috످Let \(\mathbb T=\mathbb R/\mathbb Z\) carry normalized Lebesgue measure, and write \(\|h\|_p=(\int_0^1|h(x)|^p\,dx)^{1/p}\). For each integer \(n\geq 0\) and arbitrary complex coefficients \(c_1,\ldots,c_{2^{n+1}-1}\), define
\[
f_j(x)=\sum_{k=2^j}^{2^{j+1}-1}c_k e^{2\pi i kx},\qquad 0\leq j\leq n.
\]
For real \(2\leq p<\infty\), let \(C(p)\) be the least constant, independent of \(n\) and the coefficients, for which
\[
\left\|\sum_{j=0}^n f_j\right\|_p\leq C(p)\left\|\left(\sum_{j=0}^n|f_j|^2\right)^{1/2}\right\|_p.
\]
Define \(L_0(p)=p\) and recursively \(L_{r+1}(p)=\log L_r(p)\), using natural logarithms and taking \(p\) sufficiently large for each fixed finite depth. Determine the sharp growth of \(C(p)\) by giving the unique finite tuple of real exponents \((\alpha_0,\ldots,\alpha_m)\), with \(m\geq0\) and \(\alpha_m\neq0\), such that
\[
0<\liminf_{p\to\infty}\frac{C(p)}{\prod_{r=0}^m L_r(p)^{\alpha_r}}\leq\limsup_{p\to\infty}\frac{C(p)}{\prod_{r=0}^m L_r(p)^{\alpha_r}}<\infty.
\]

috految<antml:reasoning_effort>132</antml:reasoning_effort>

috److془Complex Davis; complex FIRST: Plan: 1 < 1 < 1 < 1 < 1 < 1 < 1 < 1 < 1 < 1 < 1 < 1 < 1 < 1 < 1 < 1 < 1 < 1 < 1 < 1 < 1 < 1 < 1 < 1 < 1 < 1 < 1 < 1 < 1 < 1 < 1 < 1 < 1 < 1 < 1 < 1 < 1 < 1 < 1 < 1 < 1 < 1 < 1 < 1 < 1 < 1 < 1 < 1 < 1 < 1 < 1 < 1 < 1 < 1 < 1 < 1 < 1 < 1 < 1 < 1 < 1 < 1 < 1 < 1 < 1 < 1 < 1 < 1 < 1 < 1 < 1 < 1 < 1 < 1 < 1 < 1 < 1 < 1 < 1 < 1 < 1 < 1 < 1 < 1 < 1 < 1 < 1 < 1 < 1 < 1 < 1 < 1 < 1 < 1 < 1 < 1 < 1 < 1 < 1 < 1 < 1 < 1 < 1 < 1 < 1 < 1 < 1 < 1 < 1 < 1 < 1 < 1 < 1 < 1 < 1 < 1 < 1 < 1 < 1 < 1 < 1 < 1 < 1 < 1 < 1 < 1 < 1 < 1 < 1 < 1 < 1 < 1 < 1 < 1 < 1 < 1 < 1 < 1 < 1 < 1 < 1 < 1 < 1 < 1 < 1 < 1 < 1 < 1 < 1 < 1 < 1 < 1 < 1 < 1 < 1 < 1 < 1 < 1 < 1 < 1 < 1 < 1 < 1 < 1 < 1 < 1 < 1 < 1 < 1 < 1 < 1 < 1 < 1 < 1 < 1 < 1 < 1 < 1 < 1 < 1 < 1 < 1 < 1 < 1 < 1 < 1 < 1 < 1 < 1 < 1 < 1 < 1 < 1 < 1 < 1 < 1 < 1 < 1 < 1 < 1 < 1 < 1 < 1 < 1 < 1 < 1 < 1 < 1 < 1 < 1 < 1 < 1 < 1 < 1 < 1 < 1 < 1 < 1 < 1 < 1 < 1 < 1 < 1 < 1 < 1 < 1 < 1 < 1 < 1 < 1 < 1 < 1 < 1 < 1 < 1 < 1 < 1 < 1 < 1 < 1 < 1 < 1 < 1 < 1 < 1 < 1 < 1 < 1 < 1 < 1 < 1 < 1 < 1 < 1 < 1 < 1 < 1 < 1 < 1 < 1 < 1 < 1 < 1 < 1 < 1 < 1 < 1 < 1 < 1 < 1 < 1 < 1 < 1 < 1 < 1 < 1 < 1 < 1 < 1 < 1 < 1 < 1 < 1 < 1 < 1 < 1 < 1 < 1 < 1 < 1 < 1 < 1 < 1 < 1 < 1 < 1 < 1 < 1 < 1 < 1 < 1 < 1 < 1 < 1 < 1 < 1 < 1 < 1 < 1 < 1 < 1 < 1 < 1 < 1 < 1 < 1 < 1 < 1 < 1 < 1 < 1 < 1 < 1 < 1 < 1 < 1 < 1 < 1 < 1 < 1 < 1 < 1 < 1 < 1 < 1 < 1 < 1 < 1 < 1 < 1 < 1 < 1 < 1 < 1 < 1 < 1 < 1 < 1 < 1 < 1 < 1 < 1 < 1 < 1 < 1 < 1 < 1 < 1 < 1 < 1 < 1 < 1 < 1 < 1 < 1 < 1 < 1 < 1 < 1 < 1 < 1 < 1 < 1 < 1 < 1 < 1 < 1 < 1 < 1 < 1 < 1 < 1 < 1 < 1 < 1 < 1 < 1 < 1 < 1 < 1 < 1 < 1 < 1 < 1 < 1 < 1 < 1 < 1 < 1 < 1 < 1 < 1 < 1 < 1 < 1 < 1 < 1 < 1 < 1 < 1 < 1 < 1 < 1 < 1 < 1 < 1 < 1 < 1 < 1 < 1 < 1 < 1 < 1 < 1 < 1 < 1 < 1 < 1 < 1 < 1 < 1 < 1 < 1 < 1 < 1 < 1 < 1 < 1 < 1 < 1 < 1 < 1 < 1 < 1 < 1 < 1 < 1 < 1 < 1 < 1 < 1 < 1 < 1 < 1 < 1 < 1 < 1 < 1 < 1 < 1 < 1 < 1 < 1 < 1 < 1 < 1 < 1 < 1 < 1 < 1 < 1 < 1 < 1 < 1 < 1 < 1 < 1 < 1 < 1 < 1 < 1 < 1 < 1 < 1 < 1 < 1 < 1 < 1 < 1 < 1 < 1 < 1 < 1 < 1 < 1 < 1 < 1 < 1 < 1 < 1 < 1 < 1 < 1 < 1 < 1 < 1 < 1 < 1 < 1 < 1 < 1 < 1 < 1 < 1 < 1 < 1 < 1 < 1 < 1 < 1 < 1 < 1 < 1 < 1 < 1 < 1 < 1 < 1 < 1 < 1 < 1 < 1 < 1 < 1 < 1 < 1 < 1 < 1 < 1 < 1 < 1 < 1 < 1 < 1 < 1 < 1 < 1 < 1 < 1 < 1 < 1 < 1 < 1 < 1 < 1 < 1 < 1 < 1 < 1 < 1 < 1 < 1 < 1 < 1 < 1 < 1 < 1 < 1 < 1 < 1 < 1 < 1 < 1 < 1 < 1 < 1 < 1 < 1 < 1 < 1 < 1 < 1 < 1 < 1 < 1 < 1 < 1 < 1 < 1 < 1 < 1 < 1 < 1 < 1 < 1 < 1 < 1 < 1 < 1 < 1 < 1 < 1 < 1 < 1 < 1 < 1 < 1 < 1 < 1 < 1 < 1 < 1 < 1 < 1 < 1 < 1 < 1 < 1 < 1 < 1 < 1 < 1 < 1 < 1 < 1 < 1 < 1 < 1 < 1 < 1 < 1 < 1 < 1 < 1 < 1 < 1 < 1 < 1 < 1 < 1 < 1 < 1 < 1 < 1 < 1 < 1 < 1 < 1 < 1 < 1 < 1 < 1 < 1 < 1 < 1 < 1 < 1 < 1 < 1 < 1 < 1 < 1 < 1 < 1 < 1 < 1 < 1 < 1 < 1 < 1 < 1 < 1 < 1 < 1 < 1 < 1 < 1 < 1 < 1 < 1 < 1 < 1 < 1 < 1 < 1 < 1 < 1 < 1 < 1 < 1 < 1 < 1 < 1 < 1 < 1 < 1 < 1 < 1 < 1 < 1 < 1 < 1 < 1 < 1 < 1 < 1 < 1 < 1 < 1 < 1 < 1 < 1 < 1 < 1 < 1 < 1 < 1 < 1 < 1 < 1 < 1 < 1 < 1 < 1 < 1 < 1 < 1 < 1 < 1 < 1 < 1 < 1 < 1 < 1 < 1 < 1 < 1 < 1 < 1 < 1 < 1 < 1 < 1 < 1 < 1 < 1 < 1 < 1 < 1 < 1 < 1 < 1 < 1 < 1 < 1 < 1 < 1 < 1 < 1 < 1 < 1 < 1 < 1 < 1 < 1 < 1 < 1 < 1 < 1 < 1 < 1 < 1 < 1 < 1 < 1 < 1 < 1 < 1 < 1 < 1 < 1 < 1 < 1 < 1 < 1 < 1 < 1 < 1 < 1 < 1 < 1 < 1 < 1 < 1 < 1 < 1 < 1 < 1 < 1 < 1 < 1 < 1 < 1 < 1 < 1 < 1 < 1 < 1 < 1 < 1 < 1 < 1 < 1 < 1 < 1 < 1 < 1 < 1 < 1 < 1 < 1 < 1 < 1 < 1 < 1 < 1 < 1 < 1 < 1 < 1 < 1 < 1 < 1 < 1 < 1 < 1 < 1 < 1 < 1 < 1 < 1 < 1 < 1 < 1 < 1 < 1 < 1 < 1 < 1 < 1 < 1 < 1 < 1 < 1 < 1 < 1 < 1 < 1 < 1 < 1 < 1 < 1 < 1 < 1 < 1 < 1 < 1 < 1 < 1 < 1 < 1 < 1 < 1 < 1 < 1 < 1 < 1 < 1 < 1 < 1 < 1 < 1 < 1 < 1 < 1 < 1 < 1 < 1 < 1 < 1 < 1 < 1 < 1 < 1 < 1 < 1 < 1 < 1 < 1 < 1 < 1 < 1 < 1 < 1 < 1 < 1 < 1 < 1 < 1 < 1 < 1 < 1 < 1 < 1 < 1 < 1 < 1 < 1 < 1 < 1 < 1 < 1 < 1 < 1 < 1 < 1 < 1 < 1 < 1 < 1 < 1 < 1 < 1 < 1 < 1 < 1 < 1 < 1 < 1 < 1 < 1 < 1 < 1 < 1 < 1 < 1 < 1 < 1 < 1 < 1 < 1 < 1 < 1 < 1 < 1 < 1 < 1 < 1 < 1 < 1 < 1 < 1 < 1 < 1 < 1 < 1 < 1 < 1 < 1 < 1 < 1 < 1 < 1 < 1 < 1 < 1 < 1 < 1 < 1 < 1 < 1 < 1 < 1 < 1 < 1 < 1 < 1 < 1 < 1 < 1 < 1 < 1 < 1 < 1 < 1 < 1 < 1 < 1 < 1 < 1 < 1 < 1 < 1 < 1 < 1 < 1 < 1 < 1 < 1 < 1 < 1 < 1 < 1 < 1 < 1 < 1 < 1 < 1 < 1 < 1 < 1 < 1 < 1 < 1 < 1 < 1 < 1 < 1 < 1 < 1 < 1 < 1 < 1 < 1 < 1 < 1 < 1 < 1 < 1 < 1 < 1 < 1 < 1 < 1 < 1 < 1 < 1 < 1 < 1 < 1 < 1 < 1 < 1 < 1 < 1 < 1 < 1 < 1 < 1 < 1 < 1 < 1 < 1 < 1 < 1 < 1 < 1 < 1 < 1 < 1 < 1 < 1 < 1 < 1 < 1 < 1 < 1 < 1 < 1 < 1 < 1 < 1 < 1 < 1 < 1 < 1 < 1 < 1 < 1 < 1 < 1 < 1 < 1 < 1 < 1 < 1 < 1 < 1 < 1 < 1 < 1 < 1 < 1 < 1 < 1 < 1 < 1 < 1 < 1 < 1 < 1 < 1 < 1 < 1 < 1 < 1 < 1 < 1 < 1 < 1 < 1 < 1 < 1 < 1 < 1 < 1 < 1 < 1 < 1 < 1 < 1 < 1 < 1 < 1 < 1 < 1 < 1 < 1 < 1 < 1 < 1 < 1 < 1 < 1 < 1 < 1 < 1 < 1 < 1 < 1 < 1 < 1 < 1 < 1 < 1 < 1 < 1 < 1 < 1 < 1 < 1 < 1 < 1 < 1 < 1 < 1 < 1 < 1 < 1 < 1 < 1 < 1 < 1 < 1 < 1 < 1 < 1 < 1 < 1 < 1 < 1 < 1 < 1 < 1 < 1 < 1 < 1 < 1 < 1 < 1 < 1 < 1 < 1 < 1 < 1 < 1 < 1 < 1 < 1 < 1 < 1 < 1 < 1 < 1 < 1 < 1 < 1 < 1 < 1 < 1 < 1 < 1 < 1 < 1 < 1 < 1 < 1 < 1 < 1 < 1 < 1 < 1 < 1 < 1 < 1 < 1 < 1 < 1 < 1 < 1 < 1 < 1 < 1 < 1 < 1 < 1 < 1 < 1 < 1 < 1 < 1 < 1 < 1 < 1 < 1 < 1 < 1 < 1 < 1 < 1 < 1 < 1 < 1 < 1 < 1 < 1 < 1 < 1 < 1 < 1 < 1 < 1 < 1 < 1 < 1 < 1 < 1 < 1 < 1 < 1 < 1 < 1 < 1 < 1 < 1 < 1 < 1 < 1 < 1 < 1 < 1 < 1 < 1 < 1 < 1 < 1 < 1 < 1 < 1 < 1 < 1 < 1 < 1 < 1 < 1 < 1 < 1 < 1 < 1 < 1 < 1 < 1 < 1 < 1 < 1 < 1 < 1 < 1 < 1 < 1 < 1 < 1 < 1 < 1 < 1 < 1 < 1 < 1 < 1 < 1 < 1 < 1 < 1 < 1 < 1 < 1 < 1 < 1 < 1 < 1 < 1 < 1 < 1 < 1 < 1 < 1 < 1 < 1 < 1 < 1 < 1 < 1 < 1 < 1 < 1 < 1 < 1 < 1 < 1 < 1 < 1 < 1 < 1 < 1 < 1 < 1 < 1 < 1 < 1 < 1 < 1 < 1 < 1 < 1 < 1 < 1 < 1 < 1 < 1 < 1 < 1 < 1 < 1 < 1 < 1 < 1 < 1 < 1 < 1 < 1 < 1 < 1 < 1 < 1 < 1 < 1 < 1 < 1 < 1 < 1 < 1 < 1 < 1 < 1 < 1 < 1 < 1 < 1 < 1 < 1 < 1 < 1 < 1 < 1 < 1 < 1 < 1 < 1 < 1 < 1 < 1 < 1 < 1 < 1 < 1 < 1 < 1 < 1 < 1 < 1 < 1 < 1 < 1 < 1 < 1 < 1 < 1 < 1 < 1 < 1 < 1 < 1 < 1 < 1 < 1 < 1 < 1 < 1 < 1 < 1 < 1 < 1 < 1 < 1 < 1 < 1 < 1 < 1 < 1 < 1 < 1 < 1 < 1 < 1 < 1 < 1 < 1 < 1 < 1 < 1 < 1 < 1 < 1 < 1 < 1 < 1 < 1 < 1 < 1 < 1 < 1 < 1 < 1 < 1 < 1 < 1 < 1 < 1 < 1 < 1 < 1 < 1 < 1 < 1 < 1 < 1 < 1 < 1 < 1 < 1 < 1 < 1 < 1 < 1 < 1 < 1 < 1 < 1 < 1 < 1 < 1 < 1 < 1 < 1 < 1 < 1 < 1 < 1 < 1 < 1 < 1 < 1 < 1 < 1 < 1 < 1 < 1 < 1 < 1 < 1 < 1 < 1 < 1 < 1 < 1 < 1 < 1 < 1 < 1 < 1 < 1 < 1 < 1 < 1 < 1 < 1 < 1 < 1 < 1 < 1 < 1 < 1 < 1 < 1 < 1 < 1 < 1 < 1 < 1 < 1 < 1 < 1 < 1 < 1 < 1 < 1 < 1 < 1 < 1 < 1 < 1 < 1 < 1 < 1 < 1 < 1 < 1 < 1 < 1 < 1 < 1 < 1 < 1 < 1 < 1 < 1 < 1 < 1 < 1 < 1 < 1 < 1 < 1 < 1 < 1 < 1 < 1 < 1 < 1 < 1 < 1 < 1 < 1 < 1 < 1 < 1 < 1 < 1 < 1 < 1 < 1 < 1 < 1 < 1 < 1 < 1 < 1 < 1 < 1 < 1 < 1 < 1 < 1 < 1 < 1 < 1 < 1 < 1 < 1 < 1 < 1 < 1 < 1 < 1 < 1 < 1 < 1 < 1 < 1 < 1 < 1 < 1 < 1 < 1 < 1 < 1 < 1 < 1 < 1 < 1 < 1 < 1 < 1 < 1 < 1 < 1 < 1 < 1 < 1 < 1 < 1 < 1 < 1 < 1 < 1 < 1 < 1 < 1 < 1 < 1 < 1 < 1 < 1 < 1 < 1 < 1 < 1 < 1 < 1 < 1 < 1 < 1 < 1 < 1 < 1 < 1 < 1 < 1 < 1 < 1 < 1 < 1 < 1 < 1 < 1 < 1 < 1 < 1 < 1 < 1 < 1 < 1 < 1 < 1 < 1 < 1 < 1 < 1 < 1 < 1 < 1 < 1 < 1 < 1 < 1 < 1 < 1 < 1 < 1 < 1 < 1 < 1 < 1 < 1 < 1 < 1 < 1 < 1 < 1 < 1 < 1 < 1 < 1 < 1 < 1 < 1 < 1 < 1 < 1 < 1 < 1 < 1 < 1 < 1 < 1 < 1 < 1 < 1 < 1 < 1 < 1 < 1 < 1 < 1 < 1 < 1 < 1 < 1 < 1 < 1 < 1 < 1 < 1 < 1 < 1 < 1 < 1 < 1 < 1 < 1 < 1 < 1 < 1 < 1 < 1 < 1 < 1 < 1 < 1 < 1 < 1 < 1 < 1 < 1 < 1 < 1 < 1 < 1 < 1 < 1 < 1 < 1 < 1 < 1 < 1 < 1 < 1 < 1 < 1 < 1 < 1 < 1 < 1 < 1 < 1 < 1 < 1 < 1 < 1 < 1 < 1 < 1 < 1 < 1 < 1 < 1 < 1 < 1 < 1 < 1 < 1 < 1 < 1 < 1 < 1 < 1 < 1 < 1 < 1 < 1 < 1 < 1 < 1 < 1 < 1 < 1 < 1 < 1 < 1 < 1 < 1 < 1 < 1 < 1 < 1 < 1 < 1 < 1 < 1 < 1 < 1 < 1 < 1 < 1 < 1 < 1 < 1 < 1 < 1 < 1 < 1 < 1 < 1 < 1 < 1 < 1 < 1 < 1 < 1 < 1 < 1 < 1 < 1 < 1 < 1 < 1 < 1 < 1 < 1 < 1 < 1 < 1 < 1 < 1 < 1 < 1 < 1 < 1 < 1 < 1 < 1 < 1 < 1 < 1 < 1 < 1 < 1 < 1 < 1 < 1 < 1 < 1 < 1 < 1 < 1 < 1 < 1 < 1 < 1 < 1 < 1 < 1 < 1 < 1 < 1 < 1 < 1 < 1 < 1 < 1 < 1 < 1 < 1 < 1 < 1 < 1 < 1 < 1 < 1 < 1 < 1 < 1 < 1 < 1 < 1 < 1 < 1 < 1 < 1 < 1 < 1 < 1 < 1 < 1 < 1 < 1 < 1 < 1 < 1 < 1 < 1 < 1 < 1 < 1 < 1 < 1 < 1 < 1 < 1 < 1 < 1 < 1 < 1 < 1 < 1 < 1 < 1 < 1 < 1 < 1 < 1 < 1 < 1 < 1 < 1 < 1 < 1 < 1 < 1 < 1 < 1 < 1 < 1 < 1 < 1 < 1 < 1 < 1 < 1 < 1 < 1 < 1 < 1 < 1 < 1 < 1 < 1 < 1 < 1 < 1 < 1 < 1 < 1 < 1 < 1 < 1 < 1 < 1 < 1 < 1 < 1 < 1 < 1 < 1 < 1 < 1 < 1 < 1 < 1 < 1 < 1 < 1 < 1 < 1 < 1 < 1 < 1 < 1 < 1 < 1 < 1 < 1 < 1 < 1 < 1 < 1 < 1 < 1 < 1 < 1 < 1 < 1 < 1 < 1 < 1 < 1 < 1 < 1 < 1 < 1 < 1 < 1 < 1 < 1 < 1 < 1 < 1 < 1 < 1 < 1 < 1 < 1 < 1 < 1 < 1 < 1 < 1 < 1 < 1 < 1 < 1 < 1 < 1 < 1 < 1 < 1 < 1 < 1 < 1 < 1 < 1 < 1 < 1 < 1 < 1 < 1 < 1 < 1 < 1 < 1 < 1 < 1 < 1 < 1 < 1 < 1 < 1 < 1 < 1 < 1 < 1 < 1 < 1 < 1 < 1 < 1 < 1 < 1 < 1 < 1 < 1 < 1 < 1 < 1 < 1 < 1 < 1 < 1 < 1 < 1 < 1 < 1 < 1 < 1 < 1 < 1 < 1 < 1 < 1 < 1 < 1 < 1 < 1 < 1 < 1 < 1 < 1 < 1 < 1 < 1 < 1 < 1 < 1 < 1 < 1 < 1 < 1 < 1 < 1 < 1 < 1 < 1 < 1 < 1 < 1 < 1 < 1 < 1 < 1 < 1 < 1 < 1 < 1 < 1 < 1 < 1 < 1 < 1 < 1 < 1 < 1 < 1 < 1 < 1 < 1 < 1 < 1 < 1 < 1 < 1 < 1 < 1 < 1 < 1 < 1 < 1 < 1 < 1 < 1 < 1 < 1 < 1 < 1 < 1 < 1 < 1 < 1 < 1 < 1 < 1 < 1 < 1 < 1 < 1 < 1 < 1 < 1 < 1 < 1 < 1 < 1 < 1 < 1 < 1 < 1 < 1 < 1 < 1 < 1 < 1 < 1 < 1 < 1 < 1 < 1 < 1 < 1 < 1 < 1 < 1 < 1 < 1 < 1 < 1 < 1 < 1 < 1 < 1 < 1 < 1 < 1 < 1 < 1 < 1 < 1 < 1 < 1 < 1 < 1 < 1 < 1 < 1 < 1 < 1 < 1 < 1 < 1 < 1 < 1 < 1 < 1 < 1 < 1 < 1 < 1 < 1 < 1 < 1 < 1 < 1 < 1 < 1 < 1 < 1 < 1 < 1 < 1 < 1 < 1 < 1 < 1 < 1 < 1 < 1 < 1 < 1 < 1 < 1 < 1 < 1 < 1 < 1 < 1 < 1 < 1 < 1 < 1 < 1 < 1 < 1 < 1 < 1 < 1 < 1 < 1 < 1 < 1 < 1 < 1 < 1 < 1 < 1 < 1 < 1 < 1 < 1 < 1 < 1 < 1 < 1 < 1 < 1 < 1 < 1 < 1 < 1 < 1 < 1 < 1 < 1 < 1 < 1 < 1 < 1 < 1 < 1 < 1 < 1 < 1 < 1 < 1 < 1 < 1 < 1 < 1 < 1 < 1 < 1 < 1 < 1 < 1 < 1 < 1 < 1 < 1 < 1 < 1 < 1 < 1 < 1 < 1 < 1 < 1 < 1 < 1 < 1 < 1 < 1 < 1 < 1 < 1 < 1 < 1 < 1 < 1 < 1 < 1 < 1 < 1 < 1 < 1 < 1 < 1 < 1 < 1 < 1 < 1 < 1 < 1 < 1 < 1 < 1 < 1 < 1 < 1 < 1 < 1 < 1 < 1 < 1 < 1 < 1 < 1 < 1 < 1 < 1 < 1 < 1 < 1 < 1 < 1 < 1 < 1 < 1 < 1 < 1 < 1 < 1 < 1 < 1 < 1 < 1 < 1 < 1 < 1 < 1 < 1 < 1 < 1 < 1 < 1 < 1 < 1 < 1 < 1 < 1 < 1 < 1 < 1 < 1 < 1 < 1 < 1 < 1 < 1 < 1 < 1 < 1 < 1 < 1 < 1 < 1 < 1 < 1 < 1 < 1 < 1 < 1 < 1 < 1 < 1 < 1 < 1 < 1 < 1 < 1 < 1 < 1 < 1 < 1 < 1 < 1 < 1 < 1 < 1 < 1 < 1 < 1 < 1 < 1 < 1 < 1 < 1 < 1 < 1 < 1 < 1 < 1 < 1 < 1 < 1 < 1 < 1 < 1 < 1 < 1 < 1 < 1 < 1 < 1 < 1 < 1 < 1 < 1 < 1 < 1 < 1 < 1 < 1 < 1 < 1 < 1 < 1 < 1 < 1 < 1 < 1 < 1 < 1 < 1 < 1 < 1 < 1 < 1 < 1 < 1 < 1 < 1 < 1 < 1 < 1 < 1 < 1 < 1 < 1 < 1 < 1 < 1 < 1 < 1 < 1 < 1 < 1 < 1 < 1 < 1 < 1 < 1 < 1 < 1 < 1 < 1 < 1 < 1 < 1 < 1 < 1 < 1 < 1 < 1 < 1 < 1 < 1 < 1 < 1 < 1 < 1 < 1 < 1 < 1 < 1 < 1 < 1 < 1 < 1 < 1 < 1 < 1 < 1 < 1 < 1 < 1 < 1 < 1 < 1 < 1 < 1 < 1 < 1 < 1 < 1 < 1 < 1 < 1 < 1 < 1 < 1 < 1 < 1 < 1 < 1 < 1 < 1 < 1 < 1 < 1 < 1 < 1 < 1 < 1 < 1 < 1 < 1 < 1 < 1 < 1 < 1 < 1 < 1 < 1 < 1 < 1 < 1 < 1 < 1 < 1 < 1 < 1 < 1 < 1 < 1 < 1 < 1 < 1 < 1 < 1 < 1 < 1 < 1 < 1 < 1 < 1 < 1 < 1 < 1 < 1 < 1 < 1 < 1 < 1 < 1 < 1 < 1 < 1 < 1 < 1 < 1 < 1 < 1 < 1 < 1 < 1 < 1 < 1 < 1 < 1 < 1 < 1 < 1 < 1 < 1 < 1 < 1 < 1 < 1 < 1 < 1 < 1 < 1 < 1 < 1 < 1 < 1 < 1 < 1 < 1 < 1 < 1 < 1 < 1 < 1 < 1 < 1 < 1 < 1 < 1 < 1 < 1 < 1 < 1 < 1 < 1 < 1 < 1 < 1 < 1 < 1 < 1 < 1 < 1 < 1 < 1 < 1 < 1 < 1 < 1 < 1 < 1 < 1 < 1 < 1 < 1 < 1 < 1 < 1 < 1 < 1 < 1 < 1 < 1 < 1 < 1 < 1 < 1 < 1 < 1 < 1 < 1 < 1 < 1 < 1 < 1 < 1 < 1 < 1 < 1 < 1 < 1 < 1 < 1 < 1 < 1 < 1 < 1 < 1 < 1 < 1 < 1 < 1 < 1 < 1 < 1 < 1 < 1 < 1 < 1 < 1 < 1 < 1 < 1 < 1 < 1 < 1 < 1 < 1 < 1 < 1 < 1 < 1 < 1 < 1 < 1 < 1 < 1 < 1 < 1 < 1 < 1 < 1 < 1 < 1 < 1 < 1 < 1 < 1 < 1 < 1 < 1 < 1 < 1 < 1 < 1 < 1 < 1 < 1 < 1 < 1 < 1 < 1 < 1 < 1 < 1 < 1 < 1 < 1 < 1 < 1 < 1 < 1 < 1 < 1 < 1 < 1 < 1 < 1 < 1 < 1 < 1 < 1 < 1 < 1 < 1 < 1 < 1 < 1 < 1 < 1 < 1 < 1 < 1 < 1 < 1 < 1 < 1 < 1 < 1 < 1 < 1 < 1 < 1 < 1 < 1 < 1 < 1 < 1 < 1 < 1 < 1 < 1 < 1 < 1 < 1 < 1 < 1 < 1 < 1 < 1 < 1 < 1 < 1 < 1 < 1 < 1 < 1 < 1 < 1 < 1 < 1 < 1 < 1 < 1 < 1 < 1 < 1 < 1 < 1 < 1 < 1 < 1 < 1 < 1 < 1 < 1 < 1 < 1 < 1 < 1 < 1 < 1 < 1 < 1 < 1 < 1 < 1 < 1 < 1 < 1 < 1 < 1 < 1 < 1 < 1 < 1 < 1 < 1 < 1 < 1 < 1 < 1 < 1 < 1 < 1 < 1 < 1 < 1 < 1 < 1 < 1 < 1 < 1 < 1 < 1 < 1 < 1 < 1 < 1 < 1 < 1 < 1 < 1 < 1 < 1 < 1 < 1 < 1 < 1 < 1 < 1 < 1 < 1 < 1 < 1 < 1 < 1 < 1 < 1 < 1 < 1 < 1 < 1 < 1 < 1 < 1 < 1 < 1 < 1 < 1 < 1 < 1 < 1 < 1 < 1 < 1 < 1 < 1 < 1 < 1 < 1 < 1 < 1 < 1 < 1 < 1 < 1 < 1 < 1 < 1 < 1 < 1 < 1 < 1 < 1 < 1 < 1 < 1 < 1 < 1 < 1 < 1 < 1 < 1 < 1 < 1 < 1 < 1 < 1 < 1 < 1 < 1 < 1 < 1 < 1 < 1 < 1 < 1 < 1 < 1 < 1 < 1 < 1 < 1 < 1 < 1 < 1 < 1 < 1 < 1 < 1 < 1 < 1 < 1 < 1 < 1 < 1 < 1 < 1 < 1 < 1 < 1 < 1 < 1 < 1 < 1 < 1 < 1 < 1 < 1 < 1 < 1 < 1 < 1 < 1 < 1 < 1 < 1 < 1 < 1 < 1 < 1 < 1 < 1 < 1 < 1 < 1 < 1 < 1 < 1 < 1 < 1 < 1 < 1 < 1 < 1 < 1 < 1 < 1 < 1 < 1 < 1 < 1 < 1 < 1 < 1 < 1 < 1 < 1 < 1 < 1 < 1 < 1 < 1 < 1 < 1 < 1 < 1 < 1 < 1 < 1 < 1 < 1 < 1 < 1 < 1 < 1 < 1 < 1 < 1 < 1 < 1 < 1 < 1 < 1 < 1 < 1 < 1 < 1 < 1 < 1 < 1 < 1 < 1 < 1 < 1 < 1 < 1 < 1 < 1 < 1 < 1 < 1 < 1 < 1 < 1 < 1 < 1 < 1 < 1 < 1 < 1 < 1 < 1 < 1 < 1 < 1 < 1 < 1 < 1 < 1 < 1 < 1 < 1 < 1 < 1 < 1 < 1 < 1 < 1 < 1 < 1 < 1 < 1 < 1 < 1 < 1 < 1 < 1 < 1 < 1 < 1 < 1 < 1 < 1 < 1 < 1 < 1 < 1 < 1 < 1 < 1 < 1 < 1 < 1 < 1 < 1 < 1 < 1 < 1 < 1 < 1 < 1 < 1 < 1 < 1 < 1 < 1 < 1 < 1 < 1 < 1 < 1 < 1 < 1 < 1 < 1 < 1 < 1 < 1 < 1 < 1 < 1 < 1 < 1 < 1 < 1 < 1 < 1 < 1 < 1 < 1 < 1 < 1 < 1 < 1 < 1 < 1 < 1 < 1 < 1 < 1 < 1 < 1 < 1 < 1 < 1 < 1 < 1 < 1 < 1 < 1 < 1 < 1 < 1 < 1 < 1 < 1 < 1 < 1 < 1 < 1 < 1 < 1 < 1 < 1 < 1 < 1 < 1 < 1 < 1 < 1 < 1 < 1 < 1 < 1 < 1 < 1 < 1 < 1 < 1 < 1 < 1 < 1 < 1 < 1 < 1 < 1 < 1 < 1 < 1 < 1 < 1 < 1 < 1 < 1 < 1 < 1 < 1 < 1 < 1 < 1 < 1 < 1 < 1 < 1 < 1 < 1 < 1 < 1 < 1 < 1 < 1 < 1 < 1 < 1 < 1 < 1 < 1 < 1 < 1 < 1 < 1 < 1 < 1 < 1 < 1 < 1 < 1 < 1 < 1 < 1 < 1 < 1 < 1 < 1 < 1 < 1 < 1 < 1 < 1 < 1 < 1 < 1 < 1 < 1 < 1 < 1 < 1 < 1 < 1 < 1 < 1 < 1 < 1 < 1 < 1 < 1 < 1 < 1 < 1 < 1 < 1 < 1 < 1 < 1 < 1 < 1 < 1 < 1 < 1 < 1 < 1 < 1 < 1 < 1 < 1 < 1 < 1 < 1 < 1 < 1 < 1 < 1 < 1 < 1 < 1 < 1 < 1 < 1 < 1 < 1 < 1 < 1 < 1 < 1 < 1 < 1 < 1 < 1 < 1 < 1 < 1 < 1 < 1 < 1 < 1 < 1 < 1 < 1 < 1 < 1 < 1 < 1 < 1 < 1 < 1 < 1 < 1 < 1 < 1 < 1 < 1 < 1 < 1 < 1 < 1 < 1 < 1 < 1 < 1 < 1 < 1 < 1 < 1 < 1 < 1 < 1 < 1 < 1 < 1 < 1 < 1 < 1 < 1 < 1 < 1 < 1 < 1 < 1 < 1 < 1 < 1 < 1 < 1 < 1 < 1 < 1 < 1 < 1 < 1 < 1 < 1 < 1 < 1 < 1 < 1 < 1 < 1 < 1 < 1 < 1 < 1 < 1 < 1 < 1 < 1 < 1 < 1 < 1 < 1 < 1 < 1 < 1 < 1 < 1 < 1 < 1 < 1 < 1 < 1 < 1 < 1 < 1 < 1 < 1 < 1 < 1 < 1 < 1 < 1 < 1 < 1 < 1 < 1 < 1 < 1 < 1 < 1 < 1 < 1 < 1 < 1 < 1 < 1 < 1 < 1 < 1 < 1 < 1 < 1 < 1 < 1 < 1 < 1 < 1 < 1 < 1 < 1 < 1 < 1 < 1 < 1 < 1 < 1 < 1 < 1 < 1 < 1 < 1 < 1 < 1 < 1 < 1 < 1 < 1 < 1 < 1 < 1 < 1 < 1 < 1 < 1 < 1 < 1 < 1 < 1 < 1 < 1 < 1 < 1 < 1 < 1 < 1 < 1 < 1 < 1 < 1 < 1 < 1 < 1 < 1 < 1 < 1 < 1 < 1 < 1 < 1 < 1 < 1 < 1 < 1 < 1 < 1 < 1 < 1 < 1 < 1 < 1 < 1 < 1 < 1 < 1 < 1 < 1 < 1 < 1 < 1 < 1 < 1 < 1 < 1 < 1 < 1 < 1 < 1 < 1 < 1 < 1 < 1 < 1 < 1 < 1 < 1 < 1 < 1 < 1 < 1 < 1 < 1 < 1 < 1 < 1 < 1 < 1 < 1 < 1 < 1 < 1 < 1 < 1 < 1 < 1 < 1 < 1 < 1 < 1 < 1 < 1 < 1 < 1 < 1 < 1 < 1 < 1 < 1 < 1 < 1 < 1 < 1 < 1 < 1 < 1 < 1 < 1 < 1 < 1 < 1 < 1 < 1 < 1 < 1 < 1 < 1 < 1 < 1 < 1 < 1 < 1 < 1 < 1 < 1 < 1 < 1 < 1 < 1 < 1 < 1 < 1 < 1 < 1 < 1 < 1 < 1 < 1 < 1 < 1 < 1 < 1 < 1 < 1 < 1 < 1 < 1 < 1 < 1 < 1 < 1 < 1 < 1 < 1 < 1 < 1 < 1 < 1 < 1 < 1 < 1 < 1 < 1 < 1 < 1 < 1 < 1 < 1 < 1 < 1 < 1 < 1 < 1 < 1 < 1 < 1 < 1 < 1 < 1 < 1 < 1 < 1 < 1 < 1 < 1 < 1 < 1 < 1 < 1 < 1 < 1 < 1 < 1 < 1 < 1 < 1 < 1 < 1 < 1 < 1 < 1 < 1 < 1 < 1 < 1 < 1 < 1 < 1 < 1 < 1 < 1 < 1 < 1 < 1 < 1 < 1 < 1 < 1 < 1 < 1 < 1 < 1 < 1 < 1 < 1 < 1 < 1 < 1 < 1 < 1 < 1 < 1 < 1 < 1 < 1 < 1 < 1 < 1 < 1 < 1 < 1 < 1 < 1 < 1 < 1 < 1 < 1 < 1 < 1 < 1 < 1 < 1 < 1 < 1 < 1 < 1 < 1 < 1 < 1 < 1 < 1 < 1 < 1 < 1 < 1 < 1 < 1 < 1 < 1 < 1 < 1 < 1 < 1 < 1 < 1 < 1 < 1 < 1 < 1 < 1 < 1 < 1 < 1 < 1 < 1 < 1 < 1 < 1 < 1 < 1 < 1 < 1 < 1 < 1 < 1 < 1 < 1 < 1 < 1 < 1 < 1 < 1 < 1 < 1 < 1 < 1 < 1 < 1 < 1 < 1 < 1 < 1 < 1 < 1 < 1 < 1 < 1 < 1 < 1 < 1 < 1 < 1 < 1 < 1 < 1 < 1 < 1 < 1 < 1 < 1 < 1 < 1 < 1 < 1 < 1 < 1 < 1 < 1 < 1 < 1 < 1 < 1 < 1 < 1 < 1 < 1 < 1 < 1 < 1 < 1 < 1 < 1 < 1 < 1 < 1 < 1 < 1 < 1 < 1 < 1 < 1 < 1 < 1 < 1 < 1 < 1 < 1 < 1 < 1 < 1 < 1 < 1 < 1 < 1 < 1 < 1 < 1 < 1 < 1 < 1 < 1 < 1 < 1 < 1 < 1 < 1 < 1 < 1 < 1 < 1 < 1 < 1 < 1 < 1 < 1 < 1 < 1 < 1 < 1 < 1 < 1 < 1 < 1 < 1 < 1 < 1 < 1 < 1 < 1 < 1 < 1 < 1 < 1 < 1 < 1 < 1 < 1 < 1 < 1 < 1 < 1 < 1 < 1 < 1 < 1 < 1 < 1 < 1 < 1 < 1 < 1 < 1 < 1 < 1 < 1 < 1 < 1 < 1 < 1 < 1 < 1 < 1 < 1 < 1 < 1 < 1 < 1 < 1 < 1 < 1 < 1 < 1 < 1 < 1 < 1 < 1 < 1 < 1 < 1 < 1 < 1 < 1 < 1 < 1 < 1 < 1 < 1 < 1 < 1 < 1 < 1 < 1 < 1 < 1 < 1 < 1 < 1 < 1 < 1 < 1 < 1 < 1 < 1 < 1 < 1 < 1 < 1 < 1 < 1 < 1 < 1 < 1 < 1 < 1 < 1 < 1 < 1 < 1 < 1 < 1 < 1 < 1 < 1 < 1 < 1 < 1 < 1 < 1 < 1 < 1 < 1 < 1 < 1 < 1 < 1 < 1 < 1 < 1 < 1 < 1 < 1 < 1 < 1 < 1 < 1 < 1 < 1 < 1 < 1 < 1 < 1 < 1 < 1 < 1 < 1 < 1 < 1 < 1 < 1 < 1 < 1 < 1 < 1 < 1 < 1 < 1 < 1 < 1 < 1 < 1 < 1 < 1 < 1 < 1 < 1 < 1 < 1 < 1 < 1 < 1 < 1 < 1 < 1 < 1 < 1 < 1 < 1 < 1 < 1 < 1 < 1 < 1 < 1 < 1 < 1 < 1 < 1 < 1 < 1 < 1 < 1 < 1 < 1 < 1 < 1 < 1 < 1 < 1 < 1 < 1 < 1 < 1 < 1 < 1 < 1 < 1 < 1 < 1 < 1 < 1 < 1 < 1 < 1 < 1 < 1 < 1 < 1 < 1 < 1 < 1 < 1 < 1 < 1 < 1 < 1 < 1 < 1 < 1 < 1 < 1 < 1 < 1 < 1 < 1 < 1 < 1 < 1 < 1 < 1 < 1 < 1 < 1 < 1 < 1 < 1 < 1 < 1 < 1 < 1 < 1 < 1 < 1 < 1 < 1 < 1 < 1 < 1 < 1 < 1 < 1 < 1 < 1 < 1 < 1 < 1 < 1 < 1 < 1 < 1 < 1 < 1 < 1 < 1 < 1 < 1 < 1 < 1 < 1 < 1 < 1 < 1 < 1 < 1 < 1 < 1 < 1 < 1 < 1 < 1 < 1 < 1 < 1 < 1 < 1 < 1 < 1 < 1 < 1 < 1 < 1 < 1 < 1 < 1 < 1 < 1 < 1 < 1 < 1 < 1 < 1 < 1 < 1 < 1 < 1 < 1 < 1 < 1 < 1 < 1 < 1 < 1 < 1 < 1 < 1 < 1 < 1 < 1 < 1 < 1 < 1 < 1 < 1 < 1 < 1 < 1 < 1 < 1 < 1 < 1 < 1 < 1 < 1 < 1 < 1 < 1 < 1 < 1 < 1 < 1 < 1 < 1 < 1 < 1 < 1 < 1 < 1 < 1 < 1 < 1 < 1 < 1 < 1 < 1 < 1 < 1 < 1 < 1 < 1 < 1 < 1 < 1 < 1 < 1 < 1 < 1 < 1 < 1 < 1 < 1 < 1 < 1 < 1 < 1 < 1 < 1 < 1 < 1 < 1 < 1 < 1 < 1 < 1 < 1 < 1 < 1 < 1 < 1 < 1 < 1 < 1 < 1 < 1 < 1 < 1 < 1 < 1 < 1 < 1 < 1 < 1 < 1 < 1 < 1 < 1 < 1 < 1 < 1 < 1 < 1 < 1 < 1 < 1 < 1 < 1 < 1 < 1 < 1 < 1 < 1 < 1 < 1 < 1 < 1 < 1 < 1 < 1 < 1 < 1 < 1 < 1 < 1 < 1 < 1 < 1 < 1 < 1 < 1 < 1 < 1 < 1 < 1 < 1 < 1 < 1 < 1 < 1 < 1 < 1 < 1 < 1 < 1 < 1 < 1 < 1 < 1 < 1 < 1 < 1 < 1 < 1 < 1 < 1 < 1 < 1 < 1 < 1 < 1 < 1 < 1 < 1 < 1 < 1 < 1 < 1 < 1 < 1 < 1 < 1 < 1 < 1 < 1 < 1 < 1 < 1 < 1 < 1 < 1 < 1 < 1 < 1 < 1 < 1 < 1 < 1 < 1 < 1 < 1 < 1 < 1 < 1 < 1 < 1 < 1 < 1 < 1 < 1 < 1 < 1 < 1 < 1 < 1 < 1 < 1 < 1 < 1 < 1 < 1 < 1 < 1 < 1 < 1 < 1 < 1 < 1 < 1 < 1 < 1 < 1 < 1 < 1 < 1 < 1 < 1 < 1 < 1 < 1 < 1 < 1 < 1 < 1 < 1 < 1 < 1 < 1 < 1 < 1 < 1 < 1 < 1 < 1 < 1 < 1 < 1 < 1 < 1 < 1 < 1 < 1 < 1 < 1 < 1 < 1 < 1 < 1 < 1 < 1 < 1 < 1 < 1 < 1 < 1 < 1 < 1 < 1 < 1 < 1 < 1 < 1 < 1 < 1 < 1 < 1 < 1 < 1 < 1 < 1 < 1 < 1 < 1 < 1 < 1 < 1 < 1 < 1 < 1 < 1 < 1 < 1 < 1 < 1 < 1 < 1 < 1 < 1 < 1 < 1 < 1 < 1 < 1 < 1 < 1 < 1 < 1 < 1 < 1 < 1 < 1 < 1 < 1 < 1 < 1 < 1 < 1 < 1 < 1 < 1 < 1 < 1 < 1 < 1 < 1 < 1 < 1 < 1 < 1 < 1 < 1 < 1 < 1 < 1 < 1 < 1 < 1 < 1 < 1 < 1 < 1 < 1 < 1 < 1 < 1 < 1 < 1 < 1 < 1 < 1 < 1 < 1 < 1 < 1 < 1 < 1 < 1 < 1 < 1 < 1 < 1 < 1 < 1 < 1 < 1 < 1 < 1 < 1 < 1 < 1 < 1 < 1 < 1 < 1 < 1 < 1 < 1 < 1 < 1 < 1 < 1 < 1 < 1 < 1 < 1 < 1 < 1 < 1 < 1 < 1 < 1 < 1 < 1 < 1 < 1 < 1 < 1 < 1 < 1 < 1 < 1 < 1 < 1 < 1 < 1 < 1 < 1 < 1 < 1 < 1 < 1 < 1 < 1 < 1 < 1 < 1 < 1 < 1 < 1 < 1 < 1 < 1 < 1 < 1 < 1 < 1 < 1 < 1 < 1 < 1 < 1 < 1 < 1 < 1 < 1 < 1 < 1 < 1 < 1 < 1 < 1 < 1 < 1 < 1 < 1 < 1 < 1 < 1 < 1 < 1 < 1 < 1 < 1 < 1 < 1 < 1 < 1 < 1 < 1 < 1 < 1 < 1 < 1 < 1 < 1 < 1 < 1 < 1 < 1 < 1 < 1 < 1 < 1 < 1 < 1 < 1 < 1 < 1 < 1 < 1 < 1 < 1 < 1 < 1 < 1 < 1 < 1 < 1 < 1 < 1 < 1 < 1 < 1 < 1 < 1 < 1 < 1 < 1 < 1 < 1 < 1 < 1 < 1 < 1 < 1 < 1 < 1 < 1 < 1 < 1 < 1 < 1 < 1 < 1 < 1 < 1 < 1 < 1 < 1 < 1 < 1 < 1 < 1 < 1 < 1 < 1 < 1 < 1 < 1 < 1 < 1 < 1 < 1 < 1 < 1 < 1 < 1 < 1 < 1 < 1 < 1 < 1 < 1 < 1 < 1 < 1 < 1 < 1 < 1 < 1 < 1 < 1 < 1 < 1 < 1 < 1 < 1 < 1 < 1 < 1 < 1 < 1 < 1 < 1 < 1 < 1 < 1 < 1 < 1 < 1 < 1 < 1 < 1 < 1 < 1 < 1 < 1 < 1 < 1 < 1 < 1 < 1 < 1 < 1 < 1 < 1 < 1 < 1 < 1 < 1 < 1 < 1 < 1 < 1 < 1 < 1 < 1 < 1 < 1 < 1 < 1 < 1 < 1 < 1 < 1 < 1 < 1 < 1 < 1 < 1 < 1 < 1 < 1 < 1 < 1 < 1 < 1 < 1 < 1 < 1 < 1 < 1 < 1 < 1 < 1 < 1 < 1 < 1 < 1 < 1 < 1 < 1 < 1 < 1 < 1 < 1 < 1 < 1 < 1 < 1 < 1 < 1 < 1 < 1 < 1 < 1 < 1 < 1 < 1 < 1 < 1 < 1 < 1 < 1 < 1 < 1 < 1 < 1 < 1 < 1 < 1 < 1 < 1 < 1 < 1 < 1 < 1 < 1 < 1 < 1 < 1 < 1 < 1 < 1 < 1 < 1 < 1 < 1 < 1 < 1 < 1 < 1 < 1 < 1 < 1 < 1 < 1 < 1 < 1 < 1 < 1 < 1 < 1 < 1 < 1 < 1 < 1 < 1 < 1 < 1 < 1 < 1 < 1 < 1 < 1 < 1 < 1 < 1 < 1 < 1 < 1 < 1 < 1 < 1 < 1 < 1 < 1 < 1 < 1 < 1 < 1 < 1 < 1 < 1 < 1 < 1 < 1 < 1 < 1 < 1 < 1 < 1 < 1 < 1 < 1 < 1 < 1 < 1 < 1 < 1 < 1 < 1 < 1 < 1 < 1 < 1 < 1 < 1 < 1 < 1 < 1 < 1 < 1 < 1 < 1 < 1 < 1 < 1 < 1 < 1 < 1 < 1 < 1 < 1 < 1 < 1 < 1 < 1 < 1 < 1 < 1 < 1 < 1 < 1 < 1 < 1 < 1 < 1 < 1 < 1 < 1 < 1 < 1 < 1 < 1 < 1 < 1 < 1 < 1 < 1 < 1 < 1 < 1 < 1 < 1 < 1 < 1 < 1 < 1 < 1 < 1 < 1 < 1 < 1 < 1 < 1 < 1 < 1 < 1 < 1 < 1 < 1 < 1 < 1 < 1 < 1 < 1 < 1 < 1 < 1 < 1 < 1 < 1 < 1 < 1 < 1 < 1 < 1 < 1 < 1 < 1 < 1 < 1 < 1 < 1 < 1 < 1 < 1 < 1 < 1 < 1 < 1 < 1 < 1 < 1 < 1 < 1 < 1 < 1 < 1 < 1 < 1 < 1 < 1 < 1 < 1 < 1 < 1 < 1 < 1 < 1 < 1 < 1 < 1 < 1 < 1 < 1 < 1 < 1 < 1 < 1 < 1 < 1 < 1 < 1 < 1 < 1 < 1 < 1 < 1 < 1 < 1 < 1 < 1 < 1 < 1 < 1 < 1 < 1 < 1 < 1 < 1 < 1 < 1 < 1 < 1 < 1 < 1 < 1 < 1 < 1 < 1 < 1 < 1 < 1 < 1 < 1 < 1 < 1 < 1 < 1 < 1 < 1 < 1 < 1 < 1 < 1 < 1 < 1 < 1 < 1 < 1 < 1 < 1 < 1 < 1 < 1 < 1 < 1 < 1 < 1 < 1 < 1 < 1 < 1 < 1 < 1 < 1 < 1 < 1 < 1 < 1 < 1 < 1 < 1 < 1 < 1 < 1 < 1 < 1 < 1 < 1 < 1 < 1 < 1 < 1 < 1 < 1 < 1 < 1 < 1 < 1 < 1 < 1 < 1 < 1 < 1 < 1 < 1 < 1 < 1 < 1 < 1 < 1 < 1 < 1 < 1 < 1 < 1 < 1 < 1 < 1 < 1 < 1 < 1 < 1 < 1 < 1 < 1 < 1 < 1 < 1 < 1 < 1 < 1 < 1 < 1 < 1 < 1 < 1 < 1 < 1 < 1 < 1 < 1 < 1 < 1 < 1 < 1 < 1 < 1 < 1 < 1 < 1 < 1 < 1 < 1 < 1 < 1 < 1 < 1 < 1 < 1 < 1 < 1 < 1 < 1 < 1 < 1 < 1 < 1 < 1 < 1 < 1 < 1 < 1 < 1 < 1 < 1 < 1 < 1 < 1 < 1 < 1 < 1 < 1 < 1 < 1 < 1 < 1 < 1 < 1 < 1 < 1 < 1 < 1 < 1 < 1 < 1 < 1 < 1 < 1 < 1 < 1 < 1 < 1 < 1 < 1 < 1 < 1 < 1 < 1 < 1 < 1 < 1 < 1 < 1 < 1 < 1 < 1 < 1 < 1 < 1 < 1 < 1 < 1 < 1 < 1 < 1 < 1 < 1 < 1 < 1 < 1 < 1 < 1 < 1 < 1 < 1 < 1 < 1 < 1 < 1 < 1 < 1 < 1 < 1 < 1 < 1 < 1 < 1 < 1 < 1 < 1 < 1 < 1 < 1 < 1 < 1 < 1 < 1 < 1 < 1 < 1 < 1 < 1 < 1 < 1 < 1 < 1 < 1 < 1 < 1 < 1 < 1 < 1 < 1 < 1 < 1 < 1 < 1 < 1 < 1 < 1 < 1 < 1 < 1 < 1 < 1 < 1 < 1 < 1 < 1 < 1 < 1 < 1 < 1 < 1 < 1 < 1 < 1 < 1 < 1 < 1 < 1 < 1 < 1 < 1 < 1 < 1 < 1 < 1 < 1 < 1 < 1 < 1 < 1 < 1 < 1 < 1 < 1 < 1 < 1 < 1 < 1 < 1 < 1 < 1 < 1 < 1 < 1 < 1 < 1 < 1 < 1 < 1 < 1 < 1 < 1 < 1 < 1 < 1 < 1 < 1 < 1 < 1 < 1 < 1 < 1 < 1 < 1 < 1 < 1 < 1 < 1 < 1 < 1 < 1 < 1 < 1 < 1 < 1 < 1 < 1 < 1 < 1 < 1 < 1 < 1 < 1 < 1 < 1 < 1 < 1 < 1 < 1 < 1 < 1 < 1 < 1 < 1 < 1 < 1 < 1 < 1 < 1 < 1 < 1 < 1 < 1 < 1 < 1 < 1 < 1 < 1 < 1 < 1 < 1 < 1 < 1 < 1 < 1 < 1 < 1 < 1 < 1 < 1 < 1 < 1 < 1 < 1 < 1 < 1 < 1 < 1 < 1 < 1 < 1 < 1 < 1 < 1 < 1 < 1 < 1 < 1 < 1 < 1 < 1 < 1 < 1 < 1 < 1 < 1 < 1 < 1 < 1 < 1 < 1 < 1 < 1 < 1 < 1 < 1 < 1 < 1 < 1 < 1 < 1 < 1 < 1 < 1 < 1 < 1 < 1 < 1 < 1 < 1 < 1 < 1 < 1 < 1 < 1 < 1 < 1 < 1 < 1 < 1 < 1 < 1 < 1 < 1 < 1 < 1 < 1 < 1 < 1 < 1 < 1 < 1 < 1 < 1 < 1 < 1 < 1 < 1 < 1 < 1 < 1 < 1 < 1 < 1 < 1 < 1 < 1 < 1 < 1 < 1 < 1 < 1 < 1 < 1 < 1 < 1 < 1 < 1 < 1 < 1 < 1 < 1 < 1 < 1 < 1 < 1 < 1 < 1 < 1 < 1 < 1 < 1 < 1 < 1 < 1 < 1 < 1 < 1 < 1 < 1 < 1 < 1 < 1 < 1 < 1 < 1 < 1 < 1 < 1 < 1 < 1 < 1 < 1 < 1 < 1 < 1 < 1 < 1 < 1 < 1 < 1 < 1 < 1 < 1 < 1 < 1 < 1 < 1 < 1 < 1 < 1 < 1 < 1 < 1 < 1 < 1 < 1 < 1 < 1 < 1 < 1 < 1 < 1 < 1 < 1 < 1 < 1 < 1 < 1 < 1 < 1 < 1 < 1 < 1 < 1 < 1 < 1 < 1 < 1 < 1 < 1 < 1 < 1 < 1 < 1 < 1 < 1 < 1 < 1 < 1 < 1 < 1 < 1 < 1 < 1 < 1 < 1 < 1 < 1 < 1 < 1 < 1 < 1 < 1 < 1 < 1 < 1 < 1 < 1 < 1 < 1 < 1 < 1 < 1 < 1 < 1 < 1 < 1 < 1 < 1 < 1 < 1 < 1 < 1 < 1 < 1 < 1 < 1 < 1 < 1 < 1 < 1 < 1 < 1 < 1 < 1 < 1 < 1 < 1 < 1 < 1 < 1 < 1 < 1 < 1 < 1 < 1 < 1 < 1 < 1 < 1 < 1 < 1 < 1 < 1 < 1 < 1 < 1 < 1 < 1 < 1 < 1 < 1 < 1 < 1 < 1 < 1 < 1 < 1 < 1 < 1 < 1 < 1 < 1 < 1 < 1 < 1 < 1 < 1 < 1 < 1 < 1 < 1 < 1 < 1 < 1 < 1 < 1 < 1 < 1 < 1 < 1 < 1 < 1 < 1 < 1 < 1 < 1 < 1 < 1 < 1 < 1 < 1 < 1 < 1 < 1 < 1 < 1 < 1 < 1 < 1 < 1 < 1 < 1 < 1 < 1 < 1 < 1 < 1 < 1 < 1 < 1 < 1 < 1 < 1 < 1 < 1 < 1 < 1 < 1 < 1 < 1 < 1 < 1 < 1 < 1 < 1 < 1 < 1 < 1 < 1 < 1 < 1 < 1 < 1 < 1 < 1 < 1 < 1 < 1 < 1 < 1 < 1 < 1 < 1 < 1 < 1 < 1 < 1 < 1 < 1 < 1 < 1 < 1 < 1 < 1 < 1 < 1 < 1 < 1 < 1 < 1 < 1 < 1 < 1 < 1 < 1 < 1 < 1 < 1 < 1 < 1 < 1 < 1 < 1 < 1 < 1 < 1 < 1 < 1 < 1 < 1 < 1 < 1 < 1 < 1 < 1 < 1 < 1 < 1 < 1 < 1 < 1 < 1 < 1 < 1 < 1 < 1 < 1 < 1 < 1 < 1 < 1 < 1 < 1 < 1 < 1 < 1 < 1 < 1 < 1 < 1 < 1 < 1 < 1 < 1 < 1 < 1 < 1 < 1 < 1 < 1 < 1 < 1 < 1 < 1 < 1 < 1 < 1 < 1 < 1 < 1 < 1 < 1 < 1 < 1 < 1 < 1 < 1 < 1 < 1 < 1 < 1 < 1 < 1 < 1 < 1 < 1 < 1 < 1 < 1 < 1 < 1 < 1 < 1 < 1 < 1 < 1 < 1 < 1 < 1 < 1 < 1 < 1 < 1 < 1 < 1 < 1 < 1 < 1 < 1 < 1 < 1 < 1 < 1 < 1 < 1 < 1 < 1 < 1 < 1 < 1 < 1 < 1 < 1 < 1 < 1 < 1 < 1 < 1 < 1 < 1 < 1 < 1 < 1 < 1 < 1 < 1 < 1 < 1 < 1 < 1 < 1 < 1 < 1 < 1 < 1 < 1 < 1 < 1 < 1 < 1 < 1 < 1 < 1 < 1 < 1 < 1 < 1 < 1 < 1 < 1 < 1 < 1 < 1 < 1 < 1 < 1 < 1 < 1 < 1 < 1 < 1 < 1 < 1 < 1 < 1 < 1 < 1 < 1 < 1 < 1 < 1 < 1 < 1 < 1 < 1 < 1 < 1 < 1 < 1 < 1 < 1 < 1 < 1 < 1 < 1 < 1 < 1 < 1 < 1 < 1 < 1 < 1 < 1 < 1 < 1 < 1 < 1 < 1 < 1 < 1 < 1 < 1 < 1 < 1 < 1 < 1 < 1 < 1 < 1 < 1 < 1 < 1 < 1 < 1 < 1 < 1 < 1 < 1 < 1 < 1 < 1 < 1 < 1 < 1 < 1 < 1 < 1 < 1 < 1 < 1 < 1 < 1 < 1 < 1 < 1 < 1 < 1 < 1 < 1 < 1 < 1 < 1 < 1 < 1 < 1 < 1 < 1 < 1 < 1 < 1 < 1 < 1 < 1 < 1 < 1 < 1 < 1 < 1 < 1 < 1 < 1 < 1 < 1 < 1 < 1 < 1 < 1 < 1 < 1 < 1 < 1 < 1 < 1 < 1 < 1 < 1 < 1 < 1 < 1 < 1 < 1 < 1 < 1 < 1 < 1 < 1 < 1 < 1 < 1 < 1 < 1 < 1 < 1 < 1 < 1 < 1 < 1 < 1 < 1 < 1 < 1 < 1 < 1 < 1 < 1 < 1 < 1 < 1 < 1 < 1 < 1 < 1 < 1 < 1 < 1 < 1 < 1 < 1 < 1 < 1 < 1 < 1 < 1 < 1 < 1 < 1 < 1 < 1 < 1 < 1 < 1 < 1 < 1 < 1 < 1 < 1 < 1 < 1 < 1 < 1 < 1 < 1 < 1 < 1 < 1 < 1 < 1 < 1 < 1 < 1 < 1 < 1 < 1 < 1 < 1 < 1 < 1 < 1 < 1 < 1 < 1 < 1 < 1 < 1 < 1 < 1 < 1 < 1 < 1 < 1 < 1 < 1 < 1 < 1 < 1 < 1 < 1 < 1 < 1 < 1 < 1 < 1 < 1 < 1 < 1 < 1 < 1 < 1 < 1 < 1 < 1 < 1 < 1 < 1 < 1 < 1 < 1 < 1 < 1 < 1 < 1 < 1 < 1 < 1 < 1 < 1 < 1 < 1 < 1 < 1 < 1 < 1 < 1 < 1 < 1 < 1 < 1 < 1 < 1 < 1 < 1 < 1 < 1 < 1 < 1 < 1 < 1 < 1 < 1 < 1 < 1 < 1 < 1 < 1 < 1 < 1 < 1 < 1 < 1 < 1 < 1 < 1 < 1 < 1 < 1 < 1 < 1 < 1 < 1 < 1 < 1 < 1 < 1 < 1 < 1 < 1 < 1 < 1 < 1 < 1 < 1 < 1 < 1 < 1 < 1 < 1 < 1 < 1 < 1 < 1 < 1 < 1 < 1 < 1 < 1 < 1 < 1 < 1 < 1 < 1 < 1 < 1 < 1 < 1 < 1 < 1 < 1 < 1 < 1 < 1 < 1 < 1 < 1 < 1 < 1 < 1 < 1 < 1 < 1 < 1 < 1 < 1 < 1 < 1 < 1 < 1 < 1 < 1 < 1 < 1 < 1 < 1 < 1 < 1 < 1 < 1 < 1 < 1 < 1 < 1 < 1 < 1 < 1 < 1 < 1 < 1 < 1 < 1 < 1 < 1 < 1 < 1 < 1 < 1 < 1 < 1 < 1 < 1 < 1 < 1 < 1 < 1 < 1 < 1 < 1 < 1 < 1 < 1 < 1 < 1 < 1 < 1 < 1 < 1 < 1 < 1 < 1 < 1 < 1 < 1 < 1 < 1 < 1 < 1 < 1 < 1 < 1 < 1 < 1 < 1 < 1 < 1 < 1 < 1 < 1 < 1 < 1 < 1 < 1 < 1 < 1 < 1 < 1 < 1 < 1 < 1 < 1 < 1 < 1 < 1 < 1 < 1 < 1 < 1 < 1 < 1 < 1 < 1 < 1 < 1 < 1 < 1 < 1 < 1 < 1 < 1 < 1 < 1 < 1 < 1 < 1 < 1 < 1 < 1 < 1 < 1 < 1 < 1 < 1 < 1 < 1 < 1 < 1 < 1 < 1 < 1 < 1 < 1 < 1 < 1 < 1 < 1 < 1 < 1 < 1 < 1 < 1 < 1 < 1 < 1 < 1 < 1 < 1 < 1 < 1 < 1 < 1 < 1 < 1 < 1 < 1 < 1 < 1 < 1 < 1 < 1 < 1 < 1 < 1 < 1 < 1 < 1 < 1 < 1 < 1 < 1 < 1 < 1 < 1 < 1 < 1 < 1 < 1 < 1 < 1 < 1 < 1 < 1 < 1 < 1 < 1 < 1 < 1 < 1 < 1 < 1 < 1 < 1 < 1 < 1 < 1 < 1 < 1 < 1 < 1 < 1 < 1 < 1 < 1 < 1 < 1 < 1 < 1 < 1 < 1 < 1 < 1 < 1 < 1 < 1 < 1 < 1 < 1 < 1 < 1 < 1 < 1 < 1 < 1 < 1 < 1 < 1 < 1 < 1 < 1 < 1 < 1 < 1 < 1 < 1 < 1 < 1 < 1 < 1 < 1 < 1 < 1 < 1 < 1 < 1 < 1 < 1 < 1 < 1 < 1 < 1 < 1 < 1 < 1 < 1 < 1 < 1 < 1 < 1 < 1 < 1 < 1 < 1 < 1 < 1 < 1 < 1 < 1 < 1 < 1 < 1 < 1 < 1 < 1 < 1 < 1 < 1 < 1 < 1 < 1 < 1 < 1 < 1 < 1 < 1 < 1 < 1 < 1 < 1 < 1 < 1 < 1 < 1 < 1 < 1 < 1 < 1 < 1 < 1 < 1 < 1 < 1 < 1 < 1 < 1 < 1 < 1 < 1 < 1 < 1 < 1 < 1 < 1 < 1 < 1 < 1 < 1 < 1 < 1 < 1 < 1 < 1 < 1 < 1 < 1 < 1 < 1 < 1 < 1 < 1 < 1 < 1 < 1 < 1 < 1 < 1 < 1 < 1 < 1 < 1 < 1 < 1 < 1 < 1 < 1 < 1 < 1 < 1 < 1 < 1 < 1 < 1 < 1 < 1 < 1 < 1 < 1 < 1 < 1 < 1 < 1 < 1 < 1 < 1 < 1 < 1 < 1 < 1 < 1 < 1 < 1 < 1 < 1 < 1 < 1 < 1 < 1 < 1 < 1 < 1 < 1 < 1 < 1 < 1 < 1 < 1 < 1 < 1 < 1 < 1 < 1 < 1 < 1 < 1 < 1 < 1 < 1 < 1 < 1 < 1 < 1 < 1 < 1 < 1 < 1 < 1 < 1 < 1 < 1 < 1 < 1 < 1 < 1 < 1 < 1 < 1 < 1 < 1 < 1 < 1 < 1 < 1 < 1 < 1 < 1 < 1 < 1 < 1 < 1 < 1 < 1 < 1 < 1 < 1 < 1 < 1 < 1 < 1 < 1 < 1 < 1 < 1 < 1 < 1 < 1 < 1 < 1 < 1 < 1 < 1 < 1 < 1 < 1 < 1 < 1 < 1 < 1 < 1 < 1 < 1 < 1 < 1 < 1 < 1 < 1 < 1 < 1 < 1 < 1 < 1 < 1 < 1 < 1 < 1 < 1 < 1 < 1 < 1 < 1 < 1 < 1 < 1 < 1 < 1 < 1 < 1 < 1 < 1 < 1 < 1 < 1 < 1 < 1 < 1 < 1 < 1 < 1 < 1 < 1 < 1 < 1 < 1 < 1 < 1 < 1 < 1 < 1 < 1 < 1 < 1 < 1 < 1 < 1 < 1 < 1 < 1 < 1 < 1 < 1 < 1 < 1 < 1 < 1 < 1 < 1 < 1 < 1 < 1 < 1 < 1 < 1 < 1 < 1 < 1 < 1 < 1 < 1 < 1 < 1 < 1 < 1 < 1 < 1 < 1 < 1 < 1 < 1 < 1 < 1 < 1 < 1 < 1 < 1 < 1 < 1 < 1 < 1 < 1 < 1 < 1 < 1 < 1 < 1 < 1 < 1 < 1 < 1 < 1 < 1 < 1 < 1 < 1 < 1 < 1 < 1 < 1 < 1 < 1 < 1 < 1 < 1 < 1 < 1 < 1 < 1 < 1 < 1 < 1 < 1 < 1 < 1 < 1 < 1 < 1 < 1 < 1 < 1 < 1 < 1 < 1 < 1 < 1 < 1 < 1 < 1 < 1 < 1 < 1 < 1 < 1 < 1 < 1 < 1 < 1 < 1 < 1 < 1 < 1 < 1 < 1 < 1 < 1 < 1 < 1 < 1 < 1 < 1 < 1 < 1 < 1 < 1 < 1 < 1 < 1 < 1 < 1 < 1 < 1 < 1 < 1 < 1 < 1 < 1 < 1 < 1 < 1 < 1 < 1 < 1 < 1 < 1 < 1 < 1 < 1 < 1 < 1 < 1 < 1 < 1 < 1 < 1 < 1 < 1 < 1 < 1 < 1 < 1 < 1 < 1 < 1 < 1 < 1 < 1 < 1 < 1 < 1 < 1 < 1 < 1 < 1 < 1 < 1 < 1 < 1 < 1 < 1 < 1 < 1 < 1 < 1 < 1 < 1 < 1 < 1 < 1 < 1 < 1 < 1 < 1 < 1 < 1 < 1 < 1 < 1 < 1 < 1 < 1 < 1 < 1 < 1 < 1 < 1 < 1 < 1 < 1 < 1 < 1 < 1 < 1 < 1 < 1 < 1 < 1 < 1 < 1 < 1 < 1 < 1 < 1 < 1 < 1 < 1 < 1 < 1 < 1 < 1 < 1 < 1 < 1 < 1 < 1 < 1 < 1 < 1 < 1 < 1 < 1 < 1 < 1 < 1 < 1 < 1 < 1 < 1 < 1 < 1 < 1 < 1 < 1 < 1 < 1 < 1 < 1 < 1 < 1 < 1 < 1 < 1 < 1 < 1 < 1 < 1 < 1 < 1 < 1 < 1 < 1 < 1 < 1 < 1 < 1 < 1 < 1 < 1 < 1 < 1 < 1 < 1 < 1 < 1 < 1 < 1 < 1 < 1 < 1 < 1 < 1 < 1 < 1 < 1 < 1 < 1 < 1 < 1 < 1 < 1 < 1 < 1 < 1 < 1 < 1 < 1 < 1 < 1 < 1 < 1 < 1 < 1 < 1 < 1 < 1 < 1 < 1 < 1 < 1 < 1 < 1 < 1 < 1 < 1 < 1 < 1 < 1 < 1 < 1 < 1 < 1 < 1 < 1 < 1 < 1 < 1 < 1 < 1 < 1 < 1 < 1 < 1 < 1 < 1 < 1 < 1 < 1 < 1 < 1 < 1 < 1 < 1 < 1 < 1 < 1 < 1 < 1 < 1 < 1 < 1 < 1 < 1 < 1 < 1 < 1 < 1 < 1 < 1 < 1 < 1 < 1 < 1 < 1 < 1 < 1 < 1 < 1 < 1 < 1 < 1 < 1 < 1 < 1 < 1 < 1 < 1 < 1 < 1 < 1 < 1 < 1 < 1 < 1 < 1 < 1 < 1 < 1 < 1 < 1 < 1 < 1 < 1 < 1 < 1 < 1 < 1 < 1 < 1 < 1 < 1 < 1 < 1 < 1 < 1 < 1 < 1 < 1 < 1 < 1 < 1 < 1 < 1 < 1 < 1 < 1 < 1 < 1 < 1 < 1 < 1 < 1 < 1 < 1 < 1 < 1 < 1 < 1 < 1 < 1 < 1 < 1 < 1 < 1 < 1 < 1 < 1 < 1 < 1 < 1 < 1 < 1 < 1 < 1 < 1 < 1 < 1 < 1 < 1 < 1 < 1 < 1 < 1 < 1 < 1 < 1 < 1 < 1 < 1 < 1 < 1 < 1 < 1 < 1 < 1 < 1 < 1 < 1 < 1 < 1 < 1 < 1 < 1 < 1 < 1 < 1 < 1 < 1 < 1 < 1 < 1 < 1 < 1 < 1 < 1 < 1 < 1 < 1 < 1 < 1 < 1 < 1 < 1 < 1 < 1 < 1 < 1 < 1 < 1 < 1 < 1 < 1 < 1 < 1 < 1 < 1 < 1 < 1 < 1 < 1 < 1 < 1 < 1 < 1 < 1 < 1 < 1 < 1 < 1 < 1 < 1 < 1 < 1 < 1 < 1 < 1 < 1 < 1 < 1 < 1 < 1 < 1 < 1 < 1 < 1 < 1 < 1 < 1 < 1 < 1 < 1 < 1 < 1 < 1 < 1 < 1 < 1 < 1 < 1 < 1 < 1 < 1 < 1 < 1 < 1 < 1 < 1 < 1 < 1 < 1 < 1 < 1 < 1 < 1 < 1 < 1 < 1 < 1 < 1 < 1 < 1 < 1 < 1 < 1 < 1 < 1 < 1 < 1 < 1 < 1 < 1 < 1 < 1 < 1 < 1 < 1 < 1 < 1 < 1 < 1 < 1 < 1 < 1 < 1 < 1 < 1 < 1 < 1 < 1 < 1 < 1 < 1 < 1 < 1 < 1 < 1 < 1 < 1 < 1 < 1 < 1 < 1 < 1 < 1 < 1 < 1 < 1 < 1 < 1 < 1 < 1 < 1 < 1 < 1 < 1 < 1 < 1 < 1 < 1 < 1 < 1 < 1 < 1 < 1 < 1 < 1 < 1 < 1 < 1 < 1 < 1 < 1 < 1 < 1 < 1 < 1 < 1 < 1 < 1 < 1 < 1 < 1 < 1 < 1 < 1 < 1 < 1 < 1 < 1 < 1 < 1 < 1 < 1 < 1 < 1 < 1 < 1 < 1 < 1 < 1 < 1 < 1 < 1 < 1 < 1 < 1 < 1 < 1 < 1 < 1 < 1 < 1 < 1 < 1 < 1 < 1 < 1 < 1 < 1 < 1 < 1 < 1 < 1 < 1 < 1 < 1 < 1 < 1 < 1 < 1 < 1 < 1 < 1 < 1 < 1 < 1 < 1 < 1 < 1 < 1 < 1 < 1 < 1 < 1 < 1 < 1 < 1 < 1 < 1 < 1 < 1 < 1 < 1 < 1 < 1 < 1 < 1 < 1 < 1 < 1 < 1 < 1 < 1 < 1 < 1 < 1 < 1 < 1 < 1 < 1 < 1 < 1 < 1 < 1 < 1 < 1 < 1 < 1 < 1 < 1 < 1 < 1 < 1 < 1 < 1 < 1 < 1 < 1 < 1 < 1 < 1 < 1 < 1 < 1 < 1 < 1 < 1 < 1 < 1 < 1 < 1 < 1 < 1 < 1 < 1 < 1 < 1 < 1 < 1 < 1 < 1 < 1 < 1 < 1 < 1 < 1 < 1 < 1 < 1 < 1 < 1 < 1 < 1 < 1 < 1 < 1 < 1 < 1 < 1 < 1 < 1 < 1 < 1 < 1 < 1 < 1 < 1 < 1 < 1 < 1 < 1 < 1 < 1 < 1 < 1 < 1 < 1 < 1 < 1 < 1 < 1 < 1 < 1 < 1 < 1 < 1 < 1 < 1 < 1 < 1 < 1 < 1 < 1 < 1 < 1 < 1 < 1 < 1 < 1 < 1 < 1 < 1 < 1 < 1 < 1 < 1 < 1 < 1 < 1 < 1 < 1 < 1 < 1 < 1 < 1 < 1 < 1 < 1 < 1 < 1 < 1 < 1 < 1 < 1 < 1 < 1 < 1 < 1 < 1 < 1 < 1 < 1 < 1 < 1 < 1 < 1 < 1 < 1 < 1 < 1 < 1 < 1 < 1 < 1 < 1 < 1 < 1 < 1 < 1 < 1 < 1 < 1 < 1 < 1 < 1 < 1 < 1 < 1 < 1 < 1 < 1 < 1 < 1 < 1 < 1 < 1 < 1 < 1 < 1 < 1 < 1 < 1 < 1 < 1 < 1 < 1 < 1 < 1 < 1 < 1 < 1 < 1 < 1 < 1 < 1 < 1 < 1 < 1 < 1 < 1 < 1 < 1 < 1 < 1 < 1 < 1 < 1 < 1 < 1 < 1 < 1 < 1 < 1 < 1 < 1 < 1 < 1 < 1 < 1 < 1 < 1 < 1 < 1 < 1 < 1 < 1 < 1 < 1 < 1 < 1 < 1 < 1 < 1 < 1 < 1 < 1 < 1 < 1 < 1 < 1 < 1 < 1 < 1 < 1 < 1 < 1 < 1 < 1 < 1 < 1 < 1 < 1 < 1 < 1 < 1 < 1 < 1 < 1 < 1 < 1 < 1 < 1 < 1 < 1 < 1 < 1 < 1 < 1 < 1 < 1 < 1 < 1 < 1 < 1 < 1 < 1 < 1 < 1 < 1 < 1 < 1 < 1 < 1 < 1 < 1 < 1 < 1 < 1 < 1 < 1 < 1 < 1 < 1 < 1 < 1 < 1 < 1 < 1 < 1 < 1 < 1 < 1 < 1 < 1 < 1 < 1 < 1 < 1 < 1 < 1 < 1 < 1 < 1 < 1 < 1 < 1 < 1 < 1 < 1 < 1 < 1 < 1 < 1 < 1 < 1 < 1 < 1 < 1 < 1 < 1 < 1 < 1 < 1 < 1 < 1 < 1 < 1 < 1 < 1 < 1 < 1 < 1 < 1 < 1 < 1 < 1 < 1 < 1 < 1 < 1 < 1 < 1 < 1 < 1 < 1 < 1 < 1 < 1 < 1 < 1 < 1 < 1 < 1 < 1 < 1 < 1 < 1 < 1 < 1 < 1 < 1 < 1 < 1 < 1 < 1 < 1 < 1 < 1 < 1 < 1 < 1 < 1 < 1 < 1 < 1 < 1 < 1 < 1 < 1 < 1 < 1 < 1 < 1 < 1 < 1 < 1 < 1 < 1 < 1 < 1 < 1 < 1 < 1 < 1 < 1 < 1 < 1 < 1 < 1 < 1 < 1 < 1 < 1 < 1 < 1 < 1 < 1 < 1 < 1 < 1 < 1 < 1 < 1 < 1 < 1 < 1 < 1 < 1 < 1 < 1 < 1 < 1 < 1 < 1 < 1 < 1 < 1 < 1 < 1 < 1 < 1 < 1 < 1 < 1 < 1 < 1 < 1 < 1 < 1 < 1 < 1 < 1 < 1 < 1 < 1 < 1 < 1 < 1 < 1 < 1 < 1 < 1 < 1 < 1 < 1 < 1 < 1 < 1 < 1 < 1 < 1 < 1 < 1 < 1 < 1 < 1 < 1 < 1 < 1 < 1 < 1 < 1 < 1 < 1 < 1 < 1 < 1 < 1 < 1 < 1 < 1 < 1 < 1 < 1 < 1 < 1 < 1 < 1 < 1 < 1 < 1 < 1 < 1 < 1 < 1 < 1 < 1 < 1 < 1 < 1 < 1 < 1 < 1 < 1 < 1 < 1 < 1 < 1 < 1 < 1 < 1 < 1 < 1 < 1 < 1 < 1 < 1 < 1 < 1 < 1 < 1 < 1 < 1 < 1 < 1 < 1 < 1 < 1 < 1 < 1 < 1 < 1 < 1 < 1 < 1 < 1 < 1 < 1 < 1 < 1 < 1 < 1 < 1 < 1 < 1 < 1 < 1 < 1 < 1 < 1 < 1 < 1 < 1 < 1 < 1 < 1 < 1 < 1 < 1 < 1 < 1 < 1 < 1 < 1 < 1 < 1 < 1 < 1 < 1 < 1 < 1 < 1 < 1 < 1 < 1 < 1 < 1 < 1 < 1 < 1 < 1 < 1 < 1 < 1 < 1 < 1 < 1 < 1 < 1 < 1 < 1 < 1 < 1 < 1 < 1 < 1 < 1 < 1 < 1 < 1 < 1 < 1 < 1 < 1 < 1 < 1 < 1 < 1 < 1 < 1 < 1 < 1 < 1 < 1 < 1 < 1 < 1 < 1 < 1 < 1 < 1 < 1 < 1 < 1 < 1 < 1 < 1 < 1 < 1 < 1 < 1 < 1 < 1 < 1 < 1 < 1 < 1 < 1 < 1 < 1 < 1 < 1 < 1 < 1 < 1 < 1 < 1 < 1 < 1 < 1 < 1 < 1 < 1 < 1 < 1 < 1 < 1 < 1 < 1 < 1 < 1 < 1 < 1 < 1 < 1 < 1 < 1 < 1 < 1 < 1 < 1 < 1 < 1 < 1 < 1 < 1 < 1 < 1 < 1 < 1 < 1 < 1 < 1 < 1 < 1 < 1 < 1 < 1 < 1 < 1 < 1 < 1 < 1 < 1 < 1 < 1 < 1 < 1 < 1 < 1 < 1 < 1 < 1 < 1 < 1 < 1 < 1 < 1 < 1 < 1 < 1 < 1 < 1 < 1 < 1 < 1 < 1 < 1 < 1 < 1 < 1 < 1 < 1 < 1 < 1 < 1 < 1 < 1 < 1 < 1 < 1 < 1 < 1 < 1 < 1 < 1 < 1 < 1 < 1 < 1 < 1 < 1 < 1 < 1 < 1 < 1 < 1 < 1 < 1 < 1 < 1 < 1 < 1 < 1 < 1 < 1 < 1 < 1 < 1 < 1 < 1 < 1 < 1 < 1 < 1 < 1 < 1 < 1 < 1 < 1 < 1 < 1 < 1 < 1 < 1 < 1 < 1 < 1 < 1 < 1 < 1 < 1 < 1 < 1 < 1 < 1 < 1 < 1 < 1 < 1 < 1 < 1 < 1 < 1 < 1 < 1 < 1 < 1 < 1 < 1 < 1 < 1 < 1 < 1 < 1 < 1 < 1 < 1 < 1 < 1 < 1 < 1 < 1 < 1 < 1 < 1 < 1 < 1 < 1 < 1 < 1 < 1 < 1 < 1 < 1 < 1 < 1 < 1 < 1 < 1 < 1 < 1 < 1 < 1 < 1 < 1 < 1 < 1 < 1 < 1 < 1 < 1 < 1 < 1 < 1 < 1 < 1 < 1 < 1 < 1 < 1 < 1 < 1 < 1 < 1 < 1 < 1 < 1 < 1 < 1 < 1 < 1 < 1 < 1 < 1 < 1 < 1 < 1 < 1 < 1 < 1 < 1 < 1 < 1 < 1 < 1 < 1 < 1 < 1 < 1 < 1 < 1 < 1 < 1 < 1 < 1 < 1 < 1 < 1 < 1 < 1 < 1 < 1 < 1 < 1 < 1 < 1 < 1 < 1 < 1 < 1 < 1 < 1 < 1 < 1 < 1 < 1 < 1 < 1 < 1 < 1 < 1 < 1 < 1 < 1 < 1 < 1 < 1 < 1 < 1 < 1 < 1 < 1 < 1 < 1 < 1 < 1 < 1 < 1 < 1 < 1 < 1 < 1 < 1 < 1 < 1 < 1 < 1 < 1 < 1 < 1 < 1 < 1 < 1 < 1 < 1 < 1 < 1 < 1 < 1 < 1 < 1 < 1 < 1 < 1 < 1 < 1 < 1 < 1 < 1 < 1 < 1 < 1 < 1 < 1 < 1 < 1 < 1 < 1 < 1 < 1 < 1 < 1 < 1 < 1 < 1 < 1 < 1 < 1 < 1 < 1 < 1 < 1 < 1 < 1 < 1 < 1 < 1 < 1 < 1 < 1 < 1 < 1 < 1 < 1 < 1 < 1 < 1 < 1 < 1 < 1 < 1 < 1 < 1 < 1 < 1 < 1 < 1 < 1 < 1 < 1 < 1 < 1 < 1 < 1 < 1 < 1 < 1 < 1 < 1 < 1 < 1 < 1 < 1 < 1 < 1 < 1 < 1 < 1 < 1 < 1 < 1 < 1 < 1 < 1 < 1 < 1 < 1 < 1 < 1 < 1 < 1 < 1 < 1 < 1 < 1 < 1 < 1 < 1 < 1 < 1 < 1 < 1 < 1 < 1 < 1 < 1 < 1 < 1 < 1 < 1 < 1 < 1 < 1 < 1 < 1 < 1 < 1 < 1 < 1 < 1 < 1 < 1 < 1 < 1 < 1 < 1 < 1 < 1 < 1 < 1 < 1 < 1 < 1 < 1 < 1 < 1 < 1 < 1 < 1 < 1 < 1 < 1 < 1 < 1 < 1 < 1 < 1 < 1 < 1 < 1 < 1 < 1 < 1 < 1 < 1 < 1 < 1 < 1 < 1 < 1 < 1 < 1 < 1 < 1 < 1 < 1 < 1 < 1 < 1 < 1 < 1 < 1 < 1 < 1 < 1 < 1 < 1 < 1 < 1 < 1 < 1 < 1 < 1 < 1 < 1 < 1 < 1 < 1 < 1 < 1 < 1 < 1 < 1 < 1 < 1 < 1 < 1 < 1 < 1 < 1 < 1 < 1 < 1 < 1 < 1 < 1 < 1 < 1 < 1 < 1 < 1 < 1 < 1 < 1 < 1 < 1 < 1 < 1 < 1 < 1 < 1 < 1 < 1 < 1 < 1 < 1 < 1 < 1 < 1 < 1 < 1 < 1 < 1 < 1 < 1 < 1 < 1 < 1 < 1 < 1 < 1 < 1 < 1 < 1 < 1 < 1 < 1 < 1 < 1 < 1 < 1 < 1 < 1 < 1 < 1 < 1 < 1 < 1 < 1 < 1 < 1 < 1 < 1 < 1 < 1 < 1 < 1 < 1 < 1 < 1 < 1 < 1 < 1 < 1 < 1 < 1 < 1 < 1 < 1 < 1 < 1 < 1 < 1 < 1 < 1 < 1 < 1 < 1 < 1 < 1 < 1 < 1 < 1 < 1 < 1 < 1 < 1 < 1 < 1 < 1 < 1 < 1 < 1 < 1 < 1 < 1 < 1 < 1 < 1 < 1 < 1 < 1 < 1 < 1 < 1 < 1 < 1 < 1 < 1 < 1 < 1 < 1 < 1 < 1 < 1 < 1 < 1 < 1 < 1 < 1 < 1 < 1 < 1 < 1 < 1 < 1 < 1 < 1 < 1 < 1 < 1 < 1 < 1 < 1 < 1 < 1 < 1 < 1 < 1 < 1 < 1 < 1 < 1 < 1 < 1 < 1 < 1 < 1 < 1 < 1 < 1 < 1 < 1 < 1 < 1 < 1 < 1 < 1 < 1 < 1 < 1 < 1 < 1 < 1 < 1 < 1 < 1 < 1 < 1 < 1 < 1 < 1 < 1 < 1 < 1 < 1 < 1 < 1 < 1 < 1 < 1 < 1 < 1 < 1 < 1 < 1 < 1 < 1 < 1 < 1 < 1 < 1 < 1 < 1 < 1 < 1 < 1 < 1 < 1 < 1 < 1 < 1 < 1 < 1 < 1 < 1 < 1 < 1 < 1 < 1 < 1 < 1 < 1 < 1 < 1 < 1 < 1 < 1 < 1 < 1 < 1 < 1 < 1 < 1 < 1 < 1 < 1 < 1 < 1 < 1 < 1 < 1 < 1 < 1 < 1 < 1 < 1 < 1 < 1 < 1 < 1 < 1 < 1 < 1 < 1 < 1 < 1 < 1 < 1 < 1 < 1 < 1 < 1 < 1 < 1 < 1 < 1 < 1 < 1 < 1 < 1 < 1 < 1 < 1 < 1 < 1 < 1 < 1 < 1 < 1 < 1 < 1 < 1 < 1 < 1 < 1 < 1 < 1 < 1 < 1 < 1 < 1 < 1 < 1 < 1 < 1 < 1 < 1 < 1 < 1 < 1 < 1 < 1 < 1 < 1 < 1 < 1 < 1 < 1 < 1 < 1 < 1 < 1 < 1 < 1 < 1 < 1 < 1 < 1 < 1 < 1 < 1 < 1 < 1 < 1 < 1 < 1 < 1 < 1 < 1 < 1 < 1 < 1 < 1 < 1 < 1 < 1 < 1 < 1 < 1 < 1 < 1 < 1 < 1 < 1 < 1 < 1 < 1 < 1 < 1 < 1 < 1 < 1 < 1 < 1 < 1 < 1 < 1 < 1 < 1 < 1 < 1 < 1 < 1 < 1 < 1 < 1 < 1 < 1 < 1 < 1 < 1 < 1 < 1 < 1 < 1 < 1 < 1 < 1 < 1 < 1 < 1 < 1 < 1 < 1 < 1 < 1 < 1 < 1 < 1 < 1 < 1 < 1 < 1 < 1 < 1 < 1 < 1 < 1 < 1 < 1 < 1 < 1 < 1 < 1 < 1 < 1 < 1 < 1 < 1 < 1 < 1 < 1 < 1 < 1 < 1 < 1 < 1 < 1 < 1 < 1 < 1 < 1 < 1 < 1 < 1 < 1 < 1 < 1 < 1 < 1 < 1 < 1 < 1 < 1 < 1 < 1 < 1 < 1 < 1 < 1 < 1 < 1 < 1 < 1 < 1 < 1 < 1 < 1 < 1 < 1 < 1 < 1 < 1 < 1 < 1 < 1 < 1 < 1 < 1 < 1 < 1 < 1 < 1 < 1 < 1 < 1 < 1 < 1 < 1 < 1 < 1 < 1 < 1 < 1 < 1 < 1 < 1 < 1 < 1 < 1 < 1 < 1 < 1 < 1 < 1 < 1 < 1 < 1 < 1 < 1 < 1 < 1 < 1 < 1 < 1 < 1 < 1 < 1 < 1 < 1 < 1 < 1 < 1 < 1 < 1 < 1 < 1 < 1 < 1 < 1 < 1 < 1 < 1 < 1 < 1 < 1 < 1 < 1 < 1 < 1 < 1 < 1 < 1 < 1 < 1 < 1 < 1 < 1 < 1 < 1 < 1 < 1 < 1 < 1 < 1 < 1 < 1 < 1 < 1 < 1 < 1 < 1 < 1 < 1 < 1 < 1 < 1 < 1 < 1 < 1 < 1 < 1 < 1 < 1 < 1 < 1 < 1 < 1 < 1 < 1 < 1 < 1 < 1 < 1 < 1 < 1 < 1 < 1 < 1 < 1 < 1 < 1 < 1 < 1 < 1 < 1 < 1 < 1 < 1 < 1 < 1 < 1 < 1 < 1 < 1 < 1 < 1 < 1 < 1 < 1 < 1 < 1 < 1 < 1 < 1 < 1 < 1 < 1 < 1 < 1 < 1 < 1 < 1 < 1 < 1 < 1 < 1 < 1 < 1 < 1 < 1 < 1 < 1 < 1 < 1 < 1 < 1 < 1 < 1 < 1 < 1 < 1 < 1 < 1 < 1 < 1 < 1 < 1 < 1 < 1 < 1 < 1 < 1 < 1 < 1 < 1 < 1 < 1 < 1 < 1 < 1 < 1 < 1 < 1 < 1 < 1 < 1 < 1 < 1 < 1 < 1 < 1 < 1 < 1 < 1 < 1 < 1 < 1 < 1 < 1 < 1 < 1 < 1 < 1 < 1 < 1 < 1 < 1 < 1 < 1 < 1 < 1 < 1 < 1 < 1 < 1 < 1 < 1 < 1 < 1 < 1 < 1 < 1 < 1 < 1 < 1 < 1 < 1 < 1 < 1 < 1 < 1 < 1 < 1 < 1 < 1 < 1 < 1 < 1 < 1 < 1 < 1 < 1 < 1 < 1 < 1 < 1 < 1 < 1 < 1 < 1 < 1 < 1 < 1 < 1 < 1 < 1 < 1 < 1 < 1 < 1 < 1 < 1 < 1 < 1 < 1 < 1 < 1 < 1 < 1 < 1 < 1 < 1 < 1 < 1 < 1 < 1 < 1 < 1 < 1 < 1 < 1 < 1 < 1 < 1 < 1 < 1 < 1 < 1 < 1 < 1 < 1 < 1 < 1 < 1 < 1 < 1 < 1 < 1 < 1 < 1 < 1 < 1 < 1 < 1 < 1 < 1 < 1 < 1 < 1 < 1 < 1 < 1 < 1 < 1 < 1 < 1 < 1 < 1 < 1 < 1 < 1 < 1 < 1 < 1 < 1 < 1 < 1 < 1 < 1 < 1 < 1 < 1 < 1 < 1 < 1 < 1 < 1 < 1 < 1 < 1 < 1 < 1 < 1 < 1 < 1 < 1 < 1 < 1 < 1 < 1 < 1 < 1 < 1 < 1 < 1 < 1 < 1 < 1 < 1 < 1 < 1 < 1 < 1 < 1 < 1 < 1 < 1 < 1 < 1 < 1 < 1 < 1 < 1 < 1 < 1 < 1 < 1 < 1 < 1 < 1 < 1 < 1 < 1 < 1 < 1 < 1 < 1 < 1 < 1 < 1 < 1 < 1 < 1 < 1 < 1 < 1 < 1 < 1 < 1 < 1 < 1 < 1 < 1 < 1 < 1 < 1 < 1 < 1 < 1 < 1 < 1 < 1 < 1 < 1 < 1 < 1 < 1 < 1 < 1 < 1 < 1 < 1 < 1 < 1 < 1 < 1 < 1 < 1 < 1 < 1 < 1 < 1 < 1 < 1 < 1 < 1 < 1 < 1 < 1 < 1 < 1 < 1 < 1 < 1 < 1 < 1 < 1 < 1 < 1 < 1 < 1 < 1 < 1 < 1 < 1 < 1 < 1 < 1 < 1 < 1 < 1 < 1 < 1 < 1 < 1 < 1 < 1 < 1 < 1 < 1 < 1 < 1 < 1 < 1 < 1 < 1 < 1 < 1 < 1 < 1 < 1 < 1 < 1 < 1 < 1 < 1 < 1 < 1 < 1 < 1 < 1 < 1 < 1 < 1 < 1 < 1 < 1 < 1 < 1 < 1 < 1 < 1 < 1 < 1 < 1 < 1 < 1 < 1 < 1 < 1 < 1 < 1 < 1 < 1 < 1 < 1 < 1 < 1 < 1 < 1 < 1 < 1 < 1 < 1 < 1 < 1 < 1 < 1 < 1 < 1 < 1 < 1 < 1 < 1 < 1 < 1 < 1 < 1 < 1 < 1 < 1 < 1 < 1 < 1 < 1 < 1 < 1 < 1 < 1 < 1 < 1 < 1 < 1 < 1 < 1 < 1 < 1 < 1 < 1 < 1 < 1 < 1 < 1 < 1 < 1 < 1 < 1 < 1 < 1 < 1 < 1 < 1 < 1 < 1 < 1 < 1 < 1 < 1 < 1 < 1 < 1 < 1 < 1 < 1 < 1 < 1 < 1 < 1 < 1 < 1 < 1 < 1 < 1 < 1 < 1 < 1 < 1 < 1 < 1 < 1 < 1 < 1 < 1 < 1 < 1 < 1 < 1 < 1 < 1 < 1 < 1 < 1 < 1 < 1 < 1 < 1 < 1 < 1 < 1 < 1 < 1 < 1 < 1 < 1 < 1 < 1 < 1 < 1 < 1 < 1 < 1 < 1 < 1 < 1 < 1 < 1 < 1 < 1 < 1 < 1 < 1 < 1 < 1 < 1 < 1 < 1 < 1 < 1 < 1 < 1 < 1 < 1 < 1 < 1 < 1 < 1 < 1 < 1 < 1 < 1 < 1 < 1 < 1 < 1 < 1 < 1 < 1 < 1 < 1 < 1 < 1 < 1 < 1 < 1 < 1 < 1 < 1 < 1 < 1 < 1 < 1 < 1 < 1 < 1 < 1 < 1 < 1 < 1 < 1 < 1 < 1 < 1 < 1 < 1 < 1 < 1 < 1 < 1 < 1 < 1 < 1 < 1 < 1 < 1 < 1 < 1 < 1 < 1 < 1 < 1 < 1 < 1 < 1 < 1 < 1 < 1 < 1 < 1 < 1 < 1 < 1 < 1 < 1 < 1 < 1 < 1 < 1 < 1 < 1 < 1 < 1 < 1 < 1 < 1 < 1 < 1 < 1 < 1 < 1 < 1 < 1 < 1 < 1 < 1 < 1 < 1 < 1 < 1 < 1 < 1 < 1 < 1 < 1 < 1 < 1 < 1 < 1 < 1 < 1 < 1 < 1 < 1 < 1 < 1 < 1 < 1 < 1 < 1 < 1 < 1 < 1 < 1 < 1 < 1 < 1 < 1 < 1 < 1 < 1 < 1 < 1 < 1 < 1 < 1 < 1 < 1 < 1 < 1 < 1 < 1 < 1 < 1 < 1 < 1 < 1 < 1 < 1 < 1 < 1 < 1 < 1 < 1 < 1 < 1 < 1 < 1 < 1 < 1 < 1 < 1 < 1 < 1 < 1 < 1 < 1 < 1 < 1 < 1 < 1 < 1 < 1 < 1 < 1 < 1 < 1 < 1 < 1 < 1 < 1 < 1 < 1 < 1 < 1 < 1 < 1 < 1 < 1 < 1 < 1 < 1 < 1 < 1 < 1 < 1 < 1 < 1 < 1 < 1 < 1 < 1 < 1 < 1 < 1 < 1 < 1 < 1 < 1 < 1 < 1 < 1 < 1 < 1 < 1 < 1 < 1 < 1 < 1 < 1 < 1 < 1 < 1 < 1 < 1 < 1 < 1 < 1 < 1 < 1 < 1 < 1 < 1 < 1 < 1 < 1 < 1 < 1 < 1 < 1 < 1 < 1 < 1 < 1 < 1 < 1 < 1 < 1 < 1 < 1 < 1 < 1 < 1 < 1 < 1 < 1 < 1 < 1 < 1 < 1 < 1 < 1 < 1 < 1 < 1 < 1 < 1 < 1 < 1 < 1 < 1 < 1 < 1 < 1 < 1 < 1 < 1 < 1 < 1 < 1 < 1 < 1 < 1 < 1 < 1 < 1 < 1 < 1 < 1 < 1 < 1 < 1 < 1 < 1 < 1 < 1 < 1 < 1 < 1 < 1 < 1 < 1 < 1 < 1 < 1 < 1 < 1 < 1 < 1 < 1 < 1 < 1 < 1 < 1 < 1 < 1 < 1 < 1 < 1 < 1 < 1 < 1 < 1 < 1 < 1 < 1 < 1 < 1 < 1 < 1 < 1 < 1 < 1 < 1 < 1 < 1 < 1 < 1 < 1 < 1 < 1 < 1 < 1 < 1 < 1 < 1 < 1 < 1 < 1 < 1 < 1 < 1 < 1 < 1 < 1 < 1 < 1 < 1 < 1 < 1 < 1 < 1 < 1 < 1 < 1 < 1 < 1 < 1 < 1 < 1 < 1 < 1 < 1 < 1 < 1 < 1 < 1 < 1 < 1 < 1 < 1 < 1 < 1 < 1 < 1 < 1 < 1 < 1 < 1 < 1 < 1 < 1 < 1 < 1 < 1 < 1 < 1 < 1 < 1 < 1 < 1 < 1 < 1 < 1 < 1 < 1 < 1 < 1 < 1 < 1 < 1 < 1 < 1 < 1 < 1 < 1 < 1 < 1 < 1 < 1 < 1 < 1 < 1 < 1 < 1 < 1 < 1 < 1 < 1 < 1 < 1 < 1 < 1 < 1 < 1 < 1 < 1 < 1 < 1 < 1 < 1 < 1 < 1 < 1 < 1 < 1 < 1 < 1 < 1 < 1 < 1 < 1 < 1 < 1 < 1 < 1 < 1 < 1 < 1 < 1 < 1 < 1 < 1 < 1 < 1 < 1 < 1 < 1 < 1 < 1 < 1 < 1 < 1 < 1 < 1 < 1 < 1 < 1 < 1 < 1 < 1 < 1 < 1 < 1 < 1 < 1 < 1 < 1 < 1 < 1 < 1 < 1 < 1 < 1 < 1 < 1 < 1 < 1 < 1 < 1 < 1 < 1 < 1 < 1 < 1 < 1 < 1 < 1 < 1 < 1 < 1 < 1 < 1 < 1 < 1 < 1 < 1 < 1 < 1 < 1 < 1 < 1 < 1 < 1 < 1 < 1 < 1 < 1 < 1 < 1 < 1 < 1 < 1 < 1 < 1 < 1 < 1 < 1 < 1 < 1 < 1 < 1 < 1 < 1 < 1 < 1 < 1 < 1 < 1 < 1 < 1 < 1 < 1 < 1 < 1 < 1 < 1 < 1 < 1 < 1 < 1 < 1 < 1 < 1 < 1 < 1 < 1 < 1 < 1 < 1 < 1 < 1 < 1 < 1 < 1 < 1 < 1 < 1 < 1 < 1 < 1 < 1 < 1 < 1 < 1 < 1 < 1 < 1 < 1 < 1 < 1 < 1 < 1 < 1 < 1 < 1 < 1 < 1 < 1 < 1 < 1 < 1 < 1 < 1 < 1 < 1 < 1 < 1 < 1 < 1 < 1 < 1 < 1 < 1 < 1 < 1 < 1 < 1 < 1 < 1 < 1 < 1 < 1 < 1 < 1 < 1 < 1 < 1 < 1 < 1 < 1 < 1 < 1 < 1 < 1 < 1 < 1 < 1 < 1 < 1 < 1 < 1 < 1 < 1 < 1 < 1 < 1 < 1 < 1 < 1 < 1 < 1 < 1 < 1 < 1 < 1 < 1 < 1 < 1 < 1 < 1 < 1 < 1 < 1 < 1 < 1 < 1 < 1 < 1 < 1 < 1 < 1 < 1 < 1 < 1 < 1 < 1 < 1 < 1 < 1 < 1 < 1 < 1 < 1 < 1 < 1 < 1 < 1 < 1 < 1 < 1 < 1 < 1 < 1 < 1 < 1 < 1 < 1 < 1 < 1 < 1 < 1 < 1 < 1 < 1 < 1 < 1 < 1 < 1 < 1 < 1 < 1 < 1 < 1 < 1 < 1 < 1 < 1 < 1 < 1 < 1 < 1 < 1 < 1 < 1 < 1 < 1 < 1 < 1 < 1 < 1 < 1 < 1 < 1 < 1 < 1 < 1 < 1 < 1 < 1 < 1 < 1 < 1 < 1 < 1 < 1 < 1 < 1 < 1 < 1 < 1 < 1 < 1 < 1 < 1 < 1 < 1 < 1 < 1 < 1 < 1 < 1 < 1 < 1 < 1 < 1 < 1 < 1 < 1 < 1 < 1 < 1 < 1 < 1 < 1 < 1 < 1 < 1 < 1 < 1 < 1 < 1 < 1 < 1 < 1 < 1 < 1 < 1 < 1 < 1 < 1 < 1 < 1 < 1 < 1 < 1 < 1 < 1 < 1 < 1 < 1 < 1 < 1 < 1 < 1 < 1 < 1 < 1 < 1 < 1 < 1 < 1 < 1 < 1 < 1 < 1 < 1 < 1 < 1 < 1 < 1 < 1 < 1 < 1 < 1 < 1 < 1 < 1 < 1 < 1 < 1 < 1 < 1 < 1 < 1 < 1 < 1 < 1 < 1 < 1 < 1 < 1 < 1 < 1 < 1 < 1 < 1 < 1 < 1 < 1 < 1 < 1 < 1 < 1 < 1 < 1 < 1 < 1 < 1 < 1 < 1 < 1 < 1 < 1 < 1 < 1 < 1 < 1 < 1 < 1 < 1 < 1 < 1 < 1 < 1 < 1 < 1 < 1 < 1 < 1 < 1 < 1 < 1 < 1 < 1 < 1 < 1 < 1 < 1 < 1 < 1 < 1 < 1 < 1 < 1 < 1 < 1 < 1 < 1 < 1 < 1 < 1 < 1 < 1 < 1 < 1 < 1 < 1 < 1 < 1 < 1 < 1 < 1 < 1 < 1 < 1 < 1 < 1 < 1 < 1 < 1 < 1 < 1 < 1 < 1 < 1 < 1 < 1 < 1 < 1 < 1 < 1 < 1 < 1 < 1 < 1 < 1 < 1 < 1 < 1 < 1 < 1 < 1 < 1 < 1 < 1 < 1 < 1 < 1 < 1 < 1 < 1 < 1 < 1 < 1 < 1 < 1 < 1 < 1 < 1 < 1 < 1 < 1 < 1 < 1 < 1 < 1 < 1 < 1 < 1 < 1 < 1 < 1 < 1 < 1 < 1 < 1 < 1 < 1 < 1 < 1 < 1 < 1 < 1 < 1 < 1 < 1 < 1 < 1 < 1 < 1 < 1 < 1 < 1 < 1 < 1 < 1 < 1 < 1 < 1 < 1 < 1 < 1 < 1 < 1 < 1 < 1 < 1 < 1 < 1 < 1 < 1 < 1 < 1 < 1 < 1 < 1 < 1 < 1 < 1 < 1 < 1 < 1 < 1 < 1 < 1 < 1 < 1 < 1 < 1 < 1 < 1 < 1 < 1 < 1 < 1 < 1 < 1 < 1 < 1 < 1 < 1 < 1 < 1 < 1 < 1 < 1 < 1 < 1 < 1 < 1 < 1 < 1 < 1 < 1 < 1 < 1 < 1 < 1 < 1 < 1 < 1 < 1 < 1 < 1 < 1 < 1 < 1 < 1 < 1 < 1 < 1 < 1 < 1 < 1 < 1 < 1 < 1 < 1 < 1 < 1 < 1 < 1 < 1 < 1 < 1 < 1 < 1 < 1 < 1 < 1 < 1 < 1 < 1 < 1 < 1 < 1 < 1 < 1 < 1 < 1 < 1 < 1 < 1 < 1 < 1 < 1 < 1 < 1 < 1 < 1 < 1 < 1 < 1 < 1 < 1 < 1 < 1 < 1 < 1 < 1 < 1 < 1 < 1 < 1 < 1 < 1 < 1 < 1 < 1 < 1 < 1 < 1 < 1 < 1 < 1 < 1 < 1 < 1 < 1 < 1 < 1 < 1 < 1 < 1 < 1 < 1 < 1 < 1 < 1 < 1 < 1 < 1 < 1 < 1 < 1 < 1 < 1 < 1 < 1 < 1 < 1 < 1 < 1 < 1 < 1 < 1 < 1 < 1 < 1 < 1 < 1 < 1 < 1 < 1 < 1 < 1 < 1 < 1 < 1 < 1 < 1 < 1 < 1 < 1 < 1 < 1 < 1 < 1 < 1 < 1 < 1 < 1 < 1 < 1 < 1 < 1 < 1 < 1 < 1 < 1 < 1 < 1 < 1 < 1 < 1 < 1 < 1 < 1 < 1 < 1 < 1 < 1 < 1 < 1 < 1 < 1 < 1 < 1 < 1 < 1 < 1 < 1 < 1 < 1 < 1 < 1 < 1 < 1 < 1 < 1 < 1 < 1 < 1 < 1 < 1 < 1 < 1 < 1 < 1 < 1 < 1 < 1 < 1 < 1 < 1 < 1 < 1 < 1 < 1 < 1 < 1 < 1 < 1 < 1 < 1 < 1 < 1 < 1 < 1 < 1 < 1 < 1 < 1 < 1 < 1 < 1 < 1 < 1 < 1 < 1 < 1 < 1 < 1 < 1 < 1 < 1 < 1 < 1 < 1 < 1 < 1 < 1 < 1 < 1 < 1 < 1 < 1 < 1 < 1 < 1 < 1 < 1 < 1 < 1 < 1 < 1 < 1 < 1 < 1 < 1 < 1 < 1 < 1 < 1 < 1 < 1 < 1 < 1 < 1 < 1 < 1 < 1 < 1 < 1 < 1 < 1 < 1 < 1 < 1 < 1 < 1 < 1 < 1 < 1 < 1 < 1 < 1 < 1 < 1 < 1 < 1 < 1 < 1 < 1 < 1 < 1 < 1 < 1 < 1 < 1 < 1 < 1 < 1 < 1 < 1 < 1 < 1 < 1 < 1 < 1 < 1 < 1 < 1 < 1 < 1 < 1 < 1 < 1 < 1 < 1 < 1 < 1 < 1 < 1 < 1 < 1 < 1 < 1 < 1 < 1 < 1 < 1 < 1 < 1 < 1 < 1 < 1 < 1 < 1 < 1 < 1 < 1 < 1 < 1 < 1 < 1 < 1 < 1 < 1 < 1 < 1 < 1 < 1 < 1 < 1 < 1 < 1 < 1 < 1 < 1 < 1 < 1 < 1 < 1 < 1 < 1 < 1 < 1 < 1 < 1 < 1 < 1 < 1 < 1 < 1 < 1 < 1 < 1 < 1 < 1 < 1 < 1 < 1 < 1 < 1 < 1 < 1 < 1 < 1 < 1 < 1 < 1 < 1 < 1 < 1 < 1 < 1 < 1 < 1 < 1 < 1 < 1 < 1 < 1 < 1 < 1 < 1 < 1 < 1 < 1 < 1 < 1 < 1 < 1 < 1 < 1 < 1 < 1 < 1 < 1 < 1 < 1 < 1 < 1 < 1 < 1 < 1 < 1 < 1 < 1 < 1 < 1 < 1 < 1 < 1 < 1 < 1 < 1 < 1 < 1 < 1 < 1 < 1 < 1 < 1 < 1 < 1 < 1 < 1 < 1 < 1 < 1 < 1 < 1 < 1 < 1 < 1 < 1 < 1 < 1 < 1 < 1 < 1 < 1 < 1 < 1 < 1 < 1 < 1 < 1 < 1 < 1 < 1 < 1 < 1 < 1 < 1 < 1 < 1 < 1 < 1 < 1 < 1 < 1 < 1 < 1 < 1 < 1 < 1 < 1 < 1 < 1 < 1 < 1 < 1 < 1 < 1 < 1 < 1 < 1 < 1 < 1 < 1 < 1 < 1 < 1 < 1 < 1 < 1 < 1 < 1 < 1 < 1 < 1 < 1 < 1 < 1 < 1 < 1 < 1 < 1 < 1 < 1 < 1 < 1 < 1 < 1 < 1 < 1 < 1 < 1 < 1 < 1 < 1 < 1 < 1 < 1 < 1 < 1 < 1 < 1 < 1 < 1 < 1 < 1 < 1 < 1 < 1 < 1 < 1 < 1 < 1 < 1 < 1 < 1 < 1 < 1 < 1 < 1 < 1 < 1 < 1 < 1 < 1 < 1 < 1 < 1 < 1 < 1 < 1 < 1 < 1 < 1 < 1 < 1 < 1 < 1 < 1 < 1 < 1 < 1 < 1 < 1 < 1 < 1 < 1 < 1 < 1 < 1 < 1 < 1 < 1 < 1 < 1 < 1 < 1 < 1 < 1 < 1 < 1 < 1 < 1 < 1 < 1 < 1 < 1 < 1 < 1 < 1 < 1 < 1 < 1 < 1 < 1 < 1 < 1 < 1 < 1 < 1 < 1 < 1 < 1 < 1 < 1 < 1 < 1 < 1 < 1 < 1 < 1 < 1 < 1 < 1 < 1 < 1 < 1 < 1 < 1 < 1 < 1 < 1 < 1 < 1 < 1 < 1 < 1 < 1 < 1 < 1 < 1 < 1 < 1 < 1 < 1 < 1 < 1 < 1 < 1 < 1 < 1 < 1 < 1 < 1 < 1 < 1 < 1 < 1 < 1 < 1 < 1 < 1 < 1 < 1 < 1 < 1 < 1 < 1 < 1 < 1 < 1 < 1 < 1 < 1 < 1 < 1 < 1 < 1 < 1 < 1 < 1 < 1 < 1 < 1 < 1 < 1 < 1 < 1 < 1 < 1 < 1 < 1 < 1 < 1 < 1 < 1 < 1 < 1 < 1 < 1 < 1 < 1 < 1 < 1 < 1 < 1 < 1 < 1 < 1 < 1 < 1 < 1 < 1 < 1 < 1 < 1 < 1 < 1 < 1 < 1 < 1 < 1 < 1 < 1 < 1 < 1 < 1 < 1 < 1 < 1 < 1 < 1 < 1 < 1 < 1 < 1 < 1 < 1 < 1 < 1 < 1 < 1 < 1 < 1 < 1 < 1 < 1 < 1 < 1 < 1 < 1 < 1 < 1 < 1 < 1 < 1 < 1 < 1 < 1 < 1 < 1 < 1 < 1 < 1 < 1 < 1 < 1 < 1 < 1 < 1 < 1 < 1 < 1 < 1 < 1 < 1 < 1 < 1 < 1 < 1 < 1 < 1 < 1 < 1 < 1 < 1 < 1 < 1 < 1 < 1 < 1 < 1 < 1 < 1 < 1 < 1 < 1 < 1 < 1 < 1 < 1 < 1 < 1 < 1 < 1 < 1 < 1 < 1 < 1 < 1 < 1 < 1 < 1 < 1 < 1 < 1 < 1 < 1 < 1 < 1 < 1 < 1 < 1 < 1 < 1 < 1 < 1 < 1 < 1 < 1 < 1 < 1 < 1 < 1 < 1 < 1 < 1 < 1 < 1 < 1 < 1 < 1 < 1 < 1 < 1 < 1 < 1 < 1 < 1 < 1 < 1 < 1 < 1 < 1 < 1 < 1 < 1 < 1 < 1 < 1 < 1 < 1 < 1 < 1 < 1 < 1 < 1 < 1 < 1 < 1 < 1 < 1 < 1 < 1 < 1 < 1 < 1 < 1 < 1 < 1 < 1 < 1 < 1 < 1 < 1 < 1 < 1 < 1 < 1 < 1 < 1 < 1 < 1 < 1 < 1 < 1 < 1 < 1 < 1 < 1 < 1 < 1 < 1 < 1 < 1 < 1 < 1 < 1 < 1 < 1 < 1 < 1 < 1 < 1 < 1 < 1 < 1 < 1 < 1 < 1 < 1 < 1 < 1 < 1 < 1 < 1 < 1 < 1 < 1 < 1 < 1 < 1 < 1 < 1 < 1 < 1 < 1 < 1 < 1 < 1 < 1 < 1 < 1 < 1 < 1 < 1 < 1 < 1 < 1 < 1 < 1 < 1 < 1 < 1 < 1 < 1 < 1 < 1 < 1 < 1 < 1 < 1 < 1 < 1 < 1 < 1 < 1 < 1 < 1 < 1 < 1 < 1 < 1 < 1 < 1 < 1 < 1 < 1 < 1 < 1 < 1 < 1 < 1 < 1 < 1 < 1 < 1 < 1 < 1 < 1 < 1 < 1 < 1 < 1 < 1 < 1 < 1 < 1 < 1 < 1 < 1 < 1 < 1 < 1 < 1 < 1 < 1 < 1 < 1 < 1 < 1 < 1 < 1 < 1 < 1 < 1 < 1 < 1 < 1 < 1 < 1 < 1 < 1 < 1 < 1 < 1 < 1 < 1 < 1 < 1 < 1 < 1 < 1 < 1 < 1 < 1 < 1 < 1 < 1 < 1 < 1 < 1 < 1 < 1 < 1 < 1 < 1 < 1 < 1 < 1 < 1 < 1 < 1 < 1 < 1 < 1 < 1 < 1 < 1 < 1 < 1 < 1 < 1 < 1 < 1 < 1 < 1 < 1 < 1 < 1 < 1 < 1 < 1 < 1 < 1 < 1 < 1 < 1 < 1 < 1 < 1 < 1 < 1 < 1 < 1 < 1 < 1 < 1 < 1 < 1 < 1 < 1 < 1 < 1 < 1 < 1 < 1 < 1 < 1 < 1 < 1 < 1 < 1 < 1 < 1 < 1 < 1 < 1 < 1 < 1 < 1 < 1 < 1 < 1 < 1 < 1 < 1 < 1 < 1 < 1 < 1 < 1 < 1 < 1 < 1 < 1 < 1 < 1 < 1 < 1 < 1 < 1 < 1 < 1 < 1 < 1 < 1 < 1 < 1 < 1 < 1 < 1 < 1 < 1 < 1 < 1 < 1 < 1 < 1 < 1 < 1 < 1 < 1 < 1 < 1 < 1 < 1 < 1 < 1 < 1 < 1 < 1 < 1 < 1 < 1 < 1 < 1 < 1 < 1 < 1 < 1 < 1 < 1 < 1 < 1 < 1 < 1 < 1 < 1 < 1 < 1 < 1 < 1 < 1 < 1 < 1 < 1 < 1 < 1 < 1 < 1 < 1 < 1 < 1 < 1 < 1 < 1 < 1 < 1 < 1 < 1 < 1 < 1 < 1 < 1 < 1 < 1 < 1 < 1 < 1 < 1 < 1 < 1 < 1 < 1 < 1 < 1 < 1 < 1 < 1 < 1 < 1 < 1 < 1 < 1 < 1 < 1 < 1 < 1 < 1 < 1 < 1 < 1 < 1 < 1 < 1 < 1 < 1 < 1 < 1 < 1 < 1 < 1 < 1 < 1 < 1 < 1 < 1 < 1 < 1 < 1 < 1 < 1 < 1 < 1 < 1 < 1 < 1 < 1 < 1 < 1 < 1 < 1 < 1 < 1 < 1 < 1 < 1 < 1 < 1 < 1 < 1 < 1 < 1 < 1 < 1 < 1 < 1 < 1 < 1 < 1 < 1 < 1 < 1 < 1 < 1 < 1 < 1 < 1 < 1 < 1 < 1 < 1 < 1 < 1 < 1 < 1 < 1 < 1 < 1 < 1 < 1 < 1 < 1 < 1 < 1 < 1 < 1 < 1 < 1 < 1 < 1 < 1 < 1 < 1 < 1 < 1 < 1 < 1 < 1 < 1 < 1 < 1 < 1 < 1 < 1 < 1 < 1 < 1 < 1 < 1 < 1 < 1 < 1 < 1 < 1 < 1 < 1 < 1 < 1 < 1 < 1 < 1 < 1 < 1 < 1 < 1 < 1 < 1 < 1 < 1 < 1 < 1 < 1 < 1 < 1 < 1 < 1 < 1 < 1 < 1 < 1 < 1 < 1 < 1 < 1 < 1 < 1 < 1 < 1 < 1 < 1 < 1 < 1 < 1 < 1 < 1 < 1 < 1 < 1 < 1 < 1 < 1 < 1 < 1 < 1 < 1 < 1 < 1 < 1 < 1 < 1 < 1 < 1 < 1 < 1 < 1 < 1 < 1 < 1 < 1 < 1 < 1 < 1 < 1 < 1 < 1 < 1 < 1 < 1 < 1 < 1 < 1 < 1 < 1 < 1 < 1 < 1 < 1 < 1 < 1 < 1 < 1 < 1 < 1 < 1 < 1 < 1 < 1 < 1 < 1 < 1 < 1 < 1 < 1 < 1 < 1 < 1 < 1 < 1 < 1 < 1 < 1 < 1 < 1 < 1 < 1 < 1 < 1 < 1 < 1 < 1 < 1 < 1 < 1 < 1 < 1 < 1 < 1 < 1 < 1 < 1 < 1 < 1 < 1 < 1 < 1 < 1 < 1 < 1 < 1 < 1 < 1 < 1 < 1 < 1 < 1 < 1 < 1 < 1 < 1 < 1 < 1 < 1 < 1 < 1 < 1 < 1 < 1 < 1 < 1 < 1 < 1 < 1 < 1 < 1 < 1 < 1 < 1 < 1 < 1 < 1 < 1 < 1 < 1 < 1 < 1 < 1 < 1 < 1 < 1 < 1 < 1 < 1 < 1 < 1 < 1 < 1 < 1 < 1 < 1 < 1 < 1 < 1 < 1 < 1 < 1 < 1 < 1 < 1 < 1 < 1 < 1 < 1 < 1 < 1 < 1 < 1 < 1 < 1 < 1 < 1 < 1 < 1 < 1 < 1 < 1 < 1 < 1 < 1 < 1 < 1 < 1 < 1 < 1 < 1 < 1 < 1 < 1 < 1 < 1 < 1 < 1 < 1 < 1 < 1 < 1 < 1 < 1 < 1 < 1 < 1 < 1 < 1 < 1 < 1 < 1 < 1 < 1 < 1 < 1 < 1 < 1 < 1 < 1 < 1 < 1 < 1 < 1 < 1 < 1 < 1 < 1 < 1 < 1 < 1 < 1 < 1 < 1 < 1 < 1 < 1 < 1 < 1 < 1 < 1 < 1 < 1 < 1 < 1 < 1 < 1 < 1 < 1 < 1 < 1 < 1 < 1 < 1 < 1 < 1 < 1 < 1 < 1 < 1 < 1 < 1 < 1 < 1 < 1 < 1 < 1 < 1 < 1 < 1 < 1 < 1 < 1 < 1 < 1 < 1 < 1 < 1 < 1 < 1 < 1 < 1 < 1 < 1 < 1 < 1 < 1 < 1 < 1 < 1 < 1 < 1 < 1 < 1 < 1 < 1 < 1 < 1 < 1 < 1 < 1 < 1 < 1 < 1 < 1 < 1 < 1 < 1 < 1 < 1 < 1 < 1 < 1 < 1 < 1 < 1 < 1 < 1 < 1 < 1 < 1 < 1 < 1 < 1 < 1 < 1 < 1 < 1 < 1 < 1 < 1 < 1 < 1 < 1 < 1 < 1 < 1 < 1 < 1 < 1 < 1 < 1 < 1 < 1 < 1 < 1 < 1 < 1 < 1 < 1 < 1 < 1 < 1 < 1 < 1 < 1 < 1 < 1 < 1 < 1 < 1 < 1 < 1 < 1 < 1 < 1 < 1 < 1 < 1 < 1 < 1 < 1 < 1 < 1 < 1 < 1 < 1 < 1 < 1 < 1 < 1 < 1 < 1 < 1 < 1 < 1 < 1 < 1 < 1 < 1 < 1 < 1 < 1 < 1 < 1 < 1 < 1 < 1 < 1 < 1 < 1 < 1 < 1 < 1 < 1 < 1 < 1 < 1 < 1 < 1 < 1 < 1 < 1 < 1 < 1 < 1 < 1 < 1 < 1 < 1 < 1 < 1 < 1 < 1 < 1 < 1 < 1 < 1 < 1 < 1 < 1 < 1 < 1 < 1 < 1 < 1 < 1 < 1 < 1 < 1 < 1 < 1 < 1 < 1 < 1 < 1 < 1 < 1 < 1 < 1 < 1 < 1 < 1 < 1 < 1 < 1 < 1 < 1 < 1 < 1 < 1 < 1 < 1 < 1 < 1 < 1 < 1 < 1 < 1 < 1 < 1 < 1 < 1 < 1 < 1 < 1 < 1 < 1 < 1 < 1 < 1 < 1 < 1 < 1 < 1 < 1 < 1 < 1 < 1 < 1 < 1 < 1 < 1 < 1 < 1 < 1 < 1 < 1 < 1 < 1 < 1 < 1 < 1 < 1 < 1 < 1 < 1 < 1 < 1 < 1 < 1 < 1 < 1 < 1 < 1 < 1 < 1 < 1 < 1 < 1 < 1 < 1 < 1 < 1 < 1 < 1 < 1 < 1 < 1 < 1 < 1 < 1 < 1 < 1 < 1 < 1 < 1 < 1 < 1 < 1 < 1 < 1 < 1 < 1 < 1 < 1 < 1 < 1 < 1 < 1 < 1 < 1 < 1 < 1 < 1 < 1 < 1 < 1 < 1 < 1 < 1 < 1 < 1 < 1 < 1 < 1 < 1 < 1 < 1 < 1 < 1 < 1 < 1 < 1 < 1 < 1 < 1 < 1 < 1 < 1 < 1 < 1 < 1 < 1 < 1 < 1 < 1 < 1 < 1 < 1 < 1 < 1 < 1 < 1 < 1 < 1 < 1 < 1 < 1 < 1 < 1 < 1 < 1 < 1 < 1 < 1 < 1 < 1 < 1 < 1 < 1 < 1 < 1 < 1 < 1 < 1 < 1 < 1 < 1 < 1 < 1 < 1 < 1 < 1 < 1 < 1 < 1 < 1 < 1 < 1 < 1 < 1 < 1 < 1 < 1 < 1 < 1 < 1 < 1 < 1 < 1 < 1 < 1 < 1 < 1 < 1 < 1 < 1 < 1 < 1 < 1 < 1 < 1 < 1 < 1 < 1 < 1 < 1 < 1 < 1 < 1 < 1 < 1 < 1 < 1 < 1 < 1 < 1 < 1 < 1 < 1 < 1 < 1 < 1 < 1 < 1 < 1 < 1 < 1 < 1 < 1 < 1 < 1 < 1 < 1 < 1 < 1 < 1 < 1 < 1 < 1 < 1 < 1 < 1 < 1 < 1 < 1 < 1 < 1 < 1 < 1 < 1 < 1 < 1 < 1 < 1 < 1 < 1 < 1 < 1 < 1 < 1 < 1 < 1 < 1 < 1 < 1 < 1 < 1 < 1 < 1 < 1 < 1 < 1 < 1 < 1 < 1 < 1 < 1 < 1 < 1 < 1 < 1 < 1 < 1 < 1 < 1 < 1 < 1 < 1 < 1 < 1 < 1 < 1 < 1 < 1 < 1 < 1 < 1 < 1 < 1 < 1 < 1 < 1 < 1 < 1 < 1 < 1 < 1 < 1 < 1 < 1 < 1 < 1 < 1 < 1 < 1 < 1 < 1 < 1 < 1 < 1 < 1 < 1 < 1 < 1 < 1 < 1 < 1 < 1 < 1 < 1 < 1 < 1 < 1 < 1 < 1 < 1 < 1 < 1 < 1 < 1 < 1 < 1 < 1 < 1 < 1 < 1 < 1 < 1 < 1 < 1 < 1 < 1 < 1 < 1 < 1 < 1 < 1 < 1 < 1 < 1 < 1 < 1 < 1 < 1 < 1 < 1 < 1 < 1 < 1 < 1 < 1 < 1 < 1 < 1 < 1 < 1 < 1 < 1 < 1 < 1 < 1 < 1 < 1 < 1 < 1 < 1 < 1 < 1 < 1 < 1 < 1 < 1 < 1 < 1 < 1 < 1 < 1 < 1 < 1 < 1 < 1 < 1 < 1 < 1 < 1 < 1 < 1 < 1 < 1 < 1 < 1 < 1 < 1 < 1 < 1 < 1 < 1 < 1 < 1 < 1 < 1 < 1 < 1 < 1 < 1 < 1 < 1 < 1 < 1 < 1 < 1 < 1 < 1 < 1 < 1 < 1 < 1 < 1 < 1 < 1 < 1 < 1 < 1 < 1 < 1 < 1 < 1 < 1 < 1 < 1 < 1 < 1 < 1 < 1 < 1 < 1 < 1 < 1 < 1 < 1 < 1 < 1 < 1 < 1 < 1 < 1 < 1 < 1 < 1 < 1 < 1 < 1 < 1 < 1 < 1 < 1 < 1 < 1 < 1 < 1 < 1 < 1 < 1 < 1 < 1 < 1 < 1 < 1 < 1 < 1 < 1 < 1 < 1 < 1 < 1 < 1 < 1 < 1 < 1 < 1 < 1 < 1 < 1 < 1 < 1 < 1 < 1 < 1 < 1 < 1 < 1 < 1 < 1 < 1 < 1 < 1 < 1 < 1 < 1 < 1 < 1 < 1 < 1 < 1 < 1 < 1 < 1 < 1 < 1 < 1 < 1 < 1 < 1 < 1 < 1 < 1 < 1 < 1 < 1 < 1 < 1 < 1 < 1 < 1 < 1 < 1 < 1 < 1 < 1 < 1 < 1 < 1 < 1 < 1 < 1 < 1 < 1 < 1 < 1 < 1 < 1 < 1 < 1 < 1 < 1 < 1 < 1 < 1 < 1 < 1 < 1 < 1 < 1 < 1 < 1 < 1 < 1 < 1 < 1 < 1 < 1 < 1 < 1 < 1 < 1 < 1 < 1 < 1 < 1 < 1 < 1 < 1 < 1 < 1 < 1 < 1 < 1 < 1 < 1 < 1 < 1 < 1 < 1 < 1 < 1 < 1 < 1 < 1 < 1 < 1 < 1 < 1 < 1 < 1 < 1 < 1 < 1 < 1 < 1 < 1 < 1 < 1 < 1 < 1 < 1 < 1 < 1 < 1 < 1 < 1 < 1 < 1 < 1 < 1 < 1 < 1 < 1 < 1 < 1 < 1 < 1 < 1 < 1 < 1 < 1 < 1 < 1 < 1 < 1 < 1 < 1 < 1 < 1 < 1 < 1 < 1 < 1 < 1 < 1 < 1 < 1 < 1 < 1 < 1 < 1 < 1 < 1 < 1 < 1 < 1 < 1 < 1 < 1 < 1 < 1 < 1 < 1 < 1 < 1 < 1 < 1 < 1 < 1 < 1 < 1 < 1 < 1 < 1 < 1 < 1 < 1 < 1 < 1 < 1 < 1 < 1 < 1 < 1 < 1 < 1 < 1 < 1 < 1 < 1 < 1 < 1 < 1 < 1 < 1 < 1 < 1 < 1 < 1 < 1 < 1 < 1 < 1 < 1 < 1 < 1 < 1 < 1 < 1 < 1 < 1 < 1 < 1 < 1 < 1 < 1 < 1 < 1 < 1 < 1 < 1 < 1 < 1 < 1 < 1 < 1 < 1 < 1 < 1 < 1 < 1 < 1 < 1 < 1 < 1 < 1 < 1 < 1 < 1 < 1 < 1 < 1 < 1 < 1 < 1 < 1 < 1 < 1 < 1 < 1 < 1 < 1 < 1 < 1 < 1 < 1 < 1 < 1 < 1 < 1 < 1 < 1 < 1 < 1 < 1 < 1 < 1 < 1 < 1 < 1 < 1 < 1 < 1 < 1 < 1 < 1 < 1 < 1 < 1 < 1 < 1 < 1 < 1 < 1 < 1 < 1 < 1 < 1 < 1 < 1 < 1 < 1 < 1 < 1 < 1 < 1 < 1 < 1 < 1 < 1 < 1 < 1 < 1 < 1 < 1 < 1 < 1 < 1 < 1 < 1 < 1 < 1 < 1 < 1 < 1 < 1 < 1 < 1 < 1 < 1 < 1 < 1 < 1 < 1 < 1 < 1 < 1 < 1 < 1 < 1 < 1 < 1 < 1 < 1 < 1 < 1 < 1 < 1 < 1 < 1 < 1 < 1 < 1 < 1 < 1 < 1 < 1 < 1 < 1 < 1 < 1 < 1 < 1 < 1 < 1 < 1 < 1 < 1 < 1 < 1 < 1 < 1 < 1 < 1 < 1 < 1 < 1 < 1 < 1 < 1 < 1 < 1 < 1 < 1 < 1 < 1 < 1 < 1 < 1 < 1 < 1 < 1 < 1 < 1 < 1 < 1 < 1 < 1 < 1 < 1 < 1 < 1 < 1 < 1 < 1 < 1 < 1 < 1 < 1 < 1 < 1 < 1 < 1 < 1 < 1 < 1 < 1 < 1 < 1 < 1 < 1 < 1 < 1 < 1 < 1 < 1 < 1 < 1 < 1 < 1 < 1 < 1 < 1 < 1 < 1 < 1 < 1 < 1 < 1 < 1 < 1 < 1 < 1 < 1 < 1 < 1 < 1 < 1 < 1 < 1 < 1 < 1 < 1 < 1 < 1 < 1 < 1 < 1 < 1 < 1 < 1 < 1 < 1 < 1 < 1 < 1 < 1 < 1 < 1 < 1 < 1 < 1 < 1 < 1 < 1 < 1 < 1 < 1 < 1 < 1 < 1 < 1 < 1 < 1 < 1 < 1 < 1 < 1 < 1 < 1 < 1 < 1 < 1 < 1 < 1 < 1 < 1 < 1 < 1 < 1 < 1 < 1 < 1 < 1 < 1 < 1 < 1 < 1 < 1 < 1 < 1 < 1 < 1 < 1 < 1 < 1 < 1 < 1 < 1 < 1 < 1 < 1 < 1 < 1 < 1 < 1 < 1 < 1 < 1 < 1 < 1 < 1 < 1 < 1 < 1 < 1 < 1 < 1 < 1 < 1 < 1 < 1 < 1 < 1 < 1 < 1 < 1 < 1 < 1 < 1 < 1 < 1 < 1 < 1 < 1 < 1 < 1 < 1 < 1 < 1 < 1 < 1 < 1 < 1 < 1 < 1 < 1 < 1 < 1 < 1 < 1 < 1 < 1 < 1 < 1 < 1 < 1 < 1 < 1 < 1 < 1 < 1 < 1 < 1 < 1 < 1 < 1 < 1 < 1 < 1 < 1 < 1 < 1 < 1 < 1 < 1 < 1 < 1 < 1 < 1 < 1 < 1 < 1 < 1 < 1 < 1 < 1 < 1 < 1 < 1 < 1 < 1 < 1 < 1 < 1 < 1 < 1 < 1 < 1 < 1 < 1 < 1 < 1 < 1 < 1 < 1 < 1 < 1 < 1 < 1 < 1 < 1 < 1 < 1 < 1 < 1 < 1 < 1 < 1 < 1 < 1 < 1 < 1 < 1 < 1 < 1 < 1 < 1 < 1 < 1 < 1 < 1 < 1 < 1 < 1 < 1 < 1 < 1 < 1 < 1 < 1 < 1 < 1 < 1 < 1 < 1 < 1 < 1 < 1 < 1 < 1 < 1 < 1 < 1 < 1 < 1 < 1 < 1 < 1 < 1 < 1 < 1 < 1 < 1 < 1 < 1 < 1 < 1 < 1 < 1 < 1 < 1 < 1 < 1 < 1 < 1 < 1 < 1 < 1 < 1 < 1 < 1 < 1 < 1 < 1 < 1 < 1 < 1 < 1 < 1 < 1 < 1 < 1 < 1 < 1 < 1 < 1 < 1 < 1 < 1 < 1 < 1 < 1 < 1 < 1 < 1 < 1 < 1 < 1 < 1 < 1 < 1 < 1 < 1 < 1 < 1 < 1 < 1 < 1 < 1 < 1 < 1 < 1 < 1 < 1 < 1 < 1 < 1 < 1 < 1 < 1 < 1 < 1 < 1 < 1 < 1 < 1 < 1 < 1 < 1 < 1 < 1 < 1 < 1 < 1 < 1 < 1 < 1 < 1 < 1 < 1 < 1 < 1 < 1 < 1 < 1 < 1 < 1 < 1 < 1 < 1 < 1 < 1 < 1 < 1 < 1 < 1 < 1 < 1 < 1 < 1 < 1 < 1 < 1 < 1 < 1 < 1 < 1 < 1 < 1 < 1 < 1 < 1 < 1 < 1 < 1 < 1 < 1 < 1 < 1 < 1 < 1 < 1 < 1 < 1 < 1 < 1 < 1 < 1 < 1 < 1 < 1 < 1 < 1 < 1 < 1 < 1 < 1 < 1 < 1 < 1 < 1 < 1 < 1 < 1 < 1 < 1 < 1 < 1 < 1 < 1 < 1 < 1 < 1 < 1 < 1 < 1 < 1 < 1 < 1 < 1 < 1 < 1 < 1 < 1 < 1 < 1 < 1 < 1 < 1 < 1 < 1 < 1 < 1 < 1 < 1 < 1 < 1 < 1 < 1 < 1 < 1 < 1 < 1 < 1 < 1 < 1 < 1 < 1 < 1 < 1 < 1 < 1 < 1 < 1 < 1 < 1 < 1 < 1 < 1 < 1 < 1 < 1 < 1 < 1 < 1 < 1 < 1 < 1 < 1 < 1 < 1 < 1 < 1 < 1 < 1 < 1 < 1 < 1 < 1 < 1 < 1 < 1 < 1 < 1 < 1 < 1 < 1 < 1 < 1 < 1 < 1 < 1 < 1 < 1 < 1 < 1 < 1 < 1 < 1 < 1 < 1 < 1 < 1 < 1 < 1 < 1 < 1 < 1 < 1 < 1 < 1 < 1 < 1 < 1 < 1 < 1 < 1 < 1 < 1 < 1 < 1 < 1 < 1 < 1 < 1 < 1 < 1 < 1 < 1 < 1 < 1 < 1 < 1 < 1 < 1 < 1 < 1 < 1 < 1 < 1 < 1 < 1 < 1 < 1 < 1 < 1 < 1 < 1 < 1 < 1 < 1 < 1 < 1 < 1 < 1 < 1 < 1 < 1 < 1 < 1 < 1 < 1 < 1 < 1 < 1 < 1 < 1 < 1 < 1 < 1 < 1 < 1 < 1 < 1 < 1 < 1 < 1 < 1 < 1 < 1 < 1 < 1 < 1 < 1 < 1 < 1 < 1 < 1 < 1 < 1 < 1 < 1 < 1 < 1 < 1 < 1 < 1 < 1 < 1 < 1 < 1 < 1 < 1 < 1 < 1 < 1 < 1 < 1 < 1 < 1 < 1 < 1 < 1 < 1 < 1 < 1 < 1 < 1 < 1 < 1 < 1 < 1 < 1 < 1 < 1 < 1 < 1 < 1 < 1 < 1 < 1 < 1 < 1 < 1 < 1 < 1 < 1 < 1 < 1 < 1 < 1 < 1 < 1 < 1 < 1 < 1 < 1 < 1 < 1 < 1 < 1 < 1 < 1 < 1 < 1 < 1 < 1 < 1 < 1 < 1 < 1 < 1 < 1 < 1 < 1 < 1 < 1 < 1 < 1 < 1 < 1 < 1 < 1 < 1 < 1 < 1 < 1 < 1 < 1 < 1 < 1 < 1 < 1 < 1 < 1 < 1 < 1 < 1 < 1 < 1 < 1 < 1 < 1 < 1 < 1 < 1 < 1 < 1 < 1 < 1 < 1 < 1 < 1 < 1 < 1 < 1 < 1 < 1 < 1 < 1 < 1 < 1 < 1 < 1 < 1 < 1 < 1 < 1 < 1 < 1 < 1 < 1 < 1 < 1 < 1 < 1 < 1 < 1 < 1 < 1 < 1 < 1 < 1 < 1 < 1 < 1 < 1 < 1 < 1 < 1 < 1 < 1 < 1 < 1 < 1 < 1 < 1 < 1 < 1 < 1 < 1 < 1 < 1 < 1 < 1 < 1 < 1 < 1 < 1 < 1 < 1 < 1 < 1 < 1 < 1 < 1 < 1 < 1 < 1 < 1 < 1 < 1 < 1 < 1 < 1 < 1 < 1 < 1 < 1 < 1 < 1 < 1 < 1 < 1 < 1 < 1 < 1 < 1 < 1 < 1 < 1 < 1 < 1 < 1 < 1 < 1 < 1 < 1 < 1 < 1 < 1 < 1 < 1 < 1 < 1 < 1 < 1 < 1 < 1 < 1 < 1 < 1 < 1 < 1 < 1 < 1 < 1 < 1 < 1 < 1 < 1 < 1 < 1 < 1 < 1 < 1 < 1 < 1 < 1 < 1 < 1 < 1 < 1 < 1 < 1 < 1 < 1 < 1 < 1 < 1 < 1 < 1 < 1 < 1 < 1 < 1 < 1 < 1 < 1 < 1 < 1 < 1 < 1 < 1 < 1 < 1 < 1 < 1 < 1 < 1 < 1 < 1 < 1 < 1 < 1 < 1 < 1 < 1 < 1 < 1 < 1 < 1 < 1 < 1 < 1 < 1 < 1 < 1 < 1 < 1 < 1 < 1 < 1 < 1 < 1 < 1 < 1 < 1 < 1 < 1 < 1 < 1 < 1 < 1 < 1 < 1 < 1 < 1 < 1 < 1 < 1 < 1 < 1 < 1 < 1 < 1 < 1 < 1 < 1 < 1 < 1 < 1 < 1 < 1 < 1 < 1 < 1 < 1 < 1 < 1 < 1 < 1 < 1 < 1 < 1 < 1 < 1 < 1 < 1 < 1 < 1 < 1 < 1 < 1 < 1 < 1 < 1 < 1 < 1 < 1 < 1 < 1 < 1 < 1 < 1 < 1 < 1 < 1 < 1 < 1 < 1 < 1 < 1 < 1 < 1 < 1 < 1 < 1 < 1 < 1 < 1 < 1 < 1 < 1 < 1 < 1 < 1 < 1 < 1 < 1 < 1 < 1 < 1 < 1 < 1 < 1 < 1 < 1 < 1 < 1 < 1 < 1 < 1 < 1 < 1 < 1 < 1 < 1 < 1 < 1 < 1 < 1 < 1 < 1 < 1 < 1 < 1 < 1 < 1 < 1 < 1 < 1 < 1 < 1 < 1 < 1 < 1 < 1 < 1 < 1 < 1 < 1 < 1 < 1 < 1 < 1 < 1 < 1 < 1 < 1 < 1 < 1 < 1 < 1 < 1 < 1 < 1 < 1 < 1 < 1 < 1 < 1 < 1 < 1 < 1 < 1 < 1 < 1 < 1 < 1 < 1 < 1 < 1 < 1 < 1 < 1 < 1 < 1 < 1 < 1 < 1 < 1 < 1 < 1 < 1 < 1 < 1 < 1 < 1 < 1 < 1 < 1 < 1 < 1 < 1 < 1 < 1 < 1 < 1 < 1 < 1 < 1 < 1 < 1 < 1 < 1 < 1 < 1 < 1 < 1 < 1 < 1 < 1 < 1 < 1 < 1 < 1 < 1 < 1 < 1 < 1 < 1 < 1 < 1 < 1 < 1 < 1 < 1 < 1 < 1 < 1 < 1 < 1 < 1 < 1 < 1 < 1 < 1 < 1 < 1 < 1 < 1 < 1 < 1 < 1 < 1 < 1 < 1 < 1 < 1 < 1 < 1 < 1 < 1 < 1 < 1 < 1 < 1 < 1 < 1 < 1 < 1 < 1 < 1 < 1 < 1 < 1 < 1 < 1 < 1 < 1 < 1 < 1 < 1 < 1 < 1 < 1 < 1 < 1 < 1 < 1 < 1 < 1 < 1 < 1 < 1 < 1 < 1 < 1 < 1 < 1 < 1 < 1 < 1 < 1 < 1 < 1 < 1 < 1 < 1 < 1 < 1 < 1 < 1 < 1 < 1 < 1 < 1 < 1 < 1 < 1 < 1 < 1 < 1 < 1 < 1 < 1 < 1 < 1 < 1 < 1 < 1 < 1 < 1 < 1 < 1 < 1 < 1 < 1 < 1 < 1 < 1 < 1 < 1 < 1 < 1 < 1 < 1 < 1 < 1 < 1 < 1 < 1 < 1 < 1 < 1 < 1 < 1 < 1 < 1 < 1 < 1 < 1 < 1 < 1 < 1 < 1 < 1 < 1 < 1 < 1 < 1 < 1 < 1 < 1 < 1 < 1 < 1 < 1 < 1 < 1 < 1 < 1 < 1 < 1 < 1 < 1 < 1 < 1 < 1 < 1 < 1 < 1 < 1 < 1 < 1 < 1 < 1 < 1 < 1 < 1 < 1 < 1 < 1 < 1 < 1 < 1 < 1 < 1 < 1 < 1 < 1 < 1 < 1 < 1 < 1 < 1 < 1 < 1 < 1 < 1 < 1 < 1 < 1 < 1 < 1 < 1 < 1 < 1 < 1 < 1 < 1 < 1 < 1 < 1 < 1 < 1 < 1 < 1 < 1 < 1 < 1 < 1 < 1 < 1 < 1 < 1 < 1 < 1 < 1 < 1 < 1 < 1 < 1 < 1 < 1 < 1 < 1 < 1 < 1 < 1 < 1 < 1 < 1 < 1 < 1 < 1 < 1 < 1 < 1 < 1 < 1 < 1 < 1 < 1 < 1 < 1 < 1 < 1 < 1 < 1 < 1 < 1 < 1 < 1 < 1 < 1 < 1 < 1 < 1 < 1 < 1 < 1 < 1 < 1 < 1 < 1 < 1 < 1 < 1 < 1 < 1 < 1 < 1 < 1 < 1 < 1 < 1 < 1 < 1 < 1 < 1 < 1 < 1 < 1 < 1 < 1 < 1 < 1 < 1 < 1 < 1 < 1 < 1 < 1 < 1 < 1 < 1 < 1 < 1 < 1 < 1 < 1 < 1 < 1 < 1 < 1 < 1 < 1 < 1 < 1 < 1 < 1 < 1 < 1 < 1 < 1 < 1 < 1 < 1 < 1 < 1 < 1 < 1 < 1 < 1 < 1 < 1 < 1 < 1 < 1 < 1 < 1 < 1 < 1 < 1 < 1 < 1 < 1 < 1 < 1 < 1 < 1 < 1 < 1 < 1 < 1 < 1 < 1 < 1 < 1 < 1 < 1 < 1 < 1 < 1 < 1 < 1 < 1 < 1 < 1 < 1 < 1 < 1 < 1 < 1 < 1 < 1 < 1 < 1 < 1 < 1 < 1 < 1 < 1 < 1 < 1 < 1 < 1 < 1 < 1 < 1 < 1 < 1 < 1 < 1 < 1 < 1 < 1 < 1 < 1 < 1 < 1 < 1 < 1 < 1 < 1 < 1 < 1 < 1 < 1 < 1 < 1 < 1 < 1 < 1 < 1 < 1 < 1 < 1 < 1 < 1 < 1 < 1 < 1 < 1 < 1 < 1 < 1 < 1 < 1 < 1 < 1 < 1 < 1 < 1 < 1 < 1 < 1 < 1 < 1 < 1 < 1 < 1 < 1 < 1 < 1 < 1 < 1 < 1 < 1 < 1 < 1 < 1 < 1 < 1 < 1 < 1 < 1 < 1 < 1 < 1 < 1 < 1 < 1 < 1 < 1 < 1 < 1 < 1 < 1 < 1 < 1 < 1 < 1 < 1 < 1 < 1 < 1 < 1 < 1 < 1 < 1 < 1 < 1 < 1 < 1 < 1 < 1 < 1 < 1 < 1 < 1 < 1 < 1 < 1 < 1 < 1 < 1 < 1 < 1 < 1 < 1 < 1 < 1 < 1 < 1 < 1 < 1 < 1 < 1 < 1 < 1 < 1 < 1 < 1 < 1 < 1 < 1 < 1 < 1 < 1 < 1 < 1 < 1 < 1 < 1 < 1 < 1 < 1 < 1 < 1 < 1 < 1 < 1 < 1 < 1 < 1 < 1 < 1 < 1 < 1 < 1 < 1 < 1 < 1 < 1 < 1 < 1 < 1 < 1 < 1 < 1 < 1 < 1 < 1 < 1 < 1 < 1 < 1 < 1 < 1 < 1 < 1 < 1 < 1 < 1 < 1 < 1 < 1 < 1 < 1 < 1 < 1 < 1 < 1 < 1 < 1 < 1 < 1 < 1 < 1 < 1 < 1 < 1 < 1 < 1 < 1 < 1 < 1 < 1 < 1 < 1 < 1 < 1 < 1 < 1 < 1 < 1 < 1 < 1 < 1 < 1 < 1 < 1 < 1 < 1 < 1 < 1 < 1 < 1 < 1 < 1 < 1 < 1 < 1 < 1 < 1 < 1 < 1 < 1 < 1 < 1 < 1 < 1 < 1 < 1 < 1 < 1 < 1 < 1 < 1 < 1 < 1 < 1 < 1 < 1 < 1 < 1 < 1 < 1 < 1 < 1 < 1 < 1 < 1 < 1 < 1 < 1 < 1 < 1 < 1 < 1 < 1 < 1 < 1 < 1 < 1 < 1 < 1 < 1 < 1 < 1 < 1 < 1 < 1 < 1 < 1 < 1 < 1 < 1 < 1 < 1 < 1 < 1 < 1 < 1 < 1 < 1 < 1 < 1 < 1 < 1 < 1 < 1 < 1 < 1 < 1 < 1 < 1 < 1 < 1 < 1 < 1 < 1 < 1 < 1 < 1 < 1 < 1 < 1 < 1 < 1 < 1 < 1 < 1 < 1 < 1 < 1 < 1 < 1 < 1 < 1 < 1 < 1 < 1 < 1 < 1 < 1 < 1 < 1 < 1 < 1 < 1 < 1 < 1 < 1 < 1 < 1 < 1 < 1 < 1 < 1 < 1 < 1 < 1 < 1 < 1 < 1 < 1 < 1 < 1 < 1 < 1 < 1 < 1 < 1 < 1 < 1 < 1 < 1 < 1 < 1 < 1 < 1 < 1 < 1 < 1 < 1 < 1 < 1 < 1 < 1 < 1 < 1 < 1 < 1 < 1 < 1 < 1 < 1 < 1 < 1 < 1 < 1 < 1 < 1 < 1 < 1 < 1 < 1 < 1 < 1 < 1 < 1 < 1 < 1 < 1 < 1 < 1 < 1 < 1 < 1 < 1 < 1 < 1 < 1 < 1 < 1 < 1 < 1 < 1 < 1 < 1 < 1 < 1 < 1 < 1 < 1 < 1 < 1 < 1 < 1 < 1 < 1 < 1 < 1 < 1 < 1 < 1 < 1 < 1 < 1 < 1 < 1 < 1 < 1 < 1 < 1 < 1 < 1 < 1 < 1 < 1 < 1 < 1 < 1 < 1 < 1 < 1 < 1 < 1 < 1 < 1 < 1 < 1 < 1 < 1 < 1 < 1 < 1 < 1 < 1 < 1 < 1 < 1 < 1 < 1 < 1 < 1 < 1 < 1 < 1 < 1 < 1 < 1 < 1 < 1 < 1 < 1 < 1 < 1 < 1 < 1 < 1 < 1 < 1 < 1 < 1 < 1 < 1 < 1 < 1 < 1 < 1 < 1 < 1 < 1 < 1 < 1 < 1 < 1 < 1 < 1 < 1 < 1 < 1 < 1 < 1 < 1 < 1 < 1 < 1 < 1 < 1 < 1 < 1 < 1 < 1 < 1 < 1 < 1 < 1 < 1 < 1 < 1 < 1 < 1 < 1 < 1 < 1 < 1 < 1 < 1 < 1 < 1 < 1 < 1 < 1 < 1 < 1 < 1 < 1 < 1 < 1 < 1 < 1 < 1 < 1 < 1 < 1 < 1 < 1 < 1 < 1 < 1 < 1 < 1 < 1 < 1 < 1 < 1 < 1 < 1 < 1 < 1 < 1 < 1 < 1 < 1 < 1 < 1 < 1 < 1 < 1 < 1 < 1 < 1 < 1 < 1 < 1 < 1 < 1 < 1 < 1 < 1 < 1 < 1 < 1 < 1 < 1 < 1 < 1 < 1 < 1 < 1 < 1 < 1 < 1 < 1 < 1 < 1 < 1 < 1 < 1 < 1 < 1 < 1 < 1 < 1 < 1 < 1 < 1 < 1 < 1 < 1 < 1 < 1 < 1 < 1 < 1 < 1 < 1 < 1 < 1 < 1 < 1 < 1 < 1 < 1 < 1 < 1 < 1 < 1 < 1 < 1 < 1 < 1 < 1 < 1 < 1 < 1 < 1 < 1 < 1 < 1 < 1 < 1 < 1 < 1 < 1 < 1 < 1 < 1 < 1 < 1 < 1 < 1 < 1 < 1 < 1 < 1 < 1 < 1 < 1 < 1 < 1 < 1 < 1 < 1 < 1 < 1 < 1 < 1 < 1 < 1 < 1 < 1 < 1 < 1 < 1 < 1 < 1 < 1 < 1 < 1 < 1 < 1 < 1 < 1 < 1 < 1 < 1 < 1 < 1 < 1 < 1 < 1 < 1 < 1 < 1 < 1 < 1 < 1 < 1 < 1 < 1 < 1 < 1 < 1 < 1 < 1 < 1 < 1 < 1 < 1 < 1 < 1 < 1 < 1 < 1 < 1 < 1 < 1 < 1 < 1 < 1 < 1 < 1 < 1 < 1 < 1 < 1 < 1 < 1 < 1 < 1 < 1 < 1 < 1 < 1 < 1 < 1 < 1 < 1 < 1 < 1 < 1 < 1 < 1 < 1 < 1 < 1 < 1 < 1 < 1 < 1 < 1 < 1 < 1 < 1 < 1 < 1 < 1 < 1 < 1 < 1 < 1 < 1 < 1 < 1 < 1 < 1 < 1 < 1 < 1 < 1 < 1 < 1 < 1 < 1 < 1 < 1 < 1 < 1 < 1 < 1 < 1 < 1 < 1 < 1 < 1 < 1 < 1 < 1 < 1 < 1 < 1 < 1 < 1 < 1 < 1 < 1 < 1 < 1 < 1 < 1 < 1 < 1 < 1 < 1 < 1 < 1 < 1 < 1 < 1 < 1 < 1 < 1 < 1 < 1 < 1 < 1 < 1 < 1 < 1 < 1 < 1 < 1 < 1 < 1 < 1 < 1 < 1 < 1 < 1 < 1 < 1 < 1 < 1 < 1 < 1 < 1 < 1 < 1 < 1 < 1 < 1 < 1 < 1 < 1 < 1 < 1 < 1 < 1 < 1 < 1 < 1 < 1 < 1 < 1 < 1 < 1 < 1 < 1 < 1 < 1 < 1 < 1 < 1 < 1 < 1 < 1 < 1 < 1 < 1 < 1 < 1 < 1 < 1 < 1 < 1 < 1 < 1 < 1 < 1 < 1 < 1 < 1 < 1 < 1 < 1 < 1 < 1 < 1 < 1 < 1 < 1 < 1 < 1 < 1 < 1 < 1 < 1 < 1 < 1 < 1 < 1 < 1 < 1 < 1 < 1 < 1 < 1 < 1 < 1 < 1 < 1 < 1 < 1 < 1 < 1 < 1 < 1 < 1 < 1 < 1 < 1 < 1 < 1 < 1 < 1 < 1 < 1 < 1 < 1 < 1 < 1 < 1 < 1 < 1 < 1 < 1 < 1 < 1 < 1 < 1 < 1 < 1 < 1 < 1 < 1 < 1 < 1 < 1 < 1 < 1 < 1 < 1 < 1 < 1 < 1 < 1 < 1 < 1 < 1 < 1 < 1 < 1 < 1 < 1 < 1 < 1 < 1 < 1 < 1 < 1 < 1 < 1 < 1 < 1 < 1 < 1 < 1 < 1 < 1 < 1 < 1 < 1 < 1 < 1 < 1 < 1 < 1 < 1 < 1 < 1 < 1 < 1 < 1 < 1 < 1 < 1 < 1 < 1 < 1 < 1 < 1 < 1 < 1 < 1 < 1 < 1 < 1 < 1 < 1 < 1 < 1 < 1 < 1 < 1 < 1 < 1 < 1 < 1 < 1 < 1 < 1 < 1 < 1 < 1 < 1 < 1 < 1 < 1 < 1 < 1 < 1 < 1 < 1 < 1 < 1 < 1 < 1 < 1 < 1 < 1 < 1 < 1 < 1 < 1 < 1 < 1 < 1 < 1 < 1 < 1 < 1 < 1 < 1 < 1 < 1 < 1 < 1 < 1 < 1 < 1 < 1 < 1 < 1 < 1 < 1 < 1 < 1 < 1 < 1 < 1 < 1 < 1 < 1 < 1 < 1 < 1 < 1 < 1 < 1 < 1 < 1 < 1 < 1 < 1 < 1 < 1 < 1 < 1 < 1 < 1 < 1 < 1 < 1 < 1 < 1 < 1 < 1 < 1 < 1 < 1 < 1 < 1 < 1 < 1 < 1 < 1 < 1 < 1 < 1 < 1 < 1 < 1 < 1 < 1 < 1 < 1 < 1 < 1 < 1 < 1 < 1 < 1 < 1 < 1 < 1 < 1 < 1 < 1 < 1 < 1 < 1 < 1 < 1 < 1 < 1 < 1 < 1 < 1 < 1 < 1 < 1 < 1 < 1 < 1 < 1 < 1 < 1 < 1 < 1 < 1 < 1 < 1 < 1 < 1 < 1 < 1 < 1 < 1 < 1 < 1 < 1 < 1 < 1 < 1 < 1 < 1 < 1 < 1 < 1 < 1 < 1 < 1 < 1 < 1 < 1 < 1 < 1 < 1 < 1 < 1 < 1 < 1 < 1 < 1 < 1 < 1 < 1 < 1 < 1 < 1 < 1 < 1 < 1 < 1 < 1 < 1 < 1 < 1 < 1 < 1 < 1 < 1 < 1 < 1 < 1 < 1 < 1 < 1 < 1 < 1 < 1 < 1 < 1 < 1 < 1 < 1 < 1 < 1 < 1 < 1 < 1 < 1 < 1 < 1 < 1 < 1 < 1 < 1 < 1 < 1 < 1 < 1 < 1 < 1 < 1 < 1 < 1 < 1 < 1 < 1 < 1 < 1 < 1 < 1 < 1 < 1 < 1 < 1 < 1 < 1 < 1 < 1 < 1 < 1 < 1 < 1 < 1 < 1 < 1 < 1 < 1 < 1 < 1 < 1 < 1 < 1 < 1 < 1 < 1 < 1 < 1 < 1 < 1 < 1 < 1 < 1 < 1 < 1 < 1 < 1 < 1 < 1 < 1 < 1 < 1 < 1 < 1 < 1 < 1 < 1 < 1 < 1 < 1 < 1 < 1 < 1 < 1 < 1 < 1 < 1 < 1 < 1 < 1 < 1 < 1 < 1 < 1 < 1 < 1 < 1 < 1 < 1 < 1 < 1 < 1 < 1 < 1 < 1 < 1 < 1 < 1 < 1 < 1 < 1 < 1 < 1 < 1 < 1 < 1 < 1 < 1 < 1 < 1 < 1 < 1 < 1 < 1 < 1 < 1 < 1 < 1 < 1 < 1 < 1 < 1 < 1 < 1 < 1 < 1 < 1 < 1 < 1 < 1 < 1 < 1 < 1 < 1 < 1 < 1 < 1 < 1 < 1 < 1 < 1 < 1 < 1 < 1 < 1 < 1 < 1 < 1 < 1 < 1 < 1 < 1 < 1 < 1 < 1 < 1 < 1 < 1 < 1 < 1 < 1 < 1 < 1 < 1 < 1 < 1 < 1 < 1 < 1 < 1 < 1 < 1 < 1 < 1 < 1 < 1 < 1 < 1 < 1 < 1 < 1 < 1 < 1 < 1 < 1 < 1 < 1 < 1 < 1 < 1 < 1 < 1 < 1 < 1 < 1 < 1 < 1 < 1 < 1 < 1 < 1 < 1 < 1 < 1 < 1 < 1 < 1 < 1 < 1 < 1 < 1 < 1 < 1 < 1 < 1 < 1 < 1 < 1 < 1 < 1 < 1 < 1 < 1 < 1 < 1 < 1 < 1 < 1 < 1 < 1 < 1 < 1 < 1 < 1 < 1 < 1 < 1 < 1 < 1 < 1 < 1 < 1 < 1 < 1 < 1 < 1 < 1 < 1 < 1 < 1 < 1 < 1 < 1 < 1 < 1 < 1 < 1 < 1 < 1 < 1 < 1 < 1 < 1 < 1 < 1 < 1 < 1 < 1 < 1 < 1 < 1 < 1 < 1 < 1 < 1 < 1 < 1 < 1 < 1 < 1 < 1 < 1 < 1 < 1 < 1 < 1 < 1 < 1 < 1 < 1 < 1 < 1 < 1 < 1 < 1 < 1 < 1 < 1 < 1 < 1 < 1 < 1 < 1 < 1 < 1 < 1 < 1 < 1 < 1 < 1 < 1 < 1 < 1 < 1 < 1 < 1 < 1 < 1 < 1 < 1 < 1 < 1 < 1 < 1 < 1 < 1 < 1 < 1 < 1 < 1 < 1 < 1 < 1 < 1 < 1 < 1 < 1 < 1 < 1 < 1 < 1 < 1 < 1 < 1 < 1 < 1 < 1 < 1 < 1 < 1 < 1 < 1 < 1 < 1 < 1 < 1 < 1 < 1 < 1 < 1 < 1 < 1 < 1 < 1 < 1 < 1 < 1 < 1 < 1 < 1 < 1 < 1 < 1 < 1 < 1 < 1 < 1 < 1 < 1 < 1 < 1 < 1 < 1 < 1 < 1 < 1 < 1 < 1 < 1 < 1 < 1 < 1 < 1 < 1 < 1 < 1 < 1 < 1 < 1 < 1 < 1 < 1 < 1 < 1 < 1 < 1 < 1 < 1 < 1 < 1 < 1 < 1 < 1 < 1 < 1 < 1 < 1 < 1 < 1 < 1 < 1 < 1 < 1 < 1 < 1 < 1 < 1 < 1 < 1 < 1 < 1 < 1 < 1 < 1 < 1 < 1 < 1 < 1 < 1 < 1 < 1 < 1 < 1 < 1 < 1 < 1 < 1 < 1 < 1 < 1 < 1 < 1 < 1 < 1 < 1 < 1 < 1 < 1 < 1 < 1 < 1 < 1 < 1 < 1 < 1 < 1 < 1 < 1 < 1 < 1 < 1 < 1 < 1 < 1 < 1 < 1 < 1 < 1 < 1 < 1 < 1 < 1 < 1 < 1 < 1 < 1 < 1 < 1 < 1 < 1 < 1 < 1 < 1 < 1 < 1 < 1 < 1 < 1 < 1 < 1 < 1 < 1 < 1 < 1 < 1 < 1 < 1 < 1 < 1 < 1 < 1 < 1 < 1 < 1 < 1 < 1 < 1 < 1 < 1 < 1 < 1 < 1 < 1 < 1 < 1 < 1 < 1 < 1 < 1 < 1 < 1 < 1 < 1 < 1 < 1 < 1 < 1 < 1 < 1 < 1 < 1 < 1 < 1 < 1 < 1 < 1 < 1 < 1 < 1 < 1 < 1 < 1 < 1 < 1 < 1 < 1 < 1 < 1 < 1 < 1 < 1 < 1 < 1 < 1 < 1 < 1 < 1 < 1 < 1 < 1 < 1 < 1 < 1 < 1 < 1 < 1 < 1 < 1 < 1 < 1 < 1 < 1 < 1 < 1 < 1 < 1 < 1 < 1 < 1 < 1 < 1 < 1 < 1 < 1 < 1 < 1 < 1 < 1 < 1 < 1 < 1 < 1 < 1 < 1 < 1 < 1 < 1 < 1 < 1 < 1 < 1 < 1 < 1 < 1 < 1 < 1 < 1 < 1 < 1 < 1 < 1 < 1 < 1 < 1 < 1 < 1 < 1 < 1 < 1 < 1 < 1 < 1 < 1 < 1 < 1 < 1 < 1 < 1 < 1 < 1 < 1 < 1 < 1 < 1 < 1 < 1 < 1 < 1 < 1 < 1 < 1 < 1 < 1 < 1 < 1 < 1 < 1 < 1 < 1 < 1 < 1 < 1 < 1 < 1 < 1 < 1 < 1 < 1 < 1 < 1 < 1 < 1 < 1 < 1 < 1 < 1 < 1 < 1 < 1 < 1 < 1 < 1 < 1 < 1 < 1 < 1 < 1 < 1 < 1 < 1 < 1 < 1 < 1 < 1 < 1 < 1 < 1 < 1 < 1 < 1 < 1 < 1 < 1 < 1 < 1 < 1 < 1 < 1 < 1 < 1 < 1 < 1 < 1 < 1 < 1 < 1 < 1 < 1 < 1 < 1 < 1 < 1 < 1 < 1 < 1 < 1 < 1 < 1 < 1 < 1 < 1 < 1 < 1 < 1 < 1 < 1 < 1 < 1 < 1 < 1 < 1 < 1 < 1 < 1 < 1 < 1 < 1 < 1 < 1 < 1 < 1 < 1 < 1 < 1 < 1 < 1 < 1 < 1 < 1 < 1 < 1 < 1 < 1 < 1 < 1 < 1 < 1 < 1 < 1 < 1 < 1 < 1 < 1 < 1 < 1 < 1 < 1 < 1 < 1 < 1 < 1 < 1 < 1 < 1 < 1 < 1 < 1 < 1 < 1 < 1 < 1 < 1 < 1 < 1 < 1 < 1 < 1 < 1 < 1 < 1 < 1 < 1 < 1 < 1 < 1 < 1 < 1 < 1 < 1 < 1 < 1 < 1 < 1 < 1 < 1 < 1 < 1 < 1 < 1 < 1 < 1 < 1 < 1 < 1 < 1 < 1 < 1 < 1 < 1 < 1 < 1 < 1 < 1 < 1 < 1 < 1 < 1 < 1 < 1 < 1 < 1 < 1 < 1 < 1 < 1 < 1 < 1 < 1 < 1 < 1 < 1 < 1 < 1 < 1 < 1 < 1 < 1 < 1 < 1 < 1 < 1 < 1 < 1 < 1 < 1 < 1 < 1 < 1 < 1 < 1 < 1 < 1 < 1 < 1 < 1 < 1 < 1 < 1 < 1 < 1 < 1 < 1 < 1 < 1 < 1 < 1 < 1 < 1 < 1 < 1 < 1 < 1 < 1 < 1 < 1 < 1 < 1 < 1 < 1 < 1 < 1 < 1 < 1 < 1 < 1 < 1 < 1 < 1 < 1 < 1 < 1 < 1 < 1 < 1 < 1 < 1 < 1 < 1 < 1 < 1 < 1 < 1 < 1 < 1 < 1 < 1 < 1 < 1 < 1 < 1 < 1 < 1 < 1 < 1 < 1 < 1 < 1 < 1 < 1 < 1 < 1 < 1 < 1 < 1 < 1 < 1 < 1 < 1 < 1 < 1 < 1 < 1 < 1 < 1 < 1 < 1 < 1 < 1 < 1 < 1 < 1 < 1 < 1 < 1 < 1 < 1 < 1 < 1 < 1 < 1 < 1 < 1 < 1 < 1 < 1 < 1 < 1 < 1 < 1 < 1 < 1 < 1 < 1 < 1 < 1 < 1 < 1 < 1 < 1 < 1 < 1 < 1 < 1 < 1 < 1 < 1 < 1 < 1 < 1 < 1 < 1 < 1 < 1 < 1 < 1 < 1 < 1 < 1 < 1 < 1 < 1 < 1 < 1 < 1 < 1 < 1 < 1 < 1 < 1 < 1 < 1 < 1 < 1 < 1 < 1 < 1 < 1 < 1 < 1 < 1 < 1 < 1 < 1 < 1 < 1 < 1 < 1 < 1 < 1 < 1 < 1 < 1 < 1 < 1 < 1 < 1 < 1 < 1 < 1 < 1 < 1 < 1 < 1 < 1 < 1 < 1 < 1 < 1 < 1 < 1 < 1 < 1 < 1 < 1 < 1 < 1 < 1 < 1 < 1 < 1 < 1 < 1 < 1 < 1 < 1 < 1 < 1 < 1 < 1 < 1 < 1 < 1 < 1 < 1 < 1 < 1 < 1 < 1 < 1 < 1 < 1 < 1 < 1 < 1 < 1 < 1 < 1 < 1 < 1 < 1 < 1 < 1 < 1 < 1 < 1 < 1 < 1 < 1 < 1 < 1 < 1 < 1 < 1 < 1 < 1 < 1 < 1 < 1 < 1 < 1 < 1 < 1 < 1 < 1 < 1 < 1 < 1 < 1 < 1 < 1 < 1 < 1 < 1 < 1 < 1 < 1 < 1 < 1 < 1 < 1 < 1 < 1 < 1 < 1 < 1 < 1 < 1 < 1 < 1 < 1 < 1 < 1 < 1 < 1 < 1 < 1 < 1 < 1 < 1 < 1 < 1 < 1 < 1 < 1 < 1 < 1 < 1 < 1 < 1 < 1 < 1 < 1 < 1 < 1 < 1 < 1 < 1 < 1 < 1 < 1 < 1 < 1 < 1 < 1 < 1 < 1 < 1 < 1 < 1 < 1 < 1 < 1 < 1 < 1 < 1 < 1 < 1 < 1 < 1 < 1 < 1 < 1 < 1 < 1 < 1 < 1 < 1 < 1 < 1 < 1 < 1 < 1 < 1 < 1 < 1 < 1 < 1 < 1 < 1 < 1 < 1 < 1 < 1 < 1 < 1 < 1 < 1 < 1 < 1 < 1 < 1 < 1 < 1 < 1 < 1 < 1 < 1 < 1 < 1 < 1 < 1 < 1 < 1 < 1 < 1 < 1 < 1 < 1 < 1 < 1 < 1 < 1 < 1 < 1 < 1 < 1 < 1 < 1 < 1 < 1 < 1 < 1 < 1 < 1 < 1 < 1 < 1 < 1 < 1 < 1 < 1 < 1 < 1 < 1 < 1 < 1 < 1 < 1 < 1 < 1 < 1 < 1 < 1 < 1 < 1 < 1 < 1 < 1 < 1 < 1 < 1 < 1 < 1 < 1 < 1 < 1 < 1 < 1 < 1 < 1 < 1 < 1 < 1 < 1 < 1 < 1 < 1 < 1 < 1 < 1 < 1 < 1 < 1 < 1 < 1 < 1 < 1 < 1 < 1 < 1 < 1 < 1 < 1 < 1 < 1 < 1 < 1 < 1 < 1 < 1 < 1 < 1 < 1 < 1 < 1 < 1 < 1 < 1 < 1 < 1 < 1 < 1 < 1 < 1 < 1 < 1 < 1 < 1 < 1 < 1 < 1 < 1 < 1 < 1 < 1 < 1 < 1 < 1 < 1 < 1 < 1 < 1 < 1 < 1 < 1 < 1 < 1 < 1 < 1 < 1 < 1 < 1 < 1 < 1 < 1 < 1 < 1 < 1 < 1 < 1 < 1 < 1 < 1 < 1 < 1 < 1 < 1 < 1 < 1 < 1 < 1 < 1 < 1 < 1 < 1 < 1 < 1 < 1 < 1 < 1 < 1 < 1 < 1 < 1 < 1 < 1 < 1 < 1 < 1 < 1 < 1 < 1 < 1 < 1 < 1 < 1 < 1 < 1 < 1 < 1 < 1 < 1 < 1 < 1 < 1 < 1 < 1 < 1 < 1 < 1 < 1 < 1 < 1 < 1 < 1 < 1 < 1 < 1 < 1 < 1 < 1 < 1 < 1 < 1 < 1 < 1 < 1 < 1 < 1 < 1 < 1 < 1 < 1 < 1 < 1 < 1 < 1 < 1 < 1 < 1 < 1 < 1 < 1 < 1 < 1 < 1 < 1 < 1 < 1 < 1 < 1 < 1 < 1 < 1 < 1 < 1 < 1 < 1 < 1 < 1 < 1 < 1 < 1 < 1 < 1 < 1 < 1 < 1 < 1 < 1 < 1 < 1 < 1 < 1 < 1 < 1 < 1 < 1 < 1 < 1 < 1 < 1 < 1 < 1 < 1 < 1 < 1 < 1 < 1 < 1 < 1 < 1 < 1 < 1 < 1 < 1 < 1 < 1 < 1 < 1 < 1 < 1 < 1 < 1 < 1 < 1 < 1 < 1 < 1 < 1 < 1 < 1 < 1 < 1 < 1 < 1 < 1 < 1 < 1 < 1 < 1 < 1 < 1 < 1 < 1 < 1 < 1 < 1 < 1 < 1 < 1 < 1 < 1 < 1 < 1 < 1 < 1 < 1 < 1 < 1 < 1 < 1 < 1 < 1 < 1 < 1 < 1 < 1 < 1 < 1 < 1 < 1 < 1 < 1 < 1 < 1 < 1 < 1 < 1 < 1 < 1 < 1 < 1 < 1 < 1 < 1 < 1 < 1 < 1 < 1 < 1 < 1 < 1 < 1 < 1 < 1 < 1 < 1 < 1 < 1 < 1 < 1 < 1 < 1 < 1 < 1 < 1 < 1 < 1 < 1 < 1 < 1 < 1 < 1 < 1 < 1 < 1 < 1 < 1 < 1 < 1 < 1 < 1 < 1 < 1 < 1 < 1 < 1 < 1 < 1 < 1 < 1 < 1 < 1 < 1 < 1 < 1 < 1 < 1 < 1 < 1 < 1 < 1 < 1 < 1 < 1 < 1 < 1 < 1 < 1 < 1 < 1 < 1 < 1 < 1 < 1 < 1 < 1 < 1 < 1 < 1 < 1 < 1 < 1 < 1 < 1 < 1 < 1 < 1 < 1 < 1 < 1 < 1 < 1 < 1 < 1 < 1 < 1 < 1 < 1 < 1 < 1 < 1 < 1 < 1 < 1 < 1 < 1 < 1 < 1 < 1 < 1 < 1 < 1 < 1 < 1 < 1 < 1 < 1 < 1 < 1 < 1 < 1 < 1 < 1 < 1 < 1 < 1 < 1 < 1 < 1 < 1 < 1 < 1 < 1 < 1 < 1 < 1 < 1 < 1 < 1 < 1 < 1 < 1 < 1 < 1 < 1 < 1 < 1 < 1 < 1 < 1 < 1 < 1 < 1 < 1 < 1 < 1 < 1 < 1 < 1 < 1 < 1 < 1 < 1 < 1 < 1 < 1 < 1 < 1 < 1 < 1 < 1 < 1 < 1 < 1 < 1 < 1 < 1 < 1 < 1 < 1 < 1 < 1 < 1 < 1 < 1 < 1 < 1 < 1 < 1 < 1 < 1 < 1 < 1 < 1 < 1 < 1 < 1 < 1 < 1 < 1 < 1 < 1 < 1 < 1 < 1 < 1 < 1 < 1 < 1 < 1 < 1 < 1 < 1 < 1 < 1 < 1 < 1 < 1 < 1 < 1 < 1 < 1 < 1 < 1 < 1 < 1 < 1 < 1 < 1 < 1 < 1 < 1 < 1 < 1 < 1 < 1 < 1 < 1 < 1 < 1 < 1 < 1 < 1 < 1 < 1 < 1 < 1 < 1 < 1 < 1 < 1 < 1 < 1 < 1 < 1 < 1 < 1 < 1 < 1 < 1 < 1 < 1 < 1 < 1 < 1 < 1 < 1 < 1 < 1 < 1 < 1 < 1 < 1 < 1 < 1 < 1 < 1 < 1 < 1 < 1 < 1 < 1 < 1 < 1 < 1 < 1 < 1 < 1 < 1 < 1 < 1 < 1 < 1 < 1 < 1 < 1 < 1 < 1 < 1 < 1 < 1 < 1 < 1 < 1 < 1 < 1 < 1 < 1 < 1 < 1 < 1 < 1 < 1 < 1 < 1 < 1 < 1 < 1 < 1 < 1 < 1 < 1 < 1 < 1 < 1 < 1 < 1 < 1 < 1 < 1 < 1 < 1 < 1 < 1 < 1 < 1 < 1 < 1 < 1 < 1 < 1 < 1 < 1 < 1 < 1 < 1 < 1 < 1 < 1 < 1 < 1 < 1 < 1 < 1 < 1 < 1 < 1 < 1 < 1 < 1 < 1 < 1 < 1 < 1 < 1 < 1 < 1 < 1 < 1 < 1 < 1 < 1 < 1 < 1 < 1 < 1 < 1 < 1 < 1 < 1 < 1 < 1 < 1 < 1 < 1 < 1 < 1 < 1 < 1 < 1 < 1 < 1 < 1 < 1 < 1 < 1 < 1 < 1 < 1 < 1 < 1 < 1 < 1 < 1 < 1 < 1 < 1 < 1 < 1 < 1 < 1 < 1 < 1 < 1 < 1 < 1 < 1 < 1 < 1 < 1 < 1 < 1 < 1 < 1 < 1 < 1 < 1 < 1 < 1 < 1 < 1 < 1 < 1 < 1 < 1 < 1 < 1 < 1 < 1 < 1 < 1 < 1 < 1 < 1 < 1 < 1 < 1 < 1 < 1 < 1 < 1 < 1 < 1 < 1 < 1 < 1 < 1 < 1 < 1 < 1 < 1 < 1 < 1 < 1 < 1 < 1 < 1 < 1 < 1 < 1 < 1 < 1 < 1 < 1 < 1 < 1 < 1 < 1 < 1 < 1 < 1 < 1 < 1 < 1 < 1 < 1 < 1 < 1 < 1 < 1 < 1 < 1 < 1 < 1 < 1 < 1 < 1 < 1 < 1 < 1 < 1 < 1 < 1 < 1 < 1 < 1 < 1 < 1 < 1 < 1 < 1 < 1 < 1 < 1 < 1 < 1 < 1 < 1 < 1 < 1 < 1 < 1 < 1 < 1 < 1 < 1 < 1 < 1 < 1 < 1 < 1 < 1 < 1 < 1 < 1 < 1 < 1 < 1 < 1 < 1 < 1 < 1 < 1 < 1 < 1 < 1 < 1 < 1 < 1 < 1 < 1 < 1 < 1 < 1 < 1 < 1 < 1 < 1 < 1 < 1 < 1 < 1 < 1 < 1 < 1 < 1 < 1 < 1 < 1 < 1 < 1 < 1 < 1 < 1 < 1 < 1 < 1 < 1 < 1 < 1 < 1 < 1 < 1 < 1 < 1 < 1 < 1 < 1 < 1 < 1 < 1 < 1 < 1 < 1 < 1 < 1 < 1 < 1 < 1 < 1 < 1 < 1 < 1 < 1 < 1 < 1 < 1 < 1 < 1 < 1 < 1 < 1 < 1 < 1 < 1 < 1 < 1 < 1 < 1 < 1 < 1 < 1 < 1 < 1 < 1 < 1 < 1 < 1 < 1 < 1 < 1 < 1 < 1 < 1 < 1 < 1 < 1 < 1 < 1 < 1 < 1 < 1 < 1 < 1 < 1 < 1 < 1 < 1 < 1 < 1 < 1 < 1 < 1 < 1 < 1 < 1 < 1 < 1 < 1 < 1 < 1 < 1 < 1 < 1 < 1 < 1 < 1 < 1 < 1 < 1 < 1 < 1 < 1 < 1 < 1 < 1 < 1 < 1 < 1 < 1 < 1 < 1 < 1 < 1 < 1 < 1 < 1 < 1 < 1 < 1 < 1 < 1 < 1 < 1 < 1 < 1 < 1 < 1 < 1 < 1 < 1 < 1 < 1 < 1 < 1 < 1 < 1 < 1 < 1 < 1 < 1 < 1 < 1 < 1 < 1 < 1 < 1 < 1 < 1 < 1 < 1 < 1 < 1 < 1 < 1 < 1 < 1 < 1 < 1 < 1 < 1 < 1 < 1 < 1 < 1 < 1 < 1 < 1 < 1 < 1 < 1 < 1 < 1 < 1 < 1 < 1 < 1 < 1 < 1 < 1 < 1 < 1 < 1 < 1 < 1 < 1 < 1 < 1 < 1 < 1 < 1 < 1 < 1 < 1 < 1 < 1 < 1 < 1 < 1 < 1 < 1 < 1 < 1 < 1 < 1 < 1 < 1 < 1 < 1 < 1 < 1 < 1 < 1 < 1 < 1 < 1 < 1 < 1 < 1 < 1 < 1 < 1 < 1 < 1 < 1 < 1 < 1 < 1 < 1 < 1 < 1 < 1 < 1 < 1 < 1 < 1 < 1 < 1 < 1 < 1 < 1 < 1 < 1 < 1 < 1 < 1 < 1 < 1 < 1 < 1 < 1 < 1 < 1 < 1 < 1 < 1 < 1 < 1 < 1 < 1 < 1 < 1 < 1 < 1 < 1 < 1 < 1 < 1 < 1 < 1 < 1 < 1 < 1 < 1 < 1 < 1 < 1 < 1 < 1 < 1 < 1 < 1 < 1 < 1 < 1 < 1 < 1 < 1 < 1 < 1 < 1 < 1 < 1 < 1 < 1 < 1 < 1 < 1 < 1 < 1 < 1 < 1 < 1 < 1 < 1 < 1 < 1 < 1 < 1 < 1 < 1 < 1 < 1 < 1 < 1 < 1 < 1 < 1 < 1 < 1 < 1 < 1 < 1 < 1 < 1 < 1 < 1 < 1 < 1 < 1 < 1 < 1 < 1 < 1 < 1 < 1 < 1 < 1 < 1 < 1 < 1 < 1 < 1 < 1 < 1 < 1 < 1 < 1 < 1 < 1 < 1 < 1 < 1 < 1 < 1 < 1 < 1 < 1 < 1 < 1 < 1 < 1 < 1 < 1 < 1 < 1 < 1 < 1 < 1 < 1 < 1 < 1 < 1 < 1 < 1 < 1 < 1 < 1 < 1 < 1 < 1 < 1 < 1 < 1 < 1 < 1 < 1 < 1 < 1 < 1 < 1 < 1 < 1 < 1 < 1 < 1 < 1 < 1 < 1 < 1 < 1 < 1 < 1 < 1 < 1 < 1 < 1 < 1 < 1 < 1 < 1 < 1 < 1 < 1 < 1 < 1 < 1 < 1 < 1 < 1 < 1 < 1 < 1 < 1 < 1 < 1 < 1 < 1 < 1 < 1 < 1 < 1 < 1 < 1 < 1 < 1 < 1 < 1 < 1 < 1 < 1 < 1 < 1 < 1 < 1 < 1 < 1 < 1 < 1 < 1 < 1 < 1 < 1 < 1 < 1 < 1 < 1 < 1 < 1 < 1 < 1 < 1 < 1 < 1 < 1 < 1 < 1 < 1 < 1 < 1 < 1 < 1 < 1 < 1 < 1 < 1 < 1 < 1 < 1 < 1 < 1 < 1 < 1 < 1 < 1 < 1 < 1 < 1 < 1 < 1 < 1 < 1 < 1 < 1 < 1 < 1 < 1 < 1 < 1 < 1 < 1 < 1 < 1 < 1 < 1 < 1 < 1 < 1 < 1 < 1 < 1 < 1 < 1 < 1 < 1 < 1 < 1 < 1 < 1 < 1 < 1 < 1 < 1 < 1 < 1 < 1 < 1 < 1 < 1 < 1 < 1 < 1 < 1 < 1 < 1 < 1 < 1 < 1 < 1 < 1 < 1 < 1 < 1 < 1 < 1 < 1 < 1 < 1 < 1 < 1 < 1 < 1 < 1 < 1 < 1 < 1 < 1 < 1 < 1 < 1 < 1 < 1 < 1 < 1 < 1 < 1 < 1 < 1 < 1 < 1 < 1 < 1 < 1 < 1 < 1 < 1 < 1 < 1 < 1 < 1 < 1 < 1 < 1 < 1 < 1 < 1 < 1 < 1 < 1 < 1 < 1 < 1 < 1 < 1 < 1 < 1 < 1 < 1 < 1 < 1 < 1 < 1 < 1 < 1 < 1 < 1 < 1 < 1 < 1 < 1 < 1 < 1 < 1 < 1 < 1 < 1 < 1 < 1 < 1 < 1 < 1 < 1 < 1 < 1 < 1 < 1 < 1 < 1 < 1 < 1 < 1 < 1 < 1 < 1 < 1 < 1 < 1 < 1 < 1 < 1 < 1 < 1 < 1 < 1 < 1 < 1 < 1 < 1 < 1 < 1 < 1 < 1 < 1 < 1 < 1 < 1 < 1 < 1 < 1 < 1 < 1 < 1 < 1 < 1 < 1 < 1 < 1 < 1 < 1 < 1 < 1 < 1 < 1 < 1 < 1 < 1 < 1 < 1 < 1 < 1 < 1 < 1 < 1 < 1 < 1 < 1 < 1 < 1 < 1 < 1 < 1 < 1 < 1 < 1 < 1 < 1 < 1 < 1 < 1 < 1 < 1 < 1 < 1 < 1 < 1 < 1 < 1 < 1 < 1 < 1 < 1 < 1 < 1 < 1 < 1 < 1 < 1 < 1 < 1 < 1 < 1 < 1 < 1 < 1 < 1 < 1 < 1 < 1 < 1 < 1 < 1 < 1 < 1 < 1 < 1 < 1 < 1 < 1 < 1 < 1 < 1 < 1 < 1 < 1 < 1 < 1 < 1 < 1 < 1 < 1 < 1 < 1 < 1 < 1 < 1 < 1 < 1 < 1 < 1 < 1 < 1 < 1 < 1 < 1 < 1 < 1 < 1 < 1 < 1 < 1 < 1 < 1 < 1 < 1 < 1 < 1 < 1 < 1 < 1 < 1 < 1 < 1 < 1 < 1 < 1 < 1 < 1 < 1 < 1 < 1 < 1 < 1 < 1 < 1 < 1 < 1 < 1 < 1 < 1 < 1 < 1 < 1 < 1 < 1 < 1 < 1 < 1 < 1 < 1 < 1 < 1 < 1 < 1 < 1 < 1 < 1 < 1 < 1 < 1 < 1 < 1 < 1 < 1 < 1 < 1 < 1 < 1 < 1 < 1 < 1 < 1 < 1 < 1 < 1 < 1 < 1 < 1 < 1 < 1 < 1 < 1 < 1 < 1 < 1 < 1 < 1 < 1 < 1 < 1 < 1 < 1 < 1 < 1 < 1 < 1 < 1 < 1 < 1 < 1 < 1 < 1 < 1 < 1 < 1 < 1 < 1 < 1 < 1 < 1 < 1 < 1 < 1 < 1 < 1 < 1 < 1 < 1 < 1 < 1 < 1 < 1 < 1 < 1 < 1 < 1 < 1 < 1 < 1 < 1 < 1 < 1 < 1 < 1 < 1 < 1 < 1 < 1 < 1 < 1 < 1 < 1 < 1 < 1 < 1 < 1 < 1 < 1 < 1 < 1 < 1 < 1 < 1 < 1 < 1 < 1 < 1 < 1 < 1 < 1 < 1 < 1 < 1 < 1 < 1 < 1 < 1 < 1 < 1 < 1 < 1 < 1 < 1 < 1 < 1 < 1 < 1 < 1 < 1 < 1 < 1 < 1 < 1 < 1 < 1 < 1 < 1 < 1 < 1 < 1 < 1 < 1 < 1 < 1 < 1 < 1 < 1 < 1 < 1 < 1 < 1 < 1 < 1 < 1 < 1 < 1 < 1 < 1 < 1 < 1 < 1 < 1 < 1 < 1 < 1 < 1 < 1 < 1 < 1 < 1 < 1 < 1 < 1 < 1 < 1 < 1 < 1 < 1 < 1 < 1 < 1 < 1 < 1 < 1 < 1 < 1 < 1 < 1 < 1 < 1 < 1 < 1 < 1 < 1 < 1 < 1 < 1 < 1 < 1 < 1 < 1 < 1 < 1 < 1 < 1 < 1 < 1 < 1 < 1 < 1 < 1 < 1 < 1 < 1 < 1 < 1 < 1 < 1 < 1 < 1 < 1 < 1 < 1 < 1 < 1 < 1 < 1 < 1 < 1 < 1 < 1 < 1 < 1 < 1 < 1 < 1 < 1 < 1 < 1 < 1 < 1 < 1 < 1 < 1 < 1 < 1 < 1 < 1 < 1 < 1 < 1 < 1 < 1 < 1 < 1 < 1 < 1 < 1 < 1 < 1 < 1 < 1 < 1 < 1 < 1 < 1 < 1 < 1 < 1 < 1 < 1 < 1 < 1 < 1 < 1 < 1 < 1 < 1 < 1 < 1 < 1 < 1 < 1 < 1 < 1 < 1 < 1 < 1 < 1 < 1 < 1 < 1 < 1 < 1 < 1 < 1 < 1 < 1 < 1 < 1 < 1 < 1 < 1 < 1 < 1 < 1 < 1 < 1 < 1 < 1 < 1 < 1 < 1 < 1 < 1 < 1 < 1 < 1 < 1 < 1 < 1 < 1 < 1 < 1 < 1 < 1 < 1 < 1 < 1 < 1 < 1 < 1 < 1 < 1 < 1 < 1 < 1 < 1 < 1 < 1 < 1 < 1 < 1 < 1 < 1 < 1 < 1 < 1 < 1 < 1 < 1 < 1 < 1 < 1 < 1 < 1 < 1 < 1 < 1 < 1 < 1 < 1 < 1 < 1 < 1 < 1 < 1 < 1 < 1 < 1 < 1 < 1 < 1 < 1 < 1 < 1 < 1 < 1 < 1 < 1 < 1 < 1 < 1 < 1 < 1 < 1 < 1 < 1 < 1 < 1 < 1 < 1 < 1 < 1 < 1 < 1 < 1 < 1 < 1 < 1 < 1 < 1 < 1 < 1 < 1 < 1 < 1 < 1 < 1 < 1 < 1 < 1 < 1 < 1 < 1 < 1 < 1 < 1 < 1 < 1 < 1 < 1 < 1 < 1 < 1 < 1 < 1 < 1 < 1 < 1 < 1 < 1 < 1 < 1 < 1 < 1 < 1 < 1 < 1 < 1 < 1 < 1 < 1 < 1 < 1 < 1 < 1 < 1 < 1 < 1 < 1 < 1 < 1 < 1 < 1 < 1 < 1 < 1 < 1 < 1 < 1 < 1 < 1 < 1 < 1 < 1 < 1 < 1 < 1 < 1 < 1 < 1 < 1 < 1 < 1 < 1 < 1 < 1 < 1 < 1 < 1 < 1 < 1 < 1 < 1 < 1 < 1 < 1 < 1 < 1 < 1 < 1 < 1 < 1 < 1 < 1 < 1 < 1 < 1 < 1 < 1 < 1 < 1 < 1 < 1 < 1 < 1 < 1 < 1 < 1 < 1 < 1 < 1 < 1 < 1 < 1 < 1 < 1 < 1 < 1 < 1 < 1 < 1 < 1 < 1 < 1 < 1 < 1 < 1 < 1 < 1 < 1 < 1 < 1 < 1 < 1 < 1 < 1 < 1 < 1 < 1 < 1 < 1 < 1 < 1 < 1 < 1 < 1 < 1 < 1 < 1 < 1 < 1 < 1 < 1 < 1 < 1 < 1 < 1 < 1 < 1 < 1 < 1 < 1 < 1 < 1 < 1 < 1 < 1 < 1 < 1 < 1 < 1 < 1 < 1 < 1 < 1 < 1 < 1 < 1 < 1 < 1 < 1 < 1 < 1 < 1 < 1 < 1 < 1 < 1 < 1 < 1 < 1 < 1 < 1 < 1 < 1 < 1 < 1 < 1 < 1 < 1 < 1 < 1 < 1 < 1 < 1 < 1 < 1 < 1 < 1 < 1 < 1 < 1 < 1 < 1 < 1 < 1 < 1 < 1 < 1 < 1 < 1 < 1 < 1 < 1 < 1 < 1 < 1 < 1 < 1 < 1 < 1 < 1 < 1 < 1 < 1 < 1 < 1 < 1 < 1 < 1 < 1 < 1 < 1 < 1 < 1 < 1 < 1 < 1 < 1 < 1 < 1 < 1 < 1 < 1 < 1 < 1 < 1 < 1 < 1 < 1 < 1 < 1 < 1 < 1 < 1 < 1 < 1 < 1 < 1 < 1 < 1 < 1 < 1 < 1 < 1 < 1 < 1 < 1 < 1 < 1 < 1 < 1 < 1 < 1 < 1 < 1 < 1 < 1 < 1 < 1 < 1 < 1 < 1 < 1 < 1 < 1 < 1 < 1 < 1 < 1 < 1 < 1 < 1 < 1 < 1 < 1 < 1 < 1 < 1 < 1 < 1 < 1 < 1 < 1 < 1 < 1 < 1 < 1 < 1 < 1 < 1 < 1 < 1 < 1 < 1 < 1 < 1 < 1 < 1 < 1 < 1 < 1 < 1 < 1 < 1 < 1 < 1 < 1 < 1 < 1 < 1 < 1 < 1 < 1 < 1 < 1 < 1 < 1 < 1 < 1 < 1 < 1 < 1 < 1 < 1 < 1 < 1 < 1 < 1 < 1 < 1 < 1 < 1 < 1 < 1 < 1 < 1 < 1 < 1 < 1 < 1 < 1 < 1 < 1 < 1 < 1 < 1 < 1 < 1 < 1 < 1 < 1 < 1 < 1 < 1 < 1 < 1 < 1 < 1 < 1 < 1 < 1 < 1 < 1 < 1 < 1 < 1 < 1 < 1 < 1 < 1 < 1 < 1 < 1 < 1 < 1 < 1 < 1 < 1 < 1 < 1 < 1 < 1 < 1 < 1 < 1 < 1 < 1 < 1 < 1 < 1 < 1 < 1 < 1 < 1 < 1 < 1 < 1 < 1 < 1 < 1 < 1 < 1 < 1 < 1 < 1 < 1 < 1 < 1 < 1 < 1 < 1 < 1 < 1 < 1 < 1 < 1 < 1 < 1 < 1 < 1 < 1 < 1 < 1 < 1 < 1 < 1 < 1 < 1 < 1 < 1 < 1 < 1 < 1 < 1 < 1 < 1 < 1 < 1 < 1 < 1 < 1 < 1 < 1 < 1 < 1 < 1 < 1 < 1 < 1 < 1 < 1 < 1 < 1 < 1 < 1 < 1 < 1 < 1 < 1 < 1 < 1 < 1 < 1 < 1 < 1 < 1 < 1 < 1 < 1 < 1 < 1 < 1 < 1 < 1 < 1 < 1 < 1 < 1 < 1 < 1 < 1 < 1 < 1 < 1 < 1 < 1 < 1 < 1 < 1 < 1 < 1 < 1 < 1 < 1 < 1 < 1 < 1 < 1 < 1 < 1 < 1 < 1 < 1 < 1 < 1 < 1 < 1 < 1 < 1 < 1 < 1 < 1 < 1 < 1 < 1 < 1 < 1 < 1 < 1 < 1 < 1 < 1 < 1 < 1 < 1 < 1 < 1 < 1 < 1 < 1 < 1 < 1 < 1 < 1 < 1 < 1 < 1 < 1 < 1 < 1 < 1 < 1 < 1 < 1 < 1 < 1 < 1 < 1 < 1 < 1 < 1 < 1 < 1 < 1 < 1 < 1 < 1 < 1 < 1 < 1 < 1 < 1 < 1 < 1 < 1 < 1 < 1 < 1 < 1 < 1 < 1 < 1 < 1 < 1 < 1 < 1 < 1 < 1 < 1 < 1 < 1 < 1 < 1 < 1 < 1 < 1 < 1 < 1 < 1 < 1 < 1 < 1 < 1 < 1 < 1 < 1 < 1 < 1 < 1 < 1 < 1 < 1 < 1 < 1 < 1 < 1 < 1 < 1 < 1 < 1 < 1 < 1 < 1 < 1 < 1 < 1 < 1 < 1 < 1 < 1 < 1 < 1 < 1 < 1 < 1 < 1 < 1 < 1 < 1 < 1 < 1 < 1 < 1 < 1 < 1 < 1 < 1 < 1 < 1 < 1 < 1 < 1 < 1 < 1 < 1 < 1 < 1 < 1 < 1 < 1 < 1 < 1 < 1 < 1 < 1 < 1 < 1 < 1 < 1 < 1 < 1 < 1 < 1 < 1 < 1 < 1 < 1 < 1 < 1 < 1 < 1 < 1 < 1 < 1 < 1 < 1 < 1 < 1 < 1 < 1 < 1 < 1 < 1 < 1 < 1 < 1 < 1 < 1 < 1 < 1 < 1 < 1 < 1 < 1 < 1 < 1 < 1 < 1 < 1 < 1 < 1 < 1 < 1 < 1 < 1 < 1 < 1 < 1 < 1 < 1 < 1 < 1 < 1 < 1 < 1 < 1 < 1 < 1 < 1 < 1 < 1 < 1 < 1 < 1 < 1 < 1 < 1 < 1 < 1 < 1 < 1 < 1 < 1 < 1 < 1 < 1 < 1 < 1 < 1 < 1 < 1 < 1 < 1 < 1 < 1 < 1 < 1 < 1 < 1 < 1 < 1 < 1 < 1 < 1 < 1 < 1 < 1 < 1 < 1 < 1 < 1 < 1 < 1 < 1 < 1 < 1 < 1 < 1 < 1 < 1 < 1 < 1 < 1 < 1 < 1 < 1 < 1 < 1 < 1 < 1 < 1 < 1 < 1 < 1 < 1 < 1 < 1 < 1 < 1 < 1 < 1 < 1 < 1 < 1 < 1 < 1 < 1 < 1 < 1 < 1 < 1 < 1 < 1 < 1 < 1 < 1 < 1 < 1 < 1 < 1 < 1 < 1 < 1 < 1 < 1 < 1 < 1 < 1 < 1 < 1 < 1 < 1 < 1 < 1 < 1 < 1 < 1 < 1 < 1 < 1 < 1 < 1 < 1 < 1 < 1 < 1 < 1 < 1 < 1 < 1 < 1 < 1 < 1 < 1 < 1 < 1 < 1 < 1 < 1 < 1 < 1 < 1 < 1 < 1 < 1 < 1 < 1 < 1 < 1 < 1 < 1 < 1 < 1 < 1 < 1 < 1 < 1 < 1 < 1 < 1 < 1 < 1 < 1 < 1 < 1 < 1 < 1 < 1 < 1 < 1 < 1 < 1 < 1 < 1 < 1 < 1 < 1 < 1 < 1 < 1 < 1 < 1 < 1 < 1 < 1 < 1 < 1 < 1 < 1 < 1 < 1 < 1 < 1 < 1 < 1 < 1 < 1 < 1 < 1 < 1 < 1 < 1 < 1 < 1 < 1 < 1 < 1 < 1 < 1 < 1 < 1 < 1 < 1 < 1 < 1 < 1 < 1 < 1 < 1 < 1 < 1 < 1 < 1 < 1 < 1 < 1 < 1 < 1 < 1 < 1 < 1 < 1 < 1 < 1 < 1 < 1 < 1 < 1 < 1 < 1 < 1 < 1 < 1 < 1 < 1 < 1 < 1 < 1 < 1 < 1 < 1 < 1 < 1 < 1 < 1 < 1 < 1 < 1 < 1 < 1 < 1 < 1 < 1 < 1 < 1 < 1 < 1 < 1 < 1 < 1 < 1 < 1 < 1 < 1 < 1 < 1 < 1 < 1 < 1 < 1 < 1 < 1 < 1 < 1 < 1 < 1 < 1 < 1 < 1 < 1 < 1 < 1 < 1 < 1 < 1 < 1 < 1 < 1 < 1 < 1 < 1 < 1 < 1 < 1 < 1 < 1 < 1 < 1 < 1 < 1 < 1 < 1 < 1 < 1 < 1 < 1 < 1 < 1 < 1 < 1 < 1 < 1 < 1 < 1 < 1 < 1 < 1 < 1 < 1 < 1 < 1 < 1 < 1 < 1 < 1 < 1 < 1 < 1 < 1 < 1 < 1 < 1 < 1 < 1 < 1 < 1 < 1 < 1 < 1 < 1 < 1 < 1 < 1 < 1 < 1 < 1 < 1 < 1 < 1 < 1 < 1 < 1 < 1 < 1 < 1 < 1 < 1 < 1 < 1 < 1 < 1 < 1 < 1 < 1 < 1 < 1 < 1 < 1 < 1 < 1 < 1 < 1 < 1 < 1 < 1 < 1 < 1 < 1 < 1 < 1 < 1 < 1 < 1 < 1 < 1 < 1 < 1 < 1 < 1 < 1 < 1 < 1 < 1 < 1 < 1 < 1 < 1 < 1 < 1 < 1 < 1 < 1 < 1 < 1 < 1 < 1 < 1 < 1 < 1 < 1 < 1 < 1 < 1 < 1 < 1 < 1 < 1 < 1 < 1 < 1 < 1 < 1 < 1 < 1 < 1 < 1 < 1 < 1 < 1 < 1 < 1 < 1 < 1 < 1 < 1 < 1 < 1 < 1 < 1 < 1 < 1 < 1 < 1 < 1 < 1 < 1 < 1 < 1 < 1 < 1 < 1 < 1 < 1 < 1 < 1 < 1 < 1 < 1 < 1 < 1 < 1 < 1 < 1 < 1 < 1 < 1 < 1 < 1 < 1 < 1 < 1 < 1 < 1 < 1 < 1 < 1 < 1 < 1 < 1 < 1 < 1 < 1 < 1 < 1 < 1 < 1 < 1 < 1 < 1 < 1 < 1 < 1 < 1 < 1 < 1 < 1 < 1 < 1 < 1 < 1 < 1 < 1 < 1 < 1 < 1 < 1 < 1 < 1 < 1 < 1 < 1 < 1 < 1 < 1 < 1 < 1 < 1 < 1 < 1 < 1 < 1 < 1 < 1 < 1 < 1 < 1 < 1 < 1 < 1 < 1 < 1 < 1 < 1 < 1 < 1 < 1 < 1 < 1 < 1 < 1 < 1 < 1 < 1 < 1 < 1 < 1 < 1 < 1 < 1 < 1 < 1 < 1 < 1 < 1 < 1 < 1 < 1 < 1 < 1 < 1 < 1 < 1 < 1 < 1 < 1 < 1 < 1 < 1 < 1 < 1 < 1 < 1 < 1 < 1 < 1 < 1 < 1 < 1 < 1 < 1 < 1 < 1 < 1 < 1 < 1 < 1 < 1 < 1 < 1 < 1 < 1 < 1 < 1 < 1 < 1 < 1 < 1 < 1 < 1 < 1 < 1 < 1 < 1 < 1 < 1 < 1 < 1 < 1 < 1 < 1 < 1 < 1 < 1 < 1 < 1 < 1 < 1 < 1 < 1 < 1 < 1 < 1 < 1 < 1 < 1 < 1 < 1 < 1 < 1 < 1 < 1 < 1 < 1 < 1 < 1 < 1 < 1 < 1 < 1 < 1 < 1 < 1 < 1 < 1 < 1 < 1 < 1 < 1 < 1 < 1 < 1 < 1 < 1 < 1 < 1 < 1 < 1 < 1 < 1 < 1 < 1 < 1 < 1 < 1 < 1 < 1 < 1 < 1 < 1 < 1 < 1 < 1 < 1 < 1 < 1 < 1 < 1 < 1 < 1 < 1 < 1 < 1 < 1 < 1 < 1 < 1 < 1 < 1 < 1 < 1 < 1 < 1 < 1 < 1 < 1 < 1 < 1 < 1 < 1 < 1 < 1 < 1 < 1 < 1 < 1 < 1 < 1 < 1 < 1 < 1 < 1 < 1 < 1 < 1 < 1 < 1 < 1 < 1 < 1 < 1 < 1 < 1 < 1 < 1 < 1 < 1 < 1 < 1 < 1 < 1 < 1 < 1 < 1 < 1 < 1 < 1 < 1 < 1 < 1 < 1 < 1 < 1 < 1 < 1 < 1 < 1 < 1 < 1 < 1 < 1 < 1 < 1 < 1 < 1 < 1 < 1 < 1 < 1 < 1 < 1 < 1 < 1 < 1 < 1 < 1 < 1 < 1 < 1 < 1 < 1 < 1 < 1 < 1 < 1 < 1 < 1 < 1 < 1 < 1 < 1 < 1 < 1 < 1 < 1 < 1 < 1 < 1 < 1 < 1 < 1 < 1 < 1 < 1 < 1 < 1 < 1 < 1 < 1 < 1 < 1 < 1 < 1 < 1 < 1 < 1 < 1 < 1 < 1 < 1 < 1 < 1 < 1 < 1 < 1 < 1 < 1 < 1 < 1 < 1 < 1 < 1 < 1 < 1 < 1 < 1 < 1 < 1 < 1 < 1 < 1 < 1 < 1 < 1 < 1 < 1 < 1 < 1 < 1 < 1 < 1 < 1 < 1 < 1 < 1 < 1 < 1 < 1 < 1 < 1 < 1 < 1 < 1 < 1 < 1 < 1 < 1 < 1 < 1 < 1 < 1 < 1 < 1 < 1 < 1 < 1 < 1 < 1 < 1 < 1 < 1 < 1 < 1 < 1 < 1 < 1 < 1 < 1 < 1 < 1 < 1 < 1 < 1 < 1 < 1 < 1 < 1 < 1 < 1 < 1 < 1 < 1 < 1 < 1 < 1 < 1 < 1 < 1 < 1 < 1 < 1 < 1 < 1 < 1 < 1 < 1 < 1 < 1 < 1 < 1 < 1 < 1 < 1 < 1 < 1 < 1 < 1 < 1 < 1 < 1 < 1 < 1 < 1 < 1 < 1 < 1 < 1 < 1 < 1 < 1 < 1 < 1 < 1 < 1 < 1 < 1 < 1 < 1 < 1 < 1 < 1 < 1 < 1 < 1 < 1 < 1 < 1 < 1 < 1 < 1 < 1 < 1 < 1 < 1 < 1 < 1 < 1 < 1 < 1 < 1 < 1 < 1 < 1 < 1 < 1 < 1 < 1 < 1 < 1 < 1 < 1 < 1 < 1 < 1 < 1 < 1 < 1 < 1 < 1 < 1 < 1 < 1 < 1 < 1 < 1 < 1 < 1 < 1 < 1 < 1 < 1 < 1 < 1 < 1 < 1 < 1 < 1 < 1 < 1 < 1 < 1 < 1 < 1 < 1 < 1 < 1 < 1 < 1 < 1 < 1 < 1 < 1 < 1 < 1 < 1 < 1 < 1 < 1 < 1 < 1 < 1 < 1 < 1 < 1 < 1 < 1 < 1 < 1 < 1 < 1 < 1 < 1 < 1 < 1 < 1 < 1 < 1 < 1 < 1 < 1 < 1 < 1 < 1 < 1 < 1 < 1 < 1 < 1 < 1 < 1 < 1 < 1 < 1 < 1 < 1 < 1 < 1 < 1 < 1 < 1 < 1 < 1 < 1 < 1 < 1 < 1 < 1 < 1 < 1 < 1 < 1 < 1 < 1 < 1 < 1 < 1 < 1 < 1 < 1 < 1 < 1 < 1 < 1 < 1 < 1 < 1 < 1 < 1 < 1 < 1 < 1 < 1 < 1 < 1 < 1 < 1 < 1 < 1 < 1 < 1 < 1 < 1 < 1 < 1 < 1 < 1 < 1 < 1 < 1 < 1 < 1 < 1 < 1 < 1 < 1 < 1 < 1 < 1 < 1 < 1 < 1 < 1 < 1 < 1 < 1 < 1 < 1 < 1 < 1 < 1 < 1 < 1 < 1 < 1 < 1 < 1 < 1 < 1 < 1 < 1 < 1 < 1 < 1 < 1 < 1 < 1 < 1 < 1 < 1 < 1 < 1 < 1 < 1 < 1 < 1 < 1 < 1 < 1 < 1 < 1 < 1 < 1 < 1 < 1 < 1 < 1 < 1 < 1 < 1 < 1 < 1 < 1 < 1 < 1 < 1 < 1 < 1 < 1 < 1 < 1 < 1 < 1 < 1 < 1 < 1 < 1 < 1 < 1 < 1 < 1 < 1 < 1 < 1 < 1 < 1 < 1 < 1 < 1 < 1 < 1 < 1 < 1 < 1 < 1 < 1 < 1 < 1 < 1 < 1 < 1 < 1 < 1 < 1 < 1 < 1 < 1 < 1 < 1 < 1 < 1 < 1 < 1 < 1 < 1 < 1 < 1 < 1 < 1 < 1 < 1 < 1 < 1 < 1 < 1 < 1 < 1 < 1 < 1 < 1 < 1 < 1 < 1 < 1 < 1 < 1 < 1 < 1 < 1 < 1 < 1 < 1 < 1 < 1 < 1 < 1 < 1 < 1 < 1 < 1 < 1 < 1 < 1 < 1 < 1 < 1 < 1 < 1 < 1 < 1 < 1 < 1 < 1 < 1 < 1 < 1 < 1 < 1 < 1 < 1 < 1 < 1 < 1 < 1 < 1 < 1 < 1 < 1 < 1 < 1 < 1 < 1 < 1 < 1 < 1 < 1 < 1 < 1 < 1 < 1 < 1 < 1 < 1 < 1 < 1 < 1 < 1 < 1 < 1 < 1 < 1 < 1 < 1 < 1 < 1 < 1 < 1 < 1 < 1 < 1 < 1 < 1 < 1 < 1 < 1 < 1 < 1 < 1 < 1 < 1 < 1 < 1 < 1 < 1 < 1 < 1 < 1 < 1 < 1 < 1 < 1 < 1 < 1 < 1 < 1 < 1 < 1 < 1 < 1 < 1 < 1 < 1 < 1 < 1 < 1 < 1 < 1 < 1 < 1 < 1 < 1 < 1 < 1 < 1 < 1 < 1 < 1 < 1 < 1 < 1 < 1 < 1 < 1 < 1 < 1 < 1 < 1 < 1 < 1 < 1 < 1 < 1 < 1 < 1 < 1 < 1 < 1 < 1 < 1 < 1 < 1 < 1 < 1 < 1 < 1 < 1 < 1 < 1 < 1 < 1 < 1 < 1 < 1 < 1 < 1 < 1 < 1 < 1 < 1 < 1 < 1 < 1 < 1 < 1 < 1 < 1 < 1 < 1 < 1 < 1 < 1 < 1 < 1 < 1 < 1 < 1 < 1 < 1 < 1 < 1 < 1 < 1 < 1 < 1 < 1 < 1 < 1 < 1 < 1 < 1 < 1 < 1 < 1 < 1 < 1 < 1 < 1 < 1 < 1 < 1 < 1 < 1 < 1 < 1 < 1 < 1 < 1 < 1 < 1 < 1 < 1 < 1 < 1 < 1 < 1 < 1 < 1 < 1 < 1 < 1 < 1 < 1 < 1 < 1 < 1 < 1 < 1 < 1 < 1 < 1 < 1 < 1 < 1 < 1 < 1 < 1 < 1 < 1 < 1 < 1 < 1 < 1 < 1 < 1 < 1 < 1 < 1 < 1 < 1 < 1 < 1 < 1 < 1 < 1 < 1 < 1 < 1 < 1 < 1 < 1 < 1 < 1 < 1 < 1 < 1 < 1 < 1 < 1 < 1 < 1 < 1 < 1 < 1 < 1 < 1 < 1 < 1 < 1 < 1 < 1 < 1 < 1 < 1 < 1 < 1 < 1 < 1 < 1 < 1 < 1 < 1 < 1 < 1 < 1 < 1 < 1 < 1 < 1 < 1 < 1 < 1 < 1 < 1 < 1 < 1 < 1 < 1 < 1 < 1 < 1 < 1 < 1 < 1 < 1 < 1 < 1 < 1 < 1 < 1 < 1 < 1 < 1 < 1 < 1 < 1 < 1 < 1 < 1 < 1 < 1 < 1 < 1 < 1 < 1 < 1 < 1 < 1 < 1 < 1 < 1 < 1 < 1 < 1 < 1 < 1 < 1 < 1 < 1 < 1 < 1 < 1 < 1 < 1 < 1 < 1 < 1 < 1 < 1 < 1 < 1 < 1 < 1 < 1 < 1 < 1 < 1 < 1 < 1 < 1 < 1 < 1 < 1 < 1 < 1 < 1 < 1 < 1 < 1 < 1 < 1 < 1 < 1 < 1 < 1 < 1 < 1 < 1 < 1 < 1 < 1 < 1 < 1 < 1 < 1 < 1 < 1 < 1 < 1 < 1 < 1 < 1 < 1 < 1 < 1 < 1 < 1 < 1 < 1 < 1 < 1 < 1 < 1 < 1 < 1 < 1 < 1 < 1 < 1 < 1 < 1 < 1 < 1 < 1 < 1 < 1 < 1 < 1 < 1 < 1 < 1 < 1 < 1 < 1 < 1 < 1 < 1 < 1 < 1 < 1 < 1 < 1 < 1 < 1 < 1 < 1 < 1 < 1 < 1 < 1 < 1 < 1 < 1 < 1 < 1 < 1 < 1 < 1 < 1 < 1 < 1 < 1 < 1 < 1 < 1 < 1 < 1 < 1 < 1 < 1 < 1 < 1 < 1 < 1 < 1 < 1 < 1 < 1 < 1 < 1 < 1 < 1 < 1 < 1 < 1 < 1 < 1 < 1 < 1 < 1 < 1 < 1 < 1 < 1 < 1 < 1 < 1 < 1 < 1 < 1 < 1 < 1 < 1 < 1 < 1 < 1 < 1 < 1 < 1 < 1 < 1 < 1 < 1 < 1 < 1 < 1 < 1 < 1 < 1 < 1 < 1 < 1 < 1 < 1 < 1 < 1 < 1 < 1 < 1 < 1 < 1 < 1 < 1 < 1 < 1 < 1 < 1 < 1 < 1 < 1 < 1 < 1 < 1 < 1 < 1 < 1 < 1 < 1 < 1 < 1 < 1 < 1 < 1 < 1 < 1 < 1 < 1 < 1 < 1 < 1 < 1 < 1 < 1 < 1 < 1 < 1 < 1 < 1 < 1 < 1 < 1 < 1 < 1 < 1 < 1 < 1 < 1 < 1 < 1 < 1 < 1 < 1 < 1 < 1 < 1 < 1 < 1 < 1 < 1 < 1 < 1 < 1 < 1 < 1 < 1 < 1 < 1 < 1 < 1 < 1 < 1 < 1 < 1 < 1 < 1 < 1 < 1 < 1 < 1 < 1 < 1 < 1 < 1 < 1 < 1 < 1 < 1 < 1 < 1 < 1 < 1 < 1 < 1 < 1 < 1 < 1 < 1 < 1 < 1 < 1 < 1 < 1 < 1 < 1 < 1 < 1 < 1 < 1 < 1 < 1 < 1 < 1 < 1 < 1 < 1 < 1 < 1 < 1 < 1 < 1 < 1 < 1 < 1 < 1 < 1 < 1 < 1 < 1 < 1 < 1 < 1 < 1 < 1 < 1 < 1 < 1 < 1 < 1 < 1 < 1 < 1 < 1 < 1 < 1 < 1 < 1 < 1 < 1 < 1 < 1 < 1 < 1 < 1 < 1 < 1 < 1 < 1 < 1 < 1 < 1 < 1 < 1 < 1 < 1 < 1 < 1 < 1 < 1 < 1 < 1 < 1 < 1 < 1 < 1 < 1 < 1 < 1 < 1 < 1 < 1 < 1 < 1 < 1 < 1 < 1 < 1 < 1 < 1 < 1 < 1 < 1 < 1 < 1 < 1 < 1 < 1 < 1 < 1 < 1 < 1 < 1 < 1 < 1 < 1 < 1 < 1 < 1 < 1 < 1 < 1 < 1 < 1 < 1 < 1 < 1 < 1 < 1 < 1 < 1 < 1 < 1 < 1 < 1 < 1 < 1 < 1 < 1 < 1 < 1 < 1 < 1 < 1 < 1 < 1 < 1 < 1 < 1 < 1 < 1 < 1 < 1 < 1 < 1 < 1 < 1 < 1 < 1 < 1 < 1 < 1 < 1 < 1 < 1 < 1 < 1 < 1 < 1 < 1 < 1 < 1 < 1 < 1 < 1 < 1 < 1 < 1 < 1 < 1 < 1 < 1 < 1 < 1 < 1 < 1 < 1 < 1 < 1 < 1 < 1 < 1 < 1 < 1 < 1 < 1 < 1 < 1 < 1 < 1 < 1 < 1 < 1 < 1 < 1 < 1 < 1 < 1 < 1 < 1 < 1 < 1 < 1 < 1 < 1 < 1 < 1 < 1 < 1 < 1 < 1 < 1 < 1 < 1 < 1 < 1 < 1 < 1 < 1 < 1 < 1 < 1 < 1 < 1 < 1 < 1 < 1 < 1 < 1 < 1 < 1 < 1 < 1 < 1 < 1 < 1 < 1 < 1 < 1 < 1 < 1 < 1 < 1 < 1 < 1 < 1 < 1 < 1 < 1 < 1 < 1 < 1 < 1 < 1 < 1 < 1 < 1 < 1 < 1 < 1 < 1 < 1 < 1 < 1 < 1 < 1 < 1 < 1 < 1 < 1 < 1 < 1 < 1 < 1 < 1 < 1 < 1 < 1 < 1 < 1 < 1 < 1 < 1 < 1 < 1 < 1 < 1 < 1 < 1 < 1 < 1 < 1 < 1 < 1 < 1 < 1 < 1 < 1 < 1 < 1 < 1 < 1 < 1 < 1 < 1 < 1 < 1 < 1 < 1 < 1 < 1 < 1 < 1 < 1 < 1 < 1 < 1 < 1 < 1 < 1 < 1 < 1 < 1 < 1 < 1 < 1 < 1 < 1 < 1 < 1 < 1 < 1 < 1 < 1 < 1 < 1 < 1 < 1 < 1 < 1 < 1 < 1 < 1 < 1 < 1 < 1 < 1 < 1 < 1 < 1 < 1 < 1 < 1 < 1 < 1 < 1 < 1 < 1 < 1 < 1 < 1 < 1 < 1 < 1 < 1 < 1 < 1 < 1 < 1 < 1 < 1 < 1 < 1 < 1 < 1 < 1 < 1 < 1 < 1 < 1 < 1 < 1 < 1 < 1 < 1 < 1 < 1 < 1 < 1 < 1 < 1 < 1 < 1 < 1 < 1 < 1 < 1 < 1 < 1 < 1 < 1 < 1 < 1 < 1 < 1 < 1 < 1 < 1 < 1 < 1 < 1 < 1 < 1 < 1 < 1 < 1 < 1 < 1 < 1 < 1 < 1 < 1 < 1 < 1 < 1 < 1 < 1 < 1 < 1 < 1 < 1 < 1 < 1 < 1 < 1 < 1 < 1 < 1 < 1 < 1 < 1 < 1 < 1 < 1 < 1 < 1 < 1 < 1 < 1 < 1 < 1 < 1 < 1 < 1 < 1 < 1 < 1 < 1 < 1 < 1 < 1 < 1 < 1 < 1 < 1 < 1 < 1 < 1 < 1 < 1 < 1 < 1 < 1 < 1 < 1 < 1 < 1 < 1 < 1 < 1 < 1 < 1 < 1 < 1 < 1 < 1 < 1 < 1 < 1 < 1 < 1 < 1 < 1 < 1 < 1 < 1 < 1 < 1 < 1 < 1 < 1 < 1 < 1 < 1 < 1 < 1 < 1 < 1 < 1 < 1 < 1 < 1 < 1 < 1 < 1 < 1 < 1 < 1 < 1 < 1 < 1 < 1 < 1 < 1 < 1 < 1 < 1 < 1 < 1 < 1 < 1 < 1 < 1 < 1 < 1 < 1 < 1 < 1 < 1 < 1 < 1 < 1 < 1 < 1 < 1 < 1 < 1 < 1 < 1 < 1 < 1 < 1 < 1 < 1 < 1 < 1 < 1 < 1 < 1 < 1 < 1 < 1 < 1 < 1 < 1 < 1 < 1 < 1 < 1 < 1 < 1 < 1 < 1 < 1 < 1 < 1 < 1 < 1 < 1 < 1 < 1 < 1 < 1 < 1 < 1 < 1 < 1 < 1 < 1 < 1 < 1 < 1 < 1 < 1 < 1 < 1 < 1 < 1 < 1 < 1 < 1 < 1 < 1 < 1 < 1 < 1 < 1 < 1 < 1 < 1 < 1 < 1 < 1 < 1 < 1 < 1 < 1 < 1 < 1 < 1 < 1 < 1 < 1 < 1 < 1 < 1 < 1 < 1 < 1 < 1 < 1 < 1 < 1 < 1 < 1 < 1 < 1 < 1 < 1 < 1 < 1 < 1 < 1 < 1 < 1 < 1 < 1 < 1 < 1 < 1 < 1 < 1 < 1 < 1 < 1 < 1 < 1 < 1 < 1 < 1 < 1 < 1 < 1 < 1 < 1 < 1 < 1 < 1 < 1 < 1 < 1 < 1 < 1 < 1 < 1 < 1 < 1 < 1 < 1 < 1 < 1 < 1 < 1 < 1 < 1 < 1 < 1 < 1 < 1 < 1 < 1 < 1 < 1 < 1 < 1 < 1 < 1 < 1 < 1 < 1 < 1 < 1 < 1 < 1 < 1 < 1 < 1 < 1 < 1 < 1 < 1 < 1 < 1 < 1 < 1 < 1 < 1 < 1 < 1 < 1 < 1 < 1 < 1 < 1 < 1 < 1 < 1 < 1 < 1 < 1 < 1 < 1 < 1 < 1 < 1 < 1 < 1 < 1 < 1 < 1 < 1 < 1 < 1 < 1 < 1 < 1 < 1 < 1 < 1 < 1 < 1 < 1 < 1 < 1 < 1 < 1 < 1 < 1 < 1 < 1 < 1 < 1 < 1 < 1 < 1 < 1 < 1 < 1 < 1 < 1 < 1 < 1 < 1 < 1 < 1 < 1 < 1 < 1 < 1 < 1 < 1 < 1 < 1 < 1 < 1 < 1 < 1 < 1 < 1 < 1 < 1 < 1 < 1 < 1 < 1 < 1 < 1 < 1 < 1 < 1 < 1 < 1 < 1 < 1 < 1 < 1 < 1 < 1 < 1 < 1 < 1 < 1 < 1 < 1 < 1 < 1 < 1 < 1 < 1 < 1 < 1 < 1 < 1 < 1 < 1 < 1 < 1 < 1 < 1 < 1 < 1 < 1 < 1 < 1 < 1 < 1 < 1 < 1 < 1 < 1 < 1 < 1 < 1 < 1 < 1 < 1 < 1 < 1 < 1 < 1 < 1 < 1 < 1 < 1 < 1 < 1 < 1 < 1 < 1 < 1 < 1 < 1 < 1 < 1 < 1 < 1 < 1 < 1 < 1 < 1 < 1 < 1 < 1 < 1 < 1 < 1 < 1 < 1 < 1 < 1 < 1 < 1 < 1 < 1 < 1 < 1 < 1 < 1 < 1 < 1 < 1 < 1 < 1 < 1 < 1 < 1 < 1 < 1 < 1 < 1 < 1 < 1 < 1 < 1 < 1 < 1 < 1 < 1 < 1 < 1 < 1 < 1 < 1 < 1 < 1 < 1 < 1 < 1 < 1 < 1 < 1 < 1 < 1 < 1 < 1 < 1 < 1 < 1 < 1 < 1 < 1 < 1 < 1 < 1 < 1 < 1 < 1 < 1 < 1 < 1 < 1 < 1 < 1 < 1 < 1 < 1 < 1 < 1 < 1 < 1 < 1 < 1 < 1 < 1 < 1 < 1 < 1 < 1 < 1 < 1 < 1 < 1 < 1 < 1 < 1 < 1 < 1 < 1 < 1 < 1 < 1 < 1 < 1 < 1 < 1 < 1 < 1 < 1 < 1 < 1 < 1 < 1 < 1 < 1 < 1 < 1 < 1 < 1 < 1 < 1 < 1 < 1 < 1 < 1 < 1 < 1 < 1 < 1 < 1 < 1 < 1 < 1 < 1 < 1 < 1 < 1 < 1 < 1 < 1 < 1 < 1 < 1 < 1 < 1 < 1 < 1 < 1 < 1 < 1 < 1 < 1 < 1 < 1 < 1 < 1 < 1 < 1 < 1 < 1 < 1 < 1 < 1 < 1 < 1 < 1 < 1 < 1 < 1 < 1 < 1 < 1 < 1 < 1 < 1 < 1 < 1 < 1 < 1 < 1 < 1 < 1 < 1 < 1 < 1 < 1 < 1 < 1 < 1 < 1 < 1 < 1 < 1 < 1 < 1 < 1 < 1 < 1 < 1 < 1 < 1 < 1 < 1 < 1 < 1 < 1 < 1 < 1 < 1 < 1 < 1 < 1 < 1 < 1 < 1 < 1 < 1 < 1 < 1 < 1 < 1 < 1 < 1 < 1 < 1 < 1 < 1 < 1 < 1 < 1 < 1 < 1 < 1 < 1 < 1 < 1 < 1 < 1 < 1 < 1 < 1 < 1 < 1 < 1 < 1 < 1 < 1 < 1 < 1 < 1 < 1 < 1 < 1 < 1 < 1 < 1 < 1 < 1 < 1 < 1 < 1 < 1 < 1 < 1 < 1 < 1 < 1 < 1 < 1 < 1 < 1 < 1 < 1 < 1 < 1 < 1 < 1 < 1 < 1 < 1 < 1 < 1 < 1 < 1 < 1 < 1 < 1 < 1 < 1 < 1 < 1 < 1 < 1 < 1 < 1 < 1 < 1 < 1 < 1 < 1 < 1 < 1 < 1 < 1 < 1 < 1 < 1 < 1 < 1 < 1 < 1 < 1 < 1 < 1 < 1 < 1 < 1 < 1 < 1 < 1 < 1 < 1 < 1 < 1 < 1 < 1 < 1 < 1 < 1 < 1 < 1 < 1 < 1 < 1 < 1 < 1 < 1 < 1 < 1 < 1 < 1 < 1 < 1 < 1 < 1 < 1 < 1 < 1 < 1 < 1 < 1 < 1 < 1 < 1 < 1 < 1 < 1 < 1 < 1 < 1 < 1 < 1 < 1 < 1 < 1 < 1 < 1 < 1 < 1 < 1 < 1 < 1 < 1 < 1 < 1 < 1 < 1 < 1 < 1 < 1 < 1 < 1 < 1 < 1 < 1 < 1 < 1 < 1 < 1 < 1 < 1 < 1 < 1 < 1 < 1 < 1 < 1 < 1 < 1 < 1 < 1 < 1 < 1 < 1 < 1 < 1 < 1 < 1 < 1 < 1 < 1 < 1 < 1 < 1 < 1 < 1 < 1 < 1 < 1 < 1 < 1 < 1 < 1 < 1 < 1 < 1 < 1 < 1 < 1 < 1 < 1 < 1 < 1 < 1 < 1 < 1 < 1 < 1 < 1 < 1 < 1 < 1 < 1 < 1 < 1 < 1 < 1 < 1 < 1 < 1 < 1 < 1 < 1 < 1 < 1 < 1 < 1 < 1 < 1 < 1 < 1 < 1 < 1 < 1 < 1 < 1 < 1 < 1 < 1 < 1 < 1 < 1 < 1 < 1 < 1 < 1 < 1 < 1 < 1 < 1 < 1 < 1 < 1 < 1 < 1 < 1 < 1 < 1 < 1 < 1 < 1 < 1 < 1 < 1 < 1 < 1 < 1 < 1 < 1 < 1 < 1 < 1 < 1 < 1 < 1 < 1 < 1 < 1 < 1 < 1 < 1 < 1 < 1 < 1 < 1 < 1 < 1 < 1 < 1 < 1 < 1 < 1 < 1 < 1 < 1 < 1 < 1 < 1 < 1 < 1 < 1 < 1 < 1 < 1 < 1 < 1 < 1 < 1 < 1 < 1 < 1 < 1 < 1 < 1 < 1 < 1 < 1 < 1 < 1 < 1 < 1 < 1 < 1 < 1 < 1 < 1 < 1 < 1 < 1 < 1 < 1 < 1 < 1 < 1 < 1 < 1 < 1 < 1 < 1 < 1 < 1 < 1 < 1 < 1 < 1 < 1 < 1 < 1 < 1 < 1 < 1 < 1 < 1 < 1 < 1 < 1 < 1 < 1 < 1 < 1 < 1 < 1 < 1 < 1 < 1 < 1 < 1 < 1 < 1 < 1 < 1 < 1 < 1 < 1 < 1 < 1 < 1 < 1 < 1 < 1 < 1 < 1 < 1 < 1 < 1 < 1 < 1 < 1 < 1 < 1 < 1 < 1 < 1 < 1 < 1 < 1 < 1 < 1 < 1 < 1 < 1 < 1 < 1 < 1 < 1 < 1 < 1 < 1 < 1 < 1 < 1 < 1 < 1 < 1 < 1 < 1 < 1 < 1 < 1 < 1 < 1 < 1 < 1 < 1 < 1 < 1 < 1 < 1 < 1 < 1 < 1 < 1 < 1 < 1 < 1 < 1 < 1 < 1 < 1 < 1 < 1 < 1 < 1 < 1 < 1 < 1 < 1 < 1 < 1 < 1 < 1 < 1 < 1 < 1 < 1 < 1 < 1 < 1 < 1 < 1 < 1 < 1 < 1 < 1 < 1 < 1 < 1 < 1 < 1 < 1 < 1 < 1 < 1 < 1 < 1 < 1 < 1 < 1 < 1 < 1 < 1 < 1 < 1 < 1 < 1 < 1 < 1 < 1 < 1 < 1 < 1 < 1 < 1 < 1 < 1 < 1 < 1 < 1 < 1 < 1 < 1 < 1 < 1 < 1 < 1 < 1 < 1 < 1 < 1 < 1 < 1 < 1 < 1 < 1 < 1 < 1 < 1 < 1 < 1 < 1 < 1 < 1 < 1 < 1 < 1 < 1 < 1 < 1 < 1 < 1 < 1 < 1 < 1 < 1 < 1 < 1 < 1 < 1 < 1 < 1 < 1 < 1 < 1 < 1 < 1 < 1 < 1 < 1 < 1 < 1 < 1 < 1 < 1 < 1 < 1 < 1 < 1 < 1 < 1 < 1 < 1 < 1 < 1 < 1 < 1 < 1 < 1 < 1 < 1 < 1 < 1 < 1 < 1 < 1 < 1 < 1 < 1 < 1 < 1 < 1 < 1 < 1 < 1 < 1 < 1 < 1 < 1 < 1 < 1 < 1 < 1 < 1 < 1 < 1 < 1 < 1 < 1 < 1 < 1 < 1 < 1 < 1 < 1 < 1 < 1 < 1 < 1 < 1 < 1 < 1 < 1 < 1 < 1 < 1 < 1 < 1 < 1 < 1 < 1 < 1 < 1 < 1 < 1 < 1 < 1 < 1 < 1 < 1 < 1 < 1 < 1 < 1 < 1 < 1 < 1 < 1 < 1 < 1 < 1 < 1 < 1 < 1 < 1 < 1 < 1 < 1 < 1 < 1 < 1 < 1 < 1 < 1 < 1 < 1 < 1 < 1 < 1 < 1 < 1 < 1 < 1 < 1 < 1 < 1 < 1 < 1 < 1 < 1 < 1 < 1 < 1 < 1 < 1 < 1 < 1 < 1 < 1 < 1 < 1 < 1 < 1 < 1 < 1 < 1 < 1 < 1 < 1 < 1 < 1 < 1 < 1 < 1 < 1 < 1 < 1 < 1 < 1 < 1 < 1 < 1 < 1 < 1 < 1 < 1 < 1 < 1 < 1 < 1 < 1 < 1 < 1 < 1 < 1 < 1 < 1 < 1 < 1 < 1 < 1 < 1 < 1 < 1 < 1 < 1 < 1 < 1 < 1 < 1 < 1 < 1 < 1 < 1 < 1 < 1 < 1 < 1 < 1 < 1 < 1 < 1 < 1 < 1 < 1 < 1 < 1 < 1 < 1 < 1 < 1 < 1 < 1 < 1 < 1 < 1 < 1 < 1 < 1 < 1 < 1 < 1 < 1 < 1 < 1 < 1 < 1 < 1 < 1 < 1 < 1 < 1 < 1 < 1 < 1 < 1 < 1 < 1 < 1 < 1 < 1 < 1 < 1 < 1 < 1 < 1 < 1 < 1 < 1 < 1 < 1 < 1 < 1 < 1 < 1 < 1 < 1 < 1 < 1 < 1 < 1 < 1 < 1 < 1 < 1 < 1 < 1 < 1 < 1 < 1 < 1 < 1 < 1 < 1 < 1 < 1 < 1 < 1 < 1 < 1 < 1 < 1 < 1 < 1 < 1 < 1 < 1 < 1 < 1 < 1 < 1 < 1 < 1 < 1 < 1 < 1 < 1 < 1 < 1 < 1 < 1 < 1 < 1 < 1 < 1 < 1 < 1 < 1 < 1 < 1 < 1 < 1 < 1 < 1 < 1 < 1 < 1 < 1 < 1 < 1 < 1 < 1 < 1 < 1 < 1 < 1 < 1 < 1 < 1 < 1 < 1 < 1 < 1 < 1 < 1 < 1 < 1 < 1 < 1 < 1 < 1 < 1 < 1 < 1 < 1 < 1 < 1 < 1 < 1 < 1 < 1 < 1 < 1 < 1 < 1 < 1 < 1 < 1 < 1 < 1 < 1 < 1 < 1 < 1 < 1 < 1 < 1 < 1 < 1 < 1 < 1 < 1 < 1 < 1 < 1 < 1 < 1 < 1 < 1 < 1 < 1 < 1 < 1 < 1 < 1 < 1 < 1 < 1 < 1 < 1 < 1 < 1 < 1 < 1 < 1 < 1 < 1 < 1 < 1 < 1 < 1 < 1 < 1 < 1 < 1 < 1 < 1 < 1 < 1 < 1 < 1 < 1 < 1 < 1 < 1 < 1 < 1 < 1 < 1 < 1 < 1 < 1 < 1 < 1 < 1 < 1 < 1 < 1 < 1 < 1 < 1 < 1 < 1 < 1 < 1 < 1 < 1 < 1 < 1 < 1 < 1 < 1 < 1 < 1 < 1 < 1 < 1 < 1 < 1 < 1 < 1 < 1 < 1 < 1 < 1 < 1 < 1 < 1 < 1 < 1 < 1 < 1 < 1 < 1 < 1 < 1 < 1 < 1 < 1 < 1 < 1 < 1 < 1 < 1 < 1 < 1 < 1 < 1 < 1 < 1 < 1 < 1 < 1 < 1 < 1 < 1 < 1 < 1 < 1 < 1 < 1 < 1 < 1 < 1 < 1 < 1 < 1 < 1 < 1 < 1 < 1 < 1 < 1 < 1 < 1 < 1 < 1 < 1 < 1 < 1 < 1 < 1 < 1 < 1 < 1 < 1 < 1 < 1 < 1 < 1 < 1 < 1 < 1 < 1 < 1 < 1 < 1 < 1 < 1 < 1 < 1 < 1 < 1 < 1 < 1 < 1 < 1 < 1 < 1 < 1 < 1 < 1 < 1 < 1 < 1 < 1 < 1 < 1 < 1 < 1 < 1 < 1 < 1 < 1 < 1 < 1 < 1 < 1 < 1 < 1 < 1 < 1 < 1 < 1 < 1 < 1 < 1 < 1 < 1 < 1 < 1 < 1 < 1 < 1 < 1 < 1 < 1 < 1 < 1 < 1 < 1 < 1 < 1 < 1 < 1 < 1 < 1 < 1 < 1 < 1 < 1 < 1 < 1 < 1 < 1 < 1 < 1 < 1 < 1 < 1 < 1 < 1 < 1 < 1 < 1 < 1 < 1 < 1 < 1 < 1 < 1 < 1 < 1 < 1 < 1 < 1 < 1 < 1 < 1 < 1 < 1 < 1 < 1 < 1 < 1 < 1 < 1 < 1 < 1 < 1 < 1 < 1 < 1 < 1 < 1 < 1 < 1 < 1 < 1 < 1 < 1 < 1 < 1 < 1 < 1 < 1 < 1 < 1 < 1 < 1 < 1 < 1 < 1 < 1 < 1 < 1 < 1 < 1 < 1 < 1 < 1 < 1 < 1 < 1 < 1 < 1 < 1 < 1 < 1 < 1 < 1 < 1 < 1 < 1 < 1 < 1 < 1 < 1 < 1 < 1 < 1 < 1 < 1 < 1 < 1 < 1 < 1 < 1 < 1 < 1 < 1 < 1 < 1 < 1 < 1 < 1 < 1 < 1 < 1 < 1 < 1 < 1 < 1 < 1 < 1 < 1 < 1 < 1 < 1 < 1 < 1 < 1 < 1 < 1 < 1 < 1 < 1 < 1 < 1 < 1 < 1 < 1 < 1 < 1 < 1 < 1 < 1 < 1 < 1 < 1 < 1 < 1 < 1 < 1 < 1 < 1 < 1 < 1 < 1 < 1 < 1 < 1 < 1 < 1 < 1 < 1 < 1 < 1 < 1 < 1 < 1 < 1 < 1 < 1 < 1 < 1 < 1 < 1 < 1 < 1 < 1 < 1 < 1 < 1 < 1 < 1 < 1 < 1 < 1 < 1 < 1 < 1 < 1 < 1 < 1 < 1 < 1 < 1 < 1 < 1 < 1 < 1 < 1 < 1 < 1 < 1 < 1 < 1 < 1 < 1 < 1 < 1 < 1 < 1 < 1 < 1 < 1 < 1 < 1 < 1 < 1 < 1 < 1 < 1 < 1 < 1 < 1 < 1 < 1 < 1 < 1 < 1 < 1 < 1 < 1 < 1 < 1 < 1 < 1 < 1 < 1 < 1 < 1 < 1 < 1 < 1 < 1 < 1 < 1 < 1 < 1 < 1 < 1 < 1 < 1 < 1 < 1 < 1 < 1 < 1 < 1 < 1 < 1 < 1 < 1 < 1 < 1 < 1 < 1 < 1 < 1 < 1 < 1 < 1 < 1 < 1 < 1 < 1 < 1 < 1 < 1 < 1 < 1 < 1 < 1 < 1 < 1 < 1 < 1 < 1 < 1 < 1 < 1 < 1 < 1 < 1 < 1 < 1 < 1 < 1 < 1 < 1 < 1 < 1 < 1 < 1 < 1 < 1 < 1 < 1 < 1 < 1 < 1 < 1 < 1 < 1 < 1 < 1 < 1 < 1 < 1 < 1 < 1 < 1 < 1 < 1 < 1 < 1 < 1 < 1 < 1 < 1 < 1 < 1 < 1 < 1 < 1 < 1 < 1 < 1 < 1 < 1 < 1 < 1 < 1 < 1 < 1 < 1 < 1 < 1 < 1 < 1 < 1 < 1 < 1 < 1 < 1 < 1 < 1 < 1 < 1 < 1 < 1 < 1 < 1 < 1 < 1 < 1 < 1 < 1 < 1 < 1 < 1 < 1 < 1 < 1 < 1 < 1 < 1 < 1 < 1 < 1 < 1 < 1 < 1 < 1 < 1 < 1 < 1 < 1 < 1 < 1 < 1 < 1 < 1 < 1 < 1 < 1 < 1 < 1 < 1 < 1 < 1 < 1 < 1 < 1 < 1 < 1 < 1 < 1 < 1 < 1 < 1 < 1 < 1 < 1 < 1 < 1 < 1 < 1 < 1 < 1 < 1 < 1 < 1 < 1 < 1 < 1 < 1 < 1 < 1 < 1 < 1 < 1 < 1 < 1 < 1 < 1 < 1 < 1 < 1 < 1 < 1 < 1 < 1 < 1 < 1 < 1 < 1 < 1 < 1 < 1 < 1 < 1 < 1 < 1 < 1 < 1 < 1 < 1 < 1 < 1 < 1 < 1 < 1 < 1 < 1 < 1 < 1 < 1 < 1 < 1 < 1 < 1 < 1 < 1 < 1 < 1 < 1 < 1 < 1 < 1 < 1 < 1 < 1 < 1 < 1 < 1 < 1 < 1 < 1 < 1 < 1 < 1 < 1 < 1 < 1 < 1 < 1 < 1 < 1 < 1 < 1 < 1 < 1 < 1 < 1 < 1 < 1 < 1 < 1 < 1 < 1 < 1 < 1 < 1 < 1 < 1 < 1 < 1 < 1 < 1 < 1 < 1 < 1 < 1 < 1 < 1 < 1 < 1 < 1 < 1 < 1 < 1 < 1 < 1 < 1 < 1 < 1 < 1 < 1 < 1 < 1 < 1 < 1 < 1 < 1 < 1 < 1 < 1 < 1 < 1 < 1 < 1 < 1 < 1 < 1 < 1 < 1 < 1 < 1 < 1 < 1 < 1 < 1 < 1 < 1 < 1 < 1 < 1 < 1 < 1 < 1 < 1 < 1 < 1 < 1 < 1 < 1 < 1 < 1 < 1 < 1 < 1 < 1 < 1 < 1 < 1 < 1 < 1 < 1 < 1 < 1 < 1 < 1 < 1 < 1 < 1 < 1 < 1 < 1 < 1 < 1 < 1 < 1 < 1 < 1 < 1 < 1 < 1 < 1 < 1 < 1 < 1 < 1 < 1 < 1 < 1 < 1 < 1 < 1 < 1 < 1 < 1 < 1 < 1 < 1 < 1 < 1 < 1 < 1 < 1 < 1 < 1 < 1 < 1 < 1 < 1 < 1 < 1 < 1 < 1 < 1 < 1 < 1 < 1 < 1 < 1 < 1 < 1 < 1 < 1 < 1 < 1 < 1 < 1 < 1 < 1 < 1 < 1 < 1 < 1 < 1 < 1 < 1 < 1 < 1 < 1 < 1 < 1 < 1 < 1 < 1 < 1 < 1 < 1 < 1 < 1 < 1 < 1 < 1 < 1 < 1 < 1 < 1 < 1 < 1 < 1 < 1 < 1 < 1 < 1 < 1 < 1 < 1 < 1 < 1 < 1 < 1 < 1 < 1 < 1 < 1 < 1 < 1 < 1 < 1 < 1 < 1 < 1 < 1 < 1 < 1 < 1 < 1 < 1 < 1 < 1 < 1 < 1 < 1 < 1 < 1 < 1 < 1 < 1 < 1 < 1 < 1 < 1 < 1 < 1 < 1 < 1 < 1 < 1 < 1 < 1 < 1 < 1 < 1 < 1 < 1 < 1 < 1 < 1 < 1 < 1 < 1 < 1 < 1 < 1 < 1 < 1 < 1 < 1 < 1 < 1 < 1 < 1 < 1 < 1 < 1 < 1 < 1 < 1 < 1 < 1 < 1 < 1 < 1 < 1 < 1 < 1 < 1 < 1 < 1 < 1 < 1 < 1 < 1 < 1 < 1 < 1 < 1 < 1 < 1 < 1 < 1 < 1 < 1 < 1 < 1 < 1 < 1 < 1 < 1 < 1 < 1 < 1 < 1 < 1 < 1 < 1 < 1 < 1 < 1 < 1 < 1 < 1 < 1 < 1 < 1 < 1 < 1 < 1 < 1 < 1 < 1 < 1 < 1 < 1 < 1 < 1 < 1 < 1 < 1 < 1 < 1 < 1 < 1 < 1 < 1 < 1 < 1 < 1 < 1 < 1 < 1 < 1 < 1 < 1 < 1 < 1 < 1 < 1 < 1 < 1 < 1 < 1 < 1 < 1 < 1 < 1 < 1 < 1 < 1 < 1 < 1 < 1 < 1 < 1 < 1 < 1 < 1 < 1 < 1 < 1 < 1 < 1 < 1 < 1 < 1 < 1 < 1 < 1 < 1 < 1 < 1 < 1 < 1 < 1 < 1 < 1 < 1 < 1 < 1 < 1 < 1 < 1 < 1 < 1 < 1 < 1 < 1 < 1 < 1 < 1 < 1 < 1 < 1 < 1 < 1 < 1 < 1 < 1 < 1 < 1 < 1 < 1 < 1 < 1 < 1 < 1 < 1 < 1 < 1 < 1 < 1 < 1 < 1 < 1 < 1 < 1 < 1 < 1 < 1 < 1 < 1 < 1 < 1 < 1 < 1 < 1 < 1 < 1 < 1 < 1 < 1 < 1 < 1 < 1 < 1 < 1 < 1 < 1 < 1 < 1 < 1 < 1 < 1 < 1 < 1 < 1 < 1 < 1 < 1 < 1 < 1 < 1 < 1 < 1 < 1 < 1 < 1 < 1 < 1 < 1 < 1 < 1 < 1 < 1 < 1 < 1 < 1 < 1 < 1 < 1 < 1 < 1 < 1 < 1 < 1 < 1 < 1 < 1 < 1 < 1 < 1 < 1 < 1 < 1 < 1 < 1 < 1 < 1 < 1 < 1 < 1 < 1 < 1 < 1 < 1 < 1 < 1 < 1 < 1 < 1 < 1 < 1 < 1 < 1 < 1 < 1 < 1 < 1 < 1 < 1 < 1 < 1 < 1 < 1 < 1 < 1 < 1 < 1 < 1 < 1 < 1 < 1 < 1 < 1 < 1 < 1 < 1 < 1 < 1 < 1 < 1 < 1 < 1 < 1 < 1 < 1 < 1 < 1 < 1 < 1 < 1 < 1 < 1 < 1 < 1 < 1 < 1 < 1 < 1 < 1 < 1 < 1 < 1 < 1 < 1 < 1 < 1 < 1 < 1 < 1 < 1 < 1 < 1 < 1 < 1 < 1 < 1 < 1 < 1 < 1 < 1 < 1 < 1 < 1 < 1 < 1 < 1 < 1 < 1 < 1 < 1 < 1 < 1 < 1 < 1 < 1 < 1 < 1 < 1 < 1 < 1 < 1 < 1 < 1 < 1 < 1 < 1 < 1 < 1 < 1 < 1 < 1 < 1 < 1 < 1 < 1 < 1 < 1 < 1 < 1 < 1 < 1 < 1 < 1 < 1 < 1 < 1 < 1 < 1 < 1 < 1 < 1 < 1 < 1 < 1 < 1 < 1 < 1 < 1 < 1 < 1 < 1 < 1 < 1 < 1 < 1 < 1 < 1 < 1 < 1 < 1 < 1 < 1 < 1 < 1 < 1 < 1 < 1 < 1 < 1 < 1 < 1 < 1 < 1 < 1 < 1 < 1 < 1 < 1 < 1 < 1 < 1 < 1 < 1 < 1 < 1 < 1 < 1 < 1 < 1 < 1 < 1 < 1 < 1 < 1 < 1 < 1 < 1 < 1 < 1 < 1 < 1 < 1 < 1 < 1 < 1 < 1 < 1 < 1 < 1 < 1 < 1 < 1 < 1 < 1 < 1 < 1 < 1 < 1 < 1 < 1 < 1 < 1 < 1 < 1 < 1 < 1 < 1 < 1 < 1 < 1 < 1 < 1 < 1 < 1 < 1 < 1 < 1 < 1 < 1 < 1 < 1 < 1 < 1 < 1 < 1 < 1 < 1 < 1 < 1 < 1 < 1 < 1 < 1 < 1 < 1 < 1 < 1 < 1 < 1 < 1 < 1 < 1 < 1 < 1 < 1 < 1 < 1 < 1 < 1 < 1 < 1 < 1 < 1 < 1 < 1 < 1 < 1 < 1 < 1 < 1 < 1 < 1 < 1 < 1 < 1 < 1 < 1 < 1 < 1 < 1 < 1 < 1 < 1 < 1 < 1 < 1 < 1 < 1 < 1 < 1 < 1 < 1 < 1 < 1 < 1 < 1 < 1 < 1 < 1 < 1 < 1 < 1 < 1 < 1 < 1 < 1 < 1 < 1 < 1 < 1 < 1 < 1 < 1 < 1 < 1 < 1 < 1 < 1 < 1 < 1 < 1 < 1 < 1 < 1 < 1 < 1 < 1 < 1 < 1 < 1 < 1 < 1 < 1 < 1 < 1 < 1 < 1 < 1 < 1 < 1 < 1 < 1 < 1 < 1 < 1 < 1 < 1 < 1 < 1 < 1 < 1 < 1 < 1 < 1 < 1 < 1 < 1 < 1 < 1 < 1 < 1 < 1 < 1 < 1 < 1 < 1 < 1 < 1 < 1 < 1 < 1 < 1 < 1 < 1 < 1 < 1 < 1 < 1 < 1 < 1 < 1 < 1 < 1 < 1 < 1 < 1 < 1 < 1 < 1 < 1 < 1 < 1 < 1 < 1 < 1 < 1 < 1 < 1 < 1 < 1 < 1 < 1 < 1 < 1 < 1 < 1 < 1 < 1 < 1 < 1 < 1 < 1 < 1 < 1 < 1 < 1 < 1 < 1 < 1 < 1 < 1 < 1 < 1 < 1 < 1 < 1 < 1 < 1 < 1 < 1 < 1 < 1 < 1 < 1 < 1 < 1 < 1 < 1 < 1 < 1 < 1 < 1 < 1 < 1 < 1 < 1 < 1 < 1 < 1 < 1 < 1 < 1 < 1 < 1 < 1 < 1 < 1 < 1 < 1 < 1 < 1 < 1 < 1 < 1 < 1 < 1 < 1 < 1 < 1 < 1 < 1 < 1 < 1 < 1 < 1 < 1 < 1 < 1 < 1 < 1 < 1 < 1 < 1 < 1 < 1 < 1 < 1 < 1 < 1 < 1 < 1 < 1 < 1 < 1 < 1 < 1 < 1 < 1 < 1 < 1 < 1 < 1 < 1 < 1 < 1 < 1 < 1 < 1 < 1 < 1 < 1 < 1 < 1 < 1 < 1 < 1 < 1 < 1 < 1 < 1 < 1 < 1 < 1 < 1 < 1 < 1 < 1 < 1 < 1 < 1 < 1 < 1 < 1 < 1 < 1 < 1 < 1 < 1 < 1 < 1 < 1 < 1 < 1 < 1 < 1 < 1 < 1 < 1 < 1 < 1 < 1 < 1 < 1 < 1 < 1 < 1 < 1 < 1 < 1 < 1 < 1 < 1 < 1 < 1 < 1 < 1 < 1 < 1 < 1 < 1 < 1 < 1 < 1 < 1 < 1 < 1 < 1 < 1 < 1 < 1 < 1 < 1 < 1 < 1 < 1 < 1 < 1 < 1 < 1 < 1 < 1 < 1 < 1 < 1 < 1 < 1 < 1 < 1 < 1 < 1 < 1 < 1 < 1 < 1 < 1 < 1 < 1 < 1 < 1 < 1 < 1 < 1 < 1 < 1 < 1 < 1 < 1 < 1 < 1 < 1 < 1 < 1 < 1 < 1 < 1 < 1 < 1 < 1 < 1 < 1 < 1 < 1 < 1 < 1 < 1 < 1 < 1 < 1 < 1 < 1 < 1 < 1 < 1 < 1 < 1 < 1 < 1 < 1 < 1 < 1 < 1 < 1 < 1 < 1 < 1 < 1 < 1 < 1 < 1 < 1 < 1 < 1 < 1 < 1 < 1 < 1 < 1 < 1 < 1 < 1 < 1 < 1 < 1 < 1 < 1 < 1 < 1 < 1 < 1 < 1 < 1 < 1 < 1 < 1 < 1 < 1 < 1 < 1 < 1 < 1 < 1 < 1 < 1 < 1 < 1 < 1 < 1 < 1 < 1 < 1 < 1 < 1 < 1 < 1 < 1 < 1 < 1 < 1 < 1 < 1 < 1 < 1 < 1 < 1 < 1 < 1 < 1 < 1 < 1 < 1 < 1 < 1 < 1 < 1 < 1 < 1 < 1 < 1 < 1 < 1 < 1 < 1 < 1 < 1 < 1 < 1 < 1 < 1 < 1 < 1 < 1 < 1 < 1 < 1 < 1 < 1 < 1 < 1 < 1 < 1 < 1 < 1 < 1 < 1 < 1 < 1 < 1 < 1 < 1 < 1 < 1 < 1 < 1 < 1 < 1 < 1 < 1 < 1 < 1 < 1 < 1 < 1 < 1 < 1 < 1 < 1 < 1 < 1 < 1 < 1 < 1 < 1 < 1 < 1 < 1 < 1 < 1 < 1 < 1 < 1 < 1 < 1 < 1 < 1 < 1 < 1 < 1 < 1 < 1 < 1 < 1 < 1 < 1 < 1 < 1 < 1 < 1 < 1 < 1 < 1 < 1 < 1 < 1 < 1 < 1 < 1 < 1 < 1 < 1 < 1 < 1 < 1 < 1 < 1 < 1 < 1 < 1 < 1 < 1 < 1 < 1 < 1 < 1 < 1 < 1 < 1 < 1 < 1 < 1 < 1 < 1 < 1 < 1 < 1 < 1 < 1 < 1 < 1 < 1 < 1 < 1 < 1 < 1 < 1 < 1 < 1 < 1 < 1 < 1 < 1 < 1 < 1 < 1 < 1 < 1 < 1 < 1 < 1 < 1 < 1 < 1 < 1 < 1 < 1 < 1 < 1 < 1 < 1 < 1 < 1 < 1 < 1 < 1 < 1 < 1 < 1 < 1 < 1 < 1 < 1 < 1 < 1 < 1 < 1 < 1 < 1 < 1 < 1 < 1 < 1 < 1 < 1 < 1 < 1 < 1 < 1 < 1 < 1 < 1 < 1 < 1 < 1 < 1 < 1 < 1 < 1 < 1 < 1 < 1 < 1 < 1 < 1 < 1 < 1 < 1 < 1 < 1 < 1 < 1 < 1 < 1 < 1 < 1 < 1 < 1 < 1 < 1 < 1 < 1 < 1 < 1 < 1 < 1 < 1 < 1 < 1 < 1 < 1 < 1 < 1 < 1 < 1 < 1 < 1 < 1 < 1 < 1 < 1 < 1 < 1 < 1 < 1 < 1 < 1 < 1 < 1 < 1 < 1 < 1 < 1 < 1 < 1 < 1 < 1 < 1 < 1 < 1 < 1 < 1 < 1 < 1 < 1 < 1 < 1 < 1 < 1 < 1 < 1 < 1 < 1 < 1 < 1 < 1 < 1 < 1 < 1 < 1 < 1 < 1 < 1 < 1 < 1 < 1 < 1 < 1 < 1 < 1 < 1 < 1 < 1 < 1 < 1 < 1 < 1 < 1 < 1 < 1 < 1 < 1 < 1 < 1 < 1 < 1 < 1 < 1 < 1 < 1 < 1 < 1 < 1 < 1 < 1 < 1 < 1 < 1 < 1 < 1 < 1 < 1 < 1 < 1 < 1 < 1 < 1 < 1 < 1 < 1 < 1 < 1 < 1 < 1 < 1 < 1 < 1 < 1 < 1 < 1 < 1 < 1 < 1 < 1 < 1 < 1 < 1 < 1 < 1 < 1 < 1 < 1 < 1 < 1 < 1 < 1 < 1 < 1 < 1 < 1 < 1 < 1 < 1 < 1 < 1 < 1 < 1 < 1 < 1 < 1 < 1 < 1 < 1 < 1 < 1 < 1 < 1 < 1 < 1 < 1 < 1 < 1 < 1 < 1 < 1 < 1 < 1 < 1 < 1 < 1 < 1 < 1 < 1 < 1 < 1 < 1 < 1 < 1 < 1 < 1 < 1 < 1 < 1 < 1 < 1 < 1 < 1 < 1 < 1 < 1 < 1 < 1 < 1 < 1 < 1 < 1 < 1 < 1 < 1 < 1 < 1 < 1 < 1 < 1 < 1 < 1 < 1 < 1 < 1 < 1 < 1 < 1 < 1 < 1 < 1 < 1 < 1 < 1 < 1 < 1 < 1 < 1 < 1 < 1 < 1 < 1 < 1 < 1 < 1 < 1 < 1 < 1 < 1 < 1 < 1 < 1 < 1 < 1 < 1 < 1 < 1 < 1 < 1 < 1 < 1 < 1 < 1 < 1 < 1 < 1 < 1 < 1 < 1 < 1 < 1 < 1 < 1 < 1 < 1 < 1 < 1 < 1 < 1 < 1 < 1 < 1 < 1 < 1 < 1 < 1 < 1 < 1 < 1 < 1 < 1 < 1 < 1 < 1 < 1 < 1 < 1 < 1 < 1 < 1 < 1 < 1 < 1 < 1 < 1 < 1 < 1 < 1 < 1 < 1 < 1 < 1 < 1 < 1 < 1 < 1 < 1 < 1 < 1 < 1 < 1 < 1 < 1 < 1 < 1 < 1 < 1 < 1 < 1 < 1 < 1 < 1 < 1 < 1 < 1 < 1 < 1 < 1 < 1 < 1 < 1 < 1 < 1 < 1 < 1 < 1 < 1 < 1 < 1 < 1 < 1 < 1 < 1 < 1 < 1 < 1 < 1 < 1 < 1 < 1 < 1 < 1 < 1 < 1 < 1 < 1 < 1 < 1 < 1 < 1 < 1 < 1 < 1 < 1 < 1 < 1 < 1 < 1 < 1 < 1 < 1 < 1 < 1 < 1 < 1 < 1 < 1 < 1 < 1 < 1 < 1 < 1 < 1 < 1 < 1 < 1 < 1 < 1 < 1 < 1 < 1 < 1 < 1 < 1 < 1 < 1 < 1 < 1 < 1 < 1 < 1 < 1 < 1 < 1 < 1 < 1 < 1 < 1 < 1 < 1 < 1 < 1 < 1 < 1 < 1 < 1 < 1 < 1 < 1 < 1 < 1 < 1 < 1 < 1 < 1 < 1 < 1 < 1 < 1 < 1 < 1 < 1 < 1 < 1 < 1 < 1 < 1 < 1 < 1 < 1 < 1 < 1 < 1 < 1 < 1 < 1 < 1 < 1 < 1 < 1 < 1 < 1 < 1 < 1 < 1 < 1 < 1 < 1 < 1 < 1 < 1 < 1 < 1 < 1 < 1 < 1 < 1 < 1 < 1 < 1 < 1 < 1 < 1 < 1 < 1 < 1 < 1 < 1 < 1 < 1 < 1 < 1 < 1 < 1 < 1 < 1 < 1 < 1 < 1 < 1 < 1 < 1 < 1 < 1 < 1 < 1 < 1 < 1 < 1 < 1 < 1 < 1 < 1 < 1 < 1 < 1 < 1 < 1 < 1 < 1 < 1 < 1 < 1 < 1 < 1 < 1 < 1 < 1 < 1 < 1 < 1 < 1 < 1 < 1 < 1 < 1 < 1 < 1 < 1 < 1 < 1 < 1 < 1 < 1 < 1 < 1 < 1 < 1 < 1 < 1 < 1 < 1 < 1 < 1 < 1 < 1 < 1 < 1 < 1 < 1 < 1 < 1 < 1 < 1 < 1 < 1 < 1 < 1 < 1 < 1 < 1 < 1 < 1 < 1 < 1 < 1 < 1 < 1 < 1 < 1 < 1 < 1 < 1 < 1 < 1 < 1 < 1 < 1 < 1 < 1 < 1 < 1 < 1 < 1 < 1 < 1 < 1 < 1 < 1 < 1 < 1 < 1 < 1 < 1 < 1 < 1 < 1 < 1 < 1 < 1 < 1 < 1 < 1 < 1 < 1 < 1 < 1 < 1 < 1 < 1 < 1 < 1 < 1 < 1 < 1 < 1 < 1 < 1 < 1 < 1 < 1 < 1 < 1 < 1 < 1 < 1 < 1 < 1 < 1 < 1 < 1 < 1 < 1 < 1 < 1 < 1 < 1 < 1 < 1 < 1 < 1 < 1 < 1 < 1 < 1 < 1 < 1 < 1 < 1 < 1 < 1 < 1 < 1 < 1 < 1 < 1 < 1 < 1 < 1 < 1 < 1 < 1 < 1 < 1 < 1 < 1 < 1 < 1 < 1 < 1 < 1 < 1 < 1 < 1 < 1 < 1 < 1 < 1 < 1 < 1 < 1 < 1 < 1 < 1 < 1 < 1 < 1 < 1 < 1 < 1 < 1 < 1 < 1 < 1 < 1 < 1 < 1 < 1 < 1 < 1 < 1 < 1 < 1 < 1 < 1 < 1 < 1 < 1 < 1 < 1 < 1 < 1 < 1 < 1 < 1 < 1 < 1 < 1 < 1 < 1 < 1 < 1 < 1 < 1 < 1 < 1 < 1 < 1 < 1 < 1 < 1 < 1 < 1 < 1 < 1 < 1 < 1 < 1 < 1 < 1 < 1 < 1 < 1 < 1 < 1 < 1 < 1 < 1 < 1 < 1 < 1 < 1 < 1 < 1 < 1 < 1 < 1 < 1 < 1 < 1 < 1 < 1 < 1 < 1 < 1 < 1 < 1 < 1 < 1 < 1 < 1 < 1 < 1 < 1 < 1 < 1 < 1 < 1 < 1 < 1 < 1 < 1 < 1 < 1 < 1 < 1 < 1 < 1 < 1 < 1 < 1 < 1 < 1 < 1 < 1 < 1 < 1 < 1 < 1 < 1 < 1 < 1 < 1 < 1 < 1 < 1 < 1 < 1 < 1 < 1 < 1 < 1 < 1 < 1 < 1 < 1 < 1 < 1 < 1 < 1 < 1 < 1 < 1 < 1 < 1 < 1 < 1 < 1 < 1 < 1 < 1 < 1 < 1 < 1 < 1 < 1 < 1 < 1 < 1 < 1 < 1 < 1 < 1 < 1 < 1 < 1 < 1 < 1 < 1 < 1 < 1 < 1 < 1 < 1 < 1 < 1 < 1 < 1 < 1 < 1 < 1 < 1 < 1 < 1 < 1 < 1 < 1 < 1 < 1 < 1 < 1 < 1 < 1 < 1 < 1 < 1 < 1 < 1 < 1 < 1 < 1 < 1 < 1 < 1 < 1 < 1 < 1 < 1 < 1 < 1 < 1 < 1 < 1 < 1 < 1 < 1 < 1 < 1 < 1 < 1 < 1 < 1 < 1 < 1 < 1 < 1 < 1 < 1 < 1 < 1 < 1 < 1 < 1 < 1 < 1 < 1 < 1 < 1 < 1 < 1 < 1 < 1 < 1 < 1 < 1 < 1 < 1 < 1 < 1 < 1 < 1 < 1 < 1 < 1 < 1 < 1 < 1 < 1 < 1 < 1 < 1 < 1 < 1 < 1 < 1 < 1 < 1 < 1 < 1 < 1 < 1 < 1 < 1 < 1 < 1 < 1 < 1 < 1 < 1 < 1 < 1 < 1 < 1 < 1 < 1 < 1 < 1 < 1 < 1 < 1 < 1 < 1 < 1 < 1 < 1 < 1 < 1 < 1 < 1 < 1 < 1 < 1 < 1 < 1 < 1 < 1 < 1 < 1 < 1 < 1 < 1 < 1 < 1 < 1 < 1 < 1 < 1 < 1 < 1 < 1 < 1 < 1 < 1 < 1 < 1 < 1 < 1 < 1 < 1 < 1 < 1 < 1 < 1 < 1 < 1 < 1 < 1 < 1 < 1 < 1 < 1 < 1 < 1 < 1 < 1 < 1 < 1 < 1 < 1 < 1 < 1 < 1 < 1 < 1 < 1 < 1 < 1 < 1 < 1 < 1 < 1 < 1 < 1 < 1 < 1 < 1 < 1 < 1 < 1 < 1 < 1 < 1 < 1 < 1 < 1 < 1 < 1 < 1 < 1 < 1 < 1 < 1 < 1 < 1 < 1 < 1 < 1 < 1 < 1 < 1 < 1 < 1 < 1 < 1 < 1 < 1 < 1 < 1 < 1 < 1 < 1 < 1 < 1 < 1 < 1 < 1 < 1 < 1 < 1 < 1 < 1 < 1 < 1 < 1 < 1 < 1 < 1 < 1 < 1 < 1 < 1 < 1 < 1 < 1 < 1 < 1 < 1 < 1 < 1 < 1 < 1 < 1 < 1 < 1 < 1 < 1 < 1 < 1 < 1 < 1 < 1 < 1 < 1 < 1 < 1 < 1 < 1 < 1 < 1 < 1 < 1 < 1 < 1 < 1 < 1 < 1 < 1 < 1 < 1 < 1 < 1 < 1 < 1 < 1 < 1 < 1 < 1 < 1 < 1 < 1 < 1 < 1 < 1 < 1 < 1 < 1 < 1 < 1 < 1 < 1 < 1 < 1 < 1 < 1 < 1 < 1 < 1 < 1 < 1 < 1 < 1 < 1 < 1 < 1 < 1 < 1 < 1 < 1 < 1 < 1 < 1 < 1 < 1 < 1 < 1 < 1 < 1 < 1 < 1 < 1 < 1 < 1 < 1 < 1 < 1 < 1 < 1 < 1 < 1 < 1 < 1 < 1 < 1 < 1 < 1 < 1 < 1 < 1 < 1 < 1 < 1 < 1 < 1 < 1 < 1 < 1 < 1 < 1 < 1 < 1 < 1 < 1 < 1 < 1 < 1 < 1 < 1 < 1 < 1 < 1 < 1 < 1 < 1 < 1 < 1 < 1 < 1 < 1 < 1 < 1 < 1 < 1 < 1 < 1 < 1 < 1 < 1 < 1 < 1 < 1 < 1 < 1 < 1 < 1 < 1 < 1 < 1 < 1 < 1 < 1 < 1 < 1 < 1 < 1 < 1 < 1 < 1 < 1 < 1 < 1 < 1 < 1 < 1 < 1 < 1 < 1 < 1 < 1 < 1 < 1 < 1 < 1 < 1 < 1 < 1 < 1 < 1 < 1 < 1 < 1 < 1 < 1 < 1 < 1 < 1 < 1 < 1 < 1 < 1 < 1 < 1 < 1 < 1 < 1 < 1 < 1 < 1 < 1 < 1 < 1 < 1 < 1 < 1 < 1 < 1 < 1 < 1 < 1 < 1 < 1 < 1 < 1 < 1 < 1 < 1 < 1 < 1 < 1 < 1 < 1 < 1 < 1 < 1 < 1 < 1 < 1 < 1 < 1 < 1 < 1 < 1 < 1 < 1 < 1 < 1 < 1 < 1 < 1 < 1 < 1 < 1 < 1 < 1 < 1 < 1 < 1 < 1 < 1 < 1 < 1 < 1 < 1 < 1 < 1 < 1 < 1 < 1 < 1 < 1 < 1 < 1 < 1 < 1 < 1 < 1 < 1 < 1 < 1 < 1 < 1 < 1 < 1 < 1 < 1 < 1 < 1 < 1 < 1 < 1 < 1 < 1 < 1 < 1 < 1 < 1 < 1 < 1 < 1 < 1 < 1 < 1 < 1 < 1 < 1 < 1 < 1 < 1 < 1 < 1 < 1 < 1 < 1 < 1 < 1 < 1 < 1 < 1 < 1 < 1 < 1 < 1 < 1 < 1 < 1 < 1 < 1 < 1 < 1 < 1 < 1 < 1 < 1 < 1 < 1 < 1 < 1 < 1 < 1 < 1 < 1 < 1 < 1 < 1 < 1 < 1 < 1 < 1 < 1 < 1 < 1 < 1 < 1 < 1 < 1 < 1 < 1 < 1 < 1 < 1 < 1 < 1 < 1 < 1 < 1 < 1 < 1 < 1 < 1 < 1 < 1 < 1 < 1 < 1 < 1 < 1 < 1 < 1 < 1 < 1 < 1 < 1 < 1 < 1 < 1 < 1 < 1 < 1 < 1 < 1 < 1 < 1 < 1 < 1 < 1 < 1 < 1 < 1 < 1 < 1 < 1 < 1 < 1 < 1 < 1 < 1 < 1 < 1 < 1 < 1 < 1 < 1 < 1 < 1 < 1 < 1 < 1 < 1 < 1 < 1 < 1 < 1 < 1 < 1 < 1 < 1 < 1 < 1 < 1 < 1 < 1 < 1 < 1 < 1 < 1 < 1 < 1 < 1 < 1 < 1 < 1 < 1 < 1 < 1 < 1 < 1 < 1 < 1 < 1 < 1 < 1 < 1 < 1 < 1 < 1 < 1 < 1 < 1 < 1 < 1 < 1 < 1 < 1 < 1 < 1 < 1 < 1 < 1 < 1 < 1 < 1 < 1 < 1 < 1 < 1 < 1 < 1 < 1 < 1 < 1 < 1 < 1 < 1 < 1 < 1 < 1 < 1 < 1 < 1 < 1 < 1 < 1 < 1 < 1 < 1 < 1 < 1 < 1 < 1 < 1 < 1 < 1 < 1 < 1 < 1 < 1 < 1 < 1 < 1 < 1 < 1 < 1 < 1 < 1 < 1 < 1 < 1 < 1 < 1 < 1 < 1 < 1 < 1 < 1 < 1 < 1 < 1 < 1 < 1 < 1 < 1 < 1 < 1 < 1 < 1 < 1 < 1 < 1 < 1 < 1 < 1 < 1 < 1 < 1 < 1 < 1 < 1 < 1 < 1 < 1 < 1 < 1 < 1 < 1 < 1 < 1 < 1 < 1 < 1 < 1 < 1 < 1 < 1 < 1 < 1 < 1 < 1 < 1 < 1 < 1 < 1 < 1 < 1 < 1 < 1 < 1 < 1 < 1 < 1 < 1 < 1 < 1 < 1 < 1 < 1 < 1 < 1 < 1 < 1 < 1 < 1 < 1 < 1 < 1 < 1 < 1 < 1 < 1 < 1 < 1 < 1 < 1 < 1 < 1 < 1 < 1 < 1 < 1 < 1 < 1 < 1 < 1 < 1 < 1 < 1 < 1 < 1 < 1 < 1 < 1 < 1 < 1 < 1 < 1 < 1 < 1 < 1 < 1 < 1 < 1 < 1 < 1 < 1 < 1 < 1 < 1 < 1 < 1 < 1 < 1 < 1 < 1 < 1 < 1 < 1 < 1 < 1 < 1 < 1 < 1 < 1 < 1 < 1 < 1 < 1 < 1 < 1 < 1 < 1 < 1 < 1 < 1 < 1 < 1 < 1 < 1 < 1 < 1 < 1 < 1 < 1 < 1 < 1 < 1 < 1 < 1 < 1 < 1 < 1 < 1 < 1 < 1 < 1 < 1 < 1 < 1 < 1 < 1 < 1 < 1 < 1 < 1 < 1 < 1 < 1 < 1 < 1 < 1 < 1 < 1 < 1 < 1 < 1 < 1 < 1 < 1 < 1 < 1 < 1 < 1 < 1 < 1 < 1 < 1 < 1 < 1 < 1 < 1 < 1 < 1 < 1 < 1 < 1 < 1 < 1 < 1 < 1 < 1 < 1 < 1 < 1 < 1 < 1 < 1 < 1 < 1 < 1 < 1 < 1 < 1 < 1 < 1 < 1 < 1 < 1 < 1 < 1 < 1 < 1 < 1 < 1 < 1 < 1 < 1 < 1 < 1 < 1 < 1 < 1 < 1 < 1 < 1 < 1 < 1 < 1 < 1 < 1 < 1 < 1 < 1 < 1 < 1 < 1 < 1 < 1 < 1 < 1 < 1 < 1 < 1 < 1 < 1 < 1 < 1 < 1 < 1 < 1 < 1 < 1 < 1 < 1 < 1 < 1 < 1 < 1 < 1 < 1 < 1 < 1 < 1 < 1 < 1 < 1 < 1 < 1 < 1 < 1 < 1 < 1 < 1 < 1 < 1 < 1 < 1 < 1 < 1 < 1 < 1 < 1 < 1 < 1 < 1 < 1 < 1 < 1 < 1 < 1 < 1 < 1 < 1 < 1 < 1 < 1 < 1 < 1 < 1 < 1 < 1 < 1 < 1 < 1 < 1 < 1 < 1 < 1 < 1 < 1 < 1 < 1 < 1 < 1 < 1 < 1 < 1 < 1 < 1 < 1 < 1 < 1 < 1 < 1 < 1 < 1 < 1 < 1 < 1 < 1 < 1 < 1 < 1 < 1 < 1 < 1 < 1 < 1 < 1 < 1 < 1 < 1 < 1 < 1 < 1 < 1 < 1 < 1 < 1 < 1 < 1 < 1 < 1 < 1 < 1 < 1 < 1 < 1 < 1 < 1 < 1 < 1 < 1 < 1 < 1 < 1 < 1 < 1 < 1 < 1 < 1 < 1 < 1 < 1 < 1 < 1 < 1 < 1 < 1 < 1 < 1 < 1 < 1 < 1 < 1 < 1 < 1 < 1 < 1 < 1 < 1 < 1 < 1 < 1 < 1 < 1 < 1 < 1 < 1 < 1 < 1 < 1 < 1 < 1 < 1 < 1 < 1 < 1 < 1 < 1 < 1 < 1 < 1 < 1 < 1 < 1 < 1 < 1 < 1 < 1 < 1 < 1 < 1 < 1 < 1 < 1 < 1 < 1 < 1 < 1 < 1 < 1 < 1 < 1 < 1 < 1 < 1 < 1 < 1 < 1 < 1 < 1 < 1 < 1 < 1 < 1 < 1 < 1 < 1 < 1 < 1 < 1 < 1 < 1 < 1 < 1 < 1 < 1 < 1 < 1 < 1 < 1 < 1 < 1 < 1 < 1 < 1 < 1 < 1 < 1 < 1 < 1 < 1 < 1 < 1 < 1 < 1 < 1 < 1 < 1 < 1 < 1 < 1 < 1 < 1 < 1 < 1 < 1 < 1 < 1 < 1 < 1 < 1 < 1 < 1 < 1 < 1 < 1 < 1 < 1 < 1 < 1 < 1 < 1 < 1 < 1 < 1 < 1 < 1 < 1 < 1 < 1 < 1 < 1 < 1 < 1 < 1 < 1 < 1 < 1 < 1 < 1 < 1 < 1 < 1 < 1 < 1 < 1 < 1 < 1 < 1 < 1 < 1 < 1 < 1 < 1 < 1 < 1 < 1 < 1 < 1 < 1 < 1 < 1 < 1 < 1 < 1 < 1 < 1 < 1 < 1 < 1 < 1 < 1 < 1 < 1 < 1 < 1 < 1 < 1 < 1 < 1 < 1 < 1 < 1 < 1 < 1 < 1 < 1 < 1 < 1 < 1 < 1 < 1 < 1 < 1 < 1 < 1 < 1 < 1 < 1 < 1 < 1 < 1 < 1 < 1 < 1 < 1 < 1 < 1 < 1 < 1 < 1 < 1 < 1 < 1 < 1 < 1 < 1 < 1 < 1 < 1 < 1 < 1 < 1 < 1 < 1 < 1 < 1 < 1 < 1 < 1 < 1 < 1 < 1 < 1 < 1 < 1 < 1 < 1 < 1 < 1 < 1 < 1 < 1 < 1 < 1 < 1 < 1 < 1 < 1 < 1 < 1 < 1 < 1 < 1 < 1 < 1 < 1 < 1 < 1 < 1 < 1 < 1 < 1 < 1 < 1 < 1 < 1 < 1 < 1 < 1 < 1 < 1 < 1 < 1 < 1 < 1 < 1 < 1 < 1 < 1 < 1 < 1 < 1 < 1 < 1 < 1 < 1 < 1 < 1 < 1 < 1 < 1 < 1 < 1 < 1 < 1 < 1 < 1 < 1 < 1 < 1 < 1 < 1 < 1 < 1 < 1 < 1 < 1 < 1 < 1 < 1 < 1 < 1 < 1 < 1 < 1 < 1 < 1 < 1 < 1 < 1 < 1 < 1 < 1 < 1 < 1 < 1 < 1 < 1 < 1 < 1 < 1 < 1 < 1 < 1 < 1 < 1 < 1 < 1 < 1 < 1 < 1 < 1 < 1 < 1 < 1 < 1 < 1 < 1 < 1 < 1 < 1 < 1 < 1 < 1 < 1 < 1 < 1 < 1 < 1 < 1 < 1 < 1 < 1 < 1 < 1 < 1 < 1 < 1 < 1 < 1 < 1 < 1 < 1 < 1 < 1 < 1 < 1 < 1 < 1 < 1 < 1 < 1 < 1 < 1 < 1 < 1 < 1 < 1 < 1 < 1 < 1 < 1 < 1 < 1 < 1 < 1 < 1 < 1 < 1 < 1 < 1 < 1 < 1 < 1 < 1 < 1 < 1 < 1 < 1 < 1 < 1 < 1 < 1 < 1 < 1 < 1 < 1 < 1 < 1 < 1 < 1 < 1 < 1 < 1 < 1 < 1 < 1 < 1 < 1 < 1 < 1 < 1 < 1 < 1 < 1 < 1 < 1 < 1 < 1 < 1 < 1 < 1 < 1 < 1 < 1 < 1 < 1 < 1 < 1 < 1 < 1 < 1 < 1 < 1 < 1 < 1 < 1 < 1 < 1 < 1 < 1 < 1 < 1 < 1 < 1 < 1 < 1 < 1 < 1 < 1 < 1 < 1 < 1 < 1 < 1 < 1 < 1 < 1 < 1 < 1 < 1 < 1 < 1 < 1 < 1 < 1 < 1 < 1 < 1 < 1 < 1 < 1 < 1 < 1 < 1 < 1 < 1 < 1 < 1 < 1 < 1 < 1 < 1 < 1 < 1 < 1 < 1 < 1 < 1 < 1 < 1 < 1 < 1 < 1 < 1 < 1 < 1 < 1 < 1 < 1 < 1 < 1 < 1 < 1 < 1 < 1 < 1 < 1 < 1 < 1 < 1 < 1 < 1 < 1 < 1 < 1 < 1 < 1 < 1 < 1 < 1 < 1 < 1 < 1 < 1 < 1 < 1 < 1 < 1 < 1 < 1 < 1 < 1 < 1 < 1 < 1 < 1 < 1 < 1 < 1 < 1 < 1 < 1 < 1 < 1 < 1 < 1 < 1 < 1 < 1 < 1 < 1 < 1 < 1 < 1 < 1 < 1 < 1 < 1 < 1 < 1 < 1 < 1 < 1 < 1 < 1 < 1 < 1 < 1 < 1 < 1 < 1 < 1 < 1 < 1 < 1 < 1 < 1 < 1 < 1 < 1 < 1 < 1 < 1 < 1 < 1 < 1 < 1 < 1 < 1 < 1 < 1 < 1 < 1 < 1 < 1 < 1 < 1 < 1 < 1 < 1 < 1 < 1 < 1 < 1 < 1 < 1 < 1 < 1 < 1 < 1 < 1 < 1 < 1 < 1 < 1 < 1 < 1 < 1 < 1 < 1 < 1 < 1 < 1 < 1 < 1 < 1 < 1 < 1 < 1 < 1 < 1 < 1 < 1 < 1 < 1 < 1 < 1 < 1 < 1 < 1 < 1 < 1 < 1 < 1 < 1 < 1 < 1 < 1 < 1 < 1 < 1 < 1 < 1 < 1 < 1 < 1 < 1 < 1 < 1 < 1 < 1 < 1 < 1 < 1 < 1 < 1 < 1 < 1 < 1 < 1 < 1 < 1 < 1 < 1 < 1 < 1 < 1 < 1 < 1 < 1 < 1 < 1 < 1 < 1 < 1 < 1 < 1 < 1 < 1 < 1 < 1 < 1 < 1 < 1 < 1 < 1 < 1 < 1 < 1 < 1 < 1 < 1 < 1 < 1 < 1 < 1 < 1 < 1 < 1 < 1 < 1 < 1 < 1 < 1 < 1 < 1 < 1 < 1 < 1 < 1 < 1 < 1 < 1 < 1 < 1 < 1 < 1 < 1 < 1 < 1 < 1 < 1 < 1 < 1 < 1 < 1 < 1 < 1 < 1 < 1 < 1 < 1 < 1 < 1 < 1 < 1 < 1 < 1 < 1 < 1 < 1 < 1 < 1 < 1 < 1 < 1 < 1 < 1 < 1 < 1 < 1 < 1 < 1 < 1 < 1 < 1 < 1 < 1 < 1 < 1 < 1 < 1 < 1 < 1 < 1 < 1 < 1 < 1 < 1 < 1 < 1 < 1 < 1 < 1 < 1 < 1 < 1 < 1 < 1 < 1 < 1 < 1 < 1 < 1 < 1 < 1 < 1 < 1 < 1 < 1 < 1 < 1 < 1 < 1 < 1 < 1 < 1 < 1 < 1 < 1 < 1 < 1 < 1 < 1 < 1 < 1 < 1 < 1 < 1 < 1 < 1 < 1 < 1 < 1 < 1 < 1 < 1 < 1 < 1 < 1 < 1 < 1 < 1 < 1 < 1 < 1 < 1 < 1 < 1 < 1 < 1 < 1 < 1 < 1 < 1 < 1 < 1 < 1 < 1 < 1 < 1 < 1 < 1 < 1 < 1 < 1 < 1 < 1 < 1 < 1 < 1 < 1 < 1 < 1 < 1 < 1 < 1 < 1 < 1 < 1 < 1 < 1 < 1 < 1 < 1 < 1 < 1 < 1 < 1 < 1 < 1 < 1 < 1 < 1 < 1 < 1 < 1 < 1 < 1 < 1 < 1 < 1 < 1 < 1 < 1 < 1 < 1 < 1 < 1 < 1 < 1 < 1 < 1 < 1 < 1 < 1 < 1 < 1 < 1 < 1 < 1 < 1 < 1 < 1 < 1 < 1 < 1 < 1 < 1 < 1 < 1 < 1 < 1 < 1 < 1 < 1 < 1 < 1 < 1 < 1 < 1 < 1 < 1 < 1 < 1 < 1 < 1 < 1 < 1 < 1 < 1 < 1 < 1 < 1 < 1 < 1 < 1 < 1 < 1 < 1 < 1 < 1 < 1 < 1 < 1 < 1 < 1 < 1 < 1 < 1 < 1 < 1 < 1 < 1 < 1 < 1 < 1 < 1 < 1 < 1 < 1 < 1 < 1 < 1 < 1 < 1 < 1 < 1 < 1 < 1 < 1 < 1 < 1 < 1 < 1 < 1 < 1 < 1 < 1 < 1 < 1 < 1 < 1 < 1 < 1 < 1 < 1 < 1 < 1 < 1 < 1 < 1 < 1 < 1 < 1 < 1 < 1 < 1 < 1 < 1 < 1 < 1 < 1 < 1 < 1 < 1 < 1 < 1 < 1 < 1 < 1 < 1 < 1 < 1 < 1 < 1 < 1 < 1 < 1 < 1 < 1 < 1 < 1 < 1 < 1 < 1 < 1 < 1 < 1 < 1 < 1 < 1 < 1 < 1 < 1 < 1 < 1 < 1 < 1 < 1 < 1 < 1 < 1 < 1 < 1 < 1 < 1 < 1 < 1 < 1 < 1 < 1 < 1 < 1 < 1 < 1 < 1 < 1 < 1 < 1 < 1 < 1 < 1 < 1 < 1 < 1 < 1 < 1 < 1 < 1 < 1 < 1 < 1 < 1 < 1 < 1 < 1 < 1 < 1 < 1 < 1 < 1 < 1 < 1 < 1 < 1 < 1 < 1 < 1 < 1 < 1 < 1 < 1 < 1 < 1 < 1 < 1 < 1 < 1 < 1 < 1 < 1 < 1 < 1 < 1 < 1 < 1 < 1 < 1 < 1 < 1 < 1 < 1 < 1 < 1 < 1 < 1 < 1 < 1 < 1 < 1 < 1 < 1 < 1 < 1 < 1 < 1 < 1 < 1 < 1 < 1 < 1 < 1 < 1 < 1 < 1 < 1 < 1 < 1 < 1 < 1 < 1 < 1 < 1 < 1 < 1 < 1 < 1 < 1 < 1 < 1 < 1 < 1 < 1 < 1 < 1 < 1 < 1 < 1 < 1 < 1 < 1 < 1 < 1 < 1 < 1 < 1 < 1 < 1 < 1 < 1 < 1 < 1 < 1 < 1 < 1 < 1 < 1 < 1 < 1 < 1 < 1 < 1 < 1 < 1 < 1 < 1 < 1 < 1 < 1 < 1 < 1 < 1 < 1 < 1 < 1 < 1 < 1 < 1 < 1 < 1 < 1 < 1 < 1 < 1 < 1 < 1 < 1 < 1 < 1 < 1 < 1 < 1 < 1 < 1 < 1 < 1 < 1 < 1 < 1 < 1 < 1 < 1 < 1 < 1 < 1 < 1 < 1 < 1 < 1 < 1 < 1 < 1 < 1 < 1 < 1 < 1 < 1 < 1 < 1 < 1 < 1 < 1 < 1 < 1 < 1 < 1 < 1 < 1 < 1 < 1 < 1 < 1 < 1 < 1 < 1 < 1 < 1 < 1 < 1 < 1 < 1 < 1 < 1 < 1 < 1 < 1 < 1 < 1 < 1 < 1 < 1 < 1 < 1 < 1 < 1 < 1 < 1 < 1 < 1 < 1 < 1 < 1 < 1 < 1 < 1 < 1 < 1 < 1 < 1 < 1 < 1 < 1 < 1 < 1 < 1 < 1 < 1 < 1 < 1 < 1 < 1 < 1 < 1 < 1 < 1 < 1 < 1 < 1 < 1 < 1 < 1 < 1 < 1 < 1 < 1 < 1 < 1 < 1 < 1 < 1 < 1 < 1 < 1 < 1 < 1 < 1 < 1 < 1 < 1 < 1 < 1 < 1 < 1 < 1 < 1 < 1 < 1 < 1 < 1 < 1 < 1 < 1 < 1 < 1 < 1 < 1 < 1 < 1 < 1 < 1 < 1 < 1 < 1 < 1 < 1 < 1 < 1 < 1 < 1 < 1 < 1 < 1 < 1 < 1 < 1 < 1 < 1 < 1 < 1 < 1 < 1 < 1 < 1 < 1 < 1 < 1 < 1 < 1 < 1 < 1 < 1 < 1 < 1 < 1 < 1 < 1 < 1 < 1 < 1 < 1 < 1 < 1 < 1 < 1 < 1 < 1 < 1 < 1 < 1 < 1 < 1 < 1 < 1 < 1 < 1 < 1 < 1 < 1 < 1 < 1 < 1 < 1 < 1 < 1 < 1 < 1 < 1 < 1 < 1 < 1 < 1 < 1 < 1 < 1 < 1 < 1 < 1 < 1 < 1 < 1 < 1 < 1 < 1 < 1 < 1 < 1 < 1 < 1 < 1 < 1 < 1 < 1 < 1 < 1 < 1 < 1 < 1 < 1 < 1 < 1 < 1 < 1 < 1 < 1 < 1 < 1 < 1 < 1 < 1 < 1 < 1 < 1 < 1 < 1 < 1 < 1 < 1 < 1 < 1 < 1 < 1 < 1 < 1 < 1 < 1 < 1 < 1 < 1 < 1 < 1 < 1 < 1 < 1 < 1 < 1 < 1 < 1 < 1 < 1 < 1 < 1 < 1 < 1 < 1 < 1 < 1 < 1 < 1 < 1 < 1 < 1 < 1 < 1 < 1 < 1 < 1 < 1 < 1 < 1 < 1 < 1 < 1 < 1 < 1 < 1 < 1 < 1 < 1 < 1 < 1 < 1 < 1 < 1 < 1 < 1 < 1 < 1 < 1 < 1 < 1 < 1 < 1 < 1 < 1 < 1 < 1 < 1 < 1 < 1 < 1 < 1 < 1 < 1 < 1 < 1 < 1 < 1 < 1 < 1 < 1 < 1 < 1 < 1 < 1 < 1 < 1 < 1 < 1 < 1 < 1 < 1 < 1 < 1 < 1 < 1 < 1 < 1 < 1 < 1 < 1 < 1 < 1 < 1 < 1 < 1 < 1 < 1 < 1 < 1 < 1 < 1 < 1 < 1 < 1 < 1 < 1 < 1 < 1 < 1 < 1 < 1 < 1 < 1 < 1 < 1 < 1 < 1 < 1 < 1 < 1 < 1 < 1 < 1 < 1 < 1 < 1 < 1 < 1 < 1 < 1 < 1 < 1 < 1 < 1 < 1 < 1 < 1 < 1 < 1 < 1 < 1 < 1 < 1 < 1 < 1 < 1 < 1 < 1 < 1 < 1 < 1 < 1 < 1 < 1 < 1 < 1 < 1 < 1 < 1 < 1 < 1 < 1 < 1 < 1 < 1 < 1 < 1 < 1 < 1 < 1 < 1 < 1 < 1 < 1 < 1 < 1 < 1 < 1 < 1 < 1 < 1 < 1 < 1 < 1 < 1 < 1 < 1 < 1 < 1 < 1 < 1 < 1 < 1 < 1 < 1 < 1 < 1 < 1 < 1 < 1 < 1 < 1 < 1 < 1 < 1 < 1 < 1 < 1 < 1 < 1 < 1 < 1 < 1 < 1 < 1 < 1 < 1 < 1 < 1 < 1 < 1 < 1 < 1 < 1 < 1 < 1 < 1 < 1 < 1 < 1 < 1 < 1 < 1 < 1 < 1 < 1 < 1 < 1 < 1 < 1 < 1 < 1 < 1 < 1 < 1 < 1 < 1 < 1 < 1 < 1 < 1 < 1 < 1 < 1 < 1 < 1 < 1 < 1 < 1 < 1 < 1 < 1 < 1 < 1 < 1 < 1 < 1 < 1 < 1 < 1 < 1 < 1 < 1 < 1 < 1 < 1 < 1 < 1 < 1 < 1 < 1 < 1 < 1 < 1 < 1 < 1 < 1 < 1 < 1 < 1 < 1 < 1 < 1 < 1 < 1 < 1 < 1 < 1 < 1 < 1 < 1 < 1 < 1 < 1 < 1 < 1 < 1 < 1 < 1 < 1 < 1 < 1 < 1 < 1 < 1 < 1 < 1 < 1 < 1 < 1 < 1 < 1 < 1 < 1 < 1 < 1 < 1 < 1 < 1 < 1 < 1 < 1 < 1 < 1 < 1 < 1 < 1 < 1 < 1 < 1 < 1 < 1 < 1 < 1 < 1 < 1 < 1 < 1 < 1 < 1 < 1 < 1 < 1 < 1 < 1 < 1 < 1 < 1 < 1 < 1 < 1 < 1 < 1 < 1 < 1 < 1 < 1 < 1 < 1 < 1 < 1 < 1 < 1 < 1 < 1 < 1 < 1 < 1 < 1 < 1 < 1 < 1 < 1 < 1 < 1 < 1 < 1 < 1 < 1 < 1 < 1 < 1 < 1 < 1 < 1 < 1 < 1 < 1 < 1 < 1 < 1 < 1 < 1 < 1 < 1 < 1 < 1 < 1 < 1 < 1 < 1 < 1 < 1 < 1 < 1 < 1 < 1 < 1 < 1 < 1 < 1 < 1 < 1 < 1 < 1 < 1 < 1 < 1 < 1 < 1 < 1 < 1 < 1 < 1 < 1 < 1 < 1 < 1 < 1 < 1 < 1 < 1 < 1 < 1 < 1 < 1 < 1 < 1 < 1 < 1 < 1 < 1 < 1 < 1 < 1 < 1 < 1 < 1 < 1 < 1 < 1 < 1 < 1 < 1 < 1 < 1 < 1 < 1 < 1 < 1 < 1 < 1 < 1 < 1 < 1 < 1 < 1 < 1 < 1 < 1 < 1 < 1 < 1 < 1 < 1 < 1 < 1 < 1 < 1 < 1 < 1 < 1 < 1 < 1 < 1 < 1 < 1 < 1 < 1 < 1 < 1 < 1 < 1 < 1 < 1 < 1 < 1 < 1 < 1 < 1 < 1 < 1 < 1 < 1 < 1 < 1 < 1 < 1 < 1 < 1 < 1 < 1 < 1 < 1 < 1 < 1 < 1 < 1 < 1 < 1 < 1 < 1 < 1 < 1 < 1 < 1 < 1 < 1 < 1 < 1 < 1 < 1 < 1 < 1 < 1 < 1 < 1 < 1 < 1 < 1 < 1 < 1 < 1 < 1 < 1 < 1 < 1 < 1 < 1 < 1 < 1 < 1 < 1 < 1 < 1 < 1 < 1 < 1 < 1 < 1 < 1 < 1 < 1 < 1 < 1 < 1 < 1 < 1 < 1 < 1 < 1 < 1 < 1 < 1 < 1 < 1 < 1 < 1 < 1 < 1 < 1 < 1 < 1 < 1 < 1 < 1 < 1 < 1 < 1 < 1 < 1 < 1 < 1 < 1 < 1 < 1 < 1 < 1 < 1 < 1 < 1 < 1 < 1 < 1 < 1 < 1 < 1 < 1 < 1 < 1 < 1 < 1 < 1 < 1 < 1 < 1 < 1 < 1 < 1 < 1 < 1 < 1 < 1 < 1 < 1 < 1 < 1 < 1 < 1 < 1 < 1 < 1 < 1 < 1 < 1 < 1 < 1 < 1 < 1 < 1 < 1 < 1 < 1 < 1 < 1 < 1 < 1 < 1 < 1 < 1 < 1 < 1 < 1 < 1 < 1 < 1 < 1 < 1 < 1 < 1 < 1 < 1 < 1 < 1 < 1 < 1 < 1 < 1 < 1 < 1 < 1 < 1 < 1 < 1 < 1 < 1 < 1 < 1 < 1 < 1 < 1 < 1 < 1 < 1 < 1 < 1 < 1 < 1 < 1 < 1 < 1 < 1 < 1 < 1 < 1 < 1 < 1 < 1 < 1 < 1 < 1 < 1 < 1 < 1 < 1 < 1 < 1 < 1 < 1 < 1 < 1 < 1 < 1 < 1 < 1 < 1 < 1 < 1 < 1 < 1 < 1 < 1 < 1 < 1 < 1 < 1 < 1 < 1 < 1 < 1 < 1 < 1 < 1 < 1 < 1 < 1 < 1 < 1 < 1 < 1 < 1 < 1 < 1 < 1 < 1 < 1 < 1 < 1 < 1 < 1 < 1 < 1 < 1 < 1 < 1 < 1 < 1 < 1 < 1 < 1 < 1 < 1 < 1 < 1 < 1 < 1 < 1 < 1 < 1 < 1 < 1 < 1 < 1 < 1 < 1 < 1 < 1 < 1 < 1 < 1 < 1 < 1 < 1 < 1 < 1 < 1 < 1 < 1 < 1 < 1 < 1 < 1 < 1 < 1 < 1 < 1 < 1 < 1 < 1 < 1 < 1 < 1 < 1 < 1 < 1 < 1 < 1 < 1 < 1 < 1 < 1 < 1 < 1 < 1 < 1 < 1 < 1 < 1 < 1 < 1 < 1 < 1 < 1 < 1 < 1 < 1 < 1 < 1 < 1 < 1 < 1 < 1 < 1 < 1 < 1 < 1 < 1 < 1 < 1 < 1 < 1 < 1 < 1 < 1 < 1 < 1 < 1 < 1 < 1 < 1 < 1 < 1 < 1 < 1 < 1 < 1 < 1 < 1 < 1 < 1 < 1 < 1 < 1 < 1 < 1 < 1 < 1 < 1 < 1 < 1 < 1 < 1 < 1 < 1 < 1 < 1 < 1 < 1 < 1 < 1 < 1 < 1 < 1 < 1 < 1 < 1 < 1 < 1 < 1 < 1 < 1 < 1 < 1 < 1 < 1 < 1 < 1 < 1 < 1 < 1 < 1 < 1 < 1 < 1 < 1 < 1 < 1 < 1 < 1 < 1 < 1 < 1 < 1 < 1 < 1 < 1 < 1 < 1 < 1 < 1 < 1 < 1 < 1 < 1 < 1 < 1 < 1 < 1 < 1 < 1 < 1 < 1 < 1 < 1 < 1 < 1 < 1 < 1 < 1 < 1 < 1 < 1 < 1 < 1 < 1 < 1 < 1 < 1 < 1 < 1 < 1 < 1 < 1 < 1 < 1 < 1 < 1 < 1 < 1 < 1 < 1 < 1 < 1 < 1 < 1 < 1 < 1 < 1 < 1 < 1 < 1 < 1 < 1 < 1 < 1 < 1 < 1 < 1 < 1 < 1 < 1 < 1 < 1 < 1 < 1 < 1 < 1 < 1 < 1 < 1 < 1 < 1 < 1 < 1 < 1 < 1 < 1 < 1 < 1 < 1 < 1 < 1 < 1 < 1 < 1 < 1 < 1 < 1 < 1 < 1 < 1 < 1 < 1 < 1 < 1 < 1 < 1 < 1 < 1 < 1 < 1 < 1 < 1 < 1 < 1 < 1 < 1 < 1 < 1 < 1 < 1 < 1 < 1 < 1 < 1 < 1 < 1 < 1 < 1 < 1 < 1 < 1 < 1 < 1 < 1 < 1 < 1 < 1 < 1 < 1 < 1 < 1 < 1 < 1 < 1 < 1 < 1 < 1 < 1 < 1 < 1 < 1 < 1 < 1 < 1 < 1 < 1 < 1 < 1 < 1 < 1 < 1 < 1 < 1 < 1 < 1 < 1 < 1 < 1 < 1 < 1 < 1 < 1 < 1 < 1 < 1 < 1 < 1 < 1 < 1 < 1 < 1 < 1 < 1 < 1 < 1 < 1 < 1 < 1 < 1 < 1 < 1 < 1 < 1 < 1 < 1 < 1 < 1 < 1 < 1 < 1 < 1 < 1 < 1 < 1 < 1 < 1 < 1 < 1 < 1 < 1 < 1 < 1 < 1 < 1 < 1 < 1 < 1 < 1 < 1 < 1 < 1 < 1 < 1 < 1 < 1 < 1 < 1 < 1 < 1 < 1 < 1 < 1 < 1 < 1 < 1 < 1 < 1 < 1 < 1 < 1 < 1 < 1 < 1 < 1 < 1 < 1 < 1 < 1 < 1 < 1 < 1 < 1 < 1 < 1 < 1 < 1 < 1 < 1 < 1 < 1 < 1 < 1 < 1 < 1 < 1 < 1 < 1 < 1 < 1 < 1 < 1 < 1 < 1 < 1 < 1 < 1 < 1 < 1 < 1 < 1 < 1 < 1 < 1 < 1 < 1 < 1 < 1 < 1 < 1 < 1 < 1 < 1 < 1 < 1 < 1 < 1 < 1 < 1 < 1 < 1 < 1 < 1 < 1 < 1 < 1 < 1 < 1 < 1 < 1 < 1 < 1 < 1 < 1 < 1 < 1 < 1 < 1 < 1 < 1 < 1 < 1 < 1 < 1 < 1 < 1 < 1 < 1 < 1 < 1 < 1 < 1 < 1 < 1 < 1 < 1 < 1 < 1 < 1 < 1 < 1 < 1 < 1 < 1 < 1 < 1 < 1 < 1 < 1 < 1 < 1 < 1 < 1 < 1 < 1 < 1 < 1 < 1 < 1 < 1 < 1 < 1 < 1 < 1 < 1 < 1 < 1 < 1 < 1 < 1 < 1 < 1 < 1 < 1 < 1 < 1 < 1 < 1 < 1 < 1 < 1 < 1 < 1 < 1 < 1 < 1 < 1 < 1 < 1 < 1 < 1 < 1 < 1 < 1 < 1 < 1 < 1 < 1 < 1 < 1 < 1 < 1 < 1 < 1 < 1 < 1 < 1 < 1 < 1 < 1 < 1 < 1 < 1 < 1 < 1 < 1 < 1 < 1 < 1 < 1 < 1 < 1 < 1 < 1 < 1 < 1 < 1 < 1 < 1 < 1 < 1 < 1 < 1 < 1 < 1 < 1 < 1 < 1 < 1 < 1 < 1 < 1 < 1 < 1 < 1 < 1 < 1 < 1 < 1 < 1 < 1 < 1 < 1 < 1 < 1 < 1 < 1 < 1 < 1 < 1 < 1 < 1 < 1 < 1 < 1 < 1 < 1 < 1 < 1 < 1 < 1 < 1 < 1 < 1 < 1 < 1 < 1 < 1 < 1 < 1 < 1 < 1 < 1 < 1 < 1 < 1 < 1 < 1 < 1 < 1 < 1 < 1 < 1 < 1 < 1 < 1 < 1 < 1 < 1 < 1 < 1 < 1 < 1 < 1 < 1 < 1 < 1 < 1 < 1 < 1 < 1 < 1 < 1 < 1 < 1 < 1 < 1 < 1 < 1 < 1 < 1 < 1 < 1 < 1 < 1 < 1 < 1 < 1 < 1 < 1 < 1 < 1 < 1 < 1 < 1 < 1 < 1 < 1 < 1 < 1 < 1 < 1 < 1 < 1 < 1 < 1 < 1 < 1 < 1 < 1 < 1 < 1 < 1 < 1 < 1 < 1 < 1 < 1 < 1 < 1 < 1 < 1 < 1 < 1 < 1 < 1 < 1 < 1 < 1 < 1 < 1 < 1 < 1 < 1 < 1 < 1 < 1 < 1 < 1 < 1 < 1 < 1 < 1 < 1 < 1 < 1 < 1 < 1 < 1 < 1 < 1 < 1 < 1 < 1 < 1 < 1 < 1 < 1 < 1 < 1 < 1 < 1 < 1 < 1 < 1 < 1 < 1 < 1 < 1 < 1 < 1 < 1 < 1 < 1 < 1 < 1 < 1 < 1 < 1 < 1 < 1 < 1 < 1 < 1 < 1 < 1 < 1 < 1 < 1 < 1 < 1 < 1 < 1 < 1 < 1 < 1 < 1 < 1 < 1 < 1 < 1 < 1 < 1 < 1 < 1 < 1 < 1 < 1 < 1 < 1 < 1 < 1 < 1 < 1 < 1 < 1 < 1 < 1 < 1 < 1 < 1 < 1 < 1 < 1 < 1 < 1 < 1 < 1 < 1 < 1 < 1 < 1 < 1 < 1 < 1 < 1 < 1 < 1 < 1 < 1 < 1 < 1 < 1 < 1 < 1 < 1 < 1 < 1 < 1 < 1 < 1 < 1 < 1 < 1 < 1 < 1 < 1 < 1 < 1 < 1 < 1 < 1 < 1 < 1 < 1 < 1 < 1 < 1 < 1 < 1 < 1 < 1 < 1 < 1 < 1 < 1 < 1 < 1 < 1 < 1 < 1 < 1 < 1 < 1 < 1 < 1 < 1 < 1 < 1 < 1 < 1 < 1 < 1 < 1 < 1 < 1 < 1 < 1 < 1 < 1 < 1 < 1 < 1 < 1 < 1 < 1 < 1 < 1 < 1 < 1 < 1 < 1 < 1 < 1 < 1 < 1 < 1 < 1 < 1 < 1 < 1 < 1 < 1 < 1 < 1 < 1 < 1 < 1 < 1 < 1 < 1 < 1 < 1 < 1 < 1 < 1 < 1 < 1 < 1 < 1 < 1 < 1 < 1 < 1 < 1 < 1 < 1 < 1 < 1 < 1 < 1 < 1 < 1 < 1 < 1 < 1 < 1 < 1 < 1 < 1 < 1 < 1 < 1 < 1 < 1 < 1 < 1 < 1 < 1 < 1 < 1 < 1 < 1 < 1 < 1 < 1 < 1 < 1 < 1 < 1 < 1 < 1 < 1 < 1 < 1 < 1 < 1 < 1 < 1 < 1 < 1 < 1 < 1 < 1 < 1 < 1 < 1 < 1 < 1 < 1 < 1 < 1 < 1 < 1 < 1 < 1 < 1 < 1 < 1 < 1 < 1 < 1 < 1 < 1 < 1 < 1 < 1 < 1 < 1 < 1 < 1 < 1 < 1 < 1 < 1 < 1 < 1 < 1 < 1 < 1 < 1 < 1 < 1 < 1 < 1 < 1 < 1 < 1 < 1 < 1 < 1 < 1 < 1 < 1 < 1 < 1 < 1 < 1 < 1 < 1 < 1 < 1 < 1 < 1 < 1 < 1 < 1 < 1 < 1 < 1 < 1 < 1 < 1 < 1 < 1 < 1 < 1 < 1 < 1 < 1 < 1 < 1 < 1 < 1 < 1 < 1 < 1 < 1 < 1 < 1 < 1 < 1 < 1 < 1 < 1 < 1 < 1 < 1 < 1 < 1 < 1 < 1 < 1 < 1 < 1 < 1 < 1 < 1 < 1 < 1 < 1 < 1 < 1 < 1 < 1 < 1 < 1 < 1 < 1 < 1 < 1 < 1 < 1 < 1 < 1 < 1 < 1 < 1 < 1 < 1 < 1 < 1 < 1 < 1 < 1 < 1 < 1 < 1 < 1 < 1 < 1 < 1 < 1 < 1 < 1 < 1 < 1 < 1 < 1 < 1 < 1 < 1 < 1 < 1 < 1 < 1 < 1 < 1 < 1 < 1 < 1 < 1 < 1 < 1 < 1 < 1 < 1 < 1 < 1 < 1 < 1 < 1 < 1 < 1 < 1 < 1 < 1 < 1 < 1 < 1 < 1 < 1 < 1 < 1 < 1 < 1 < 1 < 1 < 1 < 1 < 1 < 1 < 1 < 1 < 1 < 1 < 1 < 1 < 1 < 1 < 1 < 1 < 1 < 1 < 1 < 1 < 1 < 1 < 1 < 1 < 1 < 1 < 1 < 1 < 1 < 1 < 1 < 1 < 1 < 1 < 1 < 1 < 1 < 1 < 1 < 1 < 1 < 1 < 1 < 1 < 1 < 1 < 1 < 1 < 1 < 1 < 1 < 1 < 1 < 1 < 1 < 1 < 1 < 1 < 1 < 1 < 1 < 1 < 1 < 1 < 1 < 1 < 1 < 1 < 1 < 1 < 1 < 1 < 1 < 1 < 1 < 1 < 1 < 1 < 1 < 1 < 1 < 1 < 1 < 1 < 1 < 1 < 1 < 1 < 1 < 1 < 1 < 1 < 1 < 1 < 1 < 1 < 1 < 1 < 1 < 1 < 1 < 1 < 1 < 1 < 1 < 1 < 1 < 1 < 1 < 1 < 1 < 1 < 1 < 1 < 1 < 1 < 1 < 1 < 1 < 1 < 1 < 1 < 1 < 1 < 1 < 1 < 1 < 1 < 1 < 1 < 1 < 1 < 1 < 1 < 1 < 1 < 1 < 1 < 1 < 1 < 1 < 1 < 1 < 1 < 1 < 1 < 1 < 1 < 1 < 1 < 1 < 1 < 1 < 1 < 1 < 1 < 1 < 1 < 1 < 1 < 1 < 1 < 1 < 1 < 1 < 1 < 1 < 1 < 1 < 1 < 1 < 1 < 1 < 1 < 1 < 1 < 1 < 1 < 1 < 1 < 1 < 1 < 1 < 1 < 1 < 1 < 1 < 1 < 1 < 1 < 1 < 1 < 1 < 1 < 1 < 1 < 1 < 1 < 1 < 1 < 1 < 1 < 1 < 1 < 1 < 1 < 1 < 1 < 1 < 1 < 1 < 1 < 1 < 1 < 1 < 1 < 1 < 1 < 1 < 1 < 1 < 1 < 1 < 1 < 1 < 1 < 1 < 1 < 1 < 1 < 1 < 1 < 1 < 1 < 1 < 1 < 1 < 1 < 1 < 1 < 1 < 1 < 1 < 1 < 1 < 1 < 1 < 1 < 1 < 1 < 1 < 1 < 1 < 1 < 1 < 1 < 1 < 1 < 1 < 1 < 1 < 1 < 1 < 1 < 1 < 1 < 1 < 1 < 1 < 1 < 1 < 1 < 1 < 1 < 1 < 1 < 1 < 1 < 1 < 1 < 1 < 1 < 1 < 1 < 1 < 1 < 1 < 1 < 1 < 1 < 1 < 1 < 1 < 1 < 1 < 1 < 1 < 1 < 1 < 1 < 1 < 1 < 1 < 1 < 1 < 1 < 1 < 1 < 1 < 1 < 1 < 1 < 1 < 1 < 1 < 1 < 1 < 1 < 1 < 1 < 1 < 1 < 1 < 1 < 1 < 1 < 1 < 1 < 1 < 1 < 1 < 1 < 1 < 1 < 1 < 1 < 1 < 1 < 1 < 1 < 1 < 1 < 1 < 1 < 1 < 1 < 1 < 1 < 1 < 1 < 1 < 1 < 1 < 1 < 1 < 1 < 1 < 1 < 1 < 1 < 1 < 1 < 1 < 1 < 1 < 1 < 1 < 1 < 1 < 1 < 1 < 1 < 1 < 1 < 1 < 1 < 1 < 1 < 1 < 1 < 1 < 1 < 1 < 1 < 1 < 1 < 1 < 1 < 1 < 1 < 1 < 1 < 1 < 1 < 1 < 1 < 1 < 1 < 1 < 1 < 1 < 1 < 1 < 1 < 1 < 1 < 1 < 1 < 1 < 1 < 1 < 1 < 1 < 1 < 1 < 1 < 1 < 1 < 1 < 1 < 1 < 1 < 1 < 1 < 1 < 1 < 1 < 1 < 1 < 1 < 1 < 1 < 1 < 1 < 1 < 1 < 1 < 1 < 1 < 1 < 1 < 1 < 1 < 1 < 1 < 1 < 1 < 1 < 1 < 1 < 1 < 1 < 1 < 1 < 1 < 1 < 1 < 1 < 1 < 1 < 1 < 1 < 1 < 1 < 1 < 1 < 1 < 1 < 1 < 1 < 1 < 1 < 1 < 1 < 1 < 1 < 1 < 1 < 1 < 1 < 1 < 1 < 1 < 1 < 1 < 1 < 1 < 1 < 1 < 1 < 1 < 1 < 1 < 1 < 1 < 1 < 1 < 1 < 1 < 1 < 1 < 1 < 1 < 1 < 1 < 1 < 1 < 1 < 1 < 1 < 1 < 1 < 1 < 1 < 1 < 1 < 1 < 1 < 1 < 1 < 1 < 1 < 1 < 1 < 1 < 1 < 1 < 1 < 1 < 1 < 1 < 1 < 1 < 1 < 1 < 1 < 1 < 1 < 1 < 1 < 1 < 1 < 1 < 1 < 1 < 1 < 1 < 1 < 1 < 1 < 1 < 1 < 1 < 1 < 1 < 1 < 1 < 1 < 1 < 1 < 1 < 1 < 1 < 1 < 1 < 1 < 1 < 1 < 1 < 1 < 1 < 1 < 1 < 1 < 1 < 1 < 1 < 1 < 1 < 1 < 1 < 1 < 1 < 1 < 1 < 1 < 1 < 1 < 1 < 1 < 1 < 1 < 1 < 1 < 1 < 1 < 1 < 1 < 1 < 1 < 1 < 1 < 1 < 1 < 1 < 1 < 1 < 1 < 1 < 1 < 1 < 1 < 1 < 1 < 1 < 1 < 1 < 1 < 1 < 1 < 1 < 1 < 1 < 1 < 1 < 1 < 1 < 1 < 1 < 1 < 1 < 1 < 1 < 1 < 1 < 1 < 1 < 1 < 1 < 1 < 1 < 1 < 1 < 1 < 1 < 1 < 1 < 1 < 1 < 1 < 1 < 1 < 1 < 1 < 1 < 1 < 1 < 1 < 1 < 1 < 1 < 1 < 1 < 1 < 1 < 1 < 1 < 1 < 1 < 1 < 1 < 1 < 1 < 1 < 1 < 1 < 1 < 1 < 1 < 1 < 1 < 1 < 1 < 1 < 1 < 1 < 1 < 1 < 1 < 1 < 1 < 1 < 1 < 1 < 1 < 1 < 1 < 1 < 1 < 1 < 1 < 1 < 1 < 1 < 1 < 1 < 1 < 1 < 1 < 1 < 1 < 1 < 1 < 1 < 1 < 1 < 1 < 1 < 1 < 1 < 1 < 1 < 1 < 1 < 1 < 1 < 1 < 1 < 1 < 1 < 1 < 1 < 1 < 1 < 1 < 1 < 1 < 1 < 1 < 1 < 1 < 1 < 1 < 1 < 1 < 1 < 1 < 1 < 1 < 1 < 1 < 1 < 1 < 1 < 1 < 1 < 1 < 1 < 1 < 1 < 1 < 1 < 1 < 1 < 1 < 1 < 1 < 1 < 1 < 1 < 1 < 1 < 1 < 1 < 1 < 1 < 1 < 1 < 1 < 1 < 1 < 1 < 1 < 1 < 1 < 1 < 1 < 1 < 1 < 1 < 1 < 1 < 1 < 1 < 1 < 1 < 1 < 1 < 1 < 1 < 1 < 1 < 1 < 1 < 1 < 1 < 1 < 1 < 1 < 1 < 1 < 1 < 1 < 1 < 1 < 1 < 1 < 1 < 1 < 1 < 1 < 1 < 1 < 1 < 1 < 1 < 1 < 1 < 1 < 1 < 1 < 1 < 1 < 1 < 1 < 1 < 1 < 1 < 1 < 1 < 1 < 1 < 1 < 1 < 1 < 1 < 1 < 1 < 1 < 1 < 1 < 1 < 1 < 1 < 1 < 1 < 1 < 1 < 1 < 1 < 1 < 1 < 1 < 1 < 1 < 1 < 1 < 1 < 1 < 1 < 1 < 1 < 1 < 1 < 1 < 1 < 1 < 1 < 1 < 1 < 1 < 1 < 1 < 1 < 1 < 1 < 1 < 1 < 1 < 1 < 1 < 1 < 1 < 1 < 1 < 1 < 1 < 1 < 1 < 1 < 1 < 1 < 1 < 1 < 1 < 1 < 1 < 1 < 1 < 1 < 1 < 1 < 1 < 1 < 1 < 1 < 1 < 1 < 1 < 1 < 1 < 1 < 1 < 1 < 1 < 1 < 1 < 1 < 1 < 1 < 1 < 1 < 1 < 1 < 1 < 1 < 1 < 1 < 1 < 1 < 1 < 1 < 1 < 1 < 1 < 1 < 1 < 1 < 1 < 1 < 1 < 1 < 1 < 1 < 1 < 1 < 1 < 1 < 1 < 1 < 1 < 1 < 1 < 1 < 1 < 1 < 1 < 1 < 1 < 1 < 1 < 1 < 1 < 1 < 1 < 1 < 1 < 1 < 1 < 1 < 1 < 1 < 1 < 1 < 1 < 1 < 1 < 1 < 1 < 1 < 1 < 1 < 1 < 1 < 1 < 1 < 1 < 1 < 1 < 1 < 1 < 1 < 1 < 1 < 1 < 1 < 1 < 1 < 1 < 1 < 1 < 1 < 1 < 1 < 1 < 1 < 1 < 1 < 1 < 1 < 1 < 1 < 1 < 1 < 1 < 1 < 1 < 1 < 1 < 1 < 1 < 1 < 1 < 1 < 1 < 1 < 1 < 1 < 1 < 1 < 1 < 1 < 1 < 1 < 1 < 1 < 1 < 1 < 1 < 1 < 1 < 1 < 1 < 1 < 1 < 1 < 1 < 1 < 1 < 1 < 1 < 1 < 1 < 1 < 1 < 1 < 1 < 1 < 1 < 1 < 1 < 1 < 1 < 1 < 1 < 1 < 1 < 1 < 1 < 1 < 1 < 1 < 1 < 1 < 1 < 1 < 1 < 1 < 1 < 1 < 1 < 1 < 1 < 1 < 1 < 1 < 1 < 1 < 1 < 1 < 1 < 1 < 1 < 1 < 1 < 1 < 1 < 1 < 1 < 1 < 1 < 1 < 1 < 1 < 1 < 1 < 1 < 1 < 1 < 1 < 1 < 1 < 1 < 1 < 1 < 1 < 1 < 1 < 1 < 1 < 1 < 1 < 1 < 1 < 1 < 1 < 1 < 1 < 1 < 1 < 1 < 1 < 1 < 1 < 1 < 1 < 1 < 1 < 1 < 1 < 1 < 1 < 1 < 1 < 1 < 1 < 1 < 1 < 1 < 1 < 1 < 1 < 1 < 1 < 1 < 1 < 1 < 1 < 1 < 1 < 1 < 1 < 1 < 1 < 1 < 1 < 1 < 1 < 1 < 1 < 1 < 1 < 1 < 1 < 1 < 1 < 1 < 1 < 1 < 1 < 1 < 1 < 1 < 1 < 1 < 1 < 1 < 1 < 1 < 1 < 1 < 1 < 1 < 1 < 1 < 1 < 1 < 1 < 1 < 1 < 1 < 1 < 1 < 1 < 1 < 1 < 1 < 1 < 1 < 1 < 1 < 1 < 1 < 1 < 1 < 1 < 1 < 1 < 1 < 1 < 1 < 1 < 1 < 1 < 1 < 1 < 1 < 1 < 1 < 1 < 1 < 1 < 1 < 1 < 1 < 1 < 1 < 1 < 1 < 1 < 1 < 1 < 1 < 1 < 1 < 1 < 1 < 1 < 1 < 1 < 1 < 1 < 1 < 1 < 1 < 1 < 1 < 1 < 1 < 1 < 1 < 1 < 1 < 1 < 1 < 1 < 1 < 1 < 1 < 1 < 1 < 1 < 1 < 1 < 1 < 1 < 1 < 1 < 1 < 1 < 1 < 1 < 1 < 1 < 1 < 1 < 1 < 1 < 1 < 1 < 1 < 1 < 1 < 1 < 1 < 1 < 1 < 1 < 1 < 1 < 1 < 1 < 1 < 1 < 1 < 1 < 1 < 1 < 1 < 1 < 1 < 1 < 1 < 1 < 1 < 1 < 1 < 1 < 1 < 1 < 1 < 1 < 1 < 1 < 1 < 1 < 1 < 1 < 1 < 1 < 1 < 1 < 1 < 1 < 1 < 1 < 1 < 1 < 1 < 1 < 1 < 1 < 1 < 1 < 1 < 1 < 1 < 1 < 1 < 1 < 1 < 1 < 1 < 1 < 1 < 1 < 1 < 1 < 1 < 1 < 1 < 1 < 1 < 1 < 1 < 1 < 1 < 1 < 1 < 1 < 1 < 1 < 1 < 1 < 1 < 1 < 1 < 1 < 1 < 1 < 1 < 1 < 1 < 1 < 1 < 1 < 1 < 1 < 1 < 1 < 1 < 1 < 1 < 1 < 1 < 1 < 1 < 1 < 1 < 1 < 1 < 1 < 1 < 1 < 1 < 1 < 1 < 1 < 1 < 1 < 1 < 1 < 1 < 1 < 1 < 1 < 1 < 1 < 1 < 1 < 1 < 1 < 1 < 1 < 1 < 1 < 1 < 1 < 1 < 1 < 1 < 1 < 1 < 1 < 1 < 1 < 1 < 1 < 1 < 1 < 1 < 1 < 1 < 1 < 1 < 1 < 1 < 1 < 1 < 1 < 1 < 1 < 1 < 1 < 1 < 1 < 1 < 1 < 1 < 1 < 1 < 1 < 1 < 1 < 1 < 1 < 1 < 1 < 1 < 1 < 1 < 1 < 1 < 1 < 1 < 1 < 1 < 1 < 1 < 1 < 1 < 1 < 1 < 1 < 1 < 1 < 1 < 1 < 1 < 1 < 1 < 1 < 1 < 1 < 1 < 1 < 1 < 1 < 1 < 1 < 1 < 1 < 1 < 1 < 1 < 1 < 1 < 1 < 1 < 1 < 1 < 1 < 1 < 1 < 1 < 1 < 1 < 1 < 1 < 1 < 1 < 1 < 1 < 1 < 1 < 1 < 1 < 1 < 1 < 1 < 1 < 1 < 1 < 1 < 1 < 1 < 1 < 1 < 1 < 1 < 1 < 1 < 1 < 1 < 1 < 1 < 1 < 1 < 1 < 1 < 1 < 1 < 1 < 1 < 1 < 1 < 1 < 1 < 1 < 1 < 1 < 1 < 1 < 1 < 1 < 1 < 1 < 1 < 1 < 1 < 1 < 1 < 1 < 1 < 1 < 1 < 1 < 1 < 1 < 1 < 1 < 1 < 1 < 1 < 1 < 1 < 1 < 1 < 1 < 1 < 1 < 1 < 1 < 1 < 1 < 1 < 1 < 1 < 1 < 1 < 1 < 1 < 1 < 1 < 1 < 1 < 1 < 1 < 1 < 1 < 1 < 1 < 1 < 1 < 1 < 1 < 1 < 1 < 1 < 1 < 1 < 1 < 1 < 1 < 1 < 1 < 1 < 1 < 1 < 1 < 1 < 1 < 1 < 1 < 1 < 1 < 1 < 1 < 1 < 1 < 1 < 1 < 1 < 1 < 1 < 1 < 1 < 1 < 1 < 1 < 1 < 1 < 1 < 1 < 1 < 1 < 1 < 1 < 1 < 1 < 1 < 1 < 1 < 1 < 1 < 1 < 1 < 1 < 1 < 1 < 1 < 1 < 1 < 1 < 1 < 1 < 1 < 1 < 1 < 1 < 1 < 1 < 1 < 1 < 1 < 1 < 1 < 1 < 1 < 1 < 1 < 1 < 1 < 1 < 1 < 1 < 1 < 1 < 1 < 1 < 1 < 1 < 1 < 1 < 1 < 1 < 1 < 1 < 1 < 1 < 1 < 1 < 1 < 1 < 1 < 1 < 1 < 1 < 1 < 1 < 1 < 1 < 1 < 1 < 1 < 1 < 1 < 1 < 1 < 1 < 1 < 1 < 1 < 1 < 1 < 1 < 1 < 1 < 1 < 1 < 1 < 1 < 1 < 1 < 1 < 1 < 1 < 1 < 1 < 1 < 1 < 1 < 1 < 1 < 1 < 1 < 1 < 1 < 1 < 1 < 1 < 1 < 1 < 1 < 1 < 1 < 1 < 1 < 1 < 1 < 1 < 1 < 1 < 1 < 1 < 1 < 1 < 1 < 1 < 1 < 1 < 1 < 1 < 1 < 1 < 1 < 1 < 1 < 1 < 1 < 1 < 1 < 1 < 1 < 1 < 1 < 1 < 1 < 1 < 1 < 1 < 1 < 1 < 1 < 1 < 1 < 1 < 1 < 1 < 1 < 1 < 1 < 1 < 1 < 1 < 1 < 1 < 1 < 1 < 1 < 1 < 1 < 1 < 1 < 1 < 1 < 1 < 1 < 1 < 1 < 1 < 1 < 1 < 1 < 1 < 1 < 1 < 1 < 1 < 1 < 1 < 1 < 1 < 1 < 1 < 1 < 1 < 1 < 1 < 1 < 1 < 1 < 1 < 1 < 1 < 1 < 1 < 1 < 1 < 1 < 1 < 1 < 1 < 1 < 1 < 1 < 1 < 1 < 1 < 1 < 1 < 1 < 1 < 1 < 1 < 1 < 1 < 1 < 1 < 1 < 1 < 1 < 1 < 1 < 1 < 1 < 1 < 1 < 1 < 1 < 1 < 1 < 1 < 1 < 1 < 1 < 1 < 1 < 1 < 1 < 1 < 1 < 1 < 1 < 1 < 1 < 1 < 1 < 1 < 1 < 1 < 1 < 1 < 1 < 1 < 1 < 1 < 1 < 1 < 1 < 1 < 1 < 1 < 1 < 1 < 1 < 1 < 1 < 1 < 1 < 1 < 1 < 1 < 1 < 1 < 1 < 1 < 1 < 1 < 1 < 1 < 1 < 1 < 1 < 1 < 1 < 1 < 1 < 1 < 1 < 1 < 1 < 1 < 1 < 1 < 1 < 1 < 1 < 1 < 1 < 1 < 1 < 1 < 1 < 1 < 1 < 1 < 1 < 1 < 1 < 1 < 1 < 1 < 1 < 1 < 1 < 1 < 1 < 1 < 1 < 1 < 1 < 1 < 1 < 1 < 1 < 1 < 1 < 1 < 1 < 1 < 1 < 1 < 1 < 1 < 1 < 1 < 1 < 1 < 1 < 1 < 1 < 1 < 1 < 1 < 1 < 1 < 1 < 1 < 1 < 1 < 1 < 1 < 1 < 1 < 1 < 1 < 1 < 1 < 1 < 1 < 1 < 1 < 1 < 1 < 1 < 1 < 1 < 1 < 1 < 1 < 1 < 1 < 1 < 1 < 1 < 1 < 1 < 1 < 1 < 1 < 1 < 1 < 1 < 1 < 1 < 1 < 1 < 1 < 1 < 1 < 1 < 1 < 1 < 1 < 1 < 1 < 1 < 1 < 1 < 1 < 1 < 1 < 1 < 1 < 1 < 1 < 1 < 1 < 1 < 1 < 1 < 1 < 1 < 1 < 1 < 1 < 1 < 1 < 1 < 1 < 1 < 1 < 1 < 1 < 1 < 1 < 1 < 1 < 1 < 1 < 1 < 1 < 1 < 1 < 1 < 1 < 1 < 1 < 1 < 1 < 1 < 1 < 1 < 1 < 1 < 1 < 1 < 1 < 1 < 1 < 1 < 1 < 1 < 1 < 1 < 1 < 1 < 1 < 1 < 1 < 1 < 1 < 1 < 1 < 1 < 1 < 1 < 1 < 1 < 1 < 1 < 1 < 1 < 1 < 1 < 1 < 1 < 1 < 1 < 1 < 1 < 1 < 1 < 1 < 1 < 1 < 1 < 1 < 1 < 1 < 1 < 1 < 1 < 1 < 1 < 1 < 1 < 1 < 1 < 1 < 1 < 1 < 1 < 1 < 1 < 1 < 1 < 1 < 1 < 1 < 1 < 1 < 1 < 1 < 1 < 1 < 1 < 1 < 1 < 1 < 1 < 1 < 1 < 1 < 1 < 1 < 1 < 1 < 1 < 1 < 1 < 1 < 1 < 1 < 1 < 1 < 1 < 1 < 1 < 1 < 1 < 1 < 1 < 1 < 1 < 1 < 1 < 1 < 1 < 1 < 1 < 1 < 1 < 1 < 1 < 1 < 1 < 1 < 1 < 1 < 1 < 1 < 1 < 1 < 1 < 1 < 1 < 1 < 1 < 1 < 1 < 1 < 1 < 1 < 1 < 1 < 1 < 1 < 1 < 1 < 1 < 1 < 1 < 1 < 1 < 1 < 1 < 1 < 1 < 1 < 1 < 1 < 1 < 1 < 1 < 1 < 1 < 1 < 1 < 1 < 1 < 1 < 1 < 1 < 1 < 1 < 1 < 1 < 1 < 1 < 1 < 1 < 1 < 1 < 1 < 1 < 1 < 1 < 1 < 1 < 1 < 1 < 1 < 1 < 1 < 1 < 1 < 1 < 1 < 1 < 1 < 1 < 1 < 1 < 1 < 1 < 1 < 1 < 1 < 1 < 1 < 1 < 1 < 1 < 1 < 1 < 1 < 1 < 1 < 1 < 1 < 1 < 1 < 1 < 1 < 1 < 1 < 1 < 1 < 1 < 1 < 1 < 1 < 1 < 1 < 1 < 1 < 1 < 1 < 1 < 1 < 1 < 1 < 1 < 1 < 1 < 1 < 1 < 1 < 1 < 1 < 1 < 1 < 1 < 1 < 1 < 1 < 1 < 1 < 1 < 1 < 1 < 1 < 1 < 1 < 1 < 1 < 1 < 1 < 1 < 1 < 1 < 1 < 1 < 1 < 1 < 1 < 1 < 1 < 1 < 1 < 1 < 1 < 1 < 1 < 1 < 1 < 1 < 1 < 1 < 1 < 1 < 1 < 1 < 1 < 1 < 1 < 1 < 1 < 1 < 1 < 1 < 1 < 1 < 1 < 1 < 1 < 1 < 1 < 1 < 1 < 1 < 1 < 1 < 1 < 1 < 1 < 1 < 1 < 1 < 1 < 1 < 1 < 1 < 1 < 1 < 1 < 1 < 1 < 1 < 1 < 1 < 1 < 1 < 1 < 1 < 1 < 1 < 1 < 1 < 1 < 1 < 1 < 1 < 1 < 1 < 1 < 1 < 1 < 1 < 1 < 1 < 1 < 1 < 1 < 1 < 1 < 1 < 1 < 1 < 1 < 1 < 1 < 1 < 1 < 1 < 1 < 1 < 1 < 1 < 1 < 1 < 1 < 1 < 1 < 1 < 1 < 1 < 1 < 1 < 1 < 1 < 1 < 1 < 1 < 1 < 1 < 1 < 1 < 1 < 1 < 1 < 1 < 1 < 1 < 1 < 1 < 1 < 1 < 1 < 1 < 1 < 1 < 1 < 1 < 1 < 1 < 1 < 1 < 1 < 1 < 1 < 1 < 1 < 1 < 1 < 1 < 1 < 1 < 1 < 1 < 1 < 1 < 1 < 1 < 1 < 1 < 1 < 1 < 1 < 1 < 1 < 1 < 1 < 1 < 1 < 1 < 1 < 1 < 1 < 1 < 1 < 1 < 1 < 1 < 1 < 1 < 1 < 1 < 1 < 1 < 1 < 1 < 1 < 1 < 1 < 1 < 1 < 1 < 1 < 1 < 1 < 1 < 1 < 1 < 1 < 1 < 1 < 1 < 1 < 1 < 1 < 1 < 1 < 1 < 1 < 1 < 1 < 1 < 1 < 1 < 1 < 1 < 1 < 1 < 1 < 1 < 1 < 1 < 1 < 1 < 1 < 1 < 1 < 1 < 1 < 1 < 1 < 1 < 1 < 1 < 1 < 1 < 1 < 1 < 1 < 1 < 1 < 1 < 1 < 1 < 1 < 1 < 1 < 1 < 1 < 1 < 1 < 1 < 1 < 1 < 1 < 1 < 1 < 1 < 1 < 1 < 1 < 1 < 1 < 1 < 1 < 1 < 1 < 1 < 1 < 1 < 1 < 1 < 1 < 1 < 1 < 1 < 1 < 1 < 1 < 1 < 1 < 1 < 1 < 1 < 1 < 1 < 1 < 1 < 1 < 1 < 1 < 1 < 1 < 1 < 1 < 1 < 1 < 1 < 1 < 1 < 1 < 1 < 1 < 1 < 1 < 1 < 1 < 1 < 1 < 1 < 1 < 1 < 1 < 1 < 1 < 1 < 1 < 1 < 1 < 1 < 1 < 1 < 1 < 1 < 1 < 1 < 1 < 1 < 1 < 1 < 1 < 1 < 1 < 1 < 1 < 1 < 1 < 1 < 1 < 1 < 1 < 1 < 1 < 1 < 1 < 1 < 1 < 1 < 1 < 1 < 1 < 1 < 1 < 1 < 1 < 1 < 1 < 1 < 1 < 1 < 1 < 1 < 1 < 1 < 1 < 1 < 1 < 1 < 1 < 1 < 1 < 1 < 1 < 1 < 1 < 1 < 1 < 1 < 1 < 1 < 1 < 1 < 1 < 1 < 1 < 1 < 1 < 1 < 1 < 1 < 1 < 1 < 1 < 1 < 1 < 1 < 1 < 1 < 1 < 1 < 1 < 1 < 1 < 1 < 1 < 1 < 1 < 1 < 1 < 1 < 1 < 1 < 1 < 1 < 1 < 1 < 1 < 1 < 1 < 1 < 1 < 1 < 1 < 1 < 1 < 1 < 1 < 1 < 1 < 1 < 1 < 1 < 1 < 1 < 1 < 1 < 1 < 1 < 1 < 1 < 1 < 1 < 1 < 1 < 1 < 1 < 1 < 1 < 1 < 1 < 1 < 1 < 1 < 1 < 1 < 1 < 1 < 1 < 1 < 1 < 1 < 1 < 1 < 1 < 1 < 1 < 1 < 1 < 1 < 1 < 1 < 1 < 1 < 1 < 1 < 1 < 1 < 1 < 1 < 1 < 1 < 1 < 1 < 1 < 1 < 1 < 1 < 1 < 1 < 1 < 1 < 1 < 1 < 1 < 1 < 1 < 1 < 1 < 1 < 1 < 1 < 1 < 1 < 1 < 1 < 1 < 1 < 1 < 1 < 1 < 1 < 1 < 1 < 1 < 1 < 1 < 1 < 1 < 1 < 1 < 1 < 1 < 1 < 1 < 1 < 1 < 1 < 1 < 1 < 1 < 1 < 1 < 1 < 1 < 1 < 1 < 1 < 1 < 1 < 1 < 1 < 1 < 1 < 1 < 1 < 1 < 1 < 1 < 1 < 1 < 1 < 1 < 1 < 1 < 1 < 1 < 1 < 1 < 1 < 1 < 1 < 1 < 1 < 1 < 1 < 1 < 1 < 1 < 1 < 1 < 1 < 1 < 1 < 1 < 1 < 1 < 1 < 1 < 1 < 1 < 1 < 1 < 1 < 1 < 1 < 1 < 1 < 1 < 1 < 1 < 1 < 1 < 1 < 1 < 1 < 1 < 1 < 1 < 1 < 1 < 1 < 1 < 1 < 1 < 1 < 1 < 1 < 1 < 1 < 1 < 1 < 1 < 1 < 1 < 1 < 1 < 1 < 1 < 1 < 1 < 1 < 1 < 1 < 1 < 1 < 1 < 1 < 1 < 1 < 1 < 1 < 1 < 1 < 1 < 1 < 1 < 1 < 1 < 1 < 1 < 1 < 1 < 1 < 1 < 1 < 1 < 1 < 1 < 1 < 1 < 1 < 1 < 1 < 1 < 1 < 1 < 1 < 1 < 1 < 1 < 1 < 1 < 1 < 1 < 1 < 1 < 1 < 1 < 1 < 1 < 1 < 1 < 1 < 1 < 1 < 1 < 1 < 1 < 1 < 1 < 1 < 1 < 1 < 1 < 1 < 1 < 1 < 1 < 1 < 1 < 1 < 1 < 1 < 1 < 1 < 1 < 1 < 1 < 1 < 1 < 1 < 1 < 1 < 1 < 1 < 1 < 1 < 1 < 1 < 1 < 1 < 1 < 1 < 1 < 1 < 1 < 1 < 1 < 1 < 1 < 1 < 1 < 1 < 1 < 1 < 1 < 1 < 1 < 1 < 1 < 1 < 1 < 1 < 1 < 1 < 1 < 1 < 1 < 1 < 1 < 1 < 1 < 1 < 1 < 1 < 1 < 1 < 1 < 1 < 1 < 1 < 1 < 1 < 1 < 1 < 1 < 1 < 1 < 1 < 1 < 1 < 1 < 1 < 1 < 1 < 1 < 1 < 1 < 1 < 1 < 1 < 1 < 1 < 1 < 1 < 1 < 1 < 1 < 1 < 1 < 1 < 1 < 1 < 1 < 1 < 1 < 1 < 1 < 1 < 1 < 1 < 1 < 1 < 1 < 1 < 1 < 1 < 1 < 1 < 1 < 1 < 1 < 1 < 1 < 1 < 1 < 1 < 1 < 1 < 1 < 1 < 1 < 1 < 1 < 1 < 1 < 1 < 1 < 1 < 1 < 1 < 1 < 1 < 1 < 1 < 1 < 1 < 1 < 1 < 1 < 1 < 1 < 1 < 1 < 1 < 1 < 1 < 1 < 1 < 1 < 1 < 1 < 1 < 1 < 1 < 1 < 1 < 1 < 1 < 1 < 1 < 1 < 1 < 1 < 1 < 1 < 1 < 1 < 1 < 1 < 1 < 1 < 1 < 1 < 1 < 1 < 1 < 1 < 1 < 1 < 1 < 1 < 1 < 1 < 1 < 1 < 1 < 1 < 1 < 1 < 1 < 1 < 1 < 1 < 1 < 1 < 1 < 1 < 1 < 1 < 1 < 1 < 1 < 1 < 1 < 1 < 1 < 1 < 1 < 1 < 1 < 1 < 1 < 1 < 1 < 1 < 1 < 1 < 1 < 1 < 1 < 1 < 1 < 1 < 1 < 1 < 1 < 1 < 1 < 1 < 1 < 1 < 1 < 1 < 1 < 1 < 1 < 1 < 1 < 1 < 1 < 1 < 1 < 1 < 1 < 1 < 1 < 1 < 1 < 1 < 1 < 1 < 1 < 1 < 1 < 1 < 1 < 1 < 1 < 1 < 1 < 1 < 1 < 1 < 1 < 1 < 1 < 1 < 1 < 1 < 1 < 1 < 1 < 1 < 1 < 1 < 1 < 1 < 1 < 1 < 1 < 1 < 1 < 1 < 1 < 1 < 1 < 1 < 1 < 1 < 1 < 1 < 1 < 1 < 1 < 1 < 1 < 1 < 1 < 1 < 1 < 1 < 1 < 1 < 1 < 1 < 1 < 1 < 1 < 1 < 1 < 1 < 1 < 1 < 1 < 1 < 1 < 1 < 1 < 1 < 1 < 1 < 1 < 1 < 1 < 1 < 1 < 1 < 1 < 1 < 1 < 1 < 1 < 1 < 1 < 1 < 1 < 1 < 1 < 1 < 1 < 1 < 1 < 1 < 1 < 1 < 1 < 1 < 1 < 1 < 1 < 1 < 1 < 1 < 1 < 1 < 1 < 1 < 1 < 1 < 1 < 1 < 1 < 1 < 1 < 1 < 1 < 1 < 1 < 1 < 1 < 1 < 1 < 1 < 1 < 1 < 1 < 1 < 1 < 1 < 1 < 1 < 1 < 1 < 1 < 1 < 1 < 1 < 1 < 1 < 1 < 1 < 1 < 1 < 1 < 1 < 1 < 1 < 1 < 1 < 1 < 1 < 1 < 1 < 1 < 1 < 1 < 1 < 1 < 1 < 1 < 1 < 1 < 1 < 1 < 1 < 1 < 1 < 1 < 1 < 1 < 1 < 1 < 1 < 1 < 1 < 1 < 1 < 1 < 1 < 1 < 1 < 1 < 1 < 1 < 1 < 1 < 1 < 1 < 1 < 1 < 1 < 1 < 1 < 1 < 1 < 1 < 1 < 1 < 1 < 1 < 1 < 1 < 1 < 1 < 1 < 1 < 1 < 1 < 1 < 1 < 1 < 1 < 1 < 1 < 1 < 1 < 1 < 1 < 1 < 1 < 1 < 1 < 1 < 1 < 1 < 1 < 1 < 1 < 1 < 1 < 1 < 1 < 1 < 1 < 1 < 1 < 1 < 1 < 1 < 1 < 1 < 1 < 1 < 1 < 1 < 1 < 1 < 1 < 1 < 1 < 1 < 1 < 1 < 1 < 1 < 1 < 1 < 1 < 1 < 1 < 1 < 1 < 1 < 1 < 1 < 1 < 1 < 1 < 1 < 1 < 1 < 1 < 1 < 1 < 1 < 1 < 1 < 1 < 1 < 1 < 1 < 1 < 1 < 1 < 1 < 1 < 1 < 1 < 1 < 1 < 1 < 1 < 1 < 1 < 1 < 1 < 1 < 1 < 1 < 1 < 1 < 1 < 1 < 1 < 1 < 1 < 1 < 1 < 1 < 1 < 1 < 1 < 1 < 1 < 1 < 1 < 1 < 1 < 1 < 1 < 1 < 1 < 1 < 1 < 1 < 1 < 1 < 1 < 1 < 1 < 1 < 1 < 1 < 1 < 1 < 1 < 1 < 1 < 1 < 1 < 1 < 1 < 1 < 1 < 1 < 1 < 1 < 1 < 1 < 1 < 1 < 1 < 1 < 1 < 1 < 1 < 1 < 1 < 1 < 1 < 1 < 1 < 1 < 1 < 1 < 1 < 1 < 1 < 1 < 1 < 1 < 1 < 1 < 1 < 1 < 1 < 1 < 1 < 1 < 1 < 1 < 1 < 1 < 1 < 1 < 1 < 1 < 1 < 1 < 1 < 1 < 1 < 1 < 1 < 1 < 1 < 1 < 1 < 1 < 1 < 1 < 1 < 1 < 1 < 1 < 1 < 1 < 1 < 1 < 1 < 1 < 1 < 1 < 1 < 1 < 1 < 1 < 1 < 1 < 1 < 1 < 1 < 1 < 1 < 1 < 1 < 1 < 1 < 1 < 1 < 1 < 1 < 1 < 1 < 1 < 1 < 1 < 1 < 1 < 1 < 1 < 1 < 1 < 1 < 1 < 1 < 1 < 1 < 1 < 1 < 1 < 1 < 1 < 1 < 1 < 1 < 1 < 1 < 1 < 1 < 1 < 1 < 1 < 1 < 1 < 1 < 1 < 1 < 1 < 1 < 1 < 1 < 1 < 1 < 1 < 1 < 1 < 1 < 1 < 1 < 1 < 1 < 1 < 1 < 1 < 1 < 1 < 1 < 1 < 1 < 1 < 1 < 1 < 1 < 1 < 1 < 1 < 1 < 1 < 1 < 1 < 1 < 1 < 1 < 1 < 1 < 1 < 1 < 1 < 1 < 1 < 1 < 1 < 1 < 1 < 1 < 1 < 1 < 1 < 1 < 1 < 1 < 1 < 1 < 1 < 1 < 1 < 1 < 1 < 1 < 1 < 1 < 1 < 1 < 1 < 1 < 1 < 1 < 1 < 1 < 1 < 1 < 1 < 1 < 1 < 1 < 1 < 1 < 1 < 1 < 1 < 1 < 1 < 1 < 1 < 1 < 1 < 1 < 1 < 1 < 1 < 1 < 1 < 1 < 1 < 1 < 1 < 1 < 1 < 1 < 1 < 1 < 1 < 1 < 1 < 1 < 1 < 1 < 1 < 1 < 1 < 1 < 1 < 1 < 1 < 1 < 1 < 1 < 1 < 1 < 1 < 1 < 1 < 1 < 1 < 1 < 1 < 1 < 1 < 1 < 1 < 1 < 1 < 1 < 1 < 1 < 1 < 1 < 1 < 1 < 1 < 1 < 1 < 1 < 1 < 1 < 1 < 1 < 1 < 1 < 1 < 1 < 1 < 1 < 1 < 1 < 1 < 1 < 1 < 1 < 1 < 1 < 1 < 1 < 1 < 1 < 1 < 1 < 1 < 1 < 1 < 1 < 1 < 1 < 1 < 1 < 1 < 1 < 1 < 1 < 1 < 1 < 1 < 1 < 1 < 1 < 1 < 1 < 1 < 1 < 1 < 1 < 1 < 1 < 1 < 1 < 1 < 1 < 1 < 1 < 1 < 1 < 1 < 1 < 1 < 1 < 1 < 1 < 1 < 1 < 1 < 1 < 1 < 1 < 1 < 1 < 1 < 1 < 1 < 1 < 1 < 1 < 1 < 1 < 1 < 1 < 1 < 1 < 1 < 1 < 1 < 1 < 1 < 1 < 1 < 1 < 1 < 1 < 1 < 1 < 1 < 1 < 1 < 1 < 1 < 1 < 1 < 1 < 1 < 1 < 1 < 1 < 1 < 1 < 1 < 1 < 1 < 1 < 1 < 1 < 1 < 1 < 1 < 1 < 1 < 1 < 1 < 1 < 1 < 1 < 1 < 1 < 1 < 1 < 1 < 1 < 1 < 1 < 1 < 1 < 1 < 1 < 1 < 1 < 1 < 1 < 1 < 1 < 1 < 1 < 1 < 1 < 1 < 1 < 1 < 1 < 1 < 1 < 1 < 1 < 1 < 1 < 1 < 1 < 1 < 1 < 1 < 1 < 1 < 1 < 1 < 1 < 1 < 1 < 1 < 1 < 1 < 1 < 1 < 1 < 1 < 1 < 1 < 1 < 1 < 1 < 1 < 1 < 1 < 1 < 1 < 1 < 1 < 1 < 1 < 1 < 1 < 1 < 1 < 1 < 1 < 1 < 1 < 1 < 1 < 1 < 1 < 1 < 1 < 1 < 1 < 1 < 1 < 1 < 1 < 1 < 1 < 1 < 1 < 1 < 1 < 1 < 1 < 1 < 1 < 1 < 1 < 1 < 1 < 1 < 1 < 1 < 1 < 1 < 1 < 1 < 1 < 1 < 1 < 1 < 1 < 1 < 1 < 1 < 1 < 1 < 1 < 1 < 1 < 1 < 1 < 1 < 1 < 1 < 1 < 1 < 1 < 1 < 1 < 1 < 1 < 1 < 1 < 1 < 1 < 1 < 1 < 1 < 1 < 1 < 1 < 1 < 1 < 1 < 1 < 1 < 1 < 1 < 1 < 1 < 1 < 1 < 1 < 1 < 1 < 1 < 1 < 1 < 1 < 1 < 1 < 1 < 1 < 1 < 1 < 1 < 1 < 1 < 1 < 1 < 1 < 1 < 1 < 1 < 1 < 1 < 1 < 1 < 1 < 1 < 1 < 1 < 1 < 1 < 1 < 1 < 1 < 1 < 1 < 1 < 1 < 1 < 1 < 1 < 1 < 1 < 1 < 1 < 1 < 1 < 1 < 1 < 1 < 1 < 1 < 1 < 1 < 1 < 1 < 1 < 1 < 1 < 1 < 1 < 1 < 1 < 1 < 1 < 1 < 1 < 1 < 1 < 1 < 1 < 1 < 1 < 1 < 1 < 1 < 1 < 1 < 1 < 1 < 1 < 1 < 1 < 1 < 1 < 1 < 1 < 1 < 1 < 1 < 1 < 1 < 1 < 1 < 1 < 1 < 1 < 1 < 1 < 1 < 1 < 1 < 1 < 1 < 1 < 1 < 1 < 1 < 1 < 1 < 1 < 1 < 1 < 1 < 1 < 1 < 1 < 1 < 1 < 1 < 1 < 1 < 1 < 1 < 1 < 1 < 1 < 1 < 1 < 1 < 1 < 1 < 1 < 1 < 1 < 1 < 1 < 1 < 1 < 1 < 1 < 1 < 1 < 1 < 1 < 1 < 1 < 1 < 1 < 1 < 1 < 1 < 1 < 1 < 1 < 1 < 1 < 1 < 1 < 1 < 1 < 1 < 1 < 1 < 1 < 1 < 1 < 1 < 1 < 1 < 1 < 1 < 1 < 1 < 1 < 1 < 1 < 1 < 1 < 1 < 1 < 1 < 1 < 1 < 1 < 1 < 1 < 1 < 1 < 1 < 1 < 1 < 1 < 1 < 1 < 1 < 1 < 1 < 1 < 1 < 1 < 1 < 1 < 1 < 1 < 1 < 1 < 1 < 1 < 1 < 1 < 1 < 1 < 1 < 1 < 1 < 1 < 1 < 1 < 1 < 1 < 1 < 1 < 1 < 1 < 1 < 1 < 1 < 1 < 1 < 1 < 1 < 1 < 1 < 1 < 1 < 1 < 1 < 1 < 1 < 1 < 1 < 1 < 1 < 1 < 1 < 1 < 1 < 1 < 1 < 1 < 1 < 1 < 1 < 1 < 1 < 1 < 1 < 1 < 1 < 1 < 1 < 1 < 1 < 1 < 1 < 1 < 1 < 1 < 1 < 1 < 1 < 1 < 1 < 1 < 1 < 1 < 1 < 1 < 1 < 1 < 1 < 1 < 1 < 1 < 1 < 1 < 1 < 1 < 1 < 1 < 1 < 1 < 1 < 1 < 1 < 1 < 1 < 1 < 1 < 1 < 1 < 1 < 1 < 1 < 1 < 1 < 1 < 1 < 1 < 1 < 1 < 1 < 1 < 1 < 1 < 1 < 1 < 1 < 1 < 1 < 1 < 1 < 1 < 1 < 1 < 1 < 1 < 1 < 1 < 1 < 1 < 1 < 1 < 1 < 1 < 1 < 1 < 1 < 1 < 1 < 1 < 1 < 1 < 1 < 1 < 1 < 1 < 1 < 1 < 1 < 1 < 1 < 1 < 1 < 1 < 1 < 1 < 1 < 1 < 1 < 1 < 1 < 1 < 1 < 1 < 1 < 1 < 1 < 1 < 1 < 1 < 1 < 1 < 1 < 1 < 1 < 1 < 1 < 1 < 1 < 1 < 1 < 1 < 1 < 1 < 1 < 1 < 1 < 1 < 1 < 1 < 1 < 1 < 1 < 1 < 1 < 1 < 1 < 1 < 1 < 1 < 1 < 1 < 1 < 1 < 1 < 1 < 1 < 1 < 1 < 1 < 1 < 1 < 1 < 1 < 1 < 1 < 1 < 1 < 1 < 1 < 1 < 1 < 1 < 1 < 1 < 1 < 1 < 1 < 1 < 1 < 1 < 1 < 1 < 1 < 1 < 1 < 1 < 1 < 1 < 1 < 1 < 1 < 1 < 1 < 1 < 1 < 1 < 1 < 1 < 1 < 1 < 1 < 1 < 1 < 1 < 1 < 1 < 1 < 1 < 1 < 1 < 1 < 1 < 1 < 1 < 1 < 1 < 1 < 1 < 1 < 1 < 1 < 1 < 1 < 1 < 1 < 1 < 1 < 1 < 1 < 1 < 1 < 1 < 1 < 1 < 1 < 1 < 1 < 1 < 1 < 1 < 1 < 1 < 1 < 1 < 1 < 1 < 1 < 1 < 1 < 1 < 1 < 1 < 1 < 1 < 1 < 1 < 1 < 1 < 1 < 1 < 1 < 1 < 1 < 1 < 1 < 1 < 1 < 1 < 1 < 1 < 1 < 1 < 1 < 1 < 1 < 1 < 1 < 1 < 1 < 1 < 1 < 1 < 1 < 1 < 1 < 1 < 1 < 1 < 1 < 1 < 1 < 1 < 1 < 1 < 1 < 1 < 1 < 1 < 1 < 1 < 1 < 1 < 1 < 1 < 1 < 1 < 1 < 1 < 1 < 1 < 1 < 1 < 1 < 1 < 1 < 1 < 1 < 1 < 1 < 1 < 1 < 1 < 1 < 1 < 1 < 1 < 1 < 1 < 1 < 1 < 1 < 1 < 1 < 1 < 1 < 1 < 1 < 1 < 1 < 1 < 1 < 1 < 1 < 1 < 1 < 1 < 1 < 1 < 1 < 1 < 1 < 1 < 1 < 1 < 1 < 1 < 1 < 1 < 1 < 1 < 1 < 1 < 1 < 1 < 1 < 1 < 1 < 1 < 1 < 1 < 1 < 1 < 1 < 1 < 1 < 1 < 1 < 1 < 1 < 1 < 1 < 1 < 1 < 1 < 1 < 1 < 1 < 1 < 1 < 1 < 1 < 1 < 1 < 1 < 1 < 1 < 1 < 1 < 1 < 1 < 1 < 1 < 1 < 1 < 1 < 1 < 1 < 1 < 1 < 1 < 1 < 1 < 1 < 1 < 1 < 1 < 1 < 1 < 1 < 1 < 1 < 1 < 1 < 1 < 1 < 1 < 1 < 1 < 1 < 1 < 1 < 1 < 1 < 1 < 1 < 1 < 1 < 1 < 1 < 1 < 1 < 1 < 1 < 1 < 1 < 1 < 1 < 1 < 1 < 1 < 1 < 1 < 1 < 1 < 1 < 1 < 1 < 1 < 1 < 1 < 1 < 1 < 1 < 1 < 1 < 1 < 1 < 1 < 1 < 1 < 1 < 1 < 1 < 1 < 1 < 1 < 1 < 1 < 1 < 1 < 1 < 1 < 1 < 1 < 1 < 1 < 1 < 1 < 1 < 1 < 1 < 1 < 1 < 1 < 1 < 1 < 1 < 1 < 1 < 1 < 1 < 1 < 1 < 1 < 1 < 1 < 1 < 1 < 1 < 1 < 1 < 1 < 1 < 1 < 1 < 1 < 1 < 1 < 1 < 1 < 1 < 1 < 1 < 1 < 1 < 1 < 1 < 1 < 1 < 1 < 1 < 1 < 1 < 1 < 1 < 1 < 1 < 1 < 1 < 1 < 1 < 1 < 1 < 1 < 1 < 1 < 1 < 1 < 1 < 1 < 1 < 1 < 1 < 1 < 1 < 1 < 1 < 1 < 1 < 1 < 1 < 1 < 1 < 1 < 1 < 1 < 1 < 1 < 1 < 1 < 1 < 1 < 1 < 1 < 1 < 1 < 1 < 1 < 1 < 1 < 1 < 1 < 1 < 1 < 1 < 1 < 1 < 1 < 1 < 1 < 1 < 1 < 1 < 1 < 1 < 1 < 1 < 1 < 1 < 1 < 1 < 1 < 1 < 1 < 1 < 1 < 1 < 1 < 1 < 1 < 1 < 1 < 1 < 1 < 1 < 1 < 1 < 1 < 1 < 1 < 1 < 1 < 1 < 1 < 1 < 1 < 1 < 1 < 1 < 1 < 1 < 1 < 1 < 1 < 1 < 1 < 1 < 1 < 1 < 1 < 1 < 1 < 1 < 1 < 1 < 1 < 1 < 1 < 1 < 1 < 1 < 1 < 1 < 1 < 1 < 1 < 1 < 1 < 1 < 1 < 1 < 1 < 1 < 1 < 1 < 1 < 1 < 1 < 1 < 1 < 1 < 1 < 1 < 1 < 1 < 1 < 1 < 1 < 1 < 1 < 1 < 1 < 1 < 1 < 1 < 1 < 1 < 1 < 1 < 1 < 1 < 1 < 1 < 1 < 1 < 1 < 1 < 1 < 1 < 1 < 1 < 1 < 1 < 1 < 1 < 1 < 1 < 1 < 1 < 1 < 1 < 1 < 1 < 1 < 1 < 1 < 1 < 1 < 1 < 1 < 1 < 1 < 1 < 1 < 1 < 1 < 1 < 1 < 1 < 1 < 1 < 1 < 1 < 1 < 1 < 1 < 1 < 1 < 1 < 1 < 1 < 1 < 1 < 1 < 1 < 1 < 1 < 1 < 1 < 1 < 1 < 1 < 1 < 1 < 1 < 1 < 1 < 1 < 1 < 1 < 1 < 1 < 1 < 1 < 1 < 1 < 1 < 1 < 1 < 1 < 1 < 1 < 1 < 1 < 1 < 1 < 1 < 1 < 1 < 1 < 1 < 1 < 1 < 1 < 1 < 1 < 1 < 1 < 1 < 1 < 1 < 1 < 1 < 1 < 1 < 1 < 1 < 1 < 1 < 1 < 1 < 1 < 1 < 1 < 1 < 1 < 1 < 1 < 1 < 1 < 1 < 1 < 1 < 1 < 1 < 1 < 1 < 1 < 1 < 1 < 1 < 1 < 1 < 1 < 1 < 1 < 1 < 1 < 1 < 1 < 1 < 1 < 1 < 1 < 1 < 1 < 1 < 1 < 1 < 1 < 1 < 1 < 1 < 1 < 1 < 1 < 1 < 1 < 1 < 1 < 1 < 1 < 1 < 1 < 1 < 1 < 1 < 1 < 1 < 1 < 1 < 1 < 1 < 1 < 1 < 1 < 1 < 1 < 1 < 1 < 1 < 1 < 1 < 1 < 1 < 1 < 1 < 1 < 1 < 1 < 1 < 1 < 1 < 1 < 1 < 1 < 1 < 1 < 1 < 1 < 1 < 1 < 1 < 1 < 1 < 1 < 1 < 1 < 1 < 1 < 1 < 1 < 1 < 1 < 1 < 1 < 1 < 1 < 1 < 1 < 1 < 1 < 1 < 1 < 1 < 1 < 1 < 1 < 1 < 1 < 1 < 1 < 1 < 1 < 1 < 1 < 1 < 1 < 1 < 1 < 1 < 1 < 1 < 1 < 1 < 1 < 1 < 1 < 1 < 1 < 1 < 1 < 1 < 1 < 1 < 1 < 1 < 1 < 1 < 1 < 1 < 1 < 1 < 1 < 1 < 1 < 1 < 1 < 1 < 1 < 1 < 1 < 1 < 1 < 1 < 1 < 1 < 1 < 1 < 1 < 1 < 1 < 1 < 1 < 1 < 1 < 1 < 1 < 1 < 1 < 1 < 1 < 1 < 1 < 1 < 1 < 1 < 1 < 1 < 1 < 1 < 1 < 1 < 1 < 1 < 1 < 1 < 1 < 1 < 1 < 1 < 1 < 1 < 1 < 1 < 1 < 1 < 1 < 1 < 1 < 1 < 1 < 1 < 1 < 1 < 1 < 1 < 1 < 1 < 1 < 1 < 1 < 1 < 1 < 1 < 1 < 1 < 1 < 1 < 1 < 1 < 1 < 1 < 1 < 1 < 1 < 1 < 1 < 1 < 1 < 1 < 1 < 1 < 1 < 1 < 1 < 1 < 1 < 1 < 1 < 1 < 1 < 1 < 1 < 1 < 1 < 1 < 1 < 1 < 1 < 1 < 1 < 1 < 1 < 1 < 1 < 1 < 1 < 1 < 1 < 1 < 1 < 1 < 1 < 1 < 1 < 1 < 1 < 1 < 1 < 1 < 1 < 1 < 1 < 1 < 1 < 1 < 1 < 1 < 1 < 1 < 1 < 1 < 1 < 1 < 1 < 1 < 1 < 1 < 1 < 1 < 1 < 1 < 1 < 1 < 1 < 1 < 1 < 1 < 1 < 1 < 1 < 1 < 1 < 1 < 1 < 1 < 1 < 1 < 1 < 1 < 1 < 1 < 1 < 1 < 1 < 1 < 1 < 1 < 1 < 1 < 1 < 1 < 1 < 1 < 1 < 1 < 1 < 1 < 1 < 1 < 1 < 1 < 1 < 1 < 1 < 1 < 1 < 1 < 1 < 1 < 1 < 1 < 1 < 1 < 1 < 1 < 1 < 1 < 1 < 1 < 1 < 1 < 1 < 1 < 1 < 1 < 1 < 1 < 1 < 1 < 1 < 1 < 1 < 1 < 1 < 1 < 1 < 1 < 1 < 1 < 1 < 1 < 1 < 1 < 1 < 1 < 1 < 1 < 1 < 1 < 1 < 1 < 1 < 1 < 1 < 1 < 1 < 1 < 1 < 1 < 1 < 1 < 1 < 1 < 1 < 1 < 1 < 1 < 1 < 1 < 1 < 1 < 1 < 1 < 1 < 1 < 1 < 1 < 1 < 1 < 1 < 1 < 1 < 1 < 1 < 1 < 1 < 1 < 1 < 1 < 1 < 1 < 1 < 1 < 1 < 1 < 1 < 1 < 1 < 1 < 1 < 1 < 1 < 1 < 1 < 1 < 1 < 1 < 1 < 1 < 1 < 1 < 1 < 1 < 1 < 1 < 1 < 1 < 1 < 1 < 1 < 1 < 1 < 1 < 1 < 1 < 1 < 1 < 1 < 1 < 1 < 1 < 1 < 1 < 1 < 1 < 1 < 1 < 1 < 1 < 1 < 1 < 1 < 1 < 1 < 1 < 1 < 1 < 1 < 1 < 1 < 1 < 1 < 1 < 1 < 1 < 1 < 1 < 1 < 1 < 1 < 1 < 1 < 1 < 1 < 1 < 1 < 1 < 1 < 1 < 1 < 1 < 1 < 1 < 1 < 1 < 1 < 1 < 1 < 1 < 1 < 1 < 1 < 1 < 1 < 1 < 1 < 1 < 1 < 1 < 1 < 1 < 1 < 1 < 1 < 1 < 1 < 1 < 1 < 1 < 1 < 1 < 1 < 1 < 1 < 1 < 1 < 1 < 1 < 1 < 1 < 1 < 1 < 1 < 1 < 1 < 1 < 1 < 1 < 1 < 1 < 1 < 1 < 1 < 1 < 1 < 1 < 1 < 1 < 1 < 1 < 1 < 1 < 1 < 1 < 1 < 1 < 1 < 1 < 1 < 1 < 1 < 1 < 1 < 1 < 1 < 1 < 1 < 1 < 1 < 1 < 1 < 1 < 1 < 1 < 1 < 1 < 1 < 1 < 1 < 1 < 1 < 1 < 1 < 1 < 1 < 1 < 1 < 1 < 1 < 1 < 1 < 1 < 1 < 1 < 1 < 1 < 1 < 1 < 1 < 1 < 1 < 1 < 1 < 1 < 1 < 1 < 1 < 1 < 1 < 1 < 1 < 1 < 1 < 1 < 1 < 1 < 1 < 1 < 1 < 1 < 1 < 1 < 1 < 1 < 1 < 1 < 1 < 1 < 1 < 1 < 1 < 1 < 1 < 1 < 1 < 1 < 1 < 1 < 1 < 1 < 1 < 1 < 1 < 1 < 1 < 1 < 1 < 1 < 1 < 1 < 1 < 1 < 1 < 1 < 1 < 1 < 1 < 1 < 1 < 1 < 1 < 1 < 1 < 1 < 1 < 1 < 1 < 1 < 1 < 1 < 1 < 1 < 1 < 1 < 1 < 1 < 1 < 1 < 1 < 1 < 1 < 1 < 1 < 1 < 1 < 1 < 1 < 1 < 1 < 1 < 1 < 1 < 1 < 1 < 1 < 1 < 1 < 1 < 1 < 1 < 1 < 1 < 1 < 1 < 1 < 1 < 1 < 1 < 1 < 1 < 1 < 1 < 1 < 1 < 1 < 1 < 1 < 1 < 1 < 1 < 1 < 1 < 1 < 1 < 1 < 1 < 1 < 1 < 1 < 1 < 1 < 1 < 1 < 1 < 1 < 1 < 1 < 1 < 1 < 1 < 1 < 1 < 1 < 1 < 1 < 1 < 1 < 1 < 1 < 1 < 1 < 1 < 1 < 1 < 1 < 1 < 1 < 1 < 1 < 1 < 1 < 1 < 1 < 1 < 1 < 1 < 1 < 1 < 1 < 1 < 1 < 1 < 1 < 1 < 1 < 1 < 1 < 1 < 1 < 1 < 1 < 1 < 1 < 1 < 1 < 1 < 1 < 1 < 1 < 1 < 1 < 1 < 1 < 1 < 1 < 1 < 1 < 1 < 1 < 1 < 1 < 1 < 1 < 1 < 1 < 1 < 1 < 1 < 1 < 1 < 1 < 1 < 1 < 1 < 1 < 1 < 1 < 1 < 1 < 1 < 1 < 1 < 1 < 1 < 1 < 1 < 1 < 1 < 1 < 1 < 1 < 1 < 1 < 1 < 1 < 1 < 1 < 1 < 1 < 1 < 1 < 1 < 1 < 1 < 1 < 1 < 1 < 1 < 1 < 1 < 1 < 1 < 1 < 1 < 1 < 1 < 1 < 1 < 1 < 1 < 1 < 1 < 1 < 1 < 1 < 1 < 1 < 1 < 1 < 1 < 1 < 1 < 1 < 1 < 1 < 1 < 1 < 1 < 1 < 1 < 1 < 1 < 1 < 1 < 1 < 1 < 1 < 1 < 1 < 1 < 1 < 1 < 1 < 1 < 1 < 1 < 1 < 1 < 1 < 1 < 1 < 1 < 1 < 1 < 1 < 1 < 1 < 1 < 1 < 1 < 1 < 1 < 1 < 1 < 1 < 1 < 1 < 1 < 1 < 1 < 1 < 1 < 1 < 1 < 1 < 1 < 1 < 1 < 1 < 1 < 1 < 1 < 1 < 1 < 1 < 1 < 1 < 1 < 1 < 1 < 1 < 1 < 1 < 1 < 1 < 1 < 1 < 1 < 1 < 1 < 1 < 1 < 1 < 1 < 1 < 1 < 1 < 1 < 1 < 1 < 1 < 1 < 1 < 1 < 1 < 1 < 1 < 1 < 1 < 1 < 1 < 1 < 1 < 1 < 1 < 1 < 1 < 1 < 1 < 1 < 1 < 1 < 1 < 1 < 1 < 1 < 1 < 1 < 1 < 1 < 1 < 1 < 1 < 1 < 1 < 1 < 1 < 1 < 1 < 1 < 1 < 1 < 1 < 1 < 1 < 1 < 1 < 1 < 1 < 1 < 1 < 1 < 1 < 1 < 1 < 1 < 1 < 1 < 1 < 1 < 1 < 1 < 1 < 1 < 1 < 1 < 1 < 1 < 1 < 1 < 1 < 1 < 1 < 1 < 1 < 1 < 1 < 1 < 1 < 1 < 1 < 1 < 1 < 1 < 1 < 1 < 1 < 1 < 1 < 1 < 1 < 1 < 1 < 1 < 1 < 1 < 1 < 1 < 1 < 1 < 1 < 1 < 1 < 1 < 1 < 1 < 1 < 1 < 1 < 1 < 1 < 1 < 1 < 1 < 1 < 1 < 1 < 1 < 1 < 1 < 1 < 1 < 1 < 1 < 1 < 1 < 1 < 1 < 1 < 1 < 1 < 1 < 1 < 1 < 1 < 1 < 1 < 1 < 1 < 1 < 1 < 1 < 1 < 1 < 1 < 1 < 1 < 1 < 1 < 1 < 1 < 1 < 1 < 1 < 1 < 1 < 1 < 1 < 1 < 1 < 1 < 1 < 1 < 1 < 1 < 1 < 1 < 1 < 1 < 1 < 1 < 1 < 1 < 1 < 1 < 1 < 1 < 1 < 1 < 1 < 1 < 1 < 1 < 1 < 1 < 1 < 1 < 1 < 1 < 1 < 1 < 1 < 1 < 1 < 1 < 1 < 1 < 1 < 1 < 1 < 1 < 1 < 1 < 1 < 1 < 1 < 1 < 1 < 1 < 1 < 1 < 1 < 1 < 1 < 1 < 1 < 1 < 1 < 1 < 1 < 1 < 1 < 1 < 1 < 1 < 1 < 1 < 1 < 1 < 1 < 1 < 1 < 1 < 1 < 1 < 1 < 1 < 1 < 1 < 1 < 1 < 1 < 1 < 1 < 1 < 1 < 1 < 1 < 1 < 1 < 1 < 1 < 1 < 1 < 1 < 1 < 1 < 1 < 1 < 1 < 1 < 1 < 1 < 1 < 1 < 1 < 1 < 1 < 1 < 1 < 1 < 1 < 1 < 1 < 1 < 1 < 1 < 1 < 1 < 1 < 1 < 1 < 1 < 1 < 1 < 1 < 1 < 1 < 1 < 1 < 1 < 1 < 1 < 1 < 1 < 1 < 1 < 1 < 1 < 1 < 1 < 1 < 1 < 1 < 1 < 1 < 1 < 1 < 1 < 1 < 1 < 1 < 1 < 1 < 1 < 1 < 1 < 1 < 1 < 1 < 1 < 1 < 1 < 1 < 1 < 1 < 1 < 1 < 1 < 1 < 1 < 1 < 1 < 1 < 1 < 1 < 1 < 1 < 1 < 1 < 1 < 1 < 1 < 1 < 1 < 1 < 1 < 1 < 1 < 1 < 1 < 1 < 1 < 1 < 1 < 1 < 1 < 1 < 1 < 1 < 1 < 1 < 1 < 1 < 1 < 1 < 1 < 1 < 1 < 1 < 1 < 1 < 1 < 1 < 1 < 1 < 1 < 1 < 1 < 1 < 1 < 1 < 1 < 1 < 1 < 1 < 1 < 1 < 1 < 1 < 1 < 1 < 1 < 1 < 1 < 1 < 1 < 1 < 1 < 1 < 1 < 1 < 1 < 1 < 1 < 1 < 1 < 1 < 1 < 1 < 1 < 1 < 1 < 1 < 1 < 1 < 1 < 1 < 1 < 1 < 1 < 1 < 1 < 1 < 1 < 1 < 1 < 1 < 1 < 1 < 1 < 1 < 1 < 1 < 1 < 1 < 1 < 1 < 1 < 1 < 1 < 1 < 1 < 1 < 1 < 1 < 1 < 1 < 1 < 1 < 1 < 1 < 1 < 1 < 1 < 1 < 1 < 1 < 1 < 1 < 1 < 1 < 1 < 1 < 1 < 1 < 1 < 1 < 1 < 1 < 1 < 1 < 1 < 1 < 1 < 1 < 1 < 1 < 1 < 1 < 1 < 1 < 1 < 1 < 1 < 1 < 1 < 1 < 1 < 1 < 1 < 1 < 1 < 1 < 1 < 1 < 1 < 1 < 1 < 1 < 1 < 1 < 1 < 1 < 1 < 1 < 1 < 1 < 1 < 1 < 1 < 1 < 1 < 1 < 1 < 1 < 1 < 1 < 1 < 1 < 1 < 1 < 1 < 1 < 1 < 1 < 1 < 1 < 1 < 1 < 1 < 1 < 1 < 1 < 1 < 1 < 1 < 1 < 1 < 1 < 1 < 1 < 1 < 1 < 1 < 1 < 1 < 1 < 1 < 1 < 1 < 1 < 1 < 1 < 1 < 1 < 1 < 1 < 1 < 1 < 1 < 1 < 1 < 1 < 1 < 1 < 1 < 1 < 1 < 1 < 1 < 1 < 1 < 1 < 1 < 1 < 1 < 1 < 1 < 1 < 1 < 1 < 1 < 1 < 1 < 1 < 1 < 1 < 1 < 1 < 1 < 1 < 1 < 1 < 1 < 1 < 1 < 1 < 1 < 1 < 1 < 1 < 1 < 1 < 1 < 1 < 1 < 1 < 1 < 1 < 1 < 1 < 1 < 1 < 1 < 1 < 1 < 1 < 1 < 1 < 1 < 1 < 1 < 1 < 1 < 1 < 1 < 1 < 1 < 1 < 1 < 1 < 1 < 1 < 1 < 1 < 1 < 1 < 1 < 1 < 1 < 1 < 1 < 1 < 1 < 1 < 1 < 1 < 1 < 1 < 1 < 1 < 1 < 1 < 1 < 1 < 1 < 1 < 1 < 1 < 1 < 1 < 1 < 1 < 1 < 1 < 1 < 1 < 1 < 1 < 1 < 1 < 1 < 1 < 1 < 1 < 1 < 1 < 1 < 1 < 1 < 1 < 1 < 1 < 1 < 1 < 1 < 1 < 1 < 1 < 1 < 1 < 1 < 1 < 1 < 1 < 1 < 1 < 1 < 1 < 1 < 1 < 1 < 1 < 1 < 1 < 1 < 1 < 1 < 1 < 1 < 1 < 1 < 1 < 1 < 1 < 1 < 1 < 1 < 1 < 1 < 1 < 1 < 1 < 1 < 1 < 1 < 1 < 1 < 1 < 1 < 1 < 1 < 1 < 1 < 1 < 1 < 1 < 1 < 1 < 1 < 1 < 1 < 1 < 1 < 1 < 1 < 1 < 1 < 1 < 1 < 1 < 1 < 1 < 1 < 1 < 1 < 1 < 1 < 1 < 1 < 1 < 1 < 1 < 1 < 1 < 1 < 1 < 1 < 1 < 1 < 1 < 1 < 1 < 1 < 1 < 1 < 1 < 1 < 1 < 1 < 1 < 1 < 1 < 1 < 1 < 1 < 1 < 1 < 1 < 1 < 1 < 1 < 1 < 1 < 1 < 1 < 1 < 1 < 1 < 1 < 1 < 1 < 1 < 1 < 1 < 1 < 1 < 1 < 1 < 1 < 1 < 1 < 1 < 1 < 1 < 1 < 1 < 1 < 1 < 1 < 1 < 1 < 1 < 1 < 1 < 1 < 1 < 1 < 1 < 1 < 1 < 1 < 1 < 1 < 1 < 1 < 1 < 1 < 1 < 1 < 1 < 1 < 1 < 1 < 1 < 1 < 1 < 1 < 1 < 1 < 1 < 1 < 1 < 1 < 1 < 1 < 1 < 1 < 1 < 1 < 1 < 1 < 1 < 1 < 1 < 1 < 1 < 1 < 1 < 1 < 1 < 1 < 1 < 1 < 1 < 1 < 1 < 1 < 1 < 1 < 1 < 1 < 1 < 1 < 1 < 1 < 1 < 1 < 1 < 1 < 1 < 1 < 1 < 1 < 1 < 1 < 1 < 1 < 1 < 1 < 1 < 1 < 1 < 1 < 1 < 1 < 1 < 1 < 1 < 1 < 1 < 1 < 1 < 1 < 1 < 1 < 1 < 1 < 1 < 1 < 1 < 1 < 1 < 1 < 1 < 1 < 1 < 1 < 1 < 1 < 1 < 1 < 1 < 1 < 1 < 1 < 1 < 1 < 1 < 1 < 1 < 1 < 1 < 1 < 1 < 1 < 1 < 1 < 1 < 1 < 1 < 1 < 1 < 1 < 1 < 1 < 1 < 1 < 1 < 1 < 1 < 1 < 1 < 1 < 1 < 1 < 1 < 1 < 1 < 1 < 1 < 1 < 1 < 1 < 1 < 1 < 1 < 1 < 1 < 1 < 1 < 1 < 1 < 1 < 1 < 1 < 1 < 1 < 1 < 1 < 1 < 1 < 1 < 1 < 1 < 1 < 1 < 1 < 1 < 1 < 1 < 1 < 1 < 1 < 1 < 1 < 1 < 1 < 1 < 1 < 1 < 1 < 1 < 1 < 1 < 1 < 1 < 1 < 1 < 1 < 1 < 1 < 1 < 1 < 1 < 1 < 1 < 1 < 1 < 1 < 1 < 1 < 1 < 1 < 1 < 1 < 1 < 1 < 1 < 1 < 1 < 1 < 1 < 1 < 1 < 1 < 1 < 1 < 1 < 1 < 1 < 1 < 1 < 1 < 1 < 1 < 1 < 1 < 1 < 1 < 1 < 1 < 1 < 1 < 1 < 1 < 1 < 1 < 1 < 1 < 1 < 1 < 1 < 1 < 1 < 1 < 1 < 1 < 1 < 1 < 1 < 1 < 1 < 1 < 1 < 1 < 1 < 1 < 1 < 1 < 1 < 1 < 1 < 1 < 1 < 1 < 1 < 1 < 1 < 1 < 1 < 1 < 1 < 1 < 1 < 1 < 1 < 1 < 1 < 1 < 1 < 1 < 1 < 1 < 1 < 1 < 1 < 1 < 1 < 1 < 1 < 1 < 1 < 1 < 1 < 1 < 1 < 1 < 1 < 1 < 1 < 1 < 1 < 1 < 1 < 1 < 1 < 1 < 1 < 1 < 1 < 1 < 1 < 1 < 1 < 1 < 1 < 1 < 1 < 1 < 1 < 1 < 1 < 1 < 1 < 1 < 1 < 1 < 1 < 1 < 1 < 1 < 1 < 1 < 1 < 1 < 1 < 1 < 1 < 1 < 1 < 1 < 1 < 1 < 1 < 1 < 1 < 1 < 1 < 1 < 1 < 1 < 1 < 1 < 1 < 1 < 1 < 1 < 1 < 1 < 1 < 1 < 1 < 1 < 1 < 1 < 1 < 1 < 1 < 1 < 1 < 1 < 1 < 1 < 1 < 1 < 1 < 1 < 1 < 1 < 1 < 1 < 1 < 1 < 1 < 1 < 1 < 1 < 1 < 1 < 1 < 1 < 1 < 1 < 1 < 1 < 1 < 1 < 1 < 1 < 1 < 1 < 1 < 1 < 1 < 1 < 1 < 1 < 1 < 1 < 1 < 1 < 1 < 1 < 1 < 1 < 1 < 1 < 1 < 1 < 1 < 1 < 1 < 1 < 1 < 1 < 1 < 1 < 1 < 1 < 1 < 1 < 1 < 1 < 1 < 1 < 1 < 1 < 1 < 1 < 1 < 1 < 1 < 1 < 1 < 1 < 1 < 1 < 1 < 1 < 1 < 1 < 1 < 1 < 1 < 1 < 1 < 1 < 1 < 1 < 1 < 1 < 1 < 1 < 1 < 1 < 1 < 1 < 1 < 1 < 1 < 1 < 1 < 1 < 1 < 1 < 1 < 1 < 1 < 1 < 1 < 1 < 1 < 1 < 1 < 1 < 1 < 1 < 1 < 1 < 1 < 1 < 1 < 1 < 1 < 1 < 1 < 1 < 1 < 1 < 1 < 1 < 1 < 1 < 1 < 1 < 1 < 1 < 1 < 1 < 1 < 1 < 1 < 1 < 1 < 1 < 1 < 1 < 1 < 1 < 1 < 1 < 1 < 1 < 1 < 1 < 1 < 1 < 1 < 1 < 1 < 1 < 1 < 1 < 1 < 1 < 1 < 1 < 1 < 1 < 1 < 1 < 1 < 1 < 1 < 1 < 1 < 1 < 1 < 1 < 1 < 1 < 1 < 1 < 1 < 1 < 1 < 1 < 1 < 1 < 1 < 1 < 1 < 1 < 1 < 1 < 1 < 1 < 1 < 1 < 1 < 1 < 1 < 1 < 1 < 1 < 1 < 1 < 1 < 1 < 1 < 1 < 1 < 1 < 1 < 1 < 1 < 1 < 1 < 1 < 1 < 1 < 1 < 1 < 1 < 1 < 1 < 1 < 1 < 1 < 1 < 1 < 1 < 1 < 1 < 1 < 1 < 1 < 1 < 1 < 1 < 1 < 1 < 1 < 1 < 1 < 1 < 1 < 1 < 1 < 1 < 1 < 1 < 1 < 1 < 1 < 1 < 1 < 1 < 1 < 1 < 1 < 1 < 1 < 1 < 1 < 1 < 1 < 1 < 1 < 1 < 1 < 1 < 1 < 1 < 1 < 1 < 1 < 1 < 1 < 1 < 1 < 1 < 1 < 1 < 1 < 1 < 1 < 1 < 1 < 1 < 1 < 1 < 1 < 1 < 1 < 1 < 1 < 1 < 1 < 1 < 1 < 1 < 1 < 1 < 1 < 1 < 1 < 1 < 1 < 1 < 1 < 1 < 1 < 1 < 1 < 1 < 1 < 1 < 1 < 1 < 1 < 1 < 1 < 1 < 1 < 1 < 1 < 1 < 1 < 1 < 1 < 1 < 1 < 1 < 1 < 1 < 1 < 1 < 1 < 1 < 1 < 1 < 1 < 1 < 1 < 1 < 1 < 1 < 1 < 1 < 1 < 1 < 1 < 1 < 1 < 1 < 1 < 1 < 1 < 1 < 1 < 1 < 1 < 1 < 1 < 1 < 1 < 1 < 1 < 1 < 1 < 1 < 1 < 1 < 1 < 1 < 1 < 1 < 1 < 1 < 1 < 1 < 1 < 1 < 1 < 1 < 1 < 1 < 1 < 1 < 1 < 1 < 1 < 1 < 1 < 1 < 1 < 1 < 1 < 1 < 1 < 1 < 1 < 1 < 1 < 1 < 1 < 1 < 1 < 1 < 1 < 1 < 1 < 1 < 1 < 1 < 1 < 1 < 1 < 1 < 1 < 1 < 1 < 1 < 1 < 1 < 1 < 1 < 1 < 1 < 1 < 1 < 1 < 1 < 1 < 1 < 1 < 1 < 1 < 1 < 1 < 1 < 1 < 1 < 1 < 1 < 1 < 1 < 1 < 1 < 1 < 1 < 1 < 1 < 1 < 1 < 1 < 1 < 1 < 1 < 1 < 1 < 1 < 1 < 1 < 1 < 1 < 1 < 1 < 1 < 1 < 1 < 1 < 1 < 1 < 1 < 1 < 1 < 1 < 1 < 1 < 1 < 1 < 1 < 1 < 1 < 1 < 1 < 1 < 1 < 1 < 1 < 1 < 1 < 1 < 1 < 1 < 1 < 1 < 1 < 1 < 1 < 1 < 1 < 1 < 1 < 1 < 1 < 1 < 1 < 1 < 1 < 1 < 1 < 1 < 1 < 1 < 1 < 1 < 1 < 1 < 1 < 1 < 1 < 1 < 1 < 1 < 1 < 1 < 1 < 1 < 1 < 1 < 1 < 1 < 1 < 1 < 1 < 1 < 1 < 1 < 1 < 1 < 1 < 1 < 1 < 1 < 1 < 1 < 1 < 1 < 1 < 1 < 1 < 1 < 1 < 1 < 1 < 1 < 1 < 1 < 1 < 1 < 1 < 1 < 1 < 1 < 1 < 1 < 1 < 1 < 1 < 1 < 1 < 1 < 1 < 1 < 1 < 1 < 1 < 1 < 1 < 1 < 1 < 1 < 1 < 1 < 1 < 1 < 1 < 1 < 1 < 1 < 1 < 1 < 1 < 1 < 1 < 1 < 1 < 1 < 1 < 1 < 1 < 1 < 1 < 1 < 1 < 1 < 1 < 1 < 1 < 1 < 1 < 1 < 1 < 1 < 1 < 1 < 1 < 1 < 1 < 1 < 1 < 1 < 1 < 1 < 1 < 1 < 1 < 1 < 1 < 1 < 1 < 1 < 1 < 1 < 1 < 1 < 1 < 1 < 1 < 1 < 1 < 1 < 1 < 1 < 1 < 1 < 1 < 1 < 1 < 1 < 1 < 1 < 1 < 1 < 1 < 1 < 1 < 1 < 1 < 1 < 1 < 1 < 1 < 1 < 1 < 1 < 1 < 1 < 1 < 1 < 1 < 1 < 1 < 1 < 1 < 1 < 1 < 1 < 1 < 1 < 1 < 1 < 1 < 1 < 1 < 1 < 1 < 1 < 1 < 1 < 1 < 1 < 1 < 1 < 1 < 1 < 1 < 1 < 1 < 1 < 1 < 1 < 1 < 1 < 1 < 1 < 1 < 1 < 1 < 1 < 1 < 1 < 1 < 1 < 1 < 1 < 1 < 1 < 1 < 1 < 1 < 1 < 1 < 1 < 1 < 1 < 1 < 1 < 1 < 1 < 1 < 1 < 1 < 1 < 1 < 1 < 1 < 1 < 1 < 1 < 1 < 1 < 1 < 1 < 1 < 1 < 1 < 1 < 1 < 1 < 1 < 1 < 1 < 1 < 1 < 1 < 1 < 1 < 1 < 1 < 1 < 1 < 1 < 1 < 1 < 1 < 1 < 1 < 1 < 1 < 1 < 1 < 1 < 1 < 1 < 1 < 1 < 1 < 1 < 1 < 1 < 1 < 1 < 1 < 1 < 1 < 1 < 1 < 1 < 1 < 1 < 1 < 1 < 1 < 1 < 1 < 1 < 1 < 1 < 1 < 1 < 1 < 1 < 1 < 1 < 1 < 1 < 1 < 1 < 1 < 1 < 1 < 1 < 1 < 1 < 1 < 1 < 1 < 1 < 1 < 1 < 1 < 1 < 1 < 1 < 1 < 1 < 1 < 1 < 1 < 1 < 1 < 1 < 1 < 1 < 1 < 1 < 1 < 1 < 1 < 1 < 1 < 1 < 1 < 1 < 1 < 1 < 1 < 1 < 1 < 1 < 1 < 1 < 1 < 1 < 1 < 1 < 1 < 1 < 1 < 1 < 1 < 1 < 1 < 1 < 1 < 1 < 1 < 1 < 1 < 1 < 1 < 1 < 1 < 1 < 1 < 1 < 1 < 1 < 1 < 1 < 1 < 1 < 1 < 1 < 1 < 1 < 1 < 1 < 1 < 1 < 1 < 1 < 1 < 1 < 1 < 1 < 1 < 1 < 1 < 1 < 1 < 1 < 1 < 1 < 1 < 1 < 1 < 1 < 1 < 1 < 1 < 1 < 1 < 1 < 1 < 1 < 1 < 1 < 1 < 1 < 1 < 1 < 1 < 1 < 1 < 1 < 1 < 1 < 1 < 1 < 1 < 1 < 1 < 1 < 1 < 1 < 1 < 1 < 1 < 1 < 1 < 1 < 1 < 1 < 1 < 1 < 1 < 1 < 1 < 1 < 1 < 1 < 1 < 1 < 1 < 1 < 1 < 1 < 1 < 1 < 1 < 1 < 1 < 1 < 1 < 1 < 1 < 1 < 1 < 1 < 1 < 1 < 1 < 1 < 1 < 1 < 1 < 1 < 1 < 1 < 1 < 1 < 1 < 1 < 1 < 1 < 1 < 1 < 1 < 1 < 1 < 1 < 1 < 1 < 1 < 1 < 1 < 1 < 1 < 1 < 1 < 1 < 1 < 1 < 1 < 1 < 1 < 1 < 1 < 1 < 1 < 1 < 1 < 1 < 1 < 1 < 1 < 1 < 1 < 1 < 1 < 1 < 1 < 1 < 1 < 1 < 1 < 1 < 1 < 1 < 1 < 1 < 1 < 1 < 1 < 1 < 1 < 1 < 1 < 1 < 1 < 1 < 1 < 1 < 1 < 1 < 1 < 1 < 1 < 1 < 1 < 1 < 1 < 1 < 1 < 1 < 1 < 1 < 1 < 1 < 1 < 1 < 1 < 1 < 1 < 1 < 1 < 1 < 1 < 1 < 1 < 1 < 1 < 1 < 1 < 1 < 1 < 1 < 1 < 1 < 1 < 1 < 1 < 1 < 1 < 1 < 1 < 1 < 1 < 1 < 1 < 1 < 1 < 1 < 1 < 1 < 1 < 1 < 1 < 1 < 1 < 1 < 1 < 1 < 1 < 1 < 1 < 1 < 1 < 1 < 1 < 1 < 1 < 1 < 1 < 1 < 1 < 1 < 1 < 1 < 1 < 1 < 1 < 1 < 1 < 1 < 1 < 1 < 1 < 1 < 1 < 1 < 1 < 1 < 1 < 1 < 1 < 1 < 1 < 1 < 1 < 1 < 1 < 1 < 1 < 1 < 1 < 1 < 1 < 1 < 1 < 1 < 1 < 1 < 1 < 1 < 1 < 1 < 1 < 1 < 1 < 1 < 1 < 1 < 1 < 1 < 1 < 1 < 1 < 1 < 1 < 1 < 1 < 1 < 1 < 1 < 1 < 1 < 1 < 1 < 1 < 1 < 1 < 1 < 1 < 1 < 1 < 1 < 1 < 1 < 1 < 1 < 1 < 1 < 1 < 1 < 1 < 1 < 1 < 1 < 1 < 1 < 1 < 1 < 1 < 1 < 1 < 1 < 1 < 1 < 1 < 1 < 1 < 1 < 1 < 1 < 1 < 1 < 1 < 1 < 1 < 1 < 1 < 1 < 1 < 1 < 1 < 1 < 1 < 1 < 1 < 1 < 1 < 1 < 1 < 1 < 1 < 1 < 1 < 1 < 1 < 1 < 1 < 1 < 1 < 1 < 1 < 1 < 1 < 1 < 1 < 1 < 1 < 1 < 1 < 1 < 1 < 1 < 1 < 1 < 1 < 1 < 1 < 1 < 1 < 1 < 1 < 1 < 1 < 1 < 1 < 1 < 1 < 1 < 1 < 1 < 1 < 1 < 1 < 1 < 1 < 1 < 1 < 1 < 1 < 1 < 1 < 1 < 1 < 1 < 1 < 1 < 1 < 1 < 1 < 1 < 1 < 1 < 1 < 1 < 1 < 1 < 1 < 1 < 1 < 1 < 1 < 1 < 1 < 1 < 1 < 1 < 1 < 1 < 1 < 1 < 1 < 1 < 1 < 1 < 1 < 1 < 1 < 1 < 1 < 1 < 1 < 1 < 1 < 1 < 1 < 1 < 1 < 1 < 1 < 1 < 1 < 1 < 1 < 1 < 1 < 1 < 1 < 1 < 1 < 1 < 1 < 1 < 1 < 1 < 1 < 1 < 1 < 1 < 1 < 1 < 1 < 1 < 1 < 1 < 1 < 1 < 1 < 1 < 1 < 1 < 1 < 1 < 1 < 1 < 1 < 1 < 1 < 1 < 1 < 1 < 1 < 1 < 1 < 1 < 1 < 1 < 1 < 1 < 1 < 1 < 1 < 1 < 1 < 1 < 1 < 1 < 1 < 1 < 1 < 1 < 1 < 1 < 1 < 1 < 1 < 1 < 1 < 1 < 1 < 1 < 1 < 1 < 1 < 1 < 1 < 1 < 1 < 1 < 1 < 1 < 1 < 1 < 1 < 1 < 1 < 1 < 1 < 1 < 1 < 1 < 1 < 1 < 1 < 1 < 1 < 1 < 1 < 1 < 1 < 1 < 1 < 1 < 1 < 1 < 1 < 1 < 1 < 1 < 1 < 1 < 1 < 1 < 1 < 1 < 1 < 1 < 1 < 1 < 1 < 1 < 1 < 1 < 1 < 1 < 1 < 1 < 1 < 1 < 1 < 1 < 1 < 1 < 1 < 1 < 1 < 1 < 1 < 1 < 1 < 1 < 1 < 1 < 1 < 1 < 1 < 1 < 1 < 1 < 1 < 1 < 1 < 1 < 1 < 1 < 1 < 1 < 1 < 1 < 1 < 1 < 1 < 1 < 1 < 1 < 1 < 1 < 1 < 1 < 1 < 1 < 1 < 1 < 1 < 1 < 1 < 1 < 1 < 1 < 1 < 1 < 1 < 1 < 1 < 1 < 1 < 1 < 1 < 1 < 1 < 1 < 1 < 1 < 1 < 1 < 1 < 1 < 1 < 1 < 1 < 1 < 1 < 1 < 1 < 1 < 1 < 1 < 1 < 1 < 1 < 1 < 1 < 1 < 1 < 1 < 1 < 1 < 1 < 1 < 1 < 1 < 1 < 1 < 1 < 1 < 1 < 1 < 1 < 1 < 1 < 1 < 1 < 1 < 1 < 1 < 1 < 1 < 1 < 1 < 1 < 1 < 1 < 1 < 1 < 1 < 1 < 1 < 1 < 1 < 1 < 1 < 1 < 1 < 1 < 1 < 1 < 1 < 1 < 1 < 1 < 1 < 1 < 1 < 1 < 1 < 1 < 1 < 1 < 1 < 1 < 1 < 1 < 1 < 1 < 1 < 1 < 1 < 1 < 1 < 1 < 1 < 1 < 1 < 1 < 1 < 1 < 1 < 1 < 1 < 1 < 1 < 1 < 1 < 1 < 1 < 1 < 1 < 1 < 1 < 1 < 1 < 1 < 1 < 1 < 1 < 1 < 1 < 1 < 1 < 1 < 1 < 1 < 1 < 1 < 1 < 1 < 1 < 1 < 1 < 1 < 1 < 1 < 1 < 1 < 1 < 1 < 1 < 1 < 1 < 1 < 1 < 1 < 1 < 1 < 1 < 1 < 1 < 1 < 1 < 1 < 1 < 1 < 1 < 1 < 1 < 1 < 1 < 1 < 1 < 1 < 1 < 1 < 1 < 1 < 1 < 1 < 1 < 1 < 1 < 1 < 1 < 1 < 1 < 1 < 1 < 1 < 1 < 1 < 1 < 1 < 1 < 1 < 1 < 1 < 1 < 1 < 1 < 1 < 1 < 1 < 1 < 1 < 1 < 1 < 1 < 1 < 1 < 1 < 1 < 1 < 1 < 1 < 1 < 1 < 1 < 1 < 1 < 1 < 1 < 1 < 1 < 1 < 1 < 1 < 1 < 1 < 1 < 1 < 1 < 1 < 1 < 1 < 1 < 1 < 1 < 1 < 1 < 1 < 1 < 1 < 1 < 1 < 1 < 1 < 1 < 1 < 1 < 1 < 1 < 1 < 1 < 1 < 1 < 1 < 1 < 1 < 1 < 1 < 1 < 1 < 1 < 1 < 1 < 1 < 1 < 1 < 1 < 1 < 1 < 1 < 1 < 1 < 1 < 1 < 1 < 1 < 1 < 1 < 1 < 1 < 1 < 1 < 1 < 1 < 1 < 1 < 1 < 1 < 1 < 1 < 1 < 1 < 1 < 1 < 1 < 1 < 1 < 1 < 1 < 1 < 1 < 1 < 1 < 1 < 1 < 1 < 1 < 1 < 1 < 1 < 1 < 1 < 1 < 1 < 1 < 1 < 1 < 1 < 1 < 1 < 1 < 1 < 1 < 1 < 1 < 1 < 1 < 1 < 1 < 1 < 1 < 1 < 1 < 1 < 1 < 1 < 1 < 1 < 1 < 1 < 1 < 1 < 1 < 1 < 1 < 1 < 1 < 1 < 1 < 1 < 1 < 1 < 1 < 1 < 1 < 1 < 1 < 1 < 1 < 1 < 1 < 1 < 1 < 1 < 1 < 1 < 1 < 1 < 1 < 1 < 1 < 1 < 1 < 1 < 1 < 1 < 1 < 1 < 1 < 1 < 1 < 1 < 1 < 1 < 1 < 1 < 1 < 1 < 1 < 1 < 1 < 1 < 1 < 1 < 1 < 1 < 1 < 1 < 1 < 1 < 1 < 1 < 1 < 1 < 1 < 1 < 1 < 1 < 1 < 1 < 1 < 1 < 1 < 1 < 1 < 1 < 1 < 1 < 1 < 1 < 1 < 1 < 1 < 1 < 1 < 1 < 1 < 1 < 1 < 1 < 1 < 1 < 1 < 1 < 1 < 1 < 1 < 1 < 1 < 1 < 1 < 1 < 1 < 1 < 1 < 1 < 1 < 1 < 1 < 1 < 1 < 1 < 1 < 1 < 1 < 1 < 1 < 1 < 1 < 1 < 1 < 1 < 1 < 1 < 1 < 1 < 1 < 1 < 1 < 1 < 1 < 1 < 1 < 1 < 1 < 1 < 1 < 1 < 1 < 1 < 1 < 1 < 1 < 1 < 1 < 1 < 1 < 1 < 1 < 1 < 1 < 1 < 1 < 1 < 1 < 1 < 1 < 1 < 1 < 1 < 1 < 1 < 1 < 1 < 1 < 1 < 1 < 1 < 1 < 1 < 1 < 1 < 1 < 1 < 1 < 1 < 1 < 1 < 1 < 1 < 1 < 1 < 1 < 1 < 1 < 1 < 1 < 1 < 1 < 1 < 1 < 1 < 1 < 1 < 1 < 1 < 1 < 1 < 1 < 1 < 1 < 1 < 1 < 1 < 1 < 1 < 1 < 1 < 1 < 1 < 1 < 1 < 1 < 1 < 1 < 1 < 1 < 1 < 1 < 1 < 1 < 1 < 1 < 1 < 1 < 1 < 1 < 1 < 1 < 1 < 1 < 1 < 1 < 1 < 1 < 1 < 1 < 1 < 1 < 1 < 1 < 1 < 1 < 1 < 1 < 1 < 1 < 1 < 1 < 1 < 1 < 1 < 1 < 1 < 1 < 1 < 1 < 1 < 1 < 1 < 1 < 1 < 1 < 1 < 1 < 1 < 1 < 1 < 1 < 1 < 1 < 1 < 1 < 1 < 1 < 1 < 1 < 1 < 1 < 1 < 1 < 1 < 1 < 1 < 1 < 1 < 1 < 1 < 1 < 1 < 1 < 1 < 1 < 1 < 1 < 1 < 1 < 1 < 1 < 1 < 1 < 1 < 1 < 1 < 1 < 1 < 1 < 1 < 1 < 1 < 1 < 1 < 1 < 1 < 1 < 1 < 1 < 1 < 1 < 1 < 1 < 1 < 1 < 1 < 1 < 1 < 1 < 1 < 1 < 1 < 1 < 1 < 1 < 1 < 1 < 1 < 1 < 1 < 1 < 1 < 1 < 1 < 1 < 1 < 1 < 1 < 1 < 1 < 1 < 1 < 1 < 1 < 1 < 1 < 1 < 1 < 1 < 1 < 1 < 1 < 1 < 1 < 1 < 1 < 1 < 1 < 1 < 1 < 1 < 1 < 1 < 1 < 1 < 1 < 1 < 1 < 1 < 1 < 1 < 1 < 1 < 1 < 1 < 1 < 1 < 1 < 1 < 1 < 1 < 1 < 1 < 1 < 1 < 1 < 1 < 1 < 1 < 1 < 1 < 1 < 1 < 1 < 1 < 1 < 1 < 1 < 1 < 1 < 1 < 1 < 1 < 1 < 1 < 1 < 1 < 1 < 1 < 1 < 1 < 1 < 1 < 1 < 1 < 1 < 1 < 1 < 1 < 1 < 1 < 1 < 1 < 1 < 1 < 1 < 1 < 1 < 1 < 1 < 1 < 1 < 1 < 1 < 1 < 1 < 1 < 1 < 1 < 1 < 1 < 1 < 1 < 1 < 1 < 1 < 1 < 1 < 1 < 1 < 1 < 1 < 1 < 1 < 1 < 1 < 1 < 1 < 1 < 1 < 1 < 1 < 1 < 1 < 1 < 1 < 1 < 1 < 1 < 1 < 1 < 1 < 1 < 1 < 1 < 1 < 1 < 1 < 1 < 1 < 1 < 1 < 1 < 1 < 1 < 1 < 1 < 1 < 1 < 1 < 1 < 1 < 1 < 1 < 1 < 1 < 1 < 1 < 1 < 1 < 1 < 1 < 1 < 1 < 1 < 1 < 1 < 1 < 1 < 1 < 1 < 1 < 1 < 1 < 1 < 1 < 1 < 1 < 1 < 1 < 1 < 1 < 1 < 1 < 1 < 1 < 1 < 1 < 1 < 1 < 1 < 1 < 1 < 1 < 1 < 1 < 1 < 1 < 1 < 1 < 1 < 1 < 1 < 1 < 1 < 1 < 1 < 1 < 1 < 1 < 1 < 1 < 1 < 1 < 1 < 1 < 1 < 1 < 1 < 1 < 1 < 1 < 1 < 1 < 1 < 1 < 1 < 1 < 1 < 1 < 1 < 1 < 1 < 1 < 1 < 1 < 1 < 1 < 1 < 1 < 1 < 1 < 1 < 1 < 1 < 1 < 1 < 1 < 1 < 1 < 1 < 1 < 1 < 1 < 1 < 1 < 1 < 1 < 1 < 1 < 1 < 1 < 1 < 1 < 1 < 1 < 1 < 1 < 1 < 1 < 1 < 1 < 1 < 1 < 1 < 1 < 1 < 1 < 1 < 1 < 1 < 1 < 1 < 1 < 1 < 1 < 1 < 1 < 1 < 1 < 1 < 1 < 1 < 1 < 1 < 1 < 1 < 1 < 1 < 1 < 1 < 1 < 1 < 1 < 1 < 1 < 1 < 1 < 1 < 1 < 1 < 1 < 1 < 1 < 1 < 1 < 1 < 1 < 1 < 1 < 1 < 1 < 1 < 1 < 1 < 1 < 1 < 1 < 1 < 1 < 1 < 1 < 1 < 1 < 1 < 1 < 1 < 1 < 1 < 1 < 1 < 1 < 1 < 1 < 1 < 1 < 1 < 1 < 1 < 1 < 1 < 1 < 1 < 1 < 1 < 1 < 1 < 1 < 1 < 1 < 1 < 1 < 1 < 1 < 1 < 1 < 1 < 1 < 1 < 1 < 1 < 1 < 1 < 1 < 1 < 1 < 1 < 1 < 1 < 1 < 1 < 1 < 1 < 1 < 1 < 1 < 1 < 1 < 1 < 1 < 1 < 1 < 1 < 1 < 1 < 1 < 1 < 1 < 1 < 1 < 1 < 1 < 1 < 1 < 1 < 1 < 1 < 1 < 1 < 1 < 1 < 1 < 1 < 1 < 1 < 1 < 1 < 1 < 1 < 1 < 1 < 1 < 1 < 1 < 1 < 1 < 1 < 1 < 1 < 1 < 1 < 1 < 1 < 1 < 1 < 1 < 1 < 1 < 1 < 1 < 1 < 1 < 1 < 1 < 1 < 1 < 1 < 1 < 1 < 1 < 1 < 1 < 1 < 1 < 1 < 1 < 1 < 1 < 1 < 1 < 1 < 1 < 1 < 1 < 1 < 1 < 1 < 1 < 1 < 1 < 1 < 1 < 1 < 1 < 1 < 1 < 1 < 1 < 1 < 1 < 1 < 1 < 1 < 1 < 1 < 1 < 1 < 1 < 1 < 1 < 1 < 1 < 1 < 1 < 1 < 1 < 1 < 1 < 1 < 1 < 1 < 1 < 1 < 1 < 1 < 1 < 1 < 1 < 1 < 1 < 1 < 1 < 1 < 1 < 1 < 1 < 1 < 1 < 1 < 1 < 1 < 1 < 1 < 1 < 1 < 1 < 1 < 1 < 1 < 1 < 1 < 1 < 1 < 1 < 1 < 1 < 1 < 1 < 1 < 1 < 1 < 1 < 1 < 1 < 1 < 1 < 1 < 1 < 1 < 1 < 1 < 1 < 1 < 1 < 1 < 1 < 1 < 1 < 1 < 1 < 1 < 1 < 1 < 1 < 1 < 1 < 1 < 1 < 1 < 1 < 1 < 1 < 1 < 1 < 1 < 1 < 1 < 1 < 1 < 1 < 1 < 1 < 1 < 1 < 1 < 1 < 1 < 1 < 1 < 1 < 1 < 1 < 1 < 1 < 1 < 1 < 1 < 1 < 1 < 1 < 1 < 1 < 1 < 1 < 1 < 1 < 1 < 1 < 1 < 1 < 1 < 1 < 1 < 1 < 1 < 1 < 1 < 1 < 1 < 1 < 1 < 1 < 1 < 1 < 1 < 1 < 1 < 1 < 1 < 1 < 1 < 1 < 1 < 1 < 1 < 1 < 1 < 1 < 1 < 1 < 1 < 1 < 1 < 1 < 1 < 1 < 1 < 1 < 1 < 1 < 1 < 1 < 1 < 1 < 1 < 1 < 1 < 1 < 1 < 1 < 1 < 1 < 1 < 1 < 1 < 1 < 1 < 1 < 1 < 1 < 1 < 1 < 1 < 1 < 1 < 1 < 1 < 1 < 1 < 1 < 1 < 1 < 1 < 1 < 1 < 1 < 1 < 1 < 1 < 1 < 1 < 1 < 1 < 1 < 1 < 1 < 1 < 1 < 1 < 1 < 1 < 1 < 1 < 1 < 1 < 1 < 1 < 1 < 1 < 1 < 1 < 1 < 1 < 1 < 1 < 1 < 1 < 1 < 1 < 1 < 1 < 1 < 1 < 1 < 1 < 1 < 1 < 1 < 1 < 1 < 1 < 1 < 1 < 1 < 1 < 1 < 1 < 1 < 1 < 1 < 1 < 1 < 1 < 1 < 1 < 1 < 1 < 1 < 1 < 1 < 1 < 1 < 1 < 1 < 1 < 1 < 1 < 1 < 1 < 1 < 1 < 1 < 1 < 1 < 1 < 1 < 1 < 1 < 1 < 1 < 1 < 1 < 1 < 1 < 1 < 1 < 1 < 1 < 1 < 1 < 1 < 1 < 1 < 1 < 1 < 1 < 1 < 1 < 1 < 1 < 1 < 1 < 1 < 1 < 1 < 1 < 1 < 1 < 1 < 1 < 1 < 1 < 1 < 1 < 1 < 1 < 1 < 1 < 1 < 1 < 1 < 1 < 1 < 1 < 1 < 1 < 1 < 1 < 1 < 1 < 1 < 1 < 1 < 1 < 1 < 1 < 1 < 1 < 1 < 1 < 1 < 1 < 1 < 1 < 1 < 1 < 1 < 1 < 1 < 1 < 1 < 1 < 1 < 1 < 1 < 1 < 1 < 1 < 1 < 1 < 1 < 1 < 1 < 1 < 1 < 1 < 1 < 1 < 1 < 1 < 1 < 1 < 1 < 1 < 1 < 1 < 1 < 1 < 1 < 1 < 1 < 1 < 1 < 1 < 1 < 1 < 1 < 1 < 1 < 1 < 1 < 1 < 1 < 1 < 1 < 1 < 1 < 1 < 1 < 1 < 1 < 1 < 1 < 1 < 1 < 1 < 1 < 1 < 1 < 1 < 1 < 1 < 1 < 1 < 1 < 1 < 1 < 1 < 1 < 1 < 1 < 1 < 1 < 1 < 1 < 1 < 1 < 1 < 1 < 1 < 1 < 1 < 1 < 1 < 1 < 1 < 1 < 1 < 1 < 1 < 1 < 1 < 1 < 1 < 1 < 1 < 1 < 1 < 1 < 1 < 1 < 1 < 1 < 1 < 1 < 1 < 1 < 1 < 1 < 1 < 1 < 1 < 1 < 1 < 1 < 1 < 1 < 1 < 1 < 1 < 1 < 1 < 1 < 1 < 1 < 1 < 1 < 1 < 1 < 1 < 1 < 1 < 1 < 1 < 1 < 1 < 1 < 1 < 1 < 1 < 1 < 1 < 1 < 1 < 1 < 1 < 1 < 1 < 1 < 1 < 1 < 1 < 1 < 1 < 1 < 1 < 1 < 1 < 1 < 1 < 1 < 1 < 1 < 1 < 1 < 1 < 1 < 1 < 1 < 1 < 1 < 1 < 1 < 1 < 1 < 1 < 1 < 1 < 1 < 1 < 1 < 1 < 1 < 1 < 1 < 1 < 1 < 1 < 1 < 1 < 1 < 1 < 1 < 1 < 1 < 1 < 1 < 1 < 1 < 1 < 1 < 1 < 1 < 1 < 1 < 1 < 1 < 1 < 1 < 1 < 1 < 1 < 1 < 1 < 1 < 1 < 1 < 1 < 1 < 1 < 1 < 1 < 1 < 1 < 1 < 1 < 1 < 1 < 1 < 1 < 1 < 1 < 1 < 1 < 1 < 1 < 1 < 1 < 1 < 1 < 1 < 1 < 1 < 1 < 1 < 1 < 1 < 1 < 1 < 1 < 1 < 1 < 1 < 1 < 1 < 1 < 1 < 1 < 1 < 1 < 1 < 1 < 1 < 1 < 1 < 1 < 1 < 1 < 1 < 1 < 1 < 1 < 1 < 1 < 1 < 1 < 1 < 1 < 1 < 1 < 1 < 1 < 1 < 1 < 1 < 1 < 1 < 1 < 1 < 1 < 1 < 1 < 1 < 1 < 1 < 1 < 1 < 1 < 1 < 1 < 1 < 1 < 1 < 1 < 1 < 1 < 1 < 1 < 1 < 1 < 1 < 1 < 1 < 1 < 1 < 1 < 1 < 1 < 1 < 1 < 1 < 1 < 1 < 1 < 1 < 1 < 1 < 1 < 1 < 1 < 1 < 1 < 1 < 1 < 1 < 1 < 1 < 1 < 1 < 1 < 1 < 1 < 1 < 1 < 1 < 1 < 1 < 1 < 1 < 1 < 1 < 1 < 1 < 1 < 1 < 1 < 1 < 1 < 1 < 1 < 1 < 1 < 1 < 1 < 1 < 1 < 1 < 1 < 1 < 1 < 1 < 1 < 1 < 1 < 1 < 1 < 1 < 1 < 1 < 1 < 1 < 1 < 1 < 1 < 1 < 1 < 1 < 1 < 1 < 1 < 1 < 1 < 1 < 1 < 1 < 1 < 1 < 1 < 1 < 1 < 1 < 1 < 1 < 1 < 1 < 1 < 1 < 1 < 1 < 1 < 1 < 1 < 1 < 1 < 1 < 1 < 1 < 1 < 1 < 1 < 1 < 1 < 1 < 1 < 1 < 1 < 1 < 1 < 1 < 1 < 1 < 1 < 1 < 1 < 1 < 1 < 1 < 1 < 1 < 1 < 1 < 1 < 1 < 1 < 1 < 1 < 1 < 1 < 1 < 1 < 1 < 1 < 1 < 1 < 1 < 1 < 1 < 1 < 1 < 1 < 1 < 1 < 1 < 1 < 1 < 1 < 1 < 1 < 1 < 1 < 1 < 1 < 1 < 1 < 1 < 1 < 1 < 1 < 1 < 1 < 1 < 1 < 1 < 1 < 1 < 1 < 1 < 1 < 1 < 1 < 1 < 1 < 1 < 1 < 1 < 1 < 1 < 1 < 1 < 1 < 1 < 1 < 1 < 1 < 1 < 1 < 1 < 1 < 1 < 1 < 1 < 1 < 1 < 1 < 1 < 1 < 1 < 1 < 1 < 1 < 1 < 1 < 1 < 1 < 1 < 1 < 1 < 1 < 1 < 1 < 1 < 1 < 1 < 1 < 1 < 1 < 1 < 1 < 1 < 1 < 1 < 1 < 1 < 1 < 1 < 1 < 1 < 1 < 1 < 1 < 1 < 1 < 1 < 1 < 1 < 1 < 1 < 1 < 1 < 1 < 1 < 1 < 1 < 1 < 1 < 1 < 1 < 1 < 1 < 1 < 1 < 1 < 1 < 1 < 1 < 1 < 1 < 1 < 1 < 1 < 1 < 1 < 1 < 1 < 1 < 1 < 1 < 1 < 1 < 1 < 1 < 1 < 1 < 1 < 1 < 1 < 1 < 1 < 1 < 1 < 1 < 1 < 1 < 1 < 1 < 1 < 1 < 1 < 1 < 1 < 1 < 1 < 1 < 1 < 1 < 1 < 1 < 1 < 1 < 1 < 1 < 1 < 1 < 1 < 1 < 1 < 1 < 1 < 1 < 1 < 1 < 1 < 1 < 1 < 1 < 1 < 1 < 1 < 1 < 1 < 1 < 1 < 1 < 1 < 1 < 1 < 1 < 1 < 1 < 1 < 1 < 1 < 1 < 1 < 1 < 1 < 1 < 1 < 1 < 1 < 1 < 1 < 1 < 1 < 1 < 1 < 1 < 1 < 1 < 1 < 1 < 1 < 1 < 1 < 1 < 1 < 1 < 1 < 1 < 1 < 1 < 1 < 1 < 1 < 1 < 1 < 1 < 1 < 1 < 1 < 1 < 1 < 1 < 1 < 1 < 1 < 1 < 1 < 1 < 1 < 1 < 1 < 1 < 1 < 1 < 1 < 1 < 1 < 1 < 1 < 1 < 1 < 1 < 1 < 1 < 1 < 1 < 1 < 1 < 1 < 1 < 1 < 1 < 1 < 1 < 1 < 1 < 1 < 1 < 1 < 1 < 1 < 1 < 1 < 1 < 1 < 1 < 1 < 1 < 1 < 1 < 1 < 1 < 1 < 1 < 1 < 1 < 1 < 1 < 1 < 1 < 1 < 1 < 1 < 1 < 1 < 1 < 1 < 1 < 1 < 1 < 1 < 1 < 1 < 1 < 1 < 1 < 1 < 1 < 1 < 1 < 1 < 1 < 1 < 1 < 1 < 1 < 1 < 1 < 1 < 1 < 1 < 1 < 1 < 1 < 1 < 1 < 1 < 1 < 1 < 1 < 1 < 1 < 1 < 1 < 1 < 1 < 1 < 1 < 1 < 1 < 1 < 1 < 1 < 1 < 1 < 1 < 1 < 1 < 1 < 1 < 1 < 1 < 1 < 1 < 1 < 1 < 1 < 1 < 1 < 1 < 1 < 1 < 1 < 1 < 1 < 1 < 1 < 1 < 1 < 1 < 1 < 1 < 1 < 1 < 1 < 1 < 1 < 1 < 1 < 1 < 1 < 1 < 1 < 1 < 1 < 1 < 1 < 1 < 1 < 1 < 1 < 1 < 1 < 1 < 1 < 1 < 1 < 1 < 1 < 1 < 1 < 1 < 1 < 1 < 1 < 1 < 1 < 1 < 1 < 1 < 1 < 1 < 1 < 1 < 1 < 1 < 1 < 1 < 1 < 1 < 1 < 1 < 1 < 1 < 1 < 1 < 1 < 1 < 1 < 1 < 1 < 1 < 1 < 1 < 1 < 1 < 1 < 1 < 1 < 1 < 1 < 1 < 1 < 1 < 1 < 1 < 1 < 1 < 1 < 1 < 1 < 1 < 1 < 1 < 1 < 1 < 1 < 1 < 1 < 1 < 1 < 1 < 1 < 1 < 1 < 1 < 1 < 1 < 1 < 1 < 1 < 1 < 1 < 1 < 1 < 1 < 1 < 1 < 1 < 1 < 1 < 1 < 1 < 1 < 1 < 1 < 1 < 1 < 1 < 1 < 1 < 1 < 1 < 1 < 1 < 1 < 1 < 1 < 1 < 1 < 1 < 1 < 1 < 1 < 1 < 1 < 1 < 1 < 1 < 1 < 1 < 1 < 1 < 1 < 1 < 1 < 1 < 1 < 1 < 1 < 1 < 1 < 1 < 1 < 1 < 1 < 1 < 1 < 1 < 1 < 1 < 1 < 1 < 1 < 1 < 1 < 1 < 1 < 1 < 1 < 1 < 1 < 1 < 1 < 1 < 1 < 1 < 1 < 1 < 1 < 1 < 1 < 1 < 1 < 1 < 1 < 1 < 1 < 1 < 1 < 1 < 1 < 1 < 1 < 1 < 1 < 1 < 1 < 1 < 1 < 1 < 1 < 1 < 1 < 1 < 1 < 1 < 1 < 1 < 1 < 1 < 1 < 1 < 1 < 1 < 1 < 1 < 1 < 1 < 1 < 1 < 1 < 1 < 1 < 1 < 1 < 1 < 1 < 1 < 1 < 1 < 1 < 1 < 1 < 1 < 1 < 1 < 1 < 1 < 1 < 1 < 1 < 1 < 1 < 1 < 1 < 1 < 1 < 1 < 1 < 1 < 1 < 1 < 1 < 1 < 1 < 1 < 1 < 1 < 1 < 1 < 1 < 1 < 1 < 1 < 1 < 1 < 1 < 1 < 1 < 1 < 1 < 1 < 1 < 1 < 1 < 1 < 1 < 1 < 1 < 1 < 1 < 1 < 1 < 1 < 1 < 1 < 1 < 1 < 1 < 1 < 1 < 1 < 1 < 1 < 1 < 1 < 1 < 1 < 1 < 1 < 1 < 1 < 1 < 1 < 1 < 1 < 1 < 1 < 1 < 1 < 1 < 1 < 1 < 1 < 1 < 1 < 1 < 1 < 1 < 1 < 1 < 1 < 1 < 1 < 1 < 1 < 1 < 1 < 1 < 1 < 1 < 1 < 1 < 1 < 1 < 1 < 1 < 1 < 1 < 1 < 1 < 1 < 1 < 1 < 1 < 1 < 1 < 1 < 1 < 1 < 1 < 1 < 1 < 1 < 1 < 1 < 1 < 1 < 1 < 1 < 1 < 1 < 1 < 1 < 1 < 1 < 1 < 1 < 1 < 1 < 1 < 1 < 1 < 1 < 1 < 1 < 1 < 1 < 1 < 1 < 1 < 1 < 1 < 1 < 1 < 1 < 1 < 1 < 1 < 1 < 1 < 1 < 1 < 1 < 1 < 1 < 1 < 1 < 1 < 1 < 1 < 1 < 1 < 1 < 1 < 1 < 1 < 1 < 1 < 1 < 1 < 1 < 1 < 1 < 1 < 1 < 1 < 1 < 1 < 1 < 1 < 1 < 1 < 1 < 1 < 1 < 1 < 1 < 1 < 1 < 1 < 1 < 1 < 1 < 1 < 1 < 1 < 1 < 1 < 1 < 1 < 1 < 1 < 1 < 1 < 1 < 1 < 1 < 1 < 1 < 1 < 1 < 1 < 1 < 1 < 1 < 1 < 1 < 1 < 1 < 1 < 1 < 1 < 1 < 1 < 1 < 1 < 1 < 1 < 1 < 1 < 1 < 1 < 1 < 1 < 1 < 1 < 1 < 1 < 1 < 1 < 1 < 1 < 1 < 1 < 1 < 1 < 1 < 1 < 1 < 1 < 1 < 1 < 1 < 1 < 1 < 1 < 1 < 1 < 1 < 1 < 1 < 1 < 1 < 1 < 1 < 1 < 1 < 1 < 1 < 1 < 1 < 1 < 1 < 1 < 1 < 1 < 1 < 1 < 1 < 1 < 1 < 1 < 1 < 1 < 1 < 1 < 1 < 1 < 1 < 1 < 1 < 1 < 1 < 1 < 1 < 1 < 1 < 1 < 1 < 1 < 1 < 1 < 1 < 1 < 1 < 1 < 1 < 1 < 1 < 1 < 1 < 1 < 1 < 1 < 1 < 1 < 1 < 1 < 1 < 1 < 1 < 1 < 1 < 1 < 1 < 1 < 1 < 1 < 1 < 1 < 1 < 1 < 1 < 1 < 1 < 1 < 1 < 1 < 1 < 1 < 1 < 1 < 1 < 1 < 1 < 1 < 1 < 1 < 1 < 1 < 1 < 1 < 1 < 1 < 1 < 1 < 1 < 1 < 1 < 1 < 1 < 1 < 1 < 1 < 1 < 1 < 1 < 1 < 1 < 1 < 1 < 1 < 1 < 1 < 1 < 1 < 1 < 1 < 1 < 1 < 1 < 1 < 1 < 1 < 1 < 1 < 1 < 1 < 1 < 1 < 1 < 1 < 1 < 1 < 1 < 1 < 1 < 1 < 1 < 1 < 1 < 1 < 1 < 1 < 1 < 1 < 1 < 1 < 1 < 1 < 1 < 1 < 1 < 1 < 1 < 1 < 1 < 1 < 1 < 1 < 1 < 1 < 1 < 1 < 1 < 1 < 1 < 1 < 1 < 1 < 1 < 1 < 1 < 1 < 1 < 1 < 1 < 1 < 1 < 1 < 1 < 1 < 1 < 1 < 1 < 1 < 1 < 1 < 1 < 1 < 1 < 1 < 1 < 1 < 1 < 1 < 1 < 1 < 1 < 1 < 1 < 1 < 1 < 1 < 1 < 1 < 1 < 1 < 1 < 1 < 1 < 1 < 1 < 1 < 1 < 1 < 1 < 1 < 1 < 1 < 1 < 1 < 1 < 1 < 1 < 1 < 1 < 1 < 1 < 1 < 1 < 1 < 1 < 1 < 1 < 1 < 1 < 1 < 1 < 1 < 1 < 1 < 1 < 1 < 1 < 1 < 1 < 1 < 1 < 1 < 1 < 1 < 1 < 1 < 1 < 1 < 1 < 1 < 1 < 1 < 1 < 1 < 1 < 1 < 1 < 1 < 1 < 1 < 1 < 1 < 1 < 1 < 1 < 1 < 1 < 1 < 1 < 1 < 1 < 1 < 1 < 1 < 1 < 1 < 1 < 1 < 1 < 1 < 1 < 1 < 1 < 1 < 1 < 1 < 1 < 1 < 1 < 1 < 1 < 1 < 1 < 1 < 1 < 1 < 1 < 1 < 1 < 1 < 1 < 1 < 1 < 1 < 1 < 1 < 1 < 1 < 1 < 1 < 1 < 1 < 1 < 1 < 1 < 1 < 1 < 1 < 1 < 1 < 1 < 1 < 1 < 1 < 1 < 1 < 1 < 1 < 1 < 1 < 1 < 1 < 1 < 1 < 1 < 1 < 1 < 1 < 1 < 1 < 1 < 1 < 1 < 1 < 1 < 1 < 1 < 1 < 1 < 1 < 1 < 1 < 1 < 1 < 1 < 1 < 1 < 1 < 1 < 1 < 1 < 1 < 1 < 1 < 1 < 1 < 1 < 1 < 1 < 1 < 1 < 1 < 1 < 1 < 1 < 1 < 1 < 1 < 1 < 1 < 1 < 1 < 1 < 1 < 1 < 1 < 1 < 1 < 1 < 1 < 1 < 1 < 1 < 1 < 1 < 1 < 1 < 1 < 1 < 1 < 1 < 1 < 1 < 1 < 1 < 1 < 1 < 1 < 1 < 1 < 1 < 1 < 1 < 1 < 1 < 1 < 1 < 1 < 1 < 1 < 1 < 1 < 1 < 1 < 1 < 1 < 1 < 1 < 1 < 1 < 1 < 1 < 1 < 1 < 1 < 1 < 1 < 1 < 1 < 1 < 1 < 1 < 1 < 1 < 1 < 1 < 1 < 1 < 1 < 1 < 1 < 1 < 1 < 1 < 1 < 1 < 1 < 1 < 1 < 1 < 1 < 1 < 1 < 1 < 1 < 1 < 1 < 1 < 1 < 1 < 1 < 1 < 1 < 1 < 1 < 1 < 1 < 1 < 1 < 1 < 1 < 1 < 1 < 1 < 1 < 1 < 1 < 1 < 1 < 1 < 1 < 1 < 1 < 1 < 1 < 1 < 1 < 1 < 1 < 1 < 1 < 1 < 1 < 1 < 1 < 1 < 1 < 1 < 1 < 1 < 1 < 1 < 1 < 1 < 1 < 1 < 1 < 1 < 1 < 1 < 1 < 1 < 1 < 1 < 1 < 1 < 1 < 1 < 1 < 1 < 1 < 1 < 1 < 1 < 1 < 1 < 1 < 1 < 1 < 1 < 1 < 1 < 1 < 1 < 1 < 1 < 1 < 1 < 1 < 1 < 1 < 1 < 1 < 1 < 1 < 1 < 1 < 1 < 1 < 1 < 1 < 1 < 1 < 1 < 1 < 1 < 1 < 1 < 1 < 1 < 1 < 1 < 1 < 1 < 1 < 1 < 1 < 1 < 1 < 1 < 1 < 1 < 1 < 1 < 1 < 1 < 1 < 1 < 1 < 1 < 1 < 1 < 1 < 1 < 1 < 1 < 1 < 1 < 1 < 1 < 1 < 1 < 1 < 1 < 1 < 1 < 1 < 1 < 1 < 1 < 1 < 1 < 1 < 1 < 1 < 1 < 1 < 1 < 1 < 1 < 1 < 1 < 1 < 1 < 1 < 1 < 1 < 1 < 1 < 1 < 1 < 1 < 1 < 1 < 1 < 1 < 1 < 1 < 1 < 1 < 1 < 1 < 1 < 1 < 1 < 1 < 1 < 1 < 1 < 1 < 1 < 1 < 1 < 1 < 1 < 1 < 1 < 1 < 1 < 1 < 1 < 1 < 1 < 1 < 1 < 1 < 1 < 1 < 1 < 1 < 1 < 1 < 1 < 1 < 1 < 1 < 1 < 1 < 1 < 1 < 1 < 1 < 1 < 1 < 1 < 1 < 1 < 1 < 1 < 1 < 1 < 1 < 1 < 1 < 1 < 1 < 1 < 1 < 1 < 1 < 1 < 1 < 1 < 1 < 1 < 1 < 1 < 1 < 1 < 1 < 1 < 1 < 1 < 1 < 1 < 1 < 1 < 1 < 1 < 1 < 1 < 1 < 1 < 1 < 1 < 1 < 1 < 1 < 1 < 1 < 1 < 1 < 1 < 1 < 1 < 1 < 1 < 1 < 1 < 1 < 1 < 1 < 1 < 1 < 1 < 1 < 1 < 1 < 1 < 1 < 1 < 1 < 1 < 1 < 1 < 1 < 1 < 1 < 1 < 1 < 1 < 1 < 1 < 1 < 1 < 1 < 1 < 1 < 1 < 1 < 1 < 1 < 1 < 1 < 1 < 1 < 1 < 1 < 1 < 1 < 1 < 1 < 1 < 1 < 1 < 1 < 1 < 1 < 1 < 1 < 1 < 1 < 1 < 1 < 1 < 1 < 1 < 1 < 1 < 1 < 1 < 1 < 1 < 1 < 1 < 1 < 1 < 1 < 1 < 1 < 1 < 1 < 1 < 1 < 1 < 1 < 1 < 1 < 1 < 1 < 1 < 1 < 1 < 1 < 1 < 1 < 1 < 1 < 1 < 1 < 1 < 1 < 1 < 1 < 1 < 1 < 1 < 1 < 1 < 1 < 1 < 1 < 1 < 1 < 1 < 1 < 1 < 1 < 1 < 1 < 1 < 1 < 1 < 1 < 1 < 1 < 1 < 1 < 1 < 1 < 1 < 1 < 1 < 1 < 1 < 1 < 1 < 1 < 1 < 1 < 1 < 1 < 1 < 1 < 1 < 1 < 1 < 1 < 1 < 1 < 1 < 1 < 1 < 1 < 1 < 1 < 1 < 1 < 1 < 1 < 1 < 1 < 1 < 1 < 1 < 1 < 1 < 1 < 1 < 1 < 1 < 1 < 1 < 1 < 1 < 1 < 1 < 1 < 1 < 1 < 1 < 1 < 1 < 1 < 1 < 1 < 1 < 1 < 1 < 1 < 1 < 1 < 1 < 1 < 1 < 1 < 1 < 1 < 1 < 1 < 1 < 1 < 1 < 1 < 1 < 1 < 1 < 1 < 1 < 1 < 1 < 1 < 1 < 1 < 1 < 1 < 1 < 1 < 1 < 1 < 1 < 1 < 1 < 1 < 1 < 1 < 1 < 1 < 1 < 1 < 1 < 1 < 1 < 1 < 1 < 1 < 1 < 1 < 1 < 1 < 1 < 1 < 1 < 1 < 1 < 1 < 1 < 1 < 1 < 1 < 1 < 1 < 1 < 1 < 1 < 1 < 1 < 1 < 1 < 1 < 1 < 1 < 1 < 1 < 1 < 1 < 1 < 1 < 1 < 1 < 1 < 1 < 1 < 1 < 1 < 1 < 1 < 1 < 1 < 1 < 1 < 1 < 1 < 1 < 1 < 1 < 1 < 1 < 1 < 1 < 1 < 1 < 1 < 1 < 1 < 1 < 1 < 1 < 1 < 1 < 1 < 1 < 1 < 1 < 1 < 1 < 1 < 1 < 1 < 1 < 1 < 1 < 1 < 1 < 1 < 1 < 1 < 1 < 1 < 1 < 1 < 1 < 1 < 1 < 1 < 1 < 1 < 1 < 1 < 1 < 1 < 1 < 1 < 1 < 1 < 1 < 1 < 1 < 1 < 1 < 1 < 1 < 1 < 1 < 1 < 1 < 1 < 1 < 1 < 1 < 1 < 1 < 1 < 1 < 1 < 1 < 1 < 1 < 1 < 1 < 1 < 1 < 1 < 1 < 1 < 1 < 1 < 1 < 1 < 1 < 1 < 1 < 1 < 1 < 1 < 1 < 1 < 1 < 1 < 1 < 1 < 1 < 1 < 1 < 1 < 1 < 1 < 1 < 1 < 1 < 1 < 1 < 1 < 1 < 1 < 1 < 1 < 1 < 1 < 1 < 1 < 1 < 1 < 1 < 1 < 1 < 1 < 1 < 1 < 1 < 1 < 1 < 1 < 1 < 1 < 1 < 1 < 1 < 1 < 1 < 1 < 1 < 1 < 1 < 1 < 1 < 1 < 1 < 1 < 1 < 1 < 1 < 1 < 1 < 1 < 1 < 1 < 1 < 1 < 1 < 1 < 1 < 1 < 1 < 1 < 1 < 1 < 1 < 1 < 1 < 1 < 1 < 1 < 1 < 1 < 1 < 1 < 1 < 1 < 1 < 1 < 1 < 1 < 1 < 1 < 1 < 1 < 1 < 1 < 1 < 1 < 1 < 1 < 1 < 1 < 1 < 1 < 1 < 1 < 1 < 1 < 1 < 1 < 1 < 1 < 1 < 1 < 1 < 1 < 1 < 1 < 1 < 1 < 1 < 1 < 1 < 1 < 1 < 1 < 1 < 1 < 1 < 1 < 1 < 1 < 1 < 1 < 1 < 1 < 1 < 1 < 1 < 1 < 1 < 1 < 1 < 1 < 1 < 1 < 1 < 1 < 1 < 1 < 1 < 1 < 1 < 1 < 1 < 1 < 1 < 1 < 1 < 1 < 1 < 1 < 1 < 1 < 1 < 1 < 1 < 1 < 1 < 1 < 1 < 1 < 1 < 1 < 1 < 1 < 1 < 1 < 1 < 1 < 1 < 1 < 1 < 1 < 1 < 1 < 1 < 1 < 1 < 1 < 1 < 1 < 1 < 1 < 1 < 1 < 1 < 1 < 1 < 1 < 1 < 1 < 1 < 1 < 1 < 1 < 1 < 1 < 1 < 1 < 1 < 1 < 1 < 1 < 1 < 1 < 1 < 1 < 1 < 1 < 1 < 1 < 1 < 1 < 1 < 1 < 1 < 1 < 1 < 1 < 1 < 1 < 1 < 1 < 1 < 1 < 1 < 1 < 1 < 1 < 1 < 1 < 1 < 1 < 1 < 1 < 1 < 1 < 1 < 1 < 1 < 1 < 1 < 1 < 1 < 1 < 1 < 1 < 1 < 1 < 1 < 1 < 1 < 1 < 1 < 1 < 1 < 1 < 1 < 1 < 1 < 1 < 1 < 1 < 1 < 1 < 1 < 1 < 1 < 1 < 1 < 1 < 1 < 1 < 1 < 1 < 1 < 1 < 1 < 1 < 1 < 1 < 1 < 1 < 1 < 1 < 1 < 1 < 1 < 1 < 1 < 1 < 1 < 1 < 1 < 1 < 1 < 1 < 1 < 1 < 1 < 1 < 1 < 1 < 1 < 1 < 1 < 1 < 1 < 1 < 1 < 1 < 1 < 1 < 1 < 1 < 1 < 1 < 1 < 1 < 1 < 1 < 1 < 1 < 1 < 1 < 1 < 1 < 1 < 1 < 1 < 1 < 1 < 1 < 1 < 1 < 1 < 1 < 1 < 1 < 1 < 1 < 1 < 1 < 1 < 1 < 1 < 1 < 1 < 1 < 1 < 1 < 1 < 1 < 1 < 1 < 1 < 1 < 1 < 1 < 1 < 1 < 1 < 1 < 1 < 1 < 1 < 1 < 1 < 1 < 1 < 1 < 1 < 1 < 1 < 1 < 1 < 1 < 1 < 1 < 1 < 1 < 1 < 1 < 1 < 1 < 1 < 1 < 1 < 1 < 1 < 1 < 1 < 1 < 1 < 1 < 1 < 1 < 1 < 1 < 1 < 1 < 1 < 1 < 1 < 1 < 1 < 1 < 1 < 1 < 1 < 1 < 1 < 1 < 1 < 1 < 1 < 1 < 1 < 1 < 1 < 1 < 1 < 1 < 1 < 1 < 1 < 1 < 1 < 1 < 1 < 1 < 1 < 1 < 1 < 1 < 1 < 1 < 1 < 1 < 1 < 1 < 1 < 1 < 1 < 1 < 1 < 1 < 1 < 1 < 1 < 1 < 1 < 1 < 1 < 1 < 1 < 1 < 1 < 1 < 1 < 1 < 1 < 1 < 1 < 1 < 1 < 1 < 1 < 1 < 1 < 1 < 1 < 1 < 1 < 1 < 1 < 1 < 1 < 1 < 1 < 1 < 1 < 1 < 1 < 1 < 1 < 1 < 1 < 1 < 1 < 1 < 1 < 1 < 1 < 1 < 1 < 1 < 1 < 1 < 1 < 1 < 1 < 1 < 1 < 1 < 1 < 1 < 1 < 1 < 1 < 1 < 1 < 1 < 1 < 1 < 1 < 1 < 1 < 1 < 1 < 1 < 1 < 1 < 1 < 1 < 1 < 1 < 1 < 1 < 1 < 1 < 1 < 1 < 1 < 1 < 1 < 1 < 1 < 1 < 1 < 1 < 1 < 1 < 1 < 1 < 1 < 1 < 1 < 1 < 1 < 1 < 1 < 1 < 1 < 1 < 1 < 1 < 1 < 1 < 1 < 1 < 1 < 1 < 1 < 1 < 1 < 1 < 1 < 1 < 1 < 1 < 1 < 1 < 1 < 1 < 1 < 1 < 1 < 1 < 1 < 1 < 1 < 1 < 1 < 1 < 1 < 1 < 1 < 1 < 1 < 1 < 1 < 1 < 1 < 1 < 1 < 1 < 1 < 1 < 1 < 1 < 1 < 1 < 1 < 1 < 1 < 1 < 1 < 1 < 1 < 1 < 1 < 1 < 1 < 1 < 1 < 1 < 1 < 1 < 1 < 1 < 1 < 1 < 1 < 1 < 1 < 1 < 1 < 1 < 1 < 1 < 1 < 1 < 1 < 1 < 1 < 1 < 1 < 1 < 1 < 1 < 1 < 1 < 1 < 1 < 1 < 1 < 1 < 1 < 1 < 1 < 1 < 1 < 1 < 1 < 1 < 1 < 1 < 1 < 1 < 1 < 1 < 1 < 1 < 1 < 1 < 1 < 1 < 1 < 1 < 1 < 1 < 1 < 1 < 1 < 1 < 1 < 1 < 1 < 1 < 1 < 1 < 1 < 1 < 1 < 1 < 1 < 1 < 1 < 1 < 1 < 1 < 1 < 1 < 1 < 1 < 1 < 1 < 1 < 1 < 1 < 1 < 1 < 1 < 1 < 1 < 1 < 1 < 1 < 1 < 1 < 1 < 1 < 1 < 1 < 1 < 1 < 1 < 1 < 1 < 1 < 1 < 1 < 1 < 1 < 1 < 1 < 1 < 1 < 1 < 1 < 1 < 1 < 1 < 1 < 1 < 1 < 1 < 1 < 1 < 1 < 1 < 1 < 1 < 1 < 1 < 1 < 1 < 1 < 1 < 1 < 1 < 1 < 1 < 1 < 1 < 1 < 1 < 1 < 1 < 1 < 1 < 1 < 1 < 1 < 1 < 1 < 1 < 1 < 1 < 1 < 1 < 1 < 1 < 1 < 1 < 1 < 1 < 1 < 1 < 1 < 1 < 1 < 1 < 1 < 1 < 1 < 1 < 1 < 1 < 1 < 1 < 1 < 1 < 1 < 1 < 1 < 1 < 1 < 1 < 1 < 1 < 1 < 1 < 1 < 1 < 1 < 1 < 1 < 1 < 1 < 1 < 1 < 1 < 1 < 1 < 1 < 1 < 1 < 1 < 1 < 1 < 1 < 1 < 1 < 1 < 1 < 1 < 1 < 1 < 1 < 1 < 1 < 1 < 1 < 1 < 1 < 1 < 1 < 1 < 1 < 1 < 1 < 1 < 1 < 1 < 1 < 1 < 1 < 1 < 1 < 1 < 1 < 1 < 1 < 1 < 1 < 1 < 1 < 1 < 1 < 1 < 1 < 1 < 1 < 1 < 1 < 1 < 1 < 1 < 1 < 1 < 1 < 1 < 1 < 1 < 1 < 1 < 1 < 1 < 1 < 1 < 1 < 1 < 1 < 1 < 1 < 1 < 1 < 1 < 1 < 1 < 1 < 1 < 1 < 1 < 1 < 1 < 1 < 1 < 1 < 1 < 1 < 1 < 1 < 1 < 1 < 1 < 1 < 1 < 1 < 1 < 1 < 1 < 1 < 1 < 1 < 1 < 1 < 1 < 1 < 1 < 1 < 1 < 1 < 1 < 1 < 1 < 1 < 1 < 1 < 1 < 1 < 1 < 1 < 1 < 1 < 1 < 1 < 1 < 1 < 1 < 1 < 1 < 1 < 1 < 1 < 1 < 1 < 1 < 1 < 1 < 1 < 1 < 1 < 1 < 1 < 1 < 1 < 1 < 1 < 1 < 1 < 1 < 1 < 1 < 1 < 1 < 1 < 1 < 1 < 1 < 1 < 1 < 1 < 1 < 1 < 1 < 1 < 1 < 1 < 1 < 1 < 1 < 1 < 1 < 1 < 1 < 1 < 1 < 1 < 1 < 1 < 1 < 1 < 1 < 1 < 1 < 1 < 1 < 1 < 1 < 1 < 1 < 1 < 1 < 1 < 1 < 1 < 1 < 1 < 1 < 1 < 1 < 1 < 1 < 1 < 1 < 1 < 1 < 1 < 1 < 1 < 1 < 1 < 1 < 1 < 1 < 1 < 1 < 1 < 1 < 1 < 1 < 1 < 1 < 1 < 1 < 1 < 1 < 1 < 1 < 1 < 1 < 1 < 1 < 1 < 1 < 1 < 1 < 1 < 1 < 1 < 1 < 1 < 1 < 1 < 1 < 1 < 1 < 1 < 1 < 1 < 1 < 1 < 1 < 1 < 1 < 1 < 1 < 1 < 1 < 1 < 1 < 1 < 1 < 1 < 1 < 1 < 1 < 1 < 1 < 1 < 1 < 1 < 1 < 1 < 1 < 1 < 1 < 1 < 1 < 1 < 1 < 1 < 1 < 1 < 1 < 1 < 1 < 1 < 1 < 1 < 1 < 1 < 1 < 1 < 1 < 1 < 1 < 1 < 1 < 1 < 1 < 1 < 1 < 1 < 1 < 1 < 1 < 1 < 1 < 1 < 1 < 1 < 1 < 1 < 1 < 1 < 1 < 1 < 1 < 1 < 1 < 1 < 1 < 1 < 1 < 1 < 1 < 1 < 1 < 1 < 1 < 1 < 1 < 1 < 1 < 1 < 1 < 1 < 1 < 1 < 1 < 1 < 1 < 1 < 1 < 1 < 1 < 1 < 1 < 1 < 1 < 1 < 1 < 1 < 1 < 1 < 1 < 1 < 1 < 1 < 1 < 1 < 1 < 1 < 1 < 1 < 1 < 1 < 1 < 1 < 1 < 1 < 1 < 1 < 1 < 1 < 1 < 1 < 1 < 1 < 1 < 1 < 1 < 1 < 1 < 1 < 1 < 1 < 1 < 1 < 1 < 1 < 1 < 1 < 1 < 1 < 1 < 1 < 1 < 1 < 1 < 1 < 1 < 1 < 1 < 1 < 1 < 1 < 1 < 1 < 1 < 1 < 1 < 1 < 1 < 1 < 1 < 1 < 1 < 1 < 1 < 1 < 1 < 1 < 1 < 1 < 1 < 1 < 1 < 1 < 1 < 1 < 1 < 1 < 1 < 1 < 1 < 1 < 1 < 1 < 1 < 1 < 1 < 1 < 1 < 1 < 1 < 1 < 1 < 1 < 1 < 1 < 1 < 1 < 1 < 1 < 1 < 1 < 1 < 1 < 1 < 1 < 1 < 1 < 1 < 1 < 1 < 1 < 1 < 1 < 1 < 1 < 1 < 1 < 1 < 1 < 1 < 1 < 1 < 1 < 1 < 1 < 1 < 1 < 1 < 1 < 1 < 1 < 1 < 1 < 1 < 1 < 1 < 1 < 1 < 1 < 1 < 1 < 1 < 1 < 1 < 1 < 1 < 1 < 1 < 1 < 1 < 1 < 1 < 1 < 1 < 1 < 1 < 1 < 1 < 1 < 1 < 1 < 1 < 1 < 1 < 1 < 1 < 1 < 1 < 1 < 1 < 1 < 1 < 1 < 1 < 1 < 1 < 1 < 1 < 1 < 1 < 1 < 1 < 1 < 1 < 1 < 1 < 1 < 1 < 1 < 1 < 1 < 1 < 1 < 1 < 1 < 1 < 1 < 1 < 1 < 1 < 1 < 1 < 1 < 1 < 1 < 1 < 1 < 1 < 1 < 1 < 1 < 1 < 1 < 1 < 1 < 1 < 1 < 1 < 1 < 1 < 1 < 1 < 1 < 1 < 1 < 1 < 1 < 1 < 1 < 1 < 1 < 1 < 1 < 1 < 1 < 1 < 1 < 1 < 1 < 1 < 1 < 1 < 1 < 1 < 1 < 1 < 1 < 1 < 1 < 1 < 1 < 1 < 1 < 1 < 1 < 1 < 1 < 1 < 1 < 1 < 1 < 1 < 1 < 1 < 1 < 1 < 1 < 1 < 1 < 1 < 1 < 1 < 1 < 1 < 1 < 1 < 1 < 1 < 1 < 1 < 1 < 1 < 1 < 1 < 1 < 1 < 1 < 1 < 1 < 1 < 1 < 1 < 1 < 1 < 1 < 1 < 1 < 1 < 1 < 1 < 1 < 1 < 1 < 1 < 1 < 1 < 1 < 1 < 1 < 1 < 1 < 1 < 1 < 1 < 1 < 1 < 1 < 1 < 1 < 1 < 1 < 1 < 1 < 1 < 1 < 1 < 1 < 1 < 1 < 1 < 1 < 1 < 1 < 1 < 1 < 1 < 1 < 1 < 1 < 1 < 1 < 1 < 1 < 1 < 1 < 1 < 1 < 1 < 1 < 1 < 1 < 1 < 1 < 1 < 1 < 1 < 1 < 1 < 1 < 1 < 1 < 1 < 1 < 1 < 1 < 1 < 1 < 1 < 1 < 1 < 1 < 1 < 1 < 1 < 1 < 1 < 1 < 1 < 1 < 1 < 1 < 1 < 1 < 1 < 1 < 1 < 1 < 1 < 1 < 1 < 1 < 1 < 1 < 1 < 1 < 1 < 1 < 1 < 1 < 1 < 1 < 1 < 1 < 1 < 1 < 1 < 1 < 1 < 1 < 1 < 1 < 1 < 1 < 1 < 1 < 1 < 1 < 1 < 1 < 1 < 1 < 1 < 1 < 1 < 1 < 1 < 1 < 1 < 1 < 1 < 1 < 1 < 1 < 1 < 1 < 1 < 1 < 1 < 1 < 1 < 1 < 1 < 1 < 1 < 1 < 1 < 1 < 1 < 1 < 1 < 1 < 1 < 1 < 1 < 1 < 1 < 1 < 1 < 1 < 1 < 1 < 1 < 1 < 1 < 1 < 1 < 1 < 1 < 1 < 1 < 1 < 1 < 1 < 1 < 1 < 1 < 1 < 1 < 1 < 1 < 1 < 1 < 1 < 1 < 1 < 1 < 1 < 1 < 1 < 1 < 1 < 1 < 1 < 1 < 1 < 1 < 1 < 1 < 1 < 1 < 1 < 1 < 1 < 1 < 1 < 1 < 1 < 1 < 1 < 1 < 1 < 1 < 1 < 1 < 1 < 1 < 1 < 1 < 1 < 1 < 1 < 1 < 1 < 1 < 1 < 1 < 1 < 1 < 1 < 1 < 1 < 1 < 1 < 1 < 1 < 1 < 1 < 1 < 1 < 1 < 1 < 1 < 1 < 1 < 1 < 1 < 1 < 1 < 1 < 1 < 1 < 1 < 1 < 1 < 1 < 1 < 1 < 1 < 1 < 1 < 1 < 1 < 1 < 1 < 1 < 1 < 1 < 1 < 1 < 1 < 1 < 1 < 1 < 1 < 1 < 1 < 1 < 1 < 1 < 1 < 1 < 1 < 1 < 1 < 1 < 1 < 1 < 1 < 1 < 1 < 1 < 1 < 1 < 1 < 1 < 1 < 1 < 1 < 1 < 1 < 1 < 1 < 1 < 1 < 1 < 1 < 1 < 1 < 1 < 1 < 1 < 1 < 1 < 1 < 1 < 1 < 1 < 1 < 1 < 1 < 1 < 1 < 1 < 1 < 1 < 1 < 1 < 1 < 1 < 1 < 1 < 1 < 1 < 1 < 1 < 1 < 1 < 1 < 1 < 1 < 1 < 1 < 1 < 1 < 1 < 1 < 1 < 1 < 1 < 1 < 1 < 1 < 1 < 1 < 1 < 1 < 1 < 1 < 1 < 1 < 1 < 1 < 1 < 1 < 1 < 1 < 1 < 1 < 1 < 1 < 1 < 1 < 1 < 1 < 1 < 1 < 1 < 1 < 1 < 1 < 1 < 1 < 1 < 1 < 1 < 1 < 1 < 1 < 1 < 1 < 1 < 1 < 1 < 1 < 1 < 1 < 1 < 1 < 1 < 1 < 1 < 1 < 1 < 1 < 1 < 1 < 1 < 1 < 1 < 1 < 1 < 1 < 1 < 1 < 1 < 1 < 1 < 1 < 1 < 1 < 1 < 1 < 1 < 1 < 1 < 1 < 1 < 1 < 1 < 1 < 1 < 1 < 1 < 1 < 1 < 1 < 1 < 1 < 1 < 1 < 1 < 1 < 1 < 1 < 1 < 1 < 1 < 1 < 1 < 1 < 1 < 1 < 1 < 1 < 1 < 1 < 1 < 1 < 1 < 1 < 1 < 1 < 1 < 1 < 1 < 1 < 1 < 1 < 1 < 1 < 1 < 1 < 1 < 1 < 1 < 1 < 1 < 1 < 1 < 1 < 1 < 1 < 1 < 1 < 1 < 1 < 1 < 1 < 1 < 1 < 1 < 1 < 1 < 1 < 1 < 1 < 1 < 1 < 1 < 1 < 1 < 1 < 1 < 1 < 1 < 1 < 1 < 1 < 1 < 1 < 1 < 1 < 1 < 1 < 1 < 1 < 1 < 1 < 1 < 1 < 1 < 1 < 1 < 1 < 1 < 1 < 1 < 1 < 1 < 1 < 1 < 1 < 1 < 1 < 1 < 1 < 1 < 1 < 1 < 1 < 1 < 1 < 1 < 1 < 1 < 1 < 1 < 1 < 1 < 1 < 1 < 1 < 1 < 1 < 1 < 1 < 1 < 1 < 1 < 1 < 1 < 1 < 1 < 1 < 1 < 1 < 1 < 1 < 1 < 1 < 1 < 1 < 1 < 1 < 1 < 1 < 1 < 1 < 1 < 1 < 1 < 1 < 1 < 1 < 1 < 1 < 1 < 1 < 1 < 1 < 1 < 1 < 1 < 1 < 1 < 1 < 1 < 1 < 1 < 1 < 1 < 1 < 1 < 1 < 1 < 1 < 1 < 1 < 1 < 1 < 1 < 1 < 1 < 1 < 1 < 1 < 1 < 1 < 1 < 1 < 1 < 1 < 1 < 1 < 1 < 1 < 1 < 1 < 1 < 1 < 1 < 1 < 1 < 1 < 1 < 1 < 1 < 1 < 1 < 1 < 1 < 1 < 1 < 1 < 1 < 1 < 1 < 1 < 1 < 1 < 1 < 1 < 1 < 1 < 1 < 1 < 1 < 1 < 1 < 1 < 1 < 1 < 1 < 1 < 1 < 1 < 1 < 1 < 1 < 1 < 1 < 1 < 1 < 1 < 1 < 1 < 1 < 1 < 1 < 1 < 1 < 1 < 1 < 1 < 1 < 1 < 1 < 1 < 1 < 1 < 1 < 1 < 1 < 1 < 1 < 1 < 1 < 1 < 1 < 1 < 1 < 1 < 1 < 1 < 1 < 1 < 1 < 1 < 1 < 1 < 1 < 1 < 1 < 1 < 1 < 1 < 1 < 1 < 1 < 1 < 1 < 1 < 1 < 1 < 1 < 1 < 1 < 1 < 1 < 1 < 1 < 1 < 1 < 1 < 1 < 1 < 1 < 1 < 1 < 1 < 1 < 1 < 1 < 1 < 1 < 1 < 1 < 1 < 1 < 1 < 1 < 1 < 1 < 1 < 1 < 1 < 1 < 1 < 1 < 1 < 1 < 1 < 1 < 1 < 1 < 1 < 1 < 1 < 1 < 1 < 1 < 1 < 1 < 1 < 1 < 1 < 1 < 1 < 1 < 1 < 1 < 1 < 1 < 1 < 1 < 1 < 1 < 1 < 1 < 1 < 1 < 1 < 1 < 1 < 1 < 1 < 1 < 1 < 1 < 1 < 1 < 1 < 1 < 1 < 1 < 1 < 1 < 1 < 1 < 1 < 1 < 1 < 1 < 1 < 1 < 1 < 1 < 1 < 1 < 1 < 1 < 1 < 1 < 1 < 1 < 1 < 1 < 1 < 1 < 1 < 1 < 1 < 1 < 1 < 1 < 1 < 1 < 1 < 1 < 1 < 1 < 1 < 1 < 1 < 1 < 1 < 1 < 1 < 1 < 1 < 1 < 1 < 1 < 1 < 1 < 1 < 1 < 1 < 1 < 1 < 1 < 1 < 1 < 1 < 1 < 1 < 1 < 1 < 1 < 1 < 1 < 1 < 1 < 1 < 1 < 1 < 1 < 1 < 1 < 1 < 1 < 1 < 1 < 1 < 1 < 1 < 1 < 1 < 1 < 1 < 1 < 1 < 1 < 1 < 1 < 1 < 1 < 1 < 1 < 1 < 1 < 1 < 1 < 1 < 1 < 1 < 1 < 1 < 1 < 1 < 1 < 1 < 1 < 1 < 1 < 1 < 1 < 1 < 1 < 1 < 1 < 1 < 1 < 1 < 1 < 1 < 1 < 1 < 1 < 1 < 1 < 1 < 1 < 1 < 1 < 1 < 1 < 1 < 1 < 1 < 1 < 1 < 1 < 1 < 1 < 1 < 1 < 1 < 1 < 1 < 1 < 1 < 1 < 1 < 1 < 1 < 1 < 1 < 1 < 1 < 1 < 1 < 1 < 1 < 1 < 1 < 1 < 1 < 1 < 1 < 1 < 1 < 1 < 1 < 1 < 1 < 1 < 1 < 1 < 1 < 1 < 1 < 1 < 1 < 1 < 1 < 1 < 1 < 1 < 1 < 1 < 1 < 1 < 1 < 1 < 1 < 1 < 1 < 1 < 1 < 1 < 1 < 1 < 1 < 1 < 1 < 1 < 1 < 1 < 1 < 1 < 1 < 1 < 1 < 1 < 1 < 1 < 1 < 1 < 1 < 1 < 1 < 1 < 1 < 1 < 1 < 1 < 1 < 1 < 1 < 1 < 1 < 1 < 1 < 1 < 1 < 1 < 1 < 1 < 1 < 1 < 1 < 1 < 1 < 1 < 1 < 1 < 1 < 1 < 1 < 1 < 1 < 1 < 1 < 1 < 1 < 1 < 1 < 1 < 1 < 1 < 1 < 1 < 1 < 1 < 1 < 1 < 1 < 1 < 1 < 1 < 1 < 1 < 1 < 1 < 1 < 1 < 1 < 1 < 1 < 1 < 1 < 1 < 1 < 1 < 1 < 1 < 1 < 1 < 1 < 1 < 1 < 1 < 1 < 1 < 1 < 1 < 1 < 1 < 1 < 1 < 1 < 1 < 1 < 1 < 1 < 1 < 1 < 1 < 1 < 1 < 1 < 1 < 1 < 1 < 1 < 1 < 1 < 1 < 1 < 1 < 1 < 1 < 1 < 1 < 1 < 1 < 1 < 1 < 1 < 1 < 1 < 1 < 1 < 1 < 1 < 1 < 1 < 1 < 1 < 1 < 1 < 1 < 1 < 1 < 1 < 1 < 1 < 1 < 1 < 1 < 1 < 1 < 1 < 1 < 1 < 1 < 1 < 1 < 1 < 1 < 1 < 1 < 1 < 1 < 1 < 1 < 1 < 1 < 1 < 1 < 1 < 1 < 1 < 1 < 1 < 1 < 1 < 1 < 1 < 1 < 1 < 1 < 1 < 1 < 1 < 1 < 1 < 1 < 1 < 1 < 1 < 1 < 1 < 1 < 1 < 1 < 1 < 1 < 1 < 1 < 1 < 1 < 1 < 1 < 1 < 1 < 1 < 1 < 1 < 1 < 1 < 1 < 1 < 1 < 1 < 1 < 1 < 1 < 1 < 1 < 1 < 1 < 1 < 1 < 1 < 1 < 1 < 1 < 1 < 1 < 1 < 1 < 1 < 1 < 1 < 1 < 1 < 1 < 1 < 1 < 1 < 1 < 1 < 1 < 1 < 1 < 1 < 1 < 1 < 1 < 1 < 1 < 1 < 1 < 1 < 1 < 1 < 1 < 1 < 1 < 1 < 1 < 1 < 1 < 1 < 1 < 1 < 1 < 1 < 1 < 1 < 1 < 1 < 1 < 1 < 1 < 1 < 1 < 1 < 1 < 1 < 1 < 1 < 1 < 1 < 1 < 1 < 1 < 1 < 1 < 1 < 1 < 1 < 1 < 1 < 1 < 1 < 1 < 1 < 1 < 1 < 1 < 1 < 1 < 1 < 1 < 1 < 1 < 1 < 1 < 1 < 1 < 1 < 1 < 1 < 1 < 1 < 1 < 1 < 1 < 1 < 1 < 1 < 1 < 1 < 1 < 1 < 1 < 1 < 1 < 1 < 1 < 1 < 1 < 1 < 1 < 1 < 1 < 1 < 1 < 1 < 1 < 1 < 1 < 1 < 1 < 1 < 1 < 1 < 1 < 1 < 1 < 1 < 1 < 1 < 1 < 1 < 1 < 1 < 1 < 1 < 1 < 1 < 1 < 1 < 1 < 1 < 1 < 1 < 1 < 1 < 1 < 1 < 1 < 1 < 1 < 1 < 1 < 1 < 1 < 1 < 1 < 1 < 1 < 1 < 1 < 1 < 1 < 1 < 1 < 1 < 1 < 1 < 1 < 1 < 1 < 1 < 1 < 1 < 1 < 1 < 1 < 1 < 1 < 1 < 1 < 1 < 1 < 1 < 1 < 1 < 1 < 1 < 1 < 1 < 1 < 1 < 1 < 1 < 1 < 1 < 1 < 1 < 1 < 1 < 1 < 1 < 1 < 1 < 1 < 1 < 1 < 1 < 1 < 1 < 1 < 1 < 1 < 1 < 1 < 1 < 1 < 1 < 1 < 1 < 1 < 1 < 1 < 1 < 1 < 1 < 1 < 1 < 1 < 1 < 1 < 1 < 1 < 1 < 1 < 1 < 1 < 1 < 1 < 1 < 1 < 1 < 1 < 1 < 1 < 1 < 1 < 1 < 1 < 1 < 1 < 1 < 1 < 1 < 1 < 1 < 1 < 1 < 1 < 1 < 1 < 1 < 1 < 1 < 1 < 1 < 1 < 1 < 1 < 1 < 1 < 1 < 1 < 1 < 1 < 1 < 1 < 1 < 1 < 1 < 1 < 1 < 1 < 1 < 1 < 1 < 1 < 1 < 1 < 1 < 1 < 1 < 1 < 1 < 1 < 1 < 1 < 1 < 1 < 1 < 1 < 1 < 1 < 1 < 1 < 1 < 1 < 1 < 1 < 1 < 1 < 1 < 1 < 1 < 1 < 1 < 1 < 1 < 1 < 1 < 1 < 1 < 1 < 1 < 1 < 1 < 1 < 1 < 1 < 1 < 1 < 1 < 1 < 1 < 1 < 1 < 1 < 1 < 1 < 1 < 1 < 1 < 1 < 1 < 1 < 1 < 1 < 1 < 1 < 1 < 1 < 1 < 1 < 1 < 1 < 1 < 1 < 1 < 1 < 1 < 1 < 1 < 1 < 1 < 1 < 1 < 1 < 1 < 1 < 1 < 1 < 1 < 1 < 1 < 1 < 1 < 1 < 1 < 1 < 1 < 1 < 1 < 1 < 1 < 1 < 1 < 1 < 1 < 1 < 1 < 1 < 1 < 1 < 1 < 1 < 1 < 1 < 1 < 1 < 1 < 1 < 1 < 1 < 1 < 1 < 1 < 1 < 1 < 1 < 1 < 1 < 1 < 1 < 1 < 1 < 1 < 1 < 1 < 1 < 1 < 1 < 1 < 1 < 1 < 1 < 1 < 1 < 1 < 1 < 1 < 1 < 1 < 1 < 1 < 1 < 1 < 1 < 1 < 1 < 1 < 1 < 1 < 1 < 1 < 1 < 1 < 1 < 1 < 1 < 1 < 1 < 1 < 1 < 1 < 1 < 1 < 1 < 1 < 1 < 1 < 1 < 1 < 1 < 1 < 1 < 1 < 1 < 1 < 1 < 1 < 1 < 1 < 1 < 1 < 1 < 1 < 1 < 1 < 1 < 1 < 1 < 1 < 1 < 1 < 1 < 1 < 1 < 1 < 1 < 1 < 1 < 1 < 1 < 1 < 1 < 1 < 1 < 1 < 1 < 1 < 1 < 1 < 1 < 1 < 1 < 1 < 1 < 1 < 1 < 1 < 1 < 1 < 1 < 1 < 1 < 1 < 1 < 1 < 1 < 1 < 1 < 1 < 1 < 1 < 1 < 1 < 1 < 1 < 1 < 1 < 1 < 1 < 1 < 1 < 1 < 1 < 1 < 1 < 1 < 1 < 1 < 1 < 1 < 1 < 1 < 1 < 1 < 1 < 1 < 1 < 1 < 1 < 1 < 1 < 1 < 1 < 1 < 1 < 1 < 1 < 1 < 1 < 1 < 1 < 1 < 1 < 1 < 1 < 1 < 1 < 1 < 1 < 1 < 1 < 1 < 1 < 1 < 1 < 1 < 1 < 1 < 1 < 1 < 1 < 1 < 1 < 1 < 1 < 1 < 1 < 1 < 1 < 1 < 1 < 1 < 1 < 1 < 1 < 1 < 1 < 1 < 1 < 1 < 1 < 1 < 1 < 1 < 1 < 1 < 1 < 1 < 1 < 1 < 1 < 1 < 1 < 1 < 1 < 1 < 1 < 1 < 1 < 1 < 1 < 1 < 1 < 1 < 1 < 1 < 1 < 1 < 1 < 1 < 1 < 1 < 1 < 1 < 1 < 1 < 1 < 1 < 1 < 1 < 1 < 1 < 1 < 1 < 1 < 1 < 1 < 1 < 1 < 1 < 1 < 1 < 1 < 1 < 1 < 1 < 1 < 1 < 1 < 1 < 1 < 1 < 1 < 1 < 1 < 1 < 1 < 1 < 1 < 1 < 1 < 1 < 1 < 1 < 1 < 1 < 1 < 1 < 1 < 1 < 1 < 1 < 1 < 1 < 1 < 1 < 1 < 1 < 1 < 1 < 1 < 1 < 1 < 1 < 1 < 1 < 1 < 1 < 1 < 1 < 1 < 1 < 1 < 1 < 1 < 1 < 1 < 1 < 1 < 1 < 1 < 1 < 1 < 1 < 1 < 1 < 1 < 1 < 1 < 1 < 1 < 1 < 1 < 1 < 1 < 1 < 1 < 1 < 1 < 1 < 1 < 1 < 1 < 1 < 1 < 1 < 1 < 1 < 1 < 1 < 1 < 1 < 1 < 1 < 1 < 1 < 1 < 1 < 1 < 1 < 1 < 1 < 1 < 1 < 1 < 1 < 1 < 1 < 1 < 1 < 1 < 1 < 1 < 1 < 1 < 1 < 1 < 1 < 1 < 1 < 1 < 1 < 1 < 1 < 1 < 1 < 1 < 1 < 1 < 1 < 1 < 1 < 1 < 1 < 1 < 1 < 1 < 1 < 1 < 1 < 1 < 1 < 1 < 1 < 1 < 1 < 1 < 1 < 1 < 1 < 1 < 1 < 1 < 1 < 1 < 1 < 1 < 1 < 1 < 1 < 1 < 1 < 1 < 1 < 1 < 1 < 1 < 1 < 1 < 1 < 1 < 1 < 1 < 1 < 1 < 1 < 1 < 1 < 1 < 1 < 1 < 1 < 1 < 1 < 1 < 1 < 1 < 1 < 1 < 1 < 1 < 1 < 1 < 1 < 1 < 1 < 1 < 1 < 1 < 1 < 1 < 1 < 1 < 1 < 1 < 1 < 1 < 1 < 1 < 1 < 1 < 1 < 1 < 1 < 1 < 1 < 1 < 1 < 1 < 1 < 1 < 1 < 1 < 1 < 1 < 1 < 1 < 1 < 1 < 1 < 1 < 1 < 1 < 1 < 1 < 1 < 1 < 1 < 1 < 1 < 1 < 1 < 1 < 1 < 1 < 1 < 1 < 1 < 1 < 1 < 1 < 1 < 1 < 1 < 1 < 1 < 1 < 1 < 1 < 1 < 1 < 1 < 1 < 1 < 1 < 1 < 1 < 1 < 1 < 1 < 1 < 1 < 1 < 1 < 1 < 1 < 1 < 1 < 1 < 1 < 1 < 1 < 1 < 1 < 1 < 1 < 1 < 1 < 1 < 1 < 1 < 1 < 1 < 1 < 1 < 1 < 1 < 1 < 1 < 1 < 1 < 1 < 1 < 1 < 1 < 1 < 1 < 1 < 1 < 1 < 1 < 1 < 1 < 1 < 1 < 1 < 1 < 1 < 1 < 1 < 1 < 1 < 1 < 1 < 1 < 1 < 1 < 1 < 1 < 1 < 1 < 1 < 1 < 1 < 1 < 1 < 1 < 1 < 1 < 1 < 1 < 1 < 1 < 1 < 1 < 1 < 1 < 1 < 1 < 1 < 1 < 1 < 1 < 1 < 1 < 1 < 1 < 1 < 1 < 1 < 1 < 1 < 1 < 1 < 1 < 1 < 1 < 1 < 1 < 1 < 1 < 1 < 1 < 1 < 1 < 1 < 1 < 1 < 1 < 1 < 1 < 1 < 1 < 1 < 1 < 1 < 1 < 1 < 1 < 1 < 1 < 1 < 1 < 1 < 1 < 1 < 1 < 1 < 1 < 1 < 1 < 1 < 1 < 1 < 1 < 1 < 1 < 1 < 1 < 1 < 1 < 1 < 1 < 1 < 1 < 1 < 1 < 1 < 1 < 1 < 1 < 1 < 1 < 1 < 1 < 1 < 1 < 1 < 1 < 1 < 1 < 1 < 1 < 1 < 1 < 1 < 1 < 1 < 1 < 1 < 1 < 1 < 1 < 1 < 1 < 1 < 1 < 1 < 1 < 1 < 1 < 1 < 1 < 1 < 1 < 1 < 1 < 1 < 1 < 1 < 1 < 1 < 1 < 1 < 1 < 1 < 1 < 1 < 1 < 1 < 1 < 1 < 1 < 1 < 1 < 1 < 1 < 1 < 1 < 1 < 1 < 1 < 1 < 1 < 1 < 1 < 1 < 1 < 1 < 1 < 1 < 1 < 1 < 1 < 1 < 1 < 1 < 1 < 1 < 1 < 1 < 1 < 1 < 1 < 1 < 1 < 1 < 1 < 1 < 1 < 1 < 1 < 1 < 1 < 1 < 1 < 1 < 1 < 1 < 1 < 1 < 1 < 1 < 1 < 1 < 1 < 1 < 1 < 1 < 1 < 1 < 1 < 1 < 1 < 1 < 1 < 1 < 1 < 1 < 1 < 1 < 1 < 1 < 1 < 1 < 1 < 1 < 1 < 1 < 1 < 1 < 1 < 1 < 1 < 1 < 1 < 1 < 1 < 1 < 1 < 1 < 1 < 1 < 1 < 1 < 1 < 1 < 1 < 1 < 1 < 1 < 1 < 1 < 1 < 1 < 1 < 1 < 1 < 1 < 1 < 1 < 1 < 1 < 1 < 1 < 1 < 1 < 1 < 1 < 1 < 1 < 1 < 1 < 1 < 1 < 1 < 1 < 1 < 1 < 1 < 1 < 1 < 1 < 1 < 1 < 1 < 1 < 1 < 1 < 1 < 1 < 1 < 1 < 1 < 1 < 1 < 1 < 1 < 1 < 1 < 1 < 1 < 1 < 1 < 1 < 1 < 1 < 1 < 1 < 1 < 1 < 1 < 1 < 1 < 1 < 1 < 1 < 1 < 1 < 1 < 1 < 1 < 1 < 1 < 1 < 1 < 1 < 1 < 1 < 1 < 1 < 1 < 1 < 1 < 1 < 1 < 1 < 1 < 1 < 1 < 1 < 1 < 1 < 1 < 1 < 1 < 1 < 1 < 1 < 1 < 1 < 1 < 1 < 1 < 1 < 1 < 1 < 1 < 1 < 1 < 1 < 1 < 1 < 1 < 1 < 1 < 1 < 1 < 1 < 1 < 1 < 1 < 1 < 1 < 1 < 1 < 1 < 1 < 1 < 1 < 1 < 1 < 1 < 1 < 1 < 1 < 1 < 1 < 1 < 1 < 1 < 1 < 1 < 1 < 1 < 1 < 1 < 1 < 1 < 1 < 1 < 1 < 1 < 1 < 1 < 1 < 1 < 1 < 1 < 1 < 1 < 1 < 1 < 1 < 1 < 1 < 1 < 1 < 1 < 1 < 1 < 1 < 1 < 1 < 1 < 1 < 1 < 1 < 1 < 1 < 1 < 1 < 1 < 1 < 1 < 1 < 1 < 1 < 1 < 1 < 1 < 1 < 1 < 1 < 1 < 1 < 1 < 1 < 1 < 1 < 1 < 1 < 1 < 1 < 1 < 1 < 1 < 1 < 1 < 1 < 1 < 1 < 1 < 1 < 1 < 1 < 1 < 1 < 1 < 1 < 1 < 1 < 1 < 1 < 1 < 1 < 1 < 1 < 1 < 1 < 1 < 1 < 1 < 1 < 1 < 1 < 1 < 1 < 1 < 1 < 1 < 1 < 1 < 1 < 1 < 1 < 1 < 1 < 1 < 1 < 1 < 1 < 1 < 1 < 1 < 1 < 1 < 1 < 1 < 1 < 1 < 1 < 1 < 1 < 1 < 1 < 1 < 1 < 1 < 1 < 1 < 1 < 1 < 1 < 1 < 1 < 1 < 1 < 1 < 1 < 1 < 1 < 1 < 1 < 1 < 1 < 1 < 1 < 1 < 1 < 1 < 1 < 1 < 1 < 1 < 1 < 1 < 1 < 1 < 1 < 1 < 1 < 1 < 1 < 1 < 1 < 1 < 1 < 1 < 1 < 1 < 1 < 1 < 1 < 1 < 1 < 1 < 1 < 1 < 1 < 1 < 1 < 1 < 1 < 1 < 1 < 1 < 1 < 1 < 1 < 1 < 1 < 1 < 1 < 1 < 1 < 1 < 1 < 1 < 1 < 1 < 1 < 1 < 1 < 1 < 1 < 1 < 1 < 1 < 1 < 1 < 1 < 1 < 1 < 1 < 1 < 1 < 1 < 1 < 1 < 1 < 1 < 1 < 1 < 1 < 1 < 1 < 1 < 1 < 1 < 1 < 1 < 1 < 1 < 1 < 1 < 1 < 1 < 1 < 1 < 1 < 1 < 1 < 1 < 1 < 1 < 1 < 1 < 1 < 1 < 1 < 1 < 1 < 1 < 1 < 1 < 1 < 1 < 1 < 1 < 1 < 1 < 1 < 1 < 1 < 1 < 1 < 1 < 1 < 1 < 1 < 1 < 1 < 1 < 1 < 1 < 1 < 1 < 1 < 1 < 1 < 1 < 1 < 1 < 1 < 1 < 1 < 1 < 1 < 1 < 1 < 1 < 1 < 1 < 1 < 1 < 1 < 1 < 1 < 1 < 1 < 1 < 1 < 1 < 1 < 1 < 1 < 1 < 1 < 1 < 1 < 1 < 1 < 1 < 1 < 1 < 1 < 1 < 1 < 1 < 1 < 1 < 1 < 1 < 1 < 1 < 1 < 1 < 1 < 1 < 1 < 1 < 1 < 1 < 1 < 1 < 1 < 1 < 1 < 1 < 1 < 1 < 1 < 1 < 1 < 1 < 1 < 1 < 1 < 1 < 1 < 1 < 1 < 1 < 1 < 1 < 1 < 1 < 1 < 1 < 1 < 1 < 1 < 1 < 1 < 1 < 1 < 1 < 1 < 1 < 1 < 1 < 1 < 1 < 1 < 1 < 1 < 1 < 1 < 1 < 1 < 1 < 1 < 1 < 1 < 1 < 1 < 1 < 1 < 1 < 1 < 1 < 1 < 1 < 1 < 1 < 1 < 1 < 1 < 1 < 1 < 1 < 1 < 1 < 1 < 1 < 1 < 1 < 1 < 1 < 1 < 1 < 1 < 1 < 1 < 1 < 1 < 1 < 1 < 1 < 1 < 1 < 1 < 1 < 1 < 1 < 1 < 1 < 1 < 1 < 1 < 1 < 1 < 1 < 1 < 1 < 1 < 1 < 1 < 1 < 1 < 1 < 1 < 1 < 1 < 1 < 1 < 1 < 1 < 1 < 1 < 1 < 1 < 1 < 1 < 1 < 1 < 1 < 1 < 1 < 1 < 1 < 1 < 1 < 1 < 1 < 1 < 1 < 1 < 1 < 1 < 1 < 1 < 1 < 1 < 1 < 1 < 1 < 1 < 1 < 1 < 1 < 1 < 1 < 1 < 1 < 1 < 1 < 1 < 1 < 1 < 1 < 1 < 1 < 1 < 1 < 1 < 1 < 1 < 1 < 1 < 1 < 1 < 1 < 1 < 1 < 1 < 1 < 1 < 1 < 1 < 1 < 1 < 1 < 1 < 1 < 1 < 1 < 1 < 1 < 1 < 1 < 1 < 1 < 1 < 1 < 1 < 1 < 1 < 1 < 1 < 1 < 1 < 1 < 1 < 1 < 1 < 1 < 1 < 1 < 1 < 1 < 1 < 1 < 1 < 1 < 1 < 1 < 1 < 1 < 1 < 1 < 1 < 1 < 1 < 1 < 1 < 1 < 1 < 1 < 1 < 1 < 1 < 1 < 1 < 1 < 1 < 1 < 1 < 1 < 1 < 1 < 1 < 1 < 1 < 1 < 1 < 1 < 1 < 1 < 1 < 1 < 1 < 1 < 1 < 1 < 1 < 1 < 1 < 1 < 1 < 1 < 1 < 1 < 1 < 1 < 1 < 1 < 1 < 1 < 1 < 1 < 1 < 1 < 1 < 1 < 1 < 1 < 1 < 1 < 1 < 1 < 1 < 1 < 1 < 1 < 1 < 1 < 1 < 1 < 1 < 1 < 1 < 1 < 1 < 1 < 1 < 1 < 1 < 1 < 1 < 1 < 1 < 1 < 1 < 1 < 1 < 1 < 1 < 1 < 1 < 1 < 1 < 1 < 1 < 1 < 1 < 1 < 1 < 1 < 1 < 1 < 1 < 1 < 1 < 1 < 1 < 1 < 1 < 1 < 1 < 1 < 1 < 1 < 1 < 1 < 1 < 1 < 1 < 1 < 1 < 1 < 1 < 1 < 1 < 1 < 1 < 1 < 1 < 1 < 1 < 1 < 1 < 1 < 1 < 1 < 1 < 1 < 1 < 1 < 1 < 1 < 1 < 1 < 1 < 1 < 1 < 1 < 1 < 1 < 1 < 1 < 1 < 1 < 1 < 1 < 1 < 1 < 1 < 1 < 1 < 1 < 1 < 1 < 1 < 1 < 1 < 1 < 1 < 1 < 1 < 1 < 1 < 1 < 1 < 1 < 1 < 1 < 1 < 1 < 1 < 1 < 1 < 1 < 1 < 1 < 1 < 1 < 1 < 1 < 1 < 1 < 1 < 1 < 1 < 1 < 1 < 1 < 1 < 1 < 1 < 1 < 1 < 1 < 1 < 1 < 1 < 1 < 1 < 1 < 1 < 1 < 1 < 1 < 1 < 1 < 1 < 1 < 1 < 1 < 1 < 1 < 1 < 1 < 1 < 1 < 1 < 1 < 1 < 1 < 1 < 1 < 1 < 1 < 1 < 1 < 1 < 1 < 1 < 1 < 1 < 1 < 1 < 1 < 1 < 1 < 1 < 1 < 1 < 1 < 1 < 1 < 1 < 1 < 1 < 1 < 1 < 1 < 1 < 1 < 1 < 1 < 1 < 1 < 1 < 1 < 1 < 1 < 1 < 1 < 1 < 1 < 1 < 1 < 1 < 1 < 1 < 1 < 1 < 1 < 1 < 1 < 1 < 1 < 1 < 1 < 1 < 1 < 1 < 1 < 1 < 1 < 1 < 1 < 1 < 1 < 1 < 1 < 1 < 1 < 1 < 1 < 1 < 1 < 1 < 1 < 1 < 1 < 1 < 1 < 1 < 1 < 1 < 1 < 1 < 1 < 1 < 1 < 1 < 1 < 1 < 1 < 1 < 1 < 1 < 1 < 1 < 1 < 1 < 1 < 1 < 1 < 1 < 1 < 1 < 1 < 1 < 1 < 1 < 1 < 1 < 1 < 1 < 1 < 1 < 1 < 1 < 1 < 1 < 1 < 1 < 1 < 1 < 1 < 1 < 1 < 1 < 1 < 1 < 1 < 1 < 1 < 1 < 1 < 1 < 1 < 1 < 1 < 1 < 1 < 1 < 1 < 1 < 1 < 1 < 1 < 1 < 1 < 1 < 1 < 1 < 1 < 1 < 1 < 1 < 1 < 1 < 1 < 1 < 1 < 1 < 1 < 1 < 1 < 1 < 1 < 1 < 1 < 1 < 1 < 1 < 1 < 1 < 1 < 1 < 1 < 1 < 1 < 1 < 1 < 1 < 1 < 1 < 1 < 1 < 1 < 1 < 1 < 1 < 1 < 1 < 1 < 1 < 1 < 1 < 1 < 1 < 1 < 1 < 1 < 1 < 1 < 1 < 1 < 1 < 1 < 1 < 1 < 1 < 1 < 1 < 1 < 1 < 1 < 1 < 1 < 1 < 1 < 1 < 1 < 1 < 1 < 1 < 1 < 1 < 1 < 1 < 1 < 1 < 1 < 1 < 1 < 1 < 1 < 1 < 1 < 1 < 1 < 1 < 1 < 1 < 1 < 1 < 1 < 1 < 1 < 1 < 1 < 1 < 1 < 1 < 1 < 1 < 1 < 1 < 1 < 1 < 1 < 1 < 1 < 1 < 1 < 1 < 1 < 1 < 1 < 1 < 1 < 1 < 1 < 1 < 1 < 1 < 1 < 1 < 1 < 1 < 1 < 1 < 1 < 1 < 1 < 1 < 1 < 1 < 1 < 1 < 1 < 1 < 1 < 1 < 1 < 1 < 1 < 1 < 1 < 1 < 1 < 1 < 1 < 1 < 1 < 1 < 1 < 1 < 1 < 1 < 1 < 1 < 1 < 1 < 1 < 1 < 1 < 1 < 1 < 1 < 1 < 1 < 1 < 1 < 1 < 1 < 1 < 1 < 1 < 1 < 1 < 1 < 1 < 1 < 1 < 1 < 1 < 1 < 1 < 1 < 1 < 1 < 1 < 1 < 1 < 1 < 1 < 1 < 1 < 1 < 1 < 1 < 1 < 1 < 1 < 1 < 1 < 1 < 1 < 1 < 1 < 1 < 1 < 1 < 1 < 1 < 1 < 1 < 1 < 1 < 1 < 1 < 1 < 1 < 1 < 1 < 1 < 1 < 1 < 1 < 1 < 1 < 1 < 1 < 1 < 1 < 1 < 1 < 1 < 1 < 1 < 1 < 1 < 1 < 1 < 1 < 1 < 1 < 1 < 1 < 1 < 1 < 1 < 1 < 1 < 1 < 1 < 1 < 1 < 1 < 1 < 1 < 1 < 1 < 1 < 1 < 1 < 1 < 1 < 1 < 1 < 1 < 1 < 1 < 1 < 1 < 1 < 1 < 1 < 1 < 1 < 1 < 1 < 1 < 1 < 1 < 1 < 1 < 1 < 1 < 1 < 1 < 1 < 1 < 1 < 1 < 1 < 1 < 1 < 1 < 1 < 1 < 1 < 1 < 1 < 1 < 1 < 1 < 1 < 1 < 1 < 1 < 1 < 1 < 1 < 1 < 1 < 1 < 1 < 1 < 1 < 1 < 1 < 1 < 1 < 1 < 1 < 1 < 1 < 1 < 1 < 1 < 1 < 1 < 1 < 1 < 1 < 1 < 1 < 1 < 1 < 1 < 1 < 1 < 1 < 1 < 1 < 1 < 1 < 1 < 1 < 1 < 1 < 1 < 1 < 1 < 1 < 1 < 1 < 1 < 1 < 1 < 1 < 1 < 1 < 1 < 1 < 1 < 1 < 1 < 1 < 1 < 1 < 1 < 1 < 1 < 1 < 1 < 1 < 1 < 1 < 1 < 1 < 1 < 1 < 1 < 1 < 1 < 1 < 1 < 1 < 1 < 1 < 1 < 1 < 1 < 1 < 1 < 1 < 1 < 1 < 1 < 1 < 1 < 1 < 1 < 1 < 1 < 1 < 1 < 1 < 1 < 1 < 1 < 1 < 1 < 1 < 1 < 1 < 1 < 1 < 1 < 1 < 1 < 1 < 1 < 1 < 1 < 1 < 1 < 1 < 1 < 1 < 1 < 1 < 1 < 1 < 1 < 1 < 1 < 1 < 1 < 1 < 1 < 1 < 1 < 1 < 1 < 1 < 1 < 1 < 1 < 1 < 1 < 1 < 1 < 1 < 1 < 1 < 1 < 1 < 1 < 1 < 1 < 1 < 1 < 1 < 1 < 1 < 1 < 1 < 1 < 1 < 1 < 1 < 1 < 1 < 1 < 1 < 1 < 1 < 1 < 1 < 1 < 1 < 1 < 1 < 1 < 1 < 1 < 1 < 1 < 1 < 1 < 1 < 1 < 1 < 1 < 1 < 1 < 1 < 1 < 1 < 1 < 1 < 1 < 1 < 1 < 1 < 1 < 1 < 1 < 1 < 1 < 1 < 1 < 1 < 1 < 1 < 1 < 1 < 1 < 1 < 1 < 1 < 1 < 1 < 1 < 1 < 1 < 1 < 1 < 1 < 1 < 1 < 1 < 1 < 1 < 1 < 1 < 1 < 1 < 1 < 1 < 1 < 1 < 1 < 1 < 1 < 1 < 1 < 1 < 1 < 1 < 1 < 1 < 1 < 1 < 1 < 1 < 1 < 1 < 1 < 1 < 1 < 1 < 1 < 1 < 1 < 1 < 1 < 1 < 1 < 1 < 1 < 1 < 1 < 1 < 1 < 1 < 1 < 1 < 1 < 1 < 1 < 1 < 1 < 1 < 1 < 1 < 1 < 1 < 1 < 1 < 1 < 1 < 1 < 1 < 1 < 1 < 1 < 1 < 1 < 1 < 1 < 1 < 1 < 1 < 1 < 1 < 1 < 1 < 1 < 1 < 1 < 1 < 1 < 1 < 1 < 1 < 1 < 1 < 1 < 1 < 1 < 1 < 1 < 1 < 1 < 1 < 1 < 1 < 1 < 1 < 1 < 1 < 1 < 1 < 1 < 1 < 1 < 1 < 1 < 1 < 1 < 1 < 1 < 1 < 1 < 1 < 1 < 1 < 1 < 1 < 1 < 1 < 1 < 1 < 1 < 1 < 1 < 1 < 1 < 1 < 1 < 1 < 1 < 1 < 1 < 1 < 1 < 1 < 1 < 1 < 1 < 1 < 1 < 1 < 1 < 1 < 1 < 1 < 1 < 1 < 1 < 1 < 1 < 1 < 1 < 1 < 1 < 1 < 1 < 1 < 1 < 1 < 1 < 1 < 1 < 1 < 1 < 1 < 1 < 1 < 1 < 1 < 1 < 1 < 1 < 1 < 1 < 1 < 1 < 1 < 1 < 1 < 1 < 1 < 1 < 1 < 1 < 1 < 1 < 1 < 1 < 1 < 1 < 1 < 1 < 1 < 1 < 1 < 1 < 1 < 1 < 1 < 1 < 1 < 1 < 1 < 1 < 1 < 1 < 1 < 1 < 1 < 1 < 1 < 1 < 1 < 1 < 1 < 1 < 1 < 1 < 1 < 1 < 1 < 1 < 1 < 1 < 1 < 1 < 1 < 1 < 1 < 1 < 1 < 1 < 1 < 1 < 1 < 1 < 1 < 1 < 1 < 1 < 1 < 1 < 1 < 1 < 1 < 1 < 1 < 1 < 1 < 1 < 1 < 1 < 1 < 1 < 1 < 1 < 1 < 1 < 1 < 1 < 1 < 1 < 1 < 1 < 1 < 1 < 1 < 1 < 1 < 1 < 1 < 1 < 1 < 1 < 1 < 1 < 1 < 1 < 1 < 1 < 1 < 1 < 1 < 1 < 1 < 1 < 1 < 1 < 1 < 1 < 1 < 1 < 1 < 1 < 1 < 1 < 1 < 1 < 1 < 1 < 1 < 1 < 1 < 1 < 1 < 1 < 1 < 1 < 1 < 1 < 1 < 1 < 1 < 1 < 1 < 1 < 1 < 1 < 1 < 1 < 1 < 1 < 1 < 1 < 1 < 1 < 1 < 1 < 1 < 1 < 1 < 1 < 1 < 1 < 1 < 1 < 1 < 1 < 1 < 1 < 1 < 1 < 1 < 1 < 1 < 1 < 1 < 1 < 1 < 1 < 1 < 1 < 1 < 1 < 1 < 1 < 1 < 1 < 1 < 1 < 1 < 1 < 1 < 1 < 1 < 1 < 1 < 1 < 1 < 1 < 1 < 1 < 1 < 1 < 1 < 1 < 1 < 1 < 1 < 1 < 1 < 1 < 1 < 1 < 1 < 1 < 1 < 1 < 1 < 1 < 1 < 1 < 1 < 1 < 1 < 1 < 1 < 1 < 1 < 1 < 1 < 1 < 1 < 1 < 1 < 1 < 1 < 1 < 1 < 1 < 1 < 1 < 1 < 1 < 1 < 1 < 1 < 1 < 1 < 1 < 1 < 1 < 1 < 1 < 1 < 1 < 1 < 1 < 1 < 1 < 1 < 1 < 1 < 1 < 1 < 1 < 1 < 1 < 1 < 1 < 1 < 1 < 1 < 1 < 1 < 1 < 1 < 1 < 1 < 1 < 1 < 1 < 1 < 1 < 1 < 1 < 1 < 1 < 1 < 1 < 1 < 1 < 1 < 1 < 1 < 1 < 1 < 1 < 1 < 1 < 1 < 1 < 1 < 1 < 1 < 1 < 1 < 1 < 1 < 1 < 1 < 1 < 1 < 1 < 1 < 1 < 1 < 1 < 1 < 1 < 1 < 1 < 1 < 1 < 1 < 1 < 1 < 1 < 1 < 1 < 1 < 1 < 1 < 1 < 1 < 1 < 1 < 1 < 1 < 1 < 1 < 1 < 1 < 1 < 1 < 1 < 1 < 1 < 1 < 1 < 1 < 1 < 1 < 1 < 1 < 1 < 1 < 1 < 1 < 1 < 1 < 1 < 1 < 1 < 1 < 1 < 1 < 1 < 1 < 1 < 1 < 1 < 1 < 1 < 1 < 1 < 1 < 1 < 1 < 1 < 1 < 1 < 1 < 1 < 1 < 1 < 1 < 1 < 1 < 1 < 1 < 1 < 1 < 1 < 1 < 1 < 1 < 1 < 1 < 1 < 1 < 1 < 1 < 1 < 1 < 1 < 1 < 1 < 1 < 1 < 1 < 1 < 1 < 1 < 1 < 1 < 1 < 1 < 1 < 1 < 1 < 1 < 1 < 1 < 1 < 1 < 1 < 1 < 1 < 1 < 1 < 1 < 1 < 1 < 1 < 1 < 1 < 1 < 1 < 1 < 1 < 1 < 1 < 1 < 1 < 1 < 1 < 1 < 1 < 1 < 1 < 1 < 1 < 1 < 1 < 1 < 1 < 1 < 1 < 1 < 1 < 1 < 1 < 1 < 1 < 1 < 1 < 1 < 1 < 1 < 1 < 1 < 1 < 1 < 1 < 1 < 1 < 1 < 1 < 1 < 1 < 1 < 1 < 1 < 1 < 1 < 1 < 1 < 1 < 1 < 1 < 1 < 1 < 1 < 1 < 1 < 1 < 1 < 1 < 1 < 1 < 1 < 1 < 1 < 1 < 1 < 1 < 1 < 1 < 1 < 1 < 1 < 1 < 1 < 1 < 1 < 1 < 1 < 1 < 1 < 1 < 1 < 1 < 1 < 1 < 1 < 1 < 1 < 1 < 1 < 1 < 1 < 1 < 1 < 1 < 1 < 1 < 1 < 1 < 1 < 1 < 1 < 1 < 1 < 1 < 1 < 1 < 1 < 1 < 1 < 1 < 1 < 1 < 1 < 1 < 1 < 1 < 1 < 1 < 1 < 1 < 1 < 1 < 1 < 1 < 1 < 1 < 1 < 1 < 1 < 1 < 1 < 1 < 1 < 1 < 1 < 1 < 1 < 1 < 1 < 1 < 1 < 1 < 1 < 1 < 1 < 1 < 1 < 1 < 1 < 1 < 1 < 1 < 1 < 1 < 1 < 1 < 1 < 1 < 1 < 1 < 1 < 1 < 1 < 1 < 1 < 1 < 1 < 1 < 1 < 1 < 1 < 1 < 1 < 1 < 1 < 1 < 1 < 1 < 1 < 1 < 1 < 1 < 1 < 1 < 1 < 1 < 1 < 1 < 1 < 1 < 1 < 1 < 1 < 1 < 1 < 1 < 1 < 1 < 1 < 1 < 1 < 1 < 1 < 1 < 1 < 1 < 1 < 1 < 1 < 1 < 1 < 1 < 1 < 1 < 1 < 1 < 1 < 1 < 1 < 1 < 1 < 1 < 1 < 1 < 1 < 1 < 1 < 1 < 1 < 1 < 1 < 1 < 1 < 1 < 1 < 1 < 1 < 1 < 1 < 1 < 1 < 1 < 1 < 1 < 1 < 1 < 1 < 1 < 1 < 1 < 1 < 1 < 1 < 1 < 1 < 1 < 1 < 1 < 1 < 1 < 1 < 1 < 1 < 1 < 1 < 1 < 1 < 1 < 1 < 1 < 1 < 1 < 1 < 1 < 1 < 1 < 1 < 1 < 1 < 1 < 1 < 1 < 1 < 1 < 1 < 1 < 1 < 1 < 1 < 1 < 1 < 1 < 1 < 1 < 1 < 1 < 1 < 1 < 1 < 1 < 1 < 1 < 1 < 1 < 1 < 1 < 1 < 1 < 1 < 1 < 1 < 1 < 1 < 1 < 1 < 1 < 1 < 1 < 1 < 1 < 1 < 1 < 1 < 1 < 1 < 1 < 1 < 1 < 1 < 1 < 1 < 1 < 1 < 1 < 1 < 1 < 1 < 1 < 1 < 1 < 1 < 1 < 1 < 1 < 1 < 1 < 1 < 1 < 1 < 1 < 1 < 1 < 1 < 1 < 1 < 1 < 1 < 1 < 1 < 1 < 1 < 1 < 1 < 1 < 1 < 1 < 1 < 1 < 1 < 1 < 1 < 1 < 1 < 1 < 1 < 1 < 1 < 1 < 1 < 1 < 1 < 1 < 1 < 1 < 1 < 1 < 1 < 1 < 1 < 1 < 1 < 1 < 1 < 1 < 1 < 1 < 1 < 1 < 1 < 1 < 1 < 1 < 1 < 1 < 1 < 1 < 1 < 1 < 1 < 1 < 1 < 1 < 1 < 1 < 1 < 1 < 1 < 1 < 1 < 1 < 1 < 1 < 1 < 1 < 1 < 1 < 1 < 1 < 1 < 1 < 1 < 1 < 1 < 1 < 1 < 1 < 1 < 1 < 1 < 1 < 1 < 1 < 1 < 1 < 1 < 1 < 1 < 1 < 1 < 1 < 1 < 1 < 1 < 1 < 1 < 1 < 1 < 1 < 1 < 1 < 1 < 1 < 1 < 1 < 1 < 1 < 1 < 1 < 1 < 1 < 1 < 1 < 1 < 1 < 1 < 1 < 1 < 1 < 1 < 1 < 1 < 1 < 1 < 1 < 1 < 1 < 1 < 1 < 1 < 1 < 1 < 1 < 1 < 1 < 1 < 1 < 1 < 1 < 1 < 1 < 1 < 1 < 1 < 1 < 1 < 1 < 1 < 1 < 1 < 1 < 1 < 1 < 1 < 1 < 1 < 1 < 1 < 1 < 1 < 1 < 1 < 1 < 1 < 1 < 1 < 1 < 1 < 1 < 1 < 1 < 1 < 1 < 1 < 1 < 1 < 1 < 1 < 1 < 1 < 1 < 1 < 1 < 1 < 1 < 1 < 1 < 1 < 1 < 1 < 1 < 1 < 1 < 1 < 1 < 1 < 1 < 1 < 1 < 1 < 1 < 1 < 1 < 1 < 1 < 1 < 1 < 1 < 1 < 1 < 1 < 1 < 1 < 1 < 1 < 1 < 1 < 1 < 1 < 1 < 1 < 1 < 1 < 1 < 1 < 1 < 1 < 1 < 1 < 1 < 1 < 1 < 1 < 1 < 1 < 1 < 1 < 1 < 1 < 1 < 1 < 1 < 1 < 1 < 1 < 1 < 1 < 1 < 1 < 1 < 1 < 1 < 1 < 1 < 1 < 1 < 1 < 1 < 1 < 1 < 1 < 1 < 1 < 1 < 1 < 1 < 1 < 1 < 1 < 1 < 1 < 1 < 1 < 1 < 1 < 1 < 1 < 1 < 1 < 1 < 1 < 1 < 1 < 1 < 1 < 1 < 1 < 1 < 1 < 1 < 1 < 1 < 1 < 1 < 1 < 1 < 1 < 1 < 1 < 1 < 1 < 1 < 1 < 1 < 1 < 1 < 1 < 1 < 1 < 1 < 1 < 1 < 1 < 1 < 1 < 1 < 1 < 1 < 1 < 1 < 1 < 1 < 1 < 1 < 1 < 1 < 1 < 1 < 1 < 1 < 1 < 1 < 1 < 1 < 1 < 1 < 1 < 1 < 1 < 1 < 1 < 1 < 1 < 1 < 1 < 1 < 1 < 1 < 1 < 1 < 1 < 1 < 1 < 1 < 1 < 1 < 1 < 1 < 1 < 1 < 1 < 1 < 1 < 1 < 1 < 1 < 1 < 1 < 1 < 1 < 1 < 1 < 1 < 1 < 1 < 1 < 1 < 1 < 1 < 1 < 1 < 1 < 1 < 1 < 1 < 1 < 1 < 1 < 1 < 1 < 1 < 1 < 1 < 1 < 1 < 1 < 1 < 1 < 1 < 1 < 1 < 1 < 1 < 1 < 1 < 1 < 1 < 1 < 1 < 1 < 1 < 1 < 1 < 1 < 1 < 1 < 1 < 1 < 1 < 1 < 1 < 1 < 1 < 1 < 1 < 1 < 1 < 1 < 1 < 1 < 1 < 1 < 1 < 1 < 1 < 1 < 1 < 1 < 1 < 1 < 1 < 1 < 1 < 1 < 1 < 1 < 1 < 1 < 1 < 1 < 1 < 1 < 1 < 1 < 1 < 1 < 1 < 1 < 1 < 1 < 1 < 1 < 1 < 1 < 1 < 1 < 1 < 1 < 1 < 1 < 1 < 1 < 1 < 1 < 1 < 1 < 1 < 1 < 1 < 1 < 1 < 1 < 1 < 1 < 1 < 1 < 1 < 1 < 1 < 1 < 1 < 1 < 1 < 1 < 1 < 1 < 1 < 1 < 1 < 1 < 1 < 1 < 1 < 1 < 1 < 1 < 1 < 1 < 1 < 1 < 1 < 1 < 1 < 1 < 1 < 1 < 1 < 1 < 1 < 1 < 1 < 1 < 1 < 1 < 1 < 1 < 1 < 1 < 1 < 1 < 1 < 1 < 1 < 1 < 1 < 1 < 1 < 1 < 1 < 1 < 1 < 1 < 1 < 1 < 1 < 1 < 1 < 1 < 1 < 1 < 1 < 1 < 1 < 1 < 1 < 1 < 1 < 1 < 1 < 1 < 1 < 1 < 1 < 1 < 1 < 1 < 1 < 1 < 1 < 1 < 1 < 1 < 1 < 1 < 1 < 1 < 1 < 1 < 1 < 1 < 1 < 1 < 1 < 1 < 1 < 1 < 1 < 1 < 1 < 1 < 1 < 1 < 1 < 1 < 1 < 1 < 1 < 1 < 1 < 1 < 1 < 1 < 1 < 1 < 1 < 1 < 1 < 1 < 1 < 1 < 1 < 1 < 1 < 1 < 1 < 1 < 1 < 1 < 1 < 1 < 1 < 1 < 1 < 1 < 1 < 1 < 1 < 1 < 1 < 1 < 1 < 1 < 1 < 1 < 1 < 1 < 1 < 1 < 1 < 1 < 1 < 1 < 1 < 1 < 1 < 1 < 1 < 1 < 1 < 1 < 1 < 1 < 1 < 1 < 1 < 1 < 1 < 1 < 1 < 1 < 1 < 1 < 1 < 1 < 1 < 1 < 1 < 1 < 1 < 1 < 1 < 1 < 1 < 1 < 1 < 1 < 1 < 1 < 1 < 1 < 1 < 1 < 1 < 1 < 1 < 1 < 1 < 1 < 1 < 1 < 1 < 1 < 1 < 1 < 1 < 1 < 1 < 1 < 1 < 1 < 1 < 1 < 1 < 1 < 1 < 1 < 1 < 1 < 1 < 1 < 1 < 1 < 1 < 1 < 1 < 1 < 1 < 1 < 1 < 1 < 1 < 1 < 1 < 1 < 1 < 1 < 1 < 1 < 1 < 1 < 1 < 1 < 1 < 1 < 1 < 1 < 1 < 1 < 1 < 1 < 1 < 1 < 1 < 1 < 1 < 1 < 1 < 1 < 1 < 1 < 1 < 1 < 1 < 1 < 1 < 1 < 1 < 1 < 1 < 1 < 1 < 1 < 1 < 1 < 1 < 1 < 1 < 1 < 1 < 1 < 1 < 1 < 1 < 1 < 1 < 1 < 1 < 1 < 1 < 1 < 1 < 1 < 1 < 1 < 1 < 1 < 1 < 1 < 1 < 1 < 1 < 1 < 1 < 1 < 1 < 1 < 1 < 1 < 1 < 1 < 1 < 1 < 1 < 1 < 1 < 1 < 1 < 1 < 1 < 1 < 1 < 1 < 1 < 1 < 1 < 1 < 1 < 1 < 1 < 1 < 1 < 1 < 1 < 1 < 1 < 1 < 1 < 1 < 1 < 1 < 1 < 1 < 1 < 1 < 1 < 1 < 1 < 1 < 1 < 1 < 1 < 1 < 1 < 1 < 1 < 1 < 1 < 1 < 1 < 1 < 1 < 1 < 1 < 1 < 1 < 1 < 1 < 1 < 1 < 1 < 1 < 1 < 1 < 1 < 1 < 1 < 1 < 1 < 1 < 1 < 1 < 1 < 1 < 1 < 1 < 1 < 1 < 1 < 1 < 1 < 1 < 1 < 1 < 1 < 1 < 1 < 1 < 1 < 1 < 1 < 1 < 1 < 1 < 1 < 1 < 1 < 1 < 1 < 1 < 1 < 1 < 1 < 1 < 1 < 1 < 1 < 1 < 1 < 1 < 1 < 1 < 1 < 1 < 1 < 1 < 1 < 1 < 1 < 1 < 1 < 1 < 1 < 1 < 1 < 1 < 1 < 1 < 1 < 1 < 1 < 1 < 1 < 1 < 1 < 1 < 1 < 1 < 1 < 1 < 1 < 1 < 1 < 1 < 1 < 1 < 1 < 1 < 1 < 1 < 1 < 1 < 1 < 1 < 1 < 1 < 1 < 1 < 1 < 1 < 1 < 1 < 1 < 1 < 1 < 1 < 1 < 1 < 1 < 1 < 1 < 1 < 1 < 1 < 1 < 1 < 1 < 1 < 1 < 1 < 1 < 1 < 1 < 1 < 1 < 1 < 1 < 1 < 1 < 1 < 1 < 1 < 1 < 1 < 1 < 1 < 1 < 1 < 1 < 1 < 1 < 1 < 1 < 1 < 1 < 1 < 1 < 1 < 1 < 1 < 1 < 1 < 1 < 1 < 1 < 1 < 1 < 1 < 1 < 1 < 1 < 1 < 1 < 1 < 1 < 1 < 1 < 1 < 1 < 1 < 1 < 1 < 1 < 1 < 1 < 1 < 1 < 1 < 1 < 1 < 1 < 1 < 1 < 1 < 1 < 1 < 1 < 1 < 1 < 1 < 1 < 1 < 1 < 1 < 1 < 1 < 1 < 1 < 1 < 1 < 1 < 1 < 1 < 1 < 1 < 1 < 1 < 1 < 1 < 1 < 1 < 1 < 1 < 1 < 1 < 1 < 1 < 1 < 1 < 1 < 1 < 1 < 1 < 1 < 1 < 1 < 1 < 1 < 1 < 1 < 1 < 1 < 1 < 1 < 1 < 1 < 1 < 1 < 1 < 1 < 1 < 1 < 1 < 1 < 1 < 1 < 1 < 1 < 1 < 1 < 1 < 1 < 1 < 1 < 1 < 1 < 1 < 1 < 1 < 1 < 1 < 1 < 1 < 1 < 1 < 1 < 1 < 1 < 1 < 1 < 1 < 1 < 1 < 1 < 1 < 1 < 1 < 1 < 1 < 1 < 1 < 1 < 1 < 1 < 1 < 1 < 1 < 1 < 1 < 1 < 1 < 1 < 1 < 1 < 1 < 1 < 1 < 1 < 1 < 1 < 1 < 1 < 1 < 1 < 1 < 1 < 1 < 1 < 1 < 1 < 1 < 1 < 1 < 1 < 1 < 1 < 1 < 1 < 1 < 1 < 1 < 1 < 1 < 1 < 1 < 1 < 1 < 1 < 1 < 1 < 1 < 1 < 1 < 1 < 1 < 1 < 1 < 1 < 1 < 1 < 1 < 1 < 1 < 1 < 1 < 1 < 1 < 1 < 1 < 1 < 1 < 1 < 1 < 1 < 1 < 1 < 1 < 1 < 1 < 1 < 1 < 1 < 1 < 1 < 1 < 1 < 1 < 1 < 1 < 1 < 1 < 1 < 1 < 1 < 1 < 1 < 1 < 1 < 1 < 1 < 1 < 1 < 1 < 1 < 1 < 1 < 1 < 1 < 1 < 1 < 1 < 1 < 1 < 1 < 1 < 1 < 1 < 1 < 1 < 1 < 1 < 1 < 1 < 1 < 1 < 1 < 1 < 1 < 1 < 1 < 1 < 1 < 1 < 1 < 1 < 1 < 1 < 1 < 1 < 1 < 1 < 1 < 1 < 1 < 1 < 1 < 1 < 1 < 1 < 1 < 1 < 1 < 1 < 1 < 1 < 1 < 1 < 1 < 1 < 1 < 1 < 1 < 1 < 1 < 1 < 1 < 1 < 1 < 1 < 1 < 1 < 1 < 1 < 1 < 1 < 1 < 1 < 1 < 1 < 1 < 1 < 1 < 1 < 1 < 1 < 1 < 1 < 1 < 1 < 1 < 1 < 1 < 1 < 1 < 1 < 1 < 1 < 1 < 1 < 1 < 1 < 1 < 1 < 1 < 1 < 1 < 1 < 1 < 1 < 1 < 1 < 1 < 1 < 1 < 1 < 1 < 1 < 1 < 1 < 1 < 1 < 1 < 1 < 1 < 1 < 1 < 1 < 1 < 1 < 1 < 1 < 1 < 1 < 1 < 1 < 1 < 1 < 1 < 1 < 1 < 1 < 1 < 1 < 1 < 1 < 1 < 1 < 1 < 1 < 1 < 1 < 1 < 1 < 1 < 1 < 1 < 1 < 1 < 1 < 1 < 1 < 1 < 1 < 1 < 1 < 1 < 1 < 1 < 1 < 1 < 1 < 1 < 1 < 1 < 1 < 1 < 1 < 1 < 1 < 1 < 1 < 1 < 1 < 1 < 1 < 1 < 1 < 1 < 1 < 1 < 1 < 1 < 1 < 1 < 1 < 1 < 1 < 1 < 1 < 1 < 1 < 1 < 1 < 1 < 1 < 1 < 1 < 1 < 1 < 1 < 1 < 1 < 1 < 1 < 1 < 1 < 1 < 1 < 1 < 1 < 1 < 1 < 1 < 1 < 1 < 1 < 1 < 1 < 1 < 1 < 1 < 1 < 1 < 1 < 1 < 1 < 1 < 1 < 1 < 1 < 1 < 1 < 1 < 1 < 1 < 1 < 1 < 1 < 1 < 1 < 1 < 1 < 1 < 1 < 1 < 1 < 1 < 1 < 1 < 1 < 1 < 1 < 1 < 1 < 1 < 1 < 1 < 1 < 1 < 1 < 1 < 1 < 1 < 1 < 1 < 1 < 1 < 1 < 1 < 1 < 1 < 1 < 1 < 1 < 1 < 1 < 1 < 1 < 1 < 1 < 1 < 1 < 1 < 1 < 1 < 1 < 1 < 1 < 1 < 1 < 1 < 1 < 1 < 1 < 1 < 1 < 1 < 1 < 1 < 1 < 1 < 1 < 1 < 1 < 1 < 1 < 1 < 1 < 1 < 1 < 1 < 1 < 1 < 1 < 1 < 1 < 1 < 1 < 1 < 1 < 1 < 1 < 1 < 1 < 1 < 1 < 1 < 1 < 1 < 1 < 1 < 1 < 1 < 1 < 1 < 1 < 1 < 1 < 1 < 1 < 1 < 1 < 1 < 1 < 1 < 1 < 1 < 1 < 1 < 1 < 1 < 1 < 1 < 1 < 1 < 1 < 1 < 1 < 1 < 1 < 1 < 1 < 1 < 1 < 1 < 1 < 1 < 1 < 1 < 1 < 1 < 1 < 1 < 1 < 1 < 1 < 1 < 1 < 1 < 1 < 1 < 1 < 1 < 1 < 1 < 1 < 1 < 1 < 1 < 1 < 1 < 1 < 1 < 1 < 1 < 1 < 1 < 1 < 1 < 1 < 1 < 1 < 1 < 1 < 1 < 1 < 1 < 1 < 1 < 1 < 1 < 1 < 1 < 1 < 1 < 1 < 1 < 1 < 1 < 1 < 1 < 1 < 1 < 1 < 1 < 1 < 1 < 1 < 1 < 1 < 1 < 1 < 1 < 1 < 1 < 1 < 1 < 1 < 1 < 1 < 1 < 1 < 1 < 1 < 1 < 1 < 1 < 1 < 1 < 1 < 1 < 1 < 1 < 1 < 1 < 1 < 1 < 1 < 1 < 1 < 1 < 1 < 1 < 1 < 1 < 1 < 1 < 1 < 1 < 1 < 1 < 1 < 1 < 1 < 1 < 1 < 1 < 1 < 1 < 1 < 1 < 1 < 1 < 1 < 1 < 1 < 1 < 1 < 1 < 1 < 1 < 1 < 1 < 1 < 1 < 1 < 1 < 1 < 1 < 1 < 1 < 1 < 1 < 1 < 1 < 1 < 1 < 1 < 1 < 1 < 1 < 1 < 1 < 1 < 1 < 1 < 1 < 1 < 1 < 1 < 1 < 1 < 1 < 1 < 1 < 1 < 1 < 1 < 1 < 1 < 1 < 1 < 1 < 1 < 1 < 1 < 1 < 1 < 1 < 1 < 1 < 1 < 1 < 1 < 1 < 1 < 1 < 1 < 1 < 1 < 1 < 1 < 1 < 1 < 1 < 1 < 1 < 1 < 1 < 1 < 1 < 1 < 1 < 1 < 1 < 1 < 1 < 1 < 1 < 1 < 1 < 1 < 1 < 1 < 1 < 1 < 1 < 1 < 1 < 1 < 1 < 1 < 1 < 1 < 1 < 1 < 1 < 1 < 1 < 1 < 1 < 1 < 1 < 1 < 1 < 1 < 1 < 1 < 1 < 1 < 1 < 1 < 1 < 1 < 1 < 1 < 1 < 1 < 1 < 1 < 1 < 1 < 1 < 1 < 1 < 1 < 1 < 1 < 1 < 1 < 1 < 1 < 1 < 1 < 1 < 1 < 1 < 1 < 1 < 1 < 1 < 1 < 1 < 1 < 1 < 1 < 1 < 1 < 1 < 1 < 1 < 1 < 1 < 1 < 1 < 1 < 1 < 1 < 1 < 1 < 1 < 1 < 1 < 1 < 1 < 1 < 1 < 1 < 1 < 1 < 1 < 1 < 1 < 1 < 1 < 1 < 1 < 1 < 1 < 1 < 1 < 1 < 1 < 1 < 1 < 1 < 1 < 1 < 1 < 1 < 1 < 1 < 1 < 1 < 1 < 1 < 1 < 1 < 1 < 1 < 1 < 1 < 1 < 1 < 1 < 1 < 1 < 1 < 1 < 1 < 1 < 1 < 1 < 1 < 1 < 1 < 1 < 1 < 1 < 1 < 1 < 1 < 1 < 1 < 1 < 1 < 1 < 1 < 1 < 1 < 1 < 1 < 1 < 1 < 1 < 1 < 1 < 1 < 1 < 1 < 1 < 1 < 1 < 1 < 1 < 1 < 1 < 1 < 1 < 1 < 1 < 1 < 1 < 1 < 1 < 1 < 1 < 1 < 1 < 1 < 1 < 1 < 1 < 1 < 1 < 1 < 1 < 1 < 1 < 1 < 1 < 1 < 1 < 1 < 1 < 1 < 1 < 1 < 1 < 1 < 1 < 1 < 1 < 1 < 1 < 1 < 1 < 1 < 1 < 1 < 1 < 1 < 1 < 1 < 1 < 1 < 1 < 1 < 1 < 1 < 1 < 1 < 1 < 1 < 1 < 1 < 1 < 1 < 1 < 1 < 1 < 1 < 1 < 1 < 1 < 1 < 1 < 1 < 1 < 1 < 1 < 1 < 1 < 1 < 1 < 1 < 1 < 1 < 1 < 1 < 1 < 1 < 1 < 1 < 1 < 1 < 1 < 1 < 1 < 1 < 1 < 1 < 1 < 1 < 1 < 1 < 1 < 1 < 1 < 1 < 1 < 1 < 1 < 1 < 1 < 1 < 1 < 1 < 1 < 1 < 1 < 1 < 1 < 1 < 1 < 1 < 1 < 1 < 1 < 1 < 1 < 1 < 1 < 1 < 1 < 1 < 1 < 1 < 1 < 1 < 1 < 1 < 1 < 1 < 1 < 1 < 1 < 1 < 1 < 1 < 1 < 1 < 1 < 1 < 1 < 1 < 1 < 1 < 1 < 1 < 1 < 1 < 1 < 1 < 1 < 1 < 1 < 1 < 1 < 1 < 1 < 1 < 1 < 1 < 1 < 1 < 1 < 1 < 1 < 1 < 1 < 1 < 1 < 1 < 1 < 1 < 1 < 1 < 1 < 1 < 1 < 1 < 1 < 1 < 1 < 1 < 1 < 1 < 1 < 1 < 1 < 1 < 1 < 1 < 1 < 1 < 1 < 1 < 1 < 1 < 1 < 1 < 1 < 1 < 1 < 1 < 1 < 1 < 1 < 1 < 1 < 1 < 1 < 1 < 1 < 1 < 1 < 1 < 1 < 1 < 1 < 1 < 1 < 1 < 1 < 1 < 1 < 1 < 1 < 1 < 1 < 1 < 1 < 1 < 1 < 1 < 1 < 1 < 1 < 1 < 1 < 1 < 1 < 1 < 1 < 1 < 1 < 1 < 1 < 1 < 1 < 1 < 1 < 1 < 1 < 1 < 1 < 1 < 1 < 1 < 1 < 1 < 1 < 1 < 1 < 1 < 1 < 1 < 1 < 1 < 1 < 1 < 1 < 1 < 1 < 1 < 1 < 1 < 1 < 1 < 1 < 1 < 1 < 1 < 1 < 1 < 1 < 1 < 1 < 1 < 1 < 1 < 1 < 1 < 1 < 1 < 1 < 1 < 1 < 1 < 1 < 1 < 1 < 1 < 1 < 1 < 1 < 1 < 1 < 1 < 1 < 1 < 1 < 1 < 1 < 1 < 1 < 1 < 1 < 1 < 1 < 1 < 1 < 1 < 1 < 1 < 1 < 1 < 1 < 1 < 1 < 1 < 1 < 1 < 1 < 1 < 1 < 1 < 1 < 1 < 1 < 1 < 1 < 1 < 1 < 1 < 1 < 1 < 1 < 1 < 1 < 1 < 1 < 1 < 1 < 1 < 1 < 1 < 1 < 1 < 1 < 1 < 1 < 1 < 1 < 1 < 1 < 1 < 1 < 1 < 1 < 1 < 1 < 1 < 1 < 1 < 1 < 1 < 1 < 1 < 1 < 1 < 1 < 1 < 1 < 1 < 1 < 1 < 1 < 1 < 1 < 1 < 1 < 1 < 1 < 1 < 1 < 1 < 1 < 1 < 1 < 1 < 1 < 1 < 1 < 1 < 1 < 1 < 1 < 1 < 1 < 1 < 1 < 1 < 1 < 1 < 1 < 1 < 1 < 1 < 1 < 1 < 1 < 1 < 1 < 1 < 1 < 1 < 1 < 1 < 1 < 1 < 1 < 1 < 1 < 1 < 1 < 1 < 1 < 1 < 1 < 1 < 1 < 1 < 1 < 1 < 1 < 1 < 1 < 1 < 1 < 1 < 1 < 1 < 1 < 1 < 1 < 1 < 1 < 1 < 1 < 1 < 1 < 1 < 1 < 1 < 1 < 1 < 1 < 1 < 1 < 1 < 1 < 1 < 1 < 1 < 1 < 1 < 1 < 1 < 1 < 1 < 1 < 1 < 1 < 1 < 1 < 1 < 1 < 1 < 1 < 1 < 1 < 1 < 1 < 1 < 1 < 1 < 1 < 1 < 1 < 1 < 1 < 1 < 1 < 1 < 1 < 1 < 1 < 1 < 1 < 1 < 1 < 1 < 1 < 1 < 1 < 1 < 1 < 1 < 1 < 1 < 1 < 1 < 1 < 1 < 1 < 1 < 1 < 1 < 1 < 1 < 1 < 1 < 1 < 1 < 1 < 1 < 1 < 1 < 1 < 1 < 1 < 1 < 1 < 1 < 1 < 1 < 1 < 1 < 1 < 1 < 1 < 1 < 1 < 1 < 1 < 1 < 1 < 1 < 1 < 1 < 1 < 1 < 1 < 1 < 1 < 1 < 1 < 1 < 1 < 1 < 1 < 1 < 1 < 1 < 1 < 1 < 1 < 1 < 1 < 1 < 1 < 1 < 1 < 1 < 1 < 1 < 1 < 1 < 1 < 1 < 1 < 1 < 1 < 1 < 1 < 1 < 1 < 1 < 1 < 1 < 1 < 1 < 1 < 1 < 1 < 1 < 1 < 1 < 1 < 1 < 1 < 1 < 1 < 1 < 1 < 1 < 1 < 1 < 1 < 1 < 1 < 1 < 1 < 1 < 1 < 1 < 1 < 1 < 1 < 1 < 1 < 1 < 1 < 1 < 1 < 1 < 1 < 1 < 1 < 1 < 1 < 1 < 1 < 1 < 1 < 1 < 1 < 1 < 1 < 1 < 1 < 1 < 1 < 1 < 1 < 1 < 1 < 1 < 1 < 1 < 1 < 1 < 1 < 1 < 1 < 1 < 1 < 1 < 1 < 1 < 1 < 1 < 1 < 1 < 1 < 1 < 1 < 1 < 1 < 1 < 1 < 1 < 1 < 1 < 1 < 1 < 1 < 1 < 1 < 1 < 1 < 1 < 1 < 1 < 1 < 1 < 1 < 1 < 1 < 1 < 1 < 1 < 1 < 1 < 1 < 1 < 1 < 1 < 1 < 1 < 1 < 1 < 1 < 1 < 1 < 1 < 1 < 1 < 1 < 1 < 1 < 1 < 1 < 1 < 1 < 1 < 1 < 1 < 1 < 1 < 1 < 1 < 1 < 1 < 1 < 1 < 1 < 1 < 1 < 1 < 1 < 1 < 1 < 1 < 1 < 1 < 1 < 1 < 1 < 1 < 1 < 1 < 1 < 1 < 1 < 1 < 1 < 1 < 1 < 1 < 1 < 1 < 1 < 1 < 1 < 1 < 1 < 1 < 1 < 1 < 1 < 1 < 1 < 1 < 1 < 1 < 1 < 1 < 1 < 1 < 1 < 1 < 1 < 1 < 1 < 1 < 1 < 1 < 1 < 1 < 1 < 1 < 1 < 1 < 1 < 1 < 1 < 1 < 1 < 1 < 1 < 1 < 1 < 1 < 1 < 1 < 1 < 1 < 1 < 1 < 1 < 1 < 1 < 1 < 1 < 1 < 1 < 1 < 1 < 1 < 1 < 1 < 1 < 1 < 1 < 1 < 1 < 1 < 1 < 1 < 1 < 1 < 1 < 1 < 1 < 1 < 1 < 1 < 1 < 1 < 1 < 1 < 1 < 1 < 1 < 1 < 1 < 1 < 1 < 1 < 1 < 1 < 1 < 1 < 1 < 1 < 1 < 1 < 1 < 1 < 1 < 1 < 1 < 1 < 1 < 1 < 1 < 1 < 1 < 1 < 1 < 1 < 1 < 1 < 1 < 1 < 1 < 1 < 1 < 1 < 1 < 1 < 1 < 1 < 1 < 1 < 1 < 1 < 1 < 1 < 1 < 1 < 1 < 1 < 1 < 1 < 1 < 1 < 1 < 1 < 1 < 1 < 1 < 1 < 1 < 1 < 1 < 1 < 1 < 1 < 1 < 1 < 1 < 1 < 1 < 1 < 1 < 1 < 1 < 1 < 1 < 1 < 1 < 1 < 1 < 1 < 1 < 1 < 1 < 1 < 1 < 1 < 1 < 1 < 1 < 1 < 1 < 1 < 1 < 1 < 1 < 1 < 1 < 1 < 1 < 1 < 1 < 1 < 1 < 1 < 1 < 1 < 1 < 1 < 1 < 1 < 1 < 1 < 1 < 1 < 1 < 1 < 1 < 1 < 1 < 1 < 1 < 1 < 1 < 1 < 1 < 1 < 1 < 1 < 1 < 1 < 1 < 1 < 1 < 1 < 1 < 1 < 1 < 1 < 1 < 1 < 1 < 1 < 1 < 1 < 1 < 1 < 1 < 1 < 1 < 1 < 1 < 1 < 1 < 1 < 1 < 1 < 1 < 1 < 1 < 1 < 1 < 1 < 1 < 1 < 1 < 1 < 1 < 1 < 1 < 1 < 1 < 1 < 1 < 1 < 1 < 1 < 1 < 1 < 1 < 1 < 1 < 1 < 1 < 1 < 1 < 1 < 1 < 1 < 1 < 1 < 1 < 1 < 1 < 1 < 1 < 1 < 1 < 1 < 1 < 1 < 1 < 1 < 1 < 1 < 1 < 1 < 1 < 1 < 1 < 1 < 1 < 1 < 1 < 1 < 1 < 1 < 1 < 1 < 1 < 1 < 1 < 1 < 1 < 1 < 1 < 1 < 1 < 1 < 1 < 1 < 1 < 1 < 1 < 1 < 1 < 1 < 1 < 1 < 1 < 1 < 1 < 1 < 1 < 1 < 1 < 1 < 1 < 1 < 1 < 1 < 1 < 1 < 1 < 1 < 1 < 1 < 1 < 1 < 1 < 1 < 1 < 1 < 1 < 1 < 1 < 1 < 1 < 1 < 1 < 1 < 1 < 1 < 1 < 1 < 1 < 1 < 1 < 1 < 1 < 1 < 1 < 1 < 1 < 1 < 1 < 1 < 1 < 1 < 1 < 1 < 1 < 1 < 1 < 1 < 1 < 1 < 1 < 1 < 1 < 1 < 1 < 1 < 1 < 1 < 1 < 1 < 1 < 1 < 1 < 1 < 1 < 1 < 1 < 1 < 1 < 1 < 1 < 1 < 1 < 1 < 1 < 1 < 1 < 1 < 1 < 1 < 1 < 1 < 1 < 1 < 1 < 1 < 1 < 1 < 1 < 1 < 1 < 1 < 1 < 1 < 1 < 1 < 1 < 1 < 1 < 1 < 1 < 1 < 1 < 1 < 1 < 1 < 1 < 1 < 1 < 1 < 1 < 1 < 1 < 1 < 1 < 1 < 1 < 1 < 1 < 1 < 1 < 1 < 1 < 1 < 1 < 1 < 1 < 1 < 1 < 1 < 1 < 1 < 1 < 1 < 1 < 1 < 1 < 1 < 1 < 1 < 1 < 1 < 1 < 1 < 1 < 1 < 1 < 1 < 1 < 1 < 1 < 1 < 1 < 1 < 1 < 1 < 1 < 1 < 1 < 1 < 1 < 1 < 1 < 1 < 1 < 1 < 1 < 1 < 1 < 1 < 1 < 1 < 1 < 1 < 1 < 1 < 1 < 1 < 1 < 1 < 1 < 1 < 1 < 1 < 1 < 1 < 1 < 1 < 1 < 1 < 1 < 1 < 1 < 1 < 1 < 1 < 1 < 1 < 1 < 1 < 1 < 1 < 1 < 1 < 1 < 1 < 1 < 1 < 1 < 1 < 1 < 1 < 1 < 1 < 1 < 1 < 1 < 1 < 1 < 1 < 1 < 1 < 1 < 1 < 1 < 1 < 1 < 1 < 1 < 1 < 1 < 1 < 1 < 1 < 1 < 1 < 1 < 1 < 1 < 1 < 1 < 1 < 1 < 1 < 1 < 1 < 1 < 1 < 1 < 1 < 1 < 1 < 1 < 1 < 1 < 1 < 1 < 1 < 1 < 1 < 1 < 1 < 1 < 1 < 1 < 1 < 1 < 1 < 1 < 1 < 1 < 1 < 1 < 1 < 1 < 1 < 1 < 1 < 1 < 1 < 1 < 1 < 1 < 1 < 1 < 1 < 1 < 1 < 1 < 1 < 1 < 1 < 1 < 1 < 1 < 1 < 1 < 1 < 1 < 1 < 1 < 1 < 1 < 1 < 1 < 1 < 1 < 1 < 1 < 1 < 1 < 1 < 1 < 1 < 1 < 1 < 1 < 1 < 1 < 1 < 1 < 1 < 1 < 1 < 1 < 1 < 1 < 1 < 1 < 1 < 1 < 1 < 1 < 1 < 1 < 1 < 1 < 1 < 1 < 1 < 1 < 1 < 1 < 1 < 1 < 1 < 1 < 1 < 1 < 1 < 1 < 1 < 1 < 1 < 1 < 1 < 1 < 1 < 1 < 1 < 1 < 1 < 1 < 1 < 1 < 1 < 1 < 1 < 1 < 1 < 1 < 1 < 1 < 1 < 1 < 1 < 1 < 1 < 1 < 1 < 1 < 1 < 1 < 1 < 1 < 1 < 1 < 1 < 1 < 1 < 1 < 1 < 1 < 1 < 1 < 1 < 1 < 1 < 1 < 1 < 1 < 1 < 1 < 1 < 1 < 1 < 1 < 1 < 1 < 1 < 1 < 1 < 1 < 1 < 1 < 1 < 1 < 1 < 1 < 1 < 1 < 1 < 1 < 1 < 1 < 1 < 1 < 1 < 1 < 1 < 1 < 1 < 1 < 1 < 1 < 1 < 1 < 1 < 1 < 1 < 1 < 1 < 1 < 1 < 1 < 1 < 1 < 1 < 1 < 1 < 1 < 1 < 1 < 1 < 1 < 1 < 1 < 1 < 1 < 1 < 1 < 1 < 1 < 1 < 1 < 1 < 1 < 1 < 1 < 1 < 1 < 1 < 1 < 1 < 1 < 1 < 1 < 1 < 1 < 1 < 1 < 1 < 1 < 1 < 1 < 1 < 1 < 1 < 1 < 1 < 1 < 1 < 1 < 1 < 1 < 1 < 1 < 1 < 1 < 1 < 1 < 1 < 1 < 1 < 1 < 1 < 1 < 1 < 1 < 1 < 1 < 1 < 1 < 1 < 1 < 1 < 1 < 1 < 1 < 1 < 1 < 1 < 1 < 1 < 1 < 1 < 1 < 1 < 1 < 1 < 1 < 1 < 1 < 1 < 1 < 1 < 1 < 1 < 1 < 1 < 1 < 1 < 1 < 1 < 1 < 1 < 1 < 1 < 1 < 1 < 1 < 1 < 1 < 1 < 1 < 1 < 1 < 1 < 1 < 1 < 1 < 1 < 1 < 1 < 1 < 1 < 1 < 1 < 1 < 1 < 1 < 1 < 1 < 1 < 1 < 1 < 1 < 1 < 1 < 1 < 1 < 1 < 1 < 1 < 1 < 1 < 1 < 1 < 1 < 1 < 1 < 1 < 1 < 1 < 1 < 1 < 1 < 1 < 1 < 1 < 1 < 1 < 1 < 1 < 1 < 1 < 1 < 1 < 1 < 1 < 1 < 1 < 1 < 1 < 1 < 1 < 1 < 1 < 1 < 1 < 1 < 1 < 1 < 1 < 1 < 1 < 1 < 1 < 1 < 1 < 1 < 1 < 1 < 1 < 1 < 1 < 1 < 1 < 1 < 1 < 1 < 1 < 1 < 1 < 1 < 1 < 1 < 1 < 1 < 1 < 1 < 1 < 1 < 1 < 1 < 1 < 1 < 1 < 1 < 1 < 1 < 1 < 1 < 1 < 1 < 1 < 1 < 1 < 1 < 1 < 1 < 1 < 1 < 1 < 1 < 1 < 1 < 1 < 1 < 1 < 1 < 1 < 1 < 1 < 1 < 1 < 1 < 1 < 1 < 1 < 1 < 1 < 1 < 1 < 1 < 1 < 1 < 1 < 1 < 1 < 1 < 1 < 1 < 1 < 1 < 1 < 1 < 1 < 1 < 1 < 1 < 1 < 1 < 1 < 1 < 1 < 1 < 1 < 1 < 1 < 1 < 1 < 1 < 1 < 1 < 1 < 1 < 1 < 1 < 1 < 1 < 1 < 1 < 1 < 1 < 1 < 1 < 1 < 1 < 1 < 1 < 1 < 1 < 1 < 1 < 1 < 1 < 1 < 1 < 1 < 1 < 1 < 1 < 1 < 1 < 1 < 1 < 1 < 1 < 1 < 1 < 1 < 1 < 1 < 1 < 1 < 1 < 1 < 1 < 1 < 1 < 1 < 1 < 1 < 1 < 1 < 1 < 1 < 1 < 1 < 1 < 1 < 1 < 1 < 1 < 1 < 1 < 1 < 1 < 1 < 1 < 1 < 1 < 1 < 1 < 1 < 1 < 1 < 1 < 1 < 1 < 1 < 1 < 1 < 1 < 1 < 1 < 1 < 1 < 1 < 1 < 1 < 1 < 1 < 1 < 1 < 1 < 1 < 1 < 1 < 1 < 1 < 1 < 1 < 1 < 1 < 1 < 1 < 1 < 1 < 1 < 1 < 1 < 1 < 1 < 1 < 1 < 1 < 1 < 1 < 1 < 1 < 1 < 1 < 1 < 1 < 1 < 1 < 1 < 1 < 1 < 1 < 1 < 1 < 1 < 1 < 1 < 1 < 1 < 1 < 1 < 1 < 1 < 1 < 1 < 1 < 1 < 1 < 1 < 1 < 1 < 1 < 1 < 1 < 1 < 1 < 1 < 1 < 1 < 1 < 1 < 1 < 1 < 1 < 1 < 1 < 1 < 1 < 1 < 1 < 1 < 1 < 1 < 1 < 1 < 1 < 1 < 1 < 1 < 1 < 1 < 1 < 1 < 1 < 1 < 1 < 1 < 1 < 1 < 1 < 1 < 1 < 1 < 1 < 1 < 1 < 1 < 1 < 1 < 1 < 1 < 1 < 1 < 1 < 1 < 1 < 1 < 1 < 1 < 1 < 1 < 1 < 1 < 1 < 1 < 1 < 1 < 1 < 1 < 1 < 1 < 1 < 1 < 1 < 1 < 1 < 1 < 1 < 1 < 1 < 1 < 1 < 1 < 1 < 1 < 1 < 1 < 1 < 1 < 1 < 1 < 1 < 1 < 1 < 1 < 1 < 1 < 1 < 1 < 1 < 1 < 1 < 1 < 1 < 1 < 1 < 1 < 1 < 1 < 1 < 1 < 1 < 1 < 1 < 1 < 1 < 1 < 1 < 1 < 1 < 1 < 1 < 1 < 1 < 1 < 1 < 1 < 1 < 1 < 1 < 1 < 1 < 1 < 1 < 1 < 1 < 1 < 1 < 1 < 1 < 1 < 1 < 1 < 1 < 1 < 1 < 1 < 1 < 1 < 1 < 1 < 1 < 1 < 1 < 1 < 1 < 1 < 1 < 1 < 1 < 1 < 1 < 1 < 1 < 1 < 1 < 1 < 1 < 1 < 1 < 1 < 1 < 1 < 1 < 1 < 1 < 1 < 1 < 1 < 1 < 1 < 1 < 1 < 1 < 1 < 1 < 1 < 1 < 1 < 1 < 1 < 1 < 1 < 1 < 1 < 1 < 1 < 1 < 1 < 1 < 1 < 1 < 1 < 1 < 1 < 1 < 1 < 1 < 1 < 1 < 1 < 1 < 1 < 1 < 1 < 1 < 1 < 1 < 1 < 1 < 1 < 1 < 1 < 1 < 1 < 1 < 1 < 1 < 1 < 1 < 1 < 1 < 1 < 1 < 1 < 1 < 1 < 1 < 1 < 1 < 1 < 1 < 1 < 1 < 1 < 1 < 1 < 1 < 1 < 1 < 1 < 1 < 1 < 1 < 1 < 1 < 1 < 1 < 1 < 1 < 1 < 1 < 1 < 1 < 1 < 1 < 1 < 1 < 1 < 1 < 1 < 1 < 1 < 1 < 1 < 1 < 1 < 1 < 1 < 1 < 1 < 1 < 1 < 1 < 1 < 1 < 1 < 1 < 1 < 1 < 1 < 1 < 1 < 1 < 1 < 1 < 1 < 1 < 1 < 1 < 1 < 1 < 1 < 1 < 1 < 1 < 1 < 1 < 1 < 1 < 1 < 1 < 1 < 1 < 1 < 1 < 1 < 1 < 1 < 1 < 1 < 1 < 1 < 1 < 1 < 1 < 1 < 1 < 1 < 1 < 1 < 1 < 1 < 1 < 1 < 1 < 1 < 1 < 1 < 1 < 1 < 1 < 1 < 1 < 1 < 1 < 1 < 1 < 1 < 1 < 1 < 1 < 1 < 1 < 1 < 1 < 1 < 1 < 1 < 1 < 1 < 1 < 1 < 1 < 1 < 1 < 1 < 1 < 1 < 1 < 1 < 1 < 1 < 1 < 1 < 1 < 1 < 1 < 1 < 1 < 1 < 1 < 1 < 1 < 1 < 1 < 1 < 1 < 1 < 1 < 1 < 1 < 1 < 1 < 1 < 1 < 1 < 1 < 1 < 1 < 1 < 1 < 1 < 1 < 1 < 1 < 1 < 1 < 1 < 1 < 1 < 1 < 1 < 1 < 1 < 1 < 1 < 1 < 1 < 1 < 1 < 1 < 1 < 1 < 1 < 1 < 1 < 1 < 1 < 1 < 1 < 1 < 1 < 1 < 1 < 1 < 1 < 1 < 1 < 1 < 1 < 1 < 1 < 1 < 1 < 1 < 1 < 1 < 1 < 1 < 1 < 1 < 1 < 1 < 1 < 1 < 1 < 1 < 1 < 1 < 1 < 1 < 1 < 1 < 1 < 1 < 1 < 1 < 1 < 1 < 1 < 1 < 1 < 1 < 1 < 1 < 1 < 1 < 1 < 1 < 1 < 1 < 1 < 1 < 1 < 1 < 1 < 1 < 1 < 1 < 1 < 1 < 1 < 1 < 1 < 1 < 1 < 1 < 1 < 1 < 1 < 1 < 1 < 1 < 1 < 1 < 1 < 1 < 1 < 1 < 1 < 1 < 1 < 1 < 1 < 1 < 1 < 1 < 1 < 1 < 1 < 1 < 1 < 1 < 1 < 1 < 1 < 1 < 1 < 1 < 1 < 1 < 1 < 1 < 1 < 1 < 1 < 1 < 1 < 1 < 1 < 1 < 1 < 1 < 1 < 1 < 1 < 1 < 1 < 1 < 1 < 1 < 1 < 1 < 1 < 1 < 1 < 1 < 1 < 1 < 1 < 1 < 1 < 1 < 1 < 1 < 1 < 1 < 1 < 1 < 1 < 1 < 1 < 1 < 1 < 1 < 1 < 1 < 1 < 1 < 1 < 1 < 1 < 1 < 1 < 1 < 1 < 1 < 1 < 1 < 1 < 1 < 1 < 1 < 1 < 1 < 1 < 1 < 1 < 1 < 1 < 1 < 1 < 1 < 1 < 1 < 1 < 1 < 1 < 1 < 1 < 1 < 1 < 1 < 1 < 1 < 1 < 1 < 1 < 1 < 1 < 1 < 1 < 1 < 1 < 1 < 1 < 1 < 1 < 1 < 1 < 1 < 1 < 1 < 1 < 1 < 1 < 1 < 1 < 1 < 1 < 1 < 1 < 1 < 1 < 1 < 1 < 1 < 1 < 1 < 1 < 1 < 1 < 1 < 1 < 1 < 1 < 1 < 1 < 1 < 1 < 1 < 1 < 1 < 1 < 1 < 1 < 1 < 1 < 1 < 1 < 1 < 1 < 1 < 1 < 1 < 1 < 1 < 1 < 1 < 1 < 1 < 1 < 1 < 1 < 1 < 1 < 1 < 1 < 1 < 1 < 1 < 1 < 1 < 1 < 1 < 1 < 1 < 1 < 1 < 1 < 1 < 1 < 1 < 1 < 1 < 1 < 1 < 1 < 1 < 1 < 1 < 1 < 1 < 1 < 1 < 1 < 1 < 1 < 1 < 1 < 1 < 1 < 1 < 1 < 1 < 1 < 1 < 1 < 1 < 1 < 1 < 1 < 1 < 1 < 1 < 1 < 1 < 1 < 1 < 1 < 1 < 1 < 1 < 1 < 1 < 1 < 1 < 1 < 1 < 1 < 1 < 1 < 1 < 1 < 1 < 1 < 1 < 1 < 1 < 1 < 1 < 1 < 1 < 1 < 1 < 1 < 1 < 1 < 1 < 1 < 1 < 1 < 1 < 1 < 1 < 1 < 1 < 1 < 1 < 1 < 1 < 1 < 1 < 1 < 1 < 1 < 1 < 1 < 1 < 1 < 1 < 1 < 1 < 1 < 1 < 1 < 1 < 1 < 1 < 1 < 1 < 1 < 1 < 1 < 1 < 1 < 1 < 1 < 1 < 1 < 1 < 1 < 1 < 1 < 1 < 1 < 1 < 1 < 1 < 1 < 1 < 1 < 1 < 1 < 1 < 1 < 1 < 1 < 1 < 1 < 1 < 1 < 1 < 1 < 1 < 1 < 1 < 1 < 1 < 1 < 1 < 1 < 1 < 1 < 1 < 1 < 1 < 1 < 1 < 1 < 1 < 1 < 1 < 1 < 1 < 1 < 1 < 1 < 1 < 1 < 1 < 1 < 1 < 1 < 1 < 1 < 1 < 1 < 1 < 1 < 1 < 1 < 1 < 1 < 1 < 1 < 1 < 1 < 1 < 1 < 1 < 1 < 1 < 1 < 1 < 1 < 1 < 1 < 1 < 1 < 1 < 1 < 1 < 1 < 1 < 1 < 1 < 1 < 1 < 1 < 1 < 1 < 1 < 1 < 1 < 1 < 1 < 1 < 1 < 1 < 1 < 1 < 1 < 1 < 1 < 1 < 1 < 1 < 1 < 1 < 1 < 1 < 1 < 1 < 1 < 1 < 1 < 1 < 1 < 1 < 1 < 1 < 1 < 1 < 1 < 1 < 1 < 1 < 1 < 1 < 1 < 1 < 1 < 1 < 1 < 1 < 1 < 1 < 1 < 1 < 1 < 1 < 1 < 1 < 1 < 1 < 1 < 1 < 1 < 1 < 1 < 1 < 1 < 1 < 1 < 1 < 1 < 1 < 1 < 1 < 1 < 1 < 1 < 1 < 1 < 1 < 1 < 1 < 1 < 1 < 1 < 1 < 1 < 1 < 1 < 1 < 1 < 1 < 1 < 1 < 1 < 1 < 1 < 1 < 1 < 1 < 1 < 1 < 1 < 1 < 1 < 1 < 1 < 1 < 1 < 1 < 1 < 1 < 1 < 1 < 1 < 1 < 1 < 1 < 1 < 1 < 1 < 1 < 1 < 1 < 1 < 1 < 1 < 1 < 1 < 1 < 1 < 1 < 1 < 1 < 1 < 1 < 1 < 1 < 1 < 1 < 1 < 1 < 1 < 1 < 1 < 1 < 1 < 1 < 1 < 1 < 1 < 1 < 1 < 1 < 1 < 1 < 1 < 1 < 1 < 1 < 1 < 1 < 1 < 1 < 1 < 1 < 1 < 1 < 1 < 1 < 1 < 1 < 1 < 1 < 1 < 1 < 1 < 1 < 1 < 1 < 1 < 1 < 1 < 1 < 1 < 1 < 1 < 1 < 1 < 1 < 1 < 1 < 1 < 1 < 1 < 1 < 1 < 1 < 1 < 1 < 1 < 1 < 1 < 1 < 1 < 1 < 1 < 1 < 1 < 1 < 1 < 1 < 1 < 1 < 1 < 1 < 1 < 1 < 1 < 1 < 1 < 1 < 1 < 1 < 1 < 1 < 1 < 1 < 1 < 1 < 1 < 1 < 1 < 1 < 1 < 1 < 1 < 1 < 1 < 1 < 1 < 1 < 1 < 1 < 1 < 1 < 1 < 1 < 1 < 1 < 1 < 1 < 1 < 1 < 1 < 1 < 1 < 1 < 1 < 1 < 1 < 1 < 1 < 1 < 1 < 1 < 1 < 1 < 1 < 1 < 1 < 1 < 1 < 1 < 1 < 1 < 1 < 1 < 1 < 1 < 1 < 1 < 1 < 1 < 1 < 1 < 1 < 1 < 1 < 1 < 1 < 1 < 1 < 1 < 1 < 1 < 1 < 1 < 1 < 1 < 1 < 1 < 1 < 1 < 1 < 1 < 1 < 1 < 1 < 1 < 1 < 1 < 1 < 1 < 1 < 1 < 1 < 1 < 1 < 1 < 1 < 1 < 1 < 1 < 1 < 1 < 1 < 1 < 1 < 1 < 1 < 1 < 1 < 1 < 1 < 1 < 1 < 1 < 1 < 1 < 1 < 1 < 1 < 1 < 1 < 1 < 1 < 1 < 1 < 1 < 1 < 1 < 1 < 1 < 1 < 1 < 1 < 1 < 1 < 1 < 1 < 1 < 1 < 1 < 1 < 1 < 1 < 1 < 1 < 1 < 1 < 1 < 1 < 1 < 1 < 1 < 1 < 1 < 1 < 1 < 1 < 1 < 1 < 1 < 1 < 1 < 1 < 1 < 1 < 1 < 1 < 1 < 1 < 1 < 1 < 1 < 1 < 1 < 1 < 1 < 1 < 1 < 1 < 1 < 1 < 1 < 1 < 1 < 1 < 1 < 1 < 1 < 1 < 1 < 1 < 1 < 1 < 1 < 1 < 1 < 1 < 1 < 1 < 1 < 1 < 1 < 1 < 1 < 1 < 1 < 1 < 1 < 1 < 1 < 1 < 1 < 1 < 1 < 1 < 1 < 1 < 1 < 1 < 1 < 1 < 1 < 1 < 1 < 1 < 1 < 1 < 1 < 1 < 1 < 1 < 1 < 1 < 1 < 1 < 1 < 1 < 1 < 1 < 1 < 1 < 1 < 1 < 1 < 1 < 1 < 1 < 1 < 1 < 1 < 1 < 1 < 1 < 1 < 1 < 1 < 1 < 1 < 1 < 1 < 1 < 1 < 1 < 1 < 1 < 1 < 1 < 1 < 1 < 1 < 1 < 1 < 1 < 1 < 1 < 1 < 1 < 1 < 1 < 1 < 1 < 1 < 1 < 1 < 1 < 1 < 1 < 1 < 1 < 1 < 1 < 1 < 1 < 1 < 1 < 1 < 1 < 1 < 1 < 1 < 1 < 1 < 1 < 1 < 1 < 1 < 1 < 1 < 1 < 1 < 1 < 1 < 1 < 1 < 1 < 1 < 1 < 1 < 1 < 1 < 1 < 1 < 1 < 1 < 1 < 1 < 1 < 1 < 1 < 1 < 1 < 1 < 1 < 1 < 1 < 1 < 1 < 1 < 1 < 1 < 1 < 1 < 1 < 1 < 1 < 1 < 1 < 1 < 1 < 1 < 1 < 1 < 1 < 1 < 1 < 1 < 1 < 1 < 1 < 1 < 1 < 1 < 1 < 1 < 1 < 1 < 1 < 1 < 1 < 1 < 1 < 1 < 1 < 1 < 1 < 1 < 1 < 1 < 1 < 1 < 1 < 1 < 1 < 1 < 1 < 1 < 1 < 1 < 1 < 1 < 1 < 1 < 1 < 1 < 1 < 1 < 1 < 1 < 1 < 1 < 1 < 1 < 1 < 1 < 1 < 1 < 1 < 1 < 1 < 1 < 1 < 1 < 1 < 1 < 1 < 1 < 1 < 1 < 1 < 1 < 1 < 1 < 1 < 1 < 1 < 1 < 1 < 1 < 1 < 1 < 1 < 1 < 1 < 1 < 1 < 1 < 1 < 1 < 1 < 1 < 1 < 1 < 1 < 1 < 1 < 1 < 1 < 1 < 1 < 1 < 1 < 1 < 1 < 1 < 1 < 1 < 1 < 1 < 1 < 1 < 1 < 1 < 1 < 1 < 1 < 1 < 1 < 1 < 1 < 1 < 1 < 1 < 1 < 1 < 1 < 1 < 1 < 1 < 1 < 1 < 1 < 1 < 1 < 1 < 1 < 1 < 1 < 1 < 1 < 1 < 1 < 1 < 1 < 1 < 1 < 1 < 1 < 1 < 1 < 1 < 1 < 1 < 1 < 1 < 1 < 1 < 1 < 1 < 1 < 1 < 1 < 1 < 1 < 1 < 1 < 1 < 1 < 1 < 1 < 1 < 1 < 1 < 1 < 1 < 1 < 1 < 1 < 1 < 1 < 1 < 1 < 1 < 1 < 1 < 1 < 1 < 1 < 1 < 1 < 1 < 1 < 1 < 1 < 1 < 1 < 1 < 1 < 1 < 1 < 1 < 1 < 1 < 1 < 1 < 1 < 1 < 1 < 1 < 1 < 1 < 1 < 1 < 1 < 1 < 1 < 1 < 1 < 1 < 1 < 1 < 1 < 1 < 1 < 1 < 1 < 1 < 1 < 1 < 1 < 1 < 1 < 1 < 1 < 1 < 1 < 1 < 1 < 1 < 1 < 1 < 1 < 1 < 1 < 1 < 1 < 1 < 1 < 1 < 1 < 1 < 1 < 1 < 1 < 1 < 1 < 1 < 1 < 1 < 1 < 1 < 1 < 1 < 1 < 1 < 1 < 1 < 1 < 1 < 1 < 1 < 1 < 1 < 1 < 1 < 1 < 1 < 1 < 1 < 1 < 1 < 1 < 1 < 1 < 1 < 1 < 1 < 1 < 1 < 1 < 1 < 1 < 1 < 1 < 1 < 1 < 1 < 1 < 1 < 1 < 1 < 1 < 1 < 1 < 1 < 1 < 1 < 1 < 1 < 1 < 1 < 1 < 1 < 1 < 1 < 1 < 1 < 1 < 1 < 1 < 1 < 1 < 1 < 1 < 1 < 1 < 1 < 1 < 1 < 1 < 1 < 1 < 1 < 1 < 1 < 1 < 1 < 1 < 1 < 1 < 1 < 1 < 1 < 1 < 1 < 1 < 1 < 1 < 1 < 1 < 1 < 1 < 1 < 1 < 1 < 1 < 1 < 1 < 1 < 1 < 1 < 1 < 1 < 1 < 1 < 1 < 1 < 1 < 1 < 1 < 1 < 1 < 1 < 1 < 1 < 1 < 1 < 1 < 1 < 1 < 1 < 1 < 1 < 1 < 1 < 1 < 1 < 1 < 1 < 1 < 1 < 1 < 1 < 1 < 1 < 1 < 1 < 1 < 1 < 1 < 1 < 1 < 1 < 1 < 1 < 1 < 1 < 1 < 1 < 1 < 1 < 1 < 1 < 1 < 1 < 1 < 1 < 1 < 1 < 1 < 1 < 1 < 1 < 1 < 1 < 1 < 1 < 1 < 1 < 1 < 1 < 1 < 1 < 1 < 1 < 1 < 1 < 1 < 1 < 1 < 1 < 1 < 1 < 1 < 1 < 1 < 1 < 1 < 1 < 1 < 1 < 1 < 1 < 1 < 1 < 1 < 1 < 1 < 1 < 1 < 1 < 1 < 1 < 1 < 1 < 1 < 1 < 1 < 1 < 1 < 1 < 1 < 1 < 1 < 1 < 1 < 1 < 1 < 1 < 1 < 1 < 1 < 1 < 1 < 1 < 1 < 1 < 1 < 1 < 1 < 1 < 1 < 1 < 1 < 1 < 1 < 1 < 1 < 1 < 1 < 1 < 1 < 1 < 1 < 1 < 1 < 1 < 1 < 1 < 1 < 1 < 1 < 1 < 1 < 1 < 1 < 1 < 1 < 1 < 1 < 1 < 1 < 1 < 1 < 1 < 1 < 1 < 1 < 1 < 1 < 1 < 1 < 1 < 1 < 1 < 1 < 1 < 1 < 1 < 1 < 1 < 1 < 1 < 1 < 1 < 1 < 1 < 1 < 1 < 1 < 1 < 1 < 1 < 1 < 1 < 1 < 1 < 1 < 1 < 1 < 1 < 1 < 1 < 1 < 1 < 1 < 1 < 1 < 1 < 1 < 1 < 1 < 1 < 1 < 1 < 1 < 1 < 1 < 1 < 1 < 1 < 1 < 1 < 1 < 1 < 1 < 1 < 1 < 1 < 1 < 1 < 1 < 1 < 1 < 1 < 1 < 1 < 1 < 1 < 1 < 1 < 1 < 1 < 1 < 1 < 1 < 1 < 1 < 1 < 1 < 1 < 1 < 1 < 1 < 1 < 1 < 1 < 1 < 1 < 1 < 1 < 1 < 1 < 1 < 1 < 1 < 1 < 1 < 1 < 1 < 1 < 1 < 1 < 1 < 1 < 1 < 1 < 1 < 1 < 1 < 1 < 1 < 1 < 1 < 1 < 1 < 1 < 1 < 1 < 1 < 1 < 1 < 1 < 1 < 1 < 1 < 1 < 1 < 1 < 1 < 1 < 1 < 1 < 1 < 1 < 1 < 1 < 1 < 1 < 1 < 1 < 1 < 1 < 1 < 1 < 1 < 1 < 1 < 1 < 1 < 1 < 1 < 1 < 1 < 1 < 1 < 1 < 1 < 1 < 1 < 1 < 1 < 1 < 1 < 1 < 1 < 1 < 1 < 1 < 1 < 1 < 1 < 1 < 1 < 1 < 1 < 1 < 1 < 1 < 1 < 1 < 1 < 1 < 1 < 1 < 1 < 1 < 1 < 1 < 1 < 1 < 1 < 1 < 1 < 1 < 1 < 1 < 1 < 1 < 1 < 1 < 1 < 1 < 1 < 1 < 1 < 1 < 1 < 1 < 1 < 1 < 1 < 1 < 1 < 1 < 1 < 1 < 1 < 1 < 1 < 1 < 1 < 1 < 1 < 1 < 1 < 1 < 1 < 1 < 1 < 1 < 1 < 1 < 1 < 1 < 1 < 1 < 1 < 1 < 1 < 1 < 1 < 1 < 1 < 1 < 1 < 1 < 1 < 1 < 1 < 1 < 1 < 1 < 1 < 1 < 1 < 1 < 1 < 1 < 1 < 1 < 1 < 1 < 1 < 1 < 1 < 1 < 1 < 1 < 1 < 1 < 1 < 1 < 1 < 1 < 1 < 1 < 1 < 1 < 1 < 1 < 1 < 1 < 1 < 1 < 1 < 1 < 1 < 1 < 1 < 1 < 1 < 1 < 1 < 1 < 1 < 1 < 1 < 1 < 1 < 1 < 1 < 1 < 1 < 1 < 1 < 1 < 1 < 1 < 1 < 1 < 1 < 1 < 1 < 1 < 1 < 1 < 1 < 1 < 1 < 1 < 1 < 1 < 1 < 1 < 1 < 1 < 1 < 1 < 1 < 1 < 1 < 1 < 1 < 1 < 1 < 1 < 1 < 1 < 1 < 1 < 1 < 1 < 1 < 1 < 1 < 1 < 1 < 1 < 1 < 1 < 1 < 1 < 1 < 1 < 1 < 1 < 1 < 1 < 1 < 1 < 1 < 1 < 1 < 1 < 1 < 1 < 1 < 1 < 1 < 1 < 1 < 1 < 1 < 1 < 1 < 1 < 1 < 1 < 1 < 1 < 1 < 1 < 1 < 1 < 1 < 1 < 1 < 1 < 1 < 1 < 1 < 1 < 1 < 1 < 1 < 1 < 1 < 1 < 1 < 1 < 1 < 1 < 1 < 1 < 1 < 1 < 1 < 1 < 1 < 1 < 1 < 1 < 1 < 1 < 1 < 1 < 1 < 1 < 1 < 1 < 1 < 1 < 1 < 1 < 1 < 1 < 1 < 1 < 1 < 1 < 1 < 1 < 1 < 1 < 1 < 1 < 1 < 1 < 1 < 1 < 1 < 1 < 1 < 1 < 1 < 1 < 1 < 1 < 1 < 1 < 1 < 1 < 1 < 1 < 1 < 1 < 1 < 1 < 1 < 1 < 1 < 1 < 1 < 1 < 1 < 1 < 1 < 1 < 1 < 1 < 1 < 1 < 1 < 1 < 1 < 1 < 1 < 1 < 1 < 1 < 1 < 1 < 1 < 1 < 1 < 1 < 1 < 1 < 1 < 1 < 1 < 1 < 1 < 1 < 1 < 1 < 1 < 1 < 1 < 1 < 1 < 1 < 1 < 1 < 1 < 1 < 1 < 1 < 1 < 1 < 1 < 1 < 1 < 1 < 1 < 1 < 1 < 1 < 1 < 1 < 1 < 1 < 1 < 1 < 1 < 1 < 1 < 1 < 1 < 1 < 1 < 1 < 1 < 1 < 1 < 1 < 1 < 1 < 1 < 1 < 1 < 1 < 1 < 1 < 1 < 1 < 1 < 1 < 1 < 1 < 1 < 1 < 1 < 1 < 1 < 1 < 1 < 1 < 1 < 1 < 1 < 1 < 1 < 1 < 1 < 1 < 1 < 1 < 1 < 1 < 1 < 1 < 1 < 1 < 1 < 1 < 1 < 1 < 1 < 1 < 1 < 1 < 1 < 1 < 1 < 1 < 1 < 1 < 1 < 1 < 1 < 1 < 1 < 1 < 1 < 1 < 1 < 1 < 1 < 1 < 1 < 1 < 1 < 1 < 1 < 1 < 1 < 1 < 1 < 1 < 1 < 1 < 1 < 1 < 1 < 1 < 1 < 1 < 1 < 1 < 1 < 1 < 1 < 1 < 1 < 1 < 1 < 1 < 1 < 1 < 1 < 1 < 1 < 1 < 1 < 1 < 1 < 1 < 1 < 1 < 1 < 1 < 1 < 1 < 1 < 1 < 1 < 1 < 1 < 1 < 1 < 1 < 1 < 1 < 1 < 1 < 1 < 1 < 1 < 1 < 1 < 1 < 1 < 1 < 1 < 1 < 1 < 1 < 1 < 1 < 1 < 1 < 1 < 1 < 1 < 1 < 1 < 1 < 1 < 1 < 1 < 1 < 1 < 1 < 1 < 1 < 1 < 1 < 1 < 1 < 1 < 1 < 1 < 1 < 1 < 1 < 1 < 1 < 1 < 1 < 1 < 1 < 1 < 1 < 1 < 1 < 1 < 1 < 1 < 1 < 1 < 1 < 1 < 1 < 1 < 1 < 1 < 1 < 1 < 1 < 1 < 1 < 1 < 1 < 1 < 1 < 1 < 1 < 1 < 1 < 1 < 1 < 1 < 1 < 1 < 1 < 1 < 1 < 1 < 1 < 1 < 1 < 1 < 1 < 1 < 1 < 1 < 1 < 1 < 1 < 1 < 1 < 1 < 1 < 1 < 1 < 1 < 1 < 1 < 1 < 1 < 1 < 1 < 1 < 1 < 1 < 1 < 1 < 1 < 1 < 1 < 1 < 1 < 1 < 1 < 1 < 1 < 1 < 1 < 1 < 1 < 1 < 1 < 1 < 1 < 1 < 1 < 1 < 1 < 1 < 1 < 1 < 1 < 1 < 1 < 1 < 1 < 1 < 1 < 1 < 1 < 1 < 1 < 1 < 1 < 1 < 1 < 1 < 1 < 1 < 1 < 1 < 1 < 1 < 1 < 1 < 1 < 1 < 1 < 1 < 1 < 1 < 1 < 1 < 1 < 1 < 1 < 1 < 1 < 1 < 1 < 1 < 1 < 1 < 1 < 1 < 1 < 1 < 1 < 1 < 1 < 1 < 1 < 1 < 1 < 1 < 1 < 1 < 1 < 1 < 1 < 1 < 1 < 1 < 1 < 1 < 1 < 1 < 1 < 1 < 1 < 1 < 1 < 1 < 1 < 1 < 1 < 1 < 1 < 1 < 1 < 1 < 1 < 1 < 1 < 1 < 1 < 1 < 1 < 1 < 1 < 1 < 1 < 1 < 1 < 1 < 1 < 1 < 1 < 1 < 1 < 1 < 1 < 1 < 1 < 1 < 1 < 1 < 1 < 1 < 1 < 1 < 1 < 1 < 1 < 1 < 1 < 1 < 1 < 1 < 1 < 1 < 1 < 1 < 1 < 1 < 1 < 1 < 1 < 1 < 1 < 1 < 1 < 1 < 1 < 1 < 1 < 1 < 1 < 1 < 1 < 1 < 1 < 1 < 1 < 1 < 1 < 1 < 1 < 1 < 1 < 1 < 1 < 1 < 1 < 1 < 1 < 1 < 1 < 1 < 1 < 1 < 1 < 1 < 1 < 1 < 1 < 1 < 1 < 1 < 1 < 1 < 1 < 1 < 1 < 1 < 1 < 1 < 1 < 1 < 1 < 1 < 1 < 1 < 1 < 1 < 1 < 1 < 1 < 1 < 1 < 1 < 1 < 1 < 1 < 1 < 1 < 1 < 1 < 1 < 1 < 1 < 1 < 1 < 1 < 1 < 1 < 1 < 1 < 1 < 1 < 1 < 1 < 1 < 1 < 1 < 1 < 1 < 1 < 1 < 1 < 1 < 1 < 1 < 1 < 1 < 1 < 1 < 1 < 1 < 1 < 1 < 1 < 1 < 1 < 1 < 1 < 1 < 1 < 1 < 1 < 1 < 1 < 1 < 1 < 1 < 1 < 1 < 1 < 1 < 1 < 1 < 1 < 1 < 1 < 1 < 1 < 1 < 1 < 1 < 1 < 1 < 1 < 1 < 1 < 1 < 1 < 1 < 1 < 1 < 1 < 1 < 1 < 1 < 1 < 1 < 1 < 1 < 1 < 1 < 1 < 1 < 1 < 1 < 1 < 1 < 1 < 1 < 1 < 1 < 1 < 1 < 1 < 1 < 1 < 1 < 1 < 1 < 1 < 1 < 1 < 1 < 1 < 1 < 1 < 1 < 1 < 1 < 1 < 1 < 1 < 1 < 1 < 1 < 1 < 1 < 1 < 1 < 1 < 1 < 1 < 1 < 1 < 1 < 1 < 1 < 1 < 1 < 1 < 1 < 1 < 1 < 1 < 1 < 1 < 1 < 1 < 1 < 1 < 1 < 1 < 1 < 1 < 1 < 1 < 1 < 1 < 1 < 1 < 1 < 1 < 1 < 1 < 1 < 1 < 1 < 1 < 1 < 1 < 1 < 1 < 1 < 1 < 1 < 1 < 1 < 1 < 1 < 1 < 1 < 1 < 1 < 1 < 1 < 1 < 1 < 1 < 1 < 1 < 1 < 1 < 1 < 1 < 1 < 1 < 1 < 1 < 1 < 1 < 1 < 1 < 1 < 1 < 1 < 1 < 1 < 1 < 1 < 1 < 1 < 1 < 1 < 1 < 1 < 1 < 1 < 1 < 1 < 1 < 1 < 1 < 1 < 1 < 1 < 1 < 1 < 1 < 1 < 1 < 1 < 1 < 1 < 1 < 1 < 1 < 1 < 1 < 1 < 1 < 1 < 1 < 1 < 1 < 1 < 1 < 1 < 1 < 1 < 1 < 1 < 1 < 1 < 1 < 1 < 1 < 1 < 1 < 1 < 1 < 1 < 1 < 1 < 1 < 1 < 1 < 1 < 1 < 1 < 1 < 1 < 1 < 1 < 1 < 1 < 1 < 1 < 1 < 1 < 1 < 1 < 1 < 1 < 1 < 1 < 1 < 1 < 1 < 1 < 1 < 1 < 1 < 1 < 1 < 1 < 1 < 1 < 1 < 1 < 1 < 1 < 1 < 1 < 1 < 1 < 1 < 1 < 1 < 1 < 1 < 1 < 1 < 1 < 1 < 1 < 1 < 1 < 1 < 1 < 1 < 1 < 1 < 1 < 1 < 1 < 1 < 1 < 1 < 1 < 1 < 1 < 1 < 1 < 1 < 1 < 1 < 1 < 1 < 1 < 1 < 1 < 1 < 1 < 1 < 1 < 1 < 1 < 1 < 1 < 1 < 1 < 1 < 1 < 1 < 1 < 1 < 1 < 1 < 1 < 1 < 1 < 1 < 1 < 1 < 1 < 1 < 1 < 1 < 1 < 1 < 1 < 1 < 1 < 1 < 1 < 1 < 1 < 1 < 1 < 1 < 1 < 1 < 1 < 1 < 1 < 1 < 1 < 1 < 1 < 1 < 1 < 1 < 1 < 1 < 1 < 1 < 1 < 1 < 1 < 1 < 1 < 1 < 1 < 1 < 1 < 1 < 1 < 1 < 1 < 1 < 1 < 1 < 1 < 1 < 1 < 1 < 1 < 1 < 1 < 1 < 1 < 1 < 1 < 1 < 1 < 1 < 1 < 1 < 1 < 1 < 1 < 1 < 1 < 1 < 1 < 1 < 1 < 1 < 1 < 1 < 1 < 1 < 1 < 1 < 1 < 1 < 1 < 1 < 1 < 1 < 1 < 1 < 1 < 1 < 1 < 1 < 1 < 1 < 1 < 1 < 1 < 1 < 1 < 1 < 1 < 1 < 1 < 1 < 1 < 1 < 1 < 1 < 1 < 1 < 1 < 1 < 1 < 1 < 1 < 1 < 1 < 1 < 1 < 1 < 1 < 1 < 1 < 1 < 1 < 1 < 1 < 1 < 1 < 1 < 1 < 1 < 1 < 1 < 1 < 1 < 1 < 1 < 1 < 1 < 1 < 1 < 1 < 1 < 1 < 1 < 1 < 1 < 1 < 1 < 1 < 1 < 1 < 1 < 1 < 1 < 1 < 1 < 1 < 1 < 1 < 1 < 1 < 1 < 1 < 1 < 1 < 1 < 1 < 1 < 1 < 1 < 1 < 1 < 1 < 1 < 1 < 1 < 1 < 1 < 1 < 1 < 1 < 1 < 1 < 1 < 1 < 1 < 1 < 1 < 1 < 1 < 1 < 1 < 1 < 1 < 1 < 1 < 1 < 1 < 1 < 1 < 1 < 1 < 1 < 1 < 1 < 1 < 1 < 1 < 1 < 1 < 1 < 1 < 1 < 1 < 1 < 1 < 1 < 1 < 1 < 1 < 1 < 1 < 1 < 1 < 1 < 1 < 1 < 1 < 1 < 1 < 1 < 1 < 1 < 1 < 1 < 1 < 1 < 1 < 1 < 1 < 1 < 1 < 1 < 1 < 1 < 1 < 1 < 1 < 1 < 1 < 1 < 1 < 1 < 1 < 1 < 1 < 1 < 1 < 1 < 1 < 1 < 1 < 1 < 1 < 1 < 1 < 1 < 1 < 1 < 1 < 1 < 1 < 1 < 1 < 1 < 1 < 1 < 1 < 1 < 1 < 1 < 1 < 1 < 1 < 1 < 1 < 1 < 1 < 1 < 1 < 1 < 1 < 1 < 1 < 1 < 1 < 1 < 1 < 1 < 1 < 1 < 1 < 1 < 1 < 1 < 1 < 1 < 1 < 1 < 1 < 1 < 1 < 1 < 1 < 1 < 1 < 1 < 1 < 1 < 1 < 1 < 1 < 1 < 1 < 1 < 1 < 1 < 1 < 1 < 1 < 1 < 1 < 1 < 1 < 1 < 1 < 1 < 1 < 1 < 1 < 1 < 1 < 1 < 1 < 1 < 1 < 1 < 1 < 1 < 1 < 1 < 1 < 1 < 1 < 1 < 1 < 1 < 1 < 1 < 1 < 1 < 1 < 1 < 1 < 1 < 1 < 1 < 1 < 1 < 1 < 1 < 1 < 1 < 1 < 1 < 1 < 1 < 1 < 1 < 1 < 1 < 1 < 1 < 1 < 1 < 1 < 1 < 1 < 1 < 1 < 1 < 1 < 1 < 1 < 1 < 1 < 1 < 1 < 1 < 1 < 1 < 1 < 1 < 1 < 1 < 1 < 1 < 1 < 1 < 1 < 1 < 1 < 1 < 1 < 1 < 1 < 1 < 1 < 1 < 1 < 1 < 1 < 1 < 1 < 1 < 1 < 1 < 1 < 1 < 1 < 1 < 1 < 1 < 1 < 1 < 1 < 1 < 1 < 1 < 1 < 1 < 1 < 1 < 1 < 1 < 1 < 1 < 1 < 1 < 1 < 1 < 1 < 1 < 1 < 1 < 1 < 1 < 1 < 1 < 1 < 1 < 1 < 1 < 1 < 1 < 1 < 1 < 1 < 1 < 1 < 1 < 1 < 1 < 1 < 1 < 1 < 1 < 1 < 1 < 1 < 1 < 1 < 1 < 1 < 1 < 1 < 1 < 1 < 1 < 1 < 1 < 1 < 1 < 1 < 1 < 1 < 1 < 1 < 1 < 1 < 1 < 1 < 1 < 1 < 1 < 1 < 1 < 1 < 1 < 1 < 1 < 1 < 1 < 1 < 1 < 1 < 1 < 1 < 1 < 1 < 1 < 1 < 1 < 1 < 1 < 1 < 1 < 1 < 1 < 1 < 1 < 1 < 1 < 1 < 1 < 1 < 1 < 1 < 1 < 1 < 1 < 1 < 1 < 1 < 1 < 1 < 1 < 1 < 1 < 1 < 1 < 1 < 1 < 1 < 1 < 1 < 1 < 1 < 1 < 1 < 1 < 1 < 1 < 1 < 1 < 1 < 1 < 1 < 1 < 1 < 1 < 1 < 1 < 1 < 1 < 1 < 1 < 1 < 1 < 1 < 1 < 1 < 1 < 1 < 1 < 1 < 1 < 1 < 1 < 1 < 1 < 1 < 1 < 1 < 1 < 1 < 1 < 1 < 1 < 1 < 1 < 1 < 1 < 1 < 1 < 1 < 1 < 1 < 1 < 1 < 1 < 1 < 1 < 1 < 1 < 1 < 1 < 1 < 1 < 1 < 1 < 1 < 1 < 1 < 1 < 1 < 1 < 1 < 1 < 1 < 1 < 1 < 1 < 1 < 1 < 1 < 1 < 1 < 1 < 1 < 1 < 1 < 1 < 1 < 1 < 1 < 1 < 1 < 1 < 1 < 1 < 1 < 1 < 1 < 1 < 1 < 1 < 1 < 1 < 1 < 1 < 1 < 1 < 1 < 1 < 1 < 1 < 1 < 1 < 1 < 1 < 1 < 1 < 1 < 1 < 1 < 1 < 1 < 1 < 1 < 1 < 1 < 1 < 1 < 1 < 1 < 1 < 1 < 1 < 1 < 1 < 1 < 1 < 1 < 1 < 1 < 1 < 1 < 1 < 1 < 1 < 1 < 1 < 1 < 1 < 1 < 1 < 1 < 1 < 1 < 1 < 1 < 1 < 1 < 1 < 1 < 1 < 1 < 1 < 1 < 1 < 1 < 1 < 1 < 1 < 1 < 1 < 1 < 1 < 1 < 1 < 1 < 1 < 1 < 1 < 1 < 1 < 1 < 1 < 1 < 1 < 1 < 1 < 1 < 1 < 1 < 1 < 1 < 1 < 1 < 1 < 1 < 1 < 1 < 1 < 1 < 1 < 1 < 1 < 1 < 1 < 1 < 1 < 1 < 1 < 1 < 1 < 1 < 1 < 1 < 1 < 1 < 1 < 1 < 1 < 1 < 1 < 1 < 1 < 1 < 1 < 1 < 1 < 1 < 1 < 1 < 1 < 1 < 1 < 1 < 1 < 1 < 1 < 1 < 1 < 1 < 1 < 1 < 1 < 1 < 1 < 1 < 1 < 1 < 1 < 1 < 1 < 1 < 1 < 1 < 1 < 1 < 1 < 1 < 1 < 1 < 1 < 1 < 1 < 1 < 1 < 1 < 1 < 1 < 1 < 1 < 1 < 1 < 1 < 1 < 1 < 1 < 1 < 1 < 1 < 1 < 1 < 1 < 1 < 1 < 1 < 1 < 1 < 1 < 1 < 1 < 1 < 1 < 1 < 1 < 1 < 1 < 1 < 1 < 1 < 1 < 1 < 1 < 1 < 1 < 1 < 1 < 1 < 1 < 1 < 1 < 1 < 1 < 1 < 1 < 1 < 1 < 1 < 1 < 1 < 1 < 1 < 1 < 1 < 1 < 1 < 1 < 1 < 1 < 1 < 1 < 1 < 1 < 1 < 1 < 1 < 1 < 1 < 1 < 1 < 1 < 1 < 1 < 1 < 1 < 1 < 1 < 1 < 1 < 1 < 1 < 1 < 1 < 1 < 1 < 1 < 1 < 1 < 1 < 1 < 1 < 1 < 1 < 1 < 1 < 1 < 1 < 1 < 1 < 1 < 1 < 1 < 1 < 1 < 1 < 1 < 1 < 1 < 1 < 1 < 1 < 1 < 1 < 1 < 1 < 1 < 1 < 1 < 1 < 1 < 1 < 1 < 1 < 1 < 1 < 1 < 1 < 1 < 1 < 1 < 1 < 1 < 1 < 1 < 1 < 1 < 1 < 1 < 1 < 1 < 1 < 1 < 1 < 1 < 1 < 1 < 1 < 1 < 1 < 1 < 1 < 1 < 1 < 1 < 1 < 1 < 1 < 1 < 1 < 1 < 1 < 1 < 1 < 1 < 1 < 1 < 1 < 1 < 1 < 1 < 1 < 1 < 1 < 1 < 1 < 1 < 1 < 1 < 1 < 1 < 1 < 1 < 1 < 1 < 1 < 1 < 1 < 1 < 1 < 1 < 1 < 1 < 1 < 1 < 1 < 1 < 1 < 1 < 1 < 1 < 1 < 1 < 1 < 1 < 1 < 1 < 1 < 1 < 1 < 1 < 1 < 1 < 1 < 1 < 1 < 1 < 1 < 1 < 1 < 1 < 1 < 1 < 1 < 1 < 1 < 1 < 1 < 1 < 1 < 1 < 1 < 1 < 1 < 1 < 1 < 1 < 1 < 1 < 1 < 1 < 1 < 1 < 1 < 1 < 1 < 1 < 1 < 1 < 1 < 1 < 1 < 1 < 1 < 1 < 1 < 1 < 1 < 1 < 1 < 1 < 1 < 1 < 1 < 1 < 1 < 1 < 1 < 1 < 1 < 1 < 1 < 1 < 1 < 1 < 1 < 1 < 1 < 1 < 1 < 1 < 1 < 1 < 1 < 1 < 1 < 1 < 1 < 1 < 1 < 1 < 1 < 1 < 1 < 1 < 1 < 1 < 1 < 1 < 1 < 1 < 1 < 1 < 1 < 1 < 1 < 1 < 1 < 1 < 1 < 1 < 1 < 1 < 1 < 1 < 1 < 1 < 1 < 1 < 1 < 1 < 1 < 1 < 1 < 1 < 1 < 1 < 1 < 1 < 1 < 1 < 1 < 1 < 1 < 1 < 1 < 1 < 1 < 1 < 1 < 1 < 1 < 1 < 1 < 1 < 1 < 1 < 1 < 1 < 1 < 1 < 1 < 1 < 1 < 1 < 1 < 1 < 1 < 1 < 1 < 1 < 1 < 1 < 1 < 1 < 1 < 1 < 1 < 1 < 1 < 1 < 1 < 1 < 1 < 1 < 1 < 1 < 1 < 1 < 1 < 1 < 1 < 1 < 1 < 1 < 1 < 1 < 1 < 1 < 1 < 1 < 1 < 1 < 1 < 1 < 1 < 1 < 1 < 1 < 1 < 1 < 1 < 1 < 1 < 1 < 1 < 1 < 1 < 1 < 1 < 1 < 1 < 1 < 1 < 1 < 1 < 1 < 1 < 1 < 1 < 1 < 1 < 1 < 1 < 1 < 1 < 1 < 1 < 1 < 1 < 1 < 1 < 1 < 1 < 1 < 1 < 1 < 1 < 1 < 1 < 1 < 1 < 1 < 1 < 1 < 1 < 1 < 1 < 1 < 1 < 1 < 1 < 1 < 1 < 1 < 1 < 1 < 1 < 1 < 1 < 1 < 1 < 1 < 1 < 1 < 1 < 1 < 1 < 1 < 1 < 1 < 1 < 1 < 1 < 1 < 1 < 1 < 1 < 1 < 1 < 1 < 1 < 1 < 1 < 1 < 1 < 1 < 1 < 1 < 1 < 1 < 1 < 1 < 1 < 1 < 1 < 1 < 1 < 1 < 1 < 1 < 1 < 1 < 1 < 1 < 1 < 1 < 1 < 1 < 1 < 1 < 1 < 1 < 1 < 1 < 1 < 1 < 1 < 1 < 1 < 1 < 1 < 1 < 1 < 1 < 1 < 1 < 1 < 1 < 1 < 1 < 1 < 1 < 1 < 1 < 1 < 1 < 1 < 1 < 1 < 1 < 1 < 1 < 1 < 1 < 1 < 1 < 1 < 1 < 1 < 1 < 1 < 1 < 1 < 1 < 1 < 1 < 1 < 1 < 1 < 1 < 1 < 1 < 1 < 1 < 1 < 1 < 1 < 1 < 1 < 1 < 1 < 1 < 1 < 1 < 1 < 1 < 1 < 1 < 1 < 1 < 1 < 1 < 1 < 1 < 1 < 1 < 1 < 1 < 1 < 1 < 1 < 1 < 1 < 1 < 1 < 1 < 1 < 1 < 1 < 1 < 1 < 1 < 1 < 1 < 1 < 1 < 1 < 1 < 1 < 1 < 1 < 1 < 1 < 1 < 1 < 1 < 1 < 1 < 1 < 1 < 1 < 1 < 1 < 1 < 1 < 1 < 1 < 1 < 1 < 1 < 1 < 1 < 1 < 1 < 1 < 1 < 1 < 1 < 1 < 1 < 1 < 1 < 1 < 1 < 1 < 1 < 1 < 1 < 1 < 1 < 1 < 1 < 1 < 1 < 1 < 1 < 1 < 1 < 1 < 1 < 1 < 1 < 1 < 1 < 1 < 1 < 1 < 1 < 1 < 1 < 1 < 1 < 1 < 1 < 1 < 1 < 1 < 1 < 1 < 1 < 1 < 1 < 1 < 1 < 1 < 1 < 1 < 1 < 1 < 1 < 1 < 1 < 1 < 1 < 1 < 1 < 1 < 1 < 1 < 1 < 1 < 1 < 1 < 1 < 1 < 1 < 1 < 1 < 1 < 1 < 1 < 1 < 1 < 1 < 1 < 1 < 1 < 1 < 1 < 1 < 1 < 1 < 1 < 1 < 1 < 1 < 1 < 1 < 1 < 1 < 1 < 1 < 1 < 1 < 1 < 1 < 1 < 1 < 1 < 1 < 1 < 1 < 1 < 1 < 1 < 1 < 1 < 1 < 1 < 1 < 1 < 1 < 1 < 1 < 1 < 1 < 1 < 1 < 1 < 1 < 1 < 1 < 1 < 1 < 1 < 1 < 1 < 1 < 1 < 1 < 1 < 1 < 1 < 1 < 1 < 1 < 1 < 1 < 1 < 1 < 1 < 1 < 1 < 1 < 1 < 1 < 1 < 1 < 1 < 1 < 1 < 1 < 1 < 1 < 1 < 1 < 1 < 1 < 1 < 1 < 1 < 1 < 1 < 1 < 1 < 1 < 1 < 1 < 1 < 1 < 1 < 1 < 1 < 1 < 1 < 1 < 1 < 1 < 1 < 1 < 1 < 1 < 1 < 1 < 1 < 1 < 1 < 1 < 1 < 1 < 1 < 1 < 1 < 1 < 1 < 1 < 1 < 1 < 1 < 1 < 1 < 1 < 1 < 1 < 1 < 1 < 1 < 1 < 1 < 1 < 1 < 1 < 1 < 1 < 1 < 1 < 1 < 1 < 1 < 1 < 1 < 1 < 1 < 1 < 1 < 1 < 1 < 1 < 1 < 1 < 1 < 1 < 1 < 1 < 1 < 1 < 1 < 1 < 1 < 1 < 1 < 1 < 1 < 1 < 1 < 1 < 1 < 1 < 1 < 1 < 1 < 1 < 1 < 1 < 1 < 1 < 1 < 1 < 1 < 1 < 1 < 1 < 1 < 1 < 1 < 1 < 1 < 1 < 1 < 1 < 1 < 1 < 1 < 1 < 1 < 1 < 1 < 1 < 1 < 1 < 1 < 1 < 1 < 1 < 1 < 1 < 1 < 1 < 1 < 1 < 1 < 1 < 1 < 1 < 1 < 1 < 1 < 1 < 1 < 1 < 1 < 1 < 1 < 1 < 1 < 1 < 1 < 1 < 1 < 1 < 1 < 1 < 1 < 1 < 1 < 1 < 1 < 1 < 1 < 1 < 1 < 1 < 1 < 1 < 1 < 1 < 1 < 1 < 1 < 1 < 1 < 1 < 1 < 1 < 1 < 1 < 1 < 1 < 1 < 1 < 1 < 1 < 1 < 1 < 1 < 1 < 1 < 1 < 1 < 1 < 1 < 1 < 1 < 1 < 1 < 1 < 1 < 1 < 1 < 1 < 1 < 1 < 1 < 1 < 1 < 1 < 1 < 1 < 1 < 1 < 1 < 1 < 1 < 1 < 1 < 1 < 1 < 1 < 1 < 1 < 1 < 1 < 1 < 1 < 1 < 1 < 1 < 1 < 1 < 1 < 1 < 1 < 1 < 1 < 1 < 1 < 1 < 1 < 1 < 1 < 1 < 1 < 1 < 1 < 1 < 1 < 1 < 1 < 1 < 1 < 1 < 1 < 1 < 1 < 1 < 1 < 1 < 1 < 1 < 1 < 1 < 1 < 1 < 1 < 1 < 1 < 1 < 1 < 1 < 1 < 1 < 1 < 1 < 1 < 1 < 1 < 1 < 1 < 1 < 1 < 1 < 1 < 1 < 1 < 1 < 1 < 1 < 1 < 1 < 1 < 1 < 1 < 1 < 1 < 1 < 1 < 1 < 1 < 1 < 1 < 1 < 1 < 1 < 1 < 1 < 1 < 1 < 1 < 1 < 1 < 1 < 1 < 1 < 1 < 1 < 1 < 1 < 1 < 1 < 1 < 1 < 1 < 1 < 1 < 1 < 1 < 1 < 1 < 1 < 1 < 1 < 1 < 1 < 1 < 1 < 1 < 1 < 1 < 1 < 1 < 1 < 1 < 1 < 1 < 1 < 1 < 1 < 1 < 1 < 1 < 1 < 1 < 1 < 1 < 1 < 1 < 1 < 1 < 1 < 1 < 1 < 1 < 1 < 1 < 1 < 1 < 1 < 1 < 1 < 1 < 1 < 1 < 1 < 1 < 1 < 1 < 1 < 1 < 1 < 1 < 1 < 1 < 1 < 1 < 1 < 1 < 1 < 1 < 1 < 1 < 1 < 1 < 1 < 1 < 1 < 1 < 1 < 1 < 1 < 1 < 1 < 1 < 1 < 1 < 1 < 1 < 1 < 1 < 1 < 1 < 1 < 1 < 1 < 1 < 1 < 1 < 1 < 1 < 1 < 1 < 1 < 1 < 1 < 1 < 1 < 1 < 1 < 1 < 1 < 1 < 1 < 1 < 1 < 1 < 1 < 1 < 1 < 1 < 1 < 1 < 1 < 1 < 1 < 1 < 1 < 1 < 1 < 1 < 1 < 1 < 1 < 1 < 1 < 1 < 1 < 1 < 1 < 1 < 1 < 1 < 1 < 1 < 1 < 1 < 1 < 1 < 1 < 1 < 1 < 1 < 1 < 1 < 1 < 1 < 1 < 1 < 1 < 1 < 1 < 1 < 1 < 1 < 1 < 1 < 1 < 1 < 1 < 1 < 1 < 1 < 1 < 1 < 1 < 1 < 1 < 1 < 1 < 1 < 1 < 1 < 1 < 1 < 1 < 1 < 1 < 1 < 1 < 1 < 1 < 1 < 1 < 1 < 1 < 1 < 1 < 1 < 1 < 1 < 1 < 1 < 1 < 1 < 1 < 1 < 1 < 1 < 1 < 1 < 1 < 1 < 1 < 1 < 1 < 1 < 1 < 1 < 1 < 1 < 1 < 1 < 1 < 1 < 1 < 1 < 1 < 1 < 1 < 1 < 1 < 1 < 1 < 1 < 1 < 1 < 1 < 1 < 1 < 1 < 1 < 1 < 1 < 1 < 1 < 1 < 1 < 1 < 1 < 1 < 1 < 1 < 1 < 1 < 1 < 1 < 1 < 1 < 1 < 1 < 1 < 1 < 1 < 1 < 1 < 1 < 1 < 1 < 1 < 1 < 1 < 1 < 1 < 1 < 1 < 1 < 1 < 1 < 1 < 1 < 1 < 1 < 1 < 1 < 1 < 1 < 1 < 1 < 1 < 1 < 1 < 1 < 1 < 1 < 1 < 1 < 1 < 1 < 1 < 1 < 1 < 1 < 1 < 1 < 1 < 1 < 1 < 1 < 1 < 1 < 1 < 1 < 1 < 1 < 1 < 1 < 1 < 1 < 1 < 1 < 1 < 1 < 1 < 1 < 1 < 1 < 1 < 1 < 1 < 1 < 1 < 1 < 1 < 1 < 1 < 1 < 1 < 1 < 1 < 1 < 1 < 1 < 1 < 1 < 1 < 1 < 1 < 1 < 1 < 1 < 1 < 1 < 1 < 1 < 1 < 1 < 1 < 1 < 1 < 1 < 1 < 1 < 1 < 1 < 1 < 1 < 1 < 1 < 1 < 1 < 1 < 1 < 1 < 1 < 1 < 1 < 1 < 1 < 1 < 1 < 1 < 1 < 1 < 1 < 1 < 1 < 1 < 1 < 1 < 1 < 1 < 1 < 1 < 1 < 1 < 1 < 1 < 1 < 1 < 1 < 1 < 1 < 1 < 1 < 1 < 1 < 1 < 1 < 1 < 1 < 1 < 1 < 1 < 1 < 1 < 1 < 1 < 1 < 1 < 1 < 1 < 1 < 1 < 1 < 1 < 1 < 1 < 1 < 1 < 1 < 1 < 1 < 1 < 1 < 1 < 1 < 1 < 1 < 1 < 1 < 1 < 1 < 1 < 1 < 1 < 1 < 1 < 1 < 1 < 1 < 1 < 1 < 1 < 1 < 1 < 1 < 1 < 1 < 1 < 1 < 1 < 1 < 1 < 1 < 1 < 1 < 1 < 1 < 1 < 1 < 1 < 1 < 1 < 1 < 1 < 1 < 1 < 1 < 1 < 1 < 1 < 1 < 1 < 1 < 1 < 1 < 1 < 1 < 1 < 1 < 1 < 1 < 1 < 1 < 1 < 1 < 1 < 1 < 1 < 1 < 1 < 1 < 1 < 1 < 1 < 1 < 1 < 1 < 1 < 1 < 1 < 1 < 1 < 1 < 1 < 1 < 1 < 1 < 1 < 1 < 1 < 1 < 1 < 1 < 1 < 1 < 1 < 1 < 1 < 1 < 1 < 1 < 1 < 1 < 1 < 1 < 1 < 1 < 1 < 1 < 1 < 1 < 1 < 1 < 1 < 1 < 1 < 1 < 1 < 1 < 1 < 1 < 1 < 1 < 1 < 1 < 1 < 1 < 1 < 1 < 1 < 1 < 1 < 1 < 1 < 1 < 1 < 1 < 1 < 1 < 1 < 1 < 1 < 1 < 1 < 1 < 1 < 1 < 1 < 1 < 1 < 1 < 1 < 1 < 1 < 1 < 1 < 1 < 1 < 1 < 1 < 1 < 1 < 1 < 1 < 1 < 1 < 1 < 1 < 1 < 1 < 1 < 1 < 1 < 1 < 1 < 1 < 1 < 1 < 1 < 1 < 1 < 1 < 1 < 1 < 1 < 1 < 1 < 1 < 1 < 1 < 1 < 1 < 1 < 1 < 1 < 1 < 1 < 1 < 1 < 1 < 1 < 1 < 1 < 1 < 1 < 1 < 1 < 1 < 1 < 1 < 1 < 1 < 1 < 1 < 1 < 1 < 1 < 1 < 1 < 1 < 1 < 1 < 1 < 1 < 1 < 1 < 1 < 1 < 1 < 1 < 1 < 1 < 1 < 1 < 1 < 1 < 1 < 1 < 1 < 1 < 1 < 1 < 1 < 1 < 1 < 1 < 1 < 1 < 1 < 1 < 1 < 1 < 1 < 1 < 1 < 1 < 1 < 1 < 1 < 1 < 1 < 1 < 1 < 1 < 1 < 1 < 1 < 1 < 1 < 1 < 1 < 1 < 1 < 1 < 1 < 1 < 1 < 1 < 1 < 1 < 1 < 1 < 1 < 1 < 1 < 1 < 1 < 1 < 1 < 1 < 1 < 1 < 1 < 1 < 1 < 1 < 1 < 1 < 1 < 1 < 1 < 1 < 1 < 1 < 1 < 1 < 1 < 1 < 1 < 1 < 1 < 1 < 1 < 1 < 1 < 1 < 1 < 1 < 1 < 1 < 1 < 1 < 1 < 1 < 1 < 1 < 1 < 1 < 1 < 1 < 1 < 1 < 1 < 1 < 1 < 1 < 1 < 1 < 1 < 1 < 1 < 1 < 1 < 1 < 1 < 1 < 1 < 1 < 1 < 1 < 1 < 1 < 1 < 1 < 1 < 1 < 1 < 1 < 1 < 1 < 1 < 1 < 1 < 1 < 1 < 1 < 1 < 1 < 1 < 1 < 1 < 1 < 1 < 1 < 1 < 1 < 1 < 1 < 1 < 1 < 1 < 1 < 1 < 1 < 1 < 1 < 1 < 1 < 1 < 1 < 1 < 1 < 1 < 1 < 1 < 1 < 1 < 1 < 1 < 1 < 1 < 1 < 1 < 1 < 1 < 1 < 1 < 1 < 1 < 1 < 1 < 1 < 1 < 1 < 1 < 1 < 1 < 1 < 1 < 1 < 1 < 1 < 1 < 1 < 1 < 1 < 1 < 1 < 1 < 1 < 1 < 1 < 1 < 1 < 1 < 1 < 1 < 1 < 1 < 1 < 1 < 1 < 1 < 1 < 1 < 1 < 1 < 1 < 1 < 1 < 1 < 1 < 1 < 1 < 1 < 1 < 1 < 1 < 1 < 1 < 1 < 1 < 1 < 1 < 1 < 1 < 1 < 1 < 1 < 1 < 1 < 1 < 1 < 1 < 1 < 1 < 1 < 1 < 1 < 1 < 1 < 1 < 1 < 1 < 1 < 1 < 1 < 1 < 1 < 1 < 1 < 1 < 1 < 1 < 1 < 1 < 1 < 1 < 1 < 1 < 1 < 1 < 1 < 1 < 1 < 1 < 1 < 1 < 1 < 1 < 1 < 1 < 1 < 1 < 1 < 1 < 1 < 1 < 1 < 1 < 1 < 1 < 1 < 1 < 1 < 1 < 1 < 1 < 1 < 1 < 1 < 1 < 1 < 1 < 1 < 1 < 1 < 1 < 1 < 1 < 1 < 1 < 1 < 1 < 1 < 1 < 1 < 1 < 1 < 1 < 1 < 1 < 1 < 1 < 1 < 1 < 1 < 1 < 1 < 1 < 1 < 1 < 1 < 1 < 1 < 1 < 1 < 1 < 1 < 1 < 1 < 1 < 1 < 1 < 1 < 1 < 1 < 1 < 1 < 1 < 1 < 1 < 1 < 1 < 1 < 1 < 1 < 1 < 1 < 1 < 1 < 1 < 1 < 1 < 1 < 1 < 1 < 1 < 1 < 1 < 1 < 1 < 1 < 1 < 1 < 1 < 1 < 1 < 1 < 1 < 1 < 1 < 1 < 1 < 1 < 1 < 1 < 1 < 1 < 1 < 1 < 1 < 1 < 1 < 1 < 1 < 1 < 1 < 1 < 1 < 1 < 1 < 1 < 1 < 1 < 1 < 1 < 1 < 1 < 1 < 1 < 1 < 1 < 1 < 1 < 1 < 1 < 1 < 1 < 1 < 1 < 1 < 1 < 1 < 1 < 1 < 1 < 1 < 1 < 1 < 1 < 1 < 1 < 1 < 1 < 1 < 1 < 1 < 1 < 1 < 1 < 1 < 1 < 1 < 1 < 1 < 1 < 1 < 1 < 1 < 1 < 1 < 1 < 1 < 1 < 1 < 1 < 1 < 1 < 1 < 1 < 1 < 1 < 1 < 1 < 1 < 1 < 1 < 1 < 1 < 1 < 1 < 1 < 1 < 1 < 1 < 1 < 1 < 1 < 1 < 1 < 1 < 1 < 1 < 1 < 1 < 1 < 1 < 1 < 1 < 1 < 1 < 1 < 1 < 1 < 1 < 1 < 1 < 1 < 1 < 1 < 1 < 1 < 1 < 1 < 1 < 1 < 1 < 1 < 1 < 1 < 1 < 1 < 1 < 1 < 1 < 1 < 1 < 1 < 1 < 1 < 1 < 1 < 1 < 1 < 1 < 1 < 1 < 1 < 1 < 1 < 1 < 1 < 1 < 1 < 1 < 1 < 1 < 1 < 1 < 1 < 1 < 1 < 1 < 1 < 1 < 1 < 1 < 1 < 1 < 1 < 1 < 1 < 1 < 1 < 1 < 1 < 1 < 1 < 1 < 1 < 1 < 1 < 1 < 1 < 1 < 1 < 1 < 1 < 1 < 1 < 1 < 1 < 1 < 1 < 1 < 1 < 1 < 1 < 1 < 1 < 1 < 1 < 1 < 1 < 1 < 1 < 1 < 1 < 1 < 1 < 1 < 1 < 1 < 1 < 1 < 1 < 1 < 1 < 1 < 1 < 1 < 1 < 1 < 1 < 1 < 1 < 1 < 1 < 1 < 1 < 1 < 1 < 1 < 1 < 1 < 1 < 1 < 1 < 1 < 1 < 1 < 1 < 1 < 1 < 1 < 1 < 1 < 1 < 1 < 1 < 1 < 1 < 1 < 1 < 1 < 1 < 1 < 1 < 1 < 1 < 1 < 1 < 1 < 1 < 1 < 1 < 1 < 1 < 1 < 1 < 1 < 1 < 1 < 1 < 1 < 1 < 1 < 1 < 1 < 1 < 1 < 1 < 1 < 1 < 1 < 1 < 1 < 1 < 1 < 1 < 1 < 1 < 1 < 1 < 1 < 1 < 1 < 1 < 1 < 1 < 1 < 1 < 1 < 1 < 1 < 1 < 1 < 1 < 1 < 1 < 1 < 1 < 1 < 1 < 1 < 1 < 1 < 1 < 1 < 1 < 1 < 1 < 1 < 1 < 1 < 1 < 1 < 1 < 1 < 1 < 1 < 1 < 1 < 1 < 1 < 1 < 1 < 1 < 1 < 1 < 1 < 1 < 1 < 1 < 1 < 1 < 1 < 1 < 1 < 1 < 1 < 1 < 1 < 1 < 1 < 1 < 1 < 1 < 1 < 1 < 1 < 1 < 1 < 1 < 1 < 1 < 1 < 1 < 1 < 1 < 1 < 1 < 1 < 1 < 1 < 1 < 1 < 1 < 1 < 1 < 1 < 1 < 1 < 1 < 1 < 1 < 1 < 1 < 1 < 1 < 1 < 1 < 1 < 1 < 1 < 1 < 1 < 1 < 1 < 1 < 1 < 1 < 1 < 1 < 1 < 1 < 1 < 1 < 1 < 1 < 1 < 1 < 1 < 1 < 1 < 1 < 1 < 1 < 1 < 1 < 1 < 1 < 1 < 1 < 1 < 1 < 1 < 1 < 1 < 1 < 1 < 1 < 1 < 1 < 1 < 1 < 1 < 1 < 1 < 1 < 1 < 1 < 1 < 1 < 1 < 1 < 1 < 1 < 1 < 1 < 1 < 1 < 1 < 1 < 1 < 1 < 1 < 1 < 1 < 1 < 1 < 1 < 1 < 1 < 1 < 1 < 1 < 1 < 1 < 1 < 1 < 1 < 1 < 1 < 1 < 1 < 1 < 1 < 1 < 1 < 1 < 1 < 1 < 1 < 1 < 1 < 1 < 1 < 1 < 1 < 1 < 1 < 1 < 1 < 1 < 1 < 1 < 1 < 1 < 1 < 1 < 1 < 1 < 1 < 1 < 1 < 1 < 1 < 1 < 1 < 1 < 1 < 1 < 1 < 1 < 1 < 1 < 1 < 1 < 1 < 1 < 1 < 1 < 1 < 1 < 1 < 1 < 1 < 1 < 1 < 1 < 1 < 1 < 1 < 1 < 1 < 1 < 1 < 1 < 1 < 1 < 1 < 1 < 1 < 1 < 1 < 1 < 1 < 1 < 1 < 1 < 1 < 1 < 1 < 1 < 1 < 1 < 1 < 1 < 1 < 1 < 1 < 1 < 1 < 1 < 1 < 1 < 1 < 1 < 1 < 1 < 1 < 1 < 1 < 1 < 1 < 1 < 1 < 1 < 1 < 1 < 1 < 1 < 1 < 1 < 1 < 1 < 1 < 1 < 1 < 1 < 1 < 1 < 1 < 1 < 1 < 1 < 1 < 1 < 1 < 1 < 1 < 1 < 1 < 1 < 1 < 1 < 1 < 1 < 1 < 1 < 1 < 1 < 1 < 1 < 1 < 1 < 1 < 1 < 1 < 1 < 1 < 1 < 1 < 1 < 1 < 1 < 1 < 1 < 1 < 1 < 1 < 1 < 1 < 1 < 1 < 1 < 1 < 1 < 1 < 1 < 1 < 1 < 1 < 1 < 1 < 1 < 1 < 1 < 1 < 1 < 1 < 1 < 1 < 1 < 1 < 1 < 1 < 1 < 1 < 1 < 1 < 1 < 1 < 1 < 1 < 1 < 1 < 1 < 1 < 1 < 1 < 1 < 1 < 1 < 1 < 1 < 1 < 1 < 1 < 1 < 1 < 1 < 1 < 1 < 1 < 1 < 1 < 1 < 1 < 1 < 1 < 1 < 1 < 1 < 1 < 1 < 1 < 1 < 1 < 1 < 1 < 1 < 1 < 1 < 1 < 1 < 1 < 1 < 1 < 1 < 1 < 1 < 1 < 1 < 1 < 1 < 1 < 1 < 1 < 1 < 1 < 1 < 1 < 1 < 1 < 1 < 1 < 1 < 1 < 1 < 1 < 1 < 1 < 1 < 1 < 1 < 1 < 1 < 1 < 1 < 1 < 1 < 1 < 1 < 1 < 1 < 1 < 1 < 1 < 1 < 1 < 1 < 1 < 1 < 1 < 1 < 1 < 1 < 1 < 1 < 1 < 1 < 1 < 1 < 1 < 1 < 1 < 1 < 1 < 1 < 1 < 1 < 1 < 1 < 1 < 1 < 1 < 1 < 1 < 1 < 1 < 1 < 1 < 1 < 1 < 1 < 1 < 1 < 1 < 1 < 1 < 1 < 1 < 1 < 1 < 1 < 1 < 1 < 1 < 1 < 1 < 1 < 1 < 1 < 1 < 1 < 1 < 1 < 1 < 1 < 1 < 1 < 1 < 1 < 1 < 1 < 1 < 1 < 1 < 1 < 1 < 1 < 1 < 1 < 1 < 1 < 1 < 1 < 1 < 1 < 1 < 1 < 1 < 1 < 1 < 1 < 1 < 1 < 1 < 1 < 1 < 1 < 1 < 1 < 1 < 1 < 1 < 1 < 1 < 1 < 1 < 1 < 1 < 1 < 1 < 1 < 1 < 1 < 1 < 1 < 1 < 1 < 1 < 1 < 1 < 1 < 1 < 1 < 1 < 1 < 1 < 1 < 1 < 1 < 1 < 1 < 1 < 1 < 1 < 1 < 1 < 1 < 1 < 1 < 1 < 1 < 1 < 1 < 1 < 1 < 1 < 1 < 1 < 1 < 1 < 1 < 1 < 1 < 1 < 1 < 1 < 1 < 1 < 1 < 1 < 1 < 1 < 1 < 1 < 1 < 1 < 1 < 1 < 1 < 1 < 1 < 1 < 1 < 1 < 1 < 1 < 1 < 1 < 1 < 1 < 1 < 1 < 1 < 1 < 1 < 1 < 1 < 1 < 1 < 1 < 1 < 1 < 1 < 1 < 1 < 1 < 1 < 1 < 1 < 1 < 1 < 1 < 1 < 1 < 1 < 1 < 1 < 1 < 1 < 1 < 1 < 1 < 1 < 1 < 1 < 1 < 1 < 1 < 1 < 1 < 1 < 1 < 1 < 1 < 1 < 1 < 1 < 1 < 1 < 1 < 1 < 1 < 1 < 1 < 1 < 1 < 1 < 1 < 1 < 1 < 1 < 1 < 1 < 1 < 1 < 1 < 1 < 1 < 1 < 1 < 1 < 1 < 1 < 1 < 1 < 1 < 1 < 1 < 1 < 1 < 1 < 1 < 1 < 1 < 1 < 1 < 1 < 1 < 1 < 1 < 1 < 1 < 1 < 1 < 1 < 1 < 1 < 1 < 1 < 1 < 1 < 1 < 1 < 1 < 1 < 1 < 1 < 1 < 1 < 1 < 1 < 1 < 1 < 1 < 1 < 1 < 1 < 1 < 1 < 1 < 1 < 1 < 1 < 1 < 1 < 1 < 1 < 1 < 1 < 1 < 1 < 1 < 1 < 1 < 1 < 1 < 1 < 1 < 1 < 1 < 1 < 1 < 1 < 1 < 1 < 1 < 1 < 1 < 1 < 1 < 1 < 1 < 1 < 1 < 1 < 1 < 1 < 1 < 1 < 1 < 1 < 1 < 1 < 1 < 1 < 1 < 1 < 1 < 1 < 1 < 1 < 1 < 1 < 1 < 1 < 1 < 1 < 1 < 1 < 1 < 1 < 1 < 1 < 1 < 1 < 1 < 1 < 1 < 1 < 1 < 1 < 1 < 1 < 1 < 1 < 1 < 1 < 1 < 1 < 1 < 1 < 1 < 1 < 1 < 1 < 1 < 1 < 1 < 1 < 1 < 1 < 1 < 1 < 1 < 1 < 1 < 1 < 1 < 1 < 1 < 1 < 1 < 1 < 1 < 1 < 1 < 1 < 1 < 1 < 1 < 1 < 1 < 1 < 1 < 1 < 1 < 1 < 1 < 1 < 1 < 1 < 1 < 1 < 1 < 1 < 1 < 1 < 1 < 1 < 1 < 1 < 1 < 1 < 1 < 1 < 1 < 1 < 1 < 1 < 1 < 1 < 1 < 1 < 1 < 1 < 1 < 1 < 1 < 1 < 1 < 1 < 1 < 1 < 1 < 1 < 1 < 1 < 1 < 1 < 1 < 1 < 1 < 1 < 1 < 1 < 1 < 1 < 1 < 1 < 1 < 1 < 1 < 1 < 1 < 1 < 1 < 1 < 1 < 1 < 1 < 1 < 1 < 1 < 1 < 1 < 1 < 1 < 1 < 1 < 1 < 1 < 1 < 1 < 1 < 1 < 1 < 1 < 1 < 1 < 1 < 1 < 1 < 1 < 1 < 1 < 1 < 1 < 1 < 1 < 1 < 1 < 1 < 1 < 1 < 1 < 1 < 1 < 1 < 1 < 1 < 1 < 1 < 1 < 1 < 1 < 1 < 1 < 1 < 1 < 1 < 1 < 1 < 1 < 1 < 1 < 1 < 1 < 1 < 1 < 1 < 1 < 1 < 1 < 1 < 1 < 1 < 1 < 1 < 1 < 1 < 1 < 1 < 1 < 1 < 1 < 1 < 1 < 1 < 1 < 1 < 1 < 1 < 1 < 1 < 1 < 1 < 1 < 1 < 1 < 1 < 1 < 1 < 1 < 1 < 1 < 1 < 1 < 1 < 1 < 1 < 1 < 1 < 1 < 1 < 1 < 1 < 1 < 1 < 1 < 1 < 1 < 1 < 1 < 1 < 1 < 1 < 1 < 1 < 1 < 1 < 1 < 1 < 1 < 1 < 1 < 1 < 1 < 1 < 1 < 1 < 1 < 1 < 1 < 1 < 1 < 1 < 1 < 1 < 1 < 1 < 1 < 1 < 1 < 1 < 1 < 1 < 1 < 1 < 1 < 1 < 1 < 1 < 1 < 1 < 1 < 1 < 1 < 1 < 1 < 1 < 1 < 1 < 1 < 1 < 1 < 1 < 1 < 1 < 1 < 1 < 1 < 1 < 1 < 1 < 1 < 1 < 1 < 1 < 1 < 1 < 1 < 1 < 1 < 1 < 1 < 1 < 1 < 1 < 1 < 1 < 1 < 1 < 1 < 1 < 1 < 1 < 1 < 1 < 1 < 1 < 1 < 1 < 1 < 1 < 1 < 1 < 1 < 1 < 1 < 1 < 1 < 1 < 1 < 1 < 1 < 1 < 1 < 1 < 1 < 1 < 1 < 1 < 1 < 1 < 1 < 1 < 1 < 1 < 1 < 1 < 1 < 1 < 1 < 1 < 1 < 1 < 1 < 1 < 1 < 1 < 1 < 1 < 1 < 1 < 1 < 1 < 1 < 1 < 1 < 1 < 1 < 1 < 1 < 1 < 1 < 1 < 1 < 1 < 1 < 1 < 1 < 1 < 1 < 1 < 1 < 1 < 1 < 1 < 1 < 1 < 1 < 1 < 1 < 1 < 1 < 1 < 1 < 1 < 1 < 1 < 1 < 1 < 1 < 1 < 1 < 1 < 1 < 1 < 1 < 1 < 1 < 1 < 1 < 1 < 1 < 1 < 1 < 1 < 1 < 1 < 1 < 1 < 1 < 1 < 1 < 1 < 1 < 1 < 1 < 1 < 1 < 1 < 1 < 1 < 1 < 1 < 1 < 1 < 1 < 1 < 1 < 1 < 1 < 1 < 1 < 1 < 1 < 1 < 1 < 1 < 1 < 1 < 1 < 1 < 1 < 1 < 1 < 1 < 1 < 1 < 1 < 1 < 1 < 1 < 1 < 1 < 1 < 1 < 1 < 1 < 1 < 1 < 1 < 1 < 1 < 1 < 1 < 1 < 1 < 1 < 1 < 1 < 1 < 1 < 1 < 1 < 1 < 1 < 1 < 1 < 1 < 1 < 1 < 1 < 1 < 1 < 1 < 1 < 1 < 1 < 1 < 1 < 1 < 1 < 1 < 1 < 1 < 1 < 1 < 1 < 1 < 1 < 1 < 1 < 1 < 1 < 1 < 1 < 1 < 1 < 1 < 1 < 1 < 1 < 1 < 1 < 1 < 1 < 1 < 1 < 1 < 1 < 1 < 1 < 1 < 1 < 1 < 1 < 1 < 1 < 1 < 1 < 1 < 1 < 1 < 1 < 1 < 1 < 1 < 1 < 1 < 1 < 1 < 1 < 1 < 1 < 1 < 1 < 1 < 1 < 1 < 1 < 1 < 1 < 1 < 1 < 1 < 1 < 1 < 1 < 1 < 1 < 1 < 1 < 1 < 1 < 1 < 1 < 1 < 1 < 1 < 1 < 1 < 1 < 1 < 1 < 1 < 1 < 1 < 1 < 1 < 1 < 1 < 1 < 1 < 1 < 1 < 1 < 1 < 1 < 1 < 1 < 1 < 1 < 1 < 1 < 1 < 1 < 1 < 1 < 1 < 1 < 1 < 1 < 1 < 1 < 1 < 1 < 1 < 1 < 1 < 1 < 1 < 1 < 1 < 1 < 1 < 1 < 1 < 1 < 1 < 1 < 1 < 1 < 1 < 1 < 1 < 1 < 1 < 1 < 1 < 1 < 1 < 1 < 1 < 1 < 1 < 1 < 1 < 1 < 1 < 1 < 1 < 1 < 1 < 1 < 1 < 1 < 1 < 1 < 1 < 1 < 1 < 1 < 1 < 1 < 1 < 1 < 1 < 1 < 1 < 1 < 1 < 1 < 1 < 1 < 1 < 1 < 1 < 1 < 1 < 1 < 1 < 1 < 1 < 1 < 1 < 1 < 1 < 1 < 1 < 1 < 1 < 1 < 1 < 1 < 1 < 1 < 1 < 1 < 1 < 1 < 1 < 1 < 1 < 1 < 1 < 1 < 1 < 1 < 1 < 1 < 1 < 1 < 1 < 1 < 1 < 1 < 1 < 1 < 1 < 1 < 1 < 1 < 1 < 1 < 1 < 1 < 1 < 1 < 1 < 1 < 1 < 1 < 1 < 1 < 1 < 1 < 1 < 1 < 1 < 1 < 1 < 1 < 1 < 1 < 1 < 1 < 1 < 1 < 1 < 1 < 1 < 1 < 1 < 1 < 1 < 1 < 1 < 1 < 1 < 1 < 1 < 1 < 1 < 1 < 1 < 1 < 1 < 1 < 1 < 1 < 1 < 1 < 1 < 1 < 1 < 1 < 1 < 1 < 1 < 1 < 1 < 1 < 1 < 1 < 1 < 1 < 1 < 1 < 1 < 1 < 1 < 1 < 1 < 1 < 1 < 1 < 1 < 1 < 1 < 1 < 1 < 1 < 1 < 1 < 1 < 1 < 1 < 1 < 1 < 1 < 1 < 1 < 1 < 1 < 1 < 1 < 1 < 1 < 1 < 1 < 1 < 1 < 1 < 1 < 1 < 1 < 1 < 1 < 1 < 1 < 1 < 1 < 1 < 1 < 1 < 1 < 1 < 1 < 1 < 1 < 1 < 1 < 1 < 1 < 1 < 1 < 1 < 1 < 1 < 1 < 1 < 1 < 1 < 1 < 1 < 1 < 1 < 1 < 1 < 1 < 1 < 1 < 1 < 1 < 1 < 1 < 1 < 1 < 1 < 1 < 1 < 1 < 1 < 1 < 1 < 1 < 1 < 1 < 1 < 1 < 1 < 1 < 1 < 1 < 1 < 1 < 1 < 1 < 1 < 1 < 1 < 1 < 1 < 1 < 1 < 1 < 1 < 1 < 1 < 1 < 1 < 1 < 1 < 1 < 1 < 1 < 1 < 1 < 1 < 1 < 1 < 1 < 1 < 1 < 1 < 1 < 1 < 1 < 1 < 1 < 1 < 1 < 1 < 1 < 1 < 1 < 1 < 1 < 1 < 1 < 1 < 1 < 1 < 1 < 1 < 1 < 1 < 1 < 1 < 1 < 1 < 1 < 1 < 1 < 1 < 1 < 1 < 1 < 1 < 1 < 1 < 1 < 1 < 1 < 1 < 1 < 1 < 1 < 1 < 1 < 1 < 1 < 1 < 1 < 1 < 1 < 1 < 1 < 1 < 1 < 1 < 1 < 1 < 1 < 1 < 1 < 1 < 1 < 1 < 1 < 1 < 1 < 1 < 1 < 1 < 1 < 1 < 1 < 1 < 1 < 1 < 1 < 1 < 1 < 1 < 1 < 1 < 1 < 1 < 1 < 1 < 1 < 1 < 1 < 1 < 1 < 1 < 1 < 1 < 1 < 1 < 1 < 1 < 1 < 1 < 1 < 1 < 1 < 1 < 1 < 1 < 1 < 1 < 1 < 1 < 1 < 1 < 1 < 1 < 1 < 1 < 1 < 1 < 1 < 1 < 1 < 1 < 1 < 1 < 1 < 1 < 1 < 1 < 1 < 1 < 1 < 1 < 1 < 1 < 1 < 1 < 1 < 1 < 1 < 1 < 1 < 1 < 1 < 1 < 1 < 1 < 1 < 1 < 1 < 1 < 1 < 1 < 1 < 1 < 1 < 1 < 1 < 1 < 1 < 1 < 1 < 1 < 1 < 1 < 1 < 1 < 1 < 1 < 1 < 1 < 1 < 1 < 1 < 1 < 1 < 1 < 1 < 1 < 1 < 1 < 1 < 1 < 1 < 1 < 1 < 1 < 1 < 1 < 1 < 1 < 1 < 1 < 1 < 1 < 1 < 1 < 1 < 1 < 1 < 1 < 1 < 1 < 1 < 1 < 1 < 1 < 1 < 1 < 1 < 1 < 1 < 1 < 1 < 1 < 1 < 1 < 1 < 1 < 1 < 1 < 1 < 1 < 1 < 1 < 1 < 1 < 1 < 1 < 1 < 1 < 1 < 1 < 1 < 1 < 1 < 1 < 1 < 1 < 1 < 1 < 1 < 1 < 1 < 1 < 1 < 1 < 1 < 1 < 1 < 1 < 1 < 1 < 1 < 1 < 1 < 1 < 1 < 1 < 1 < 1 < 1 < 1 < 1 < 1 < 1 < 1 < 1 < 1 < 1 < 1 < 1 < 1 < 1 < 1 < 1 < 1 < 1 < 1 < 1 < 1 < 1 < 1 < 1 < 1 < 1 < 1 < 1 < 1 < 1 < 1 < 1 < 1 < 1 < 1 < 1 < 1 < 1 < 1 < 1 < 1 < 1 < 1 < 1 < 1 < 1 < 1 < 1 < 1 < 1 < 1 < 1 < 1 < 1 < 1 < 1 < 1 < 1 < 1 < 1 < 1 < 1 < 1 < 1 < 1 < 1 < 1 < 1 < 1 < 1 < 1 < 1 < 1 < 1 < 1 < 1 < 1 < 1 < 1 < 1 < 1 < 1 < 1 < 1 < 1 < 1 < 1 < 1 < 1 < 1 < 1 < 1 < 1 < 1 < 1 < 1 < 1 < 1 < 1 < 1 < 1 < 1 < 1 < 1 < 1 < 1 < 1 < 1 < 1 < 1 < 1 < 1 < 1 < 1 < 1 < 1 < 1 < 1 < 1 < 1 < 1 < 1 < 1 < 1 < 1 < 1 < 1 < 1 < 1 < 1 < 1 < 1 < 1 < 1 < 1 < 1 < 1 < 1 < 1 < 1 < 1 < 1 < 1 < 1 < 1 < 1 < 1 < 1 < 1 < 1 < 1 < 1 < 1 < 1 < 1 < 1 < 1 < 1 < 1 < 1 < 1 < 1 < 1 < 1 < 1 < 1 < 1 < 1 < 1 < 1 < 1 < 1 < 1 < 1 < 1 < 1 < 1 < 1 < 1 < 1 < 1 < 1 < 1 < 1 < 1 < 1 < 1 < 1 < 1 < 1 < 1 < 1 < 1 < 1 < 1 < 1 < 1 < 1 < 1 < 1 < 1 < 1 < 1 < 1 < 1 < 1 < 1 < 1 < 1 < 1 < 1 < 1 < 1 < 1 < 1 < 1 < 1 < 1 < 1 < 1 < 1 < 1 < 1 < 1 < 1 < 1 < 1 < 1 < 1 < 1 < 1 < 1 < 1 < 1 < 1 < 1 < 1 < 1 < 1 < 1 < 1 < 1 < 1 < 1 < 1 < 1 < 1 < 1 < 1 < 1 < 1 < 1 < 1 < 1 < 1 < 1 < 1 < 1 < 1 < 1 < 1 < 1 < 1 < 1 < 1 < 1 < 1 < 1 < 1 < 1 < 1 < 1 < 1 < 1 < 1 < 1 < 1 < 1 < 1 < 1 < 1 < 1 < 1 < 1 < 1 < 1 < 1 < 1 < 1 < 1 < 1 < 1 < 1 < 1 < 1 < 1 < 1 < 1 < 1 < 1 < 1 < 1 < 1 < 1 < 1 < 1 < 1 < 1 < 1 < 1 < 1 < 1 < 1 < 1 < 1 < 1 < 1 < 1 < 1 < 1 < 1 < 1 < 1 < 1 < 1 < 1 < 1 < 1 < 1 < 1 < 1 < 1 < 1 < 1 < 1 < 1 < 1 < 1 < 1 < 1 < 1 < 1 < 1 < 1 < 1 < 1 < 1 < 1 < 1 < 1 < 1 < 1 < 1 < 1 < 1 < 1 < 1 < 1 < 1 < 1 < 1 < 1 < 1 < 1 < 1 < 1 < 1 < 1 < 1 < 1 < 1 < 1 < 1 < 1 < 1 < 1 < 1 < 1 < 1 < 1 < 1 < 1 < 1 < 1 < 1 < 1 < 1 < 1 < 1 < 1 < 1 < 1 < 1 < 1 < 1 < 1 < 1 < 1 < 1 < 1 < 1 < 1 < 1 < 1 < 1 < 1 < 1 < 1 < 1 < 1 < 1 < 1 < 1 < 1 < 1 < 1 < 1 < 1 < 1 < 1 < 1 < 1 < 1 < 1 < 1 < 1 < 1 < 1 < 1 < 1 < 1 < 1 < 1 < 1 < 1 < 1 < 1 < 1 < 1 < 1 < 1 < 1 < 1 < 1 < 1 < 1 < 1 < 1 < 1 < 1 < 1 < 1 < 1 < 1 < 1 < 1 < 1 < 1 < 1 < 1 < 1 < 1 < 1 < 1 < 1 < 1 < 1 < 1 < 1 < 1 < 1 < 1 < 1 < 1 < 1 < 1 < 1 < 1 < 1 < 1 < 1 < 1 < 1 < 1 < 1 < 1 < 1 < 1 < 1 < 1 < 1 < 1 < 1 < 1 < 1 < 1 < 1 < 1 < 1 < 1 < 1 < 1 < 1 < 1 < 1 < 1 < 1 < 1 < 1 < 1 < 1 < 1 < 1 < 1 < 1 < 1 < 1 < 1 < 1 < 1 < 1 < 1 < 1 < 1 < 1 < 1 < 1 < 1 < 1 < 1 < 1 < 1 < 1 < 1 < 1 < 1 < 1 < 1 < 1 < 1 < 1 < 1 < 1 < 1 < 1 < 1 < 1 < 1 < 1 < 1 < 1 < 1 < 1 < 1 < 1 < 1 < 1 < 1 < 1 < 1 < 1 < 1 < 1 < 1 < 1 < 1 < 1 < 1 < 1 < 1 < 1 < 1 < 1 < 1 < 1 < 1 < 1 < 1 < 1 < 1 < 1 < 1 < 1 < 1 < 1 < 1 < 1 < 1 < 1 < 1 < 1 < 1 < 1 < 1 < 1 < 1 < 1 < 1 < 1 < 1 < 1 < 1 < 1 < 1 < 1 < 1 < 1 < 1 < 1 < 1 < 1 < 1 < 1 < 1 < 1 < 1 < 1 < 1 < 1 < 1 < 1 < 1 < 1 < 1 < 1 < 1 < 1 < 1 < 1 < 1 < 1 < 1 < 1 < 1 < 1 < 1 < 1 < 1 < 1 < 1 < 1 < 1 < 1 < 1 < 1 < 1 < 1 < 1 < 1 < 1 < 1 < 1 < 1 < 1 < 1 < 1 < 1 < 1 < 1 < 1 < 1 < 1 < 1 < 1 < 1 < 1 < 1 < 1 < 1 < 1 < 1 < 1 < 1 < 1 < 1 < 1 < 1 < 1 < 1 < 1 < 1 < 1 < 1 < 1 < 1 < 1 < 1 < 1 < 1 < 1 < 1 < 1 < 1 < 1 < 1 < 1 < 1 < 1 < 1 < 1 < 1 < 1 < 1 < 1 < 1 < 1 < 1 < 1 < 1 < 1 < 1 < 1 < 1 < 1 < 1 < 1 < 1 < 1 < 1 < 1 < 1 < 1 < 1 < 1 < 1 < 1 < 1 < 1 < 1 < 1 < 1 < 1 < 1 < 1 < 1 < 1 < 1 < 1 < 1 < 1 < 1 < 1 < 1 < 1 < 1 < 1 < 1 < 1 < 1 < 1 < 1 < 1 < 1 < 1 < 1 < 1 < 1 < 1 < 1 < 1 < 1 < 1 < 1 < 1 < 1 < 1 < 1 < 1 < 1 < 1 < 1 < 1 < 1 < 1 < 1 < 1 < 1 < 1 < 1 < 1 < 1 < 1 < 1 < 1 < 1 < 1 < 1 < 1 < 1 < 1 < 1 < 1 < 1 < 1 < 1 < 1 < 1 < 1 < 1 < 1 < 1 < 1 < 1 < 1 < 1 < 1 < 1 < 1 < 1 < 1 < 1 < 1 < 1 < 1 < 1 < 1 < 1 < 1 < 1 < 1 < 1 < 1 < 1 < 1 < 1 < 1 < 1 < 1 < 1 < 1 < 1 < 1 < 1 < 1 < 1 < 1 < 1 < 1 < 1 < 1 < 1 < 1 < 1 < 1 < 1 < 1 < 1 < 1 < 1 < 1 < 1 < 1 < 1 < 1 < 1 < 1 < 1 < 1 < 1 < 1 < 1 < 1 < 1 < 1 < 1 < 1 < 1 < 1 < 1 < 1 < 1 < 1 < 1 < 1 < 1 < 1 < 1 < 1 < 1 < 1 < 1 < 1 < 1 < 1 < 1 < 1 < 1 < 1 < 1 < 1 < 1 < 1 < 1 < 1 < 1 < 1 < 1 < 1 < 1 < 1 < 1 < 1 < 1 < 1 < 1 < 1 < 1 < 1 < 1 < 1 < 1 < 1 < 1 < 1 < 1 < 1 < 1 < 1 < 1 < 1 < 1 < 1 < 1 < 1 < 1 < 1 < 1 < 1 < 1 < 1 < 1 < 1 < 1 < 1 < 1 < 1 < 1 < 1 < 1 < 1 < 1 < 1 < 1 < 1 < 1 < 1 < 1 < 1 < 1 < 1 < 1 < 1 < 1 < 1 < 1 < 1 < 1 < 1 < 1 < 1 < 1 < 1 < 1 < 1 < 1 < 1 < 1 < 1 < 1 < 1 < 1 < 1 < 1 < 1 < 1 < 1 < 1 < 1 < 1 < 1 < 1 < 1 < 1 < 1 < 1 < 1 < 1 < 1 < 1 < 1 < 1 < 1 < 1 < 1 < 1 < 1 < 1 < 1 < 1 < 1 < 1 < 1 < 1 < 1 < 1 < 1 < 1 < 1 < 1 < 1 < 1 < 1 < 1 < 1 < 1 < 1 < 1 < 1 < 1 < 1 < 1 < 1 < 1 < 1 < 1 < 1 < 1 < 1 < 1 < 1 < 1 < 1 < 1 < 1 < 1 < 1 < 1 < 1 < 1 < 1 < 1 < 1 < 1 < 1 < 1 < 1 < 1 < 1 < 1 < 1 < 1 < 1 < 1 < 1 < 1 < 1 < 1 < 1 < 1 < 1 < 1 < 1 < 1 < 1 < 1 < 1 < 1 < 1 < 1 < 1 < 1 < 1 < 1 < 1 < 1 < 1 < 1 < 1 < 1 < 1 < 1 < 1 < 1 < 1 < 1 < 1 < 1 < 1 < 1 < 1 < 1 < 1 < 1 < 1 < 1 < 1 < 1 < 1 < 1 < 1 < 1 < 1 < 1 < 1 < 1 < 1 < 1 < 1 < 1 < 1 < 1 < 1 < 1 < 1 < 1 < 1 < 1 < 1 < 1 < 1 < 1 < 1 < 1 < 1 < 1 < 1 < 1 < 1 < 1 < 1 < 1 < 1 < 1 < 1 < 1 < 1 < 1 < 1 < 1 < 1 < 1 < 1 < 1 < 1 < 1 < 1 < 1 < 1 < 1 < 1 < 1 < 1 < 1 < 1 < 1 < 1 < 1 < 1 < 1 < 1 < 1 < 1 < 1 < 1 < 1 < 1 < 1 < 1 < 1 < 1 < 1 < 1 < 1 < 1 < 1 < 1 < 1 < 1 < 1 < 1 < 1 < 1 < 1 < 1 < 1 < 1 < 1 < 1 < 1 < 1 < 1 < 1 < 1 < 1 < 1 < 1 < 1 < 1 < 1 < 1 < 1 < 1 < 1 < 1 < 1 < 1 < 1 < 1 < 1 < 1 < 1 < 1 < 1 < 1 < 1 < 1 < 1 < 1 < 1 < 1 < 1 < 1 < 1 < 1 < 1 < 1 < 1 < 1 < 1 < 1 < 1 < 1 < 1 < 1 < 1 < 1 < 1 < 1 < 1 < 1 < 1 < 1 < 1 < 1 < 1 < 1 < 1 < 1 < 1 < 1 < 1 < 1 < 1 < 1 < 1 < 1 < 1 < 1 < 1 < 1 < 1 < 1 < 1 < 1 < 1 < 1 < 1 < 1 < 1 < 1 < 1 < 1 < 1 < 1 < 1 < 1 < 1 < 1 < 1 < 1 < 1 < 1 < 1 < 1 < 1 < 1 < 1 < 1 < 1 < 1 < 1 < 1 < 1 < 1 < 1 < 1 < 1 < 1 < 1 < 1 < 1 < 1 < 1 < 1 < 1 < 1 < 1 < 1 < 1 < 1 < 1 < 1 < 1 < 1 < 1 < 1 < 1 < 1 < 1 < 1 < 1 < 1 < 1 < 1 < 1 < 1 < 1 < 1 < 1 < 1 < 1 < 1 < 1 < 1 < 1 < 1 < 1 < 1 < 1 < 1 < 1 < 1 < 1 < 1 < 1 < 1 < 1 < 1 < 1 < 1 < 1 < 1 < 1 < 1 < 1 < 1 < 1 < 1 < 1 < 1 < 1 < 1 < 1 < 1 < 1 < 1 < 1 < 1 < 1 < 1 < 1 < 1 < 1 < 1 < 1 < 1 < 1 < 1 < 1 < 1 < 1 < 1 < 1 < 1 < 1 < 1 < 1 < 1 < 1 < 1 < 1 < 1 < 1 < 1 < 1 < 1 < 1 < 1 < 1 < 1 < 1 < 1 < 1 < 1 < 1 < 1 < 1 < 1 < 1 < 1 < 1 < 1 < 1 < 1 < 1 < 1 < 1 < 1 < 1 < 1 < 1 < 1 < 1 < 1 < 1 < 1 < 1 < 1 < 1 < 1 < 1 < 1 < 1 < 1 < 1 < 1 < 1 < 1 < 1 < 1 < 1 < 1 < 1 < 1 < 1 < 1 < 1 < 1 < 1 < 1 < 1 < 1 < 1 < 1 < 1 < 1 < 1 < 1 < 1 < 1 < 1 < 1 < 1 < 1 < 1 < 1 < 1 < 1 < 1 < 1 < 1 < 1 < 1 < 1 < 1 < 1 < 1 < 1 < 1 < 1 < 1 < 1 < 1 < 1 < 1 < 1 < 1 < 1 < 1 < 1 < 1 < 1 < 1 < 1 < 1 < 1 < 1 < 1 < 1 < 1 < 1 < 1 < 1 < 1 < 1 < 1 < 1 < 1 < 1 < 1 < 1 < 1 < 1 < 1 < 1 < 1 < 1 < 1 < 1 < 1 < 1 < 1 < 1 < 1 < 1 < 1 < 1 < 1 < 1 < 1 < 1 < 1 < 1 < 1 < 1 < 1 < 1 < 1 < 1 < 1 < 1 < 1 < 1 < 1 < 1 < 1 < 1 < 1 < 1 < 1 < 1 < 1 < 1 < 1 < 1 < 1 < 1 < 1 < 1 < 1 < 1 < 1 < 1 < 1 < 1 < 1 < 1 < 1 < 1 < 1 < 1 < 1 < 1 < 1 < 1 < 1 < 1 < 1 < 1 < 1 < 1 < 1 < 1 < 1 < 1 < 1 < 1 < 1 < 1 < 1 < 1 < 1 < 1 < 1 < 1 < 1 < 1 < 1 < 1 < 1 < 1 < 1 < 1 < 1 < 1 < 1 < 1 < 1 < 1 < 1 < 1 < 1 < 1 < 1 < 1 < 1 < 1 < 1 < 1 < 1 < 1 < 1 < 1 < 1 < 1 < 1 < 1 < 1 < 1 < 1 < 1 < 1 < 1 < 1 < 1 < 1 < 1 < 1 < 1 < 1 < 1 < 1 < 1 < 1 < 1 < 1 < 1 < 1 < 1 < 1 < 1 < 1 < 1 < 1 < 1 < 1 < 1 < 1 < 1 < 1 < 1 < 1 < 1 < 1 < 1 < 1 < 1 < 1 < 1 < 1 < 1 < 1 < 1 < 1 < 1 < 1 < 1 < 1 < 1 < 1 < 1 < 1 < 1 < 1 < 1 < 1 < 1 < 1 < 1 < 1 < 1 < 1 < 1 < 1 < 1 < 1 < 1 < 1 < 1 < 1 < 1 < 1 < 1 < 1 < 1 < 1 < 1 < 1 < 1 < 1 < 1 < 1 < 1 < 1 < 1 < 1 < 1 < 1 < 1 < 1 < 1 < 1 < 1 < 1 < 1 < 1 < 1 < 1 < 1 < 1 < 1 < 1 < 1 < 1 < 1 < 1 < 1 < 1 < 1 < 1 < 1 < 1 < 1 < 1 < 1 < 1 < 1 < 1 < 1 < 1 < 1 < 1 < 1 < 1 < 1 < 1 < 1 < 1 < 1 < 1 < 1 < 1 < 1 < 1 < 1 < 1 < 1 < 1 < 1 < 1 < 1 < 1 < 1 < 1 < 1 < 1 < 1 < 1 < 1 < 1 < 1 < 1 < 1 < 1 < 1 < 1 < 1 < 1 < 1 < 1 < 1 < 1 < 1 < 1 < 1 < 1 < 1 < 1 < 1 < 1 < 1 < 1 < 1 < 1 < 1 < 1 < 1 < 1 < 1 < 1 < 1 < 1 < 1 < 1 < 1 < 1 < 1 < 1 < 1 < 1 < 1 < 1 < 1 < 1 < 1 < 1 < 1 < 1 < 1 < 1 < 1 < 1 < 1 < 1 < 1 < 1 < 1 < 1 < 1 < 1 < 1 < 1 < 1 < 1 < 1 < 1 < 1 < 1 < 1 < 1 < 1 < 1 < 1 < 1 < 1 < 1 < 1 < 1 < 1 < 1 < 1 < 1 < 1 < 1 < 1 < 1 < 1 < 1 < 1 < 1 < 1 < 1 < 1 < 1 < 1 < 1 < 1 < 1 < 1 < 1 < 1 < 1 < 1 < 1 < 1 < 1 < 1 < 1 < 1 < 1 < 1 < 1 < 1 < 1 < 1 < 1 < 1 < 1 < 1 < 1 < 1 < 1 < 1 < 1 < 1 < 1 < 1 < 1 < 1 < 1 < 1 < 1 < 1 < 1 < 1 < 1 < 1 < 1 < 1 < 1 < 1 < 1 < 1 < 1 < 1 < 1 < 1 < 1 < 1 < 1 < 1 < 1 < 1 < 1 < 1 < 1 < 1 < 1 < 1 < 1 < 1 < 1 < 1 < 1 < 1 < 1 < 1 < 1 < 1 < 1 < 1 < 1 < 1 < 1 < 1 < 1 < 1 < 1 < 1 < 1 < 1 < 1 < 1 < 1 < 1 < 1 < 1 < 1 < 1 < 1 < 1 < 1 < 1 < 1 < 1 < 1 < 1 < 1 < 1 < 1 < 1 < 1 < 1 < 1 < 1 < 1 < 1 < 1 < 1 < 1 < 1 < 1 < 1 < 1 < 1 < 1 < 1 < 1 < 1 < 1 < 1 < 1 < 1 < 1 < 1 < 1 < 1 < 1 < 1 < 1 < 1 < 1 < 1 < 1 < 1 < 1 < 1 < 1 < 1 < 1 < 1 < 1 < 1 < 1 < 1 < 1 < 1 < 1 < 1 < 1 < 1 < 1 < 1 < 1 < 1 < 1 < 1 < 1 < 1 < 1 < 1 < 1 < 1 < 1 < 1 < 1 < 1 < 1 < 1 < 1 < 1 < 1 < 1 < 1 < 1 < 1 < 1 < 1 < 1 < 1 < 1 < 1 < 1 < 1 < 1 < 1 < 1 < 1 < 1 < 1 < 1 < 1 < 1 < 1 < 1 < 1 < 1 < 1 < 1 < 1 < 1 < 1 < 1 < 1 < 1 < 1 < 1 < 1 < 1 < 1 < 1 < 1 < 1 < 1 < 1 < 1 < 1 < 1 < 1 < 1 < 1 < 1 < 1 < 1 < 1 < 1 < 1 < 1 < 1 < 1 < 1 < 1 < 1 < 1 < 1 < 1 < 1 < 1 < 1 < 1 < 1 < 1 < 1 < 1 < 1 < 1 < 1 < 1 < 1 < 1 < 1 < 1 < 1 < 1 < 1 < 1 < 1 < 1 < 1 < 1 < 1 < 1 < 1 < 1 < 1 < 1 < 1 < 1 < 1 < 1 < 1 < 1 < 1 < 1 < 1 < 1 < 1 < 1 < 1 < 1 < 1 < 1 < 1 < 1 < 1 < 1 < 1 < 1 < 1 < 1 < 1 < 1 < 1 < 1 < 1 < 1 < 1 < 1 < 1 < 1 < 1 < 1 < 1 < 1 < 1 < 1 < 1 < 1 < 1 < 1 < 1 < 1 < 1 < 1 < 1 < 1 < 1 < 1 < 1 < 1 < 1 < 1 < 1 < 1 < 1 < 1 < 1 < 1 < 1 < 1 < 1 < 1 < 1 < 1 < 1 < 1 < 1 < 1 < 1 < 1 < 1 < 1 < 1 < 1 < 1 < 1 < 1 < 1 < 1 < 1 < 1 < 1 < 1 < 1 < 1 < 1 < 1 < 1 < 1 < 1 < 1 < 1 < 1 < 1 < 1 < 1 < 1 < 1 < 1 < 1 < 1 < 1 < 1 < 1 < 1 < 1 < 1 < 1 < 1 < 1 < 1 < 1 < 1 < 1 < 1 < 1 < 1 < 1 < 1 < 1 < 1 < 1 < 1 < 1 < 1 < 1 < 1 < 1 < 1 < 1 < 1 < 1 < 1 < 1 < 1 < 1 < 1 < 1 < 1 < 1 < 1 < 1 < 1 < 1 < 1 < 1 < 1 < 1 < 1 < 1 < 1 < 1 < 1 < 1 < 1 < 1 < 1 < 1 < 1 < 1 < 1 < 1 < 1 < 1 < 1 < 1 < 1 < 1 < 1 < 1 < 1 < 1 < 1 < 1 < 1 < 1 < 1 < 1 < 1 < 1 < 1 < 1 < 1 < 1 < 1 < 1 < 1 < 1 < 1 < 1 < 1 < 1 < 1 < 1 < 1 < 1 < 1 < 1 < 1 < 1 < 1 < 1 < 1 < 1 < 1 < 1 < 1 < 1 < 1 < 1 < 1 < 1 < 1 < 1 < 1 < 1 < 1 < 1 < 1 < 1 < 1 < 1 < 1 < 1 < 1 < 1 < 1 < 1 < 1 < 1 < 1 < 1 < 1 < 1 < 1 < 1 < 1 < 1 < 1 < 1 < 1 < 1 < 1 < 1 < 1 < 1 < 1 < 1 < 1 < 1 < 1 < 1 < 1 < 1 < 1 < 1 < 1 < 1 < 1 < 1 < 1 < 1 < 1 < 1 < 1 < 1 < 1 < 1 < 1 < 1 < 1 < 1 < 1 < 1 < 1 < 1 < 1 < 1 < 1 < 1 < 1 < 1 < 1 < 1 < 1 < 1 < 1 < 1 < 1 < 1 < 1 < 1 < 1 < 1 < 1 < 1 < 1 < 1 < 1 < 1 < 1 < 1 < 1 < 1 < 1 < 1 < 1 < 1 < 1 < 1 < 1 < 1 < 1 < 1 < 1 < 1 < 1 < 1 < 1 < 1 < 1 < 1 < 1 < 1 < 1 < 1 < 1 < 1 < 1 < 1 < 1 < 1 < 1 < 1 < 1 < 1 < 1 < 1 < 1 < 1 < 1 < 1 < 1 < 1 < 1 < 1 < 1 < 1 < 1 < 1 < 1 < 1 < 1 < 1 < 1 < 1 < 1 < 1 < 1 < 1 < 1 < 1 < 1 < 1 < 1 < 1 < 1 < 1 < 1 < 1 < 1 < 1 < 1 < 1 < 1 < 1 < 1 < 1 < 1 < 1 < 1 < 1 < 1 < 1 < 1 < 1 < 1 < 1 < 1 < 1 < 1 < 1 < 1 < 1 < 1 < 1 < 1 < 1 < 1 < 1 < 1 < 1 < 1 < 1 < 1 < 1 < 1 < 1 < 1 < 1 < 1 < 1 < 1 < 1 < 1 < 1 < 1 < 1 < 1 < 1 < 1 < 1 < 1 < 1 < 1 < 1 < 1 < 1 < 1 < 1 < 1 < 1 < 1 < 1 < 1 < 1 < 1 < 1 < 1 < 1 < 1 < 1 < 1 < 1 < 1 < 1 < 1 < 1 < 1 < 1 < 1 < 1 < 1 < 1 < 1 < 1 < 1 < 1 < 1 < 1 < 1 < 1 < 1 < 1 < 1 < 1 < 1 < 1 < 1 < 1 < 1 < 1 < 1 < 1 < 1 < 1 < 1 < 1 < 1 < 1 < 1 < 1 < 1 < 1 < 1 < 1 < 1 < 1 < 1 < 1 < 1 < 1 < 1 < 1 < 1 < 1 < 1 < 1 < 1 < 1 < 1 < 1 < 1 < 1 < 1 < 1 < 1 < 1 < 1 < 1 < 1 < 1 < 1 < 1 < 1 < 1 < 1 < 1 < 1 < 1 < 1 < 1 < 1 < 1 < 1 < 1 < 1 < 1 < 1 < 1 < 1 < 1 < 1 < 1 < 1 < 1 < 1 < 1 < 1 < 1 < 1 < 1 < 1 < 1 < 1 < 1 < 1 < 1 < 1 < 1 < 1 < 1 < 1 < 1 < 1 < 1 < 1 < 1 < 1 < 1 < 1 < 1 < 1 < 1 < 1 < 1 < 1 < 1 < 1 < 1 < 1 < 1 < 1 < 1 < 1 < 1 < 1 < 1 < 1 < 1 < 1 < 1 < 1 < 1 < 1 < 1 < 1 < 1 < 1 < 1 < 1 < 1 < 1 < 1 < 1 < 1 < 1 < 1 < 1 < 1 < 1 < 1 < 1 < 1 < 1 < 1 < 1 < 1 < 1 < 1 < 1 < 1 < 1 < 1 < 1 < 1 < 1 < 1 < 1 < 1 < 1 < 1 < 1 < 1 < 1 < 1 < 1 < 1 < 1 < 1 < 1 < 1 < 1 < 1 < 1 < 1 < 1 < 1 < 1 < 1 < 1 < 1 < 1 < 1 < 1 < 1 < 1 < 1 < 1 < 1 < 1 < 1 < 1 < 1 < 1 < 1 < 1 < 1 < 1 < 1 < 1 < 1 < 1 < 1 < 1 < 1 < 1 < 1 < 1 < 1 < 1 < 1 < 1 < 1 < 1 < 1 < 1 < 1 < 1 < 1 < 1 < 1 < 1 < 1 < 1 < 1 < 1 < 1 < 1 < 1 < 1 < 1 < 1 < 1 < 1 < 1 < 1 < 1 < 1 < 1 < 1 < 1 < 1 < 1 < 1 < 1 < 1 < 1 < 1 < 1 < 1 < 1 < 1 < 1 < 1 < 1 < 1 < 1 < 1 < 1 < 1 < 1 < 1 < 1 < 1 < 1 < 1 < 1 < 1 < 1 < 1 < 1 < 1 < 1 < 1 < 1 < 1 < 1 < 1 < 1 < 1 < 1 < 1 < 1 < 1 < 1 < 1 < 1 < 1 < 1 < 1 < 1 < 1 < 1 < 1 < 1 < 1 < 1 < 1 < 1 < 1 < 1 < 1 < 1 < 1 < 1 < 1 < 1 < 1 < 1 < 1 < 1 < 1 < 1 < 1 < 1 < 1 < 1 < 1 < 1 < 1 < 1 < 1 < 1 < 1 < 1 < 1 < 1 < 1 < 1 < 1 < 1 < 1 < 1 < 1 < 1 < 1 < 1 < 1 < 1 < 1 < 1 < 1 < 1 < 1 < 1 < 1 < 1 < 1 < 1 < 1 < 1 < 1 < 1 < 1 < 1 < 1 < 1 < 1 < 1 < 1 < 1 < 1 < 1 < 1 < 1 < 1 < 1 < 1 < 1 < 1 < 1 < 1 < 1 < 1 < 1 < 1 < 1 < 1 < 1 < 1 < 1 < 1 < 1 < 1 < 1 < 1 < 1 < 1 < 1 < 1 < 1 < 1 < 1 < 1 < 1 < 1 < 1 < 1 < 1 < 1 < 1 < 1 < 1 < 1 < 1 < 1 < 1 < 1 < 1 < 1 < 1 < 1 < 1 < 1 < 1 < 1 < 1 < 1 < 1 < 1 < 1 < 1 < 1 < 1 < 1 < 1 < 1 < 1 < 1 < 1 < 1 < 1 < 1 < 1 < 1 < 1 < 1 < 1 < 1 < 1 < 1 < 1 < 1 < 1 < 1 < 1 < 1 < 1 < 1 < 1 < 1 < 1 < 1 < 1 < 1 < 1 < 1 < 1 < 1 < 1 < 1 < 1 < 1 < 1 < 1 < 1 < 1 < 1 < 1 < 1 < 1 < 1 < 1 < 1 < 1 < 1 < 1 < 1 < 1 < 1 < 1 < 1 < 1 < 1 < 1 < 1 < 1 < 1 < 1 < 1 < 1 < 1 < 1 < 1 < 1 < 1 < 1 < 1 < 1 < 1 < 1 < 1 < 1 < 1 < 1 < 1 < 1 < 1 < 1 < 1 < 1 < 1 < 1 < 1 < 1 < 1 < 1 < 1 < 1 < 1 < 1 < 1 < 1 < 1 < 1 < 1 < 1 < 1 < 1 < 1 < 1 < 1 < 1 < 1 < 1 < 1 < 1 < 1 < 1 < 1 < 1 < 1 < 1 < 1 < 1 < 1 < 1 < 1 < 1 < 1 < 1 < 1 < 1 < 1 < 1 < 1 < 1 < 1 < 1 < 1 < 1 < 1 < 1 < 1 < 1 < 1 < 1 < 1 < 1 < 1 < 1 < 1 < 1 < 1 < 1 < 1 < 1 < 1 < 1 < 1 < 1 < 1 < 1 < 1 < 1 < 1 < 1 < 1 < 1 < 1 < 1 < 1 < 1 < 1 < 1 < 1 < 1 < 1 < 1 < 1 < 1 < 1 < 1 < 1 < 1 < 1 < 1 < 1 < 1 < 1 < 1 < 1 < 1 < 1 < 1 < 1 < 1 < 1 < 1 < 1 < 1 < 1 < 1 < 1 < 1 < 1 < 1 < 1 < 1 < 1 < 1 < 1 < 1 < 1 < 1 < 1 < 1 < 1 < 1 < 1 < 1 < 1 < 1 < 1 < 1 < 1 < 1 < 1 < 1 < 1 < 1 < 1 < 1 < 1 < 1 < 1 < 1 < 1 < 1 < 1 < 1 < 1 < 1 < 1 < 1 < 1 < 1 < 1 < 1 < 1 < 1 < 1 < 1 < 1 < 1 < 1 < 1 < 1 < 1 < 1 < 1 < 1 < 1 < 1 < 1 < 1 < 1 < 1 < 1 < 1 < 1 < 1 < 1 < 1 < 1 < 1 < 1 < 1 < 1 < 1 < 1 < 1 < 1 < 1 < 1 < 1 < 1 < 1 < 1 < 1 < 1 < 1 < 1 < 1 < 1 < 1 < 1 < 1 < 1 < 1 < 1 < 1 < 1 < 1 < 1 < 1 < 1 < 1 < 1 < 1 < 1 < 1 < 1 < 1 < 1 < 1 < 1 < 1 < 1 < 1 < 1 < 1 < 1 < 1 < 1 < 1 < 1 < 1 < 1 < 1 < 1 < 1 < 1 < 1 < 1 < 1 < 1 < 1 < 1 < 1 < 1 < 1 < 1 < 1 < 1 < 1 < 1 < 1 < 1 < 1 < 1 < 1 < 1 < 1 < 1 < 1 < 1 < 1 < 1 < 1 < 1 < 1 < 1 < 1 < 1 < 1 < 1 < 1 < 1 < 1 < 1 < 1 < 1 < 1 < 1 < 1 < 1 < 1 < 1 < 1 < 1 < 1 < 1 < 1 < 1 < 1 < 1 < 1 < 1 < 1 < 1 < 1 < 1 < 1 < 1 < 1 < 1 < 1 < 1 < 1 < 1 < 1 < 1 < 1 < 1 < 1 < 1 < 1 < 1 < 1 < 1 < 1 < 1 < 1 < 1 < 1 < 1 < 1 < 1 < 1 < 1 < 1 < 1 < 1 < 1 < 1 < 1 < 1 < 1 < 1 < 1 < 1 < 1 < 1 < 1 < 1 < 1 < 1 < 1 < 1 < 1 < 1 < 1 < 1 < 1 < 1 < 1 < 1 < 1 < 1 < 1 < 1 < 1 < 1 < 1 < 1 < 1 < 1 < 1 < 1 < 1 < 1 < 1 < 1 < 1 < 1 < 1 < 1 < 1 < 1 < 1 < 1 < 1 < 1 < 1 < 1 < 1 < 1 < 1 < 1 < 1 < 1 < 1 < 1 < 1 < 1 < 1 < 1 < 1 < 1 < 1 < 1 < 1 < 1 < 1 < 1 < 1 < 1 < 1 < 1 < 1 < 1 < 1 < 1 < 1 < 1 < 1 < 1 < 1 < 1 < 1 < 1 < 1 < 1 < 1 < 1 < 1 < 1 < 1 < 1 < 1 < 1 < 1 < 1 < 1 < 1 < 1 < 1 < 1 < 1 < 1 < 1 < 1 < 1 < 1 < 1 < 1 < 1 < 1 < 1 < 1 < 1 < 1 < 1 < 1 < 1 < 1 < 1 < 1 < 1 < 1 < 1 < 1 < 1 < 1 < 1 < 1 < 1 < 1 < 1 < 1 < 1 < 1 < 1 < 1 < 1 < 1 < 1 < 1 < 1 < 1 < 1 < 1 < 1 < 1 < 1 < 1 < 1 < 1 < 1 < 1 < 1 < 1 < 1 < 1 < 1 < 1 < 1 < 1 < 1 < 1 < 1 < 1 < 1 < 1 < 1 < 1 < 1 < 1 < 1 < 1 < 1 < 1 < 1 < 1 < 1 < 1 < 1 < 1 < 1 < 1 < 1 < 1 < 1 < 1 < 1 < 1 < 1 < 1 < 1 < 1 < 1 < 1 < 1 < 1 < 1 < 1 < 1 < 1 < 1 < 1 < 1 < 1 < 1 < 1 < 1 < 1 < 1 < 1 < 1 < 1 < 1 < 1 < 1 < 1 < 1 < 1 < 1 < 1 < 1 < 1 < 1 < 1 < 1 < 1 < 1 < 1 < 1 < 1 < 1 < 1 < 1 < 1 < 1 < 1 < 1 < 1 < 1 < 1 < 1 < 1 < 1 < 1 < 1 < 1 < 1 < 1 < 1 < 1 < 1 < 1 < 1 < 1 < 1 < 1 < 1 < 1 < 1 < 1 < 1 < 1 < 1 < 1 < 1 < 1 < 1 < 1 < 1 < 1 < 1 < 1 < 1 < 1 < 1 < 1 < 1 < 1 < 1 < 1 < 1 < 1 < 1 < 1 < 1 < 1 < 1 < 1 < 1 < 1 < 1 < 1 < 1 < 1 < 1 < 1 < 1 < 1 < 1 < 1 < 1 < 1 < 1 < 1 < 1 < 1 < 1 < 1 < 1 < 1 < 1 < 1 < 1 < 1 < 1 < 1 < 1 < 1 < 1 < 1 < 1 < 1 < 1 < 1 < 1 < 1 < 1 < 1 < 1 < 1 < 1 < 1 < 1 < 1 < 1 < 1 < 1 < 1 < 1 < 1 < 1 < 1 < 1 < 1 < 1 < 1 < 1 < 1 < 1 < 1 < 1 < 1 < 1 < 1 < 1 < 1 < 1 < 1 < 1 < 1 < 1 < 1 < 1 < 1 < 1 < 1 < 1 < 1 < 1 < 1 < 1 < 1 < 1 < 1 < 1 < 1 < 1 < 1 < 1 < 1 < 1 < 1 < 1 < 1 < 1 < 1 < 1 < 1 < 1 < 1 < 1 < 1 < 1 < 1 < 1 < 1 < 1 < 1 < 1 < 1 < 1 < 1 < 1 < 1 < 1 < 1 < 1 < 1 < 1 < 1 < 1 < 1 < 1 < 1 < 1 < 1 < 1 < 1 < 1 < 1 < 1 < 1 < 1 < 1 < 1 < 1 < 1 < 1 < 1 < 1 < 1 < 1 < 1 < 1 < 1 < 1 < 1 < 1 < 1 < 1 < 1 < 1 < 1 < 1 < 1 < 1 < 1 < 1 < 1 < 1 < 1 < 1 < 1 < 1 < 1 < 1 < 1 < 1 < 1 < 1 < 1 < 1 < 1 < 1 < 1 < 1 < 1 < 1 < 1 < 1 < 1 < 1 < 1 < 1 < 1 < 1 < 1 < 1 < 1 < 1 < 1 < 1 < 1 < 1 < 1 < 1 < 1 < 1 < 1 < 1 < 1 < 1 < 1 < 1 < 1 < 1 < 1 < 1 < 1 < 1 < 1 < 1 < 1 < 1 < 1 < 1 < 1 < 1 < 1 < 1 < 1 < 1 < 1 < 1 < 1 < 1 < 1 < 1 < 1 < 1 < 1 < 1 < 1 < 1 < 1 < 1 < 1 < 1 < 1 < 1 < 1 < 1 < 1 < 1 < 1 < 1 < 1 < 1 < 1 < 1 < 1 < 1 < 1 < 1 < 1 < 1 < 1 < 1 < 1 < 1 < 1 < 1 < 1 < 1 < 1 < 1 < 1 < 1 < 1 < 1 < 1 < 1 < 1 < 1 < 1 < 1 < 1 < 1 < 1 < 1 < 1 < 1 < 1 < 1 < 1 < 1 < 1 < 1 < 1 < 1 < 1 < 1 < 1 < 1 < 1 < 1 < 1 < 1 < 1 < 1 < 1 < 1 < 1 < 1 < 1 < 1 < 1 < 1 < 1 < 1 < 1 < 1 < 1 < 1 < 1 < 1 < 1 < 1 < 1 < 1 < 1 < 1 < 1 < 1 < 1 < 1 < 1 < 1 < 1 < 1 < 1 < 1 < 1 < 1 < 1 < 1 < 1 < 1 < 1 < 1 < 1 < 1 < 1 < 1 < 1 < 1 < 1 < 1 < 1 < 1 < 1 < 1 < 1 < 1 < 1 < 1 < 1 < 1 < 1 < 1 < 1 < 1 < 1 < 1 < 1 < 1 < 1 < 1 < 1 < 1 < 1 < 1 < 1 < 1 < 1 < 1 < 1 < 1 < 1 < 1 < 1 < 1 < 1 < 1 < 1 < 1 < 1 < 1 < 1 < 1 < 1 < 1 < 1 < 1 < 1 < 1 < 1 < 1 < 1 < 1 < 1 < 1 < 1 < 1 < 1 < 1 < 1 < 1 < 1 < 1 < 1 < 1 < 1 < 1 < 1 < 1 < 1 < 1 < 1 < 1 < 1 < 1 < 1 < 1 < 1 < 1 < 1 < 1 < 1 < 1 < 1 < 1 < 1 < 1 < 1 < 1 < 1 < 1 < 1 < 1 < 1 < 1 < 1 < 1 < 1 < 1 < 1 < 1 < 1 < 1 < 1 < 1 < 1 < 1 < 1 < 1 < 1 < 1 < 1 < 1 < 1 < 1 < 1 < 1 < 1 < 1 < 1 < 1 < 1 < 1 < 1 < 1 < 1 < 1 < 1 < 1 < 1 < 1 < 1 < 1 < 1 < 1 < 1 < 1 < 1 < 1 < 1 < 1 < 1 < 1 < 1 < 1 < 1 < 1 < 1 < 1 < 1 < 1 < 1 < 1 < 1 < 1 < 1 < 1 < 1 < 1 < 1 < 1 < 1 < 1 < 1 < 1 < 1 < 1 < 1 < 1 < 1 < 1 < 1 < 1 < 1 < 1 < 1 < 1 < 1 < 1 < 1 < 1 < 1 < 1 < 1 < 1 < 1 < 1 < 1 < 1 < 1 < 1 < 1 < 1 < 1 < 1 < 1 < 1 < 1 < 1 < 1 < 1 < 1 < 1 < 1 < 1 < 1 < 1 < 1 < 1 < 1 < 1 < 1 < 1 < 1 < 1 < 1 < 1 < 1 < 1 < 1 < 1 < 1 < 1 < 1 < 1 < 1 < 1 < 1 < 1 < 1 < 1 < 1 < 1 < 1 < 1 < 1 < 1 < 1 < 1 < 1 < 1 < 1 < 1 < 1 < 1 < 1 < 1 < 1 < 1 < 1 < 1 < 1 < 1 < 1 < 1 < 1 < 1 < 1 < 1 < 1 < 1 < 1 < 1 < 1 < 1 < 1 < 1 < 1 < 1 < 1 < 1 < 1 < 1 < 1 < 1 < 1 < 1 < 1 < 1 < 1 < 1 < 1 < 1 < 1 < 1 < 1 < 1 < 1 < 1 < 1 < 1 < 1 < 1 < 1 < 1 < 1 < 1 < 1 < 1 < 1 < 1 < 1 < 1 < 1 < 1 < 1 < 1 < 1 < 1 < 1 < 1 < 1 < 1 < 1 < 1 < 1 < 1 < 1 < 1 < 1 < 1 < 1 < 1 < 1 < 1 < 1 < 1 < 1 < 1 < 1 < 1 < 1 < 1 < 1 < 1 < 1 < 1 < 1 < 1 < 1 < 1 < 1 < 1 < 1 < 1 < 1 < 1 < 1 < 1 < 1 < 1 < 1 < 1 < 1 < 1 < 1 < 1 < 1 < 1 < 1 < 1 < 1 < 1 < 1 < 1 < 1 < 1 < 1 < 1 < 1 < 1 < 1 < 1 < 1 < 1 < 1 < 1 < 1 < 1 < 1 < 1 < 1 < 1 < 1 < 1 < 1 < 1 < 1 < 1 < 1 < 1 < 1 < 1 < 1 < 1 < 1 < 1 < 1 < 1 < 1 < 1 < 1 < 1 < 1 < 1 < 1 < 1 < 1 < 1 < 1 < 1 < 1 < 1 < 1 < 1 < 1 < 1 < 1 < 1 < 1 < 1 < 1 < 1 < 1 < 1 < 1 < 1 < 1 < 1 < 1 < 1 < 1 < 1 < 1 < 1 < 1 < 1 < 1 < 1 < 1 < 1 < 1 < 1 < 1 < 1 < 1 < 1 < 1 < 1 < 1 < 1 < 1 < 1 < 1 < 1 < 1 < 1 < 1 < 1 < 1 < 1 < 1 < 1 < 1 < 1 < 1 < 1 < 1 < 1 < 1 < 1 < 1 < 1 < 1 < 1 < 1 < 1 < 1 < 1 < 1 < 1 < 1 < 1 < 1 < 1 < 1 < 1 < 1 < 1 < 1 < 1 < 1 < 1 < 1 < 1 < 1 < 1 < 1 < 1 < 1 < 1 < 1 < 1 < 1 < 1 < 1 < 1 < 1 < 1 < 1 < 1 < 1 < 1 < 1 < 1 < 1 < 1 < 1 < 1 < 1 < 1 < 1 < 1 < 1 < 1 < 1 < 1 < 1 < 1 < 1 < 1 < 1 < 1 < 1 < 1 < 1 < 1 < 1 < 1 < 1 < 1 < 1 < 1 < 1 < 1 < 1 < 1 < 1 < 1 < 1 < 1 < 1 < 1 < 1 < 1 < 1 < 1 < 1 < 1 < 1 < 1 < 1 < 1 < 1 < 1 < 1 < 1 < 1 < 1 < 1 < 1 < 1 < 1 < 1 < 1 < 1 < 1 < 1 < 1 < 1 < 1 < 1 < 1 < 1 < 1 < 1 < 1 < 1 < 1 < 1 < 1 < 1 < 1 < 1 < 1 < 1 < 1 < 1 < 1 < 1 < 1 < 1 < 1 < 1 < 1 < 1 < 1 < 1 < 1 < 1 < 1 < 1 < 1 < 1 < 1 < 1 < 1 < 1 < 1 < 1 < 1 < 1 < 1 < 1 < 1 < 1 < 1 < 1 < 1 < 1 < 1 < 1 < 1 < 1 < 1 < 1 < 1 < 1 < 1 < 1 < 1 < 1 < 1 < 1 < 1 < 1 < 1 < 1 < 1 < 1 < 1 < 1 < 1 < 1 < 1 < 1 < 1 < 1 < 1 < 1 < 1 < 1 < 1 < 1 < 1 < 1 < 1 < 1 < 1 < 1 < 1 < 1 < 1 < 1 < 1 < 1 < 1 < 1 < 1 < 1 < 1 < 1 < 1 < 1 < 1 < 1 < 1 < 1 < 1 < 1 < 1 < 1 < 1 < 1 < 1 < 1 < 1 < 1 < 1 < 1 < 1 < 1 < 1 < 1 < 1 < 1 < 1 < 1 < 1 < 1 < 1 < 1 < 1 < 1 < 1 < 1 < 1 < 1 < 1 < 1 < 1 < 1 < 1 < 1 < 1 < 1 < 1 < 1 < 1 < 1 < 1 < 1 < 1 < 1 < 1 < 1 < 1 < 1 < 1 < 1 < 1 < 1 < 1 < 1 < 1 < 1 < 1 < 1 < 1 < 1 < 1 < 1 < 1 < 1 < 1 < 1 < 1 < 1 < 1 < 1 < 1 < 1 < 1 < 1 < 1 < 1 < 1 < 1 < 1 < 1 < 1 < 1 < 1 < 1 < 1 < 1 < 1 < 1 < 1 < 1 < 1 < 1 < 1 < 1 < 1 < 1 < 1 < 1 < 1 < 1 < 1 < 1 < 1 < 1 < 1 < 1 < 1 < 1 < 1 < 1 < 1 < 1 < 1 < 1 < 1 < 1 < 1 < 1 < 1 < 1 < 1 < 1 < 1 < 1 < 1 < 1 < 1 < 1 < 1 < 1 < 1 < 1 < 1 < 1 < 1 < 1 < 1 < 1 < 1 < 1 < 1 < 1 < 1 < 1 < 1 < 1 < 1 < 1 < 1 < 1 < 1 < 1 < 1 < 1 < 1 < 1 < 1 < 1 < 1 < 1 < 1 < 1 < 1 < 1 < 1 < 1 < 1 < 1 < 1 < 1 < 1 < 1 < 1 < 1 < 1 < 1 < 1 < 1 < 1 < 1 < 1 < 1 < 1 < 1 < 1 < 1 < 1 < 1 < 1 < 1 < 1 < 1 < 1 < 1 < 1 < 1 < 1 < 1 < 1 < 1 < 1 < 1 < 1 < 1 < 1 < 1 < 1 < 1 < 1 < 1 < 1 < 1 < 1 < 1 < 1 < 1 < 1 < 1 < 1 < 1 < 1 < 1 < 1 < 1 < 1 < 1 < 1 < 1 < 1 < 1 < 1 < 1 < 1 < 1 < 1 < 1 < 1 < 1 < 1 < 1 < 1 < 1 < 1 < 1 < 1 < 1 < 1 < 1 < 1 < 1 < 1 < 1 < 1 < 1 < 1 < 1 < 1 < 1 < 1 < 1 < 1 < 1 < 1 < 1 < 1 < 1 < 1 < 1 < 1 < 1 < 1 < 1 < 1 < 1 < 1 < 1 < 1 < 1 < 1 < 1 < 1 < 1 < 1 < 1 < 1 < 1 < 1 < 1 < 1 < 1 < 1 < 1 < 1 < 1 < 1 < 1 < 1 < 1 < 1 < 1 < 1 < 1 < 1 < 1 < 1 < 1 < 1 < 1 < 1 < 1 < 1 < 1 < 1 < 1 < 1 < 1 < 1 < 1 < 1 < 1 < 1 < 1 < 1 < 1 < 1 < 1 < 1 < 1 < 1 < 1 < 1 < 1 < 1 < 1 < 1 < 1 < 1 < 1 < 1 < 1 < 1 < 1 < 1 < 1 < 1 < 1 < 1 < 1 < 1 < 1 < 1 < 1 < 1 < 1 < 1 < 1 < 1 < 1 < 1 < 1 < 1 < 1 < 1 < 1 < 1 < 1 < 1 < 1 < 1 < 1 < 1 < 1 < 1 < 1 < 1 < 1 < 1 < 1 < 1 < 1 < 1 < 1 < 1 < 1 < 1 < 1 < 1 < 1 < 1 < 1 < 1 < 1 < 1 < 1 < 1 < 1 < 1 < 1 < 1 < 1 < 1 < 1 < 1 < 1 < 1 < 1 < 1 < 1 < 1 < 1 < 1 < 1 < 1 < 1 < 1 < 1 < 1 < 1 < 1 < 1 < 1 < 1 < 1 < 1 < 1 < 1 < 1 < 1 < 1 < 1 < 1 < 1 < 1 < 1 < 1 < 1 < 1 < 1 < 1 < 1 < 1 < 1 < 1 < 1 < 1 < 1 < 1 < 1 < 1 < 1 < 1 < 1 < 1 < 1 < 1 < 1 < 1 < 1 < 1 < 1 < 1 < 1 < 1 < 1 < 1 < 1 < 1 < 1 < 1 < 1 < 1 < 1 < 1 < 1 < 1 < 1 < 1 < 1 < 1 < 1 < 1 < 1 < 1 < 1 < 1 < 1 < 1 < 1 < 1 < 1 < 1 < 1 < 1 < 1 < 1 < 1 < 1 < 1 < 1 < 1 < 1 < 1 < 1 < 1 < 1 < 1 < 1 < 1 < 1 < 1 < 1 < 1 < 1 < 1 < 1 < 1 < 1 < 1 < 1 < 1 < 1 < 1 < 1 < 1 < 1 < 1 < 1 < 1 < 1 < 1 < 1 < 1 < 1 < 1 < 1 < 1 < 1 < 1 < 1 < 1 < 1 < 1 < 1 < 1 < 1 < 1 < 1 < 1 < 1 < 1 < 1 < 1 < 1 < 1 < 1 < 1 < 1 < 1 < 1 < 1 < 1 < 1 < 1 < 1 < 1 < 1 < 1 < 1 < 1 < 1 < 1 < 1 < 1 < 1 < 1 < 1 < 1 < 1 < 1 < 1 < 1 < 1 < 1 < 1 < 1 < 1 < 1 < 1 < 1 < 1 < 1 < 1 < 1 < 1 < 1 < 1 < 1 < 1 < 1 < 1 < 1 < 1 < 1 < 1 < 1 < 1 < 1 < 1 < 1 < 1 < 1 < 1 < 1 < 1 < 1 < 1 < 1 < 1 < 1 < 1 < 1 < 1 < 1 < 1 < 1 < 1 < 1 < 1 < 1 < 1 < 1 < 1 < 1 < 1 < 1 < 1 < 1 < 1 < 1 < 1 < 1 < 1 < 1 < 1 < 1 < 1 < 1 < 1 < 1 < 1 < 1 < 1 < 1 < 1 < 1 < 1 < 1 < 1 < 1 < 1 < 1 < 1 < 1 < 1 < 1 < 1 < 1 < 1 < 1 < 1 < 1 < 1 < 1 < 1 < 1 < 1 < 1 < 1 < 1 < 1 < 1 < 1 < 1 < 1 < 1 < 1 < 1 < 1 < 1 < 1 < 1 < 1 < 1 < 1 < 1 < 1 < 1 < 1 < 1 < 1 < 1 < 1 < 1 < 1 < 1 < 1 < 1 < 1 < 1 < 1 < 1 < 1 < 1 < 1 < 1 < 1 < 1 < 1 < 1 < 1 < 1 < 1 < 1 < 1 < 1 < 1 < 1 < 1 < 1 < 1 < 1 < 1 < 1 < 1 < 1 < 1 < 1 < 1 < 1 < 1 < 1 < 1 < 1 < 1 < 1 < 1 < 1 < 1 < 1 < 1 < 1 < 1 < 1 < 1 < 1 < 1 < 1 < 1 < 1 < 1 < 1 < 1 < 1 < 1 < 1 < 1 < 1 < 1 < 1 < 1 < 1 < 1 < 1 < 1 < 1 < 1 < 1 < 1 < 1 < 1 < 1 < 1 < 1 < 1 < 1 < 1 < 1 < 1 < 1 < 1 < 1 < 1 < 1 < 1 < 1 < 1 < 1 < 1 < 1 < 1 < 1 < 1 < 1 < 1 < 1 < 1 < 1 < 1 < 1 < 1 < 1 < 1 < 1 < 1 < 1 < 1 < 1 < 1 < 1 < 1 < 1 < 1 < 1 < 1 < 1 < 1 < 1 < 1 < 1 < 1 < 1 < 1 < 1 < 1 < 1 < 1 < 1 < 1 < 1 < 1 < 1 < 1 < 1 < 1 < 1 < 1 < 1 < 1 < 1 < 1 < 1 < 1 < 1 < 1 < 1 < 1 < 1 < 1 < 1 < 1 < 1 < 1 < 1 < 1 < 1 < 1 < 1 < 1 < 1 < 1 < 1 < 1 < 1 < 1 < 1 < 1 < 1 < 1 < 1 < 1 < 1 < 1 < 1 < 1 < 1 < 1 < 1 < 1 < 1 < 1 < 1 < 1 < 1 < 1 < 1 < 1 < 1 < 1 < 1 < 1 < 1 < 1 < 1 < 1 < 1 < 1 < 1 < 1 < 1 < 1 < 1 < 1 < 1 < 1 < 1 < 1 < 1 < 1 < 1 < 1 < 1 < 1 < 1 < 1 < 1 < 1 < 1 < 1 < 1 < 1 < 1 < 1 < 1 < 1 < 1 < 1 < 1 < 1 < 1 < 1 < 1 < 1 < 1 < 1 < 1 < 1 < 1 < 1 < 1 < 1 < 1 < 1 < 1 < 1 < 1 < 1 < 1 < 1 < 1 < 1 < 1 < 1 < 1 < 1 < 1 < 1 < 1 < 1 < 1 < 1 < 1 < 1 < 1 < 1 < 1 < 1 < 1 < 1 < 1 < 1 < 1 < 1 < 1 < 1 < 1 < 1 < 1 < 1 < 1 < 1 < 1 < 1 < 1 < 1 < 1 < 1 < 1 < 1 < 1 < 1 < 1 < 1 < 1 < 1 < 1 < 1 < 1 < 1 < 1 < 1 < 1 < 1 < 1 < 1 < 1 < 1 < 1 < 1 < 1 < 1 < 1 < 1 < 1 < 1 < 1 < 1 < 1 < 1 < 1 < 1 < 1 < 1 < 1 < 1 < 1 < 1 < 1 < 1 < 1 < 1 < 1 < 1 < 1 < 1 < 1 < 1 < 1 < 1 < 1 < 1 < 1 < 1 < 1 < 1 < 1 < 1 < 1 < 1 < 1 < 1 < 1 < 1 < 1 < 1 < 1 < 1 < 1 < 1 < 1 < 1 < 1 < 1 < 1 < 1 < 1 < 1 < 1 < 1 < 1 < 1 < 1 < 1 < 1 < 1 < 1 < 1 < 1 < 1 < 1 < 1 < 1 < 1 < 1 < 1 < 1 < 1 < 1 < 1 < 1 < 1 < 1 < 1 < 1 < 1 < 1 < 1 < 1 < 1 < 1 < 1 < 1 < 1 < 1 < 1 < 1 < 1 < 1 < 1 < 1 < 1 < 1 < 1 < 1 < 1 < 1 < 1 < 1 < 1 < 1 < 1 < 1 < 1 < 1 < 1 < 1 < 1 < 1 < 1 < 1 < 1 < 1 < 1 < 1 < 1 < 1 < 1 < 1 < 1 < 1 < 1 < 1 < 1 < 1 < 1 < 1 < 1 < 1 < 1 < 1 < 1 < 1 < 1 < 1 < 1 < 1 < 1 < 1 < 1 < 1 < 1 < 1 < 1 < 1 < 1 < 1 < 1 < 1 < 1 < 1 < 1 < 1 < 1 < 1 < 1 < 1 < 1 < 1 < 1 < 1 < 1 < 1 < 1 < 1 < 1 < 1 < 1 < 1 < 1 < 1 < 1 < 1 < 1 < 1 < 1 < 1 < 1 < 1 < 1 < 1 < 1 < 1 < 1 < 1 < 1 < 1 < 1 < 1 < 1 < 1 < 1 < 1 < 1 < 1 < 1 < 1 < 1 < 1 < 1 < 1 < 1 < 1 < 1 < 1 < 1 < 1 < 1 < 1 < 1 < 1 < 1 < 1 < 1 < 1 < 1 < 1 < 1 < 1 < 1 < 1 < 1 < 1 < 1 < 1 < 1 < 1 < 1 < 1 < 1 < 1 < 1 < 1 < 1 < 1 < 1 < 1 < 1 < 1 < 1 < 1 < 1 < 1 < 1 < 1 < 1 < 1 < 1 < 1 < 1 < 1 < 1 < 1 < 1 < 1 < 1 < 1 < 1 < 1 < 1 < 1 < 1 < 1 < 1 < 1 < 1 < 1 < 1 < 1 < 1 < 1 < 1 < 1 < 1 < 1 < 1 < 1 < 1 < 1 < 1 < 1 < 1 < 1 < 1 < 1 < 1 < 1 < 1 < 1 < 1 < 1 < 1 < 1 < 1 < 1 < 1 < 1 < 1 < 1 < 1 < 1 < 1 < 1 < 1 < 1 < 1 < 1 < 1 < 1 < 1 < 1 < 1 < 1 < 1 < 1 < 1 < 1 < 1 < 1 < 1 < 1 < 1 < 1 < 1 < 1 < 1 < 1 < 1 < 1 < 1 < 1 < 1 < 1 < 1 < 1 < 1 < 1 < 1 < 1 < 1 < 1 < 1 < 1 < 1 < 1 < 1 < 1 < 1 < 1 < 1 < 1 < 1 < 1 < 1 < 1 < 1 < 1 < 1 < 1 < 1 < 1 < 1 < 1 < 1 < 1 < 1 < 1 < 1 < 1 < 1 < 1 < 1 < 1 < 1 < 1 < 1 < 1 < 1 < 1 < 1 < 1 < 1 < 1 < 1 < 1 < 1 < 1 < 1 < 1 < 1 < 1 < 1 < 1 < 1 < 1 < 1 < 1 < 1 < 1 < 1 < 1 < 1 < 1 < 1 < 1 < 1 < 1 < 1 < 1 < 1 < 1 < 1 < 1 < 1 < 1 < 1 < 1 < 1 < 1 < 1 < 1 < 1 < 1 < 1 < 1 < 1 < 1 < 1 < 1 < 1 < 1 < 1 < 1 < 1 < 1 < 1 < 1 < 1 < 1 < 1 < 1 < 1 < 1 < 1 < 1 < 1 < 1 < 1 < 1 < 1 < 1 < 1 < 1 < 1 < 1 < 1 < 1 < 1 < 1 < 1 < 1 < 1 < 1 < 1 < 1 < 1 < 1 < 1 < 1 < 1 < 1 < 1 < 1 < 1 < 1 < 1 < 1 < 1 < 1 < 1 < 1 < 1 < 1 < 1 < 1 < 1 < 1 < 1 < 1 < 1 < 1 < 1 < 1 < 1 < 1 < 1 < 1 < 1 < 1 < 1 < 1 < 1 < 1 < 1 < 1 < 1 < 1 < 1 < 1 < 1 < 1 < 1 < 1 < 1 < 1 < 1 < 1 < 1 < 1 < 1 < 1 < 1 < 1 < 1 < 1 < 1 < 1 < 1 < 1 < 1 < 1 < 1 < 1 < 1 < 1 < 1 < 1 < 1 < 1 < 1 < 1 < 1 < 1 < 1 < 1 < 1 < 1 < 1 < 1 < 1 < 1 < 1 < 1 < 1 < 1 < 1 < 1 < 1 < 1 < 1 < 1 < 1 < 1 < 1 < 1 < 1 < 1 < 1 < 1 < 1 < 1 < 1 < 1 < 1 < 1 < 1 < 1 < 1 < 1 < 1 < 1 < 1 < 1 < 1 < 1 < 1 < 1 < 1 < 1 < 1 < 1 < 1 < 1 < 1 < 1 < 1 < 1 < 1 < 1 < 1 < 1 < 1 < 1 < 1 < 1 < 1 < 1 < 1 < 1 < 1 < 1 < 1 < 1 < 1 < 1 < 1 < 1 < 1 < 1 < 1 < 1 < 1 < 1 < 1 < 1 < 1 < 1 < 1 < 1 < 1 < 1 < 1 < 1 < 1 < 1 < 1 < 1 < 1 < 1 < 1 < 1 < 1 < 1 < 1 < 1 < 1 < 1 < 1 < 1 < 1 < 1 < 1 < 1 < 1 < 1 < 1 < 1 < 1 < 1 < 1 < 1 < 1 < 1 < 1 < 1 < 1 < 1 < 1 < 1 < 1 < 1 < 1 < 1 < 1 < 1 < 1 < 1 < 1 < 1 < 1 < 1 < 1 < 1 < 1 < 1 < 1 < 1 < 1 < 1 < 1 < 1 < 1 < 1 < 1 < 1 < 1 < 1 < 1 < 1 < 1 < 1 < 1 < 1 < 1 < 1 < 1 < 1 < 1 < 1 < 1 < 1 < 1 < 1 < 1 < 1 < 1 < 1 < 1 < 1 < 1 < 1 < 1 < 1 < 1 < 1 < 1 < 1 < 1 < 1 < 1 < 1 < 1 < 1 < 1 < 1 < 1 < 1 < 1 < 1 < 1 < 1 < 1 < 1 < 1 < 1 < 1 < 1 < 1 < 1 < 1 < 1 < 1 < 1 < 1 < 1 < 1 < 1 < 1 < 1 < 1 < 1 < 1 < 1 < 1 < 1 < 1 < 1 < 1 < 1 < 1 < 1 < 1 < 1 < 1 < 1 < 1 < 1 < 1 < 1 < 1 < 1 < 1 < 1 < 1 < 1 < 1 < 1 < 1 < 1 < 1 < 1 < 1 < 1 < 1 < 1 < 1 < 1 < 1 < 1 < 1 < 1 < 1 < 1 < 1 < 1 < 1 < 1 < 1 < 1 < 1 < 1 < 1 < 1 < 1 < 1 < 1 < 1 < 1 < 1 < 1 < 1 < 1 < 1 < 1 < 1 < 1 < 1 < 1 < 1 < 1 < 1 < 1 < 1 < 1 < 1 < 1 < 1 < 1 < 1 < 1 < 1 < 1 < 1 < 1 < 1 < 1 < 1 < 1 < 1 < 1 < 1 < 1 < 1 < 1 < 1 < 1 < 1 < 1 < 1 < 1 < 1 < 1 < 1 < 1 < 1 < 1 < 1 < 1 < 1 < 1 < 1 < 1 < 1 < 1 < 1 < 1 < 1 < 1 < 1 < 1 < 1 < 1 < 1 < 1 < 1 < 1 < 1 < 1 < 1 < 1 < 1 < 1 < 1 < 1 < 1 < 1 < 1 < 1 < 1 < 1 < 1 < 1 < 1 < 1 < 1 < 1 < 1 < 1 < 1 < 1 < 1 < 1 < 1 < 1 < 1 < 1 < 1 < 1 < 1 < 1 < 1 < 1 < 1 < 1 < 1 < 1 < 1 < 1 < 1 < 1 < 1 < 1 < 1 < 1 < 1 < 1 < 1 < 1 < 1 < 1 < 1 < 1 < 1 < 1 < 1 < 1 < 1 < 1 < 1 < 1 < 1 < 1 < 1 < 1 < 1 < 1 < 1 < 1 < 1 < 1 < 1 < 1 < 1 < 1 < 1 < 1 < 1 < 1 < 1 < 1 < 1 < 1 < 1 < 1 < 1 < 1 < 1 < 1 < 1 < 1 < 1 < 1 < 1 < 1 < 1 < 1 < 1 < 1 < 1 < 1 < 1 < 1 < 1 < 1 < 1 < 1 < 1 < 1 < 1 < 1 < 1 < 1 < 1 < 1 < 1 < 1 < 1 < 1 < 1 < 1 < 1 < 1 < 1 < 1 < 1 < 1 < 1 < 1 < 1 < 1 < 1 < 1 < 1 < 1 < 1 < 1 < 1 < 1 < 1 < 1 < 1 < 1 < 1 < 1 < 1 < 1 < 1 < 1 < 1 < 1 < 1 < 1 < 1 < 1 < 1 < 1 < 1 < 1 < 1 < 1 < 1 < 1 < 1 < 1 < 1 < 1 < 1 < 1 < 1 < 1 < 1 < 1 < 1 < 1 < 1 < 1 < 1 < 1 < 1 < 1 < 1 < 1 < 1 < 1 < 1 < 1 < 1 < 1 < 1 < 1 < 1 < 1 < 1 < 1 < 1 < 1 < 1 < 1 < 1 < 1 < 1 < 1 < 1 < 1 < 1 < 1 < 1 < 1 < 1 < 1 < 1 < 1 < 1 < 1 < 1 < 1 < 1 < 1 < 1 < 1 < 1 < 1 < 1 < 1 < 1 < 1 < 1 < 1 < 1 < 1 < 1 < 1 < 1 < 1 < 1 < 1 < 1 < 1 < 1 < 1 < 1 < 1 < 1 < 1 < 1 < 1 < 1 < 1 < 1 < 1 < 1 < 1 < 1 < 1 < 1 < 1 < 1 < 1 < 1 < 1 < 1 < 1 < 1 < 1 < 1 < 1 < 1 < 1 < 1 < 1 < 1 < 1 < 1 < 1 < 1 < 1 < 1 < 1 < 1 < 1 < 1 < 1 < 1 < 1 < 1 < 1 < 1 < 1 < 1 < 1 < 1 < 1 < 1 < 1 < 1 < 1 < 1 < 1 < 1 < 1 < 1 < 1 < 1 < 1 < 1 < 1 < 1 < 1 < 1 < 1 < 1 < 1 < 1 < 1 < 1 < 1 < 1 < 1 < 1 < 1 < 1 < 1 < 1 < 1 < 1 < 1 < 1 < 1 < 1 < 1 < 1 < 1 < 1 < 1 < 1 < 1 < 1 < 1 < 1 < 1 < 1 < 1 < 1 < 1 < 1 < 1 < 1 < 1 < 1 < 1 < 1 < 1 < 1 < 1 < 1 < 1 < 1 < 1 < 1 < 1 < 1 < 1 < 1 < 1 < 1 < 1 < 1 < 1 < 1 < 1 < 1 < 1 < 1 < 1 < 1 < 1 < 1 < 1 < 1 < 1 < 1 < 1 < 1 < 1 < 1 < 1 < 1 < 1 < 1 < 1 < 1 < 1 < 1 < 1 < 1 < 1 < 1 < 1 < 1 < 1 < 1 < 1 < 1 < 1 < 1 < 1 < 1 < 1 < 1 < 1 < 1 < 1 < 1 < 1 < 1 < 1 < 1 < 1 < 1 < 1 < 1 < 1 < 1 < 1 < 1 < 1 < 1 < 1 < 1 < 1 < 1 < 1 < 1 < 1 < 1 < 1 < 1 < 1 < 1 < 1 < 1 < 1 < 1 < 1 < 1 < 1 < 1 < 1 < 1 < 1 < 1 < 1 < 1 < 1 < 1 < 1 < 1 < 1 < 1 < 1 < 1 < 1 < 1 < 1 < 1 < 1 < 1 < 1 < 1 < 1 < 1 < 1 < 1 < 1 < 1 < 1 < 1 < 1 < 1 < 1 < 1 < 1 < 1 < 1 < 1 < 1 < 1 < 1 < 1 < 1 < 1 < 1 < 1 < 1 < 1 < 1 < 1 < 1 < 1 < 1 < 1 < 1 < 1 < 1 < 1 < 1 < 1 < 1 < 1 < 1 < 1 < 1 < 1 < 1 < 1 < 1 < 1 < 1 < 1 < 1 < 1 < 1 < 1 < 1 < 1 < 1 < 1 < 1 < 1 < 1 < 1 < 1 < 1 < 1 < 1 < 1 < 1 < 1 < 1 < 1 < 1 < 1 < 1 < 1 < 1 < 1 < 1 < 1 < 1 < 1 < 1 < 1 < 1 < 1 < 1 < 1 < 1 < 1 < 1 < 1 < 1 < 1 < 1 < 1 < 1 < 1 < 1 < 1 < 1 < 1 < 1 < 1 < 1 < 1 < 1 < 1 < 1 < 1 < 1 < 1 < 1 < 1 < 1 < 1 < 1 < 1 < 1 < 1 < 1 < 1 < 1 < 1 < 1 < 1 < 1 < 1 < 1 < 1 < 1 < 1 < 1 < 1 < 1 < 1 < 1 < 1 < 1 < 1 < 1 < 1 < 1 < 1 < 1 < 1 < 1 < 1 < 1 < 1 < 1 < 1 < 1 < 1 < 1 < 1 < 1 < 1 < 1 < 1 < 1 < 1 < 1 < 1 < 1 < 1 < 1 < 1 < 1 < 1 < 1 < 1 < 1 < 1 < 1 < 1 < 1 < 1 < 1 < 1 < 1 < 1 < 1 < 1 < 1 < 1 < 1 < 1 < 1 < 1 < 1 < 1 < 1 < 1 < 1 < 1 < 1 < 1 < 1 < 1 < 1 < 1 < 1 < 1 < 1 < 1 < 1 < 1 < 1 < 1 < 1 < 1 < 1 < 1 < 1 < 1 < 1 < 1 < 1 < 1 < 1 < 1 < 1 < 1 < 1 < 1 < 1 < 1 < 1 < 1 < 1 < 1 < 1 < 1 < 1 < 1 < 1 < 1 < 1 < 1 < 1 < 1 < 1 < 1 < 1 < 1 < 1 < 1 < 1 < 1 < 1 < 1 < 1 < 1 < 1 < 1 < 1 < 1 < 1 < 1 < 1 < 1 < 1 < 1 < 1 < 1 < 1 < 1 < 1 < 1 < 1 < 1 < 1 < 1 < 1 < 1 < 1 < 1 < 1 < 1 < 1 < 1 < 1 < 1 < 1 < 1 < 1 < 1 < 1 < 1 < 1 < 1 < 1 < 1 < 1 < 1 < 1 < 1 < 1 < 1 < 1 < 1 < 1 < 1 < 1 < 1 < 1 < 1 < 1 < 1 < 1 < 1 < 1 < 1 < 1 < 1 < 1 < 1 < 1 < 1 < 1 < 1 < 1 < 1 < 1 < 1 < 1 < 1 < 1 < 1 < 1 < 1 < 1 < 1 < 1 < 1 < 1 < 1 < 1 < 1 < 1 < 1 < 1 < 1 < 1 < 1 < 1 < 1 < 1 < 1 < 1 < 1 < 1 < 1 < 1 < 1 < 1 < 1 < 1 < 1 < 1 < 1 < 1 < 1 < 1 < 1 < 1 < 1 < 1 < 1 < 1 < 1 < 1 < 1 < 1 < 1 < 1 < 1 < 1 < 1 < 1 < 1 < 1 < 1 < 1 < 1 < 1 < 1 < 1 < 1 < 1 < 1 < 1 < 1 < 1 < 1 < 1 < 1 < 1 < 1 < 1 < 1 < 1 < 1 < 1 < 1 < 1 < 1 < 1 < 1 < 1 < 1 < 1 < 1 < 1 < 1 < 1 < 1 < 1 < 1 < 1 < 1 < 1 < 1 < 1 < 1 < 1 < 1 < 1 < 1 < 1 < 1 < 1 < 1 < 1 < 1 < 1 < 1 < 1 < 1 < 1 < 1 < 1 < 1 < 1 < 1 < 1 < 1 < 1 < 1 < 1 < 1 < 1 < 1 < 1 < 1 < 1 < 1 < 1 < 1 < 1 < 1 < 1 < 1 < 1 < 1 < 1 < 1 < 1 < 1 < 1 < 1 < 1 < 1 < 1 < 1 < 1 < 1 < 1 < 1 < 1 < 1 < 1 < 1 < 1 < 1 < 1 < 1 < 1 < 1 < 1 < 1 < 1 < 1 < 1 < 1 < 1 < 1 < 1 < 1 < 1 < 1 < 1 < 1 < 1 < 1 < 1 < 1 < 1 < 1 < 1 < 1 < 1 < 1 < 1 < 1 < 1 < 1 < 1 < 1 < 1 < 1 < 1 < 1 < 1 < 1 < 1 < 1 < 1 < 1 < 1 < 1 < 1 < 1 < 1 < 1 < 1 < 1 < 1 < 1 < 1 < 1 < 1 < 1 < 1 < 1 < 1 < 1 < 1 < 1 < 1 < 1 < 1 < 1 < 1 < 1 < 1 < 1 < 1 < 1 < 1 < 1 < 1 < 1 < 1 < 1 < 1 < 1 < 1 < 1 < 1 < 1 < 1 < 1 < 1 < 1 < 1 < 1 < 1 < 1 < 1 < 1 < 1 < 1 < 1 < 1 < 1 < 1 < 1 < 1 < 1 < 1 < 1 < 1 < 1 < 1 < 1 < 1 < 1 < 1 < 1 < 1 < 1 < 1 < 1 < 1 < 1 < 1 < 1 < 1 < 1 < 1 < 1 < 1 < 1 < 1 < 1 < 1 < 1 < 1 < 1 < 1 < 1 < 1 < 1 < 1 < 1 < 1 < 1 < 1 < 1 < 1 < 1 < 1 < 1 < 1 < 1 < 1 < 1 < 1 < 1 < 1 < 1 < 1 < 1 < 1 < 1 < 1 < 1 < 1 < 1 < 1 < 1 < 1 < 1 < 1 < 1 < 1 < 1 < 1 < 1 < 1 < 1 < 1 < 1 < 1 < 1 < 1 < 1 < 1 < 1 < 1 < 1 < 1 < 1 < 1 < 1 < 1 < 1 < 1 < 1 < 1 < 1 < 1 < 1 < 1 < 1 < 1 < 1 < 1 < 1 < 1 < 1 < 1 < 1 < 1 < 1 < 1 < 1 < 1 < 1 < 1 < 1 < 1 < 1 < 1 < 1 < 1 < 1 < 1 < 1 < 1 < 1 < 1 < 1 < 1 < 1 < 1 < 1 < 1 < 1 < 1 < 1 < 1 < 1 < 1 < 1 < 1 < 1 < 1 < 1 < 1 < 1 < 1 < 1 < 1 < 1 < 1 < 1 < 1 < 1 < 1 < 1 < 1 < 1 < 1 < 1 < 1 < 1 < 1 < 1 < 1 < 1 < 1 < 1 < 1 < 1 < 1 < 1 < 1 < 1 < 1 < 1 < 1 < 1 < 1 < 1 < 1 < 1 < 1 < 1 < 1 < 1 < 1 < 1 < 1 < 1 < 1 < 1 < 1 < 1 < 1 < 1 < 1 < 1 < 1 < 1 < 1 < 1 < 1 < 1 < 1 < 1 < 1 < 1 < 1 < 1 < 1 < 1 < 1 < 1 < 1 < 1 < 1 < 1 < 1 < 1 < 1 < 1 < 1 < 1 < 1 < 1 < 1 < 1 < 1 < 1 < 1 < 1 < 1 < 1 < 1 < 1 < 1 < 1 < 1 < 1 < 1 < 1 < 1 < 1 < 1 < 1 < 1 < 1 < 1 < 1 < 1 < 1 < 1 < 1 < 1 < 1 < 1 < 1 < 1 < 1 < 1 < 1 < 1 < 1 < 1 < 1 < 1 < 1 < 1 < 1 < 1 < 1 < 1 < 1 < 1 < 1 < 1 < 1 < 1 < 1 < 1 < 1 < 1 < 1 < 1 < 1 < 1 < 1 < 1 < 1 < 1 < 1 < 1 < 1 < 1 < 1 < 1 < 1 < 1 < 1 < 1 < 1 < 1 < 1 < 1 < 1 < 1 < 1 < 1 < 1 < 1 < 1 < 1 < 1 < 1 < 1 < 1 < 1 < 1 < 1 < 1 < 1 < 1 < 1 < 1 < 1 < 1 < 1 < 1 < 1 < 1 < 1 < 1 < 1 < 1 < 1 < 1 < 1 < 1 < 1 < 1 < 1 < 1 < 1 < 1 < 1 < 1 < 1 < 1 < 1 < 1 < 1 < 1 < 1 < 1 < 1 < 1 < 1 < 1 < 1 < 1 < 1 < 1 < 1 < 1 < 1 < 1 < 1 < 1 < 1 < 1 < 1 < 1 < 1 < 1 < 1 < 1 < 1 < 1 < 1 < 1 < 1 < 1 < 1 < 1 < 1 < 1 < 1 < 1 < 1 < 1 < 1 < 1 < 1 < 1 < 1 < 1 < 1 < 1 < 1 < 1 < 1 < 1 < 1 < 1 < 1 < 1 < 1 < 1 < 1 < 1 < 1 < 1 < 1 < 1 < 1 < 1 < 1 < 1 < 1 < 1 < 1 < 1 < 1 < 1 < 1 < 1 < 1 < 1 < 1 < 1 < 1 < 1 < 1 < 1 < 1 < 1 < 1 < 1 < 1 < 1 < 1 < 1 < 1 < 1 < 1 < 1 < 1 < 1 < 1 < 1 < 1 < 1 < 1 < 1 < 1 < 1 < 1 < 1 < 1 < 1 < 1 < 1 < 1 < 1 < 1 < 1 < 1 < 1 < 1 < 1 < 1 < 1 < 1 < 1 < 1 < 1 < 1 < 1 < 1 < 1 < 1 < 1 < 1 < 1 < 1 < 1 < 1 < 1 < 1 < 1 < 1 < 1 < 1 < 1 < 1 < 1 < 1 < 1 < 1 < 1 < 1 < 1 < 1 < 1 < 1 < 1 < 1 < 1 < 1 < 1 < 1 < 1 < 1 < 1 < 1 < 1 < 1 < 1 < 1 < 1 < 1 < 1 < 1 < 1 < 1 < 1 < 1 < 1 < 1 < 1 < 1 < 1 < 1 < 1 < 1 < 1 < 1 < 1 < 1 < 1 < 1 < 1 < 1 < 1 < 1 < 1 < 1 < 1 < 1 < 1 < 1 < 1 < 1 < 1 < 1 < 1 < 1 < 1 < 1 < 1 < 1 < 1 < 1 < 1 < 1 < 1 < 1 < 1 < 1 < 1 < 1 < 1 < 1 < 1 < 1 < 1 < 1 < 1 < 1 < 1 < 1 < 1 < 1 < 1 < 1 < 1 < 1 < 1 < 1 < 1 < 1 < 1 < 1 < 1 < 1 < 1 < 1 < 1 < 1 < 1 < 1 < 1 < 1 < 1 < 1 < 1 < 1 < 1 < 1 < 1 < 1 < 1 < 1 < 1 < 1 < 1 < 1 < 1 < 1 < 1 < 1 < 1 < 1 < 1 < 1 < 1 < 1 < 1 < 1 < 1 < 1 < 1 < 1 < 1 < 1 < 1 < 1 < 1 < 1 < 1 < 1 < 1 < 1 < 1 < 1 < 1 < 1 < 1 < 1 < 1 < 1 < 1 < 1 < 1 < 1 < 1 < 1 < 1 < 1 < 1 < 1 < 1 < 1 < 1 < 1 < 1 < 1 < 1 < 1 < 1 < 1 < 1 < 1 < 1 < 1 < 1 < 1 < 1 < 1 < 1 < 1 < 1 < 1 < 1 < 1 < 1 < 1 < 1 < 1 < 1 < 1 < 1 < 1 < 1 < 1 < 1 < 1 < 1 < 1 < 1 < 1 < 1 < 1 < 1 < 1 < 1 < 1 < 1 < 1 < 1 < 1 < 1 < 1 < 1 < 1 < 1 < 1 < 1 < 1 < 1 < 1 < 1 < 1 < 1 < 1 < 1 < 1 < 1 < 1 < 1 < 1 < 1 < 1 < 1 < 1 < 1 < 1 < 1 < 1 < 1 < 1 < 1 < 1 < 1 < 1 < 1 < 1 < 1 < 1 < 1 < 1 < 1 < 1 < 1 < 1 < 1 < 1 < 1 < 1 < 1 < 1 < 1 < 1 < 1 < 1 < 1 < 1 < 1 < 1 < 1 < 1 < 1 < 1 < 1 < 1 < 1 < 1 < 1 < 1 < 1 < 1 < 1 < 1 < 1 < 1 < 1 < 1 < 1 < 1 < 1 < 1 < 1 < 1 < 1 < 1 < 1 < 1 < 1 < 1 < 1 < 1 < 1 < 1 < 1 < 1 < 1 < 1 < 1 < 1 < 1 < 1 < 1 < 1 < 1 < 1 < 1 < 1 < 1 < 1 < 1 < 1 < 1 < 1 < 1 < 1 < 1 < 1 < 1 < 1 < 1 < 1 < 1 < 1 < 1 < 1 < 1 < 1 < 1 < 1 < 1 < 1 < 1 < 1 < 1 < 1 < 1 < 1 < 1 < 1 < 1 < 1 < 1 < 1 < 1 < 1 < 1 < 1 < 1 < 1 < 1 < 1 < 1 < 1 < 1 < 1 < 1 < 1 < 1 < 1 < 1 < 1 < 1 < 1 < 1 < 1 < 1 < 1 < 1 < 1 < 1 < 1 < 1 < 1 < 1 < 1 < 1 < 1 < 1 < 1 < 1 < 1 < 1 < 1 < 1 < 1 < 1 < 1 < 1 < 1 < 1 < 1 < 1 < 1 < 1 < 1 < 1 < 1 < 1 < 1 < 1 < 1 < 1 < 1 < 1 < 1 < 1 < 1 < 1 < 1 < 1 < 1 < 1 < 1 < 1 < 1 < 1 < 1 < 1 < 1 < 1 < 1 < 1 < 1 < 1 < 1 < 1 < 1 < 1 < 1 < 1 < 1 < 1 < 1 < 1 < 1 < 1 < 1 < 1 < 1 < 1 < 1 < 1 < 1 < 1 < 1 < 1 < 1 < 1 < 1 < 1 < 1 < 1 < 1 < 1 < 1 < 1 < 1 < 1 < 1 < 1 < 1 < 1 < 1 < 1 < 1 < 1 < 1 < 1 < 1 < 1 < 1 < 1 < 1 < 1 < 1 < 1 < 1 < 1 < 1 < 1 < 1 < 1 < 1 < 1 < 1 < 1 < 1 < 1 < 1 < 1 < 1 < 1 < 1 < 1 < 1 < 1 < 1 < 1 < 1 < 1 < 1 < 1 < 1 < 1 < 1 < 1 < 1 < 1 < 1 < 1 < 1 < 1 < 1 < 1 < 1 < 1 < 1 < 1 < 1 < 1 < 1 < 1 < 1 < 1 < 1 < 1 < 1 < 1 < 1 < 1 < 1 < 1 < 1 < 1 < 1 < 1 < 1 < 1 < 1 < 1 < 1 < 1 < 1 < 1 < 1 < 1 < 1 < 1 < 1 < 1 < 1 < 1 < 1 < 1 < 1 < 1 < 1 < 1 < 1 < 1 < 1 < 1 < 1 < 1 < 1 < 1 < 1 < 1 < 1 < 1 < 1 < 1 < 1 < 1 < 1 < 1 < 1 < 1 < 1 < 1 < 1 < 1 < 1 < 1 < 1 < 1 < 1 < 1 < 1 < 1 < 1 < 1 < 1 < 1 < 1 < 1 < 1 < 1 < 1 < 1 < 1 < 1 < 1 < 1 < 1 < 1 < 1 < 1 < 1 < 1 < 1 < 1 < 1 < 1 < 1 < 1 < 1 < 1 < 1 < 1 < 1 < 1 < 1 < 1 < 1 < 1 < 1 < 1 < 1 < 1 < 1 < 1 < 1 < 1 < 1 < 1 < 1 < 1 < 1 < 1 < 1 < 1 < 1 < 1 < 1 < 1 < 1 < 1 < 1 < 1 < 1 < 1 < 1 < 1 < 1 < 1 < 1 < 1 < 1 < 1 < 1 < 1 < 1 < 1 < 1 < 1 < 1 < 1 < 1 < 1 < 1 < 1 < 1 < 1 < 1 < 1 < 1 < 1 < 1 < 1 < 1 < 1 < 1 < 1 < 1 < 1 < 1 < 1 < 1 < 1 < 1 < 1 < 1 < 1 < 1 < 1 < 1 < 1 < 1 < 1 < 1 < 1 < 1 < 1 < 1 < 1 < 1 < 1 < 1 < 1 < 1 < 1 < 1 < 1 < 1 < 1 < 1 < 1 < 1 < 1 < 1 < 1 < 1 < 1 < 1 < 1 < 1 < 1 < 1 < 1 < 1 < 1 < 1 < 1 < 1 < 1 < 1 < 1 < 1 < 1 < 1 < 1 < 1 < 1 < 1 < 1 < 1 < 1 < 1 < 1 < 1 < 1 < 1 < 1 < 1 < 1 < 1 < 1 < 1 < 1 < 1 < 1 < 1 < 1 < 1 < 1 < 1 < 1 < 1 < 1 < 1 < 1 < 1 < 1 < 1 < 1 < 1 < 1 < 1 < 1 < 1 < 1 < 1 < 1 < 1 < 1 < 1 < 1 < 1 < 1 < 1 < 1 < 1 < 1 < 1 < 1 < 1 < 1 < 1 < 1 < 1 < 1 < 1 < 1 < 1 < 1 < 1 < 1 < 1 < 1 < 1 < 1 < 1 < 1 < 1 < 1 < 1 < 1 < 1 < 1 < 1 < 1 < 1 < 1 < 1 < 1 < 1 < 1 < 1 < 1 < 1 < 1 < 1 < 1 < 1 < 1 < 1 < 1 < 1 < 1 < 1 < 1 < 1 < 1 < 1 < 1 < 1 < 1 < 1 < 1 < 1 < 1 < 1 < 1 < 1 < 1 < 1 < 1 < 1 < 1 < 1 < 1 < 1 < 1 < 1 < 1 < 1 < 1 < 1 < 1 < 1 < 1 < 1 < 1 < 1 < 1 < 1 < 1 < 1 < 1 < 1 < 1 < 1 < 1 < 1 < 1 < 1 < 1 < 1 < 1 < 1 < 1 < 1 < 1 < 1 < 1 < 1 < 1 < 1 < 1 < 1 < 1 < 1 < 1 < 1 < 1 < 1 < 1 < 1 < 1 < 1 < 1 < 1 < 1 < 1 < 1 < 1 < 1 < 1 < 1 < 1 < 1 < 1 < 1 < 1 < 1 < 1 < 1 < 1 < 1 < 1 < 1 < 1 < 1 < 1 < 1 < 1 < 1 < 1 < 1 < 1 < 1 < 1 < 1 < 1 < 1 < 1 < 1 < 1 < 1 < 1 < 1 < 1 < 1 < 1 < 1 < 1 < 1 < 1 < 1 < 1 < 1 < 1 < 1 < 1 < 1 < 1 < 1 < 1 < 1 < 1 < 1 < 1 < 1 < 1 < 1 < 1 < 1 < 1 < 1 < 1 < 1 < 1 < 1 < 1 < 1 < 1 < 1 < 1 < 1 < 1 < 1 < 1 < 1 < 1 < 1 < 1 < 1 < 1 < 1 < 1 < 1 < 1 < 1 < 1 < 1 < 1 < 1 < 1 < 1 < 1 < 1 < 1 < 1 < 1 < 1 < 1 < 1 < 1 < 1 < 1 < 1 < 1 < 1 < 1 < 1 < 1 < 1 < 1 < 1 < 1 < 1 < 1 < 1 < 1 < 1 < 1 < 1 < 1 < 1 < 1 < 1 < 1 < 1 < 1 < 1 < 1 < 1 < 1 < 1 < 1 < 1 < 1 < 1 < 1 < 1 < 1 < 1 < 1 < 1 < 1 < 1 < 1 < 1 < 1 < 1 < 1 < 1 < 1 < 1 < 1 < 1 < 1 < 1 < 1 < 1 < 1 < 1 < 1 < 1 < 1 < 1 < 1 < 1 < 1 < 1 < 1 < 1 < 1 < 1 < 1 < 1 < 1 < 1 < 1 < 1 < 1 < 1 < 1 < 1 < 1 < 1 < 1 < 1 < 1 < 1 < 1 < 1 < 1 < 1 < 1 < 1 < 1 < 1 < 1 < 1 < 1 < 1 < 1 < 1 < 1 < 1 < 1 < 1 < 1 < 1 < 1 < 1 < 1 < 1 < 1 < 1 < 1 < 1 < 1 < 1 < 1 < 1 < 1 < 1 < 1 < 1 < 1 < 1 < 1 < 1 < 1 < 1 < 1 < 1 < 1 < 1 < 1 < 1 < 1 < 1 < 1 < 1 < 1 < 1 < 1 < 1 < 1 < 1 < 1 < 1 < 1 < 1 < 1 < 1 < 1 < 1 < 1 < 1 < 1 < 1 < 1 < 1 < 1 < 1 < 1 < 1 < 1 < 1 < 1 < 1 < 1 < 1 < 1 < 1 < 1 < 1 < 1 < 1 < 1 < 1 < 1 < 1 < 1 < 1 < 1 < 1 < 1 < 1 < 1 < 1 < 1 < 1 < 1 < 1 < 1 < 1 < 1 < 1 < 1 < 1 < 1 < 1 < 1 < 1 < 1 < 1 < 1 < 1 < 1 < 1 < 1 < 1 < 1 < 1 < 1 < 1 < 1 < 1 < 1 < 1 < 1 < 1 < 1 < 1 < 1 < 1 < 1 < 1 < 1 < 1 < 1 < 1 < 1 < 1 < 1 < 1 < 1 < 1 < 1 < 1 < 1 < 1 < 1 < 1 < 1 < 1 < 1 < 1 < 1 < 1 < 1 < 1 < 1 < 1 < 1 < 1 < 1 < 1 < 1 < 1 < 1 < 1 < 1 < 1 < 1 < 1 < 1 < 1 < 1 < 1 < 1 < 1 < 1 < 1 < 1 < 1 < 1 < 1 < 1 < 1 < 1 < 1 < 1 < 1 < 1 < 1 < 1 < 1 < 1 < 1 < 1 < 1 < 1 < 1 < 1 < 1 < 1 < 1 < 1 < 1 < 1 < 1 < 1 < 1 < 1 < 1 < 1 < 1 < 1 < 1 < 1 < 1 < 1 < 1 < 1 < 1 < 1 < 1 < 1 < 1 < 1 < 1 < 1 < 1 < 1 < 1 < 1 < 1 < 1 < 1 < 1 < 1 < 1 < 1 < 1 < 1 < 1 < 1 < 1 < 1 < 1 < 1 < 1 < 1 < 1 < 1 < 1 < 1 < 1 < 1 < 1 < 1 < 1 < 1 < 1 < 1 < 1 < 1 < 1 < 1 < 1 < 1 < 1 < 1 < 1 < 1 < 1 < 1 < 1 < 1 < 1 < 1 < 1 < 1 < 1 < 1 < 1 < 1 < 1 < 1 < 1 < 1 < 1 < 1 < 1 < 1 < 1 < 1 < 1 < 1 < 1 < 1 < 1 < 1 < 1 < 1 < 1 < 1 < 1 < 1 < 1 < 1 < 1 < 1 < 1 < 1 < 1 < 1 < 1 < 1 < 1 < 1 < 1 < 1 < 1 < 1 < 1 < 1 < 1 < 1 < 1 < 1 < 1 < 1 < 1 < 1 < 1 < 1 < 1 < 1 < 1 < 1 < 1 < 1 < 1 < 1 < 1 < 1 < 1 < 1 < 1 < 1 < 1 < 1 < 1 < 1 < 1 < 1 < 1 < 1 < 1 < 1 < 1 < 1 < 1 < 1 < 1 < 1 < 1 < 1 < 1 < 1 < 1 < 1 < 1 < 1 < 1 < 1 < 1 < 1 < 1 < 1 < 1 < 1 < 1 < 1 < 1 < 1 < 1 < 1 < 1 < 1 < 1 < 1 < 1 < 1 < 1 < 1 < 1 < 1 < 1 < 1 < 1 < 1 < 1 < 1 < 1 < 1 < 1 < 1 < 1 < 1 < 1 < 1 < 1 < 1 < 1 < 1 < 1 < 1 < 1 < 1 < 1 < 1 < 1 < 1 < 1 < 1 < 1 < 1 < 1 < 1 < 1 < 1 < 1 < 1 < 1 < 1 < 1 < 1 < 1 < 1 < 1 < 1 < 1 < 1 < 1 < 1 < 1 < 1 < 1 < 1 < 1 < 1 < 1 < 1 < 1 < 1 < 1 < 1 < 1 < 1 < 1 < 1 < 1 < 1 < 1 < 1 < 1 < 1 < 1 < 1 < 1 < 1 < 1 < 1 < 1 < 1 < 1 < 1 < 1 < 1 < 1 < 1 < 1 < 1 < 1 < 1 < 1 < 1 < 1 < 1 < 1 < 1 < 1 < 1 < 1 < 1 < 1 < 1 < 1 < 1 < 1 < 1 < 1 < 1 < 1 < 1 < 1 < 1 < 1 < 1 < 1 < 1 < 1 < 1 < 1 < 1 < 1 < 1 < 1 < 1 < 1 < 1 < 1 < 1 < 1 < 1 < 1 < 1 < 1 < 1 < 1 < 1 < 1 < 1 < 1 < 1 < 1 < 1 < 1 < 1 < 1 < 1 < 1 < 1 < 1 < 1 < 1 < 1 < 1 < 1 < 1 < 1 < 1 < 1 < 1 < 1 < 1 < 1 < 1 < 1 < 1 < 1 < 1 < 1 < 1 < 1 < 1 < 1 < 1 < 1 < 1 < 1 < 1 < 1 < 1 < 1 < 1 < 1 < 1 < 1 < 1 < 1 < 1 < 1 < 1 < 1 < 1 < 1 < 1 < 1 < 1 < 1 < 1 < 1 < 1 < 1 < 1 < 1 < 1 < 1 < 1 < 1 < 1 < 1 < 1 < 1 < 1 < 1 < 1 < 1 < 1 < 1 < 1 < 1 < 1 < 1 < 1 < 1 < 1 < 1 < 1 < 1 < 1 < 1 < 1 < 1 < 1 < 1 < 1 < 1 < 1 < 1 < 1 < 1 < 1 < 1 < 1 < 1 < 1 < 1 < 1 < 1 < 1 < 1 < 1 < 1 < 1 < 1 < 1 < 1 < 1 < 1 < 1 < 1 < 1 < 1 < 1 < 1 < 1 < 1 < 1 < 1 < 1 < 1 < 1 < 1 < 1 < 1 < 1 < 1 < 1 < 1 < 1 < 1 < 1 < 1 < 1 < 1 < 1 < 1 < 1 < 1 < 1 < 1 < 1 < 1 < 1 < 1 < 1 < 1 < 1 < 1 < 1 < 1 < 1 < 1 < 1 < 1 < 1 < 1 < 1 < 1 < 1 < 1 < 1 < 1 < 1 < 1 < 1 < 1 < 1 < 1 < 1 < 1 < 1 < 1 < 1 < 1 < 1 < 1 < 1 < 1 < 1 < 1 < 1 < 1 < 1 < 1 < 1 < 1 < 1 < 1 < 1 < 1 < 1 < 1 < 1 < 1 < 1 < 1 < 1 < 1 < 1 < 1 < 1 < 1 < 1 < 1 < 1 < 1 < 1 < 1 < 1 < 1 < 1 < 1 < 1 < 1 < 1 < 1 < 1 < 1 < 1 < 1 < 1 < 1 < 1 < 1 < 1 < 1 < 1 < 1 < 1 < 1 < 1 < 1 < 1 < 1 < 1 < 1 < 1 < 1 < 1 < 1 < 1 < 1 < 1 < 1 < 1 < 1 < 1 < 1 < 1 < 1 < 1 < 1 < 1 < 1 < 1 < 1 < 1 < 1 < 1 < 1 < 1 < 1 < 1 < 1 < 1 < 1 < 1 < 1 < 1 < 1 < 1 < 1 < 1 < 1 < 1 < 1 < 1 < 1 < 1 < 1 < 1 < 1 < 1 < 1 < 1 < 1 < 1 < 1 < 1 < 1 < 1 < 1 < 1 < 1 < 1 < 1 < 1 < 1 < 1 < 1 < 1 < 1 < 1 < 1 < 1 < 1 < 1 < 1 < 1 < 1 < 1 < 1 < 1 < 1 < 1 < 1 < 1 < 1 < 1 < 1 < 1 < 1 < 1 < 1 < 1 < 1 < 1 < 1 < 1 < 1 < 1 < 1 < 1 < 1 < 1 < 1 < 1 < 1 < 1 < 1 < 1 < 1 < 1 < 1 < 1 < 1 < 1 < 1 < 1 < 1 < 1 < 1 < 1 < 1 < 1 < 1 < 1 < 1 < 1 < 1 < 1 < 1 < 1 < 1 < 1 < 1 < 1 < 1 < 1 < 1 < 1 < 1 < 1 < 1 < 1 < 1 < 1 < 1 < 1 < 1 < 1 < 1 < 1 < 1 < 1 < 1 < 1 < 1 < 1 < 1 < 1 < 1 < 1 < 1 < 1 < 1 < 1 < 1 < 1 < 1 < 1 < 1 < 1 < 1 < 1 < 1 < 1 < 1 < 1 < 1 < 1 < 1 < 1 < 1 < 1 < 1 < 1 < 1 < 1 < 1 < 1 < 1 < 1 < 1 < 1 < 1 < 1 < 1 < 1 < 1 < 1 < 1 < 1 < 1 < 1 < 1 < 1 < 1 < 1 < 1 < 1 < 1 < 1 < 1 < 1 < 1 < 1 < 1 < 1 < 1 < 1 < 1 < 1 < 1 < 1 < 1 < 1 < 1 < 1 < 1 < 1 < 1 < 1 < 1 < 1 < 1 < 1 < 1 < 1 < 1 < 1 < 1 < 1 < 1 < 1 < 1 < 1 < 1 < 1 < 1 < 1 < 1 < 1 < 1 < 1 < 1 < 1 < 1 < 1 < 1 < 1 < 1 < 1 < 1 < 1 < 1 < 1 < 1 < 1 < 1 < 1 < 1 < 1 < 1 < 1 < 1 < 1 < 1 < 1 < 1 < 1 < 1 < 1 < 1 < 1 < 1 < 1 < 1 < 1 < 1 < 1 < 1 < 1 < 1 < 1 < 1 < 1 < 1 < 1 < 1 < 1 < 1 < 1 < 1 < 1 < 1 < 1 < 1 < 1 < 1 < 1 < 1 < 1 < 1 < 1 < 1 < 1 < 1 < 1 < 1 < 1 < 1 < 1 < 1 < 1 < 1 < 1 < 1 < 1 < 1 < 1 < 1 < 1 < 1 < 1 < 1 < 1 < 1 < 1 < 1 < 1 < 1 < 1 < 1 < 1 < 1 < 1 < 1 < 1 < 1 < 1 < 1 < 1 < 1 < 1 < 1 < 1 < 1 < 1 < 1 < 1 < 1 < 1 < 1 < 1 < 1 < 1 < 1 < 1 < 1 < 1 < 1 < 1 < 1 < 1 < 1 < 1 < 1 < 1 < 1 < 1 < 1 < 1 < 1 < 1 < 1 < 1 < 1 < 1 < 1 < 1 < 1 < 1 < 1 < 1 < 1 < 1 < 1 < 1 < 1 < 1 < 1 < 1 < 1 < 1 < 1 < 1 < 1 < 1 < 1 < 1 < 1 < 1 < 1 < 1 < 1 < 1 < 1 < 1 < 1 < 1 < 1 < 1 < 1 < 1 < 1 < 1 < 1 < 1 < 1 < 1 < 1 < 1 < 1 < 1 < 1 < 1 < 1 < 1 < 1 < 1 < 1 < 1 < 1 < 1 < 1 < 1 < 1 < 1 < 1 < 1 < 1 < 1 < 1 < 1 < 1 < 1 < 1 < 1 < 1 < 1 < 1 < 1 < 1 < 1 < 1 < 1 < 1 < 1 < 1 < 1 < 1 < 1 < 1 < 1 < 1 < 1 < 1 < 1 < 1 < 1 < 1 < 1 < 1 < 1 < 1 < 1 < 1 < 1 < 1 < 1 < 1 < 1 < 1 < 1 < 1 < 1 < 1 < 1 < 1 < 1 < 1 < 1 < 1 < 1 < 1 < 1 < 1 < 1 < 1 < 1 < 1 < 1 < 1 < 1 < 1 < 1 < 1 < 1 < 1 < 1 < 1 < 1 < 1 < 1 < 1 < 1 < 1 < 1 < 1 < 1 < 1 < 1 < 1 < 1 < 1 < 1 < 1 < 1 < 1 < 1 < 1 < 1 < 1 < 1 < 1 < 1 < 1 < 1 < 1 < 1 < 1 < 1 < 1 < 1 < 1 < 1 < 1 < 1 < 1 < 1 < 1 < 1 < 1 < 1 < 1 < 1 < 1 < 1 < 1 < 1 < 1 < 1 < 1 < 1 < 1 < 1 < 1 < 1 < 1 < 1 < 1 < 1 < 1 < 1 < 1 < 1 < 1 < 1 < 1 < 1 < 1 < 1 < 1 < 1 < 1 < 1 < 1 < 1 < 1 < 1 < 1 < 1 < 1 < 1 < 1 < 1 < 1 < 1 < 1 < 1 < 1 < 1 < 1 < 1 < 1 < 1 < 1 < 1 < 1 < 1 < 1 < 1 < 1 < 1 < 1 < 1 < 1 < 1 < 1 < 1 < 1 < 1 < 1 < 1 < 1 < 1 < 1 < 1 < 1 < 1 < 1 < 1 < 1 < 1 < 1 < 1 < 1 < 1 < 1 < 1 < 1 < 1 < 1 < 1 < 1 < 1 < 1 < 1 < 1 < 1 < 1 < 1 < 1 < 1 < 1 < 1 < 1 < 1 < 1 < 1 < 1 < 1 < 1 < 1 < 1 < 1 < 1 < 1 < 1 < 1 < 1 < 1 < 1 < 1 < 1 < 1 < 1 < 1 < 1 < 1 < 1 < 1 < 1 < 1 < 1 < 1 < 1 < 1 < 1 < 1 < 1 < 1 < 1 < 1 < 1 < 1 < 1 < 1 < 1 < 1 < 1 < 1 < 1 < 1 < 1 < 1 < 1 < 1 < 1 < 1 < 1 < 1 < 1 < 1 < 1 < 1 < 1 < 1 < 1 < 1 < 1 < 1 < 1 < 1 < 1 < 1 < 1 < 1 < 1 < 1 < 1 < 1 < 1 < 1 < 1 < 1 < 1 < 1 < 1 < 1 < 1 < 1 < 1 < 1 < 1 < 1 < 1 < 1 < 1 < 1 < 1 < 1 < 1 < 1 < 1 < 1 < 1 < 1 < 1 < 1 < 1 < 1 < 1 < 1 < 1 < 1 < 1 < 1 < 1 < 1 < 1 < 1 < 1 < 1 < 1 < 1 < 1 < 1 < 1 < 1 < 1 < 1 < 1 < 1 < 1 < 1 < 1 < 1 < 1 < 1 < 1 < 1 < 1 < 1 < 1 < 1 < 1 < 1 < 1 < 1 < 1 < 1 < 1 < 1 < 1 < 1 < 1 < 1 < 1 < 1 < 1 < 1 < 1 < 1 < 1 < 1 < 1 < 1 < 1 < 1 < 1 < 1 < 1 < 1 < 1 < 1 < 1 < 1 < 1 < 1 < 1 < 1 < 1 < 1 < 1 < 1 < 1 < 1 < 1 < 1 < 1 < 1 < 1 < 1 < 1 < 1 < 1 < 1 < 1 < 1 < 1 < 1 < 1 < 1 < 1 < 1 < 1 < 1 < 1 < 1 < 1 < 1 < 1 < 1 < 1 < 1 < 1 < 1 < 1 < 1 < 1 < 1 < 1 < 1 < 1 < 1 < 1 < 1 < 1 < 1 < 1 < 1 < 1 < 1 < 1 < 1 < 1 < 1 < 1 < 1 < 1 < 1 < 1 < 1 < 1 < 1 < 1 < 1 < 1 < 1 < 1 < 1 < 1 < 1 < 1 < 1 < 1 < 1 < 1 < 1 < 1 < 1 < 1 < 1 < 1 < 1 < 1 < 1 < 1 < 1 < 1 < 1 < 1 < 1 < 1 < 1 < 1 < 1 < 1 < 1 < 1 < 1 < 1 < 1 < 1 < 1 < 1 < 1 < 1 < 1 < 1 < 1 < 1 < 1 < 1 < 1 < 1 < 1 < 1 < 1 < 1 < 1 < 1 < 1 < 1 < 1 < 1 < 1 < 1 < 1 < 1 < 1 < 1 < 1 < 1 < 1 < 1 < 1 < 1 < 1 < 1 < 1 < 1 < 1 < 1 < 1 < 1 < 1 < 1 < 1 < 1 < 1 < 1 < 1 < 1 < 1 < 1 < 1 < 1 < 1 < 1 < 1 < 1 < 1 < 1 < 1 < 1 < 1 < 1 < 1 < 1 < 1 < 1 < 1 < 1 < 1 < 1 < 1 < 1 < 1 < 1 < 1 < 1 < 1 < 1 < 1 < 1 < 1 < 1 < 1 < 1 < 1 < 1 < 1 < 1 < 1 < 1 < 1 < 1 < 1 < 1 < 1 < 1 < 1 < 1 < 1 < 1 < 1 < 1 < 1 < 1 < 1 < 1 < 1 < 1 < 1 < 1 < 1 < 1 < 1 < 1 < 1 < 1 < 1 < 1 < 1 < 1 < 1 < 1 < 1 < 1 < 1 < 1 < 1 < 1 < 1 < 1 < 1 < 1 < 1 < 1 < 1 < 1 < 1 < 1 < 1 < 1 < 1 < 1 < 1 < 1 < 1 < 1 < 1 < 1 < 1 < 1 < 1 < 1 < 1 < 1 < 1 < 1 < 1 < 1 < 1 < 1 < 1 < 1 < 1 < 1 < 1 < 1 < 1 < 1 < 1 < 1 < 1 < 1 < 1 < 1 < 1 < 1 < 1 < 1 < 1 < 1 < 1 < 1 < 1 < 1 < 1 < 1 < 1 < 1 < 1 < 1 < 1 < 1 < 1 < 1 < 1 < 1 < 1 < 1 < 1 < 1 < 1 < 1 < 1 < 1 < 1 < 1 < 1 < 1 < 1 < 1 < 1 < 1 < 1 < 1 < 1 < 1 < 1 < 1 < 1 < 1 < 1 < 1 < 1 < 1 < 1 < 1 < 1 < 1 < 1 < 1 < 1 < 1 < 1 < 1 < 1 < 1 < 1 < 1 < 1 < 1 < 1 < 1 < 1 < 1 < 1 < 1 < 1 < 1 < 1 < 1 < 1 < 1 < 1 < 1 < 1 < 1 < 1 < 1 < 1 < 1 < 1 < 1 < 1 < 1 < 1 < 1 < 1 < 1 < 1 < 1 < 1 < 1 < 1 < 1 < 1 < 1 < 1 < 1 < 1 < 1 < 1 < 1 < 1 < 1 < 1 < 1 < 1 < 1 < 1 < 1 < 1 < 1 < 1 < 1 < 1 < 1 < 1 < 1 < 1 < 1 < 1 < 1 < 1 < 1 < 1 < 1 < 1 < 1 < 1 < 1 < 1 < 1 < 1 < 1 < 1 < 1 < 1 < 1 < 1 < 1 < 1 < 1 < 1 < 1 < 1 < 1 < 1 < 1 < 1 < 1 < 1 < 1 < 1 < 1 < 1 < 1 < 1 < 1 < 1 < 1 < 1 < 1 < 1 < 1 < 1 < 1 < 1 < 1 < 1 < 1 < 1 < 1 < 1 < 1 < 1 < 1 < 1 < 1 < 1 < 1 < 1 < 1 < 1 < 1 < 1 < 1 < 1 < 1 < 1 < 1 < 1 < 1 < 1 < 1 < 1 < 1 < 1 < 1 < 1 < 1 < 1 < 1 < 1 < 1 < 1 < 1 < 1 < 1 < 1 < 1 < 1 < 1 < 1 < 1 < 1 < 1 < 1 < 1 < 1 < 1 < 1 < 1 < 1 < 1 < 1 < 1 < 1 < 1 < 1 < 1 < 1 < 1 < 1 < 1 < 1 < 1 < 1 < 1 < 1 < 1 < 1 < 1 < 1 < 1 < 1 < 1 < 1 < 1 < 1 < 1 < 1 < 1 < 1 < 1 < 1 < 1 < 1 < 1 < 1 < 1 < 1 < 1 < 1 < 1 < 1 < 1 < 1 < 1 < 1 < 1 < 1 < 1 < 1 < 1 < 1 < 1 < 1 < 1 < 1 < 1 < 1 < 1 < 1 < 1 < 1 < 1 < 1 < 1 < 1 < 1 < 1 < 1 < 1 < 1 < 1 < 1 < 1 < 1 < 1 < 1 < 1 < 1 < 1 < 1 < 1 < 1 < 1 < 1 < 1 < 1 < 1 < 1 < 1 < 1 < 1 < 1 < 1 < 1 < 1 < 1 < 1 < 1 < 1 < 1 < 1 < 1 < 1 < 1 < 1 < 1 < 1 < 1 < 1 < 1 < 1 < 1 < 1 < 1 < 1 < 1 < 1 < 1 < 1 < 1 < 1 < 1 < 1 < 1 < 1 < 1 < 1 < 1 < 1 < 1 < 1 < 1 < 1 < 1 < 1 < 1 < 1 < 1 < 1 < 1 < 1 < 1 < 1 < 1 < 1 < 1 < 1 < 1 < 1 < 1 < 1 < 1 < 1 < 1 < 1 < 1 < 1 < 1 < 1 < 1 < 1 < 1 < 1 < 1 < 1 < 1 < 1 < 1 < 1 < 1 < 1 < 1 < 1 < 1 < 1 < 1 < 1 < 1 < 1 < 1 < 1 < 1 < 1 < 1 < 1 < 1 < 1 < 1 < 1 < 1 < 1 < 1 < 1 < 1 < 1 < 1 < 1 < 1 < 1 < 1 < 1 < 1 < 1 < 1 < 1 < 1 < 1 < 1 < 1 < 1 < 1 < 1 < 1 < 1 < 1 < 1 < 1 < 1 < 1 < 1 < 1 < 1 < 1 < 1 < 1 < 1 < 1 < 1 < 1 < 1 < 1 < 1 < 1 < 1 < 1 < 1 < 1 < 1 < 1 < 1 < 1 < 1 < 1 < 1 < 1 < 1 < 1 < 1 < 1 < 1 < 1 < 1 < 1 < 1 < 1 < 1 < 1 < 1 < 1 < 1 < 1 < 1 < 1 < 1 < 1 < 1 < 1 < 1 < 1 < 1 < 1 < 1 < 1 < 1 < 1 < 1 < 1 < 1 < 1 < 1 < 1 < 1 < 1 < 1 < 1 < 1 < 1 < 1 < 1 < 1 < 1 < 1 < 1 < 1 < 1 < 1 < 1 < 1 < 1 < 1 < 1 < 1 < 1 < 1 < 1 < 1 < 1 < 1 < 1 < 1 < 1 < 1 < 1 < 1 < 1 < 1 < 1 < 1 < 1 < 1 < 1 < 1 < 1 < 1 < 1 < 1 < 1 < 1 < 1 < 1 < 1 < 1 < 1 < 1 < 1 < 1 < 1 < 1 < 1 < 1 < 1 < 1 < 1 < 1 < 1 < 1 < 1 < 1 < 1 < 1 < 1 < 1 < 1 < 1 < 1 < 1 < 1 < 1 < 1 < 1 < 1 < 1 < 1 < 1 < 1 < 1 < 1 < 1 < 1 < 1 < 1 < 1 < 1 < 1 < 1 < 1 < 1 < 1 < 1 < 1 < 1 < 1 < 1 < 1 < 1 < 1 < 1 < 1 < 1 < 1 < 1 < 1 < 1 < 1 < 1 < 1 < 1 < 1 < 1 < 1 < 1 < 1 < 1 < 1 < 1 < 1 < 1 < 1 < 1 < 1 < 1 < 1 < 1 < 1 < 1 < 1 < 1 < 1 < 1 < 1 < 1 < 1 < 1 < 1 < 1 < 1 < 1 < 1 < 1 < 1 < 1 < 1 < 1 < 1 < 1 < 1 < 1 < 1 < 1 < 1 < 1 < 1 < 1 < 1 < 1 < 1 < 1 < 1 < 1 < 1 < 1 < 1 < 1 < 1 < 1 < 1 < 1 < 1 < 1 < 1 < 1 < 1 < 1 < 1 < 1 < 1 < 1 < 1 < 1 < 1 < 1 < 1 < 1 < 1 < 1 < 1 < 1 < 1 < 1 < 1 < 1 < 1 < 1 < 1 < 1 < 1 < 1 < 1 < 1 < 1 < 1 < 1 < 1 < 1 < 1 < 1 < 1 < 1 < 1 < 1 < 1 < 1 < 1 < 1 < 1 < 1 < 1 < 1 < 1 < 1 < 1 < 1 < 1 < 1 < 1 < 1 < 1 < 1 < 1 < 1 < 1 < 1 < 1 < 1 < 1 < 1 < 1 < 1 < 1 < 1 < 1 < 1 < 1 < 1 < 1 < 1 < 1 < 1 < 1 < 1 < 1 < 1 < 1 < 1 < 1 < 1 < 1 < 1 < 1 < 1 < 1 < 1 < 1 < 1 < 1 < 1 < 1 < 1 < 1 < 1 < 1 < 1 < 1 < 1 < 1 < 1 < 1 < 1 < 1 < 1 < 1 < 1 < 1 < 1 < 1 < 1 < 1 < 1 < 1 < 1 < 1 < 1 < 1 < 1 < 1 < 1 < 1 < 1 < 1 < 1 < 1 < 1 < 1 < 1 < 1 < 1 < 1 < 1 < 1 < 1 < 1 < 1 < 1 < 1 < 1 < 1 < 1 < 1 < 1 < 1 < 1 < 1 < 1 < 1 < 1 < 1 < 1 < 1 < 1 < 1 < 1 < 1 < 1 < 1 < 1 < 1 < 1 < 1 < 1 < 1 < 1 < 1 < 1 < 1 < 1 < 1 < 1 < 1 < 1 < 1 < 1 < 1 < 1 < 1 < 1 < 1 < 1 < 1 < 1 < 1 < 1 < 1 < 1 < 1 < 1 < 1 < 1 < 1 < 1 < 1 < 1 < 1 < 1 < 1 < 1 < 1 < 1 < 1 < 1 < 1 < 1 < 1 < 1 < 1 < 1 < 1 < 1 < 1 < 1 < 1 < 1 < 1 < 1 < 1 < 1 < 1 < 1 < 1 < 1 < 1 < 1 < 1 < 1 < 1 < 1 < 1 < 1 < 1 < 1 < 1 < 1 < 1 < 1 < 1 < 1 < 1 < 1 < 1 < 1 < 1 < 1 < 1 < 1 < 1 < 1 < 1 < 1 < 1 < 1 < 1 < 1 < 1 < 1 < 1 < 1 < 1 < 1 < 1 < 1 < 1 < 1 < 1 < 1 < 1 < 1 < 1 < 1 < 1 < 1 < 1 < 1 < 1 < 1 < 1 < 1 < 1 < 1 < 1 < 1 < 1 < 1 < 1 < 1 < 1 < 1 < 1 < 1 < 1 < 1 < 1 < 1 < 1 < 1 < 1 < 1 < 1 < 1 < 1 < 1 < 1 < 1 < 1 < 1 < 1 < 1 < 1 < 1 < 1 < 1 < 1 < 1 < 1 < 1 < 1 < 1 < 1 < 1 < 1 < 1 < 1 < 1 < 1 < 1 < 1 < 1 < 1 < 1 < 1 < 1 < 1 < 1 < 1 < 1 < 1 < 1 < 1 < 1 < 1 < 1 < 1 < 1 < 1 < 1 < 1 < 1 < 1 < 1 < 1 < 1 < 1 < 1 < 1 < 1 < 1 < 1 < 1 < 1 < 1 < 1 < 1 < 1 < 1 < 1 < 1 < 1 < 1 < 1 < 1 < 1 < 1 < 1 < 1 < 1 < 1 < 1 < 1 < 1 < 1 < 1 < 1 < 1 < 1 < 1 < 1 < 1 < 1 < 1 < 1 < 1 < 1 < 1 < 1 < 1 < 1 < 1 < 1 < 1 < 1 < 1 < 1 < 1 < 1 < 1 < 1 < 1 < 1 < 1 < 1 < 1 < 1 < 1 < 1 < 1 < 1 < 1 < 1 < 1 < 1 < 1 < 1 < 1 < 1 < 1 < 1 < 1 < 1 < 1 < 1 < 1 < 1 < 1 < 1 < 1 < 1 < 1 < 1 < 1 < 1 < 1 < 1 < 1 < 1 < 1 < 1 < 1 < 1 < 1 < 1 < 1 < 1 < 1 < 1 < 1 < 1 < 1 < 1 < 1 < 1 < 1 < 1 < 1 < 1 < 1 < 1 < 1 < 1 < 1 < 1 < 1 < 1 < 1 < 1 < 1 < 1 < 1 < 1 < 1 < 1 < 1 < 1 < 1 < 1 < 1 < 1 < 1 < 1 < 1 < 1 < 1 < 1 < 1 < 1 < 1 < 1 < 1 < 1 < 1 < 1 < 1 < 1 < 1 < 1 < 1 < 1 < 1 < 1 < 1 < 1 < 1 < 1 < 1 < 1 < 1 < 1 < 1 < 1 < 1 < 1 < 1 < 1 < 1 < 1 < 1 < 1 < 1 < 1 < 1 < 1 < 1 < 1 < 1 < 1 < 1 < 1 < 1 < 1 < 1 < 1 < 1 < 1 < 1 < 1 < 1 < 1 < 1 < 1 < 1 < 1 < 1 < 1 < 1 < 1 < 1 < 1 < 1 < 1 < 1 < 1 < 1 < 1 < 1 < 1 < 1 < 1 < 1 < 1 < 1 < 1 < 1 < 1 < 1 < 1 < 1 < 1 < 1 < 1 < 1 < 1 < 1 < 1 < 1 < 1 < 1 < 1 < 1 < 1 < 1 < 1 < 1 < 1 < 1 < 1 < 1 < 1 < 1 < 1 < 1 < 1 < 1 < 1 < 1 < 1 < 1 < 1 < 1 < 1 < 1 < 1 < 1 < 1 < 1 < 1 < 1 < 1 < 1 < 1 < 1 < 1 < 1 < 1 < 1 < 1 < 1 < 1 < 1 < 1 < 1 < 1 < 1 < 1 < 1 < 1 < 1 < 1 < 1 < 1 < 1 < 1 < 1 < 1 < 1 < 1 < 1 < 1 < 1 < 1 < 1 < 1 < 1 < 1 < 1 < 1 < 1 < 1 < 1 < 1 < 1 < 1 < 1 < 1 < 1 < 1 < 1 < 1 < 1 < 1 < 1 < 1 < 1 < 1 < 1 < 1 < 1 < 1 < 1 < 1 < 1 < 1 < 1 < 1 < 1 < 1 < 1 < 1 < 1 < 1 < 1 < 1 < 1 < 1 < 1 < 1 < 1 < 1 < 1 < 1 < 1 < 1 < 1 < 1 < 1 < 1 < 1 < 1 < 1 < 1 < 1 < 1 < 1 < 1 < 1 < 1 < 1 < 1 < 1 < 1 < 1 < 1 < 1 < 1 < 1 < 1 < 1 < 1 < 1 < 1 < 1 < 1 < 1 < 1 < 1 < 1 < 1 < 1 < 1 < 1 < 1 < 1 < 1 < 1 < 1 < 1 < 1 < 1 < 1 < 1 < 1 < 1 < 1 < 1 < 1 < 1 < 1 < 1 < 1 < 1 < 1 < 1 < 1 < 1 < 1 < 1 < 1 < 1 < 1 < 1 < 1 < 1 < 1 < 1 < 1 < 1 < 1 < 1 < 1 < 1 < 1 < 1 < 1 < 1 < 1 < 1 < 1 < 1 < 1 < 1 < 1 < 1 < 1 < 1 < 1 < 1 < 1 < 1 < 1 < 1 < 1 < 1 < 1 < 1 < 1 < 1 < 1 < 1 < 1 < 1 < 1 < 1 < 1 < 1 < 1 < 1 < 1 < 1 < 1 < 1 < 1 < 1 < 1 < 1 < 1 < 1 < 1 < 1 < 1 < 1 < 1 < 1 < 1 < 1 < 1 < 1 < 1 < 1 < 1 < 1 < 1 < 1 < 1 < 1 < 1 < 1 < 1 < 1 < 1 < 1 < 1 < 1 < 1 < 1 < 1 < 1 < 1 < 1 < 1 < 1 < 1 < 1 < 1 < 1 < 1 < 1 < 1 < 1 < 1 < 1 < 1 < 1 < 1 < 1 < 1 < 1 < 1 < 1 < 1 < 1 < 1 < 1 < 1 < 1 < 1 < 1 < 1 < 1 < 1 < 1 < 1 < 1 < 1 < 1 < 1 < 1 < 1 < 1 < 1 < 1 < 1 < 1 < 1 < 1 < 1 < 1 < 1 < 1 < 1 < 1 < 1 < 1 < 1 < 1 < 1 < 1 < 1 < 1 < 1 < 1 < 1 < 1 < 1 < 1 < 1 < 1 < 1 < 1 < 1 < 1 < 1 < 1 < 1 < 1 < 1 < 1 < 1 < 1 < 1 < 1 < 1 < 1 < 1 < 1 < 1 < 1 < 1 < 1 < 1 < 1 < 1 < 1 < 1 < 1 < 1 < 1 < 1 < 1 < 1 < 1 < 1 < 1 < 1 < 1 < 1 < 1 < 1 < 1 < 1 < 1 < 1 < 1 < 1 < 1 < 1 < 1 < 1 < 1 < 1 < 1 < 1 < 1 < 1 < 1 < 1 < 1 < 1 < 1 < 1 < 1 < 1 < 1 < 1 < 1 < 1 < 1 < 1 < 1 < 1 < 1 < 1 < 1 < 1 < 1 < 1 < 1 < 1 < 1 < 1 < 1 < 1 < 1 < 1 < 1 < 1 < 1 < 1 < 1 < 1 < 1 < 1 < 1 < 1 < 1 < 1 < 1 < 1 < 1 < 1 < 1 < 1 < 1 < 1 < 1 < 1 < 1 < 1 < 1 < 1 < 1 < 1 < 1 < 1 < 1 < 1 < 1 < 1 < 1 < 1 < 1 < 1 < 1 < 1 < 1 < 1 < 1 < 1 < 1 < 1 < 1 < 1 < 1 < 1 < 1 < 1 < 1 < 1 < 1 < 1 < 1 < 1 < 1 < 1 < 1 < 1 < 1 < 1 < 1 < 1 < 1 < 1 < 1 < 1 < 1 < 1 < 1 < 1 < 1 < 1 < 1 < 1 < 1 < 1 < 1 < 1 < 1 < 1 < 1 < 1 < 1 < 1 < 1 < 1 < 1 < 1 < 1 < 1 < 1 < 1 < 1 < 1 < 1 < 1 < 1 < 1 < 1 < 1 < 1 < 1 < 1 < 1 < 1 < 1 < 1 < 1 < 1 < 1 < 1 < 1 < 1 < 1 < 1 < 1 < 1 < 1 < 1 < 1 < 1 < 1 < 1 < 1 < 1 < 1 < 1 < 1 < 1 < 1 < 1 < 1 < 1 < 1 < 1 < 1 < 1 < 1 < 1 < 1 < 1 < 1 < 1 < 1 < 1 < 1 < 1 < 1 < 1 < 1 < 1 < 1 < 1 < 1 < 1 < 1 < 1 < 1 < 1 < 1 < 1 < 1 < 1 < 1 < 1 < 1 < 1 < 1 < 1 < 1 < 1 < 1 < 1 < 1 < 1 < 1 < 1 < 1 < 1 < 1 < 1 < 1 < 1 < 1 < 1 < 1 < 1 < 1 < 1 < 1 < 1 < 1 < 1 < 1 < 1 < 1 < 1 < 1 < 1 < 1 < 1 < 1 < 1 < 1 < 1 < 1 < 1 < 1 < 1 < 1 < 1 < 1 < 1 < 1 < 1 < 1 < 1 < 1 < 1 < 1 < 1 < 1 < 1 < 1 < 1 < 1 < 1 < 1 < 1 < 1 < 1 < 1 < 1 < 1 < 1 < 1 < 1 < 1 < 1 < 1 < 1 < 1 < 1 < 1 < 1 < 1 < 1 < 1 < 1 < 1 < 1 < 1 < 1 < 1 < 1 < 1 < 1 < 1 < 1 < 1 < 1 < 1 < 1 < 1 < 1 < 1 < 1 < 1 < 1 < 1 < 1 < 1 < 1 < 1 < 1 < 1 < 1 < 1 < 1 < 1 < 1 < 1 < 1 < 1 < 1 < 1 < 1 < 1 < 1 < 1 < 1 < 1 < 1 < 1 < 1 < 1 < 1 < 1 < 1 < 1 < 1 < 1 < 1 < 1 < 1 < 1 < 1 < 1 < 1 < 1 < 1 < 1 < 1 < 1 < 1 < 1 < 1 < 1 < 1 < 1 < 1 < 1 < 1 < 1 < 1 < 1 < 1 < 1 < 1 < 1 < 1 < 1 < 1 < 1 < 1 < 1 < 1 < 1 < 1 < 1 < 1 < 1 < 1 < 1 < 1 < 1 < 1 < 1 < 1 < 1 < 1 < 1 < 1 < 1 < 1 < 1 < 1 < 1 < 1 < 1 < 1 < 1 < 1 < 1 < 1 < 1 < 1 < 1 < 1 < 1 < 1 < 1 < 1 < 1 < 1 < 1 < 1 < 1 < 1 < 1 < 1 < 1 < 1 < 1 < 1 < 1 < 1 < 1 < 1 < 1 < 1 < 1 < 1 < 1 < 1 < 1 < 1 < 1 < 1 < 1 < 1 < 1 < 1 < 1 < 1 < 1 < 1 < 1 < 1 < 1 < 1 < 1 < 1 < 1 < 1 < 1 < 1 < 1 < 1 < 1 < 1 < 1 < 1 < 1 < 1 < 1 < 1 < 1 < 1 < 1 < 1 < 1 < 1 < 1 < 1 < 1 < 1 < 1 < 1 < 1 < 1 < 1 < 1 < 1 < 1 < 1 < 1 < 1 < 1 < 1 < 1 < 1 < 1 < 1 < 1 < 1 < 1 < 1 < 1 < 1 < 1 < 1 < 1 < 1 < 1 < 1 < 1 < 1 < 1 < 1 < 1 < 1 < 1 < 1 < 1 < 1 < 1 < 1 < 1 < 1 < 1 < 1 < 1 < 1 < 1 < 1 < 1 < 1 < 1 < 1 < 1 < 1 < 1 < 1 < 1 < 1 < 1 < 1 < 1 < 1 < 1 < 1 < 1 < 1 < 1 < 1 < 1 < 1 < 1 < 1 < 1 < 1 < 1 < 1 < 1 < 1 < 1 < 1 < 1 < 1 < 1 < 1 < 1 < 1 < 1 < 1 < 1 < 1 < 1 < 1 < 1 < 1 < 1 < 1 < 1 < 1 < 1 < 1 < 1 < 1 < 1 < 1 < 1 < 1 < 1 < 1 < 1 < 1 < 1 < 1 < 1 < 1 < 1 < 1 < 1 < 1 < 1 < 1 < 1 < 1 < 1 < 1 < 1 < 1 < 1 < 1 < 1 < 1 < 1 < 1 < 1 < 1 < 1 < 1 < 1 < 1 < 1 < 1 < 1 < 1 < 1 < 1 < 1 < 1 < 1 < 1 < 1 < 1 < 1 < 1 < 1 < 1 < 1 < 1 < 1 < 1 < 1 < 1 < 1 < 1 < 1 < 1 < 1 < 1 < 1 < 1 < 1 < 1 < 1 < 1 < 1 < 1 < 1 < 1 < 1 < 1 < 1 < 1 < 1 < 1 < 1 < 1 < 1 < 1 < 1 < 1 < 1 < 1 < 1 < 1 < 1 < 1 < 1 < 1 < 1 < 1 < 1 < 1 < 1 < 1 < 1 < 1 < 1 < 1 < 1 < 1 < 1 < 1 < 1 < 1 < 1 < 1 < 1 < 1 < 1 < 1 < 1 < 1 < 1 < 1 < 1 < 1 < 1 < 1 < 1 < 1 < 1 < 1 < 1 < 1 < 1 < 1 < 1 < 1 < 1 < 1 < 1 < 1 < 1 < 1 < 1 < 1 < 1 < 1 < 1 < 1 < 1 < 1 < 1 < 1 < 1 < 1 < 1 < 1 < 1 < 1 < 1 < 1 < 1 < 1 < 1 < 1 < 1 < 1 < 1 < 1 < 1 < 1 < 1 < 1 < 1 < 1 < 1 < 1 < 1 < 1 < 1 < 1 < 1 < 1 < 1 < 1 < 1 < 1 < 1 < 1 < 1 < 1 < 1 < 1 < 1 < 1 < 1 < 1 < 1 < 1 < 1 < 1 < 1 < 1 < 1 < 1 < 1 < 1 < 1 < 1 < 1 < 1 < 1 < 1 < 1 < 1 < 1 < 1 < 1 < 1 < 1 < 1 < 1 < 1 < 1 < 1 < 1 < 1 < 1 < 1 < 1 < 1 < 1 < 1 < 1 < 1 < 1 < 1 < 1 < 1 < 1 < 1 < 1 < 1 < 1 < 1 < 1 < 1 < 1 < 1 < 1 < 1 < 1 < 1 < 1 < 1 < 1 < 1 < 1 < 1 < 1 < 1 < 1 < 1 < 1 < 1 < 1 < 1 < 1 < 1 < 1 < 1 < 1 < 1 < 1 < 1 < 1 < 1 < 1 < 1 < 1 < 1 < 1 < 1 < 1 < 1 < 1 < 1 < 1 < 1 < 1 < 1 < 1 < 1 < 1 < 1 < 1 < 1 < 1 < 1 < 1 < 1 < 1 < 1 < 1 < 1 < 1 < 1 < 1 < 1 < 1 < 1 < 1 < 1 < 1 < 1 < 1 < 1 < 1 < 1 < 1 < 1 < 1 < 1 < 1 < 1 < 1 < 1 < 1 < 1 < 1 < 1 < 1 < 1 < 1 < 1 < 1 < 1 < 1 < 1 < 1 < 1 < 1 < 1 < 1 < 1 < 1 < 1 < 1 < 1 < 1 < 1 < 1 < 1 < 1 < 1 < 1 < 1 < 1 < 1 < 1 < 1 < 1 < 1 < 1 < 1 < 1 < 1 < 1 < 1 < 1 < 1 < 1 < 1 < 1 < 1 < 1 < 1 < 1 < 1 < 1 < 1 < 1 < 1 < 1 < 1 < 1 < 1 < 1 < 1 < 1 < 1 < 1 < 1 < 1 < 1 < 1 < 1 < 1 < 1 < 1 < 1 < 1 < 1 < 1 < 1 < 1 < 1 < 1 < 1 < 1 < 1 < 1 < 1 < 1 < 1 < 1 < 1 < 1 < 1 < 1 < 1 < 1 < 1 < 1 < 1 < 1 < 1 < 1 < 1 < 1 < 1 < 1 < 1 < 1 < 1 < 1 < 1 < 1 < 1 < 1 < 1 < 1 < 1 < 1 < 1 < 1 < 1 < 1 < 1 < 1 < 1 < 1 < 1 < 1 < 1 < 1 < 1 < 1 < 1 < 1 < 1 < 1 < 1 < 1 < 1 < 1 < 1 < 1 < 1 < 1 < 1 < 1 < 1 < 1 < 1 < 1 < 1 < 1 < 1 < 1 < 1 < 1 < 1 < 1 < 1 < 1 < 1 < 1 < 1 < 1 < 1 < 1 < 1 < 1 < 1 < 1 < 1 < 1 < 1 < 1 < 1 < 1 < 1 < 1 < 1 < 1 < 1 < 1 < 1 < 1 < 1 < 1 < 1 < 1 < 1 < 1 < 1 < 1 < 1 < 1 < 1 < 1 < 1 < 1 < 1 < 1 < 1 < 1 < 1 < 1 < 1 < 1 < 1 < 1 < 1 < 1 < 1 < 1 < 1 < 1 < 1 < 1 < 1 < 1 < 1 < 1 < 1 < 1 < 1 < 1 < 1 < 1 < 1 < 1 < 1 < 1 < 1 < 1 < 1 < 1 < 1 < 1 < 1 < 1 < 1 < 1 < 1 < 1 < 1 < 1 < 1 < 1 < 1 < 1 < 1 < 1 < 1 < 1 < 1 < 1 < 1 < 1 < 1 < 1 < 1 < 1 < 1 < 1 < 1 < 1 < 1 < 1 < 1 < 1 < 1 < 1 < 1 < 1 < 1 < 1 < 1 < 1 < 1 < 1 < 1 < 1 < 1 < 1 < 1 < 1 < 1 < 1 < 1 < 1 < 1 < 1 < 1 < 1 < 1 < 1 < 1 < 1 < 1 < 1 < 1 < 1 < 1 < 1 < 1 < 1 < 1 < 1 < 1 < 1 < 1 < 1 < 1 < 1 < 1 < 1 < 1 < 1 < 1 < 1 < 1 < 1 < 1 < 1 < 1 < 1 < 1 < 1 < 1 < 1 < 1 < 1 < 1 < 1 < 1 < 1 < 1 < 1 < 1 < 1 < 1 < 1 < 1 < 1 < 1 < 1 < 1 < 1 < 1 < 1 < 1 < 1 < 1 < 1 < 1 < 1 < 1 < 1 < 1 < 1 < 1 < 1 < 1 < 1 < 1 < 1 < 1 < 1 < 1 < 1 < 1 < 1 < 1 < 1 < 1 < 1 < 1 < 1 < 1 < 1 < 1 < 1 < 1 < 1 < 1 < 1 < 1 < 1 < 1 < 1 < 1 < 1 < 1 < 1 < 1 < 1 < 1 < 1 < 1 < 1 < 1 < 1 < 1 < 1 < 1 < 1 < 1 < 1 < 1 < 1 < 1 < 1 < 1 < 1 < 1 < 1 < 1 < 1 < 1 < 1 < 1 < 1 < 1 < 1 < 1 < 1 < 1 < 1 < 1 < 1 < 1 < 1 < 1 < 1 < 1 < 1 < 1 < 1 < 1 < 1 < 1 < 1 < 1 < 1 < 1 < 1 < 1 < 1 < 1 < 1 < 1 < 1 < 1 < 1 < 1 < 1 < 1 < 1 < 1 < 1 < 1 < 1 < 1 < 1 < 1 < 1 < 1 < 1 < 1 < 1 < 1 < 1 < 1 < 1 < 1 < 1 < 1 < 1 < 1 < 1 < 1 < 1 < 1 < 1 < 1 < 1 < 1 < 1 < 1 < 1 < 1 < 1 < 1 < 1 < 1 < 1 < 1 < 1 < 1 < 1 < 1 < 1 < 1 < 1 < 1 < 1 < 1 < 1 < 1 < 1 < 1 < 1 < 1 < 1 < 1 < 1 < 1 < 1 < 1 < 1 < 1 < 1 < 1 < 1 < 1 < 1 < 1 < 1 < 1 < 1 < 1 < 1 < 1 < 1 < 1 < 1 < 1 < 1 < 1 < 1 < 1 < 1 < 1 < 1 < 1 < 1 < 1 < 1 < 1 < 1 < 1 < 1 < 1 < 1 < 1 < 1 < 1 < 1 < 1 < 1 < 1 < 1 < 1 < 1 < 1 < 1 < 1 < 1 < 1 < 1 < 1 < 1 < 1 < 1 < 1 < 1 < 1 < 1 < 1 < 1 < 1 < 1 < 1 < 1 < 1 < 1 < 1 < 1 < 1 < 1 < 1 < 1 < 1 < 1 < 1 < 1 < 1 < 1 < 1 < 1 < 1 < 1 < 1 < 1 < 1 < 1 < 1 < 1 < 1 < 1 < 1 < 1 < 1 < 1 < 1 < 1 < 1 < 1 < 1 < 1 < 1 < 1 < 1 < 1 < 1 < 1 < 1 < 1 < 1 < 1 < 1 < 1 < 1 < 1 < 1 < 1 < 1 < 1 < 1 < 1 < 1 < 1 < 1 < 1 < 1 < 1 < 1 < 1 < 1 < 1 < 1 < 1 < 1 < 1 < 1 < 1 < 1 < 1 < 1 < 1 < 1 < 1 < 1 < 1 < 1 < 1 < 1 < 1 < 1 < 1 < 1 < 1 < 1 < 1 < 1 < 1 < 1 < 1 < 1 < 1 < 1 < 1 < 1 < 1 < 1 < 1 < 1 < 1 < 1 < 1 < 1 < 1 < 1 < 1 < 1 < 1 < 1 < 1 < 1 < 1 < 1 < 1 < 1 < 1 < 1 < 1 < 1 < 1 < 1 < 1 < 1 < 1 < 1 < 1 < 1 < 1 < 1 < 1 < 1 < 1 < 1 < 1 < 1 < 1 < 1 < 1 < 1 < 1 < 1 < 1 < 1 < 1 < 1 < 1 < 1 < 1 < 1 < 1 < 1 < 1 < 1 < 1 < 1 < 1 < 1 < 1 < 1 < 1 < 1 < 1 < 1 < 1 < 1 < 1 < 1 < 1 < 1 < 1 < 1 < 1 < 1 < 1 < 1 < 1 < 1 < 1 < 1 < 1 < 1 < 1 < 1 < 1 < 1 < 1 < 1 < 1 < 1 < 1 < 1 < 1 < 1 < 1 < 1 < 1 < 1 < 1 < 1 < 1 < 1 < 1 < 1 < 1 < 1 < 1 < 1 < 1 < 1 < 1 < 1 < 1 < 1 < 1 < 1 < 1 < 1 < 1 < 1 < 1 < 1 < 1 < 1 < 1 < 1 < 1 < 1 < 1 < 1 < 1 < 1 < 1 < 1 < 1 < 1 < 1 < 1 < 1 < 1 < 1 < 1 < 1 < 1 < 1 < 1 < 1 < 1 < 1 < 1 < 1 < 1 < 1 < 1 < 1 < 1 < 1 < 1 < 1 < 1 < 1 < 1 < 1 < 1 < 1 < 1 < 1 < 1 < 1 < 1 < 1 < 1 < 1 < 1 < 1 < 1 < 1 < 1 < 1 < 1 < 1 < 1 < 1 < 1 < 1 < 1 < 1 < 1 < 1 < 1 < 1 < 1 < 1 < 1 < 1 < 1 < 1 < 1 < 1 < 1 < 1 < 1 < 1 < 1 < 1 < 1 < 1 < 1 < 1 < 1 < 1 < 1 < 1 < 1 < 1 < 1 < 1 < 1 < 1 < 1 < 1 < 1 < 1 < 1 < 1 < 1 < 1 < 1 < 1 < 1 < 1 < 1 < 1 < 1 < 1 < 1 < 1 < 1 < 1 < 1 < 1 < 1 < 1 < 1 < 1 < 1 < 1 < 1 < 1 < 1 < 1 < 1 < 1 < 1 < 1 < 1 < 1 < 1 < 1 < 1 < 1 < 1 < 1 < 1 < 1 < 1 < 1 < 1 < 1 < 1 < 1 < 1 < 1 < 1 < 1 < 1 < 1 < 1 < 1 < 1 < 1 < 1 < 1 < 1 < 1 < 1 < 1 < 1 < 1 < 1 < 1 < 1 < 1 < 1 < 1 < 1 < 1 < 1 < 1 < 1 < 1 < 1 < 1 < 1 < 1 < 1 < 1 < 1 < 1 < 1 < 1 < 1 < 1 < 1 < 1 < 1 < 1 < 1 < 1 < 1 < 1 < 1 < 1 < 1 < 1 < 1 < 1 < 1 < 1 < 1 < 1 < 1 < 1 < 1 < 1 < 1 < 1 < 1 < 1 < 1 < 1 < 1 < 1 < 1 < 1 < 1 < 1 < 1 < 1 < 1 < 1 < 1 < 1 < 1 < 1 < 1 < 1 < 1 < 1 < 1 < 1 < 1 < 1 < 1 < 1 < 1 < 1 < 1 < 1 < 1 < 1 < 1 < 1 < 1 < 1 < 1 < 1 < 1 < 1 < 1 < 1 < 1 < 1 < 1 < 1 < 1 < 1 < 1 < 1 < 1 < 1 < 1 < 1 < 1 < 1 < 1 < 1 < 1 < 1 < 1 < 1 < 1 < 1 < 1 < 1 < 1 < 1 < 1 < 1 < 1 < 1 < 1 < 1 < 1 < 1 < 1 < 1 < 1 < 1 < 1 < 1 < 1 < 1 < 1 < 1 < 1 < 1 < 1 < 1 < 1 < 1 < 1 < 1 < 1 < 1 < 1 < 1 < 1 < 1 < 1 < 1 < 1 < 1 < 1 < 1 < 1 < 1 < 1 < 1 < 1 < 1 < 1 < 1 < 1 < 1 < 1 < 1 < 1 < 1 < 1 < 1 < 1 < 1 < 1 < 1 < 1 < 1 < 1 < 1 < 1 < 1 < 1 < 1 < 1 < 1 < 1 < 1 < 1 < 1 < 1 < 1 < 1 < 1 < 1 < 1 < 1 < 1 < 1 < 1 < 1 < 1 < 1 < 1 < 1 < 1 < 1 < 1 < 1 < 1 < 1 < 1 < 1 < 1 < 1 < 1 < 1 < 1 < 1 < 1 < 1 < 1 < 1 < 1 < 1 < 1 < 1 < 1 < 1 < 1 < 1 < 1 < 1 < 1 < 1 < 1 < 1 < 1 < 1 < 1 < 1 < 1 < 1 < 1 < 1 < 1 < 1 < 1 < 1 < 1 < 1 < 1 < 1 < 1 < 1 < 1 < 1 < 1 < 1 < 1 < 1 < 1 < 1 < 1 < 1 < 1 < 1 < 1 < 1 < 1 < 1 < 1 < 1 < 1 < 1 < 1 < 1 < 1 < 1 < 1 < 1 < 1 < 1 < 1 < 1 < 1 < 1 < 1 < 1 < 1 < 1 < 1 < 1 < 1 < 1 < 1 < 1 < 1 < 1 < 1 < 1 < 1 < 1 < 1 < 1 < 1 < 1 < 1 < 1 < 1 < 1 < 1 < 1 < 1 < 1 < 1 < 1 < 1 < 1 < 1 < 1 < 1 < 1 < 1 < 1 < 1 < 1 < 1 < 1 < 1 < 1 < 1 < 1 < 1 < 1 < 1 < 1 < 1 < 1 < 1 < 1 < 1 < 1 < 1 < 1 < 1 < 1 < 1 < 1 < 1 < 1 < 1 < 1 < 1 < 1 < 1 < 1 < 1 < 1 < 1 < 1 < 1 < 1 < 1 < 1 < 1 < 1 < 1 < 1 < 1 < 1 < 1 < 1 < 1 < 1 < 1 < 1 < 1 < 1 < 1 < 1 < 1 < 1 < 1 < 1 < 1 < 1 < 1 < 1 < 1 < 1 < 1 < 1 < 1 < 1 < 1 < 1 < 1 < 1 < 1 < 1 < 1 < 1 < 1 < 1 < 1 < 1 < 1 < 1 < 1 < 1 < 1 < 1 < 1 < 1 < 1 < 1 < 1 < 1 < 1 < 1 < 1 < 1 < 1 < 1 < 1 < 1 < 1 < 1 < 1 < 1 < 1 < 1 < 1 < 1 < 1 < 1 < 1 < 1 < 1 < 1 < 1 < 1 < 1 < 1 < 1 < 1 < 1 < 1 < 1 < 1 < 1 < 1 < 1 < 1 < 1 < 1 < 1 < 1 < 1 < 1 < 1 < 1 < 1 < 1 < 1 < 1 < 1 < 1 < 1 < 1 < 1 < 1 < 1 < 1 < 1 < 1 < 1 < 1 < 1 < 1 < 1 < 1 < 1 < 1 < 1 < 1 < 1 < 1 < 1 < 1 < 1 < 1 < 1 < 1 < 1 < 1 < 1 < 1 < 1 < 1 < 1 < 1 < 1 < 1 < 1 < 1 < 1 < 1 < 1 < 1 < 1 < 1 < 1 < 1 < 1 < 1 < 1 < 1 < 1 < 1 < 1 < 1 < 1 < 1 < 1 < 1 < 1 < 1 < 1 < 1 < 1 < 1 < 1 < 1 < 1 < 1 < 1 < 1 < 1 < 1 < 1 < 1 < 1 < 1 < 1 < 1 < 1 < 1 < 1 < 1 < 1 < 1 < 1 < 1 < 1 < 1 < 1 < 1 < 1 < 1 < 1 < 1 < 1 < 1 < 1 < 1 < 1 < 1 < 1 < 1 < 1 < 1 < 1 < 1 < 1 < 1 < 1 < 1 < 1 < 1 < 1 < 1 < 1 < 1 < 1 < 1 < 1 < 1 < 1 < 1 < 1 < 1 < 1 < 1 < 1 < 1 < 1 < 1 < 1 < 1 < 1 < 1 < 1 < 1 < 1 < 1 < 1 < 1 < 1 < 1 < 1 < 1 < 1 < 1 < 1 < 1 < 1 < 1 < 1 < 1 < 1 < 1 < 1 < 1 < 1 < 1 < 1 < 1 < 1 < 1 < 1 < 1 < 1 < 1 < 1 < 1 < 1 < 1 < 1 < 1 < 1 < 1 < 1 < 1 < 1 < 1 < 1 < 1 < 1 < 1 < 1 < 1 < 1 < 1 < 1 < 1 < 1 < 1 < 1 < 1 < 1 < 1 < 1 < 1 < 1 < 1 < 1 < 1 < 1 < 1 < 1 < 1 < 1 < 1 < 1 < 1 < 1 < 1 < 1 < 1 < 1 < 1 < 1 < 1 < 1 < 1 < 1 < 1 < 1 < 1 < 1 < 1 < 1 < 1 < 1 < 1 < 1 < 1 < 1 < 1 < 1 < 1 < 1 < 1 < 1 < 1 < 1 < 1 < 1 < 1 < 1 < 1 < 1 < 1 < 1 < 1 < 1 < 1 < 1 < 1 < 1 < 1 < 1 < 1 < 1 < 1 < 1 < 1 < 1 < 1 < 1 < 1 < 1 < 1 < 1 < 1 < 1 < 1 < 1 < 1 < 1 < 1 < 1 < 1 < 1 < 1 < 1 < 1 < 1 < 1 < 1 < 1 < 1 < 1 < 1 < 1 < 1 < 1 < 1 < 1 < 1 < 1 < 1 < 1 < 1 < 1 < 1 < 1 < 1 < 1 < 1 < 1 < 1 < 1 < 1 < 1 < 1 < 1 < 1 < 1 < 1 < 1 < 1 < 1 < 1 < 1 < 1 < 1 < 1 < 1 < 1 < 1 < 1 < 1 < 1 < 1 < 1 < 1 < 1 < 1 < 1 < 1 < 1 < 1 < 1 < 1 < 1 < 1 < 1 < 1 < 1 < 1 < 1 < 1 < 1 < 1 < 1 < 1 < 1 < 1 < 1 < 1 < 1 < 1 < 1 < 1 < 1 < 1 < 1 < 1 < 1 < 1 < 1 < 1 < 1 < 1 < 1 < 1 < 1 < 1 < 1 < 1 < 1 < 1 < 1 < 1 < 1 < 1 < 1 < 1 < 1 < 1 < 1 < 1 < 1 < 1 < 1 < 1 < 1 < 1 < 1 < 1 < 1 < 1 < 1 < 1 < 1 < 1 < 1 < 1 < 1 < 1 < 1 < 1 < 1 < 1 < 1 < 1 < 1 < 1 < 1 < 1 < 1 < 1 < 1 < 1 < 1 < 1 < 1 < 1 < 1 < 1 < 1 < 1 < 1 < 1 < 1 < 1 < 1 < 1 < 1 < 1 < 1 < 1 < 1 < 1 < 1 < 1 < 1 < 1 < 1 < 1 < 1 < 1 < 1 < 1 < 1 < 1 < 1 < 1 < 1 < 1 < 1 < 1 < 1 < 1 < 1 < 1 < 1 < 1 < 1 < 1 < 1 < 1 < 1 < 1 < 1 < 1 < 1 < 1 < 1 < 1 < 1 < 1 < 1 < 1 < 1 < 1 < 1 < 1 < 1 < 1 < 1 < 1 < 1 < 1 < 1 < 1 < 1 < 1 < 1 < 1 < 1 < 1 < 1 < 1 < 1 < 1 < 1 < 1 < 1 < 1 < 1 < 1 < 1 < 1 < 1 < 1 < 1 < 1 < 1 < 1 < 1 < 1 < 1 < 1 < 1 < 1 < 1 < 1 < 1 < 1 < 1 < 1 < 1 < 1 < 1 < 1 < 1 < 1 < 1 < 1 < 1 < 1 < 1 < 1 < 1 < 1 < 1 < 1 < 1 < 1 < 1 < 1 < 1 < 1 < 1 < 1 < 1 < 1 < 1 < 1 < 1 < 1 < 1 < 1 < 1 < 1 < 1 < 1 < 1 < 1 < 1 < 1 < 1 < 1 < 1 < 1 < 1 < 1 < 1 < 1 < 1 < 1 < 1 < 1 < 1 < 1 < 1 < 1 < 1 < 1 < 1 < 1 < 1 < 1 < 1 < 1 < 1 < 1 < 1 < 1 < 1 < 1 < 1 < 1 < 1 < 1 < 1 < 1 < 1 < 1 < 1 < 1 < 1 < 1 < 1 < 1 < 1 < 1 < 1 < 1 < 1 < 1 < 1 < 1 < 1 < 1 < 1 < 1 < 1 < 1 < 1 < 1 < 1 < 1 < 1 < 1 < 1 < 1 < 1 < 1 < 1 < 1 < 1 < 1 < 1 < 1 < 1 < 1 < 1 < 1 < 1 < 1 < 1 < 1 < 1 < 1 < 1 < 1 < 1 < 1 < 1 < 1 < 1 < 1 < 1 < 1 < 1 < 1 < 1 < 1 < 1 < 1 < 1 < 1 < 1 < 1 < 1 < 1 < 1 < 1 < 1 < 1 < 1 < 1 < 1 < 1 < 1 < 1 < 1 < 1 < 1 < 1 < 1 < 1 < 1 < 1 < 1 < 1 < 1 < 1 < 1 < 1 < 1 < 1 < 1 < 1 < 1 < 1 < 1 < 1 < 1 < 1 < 1 < 1 < 1 < 1 < 1 < 1 < 1 < 1 < 1 < 1 < 1 < 1 < 1 < 1 < 1 < 1 < 1 < 1 < 1 < 1 < 1 < 1 < 1 < 1 < 1 < 1 < 1 < 1 < 1 < 1 < 1 < 1 < 1 < 1 < 1 < 1 < 1 < 1 < 1 < 1 < 1 < 1 < 1 < 1 < 1 < 1 < 1 < 1 < 1 < 1 < 1 < 1 < 1 < 1 < 1 < 1 < 1 < 1 < 1 < 1 < 1 < 1 < 1 < 1 < 1 < 1 < 1 < 1 < 1 < 1 < 1 < 1 < 1 < 1 < 1 < 1 < 1 < 1 < 1 < 1 < 1 < 1 < 1 < 1 < 1 < 1 < 1 < 1 < 1 < 1 < 1 < 1 < 1 < 1 < 1 < 1 < 1 < 1 < 1 < 1 < 1 < 1 < 1 < 1 < 1 < 1 < 1 < 1 < 1 < 1 < 1 < 1 < 1 < 1 < 1 < 1 < 1 < 1 < 1 < 1 < 1 < 1 < 1 < 1 < 1 < 1 < 1 < 1 < 1 < 1 < 1 < 1 < 1 < 1 < 1 < 1 < 1 < 1 < 1 < 1 < 1 < 1 < 1 < 1 < 1 < 1 < 1 < 1 < 1 < 1 < 1 < 1 < 1 < 1 < 1 < 1 < 1 < 1 < 1 < 1 < 1 < 1 < 1 < 1 < 1 < 1 < 1 < 1 < 1 < 1 < 1 < 1 < 1 < 1 < 1 < 1 < 1 < 1 < 1 < 1 < 1 < 1 < 1 < 1 < 1 < 1 < 1 < 1 < 1 < 1 < 1 < 1 < 1 < 1 < 1 < 1 < 1 < 1 < 1 < 1 < 1 < 1 < 1 < 1 < 1 < 1 < 1 < 1 < 1 < 1 < 1 < 1 < 1 < 1 < 1 < 1 < 1 < 1 < 1 < 1 < 1 < 1 < 1 < 1 < 1 < 1 < 1 < 1 < 1 < 1 < 1 < 1 < 1 < 1 < 1 < 1 < 1 < 1 < 1 < 1 < 1 < 1 < 1 < 1 < 1 < 1 < 1 < 1 < 1 < 1 < 1 < 1 < 1 < 1 < 1 < 1 < 1 < 1 < 1 < 1 < 1 < 1 < 1 < 1 < 1 < 1 < 1 < 1 < 1 < 1 < 1 < 1 < 1 < 1 < 1 < 1 < 1 < 1 < 1 < 1 < 1 < 1 < 1 < 1 < 1 < 1 < 1 < 1 < 1 < 1 < 1 < 1 < 1 < 1 < 1 < 1 < 1 < 1 < 1 < 1 < 1 < 1 < 1 < 1 < 1 < 1 < 1 < 1 < 1 < 1 < 1 < 1 < 1 < 1 < 1 < 1 < 1 < 1 < 1 < 1 < 1 < 1 < 1 < 1 < 1 < 1 < 1 < 1 < 1 < 1 < 1 < 1 < 1 < 1 < 1 < 1 < 1 < 1 < 1 < 1 < 1 < 1 < 1 < 1 < 1 < 1 < 1 < 1 < 1 < 1 < 1 < 1 < 1 < 1 < 1 < 1 < 1 < 1 < 1 < 1 < 1 < 1 < 1 < 1 < 1 < 1 < 1 < 1 < 1 < 1 < 1 < 1 < 1 < 1 < 1 < 1 < 1 < 1 < 1 < 1 < 1 < 1 < 1 < 1 < 1 < 1 < 1 < 1 < 1 < 1 < 1 < 1 < 1 < 1 < 1 < 1 < 1 < 1 < 1 < 1 < 1 < 1 < 1 < 1 < 1 < 1 < 1 < 1 < 1 < 1 < 1 < 1 < 1 < 1 < 1 < 1 < 1 < 1 < 1 < 1 < 1 < 1 < 1 < 1 < 1 < 1 < 1 < 1 < 1 < 1 < 1 < 1 < 1 < 1 < 1 < 1 < 1 < 1 < 1 < 1 < 1 < 1 < 1 < 1 < 1 < 1 < 1 < 1 < 1 < 1 < 1 < 1 < 1 < 1 < 1 < 1 < 1 < 1 < 1 < 1 < 1 < 1 < 1 < 1 < 1 < 1 < 1 < 1 < 1 < 1 < 1 < 1 < 1 < 1 < 1 < 1 < 1 < 1 < 1 < 1 < 1 < 1 < 1 < 1 < 1 < 1 < 1 < 1 < 1 < 1 < 1 < 1 < 1 < 1 < 1 < 1 < 1 < 1 < 1 < 1 < 1 < 1 < 1 < 1 < 1 < 1 < 1 < 1 < 1 < 1 < 1 < 1 < 1 < 1 < 1 < 1 < 1 < 1 < 1 < 1 < 1 < 1 < 1 < 1 < 1 < 1 < 1 < 1 < 1 < 1 < 1 < 1 < 1 < 1 < 1 < 1 < 1 < 1 < 1 < 1 < 1 < 1 < 1 < 1 < 1 < 1 < 1 < 1 < 1 < 1 < 1 < 1 < 1 < 1 < 1 < 1 < 1 < 1 < 1 < 1 < 1 < 1 < 1 < 1 < 1 < 1 < 1 < 1 < 1 < 1 < 1 < 1 < 1 < 1 < 1 < 1 < 1 < 1 < 1 < 1 < 1 < 1 < 1 < 1 < 1 < 1 < 1 < 1 < 1 < 1 < 1 < 1 < 1 < 1 < 1 < 1 < 1 < 1 < 1 < 1 < 1 < 1 < 1 < 1 < 1 < 1 < 1 < 1 < 1 < 1 < 1 < 1 < 1 < 1 < 1 < 1 < 1 < 1 < 1 < 1 < 1 < 1 < 1 < 1 < 1 < 1 < 1 < 1 < 1 < 1 < 1 < 1 < 1 < 1 < 1 < 1 < 1 < 1 < 1 < 1 < 1 < 1 < 1 < 1 < 1 < 1 < 1 < 1 < 1 < 1 < 1 < 1 < 1 < 1 < 1 < 1 < 1 < 1 < 1 < 1 < 1 < 1 < 1 < 1 < 1 < 1 < 1 < 1 < 1 < 1 < 1 < 1 < 1 < 1 < 1 < 1 < 1 < 1 < 1 < 1 < 1 < 1 < 1 < 1 < 1 < 1 < 1 < 1 < 1 < 1 < 1 < 1 < 1 < 1 < 1 < 1 < 1 < 1 < 1 < 1 < 1 < 1 < 1 < 1 < 1 < 1 < 1 < 1 < 1 < 1 < 1 < 1 < 1 < 1 < 1 < 1 < 1 < 1 < 1 < 1 < 1 < 1 < 1 < 1 < 1 < 1 < 1 < 1 < 1 < 1 < 1 < 1 < 1 < 1 < 1 < 1 < 1 < 1 < 1 < 1 < 1 < 1 < 1 < 1 < 1 < 1 < 1 < 1 < 1 < 1 < 1 < 1 < 1 < 1 < 1 < 1 < 1 < 1 < 1 < 1 < 1 < 1 < 1 < 1 < 1 < 1 < 1 < 1 < 1 < 1 < 1 < 1 < 1 < 1 < 1 < 1 < 1 < 1 < 1 < 1 < 1 < 1 < 1 < 1 < 1 < 1 < 1 < 1 < 1 < 1 < 1 < 1 < 1 < 1 < 1 < 1 < 1 < 1 < 1 < 1 < 1 < 1 < 1 < 1 < 1 < 1 < 1 < 1 < 1 < 1 < 1 < 1 < 1 < 1 < 1 < 1 < 1 < 1 < 1 < 1 < 1 < 1 < 1 < 1 < 1 < 1 < 1 < 1 < 1 < 1 < 1 < 1 < 1 < 1 < 1 < 1 < 1 < 1 < 1 < 1 < 1 < 1 < 1 < 1 < 1 < 1 < 1 < 1 < 1 < 1 < 1 < 1 < 1 < 1 < 1 < 1 < 1 < 1 < 1 < 1 < 1 < 1 < 1 < 1 < 1 < 1 < 1 < 1 < 1 < 1 < 1 < 1 < 1 < 1 < 1 < 1 < 1 < 1 < 1 < 1 < 1 < 1 < 1 < 1 < 1 < 1 < 1 < 1 < 1 < 1 < 1 < 1 < 1 < 1 < 1 < 1 < 1 < 1 < 1 < 1 < 1 < 1 < 1 < 1 < 1 < 1 < 1 < 1 < 1 < 1 < 1 < 1 < 1 < 1 < 1 < 1 < 1 < 1 < 1 < 1 < 1 < 1 < 1 < 1 < 1 < 1 < 1 < 1 < 1 < 1 < 1 < 1 < 1 < 1 < 1 < 1 < 1 < 1 < 1 < 1 < 1 < 1 < 1 < 1 < 1 < 1 < 1 < 1 < 1 < 1 < 1 < 1 < 1 < 1 < 1 < 1 < 1 < 1 < 1 < 1 < 1 < 1 < 1 < 1 < 1 < 1 < 1 < 1 < 1 < 1 < 1 < 1 < 1 < 1 < 1 < 1 < 1 < 1 < 1 < 1 < 1 < 1 < 1 < 1 < 1 < 1 < 1 < 1 < 1 < 1 < 1 < 1 < 1 < 1 < 1 < 1 < 1 < 1 < 1 < 1 < 1 < 1 < 1 < 1 < 1 < 1 < 1 < 1 < 1 < 1 < 1 < 1 < 1 < 1 < 1 < 1 < 1 < 1 < 1 < 1 < 1 < 1 < 1 < 1 < 1 < 1 < 1 < 1 < 1 < 1 < 1 < 1 < 1 < 1 < 1 < 1 < 1 < 1 < 1 < 1 < 1 < 1 < 1 < 1 < 1 < 1 < 1 < 1 < 1 < 1 < 1 < 1 < 1 < 1 < 1 < 1 < 1 < 1 < 1 < 1 < 1 < 1 < 1 < 1 < 1 < 1 < 1 < 1 < 1 < 1 < 1 < 1 < 1 < 1 < 1 < 1 < 1 < 1 < 1 < 1 < 1 < 1 < 1 < 1 < 1 < 1 < 1 < 1 < 1 < 1 < 1 < 1 < 1 < 1 < 1 < 1 < 1 < 1 < 1 < 1 < 1 < 1 < 1 < 1 < 1 < 1 < 1 < 1 < 1 < 1 < 1 < 1 < 1 < 1 < 1 < 1 < 1 < 1 < 1 < 1 < 1 < 1 < 1 < 1 < 1 < 1 < 1 < 1 < 1 < 1 < 1 < 1 < 1 < 1 < 1 < 1 < 1 < 1 < 1 < 1 < 1 < 1 < 1 < 1 < 1 < 1 < 1 < 1 < 1 < 1 < 1 < 1 < 1 < 1 < 1 < 1 < 1 < 1 < 1 < 1 < 1 < 1 < 1 < 1 < 1 < 1 < 1 < 1 < 1 < 1 < 1 < 1 < 1 < 1 < 1 < 1 < 1 < 1 < 1 < 1 < 1 < 1 < 1 < 1 < 1 < 1 < 1 < 1 < 1 < 1 < 1 < 1 < 1 < 1 < 1 < 1 < 1 < 1 < 1 < 1 < 1 < 1 < 1 < 1 < 1 < 1 < 1 < 1 < 1 < 1 < 1 < 1 < 1 < 1 < 1 < 1 < 1 < 1 < 1 < 1 < 1 < 1 < 1 < 1 < 1 < 1 < 1 < 1 < 1 < 1 < 1 < 1 < 1 < 1 < 1 < 1 < 1 < 1 < 1 < 1 < 1 < 1 < 1 < 1 < 1 < 1 < 1 < 1 < 1 < 1 < 1 < 1 < 1 < 1 < 1 < 1 < 1 < 1 < 1 < 1 < 1 < 1 < 1 < 1 < 1 < 1 < 1 < 1 < 1 < 1 < 1 < 1 < 1 < 1 < 1 < 1 < 1 < 1 < 1 < 1 < 1 < 1 < 1 < 1 < 1 < 1 < 1 < 1 < 1 < 1 < 1 < 1 < 1 < 1 < 1 < 1 < 1 < 1 < 1 < 1 < 1 < 1 < 1 < 1 < 1 < 1 < 1 < 1 < 1 < 1 < 1 < 1 < 1 < 1 < 1 < 1 < 1 < 1 < 1 < 1 < 1 < 1 < 1 < 1 < 1 < 1 < 1 < 1 < 1 < 1 < 1 < 1 < 1 < 1 < 1 < 1 < 1 < 1 < 1 < 1 < 1 < 1 < 1 < 1 < 1 < 1 < 1 < 1 < 1 < 1 < 1 < 1 < 1 < 1 < 1 < 1 < 1 < 1 < 1 < 1 < 1 < 1 < 1 < 1 < 1 < 1 < 1 < 1 < 1 < 1 < 1 < 1 < 1 < 1 < 1 < 1 < 1 < 1 < 1 < 1 < 1 < 1 < 1 < 1 < 1 < 1 < 1 < 1 < 1 < 1 < 1 < 1 < 1 < 1 < 1 < 1 < 1 < 1 < 1 < 1 < 1 < 1 < 1 < 1 < 1 < 1 < 1 < 1 < 1 < 1 < 1 < 1 < 1 < 1 < 1 < 1 < 1 < 1 < 1 < 1 < 1 < 1 < 1 < 1 < 1 < 1 < 1 < 1 < 1 < 1 < 1 < 1 < 1 < 1 < 1 < 1 < 1 < 1 < 1 < 1 < 1 < 1 < 1 < 1 < 1 < 1 < 1 < 1 < 1 < 1 < 1 < 1 < 1 < 1 < 1 < 1 < 1 < 1 < 1 < 1 < 1 < 1 < 1 < 1 < 1 < 1 < 1 < 1 < 1 < 1 < 1 < 1 < 1 < 1 < 1 < 1 < 1 < 1 < 1 < 1 < 1 < 1 < 1 < 1 < 1 < 1 < 1 < 1 < 1 < 1 < 1 < 1 < 1 < 1 < 1 < 1 < 1 < 1 < 1 < 1 < 1 < 1 < 1 < 1 < 1 < 1 < 1 < 1 < 1 < 1 < 1 < 1 < 1 < 1 < 1 < 1 < 1 < 1 < 1 < 1 < 1 < 1 < 1 < 1 < 1 < 1 < 1 < 1 < 1 < 1 < 1 < 1 < 1 < 1 < 1 < 1 < 1 < 1 < 1 < 1 < 1 < 1 < 1 < 1 < 1 < 1 < 1 < 1 < 1 < 1 < 1 < 1 < 1 < 1 < 1 < 1 < 1 < 1 < 1 < 1 < 1 < 1 < 1 < 1 < 1 < 1 < 1 < 1 < 1 < 1 < 1 < 1 < 1 < 1 < 1 < 1 < 1 < 1 < 1 < 1 < 1 < 1 < 1 < 1 < 1 < 1 < 1 < 1 < 1 < 1 < 1 < 1 < 1 < 1 < 1 < 1 < 1 < 1 < 1 < 1 < 1 < 1 < 1 < 1 < 1 < 1 < 1 < 1 < 1 < 1 < 1 < 1 < 1 < 1 < 1 < 1 < 1 < 1 < 1 < 1 < 1 < 1 < 1 < 1 < 1 < 1 < 1 < 1 < 1 < 1 < 1 < 1 < 1 < 1 < 1 < 1 < 1 < 1 < 1 < 1 < 1 < 1 < 1 < 1 < 1 < 1 < 1 < 1 < 1 < 1 < 1 < 1 < 1 < 1 < 1 < 1 < 1 < 1 < 1 < 1 < 1 < 1 < 1 < 1 < 1 < 1 < 1 < 1 < 1 < 1 < 1 < 1 < 1 < 1 < 1 < 1 < 1 < 1 < 1 < 1 < 1 < 1 < 1 < 1 < 1 < 1 < 1 < 1 < 1 < 1 < 1 < 1 < 1 < 1 < 1 < 1 < 1 < 1 < 1 < 1 < 1 < 1 < 1 < 1 < 1 < 1 < 1 < 1 < 1 < 1 < 1 < 1 < 1 < 1 < 1 < 1 < 1 < 1 < 1 < 1 < 1 < 1 < 1 < 1 < 1 < 1 < 1 < 1 < 1 < 1 < 1 < 1 < 1 < 1 < 1 < 1 < 1 < 1 < 1 < 1 < 1 < 1 < 1 < 1 < 1 < 1 < 1 < 1 < 1 < 1 < 1 < 1 < 1 < 1 < 1 < 1 < 1 < 1 < 1 < 1 < 1 < 1 < 1 < 1 < 1 < 1 < 1 < 1 < 1 < 1 < 1 < 1 < 1 < 1 < 1 < 1 < 1 < 1 < 1 < 1 < 1 < 1 < 1 < 1 < 1 < 1 < 1 < 1 < 1 < 1 < 1 < 1 < 1 < 1 < 1 < 1 < 1 < 1 < 1 < 1 < 1 < 1 < 1 < 1 < 1 < 1 < 1 < 1 < 1 < 1 < 1 < 1 < 1 < 1 < 1 < 1 < 1 < 1 < 1 < 1 < 1 < 1 < 1 < 1 < 1 < 1 < 1 < 1 < 1 < 1 < 1 < 1 < 1 < 1 < 1 < 1 < 1 < 1 < 1 < 1 < 1 < 1 < 1 < 1 < 1 < 1 < 1 < 1 < 1 < 1 < 1 < 1 < 1 < 1 < 1 < 1 < 1 < 1 < 1 < 1 < 1 < 1 < 1 < 1 < 1 < 1 < 1 < 1 < 1 < 1 < 1 < 1 < 1 < 1 < 1 < 1 < 1 < 1 < 1 < 1 < 1 < 1 < 1 < 1 < 1 < 1 < 1 < 1 < 1 < 1 < 1 < 1 < 1 < 1 < 1 < 1 < 1 < 1 < 1 < 1 < 1 < 1 < 1 < 1 < 1 < 1 < 1 < 1 < 1 < 1 < 1 < 1 < 1 < 1 < 1 < 1 < 1 < 1 < 1 < 1 < 1 < 1 < 1 < 1 < 1 < 1 < 1 < 1 < 1 < 1 < 1 < 1 < 1 < 1 < 1 < 1 < 1 < 1 < 1 < 1 < 1 < 1 < 1 < 1 < 1 < 1 < 1 < 1 < 1 < 1 < 1 < 1 < 1 < 1 < 1 < 1 < 1 < 1 < 1 < 1 < 1 < 1 < 1 < 1 < 1 < 1 < 1 < 1 < 1 < 1 < 1 < 1 < 1 < 1 < 1 < 1 < 1 < 1 < 1 < 1 < 1 < 1 < 1 < 1 < 1 < 1 < 1 < 1 < 1 < 1 < 1 < 1 < 1 < 1 < 1 < 1 < 1 < 1 < 1 < 1 < 1 < 1 < 1 < 1 < 1 < 1 < 1 < 1 < 1 < 1 < 1 < 1 < 1 < 1 < 1 < 1 < 1 < 1 < 1 < 1 < 1 < 1 < 1 < 1 < 1 < 1 < 1 < 1 < 1 < 1 < 1 < 1 < 1 < 1 < 1 < 1 < 1 < 1 < 1 < 1 < 1 < 1 < 1 < 1 < 1 < 1 < 1 < 1 < 1 < 1 < 1 < 1 < 1 < 1 < 1 < 1 < 1 < 1 < 1 < 1 < 1 < 1 < 1 < 1 < 1 < 1 < 1 < 1 < 1 < 1 < 1 < 1 < 1 < 1 < 1 < 1 < 1 < 1 < 1 < 1 < 1 < 1 < 1 < 1 < 1 < 1 < 1 < 1 < 1 < 1 < 1 < 1 < 1 < 1 < 1 < 1 < 1 < 1 < 1 < 1 < 1 < 1 < 1 < 1 < 1 < 1 < 1 < 1 < 1 < 1 < 1 < 1 < 1 < 1 < 1 < 1 < 1 < 1 < 1 < 1 < 1 < 1 < 1 < 1 < 1 < 1 < 1 < 1 < 1 < 1 < 1 < 1 < 1 < 1 < 1 < 1 < 1 < 1 < 1 < 1 < 1 < 1 < 1 < 1 < 1 < 1 < 1 < 1 < 1 < 1 < 1 < 1 < 1 < 1 < 1 < 1 < 1 < 1 < 1 < 1 < 1 < 1 < 1 < 1 < 1 < 1 < 1 < 1 < 1 < 1 < 1 < 1 < 1 < 1 < 1 < 1 < 1 < 1 < 1 < 1 < 1 < 1 < 1 < 1 < 1 < 1 < 1 < 1 < 1 < 1 < 1 < 1 < 1 < 1 < 1 < 1 < 1 < 1 < 1 < 1 < 1 < 1 < 1 < 1 < 1 < 1 < 1 < 1 < 1 < 1 < 1 < 1 < 1 < 1 < 1 < 1 < 1 < 1 < 1 < 1 < 1 < 1 < 1 < 1 < 1 < 1 < 1 < 1 < 1 < 1 < 1 < 1 < 1 < 1 < 1 < 1 < 1 < 1 < 1 < 1 < 1 < 1 < 1 < 1 < 1 < 1 < 1 < 1 < 1 < 1 < 1 < 1 < 1 < 1 < 1 < 1 < 1 < 1 < 1 < 1 < 1 < 1 < 1 < 1 < 1 < 1 < 1 < 1 < 1 < 1 < 1 < 1 < 1 < 1 < 1 < 1 < 1 < 1 < 1 < 1 < 1 < 1 < 1 < 1 < 1 < 1 < 1 < 1 < 1 < 1 < 1 < 1 < 1 < 1 < 1 < 1 < 1 < 1 < 1 < 1 < 1 < 1 < 1 < 1 < 1 < 1 < 1 < 1 < 1 < 1 < 1 < 1 < 1 < 1 < 1 < 1 < 1 < 1 < 1 < 1 < 1 < 1 < 1 < 1 < 1 < 1 < 1 < 1 < 1 < 1 < 1 < 1 < 1 < 1 < 1 < 1 < 1 < 1 < 1 < 1 < 1 < 1 < 1 < 1 < 1 < 1 < 1 < 1 < 1 < 1 < 1 < 1 < 1 < 1 < 1 < 1 < 1 < 1 < 1 < 1 < 1 < 1 < 1 < 1 < 1 < 1 < 1 < 1 < 1 < 1 < 1 < 1 < 1 < 1 < 1 < 1 < 1 < 1 < 1 < 1 < 1 < 1 < 1 < 1 < 1 < 1 < 1 < 1 < 1 < 1 < 1 < 1 < 1 < 1 < 1 < 1 < 1 < 1 < 1 < 1 < 1 < 1 < 1 < 1 < 1 < 1 < 1 < 1 < 1 < 1 < 1 < 1 < 1 < 1 < 1 < 1 < 1 < 1 < 1 < 1 < 1 < 1 < 1 < 1 < 1 < 1 < 1 < 1 < 1 < 1 < 1 < 1 < 1 < 1 < 1 < 1 < 1 < 1 < 1 < 1 < 1 < 1 < 1 < 1 < 1 < 1 < 1 < 1 < 1 < 1 < 1 < 1 < 1 < 1 < 1 < 1 < 1 < 1 < 1 < 1 < 1 < 1 < 1 < 1 < 1 < 1 < 1 < 1 < 1 < 1 < 1 < 1 < 1 < 1 < 1 < 1 < 1 < 1 < 1 < 1 < 1 < 1 < 1 < 1 < 1 < 1 < 1 < 1 < 1 < 1 < 1 < 1 < 1 < 1 < 1 < 1 < 1 < 1 < 1 < 1 < 1 < 1 < 1 < 1 < 1 < 1 < 1 < 1 < 1 < 1 < 1 < 1 < 1 < 1 < 1 < 1 < 1 < 1 < 1 < 1 < 1 < 1 < 1 < 1 < 1 < 1 < 1 < 1 < 1 < 1 < 1 < 1 < 1 < 1 < 1 < 1 < 1 < 1 < 1 < 1 < 1 < 1 < 1 < 1 < 1 < 1 < 1 < 1 < 1 < 1 < 1 < 1 < 1 < 1 < 1 < 1 < 1 < 1 < 1 < 1 < 1 < 1 < 1 < 1 < 1 < 1 < 1 < 1 < 1 < 1 < 1 < 1 < 1 < 1 < 1 < 1 < 1 < 1 < 1 < 1 < 1 < 1 < 1 < 1 < 1 < 1 < 1 < 1 < 1 < 1 < 1 < 1 < 1 < 1 < 1 < 1 < 1 < 1 < 1 < 1 < 1 < 1 < 1 < 1 < 1 < 1 < 1 < 1 < 1 < 1 < 1 < 1 < 1 < 1 < 1 < 1 < 1 < 1 < 1 < 1 < 1 < 1 < 1 < 1 < 1 < 1 < 1 < 1 < 1 < 1 < 1 < 1 < 1 < 1 < 1 < 1 < 1 < 1 < 1 < 1 < 1 < 1 < 1 < 1 < 1 < 1 < 1 < 1 < 1 < 1 < 1 < 1 < 1 < 1 < 1 < 1 < 1 < 1 < 1 < 1 < 1 < 1 < 1 < 1 < 1 < 1 < 1 < 1 < 1 < 1 < 1 < 1 < 1 < 1 < 1 < 1 < 1 < 1 < 1 < 1 < 1 < 1 < 1 < 1 < 1 < 1 < 1 < 1 < 1 < 1 < 1 < 1 < 1 < 1 < 1 < 1 < 1 < 1 < 1 < 1 < 1 < 1 < 1 < 1 < 1 < 1 < 1 < 1 < 1 < 1 < 1 < 1 < 1 < 1 < 1 < 1 < 1 < 1 < 1 < 1 < 1 < 1 < 1 < 1 < 1 < 1 < 1 < 1 < 1 < 1 < 1 < 1 < 1 < 1 < 1 < 1 < 1 < 1 < 1 < 1 < 1 < 1 < 1 < 1 < 1 < 1 < 1 < 1 < 1 < 1 < 1 < 1 < 1 < 1 < 1 < 1 < 1 < 1 < 1 < 1 < 1 < 1 < 1 < 1 < 1 < 1 < 1 < 1 < 1 < 1 < 1 < 1 < 1 < 1 < 1 < 1 < 1 < 1 < 1 < 1 < 1 < 1 < 1 < 1 < 1 < 1 < 1 < 1 < 1 < 1 < 1 < 1 < 1 < 1 < 1 < 1 < 1 < 1 < 1 < 1 < 1 < 1 < 1 < 1 < 1 < 1 < 1 < 1 < 1 < 1 < 1 < 1 < 1 < 1 < 1 < 1 < 1 < 1 < 1 < 1 < 1 < 1 < 1 < 1 < 1 < 1 < 1 < 1 < 1 < 1 < 1 < 1 < 1 < 1 < 1 < 1 < 1 < 1 < 1 < 1 < 1 < 1 < 1 < 1 < 1 < 1 < 1 < 1 < 1 < 1 < 1 < 1 < 1 < 1 < 1 < 1 < 1 < 1 < 1 < 1 < 1 < 1 < 1 < 1 < 1 < 1 < 1 < 1 < 1 < 1 < 1 < 1 < 1 < 1 < 1 < 1 < 1 < 1 < 1 < 1 < 1 < 1 < 1 < 1 < 1 < 1 < 1 < 1 < 1 < 1 < 1 < 1 < 1 < 1 < 1 < 1 < 1 < 1 < 1 < 1 < 1 < 1 < 1 < 1 < 1 < 1 < 1 < 1 < 1 < 1 < 1 < 1 < 1 < 1 < 1 < 1 < 1 < 1 < 1 < 1 < 1 < 1 < 1 < 1 < 1 < 1 < 1 < 1 < 1 < 1 < 1 < 1 < 1 < 1 < 1 < 1 < 1 < 1 < 1 < 1 < 1 < 1 < 1 < 1 < 1 < 1 < 1 < 1 < 1 < 1 < 1 < 1 < 1 < 1 < 1 < 1 < 1 < 1 < 1 < 1 < 1 < 1 < 1 < 1 < 1 < 1 < 1 < 1 < 1 < 1 < 1 < 1 < 1 < 1 < 1 < 1 < 1 < 1 < 1 < 1 < 1 < 1 < 1 < 1 < 1 < 1 < 1 < 1 < 1 < 1 < 1 < 1 < 1 < 1 < 1 < 1 < 1 < 1 < 1 < 1 < 1 < 1 < 1 < 1 < 1 < 1 < 1 < 1 < 1 < 1 < 1 < 1 < 1 < 1 < 1 < 1 < 1 < 1 < 1 < 1 < 1 < 1 < 1 < 1 < 1 < 1 < 1 < 1 < 1 < 1 < 1 < 1 < 1 < 1 < 1 < 1 < 1 < 1 < 1 < 1 < 1 < 1 < 1 < 1 < 1 < 1 < 1 < 1 < 1 < 1 < 1 < 1 < 1 < 1 < 1 < 1 < 1 < 1 < 1 < 1 < 1 < 1 < 1 < 1 < 1 < 1 < 1 < 1 < 1 < 1 < 1 < 1 < 1 < 1 < 1 < 1 < 1 < 1 < 1 < 1 < 1 < 1 < 1 < 1 < 1 < 1 < 1 < 1 < 1 < 1 < 1 < 1 < 1 < 1 < 1 < 1 < 1 < 1 < 1 < 1 < 1 < 1 < 1 < 1 < 1 < 1 < 1 < 1 < 1 < 1 < 1 < 1 < 1 < 1 < 1 < 1 < 1 < 1 < 1 < 1 < 1 < 1 < 1 < 1 < 1 < 1 < 1 < 1 < 1 < 1 < 1 < 1 < 1 < 1 < 1 < 1 < 1 < 1 < 1 < 1 < 1 < 1 < 1 < 1 < 1 < 1 < 1 < 1 < 1 < 1 < 1 < 1 < 1 < 1 < 1 < 1 < 1 < 1 < 1 < 1 < 1 < 1 < 1 < 1 < 1 < 1 < 1 < 1 < 1 < 1 < 1 < 1 < 1 < 1 < 1 < 1 < 1 < 1 < 1 < 1 < 1 < 1 < 1 < 1 < 1 < 1 < 1 < 1 < 1 < 1 < 1 < 1 < 1 < 1 < 1 < 1 < 1 < 1 < 1 < 1 < 1 < 1 < 1 < 1 < 1 < 1 < 1 < 1 < 1 < 1 < 1 < 1 < 1 < 1 < 1 < 1 < 1 < 1 < 1 < 1 < 1 < 1 < 1 < 1 < 1 < 1 < 1 < 1 < 1 < 1 < 1 < 1 < 1 < 1 < 1 < 1 < 1 < 1 < 1 < 1 < 1 < 1 < 1 < 1 < 1 < 1 < 1 < 1 < 1 < 1 < 1 < 1 < 1 < 1 < 1 < 1 < 1 < 1 < 1 < 1 < 1 < 1 < 1 < 1 < 1 < 1 < 1 < 1 < 1 < 1 < 1 < 1 < 1 < 1 < 1 < 1 < 1 < 1 < 1 < 1 < 1 < 1 < 1 < 1 < 1 < 1 < 1 < 1 < 1 < 1 < 1 < 1 < 1 < 1 < 1 < 1 < 1 < 1 < 1 < 1 < 1 < 1 < 1 < 1 < 1 < 1 < 1 < 1 < 1 < 1 < 1 < 1 < 1 < 1 < 1 < 1 < 1 < 1 < 1 < 1 < 1 < 1 < 1 < 1 < 1 < 1 < 1 < 1 < 1 < 1 < 1 < 1 < 1 < 1 < 1 < 1 < 1 < 1 < 1 < 1 < 1 < 1 < 1 < 1 < 1 < 1 < 1 < 1 < 1 < 1 < 1 < 1 < 1 < 1 < 1 < 1 < 1 < 1 < 1 < 1 < 1 < 1 < 1 < 1 < 1 < 1 < 1 < 1 < 1 < 1 < 1 < 1 < 1 < 1 < 1 < 1 < 1 < 1 < 1 < 1 < 1 < 1 < 1 < 1 < 1 < 1 < 1 < 1 < 1 < 1 < 1 < 1 < 1 < 1 < 1 < 1 < 1 < 1 < 1 < 1 < 1 < 1 < 1 < 1 < 1 < 1 < 1 < 1 < 1 < 1 < 1 < 1 < 1 < 1 < 1 < 1 < 1 < 1 < 1 < 1 < 1 < 1 < 1 < 1 < 1 < 1 < 1 < 1 < 1 < 1 < 1 < 1 < 1 < 1 < 1 < 1 < 1 < 1 < 1 < 1 < 1 < 1 < 1 < 1 < 1 < 1 < 1 < 1 < 1 < 1 < 1 < 1 < 1 < 1 < 1 < 1 < 1 < 1 < 1 < 1 < 1 < 1 < 1 < 1 < 1 < 1 < 1 < 1 < 1 < 1 < 1 < 1 < 1 < 1 < 1 < 1 < 1 < 1 < 1 < 1 < 1 < 1 < 1 < 1 < 1 < 1 < 1 < 1 < 1 < 1 < 1 < 1 < 1 < 1 < 1 < 1 < 1 < 1 < 1 < 1 < 1 < 1 < 1 < 1 < 1 < 1 < 1 < 1 < 1 < 1 < 1 < 1 < 1 < 1 < 1 < 1 < 1 < 1 < 1 < 1 < 1 < 1 < 1 < 1 < 1 < 1 < 1 < 1 < 1 < 1 < 1 < 1 < 1 < 1 < 1 < 1 < 1 < 1 < 1 < 1 < 1 < 1 < 1 < 1 < 1 < 1 < 1 < 1 < 1 < 1 < 1 < 1 < 1 < 1 < 1 < 1 < 1 < 1 < 1 < 1 < 1 < 1 < 1 < 1 < 1 < 1 < 1 < 1 < 1 < 1 < 1 < 1 < 1 < 1 < 1 < 1 < 1 < 1 < 1 < 1 < 1 < 1 < 1 < 1 < 1 < 1 < 1 < 1 < 1 < 1 < 1 < 1 < 1 < 1 < 1 < 1 < 1 < 1 < 1 < 1 < 1 < 1 < 1 < 1 < 1 < 1 < 1 < 1 < 1 < 1 < 1 < 1 < 1 < 1 < 1 < 1 < 1 < 1 < 1 < 1 < 1 < 1 < 1 < 1 < 1 < 1 < 1 < 1 < 1 < 1 < 1 < 1 < 1 < 1 < 1 < 1 < 1 < 1 < 1 < 1 < 1 < 1 < 1 < 1 < 1 < 1 < 1 < 1 < 1 < 1 < 1 < 1 < 1 < 1 < 1 < 1 < 1 < 1 < 1 < 1 < 1 < 1 < 1 < 1 < 1 < 1 < 1 < 1 < 1 < 1 < 1 < 1 < 1 < 1 < 1 < 1 < 1 < 1 < 1 < 1 < 1 < 1 < 1 < 1 < 1 < 1 < 1 < 1 < 1 < 1 < 1 < 1 < 1 < 1 < 1 < 1 < 1 < 1 < 1 < 1 < 1 < 1 < 1 < 1 < 1 < 1 < 1 < 1 < 1 < 1 < 1 < 1 < 1 < 1 < 1 < 1 < 1 < 1 < 1 < 1 < 1 < 1 < 1 < 1 < 1 < 1 < 1 < 1 < 1 < 1 < 1 < 1 < 1 < 1 < 1 < 1 < 1 < 1 < 1 < 1 < 1 < 1 < 1 < 1 < 1 < 1 < 1 < 1 < 1 < 1 < 1 < 1 < 1 < 1 < 1 < 1 < 1 < 1 < 1 < 1 < 1 < 1 < 1 < 1 < 1 < 1 < 1 < 1 < 1 < 1 < 1 < 1 < 1 < 1 < 1 < 1 < 1 < 1 < 1 < 1 < 1 < 1 < 1 < 1 < 1 < 1 < 1 < 1 < 1 < 1 < 1 < 1 < 1 < 1 < 1 < 1 < 1 < 1 < 1 < 1 < 1 < 1 < 1 < 1 < 1 < 1 < 1 < 1 < 1 < 1 < 1 < 1 < 1 < 1 < 1 < 1 < 1 < 1 < 1 < 1 < 1 < 1 < 1 < 1 < 1 < 1 < 1 < 1 < 1 < 1 < 1 < 1 < 1 < 1 < 1 < 1 < 1 < 1 < 1 < 1 < 1 < 1 < 1 < 1 < 1 < 1 < 1 < 1 < 1 < 1 < 1 < 1 < 1 < 1 < 1 < 1 < 1 < 1 < 1 < 1 < 1 < 1 < 1 < 1 < 1 < 1 < 1 < 1 < 1 < 1 < 1 < 1 < 1 < 1 < 1 < 1 < 1 < 1 < 1 < 1 < 1 < 1 < 1 < 1 < 1 < 1 < 1 < 1 < 1 < 1 < 1 < 1 < 1 < 1 < 1 < 1 < 1 < 1 < 1 < 1 < 1 < 1 < 1 < 1 < 1 < 1 < 1 < 1 < 1 < 1 < 1 < 1 < 1 < 1 < 1 < 1 < 1 < 1 < 1 < 1 < 1 < 1 < 1 < 1 < 1 < 1 < 1 < 1 < 1 < 1 < 1 < 1 < 1 < 1 < 1 < 1 < 1 < 1 < 1 < 1 < 1 < 1 < 1 < 1 < 1 < 1 < 1 < 1 < 1 < 1 < 1 < 1 < 1 < 1 < 1 < 1 < 1 < 1 < 1 < 1 < 1 < 1 < 1 < 1 < 1 < 1 < 1 < 1 < 1 < 1 < 1 < 1 < 1 < 1 < 1 < 1 < 1 < 1 < 1 < 1 < 1 < 1 < 1 < 1 < 1 < 1 < 1 < 1 < 1 < 1 < 1 < 1 < 1 < 1 < 1 < 1 < 1 < 1 < 1 < 1 < 1 < 1 < 1 < 1 < 1 < 1 < 1 < 1 < 1 < 1 < 1 < 1 < 1 < 1 < 1 < 1 < 1 < 1 < 1 < 1 < 1 < 1 < 1 < 1 < 1 < 1 < 1 < 1 < 1 < 1 < 1 < 1 < 1 < 1 < 1 < 1 < 1 < 1 < 1 < 1 < 1 < 1 < 1 < 1 < 1 < 1 < 1 < 1 < 1 < 1 < 1 < 1 < 1 < 1 < 1 < 1 < 1 < 1 < 1 < 1 < 1 < 1 < 1 < 1 < 1 < 1 < 1 < 1 < 1 < 1 < 1 < 1 < 1 < 1 < 1 < 1 < 1 < 1 < 1 < 1 < 1 < 1 < 1 < 1 < 1 < 1 < 1 < 1 < 1 < 1 < 1 < 1 < 1 < 1 < 1 < 1 < 1 < 1 < 1 < 1 < 1 < 1 < 1 < 1 < 1 < 1 < 1 < 1 < 1 < 1 < 1 < 1 < 1 < 1 < 1 < 1 < 1 < 1 < 1 < 1 < 1 < 1 < 1 < 1 < 1 < 1 < 1 < 1 < 1 < 1 < 1 < 1 < 1 < 1 < 1 < 1 < 1 < 1 < 1 < 1 < 1 < 1 < 1 < 1 < 1 < 1 < 1 < 1 < 1 < 1 < 1 < 1 < 1 < 1 < 1 < 1 < 1 < 1 < 1 < 1 < 1 < 1 < 1 < 1 < 1 < 1 < 1 < 1 < 1 < 1 < 1 < 1 < 1 < 1 < 1 < 1 < 1 < 1 < 1 < 1 < 1 < 1 < 1 < 1 < 1 < 1 < 1 < 1 < 1 < 1 < 1 < 1 < 1 < 1 < 1 < 1 < 1 < 1 < 1 < 1 < 1 < 1 < 1 < 1 < 1 < 1 < 1 < 1 < 1 < 1 < 1 < 1 < 1 < 1 < 1 < 1 < 1 < 1 < 1 < 1 < 1 < 1 < 1 < 1 < 1 < 1 < 1 < 1 < 1 < 1 < 1 < 1 < 1 < 1 < 1 < 1 < 1 < 1 < 1 < 1 < 1 < 1 < 1 < 1 < 1 < 1 < 1 < 1 < 1 < 1 < 1 < 1 < 1 < 1 < 1 < 1 < 1 < 1 < 1 < 1 < 1 < 1 < 1 < 1 < 1 < 1 < 1 < 1 < 1 < 1 < 1 < 1 < 1 < 1 < 1 < 1 < 1 < 1 < 1 < 1 < 1 < 1 < 1 < 1 < 1 < 1 < 1 < 1 < 1 < 1 < 1 < 1 < 1 < 1 < 1 < 1 < 1 < 1 < 1 < 1 < 1 < 1 < 1 < 1 < 1 < 1 < 1 < 1 < 1 < 1 < 1 < 1 < 1 < 1 < 1 < 1 < 1 < 1 < 1 < 1 < 1 < 1 < 1 < 1 < 1 < 1 < 1 < 1 < 1 < 1 < 1 < 1 < 1 < 1 < 1 < 1 < 1 < 1 < 1 < 1 < 1 < 1 < 1 < 1 < 1 < 1 < 1 < 1 < 1 < 1 < 1 < 1 < 1 < 1 < 1 < 1 < 1 < 1 < 1 < 1 < 1 < 1 < 1 < 1 < 1 < 1 < 1 < 1 < 1 < 1 < 1 < 1 < 1 < 1 < 1 < 1 < 1 < 1 < 1 < 1 < 1 < 1 < 1 < 1 < 1 < 1 < 1 < 1 < 1 < 1 < 1 < 1 < 1 < 1 < 1 < 1 < 1 < 1 < 1 < 1 < 1 < 1 < 1 < 1 < 1 < 1 < 1 < 1 < 1 < 1 < 1 < 1 < 1 < 1 < 1 < 1 < 1 < 1 < 1 < 1 < 1 < 1 < 1 < 1 < 1 < 1 < 1 < 1 < 1 < 1 < 1 < 1 < 1 < 1 < 1 < 1 < 1 < 1 < 1 < 1 < 1 < 1 < 1 < 1 < 1 < 1 < 1 < 1 < 1 < 1 < 1 < 1 < 1 < 1 < 1 < 1 < 1 < 1 < 1 < 1 < 1 < 1 < 1 < 1 < 1 < 1 < 1 < 1 < 1 < 1 < 1 < 1 < 1 < 1 < 1 < 1 < 1 < 1 < 1 < 1 < 1 < 1 < 1 < 1 < 1 < 1 < 1 < 1 < 1 < 1 < 1 < 1 < 1 < 1 < 1 < 1 < 1 < 1 < 1 < 1 < 1 < 1 < 1 < 1 < 1 < 1 < 1 < 1 < 1 < 1 < 1 < 1 < 1 < 1 < 1 < 1 < 1 < 1 < 1 < 1 < 1 < 1 < 1 < 1 < 1 < 1 < 1 < 1 < 1 < 1 < 1 < 1 < 1 < 1 < 1 < 1 < 1 < 1 < 1 < 1 < 1 < 1 < 1 < 1 < 1 < 1 < 1 < 1 < 1 < 1 < 1 < 1 < 1 < 1 < 1 < 1 < 1 < 1 < 1 < 1 < 1 < 1 < 1 < 1 < 1 < 1 < 1 < 1 < 1 < 1 < 1 < 1 < 1 < 1 < 1 < 1 < 1 < 1 < 1 < 1 < 1 < 1 < 1 < 1 < 1 < 1 < 1 < 1 < 1 < 1 < 1 < 1 < 1 < 1 < 1 < 1 < 1 < 1 < 1 < 1 < 1 < 1 < 1 < 1 < 1 < 1 < 1 < 1 < 1 < 1 < 1 < 1 < 1 < 1 < 1 < 1 < 1 < 1 < 1 < 1 < 1 < 1 < 1 < 1 < 1 < 1 < 1 < 1 < 1 < 1 < 1 < 1 < 1 < 1 < 1 < 1 < 1 < 1 < 1 < 1 < 1 < 1 < 1 < 1 < 1 < 1 < 1 < 1 < 1 < 1 < 1 < 1 < 1 < 1 < 1 < 1 < 1 < 1 < 1 < 1 < 1 < 1 < 1 < 1 < 1 < 1 < 1 < 1 < 1 < 1 < 1 < 1 < 1 < 1 < 1 < 1 < 1 < 1 < 1 < 1 < 1 < 1 < 1 < 1 < 1 < 1 < 1 < 1 < 1 < 1 < 1 < 1 < 1 < 1 < 1 < 1 < 1 < 1 < 1 < 1 < 1 < 1 < 1 < 1 < 1 < 1 < 1 < 1 < 1 < 1 < 1 < 1 < 1 < 1 < 1 < 1 < 1 < 1 < 1 < 1 < 1 < 1 < 1 < 1 < 1 < 1 < 1 < 1 < 1 < 1 < 1 < 1 < 1 < 1 < 1 < 1 < 1 < 1 < 1 < 1 < 1 < 1 < 1 < 1 < 1 < 1 < 1 < 1 < 1 < 1 < 1 < 1 < 1 < 1 < 1 < 1 < 1 < 1 < 1 < 1 < 1 < 1 < 1 < 1 < 1 < 1 < 1 < 1 < 1 < 1 < 1 < 1 < 1 < 1 < 1 < 1 < 1 < 1 < 1 < 1 < 1 < 1 < 1 < 1 < 1 < 1 < 1 < 1 < 1 < 1 < 1 < 1 < 1 < 1 < 1 < 1 < 1 < 1 < 1 < 1 < 1 < 1 < 1 < 1 < 1 < 1 < 1 < 1 < 1 < 1 < 1 < 1 < 1 < 1 < 1 < 1 < 1 < 1 < 1 < 1 < 1 < 1 < 1 < 1 < 1 < 1 < 1 < 1 < 1 < 1 < 1 < 1 < 1 < 1 < 1 < 1 < 1 < 1 < 1 < 1 < 1 < 1 < 1 < 1 < 1 < 1 < 1 < 1 < 1 < 1 < 1 < 1 < 1 < 1 < 1 < 1 < 1 < 1 < 1 < 1 < 1 < 1 < 1 < 1 < 1 < 1 < 1 < 1 < 1 < 1 < 1 < 1 < 1 < 1 < 1 < 1 < 1 < 1 < 1 < 1 < 1 < 1 < 1 < 1 < 1 < 1 < 1 < 1 < 1 < 1 < 1 < 1 < 1 < 1 < 1 < 1 < 1 < 1 < 1 < 1 < 1 < 1 < 1 < 1 < 1 < 1 < 1 < 1 < 1 < 1 < 1 < 1 < 1 < 1 < 1 < 1 < 1 < 1 < 1 < 1 < 1 < 1 < 1 < 1 < 1 < 1 < 1 < 1 < 1 < 1 < 1 < 1 < 1 < 1 < 1 < 1 < 1 < 1 < 1 < 1 < 1 < 1 < 1 < 1 < 1 < 1 < 1 < 1 < 1 < 1 < 1 < 1 < 1 < 1 < 1 < 1 < 1 < 1 < 1 < 1 < 1 < 1 < 1 < 1 < 1 < 1 < 1 < 1 < 1 < 1 < 1 < 1 < 1 < 1 < 1 < 1 < 1 < 1 < 1 < 1 < 1 < 1 < 1 < 1 < 1 < 1 < 1 < 1 < 1 < 1 < 1 < 1 < 1 < 1 < 1 < 1 < 1 < 1 < 1 < 1 < 1 < 1 < 1 < 1 < 1 < 1 < 1 < 1 < 1 < 1 < 1 < 1 < 1 < 1 < 1 < 1 < 1 < 1 < 1 < 1 < 1 < 1 < 1 < 1 < 1 < 1 < 1 < 1 < 1 < 1 < 1 < 1 < 1 < 1 < 1 < 1 < 1 < 1 < 1 < 1 < 1 < 1 < 1 < 1 < 1 < 1 < 1 < 1 < 1 < 1 < 1 < 1 < 1 < 1 < 1 < 1 < 1 < 1 < 1 < 1 < 1 < 1 < 1 < 1 < 1 < 1 < 1 < 1 < 1 < 1 < 1 < 1 < 1 < 1 < 1 < 1 < 1 < 1 < 1 < 1 < 1 < 1 < 1 < 1 < 1 < 1 < 1 < 1 < 1 < 1 < 1 < 1 < 1 < 1 < 1 < 1 < 1 < 1 < 1 < 1 < 1 < 1 < 1 < 1 < 1 < 1 < 1 < 1 < 1 < 1 < 1 < 1 < 1 < 1 < 1 < 1 < 1 < 1 < 1 < 1 < 1 < 1 < 1 < 1 < 1 < 1 < 1 < 1 < 1 < 1 < 1 < 1 < 1 < 1 < 1 < 1 < 1 < 1 < 1 < 1 < 1 < 1 < 1 < 1 < 1 < 1 < 1 < 1 < 1 < 1 < 1 < 1 < 1 < 1 < 1 < 1 < 1 < 1 < 1 < 1 < 1 < 1 < 1 < 1 < 1 < 1 < 1 < 1 < 1 < 1 < 1 < 1 < 1 < 1 < 1 < 1 < 1 < 1 < 1 < 1 < 1 < 1 < 1 < 1 < 1 < 1 < 1 < 1 < 1 < 1 < 1 < 1 < 1 < 1 < 1 < 1 < 1 < 1 < 1 < 1 < 1 < 1 < 1 < 1 < 1 < 1 < 1 < 1 < 1 < 1 < 1 < 1 < 1 < 1 < 1 < 1 < 1 < 1 < 1 < 1 < 1 < 1 < 1 < 1 < 1 < 1 < 1 < 1 < 1 < 1 < 1 < 1 < 1 < 1 < 1 < 1 < 1 < 1 < 1 < 1 < 1 < 1 < 1 < 1 < 1 < 1 < 1 < 1 < 1 < 1 < 1 < 1 < 1 < 1 < 1 < 1 < 1 < 1 < 1 < 1 < 1 < 1 < 1 < 1 < 1 < 1 < 1 < 1 < 1 < 1 < 1 < 1 < 1 < 1 < 1 < 1 < 1 < 1 < 1 < 1 < 1 < 1 < 1 < 1 < 1 < 1 < 1 < 1 < 1 < 1 < 1 < 1 < 1 < 1 < 1 < 1 < 1 < 1 < 1 < 1 < 1 < 1 < 1 < 1 < 1 < 1 < 1 < 1 < 1 < 1 < 1 < 1 < 1 < 1 < 1 < 1 < 1 < 1 < 1 < 1 < 1 < 1 < 1 < 1 < 1 < 1 < 1 < 1 < 1 < 1 < 1 < 1 < 1 < 1 < 1 < 1 < 1 < 1 < 1 < 1 < 1 < 1 < 1 < 1 < 1 < 1 < 1 < 1 < 1 < 1 < 1 < 1 < 1 < 1 < 1 < 1 < 1 < 1 < 1 < 1 < 1 < 1 < 1 < 1 < 1 < 1 < 1 < 1 < 1 < 1 < 1 < 1 < 1 < 1 < 1 < 1 < 1 < 1 < 1 < 1 < 1 < 1 < 1 < 1 < 1 < 1 < 1 < 1 < 1 < 1 < 1 < 1 < 1 < 1 < 1 < 1 < 1 < 1 < 1 < 1 < 1 < 1 < 1 < 1 < 1 < 1 < 1 < 1 < 1 < 1 < 1 < 1 < 1 < 1 < 1 < 1 < 1 < 1 < 1 < 1 < 1 < 1 < 1 < 1 < 1 < 1 < 1 < 1 < 1 < 1 < 1 < 1 < 1 < 1 < 1 < 1 < 1 < 1 < 1 < 1 < 1 < 1 < 1 < 1 < 1 < 1 < 1 < 1 < 1 < 1 < 1 < 1 < 1 < 1 < 1 < 1 < 1 < 1 < 1 < 1 < 1 < 1 < 1 < 1 < 1 < 1 < 1 < 1 < 1 < 1 < 1 < 1 < 1 < 1 < 1 < 1 < 1 < 1 < 1 < 1 < 1 < 1 < 1 < 1 < 1 < 1 < 1 < 1 < 1 < 1 < 1 < 1 < 1 < 1 < 1 < 1 < 1 < 1 < 1 < 1 < 1 < 1 < 1 < 1 < 1 < 1 < 1 < 1 < 1 < 1 < 1 < 1 < 1 < 1 < 1 < 1 < 1 < 1 < 1 < 1 < 1 < 1 < 1 < 1 < 1 < 1 < 1 < 1 < 1 < 1 < 1 < 1 < 1 < 1 < 1 < 1 < 1 < 1 < 1 < 1 < 1 < 1 < 1 < 1 < 1 < 1 < 1 < 1 < 1 < 1 < 1 < 1 < 1 < 1 < 1 < 1 < 1 < 1 < 1 < 1 < 1 < 1 < 1 < 1 < 1 < 1 < 1 < 1 < 1 < 1 < 1 < 1 < 1 < 1 < 1 < 1 < 1 < 1 < 1 < 1 < 1 < 1 < 1 < 1 < 1 < 1 < 1 < 1 < 1 < 1 < 1 < 1 < 1 < 1 < 1 < 1 < 1 < 1 < 1 < 1 < 1 < 1 < 1 < 1 < 1 < 1 < 1 < 1 < 1 < 1 < 1 < 1 < 1 < 1 < 1 < 1 < 1 < 1 < 1 < 1 < 1 < 1 < 1 < 1 < 1 < 1 < 1 < 1 < 1 < 1 < 1 < 1 < 1 < 1 < 1 < 1 < 1 < 1 < 1 < 1 < 1 < 1 < 1 < 1 < 1 < 1 < 1 < 1 < 1 < 1 < 1 < 1 < 1 < 1 < 1 < 1 < 1 < 1 < 1 < 1 < 1 < 1 < 1 < 1 < 1 < 1 < 1 < 1 < 1 < 1 < 1 < 1 < 1 < 1 < 1 < 1 < 1 < 1 < 1 < 1 < 1 < 1 < 1 < 1 < 1 < 1 < 1 < 1 < 1 < 1 < 1 < 1 < 1 < 1 < 1 < 1 < 1 < 1 < 1 < 1 < 1 < 1 < 1 < 1 < 1 < 1 < 1 < 1 < 1 < 1 < 1 < 1 < 1 < 1 < 1 < 1 < 1 < 1 < 1 < 1 < 1 < 1 < 1 < 1 < 1 < 1 < 1 < 1 < 1 < 1 < 1 < 1 < 1 < 1 < 1 < 1 < 1 < 1 < 1 < 1 < 1 < 1 < 1 < 1 < 1 < 1 < 1 < 1 < 1 < 1 < 1 < 1 < 1 < 1 < 1 < 1 < 1 < 1 < 1 < 1 < 1 < 1 < 1 < 1 < 1 < 1 < 1 < 1 < 1 < 1 < 1 < 1 < 1 < 1 < 1 < 1 < 1 < 1 < 1 < 1 < 1 < 1 < 1 < 1 < 1 < 1 < 1 < 1 < 1 < 1 < 1 < 1 < 1 < 1 < 1 < 1 < 1 < 1 < 1 < 1 < 1 < 1 < 1 < 1 < 1 < 1 < 1 < 1 < 1 < 1 < 1 < 1 < 1 < 1 < 1 < 1 < 1 < 1 < 1 < 1 < 1 < 1 < 1 < 1 < 1 < 1 < 1 < 1 < 1 < 1 < 1 < 1 < 1 < 1 < 1 < 1 < 1 < 1 < 1 < 1 < 1 < 1 < 1 < 1 < 1 < 1 < 1 < 1 < 1 < 1 < 1 < 1 < 1 < 1 < 1 < 1 < 1 < 1 < 1 < 1 < 1 < 1 < 1 < 1 < 1 < 1 < 1 < 1 < 1 < 1 < 1 < 1 < 1 < 1 < 1 < 1 < 1 < 1 < 1 < 1 < 1 < 1 < 1 < 1 < 1 < 1 < 1 < 1 < 1 < 1 < 1 < 1 < 1 < 1 < 1 < 1 < 1 < 1 < 1 < 1 < 1 < 1 < 1 < 1 < 1 < 1 < 1 < 1 < 1 < 1 < 1 < 1 < 1 < 1 < 1 < 1 < 1 < 1 < 1 < 1 < 1 < 1 < 1 < 1 < 1 < 1 < 1 < 1 < 1 < 1 < 1 < 1 < 1 < 1 < 1 < 1 < 1 < 1 < 1 < 1 < 1 < 1 < 1 < 1 < 1 < 1 < 1 < 1 < 1 < 1 < 1 < 1 < 1 < 1 < 1 < 1 < 1 < 1 < 1 < 1 < 1 < 1 < 1 < 1 < 1 < 1 < 1 < 1 < 1 < 1 < 1 < 1 < 1 < 1 < 1 < 1 < 1 < 1 < 1 < 1 < 1 < 1 < 1 < 1 < 1 < 1 < 1 < 1 < 1 < 1 < 1 < 1 < 1 < 1 < 1 < 1 < 1 < 1 < 1 < 1 < 1 < 1 < 1 < 1 < 1 < 1 < 1 < 1 < 1 < 1 < 1 < 1 < 1 < 1 < 1 < 1 < 1 < 1 < 1 < 1 < 1 < 1 < 1 < 1 < 1 < 1 < 1 < 1 < 1 < 1 < 1 < 1 < 1 < 1 < 1 < 1 < 1 < 1 < 1 < 1 < 1 < 1 < 1 < 1 < 1 < 1 < 1 < 1 < 1 < 1 < 1 < 1 < 1 < 1 < 1 < 1 < 1 < 1 < 1 < 1 < 1 < 1 < 1 < 1 < 1 < 1 < 1 < 1 < 1 < 1 < 1 < 1 < 1 < 1 < 1 < 1 < 1 < 1 < 1 < 1 < 1 < 1 < 1 < 1 < 1 < 1 < 1 < 1 < 1 < 1 < 1 < 1 < 1 < 1 < 1 < 1 < 1 < 1 < 1 < 1 < 1 < 1 < 1 < 1 < 1 < 1 < 1 < 1 < 1 < 1 < 1 < 1 < 1 < 1 < 1 < 1 < 1 < 1 < 1 < 1 < 1 < 1 < 1 < 1 < 1 < 1 < 1 < 1 < 1 < 1 < 1 < 1 < 1 < 1 < 1 < 1 < 1 < 1 < 1 < 1 < 1 < 1 < 1 < 1 < 1 < 1 < 1 < 1 < 1 < 1 < 1 < 1 < 1 < 1 < 1 < 1 < 1 < 1 < 1 < 1 < 1 < 1 < 1 < 1 < 1 < 1 < 1 < 1 < 1 < 1 < 1 < 1 < 1 < 1 < 1 < 1 < 1 < 1 < 1 < 1 < 1 < 1 < 1 < 1 < 1 < 1 < 1 < 1 < 1 < 1 < 1 < 1 < 1 < 1 < 1 < 1 < 1 < 1 < 1 < 1 < 1 < 1 < 1 < 1 < 1 < 1 < 1 < 1 < 1 < 1 < 1 < 1 < 1 < 1 < 1 < 1 < 1 < 1 < 1 < 1 < 1 < 1 < 1 < 1 < 1 < 1 < 1 < 1 < 1 < 1 < 1 < 1 < 1 < 1 < 1 < 1 < 1 < 1 < 1 < 1 < 1 < 1 < 1 < 1 < 1 < 1 < 1 < 1 < 1 < 1 < 1 < 1 < 1 < 1 < 1 < 1 < 1 < 1 < 1 < 1 < 1 < 1 < 1 < 1 < 1 < 1 < 1 < 1 < 1 < 1 < 1 < 1 < 1 < 1 < 1 < 1 < 1 < 1 < 1 < 1 < 1 < 1 < 1 < 1 < 1 < 1 < 1 < 1 < 1 < 1 < 1 < 1 < 1 < 1 < 1 < 1 < 1 < 1 < 1 < 1 < 1 < 1 < 1 < 1 < 1 < 1 < 1 < 1 < 1 < 1 < 1 < 1 < 1 < 1 < 1 < 1 < 1 < 1 < 1 < 1 < 1 < 1 < 1 < 1 < 1 < 1 < 1 < 1 < 1 < 1 < 1 < 1 < 1 < 1 < 1 < 1 < 1 < 1 < 1 < 1 < 1 < 1 < 1 < 1 < 1 < 1 < 1 < 1 < 1 < 1 < 1 < 1 < 1 < 1 < 1 < 1 < 1 < 1 < 1 < 1 < 1 < 1 < 1 < 1 < 1 < 1 < 1 < 1 < 1 < 1 < 1 < 1 < 1 < 1 < 1 < 1 < 1 < 1 < 1 < 1 < 1 < 1 < 1 < 1 < 1 < 1 < 1 < 1 < 1 < 1 < 1 < 1 < 1 < 1 < 1 < 1 < 1 < 1 < 1 < 1 < 1 < 1 < 1 < 1 < 1 < 1 < 1 < 1 < 1 < 1 < 1 < 1 < 1 < 1 < 1 < 1 < 1 < 1 < 1 < 1 < 1 < 1 < 1 < 1 < 1 < 1 < 1 < 1 < 1 < 1 < 1 < 1 < 1 < 1 < 1 < 1 < 1 < 1 < 1 < 1 < 1 < 1 < 1 < 1 < 1 < 1 < 1 < 1 < 1 < 1 < 1 < 1 < 1 < 1 < 1 < 1 < 1 < 1 < 1 < 1 < 1 < 1 < 1 < 1 < 1 < 1 < 1 < 1 < 1 < 1 < 1 < 1 < 1 < 1 < 1 < 1 < 1 < 1 < 1 < 1 < 1 < 1 < 1 < 1 < 1 < 1 < 1 < 1 < 1 < 1 < 1 < 1 < 1 < 1 < 1 < 1 < 1 < 1 < 1 < 1 < 1 < 1 < 1 < 1 < 1 < 1 < 1 < 1 < 1 < 1 < 1 < 1 < 1 < 1 < 1 < 1 < 1 < 1 < 1 < 1 < 1 < 1 < 1 < 1 < 1 < 1 < 1 < 1 < 1 < 1 < 1 < 1 < 1 < 1 < 1 < 1 < 1 < 1 < 1 < 1 < 1 < 1 < 1 < 1 < 1 < 1 < 1 < 1 < 1 < 1 < 1 < 1 < 1 < 1 < 1 < 1 < 1 < 1 < 1 < 1 < 1 < 1 < 1 < 1 < 1 < 1 < 1 < 1 < 1 < 1 < 1 < 1 < 1 < 1 < 1 < 1 < 1 < 1 < 1 < 1 < 1 < 1 < 1 < 1 < 1 < 1 < 1 < 1 < 1 < 1 < 1 < 1 < 1 < 1 < 1 < 1 < 1 < 1 < 1 < 1 < 1 < 1 < 1 < 1 < 1 < 1 < 1 < 1 < 1 < 1 < 1 < 1 < 1 < 1 < 1 < 1 < 1 < 1 < 1 < 1 < 1 < 1 < 1 < 1 < 1 < 1 < 1 < 1 < 1 < 1 < 1 < 1 < 1 < 1 < 1 < 1 < 1 < 1 < 1 < 1 < 1 < 1 < 1 < 1 < 1 < 1 < 1 < 1 < 1 < 1 < 1 < 1 < 1 < 1 < 1 < 1 < 1 < 1 < 1 < 1 < 1 < 1 < 1 < 1 < 1 < 1 < 1 < 1 < 1 < 1 < 1 < 1 < 1 < 1 < 1 < 1 < 1 < 1 < 1 < 1 < 1 < 1 < 1 < 1 < 1 < 1 < 1 < 1 < 1 < 1 < 1 < 1 < 1 < 1 < 1 < 1 < 1 < 1 < 1 < 1 < 1 < 1 < 1 < 1 < 1 < 1 < 1 < 1 < 1 < 1 < 1 < 1 < 1 < 1 < 1 < 1 < 1 < 1 < 1 < 1 < 1 < 1 < 1 < 1 < 1 < 1 < 1 < 1 < 1 < 1 < 1 < 1 < 1 < 1 < 1 < 1 < 1 < 1 < 1 < 1 < 1 < 1 < 1 < 1 < 1 < 1 < 1 < 1 < 1 < 1 < 1 < 1 < 1 < 1 < 1 < 1 < 1 < 1 < 1 < 1 < 1 < 1 < 1 < 1 < 1 < 1 < 1 < 1 < 1 < 1 < 1 < 1 < 1 < 1 < 1 < 1 < 1 < 1 < 1 < 1 < 1 < 1 < 1 < 1 < 1 < 1 < 1 < 1 < 1 < 1 < 1 < 1 < 1 < 1 < 1 < 1 < 1 < 1 < 1 < 1 < 1 < 1 < 1 < 1 < 1 < 1 < 1 < 1 < 1 < 1 < 1 < 1 < 1 < 1 < 1 < 1 < 1 < 1 < 1 < 1 < 1 < 1 < 1 < 1 < 1 < 1 < 1 < 1 < 1 < 1 < 1 < 1 < 1 < 1 < 1 < 1 < 1 < 1 < 1 < 1 < 1 < 1 < 1 < 1 < 1 < 1 < 1 < 1 < 1 < 1 < 1 < 1 < 1 < 1 < 1 < 1 < 1 < 1 < 1 < 1 < 1 < 1 < 1 < 1 < 1 < 1 < 1 < 1 < 1 < 1 < 1 < 1 < 1 < 1 < 1 < 1 < 1 < 1 < 1 < 1 < 1 < 1 < 1 < 1 < 1 < 1 < 1 < 1 < 1 < 1 < 1 < 1 < 1 < 1 < 1 < 1 < 1 < 1 < 1 < 1 < 1 < 1 < 1 < 1 < 1 < 1 < 1 < 1 < 1 < 1 < 1 < 1 < 1 < 1 < 1 < 1 < 1 < 1 < 1 < 1 < 1 < 1 < 1 < 1 < 1 < 1 < 1 < 1 < 1 < 1 < 1 < 1 < 1 < 1 < 1 < 1 < 1 < 1 < 1 < 1 < 1 < 1 < 1 < 1 < 1 < 1 < 1 < 1 < 1 < 1 < 1 < 1 < 1 < 1 < 1 < 1 < 1 < 1 < 1 < 1 < 1 < 1 < 1 < 1 < 1 < 1 < 1 < 1 < 1 < 1 < 1 < 1 < 1 < 1 < 1 < 1 < 1 < 1 < 1 < 1 < 1 < 1 < 1 < 1 < 1 < 1 < 1 < 1 < 1 < 1 < 1 < 1 < 1 < 1 < 1 < 1 < 1 < 1 < 1 < 1 < 1 < 1 < 1 < 1 < 1 < 1 < 1 < 1 < 1 < 1 < 1 < 1 < 1 < 1 < 1 < 1 < 1 < 1 < 1 < 1 < 1 < 1 < 1 < 1 < 1 < 1 < 1 < 1 < 1 < 1 < 1 < 1 < 1 < 1 < 1 < 1 < 1 < 1 < 1 < 1 < 1 < 1 < 1 < 1 < 1 < 1 < 1 < 1 < 1 < 1 < 1 < 1 < 1 < 1 < 1 < 1 < 1 < 1 < 1 < 1 < 1 < 1 < 1 < 1 < 1 < 1 < 1 < 1 < 1 < 1 < 1 < 1 < 1 < 1 < 1 < 1 < 1 < 1 < 1 < 1 < 1 < 1 < 1 < 1 < 1 < 1 < 1 < 1 < 1 < 1 < 1 < 1 < 1 < 1 < 1 < 1 < 1 < 1 < 1 < 1 < 1 < 1 < 1 < 1 < 1 < 1 < 1 < 1 < 1 < 1 < 1 < 1 < 1 < 1 < 1 < 1 < 1 < 1 < 1 < 1 < 1 < 1 < 1 < 1 < 1 < 1 < 1 < 1 < 1 < 1 < 1 < 1 < 1 < 1 < 1 < 1 < 1 < 1 < 1 < 1 < 1 < 1 < 1 < 1 < 1 < 1 < 1 < 1 < 1 < 1 < 1 < 1 < 1 < 1 < 1 < 1 < 1 < 1 < 1 < 1 < 1 < 1 < 1 < 1 < 1 < 1 < 1 < 1 < 1 < 1 < 1 < 1 < 1 < 1 < 1 < 1 < 1 < 1 < 1 < 1 < 1 < 1 < 1 < 1 < 1 < 1 < 1 < 1 < 1 < 1 < 1 < 1 < 1 < 1 < 1 < 1 < 1 < 1 < 1 < 1 < 1 < 1 < 1 < 1 < 1 < 1 < 1 < 1 < 1 < 1 < 1 < 1 < 1 < 1 < 1 < 1 < 1 < 1 < 1 < 1 < 1 < 1 < 1 < 1 < 1 < 1 < 1 < 1 < 1 < 1 < 1 < 1 < 1 < 1 < 1 < 1 < 1 < 1 < 1 < 1 < 1 < 1 < 1 < 1 < 1 < 1 < 1 < 1 < 1 < 1 < 1 < 1 < 1 < 1 < 1 < 1 < 1 < 1 < 1 < 1 < 1 < 1 < 1 < 1 < 1 < 1 < 1 < 1 < 1 < 1 < 1 < 1 < 1 < 1 < 1 < 1 < 1 < 1 < 1 < 1 < 1 < 1 < 1 < 1 < 1 < 1 < 1 < 1 < 1 < 1 < 1 < 1 < 1 < 1 < 1 < 1 < 1 < 1 < 1 < 1 < 1 < 1 < 1 < 1 < 1 < 1 < 1 < 1 < 1 < 1 < 1 < 1 < 1 < 1 < 1 < 1 < 1 < 1 < 1 < 1 < 1 < 1 < 1 < 1 < 1 < 1 < 1 < 1 < 1 < 1 < 1 < 1 < 1 < 1 < 1 < 1 < 1 < 1 < 1 < 1 < 1 < 1 < 1 < 1 < 1 < 1 < 1 < 1 < 1 < 1 < 1 < 1 < 1 < 1 < 1 < 1 < 1 < 1 < 1 < 1 < 1 < 1 < 1 < 1 < 1 < 1 < 1 < 1 < 1 < 1 < 1 < 1 < 1 < 1 < 1 < 1 < 1 < 1 < 1 < 1 < 1 < 1 < 1 < 1 < 1 < 1 < 1 < 1 < 1 < 1 < 1 < 1 < 1 < 1 < 1 < 1 < 1 < 1 < 1 < 1 < 1 < 1 < 1 < 1 < 1 < 1 < 1 < 1 < 1 < 1 < 1 < 1 < 1 < 1 < 1 < 1 < 1 < 1 < 1 < 1 < 1 < 1 < 1 < 1 < 1 < 1 < 1 < 1 < 1 < 1 < 1 < 1 < 1 < 1 < 1 < 1 < 1 < 1 < 1 < 1 < 1 < 1 < 1 < 1 < 1 < 1 < 1 < 1 < 1 < 1 < 1 < 1 < 1 < 1 < 1 < 1 < 1 < 1 < 1 < 1 < 1 < 1 < 1 < 1 < 1 < 1 < 1 < 1 < 1 < 1 < 1 < 1 < 1 < 1 < 1 < 1 < 1 < 1 < 1 < 1 < 1 < 1 < 1 < 1 < 1 < 1 < 1 < 1 < 1 < 1 < 1 < 1 < 1 < 1 < 1 < 1 < 1 < 1 < 1 < 1 < 1 < 1 < 1 < 1 < 1 < 1 < 1 < 1 < 1 < 1 < 1 < 1 < 1 < 1 < 1 < 1 < 1 < 1 < 1 < 1 < 1 < 1 < 1 < 1 < 1 < 1 < 1 < 1 < 1 < 1 < 1 < 1 < 1 < 1 < 1 < 1 < 1 < 1 < 1 < 1 < 1 < 1 < 1 < 1 < 1 < 1 < 1 < 1 < 1 < 1 < 1 < 1 < 1 < 1 < 1 < 1 < 1 < 1 < 1 < 1 < 1 < 1 < 1 < 1 < 1 < 1 < 1 < 1 < 1 < 1 < 1 < 1 < 1 < 1 < 1 < 1 < 1 < 1 < 1 < 1 < 1 < 1 < 1 < 1 < 1 < 1 < 1 < 1 < 1 < 1 < 1 < 1 < 1 < 1 < 1 < 1 < 1 < 1 < 1 < 1 < 1 < 1 < 1 < 1 < 1 < 1 < 1 < 1 < 1 < 1 < 1 < 1 < 1 < 1 < 1 < 1 < 1 < 1 < 1 < 1 < 1 < 1 < 1 < 1 < 1 < 1 < 1 < 1 < 1 < 1 < 1 < 1 < 1 < 1 < 1 < 1 < 1 < 1 < 1 < 1 < 1 < 1 < 1 < 1 < 1 < 1 < 1 < 1 < 1 < 1 < 1 < 1 < 1 < 1 < 1 < 1 < 1 < 1 < 1 < 1 < 1 < 1 < 1 < 1 < 1 < 1 < 1 < 1 < 1 < 1 < 1 < 1 < 1 < 1 < 1 < 1 < 1 < 1 < 1 < 1 < 1 < 1 < 1 < 1 < 1 < 1 < 1 < 1 < 1 < 1 < 1 < 1 < 1 < 1 < 1 < 1 < 1 < 1 < 1 < 1 < 1 < 1 < 1 < 1 < 1 < 1 < 1 < 1 < 1 < 1 < 1 < 1 < 1 < 1 < 1 < 1 < 1 < 1 < 1 < 1 < 1 < 1 < 1 < 1 < 1 < 1 < 1 < 1 < 1 < 1 < 1 < 1 < 1 < 1 < 1 < 1 < 1 < 1 < 1 < 1 < 1 < 1 < 1 < 1 < 1 < 1 < 1 < 1 < 1 < 1 < 1 < 1 < 1 < 1 < 1 < 1 < 1 < 1 < 1 < 1 < 1 < 1 < 1 < 1 < 1 < 1 < 1 < 1 < 1 < 1 < 1 < 1 < 1 < 1 < 1 < 1 < 1 < 1 < 1 < 1 < 1 < 1 < 1 < 1 < 1 < 1 < 1 < 1 < 1 < 1 < 1 < 1 < 1 < 1 < 1 < 1 < 1 < 1 < 1 < 1 < 1 < 1 < 1 < 1 < 1 < 1 < 1 < 1 < 1 < 1 < 1 < 1 < 1 < 1 < 1 < 1 < 1 < 1 < 1 < 1 < 1 < 1 < 1 < 1 < 1 < 1 < 1 < 1 < 1 < 1 < 1 < 1 < 1 < 1 < 1 < 1 < 1 < 1 < 1 < 1 < 1 < 1 < 1 < 1 < 1 < 1 < 1 < 1 < 1 < 1 < 1 < 1 < 1 < 1 < 1 < 1 < 1 < 1 < 1 < 1 < 1 < 1 < 1 < 1 < 1 < 1 < 1 < 1 < 1 < 1 < 1 < 1 < 1 < 1 < 1 < 1 < 1 < 1 < 1 < 1 < 1 < 1 < 1 < 1 < 1 < 1 < 1 < 1 < 1 < 1 < 1 < 1 < 1 < 1 < 1 < 1 < 1 < 1 < 1 < 1 < 1 < 1 < 1 < 1 < 1 < 1 < 1 < 1 < 1 < 1 < 1 < 1 < 1 < 1 < 1 < 1 < 1 < 1 < 1 < 1 < 1 < 1 < 1 < 1 < 1 < 1 < 1 < 1 < 1 < 1 < 1 < 1 < 1 < 1 < 1 < 1 < 1 < 1 < 1 < 1 < 1 < 1 < 1 < 1 < 1 < 1 < 1 < 1 < 1 < 1 < 1 < 1 < 1 < 1 < 1 < 1 < 1 < 1 < 1 < 1 < 1 < 1 < 1 < 1 < 1 < 1 < 1 < 1 < 1 < 1 < 1 < 1 < 1 < 1 < 1 < 1 < 1 < 1 < 1 < 1 < 1 < 1 < 1 < 1 < 1 < 1 < 1 < 1 < 1 < 1 < 1 < 1 < 1 < 1 < 1 < 1 < 1 < 1 < 1 < 1 < 1 < 1 < 1 < 1 < 1 < 1 < 1 < 1 < 1 < 1 < 1 < 1 < 1 < 1 < 1 < 1 < 1 < 1 < 1 < 1 < 1 < 1 < 1 < 1 < 1 < 1 < 1 < 1 < 1 < 1 < 1 < 1 < 1 < 1 < 1 < 1 < 1 < 1 < 1 < 1 < 1 < 1 < 1 < 1 < 1 < 1 < 1 < 1 < 1 < 1 < 1 < 1 < 1 < 1 < 1 < 1 < 1 < 1 < 1 < 1 < 1 < 1 < 1 < 1 < 1 < 1 < 1 < 1 < 1 < 1 < 1 < 1 < 1 < 1 < 1 < 1 < 1 < 1 < 1 < 1 < 1 < 1 < 1 < 1 < 1 < 1 < 1 < 1 < 1 < 1 < 1 < 1 < 1 < 1 < 1 < 1 < 1 < 1 < 1 < 1 < 1 < 1 < 1 < 1 < 1 < 1 < 1 < 1 < 1 < 1 < 1 < 1 < 1 < 1 < 1 < 1 < 1 < 1 < 1 < 1 < 1 < 1 < 1 < 1 < 1 < 1 < 1 < 1 < 1 < 1 < 1 < 1 < 1 < 1 < 1 < 1 < 1 < 1 < 1 < 1 < 1 < 1 < 1 < 1 < 1 < 1 < 1 < 1 < 1 < 1 < 1 < 1 < 1 < 1 < 1 < 1 < 1 < 1 < 1 < 1 < 1 < 1 < 1 < 1 < 1 < 1 < 1 < 1 < 1 < 1 < 1 < 1 < 1 < 1 < 1 < 1 < 1 < 1 < 1 < 1 < 1 < 1 < 1 < 1 < 1 < 1 < 1 < 1 < 1 < 1 < 1 < 1 < 1 < 1 < 1 < 1 < 1 < 1 < 1 < 1 < 1 < 1 < 1 < 1 < 1 < 1 < 1 < 1 < 1 < 1 < 1 < 1 < 1 < 1 < 1 < 1 < 1 < 1 < 1 < 1 < 1 < 1 < 1 < 1 < 1 < 1 < 1 < 1 < 1 < 1 < 1 < 1 < 1 < 1 < 1 < 1 < 1 < 1 < 1 < 1 < 1 < 1 < 1 < 1 < 1 < 1 < 1 < 1 < 1 < 1 < 1 < 1 < 1 < 1 < 1 < 1 < 1 < 1 < 1 < 1 < 1 < 1 < 1 < 1 < 1 < 1 < 1 < 1 < 1 < 1 < 1 < 1 < 1 < 1 < 1 < 1 < 1 < 1 < 1 < 1 < 1 < 1 < 1 < 1 < 1 < 1 < 1 < 1 < 1 < 1 < 1 < 1 < 1 < 1 < 1 < 1 < 1 < 1 < 1 < 1 < 1 < 1 < 1 < 1 < 1 < 1 < 1 < 1 < 1 < 1 < 1 < 1 < 1 < 1 < 1 < 1 < 1 < 1 < 1 < 1 < 1 < 1 < 1 < 1 < 1 < 1 < 1 < 1 < 1 < 1 < 1 < 1 < 1 < 1 < 1 < 1 < 1 < 1 < 1 < 1 < 1 < 1 < 1 < 1 < 1 < 1 < 1 < 1 < 1 < 1 < 1 < 1 < 1 < 1 < 1 < 1 < 1 < 1 < 1 < 1 < 1 < 1 < 1 < 1 < 1 < 1 < 1 < 1 < 1 < 1 < 1 < 1 < 1 < 1 < 1 < 1 < 1 < 1 < 1 < 1 < 1 < 1 < 1 < 1 < 1 < 1 < 1 < 1 < 1 < 1 < 1 < 1 < 1 < 1 < 1 < 1 < 1 < 1 < 1 < 1 < 1 < 1 < 1 < 1 < 1 < 1 < 1 < 1 < 1 < 1 < 1 < 1 < 1 < 1 < 1 < 1 < 1 < 1 < 1 < 1 < 1 < 1 < 1 < 1 < 1 < 1 < 1 < 1 < 1 < 1 < 1 < 1 < 1 < 1 < 1 < 1 < 1 < 1 < 1 < 1 < 1 < 1 < 1 < 1 < 1 < 1 < 1 < 1 < 1 < 1 < 1 < 1 < 1 < 1 < 1 < 1 < 1 < 1 < 1 < 1 < 1 < 1 < 1 < 1 < 1 < 1 < 1 < 1 < 1 < 1 < 1 < 1 < 1 < 1 < 1 < 1 < 1 < 1 < 1 < 1 < 1 < 1 < 1 < 1 < 1 < 1 < 1 < 1 < 1 < 1 < 1 < 1 < 1 < 1 < 1 < 1 < 1 < 1 < 1 < 1 < 1 < 1 < 1 < 1 < 1 < 1 < 1 < 1 < 1 < 1 < 1 < 1 < 1 < 1 < 1 < 1 < 1 < 1 < 1 < 1 < 1 < 1 < 1 < 1 < 1 < 1 < 1 < 1 < 1 < 1 < 1 < 1 < 1 < 1 < 1 < 1 < 1 < 1 < 1 < 1 < 1 < 1 < 1 < 1 < 1 < 1 < 1 < 1 < 1 < 1 < 1 < 1 < 1 < 1 < 1 < 1 < 1 < 1 < 1 < 1 < 1 < 1 < 1 < 1 < 1 < 1 < 1 < 1 < 1 < 1 < 1 < 1 < 1 < 1 < 1 < 1 < 1 < 1 < 1 < 1 < 1 < 1 < 1 < 1 < 1 < 1 < 1 < 1 < 1 < 1 < 1 < 1 < 1 < 1 < 1 < 1 < 1 < 1 < 1 < 1 < 1 < 1 < 1 < 1 < 1 < 1 < 1 < 1 < 1 < 1 < 1 < 1 < 1 < 1 < 1 < 1 < 1 < 1 < 1 < 1 < 1 < 1 < 1 < 1 < 1 < 1 < 1 < 1 < 1 < 1 < 1 < 1 < 1 < 1 < 1 < 1 < 1 < 1 < 1 < 1 < 1 < 1 < 1 < 1 < 1 < 1 < 1 < 1 < 1 < 1 < 1 < 1 < 1 < 1 < 1 < 1 < 1 < 1 < 1 < 1 < 1 < 1 < 1 < 1 < 1 < 1 < 1 < 1 < 1 < 1 < 1 < 1 < 1 < 1 < 1 < 1 < 1 < 1 < 1 < 1 < 1 < 1 < 1 < 1 < 1 < 1 < 1 < 1 < 1 < 1 < 1 < 1 < 1 < 1 < 1 < 1 < 1 < 1 < 1 < 1 < 1 < 1 < 1 < 1 < 1 < 1 < 1 < 1 < 1 < 1 < 1 < 1 < 1 < 1 < 1 < 1 < 1 < 1 < 1 < 1 < 1 < 1 < 1 < 1 < 1 < 1 < 1 < 1 < 1 < 1 < 1 < 1 < 1 < 1 < 1 < 1 < 1 < 1 < 1 < 1 < 1 < 1 < 1 < 1 < 1 < 1 < 1 < 1 < 1 < 1 < 1 < 1 < 1 < 1 < 1 < 1 < 1 < 1 < 1 < 1 < 1 < 1 < 1 < 1 < 1 < 1 < 1 < 1 < 1 < 1 < 1 < 1 < 1 < 1 < 1 < 1 < 1 < 1 < 1 < 1 < 1 < 1 < 1 < 1 < 1 < 1 < 1 < 1 < 1 < 1 < 1 < 1 < 1 < 1 < 1 < 1 < 1 < 1 < 1 < 1 < 1 < 1 < 1 < 1 < 1 < 1 < 1 < 1 < 1 < 1 < 1 < 1 < 1 < 1 < 1 < 1 < 1 < 1 < 1 < 1 < 1 < 1 < 1 < 1 < 1 < 1 < 1 < 1 < 1 < 1 < 1 < 1 < 1 < 1 < 1 < 1 < 1 < 1 < 1 < 1 < 1 < 1 < 1 < 1 < 1 < 1 < 1 < 1 < 1 < 1 < 1 < 1 < 1 < 1 < 1 < 1 < 1 < 1 < 1 < 1 < 1 < 1 < 1 < 1 < 1 < 1 < 1 < 1 < 1 < 1 < 1 < 1 < 1 < 1 < 1 < 1 < 1 < 1 < 1 < 1 < 1 < 1 < 1 < 1 < 1 < 1 < 1 < 1 < 1 < 1 < 1 < 1 < 1 < 1 < 1 < 1 < 1 < 1 < 1 < 1 < 1 < 1 < 1 < 1 < 1 < 1 < 1 < 1 < 1 < 1 < 1 < 1 < 1 < 1 < 1 < 1 < 1 < 1 < 1 < 1 < 1 < 1 < 1 < 1 < 1 < 1 < 1 < 1 < 1 < 1 < 1 < 1 < 1 < 1 < 1 < 1 < 1 < 1 < 1 < 1 < 1 < 1 < 1 < 1 < 1 < 1 < 1 < 1 < 1 < 1 < 1 < 1 < 1 < 1 < 1 < 1 < 1 < 1 < 1 < 1 < 1 < 1 < 1 < 1 < 1 < 1 < 1 < 1 < 1 < 1 < 1 < 1 < 1 < 1 < 1 < 1 < 1 < 1 < 1 < 1 < 1 < 1 < 1 < 1 < 1 < 1 < 1 < 1 < 1 < 1 < 1 < 1 < 1 < 1 < 1 < 1 < 1 < 1 < 1 < 1 < 1 < 1 < 1 < 1 < 1 < 1 < 1 < 1 < 1 < 1 < 1 < 1 < 1 < 1 < 1 < 1 < 1 < 1 < 1 < 1 < 1 < 1 < 1 < 1 < 1 < 1 < 1 < 1 < 1 < 1 < 1 < 1 < 1 < 1 < 1 < 1 < 1 < 1 < 1 < 1 < 1 < 1 < 1 < 1 < 1 < 1 < 1 < 1 < 1 < 1 < 1 < 1 < 1 < 1 < 1 < 1 < 1 < 1 < 1 < 1 < 1 < 1 < 1 < 1 < 1 < 1 < 1 < 1 < 1 < 1 < 1 < 1 < 1 < 1 < 1 < 1 < 1 < 1 < 1 < 1 < 1 < 1 < 1 < 1 < 1 < 1 < 1 < 1 < 1 < 1 < 1 < 1 < 1 < 1 < 1 < 1 < 1 < 1 < 1 < 1 < 1 < 1 < 1 < 1 < 1 < 1 < 1 < 1 < 1 < 1 < 1 < 1 < 1 < 1 < 1 < 1 < 1 < 1 < 1 < 1 < 1 < 1 < 1 < 1 < 1 < 1 < 1 < 1 < 1 < 1 < 1 < 1 < 1 < 1 < 1 < 1 < 1 < 1 < 1 < 1 < 1 < 1 < 1 < 1 < 1 < 1 < 1 < 1 < 1 < 1 < 1 < 1 < 1 < 1 < 1 < 1 < 1 < 1 < 1 < 1 < 1 < 1 < 1 < 1 < 1 < 1 < 1 < 1 < 1 < 1 < 1 < 1 < 1 < 1 < 1 < 1 < 1 < 1 < 1 < 1 < 1 < 1 < 1 < 1 < 1 < 1 < 1 < 1 < 1 < 1 < 1 < 1 < 1 < 1 < 1 < 1 < 1 < 1 < 1 < 1 < 1 < 1 < 1 < 1 < 1 < 1 < 1 < 1 < 1 < 1 < 1 < 1 < 1 < 1 < 1 < 1 < 1 < 1 < 1 < 1 < 1 < 1 < 1 < 1 < 1 < 1 < 1 < 1 < 1 < 1 < 1 < 1 < 1 < 1 < 1 < 1 < 1 < 1 < 1 < 1 < 1 < 1 < 1 < 1 < 1 < 1 < 1 < 1 < 1 < 1 < 1 < 1 < 1 < 1 < 1 < 1 < 1 < 1 < 1 < 1 < 1 < 1 < 1 < 1 < 1 < 1 < 1 < 1 < 1 < 1 < 1 < 1 < 1 < 1 < 1 < 1 < 1 < 1 < 1 < 1 < 1 < 1 < 1 < 1 < 1 < 1 < 1 < 1 < 1 < 1 < 1 < 1 < 1 < 1 < 1 < 1 < 1 < 1 < 1 < 1 < 1 < 1 < 1 < 1 < 1 < 1 < 1 < 1 < 1 < 1 < 1 < 1 < 1 < 1 < 1 < 1 < 1 < 1 < 1 < 1 < 1 < 1 < 1 < 1 < 1 < 1 < 1 < 1 < 1 < 1 < 1 < 1 < 1 < 1 < 1 < 1 < 1 < 1 < 1 < 1 < 1 < 1 < 1 < 1 < 1 < 1 < 1 < 1 < 1 < 1 < 1 < 1 < 1 < 1 < 1 < 1 < 1 < 1 < 1 < 1 < 1 < 1 < 1 < 1 < 1 < 1 < 1 < 1 < 1 < 1 < 1 < 1 < 1 < 1 < 1 < 1 < 1 < 1 < 1 < 1 < 1 < 1 < 1 < 1 < 1 < 1 < 1 < 1 < 1 < 1 < 1 < 1 < 1 < 1 < 1 < 1 < 1 < 1 < 1 < 1 < 1 < 1 < 1 < 1 < 1 < 1 < 1 < 1 < 1 < 1 < 1 < 1 < 1 < 1 < 1 < 1 < 1 < 1 < 1 < 1 < 1 < 1 < 1 < 1 < 1 < 1 < 1 < 1 < 1 < 1 < 1 < 1 < 1 < 1 < 1 < 1 < 1 < 1 < 1 < 1 < 1 < 1 < 1 < 1 < 1 < 1 < 1 < 1 < 1 < 1 < 1 < 1 < 1 < 1 < 1 < 1 < 1 < 1 < 1 < 1 < 1 < 1 < 1 < 1 < 1 < 1 < 1 < 1 < 1 < 1 < 1 < 1 < 1 < 1 < 1 < 1 < 1 < 1 < 1 < 1 < 1 < 1 < 1 < 1 < 1 < 1 < 1 < 1 < 1 < 1 < 1 < 1 < 1 < 1 < 1 < 1 < 1 < 1 < 1 < 1 < 1 < 1 < 1 < 1 < 1 < 1 < 1 < 1 < 1 < 1 < 1 < 1 < 1 < 1 < 1 < 1 < 1 < 1 < 1 < 1 < 1 < 1 < 1 < 1 < 1 < 1 < 1 < 1 < 1 < 1 < 1 < 1 < 1 < 1 < 1 < 1 < 1 < 1 < 1 < 1 < 1 < 1 < 1 < 1 < 1 < 1 < 1 < 1 < 1 < 1 < 1 < 1 < 1 < 1 < 1 < 1 < 1 < 1 < 1 < 1 < 1 < 1 < 1 < 1 < 1 < 1 < 1 < 1 < 1 < 1 < 1 < 1 < 1 < 1 < 1 < 1 < 1 < 1 < 1 < 1 < 1 < 1 < 1 < 1 < 1 < 1 < 1 < 1 < 1 < 1 < 1 < 1 < 1 < 1 < 1 < 1 < 1 < 1 < 1 < 1 < 1 < 1 < 1 < 1 < 1 < 1 < 1 < 1 < 1 < 1 < 1 < 1 < 1 < 1 < 1 < 1 < 1 < 1 < 1 < 1 < 1 < 1 < 1 < 1 < 1 < 1 < 1 < 1 < 1 < 1 < 1 < 1 < 1 < 1 < 1 < 1 < 1 < 1 < 1 < 1 < 1 < 1 < 1 < 1 < 1 < 1 < 1 < 1 < 1 < 1 < 1 < 1 < 1 < 1 < 1 < 1 < 1 < 1 < 1 < 1 < 1 < 1 < 1 < 1 < 1 < 1 < 1 < 1 < 1 < 1 < 1 < 1 < 1 < 1 < 1 < 1 < 1 < 1 < 1 < 1 < 1 < 1 < 1 < 1 < 1 < 1 < 1 < 1 < 1 < 1 < 1 < 1 < 1 < 1 < 1 < 1 < 1 < 1 < 1 < 1 < 1 < 1 < 1 < 1 < 1 < 1 < 1 < 1 < 1 < 1 < 1 < 1 < 1 < 1 < 1 < 1 < 1 < 1 < 1 < 1 < 1 < 1 < 1 < 1 < 1 < 1 < 1 < 1 < 1 < 1 < 1 < 1 < 1 < 1 < 1 < 1 < 1 < 1 < 1 < 1 < 1 < 1 < 1 < 1 < 1 < 1 < 1 < 1 < 1 < 1 < 1 < 1 < 1 < 1 < 1 < 1 < 1 < 1 < 1 < 1 < 1 < 1 < 1 < 1 < 1 < 1 < 1 < 1 < 1 < 1 < 1 < 1 < 1 < 1 < 1 < 1 < 1 < 1 < 1 < 1 < 1 < 1 < 1 < 1 < 1 < 1 < 1 < 1 < 1 < 1 < 1 < 1 < 1 < 1 < 1 < 1 < 1 < 1 < 1 < 1 < 1 < 1 < 1 < 1 < 1 < 1 < 1 < 1 < 1 < 1 < 1 < 1 < 1 < 1 < 1 < 1 < 1 < 1 < 1 < 1 < 1 < 1 < 1 < 1 < 1 < 1 < 1 < 1 < 1 < 1 < 1 < 1 < 1 < 1 < 1 < 1 < 1 < 1 < 1 < 1 < 1 < 1 < 1 < 1 < 1 < 1 < 1 < 1 < 1 < 1 < 1 < 1 < 1 < 1 < 1 < 1 < 1 < 1 < 1 < 1 < 1 < 1 < 1 < 1 < 1 < 1 < 1 < 1 < 1 < 1 < 1 < 1 < 1 < 1 < 1 < 1 < 1 < 1 < 1 < 1 < 1 < 1 < 1 < 1 < 1 < 1 < 1 < 1 < 1 < 1 < 1 < 1 < 1 < 1 < 1 < 1 < 1 < 1 < 1 < 1 < 1 < 1 < 1 < 1 < 1 < 1 < 1 < 1 < 1 < 1 < 1 < 1 < 1 < 1 < 1 < 1 < 1 < 1 < 1 < 1 < 1 < 1 < 1 < 1 < 1 < 1 < 1 < 1 < 1 < 1 < 1 < 1 < 1 < 1 < 1 < 1 < 1 < 1 < 1 < 1 < 1 < 1 < 1 < 1 < 1 < 1 < 1 < 1 < 1 < 1 < 1 < 1 < 1 < 1 < 1 < 1 < 1 < 1 < 1 < 1 < 1 < 1 < 1 < 1 < 1 < 1 < 1 < 1 < 1 < 1 < 1 < 1 < 1 < 1 < 1 < 1 < 1 < 1 < 1 < 1 < 1 < 1 < 1 < 1 < 1 < 1 < 1 < 1 < 1 < 1 < 1 < 1 < 1 < 1 < 1 < 1 < 1 < 1 < 1 < 1 < 1 < 1 < 1 < 1 < 1 < 1 < 1 < 1 < 1 < 1 < 1 < 1 < 1 < 1 < 1 < 1 < 1 < 1 < 1 < 1 < 1 < 1 < 1 < 1 < 1 < 1 < 1 < 1 < 1 < 1 < 1 < 1 < 1 < 1 < 1 < 1 < 1 < 1 < 1 < 1 < 1 < 1 < 1 < 1 < 1 < 1 < 1 < 1 < 1 < 1 < 1 < 1 < 1 < 1 < 1 < 1 < 1 < 1 < 1 < 1 < 1 < 1 < 1 < 1 < 1 < 1 < 1 < 1 < 1 < 1 < 1 < 1 < 1 < 1 < 1 < 1 < 1 < 1 < 1 < 1 < 1 < 1 < 1 < 1 < 1 < 1 < 1 < 1 < 1 < 1 < 1 < 1 < 1 < 1 < 1 < 1 < 1 < 1 < 1 < 1 < 1 < 1 < 1 < 1 < 1 < 1 < 1 < 1 < 1 < 1 < 1 < 1 < 1 < 1 < 1 < 1 < 1 < 1 < 1 < 1 < 1 < 1 < 1 < 1 < 1 < 1 < 1 < 1 < 1 < 1 < 1 < 1 < 1 < 1 < 1 < 1 < 1 < 1 < 1 < 1 < 1 < 1 < 1 < 1 < 1 < 1 < 1 < 1 < 1 < 1 < 1 < 1 < 1 < 1 < 1 < 1 < 1 < 1 < 1 < 1 < 1 < 1 < 1 < 1 < 1 < 1 < 1 < 1 < 1 < 1 < 1 < 1 < 1 < 1 < 1 < 1 < 1 < 1 < 1 < 1 < 1 < 1 < 1 < 1 < 1 < 1 < 1 < 1 < 1 < 1 < 1 < 1 < 1 < 1 < 1 < 1 < 1 < 1 < 1 < 1 < 1 < 1 < 1 < 1 < 1 < 1 < 1 < 1 < 1 < 1 < 1 < 1 < 1 < 1 < 1 < 1 < 1 < 1 < 1 < 1 < 1 < 1 < 1 < 1 < 1 < 1 < 1 < 1 < 1 < 1 < 1 < 1 < 1 < 1 < 1 < 1 < 1 < 1 < 1 < 1 < 1 < 1 < 1 < 1 < 1 < 1 < 1 < 1 < 1 < 1 < 1 < 1 < 1 < 1 < 1 < 1 < 1 < 1 < 1 < 1 < 1 < 1 < 1 < 1 < 1 < 1 < 1 < 1 < 1 < 1 < 1 < 1 < 1 < 1 < 1 < 1 < 1 < 1 < 1 < 1 < 1 < 1 < 1 < 1 < 1 < 1 < 1 < 1 < 1 < 1 < 1 < 1 < 1 < 1 < 1 < 1 < 1 < 1 < 1 < 1 < 1 < 1 < 1 < 1 < 1 < 1 < 1 < 1 < 1 < 1 < 1 < 1 < 1 < 1 < 1 < 1 < 1 < 1 < 1 < 1 < 1 < 1 < 1 < 1 < 1 < 1 < 1 < 1 < 1 < 1 < 1 < 1 < 1 < 1 < 1 < 1 < 1 < 1 < 1 < 1 < 1 < 1 < 1 < 1 < 1 < 1 < 1 < 1 < 1 < 1 < 1 < 1 < 1 < 1 < 1 < 1 < 1 < 1 < 1 < 1 < 1 < 1 < 1 < 1 < 1 < 1 < 1 < 1 < 1 < 1 < 1 < 1 < 1 < 1 < 1 < 1 < 1 < 1 < 1 < 1 < 1 < 1 < 1 < 1 < 1 < 1 < 1 < 1 < 1 < 1 < 1 < 1 < 1 < 1 < 1 < 1 < 1 < 1 < 1 < 1 < 1 < 1 < 1 < 1 < 1 < 1 < 1 < 1 < 1 < 1 < 1 < 1 < 1 < 1 < 1 < 1 < 1 < 1 < 1 < 1 < 1 < 1 < 1 < 1 < 1 < 1 < 1 < 1 < 1 < 1 < 1 < 1 < 1 < 1 < 1 < 1 < 1 < 1 < 1 < 1 < 1 < 1 < 1 < 1 < 1 < 1 < 1 < 1 < 1 < 1 < 1 < 1 < 1 < 1 < 1 < 1 < 1 < 1 < 1 < 1 < 1 < 1 < 1 < 1 < 1 < 1 < 1 < 1 < 1 < 1 < 1 < 1 < 1 < 1 < 1 < 1 < 1 < 1 < 1 < 1 < 1 < 1 < 1 < 1 < 1 < 1 < 1 < 1 < 1 < 1 < 1 < 1 < 1 < 1 < 1 < 1 < 1 < 1 < 1 < 1 < 1 < 1 < 1 < 1 < 1 < 1 < 1 < 1 < 1 < 1 < 1 < 1 < 1 < 1 < 1 < 1 < 1 < 1 < 1 < 1 < 1 < 1 < 1 < 1 < 1 < 1 < 1 < 1 < 1 < 1 < 1 < 1 < 1 < 1 < 1 < 1 < 1 < 1 < 1 < 1 < 1 < 1 < 1 < 1 < 1 < 1 < 1 < 1 < 1 < 1 < 1 < 1 < 1 < 1 < 1 < 1 < 1 < 1 < 1 < 1 < 1 < 1 < 1 < 1 < 1 < 1 < 1 < 1 < 1 < 1 < 1 < 1 < 1 < 1 < 1 < 1 < 1 < 1 < 1 < 1 < 1 < 1 < 1 < 1 < 1 < 1 < 1 < 1 < 1 < 1 < 1 < 1 < 1 < 1 < 1 < 1 < 1 < 1 < 1 < 1 < 1 < 1 < 1 < 1 < 1 < 1 < 1 < 1 < 1 < 1 < 1 < 1 < 1 < 1 < 1 < 1 < 1 < 1 < 1 < 1 < 1 < 1 < 1 < 1 < 1 < 1 < 1 < 1 < 1 < 1 < 1 < 1 < 1 < 1 < 1 < 1 < 1 < 1 < 1 < 1 < 1 < 1 < 1 < 1 < 1 < 1 < 1 < 1 < 1 < 1 < 1 < 1 < 1 < 1 < 1 < 1 < 1 < 1 < 1 < 1 < 1 < 1 < 1 < 1 < 1 < 1 < 1 < 1 < 1 < 1 < 1 < 1 < 1 < 1 < 1 < 1 < 1 < 1 < 1 < 1 < 1 < 1 < 1 < 1 < 1 < 1 < 1 < 1 < 1 < 1 < 1 < 1 < 1 < 1 < 1 < 1 < 1 < 1 < 1 < 1 < 1 < 1 < 1 < 1 < 1 < 1 < 1 < 1 < 1 < 1 < 1 < 1 < 1 < 1 < 1 < 1 < 1 < 1 < 1 < 1 < 1 < 1 < 1 < 1 < 1 < 1 < 1 < 1 < 1 < 1 < 1 < 1 < 1 < 1 < 1 < 1 < 1 < 1 < 1 < 1 < 1 < 1 < 1 < 1 < 1 < 1 < 1 < 1 < 1 < 1 < 1 < 1 < 1 < 1 < 1 < 1 < 1 < 1 < 1 < 1 < 1 < 1 < 1 < 1 < 1 < 1 < 1 < 1 < 1 < 1 < 1 < 1 < 1 < 1 < 1 < 1 < 1 < 1 < 1 < 1 < 1 < 1 < 1 < 1 < 1 < 1 < 1 < 1 < 1 < 1 < 1 < 1 < 1 < 1 < 1 < 1 < 1 < 1 < 1 < 1 < 1 < 1 < 1 < 1 < 1 < 1 < 1 < 1 < 1 < 1 < 1 < 1 < 1 < 1 < 1 < 1 < 1 < 1 < 1 < 1 < 1 < 1 < 1 < 1 < 1 < 1 < 1 < 1 < 1 < 1 < 1 < 1 < 1 < 1 < 1 < 1 < 1 < 1 < 1 < 1 < 1 < 1 < 1 < 1 < 1 < 1 < 1 < 1 < 1 < 1 < 1 < 1 < 1 < 1 < 1 < 1 < 1 < 1 < 1 < 1 < 1 < 1 < 1 < 1 < 1 < 1 < 1 < 1 < 1 < 1 < 1 < 1 < 1 < 1 < 1 < 1 < 1 < 1 < 1 < 1 < 1 < 1 < 1 < 1 < 1 < 1 < 1 < 1 < 1 < 1 < 1 < 1 < 1 < 1 < 1 < 1 < 1 < 1 < 1 < 1 < 1 < 1 < 1 < 1 < 1 < 1 < 1 < 1 < 1 < 1 < 1 < 1 < 1 < 1 < 1 < 1 < 1 < 1 < 1 < 1 < 1 < 1 < 1 < 1 < 1 < 1 < 1 < 1 < 1 < 1 < 1 < 1 < 1 < 1 < 1 < 1 < 1 < 1 < 1 < 1 < 1 < 1 < 1 < 1 < 1 < 1 < 1 < 1 < 1 < 1 < 1 < 1 < 1 < 1 < 1 < 1 < 1 < 1 < 1 < 1 < 1 < 1 < 1 < 1 < 1 < 1 < 1 < 1 < 1 < 1 < 1 < 1 < 1 < 1 < 1 < 1 < 1 < 1 < 1 < 1 < 1 < 1 < 1 < 1 < 1 < 1 < 1 < 1 < 1 < 1 < 1 < 1 < 1 < 1 < 1 < 1 < 1 < 1 < 1 < 1 < 1 < 1 < 1 < 1 < 1 < 1 < 1 < 1 < 1 < 1 < 1 < 1 < 1 < 1 < 1 < 1 < 1 < 1 < 1 < 1 < 1 < 1 < 1 < 1 < 1 < 1 < 1 < 1 < 1 < 1 < 1 < 1 < 1 < 1 < 1 < 1 < 1 < 1 < 1 < 1 < 1 < 1 < 1 < 1 < 1 < 1 < 1 < 1 < 1 < 1 < 1 < 1 < 1 < 1 < 1 < 1 < 1 < 1 < 1 < 1 < 1 < 1 < 1 < 1 < 1 < 1 < 1 < 1 < 1 < 1 < 1 < 1 < 1 < 1 < 1 < 1 < 1 < 1 < 1 < 1 < 1 < 1 < 1 < 1 < 1 < 1 < 1 < 1 < 1 < 1 < 1 < 1 < 1 < 1 < 1 < 1 < 1 < 1 < 1 < 1 < 1 < 1 < 1 < 1 < 1 < 1 < 1 < 1 < 1 < 1 < 1 < 1 < 1 < 1 < 1 < 1 < 1 < 1 < 1 < 1 < 1 < 1 < 1 < 1 < 1 < 1 < 1 < 1 < 1 < 1 < 1 < 1 < 1 < 1 < 1 < 1 < 1 < 1 < 1 < 1 < 1 < 1 < 1 < 1 < 1 < 1 < 1 < 1 < 1 < 1 < 1 < 1 < 1 < 1 < 1 < 1 < 1 < 1 < 1 < 1 < 1 < 1 < 1 < 1 < 1 < 1 < 1 < 1 < 1 < 1 < 1 < 1 < 1 < 1 < 1 < 1 < 1 < 1 < 1 < 1 < 1 < 1 < 1 < 1 < 1 < 1 < 1 < 1 < 1 < 1 < 1 < 1 < 1 < 1 < 1 < 1 < 1 < 1 < 1 < 1 < 1 < 1 < 1 < 1 < 1 < 1 < 1 < 1 < 1 < 1 < 1 < 1 < 1 < 1 < 1 < 1 < 1 < 1 < 1 < 1 < 1 < 1 < 1 < 1 < 1 < 1 < 1 < 1 < 1 < 1 < 1 < 1 < 1 < 1 < 1 < 1 < 1 < 1 < 1 < 1 < 1 < 1 < 1 < 1 < 1 < 1 < 1 < 1 < 1 < 1 < 1 < 1 < 1 < 1 < 1 < 1 < 1 < 1 < 1 < 1 < 1 < 1 < 1 < 1 < 1 < 1 < 1 < 1 < 1 < 1 < 1 < 1 < 1 < 1 < 1 < 1 < 1 < 1 < 1 < 1 < 1 < 1 < 1 < 1 < 1 < 1 < 1 < 1 < 1 < 1 < 1 < 1 < 1 < 1 < 1 < 1 < 1 < 1 < 1 < 1 < 1 < 1 < 1 < 1 < 1 < 1 < 1 < 1 < 1 < 1 < 1 < 1 < 1 < 1 < 1 < 1 < 1 < 1 < 1 < 1 < 1 < 1 < 1 < 1 < 1 < 1 < 1 < 1 < 1 < 1 < 1 < 1 < 1 < 1 < 1 < 1 < 1 < 1 < 1 < 1 < 1 < 1 < 1 < 1 < 1 < 1 < 1 < 1 < 1 < 1 < 1 < 1 < 1 < 1 < 1 < 1 < 1 < 1 < 1 < 1 < 1 < 1 < 1 < 1 < 1 < 1 < 1 < 1 < 1 < 1 < 1 < 1 < 1 < 1 < 1 < 1 < 1 < 1 < 1 < 1 < 1 < 1 < 1 < 1 < 1 < 1 < 1 < 1 < 1 < 1 < 1 < 1 < 1 < 1 < 1 < 1 < 1 < 1 < 1 < 1 < 1 < 1 < 1 < 1 < 1 < 1 < 1 < 1 < 1 < 1 < 1 < 1 < 1 < 1 < 1 < 1 < 1 < 1 < 1 < 1 < 1 < 1 < 1 < 1 < 1 < 1 < 1 < 1 < 1 < 1 < 1 < 1 < 1 < 1 < 1 < 1 < 1 < 1 < 1 < 1 < 1 < 1 < 1 < 1 < 1 < 1 < 1 < 1 < 1 < 1 < 1 < 1 < 1 < 1 < 1 < 1 < 1 < 1 < 1 < 1 < 1 < 1 < 1 < 1 < 1 < 1 < 1 < 1 < 1 < 1 < 1 < 1 < 1 < 1 < 1 < 1 < 1 < 1 < 1 < 1 < 1 < 1 < 1 < 1 < 1 < 1 < 1 < 1 < 1 < 1 < 1 < 1 < 1 < 1 < 1 < 1 < 1 < 1 < 1 < 1 < 1 < 1 < 1 < 1 < 1 < 1 < 1 < 1 < 1 < 1 < 1 < 1 < 1 < 1 < 1 < 1 < 1 < 1 < 1 < 1 < 1 < 1 < 1 < 1 < 1 < 1 < 1 < 1 < 1 < 1 < 1 < 1 < 1 < 1 < 1 < 1 < 1 < 1 < 1 < 1 < 1 < 1 < 1 < 1 < 1 < 1 < 1 < 1 < 1 < 1 < 1 < 1 < 1 < 1 < 1 < 1 < 1 < 1 < 1 < 1 < 1 < 1 < 1 < 1 < 1 < 1 < 1 < 1 < 1 < 1 < 1 < 1 < 1 < 1 < 1 < 1 < 1 < 1 < 1 < 1 < 1 < 1 < 1 < 1 < 1 < 1 < 1 < 1 < 1 < 1 < 1 < 1 < 1 < 1 < 1 < 1 < 1 < 1 < 1 < 1 < 1 < 1 < 1 < 1 < 1 < 1 < 1 < 1 < 1 < 1 < 1 < 1 < 1 < 1 < 1 < 1 < 1 < 1 < 1 < 1 < 1 < 1 < 1 < 1 < 1 < 1 < 1 < 1 < 1 < 1 < 1 < 1 < 1 < 1 < 1 < 1 < 1 < 1 < 1 < 1 < 1 < 1 < 1 < 1 < 1 < 1 < 1 < 1 < 1 < 1 < 1 < 1 < 1 < 1 < 1 < 1 < 1 < 1 < 1 < 1 < 1 < 1 < 1 < 1 < 1 < 1 < 1 < 1 < 1 < 1 < 1 < 1 < 1 < 1 < 1 < 1 < 1 < 1 < 1 < 1 < 1 < 1 < 1 < 1 < 1 < 1 < 1 < 1 < 1 < 1 < 1 < 1 < 1 < 1 < 1 < 1 < 1 < 1 < 1 < 1 < 1 < 1 < 1 < 1 < 1 < 1 < 1 < 1 < 1 < 1 < 1 < 1 < 1 < 1 < 1 < 1 < 1 < 1 < 1 < 1 < 1 < 1 < 1 < 1 < 1 < 1 < 1 < 1 < 1 < 1 < 1 < 1 < 1 < 1 < 1 < 1 < 1 < 1 < 1 < 1 < 1 < 1 < 1 < 1 < 1 < 1 < 1 < 1 < 1 < 1 < 1 < 1 < 1 < 1 < 1 < 1 < 1 < 1 < 1 < 1 < 1 < 1 < 1 < 1 < 1 < 1 < 1 < 1 < 1 < 1 < 1 < 1 < 1 < 1 < 1 < 1 < 1 < 1 < 1 < 1 < 1 < 1 < 1 < 1 < 1 < 1 < 1 < 1 < 1 < 1 < 1 < 1 < 1 < 1 < 1 < 1 < 1 < 1 < 1 < 1 < 1 < 1 < 1 < 1 < 1 < 1 < 1 < 1 < 1 < 1 < 1 < 1 < 1 < 1 < 1 < 1 < 1 < 1 < 1 < 1 < 1 < 1 < 1 < 1 < 1 < 1 < 1 < 1 < 1 < 1 < 1 < 1 < 1 < 1 < 1 < 1 < 1 < 1 < 1 < 1 < 1 < 1 < 1 < 1 < 1 < 1 < 1 < 1 < 1 < 1 < 1 < 1 < 1 < 1 < 1 < 1 < 1 < 1 < 1 < 1 < 1 < 1 < 1 < 1 < 1 < 1 < 1 < 1 < 1 < 1 < 1 < 1 < 1 < 1 < 1 < 1 < 1 < 1 < 1 < 1 < 1 < 1 < 1 < 1 < 1 < 1 < 1 < 1 < 1 < 1 < 1 < 1 < 1 < 1 < 1 < 1 < 1 < 1 < 1 < 1 < 1 < 1 < 1 < 1 < 1 < 1 < 1 < 1 < 1 < 1 < 1 < 1 < 1 < 1 < 1 < 1 < 1 < 1 < 1 < 1 < 1 < 1 < 1 < 1 < 1 < 1 < 1 < 1 < 1 < 1 < 1 < 1 < 1 < 1 < 1 < 1 < 1 < 1 < 1 < 1 < 1 < 1 < 1 < 1 < 1 < 1 < 1 < 1 < 1 < 1 < 1 < 1 < 1 < 1 < 1 < 1 < 1 < 1 < 1 < 1 < 1 < 1 < 1 < 1 < 1 < 1 < 1 < 1 < 1 < 1 < 1 < 1 < 1 < 1 < 1 < 1 < 1 < 1 < 1 < 1 < 1 < 1 < 1 < 1 < 1 < 1 < 1 < 1 < 1 < 1 < 1 < 1 < 1 < 1 < 1 < 1 < 1 < 1 < 1 < 1 < 1 < 1 < 1 < 1 < 1 < 1 < 1 < 1 < 1 < 1 < 1 < 1 < 1 < 1 < 1 < 1 < 1 < 1 < 1 < 1 < 1 < 1 < 1 < 1 < 1 < 1 < 1 < 1 < 1 < 1 < 1 < 1 < 1 < 1 < 1 < 1 < 1 < 1 < 1 < 1 < 1 < 1 < 1 < 1 < 1 < 1 < 1 < 1 < 1 < 1 < 1 < 1 < 1 < 1 < 1 < 1 < 1 < 1 < 1 < 1 < 1 < 1 < 1 < 1 < 1 < 1 < 1 < 1 < 1 < 1 < 1 < 1 < 1 < 1 < 1 < 1 < 1 < 1 < 1 < 1 < 1 < 1 < 1 < 1 < 1 < 1 < 1 < 1 < 1 < 1 < 1 < 1 < 1 < 1 < 1 < 1 < 1 < 1 < 1 < 1 < 1 < 1 < 1 < 1 < 1 < 1 < 1 < 1 < 1 < 1 < 1 < 1 < 1 < 1 < 1 < 1 < 1 < 1 < 1 < 1 < 1 < 1 < 1 < 1 < 1 < 1 < 1 < 1 < 1 < 1 < 1 < 1 < 1 < 1 < 1 < 1 < 1 < 1 < 1 < 1 < 1 < 1 < 1 < 1 < 1 < 1 < 1 < 1 < 1 < 1 < 1 < 1 < 1 < 1 < 1 < 1 < 1 < 1 < 1 < 1 < 1 < 1 < 1 < 1 < 1 < 1 < 1 < 1 < 1 < 1 < 1 < 1 < 1 < 1 < 1 < 1 < 1 < 1 < 1 < 1 < 1 < 1 < 1 < 1 < 1 < 1 < 1 < 1 < 1 < 1 < 1 < 1 < 1 < 1 < 1 < 1 < 1 < 1 < 1 < 1 < 1 < 1 < 1 < 1 < 1 < 1 < 1 < 1 < 1 < 1 < 1 < 1 < 1 < 1 < 1 < 1 < 1 < 1 < 1 < 1 < 1 < 1 < 1 < 1 < 1 < 1 < 1 < 1 < 1 < 1 < 1 < 1 < 1 < 1 < 1 < 1 < 1 < 1 < 1 < 1 < 1 < 1 < 1 < 1 < 1 < 1 < 1 < 1 < 1 < 1 < 1 < 1 < 1 < 1 < 1 < 1 < 1 < 1 < 1 < 1 < 1 < 1 < 1 < 1 < 1 < 1 < 1 < 1 < 1 < 1 < 1 < 1 < 1 < 1 < 1 < 1 < 1 < 1 < 1 < 1 < 1 < 1 < 1 < 1 < 1 < 1 < 1 < 1 < 1 < 1 < 1 < 1 < 1 < 1 < 1 < 1 < 1 < 1 < 1 < 1 < 1 < 1 < 1 < 1 < 1 < 1 < 1 < 1 < 1 < 1 < 1 < 1 < 1 < 1 < 1 < 1 < 1 < 1 < 1 < 1 < 1 < 1 < 1 < 1 < 1 < 1 < 1 < 1 < 1 < 1 < 1 < 1 < 1 < 1 < 1 < 1 < 1 < 1 < 1 < 1 < 1 < 1 < 1 < 1 < 1 < 1 < 1 < 1 < 1 < 1 < 1 < 1 < 1 < 1 < 1 < 1 < 1 < 1 < 1 < 1 < 1 < 1 < 1 < 1 < 1 < 1 < 1 < 1 < 1 < 1 < 1 < 1 < 1 < 1 < 1 < 1 < 1 < 1 < 1 < 1 < 1 < 1 < 1 < 1 < 1 < 1 < 1 < 1 < 1 < 1 < 1 < 1 < 1 < 1 < 1 < 1 < 1 < 1 < 1 < 1 < 1 < 1 < 1 < 1 < 1 < 1 < 1 < 1 < 1 < 1 < 1 < 1 < 1 < 1 < 1 < 1 < 1 < 1 < 1 < 1 < 1 < 1 < 1 < 1 < 1 < 1 < 1 < 1 < 1 < 1 < 1 < 1 < 1 < 1 < 1 < 1 < 1 < 1 < 1 < 1 < 1 < 1 < 1 < 1 < 1 < 1 < 1 < 1 < 1 < 1 < 1 < 1 < 1 < 1 < 1 < 1 < 1 < 1 < 1 < 1 < 1 < 1 < 1 < 1 < 1 < 1 < 1 < 1 < 1 < 1 < 1 < 1 < 1 < 1 < 1 < 1 < 1 < 1 < 1 < 1 < 1 < 1 < 1 < 1 < 1 < 1 < 1 < 1 < 1 < 1 < 1 < 1 < 1 < 1 < 1 < 1 < 1 < 1 < 1 < 1 < 1 < 1 < 1 < 1 < 1 < 1 < 1 < 1 < 1 < 1 < 1 < 1 < 1 < 1 < 1 < 1 < 1 < 1 < 1 < 1 < 1 < 1 < 1 < 1 < 1 < 1 < 1 < 1 < 1 < 1 < 1 < 1 < 1 < 1 < 1 < 1 < 1 < 1 < 1 < 1 < 1 < 1 < 1 < 1 < 1 < 1 < 1 < 1 < 1 < 1 < 1 < 1 < 1 < 1 < 1 < 1 < 1 < 1 < 1 < 1 < 1 < 1 < 1 < 1 < 1 < 1 < 1 < 1 < 1 < 1 < 1 < 1 < 1 < 1 < 1 < 1 < 1 < 1 < 1 < 1 < 1 < 1 < 1 < 1 < 1 < 1 < 1 < 1 < 1 < 1 < 1 < 1 < 1 < 1 < 1 < 1 < 1 < 1 < 1 < 1 < 1 < 1 < 1 < 1 < 1 < 1 < 1 < 1 < 1 < 1 < 1 < 1 < 1 < 1 < 1 < 1 < 1 < 1 < 1 < 1 < 1 < 1 < 1 < 1 < 1 < 1 < 1 < 1 < 1 < 1 < 1 < 1 < 1 < 1 < 1 < 1 < 1 < 1 < 1 < 1 < 1 < 1 < 1 < 1 < 1 < 1 < 1 < 1 < 1 < 1 < 1 < 1 < 1 < 1 < 1 < 1 < 1 < 1 < 1 < 1 < 1 < 1 < 1 < 1 < 1 < 1 < 1 < 1 < 1 < 1 < 1 < 1 < 1 < 1 < 1 < 1 < 1 < 1 < 1 < 1 < 1 < 1 < 1 < 1 < 1 < 1 < 1 < 1 < 1 < 1 < 1 < 1 < 1 < 1 < 1 < 1 < 1 < 1 < 1 < 1 < 1 < 1 < 1 < 1 < 1 < 1 < 1 < 1 < 1 < 1 < 1 < 1 < 1 < 1 < 1 < 1 < 1 < 1 < 1 < 1 < 1 < 1 < 1 < 1 < 1 < 1 < 1 < 1 < 1 < 1 < 1 < 1 < 1 < 1 < 1 < 1 < 1 < 1 < 1 < 1 < 1 < 1 < 1 < 1 < 1 < 1 < 1 < 1 < 1 < 1 < 1 < 1 < 1 < 1 < 1 < 1 < 1 < 1 < 1 < 1 < 1 < 1 < 1 < 1 < 1 < 1 < 1 < 1 < 1 < 1 < 1 < 1 < 1 < 1 < 1 < 1 < 1 < 1 < 1 < 1 < 1 < 1 < 1 < 1 < 1 < 1 < 1 < 1 < 1 < 1 < 1 < 1 < 1 < 1 < 1 < 1 < 1 < 1 < 1 < 1 < 1 < 1 < 1 < 1 < 1 < 1 < 1 < 1 < 1 < 1 < 1 < 1 < 1 < 1 < 1 < 1 < 1 < 1 < 1 < 1 < 1 < 1 < 1 < 1 < 1 < 1 < 1 < 1 < 1 < 1 < 1 < 1 < 1 < 1 < 1 < 1 < 1 < 1 < 1 < 1 < 1 < 1 < 1 < 1 < 1 < 1 < 1 < 1 < 1 < 1 < 1 < 1 < 1 < 1 < 1 < 1 < 1 < 1 < 1 < 1 < 1 < 1 < 1 < 1 < 1 < 1 < 1 < 1 < 1 < 1 < 1 < 1 < 1 < 1 < 1 < 1 < 1 < 1 < 1 < 1 < 1 < 1 < 1 < 1 < 1 < 1 < 1 < 1 < 1 < 1 < 1 < 1 < 1 < 1 < 1 < 1 < 1 < 1 < 1 < 1 < 1 < 1 < 1 < 1 < 1 < 1 < 1 < 1 < 1 < 1 < 1 < 1 < 1 < 1 < 1 < 1 < 1 < 1 < 1 < 1 < 1 < 1 < 1 < 1 < 1 < 1 < 1 < 1 < 1 < 1 < 1 < 1 < 1 < 1 < 1 < 1 < 1 < 1 < 1 < 1 < 1 < 1 < 1 < 1 < 1 < 1 < 1 < 1 < 1 < 1 < 1 < 1 < 1 < 1 < 1 < 1 < 1 < 1 < 1 < 1 < 1 < 1 < 1 < 1 < 1 < 1 < 1 < 1 < 1 < 1 < 1 < 1 < 1 < 1 < 1 < 1 < 1 < 1 < 1 < 1 < 1 < 1 < 1 < 1 < 1 < 1 < 1 < 1 < 1 < 1 < 1 < 1 < 1 < 1 < 1 < 1 < 1 < 1 < 1 < 1 < 1 < 1 < 1 < 1 < 1 < 1 < 1 < 1 < 1 < 1 < 1 < 1 < 1 < 1 < 1 < 1 < 1 < 1 < 1 < 1 < 1 < 1 < 1 < 1 < 1 < 1 < 1 < 1 < 1 < 1 < 1 < 1 < 1 < 1 < 1 < 1 < 1 < 1 < 1 < 1 < 1 < 1 < 1 < 1 < 1 < 1 < 1 < 1 < 1 < 1 < 1 < 1 < 1 < 1 < 1 < 1 < 1 < 1 < 1 < 1 < 1 < 1 < 1 < 1 < 1 < 1 < 1 < 1 < 1 < 1 < 1 < 1 < 1 < 1 < 1 < 1 < 1 < 1 < 1 < 1 < 1 < 1 < 1 < 1 < 1 < 1 < 1 < 1 < 1 < 1 < 1 < 1 < 1 < 1 < 1 < 1 < 1 < 1 < 1 < 1 < 1 < 1 < 1 < 1 < 1 < 1 < 1 < 1 < 1 < 1 < 1 < 1 < 1 < 1 < 1 < 1 < 1 < 1 < 1 < 1 < 1 < 1 < 1 < 1 < 1 < 1 < 1 < 1 < 1 < 1 < 1 < 1 < 1 < 1 < 1 < 1 < 1 < 1 < 1 < 1 < 1 < 1 < 1 < 1 < 1 < 1 < 1 < 1 < 1 < 1 < 1 < 1 < 1 < 1 < 1 < 1 < 1 < 1 < 1 < 1 < 1 < 1 < 1 < 1 < 1 < 1 < 1 < 1 < 1 < 1 < 1 < 1 < 1 < 1 < 1 < 1 < 1 < 1 < 1 < 1 < 1 < 1 < 1 < 1 < 1 < 1 < 1 < 1 < 1 < 1 < 1 < 1 < 1 < 1 < 1 < 1 < 1 < 1 < 1 < 1 < 1 < 1 < 1 < 1 < 1 < 1 < 1 < 1 < 1 < 1 < 1 < 1 < 1 < 1 < 1 < 1 < 1 < 1 < 1 < 1 < 1 < 1 < 1 < 1 < 1 < 1 < 1 < 1 < 1 < 1 < 1 < 1 < 1 < 1 < 1 < 1 < 1 < 1 < 1 < 1 < 1 < 1 < 1 < 1 < 1 < 1 < 1 < 1 < 1 < 1 < 1 < 1 < 1 < 1 < 1 < 1 < 1 < 1 < 1 < 1 < 1 < 1 < 1 < 1 < 1 < 1 < 1 < 1 < 1 < 1 < 1 < 1 < 1 < 1 < 1 < 1 < 1 < 1 < 1 < 1 < 1 < 1 < 1 < 1 < 1 < 1 < 1 < 1 < 1 < 1 < 1 < 1 < 1 < 1 < 1 < 1 < 1 < 1 < 1 < 1 < 1 < 1 < 1 < 1 < 1 < 1 < 1 < 1 < 1 < 1 < 1 < 1 < 1 < 1 < 1 < 1 < 1 < 1 < 1 < 1 < 1 < 1 < 1 < 1 < 1 < 1 < 1 < 1 < 1 < 1 < 1 < 1 < 1 < 1 < 1 < 1 < 1 < 1 < 1 < 1 < 1 < 1 < 1 < 1 < 1 < 1 < 1 < 1 < 1 < 1 < 1 < 1 < 1 < 1 < 1 < 1 < 1 < 1 < 1 < 1 < 1 < 1 < 1 < 1 < 1 < 1 < 1 < 1 < 1 < 1 < 1 < 1 < 1 < 1 < 1 < 1 < 1 < 1 < 1 < 1 < 1 < 1 < 1 < 1 < 1 < 1 < 1 < 1 < 1 < 1 < 1 < 1 < 1 < 1 < 1 < 1 < 1 < 1 < 1 < 1 < 1 < 1 < 1 < 1 < 1 < 1 < 1 < 1 < 1 < 1 < 1 < 1 < 1 < 1 < 1 < 1 < 1 < 1 < 1 < 1 < 1 < 1 < 1 < 1 < 1 < 1 < 1 < 1 < 1 < 1 < 1 < 1 < 1 < 1 < 1 < 1 < 1 < 1 < 1 < 1 < 1 < 1 < 1 < 1 < 1 < 1 < 1 < 1 < 1 < 1 < 1 < 1 < 1 < 1 < 1 < 1 < 1 < 1 < 1 < 1 < 1 < 1 < 1 < 1 < 1 < 1 < 1 < 1 < 1 < 1 < 1 < 1 < 1 < 1 < 1 < 1 < 1 < 1 < 1 < 1 < 1 < 1 < 1 < 1 < 1 < 1 < 1 < 1 < 1 < 1 < 1 < 1 < 1 < 1 < 1 < 1 < 1 < 1 < 1 < 1 < 1 < 1 < 1 < 1 < 1 < 1 < 1 < 1 < 1 < 1 < 1 < 1 < 1 < 1 < 1 < 1 < 1 < 1 < 1 < 1 < 1 < 1 < 1 < 1 < 1 < 1 < 1 < 1 < 1 < 1 < 1 < 1 < 1 < 1 < 1 < 1 < 1 < 1 < 1 < 1 < 1 < 1 < 1 < 1 < 1 < 1 < 1 < 1 < 1 < 1 < 1 < 1 < 1 < 1 < 1 < 1 < 1 < 1 < 1 < 1 < 1 < 1 < 1 < 1 < 1 < 1 < 1 < 1 < 1 < 1 < 1 < 1 < 1 < 1 < 1 < 1 < 1 < 1 < 1 < 1 < 1 < 1 < 1 < 1 < 1 < 1 < 1 < 1 < 1 < 1 < 1 < 1 < 1 < 1 < 1 < 1 < 1 < 1 < 1 < 1 < 1 < 1 < 1 < 1 < 1 < 1 < 1 < 1 < 1 < 1 < 1 < 1 < 1 < 1 < 1 < 1 < 1 < 1 < 1 < 1 < 1 < 1 < 1 < 1 < 1 < 1 < 1 < 1 < 1 < 1 < 1 < 1 < 1 < 1 < 1 < 1 < 1 < 1 < 1 < 1 < 1 < 1 < 1 < 1 < 1 < 1 < 1 < 1 < 1 < 1 < 1 < 1 < 1 < 1 < 1 < 1 < 1 < 1 < 1 < 1 < 1 < 1 < 1 < 1 < 1 < 1 < 1 < 1 < 1 < 1 < 1 < 1 < 1 < 1 < 1 < 1 < 1 < 1 < 1 < 1 < 1 < 1 < 1 < 1 < 1 < 1 < 1 < 1 < 1 < 1 < 1 < 1 < 1 < 1 < 1 < 1 < 1 < 1 < 1 < 1 < 1 < 1 < 1 < 1 < 1 < 1 < 1 < 1 < 1 < 1 < 1 < 1 < 1 < 1 < 1 < 1 < 1 < 1 < 1 < 1 < 1 < 1 < 1 < 1 < 1 < 1 < 1 < 1 < 1 < 1 < 1 < 1 < 1 < 1 < 1 < 1 < 1 < 1 < 1 < 1 < 1 < 1 < 1 < 1 < 1 < 1 < 1 < 1 < 1 < 1 < 1 < 1 < 1 < 1 < 1 < 1 < 1 < 1 < 1 < 1 < 1 < 1 < 1 < 1 < 1 < 1 < 1 < 1 < 1 < 1 < 1 < 1 < 1 < 1 < 1 < 1 < 1 < 1 < 1 < 1 < 1 < 1 < 1 < 1 < 1 < 1 < 1 < 1 < 1 < 1 < 1 < 1 < 1 < 1 < 1 < 1 < 1 < 1 < 1 < 1 < 1 < 1 < 1 < 1 < 1 < 1 < 1 < 1 < 1 < 1 < 1 < 1 < 1 < 1 < 1 < 1 < 1 < 1 < 1 < 1 < 1 < 1 < 1 < 1 < 1 < 1 < 1 < 1 < 1 < 1 < 1 < 1 < 1 < 1 < 1 < 1 < 1 < 1 < 1 < 1 < 1 < 1 < 1 < 1 < 1 < 1 < 1 < 1 < 1 < 1 < 1 < 1 < 1 < 1 < 1 < 1 < 1 < 1 < 1 < 1 < 1 < 1 < 1 < 1 < 1 < 1 < 1 < 1 < 1 < 1 < 1 < 1 < 1 < 1 < 1 < 1 < 1 < 1 < 1 < 1 < 1 < 1 < 1 < 1 < 1 < 1 < 1 < 1 < 1 < 1 < 1 < 1 < 1 < 1 < 1 < 1 < 1 < 1 < 1 < 1 < 1 < 1 < 1 < 1 < 1 < 1 < 1 < 1 < 1 < 1 < 1 < 1 < 1 < 1 < 1 < 1 < 1 < 1 < 1 < 1 < 1 < 1 < 1 < 1 < 1 < 1 < 1 < 1 < 1 < 1 < 1 < 1 < 1 < 1 < 1 < 1 < 1 < 1 < 1 < 1 < 1 < 1 < 1 < 1 < 1 < 1 < 1 < 1 < 1 < 1 < 1 < 1 < 1 < 1 < 1 < 1 < 1 < 1 < 1 < 1 < 1 < 1 < 1 < 1 < 1 < 1 < 1 < 1 < 1 < 1 < 1 < 1 < 1 < 1 < 1 < 1 < 1 < 1 < 1 < 1 < 1 < 1 < 1 < 1 < 1 < 1 < 1 < 1 < 1 < 1 < 1 < 1 < 1 < 1 < 1 < 1 < 1 < 1 < 1 < 1 < 1 < 1 < 1 < 1 < 1 < 1 < 1 < 1 < 1 < 1 < 1 < 1 < 1 < 1 < 1 < 1 < 1 < 1 < 1 < 1 < 1 < 1 < 1 < 1 < 1 < 1 < 1 < 1 < 1 < 1 < 1 < 1 < 1 < 1 < 1 < 1 < 1 < 1 < 1 < 1 < 1 < 1 < 1 < 1 < 1 < 1 < 1 < 1 < 1 < 1 < 1 < 1 < 1 < 1 < 1 < 1 < 1 < 1 < 1 < 1 < 1 < 1 < 1 < 1 < 1 < 1 < 1 < 1 < 1 < 1 < 1 < 1 < 1 < 1 < 1 < 1 < 1 < 1 < 1 < 1 < 1 < 1 < 1 < 1 < 1 < 1 < 1 < 1 < 1 < 1 < 1 < 1 < 1 < 1 < 1 < 1 < 1 < 1 < 1 < 1 < 1 < 1 < 1 < 1 < 1 < 1 < 1 < 1 < 1 < 1 < 1 < 1 < 1 < 1 < 1 < 1 < 1 < 1 < 1 < 1 < 1 < 1 < 1 < 1 < 1 < 1 < 1 < 1 < 1 < 1 < 1 < 1 < 1 < 1 < 1 < 1 < 1 < 1 < 1 < 1 < 1 < 1 < 1 < 1 < 1 < 1 < 1 < 1 < 1 < 1 < 1 < 1 < 1 < 1 < 1 < 1 < 1 < 1 < 1 < 1 < 1 < 1 < 1 < 1 < 1 < 1 < 1 < 1 < 1 < 1 < 1 < 1 < 1 < 1 < 1 < 1 < 1 < 1 < 1 < 1 < 1 < 1 < 1 < 1 < 1 < 1 < 1 < 1 < 1 < 1 < 1 < 1 < 1 < 1 < 1 < 1 < 1 < 1 < 1 < 1 < 1 < 1 < 1 < 1 < 1 < 1 < 1 < 1 < 1 < 1 < 1 < 1 < 1 < 1 < 1 < 1 < 1 < 1 < 1 < 1 < 1 < 1 < 1 < 1 < 1 < 1 < 1 < 1 < 1 < 1 < 1 < 1 < 1 < 1 < 1 < 1 < 1 < 1 < 1 < 1 < 1 < 1 < 1 < 1 < 1 < 1 < 1 < 1 < 1 < 1 < 1 < 1 < 1 < 1 < 1 < 1 < 1 < 1 < 1 < 1 < 1 < 1 < 1 < 1 < 1 < 1 < 1 < 1 < 1 < 1 < 1 < 1 < 1 < 1 < 1 < 1 < 1 < 1 < 1 < 1 < 1 < 1 < 1 < 1 < 1 < 1 < 1 < 1 < 1 < 1 < 1 < 1 < 1 < 1 < 1 < 1 < 1 < 1 < 1 < 1 < 1 < 1 < 1 < 1 < 1 < 1 < 1 < 1 < 1 < 1 < 1 < 1 < 1 < 1 < 1 < 1 < 1 < 1 < 1 < 1 < 1 < 1 < 1 < 1 < 1 < 1 < 1 < 1 < 1 < 1 < 1 < 1 < 1 < 1 < 1 < 1 < 1 < 1 < 1 < 1 < 1 < 1 < 1 < 1 < 1 < 1 < 1 < 1 < 1 < 1 < 1 < 1 < 1 < 1 < 1 < 1 < 1 < 1 < 1 < 1 < 1 < 1 < 1 < 1 < 1 < 1 < 1 < 1 < 1 < 1 < 1 < 1 < 1 < 1 < 1 < 1 < 1 < 1 < 1 < 1 < 1 < 1 < 1 < 1 < 1 < 1 < 1 < 1 < 1 < 1 < 1 < 1 < 1 < 1 < 1 < 1 < 1 < 1 < 1 < 1 < 1 < 1 < 1 < 1 < 1 < 1 < 1 < 1 < 1 < 1 < 1 < 1 < 1 < 1 < 1 < 1 < 1 < 1 < 1 < 1 < 1 < 1 < 1 < 1 < 1 < 1 < 1 < 1 < 1 < 1 < 1 < 1 < 1 < 1 < 1 < 1 < 1 < 1 < 1 < 1 < 1 < 1 < 1 < 1 < 1 < 1 < 1 < 1 < 1 < 1 < 1 < 1 < 1 < 1 < 1 < 1 < 1 < 1 < 1 < 1 < 1 < 1 < 1 < 1 < 1 < 1 < 1 < 1 < 1 < 1 < 1 < 1 < 1 < 1 < 1 < 1 < 1 < 1 < 1 < 1 < 1 < 1 < 1 < 1 < 1 < 1 < 1 < 1 < 1 < 1 < 1 < 1 < 1 < 1 < 1 < 1 < 1 < 1 < 1 < 1 < 1 < 1 < 1 < 1 < 1 < 1 < 1 < 1 < 1 < 1 < 1 < 1 < 1 < 1 < 1 < 1 < 1 < 1 < 1 < 1 < 1 < 1 < 1 < 1 < 1 < 1 < 1 < 1 < 1 < 1 < 1 < 1 < 1 < 1 < 1 < 1 < 1 < 1 < 1 < 1 < 1 < 1 < 1 < 1 < 1 < 1 < 1 < 1 < 1 < 1 < 1 < 1 < 1 < 1 < 1 < 1 < 1 < 1 < 1 < 1 < 1 < 1 < 1 < 1 < 1 < 1 < 1 < 1 < 1 < 1 < 1 < 1 < 1 < 1 < 1 < 1 < 1 < 1 < 1 < 1 < 1 < 1 < 1 < 1 < 1 < 1 < 1 < 1 < 1 < 1 < 1 < 1 < 1 < 1 < 1 < 1 < 1 < 1 < 1 < 1 < 1 < 1 < 1 < 1 < 1 < 1 < 1 < 1 < 1 < 1 < 1 < 1 < 1 < 1 < 1 < 1 < 1 < 1 < 1 < 1 < 1 < 1 < 1 < 1 < 1 < 1 < 1 < 1 < 1 < 1 < 1 < 1 < 1 < 1 < 1 < 1 < 1 < 1 < 1 < 1 < 1 < 1 < 1 < 1 < 1 < 1 < 1 < 1 < 1 < 1 < 1 < 1 < 1 < 1 < 1 < 1 < 1 < 1 < 1 < 1 < 1 < 1 < 1 < 1 < 1 < 1 < 1 < 1 < 1 < 1 < 1 < 1 < 1 < 1 < 1 < 1 < 1 < 1 < 1 < 1 < 1 < 1 < 1 < 1 < 1 < 1 < 1 < 1 < 1 < 1 < 1 < 1 < 1 < 1 < 1 < 1 < 1 < 1 < 1 < 1 < 1 < 1 < 1 < 1 < 1 < 1 < 1 < 1 < 1 < 1 < 1 < 1 < 1 < 1 < 1 < 1 < 1 < 1 < 1 < 1 < 1 < 1 < 1 < 1 < 1 < 1 < 1 < 1 < 1 < 1 < 1 < 1 < 1 < 1 < 1 < 1 < 1 < 1 < 1 < 1 < 1 < 1 < 1 < 1 < 1 < 1 < 1 < 1 < 1 < 1 < 1 < 1 < 1 < 1 < 1 < 1 < 1 < 1 < 1 < 1 < 1 < 1 < 1 < 1 < 1 < 1 < 1 < 1 < 1 < 1 < 1 < 1 < 1 < 1 < 1 < 1 < 1 < 1 < 1 < 1 < 1 < 1 < 1 < 1 < 1 < 1 < 1 < 1 < 1 < 1 < 1 < 1 < 1 < 1 < 1 < 1 < 1 < 1 < 1 < 1 < 1 < 1 < 1 < 1 < 1 < 1 < 1 < 1 < 1 < 1 < 1 < 1 < 1 < 1 < 1 < 1 < 1 < 1 < 1 < 1 < 1 < 1 < 1 < 1 < 1 < 1 < 1 < 1 < 1 < 1 < 1 < 1 < 1 < 1 < 1 < 1 < 1 < 1 < 1 < 1 < 1 < 1 < 1 < 1 < 1 < 1 < 1 < 1 < 1 < 1 < 1 < 1 < 1 < 1 < 1 < 1 < 1 < 1 < 1 < 1 < 1 < 1 < 1 < 1 < 1 < 1 < 1 < 1 < 1 < 1 < 1 < 1 < 1 < 1 < 1 < 1 < 1 < 1 < 1 < 1 < 1 < 1 < 1 < 1 < 1 < 1 < 1 < 1 < 1 < 1 < 1 < 1 < 1 < 1 < 1 < 1 < 1 < 1 < 1 < 1 < 1 < 1 < 1 < 1 < 1 < 1 < 1 < 1 < 1 < 1 < 1 < 1 < 1 < 1 < 1 < 1 < 1 < 1 < 1 < 1 < 1 < 1 < 1 < 1 < 1 < 1 < 1 < 1 < 1 < 1 < 1 < 1 < 1 < 1 < 1 < 1 < 1 < 1 < 1 < 1 < 1 < 1 < 1 < 1 < 1 < 1 < 1 < 1 < 1 < 1 < 1 < 1 < 1 < 1 < 1 < 1 < 1 < 1 < 1 < 1 < 1 < 1 < 1 < 1 < 1 < 1 < 1 < 1 < 1 < 1 < 1 < 1 < 1 < 1 < 1 < 1 < 1 < 1 < 1 < 1 < 1 < 1 < 1 < 1 < 1 < 1 < 1 < 1 < 1 < 1 < 1 < 1 < 1 < 1 < 1 < 1 < 1 < 1 < 1 < 1 < 2 < 3 < 4 < 5 < 6 < 7 < 8 < 9 < 10 < 11 < 12 < 13 < 14 < 15 < 16 < 17 < 18 < 19 < 20 < 21 < 22 < 23 < 24 < 25 < 26 < 27 < 28 < 29 < 30 < 31 < 32 < 33 < 34 < 35 < 36 < 37 < 38 < 39 < 40 < 41 < 42 < 43 < 44 < 45 < 46 < 47 < 48 < 49 < 50 < 51 < 52 < 53 < 54 < 55 < 56 < 57 < 58 < 59 < 60 < 61 < 62 < 63 < 64 < 65 < 66 < 67 < 68 < 69 < 70 < 71 < 72 < 73 < 74 < 75 < 76 < 77 < 78 < 79 < 80 < 81 < 82 < 83 < 84 < 85 < 86 < 87 < 88 < 89 < 90 < 91 < 92 < 93 < 94 < 95 < 96 < 97 < 98 < 99 < 100 < 101 < 102 < 103 < 104 < 105 < 106 < 107 < 108 < 109 < 110 < 111 < 112 < 113 < 114 < 115 < 116 < 117 < 118 < 119 < 120 < 121 < 122 < 123 < 124 < 125 < 126 < 127 < 128 < 129 < 130 < 131 < 132 < 133 < 134 < 135 < 136 < 137 < 138 < 139 < 140 < 141 < 142 < 143 < 144 < 145 < 146 < 147 < 148 < 149 < 150 < 151 < 152 < 153 < 154 < 155 < 156 < 157 < 158 < 159 < 160 < 161 < 162 < 163 < 164 < 165 < 166 < 167 < 168 < 169 < 170 < 171 < 172 < 173 < 174 < 175 < 176 < 177 < 178 < 179 < 180 < 181 < 182 < 183 < 184 < 185 < 186 < 187 < 188 < 189 < 190 < 191 < 192 < 193 < 194 < 195 < 196 < 197 < 198 < 199 < 200 < 201 < 202 < 203 < 204 < 205 < 206 < 207 < 208 < 209 < 210 < 211 < 212 < 213 < 214 < 215 < 216 < 217 < 218 < 219 < 220 < 221 < 222 < 223 < 224 < 225 < 226 < 227 < 228 < 229 < 230 < 231 < 232 < 233 < 234 < 235 < 236 < 237 < 238 < 239 < 240 < 241 < 242 < 243 < 244 < 245 < 246 < 247 < 248 < 249 < 250 < 251 < 252 < 253 < 254 < 255 < 256 < 257 < 258 < 259 < 260 < 261 < 262 < 263 < 264 < 265 < 266 < 267 < 268 < 269 < 270 < 271 < 272 < 273 < 274 < 275 < 276 < 277 < 278 < 279 < 280 < 281 < 282 < 283 < 284 < 285 < 286 < 287 < 288 < 289 < 290 < 291 < 292 < 293 < 294 < 295 < 296 < 297 < 298 < 299 < 300 < 301 < 302 < 303 < 304 < 305 < 306 < 307 < 308 < 309 < 310 < 311 < 312 < 313 < 314 < 315 < 316 < 317 < 318 < 319 < 320 < 321 < 322 < 323 < 324 < 325 < 326 < 327 < 328 < 329 < 330 < 331 < 332 < 333 < 334 < 335 < 336 < 337 < 338 < 339 < 340 < 341 < 342 < 343 < 344 < 345 < 346 < 347 < 348 < 349 < 350 < 351 < 352 < 353 < 354 < 355 < 356 < 357 < 358 < 359 < 360 < 361 < 362 < 363 < 364 < 365 < 366 < 367 < 368 < 369 < 370 < 371 < 372 < 373 < 374 < 375 < 376 < 377 < 378 < 379 < 380 < 381 < 382 < 383 < 384 < 385 < 386 < 387 < 388 < 389 < 390 < 391 < 392 < 393 < 394 < 395 < 396 < 397 < 398 < 399 < 400 < 401 < 402 < 403 < 404 < 405 < 406 < 407 < 408 < 409 < 410 < 411 < 412 < 413 < 414 < 415 < 416 < 417 < 418 < 419 < 420 < 421 < 422 < 423 < 424 < 425 < 426 < 427 < 428 < 429 < 430 < 431 < 432 < 433 < 434 < 435 < 436 < 437 < 438 < 439 < 440 < 441 < 442 < 443 < 444 < 445 < 446 < 447 < 448 < 449 < 450 < 451 < 452 < 453 < 454 < 455 < 456 < 457 < 458 < 459 < 460 < 461 < 462 < 463 < 464 < 465 < 466 < 467 < 468 < 469 < 470 < 471 < 472 < 473 < 474 < 475 < 476 < 477 < 478 < 479 < 480 < 481 < 482 < 483 < 484 < 485 < 486 < 487 < 488 < 489 < 490 < 491 < 492 < 493 < 494 < 495 < 496 < 497 < 498 < 499 < 500

Cooperative 1 < 2 < 3 < 4 < 5 < 6 < 7 < 8 < 9 < 10
Ideal 1 < 2 < 3 < 4 < 5 < 6 < 7 < 8 < 9 < 10
Updateless 1 < 2 < 3 < 4 < 5 < 6 < 7 < 8 < 9 < 10
Robust 1 < 2 < 3 < 4 < 5 < 6 < 7 < 8 < 9 < 10
Consensus 1 < 2 < 3 < 4 < 5 < 6 < 7 < 8 < 9 < 10
Fair 1 < 2 < 3 < 4 < 5 < 6 < 7 < 8 < 9 < 10
Competitive 1 < 2 < 3 < 4 < 5 < 6 < 7 < 8 < 9 < 10
Good 1 < 2 < 3 < 4 < 5 < 6 < 7 < 8 < 9 < 10
Dataset 1 < 2 < 3 < 4 < 5 < 6 < 7 < 8 < 9 < 10
Chunks of 64000 1 < 2 < 3 < 4 < 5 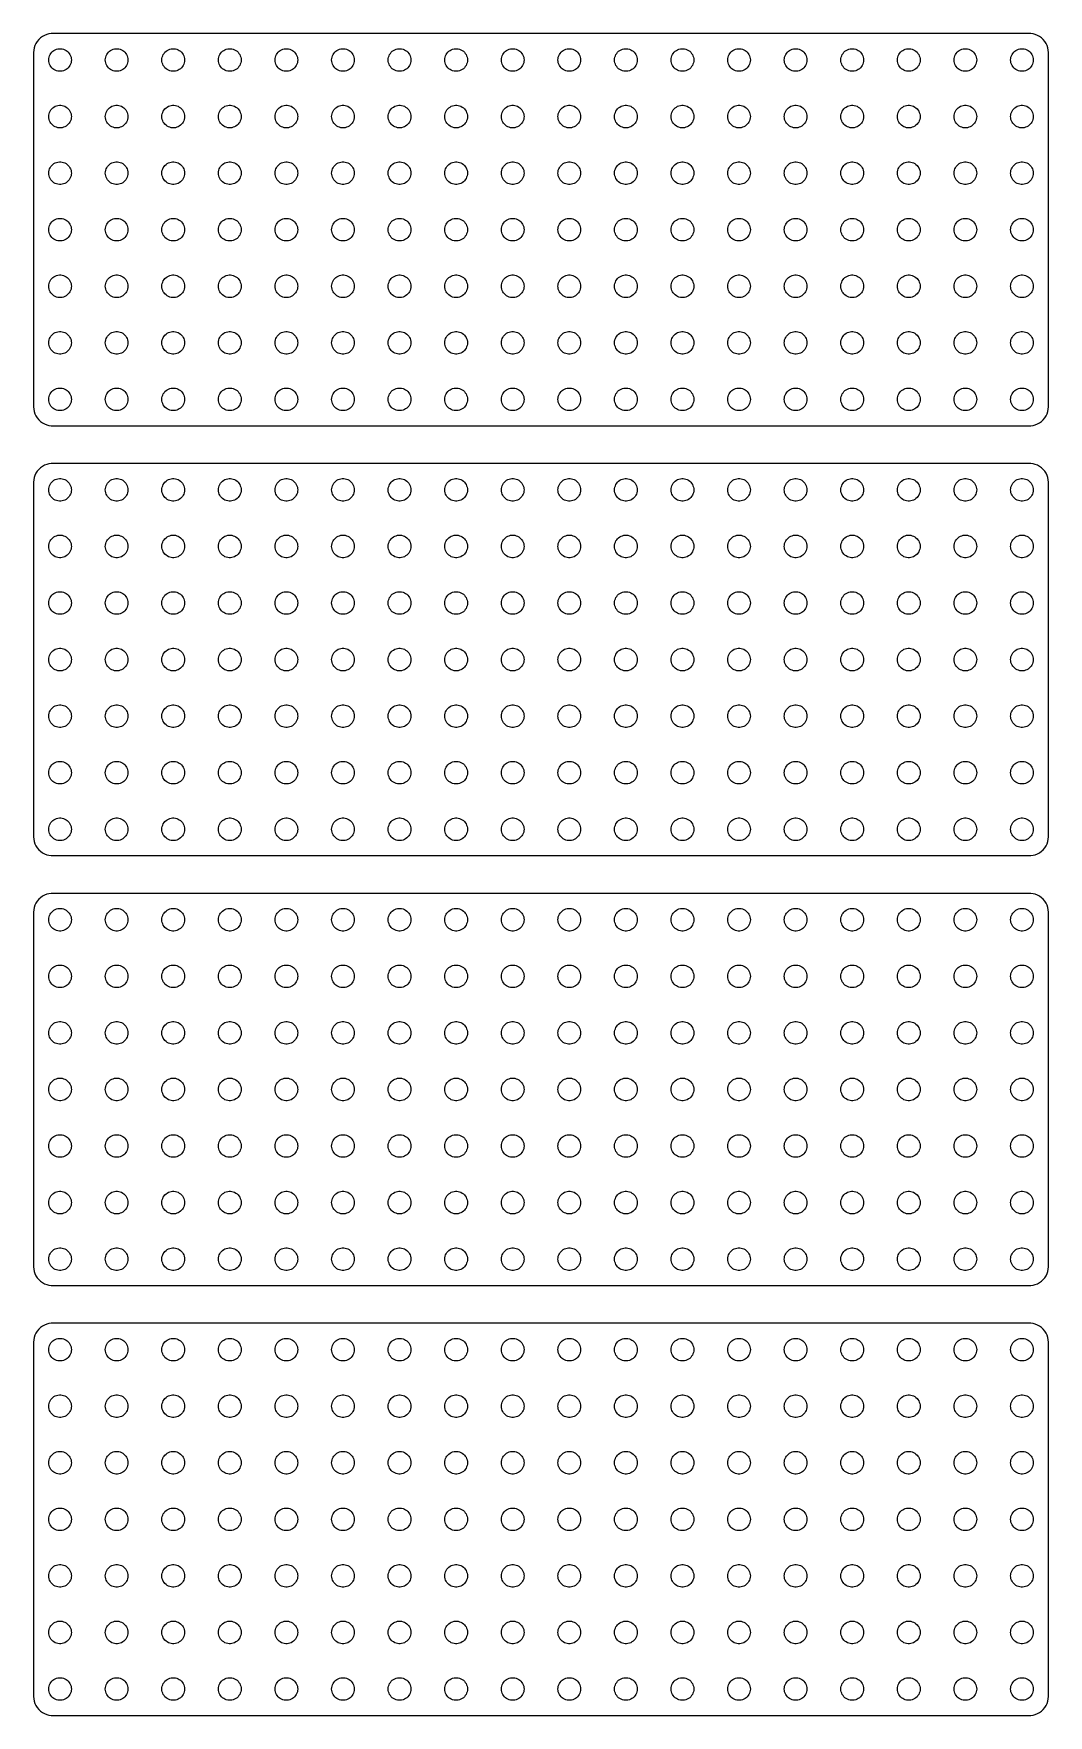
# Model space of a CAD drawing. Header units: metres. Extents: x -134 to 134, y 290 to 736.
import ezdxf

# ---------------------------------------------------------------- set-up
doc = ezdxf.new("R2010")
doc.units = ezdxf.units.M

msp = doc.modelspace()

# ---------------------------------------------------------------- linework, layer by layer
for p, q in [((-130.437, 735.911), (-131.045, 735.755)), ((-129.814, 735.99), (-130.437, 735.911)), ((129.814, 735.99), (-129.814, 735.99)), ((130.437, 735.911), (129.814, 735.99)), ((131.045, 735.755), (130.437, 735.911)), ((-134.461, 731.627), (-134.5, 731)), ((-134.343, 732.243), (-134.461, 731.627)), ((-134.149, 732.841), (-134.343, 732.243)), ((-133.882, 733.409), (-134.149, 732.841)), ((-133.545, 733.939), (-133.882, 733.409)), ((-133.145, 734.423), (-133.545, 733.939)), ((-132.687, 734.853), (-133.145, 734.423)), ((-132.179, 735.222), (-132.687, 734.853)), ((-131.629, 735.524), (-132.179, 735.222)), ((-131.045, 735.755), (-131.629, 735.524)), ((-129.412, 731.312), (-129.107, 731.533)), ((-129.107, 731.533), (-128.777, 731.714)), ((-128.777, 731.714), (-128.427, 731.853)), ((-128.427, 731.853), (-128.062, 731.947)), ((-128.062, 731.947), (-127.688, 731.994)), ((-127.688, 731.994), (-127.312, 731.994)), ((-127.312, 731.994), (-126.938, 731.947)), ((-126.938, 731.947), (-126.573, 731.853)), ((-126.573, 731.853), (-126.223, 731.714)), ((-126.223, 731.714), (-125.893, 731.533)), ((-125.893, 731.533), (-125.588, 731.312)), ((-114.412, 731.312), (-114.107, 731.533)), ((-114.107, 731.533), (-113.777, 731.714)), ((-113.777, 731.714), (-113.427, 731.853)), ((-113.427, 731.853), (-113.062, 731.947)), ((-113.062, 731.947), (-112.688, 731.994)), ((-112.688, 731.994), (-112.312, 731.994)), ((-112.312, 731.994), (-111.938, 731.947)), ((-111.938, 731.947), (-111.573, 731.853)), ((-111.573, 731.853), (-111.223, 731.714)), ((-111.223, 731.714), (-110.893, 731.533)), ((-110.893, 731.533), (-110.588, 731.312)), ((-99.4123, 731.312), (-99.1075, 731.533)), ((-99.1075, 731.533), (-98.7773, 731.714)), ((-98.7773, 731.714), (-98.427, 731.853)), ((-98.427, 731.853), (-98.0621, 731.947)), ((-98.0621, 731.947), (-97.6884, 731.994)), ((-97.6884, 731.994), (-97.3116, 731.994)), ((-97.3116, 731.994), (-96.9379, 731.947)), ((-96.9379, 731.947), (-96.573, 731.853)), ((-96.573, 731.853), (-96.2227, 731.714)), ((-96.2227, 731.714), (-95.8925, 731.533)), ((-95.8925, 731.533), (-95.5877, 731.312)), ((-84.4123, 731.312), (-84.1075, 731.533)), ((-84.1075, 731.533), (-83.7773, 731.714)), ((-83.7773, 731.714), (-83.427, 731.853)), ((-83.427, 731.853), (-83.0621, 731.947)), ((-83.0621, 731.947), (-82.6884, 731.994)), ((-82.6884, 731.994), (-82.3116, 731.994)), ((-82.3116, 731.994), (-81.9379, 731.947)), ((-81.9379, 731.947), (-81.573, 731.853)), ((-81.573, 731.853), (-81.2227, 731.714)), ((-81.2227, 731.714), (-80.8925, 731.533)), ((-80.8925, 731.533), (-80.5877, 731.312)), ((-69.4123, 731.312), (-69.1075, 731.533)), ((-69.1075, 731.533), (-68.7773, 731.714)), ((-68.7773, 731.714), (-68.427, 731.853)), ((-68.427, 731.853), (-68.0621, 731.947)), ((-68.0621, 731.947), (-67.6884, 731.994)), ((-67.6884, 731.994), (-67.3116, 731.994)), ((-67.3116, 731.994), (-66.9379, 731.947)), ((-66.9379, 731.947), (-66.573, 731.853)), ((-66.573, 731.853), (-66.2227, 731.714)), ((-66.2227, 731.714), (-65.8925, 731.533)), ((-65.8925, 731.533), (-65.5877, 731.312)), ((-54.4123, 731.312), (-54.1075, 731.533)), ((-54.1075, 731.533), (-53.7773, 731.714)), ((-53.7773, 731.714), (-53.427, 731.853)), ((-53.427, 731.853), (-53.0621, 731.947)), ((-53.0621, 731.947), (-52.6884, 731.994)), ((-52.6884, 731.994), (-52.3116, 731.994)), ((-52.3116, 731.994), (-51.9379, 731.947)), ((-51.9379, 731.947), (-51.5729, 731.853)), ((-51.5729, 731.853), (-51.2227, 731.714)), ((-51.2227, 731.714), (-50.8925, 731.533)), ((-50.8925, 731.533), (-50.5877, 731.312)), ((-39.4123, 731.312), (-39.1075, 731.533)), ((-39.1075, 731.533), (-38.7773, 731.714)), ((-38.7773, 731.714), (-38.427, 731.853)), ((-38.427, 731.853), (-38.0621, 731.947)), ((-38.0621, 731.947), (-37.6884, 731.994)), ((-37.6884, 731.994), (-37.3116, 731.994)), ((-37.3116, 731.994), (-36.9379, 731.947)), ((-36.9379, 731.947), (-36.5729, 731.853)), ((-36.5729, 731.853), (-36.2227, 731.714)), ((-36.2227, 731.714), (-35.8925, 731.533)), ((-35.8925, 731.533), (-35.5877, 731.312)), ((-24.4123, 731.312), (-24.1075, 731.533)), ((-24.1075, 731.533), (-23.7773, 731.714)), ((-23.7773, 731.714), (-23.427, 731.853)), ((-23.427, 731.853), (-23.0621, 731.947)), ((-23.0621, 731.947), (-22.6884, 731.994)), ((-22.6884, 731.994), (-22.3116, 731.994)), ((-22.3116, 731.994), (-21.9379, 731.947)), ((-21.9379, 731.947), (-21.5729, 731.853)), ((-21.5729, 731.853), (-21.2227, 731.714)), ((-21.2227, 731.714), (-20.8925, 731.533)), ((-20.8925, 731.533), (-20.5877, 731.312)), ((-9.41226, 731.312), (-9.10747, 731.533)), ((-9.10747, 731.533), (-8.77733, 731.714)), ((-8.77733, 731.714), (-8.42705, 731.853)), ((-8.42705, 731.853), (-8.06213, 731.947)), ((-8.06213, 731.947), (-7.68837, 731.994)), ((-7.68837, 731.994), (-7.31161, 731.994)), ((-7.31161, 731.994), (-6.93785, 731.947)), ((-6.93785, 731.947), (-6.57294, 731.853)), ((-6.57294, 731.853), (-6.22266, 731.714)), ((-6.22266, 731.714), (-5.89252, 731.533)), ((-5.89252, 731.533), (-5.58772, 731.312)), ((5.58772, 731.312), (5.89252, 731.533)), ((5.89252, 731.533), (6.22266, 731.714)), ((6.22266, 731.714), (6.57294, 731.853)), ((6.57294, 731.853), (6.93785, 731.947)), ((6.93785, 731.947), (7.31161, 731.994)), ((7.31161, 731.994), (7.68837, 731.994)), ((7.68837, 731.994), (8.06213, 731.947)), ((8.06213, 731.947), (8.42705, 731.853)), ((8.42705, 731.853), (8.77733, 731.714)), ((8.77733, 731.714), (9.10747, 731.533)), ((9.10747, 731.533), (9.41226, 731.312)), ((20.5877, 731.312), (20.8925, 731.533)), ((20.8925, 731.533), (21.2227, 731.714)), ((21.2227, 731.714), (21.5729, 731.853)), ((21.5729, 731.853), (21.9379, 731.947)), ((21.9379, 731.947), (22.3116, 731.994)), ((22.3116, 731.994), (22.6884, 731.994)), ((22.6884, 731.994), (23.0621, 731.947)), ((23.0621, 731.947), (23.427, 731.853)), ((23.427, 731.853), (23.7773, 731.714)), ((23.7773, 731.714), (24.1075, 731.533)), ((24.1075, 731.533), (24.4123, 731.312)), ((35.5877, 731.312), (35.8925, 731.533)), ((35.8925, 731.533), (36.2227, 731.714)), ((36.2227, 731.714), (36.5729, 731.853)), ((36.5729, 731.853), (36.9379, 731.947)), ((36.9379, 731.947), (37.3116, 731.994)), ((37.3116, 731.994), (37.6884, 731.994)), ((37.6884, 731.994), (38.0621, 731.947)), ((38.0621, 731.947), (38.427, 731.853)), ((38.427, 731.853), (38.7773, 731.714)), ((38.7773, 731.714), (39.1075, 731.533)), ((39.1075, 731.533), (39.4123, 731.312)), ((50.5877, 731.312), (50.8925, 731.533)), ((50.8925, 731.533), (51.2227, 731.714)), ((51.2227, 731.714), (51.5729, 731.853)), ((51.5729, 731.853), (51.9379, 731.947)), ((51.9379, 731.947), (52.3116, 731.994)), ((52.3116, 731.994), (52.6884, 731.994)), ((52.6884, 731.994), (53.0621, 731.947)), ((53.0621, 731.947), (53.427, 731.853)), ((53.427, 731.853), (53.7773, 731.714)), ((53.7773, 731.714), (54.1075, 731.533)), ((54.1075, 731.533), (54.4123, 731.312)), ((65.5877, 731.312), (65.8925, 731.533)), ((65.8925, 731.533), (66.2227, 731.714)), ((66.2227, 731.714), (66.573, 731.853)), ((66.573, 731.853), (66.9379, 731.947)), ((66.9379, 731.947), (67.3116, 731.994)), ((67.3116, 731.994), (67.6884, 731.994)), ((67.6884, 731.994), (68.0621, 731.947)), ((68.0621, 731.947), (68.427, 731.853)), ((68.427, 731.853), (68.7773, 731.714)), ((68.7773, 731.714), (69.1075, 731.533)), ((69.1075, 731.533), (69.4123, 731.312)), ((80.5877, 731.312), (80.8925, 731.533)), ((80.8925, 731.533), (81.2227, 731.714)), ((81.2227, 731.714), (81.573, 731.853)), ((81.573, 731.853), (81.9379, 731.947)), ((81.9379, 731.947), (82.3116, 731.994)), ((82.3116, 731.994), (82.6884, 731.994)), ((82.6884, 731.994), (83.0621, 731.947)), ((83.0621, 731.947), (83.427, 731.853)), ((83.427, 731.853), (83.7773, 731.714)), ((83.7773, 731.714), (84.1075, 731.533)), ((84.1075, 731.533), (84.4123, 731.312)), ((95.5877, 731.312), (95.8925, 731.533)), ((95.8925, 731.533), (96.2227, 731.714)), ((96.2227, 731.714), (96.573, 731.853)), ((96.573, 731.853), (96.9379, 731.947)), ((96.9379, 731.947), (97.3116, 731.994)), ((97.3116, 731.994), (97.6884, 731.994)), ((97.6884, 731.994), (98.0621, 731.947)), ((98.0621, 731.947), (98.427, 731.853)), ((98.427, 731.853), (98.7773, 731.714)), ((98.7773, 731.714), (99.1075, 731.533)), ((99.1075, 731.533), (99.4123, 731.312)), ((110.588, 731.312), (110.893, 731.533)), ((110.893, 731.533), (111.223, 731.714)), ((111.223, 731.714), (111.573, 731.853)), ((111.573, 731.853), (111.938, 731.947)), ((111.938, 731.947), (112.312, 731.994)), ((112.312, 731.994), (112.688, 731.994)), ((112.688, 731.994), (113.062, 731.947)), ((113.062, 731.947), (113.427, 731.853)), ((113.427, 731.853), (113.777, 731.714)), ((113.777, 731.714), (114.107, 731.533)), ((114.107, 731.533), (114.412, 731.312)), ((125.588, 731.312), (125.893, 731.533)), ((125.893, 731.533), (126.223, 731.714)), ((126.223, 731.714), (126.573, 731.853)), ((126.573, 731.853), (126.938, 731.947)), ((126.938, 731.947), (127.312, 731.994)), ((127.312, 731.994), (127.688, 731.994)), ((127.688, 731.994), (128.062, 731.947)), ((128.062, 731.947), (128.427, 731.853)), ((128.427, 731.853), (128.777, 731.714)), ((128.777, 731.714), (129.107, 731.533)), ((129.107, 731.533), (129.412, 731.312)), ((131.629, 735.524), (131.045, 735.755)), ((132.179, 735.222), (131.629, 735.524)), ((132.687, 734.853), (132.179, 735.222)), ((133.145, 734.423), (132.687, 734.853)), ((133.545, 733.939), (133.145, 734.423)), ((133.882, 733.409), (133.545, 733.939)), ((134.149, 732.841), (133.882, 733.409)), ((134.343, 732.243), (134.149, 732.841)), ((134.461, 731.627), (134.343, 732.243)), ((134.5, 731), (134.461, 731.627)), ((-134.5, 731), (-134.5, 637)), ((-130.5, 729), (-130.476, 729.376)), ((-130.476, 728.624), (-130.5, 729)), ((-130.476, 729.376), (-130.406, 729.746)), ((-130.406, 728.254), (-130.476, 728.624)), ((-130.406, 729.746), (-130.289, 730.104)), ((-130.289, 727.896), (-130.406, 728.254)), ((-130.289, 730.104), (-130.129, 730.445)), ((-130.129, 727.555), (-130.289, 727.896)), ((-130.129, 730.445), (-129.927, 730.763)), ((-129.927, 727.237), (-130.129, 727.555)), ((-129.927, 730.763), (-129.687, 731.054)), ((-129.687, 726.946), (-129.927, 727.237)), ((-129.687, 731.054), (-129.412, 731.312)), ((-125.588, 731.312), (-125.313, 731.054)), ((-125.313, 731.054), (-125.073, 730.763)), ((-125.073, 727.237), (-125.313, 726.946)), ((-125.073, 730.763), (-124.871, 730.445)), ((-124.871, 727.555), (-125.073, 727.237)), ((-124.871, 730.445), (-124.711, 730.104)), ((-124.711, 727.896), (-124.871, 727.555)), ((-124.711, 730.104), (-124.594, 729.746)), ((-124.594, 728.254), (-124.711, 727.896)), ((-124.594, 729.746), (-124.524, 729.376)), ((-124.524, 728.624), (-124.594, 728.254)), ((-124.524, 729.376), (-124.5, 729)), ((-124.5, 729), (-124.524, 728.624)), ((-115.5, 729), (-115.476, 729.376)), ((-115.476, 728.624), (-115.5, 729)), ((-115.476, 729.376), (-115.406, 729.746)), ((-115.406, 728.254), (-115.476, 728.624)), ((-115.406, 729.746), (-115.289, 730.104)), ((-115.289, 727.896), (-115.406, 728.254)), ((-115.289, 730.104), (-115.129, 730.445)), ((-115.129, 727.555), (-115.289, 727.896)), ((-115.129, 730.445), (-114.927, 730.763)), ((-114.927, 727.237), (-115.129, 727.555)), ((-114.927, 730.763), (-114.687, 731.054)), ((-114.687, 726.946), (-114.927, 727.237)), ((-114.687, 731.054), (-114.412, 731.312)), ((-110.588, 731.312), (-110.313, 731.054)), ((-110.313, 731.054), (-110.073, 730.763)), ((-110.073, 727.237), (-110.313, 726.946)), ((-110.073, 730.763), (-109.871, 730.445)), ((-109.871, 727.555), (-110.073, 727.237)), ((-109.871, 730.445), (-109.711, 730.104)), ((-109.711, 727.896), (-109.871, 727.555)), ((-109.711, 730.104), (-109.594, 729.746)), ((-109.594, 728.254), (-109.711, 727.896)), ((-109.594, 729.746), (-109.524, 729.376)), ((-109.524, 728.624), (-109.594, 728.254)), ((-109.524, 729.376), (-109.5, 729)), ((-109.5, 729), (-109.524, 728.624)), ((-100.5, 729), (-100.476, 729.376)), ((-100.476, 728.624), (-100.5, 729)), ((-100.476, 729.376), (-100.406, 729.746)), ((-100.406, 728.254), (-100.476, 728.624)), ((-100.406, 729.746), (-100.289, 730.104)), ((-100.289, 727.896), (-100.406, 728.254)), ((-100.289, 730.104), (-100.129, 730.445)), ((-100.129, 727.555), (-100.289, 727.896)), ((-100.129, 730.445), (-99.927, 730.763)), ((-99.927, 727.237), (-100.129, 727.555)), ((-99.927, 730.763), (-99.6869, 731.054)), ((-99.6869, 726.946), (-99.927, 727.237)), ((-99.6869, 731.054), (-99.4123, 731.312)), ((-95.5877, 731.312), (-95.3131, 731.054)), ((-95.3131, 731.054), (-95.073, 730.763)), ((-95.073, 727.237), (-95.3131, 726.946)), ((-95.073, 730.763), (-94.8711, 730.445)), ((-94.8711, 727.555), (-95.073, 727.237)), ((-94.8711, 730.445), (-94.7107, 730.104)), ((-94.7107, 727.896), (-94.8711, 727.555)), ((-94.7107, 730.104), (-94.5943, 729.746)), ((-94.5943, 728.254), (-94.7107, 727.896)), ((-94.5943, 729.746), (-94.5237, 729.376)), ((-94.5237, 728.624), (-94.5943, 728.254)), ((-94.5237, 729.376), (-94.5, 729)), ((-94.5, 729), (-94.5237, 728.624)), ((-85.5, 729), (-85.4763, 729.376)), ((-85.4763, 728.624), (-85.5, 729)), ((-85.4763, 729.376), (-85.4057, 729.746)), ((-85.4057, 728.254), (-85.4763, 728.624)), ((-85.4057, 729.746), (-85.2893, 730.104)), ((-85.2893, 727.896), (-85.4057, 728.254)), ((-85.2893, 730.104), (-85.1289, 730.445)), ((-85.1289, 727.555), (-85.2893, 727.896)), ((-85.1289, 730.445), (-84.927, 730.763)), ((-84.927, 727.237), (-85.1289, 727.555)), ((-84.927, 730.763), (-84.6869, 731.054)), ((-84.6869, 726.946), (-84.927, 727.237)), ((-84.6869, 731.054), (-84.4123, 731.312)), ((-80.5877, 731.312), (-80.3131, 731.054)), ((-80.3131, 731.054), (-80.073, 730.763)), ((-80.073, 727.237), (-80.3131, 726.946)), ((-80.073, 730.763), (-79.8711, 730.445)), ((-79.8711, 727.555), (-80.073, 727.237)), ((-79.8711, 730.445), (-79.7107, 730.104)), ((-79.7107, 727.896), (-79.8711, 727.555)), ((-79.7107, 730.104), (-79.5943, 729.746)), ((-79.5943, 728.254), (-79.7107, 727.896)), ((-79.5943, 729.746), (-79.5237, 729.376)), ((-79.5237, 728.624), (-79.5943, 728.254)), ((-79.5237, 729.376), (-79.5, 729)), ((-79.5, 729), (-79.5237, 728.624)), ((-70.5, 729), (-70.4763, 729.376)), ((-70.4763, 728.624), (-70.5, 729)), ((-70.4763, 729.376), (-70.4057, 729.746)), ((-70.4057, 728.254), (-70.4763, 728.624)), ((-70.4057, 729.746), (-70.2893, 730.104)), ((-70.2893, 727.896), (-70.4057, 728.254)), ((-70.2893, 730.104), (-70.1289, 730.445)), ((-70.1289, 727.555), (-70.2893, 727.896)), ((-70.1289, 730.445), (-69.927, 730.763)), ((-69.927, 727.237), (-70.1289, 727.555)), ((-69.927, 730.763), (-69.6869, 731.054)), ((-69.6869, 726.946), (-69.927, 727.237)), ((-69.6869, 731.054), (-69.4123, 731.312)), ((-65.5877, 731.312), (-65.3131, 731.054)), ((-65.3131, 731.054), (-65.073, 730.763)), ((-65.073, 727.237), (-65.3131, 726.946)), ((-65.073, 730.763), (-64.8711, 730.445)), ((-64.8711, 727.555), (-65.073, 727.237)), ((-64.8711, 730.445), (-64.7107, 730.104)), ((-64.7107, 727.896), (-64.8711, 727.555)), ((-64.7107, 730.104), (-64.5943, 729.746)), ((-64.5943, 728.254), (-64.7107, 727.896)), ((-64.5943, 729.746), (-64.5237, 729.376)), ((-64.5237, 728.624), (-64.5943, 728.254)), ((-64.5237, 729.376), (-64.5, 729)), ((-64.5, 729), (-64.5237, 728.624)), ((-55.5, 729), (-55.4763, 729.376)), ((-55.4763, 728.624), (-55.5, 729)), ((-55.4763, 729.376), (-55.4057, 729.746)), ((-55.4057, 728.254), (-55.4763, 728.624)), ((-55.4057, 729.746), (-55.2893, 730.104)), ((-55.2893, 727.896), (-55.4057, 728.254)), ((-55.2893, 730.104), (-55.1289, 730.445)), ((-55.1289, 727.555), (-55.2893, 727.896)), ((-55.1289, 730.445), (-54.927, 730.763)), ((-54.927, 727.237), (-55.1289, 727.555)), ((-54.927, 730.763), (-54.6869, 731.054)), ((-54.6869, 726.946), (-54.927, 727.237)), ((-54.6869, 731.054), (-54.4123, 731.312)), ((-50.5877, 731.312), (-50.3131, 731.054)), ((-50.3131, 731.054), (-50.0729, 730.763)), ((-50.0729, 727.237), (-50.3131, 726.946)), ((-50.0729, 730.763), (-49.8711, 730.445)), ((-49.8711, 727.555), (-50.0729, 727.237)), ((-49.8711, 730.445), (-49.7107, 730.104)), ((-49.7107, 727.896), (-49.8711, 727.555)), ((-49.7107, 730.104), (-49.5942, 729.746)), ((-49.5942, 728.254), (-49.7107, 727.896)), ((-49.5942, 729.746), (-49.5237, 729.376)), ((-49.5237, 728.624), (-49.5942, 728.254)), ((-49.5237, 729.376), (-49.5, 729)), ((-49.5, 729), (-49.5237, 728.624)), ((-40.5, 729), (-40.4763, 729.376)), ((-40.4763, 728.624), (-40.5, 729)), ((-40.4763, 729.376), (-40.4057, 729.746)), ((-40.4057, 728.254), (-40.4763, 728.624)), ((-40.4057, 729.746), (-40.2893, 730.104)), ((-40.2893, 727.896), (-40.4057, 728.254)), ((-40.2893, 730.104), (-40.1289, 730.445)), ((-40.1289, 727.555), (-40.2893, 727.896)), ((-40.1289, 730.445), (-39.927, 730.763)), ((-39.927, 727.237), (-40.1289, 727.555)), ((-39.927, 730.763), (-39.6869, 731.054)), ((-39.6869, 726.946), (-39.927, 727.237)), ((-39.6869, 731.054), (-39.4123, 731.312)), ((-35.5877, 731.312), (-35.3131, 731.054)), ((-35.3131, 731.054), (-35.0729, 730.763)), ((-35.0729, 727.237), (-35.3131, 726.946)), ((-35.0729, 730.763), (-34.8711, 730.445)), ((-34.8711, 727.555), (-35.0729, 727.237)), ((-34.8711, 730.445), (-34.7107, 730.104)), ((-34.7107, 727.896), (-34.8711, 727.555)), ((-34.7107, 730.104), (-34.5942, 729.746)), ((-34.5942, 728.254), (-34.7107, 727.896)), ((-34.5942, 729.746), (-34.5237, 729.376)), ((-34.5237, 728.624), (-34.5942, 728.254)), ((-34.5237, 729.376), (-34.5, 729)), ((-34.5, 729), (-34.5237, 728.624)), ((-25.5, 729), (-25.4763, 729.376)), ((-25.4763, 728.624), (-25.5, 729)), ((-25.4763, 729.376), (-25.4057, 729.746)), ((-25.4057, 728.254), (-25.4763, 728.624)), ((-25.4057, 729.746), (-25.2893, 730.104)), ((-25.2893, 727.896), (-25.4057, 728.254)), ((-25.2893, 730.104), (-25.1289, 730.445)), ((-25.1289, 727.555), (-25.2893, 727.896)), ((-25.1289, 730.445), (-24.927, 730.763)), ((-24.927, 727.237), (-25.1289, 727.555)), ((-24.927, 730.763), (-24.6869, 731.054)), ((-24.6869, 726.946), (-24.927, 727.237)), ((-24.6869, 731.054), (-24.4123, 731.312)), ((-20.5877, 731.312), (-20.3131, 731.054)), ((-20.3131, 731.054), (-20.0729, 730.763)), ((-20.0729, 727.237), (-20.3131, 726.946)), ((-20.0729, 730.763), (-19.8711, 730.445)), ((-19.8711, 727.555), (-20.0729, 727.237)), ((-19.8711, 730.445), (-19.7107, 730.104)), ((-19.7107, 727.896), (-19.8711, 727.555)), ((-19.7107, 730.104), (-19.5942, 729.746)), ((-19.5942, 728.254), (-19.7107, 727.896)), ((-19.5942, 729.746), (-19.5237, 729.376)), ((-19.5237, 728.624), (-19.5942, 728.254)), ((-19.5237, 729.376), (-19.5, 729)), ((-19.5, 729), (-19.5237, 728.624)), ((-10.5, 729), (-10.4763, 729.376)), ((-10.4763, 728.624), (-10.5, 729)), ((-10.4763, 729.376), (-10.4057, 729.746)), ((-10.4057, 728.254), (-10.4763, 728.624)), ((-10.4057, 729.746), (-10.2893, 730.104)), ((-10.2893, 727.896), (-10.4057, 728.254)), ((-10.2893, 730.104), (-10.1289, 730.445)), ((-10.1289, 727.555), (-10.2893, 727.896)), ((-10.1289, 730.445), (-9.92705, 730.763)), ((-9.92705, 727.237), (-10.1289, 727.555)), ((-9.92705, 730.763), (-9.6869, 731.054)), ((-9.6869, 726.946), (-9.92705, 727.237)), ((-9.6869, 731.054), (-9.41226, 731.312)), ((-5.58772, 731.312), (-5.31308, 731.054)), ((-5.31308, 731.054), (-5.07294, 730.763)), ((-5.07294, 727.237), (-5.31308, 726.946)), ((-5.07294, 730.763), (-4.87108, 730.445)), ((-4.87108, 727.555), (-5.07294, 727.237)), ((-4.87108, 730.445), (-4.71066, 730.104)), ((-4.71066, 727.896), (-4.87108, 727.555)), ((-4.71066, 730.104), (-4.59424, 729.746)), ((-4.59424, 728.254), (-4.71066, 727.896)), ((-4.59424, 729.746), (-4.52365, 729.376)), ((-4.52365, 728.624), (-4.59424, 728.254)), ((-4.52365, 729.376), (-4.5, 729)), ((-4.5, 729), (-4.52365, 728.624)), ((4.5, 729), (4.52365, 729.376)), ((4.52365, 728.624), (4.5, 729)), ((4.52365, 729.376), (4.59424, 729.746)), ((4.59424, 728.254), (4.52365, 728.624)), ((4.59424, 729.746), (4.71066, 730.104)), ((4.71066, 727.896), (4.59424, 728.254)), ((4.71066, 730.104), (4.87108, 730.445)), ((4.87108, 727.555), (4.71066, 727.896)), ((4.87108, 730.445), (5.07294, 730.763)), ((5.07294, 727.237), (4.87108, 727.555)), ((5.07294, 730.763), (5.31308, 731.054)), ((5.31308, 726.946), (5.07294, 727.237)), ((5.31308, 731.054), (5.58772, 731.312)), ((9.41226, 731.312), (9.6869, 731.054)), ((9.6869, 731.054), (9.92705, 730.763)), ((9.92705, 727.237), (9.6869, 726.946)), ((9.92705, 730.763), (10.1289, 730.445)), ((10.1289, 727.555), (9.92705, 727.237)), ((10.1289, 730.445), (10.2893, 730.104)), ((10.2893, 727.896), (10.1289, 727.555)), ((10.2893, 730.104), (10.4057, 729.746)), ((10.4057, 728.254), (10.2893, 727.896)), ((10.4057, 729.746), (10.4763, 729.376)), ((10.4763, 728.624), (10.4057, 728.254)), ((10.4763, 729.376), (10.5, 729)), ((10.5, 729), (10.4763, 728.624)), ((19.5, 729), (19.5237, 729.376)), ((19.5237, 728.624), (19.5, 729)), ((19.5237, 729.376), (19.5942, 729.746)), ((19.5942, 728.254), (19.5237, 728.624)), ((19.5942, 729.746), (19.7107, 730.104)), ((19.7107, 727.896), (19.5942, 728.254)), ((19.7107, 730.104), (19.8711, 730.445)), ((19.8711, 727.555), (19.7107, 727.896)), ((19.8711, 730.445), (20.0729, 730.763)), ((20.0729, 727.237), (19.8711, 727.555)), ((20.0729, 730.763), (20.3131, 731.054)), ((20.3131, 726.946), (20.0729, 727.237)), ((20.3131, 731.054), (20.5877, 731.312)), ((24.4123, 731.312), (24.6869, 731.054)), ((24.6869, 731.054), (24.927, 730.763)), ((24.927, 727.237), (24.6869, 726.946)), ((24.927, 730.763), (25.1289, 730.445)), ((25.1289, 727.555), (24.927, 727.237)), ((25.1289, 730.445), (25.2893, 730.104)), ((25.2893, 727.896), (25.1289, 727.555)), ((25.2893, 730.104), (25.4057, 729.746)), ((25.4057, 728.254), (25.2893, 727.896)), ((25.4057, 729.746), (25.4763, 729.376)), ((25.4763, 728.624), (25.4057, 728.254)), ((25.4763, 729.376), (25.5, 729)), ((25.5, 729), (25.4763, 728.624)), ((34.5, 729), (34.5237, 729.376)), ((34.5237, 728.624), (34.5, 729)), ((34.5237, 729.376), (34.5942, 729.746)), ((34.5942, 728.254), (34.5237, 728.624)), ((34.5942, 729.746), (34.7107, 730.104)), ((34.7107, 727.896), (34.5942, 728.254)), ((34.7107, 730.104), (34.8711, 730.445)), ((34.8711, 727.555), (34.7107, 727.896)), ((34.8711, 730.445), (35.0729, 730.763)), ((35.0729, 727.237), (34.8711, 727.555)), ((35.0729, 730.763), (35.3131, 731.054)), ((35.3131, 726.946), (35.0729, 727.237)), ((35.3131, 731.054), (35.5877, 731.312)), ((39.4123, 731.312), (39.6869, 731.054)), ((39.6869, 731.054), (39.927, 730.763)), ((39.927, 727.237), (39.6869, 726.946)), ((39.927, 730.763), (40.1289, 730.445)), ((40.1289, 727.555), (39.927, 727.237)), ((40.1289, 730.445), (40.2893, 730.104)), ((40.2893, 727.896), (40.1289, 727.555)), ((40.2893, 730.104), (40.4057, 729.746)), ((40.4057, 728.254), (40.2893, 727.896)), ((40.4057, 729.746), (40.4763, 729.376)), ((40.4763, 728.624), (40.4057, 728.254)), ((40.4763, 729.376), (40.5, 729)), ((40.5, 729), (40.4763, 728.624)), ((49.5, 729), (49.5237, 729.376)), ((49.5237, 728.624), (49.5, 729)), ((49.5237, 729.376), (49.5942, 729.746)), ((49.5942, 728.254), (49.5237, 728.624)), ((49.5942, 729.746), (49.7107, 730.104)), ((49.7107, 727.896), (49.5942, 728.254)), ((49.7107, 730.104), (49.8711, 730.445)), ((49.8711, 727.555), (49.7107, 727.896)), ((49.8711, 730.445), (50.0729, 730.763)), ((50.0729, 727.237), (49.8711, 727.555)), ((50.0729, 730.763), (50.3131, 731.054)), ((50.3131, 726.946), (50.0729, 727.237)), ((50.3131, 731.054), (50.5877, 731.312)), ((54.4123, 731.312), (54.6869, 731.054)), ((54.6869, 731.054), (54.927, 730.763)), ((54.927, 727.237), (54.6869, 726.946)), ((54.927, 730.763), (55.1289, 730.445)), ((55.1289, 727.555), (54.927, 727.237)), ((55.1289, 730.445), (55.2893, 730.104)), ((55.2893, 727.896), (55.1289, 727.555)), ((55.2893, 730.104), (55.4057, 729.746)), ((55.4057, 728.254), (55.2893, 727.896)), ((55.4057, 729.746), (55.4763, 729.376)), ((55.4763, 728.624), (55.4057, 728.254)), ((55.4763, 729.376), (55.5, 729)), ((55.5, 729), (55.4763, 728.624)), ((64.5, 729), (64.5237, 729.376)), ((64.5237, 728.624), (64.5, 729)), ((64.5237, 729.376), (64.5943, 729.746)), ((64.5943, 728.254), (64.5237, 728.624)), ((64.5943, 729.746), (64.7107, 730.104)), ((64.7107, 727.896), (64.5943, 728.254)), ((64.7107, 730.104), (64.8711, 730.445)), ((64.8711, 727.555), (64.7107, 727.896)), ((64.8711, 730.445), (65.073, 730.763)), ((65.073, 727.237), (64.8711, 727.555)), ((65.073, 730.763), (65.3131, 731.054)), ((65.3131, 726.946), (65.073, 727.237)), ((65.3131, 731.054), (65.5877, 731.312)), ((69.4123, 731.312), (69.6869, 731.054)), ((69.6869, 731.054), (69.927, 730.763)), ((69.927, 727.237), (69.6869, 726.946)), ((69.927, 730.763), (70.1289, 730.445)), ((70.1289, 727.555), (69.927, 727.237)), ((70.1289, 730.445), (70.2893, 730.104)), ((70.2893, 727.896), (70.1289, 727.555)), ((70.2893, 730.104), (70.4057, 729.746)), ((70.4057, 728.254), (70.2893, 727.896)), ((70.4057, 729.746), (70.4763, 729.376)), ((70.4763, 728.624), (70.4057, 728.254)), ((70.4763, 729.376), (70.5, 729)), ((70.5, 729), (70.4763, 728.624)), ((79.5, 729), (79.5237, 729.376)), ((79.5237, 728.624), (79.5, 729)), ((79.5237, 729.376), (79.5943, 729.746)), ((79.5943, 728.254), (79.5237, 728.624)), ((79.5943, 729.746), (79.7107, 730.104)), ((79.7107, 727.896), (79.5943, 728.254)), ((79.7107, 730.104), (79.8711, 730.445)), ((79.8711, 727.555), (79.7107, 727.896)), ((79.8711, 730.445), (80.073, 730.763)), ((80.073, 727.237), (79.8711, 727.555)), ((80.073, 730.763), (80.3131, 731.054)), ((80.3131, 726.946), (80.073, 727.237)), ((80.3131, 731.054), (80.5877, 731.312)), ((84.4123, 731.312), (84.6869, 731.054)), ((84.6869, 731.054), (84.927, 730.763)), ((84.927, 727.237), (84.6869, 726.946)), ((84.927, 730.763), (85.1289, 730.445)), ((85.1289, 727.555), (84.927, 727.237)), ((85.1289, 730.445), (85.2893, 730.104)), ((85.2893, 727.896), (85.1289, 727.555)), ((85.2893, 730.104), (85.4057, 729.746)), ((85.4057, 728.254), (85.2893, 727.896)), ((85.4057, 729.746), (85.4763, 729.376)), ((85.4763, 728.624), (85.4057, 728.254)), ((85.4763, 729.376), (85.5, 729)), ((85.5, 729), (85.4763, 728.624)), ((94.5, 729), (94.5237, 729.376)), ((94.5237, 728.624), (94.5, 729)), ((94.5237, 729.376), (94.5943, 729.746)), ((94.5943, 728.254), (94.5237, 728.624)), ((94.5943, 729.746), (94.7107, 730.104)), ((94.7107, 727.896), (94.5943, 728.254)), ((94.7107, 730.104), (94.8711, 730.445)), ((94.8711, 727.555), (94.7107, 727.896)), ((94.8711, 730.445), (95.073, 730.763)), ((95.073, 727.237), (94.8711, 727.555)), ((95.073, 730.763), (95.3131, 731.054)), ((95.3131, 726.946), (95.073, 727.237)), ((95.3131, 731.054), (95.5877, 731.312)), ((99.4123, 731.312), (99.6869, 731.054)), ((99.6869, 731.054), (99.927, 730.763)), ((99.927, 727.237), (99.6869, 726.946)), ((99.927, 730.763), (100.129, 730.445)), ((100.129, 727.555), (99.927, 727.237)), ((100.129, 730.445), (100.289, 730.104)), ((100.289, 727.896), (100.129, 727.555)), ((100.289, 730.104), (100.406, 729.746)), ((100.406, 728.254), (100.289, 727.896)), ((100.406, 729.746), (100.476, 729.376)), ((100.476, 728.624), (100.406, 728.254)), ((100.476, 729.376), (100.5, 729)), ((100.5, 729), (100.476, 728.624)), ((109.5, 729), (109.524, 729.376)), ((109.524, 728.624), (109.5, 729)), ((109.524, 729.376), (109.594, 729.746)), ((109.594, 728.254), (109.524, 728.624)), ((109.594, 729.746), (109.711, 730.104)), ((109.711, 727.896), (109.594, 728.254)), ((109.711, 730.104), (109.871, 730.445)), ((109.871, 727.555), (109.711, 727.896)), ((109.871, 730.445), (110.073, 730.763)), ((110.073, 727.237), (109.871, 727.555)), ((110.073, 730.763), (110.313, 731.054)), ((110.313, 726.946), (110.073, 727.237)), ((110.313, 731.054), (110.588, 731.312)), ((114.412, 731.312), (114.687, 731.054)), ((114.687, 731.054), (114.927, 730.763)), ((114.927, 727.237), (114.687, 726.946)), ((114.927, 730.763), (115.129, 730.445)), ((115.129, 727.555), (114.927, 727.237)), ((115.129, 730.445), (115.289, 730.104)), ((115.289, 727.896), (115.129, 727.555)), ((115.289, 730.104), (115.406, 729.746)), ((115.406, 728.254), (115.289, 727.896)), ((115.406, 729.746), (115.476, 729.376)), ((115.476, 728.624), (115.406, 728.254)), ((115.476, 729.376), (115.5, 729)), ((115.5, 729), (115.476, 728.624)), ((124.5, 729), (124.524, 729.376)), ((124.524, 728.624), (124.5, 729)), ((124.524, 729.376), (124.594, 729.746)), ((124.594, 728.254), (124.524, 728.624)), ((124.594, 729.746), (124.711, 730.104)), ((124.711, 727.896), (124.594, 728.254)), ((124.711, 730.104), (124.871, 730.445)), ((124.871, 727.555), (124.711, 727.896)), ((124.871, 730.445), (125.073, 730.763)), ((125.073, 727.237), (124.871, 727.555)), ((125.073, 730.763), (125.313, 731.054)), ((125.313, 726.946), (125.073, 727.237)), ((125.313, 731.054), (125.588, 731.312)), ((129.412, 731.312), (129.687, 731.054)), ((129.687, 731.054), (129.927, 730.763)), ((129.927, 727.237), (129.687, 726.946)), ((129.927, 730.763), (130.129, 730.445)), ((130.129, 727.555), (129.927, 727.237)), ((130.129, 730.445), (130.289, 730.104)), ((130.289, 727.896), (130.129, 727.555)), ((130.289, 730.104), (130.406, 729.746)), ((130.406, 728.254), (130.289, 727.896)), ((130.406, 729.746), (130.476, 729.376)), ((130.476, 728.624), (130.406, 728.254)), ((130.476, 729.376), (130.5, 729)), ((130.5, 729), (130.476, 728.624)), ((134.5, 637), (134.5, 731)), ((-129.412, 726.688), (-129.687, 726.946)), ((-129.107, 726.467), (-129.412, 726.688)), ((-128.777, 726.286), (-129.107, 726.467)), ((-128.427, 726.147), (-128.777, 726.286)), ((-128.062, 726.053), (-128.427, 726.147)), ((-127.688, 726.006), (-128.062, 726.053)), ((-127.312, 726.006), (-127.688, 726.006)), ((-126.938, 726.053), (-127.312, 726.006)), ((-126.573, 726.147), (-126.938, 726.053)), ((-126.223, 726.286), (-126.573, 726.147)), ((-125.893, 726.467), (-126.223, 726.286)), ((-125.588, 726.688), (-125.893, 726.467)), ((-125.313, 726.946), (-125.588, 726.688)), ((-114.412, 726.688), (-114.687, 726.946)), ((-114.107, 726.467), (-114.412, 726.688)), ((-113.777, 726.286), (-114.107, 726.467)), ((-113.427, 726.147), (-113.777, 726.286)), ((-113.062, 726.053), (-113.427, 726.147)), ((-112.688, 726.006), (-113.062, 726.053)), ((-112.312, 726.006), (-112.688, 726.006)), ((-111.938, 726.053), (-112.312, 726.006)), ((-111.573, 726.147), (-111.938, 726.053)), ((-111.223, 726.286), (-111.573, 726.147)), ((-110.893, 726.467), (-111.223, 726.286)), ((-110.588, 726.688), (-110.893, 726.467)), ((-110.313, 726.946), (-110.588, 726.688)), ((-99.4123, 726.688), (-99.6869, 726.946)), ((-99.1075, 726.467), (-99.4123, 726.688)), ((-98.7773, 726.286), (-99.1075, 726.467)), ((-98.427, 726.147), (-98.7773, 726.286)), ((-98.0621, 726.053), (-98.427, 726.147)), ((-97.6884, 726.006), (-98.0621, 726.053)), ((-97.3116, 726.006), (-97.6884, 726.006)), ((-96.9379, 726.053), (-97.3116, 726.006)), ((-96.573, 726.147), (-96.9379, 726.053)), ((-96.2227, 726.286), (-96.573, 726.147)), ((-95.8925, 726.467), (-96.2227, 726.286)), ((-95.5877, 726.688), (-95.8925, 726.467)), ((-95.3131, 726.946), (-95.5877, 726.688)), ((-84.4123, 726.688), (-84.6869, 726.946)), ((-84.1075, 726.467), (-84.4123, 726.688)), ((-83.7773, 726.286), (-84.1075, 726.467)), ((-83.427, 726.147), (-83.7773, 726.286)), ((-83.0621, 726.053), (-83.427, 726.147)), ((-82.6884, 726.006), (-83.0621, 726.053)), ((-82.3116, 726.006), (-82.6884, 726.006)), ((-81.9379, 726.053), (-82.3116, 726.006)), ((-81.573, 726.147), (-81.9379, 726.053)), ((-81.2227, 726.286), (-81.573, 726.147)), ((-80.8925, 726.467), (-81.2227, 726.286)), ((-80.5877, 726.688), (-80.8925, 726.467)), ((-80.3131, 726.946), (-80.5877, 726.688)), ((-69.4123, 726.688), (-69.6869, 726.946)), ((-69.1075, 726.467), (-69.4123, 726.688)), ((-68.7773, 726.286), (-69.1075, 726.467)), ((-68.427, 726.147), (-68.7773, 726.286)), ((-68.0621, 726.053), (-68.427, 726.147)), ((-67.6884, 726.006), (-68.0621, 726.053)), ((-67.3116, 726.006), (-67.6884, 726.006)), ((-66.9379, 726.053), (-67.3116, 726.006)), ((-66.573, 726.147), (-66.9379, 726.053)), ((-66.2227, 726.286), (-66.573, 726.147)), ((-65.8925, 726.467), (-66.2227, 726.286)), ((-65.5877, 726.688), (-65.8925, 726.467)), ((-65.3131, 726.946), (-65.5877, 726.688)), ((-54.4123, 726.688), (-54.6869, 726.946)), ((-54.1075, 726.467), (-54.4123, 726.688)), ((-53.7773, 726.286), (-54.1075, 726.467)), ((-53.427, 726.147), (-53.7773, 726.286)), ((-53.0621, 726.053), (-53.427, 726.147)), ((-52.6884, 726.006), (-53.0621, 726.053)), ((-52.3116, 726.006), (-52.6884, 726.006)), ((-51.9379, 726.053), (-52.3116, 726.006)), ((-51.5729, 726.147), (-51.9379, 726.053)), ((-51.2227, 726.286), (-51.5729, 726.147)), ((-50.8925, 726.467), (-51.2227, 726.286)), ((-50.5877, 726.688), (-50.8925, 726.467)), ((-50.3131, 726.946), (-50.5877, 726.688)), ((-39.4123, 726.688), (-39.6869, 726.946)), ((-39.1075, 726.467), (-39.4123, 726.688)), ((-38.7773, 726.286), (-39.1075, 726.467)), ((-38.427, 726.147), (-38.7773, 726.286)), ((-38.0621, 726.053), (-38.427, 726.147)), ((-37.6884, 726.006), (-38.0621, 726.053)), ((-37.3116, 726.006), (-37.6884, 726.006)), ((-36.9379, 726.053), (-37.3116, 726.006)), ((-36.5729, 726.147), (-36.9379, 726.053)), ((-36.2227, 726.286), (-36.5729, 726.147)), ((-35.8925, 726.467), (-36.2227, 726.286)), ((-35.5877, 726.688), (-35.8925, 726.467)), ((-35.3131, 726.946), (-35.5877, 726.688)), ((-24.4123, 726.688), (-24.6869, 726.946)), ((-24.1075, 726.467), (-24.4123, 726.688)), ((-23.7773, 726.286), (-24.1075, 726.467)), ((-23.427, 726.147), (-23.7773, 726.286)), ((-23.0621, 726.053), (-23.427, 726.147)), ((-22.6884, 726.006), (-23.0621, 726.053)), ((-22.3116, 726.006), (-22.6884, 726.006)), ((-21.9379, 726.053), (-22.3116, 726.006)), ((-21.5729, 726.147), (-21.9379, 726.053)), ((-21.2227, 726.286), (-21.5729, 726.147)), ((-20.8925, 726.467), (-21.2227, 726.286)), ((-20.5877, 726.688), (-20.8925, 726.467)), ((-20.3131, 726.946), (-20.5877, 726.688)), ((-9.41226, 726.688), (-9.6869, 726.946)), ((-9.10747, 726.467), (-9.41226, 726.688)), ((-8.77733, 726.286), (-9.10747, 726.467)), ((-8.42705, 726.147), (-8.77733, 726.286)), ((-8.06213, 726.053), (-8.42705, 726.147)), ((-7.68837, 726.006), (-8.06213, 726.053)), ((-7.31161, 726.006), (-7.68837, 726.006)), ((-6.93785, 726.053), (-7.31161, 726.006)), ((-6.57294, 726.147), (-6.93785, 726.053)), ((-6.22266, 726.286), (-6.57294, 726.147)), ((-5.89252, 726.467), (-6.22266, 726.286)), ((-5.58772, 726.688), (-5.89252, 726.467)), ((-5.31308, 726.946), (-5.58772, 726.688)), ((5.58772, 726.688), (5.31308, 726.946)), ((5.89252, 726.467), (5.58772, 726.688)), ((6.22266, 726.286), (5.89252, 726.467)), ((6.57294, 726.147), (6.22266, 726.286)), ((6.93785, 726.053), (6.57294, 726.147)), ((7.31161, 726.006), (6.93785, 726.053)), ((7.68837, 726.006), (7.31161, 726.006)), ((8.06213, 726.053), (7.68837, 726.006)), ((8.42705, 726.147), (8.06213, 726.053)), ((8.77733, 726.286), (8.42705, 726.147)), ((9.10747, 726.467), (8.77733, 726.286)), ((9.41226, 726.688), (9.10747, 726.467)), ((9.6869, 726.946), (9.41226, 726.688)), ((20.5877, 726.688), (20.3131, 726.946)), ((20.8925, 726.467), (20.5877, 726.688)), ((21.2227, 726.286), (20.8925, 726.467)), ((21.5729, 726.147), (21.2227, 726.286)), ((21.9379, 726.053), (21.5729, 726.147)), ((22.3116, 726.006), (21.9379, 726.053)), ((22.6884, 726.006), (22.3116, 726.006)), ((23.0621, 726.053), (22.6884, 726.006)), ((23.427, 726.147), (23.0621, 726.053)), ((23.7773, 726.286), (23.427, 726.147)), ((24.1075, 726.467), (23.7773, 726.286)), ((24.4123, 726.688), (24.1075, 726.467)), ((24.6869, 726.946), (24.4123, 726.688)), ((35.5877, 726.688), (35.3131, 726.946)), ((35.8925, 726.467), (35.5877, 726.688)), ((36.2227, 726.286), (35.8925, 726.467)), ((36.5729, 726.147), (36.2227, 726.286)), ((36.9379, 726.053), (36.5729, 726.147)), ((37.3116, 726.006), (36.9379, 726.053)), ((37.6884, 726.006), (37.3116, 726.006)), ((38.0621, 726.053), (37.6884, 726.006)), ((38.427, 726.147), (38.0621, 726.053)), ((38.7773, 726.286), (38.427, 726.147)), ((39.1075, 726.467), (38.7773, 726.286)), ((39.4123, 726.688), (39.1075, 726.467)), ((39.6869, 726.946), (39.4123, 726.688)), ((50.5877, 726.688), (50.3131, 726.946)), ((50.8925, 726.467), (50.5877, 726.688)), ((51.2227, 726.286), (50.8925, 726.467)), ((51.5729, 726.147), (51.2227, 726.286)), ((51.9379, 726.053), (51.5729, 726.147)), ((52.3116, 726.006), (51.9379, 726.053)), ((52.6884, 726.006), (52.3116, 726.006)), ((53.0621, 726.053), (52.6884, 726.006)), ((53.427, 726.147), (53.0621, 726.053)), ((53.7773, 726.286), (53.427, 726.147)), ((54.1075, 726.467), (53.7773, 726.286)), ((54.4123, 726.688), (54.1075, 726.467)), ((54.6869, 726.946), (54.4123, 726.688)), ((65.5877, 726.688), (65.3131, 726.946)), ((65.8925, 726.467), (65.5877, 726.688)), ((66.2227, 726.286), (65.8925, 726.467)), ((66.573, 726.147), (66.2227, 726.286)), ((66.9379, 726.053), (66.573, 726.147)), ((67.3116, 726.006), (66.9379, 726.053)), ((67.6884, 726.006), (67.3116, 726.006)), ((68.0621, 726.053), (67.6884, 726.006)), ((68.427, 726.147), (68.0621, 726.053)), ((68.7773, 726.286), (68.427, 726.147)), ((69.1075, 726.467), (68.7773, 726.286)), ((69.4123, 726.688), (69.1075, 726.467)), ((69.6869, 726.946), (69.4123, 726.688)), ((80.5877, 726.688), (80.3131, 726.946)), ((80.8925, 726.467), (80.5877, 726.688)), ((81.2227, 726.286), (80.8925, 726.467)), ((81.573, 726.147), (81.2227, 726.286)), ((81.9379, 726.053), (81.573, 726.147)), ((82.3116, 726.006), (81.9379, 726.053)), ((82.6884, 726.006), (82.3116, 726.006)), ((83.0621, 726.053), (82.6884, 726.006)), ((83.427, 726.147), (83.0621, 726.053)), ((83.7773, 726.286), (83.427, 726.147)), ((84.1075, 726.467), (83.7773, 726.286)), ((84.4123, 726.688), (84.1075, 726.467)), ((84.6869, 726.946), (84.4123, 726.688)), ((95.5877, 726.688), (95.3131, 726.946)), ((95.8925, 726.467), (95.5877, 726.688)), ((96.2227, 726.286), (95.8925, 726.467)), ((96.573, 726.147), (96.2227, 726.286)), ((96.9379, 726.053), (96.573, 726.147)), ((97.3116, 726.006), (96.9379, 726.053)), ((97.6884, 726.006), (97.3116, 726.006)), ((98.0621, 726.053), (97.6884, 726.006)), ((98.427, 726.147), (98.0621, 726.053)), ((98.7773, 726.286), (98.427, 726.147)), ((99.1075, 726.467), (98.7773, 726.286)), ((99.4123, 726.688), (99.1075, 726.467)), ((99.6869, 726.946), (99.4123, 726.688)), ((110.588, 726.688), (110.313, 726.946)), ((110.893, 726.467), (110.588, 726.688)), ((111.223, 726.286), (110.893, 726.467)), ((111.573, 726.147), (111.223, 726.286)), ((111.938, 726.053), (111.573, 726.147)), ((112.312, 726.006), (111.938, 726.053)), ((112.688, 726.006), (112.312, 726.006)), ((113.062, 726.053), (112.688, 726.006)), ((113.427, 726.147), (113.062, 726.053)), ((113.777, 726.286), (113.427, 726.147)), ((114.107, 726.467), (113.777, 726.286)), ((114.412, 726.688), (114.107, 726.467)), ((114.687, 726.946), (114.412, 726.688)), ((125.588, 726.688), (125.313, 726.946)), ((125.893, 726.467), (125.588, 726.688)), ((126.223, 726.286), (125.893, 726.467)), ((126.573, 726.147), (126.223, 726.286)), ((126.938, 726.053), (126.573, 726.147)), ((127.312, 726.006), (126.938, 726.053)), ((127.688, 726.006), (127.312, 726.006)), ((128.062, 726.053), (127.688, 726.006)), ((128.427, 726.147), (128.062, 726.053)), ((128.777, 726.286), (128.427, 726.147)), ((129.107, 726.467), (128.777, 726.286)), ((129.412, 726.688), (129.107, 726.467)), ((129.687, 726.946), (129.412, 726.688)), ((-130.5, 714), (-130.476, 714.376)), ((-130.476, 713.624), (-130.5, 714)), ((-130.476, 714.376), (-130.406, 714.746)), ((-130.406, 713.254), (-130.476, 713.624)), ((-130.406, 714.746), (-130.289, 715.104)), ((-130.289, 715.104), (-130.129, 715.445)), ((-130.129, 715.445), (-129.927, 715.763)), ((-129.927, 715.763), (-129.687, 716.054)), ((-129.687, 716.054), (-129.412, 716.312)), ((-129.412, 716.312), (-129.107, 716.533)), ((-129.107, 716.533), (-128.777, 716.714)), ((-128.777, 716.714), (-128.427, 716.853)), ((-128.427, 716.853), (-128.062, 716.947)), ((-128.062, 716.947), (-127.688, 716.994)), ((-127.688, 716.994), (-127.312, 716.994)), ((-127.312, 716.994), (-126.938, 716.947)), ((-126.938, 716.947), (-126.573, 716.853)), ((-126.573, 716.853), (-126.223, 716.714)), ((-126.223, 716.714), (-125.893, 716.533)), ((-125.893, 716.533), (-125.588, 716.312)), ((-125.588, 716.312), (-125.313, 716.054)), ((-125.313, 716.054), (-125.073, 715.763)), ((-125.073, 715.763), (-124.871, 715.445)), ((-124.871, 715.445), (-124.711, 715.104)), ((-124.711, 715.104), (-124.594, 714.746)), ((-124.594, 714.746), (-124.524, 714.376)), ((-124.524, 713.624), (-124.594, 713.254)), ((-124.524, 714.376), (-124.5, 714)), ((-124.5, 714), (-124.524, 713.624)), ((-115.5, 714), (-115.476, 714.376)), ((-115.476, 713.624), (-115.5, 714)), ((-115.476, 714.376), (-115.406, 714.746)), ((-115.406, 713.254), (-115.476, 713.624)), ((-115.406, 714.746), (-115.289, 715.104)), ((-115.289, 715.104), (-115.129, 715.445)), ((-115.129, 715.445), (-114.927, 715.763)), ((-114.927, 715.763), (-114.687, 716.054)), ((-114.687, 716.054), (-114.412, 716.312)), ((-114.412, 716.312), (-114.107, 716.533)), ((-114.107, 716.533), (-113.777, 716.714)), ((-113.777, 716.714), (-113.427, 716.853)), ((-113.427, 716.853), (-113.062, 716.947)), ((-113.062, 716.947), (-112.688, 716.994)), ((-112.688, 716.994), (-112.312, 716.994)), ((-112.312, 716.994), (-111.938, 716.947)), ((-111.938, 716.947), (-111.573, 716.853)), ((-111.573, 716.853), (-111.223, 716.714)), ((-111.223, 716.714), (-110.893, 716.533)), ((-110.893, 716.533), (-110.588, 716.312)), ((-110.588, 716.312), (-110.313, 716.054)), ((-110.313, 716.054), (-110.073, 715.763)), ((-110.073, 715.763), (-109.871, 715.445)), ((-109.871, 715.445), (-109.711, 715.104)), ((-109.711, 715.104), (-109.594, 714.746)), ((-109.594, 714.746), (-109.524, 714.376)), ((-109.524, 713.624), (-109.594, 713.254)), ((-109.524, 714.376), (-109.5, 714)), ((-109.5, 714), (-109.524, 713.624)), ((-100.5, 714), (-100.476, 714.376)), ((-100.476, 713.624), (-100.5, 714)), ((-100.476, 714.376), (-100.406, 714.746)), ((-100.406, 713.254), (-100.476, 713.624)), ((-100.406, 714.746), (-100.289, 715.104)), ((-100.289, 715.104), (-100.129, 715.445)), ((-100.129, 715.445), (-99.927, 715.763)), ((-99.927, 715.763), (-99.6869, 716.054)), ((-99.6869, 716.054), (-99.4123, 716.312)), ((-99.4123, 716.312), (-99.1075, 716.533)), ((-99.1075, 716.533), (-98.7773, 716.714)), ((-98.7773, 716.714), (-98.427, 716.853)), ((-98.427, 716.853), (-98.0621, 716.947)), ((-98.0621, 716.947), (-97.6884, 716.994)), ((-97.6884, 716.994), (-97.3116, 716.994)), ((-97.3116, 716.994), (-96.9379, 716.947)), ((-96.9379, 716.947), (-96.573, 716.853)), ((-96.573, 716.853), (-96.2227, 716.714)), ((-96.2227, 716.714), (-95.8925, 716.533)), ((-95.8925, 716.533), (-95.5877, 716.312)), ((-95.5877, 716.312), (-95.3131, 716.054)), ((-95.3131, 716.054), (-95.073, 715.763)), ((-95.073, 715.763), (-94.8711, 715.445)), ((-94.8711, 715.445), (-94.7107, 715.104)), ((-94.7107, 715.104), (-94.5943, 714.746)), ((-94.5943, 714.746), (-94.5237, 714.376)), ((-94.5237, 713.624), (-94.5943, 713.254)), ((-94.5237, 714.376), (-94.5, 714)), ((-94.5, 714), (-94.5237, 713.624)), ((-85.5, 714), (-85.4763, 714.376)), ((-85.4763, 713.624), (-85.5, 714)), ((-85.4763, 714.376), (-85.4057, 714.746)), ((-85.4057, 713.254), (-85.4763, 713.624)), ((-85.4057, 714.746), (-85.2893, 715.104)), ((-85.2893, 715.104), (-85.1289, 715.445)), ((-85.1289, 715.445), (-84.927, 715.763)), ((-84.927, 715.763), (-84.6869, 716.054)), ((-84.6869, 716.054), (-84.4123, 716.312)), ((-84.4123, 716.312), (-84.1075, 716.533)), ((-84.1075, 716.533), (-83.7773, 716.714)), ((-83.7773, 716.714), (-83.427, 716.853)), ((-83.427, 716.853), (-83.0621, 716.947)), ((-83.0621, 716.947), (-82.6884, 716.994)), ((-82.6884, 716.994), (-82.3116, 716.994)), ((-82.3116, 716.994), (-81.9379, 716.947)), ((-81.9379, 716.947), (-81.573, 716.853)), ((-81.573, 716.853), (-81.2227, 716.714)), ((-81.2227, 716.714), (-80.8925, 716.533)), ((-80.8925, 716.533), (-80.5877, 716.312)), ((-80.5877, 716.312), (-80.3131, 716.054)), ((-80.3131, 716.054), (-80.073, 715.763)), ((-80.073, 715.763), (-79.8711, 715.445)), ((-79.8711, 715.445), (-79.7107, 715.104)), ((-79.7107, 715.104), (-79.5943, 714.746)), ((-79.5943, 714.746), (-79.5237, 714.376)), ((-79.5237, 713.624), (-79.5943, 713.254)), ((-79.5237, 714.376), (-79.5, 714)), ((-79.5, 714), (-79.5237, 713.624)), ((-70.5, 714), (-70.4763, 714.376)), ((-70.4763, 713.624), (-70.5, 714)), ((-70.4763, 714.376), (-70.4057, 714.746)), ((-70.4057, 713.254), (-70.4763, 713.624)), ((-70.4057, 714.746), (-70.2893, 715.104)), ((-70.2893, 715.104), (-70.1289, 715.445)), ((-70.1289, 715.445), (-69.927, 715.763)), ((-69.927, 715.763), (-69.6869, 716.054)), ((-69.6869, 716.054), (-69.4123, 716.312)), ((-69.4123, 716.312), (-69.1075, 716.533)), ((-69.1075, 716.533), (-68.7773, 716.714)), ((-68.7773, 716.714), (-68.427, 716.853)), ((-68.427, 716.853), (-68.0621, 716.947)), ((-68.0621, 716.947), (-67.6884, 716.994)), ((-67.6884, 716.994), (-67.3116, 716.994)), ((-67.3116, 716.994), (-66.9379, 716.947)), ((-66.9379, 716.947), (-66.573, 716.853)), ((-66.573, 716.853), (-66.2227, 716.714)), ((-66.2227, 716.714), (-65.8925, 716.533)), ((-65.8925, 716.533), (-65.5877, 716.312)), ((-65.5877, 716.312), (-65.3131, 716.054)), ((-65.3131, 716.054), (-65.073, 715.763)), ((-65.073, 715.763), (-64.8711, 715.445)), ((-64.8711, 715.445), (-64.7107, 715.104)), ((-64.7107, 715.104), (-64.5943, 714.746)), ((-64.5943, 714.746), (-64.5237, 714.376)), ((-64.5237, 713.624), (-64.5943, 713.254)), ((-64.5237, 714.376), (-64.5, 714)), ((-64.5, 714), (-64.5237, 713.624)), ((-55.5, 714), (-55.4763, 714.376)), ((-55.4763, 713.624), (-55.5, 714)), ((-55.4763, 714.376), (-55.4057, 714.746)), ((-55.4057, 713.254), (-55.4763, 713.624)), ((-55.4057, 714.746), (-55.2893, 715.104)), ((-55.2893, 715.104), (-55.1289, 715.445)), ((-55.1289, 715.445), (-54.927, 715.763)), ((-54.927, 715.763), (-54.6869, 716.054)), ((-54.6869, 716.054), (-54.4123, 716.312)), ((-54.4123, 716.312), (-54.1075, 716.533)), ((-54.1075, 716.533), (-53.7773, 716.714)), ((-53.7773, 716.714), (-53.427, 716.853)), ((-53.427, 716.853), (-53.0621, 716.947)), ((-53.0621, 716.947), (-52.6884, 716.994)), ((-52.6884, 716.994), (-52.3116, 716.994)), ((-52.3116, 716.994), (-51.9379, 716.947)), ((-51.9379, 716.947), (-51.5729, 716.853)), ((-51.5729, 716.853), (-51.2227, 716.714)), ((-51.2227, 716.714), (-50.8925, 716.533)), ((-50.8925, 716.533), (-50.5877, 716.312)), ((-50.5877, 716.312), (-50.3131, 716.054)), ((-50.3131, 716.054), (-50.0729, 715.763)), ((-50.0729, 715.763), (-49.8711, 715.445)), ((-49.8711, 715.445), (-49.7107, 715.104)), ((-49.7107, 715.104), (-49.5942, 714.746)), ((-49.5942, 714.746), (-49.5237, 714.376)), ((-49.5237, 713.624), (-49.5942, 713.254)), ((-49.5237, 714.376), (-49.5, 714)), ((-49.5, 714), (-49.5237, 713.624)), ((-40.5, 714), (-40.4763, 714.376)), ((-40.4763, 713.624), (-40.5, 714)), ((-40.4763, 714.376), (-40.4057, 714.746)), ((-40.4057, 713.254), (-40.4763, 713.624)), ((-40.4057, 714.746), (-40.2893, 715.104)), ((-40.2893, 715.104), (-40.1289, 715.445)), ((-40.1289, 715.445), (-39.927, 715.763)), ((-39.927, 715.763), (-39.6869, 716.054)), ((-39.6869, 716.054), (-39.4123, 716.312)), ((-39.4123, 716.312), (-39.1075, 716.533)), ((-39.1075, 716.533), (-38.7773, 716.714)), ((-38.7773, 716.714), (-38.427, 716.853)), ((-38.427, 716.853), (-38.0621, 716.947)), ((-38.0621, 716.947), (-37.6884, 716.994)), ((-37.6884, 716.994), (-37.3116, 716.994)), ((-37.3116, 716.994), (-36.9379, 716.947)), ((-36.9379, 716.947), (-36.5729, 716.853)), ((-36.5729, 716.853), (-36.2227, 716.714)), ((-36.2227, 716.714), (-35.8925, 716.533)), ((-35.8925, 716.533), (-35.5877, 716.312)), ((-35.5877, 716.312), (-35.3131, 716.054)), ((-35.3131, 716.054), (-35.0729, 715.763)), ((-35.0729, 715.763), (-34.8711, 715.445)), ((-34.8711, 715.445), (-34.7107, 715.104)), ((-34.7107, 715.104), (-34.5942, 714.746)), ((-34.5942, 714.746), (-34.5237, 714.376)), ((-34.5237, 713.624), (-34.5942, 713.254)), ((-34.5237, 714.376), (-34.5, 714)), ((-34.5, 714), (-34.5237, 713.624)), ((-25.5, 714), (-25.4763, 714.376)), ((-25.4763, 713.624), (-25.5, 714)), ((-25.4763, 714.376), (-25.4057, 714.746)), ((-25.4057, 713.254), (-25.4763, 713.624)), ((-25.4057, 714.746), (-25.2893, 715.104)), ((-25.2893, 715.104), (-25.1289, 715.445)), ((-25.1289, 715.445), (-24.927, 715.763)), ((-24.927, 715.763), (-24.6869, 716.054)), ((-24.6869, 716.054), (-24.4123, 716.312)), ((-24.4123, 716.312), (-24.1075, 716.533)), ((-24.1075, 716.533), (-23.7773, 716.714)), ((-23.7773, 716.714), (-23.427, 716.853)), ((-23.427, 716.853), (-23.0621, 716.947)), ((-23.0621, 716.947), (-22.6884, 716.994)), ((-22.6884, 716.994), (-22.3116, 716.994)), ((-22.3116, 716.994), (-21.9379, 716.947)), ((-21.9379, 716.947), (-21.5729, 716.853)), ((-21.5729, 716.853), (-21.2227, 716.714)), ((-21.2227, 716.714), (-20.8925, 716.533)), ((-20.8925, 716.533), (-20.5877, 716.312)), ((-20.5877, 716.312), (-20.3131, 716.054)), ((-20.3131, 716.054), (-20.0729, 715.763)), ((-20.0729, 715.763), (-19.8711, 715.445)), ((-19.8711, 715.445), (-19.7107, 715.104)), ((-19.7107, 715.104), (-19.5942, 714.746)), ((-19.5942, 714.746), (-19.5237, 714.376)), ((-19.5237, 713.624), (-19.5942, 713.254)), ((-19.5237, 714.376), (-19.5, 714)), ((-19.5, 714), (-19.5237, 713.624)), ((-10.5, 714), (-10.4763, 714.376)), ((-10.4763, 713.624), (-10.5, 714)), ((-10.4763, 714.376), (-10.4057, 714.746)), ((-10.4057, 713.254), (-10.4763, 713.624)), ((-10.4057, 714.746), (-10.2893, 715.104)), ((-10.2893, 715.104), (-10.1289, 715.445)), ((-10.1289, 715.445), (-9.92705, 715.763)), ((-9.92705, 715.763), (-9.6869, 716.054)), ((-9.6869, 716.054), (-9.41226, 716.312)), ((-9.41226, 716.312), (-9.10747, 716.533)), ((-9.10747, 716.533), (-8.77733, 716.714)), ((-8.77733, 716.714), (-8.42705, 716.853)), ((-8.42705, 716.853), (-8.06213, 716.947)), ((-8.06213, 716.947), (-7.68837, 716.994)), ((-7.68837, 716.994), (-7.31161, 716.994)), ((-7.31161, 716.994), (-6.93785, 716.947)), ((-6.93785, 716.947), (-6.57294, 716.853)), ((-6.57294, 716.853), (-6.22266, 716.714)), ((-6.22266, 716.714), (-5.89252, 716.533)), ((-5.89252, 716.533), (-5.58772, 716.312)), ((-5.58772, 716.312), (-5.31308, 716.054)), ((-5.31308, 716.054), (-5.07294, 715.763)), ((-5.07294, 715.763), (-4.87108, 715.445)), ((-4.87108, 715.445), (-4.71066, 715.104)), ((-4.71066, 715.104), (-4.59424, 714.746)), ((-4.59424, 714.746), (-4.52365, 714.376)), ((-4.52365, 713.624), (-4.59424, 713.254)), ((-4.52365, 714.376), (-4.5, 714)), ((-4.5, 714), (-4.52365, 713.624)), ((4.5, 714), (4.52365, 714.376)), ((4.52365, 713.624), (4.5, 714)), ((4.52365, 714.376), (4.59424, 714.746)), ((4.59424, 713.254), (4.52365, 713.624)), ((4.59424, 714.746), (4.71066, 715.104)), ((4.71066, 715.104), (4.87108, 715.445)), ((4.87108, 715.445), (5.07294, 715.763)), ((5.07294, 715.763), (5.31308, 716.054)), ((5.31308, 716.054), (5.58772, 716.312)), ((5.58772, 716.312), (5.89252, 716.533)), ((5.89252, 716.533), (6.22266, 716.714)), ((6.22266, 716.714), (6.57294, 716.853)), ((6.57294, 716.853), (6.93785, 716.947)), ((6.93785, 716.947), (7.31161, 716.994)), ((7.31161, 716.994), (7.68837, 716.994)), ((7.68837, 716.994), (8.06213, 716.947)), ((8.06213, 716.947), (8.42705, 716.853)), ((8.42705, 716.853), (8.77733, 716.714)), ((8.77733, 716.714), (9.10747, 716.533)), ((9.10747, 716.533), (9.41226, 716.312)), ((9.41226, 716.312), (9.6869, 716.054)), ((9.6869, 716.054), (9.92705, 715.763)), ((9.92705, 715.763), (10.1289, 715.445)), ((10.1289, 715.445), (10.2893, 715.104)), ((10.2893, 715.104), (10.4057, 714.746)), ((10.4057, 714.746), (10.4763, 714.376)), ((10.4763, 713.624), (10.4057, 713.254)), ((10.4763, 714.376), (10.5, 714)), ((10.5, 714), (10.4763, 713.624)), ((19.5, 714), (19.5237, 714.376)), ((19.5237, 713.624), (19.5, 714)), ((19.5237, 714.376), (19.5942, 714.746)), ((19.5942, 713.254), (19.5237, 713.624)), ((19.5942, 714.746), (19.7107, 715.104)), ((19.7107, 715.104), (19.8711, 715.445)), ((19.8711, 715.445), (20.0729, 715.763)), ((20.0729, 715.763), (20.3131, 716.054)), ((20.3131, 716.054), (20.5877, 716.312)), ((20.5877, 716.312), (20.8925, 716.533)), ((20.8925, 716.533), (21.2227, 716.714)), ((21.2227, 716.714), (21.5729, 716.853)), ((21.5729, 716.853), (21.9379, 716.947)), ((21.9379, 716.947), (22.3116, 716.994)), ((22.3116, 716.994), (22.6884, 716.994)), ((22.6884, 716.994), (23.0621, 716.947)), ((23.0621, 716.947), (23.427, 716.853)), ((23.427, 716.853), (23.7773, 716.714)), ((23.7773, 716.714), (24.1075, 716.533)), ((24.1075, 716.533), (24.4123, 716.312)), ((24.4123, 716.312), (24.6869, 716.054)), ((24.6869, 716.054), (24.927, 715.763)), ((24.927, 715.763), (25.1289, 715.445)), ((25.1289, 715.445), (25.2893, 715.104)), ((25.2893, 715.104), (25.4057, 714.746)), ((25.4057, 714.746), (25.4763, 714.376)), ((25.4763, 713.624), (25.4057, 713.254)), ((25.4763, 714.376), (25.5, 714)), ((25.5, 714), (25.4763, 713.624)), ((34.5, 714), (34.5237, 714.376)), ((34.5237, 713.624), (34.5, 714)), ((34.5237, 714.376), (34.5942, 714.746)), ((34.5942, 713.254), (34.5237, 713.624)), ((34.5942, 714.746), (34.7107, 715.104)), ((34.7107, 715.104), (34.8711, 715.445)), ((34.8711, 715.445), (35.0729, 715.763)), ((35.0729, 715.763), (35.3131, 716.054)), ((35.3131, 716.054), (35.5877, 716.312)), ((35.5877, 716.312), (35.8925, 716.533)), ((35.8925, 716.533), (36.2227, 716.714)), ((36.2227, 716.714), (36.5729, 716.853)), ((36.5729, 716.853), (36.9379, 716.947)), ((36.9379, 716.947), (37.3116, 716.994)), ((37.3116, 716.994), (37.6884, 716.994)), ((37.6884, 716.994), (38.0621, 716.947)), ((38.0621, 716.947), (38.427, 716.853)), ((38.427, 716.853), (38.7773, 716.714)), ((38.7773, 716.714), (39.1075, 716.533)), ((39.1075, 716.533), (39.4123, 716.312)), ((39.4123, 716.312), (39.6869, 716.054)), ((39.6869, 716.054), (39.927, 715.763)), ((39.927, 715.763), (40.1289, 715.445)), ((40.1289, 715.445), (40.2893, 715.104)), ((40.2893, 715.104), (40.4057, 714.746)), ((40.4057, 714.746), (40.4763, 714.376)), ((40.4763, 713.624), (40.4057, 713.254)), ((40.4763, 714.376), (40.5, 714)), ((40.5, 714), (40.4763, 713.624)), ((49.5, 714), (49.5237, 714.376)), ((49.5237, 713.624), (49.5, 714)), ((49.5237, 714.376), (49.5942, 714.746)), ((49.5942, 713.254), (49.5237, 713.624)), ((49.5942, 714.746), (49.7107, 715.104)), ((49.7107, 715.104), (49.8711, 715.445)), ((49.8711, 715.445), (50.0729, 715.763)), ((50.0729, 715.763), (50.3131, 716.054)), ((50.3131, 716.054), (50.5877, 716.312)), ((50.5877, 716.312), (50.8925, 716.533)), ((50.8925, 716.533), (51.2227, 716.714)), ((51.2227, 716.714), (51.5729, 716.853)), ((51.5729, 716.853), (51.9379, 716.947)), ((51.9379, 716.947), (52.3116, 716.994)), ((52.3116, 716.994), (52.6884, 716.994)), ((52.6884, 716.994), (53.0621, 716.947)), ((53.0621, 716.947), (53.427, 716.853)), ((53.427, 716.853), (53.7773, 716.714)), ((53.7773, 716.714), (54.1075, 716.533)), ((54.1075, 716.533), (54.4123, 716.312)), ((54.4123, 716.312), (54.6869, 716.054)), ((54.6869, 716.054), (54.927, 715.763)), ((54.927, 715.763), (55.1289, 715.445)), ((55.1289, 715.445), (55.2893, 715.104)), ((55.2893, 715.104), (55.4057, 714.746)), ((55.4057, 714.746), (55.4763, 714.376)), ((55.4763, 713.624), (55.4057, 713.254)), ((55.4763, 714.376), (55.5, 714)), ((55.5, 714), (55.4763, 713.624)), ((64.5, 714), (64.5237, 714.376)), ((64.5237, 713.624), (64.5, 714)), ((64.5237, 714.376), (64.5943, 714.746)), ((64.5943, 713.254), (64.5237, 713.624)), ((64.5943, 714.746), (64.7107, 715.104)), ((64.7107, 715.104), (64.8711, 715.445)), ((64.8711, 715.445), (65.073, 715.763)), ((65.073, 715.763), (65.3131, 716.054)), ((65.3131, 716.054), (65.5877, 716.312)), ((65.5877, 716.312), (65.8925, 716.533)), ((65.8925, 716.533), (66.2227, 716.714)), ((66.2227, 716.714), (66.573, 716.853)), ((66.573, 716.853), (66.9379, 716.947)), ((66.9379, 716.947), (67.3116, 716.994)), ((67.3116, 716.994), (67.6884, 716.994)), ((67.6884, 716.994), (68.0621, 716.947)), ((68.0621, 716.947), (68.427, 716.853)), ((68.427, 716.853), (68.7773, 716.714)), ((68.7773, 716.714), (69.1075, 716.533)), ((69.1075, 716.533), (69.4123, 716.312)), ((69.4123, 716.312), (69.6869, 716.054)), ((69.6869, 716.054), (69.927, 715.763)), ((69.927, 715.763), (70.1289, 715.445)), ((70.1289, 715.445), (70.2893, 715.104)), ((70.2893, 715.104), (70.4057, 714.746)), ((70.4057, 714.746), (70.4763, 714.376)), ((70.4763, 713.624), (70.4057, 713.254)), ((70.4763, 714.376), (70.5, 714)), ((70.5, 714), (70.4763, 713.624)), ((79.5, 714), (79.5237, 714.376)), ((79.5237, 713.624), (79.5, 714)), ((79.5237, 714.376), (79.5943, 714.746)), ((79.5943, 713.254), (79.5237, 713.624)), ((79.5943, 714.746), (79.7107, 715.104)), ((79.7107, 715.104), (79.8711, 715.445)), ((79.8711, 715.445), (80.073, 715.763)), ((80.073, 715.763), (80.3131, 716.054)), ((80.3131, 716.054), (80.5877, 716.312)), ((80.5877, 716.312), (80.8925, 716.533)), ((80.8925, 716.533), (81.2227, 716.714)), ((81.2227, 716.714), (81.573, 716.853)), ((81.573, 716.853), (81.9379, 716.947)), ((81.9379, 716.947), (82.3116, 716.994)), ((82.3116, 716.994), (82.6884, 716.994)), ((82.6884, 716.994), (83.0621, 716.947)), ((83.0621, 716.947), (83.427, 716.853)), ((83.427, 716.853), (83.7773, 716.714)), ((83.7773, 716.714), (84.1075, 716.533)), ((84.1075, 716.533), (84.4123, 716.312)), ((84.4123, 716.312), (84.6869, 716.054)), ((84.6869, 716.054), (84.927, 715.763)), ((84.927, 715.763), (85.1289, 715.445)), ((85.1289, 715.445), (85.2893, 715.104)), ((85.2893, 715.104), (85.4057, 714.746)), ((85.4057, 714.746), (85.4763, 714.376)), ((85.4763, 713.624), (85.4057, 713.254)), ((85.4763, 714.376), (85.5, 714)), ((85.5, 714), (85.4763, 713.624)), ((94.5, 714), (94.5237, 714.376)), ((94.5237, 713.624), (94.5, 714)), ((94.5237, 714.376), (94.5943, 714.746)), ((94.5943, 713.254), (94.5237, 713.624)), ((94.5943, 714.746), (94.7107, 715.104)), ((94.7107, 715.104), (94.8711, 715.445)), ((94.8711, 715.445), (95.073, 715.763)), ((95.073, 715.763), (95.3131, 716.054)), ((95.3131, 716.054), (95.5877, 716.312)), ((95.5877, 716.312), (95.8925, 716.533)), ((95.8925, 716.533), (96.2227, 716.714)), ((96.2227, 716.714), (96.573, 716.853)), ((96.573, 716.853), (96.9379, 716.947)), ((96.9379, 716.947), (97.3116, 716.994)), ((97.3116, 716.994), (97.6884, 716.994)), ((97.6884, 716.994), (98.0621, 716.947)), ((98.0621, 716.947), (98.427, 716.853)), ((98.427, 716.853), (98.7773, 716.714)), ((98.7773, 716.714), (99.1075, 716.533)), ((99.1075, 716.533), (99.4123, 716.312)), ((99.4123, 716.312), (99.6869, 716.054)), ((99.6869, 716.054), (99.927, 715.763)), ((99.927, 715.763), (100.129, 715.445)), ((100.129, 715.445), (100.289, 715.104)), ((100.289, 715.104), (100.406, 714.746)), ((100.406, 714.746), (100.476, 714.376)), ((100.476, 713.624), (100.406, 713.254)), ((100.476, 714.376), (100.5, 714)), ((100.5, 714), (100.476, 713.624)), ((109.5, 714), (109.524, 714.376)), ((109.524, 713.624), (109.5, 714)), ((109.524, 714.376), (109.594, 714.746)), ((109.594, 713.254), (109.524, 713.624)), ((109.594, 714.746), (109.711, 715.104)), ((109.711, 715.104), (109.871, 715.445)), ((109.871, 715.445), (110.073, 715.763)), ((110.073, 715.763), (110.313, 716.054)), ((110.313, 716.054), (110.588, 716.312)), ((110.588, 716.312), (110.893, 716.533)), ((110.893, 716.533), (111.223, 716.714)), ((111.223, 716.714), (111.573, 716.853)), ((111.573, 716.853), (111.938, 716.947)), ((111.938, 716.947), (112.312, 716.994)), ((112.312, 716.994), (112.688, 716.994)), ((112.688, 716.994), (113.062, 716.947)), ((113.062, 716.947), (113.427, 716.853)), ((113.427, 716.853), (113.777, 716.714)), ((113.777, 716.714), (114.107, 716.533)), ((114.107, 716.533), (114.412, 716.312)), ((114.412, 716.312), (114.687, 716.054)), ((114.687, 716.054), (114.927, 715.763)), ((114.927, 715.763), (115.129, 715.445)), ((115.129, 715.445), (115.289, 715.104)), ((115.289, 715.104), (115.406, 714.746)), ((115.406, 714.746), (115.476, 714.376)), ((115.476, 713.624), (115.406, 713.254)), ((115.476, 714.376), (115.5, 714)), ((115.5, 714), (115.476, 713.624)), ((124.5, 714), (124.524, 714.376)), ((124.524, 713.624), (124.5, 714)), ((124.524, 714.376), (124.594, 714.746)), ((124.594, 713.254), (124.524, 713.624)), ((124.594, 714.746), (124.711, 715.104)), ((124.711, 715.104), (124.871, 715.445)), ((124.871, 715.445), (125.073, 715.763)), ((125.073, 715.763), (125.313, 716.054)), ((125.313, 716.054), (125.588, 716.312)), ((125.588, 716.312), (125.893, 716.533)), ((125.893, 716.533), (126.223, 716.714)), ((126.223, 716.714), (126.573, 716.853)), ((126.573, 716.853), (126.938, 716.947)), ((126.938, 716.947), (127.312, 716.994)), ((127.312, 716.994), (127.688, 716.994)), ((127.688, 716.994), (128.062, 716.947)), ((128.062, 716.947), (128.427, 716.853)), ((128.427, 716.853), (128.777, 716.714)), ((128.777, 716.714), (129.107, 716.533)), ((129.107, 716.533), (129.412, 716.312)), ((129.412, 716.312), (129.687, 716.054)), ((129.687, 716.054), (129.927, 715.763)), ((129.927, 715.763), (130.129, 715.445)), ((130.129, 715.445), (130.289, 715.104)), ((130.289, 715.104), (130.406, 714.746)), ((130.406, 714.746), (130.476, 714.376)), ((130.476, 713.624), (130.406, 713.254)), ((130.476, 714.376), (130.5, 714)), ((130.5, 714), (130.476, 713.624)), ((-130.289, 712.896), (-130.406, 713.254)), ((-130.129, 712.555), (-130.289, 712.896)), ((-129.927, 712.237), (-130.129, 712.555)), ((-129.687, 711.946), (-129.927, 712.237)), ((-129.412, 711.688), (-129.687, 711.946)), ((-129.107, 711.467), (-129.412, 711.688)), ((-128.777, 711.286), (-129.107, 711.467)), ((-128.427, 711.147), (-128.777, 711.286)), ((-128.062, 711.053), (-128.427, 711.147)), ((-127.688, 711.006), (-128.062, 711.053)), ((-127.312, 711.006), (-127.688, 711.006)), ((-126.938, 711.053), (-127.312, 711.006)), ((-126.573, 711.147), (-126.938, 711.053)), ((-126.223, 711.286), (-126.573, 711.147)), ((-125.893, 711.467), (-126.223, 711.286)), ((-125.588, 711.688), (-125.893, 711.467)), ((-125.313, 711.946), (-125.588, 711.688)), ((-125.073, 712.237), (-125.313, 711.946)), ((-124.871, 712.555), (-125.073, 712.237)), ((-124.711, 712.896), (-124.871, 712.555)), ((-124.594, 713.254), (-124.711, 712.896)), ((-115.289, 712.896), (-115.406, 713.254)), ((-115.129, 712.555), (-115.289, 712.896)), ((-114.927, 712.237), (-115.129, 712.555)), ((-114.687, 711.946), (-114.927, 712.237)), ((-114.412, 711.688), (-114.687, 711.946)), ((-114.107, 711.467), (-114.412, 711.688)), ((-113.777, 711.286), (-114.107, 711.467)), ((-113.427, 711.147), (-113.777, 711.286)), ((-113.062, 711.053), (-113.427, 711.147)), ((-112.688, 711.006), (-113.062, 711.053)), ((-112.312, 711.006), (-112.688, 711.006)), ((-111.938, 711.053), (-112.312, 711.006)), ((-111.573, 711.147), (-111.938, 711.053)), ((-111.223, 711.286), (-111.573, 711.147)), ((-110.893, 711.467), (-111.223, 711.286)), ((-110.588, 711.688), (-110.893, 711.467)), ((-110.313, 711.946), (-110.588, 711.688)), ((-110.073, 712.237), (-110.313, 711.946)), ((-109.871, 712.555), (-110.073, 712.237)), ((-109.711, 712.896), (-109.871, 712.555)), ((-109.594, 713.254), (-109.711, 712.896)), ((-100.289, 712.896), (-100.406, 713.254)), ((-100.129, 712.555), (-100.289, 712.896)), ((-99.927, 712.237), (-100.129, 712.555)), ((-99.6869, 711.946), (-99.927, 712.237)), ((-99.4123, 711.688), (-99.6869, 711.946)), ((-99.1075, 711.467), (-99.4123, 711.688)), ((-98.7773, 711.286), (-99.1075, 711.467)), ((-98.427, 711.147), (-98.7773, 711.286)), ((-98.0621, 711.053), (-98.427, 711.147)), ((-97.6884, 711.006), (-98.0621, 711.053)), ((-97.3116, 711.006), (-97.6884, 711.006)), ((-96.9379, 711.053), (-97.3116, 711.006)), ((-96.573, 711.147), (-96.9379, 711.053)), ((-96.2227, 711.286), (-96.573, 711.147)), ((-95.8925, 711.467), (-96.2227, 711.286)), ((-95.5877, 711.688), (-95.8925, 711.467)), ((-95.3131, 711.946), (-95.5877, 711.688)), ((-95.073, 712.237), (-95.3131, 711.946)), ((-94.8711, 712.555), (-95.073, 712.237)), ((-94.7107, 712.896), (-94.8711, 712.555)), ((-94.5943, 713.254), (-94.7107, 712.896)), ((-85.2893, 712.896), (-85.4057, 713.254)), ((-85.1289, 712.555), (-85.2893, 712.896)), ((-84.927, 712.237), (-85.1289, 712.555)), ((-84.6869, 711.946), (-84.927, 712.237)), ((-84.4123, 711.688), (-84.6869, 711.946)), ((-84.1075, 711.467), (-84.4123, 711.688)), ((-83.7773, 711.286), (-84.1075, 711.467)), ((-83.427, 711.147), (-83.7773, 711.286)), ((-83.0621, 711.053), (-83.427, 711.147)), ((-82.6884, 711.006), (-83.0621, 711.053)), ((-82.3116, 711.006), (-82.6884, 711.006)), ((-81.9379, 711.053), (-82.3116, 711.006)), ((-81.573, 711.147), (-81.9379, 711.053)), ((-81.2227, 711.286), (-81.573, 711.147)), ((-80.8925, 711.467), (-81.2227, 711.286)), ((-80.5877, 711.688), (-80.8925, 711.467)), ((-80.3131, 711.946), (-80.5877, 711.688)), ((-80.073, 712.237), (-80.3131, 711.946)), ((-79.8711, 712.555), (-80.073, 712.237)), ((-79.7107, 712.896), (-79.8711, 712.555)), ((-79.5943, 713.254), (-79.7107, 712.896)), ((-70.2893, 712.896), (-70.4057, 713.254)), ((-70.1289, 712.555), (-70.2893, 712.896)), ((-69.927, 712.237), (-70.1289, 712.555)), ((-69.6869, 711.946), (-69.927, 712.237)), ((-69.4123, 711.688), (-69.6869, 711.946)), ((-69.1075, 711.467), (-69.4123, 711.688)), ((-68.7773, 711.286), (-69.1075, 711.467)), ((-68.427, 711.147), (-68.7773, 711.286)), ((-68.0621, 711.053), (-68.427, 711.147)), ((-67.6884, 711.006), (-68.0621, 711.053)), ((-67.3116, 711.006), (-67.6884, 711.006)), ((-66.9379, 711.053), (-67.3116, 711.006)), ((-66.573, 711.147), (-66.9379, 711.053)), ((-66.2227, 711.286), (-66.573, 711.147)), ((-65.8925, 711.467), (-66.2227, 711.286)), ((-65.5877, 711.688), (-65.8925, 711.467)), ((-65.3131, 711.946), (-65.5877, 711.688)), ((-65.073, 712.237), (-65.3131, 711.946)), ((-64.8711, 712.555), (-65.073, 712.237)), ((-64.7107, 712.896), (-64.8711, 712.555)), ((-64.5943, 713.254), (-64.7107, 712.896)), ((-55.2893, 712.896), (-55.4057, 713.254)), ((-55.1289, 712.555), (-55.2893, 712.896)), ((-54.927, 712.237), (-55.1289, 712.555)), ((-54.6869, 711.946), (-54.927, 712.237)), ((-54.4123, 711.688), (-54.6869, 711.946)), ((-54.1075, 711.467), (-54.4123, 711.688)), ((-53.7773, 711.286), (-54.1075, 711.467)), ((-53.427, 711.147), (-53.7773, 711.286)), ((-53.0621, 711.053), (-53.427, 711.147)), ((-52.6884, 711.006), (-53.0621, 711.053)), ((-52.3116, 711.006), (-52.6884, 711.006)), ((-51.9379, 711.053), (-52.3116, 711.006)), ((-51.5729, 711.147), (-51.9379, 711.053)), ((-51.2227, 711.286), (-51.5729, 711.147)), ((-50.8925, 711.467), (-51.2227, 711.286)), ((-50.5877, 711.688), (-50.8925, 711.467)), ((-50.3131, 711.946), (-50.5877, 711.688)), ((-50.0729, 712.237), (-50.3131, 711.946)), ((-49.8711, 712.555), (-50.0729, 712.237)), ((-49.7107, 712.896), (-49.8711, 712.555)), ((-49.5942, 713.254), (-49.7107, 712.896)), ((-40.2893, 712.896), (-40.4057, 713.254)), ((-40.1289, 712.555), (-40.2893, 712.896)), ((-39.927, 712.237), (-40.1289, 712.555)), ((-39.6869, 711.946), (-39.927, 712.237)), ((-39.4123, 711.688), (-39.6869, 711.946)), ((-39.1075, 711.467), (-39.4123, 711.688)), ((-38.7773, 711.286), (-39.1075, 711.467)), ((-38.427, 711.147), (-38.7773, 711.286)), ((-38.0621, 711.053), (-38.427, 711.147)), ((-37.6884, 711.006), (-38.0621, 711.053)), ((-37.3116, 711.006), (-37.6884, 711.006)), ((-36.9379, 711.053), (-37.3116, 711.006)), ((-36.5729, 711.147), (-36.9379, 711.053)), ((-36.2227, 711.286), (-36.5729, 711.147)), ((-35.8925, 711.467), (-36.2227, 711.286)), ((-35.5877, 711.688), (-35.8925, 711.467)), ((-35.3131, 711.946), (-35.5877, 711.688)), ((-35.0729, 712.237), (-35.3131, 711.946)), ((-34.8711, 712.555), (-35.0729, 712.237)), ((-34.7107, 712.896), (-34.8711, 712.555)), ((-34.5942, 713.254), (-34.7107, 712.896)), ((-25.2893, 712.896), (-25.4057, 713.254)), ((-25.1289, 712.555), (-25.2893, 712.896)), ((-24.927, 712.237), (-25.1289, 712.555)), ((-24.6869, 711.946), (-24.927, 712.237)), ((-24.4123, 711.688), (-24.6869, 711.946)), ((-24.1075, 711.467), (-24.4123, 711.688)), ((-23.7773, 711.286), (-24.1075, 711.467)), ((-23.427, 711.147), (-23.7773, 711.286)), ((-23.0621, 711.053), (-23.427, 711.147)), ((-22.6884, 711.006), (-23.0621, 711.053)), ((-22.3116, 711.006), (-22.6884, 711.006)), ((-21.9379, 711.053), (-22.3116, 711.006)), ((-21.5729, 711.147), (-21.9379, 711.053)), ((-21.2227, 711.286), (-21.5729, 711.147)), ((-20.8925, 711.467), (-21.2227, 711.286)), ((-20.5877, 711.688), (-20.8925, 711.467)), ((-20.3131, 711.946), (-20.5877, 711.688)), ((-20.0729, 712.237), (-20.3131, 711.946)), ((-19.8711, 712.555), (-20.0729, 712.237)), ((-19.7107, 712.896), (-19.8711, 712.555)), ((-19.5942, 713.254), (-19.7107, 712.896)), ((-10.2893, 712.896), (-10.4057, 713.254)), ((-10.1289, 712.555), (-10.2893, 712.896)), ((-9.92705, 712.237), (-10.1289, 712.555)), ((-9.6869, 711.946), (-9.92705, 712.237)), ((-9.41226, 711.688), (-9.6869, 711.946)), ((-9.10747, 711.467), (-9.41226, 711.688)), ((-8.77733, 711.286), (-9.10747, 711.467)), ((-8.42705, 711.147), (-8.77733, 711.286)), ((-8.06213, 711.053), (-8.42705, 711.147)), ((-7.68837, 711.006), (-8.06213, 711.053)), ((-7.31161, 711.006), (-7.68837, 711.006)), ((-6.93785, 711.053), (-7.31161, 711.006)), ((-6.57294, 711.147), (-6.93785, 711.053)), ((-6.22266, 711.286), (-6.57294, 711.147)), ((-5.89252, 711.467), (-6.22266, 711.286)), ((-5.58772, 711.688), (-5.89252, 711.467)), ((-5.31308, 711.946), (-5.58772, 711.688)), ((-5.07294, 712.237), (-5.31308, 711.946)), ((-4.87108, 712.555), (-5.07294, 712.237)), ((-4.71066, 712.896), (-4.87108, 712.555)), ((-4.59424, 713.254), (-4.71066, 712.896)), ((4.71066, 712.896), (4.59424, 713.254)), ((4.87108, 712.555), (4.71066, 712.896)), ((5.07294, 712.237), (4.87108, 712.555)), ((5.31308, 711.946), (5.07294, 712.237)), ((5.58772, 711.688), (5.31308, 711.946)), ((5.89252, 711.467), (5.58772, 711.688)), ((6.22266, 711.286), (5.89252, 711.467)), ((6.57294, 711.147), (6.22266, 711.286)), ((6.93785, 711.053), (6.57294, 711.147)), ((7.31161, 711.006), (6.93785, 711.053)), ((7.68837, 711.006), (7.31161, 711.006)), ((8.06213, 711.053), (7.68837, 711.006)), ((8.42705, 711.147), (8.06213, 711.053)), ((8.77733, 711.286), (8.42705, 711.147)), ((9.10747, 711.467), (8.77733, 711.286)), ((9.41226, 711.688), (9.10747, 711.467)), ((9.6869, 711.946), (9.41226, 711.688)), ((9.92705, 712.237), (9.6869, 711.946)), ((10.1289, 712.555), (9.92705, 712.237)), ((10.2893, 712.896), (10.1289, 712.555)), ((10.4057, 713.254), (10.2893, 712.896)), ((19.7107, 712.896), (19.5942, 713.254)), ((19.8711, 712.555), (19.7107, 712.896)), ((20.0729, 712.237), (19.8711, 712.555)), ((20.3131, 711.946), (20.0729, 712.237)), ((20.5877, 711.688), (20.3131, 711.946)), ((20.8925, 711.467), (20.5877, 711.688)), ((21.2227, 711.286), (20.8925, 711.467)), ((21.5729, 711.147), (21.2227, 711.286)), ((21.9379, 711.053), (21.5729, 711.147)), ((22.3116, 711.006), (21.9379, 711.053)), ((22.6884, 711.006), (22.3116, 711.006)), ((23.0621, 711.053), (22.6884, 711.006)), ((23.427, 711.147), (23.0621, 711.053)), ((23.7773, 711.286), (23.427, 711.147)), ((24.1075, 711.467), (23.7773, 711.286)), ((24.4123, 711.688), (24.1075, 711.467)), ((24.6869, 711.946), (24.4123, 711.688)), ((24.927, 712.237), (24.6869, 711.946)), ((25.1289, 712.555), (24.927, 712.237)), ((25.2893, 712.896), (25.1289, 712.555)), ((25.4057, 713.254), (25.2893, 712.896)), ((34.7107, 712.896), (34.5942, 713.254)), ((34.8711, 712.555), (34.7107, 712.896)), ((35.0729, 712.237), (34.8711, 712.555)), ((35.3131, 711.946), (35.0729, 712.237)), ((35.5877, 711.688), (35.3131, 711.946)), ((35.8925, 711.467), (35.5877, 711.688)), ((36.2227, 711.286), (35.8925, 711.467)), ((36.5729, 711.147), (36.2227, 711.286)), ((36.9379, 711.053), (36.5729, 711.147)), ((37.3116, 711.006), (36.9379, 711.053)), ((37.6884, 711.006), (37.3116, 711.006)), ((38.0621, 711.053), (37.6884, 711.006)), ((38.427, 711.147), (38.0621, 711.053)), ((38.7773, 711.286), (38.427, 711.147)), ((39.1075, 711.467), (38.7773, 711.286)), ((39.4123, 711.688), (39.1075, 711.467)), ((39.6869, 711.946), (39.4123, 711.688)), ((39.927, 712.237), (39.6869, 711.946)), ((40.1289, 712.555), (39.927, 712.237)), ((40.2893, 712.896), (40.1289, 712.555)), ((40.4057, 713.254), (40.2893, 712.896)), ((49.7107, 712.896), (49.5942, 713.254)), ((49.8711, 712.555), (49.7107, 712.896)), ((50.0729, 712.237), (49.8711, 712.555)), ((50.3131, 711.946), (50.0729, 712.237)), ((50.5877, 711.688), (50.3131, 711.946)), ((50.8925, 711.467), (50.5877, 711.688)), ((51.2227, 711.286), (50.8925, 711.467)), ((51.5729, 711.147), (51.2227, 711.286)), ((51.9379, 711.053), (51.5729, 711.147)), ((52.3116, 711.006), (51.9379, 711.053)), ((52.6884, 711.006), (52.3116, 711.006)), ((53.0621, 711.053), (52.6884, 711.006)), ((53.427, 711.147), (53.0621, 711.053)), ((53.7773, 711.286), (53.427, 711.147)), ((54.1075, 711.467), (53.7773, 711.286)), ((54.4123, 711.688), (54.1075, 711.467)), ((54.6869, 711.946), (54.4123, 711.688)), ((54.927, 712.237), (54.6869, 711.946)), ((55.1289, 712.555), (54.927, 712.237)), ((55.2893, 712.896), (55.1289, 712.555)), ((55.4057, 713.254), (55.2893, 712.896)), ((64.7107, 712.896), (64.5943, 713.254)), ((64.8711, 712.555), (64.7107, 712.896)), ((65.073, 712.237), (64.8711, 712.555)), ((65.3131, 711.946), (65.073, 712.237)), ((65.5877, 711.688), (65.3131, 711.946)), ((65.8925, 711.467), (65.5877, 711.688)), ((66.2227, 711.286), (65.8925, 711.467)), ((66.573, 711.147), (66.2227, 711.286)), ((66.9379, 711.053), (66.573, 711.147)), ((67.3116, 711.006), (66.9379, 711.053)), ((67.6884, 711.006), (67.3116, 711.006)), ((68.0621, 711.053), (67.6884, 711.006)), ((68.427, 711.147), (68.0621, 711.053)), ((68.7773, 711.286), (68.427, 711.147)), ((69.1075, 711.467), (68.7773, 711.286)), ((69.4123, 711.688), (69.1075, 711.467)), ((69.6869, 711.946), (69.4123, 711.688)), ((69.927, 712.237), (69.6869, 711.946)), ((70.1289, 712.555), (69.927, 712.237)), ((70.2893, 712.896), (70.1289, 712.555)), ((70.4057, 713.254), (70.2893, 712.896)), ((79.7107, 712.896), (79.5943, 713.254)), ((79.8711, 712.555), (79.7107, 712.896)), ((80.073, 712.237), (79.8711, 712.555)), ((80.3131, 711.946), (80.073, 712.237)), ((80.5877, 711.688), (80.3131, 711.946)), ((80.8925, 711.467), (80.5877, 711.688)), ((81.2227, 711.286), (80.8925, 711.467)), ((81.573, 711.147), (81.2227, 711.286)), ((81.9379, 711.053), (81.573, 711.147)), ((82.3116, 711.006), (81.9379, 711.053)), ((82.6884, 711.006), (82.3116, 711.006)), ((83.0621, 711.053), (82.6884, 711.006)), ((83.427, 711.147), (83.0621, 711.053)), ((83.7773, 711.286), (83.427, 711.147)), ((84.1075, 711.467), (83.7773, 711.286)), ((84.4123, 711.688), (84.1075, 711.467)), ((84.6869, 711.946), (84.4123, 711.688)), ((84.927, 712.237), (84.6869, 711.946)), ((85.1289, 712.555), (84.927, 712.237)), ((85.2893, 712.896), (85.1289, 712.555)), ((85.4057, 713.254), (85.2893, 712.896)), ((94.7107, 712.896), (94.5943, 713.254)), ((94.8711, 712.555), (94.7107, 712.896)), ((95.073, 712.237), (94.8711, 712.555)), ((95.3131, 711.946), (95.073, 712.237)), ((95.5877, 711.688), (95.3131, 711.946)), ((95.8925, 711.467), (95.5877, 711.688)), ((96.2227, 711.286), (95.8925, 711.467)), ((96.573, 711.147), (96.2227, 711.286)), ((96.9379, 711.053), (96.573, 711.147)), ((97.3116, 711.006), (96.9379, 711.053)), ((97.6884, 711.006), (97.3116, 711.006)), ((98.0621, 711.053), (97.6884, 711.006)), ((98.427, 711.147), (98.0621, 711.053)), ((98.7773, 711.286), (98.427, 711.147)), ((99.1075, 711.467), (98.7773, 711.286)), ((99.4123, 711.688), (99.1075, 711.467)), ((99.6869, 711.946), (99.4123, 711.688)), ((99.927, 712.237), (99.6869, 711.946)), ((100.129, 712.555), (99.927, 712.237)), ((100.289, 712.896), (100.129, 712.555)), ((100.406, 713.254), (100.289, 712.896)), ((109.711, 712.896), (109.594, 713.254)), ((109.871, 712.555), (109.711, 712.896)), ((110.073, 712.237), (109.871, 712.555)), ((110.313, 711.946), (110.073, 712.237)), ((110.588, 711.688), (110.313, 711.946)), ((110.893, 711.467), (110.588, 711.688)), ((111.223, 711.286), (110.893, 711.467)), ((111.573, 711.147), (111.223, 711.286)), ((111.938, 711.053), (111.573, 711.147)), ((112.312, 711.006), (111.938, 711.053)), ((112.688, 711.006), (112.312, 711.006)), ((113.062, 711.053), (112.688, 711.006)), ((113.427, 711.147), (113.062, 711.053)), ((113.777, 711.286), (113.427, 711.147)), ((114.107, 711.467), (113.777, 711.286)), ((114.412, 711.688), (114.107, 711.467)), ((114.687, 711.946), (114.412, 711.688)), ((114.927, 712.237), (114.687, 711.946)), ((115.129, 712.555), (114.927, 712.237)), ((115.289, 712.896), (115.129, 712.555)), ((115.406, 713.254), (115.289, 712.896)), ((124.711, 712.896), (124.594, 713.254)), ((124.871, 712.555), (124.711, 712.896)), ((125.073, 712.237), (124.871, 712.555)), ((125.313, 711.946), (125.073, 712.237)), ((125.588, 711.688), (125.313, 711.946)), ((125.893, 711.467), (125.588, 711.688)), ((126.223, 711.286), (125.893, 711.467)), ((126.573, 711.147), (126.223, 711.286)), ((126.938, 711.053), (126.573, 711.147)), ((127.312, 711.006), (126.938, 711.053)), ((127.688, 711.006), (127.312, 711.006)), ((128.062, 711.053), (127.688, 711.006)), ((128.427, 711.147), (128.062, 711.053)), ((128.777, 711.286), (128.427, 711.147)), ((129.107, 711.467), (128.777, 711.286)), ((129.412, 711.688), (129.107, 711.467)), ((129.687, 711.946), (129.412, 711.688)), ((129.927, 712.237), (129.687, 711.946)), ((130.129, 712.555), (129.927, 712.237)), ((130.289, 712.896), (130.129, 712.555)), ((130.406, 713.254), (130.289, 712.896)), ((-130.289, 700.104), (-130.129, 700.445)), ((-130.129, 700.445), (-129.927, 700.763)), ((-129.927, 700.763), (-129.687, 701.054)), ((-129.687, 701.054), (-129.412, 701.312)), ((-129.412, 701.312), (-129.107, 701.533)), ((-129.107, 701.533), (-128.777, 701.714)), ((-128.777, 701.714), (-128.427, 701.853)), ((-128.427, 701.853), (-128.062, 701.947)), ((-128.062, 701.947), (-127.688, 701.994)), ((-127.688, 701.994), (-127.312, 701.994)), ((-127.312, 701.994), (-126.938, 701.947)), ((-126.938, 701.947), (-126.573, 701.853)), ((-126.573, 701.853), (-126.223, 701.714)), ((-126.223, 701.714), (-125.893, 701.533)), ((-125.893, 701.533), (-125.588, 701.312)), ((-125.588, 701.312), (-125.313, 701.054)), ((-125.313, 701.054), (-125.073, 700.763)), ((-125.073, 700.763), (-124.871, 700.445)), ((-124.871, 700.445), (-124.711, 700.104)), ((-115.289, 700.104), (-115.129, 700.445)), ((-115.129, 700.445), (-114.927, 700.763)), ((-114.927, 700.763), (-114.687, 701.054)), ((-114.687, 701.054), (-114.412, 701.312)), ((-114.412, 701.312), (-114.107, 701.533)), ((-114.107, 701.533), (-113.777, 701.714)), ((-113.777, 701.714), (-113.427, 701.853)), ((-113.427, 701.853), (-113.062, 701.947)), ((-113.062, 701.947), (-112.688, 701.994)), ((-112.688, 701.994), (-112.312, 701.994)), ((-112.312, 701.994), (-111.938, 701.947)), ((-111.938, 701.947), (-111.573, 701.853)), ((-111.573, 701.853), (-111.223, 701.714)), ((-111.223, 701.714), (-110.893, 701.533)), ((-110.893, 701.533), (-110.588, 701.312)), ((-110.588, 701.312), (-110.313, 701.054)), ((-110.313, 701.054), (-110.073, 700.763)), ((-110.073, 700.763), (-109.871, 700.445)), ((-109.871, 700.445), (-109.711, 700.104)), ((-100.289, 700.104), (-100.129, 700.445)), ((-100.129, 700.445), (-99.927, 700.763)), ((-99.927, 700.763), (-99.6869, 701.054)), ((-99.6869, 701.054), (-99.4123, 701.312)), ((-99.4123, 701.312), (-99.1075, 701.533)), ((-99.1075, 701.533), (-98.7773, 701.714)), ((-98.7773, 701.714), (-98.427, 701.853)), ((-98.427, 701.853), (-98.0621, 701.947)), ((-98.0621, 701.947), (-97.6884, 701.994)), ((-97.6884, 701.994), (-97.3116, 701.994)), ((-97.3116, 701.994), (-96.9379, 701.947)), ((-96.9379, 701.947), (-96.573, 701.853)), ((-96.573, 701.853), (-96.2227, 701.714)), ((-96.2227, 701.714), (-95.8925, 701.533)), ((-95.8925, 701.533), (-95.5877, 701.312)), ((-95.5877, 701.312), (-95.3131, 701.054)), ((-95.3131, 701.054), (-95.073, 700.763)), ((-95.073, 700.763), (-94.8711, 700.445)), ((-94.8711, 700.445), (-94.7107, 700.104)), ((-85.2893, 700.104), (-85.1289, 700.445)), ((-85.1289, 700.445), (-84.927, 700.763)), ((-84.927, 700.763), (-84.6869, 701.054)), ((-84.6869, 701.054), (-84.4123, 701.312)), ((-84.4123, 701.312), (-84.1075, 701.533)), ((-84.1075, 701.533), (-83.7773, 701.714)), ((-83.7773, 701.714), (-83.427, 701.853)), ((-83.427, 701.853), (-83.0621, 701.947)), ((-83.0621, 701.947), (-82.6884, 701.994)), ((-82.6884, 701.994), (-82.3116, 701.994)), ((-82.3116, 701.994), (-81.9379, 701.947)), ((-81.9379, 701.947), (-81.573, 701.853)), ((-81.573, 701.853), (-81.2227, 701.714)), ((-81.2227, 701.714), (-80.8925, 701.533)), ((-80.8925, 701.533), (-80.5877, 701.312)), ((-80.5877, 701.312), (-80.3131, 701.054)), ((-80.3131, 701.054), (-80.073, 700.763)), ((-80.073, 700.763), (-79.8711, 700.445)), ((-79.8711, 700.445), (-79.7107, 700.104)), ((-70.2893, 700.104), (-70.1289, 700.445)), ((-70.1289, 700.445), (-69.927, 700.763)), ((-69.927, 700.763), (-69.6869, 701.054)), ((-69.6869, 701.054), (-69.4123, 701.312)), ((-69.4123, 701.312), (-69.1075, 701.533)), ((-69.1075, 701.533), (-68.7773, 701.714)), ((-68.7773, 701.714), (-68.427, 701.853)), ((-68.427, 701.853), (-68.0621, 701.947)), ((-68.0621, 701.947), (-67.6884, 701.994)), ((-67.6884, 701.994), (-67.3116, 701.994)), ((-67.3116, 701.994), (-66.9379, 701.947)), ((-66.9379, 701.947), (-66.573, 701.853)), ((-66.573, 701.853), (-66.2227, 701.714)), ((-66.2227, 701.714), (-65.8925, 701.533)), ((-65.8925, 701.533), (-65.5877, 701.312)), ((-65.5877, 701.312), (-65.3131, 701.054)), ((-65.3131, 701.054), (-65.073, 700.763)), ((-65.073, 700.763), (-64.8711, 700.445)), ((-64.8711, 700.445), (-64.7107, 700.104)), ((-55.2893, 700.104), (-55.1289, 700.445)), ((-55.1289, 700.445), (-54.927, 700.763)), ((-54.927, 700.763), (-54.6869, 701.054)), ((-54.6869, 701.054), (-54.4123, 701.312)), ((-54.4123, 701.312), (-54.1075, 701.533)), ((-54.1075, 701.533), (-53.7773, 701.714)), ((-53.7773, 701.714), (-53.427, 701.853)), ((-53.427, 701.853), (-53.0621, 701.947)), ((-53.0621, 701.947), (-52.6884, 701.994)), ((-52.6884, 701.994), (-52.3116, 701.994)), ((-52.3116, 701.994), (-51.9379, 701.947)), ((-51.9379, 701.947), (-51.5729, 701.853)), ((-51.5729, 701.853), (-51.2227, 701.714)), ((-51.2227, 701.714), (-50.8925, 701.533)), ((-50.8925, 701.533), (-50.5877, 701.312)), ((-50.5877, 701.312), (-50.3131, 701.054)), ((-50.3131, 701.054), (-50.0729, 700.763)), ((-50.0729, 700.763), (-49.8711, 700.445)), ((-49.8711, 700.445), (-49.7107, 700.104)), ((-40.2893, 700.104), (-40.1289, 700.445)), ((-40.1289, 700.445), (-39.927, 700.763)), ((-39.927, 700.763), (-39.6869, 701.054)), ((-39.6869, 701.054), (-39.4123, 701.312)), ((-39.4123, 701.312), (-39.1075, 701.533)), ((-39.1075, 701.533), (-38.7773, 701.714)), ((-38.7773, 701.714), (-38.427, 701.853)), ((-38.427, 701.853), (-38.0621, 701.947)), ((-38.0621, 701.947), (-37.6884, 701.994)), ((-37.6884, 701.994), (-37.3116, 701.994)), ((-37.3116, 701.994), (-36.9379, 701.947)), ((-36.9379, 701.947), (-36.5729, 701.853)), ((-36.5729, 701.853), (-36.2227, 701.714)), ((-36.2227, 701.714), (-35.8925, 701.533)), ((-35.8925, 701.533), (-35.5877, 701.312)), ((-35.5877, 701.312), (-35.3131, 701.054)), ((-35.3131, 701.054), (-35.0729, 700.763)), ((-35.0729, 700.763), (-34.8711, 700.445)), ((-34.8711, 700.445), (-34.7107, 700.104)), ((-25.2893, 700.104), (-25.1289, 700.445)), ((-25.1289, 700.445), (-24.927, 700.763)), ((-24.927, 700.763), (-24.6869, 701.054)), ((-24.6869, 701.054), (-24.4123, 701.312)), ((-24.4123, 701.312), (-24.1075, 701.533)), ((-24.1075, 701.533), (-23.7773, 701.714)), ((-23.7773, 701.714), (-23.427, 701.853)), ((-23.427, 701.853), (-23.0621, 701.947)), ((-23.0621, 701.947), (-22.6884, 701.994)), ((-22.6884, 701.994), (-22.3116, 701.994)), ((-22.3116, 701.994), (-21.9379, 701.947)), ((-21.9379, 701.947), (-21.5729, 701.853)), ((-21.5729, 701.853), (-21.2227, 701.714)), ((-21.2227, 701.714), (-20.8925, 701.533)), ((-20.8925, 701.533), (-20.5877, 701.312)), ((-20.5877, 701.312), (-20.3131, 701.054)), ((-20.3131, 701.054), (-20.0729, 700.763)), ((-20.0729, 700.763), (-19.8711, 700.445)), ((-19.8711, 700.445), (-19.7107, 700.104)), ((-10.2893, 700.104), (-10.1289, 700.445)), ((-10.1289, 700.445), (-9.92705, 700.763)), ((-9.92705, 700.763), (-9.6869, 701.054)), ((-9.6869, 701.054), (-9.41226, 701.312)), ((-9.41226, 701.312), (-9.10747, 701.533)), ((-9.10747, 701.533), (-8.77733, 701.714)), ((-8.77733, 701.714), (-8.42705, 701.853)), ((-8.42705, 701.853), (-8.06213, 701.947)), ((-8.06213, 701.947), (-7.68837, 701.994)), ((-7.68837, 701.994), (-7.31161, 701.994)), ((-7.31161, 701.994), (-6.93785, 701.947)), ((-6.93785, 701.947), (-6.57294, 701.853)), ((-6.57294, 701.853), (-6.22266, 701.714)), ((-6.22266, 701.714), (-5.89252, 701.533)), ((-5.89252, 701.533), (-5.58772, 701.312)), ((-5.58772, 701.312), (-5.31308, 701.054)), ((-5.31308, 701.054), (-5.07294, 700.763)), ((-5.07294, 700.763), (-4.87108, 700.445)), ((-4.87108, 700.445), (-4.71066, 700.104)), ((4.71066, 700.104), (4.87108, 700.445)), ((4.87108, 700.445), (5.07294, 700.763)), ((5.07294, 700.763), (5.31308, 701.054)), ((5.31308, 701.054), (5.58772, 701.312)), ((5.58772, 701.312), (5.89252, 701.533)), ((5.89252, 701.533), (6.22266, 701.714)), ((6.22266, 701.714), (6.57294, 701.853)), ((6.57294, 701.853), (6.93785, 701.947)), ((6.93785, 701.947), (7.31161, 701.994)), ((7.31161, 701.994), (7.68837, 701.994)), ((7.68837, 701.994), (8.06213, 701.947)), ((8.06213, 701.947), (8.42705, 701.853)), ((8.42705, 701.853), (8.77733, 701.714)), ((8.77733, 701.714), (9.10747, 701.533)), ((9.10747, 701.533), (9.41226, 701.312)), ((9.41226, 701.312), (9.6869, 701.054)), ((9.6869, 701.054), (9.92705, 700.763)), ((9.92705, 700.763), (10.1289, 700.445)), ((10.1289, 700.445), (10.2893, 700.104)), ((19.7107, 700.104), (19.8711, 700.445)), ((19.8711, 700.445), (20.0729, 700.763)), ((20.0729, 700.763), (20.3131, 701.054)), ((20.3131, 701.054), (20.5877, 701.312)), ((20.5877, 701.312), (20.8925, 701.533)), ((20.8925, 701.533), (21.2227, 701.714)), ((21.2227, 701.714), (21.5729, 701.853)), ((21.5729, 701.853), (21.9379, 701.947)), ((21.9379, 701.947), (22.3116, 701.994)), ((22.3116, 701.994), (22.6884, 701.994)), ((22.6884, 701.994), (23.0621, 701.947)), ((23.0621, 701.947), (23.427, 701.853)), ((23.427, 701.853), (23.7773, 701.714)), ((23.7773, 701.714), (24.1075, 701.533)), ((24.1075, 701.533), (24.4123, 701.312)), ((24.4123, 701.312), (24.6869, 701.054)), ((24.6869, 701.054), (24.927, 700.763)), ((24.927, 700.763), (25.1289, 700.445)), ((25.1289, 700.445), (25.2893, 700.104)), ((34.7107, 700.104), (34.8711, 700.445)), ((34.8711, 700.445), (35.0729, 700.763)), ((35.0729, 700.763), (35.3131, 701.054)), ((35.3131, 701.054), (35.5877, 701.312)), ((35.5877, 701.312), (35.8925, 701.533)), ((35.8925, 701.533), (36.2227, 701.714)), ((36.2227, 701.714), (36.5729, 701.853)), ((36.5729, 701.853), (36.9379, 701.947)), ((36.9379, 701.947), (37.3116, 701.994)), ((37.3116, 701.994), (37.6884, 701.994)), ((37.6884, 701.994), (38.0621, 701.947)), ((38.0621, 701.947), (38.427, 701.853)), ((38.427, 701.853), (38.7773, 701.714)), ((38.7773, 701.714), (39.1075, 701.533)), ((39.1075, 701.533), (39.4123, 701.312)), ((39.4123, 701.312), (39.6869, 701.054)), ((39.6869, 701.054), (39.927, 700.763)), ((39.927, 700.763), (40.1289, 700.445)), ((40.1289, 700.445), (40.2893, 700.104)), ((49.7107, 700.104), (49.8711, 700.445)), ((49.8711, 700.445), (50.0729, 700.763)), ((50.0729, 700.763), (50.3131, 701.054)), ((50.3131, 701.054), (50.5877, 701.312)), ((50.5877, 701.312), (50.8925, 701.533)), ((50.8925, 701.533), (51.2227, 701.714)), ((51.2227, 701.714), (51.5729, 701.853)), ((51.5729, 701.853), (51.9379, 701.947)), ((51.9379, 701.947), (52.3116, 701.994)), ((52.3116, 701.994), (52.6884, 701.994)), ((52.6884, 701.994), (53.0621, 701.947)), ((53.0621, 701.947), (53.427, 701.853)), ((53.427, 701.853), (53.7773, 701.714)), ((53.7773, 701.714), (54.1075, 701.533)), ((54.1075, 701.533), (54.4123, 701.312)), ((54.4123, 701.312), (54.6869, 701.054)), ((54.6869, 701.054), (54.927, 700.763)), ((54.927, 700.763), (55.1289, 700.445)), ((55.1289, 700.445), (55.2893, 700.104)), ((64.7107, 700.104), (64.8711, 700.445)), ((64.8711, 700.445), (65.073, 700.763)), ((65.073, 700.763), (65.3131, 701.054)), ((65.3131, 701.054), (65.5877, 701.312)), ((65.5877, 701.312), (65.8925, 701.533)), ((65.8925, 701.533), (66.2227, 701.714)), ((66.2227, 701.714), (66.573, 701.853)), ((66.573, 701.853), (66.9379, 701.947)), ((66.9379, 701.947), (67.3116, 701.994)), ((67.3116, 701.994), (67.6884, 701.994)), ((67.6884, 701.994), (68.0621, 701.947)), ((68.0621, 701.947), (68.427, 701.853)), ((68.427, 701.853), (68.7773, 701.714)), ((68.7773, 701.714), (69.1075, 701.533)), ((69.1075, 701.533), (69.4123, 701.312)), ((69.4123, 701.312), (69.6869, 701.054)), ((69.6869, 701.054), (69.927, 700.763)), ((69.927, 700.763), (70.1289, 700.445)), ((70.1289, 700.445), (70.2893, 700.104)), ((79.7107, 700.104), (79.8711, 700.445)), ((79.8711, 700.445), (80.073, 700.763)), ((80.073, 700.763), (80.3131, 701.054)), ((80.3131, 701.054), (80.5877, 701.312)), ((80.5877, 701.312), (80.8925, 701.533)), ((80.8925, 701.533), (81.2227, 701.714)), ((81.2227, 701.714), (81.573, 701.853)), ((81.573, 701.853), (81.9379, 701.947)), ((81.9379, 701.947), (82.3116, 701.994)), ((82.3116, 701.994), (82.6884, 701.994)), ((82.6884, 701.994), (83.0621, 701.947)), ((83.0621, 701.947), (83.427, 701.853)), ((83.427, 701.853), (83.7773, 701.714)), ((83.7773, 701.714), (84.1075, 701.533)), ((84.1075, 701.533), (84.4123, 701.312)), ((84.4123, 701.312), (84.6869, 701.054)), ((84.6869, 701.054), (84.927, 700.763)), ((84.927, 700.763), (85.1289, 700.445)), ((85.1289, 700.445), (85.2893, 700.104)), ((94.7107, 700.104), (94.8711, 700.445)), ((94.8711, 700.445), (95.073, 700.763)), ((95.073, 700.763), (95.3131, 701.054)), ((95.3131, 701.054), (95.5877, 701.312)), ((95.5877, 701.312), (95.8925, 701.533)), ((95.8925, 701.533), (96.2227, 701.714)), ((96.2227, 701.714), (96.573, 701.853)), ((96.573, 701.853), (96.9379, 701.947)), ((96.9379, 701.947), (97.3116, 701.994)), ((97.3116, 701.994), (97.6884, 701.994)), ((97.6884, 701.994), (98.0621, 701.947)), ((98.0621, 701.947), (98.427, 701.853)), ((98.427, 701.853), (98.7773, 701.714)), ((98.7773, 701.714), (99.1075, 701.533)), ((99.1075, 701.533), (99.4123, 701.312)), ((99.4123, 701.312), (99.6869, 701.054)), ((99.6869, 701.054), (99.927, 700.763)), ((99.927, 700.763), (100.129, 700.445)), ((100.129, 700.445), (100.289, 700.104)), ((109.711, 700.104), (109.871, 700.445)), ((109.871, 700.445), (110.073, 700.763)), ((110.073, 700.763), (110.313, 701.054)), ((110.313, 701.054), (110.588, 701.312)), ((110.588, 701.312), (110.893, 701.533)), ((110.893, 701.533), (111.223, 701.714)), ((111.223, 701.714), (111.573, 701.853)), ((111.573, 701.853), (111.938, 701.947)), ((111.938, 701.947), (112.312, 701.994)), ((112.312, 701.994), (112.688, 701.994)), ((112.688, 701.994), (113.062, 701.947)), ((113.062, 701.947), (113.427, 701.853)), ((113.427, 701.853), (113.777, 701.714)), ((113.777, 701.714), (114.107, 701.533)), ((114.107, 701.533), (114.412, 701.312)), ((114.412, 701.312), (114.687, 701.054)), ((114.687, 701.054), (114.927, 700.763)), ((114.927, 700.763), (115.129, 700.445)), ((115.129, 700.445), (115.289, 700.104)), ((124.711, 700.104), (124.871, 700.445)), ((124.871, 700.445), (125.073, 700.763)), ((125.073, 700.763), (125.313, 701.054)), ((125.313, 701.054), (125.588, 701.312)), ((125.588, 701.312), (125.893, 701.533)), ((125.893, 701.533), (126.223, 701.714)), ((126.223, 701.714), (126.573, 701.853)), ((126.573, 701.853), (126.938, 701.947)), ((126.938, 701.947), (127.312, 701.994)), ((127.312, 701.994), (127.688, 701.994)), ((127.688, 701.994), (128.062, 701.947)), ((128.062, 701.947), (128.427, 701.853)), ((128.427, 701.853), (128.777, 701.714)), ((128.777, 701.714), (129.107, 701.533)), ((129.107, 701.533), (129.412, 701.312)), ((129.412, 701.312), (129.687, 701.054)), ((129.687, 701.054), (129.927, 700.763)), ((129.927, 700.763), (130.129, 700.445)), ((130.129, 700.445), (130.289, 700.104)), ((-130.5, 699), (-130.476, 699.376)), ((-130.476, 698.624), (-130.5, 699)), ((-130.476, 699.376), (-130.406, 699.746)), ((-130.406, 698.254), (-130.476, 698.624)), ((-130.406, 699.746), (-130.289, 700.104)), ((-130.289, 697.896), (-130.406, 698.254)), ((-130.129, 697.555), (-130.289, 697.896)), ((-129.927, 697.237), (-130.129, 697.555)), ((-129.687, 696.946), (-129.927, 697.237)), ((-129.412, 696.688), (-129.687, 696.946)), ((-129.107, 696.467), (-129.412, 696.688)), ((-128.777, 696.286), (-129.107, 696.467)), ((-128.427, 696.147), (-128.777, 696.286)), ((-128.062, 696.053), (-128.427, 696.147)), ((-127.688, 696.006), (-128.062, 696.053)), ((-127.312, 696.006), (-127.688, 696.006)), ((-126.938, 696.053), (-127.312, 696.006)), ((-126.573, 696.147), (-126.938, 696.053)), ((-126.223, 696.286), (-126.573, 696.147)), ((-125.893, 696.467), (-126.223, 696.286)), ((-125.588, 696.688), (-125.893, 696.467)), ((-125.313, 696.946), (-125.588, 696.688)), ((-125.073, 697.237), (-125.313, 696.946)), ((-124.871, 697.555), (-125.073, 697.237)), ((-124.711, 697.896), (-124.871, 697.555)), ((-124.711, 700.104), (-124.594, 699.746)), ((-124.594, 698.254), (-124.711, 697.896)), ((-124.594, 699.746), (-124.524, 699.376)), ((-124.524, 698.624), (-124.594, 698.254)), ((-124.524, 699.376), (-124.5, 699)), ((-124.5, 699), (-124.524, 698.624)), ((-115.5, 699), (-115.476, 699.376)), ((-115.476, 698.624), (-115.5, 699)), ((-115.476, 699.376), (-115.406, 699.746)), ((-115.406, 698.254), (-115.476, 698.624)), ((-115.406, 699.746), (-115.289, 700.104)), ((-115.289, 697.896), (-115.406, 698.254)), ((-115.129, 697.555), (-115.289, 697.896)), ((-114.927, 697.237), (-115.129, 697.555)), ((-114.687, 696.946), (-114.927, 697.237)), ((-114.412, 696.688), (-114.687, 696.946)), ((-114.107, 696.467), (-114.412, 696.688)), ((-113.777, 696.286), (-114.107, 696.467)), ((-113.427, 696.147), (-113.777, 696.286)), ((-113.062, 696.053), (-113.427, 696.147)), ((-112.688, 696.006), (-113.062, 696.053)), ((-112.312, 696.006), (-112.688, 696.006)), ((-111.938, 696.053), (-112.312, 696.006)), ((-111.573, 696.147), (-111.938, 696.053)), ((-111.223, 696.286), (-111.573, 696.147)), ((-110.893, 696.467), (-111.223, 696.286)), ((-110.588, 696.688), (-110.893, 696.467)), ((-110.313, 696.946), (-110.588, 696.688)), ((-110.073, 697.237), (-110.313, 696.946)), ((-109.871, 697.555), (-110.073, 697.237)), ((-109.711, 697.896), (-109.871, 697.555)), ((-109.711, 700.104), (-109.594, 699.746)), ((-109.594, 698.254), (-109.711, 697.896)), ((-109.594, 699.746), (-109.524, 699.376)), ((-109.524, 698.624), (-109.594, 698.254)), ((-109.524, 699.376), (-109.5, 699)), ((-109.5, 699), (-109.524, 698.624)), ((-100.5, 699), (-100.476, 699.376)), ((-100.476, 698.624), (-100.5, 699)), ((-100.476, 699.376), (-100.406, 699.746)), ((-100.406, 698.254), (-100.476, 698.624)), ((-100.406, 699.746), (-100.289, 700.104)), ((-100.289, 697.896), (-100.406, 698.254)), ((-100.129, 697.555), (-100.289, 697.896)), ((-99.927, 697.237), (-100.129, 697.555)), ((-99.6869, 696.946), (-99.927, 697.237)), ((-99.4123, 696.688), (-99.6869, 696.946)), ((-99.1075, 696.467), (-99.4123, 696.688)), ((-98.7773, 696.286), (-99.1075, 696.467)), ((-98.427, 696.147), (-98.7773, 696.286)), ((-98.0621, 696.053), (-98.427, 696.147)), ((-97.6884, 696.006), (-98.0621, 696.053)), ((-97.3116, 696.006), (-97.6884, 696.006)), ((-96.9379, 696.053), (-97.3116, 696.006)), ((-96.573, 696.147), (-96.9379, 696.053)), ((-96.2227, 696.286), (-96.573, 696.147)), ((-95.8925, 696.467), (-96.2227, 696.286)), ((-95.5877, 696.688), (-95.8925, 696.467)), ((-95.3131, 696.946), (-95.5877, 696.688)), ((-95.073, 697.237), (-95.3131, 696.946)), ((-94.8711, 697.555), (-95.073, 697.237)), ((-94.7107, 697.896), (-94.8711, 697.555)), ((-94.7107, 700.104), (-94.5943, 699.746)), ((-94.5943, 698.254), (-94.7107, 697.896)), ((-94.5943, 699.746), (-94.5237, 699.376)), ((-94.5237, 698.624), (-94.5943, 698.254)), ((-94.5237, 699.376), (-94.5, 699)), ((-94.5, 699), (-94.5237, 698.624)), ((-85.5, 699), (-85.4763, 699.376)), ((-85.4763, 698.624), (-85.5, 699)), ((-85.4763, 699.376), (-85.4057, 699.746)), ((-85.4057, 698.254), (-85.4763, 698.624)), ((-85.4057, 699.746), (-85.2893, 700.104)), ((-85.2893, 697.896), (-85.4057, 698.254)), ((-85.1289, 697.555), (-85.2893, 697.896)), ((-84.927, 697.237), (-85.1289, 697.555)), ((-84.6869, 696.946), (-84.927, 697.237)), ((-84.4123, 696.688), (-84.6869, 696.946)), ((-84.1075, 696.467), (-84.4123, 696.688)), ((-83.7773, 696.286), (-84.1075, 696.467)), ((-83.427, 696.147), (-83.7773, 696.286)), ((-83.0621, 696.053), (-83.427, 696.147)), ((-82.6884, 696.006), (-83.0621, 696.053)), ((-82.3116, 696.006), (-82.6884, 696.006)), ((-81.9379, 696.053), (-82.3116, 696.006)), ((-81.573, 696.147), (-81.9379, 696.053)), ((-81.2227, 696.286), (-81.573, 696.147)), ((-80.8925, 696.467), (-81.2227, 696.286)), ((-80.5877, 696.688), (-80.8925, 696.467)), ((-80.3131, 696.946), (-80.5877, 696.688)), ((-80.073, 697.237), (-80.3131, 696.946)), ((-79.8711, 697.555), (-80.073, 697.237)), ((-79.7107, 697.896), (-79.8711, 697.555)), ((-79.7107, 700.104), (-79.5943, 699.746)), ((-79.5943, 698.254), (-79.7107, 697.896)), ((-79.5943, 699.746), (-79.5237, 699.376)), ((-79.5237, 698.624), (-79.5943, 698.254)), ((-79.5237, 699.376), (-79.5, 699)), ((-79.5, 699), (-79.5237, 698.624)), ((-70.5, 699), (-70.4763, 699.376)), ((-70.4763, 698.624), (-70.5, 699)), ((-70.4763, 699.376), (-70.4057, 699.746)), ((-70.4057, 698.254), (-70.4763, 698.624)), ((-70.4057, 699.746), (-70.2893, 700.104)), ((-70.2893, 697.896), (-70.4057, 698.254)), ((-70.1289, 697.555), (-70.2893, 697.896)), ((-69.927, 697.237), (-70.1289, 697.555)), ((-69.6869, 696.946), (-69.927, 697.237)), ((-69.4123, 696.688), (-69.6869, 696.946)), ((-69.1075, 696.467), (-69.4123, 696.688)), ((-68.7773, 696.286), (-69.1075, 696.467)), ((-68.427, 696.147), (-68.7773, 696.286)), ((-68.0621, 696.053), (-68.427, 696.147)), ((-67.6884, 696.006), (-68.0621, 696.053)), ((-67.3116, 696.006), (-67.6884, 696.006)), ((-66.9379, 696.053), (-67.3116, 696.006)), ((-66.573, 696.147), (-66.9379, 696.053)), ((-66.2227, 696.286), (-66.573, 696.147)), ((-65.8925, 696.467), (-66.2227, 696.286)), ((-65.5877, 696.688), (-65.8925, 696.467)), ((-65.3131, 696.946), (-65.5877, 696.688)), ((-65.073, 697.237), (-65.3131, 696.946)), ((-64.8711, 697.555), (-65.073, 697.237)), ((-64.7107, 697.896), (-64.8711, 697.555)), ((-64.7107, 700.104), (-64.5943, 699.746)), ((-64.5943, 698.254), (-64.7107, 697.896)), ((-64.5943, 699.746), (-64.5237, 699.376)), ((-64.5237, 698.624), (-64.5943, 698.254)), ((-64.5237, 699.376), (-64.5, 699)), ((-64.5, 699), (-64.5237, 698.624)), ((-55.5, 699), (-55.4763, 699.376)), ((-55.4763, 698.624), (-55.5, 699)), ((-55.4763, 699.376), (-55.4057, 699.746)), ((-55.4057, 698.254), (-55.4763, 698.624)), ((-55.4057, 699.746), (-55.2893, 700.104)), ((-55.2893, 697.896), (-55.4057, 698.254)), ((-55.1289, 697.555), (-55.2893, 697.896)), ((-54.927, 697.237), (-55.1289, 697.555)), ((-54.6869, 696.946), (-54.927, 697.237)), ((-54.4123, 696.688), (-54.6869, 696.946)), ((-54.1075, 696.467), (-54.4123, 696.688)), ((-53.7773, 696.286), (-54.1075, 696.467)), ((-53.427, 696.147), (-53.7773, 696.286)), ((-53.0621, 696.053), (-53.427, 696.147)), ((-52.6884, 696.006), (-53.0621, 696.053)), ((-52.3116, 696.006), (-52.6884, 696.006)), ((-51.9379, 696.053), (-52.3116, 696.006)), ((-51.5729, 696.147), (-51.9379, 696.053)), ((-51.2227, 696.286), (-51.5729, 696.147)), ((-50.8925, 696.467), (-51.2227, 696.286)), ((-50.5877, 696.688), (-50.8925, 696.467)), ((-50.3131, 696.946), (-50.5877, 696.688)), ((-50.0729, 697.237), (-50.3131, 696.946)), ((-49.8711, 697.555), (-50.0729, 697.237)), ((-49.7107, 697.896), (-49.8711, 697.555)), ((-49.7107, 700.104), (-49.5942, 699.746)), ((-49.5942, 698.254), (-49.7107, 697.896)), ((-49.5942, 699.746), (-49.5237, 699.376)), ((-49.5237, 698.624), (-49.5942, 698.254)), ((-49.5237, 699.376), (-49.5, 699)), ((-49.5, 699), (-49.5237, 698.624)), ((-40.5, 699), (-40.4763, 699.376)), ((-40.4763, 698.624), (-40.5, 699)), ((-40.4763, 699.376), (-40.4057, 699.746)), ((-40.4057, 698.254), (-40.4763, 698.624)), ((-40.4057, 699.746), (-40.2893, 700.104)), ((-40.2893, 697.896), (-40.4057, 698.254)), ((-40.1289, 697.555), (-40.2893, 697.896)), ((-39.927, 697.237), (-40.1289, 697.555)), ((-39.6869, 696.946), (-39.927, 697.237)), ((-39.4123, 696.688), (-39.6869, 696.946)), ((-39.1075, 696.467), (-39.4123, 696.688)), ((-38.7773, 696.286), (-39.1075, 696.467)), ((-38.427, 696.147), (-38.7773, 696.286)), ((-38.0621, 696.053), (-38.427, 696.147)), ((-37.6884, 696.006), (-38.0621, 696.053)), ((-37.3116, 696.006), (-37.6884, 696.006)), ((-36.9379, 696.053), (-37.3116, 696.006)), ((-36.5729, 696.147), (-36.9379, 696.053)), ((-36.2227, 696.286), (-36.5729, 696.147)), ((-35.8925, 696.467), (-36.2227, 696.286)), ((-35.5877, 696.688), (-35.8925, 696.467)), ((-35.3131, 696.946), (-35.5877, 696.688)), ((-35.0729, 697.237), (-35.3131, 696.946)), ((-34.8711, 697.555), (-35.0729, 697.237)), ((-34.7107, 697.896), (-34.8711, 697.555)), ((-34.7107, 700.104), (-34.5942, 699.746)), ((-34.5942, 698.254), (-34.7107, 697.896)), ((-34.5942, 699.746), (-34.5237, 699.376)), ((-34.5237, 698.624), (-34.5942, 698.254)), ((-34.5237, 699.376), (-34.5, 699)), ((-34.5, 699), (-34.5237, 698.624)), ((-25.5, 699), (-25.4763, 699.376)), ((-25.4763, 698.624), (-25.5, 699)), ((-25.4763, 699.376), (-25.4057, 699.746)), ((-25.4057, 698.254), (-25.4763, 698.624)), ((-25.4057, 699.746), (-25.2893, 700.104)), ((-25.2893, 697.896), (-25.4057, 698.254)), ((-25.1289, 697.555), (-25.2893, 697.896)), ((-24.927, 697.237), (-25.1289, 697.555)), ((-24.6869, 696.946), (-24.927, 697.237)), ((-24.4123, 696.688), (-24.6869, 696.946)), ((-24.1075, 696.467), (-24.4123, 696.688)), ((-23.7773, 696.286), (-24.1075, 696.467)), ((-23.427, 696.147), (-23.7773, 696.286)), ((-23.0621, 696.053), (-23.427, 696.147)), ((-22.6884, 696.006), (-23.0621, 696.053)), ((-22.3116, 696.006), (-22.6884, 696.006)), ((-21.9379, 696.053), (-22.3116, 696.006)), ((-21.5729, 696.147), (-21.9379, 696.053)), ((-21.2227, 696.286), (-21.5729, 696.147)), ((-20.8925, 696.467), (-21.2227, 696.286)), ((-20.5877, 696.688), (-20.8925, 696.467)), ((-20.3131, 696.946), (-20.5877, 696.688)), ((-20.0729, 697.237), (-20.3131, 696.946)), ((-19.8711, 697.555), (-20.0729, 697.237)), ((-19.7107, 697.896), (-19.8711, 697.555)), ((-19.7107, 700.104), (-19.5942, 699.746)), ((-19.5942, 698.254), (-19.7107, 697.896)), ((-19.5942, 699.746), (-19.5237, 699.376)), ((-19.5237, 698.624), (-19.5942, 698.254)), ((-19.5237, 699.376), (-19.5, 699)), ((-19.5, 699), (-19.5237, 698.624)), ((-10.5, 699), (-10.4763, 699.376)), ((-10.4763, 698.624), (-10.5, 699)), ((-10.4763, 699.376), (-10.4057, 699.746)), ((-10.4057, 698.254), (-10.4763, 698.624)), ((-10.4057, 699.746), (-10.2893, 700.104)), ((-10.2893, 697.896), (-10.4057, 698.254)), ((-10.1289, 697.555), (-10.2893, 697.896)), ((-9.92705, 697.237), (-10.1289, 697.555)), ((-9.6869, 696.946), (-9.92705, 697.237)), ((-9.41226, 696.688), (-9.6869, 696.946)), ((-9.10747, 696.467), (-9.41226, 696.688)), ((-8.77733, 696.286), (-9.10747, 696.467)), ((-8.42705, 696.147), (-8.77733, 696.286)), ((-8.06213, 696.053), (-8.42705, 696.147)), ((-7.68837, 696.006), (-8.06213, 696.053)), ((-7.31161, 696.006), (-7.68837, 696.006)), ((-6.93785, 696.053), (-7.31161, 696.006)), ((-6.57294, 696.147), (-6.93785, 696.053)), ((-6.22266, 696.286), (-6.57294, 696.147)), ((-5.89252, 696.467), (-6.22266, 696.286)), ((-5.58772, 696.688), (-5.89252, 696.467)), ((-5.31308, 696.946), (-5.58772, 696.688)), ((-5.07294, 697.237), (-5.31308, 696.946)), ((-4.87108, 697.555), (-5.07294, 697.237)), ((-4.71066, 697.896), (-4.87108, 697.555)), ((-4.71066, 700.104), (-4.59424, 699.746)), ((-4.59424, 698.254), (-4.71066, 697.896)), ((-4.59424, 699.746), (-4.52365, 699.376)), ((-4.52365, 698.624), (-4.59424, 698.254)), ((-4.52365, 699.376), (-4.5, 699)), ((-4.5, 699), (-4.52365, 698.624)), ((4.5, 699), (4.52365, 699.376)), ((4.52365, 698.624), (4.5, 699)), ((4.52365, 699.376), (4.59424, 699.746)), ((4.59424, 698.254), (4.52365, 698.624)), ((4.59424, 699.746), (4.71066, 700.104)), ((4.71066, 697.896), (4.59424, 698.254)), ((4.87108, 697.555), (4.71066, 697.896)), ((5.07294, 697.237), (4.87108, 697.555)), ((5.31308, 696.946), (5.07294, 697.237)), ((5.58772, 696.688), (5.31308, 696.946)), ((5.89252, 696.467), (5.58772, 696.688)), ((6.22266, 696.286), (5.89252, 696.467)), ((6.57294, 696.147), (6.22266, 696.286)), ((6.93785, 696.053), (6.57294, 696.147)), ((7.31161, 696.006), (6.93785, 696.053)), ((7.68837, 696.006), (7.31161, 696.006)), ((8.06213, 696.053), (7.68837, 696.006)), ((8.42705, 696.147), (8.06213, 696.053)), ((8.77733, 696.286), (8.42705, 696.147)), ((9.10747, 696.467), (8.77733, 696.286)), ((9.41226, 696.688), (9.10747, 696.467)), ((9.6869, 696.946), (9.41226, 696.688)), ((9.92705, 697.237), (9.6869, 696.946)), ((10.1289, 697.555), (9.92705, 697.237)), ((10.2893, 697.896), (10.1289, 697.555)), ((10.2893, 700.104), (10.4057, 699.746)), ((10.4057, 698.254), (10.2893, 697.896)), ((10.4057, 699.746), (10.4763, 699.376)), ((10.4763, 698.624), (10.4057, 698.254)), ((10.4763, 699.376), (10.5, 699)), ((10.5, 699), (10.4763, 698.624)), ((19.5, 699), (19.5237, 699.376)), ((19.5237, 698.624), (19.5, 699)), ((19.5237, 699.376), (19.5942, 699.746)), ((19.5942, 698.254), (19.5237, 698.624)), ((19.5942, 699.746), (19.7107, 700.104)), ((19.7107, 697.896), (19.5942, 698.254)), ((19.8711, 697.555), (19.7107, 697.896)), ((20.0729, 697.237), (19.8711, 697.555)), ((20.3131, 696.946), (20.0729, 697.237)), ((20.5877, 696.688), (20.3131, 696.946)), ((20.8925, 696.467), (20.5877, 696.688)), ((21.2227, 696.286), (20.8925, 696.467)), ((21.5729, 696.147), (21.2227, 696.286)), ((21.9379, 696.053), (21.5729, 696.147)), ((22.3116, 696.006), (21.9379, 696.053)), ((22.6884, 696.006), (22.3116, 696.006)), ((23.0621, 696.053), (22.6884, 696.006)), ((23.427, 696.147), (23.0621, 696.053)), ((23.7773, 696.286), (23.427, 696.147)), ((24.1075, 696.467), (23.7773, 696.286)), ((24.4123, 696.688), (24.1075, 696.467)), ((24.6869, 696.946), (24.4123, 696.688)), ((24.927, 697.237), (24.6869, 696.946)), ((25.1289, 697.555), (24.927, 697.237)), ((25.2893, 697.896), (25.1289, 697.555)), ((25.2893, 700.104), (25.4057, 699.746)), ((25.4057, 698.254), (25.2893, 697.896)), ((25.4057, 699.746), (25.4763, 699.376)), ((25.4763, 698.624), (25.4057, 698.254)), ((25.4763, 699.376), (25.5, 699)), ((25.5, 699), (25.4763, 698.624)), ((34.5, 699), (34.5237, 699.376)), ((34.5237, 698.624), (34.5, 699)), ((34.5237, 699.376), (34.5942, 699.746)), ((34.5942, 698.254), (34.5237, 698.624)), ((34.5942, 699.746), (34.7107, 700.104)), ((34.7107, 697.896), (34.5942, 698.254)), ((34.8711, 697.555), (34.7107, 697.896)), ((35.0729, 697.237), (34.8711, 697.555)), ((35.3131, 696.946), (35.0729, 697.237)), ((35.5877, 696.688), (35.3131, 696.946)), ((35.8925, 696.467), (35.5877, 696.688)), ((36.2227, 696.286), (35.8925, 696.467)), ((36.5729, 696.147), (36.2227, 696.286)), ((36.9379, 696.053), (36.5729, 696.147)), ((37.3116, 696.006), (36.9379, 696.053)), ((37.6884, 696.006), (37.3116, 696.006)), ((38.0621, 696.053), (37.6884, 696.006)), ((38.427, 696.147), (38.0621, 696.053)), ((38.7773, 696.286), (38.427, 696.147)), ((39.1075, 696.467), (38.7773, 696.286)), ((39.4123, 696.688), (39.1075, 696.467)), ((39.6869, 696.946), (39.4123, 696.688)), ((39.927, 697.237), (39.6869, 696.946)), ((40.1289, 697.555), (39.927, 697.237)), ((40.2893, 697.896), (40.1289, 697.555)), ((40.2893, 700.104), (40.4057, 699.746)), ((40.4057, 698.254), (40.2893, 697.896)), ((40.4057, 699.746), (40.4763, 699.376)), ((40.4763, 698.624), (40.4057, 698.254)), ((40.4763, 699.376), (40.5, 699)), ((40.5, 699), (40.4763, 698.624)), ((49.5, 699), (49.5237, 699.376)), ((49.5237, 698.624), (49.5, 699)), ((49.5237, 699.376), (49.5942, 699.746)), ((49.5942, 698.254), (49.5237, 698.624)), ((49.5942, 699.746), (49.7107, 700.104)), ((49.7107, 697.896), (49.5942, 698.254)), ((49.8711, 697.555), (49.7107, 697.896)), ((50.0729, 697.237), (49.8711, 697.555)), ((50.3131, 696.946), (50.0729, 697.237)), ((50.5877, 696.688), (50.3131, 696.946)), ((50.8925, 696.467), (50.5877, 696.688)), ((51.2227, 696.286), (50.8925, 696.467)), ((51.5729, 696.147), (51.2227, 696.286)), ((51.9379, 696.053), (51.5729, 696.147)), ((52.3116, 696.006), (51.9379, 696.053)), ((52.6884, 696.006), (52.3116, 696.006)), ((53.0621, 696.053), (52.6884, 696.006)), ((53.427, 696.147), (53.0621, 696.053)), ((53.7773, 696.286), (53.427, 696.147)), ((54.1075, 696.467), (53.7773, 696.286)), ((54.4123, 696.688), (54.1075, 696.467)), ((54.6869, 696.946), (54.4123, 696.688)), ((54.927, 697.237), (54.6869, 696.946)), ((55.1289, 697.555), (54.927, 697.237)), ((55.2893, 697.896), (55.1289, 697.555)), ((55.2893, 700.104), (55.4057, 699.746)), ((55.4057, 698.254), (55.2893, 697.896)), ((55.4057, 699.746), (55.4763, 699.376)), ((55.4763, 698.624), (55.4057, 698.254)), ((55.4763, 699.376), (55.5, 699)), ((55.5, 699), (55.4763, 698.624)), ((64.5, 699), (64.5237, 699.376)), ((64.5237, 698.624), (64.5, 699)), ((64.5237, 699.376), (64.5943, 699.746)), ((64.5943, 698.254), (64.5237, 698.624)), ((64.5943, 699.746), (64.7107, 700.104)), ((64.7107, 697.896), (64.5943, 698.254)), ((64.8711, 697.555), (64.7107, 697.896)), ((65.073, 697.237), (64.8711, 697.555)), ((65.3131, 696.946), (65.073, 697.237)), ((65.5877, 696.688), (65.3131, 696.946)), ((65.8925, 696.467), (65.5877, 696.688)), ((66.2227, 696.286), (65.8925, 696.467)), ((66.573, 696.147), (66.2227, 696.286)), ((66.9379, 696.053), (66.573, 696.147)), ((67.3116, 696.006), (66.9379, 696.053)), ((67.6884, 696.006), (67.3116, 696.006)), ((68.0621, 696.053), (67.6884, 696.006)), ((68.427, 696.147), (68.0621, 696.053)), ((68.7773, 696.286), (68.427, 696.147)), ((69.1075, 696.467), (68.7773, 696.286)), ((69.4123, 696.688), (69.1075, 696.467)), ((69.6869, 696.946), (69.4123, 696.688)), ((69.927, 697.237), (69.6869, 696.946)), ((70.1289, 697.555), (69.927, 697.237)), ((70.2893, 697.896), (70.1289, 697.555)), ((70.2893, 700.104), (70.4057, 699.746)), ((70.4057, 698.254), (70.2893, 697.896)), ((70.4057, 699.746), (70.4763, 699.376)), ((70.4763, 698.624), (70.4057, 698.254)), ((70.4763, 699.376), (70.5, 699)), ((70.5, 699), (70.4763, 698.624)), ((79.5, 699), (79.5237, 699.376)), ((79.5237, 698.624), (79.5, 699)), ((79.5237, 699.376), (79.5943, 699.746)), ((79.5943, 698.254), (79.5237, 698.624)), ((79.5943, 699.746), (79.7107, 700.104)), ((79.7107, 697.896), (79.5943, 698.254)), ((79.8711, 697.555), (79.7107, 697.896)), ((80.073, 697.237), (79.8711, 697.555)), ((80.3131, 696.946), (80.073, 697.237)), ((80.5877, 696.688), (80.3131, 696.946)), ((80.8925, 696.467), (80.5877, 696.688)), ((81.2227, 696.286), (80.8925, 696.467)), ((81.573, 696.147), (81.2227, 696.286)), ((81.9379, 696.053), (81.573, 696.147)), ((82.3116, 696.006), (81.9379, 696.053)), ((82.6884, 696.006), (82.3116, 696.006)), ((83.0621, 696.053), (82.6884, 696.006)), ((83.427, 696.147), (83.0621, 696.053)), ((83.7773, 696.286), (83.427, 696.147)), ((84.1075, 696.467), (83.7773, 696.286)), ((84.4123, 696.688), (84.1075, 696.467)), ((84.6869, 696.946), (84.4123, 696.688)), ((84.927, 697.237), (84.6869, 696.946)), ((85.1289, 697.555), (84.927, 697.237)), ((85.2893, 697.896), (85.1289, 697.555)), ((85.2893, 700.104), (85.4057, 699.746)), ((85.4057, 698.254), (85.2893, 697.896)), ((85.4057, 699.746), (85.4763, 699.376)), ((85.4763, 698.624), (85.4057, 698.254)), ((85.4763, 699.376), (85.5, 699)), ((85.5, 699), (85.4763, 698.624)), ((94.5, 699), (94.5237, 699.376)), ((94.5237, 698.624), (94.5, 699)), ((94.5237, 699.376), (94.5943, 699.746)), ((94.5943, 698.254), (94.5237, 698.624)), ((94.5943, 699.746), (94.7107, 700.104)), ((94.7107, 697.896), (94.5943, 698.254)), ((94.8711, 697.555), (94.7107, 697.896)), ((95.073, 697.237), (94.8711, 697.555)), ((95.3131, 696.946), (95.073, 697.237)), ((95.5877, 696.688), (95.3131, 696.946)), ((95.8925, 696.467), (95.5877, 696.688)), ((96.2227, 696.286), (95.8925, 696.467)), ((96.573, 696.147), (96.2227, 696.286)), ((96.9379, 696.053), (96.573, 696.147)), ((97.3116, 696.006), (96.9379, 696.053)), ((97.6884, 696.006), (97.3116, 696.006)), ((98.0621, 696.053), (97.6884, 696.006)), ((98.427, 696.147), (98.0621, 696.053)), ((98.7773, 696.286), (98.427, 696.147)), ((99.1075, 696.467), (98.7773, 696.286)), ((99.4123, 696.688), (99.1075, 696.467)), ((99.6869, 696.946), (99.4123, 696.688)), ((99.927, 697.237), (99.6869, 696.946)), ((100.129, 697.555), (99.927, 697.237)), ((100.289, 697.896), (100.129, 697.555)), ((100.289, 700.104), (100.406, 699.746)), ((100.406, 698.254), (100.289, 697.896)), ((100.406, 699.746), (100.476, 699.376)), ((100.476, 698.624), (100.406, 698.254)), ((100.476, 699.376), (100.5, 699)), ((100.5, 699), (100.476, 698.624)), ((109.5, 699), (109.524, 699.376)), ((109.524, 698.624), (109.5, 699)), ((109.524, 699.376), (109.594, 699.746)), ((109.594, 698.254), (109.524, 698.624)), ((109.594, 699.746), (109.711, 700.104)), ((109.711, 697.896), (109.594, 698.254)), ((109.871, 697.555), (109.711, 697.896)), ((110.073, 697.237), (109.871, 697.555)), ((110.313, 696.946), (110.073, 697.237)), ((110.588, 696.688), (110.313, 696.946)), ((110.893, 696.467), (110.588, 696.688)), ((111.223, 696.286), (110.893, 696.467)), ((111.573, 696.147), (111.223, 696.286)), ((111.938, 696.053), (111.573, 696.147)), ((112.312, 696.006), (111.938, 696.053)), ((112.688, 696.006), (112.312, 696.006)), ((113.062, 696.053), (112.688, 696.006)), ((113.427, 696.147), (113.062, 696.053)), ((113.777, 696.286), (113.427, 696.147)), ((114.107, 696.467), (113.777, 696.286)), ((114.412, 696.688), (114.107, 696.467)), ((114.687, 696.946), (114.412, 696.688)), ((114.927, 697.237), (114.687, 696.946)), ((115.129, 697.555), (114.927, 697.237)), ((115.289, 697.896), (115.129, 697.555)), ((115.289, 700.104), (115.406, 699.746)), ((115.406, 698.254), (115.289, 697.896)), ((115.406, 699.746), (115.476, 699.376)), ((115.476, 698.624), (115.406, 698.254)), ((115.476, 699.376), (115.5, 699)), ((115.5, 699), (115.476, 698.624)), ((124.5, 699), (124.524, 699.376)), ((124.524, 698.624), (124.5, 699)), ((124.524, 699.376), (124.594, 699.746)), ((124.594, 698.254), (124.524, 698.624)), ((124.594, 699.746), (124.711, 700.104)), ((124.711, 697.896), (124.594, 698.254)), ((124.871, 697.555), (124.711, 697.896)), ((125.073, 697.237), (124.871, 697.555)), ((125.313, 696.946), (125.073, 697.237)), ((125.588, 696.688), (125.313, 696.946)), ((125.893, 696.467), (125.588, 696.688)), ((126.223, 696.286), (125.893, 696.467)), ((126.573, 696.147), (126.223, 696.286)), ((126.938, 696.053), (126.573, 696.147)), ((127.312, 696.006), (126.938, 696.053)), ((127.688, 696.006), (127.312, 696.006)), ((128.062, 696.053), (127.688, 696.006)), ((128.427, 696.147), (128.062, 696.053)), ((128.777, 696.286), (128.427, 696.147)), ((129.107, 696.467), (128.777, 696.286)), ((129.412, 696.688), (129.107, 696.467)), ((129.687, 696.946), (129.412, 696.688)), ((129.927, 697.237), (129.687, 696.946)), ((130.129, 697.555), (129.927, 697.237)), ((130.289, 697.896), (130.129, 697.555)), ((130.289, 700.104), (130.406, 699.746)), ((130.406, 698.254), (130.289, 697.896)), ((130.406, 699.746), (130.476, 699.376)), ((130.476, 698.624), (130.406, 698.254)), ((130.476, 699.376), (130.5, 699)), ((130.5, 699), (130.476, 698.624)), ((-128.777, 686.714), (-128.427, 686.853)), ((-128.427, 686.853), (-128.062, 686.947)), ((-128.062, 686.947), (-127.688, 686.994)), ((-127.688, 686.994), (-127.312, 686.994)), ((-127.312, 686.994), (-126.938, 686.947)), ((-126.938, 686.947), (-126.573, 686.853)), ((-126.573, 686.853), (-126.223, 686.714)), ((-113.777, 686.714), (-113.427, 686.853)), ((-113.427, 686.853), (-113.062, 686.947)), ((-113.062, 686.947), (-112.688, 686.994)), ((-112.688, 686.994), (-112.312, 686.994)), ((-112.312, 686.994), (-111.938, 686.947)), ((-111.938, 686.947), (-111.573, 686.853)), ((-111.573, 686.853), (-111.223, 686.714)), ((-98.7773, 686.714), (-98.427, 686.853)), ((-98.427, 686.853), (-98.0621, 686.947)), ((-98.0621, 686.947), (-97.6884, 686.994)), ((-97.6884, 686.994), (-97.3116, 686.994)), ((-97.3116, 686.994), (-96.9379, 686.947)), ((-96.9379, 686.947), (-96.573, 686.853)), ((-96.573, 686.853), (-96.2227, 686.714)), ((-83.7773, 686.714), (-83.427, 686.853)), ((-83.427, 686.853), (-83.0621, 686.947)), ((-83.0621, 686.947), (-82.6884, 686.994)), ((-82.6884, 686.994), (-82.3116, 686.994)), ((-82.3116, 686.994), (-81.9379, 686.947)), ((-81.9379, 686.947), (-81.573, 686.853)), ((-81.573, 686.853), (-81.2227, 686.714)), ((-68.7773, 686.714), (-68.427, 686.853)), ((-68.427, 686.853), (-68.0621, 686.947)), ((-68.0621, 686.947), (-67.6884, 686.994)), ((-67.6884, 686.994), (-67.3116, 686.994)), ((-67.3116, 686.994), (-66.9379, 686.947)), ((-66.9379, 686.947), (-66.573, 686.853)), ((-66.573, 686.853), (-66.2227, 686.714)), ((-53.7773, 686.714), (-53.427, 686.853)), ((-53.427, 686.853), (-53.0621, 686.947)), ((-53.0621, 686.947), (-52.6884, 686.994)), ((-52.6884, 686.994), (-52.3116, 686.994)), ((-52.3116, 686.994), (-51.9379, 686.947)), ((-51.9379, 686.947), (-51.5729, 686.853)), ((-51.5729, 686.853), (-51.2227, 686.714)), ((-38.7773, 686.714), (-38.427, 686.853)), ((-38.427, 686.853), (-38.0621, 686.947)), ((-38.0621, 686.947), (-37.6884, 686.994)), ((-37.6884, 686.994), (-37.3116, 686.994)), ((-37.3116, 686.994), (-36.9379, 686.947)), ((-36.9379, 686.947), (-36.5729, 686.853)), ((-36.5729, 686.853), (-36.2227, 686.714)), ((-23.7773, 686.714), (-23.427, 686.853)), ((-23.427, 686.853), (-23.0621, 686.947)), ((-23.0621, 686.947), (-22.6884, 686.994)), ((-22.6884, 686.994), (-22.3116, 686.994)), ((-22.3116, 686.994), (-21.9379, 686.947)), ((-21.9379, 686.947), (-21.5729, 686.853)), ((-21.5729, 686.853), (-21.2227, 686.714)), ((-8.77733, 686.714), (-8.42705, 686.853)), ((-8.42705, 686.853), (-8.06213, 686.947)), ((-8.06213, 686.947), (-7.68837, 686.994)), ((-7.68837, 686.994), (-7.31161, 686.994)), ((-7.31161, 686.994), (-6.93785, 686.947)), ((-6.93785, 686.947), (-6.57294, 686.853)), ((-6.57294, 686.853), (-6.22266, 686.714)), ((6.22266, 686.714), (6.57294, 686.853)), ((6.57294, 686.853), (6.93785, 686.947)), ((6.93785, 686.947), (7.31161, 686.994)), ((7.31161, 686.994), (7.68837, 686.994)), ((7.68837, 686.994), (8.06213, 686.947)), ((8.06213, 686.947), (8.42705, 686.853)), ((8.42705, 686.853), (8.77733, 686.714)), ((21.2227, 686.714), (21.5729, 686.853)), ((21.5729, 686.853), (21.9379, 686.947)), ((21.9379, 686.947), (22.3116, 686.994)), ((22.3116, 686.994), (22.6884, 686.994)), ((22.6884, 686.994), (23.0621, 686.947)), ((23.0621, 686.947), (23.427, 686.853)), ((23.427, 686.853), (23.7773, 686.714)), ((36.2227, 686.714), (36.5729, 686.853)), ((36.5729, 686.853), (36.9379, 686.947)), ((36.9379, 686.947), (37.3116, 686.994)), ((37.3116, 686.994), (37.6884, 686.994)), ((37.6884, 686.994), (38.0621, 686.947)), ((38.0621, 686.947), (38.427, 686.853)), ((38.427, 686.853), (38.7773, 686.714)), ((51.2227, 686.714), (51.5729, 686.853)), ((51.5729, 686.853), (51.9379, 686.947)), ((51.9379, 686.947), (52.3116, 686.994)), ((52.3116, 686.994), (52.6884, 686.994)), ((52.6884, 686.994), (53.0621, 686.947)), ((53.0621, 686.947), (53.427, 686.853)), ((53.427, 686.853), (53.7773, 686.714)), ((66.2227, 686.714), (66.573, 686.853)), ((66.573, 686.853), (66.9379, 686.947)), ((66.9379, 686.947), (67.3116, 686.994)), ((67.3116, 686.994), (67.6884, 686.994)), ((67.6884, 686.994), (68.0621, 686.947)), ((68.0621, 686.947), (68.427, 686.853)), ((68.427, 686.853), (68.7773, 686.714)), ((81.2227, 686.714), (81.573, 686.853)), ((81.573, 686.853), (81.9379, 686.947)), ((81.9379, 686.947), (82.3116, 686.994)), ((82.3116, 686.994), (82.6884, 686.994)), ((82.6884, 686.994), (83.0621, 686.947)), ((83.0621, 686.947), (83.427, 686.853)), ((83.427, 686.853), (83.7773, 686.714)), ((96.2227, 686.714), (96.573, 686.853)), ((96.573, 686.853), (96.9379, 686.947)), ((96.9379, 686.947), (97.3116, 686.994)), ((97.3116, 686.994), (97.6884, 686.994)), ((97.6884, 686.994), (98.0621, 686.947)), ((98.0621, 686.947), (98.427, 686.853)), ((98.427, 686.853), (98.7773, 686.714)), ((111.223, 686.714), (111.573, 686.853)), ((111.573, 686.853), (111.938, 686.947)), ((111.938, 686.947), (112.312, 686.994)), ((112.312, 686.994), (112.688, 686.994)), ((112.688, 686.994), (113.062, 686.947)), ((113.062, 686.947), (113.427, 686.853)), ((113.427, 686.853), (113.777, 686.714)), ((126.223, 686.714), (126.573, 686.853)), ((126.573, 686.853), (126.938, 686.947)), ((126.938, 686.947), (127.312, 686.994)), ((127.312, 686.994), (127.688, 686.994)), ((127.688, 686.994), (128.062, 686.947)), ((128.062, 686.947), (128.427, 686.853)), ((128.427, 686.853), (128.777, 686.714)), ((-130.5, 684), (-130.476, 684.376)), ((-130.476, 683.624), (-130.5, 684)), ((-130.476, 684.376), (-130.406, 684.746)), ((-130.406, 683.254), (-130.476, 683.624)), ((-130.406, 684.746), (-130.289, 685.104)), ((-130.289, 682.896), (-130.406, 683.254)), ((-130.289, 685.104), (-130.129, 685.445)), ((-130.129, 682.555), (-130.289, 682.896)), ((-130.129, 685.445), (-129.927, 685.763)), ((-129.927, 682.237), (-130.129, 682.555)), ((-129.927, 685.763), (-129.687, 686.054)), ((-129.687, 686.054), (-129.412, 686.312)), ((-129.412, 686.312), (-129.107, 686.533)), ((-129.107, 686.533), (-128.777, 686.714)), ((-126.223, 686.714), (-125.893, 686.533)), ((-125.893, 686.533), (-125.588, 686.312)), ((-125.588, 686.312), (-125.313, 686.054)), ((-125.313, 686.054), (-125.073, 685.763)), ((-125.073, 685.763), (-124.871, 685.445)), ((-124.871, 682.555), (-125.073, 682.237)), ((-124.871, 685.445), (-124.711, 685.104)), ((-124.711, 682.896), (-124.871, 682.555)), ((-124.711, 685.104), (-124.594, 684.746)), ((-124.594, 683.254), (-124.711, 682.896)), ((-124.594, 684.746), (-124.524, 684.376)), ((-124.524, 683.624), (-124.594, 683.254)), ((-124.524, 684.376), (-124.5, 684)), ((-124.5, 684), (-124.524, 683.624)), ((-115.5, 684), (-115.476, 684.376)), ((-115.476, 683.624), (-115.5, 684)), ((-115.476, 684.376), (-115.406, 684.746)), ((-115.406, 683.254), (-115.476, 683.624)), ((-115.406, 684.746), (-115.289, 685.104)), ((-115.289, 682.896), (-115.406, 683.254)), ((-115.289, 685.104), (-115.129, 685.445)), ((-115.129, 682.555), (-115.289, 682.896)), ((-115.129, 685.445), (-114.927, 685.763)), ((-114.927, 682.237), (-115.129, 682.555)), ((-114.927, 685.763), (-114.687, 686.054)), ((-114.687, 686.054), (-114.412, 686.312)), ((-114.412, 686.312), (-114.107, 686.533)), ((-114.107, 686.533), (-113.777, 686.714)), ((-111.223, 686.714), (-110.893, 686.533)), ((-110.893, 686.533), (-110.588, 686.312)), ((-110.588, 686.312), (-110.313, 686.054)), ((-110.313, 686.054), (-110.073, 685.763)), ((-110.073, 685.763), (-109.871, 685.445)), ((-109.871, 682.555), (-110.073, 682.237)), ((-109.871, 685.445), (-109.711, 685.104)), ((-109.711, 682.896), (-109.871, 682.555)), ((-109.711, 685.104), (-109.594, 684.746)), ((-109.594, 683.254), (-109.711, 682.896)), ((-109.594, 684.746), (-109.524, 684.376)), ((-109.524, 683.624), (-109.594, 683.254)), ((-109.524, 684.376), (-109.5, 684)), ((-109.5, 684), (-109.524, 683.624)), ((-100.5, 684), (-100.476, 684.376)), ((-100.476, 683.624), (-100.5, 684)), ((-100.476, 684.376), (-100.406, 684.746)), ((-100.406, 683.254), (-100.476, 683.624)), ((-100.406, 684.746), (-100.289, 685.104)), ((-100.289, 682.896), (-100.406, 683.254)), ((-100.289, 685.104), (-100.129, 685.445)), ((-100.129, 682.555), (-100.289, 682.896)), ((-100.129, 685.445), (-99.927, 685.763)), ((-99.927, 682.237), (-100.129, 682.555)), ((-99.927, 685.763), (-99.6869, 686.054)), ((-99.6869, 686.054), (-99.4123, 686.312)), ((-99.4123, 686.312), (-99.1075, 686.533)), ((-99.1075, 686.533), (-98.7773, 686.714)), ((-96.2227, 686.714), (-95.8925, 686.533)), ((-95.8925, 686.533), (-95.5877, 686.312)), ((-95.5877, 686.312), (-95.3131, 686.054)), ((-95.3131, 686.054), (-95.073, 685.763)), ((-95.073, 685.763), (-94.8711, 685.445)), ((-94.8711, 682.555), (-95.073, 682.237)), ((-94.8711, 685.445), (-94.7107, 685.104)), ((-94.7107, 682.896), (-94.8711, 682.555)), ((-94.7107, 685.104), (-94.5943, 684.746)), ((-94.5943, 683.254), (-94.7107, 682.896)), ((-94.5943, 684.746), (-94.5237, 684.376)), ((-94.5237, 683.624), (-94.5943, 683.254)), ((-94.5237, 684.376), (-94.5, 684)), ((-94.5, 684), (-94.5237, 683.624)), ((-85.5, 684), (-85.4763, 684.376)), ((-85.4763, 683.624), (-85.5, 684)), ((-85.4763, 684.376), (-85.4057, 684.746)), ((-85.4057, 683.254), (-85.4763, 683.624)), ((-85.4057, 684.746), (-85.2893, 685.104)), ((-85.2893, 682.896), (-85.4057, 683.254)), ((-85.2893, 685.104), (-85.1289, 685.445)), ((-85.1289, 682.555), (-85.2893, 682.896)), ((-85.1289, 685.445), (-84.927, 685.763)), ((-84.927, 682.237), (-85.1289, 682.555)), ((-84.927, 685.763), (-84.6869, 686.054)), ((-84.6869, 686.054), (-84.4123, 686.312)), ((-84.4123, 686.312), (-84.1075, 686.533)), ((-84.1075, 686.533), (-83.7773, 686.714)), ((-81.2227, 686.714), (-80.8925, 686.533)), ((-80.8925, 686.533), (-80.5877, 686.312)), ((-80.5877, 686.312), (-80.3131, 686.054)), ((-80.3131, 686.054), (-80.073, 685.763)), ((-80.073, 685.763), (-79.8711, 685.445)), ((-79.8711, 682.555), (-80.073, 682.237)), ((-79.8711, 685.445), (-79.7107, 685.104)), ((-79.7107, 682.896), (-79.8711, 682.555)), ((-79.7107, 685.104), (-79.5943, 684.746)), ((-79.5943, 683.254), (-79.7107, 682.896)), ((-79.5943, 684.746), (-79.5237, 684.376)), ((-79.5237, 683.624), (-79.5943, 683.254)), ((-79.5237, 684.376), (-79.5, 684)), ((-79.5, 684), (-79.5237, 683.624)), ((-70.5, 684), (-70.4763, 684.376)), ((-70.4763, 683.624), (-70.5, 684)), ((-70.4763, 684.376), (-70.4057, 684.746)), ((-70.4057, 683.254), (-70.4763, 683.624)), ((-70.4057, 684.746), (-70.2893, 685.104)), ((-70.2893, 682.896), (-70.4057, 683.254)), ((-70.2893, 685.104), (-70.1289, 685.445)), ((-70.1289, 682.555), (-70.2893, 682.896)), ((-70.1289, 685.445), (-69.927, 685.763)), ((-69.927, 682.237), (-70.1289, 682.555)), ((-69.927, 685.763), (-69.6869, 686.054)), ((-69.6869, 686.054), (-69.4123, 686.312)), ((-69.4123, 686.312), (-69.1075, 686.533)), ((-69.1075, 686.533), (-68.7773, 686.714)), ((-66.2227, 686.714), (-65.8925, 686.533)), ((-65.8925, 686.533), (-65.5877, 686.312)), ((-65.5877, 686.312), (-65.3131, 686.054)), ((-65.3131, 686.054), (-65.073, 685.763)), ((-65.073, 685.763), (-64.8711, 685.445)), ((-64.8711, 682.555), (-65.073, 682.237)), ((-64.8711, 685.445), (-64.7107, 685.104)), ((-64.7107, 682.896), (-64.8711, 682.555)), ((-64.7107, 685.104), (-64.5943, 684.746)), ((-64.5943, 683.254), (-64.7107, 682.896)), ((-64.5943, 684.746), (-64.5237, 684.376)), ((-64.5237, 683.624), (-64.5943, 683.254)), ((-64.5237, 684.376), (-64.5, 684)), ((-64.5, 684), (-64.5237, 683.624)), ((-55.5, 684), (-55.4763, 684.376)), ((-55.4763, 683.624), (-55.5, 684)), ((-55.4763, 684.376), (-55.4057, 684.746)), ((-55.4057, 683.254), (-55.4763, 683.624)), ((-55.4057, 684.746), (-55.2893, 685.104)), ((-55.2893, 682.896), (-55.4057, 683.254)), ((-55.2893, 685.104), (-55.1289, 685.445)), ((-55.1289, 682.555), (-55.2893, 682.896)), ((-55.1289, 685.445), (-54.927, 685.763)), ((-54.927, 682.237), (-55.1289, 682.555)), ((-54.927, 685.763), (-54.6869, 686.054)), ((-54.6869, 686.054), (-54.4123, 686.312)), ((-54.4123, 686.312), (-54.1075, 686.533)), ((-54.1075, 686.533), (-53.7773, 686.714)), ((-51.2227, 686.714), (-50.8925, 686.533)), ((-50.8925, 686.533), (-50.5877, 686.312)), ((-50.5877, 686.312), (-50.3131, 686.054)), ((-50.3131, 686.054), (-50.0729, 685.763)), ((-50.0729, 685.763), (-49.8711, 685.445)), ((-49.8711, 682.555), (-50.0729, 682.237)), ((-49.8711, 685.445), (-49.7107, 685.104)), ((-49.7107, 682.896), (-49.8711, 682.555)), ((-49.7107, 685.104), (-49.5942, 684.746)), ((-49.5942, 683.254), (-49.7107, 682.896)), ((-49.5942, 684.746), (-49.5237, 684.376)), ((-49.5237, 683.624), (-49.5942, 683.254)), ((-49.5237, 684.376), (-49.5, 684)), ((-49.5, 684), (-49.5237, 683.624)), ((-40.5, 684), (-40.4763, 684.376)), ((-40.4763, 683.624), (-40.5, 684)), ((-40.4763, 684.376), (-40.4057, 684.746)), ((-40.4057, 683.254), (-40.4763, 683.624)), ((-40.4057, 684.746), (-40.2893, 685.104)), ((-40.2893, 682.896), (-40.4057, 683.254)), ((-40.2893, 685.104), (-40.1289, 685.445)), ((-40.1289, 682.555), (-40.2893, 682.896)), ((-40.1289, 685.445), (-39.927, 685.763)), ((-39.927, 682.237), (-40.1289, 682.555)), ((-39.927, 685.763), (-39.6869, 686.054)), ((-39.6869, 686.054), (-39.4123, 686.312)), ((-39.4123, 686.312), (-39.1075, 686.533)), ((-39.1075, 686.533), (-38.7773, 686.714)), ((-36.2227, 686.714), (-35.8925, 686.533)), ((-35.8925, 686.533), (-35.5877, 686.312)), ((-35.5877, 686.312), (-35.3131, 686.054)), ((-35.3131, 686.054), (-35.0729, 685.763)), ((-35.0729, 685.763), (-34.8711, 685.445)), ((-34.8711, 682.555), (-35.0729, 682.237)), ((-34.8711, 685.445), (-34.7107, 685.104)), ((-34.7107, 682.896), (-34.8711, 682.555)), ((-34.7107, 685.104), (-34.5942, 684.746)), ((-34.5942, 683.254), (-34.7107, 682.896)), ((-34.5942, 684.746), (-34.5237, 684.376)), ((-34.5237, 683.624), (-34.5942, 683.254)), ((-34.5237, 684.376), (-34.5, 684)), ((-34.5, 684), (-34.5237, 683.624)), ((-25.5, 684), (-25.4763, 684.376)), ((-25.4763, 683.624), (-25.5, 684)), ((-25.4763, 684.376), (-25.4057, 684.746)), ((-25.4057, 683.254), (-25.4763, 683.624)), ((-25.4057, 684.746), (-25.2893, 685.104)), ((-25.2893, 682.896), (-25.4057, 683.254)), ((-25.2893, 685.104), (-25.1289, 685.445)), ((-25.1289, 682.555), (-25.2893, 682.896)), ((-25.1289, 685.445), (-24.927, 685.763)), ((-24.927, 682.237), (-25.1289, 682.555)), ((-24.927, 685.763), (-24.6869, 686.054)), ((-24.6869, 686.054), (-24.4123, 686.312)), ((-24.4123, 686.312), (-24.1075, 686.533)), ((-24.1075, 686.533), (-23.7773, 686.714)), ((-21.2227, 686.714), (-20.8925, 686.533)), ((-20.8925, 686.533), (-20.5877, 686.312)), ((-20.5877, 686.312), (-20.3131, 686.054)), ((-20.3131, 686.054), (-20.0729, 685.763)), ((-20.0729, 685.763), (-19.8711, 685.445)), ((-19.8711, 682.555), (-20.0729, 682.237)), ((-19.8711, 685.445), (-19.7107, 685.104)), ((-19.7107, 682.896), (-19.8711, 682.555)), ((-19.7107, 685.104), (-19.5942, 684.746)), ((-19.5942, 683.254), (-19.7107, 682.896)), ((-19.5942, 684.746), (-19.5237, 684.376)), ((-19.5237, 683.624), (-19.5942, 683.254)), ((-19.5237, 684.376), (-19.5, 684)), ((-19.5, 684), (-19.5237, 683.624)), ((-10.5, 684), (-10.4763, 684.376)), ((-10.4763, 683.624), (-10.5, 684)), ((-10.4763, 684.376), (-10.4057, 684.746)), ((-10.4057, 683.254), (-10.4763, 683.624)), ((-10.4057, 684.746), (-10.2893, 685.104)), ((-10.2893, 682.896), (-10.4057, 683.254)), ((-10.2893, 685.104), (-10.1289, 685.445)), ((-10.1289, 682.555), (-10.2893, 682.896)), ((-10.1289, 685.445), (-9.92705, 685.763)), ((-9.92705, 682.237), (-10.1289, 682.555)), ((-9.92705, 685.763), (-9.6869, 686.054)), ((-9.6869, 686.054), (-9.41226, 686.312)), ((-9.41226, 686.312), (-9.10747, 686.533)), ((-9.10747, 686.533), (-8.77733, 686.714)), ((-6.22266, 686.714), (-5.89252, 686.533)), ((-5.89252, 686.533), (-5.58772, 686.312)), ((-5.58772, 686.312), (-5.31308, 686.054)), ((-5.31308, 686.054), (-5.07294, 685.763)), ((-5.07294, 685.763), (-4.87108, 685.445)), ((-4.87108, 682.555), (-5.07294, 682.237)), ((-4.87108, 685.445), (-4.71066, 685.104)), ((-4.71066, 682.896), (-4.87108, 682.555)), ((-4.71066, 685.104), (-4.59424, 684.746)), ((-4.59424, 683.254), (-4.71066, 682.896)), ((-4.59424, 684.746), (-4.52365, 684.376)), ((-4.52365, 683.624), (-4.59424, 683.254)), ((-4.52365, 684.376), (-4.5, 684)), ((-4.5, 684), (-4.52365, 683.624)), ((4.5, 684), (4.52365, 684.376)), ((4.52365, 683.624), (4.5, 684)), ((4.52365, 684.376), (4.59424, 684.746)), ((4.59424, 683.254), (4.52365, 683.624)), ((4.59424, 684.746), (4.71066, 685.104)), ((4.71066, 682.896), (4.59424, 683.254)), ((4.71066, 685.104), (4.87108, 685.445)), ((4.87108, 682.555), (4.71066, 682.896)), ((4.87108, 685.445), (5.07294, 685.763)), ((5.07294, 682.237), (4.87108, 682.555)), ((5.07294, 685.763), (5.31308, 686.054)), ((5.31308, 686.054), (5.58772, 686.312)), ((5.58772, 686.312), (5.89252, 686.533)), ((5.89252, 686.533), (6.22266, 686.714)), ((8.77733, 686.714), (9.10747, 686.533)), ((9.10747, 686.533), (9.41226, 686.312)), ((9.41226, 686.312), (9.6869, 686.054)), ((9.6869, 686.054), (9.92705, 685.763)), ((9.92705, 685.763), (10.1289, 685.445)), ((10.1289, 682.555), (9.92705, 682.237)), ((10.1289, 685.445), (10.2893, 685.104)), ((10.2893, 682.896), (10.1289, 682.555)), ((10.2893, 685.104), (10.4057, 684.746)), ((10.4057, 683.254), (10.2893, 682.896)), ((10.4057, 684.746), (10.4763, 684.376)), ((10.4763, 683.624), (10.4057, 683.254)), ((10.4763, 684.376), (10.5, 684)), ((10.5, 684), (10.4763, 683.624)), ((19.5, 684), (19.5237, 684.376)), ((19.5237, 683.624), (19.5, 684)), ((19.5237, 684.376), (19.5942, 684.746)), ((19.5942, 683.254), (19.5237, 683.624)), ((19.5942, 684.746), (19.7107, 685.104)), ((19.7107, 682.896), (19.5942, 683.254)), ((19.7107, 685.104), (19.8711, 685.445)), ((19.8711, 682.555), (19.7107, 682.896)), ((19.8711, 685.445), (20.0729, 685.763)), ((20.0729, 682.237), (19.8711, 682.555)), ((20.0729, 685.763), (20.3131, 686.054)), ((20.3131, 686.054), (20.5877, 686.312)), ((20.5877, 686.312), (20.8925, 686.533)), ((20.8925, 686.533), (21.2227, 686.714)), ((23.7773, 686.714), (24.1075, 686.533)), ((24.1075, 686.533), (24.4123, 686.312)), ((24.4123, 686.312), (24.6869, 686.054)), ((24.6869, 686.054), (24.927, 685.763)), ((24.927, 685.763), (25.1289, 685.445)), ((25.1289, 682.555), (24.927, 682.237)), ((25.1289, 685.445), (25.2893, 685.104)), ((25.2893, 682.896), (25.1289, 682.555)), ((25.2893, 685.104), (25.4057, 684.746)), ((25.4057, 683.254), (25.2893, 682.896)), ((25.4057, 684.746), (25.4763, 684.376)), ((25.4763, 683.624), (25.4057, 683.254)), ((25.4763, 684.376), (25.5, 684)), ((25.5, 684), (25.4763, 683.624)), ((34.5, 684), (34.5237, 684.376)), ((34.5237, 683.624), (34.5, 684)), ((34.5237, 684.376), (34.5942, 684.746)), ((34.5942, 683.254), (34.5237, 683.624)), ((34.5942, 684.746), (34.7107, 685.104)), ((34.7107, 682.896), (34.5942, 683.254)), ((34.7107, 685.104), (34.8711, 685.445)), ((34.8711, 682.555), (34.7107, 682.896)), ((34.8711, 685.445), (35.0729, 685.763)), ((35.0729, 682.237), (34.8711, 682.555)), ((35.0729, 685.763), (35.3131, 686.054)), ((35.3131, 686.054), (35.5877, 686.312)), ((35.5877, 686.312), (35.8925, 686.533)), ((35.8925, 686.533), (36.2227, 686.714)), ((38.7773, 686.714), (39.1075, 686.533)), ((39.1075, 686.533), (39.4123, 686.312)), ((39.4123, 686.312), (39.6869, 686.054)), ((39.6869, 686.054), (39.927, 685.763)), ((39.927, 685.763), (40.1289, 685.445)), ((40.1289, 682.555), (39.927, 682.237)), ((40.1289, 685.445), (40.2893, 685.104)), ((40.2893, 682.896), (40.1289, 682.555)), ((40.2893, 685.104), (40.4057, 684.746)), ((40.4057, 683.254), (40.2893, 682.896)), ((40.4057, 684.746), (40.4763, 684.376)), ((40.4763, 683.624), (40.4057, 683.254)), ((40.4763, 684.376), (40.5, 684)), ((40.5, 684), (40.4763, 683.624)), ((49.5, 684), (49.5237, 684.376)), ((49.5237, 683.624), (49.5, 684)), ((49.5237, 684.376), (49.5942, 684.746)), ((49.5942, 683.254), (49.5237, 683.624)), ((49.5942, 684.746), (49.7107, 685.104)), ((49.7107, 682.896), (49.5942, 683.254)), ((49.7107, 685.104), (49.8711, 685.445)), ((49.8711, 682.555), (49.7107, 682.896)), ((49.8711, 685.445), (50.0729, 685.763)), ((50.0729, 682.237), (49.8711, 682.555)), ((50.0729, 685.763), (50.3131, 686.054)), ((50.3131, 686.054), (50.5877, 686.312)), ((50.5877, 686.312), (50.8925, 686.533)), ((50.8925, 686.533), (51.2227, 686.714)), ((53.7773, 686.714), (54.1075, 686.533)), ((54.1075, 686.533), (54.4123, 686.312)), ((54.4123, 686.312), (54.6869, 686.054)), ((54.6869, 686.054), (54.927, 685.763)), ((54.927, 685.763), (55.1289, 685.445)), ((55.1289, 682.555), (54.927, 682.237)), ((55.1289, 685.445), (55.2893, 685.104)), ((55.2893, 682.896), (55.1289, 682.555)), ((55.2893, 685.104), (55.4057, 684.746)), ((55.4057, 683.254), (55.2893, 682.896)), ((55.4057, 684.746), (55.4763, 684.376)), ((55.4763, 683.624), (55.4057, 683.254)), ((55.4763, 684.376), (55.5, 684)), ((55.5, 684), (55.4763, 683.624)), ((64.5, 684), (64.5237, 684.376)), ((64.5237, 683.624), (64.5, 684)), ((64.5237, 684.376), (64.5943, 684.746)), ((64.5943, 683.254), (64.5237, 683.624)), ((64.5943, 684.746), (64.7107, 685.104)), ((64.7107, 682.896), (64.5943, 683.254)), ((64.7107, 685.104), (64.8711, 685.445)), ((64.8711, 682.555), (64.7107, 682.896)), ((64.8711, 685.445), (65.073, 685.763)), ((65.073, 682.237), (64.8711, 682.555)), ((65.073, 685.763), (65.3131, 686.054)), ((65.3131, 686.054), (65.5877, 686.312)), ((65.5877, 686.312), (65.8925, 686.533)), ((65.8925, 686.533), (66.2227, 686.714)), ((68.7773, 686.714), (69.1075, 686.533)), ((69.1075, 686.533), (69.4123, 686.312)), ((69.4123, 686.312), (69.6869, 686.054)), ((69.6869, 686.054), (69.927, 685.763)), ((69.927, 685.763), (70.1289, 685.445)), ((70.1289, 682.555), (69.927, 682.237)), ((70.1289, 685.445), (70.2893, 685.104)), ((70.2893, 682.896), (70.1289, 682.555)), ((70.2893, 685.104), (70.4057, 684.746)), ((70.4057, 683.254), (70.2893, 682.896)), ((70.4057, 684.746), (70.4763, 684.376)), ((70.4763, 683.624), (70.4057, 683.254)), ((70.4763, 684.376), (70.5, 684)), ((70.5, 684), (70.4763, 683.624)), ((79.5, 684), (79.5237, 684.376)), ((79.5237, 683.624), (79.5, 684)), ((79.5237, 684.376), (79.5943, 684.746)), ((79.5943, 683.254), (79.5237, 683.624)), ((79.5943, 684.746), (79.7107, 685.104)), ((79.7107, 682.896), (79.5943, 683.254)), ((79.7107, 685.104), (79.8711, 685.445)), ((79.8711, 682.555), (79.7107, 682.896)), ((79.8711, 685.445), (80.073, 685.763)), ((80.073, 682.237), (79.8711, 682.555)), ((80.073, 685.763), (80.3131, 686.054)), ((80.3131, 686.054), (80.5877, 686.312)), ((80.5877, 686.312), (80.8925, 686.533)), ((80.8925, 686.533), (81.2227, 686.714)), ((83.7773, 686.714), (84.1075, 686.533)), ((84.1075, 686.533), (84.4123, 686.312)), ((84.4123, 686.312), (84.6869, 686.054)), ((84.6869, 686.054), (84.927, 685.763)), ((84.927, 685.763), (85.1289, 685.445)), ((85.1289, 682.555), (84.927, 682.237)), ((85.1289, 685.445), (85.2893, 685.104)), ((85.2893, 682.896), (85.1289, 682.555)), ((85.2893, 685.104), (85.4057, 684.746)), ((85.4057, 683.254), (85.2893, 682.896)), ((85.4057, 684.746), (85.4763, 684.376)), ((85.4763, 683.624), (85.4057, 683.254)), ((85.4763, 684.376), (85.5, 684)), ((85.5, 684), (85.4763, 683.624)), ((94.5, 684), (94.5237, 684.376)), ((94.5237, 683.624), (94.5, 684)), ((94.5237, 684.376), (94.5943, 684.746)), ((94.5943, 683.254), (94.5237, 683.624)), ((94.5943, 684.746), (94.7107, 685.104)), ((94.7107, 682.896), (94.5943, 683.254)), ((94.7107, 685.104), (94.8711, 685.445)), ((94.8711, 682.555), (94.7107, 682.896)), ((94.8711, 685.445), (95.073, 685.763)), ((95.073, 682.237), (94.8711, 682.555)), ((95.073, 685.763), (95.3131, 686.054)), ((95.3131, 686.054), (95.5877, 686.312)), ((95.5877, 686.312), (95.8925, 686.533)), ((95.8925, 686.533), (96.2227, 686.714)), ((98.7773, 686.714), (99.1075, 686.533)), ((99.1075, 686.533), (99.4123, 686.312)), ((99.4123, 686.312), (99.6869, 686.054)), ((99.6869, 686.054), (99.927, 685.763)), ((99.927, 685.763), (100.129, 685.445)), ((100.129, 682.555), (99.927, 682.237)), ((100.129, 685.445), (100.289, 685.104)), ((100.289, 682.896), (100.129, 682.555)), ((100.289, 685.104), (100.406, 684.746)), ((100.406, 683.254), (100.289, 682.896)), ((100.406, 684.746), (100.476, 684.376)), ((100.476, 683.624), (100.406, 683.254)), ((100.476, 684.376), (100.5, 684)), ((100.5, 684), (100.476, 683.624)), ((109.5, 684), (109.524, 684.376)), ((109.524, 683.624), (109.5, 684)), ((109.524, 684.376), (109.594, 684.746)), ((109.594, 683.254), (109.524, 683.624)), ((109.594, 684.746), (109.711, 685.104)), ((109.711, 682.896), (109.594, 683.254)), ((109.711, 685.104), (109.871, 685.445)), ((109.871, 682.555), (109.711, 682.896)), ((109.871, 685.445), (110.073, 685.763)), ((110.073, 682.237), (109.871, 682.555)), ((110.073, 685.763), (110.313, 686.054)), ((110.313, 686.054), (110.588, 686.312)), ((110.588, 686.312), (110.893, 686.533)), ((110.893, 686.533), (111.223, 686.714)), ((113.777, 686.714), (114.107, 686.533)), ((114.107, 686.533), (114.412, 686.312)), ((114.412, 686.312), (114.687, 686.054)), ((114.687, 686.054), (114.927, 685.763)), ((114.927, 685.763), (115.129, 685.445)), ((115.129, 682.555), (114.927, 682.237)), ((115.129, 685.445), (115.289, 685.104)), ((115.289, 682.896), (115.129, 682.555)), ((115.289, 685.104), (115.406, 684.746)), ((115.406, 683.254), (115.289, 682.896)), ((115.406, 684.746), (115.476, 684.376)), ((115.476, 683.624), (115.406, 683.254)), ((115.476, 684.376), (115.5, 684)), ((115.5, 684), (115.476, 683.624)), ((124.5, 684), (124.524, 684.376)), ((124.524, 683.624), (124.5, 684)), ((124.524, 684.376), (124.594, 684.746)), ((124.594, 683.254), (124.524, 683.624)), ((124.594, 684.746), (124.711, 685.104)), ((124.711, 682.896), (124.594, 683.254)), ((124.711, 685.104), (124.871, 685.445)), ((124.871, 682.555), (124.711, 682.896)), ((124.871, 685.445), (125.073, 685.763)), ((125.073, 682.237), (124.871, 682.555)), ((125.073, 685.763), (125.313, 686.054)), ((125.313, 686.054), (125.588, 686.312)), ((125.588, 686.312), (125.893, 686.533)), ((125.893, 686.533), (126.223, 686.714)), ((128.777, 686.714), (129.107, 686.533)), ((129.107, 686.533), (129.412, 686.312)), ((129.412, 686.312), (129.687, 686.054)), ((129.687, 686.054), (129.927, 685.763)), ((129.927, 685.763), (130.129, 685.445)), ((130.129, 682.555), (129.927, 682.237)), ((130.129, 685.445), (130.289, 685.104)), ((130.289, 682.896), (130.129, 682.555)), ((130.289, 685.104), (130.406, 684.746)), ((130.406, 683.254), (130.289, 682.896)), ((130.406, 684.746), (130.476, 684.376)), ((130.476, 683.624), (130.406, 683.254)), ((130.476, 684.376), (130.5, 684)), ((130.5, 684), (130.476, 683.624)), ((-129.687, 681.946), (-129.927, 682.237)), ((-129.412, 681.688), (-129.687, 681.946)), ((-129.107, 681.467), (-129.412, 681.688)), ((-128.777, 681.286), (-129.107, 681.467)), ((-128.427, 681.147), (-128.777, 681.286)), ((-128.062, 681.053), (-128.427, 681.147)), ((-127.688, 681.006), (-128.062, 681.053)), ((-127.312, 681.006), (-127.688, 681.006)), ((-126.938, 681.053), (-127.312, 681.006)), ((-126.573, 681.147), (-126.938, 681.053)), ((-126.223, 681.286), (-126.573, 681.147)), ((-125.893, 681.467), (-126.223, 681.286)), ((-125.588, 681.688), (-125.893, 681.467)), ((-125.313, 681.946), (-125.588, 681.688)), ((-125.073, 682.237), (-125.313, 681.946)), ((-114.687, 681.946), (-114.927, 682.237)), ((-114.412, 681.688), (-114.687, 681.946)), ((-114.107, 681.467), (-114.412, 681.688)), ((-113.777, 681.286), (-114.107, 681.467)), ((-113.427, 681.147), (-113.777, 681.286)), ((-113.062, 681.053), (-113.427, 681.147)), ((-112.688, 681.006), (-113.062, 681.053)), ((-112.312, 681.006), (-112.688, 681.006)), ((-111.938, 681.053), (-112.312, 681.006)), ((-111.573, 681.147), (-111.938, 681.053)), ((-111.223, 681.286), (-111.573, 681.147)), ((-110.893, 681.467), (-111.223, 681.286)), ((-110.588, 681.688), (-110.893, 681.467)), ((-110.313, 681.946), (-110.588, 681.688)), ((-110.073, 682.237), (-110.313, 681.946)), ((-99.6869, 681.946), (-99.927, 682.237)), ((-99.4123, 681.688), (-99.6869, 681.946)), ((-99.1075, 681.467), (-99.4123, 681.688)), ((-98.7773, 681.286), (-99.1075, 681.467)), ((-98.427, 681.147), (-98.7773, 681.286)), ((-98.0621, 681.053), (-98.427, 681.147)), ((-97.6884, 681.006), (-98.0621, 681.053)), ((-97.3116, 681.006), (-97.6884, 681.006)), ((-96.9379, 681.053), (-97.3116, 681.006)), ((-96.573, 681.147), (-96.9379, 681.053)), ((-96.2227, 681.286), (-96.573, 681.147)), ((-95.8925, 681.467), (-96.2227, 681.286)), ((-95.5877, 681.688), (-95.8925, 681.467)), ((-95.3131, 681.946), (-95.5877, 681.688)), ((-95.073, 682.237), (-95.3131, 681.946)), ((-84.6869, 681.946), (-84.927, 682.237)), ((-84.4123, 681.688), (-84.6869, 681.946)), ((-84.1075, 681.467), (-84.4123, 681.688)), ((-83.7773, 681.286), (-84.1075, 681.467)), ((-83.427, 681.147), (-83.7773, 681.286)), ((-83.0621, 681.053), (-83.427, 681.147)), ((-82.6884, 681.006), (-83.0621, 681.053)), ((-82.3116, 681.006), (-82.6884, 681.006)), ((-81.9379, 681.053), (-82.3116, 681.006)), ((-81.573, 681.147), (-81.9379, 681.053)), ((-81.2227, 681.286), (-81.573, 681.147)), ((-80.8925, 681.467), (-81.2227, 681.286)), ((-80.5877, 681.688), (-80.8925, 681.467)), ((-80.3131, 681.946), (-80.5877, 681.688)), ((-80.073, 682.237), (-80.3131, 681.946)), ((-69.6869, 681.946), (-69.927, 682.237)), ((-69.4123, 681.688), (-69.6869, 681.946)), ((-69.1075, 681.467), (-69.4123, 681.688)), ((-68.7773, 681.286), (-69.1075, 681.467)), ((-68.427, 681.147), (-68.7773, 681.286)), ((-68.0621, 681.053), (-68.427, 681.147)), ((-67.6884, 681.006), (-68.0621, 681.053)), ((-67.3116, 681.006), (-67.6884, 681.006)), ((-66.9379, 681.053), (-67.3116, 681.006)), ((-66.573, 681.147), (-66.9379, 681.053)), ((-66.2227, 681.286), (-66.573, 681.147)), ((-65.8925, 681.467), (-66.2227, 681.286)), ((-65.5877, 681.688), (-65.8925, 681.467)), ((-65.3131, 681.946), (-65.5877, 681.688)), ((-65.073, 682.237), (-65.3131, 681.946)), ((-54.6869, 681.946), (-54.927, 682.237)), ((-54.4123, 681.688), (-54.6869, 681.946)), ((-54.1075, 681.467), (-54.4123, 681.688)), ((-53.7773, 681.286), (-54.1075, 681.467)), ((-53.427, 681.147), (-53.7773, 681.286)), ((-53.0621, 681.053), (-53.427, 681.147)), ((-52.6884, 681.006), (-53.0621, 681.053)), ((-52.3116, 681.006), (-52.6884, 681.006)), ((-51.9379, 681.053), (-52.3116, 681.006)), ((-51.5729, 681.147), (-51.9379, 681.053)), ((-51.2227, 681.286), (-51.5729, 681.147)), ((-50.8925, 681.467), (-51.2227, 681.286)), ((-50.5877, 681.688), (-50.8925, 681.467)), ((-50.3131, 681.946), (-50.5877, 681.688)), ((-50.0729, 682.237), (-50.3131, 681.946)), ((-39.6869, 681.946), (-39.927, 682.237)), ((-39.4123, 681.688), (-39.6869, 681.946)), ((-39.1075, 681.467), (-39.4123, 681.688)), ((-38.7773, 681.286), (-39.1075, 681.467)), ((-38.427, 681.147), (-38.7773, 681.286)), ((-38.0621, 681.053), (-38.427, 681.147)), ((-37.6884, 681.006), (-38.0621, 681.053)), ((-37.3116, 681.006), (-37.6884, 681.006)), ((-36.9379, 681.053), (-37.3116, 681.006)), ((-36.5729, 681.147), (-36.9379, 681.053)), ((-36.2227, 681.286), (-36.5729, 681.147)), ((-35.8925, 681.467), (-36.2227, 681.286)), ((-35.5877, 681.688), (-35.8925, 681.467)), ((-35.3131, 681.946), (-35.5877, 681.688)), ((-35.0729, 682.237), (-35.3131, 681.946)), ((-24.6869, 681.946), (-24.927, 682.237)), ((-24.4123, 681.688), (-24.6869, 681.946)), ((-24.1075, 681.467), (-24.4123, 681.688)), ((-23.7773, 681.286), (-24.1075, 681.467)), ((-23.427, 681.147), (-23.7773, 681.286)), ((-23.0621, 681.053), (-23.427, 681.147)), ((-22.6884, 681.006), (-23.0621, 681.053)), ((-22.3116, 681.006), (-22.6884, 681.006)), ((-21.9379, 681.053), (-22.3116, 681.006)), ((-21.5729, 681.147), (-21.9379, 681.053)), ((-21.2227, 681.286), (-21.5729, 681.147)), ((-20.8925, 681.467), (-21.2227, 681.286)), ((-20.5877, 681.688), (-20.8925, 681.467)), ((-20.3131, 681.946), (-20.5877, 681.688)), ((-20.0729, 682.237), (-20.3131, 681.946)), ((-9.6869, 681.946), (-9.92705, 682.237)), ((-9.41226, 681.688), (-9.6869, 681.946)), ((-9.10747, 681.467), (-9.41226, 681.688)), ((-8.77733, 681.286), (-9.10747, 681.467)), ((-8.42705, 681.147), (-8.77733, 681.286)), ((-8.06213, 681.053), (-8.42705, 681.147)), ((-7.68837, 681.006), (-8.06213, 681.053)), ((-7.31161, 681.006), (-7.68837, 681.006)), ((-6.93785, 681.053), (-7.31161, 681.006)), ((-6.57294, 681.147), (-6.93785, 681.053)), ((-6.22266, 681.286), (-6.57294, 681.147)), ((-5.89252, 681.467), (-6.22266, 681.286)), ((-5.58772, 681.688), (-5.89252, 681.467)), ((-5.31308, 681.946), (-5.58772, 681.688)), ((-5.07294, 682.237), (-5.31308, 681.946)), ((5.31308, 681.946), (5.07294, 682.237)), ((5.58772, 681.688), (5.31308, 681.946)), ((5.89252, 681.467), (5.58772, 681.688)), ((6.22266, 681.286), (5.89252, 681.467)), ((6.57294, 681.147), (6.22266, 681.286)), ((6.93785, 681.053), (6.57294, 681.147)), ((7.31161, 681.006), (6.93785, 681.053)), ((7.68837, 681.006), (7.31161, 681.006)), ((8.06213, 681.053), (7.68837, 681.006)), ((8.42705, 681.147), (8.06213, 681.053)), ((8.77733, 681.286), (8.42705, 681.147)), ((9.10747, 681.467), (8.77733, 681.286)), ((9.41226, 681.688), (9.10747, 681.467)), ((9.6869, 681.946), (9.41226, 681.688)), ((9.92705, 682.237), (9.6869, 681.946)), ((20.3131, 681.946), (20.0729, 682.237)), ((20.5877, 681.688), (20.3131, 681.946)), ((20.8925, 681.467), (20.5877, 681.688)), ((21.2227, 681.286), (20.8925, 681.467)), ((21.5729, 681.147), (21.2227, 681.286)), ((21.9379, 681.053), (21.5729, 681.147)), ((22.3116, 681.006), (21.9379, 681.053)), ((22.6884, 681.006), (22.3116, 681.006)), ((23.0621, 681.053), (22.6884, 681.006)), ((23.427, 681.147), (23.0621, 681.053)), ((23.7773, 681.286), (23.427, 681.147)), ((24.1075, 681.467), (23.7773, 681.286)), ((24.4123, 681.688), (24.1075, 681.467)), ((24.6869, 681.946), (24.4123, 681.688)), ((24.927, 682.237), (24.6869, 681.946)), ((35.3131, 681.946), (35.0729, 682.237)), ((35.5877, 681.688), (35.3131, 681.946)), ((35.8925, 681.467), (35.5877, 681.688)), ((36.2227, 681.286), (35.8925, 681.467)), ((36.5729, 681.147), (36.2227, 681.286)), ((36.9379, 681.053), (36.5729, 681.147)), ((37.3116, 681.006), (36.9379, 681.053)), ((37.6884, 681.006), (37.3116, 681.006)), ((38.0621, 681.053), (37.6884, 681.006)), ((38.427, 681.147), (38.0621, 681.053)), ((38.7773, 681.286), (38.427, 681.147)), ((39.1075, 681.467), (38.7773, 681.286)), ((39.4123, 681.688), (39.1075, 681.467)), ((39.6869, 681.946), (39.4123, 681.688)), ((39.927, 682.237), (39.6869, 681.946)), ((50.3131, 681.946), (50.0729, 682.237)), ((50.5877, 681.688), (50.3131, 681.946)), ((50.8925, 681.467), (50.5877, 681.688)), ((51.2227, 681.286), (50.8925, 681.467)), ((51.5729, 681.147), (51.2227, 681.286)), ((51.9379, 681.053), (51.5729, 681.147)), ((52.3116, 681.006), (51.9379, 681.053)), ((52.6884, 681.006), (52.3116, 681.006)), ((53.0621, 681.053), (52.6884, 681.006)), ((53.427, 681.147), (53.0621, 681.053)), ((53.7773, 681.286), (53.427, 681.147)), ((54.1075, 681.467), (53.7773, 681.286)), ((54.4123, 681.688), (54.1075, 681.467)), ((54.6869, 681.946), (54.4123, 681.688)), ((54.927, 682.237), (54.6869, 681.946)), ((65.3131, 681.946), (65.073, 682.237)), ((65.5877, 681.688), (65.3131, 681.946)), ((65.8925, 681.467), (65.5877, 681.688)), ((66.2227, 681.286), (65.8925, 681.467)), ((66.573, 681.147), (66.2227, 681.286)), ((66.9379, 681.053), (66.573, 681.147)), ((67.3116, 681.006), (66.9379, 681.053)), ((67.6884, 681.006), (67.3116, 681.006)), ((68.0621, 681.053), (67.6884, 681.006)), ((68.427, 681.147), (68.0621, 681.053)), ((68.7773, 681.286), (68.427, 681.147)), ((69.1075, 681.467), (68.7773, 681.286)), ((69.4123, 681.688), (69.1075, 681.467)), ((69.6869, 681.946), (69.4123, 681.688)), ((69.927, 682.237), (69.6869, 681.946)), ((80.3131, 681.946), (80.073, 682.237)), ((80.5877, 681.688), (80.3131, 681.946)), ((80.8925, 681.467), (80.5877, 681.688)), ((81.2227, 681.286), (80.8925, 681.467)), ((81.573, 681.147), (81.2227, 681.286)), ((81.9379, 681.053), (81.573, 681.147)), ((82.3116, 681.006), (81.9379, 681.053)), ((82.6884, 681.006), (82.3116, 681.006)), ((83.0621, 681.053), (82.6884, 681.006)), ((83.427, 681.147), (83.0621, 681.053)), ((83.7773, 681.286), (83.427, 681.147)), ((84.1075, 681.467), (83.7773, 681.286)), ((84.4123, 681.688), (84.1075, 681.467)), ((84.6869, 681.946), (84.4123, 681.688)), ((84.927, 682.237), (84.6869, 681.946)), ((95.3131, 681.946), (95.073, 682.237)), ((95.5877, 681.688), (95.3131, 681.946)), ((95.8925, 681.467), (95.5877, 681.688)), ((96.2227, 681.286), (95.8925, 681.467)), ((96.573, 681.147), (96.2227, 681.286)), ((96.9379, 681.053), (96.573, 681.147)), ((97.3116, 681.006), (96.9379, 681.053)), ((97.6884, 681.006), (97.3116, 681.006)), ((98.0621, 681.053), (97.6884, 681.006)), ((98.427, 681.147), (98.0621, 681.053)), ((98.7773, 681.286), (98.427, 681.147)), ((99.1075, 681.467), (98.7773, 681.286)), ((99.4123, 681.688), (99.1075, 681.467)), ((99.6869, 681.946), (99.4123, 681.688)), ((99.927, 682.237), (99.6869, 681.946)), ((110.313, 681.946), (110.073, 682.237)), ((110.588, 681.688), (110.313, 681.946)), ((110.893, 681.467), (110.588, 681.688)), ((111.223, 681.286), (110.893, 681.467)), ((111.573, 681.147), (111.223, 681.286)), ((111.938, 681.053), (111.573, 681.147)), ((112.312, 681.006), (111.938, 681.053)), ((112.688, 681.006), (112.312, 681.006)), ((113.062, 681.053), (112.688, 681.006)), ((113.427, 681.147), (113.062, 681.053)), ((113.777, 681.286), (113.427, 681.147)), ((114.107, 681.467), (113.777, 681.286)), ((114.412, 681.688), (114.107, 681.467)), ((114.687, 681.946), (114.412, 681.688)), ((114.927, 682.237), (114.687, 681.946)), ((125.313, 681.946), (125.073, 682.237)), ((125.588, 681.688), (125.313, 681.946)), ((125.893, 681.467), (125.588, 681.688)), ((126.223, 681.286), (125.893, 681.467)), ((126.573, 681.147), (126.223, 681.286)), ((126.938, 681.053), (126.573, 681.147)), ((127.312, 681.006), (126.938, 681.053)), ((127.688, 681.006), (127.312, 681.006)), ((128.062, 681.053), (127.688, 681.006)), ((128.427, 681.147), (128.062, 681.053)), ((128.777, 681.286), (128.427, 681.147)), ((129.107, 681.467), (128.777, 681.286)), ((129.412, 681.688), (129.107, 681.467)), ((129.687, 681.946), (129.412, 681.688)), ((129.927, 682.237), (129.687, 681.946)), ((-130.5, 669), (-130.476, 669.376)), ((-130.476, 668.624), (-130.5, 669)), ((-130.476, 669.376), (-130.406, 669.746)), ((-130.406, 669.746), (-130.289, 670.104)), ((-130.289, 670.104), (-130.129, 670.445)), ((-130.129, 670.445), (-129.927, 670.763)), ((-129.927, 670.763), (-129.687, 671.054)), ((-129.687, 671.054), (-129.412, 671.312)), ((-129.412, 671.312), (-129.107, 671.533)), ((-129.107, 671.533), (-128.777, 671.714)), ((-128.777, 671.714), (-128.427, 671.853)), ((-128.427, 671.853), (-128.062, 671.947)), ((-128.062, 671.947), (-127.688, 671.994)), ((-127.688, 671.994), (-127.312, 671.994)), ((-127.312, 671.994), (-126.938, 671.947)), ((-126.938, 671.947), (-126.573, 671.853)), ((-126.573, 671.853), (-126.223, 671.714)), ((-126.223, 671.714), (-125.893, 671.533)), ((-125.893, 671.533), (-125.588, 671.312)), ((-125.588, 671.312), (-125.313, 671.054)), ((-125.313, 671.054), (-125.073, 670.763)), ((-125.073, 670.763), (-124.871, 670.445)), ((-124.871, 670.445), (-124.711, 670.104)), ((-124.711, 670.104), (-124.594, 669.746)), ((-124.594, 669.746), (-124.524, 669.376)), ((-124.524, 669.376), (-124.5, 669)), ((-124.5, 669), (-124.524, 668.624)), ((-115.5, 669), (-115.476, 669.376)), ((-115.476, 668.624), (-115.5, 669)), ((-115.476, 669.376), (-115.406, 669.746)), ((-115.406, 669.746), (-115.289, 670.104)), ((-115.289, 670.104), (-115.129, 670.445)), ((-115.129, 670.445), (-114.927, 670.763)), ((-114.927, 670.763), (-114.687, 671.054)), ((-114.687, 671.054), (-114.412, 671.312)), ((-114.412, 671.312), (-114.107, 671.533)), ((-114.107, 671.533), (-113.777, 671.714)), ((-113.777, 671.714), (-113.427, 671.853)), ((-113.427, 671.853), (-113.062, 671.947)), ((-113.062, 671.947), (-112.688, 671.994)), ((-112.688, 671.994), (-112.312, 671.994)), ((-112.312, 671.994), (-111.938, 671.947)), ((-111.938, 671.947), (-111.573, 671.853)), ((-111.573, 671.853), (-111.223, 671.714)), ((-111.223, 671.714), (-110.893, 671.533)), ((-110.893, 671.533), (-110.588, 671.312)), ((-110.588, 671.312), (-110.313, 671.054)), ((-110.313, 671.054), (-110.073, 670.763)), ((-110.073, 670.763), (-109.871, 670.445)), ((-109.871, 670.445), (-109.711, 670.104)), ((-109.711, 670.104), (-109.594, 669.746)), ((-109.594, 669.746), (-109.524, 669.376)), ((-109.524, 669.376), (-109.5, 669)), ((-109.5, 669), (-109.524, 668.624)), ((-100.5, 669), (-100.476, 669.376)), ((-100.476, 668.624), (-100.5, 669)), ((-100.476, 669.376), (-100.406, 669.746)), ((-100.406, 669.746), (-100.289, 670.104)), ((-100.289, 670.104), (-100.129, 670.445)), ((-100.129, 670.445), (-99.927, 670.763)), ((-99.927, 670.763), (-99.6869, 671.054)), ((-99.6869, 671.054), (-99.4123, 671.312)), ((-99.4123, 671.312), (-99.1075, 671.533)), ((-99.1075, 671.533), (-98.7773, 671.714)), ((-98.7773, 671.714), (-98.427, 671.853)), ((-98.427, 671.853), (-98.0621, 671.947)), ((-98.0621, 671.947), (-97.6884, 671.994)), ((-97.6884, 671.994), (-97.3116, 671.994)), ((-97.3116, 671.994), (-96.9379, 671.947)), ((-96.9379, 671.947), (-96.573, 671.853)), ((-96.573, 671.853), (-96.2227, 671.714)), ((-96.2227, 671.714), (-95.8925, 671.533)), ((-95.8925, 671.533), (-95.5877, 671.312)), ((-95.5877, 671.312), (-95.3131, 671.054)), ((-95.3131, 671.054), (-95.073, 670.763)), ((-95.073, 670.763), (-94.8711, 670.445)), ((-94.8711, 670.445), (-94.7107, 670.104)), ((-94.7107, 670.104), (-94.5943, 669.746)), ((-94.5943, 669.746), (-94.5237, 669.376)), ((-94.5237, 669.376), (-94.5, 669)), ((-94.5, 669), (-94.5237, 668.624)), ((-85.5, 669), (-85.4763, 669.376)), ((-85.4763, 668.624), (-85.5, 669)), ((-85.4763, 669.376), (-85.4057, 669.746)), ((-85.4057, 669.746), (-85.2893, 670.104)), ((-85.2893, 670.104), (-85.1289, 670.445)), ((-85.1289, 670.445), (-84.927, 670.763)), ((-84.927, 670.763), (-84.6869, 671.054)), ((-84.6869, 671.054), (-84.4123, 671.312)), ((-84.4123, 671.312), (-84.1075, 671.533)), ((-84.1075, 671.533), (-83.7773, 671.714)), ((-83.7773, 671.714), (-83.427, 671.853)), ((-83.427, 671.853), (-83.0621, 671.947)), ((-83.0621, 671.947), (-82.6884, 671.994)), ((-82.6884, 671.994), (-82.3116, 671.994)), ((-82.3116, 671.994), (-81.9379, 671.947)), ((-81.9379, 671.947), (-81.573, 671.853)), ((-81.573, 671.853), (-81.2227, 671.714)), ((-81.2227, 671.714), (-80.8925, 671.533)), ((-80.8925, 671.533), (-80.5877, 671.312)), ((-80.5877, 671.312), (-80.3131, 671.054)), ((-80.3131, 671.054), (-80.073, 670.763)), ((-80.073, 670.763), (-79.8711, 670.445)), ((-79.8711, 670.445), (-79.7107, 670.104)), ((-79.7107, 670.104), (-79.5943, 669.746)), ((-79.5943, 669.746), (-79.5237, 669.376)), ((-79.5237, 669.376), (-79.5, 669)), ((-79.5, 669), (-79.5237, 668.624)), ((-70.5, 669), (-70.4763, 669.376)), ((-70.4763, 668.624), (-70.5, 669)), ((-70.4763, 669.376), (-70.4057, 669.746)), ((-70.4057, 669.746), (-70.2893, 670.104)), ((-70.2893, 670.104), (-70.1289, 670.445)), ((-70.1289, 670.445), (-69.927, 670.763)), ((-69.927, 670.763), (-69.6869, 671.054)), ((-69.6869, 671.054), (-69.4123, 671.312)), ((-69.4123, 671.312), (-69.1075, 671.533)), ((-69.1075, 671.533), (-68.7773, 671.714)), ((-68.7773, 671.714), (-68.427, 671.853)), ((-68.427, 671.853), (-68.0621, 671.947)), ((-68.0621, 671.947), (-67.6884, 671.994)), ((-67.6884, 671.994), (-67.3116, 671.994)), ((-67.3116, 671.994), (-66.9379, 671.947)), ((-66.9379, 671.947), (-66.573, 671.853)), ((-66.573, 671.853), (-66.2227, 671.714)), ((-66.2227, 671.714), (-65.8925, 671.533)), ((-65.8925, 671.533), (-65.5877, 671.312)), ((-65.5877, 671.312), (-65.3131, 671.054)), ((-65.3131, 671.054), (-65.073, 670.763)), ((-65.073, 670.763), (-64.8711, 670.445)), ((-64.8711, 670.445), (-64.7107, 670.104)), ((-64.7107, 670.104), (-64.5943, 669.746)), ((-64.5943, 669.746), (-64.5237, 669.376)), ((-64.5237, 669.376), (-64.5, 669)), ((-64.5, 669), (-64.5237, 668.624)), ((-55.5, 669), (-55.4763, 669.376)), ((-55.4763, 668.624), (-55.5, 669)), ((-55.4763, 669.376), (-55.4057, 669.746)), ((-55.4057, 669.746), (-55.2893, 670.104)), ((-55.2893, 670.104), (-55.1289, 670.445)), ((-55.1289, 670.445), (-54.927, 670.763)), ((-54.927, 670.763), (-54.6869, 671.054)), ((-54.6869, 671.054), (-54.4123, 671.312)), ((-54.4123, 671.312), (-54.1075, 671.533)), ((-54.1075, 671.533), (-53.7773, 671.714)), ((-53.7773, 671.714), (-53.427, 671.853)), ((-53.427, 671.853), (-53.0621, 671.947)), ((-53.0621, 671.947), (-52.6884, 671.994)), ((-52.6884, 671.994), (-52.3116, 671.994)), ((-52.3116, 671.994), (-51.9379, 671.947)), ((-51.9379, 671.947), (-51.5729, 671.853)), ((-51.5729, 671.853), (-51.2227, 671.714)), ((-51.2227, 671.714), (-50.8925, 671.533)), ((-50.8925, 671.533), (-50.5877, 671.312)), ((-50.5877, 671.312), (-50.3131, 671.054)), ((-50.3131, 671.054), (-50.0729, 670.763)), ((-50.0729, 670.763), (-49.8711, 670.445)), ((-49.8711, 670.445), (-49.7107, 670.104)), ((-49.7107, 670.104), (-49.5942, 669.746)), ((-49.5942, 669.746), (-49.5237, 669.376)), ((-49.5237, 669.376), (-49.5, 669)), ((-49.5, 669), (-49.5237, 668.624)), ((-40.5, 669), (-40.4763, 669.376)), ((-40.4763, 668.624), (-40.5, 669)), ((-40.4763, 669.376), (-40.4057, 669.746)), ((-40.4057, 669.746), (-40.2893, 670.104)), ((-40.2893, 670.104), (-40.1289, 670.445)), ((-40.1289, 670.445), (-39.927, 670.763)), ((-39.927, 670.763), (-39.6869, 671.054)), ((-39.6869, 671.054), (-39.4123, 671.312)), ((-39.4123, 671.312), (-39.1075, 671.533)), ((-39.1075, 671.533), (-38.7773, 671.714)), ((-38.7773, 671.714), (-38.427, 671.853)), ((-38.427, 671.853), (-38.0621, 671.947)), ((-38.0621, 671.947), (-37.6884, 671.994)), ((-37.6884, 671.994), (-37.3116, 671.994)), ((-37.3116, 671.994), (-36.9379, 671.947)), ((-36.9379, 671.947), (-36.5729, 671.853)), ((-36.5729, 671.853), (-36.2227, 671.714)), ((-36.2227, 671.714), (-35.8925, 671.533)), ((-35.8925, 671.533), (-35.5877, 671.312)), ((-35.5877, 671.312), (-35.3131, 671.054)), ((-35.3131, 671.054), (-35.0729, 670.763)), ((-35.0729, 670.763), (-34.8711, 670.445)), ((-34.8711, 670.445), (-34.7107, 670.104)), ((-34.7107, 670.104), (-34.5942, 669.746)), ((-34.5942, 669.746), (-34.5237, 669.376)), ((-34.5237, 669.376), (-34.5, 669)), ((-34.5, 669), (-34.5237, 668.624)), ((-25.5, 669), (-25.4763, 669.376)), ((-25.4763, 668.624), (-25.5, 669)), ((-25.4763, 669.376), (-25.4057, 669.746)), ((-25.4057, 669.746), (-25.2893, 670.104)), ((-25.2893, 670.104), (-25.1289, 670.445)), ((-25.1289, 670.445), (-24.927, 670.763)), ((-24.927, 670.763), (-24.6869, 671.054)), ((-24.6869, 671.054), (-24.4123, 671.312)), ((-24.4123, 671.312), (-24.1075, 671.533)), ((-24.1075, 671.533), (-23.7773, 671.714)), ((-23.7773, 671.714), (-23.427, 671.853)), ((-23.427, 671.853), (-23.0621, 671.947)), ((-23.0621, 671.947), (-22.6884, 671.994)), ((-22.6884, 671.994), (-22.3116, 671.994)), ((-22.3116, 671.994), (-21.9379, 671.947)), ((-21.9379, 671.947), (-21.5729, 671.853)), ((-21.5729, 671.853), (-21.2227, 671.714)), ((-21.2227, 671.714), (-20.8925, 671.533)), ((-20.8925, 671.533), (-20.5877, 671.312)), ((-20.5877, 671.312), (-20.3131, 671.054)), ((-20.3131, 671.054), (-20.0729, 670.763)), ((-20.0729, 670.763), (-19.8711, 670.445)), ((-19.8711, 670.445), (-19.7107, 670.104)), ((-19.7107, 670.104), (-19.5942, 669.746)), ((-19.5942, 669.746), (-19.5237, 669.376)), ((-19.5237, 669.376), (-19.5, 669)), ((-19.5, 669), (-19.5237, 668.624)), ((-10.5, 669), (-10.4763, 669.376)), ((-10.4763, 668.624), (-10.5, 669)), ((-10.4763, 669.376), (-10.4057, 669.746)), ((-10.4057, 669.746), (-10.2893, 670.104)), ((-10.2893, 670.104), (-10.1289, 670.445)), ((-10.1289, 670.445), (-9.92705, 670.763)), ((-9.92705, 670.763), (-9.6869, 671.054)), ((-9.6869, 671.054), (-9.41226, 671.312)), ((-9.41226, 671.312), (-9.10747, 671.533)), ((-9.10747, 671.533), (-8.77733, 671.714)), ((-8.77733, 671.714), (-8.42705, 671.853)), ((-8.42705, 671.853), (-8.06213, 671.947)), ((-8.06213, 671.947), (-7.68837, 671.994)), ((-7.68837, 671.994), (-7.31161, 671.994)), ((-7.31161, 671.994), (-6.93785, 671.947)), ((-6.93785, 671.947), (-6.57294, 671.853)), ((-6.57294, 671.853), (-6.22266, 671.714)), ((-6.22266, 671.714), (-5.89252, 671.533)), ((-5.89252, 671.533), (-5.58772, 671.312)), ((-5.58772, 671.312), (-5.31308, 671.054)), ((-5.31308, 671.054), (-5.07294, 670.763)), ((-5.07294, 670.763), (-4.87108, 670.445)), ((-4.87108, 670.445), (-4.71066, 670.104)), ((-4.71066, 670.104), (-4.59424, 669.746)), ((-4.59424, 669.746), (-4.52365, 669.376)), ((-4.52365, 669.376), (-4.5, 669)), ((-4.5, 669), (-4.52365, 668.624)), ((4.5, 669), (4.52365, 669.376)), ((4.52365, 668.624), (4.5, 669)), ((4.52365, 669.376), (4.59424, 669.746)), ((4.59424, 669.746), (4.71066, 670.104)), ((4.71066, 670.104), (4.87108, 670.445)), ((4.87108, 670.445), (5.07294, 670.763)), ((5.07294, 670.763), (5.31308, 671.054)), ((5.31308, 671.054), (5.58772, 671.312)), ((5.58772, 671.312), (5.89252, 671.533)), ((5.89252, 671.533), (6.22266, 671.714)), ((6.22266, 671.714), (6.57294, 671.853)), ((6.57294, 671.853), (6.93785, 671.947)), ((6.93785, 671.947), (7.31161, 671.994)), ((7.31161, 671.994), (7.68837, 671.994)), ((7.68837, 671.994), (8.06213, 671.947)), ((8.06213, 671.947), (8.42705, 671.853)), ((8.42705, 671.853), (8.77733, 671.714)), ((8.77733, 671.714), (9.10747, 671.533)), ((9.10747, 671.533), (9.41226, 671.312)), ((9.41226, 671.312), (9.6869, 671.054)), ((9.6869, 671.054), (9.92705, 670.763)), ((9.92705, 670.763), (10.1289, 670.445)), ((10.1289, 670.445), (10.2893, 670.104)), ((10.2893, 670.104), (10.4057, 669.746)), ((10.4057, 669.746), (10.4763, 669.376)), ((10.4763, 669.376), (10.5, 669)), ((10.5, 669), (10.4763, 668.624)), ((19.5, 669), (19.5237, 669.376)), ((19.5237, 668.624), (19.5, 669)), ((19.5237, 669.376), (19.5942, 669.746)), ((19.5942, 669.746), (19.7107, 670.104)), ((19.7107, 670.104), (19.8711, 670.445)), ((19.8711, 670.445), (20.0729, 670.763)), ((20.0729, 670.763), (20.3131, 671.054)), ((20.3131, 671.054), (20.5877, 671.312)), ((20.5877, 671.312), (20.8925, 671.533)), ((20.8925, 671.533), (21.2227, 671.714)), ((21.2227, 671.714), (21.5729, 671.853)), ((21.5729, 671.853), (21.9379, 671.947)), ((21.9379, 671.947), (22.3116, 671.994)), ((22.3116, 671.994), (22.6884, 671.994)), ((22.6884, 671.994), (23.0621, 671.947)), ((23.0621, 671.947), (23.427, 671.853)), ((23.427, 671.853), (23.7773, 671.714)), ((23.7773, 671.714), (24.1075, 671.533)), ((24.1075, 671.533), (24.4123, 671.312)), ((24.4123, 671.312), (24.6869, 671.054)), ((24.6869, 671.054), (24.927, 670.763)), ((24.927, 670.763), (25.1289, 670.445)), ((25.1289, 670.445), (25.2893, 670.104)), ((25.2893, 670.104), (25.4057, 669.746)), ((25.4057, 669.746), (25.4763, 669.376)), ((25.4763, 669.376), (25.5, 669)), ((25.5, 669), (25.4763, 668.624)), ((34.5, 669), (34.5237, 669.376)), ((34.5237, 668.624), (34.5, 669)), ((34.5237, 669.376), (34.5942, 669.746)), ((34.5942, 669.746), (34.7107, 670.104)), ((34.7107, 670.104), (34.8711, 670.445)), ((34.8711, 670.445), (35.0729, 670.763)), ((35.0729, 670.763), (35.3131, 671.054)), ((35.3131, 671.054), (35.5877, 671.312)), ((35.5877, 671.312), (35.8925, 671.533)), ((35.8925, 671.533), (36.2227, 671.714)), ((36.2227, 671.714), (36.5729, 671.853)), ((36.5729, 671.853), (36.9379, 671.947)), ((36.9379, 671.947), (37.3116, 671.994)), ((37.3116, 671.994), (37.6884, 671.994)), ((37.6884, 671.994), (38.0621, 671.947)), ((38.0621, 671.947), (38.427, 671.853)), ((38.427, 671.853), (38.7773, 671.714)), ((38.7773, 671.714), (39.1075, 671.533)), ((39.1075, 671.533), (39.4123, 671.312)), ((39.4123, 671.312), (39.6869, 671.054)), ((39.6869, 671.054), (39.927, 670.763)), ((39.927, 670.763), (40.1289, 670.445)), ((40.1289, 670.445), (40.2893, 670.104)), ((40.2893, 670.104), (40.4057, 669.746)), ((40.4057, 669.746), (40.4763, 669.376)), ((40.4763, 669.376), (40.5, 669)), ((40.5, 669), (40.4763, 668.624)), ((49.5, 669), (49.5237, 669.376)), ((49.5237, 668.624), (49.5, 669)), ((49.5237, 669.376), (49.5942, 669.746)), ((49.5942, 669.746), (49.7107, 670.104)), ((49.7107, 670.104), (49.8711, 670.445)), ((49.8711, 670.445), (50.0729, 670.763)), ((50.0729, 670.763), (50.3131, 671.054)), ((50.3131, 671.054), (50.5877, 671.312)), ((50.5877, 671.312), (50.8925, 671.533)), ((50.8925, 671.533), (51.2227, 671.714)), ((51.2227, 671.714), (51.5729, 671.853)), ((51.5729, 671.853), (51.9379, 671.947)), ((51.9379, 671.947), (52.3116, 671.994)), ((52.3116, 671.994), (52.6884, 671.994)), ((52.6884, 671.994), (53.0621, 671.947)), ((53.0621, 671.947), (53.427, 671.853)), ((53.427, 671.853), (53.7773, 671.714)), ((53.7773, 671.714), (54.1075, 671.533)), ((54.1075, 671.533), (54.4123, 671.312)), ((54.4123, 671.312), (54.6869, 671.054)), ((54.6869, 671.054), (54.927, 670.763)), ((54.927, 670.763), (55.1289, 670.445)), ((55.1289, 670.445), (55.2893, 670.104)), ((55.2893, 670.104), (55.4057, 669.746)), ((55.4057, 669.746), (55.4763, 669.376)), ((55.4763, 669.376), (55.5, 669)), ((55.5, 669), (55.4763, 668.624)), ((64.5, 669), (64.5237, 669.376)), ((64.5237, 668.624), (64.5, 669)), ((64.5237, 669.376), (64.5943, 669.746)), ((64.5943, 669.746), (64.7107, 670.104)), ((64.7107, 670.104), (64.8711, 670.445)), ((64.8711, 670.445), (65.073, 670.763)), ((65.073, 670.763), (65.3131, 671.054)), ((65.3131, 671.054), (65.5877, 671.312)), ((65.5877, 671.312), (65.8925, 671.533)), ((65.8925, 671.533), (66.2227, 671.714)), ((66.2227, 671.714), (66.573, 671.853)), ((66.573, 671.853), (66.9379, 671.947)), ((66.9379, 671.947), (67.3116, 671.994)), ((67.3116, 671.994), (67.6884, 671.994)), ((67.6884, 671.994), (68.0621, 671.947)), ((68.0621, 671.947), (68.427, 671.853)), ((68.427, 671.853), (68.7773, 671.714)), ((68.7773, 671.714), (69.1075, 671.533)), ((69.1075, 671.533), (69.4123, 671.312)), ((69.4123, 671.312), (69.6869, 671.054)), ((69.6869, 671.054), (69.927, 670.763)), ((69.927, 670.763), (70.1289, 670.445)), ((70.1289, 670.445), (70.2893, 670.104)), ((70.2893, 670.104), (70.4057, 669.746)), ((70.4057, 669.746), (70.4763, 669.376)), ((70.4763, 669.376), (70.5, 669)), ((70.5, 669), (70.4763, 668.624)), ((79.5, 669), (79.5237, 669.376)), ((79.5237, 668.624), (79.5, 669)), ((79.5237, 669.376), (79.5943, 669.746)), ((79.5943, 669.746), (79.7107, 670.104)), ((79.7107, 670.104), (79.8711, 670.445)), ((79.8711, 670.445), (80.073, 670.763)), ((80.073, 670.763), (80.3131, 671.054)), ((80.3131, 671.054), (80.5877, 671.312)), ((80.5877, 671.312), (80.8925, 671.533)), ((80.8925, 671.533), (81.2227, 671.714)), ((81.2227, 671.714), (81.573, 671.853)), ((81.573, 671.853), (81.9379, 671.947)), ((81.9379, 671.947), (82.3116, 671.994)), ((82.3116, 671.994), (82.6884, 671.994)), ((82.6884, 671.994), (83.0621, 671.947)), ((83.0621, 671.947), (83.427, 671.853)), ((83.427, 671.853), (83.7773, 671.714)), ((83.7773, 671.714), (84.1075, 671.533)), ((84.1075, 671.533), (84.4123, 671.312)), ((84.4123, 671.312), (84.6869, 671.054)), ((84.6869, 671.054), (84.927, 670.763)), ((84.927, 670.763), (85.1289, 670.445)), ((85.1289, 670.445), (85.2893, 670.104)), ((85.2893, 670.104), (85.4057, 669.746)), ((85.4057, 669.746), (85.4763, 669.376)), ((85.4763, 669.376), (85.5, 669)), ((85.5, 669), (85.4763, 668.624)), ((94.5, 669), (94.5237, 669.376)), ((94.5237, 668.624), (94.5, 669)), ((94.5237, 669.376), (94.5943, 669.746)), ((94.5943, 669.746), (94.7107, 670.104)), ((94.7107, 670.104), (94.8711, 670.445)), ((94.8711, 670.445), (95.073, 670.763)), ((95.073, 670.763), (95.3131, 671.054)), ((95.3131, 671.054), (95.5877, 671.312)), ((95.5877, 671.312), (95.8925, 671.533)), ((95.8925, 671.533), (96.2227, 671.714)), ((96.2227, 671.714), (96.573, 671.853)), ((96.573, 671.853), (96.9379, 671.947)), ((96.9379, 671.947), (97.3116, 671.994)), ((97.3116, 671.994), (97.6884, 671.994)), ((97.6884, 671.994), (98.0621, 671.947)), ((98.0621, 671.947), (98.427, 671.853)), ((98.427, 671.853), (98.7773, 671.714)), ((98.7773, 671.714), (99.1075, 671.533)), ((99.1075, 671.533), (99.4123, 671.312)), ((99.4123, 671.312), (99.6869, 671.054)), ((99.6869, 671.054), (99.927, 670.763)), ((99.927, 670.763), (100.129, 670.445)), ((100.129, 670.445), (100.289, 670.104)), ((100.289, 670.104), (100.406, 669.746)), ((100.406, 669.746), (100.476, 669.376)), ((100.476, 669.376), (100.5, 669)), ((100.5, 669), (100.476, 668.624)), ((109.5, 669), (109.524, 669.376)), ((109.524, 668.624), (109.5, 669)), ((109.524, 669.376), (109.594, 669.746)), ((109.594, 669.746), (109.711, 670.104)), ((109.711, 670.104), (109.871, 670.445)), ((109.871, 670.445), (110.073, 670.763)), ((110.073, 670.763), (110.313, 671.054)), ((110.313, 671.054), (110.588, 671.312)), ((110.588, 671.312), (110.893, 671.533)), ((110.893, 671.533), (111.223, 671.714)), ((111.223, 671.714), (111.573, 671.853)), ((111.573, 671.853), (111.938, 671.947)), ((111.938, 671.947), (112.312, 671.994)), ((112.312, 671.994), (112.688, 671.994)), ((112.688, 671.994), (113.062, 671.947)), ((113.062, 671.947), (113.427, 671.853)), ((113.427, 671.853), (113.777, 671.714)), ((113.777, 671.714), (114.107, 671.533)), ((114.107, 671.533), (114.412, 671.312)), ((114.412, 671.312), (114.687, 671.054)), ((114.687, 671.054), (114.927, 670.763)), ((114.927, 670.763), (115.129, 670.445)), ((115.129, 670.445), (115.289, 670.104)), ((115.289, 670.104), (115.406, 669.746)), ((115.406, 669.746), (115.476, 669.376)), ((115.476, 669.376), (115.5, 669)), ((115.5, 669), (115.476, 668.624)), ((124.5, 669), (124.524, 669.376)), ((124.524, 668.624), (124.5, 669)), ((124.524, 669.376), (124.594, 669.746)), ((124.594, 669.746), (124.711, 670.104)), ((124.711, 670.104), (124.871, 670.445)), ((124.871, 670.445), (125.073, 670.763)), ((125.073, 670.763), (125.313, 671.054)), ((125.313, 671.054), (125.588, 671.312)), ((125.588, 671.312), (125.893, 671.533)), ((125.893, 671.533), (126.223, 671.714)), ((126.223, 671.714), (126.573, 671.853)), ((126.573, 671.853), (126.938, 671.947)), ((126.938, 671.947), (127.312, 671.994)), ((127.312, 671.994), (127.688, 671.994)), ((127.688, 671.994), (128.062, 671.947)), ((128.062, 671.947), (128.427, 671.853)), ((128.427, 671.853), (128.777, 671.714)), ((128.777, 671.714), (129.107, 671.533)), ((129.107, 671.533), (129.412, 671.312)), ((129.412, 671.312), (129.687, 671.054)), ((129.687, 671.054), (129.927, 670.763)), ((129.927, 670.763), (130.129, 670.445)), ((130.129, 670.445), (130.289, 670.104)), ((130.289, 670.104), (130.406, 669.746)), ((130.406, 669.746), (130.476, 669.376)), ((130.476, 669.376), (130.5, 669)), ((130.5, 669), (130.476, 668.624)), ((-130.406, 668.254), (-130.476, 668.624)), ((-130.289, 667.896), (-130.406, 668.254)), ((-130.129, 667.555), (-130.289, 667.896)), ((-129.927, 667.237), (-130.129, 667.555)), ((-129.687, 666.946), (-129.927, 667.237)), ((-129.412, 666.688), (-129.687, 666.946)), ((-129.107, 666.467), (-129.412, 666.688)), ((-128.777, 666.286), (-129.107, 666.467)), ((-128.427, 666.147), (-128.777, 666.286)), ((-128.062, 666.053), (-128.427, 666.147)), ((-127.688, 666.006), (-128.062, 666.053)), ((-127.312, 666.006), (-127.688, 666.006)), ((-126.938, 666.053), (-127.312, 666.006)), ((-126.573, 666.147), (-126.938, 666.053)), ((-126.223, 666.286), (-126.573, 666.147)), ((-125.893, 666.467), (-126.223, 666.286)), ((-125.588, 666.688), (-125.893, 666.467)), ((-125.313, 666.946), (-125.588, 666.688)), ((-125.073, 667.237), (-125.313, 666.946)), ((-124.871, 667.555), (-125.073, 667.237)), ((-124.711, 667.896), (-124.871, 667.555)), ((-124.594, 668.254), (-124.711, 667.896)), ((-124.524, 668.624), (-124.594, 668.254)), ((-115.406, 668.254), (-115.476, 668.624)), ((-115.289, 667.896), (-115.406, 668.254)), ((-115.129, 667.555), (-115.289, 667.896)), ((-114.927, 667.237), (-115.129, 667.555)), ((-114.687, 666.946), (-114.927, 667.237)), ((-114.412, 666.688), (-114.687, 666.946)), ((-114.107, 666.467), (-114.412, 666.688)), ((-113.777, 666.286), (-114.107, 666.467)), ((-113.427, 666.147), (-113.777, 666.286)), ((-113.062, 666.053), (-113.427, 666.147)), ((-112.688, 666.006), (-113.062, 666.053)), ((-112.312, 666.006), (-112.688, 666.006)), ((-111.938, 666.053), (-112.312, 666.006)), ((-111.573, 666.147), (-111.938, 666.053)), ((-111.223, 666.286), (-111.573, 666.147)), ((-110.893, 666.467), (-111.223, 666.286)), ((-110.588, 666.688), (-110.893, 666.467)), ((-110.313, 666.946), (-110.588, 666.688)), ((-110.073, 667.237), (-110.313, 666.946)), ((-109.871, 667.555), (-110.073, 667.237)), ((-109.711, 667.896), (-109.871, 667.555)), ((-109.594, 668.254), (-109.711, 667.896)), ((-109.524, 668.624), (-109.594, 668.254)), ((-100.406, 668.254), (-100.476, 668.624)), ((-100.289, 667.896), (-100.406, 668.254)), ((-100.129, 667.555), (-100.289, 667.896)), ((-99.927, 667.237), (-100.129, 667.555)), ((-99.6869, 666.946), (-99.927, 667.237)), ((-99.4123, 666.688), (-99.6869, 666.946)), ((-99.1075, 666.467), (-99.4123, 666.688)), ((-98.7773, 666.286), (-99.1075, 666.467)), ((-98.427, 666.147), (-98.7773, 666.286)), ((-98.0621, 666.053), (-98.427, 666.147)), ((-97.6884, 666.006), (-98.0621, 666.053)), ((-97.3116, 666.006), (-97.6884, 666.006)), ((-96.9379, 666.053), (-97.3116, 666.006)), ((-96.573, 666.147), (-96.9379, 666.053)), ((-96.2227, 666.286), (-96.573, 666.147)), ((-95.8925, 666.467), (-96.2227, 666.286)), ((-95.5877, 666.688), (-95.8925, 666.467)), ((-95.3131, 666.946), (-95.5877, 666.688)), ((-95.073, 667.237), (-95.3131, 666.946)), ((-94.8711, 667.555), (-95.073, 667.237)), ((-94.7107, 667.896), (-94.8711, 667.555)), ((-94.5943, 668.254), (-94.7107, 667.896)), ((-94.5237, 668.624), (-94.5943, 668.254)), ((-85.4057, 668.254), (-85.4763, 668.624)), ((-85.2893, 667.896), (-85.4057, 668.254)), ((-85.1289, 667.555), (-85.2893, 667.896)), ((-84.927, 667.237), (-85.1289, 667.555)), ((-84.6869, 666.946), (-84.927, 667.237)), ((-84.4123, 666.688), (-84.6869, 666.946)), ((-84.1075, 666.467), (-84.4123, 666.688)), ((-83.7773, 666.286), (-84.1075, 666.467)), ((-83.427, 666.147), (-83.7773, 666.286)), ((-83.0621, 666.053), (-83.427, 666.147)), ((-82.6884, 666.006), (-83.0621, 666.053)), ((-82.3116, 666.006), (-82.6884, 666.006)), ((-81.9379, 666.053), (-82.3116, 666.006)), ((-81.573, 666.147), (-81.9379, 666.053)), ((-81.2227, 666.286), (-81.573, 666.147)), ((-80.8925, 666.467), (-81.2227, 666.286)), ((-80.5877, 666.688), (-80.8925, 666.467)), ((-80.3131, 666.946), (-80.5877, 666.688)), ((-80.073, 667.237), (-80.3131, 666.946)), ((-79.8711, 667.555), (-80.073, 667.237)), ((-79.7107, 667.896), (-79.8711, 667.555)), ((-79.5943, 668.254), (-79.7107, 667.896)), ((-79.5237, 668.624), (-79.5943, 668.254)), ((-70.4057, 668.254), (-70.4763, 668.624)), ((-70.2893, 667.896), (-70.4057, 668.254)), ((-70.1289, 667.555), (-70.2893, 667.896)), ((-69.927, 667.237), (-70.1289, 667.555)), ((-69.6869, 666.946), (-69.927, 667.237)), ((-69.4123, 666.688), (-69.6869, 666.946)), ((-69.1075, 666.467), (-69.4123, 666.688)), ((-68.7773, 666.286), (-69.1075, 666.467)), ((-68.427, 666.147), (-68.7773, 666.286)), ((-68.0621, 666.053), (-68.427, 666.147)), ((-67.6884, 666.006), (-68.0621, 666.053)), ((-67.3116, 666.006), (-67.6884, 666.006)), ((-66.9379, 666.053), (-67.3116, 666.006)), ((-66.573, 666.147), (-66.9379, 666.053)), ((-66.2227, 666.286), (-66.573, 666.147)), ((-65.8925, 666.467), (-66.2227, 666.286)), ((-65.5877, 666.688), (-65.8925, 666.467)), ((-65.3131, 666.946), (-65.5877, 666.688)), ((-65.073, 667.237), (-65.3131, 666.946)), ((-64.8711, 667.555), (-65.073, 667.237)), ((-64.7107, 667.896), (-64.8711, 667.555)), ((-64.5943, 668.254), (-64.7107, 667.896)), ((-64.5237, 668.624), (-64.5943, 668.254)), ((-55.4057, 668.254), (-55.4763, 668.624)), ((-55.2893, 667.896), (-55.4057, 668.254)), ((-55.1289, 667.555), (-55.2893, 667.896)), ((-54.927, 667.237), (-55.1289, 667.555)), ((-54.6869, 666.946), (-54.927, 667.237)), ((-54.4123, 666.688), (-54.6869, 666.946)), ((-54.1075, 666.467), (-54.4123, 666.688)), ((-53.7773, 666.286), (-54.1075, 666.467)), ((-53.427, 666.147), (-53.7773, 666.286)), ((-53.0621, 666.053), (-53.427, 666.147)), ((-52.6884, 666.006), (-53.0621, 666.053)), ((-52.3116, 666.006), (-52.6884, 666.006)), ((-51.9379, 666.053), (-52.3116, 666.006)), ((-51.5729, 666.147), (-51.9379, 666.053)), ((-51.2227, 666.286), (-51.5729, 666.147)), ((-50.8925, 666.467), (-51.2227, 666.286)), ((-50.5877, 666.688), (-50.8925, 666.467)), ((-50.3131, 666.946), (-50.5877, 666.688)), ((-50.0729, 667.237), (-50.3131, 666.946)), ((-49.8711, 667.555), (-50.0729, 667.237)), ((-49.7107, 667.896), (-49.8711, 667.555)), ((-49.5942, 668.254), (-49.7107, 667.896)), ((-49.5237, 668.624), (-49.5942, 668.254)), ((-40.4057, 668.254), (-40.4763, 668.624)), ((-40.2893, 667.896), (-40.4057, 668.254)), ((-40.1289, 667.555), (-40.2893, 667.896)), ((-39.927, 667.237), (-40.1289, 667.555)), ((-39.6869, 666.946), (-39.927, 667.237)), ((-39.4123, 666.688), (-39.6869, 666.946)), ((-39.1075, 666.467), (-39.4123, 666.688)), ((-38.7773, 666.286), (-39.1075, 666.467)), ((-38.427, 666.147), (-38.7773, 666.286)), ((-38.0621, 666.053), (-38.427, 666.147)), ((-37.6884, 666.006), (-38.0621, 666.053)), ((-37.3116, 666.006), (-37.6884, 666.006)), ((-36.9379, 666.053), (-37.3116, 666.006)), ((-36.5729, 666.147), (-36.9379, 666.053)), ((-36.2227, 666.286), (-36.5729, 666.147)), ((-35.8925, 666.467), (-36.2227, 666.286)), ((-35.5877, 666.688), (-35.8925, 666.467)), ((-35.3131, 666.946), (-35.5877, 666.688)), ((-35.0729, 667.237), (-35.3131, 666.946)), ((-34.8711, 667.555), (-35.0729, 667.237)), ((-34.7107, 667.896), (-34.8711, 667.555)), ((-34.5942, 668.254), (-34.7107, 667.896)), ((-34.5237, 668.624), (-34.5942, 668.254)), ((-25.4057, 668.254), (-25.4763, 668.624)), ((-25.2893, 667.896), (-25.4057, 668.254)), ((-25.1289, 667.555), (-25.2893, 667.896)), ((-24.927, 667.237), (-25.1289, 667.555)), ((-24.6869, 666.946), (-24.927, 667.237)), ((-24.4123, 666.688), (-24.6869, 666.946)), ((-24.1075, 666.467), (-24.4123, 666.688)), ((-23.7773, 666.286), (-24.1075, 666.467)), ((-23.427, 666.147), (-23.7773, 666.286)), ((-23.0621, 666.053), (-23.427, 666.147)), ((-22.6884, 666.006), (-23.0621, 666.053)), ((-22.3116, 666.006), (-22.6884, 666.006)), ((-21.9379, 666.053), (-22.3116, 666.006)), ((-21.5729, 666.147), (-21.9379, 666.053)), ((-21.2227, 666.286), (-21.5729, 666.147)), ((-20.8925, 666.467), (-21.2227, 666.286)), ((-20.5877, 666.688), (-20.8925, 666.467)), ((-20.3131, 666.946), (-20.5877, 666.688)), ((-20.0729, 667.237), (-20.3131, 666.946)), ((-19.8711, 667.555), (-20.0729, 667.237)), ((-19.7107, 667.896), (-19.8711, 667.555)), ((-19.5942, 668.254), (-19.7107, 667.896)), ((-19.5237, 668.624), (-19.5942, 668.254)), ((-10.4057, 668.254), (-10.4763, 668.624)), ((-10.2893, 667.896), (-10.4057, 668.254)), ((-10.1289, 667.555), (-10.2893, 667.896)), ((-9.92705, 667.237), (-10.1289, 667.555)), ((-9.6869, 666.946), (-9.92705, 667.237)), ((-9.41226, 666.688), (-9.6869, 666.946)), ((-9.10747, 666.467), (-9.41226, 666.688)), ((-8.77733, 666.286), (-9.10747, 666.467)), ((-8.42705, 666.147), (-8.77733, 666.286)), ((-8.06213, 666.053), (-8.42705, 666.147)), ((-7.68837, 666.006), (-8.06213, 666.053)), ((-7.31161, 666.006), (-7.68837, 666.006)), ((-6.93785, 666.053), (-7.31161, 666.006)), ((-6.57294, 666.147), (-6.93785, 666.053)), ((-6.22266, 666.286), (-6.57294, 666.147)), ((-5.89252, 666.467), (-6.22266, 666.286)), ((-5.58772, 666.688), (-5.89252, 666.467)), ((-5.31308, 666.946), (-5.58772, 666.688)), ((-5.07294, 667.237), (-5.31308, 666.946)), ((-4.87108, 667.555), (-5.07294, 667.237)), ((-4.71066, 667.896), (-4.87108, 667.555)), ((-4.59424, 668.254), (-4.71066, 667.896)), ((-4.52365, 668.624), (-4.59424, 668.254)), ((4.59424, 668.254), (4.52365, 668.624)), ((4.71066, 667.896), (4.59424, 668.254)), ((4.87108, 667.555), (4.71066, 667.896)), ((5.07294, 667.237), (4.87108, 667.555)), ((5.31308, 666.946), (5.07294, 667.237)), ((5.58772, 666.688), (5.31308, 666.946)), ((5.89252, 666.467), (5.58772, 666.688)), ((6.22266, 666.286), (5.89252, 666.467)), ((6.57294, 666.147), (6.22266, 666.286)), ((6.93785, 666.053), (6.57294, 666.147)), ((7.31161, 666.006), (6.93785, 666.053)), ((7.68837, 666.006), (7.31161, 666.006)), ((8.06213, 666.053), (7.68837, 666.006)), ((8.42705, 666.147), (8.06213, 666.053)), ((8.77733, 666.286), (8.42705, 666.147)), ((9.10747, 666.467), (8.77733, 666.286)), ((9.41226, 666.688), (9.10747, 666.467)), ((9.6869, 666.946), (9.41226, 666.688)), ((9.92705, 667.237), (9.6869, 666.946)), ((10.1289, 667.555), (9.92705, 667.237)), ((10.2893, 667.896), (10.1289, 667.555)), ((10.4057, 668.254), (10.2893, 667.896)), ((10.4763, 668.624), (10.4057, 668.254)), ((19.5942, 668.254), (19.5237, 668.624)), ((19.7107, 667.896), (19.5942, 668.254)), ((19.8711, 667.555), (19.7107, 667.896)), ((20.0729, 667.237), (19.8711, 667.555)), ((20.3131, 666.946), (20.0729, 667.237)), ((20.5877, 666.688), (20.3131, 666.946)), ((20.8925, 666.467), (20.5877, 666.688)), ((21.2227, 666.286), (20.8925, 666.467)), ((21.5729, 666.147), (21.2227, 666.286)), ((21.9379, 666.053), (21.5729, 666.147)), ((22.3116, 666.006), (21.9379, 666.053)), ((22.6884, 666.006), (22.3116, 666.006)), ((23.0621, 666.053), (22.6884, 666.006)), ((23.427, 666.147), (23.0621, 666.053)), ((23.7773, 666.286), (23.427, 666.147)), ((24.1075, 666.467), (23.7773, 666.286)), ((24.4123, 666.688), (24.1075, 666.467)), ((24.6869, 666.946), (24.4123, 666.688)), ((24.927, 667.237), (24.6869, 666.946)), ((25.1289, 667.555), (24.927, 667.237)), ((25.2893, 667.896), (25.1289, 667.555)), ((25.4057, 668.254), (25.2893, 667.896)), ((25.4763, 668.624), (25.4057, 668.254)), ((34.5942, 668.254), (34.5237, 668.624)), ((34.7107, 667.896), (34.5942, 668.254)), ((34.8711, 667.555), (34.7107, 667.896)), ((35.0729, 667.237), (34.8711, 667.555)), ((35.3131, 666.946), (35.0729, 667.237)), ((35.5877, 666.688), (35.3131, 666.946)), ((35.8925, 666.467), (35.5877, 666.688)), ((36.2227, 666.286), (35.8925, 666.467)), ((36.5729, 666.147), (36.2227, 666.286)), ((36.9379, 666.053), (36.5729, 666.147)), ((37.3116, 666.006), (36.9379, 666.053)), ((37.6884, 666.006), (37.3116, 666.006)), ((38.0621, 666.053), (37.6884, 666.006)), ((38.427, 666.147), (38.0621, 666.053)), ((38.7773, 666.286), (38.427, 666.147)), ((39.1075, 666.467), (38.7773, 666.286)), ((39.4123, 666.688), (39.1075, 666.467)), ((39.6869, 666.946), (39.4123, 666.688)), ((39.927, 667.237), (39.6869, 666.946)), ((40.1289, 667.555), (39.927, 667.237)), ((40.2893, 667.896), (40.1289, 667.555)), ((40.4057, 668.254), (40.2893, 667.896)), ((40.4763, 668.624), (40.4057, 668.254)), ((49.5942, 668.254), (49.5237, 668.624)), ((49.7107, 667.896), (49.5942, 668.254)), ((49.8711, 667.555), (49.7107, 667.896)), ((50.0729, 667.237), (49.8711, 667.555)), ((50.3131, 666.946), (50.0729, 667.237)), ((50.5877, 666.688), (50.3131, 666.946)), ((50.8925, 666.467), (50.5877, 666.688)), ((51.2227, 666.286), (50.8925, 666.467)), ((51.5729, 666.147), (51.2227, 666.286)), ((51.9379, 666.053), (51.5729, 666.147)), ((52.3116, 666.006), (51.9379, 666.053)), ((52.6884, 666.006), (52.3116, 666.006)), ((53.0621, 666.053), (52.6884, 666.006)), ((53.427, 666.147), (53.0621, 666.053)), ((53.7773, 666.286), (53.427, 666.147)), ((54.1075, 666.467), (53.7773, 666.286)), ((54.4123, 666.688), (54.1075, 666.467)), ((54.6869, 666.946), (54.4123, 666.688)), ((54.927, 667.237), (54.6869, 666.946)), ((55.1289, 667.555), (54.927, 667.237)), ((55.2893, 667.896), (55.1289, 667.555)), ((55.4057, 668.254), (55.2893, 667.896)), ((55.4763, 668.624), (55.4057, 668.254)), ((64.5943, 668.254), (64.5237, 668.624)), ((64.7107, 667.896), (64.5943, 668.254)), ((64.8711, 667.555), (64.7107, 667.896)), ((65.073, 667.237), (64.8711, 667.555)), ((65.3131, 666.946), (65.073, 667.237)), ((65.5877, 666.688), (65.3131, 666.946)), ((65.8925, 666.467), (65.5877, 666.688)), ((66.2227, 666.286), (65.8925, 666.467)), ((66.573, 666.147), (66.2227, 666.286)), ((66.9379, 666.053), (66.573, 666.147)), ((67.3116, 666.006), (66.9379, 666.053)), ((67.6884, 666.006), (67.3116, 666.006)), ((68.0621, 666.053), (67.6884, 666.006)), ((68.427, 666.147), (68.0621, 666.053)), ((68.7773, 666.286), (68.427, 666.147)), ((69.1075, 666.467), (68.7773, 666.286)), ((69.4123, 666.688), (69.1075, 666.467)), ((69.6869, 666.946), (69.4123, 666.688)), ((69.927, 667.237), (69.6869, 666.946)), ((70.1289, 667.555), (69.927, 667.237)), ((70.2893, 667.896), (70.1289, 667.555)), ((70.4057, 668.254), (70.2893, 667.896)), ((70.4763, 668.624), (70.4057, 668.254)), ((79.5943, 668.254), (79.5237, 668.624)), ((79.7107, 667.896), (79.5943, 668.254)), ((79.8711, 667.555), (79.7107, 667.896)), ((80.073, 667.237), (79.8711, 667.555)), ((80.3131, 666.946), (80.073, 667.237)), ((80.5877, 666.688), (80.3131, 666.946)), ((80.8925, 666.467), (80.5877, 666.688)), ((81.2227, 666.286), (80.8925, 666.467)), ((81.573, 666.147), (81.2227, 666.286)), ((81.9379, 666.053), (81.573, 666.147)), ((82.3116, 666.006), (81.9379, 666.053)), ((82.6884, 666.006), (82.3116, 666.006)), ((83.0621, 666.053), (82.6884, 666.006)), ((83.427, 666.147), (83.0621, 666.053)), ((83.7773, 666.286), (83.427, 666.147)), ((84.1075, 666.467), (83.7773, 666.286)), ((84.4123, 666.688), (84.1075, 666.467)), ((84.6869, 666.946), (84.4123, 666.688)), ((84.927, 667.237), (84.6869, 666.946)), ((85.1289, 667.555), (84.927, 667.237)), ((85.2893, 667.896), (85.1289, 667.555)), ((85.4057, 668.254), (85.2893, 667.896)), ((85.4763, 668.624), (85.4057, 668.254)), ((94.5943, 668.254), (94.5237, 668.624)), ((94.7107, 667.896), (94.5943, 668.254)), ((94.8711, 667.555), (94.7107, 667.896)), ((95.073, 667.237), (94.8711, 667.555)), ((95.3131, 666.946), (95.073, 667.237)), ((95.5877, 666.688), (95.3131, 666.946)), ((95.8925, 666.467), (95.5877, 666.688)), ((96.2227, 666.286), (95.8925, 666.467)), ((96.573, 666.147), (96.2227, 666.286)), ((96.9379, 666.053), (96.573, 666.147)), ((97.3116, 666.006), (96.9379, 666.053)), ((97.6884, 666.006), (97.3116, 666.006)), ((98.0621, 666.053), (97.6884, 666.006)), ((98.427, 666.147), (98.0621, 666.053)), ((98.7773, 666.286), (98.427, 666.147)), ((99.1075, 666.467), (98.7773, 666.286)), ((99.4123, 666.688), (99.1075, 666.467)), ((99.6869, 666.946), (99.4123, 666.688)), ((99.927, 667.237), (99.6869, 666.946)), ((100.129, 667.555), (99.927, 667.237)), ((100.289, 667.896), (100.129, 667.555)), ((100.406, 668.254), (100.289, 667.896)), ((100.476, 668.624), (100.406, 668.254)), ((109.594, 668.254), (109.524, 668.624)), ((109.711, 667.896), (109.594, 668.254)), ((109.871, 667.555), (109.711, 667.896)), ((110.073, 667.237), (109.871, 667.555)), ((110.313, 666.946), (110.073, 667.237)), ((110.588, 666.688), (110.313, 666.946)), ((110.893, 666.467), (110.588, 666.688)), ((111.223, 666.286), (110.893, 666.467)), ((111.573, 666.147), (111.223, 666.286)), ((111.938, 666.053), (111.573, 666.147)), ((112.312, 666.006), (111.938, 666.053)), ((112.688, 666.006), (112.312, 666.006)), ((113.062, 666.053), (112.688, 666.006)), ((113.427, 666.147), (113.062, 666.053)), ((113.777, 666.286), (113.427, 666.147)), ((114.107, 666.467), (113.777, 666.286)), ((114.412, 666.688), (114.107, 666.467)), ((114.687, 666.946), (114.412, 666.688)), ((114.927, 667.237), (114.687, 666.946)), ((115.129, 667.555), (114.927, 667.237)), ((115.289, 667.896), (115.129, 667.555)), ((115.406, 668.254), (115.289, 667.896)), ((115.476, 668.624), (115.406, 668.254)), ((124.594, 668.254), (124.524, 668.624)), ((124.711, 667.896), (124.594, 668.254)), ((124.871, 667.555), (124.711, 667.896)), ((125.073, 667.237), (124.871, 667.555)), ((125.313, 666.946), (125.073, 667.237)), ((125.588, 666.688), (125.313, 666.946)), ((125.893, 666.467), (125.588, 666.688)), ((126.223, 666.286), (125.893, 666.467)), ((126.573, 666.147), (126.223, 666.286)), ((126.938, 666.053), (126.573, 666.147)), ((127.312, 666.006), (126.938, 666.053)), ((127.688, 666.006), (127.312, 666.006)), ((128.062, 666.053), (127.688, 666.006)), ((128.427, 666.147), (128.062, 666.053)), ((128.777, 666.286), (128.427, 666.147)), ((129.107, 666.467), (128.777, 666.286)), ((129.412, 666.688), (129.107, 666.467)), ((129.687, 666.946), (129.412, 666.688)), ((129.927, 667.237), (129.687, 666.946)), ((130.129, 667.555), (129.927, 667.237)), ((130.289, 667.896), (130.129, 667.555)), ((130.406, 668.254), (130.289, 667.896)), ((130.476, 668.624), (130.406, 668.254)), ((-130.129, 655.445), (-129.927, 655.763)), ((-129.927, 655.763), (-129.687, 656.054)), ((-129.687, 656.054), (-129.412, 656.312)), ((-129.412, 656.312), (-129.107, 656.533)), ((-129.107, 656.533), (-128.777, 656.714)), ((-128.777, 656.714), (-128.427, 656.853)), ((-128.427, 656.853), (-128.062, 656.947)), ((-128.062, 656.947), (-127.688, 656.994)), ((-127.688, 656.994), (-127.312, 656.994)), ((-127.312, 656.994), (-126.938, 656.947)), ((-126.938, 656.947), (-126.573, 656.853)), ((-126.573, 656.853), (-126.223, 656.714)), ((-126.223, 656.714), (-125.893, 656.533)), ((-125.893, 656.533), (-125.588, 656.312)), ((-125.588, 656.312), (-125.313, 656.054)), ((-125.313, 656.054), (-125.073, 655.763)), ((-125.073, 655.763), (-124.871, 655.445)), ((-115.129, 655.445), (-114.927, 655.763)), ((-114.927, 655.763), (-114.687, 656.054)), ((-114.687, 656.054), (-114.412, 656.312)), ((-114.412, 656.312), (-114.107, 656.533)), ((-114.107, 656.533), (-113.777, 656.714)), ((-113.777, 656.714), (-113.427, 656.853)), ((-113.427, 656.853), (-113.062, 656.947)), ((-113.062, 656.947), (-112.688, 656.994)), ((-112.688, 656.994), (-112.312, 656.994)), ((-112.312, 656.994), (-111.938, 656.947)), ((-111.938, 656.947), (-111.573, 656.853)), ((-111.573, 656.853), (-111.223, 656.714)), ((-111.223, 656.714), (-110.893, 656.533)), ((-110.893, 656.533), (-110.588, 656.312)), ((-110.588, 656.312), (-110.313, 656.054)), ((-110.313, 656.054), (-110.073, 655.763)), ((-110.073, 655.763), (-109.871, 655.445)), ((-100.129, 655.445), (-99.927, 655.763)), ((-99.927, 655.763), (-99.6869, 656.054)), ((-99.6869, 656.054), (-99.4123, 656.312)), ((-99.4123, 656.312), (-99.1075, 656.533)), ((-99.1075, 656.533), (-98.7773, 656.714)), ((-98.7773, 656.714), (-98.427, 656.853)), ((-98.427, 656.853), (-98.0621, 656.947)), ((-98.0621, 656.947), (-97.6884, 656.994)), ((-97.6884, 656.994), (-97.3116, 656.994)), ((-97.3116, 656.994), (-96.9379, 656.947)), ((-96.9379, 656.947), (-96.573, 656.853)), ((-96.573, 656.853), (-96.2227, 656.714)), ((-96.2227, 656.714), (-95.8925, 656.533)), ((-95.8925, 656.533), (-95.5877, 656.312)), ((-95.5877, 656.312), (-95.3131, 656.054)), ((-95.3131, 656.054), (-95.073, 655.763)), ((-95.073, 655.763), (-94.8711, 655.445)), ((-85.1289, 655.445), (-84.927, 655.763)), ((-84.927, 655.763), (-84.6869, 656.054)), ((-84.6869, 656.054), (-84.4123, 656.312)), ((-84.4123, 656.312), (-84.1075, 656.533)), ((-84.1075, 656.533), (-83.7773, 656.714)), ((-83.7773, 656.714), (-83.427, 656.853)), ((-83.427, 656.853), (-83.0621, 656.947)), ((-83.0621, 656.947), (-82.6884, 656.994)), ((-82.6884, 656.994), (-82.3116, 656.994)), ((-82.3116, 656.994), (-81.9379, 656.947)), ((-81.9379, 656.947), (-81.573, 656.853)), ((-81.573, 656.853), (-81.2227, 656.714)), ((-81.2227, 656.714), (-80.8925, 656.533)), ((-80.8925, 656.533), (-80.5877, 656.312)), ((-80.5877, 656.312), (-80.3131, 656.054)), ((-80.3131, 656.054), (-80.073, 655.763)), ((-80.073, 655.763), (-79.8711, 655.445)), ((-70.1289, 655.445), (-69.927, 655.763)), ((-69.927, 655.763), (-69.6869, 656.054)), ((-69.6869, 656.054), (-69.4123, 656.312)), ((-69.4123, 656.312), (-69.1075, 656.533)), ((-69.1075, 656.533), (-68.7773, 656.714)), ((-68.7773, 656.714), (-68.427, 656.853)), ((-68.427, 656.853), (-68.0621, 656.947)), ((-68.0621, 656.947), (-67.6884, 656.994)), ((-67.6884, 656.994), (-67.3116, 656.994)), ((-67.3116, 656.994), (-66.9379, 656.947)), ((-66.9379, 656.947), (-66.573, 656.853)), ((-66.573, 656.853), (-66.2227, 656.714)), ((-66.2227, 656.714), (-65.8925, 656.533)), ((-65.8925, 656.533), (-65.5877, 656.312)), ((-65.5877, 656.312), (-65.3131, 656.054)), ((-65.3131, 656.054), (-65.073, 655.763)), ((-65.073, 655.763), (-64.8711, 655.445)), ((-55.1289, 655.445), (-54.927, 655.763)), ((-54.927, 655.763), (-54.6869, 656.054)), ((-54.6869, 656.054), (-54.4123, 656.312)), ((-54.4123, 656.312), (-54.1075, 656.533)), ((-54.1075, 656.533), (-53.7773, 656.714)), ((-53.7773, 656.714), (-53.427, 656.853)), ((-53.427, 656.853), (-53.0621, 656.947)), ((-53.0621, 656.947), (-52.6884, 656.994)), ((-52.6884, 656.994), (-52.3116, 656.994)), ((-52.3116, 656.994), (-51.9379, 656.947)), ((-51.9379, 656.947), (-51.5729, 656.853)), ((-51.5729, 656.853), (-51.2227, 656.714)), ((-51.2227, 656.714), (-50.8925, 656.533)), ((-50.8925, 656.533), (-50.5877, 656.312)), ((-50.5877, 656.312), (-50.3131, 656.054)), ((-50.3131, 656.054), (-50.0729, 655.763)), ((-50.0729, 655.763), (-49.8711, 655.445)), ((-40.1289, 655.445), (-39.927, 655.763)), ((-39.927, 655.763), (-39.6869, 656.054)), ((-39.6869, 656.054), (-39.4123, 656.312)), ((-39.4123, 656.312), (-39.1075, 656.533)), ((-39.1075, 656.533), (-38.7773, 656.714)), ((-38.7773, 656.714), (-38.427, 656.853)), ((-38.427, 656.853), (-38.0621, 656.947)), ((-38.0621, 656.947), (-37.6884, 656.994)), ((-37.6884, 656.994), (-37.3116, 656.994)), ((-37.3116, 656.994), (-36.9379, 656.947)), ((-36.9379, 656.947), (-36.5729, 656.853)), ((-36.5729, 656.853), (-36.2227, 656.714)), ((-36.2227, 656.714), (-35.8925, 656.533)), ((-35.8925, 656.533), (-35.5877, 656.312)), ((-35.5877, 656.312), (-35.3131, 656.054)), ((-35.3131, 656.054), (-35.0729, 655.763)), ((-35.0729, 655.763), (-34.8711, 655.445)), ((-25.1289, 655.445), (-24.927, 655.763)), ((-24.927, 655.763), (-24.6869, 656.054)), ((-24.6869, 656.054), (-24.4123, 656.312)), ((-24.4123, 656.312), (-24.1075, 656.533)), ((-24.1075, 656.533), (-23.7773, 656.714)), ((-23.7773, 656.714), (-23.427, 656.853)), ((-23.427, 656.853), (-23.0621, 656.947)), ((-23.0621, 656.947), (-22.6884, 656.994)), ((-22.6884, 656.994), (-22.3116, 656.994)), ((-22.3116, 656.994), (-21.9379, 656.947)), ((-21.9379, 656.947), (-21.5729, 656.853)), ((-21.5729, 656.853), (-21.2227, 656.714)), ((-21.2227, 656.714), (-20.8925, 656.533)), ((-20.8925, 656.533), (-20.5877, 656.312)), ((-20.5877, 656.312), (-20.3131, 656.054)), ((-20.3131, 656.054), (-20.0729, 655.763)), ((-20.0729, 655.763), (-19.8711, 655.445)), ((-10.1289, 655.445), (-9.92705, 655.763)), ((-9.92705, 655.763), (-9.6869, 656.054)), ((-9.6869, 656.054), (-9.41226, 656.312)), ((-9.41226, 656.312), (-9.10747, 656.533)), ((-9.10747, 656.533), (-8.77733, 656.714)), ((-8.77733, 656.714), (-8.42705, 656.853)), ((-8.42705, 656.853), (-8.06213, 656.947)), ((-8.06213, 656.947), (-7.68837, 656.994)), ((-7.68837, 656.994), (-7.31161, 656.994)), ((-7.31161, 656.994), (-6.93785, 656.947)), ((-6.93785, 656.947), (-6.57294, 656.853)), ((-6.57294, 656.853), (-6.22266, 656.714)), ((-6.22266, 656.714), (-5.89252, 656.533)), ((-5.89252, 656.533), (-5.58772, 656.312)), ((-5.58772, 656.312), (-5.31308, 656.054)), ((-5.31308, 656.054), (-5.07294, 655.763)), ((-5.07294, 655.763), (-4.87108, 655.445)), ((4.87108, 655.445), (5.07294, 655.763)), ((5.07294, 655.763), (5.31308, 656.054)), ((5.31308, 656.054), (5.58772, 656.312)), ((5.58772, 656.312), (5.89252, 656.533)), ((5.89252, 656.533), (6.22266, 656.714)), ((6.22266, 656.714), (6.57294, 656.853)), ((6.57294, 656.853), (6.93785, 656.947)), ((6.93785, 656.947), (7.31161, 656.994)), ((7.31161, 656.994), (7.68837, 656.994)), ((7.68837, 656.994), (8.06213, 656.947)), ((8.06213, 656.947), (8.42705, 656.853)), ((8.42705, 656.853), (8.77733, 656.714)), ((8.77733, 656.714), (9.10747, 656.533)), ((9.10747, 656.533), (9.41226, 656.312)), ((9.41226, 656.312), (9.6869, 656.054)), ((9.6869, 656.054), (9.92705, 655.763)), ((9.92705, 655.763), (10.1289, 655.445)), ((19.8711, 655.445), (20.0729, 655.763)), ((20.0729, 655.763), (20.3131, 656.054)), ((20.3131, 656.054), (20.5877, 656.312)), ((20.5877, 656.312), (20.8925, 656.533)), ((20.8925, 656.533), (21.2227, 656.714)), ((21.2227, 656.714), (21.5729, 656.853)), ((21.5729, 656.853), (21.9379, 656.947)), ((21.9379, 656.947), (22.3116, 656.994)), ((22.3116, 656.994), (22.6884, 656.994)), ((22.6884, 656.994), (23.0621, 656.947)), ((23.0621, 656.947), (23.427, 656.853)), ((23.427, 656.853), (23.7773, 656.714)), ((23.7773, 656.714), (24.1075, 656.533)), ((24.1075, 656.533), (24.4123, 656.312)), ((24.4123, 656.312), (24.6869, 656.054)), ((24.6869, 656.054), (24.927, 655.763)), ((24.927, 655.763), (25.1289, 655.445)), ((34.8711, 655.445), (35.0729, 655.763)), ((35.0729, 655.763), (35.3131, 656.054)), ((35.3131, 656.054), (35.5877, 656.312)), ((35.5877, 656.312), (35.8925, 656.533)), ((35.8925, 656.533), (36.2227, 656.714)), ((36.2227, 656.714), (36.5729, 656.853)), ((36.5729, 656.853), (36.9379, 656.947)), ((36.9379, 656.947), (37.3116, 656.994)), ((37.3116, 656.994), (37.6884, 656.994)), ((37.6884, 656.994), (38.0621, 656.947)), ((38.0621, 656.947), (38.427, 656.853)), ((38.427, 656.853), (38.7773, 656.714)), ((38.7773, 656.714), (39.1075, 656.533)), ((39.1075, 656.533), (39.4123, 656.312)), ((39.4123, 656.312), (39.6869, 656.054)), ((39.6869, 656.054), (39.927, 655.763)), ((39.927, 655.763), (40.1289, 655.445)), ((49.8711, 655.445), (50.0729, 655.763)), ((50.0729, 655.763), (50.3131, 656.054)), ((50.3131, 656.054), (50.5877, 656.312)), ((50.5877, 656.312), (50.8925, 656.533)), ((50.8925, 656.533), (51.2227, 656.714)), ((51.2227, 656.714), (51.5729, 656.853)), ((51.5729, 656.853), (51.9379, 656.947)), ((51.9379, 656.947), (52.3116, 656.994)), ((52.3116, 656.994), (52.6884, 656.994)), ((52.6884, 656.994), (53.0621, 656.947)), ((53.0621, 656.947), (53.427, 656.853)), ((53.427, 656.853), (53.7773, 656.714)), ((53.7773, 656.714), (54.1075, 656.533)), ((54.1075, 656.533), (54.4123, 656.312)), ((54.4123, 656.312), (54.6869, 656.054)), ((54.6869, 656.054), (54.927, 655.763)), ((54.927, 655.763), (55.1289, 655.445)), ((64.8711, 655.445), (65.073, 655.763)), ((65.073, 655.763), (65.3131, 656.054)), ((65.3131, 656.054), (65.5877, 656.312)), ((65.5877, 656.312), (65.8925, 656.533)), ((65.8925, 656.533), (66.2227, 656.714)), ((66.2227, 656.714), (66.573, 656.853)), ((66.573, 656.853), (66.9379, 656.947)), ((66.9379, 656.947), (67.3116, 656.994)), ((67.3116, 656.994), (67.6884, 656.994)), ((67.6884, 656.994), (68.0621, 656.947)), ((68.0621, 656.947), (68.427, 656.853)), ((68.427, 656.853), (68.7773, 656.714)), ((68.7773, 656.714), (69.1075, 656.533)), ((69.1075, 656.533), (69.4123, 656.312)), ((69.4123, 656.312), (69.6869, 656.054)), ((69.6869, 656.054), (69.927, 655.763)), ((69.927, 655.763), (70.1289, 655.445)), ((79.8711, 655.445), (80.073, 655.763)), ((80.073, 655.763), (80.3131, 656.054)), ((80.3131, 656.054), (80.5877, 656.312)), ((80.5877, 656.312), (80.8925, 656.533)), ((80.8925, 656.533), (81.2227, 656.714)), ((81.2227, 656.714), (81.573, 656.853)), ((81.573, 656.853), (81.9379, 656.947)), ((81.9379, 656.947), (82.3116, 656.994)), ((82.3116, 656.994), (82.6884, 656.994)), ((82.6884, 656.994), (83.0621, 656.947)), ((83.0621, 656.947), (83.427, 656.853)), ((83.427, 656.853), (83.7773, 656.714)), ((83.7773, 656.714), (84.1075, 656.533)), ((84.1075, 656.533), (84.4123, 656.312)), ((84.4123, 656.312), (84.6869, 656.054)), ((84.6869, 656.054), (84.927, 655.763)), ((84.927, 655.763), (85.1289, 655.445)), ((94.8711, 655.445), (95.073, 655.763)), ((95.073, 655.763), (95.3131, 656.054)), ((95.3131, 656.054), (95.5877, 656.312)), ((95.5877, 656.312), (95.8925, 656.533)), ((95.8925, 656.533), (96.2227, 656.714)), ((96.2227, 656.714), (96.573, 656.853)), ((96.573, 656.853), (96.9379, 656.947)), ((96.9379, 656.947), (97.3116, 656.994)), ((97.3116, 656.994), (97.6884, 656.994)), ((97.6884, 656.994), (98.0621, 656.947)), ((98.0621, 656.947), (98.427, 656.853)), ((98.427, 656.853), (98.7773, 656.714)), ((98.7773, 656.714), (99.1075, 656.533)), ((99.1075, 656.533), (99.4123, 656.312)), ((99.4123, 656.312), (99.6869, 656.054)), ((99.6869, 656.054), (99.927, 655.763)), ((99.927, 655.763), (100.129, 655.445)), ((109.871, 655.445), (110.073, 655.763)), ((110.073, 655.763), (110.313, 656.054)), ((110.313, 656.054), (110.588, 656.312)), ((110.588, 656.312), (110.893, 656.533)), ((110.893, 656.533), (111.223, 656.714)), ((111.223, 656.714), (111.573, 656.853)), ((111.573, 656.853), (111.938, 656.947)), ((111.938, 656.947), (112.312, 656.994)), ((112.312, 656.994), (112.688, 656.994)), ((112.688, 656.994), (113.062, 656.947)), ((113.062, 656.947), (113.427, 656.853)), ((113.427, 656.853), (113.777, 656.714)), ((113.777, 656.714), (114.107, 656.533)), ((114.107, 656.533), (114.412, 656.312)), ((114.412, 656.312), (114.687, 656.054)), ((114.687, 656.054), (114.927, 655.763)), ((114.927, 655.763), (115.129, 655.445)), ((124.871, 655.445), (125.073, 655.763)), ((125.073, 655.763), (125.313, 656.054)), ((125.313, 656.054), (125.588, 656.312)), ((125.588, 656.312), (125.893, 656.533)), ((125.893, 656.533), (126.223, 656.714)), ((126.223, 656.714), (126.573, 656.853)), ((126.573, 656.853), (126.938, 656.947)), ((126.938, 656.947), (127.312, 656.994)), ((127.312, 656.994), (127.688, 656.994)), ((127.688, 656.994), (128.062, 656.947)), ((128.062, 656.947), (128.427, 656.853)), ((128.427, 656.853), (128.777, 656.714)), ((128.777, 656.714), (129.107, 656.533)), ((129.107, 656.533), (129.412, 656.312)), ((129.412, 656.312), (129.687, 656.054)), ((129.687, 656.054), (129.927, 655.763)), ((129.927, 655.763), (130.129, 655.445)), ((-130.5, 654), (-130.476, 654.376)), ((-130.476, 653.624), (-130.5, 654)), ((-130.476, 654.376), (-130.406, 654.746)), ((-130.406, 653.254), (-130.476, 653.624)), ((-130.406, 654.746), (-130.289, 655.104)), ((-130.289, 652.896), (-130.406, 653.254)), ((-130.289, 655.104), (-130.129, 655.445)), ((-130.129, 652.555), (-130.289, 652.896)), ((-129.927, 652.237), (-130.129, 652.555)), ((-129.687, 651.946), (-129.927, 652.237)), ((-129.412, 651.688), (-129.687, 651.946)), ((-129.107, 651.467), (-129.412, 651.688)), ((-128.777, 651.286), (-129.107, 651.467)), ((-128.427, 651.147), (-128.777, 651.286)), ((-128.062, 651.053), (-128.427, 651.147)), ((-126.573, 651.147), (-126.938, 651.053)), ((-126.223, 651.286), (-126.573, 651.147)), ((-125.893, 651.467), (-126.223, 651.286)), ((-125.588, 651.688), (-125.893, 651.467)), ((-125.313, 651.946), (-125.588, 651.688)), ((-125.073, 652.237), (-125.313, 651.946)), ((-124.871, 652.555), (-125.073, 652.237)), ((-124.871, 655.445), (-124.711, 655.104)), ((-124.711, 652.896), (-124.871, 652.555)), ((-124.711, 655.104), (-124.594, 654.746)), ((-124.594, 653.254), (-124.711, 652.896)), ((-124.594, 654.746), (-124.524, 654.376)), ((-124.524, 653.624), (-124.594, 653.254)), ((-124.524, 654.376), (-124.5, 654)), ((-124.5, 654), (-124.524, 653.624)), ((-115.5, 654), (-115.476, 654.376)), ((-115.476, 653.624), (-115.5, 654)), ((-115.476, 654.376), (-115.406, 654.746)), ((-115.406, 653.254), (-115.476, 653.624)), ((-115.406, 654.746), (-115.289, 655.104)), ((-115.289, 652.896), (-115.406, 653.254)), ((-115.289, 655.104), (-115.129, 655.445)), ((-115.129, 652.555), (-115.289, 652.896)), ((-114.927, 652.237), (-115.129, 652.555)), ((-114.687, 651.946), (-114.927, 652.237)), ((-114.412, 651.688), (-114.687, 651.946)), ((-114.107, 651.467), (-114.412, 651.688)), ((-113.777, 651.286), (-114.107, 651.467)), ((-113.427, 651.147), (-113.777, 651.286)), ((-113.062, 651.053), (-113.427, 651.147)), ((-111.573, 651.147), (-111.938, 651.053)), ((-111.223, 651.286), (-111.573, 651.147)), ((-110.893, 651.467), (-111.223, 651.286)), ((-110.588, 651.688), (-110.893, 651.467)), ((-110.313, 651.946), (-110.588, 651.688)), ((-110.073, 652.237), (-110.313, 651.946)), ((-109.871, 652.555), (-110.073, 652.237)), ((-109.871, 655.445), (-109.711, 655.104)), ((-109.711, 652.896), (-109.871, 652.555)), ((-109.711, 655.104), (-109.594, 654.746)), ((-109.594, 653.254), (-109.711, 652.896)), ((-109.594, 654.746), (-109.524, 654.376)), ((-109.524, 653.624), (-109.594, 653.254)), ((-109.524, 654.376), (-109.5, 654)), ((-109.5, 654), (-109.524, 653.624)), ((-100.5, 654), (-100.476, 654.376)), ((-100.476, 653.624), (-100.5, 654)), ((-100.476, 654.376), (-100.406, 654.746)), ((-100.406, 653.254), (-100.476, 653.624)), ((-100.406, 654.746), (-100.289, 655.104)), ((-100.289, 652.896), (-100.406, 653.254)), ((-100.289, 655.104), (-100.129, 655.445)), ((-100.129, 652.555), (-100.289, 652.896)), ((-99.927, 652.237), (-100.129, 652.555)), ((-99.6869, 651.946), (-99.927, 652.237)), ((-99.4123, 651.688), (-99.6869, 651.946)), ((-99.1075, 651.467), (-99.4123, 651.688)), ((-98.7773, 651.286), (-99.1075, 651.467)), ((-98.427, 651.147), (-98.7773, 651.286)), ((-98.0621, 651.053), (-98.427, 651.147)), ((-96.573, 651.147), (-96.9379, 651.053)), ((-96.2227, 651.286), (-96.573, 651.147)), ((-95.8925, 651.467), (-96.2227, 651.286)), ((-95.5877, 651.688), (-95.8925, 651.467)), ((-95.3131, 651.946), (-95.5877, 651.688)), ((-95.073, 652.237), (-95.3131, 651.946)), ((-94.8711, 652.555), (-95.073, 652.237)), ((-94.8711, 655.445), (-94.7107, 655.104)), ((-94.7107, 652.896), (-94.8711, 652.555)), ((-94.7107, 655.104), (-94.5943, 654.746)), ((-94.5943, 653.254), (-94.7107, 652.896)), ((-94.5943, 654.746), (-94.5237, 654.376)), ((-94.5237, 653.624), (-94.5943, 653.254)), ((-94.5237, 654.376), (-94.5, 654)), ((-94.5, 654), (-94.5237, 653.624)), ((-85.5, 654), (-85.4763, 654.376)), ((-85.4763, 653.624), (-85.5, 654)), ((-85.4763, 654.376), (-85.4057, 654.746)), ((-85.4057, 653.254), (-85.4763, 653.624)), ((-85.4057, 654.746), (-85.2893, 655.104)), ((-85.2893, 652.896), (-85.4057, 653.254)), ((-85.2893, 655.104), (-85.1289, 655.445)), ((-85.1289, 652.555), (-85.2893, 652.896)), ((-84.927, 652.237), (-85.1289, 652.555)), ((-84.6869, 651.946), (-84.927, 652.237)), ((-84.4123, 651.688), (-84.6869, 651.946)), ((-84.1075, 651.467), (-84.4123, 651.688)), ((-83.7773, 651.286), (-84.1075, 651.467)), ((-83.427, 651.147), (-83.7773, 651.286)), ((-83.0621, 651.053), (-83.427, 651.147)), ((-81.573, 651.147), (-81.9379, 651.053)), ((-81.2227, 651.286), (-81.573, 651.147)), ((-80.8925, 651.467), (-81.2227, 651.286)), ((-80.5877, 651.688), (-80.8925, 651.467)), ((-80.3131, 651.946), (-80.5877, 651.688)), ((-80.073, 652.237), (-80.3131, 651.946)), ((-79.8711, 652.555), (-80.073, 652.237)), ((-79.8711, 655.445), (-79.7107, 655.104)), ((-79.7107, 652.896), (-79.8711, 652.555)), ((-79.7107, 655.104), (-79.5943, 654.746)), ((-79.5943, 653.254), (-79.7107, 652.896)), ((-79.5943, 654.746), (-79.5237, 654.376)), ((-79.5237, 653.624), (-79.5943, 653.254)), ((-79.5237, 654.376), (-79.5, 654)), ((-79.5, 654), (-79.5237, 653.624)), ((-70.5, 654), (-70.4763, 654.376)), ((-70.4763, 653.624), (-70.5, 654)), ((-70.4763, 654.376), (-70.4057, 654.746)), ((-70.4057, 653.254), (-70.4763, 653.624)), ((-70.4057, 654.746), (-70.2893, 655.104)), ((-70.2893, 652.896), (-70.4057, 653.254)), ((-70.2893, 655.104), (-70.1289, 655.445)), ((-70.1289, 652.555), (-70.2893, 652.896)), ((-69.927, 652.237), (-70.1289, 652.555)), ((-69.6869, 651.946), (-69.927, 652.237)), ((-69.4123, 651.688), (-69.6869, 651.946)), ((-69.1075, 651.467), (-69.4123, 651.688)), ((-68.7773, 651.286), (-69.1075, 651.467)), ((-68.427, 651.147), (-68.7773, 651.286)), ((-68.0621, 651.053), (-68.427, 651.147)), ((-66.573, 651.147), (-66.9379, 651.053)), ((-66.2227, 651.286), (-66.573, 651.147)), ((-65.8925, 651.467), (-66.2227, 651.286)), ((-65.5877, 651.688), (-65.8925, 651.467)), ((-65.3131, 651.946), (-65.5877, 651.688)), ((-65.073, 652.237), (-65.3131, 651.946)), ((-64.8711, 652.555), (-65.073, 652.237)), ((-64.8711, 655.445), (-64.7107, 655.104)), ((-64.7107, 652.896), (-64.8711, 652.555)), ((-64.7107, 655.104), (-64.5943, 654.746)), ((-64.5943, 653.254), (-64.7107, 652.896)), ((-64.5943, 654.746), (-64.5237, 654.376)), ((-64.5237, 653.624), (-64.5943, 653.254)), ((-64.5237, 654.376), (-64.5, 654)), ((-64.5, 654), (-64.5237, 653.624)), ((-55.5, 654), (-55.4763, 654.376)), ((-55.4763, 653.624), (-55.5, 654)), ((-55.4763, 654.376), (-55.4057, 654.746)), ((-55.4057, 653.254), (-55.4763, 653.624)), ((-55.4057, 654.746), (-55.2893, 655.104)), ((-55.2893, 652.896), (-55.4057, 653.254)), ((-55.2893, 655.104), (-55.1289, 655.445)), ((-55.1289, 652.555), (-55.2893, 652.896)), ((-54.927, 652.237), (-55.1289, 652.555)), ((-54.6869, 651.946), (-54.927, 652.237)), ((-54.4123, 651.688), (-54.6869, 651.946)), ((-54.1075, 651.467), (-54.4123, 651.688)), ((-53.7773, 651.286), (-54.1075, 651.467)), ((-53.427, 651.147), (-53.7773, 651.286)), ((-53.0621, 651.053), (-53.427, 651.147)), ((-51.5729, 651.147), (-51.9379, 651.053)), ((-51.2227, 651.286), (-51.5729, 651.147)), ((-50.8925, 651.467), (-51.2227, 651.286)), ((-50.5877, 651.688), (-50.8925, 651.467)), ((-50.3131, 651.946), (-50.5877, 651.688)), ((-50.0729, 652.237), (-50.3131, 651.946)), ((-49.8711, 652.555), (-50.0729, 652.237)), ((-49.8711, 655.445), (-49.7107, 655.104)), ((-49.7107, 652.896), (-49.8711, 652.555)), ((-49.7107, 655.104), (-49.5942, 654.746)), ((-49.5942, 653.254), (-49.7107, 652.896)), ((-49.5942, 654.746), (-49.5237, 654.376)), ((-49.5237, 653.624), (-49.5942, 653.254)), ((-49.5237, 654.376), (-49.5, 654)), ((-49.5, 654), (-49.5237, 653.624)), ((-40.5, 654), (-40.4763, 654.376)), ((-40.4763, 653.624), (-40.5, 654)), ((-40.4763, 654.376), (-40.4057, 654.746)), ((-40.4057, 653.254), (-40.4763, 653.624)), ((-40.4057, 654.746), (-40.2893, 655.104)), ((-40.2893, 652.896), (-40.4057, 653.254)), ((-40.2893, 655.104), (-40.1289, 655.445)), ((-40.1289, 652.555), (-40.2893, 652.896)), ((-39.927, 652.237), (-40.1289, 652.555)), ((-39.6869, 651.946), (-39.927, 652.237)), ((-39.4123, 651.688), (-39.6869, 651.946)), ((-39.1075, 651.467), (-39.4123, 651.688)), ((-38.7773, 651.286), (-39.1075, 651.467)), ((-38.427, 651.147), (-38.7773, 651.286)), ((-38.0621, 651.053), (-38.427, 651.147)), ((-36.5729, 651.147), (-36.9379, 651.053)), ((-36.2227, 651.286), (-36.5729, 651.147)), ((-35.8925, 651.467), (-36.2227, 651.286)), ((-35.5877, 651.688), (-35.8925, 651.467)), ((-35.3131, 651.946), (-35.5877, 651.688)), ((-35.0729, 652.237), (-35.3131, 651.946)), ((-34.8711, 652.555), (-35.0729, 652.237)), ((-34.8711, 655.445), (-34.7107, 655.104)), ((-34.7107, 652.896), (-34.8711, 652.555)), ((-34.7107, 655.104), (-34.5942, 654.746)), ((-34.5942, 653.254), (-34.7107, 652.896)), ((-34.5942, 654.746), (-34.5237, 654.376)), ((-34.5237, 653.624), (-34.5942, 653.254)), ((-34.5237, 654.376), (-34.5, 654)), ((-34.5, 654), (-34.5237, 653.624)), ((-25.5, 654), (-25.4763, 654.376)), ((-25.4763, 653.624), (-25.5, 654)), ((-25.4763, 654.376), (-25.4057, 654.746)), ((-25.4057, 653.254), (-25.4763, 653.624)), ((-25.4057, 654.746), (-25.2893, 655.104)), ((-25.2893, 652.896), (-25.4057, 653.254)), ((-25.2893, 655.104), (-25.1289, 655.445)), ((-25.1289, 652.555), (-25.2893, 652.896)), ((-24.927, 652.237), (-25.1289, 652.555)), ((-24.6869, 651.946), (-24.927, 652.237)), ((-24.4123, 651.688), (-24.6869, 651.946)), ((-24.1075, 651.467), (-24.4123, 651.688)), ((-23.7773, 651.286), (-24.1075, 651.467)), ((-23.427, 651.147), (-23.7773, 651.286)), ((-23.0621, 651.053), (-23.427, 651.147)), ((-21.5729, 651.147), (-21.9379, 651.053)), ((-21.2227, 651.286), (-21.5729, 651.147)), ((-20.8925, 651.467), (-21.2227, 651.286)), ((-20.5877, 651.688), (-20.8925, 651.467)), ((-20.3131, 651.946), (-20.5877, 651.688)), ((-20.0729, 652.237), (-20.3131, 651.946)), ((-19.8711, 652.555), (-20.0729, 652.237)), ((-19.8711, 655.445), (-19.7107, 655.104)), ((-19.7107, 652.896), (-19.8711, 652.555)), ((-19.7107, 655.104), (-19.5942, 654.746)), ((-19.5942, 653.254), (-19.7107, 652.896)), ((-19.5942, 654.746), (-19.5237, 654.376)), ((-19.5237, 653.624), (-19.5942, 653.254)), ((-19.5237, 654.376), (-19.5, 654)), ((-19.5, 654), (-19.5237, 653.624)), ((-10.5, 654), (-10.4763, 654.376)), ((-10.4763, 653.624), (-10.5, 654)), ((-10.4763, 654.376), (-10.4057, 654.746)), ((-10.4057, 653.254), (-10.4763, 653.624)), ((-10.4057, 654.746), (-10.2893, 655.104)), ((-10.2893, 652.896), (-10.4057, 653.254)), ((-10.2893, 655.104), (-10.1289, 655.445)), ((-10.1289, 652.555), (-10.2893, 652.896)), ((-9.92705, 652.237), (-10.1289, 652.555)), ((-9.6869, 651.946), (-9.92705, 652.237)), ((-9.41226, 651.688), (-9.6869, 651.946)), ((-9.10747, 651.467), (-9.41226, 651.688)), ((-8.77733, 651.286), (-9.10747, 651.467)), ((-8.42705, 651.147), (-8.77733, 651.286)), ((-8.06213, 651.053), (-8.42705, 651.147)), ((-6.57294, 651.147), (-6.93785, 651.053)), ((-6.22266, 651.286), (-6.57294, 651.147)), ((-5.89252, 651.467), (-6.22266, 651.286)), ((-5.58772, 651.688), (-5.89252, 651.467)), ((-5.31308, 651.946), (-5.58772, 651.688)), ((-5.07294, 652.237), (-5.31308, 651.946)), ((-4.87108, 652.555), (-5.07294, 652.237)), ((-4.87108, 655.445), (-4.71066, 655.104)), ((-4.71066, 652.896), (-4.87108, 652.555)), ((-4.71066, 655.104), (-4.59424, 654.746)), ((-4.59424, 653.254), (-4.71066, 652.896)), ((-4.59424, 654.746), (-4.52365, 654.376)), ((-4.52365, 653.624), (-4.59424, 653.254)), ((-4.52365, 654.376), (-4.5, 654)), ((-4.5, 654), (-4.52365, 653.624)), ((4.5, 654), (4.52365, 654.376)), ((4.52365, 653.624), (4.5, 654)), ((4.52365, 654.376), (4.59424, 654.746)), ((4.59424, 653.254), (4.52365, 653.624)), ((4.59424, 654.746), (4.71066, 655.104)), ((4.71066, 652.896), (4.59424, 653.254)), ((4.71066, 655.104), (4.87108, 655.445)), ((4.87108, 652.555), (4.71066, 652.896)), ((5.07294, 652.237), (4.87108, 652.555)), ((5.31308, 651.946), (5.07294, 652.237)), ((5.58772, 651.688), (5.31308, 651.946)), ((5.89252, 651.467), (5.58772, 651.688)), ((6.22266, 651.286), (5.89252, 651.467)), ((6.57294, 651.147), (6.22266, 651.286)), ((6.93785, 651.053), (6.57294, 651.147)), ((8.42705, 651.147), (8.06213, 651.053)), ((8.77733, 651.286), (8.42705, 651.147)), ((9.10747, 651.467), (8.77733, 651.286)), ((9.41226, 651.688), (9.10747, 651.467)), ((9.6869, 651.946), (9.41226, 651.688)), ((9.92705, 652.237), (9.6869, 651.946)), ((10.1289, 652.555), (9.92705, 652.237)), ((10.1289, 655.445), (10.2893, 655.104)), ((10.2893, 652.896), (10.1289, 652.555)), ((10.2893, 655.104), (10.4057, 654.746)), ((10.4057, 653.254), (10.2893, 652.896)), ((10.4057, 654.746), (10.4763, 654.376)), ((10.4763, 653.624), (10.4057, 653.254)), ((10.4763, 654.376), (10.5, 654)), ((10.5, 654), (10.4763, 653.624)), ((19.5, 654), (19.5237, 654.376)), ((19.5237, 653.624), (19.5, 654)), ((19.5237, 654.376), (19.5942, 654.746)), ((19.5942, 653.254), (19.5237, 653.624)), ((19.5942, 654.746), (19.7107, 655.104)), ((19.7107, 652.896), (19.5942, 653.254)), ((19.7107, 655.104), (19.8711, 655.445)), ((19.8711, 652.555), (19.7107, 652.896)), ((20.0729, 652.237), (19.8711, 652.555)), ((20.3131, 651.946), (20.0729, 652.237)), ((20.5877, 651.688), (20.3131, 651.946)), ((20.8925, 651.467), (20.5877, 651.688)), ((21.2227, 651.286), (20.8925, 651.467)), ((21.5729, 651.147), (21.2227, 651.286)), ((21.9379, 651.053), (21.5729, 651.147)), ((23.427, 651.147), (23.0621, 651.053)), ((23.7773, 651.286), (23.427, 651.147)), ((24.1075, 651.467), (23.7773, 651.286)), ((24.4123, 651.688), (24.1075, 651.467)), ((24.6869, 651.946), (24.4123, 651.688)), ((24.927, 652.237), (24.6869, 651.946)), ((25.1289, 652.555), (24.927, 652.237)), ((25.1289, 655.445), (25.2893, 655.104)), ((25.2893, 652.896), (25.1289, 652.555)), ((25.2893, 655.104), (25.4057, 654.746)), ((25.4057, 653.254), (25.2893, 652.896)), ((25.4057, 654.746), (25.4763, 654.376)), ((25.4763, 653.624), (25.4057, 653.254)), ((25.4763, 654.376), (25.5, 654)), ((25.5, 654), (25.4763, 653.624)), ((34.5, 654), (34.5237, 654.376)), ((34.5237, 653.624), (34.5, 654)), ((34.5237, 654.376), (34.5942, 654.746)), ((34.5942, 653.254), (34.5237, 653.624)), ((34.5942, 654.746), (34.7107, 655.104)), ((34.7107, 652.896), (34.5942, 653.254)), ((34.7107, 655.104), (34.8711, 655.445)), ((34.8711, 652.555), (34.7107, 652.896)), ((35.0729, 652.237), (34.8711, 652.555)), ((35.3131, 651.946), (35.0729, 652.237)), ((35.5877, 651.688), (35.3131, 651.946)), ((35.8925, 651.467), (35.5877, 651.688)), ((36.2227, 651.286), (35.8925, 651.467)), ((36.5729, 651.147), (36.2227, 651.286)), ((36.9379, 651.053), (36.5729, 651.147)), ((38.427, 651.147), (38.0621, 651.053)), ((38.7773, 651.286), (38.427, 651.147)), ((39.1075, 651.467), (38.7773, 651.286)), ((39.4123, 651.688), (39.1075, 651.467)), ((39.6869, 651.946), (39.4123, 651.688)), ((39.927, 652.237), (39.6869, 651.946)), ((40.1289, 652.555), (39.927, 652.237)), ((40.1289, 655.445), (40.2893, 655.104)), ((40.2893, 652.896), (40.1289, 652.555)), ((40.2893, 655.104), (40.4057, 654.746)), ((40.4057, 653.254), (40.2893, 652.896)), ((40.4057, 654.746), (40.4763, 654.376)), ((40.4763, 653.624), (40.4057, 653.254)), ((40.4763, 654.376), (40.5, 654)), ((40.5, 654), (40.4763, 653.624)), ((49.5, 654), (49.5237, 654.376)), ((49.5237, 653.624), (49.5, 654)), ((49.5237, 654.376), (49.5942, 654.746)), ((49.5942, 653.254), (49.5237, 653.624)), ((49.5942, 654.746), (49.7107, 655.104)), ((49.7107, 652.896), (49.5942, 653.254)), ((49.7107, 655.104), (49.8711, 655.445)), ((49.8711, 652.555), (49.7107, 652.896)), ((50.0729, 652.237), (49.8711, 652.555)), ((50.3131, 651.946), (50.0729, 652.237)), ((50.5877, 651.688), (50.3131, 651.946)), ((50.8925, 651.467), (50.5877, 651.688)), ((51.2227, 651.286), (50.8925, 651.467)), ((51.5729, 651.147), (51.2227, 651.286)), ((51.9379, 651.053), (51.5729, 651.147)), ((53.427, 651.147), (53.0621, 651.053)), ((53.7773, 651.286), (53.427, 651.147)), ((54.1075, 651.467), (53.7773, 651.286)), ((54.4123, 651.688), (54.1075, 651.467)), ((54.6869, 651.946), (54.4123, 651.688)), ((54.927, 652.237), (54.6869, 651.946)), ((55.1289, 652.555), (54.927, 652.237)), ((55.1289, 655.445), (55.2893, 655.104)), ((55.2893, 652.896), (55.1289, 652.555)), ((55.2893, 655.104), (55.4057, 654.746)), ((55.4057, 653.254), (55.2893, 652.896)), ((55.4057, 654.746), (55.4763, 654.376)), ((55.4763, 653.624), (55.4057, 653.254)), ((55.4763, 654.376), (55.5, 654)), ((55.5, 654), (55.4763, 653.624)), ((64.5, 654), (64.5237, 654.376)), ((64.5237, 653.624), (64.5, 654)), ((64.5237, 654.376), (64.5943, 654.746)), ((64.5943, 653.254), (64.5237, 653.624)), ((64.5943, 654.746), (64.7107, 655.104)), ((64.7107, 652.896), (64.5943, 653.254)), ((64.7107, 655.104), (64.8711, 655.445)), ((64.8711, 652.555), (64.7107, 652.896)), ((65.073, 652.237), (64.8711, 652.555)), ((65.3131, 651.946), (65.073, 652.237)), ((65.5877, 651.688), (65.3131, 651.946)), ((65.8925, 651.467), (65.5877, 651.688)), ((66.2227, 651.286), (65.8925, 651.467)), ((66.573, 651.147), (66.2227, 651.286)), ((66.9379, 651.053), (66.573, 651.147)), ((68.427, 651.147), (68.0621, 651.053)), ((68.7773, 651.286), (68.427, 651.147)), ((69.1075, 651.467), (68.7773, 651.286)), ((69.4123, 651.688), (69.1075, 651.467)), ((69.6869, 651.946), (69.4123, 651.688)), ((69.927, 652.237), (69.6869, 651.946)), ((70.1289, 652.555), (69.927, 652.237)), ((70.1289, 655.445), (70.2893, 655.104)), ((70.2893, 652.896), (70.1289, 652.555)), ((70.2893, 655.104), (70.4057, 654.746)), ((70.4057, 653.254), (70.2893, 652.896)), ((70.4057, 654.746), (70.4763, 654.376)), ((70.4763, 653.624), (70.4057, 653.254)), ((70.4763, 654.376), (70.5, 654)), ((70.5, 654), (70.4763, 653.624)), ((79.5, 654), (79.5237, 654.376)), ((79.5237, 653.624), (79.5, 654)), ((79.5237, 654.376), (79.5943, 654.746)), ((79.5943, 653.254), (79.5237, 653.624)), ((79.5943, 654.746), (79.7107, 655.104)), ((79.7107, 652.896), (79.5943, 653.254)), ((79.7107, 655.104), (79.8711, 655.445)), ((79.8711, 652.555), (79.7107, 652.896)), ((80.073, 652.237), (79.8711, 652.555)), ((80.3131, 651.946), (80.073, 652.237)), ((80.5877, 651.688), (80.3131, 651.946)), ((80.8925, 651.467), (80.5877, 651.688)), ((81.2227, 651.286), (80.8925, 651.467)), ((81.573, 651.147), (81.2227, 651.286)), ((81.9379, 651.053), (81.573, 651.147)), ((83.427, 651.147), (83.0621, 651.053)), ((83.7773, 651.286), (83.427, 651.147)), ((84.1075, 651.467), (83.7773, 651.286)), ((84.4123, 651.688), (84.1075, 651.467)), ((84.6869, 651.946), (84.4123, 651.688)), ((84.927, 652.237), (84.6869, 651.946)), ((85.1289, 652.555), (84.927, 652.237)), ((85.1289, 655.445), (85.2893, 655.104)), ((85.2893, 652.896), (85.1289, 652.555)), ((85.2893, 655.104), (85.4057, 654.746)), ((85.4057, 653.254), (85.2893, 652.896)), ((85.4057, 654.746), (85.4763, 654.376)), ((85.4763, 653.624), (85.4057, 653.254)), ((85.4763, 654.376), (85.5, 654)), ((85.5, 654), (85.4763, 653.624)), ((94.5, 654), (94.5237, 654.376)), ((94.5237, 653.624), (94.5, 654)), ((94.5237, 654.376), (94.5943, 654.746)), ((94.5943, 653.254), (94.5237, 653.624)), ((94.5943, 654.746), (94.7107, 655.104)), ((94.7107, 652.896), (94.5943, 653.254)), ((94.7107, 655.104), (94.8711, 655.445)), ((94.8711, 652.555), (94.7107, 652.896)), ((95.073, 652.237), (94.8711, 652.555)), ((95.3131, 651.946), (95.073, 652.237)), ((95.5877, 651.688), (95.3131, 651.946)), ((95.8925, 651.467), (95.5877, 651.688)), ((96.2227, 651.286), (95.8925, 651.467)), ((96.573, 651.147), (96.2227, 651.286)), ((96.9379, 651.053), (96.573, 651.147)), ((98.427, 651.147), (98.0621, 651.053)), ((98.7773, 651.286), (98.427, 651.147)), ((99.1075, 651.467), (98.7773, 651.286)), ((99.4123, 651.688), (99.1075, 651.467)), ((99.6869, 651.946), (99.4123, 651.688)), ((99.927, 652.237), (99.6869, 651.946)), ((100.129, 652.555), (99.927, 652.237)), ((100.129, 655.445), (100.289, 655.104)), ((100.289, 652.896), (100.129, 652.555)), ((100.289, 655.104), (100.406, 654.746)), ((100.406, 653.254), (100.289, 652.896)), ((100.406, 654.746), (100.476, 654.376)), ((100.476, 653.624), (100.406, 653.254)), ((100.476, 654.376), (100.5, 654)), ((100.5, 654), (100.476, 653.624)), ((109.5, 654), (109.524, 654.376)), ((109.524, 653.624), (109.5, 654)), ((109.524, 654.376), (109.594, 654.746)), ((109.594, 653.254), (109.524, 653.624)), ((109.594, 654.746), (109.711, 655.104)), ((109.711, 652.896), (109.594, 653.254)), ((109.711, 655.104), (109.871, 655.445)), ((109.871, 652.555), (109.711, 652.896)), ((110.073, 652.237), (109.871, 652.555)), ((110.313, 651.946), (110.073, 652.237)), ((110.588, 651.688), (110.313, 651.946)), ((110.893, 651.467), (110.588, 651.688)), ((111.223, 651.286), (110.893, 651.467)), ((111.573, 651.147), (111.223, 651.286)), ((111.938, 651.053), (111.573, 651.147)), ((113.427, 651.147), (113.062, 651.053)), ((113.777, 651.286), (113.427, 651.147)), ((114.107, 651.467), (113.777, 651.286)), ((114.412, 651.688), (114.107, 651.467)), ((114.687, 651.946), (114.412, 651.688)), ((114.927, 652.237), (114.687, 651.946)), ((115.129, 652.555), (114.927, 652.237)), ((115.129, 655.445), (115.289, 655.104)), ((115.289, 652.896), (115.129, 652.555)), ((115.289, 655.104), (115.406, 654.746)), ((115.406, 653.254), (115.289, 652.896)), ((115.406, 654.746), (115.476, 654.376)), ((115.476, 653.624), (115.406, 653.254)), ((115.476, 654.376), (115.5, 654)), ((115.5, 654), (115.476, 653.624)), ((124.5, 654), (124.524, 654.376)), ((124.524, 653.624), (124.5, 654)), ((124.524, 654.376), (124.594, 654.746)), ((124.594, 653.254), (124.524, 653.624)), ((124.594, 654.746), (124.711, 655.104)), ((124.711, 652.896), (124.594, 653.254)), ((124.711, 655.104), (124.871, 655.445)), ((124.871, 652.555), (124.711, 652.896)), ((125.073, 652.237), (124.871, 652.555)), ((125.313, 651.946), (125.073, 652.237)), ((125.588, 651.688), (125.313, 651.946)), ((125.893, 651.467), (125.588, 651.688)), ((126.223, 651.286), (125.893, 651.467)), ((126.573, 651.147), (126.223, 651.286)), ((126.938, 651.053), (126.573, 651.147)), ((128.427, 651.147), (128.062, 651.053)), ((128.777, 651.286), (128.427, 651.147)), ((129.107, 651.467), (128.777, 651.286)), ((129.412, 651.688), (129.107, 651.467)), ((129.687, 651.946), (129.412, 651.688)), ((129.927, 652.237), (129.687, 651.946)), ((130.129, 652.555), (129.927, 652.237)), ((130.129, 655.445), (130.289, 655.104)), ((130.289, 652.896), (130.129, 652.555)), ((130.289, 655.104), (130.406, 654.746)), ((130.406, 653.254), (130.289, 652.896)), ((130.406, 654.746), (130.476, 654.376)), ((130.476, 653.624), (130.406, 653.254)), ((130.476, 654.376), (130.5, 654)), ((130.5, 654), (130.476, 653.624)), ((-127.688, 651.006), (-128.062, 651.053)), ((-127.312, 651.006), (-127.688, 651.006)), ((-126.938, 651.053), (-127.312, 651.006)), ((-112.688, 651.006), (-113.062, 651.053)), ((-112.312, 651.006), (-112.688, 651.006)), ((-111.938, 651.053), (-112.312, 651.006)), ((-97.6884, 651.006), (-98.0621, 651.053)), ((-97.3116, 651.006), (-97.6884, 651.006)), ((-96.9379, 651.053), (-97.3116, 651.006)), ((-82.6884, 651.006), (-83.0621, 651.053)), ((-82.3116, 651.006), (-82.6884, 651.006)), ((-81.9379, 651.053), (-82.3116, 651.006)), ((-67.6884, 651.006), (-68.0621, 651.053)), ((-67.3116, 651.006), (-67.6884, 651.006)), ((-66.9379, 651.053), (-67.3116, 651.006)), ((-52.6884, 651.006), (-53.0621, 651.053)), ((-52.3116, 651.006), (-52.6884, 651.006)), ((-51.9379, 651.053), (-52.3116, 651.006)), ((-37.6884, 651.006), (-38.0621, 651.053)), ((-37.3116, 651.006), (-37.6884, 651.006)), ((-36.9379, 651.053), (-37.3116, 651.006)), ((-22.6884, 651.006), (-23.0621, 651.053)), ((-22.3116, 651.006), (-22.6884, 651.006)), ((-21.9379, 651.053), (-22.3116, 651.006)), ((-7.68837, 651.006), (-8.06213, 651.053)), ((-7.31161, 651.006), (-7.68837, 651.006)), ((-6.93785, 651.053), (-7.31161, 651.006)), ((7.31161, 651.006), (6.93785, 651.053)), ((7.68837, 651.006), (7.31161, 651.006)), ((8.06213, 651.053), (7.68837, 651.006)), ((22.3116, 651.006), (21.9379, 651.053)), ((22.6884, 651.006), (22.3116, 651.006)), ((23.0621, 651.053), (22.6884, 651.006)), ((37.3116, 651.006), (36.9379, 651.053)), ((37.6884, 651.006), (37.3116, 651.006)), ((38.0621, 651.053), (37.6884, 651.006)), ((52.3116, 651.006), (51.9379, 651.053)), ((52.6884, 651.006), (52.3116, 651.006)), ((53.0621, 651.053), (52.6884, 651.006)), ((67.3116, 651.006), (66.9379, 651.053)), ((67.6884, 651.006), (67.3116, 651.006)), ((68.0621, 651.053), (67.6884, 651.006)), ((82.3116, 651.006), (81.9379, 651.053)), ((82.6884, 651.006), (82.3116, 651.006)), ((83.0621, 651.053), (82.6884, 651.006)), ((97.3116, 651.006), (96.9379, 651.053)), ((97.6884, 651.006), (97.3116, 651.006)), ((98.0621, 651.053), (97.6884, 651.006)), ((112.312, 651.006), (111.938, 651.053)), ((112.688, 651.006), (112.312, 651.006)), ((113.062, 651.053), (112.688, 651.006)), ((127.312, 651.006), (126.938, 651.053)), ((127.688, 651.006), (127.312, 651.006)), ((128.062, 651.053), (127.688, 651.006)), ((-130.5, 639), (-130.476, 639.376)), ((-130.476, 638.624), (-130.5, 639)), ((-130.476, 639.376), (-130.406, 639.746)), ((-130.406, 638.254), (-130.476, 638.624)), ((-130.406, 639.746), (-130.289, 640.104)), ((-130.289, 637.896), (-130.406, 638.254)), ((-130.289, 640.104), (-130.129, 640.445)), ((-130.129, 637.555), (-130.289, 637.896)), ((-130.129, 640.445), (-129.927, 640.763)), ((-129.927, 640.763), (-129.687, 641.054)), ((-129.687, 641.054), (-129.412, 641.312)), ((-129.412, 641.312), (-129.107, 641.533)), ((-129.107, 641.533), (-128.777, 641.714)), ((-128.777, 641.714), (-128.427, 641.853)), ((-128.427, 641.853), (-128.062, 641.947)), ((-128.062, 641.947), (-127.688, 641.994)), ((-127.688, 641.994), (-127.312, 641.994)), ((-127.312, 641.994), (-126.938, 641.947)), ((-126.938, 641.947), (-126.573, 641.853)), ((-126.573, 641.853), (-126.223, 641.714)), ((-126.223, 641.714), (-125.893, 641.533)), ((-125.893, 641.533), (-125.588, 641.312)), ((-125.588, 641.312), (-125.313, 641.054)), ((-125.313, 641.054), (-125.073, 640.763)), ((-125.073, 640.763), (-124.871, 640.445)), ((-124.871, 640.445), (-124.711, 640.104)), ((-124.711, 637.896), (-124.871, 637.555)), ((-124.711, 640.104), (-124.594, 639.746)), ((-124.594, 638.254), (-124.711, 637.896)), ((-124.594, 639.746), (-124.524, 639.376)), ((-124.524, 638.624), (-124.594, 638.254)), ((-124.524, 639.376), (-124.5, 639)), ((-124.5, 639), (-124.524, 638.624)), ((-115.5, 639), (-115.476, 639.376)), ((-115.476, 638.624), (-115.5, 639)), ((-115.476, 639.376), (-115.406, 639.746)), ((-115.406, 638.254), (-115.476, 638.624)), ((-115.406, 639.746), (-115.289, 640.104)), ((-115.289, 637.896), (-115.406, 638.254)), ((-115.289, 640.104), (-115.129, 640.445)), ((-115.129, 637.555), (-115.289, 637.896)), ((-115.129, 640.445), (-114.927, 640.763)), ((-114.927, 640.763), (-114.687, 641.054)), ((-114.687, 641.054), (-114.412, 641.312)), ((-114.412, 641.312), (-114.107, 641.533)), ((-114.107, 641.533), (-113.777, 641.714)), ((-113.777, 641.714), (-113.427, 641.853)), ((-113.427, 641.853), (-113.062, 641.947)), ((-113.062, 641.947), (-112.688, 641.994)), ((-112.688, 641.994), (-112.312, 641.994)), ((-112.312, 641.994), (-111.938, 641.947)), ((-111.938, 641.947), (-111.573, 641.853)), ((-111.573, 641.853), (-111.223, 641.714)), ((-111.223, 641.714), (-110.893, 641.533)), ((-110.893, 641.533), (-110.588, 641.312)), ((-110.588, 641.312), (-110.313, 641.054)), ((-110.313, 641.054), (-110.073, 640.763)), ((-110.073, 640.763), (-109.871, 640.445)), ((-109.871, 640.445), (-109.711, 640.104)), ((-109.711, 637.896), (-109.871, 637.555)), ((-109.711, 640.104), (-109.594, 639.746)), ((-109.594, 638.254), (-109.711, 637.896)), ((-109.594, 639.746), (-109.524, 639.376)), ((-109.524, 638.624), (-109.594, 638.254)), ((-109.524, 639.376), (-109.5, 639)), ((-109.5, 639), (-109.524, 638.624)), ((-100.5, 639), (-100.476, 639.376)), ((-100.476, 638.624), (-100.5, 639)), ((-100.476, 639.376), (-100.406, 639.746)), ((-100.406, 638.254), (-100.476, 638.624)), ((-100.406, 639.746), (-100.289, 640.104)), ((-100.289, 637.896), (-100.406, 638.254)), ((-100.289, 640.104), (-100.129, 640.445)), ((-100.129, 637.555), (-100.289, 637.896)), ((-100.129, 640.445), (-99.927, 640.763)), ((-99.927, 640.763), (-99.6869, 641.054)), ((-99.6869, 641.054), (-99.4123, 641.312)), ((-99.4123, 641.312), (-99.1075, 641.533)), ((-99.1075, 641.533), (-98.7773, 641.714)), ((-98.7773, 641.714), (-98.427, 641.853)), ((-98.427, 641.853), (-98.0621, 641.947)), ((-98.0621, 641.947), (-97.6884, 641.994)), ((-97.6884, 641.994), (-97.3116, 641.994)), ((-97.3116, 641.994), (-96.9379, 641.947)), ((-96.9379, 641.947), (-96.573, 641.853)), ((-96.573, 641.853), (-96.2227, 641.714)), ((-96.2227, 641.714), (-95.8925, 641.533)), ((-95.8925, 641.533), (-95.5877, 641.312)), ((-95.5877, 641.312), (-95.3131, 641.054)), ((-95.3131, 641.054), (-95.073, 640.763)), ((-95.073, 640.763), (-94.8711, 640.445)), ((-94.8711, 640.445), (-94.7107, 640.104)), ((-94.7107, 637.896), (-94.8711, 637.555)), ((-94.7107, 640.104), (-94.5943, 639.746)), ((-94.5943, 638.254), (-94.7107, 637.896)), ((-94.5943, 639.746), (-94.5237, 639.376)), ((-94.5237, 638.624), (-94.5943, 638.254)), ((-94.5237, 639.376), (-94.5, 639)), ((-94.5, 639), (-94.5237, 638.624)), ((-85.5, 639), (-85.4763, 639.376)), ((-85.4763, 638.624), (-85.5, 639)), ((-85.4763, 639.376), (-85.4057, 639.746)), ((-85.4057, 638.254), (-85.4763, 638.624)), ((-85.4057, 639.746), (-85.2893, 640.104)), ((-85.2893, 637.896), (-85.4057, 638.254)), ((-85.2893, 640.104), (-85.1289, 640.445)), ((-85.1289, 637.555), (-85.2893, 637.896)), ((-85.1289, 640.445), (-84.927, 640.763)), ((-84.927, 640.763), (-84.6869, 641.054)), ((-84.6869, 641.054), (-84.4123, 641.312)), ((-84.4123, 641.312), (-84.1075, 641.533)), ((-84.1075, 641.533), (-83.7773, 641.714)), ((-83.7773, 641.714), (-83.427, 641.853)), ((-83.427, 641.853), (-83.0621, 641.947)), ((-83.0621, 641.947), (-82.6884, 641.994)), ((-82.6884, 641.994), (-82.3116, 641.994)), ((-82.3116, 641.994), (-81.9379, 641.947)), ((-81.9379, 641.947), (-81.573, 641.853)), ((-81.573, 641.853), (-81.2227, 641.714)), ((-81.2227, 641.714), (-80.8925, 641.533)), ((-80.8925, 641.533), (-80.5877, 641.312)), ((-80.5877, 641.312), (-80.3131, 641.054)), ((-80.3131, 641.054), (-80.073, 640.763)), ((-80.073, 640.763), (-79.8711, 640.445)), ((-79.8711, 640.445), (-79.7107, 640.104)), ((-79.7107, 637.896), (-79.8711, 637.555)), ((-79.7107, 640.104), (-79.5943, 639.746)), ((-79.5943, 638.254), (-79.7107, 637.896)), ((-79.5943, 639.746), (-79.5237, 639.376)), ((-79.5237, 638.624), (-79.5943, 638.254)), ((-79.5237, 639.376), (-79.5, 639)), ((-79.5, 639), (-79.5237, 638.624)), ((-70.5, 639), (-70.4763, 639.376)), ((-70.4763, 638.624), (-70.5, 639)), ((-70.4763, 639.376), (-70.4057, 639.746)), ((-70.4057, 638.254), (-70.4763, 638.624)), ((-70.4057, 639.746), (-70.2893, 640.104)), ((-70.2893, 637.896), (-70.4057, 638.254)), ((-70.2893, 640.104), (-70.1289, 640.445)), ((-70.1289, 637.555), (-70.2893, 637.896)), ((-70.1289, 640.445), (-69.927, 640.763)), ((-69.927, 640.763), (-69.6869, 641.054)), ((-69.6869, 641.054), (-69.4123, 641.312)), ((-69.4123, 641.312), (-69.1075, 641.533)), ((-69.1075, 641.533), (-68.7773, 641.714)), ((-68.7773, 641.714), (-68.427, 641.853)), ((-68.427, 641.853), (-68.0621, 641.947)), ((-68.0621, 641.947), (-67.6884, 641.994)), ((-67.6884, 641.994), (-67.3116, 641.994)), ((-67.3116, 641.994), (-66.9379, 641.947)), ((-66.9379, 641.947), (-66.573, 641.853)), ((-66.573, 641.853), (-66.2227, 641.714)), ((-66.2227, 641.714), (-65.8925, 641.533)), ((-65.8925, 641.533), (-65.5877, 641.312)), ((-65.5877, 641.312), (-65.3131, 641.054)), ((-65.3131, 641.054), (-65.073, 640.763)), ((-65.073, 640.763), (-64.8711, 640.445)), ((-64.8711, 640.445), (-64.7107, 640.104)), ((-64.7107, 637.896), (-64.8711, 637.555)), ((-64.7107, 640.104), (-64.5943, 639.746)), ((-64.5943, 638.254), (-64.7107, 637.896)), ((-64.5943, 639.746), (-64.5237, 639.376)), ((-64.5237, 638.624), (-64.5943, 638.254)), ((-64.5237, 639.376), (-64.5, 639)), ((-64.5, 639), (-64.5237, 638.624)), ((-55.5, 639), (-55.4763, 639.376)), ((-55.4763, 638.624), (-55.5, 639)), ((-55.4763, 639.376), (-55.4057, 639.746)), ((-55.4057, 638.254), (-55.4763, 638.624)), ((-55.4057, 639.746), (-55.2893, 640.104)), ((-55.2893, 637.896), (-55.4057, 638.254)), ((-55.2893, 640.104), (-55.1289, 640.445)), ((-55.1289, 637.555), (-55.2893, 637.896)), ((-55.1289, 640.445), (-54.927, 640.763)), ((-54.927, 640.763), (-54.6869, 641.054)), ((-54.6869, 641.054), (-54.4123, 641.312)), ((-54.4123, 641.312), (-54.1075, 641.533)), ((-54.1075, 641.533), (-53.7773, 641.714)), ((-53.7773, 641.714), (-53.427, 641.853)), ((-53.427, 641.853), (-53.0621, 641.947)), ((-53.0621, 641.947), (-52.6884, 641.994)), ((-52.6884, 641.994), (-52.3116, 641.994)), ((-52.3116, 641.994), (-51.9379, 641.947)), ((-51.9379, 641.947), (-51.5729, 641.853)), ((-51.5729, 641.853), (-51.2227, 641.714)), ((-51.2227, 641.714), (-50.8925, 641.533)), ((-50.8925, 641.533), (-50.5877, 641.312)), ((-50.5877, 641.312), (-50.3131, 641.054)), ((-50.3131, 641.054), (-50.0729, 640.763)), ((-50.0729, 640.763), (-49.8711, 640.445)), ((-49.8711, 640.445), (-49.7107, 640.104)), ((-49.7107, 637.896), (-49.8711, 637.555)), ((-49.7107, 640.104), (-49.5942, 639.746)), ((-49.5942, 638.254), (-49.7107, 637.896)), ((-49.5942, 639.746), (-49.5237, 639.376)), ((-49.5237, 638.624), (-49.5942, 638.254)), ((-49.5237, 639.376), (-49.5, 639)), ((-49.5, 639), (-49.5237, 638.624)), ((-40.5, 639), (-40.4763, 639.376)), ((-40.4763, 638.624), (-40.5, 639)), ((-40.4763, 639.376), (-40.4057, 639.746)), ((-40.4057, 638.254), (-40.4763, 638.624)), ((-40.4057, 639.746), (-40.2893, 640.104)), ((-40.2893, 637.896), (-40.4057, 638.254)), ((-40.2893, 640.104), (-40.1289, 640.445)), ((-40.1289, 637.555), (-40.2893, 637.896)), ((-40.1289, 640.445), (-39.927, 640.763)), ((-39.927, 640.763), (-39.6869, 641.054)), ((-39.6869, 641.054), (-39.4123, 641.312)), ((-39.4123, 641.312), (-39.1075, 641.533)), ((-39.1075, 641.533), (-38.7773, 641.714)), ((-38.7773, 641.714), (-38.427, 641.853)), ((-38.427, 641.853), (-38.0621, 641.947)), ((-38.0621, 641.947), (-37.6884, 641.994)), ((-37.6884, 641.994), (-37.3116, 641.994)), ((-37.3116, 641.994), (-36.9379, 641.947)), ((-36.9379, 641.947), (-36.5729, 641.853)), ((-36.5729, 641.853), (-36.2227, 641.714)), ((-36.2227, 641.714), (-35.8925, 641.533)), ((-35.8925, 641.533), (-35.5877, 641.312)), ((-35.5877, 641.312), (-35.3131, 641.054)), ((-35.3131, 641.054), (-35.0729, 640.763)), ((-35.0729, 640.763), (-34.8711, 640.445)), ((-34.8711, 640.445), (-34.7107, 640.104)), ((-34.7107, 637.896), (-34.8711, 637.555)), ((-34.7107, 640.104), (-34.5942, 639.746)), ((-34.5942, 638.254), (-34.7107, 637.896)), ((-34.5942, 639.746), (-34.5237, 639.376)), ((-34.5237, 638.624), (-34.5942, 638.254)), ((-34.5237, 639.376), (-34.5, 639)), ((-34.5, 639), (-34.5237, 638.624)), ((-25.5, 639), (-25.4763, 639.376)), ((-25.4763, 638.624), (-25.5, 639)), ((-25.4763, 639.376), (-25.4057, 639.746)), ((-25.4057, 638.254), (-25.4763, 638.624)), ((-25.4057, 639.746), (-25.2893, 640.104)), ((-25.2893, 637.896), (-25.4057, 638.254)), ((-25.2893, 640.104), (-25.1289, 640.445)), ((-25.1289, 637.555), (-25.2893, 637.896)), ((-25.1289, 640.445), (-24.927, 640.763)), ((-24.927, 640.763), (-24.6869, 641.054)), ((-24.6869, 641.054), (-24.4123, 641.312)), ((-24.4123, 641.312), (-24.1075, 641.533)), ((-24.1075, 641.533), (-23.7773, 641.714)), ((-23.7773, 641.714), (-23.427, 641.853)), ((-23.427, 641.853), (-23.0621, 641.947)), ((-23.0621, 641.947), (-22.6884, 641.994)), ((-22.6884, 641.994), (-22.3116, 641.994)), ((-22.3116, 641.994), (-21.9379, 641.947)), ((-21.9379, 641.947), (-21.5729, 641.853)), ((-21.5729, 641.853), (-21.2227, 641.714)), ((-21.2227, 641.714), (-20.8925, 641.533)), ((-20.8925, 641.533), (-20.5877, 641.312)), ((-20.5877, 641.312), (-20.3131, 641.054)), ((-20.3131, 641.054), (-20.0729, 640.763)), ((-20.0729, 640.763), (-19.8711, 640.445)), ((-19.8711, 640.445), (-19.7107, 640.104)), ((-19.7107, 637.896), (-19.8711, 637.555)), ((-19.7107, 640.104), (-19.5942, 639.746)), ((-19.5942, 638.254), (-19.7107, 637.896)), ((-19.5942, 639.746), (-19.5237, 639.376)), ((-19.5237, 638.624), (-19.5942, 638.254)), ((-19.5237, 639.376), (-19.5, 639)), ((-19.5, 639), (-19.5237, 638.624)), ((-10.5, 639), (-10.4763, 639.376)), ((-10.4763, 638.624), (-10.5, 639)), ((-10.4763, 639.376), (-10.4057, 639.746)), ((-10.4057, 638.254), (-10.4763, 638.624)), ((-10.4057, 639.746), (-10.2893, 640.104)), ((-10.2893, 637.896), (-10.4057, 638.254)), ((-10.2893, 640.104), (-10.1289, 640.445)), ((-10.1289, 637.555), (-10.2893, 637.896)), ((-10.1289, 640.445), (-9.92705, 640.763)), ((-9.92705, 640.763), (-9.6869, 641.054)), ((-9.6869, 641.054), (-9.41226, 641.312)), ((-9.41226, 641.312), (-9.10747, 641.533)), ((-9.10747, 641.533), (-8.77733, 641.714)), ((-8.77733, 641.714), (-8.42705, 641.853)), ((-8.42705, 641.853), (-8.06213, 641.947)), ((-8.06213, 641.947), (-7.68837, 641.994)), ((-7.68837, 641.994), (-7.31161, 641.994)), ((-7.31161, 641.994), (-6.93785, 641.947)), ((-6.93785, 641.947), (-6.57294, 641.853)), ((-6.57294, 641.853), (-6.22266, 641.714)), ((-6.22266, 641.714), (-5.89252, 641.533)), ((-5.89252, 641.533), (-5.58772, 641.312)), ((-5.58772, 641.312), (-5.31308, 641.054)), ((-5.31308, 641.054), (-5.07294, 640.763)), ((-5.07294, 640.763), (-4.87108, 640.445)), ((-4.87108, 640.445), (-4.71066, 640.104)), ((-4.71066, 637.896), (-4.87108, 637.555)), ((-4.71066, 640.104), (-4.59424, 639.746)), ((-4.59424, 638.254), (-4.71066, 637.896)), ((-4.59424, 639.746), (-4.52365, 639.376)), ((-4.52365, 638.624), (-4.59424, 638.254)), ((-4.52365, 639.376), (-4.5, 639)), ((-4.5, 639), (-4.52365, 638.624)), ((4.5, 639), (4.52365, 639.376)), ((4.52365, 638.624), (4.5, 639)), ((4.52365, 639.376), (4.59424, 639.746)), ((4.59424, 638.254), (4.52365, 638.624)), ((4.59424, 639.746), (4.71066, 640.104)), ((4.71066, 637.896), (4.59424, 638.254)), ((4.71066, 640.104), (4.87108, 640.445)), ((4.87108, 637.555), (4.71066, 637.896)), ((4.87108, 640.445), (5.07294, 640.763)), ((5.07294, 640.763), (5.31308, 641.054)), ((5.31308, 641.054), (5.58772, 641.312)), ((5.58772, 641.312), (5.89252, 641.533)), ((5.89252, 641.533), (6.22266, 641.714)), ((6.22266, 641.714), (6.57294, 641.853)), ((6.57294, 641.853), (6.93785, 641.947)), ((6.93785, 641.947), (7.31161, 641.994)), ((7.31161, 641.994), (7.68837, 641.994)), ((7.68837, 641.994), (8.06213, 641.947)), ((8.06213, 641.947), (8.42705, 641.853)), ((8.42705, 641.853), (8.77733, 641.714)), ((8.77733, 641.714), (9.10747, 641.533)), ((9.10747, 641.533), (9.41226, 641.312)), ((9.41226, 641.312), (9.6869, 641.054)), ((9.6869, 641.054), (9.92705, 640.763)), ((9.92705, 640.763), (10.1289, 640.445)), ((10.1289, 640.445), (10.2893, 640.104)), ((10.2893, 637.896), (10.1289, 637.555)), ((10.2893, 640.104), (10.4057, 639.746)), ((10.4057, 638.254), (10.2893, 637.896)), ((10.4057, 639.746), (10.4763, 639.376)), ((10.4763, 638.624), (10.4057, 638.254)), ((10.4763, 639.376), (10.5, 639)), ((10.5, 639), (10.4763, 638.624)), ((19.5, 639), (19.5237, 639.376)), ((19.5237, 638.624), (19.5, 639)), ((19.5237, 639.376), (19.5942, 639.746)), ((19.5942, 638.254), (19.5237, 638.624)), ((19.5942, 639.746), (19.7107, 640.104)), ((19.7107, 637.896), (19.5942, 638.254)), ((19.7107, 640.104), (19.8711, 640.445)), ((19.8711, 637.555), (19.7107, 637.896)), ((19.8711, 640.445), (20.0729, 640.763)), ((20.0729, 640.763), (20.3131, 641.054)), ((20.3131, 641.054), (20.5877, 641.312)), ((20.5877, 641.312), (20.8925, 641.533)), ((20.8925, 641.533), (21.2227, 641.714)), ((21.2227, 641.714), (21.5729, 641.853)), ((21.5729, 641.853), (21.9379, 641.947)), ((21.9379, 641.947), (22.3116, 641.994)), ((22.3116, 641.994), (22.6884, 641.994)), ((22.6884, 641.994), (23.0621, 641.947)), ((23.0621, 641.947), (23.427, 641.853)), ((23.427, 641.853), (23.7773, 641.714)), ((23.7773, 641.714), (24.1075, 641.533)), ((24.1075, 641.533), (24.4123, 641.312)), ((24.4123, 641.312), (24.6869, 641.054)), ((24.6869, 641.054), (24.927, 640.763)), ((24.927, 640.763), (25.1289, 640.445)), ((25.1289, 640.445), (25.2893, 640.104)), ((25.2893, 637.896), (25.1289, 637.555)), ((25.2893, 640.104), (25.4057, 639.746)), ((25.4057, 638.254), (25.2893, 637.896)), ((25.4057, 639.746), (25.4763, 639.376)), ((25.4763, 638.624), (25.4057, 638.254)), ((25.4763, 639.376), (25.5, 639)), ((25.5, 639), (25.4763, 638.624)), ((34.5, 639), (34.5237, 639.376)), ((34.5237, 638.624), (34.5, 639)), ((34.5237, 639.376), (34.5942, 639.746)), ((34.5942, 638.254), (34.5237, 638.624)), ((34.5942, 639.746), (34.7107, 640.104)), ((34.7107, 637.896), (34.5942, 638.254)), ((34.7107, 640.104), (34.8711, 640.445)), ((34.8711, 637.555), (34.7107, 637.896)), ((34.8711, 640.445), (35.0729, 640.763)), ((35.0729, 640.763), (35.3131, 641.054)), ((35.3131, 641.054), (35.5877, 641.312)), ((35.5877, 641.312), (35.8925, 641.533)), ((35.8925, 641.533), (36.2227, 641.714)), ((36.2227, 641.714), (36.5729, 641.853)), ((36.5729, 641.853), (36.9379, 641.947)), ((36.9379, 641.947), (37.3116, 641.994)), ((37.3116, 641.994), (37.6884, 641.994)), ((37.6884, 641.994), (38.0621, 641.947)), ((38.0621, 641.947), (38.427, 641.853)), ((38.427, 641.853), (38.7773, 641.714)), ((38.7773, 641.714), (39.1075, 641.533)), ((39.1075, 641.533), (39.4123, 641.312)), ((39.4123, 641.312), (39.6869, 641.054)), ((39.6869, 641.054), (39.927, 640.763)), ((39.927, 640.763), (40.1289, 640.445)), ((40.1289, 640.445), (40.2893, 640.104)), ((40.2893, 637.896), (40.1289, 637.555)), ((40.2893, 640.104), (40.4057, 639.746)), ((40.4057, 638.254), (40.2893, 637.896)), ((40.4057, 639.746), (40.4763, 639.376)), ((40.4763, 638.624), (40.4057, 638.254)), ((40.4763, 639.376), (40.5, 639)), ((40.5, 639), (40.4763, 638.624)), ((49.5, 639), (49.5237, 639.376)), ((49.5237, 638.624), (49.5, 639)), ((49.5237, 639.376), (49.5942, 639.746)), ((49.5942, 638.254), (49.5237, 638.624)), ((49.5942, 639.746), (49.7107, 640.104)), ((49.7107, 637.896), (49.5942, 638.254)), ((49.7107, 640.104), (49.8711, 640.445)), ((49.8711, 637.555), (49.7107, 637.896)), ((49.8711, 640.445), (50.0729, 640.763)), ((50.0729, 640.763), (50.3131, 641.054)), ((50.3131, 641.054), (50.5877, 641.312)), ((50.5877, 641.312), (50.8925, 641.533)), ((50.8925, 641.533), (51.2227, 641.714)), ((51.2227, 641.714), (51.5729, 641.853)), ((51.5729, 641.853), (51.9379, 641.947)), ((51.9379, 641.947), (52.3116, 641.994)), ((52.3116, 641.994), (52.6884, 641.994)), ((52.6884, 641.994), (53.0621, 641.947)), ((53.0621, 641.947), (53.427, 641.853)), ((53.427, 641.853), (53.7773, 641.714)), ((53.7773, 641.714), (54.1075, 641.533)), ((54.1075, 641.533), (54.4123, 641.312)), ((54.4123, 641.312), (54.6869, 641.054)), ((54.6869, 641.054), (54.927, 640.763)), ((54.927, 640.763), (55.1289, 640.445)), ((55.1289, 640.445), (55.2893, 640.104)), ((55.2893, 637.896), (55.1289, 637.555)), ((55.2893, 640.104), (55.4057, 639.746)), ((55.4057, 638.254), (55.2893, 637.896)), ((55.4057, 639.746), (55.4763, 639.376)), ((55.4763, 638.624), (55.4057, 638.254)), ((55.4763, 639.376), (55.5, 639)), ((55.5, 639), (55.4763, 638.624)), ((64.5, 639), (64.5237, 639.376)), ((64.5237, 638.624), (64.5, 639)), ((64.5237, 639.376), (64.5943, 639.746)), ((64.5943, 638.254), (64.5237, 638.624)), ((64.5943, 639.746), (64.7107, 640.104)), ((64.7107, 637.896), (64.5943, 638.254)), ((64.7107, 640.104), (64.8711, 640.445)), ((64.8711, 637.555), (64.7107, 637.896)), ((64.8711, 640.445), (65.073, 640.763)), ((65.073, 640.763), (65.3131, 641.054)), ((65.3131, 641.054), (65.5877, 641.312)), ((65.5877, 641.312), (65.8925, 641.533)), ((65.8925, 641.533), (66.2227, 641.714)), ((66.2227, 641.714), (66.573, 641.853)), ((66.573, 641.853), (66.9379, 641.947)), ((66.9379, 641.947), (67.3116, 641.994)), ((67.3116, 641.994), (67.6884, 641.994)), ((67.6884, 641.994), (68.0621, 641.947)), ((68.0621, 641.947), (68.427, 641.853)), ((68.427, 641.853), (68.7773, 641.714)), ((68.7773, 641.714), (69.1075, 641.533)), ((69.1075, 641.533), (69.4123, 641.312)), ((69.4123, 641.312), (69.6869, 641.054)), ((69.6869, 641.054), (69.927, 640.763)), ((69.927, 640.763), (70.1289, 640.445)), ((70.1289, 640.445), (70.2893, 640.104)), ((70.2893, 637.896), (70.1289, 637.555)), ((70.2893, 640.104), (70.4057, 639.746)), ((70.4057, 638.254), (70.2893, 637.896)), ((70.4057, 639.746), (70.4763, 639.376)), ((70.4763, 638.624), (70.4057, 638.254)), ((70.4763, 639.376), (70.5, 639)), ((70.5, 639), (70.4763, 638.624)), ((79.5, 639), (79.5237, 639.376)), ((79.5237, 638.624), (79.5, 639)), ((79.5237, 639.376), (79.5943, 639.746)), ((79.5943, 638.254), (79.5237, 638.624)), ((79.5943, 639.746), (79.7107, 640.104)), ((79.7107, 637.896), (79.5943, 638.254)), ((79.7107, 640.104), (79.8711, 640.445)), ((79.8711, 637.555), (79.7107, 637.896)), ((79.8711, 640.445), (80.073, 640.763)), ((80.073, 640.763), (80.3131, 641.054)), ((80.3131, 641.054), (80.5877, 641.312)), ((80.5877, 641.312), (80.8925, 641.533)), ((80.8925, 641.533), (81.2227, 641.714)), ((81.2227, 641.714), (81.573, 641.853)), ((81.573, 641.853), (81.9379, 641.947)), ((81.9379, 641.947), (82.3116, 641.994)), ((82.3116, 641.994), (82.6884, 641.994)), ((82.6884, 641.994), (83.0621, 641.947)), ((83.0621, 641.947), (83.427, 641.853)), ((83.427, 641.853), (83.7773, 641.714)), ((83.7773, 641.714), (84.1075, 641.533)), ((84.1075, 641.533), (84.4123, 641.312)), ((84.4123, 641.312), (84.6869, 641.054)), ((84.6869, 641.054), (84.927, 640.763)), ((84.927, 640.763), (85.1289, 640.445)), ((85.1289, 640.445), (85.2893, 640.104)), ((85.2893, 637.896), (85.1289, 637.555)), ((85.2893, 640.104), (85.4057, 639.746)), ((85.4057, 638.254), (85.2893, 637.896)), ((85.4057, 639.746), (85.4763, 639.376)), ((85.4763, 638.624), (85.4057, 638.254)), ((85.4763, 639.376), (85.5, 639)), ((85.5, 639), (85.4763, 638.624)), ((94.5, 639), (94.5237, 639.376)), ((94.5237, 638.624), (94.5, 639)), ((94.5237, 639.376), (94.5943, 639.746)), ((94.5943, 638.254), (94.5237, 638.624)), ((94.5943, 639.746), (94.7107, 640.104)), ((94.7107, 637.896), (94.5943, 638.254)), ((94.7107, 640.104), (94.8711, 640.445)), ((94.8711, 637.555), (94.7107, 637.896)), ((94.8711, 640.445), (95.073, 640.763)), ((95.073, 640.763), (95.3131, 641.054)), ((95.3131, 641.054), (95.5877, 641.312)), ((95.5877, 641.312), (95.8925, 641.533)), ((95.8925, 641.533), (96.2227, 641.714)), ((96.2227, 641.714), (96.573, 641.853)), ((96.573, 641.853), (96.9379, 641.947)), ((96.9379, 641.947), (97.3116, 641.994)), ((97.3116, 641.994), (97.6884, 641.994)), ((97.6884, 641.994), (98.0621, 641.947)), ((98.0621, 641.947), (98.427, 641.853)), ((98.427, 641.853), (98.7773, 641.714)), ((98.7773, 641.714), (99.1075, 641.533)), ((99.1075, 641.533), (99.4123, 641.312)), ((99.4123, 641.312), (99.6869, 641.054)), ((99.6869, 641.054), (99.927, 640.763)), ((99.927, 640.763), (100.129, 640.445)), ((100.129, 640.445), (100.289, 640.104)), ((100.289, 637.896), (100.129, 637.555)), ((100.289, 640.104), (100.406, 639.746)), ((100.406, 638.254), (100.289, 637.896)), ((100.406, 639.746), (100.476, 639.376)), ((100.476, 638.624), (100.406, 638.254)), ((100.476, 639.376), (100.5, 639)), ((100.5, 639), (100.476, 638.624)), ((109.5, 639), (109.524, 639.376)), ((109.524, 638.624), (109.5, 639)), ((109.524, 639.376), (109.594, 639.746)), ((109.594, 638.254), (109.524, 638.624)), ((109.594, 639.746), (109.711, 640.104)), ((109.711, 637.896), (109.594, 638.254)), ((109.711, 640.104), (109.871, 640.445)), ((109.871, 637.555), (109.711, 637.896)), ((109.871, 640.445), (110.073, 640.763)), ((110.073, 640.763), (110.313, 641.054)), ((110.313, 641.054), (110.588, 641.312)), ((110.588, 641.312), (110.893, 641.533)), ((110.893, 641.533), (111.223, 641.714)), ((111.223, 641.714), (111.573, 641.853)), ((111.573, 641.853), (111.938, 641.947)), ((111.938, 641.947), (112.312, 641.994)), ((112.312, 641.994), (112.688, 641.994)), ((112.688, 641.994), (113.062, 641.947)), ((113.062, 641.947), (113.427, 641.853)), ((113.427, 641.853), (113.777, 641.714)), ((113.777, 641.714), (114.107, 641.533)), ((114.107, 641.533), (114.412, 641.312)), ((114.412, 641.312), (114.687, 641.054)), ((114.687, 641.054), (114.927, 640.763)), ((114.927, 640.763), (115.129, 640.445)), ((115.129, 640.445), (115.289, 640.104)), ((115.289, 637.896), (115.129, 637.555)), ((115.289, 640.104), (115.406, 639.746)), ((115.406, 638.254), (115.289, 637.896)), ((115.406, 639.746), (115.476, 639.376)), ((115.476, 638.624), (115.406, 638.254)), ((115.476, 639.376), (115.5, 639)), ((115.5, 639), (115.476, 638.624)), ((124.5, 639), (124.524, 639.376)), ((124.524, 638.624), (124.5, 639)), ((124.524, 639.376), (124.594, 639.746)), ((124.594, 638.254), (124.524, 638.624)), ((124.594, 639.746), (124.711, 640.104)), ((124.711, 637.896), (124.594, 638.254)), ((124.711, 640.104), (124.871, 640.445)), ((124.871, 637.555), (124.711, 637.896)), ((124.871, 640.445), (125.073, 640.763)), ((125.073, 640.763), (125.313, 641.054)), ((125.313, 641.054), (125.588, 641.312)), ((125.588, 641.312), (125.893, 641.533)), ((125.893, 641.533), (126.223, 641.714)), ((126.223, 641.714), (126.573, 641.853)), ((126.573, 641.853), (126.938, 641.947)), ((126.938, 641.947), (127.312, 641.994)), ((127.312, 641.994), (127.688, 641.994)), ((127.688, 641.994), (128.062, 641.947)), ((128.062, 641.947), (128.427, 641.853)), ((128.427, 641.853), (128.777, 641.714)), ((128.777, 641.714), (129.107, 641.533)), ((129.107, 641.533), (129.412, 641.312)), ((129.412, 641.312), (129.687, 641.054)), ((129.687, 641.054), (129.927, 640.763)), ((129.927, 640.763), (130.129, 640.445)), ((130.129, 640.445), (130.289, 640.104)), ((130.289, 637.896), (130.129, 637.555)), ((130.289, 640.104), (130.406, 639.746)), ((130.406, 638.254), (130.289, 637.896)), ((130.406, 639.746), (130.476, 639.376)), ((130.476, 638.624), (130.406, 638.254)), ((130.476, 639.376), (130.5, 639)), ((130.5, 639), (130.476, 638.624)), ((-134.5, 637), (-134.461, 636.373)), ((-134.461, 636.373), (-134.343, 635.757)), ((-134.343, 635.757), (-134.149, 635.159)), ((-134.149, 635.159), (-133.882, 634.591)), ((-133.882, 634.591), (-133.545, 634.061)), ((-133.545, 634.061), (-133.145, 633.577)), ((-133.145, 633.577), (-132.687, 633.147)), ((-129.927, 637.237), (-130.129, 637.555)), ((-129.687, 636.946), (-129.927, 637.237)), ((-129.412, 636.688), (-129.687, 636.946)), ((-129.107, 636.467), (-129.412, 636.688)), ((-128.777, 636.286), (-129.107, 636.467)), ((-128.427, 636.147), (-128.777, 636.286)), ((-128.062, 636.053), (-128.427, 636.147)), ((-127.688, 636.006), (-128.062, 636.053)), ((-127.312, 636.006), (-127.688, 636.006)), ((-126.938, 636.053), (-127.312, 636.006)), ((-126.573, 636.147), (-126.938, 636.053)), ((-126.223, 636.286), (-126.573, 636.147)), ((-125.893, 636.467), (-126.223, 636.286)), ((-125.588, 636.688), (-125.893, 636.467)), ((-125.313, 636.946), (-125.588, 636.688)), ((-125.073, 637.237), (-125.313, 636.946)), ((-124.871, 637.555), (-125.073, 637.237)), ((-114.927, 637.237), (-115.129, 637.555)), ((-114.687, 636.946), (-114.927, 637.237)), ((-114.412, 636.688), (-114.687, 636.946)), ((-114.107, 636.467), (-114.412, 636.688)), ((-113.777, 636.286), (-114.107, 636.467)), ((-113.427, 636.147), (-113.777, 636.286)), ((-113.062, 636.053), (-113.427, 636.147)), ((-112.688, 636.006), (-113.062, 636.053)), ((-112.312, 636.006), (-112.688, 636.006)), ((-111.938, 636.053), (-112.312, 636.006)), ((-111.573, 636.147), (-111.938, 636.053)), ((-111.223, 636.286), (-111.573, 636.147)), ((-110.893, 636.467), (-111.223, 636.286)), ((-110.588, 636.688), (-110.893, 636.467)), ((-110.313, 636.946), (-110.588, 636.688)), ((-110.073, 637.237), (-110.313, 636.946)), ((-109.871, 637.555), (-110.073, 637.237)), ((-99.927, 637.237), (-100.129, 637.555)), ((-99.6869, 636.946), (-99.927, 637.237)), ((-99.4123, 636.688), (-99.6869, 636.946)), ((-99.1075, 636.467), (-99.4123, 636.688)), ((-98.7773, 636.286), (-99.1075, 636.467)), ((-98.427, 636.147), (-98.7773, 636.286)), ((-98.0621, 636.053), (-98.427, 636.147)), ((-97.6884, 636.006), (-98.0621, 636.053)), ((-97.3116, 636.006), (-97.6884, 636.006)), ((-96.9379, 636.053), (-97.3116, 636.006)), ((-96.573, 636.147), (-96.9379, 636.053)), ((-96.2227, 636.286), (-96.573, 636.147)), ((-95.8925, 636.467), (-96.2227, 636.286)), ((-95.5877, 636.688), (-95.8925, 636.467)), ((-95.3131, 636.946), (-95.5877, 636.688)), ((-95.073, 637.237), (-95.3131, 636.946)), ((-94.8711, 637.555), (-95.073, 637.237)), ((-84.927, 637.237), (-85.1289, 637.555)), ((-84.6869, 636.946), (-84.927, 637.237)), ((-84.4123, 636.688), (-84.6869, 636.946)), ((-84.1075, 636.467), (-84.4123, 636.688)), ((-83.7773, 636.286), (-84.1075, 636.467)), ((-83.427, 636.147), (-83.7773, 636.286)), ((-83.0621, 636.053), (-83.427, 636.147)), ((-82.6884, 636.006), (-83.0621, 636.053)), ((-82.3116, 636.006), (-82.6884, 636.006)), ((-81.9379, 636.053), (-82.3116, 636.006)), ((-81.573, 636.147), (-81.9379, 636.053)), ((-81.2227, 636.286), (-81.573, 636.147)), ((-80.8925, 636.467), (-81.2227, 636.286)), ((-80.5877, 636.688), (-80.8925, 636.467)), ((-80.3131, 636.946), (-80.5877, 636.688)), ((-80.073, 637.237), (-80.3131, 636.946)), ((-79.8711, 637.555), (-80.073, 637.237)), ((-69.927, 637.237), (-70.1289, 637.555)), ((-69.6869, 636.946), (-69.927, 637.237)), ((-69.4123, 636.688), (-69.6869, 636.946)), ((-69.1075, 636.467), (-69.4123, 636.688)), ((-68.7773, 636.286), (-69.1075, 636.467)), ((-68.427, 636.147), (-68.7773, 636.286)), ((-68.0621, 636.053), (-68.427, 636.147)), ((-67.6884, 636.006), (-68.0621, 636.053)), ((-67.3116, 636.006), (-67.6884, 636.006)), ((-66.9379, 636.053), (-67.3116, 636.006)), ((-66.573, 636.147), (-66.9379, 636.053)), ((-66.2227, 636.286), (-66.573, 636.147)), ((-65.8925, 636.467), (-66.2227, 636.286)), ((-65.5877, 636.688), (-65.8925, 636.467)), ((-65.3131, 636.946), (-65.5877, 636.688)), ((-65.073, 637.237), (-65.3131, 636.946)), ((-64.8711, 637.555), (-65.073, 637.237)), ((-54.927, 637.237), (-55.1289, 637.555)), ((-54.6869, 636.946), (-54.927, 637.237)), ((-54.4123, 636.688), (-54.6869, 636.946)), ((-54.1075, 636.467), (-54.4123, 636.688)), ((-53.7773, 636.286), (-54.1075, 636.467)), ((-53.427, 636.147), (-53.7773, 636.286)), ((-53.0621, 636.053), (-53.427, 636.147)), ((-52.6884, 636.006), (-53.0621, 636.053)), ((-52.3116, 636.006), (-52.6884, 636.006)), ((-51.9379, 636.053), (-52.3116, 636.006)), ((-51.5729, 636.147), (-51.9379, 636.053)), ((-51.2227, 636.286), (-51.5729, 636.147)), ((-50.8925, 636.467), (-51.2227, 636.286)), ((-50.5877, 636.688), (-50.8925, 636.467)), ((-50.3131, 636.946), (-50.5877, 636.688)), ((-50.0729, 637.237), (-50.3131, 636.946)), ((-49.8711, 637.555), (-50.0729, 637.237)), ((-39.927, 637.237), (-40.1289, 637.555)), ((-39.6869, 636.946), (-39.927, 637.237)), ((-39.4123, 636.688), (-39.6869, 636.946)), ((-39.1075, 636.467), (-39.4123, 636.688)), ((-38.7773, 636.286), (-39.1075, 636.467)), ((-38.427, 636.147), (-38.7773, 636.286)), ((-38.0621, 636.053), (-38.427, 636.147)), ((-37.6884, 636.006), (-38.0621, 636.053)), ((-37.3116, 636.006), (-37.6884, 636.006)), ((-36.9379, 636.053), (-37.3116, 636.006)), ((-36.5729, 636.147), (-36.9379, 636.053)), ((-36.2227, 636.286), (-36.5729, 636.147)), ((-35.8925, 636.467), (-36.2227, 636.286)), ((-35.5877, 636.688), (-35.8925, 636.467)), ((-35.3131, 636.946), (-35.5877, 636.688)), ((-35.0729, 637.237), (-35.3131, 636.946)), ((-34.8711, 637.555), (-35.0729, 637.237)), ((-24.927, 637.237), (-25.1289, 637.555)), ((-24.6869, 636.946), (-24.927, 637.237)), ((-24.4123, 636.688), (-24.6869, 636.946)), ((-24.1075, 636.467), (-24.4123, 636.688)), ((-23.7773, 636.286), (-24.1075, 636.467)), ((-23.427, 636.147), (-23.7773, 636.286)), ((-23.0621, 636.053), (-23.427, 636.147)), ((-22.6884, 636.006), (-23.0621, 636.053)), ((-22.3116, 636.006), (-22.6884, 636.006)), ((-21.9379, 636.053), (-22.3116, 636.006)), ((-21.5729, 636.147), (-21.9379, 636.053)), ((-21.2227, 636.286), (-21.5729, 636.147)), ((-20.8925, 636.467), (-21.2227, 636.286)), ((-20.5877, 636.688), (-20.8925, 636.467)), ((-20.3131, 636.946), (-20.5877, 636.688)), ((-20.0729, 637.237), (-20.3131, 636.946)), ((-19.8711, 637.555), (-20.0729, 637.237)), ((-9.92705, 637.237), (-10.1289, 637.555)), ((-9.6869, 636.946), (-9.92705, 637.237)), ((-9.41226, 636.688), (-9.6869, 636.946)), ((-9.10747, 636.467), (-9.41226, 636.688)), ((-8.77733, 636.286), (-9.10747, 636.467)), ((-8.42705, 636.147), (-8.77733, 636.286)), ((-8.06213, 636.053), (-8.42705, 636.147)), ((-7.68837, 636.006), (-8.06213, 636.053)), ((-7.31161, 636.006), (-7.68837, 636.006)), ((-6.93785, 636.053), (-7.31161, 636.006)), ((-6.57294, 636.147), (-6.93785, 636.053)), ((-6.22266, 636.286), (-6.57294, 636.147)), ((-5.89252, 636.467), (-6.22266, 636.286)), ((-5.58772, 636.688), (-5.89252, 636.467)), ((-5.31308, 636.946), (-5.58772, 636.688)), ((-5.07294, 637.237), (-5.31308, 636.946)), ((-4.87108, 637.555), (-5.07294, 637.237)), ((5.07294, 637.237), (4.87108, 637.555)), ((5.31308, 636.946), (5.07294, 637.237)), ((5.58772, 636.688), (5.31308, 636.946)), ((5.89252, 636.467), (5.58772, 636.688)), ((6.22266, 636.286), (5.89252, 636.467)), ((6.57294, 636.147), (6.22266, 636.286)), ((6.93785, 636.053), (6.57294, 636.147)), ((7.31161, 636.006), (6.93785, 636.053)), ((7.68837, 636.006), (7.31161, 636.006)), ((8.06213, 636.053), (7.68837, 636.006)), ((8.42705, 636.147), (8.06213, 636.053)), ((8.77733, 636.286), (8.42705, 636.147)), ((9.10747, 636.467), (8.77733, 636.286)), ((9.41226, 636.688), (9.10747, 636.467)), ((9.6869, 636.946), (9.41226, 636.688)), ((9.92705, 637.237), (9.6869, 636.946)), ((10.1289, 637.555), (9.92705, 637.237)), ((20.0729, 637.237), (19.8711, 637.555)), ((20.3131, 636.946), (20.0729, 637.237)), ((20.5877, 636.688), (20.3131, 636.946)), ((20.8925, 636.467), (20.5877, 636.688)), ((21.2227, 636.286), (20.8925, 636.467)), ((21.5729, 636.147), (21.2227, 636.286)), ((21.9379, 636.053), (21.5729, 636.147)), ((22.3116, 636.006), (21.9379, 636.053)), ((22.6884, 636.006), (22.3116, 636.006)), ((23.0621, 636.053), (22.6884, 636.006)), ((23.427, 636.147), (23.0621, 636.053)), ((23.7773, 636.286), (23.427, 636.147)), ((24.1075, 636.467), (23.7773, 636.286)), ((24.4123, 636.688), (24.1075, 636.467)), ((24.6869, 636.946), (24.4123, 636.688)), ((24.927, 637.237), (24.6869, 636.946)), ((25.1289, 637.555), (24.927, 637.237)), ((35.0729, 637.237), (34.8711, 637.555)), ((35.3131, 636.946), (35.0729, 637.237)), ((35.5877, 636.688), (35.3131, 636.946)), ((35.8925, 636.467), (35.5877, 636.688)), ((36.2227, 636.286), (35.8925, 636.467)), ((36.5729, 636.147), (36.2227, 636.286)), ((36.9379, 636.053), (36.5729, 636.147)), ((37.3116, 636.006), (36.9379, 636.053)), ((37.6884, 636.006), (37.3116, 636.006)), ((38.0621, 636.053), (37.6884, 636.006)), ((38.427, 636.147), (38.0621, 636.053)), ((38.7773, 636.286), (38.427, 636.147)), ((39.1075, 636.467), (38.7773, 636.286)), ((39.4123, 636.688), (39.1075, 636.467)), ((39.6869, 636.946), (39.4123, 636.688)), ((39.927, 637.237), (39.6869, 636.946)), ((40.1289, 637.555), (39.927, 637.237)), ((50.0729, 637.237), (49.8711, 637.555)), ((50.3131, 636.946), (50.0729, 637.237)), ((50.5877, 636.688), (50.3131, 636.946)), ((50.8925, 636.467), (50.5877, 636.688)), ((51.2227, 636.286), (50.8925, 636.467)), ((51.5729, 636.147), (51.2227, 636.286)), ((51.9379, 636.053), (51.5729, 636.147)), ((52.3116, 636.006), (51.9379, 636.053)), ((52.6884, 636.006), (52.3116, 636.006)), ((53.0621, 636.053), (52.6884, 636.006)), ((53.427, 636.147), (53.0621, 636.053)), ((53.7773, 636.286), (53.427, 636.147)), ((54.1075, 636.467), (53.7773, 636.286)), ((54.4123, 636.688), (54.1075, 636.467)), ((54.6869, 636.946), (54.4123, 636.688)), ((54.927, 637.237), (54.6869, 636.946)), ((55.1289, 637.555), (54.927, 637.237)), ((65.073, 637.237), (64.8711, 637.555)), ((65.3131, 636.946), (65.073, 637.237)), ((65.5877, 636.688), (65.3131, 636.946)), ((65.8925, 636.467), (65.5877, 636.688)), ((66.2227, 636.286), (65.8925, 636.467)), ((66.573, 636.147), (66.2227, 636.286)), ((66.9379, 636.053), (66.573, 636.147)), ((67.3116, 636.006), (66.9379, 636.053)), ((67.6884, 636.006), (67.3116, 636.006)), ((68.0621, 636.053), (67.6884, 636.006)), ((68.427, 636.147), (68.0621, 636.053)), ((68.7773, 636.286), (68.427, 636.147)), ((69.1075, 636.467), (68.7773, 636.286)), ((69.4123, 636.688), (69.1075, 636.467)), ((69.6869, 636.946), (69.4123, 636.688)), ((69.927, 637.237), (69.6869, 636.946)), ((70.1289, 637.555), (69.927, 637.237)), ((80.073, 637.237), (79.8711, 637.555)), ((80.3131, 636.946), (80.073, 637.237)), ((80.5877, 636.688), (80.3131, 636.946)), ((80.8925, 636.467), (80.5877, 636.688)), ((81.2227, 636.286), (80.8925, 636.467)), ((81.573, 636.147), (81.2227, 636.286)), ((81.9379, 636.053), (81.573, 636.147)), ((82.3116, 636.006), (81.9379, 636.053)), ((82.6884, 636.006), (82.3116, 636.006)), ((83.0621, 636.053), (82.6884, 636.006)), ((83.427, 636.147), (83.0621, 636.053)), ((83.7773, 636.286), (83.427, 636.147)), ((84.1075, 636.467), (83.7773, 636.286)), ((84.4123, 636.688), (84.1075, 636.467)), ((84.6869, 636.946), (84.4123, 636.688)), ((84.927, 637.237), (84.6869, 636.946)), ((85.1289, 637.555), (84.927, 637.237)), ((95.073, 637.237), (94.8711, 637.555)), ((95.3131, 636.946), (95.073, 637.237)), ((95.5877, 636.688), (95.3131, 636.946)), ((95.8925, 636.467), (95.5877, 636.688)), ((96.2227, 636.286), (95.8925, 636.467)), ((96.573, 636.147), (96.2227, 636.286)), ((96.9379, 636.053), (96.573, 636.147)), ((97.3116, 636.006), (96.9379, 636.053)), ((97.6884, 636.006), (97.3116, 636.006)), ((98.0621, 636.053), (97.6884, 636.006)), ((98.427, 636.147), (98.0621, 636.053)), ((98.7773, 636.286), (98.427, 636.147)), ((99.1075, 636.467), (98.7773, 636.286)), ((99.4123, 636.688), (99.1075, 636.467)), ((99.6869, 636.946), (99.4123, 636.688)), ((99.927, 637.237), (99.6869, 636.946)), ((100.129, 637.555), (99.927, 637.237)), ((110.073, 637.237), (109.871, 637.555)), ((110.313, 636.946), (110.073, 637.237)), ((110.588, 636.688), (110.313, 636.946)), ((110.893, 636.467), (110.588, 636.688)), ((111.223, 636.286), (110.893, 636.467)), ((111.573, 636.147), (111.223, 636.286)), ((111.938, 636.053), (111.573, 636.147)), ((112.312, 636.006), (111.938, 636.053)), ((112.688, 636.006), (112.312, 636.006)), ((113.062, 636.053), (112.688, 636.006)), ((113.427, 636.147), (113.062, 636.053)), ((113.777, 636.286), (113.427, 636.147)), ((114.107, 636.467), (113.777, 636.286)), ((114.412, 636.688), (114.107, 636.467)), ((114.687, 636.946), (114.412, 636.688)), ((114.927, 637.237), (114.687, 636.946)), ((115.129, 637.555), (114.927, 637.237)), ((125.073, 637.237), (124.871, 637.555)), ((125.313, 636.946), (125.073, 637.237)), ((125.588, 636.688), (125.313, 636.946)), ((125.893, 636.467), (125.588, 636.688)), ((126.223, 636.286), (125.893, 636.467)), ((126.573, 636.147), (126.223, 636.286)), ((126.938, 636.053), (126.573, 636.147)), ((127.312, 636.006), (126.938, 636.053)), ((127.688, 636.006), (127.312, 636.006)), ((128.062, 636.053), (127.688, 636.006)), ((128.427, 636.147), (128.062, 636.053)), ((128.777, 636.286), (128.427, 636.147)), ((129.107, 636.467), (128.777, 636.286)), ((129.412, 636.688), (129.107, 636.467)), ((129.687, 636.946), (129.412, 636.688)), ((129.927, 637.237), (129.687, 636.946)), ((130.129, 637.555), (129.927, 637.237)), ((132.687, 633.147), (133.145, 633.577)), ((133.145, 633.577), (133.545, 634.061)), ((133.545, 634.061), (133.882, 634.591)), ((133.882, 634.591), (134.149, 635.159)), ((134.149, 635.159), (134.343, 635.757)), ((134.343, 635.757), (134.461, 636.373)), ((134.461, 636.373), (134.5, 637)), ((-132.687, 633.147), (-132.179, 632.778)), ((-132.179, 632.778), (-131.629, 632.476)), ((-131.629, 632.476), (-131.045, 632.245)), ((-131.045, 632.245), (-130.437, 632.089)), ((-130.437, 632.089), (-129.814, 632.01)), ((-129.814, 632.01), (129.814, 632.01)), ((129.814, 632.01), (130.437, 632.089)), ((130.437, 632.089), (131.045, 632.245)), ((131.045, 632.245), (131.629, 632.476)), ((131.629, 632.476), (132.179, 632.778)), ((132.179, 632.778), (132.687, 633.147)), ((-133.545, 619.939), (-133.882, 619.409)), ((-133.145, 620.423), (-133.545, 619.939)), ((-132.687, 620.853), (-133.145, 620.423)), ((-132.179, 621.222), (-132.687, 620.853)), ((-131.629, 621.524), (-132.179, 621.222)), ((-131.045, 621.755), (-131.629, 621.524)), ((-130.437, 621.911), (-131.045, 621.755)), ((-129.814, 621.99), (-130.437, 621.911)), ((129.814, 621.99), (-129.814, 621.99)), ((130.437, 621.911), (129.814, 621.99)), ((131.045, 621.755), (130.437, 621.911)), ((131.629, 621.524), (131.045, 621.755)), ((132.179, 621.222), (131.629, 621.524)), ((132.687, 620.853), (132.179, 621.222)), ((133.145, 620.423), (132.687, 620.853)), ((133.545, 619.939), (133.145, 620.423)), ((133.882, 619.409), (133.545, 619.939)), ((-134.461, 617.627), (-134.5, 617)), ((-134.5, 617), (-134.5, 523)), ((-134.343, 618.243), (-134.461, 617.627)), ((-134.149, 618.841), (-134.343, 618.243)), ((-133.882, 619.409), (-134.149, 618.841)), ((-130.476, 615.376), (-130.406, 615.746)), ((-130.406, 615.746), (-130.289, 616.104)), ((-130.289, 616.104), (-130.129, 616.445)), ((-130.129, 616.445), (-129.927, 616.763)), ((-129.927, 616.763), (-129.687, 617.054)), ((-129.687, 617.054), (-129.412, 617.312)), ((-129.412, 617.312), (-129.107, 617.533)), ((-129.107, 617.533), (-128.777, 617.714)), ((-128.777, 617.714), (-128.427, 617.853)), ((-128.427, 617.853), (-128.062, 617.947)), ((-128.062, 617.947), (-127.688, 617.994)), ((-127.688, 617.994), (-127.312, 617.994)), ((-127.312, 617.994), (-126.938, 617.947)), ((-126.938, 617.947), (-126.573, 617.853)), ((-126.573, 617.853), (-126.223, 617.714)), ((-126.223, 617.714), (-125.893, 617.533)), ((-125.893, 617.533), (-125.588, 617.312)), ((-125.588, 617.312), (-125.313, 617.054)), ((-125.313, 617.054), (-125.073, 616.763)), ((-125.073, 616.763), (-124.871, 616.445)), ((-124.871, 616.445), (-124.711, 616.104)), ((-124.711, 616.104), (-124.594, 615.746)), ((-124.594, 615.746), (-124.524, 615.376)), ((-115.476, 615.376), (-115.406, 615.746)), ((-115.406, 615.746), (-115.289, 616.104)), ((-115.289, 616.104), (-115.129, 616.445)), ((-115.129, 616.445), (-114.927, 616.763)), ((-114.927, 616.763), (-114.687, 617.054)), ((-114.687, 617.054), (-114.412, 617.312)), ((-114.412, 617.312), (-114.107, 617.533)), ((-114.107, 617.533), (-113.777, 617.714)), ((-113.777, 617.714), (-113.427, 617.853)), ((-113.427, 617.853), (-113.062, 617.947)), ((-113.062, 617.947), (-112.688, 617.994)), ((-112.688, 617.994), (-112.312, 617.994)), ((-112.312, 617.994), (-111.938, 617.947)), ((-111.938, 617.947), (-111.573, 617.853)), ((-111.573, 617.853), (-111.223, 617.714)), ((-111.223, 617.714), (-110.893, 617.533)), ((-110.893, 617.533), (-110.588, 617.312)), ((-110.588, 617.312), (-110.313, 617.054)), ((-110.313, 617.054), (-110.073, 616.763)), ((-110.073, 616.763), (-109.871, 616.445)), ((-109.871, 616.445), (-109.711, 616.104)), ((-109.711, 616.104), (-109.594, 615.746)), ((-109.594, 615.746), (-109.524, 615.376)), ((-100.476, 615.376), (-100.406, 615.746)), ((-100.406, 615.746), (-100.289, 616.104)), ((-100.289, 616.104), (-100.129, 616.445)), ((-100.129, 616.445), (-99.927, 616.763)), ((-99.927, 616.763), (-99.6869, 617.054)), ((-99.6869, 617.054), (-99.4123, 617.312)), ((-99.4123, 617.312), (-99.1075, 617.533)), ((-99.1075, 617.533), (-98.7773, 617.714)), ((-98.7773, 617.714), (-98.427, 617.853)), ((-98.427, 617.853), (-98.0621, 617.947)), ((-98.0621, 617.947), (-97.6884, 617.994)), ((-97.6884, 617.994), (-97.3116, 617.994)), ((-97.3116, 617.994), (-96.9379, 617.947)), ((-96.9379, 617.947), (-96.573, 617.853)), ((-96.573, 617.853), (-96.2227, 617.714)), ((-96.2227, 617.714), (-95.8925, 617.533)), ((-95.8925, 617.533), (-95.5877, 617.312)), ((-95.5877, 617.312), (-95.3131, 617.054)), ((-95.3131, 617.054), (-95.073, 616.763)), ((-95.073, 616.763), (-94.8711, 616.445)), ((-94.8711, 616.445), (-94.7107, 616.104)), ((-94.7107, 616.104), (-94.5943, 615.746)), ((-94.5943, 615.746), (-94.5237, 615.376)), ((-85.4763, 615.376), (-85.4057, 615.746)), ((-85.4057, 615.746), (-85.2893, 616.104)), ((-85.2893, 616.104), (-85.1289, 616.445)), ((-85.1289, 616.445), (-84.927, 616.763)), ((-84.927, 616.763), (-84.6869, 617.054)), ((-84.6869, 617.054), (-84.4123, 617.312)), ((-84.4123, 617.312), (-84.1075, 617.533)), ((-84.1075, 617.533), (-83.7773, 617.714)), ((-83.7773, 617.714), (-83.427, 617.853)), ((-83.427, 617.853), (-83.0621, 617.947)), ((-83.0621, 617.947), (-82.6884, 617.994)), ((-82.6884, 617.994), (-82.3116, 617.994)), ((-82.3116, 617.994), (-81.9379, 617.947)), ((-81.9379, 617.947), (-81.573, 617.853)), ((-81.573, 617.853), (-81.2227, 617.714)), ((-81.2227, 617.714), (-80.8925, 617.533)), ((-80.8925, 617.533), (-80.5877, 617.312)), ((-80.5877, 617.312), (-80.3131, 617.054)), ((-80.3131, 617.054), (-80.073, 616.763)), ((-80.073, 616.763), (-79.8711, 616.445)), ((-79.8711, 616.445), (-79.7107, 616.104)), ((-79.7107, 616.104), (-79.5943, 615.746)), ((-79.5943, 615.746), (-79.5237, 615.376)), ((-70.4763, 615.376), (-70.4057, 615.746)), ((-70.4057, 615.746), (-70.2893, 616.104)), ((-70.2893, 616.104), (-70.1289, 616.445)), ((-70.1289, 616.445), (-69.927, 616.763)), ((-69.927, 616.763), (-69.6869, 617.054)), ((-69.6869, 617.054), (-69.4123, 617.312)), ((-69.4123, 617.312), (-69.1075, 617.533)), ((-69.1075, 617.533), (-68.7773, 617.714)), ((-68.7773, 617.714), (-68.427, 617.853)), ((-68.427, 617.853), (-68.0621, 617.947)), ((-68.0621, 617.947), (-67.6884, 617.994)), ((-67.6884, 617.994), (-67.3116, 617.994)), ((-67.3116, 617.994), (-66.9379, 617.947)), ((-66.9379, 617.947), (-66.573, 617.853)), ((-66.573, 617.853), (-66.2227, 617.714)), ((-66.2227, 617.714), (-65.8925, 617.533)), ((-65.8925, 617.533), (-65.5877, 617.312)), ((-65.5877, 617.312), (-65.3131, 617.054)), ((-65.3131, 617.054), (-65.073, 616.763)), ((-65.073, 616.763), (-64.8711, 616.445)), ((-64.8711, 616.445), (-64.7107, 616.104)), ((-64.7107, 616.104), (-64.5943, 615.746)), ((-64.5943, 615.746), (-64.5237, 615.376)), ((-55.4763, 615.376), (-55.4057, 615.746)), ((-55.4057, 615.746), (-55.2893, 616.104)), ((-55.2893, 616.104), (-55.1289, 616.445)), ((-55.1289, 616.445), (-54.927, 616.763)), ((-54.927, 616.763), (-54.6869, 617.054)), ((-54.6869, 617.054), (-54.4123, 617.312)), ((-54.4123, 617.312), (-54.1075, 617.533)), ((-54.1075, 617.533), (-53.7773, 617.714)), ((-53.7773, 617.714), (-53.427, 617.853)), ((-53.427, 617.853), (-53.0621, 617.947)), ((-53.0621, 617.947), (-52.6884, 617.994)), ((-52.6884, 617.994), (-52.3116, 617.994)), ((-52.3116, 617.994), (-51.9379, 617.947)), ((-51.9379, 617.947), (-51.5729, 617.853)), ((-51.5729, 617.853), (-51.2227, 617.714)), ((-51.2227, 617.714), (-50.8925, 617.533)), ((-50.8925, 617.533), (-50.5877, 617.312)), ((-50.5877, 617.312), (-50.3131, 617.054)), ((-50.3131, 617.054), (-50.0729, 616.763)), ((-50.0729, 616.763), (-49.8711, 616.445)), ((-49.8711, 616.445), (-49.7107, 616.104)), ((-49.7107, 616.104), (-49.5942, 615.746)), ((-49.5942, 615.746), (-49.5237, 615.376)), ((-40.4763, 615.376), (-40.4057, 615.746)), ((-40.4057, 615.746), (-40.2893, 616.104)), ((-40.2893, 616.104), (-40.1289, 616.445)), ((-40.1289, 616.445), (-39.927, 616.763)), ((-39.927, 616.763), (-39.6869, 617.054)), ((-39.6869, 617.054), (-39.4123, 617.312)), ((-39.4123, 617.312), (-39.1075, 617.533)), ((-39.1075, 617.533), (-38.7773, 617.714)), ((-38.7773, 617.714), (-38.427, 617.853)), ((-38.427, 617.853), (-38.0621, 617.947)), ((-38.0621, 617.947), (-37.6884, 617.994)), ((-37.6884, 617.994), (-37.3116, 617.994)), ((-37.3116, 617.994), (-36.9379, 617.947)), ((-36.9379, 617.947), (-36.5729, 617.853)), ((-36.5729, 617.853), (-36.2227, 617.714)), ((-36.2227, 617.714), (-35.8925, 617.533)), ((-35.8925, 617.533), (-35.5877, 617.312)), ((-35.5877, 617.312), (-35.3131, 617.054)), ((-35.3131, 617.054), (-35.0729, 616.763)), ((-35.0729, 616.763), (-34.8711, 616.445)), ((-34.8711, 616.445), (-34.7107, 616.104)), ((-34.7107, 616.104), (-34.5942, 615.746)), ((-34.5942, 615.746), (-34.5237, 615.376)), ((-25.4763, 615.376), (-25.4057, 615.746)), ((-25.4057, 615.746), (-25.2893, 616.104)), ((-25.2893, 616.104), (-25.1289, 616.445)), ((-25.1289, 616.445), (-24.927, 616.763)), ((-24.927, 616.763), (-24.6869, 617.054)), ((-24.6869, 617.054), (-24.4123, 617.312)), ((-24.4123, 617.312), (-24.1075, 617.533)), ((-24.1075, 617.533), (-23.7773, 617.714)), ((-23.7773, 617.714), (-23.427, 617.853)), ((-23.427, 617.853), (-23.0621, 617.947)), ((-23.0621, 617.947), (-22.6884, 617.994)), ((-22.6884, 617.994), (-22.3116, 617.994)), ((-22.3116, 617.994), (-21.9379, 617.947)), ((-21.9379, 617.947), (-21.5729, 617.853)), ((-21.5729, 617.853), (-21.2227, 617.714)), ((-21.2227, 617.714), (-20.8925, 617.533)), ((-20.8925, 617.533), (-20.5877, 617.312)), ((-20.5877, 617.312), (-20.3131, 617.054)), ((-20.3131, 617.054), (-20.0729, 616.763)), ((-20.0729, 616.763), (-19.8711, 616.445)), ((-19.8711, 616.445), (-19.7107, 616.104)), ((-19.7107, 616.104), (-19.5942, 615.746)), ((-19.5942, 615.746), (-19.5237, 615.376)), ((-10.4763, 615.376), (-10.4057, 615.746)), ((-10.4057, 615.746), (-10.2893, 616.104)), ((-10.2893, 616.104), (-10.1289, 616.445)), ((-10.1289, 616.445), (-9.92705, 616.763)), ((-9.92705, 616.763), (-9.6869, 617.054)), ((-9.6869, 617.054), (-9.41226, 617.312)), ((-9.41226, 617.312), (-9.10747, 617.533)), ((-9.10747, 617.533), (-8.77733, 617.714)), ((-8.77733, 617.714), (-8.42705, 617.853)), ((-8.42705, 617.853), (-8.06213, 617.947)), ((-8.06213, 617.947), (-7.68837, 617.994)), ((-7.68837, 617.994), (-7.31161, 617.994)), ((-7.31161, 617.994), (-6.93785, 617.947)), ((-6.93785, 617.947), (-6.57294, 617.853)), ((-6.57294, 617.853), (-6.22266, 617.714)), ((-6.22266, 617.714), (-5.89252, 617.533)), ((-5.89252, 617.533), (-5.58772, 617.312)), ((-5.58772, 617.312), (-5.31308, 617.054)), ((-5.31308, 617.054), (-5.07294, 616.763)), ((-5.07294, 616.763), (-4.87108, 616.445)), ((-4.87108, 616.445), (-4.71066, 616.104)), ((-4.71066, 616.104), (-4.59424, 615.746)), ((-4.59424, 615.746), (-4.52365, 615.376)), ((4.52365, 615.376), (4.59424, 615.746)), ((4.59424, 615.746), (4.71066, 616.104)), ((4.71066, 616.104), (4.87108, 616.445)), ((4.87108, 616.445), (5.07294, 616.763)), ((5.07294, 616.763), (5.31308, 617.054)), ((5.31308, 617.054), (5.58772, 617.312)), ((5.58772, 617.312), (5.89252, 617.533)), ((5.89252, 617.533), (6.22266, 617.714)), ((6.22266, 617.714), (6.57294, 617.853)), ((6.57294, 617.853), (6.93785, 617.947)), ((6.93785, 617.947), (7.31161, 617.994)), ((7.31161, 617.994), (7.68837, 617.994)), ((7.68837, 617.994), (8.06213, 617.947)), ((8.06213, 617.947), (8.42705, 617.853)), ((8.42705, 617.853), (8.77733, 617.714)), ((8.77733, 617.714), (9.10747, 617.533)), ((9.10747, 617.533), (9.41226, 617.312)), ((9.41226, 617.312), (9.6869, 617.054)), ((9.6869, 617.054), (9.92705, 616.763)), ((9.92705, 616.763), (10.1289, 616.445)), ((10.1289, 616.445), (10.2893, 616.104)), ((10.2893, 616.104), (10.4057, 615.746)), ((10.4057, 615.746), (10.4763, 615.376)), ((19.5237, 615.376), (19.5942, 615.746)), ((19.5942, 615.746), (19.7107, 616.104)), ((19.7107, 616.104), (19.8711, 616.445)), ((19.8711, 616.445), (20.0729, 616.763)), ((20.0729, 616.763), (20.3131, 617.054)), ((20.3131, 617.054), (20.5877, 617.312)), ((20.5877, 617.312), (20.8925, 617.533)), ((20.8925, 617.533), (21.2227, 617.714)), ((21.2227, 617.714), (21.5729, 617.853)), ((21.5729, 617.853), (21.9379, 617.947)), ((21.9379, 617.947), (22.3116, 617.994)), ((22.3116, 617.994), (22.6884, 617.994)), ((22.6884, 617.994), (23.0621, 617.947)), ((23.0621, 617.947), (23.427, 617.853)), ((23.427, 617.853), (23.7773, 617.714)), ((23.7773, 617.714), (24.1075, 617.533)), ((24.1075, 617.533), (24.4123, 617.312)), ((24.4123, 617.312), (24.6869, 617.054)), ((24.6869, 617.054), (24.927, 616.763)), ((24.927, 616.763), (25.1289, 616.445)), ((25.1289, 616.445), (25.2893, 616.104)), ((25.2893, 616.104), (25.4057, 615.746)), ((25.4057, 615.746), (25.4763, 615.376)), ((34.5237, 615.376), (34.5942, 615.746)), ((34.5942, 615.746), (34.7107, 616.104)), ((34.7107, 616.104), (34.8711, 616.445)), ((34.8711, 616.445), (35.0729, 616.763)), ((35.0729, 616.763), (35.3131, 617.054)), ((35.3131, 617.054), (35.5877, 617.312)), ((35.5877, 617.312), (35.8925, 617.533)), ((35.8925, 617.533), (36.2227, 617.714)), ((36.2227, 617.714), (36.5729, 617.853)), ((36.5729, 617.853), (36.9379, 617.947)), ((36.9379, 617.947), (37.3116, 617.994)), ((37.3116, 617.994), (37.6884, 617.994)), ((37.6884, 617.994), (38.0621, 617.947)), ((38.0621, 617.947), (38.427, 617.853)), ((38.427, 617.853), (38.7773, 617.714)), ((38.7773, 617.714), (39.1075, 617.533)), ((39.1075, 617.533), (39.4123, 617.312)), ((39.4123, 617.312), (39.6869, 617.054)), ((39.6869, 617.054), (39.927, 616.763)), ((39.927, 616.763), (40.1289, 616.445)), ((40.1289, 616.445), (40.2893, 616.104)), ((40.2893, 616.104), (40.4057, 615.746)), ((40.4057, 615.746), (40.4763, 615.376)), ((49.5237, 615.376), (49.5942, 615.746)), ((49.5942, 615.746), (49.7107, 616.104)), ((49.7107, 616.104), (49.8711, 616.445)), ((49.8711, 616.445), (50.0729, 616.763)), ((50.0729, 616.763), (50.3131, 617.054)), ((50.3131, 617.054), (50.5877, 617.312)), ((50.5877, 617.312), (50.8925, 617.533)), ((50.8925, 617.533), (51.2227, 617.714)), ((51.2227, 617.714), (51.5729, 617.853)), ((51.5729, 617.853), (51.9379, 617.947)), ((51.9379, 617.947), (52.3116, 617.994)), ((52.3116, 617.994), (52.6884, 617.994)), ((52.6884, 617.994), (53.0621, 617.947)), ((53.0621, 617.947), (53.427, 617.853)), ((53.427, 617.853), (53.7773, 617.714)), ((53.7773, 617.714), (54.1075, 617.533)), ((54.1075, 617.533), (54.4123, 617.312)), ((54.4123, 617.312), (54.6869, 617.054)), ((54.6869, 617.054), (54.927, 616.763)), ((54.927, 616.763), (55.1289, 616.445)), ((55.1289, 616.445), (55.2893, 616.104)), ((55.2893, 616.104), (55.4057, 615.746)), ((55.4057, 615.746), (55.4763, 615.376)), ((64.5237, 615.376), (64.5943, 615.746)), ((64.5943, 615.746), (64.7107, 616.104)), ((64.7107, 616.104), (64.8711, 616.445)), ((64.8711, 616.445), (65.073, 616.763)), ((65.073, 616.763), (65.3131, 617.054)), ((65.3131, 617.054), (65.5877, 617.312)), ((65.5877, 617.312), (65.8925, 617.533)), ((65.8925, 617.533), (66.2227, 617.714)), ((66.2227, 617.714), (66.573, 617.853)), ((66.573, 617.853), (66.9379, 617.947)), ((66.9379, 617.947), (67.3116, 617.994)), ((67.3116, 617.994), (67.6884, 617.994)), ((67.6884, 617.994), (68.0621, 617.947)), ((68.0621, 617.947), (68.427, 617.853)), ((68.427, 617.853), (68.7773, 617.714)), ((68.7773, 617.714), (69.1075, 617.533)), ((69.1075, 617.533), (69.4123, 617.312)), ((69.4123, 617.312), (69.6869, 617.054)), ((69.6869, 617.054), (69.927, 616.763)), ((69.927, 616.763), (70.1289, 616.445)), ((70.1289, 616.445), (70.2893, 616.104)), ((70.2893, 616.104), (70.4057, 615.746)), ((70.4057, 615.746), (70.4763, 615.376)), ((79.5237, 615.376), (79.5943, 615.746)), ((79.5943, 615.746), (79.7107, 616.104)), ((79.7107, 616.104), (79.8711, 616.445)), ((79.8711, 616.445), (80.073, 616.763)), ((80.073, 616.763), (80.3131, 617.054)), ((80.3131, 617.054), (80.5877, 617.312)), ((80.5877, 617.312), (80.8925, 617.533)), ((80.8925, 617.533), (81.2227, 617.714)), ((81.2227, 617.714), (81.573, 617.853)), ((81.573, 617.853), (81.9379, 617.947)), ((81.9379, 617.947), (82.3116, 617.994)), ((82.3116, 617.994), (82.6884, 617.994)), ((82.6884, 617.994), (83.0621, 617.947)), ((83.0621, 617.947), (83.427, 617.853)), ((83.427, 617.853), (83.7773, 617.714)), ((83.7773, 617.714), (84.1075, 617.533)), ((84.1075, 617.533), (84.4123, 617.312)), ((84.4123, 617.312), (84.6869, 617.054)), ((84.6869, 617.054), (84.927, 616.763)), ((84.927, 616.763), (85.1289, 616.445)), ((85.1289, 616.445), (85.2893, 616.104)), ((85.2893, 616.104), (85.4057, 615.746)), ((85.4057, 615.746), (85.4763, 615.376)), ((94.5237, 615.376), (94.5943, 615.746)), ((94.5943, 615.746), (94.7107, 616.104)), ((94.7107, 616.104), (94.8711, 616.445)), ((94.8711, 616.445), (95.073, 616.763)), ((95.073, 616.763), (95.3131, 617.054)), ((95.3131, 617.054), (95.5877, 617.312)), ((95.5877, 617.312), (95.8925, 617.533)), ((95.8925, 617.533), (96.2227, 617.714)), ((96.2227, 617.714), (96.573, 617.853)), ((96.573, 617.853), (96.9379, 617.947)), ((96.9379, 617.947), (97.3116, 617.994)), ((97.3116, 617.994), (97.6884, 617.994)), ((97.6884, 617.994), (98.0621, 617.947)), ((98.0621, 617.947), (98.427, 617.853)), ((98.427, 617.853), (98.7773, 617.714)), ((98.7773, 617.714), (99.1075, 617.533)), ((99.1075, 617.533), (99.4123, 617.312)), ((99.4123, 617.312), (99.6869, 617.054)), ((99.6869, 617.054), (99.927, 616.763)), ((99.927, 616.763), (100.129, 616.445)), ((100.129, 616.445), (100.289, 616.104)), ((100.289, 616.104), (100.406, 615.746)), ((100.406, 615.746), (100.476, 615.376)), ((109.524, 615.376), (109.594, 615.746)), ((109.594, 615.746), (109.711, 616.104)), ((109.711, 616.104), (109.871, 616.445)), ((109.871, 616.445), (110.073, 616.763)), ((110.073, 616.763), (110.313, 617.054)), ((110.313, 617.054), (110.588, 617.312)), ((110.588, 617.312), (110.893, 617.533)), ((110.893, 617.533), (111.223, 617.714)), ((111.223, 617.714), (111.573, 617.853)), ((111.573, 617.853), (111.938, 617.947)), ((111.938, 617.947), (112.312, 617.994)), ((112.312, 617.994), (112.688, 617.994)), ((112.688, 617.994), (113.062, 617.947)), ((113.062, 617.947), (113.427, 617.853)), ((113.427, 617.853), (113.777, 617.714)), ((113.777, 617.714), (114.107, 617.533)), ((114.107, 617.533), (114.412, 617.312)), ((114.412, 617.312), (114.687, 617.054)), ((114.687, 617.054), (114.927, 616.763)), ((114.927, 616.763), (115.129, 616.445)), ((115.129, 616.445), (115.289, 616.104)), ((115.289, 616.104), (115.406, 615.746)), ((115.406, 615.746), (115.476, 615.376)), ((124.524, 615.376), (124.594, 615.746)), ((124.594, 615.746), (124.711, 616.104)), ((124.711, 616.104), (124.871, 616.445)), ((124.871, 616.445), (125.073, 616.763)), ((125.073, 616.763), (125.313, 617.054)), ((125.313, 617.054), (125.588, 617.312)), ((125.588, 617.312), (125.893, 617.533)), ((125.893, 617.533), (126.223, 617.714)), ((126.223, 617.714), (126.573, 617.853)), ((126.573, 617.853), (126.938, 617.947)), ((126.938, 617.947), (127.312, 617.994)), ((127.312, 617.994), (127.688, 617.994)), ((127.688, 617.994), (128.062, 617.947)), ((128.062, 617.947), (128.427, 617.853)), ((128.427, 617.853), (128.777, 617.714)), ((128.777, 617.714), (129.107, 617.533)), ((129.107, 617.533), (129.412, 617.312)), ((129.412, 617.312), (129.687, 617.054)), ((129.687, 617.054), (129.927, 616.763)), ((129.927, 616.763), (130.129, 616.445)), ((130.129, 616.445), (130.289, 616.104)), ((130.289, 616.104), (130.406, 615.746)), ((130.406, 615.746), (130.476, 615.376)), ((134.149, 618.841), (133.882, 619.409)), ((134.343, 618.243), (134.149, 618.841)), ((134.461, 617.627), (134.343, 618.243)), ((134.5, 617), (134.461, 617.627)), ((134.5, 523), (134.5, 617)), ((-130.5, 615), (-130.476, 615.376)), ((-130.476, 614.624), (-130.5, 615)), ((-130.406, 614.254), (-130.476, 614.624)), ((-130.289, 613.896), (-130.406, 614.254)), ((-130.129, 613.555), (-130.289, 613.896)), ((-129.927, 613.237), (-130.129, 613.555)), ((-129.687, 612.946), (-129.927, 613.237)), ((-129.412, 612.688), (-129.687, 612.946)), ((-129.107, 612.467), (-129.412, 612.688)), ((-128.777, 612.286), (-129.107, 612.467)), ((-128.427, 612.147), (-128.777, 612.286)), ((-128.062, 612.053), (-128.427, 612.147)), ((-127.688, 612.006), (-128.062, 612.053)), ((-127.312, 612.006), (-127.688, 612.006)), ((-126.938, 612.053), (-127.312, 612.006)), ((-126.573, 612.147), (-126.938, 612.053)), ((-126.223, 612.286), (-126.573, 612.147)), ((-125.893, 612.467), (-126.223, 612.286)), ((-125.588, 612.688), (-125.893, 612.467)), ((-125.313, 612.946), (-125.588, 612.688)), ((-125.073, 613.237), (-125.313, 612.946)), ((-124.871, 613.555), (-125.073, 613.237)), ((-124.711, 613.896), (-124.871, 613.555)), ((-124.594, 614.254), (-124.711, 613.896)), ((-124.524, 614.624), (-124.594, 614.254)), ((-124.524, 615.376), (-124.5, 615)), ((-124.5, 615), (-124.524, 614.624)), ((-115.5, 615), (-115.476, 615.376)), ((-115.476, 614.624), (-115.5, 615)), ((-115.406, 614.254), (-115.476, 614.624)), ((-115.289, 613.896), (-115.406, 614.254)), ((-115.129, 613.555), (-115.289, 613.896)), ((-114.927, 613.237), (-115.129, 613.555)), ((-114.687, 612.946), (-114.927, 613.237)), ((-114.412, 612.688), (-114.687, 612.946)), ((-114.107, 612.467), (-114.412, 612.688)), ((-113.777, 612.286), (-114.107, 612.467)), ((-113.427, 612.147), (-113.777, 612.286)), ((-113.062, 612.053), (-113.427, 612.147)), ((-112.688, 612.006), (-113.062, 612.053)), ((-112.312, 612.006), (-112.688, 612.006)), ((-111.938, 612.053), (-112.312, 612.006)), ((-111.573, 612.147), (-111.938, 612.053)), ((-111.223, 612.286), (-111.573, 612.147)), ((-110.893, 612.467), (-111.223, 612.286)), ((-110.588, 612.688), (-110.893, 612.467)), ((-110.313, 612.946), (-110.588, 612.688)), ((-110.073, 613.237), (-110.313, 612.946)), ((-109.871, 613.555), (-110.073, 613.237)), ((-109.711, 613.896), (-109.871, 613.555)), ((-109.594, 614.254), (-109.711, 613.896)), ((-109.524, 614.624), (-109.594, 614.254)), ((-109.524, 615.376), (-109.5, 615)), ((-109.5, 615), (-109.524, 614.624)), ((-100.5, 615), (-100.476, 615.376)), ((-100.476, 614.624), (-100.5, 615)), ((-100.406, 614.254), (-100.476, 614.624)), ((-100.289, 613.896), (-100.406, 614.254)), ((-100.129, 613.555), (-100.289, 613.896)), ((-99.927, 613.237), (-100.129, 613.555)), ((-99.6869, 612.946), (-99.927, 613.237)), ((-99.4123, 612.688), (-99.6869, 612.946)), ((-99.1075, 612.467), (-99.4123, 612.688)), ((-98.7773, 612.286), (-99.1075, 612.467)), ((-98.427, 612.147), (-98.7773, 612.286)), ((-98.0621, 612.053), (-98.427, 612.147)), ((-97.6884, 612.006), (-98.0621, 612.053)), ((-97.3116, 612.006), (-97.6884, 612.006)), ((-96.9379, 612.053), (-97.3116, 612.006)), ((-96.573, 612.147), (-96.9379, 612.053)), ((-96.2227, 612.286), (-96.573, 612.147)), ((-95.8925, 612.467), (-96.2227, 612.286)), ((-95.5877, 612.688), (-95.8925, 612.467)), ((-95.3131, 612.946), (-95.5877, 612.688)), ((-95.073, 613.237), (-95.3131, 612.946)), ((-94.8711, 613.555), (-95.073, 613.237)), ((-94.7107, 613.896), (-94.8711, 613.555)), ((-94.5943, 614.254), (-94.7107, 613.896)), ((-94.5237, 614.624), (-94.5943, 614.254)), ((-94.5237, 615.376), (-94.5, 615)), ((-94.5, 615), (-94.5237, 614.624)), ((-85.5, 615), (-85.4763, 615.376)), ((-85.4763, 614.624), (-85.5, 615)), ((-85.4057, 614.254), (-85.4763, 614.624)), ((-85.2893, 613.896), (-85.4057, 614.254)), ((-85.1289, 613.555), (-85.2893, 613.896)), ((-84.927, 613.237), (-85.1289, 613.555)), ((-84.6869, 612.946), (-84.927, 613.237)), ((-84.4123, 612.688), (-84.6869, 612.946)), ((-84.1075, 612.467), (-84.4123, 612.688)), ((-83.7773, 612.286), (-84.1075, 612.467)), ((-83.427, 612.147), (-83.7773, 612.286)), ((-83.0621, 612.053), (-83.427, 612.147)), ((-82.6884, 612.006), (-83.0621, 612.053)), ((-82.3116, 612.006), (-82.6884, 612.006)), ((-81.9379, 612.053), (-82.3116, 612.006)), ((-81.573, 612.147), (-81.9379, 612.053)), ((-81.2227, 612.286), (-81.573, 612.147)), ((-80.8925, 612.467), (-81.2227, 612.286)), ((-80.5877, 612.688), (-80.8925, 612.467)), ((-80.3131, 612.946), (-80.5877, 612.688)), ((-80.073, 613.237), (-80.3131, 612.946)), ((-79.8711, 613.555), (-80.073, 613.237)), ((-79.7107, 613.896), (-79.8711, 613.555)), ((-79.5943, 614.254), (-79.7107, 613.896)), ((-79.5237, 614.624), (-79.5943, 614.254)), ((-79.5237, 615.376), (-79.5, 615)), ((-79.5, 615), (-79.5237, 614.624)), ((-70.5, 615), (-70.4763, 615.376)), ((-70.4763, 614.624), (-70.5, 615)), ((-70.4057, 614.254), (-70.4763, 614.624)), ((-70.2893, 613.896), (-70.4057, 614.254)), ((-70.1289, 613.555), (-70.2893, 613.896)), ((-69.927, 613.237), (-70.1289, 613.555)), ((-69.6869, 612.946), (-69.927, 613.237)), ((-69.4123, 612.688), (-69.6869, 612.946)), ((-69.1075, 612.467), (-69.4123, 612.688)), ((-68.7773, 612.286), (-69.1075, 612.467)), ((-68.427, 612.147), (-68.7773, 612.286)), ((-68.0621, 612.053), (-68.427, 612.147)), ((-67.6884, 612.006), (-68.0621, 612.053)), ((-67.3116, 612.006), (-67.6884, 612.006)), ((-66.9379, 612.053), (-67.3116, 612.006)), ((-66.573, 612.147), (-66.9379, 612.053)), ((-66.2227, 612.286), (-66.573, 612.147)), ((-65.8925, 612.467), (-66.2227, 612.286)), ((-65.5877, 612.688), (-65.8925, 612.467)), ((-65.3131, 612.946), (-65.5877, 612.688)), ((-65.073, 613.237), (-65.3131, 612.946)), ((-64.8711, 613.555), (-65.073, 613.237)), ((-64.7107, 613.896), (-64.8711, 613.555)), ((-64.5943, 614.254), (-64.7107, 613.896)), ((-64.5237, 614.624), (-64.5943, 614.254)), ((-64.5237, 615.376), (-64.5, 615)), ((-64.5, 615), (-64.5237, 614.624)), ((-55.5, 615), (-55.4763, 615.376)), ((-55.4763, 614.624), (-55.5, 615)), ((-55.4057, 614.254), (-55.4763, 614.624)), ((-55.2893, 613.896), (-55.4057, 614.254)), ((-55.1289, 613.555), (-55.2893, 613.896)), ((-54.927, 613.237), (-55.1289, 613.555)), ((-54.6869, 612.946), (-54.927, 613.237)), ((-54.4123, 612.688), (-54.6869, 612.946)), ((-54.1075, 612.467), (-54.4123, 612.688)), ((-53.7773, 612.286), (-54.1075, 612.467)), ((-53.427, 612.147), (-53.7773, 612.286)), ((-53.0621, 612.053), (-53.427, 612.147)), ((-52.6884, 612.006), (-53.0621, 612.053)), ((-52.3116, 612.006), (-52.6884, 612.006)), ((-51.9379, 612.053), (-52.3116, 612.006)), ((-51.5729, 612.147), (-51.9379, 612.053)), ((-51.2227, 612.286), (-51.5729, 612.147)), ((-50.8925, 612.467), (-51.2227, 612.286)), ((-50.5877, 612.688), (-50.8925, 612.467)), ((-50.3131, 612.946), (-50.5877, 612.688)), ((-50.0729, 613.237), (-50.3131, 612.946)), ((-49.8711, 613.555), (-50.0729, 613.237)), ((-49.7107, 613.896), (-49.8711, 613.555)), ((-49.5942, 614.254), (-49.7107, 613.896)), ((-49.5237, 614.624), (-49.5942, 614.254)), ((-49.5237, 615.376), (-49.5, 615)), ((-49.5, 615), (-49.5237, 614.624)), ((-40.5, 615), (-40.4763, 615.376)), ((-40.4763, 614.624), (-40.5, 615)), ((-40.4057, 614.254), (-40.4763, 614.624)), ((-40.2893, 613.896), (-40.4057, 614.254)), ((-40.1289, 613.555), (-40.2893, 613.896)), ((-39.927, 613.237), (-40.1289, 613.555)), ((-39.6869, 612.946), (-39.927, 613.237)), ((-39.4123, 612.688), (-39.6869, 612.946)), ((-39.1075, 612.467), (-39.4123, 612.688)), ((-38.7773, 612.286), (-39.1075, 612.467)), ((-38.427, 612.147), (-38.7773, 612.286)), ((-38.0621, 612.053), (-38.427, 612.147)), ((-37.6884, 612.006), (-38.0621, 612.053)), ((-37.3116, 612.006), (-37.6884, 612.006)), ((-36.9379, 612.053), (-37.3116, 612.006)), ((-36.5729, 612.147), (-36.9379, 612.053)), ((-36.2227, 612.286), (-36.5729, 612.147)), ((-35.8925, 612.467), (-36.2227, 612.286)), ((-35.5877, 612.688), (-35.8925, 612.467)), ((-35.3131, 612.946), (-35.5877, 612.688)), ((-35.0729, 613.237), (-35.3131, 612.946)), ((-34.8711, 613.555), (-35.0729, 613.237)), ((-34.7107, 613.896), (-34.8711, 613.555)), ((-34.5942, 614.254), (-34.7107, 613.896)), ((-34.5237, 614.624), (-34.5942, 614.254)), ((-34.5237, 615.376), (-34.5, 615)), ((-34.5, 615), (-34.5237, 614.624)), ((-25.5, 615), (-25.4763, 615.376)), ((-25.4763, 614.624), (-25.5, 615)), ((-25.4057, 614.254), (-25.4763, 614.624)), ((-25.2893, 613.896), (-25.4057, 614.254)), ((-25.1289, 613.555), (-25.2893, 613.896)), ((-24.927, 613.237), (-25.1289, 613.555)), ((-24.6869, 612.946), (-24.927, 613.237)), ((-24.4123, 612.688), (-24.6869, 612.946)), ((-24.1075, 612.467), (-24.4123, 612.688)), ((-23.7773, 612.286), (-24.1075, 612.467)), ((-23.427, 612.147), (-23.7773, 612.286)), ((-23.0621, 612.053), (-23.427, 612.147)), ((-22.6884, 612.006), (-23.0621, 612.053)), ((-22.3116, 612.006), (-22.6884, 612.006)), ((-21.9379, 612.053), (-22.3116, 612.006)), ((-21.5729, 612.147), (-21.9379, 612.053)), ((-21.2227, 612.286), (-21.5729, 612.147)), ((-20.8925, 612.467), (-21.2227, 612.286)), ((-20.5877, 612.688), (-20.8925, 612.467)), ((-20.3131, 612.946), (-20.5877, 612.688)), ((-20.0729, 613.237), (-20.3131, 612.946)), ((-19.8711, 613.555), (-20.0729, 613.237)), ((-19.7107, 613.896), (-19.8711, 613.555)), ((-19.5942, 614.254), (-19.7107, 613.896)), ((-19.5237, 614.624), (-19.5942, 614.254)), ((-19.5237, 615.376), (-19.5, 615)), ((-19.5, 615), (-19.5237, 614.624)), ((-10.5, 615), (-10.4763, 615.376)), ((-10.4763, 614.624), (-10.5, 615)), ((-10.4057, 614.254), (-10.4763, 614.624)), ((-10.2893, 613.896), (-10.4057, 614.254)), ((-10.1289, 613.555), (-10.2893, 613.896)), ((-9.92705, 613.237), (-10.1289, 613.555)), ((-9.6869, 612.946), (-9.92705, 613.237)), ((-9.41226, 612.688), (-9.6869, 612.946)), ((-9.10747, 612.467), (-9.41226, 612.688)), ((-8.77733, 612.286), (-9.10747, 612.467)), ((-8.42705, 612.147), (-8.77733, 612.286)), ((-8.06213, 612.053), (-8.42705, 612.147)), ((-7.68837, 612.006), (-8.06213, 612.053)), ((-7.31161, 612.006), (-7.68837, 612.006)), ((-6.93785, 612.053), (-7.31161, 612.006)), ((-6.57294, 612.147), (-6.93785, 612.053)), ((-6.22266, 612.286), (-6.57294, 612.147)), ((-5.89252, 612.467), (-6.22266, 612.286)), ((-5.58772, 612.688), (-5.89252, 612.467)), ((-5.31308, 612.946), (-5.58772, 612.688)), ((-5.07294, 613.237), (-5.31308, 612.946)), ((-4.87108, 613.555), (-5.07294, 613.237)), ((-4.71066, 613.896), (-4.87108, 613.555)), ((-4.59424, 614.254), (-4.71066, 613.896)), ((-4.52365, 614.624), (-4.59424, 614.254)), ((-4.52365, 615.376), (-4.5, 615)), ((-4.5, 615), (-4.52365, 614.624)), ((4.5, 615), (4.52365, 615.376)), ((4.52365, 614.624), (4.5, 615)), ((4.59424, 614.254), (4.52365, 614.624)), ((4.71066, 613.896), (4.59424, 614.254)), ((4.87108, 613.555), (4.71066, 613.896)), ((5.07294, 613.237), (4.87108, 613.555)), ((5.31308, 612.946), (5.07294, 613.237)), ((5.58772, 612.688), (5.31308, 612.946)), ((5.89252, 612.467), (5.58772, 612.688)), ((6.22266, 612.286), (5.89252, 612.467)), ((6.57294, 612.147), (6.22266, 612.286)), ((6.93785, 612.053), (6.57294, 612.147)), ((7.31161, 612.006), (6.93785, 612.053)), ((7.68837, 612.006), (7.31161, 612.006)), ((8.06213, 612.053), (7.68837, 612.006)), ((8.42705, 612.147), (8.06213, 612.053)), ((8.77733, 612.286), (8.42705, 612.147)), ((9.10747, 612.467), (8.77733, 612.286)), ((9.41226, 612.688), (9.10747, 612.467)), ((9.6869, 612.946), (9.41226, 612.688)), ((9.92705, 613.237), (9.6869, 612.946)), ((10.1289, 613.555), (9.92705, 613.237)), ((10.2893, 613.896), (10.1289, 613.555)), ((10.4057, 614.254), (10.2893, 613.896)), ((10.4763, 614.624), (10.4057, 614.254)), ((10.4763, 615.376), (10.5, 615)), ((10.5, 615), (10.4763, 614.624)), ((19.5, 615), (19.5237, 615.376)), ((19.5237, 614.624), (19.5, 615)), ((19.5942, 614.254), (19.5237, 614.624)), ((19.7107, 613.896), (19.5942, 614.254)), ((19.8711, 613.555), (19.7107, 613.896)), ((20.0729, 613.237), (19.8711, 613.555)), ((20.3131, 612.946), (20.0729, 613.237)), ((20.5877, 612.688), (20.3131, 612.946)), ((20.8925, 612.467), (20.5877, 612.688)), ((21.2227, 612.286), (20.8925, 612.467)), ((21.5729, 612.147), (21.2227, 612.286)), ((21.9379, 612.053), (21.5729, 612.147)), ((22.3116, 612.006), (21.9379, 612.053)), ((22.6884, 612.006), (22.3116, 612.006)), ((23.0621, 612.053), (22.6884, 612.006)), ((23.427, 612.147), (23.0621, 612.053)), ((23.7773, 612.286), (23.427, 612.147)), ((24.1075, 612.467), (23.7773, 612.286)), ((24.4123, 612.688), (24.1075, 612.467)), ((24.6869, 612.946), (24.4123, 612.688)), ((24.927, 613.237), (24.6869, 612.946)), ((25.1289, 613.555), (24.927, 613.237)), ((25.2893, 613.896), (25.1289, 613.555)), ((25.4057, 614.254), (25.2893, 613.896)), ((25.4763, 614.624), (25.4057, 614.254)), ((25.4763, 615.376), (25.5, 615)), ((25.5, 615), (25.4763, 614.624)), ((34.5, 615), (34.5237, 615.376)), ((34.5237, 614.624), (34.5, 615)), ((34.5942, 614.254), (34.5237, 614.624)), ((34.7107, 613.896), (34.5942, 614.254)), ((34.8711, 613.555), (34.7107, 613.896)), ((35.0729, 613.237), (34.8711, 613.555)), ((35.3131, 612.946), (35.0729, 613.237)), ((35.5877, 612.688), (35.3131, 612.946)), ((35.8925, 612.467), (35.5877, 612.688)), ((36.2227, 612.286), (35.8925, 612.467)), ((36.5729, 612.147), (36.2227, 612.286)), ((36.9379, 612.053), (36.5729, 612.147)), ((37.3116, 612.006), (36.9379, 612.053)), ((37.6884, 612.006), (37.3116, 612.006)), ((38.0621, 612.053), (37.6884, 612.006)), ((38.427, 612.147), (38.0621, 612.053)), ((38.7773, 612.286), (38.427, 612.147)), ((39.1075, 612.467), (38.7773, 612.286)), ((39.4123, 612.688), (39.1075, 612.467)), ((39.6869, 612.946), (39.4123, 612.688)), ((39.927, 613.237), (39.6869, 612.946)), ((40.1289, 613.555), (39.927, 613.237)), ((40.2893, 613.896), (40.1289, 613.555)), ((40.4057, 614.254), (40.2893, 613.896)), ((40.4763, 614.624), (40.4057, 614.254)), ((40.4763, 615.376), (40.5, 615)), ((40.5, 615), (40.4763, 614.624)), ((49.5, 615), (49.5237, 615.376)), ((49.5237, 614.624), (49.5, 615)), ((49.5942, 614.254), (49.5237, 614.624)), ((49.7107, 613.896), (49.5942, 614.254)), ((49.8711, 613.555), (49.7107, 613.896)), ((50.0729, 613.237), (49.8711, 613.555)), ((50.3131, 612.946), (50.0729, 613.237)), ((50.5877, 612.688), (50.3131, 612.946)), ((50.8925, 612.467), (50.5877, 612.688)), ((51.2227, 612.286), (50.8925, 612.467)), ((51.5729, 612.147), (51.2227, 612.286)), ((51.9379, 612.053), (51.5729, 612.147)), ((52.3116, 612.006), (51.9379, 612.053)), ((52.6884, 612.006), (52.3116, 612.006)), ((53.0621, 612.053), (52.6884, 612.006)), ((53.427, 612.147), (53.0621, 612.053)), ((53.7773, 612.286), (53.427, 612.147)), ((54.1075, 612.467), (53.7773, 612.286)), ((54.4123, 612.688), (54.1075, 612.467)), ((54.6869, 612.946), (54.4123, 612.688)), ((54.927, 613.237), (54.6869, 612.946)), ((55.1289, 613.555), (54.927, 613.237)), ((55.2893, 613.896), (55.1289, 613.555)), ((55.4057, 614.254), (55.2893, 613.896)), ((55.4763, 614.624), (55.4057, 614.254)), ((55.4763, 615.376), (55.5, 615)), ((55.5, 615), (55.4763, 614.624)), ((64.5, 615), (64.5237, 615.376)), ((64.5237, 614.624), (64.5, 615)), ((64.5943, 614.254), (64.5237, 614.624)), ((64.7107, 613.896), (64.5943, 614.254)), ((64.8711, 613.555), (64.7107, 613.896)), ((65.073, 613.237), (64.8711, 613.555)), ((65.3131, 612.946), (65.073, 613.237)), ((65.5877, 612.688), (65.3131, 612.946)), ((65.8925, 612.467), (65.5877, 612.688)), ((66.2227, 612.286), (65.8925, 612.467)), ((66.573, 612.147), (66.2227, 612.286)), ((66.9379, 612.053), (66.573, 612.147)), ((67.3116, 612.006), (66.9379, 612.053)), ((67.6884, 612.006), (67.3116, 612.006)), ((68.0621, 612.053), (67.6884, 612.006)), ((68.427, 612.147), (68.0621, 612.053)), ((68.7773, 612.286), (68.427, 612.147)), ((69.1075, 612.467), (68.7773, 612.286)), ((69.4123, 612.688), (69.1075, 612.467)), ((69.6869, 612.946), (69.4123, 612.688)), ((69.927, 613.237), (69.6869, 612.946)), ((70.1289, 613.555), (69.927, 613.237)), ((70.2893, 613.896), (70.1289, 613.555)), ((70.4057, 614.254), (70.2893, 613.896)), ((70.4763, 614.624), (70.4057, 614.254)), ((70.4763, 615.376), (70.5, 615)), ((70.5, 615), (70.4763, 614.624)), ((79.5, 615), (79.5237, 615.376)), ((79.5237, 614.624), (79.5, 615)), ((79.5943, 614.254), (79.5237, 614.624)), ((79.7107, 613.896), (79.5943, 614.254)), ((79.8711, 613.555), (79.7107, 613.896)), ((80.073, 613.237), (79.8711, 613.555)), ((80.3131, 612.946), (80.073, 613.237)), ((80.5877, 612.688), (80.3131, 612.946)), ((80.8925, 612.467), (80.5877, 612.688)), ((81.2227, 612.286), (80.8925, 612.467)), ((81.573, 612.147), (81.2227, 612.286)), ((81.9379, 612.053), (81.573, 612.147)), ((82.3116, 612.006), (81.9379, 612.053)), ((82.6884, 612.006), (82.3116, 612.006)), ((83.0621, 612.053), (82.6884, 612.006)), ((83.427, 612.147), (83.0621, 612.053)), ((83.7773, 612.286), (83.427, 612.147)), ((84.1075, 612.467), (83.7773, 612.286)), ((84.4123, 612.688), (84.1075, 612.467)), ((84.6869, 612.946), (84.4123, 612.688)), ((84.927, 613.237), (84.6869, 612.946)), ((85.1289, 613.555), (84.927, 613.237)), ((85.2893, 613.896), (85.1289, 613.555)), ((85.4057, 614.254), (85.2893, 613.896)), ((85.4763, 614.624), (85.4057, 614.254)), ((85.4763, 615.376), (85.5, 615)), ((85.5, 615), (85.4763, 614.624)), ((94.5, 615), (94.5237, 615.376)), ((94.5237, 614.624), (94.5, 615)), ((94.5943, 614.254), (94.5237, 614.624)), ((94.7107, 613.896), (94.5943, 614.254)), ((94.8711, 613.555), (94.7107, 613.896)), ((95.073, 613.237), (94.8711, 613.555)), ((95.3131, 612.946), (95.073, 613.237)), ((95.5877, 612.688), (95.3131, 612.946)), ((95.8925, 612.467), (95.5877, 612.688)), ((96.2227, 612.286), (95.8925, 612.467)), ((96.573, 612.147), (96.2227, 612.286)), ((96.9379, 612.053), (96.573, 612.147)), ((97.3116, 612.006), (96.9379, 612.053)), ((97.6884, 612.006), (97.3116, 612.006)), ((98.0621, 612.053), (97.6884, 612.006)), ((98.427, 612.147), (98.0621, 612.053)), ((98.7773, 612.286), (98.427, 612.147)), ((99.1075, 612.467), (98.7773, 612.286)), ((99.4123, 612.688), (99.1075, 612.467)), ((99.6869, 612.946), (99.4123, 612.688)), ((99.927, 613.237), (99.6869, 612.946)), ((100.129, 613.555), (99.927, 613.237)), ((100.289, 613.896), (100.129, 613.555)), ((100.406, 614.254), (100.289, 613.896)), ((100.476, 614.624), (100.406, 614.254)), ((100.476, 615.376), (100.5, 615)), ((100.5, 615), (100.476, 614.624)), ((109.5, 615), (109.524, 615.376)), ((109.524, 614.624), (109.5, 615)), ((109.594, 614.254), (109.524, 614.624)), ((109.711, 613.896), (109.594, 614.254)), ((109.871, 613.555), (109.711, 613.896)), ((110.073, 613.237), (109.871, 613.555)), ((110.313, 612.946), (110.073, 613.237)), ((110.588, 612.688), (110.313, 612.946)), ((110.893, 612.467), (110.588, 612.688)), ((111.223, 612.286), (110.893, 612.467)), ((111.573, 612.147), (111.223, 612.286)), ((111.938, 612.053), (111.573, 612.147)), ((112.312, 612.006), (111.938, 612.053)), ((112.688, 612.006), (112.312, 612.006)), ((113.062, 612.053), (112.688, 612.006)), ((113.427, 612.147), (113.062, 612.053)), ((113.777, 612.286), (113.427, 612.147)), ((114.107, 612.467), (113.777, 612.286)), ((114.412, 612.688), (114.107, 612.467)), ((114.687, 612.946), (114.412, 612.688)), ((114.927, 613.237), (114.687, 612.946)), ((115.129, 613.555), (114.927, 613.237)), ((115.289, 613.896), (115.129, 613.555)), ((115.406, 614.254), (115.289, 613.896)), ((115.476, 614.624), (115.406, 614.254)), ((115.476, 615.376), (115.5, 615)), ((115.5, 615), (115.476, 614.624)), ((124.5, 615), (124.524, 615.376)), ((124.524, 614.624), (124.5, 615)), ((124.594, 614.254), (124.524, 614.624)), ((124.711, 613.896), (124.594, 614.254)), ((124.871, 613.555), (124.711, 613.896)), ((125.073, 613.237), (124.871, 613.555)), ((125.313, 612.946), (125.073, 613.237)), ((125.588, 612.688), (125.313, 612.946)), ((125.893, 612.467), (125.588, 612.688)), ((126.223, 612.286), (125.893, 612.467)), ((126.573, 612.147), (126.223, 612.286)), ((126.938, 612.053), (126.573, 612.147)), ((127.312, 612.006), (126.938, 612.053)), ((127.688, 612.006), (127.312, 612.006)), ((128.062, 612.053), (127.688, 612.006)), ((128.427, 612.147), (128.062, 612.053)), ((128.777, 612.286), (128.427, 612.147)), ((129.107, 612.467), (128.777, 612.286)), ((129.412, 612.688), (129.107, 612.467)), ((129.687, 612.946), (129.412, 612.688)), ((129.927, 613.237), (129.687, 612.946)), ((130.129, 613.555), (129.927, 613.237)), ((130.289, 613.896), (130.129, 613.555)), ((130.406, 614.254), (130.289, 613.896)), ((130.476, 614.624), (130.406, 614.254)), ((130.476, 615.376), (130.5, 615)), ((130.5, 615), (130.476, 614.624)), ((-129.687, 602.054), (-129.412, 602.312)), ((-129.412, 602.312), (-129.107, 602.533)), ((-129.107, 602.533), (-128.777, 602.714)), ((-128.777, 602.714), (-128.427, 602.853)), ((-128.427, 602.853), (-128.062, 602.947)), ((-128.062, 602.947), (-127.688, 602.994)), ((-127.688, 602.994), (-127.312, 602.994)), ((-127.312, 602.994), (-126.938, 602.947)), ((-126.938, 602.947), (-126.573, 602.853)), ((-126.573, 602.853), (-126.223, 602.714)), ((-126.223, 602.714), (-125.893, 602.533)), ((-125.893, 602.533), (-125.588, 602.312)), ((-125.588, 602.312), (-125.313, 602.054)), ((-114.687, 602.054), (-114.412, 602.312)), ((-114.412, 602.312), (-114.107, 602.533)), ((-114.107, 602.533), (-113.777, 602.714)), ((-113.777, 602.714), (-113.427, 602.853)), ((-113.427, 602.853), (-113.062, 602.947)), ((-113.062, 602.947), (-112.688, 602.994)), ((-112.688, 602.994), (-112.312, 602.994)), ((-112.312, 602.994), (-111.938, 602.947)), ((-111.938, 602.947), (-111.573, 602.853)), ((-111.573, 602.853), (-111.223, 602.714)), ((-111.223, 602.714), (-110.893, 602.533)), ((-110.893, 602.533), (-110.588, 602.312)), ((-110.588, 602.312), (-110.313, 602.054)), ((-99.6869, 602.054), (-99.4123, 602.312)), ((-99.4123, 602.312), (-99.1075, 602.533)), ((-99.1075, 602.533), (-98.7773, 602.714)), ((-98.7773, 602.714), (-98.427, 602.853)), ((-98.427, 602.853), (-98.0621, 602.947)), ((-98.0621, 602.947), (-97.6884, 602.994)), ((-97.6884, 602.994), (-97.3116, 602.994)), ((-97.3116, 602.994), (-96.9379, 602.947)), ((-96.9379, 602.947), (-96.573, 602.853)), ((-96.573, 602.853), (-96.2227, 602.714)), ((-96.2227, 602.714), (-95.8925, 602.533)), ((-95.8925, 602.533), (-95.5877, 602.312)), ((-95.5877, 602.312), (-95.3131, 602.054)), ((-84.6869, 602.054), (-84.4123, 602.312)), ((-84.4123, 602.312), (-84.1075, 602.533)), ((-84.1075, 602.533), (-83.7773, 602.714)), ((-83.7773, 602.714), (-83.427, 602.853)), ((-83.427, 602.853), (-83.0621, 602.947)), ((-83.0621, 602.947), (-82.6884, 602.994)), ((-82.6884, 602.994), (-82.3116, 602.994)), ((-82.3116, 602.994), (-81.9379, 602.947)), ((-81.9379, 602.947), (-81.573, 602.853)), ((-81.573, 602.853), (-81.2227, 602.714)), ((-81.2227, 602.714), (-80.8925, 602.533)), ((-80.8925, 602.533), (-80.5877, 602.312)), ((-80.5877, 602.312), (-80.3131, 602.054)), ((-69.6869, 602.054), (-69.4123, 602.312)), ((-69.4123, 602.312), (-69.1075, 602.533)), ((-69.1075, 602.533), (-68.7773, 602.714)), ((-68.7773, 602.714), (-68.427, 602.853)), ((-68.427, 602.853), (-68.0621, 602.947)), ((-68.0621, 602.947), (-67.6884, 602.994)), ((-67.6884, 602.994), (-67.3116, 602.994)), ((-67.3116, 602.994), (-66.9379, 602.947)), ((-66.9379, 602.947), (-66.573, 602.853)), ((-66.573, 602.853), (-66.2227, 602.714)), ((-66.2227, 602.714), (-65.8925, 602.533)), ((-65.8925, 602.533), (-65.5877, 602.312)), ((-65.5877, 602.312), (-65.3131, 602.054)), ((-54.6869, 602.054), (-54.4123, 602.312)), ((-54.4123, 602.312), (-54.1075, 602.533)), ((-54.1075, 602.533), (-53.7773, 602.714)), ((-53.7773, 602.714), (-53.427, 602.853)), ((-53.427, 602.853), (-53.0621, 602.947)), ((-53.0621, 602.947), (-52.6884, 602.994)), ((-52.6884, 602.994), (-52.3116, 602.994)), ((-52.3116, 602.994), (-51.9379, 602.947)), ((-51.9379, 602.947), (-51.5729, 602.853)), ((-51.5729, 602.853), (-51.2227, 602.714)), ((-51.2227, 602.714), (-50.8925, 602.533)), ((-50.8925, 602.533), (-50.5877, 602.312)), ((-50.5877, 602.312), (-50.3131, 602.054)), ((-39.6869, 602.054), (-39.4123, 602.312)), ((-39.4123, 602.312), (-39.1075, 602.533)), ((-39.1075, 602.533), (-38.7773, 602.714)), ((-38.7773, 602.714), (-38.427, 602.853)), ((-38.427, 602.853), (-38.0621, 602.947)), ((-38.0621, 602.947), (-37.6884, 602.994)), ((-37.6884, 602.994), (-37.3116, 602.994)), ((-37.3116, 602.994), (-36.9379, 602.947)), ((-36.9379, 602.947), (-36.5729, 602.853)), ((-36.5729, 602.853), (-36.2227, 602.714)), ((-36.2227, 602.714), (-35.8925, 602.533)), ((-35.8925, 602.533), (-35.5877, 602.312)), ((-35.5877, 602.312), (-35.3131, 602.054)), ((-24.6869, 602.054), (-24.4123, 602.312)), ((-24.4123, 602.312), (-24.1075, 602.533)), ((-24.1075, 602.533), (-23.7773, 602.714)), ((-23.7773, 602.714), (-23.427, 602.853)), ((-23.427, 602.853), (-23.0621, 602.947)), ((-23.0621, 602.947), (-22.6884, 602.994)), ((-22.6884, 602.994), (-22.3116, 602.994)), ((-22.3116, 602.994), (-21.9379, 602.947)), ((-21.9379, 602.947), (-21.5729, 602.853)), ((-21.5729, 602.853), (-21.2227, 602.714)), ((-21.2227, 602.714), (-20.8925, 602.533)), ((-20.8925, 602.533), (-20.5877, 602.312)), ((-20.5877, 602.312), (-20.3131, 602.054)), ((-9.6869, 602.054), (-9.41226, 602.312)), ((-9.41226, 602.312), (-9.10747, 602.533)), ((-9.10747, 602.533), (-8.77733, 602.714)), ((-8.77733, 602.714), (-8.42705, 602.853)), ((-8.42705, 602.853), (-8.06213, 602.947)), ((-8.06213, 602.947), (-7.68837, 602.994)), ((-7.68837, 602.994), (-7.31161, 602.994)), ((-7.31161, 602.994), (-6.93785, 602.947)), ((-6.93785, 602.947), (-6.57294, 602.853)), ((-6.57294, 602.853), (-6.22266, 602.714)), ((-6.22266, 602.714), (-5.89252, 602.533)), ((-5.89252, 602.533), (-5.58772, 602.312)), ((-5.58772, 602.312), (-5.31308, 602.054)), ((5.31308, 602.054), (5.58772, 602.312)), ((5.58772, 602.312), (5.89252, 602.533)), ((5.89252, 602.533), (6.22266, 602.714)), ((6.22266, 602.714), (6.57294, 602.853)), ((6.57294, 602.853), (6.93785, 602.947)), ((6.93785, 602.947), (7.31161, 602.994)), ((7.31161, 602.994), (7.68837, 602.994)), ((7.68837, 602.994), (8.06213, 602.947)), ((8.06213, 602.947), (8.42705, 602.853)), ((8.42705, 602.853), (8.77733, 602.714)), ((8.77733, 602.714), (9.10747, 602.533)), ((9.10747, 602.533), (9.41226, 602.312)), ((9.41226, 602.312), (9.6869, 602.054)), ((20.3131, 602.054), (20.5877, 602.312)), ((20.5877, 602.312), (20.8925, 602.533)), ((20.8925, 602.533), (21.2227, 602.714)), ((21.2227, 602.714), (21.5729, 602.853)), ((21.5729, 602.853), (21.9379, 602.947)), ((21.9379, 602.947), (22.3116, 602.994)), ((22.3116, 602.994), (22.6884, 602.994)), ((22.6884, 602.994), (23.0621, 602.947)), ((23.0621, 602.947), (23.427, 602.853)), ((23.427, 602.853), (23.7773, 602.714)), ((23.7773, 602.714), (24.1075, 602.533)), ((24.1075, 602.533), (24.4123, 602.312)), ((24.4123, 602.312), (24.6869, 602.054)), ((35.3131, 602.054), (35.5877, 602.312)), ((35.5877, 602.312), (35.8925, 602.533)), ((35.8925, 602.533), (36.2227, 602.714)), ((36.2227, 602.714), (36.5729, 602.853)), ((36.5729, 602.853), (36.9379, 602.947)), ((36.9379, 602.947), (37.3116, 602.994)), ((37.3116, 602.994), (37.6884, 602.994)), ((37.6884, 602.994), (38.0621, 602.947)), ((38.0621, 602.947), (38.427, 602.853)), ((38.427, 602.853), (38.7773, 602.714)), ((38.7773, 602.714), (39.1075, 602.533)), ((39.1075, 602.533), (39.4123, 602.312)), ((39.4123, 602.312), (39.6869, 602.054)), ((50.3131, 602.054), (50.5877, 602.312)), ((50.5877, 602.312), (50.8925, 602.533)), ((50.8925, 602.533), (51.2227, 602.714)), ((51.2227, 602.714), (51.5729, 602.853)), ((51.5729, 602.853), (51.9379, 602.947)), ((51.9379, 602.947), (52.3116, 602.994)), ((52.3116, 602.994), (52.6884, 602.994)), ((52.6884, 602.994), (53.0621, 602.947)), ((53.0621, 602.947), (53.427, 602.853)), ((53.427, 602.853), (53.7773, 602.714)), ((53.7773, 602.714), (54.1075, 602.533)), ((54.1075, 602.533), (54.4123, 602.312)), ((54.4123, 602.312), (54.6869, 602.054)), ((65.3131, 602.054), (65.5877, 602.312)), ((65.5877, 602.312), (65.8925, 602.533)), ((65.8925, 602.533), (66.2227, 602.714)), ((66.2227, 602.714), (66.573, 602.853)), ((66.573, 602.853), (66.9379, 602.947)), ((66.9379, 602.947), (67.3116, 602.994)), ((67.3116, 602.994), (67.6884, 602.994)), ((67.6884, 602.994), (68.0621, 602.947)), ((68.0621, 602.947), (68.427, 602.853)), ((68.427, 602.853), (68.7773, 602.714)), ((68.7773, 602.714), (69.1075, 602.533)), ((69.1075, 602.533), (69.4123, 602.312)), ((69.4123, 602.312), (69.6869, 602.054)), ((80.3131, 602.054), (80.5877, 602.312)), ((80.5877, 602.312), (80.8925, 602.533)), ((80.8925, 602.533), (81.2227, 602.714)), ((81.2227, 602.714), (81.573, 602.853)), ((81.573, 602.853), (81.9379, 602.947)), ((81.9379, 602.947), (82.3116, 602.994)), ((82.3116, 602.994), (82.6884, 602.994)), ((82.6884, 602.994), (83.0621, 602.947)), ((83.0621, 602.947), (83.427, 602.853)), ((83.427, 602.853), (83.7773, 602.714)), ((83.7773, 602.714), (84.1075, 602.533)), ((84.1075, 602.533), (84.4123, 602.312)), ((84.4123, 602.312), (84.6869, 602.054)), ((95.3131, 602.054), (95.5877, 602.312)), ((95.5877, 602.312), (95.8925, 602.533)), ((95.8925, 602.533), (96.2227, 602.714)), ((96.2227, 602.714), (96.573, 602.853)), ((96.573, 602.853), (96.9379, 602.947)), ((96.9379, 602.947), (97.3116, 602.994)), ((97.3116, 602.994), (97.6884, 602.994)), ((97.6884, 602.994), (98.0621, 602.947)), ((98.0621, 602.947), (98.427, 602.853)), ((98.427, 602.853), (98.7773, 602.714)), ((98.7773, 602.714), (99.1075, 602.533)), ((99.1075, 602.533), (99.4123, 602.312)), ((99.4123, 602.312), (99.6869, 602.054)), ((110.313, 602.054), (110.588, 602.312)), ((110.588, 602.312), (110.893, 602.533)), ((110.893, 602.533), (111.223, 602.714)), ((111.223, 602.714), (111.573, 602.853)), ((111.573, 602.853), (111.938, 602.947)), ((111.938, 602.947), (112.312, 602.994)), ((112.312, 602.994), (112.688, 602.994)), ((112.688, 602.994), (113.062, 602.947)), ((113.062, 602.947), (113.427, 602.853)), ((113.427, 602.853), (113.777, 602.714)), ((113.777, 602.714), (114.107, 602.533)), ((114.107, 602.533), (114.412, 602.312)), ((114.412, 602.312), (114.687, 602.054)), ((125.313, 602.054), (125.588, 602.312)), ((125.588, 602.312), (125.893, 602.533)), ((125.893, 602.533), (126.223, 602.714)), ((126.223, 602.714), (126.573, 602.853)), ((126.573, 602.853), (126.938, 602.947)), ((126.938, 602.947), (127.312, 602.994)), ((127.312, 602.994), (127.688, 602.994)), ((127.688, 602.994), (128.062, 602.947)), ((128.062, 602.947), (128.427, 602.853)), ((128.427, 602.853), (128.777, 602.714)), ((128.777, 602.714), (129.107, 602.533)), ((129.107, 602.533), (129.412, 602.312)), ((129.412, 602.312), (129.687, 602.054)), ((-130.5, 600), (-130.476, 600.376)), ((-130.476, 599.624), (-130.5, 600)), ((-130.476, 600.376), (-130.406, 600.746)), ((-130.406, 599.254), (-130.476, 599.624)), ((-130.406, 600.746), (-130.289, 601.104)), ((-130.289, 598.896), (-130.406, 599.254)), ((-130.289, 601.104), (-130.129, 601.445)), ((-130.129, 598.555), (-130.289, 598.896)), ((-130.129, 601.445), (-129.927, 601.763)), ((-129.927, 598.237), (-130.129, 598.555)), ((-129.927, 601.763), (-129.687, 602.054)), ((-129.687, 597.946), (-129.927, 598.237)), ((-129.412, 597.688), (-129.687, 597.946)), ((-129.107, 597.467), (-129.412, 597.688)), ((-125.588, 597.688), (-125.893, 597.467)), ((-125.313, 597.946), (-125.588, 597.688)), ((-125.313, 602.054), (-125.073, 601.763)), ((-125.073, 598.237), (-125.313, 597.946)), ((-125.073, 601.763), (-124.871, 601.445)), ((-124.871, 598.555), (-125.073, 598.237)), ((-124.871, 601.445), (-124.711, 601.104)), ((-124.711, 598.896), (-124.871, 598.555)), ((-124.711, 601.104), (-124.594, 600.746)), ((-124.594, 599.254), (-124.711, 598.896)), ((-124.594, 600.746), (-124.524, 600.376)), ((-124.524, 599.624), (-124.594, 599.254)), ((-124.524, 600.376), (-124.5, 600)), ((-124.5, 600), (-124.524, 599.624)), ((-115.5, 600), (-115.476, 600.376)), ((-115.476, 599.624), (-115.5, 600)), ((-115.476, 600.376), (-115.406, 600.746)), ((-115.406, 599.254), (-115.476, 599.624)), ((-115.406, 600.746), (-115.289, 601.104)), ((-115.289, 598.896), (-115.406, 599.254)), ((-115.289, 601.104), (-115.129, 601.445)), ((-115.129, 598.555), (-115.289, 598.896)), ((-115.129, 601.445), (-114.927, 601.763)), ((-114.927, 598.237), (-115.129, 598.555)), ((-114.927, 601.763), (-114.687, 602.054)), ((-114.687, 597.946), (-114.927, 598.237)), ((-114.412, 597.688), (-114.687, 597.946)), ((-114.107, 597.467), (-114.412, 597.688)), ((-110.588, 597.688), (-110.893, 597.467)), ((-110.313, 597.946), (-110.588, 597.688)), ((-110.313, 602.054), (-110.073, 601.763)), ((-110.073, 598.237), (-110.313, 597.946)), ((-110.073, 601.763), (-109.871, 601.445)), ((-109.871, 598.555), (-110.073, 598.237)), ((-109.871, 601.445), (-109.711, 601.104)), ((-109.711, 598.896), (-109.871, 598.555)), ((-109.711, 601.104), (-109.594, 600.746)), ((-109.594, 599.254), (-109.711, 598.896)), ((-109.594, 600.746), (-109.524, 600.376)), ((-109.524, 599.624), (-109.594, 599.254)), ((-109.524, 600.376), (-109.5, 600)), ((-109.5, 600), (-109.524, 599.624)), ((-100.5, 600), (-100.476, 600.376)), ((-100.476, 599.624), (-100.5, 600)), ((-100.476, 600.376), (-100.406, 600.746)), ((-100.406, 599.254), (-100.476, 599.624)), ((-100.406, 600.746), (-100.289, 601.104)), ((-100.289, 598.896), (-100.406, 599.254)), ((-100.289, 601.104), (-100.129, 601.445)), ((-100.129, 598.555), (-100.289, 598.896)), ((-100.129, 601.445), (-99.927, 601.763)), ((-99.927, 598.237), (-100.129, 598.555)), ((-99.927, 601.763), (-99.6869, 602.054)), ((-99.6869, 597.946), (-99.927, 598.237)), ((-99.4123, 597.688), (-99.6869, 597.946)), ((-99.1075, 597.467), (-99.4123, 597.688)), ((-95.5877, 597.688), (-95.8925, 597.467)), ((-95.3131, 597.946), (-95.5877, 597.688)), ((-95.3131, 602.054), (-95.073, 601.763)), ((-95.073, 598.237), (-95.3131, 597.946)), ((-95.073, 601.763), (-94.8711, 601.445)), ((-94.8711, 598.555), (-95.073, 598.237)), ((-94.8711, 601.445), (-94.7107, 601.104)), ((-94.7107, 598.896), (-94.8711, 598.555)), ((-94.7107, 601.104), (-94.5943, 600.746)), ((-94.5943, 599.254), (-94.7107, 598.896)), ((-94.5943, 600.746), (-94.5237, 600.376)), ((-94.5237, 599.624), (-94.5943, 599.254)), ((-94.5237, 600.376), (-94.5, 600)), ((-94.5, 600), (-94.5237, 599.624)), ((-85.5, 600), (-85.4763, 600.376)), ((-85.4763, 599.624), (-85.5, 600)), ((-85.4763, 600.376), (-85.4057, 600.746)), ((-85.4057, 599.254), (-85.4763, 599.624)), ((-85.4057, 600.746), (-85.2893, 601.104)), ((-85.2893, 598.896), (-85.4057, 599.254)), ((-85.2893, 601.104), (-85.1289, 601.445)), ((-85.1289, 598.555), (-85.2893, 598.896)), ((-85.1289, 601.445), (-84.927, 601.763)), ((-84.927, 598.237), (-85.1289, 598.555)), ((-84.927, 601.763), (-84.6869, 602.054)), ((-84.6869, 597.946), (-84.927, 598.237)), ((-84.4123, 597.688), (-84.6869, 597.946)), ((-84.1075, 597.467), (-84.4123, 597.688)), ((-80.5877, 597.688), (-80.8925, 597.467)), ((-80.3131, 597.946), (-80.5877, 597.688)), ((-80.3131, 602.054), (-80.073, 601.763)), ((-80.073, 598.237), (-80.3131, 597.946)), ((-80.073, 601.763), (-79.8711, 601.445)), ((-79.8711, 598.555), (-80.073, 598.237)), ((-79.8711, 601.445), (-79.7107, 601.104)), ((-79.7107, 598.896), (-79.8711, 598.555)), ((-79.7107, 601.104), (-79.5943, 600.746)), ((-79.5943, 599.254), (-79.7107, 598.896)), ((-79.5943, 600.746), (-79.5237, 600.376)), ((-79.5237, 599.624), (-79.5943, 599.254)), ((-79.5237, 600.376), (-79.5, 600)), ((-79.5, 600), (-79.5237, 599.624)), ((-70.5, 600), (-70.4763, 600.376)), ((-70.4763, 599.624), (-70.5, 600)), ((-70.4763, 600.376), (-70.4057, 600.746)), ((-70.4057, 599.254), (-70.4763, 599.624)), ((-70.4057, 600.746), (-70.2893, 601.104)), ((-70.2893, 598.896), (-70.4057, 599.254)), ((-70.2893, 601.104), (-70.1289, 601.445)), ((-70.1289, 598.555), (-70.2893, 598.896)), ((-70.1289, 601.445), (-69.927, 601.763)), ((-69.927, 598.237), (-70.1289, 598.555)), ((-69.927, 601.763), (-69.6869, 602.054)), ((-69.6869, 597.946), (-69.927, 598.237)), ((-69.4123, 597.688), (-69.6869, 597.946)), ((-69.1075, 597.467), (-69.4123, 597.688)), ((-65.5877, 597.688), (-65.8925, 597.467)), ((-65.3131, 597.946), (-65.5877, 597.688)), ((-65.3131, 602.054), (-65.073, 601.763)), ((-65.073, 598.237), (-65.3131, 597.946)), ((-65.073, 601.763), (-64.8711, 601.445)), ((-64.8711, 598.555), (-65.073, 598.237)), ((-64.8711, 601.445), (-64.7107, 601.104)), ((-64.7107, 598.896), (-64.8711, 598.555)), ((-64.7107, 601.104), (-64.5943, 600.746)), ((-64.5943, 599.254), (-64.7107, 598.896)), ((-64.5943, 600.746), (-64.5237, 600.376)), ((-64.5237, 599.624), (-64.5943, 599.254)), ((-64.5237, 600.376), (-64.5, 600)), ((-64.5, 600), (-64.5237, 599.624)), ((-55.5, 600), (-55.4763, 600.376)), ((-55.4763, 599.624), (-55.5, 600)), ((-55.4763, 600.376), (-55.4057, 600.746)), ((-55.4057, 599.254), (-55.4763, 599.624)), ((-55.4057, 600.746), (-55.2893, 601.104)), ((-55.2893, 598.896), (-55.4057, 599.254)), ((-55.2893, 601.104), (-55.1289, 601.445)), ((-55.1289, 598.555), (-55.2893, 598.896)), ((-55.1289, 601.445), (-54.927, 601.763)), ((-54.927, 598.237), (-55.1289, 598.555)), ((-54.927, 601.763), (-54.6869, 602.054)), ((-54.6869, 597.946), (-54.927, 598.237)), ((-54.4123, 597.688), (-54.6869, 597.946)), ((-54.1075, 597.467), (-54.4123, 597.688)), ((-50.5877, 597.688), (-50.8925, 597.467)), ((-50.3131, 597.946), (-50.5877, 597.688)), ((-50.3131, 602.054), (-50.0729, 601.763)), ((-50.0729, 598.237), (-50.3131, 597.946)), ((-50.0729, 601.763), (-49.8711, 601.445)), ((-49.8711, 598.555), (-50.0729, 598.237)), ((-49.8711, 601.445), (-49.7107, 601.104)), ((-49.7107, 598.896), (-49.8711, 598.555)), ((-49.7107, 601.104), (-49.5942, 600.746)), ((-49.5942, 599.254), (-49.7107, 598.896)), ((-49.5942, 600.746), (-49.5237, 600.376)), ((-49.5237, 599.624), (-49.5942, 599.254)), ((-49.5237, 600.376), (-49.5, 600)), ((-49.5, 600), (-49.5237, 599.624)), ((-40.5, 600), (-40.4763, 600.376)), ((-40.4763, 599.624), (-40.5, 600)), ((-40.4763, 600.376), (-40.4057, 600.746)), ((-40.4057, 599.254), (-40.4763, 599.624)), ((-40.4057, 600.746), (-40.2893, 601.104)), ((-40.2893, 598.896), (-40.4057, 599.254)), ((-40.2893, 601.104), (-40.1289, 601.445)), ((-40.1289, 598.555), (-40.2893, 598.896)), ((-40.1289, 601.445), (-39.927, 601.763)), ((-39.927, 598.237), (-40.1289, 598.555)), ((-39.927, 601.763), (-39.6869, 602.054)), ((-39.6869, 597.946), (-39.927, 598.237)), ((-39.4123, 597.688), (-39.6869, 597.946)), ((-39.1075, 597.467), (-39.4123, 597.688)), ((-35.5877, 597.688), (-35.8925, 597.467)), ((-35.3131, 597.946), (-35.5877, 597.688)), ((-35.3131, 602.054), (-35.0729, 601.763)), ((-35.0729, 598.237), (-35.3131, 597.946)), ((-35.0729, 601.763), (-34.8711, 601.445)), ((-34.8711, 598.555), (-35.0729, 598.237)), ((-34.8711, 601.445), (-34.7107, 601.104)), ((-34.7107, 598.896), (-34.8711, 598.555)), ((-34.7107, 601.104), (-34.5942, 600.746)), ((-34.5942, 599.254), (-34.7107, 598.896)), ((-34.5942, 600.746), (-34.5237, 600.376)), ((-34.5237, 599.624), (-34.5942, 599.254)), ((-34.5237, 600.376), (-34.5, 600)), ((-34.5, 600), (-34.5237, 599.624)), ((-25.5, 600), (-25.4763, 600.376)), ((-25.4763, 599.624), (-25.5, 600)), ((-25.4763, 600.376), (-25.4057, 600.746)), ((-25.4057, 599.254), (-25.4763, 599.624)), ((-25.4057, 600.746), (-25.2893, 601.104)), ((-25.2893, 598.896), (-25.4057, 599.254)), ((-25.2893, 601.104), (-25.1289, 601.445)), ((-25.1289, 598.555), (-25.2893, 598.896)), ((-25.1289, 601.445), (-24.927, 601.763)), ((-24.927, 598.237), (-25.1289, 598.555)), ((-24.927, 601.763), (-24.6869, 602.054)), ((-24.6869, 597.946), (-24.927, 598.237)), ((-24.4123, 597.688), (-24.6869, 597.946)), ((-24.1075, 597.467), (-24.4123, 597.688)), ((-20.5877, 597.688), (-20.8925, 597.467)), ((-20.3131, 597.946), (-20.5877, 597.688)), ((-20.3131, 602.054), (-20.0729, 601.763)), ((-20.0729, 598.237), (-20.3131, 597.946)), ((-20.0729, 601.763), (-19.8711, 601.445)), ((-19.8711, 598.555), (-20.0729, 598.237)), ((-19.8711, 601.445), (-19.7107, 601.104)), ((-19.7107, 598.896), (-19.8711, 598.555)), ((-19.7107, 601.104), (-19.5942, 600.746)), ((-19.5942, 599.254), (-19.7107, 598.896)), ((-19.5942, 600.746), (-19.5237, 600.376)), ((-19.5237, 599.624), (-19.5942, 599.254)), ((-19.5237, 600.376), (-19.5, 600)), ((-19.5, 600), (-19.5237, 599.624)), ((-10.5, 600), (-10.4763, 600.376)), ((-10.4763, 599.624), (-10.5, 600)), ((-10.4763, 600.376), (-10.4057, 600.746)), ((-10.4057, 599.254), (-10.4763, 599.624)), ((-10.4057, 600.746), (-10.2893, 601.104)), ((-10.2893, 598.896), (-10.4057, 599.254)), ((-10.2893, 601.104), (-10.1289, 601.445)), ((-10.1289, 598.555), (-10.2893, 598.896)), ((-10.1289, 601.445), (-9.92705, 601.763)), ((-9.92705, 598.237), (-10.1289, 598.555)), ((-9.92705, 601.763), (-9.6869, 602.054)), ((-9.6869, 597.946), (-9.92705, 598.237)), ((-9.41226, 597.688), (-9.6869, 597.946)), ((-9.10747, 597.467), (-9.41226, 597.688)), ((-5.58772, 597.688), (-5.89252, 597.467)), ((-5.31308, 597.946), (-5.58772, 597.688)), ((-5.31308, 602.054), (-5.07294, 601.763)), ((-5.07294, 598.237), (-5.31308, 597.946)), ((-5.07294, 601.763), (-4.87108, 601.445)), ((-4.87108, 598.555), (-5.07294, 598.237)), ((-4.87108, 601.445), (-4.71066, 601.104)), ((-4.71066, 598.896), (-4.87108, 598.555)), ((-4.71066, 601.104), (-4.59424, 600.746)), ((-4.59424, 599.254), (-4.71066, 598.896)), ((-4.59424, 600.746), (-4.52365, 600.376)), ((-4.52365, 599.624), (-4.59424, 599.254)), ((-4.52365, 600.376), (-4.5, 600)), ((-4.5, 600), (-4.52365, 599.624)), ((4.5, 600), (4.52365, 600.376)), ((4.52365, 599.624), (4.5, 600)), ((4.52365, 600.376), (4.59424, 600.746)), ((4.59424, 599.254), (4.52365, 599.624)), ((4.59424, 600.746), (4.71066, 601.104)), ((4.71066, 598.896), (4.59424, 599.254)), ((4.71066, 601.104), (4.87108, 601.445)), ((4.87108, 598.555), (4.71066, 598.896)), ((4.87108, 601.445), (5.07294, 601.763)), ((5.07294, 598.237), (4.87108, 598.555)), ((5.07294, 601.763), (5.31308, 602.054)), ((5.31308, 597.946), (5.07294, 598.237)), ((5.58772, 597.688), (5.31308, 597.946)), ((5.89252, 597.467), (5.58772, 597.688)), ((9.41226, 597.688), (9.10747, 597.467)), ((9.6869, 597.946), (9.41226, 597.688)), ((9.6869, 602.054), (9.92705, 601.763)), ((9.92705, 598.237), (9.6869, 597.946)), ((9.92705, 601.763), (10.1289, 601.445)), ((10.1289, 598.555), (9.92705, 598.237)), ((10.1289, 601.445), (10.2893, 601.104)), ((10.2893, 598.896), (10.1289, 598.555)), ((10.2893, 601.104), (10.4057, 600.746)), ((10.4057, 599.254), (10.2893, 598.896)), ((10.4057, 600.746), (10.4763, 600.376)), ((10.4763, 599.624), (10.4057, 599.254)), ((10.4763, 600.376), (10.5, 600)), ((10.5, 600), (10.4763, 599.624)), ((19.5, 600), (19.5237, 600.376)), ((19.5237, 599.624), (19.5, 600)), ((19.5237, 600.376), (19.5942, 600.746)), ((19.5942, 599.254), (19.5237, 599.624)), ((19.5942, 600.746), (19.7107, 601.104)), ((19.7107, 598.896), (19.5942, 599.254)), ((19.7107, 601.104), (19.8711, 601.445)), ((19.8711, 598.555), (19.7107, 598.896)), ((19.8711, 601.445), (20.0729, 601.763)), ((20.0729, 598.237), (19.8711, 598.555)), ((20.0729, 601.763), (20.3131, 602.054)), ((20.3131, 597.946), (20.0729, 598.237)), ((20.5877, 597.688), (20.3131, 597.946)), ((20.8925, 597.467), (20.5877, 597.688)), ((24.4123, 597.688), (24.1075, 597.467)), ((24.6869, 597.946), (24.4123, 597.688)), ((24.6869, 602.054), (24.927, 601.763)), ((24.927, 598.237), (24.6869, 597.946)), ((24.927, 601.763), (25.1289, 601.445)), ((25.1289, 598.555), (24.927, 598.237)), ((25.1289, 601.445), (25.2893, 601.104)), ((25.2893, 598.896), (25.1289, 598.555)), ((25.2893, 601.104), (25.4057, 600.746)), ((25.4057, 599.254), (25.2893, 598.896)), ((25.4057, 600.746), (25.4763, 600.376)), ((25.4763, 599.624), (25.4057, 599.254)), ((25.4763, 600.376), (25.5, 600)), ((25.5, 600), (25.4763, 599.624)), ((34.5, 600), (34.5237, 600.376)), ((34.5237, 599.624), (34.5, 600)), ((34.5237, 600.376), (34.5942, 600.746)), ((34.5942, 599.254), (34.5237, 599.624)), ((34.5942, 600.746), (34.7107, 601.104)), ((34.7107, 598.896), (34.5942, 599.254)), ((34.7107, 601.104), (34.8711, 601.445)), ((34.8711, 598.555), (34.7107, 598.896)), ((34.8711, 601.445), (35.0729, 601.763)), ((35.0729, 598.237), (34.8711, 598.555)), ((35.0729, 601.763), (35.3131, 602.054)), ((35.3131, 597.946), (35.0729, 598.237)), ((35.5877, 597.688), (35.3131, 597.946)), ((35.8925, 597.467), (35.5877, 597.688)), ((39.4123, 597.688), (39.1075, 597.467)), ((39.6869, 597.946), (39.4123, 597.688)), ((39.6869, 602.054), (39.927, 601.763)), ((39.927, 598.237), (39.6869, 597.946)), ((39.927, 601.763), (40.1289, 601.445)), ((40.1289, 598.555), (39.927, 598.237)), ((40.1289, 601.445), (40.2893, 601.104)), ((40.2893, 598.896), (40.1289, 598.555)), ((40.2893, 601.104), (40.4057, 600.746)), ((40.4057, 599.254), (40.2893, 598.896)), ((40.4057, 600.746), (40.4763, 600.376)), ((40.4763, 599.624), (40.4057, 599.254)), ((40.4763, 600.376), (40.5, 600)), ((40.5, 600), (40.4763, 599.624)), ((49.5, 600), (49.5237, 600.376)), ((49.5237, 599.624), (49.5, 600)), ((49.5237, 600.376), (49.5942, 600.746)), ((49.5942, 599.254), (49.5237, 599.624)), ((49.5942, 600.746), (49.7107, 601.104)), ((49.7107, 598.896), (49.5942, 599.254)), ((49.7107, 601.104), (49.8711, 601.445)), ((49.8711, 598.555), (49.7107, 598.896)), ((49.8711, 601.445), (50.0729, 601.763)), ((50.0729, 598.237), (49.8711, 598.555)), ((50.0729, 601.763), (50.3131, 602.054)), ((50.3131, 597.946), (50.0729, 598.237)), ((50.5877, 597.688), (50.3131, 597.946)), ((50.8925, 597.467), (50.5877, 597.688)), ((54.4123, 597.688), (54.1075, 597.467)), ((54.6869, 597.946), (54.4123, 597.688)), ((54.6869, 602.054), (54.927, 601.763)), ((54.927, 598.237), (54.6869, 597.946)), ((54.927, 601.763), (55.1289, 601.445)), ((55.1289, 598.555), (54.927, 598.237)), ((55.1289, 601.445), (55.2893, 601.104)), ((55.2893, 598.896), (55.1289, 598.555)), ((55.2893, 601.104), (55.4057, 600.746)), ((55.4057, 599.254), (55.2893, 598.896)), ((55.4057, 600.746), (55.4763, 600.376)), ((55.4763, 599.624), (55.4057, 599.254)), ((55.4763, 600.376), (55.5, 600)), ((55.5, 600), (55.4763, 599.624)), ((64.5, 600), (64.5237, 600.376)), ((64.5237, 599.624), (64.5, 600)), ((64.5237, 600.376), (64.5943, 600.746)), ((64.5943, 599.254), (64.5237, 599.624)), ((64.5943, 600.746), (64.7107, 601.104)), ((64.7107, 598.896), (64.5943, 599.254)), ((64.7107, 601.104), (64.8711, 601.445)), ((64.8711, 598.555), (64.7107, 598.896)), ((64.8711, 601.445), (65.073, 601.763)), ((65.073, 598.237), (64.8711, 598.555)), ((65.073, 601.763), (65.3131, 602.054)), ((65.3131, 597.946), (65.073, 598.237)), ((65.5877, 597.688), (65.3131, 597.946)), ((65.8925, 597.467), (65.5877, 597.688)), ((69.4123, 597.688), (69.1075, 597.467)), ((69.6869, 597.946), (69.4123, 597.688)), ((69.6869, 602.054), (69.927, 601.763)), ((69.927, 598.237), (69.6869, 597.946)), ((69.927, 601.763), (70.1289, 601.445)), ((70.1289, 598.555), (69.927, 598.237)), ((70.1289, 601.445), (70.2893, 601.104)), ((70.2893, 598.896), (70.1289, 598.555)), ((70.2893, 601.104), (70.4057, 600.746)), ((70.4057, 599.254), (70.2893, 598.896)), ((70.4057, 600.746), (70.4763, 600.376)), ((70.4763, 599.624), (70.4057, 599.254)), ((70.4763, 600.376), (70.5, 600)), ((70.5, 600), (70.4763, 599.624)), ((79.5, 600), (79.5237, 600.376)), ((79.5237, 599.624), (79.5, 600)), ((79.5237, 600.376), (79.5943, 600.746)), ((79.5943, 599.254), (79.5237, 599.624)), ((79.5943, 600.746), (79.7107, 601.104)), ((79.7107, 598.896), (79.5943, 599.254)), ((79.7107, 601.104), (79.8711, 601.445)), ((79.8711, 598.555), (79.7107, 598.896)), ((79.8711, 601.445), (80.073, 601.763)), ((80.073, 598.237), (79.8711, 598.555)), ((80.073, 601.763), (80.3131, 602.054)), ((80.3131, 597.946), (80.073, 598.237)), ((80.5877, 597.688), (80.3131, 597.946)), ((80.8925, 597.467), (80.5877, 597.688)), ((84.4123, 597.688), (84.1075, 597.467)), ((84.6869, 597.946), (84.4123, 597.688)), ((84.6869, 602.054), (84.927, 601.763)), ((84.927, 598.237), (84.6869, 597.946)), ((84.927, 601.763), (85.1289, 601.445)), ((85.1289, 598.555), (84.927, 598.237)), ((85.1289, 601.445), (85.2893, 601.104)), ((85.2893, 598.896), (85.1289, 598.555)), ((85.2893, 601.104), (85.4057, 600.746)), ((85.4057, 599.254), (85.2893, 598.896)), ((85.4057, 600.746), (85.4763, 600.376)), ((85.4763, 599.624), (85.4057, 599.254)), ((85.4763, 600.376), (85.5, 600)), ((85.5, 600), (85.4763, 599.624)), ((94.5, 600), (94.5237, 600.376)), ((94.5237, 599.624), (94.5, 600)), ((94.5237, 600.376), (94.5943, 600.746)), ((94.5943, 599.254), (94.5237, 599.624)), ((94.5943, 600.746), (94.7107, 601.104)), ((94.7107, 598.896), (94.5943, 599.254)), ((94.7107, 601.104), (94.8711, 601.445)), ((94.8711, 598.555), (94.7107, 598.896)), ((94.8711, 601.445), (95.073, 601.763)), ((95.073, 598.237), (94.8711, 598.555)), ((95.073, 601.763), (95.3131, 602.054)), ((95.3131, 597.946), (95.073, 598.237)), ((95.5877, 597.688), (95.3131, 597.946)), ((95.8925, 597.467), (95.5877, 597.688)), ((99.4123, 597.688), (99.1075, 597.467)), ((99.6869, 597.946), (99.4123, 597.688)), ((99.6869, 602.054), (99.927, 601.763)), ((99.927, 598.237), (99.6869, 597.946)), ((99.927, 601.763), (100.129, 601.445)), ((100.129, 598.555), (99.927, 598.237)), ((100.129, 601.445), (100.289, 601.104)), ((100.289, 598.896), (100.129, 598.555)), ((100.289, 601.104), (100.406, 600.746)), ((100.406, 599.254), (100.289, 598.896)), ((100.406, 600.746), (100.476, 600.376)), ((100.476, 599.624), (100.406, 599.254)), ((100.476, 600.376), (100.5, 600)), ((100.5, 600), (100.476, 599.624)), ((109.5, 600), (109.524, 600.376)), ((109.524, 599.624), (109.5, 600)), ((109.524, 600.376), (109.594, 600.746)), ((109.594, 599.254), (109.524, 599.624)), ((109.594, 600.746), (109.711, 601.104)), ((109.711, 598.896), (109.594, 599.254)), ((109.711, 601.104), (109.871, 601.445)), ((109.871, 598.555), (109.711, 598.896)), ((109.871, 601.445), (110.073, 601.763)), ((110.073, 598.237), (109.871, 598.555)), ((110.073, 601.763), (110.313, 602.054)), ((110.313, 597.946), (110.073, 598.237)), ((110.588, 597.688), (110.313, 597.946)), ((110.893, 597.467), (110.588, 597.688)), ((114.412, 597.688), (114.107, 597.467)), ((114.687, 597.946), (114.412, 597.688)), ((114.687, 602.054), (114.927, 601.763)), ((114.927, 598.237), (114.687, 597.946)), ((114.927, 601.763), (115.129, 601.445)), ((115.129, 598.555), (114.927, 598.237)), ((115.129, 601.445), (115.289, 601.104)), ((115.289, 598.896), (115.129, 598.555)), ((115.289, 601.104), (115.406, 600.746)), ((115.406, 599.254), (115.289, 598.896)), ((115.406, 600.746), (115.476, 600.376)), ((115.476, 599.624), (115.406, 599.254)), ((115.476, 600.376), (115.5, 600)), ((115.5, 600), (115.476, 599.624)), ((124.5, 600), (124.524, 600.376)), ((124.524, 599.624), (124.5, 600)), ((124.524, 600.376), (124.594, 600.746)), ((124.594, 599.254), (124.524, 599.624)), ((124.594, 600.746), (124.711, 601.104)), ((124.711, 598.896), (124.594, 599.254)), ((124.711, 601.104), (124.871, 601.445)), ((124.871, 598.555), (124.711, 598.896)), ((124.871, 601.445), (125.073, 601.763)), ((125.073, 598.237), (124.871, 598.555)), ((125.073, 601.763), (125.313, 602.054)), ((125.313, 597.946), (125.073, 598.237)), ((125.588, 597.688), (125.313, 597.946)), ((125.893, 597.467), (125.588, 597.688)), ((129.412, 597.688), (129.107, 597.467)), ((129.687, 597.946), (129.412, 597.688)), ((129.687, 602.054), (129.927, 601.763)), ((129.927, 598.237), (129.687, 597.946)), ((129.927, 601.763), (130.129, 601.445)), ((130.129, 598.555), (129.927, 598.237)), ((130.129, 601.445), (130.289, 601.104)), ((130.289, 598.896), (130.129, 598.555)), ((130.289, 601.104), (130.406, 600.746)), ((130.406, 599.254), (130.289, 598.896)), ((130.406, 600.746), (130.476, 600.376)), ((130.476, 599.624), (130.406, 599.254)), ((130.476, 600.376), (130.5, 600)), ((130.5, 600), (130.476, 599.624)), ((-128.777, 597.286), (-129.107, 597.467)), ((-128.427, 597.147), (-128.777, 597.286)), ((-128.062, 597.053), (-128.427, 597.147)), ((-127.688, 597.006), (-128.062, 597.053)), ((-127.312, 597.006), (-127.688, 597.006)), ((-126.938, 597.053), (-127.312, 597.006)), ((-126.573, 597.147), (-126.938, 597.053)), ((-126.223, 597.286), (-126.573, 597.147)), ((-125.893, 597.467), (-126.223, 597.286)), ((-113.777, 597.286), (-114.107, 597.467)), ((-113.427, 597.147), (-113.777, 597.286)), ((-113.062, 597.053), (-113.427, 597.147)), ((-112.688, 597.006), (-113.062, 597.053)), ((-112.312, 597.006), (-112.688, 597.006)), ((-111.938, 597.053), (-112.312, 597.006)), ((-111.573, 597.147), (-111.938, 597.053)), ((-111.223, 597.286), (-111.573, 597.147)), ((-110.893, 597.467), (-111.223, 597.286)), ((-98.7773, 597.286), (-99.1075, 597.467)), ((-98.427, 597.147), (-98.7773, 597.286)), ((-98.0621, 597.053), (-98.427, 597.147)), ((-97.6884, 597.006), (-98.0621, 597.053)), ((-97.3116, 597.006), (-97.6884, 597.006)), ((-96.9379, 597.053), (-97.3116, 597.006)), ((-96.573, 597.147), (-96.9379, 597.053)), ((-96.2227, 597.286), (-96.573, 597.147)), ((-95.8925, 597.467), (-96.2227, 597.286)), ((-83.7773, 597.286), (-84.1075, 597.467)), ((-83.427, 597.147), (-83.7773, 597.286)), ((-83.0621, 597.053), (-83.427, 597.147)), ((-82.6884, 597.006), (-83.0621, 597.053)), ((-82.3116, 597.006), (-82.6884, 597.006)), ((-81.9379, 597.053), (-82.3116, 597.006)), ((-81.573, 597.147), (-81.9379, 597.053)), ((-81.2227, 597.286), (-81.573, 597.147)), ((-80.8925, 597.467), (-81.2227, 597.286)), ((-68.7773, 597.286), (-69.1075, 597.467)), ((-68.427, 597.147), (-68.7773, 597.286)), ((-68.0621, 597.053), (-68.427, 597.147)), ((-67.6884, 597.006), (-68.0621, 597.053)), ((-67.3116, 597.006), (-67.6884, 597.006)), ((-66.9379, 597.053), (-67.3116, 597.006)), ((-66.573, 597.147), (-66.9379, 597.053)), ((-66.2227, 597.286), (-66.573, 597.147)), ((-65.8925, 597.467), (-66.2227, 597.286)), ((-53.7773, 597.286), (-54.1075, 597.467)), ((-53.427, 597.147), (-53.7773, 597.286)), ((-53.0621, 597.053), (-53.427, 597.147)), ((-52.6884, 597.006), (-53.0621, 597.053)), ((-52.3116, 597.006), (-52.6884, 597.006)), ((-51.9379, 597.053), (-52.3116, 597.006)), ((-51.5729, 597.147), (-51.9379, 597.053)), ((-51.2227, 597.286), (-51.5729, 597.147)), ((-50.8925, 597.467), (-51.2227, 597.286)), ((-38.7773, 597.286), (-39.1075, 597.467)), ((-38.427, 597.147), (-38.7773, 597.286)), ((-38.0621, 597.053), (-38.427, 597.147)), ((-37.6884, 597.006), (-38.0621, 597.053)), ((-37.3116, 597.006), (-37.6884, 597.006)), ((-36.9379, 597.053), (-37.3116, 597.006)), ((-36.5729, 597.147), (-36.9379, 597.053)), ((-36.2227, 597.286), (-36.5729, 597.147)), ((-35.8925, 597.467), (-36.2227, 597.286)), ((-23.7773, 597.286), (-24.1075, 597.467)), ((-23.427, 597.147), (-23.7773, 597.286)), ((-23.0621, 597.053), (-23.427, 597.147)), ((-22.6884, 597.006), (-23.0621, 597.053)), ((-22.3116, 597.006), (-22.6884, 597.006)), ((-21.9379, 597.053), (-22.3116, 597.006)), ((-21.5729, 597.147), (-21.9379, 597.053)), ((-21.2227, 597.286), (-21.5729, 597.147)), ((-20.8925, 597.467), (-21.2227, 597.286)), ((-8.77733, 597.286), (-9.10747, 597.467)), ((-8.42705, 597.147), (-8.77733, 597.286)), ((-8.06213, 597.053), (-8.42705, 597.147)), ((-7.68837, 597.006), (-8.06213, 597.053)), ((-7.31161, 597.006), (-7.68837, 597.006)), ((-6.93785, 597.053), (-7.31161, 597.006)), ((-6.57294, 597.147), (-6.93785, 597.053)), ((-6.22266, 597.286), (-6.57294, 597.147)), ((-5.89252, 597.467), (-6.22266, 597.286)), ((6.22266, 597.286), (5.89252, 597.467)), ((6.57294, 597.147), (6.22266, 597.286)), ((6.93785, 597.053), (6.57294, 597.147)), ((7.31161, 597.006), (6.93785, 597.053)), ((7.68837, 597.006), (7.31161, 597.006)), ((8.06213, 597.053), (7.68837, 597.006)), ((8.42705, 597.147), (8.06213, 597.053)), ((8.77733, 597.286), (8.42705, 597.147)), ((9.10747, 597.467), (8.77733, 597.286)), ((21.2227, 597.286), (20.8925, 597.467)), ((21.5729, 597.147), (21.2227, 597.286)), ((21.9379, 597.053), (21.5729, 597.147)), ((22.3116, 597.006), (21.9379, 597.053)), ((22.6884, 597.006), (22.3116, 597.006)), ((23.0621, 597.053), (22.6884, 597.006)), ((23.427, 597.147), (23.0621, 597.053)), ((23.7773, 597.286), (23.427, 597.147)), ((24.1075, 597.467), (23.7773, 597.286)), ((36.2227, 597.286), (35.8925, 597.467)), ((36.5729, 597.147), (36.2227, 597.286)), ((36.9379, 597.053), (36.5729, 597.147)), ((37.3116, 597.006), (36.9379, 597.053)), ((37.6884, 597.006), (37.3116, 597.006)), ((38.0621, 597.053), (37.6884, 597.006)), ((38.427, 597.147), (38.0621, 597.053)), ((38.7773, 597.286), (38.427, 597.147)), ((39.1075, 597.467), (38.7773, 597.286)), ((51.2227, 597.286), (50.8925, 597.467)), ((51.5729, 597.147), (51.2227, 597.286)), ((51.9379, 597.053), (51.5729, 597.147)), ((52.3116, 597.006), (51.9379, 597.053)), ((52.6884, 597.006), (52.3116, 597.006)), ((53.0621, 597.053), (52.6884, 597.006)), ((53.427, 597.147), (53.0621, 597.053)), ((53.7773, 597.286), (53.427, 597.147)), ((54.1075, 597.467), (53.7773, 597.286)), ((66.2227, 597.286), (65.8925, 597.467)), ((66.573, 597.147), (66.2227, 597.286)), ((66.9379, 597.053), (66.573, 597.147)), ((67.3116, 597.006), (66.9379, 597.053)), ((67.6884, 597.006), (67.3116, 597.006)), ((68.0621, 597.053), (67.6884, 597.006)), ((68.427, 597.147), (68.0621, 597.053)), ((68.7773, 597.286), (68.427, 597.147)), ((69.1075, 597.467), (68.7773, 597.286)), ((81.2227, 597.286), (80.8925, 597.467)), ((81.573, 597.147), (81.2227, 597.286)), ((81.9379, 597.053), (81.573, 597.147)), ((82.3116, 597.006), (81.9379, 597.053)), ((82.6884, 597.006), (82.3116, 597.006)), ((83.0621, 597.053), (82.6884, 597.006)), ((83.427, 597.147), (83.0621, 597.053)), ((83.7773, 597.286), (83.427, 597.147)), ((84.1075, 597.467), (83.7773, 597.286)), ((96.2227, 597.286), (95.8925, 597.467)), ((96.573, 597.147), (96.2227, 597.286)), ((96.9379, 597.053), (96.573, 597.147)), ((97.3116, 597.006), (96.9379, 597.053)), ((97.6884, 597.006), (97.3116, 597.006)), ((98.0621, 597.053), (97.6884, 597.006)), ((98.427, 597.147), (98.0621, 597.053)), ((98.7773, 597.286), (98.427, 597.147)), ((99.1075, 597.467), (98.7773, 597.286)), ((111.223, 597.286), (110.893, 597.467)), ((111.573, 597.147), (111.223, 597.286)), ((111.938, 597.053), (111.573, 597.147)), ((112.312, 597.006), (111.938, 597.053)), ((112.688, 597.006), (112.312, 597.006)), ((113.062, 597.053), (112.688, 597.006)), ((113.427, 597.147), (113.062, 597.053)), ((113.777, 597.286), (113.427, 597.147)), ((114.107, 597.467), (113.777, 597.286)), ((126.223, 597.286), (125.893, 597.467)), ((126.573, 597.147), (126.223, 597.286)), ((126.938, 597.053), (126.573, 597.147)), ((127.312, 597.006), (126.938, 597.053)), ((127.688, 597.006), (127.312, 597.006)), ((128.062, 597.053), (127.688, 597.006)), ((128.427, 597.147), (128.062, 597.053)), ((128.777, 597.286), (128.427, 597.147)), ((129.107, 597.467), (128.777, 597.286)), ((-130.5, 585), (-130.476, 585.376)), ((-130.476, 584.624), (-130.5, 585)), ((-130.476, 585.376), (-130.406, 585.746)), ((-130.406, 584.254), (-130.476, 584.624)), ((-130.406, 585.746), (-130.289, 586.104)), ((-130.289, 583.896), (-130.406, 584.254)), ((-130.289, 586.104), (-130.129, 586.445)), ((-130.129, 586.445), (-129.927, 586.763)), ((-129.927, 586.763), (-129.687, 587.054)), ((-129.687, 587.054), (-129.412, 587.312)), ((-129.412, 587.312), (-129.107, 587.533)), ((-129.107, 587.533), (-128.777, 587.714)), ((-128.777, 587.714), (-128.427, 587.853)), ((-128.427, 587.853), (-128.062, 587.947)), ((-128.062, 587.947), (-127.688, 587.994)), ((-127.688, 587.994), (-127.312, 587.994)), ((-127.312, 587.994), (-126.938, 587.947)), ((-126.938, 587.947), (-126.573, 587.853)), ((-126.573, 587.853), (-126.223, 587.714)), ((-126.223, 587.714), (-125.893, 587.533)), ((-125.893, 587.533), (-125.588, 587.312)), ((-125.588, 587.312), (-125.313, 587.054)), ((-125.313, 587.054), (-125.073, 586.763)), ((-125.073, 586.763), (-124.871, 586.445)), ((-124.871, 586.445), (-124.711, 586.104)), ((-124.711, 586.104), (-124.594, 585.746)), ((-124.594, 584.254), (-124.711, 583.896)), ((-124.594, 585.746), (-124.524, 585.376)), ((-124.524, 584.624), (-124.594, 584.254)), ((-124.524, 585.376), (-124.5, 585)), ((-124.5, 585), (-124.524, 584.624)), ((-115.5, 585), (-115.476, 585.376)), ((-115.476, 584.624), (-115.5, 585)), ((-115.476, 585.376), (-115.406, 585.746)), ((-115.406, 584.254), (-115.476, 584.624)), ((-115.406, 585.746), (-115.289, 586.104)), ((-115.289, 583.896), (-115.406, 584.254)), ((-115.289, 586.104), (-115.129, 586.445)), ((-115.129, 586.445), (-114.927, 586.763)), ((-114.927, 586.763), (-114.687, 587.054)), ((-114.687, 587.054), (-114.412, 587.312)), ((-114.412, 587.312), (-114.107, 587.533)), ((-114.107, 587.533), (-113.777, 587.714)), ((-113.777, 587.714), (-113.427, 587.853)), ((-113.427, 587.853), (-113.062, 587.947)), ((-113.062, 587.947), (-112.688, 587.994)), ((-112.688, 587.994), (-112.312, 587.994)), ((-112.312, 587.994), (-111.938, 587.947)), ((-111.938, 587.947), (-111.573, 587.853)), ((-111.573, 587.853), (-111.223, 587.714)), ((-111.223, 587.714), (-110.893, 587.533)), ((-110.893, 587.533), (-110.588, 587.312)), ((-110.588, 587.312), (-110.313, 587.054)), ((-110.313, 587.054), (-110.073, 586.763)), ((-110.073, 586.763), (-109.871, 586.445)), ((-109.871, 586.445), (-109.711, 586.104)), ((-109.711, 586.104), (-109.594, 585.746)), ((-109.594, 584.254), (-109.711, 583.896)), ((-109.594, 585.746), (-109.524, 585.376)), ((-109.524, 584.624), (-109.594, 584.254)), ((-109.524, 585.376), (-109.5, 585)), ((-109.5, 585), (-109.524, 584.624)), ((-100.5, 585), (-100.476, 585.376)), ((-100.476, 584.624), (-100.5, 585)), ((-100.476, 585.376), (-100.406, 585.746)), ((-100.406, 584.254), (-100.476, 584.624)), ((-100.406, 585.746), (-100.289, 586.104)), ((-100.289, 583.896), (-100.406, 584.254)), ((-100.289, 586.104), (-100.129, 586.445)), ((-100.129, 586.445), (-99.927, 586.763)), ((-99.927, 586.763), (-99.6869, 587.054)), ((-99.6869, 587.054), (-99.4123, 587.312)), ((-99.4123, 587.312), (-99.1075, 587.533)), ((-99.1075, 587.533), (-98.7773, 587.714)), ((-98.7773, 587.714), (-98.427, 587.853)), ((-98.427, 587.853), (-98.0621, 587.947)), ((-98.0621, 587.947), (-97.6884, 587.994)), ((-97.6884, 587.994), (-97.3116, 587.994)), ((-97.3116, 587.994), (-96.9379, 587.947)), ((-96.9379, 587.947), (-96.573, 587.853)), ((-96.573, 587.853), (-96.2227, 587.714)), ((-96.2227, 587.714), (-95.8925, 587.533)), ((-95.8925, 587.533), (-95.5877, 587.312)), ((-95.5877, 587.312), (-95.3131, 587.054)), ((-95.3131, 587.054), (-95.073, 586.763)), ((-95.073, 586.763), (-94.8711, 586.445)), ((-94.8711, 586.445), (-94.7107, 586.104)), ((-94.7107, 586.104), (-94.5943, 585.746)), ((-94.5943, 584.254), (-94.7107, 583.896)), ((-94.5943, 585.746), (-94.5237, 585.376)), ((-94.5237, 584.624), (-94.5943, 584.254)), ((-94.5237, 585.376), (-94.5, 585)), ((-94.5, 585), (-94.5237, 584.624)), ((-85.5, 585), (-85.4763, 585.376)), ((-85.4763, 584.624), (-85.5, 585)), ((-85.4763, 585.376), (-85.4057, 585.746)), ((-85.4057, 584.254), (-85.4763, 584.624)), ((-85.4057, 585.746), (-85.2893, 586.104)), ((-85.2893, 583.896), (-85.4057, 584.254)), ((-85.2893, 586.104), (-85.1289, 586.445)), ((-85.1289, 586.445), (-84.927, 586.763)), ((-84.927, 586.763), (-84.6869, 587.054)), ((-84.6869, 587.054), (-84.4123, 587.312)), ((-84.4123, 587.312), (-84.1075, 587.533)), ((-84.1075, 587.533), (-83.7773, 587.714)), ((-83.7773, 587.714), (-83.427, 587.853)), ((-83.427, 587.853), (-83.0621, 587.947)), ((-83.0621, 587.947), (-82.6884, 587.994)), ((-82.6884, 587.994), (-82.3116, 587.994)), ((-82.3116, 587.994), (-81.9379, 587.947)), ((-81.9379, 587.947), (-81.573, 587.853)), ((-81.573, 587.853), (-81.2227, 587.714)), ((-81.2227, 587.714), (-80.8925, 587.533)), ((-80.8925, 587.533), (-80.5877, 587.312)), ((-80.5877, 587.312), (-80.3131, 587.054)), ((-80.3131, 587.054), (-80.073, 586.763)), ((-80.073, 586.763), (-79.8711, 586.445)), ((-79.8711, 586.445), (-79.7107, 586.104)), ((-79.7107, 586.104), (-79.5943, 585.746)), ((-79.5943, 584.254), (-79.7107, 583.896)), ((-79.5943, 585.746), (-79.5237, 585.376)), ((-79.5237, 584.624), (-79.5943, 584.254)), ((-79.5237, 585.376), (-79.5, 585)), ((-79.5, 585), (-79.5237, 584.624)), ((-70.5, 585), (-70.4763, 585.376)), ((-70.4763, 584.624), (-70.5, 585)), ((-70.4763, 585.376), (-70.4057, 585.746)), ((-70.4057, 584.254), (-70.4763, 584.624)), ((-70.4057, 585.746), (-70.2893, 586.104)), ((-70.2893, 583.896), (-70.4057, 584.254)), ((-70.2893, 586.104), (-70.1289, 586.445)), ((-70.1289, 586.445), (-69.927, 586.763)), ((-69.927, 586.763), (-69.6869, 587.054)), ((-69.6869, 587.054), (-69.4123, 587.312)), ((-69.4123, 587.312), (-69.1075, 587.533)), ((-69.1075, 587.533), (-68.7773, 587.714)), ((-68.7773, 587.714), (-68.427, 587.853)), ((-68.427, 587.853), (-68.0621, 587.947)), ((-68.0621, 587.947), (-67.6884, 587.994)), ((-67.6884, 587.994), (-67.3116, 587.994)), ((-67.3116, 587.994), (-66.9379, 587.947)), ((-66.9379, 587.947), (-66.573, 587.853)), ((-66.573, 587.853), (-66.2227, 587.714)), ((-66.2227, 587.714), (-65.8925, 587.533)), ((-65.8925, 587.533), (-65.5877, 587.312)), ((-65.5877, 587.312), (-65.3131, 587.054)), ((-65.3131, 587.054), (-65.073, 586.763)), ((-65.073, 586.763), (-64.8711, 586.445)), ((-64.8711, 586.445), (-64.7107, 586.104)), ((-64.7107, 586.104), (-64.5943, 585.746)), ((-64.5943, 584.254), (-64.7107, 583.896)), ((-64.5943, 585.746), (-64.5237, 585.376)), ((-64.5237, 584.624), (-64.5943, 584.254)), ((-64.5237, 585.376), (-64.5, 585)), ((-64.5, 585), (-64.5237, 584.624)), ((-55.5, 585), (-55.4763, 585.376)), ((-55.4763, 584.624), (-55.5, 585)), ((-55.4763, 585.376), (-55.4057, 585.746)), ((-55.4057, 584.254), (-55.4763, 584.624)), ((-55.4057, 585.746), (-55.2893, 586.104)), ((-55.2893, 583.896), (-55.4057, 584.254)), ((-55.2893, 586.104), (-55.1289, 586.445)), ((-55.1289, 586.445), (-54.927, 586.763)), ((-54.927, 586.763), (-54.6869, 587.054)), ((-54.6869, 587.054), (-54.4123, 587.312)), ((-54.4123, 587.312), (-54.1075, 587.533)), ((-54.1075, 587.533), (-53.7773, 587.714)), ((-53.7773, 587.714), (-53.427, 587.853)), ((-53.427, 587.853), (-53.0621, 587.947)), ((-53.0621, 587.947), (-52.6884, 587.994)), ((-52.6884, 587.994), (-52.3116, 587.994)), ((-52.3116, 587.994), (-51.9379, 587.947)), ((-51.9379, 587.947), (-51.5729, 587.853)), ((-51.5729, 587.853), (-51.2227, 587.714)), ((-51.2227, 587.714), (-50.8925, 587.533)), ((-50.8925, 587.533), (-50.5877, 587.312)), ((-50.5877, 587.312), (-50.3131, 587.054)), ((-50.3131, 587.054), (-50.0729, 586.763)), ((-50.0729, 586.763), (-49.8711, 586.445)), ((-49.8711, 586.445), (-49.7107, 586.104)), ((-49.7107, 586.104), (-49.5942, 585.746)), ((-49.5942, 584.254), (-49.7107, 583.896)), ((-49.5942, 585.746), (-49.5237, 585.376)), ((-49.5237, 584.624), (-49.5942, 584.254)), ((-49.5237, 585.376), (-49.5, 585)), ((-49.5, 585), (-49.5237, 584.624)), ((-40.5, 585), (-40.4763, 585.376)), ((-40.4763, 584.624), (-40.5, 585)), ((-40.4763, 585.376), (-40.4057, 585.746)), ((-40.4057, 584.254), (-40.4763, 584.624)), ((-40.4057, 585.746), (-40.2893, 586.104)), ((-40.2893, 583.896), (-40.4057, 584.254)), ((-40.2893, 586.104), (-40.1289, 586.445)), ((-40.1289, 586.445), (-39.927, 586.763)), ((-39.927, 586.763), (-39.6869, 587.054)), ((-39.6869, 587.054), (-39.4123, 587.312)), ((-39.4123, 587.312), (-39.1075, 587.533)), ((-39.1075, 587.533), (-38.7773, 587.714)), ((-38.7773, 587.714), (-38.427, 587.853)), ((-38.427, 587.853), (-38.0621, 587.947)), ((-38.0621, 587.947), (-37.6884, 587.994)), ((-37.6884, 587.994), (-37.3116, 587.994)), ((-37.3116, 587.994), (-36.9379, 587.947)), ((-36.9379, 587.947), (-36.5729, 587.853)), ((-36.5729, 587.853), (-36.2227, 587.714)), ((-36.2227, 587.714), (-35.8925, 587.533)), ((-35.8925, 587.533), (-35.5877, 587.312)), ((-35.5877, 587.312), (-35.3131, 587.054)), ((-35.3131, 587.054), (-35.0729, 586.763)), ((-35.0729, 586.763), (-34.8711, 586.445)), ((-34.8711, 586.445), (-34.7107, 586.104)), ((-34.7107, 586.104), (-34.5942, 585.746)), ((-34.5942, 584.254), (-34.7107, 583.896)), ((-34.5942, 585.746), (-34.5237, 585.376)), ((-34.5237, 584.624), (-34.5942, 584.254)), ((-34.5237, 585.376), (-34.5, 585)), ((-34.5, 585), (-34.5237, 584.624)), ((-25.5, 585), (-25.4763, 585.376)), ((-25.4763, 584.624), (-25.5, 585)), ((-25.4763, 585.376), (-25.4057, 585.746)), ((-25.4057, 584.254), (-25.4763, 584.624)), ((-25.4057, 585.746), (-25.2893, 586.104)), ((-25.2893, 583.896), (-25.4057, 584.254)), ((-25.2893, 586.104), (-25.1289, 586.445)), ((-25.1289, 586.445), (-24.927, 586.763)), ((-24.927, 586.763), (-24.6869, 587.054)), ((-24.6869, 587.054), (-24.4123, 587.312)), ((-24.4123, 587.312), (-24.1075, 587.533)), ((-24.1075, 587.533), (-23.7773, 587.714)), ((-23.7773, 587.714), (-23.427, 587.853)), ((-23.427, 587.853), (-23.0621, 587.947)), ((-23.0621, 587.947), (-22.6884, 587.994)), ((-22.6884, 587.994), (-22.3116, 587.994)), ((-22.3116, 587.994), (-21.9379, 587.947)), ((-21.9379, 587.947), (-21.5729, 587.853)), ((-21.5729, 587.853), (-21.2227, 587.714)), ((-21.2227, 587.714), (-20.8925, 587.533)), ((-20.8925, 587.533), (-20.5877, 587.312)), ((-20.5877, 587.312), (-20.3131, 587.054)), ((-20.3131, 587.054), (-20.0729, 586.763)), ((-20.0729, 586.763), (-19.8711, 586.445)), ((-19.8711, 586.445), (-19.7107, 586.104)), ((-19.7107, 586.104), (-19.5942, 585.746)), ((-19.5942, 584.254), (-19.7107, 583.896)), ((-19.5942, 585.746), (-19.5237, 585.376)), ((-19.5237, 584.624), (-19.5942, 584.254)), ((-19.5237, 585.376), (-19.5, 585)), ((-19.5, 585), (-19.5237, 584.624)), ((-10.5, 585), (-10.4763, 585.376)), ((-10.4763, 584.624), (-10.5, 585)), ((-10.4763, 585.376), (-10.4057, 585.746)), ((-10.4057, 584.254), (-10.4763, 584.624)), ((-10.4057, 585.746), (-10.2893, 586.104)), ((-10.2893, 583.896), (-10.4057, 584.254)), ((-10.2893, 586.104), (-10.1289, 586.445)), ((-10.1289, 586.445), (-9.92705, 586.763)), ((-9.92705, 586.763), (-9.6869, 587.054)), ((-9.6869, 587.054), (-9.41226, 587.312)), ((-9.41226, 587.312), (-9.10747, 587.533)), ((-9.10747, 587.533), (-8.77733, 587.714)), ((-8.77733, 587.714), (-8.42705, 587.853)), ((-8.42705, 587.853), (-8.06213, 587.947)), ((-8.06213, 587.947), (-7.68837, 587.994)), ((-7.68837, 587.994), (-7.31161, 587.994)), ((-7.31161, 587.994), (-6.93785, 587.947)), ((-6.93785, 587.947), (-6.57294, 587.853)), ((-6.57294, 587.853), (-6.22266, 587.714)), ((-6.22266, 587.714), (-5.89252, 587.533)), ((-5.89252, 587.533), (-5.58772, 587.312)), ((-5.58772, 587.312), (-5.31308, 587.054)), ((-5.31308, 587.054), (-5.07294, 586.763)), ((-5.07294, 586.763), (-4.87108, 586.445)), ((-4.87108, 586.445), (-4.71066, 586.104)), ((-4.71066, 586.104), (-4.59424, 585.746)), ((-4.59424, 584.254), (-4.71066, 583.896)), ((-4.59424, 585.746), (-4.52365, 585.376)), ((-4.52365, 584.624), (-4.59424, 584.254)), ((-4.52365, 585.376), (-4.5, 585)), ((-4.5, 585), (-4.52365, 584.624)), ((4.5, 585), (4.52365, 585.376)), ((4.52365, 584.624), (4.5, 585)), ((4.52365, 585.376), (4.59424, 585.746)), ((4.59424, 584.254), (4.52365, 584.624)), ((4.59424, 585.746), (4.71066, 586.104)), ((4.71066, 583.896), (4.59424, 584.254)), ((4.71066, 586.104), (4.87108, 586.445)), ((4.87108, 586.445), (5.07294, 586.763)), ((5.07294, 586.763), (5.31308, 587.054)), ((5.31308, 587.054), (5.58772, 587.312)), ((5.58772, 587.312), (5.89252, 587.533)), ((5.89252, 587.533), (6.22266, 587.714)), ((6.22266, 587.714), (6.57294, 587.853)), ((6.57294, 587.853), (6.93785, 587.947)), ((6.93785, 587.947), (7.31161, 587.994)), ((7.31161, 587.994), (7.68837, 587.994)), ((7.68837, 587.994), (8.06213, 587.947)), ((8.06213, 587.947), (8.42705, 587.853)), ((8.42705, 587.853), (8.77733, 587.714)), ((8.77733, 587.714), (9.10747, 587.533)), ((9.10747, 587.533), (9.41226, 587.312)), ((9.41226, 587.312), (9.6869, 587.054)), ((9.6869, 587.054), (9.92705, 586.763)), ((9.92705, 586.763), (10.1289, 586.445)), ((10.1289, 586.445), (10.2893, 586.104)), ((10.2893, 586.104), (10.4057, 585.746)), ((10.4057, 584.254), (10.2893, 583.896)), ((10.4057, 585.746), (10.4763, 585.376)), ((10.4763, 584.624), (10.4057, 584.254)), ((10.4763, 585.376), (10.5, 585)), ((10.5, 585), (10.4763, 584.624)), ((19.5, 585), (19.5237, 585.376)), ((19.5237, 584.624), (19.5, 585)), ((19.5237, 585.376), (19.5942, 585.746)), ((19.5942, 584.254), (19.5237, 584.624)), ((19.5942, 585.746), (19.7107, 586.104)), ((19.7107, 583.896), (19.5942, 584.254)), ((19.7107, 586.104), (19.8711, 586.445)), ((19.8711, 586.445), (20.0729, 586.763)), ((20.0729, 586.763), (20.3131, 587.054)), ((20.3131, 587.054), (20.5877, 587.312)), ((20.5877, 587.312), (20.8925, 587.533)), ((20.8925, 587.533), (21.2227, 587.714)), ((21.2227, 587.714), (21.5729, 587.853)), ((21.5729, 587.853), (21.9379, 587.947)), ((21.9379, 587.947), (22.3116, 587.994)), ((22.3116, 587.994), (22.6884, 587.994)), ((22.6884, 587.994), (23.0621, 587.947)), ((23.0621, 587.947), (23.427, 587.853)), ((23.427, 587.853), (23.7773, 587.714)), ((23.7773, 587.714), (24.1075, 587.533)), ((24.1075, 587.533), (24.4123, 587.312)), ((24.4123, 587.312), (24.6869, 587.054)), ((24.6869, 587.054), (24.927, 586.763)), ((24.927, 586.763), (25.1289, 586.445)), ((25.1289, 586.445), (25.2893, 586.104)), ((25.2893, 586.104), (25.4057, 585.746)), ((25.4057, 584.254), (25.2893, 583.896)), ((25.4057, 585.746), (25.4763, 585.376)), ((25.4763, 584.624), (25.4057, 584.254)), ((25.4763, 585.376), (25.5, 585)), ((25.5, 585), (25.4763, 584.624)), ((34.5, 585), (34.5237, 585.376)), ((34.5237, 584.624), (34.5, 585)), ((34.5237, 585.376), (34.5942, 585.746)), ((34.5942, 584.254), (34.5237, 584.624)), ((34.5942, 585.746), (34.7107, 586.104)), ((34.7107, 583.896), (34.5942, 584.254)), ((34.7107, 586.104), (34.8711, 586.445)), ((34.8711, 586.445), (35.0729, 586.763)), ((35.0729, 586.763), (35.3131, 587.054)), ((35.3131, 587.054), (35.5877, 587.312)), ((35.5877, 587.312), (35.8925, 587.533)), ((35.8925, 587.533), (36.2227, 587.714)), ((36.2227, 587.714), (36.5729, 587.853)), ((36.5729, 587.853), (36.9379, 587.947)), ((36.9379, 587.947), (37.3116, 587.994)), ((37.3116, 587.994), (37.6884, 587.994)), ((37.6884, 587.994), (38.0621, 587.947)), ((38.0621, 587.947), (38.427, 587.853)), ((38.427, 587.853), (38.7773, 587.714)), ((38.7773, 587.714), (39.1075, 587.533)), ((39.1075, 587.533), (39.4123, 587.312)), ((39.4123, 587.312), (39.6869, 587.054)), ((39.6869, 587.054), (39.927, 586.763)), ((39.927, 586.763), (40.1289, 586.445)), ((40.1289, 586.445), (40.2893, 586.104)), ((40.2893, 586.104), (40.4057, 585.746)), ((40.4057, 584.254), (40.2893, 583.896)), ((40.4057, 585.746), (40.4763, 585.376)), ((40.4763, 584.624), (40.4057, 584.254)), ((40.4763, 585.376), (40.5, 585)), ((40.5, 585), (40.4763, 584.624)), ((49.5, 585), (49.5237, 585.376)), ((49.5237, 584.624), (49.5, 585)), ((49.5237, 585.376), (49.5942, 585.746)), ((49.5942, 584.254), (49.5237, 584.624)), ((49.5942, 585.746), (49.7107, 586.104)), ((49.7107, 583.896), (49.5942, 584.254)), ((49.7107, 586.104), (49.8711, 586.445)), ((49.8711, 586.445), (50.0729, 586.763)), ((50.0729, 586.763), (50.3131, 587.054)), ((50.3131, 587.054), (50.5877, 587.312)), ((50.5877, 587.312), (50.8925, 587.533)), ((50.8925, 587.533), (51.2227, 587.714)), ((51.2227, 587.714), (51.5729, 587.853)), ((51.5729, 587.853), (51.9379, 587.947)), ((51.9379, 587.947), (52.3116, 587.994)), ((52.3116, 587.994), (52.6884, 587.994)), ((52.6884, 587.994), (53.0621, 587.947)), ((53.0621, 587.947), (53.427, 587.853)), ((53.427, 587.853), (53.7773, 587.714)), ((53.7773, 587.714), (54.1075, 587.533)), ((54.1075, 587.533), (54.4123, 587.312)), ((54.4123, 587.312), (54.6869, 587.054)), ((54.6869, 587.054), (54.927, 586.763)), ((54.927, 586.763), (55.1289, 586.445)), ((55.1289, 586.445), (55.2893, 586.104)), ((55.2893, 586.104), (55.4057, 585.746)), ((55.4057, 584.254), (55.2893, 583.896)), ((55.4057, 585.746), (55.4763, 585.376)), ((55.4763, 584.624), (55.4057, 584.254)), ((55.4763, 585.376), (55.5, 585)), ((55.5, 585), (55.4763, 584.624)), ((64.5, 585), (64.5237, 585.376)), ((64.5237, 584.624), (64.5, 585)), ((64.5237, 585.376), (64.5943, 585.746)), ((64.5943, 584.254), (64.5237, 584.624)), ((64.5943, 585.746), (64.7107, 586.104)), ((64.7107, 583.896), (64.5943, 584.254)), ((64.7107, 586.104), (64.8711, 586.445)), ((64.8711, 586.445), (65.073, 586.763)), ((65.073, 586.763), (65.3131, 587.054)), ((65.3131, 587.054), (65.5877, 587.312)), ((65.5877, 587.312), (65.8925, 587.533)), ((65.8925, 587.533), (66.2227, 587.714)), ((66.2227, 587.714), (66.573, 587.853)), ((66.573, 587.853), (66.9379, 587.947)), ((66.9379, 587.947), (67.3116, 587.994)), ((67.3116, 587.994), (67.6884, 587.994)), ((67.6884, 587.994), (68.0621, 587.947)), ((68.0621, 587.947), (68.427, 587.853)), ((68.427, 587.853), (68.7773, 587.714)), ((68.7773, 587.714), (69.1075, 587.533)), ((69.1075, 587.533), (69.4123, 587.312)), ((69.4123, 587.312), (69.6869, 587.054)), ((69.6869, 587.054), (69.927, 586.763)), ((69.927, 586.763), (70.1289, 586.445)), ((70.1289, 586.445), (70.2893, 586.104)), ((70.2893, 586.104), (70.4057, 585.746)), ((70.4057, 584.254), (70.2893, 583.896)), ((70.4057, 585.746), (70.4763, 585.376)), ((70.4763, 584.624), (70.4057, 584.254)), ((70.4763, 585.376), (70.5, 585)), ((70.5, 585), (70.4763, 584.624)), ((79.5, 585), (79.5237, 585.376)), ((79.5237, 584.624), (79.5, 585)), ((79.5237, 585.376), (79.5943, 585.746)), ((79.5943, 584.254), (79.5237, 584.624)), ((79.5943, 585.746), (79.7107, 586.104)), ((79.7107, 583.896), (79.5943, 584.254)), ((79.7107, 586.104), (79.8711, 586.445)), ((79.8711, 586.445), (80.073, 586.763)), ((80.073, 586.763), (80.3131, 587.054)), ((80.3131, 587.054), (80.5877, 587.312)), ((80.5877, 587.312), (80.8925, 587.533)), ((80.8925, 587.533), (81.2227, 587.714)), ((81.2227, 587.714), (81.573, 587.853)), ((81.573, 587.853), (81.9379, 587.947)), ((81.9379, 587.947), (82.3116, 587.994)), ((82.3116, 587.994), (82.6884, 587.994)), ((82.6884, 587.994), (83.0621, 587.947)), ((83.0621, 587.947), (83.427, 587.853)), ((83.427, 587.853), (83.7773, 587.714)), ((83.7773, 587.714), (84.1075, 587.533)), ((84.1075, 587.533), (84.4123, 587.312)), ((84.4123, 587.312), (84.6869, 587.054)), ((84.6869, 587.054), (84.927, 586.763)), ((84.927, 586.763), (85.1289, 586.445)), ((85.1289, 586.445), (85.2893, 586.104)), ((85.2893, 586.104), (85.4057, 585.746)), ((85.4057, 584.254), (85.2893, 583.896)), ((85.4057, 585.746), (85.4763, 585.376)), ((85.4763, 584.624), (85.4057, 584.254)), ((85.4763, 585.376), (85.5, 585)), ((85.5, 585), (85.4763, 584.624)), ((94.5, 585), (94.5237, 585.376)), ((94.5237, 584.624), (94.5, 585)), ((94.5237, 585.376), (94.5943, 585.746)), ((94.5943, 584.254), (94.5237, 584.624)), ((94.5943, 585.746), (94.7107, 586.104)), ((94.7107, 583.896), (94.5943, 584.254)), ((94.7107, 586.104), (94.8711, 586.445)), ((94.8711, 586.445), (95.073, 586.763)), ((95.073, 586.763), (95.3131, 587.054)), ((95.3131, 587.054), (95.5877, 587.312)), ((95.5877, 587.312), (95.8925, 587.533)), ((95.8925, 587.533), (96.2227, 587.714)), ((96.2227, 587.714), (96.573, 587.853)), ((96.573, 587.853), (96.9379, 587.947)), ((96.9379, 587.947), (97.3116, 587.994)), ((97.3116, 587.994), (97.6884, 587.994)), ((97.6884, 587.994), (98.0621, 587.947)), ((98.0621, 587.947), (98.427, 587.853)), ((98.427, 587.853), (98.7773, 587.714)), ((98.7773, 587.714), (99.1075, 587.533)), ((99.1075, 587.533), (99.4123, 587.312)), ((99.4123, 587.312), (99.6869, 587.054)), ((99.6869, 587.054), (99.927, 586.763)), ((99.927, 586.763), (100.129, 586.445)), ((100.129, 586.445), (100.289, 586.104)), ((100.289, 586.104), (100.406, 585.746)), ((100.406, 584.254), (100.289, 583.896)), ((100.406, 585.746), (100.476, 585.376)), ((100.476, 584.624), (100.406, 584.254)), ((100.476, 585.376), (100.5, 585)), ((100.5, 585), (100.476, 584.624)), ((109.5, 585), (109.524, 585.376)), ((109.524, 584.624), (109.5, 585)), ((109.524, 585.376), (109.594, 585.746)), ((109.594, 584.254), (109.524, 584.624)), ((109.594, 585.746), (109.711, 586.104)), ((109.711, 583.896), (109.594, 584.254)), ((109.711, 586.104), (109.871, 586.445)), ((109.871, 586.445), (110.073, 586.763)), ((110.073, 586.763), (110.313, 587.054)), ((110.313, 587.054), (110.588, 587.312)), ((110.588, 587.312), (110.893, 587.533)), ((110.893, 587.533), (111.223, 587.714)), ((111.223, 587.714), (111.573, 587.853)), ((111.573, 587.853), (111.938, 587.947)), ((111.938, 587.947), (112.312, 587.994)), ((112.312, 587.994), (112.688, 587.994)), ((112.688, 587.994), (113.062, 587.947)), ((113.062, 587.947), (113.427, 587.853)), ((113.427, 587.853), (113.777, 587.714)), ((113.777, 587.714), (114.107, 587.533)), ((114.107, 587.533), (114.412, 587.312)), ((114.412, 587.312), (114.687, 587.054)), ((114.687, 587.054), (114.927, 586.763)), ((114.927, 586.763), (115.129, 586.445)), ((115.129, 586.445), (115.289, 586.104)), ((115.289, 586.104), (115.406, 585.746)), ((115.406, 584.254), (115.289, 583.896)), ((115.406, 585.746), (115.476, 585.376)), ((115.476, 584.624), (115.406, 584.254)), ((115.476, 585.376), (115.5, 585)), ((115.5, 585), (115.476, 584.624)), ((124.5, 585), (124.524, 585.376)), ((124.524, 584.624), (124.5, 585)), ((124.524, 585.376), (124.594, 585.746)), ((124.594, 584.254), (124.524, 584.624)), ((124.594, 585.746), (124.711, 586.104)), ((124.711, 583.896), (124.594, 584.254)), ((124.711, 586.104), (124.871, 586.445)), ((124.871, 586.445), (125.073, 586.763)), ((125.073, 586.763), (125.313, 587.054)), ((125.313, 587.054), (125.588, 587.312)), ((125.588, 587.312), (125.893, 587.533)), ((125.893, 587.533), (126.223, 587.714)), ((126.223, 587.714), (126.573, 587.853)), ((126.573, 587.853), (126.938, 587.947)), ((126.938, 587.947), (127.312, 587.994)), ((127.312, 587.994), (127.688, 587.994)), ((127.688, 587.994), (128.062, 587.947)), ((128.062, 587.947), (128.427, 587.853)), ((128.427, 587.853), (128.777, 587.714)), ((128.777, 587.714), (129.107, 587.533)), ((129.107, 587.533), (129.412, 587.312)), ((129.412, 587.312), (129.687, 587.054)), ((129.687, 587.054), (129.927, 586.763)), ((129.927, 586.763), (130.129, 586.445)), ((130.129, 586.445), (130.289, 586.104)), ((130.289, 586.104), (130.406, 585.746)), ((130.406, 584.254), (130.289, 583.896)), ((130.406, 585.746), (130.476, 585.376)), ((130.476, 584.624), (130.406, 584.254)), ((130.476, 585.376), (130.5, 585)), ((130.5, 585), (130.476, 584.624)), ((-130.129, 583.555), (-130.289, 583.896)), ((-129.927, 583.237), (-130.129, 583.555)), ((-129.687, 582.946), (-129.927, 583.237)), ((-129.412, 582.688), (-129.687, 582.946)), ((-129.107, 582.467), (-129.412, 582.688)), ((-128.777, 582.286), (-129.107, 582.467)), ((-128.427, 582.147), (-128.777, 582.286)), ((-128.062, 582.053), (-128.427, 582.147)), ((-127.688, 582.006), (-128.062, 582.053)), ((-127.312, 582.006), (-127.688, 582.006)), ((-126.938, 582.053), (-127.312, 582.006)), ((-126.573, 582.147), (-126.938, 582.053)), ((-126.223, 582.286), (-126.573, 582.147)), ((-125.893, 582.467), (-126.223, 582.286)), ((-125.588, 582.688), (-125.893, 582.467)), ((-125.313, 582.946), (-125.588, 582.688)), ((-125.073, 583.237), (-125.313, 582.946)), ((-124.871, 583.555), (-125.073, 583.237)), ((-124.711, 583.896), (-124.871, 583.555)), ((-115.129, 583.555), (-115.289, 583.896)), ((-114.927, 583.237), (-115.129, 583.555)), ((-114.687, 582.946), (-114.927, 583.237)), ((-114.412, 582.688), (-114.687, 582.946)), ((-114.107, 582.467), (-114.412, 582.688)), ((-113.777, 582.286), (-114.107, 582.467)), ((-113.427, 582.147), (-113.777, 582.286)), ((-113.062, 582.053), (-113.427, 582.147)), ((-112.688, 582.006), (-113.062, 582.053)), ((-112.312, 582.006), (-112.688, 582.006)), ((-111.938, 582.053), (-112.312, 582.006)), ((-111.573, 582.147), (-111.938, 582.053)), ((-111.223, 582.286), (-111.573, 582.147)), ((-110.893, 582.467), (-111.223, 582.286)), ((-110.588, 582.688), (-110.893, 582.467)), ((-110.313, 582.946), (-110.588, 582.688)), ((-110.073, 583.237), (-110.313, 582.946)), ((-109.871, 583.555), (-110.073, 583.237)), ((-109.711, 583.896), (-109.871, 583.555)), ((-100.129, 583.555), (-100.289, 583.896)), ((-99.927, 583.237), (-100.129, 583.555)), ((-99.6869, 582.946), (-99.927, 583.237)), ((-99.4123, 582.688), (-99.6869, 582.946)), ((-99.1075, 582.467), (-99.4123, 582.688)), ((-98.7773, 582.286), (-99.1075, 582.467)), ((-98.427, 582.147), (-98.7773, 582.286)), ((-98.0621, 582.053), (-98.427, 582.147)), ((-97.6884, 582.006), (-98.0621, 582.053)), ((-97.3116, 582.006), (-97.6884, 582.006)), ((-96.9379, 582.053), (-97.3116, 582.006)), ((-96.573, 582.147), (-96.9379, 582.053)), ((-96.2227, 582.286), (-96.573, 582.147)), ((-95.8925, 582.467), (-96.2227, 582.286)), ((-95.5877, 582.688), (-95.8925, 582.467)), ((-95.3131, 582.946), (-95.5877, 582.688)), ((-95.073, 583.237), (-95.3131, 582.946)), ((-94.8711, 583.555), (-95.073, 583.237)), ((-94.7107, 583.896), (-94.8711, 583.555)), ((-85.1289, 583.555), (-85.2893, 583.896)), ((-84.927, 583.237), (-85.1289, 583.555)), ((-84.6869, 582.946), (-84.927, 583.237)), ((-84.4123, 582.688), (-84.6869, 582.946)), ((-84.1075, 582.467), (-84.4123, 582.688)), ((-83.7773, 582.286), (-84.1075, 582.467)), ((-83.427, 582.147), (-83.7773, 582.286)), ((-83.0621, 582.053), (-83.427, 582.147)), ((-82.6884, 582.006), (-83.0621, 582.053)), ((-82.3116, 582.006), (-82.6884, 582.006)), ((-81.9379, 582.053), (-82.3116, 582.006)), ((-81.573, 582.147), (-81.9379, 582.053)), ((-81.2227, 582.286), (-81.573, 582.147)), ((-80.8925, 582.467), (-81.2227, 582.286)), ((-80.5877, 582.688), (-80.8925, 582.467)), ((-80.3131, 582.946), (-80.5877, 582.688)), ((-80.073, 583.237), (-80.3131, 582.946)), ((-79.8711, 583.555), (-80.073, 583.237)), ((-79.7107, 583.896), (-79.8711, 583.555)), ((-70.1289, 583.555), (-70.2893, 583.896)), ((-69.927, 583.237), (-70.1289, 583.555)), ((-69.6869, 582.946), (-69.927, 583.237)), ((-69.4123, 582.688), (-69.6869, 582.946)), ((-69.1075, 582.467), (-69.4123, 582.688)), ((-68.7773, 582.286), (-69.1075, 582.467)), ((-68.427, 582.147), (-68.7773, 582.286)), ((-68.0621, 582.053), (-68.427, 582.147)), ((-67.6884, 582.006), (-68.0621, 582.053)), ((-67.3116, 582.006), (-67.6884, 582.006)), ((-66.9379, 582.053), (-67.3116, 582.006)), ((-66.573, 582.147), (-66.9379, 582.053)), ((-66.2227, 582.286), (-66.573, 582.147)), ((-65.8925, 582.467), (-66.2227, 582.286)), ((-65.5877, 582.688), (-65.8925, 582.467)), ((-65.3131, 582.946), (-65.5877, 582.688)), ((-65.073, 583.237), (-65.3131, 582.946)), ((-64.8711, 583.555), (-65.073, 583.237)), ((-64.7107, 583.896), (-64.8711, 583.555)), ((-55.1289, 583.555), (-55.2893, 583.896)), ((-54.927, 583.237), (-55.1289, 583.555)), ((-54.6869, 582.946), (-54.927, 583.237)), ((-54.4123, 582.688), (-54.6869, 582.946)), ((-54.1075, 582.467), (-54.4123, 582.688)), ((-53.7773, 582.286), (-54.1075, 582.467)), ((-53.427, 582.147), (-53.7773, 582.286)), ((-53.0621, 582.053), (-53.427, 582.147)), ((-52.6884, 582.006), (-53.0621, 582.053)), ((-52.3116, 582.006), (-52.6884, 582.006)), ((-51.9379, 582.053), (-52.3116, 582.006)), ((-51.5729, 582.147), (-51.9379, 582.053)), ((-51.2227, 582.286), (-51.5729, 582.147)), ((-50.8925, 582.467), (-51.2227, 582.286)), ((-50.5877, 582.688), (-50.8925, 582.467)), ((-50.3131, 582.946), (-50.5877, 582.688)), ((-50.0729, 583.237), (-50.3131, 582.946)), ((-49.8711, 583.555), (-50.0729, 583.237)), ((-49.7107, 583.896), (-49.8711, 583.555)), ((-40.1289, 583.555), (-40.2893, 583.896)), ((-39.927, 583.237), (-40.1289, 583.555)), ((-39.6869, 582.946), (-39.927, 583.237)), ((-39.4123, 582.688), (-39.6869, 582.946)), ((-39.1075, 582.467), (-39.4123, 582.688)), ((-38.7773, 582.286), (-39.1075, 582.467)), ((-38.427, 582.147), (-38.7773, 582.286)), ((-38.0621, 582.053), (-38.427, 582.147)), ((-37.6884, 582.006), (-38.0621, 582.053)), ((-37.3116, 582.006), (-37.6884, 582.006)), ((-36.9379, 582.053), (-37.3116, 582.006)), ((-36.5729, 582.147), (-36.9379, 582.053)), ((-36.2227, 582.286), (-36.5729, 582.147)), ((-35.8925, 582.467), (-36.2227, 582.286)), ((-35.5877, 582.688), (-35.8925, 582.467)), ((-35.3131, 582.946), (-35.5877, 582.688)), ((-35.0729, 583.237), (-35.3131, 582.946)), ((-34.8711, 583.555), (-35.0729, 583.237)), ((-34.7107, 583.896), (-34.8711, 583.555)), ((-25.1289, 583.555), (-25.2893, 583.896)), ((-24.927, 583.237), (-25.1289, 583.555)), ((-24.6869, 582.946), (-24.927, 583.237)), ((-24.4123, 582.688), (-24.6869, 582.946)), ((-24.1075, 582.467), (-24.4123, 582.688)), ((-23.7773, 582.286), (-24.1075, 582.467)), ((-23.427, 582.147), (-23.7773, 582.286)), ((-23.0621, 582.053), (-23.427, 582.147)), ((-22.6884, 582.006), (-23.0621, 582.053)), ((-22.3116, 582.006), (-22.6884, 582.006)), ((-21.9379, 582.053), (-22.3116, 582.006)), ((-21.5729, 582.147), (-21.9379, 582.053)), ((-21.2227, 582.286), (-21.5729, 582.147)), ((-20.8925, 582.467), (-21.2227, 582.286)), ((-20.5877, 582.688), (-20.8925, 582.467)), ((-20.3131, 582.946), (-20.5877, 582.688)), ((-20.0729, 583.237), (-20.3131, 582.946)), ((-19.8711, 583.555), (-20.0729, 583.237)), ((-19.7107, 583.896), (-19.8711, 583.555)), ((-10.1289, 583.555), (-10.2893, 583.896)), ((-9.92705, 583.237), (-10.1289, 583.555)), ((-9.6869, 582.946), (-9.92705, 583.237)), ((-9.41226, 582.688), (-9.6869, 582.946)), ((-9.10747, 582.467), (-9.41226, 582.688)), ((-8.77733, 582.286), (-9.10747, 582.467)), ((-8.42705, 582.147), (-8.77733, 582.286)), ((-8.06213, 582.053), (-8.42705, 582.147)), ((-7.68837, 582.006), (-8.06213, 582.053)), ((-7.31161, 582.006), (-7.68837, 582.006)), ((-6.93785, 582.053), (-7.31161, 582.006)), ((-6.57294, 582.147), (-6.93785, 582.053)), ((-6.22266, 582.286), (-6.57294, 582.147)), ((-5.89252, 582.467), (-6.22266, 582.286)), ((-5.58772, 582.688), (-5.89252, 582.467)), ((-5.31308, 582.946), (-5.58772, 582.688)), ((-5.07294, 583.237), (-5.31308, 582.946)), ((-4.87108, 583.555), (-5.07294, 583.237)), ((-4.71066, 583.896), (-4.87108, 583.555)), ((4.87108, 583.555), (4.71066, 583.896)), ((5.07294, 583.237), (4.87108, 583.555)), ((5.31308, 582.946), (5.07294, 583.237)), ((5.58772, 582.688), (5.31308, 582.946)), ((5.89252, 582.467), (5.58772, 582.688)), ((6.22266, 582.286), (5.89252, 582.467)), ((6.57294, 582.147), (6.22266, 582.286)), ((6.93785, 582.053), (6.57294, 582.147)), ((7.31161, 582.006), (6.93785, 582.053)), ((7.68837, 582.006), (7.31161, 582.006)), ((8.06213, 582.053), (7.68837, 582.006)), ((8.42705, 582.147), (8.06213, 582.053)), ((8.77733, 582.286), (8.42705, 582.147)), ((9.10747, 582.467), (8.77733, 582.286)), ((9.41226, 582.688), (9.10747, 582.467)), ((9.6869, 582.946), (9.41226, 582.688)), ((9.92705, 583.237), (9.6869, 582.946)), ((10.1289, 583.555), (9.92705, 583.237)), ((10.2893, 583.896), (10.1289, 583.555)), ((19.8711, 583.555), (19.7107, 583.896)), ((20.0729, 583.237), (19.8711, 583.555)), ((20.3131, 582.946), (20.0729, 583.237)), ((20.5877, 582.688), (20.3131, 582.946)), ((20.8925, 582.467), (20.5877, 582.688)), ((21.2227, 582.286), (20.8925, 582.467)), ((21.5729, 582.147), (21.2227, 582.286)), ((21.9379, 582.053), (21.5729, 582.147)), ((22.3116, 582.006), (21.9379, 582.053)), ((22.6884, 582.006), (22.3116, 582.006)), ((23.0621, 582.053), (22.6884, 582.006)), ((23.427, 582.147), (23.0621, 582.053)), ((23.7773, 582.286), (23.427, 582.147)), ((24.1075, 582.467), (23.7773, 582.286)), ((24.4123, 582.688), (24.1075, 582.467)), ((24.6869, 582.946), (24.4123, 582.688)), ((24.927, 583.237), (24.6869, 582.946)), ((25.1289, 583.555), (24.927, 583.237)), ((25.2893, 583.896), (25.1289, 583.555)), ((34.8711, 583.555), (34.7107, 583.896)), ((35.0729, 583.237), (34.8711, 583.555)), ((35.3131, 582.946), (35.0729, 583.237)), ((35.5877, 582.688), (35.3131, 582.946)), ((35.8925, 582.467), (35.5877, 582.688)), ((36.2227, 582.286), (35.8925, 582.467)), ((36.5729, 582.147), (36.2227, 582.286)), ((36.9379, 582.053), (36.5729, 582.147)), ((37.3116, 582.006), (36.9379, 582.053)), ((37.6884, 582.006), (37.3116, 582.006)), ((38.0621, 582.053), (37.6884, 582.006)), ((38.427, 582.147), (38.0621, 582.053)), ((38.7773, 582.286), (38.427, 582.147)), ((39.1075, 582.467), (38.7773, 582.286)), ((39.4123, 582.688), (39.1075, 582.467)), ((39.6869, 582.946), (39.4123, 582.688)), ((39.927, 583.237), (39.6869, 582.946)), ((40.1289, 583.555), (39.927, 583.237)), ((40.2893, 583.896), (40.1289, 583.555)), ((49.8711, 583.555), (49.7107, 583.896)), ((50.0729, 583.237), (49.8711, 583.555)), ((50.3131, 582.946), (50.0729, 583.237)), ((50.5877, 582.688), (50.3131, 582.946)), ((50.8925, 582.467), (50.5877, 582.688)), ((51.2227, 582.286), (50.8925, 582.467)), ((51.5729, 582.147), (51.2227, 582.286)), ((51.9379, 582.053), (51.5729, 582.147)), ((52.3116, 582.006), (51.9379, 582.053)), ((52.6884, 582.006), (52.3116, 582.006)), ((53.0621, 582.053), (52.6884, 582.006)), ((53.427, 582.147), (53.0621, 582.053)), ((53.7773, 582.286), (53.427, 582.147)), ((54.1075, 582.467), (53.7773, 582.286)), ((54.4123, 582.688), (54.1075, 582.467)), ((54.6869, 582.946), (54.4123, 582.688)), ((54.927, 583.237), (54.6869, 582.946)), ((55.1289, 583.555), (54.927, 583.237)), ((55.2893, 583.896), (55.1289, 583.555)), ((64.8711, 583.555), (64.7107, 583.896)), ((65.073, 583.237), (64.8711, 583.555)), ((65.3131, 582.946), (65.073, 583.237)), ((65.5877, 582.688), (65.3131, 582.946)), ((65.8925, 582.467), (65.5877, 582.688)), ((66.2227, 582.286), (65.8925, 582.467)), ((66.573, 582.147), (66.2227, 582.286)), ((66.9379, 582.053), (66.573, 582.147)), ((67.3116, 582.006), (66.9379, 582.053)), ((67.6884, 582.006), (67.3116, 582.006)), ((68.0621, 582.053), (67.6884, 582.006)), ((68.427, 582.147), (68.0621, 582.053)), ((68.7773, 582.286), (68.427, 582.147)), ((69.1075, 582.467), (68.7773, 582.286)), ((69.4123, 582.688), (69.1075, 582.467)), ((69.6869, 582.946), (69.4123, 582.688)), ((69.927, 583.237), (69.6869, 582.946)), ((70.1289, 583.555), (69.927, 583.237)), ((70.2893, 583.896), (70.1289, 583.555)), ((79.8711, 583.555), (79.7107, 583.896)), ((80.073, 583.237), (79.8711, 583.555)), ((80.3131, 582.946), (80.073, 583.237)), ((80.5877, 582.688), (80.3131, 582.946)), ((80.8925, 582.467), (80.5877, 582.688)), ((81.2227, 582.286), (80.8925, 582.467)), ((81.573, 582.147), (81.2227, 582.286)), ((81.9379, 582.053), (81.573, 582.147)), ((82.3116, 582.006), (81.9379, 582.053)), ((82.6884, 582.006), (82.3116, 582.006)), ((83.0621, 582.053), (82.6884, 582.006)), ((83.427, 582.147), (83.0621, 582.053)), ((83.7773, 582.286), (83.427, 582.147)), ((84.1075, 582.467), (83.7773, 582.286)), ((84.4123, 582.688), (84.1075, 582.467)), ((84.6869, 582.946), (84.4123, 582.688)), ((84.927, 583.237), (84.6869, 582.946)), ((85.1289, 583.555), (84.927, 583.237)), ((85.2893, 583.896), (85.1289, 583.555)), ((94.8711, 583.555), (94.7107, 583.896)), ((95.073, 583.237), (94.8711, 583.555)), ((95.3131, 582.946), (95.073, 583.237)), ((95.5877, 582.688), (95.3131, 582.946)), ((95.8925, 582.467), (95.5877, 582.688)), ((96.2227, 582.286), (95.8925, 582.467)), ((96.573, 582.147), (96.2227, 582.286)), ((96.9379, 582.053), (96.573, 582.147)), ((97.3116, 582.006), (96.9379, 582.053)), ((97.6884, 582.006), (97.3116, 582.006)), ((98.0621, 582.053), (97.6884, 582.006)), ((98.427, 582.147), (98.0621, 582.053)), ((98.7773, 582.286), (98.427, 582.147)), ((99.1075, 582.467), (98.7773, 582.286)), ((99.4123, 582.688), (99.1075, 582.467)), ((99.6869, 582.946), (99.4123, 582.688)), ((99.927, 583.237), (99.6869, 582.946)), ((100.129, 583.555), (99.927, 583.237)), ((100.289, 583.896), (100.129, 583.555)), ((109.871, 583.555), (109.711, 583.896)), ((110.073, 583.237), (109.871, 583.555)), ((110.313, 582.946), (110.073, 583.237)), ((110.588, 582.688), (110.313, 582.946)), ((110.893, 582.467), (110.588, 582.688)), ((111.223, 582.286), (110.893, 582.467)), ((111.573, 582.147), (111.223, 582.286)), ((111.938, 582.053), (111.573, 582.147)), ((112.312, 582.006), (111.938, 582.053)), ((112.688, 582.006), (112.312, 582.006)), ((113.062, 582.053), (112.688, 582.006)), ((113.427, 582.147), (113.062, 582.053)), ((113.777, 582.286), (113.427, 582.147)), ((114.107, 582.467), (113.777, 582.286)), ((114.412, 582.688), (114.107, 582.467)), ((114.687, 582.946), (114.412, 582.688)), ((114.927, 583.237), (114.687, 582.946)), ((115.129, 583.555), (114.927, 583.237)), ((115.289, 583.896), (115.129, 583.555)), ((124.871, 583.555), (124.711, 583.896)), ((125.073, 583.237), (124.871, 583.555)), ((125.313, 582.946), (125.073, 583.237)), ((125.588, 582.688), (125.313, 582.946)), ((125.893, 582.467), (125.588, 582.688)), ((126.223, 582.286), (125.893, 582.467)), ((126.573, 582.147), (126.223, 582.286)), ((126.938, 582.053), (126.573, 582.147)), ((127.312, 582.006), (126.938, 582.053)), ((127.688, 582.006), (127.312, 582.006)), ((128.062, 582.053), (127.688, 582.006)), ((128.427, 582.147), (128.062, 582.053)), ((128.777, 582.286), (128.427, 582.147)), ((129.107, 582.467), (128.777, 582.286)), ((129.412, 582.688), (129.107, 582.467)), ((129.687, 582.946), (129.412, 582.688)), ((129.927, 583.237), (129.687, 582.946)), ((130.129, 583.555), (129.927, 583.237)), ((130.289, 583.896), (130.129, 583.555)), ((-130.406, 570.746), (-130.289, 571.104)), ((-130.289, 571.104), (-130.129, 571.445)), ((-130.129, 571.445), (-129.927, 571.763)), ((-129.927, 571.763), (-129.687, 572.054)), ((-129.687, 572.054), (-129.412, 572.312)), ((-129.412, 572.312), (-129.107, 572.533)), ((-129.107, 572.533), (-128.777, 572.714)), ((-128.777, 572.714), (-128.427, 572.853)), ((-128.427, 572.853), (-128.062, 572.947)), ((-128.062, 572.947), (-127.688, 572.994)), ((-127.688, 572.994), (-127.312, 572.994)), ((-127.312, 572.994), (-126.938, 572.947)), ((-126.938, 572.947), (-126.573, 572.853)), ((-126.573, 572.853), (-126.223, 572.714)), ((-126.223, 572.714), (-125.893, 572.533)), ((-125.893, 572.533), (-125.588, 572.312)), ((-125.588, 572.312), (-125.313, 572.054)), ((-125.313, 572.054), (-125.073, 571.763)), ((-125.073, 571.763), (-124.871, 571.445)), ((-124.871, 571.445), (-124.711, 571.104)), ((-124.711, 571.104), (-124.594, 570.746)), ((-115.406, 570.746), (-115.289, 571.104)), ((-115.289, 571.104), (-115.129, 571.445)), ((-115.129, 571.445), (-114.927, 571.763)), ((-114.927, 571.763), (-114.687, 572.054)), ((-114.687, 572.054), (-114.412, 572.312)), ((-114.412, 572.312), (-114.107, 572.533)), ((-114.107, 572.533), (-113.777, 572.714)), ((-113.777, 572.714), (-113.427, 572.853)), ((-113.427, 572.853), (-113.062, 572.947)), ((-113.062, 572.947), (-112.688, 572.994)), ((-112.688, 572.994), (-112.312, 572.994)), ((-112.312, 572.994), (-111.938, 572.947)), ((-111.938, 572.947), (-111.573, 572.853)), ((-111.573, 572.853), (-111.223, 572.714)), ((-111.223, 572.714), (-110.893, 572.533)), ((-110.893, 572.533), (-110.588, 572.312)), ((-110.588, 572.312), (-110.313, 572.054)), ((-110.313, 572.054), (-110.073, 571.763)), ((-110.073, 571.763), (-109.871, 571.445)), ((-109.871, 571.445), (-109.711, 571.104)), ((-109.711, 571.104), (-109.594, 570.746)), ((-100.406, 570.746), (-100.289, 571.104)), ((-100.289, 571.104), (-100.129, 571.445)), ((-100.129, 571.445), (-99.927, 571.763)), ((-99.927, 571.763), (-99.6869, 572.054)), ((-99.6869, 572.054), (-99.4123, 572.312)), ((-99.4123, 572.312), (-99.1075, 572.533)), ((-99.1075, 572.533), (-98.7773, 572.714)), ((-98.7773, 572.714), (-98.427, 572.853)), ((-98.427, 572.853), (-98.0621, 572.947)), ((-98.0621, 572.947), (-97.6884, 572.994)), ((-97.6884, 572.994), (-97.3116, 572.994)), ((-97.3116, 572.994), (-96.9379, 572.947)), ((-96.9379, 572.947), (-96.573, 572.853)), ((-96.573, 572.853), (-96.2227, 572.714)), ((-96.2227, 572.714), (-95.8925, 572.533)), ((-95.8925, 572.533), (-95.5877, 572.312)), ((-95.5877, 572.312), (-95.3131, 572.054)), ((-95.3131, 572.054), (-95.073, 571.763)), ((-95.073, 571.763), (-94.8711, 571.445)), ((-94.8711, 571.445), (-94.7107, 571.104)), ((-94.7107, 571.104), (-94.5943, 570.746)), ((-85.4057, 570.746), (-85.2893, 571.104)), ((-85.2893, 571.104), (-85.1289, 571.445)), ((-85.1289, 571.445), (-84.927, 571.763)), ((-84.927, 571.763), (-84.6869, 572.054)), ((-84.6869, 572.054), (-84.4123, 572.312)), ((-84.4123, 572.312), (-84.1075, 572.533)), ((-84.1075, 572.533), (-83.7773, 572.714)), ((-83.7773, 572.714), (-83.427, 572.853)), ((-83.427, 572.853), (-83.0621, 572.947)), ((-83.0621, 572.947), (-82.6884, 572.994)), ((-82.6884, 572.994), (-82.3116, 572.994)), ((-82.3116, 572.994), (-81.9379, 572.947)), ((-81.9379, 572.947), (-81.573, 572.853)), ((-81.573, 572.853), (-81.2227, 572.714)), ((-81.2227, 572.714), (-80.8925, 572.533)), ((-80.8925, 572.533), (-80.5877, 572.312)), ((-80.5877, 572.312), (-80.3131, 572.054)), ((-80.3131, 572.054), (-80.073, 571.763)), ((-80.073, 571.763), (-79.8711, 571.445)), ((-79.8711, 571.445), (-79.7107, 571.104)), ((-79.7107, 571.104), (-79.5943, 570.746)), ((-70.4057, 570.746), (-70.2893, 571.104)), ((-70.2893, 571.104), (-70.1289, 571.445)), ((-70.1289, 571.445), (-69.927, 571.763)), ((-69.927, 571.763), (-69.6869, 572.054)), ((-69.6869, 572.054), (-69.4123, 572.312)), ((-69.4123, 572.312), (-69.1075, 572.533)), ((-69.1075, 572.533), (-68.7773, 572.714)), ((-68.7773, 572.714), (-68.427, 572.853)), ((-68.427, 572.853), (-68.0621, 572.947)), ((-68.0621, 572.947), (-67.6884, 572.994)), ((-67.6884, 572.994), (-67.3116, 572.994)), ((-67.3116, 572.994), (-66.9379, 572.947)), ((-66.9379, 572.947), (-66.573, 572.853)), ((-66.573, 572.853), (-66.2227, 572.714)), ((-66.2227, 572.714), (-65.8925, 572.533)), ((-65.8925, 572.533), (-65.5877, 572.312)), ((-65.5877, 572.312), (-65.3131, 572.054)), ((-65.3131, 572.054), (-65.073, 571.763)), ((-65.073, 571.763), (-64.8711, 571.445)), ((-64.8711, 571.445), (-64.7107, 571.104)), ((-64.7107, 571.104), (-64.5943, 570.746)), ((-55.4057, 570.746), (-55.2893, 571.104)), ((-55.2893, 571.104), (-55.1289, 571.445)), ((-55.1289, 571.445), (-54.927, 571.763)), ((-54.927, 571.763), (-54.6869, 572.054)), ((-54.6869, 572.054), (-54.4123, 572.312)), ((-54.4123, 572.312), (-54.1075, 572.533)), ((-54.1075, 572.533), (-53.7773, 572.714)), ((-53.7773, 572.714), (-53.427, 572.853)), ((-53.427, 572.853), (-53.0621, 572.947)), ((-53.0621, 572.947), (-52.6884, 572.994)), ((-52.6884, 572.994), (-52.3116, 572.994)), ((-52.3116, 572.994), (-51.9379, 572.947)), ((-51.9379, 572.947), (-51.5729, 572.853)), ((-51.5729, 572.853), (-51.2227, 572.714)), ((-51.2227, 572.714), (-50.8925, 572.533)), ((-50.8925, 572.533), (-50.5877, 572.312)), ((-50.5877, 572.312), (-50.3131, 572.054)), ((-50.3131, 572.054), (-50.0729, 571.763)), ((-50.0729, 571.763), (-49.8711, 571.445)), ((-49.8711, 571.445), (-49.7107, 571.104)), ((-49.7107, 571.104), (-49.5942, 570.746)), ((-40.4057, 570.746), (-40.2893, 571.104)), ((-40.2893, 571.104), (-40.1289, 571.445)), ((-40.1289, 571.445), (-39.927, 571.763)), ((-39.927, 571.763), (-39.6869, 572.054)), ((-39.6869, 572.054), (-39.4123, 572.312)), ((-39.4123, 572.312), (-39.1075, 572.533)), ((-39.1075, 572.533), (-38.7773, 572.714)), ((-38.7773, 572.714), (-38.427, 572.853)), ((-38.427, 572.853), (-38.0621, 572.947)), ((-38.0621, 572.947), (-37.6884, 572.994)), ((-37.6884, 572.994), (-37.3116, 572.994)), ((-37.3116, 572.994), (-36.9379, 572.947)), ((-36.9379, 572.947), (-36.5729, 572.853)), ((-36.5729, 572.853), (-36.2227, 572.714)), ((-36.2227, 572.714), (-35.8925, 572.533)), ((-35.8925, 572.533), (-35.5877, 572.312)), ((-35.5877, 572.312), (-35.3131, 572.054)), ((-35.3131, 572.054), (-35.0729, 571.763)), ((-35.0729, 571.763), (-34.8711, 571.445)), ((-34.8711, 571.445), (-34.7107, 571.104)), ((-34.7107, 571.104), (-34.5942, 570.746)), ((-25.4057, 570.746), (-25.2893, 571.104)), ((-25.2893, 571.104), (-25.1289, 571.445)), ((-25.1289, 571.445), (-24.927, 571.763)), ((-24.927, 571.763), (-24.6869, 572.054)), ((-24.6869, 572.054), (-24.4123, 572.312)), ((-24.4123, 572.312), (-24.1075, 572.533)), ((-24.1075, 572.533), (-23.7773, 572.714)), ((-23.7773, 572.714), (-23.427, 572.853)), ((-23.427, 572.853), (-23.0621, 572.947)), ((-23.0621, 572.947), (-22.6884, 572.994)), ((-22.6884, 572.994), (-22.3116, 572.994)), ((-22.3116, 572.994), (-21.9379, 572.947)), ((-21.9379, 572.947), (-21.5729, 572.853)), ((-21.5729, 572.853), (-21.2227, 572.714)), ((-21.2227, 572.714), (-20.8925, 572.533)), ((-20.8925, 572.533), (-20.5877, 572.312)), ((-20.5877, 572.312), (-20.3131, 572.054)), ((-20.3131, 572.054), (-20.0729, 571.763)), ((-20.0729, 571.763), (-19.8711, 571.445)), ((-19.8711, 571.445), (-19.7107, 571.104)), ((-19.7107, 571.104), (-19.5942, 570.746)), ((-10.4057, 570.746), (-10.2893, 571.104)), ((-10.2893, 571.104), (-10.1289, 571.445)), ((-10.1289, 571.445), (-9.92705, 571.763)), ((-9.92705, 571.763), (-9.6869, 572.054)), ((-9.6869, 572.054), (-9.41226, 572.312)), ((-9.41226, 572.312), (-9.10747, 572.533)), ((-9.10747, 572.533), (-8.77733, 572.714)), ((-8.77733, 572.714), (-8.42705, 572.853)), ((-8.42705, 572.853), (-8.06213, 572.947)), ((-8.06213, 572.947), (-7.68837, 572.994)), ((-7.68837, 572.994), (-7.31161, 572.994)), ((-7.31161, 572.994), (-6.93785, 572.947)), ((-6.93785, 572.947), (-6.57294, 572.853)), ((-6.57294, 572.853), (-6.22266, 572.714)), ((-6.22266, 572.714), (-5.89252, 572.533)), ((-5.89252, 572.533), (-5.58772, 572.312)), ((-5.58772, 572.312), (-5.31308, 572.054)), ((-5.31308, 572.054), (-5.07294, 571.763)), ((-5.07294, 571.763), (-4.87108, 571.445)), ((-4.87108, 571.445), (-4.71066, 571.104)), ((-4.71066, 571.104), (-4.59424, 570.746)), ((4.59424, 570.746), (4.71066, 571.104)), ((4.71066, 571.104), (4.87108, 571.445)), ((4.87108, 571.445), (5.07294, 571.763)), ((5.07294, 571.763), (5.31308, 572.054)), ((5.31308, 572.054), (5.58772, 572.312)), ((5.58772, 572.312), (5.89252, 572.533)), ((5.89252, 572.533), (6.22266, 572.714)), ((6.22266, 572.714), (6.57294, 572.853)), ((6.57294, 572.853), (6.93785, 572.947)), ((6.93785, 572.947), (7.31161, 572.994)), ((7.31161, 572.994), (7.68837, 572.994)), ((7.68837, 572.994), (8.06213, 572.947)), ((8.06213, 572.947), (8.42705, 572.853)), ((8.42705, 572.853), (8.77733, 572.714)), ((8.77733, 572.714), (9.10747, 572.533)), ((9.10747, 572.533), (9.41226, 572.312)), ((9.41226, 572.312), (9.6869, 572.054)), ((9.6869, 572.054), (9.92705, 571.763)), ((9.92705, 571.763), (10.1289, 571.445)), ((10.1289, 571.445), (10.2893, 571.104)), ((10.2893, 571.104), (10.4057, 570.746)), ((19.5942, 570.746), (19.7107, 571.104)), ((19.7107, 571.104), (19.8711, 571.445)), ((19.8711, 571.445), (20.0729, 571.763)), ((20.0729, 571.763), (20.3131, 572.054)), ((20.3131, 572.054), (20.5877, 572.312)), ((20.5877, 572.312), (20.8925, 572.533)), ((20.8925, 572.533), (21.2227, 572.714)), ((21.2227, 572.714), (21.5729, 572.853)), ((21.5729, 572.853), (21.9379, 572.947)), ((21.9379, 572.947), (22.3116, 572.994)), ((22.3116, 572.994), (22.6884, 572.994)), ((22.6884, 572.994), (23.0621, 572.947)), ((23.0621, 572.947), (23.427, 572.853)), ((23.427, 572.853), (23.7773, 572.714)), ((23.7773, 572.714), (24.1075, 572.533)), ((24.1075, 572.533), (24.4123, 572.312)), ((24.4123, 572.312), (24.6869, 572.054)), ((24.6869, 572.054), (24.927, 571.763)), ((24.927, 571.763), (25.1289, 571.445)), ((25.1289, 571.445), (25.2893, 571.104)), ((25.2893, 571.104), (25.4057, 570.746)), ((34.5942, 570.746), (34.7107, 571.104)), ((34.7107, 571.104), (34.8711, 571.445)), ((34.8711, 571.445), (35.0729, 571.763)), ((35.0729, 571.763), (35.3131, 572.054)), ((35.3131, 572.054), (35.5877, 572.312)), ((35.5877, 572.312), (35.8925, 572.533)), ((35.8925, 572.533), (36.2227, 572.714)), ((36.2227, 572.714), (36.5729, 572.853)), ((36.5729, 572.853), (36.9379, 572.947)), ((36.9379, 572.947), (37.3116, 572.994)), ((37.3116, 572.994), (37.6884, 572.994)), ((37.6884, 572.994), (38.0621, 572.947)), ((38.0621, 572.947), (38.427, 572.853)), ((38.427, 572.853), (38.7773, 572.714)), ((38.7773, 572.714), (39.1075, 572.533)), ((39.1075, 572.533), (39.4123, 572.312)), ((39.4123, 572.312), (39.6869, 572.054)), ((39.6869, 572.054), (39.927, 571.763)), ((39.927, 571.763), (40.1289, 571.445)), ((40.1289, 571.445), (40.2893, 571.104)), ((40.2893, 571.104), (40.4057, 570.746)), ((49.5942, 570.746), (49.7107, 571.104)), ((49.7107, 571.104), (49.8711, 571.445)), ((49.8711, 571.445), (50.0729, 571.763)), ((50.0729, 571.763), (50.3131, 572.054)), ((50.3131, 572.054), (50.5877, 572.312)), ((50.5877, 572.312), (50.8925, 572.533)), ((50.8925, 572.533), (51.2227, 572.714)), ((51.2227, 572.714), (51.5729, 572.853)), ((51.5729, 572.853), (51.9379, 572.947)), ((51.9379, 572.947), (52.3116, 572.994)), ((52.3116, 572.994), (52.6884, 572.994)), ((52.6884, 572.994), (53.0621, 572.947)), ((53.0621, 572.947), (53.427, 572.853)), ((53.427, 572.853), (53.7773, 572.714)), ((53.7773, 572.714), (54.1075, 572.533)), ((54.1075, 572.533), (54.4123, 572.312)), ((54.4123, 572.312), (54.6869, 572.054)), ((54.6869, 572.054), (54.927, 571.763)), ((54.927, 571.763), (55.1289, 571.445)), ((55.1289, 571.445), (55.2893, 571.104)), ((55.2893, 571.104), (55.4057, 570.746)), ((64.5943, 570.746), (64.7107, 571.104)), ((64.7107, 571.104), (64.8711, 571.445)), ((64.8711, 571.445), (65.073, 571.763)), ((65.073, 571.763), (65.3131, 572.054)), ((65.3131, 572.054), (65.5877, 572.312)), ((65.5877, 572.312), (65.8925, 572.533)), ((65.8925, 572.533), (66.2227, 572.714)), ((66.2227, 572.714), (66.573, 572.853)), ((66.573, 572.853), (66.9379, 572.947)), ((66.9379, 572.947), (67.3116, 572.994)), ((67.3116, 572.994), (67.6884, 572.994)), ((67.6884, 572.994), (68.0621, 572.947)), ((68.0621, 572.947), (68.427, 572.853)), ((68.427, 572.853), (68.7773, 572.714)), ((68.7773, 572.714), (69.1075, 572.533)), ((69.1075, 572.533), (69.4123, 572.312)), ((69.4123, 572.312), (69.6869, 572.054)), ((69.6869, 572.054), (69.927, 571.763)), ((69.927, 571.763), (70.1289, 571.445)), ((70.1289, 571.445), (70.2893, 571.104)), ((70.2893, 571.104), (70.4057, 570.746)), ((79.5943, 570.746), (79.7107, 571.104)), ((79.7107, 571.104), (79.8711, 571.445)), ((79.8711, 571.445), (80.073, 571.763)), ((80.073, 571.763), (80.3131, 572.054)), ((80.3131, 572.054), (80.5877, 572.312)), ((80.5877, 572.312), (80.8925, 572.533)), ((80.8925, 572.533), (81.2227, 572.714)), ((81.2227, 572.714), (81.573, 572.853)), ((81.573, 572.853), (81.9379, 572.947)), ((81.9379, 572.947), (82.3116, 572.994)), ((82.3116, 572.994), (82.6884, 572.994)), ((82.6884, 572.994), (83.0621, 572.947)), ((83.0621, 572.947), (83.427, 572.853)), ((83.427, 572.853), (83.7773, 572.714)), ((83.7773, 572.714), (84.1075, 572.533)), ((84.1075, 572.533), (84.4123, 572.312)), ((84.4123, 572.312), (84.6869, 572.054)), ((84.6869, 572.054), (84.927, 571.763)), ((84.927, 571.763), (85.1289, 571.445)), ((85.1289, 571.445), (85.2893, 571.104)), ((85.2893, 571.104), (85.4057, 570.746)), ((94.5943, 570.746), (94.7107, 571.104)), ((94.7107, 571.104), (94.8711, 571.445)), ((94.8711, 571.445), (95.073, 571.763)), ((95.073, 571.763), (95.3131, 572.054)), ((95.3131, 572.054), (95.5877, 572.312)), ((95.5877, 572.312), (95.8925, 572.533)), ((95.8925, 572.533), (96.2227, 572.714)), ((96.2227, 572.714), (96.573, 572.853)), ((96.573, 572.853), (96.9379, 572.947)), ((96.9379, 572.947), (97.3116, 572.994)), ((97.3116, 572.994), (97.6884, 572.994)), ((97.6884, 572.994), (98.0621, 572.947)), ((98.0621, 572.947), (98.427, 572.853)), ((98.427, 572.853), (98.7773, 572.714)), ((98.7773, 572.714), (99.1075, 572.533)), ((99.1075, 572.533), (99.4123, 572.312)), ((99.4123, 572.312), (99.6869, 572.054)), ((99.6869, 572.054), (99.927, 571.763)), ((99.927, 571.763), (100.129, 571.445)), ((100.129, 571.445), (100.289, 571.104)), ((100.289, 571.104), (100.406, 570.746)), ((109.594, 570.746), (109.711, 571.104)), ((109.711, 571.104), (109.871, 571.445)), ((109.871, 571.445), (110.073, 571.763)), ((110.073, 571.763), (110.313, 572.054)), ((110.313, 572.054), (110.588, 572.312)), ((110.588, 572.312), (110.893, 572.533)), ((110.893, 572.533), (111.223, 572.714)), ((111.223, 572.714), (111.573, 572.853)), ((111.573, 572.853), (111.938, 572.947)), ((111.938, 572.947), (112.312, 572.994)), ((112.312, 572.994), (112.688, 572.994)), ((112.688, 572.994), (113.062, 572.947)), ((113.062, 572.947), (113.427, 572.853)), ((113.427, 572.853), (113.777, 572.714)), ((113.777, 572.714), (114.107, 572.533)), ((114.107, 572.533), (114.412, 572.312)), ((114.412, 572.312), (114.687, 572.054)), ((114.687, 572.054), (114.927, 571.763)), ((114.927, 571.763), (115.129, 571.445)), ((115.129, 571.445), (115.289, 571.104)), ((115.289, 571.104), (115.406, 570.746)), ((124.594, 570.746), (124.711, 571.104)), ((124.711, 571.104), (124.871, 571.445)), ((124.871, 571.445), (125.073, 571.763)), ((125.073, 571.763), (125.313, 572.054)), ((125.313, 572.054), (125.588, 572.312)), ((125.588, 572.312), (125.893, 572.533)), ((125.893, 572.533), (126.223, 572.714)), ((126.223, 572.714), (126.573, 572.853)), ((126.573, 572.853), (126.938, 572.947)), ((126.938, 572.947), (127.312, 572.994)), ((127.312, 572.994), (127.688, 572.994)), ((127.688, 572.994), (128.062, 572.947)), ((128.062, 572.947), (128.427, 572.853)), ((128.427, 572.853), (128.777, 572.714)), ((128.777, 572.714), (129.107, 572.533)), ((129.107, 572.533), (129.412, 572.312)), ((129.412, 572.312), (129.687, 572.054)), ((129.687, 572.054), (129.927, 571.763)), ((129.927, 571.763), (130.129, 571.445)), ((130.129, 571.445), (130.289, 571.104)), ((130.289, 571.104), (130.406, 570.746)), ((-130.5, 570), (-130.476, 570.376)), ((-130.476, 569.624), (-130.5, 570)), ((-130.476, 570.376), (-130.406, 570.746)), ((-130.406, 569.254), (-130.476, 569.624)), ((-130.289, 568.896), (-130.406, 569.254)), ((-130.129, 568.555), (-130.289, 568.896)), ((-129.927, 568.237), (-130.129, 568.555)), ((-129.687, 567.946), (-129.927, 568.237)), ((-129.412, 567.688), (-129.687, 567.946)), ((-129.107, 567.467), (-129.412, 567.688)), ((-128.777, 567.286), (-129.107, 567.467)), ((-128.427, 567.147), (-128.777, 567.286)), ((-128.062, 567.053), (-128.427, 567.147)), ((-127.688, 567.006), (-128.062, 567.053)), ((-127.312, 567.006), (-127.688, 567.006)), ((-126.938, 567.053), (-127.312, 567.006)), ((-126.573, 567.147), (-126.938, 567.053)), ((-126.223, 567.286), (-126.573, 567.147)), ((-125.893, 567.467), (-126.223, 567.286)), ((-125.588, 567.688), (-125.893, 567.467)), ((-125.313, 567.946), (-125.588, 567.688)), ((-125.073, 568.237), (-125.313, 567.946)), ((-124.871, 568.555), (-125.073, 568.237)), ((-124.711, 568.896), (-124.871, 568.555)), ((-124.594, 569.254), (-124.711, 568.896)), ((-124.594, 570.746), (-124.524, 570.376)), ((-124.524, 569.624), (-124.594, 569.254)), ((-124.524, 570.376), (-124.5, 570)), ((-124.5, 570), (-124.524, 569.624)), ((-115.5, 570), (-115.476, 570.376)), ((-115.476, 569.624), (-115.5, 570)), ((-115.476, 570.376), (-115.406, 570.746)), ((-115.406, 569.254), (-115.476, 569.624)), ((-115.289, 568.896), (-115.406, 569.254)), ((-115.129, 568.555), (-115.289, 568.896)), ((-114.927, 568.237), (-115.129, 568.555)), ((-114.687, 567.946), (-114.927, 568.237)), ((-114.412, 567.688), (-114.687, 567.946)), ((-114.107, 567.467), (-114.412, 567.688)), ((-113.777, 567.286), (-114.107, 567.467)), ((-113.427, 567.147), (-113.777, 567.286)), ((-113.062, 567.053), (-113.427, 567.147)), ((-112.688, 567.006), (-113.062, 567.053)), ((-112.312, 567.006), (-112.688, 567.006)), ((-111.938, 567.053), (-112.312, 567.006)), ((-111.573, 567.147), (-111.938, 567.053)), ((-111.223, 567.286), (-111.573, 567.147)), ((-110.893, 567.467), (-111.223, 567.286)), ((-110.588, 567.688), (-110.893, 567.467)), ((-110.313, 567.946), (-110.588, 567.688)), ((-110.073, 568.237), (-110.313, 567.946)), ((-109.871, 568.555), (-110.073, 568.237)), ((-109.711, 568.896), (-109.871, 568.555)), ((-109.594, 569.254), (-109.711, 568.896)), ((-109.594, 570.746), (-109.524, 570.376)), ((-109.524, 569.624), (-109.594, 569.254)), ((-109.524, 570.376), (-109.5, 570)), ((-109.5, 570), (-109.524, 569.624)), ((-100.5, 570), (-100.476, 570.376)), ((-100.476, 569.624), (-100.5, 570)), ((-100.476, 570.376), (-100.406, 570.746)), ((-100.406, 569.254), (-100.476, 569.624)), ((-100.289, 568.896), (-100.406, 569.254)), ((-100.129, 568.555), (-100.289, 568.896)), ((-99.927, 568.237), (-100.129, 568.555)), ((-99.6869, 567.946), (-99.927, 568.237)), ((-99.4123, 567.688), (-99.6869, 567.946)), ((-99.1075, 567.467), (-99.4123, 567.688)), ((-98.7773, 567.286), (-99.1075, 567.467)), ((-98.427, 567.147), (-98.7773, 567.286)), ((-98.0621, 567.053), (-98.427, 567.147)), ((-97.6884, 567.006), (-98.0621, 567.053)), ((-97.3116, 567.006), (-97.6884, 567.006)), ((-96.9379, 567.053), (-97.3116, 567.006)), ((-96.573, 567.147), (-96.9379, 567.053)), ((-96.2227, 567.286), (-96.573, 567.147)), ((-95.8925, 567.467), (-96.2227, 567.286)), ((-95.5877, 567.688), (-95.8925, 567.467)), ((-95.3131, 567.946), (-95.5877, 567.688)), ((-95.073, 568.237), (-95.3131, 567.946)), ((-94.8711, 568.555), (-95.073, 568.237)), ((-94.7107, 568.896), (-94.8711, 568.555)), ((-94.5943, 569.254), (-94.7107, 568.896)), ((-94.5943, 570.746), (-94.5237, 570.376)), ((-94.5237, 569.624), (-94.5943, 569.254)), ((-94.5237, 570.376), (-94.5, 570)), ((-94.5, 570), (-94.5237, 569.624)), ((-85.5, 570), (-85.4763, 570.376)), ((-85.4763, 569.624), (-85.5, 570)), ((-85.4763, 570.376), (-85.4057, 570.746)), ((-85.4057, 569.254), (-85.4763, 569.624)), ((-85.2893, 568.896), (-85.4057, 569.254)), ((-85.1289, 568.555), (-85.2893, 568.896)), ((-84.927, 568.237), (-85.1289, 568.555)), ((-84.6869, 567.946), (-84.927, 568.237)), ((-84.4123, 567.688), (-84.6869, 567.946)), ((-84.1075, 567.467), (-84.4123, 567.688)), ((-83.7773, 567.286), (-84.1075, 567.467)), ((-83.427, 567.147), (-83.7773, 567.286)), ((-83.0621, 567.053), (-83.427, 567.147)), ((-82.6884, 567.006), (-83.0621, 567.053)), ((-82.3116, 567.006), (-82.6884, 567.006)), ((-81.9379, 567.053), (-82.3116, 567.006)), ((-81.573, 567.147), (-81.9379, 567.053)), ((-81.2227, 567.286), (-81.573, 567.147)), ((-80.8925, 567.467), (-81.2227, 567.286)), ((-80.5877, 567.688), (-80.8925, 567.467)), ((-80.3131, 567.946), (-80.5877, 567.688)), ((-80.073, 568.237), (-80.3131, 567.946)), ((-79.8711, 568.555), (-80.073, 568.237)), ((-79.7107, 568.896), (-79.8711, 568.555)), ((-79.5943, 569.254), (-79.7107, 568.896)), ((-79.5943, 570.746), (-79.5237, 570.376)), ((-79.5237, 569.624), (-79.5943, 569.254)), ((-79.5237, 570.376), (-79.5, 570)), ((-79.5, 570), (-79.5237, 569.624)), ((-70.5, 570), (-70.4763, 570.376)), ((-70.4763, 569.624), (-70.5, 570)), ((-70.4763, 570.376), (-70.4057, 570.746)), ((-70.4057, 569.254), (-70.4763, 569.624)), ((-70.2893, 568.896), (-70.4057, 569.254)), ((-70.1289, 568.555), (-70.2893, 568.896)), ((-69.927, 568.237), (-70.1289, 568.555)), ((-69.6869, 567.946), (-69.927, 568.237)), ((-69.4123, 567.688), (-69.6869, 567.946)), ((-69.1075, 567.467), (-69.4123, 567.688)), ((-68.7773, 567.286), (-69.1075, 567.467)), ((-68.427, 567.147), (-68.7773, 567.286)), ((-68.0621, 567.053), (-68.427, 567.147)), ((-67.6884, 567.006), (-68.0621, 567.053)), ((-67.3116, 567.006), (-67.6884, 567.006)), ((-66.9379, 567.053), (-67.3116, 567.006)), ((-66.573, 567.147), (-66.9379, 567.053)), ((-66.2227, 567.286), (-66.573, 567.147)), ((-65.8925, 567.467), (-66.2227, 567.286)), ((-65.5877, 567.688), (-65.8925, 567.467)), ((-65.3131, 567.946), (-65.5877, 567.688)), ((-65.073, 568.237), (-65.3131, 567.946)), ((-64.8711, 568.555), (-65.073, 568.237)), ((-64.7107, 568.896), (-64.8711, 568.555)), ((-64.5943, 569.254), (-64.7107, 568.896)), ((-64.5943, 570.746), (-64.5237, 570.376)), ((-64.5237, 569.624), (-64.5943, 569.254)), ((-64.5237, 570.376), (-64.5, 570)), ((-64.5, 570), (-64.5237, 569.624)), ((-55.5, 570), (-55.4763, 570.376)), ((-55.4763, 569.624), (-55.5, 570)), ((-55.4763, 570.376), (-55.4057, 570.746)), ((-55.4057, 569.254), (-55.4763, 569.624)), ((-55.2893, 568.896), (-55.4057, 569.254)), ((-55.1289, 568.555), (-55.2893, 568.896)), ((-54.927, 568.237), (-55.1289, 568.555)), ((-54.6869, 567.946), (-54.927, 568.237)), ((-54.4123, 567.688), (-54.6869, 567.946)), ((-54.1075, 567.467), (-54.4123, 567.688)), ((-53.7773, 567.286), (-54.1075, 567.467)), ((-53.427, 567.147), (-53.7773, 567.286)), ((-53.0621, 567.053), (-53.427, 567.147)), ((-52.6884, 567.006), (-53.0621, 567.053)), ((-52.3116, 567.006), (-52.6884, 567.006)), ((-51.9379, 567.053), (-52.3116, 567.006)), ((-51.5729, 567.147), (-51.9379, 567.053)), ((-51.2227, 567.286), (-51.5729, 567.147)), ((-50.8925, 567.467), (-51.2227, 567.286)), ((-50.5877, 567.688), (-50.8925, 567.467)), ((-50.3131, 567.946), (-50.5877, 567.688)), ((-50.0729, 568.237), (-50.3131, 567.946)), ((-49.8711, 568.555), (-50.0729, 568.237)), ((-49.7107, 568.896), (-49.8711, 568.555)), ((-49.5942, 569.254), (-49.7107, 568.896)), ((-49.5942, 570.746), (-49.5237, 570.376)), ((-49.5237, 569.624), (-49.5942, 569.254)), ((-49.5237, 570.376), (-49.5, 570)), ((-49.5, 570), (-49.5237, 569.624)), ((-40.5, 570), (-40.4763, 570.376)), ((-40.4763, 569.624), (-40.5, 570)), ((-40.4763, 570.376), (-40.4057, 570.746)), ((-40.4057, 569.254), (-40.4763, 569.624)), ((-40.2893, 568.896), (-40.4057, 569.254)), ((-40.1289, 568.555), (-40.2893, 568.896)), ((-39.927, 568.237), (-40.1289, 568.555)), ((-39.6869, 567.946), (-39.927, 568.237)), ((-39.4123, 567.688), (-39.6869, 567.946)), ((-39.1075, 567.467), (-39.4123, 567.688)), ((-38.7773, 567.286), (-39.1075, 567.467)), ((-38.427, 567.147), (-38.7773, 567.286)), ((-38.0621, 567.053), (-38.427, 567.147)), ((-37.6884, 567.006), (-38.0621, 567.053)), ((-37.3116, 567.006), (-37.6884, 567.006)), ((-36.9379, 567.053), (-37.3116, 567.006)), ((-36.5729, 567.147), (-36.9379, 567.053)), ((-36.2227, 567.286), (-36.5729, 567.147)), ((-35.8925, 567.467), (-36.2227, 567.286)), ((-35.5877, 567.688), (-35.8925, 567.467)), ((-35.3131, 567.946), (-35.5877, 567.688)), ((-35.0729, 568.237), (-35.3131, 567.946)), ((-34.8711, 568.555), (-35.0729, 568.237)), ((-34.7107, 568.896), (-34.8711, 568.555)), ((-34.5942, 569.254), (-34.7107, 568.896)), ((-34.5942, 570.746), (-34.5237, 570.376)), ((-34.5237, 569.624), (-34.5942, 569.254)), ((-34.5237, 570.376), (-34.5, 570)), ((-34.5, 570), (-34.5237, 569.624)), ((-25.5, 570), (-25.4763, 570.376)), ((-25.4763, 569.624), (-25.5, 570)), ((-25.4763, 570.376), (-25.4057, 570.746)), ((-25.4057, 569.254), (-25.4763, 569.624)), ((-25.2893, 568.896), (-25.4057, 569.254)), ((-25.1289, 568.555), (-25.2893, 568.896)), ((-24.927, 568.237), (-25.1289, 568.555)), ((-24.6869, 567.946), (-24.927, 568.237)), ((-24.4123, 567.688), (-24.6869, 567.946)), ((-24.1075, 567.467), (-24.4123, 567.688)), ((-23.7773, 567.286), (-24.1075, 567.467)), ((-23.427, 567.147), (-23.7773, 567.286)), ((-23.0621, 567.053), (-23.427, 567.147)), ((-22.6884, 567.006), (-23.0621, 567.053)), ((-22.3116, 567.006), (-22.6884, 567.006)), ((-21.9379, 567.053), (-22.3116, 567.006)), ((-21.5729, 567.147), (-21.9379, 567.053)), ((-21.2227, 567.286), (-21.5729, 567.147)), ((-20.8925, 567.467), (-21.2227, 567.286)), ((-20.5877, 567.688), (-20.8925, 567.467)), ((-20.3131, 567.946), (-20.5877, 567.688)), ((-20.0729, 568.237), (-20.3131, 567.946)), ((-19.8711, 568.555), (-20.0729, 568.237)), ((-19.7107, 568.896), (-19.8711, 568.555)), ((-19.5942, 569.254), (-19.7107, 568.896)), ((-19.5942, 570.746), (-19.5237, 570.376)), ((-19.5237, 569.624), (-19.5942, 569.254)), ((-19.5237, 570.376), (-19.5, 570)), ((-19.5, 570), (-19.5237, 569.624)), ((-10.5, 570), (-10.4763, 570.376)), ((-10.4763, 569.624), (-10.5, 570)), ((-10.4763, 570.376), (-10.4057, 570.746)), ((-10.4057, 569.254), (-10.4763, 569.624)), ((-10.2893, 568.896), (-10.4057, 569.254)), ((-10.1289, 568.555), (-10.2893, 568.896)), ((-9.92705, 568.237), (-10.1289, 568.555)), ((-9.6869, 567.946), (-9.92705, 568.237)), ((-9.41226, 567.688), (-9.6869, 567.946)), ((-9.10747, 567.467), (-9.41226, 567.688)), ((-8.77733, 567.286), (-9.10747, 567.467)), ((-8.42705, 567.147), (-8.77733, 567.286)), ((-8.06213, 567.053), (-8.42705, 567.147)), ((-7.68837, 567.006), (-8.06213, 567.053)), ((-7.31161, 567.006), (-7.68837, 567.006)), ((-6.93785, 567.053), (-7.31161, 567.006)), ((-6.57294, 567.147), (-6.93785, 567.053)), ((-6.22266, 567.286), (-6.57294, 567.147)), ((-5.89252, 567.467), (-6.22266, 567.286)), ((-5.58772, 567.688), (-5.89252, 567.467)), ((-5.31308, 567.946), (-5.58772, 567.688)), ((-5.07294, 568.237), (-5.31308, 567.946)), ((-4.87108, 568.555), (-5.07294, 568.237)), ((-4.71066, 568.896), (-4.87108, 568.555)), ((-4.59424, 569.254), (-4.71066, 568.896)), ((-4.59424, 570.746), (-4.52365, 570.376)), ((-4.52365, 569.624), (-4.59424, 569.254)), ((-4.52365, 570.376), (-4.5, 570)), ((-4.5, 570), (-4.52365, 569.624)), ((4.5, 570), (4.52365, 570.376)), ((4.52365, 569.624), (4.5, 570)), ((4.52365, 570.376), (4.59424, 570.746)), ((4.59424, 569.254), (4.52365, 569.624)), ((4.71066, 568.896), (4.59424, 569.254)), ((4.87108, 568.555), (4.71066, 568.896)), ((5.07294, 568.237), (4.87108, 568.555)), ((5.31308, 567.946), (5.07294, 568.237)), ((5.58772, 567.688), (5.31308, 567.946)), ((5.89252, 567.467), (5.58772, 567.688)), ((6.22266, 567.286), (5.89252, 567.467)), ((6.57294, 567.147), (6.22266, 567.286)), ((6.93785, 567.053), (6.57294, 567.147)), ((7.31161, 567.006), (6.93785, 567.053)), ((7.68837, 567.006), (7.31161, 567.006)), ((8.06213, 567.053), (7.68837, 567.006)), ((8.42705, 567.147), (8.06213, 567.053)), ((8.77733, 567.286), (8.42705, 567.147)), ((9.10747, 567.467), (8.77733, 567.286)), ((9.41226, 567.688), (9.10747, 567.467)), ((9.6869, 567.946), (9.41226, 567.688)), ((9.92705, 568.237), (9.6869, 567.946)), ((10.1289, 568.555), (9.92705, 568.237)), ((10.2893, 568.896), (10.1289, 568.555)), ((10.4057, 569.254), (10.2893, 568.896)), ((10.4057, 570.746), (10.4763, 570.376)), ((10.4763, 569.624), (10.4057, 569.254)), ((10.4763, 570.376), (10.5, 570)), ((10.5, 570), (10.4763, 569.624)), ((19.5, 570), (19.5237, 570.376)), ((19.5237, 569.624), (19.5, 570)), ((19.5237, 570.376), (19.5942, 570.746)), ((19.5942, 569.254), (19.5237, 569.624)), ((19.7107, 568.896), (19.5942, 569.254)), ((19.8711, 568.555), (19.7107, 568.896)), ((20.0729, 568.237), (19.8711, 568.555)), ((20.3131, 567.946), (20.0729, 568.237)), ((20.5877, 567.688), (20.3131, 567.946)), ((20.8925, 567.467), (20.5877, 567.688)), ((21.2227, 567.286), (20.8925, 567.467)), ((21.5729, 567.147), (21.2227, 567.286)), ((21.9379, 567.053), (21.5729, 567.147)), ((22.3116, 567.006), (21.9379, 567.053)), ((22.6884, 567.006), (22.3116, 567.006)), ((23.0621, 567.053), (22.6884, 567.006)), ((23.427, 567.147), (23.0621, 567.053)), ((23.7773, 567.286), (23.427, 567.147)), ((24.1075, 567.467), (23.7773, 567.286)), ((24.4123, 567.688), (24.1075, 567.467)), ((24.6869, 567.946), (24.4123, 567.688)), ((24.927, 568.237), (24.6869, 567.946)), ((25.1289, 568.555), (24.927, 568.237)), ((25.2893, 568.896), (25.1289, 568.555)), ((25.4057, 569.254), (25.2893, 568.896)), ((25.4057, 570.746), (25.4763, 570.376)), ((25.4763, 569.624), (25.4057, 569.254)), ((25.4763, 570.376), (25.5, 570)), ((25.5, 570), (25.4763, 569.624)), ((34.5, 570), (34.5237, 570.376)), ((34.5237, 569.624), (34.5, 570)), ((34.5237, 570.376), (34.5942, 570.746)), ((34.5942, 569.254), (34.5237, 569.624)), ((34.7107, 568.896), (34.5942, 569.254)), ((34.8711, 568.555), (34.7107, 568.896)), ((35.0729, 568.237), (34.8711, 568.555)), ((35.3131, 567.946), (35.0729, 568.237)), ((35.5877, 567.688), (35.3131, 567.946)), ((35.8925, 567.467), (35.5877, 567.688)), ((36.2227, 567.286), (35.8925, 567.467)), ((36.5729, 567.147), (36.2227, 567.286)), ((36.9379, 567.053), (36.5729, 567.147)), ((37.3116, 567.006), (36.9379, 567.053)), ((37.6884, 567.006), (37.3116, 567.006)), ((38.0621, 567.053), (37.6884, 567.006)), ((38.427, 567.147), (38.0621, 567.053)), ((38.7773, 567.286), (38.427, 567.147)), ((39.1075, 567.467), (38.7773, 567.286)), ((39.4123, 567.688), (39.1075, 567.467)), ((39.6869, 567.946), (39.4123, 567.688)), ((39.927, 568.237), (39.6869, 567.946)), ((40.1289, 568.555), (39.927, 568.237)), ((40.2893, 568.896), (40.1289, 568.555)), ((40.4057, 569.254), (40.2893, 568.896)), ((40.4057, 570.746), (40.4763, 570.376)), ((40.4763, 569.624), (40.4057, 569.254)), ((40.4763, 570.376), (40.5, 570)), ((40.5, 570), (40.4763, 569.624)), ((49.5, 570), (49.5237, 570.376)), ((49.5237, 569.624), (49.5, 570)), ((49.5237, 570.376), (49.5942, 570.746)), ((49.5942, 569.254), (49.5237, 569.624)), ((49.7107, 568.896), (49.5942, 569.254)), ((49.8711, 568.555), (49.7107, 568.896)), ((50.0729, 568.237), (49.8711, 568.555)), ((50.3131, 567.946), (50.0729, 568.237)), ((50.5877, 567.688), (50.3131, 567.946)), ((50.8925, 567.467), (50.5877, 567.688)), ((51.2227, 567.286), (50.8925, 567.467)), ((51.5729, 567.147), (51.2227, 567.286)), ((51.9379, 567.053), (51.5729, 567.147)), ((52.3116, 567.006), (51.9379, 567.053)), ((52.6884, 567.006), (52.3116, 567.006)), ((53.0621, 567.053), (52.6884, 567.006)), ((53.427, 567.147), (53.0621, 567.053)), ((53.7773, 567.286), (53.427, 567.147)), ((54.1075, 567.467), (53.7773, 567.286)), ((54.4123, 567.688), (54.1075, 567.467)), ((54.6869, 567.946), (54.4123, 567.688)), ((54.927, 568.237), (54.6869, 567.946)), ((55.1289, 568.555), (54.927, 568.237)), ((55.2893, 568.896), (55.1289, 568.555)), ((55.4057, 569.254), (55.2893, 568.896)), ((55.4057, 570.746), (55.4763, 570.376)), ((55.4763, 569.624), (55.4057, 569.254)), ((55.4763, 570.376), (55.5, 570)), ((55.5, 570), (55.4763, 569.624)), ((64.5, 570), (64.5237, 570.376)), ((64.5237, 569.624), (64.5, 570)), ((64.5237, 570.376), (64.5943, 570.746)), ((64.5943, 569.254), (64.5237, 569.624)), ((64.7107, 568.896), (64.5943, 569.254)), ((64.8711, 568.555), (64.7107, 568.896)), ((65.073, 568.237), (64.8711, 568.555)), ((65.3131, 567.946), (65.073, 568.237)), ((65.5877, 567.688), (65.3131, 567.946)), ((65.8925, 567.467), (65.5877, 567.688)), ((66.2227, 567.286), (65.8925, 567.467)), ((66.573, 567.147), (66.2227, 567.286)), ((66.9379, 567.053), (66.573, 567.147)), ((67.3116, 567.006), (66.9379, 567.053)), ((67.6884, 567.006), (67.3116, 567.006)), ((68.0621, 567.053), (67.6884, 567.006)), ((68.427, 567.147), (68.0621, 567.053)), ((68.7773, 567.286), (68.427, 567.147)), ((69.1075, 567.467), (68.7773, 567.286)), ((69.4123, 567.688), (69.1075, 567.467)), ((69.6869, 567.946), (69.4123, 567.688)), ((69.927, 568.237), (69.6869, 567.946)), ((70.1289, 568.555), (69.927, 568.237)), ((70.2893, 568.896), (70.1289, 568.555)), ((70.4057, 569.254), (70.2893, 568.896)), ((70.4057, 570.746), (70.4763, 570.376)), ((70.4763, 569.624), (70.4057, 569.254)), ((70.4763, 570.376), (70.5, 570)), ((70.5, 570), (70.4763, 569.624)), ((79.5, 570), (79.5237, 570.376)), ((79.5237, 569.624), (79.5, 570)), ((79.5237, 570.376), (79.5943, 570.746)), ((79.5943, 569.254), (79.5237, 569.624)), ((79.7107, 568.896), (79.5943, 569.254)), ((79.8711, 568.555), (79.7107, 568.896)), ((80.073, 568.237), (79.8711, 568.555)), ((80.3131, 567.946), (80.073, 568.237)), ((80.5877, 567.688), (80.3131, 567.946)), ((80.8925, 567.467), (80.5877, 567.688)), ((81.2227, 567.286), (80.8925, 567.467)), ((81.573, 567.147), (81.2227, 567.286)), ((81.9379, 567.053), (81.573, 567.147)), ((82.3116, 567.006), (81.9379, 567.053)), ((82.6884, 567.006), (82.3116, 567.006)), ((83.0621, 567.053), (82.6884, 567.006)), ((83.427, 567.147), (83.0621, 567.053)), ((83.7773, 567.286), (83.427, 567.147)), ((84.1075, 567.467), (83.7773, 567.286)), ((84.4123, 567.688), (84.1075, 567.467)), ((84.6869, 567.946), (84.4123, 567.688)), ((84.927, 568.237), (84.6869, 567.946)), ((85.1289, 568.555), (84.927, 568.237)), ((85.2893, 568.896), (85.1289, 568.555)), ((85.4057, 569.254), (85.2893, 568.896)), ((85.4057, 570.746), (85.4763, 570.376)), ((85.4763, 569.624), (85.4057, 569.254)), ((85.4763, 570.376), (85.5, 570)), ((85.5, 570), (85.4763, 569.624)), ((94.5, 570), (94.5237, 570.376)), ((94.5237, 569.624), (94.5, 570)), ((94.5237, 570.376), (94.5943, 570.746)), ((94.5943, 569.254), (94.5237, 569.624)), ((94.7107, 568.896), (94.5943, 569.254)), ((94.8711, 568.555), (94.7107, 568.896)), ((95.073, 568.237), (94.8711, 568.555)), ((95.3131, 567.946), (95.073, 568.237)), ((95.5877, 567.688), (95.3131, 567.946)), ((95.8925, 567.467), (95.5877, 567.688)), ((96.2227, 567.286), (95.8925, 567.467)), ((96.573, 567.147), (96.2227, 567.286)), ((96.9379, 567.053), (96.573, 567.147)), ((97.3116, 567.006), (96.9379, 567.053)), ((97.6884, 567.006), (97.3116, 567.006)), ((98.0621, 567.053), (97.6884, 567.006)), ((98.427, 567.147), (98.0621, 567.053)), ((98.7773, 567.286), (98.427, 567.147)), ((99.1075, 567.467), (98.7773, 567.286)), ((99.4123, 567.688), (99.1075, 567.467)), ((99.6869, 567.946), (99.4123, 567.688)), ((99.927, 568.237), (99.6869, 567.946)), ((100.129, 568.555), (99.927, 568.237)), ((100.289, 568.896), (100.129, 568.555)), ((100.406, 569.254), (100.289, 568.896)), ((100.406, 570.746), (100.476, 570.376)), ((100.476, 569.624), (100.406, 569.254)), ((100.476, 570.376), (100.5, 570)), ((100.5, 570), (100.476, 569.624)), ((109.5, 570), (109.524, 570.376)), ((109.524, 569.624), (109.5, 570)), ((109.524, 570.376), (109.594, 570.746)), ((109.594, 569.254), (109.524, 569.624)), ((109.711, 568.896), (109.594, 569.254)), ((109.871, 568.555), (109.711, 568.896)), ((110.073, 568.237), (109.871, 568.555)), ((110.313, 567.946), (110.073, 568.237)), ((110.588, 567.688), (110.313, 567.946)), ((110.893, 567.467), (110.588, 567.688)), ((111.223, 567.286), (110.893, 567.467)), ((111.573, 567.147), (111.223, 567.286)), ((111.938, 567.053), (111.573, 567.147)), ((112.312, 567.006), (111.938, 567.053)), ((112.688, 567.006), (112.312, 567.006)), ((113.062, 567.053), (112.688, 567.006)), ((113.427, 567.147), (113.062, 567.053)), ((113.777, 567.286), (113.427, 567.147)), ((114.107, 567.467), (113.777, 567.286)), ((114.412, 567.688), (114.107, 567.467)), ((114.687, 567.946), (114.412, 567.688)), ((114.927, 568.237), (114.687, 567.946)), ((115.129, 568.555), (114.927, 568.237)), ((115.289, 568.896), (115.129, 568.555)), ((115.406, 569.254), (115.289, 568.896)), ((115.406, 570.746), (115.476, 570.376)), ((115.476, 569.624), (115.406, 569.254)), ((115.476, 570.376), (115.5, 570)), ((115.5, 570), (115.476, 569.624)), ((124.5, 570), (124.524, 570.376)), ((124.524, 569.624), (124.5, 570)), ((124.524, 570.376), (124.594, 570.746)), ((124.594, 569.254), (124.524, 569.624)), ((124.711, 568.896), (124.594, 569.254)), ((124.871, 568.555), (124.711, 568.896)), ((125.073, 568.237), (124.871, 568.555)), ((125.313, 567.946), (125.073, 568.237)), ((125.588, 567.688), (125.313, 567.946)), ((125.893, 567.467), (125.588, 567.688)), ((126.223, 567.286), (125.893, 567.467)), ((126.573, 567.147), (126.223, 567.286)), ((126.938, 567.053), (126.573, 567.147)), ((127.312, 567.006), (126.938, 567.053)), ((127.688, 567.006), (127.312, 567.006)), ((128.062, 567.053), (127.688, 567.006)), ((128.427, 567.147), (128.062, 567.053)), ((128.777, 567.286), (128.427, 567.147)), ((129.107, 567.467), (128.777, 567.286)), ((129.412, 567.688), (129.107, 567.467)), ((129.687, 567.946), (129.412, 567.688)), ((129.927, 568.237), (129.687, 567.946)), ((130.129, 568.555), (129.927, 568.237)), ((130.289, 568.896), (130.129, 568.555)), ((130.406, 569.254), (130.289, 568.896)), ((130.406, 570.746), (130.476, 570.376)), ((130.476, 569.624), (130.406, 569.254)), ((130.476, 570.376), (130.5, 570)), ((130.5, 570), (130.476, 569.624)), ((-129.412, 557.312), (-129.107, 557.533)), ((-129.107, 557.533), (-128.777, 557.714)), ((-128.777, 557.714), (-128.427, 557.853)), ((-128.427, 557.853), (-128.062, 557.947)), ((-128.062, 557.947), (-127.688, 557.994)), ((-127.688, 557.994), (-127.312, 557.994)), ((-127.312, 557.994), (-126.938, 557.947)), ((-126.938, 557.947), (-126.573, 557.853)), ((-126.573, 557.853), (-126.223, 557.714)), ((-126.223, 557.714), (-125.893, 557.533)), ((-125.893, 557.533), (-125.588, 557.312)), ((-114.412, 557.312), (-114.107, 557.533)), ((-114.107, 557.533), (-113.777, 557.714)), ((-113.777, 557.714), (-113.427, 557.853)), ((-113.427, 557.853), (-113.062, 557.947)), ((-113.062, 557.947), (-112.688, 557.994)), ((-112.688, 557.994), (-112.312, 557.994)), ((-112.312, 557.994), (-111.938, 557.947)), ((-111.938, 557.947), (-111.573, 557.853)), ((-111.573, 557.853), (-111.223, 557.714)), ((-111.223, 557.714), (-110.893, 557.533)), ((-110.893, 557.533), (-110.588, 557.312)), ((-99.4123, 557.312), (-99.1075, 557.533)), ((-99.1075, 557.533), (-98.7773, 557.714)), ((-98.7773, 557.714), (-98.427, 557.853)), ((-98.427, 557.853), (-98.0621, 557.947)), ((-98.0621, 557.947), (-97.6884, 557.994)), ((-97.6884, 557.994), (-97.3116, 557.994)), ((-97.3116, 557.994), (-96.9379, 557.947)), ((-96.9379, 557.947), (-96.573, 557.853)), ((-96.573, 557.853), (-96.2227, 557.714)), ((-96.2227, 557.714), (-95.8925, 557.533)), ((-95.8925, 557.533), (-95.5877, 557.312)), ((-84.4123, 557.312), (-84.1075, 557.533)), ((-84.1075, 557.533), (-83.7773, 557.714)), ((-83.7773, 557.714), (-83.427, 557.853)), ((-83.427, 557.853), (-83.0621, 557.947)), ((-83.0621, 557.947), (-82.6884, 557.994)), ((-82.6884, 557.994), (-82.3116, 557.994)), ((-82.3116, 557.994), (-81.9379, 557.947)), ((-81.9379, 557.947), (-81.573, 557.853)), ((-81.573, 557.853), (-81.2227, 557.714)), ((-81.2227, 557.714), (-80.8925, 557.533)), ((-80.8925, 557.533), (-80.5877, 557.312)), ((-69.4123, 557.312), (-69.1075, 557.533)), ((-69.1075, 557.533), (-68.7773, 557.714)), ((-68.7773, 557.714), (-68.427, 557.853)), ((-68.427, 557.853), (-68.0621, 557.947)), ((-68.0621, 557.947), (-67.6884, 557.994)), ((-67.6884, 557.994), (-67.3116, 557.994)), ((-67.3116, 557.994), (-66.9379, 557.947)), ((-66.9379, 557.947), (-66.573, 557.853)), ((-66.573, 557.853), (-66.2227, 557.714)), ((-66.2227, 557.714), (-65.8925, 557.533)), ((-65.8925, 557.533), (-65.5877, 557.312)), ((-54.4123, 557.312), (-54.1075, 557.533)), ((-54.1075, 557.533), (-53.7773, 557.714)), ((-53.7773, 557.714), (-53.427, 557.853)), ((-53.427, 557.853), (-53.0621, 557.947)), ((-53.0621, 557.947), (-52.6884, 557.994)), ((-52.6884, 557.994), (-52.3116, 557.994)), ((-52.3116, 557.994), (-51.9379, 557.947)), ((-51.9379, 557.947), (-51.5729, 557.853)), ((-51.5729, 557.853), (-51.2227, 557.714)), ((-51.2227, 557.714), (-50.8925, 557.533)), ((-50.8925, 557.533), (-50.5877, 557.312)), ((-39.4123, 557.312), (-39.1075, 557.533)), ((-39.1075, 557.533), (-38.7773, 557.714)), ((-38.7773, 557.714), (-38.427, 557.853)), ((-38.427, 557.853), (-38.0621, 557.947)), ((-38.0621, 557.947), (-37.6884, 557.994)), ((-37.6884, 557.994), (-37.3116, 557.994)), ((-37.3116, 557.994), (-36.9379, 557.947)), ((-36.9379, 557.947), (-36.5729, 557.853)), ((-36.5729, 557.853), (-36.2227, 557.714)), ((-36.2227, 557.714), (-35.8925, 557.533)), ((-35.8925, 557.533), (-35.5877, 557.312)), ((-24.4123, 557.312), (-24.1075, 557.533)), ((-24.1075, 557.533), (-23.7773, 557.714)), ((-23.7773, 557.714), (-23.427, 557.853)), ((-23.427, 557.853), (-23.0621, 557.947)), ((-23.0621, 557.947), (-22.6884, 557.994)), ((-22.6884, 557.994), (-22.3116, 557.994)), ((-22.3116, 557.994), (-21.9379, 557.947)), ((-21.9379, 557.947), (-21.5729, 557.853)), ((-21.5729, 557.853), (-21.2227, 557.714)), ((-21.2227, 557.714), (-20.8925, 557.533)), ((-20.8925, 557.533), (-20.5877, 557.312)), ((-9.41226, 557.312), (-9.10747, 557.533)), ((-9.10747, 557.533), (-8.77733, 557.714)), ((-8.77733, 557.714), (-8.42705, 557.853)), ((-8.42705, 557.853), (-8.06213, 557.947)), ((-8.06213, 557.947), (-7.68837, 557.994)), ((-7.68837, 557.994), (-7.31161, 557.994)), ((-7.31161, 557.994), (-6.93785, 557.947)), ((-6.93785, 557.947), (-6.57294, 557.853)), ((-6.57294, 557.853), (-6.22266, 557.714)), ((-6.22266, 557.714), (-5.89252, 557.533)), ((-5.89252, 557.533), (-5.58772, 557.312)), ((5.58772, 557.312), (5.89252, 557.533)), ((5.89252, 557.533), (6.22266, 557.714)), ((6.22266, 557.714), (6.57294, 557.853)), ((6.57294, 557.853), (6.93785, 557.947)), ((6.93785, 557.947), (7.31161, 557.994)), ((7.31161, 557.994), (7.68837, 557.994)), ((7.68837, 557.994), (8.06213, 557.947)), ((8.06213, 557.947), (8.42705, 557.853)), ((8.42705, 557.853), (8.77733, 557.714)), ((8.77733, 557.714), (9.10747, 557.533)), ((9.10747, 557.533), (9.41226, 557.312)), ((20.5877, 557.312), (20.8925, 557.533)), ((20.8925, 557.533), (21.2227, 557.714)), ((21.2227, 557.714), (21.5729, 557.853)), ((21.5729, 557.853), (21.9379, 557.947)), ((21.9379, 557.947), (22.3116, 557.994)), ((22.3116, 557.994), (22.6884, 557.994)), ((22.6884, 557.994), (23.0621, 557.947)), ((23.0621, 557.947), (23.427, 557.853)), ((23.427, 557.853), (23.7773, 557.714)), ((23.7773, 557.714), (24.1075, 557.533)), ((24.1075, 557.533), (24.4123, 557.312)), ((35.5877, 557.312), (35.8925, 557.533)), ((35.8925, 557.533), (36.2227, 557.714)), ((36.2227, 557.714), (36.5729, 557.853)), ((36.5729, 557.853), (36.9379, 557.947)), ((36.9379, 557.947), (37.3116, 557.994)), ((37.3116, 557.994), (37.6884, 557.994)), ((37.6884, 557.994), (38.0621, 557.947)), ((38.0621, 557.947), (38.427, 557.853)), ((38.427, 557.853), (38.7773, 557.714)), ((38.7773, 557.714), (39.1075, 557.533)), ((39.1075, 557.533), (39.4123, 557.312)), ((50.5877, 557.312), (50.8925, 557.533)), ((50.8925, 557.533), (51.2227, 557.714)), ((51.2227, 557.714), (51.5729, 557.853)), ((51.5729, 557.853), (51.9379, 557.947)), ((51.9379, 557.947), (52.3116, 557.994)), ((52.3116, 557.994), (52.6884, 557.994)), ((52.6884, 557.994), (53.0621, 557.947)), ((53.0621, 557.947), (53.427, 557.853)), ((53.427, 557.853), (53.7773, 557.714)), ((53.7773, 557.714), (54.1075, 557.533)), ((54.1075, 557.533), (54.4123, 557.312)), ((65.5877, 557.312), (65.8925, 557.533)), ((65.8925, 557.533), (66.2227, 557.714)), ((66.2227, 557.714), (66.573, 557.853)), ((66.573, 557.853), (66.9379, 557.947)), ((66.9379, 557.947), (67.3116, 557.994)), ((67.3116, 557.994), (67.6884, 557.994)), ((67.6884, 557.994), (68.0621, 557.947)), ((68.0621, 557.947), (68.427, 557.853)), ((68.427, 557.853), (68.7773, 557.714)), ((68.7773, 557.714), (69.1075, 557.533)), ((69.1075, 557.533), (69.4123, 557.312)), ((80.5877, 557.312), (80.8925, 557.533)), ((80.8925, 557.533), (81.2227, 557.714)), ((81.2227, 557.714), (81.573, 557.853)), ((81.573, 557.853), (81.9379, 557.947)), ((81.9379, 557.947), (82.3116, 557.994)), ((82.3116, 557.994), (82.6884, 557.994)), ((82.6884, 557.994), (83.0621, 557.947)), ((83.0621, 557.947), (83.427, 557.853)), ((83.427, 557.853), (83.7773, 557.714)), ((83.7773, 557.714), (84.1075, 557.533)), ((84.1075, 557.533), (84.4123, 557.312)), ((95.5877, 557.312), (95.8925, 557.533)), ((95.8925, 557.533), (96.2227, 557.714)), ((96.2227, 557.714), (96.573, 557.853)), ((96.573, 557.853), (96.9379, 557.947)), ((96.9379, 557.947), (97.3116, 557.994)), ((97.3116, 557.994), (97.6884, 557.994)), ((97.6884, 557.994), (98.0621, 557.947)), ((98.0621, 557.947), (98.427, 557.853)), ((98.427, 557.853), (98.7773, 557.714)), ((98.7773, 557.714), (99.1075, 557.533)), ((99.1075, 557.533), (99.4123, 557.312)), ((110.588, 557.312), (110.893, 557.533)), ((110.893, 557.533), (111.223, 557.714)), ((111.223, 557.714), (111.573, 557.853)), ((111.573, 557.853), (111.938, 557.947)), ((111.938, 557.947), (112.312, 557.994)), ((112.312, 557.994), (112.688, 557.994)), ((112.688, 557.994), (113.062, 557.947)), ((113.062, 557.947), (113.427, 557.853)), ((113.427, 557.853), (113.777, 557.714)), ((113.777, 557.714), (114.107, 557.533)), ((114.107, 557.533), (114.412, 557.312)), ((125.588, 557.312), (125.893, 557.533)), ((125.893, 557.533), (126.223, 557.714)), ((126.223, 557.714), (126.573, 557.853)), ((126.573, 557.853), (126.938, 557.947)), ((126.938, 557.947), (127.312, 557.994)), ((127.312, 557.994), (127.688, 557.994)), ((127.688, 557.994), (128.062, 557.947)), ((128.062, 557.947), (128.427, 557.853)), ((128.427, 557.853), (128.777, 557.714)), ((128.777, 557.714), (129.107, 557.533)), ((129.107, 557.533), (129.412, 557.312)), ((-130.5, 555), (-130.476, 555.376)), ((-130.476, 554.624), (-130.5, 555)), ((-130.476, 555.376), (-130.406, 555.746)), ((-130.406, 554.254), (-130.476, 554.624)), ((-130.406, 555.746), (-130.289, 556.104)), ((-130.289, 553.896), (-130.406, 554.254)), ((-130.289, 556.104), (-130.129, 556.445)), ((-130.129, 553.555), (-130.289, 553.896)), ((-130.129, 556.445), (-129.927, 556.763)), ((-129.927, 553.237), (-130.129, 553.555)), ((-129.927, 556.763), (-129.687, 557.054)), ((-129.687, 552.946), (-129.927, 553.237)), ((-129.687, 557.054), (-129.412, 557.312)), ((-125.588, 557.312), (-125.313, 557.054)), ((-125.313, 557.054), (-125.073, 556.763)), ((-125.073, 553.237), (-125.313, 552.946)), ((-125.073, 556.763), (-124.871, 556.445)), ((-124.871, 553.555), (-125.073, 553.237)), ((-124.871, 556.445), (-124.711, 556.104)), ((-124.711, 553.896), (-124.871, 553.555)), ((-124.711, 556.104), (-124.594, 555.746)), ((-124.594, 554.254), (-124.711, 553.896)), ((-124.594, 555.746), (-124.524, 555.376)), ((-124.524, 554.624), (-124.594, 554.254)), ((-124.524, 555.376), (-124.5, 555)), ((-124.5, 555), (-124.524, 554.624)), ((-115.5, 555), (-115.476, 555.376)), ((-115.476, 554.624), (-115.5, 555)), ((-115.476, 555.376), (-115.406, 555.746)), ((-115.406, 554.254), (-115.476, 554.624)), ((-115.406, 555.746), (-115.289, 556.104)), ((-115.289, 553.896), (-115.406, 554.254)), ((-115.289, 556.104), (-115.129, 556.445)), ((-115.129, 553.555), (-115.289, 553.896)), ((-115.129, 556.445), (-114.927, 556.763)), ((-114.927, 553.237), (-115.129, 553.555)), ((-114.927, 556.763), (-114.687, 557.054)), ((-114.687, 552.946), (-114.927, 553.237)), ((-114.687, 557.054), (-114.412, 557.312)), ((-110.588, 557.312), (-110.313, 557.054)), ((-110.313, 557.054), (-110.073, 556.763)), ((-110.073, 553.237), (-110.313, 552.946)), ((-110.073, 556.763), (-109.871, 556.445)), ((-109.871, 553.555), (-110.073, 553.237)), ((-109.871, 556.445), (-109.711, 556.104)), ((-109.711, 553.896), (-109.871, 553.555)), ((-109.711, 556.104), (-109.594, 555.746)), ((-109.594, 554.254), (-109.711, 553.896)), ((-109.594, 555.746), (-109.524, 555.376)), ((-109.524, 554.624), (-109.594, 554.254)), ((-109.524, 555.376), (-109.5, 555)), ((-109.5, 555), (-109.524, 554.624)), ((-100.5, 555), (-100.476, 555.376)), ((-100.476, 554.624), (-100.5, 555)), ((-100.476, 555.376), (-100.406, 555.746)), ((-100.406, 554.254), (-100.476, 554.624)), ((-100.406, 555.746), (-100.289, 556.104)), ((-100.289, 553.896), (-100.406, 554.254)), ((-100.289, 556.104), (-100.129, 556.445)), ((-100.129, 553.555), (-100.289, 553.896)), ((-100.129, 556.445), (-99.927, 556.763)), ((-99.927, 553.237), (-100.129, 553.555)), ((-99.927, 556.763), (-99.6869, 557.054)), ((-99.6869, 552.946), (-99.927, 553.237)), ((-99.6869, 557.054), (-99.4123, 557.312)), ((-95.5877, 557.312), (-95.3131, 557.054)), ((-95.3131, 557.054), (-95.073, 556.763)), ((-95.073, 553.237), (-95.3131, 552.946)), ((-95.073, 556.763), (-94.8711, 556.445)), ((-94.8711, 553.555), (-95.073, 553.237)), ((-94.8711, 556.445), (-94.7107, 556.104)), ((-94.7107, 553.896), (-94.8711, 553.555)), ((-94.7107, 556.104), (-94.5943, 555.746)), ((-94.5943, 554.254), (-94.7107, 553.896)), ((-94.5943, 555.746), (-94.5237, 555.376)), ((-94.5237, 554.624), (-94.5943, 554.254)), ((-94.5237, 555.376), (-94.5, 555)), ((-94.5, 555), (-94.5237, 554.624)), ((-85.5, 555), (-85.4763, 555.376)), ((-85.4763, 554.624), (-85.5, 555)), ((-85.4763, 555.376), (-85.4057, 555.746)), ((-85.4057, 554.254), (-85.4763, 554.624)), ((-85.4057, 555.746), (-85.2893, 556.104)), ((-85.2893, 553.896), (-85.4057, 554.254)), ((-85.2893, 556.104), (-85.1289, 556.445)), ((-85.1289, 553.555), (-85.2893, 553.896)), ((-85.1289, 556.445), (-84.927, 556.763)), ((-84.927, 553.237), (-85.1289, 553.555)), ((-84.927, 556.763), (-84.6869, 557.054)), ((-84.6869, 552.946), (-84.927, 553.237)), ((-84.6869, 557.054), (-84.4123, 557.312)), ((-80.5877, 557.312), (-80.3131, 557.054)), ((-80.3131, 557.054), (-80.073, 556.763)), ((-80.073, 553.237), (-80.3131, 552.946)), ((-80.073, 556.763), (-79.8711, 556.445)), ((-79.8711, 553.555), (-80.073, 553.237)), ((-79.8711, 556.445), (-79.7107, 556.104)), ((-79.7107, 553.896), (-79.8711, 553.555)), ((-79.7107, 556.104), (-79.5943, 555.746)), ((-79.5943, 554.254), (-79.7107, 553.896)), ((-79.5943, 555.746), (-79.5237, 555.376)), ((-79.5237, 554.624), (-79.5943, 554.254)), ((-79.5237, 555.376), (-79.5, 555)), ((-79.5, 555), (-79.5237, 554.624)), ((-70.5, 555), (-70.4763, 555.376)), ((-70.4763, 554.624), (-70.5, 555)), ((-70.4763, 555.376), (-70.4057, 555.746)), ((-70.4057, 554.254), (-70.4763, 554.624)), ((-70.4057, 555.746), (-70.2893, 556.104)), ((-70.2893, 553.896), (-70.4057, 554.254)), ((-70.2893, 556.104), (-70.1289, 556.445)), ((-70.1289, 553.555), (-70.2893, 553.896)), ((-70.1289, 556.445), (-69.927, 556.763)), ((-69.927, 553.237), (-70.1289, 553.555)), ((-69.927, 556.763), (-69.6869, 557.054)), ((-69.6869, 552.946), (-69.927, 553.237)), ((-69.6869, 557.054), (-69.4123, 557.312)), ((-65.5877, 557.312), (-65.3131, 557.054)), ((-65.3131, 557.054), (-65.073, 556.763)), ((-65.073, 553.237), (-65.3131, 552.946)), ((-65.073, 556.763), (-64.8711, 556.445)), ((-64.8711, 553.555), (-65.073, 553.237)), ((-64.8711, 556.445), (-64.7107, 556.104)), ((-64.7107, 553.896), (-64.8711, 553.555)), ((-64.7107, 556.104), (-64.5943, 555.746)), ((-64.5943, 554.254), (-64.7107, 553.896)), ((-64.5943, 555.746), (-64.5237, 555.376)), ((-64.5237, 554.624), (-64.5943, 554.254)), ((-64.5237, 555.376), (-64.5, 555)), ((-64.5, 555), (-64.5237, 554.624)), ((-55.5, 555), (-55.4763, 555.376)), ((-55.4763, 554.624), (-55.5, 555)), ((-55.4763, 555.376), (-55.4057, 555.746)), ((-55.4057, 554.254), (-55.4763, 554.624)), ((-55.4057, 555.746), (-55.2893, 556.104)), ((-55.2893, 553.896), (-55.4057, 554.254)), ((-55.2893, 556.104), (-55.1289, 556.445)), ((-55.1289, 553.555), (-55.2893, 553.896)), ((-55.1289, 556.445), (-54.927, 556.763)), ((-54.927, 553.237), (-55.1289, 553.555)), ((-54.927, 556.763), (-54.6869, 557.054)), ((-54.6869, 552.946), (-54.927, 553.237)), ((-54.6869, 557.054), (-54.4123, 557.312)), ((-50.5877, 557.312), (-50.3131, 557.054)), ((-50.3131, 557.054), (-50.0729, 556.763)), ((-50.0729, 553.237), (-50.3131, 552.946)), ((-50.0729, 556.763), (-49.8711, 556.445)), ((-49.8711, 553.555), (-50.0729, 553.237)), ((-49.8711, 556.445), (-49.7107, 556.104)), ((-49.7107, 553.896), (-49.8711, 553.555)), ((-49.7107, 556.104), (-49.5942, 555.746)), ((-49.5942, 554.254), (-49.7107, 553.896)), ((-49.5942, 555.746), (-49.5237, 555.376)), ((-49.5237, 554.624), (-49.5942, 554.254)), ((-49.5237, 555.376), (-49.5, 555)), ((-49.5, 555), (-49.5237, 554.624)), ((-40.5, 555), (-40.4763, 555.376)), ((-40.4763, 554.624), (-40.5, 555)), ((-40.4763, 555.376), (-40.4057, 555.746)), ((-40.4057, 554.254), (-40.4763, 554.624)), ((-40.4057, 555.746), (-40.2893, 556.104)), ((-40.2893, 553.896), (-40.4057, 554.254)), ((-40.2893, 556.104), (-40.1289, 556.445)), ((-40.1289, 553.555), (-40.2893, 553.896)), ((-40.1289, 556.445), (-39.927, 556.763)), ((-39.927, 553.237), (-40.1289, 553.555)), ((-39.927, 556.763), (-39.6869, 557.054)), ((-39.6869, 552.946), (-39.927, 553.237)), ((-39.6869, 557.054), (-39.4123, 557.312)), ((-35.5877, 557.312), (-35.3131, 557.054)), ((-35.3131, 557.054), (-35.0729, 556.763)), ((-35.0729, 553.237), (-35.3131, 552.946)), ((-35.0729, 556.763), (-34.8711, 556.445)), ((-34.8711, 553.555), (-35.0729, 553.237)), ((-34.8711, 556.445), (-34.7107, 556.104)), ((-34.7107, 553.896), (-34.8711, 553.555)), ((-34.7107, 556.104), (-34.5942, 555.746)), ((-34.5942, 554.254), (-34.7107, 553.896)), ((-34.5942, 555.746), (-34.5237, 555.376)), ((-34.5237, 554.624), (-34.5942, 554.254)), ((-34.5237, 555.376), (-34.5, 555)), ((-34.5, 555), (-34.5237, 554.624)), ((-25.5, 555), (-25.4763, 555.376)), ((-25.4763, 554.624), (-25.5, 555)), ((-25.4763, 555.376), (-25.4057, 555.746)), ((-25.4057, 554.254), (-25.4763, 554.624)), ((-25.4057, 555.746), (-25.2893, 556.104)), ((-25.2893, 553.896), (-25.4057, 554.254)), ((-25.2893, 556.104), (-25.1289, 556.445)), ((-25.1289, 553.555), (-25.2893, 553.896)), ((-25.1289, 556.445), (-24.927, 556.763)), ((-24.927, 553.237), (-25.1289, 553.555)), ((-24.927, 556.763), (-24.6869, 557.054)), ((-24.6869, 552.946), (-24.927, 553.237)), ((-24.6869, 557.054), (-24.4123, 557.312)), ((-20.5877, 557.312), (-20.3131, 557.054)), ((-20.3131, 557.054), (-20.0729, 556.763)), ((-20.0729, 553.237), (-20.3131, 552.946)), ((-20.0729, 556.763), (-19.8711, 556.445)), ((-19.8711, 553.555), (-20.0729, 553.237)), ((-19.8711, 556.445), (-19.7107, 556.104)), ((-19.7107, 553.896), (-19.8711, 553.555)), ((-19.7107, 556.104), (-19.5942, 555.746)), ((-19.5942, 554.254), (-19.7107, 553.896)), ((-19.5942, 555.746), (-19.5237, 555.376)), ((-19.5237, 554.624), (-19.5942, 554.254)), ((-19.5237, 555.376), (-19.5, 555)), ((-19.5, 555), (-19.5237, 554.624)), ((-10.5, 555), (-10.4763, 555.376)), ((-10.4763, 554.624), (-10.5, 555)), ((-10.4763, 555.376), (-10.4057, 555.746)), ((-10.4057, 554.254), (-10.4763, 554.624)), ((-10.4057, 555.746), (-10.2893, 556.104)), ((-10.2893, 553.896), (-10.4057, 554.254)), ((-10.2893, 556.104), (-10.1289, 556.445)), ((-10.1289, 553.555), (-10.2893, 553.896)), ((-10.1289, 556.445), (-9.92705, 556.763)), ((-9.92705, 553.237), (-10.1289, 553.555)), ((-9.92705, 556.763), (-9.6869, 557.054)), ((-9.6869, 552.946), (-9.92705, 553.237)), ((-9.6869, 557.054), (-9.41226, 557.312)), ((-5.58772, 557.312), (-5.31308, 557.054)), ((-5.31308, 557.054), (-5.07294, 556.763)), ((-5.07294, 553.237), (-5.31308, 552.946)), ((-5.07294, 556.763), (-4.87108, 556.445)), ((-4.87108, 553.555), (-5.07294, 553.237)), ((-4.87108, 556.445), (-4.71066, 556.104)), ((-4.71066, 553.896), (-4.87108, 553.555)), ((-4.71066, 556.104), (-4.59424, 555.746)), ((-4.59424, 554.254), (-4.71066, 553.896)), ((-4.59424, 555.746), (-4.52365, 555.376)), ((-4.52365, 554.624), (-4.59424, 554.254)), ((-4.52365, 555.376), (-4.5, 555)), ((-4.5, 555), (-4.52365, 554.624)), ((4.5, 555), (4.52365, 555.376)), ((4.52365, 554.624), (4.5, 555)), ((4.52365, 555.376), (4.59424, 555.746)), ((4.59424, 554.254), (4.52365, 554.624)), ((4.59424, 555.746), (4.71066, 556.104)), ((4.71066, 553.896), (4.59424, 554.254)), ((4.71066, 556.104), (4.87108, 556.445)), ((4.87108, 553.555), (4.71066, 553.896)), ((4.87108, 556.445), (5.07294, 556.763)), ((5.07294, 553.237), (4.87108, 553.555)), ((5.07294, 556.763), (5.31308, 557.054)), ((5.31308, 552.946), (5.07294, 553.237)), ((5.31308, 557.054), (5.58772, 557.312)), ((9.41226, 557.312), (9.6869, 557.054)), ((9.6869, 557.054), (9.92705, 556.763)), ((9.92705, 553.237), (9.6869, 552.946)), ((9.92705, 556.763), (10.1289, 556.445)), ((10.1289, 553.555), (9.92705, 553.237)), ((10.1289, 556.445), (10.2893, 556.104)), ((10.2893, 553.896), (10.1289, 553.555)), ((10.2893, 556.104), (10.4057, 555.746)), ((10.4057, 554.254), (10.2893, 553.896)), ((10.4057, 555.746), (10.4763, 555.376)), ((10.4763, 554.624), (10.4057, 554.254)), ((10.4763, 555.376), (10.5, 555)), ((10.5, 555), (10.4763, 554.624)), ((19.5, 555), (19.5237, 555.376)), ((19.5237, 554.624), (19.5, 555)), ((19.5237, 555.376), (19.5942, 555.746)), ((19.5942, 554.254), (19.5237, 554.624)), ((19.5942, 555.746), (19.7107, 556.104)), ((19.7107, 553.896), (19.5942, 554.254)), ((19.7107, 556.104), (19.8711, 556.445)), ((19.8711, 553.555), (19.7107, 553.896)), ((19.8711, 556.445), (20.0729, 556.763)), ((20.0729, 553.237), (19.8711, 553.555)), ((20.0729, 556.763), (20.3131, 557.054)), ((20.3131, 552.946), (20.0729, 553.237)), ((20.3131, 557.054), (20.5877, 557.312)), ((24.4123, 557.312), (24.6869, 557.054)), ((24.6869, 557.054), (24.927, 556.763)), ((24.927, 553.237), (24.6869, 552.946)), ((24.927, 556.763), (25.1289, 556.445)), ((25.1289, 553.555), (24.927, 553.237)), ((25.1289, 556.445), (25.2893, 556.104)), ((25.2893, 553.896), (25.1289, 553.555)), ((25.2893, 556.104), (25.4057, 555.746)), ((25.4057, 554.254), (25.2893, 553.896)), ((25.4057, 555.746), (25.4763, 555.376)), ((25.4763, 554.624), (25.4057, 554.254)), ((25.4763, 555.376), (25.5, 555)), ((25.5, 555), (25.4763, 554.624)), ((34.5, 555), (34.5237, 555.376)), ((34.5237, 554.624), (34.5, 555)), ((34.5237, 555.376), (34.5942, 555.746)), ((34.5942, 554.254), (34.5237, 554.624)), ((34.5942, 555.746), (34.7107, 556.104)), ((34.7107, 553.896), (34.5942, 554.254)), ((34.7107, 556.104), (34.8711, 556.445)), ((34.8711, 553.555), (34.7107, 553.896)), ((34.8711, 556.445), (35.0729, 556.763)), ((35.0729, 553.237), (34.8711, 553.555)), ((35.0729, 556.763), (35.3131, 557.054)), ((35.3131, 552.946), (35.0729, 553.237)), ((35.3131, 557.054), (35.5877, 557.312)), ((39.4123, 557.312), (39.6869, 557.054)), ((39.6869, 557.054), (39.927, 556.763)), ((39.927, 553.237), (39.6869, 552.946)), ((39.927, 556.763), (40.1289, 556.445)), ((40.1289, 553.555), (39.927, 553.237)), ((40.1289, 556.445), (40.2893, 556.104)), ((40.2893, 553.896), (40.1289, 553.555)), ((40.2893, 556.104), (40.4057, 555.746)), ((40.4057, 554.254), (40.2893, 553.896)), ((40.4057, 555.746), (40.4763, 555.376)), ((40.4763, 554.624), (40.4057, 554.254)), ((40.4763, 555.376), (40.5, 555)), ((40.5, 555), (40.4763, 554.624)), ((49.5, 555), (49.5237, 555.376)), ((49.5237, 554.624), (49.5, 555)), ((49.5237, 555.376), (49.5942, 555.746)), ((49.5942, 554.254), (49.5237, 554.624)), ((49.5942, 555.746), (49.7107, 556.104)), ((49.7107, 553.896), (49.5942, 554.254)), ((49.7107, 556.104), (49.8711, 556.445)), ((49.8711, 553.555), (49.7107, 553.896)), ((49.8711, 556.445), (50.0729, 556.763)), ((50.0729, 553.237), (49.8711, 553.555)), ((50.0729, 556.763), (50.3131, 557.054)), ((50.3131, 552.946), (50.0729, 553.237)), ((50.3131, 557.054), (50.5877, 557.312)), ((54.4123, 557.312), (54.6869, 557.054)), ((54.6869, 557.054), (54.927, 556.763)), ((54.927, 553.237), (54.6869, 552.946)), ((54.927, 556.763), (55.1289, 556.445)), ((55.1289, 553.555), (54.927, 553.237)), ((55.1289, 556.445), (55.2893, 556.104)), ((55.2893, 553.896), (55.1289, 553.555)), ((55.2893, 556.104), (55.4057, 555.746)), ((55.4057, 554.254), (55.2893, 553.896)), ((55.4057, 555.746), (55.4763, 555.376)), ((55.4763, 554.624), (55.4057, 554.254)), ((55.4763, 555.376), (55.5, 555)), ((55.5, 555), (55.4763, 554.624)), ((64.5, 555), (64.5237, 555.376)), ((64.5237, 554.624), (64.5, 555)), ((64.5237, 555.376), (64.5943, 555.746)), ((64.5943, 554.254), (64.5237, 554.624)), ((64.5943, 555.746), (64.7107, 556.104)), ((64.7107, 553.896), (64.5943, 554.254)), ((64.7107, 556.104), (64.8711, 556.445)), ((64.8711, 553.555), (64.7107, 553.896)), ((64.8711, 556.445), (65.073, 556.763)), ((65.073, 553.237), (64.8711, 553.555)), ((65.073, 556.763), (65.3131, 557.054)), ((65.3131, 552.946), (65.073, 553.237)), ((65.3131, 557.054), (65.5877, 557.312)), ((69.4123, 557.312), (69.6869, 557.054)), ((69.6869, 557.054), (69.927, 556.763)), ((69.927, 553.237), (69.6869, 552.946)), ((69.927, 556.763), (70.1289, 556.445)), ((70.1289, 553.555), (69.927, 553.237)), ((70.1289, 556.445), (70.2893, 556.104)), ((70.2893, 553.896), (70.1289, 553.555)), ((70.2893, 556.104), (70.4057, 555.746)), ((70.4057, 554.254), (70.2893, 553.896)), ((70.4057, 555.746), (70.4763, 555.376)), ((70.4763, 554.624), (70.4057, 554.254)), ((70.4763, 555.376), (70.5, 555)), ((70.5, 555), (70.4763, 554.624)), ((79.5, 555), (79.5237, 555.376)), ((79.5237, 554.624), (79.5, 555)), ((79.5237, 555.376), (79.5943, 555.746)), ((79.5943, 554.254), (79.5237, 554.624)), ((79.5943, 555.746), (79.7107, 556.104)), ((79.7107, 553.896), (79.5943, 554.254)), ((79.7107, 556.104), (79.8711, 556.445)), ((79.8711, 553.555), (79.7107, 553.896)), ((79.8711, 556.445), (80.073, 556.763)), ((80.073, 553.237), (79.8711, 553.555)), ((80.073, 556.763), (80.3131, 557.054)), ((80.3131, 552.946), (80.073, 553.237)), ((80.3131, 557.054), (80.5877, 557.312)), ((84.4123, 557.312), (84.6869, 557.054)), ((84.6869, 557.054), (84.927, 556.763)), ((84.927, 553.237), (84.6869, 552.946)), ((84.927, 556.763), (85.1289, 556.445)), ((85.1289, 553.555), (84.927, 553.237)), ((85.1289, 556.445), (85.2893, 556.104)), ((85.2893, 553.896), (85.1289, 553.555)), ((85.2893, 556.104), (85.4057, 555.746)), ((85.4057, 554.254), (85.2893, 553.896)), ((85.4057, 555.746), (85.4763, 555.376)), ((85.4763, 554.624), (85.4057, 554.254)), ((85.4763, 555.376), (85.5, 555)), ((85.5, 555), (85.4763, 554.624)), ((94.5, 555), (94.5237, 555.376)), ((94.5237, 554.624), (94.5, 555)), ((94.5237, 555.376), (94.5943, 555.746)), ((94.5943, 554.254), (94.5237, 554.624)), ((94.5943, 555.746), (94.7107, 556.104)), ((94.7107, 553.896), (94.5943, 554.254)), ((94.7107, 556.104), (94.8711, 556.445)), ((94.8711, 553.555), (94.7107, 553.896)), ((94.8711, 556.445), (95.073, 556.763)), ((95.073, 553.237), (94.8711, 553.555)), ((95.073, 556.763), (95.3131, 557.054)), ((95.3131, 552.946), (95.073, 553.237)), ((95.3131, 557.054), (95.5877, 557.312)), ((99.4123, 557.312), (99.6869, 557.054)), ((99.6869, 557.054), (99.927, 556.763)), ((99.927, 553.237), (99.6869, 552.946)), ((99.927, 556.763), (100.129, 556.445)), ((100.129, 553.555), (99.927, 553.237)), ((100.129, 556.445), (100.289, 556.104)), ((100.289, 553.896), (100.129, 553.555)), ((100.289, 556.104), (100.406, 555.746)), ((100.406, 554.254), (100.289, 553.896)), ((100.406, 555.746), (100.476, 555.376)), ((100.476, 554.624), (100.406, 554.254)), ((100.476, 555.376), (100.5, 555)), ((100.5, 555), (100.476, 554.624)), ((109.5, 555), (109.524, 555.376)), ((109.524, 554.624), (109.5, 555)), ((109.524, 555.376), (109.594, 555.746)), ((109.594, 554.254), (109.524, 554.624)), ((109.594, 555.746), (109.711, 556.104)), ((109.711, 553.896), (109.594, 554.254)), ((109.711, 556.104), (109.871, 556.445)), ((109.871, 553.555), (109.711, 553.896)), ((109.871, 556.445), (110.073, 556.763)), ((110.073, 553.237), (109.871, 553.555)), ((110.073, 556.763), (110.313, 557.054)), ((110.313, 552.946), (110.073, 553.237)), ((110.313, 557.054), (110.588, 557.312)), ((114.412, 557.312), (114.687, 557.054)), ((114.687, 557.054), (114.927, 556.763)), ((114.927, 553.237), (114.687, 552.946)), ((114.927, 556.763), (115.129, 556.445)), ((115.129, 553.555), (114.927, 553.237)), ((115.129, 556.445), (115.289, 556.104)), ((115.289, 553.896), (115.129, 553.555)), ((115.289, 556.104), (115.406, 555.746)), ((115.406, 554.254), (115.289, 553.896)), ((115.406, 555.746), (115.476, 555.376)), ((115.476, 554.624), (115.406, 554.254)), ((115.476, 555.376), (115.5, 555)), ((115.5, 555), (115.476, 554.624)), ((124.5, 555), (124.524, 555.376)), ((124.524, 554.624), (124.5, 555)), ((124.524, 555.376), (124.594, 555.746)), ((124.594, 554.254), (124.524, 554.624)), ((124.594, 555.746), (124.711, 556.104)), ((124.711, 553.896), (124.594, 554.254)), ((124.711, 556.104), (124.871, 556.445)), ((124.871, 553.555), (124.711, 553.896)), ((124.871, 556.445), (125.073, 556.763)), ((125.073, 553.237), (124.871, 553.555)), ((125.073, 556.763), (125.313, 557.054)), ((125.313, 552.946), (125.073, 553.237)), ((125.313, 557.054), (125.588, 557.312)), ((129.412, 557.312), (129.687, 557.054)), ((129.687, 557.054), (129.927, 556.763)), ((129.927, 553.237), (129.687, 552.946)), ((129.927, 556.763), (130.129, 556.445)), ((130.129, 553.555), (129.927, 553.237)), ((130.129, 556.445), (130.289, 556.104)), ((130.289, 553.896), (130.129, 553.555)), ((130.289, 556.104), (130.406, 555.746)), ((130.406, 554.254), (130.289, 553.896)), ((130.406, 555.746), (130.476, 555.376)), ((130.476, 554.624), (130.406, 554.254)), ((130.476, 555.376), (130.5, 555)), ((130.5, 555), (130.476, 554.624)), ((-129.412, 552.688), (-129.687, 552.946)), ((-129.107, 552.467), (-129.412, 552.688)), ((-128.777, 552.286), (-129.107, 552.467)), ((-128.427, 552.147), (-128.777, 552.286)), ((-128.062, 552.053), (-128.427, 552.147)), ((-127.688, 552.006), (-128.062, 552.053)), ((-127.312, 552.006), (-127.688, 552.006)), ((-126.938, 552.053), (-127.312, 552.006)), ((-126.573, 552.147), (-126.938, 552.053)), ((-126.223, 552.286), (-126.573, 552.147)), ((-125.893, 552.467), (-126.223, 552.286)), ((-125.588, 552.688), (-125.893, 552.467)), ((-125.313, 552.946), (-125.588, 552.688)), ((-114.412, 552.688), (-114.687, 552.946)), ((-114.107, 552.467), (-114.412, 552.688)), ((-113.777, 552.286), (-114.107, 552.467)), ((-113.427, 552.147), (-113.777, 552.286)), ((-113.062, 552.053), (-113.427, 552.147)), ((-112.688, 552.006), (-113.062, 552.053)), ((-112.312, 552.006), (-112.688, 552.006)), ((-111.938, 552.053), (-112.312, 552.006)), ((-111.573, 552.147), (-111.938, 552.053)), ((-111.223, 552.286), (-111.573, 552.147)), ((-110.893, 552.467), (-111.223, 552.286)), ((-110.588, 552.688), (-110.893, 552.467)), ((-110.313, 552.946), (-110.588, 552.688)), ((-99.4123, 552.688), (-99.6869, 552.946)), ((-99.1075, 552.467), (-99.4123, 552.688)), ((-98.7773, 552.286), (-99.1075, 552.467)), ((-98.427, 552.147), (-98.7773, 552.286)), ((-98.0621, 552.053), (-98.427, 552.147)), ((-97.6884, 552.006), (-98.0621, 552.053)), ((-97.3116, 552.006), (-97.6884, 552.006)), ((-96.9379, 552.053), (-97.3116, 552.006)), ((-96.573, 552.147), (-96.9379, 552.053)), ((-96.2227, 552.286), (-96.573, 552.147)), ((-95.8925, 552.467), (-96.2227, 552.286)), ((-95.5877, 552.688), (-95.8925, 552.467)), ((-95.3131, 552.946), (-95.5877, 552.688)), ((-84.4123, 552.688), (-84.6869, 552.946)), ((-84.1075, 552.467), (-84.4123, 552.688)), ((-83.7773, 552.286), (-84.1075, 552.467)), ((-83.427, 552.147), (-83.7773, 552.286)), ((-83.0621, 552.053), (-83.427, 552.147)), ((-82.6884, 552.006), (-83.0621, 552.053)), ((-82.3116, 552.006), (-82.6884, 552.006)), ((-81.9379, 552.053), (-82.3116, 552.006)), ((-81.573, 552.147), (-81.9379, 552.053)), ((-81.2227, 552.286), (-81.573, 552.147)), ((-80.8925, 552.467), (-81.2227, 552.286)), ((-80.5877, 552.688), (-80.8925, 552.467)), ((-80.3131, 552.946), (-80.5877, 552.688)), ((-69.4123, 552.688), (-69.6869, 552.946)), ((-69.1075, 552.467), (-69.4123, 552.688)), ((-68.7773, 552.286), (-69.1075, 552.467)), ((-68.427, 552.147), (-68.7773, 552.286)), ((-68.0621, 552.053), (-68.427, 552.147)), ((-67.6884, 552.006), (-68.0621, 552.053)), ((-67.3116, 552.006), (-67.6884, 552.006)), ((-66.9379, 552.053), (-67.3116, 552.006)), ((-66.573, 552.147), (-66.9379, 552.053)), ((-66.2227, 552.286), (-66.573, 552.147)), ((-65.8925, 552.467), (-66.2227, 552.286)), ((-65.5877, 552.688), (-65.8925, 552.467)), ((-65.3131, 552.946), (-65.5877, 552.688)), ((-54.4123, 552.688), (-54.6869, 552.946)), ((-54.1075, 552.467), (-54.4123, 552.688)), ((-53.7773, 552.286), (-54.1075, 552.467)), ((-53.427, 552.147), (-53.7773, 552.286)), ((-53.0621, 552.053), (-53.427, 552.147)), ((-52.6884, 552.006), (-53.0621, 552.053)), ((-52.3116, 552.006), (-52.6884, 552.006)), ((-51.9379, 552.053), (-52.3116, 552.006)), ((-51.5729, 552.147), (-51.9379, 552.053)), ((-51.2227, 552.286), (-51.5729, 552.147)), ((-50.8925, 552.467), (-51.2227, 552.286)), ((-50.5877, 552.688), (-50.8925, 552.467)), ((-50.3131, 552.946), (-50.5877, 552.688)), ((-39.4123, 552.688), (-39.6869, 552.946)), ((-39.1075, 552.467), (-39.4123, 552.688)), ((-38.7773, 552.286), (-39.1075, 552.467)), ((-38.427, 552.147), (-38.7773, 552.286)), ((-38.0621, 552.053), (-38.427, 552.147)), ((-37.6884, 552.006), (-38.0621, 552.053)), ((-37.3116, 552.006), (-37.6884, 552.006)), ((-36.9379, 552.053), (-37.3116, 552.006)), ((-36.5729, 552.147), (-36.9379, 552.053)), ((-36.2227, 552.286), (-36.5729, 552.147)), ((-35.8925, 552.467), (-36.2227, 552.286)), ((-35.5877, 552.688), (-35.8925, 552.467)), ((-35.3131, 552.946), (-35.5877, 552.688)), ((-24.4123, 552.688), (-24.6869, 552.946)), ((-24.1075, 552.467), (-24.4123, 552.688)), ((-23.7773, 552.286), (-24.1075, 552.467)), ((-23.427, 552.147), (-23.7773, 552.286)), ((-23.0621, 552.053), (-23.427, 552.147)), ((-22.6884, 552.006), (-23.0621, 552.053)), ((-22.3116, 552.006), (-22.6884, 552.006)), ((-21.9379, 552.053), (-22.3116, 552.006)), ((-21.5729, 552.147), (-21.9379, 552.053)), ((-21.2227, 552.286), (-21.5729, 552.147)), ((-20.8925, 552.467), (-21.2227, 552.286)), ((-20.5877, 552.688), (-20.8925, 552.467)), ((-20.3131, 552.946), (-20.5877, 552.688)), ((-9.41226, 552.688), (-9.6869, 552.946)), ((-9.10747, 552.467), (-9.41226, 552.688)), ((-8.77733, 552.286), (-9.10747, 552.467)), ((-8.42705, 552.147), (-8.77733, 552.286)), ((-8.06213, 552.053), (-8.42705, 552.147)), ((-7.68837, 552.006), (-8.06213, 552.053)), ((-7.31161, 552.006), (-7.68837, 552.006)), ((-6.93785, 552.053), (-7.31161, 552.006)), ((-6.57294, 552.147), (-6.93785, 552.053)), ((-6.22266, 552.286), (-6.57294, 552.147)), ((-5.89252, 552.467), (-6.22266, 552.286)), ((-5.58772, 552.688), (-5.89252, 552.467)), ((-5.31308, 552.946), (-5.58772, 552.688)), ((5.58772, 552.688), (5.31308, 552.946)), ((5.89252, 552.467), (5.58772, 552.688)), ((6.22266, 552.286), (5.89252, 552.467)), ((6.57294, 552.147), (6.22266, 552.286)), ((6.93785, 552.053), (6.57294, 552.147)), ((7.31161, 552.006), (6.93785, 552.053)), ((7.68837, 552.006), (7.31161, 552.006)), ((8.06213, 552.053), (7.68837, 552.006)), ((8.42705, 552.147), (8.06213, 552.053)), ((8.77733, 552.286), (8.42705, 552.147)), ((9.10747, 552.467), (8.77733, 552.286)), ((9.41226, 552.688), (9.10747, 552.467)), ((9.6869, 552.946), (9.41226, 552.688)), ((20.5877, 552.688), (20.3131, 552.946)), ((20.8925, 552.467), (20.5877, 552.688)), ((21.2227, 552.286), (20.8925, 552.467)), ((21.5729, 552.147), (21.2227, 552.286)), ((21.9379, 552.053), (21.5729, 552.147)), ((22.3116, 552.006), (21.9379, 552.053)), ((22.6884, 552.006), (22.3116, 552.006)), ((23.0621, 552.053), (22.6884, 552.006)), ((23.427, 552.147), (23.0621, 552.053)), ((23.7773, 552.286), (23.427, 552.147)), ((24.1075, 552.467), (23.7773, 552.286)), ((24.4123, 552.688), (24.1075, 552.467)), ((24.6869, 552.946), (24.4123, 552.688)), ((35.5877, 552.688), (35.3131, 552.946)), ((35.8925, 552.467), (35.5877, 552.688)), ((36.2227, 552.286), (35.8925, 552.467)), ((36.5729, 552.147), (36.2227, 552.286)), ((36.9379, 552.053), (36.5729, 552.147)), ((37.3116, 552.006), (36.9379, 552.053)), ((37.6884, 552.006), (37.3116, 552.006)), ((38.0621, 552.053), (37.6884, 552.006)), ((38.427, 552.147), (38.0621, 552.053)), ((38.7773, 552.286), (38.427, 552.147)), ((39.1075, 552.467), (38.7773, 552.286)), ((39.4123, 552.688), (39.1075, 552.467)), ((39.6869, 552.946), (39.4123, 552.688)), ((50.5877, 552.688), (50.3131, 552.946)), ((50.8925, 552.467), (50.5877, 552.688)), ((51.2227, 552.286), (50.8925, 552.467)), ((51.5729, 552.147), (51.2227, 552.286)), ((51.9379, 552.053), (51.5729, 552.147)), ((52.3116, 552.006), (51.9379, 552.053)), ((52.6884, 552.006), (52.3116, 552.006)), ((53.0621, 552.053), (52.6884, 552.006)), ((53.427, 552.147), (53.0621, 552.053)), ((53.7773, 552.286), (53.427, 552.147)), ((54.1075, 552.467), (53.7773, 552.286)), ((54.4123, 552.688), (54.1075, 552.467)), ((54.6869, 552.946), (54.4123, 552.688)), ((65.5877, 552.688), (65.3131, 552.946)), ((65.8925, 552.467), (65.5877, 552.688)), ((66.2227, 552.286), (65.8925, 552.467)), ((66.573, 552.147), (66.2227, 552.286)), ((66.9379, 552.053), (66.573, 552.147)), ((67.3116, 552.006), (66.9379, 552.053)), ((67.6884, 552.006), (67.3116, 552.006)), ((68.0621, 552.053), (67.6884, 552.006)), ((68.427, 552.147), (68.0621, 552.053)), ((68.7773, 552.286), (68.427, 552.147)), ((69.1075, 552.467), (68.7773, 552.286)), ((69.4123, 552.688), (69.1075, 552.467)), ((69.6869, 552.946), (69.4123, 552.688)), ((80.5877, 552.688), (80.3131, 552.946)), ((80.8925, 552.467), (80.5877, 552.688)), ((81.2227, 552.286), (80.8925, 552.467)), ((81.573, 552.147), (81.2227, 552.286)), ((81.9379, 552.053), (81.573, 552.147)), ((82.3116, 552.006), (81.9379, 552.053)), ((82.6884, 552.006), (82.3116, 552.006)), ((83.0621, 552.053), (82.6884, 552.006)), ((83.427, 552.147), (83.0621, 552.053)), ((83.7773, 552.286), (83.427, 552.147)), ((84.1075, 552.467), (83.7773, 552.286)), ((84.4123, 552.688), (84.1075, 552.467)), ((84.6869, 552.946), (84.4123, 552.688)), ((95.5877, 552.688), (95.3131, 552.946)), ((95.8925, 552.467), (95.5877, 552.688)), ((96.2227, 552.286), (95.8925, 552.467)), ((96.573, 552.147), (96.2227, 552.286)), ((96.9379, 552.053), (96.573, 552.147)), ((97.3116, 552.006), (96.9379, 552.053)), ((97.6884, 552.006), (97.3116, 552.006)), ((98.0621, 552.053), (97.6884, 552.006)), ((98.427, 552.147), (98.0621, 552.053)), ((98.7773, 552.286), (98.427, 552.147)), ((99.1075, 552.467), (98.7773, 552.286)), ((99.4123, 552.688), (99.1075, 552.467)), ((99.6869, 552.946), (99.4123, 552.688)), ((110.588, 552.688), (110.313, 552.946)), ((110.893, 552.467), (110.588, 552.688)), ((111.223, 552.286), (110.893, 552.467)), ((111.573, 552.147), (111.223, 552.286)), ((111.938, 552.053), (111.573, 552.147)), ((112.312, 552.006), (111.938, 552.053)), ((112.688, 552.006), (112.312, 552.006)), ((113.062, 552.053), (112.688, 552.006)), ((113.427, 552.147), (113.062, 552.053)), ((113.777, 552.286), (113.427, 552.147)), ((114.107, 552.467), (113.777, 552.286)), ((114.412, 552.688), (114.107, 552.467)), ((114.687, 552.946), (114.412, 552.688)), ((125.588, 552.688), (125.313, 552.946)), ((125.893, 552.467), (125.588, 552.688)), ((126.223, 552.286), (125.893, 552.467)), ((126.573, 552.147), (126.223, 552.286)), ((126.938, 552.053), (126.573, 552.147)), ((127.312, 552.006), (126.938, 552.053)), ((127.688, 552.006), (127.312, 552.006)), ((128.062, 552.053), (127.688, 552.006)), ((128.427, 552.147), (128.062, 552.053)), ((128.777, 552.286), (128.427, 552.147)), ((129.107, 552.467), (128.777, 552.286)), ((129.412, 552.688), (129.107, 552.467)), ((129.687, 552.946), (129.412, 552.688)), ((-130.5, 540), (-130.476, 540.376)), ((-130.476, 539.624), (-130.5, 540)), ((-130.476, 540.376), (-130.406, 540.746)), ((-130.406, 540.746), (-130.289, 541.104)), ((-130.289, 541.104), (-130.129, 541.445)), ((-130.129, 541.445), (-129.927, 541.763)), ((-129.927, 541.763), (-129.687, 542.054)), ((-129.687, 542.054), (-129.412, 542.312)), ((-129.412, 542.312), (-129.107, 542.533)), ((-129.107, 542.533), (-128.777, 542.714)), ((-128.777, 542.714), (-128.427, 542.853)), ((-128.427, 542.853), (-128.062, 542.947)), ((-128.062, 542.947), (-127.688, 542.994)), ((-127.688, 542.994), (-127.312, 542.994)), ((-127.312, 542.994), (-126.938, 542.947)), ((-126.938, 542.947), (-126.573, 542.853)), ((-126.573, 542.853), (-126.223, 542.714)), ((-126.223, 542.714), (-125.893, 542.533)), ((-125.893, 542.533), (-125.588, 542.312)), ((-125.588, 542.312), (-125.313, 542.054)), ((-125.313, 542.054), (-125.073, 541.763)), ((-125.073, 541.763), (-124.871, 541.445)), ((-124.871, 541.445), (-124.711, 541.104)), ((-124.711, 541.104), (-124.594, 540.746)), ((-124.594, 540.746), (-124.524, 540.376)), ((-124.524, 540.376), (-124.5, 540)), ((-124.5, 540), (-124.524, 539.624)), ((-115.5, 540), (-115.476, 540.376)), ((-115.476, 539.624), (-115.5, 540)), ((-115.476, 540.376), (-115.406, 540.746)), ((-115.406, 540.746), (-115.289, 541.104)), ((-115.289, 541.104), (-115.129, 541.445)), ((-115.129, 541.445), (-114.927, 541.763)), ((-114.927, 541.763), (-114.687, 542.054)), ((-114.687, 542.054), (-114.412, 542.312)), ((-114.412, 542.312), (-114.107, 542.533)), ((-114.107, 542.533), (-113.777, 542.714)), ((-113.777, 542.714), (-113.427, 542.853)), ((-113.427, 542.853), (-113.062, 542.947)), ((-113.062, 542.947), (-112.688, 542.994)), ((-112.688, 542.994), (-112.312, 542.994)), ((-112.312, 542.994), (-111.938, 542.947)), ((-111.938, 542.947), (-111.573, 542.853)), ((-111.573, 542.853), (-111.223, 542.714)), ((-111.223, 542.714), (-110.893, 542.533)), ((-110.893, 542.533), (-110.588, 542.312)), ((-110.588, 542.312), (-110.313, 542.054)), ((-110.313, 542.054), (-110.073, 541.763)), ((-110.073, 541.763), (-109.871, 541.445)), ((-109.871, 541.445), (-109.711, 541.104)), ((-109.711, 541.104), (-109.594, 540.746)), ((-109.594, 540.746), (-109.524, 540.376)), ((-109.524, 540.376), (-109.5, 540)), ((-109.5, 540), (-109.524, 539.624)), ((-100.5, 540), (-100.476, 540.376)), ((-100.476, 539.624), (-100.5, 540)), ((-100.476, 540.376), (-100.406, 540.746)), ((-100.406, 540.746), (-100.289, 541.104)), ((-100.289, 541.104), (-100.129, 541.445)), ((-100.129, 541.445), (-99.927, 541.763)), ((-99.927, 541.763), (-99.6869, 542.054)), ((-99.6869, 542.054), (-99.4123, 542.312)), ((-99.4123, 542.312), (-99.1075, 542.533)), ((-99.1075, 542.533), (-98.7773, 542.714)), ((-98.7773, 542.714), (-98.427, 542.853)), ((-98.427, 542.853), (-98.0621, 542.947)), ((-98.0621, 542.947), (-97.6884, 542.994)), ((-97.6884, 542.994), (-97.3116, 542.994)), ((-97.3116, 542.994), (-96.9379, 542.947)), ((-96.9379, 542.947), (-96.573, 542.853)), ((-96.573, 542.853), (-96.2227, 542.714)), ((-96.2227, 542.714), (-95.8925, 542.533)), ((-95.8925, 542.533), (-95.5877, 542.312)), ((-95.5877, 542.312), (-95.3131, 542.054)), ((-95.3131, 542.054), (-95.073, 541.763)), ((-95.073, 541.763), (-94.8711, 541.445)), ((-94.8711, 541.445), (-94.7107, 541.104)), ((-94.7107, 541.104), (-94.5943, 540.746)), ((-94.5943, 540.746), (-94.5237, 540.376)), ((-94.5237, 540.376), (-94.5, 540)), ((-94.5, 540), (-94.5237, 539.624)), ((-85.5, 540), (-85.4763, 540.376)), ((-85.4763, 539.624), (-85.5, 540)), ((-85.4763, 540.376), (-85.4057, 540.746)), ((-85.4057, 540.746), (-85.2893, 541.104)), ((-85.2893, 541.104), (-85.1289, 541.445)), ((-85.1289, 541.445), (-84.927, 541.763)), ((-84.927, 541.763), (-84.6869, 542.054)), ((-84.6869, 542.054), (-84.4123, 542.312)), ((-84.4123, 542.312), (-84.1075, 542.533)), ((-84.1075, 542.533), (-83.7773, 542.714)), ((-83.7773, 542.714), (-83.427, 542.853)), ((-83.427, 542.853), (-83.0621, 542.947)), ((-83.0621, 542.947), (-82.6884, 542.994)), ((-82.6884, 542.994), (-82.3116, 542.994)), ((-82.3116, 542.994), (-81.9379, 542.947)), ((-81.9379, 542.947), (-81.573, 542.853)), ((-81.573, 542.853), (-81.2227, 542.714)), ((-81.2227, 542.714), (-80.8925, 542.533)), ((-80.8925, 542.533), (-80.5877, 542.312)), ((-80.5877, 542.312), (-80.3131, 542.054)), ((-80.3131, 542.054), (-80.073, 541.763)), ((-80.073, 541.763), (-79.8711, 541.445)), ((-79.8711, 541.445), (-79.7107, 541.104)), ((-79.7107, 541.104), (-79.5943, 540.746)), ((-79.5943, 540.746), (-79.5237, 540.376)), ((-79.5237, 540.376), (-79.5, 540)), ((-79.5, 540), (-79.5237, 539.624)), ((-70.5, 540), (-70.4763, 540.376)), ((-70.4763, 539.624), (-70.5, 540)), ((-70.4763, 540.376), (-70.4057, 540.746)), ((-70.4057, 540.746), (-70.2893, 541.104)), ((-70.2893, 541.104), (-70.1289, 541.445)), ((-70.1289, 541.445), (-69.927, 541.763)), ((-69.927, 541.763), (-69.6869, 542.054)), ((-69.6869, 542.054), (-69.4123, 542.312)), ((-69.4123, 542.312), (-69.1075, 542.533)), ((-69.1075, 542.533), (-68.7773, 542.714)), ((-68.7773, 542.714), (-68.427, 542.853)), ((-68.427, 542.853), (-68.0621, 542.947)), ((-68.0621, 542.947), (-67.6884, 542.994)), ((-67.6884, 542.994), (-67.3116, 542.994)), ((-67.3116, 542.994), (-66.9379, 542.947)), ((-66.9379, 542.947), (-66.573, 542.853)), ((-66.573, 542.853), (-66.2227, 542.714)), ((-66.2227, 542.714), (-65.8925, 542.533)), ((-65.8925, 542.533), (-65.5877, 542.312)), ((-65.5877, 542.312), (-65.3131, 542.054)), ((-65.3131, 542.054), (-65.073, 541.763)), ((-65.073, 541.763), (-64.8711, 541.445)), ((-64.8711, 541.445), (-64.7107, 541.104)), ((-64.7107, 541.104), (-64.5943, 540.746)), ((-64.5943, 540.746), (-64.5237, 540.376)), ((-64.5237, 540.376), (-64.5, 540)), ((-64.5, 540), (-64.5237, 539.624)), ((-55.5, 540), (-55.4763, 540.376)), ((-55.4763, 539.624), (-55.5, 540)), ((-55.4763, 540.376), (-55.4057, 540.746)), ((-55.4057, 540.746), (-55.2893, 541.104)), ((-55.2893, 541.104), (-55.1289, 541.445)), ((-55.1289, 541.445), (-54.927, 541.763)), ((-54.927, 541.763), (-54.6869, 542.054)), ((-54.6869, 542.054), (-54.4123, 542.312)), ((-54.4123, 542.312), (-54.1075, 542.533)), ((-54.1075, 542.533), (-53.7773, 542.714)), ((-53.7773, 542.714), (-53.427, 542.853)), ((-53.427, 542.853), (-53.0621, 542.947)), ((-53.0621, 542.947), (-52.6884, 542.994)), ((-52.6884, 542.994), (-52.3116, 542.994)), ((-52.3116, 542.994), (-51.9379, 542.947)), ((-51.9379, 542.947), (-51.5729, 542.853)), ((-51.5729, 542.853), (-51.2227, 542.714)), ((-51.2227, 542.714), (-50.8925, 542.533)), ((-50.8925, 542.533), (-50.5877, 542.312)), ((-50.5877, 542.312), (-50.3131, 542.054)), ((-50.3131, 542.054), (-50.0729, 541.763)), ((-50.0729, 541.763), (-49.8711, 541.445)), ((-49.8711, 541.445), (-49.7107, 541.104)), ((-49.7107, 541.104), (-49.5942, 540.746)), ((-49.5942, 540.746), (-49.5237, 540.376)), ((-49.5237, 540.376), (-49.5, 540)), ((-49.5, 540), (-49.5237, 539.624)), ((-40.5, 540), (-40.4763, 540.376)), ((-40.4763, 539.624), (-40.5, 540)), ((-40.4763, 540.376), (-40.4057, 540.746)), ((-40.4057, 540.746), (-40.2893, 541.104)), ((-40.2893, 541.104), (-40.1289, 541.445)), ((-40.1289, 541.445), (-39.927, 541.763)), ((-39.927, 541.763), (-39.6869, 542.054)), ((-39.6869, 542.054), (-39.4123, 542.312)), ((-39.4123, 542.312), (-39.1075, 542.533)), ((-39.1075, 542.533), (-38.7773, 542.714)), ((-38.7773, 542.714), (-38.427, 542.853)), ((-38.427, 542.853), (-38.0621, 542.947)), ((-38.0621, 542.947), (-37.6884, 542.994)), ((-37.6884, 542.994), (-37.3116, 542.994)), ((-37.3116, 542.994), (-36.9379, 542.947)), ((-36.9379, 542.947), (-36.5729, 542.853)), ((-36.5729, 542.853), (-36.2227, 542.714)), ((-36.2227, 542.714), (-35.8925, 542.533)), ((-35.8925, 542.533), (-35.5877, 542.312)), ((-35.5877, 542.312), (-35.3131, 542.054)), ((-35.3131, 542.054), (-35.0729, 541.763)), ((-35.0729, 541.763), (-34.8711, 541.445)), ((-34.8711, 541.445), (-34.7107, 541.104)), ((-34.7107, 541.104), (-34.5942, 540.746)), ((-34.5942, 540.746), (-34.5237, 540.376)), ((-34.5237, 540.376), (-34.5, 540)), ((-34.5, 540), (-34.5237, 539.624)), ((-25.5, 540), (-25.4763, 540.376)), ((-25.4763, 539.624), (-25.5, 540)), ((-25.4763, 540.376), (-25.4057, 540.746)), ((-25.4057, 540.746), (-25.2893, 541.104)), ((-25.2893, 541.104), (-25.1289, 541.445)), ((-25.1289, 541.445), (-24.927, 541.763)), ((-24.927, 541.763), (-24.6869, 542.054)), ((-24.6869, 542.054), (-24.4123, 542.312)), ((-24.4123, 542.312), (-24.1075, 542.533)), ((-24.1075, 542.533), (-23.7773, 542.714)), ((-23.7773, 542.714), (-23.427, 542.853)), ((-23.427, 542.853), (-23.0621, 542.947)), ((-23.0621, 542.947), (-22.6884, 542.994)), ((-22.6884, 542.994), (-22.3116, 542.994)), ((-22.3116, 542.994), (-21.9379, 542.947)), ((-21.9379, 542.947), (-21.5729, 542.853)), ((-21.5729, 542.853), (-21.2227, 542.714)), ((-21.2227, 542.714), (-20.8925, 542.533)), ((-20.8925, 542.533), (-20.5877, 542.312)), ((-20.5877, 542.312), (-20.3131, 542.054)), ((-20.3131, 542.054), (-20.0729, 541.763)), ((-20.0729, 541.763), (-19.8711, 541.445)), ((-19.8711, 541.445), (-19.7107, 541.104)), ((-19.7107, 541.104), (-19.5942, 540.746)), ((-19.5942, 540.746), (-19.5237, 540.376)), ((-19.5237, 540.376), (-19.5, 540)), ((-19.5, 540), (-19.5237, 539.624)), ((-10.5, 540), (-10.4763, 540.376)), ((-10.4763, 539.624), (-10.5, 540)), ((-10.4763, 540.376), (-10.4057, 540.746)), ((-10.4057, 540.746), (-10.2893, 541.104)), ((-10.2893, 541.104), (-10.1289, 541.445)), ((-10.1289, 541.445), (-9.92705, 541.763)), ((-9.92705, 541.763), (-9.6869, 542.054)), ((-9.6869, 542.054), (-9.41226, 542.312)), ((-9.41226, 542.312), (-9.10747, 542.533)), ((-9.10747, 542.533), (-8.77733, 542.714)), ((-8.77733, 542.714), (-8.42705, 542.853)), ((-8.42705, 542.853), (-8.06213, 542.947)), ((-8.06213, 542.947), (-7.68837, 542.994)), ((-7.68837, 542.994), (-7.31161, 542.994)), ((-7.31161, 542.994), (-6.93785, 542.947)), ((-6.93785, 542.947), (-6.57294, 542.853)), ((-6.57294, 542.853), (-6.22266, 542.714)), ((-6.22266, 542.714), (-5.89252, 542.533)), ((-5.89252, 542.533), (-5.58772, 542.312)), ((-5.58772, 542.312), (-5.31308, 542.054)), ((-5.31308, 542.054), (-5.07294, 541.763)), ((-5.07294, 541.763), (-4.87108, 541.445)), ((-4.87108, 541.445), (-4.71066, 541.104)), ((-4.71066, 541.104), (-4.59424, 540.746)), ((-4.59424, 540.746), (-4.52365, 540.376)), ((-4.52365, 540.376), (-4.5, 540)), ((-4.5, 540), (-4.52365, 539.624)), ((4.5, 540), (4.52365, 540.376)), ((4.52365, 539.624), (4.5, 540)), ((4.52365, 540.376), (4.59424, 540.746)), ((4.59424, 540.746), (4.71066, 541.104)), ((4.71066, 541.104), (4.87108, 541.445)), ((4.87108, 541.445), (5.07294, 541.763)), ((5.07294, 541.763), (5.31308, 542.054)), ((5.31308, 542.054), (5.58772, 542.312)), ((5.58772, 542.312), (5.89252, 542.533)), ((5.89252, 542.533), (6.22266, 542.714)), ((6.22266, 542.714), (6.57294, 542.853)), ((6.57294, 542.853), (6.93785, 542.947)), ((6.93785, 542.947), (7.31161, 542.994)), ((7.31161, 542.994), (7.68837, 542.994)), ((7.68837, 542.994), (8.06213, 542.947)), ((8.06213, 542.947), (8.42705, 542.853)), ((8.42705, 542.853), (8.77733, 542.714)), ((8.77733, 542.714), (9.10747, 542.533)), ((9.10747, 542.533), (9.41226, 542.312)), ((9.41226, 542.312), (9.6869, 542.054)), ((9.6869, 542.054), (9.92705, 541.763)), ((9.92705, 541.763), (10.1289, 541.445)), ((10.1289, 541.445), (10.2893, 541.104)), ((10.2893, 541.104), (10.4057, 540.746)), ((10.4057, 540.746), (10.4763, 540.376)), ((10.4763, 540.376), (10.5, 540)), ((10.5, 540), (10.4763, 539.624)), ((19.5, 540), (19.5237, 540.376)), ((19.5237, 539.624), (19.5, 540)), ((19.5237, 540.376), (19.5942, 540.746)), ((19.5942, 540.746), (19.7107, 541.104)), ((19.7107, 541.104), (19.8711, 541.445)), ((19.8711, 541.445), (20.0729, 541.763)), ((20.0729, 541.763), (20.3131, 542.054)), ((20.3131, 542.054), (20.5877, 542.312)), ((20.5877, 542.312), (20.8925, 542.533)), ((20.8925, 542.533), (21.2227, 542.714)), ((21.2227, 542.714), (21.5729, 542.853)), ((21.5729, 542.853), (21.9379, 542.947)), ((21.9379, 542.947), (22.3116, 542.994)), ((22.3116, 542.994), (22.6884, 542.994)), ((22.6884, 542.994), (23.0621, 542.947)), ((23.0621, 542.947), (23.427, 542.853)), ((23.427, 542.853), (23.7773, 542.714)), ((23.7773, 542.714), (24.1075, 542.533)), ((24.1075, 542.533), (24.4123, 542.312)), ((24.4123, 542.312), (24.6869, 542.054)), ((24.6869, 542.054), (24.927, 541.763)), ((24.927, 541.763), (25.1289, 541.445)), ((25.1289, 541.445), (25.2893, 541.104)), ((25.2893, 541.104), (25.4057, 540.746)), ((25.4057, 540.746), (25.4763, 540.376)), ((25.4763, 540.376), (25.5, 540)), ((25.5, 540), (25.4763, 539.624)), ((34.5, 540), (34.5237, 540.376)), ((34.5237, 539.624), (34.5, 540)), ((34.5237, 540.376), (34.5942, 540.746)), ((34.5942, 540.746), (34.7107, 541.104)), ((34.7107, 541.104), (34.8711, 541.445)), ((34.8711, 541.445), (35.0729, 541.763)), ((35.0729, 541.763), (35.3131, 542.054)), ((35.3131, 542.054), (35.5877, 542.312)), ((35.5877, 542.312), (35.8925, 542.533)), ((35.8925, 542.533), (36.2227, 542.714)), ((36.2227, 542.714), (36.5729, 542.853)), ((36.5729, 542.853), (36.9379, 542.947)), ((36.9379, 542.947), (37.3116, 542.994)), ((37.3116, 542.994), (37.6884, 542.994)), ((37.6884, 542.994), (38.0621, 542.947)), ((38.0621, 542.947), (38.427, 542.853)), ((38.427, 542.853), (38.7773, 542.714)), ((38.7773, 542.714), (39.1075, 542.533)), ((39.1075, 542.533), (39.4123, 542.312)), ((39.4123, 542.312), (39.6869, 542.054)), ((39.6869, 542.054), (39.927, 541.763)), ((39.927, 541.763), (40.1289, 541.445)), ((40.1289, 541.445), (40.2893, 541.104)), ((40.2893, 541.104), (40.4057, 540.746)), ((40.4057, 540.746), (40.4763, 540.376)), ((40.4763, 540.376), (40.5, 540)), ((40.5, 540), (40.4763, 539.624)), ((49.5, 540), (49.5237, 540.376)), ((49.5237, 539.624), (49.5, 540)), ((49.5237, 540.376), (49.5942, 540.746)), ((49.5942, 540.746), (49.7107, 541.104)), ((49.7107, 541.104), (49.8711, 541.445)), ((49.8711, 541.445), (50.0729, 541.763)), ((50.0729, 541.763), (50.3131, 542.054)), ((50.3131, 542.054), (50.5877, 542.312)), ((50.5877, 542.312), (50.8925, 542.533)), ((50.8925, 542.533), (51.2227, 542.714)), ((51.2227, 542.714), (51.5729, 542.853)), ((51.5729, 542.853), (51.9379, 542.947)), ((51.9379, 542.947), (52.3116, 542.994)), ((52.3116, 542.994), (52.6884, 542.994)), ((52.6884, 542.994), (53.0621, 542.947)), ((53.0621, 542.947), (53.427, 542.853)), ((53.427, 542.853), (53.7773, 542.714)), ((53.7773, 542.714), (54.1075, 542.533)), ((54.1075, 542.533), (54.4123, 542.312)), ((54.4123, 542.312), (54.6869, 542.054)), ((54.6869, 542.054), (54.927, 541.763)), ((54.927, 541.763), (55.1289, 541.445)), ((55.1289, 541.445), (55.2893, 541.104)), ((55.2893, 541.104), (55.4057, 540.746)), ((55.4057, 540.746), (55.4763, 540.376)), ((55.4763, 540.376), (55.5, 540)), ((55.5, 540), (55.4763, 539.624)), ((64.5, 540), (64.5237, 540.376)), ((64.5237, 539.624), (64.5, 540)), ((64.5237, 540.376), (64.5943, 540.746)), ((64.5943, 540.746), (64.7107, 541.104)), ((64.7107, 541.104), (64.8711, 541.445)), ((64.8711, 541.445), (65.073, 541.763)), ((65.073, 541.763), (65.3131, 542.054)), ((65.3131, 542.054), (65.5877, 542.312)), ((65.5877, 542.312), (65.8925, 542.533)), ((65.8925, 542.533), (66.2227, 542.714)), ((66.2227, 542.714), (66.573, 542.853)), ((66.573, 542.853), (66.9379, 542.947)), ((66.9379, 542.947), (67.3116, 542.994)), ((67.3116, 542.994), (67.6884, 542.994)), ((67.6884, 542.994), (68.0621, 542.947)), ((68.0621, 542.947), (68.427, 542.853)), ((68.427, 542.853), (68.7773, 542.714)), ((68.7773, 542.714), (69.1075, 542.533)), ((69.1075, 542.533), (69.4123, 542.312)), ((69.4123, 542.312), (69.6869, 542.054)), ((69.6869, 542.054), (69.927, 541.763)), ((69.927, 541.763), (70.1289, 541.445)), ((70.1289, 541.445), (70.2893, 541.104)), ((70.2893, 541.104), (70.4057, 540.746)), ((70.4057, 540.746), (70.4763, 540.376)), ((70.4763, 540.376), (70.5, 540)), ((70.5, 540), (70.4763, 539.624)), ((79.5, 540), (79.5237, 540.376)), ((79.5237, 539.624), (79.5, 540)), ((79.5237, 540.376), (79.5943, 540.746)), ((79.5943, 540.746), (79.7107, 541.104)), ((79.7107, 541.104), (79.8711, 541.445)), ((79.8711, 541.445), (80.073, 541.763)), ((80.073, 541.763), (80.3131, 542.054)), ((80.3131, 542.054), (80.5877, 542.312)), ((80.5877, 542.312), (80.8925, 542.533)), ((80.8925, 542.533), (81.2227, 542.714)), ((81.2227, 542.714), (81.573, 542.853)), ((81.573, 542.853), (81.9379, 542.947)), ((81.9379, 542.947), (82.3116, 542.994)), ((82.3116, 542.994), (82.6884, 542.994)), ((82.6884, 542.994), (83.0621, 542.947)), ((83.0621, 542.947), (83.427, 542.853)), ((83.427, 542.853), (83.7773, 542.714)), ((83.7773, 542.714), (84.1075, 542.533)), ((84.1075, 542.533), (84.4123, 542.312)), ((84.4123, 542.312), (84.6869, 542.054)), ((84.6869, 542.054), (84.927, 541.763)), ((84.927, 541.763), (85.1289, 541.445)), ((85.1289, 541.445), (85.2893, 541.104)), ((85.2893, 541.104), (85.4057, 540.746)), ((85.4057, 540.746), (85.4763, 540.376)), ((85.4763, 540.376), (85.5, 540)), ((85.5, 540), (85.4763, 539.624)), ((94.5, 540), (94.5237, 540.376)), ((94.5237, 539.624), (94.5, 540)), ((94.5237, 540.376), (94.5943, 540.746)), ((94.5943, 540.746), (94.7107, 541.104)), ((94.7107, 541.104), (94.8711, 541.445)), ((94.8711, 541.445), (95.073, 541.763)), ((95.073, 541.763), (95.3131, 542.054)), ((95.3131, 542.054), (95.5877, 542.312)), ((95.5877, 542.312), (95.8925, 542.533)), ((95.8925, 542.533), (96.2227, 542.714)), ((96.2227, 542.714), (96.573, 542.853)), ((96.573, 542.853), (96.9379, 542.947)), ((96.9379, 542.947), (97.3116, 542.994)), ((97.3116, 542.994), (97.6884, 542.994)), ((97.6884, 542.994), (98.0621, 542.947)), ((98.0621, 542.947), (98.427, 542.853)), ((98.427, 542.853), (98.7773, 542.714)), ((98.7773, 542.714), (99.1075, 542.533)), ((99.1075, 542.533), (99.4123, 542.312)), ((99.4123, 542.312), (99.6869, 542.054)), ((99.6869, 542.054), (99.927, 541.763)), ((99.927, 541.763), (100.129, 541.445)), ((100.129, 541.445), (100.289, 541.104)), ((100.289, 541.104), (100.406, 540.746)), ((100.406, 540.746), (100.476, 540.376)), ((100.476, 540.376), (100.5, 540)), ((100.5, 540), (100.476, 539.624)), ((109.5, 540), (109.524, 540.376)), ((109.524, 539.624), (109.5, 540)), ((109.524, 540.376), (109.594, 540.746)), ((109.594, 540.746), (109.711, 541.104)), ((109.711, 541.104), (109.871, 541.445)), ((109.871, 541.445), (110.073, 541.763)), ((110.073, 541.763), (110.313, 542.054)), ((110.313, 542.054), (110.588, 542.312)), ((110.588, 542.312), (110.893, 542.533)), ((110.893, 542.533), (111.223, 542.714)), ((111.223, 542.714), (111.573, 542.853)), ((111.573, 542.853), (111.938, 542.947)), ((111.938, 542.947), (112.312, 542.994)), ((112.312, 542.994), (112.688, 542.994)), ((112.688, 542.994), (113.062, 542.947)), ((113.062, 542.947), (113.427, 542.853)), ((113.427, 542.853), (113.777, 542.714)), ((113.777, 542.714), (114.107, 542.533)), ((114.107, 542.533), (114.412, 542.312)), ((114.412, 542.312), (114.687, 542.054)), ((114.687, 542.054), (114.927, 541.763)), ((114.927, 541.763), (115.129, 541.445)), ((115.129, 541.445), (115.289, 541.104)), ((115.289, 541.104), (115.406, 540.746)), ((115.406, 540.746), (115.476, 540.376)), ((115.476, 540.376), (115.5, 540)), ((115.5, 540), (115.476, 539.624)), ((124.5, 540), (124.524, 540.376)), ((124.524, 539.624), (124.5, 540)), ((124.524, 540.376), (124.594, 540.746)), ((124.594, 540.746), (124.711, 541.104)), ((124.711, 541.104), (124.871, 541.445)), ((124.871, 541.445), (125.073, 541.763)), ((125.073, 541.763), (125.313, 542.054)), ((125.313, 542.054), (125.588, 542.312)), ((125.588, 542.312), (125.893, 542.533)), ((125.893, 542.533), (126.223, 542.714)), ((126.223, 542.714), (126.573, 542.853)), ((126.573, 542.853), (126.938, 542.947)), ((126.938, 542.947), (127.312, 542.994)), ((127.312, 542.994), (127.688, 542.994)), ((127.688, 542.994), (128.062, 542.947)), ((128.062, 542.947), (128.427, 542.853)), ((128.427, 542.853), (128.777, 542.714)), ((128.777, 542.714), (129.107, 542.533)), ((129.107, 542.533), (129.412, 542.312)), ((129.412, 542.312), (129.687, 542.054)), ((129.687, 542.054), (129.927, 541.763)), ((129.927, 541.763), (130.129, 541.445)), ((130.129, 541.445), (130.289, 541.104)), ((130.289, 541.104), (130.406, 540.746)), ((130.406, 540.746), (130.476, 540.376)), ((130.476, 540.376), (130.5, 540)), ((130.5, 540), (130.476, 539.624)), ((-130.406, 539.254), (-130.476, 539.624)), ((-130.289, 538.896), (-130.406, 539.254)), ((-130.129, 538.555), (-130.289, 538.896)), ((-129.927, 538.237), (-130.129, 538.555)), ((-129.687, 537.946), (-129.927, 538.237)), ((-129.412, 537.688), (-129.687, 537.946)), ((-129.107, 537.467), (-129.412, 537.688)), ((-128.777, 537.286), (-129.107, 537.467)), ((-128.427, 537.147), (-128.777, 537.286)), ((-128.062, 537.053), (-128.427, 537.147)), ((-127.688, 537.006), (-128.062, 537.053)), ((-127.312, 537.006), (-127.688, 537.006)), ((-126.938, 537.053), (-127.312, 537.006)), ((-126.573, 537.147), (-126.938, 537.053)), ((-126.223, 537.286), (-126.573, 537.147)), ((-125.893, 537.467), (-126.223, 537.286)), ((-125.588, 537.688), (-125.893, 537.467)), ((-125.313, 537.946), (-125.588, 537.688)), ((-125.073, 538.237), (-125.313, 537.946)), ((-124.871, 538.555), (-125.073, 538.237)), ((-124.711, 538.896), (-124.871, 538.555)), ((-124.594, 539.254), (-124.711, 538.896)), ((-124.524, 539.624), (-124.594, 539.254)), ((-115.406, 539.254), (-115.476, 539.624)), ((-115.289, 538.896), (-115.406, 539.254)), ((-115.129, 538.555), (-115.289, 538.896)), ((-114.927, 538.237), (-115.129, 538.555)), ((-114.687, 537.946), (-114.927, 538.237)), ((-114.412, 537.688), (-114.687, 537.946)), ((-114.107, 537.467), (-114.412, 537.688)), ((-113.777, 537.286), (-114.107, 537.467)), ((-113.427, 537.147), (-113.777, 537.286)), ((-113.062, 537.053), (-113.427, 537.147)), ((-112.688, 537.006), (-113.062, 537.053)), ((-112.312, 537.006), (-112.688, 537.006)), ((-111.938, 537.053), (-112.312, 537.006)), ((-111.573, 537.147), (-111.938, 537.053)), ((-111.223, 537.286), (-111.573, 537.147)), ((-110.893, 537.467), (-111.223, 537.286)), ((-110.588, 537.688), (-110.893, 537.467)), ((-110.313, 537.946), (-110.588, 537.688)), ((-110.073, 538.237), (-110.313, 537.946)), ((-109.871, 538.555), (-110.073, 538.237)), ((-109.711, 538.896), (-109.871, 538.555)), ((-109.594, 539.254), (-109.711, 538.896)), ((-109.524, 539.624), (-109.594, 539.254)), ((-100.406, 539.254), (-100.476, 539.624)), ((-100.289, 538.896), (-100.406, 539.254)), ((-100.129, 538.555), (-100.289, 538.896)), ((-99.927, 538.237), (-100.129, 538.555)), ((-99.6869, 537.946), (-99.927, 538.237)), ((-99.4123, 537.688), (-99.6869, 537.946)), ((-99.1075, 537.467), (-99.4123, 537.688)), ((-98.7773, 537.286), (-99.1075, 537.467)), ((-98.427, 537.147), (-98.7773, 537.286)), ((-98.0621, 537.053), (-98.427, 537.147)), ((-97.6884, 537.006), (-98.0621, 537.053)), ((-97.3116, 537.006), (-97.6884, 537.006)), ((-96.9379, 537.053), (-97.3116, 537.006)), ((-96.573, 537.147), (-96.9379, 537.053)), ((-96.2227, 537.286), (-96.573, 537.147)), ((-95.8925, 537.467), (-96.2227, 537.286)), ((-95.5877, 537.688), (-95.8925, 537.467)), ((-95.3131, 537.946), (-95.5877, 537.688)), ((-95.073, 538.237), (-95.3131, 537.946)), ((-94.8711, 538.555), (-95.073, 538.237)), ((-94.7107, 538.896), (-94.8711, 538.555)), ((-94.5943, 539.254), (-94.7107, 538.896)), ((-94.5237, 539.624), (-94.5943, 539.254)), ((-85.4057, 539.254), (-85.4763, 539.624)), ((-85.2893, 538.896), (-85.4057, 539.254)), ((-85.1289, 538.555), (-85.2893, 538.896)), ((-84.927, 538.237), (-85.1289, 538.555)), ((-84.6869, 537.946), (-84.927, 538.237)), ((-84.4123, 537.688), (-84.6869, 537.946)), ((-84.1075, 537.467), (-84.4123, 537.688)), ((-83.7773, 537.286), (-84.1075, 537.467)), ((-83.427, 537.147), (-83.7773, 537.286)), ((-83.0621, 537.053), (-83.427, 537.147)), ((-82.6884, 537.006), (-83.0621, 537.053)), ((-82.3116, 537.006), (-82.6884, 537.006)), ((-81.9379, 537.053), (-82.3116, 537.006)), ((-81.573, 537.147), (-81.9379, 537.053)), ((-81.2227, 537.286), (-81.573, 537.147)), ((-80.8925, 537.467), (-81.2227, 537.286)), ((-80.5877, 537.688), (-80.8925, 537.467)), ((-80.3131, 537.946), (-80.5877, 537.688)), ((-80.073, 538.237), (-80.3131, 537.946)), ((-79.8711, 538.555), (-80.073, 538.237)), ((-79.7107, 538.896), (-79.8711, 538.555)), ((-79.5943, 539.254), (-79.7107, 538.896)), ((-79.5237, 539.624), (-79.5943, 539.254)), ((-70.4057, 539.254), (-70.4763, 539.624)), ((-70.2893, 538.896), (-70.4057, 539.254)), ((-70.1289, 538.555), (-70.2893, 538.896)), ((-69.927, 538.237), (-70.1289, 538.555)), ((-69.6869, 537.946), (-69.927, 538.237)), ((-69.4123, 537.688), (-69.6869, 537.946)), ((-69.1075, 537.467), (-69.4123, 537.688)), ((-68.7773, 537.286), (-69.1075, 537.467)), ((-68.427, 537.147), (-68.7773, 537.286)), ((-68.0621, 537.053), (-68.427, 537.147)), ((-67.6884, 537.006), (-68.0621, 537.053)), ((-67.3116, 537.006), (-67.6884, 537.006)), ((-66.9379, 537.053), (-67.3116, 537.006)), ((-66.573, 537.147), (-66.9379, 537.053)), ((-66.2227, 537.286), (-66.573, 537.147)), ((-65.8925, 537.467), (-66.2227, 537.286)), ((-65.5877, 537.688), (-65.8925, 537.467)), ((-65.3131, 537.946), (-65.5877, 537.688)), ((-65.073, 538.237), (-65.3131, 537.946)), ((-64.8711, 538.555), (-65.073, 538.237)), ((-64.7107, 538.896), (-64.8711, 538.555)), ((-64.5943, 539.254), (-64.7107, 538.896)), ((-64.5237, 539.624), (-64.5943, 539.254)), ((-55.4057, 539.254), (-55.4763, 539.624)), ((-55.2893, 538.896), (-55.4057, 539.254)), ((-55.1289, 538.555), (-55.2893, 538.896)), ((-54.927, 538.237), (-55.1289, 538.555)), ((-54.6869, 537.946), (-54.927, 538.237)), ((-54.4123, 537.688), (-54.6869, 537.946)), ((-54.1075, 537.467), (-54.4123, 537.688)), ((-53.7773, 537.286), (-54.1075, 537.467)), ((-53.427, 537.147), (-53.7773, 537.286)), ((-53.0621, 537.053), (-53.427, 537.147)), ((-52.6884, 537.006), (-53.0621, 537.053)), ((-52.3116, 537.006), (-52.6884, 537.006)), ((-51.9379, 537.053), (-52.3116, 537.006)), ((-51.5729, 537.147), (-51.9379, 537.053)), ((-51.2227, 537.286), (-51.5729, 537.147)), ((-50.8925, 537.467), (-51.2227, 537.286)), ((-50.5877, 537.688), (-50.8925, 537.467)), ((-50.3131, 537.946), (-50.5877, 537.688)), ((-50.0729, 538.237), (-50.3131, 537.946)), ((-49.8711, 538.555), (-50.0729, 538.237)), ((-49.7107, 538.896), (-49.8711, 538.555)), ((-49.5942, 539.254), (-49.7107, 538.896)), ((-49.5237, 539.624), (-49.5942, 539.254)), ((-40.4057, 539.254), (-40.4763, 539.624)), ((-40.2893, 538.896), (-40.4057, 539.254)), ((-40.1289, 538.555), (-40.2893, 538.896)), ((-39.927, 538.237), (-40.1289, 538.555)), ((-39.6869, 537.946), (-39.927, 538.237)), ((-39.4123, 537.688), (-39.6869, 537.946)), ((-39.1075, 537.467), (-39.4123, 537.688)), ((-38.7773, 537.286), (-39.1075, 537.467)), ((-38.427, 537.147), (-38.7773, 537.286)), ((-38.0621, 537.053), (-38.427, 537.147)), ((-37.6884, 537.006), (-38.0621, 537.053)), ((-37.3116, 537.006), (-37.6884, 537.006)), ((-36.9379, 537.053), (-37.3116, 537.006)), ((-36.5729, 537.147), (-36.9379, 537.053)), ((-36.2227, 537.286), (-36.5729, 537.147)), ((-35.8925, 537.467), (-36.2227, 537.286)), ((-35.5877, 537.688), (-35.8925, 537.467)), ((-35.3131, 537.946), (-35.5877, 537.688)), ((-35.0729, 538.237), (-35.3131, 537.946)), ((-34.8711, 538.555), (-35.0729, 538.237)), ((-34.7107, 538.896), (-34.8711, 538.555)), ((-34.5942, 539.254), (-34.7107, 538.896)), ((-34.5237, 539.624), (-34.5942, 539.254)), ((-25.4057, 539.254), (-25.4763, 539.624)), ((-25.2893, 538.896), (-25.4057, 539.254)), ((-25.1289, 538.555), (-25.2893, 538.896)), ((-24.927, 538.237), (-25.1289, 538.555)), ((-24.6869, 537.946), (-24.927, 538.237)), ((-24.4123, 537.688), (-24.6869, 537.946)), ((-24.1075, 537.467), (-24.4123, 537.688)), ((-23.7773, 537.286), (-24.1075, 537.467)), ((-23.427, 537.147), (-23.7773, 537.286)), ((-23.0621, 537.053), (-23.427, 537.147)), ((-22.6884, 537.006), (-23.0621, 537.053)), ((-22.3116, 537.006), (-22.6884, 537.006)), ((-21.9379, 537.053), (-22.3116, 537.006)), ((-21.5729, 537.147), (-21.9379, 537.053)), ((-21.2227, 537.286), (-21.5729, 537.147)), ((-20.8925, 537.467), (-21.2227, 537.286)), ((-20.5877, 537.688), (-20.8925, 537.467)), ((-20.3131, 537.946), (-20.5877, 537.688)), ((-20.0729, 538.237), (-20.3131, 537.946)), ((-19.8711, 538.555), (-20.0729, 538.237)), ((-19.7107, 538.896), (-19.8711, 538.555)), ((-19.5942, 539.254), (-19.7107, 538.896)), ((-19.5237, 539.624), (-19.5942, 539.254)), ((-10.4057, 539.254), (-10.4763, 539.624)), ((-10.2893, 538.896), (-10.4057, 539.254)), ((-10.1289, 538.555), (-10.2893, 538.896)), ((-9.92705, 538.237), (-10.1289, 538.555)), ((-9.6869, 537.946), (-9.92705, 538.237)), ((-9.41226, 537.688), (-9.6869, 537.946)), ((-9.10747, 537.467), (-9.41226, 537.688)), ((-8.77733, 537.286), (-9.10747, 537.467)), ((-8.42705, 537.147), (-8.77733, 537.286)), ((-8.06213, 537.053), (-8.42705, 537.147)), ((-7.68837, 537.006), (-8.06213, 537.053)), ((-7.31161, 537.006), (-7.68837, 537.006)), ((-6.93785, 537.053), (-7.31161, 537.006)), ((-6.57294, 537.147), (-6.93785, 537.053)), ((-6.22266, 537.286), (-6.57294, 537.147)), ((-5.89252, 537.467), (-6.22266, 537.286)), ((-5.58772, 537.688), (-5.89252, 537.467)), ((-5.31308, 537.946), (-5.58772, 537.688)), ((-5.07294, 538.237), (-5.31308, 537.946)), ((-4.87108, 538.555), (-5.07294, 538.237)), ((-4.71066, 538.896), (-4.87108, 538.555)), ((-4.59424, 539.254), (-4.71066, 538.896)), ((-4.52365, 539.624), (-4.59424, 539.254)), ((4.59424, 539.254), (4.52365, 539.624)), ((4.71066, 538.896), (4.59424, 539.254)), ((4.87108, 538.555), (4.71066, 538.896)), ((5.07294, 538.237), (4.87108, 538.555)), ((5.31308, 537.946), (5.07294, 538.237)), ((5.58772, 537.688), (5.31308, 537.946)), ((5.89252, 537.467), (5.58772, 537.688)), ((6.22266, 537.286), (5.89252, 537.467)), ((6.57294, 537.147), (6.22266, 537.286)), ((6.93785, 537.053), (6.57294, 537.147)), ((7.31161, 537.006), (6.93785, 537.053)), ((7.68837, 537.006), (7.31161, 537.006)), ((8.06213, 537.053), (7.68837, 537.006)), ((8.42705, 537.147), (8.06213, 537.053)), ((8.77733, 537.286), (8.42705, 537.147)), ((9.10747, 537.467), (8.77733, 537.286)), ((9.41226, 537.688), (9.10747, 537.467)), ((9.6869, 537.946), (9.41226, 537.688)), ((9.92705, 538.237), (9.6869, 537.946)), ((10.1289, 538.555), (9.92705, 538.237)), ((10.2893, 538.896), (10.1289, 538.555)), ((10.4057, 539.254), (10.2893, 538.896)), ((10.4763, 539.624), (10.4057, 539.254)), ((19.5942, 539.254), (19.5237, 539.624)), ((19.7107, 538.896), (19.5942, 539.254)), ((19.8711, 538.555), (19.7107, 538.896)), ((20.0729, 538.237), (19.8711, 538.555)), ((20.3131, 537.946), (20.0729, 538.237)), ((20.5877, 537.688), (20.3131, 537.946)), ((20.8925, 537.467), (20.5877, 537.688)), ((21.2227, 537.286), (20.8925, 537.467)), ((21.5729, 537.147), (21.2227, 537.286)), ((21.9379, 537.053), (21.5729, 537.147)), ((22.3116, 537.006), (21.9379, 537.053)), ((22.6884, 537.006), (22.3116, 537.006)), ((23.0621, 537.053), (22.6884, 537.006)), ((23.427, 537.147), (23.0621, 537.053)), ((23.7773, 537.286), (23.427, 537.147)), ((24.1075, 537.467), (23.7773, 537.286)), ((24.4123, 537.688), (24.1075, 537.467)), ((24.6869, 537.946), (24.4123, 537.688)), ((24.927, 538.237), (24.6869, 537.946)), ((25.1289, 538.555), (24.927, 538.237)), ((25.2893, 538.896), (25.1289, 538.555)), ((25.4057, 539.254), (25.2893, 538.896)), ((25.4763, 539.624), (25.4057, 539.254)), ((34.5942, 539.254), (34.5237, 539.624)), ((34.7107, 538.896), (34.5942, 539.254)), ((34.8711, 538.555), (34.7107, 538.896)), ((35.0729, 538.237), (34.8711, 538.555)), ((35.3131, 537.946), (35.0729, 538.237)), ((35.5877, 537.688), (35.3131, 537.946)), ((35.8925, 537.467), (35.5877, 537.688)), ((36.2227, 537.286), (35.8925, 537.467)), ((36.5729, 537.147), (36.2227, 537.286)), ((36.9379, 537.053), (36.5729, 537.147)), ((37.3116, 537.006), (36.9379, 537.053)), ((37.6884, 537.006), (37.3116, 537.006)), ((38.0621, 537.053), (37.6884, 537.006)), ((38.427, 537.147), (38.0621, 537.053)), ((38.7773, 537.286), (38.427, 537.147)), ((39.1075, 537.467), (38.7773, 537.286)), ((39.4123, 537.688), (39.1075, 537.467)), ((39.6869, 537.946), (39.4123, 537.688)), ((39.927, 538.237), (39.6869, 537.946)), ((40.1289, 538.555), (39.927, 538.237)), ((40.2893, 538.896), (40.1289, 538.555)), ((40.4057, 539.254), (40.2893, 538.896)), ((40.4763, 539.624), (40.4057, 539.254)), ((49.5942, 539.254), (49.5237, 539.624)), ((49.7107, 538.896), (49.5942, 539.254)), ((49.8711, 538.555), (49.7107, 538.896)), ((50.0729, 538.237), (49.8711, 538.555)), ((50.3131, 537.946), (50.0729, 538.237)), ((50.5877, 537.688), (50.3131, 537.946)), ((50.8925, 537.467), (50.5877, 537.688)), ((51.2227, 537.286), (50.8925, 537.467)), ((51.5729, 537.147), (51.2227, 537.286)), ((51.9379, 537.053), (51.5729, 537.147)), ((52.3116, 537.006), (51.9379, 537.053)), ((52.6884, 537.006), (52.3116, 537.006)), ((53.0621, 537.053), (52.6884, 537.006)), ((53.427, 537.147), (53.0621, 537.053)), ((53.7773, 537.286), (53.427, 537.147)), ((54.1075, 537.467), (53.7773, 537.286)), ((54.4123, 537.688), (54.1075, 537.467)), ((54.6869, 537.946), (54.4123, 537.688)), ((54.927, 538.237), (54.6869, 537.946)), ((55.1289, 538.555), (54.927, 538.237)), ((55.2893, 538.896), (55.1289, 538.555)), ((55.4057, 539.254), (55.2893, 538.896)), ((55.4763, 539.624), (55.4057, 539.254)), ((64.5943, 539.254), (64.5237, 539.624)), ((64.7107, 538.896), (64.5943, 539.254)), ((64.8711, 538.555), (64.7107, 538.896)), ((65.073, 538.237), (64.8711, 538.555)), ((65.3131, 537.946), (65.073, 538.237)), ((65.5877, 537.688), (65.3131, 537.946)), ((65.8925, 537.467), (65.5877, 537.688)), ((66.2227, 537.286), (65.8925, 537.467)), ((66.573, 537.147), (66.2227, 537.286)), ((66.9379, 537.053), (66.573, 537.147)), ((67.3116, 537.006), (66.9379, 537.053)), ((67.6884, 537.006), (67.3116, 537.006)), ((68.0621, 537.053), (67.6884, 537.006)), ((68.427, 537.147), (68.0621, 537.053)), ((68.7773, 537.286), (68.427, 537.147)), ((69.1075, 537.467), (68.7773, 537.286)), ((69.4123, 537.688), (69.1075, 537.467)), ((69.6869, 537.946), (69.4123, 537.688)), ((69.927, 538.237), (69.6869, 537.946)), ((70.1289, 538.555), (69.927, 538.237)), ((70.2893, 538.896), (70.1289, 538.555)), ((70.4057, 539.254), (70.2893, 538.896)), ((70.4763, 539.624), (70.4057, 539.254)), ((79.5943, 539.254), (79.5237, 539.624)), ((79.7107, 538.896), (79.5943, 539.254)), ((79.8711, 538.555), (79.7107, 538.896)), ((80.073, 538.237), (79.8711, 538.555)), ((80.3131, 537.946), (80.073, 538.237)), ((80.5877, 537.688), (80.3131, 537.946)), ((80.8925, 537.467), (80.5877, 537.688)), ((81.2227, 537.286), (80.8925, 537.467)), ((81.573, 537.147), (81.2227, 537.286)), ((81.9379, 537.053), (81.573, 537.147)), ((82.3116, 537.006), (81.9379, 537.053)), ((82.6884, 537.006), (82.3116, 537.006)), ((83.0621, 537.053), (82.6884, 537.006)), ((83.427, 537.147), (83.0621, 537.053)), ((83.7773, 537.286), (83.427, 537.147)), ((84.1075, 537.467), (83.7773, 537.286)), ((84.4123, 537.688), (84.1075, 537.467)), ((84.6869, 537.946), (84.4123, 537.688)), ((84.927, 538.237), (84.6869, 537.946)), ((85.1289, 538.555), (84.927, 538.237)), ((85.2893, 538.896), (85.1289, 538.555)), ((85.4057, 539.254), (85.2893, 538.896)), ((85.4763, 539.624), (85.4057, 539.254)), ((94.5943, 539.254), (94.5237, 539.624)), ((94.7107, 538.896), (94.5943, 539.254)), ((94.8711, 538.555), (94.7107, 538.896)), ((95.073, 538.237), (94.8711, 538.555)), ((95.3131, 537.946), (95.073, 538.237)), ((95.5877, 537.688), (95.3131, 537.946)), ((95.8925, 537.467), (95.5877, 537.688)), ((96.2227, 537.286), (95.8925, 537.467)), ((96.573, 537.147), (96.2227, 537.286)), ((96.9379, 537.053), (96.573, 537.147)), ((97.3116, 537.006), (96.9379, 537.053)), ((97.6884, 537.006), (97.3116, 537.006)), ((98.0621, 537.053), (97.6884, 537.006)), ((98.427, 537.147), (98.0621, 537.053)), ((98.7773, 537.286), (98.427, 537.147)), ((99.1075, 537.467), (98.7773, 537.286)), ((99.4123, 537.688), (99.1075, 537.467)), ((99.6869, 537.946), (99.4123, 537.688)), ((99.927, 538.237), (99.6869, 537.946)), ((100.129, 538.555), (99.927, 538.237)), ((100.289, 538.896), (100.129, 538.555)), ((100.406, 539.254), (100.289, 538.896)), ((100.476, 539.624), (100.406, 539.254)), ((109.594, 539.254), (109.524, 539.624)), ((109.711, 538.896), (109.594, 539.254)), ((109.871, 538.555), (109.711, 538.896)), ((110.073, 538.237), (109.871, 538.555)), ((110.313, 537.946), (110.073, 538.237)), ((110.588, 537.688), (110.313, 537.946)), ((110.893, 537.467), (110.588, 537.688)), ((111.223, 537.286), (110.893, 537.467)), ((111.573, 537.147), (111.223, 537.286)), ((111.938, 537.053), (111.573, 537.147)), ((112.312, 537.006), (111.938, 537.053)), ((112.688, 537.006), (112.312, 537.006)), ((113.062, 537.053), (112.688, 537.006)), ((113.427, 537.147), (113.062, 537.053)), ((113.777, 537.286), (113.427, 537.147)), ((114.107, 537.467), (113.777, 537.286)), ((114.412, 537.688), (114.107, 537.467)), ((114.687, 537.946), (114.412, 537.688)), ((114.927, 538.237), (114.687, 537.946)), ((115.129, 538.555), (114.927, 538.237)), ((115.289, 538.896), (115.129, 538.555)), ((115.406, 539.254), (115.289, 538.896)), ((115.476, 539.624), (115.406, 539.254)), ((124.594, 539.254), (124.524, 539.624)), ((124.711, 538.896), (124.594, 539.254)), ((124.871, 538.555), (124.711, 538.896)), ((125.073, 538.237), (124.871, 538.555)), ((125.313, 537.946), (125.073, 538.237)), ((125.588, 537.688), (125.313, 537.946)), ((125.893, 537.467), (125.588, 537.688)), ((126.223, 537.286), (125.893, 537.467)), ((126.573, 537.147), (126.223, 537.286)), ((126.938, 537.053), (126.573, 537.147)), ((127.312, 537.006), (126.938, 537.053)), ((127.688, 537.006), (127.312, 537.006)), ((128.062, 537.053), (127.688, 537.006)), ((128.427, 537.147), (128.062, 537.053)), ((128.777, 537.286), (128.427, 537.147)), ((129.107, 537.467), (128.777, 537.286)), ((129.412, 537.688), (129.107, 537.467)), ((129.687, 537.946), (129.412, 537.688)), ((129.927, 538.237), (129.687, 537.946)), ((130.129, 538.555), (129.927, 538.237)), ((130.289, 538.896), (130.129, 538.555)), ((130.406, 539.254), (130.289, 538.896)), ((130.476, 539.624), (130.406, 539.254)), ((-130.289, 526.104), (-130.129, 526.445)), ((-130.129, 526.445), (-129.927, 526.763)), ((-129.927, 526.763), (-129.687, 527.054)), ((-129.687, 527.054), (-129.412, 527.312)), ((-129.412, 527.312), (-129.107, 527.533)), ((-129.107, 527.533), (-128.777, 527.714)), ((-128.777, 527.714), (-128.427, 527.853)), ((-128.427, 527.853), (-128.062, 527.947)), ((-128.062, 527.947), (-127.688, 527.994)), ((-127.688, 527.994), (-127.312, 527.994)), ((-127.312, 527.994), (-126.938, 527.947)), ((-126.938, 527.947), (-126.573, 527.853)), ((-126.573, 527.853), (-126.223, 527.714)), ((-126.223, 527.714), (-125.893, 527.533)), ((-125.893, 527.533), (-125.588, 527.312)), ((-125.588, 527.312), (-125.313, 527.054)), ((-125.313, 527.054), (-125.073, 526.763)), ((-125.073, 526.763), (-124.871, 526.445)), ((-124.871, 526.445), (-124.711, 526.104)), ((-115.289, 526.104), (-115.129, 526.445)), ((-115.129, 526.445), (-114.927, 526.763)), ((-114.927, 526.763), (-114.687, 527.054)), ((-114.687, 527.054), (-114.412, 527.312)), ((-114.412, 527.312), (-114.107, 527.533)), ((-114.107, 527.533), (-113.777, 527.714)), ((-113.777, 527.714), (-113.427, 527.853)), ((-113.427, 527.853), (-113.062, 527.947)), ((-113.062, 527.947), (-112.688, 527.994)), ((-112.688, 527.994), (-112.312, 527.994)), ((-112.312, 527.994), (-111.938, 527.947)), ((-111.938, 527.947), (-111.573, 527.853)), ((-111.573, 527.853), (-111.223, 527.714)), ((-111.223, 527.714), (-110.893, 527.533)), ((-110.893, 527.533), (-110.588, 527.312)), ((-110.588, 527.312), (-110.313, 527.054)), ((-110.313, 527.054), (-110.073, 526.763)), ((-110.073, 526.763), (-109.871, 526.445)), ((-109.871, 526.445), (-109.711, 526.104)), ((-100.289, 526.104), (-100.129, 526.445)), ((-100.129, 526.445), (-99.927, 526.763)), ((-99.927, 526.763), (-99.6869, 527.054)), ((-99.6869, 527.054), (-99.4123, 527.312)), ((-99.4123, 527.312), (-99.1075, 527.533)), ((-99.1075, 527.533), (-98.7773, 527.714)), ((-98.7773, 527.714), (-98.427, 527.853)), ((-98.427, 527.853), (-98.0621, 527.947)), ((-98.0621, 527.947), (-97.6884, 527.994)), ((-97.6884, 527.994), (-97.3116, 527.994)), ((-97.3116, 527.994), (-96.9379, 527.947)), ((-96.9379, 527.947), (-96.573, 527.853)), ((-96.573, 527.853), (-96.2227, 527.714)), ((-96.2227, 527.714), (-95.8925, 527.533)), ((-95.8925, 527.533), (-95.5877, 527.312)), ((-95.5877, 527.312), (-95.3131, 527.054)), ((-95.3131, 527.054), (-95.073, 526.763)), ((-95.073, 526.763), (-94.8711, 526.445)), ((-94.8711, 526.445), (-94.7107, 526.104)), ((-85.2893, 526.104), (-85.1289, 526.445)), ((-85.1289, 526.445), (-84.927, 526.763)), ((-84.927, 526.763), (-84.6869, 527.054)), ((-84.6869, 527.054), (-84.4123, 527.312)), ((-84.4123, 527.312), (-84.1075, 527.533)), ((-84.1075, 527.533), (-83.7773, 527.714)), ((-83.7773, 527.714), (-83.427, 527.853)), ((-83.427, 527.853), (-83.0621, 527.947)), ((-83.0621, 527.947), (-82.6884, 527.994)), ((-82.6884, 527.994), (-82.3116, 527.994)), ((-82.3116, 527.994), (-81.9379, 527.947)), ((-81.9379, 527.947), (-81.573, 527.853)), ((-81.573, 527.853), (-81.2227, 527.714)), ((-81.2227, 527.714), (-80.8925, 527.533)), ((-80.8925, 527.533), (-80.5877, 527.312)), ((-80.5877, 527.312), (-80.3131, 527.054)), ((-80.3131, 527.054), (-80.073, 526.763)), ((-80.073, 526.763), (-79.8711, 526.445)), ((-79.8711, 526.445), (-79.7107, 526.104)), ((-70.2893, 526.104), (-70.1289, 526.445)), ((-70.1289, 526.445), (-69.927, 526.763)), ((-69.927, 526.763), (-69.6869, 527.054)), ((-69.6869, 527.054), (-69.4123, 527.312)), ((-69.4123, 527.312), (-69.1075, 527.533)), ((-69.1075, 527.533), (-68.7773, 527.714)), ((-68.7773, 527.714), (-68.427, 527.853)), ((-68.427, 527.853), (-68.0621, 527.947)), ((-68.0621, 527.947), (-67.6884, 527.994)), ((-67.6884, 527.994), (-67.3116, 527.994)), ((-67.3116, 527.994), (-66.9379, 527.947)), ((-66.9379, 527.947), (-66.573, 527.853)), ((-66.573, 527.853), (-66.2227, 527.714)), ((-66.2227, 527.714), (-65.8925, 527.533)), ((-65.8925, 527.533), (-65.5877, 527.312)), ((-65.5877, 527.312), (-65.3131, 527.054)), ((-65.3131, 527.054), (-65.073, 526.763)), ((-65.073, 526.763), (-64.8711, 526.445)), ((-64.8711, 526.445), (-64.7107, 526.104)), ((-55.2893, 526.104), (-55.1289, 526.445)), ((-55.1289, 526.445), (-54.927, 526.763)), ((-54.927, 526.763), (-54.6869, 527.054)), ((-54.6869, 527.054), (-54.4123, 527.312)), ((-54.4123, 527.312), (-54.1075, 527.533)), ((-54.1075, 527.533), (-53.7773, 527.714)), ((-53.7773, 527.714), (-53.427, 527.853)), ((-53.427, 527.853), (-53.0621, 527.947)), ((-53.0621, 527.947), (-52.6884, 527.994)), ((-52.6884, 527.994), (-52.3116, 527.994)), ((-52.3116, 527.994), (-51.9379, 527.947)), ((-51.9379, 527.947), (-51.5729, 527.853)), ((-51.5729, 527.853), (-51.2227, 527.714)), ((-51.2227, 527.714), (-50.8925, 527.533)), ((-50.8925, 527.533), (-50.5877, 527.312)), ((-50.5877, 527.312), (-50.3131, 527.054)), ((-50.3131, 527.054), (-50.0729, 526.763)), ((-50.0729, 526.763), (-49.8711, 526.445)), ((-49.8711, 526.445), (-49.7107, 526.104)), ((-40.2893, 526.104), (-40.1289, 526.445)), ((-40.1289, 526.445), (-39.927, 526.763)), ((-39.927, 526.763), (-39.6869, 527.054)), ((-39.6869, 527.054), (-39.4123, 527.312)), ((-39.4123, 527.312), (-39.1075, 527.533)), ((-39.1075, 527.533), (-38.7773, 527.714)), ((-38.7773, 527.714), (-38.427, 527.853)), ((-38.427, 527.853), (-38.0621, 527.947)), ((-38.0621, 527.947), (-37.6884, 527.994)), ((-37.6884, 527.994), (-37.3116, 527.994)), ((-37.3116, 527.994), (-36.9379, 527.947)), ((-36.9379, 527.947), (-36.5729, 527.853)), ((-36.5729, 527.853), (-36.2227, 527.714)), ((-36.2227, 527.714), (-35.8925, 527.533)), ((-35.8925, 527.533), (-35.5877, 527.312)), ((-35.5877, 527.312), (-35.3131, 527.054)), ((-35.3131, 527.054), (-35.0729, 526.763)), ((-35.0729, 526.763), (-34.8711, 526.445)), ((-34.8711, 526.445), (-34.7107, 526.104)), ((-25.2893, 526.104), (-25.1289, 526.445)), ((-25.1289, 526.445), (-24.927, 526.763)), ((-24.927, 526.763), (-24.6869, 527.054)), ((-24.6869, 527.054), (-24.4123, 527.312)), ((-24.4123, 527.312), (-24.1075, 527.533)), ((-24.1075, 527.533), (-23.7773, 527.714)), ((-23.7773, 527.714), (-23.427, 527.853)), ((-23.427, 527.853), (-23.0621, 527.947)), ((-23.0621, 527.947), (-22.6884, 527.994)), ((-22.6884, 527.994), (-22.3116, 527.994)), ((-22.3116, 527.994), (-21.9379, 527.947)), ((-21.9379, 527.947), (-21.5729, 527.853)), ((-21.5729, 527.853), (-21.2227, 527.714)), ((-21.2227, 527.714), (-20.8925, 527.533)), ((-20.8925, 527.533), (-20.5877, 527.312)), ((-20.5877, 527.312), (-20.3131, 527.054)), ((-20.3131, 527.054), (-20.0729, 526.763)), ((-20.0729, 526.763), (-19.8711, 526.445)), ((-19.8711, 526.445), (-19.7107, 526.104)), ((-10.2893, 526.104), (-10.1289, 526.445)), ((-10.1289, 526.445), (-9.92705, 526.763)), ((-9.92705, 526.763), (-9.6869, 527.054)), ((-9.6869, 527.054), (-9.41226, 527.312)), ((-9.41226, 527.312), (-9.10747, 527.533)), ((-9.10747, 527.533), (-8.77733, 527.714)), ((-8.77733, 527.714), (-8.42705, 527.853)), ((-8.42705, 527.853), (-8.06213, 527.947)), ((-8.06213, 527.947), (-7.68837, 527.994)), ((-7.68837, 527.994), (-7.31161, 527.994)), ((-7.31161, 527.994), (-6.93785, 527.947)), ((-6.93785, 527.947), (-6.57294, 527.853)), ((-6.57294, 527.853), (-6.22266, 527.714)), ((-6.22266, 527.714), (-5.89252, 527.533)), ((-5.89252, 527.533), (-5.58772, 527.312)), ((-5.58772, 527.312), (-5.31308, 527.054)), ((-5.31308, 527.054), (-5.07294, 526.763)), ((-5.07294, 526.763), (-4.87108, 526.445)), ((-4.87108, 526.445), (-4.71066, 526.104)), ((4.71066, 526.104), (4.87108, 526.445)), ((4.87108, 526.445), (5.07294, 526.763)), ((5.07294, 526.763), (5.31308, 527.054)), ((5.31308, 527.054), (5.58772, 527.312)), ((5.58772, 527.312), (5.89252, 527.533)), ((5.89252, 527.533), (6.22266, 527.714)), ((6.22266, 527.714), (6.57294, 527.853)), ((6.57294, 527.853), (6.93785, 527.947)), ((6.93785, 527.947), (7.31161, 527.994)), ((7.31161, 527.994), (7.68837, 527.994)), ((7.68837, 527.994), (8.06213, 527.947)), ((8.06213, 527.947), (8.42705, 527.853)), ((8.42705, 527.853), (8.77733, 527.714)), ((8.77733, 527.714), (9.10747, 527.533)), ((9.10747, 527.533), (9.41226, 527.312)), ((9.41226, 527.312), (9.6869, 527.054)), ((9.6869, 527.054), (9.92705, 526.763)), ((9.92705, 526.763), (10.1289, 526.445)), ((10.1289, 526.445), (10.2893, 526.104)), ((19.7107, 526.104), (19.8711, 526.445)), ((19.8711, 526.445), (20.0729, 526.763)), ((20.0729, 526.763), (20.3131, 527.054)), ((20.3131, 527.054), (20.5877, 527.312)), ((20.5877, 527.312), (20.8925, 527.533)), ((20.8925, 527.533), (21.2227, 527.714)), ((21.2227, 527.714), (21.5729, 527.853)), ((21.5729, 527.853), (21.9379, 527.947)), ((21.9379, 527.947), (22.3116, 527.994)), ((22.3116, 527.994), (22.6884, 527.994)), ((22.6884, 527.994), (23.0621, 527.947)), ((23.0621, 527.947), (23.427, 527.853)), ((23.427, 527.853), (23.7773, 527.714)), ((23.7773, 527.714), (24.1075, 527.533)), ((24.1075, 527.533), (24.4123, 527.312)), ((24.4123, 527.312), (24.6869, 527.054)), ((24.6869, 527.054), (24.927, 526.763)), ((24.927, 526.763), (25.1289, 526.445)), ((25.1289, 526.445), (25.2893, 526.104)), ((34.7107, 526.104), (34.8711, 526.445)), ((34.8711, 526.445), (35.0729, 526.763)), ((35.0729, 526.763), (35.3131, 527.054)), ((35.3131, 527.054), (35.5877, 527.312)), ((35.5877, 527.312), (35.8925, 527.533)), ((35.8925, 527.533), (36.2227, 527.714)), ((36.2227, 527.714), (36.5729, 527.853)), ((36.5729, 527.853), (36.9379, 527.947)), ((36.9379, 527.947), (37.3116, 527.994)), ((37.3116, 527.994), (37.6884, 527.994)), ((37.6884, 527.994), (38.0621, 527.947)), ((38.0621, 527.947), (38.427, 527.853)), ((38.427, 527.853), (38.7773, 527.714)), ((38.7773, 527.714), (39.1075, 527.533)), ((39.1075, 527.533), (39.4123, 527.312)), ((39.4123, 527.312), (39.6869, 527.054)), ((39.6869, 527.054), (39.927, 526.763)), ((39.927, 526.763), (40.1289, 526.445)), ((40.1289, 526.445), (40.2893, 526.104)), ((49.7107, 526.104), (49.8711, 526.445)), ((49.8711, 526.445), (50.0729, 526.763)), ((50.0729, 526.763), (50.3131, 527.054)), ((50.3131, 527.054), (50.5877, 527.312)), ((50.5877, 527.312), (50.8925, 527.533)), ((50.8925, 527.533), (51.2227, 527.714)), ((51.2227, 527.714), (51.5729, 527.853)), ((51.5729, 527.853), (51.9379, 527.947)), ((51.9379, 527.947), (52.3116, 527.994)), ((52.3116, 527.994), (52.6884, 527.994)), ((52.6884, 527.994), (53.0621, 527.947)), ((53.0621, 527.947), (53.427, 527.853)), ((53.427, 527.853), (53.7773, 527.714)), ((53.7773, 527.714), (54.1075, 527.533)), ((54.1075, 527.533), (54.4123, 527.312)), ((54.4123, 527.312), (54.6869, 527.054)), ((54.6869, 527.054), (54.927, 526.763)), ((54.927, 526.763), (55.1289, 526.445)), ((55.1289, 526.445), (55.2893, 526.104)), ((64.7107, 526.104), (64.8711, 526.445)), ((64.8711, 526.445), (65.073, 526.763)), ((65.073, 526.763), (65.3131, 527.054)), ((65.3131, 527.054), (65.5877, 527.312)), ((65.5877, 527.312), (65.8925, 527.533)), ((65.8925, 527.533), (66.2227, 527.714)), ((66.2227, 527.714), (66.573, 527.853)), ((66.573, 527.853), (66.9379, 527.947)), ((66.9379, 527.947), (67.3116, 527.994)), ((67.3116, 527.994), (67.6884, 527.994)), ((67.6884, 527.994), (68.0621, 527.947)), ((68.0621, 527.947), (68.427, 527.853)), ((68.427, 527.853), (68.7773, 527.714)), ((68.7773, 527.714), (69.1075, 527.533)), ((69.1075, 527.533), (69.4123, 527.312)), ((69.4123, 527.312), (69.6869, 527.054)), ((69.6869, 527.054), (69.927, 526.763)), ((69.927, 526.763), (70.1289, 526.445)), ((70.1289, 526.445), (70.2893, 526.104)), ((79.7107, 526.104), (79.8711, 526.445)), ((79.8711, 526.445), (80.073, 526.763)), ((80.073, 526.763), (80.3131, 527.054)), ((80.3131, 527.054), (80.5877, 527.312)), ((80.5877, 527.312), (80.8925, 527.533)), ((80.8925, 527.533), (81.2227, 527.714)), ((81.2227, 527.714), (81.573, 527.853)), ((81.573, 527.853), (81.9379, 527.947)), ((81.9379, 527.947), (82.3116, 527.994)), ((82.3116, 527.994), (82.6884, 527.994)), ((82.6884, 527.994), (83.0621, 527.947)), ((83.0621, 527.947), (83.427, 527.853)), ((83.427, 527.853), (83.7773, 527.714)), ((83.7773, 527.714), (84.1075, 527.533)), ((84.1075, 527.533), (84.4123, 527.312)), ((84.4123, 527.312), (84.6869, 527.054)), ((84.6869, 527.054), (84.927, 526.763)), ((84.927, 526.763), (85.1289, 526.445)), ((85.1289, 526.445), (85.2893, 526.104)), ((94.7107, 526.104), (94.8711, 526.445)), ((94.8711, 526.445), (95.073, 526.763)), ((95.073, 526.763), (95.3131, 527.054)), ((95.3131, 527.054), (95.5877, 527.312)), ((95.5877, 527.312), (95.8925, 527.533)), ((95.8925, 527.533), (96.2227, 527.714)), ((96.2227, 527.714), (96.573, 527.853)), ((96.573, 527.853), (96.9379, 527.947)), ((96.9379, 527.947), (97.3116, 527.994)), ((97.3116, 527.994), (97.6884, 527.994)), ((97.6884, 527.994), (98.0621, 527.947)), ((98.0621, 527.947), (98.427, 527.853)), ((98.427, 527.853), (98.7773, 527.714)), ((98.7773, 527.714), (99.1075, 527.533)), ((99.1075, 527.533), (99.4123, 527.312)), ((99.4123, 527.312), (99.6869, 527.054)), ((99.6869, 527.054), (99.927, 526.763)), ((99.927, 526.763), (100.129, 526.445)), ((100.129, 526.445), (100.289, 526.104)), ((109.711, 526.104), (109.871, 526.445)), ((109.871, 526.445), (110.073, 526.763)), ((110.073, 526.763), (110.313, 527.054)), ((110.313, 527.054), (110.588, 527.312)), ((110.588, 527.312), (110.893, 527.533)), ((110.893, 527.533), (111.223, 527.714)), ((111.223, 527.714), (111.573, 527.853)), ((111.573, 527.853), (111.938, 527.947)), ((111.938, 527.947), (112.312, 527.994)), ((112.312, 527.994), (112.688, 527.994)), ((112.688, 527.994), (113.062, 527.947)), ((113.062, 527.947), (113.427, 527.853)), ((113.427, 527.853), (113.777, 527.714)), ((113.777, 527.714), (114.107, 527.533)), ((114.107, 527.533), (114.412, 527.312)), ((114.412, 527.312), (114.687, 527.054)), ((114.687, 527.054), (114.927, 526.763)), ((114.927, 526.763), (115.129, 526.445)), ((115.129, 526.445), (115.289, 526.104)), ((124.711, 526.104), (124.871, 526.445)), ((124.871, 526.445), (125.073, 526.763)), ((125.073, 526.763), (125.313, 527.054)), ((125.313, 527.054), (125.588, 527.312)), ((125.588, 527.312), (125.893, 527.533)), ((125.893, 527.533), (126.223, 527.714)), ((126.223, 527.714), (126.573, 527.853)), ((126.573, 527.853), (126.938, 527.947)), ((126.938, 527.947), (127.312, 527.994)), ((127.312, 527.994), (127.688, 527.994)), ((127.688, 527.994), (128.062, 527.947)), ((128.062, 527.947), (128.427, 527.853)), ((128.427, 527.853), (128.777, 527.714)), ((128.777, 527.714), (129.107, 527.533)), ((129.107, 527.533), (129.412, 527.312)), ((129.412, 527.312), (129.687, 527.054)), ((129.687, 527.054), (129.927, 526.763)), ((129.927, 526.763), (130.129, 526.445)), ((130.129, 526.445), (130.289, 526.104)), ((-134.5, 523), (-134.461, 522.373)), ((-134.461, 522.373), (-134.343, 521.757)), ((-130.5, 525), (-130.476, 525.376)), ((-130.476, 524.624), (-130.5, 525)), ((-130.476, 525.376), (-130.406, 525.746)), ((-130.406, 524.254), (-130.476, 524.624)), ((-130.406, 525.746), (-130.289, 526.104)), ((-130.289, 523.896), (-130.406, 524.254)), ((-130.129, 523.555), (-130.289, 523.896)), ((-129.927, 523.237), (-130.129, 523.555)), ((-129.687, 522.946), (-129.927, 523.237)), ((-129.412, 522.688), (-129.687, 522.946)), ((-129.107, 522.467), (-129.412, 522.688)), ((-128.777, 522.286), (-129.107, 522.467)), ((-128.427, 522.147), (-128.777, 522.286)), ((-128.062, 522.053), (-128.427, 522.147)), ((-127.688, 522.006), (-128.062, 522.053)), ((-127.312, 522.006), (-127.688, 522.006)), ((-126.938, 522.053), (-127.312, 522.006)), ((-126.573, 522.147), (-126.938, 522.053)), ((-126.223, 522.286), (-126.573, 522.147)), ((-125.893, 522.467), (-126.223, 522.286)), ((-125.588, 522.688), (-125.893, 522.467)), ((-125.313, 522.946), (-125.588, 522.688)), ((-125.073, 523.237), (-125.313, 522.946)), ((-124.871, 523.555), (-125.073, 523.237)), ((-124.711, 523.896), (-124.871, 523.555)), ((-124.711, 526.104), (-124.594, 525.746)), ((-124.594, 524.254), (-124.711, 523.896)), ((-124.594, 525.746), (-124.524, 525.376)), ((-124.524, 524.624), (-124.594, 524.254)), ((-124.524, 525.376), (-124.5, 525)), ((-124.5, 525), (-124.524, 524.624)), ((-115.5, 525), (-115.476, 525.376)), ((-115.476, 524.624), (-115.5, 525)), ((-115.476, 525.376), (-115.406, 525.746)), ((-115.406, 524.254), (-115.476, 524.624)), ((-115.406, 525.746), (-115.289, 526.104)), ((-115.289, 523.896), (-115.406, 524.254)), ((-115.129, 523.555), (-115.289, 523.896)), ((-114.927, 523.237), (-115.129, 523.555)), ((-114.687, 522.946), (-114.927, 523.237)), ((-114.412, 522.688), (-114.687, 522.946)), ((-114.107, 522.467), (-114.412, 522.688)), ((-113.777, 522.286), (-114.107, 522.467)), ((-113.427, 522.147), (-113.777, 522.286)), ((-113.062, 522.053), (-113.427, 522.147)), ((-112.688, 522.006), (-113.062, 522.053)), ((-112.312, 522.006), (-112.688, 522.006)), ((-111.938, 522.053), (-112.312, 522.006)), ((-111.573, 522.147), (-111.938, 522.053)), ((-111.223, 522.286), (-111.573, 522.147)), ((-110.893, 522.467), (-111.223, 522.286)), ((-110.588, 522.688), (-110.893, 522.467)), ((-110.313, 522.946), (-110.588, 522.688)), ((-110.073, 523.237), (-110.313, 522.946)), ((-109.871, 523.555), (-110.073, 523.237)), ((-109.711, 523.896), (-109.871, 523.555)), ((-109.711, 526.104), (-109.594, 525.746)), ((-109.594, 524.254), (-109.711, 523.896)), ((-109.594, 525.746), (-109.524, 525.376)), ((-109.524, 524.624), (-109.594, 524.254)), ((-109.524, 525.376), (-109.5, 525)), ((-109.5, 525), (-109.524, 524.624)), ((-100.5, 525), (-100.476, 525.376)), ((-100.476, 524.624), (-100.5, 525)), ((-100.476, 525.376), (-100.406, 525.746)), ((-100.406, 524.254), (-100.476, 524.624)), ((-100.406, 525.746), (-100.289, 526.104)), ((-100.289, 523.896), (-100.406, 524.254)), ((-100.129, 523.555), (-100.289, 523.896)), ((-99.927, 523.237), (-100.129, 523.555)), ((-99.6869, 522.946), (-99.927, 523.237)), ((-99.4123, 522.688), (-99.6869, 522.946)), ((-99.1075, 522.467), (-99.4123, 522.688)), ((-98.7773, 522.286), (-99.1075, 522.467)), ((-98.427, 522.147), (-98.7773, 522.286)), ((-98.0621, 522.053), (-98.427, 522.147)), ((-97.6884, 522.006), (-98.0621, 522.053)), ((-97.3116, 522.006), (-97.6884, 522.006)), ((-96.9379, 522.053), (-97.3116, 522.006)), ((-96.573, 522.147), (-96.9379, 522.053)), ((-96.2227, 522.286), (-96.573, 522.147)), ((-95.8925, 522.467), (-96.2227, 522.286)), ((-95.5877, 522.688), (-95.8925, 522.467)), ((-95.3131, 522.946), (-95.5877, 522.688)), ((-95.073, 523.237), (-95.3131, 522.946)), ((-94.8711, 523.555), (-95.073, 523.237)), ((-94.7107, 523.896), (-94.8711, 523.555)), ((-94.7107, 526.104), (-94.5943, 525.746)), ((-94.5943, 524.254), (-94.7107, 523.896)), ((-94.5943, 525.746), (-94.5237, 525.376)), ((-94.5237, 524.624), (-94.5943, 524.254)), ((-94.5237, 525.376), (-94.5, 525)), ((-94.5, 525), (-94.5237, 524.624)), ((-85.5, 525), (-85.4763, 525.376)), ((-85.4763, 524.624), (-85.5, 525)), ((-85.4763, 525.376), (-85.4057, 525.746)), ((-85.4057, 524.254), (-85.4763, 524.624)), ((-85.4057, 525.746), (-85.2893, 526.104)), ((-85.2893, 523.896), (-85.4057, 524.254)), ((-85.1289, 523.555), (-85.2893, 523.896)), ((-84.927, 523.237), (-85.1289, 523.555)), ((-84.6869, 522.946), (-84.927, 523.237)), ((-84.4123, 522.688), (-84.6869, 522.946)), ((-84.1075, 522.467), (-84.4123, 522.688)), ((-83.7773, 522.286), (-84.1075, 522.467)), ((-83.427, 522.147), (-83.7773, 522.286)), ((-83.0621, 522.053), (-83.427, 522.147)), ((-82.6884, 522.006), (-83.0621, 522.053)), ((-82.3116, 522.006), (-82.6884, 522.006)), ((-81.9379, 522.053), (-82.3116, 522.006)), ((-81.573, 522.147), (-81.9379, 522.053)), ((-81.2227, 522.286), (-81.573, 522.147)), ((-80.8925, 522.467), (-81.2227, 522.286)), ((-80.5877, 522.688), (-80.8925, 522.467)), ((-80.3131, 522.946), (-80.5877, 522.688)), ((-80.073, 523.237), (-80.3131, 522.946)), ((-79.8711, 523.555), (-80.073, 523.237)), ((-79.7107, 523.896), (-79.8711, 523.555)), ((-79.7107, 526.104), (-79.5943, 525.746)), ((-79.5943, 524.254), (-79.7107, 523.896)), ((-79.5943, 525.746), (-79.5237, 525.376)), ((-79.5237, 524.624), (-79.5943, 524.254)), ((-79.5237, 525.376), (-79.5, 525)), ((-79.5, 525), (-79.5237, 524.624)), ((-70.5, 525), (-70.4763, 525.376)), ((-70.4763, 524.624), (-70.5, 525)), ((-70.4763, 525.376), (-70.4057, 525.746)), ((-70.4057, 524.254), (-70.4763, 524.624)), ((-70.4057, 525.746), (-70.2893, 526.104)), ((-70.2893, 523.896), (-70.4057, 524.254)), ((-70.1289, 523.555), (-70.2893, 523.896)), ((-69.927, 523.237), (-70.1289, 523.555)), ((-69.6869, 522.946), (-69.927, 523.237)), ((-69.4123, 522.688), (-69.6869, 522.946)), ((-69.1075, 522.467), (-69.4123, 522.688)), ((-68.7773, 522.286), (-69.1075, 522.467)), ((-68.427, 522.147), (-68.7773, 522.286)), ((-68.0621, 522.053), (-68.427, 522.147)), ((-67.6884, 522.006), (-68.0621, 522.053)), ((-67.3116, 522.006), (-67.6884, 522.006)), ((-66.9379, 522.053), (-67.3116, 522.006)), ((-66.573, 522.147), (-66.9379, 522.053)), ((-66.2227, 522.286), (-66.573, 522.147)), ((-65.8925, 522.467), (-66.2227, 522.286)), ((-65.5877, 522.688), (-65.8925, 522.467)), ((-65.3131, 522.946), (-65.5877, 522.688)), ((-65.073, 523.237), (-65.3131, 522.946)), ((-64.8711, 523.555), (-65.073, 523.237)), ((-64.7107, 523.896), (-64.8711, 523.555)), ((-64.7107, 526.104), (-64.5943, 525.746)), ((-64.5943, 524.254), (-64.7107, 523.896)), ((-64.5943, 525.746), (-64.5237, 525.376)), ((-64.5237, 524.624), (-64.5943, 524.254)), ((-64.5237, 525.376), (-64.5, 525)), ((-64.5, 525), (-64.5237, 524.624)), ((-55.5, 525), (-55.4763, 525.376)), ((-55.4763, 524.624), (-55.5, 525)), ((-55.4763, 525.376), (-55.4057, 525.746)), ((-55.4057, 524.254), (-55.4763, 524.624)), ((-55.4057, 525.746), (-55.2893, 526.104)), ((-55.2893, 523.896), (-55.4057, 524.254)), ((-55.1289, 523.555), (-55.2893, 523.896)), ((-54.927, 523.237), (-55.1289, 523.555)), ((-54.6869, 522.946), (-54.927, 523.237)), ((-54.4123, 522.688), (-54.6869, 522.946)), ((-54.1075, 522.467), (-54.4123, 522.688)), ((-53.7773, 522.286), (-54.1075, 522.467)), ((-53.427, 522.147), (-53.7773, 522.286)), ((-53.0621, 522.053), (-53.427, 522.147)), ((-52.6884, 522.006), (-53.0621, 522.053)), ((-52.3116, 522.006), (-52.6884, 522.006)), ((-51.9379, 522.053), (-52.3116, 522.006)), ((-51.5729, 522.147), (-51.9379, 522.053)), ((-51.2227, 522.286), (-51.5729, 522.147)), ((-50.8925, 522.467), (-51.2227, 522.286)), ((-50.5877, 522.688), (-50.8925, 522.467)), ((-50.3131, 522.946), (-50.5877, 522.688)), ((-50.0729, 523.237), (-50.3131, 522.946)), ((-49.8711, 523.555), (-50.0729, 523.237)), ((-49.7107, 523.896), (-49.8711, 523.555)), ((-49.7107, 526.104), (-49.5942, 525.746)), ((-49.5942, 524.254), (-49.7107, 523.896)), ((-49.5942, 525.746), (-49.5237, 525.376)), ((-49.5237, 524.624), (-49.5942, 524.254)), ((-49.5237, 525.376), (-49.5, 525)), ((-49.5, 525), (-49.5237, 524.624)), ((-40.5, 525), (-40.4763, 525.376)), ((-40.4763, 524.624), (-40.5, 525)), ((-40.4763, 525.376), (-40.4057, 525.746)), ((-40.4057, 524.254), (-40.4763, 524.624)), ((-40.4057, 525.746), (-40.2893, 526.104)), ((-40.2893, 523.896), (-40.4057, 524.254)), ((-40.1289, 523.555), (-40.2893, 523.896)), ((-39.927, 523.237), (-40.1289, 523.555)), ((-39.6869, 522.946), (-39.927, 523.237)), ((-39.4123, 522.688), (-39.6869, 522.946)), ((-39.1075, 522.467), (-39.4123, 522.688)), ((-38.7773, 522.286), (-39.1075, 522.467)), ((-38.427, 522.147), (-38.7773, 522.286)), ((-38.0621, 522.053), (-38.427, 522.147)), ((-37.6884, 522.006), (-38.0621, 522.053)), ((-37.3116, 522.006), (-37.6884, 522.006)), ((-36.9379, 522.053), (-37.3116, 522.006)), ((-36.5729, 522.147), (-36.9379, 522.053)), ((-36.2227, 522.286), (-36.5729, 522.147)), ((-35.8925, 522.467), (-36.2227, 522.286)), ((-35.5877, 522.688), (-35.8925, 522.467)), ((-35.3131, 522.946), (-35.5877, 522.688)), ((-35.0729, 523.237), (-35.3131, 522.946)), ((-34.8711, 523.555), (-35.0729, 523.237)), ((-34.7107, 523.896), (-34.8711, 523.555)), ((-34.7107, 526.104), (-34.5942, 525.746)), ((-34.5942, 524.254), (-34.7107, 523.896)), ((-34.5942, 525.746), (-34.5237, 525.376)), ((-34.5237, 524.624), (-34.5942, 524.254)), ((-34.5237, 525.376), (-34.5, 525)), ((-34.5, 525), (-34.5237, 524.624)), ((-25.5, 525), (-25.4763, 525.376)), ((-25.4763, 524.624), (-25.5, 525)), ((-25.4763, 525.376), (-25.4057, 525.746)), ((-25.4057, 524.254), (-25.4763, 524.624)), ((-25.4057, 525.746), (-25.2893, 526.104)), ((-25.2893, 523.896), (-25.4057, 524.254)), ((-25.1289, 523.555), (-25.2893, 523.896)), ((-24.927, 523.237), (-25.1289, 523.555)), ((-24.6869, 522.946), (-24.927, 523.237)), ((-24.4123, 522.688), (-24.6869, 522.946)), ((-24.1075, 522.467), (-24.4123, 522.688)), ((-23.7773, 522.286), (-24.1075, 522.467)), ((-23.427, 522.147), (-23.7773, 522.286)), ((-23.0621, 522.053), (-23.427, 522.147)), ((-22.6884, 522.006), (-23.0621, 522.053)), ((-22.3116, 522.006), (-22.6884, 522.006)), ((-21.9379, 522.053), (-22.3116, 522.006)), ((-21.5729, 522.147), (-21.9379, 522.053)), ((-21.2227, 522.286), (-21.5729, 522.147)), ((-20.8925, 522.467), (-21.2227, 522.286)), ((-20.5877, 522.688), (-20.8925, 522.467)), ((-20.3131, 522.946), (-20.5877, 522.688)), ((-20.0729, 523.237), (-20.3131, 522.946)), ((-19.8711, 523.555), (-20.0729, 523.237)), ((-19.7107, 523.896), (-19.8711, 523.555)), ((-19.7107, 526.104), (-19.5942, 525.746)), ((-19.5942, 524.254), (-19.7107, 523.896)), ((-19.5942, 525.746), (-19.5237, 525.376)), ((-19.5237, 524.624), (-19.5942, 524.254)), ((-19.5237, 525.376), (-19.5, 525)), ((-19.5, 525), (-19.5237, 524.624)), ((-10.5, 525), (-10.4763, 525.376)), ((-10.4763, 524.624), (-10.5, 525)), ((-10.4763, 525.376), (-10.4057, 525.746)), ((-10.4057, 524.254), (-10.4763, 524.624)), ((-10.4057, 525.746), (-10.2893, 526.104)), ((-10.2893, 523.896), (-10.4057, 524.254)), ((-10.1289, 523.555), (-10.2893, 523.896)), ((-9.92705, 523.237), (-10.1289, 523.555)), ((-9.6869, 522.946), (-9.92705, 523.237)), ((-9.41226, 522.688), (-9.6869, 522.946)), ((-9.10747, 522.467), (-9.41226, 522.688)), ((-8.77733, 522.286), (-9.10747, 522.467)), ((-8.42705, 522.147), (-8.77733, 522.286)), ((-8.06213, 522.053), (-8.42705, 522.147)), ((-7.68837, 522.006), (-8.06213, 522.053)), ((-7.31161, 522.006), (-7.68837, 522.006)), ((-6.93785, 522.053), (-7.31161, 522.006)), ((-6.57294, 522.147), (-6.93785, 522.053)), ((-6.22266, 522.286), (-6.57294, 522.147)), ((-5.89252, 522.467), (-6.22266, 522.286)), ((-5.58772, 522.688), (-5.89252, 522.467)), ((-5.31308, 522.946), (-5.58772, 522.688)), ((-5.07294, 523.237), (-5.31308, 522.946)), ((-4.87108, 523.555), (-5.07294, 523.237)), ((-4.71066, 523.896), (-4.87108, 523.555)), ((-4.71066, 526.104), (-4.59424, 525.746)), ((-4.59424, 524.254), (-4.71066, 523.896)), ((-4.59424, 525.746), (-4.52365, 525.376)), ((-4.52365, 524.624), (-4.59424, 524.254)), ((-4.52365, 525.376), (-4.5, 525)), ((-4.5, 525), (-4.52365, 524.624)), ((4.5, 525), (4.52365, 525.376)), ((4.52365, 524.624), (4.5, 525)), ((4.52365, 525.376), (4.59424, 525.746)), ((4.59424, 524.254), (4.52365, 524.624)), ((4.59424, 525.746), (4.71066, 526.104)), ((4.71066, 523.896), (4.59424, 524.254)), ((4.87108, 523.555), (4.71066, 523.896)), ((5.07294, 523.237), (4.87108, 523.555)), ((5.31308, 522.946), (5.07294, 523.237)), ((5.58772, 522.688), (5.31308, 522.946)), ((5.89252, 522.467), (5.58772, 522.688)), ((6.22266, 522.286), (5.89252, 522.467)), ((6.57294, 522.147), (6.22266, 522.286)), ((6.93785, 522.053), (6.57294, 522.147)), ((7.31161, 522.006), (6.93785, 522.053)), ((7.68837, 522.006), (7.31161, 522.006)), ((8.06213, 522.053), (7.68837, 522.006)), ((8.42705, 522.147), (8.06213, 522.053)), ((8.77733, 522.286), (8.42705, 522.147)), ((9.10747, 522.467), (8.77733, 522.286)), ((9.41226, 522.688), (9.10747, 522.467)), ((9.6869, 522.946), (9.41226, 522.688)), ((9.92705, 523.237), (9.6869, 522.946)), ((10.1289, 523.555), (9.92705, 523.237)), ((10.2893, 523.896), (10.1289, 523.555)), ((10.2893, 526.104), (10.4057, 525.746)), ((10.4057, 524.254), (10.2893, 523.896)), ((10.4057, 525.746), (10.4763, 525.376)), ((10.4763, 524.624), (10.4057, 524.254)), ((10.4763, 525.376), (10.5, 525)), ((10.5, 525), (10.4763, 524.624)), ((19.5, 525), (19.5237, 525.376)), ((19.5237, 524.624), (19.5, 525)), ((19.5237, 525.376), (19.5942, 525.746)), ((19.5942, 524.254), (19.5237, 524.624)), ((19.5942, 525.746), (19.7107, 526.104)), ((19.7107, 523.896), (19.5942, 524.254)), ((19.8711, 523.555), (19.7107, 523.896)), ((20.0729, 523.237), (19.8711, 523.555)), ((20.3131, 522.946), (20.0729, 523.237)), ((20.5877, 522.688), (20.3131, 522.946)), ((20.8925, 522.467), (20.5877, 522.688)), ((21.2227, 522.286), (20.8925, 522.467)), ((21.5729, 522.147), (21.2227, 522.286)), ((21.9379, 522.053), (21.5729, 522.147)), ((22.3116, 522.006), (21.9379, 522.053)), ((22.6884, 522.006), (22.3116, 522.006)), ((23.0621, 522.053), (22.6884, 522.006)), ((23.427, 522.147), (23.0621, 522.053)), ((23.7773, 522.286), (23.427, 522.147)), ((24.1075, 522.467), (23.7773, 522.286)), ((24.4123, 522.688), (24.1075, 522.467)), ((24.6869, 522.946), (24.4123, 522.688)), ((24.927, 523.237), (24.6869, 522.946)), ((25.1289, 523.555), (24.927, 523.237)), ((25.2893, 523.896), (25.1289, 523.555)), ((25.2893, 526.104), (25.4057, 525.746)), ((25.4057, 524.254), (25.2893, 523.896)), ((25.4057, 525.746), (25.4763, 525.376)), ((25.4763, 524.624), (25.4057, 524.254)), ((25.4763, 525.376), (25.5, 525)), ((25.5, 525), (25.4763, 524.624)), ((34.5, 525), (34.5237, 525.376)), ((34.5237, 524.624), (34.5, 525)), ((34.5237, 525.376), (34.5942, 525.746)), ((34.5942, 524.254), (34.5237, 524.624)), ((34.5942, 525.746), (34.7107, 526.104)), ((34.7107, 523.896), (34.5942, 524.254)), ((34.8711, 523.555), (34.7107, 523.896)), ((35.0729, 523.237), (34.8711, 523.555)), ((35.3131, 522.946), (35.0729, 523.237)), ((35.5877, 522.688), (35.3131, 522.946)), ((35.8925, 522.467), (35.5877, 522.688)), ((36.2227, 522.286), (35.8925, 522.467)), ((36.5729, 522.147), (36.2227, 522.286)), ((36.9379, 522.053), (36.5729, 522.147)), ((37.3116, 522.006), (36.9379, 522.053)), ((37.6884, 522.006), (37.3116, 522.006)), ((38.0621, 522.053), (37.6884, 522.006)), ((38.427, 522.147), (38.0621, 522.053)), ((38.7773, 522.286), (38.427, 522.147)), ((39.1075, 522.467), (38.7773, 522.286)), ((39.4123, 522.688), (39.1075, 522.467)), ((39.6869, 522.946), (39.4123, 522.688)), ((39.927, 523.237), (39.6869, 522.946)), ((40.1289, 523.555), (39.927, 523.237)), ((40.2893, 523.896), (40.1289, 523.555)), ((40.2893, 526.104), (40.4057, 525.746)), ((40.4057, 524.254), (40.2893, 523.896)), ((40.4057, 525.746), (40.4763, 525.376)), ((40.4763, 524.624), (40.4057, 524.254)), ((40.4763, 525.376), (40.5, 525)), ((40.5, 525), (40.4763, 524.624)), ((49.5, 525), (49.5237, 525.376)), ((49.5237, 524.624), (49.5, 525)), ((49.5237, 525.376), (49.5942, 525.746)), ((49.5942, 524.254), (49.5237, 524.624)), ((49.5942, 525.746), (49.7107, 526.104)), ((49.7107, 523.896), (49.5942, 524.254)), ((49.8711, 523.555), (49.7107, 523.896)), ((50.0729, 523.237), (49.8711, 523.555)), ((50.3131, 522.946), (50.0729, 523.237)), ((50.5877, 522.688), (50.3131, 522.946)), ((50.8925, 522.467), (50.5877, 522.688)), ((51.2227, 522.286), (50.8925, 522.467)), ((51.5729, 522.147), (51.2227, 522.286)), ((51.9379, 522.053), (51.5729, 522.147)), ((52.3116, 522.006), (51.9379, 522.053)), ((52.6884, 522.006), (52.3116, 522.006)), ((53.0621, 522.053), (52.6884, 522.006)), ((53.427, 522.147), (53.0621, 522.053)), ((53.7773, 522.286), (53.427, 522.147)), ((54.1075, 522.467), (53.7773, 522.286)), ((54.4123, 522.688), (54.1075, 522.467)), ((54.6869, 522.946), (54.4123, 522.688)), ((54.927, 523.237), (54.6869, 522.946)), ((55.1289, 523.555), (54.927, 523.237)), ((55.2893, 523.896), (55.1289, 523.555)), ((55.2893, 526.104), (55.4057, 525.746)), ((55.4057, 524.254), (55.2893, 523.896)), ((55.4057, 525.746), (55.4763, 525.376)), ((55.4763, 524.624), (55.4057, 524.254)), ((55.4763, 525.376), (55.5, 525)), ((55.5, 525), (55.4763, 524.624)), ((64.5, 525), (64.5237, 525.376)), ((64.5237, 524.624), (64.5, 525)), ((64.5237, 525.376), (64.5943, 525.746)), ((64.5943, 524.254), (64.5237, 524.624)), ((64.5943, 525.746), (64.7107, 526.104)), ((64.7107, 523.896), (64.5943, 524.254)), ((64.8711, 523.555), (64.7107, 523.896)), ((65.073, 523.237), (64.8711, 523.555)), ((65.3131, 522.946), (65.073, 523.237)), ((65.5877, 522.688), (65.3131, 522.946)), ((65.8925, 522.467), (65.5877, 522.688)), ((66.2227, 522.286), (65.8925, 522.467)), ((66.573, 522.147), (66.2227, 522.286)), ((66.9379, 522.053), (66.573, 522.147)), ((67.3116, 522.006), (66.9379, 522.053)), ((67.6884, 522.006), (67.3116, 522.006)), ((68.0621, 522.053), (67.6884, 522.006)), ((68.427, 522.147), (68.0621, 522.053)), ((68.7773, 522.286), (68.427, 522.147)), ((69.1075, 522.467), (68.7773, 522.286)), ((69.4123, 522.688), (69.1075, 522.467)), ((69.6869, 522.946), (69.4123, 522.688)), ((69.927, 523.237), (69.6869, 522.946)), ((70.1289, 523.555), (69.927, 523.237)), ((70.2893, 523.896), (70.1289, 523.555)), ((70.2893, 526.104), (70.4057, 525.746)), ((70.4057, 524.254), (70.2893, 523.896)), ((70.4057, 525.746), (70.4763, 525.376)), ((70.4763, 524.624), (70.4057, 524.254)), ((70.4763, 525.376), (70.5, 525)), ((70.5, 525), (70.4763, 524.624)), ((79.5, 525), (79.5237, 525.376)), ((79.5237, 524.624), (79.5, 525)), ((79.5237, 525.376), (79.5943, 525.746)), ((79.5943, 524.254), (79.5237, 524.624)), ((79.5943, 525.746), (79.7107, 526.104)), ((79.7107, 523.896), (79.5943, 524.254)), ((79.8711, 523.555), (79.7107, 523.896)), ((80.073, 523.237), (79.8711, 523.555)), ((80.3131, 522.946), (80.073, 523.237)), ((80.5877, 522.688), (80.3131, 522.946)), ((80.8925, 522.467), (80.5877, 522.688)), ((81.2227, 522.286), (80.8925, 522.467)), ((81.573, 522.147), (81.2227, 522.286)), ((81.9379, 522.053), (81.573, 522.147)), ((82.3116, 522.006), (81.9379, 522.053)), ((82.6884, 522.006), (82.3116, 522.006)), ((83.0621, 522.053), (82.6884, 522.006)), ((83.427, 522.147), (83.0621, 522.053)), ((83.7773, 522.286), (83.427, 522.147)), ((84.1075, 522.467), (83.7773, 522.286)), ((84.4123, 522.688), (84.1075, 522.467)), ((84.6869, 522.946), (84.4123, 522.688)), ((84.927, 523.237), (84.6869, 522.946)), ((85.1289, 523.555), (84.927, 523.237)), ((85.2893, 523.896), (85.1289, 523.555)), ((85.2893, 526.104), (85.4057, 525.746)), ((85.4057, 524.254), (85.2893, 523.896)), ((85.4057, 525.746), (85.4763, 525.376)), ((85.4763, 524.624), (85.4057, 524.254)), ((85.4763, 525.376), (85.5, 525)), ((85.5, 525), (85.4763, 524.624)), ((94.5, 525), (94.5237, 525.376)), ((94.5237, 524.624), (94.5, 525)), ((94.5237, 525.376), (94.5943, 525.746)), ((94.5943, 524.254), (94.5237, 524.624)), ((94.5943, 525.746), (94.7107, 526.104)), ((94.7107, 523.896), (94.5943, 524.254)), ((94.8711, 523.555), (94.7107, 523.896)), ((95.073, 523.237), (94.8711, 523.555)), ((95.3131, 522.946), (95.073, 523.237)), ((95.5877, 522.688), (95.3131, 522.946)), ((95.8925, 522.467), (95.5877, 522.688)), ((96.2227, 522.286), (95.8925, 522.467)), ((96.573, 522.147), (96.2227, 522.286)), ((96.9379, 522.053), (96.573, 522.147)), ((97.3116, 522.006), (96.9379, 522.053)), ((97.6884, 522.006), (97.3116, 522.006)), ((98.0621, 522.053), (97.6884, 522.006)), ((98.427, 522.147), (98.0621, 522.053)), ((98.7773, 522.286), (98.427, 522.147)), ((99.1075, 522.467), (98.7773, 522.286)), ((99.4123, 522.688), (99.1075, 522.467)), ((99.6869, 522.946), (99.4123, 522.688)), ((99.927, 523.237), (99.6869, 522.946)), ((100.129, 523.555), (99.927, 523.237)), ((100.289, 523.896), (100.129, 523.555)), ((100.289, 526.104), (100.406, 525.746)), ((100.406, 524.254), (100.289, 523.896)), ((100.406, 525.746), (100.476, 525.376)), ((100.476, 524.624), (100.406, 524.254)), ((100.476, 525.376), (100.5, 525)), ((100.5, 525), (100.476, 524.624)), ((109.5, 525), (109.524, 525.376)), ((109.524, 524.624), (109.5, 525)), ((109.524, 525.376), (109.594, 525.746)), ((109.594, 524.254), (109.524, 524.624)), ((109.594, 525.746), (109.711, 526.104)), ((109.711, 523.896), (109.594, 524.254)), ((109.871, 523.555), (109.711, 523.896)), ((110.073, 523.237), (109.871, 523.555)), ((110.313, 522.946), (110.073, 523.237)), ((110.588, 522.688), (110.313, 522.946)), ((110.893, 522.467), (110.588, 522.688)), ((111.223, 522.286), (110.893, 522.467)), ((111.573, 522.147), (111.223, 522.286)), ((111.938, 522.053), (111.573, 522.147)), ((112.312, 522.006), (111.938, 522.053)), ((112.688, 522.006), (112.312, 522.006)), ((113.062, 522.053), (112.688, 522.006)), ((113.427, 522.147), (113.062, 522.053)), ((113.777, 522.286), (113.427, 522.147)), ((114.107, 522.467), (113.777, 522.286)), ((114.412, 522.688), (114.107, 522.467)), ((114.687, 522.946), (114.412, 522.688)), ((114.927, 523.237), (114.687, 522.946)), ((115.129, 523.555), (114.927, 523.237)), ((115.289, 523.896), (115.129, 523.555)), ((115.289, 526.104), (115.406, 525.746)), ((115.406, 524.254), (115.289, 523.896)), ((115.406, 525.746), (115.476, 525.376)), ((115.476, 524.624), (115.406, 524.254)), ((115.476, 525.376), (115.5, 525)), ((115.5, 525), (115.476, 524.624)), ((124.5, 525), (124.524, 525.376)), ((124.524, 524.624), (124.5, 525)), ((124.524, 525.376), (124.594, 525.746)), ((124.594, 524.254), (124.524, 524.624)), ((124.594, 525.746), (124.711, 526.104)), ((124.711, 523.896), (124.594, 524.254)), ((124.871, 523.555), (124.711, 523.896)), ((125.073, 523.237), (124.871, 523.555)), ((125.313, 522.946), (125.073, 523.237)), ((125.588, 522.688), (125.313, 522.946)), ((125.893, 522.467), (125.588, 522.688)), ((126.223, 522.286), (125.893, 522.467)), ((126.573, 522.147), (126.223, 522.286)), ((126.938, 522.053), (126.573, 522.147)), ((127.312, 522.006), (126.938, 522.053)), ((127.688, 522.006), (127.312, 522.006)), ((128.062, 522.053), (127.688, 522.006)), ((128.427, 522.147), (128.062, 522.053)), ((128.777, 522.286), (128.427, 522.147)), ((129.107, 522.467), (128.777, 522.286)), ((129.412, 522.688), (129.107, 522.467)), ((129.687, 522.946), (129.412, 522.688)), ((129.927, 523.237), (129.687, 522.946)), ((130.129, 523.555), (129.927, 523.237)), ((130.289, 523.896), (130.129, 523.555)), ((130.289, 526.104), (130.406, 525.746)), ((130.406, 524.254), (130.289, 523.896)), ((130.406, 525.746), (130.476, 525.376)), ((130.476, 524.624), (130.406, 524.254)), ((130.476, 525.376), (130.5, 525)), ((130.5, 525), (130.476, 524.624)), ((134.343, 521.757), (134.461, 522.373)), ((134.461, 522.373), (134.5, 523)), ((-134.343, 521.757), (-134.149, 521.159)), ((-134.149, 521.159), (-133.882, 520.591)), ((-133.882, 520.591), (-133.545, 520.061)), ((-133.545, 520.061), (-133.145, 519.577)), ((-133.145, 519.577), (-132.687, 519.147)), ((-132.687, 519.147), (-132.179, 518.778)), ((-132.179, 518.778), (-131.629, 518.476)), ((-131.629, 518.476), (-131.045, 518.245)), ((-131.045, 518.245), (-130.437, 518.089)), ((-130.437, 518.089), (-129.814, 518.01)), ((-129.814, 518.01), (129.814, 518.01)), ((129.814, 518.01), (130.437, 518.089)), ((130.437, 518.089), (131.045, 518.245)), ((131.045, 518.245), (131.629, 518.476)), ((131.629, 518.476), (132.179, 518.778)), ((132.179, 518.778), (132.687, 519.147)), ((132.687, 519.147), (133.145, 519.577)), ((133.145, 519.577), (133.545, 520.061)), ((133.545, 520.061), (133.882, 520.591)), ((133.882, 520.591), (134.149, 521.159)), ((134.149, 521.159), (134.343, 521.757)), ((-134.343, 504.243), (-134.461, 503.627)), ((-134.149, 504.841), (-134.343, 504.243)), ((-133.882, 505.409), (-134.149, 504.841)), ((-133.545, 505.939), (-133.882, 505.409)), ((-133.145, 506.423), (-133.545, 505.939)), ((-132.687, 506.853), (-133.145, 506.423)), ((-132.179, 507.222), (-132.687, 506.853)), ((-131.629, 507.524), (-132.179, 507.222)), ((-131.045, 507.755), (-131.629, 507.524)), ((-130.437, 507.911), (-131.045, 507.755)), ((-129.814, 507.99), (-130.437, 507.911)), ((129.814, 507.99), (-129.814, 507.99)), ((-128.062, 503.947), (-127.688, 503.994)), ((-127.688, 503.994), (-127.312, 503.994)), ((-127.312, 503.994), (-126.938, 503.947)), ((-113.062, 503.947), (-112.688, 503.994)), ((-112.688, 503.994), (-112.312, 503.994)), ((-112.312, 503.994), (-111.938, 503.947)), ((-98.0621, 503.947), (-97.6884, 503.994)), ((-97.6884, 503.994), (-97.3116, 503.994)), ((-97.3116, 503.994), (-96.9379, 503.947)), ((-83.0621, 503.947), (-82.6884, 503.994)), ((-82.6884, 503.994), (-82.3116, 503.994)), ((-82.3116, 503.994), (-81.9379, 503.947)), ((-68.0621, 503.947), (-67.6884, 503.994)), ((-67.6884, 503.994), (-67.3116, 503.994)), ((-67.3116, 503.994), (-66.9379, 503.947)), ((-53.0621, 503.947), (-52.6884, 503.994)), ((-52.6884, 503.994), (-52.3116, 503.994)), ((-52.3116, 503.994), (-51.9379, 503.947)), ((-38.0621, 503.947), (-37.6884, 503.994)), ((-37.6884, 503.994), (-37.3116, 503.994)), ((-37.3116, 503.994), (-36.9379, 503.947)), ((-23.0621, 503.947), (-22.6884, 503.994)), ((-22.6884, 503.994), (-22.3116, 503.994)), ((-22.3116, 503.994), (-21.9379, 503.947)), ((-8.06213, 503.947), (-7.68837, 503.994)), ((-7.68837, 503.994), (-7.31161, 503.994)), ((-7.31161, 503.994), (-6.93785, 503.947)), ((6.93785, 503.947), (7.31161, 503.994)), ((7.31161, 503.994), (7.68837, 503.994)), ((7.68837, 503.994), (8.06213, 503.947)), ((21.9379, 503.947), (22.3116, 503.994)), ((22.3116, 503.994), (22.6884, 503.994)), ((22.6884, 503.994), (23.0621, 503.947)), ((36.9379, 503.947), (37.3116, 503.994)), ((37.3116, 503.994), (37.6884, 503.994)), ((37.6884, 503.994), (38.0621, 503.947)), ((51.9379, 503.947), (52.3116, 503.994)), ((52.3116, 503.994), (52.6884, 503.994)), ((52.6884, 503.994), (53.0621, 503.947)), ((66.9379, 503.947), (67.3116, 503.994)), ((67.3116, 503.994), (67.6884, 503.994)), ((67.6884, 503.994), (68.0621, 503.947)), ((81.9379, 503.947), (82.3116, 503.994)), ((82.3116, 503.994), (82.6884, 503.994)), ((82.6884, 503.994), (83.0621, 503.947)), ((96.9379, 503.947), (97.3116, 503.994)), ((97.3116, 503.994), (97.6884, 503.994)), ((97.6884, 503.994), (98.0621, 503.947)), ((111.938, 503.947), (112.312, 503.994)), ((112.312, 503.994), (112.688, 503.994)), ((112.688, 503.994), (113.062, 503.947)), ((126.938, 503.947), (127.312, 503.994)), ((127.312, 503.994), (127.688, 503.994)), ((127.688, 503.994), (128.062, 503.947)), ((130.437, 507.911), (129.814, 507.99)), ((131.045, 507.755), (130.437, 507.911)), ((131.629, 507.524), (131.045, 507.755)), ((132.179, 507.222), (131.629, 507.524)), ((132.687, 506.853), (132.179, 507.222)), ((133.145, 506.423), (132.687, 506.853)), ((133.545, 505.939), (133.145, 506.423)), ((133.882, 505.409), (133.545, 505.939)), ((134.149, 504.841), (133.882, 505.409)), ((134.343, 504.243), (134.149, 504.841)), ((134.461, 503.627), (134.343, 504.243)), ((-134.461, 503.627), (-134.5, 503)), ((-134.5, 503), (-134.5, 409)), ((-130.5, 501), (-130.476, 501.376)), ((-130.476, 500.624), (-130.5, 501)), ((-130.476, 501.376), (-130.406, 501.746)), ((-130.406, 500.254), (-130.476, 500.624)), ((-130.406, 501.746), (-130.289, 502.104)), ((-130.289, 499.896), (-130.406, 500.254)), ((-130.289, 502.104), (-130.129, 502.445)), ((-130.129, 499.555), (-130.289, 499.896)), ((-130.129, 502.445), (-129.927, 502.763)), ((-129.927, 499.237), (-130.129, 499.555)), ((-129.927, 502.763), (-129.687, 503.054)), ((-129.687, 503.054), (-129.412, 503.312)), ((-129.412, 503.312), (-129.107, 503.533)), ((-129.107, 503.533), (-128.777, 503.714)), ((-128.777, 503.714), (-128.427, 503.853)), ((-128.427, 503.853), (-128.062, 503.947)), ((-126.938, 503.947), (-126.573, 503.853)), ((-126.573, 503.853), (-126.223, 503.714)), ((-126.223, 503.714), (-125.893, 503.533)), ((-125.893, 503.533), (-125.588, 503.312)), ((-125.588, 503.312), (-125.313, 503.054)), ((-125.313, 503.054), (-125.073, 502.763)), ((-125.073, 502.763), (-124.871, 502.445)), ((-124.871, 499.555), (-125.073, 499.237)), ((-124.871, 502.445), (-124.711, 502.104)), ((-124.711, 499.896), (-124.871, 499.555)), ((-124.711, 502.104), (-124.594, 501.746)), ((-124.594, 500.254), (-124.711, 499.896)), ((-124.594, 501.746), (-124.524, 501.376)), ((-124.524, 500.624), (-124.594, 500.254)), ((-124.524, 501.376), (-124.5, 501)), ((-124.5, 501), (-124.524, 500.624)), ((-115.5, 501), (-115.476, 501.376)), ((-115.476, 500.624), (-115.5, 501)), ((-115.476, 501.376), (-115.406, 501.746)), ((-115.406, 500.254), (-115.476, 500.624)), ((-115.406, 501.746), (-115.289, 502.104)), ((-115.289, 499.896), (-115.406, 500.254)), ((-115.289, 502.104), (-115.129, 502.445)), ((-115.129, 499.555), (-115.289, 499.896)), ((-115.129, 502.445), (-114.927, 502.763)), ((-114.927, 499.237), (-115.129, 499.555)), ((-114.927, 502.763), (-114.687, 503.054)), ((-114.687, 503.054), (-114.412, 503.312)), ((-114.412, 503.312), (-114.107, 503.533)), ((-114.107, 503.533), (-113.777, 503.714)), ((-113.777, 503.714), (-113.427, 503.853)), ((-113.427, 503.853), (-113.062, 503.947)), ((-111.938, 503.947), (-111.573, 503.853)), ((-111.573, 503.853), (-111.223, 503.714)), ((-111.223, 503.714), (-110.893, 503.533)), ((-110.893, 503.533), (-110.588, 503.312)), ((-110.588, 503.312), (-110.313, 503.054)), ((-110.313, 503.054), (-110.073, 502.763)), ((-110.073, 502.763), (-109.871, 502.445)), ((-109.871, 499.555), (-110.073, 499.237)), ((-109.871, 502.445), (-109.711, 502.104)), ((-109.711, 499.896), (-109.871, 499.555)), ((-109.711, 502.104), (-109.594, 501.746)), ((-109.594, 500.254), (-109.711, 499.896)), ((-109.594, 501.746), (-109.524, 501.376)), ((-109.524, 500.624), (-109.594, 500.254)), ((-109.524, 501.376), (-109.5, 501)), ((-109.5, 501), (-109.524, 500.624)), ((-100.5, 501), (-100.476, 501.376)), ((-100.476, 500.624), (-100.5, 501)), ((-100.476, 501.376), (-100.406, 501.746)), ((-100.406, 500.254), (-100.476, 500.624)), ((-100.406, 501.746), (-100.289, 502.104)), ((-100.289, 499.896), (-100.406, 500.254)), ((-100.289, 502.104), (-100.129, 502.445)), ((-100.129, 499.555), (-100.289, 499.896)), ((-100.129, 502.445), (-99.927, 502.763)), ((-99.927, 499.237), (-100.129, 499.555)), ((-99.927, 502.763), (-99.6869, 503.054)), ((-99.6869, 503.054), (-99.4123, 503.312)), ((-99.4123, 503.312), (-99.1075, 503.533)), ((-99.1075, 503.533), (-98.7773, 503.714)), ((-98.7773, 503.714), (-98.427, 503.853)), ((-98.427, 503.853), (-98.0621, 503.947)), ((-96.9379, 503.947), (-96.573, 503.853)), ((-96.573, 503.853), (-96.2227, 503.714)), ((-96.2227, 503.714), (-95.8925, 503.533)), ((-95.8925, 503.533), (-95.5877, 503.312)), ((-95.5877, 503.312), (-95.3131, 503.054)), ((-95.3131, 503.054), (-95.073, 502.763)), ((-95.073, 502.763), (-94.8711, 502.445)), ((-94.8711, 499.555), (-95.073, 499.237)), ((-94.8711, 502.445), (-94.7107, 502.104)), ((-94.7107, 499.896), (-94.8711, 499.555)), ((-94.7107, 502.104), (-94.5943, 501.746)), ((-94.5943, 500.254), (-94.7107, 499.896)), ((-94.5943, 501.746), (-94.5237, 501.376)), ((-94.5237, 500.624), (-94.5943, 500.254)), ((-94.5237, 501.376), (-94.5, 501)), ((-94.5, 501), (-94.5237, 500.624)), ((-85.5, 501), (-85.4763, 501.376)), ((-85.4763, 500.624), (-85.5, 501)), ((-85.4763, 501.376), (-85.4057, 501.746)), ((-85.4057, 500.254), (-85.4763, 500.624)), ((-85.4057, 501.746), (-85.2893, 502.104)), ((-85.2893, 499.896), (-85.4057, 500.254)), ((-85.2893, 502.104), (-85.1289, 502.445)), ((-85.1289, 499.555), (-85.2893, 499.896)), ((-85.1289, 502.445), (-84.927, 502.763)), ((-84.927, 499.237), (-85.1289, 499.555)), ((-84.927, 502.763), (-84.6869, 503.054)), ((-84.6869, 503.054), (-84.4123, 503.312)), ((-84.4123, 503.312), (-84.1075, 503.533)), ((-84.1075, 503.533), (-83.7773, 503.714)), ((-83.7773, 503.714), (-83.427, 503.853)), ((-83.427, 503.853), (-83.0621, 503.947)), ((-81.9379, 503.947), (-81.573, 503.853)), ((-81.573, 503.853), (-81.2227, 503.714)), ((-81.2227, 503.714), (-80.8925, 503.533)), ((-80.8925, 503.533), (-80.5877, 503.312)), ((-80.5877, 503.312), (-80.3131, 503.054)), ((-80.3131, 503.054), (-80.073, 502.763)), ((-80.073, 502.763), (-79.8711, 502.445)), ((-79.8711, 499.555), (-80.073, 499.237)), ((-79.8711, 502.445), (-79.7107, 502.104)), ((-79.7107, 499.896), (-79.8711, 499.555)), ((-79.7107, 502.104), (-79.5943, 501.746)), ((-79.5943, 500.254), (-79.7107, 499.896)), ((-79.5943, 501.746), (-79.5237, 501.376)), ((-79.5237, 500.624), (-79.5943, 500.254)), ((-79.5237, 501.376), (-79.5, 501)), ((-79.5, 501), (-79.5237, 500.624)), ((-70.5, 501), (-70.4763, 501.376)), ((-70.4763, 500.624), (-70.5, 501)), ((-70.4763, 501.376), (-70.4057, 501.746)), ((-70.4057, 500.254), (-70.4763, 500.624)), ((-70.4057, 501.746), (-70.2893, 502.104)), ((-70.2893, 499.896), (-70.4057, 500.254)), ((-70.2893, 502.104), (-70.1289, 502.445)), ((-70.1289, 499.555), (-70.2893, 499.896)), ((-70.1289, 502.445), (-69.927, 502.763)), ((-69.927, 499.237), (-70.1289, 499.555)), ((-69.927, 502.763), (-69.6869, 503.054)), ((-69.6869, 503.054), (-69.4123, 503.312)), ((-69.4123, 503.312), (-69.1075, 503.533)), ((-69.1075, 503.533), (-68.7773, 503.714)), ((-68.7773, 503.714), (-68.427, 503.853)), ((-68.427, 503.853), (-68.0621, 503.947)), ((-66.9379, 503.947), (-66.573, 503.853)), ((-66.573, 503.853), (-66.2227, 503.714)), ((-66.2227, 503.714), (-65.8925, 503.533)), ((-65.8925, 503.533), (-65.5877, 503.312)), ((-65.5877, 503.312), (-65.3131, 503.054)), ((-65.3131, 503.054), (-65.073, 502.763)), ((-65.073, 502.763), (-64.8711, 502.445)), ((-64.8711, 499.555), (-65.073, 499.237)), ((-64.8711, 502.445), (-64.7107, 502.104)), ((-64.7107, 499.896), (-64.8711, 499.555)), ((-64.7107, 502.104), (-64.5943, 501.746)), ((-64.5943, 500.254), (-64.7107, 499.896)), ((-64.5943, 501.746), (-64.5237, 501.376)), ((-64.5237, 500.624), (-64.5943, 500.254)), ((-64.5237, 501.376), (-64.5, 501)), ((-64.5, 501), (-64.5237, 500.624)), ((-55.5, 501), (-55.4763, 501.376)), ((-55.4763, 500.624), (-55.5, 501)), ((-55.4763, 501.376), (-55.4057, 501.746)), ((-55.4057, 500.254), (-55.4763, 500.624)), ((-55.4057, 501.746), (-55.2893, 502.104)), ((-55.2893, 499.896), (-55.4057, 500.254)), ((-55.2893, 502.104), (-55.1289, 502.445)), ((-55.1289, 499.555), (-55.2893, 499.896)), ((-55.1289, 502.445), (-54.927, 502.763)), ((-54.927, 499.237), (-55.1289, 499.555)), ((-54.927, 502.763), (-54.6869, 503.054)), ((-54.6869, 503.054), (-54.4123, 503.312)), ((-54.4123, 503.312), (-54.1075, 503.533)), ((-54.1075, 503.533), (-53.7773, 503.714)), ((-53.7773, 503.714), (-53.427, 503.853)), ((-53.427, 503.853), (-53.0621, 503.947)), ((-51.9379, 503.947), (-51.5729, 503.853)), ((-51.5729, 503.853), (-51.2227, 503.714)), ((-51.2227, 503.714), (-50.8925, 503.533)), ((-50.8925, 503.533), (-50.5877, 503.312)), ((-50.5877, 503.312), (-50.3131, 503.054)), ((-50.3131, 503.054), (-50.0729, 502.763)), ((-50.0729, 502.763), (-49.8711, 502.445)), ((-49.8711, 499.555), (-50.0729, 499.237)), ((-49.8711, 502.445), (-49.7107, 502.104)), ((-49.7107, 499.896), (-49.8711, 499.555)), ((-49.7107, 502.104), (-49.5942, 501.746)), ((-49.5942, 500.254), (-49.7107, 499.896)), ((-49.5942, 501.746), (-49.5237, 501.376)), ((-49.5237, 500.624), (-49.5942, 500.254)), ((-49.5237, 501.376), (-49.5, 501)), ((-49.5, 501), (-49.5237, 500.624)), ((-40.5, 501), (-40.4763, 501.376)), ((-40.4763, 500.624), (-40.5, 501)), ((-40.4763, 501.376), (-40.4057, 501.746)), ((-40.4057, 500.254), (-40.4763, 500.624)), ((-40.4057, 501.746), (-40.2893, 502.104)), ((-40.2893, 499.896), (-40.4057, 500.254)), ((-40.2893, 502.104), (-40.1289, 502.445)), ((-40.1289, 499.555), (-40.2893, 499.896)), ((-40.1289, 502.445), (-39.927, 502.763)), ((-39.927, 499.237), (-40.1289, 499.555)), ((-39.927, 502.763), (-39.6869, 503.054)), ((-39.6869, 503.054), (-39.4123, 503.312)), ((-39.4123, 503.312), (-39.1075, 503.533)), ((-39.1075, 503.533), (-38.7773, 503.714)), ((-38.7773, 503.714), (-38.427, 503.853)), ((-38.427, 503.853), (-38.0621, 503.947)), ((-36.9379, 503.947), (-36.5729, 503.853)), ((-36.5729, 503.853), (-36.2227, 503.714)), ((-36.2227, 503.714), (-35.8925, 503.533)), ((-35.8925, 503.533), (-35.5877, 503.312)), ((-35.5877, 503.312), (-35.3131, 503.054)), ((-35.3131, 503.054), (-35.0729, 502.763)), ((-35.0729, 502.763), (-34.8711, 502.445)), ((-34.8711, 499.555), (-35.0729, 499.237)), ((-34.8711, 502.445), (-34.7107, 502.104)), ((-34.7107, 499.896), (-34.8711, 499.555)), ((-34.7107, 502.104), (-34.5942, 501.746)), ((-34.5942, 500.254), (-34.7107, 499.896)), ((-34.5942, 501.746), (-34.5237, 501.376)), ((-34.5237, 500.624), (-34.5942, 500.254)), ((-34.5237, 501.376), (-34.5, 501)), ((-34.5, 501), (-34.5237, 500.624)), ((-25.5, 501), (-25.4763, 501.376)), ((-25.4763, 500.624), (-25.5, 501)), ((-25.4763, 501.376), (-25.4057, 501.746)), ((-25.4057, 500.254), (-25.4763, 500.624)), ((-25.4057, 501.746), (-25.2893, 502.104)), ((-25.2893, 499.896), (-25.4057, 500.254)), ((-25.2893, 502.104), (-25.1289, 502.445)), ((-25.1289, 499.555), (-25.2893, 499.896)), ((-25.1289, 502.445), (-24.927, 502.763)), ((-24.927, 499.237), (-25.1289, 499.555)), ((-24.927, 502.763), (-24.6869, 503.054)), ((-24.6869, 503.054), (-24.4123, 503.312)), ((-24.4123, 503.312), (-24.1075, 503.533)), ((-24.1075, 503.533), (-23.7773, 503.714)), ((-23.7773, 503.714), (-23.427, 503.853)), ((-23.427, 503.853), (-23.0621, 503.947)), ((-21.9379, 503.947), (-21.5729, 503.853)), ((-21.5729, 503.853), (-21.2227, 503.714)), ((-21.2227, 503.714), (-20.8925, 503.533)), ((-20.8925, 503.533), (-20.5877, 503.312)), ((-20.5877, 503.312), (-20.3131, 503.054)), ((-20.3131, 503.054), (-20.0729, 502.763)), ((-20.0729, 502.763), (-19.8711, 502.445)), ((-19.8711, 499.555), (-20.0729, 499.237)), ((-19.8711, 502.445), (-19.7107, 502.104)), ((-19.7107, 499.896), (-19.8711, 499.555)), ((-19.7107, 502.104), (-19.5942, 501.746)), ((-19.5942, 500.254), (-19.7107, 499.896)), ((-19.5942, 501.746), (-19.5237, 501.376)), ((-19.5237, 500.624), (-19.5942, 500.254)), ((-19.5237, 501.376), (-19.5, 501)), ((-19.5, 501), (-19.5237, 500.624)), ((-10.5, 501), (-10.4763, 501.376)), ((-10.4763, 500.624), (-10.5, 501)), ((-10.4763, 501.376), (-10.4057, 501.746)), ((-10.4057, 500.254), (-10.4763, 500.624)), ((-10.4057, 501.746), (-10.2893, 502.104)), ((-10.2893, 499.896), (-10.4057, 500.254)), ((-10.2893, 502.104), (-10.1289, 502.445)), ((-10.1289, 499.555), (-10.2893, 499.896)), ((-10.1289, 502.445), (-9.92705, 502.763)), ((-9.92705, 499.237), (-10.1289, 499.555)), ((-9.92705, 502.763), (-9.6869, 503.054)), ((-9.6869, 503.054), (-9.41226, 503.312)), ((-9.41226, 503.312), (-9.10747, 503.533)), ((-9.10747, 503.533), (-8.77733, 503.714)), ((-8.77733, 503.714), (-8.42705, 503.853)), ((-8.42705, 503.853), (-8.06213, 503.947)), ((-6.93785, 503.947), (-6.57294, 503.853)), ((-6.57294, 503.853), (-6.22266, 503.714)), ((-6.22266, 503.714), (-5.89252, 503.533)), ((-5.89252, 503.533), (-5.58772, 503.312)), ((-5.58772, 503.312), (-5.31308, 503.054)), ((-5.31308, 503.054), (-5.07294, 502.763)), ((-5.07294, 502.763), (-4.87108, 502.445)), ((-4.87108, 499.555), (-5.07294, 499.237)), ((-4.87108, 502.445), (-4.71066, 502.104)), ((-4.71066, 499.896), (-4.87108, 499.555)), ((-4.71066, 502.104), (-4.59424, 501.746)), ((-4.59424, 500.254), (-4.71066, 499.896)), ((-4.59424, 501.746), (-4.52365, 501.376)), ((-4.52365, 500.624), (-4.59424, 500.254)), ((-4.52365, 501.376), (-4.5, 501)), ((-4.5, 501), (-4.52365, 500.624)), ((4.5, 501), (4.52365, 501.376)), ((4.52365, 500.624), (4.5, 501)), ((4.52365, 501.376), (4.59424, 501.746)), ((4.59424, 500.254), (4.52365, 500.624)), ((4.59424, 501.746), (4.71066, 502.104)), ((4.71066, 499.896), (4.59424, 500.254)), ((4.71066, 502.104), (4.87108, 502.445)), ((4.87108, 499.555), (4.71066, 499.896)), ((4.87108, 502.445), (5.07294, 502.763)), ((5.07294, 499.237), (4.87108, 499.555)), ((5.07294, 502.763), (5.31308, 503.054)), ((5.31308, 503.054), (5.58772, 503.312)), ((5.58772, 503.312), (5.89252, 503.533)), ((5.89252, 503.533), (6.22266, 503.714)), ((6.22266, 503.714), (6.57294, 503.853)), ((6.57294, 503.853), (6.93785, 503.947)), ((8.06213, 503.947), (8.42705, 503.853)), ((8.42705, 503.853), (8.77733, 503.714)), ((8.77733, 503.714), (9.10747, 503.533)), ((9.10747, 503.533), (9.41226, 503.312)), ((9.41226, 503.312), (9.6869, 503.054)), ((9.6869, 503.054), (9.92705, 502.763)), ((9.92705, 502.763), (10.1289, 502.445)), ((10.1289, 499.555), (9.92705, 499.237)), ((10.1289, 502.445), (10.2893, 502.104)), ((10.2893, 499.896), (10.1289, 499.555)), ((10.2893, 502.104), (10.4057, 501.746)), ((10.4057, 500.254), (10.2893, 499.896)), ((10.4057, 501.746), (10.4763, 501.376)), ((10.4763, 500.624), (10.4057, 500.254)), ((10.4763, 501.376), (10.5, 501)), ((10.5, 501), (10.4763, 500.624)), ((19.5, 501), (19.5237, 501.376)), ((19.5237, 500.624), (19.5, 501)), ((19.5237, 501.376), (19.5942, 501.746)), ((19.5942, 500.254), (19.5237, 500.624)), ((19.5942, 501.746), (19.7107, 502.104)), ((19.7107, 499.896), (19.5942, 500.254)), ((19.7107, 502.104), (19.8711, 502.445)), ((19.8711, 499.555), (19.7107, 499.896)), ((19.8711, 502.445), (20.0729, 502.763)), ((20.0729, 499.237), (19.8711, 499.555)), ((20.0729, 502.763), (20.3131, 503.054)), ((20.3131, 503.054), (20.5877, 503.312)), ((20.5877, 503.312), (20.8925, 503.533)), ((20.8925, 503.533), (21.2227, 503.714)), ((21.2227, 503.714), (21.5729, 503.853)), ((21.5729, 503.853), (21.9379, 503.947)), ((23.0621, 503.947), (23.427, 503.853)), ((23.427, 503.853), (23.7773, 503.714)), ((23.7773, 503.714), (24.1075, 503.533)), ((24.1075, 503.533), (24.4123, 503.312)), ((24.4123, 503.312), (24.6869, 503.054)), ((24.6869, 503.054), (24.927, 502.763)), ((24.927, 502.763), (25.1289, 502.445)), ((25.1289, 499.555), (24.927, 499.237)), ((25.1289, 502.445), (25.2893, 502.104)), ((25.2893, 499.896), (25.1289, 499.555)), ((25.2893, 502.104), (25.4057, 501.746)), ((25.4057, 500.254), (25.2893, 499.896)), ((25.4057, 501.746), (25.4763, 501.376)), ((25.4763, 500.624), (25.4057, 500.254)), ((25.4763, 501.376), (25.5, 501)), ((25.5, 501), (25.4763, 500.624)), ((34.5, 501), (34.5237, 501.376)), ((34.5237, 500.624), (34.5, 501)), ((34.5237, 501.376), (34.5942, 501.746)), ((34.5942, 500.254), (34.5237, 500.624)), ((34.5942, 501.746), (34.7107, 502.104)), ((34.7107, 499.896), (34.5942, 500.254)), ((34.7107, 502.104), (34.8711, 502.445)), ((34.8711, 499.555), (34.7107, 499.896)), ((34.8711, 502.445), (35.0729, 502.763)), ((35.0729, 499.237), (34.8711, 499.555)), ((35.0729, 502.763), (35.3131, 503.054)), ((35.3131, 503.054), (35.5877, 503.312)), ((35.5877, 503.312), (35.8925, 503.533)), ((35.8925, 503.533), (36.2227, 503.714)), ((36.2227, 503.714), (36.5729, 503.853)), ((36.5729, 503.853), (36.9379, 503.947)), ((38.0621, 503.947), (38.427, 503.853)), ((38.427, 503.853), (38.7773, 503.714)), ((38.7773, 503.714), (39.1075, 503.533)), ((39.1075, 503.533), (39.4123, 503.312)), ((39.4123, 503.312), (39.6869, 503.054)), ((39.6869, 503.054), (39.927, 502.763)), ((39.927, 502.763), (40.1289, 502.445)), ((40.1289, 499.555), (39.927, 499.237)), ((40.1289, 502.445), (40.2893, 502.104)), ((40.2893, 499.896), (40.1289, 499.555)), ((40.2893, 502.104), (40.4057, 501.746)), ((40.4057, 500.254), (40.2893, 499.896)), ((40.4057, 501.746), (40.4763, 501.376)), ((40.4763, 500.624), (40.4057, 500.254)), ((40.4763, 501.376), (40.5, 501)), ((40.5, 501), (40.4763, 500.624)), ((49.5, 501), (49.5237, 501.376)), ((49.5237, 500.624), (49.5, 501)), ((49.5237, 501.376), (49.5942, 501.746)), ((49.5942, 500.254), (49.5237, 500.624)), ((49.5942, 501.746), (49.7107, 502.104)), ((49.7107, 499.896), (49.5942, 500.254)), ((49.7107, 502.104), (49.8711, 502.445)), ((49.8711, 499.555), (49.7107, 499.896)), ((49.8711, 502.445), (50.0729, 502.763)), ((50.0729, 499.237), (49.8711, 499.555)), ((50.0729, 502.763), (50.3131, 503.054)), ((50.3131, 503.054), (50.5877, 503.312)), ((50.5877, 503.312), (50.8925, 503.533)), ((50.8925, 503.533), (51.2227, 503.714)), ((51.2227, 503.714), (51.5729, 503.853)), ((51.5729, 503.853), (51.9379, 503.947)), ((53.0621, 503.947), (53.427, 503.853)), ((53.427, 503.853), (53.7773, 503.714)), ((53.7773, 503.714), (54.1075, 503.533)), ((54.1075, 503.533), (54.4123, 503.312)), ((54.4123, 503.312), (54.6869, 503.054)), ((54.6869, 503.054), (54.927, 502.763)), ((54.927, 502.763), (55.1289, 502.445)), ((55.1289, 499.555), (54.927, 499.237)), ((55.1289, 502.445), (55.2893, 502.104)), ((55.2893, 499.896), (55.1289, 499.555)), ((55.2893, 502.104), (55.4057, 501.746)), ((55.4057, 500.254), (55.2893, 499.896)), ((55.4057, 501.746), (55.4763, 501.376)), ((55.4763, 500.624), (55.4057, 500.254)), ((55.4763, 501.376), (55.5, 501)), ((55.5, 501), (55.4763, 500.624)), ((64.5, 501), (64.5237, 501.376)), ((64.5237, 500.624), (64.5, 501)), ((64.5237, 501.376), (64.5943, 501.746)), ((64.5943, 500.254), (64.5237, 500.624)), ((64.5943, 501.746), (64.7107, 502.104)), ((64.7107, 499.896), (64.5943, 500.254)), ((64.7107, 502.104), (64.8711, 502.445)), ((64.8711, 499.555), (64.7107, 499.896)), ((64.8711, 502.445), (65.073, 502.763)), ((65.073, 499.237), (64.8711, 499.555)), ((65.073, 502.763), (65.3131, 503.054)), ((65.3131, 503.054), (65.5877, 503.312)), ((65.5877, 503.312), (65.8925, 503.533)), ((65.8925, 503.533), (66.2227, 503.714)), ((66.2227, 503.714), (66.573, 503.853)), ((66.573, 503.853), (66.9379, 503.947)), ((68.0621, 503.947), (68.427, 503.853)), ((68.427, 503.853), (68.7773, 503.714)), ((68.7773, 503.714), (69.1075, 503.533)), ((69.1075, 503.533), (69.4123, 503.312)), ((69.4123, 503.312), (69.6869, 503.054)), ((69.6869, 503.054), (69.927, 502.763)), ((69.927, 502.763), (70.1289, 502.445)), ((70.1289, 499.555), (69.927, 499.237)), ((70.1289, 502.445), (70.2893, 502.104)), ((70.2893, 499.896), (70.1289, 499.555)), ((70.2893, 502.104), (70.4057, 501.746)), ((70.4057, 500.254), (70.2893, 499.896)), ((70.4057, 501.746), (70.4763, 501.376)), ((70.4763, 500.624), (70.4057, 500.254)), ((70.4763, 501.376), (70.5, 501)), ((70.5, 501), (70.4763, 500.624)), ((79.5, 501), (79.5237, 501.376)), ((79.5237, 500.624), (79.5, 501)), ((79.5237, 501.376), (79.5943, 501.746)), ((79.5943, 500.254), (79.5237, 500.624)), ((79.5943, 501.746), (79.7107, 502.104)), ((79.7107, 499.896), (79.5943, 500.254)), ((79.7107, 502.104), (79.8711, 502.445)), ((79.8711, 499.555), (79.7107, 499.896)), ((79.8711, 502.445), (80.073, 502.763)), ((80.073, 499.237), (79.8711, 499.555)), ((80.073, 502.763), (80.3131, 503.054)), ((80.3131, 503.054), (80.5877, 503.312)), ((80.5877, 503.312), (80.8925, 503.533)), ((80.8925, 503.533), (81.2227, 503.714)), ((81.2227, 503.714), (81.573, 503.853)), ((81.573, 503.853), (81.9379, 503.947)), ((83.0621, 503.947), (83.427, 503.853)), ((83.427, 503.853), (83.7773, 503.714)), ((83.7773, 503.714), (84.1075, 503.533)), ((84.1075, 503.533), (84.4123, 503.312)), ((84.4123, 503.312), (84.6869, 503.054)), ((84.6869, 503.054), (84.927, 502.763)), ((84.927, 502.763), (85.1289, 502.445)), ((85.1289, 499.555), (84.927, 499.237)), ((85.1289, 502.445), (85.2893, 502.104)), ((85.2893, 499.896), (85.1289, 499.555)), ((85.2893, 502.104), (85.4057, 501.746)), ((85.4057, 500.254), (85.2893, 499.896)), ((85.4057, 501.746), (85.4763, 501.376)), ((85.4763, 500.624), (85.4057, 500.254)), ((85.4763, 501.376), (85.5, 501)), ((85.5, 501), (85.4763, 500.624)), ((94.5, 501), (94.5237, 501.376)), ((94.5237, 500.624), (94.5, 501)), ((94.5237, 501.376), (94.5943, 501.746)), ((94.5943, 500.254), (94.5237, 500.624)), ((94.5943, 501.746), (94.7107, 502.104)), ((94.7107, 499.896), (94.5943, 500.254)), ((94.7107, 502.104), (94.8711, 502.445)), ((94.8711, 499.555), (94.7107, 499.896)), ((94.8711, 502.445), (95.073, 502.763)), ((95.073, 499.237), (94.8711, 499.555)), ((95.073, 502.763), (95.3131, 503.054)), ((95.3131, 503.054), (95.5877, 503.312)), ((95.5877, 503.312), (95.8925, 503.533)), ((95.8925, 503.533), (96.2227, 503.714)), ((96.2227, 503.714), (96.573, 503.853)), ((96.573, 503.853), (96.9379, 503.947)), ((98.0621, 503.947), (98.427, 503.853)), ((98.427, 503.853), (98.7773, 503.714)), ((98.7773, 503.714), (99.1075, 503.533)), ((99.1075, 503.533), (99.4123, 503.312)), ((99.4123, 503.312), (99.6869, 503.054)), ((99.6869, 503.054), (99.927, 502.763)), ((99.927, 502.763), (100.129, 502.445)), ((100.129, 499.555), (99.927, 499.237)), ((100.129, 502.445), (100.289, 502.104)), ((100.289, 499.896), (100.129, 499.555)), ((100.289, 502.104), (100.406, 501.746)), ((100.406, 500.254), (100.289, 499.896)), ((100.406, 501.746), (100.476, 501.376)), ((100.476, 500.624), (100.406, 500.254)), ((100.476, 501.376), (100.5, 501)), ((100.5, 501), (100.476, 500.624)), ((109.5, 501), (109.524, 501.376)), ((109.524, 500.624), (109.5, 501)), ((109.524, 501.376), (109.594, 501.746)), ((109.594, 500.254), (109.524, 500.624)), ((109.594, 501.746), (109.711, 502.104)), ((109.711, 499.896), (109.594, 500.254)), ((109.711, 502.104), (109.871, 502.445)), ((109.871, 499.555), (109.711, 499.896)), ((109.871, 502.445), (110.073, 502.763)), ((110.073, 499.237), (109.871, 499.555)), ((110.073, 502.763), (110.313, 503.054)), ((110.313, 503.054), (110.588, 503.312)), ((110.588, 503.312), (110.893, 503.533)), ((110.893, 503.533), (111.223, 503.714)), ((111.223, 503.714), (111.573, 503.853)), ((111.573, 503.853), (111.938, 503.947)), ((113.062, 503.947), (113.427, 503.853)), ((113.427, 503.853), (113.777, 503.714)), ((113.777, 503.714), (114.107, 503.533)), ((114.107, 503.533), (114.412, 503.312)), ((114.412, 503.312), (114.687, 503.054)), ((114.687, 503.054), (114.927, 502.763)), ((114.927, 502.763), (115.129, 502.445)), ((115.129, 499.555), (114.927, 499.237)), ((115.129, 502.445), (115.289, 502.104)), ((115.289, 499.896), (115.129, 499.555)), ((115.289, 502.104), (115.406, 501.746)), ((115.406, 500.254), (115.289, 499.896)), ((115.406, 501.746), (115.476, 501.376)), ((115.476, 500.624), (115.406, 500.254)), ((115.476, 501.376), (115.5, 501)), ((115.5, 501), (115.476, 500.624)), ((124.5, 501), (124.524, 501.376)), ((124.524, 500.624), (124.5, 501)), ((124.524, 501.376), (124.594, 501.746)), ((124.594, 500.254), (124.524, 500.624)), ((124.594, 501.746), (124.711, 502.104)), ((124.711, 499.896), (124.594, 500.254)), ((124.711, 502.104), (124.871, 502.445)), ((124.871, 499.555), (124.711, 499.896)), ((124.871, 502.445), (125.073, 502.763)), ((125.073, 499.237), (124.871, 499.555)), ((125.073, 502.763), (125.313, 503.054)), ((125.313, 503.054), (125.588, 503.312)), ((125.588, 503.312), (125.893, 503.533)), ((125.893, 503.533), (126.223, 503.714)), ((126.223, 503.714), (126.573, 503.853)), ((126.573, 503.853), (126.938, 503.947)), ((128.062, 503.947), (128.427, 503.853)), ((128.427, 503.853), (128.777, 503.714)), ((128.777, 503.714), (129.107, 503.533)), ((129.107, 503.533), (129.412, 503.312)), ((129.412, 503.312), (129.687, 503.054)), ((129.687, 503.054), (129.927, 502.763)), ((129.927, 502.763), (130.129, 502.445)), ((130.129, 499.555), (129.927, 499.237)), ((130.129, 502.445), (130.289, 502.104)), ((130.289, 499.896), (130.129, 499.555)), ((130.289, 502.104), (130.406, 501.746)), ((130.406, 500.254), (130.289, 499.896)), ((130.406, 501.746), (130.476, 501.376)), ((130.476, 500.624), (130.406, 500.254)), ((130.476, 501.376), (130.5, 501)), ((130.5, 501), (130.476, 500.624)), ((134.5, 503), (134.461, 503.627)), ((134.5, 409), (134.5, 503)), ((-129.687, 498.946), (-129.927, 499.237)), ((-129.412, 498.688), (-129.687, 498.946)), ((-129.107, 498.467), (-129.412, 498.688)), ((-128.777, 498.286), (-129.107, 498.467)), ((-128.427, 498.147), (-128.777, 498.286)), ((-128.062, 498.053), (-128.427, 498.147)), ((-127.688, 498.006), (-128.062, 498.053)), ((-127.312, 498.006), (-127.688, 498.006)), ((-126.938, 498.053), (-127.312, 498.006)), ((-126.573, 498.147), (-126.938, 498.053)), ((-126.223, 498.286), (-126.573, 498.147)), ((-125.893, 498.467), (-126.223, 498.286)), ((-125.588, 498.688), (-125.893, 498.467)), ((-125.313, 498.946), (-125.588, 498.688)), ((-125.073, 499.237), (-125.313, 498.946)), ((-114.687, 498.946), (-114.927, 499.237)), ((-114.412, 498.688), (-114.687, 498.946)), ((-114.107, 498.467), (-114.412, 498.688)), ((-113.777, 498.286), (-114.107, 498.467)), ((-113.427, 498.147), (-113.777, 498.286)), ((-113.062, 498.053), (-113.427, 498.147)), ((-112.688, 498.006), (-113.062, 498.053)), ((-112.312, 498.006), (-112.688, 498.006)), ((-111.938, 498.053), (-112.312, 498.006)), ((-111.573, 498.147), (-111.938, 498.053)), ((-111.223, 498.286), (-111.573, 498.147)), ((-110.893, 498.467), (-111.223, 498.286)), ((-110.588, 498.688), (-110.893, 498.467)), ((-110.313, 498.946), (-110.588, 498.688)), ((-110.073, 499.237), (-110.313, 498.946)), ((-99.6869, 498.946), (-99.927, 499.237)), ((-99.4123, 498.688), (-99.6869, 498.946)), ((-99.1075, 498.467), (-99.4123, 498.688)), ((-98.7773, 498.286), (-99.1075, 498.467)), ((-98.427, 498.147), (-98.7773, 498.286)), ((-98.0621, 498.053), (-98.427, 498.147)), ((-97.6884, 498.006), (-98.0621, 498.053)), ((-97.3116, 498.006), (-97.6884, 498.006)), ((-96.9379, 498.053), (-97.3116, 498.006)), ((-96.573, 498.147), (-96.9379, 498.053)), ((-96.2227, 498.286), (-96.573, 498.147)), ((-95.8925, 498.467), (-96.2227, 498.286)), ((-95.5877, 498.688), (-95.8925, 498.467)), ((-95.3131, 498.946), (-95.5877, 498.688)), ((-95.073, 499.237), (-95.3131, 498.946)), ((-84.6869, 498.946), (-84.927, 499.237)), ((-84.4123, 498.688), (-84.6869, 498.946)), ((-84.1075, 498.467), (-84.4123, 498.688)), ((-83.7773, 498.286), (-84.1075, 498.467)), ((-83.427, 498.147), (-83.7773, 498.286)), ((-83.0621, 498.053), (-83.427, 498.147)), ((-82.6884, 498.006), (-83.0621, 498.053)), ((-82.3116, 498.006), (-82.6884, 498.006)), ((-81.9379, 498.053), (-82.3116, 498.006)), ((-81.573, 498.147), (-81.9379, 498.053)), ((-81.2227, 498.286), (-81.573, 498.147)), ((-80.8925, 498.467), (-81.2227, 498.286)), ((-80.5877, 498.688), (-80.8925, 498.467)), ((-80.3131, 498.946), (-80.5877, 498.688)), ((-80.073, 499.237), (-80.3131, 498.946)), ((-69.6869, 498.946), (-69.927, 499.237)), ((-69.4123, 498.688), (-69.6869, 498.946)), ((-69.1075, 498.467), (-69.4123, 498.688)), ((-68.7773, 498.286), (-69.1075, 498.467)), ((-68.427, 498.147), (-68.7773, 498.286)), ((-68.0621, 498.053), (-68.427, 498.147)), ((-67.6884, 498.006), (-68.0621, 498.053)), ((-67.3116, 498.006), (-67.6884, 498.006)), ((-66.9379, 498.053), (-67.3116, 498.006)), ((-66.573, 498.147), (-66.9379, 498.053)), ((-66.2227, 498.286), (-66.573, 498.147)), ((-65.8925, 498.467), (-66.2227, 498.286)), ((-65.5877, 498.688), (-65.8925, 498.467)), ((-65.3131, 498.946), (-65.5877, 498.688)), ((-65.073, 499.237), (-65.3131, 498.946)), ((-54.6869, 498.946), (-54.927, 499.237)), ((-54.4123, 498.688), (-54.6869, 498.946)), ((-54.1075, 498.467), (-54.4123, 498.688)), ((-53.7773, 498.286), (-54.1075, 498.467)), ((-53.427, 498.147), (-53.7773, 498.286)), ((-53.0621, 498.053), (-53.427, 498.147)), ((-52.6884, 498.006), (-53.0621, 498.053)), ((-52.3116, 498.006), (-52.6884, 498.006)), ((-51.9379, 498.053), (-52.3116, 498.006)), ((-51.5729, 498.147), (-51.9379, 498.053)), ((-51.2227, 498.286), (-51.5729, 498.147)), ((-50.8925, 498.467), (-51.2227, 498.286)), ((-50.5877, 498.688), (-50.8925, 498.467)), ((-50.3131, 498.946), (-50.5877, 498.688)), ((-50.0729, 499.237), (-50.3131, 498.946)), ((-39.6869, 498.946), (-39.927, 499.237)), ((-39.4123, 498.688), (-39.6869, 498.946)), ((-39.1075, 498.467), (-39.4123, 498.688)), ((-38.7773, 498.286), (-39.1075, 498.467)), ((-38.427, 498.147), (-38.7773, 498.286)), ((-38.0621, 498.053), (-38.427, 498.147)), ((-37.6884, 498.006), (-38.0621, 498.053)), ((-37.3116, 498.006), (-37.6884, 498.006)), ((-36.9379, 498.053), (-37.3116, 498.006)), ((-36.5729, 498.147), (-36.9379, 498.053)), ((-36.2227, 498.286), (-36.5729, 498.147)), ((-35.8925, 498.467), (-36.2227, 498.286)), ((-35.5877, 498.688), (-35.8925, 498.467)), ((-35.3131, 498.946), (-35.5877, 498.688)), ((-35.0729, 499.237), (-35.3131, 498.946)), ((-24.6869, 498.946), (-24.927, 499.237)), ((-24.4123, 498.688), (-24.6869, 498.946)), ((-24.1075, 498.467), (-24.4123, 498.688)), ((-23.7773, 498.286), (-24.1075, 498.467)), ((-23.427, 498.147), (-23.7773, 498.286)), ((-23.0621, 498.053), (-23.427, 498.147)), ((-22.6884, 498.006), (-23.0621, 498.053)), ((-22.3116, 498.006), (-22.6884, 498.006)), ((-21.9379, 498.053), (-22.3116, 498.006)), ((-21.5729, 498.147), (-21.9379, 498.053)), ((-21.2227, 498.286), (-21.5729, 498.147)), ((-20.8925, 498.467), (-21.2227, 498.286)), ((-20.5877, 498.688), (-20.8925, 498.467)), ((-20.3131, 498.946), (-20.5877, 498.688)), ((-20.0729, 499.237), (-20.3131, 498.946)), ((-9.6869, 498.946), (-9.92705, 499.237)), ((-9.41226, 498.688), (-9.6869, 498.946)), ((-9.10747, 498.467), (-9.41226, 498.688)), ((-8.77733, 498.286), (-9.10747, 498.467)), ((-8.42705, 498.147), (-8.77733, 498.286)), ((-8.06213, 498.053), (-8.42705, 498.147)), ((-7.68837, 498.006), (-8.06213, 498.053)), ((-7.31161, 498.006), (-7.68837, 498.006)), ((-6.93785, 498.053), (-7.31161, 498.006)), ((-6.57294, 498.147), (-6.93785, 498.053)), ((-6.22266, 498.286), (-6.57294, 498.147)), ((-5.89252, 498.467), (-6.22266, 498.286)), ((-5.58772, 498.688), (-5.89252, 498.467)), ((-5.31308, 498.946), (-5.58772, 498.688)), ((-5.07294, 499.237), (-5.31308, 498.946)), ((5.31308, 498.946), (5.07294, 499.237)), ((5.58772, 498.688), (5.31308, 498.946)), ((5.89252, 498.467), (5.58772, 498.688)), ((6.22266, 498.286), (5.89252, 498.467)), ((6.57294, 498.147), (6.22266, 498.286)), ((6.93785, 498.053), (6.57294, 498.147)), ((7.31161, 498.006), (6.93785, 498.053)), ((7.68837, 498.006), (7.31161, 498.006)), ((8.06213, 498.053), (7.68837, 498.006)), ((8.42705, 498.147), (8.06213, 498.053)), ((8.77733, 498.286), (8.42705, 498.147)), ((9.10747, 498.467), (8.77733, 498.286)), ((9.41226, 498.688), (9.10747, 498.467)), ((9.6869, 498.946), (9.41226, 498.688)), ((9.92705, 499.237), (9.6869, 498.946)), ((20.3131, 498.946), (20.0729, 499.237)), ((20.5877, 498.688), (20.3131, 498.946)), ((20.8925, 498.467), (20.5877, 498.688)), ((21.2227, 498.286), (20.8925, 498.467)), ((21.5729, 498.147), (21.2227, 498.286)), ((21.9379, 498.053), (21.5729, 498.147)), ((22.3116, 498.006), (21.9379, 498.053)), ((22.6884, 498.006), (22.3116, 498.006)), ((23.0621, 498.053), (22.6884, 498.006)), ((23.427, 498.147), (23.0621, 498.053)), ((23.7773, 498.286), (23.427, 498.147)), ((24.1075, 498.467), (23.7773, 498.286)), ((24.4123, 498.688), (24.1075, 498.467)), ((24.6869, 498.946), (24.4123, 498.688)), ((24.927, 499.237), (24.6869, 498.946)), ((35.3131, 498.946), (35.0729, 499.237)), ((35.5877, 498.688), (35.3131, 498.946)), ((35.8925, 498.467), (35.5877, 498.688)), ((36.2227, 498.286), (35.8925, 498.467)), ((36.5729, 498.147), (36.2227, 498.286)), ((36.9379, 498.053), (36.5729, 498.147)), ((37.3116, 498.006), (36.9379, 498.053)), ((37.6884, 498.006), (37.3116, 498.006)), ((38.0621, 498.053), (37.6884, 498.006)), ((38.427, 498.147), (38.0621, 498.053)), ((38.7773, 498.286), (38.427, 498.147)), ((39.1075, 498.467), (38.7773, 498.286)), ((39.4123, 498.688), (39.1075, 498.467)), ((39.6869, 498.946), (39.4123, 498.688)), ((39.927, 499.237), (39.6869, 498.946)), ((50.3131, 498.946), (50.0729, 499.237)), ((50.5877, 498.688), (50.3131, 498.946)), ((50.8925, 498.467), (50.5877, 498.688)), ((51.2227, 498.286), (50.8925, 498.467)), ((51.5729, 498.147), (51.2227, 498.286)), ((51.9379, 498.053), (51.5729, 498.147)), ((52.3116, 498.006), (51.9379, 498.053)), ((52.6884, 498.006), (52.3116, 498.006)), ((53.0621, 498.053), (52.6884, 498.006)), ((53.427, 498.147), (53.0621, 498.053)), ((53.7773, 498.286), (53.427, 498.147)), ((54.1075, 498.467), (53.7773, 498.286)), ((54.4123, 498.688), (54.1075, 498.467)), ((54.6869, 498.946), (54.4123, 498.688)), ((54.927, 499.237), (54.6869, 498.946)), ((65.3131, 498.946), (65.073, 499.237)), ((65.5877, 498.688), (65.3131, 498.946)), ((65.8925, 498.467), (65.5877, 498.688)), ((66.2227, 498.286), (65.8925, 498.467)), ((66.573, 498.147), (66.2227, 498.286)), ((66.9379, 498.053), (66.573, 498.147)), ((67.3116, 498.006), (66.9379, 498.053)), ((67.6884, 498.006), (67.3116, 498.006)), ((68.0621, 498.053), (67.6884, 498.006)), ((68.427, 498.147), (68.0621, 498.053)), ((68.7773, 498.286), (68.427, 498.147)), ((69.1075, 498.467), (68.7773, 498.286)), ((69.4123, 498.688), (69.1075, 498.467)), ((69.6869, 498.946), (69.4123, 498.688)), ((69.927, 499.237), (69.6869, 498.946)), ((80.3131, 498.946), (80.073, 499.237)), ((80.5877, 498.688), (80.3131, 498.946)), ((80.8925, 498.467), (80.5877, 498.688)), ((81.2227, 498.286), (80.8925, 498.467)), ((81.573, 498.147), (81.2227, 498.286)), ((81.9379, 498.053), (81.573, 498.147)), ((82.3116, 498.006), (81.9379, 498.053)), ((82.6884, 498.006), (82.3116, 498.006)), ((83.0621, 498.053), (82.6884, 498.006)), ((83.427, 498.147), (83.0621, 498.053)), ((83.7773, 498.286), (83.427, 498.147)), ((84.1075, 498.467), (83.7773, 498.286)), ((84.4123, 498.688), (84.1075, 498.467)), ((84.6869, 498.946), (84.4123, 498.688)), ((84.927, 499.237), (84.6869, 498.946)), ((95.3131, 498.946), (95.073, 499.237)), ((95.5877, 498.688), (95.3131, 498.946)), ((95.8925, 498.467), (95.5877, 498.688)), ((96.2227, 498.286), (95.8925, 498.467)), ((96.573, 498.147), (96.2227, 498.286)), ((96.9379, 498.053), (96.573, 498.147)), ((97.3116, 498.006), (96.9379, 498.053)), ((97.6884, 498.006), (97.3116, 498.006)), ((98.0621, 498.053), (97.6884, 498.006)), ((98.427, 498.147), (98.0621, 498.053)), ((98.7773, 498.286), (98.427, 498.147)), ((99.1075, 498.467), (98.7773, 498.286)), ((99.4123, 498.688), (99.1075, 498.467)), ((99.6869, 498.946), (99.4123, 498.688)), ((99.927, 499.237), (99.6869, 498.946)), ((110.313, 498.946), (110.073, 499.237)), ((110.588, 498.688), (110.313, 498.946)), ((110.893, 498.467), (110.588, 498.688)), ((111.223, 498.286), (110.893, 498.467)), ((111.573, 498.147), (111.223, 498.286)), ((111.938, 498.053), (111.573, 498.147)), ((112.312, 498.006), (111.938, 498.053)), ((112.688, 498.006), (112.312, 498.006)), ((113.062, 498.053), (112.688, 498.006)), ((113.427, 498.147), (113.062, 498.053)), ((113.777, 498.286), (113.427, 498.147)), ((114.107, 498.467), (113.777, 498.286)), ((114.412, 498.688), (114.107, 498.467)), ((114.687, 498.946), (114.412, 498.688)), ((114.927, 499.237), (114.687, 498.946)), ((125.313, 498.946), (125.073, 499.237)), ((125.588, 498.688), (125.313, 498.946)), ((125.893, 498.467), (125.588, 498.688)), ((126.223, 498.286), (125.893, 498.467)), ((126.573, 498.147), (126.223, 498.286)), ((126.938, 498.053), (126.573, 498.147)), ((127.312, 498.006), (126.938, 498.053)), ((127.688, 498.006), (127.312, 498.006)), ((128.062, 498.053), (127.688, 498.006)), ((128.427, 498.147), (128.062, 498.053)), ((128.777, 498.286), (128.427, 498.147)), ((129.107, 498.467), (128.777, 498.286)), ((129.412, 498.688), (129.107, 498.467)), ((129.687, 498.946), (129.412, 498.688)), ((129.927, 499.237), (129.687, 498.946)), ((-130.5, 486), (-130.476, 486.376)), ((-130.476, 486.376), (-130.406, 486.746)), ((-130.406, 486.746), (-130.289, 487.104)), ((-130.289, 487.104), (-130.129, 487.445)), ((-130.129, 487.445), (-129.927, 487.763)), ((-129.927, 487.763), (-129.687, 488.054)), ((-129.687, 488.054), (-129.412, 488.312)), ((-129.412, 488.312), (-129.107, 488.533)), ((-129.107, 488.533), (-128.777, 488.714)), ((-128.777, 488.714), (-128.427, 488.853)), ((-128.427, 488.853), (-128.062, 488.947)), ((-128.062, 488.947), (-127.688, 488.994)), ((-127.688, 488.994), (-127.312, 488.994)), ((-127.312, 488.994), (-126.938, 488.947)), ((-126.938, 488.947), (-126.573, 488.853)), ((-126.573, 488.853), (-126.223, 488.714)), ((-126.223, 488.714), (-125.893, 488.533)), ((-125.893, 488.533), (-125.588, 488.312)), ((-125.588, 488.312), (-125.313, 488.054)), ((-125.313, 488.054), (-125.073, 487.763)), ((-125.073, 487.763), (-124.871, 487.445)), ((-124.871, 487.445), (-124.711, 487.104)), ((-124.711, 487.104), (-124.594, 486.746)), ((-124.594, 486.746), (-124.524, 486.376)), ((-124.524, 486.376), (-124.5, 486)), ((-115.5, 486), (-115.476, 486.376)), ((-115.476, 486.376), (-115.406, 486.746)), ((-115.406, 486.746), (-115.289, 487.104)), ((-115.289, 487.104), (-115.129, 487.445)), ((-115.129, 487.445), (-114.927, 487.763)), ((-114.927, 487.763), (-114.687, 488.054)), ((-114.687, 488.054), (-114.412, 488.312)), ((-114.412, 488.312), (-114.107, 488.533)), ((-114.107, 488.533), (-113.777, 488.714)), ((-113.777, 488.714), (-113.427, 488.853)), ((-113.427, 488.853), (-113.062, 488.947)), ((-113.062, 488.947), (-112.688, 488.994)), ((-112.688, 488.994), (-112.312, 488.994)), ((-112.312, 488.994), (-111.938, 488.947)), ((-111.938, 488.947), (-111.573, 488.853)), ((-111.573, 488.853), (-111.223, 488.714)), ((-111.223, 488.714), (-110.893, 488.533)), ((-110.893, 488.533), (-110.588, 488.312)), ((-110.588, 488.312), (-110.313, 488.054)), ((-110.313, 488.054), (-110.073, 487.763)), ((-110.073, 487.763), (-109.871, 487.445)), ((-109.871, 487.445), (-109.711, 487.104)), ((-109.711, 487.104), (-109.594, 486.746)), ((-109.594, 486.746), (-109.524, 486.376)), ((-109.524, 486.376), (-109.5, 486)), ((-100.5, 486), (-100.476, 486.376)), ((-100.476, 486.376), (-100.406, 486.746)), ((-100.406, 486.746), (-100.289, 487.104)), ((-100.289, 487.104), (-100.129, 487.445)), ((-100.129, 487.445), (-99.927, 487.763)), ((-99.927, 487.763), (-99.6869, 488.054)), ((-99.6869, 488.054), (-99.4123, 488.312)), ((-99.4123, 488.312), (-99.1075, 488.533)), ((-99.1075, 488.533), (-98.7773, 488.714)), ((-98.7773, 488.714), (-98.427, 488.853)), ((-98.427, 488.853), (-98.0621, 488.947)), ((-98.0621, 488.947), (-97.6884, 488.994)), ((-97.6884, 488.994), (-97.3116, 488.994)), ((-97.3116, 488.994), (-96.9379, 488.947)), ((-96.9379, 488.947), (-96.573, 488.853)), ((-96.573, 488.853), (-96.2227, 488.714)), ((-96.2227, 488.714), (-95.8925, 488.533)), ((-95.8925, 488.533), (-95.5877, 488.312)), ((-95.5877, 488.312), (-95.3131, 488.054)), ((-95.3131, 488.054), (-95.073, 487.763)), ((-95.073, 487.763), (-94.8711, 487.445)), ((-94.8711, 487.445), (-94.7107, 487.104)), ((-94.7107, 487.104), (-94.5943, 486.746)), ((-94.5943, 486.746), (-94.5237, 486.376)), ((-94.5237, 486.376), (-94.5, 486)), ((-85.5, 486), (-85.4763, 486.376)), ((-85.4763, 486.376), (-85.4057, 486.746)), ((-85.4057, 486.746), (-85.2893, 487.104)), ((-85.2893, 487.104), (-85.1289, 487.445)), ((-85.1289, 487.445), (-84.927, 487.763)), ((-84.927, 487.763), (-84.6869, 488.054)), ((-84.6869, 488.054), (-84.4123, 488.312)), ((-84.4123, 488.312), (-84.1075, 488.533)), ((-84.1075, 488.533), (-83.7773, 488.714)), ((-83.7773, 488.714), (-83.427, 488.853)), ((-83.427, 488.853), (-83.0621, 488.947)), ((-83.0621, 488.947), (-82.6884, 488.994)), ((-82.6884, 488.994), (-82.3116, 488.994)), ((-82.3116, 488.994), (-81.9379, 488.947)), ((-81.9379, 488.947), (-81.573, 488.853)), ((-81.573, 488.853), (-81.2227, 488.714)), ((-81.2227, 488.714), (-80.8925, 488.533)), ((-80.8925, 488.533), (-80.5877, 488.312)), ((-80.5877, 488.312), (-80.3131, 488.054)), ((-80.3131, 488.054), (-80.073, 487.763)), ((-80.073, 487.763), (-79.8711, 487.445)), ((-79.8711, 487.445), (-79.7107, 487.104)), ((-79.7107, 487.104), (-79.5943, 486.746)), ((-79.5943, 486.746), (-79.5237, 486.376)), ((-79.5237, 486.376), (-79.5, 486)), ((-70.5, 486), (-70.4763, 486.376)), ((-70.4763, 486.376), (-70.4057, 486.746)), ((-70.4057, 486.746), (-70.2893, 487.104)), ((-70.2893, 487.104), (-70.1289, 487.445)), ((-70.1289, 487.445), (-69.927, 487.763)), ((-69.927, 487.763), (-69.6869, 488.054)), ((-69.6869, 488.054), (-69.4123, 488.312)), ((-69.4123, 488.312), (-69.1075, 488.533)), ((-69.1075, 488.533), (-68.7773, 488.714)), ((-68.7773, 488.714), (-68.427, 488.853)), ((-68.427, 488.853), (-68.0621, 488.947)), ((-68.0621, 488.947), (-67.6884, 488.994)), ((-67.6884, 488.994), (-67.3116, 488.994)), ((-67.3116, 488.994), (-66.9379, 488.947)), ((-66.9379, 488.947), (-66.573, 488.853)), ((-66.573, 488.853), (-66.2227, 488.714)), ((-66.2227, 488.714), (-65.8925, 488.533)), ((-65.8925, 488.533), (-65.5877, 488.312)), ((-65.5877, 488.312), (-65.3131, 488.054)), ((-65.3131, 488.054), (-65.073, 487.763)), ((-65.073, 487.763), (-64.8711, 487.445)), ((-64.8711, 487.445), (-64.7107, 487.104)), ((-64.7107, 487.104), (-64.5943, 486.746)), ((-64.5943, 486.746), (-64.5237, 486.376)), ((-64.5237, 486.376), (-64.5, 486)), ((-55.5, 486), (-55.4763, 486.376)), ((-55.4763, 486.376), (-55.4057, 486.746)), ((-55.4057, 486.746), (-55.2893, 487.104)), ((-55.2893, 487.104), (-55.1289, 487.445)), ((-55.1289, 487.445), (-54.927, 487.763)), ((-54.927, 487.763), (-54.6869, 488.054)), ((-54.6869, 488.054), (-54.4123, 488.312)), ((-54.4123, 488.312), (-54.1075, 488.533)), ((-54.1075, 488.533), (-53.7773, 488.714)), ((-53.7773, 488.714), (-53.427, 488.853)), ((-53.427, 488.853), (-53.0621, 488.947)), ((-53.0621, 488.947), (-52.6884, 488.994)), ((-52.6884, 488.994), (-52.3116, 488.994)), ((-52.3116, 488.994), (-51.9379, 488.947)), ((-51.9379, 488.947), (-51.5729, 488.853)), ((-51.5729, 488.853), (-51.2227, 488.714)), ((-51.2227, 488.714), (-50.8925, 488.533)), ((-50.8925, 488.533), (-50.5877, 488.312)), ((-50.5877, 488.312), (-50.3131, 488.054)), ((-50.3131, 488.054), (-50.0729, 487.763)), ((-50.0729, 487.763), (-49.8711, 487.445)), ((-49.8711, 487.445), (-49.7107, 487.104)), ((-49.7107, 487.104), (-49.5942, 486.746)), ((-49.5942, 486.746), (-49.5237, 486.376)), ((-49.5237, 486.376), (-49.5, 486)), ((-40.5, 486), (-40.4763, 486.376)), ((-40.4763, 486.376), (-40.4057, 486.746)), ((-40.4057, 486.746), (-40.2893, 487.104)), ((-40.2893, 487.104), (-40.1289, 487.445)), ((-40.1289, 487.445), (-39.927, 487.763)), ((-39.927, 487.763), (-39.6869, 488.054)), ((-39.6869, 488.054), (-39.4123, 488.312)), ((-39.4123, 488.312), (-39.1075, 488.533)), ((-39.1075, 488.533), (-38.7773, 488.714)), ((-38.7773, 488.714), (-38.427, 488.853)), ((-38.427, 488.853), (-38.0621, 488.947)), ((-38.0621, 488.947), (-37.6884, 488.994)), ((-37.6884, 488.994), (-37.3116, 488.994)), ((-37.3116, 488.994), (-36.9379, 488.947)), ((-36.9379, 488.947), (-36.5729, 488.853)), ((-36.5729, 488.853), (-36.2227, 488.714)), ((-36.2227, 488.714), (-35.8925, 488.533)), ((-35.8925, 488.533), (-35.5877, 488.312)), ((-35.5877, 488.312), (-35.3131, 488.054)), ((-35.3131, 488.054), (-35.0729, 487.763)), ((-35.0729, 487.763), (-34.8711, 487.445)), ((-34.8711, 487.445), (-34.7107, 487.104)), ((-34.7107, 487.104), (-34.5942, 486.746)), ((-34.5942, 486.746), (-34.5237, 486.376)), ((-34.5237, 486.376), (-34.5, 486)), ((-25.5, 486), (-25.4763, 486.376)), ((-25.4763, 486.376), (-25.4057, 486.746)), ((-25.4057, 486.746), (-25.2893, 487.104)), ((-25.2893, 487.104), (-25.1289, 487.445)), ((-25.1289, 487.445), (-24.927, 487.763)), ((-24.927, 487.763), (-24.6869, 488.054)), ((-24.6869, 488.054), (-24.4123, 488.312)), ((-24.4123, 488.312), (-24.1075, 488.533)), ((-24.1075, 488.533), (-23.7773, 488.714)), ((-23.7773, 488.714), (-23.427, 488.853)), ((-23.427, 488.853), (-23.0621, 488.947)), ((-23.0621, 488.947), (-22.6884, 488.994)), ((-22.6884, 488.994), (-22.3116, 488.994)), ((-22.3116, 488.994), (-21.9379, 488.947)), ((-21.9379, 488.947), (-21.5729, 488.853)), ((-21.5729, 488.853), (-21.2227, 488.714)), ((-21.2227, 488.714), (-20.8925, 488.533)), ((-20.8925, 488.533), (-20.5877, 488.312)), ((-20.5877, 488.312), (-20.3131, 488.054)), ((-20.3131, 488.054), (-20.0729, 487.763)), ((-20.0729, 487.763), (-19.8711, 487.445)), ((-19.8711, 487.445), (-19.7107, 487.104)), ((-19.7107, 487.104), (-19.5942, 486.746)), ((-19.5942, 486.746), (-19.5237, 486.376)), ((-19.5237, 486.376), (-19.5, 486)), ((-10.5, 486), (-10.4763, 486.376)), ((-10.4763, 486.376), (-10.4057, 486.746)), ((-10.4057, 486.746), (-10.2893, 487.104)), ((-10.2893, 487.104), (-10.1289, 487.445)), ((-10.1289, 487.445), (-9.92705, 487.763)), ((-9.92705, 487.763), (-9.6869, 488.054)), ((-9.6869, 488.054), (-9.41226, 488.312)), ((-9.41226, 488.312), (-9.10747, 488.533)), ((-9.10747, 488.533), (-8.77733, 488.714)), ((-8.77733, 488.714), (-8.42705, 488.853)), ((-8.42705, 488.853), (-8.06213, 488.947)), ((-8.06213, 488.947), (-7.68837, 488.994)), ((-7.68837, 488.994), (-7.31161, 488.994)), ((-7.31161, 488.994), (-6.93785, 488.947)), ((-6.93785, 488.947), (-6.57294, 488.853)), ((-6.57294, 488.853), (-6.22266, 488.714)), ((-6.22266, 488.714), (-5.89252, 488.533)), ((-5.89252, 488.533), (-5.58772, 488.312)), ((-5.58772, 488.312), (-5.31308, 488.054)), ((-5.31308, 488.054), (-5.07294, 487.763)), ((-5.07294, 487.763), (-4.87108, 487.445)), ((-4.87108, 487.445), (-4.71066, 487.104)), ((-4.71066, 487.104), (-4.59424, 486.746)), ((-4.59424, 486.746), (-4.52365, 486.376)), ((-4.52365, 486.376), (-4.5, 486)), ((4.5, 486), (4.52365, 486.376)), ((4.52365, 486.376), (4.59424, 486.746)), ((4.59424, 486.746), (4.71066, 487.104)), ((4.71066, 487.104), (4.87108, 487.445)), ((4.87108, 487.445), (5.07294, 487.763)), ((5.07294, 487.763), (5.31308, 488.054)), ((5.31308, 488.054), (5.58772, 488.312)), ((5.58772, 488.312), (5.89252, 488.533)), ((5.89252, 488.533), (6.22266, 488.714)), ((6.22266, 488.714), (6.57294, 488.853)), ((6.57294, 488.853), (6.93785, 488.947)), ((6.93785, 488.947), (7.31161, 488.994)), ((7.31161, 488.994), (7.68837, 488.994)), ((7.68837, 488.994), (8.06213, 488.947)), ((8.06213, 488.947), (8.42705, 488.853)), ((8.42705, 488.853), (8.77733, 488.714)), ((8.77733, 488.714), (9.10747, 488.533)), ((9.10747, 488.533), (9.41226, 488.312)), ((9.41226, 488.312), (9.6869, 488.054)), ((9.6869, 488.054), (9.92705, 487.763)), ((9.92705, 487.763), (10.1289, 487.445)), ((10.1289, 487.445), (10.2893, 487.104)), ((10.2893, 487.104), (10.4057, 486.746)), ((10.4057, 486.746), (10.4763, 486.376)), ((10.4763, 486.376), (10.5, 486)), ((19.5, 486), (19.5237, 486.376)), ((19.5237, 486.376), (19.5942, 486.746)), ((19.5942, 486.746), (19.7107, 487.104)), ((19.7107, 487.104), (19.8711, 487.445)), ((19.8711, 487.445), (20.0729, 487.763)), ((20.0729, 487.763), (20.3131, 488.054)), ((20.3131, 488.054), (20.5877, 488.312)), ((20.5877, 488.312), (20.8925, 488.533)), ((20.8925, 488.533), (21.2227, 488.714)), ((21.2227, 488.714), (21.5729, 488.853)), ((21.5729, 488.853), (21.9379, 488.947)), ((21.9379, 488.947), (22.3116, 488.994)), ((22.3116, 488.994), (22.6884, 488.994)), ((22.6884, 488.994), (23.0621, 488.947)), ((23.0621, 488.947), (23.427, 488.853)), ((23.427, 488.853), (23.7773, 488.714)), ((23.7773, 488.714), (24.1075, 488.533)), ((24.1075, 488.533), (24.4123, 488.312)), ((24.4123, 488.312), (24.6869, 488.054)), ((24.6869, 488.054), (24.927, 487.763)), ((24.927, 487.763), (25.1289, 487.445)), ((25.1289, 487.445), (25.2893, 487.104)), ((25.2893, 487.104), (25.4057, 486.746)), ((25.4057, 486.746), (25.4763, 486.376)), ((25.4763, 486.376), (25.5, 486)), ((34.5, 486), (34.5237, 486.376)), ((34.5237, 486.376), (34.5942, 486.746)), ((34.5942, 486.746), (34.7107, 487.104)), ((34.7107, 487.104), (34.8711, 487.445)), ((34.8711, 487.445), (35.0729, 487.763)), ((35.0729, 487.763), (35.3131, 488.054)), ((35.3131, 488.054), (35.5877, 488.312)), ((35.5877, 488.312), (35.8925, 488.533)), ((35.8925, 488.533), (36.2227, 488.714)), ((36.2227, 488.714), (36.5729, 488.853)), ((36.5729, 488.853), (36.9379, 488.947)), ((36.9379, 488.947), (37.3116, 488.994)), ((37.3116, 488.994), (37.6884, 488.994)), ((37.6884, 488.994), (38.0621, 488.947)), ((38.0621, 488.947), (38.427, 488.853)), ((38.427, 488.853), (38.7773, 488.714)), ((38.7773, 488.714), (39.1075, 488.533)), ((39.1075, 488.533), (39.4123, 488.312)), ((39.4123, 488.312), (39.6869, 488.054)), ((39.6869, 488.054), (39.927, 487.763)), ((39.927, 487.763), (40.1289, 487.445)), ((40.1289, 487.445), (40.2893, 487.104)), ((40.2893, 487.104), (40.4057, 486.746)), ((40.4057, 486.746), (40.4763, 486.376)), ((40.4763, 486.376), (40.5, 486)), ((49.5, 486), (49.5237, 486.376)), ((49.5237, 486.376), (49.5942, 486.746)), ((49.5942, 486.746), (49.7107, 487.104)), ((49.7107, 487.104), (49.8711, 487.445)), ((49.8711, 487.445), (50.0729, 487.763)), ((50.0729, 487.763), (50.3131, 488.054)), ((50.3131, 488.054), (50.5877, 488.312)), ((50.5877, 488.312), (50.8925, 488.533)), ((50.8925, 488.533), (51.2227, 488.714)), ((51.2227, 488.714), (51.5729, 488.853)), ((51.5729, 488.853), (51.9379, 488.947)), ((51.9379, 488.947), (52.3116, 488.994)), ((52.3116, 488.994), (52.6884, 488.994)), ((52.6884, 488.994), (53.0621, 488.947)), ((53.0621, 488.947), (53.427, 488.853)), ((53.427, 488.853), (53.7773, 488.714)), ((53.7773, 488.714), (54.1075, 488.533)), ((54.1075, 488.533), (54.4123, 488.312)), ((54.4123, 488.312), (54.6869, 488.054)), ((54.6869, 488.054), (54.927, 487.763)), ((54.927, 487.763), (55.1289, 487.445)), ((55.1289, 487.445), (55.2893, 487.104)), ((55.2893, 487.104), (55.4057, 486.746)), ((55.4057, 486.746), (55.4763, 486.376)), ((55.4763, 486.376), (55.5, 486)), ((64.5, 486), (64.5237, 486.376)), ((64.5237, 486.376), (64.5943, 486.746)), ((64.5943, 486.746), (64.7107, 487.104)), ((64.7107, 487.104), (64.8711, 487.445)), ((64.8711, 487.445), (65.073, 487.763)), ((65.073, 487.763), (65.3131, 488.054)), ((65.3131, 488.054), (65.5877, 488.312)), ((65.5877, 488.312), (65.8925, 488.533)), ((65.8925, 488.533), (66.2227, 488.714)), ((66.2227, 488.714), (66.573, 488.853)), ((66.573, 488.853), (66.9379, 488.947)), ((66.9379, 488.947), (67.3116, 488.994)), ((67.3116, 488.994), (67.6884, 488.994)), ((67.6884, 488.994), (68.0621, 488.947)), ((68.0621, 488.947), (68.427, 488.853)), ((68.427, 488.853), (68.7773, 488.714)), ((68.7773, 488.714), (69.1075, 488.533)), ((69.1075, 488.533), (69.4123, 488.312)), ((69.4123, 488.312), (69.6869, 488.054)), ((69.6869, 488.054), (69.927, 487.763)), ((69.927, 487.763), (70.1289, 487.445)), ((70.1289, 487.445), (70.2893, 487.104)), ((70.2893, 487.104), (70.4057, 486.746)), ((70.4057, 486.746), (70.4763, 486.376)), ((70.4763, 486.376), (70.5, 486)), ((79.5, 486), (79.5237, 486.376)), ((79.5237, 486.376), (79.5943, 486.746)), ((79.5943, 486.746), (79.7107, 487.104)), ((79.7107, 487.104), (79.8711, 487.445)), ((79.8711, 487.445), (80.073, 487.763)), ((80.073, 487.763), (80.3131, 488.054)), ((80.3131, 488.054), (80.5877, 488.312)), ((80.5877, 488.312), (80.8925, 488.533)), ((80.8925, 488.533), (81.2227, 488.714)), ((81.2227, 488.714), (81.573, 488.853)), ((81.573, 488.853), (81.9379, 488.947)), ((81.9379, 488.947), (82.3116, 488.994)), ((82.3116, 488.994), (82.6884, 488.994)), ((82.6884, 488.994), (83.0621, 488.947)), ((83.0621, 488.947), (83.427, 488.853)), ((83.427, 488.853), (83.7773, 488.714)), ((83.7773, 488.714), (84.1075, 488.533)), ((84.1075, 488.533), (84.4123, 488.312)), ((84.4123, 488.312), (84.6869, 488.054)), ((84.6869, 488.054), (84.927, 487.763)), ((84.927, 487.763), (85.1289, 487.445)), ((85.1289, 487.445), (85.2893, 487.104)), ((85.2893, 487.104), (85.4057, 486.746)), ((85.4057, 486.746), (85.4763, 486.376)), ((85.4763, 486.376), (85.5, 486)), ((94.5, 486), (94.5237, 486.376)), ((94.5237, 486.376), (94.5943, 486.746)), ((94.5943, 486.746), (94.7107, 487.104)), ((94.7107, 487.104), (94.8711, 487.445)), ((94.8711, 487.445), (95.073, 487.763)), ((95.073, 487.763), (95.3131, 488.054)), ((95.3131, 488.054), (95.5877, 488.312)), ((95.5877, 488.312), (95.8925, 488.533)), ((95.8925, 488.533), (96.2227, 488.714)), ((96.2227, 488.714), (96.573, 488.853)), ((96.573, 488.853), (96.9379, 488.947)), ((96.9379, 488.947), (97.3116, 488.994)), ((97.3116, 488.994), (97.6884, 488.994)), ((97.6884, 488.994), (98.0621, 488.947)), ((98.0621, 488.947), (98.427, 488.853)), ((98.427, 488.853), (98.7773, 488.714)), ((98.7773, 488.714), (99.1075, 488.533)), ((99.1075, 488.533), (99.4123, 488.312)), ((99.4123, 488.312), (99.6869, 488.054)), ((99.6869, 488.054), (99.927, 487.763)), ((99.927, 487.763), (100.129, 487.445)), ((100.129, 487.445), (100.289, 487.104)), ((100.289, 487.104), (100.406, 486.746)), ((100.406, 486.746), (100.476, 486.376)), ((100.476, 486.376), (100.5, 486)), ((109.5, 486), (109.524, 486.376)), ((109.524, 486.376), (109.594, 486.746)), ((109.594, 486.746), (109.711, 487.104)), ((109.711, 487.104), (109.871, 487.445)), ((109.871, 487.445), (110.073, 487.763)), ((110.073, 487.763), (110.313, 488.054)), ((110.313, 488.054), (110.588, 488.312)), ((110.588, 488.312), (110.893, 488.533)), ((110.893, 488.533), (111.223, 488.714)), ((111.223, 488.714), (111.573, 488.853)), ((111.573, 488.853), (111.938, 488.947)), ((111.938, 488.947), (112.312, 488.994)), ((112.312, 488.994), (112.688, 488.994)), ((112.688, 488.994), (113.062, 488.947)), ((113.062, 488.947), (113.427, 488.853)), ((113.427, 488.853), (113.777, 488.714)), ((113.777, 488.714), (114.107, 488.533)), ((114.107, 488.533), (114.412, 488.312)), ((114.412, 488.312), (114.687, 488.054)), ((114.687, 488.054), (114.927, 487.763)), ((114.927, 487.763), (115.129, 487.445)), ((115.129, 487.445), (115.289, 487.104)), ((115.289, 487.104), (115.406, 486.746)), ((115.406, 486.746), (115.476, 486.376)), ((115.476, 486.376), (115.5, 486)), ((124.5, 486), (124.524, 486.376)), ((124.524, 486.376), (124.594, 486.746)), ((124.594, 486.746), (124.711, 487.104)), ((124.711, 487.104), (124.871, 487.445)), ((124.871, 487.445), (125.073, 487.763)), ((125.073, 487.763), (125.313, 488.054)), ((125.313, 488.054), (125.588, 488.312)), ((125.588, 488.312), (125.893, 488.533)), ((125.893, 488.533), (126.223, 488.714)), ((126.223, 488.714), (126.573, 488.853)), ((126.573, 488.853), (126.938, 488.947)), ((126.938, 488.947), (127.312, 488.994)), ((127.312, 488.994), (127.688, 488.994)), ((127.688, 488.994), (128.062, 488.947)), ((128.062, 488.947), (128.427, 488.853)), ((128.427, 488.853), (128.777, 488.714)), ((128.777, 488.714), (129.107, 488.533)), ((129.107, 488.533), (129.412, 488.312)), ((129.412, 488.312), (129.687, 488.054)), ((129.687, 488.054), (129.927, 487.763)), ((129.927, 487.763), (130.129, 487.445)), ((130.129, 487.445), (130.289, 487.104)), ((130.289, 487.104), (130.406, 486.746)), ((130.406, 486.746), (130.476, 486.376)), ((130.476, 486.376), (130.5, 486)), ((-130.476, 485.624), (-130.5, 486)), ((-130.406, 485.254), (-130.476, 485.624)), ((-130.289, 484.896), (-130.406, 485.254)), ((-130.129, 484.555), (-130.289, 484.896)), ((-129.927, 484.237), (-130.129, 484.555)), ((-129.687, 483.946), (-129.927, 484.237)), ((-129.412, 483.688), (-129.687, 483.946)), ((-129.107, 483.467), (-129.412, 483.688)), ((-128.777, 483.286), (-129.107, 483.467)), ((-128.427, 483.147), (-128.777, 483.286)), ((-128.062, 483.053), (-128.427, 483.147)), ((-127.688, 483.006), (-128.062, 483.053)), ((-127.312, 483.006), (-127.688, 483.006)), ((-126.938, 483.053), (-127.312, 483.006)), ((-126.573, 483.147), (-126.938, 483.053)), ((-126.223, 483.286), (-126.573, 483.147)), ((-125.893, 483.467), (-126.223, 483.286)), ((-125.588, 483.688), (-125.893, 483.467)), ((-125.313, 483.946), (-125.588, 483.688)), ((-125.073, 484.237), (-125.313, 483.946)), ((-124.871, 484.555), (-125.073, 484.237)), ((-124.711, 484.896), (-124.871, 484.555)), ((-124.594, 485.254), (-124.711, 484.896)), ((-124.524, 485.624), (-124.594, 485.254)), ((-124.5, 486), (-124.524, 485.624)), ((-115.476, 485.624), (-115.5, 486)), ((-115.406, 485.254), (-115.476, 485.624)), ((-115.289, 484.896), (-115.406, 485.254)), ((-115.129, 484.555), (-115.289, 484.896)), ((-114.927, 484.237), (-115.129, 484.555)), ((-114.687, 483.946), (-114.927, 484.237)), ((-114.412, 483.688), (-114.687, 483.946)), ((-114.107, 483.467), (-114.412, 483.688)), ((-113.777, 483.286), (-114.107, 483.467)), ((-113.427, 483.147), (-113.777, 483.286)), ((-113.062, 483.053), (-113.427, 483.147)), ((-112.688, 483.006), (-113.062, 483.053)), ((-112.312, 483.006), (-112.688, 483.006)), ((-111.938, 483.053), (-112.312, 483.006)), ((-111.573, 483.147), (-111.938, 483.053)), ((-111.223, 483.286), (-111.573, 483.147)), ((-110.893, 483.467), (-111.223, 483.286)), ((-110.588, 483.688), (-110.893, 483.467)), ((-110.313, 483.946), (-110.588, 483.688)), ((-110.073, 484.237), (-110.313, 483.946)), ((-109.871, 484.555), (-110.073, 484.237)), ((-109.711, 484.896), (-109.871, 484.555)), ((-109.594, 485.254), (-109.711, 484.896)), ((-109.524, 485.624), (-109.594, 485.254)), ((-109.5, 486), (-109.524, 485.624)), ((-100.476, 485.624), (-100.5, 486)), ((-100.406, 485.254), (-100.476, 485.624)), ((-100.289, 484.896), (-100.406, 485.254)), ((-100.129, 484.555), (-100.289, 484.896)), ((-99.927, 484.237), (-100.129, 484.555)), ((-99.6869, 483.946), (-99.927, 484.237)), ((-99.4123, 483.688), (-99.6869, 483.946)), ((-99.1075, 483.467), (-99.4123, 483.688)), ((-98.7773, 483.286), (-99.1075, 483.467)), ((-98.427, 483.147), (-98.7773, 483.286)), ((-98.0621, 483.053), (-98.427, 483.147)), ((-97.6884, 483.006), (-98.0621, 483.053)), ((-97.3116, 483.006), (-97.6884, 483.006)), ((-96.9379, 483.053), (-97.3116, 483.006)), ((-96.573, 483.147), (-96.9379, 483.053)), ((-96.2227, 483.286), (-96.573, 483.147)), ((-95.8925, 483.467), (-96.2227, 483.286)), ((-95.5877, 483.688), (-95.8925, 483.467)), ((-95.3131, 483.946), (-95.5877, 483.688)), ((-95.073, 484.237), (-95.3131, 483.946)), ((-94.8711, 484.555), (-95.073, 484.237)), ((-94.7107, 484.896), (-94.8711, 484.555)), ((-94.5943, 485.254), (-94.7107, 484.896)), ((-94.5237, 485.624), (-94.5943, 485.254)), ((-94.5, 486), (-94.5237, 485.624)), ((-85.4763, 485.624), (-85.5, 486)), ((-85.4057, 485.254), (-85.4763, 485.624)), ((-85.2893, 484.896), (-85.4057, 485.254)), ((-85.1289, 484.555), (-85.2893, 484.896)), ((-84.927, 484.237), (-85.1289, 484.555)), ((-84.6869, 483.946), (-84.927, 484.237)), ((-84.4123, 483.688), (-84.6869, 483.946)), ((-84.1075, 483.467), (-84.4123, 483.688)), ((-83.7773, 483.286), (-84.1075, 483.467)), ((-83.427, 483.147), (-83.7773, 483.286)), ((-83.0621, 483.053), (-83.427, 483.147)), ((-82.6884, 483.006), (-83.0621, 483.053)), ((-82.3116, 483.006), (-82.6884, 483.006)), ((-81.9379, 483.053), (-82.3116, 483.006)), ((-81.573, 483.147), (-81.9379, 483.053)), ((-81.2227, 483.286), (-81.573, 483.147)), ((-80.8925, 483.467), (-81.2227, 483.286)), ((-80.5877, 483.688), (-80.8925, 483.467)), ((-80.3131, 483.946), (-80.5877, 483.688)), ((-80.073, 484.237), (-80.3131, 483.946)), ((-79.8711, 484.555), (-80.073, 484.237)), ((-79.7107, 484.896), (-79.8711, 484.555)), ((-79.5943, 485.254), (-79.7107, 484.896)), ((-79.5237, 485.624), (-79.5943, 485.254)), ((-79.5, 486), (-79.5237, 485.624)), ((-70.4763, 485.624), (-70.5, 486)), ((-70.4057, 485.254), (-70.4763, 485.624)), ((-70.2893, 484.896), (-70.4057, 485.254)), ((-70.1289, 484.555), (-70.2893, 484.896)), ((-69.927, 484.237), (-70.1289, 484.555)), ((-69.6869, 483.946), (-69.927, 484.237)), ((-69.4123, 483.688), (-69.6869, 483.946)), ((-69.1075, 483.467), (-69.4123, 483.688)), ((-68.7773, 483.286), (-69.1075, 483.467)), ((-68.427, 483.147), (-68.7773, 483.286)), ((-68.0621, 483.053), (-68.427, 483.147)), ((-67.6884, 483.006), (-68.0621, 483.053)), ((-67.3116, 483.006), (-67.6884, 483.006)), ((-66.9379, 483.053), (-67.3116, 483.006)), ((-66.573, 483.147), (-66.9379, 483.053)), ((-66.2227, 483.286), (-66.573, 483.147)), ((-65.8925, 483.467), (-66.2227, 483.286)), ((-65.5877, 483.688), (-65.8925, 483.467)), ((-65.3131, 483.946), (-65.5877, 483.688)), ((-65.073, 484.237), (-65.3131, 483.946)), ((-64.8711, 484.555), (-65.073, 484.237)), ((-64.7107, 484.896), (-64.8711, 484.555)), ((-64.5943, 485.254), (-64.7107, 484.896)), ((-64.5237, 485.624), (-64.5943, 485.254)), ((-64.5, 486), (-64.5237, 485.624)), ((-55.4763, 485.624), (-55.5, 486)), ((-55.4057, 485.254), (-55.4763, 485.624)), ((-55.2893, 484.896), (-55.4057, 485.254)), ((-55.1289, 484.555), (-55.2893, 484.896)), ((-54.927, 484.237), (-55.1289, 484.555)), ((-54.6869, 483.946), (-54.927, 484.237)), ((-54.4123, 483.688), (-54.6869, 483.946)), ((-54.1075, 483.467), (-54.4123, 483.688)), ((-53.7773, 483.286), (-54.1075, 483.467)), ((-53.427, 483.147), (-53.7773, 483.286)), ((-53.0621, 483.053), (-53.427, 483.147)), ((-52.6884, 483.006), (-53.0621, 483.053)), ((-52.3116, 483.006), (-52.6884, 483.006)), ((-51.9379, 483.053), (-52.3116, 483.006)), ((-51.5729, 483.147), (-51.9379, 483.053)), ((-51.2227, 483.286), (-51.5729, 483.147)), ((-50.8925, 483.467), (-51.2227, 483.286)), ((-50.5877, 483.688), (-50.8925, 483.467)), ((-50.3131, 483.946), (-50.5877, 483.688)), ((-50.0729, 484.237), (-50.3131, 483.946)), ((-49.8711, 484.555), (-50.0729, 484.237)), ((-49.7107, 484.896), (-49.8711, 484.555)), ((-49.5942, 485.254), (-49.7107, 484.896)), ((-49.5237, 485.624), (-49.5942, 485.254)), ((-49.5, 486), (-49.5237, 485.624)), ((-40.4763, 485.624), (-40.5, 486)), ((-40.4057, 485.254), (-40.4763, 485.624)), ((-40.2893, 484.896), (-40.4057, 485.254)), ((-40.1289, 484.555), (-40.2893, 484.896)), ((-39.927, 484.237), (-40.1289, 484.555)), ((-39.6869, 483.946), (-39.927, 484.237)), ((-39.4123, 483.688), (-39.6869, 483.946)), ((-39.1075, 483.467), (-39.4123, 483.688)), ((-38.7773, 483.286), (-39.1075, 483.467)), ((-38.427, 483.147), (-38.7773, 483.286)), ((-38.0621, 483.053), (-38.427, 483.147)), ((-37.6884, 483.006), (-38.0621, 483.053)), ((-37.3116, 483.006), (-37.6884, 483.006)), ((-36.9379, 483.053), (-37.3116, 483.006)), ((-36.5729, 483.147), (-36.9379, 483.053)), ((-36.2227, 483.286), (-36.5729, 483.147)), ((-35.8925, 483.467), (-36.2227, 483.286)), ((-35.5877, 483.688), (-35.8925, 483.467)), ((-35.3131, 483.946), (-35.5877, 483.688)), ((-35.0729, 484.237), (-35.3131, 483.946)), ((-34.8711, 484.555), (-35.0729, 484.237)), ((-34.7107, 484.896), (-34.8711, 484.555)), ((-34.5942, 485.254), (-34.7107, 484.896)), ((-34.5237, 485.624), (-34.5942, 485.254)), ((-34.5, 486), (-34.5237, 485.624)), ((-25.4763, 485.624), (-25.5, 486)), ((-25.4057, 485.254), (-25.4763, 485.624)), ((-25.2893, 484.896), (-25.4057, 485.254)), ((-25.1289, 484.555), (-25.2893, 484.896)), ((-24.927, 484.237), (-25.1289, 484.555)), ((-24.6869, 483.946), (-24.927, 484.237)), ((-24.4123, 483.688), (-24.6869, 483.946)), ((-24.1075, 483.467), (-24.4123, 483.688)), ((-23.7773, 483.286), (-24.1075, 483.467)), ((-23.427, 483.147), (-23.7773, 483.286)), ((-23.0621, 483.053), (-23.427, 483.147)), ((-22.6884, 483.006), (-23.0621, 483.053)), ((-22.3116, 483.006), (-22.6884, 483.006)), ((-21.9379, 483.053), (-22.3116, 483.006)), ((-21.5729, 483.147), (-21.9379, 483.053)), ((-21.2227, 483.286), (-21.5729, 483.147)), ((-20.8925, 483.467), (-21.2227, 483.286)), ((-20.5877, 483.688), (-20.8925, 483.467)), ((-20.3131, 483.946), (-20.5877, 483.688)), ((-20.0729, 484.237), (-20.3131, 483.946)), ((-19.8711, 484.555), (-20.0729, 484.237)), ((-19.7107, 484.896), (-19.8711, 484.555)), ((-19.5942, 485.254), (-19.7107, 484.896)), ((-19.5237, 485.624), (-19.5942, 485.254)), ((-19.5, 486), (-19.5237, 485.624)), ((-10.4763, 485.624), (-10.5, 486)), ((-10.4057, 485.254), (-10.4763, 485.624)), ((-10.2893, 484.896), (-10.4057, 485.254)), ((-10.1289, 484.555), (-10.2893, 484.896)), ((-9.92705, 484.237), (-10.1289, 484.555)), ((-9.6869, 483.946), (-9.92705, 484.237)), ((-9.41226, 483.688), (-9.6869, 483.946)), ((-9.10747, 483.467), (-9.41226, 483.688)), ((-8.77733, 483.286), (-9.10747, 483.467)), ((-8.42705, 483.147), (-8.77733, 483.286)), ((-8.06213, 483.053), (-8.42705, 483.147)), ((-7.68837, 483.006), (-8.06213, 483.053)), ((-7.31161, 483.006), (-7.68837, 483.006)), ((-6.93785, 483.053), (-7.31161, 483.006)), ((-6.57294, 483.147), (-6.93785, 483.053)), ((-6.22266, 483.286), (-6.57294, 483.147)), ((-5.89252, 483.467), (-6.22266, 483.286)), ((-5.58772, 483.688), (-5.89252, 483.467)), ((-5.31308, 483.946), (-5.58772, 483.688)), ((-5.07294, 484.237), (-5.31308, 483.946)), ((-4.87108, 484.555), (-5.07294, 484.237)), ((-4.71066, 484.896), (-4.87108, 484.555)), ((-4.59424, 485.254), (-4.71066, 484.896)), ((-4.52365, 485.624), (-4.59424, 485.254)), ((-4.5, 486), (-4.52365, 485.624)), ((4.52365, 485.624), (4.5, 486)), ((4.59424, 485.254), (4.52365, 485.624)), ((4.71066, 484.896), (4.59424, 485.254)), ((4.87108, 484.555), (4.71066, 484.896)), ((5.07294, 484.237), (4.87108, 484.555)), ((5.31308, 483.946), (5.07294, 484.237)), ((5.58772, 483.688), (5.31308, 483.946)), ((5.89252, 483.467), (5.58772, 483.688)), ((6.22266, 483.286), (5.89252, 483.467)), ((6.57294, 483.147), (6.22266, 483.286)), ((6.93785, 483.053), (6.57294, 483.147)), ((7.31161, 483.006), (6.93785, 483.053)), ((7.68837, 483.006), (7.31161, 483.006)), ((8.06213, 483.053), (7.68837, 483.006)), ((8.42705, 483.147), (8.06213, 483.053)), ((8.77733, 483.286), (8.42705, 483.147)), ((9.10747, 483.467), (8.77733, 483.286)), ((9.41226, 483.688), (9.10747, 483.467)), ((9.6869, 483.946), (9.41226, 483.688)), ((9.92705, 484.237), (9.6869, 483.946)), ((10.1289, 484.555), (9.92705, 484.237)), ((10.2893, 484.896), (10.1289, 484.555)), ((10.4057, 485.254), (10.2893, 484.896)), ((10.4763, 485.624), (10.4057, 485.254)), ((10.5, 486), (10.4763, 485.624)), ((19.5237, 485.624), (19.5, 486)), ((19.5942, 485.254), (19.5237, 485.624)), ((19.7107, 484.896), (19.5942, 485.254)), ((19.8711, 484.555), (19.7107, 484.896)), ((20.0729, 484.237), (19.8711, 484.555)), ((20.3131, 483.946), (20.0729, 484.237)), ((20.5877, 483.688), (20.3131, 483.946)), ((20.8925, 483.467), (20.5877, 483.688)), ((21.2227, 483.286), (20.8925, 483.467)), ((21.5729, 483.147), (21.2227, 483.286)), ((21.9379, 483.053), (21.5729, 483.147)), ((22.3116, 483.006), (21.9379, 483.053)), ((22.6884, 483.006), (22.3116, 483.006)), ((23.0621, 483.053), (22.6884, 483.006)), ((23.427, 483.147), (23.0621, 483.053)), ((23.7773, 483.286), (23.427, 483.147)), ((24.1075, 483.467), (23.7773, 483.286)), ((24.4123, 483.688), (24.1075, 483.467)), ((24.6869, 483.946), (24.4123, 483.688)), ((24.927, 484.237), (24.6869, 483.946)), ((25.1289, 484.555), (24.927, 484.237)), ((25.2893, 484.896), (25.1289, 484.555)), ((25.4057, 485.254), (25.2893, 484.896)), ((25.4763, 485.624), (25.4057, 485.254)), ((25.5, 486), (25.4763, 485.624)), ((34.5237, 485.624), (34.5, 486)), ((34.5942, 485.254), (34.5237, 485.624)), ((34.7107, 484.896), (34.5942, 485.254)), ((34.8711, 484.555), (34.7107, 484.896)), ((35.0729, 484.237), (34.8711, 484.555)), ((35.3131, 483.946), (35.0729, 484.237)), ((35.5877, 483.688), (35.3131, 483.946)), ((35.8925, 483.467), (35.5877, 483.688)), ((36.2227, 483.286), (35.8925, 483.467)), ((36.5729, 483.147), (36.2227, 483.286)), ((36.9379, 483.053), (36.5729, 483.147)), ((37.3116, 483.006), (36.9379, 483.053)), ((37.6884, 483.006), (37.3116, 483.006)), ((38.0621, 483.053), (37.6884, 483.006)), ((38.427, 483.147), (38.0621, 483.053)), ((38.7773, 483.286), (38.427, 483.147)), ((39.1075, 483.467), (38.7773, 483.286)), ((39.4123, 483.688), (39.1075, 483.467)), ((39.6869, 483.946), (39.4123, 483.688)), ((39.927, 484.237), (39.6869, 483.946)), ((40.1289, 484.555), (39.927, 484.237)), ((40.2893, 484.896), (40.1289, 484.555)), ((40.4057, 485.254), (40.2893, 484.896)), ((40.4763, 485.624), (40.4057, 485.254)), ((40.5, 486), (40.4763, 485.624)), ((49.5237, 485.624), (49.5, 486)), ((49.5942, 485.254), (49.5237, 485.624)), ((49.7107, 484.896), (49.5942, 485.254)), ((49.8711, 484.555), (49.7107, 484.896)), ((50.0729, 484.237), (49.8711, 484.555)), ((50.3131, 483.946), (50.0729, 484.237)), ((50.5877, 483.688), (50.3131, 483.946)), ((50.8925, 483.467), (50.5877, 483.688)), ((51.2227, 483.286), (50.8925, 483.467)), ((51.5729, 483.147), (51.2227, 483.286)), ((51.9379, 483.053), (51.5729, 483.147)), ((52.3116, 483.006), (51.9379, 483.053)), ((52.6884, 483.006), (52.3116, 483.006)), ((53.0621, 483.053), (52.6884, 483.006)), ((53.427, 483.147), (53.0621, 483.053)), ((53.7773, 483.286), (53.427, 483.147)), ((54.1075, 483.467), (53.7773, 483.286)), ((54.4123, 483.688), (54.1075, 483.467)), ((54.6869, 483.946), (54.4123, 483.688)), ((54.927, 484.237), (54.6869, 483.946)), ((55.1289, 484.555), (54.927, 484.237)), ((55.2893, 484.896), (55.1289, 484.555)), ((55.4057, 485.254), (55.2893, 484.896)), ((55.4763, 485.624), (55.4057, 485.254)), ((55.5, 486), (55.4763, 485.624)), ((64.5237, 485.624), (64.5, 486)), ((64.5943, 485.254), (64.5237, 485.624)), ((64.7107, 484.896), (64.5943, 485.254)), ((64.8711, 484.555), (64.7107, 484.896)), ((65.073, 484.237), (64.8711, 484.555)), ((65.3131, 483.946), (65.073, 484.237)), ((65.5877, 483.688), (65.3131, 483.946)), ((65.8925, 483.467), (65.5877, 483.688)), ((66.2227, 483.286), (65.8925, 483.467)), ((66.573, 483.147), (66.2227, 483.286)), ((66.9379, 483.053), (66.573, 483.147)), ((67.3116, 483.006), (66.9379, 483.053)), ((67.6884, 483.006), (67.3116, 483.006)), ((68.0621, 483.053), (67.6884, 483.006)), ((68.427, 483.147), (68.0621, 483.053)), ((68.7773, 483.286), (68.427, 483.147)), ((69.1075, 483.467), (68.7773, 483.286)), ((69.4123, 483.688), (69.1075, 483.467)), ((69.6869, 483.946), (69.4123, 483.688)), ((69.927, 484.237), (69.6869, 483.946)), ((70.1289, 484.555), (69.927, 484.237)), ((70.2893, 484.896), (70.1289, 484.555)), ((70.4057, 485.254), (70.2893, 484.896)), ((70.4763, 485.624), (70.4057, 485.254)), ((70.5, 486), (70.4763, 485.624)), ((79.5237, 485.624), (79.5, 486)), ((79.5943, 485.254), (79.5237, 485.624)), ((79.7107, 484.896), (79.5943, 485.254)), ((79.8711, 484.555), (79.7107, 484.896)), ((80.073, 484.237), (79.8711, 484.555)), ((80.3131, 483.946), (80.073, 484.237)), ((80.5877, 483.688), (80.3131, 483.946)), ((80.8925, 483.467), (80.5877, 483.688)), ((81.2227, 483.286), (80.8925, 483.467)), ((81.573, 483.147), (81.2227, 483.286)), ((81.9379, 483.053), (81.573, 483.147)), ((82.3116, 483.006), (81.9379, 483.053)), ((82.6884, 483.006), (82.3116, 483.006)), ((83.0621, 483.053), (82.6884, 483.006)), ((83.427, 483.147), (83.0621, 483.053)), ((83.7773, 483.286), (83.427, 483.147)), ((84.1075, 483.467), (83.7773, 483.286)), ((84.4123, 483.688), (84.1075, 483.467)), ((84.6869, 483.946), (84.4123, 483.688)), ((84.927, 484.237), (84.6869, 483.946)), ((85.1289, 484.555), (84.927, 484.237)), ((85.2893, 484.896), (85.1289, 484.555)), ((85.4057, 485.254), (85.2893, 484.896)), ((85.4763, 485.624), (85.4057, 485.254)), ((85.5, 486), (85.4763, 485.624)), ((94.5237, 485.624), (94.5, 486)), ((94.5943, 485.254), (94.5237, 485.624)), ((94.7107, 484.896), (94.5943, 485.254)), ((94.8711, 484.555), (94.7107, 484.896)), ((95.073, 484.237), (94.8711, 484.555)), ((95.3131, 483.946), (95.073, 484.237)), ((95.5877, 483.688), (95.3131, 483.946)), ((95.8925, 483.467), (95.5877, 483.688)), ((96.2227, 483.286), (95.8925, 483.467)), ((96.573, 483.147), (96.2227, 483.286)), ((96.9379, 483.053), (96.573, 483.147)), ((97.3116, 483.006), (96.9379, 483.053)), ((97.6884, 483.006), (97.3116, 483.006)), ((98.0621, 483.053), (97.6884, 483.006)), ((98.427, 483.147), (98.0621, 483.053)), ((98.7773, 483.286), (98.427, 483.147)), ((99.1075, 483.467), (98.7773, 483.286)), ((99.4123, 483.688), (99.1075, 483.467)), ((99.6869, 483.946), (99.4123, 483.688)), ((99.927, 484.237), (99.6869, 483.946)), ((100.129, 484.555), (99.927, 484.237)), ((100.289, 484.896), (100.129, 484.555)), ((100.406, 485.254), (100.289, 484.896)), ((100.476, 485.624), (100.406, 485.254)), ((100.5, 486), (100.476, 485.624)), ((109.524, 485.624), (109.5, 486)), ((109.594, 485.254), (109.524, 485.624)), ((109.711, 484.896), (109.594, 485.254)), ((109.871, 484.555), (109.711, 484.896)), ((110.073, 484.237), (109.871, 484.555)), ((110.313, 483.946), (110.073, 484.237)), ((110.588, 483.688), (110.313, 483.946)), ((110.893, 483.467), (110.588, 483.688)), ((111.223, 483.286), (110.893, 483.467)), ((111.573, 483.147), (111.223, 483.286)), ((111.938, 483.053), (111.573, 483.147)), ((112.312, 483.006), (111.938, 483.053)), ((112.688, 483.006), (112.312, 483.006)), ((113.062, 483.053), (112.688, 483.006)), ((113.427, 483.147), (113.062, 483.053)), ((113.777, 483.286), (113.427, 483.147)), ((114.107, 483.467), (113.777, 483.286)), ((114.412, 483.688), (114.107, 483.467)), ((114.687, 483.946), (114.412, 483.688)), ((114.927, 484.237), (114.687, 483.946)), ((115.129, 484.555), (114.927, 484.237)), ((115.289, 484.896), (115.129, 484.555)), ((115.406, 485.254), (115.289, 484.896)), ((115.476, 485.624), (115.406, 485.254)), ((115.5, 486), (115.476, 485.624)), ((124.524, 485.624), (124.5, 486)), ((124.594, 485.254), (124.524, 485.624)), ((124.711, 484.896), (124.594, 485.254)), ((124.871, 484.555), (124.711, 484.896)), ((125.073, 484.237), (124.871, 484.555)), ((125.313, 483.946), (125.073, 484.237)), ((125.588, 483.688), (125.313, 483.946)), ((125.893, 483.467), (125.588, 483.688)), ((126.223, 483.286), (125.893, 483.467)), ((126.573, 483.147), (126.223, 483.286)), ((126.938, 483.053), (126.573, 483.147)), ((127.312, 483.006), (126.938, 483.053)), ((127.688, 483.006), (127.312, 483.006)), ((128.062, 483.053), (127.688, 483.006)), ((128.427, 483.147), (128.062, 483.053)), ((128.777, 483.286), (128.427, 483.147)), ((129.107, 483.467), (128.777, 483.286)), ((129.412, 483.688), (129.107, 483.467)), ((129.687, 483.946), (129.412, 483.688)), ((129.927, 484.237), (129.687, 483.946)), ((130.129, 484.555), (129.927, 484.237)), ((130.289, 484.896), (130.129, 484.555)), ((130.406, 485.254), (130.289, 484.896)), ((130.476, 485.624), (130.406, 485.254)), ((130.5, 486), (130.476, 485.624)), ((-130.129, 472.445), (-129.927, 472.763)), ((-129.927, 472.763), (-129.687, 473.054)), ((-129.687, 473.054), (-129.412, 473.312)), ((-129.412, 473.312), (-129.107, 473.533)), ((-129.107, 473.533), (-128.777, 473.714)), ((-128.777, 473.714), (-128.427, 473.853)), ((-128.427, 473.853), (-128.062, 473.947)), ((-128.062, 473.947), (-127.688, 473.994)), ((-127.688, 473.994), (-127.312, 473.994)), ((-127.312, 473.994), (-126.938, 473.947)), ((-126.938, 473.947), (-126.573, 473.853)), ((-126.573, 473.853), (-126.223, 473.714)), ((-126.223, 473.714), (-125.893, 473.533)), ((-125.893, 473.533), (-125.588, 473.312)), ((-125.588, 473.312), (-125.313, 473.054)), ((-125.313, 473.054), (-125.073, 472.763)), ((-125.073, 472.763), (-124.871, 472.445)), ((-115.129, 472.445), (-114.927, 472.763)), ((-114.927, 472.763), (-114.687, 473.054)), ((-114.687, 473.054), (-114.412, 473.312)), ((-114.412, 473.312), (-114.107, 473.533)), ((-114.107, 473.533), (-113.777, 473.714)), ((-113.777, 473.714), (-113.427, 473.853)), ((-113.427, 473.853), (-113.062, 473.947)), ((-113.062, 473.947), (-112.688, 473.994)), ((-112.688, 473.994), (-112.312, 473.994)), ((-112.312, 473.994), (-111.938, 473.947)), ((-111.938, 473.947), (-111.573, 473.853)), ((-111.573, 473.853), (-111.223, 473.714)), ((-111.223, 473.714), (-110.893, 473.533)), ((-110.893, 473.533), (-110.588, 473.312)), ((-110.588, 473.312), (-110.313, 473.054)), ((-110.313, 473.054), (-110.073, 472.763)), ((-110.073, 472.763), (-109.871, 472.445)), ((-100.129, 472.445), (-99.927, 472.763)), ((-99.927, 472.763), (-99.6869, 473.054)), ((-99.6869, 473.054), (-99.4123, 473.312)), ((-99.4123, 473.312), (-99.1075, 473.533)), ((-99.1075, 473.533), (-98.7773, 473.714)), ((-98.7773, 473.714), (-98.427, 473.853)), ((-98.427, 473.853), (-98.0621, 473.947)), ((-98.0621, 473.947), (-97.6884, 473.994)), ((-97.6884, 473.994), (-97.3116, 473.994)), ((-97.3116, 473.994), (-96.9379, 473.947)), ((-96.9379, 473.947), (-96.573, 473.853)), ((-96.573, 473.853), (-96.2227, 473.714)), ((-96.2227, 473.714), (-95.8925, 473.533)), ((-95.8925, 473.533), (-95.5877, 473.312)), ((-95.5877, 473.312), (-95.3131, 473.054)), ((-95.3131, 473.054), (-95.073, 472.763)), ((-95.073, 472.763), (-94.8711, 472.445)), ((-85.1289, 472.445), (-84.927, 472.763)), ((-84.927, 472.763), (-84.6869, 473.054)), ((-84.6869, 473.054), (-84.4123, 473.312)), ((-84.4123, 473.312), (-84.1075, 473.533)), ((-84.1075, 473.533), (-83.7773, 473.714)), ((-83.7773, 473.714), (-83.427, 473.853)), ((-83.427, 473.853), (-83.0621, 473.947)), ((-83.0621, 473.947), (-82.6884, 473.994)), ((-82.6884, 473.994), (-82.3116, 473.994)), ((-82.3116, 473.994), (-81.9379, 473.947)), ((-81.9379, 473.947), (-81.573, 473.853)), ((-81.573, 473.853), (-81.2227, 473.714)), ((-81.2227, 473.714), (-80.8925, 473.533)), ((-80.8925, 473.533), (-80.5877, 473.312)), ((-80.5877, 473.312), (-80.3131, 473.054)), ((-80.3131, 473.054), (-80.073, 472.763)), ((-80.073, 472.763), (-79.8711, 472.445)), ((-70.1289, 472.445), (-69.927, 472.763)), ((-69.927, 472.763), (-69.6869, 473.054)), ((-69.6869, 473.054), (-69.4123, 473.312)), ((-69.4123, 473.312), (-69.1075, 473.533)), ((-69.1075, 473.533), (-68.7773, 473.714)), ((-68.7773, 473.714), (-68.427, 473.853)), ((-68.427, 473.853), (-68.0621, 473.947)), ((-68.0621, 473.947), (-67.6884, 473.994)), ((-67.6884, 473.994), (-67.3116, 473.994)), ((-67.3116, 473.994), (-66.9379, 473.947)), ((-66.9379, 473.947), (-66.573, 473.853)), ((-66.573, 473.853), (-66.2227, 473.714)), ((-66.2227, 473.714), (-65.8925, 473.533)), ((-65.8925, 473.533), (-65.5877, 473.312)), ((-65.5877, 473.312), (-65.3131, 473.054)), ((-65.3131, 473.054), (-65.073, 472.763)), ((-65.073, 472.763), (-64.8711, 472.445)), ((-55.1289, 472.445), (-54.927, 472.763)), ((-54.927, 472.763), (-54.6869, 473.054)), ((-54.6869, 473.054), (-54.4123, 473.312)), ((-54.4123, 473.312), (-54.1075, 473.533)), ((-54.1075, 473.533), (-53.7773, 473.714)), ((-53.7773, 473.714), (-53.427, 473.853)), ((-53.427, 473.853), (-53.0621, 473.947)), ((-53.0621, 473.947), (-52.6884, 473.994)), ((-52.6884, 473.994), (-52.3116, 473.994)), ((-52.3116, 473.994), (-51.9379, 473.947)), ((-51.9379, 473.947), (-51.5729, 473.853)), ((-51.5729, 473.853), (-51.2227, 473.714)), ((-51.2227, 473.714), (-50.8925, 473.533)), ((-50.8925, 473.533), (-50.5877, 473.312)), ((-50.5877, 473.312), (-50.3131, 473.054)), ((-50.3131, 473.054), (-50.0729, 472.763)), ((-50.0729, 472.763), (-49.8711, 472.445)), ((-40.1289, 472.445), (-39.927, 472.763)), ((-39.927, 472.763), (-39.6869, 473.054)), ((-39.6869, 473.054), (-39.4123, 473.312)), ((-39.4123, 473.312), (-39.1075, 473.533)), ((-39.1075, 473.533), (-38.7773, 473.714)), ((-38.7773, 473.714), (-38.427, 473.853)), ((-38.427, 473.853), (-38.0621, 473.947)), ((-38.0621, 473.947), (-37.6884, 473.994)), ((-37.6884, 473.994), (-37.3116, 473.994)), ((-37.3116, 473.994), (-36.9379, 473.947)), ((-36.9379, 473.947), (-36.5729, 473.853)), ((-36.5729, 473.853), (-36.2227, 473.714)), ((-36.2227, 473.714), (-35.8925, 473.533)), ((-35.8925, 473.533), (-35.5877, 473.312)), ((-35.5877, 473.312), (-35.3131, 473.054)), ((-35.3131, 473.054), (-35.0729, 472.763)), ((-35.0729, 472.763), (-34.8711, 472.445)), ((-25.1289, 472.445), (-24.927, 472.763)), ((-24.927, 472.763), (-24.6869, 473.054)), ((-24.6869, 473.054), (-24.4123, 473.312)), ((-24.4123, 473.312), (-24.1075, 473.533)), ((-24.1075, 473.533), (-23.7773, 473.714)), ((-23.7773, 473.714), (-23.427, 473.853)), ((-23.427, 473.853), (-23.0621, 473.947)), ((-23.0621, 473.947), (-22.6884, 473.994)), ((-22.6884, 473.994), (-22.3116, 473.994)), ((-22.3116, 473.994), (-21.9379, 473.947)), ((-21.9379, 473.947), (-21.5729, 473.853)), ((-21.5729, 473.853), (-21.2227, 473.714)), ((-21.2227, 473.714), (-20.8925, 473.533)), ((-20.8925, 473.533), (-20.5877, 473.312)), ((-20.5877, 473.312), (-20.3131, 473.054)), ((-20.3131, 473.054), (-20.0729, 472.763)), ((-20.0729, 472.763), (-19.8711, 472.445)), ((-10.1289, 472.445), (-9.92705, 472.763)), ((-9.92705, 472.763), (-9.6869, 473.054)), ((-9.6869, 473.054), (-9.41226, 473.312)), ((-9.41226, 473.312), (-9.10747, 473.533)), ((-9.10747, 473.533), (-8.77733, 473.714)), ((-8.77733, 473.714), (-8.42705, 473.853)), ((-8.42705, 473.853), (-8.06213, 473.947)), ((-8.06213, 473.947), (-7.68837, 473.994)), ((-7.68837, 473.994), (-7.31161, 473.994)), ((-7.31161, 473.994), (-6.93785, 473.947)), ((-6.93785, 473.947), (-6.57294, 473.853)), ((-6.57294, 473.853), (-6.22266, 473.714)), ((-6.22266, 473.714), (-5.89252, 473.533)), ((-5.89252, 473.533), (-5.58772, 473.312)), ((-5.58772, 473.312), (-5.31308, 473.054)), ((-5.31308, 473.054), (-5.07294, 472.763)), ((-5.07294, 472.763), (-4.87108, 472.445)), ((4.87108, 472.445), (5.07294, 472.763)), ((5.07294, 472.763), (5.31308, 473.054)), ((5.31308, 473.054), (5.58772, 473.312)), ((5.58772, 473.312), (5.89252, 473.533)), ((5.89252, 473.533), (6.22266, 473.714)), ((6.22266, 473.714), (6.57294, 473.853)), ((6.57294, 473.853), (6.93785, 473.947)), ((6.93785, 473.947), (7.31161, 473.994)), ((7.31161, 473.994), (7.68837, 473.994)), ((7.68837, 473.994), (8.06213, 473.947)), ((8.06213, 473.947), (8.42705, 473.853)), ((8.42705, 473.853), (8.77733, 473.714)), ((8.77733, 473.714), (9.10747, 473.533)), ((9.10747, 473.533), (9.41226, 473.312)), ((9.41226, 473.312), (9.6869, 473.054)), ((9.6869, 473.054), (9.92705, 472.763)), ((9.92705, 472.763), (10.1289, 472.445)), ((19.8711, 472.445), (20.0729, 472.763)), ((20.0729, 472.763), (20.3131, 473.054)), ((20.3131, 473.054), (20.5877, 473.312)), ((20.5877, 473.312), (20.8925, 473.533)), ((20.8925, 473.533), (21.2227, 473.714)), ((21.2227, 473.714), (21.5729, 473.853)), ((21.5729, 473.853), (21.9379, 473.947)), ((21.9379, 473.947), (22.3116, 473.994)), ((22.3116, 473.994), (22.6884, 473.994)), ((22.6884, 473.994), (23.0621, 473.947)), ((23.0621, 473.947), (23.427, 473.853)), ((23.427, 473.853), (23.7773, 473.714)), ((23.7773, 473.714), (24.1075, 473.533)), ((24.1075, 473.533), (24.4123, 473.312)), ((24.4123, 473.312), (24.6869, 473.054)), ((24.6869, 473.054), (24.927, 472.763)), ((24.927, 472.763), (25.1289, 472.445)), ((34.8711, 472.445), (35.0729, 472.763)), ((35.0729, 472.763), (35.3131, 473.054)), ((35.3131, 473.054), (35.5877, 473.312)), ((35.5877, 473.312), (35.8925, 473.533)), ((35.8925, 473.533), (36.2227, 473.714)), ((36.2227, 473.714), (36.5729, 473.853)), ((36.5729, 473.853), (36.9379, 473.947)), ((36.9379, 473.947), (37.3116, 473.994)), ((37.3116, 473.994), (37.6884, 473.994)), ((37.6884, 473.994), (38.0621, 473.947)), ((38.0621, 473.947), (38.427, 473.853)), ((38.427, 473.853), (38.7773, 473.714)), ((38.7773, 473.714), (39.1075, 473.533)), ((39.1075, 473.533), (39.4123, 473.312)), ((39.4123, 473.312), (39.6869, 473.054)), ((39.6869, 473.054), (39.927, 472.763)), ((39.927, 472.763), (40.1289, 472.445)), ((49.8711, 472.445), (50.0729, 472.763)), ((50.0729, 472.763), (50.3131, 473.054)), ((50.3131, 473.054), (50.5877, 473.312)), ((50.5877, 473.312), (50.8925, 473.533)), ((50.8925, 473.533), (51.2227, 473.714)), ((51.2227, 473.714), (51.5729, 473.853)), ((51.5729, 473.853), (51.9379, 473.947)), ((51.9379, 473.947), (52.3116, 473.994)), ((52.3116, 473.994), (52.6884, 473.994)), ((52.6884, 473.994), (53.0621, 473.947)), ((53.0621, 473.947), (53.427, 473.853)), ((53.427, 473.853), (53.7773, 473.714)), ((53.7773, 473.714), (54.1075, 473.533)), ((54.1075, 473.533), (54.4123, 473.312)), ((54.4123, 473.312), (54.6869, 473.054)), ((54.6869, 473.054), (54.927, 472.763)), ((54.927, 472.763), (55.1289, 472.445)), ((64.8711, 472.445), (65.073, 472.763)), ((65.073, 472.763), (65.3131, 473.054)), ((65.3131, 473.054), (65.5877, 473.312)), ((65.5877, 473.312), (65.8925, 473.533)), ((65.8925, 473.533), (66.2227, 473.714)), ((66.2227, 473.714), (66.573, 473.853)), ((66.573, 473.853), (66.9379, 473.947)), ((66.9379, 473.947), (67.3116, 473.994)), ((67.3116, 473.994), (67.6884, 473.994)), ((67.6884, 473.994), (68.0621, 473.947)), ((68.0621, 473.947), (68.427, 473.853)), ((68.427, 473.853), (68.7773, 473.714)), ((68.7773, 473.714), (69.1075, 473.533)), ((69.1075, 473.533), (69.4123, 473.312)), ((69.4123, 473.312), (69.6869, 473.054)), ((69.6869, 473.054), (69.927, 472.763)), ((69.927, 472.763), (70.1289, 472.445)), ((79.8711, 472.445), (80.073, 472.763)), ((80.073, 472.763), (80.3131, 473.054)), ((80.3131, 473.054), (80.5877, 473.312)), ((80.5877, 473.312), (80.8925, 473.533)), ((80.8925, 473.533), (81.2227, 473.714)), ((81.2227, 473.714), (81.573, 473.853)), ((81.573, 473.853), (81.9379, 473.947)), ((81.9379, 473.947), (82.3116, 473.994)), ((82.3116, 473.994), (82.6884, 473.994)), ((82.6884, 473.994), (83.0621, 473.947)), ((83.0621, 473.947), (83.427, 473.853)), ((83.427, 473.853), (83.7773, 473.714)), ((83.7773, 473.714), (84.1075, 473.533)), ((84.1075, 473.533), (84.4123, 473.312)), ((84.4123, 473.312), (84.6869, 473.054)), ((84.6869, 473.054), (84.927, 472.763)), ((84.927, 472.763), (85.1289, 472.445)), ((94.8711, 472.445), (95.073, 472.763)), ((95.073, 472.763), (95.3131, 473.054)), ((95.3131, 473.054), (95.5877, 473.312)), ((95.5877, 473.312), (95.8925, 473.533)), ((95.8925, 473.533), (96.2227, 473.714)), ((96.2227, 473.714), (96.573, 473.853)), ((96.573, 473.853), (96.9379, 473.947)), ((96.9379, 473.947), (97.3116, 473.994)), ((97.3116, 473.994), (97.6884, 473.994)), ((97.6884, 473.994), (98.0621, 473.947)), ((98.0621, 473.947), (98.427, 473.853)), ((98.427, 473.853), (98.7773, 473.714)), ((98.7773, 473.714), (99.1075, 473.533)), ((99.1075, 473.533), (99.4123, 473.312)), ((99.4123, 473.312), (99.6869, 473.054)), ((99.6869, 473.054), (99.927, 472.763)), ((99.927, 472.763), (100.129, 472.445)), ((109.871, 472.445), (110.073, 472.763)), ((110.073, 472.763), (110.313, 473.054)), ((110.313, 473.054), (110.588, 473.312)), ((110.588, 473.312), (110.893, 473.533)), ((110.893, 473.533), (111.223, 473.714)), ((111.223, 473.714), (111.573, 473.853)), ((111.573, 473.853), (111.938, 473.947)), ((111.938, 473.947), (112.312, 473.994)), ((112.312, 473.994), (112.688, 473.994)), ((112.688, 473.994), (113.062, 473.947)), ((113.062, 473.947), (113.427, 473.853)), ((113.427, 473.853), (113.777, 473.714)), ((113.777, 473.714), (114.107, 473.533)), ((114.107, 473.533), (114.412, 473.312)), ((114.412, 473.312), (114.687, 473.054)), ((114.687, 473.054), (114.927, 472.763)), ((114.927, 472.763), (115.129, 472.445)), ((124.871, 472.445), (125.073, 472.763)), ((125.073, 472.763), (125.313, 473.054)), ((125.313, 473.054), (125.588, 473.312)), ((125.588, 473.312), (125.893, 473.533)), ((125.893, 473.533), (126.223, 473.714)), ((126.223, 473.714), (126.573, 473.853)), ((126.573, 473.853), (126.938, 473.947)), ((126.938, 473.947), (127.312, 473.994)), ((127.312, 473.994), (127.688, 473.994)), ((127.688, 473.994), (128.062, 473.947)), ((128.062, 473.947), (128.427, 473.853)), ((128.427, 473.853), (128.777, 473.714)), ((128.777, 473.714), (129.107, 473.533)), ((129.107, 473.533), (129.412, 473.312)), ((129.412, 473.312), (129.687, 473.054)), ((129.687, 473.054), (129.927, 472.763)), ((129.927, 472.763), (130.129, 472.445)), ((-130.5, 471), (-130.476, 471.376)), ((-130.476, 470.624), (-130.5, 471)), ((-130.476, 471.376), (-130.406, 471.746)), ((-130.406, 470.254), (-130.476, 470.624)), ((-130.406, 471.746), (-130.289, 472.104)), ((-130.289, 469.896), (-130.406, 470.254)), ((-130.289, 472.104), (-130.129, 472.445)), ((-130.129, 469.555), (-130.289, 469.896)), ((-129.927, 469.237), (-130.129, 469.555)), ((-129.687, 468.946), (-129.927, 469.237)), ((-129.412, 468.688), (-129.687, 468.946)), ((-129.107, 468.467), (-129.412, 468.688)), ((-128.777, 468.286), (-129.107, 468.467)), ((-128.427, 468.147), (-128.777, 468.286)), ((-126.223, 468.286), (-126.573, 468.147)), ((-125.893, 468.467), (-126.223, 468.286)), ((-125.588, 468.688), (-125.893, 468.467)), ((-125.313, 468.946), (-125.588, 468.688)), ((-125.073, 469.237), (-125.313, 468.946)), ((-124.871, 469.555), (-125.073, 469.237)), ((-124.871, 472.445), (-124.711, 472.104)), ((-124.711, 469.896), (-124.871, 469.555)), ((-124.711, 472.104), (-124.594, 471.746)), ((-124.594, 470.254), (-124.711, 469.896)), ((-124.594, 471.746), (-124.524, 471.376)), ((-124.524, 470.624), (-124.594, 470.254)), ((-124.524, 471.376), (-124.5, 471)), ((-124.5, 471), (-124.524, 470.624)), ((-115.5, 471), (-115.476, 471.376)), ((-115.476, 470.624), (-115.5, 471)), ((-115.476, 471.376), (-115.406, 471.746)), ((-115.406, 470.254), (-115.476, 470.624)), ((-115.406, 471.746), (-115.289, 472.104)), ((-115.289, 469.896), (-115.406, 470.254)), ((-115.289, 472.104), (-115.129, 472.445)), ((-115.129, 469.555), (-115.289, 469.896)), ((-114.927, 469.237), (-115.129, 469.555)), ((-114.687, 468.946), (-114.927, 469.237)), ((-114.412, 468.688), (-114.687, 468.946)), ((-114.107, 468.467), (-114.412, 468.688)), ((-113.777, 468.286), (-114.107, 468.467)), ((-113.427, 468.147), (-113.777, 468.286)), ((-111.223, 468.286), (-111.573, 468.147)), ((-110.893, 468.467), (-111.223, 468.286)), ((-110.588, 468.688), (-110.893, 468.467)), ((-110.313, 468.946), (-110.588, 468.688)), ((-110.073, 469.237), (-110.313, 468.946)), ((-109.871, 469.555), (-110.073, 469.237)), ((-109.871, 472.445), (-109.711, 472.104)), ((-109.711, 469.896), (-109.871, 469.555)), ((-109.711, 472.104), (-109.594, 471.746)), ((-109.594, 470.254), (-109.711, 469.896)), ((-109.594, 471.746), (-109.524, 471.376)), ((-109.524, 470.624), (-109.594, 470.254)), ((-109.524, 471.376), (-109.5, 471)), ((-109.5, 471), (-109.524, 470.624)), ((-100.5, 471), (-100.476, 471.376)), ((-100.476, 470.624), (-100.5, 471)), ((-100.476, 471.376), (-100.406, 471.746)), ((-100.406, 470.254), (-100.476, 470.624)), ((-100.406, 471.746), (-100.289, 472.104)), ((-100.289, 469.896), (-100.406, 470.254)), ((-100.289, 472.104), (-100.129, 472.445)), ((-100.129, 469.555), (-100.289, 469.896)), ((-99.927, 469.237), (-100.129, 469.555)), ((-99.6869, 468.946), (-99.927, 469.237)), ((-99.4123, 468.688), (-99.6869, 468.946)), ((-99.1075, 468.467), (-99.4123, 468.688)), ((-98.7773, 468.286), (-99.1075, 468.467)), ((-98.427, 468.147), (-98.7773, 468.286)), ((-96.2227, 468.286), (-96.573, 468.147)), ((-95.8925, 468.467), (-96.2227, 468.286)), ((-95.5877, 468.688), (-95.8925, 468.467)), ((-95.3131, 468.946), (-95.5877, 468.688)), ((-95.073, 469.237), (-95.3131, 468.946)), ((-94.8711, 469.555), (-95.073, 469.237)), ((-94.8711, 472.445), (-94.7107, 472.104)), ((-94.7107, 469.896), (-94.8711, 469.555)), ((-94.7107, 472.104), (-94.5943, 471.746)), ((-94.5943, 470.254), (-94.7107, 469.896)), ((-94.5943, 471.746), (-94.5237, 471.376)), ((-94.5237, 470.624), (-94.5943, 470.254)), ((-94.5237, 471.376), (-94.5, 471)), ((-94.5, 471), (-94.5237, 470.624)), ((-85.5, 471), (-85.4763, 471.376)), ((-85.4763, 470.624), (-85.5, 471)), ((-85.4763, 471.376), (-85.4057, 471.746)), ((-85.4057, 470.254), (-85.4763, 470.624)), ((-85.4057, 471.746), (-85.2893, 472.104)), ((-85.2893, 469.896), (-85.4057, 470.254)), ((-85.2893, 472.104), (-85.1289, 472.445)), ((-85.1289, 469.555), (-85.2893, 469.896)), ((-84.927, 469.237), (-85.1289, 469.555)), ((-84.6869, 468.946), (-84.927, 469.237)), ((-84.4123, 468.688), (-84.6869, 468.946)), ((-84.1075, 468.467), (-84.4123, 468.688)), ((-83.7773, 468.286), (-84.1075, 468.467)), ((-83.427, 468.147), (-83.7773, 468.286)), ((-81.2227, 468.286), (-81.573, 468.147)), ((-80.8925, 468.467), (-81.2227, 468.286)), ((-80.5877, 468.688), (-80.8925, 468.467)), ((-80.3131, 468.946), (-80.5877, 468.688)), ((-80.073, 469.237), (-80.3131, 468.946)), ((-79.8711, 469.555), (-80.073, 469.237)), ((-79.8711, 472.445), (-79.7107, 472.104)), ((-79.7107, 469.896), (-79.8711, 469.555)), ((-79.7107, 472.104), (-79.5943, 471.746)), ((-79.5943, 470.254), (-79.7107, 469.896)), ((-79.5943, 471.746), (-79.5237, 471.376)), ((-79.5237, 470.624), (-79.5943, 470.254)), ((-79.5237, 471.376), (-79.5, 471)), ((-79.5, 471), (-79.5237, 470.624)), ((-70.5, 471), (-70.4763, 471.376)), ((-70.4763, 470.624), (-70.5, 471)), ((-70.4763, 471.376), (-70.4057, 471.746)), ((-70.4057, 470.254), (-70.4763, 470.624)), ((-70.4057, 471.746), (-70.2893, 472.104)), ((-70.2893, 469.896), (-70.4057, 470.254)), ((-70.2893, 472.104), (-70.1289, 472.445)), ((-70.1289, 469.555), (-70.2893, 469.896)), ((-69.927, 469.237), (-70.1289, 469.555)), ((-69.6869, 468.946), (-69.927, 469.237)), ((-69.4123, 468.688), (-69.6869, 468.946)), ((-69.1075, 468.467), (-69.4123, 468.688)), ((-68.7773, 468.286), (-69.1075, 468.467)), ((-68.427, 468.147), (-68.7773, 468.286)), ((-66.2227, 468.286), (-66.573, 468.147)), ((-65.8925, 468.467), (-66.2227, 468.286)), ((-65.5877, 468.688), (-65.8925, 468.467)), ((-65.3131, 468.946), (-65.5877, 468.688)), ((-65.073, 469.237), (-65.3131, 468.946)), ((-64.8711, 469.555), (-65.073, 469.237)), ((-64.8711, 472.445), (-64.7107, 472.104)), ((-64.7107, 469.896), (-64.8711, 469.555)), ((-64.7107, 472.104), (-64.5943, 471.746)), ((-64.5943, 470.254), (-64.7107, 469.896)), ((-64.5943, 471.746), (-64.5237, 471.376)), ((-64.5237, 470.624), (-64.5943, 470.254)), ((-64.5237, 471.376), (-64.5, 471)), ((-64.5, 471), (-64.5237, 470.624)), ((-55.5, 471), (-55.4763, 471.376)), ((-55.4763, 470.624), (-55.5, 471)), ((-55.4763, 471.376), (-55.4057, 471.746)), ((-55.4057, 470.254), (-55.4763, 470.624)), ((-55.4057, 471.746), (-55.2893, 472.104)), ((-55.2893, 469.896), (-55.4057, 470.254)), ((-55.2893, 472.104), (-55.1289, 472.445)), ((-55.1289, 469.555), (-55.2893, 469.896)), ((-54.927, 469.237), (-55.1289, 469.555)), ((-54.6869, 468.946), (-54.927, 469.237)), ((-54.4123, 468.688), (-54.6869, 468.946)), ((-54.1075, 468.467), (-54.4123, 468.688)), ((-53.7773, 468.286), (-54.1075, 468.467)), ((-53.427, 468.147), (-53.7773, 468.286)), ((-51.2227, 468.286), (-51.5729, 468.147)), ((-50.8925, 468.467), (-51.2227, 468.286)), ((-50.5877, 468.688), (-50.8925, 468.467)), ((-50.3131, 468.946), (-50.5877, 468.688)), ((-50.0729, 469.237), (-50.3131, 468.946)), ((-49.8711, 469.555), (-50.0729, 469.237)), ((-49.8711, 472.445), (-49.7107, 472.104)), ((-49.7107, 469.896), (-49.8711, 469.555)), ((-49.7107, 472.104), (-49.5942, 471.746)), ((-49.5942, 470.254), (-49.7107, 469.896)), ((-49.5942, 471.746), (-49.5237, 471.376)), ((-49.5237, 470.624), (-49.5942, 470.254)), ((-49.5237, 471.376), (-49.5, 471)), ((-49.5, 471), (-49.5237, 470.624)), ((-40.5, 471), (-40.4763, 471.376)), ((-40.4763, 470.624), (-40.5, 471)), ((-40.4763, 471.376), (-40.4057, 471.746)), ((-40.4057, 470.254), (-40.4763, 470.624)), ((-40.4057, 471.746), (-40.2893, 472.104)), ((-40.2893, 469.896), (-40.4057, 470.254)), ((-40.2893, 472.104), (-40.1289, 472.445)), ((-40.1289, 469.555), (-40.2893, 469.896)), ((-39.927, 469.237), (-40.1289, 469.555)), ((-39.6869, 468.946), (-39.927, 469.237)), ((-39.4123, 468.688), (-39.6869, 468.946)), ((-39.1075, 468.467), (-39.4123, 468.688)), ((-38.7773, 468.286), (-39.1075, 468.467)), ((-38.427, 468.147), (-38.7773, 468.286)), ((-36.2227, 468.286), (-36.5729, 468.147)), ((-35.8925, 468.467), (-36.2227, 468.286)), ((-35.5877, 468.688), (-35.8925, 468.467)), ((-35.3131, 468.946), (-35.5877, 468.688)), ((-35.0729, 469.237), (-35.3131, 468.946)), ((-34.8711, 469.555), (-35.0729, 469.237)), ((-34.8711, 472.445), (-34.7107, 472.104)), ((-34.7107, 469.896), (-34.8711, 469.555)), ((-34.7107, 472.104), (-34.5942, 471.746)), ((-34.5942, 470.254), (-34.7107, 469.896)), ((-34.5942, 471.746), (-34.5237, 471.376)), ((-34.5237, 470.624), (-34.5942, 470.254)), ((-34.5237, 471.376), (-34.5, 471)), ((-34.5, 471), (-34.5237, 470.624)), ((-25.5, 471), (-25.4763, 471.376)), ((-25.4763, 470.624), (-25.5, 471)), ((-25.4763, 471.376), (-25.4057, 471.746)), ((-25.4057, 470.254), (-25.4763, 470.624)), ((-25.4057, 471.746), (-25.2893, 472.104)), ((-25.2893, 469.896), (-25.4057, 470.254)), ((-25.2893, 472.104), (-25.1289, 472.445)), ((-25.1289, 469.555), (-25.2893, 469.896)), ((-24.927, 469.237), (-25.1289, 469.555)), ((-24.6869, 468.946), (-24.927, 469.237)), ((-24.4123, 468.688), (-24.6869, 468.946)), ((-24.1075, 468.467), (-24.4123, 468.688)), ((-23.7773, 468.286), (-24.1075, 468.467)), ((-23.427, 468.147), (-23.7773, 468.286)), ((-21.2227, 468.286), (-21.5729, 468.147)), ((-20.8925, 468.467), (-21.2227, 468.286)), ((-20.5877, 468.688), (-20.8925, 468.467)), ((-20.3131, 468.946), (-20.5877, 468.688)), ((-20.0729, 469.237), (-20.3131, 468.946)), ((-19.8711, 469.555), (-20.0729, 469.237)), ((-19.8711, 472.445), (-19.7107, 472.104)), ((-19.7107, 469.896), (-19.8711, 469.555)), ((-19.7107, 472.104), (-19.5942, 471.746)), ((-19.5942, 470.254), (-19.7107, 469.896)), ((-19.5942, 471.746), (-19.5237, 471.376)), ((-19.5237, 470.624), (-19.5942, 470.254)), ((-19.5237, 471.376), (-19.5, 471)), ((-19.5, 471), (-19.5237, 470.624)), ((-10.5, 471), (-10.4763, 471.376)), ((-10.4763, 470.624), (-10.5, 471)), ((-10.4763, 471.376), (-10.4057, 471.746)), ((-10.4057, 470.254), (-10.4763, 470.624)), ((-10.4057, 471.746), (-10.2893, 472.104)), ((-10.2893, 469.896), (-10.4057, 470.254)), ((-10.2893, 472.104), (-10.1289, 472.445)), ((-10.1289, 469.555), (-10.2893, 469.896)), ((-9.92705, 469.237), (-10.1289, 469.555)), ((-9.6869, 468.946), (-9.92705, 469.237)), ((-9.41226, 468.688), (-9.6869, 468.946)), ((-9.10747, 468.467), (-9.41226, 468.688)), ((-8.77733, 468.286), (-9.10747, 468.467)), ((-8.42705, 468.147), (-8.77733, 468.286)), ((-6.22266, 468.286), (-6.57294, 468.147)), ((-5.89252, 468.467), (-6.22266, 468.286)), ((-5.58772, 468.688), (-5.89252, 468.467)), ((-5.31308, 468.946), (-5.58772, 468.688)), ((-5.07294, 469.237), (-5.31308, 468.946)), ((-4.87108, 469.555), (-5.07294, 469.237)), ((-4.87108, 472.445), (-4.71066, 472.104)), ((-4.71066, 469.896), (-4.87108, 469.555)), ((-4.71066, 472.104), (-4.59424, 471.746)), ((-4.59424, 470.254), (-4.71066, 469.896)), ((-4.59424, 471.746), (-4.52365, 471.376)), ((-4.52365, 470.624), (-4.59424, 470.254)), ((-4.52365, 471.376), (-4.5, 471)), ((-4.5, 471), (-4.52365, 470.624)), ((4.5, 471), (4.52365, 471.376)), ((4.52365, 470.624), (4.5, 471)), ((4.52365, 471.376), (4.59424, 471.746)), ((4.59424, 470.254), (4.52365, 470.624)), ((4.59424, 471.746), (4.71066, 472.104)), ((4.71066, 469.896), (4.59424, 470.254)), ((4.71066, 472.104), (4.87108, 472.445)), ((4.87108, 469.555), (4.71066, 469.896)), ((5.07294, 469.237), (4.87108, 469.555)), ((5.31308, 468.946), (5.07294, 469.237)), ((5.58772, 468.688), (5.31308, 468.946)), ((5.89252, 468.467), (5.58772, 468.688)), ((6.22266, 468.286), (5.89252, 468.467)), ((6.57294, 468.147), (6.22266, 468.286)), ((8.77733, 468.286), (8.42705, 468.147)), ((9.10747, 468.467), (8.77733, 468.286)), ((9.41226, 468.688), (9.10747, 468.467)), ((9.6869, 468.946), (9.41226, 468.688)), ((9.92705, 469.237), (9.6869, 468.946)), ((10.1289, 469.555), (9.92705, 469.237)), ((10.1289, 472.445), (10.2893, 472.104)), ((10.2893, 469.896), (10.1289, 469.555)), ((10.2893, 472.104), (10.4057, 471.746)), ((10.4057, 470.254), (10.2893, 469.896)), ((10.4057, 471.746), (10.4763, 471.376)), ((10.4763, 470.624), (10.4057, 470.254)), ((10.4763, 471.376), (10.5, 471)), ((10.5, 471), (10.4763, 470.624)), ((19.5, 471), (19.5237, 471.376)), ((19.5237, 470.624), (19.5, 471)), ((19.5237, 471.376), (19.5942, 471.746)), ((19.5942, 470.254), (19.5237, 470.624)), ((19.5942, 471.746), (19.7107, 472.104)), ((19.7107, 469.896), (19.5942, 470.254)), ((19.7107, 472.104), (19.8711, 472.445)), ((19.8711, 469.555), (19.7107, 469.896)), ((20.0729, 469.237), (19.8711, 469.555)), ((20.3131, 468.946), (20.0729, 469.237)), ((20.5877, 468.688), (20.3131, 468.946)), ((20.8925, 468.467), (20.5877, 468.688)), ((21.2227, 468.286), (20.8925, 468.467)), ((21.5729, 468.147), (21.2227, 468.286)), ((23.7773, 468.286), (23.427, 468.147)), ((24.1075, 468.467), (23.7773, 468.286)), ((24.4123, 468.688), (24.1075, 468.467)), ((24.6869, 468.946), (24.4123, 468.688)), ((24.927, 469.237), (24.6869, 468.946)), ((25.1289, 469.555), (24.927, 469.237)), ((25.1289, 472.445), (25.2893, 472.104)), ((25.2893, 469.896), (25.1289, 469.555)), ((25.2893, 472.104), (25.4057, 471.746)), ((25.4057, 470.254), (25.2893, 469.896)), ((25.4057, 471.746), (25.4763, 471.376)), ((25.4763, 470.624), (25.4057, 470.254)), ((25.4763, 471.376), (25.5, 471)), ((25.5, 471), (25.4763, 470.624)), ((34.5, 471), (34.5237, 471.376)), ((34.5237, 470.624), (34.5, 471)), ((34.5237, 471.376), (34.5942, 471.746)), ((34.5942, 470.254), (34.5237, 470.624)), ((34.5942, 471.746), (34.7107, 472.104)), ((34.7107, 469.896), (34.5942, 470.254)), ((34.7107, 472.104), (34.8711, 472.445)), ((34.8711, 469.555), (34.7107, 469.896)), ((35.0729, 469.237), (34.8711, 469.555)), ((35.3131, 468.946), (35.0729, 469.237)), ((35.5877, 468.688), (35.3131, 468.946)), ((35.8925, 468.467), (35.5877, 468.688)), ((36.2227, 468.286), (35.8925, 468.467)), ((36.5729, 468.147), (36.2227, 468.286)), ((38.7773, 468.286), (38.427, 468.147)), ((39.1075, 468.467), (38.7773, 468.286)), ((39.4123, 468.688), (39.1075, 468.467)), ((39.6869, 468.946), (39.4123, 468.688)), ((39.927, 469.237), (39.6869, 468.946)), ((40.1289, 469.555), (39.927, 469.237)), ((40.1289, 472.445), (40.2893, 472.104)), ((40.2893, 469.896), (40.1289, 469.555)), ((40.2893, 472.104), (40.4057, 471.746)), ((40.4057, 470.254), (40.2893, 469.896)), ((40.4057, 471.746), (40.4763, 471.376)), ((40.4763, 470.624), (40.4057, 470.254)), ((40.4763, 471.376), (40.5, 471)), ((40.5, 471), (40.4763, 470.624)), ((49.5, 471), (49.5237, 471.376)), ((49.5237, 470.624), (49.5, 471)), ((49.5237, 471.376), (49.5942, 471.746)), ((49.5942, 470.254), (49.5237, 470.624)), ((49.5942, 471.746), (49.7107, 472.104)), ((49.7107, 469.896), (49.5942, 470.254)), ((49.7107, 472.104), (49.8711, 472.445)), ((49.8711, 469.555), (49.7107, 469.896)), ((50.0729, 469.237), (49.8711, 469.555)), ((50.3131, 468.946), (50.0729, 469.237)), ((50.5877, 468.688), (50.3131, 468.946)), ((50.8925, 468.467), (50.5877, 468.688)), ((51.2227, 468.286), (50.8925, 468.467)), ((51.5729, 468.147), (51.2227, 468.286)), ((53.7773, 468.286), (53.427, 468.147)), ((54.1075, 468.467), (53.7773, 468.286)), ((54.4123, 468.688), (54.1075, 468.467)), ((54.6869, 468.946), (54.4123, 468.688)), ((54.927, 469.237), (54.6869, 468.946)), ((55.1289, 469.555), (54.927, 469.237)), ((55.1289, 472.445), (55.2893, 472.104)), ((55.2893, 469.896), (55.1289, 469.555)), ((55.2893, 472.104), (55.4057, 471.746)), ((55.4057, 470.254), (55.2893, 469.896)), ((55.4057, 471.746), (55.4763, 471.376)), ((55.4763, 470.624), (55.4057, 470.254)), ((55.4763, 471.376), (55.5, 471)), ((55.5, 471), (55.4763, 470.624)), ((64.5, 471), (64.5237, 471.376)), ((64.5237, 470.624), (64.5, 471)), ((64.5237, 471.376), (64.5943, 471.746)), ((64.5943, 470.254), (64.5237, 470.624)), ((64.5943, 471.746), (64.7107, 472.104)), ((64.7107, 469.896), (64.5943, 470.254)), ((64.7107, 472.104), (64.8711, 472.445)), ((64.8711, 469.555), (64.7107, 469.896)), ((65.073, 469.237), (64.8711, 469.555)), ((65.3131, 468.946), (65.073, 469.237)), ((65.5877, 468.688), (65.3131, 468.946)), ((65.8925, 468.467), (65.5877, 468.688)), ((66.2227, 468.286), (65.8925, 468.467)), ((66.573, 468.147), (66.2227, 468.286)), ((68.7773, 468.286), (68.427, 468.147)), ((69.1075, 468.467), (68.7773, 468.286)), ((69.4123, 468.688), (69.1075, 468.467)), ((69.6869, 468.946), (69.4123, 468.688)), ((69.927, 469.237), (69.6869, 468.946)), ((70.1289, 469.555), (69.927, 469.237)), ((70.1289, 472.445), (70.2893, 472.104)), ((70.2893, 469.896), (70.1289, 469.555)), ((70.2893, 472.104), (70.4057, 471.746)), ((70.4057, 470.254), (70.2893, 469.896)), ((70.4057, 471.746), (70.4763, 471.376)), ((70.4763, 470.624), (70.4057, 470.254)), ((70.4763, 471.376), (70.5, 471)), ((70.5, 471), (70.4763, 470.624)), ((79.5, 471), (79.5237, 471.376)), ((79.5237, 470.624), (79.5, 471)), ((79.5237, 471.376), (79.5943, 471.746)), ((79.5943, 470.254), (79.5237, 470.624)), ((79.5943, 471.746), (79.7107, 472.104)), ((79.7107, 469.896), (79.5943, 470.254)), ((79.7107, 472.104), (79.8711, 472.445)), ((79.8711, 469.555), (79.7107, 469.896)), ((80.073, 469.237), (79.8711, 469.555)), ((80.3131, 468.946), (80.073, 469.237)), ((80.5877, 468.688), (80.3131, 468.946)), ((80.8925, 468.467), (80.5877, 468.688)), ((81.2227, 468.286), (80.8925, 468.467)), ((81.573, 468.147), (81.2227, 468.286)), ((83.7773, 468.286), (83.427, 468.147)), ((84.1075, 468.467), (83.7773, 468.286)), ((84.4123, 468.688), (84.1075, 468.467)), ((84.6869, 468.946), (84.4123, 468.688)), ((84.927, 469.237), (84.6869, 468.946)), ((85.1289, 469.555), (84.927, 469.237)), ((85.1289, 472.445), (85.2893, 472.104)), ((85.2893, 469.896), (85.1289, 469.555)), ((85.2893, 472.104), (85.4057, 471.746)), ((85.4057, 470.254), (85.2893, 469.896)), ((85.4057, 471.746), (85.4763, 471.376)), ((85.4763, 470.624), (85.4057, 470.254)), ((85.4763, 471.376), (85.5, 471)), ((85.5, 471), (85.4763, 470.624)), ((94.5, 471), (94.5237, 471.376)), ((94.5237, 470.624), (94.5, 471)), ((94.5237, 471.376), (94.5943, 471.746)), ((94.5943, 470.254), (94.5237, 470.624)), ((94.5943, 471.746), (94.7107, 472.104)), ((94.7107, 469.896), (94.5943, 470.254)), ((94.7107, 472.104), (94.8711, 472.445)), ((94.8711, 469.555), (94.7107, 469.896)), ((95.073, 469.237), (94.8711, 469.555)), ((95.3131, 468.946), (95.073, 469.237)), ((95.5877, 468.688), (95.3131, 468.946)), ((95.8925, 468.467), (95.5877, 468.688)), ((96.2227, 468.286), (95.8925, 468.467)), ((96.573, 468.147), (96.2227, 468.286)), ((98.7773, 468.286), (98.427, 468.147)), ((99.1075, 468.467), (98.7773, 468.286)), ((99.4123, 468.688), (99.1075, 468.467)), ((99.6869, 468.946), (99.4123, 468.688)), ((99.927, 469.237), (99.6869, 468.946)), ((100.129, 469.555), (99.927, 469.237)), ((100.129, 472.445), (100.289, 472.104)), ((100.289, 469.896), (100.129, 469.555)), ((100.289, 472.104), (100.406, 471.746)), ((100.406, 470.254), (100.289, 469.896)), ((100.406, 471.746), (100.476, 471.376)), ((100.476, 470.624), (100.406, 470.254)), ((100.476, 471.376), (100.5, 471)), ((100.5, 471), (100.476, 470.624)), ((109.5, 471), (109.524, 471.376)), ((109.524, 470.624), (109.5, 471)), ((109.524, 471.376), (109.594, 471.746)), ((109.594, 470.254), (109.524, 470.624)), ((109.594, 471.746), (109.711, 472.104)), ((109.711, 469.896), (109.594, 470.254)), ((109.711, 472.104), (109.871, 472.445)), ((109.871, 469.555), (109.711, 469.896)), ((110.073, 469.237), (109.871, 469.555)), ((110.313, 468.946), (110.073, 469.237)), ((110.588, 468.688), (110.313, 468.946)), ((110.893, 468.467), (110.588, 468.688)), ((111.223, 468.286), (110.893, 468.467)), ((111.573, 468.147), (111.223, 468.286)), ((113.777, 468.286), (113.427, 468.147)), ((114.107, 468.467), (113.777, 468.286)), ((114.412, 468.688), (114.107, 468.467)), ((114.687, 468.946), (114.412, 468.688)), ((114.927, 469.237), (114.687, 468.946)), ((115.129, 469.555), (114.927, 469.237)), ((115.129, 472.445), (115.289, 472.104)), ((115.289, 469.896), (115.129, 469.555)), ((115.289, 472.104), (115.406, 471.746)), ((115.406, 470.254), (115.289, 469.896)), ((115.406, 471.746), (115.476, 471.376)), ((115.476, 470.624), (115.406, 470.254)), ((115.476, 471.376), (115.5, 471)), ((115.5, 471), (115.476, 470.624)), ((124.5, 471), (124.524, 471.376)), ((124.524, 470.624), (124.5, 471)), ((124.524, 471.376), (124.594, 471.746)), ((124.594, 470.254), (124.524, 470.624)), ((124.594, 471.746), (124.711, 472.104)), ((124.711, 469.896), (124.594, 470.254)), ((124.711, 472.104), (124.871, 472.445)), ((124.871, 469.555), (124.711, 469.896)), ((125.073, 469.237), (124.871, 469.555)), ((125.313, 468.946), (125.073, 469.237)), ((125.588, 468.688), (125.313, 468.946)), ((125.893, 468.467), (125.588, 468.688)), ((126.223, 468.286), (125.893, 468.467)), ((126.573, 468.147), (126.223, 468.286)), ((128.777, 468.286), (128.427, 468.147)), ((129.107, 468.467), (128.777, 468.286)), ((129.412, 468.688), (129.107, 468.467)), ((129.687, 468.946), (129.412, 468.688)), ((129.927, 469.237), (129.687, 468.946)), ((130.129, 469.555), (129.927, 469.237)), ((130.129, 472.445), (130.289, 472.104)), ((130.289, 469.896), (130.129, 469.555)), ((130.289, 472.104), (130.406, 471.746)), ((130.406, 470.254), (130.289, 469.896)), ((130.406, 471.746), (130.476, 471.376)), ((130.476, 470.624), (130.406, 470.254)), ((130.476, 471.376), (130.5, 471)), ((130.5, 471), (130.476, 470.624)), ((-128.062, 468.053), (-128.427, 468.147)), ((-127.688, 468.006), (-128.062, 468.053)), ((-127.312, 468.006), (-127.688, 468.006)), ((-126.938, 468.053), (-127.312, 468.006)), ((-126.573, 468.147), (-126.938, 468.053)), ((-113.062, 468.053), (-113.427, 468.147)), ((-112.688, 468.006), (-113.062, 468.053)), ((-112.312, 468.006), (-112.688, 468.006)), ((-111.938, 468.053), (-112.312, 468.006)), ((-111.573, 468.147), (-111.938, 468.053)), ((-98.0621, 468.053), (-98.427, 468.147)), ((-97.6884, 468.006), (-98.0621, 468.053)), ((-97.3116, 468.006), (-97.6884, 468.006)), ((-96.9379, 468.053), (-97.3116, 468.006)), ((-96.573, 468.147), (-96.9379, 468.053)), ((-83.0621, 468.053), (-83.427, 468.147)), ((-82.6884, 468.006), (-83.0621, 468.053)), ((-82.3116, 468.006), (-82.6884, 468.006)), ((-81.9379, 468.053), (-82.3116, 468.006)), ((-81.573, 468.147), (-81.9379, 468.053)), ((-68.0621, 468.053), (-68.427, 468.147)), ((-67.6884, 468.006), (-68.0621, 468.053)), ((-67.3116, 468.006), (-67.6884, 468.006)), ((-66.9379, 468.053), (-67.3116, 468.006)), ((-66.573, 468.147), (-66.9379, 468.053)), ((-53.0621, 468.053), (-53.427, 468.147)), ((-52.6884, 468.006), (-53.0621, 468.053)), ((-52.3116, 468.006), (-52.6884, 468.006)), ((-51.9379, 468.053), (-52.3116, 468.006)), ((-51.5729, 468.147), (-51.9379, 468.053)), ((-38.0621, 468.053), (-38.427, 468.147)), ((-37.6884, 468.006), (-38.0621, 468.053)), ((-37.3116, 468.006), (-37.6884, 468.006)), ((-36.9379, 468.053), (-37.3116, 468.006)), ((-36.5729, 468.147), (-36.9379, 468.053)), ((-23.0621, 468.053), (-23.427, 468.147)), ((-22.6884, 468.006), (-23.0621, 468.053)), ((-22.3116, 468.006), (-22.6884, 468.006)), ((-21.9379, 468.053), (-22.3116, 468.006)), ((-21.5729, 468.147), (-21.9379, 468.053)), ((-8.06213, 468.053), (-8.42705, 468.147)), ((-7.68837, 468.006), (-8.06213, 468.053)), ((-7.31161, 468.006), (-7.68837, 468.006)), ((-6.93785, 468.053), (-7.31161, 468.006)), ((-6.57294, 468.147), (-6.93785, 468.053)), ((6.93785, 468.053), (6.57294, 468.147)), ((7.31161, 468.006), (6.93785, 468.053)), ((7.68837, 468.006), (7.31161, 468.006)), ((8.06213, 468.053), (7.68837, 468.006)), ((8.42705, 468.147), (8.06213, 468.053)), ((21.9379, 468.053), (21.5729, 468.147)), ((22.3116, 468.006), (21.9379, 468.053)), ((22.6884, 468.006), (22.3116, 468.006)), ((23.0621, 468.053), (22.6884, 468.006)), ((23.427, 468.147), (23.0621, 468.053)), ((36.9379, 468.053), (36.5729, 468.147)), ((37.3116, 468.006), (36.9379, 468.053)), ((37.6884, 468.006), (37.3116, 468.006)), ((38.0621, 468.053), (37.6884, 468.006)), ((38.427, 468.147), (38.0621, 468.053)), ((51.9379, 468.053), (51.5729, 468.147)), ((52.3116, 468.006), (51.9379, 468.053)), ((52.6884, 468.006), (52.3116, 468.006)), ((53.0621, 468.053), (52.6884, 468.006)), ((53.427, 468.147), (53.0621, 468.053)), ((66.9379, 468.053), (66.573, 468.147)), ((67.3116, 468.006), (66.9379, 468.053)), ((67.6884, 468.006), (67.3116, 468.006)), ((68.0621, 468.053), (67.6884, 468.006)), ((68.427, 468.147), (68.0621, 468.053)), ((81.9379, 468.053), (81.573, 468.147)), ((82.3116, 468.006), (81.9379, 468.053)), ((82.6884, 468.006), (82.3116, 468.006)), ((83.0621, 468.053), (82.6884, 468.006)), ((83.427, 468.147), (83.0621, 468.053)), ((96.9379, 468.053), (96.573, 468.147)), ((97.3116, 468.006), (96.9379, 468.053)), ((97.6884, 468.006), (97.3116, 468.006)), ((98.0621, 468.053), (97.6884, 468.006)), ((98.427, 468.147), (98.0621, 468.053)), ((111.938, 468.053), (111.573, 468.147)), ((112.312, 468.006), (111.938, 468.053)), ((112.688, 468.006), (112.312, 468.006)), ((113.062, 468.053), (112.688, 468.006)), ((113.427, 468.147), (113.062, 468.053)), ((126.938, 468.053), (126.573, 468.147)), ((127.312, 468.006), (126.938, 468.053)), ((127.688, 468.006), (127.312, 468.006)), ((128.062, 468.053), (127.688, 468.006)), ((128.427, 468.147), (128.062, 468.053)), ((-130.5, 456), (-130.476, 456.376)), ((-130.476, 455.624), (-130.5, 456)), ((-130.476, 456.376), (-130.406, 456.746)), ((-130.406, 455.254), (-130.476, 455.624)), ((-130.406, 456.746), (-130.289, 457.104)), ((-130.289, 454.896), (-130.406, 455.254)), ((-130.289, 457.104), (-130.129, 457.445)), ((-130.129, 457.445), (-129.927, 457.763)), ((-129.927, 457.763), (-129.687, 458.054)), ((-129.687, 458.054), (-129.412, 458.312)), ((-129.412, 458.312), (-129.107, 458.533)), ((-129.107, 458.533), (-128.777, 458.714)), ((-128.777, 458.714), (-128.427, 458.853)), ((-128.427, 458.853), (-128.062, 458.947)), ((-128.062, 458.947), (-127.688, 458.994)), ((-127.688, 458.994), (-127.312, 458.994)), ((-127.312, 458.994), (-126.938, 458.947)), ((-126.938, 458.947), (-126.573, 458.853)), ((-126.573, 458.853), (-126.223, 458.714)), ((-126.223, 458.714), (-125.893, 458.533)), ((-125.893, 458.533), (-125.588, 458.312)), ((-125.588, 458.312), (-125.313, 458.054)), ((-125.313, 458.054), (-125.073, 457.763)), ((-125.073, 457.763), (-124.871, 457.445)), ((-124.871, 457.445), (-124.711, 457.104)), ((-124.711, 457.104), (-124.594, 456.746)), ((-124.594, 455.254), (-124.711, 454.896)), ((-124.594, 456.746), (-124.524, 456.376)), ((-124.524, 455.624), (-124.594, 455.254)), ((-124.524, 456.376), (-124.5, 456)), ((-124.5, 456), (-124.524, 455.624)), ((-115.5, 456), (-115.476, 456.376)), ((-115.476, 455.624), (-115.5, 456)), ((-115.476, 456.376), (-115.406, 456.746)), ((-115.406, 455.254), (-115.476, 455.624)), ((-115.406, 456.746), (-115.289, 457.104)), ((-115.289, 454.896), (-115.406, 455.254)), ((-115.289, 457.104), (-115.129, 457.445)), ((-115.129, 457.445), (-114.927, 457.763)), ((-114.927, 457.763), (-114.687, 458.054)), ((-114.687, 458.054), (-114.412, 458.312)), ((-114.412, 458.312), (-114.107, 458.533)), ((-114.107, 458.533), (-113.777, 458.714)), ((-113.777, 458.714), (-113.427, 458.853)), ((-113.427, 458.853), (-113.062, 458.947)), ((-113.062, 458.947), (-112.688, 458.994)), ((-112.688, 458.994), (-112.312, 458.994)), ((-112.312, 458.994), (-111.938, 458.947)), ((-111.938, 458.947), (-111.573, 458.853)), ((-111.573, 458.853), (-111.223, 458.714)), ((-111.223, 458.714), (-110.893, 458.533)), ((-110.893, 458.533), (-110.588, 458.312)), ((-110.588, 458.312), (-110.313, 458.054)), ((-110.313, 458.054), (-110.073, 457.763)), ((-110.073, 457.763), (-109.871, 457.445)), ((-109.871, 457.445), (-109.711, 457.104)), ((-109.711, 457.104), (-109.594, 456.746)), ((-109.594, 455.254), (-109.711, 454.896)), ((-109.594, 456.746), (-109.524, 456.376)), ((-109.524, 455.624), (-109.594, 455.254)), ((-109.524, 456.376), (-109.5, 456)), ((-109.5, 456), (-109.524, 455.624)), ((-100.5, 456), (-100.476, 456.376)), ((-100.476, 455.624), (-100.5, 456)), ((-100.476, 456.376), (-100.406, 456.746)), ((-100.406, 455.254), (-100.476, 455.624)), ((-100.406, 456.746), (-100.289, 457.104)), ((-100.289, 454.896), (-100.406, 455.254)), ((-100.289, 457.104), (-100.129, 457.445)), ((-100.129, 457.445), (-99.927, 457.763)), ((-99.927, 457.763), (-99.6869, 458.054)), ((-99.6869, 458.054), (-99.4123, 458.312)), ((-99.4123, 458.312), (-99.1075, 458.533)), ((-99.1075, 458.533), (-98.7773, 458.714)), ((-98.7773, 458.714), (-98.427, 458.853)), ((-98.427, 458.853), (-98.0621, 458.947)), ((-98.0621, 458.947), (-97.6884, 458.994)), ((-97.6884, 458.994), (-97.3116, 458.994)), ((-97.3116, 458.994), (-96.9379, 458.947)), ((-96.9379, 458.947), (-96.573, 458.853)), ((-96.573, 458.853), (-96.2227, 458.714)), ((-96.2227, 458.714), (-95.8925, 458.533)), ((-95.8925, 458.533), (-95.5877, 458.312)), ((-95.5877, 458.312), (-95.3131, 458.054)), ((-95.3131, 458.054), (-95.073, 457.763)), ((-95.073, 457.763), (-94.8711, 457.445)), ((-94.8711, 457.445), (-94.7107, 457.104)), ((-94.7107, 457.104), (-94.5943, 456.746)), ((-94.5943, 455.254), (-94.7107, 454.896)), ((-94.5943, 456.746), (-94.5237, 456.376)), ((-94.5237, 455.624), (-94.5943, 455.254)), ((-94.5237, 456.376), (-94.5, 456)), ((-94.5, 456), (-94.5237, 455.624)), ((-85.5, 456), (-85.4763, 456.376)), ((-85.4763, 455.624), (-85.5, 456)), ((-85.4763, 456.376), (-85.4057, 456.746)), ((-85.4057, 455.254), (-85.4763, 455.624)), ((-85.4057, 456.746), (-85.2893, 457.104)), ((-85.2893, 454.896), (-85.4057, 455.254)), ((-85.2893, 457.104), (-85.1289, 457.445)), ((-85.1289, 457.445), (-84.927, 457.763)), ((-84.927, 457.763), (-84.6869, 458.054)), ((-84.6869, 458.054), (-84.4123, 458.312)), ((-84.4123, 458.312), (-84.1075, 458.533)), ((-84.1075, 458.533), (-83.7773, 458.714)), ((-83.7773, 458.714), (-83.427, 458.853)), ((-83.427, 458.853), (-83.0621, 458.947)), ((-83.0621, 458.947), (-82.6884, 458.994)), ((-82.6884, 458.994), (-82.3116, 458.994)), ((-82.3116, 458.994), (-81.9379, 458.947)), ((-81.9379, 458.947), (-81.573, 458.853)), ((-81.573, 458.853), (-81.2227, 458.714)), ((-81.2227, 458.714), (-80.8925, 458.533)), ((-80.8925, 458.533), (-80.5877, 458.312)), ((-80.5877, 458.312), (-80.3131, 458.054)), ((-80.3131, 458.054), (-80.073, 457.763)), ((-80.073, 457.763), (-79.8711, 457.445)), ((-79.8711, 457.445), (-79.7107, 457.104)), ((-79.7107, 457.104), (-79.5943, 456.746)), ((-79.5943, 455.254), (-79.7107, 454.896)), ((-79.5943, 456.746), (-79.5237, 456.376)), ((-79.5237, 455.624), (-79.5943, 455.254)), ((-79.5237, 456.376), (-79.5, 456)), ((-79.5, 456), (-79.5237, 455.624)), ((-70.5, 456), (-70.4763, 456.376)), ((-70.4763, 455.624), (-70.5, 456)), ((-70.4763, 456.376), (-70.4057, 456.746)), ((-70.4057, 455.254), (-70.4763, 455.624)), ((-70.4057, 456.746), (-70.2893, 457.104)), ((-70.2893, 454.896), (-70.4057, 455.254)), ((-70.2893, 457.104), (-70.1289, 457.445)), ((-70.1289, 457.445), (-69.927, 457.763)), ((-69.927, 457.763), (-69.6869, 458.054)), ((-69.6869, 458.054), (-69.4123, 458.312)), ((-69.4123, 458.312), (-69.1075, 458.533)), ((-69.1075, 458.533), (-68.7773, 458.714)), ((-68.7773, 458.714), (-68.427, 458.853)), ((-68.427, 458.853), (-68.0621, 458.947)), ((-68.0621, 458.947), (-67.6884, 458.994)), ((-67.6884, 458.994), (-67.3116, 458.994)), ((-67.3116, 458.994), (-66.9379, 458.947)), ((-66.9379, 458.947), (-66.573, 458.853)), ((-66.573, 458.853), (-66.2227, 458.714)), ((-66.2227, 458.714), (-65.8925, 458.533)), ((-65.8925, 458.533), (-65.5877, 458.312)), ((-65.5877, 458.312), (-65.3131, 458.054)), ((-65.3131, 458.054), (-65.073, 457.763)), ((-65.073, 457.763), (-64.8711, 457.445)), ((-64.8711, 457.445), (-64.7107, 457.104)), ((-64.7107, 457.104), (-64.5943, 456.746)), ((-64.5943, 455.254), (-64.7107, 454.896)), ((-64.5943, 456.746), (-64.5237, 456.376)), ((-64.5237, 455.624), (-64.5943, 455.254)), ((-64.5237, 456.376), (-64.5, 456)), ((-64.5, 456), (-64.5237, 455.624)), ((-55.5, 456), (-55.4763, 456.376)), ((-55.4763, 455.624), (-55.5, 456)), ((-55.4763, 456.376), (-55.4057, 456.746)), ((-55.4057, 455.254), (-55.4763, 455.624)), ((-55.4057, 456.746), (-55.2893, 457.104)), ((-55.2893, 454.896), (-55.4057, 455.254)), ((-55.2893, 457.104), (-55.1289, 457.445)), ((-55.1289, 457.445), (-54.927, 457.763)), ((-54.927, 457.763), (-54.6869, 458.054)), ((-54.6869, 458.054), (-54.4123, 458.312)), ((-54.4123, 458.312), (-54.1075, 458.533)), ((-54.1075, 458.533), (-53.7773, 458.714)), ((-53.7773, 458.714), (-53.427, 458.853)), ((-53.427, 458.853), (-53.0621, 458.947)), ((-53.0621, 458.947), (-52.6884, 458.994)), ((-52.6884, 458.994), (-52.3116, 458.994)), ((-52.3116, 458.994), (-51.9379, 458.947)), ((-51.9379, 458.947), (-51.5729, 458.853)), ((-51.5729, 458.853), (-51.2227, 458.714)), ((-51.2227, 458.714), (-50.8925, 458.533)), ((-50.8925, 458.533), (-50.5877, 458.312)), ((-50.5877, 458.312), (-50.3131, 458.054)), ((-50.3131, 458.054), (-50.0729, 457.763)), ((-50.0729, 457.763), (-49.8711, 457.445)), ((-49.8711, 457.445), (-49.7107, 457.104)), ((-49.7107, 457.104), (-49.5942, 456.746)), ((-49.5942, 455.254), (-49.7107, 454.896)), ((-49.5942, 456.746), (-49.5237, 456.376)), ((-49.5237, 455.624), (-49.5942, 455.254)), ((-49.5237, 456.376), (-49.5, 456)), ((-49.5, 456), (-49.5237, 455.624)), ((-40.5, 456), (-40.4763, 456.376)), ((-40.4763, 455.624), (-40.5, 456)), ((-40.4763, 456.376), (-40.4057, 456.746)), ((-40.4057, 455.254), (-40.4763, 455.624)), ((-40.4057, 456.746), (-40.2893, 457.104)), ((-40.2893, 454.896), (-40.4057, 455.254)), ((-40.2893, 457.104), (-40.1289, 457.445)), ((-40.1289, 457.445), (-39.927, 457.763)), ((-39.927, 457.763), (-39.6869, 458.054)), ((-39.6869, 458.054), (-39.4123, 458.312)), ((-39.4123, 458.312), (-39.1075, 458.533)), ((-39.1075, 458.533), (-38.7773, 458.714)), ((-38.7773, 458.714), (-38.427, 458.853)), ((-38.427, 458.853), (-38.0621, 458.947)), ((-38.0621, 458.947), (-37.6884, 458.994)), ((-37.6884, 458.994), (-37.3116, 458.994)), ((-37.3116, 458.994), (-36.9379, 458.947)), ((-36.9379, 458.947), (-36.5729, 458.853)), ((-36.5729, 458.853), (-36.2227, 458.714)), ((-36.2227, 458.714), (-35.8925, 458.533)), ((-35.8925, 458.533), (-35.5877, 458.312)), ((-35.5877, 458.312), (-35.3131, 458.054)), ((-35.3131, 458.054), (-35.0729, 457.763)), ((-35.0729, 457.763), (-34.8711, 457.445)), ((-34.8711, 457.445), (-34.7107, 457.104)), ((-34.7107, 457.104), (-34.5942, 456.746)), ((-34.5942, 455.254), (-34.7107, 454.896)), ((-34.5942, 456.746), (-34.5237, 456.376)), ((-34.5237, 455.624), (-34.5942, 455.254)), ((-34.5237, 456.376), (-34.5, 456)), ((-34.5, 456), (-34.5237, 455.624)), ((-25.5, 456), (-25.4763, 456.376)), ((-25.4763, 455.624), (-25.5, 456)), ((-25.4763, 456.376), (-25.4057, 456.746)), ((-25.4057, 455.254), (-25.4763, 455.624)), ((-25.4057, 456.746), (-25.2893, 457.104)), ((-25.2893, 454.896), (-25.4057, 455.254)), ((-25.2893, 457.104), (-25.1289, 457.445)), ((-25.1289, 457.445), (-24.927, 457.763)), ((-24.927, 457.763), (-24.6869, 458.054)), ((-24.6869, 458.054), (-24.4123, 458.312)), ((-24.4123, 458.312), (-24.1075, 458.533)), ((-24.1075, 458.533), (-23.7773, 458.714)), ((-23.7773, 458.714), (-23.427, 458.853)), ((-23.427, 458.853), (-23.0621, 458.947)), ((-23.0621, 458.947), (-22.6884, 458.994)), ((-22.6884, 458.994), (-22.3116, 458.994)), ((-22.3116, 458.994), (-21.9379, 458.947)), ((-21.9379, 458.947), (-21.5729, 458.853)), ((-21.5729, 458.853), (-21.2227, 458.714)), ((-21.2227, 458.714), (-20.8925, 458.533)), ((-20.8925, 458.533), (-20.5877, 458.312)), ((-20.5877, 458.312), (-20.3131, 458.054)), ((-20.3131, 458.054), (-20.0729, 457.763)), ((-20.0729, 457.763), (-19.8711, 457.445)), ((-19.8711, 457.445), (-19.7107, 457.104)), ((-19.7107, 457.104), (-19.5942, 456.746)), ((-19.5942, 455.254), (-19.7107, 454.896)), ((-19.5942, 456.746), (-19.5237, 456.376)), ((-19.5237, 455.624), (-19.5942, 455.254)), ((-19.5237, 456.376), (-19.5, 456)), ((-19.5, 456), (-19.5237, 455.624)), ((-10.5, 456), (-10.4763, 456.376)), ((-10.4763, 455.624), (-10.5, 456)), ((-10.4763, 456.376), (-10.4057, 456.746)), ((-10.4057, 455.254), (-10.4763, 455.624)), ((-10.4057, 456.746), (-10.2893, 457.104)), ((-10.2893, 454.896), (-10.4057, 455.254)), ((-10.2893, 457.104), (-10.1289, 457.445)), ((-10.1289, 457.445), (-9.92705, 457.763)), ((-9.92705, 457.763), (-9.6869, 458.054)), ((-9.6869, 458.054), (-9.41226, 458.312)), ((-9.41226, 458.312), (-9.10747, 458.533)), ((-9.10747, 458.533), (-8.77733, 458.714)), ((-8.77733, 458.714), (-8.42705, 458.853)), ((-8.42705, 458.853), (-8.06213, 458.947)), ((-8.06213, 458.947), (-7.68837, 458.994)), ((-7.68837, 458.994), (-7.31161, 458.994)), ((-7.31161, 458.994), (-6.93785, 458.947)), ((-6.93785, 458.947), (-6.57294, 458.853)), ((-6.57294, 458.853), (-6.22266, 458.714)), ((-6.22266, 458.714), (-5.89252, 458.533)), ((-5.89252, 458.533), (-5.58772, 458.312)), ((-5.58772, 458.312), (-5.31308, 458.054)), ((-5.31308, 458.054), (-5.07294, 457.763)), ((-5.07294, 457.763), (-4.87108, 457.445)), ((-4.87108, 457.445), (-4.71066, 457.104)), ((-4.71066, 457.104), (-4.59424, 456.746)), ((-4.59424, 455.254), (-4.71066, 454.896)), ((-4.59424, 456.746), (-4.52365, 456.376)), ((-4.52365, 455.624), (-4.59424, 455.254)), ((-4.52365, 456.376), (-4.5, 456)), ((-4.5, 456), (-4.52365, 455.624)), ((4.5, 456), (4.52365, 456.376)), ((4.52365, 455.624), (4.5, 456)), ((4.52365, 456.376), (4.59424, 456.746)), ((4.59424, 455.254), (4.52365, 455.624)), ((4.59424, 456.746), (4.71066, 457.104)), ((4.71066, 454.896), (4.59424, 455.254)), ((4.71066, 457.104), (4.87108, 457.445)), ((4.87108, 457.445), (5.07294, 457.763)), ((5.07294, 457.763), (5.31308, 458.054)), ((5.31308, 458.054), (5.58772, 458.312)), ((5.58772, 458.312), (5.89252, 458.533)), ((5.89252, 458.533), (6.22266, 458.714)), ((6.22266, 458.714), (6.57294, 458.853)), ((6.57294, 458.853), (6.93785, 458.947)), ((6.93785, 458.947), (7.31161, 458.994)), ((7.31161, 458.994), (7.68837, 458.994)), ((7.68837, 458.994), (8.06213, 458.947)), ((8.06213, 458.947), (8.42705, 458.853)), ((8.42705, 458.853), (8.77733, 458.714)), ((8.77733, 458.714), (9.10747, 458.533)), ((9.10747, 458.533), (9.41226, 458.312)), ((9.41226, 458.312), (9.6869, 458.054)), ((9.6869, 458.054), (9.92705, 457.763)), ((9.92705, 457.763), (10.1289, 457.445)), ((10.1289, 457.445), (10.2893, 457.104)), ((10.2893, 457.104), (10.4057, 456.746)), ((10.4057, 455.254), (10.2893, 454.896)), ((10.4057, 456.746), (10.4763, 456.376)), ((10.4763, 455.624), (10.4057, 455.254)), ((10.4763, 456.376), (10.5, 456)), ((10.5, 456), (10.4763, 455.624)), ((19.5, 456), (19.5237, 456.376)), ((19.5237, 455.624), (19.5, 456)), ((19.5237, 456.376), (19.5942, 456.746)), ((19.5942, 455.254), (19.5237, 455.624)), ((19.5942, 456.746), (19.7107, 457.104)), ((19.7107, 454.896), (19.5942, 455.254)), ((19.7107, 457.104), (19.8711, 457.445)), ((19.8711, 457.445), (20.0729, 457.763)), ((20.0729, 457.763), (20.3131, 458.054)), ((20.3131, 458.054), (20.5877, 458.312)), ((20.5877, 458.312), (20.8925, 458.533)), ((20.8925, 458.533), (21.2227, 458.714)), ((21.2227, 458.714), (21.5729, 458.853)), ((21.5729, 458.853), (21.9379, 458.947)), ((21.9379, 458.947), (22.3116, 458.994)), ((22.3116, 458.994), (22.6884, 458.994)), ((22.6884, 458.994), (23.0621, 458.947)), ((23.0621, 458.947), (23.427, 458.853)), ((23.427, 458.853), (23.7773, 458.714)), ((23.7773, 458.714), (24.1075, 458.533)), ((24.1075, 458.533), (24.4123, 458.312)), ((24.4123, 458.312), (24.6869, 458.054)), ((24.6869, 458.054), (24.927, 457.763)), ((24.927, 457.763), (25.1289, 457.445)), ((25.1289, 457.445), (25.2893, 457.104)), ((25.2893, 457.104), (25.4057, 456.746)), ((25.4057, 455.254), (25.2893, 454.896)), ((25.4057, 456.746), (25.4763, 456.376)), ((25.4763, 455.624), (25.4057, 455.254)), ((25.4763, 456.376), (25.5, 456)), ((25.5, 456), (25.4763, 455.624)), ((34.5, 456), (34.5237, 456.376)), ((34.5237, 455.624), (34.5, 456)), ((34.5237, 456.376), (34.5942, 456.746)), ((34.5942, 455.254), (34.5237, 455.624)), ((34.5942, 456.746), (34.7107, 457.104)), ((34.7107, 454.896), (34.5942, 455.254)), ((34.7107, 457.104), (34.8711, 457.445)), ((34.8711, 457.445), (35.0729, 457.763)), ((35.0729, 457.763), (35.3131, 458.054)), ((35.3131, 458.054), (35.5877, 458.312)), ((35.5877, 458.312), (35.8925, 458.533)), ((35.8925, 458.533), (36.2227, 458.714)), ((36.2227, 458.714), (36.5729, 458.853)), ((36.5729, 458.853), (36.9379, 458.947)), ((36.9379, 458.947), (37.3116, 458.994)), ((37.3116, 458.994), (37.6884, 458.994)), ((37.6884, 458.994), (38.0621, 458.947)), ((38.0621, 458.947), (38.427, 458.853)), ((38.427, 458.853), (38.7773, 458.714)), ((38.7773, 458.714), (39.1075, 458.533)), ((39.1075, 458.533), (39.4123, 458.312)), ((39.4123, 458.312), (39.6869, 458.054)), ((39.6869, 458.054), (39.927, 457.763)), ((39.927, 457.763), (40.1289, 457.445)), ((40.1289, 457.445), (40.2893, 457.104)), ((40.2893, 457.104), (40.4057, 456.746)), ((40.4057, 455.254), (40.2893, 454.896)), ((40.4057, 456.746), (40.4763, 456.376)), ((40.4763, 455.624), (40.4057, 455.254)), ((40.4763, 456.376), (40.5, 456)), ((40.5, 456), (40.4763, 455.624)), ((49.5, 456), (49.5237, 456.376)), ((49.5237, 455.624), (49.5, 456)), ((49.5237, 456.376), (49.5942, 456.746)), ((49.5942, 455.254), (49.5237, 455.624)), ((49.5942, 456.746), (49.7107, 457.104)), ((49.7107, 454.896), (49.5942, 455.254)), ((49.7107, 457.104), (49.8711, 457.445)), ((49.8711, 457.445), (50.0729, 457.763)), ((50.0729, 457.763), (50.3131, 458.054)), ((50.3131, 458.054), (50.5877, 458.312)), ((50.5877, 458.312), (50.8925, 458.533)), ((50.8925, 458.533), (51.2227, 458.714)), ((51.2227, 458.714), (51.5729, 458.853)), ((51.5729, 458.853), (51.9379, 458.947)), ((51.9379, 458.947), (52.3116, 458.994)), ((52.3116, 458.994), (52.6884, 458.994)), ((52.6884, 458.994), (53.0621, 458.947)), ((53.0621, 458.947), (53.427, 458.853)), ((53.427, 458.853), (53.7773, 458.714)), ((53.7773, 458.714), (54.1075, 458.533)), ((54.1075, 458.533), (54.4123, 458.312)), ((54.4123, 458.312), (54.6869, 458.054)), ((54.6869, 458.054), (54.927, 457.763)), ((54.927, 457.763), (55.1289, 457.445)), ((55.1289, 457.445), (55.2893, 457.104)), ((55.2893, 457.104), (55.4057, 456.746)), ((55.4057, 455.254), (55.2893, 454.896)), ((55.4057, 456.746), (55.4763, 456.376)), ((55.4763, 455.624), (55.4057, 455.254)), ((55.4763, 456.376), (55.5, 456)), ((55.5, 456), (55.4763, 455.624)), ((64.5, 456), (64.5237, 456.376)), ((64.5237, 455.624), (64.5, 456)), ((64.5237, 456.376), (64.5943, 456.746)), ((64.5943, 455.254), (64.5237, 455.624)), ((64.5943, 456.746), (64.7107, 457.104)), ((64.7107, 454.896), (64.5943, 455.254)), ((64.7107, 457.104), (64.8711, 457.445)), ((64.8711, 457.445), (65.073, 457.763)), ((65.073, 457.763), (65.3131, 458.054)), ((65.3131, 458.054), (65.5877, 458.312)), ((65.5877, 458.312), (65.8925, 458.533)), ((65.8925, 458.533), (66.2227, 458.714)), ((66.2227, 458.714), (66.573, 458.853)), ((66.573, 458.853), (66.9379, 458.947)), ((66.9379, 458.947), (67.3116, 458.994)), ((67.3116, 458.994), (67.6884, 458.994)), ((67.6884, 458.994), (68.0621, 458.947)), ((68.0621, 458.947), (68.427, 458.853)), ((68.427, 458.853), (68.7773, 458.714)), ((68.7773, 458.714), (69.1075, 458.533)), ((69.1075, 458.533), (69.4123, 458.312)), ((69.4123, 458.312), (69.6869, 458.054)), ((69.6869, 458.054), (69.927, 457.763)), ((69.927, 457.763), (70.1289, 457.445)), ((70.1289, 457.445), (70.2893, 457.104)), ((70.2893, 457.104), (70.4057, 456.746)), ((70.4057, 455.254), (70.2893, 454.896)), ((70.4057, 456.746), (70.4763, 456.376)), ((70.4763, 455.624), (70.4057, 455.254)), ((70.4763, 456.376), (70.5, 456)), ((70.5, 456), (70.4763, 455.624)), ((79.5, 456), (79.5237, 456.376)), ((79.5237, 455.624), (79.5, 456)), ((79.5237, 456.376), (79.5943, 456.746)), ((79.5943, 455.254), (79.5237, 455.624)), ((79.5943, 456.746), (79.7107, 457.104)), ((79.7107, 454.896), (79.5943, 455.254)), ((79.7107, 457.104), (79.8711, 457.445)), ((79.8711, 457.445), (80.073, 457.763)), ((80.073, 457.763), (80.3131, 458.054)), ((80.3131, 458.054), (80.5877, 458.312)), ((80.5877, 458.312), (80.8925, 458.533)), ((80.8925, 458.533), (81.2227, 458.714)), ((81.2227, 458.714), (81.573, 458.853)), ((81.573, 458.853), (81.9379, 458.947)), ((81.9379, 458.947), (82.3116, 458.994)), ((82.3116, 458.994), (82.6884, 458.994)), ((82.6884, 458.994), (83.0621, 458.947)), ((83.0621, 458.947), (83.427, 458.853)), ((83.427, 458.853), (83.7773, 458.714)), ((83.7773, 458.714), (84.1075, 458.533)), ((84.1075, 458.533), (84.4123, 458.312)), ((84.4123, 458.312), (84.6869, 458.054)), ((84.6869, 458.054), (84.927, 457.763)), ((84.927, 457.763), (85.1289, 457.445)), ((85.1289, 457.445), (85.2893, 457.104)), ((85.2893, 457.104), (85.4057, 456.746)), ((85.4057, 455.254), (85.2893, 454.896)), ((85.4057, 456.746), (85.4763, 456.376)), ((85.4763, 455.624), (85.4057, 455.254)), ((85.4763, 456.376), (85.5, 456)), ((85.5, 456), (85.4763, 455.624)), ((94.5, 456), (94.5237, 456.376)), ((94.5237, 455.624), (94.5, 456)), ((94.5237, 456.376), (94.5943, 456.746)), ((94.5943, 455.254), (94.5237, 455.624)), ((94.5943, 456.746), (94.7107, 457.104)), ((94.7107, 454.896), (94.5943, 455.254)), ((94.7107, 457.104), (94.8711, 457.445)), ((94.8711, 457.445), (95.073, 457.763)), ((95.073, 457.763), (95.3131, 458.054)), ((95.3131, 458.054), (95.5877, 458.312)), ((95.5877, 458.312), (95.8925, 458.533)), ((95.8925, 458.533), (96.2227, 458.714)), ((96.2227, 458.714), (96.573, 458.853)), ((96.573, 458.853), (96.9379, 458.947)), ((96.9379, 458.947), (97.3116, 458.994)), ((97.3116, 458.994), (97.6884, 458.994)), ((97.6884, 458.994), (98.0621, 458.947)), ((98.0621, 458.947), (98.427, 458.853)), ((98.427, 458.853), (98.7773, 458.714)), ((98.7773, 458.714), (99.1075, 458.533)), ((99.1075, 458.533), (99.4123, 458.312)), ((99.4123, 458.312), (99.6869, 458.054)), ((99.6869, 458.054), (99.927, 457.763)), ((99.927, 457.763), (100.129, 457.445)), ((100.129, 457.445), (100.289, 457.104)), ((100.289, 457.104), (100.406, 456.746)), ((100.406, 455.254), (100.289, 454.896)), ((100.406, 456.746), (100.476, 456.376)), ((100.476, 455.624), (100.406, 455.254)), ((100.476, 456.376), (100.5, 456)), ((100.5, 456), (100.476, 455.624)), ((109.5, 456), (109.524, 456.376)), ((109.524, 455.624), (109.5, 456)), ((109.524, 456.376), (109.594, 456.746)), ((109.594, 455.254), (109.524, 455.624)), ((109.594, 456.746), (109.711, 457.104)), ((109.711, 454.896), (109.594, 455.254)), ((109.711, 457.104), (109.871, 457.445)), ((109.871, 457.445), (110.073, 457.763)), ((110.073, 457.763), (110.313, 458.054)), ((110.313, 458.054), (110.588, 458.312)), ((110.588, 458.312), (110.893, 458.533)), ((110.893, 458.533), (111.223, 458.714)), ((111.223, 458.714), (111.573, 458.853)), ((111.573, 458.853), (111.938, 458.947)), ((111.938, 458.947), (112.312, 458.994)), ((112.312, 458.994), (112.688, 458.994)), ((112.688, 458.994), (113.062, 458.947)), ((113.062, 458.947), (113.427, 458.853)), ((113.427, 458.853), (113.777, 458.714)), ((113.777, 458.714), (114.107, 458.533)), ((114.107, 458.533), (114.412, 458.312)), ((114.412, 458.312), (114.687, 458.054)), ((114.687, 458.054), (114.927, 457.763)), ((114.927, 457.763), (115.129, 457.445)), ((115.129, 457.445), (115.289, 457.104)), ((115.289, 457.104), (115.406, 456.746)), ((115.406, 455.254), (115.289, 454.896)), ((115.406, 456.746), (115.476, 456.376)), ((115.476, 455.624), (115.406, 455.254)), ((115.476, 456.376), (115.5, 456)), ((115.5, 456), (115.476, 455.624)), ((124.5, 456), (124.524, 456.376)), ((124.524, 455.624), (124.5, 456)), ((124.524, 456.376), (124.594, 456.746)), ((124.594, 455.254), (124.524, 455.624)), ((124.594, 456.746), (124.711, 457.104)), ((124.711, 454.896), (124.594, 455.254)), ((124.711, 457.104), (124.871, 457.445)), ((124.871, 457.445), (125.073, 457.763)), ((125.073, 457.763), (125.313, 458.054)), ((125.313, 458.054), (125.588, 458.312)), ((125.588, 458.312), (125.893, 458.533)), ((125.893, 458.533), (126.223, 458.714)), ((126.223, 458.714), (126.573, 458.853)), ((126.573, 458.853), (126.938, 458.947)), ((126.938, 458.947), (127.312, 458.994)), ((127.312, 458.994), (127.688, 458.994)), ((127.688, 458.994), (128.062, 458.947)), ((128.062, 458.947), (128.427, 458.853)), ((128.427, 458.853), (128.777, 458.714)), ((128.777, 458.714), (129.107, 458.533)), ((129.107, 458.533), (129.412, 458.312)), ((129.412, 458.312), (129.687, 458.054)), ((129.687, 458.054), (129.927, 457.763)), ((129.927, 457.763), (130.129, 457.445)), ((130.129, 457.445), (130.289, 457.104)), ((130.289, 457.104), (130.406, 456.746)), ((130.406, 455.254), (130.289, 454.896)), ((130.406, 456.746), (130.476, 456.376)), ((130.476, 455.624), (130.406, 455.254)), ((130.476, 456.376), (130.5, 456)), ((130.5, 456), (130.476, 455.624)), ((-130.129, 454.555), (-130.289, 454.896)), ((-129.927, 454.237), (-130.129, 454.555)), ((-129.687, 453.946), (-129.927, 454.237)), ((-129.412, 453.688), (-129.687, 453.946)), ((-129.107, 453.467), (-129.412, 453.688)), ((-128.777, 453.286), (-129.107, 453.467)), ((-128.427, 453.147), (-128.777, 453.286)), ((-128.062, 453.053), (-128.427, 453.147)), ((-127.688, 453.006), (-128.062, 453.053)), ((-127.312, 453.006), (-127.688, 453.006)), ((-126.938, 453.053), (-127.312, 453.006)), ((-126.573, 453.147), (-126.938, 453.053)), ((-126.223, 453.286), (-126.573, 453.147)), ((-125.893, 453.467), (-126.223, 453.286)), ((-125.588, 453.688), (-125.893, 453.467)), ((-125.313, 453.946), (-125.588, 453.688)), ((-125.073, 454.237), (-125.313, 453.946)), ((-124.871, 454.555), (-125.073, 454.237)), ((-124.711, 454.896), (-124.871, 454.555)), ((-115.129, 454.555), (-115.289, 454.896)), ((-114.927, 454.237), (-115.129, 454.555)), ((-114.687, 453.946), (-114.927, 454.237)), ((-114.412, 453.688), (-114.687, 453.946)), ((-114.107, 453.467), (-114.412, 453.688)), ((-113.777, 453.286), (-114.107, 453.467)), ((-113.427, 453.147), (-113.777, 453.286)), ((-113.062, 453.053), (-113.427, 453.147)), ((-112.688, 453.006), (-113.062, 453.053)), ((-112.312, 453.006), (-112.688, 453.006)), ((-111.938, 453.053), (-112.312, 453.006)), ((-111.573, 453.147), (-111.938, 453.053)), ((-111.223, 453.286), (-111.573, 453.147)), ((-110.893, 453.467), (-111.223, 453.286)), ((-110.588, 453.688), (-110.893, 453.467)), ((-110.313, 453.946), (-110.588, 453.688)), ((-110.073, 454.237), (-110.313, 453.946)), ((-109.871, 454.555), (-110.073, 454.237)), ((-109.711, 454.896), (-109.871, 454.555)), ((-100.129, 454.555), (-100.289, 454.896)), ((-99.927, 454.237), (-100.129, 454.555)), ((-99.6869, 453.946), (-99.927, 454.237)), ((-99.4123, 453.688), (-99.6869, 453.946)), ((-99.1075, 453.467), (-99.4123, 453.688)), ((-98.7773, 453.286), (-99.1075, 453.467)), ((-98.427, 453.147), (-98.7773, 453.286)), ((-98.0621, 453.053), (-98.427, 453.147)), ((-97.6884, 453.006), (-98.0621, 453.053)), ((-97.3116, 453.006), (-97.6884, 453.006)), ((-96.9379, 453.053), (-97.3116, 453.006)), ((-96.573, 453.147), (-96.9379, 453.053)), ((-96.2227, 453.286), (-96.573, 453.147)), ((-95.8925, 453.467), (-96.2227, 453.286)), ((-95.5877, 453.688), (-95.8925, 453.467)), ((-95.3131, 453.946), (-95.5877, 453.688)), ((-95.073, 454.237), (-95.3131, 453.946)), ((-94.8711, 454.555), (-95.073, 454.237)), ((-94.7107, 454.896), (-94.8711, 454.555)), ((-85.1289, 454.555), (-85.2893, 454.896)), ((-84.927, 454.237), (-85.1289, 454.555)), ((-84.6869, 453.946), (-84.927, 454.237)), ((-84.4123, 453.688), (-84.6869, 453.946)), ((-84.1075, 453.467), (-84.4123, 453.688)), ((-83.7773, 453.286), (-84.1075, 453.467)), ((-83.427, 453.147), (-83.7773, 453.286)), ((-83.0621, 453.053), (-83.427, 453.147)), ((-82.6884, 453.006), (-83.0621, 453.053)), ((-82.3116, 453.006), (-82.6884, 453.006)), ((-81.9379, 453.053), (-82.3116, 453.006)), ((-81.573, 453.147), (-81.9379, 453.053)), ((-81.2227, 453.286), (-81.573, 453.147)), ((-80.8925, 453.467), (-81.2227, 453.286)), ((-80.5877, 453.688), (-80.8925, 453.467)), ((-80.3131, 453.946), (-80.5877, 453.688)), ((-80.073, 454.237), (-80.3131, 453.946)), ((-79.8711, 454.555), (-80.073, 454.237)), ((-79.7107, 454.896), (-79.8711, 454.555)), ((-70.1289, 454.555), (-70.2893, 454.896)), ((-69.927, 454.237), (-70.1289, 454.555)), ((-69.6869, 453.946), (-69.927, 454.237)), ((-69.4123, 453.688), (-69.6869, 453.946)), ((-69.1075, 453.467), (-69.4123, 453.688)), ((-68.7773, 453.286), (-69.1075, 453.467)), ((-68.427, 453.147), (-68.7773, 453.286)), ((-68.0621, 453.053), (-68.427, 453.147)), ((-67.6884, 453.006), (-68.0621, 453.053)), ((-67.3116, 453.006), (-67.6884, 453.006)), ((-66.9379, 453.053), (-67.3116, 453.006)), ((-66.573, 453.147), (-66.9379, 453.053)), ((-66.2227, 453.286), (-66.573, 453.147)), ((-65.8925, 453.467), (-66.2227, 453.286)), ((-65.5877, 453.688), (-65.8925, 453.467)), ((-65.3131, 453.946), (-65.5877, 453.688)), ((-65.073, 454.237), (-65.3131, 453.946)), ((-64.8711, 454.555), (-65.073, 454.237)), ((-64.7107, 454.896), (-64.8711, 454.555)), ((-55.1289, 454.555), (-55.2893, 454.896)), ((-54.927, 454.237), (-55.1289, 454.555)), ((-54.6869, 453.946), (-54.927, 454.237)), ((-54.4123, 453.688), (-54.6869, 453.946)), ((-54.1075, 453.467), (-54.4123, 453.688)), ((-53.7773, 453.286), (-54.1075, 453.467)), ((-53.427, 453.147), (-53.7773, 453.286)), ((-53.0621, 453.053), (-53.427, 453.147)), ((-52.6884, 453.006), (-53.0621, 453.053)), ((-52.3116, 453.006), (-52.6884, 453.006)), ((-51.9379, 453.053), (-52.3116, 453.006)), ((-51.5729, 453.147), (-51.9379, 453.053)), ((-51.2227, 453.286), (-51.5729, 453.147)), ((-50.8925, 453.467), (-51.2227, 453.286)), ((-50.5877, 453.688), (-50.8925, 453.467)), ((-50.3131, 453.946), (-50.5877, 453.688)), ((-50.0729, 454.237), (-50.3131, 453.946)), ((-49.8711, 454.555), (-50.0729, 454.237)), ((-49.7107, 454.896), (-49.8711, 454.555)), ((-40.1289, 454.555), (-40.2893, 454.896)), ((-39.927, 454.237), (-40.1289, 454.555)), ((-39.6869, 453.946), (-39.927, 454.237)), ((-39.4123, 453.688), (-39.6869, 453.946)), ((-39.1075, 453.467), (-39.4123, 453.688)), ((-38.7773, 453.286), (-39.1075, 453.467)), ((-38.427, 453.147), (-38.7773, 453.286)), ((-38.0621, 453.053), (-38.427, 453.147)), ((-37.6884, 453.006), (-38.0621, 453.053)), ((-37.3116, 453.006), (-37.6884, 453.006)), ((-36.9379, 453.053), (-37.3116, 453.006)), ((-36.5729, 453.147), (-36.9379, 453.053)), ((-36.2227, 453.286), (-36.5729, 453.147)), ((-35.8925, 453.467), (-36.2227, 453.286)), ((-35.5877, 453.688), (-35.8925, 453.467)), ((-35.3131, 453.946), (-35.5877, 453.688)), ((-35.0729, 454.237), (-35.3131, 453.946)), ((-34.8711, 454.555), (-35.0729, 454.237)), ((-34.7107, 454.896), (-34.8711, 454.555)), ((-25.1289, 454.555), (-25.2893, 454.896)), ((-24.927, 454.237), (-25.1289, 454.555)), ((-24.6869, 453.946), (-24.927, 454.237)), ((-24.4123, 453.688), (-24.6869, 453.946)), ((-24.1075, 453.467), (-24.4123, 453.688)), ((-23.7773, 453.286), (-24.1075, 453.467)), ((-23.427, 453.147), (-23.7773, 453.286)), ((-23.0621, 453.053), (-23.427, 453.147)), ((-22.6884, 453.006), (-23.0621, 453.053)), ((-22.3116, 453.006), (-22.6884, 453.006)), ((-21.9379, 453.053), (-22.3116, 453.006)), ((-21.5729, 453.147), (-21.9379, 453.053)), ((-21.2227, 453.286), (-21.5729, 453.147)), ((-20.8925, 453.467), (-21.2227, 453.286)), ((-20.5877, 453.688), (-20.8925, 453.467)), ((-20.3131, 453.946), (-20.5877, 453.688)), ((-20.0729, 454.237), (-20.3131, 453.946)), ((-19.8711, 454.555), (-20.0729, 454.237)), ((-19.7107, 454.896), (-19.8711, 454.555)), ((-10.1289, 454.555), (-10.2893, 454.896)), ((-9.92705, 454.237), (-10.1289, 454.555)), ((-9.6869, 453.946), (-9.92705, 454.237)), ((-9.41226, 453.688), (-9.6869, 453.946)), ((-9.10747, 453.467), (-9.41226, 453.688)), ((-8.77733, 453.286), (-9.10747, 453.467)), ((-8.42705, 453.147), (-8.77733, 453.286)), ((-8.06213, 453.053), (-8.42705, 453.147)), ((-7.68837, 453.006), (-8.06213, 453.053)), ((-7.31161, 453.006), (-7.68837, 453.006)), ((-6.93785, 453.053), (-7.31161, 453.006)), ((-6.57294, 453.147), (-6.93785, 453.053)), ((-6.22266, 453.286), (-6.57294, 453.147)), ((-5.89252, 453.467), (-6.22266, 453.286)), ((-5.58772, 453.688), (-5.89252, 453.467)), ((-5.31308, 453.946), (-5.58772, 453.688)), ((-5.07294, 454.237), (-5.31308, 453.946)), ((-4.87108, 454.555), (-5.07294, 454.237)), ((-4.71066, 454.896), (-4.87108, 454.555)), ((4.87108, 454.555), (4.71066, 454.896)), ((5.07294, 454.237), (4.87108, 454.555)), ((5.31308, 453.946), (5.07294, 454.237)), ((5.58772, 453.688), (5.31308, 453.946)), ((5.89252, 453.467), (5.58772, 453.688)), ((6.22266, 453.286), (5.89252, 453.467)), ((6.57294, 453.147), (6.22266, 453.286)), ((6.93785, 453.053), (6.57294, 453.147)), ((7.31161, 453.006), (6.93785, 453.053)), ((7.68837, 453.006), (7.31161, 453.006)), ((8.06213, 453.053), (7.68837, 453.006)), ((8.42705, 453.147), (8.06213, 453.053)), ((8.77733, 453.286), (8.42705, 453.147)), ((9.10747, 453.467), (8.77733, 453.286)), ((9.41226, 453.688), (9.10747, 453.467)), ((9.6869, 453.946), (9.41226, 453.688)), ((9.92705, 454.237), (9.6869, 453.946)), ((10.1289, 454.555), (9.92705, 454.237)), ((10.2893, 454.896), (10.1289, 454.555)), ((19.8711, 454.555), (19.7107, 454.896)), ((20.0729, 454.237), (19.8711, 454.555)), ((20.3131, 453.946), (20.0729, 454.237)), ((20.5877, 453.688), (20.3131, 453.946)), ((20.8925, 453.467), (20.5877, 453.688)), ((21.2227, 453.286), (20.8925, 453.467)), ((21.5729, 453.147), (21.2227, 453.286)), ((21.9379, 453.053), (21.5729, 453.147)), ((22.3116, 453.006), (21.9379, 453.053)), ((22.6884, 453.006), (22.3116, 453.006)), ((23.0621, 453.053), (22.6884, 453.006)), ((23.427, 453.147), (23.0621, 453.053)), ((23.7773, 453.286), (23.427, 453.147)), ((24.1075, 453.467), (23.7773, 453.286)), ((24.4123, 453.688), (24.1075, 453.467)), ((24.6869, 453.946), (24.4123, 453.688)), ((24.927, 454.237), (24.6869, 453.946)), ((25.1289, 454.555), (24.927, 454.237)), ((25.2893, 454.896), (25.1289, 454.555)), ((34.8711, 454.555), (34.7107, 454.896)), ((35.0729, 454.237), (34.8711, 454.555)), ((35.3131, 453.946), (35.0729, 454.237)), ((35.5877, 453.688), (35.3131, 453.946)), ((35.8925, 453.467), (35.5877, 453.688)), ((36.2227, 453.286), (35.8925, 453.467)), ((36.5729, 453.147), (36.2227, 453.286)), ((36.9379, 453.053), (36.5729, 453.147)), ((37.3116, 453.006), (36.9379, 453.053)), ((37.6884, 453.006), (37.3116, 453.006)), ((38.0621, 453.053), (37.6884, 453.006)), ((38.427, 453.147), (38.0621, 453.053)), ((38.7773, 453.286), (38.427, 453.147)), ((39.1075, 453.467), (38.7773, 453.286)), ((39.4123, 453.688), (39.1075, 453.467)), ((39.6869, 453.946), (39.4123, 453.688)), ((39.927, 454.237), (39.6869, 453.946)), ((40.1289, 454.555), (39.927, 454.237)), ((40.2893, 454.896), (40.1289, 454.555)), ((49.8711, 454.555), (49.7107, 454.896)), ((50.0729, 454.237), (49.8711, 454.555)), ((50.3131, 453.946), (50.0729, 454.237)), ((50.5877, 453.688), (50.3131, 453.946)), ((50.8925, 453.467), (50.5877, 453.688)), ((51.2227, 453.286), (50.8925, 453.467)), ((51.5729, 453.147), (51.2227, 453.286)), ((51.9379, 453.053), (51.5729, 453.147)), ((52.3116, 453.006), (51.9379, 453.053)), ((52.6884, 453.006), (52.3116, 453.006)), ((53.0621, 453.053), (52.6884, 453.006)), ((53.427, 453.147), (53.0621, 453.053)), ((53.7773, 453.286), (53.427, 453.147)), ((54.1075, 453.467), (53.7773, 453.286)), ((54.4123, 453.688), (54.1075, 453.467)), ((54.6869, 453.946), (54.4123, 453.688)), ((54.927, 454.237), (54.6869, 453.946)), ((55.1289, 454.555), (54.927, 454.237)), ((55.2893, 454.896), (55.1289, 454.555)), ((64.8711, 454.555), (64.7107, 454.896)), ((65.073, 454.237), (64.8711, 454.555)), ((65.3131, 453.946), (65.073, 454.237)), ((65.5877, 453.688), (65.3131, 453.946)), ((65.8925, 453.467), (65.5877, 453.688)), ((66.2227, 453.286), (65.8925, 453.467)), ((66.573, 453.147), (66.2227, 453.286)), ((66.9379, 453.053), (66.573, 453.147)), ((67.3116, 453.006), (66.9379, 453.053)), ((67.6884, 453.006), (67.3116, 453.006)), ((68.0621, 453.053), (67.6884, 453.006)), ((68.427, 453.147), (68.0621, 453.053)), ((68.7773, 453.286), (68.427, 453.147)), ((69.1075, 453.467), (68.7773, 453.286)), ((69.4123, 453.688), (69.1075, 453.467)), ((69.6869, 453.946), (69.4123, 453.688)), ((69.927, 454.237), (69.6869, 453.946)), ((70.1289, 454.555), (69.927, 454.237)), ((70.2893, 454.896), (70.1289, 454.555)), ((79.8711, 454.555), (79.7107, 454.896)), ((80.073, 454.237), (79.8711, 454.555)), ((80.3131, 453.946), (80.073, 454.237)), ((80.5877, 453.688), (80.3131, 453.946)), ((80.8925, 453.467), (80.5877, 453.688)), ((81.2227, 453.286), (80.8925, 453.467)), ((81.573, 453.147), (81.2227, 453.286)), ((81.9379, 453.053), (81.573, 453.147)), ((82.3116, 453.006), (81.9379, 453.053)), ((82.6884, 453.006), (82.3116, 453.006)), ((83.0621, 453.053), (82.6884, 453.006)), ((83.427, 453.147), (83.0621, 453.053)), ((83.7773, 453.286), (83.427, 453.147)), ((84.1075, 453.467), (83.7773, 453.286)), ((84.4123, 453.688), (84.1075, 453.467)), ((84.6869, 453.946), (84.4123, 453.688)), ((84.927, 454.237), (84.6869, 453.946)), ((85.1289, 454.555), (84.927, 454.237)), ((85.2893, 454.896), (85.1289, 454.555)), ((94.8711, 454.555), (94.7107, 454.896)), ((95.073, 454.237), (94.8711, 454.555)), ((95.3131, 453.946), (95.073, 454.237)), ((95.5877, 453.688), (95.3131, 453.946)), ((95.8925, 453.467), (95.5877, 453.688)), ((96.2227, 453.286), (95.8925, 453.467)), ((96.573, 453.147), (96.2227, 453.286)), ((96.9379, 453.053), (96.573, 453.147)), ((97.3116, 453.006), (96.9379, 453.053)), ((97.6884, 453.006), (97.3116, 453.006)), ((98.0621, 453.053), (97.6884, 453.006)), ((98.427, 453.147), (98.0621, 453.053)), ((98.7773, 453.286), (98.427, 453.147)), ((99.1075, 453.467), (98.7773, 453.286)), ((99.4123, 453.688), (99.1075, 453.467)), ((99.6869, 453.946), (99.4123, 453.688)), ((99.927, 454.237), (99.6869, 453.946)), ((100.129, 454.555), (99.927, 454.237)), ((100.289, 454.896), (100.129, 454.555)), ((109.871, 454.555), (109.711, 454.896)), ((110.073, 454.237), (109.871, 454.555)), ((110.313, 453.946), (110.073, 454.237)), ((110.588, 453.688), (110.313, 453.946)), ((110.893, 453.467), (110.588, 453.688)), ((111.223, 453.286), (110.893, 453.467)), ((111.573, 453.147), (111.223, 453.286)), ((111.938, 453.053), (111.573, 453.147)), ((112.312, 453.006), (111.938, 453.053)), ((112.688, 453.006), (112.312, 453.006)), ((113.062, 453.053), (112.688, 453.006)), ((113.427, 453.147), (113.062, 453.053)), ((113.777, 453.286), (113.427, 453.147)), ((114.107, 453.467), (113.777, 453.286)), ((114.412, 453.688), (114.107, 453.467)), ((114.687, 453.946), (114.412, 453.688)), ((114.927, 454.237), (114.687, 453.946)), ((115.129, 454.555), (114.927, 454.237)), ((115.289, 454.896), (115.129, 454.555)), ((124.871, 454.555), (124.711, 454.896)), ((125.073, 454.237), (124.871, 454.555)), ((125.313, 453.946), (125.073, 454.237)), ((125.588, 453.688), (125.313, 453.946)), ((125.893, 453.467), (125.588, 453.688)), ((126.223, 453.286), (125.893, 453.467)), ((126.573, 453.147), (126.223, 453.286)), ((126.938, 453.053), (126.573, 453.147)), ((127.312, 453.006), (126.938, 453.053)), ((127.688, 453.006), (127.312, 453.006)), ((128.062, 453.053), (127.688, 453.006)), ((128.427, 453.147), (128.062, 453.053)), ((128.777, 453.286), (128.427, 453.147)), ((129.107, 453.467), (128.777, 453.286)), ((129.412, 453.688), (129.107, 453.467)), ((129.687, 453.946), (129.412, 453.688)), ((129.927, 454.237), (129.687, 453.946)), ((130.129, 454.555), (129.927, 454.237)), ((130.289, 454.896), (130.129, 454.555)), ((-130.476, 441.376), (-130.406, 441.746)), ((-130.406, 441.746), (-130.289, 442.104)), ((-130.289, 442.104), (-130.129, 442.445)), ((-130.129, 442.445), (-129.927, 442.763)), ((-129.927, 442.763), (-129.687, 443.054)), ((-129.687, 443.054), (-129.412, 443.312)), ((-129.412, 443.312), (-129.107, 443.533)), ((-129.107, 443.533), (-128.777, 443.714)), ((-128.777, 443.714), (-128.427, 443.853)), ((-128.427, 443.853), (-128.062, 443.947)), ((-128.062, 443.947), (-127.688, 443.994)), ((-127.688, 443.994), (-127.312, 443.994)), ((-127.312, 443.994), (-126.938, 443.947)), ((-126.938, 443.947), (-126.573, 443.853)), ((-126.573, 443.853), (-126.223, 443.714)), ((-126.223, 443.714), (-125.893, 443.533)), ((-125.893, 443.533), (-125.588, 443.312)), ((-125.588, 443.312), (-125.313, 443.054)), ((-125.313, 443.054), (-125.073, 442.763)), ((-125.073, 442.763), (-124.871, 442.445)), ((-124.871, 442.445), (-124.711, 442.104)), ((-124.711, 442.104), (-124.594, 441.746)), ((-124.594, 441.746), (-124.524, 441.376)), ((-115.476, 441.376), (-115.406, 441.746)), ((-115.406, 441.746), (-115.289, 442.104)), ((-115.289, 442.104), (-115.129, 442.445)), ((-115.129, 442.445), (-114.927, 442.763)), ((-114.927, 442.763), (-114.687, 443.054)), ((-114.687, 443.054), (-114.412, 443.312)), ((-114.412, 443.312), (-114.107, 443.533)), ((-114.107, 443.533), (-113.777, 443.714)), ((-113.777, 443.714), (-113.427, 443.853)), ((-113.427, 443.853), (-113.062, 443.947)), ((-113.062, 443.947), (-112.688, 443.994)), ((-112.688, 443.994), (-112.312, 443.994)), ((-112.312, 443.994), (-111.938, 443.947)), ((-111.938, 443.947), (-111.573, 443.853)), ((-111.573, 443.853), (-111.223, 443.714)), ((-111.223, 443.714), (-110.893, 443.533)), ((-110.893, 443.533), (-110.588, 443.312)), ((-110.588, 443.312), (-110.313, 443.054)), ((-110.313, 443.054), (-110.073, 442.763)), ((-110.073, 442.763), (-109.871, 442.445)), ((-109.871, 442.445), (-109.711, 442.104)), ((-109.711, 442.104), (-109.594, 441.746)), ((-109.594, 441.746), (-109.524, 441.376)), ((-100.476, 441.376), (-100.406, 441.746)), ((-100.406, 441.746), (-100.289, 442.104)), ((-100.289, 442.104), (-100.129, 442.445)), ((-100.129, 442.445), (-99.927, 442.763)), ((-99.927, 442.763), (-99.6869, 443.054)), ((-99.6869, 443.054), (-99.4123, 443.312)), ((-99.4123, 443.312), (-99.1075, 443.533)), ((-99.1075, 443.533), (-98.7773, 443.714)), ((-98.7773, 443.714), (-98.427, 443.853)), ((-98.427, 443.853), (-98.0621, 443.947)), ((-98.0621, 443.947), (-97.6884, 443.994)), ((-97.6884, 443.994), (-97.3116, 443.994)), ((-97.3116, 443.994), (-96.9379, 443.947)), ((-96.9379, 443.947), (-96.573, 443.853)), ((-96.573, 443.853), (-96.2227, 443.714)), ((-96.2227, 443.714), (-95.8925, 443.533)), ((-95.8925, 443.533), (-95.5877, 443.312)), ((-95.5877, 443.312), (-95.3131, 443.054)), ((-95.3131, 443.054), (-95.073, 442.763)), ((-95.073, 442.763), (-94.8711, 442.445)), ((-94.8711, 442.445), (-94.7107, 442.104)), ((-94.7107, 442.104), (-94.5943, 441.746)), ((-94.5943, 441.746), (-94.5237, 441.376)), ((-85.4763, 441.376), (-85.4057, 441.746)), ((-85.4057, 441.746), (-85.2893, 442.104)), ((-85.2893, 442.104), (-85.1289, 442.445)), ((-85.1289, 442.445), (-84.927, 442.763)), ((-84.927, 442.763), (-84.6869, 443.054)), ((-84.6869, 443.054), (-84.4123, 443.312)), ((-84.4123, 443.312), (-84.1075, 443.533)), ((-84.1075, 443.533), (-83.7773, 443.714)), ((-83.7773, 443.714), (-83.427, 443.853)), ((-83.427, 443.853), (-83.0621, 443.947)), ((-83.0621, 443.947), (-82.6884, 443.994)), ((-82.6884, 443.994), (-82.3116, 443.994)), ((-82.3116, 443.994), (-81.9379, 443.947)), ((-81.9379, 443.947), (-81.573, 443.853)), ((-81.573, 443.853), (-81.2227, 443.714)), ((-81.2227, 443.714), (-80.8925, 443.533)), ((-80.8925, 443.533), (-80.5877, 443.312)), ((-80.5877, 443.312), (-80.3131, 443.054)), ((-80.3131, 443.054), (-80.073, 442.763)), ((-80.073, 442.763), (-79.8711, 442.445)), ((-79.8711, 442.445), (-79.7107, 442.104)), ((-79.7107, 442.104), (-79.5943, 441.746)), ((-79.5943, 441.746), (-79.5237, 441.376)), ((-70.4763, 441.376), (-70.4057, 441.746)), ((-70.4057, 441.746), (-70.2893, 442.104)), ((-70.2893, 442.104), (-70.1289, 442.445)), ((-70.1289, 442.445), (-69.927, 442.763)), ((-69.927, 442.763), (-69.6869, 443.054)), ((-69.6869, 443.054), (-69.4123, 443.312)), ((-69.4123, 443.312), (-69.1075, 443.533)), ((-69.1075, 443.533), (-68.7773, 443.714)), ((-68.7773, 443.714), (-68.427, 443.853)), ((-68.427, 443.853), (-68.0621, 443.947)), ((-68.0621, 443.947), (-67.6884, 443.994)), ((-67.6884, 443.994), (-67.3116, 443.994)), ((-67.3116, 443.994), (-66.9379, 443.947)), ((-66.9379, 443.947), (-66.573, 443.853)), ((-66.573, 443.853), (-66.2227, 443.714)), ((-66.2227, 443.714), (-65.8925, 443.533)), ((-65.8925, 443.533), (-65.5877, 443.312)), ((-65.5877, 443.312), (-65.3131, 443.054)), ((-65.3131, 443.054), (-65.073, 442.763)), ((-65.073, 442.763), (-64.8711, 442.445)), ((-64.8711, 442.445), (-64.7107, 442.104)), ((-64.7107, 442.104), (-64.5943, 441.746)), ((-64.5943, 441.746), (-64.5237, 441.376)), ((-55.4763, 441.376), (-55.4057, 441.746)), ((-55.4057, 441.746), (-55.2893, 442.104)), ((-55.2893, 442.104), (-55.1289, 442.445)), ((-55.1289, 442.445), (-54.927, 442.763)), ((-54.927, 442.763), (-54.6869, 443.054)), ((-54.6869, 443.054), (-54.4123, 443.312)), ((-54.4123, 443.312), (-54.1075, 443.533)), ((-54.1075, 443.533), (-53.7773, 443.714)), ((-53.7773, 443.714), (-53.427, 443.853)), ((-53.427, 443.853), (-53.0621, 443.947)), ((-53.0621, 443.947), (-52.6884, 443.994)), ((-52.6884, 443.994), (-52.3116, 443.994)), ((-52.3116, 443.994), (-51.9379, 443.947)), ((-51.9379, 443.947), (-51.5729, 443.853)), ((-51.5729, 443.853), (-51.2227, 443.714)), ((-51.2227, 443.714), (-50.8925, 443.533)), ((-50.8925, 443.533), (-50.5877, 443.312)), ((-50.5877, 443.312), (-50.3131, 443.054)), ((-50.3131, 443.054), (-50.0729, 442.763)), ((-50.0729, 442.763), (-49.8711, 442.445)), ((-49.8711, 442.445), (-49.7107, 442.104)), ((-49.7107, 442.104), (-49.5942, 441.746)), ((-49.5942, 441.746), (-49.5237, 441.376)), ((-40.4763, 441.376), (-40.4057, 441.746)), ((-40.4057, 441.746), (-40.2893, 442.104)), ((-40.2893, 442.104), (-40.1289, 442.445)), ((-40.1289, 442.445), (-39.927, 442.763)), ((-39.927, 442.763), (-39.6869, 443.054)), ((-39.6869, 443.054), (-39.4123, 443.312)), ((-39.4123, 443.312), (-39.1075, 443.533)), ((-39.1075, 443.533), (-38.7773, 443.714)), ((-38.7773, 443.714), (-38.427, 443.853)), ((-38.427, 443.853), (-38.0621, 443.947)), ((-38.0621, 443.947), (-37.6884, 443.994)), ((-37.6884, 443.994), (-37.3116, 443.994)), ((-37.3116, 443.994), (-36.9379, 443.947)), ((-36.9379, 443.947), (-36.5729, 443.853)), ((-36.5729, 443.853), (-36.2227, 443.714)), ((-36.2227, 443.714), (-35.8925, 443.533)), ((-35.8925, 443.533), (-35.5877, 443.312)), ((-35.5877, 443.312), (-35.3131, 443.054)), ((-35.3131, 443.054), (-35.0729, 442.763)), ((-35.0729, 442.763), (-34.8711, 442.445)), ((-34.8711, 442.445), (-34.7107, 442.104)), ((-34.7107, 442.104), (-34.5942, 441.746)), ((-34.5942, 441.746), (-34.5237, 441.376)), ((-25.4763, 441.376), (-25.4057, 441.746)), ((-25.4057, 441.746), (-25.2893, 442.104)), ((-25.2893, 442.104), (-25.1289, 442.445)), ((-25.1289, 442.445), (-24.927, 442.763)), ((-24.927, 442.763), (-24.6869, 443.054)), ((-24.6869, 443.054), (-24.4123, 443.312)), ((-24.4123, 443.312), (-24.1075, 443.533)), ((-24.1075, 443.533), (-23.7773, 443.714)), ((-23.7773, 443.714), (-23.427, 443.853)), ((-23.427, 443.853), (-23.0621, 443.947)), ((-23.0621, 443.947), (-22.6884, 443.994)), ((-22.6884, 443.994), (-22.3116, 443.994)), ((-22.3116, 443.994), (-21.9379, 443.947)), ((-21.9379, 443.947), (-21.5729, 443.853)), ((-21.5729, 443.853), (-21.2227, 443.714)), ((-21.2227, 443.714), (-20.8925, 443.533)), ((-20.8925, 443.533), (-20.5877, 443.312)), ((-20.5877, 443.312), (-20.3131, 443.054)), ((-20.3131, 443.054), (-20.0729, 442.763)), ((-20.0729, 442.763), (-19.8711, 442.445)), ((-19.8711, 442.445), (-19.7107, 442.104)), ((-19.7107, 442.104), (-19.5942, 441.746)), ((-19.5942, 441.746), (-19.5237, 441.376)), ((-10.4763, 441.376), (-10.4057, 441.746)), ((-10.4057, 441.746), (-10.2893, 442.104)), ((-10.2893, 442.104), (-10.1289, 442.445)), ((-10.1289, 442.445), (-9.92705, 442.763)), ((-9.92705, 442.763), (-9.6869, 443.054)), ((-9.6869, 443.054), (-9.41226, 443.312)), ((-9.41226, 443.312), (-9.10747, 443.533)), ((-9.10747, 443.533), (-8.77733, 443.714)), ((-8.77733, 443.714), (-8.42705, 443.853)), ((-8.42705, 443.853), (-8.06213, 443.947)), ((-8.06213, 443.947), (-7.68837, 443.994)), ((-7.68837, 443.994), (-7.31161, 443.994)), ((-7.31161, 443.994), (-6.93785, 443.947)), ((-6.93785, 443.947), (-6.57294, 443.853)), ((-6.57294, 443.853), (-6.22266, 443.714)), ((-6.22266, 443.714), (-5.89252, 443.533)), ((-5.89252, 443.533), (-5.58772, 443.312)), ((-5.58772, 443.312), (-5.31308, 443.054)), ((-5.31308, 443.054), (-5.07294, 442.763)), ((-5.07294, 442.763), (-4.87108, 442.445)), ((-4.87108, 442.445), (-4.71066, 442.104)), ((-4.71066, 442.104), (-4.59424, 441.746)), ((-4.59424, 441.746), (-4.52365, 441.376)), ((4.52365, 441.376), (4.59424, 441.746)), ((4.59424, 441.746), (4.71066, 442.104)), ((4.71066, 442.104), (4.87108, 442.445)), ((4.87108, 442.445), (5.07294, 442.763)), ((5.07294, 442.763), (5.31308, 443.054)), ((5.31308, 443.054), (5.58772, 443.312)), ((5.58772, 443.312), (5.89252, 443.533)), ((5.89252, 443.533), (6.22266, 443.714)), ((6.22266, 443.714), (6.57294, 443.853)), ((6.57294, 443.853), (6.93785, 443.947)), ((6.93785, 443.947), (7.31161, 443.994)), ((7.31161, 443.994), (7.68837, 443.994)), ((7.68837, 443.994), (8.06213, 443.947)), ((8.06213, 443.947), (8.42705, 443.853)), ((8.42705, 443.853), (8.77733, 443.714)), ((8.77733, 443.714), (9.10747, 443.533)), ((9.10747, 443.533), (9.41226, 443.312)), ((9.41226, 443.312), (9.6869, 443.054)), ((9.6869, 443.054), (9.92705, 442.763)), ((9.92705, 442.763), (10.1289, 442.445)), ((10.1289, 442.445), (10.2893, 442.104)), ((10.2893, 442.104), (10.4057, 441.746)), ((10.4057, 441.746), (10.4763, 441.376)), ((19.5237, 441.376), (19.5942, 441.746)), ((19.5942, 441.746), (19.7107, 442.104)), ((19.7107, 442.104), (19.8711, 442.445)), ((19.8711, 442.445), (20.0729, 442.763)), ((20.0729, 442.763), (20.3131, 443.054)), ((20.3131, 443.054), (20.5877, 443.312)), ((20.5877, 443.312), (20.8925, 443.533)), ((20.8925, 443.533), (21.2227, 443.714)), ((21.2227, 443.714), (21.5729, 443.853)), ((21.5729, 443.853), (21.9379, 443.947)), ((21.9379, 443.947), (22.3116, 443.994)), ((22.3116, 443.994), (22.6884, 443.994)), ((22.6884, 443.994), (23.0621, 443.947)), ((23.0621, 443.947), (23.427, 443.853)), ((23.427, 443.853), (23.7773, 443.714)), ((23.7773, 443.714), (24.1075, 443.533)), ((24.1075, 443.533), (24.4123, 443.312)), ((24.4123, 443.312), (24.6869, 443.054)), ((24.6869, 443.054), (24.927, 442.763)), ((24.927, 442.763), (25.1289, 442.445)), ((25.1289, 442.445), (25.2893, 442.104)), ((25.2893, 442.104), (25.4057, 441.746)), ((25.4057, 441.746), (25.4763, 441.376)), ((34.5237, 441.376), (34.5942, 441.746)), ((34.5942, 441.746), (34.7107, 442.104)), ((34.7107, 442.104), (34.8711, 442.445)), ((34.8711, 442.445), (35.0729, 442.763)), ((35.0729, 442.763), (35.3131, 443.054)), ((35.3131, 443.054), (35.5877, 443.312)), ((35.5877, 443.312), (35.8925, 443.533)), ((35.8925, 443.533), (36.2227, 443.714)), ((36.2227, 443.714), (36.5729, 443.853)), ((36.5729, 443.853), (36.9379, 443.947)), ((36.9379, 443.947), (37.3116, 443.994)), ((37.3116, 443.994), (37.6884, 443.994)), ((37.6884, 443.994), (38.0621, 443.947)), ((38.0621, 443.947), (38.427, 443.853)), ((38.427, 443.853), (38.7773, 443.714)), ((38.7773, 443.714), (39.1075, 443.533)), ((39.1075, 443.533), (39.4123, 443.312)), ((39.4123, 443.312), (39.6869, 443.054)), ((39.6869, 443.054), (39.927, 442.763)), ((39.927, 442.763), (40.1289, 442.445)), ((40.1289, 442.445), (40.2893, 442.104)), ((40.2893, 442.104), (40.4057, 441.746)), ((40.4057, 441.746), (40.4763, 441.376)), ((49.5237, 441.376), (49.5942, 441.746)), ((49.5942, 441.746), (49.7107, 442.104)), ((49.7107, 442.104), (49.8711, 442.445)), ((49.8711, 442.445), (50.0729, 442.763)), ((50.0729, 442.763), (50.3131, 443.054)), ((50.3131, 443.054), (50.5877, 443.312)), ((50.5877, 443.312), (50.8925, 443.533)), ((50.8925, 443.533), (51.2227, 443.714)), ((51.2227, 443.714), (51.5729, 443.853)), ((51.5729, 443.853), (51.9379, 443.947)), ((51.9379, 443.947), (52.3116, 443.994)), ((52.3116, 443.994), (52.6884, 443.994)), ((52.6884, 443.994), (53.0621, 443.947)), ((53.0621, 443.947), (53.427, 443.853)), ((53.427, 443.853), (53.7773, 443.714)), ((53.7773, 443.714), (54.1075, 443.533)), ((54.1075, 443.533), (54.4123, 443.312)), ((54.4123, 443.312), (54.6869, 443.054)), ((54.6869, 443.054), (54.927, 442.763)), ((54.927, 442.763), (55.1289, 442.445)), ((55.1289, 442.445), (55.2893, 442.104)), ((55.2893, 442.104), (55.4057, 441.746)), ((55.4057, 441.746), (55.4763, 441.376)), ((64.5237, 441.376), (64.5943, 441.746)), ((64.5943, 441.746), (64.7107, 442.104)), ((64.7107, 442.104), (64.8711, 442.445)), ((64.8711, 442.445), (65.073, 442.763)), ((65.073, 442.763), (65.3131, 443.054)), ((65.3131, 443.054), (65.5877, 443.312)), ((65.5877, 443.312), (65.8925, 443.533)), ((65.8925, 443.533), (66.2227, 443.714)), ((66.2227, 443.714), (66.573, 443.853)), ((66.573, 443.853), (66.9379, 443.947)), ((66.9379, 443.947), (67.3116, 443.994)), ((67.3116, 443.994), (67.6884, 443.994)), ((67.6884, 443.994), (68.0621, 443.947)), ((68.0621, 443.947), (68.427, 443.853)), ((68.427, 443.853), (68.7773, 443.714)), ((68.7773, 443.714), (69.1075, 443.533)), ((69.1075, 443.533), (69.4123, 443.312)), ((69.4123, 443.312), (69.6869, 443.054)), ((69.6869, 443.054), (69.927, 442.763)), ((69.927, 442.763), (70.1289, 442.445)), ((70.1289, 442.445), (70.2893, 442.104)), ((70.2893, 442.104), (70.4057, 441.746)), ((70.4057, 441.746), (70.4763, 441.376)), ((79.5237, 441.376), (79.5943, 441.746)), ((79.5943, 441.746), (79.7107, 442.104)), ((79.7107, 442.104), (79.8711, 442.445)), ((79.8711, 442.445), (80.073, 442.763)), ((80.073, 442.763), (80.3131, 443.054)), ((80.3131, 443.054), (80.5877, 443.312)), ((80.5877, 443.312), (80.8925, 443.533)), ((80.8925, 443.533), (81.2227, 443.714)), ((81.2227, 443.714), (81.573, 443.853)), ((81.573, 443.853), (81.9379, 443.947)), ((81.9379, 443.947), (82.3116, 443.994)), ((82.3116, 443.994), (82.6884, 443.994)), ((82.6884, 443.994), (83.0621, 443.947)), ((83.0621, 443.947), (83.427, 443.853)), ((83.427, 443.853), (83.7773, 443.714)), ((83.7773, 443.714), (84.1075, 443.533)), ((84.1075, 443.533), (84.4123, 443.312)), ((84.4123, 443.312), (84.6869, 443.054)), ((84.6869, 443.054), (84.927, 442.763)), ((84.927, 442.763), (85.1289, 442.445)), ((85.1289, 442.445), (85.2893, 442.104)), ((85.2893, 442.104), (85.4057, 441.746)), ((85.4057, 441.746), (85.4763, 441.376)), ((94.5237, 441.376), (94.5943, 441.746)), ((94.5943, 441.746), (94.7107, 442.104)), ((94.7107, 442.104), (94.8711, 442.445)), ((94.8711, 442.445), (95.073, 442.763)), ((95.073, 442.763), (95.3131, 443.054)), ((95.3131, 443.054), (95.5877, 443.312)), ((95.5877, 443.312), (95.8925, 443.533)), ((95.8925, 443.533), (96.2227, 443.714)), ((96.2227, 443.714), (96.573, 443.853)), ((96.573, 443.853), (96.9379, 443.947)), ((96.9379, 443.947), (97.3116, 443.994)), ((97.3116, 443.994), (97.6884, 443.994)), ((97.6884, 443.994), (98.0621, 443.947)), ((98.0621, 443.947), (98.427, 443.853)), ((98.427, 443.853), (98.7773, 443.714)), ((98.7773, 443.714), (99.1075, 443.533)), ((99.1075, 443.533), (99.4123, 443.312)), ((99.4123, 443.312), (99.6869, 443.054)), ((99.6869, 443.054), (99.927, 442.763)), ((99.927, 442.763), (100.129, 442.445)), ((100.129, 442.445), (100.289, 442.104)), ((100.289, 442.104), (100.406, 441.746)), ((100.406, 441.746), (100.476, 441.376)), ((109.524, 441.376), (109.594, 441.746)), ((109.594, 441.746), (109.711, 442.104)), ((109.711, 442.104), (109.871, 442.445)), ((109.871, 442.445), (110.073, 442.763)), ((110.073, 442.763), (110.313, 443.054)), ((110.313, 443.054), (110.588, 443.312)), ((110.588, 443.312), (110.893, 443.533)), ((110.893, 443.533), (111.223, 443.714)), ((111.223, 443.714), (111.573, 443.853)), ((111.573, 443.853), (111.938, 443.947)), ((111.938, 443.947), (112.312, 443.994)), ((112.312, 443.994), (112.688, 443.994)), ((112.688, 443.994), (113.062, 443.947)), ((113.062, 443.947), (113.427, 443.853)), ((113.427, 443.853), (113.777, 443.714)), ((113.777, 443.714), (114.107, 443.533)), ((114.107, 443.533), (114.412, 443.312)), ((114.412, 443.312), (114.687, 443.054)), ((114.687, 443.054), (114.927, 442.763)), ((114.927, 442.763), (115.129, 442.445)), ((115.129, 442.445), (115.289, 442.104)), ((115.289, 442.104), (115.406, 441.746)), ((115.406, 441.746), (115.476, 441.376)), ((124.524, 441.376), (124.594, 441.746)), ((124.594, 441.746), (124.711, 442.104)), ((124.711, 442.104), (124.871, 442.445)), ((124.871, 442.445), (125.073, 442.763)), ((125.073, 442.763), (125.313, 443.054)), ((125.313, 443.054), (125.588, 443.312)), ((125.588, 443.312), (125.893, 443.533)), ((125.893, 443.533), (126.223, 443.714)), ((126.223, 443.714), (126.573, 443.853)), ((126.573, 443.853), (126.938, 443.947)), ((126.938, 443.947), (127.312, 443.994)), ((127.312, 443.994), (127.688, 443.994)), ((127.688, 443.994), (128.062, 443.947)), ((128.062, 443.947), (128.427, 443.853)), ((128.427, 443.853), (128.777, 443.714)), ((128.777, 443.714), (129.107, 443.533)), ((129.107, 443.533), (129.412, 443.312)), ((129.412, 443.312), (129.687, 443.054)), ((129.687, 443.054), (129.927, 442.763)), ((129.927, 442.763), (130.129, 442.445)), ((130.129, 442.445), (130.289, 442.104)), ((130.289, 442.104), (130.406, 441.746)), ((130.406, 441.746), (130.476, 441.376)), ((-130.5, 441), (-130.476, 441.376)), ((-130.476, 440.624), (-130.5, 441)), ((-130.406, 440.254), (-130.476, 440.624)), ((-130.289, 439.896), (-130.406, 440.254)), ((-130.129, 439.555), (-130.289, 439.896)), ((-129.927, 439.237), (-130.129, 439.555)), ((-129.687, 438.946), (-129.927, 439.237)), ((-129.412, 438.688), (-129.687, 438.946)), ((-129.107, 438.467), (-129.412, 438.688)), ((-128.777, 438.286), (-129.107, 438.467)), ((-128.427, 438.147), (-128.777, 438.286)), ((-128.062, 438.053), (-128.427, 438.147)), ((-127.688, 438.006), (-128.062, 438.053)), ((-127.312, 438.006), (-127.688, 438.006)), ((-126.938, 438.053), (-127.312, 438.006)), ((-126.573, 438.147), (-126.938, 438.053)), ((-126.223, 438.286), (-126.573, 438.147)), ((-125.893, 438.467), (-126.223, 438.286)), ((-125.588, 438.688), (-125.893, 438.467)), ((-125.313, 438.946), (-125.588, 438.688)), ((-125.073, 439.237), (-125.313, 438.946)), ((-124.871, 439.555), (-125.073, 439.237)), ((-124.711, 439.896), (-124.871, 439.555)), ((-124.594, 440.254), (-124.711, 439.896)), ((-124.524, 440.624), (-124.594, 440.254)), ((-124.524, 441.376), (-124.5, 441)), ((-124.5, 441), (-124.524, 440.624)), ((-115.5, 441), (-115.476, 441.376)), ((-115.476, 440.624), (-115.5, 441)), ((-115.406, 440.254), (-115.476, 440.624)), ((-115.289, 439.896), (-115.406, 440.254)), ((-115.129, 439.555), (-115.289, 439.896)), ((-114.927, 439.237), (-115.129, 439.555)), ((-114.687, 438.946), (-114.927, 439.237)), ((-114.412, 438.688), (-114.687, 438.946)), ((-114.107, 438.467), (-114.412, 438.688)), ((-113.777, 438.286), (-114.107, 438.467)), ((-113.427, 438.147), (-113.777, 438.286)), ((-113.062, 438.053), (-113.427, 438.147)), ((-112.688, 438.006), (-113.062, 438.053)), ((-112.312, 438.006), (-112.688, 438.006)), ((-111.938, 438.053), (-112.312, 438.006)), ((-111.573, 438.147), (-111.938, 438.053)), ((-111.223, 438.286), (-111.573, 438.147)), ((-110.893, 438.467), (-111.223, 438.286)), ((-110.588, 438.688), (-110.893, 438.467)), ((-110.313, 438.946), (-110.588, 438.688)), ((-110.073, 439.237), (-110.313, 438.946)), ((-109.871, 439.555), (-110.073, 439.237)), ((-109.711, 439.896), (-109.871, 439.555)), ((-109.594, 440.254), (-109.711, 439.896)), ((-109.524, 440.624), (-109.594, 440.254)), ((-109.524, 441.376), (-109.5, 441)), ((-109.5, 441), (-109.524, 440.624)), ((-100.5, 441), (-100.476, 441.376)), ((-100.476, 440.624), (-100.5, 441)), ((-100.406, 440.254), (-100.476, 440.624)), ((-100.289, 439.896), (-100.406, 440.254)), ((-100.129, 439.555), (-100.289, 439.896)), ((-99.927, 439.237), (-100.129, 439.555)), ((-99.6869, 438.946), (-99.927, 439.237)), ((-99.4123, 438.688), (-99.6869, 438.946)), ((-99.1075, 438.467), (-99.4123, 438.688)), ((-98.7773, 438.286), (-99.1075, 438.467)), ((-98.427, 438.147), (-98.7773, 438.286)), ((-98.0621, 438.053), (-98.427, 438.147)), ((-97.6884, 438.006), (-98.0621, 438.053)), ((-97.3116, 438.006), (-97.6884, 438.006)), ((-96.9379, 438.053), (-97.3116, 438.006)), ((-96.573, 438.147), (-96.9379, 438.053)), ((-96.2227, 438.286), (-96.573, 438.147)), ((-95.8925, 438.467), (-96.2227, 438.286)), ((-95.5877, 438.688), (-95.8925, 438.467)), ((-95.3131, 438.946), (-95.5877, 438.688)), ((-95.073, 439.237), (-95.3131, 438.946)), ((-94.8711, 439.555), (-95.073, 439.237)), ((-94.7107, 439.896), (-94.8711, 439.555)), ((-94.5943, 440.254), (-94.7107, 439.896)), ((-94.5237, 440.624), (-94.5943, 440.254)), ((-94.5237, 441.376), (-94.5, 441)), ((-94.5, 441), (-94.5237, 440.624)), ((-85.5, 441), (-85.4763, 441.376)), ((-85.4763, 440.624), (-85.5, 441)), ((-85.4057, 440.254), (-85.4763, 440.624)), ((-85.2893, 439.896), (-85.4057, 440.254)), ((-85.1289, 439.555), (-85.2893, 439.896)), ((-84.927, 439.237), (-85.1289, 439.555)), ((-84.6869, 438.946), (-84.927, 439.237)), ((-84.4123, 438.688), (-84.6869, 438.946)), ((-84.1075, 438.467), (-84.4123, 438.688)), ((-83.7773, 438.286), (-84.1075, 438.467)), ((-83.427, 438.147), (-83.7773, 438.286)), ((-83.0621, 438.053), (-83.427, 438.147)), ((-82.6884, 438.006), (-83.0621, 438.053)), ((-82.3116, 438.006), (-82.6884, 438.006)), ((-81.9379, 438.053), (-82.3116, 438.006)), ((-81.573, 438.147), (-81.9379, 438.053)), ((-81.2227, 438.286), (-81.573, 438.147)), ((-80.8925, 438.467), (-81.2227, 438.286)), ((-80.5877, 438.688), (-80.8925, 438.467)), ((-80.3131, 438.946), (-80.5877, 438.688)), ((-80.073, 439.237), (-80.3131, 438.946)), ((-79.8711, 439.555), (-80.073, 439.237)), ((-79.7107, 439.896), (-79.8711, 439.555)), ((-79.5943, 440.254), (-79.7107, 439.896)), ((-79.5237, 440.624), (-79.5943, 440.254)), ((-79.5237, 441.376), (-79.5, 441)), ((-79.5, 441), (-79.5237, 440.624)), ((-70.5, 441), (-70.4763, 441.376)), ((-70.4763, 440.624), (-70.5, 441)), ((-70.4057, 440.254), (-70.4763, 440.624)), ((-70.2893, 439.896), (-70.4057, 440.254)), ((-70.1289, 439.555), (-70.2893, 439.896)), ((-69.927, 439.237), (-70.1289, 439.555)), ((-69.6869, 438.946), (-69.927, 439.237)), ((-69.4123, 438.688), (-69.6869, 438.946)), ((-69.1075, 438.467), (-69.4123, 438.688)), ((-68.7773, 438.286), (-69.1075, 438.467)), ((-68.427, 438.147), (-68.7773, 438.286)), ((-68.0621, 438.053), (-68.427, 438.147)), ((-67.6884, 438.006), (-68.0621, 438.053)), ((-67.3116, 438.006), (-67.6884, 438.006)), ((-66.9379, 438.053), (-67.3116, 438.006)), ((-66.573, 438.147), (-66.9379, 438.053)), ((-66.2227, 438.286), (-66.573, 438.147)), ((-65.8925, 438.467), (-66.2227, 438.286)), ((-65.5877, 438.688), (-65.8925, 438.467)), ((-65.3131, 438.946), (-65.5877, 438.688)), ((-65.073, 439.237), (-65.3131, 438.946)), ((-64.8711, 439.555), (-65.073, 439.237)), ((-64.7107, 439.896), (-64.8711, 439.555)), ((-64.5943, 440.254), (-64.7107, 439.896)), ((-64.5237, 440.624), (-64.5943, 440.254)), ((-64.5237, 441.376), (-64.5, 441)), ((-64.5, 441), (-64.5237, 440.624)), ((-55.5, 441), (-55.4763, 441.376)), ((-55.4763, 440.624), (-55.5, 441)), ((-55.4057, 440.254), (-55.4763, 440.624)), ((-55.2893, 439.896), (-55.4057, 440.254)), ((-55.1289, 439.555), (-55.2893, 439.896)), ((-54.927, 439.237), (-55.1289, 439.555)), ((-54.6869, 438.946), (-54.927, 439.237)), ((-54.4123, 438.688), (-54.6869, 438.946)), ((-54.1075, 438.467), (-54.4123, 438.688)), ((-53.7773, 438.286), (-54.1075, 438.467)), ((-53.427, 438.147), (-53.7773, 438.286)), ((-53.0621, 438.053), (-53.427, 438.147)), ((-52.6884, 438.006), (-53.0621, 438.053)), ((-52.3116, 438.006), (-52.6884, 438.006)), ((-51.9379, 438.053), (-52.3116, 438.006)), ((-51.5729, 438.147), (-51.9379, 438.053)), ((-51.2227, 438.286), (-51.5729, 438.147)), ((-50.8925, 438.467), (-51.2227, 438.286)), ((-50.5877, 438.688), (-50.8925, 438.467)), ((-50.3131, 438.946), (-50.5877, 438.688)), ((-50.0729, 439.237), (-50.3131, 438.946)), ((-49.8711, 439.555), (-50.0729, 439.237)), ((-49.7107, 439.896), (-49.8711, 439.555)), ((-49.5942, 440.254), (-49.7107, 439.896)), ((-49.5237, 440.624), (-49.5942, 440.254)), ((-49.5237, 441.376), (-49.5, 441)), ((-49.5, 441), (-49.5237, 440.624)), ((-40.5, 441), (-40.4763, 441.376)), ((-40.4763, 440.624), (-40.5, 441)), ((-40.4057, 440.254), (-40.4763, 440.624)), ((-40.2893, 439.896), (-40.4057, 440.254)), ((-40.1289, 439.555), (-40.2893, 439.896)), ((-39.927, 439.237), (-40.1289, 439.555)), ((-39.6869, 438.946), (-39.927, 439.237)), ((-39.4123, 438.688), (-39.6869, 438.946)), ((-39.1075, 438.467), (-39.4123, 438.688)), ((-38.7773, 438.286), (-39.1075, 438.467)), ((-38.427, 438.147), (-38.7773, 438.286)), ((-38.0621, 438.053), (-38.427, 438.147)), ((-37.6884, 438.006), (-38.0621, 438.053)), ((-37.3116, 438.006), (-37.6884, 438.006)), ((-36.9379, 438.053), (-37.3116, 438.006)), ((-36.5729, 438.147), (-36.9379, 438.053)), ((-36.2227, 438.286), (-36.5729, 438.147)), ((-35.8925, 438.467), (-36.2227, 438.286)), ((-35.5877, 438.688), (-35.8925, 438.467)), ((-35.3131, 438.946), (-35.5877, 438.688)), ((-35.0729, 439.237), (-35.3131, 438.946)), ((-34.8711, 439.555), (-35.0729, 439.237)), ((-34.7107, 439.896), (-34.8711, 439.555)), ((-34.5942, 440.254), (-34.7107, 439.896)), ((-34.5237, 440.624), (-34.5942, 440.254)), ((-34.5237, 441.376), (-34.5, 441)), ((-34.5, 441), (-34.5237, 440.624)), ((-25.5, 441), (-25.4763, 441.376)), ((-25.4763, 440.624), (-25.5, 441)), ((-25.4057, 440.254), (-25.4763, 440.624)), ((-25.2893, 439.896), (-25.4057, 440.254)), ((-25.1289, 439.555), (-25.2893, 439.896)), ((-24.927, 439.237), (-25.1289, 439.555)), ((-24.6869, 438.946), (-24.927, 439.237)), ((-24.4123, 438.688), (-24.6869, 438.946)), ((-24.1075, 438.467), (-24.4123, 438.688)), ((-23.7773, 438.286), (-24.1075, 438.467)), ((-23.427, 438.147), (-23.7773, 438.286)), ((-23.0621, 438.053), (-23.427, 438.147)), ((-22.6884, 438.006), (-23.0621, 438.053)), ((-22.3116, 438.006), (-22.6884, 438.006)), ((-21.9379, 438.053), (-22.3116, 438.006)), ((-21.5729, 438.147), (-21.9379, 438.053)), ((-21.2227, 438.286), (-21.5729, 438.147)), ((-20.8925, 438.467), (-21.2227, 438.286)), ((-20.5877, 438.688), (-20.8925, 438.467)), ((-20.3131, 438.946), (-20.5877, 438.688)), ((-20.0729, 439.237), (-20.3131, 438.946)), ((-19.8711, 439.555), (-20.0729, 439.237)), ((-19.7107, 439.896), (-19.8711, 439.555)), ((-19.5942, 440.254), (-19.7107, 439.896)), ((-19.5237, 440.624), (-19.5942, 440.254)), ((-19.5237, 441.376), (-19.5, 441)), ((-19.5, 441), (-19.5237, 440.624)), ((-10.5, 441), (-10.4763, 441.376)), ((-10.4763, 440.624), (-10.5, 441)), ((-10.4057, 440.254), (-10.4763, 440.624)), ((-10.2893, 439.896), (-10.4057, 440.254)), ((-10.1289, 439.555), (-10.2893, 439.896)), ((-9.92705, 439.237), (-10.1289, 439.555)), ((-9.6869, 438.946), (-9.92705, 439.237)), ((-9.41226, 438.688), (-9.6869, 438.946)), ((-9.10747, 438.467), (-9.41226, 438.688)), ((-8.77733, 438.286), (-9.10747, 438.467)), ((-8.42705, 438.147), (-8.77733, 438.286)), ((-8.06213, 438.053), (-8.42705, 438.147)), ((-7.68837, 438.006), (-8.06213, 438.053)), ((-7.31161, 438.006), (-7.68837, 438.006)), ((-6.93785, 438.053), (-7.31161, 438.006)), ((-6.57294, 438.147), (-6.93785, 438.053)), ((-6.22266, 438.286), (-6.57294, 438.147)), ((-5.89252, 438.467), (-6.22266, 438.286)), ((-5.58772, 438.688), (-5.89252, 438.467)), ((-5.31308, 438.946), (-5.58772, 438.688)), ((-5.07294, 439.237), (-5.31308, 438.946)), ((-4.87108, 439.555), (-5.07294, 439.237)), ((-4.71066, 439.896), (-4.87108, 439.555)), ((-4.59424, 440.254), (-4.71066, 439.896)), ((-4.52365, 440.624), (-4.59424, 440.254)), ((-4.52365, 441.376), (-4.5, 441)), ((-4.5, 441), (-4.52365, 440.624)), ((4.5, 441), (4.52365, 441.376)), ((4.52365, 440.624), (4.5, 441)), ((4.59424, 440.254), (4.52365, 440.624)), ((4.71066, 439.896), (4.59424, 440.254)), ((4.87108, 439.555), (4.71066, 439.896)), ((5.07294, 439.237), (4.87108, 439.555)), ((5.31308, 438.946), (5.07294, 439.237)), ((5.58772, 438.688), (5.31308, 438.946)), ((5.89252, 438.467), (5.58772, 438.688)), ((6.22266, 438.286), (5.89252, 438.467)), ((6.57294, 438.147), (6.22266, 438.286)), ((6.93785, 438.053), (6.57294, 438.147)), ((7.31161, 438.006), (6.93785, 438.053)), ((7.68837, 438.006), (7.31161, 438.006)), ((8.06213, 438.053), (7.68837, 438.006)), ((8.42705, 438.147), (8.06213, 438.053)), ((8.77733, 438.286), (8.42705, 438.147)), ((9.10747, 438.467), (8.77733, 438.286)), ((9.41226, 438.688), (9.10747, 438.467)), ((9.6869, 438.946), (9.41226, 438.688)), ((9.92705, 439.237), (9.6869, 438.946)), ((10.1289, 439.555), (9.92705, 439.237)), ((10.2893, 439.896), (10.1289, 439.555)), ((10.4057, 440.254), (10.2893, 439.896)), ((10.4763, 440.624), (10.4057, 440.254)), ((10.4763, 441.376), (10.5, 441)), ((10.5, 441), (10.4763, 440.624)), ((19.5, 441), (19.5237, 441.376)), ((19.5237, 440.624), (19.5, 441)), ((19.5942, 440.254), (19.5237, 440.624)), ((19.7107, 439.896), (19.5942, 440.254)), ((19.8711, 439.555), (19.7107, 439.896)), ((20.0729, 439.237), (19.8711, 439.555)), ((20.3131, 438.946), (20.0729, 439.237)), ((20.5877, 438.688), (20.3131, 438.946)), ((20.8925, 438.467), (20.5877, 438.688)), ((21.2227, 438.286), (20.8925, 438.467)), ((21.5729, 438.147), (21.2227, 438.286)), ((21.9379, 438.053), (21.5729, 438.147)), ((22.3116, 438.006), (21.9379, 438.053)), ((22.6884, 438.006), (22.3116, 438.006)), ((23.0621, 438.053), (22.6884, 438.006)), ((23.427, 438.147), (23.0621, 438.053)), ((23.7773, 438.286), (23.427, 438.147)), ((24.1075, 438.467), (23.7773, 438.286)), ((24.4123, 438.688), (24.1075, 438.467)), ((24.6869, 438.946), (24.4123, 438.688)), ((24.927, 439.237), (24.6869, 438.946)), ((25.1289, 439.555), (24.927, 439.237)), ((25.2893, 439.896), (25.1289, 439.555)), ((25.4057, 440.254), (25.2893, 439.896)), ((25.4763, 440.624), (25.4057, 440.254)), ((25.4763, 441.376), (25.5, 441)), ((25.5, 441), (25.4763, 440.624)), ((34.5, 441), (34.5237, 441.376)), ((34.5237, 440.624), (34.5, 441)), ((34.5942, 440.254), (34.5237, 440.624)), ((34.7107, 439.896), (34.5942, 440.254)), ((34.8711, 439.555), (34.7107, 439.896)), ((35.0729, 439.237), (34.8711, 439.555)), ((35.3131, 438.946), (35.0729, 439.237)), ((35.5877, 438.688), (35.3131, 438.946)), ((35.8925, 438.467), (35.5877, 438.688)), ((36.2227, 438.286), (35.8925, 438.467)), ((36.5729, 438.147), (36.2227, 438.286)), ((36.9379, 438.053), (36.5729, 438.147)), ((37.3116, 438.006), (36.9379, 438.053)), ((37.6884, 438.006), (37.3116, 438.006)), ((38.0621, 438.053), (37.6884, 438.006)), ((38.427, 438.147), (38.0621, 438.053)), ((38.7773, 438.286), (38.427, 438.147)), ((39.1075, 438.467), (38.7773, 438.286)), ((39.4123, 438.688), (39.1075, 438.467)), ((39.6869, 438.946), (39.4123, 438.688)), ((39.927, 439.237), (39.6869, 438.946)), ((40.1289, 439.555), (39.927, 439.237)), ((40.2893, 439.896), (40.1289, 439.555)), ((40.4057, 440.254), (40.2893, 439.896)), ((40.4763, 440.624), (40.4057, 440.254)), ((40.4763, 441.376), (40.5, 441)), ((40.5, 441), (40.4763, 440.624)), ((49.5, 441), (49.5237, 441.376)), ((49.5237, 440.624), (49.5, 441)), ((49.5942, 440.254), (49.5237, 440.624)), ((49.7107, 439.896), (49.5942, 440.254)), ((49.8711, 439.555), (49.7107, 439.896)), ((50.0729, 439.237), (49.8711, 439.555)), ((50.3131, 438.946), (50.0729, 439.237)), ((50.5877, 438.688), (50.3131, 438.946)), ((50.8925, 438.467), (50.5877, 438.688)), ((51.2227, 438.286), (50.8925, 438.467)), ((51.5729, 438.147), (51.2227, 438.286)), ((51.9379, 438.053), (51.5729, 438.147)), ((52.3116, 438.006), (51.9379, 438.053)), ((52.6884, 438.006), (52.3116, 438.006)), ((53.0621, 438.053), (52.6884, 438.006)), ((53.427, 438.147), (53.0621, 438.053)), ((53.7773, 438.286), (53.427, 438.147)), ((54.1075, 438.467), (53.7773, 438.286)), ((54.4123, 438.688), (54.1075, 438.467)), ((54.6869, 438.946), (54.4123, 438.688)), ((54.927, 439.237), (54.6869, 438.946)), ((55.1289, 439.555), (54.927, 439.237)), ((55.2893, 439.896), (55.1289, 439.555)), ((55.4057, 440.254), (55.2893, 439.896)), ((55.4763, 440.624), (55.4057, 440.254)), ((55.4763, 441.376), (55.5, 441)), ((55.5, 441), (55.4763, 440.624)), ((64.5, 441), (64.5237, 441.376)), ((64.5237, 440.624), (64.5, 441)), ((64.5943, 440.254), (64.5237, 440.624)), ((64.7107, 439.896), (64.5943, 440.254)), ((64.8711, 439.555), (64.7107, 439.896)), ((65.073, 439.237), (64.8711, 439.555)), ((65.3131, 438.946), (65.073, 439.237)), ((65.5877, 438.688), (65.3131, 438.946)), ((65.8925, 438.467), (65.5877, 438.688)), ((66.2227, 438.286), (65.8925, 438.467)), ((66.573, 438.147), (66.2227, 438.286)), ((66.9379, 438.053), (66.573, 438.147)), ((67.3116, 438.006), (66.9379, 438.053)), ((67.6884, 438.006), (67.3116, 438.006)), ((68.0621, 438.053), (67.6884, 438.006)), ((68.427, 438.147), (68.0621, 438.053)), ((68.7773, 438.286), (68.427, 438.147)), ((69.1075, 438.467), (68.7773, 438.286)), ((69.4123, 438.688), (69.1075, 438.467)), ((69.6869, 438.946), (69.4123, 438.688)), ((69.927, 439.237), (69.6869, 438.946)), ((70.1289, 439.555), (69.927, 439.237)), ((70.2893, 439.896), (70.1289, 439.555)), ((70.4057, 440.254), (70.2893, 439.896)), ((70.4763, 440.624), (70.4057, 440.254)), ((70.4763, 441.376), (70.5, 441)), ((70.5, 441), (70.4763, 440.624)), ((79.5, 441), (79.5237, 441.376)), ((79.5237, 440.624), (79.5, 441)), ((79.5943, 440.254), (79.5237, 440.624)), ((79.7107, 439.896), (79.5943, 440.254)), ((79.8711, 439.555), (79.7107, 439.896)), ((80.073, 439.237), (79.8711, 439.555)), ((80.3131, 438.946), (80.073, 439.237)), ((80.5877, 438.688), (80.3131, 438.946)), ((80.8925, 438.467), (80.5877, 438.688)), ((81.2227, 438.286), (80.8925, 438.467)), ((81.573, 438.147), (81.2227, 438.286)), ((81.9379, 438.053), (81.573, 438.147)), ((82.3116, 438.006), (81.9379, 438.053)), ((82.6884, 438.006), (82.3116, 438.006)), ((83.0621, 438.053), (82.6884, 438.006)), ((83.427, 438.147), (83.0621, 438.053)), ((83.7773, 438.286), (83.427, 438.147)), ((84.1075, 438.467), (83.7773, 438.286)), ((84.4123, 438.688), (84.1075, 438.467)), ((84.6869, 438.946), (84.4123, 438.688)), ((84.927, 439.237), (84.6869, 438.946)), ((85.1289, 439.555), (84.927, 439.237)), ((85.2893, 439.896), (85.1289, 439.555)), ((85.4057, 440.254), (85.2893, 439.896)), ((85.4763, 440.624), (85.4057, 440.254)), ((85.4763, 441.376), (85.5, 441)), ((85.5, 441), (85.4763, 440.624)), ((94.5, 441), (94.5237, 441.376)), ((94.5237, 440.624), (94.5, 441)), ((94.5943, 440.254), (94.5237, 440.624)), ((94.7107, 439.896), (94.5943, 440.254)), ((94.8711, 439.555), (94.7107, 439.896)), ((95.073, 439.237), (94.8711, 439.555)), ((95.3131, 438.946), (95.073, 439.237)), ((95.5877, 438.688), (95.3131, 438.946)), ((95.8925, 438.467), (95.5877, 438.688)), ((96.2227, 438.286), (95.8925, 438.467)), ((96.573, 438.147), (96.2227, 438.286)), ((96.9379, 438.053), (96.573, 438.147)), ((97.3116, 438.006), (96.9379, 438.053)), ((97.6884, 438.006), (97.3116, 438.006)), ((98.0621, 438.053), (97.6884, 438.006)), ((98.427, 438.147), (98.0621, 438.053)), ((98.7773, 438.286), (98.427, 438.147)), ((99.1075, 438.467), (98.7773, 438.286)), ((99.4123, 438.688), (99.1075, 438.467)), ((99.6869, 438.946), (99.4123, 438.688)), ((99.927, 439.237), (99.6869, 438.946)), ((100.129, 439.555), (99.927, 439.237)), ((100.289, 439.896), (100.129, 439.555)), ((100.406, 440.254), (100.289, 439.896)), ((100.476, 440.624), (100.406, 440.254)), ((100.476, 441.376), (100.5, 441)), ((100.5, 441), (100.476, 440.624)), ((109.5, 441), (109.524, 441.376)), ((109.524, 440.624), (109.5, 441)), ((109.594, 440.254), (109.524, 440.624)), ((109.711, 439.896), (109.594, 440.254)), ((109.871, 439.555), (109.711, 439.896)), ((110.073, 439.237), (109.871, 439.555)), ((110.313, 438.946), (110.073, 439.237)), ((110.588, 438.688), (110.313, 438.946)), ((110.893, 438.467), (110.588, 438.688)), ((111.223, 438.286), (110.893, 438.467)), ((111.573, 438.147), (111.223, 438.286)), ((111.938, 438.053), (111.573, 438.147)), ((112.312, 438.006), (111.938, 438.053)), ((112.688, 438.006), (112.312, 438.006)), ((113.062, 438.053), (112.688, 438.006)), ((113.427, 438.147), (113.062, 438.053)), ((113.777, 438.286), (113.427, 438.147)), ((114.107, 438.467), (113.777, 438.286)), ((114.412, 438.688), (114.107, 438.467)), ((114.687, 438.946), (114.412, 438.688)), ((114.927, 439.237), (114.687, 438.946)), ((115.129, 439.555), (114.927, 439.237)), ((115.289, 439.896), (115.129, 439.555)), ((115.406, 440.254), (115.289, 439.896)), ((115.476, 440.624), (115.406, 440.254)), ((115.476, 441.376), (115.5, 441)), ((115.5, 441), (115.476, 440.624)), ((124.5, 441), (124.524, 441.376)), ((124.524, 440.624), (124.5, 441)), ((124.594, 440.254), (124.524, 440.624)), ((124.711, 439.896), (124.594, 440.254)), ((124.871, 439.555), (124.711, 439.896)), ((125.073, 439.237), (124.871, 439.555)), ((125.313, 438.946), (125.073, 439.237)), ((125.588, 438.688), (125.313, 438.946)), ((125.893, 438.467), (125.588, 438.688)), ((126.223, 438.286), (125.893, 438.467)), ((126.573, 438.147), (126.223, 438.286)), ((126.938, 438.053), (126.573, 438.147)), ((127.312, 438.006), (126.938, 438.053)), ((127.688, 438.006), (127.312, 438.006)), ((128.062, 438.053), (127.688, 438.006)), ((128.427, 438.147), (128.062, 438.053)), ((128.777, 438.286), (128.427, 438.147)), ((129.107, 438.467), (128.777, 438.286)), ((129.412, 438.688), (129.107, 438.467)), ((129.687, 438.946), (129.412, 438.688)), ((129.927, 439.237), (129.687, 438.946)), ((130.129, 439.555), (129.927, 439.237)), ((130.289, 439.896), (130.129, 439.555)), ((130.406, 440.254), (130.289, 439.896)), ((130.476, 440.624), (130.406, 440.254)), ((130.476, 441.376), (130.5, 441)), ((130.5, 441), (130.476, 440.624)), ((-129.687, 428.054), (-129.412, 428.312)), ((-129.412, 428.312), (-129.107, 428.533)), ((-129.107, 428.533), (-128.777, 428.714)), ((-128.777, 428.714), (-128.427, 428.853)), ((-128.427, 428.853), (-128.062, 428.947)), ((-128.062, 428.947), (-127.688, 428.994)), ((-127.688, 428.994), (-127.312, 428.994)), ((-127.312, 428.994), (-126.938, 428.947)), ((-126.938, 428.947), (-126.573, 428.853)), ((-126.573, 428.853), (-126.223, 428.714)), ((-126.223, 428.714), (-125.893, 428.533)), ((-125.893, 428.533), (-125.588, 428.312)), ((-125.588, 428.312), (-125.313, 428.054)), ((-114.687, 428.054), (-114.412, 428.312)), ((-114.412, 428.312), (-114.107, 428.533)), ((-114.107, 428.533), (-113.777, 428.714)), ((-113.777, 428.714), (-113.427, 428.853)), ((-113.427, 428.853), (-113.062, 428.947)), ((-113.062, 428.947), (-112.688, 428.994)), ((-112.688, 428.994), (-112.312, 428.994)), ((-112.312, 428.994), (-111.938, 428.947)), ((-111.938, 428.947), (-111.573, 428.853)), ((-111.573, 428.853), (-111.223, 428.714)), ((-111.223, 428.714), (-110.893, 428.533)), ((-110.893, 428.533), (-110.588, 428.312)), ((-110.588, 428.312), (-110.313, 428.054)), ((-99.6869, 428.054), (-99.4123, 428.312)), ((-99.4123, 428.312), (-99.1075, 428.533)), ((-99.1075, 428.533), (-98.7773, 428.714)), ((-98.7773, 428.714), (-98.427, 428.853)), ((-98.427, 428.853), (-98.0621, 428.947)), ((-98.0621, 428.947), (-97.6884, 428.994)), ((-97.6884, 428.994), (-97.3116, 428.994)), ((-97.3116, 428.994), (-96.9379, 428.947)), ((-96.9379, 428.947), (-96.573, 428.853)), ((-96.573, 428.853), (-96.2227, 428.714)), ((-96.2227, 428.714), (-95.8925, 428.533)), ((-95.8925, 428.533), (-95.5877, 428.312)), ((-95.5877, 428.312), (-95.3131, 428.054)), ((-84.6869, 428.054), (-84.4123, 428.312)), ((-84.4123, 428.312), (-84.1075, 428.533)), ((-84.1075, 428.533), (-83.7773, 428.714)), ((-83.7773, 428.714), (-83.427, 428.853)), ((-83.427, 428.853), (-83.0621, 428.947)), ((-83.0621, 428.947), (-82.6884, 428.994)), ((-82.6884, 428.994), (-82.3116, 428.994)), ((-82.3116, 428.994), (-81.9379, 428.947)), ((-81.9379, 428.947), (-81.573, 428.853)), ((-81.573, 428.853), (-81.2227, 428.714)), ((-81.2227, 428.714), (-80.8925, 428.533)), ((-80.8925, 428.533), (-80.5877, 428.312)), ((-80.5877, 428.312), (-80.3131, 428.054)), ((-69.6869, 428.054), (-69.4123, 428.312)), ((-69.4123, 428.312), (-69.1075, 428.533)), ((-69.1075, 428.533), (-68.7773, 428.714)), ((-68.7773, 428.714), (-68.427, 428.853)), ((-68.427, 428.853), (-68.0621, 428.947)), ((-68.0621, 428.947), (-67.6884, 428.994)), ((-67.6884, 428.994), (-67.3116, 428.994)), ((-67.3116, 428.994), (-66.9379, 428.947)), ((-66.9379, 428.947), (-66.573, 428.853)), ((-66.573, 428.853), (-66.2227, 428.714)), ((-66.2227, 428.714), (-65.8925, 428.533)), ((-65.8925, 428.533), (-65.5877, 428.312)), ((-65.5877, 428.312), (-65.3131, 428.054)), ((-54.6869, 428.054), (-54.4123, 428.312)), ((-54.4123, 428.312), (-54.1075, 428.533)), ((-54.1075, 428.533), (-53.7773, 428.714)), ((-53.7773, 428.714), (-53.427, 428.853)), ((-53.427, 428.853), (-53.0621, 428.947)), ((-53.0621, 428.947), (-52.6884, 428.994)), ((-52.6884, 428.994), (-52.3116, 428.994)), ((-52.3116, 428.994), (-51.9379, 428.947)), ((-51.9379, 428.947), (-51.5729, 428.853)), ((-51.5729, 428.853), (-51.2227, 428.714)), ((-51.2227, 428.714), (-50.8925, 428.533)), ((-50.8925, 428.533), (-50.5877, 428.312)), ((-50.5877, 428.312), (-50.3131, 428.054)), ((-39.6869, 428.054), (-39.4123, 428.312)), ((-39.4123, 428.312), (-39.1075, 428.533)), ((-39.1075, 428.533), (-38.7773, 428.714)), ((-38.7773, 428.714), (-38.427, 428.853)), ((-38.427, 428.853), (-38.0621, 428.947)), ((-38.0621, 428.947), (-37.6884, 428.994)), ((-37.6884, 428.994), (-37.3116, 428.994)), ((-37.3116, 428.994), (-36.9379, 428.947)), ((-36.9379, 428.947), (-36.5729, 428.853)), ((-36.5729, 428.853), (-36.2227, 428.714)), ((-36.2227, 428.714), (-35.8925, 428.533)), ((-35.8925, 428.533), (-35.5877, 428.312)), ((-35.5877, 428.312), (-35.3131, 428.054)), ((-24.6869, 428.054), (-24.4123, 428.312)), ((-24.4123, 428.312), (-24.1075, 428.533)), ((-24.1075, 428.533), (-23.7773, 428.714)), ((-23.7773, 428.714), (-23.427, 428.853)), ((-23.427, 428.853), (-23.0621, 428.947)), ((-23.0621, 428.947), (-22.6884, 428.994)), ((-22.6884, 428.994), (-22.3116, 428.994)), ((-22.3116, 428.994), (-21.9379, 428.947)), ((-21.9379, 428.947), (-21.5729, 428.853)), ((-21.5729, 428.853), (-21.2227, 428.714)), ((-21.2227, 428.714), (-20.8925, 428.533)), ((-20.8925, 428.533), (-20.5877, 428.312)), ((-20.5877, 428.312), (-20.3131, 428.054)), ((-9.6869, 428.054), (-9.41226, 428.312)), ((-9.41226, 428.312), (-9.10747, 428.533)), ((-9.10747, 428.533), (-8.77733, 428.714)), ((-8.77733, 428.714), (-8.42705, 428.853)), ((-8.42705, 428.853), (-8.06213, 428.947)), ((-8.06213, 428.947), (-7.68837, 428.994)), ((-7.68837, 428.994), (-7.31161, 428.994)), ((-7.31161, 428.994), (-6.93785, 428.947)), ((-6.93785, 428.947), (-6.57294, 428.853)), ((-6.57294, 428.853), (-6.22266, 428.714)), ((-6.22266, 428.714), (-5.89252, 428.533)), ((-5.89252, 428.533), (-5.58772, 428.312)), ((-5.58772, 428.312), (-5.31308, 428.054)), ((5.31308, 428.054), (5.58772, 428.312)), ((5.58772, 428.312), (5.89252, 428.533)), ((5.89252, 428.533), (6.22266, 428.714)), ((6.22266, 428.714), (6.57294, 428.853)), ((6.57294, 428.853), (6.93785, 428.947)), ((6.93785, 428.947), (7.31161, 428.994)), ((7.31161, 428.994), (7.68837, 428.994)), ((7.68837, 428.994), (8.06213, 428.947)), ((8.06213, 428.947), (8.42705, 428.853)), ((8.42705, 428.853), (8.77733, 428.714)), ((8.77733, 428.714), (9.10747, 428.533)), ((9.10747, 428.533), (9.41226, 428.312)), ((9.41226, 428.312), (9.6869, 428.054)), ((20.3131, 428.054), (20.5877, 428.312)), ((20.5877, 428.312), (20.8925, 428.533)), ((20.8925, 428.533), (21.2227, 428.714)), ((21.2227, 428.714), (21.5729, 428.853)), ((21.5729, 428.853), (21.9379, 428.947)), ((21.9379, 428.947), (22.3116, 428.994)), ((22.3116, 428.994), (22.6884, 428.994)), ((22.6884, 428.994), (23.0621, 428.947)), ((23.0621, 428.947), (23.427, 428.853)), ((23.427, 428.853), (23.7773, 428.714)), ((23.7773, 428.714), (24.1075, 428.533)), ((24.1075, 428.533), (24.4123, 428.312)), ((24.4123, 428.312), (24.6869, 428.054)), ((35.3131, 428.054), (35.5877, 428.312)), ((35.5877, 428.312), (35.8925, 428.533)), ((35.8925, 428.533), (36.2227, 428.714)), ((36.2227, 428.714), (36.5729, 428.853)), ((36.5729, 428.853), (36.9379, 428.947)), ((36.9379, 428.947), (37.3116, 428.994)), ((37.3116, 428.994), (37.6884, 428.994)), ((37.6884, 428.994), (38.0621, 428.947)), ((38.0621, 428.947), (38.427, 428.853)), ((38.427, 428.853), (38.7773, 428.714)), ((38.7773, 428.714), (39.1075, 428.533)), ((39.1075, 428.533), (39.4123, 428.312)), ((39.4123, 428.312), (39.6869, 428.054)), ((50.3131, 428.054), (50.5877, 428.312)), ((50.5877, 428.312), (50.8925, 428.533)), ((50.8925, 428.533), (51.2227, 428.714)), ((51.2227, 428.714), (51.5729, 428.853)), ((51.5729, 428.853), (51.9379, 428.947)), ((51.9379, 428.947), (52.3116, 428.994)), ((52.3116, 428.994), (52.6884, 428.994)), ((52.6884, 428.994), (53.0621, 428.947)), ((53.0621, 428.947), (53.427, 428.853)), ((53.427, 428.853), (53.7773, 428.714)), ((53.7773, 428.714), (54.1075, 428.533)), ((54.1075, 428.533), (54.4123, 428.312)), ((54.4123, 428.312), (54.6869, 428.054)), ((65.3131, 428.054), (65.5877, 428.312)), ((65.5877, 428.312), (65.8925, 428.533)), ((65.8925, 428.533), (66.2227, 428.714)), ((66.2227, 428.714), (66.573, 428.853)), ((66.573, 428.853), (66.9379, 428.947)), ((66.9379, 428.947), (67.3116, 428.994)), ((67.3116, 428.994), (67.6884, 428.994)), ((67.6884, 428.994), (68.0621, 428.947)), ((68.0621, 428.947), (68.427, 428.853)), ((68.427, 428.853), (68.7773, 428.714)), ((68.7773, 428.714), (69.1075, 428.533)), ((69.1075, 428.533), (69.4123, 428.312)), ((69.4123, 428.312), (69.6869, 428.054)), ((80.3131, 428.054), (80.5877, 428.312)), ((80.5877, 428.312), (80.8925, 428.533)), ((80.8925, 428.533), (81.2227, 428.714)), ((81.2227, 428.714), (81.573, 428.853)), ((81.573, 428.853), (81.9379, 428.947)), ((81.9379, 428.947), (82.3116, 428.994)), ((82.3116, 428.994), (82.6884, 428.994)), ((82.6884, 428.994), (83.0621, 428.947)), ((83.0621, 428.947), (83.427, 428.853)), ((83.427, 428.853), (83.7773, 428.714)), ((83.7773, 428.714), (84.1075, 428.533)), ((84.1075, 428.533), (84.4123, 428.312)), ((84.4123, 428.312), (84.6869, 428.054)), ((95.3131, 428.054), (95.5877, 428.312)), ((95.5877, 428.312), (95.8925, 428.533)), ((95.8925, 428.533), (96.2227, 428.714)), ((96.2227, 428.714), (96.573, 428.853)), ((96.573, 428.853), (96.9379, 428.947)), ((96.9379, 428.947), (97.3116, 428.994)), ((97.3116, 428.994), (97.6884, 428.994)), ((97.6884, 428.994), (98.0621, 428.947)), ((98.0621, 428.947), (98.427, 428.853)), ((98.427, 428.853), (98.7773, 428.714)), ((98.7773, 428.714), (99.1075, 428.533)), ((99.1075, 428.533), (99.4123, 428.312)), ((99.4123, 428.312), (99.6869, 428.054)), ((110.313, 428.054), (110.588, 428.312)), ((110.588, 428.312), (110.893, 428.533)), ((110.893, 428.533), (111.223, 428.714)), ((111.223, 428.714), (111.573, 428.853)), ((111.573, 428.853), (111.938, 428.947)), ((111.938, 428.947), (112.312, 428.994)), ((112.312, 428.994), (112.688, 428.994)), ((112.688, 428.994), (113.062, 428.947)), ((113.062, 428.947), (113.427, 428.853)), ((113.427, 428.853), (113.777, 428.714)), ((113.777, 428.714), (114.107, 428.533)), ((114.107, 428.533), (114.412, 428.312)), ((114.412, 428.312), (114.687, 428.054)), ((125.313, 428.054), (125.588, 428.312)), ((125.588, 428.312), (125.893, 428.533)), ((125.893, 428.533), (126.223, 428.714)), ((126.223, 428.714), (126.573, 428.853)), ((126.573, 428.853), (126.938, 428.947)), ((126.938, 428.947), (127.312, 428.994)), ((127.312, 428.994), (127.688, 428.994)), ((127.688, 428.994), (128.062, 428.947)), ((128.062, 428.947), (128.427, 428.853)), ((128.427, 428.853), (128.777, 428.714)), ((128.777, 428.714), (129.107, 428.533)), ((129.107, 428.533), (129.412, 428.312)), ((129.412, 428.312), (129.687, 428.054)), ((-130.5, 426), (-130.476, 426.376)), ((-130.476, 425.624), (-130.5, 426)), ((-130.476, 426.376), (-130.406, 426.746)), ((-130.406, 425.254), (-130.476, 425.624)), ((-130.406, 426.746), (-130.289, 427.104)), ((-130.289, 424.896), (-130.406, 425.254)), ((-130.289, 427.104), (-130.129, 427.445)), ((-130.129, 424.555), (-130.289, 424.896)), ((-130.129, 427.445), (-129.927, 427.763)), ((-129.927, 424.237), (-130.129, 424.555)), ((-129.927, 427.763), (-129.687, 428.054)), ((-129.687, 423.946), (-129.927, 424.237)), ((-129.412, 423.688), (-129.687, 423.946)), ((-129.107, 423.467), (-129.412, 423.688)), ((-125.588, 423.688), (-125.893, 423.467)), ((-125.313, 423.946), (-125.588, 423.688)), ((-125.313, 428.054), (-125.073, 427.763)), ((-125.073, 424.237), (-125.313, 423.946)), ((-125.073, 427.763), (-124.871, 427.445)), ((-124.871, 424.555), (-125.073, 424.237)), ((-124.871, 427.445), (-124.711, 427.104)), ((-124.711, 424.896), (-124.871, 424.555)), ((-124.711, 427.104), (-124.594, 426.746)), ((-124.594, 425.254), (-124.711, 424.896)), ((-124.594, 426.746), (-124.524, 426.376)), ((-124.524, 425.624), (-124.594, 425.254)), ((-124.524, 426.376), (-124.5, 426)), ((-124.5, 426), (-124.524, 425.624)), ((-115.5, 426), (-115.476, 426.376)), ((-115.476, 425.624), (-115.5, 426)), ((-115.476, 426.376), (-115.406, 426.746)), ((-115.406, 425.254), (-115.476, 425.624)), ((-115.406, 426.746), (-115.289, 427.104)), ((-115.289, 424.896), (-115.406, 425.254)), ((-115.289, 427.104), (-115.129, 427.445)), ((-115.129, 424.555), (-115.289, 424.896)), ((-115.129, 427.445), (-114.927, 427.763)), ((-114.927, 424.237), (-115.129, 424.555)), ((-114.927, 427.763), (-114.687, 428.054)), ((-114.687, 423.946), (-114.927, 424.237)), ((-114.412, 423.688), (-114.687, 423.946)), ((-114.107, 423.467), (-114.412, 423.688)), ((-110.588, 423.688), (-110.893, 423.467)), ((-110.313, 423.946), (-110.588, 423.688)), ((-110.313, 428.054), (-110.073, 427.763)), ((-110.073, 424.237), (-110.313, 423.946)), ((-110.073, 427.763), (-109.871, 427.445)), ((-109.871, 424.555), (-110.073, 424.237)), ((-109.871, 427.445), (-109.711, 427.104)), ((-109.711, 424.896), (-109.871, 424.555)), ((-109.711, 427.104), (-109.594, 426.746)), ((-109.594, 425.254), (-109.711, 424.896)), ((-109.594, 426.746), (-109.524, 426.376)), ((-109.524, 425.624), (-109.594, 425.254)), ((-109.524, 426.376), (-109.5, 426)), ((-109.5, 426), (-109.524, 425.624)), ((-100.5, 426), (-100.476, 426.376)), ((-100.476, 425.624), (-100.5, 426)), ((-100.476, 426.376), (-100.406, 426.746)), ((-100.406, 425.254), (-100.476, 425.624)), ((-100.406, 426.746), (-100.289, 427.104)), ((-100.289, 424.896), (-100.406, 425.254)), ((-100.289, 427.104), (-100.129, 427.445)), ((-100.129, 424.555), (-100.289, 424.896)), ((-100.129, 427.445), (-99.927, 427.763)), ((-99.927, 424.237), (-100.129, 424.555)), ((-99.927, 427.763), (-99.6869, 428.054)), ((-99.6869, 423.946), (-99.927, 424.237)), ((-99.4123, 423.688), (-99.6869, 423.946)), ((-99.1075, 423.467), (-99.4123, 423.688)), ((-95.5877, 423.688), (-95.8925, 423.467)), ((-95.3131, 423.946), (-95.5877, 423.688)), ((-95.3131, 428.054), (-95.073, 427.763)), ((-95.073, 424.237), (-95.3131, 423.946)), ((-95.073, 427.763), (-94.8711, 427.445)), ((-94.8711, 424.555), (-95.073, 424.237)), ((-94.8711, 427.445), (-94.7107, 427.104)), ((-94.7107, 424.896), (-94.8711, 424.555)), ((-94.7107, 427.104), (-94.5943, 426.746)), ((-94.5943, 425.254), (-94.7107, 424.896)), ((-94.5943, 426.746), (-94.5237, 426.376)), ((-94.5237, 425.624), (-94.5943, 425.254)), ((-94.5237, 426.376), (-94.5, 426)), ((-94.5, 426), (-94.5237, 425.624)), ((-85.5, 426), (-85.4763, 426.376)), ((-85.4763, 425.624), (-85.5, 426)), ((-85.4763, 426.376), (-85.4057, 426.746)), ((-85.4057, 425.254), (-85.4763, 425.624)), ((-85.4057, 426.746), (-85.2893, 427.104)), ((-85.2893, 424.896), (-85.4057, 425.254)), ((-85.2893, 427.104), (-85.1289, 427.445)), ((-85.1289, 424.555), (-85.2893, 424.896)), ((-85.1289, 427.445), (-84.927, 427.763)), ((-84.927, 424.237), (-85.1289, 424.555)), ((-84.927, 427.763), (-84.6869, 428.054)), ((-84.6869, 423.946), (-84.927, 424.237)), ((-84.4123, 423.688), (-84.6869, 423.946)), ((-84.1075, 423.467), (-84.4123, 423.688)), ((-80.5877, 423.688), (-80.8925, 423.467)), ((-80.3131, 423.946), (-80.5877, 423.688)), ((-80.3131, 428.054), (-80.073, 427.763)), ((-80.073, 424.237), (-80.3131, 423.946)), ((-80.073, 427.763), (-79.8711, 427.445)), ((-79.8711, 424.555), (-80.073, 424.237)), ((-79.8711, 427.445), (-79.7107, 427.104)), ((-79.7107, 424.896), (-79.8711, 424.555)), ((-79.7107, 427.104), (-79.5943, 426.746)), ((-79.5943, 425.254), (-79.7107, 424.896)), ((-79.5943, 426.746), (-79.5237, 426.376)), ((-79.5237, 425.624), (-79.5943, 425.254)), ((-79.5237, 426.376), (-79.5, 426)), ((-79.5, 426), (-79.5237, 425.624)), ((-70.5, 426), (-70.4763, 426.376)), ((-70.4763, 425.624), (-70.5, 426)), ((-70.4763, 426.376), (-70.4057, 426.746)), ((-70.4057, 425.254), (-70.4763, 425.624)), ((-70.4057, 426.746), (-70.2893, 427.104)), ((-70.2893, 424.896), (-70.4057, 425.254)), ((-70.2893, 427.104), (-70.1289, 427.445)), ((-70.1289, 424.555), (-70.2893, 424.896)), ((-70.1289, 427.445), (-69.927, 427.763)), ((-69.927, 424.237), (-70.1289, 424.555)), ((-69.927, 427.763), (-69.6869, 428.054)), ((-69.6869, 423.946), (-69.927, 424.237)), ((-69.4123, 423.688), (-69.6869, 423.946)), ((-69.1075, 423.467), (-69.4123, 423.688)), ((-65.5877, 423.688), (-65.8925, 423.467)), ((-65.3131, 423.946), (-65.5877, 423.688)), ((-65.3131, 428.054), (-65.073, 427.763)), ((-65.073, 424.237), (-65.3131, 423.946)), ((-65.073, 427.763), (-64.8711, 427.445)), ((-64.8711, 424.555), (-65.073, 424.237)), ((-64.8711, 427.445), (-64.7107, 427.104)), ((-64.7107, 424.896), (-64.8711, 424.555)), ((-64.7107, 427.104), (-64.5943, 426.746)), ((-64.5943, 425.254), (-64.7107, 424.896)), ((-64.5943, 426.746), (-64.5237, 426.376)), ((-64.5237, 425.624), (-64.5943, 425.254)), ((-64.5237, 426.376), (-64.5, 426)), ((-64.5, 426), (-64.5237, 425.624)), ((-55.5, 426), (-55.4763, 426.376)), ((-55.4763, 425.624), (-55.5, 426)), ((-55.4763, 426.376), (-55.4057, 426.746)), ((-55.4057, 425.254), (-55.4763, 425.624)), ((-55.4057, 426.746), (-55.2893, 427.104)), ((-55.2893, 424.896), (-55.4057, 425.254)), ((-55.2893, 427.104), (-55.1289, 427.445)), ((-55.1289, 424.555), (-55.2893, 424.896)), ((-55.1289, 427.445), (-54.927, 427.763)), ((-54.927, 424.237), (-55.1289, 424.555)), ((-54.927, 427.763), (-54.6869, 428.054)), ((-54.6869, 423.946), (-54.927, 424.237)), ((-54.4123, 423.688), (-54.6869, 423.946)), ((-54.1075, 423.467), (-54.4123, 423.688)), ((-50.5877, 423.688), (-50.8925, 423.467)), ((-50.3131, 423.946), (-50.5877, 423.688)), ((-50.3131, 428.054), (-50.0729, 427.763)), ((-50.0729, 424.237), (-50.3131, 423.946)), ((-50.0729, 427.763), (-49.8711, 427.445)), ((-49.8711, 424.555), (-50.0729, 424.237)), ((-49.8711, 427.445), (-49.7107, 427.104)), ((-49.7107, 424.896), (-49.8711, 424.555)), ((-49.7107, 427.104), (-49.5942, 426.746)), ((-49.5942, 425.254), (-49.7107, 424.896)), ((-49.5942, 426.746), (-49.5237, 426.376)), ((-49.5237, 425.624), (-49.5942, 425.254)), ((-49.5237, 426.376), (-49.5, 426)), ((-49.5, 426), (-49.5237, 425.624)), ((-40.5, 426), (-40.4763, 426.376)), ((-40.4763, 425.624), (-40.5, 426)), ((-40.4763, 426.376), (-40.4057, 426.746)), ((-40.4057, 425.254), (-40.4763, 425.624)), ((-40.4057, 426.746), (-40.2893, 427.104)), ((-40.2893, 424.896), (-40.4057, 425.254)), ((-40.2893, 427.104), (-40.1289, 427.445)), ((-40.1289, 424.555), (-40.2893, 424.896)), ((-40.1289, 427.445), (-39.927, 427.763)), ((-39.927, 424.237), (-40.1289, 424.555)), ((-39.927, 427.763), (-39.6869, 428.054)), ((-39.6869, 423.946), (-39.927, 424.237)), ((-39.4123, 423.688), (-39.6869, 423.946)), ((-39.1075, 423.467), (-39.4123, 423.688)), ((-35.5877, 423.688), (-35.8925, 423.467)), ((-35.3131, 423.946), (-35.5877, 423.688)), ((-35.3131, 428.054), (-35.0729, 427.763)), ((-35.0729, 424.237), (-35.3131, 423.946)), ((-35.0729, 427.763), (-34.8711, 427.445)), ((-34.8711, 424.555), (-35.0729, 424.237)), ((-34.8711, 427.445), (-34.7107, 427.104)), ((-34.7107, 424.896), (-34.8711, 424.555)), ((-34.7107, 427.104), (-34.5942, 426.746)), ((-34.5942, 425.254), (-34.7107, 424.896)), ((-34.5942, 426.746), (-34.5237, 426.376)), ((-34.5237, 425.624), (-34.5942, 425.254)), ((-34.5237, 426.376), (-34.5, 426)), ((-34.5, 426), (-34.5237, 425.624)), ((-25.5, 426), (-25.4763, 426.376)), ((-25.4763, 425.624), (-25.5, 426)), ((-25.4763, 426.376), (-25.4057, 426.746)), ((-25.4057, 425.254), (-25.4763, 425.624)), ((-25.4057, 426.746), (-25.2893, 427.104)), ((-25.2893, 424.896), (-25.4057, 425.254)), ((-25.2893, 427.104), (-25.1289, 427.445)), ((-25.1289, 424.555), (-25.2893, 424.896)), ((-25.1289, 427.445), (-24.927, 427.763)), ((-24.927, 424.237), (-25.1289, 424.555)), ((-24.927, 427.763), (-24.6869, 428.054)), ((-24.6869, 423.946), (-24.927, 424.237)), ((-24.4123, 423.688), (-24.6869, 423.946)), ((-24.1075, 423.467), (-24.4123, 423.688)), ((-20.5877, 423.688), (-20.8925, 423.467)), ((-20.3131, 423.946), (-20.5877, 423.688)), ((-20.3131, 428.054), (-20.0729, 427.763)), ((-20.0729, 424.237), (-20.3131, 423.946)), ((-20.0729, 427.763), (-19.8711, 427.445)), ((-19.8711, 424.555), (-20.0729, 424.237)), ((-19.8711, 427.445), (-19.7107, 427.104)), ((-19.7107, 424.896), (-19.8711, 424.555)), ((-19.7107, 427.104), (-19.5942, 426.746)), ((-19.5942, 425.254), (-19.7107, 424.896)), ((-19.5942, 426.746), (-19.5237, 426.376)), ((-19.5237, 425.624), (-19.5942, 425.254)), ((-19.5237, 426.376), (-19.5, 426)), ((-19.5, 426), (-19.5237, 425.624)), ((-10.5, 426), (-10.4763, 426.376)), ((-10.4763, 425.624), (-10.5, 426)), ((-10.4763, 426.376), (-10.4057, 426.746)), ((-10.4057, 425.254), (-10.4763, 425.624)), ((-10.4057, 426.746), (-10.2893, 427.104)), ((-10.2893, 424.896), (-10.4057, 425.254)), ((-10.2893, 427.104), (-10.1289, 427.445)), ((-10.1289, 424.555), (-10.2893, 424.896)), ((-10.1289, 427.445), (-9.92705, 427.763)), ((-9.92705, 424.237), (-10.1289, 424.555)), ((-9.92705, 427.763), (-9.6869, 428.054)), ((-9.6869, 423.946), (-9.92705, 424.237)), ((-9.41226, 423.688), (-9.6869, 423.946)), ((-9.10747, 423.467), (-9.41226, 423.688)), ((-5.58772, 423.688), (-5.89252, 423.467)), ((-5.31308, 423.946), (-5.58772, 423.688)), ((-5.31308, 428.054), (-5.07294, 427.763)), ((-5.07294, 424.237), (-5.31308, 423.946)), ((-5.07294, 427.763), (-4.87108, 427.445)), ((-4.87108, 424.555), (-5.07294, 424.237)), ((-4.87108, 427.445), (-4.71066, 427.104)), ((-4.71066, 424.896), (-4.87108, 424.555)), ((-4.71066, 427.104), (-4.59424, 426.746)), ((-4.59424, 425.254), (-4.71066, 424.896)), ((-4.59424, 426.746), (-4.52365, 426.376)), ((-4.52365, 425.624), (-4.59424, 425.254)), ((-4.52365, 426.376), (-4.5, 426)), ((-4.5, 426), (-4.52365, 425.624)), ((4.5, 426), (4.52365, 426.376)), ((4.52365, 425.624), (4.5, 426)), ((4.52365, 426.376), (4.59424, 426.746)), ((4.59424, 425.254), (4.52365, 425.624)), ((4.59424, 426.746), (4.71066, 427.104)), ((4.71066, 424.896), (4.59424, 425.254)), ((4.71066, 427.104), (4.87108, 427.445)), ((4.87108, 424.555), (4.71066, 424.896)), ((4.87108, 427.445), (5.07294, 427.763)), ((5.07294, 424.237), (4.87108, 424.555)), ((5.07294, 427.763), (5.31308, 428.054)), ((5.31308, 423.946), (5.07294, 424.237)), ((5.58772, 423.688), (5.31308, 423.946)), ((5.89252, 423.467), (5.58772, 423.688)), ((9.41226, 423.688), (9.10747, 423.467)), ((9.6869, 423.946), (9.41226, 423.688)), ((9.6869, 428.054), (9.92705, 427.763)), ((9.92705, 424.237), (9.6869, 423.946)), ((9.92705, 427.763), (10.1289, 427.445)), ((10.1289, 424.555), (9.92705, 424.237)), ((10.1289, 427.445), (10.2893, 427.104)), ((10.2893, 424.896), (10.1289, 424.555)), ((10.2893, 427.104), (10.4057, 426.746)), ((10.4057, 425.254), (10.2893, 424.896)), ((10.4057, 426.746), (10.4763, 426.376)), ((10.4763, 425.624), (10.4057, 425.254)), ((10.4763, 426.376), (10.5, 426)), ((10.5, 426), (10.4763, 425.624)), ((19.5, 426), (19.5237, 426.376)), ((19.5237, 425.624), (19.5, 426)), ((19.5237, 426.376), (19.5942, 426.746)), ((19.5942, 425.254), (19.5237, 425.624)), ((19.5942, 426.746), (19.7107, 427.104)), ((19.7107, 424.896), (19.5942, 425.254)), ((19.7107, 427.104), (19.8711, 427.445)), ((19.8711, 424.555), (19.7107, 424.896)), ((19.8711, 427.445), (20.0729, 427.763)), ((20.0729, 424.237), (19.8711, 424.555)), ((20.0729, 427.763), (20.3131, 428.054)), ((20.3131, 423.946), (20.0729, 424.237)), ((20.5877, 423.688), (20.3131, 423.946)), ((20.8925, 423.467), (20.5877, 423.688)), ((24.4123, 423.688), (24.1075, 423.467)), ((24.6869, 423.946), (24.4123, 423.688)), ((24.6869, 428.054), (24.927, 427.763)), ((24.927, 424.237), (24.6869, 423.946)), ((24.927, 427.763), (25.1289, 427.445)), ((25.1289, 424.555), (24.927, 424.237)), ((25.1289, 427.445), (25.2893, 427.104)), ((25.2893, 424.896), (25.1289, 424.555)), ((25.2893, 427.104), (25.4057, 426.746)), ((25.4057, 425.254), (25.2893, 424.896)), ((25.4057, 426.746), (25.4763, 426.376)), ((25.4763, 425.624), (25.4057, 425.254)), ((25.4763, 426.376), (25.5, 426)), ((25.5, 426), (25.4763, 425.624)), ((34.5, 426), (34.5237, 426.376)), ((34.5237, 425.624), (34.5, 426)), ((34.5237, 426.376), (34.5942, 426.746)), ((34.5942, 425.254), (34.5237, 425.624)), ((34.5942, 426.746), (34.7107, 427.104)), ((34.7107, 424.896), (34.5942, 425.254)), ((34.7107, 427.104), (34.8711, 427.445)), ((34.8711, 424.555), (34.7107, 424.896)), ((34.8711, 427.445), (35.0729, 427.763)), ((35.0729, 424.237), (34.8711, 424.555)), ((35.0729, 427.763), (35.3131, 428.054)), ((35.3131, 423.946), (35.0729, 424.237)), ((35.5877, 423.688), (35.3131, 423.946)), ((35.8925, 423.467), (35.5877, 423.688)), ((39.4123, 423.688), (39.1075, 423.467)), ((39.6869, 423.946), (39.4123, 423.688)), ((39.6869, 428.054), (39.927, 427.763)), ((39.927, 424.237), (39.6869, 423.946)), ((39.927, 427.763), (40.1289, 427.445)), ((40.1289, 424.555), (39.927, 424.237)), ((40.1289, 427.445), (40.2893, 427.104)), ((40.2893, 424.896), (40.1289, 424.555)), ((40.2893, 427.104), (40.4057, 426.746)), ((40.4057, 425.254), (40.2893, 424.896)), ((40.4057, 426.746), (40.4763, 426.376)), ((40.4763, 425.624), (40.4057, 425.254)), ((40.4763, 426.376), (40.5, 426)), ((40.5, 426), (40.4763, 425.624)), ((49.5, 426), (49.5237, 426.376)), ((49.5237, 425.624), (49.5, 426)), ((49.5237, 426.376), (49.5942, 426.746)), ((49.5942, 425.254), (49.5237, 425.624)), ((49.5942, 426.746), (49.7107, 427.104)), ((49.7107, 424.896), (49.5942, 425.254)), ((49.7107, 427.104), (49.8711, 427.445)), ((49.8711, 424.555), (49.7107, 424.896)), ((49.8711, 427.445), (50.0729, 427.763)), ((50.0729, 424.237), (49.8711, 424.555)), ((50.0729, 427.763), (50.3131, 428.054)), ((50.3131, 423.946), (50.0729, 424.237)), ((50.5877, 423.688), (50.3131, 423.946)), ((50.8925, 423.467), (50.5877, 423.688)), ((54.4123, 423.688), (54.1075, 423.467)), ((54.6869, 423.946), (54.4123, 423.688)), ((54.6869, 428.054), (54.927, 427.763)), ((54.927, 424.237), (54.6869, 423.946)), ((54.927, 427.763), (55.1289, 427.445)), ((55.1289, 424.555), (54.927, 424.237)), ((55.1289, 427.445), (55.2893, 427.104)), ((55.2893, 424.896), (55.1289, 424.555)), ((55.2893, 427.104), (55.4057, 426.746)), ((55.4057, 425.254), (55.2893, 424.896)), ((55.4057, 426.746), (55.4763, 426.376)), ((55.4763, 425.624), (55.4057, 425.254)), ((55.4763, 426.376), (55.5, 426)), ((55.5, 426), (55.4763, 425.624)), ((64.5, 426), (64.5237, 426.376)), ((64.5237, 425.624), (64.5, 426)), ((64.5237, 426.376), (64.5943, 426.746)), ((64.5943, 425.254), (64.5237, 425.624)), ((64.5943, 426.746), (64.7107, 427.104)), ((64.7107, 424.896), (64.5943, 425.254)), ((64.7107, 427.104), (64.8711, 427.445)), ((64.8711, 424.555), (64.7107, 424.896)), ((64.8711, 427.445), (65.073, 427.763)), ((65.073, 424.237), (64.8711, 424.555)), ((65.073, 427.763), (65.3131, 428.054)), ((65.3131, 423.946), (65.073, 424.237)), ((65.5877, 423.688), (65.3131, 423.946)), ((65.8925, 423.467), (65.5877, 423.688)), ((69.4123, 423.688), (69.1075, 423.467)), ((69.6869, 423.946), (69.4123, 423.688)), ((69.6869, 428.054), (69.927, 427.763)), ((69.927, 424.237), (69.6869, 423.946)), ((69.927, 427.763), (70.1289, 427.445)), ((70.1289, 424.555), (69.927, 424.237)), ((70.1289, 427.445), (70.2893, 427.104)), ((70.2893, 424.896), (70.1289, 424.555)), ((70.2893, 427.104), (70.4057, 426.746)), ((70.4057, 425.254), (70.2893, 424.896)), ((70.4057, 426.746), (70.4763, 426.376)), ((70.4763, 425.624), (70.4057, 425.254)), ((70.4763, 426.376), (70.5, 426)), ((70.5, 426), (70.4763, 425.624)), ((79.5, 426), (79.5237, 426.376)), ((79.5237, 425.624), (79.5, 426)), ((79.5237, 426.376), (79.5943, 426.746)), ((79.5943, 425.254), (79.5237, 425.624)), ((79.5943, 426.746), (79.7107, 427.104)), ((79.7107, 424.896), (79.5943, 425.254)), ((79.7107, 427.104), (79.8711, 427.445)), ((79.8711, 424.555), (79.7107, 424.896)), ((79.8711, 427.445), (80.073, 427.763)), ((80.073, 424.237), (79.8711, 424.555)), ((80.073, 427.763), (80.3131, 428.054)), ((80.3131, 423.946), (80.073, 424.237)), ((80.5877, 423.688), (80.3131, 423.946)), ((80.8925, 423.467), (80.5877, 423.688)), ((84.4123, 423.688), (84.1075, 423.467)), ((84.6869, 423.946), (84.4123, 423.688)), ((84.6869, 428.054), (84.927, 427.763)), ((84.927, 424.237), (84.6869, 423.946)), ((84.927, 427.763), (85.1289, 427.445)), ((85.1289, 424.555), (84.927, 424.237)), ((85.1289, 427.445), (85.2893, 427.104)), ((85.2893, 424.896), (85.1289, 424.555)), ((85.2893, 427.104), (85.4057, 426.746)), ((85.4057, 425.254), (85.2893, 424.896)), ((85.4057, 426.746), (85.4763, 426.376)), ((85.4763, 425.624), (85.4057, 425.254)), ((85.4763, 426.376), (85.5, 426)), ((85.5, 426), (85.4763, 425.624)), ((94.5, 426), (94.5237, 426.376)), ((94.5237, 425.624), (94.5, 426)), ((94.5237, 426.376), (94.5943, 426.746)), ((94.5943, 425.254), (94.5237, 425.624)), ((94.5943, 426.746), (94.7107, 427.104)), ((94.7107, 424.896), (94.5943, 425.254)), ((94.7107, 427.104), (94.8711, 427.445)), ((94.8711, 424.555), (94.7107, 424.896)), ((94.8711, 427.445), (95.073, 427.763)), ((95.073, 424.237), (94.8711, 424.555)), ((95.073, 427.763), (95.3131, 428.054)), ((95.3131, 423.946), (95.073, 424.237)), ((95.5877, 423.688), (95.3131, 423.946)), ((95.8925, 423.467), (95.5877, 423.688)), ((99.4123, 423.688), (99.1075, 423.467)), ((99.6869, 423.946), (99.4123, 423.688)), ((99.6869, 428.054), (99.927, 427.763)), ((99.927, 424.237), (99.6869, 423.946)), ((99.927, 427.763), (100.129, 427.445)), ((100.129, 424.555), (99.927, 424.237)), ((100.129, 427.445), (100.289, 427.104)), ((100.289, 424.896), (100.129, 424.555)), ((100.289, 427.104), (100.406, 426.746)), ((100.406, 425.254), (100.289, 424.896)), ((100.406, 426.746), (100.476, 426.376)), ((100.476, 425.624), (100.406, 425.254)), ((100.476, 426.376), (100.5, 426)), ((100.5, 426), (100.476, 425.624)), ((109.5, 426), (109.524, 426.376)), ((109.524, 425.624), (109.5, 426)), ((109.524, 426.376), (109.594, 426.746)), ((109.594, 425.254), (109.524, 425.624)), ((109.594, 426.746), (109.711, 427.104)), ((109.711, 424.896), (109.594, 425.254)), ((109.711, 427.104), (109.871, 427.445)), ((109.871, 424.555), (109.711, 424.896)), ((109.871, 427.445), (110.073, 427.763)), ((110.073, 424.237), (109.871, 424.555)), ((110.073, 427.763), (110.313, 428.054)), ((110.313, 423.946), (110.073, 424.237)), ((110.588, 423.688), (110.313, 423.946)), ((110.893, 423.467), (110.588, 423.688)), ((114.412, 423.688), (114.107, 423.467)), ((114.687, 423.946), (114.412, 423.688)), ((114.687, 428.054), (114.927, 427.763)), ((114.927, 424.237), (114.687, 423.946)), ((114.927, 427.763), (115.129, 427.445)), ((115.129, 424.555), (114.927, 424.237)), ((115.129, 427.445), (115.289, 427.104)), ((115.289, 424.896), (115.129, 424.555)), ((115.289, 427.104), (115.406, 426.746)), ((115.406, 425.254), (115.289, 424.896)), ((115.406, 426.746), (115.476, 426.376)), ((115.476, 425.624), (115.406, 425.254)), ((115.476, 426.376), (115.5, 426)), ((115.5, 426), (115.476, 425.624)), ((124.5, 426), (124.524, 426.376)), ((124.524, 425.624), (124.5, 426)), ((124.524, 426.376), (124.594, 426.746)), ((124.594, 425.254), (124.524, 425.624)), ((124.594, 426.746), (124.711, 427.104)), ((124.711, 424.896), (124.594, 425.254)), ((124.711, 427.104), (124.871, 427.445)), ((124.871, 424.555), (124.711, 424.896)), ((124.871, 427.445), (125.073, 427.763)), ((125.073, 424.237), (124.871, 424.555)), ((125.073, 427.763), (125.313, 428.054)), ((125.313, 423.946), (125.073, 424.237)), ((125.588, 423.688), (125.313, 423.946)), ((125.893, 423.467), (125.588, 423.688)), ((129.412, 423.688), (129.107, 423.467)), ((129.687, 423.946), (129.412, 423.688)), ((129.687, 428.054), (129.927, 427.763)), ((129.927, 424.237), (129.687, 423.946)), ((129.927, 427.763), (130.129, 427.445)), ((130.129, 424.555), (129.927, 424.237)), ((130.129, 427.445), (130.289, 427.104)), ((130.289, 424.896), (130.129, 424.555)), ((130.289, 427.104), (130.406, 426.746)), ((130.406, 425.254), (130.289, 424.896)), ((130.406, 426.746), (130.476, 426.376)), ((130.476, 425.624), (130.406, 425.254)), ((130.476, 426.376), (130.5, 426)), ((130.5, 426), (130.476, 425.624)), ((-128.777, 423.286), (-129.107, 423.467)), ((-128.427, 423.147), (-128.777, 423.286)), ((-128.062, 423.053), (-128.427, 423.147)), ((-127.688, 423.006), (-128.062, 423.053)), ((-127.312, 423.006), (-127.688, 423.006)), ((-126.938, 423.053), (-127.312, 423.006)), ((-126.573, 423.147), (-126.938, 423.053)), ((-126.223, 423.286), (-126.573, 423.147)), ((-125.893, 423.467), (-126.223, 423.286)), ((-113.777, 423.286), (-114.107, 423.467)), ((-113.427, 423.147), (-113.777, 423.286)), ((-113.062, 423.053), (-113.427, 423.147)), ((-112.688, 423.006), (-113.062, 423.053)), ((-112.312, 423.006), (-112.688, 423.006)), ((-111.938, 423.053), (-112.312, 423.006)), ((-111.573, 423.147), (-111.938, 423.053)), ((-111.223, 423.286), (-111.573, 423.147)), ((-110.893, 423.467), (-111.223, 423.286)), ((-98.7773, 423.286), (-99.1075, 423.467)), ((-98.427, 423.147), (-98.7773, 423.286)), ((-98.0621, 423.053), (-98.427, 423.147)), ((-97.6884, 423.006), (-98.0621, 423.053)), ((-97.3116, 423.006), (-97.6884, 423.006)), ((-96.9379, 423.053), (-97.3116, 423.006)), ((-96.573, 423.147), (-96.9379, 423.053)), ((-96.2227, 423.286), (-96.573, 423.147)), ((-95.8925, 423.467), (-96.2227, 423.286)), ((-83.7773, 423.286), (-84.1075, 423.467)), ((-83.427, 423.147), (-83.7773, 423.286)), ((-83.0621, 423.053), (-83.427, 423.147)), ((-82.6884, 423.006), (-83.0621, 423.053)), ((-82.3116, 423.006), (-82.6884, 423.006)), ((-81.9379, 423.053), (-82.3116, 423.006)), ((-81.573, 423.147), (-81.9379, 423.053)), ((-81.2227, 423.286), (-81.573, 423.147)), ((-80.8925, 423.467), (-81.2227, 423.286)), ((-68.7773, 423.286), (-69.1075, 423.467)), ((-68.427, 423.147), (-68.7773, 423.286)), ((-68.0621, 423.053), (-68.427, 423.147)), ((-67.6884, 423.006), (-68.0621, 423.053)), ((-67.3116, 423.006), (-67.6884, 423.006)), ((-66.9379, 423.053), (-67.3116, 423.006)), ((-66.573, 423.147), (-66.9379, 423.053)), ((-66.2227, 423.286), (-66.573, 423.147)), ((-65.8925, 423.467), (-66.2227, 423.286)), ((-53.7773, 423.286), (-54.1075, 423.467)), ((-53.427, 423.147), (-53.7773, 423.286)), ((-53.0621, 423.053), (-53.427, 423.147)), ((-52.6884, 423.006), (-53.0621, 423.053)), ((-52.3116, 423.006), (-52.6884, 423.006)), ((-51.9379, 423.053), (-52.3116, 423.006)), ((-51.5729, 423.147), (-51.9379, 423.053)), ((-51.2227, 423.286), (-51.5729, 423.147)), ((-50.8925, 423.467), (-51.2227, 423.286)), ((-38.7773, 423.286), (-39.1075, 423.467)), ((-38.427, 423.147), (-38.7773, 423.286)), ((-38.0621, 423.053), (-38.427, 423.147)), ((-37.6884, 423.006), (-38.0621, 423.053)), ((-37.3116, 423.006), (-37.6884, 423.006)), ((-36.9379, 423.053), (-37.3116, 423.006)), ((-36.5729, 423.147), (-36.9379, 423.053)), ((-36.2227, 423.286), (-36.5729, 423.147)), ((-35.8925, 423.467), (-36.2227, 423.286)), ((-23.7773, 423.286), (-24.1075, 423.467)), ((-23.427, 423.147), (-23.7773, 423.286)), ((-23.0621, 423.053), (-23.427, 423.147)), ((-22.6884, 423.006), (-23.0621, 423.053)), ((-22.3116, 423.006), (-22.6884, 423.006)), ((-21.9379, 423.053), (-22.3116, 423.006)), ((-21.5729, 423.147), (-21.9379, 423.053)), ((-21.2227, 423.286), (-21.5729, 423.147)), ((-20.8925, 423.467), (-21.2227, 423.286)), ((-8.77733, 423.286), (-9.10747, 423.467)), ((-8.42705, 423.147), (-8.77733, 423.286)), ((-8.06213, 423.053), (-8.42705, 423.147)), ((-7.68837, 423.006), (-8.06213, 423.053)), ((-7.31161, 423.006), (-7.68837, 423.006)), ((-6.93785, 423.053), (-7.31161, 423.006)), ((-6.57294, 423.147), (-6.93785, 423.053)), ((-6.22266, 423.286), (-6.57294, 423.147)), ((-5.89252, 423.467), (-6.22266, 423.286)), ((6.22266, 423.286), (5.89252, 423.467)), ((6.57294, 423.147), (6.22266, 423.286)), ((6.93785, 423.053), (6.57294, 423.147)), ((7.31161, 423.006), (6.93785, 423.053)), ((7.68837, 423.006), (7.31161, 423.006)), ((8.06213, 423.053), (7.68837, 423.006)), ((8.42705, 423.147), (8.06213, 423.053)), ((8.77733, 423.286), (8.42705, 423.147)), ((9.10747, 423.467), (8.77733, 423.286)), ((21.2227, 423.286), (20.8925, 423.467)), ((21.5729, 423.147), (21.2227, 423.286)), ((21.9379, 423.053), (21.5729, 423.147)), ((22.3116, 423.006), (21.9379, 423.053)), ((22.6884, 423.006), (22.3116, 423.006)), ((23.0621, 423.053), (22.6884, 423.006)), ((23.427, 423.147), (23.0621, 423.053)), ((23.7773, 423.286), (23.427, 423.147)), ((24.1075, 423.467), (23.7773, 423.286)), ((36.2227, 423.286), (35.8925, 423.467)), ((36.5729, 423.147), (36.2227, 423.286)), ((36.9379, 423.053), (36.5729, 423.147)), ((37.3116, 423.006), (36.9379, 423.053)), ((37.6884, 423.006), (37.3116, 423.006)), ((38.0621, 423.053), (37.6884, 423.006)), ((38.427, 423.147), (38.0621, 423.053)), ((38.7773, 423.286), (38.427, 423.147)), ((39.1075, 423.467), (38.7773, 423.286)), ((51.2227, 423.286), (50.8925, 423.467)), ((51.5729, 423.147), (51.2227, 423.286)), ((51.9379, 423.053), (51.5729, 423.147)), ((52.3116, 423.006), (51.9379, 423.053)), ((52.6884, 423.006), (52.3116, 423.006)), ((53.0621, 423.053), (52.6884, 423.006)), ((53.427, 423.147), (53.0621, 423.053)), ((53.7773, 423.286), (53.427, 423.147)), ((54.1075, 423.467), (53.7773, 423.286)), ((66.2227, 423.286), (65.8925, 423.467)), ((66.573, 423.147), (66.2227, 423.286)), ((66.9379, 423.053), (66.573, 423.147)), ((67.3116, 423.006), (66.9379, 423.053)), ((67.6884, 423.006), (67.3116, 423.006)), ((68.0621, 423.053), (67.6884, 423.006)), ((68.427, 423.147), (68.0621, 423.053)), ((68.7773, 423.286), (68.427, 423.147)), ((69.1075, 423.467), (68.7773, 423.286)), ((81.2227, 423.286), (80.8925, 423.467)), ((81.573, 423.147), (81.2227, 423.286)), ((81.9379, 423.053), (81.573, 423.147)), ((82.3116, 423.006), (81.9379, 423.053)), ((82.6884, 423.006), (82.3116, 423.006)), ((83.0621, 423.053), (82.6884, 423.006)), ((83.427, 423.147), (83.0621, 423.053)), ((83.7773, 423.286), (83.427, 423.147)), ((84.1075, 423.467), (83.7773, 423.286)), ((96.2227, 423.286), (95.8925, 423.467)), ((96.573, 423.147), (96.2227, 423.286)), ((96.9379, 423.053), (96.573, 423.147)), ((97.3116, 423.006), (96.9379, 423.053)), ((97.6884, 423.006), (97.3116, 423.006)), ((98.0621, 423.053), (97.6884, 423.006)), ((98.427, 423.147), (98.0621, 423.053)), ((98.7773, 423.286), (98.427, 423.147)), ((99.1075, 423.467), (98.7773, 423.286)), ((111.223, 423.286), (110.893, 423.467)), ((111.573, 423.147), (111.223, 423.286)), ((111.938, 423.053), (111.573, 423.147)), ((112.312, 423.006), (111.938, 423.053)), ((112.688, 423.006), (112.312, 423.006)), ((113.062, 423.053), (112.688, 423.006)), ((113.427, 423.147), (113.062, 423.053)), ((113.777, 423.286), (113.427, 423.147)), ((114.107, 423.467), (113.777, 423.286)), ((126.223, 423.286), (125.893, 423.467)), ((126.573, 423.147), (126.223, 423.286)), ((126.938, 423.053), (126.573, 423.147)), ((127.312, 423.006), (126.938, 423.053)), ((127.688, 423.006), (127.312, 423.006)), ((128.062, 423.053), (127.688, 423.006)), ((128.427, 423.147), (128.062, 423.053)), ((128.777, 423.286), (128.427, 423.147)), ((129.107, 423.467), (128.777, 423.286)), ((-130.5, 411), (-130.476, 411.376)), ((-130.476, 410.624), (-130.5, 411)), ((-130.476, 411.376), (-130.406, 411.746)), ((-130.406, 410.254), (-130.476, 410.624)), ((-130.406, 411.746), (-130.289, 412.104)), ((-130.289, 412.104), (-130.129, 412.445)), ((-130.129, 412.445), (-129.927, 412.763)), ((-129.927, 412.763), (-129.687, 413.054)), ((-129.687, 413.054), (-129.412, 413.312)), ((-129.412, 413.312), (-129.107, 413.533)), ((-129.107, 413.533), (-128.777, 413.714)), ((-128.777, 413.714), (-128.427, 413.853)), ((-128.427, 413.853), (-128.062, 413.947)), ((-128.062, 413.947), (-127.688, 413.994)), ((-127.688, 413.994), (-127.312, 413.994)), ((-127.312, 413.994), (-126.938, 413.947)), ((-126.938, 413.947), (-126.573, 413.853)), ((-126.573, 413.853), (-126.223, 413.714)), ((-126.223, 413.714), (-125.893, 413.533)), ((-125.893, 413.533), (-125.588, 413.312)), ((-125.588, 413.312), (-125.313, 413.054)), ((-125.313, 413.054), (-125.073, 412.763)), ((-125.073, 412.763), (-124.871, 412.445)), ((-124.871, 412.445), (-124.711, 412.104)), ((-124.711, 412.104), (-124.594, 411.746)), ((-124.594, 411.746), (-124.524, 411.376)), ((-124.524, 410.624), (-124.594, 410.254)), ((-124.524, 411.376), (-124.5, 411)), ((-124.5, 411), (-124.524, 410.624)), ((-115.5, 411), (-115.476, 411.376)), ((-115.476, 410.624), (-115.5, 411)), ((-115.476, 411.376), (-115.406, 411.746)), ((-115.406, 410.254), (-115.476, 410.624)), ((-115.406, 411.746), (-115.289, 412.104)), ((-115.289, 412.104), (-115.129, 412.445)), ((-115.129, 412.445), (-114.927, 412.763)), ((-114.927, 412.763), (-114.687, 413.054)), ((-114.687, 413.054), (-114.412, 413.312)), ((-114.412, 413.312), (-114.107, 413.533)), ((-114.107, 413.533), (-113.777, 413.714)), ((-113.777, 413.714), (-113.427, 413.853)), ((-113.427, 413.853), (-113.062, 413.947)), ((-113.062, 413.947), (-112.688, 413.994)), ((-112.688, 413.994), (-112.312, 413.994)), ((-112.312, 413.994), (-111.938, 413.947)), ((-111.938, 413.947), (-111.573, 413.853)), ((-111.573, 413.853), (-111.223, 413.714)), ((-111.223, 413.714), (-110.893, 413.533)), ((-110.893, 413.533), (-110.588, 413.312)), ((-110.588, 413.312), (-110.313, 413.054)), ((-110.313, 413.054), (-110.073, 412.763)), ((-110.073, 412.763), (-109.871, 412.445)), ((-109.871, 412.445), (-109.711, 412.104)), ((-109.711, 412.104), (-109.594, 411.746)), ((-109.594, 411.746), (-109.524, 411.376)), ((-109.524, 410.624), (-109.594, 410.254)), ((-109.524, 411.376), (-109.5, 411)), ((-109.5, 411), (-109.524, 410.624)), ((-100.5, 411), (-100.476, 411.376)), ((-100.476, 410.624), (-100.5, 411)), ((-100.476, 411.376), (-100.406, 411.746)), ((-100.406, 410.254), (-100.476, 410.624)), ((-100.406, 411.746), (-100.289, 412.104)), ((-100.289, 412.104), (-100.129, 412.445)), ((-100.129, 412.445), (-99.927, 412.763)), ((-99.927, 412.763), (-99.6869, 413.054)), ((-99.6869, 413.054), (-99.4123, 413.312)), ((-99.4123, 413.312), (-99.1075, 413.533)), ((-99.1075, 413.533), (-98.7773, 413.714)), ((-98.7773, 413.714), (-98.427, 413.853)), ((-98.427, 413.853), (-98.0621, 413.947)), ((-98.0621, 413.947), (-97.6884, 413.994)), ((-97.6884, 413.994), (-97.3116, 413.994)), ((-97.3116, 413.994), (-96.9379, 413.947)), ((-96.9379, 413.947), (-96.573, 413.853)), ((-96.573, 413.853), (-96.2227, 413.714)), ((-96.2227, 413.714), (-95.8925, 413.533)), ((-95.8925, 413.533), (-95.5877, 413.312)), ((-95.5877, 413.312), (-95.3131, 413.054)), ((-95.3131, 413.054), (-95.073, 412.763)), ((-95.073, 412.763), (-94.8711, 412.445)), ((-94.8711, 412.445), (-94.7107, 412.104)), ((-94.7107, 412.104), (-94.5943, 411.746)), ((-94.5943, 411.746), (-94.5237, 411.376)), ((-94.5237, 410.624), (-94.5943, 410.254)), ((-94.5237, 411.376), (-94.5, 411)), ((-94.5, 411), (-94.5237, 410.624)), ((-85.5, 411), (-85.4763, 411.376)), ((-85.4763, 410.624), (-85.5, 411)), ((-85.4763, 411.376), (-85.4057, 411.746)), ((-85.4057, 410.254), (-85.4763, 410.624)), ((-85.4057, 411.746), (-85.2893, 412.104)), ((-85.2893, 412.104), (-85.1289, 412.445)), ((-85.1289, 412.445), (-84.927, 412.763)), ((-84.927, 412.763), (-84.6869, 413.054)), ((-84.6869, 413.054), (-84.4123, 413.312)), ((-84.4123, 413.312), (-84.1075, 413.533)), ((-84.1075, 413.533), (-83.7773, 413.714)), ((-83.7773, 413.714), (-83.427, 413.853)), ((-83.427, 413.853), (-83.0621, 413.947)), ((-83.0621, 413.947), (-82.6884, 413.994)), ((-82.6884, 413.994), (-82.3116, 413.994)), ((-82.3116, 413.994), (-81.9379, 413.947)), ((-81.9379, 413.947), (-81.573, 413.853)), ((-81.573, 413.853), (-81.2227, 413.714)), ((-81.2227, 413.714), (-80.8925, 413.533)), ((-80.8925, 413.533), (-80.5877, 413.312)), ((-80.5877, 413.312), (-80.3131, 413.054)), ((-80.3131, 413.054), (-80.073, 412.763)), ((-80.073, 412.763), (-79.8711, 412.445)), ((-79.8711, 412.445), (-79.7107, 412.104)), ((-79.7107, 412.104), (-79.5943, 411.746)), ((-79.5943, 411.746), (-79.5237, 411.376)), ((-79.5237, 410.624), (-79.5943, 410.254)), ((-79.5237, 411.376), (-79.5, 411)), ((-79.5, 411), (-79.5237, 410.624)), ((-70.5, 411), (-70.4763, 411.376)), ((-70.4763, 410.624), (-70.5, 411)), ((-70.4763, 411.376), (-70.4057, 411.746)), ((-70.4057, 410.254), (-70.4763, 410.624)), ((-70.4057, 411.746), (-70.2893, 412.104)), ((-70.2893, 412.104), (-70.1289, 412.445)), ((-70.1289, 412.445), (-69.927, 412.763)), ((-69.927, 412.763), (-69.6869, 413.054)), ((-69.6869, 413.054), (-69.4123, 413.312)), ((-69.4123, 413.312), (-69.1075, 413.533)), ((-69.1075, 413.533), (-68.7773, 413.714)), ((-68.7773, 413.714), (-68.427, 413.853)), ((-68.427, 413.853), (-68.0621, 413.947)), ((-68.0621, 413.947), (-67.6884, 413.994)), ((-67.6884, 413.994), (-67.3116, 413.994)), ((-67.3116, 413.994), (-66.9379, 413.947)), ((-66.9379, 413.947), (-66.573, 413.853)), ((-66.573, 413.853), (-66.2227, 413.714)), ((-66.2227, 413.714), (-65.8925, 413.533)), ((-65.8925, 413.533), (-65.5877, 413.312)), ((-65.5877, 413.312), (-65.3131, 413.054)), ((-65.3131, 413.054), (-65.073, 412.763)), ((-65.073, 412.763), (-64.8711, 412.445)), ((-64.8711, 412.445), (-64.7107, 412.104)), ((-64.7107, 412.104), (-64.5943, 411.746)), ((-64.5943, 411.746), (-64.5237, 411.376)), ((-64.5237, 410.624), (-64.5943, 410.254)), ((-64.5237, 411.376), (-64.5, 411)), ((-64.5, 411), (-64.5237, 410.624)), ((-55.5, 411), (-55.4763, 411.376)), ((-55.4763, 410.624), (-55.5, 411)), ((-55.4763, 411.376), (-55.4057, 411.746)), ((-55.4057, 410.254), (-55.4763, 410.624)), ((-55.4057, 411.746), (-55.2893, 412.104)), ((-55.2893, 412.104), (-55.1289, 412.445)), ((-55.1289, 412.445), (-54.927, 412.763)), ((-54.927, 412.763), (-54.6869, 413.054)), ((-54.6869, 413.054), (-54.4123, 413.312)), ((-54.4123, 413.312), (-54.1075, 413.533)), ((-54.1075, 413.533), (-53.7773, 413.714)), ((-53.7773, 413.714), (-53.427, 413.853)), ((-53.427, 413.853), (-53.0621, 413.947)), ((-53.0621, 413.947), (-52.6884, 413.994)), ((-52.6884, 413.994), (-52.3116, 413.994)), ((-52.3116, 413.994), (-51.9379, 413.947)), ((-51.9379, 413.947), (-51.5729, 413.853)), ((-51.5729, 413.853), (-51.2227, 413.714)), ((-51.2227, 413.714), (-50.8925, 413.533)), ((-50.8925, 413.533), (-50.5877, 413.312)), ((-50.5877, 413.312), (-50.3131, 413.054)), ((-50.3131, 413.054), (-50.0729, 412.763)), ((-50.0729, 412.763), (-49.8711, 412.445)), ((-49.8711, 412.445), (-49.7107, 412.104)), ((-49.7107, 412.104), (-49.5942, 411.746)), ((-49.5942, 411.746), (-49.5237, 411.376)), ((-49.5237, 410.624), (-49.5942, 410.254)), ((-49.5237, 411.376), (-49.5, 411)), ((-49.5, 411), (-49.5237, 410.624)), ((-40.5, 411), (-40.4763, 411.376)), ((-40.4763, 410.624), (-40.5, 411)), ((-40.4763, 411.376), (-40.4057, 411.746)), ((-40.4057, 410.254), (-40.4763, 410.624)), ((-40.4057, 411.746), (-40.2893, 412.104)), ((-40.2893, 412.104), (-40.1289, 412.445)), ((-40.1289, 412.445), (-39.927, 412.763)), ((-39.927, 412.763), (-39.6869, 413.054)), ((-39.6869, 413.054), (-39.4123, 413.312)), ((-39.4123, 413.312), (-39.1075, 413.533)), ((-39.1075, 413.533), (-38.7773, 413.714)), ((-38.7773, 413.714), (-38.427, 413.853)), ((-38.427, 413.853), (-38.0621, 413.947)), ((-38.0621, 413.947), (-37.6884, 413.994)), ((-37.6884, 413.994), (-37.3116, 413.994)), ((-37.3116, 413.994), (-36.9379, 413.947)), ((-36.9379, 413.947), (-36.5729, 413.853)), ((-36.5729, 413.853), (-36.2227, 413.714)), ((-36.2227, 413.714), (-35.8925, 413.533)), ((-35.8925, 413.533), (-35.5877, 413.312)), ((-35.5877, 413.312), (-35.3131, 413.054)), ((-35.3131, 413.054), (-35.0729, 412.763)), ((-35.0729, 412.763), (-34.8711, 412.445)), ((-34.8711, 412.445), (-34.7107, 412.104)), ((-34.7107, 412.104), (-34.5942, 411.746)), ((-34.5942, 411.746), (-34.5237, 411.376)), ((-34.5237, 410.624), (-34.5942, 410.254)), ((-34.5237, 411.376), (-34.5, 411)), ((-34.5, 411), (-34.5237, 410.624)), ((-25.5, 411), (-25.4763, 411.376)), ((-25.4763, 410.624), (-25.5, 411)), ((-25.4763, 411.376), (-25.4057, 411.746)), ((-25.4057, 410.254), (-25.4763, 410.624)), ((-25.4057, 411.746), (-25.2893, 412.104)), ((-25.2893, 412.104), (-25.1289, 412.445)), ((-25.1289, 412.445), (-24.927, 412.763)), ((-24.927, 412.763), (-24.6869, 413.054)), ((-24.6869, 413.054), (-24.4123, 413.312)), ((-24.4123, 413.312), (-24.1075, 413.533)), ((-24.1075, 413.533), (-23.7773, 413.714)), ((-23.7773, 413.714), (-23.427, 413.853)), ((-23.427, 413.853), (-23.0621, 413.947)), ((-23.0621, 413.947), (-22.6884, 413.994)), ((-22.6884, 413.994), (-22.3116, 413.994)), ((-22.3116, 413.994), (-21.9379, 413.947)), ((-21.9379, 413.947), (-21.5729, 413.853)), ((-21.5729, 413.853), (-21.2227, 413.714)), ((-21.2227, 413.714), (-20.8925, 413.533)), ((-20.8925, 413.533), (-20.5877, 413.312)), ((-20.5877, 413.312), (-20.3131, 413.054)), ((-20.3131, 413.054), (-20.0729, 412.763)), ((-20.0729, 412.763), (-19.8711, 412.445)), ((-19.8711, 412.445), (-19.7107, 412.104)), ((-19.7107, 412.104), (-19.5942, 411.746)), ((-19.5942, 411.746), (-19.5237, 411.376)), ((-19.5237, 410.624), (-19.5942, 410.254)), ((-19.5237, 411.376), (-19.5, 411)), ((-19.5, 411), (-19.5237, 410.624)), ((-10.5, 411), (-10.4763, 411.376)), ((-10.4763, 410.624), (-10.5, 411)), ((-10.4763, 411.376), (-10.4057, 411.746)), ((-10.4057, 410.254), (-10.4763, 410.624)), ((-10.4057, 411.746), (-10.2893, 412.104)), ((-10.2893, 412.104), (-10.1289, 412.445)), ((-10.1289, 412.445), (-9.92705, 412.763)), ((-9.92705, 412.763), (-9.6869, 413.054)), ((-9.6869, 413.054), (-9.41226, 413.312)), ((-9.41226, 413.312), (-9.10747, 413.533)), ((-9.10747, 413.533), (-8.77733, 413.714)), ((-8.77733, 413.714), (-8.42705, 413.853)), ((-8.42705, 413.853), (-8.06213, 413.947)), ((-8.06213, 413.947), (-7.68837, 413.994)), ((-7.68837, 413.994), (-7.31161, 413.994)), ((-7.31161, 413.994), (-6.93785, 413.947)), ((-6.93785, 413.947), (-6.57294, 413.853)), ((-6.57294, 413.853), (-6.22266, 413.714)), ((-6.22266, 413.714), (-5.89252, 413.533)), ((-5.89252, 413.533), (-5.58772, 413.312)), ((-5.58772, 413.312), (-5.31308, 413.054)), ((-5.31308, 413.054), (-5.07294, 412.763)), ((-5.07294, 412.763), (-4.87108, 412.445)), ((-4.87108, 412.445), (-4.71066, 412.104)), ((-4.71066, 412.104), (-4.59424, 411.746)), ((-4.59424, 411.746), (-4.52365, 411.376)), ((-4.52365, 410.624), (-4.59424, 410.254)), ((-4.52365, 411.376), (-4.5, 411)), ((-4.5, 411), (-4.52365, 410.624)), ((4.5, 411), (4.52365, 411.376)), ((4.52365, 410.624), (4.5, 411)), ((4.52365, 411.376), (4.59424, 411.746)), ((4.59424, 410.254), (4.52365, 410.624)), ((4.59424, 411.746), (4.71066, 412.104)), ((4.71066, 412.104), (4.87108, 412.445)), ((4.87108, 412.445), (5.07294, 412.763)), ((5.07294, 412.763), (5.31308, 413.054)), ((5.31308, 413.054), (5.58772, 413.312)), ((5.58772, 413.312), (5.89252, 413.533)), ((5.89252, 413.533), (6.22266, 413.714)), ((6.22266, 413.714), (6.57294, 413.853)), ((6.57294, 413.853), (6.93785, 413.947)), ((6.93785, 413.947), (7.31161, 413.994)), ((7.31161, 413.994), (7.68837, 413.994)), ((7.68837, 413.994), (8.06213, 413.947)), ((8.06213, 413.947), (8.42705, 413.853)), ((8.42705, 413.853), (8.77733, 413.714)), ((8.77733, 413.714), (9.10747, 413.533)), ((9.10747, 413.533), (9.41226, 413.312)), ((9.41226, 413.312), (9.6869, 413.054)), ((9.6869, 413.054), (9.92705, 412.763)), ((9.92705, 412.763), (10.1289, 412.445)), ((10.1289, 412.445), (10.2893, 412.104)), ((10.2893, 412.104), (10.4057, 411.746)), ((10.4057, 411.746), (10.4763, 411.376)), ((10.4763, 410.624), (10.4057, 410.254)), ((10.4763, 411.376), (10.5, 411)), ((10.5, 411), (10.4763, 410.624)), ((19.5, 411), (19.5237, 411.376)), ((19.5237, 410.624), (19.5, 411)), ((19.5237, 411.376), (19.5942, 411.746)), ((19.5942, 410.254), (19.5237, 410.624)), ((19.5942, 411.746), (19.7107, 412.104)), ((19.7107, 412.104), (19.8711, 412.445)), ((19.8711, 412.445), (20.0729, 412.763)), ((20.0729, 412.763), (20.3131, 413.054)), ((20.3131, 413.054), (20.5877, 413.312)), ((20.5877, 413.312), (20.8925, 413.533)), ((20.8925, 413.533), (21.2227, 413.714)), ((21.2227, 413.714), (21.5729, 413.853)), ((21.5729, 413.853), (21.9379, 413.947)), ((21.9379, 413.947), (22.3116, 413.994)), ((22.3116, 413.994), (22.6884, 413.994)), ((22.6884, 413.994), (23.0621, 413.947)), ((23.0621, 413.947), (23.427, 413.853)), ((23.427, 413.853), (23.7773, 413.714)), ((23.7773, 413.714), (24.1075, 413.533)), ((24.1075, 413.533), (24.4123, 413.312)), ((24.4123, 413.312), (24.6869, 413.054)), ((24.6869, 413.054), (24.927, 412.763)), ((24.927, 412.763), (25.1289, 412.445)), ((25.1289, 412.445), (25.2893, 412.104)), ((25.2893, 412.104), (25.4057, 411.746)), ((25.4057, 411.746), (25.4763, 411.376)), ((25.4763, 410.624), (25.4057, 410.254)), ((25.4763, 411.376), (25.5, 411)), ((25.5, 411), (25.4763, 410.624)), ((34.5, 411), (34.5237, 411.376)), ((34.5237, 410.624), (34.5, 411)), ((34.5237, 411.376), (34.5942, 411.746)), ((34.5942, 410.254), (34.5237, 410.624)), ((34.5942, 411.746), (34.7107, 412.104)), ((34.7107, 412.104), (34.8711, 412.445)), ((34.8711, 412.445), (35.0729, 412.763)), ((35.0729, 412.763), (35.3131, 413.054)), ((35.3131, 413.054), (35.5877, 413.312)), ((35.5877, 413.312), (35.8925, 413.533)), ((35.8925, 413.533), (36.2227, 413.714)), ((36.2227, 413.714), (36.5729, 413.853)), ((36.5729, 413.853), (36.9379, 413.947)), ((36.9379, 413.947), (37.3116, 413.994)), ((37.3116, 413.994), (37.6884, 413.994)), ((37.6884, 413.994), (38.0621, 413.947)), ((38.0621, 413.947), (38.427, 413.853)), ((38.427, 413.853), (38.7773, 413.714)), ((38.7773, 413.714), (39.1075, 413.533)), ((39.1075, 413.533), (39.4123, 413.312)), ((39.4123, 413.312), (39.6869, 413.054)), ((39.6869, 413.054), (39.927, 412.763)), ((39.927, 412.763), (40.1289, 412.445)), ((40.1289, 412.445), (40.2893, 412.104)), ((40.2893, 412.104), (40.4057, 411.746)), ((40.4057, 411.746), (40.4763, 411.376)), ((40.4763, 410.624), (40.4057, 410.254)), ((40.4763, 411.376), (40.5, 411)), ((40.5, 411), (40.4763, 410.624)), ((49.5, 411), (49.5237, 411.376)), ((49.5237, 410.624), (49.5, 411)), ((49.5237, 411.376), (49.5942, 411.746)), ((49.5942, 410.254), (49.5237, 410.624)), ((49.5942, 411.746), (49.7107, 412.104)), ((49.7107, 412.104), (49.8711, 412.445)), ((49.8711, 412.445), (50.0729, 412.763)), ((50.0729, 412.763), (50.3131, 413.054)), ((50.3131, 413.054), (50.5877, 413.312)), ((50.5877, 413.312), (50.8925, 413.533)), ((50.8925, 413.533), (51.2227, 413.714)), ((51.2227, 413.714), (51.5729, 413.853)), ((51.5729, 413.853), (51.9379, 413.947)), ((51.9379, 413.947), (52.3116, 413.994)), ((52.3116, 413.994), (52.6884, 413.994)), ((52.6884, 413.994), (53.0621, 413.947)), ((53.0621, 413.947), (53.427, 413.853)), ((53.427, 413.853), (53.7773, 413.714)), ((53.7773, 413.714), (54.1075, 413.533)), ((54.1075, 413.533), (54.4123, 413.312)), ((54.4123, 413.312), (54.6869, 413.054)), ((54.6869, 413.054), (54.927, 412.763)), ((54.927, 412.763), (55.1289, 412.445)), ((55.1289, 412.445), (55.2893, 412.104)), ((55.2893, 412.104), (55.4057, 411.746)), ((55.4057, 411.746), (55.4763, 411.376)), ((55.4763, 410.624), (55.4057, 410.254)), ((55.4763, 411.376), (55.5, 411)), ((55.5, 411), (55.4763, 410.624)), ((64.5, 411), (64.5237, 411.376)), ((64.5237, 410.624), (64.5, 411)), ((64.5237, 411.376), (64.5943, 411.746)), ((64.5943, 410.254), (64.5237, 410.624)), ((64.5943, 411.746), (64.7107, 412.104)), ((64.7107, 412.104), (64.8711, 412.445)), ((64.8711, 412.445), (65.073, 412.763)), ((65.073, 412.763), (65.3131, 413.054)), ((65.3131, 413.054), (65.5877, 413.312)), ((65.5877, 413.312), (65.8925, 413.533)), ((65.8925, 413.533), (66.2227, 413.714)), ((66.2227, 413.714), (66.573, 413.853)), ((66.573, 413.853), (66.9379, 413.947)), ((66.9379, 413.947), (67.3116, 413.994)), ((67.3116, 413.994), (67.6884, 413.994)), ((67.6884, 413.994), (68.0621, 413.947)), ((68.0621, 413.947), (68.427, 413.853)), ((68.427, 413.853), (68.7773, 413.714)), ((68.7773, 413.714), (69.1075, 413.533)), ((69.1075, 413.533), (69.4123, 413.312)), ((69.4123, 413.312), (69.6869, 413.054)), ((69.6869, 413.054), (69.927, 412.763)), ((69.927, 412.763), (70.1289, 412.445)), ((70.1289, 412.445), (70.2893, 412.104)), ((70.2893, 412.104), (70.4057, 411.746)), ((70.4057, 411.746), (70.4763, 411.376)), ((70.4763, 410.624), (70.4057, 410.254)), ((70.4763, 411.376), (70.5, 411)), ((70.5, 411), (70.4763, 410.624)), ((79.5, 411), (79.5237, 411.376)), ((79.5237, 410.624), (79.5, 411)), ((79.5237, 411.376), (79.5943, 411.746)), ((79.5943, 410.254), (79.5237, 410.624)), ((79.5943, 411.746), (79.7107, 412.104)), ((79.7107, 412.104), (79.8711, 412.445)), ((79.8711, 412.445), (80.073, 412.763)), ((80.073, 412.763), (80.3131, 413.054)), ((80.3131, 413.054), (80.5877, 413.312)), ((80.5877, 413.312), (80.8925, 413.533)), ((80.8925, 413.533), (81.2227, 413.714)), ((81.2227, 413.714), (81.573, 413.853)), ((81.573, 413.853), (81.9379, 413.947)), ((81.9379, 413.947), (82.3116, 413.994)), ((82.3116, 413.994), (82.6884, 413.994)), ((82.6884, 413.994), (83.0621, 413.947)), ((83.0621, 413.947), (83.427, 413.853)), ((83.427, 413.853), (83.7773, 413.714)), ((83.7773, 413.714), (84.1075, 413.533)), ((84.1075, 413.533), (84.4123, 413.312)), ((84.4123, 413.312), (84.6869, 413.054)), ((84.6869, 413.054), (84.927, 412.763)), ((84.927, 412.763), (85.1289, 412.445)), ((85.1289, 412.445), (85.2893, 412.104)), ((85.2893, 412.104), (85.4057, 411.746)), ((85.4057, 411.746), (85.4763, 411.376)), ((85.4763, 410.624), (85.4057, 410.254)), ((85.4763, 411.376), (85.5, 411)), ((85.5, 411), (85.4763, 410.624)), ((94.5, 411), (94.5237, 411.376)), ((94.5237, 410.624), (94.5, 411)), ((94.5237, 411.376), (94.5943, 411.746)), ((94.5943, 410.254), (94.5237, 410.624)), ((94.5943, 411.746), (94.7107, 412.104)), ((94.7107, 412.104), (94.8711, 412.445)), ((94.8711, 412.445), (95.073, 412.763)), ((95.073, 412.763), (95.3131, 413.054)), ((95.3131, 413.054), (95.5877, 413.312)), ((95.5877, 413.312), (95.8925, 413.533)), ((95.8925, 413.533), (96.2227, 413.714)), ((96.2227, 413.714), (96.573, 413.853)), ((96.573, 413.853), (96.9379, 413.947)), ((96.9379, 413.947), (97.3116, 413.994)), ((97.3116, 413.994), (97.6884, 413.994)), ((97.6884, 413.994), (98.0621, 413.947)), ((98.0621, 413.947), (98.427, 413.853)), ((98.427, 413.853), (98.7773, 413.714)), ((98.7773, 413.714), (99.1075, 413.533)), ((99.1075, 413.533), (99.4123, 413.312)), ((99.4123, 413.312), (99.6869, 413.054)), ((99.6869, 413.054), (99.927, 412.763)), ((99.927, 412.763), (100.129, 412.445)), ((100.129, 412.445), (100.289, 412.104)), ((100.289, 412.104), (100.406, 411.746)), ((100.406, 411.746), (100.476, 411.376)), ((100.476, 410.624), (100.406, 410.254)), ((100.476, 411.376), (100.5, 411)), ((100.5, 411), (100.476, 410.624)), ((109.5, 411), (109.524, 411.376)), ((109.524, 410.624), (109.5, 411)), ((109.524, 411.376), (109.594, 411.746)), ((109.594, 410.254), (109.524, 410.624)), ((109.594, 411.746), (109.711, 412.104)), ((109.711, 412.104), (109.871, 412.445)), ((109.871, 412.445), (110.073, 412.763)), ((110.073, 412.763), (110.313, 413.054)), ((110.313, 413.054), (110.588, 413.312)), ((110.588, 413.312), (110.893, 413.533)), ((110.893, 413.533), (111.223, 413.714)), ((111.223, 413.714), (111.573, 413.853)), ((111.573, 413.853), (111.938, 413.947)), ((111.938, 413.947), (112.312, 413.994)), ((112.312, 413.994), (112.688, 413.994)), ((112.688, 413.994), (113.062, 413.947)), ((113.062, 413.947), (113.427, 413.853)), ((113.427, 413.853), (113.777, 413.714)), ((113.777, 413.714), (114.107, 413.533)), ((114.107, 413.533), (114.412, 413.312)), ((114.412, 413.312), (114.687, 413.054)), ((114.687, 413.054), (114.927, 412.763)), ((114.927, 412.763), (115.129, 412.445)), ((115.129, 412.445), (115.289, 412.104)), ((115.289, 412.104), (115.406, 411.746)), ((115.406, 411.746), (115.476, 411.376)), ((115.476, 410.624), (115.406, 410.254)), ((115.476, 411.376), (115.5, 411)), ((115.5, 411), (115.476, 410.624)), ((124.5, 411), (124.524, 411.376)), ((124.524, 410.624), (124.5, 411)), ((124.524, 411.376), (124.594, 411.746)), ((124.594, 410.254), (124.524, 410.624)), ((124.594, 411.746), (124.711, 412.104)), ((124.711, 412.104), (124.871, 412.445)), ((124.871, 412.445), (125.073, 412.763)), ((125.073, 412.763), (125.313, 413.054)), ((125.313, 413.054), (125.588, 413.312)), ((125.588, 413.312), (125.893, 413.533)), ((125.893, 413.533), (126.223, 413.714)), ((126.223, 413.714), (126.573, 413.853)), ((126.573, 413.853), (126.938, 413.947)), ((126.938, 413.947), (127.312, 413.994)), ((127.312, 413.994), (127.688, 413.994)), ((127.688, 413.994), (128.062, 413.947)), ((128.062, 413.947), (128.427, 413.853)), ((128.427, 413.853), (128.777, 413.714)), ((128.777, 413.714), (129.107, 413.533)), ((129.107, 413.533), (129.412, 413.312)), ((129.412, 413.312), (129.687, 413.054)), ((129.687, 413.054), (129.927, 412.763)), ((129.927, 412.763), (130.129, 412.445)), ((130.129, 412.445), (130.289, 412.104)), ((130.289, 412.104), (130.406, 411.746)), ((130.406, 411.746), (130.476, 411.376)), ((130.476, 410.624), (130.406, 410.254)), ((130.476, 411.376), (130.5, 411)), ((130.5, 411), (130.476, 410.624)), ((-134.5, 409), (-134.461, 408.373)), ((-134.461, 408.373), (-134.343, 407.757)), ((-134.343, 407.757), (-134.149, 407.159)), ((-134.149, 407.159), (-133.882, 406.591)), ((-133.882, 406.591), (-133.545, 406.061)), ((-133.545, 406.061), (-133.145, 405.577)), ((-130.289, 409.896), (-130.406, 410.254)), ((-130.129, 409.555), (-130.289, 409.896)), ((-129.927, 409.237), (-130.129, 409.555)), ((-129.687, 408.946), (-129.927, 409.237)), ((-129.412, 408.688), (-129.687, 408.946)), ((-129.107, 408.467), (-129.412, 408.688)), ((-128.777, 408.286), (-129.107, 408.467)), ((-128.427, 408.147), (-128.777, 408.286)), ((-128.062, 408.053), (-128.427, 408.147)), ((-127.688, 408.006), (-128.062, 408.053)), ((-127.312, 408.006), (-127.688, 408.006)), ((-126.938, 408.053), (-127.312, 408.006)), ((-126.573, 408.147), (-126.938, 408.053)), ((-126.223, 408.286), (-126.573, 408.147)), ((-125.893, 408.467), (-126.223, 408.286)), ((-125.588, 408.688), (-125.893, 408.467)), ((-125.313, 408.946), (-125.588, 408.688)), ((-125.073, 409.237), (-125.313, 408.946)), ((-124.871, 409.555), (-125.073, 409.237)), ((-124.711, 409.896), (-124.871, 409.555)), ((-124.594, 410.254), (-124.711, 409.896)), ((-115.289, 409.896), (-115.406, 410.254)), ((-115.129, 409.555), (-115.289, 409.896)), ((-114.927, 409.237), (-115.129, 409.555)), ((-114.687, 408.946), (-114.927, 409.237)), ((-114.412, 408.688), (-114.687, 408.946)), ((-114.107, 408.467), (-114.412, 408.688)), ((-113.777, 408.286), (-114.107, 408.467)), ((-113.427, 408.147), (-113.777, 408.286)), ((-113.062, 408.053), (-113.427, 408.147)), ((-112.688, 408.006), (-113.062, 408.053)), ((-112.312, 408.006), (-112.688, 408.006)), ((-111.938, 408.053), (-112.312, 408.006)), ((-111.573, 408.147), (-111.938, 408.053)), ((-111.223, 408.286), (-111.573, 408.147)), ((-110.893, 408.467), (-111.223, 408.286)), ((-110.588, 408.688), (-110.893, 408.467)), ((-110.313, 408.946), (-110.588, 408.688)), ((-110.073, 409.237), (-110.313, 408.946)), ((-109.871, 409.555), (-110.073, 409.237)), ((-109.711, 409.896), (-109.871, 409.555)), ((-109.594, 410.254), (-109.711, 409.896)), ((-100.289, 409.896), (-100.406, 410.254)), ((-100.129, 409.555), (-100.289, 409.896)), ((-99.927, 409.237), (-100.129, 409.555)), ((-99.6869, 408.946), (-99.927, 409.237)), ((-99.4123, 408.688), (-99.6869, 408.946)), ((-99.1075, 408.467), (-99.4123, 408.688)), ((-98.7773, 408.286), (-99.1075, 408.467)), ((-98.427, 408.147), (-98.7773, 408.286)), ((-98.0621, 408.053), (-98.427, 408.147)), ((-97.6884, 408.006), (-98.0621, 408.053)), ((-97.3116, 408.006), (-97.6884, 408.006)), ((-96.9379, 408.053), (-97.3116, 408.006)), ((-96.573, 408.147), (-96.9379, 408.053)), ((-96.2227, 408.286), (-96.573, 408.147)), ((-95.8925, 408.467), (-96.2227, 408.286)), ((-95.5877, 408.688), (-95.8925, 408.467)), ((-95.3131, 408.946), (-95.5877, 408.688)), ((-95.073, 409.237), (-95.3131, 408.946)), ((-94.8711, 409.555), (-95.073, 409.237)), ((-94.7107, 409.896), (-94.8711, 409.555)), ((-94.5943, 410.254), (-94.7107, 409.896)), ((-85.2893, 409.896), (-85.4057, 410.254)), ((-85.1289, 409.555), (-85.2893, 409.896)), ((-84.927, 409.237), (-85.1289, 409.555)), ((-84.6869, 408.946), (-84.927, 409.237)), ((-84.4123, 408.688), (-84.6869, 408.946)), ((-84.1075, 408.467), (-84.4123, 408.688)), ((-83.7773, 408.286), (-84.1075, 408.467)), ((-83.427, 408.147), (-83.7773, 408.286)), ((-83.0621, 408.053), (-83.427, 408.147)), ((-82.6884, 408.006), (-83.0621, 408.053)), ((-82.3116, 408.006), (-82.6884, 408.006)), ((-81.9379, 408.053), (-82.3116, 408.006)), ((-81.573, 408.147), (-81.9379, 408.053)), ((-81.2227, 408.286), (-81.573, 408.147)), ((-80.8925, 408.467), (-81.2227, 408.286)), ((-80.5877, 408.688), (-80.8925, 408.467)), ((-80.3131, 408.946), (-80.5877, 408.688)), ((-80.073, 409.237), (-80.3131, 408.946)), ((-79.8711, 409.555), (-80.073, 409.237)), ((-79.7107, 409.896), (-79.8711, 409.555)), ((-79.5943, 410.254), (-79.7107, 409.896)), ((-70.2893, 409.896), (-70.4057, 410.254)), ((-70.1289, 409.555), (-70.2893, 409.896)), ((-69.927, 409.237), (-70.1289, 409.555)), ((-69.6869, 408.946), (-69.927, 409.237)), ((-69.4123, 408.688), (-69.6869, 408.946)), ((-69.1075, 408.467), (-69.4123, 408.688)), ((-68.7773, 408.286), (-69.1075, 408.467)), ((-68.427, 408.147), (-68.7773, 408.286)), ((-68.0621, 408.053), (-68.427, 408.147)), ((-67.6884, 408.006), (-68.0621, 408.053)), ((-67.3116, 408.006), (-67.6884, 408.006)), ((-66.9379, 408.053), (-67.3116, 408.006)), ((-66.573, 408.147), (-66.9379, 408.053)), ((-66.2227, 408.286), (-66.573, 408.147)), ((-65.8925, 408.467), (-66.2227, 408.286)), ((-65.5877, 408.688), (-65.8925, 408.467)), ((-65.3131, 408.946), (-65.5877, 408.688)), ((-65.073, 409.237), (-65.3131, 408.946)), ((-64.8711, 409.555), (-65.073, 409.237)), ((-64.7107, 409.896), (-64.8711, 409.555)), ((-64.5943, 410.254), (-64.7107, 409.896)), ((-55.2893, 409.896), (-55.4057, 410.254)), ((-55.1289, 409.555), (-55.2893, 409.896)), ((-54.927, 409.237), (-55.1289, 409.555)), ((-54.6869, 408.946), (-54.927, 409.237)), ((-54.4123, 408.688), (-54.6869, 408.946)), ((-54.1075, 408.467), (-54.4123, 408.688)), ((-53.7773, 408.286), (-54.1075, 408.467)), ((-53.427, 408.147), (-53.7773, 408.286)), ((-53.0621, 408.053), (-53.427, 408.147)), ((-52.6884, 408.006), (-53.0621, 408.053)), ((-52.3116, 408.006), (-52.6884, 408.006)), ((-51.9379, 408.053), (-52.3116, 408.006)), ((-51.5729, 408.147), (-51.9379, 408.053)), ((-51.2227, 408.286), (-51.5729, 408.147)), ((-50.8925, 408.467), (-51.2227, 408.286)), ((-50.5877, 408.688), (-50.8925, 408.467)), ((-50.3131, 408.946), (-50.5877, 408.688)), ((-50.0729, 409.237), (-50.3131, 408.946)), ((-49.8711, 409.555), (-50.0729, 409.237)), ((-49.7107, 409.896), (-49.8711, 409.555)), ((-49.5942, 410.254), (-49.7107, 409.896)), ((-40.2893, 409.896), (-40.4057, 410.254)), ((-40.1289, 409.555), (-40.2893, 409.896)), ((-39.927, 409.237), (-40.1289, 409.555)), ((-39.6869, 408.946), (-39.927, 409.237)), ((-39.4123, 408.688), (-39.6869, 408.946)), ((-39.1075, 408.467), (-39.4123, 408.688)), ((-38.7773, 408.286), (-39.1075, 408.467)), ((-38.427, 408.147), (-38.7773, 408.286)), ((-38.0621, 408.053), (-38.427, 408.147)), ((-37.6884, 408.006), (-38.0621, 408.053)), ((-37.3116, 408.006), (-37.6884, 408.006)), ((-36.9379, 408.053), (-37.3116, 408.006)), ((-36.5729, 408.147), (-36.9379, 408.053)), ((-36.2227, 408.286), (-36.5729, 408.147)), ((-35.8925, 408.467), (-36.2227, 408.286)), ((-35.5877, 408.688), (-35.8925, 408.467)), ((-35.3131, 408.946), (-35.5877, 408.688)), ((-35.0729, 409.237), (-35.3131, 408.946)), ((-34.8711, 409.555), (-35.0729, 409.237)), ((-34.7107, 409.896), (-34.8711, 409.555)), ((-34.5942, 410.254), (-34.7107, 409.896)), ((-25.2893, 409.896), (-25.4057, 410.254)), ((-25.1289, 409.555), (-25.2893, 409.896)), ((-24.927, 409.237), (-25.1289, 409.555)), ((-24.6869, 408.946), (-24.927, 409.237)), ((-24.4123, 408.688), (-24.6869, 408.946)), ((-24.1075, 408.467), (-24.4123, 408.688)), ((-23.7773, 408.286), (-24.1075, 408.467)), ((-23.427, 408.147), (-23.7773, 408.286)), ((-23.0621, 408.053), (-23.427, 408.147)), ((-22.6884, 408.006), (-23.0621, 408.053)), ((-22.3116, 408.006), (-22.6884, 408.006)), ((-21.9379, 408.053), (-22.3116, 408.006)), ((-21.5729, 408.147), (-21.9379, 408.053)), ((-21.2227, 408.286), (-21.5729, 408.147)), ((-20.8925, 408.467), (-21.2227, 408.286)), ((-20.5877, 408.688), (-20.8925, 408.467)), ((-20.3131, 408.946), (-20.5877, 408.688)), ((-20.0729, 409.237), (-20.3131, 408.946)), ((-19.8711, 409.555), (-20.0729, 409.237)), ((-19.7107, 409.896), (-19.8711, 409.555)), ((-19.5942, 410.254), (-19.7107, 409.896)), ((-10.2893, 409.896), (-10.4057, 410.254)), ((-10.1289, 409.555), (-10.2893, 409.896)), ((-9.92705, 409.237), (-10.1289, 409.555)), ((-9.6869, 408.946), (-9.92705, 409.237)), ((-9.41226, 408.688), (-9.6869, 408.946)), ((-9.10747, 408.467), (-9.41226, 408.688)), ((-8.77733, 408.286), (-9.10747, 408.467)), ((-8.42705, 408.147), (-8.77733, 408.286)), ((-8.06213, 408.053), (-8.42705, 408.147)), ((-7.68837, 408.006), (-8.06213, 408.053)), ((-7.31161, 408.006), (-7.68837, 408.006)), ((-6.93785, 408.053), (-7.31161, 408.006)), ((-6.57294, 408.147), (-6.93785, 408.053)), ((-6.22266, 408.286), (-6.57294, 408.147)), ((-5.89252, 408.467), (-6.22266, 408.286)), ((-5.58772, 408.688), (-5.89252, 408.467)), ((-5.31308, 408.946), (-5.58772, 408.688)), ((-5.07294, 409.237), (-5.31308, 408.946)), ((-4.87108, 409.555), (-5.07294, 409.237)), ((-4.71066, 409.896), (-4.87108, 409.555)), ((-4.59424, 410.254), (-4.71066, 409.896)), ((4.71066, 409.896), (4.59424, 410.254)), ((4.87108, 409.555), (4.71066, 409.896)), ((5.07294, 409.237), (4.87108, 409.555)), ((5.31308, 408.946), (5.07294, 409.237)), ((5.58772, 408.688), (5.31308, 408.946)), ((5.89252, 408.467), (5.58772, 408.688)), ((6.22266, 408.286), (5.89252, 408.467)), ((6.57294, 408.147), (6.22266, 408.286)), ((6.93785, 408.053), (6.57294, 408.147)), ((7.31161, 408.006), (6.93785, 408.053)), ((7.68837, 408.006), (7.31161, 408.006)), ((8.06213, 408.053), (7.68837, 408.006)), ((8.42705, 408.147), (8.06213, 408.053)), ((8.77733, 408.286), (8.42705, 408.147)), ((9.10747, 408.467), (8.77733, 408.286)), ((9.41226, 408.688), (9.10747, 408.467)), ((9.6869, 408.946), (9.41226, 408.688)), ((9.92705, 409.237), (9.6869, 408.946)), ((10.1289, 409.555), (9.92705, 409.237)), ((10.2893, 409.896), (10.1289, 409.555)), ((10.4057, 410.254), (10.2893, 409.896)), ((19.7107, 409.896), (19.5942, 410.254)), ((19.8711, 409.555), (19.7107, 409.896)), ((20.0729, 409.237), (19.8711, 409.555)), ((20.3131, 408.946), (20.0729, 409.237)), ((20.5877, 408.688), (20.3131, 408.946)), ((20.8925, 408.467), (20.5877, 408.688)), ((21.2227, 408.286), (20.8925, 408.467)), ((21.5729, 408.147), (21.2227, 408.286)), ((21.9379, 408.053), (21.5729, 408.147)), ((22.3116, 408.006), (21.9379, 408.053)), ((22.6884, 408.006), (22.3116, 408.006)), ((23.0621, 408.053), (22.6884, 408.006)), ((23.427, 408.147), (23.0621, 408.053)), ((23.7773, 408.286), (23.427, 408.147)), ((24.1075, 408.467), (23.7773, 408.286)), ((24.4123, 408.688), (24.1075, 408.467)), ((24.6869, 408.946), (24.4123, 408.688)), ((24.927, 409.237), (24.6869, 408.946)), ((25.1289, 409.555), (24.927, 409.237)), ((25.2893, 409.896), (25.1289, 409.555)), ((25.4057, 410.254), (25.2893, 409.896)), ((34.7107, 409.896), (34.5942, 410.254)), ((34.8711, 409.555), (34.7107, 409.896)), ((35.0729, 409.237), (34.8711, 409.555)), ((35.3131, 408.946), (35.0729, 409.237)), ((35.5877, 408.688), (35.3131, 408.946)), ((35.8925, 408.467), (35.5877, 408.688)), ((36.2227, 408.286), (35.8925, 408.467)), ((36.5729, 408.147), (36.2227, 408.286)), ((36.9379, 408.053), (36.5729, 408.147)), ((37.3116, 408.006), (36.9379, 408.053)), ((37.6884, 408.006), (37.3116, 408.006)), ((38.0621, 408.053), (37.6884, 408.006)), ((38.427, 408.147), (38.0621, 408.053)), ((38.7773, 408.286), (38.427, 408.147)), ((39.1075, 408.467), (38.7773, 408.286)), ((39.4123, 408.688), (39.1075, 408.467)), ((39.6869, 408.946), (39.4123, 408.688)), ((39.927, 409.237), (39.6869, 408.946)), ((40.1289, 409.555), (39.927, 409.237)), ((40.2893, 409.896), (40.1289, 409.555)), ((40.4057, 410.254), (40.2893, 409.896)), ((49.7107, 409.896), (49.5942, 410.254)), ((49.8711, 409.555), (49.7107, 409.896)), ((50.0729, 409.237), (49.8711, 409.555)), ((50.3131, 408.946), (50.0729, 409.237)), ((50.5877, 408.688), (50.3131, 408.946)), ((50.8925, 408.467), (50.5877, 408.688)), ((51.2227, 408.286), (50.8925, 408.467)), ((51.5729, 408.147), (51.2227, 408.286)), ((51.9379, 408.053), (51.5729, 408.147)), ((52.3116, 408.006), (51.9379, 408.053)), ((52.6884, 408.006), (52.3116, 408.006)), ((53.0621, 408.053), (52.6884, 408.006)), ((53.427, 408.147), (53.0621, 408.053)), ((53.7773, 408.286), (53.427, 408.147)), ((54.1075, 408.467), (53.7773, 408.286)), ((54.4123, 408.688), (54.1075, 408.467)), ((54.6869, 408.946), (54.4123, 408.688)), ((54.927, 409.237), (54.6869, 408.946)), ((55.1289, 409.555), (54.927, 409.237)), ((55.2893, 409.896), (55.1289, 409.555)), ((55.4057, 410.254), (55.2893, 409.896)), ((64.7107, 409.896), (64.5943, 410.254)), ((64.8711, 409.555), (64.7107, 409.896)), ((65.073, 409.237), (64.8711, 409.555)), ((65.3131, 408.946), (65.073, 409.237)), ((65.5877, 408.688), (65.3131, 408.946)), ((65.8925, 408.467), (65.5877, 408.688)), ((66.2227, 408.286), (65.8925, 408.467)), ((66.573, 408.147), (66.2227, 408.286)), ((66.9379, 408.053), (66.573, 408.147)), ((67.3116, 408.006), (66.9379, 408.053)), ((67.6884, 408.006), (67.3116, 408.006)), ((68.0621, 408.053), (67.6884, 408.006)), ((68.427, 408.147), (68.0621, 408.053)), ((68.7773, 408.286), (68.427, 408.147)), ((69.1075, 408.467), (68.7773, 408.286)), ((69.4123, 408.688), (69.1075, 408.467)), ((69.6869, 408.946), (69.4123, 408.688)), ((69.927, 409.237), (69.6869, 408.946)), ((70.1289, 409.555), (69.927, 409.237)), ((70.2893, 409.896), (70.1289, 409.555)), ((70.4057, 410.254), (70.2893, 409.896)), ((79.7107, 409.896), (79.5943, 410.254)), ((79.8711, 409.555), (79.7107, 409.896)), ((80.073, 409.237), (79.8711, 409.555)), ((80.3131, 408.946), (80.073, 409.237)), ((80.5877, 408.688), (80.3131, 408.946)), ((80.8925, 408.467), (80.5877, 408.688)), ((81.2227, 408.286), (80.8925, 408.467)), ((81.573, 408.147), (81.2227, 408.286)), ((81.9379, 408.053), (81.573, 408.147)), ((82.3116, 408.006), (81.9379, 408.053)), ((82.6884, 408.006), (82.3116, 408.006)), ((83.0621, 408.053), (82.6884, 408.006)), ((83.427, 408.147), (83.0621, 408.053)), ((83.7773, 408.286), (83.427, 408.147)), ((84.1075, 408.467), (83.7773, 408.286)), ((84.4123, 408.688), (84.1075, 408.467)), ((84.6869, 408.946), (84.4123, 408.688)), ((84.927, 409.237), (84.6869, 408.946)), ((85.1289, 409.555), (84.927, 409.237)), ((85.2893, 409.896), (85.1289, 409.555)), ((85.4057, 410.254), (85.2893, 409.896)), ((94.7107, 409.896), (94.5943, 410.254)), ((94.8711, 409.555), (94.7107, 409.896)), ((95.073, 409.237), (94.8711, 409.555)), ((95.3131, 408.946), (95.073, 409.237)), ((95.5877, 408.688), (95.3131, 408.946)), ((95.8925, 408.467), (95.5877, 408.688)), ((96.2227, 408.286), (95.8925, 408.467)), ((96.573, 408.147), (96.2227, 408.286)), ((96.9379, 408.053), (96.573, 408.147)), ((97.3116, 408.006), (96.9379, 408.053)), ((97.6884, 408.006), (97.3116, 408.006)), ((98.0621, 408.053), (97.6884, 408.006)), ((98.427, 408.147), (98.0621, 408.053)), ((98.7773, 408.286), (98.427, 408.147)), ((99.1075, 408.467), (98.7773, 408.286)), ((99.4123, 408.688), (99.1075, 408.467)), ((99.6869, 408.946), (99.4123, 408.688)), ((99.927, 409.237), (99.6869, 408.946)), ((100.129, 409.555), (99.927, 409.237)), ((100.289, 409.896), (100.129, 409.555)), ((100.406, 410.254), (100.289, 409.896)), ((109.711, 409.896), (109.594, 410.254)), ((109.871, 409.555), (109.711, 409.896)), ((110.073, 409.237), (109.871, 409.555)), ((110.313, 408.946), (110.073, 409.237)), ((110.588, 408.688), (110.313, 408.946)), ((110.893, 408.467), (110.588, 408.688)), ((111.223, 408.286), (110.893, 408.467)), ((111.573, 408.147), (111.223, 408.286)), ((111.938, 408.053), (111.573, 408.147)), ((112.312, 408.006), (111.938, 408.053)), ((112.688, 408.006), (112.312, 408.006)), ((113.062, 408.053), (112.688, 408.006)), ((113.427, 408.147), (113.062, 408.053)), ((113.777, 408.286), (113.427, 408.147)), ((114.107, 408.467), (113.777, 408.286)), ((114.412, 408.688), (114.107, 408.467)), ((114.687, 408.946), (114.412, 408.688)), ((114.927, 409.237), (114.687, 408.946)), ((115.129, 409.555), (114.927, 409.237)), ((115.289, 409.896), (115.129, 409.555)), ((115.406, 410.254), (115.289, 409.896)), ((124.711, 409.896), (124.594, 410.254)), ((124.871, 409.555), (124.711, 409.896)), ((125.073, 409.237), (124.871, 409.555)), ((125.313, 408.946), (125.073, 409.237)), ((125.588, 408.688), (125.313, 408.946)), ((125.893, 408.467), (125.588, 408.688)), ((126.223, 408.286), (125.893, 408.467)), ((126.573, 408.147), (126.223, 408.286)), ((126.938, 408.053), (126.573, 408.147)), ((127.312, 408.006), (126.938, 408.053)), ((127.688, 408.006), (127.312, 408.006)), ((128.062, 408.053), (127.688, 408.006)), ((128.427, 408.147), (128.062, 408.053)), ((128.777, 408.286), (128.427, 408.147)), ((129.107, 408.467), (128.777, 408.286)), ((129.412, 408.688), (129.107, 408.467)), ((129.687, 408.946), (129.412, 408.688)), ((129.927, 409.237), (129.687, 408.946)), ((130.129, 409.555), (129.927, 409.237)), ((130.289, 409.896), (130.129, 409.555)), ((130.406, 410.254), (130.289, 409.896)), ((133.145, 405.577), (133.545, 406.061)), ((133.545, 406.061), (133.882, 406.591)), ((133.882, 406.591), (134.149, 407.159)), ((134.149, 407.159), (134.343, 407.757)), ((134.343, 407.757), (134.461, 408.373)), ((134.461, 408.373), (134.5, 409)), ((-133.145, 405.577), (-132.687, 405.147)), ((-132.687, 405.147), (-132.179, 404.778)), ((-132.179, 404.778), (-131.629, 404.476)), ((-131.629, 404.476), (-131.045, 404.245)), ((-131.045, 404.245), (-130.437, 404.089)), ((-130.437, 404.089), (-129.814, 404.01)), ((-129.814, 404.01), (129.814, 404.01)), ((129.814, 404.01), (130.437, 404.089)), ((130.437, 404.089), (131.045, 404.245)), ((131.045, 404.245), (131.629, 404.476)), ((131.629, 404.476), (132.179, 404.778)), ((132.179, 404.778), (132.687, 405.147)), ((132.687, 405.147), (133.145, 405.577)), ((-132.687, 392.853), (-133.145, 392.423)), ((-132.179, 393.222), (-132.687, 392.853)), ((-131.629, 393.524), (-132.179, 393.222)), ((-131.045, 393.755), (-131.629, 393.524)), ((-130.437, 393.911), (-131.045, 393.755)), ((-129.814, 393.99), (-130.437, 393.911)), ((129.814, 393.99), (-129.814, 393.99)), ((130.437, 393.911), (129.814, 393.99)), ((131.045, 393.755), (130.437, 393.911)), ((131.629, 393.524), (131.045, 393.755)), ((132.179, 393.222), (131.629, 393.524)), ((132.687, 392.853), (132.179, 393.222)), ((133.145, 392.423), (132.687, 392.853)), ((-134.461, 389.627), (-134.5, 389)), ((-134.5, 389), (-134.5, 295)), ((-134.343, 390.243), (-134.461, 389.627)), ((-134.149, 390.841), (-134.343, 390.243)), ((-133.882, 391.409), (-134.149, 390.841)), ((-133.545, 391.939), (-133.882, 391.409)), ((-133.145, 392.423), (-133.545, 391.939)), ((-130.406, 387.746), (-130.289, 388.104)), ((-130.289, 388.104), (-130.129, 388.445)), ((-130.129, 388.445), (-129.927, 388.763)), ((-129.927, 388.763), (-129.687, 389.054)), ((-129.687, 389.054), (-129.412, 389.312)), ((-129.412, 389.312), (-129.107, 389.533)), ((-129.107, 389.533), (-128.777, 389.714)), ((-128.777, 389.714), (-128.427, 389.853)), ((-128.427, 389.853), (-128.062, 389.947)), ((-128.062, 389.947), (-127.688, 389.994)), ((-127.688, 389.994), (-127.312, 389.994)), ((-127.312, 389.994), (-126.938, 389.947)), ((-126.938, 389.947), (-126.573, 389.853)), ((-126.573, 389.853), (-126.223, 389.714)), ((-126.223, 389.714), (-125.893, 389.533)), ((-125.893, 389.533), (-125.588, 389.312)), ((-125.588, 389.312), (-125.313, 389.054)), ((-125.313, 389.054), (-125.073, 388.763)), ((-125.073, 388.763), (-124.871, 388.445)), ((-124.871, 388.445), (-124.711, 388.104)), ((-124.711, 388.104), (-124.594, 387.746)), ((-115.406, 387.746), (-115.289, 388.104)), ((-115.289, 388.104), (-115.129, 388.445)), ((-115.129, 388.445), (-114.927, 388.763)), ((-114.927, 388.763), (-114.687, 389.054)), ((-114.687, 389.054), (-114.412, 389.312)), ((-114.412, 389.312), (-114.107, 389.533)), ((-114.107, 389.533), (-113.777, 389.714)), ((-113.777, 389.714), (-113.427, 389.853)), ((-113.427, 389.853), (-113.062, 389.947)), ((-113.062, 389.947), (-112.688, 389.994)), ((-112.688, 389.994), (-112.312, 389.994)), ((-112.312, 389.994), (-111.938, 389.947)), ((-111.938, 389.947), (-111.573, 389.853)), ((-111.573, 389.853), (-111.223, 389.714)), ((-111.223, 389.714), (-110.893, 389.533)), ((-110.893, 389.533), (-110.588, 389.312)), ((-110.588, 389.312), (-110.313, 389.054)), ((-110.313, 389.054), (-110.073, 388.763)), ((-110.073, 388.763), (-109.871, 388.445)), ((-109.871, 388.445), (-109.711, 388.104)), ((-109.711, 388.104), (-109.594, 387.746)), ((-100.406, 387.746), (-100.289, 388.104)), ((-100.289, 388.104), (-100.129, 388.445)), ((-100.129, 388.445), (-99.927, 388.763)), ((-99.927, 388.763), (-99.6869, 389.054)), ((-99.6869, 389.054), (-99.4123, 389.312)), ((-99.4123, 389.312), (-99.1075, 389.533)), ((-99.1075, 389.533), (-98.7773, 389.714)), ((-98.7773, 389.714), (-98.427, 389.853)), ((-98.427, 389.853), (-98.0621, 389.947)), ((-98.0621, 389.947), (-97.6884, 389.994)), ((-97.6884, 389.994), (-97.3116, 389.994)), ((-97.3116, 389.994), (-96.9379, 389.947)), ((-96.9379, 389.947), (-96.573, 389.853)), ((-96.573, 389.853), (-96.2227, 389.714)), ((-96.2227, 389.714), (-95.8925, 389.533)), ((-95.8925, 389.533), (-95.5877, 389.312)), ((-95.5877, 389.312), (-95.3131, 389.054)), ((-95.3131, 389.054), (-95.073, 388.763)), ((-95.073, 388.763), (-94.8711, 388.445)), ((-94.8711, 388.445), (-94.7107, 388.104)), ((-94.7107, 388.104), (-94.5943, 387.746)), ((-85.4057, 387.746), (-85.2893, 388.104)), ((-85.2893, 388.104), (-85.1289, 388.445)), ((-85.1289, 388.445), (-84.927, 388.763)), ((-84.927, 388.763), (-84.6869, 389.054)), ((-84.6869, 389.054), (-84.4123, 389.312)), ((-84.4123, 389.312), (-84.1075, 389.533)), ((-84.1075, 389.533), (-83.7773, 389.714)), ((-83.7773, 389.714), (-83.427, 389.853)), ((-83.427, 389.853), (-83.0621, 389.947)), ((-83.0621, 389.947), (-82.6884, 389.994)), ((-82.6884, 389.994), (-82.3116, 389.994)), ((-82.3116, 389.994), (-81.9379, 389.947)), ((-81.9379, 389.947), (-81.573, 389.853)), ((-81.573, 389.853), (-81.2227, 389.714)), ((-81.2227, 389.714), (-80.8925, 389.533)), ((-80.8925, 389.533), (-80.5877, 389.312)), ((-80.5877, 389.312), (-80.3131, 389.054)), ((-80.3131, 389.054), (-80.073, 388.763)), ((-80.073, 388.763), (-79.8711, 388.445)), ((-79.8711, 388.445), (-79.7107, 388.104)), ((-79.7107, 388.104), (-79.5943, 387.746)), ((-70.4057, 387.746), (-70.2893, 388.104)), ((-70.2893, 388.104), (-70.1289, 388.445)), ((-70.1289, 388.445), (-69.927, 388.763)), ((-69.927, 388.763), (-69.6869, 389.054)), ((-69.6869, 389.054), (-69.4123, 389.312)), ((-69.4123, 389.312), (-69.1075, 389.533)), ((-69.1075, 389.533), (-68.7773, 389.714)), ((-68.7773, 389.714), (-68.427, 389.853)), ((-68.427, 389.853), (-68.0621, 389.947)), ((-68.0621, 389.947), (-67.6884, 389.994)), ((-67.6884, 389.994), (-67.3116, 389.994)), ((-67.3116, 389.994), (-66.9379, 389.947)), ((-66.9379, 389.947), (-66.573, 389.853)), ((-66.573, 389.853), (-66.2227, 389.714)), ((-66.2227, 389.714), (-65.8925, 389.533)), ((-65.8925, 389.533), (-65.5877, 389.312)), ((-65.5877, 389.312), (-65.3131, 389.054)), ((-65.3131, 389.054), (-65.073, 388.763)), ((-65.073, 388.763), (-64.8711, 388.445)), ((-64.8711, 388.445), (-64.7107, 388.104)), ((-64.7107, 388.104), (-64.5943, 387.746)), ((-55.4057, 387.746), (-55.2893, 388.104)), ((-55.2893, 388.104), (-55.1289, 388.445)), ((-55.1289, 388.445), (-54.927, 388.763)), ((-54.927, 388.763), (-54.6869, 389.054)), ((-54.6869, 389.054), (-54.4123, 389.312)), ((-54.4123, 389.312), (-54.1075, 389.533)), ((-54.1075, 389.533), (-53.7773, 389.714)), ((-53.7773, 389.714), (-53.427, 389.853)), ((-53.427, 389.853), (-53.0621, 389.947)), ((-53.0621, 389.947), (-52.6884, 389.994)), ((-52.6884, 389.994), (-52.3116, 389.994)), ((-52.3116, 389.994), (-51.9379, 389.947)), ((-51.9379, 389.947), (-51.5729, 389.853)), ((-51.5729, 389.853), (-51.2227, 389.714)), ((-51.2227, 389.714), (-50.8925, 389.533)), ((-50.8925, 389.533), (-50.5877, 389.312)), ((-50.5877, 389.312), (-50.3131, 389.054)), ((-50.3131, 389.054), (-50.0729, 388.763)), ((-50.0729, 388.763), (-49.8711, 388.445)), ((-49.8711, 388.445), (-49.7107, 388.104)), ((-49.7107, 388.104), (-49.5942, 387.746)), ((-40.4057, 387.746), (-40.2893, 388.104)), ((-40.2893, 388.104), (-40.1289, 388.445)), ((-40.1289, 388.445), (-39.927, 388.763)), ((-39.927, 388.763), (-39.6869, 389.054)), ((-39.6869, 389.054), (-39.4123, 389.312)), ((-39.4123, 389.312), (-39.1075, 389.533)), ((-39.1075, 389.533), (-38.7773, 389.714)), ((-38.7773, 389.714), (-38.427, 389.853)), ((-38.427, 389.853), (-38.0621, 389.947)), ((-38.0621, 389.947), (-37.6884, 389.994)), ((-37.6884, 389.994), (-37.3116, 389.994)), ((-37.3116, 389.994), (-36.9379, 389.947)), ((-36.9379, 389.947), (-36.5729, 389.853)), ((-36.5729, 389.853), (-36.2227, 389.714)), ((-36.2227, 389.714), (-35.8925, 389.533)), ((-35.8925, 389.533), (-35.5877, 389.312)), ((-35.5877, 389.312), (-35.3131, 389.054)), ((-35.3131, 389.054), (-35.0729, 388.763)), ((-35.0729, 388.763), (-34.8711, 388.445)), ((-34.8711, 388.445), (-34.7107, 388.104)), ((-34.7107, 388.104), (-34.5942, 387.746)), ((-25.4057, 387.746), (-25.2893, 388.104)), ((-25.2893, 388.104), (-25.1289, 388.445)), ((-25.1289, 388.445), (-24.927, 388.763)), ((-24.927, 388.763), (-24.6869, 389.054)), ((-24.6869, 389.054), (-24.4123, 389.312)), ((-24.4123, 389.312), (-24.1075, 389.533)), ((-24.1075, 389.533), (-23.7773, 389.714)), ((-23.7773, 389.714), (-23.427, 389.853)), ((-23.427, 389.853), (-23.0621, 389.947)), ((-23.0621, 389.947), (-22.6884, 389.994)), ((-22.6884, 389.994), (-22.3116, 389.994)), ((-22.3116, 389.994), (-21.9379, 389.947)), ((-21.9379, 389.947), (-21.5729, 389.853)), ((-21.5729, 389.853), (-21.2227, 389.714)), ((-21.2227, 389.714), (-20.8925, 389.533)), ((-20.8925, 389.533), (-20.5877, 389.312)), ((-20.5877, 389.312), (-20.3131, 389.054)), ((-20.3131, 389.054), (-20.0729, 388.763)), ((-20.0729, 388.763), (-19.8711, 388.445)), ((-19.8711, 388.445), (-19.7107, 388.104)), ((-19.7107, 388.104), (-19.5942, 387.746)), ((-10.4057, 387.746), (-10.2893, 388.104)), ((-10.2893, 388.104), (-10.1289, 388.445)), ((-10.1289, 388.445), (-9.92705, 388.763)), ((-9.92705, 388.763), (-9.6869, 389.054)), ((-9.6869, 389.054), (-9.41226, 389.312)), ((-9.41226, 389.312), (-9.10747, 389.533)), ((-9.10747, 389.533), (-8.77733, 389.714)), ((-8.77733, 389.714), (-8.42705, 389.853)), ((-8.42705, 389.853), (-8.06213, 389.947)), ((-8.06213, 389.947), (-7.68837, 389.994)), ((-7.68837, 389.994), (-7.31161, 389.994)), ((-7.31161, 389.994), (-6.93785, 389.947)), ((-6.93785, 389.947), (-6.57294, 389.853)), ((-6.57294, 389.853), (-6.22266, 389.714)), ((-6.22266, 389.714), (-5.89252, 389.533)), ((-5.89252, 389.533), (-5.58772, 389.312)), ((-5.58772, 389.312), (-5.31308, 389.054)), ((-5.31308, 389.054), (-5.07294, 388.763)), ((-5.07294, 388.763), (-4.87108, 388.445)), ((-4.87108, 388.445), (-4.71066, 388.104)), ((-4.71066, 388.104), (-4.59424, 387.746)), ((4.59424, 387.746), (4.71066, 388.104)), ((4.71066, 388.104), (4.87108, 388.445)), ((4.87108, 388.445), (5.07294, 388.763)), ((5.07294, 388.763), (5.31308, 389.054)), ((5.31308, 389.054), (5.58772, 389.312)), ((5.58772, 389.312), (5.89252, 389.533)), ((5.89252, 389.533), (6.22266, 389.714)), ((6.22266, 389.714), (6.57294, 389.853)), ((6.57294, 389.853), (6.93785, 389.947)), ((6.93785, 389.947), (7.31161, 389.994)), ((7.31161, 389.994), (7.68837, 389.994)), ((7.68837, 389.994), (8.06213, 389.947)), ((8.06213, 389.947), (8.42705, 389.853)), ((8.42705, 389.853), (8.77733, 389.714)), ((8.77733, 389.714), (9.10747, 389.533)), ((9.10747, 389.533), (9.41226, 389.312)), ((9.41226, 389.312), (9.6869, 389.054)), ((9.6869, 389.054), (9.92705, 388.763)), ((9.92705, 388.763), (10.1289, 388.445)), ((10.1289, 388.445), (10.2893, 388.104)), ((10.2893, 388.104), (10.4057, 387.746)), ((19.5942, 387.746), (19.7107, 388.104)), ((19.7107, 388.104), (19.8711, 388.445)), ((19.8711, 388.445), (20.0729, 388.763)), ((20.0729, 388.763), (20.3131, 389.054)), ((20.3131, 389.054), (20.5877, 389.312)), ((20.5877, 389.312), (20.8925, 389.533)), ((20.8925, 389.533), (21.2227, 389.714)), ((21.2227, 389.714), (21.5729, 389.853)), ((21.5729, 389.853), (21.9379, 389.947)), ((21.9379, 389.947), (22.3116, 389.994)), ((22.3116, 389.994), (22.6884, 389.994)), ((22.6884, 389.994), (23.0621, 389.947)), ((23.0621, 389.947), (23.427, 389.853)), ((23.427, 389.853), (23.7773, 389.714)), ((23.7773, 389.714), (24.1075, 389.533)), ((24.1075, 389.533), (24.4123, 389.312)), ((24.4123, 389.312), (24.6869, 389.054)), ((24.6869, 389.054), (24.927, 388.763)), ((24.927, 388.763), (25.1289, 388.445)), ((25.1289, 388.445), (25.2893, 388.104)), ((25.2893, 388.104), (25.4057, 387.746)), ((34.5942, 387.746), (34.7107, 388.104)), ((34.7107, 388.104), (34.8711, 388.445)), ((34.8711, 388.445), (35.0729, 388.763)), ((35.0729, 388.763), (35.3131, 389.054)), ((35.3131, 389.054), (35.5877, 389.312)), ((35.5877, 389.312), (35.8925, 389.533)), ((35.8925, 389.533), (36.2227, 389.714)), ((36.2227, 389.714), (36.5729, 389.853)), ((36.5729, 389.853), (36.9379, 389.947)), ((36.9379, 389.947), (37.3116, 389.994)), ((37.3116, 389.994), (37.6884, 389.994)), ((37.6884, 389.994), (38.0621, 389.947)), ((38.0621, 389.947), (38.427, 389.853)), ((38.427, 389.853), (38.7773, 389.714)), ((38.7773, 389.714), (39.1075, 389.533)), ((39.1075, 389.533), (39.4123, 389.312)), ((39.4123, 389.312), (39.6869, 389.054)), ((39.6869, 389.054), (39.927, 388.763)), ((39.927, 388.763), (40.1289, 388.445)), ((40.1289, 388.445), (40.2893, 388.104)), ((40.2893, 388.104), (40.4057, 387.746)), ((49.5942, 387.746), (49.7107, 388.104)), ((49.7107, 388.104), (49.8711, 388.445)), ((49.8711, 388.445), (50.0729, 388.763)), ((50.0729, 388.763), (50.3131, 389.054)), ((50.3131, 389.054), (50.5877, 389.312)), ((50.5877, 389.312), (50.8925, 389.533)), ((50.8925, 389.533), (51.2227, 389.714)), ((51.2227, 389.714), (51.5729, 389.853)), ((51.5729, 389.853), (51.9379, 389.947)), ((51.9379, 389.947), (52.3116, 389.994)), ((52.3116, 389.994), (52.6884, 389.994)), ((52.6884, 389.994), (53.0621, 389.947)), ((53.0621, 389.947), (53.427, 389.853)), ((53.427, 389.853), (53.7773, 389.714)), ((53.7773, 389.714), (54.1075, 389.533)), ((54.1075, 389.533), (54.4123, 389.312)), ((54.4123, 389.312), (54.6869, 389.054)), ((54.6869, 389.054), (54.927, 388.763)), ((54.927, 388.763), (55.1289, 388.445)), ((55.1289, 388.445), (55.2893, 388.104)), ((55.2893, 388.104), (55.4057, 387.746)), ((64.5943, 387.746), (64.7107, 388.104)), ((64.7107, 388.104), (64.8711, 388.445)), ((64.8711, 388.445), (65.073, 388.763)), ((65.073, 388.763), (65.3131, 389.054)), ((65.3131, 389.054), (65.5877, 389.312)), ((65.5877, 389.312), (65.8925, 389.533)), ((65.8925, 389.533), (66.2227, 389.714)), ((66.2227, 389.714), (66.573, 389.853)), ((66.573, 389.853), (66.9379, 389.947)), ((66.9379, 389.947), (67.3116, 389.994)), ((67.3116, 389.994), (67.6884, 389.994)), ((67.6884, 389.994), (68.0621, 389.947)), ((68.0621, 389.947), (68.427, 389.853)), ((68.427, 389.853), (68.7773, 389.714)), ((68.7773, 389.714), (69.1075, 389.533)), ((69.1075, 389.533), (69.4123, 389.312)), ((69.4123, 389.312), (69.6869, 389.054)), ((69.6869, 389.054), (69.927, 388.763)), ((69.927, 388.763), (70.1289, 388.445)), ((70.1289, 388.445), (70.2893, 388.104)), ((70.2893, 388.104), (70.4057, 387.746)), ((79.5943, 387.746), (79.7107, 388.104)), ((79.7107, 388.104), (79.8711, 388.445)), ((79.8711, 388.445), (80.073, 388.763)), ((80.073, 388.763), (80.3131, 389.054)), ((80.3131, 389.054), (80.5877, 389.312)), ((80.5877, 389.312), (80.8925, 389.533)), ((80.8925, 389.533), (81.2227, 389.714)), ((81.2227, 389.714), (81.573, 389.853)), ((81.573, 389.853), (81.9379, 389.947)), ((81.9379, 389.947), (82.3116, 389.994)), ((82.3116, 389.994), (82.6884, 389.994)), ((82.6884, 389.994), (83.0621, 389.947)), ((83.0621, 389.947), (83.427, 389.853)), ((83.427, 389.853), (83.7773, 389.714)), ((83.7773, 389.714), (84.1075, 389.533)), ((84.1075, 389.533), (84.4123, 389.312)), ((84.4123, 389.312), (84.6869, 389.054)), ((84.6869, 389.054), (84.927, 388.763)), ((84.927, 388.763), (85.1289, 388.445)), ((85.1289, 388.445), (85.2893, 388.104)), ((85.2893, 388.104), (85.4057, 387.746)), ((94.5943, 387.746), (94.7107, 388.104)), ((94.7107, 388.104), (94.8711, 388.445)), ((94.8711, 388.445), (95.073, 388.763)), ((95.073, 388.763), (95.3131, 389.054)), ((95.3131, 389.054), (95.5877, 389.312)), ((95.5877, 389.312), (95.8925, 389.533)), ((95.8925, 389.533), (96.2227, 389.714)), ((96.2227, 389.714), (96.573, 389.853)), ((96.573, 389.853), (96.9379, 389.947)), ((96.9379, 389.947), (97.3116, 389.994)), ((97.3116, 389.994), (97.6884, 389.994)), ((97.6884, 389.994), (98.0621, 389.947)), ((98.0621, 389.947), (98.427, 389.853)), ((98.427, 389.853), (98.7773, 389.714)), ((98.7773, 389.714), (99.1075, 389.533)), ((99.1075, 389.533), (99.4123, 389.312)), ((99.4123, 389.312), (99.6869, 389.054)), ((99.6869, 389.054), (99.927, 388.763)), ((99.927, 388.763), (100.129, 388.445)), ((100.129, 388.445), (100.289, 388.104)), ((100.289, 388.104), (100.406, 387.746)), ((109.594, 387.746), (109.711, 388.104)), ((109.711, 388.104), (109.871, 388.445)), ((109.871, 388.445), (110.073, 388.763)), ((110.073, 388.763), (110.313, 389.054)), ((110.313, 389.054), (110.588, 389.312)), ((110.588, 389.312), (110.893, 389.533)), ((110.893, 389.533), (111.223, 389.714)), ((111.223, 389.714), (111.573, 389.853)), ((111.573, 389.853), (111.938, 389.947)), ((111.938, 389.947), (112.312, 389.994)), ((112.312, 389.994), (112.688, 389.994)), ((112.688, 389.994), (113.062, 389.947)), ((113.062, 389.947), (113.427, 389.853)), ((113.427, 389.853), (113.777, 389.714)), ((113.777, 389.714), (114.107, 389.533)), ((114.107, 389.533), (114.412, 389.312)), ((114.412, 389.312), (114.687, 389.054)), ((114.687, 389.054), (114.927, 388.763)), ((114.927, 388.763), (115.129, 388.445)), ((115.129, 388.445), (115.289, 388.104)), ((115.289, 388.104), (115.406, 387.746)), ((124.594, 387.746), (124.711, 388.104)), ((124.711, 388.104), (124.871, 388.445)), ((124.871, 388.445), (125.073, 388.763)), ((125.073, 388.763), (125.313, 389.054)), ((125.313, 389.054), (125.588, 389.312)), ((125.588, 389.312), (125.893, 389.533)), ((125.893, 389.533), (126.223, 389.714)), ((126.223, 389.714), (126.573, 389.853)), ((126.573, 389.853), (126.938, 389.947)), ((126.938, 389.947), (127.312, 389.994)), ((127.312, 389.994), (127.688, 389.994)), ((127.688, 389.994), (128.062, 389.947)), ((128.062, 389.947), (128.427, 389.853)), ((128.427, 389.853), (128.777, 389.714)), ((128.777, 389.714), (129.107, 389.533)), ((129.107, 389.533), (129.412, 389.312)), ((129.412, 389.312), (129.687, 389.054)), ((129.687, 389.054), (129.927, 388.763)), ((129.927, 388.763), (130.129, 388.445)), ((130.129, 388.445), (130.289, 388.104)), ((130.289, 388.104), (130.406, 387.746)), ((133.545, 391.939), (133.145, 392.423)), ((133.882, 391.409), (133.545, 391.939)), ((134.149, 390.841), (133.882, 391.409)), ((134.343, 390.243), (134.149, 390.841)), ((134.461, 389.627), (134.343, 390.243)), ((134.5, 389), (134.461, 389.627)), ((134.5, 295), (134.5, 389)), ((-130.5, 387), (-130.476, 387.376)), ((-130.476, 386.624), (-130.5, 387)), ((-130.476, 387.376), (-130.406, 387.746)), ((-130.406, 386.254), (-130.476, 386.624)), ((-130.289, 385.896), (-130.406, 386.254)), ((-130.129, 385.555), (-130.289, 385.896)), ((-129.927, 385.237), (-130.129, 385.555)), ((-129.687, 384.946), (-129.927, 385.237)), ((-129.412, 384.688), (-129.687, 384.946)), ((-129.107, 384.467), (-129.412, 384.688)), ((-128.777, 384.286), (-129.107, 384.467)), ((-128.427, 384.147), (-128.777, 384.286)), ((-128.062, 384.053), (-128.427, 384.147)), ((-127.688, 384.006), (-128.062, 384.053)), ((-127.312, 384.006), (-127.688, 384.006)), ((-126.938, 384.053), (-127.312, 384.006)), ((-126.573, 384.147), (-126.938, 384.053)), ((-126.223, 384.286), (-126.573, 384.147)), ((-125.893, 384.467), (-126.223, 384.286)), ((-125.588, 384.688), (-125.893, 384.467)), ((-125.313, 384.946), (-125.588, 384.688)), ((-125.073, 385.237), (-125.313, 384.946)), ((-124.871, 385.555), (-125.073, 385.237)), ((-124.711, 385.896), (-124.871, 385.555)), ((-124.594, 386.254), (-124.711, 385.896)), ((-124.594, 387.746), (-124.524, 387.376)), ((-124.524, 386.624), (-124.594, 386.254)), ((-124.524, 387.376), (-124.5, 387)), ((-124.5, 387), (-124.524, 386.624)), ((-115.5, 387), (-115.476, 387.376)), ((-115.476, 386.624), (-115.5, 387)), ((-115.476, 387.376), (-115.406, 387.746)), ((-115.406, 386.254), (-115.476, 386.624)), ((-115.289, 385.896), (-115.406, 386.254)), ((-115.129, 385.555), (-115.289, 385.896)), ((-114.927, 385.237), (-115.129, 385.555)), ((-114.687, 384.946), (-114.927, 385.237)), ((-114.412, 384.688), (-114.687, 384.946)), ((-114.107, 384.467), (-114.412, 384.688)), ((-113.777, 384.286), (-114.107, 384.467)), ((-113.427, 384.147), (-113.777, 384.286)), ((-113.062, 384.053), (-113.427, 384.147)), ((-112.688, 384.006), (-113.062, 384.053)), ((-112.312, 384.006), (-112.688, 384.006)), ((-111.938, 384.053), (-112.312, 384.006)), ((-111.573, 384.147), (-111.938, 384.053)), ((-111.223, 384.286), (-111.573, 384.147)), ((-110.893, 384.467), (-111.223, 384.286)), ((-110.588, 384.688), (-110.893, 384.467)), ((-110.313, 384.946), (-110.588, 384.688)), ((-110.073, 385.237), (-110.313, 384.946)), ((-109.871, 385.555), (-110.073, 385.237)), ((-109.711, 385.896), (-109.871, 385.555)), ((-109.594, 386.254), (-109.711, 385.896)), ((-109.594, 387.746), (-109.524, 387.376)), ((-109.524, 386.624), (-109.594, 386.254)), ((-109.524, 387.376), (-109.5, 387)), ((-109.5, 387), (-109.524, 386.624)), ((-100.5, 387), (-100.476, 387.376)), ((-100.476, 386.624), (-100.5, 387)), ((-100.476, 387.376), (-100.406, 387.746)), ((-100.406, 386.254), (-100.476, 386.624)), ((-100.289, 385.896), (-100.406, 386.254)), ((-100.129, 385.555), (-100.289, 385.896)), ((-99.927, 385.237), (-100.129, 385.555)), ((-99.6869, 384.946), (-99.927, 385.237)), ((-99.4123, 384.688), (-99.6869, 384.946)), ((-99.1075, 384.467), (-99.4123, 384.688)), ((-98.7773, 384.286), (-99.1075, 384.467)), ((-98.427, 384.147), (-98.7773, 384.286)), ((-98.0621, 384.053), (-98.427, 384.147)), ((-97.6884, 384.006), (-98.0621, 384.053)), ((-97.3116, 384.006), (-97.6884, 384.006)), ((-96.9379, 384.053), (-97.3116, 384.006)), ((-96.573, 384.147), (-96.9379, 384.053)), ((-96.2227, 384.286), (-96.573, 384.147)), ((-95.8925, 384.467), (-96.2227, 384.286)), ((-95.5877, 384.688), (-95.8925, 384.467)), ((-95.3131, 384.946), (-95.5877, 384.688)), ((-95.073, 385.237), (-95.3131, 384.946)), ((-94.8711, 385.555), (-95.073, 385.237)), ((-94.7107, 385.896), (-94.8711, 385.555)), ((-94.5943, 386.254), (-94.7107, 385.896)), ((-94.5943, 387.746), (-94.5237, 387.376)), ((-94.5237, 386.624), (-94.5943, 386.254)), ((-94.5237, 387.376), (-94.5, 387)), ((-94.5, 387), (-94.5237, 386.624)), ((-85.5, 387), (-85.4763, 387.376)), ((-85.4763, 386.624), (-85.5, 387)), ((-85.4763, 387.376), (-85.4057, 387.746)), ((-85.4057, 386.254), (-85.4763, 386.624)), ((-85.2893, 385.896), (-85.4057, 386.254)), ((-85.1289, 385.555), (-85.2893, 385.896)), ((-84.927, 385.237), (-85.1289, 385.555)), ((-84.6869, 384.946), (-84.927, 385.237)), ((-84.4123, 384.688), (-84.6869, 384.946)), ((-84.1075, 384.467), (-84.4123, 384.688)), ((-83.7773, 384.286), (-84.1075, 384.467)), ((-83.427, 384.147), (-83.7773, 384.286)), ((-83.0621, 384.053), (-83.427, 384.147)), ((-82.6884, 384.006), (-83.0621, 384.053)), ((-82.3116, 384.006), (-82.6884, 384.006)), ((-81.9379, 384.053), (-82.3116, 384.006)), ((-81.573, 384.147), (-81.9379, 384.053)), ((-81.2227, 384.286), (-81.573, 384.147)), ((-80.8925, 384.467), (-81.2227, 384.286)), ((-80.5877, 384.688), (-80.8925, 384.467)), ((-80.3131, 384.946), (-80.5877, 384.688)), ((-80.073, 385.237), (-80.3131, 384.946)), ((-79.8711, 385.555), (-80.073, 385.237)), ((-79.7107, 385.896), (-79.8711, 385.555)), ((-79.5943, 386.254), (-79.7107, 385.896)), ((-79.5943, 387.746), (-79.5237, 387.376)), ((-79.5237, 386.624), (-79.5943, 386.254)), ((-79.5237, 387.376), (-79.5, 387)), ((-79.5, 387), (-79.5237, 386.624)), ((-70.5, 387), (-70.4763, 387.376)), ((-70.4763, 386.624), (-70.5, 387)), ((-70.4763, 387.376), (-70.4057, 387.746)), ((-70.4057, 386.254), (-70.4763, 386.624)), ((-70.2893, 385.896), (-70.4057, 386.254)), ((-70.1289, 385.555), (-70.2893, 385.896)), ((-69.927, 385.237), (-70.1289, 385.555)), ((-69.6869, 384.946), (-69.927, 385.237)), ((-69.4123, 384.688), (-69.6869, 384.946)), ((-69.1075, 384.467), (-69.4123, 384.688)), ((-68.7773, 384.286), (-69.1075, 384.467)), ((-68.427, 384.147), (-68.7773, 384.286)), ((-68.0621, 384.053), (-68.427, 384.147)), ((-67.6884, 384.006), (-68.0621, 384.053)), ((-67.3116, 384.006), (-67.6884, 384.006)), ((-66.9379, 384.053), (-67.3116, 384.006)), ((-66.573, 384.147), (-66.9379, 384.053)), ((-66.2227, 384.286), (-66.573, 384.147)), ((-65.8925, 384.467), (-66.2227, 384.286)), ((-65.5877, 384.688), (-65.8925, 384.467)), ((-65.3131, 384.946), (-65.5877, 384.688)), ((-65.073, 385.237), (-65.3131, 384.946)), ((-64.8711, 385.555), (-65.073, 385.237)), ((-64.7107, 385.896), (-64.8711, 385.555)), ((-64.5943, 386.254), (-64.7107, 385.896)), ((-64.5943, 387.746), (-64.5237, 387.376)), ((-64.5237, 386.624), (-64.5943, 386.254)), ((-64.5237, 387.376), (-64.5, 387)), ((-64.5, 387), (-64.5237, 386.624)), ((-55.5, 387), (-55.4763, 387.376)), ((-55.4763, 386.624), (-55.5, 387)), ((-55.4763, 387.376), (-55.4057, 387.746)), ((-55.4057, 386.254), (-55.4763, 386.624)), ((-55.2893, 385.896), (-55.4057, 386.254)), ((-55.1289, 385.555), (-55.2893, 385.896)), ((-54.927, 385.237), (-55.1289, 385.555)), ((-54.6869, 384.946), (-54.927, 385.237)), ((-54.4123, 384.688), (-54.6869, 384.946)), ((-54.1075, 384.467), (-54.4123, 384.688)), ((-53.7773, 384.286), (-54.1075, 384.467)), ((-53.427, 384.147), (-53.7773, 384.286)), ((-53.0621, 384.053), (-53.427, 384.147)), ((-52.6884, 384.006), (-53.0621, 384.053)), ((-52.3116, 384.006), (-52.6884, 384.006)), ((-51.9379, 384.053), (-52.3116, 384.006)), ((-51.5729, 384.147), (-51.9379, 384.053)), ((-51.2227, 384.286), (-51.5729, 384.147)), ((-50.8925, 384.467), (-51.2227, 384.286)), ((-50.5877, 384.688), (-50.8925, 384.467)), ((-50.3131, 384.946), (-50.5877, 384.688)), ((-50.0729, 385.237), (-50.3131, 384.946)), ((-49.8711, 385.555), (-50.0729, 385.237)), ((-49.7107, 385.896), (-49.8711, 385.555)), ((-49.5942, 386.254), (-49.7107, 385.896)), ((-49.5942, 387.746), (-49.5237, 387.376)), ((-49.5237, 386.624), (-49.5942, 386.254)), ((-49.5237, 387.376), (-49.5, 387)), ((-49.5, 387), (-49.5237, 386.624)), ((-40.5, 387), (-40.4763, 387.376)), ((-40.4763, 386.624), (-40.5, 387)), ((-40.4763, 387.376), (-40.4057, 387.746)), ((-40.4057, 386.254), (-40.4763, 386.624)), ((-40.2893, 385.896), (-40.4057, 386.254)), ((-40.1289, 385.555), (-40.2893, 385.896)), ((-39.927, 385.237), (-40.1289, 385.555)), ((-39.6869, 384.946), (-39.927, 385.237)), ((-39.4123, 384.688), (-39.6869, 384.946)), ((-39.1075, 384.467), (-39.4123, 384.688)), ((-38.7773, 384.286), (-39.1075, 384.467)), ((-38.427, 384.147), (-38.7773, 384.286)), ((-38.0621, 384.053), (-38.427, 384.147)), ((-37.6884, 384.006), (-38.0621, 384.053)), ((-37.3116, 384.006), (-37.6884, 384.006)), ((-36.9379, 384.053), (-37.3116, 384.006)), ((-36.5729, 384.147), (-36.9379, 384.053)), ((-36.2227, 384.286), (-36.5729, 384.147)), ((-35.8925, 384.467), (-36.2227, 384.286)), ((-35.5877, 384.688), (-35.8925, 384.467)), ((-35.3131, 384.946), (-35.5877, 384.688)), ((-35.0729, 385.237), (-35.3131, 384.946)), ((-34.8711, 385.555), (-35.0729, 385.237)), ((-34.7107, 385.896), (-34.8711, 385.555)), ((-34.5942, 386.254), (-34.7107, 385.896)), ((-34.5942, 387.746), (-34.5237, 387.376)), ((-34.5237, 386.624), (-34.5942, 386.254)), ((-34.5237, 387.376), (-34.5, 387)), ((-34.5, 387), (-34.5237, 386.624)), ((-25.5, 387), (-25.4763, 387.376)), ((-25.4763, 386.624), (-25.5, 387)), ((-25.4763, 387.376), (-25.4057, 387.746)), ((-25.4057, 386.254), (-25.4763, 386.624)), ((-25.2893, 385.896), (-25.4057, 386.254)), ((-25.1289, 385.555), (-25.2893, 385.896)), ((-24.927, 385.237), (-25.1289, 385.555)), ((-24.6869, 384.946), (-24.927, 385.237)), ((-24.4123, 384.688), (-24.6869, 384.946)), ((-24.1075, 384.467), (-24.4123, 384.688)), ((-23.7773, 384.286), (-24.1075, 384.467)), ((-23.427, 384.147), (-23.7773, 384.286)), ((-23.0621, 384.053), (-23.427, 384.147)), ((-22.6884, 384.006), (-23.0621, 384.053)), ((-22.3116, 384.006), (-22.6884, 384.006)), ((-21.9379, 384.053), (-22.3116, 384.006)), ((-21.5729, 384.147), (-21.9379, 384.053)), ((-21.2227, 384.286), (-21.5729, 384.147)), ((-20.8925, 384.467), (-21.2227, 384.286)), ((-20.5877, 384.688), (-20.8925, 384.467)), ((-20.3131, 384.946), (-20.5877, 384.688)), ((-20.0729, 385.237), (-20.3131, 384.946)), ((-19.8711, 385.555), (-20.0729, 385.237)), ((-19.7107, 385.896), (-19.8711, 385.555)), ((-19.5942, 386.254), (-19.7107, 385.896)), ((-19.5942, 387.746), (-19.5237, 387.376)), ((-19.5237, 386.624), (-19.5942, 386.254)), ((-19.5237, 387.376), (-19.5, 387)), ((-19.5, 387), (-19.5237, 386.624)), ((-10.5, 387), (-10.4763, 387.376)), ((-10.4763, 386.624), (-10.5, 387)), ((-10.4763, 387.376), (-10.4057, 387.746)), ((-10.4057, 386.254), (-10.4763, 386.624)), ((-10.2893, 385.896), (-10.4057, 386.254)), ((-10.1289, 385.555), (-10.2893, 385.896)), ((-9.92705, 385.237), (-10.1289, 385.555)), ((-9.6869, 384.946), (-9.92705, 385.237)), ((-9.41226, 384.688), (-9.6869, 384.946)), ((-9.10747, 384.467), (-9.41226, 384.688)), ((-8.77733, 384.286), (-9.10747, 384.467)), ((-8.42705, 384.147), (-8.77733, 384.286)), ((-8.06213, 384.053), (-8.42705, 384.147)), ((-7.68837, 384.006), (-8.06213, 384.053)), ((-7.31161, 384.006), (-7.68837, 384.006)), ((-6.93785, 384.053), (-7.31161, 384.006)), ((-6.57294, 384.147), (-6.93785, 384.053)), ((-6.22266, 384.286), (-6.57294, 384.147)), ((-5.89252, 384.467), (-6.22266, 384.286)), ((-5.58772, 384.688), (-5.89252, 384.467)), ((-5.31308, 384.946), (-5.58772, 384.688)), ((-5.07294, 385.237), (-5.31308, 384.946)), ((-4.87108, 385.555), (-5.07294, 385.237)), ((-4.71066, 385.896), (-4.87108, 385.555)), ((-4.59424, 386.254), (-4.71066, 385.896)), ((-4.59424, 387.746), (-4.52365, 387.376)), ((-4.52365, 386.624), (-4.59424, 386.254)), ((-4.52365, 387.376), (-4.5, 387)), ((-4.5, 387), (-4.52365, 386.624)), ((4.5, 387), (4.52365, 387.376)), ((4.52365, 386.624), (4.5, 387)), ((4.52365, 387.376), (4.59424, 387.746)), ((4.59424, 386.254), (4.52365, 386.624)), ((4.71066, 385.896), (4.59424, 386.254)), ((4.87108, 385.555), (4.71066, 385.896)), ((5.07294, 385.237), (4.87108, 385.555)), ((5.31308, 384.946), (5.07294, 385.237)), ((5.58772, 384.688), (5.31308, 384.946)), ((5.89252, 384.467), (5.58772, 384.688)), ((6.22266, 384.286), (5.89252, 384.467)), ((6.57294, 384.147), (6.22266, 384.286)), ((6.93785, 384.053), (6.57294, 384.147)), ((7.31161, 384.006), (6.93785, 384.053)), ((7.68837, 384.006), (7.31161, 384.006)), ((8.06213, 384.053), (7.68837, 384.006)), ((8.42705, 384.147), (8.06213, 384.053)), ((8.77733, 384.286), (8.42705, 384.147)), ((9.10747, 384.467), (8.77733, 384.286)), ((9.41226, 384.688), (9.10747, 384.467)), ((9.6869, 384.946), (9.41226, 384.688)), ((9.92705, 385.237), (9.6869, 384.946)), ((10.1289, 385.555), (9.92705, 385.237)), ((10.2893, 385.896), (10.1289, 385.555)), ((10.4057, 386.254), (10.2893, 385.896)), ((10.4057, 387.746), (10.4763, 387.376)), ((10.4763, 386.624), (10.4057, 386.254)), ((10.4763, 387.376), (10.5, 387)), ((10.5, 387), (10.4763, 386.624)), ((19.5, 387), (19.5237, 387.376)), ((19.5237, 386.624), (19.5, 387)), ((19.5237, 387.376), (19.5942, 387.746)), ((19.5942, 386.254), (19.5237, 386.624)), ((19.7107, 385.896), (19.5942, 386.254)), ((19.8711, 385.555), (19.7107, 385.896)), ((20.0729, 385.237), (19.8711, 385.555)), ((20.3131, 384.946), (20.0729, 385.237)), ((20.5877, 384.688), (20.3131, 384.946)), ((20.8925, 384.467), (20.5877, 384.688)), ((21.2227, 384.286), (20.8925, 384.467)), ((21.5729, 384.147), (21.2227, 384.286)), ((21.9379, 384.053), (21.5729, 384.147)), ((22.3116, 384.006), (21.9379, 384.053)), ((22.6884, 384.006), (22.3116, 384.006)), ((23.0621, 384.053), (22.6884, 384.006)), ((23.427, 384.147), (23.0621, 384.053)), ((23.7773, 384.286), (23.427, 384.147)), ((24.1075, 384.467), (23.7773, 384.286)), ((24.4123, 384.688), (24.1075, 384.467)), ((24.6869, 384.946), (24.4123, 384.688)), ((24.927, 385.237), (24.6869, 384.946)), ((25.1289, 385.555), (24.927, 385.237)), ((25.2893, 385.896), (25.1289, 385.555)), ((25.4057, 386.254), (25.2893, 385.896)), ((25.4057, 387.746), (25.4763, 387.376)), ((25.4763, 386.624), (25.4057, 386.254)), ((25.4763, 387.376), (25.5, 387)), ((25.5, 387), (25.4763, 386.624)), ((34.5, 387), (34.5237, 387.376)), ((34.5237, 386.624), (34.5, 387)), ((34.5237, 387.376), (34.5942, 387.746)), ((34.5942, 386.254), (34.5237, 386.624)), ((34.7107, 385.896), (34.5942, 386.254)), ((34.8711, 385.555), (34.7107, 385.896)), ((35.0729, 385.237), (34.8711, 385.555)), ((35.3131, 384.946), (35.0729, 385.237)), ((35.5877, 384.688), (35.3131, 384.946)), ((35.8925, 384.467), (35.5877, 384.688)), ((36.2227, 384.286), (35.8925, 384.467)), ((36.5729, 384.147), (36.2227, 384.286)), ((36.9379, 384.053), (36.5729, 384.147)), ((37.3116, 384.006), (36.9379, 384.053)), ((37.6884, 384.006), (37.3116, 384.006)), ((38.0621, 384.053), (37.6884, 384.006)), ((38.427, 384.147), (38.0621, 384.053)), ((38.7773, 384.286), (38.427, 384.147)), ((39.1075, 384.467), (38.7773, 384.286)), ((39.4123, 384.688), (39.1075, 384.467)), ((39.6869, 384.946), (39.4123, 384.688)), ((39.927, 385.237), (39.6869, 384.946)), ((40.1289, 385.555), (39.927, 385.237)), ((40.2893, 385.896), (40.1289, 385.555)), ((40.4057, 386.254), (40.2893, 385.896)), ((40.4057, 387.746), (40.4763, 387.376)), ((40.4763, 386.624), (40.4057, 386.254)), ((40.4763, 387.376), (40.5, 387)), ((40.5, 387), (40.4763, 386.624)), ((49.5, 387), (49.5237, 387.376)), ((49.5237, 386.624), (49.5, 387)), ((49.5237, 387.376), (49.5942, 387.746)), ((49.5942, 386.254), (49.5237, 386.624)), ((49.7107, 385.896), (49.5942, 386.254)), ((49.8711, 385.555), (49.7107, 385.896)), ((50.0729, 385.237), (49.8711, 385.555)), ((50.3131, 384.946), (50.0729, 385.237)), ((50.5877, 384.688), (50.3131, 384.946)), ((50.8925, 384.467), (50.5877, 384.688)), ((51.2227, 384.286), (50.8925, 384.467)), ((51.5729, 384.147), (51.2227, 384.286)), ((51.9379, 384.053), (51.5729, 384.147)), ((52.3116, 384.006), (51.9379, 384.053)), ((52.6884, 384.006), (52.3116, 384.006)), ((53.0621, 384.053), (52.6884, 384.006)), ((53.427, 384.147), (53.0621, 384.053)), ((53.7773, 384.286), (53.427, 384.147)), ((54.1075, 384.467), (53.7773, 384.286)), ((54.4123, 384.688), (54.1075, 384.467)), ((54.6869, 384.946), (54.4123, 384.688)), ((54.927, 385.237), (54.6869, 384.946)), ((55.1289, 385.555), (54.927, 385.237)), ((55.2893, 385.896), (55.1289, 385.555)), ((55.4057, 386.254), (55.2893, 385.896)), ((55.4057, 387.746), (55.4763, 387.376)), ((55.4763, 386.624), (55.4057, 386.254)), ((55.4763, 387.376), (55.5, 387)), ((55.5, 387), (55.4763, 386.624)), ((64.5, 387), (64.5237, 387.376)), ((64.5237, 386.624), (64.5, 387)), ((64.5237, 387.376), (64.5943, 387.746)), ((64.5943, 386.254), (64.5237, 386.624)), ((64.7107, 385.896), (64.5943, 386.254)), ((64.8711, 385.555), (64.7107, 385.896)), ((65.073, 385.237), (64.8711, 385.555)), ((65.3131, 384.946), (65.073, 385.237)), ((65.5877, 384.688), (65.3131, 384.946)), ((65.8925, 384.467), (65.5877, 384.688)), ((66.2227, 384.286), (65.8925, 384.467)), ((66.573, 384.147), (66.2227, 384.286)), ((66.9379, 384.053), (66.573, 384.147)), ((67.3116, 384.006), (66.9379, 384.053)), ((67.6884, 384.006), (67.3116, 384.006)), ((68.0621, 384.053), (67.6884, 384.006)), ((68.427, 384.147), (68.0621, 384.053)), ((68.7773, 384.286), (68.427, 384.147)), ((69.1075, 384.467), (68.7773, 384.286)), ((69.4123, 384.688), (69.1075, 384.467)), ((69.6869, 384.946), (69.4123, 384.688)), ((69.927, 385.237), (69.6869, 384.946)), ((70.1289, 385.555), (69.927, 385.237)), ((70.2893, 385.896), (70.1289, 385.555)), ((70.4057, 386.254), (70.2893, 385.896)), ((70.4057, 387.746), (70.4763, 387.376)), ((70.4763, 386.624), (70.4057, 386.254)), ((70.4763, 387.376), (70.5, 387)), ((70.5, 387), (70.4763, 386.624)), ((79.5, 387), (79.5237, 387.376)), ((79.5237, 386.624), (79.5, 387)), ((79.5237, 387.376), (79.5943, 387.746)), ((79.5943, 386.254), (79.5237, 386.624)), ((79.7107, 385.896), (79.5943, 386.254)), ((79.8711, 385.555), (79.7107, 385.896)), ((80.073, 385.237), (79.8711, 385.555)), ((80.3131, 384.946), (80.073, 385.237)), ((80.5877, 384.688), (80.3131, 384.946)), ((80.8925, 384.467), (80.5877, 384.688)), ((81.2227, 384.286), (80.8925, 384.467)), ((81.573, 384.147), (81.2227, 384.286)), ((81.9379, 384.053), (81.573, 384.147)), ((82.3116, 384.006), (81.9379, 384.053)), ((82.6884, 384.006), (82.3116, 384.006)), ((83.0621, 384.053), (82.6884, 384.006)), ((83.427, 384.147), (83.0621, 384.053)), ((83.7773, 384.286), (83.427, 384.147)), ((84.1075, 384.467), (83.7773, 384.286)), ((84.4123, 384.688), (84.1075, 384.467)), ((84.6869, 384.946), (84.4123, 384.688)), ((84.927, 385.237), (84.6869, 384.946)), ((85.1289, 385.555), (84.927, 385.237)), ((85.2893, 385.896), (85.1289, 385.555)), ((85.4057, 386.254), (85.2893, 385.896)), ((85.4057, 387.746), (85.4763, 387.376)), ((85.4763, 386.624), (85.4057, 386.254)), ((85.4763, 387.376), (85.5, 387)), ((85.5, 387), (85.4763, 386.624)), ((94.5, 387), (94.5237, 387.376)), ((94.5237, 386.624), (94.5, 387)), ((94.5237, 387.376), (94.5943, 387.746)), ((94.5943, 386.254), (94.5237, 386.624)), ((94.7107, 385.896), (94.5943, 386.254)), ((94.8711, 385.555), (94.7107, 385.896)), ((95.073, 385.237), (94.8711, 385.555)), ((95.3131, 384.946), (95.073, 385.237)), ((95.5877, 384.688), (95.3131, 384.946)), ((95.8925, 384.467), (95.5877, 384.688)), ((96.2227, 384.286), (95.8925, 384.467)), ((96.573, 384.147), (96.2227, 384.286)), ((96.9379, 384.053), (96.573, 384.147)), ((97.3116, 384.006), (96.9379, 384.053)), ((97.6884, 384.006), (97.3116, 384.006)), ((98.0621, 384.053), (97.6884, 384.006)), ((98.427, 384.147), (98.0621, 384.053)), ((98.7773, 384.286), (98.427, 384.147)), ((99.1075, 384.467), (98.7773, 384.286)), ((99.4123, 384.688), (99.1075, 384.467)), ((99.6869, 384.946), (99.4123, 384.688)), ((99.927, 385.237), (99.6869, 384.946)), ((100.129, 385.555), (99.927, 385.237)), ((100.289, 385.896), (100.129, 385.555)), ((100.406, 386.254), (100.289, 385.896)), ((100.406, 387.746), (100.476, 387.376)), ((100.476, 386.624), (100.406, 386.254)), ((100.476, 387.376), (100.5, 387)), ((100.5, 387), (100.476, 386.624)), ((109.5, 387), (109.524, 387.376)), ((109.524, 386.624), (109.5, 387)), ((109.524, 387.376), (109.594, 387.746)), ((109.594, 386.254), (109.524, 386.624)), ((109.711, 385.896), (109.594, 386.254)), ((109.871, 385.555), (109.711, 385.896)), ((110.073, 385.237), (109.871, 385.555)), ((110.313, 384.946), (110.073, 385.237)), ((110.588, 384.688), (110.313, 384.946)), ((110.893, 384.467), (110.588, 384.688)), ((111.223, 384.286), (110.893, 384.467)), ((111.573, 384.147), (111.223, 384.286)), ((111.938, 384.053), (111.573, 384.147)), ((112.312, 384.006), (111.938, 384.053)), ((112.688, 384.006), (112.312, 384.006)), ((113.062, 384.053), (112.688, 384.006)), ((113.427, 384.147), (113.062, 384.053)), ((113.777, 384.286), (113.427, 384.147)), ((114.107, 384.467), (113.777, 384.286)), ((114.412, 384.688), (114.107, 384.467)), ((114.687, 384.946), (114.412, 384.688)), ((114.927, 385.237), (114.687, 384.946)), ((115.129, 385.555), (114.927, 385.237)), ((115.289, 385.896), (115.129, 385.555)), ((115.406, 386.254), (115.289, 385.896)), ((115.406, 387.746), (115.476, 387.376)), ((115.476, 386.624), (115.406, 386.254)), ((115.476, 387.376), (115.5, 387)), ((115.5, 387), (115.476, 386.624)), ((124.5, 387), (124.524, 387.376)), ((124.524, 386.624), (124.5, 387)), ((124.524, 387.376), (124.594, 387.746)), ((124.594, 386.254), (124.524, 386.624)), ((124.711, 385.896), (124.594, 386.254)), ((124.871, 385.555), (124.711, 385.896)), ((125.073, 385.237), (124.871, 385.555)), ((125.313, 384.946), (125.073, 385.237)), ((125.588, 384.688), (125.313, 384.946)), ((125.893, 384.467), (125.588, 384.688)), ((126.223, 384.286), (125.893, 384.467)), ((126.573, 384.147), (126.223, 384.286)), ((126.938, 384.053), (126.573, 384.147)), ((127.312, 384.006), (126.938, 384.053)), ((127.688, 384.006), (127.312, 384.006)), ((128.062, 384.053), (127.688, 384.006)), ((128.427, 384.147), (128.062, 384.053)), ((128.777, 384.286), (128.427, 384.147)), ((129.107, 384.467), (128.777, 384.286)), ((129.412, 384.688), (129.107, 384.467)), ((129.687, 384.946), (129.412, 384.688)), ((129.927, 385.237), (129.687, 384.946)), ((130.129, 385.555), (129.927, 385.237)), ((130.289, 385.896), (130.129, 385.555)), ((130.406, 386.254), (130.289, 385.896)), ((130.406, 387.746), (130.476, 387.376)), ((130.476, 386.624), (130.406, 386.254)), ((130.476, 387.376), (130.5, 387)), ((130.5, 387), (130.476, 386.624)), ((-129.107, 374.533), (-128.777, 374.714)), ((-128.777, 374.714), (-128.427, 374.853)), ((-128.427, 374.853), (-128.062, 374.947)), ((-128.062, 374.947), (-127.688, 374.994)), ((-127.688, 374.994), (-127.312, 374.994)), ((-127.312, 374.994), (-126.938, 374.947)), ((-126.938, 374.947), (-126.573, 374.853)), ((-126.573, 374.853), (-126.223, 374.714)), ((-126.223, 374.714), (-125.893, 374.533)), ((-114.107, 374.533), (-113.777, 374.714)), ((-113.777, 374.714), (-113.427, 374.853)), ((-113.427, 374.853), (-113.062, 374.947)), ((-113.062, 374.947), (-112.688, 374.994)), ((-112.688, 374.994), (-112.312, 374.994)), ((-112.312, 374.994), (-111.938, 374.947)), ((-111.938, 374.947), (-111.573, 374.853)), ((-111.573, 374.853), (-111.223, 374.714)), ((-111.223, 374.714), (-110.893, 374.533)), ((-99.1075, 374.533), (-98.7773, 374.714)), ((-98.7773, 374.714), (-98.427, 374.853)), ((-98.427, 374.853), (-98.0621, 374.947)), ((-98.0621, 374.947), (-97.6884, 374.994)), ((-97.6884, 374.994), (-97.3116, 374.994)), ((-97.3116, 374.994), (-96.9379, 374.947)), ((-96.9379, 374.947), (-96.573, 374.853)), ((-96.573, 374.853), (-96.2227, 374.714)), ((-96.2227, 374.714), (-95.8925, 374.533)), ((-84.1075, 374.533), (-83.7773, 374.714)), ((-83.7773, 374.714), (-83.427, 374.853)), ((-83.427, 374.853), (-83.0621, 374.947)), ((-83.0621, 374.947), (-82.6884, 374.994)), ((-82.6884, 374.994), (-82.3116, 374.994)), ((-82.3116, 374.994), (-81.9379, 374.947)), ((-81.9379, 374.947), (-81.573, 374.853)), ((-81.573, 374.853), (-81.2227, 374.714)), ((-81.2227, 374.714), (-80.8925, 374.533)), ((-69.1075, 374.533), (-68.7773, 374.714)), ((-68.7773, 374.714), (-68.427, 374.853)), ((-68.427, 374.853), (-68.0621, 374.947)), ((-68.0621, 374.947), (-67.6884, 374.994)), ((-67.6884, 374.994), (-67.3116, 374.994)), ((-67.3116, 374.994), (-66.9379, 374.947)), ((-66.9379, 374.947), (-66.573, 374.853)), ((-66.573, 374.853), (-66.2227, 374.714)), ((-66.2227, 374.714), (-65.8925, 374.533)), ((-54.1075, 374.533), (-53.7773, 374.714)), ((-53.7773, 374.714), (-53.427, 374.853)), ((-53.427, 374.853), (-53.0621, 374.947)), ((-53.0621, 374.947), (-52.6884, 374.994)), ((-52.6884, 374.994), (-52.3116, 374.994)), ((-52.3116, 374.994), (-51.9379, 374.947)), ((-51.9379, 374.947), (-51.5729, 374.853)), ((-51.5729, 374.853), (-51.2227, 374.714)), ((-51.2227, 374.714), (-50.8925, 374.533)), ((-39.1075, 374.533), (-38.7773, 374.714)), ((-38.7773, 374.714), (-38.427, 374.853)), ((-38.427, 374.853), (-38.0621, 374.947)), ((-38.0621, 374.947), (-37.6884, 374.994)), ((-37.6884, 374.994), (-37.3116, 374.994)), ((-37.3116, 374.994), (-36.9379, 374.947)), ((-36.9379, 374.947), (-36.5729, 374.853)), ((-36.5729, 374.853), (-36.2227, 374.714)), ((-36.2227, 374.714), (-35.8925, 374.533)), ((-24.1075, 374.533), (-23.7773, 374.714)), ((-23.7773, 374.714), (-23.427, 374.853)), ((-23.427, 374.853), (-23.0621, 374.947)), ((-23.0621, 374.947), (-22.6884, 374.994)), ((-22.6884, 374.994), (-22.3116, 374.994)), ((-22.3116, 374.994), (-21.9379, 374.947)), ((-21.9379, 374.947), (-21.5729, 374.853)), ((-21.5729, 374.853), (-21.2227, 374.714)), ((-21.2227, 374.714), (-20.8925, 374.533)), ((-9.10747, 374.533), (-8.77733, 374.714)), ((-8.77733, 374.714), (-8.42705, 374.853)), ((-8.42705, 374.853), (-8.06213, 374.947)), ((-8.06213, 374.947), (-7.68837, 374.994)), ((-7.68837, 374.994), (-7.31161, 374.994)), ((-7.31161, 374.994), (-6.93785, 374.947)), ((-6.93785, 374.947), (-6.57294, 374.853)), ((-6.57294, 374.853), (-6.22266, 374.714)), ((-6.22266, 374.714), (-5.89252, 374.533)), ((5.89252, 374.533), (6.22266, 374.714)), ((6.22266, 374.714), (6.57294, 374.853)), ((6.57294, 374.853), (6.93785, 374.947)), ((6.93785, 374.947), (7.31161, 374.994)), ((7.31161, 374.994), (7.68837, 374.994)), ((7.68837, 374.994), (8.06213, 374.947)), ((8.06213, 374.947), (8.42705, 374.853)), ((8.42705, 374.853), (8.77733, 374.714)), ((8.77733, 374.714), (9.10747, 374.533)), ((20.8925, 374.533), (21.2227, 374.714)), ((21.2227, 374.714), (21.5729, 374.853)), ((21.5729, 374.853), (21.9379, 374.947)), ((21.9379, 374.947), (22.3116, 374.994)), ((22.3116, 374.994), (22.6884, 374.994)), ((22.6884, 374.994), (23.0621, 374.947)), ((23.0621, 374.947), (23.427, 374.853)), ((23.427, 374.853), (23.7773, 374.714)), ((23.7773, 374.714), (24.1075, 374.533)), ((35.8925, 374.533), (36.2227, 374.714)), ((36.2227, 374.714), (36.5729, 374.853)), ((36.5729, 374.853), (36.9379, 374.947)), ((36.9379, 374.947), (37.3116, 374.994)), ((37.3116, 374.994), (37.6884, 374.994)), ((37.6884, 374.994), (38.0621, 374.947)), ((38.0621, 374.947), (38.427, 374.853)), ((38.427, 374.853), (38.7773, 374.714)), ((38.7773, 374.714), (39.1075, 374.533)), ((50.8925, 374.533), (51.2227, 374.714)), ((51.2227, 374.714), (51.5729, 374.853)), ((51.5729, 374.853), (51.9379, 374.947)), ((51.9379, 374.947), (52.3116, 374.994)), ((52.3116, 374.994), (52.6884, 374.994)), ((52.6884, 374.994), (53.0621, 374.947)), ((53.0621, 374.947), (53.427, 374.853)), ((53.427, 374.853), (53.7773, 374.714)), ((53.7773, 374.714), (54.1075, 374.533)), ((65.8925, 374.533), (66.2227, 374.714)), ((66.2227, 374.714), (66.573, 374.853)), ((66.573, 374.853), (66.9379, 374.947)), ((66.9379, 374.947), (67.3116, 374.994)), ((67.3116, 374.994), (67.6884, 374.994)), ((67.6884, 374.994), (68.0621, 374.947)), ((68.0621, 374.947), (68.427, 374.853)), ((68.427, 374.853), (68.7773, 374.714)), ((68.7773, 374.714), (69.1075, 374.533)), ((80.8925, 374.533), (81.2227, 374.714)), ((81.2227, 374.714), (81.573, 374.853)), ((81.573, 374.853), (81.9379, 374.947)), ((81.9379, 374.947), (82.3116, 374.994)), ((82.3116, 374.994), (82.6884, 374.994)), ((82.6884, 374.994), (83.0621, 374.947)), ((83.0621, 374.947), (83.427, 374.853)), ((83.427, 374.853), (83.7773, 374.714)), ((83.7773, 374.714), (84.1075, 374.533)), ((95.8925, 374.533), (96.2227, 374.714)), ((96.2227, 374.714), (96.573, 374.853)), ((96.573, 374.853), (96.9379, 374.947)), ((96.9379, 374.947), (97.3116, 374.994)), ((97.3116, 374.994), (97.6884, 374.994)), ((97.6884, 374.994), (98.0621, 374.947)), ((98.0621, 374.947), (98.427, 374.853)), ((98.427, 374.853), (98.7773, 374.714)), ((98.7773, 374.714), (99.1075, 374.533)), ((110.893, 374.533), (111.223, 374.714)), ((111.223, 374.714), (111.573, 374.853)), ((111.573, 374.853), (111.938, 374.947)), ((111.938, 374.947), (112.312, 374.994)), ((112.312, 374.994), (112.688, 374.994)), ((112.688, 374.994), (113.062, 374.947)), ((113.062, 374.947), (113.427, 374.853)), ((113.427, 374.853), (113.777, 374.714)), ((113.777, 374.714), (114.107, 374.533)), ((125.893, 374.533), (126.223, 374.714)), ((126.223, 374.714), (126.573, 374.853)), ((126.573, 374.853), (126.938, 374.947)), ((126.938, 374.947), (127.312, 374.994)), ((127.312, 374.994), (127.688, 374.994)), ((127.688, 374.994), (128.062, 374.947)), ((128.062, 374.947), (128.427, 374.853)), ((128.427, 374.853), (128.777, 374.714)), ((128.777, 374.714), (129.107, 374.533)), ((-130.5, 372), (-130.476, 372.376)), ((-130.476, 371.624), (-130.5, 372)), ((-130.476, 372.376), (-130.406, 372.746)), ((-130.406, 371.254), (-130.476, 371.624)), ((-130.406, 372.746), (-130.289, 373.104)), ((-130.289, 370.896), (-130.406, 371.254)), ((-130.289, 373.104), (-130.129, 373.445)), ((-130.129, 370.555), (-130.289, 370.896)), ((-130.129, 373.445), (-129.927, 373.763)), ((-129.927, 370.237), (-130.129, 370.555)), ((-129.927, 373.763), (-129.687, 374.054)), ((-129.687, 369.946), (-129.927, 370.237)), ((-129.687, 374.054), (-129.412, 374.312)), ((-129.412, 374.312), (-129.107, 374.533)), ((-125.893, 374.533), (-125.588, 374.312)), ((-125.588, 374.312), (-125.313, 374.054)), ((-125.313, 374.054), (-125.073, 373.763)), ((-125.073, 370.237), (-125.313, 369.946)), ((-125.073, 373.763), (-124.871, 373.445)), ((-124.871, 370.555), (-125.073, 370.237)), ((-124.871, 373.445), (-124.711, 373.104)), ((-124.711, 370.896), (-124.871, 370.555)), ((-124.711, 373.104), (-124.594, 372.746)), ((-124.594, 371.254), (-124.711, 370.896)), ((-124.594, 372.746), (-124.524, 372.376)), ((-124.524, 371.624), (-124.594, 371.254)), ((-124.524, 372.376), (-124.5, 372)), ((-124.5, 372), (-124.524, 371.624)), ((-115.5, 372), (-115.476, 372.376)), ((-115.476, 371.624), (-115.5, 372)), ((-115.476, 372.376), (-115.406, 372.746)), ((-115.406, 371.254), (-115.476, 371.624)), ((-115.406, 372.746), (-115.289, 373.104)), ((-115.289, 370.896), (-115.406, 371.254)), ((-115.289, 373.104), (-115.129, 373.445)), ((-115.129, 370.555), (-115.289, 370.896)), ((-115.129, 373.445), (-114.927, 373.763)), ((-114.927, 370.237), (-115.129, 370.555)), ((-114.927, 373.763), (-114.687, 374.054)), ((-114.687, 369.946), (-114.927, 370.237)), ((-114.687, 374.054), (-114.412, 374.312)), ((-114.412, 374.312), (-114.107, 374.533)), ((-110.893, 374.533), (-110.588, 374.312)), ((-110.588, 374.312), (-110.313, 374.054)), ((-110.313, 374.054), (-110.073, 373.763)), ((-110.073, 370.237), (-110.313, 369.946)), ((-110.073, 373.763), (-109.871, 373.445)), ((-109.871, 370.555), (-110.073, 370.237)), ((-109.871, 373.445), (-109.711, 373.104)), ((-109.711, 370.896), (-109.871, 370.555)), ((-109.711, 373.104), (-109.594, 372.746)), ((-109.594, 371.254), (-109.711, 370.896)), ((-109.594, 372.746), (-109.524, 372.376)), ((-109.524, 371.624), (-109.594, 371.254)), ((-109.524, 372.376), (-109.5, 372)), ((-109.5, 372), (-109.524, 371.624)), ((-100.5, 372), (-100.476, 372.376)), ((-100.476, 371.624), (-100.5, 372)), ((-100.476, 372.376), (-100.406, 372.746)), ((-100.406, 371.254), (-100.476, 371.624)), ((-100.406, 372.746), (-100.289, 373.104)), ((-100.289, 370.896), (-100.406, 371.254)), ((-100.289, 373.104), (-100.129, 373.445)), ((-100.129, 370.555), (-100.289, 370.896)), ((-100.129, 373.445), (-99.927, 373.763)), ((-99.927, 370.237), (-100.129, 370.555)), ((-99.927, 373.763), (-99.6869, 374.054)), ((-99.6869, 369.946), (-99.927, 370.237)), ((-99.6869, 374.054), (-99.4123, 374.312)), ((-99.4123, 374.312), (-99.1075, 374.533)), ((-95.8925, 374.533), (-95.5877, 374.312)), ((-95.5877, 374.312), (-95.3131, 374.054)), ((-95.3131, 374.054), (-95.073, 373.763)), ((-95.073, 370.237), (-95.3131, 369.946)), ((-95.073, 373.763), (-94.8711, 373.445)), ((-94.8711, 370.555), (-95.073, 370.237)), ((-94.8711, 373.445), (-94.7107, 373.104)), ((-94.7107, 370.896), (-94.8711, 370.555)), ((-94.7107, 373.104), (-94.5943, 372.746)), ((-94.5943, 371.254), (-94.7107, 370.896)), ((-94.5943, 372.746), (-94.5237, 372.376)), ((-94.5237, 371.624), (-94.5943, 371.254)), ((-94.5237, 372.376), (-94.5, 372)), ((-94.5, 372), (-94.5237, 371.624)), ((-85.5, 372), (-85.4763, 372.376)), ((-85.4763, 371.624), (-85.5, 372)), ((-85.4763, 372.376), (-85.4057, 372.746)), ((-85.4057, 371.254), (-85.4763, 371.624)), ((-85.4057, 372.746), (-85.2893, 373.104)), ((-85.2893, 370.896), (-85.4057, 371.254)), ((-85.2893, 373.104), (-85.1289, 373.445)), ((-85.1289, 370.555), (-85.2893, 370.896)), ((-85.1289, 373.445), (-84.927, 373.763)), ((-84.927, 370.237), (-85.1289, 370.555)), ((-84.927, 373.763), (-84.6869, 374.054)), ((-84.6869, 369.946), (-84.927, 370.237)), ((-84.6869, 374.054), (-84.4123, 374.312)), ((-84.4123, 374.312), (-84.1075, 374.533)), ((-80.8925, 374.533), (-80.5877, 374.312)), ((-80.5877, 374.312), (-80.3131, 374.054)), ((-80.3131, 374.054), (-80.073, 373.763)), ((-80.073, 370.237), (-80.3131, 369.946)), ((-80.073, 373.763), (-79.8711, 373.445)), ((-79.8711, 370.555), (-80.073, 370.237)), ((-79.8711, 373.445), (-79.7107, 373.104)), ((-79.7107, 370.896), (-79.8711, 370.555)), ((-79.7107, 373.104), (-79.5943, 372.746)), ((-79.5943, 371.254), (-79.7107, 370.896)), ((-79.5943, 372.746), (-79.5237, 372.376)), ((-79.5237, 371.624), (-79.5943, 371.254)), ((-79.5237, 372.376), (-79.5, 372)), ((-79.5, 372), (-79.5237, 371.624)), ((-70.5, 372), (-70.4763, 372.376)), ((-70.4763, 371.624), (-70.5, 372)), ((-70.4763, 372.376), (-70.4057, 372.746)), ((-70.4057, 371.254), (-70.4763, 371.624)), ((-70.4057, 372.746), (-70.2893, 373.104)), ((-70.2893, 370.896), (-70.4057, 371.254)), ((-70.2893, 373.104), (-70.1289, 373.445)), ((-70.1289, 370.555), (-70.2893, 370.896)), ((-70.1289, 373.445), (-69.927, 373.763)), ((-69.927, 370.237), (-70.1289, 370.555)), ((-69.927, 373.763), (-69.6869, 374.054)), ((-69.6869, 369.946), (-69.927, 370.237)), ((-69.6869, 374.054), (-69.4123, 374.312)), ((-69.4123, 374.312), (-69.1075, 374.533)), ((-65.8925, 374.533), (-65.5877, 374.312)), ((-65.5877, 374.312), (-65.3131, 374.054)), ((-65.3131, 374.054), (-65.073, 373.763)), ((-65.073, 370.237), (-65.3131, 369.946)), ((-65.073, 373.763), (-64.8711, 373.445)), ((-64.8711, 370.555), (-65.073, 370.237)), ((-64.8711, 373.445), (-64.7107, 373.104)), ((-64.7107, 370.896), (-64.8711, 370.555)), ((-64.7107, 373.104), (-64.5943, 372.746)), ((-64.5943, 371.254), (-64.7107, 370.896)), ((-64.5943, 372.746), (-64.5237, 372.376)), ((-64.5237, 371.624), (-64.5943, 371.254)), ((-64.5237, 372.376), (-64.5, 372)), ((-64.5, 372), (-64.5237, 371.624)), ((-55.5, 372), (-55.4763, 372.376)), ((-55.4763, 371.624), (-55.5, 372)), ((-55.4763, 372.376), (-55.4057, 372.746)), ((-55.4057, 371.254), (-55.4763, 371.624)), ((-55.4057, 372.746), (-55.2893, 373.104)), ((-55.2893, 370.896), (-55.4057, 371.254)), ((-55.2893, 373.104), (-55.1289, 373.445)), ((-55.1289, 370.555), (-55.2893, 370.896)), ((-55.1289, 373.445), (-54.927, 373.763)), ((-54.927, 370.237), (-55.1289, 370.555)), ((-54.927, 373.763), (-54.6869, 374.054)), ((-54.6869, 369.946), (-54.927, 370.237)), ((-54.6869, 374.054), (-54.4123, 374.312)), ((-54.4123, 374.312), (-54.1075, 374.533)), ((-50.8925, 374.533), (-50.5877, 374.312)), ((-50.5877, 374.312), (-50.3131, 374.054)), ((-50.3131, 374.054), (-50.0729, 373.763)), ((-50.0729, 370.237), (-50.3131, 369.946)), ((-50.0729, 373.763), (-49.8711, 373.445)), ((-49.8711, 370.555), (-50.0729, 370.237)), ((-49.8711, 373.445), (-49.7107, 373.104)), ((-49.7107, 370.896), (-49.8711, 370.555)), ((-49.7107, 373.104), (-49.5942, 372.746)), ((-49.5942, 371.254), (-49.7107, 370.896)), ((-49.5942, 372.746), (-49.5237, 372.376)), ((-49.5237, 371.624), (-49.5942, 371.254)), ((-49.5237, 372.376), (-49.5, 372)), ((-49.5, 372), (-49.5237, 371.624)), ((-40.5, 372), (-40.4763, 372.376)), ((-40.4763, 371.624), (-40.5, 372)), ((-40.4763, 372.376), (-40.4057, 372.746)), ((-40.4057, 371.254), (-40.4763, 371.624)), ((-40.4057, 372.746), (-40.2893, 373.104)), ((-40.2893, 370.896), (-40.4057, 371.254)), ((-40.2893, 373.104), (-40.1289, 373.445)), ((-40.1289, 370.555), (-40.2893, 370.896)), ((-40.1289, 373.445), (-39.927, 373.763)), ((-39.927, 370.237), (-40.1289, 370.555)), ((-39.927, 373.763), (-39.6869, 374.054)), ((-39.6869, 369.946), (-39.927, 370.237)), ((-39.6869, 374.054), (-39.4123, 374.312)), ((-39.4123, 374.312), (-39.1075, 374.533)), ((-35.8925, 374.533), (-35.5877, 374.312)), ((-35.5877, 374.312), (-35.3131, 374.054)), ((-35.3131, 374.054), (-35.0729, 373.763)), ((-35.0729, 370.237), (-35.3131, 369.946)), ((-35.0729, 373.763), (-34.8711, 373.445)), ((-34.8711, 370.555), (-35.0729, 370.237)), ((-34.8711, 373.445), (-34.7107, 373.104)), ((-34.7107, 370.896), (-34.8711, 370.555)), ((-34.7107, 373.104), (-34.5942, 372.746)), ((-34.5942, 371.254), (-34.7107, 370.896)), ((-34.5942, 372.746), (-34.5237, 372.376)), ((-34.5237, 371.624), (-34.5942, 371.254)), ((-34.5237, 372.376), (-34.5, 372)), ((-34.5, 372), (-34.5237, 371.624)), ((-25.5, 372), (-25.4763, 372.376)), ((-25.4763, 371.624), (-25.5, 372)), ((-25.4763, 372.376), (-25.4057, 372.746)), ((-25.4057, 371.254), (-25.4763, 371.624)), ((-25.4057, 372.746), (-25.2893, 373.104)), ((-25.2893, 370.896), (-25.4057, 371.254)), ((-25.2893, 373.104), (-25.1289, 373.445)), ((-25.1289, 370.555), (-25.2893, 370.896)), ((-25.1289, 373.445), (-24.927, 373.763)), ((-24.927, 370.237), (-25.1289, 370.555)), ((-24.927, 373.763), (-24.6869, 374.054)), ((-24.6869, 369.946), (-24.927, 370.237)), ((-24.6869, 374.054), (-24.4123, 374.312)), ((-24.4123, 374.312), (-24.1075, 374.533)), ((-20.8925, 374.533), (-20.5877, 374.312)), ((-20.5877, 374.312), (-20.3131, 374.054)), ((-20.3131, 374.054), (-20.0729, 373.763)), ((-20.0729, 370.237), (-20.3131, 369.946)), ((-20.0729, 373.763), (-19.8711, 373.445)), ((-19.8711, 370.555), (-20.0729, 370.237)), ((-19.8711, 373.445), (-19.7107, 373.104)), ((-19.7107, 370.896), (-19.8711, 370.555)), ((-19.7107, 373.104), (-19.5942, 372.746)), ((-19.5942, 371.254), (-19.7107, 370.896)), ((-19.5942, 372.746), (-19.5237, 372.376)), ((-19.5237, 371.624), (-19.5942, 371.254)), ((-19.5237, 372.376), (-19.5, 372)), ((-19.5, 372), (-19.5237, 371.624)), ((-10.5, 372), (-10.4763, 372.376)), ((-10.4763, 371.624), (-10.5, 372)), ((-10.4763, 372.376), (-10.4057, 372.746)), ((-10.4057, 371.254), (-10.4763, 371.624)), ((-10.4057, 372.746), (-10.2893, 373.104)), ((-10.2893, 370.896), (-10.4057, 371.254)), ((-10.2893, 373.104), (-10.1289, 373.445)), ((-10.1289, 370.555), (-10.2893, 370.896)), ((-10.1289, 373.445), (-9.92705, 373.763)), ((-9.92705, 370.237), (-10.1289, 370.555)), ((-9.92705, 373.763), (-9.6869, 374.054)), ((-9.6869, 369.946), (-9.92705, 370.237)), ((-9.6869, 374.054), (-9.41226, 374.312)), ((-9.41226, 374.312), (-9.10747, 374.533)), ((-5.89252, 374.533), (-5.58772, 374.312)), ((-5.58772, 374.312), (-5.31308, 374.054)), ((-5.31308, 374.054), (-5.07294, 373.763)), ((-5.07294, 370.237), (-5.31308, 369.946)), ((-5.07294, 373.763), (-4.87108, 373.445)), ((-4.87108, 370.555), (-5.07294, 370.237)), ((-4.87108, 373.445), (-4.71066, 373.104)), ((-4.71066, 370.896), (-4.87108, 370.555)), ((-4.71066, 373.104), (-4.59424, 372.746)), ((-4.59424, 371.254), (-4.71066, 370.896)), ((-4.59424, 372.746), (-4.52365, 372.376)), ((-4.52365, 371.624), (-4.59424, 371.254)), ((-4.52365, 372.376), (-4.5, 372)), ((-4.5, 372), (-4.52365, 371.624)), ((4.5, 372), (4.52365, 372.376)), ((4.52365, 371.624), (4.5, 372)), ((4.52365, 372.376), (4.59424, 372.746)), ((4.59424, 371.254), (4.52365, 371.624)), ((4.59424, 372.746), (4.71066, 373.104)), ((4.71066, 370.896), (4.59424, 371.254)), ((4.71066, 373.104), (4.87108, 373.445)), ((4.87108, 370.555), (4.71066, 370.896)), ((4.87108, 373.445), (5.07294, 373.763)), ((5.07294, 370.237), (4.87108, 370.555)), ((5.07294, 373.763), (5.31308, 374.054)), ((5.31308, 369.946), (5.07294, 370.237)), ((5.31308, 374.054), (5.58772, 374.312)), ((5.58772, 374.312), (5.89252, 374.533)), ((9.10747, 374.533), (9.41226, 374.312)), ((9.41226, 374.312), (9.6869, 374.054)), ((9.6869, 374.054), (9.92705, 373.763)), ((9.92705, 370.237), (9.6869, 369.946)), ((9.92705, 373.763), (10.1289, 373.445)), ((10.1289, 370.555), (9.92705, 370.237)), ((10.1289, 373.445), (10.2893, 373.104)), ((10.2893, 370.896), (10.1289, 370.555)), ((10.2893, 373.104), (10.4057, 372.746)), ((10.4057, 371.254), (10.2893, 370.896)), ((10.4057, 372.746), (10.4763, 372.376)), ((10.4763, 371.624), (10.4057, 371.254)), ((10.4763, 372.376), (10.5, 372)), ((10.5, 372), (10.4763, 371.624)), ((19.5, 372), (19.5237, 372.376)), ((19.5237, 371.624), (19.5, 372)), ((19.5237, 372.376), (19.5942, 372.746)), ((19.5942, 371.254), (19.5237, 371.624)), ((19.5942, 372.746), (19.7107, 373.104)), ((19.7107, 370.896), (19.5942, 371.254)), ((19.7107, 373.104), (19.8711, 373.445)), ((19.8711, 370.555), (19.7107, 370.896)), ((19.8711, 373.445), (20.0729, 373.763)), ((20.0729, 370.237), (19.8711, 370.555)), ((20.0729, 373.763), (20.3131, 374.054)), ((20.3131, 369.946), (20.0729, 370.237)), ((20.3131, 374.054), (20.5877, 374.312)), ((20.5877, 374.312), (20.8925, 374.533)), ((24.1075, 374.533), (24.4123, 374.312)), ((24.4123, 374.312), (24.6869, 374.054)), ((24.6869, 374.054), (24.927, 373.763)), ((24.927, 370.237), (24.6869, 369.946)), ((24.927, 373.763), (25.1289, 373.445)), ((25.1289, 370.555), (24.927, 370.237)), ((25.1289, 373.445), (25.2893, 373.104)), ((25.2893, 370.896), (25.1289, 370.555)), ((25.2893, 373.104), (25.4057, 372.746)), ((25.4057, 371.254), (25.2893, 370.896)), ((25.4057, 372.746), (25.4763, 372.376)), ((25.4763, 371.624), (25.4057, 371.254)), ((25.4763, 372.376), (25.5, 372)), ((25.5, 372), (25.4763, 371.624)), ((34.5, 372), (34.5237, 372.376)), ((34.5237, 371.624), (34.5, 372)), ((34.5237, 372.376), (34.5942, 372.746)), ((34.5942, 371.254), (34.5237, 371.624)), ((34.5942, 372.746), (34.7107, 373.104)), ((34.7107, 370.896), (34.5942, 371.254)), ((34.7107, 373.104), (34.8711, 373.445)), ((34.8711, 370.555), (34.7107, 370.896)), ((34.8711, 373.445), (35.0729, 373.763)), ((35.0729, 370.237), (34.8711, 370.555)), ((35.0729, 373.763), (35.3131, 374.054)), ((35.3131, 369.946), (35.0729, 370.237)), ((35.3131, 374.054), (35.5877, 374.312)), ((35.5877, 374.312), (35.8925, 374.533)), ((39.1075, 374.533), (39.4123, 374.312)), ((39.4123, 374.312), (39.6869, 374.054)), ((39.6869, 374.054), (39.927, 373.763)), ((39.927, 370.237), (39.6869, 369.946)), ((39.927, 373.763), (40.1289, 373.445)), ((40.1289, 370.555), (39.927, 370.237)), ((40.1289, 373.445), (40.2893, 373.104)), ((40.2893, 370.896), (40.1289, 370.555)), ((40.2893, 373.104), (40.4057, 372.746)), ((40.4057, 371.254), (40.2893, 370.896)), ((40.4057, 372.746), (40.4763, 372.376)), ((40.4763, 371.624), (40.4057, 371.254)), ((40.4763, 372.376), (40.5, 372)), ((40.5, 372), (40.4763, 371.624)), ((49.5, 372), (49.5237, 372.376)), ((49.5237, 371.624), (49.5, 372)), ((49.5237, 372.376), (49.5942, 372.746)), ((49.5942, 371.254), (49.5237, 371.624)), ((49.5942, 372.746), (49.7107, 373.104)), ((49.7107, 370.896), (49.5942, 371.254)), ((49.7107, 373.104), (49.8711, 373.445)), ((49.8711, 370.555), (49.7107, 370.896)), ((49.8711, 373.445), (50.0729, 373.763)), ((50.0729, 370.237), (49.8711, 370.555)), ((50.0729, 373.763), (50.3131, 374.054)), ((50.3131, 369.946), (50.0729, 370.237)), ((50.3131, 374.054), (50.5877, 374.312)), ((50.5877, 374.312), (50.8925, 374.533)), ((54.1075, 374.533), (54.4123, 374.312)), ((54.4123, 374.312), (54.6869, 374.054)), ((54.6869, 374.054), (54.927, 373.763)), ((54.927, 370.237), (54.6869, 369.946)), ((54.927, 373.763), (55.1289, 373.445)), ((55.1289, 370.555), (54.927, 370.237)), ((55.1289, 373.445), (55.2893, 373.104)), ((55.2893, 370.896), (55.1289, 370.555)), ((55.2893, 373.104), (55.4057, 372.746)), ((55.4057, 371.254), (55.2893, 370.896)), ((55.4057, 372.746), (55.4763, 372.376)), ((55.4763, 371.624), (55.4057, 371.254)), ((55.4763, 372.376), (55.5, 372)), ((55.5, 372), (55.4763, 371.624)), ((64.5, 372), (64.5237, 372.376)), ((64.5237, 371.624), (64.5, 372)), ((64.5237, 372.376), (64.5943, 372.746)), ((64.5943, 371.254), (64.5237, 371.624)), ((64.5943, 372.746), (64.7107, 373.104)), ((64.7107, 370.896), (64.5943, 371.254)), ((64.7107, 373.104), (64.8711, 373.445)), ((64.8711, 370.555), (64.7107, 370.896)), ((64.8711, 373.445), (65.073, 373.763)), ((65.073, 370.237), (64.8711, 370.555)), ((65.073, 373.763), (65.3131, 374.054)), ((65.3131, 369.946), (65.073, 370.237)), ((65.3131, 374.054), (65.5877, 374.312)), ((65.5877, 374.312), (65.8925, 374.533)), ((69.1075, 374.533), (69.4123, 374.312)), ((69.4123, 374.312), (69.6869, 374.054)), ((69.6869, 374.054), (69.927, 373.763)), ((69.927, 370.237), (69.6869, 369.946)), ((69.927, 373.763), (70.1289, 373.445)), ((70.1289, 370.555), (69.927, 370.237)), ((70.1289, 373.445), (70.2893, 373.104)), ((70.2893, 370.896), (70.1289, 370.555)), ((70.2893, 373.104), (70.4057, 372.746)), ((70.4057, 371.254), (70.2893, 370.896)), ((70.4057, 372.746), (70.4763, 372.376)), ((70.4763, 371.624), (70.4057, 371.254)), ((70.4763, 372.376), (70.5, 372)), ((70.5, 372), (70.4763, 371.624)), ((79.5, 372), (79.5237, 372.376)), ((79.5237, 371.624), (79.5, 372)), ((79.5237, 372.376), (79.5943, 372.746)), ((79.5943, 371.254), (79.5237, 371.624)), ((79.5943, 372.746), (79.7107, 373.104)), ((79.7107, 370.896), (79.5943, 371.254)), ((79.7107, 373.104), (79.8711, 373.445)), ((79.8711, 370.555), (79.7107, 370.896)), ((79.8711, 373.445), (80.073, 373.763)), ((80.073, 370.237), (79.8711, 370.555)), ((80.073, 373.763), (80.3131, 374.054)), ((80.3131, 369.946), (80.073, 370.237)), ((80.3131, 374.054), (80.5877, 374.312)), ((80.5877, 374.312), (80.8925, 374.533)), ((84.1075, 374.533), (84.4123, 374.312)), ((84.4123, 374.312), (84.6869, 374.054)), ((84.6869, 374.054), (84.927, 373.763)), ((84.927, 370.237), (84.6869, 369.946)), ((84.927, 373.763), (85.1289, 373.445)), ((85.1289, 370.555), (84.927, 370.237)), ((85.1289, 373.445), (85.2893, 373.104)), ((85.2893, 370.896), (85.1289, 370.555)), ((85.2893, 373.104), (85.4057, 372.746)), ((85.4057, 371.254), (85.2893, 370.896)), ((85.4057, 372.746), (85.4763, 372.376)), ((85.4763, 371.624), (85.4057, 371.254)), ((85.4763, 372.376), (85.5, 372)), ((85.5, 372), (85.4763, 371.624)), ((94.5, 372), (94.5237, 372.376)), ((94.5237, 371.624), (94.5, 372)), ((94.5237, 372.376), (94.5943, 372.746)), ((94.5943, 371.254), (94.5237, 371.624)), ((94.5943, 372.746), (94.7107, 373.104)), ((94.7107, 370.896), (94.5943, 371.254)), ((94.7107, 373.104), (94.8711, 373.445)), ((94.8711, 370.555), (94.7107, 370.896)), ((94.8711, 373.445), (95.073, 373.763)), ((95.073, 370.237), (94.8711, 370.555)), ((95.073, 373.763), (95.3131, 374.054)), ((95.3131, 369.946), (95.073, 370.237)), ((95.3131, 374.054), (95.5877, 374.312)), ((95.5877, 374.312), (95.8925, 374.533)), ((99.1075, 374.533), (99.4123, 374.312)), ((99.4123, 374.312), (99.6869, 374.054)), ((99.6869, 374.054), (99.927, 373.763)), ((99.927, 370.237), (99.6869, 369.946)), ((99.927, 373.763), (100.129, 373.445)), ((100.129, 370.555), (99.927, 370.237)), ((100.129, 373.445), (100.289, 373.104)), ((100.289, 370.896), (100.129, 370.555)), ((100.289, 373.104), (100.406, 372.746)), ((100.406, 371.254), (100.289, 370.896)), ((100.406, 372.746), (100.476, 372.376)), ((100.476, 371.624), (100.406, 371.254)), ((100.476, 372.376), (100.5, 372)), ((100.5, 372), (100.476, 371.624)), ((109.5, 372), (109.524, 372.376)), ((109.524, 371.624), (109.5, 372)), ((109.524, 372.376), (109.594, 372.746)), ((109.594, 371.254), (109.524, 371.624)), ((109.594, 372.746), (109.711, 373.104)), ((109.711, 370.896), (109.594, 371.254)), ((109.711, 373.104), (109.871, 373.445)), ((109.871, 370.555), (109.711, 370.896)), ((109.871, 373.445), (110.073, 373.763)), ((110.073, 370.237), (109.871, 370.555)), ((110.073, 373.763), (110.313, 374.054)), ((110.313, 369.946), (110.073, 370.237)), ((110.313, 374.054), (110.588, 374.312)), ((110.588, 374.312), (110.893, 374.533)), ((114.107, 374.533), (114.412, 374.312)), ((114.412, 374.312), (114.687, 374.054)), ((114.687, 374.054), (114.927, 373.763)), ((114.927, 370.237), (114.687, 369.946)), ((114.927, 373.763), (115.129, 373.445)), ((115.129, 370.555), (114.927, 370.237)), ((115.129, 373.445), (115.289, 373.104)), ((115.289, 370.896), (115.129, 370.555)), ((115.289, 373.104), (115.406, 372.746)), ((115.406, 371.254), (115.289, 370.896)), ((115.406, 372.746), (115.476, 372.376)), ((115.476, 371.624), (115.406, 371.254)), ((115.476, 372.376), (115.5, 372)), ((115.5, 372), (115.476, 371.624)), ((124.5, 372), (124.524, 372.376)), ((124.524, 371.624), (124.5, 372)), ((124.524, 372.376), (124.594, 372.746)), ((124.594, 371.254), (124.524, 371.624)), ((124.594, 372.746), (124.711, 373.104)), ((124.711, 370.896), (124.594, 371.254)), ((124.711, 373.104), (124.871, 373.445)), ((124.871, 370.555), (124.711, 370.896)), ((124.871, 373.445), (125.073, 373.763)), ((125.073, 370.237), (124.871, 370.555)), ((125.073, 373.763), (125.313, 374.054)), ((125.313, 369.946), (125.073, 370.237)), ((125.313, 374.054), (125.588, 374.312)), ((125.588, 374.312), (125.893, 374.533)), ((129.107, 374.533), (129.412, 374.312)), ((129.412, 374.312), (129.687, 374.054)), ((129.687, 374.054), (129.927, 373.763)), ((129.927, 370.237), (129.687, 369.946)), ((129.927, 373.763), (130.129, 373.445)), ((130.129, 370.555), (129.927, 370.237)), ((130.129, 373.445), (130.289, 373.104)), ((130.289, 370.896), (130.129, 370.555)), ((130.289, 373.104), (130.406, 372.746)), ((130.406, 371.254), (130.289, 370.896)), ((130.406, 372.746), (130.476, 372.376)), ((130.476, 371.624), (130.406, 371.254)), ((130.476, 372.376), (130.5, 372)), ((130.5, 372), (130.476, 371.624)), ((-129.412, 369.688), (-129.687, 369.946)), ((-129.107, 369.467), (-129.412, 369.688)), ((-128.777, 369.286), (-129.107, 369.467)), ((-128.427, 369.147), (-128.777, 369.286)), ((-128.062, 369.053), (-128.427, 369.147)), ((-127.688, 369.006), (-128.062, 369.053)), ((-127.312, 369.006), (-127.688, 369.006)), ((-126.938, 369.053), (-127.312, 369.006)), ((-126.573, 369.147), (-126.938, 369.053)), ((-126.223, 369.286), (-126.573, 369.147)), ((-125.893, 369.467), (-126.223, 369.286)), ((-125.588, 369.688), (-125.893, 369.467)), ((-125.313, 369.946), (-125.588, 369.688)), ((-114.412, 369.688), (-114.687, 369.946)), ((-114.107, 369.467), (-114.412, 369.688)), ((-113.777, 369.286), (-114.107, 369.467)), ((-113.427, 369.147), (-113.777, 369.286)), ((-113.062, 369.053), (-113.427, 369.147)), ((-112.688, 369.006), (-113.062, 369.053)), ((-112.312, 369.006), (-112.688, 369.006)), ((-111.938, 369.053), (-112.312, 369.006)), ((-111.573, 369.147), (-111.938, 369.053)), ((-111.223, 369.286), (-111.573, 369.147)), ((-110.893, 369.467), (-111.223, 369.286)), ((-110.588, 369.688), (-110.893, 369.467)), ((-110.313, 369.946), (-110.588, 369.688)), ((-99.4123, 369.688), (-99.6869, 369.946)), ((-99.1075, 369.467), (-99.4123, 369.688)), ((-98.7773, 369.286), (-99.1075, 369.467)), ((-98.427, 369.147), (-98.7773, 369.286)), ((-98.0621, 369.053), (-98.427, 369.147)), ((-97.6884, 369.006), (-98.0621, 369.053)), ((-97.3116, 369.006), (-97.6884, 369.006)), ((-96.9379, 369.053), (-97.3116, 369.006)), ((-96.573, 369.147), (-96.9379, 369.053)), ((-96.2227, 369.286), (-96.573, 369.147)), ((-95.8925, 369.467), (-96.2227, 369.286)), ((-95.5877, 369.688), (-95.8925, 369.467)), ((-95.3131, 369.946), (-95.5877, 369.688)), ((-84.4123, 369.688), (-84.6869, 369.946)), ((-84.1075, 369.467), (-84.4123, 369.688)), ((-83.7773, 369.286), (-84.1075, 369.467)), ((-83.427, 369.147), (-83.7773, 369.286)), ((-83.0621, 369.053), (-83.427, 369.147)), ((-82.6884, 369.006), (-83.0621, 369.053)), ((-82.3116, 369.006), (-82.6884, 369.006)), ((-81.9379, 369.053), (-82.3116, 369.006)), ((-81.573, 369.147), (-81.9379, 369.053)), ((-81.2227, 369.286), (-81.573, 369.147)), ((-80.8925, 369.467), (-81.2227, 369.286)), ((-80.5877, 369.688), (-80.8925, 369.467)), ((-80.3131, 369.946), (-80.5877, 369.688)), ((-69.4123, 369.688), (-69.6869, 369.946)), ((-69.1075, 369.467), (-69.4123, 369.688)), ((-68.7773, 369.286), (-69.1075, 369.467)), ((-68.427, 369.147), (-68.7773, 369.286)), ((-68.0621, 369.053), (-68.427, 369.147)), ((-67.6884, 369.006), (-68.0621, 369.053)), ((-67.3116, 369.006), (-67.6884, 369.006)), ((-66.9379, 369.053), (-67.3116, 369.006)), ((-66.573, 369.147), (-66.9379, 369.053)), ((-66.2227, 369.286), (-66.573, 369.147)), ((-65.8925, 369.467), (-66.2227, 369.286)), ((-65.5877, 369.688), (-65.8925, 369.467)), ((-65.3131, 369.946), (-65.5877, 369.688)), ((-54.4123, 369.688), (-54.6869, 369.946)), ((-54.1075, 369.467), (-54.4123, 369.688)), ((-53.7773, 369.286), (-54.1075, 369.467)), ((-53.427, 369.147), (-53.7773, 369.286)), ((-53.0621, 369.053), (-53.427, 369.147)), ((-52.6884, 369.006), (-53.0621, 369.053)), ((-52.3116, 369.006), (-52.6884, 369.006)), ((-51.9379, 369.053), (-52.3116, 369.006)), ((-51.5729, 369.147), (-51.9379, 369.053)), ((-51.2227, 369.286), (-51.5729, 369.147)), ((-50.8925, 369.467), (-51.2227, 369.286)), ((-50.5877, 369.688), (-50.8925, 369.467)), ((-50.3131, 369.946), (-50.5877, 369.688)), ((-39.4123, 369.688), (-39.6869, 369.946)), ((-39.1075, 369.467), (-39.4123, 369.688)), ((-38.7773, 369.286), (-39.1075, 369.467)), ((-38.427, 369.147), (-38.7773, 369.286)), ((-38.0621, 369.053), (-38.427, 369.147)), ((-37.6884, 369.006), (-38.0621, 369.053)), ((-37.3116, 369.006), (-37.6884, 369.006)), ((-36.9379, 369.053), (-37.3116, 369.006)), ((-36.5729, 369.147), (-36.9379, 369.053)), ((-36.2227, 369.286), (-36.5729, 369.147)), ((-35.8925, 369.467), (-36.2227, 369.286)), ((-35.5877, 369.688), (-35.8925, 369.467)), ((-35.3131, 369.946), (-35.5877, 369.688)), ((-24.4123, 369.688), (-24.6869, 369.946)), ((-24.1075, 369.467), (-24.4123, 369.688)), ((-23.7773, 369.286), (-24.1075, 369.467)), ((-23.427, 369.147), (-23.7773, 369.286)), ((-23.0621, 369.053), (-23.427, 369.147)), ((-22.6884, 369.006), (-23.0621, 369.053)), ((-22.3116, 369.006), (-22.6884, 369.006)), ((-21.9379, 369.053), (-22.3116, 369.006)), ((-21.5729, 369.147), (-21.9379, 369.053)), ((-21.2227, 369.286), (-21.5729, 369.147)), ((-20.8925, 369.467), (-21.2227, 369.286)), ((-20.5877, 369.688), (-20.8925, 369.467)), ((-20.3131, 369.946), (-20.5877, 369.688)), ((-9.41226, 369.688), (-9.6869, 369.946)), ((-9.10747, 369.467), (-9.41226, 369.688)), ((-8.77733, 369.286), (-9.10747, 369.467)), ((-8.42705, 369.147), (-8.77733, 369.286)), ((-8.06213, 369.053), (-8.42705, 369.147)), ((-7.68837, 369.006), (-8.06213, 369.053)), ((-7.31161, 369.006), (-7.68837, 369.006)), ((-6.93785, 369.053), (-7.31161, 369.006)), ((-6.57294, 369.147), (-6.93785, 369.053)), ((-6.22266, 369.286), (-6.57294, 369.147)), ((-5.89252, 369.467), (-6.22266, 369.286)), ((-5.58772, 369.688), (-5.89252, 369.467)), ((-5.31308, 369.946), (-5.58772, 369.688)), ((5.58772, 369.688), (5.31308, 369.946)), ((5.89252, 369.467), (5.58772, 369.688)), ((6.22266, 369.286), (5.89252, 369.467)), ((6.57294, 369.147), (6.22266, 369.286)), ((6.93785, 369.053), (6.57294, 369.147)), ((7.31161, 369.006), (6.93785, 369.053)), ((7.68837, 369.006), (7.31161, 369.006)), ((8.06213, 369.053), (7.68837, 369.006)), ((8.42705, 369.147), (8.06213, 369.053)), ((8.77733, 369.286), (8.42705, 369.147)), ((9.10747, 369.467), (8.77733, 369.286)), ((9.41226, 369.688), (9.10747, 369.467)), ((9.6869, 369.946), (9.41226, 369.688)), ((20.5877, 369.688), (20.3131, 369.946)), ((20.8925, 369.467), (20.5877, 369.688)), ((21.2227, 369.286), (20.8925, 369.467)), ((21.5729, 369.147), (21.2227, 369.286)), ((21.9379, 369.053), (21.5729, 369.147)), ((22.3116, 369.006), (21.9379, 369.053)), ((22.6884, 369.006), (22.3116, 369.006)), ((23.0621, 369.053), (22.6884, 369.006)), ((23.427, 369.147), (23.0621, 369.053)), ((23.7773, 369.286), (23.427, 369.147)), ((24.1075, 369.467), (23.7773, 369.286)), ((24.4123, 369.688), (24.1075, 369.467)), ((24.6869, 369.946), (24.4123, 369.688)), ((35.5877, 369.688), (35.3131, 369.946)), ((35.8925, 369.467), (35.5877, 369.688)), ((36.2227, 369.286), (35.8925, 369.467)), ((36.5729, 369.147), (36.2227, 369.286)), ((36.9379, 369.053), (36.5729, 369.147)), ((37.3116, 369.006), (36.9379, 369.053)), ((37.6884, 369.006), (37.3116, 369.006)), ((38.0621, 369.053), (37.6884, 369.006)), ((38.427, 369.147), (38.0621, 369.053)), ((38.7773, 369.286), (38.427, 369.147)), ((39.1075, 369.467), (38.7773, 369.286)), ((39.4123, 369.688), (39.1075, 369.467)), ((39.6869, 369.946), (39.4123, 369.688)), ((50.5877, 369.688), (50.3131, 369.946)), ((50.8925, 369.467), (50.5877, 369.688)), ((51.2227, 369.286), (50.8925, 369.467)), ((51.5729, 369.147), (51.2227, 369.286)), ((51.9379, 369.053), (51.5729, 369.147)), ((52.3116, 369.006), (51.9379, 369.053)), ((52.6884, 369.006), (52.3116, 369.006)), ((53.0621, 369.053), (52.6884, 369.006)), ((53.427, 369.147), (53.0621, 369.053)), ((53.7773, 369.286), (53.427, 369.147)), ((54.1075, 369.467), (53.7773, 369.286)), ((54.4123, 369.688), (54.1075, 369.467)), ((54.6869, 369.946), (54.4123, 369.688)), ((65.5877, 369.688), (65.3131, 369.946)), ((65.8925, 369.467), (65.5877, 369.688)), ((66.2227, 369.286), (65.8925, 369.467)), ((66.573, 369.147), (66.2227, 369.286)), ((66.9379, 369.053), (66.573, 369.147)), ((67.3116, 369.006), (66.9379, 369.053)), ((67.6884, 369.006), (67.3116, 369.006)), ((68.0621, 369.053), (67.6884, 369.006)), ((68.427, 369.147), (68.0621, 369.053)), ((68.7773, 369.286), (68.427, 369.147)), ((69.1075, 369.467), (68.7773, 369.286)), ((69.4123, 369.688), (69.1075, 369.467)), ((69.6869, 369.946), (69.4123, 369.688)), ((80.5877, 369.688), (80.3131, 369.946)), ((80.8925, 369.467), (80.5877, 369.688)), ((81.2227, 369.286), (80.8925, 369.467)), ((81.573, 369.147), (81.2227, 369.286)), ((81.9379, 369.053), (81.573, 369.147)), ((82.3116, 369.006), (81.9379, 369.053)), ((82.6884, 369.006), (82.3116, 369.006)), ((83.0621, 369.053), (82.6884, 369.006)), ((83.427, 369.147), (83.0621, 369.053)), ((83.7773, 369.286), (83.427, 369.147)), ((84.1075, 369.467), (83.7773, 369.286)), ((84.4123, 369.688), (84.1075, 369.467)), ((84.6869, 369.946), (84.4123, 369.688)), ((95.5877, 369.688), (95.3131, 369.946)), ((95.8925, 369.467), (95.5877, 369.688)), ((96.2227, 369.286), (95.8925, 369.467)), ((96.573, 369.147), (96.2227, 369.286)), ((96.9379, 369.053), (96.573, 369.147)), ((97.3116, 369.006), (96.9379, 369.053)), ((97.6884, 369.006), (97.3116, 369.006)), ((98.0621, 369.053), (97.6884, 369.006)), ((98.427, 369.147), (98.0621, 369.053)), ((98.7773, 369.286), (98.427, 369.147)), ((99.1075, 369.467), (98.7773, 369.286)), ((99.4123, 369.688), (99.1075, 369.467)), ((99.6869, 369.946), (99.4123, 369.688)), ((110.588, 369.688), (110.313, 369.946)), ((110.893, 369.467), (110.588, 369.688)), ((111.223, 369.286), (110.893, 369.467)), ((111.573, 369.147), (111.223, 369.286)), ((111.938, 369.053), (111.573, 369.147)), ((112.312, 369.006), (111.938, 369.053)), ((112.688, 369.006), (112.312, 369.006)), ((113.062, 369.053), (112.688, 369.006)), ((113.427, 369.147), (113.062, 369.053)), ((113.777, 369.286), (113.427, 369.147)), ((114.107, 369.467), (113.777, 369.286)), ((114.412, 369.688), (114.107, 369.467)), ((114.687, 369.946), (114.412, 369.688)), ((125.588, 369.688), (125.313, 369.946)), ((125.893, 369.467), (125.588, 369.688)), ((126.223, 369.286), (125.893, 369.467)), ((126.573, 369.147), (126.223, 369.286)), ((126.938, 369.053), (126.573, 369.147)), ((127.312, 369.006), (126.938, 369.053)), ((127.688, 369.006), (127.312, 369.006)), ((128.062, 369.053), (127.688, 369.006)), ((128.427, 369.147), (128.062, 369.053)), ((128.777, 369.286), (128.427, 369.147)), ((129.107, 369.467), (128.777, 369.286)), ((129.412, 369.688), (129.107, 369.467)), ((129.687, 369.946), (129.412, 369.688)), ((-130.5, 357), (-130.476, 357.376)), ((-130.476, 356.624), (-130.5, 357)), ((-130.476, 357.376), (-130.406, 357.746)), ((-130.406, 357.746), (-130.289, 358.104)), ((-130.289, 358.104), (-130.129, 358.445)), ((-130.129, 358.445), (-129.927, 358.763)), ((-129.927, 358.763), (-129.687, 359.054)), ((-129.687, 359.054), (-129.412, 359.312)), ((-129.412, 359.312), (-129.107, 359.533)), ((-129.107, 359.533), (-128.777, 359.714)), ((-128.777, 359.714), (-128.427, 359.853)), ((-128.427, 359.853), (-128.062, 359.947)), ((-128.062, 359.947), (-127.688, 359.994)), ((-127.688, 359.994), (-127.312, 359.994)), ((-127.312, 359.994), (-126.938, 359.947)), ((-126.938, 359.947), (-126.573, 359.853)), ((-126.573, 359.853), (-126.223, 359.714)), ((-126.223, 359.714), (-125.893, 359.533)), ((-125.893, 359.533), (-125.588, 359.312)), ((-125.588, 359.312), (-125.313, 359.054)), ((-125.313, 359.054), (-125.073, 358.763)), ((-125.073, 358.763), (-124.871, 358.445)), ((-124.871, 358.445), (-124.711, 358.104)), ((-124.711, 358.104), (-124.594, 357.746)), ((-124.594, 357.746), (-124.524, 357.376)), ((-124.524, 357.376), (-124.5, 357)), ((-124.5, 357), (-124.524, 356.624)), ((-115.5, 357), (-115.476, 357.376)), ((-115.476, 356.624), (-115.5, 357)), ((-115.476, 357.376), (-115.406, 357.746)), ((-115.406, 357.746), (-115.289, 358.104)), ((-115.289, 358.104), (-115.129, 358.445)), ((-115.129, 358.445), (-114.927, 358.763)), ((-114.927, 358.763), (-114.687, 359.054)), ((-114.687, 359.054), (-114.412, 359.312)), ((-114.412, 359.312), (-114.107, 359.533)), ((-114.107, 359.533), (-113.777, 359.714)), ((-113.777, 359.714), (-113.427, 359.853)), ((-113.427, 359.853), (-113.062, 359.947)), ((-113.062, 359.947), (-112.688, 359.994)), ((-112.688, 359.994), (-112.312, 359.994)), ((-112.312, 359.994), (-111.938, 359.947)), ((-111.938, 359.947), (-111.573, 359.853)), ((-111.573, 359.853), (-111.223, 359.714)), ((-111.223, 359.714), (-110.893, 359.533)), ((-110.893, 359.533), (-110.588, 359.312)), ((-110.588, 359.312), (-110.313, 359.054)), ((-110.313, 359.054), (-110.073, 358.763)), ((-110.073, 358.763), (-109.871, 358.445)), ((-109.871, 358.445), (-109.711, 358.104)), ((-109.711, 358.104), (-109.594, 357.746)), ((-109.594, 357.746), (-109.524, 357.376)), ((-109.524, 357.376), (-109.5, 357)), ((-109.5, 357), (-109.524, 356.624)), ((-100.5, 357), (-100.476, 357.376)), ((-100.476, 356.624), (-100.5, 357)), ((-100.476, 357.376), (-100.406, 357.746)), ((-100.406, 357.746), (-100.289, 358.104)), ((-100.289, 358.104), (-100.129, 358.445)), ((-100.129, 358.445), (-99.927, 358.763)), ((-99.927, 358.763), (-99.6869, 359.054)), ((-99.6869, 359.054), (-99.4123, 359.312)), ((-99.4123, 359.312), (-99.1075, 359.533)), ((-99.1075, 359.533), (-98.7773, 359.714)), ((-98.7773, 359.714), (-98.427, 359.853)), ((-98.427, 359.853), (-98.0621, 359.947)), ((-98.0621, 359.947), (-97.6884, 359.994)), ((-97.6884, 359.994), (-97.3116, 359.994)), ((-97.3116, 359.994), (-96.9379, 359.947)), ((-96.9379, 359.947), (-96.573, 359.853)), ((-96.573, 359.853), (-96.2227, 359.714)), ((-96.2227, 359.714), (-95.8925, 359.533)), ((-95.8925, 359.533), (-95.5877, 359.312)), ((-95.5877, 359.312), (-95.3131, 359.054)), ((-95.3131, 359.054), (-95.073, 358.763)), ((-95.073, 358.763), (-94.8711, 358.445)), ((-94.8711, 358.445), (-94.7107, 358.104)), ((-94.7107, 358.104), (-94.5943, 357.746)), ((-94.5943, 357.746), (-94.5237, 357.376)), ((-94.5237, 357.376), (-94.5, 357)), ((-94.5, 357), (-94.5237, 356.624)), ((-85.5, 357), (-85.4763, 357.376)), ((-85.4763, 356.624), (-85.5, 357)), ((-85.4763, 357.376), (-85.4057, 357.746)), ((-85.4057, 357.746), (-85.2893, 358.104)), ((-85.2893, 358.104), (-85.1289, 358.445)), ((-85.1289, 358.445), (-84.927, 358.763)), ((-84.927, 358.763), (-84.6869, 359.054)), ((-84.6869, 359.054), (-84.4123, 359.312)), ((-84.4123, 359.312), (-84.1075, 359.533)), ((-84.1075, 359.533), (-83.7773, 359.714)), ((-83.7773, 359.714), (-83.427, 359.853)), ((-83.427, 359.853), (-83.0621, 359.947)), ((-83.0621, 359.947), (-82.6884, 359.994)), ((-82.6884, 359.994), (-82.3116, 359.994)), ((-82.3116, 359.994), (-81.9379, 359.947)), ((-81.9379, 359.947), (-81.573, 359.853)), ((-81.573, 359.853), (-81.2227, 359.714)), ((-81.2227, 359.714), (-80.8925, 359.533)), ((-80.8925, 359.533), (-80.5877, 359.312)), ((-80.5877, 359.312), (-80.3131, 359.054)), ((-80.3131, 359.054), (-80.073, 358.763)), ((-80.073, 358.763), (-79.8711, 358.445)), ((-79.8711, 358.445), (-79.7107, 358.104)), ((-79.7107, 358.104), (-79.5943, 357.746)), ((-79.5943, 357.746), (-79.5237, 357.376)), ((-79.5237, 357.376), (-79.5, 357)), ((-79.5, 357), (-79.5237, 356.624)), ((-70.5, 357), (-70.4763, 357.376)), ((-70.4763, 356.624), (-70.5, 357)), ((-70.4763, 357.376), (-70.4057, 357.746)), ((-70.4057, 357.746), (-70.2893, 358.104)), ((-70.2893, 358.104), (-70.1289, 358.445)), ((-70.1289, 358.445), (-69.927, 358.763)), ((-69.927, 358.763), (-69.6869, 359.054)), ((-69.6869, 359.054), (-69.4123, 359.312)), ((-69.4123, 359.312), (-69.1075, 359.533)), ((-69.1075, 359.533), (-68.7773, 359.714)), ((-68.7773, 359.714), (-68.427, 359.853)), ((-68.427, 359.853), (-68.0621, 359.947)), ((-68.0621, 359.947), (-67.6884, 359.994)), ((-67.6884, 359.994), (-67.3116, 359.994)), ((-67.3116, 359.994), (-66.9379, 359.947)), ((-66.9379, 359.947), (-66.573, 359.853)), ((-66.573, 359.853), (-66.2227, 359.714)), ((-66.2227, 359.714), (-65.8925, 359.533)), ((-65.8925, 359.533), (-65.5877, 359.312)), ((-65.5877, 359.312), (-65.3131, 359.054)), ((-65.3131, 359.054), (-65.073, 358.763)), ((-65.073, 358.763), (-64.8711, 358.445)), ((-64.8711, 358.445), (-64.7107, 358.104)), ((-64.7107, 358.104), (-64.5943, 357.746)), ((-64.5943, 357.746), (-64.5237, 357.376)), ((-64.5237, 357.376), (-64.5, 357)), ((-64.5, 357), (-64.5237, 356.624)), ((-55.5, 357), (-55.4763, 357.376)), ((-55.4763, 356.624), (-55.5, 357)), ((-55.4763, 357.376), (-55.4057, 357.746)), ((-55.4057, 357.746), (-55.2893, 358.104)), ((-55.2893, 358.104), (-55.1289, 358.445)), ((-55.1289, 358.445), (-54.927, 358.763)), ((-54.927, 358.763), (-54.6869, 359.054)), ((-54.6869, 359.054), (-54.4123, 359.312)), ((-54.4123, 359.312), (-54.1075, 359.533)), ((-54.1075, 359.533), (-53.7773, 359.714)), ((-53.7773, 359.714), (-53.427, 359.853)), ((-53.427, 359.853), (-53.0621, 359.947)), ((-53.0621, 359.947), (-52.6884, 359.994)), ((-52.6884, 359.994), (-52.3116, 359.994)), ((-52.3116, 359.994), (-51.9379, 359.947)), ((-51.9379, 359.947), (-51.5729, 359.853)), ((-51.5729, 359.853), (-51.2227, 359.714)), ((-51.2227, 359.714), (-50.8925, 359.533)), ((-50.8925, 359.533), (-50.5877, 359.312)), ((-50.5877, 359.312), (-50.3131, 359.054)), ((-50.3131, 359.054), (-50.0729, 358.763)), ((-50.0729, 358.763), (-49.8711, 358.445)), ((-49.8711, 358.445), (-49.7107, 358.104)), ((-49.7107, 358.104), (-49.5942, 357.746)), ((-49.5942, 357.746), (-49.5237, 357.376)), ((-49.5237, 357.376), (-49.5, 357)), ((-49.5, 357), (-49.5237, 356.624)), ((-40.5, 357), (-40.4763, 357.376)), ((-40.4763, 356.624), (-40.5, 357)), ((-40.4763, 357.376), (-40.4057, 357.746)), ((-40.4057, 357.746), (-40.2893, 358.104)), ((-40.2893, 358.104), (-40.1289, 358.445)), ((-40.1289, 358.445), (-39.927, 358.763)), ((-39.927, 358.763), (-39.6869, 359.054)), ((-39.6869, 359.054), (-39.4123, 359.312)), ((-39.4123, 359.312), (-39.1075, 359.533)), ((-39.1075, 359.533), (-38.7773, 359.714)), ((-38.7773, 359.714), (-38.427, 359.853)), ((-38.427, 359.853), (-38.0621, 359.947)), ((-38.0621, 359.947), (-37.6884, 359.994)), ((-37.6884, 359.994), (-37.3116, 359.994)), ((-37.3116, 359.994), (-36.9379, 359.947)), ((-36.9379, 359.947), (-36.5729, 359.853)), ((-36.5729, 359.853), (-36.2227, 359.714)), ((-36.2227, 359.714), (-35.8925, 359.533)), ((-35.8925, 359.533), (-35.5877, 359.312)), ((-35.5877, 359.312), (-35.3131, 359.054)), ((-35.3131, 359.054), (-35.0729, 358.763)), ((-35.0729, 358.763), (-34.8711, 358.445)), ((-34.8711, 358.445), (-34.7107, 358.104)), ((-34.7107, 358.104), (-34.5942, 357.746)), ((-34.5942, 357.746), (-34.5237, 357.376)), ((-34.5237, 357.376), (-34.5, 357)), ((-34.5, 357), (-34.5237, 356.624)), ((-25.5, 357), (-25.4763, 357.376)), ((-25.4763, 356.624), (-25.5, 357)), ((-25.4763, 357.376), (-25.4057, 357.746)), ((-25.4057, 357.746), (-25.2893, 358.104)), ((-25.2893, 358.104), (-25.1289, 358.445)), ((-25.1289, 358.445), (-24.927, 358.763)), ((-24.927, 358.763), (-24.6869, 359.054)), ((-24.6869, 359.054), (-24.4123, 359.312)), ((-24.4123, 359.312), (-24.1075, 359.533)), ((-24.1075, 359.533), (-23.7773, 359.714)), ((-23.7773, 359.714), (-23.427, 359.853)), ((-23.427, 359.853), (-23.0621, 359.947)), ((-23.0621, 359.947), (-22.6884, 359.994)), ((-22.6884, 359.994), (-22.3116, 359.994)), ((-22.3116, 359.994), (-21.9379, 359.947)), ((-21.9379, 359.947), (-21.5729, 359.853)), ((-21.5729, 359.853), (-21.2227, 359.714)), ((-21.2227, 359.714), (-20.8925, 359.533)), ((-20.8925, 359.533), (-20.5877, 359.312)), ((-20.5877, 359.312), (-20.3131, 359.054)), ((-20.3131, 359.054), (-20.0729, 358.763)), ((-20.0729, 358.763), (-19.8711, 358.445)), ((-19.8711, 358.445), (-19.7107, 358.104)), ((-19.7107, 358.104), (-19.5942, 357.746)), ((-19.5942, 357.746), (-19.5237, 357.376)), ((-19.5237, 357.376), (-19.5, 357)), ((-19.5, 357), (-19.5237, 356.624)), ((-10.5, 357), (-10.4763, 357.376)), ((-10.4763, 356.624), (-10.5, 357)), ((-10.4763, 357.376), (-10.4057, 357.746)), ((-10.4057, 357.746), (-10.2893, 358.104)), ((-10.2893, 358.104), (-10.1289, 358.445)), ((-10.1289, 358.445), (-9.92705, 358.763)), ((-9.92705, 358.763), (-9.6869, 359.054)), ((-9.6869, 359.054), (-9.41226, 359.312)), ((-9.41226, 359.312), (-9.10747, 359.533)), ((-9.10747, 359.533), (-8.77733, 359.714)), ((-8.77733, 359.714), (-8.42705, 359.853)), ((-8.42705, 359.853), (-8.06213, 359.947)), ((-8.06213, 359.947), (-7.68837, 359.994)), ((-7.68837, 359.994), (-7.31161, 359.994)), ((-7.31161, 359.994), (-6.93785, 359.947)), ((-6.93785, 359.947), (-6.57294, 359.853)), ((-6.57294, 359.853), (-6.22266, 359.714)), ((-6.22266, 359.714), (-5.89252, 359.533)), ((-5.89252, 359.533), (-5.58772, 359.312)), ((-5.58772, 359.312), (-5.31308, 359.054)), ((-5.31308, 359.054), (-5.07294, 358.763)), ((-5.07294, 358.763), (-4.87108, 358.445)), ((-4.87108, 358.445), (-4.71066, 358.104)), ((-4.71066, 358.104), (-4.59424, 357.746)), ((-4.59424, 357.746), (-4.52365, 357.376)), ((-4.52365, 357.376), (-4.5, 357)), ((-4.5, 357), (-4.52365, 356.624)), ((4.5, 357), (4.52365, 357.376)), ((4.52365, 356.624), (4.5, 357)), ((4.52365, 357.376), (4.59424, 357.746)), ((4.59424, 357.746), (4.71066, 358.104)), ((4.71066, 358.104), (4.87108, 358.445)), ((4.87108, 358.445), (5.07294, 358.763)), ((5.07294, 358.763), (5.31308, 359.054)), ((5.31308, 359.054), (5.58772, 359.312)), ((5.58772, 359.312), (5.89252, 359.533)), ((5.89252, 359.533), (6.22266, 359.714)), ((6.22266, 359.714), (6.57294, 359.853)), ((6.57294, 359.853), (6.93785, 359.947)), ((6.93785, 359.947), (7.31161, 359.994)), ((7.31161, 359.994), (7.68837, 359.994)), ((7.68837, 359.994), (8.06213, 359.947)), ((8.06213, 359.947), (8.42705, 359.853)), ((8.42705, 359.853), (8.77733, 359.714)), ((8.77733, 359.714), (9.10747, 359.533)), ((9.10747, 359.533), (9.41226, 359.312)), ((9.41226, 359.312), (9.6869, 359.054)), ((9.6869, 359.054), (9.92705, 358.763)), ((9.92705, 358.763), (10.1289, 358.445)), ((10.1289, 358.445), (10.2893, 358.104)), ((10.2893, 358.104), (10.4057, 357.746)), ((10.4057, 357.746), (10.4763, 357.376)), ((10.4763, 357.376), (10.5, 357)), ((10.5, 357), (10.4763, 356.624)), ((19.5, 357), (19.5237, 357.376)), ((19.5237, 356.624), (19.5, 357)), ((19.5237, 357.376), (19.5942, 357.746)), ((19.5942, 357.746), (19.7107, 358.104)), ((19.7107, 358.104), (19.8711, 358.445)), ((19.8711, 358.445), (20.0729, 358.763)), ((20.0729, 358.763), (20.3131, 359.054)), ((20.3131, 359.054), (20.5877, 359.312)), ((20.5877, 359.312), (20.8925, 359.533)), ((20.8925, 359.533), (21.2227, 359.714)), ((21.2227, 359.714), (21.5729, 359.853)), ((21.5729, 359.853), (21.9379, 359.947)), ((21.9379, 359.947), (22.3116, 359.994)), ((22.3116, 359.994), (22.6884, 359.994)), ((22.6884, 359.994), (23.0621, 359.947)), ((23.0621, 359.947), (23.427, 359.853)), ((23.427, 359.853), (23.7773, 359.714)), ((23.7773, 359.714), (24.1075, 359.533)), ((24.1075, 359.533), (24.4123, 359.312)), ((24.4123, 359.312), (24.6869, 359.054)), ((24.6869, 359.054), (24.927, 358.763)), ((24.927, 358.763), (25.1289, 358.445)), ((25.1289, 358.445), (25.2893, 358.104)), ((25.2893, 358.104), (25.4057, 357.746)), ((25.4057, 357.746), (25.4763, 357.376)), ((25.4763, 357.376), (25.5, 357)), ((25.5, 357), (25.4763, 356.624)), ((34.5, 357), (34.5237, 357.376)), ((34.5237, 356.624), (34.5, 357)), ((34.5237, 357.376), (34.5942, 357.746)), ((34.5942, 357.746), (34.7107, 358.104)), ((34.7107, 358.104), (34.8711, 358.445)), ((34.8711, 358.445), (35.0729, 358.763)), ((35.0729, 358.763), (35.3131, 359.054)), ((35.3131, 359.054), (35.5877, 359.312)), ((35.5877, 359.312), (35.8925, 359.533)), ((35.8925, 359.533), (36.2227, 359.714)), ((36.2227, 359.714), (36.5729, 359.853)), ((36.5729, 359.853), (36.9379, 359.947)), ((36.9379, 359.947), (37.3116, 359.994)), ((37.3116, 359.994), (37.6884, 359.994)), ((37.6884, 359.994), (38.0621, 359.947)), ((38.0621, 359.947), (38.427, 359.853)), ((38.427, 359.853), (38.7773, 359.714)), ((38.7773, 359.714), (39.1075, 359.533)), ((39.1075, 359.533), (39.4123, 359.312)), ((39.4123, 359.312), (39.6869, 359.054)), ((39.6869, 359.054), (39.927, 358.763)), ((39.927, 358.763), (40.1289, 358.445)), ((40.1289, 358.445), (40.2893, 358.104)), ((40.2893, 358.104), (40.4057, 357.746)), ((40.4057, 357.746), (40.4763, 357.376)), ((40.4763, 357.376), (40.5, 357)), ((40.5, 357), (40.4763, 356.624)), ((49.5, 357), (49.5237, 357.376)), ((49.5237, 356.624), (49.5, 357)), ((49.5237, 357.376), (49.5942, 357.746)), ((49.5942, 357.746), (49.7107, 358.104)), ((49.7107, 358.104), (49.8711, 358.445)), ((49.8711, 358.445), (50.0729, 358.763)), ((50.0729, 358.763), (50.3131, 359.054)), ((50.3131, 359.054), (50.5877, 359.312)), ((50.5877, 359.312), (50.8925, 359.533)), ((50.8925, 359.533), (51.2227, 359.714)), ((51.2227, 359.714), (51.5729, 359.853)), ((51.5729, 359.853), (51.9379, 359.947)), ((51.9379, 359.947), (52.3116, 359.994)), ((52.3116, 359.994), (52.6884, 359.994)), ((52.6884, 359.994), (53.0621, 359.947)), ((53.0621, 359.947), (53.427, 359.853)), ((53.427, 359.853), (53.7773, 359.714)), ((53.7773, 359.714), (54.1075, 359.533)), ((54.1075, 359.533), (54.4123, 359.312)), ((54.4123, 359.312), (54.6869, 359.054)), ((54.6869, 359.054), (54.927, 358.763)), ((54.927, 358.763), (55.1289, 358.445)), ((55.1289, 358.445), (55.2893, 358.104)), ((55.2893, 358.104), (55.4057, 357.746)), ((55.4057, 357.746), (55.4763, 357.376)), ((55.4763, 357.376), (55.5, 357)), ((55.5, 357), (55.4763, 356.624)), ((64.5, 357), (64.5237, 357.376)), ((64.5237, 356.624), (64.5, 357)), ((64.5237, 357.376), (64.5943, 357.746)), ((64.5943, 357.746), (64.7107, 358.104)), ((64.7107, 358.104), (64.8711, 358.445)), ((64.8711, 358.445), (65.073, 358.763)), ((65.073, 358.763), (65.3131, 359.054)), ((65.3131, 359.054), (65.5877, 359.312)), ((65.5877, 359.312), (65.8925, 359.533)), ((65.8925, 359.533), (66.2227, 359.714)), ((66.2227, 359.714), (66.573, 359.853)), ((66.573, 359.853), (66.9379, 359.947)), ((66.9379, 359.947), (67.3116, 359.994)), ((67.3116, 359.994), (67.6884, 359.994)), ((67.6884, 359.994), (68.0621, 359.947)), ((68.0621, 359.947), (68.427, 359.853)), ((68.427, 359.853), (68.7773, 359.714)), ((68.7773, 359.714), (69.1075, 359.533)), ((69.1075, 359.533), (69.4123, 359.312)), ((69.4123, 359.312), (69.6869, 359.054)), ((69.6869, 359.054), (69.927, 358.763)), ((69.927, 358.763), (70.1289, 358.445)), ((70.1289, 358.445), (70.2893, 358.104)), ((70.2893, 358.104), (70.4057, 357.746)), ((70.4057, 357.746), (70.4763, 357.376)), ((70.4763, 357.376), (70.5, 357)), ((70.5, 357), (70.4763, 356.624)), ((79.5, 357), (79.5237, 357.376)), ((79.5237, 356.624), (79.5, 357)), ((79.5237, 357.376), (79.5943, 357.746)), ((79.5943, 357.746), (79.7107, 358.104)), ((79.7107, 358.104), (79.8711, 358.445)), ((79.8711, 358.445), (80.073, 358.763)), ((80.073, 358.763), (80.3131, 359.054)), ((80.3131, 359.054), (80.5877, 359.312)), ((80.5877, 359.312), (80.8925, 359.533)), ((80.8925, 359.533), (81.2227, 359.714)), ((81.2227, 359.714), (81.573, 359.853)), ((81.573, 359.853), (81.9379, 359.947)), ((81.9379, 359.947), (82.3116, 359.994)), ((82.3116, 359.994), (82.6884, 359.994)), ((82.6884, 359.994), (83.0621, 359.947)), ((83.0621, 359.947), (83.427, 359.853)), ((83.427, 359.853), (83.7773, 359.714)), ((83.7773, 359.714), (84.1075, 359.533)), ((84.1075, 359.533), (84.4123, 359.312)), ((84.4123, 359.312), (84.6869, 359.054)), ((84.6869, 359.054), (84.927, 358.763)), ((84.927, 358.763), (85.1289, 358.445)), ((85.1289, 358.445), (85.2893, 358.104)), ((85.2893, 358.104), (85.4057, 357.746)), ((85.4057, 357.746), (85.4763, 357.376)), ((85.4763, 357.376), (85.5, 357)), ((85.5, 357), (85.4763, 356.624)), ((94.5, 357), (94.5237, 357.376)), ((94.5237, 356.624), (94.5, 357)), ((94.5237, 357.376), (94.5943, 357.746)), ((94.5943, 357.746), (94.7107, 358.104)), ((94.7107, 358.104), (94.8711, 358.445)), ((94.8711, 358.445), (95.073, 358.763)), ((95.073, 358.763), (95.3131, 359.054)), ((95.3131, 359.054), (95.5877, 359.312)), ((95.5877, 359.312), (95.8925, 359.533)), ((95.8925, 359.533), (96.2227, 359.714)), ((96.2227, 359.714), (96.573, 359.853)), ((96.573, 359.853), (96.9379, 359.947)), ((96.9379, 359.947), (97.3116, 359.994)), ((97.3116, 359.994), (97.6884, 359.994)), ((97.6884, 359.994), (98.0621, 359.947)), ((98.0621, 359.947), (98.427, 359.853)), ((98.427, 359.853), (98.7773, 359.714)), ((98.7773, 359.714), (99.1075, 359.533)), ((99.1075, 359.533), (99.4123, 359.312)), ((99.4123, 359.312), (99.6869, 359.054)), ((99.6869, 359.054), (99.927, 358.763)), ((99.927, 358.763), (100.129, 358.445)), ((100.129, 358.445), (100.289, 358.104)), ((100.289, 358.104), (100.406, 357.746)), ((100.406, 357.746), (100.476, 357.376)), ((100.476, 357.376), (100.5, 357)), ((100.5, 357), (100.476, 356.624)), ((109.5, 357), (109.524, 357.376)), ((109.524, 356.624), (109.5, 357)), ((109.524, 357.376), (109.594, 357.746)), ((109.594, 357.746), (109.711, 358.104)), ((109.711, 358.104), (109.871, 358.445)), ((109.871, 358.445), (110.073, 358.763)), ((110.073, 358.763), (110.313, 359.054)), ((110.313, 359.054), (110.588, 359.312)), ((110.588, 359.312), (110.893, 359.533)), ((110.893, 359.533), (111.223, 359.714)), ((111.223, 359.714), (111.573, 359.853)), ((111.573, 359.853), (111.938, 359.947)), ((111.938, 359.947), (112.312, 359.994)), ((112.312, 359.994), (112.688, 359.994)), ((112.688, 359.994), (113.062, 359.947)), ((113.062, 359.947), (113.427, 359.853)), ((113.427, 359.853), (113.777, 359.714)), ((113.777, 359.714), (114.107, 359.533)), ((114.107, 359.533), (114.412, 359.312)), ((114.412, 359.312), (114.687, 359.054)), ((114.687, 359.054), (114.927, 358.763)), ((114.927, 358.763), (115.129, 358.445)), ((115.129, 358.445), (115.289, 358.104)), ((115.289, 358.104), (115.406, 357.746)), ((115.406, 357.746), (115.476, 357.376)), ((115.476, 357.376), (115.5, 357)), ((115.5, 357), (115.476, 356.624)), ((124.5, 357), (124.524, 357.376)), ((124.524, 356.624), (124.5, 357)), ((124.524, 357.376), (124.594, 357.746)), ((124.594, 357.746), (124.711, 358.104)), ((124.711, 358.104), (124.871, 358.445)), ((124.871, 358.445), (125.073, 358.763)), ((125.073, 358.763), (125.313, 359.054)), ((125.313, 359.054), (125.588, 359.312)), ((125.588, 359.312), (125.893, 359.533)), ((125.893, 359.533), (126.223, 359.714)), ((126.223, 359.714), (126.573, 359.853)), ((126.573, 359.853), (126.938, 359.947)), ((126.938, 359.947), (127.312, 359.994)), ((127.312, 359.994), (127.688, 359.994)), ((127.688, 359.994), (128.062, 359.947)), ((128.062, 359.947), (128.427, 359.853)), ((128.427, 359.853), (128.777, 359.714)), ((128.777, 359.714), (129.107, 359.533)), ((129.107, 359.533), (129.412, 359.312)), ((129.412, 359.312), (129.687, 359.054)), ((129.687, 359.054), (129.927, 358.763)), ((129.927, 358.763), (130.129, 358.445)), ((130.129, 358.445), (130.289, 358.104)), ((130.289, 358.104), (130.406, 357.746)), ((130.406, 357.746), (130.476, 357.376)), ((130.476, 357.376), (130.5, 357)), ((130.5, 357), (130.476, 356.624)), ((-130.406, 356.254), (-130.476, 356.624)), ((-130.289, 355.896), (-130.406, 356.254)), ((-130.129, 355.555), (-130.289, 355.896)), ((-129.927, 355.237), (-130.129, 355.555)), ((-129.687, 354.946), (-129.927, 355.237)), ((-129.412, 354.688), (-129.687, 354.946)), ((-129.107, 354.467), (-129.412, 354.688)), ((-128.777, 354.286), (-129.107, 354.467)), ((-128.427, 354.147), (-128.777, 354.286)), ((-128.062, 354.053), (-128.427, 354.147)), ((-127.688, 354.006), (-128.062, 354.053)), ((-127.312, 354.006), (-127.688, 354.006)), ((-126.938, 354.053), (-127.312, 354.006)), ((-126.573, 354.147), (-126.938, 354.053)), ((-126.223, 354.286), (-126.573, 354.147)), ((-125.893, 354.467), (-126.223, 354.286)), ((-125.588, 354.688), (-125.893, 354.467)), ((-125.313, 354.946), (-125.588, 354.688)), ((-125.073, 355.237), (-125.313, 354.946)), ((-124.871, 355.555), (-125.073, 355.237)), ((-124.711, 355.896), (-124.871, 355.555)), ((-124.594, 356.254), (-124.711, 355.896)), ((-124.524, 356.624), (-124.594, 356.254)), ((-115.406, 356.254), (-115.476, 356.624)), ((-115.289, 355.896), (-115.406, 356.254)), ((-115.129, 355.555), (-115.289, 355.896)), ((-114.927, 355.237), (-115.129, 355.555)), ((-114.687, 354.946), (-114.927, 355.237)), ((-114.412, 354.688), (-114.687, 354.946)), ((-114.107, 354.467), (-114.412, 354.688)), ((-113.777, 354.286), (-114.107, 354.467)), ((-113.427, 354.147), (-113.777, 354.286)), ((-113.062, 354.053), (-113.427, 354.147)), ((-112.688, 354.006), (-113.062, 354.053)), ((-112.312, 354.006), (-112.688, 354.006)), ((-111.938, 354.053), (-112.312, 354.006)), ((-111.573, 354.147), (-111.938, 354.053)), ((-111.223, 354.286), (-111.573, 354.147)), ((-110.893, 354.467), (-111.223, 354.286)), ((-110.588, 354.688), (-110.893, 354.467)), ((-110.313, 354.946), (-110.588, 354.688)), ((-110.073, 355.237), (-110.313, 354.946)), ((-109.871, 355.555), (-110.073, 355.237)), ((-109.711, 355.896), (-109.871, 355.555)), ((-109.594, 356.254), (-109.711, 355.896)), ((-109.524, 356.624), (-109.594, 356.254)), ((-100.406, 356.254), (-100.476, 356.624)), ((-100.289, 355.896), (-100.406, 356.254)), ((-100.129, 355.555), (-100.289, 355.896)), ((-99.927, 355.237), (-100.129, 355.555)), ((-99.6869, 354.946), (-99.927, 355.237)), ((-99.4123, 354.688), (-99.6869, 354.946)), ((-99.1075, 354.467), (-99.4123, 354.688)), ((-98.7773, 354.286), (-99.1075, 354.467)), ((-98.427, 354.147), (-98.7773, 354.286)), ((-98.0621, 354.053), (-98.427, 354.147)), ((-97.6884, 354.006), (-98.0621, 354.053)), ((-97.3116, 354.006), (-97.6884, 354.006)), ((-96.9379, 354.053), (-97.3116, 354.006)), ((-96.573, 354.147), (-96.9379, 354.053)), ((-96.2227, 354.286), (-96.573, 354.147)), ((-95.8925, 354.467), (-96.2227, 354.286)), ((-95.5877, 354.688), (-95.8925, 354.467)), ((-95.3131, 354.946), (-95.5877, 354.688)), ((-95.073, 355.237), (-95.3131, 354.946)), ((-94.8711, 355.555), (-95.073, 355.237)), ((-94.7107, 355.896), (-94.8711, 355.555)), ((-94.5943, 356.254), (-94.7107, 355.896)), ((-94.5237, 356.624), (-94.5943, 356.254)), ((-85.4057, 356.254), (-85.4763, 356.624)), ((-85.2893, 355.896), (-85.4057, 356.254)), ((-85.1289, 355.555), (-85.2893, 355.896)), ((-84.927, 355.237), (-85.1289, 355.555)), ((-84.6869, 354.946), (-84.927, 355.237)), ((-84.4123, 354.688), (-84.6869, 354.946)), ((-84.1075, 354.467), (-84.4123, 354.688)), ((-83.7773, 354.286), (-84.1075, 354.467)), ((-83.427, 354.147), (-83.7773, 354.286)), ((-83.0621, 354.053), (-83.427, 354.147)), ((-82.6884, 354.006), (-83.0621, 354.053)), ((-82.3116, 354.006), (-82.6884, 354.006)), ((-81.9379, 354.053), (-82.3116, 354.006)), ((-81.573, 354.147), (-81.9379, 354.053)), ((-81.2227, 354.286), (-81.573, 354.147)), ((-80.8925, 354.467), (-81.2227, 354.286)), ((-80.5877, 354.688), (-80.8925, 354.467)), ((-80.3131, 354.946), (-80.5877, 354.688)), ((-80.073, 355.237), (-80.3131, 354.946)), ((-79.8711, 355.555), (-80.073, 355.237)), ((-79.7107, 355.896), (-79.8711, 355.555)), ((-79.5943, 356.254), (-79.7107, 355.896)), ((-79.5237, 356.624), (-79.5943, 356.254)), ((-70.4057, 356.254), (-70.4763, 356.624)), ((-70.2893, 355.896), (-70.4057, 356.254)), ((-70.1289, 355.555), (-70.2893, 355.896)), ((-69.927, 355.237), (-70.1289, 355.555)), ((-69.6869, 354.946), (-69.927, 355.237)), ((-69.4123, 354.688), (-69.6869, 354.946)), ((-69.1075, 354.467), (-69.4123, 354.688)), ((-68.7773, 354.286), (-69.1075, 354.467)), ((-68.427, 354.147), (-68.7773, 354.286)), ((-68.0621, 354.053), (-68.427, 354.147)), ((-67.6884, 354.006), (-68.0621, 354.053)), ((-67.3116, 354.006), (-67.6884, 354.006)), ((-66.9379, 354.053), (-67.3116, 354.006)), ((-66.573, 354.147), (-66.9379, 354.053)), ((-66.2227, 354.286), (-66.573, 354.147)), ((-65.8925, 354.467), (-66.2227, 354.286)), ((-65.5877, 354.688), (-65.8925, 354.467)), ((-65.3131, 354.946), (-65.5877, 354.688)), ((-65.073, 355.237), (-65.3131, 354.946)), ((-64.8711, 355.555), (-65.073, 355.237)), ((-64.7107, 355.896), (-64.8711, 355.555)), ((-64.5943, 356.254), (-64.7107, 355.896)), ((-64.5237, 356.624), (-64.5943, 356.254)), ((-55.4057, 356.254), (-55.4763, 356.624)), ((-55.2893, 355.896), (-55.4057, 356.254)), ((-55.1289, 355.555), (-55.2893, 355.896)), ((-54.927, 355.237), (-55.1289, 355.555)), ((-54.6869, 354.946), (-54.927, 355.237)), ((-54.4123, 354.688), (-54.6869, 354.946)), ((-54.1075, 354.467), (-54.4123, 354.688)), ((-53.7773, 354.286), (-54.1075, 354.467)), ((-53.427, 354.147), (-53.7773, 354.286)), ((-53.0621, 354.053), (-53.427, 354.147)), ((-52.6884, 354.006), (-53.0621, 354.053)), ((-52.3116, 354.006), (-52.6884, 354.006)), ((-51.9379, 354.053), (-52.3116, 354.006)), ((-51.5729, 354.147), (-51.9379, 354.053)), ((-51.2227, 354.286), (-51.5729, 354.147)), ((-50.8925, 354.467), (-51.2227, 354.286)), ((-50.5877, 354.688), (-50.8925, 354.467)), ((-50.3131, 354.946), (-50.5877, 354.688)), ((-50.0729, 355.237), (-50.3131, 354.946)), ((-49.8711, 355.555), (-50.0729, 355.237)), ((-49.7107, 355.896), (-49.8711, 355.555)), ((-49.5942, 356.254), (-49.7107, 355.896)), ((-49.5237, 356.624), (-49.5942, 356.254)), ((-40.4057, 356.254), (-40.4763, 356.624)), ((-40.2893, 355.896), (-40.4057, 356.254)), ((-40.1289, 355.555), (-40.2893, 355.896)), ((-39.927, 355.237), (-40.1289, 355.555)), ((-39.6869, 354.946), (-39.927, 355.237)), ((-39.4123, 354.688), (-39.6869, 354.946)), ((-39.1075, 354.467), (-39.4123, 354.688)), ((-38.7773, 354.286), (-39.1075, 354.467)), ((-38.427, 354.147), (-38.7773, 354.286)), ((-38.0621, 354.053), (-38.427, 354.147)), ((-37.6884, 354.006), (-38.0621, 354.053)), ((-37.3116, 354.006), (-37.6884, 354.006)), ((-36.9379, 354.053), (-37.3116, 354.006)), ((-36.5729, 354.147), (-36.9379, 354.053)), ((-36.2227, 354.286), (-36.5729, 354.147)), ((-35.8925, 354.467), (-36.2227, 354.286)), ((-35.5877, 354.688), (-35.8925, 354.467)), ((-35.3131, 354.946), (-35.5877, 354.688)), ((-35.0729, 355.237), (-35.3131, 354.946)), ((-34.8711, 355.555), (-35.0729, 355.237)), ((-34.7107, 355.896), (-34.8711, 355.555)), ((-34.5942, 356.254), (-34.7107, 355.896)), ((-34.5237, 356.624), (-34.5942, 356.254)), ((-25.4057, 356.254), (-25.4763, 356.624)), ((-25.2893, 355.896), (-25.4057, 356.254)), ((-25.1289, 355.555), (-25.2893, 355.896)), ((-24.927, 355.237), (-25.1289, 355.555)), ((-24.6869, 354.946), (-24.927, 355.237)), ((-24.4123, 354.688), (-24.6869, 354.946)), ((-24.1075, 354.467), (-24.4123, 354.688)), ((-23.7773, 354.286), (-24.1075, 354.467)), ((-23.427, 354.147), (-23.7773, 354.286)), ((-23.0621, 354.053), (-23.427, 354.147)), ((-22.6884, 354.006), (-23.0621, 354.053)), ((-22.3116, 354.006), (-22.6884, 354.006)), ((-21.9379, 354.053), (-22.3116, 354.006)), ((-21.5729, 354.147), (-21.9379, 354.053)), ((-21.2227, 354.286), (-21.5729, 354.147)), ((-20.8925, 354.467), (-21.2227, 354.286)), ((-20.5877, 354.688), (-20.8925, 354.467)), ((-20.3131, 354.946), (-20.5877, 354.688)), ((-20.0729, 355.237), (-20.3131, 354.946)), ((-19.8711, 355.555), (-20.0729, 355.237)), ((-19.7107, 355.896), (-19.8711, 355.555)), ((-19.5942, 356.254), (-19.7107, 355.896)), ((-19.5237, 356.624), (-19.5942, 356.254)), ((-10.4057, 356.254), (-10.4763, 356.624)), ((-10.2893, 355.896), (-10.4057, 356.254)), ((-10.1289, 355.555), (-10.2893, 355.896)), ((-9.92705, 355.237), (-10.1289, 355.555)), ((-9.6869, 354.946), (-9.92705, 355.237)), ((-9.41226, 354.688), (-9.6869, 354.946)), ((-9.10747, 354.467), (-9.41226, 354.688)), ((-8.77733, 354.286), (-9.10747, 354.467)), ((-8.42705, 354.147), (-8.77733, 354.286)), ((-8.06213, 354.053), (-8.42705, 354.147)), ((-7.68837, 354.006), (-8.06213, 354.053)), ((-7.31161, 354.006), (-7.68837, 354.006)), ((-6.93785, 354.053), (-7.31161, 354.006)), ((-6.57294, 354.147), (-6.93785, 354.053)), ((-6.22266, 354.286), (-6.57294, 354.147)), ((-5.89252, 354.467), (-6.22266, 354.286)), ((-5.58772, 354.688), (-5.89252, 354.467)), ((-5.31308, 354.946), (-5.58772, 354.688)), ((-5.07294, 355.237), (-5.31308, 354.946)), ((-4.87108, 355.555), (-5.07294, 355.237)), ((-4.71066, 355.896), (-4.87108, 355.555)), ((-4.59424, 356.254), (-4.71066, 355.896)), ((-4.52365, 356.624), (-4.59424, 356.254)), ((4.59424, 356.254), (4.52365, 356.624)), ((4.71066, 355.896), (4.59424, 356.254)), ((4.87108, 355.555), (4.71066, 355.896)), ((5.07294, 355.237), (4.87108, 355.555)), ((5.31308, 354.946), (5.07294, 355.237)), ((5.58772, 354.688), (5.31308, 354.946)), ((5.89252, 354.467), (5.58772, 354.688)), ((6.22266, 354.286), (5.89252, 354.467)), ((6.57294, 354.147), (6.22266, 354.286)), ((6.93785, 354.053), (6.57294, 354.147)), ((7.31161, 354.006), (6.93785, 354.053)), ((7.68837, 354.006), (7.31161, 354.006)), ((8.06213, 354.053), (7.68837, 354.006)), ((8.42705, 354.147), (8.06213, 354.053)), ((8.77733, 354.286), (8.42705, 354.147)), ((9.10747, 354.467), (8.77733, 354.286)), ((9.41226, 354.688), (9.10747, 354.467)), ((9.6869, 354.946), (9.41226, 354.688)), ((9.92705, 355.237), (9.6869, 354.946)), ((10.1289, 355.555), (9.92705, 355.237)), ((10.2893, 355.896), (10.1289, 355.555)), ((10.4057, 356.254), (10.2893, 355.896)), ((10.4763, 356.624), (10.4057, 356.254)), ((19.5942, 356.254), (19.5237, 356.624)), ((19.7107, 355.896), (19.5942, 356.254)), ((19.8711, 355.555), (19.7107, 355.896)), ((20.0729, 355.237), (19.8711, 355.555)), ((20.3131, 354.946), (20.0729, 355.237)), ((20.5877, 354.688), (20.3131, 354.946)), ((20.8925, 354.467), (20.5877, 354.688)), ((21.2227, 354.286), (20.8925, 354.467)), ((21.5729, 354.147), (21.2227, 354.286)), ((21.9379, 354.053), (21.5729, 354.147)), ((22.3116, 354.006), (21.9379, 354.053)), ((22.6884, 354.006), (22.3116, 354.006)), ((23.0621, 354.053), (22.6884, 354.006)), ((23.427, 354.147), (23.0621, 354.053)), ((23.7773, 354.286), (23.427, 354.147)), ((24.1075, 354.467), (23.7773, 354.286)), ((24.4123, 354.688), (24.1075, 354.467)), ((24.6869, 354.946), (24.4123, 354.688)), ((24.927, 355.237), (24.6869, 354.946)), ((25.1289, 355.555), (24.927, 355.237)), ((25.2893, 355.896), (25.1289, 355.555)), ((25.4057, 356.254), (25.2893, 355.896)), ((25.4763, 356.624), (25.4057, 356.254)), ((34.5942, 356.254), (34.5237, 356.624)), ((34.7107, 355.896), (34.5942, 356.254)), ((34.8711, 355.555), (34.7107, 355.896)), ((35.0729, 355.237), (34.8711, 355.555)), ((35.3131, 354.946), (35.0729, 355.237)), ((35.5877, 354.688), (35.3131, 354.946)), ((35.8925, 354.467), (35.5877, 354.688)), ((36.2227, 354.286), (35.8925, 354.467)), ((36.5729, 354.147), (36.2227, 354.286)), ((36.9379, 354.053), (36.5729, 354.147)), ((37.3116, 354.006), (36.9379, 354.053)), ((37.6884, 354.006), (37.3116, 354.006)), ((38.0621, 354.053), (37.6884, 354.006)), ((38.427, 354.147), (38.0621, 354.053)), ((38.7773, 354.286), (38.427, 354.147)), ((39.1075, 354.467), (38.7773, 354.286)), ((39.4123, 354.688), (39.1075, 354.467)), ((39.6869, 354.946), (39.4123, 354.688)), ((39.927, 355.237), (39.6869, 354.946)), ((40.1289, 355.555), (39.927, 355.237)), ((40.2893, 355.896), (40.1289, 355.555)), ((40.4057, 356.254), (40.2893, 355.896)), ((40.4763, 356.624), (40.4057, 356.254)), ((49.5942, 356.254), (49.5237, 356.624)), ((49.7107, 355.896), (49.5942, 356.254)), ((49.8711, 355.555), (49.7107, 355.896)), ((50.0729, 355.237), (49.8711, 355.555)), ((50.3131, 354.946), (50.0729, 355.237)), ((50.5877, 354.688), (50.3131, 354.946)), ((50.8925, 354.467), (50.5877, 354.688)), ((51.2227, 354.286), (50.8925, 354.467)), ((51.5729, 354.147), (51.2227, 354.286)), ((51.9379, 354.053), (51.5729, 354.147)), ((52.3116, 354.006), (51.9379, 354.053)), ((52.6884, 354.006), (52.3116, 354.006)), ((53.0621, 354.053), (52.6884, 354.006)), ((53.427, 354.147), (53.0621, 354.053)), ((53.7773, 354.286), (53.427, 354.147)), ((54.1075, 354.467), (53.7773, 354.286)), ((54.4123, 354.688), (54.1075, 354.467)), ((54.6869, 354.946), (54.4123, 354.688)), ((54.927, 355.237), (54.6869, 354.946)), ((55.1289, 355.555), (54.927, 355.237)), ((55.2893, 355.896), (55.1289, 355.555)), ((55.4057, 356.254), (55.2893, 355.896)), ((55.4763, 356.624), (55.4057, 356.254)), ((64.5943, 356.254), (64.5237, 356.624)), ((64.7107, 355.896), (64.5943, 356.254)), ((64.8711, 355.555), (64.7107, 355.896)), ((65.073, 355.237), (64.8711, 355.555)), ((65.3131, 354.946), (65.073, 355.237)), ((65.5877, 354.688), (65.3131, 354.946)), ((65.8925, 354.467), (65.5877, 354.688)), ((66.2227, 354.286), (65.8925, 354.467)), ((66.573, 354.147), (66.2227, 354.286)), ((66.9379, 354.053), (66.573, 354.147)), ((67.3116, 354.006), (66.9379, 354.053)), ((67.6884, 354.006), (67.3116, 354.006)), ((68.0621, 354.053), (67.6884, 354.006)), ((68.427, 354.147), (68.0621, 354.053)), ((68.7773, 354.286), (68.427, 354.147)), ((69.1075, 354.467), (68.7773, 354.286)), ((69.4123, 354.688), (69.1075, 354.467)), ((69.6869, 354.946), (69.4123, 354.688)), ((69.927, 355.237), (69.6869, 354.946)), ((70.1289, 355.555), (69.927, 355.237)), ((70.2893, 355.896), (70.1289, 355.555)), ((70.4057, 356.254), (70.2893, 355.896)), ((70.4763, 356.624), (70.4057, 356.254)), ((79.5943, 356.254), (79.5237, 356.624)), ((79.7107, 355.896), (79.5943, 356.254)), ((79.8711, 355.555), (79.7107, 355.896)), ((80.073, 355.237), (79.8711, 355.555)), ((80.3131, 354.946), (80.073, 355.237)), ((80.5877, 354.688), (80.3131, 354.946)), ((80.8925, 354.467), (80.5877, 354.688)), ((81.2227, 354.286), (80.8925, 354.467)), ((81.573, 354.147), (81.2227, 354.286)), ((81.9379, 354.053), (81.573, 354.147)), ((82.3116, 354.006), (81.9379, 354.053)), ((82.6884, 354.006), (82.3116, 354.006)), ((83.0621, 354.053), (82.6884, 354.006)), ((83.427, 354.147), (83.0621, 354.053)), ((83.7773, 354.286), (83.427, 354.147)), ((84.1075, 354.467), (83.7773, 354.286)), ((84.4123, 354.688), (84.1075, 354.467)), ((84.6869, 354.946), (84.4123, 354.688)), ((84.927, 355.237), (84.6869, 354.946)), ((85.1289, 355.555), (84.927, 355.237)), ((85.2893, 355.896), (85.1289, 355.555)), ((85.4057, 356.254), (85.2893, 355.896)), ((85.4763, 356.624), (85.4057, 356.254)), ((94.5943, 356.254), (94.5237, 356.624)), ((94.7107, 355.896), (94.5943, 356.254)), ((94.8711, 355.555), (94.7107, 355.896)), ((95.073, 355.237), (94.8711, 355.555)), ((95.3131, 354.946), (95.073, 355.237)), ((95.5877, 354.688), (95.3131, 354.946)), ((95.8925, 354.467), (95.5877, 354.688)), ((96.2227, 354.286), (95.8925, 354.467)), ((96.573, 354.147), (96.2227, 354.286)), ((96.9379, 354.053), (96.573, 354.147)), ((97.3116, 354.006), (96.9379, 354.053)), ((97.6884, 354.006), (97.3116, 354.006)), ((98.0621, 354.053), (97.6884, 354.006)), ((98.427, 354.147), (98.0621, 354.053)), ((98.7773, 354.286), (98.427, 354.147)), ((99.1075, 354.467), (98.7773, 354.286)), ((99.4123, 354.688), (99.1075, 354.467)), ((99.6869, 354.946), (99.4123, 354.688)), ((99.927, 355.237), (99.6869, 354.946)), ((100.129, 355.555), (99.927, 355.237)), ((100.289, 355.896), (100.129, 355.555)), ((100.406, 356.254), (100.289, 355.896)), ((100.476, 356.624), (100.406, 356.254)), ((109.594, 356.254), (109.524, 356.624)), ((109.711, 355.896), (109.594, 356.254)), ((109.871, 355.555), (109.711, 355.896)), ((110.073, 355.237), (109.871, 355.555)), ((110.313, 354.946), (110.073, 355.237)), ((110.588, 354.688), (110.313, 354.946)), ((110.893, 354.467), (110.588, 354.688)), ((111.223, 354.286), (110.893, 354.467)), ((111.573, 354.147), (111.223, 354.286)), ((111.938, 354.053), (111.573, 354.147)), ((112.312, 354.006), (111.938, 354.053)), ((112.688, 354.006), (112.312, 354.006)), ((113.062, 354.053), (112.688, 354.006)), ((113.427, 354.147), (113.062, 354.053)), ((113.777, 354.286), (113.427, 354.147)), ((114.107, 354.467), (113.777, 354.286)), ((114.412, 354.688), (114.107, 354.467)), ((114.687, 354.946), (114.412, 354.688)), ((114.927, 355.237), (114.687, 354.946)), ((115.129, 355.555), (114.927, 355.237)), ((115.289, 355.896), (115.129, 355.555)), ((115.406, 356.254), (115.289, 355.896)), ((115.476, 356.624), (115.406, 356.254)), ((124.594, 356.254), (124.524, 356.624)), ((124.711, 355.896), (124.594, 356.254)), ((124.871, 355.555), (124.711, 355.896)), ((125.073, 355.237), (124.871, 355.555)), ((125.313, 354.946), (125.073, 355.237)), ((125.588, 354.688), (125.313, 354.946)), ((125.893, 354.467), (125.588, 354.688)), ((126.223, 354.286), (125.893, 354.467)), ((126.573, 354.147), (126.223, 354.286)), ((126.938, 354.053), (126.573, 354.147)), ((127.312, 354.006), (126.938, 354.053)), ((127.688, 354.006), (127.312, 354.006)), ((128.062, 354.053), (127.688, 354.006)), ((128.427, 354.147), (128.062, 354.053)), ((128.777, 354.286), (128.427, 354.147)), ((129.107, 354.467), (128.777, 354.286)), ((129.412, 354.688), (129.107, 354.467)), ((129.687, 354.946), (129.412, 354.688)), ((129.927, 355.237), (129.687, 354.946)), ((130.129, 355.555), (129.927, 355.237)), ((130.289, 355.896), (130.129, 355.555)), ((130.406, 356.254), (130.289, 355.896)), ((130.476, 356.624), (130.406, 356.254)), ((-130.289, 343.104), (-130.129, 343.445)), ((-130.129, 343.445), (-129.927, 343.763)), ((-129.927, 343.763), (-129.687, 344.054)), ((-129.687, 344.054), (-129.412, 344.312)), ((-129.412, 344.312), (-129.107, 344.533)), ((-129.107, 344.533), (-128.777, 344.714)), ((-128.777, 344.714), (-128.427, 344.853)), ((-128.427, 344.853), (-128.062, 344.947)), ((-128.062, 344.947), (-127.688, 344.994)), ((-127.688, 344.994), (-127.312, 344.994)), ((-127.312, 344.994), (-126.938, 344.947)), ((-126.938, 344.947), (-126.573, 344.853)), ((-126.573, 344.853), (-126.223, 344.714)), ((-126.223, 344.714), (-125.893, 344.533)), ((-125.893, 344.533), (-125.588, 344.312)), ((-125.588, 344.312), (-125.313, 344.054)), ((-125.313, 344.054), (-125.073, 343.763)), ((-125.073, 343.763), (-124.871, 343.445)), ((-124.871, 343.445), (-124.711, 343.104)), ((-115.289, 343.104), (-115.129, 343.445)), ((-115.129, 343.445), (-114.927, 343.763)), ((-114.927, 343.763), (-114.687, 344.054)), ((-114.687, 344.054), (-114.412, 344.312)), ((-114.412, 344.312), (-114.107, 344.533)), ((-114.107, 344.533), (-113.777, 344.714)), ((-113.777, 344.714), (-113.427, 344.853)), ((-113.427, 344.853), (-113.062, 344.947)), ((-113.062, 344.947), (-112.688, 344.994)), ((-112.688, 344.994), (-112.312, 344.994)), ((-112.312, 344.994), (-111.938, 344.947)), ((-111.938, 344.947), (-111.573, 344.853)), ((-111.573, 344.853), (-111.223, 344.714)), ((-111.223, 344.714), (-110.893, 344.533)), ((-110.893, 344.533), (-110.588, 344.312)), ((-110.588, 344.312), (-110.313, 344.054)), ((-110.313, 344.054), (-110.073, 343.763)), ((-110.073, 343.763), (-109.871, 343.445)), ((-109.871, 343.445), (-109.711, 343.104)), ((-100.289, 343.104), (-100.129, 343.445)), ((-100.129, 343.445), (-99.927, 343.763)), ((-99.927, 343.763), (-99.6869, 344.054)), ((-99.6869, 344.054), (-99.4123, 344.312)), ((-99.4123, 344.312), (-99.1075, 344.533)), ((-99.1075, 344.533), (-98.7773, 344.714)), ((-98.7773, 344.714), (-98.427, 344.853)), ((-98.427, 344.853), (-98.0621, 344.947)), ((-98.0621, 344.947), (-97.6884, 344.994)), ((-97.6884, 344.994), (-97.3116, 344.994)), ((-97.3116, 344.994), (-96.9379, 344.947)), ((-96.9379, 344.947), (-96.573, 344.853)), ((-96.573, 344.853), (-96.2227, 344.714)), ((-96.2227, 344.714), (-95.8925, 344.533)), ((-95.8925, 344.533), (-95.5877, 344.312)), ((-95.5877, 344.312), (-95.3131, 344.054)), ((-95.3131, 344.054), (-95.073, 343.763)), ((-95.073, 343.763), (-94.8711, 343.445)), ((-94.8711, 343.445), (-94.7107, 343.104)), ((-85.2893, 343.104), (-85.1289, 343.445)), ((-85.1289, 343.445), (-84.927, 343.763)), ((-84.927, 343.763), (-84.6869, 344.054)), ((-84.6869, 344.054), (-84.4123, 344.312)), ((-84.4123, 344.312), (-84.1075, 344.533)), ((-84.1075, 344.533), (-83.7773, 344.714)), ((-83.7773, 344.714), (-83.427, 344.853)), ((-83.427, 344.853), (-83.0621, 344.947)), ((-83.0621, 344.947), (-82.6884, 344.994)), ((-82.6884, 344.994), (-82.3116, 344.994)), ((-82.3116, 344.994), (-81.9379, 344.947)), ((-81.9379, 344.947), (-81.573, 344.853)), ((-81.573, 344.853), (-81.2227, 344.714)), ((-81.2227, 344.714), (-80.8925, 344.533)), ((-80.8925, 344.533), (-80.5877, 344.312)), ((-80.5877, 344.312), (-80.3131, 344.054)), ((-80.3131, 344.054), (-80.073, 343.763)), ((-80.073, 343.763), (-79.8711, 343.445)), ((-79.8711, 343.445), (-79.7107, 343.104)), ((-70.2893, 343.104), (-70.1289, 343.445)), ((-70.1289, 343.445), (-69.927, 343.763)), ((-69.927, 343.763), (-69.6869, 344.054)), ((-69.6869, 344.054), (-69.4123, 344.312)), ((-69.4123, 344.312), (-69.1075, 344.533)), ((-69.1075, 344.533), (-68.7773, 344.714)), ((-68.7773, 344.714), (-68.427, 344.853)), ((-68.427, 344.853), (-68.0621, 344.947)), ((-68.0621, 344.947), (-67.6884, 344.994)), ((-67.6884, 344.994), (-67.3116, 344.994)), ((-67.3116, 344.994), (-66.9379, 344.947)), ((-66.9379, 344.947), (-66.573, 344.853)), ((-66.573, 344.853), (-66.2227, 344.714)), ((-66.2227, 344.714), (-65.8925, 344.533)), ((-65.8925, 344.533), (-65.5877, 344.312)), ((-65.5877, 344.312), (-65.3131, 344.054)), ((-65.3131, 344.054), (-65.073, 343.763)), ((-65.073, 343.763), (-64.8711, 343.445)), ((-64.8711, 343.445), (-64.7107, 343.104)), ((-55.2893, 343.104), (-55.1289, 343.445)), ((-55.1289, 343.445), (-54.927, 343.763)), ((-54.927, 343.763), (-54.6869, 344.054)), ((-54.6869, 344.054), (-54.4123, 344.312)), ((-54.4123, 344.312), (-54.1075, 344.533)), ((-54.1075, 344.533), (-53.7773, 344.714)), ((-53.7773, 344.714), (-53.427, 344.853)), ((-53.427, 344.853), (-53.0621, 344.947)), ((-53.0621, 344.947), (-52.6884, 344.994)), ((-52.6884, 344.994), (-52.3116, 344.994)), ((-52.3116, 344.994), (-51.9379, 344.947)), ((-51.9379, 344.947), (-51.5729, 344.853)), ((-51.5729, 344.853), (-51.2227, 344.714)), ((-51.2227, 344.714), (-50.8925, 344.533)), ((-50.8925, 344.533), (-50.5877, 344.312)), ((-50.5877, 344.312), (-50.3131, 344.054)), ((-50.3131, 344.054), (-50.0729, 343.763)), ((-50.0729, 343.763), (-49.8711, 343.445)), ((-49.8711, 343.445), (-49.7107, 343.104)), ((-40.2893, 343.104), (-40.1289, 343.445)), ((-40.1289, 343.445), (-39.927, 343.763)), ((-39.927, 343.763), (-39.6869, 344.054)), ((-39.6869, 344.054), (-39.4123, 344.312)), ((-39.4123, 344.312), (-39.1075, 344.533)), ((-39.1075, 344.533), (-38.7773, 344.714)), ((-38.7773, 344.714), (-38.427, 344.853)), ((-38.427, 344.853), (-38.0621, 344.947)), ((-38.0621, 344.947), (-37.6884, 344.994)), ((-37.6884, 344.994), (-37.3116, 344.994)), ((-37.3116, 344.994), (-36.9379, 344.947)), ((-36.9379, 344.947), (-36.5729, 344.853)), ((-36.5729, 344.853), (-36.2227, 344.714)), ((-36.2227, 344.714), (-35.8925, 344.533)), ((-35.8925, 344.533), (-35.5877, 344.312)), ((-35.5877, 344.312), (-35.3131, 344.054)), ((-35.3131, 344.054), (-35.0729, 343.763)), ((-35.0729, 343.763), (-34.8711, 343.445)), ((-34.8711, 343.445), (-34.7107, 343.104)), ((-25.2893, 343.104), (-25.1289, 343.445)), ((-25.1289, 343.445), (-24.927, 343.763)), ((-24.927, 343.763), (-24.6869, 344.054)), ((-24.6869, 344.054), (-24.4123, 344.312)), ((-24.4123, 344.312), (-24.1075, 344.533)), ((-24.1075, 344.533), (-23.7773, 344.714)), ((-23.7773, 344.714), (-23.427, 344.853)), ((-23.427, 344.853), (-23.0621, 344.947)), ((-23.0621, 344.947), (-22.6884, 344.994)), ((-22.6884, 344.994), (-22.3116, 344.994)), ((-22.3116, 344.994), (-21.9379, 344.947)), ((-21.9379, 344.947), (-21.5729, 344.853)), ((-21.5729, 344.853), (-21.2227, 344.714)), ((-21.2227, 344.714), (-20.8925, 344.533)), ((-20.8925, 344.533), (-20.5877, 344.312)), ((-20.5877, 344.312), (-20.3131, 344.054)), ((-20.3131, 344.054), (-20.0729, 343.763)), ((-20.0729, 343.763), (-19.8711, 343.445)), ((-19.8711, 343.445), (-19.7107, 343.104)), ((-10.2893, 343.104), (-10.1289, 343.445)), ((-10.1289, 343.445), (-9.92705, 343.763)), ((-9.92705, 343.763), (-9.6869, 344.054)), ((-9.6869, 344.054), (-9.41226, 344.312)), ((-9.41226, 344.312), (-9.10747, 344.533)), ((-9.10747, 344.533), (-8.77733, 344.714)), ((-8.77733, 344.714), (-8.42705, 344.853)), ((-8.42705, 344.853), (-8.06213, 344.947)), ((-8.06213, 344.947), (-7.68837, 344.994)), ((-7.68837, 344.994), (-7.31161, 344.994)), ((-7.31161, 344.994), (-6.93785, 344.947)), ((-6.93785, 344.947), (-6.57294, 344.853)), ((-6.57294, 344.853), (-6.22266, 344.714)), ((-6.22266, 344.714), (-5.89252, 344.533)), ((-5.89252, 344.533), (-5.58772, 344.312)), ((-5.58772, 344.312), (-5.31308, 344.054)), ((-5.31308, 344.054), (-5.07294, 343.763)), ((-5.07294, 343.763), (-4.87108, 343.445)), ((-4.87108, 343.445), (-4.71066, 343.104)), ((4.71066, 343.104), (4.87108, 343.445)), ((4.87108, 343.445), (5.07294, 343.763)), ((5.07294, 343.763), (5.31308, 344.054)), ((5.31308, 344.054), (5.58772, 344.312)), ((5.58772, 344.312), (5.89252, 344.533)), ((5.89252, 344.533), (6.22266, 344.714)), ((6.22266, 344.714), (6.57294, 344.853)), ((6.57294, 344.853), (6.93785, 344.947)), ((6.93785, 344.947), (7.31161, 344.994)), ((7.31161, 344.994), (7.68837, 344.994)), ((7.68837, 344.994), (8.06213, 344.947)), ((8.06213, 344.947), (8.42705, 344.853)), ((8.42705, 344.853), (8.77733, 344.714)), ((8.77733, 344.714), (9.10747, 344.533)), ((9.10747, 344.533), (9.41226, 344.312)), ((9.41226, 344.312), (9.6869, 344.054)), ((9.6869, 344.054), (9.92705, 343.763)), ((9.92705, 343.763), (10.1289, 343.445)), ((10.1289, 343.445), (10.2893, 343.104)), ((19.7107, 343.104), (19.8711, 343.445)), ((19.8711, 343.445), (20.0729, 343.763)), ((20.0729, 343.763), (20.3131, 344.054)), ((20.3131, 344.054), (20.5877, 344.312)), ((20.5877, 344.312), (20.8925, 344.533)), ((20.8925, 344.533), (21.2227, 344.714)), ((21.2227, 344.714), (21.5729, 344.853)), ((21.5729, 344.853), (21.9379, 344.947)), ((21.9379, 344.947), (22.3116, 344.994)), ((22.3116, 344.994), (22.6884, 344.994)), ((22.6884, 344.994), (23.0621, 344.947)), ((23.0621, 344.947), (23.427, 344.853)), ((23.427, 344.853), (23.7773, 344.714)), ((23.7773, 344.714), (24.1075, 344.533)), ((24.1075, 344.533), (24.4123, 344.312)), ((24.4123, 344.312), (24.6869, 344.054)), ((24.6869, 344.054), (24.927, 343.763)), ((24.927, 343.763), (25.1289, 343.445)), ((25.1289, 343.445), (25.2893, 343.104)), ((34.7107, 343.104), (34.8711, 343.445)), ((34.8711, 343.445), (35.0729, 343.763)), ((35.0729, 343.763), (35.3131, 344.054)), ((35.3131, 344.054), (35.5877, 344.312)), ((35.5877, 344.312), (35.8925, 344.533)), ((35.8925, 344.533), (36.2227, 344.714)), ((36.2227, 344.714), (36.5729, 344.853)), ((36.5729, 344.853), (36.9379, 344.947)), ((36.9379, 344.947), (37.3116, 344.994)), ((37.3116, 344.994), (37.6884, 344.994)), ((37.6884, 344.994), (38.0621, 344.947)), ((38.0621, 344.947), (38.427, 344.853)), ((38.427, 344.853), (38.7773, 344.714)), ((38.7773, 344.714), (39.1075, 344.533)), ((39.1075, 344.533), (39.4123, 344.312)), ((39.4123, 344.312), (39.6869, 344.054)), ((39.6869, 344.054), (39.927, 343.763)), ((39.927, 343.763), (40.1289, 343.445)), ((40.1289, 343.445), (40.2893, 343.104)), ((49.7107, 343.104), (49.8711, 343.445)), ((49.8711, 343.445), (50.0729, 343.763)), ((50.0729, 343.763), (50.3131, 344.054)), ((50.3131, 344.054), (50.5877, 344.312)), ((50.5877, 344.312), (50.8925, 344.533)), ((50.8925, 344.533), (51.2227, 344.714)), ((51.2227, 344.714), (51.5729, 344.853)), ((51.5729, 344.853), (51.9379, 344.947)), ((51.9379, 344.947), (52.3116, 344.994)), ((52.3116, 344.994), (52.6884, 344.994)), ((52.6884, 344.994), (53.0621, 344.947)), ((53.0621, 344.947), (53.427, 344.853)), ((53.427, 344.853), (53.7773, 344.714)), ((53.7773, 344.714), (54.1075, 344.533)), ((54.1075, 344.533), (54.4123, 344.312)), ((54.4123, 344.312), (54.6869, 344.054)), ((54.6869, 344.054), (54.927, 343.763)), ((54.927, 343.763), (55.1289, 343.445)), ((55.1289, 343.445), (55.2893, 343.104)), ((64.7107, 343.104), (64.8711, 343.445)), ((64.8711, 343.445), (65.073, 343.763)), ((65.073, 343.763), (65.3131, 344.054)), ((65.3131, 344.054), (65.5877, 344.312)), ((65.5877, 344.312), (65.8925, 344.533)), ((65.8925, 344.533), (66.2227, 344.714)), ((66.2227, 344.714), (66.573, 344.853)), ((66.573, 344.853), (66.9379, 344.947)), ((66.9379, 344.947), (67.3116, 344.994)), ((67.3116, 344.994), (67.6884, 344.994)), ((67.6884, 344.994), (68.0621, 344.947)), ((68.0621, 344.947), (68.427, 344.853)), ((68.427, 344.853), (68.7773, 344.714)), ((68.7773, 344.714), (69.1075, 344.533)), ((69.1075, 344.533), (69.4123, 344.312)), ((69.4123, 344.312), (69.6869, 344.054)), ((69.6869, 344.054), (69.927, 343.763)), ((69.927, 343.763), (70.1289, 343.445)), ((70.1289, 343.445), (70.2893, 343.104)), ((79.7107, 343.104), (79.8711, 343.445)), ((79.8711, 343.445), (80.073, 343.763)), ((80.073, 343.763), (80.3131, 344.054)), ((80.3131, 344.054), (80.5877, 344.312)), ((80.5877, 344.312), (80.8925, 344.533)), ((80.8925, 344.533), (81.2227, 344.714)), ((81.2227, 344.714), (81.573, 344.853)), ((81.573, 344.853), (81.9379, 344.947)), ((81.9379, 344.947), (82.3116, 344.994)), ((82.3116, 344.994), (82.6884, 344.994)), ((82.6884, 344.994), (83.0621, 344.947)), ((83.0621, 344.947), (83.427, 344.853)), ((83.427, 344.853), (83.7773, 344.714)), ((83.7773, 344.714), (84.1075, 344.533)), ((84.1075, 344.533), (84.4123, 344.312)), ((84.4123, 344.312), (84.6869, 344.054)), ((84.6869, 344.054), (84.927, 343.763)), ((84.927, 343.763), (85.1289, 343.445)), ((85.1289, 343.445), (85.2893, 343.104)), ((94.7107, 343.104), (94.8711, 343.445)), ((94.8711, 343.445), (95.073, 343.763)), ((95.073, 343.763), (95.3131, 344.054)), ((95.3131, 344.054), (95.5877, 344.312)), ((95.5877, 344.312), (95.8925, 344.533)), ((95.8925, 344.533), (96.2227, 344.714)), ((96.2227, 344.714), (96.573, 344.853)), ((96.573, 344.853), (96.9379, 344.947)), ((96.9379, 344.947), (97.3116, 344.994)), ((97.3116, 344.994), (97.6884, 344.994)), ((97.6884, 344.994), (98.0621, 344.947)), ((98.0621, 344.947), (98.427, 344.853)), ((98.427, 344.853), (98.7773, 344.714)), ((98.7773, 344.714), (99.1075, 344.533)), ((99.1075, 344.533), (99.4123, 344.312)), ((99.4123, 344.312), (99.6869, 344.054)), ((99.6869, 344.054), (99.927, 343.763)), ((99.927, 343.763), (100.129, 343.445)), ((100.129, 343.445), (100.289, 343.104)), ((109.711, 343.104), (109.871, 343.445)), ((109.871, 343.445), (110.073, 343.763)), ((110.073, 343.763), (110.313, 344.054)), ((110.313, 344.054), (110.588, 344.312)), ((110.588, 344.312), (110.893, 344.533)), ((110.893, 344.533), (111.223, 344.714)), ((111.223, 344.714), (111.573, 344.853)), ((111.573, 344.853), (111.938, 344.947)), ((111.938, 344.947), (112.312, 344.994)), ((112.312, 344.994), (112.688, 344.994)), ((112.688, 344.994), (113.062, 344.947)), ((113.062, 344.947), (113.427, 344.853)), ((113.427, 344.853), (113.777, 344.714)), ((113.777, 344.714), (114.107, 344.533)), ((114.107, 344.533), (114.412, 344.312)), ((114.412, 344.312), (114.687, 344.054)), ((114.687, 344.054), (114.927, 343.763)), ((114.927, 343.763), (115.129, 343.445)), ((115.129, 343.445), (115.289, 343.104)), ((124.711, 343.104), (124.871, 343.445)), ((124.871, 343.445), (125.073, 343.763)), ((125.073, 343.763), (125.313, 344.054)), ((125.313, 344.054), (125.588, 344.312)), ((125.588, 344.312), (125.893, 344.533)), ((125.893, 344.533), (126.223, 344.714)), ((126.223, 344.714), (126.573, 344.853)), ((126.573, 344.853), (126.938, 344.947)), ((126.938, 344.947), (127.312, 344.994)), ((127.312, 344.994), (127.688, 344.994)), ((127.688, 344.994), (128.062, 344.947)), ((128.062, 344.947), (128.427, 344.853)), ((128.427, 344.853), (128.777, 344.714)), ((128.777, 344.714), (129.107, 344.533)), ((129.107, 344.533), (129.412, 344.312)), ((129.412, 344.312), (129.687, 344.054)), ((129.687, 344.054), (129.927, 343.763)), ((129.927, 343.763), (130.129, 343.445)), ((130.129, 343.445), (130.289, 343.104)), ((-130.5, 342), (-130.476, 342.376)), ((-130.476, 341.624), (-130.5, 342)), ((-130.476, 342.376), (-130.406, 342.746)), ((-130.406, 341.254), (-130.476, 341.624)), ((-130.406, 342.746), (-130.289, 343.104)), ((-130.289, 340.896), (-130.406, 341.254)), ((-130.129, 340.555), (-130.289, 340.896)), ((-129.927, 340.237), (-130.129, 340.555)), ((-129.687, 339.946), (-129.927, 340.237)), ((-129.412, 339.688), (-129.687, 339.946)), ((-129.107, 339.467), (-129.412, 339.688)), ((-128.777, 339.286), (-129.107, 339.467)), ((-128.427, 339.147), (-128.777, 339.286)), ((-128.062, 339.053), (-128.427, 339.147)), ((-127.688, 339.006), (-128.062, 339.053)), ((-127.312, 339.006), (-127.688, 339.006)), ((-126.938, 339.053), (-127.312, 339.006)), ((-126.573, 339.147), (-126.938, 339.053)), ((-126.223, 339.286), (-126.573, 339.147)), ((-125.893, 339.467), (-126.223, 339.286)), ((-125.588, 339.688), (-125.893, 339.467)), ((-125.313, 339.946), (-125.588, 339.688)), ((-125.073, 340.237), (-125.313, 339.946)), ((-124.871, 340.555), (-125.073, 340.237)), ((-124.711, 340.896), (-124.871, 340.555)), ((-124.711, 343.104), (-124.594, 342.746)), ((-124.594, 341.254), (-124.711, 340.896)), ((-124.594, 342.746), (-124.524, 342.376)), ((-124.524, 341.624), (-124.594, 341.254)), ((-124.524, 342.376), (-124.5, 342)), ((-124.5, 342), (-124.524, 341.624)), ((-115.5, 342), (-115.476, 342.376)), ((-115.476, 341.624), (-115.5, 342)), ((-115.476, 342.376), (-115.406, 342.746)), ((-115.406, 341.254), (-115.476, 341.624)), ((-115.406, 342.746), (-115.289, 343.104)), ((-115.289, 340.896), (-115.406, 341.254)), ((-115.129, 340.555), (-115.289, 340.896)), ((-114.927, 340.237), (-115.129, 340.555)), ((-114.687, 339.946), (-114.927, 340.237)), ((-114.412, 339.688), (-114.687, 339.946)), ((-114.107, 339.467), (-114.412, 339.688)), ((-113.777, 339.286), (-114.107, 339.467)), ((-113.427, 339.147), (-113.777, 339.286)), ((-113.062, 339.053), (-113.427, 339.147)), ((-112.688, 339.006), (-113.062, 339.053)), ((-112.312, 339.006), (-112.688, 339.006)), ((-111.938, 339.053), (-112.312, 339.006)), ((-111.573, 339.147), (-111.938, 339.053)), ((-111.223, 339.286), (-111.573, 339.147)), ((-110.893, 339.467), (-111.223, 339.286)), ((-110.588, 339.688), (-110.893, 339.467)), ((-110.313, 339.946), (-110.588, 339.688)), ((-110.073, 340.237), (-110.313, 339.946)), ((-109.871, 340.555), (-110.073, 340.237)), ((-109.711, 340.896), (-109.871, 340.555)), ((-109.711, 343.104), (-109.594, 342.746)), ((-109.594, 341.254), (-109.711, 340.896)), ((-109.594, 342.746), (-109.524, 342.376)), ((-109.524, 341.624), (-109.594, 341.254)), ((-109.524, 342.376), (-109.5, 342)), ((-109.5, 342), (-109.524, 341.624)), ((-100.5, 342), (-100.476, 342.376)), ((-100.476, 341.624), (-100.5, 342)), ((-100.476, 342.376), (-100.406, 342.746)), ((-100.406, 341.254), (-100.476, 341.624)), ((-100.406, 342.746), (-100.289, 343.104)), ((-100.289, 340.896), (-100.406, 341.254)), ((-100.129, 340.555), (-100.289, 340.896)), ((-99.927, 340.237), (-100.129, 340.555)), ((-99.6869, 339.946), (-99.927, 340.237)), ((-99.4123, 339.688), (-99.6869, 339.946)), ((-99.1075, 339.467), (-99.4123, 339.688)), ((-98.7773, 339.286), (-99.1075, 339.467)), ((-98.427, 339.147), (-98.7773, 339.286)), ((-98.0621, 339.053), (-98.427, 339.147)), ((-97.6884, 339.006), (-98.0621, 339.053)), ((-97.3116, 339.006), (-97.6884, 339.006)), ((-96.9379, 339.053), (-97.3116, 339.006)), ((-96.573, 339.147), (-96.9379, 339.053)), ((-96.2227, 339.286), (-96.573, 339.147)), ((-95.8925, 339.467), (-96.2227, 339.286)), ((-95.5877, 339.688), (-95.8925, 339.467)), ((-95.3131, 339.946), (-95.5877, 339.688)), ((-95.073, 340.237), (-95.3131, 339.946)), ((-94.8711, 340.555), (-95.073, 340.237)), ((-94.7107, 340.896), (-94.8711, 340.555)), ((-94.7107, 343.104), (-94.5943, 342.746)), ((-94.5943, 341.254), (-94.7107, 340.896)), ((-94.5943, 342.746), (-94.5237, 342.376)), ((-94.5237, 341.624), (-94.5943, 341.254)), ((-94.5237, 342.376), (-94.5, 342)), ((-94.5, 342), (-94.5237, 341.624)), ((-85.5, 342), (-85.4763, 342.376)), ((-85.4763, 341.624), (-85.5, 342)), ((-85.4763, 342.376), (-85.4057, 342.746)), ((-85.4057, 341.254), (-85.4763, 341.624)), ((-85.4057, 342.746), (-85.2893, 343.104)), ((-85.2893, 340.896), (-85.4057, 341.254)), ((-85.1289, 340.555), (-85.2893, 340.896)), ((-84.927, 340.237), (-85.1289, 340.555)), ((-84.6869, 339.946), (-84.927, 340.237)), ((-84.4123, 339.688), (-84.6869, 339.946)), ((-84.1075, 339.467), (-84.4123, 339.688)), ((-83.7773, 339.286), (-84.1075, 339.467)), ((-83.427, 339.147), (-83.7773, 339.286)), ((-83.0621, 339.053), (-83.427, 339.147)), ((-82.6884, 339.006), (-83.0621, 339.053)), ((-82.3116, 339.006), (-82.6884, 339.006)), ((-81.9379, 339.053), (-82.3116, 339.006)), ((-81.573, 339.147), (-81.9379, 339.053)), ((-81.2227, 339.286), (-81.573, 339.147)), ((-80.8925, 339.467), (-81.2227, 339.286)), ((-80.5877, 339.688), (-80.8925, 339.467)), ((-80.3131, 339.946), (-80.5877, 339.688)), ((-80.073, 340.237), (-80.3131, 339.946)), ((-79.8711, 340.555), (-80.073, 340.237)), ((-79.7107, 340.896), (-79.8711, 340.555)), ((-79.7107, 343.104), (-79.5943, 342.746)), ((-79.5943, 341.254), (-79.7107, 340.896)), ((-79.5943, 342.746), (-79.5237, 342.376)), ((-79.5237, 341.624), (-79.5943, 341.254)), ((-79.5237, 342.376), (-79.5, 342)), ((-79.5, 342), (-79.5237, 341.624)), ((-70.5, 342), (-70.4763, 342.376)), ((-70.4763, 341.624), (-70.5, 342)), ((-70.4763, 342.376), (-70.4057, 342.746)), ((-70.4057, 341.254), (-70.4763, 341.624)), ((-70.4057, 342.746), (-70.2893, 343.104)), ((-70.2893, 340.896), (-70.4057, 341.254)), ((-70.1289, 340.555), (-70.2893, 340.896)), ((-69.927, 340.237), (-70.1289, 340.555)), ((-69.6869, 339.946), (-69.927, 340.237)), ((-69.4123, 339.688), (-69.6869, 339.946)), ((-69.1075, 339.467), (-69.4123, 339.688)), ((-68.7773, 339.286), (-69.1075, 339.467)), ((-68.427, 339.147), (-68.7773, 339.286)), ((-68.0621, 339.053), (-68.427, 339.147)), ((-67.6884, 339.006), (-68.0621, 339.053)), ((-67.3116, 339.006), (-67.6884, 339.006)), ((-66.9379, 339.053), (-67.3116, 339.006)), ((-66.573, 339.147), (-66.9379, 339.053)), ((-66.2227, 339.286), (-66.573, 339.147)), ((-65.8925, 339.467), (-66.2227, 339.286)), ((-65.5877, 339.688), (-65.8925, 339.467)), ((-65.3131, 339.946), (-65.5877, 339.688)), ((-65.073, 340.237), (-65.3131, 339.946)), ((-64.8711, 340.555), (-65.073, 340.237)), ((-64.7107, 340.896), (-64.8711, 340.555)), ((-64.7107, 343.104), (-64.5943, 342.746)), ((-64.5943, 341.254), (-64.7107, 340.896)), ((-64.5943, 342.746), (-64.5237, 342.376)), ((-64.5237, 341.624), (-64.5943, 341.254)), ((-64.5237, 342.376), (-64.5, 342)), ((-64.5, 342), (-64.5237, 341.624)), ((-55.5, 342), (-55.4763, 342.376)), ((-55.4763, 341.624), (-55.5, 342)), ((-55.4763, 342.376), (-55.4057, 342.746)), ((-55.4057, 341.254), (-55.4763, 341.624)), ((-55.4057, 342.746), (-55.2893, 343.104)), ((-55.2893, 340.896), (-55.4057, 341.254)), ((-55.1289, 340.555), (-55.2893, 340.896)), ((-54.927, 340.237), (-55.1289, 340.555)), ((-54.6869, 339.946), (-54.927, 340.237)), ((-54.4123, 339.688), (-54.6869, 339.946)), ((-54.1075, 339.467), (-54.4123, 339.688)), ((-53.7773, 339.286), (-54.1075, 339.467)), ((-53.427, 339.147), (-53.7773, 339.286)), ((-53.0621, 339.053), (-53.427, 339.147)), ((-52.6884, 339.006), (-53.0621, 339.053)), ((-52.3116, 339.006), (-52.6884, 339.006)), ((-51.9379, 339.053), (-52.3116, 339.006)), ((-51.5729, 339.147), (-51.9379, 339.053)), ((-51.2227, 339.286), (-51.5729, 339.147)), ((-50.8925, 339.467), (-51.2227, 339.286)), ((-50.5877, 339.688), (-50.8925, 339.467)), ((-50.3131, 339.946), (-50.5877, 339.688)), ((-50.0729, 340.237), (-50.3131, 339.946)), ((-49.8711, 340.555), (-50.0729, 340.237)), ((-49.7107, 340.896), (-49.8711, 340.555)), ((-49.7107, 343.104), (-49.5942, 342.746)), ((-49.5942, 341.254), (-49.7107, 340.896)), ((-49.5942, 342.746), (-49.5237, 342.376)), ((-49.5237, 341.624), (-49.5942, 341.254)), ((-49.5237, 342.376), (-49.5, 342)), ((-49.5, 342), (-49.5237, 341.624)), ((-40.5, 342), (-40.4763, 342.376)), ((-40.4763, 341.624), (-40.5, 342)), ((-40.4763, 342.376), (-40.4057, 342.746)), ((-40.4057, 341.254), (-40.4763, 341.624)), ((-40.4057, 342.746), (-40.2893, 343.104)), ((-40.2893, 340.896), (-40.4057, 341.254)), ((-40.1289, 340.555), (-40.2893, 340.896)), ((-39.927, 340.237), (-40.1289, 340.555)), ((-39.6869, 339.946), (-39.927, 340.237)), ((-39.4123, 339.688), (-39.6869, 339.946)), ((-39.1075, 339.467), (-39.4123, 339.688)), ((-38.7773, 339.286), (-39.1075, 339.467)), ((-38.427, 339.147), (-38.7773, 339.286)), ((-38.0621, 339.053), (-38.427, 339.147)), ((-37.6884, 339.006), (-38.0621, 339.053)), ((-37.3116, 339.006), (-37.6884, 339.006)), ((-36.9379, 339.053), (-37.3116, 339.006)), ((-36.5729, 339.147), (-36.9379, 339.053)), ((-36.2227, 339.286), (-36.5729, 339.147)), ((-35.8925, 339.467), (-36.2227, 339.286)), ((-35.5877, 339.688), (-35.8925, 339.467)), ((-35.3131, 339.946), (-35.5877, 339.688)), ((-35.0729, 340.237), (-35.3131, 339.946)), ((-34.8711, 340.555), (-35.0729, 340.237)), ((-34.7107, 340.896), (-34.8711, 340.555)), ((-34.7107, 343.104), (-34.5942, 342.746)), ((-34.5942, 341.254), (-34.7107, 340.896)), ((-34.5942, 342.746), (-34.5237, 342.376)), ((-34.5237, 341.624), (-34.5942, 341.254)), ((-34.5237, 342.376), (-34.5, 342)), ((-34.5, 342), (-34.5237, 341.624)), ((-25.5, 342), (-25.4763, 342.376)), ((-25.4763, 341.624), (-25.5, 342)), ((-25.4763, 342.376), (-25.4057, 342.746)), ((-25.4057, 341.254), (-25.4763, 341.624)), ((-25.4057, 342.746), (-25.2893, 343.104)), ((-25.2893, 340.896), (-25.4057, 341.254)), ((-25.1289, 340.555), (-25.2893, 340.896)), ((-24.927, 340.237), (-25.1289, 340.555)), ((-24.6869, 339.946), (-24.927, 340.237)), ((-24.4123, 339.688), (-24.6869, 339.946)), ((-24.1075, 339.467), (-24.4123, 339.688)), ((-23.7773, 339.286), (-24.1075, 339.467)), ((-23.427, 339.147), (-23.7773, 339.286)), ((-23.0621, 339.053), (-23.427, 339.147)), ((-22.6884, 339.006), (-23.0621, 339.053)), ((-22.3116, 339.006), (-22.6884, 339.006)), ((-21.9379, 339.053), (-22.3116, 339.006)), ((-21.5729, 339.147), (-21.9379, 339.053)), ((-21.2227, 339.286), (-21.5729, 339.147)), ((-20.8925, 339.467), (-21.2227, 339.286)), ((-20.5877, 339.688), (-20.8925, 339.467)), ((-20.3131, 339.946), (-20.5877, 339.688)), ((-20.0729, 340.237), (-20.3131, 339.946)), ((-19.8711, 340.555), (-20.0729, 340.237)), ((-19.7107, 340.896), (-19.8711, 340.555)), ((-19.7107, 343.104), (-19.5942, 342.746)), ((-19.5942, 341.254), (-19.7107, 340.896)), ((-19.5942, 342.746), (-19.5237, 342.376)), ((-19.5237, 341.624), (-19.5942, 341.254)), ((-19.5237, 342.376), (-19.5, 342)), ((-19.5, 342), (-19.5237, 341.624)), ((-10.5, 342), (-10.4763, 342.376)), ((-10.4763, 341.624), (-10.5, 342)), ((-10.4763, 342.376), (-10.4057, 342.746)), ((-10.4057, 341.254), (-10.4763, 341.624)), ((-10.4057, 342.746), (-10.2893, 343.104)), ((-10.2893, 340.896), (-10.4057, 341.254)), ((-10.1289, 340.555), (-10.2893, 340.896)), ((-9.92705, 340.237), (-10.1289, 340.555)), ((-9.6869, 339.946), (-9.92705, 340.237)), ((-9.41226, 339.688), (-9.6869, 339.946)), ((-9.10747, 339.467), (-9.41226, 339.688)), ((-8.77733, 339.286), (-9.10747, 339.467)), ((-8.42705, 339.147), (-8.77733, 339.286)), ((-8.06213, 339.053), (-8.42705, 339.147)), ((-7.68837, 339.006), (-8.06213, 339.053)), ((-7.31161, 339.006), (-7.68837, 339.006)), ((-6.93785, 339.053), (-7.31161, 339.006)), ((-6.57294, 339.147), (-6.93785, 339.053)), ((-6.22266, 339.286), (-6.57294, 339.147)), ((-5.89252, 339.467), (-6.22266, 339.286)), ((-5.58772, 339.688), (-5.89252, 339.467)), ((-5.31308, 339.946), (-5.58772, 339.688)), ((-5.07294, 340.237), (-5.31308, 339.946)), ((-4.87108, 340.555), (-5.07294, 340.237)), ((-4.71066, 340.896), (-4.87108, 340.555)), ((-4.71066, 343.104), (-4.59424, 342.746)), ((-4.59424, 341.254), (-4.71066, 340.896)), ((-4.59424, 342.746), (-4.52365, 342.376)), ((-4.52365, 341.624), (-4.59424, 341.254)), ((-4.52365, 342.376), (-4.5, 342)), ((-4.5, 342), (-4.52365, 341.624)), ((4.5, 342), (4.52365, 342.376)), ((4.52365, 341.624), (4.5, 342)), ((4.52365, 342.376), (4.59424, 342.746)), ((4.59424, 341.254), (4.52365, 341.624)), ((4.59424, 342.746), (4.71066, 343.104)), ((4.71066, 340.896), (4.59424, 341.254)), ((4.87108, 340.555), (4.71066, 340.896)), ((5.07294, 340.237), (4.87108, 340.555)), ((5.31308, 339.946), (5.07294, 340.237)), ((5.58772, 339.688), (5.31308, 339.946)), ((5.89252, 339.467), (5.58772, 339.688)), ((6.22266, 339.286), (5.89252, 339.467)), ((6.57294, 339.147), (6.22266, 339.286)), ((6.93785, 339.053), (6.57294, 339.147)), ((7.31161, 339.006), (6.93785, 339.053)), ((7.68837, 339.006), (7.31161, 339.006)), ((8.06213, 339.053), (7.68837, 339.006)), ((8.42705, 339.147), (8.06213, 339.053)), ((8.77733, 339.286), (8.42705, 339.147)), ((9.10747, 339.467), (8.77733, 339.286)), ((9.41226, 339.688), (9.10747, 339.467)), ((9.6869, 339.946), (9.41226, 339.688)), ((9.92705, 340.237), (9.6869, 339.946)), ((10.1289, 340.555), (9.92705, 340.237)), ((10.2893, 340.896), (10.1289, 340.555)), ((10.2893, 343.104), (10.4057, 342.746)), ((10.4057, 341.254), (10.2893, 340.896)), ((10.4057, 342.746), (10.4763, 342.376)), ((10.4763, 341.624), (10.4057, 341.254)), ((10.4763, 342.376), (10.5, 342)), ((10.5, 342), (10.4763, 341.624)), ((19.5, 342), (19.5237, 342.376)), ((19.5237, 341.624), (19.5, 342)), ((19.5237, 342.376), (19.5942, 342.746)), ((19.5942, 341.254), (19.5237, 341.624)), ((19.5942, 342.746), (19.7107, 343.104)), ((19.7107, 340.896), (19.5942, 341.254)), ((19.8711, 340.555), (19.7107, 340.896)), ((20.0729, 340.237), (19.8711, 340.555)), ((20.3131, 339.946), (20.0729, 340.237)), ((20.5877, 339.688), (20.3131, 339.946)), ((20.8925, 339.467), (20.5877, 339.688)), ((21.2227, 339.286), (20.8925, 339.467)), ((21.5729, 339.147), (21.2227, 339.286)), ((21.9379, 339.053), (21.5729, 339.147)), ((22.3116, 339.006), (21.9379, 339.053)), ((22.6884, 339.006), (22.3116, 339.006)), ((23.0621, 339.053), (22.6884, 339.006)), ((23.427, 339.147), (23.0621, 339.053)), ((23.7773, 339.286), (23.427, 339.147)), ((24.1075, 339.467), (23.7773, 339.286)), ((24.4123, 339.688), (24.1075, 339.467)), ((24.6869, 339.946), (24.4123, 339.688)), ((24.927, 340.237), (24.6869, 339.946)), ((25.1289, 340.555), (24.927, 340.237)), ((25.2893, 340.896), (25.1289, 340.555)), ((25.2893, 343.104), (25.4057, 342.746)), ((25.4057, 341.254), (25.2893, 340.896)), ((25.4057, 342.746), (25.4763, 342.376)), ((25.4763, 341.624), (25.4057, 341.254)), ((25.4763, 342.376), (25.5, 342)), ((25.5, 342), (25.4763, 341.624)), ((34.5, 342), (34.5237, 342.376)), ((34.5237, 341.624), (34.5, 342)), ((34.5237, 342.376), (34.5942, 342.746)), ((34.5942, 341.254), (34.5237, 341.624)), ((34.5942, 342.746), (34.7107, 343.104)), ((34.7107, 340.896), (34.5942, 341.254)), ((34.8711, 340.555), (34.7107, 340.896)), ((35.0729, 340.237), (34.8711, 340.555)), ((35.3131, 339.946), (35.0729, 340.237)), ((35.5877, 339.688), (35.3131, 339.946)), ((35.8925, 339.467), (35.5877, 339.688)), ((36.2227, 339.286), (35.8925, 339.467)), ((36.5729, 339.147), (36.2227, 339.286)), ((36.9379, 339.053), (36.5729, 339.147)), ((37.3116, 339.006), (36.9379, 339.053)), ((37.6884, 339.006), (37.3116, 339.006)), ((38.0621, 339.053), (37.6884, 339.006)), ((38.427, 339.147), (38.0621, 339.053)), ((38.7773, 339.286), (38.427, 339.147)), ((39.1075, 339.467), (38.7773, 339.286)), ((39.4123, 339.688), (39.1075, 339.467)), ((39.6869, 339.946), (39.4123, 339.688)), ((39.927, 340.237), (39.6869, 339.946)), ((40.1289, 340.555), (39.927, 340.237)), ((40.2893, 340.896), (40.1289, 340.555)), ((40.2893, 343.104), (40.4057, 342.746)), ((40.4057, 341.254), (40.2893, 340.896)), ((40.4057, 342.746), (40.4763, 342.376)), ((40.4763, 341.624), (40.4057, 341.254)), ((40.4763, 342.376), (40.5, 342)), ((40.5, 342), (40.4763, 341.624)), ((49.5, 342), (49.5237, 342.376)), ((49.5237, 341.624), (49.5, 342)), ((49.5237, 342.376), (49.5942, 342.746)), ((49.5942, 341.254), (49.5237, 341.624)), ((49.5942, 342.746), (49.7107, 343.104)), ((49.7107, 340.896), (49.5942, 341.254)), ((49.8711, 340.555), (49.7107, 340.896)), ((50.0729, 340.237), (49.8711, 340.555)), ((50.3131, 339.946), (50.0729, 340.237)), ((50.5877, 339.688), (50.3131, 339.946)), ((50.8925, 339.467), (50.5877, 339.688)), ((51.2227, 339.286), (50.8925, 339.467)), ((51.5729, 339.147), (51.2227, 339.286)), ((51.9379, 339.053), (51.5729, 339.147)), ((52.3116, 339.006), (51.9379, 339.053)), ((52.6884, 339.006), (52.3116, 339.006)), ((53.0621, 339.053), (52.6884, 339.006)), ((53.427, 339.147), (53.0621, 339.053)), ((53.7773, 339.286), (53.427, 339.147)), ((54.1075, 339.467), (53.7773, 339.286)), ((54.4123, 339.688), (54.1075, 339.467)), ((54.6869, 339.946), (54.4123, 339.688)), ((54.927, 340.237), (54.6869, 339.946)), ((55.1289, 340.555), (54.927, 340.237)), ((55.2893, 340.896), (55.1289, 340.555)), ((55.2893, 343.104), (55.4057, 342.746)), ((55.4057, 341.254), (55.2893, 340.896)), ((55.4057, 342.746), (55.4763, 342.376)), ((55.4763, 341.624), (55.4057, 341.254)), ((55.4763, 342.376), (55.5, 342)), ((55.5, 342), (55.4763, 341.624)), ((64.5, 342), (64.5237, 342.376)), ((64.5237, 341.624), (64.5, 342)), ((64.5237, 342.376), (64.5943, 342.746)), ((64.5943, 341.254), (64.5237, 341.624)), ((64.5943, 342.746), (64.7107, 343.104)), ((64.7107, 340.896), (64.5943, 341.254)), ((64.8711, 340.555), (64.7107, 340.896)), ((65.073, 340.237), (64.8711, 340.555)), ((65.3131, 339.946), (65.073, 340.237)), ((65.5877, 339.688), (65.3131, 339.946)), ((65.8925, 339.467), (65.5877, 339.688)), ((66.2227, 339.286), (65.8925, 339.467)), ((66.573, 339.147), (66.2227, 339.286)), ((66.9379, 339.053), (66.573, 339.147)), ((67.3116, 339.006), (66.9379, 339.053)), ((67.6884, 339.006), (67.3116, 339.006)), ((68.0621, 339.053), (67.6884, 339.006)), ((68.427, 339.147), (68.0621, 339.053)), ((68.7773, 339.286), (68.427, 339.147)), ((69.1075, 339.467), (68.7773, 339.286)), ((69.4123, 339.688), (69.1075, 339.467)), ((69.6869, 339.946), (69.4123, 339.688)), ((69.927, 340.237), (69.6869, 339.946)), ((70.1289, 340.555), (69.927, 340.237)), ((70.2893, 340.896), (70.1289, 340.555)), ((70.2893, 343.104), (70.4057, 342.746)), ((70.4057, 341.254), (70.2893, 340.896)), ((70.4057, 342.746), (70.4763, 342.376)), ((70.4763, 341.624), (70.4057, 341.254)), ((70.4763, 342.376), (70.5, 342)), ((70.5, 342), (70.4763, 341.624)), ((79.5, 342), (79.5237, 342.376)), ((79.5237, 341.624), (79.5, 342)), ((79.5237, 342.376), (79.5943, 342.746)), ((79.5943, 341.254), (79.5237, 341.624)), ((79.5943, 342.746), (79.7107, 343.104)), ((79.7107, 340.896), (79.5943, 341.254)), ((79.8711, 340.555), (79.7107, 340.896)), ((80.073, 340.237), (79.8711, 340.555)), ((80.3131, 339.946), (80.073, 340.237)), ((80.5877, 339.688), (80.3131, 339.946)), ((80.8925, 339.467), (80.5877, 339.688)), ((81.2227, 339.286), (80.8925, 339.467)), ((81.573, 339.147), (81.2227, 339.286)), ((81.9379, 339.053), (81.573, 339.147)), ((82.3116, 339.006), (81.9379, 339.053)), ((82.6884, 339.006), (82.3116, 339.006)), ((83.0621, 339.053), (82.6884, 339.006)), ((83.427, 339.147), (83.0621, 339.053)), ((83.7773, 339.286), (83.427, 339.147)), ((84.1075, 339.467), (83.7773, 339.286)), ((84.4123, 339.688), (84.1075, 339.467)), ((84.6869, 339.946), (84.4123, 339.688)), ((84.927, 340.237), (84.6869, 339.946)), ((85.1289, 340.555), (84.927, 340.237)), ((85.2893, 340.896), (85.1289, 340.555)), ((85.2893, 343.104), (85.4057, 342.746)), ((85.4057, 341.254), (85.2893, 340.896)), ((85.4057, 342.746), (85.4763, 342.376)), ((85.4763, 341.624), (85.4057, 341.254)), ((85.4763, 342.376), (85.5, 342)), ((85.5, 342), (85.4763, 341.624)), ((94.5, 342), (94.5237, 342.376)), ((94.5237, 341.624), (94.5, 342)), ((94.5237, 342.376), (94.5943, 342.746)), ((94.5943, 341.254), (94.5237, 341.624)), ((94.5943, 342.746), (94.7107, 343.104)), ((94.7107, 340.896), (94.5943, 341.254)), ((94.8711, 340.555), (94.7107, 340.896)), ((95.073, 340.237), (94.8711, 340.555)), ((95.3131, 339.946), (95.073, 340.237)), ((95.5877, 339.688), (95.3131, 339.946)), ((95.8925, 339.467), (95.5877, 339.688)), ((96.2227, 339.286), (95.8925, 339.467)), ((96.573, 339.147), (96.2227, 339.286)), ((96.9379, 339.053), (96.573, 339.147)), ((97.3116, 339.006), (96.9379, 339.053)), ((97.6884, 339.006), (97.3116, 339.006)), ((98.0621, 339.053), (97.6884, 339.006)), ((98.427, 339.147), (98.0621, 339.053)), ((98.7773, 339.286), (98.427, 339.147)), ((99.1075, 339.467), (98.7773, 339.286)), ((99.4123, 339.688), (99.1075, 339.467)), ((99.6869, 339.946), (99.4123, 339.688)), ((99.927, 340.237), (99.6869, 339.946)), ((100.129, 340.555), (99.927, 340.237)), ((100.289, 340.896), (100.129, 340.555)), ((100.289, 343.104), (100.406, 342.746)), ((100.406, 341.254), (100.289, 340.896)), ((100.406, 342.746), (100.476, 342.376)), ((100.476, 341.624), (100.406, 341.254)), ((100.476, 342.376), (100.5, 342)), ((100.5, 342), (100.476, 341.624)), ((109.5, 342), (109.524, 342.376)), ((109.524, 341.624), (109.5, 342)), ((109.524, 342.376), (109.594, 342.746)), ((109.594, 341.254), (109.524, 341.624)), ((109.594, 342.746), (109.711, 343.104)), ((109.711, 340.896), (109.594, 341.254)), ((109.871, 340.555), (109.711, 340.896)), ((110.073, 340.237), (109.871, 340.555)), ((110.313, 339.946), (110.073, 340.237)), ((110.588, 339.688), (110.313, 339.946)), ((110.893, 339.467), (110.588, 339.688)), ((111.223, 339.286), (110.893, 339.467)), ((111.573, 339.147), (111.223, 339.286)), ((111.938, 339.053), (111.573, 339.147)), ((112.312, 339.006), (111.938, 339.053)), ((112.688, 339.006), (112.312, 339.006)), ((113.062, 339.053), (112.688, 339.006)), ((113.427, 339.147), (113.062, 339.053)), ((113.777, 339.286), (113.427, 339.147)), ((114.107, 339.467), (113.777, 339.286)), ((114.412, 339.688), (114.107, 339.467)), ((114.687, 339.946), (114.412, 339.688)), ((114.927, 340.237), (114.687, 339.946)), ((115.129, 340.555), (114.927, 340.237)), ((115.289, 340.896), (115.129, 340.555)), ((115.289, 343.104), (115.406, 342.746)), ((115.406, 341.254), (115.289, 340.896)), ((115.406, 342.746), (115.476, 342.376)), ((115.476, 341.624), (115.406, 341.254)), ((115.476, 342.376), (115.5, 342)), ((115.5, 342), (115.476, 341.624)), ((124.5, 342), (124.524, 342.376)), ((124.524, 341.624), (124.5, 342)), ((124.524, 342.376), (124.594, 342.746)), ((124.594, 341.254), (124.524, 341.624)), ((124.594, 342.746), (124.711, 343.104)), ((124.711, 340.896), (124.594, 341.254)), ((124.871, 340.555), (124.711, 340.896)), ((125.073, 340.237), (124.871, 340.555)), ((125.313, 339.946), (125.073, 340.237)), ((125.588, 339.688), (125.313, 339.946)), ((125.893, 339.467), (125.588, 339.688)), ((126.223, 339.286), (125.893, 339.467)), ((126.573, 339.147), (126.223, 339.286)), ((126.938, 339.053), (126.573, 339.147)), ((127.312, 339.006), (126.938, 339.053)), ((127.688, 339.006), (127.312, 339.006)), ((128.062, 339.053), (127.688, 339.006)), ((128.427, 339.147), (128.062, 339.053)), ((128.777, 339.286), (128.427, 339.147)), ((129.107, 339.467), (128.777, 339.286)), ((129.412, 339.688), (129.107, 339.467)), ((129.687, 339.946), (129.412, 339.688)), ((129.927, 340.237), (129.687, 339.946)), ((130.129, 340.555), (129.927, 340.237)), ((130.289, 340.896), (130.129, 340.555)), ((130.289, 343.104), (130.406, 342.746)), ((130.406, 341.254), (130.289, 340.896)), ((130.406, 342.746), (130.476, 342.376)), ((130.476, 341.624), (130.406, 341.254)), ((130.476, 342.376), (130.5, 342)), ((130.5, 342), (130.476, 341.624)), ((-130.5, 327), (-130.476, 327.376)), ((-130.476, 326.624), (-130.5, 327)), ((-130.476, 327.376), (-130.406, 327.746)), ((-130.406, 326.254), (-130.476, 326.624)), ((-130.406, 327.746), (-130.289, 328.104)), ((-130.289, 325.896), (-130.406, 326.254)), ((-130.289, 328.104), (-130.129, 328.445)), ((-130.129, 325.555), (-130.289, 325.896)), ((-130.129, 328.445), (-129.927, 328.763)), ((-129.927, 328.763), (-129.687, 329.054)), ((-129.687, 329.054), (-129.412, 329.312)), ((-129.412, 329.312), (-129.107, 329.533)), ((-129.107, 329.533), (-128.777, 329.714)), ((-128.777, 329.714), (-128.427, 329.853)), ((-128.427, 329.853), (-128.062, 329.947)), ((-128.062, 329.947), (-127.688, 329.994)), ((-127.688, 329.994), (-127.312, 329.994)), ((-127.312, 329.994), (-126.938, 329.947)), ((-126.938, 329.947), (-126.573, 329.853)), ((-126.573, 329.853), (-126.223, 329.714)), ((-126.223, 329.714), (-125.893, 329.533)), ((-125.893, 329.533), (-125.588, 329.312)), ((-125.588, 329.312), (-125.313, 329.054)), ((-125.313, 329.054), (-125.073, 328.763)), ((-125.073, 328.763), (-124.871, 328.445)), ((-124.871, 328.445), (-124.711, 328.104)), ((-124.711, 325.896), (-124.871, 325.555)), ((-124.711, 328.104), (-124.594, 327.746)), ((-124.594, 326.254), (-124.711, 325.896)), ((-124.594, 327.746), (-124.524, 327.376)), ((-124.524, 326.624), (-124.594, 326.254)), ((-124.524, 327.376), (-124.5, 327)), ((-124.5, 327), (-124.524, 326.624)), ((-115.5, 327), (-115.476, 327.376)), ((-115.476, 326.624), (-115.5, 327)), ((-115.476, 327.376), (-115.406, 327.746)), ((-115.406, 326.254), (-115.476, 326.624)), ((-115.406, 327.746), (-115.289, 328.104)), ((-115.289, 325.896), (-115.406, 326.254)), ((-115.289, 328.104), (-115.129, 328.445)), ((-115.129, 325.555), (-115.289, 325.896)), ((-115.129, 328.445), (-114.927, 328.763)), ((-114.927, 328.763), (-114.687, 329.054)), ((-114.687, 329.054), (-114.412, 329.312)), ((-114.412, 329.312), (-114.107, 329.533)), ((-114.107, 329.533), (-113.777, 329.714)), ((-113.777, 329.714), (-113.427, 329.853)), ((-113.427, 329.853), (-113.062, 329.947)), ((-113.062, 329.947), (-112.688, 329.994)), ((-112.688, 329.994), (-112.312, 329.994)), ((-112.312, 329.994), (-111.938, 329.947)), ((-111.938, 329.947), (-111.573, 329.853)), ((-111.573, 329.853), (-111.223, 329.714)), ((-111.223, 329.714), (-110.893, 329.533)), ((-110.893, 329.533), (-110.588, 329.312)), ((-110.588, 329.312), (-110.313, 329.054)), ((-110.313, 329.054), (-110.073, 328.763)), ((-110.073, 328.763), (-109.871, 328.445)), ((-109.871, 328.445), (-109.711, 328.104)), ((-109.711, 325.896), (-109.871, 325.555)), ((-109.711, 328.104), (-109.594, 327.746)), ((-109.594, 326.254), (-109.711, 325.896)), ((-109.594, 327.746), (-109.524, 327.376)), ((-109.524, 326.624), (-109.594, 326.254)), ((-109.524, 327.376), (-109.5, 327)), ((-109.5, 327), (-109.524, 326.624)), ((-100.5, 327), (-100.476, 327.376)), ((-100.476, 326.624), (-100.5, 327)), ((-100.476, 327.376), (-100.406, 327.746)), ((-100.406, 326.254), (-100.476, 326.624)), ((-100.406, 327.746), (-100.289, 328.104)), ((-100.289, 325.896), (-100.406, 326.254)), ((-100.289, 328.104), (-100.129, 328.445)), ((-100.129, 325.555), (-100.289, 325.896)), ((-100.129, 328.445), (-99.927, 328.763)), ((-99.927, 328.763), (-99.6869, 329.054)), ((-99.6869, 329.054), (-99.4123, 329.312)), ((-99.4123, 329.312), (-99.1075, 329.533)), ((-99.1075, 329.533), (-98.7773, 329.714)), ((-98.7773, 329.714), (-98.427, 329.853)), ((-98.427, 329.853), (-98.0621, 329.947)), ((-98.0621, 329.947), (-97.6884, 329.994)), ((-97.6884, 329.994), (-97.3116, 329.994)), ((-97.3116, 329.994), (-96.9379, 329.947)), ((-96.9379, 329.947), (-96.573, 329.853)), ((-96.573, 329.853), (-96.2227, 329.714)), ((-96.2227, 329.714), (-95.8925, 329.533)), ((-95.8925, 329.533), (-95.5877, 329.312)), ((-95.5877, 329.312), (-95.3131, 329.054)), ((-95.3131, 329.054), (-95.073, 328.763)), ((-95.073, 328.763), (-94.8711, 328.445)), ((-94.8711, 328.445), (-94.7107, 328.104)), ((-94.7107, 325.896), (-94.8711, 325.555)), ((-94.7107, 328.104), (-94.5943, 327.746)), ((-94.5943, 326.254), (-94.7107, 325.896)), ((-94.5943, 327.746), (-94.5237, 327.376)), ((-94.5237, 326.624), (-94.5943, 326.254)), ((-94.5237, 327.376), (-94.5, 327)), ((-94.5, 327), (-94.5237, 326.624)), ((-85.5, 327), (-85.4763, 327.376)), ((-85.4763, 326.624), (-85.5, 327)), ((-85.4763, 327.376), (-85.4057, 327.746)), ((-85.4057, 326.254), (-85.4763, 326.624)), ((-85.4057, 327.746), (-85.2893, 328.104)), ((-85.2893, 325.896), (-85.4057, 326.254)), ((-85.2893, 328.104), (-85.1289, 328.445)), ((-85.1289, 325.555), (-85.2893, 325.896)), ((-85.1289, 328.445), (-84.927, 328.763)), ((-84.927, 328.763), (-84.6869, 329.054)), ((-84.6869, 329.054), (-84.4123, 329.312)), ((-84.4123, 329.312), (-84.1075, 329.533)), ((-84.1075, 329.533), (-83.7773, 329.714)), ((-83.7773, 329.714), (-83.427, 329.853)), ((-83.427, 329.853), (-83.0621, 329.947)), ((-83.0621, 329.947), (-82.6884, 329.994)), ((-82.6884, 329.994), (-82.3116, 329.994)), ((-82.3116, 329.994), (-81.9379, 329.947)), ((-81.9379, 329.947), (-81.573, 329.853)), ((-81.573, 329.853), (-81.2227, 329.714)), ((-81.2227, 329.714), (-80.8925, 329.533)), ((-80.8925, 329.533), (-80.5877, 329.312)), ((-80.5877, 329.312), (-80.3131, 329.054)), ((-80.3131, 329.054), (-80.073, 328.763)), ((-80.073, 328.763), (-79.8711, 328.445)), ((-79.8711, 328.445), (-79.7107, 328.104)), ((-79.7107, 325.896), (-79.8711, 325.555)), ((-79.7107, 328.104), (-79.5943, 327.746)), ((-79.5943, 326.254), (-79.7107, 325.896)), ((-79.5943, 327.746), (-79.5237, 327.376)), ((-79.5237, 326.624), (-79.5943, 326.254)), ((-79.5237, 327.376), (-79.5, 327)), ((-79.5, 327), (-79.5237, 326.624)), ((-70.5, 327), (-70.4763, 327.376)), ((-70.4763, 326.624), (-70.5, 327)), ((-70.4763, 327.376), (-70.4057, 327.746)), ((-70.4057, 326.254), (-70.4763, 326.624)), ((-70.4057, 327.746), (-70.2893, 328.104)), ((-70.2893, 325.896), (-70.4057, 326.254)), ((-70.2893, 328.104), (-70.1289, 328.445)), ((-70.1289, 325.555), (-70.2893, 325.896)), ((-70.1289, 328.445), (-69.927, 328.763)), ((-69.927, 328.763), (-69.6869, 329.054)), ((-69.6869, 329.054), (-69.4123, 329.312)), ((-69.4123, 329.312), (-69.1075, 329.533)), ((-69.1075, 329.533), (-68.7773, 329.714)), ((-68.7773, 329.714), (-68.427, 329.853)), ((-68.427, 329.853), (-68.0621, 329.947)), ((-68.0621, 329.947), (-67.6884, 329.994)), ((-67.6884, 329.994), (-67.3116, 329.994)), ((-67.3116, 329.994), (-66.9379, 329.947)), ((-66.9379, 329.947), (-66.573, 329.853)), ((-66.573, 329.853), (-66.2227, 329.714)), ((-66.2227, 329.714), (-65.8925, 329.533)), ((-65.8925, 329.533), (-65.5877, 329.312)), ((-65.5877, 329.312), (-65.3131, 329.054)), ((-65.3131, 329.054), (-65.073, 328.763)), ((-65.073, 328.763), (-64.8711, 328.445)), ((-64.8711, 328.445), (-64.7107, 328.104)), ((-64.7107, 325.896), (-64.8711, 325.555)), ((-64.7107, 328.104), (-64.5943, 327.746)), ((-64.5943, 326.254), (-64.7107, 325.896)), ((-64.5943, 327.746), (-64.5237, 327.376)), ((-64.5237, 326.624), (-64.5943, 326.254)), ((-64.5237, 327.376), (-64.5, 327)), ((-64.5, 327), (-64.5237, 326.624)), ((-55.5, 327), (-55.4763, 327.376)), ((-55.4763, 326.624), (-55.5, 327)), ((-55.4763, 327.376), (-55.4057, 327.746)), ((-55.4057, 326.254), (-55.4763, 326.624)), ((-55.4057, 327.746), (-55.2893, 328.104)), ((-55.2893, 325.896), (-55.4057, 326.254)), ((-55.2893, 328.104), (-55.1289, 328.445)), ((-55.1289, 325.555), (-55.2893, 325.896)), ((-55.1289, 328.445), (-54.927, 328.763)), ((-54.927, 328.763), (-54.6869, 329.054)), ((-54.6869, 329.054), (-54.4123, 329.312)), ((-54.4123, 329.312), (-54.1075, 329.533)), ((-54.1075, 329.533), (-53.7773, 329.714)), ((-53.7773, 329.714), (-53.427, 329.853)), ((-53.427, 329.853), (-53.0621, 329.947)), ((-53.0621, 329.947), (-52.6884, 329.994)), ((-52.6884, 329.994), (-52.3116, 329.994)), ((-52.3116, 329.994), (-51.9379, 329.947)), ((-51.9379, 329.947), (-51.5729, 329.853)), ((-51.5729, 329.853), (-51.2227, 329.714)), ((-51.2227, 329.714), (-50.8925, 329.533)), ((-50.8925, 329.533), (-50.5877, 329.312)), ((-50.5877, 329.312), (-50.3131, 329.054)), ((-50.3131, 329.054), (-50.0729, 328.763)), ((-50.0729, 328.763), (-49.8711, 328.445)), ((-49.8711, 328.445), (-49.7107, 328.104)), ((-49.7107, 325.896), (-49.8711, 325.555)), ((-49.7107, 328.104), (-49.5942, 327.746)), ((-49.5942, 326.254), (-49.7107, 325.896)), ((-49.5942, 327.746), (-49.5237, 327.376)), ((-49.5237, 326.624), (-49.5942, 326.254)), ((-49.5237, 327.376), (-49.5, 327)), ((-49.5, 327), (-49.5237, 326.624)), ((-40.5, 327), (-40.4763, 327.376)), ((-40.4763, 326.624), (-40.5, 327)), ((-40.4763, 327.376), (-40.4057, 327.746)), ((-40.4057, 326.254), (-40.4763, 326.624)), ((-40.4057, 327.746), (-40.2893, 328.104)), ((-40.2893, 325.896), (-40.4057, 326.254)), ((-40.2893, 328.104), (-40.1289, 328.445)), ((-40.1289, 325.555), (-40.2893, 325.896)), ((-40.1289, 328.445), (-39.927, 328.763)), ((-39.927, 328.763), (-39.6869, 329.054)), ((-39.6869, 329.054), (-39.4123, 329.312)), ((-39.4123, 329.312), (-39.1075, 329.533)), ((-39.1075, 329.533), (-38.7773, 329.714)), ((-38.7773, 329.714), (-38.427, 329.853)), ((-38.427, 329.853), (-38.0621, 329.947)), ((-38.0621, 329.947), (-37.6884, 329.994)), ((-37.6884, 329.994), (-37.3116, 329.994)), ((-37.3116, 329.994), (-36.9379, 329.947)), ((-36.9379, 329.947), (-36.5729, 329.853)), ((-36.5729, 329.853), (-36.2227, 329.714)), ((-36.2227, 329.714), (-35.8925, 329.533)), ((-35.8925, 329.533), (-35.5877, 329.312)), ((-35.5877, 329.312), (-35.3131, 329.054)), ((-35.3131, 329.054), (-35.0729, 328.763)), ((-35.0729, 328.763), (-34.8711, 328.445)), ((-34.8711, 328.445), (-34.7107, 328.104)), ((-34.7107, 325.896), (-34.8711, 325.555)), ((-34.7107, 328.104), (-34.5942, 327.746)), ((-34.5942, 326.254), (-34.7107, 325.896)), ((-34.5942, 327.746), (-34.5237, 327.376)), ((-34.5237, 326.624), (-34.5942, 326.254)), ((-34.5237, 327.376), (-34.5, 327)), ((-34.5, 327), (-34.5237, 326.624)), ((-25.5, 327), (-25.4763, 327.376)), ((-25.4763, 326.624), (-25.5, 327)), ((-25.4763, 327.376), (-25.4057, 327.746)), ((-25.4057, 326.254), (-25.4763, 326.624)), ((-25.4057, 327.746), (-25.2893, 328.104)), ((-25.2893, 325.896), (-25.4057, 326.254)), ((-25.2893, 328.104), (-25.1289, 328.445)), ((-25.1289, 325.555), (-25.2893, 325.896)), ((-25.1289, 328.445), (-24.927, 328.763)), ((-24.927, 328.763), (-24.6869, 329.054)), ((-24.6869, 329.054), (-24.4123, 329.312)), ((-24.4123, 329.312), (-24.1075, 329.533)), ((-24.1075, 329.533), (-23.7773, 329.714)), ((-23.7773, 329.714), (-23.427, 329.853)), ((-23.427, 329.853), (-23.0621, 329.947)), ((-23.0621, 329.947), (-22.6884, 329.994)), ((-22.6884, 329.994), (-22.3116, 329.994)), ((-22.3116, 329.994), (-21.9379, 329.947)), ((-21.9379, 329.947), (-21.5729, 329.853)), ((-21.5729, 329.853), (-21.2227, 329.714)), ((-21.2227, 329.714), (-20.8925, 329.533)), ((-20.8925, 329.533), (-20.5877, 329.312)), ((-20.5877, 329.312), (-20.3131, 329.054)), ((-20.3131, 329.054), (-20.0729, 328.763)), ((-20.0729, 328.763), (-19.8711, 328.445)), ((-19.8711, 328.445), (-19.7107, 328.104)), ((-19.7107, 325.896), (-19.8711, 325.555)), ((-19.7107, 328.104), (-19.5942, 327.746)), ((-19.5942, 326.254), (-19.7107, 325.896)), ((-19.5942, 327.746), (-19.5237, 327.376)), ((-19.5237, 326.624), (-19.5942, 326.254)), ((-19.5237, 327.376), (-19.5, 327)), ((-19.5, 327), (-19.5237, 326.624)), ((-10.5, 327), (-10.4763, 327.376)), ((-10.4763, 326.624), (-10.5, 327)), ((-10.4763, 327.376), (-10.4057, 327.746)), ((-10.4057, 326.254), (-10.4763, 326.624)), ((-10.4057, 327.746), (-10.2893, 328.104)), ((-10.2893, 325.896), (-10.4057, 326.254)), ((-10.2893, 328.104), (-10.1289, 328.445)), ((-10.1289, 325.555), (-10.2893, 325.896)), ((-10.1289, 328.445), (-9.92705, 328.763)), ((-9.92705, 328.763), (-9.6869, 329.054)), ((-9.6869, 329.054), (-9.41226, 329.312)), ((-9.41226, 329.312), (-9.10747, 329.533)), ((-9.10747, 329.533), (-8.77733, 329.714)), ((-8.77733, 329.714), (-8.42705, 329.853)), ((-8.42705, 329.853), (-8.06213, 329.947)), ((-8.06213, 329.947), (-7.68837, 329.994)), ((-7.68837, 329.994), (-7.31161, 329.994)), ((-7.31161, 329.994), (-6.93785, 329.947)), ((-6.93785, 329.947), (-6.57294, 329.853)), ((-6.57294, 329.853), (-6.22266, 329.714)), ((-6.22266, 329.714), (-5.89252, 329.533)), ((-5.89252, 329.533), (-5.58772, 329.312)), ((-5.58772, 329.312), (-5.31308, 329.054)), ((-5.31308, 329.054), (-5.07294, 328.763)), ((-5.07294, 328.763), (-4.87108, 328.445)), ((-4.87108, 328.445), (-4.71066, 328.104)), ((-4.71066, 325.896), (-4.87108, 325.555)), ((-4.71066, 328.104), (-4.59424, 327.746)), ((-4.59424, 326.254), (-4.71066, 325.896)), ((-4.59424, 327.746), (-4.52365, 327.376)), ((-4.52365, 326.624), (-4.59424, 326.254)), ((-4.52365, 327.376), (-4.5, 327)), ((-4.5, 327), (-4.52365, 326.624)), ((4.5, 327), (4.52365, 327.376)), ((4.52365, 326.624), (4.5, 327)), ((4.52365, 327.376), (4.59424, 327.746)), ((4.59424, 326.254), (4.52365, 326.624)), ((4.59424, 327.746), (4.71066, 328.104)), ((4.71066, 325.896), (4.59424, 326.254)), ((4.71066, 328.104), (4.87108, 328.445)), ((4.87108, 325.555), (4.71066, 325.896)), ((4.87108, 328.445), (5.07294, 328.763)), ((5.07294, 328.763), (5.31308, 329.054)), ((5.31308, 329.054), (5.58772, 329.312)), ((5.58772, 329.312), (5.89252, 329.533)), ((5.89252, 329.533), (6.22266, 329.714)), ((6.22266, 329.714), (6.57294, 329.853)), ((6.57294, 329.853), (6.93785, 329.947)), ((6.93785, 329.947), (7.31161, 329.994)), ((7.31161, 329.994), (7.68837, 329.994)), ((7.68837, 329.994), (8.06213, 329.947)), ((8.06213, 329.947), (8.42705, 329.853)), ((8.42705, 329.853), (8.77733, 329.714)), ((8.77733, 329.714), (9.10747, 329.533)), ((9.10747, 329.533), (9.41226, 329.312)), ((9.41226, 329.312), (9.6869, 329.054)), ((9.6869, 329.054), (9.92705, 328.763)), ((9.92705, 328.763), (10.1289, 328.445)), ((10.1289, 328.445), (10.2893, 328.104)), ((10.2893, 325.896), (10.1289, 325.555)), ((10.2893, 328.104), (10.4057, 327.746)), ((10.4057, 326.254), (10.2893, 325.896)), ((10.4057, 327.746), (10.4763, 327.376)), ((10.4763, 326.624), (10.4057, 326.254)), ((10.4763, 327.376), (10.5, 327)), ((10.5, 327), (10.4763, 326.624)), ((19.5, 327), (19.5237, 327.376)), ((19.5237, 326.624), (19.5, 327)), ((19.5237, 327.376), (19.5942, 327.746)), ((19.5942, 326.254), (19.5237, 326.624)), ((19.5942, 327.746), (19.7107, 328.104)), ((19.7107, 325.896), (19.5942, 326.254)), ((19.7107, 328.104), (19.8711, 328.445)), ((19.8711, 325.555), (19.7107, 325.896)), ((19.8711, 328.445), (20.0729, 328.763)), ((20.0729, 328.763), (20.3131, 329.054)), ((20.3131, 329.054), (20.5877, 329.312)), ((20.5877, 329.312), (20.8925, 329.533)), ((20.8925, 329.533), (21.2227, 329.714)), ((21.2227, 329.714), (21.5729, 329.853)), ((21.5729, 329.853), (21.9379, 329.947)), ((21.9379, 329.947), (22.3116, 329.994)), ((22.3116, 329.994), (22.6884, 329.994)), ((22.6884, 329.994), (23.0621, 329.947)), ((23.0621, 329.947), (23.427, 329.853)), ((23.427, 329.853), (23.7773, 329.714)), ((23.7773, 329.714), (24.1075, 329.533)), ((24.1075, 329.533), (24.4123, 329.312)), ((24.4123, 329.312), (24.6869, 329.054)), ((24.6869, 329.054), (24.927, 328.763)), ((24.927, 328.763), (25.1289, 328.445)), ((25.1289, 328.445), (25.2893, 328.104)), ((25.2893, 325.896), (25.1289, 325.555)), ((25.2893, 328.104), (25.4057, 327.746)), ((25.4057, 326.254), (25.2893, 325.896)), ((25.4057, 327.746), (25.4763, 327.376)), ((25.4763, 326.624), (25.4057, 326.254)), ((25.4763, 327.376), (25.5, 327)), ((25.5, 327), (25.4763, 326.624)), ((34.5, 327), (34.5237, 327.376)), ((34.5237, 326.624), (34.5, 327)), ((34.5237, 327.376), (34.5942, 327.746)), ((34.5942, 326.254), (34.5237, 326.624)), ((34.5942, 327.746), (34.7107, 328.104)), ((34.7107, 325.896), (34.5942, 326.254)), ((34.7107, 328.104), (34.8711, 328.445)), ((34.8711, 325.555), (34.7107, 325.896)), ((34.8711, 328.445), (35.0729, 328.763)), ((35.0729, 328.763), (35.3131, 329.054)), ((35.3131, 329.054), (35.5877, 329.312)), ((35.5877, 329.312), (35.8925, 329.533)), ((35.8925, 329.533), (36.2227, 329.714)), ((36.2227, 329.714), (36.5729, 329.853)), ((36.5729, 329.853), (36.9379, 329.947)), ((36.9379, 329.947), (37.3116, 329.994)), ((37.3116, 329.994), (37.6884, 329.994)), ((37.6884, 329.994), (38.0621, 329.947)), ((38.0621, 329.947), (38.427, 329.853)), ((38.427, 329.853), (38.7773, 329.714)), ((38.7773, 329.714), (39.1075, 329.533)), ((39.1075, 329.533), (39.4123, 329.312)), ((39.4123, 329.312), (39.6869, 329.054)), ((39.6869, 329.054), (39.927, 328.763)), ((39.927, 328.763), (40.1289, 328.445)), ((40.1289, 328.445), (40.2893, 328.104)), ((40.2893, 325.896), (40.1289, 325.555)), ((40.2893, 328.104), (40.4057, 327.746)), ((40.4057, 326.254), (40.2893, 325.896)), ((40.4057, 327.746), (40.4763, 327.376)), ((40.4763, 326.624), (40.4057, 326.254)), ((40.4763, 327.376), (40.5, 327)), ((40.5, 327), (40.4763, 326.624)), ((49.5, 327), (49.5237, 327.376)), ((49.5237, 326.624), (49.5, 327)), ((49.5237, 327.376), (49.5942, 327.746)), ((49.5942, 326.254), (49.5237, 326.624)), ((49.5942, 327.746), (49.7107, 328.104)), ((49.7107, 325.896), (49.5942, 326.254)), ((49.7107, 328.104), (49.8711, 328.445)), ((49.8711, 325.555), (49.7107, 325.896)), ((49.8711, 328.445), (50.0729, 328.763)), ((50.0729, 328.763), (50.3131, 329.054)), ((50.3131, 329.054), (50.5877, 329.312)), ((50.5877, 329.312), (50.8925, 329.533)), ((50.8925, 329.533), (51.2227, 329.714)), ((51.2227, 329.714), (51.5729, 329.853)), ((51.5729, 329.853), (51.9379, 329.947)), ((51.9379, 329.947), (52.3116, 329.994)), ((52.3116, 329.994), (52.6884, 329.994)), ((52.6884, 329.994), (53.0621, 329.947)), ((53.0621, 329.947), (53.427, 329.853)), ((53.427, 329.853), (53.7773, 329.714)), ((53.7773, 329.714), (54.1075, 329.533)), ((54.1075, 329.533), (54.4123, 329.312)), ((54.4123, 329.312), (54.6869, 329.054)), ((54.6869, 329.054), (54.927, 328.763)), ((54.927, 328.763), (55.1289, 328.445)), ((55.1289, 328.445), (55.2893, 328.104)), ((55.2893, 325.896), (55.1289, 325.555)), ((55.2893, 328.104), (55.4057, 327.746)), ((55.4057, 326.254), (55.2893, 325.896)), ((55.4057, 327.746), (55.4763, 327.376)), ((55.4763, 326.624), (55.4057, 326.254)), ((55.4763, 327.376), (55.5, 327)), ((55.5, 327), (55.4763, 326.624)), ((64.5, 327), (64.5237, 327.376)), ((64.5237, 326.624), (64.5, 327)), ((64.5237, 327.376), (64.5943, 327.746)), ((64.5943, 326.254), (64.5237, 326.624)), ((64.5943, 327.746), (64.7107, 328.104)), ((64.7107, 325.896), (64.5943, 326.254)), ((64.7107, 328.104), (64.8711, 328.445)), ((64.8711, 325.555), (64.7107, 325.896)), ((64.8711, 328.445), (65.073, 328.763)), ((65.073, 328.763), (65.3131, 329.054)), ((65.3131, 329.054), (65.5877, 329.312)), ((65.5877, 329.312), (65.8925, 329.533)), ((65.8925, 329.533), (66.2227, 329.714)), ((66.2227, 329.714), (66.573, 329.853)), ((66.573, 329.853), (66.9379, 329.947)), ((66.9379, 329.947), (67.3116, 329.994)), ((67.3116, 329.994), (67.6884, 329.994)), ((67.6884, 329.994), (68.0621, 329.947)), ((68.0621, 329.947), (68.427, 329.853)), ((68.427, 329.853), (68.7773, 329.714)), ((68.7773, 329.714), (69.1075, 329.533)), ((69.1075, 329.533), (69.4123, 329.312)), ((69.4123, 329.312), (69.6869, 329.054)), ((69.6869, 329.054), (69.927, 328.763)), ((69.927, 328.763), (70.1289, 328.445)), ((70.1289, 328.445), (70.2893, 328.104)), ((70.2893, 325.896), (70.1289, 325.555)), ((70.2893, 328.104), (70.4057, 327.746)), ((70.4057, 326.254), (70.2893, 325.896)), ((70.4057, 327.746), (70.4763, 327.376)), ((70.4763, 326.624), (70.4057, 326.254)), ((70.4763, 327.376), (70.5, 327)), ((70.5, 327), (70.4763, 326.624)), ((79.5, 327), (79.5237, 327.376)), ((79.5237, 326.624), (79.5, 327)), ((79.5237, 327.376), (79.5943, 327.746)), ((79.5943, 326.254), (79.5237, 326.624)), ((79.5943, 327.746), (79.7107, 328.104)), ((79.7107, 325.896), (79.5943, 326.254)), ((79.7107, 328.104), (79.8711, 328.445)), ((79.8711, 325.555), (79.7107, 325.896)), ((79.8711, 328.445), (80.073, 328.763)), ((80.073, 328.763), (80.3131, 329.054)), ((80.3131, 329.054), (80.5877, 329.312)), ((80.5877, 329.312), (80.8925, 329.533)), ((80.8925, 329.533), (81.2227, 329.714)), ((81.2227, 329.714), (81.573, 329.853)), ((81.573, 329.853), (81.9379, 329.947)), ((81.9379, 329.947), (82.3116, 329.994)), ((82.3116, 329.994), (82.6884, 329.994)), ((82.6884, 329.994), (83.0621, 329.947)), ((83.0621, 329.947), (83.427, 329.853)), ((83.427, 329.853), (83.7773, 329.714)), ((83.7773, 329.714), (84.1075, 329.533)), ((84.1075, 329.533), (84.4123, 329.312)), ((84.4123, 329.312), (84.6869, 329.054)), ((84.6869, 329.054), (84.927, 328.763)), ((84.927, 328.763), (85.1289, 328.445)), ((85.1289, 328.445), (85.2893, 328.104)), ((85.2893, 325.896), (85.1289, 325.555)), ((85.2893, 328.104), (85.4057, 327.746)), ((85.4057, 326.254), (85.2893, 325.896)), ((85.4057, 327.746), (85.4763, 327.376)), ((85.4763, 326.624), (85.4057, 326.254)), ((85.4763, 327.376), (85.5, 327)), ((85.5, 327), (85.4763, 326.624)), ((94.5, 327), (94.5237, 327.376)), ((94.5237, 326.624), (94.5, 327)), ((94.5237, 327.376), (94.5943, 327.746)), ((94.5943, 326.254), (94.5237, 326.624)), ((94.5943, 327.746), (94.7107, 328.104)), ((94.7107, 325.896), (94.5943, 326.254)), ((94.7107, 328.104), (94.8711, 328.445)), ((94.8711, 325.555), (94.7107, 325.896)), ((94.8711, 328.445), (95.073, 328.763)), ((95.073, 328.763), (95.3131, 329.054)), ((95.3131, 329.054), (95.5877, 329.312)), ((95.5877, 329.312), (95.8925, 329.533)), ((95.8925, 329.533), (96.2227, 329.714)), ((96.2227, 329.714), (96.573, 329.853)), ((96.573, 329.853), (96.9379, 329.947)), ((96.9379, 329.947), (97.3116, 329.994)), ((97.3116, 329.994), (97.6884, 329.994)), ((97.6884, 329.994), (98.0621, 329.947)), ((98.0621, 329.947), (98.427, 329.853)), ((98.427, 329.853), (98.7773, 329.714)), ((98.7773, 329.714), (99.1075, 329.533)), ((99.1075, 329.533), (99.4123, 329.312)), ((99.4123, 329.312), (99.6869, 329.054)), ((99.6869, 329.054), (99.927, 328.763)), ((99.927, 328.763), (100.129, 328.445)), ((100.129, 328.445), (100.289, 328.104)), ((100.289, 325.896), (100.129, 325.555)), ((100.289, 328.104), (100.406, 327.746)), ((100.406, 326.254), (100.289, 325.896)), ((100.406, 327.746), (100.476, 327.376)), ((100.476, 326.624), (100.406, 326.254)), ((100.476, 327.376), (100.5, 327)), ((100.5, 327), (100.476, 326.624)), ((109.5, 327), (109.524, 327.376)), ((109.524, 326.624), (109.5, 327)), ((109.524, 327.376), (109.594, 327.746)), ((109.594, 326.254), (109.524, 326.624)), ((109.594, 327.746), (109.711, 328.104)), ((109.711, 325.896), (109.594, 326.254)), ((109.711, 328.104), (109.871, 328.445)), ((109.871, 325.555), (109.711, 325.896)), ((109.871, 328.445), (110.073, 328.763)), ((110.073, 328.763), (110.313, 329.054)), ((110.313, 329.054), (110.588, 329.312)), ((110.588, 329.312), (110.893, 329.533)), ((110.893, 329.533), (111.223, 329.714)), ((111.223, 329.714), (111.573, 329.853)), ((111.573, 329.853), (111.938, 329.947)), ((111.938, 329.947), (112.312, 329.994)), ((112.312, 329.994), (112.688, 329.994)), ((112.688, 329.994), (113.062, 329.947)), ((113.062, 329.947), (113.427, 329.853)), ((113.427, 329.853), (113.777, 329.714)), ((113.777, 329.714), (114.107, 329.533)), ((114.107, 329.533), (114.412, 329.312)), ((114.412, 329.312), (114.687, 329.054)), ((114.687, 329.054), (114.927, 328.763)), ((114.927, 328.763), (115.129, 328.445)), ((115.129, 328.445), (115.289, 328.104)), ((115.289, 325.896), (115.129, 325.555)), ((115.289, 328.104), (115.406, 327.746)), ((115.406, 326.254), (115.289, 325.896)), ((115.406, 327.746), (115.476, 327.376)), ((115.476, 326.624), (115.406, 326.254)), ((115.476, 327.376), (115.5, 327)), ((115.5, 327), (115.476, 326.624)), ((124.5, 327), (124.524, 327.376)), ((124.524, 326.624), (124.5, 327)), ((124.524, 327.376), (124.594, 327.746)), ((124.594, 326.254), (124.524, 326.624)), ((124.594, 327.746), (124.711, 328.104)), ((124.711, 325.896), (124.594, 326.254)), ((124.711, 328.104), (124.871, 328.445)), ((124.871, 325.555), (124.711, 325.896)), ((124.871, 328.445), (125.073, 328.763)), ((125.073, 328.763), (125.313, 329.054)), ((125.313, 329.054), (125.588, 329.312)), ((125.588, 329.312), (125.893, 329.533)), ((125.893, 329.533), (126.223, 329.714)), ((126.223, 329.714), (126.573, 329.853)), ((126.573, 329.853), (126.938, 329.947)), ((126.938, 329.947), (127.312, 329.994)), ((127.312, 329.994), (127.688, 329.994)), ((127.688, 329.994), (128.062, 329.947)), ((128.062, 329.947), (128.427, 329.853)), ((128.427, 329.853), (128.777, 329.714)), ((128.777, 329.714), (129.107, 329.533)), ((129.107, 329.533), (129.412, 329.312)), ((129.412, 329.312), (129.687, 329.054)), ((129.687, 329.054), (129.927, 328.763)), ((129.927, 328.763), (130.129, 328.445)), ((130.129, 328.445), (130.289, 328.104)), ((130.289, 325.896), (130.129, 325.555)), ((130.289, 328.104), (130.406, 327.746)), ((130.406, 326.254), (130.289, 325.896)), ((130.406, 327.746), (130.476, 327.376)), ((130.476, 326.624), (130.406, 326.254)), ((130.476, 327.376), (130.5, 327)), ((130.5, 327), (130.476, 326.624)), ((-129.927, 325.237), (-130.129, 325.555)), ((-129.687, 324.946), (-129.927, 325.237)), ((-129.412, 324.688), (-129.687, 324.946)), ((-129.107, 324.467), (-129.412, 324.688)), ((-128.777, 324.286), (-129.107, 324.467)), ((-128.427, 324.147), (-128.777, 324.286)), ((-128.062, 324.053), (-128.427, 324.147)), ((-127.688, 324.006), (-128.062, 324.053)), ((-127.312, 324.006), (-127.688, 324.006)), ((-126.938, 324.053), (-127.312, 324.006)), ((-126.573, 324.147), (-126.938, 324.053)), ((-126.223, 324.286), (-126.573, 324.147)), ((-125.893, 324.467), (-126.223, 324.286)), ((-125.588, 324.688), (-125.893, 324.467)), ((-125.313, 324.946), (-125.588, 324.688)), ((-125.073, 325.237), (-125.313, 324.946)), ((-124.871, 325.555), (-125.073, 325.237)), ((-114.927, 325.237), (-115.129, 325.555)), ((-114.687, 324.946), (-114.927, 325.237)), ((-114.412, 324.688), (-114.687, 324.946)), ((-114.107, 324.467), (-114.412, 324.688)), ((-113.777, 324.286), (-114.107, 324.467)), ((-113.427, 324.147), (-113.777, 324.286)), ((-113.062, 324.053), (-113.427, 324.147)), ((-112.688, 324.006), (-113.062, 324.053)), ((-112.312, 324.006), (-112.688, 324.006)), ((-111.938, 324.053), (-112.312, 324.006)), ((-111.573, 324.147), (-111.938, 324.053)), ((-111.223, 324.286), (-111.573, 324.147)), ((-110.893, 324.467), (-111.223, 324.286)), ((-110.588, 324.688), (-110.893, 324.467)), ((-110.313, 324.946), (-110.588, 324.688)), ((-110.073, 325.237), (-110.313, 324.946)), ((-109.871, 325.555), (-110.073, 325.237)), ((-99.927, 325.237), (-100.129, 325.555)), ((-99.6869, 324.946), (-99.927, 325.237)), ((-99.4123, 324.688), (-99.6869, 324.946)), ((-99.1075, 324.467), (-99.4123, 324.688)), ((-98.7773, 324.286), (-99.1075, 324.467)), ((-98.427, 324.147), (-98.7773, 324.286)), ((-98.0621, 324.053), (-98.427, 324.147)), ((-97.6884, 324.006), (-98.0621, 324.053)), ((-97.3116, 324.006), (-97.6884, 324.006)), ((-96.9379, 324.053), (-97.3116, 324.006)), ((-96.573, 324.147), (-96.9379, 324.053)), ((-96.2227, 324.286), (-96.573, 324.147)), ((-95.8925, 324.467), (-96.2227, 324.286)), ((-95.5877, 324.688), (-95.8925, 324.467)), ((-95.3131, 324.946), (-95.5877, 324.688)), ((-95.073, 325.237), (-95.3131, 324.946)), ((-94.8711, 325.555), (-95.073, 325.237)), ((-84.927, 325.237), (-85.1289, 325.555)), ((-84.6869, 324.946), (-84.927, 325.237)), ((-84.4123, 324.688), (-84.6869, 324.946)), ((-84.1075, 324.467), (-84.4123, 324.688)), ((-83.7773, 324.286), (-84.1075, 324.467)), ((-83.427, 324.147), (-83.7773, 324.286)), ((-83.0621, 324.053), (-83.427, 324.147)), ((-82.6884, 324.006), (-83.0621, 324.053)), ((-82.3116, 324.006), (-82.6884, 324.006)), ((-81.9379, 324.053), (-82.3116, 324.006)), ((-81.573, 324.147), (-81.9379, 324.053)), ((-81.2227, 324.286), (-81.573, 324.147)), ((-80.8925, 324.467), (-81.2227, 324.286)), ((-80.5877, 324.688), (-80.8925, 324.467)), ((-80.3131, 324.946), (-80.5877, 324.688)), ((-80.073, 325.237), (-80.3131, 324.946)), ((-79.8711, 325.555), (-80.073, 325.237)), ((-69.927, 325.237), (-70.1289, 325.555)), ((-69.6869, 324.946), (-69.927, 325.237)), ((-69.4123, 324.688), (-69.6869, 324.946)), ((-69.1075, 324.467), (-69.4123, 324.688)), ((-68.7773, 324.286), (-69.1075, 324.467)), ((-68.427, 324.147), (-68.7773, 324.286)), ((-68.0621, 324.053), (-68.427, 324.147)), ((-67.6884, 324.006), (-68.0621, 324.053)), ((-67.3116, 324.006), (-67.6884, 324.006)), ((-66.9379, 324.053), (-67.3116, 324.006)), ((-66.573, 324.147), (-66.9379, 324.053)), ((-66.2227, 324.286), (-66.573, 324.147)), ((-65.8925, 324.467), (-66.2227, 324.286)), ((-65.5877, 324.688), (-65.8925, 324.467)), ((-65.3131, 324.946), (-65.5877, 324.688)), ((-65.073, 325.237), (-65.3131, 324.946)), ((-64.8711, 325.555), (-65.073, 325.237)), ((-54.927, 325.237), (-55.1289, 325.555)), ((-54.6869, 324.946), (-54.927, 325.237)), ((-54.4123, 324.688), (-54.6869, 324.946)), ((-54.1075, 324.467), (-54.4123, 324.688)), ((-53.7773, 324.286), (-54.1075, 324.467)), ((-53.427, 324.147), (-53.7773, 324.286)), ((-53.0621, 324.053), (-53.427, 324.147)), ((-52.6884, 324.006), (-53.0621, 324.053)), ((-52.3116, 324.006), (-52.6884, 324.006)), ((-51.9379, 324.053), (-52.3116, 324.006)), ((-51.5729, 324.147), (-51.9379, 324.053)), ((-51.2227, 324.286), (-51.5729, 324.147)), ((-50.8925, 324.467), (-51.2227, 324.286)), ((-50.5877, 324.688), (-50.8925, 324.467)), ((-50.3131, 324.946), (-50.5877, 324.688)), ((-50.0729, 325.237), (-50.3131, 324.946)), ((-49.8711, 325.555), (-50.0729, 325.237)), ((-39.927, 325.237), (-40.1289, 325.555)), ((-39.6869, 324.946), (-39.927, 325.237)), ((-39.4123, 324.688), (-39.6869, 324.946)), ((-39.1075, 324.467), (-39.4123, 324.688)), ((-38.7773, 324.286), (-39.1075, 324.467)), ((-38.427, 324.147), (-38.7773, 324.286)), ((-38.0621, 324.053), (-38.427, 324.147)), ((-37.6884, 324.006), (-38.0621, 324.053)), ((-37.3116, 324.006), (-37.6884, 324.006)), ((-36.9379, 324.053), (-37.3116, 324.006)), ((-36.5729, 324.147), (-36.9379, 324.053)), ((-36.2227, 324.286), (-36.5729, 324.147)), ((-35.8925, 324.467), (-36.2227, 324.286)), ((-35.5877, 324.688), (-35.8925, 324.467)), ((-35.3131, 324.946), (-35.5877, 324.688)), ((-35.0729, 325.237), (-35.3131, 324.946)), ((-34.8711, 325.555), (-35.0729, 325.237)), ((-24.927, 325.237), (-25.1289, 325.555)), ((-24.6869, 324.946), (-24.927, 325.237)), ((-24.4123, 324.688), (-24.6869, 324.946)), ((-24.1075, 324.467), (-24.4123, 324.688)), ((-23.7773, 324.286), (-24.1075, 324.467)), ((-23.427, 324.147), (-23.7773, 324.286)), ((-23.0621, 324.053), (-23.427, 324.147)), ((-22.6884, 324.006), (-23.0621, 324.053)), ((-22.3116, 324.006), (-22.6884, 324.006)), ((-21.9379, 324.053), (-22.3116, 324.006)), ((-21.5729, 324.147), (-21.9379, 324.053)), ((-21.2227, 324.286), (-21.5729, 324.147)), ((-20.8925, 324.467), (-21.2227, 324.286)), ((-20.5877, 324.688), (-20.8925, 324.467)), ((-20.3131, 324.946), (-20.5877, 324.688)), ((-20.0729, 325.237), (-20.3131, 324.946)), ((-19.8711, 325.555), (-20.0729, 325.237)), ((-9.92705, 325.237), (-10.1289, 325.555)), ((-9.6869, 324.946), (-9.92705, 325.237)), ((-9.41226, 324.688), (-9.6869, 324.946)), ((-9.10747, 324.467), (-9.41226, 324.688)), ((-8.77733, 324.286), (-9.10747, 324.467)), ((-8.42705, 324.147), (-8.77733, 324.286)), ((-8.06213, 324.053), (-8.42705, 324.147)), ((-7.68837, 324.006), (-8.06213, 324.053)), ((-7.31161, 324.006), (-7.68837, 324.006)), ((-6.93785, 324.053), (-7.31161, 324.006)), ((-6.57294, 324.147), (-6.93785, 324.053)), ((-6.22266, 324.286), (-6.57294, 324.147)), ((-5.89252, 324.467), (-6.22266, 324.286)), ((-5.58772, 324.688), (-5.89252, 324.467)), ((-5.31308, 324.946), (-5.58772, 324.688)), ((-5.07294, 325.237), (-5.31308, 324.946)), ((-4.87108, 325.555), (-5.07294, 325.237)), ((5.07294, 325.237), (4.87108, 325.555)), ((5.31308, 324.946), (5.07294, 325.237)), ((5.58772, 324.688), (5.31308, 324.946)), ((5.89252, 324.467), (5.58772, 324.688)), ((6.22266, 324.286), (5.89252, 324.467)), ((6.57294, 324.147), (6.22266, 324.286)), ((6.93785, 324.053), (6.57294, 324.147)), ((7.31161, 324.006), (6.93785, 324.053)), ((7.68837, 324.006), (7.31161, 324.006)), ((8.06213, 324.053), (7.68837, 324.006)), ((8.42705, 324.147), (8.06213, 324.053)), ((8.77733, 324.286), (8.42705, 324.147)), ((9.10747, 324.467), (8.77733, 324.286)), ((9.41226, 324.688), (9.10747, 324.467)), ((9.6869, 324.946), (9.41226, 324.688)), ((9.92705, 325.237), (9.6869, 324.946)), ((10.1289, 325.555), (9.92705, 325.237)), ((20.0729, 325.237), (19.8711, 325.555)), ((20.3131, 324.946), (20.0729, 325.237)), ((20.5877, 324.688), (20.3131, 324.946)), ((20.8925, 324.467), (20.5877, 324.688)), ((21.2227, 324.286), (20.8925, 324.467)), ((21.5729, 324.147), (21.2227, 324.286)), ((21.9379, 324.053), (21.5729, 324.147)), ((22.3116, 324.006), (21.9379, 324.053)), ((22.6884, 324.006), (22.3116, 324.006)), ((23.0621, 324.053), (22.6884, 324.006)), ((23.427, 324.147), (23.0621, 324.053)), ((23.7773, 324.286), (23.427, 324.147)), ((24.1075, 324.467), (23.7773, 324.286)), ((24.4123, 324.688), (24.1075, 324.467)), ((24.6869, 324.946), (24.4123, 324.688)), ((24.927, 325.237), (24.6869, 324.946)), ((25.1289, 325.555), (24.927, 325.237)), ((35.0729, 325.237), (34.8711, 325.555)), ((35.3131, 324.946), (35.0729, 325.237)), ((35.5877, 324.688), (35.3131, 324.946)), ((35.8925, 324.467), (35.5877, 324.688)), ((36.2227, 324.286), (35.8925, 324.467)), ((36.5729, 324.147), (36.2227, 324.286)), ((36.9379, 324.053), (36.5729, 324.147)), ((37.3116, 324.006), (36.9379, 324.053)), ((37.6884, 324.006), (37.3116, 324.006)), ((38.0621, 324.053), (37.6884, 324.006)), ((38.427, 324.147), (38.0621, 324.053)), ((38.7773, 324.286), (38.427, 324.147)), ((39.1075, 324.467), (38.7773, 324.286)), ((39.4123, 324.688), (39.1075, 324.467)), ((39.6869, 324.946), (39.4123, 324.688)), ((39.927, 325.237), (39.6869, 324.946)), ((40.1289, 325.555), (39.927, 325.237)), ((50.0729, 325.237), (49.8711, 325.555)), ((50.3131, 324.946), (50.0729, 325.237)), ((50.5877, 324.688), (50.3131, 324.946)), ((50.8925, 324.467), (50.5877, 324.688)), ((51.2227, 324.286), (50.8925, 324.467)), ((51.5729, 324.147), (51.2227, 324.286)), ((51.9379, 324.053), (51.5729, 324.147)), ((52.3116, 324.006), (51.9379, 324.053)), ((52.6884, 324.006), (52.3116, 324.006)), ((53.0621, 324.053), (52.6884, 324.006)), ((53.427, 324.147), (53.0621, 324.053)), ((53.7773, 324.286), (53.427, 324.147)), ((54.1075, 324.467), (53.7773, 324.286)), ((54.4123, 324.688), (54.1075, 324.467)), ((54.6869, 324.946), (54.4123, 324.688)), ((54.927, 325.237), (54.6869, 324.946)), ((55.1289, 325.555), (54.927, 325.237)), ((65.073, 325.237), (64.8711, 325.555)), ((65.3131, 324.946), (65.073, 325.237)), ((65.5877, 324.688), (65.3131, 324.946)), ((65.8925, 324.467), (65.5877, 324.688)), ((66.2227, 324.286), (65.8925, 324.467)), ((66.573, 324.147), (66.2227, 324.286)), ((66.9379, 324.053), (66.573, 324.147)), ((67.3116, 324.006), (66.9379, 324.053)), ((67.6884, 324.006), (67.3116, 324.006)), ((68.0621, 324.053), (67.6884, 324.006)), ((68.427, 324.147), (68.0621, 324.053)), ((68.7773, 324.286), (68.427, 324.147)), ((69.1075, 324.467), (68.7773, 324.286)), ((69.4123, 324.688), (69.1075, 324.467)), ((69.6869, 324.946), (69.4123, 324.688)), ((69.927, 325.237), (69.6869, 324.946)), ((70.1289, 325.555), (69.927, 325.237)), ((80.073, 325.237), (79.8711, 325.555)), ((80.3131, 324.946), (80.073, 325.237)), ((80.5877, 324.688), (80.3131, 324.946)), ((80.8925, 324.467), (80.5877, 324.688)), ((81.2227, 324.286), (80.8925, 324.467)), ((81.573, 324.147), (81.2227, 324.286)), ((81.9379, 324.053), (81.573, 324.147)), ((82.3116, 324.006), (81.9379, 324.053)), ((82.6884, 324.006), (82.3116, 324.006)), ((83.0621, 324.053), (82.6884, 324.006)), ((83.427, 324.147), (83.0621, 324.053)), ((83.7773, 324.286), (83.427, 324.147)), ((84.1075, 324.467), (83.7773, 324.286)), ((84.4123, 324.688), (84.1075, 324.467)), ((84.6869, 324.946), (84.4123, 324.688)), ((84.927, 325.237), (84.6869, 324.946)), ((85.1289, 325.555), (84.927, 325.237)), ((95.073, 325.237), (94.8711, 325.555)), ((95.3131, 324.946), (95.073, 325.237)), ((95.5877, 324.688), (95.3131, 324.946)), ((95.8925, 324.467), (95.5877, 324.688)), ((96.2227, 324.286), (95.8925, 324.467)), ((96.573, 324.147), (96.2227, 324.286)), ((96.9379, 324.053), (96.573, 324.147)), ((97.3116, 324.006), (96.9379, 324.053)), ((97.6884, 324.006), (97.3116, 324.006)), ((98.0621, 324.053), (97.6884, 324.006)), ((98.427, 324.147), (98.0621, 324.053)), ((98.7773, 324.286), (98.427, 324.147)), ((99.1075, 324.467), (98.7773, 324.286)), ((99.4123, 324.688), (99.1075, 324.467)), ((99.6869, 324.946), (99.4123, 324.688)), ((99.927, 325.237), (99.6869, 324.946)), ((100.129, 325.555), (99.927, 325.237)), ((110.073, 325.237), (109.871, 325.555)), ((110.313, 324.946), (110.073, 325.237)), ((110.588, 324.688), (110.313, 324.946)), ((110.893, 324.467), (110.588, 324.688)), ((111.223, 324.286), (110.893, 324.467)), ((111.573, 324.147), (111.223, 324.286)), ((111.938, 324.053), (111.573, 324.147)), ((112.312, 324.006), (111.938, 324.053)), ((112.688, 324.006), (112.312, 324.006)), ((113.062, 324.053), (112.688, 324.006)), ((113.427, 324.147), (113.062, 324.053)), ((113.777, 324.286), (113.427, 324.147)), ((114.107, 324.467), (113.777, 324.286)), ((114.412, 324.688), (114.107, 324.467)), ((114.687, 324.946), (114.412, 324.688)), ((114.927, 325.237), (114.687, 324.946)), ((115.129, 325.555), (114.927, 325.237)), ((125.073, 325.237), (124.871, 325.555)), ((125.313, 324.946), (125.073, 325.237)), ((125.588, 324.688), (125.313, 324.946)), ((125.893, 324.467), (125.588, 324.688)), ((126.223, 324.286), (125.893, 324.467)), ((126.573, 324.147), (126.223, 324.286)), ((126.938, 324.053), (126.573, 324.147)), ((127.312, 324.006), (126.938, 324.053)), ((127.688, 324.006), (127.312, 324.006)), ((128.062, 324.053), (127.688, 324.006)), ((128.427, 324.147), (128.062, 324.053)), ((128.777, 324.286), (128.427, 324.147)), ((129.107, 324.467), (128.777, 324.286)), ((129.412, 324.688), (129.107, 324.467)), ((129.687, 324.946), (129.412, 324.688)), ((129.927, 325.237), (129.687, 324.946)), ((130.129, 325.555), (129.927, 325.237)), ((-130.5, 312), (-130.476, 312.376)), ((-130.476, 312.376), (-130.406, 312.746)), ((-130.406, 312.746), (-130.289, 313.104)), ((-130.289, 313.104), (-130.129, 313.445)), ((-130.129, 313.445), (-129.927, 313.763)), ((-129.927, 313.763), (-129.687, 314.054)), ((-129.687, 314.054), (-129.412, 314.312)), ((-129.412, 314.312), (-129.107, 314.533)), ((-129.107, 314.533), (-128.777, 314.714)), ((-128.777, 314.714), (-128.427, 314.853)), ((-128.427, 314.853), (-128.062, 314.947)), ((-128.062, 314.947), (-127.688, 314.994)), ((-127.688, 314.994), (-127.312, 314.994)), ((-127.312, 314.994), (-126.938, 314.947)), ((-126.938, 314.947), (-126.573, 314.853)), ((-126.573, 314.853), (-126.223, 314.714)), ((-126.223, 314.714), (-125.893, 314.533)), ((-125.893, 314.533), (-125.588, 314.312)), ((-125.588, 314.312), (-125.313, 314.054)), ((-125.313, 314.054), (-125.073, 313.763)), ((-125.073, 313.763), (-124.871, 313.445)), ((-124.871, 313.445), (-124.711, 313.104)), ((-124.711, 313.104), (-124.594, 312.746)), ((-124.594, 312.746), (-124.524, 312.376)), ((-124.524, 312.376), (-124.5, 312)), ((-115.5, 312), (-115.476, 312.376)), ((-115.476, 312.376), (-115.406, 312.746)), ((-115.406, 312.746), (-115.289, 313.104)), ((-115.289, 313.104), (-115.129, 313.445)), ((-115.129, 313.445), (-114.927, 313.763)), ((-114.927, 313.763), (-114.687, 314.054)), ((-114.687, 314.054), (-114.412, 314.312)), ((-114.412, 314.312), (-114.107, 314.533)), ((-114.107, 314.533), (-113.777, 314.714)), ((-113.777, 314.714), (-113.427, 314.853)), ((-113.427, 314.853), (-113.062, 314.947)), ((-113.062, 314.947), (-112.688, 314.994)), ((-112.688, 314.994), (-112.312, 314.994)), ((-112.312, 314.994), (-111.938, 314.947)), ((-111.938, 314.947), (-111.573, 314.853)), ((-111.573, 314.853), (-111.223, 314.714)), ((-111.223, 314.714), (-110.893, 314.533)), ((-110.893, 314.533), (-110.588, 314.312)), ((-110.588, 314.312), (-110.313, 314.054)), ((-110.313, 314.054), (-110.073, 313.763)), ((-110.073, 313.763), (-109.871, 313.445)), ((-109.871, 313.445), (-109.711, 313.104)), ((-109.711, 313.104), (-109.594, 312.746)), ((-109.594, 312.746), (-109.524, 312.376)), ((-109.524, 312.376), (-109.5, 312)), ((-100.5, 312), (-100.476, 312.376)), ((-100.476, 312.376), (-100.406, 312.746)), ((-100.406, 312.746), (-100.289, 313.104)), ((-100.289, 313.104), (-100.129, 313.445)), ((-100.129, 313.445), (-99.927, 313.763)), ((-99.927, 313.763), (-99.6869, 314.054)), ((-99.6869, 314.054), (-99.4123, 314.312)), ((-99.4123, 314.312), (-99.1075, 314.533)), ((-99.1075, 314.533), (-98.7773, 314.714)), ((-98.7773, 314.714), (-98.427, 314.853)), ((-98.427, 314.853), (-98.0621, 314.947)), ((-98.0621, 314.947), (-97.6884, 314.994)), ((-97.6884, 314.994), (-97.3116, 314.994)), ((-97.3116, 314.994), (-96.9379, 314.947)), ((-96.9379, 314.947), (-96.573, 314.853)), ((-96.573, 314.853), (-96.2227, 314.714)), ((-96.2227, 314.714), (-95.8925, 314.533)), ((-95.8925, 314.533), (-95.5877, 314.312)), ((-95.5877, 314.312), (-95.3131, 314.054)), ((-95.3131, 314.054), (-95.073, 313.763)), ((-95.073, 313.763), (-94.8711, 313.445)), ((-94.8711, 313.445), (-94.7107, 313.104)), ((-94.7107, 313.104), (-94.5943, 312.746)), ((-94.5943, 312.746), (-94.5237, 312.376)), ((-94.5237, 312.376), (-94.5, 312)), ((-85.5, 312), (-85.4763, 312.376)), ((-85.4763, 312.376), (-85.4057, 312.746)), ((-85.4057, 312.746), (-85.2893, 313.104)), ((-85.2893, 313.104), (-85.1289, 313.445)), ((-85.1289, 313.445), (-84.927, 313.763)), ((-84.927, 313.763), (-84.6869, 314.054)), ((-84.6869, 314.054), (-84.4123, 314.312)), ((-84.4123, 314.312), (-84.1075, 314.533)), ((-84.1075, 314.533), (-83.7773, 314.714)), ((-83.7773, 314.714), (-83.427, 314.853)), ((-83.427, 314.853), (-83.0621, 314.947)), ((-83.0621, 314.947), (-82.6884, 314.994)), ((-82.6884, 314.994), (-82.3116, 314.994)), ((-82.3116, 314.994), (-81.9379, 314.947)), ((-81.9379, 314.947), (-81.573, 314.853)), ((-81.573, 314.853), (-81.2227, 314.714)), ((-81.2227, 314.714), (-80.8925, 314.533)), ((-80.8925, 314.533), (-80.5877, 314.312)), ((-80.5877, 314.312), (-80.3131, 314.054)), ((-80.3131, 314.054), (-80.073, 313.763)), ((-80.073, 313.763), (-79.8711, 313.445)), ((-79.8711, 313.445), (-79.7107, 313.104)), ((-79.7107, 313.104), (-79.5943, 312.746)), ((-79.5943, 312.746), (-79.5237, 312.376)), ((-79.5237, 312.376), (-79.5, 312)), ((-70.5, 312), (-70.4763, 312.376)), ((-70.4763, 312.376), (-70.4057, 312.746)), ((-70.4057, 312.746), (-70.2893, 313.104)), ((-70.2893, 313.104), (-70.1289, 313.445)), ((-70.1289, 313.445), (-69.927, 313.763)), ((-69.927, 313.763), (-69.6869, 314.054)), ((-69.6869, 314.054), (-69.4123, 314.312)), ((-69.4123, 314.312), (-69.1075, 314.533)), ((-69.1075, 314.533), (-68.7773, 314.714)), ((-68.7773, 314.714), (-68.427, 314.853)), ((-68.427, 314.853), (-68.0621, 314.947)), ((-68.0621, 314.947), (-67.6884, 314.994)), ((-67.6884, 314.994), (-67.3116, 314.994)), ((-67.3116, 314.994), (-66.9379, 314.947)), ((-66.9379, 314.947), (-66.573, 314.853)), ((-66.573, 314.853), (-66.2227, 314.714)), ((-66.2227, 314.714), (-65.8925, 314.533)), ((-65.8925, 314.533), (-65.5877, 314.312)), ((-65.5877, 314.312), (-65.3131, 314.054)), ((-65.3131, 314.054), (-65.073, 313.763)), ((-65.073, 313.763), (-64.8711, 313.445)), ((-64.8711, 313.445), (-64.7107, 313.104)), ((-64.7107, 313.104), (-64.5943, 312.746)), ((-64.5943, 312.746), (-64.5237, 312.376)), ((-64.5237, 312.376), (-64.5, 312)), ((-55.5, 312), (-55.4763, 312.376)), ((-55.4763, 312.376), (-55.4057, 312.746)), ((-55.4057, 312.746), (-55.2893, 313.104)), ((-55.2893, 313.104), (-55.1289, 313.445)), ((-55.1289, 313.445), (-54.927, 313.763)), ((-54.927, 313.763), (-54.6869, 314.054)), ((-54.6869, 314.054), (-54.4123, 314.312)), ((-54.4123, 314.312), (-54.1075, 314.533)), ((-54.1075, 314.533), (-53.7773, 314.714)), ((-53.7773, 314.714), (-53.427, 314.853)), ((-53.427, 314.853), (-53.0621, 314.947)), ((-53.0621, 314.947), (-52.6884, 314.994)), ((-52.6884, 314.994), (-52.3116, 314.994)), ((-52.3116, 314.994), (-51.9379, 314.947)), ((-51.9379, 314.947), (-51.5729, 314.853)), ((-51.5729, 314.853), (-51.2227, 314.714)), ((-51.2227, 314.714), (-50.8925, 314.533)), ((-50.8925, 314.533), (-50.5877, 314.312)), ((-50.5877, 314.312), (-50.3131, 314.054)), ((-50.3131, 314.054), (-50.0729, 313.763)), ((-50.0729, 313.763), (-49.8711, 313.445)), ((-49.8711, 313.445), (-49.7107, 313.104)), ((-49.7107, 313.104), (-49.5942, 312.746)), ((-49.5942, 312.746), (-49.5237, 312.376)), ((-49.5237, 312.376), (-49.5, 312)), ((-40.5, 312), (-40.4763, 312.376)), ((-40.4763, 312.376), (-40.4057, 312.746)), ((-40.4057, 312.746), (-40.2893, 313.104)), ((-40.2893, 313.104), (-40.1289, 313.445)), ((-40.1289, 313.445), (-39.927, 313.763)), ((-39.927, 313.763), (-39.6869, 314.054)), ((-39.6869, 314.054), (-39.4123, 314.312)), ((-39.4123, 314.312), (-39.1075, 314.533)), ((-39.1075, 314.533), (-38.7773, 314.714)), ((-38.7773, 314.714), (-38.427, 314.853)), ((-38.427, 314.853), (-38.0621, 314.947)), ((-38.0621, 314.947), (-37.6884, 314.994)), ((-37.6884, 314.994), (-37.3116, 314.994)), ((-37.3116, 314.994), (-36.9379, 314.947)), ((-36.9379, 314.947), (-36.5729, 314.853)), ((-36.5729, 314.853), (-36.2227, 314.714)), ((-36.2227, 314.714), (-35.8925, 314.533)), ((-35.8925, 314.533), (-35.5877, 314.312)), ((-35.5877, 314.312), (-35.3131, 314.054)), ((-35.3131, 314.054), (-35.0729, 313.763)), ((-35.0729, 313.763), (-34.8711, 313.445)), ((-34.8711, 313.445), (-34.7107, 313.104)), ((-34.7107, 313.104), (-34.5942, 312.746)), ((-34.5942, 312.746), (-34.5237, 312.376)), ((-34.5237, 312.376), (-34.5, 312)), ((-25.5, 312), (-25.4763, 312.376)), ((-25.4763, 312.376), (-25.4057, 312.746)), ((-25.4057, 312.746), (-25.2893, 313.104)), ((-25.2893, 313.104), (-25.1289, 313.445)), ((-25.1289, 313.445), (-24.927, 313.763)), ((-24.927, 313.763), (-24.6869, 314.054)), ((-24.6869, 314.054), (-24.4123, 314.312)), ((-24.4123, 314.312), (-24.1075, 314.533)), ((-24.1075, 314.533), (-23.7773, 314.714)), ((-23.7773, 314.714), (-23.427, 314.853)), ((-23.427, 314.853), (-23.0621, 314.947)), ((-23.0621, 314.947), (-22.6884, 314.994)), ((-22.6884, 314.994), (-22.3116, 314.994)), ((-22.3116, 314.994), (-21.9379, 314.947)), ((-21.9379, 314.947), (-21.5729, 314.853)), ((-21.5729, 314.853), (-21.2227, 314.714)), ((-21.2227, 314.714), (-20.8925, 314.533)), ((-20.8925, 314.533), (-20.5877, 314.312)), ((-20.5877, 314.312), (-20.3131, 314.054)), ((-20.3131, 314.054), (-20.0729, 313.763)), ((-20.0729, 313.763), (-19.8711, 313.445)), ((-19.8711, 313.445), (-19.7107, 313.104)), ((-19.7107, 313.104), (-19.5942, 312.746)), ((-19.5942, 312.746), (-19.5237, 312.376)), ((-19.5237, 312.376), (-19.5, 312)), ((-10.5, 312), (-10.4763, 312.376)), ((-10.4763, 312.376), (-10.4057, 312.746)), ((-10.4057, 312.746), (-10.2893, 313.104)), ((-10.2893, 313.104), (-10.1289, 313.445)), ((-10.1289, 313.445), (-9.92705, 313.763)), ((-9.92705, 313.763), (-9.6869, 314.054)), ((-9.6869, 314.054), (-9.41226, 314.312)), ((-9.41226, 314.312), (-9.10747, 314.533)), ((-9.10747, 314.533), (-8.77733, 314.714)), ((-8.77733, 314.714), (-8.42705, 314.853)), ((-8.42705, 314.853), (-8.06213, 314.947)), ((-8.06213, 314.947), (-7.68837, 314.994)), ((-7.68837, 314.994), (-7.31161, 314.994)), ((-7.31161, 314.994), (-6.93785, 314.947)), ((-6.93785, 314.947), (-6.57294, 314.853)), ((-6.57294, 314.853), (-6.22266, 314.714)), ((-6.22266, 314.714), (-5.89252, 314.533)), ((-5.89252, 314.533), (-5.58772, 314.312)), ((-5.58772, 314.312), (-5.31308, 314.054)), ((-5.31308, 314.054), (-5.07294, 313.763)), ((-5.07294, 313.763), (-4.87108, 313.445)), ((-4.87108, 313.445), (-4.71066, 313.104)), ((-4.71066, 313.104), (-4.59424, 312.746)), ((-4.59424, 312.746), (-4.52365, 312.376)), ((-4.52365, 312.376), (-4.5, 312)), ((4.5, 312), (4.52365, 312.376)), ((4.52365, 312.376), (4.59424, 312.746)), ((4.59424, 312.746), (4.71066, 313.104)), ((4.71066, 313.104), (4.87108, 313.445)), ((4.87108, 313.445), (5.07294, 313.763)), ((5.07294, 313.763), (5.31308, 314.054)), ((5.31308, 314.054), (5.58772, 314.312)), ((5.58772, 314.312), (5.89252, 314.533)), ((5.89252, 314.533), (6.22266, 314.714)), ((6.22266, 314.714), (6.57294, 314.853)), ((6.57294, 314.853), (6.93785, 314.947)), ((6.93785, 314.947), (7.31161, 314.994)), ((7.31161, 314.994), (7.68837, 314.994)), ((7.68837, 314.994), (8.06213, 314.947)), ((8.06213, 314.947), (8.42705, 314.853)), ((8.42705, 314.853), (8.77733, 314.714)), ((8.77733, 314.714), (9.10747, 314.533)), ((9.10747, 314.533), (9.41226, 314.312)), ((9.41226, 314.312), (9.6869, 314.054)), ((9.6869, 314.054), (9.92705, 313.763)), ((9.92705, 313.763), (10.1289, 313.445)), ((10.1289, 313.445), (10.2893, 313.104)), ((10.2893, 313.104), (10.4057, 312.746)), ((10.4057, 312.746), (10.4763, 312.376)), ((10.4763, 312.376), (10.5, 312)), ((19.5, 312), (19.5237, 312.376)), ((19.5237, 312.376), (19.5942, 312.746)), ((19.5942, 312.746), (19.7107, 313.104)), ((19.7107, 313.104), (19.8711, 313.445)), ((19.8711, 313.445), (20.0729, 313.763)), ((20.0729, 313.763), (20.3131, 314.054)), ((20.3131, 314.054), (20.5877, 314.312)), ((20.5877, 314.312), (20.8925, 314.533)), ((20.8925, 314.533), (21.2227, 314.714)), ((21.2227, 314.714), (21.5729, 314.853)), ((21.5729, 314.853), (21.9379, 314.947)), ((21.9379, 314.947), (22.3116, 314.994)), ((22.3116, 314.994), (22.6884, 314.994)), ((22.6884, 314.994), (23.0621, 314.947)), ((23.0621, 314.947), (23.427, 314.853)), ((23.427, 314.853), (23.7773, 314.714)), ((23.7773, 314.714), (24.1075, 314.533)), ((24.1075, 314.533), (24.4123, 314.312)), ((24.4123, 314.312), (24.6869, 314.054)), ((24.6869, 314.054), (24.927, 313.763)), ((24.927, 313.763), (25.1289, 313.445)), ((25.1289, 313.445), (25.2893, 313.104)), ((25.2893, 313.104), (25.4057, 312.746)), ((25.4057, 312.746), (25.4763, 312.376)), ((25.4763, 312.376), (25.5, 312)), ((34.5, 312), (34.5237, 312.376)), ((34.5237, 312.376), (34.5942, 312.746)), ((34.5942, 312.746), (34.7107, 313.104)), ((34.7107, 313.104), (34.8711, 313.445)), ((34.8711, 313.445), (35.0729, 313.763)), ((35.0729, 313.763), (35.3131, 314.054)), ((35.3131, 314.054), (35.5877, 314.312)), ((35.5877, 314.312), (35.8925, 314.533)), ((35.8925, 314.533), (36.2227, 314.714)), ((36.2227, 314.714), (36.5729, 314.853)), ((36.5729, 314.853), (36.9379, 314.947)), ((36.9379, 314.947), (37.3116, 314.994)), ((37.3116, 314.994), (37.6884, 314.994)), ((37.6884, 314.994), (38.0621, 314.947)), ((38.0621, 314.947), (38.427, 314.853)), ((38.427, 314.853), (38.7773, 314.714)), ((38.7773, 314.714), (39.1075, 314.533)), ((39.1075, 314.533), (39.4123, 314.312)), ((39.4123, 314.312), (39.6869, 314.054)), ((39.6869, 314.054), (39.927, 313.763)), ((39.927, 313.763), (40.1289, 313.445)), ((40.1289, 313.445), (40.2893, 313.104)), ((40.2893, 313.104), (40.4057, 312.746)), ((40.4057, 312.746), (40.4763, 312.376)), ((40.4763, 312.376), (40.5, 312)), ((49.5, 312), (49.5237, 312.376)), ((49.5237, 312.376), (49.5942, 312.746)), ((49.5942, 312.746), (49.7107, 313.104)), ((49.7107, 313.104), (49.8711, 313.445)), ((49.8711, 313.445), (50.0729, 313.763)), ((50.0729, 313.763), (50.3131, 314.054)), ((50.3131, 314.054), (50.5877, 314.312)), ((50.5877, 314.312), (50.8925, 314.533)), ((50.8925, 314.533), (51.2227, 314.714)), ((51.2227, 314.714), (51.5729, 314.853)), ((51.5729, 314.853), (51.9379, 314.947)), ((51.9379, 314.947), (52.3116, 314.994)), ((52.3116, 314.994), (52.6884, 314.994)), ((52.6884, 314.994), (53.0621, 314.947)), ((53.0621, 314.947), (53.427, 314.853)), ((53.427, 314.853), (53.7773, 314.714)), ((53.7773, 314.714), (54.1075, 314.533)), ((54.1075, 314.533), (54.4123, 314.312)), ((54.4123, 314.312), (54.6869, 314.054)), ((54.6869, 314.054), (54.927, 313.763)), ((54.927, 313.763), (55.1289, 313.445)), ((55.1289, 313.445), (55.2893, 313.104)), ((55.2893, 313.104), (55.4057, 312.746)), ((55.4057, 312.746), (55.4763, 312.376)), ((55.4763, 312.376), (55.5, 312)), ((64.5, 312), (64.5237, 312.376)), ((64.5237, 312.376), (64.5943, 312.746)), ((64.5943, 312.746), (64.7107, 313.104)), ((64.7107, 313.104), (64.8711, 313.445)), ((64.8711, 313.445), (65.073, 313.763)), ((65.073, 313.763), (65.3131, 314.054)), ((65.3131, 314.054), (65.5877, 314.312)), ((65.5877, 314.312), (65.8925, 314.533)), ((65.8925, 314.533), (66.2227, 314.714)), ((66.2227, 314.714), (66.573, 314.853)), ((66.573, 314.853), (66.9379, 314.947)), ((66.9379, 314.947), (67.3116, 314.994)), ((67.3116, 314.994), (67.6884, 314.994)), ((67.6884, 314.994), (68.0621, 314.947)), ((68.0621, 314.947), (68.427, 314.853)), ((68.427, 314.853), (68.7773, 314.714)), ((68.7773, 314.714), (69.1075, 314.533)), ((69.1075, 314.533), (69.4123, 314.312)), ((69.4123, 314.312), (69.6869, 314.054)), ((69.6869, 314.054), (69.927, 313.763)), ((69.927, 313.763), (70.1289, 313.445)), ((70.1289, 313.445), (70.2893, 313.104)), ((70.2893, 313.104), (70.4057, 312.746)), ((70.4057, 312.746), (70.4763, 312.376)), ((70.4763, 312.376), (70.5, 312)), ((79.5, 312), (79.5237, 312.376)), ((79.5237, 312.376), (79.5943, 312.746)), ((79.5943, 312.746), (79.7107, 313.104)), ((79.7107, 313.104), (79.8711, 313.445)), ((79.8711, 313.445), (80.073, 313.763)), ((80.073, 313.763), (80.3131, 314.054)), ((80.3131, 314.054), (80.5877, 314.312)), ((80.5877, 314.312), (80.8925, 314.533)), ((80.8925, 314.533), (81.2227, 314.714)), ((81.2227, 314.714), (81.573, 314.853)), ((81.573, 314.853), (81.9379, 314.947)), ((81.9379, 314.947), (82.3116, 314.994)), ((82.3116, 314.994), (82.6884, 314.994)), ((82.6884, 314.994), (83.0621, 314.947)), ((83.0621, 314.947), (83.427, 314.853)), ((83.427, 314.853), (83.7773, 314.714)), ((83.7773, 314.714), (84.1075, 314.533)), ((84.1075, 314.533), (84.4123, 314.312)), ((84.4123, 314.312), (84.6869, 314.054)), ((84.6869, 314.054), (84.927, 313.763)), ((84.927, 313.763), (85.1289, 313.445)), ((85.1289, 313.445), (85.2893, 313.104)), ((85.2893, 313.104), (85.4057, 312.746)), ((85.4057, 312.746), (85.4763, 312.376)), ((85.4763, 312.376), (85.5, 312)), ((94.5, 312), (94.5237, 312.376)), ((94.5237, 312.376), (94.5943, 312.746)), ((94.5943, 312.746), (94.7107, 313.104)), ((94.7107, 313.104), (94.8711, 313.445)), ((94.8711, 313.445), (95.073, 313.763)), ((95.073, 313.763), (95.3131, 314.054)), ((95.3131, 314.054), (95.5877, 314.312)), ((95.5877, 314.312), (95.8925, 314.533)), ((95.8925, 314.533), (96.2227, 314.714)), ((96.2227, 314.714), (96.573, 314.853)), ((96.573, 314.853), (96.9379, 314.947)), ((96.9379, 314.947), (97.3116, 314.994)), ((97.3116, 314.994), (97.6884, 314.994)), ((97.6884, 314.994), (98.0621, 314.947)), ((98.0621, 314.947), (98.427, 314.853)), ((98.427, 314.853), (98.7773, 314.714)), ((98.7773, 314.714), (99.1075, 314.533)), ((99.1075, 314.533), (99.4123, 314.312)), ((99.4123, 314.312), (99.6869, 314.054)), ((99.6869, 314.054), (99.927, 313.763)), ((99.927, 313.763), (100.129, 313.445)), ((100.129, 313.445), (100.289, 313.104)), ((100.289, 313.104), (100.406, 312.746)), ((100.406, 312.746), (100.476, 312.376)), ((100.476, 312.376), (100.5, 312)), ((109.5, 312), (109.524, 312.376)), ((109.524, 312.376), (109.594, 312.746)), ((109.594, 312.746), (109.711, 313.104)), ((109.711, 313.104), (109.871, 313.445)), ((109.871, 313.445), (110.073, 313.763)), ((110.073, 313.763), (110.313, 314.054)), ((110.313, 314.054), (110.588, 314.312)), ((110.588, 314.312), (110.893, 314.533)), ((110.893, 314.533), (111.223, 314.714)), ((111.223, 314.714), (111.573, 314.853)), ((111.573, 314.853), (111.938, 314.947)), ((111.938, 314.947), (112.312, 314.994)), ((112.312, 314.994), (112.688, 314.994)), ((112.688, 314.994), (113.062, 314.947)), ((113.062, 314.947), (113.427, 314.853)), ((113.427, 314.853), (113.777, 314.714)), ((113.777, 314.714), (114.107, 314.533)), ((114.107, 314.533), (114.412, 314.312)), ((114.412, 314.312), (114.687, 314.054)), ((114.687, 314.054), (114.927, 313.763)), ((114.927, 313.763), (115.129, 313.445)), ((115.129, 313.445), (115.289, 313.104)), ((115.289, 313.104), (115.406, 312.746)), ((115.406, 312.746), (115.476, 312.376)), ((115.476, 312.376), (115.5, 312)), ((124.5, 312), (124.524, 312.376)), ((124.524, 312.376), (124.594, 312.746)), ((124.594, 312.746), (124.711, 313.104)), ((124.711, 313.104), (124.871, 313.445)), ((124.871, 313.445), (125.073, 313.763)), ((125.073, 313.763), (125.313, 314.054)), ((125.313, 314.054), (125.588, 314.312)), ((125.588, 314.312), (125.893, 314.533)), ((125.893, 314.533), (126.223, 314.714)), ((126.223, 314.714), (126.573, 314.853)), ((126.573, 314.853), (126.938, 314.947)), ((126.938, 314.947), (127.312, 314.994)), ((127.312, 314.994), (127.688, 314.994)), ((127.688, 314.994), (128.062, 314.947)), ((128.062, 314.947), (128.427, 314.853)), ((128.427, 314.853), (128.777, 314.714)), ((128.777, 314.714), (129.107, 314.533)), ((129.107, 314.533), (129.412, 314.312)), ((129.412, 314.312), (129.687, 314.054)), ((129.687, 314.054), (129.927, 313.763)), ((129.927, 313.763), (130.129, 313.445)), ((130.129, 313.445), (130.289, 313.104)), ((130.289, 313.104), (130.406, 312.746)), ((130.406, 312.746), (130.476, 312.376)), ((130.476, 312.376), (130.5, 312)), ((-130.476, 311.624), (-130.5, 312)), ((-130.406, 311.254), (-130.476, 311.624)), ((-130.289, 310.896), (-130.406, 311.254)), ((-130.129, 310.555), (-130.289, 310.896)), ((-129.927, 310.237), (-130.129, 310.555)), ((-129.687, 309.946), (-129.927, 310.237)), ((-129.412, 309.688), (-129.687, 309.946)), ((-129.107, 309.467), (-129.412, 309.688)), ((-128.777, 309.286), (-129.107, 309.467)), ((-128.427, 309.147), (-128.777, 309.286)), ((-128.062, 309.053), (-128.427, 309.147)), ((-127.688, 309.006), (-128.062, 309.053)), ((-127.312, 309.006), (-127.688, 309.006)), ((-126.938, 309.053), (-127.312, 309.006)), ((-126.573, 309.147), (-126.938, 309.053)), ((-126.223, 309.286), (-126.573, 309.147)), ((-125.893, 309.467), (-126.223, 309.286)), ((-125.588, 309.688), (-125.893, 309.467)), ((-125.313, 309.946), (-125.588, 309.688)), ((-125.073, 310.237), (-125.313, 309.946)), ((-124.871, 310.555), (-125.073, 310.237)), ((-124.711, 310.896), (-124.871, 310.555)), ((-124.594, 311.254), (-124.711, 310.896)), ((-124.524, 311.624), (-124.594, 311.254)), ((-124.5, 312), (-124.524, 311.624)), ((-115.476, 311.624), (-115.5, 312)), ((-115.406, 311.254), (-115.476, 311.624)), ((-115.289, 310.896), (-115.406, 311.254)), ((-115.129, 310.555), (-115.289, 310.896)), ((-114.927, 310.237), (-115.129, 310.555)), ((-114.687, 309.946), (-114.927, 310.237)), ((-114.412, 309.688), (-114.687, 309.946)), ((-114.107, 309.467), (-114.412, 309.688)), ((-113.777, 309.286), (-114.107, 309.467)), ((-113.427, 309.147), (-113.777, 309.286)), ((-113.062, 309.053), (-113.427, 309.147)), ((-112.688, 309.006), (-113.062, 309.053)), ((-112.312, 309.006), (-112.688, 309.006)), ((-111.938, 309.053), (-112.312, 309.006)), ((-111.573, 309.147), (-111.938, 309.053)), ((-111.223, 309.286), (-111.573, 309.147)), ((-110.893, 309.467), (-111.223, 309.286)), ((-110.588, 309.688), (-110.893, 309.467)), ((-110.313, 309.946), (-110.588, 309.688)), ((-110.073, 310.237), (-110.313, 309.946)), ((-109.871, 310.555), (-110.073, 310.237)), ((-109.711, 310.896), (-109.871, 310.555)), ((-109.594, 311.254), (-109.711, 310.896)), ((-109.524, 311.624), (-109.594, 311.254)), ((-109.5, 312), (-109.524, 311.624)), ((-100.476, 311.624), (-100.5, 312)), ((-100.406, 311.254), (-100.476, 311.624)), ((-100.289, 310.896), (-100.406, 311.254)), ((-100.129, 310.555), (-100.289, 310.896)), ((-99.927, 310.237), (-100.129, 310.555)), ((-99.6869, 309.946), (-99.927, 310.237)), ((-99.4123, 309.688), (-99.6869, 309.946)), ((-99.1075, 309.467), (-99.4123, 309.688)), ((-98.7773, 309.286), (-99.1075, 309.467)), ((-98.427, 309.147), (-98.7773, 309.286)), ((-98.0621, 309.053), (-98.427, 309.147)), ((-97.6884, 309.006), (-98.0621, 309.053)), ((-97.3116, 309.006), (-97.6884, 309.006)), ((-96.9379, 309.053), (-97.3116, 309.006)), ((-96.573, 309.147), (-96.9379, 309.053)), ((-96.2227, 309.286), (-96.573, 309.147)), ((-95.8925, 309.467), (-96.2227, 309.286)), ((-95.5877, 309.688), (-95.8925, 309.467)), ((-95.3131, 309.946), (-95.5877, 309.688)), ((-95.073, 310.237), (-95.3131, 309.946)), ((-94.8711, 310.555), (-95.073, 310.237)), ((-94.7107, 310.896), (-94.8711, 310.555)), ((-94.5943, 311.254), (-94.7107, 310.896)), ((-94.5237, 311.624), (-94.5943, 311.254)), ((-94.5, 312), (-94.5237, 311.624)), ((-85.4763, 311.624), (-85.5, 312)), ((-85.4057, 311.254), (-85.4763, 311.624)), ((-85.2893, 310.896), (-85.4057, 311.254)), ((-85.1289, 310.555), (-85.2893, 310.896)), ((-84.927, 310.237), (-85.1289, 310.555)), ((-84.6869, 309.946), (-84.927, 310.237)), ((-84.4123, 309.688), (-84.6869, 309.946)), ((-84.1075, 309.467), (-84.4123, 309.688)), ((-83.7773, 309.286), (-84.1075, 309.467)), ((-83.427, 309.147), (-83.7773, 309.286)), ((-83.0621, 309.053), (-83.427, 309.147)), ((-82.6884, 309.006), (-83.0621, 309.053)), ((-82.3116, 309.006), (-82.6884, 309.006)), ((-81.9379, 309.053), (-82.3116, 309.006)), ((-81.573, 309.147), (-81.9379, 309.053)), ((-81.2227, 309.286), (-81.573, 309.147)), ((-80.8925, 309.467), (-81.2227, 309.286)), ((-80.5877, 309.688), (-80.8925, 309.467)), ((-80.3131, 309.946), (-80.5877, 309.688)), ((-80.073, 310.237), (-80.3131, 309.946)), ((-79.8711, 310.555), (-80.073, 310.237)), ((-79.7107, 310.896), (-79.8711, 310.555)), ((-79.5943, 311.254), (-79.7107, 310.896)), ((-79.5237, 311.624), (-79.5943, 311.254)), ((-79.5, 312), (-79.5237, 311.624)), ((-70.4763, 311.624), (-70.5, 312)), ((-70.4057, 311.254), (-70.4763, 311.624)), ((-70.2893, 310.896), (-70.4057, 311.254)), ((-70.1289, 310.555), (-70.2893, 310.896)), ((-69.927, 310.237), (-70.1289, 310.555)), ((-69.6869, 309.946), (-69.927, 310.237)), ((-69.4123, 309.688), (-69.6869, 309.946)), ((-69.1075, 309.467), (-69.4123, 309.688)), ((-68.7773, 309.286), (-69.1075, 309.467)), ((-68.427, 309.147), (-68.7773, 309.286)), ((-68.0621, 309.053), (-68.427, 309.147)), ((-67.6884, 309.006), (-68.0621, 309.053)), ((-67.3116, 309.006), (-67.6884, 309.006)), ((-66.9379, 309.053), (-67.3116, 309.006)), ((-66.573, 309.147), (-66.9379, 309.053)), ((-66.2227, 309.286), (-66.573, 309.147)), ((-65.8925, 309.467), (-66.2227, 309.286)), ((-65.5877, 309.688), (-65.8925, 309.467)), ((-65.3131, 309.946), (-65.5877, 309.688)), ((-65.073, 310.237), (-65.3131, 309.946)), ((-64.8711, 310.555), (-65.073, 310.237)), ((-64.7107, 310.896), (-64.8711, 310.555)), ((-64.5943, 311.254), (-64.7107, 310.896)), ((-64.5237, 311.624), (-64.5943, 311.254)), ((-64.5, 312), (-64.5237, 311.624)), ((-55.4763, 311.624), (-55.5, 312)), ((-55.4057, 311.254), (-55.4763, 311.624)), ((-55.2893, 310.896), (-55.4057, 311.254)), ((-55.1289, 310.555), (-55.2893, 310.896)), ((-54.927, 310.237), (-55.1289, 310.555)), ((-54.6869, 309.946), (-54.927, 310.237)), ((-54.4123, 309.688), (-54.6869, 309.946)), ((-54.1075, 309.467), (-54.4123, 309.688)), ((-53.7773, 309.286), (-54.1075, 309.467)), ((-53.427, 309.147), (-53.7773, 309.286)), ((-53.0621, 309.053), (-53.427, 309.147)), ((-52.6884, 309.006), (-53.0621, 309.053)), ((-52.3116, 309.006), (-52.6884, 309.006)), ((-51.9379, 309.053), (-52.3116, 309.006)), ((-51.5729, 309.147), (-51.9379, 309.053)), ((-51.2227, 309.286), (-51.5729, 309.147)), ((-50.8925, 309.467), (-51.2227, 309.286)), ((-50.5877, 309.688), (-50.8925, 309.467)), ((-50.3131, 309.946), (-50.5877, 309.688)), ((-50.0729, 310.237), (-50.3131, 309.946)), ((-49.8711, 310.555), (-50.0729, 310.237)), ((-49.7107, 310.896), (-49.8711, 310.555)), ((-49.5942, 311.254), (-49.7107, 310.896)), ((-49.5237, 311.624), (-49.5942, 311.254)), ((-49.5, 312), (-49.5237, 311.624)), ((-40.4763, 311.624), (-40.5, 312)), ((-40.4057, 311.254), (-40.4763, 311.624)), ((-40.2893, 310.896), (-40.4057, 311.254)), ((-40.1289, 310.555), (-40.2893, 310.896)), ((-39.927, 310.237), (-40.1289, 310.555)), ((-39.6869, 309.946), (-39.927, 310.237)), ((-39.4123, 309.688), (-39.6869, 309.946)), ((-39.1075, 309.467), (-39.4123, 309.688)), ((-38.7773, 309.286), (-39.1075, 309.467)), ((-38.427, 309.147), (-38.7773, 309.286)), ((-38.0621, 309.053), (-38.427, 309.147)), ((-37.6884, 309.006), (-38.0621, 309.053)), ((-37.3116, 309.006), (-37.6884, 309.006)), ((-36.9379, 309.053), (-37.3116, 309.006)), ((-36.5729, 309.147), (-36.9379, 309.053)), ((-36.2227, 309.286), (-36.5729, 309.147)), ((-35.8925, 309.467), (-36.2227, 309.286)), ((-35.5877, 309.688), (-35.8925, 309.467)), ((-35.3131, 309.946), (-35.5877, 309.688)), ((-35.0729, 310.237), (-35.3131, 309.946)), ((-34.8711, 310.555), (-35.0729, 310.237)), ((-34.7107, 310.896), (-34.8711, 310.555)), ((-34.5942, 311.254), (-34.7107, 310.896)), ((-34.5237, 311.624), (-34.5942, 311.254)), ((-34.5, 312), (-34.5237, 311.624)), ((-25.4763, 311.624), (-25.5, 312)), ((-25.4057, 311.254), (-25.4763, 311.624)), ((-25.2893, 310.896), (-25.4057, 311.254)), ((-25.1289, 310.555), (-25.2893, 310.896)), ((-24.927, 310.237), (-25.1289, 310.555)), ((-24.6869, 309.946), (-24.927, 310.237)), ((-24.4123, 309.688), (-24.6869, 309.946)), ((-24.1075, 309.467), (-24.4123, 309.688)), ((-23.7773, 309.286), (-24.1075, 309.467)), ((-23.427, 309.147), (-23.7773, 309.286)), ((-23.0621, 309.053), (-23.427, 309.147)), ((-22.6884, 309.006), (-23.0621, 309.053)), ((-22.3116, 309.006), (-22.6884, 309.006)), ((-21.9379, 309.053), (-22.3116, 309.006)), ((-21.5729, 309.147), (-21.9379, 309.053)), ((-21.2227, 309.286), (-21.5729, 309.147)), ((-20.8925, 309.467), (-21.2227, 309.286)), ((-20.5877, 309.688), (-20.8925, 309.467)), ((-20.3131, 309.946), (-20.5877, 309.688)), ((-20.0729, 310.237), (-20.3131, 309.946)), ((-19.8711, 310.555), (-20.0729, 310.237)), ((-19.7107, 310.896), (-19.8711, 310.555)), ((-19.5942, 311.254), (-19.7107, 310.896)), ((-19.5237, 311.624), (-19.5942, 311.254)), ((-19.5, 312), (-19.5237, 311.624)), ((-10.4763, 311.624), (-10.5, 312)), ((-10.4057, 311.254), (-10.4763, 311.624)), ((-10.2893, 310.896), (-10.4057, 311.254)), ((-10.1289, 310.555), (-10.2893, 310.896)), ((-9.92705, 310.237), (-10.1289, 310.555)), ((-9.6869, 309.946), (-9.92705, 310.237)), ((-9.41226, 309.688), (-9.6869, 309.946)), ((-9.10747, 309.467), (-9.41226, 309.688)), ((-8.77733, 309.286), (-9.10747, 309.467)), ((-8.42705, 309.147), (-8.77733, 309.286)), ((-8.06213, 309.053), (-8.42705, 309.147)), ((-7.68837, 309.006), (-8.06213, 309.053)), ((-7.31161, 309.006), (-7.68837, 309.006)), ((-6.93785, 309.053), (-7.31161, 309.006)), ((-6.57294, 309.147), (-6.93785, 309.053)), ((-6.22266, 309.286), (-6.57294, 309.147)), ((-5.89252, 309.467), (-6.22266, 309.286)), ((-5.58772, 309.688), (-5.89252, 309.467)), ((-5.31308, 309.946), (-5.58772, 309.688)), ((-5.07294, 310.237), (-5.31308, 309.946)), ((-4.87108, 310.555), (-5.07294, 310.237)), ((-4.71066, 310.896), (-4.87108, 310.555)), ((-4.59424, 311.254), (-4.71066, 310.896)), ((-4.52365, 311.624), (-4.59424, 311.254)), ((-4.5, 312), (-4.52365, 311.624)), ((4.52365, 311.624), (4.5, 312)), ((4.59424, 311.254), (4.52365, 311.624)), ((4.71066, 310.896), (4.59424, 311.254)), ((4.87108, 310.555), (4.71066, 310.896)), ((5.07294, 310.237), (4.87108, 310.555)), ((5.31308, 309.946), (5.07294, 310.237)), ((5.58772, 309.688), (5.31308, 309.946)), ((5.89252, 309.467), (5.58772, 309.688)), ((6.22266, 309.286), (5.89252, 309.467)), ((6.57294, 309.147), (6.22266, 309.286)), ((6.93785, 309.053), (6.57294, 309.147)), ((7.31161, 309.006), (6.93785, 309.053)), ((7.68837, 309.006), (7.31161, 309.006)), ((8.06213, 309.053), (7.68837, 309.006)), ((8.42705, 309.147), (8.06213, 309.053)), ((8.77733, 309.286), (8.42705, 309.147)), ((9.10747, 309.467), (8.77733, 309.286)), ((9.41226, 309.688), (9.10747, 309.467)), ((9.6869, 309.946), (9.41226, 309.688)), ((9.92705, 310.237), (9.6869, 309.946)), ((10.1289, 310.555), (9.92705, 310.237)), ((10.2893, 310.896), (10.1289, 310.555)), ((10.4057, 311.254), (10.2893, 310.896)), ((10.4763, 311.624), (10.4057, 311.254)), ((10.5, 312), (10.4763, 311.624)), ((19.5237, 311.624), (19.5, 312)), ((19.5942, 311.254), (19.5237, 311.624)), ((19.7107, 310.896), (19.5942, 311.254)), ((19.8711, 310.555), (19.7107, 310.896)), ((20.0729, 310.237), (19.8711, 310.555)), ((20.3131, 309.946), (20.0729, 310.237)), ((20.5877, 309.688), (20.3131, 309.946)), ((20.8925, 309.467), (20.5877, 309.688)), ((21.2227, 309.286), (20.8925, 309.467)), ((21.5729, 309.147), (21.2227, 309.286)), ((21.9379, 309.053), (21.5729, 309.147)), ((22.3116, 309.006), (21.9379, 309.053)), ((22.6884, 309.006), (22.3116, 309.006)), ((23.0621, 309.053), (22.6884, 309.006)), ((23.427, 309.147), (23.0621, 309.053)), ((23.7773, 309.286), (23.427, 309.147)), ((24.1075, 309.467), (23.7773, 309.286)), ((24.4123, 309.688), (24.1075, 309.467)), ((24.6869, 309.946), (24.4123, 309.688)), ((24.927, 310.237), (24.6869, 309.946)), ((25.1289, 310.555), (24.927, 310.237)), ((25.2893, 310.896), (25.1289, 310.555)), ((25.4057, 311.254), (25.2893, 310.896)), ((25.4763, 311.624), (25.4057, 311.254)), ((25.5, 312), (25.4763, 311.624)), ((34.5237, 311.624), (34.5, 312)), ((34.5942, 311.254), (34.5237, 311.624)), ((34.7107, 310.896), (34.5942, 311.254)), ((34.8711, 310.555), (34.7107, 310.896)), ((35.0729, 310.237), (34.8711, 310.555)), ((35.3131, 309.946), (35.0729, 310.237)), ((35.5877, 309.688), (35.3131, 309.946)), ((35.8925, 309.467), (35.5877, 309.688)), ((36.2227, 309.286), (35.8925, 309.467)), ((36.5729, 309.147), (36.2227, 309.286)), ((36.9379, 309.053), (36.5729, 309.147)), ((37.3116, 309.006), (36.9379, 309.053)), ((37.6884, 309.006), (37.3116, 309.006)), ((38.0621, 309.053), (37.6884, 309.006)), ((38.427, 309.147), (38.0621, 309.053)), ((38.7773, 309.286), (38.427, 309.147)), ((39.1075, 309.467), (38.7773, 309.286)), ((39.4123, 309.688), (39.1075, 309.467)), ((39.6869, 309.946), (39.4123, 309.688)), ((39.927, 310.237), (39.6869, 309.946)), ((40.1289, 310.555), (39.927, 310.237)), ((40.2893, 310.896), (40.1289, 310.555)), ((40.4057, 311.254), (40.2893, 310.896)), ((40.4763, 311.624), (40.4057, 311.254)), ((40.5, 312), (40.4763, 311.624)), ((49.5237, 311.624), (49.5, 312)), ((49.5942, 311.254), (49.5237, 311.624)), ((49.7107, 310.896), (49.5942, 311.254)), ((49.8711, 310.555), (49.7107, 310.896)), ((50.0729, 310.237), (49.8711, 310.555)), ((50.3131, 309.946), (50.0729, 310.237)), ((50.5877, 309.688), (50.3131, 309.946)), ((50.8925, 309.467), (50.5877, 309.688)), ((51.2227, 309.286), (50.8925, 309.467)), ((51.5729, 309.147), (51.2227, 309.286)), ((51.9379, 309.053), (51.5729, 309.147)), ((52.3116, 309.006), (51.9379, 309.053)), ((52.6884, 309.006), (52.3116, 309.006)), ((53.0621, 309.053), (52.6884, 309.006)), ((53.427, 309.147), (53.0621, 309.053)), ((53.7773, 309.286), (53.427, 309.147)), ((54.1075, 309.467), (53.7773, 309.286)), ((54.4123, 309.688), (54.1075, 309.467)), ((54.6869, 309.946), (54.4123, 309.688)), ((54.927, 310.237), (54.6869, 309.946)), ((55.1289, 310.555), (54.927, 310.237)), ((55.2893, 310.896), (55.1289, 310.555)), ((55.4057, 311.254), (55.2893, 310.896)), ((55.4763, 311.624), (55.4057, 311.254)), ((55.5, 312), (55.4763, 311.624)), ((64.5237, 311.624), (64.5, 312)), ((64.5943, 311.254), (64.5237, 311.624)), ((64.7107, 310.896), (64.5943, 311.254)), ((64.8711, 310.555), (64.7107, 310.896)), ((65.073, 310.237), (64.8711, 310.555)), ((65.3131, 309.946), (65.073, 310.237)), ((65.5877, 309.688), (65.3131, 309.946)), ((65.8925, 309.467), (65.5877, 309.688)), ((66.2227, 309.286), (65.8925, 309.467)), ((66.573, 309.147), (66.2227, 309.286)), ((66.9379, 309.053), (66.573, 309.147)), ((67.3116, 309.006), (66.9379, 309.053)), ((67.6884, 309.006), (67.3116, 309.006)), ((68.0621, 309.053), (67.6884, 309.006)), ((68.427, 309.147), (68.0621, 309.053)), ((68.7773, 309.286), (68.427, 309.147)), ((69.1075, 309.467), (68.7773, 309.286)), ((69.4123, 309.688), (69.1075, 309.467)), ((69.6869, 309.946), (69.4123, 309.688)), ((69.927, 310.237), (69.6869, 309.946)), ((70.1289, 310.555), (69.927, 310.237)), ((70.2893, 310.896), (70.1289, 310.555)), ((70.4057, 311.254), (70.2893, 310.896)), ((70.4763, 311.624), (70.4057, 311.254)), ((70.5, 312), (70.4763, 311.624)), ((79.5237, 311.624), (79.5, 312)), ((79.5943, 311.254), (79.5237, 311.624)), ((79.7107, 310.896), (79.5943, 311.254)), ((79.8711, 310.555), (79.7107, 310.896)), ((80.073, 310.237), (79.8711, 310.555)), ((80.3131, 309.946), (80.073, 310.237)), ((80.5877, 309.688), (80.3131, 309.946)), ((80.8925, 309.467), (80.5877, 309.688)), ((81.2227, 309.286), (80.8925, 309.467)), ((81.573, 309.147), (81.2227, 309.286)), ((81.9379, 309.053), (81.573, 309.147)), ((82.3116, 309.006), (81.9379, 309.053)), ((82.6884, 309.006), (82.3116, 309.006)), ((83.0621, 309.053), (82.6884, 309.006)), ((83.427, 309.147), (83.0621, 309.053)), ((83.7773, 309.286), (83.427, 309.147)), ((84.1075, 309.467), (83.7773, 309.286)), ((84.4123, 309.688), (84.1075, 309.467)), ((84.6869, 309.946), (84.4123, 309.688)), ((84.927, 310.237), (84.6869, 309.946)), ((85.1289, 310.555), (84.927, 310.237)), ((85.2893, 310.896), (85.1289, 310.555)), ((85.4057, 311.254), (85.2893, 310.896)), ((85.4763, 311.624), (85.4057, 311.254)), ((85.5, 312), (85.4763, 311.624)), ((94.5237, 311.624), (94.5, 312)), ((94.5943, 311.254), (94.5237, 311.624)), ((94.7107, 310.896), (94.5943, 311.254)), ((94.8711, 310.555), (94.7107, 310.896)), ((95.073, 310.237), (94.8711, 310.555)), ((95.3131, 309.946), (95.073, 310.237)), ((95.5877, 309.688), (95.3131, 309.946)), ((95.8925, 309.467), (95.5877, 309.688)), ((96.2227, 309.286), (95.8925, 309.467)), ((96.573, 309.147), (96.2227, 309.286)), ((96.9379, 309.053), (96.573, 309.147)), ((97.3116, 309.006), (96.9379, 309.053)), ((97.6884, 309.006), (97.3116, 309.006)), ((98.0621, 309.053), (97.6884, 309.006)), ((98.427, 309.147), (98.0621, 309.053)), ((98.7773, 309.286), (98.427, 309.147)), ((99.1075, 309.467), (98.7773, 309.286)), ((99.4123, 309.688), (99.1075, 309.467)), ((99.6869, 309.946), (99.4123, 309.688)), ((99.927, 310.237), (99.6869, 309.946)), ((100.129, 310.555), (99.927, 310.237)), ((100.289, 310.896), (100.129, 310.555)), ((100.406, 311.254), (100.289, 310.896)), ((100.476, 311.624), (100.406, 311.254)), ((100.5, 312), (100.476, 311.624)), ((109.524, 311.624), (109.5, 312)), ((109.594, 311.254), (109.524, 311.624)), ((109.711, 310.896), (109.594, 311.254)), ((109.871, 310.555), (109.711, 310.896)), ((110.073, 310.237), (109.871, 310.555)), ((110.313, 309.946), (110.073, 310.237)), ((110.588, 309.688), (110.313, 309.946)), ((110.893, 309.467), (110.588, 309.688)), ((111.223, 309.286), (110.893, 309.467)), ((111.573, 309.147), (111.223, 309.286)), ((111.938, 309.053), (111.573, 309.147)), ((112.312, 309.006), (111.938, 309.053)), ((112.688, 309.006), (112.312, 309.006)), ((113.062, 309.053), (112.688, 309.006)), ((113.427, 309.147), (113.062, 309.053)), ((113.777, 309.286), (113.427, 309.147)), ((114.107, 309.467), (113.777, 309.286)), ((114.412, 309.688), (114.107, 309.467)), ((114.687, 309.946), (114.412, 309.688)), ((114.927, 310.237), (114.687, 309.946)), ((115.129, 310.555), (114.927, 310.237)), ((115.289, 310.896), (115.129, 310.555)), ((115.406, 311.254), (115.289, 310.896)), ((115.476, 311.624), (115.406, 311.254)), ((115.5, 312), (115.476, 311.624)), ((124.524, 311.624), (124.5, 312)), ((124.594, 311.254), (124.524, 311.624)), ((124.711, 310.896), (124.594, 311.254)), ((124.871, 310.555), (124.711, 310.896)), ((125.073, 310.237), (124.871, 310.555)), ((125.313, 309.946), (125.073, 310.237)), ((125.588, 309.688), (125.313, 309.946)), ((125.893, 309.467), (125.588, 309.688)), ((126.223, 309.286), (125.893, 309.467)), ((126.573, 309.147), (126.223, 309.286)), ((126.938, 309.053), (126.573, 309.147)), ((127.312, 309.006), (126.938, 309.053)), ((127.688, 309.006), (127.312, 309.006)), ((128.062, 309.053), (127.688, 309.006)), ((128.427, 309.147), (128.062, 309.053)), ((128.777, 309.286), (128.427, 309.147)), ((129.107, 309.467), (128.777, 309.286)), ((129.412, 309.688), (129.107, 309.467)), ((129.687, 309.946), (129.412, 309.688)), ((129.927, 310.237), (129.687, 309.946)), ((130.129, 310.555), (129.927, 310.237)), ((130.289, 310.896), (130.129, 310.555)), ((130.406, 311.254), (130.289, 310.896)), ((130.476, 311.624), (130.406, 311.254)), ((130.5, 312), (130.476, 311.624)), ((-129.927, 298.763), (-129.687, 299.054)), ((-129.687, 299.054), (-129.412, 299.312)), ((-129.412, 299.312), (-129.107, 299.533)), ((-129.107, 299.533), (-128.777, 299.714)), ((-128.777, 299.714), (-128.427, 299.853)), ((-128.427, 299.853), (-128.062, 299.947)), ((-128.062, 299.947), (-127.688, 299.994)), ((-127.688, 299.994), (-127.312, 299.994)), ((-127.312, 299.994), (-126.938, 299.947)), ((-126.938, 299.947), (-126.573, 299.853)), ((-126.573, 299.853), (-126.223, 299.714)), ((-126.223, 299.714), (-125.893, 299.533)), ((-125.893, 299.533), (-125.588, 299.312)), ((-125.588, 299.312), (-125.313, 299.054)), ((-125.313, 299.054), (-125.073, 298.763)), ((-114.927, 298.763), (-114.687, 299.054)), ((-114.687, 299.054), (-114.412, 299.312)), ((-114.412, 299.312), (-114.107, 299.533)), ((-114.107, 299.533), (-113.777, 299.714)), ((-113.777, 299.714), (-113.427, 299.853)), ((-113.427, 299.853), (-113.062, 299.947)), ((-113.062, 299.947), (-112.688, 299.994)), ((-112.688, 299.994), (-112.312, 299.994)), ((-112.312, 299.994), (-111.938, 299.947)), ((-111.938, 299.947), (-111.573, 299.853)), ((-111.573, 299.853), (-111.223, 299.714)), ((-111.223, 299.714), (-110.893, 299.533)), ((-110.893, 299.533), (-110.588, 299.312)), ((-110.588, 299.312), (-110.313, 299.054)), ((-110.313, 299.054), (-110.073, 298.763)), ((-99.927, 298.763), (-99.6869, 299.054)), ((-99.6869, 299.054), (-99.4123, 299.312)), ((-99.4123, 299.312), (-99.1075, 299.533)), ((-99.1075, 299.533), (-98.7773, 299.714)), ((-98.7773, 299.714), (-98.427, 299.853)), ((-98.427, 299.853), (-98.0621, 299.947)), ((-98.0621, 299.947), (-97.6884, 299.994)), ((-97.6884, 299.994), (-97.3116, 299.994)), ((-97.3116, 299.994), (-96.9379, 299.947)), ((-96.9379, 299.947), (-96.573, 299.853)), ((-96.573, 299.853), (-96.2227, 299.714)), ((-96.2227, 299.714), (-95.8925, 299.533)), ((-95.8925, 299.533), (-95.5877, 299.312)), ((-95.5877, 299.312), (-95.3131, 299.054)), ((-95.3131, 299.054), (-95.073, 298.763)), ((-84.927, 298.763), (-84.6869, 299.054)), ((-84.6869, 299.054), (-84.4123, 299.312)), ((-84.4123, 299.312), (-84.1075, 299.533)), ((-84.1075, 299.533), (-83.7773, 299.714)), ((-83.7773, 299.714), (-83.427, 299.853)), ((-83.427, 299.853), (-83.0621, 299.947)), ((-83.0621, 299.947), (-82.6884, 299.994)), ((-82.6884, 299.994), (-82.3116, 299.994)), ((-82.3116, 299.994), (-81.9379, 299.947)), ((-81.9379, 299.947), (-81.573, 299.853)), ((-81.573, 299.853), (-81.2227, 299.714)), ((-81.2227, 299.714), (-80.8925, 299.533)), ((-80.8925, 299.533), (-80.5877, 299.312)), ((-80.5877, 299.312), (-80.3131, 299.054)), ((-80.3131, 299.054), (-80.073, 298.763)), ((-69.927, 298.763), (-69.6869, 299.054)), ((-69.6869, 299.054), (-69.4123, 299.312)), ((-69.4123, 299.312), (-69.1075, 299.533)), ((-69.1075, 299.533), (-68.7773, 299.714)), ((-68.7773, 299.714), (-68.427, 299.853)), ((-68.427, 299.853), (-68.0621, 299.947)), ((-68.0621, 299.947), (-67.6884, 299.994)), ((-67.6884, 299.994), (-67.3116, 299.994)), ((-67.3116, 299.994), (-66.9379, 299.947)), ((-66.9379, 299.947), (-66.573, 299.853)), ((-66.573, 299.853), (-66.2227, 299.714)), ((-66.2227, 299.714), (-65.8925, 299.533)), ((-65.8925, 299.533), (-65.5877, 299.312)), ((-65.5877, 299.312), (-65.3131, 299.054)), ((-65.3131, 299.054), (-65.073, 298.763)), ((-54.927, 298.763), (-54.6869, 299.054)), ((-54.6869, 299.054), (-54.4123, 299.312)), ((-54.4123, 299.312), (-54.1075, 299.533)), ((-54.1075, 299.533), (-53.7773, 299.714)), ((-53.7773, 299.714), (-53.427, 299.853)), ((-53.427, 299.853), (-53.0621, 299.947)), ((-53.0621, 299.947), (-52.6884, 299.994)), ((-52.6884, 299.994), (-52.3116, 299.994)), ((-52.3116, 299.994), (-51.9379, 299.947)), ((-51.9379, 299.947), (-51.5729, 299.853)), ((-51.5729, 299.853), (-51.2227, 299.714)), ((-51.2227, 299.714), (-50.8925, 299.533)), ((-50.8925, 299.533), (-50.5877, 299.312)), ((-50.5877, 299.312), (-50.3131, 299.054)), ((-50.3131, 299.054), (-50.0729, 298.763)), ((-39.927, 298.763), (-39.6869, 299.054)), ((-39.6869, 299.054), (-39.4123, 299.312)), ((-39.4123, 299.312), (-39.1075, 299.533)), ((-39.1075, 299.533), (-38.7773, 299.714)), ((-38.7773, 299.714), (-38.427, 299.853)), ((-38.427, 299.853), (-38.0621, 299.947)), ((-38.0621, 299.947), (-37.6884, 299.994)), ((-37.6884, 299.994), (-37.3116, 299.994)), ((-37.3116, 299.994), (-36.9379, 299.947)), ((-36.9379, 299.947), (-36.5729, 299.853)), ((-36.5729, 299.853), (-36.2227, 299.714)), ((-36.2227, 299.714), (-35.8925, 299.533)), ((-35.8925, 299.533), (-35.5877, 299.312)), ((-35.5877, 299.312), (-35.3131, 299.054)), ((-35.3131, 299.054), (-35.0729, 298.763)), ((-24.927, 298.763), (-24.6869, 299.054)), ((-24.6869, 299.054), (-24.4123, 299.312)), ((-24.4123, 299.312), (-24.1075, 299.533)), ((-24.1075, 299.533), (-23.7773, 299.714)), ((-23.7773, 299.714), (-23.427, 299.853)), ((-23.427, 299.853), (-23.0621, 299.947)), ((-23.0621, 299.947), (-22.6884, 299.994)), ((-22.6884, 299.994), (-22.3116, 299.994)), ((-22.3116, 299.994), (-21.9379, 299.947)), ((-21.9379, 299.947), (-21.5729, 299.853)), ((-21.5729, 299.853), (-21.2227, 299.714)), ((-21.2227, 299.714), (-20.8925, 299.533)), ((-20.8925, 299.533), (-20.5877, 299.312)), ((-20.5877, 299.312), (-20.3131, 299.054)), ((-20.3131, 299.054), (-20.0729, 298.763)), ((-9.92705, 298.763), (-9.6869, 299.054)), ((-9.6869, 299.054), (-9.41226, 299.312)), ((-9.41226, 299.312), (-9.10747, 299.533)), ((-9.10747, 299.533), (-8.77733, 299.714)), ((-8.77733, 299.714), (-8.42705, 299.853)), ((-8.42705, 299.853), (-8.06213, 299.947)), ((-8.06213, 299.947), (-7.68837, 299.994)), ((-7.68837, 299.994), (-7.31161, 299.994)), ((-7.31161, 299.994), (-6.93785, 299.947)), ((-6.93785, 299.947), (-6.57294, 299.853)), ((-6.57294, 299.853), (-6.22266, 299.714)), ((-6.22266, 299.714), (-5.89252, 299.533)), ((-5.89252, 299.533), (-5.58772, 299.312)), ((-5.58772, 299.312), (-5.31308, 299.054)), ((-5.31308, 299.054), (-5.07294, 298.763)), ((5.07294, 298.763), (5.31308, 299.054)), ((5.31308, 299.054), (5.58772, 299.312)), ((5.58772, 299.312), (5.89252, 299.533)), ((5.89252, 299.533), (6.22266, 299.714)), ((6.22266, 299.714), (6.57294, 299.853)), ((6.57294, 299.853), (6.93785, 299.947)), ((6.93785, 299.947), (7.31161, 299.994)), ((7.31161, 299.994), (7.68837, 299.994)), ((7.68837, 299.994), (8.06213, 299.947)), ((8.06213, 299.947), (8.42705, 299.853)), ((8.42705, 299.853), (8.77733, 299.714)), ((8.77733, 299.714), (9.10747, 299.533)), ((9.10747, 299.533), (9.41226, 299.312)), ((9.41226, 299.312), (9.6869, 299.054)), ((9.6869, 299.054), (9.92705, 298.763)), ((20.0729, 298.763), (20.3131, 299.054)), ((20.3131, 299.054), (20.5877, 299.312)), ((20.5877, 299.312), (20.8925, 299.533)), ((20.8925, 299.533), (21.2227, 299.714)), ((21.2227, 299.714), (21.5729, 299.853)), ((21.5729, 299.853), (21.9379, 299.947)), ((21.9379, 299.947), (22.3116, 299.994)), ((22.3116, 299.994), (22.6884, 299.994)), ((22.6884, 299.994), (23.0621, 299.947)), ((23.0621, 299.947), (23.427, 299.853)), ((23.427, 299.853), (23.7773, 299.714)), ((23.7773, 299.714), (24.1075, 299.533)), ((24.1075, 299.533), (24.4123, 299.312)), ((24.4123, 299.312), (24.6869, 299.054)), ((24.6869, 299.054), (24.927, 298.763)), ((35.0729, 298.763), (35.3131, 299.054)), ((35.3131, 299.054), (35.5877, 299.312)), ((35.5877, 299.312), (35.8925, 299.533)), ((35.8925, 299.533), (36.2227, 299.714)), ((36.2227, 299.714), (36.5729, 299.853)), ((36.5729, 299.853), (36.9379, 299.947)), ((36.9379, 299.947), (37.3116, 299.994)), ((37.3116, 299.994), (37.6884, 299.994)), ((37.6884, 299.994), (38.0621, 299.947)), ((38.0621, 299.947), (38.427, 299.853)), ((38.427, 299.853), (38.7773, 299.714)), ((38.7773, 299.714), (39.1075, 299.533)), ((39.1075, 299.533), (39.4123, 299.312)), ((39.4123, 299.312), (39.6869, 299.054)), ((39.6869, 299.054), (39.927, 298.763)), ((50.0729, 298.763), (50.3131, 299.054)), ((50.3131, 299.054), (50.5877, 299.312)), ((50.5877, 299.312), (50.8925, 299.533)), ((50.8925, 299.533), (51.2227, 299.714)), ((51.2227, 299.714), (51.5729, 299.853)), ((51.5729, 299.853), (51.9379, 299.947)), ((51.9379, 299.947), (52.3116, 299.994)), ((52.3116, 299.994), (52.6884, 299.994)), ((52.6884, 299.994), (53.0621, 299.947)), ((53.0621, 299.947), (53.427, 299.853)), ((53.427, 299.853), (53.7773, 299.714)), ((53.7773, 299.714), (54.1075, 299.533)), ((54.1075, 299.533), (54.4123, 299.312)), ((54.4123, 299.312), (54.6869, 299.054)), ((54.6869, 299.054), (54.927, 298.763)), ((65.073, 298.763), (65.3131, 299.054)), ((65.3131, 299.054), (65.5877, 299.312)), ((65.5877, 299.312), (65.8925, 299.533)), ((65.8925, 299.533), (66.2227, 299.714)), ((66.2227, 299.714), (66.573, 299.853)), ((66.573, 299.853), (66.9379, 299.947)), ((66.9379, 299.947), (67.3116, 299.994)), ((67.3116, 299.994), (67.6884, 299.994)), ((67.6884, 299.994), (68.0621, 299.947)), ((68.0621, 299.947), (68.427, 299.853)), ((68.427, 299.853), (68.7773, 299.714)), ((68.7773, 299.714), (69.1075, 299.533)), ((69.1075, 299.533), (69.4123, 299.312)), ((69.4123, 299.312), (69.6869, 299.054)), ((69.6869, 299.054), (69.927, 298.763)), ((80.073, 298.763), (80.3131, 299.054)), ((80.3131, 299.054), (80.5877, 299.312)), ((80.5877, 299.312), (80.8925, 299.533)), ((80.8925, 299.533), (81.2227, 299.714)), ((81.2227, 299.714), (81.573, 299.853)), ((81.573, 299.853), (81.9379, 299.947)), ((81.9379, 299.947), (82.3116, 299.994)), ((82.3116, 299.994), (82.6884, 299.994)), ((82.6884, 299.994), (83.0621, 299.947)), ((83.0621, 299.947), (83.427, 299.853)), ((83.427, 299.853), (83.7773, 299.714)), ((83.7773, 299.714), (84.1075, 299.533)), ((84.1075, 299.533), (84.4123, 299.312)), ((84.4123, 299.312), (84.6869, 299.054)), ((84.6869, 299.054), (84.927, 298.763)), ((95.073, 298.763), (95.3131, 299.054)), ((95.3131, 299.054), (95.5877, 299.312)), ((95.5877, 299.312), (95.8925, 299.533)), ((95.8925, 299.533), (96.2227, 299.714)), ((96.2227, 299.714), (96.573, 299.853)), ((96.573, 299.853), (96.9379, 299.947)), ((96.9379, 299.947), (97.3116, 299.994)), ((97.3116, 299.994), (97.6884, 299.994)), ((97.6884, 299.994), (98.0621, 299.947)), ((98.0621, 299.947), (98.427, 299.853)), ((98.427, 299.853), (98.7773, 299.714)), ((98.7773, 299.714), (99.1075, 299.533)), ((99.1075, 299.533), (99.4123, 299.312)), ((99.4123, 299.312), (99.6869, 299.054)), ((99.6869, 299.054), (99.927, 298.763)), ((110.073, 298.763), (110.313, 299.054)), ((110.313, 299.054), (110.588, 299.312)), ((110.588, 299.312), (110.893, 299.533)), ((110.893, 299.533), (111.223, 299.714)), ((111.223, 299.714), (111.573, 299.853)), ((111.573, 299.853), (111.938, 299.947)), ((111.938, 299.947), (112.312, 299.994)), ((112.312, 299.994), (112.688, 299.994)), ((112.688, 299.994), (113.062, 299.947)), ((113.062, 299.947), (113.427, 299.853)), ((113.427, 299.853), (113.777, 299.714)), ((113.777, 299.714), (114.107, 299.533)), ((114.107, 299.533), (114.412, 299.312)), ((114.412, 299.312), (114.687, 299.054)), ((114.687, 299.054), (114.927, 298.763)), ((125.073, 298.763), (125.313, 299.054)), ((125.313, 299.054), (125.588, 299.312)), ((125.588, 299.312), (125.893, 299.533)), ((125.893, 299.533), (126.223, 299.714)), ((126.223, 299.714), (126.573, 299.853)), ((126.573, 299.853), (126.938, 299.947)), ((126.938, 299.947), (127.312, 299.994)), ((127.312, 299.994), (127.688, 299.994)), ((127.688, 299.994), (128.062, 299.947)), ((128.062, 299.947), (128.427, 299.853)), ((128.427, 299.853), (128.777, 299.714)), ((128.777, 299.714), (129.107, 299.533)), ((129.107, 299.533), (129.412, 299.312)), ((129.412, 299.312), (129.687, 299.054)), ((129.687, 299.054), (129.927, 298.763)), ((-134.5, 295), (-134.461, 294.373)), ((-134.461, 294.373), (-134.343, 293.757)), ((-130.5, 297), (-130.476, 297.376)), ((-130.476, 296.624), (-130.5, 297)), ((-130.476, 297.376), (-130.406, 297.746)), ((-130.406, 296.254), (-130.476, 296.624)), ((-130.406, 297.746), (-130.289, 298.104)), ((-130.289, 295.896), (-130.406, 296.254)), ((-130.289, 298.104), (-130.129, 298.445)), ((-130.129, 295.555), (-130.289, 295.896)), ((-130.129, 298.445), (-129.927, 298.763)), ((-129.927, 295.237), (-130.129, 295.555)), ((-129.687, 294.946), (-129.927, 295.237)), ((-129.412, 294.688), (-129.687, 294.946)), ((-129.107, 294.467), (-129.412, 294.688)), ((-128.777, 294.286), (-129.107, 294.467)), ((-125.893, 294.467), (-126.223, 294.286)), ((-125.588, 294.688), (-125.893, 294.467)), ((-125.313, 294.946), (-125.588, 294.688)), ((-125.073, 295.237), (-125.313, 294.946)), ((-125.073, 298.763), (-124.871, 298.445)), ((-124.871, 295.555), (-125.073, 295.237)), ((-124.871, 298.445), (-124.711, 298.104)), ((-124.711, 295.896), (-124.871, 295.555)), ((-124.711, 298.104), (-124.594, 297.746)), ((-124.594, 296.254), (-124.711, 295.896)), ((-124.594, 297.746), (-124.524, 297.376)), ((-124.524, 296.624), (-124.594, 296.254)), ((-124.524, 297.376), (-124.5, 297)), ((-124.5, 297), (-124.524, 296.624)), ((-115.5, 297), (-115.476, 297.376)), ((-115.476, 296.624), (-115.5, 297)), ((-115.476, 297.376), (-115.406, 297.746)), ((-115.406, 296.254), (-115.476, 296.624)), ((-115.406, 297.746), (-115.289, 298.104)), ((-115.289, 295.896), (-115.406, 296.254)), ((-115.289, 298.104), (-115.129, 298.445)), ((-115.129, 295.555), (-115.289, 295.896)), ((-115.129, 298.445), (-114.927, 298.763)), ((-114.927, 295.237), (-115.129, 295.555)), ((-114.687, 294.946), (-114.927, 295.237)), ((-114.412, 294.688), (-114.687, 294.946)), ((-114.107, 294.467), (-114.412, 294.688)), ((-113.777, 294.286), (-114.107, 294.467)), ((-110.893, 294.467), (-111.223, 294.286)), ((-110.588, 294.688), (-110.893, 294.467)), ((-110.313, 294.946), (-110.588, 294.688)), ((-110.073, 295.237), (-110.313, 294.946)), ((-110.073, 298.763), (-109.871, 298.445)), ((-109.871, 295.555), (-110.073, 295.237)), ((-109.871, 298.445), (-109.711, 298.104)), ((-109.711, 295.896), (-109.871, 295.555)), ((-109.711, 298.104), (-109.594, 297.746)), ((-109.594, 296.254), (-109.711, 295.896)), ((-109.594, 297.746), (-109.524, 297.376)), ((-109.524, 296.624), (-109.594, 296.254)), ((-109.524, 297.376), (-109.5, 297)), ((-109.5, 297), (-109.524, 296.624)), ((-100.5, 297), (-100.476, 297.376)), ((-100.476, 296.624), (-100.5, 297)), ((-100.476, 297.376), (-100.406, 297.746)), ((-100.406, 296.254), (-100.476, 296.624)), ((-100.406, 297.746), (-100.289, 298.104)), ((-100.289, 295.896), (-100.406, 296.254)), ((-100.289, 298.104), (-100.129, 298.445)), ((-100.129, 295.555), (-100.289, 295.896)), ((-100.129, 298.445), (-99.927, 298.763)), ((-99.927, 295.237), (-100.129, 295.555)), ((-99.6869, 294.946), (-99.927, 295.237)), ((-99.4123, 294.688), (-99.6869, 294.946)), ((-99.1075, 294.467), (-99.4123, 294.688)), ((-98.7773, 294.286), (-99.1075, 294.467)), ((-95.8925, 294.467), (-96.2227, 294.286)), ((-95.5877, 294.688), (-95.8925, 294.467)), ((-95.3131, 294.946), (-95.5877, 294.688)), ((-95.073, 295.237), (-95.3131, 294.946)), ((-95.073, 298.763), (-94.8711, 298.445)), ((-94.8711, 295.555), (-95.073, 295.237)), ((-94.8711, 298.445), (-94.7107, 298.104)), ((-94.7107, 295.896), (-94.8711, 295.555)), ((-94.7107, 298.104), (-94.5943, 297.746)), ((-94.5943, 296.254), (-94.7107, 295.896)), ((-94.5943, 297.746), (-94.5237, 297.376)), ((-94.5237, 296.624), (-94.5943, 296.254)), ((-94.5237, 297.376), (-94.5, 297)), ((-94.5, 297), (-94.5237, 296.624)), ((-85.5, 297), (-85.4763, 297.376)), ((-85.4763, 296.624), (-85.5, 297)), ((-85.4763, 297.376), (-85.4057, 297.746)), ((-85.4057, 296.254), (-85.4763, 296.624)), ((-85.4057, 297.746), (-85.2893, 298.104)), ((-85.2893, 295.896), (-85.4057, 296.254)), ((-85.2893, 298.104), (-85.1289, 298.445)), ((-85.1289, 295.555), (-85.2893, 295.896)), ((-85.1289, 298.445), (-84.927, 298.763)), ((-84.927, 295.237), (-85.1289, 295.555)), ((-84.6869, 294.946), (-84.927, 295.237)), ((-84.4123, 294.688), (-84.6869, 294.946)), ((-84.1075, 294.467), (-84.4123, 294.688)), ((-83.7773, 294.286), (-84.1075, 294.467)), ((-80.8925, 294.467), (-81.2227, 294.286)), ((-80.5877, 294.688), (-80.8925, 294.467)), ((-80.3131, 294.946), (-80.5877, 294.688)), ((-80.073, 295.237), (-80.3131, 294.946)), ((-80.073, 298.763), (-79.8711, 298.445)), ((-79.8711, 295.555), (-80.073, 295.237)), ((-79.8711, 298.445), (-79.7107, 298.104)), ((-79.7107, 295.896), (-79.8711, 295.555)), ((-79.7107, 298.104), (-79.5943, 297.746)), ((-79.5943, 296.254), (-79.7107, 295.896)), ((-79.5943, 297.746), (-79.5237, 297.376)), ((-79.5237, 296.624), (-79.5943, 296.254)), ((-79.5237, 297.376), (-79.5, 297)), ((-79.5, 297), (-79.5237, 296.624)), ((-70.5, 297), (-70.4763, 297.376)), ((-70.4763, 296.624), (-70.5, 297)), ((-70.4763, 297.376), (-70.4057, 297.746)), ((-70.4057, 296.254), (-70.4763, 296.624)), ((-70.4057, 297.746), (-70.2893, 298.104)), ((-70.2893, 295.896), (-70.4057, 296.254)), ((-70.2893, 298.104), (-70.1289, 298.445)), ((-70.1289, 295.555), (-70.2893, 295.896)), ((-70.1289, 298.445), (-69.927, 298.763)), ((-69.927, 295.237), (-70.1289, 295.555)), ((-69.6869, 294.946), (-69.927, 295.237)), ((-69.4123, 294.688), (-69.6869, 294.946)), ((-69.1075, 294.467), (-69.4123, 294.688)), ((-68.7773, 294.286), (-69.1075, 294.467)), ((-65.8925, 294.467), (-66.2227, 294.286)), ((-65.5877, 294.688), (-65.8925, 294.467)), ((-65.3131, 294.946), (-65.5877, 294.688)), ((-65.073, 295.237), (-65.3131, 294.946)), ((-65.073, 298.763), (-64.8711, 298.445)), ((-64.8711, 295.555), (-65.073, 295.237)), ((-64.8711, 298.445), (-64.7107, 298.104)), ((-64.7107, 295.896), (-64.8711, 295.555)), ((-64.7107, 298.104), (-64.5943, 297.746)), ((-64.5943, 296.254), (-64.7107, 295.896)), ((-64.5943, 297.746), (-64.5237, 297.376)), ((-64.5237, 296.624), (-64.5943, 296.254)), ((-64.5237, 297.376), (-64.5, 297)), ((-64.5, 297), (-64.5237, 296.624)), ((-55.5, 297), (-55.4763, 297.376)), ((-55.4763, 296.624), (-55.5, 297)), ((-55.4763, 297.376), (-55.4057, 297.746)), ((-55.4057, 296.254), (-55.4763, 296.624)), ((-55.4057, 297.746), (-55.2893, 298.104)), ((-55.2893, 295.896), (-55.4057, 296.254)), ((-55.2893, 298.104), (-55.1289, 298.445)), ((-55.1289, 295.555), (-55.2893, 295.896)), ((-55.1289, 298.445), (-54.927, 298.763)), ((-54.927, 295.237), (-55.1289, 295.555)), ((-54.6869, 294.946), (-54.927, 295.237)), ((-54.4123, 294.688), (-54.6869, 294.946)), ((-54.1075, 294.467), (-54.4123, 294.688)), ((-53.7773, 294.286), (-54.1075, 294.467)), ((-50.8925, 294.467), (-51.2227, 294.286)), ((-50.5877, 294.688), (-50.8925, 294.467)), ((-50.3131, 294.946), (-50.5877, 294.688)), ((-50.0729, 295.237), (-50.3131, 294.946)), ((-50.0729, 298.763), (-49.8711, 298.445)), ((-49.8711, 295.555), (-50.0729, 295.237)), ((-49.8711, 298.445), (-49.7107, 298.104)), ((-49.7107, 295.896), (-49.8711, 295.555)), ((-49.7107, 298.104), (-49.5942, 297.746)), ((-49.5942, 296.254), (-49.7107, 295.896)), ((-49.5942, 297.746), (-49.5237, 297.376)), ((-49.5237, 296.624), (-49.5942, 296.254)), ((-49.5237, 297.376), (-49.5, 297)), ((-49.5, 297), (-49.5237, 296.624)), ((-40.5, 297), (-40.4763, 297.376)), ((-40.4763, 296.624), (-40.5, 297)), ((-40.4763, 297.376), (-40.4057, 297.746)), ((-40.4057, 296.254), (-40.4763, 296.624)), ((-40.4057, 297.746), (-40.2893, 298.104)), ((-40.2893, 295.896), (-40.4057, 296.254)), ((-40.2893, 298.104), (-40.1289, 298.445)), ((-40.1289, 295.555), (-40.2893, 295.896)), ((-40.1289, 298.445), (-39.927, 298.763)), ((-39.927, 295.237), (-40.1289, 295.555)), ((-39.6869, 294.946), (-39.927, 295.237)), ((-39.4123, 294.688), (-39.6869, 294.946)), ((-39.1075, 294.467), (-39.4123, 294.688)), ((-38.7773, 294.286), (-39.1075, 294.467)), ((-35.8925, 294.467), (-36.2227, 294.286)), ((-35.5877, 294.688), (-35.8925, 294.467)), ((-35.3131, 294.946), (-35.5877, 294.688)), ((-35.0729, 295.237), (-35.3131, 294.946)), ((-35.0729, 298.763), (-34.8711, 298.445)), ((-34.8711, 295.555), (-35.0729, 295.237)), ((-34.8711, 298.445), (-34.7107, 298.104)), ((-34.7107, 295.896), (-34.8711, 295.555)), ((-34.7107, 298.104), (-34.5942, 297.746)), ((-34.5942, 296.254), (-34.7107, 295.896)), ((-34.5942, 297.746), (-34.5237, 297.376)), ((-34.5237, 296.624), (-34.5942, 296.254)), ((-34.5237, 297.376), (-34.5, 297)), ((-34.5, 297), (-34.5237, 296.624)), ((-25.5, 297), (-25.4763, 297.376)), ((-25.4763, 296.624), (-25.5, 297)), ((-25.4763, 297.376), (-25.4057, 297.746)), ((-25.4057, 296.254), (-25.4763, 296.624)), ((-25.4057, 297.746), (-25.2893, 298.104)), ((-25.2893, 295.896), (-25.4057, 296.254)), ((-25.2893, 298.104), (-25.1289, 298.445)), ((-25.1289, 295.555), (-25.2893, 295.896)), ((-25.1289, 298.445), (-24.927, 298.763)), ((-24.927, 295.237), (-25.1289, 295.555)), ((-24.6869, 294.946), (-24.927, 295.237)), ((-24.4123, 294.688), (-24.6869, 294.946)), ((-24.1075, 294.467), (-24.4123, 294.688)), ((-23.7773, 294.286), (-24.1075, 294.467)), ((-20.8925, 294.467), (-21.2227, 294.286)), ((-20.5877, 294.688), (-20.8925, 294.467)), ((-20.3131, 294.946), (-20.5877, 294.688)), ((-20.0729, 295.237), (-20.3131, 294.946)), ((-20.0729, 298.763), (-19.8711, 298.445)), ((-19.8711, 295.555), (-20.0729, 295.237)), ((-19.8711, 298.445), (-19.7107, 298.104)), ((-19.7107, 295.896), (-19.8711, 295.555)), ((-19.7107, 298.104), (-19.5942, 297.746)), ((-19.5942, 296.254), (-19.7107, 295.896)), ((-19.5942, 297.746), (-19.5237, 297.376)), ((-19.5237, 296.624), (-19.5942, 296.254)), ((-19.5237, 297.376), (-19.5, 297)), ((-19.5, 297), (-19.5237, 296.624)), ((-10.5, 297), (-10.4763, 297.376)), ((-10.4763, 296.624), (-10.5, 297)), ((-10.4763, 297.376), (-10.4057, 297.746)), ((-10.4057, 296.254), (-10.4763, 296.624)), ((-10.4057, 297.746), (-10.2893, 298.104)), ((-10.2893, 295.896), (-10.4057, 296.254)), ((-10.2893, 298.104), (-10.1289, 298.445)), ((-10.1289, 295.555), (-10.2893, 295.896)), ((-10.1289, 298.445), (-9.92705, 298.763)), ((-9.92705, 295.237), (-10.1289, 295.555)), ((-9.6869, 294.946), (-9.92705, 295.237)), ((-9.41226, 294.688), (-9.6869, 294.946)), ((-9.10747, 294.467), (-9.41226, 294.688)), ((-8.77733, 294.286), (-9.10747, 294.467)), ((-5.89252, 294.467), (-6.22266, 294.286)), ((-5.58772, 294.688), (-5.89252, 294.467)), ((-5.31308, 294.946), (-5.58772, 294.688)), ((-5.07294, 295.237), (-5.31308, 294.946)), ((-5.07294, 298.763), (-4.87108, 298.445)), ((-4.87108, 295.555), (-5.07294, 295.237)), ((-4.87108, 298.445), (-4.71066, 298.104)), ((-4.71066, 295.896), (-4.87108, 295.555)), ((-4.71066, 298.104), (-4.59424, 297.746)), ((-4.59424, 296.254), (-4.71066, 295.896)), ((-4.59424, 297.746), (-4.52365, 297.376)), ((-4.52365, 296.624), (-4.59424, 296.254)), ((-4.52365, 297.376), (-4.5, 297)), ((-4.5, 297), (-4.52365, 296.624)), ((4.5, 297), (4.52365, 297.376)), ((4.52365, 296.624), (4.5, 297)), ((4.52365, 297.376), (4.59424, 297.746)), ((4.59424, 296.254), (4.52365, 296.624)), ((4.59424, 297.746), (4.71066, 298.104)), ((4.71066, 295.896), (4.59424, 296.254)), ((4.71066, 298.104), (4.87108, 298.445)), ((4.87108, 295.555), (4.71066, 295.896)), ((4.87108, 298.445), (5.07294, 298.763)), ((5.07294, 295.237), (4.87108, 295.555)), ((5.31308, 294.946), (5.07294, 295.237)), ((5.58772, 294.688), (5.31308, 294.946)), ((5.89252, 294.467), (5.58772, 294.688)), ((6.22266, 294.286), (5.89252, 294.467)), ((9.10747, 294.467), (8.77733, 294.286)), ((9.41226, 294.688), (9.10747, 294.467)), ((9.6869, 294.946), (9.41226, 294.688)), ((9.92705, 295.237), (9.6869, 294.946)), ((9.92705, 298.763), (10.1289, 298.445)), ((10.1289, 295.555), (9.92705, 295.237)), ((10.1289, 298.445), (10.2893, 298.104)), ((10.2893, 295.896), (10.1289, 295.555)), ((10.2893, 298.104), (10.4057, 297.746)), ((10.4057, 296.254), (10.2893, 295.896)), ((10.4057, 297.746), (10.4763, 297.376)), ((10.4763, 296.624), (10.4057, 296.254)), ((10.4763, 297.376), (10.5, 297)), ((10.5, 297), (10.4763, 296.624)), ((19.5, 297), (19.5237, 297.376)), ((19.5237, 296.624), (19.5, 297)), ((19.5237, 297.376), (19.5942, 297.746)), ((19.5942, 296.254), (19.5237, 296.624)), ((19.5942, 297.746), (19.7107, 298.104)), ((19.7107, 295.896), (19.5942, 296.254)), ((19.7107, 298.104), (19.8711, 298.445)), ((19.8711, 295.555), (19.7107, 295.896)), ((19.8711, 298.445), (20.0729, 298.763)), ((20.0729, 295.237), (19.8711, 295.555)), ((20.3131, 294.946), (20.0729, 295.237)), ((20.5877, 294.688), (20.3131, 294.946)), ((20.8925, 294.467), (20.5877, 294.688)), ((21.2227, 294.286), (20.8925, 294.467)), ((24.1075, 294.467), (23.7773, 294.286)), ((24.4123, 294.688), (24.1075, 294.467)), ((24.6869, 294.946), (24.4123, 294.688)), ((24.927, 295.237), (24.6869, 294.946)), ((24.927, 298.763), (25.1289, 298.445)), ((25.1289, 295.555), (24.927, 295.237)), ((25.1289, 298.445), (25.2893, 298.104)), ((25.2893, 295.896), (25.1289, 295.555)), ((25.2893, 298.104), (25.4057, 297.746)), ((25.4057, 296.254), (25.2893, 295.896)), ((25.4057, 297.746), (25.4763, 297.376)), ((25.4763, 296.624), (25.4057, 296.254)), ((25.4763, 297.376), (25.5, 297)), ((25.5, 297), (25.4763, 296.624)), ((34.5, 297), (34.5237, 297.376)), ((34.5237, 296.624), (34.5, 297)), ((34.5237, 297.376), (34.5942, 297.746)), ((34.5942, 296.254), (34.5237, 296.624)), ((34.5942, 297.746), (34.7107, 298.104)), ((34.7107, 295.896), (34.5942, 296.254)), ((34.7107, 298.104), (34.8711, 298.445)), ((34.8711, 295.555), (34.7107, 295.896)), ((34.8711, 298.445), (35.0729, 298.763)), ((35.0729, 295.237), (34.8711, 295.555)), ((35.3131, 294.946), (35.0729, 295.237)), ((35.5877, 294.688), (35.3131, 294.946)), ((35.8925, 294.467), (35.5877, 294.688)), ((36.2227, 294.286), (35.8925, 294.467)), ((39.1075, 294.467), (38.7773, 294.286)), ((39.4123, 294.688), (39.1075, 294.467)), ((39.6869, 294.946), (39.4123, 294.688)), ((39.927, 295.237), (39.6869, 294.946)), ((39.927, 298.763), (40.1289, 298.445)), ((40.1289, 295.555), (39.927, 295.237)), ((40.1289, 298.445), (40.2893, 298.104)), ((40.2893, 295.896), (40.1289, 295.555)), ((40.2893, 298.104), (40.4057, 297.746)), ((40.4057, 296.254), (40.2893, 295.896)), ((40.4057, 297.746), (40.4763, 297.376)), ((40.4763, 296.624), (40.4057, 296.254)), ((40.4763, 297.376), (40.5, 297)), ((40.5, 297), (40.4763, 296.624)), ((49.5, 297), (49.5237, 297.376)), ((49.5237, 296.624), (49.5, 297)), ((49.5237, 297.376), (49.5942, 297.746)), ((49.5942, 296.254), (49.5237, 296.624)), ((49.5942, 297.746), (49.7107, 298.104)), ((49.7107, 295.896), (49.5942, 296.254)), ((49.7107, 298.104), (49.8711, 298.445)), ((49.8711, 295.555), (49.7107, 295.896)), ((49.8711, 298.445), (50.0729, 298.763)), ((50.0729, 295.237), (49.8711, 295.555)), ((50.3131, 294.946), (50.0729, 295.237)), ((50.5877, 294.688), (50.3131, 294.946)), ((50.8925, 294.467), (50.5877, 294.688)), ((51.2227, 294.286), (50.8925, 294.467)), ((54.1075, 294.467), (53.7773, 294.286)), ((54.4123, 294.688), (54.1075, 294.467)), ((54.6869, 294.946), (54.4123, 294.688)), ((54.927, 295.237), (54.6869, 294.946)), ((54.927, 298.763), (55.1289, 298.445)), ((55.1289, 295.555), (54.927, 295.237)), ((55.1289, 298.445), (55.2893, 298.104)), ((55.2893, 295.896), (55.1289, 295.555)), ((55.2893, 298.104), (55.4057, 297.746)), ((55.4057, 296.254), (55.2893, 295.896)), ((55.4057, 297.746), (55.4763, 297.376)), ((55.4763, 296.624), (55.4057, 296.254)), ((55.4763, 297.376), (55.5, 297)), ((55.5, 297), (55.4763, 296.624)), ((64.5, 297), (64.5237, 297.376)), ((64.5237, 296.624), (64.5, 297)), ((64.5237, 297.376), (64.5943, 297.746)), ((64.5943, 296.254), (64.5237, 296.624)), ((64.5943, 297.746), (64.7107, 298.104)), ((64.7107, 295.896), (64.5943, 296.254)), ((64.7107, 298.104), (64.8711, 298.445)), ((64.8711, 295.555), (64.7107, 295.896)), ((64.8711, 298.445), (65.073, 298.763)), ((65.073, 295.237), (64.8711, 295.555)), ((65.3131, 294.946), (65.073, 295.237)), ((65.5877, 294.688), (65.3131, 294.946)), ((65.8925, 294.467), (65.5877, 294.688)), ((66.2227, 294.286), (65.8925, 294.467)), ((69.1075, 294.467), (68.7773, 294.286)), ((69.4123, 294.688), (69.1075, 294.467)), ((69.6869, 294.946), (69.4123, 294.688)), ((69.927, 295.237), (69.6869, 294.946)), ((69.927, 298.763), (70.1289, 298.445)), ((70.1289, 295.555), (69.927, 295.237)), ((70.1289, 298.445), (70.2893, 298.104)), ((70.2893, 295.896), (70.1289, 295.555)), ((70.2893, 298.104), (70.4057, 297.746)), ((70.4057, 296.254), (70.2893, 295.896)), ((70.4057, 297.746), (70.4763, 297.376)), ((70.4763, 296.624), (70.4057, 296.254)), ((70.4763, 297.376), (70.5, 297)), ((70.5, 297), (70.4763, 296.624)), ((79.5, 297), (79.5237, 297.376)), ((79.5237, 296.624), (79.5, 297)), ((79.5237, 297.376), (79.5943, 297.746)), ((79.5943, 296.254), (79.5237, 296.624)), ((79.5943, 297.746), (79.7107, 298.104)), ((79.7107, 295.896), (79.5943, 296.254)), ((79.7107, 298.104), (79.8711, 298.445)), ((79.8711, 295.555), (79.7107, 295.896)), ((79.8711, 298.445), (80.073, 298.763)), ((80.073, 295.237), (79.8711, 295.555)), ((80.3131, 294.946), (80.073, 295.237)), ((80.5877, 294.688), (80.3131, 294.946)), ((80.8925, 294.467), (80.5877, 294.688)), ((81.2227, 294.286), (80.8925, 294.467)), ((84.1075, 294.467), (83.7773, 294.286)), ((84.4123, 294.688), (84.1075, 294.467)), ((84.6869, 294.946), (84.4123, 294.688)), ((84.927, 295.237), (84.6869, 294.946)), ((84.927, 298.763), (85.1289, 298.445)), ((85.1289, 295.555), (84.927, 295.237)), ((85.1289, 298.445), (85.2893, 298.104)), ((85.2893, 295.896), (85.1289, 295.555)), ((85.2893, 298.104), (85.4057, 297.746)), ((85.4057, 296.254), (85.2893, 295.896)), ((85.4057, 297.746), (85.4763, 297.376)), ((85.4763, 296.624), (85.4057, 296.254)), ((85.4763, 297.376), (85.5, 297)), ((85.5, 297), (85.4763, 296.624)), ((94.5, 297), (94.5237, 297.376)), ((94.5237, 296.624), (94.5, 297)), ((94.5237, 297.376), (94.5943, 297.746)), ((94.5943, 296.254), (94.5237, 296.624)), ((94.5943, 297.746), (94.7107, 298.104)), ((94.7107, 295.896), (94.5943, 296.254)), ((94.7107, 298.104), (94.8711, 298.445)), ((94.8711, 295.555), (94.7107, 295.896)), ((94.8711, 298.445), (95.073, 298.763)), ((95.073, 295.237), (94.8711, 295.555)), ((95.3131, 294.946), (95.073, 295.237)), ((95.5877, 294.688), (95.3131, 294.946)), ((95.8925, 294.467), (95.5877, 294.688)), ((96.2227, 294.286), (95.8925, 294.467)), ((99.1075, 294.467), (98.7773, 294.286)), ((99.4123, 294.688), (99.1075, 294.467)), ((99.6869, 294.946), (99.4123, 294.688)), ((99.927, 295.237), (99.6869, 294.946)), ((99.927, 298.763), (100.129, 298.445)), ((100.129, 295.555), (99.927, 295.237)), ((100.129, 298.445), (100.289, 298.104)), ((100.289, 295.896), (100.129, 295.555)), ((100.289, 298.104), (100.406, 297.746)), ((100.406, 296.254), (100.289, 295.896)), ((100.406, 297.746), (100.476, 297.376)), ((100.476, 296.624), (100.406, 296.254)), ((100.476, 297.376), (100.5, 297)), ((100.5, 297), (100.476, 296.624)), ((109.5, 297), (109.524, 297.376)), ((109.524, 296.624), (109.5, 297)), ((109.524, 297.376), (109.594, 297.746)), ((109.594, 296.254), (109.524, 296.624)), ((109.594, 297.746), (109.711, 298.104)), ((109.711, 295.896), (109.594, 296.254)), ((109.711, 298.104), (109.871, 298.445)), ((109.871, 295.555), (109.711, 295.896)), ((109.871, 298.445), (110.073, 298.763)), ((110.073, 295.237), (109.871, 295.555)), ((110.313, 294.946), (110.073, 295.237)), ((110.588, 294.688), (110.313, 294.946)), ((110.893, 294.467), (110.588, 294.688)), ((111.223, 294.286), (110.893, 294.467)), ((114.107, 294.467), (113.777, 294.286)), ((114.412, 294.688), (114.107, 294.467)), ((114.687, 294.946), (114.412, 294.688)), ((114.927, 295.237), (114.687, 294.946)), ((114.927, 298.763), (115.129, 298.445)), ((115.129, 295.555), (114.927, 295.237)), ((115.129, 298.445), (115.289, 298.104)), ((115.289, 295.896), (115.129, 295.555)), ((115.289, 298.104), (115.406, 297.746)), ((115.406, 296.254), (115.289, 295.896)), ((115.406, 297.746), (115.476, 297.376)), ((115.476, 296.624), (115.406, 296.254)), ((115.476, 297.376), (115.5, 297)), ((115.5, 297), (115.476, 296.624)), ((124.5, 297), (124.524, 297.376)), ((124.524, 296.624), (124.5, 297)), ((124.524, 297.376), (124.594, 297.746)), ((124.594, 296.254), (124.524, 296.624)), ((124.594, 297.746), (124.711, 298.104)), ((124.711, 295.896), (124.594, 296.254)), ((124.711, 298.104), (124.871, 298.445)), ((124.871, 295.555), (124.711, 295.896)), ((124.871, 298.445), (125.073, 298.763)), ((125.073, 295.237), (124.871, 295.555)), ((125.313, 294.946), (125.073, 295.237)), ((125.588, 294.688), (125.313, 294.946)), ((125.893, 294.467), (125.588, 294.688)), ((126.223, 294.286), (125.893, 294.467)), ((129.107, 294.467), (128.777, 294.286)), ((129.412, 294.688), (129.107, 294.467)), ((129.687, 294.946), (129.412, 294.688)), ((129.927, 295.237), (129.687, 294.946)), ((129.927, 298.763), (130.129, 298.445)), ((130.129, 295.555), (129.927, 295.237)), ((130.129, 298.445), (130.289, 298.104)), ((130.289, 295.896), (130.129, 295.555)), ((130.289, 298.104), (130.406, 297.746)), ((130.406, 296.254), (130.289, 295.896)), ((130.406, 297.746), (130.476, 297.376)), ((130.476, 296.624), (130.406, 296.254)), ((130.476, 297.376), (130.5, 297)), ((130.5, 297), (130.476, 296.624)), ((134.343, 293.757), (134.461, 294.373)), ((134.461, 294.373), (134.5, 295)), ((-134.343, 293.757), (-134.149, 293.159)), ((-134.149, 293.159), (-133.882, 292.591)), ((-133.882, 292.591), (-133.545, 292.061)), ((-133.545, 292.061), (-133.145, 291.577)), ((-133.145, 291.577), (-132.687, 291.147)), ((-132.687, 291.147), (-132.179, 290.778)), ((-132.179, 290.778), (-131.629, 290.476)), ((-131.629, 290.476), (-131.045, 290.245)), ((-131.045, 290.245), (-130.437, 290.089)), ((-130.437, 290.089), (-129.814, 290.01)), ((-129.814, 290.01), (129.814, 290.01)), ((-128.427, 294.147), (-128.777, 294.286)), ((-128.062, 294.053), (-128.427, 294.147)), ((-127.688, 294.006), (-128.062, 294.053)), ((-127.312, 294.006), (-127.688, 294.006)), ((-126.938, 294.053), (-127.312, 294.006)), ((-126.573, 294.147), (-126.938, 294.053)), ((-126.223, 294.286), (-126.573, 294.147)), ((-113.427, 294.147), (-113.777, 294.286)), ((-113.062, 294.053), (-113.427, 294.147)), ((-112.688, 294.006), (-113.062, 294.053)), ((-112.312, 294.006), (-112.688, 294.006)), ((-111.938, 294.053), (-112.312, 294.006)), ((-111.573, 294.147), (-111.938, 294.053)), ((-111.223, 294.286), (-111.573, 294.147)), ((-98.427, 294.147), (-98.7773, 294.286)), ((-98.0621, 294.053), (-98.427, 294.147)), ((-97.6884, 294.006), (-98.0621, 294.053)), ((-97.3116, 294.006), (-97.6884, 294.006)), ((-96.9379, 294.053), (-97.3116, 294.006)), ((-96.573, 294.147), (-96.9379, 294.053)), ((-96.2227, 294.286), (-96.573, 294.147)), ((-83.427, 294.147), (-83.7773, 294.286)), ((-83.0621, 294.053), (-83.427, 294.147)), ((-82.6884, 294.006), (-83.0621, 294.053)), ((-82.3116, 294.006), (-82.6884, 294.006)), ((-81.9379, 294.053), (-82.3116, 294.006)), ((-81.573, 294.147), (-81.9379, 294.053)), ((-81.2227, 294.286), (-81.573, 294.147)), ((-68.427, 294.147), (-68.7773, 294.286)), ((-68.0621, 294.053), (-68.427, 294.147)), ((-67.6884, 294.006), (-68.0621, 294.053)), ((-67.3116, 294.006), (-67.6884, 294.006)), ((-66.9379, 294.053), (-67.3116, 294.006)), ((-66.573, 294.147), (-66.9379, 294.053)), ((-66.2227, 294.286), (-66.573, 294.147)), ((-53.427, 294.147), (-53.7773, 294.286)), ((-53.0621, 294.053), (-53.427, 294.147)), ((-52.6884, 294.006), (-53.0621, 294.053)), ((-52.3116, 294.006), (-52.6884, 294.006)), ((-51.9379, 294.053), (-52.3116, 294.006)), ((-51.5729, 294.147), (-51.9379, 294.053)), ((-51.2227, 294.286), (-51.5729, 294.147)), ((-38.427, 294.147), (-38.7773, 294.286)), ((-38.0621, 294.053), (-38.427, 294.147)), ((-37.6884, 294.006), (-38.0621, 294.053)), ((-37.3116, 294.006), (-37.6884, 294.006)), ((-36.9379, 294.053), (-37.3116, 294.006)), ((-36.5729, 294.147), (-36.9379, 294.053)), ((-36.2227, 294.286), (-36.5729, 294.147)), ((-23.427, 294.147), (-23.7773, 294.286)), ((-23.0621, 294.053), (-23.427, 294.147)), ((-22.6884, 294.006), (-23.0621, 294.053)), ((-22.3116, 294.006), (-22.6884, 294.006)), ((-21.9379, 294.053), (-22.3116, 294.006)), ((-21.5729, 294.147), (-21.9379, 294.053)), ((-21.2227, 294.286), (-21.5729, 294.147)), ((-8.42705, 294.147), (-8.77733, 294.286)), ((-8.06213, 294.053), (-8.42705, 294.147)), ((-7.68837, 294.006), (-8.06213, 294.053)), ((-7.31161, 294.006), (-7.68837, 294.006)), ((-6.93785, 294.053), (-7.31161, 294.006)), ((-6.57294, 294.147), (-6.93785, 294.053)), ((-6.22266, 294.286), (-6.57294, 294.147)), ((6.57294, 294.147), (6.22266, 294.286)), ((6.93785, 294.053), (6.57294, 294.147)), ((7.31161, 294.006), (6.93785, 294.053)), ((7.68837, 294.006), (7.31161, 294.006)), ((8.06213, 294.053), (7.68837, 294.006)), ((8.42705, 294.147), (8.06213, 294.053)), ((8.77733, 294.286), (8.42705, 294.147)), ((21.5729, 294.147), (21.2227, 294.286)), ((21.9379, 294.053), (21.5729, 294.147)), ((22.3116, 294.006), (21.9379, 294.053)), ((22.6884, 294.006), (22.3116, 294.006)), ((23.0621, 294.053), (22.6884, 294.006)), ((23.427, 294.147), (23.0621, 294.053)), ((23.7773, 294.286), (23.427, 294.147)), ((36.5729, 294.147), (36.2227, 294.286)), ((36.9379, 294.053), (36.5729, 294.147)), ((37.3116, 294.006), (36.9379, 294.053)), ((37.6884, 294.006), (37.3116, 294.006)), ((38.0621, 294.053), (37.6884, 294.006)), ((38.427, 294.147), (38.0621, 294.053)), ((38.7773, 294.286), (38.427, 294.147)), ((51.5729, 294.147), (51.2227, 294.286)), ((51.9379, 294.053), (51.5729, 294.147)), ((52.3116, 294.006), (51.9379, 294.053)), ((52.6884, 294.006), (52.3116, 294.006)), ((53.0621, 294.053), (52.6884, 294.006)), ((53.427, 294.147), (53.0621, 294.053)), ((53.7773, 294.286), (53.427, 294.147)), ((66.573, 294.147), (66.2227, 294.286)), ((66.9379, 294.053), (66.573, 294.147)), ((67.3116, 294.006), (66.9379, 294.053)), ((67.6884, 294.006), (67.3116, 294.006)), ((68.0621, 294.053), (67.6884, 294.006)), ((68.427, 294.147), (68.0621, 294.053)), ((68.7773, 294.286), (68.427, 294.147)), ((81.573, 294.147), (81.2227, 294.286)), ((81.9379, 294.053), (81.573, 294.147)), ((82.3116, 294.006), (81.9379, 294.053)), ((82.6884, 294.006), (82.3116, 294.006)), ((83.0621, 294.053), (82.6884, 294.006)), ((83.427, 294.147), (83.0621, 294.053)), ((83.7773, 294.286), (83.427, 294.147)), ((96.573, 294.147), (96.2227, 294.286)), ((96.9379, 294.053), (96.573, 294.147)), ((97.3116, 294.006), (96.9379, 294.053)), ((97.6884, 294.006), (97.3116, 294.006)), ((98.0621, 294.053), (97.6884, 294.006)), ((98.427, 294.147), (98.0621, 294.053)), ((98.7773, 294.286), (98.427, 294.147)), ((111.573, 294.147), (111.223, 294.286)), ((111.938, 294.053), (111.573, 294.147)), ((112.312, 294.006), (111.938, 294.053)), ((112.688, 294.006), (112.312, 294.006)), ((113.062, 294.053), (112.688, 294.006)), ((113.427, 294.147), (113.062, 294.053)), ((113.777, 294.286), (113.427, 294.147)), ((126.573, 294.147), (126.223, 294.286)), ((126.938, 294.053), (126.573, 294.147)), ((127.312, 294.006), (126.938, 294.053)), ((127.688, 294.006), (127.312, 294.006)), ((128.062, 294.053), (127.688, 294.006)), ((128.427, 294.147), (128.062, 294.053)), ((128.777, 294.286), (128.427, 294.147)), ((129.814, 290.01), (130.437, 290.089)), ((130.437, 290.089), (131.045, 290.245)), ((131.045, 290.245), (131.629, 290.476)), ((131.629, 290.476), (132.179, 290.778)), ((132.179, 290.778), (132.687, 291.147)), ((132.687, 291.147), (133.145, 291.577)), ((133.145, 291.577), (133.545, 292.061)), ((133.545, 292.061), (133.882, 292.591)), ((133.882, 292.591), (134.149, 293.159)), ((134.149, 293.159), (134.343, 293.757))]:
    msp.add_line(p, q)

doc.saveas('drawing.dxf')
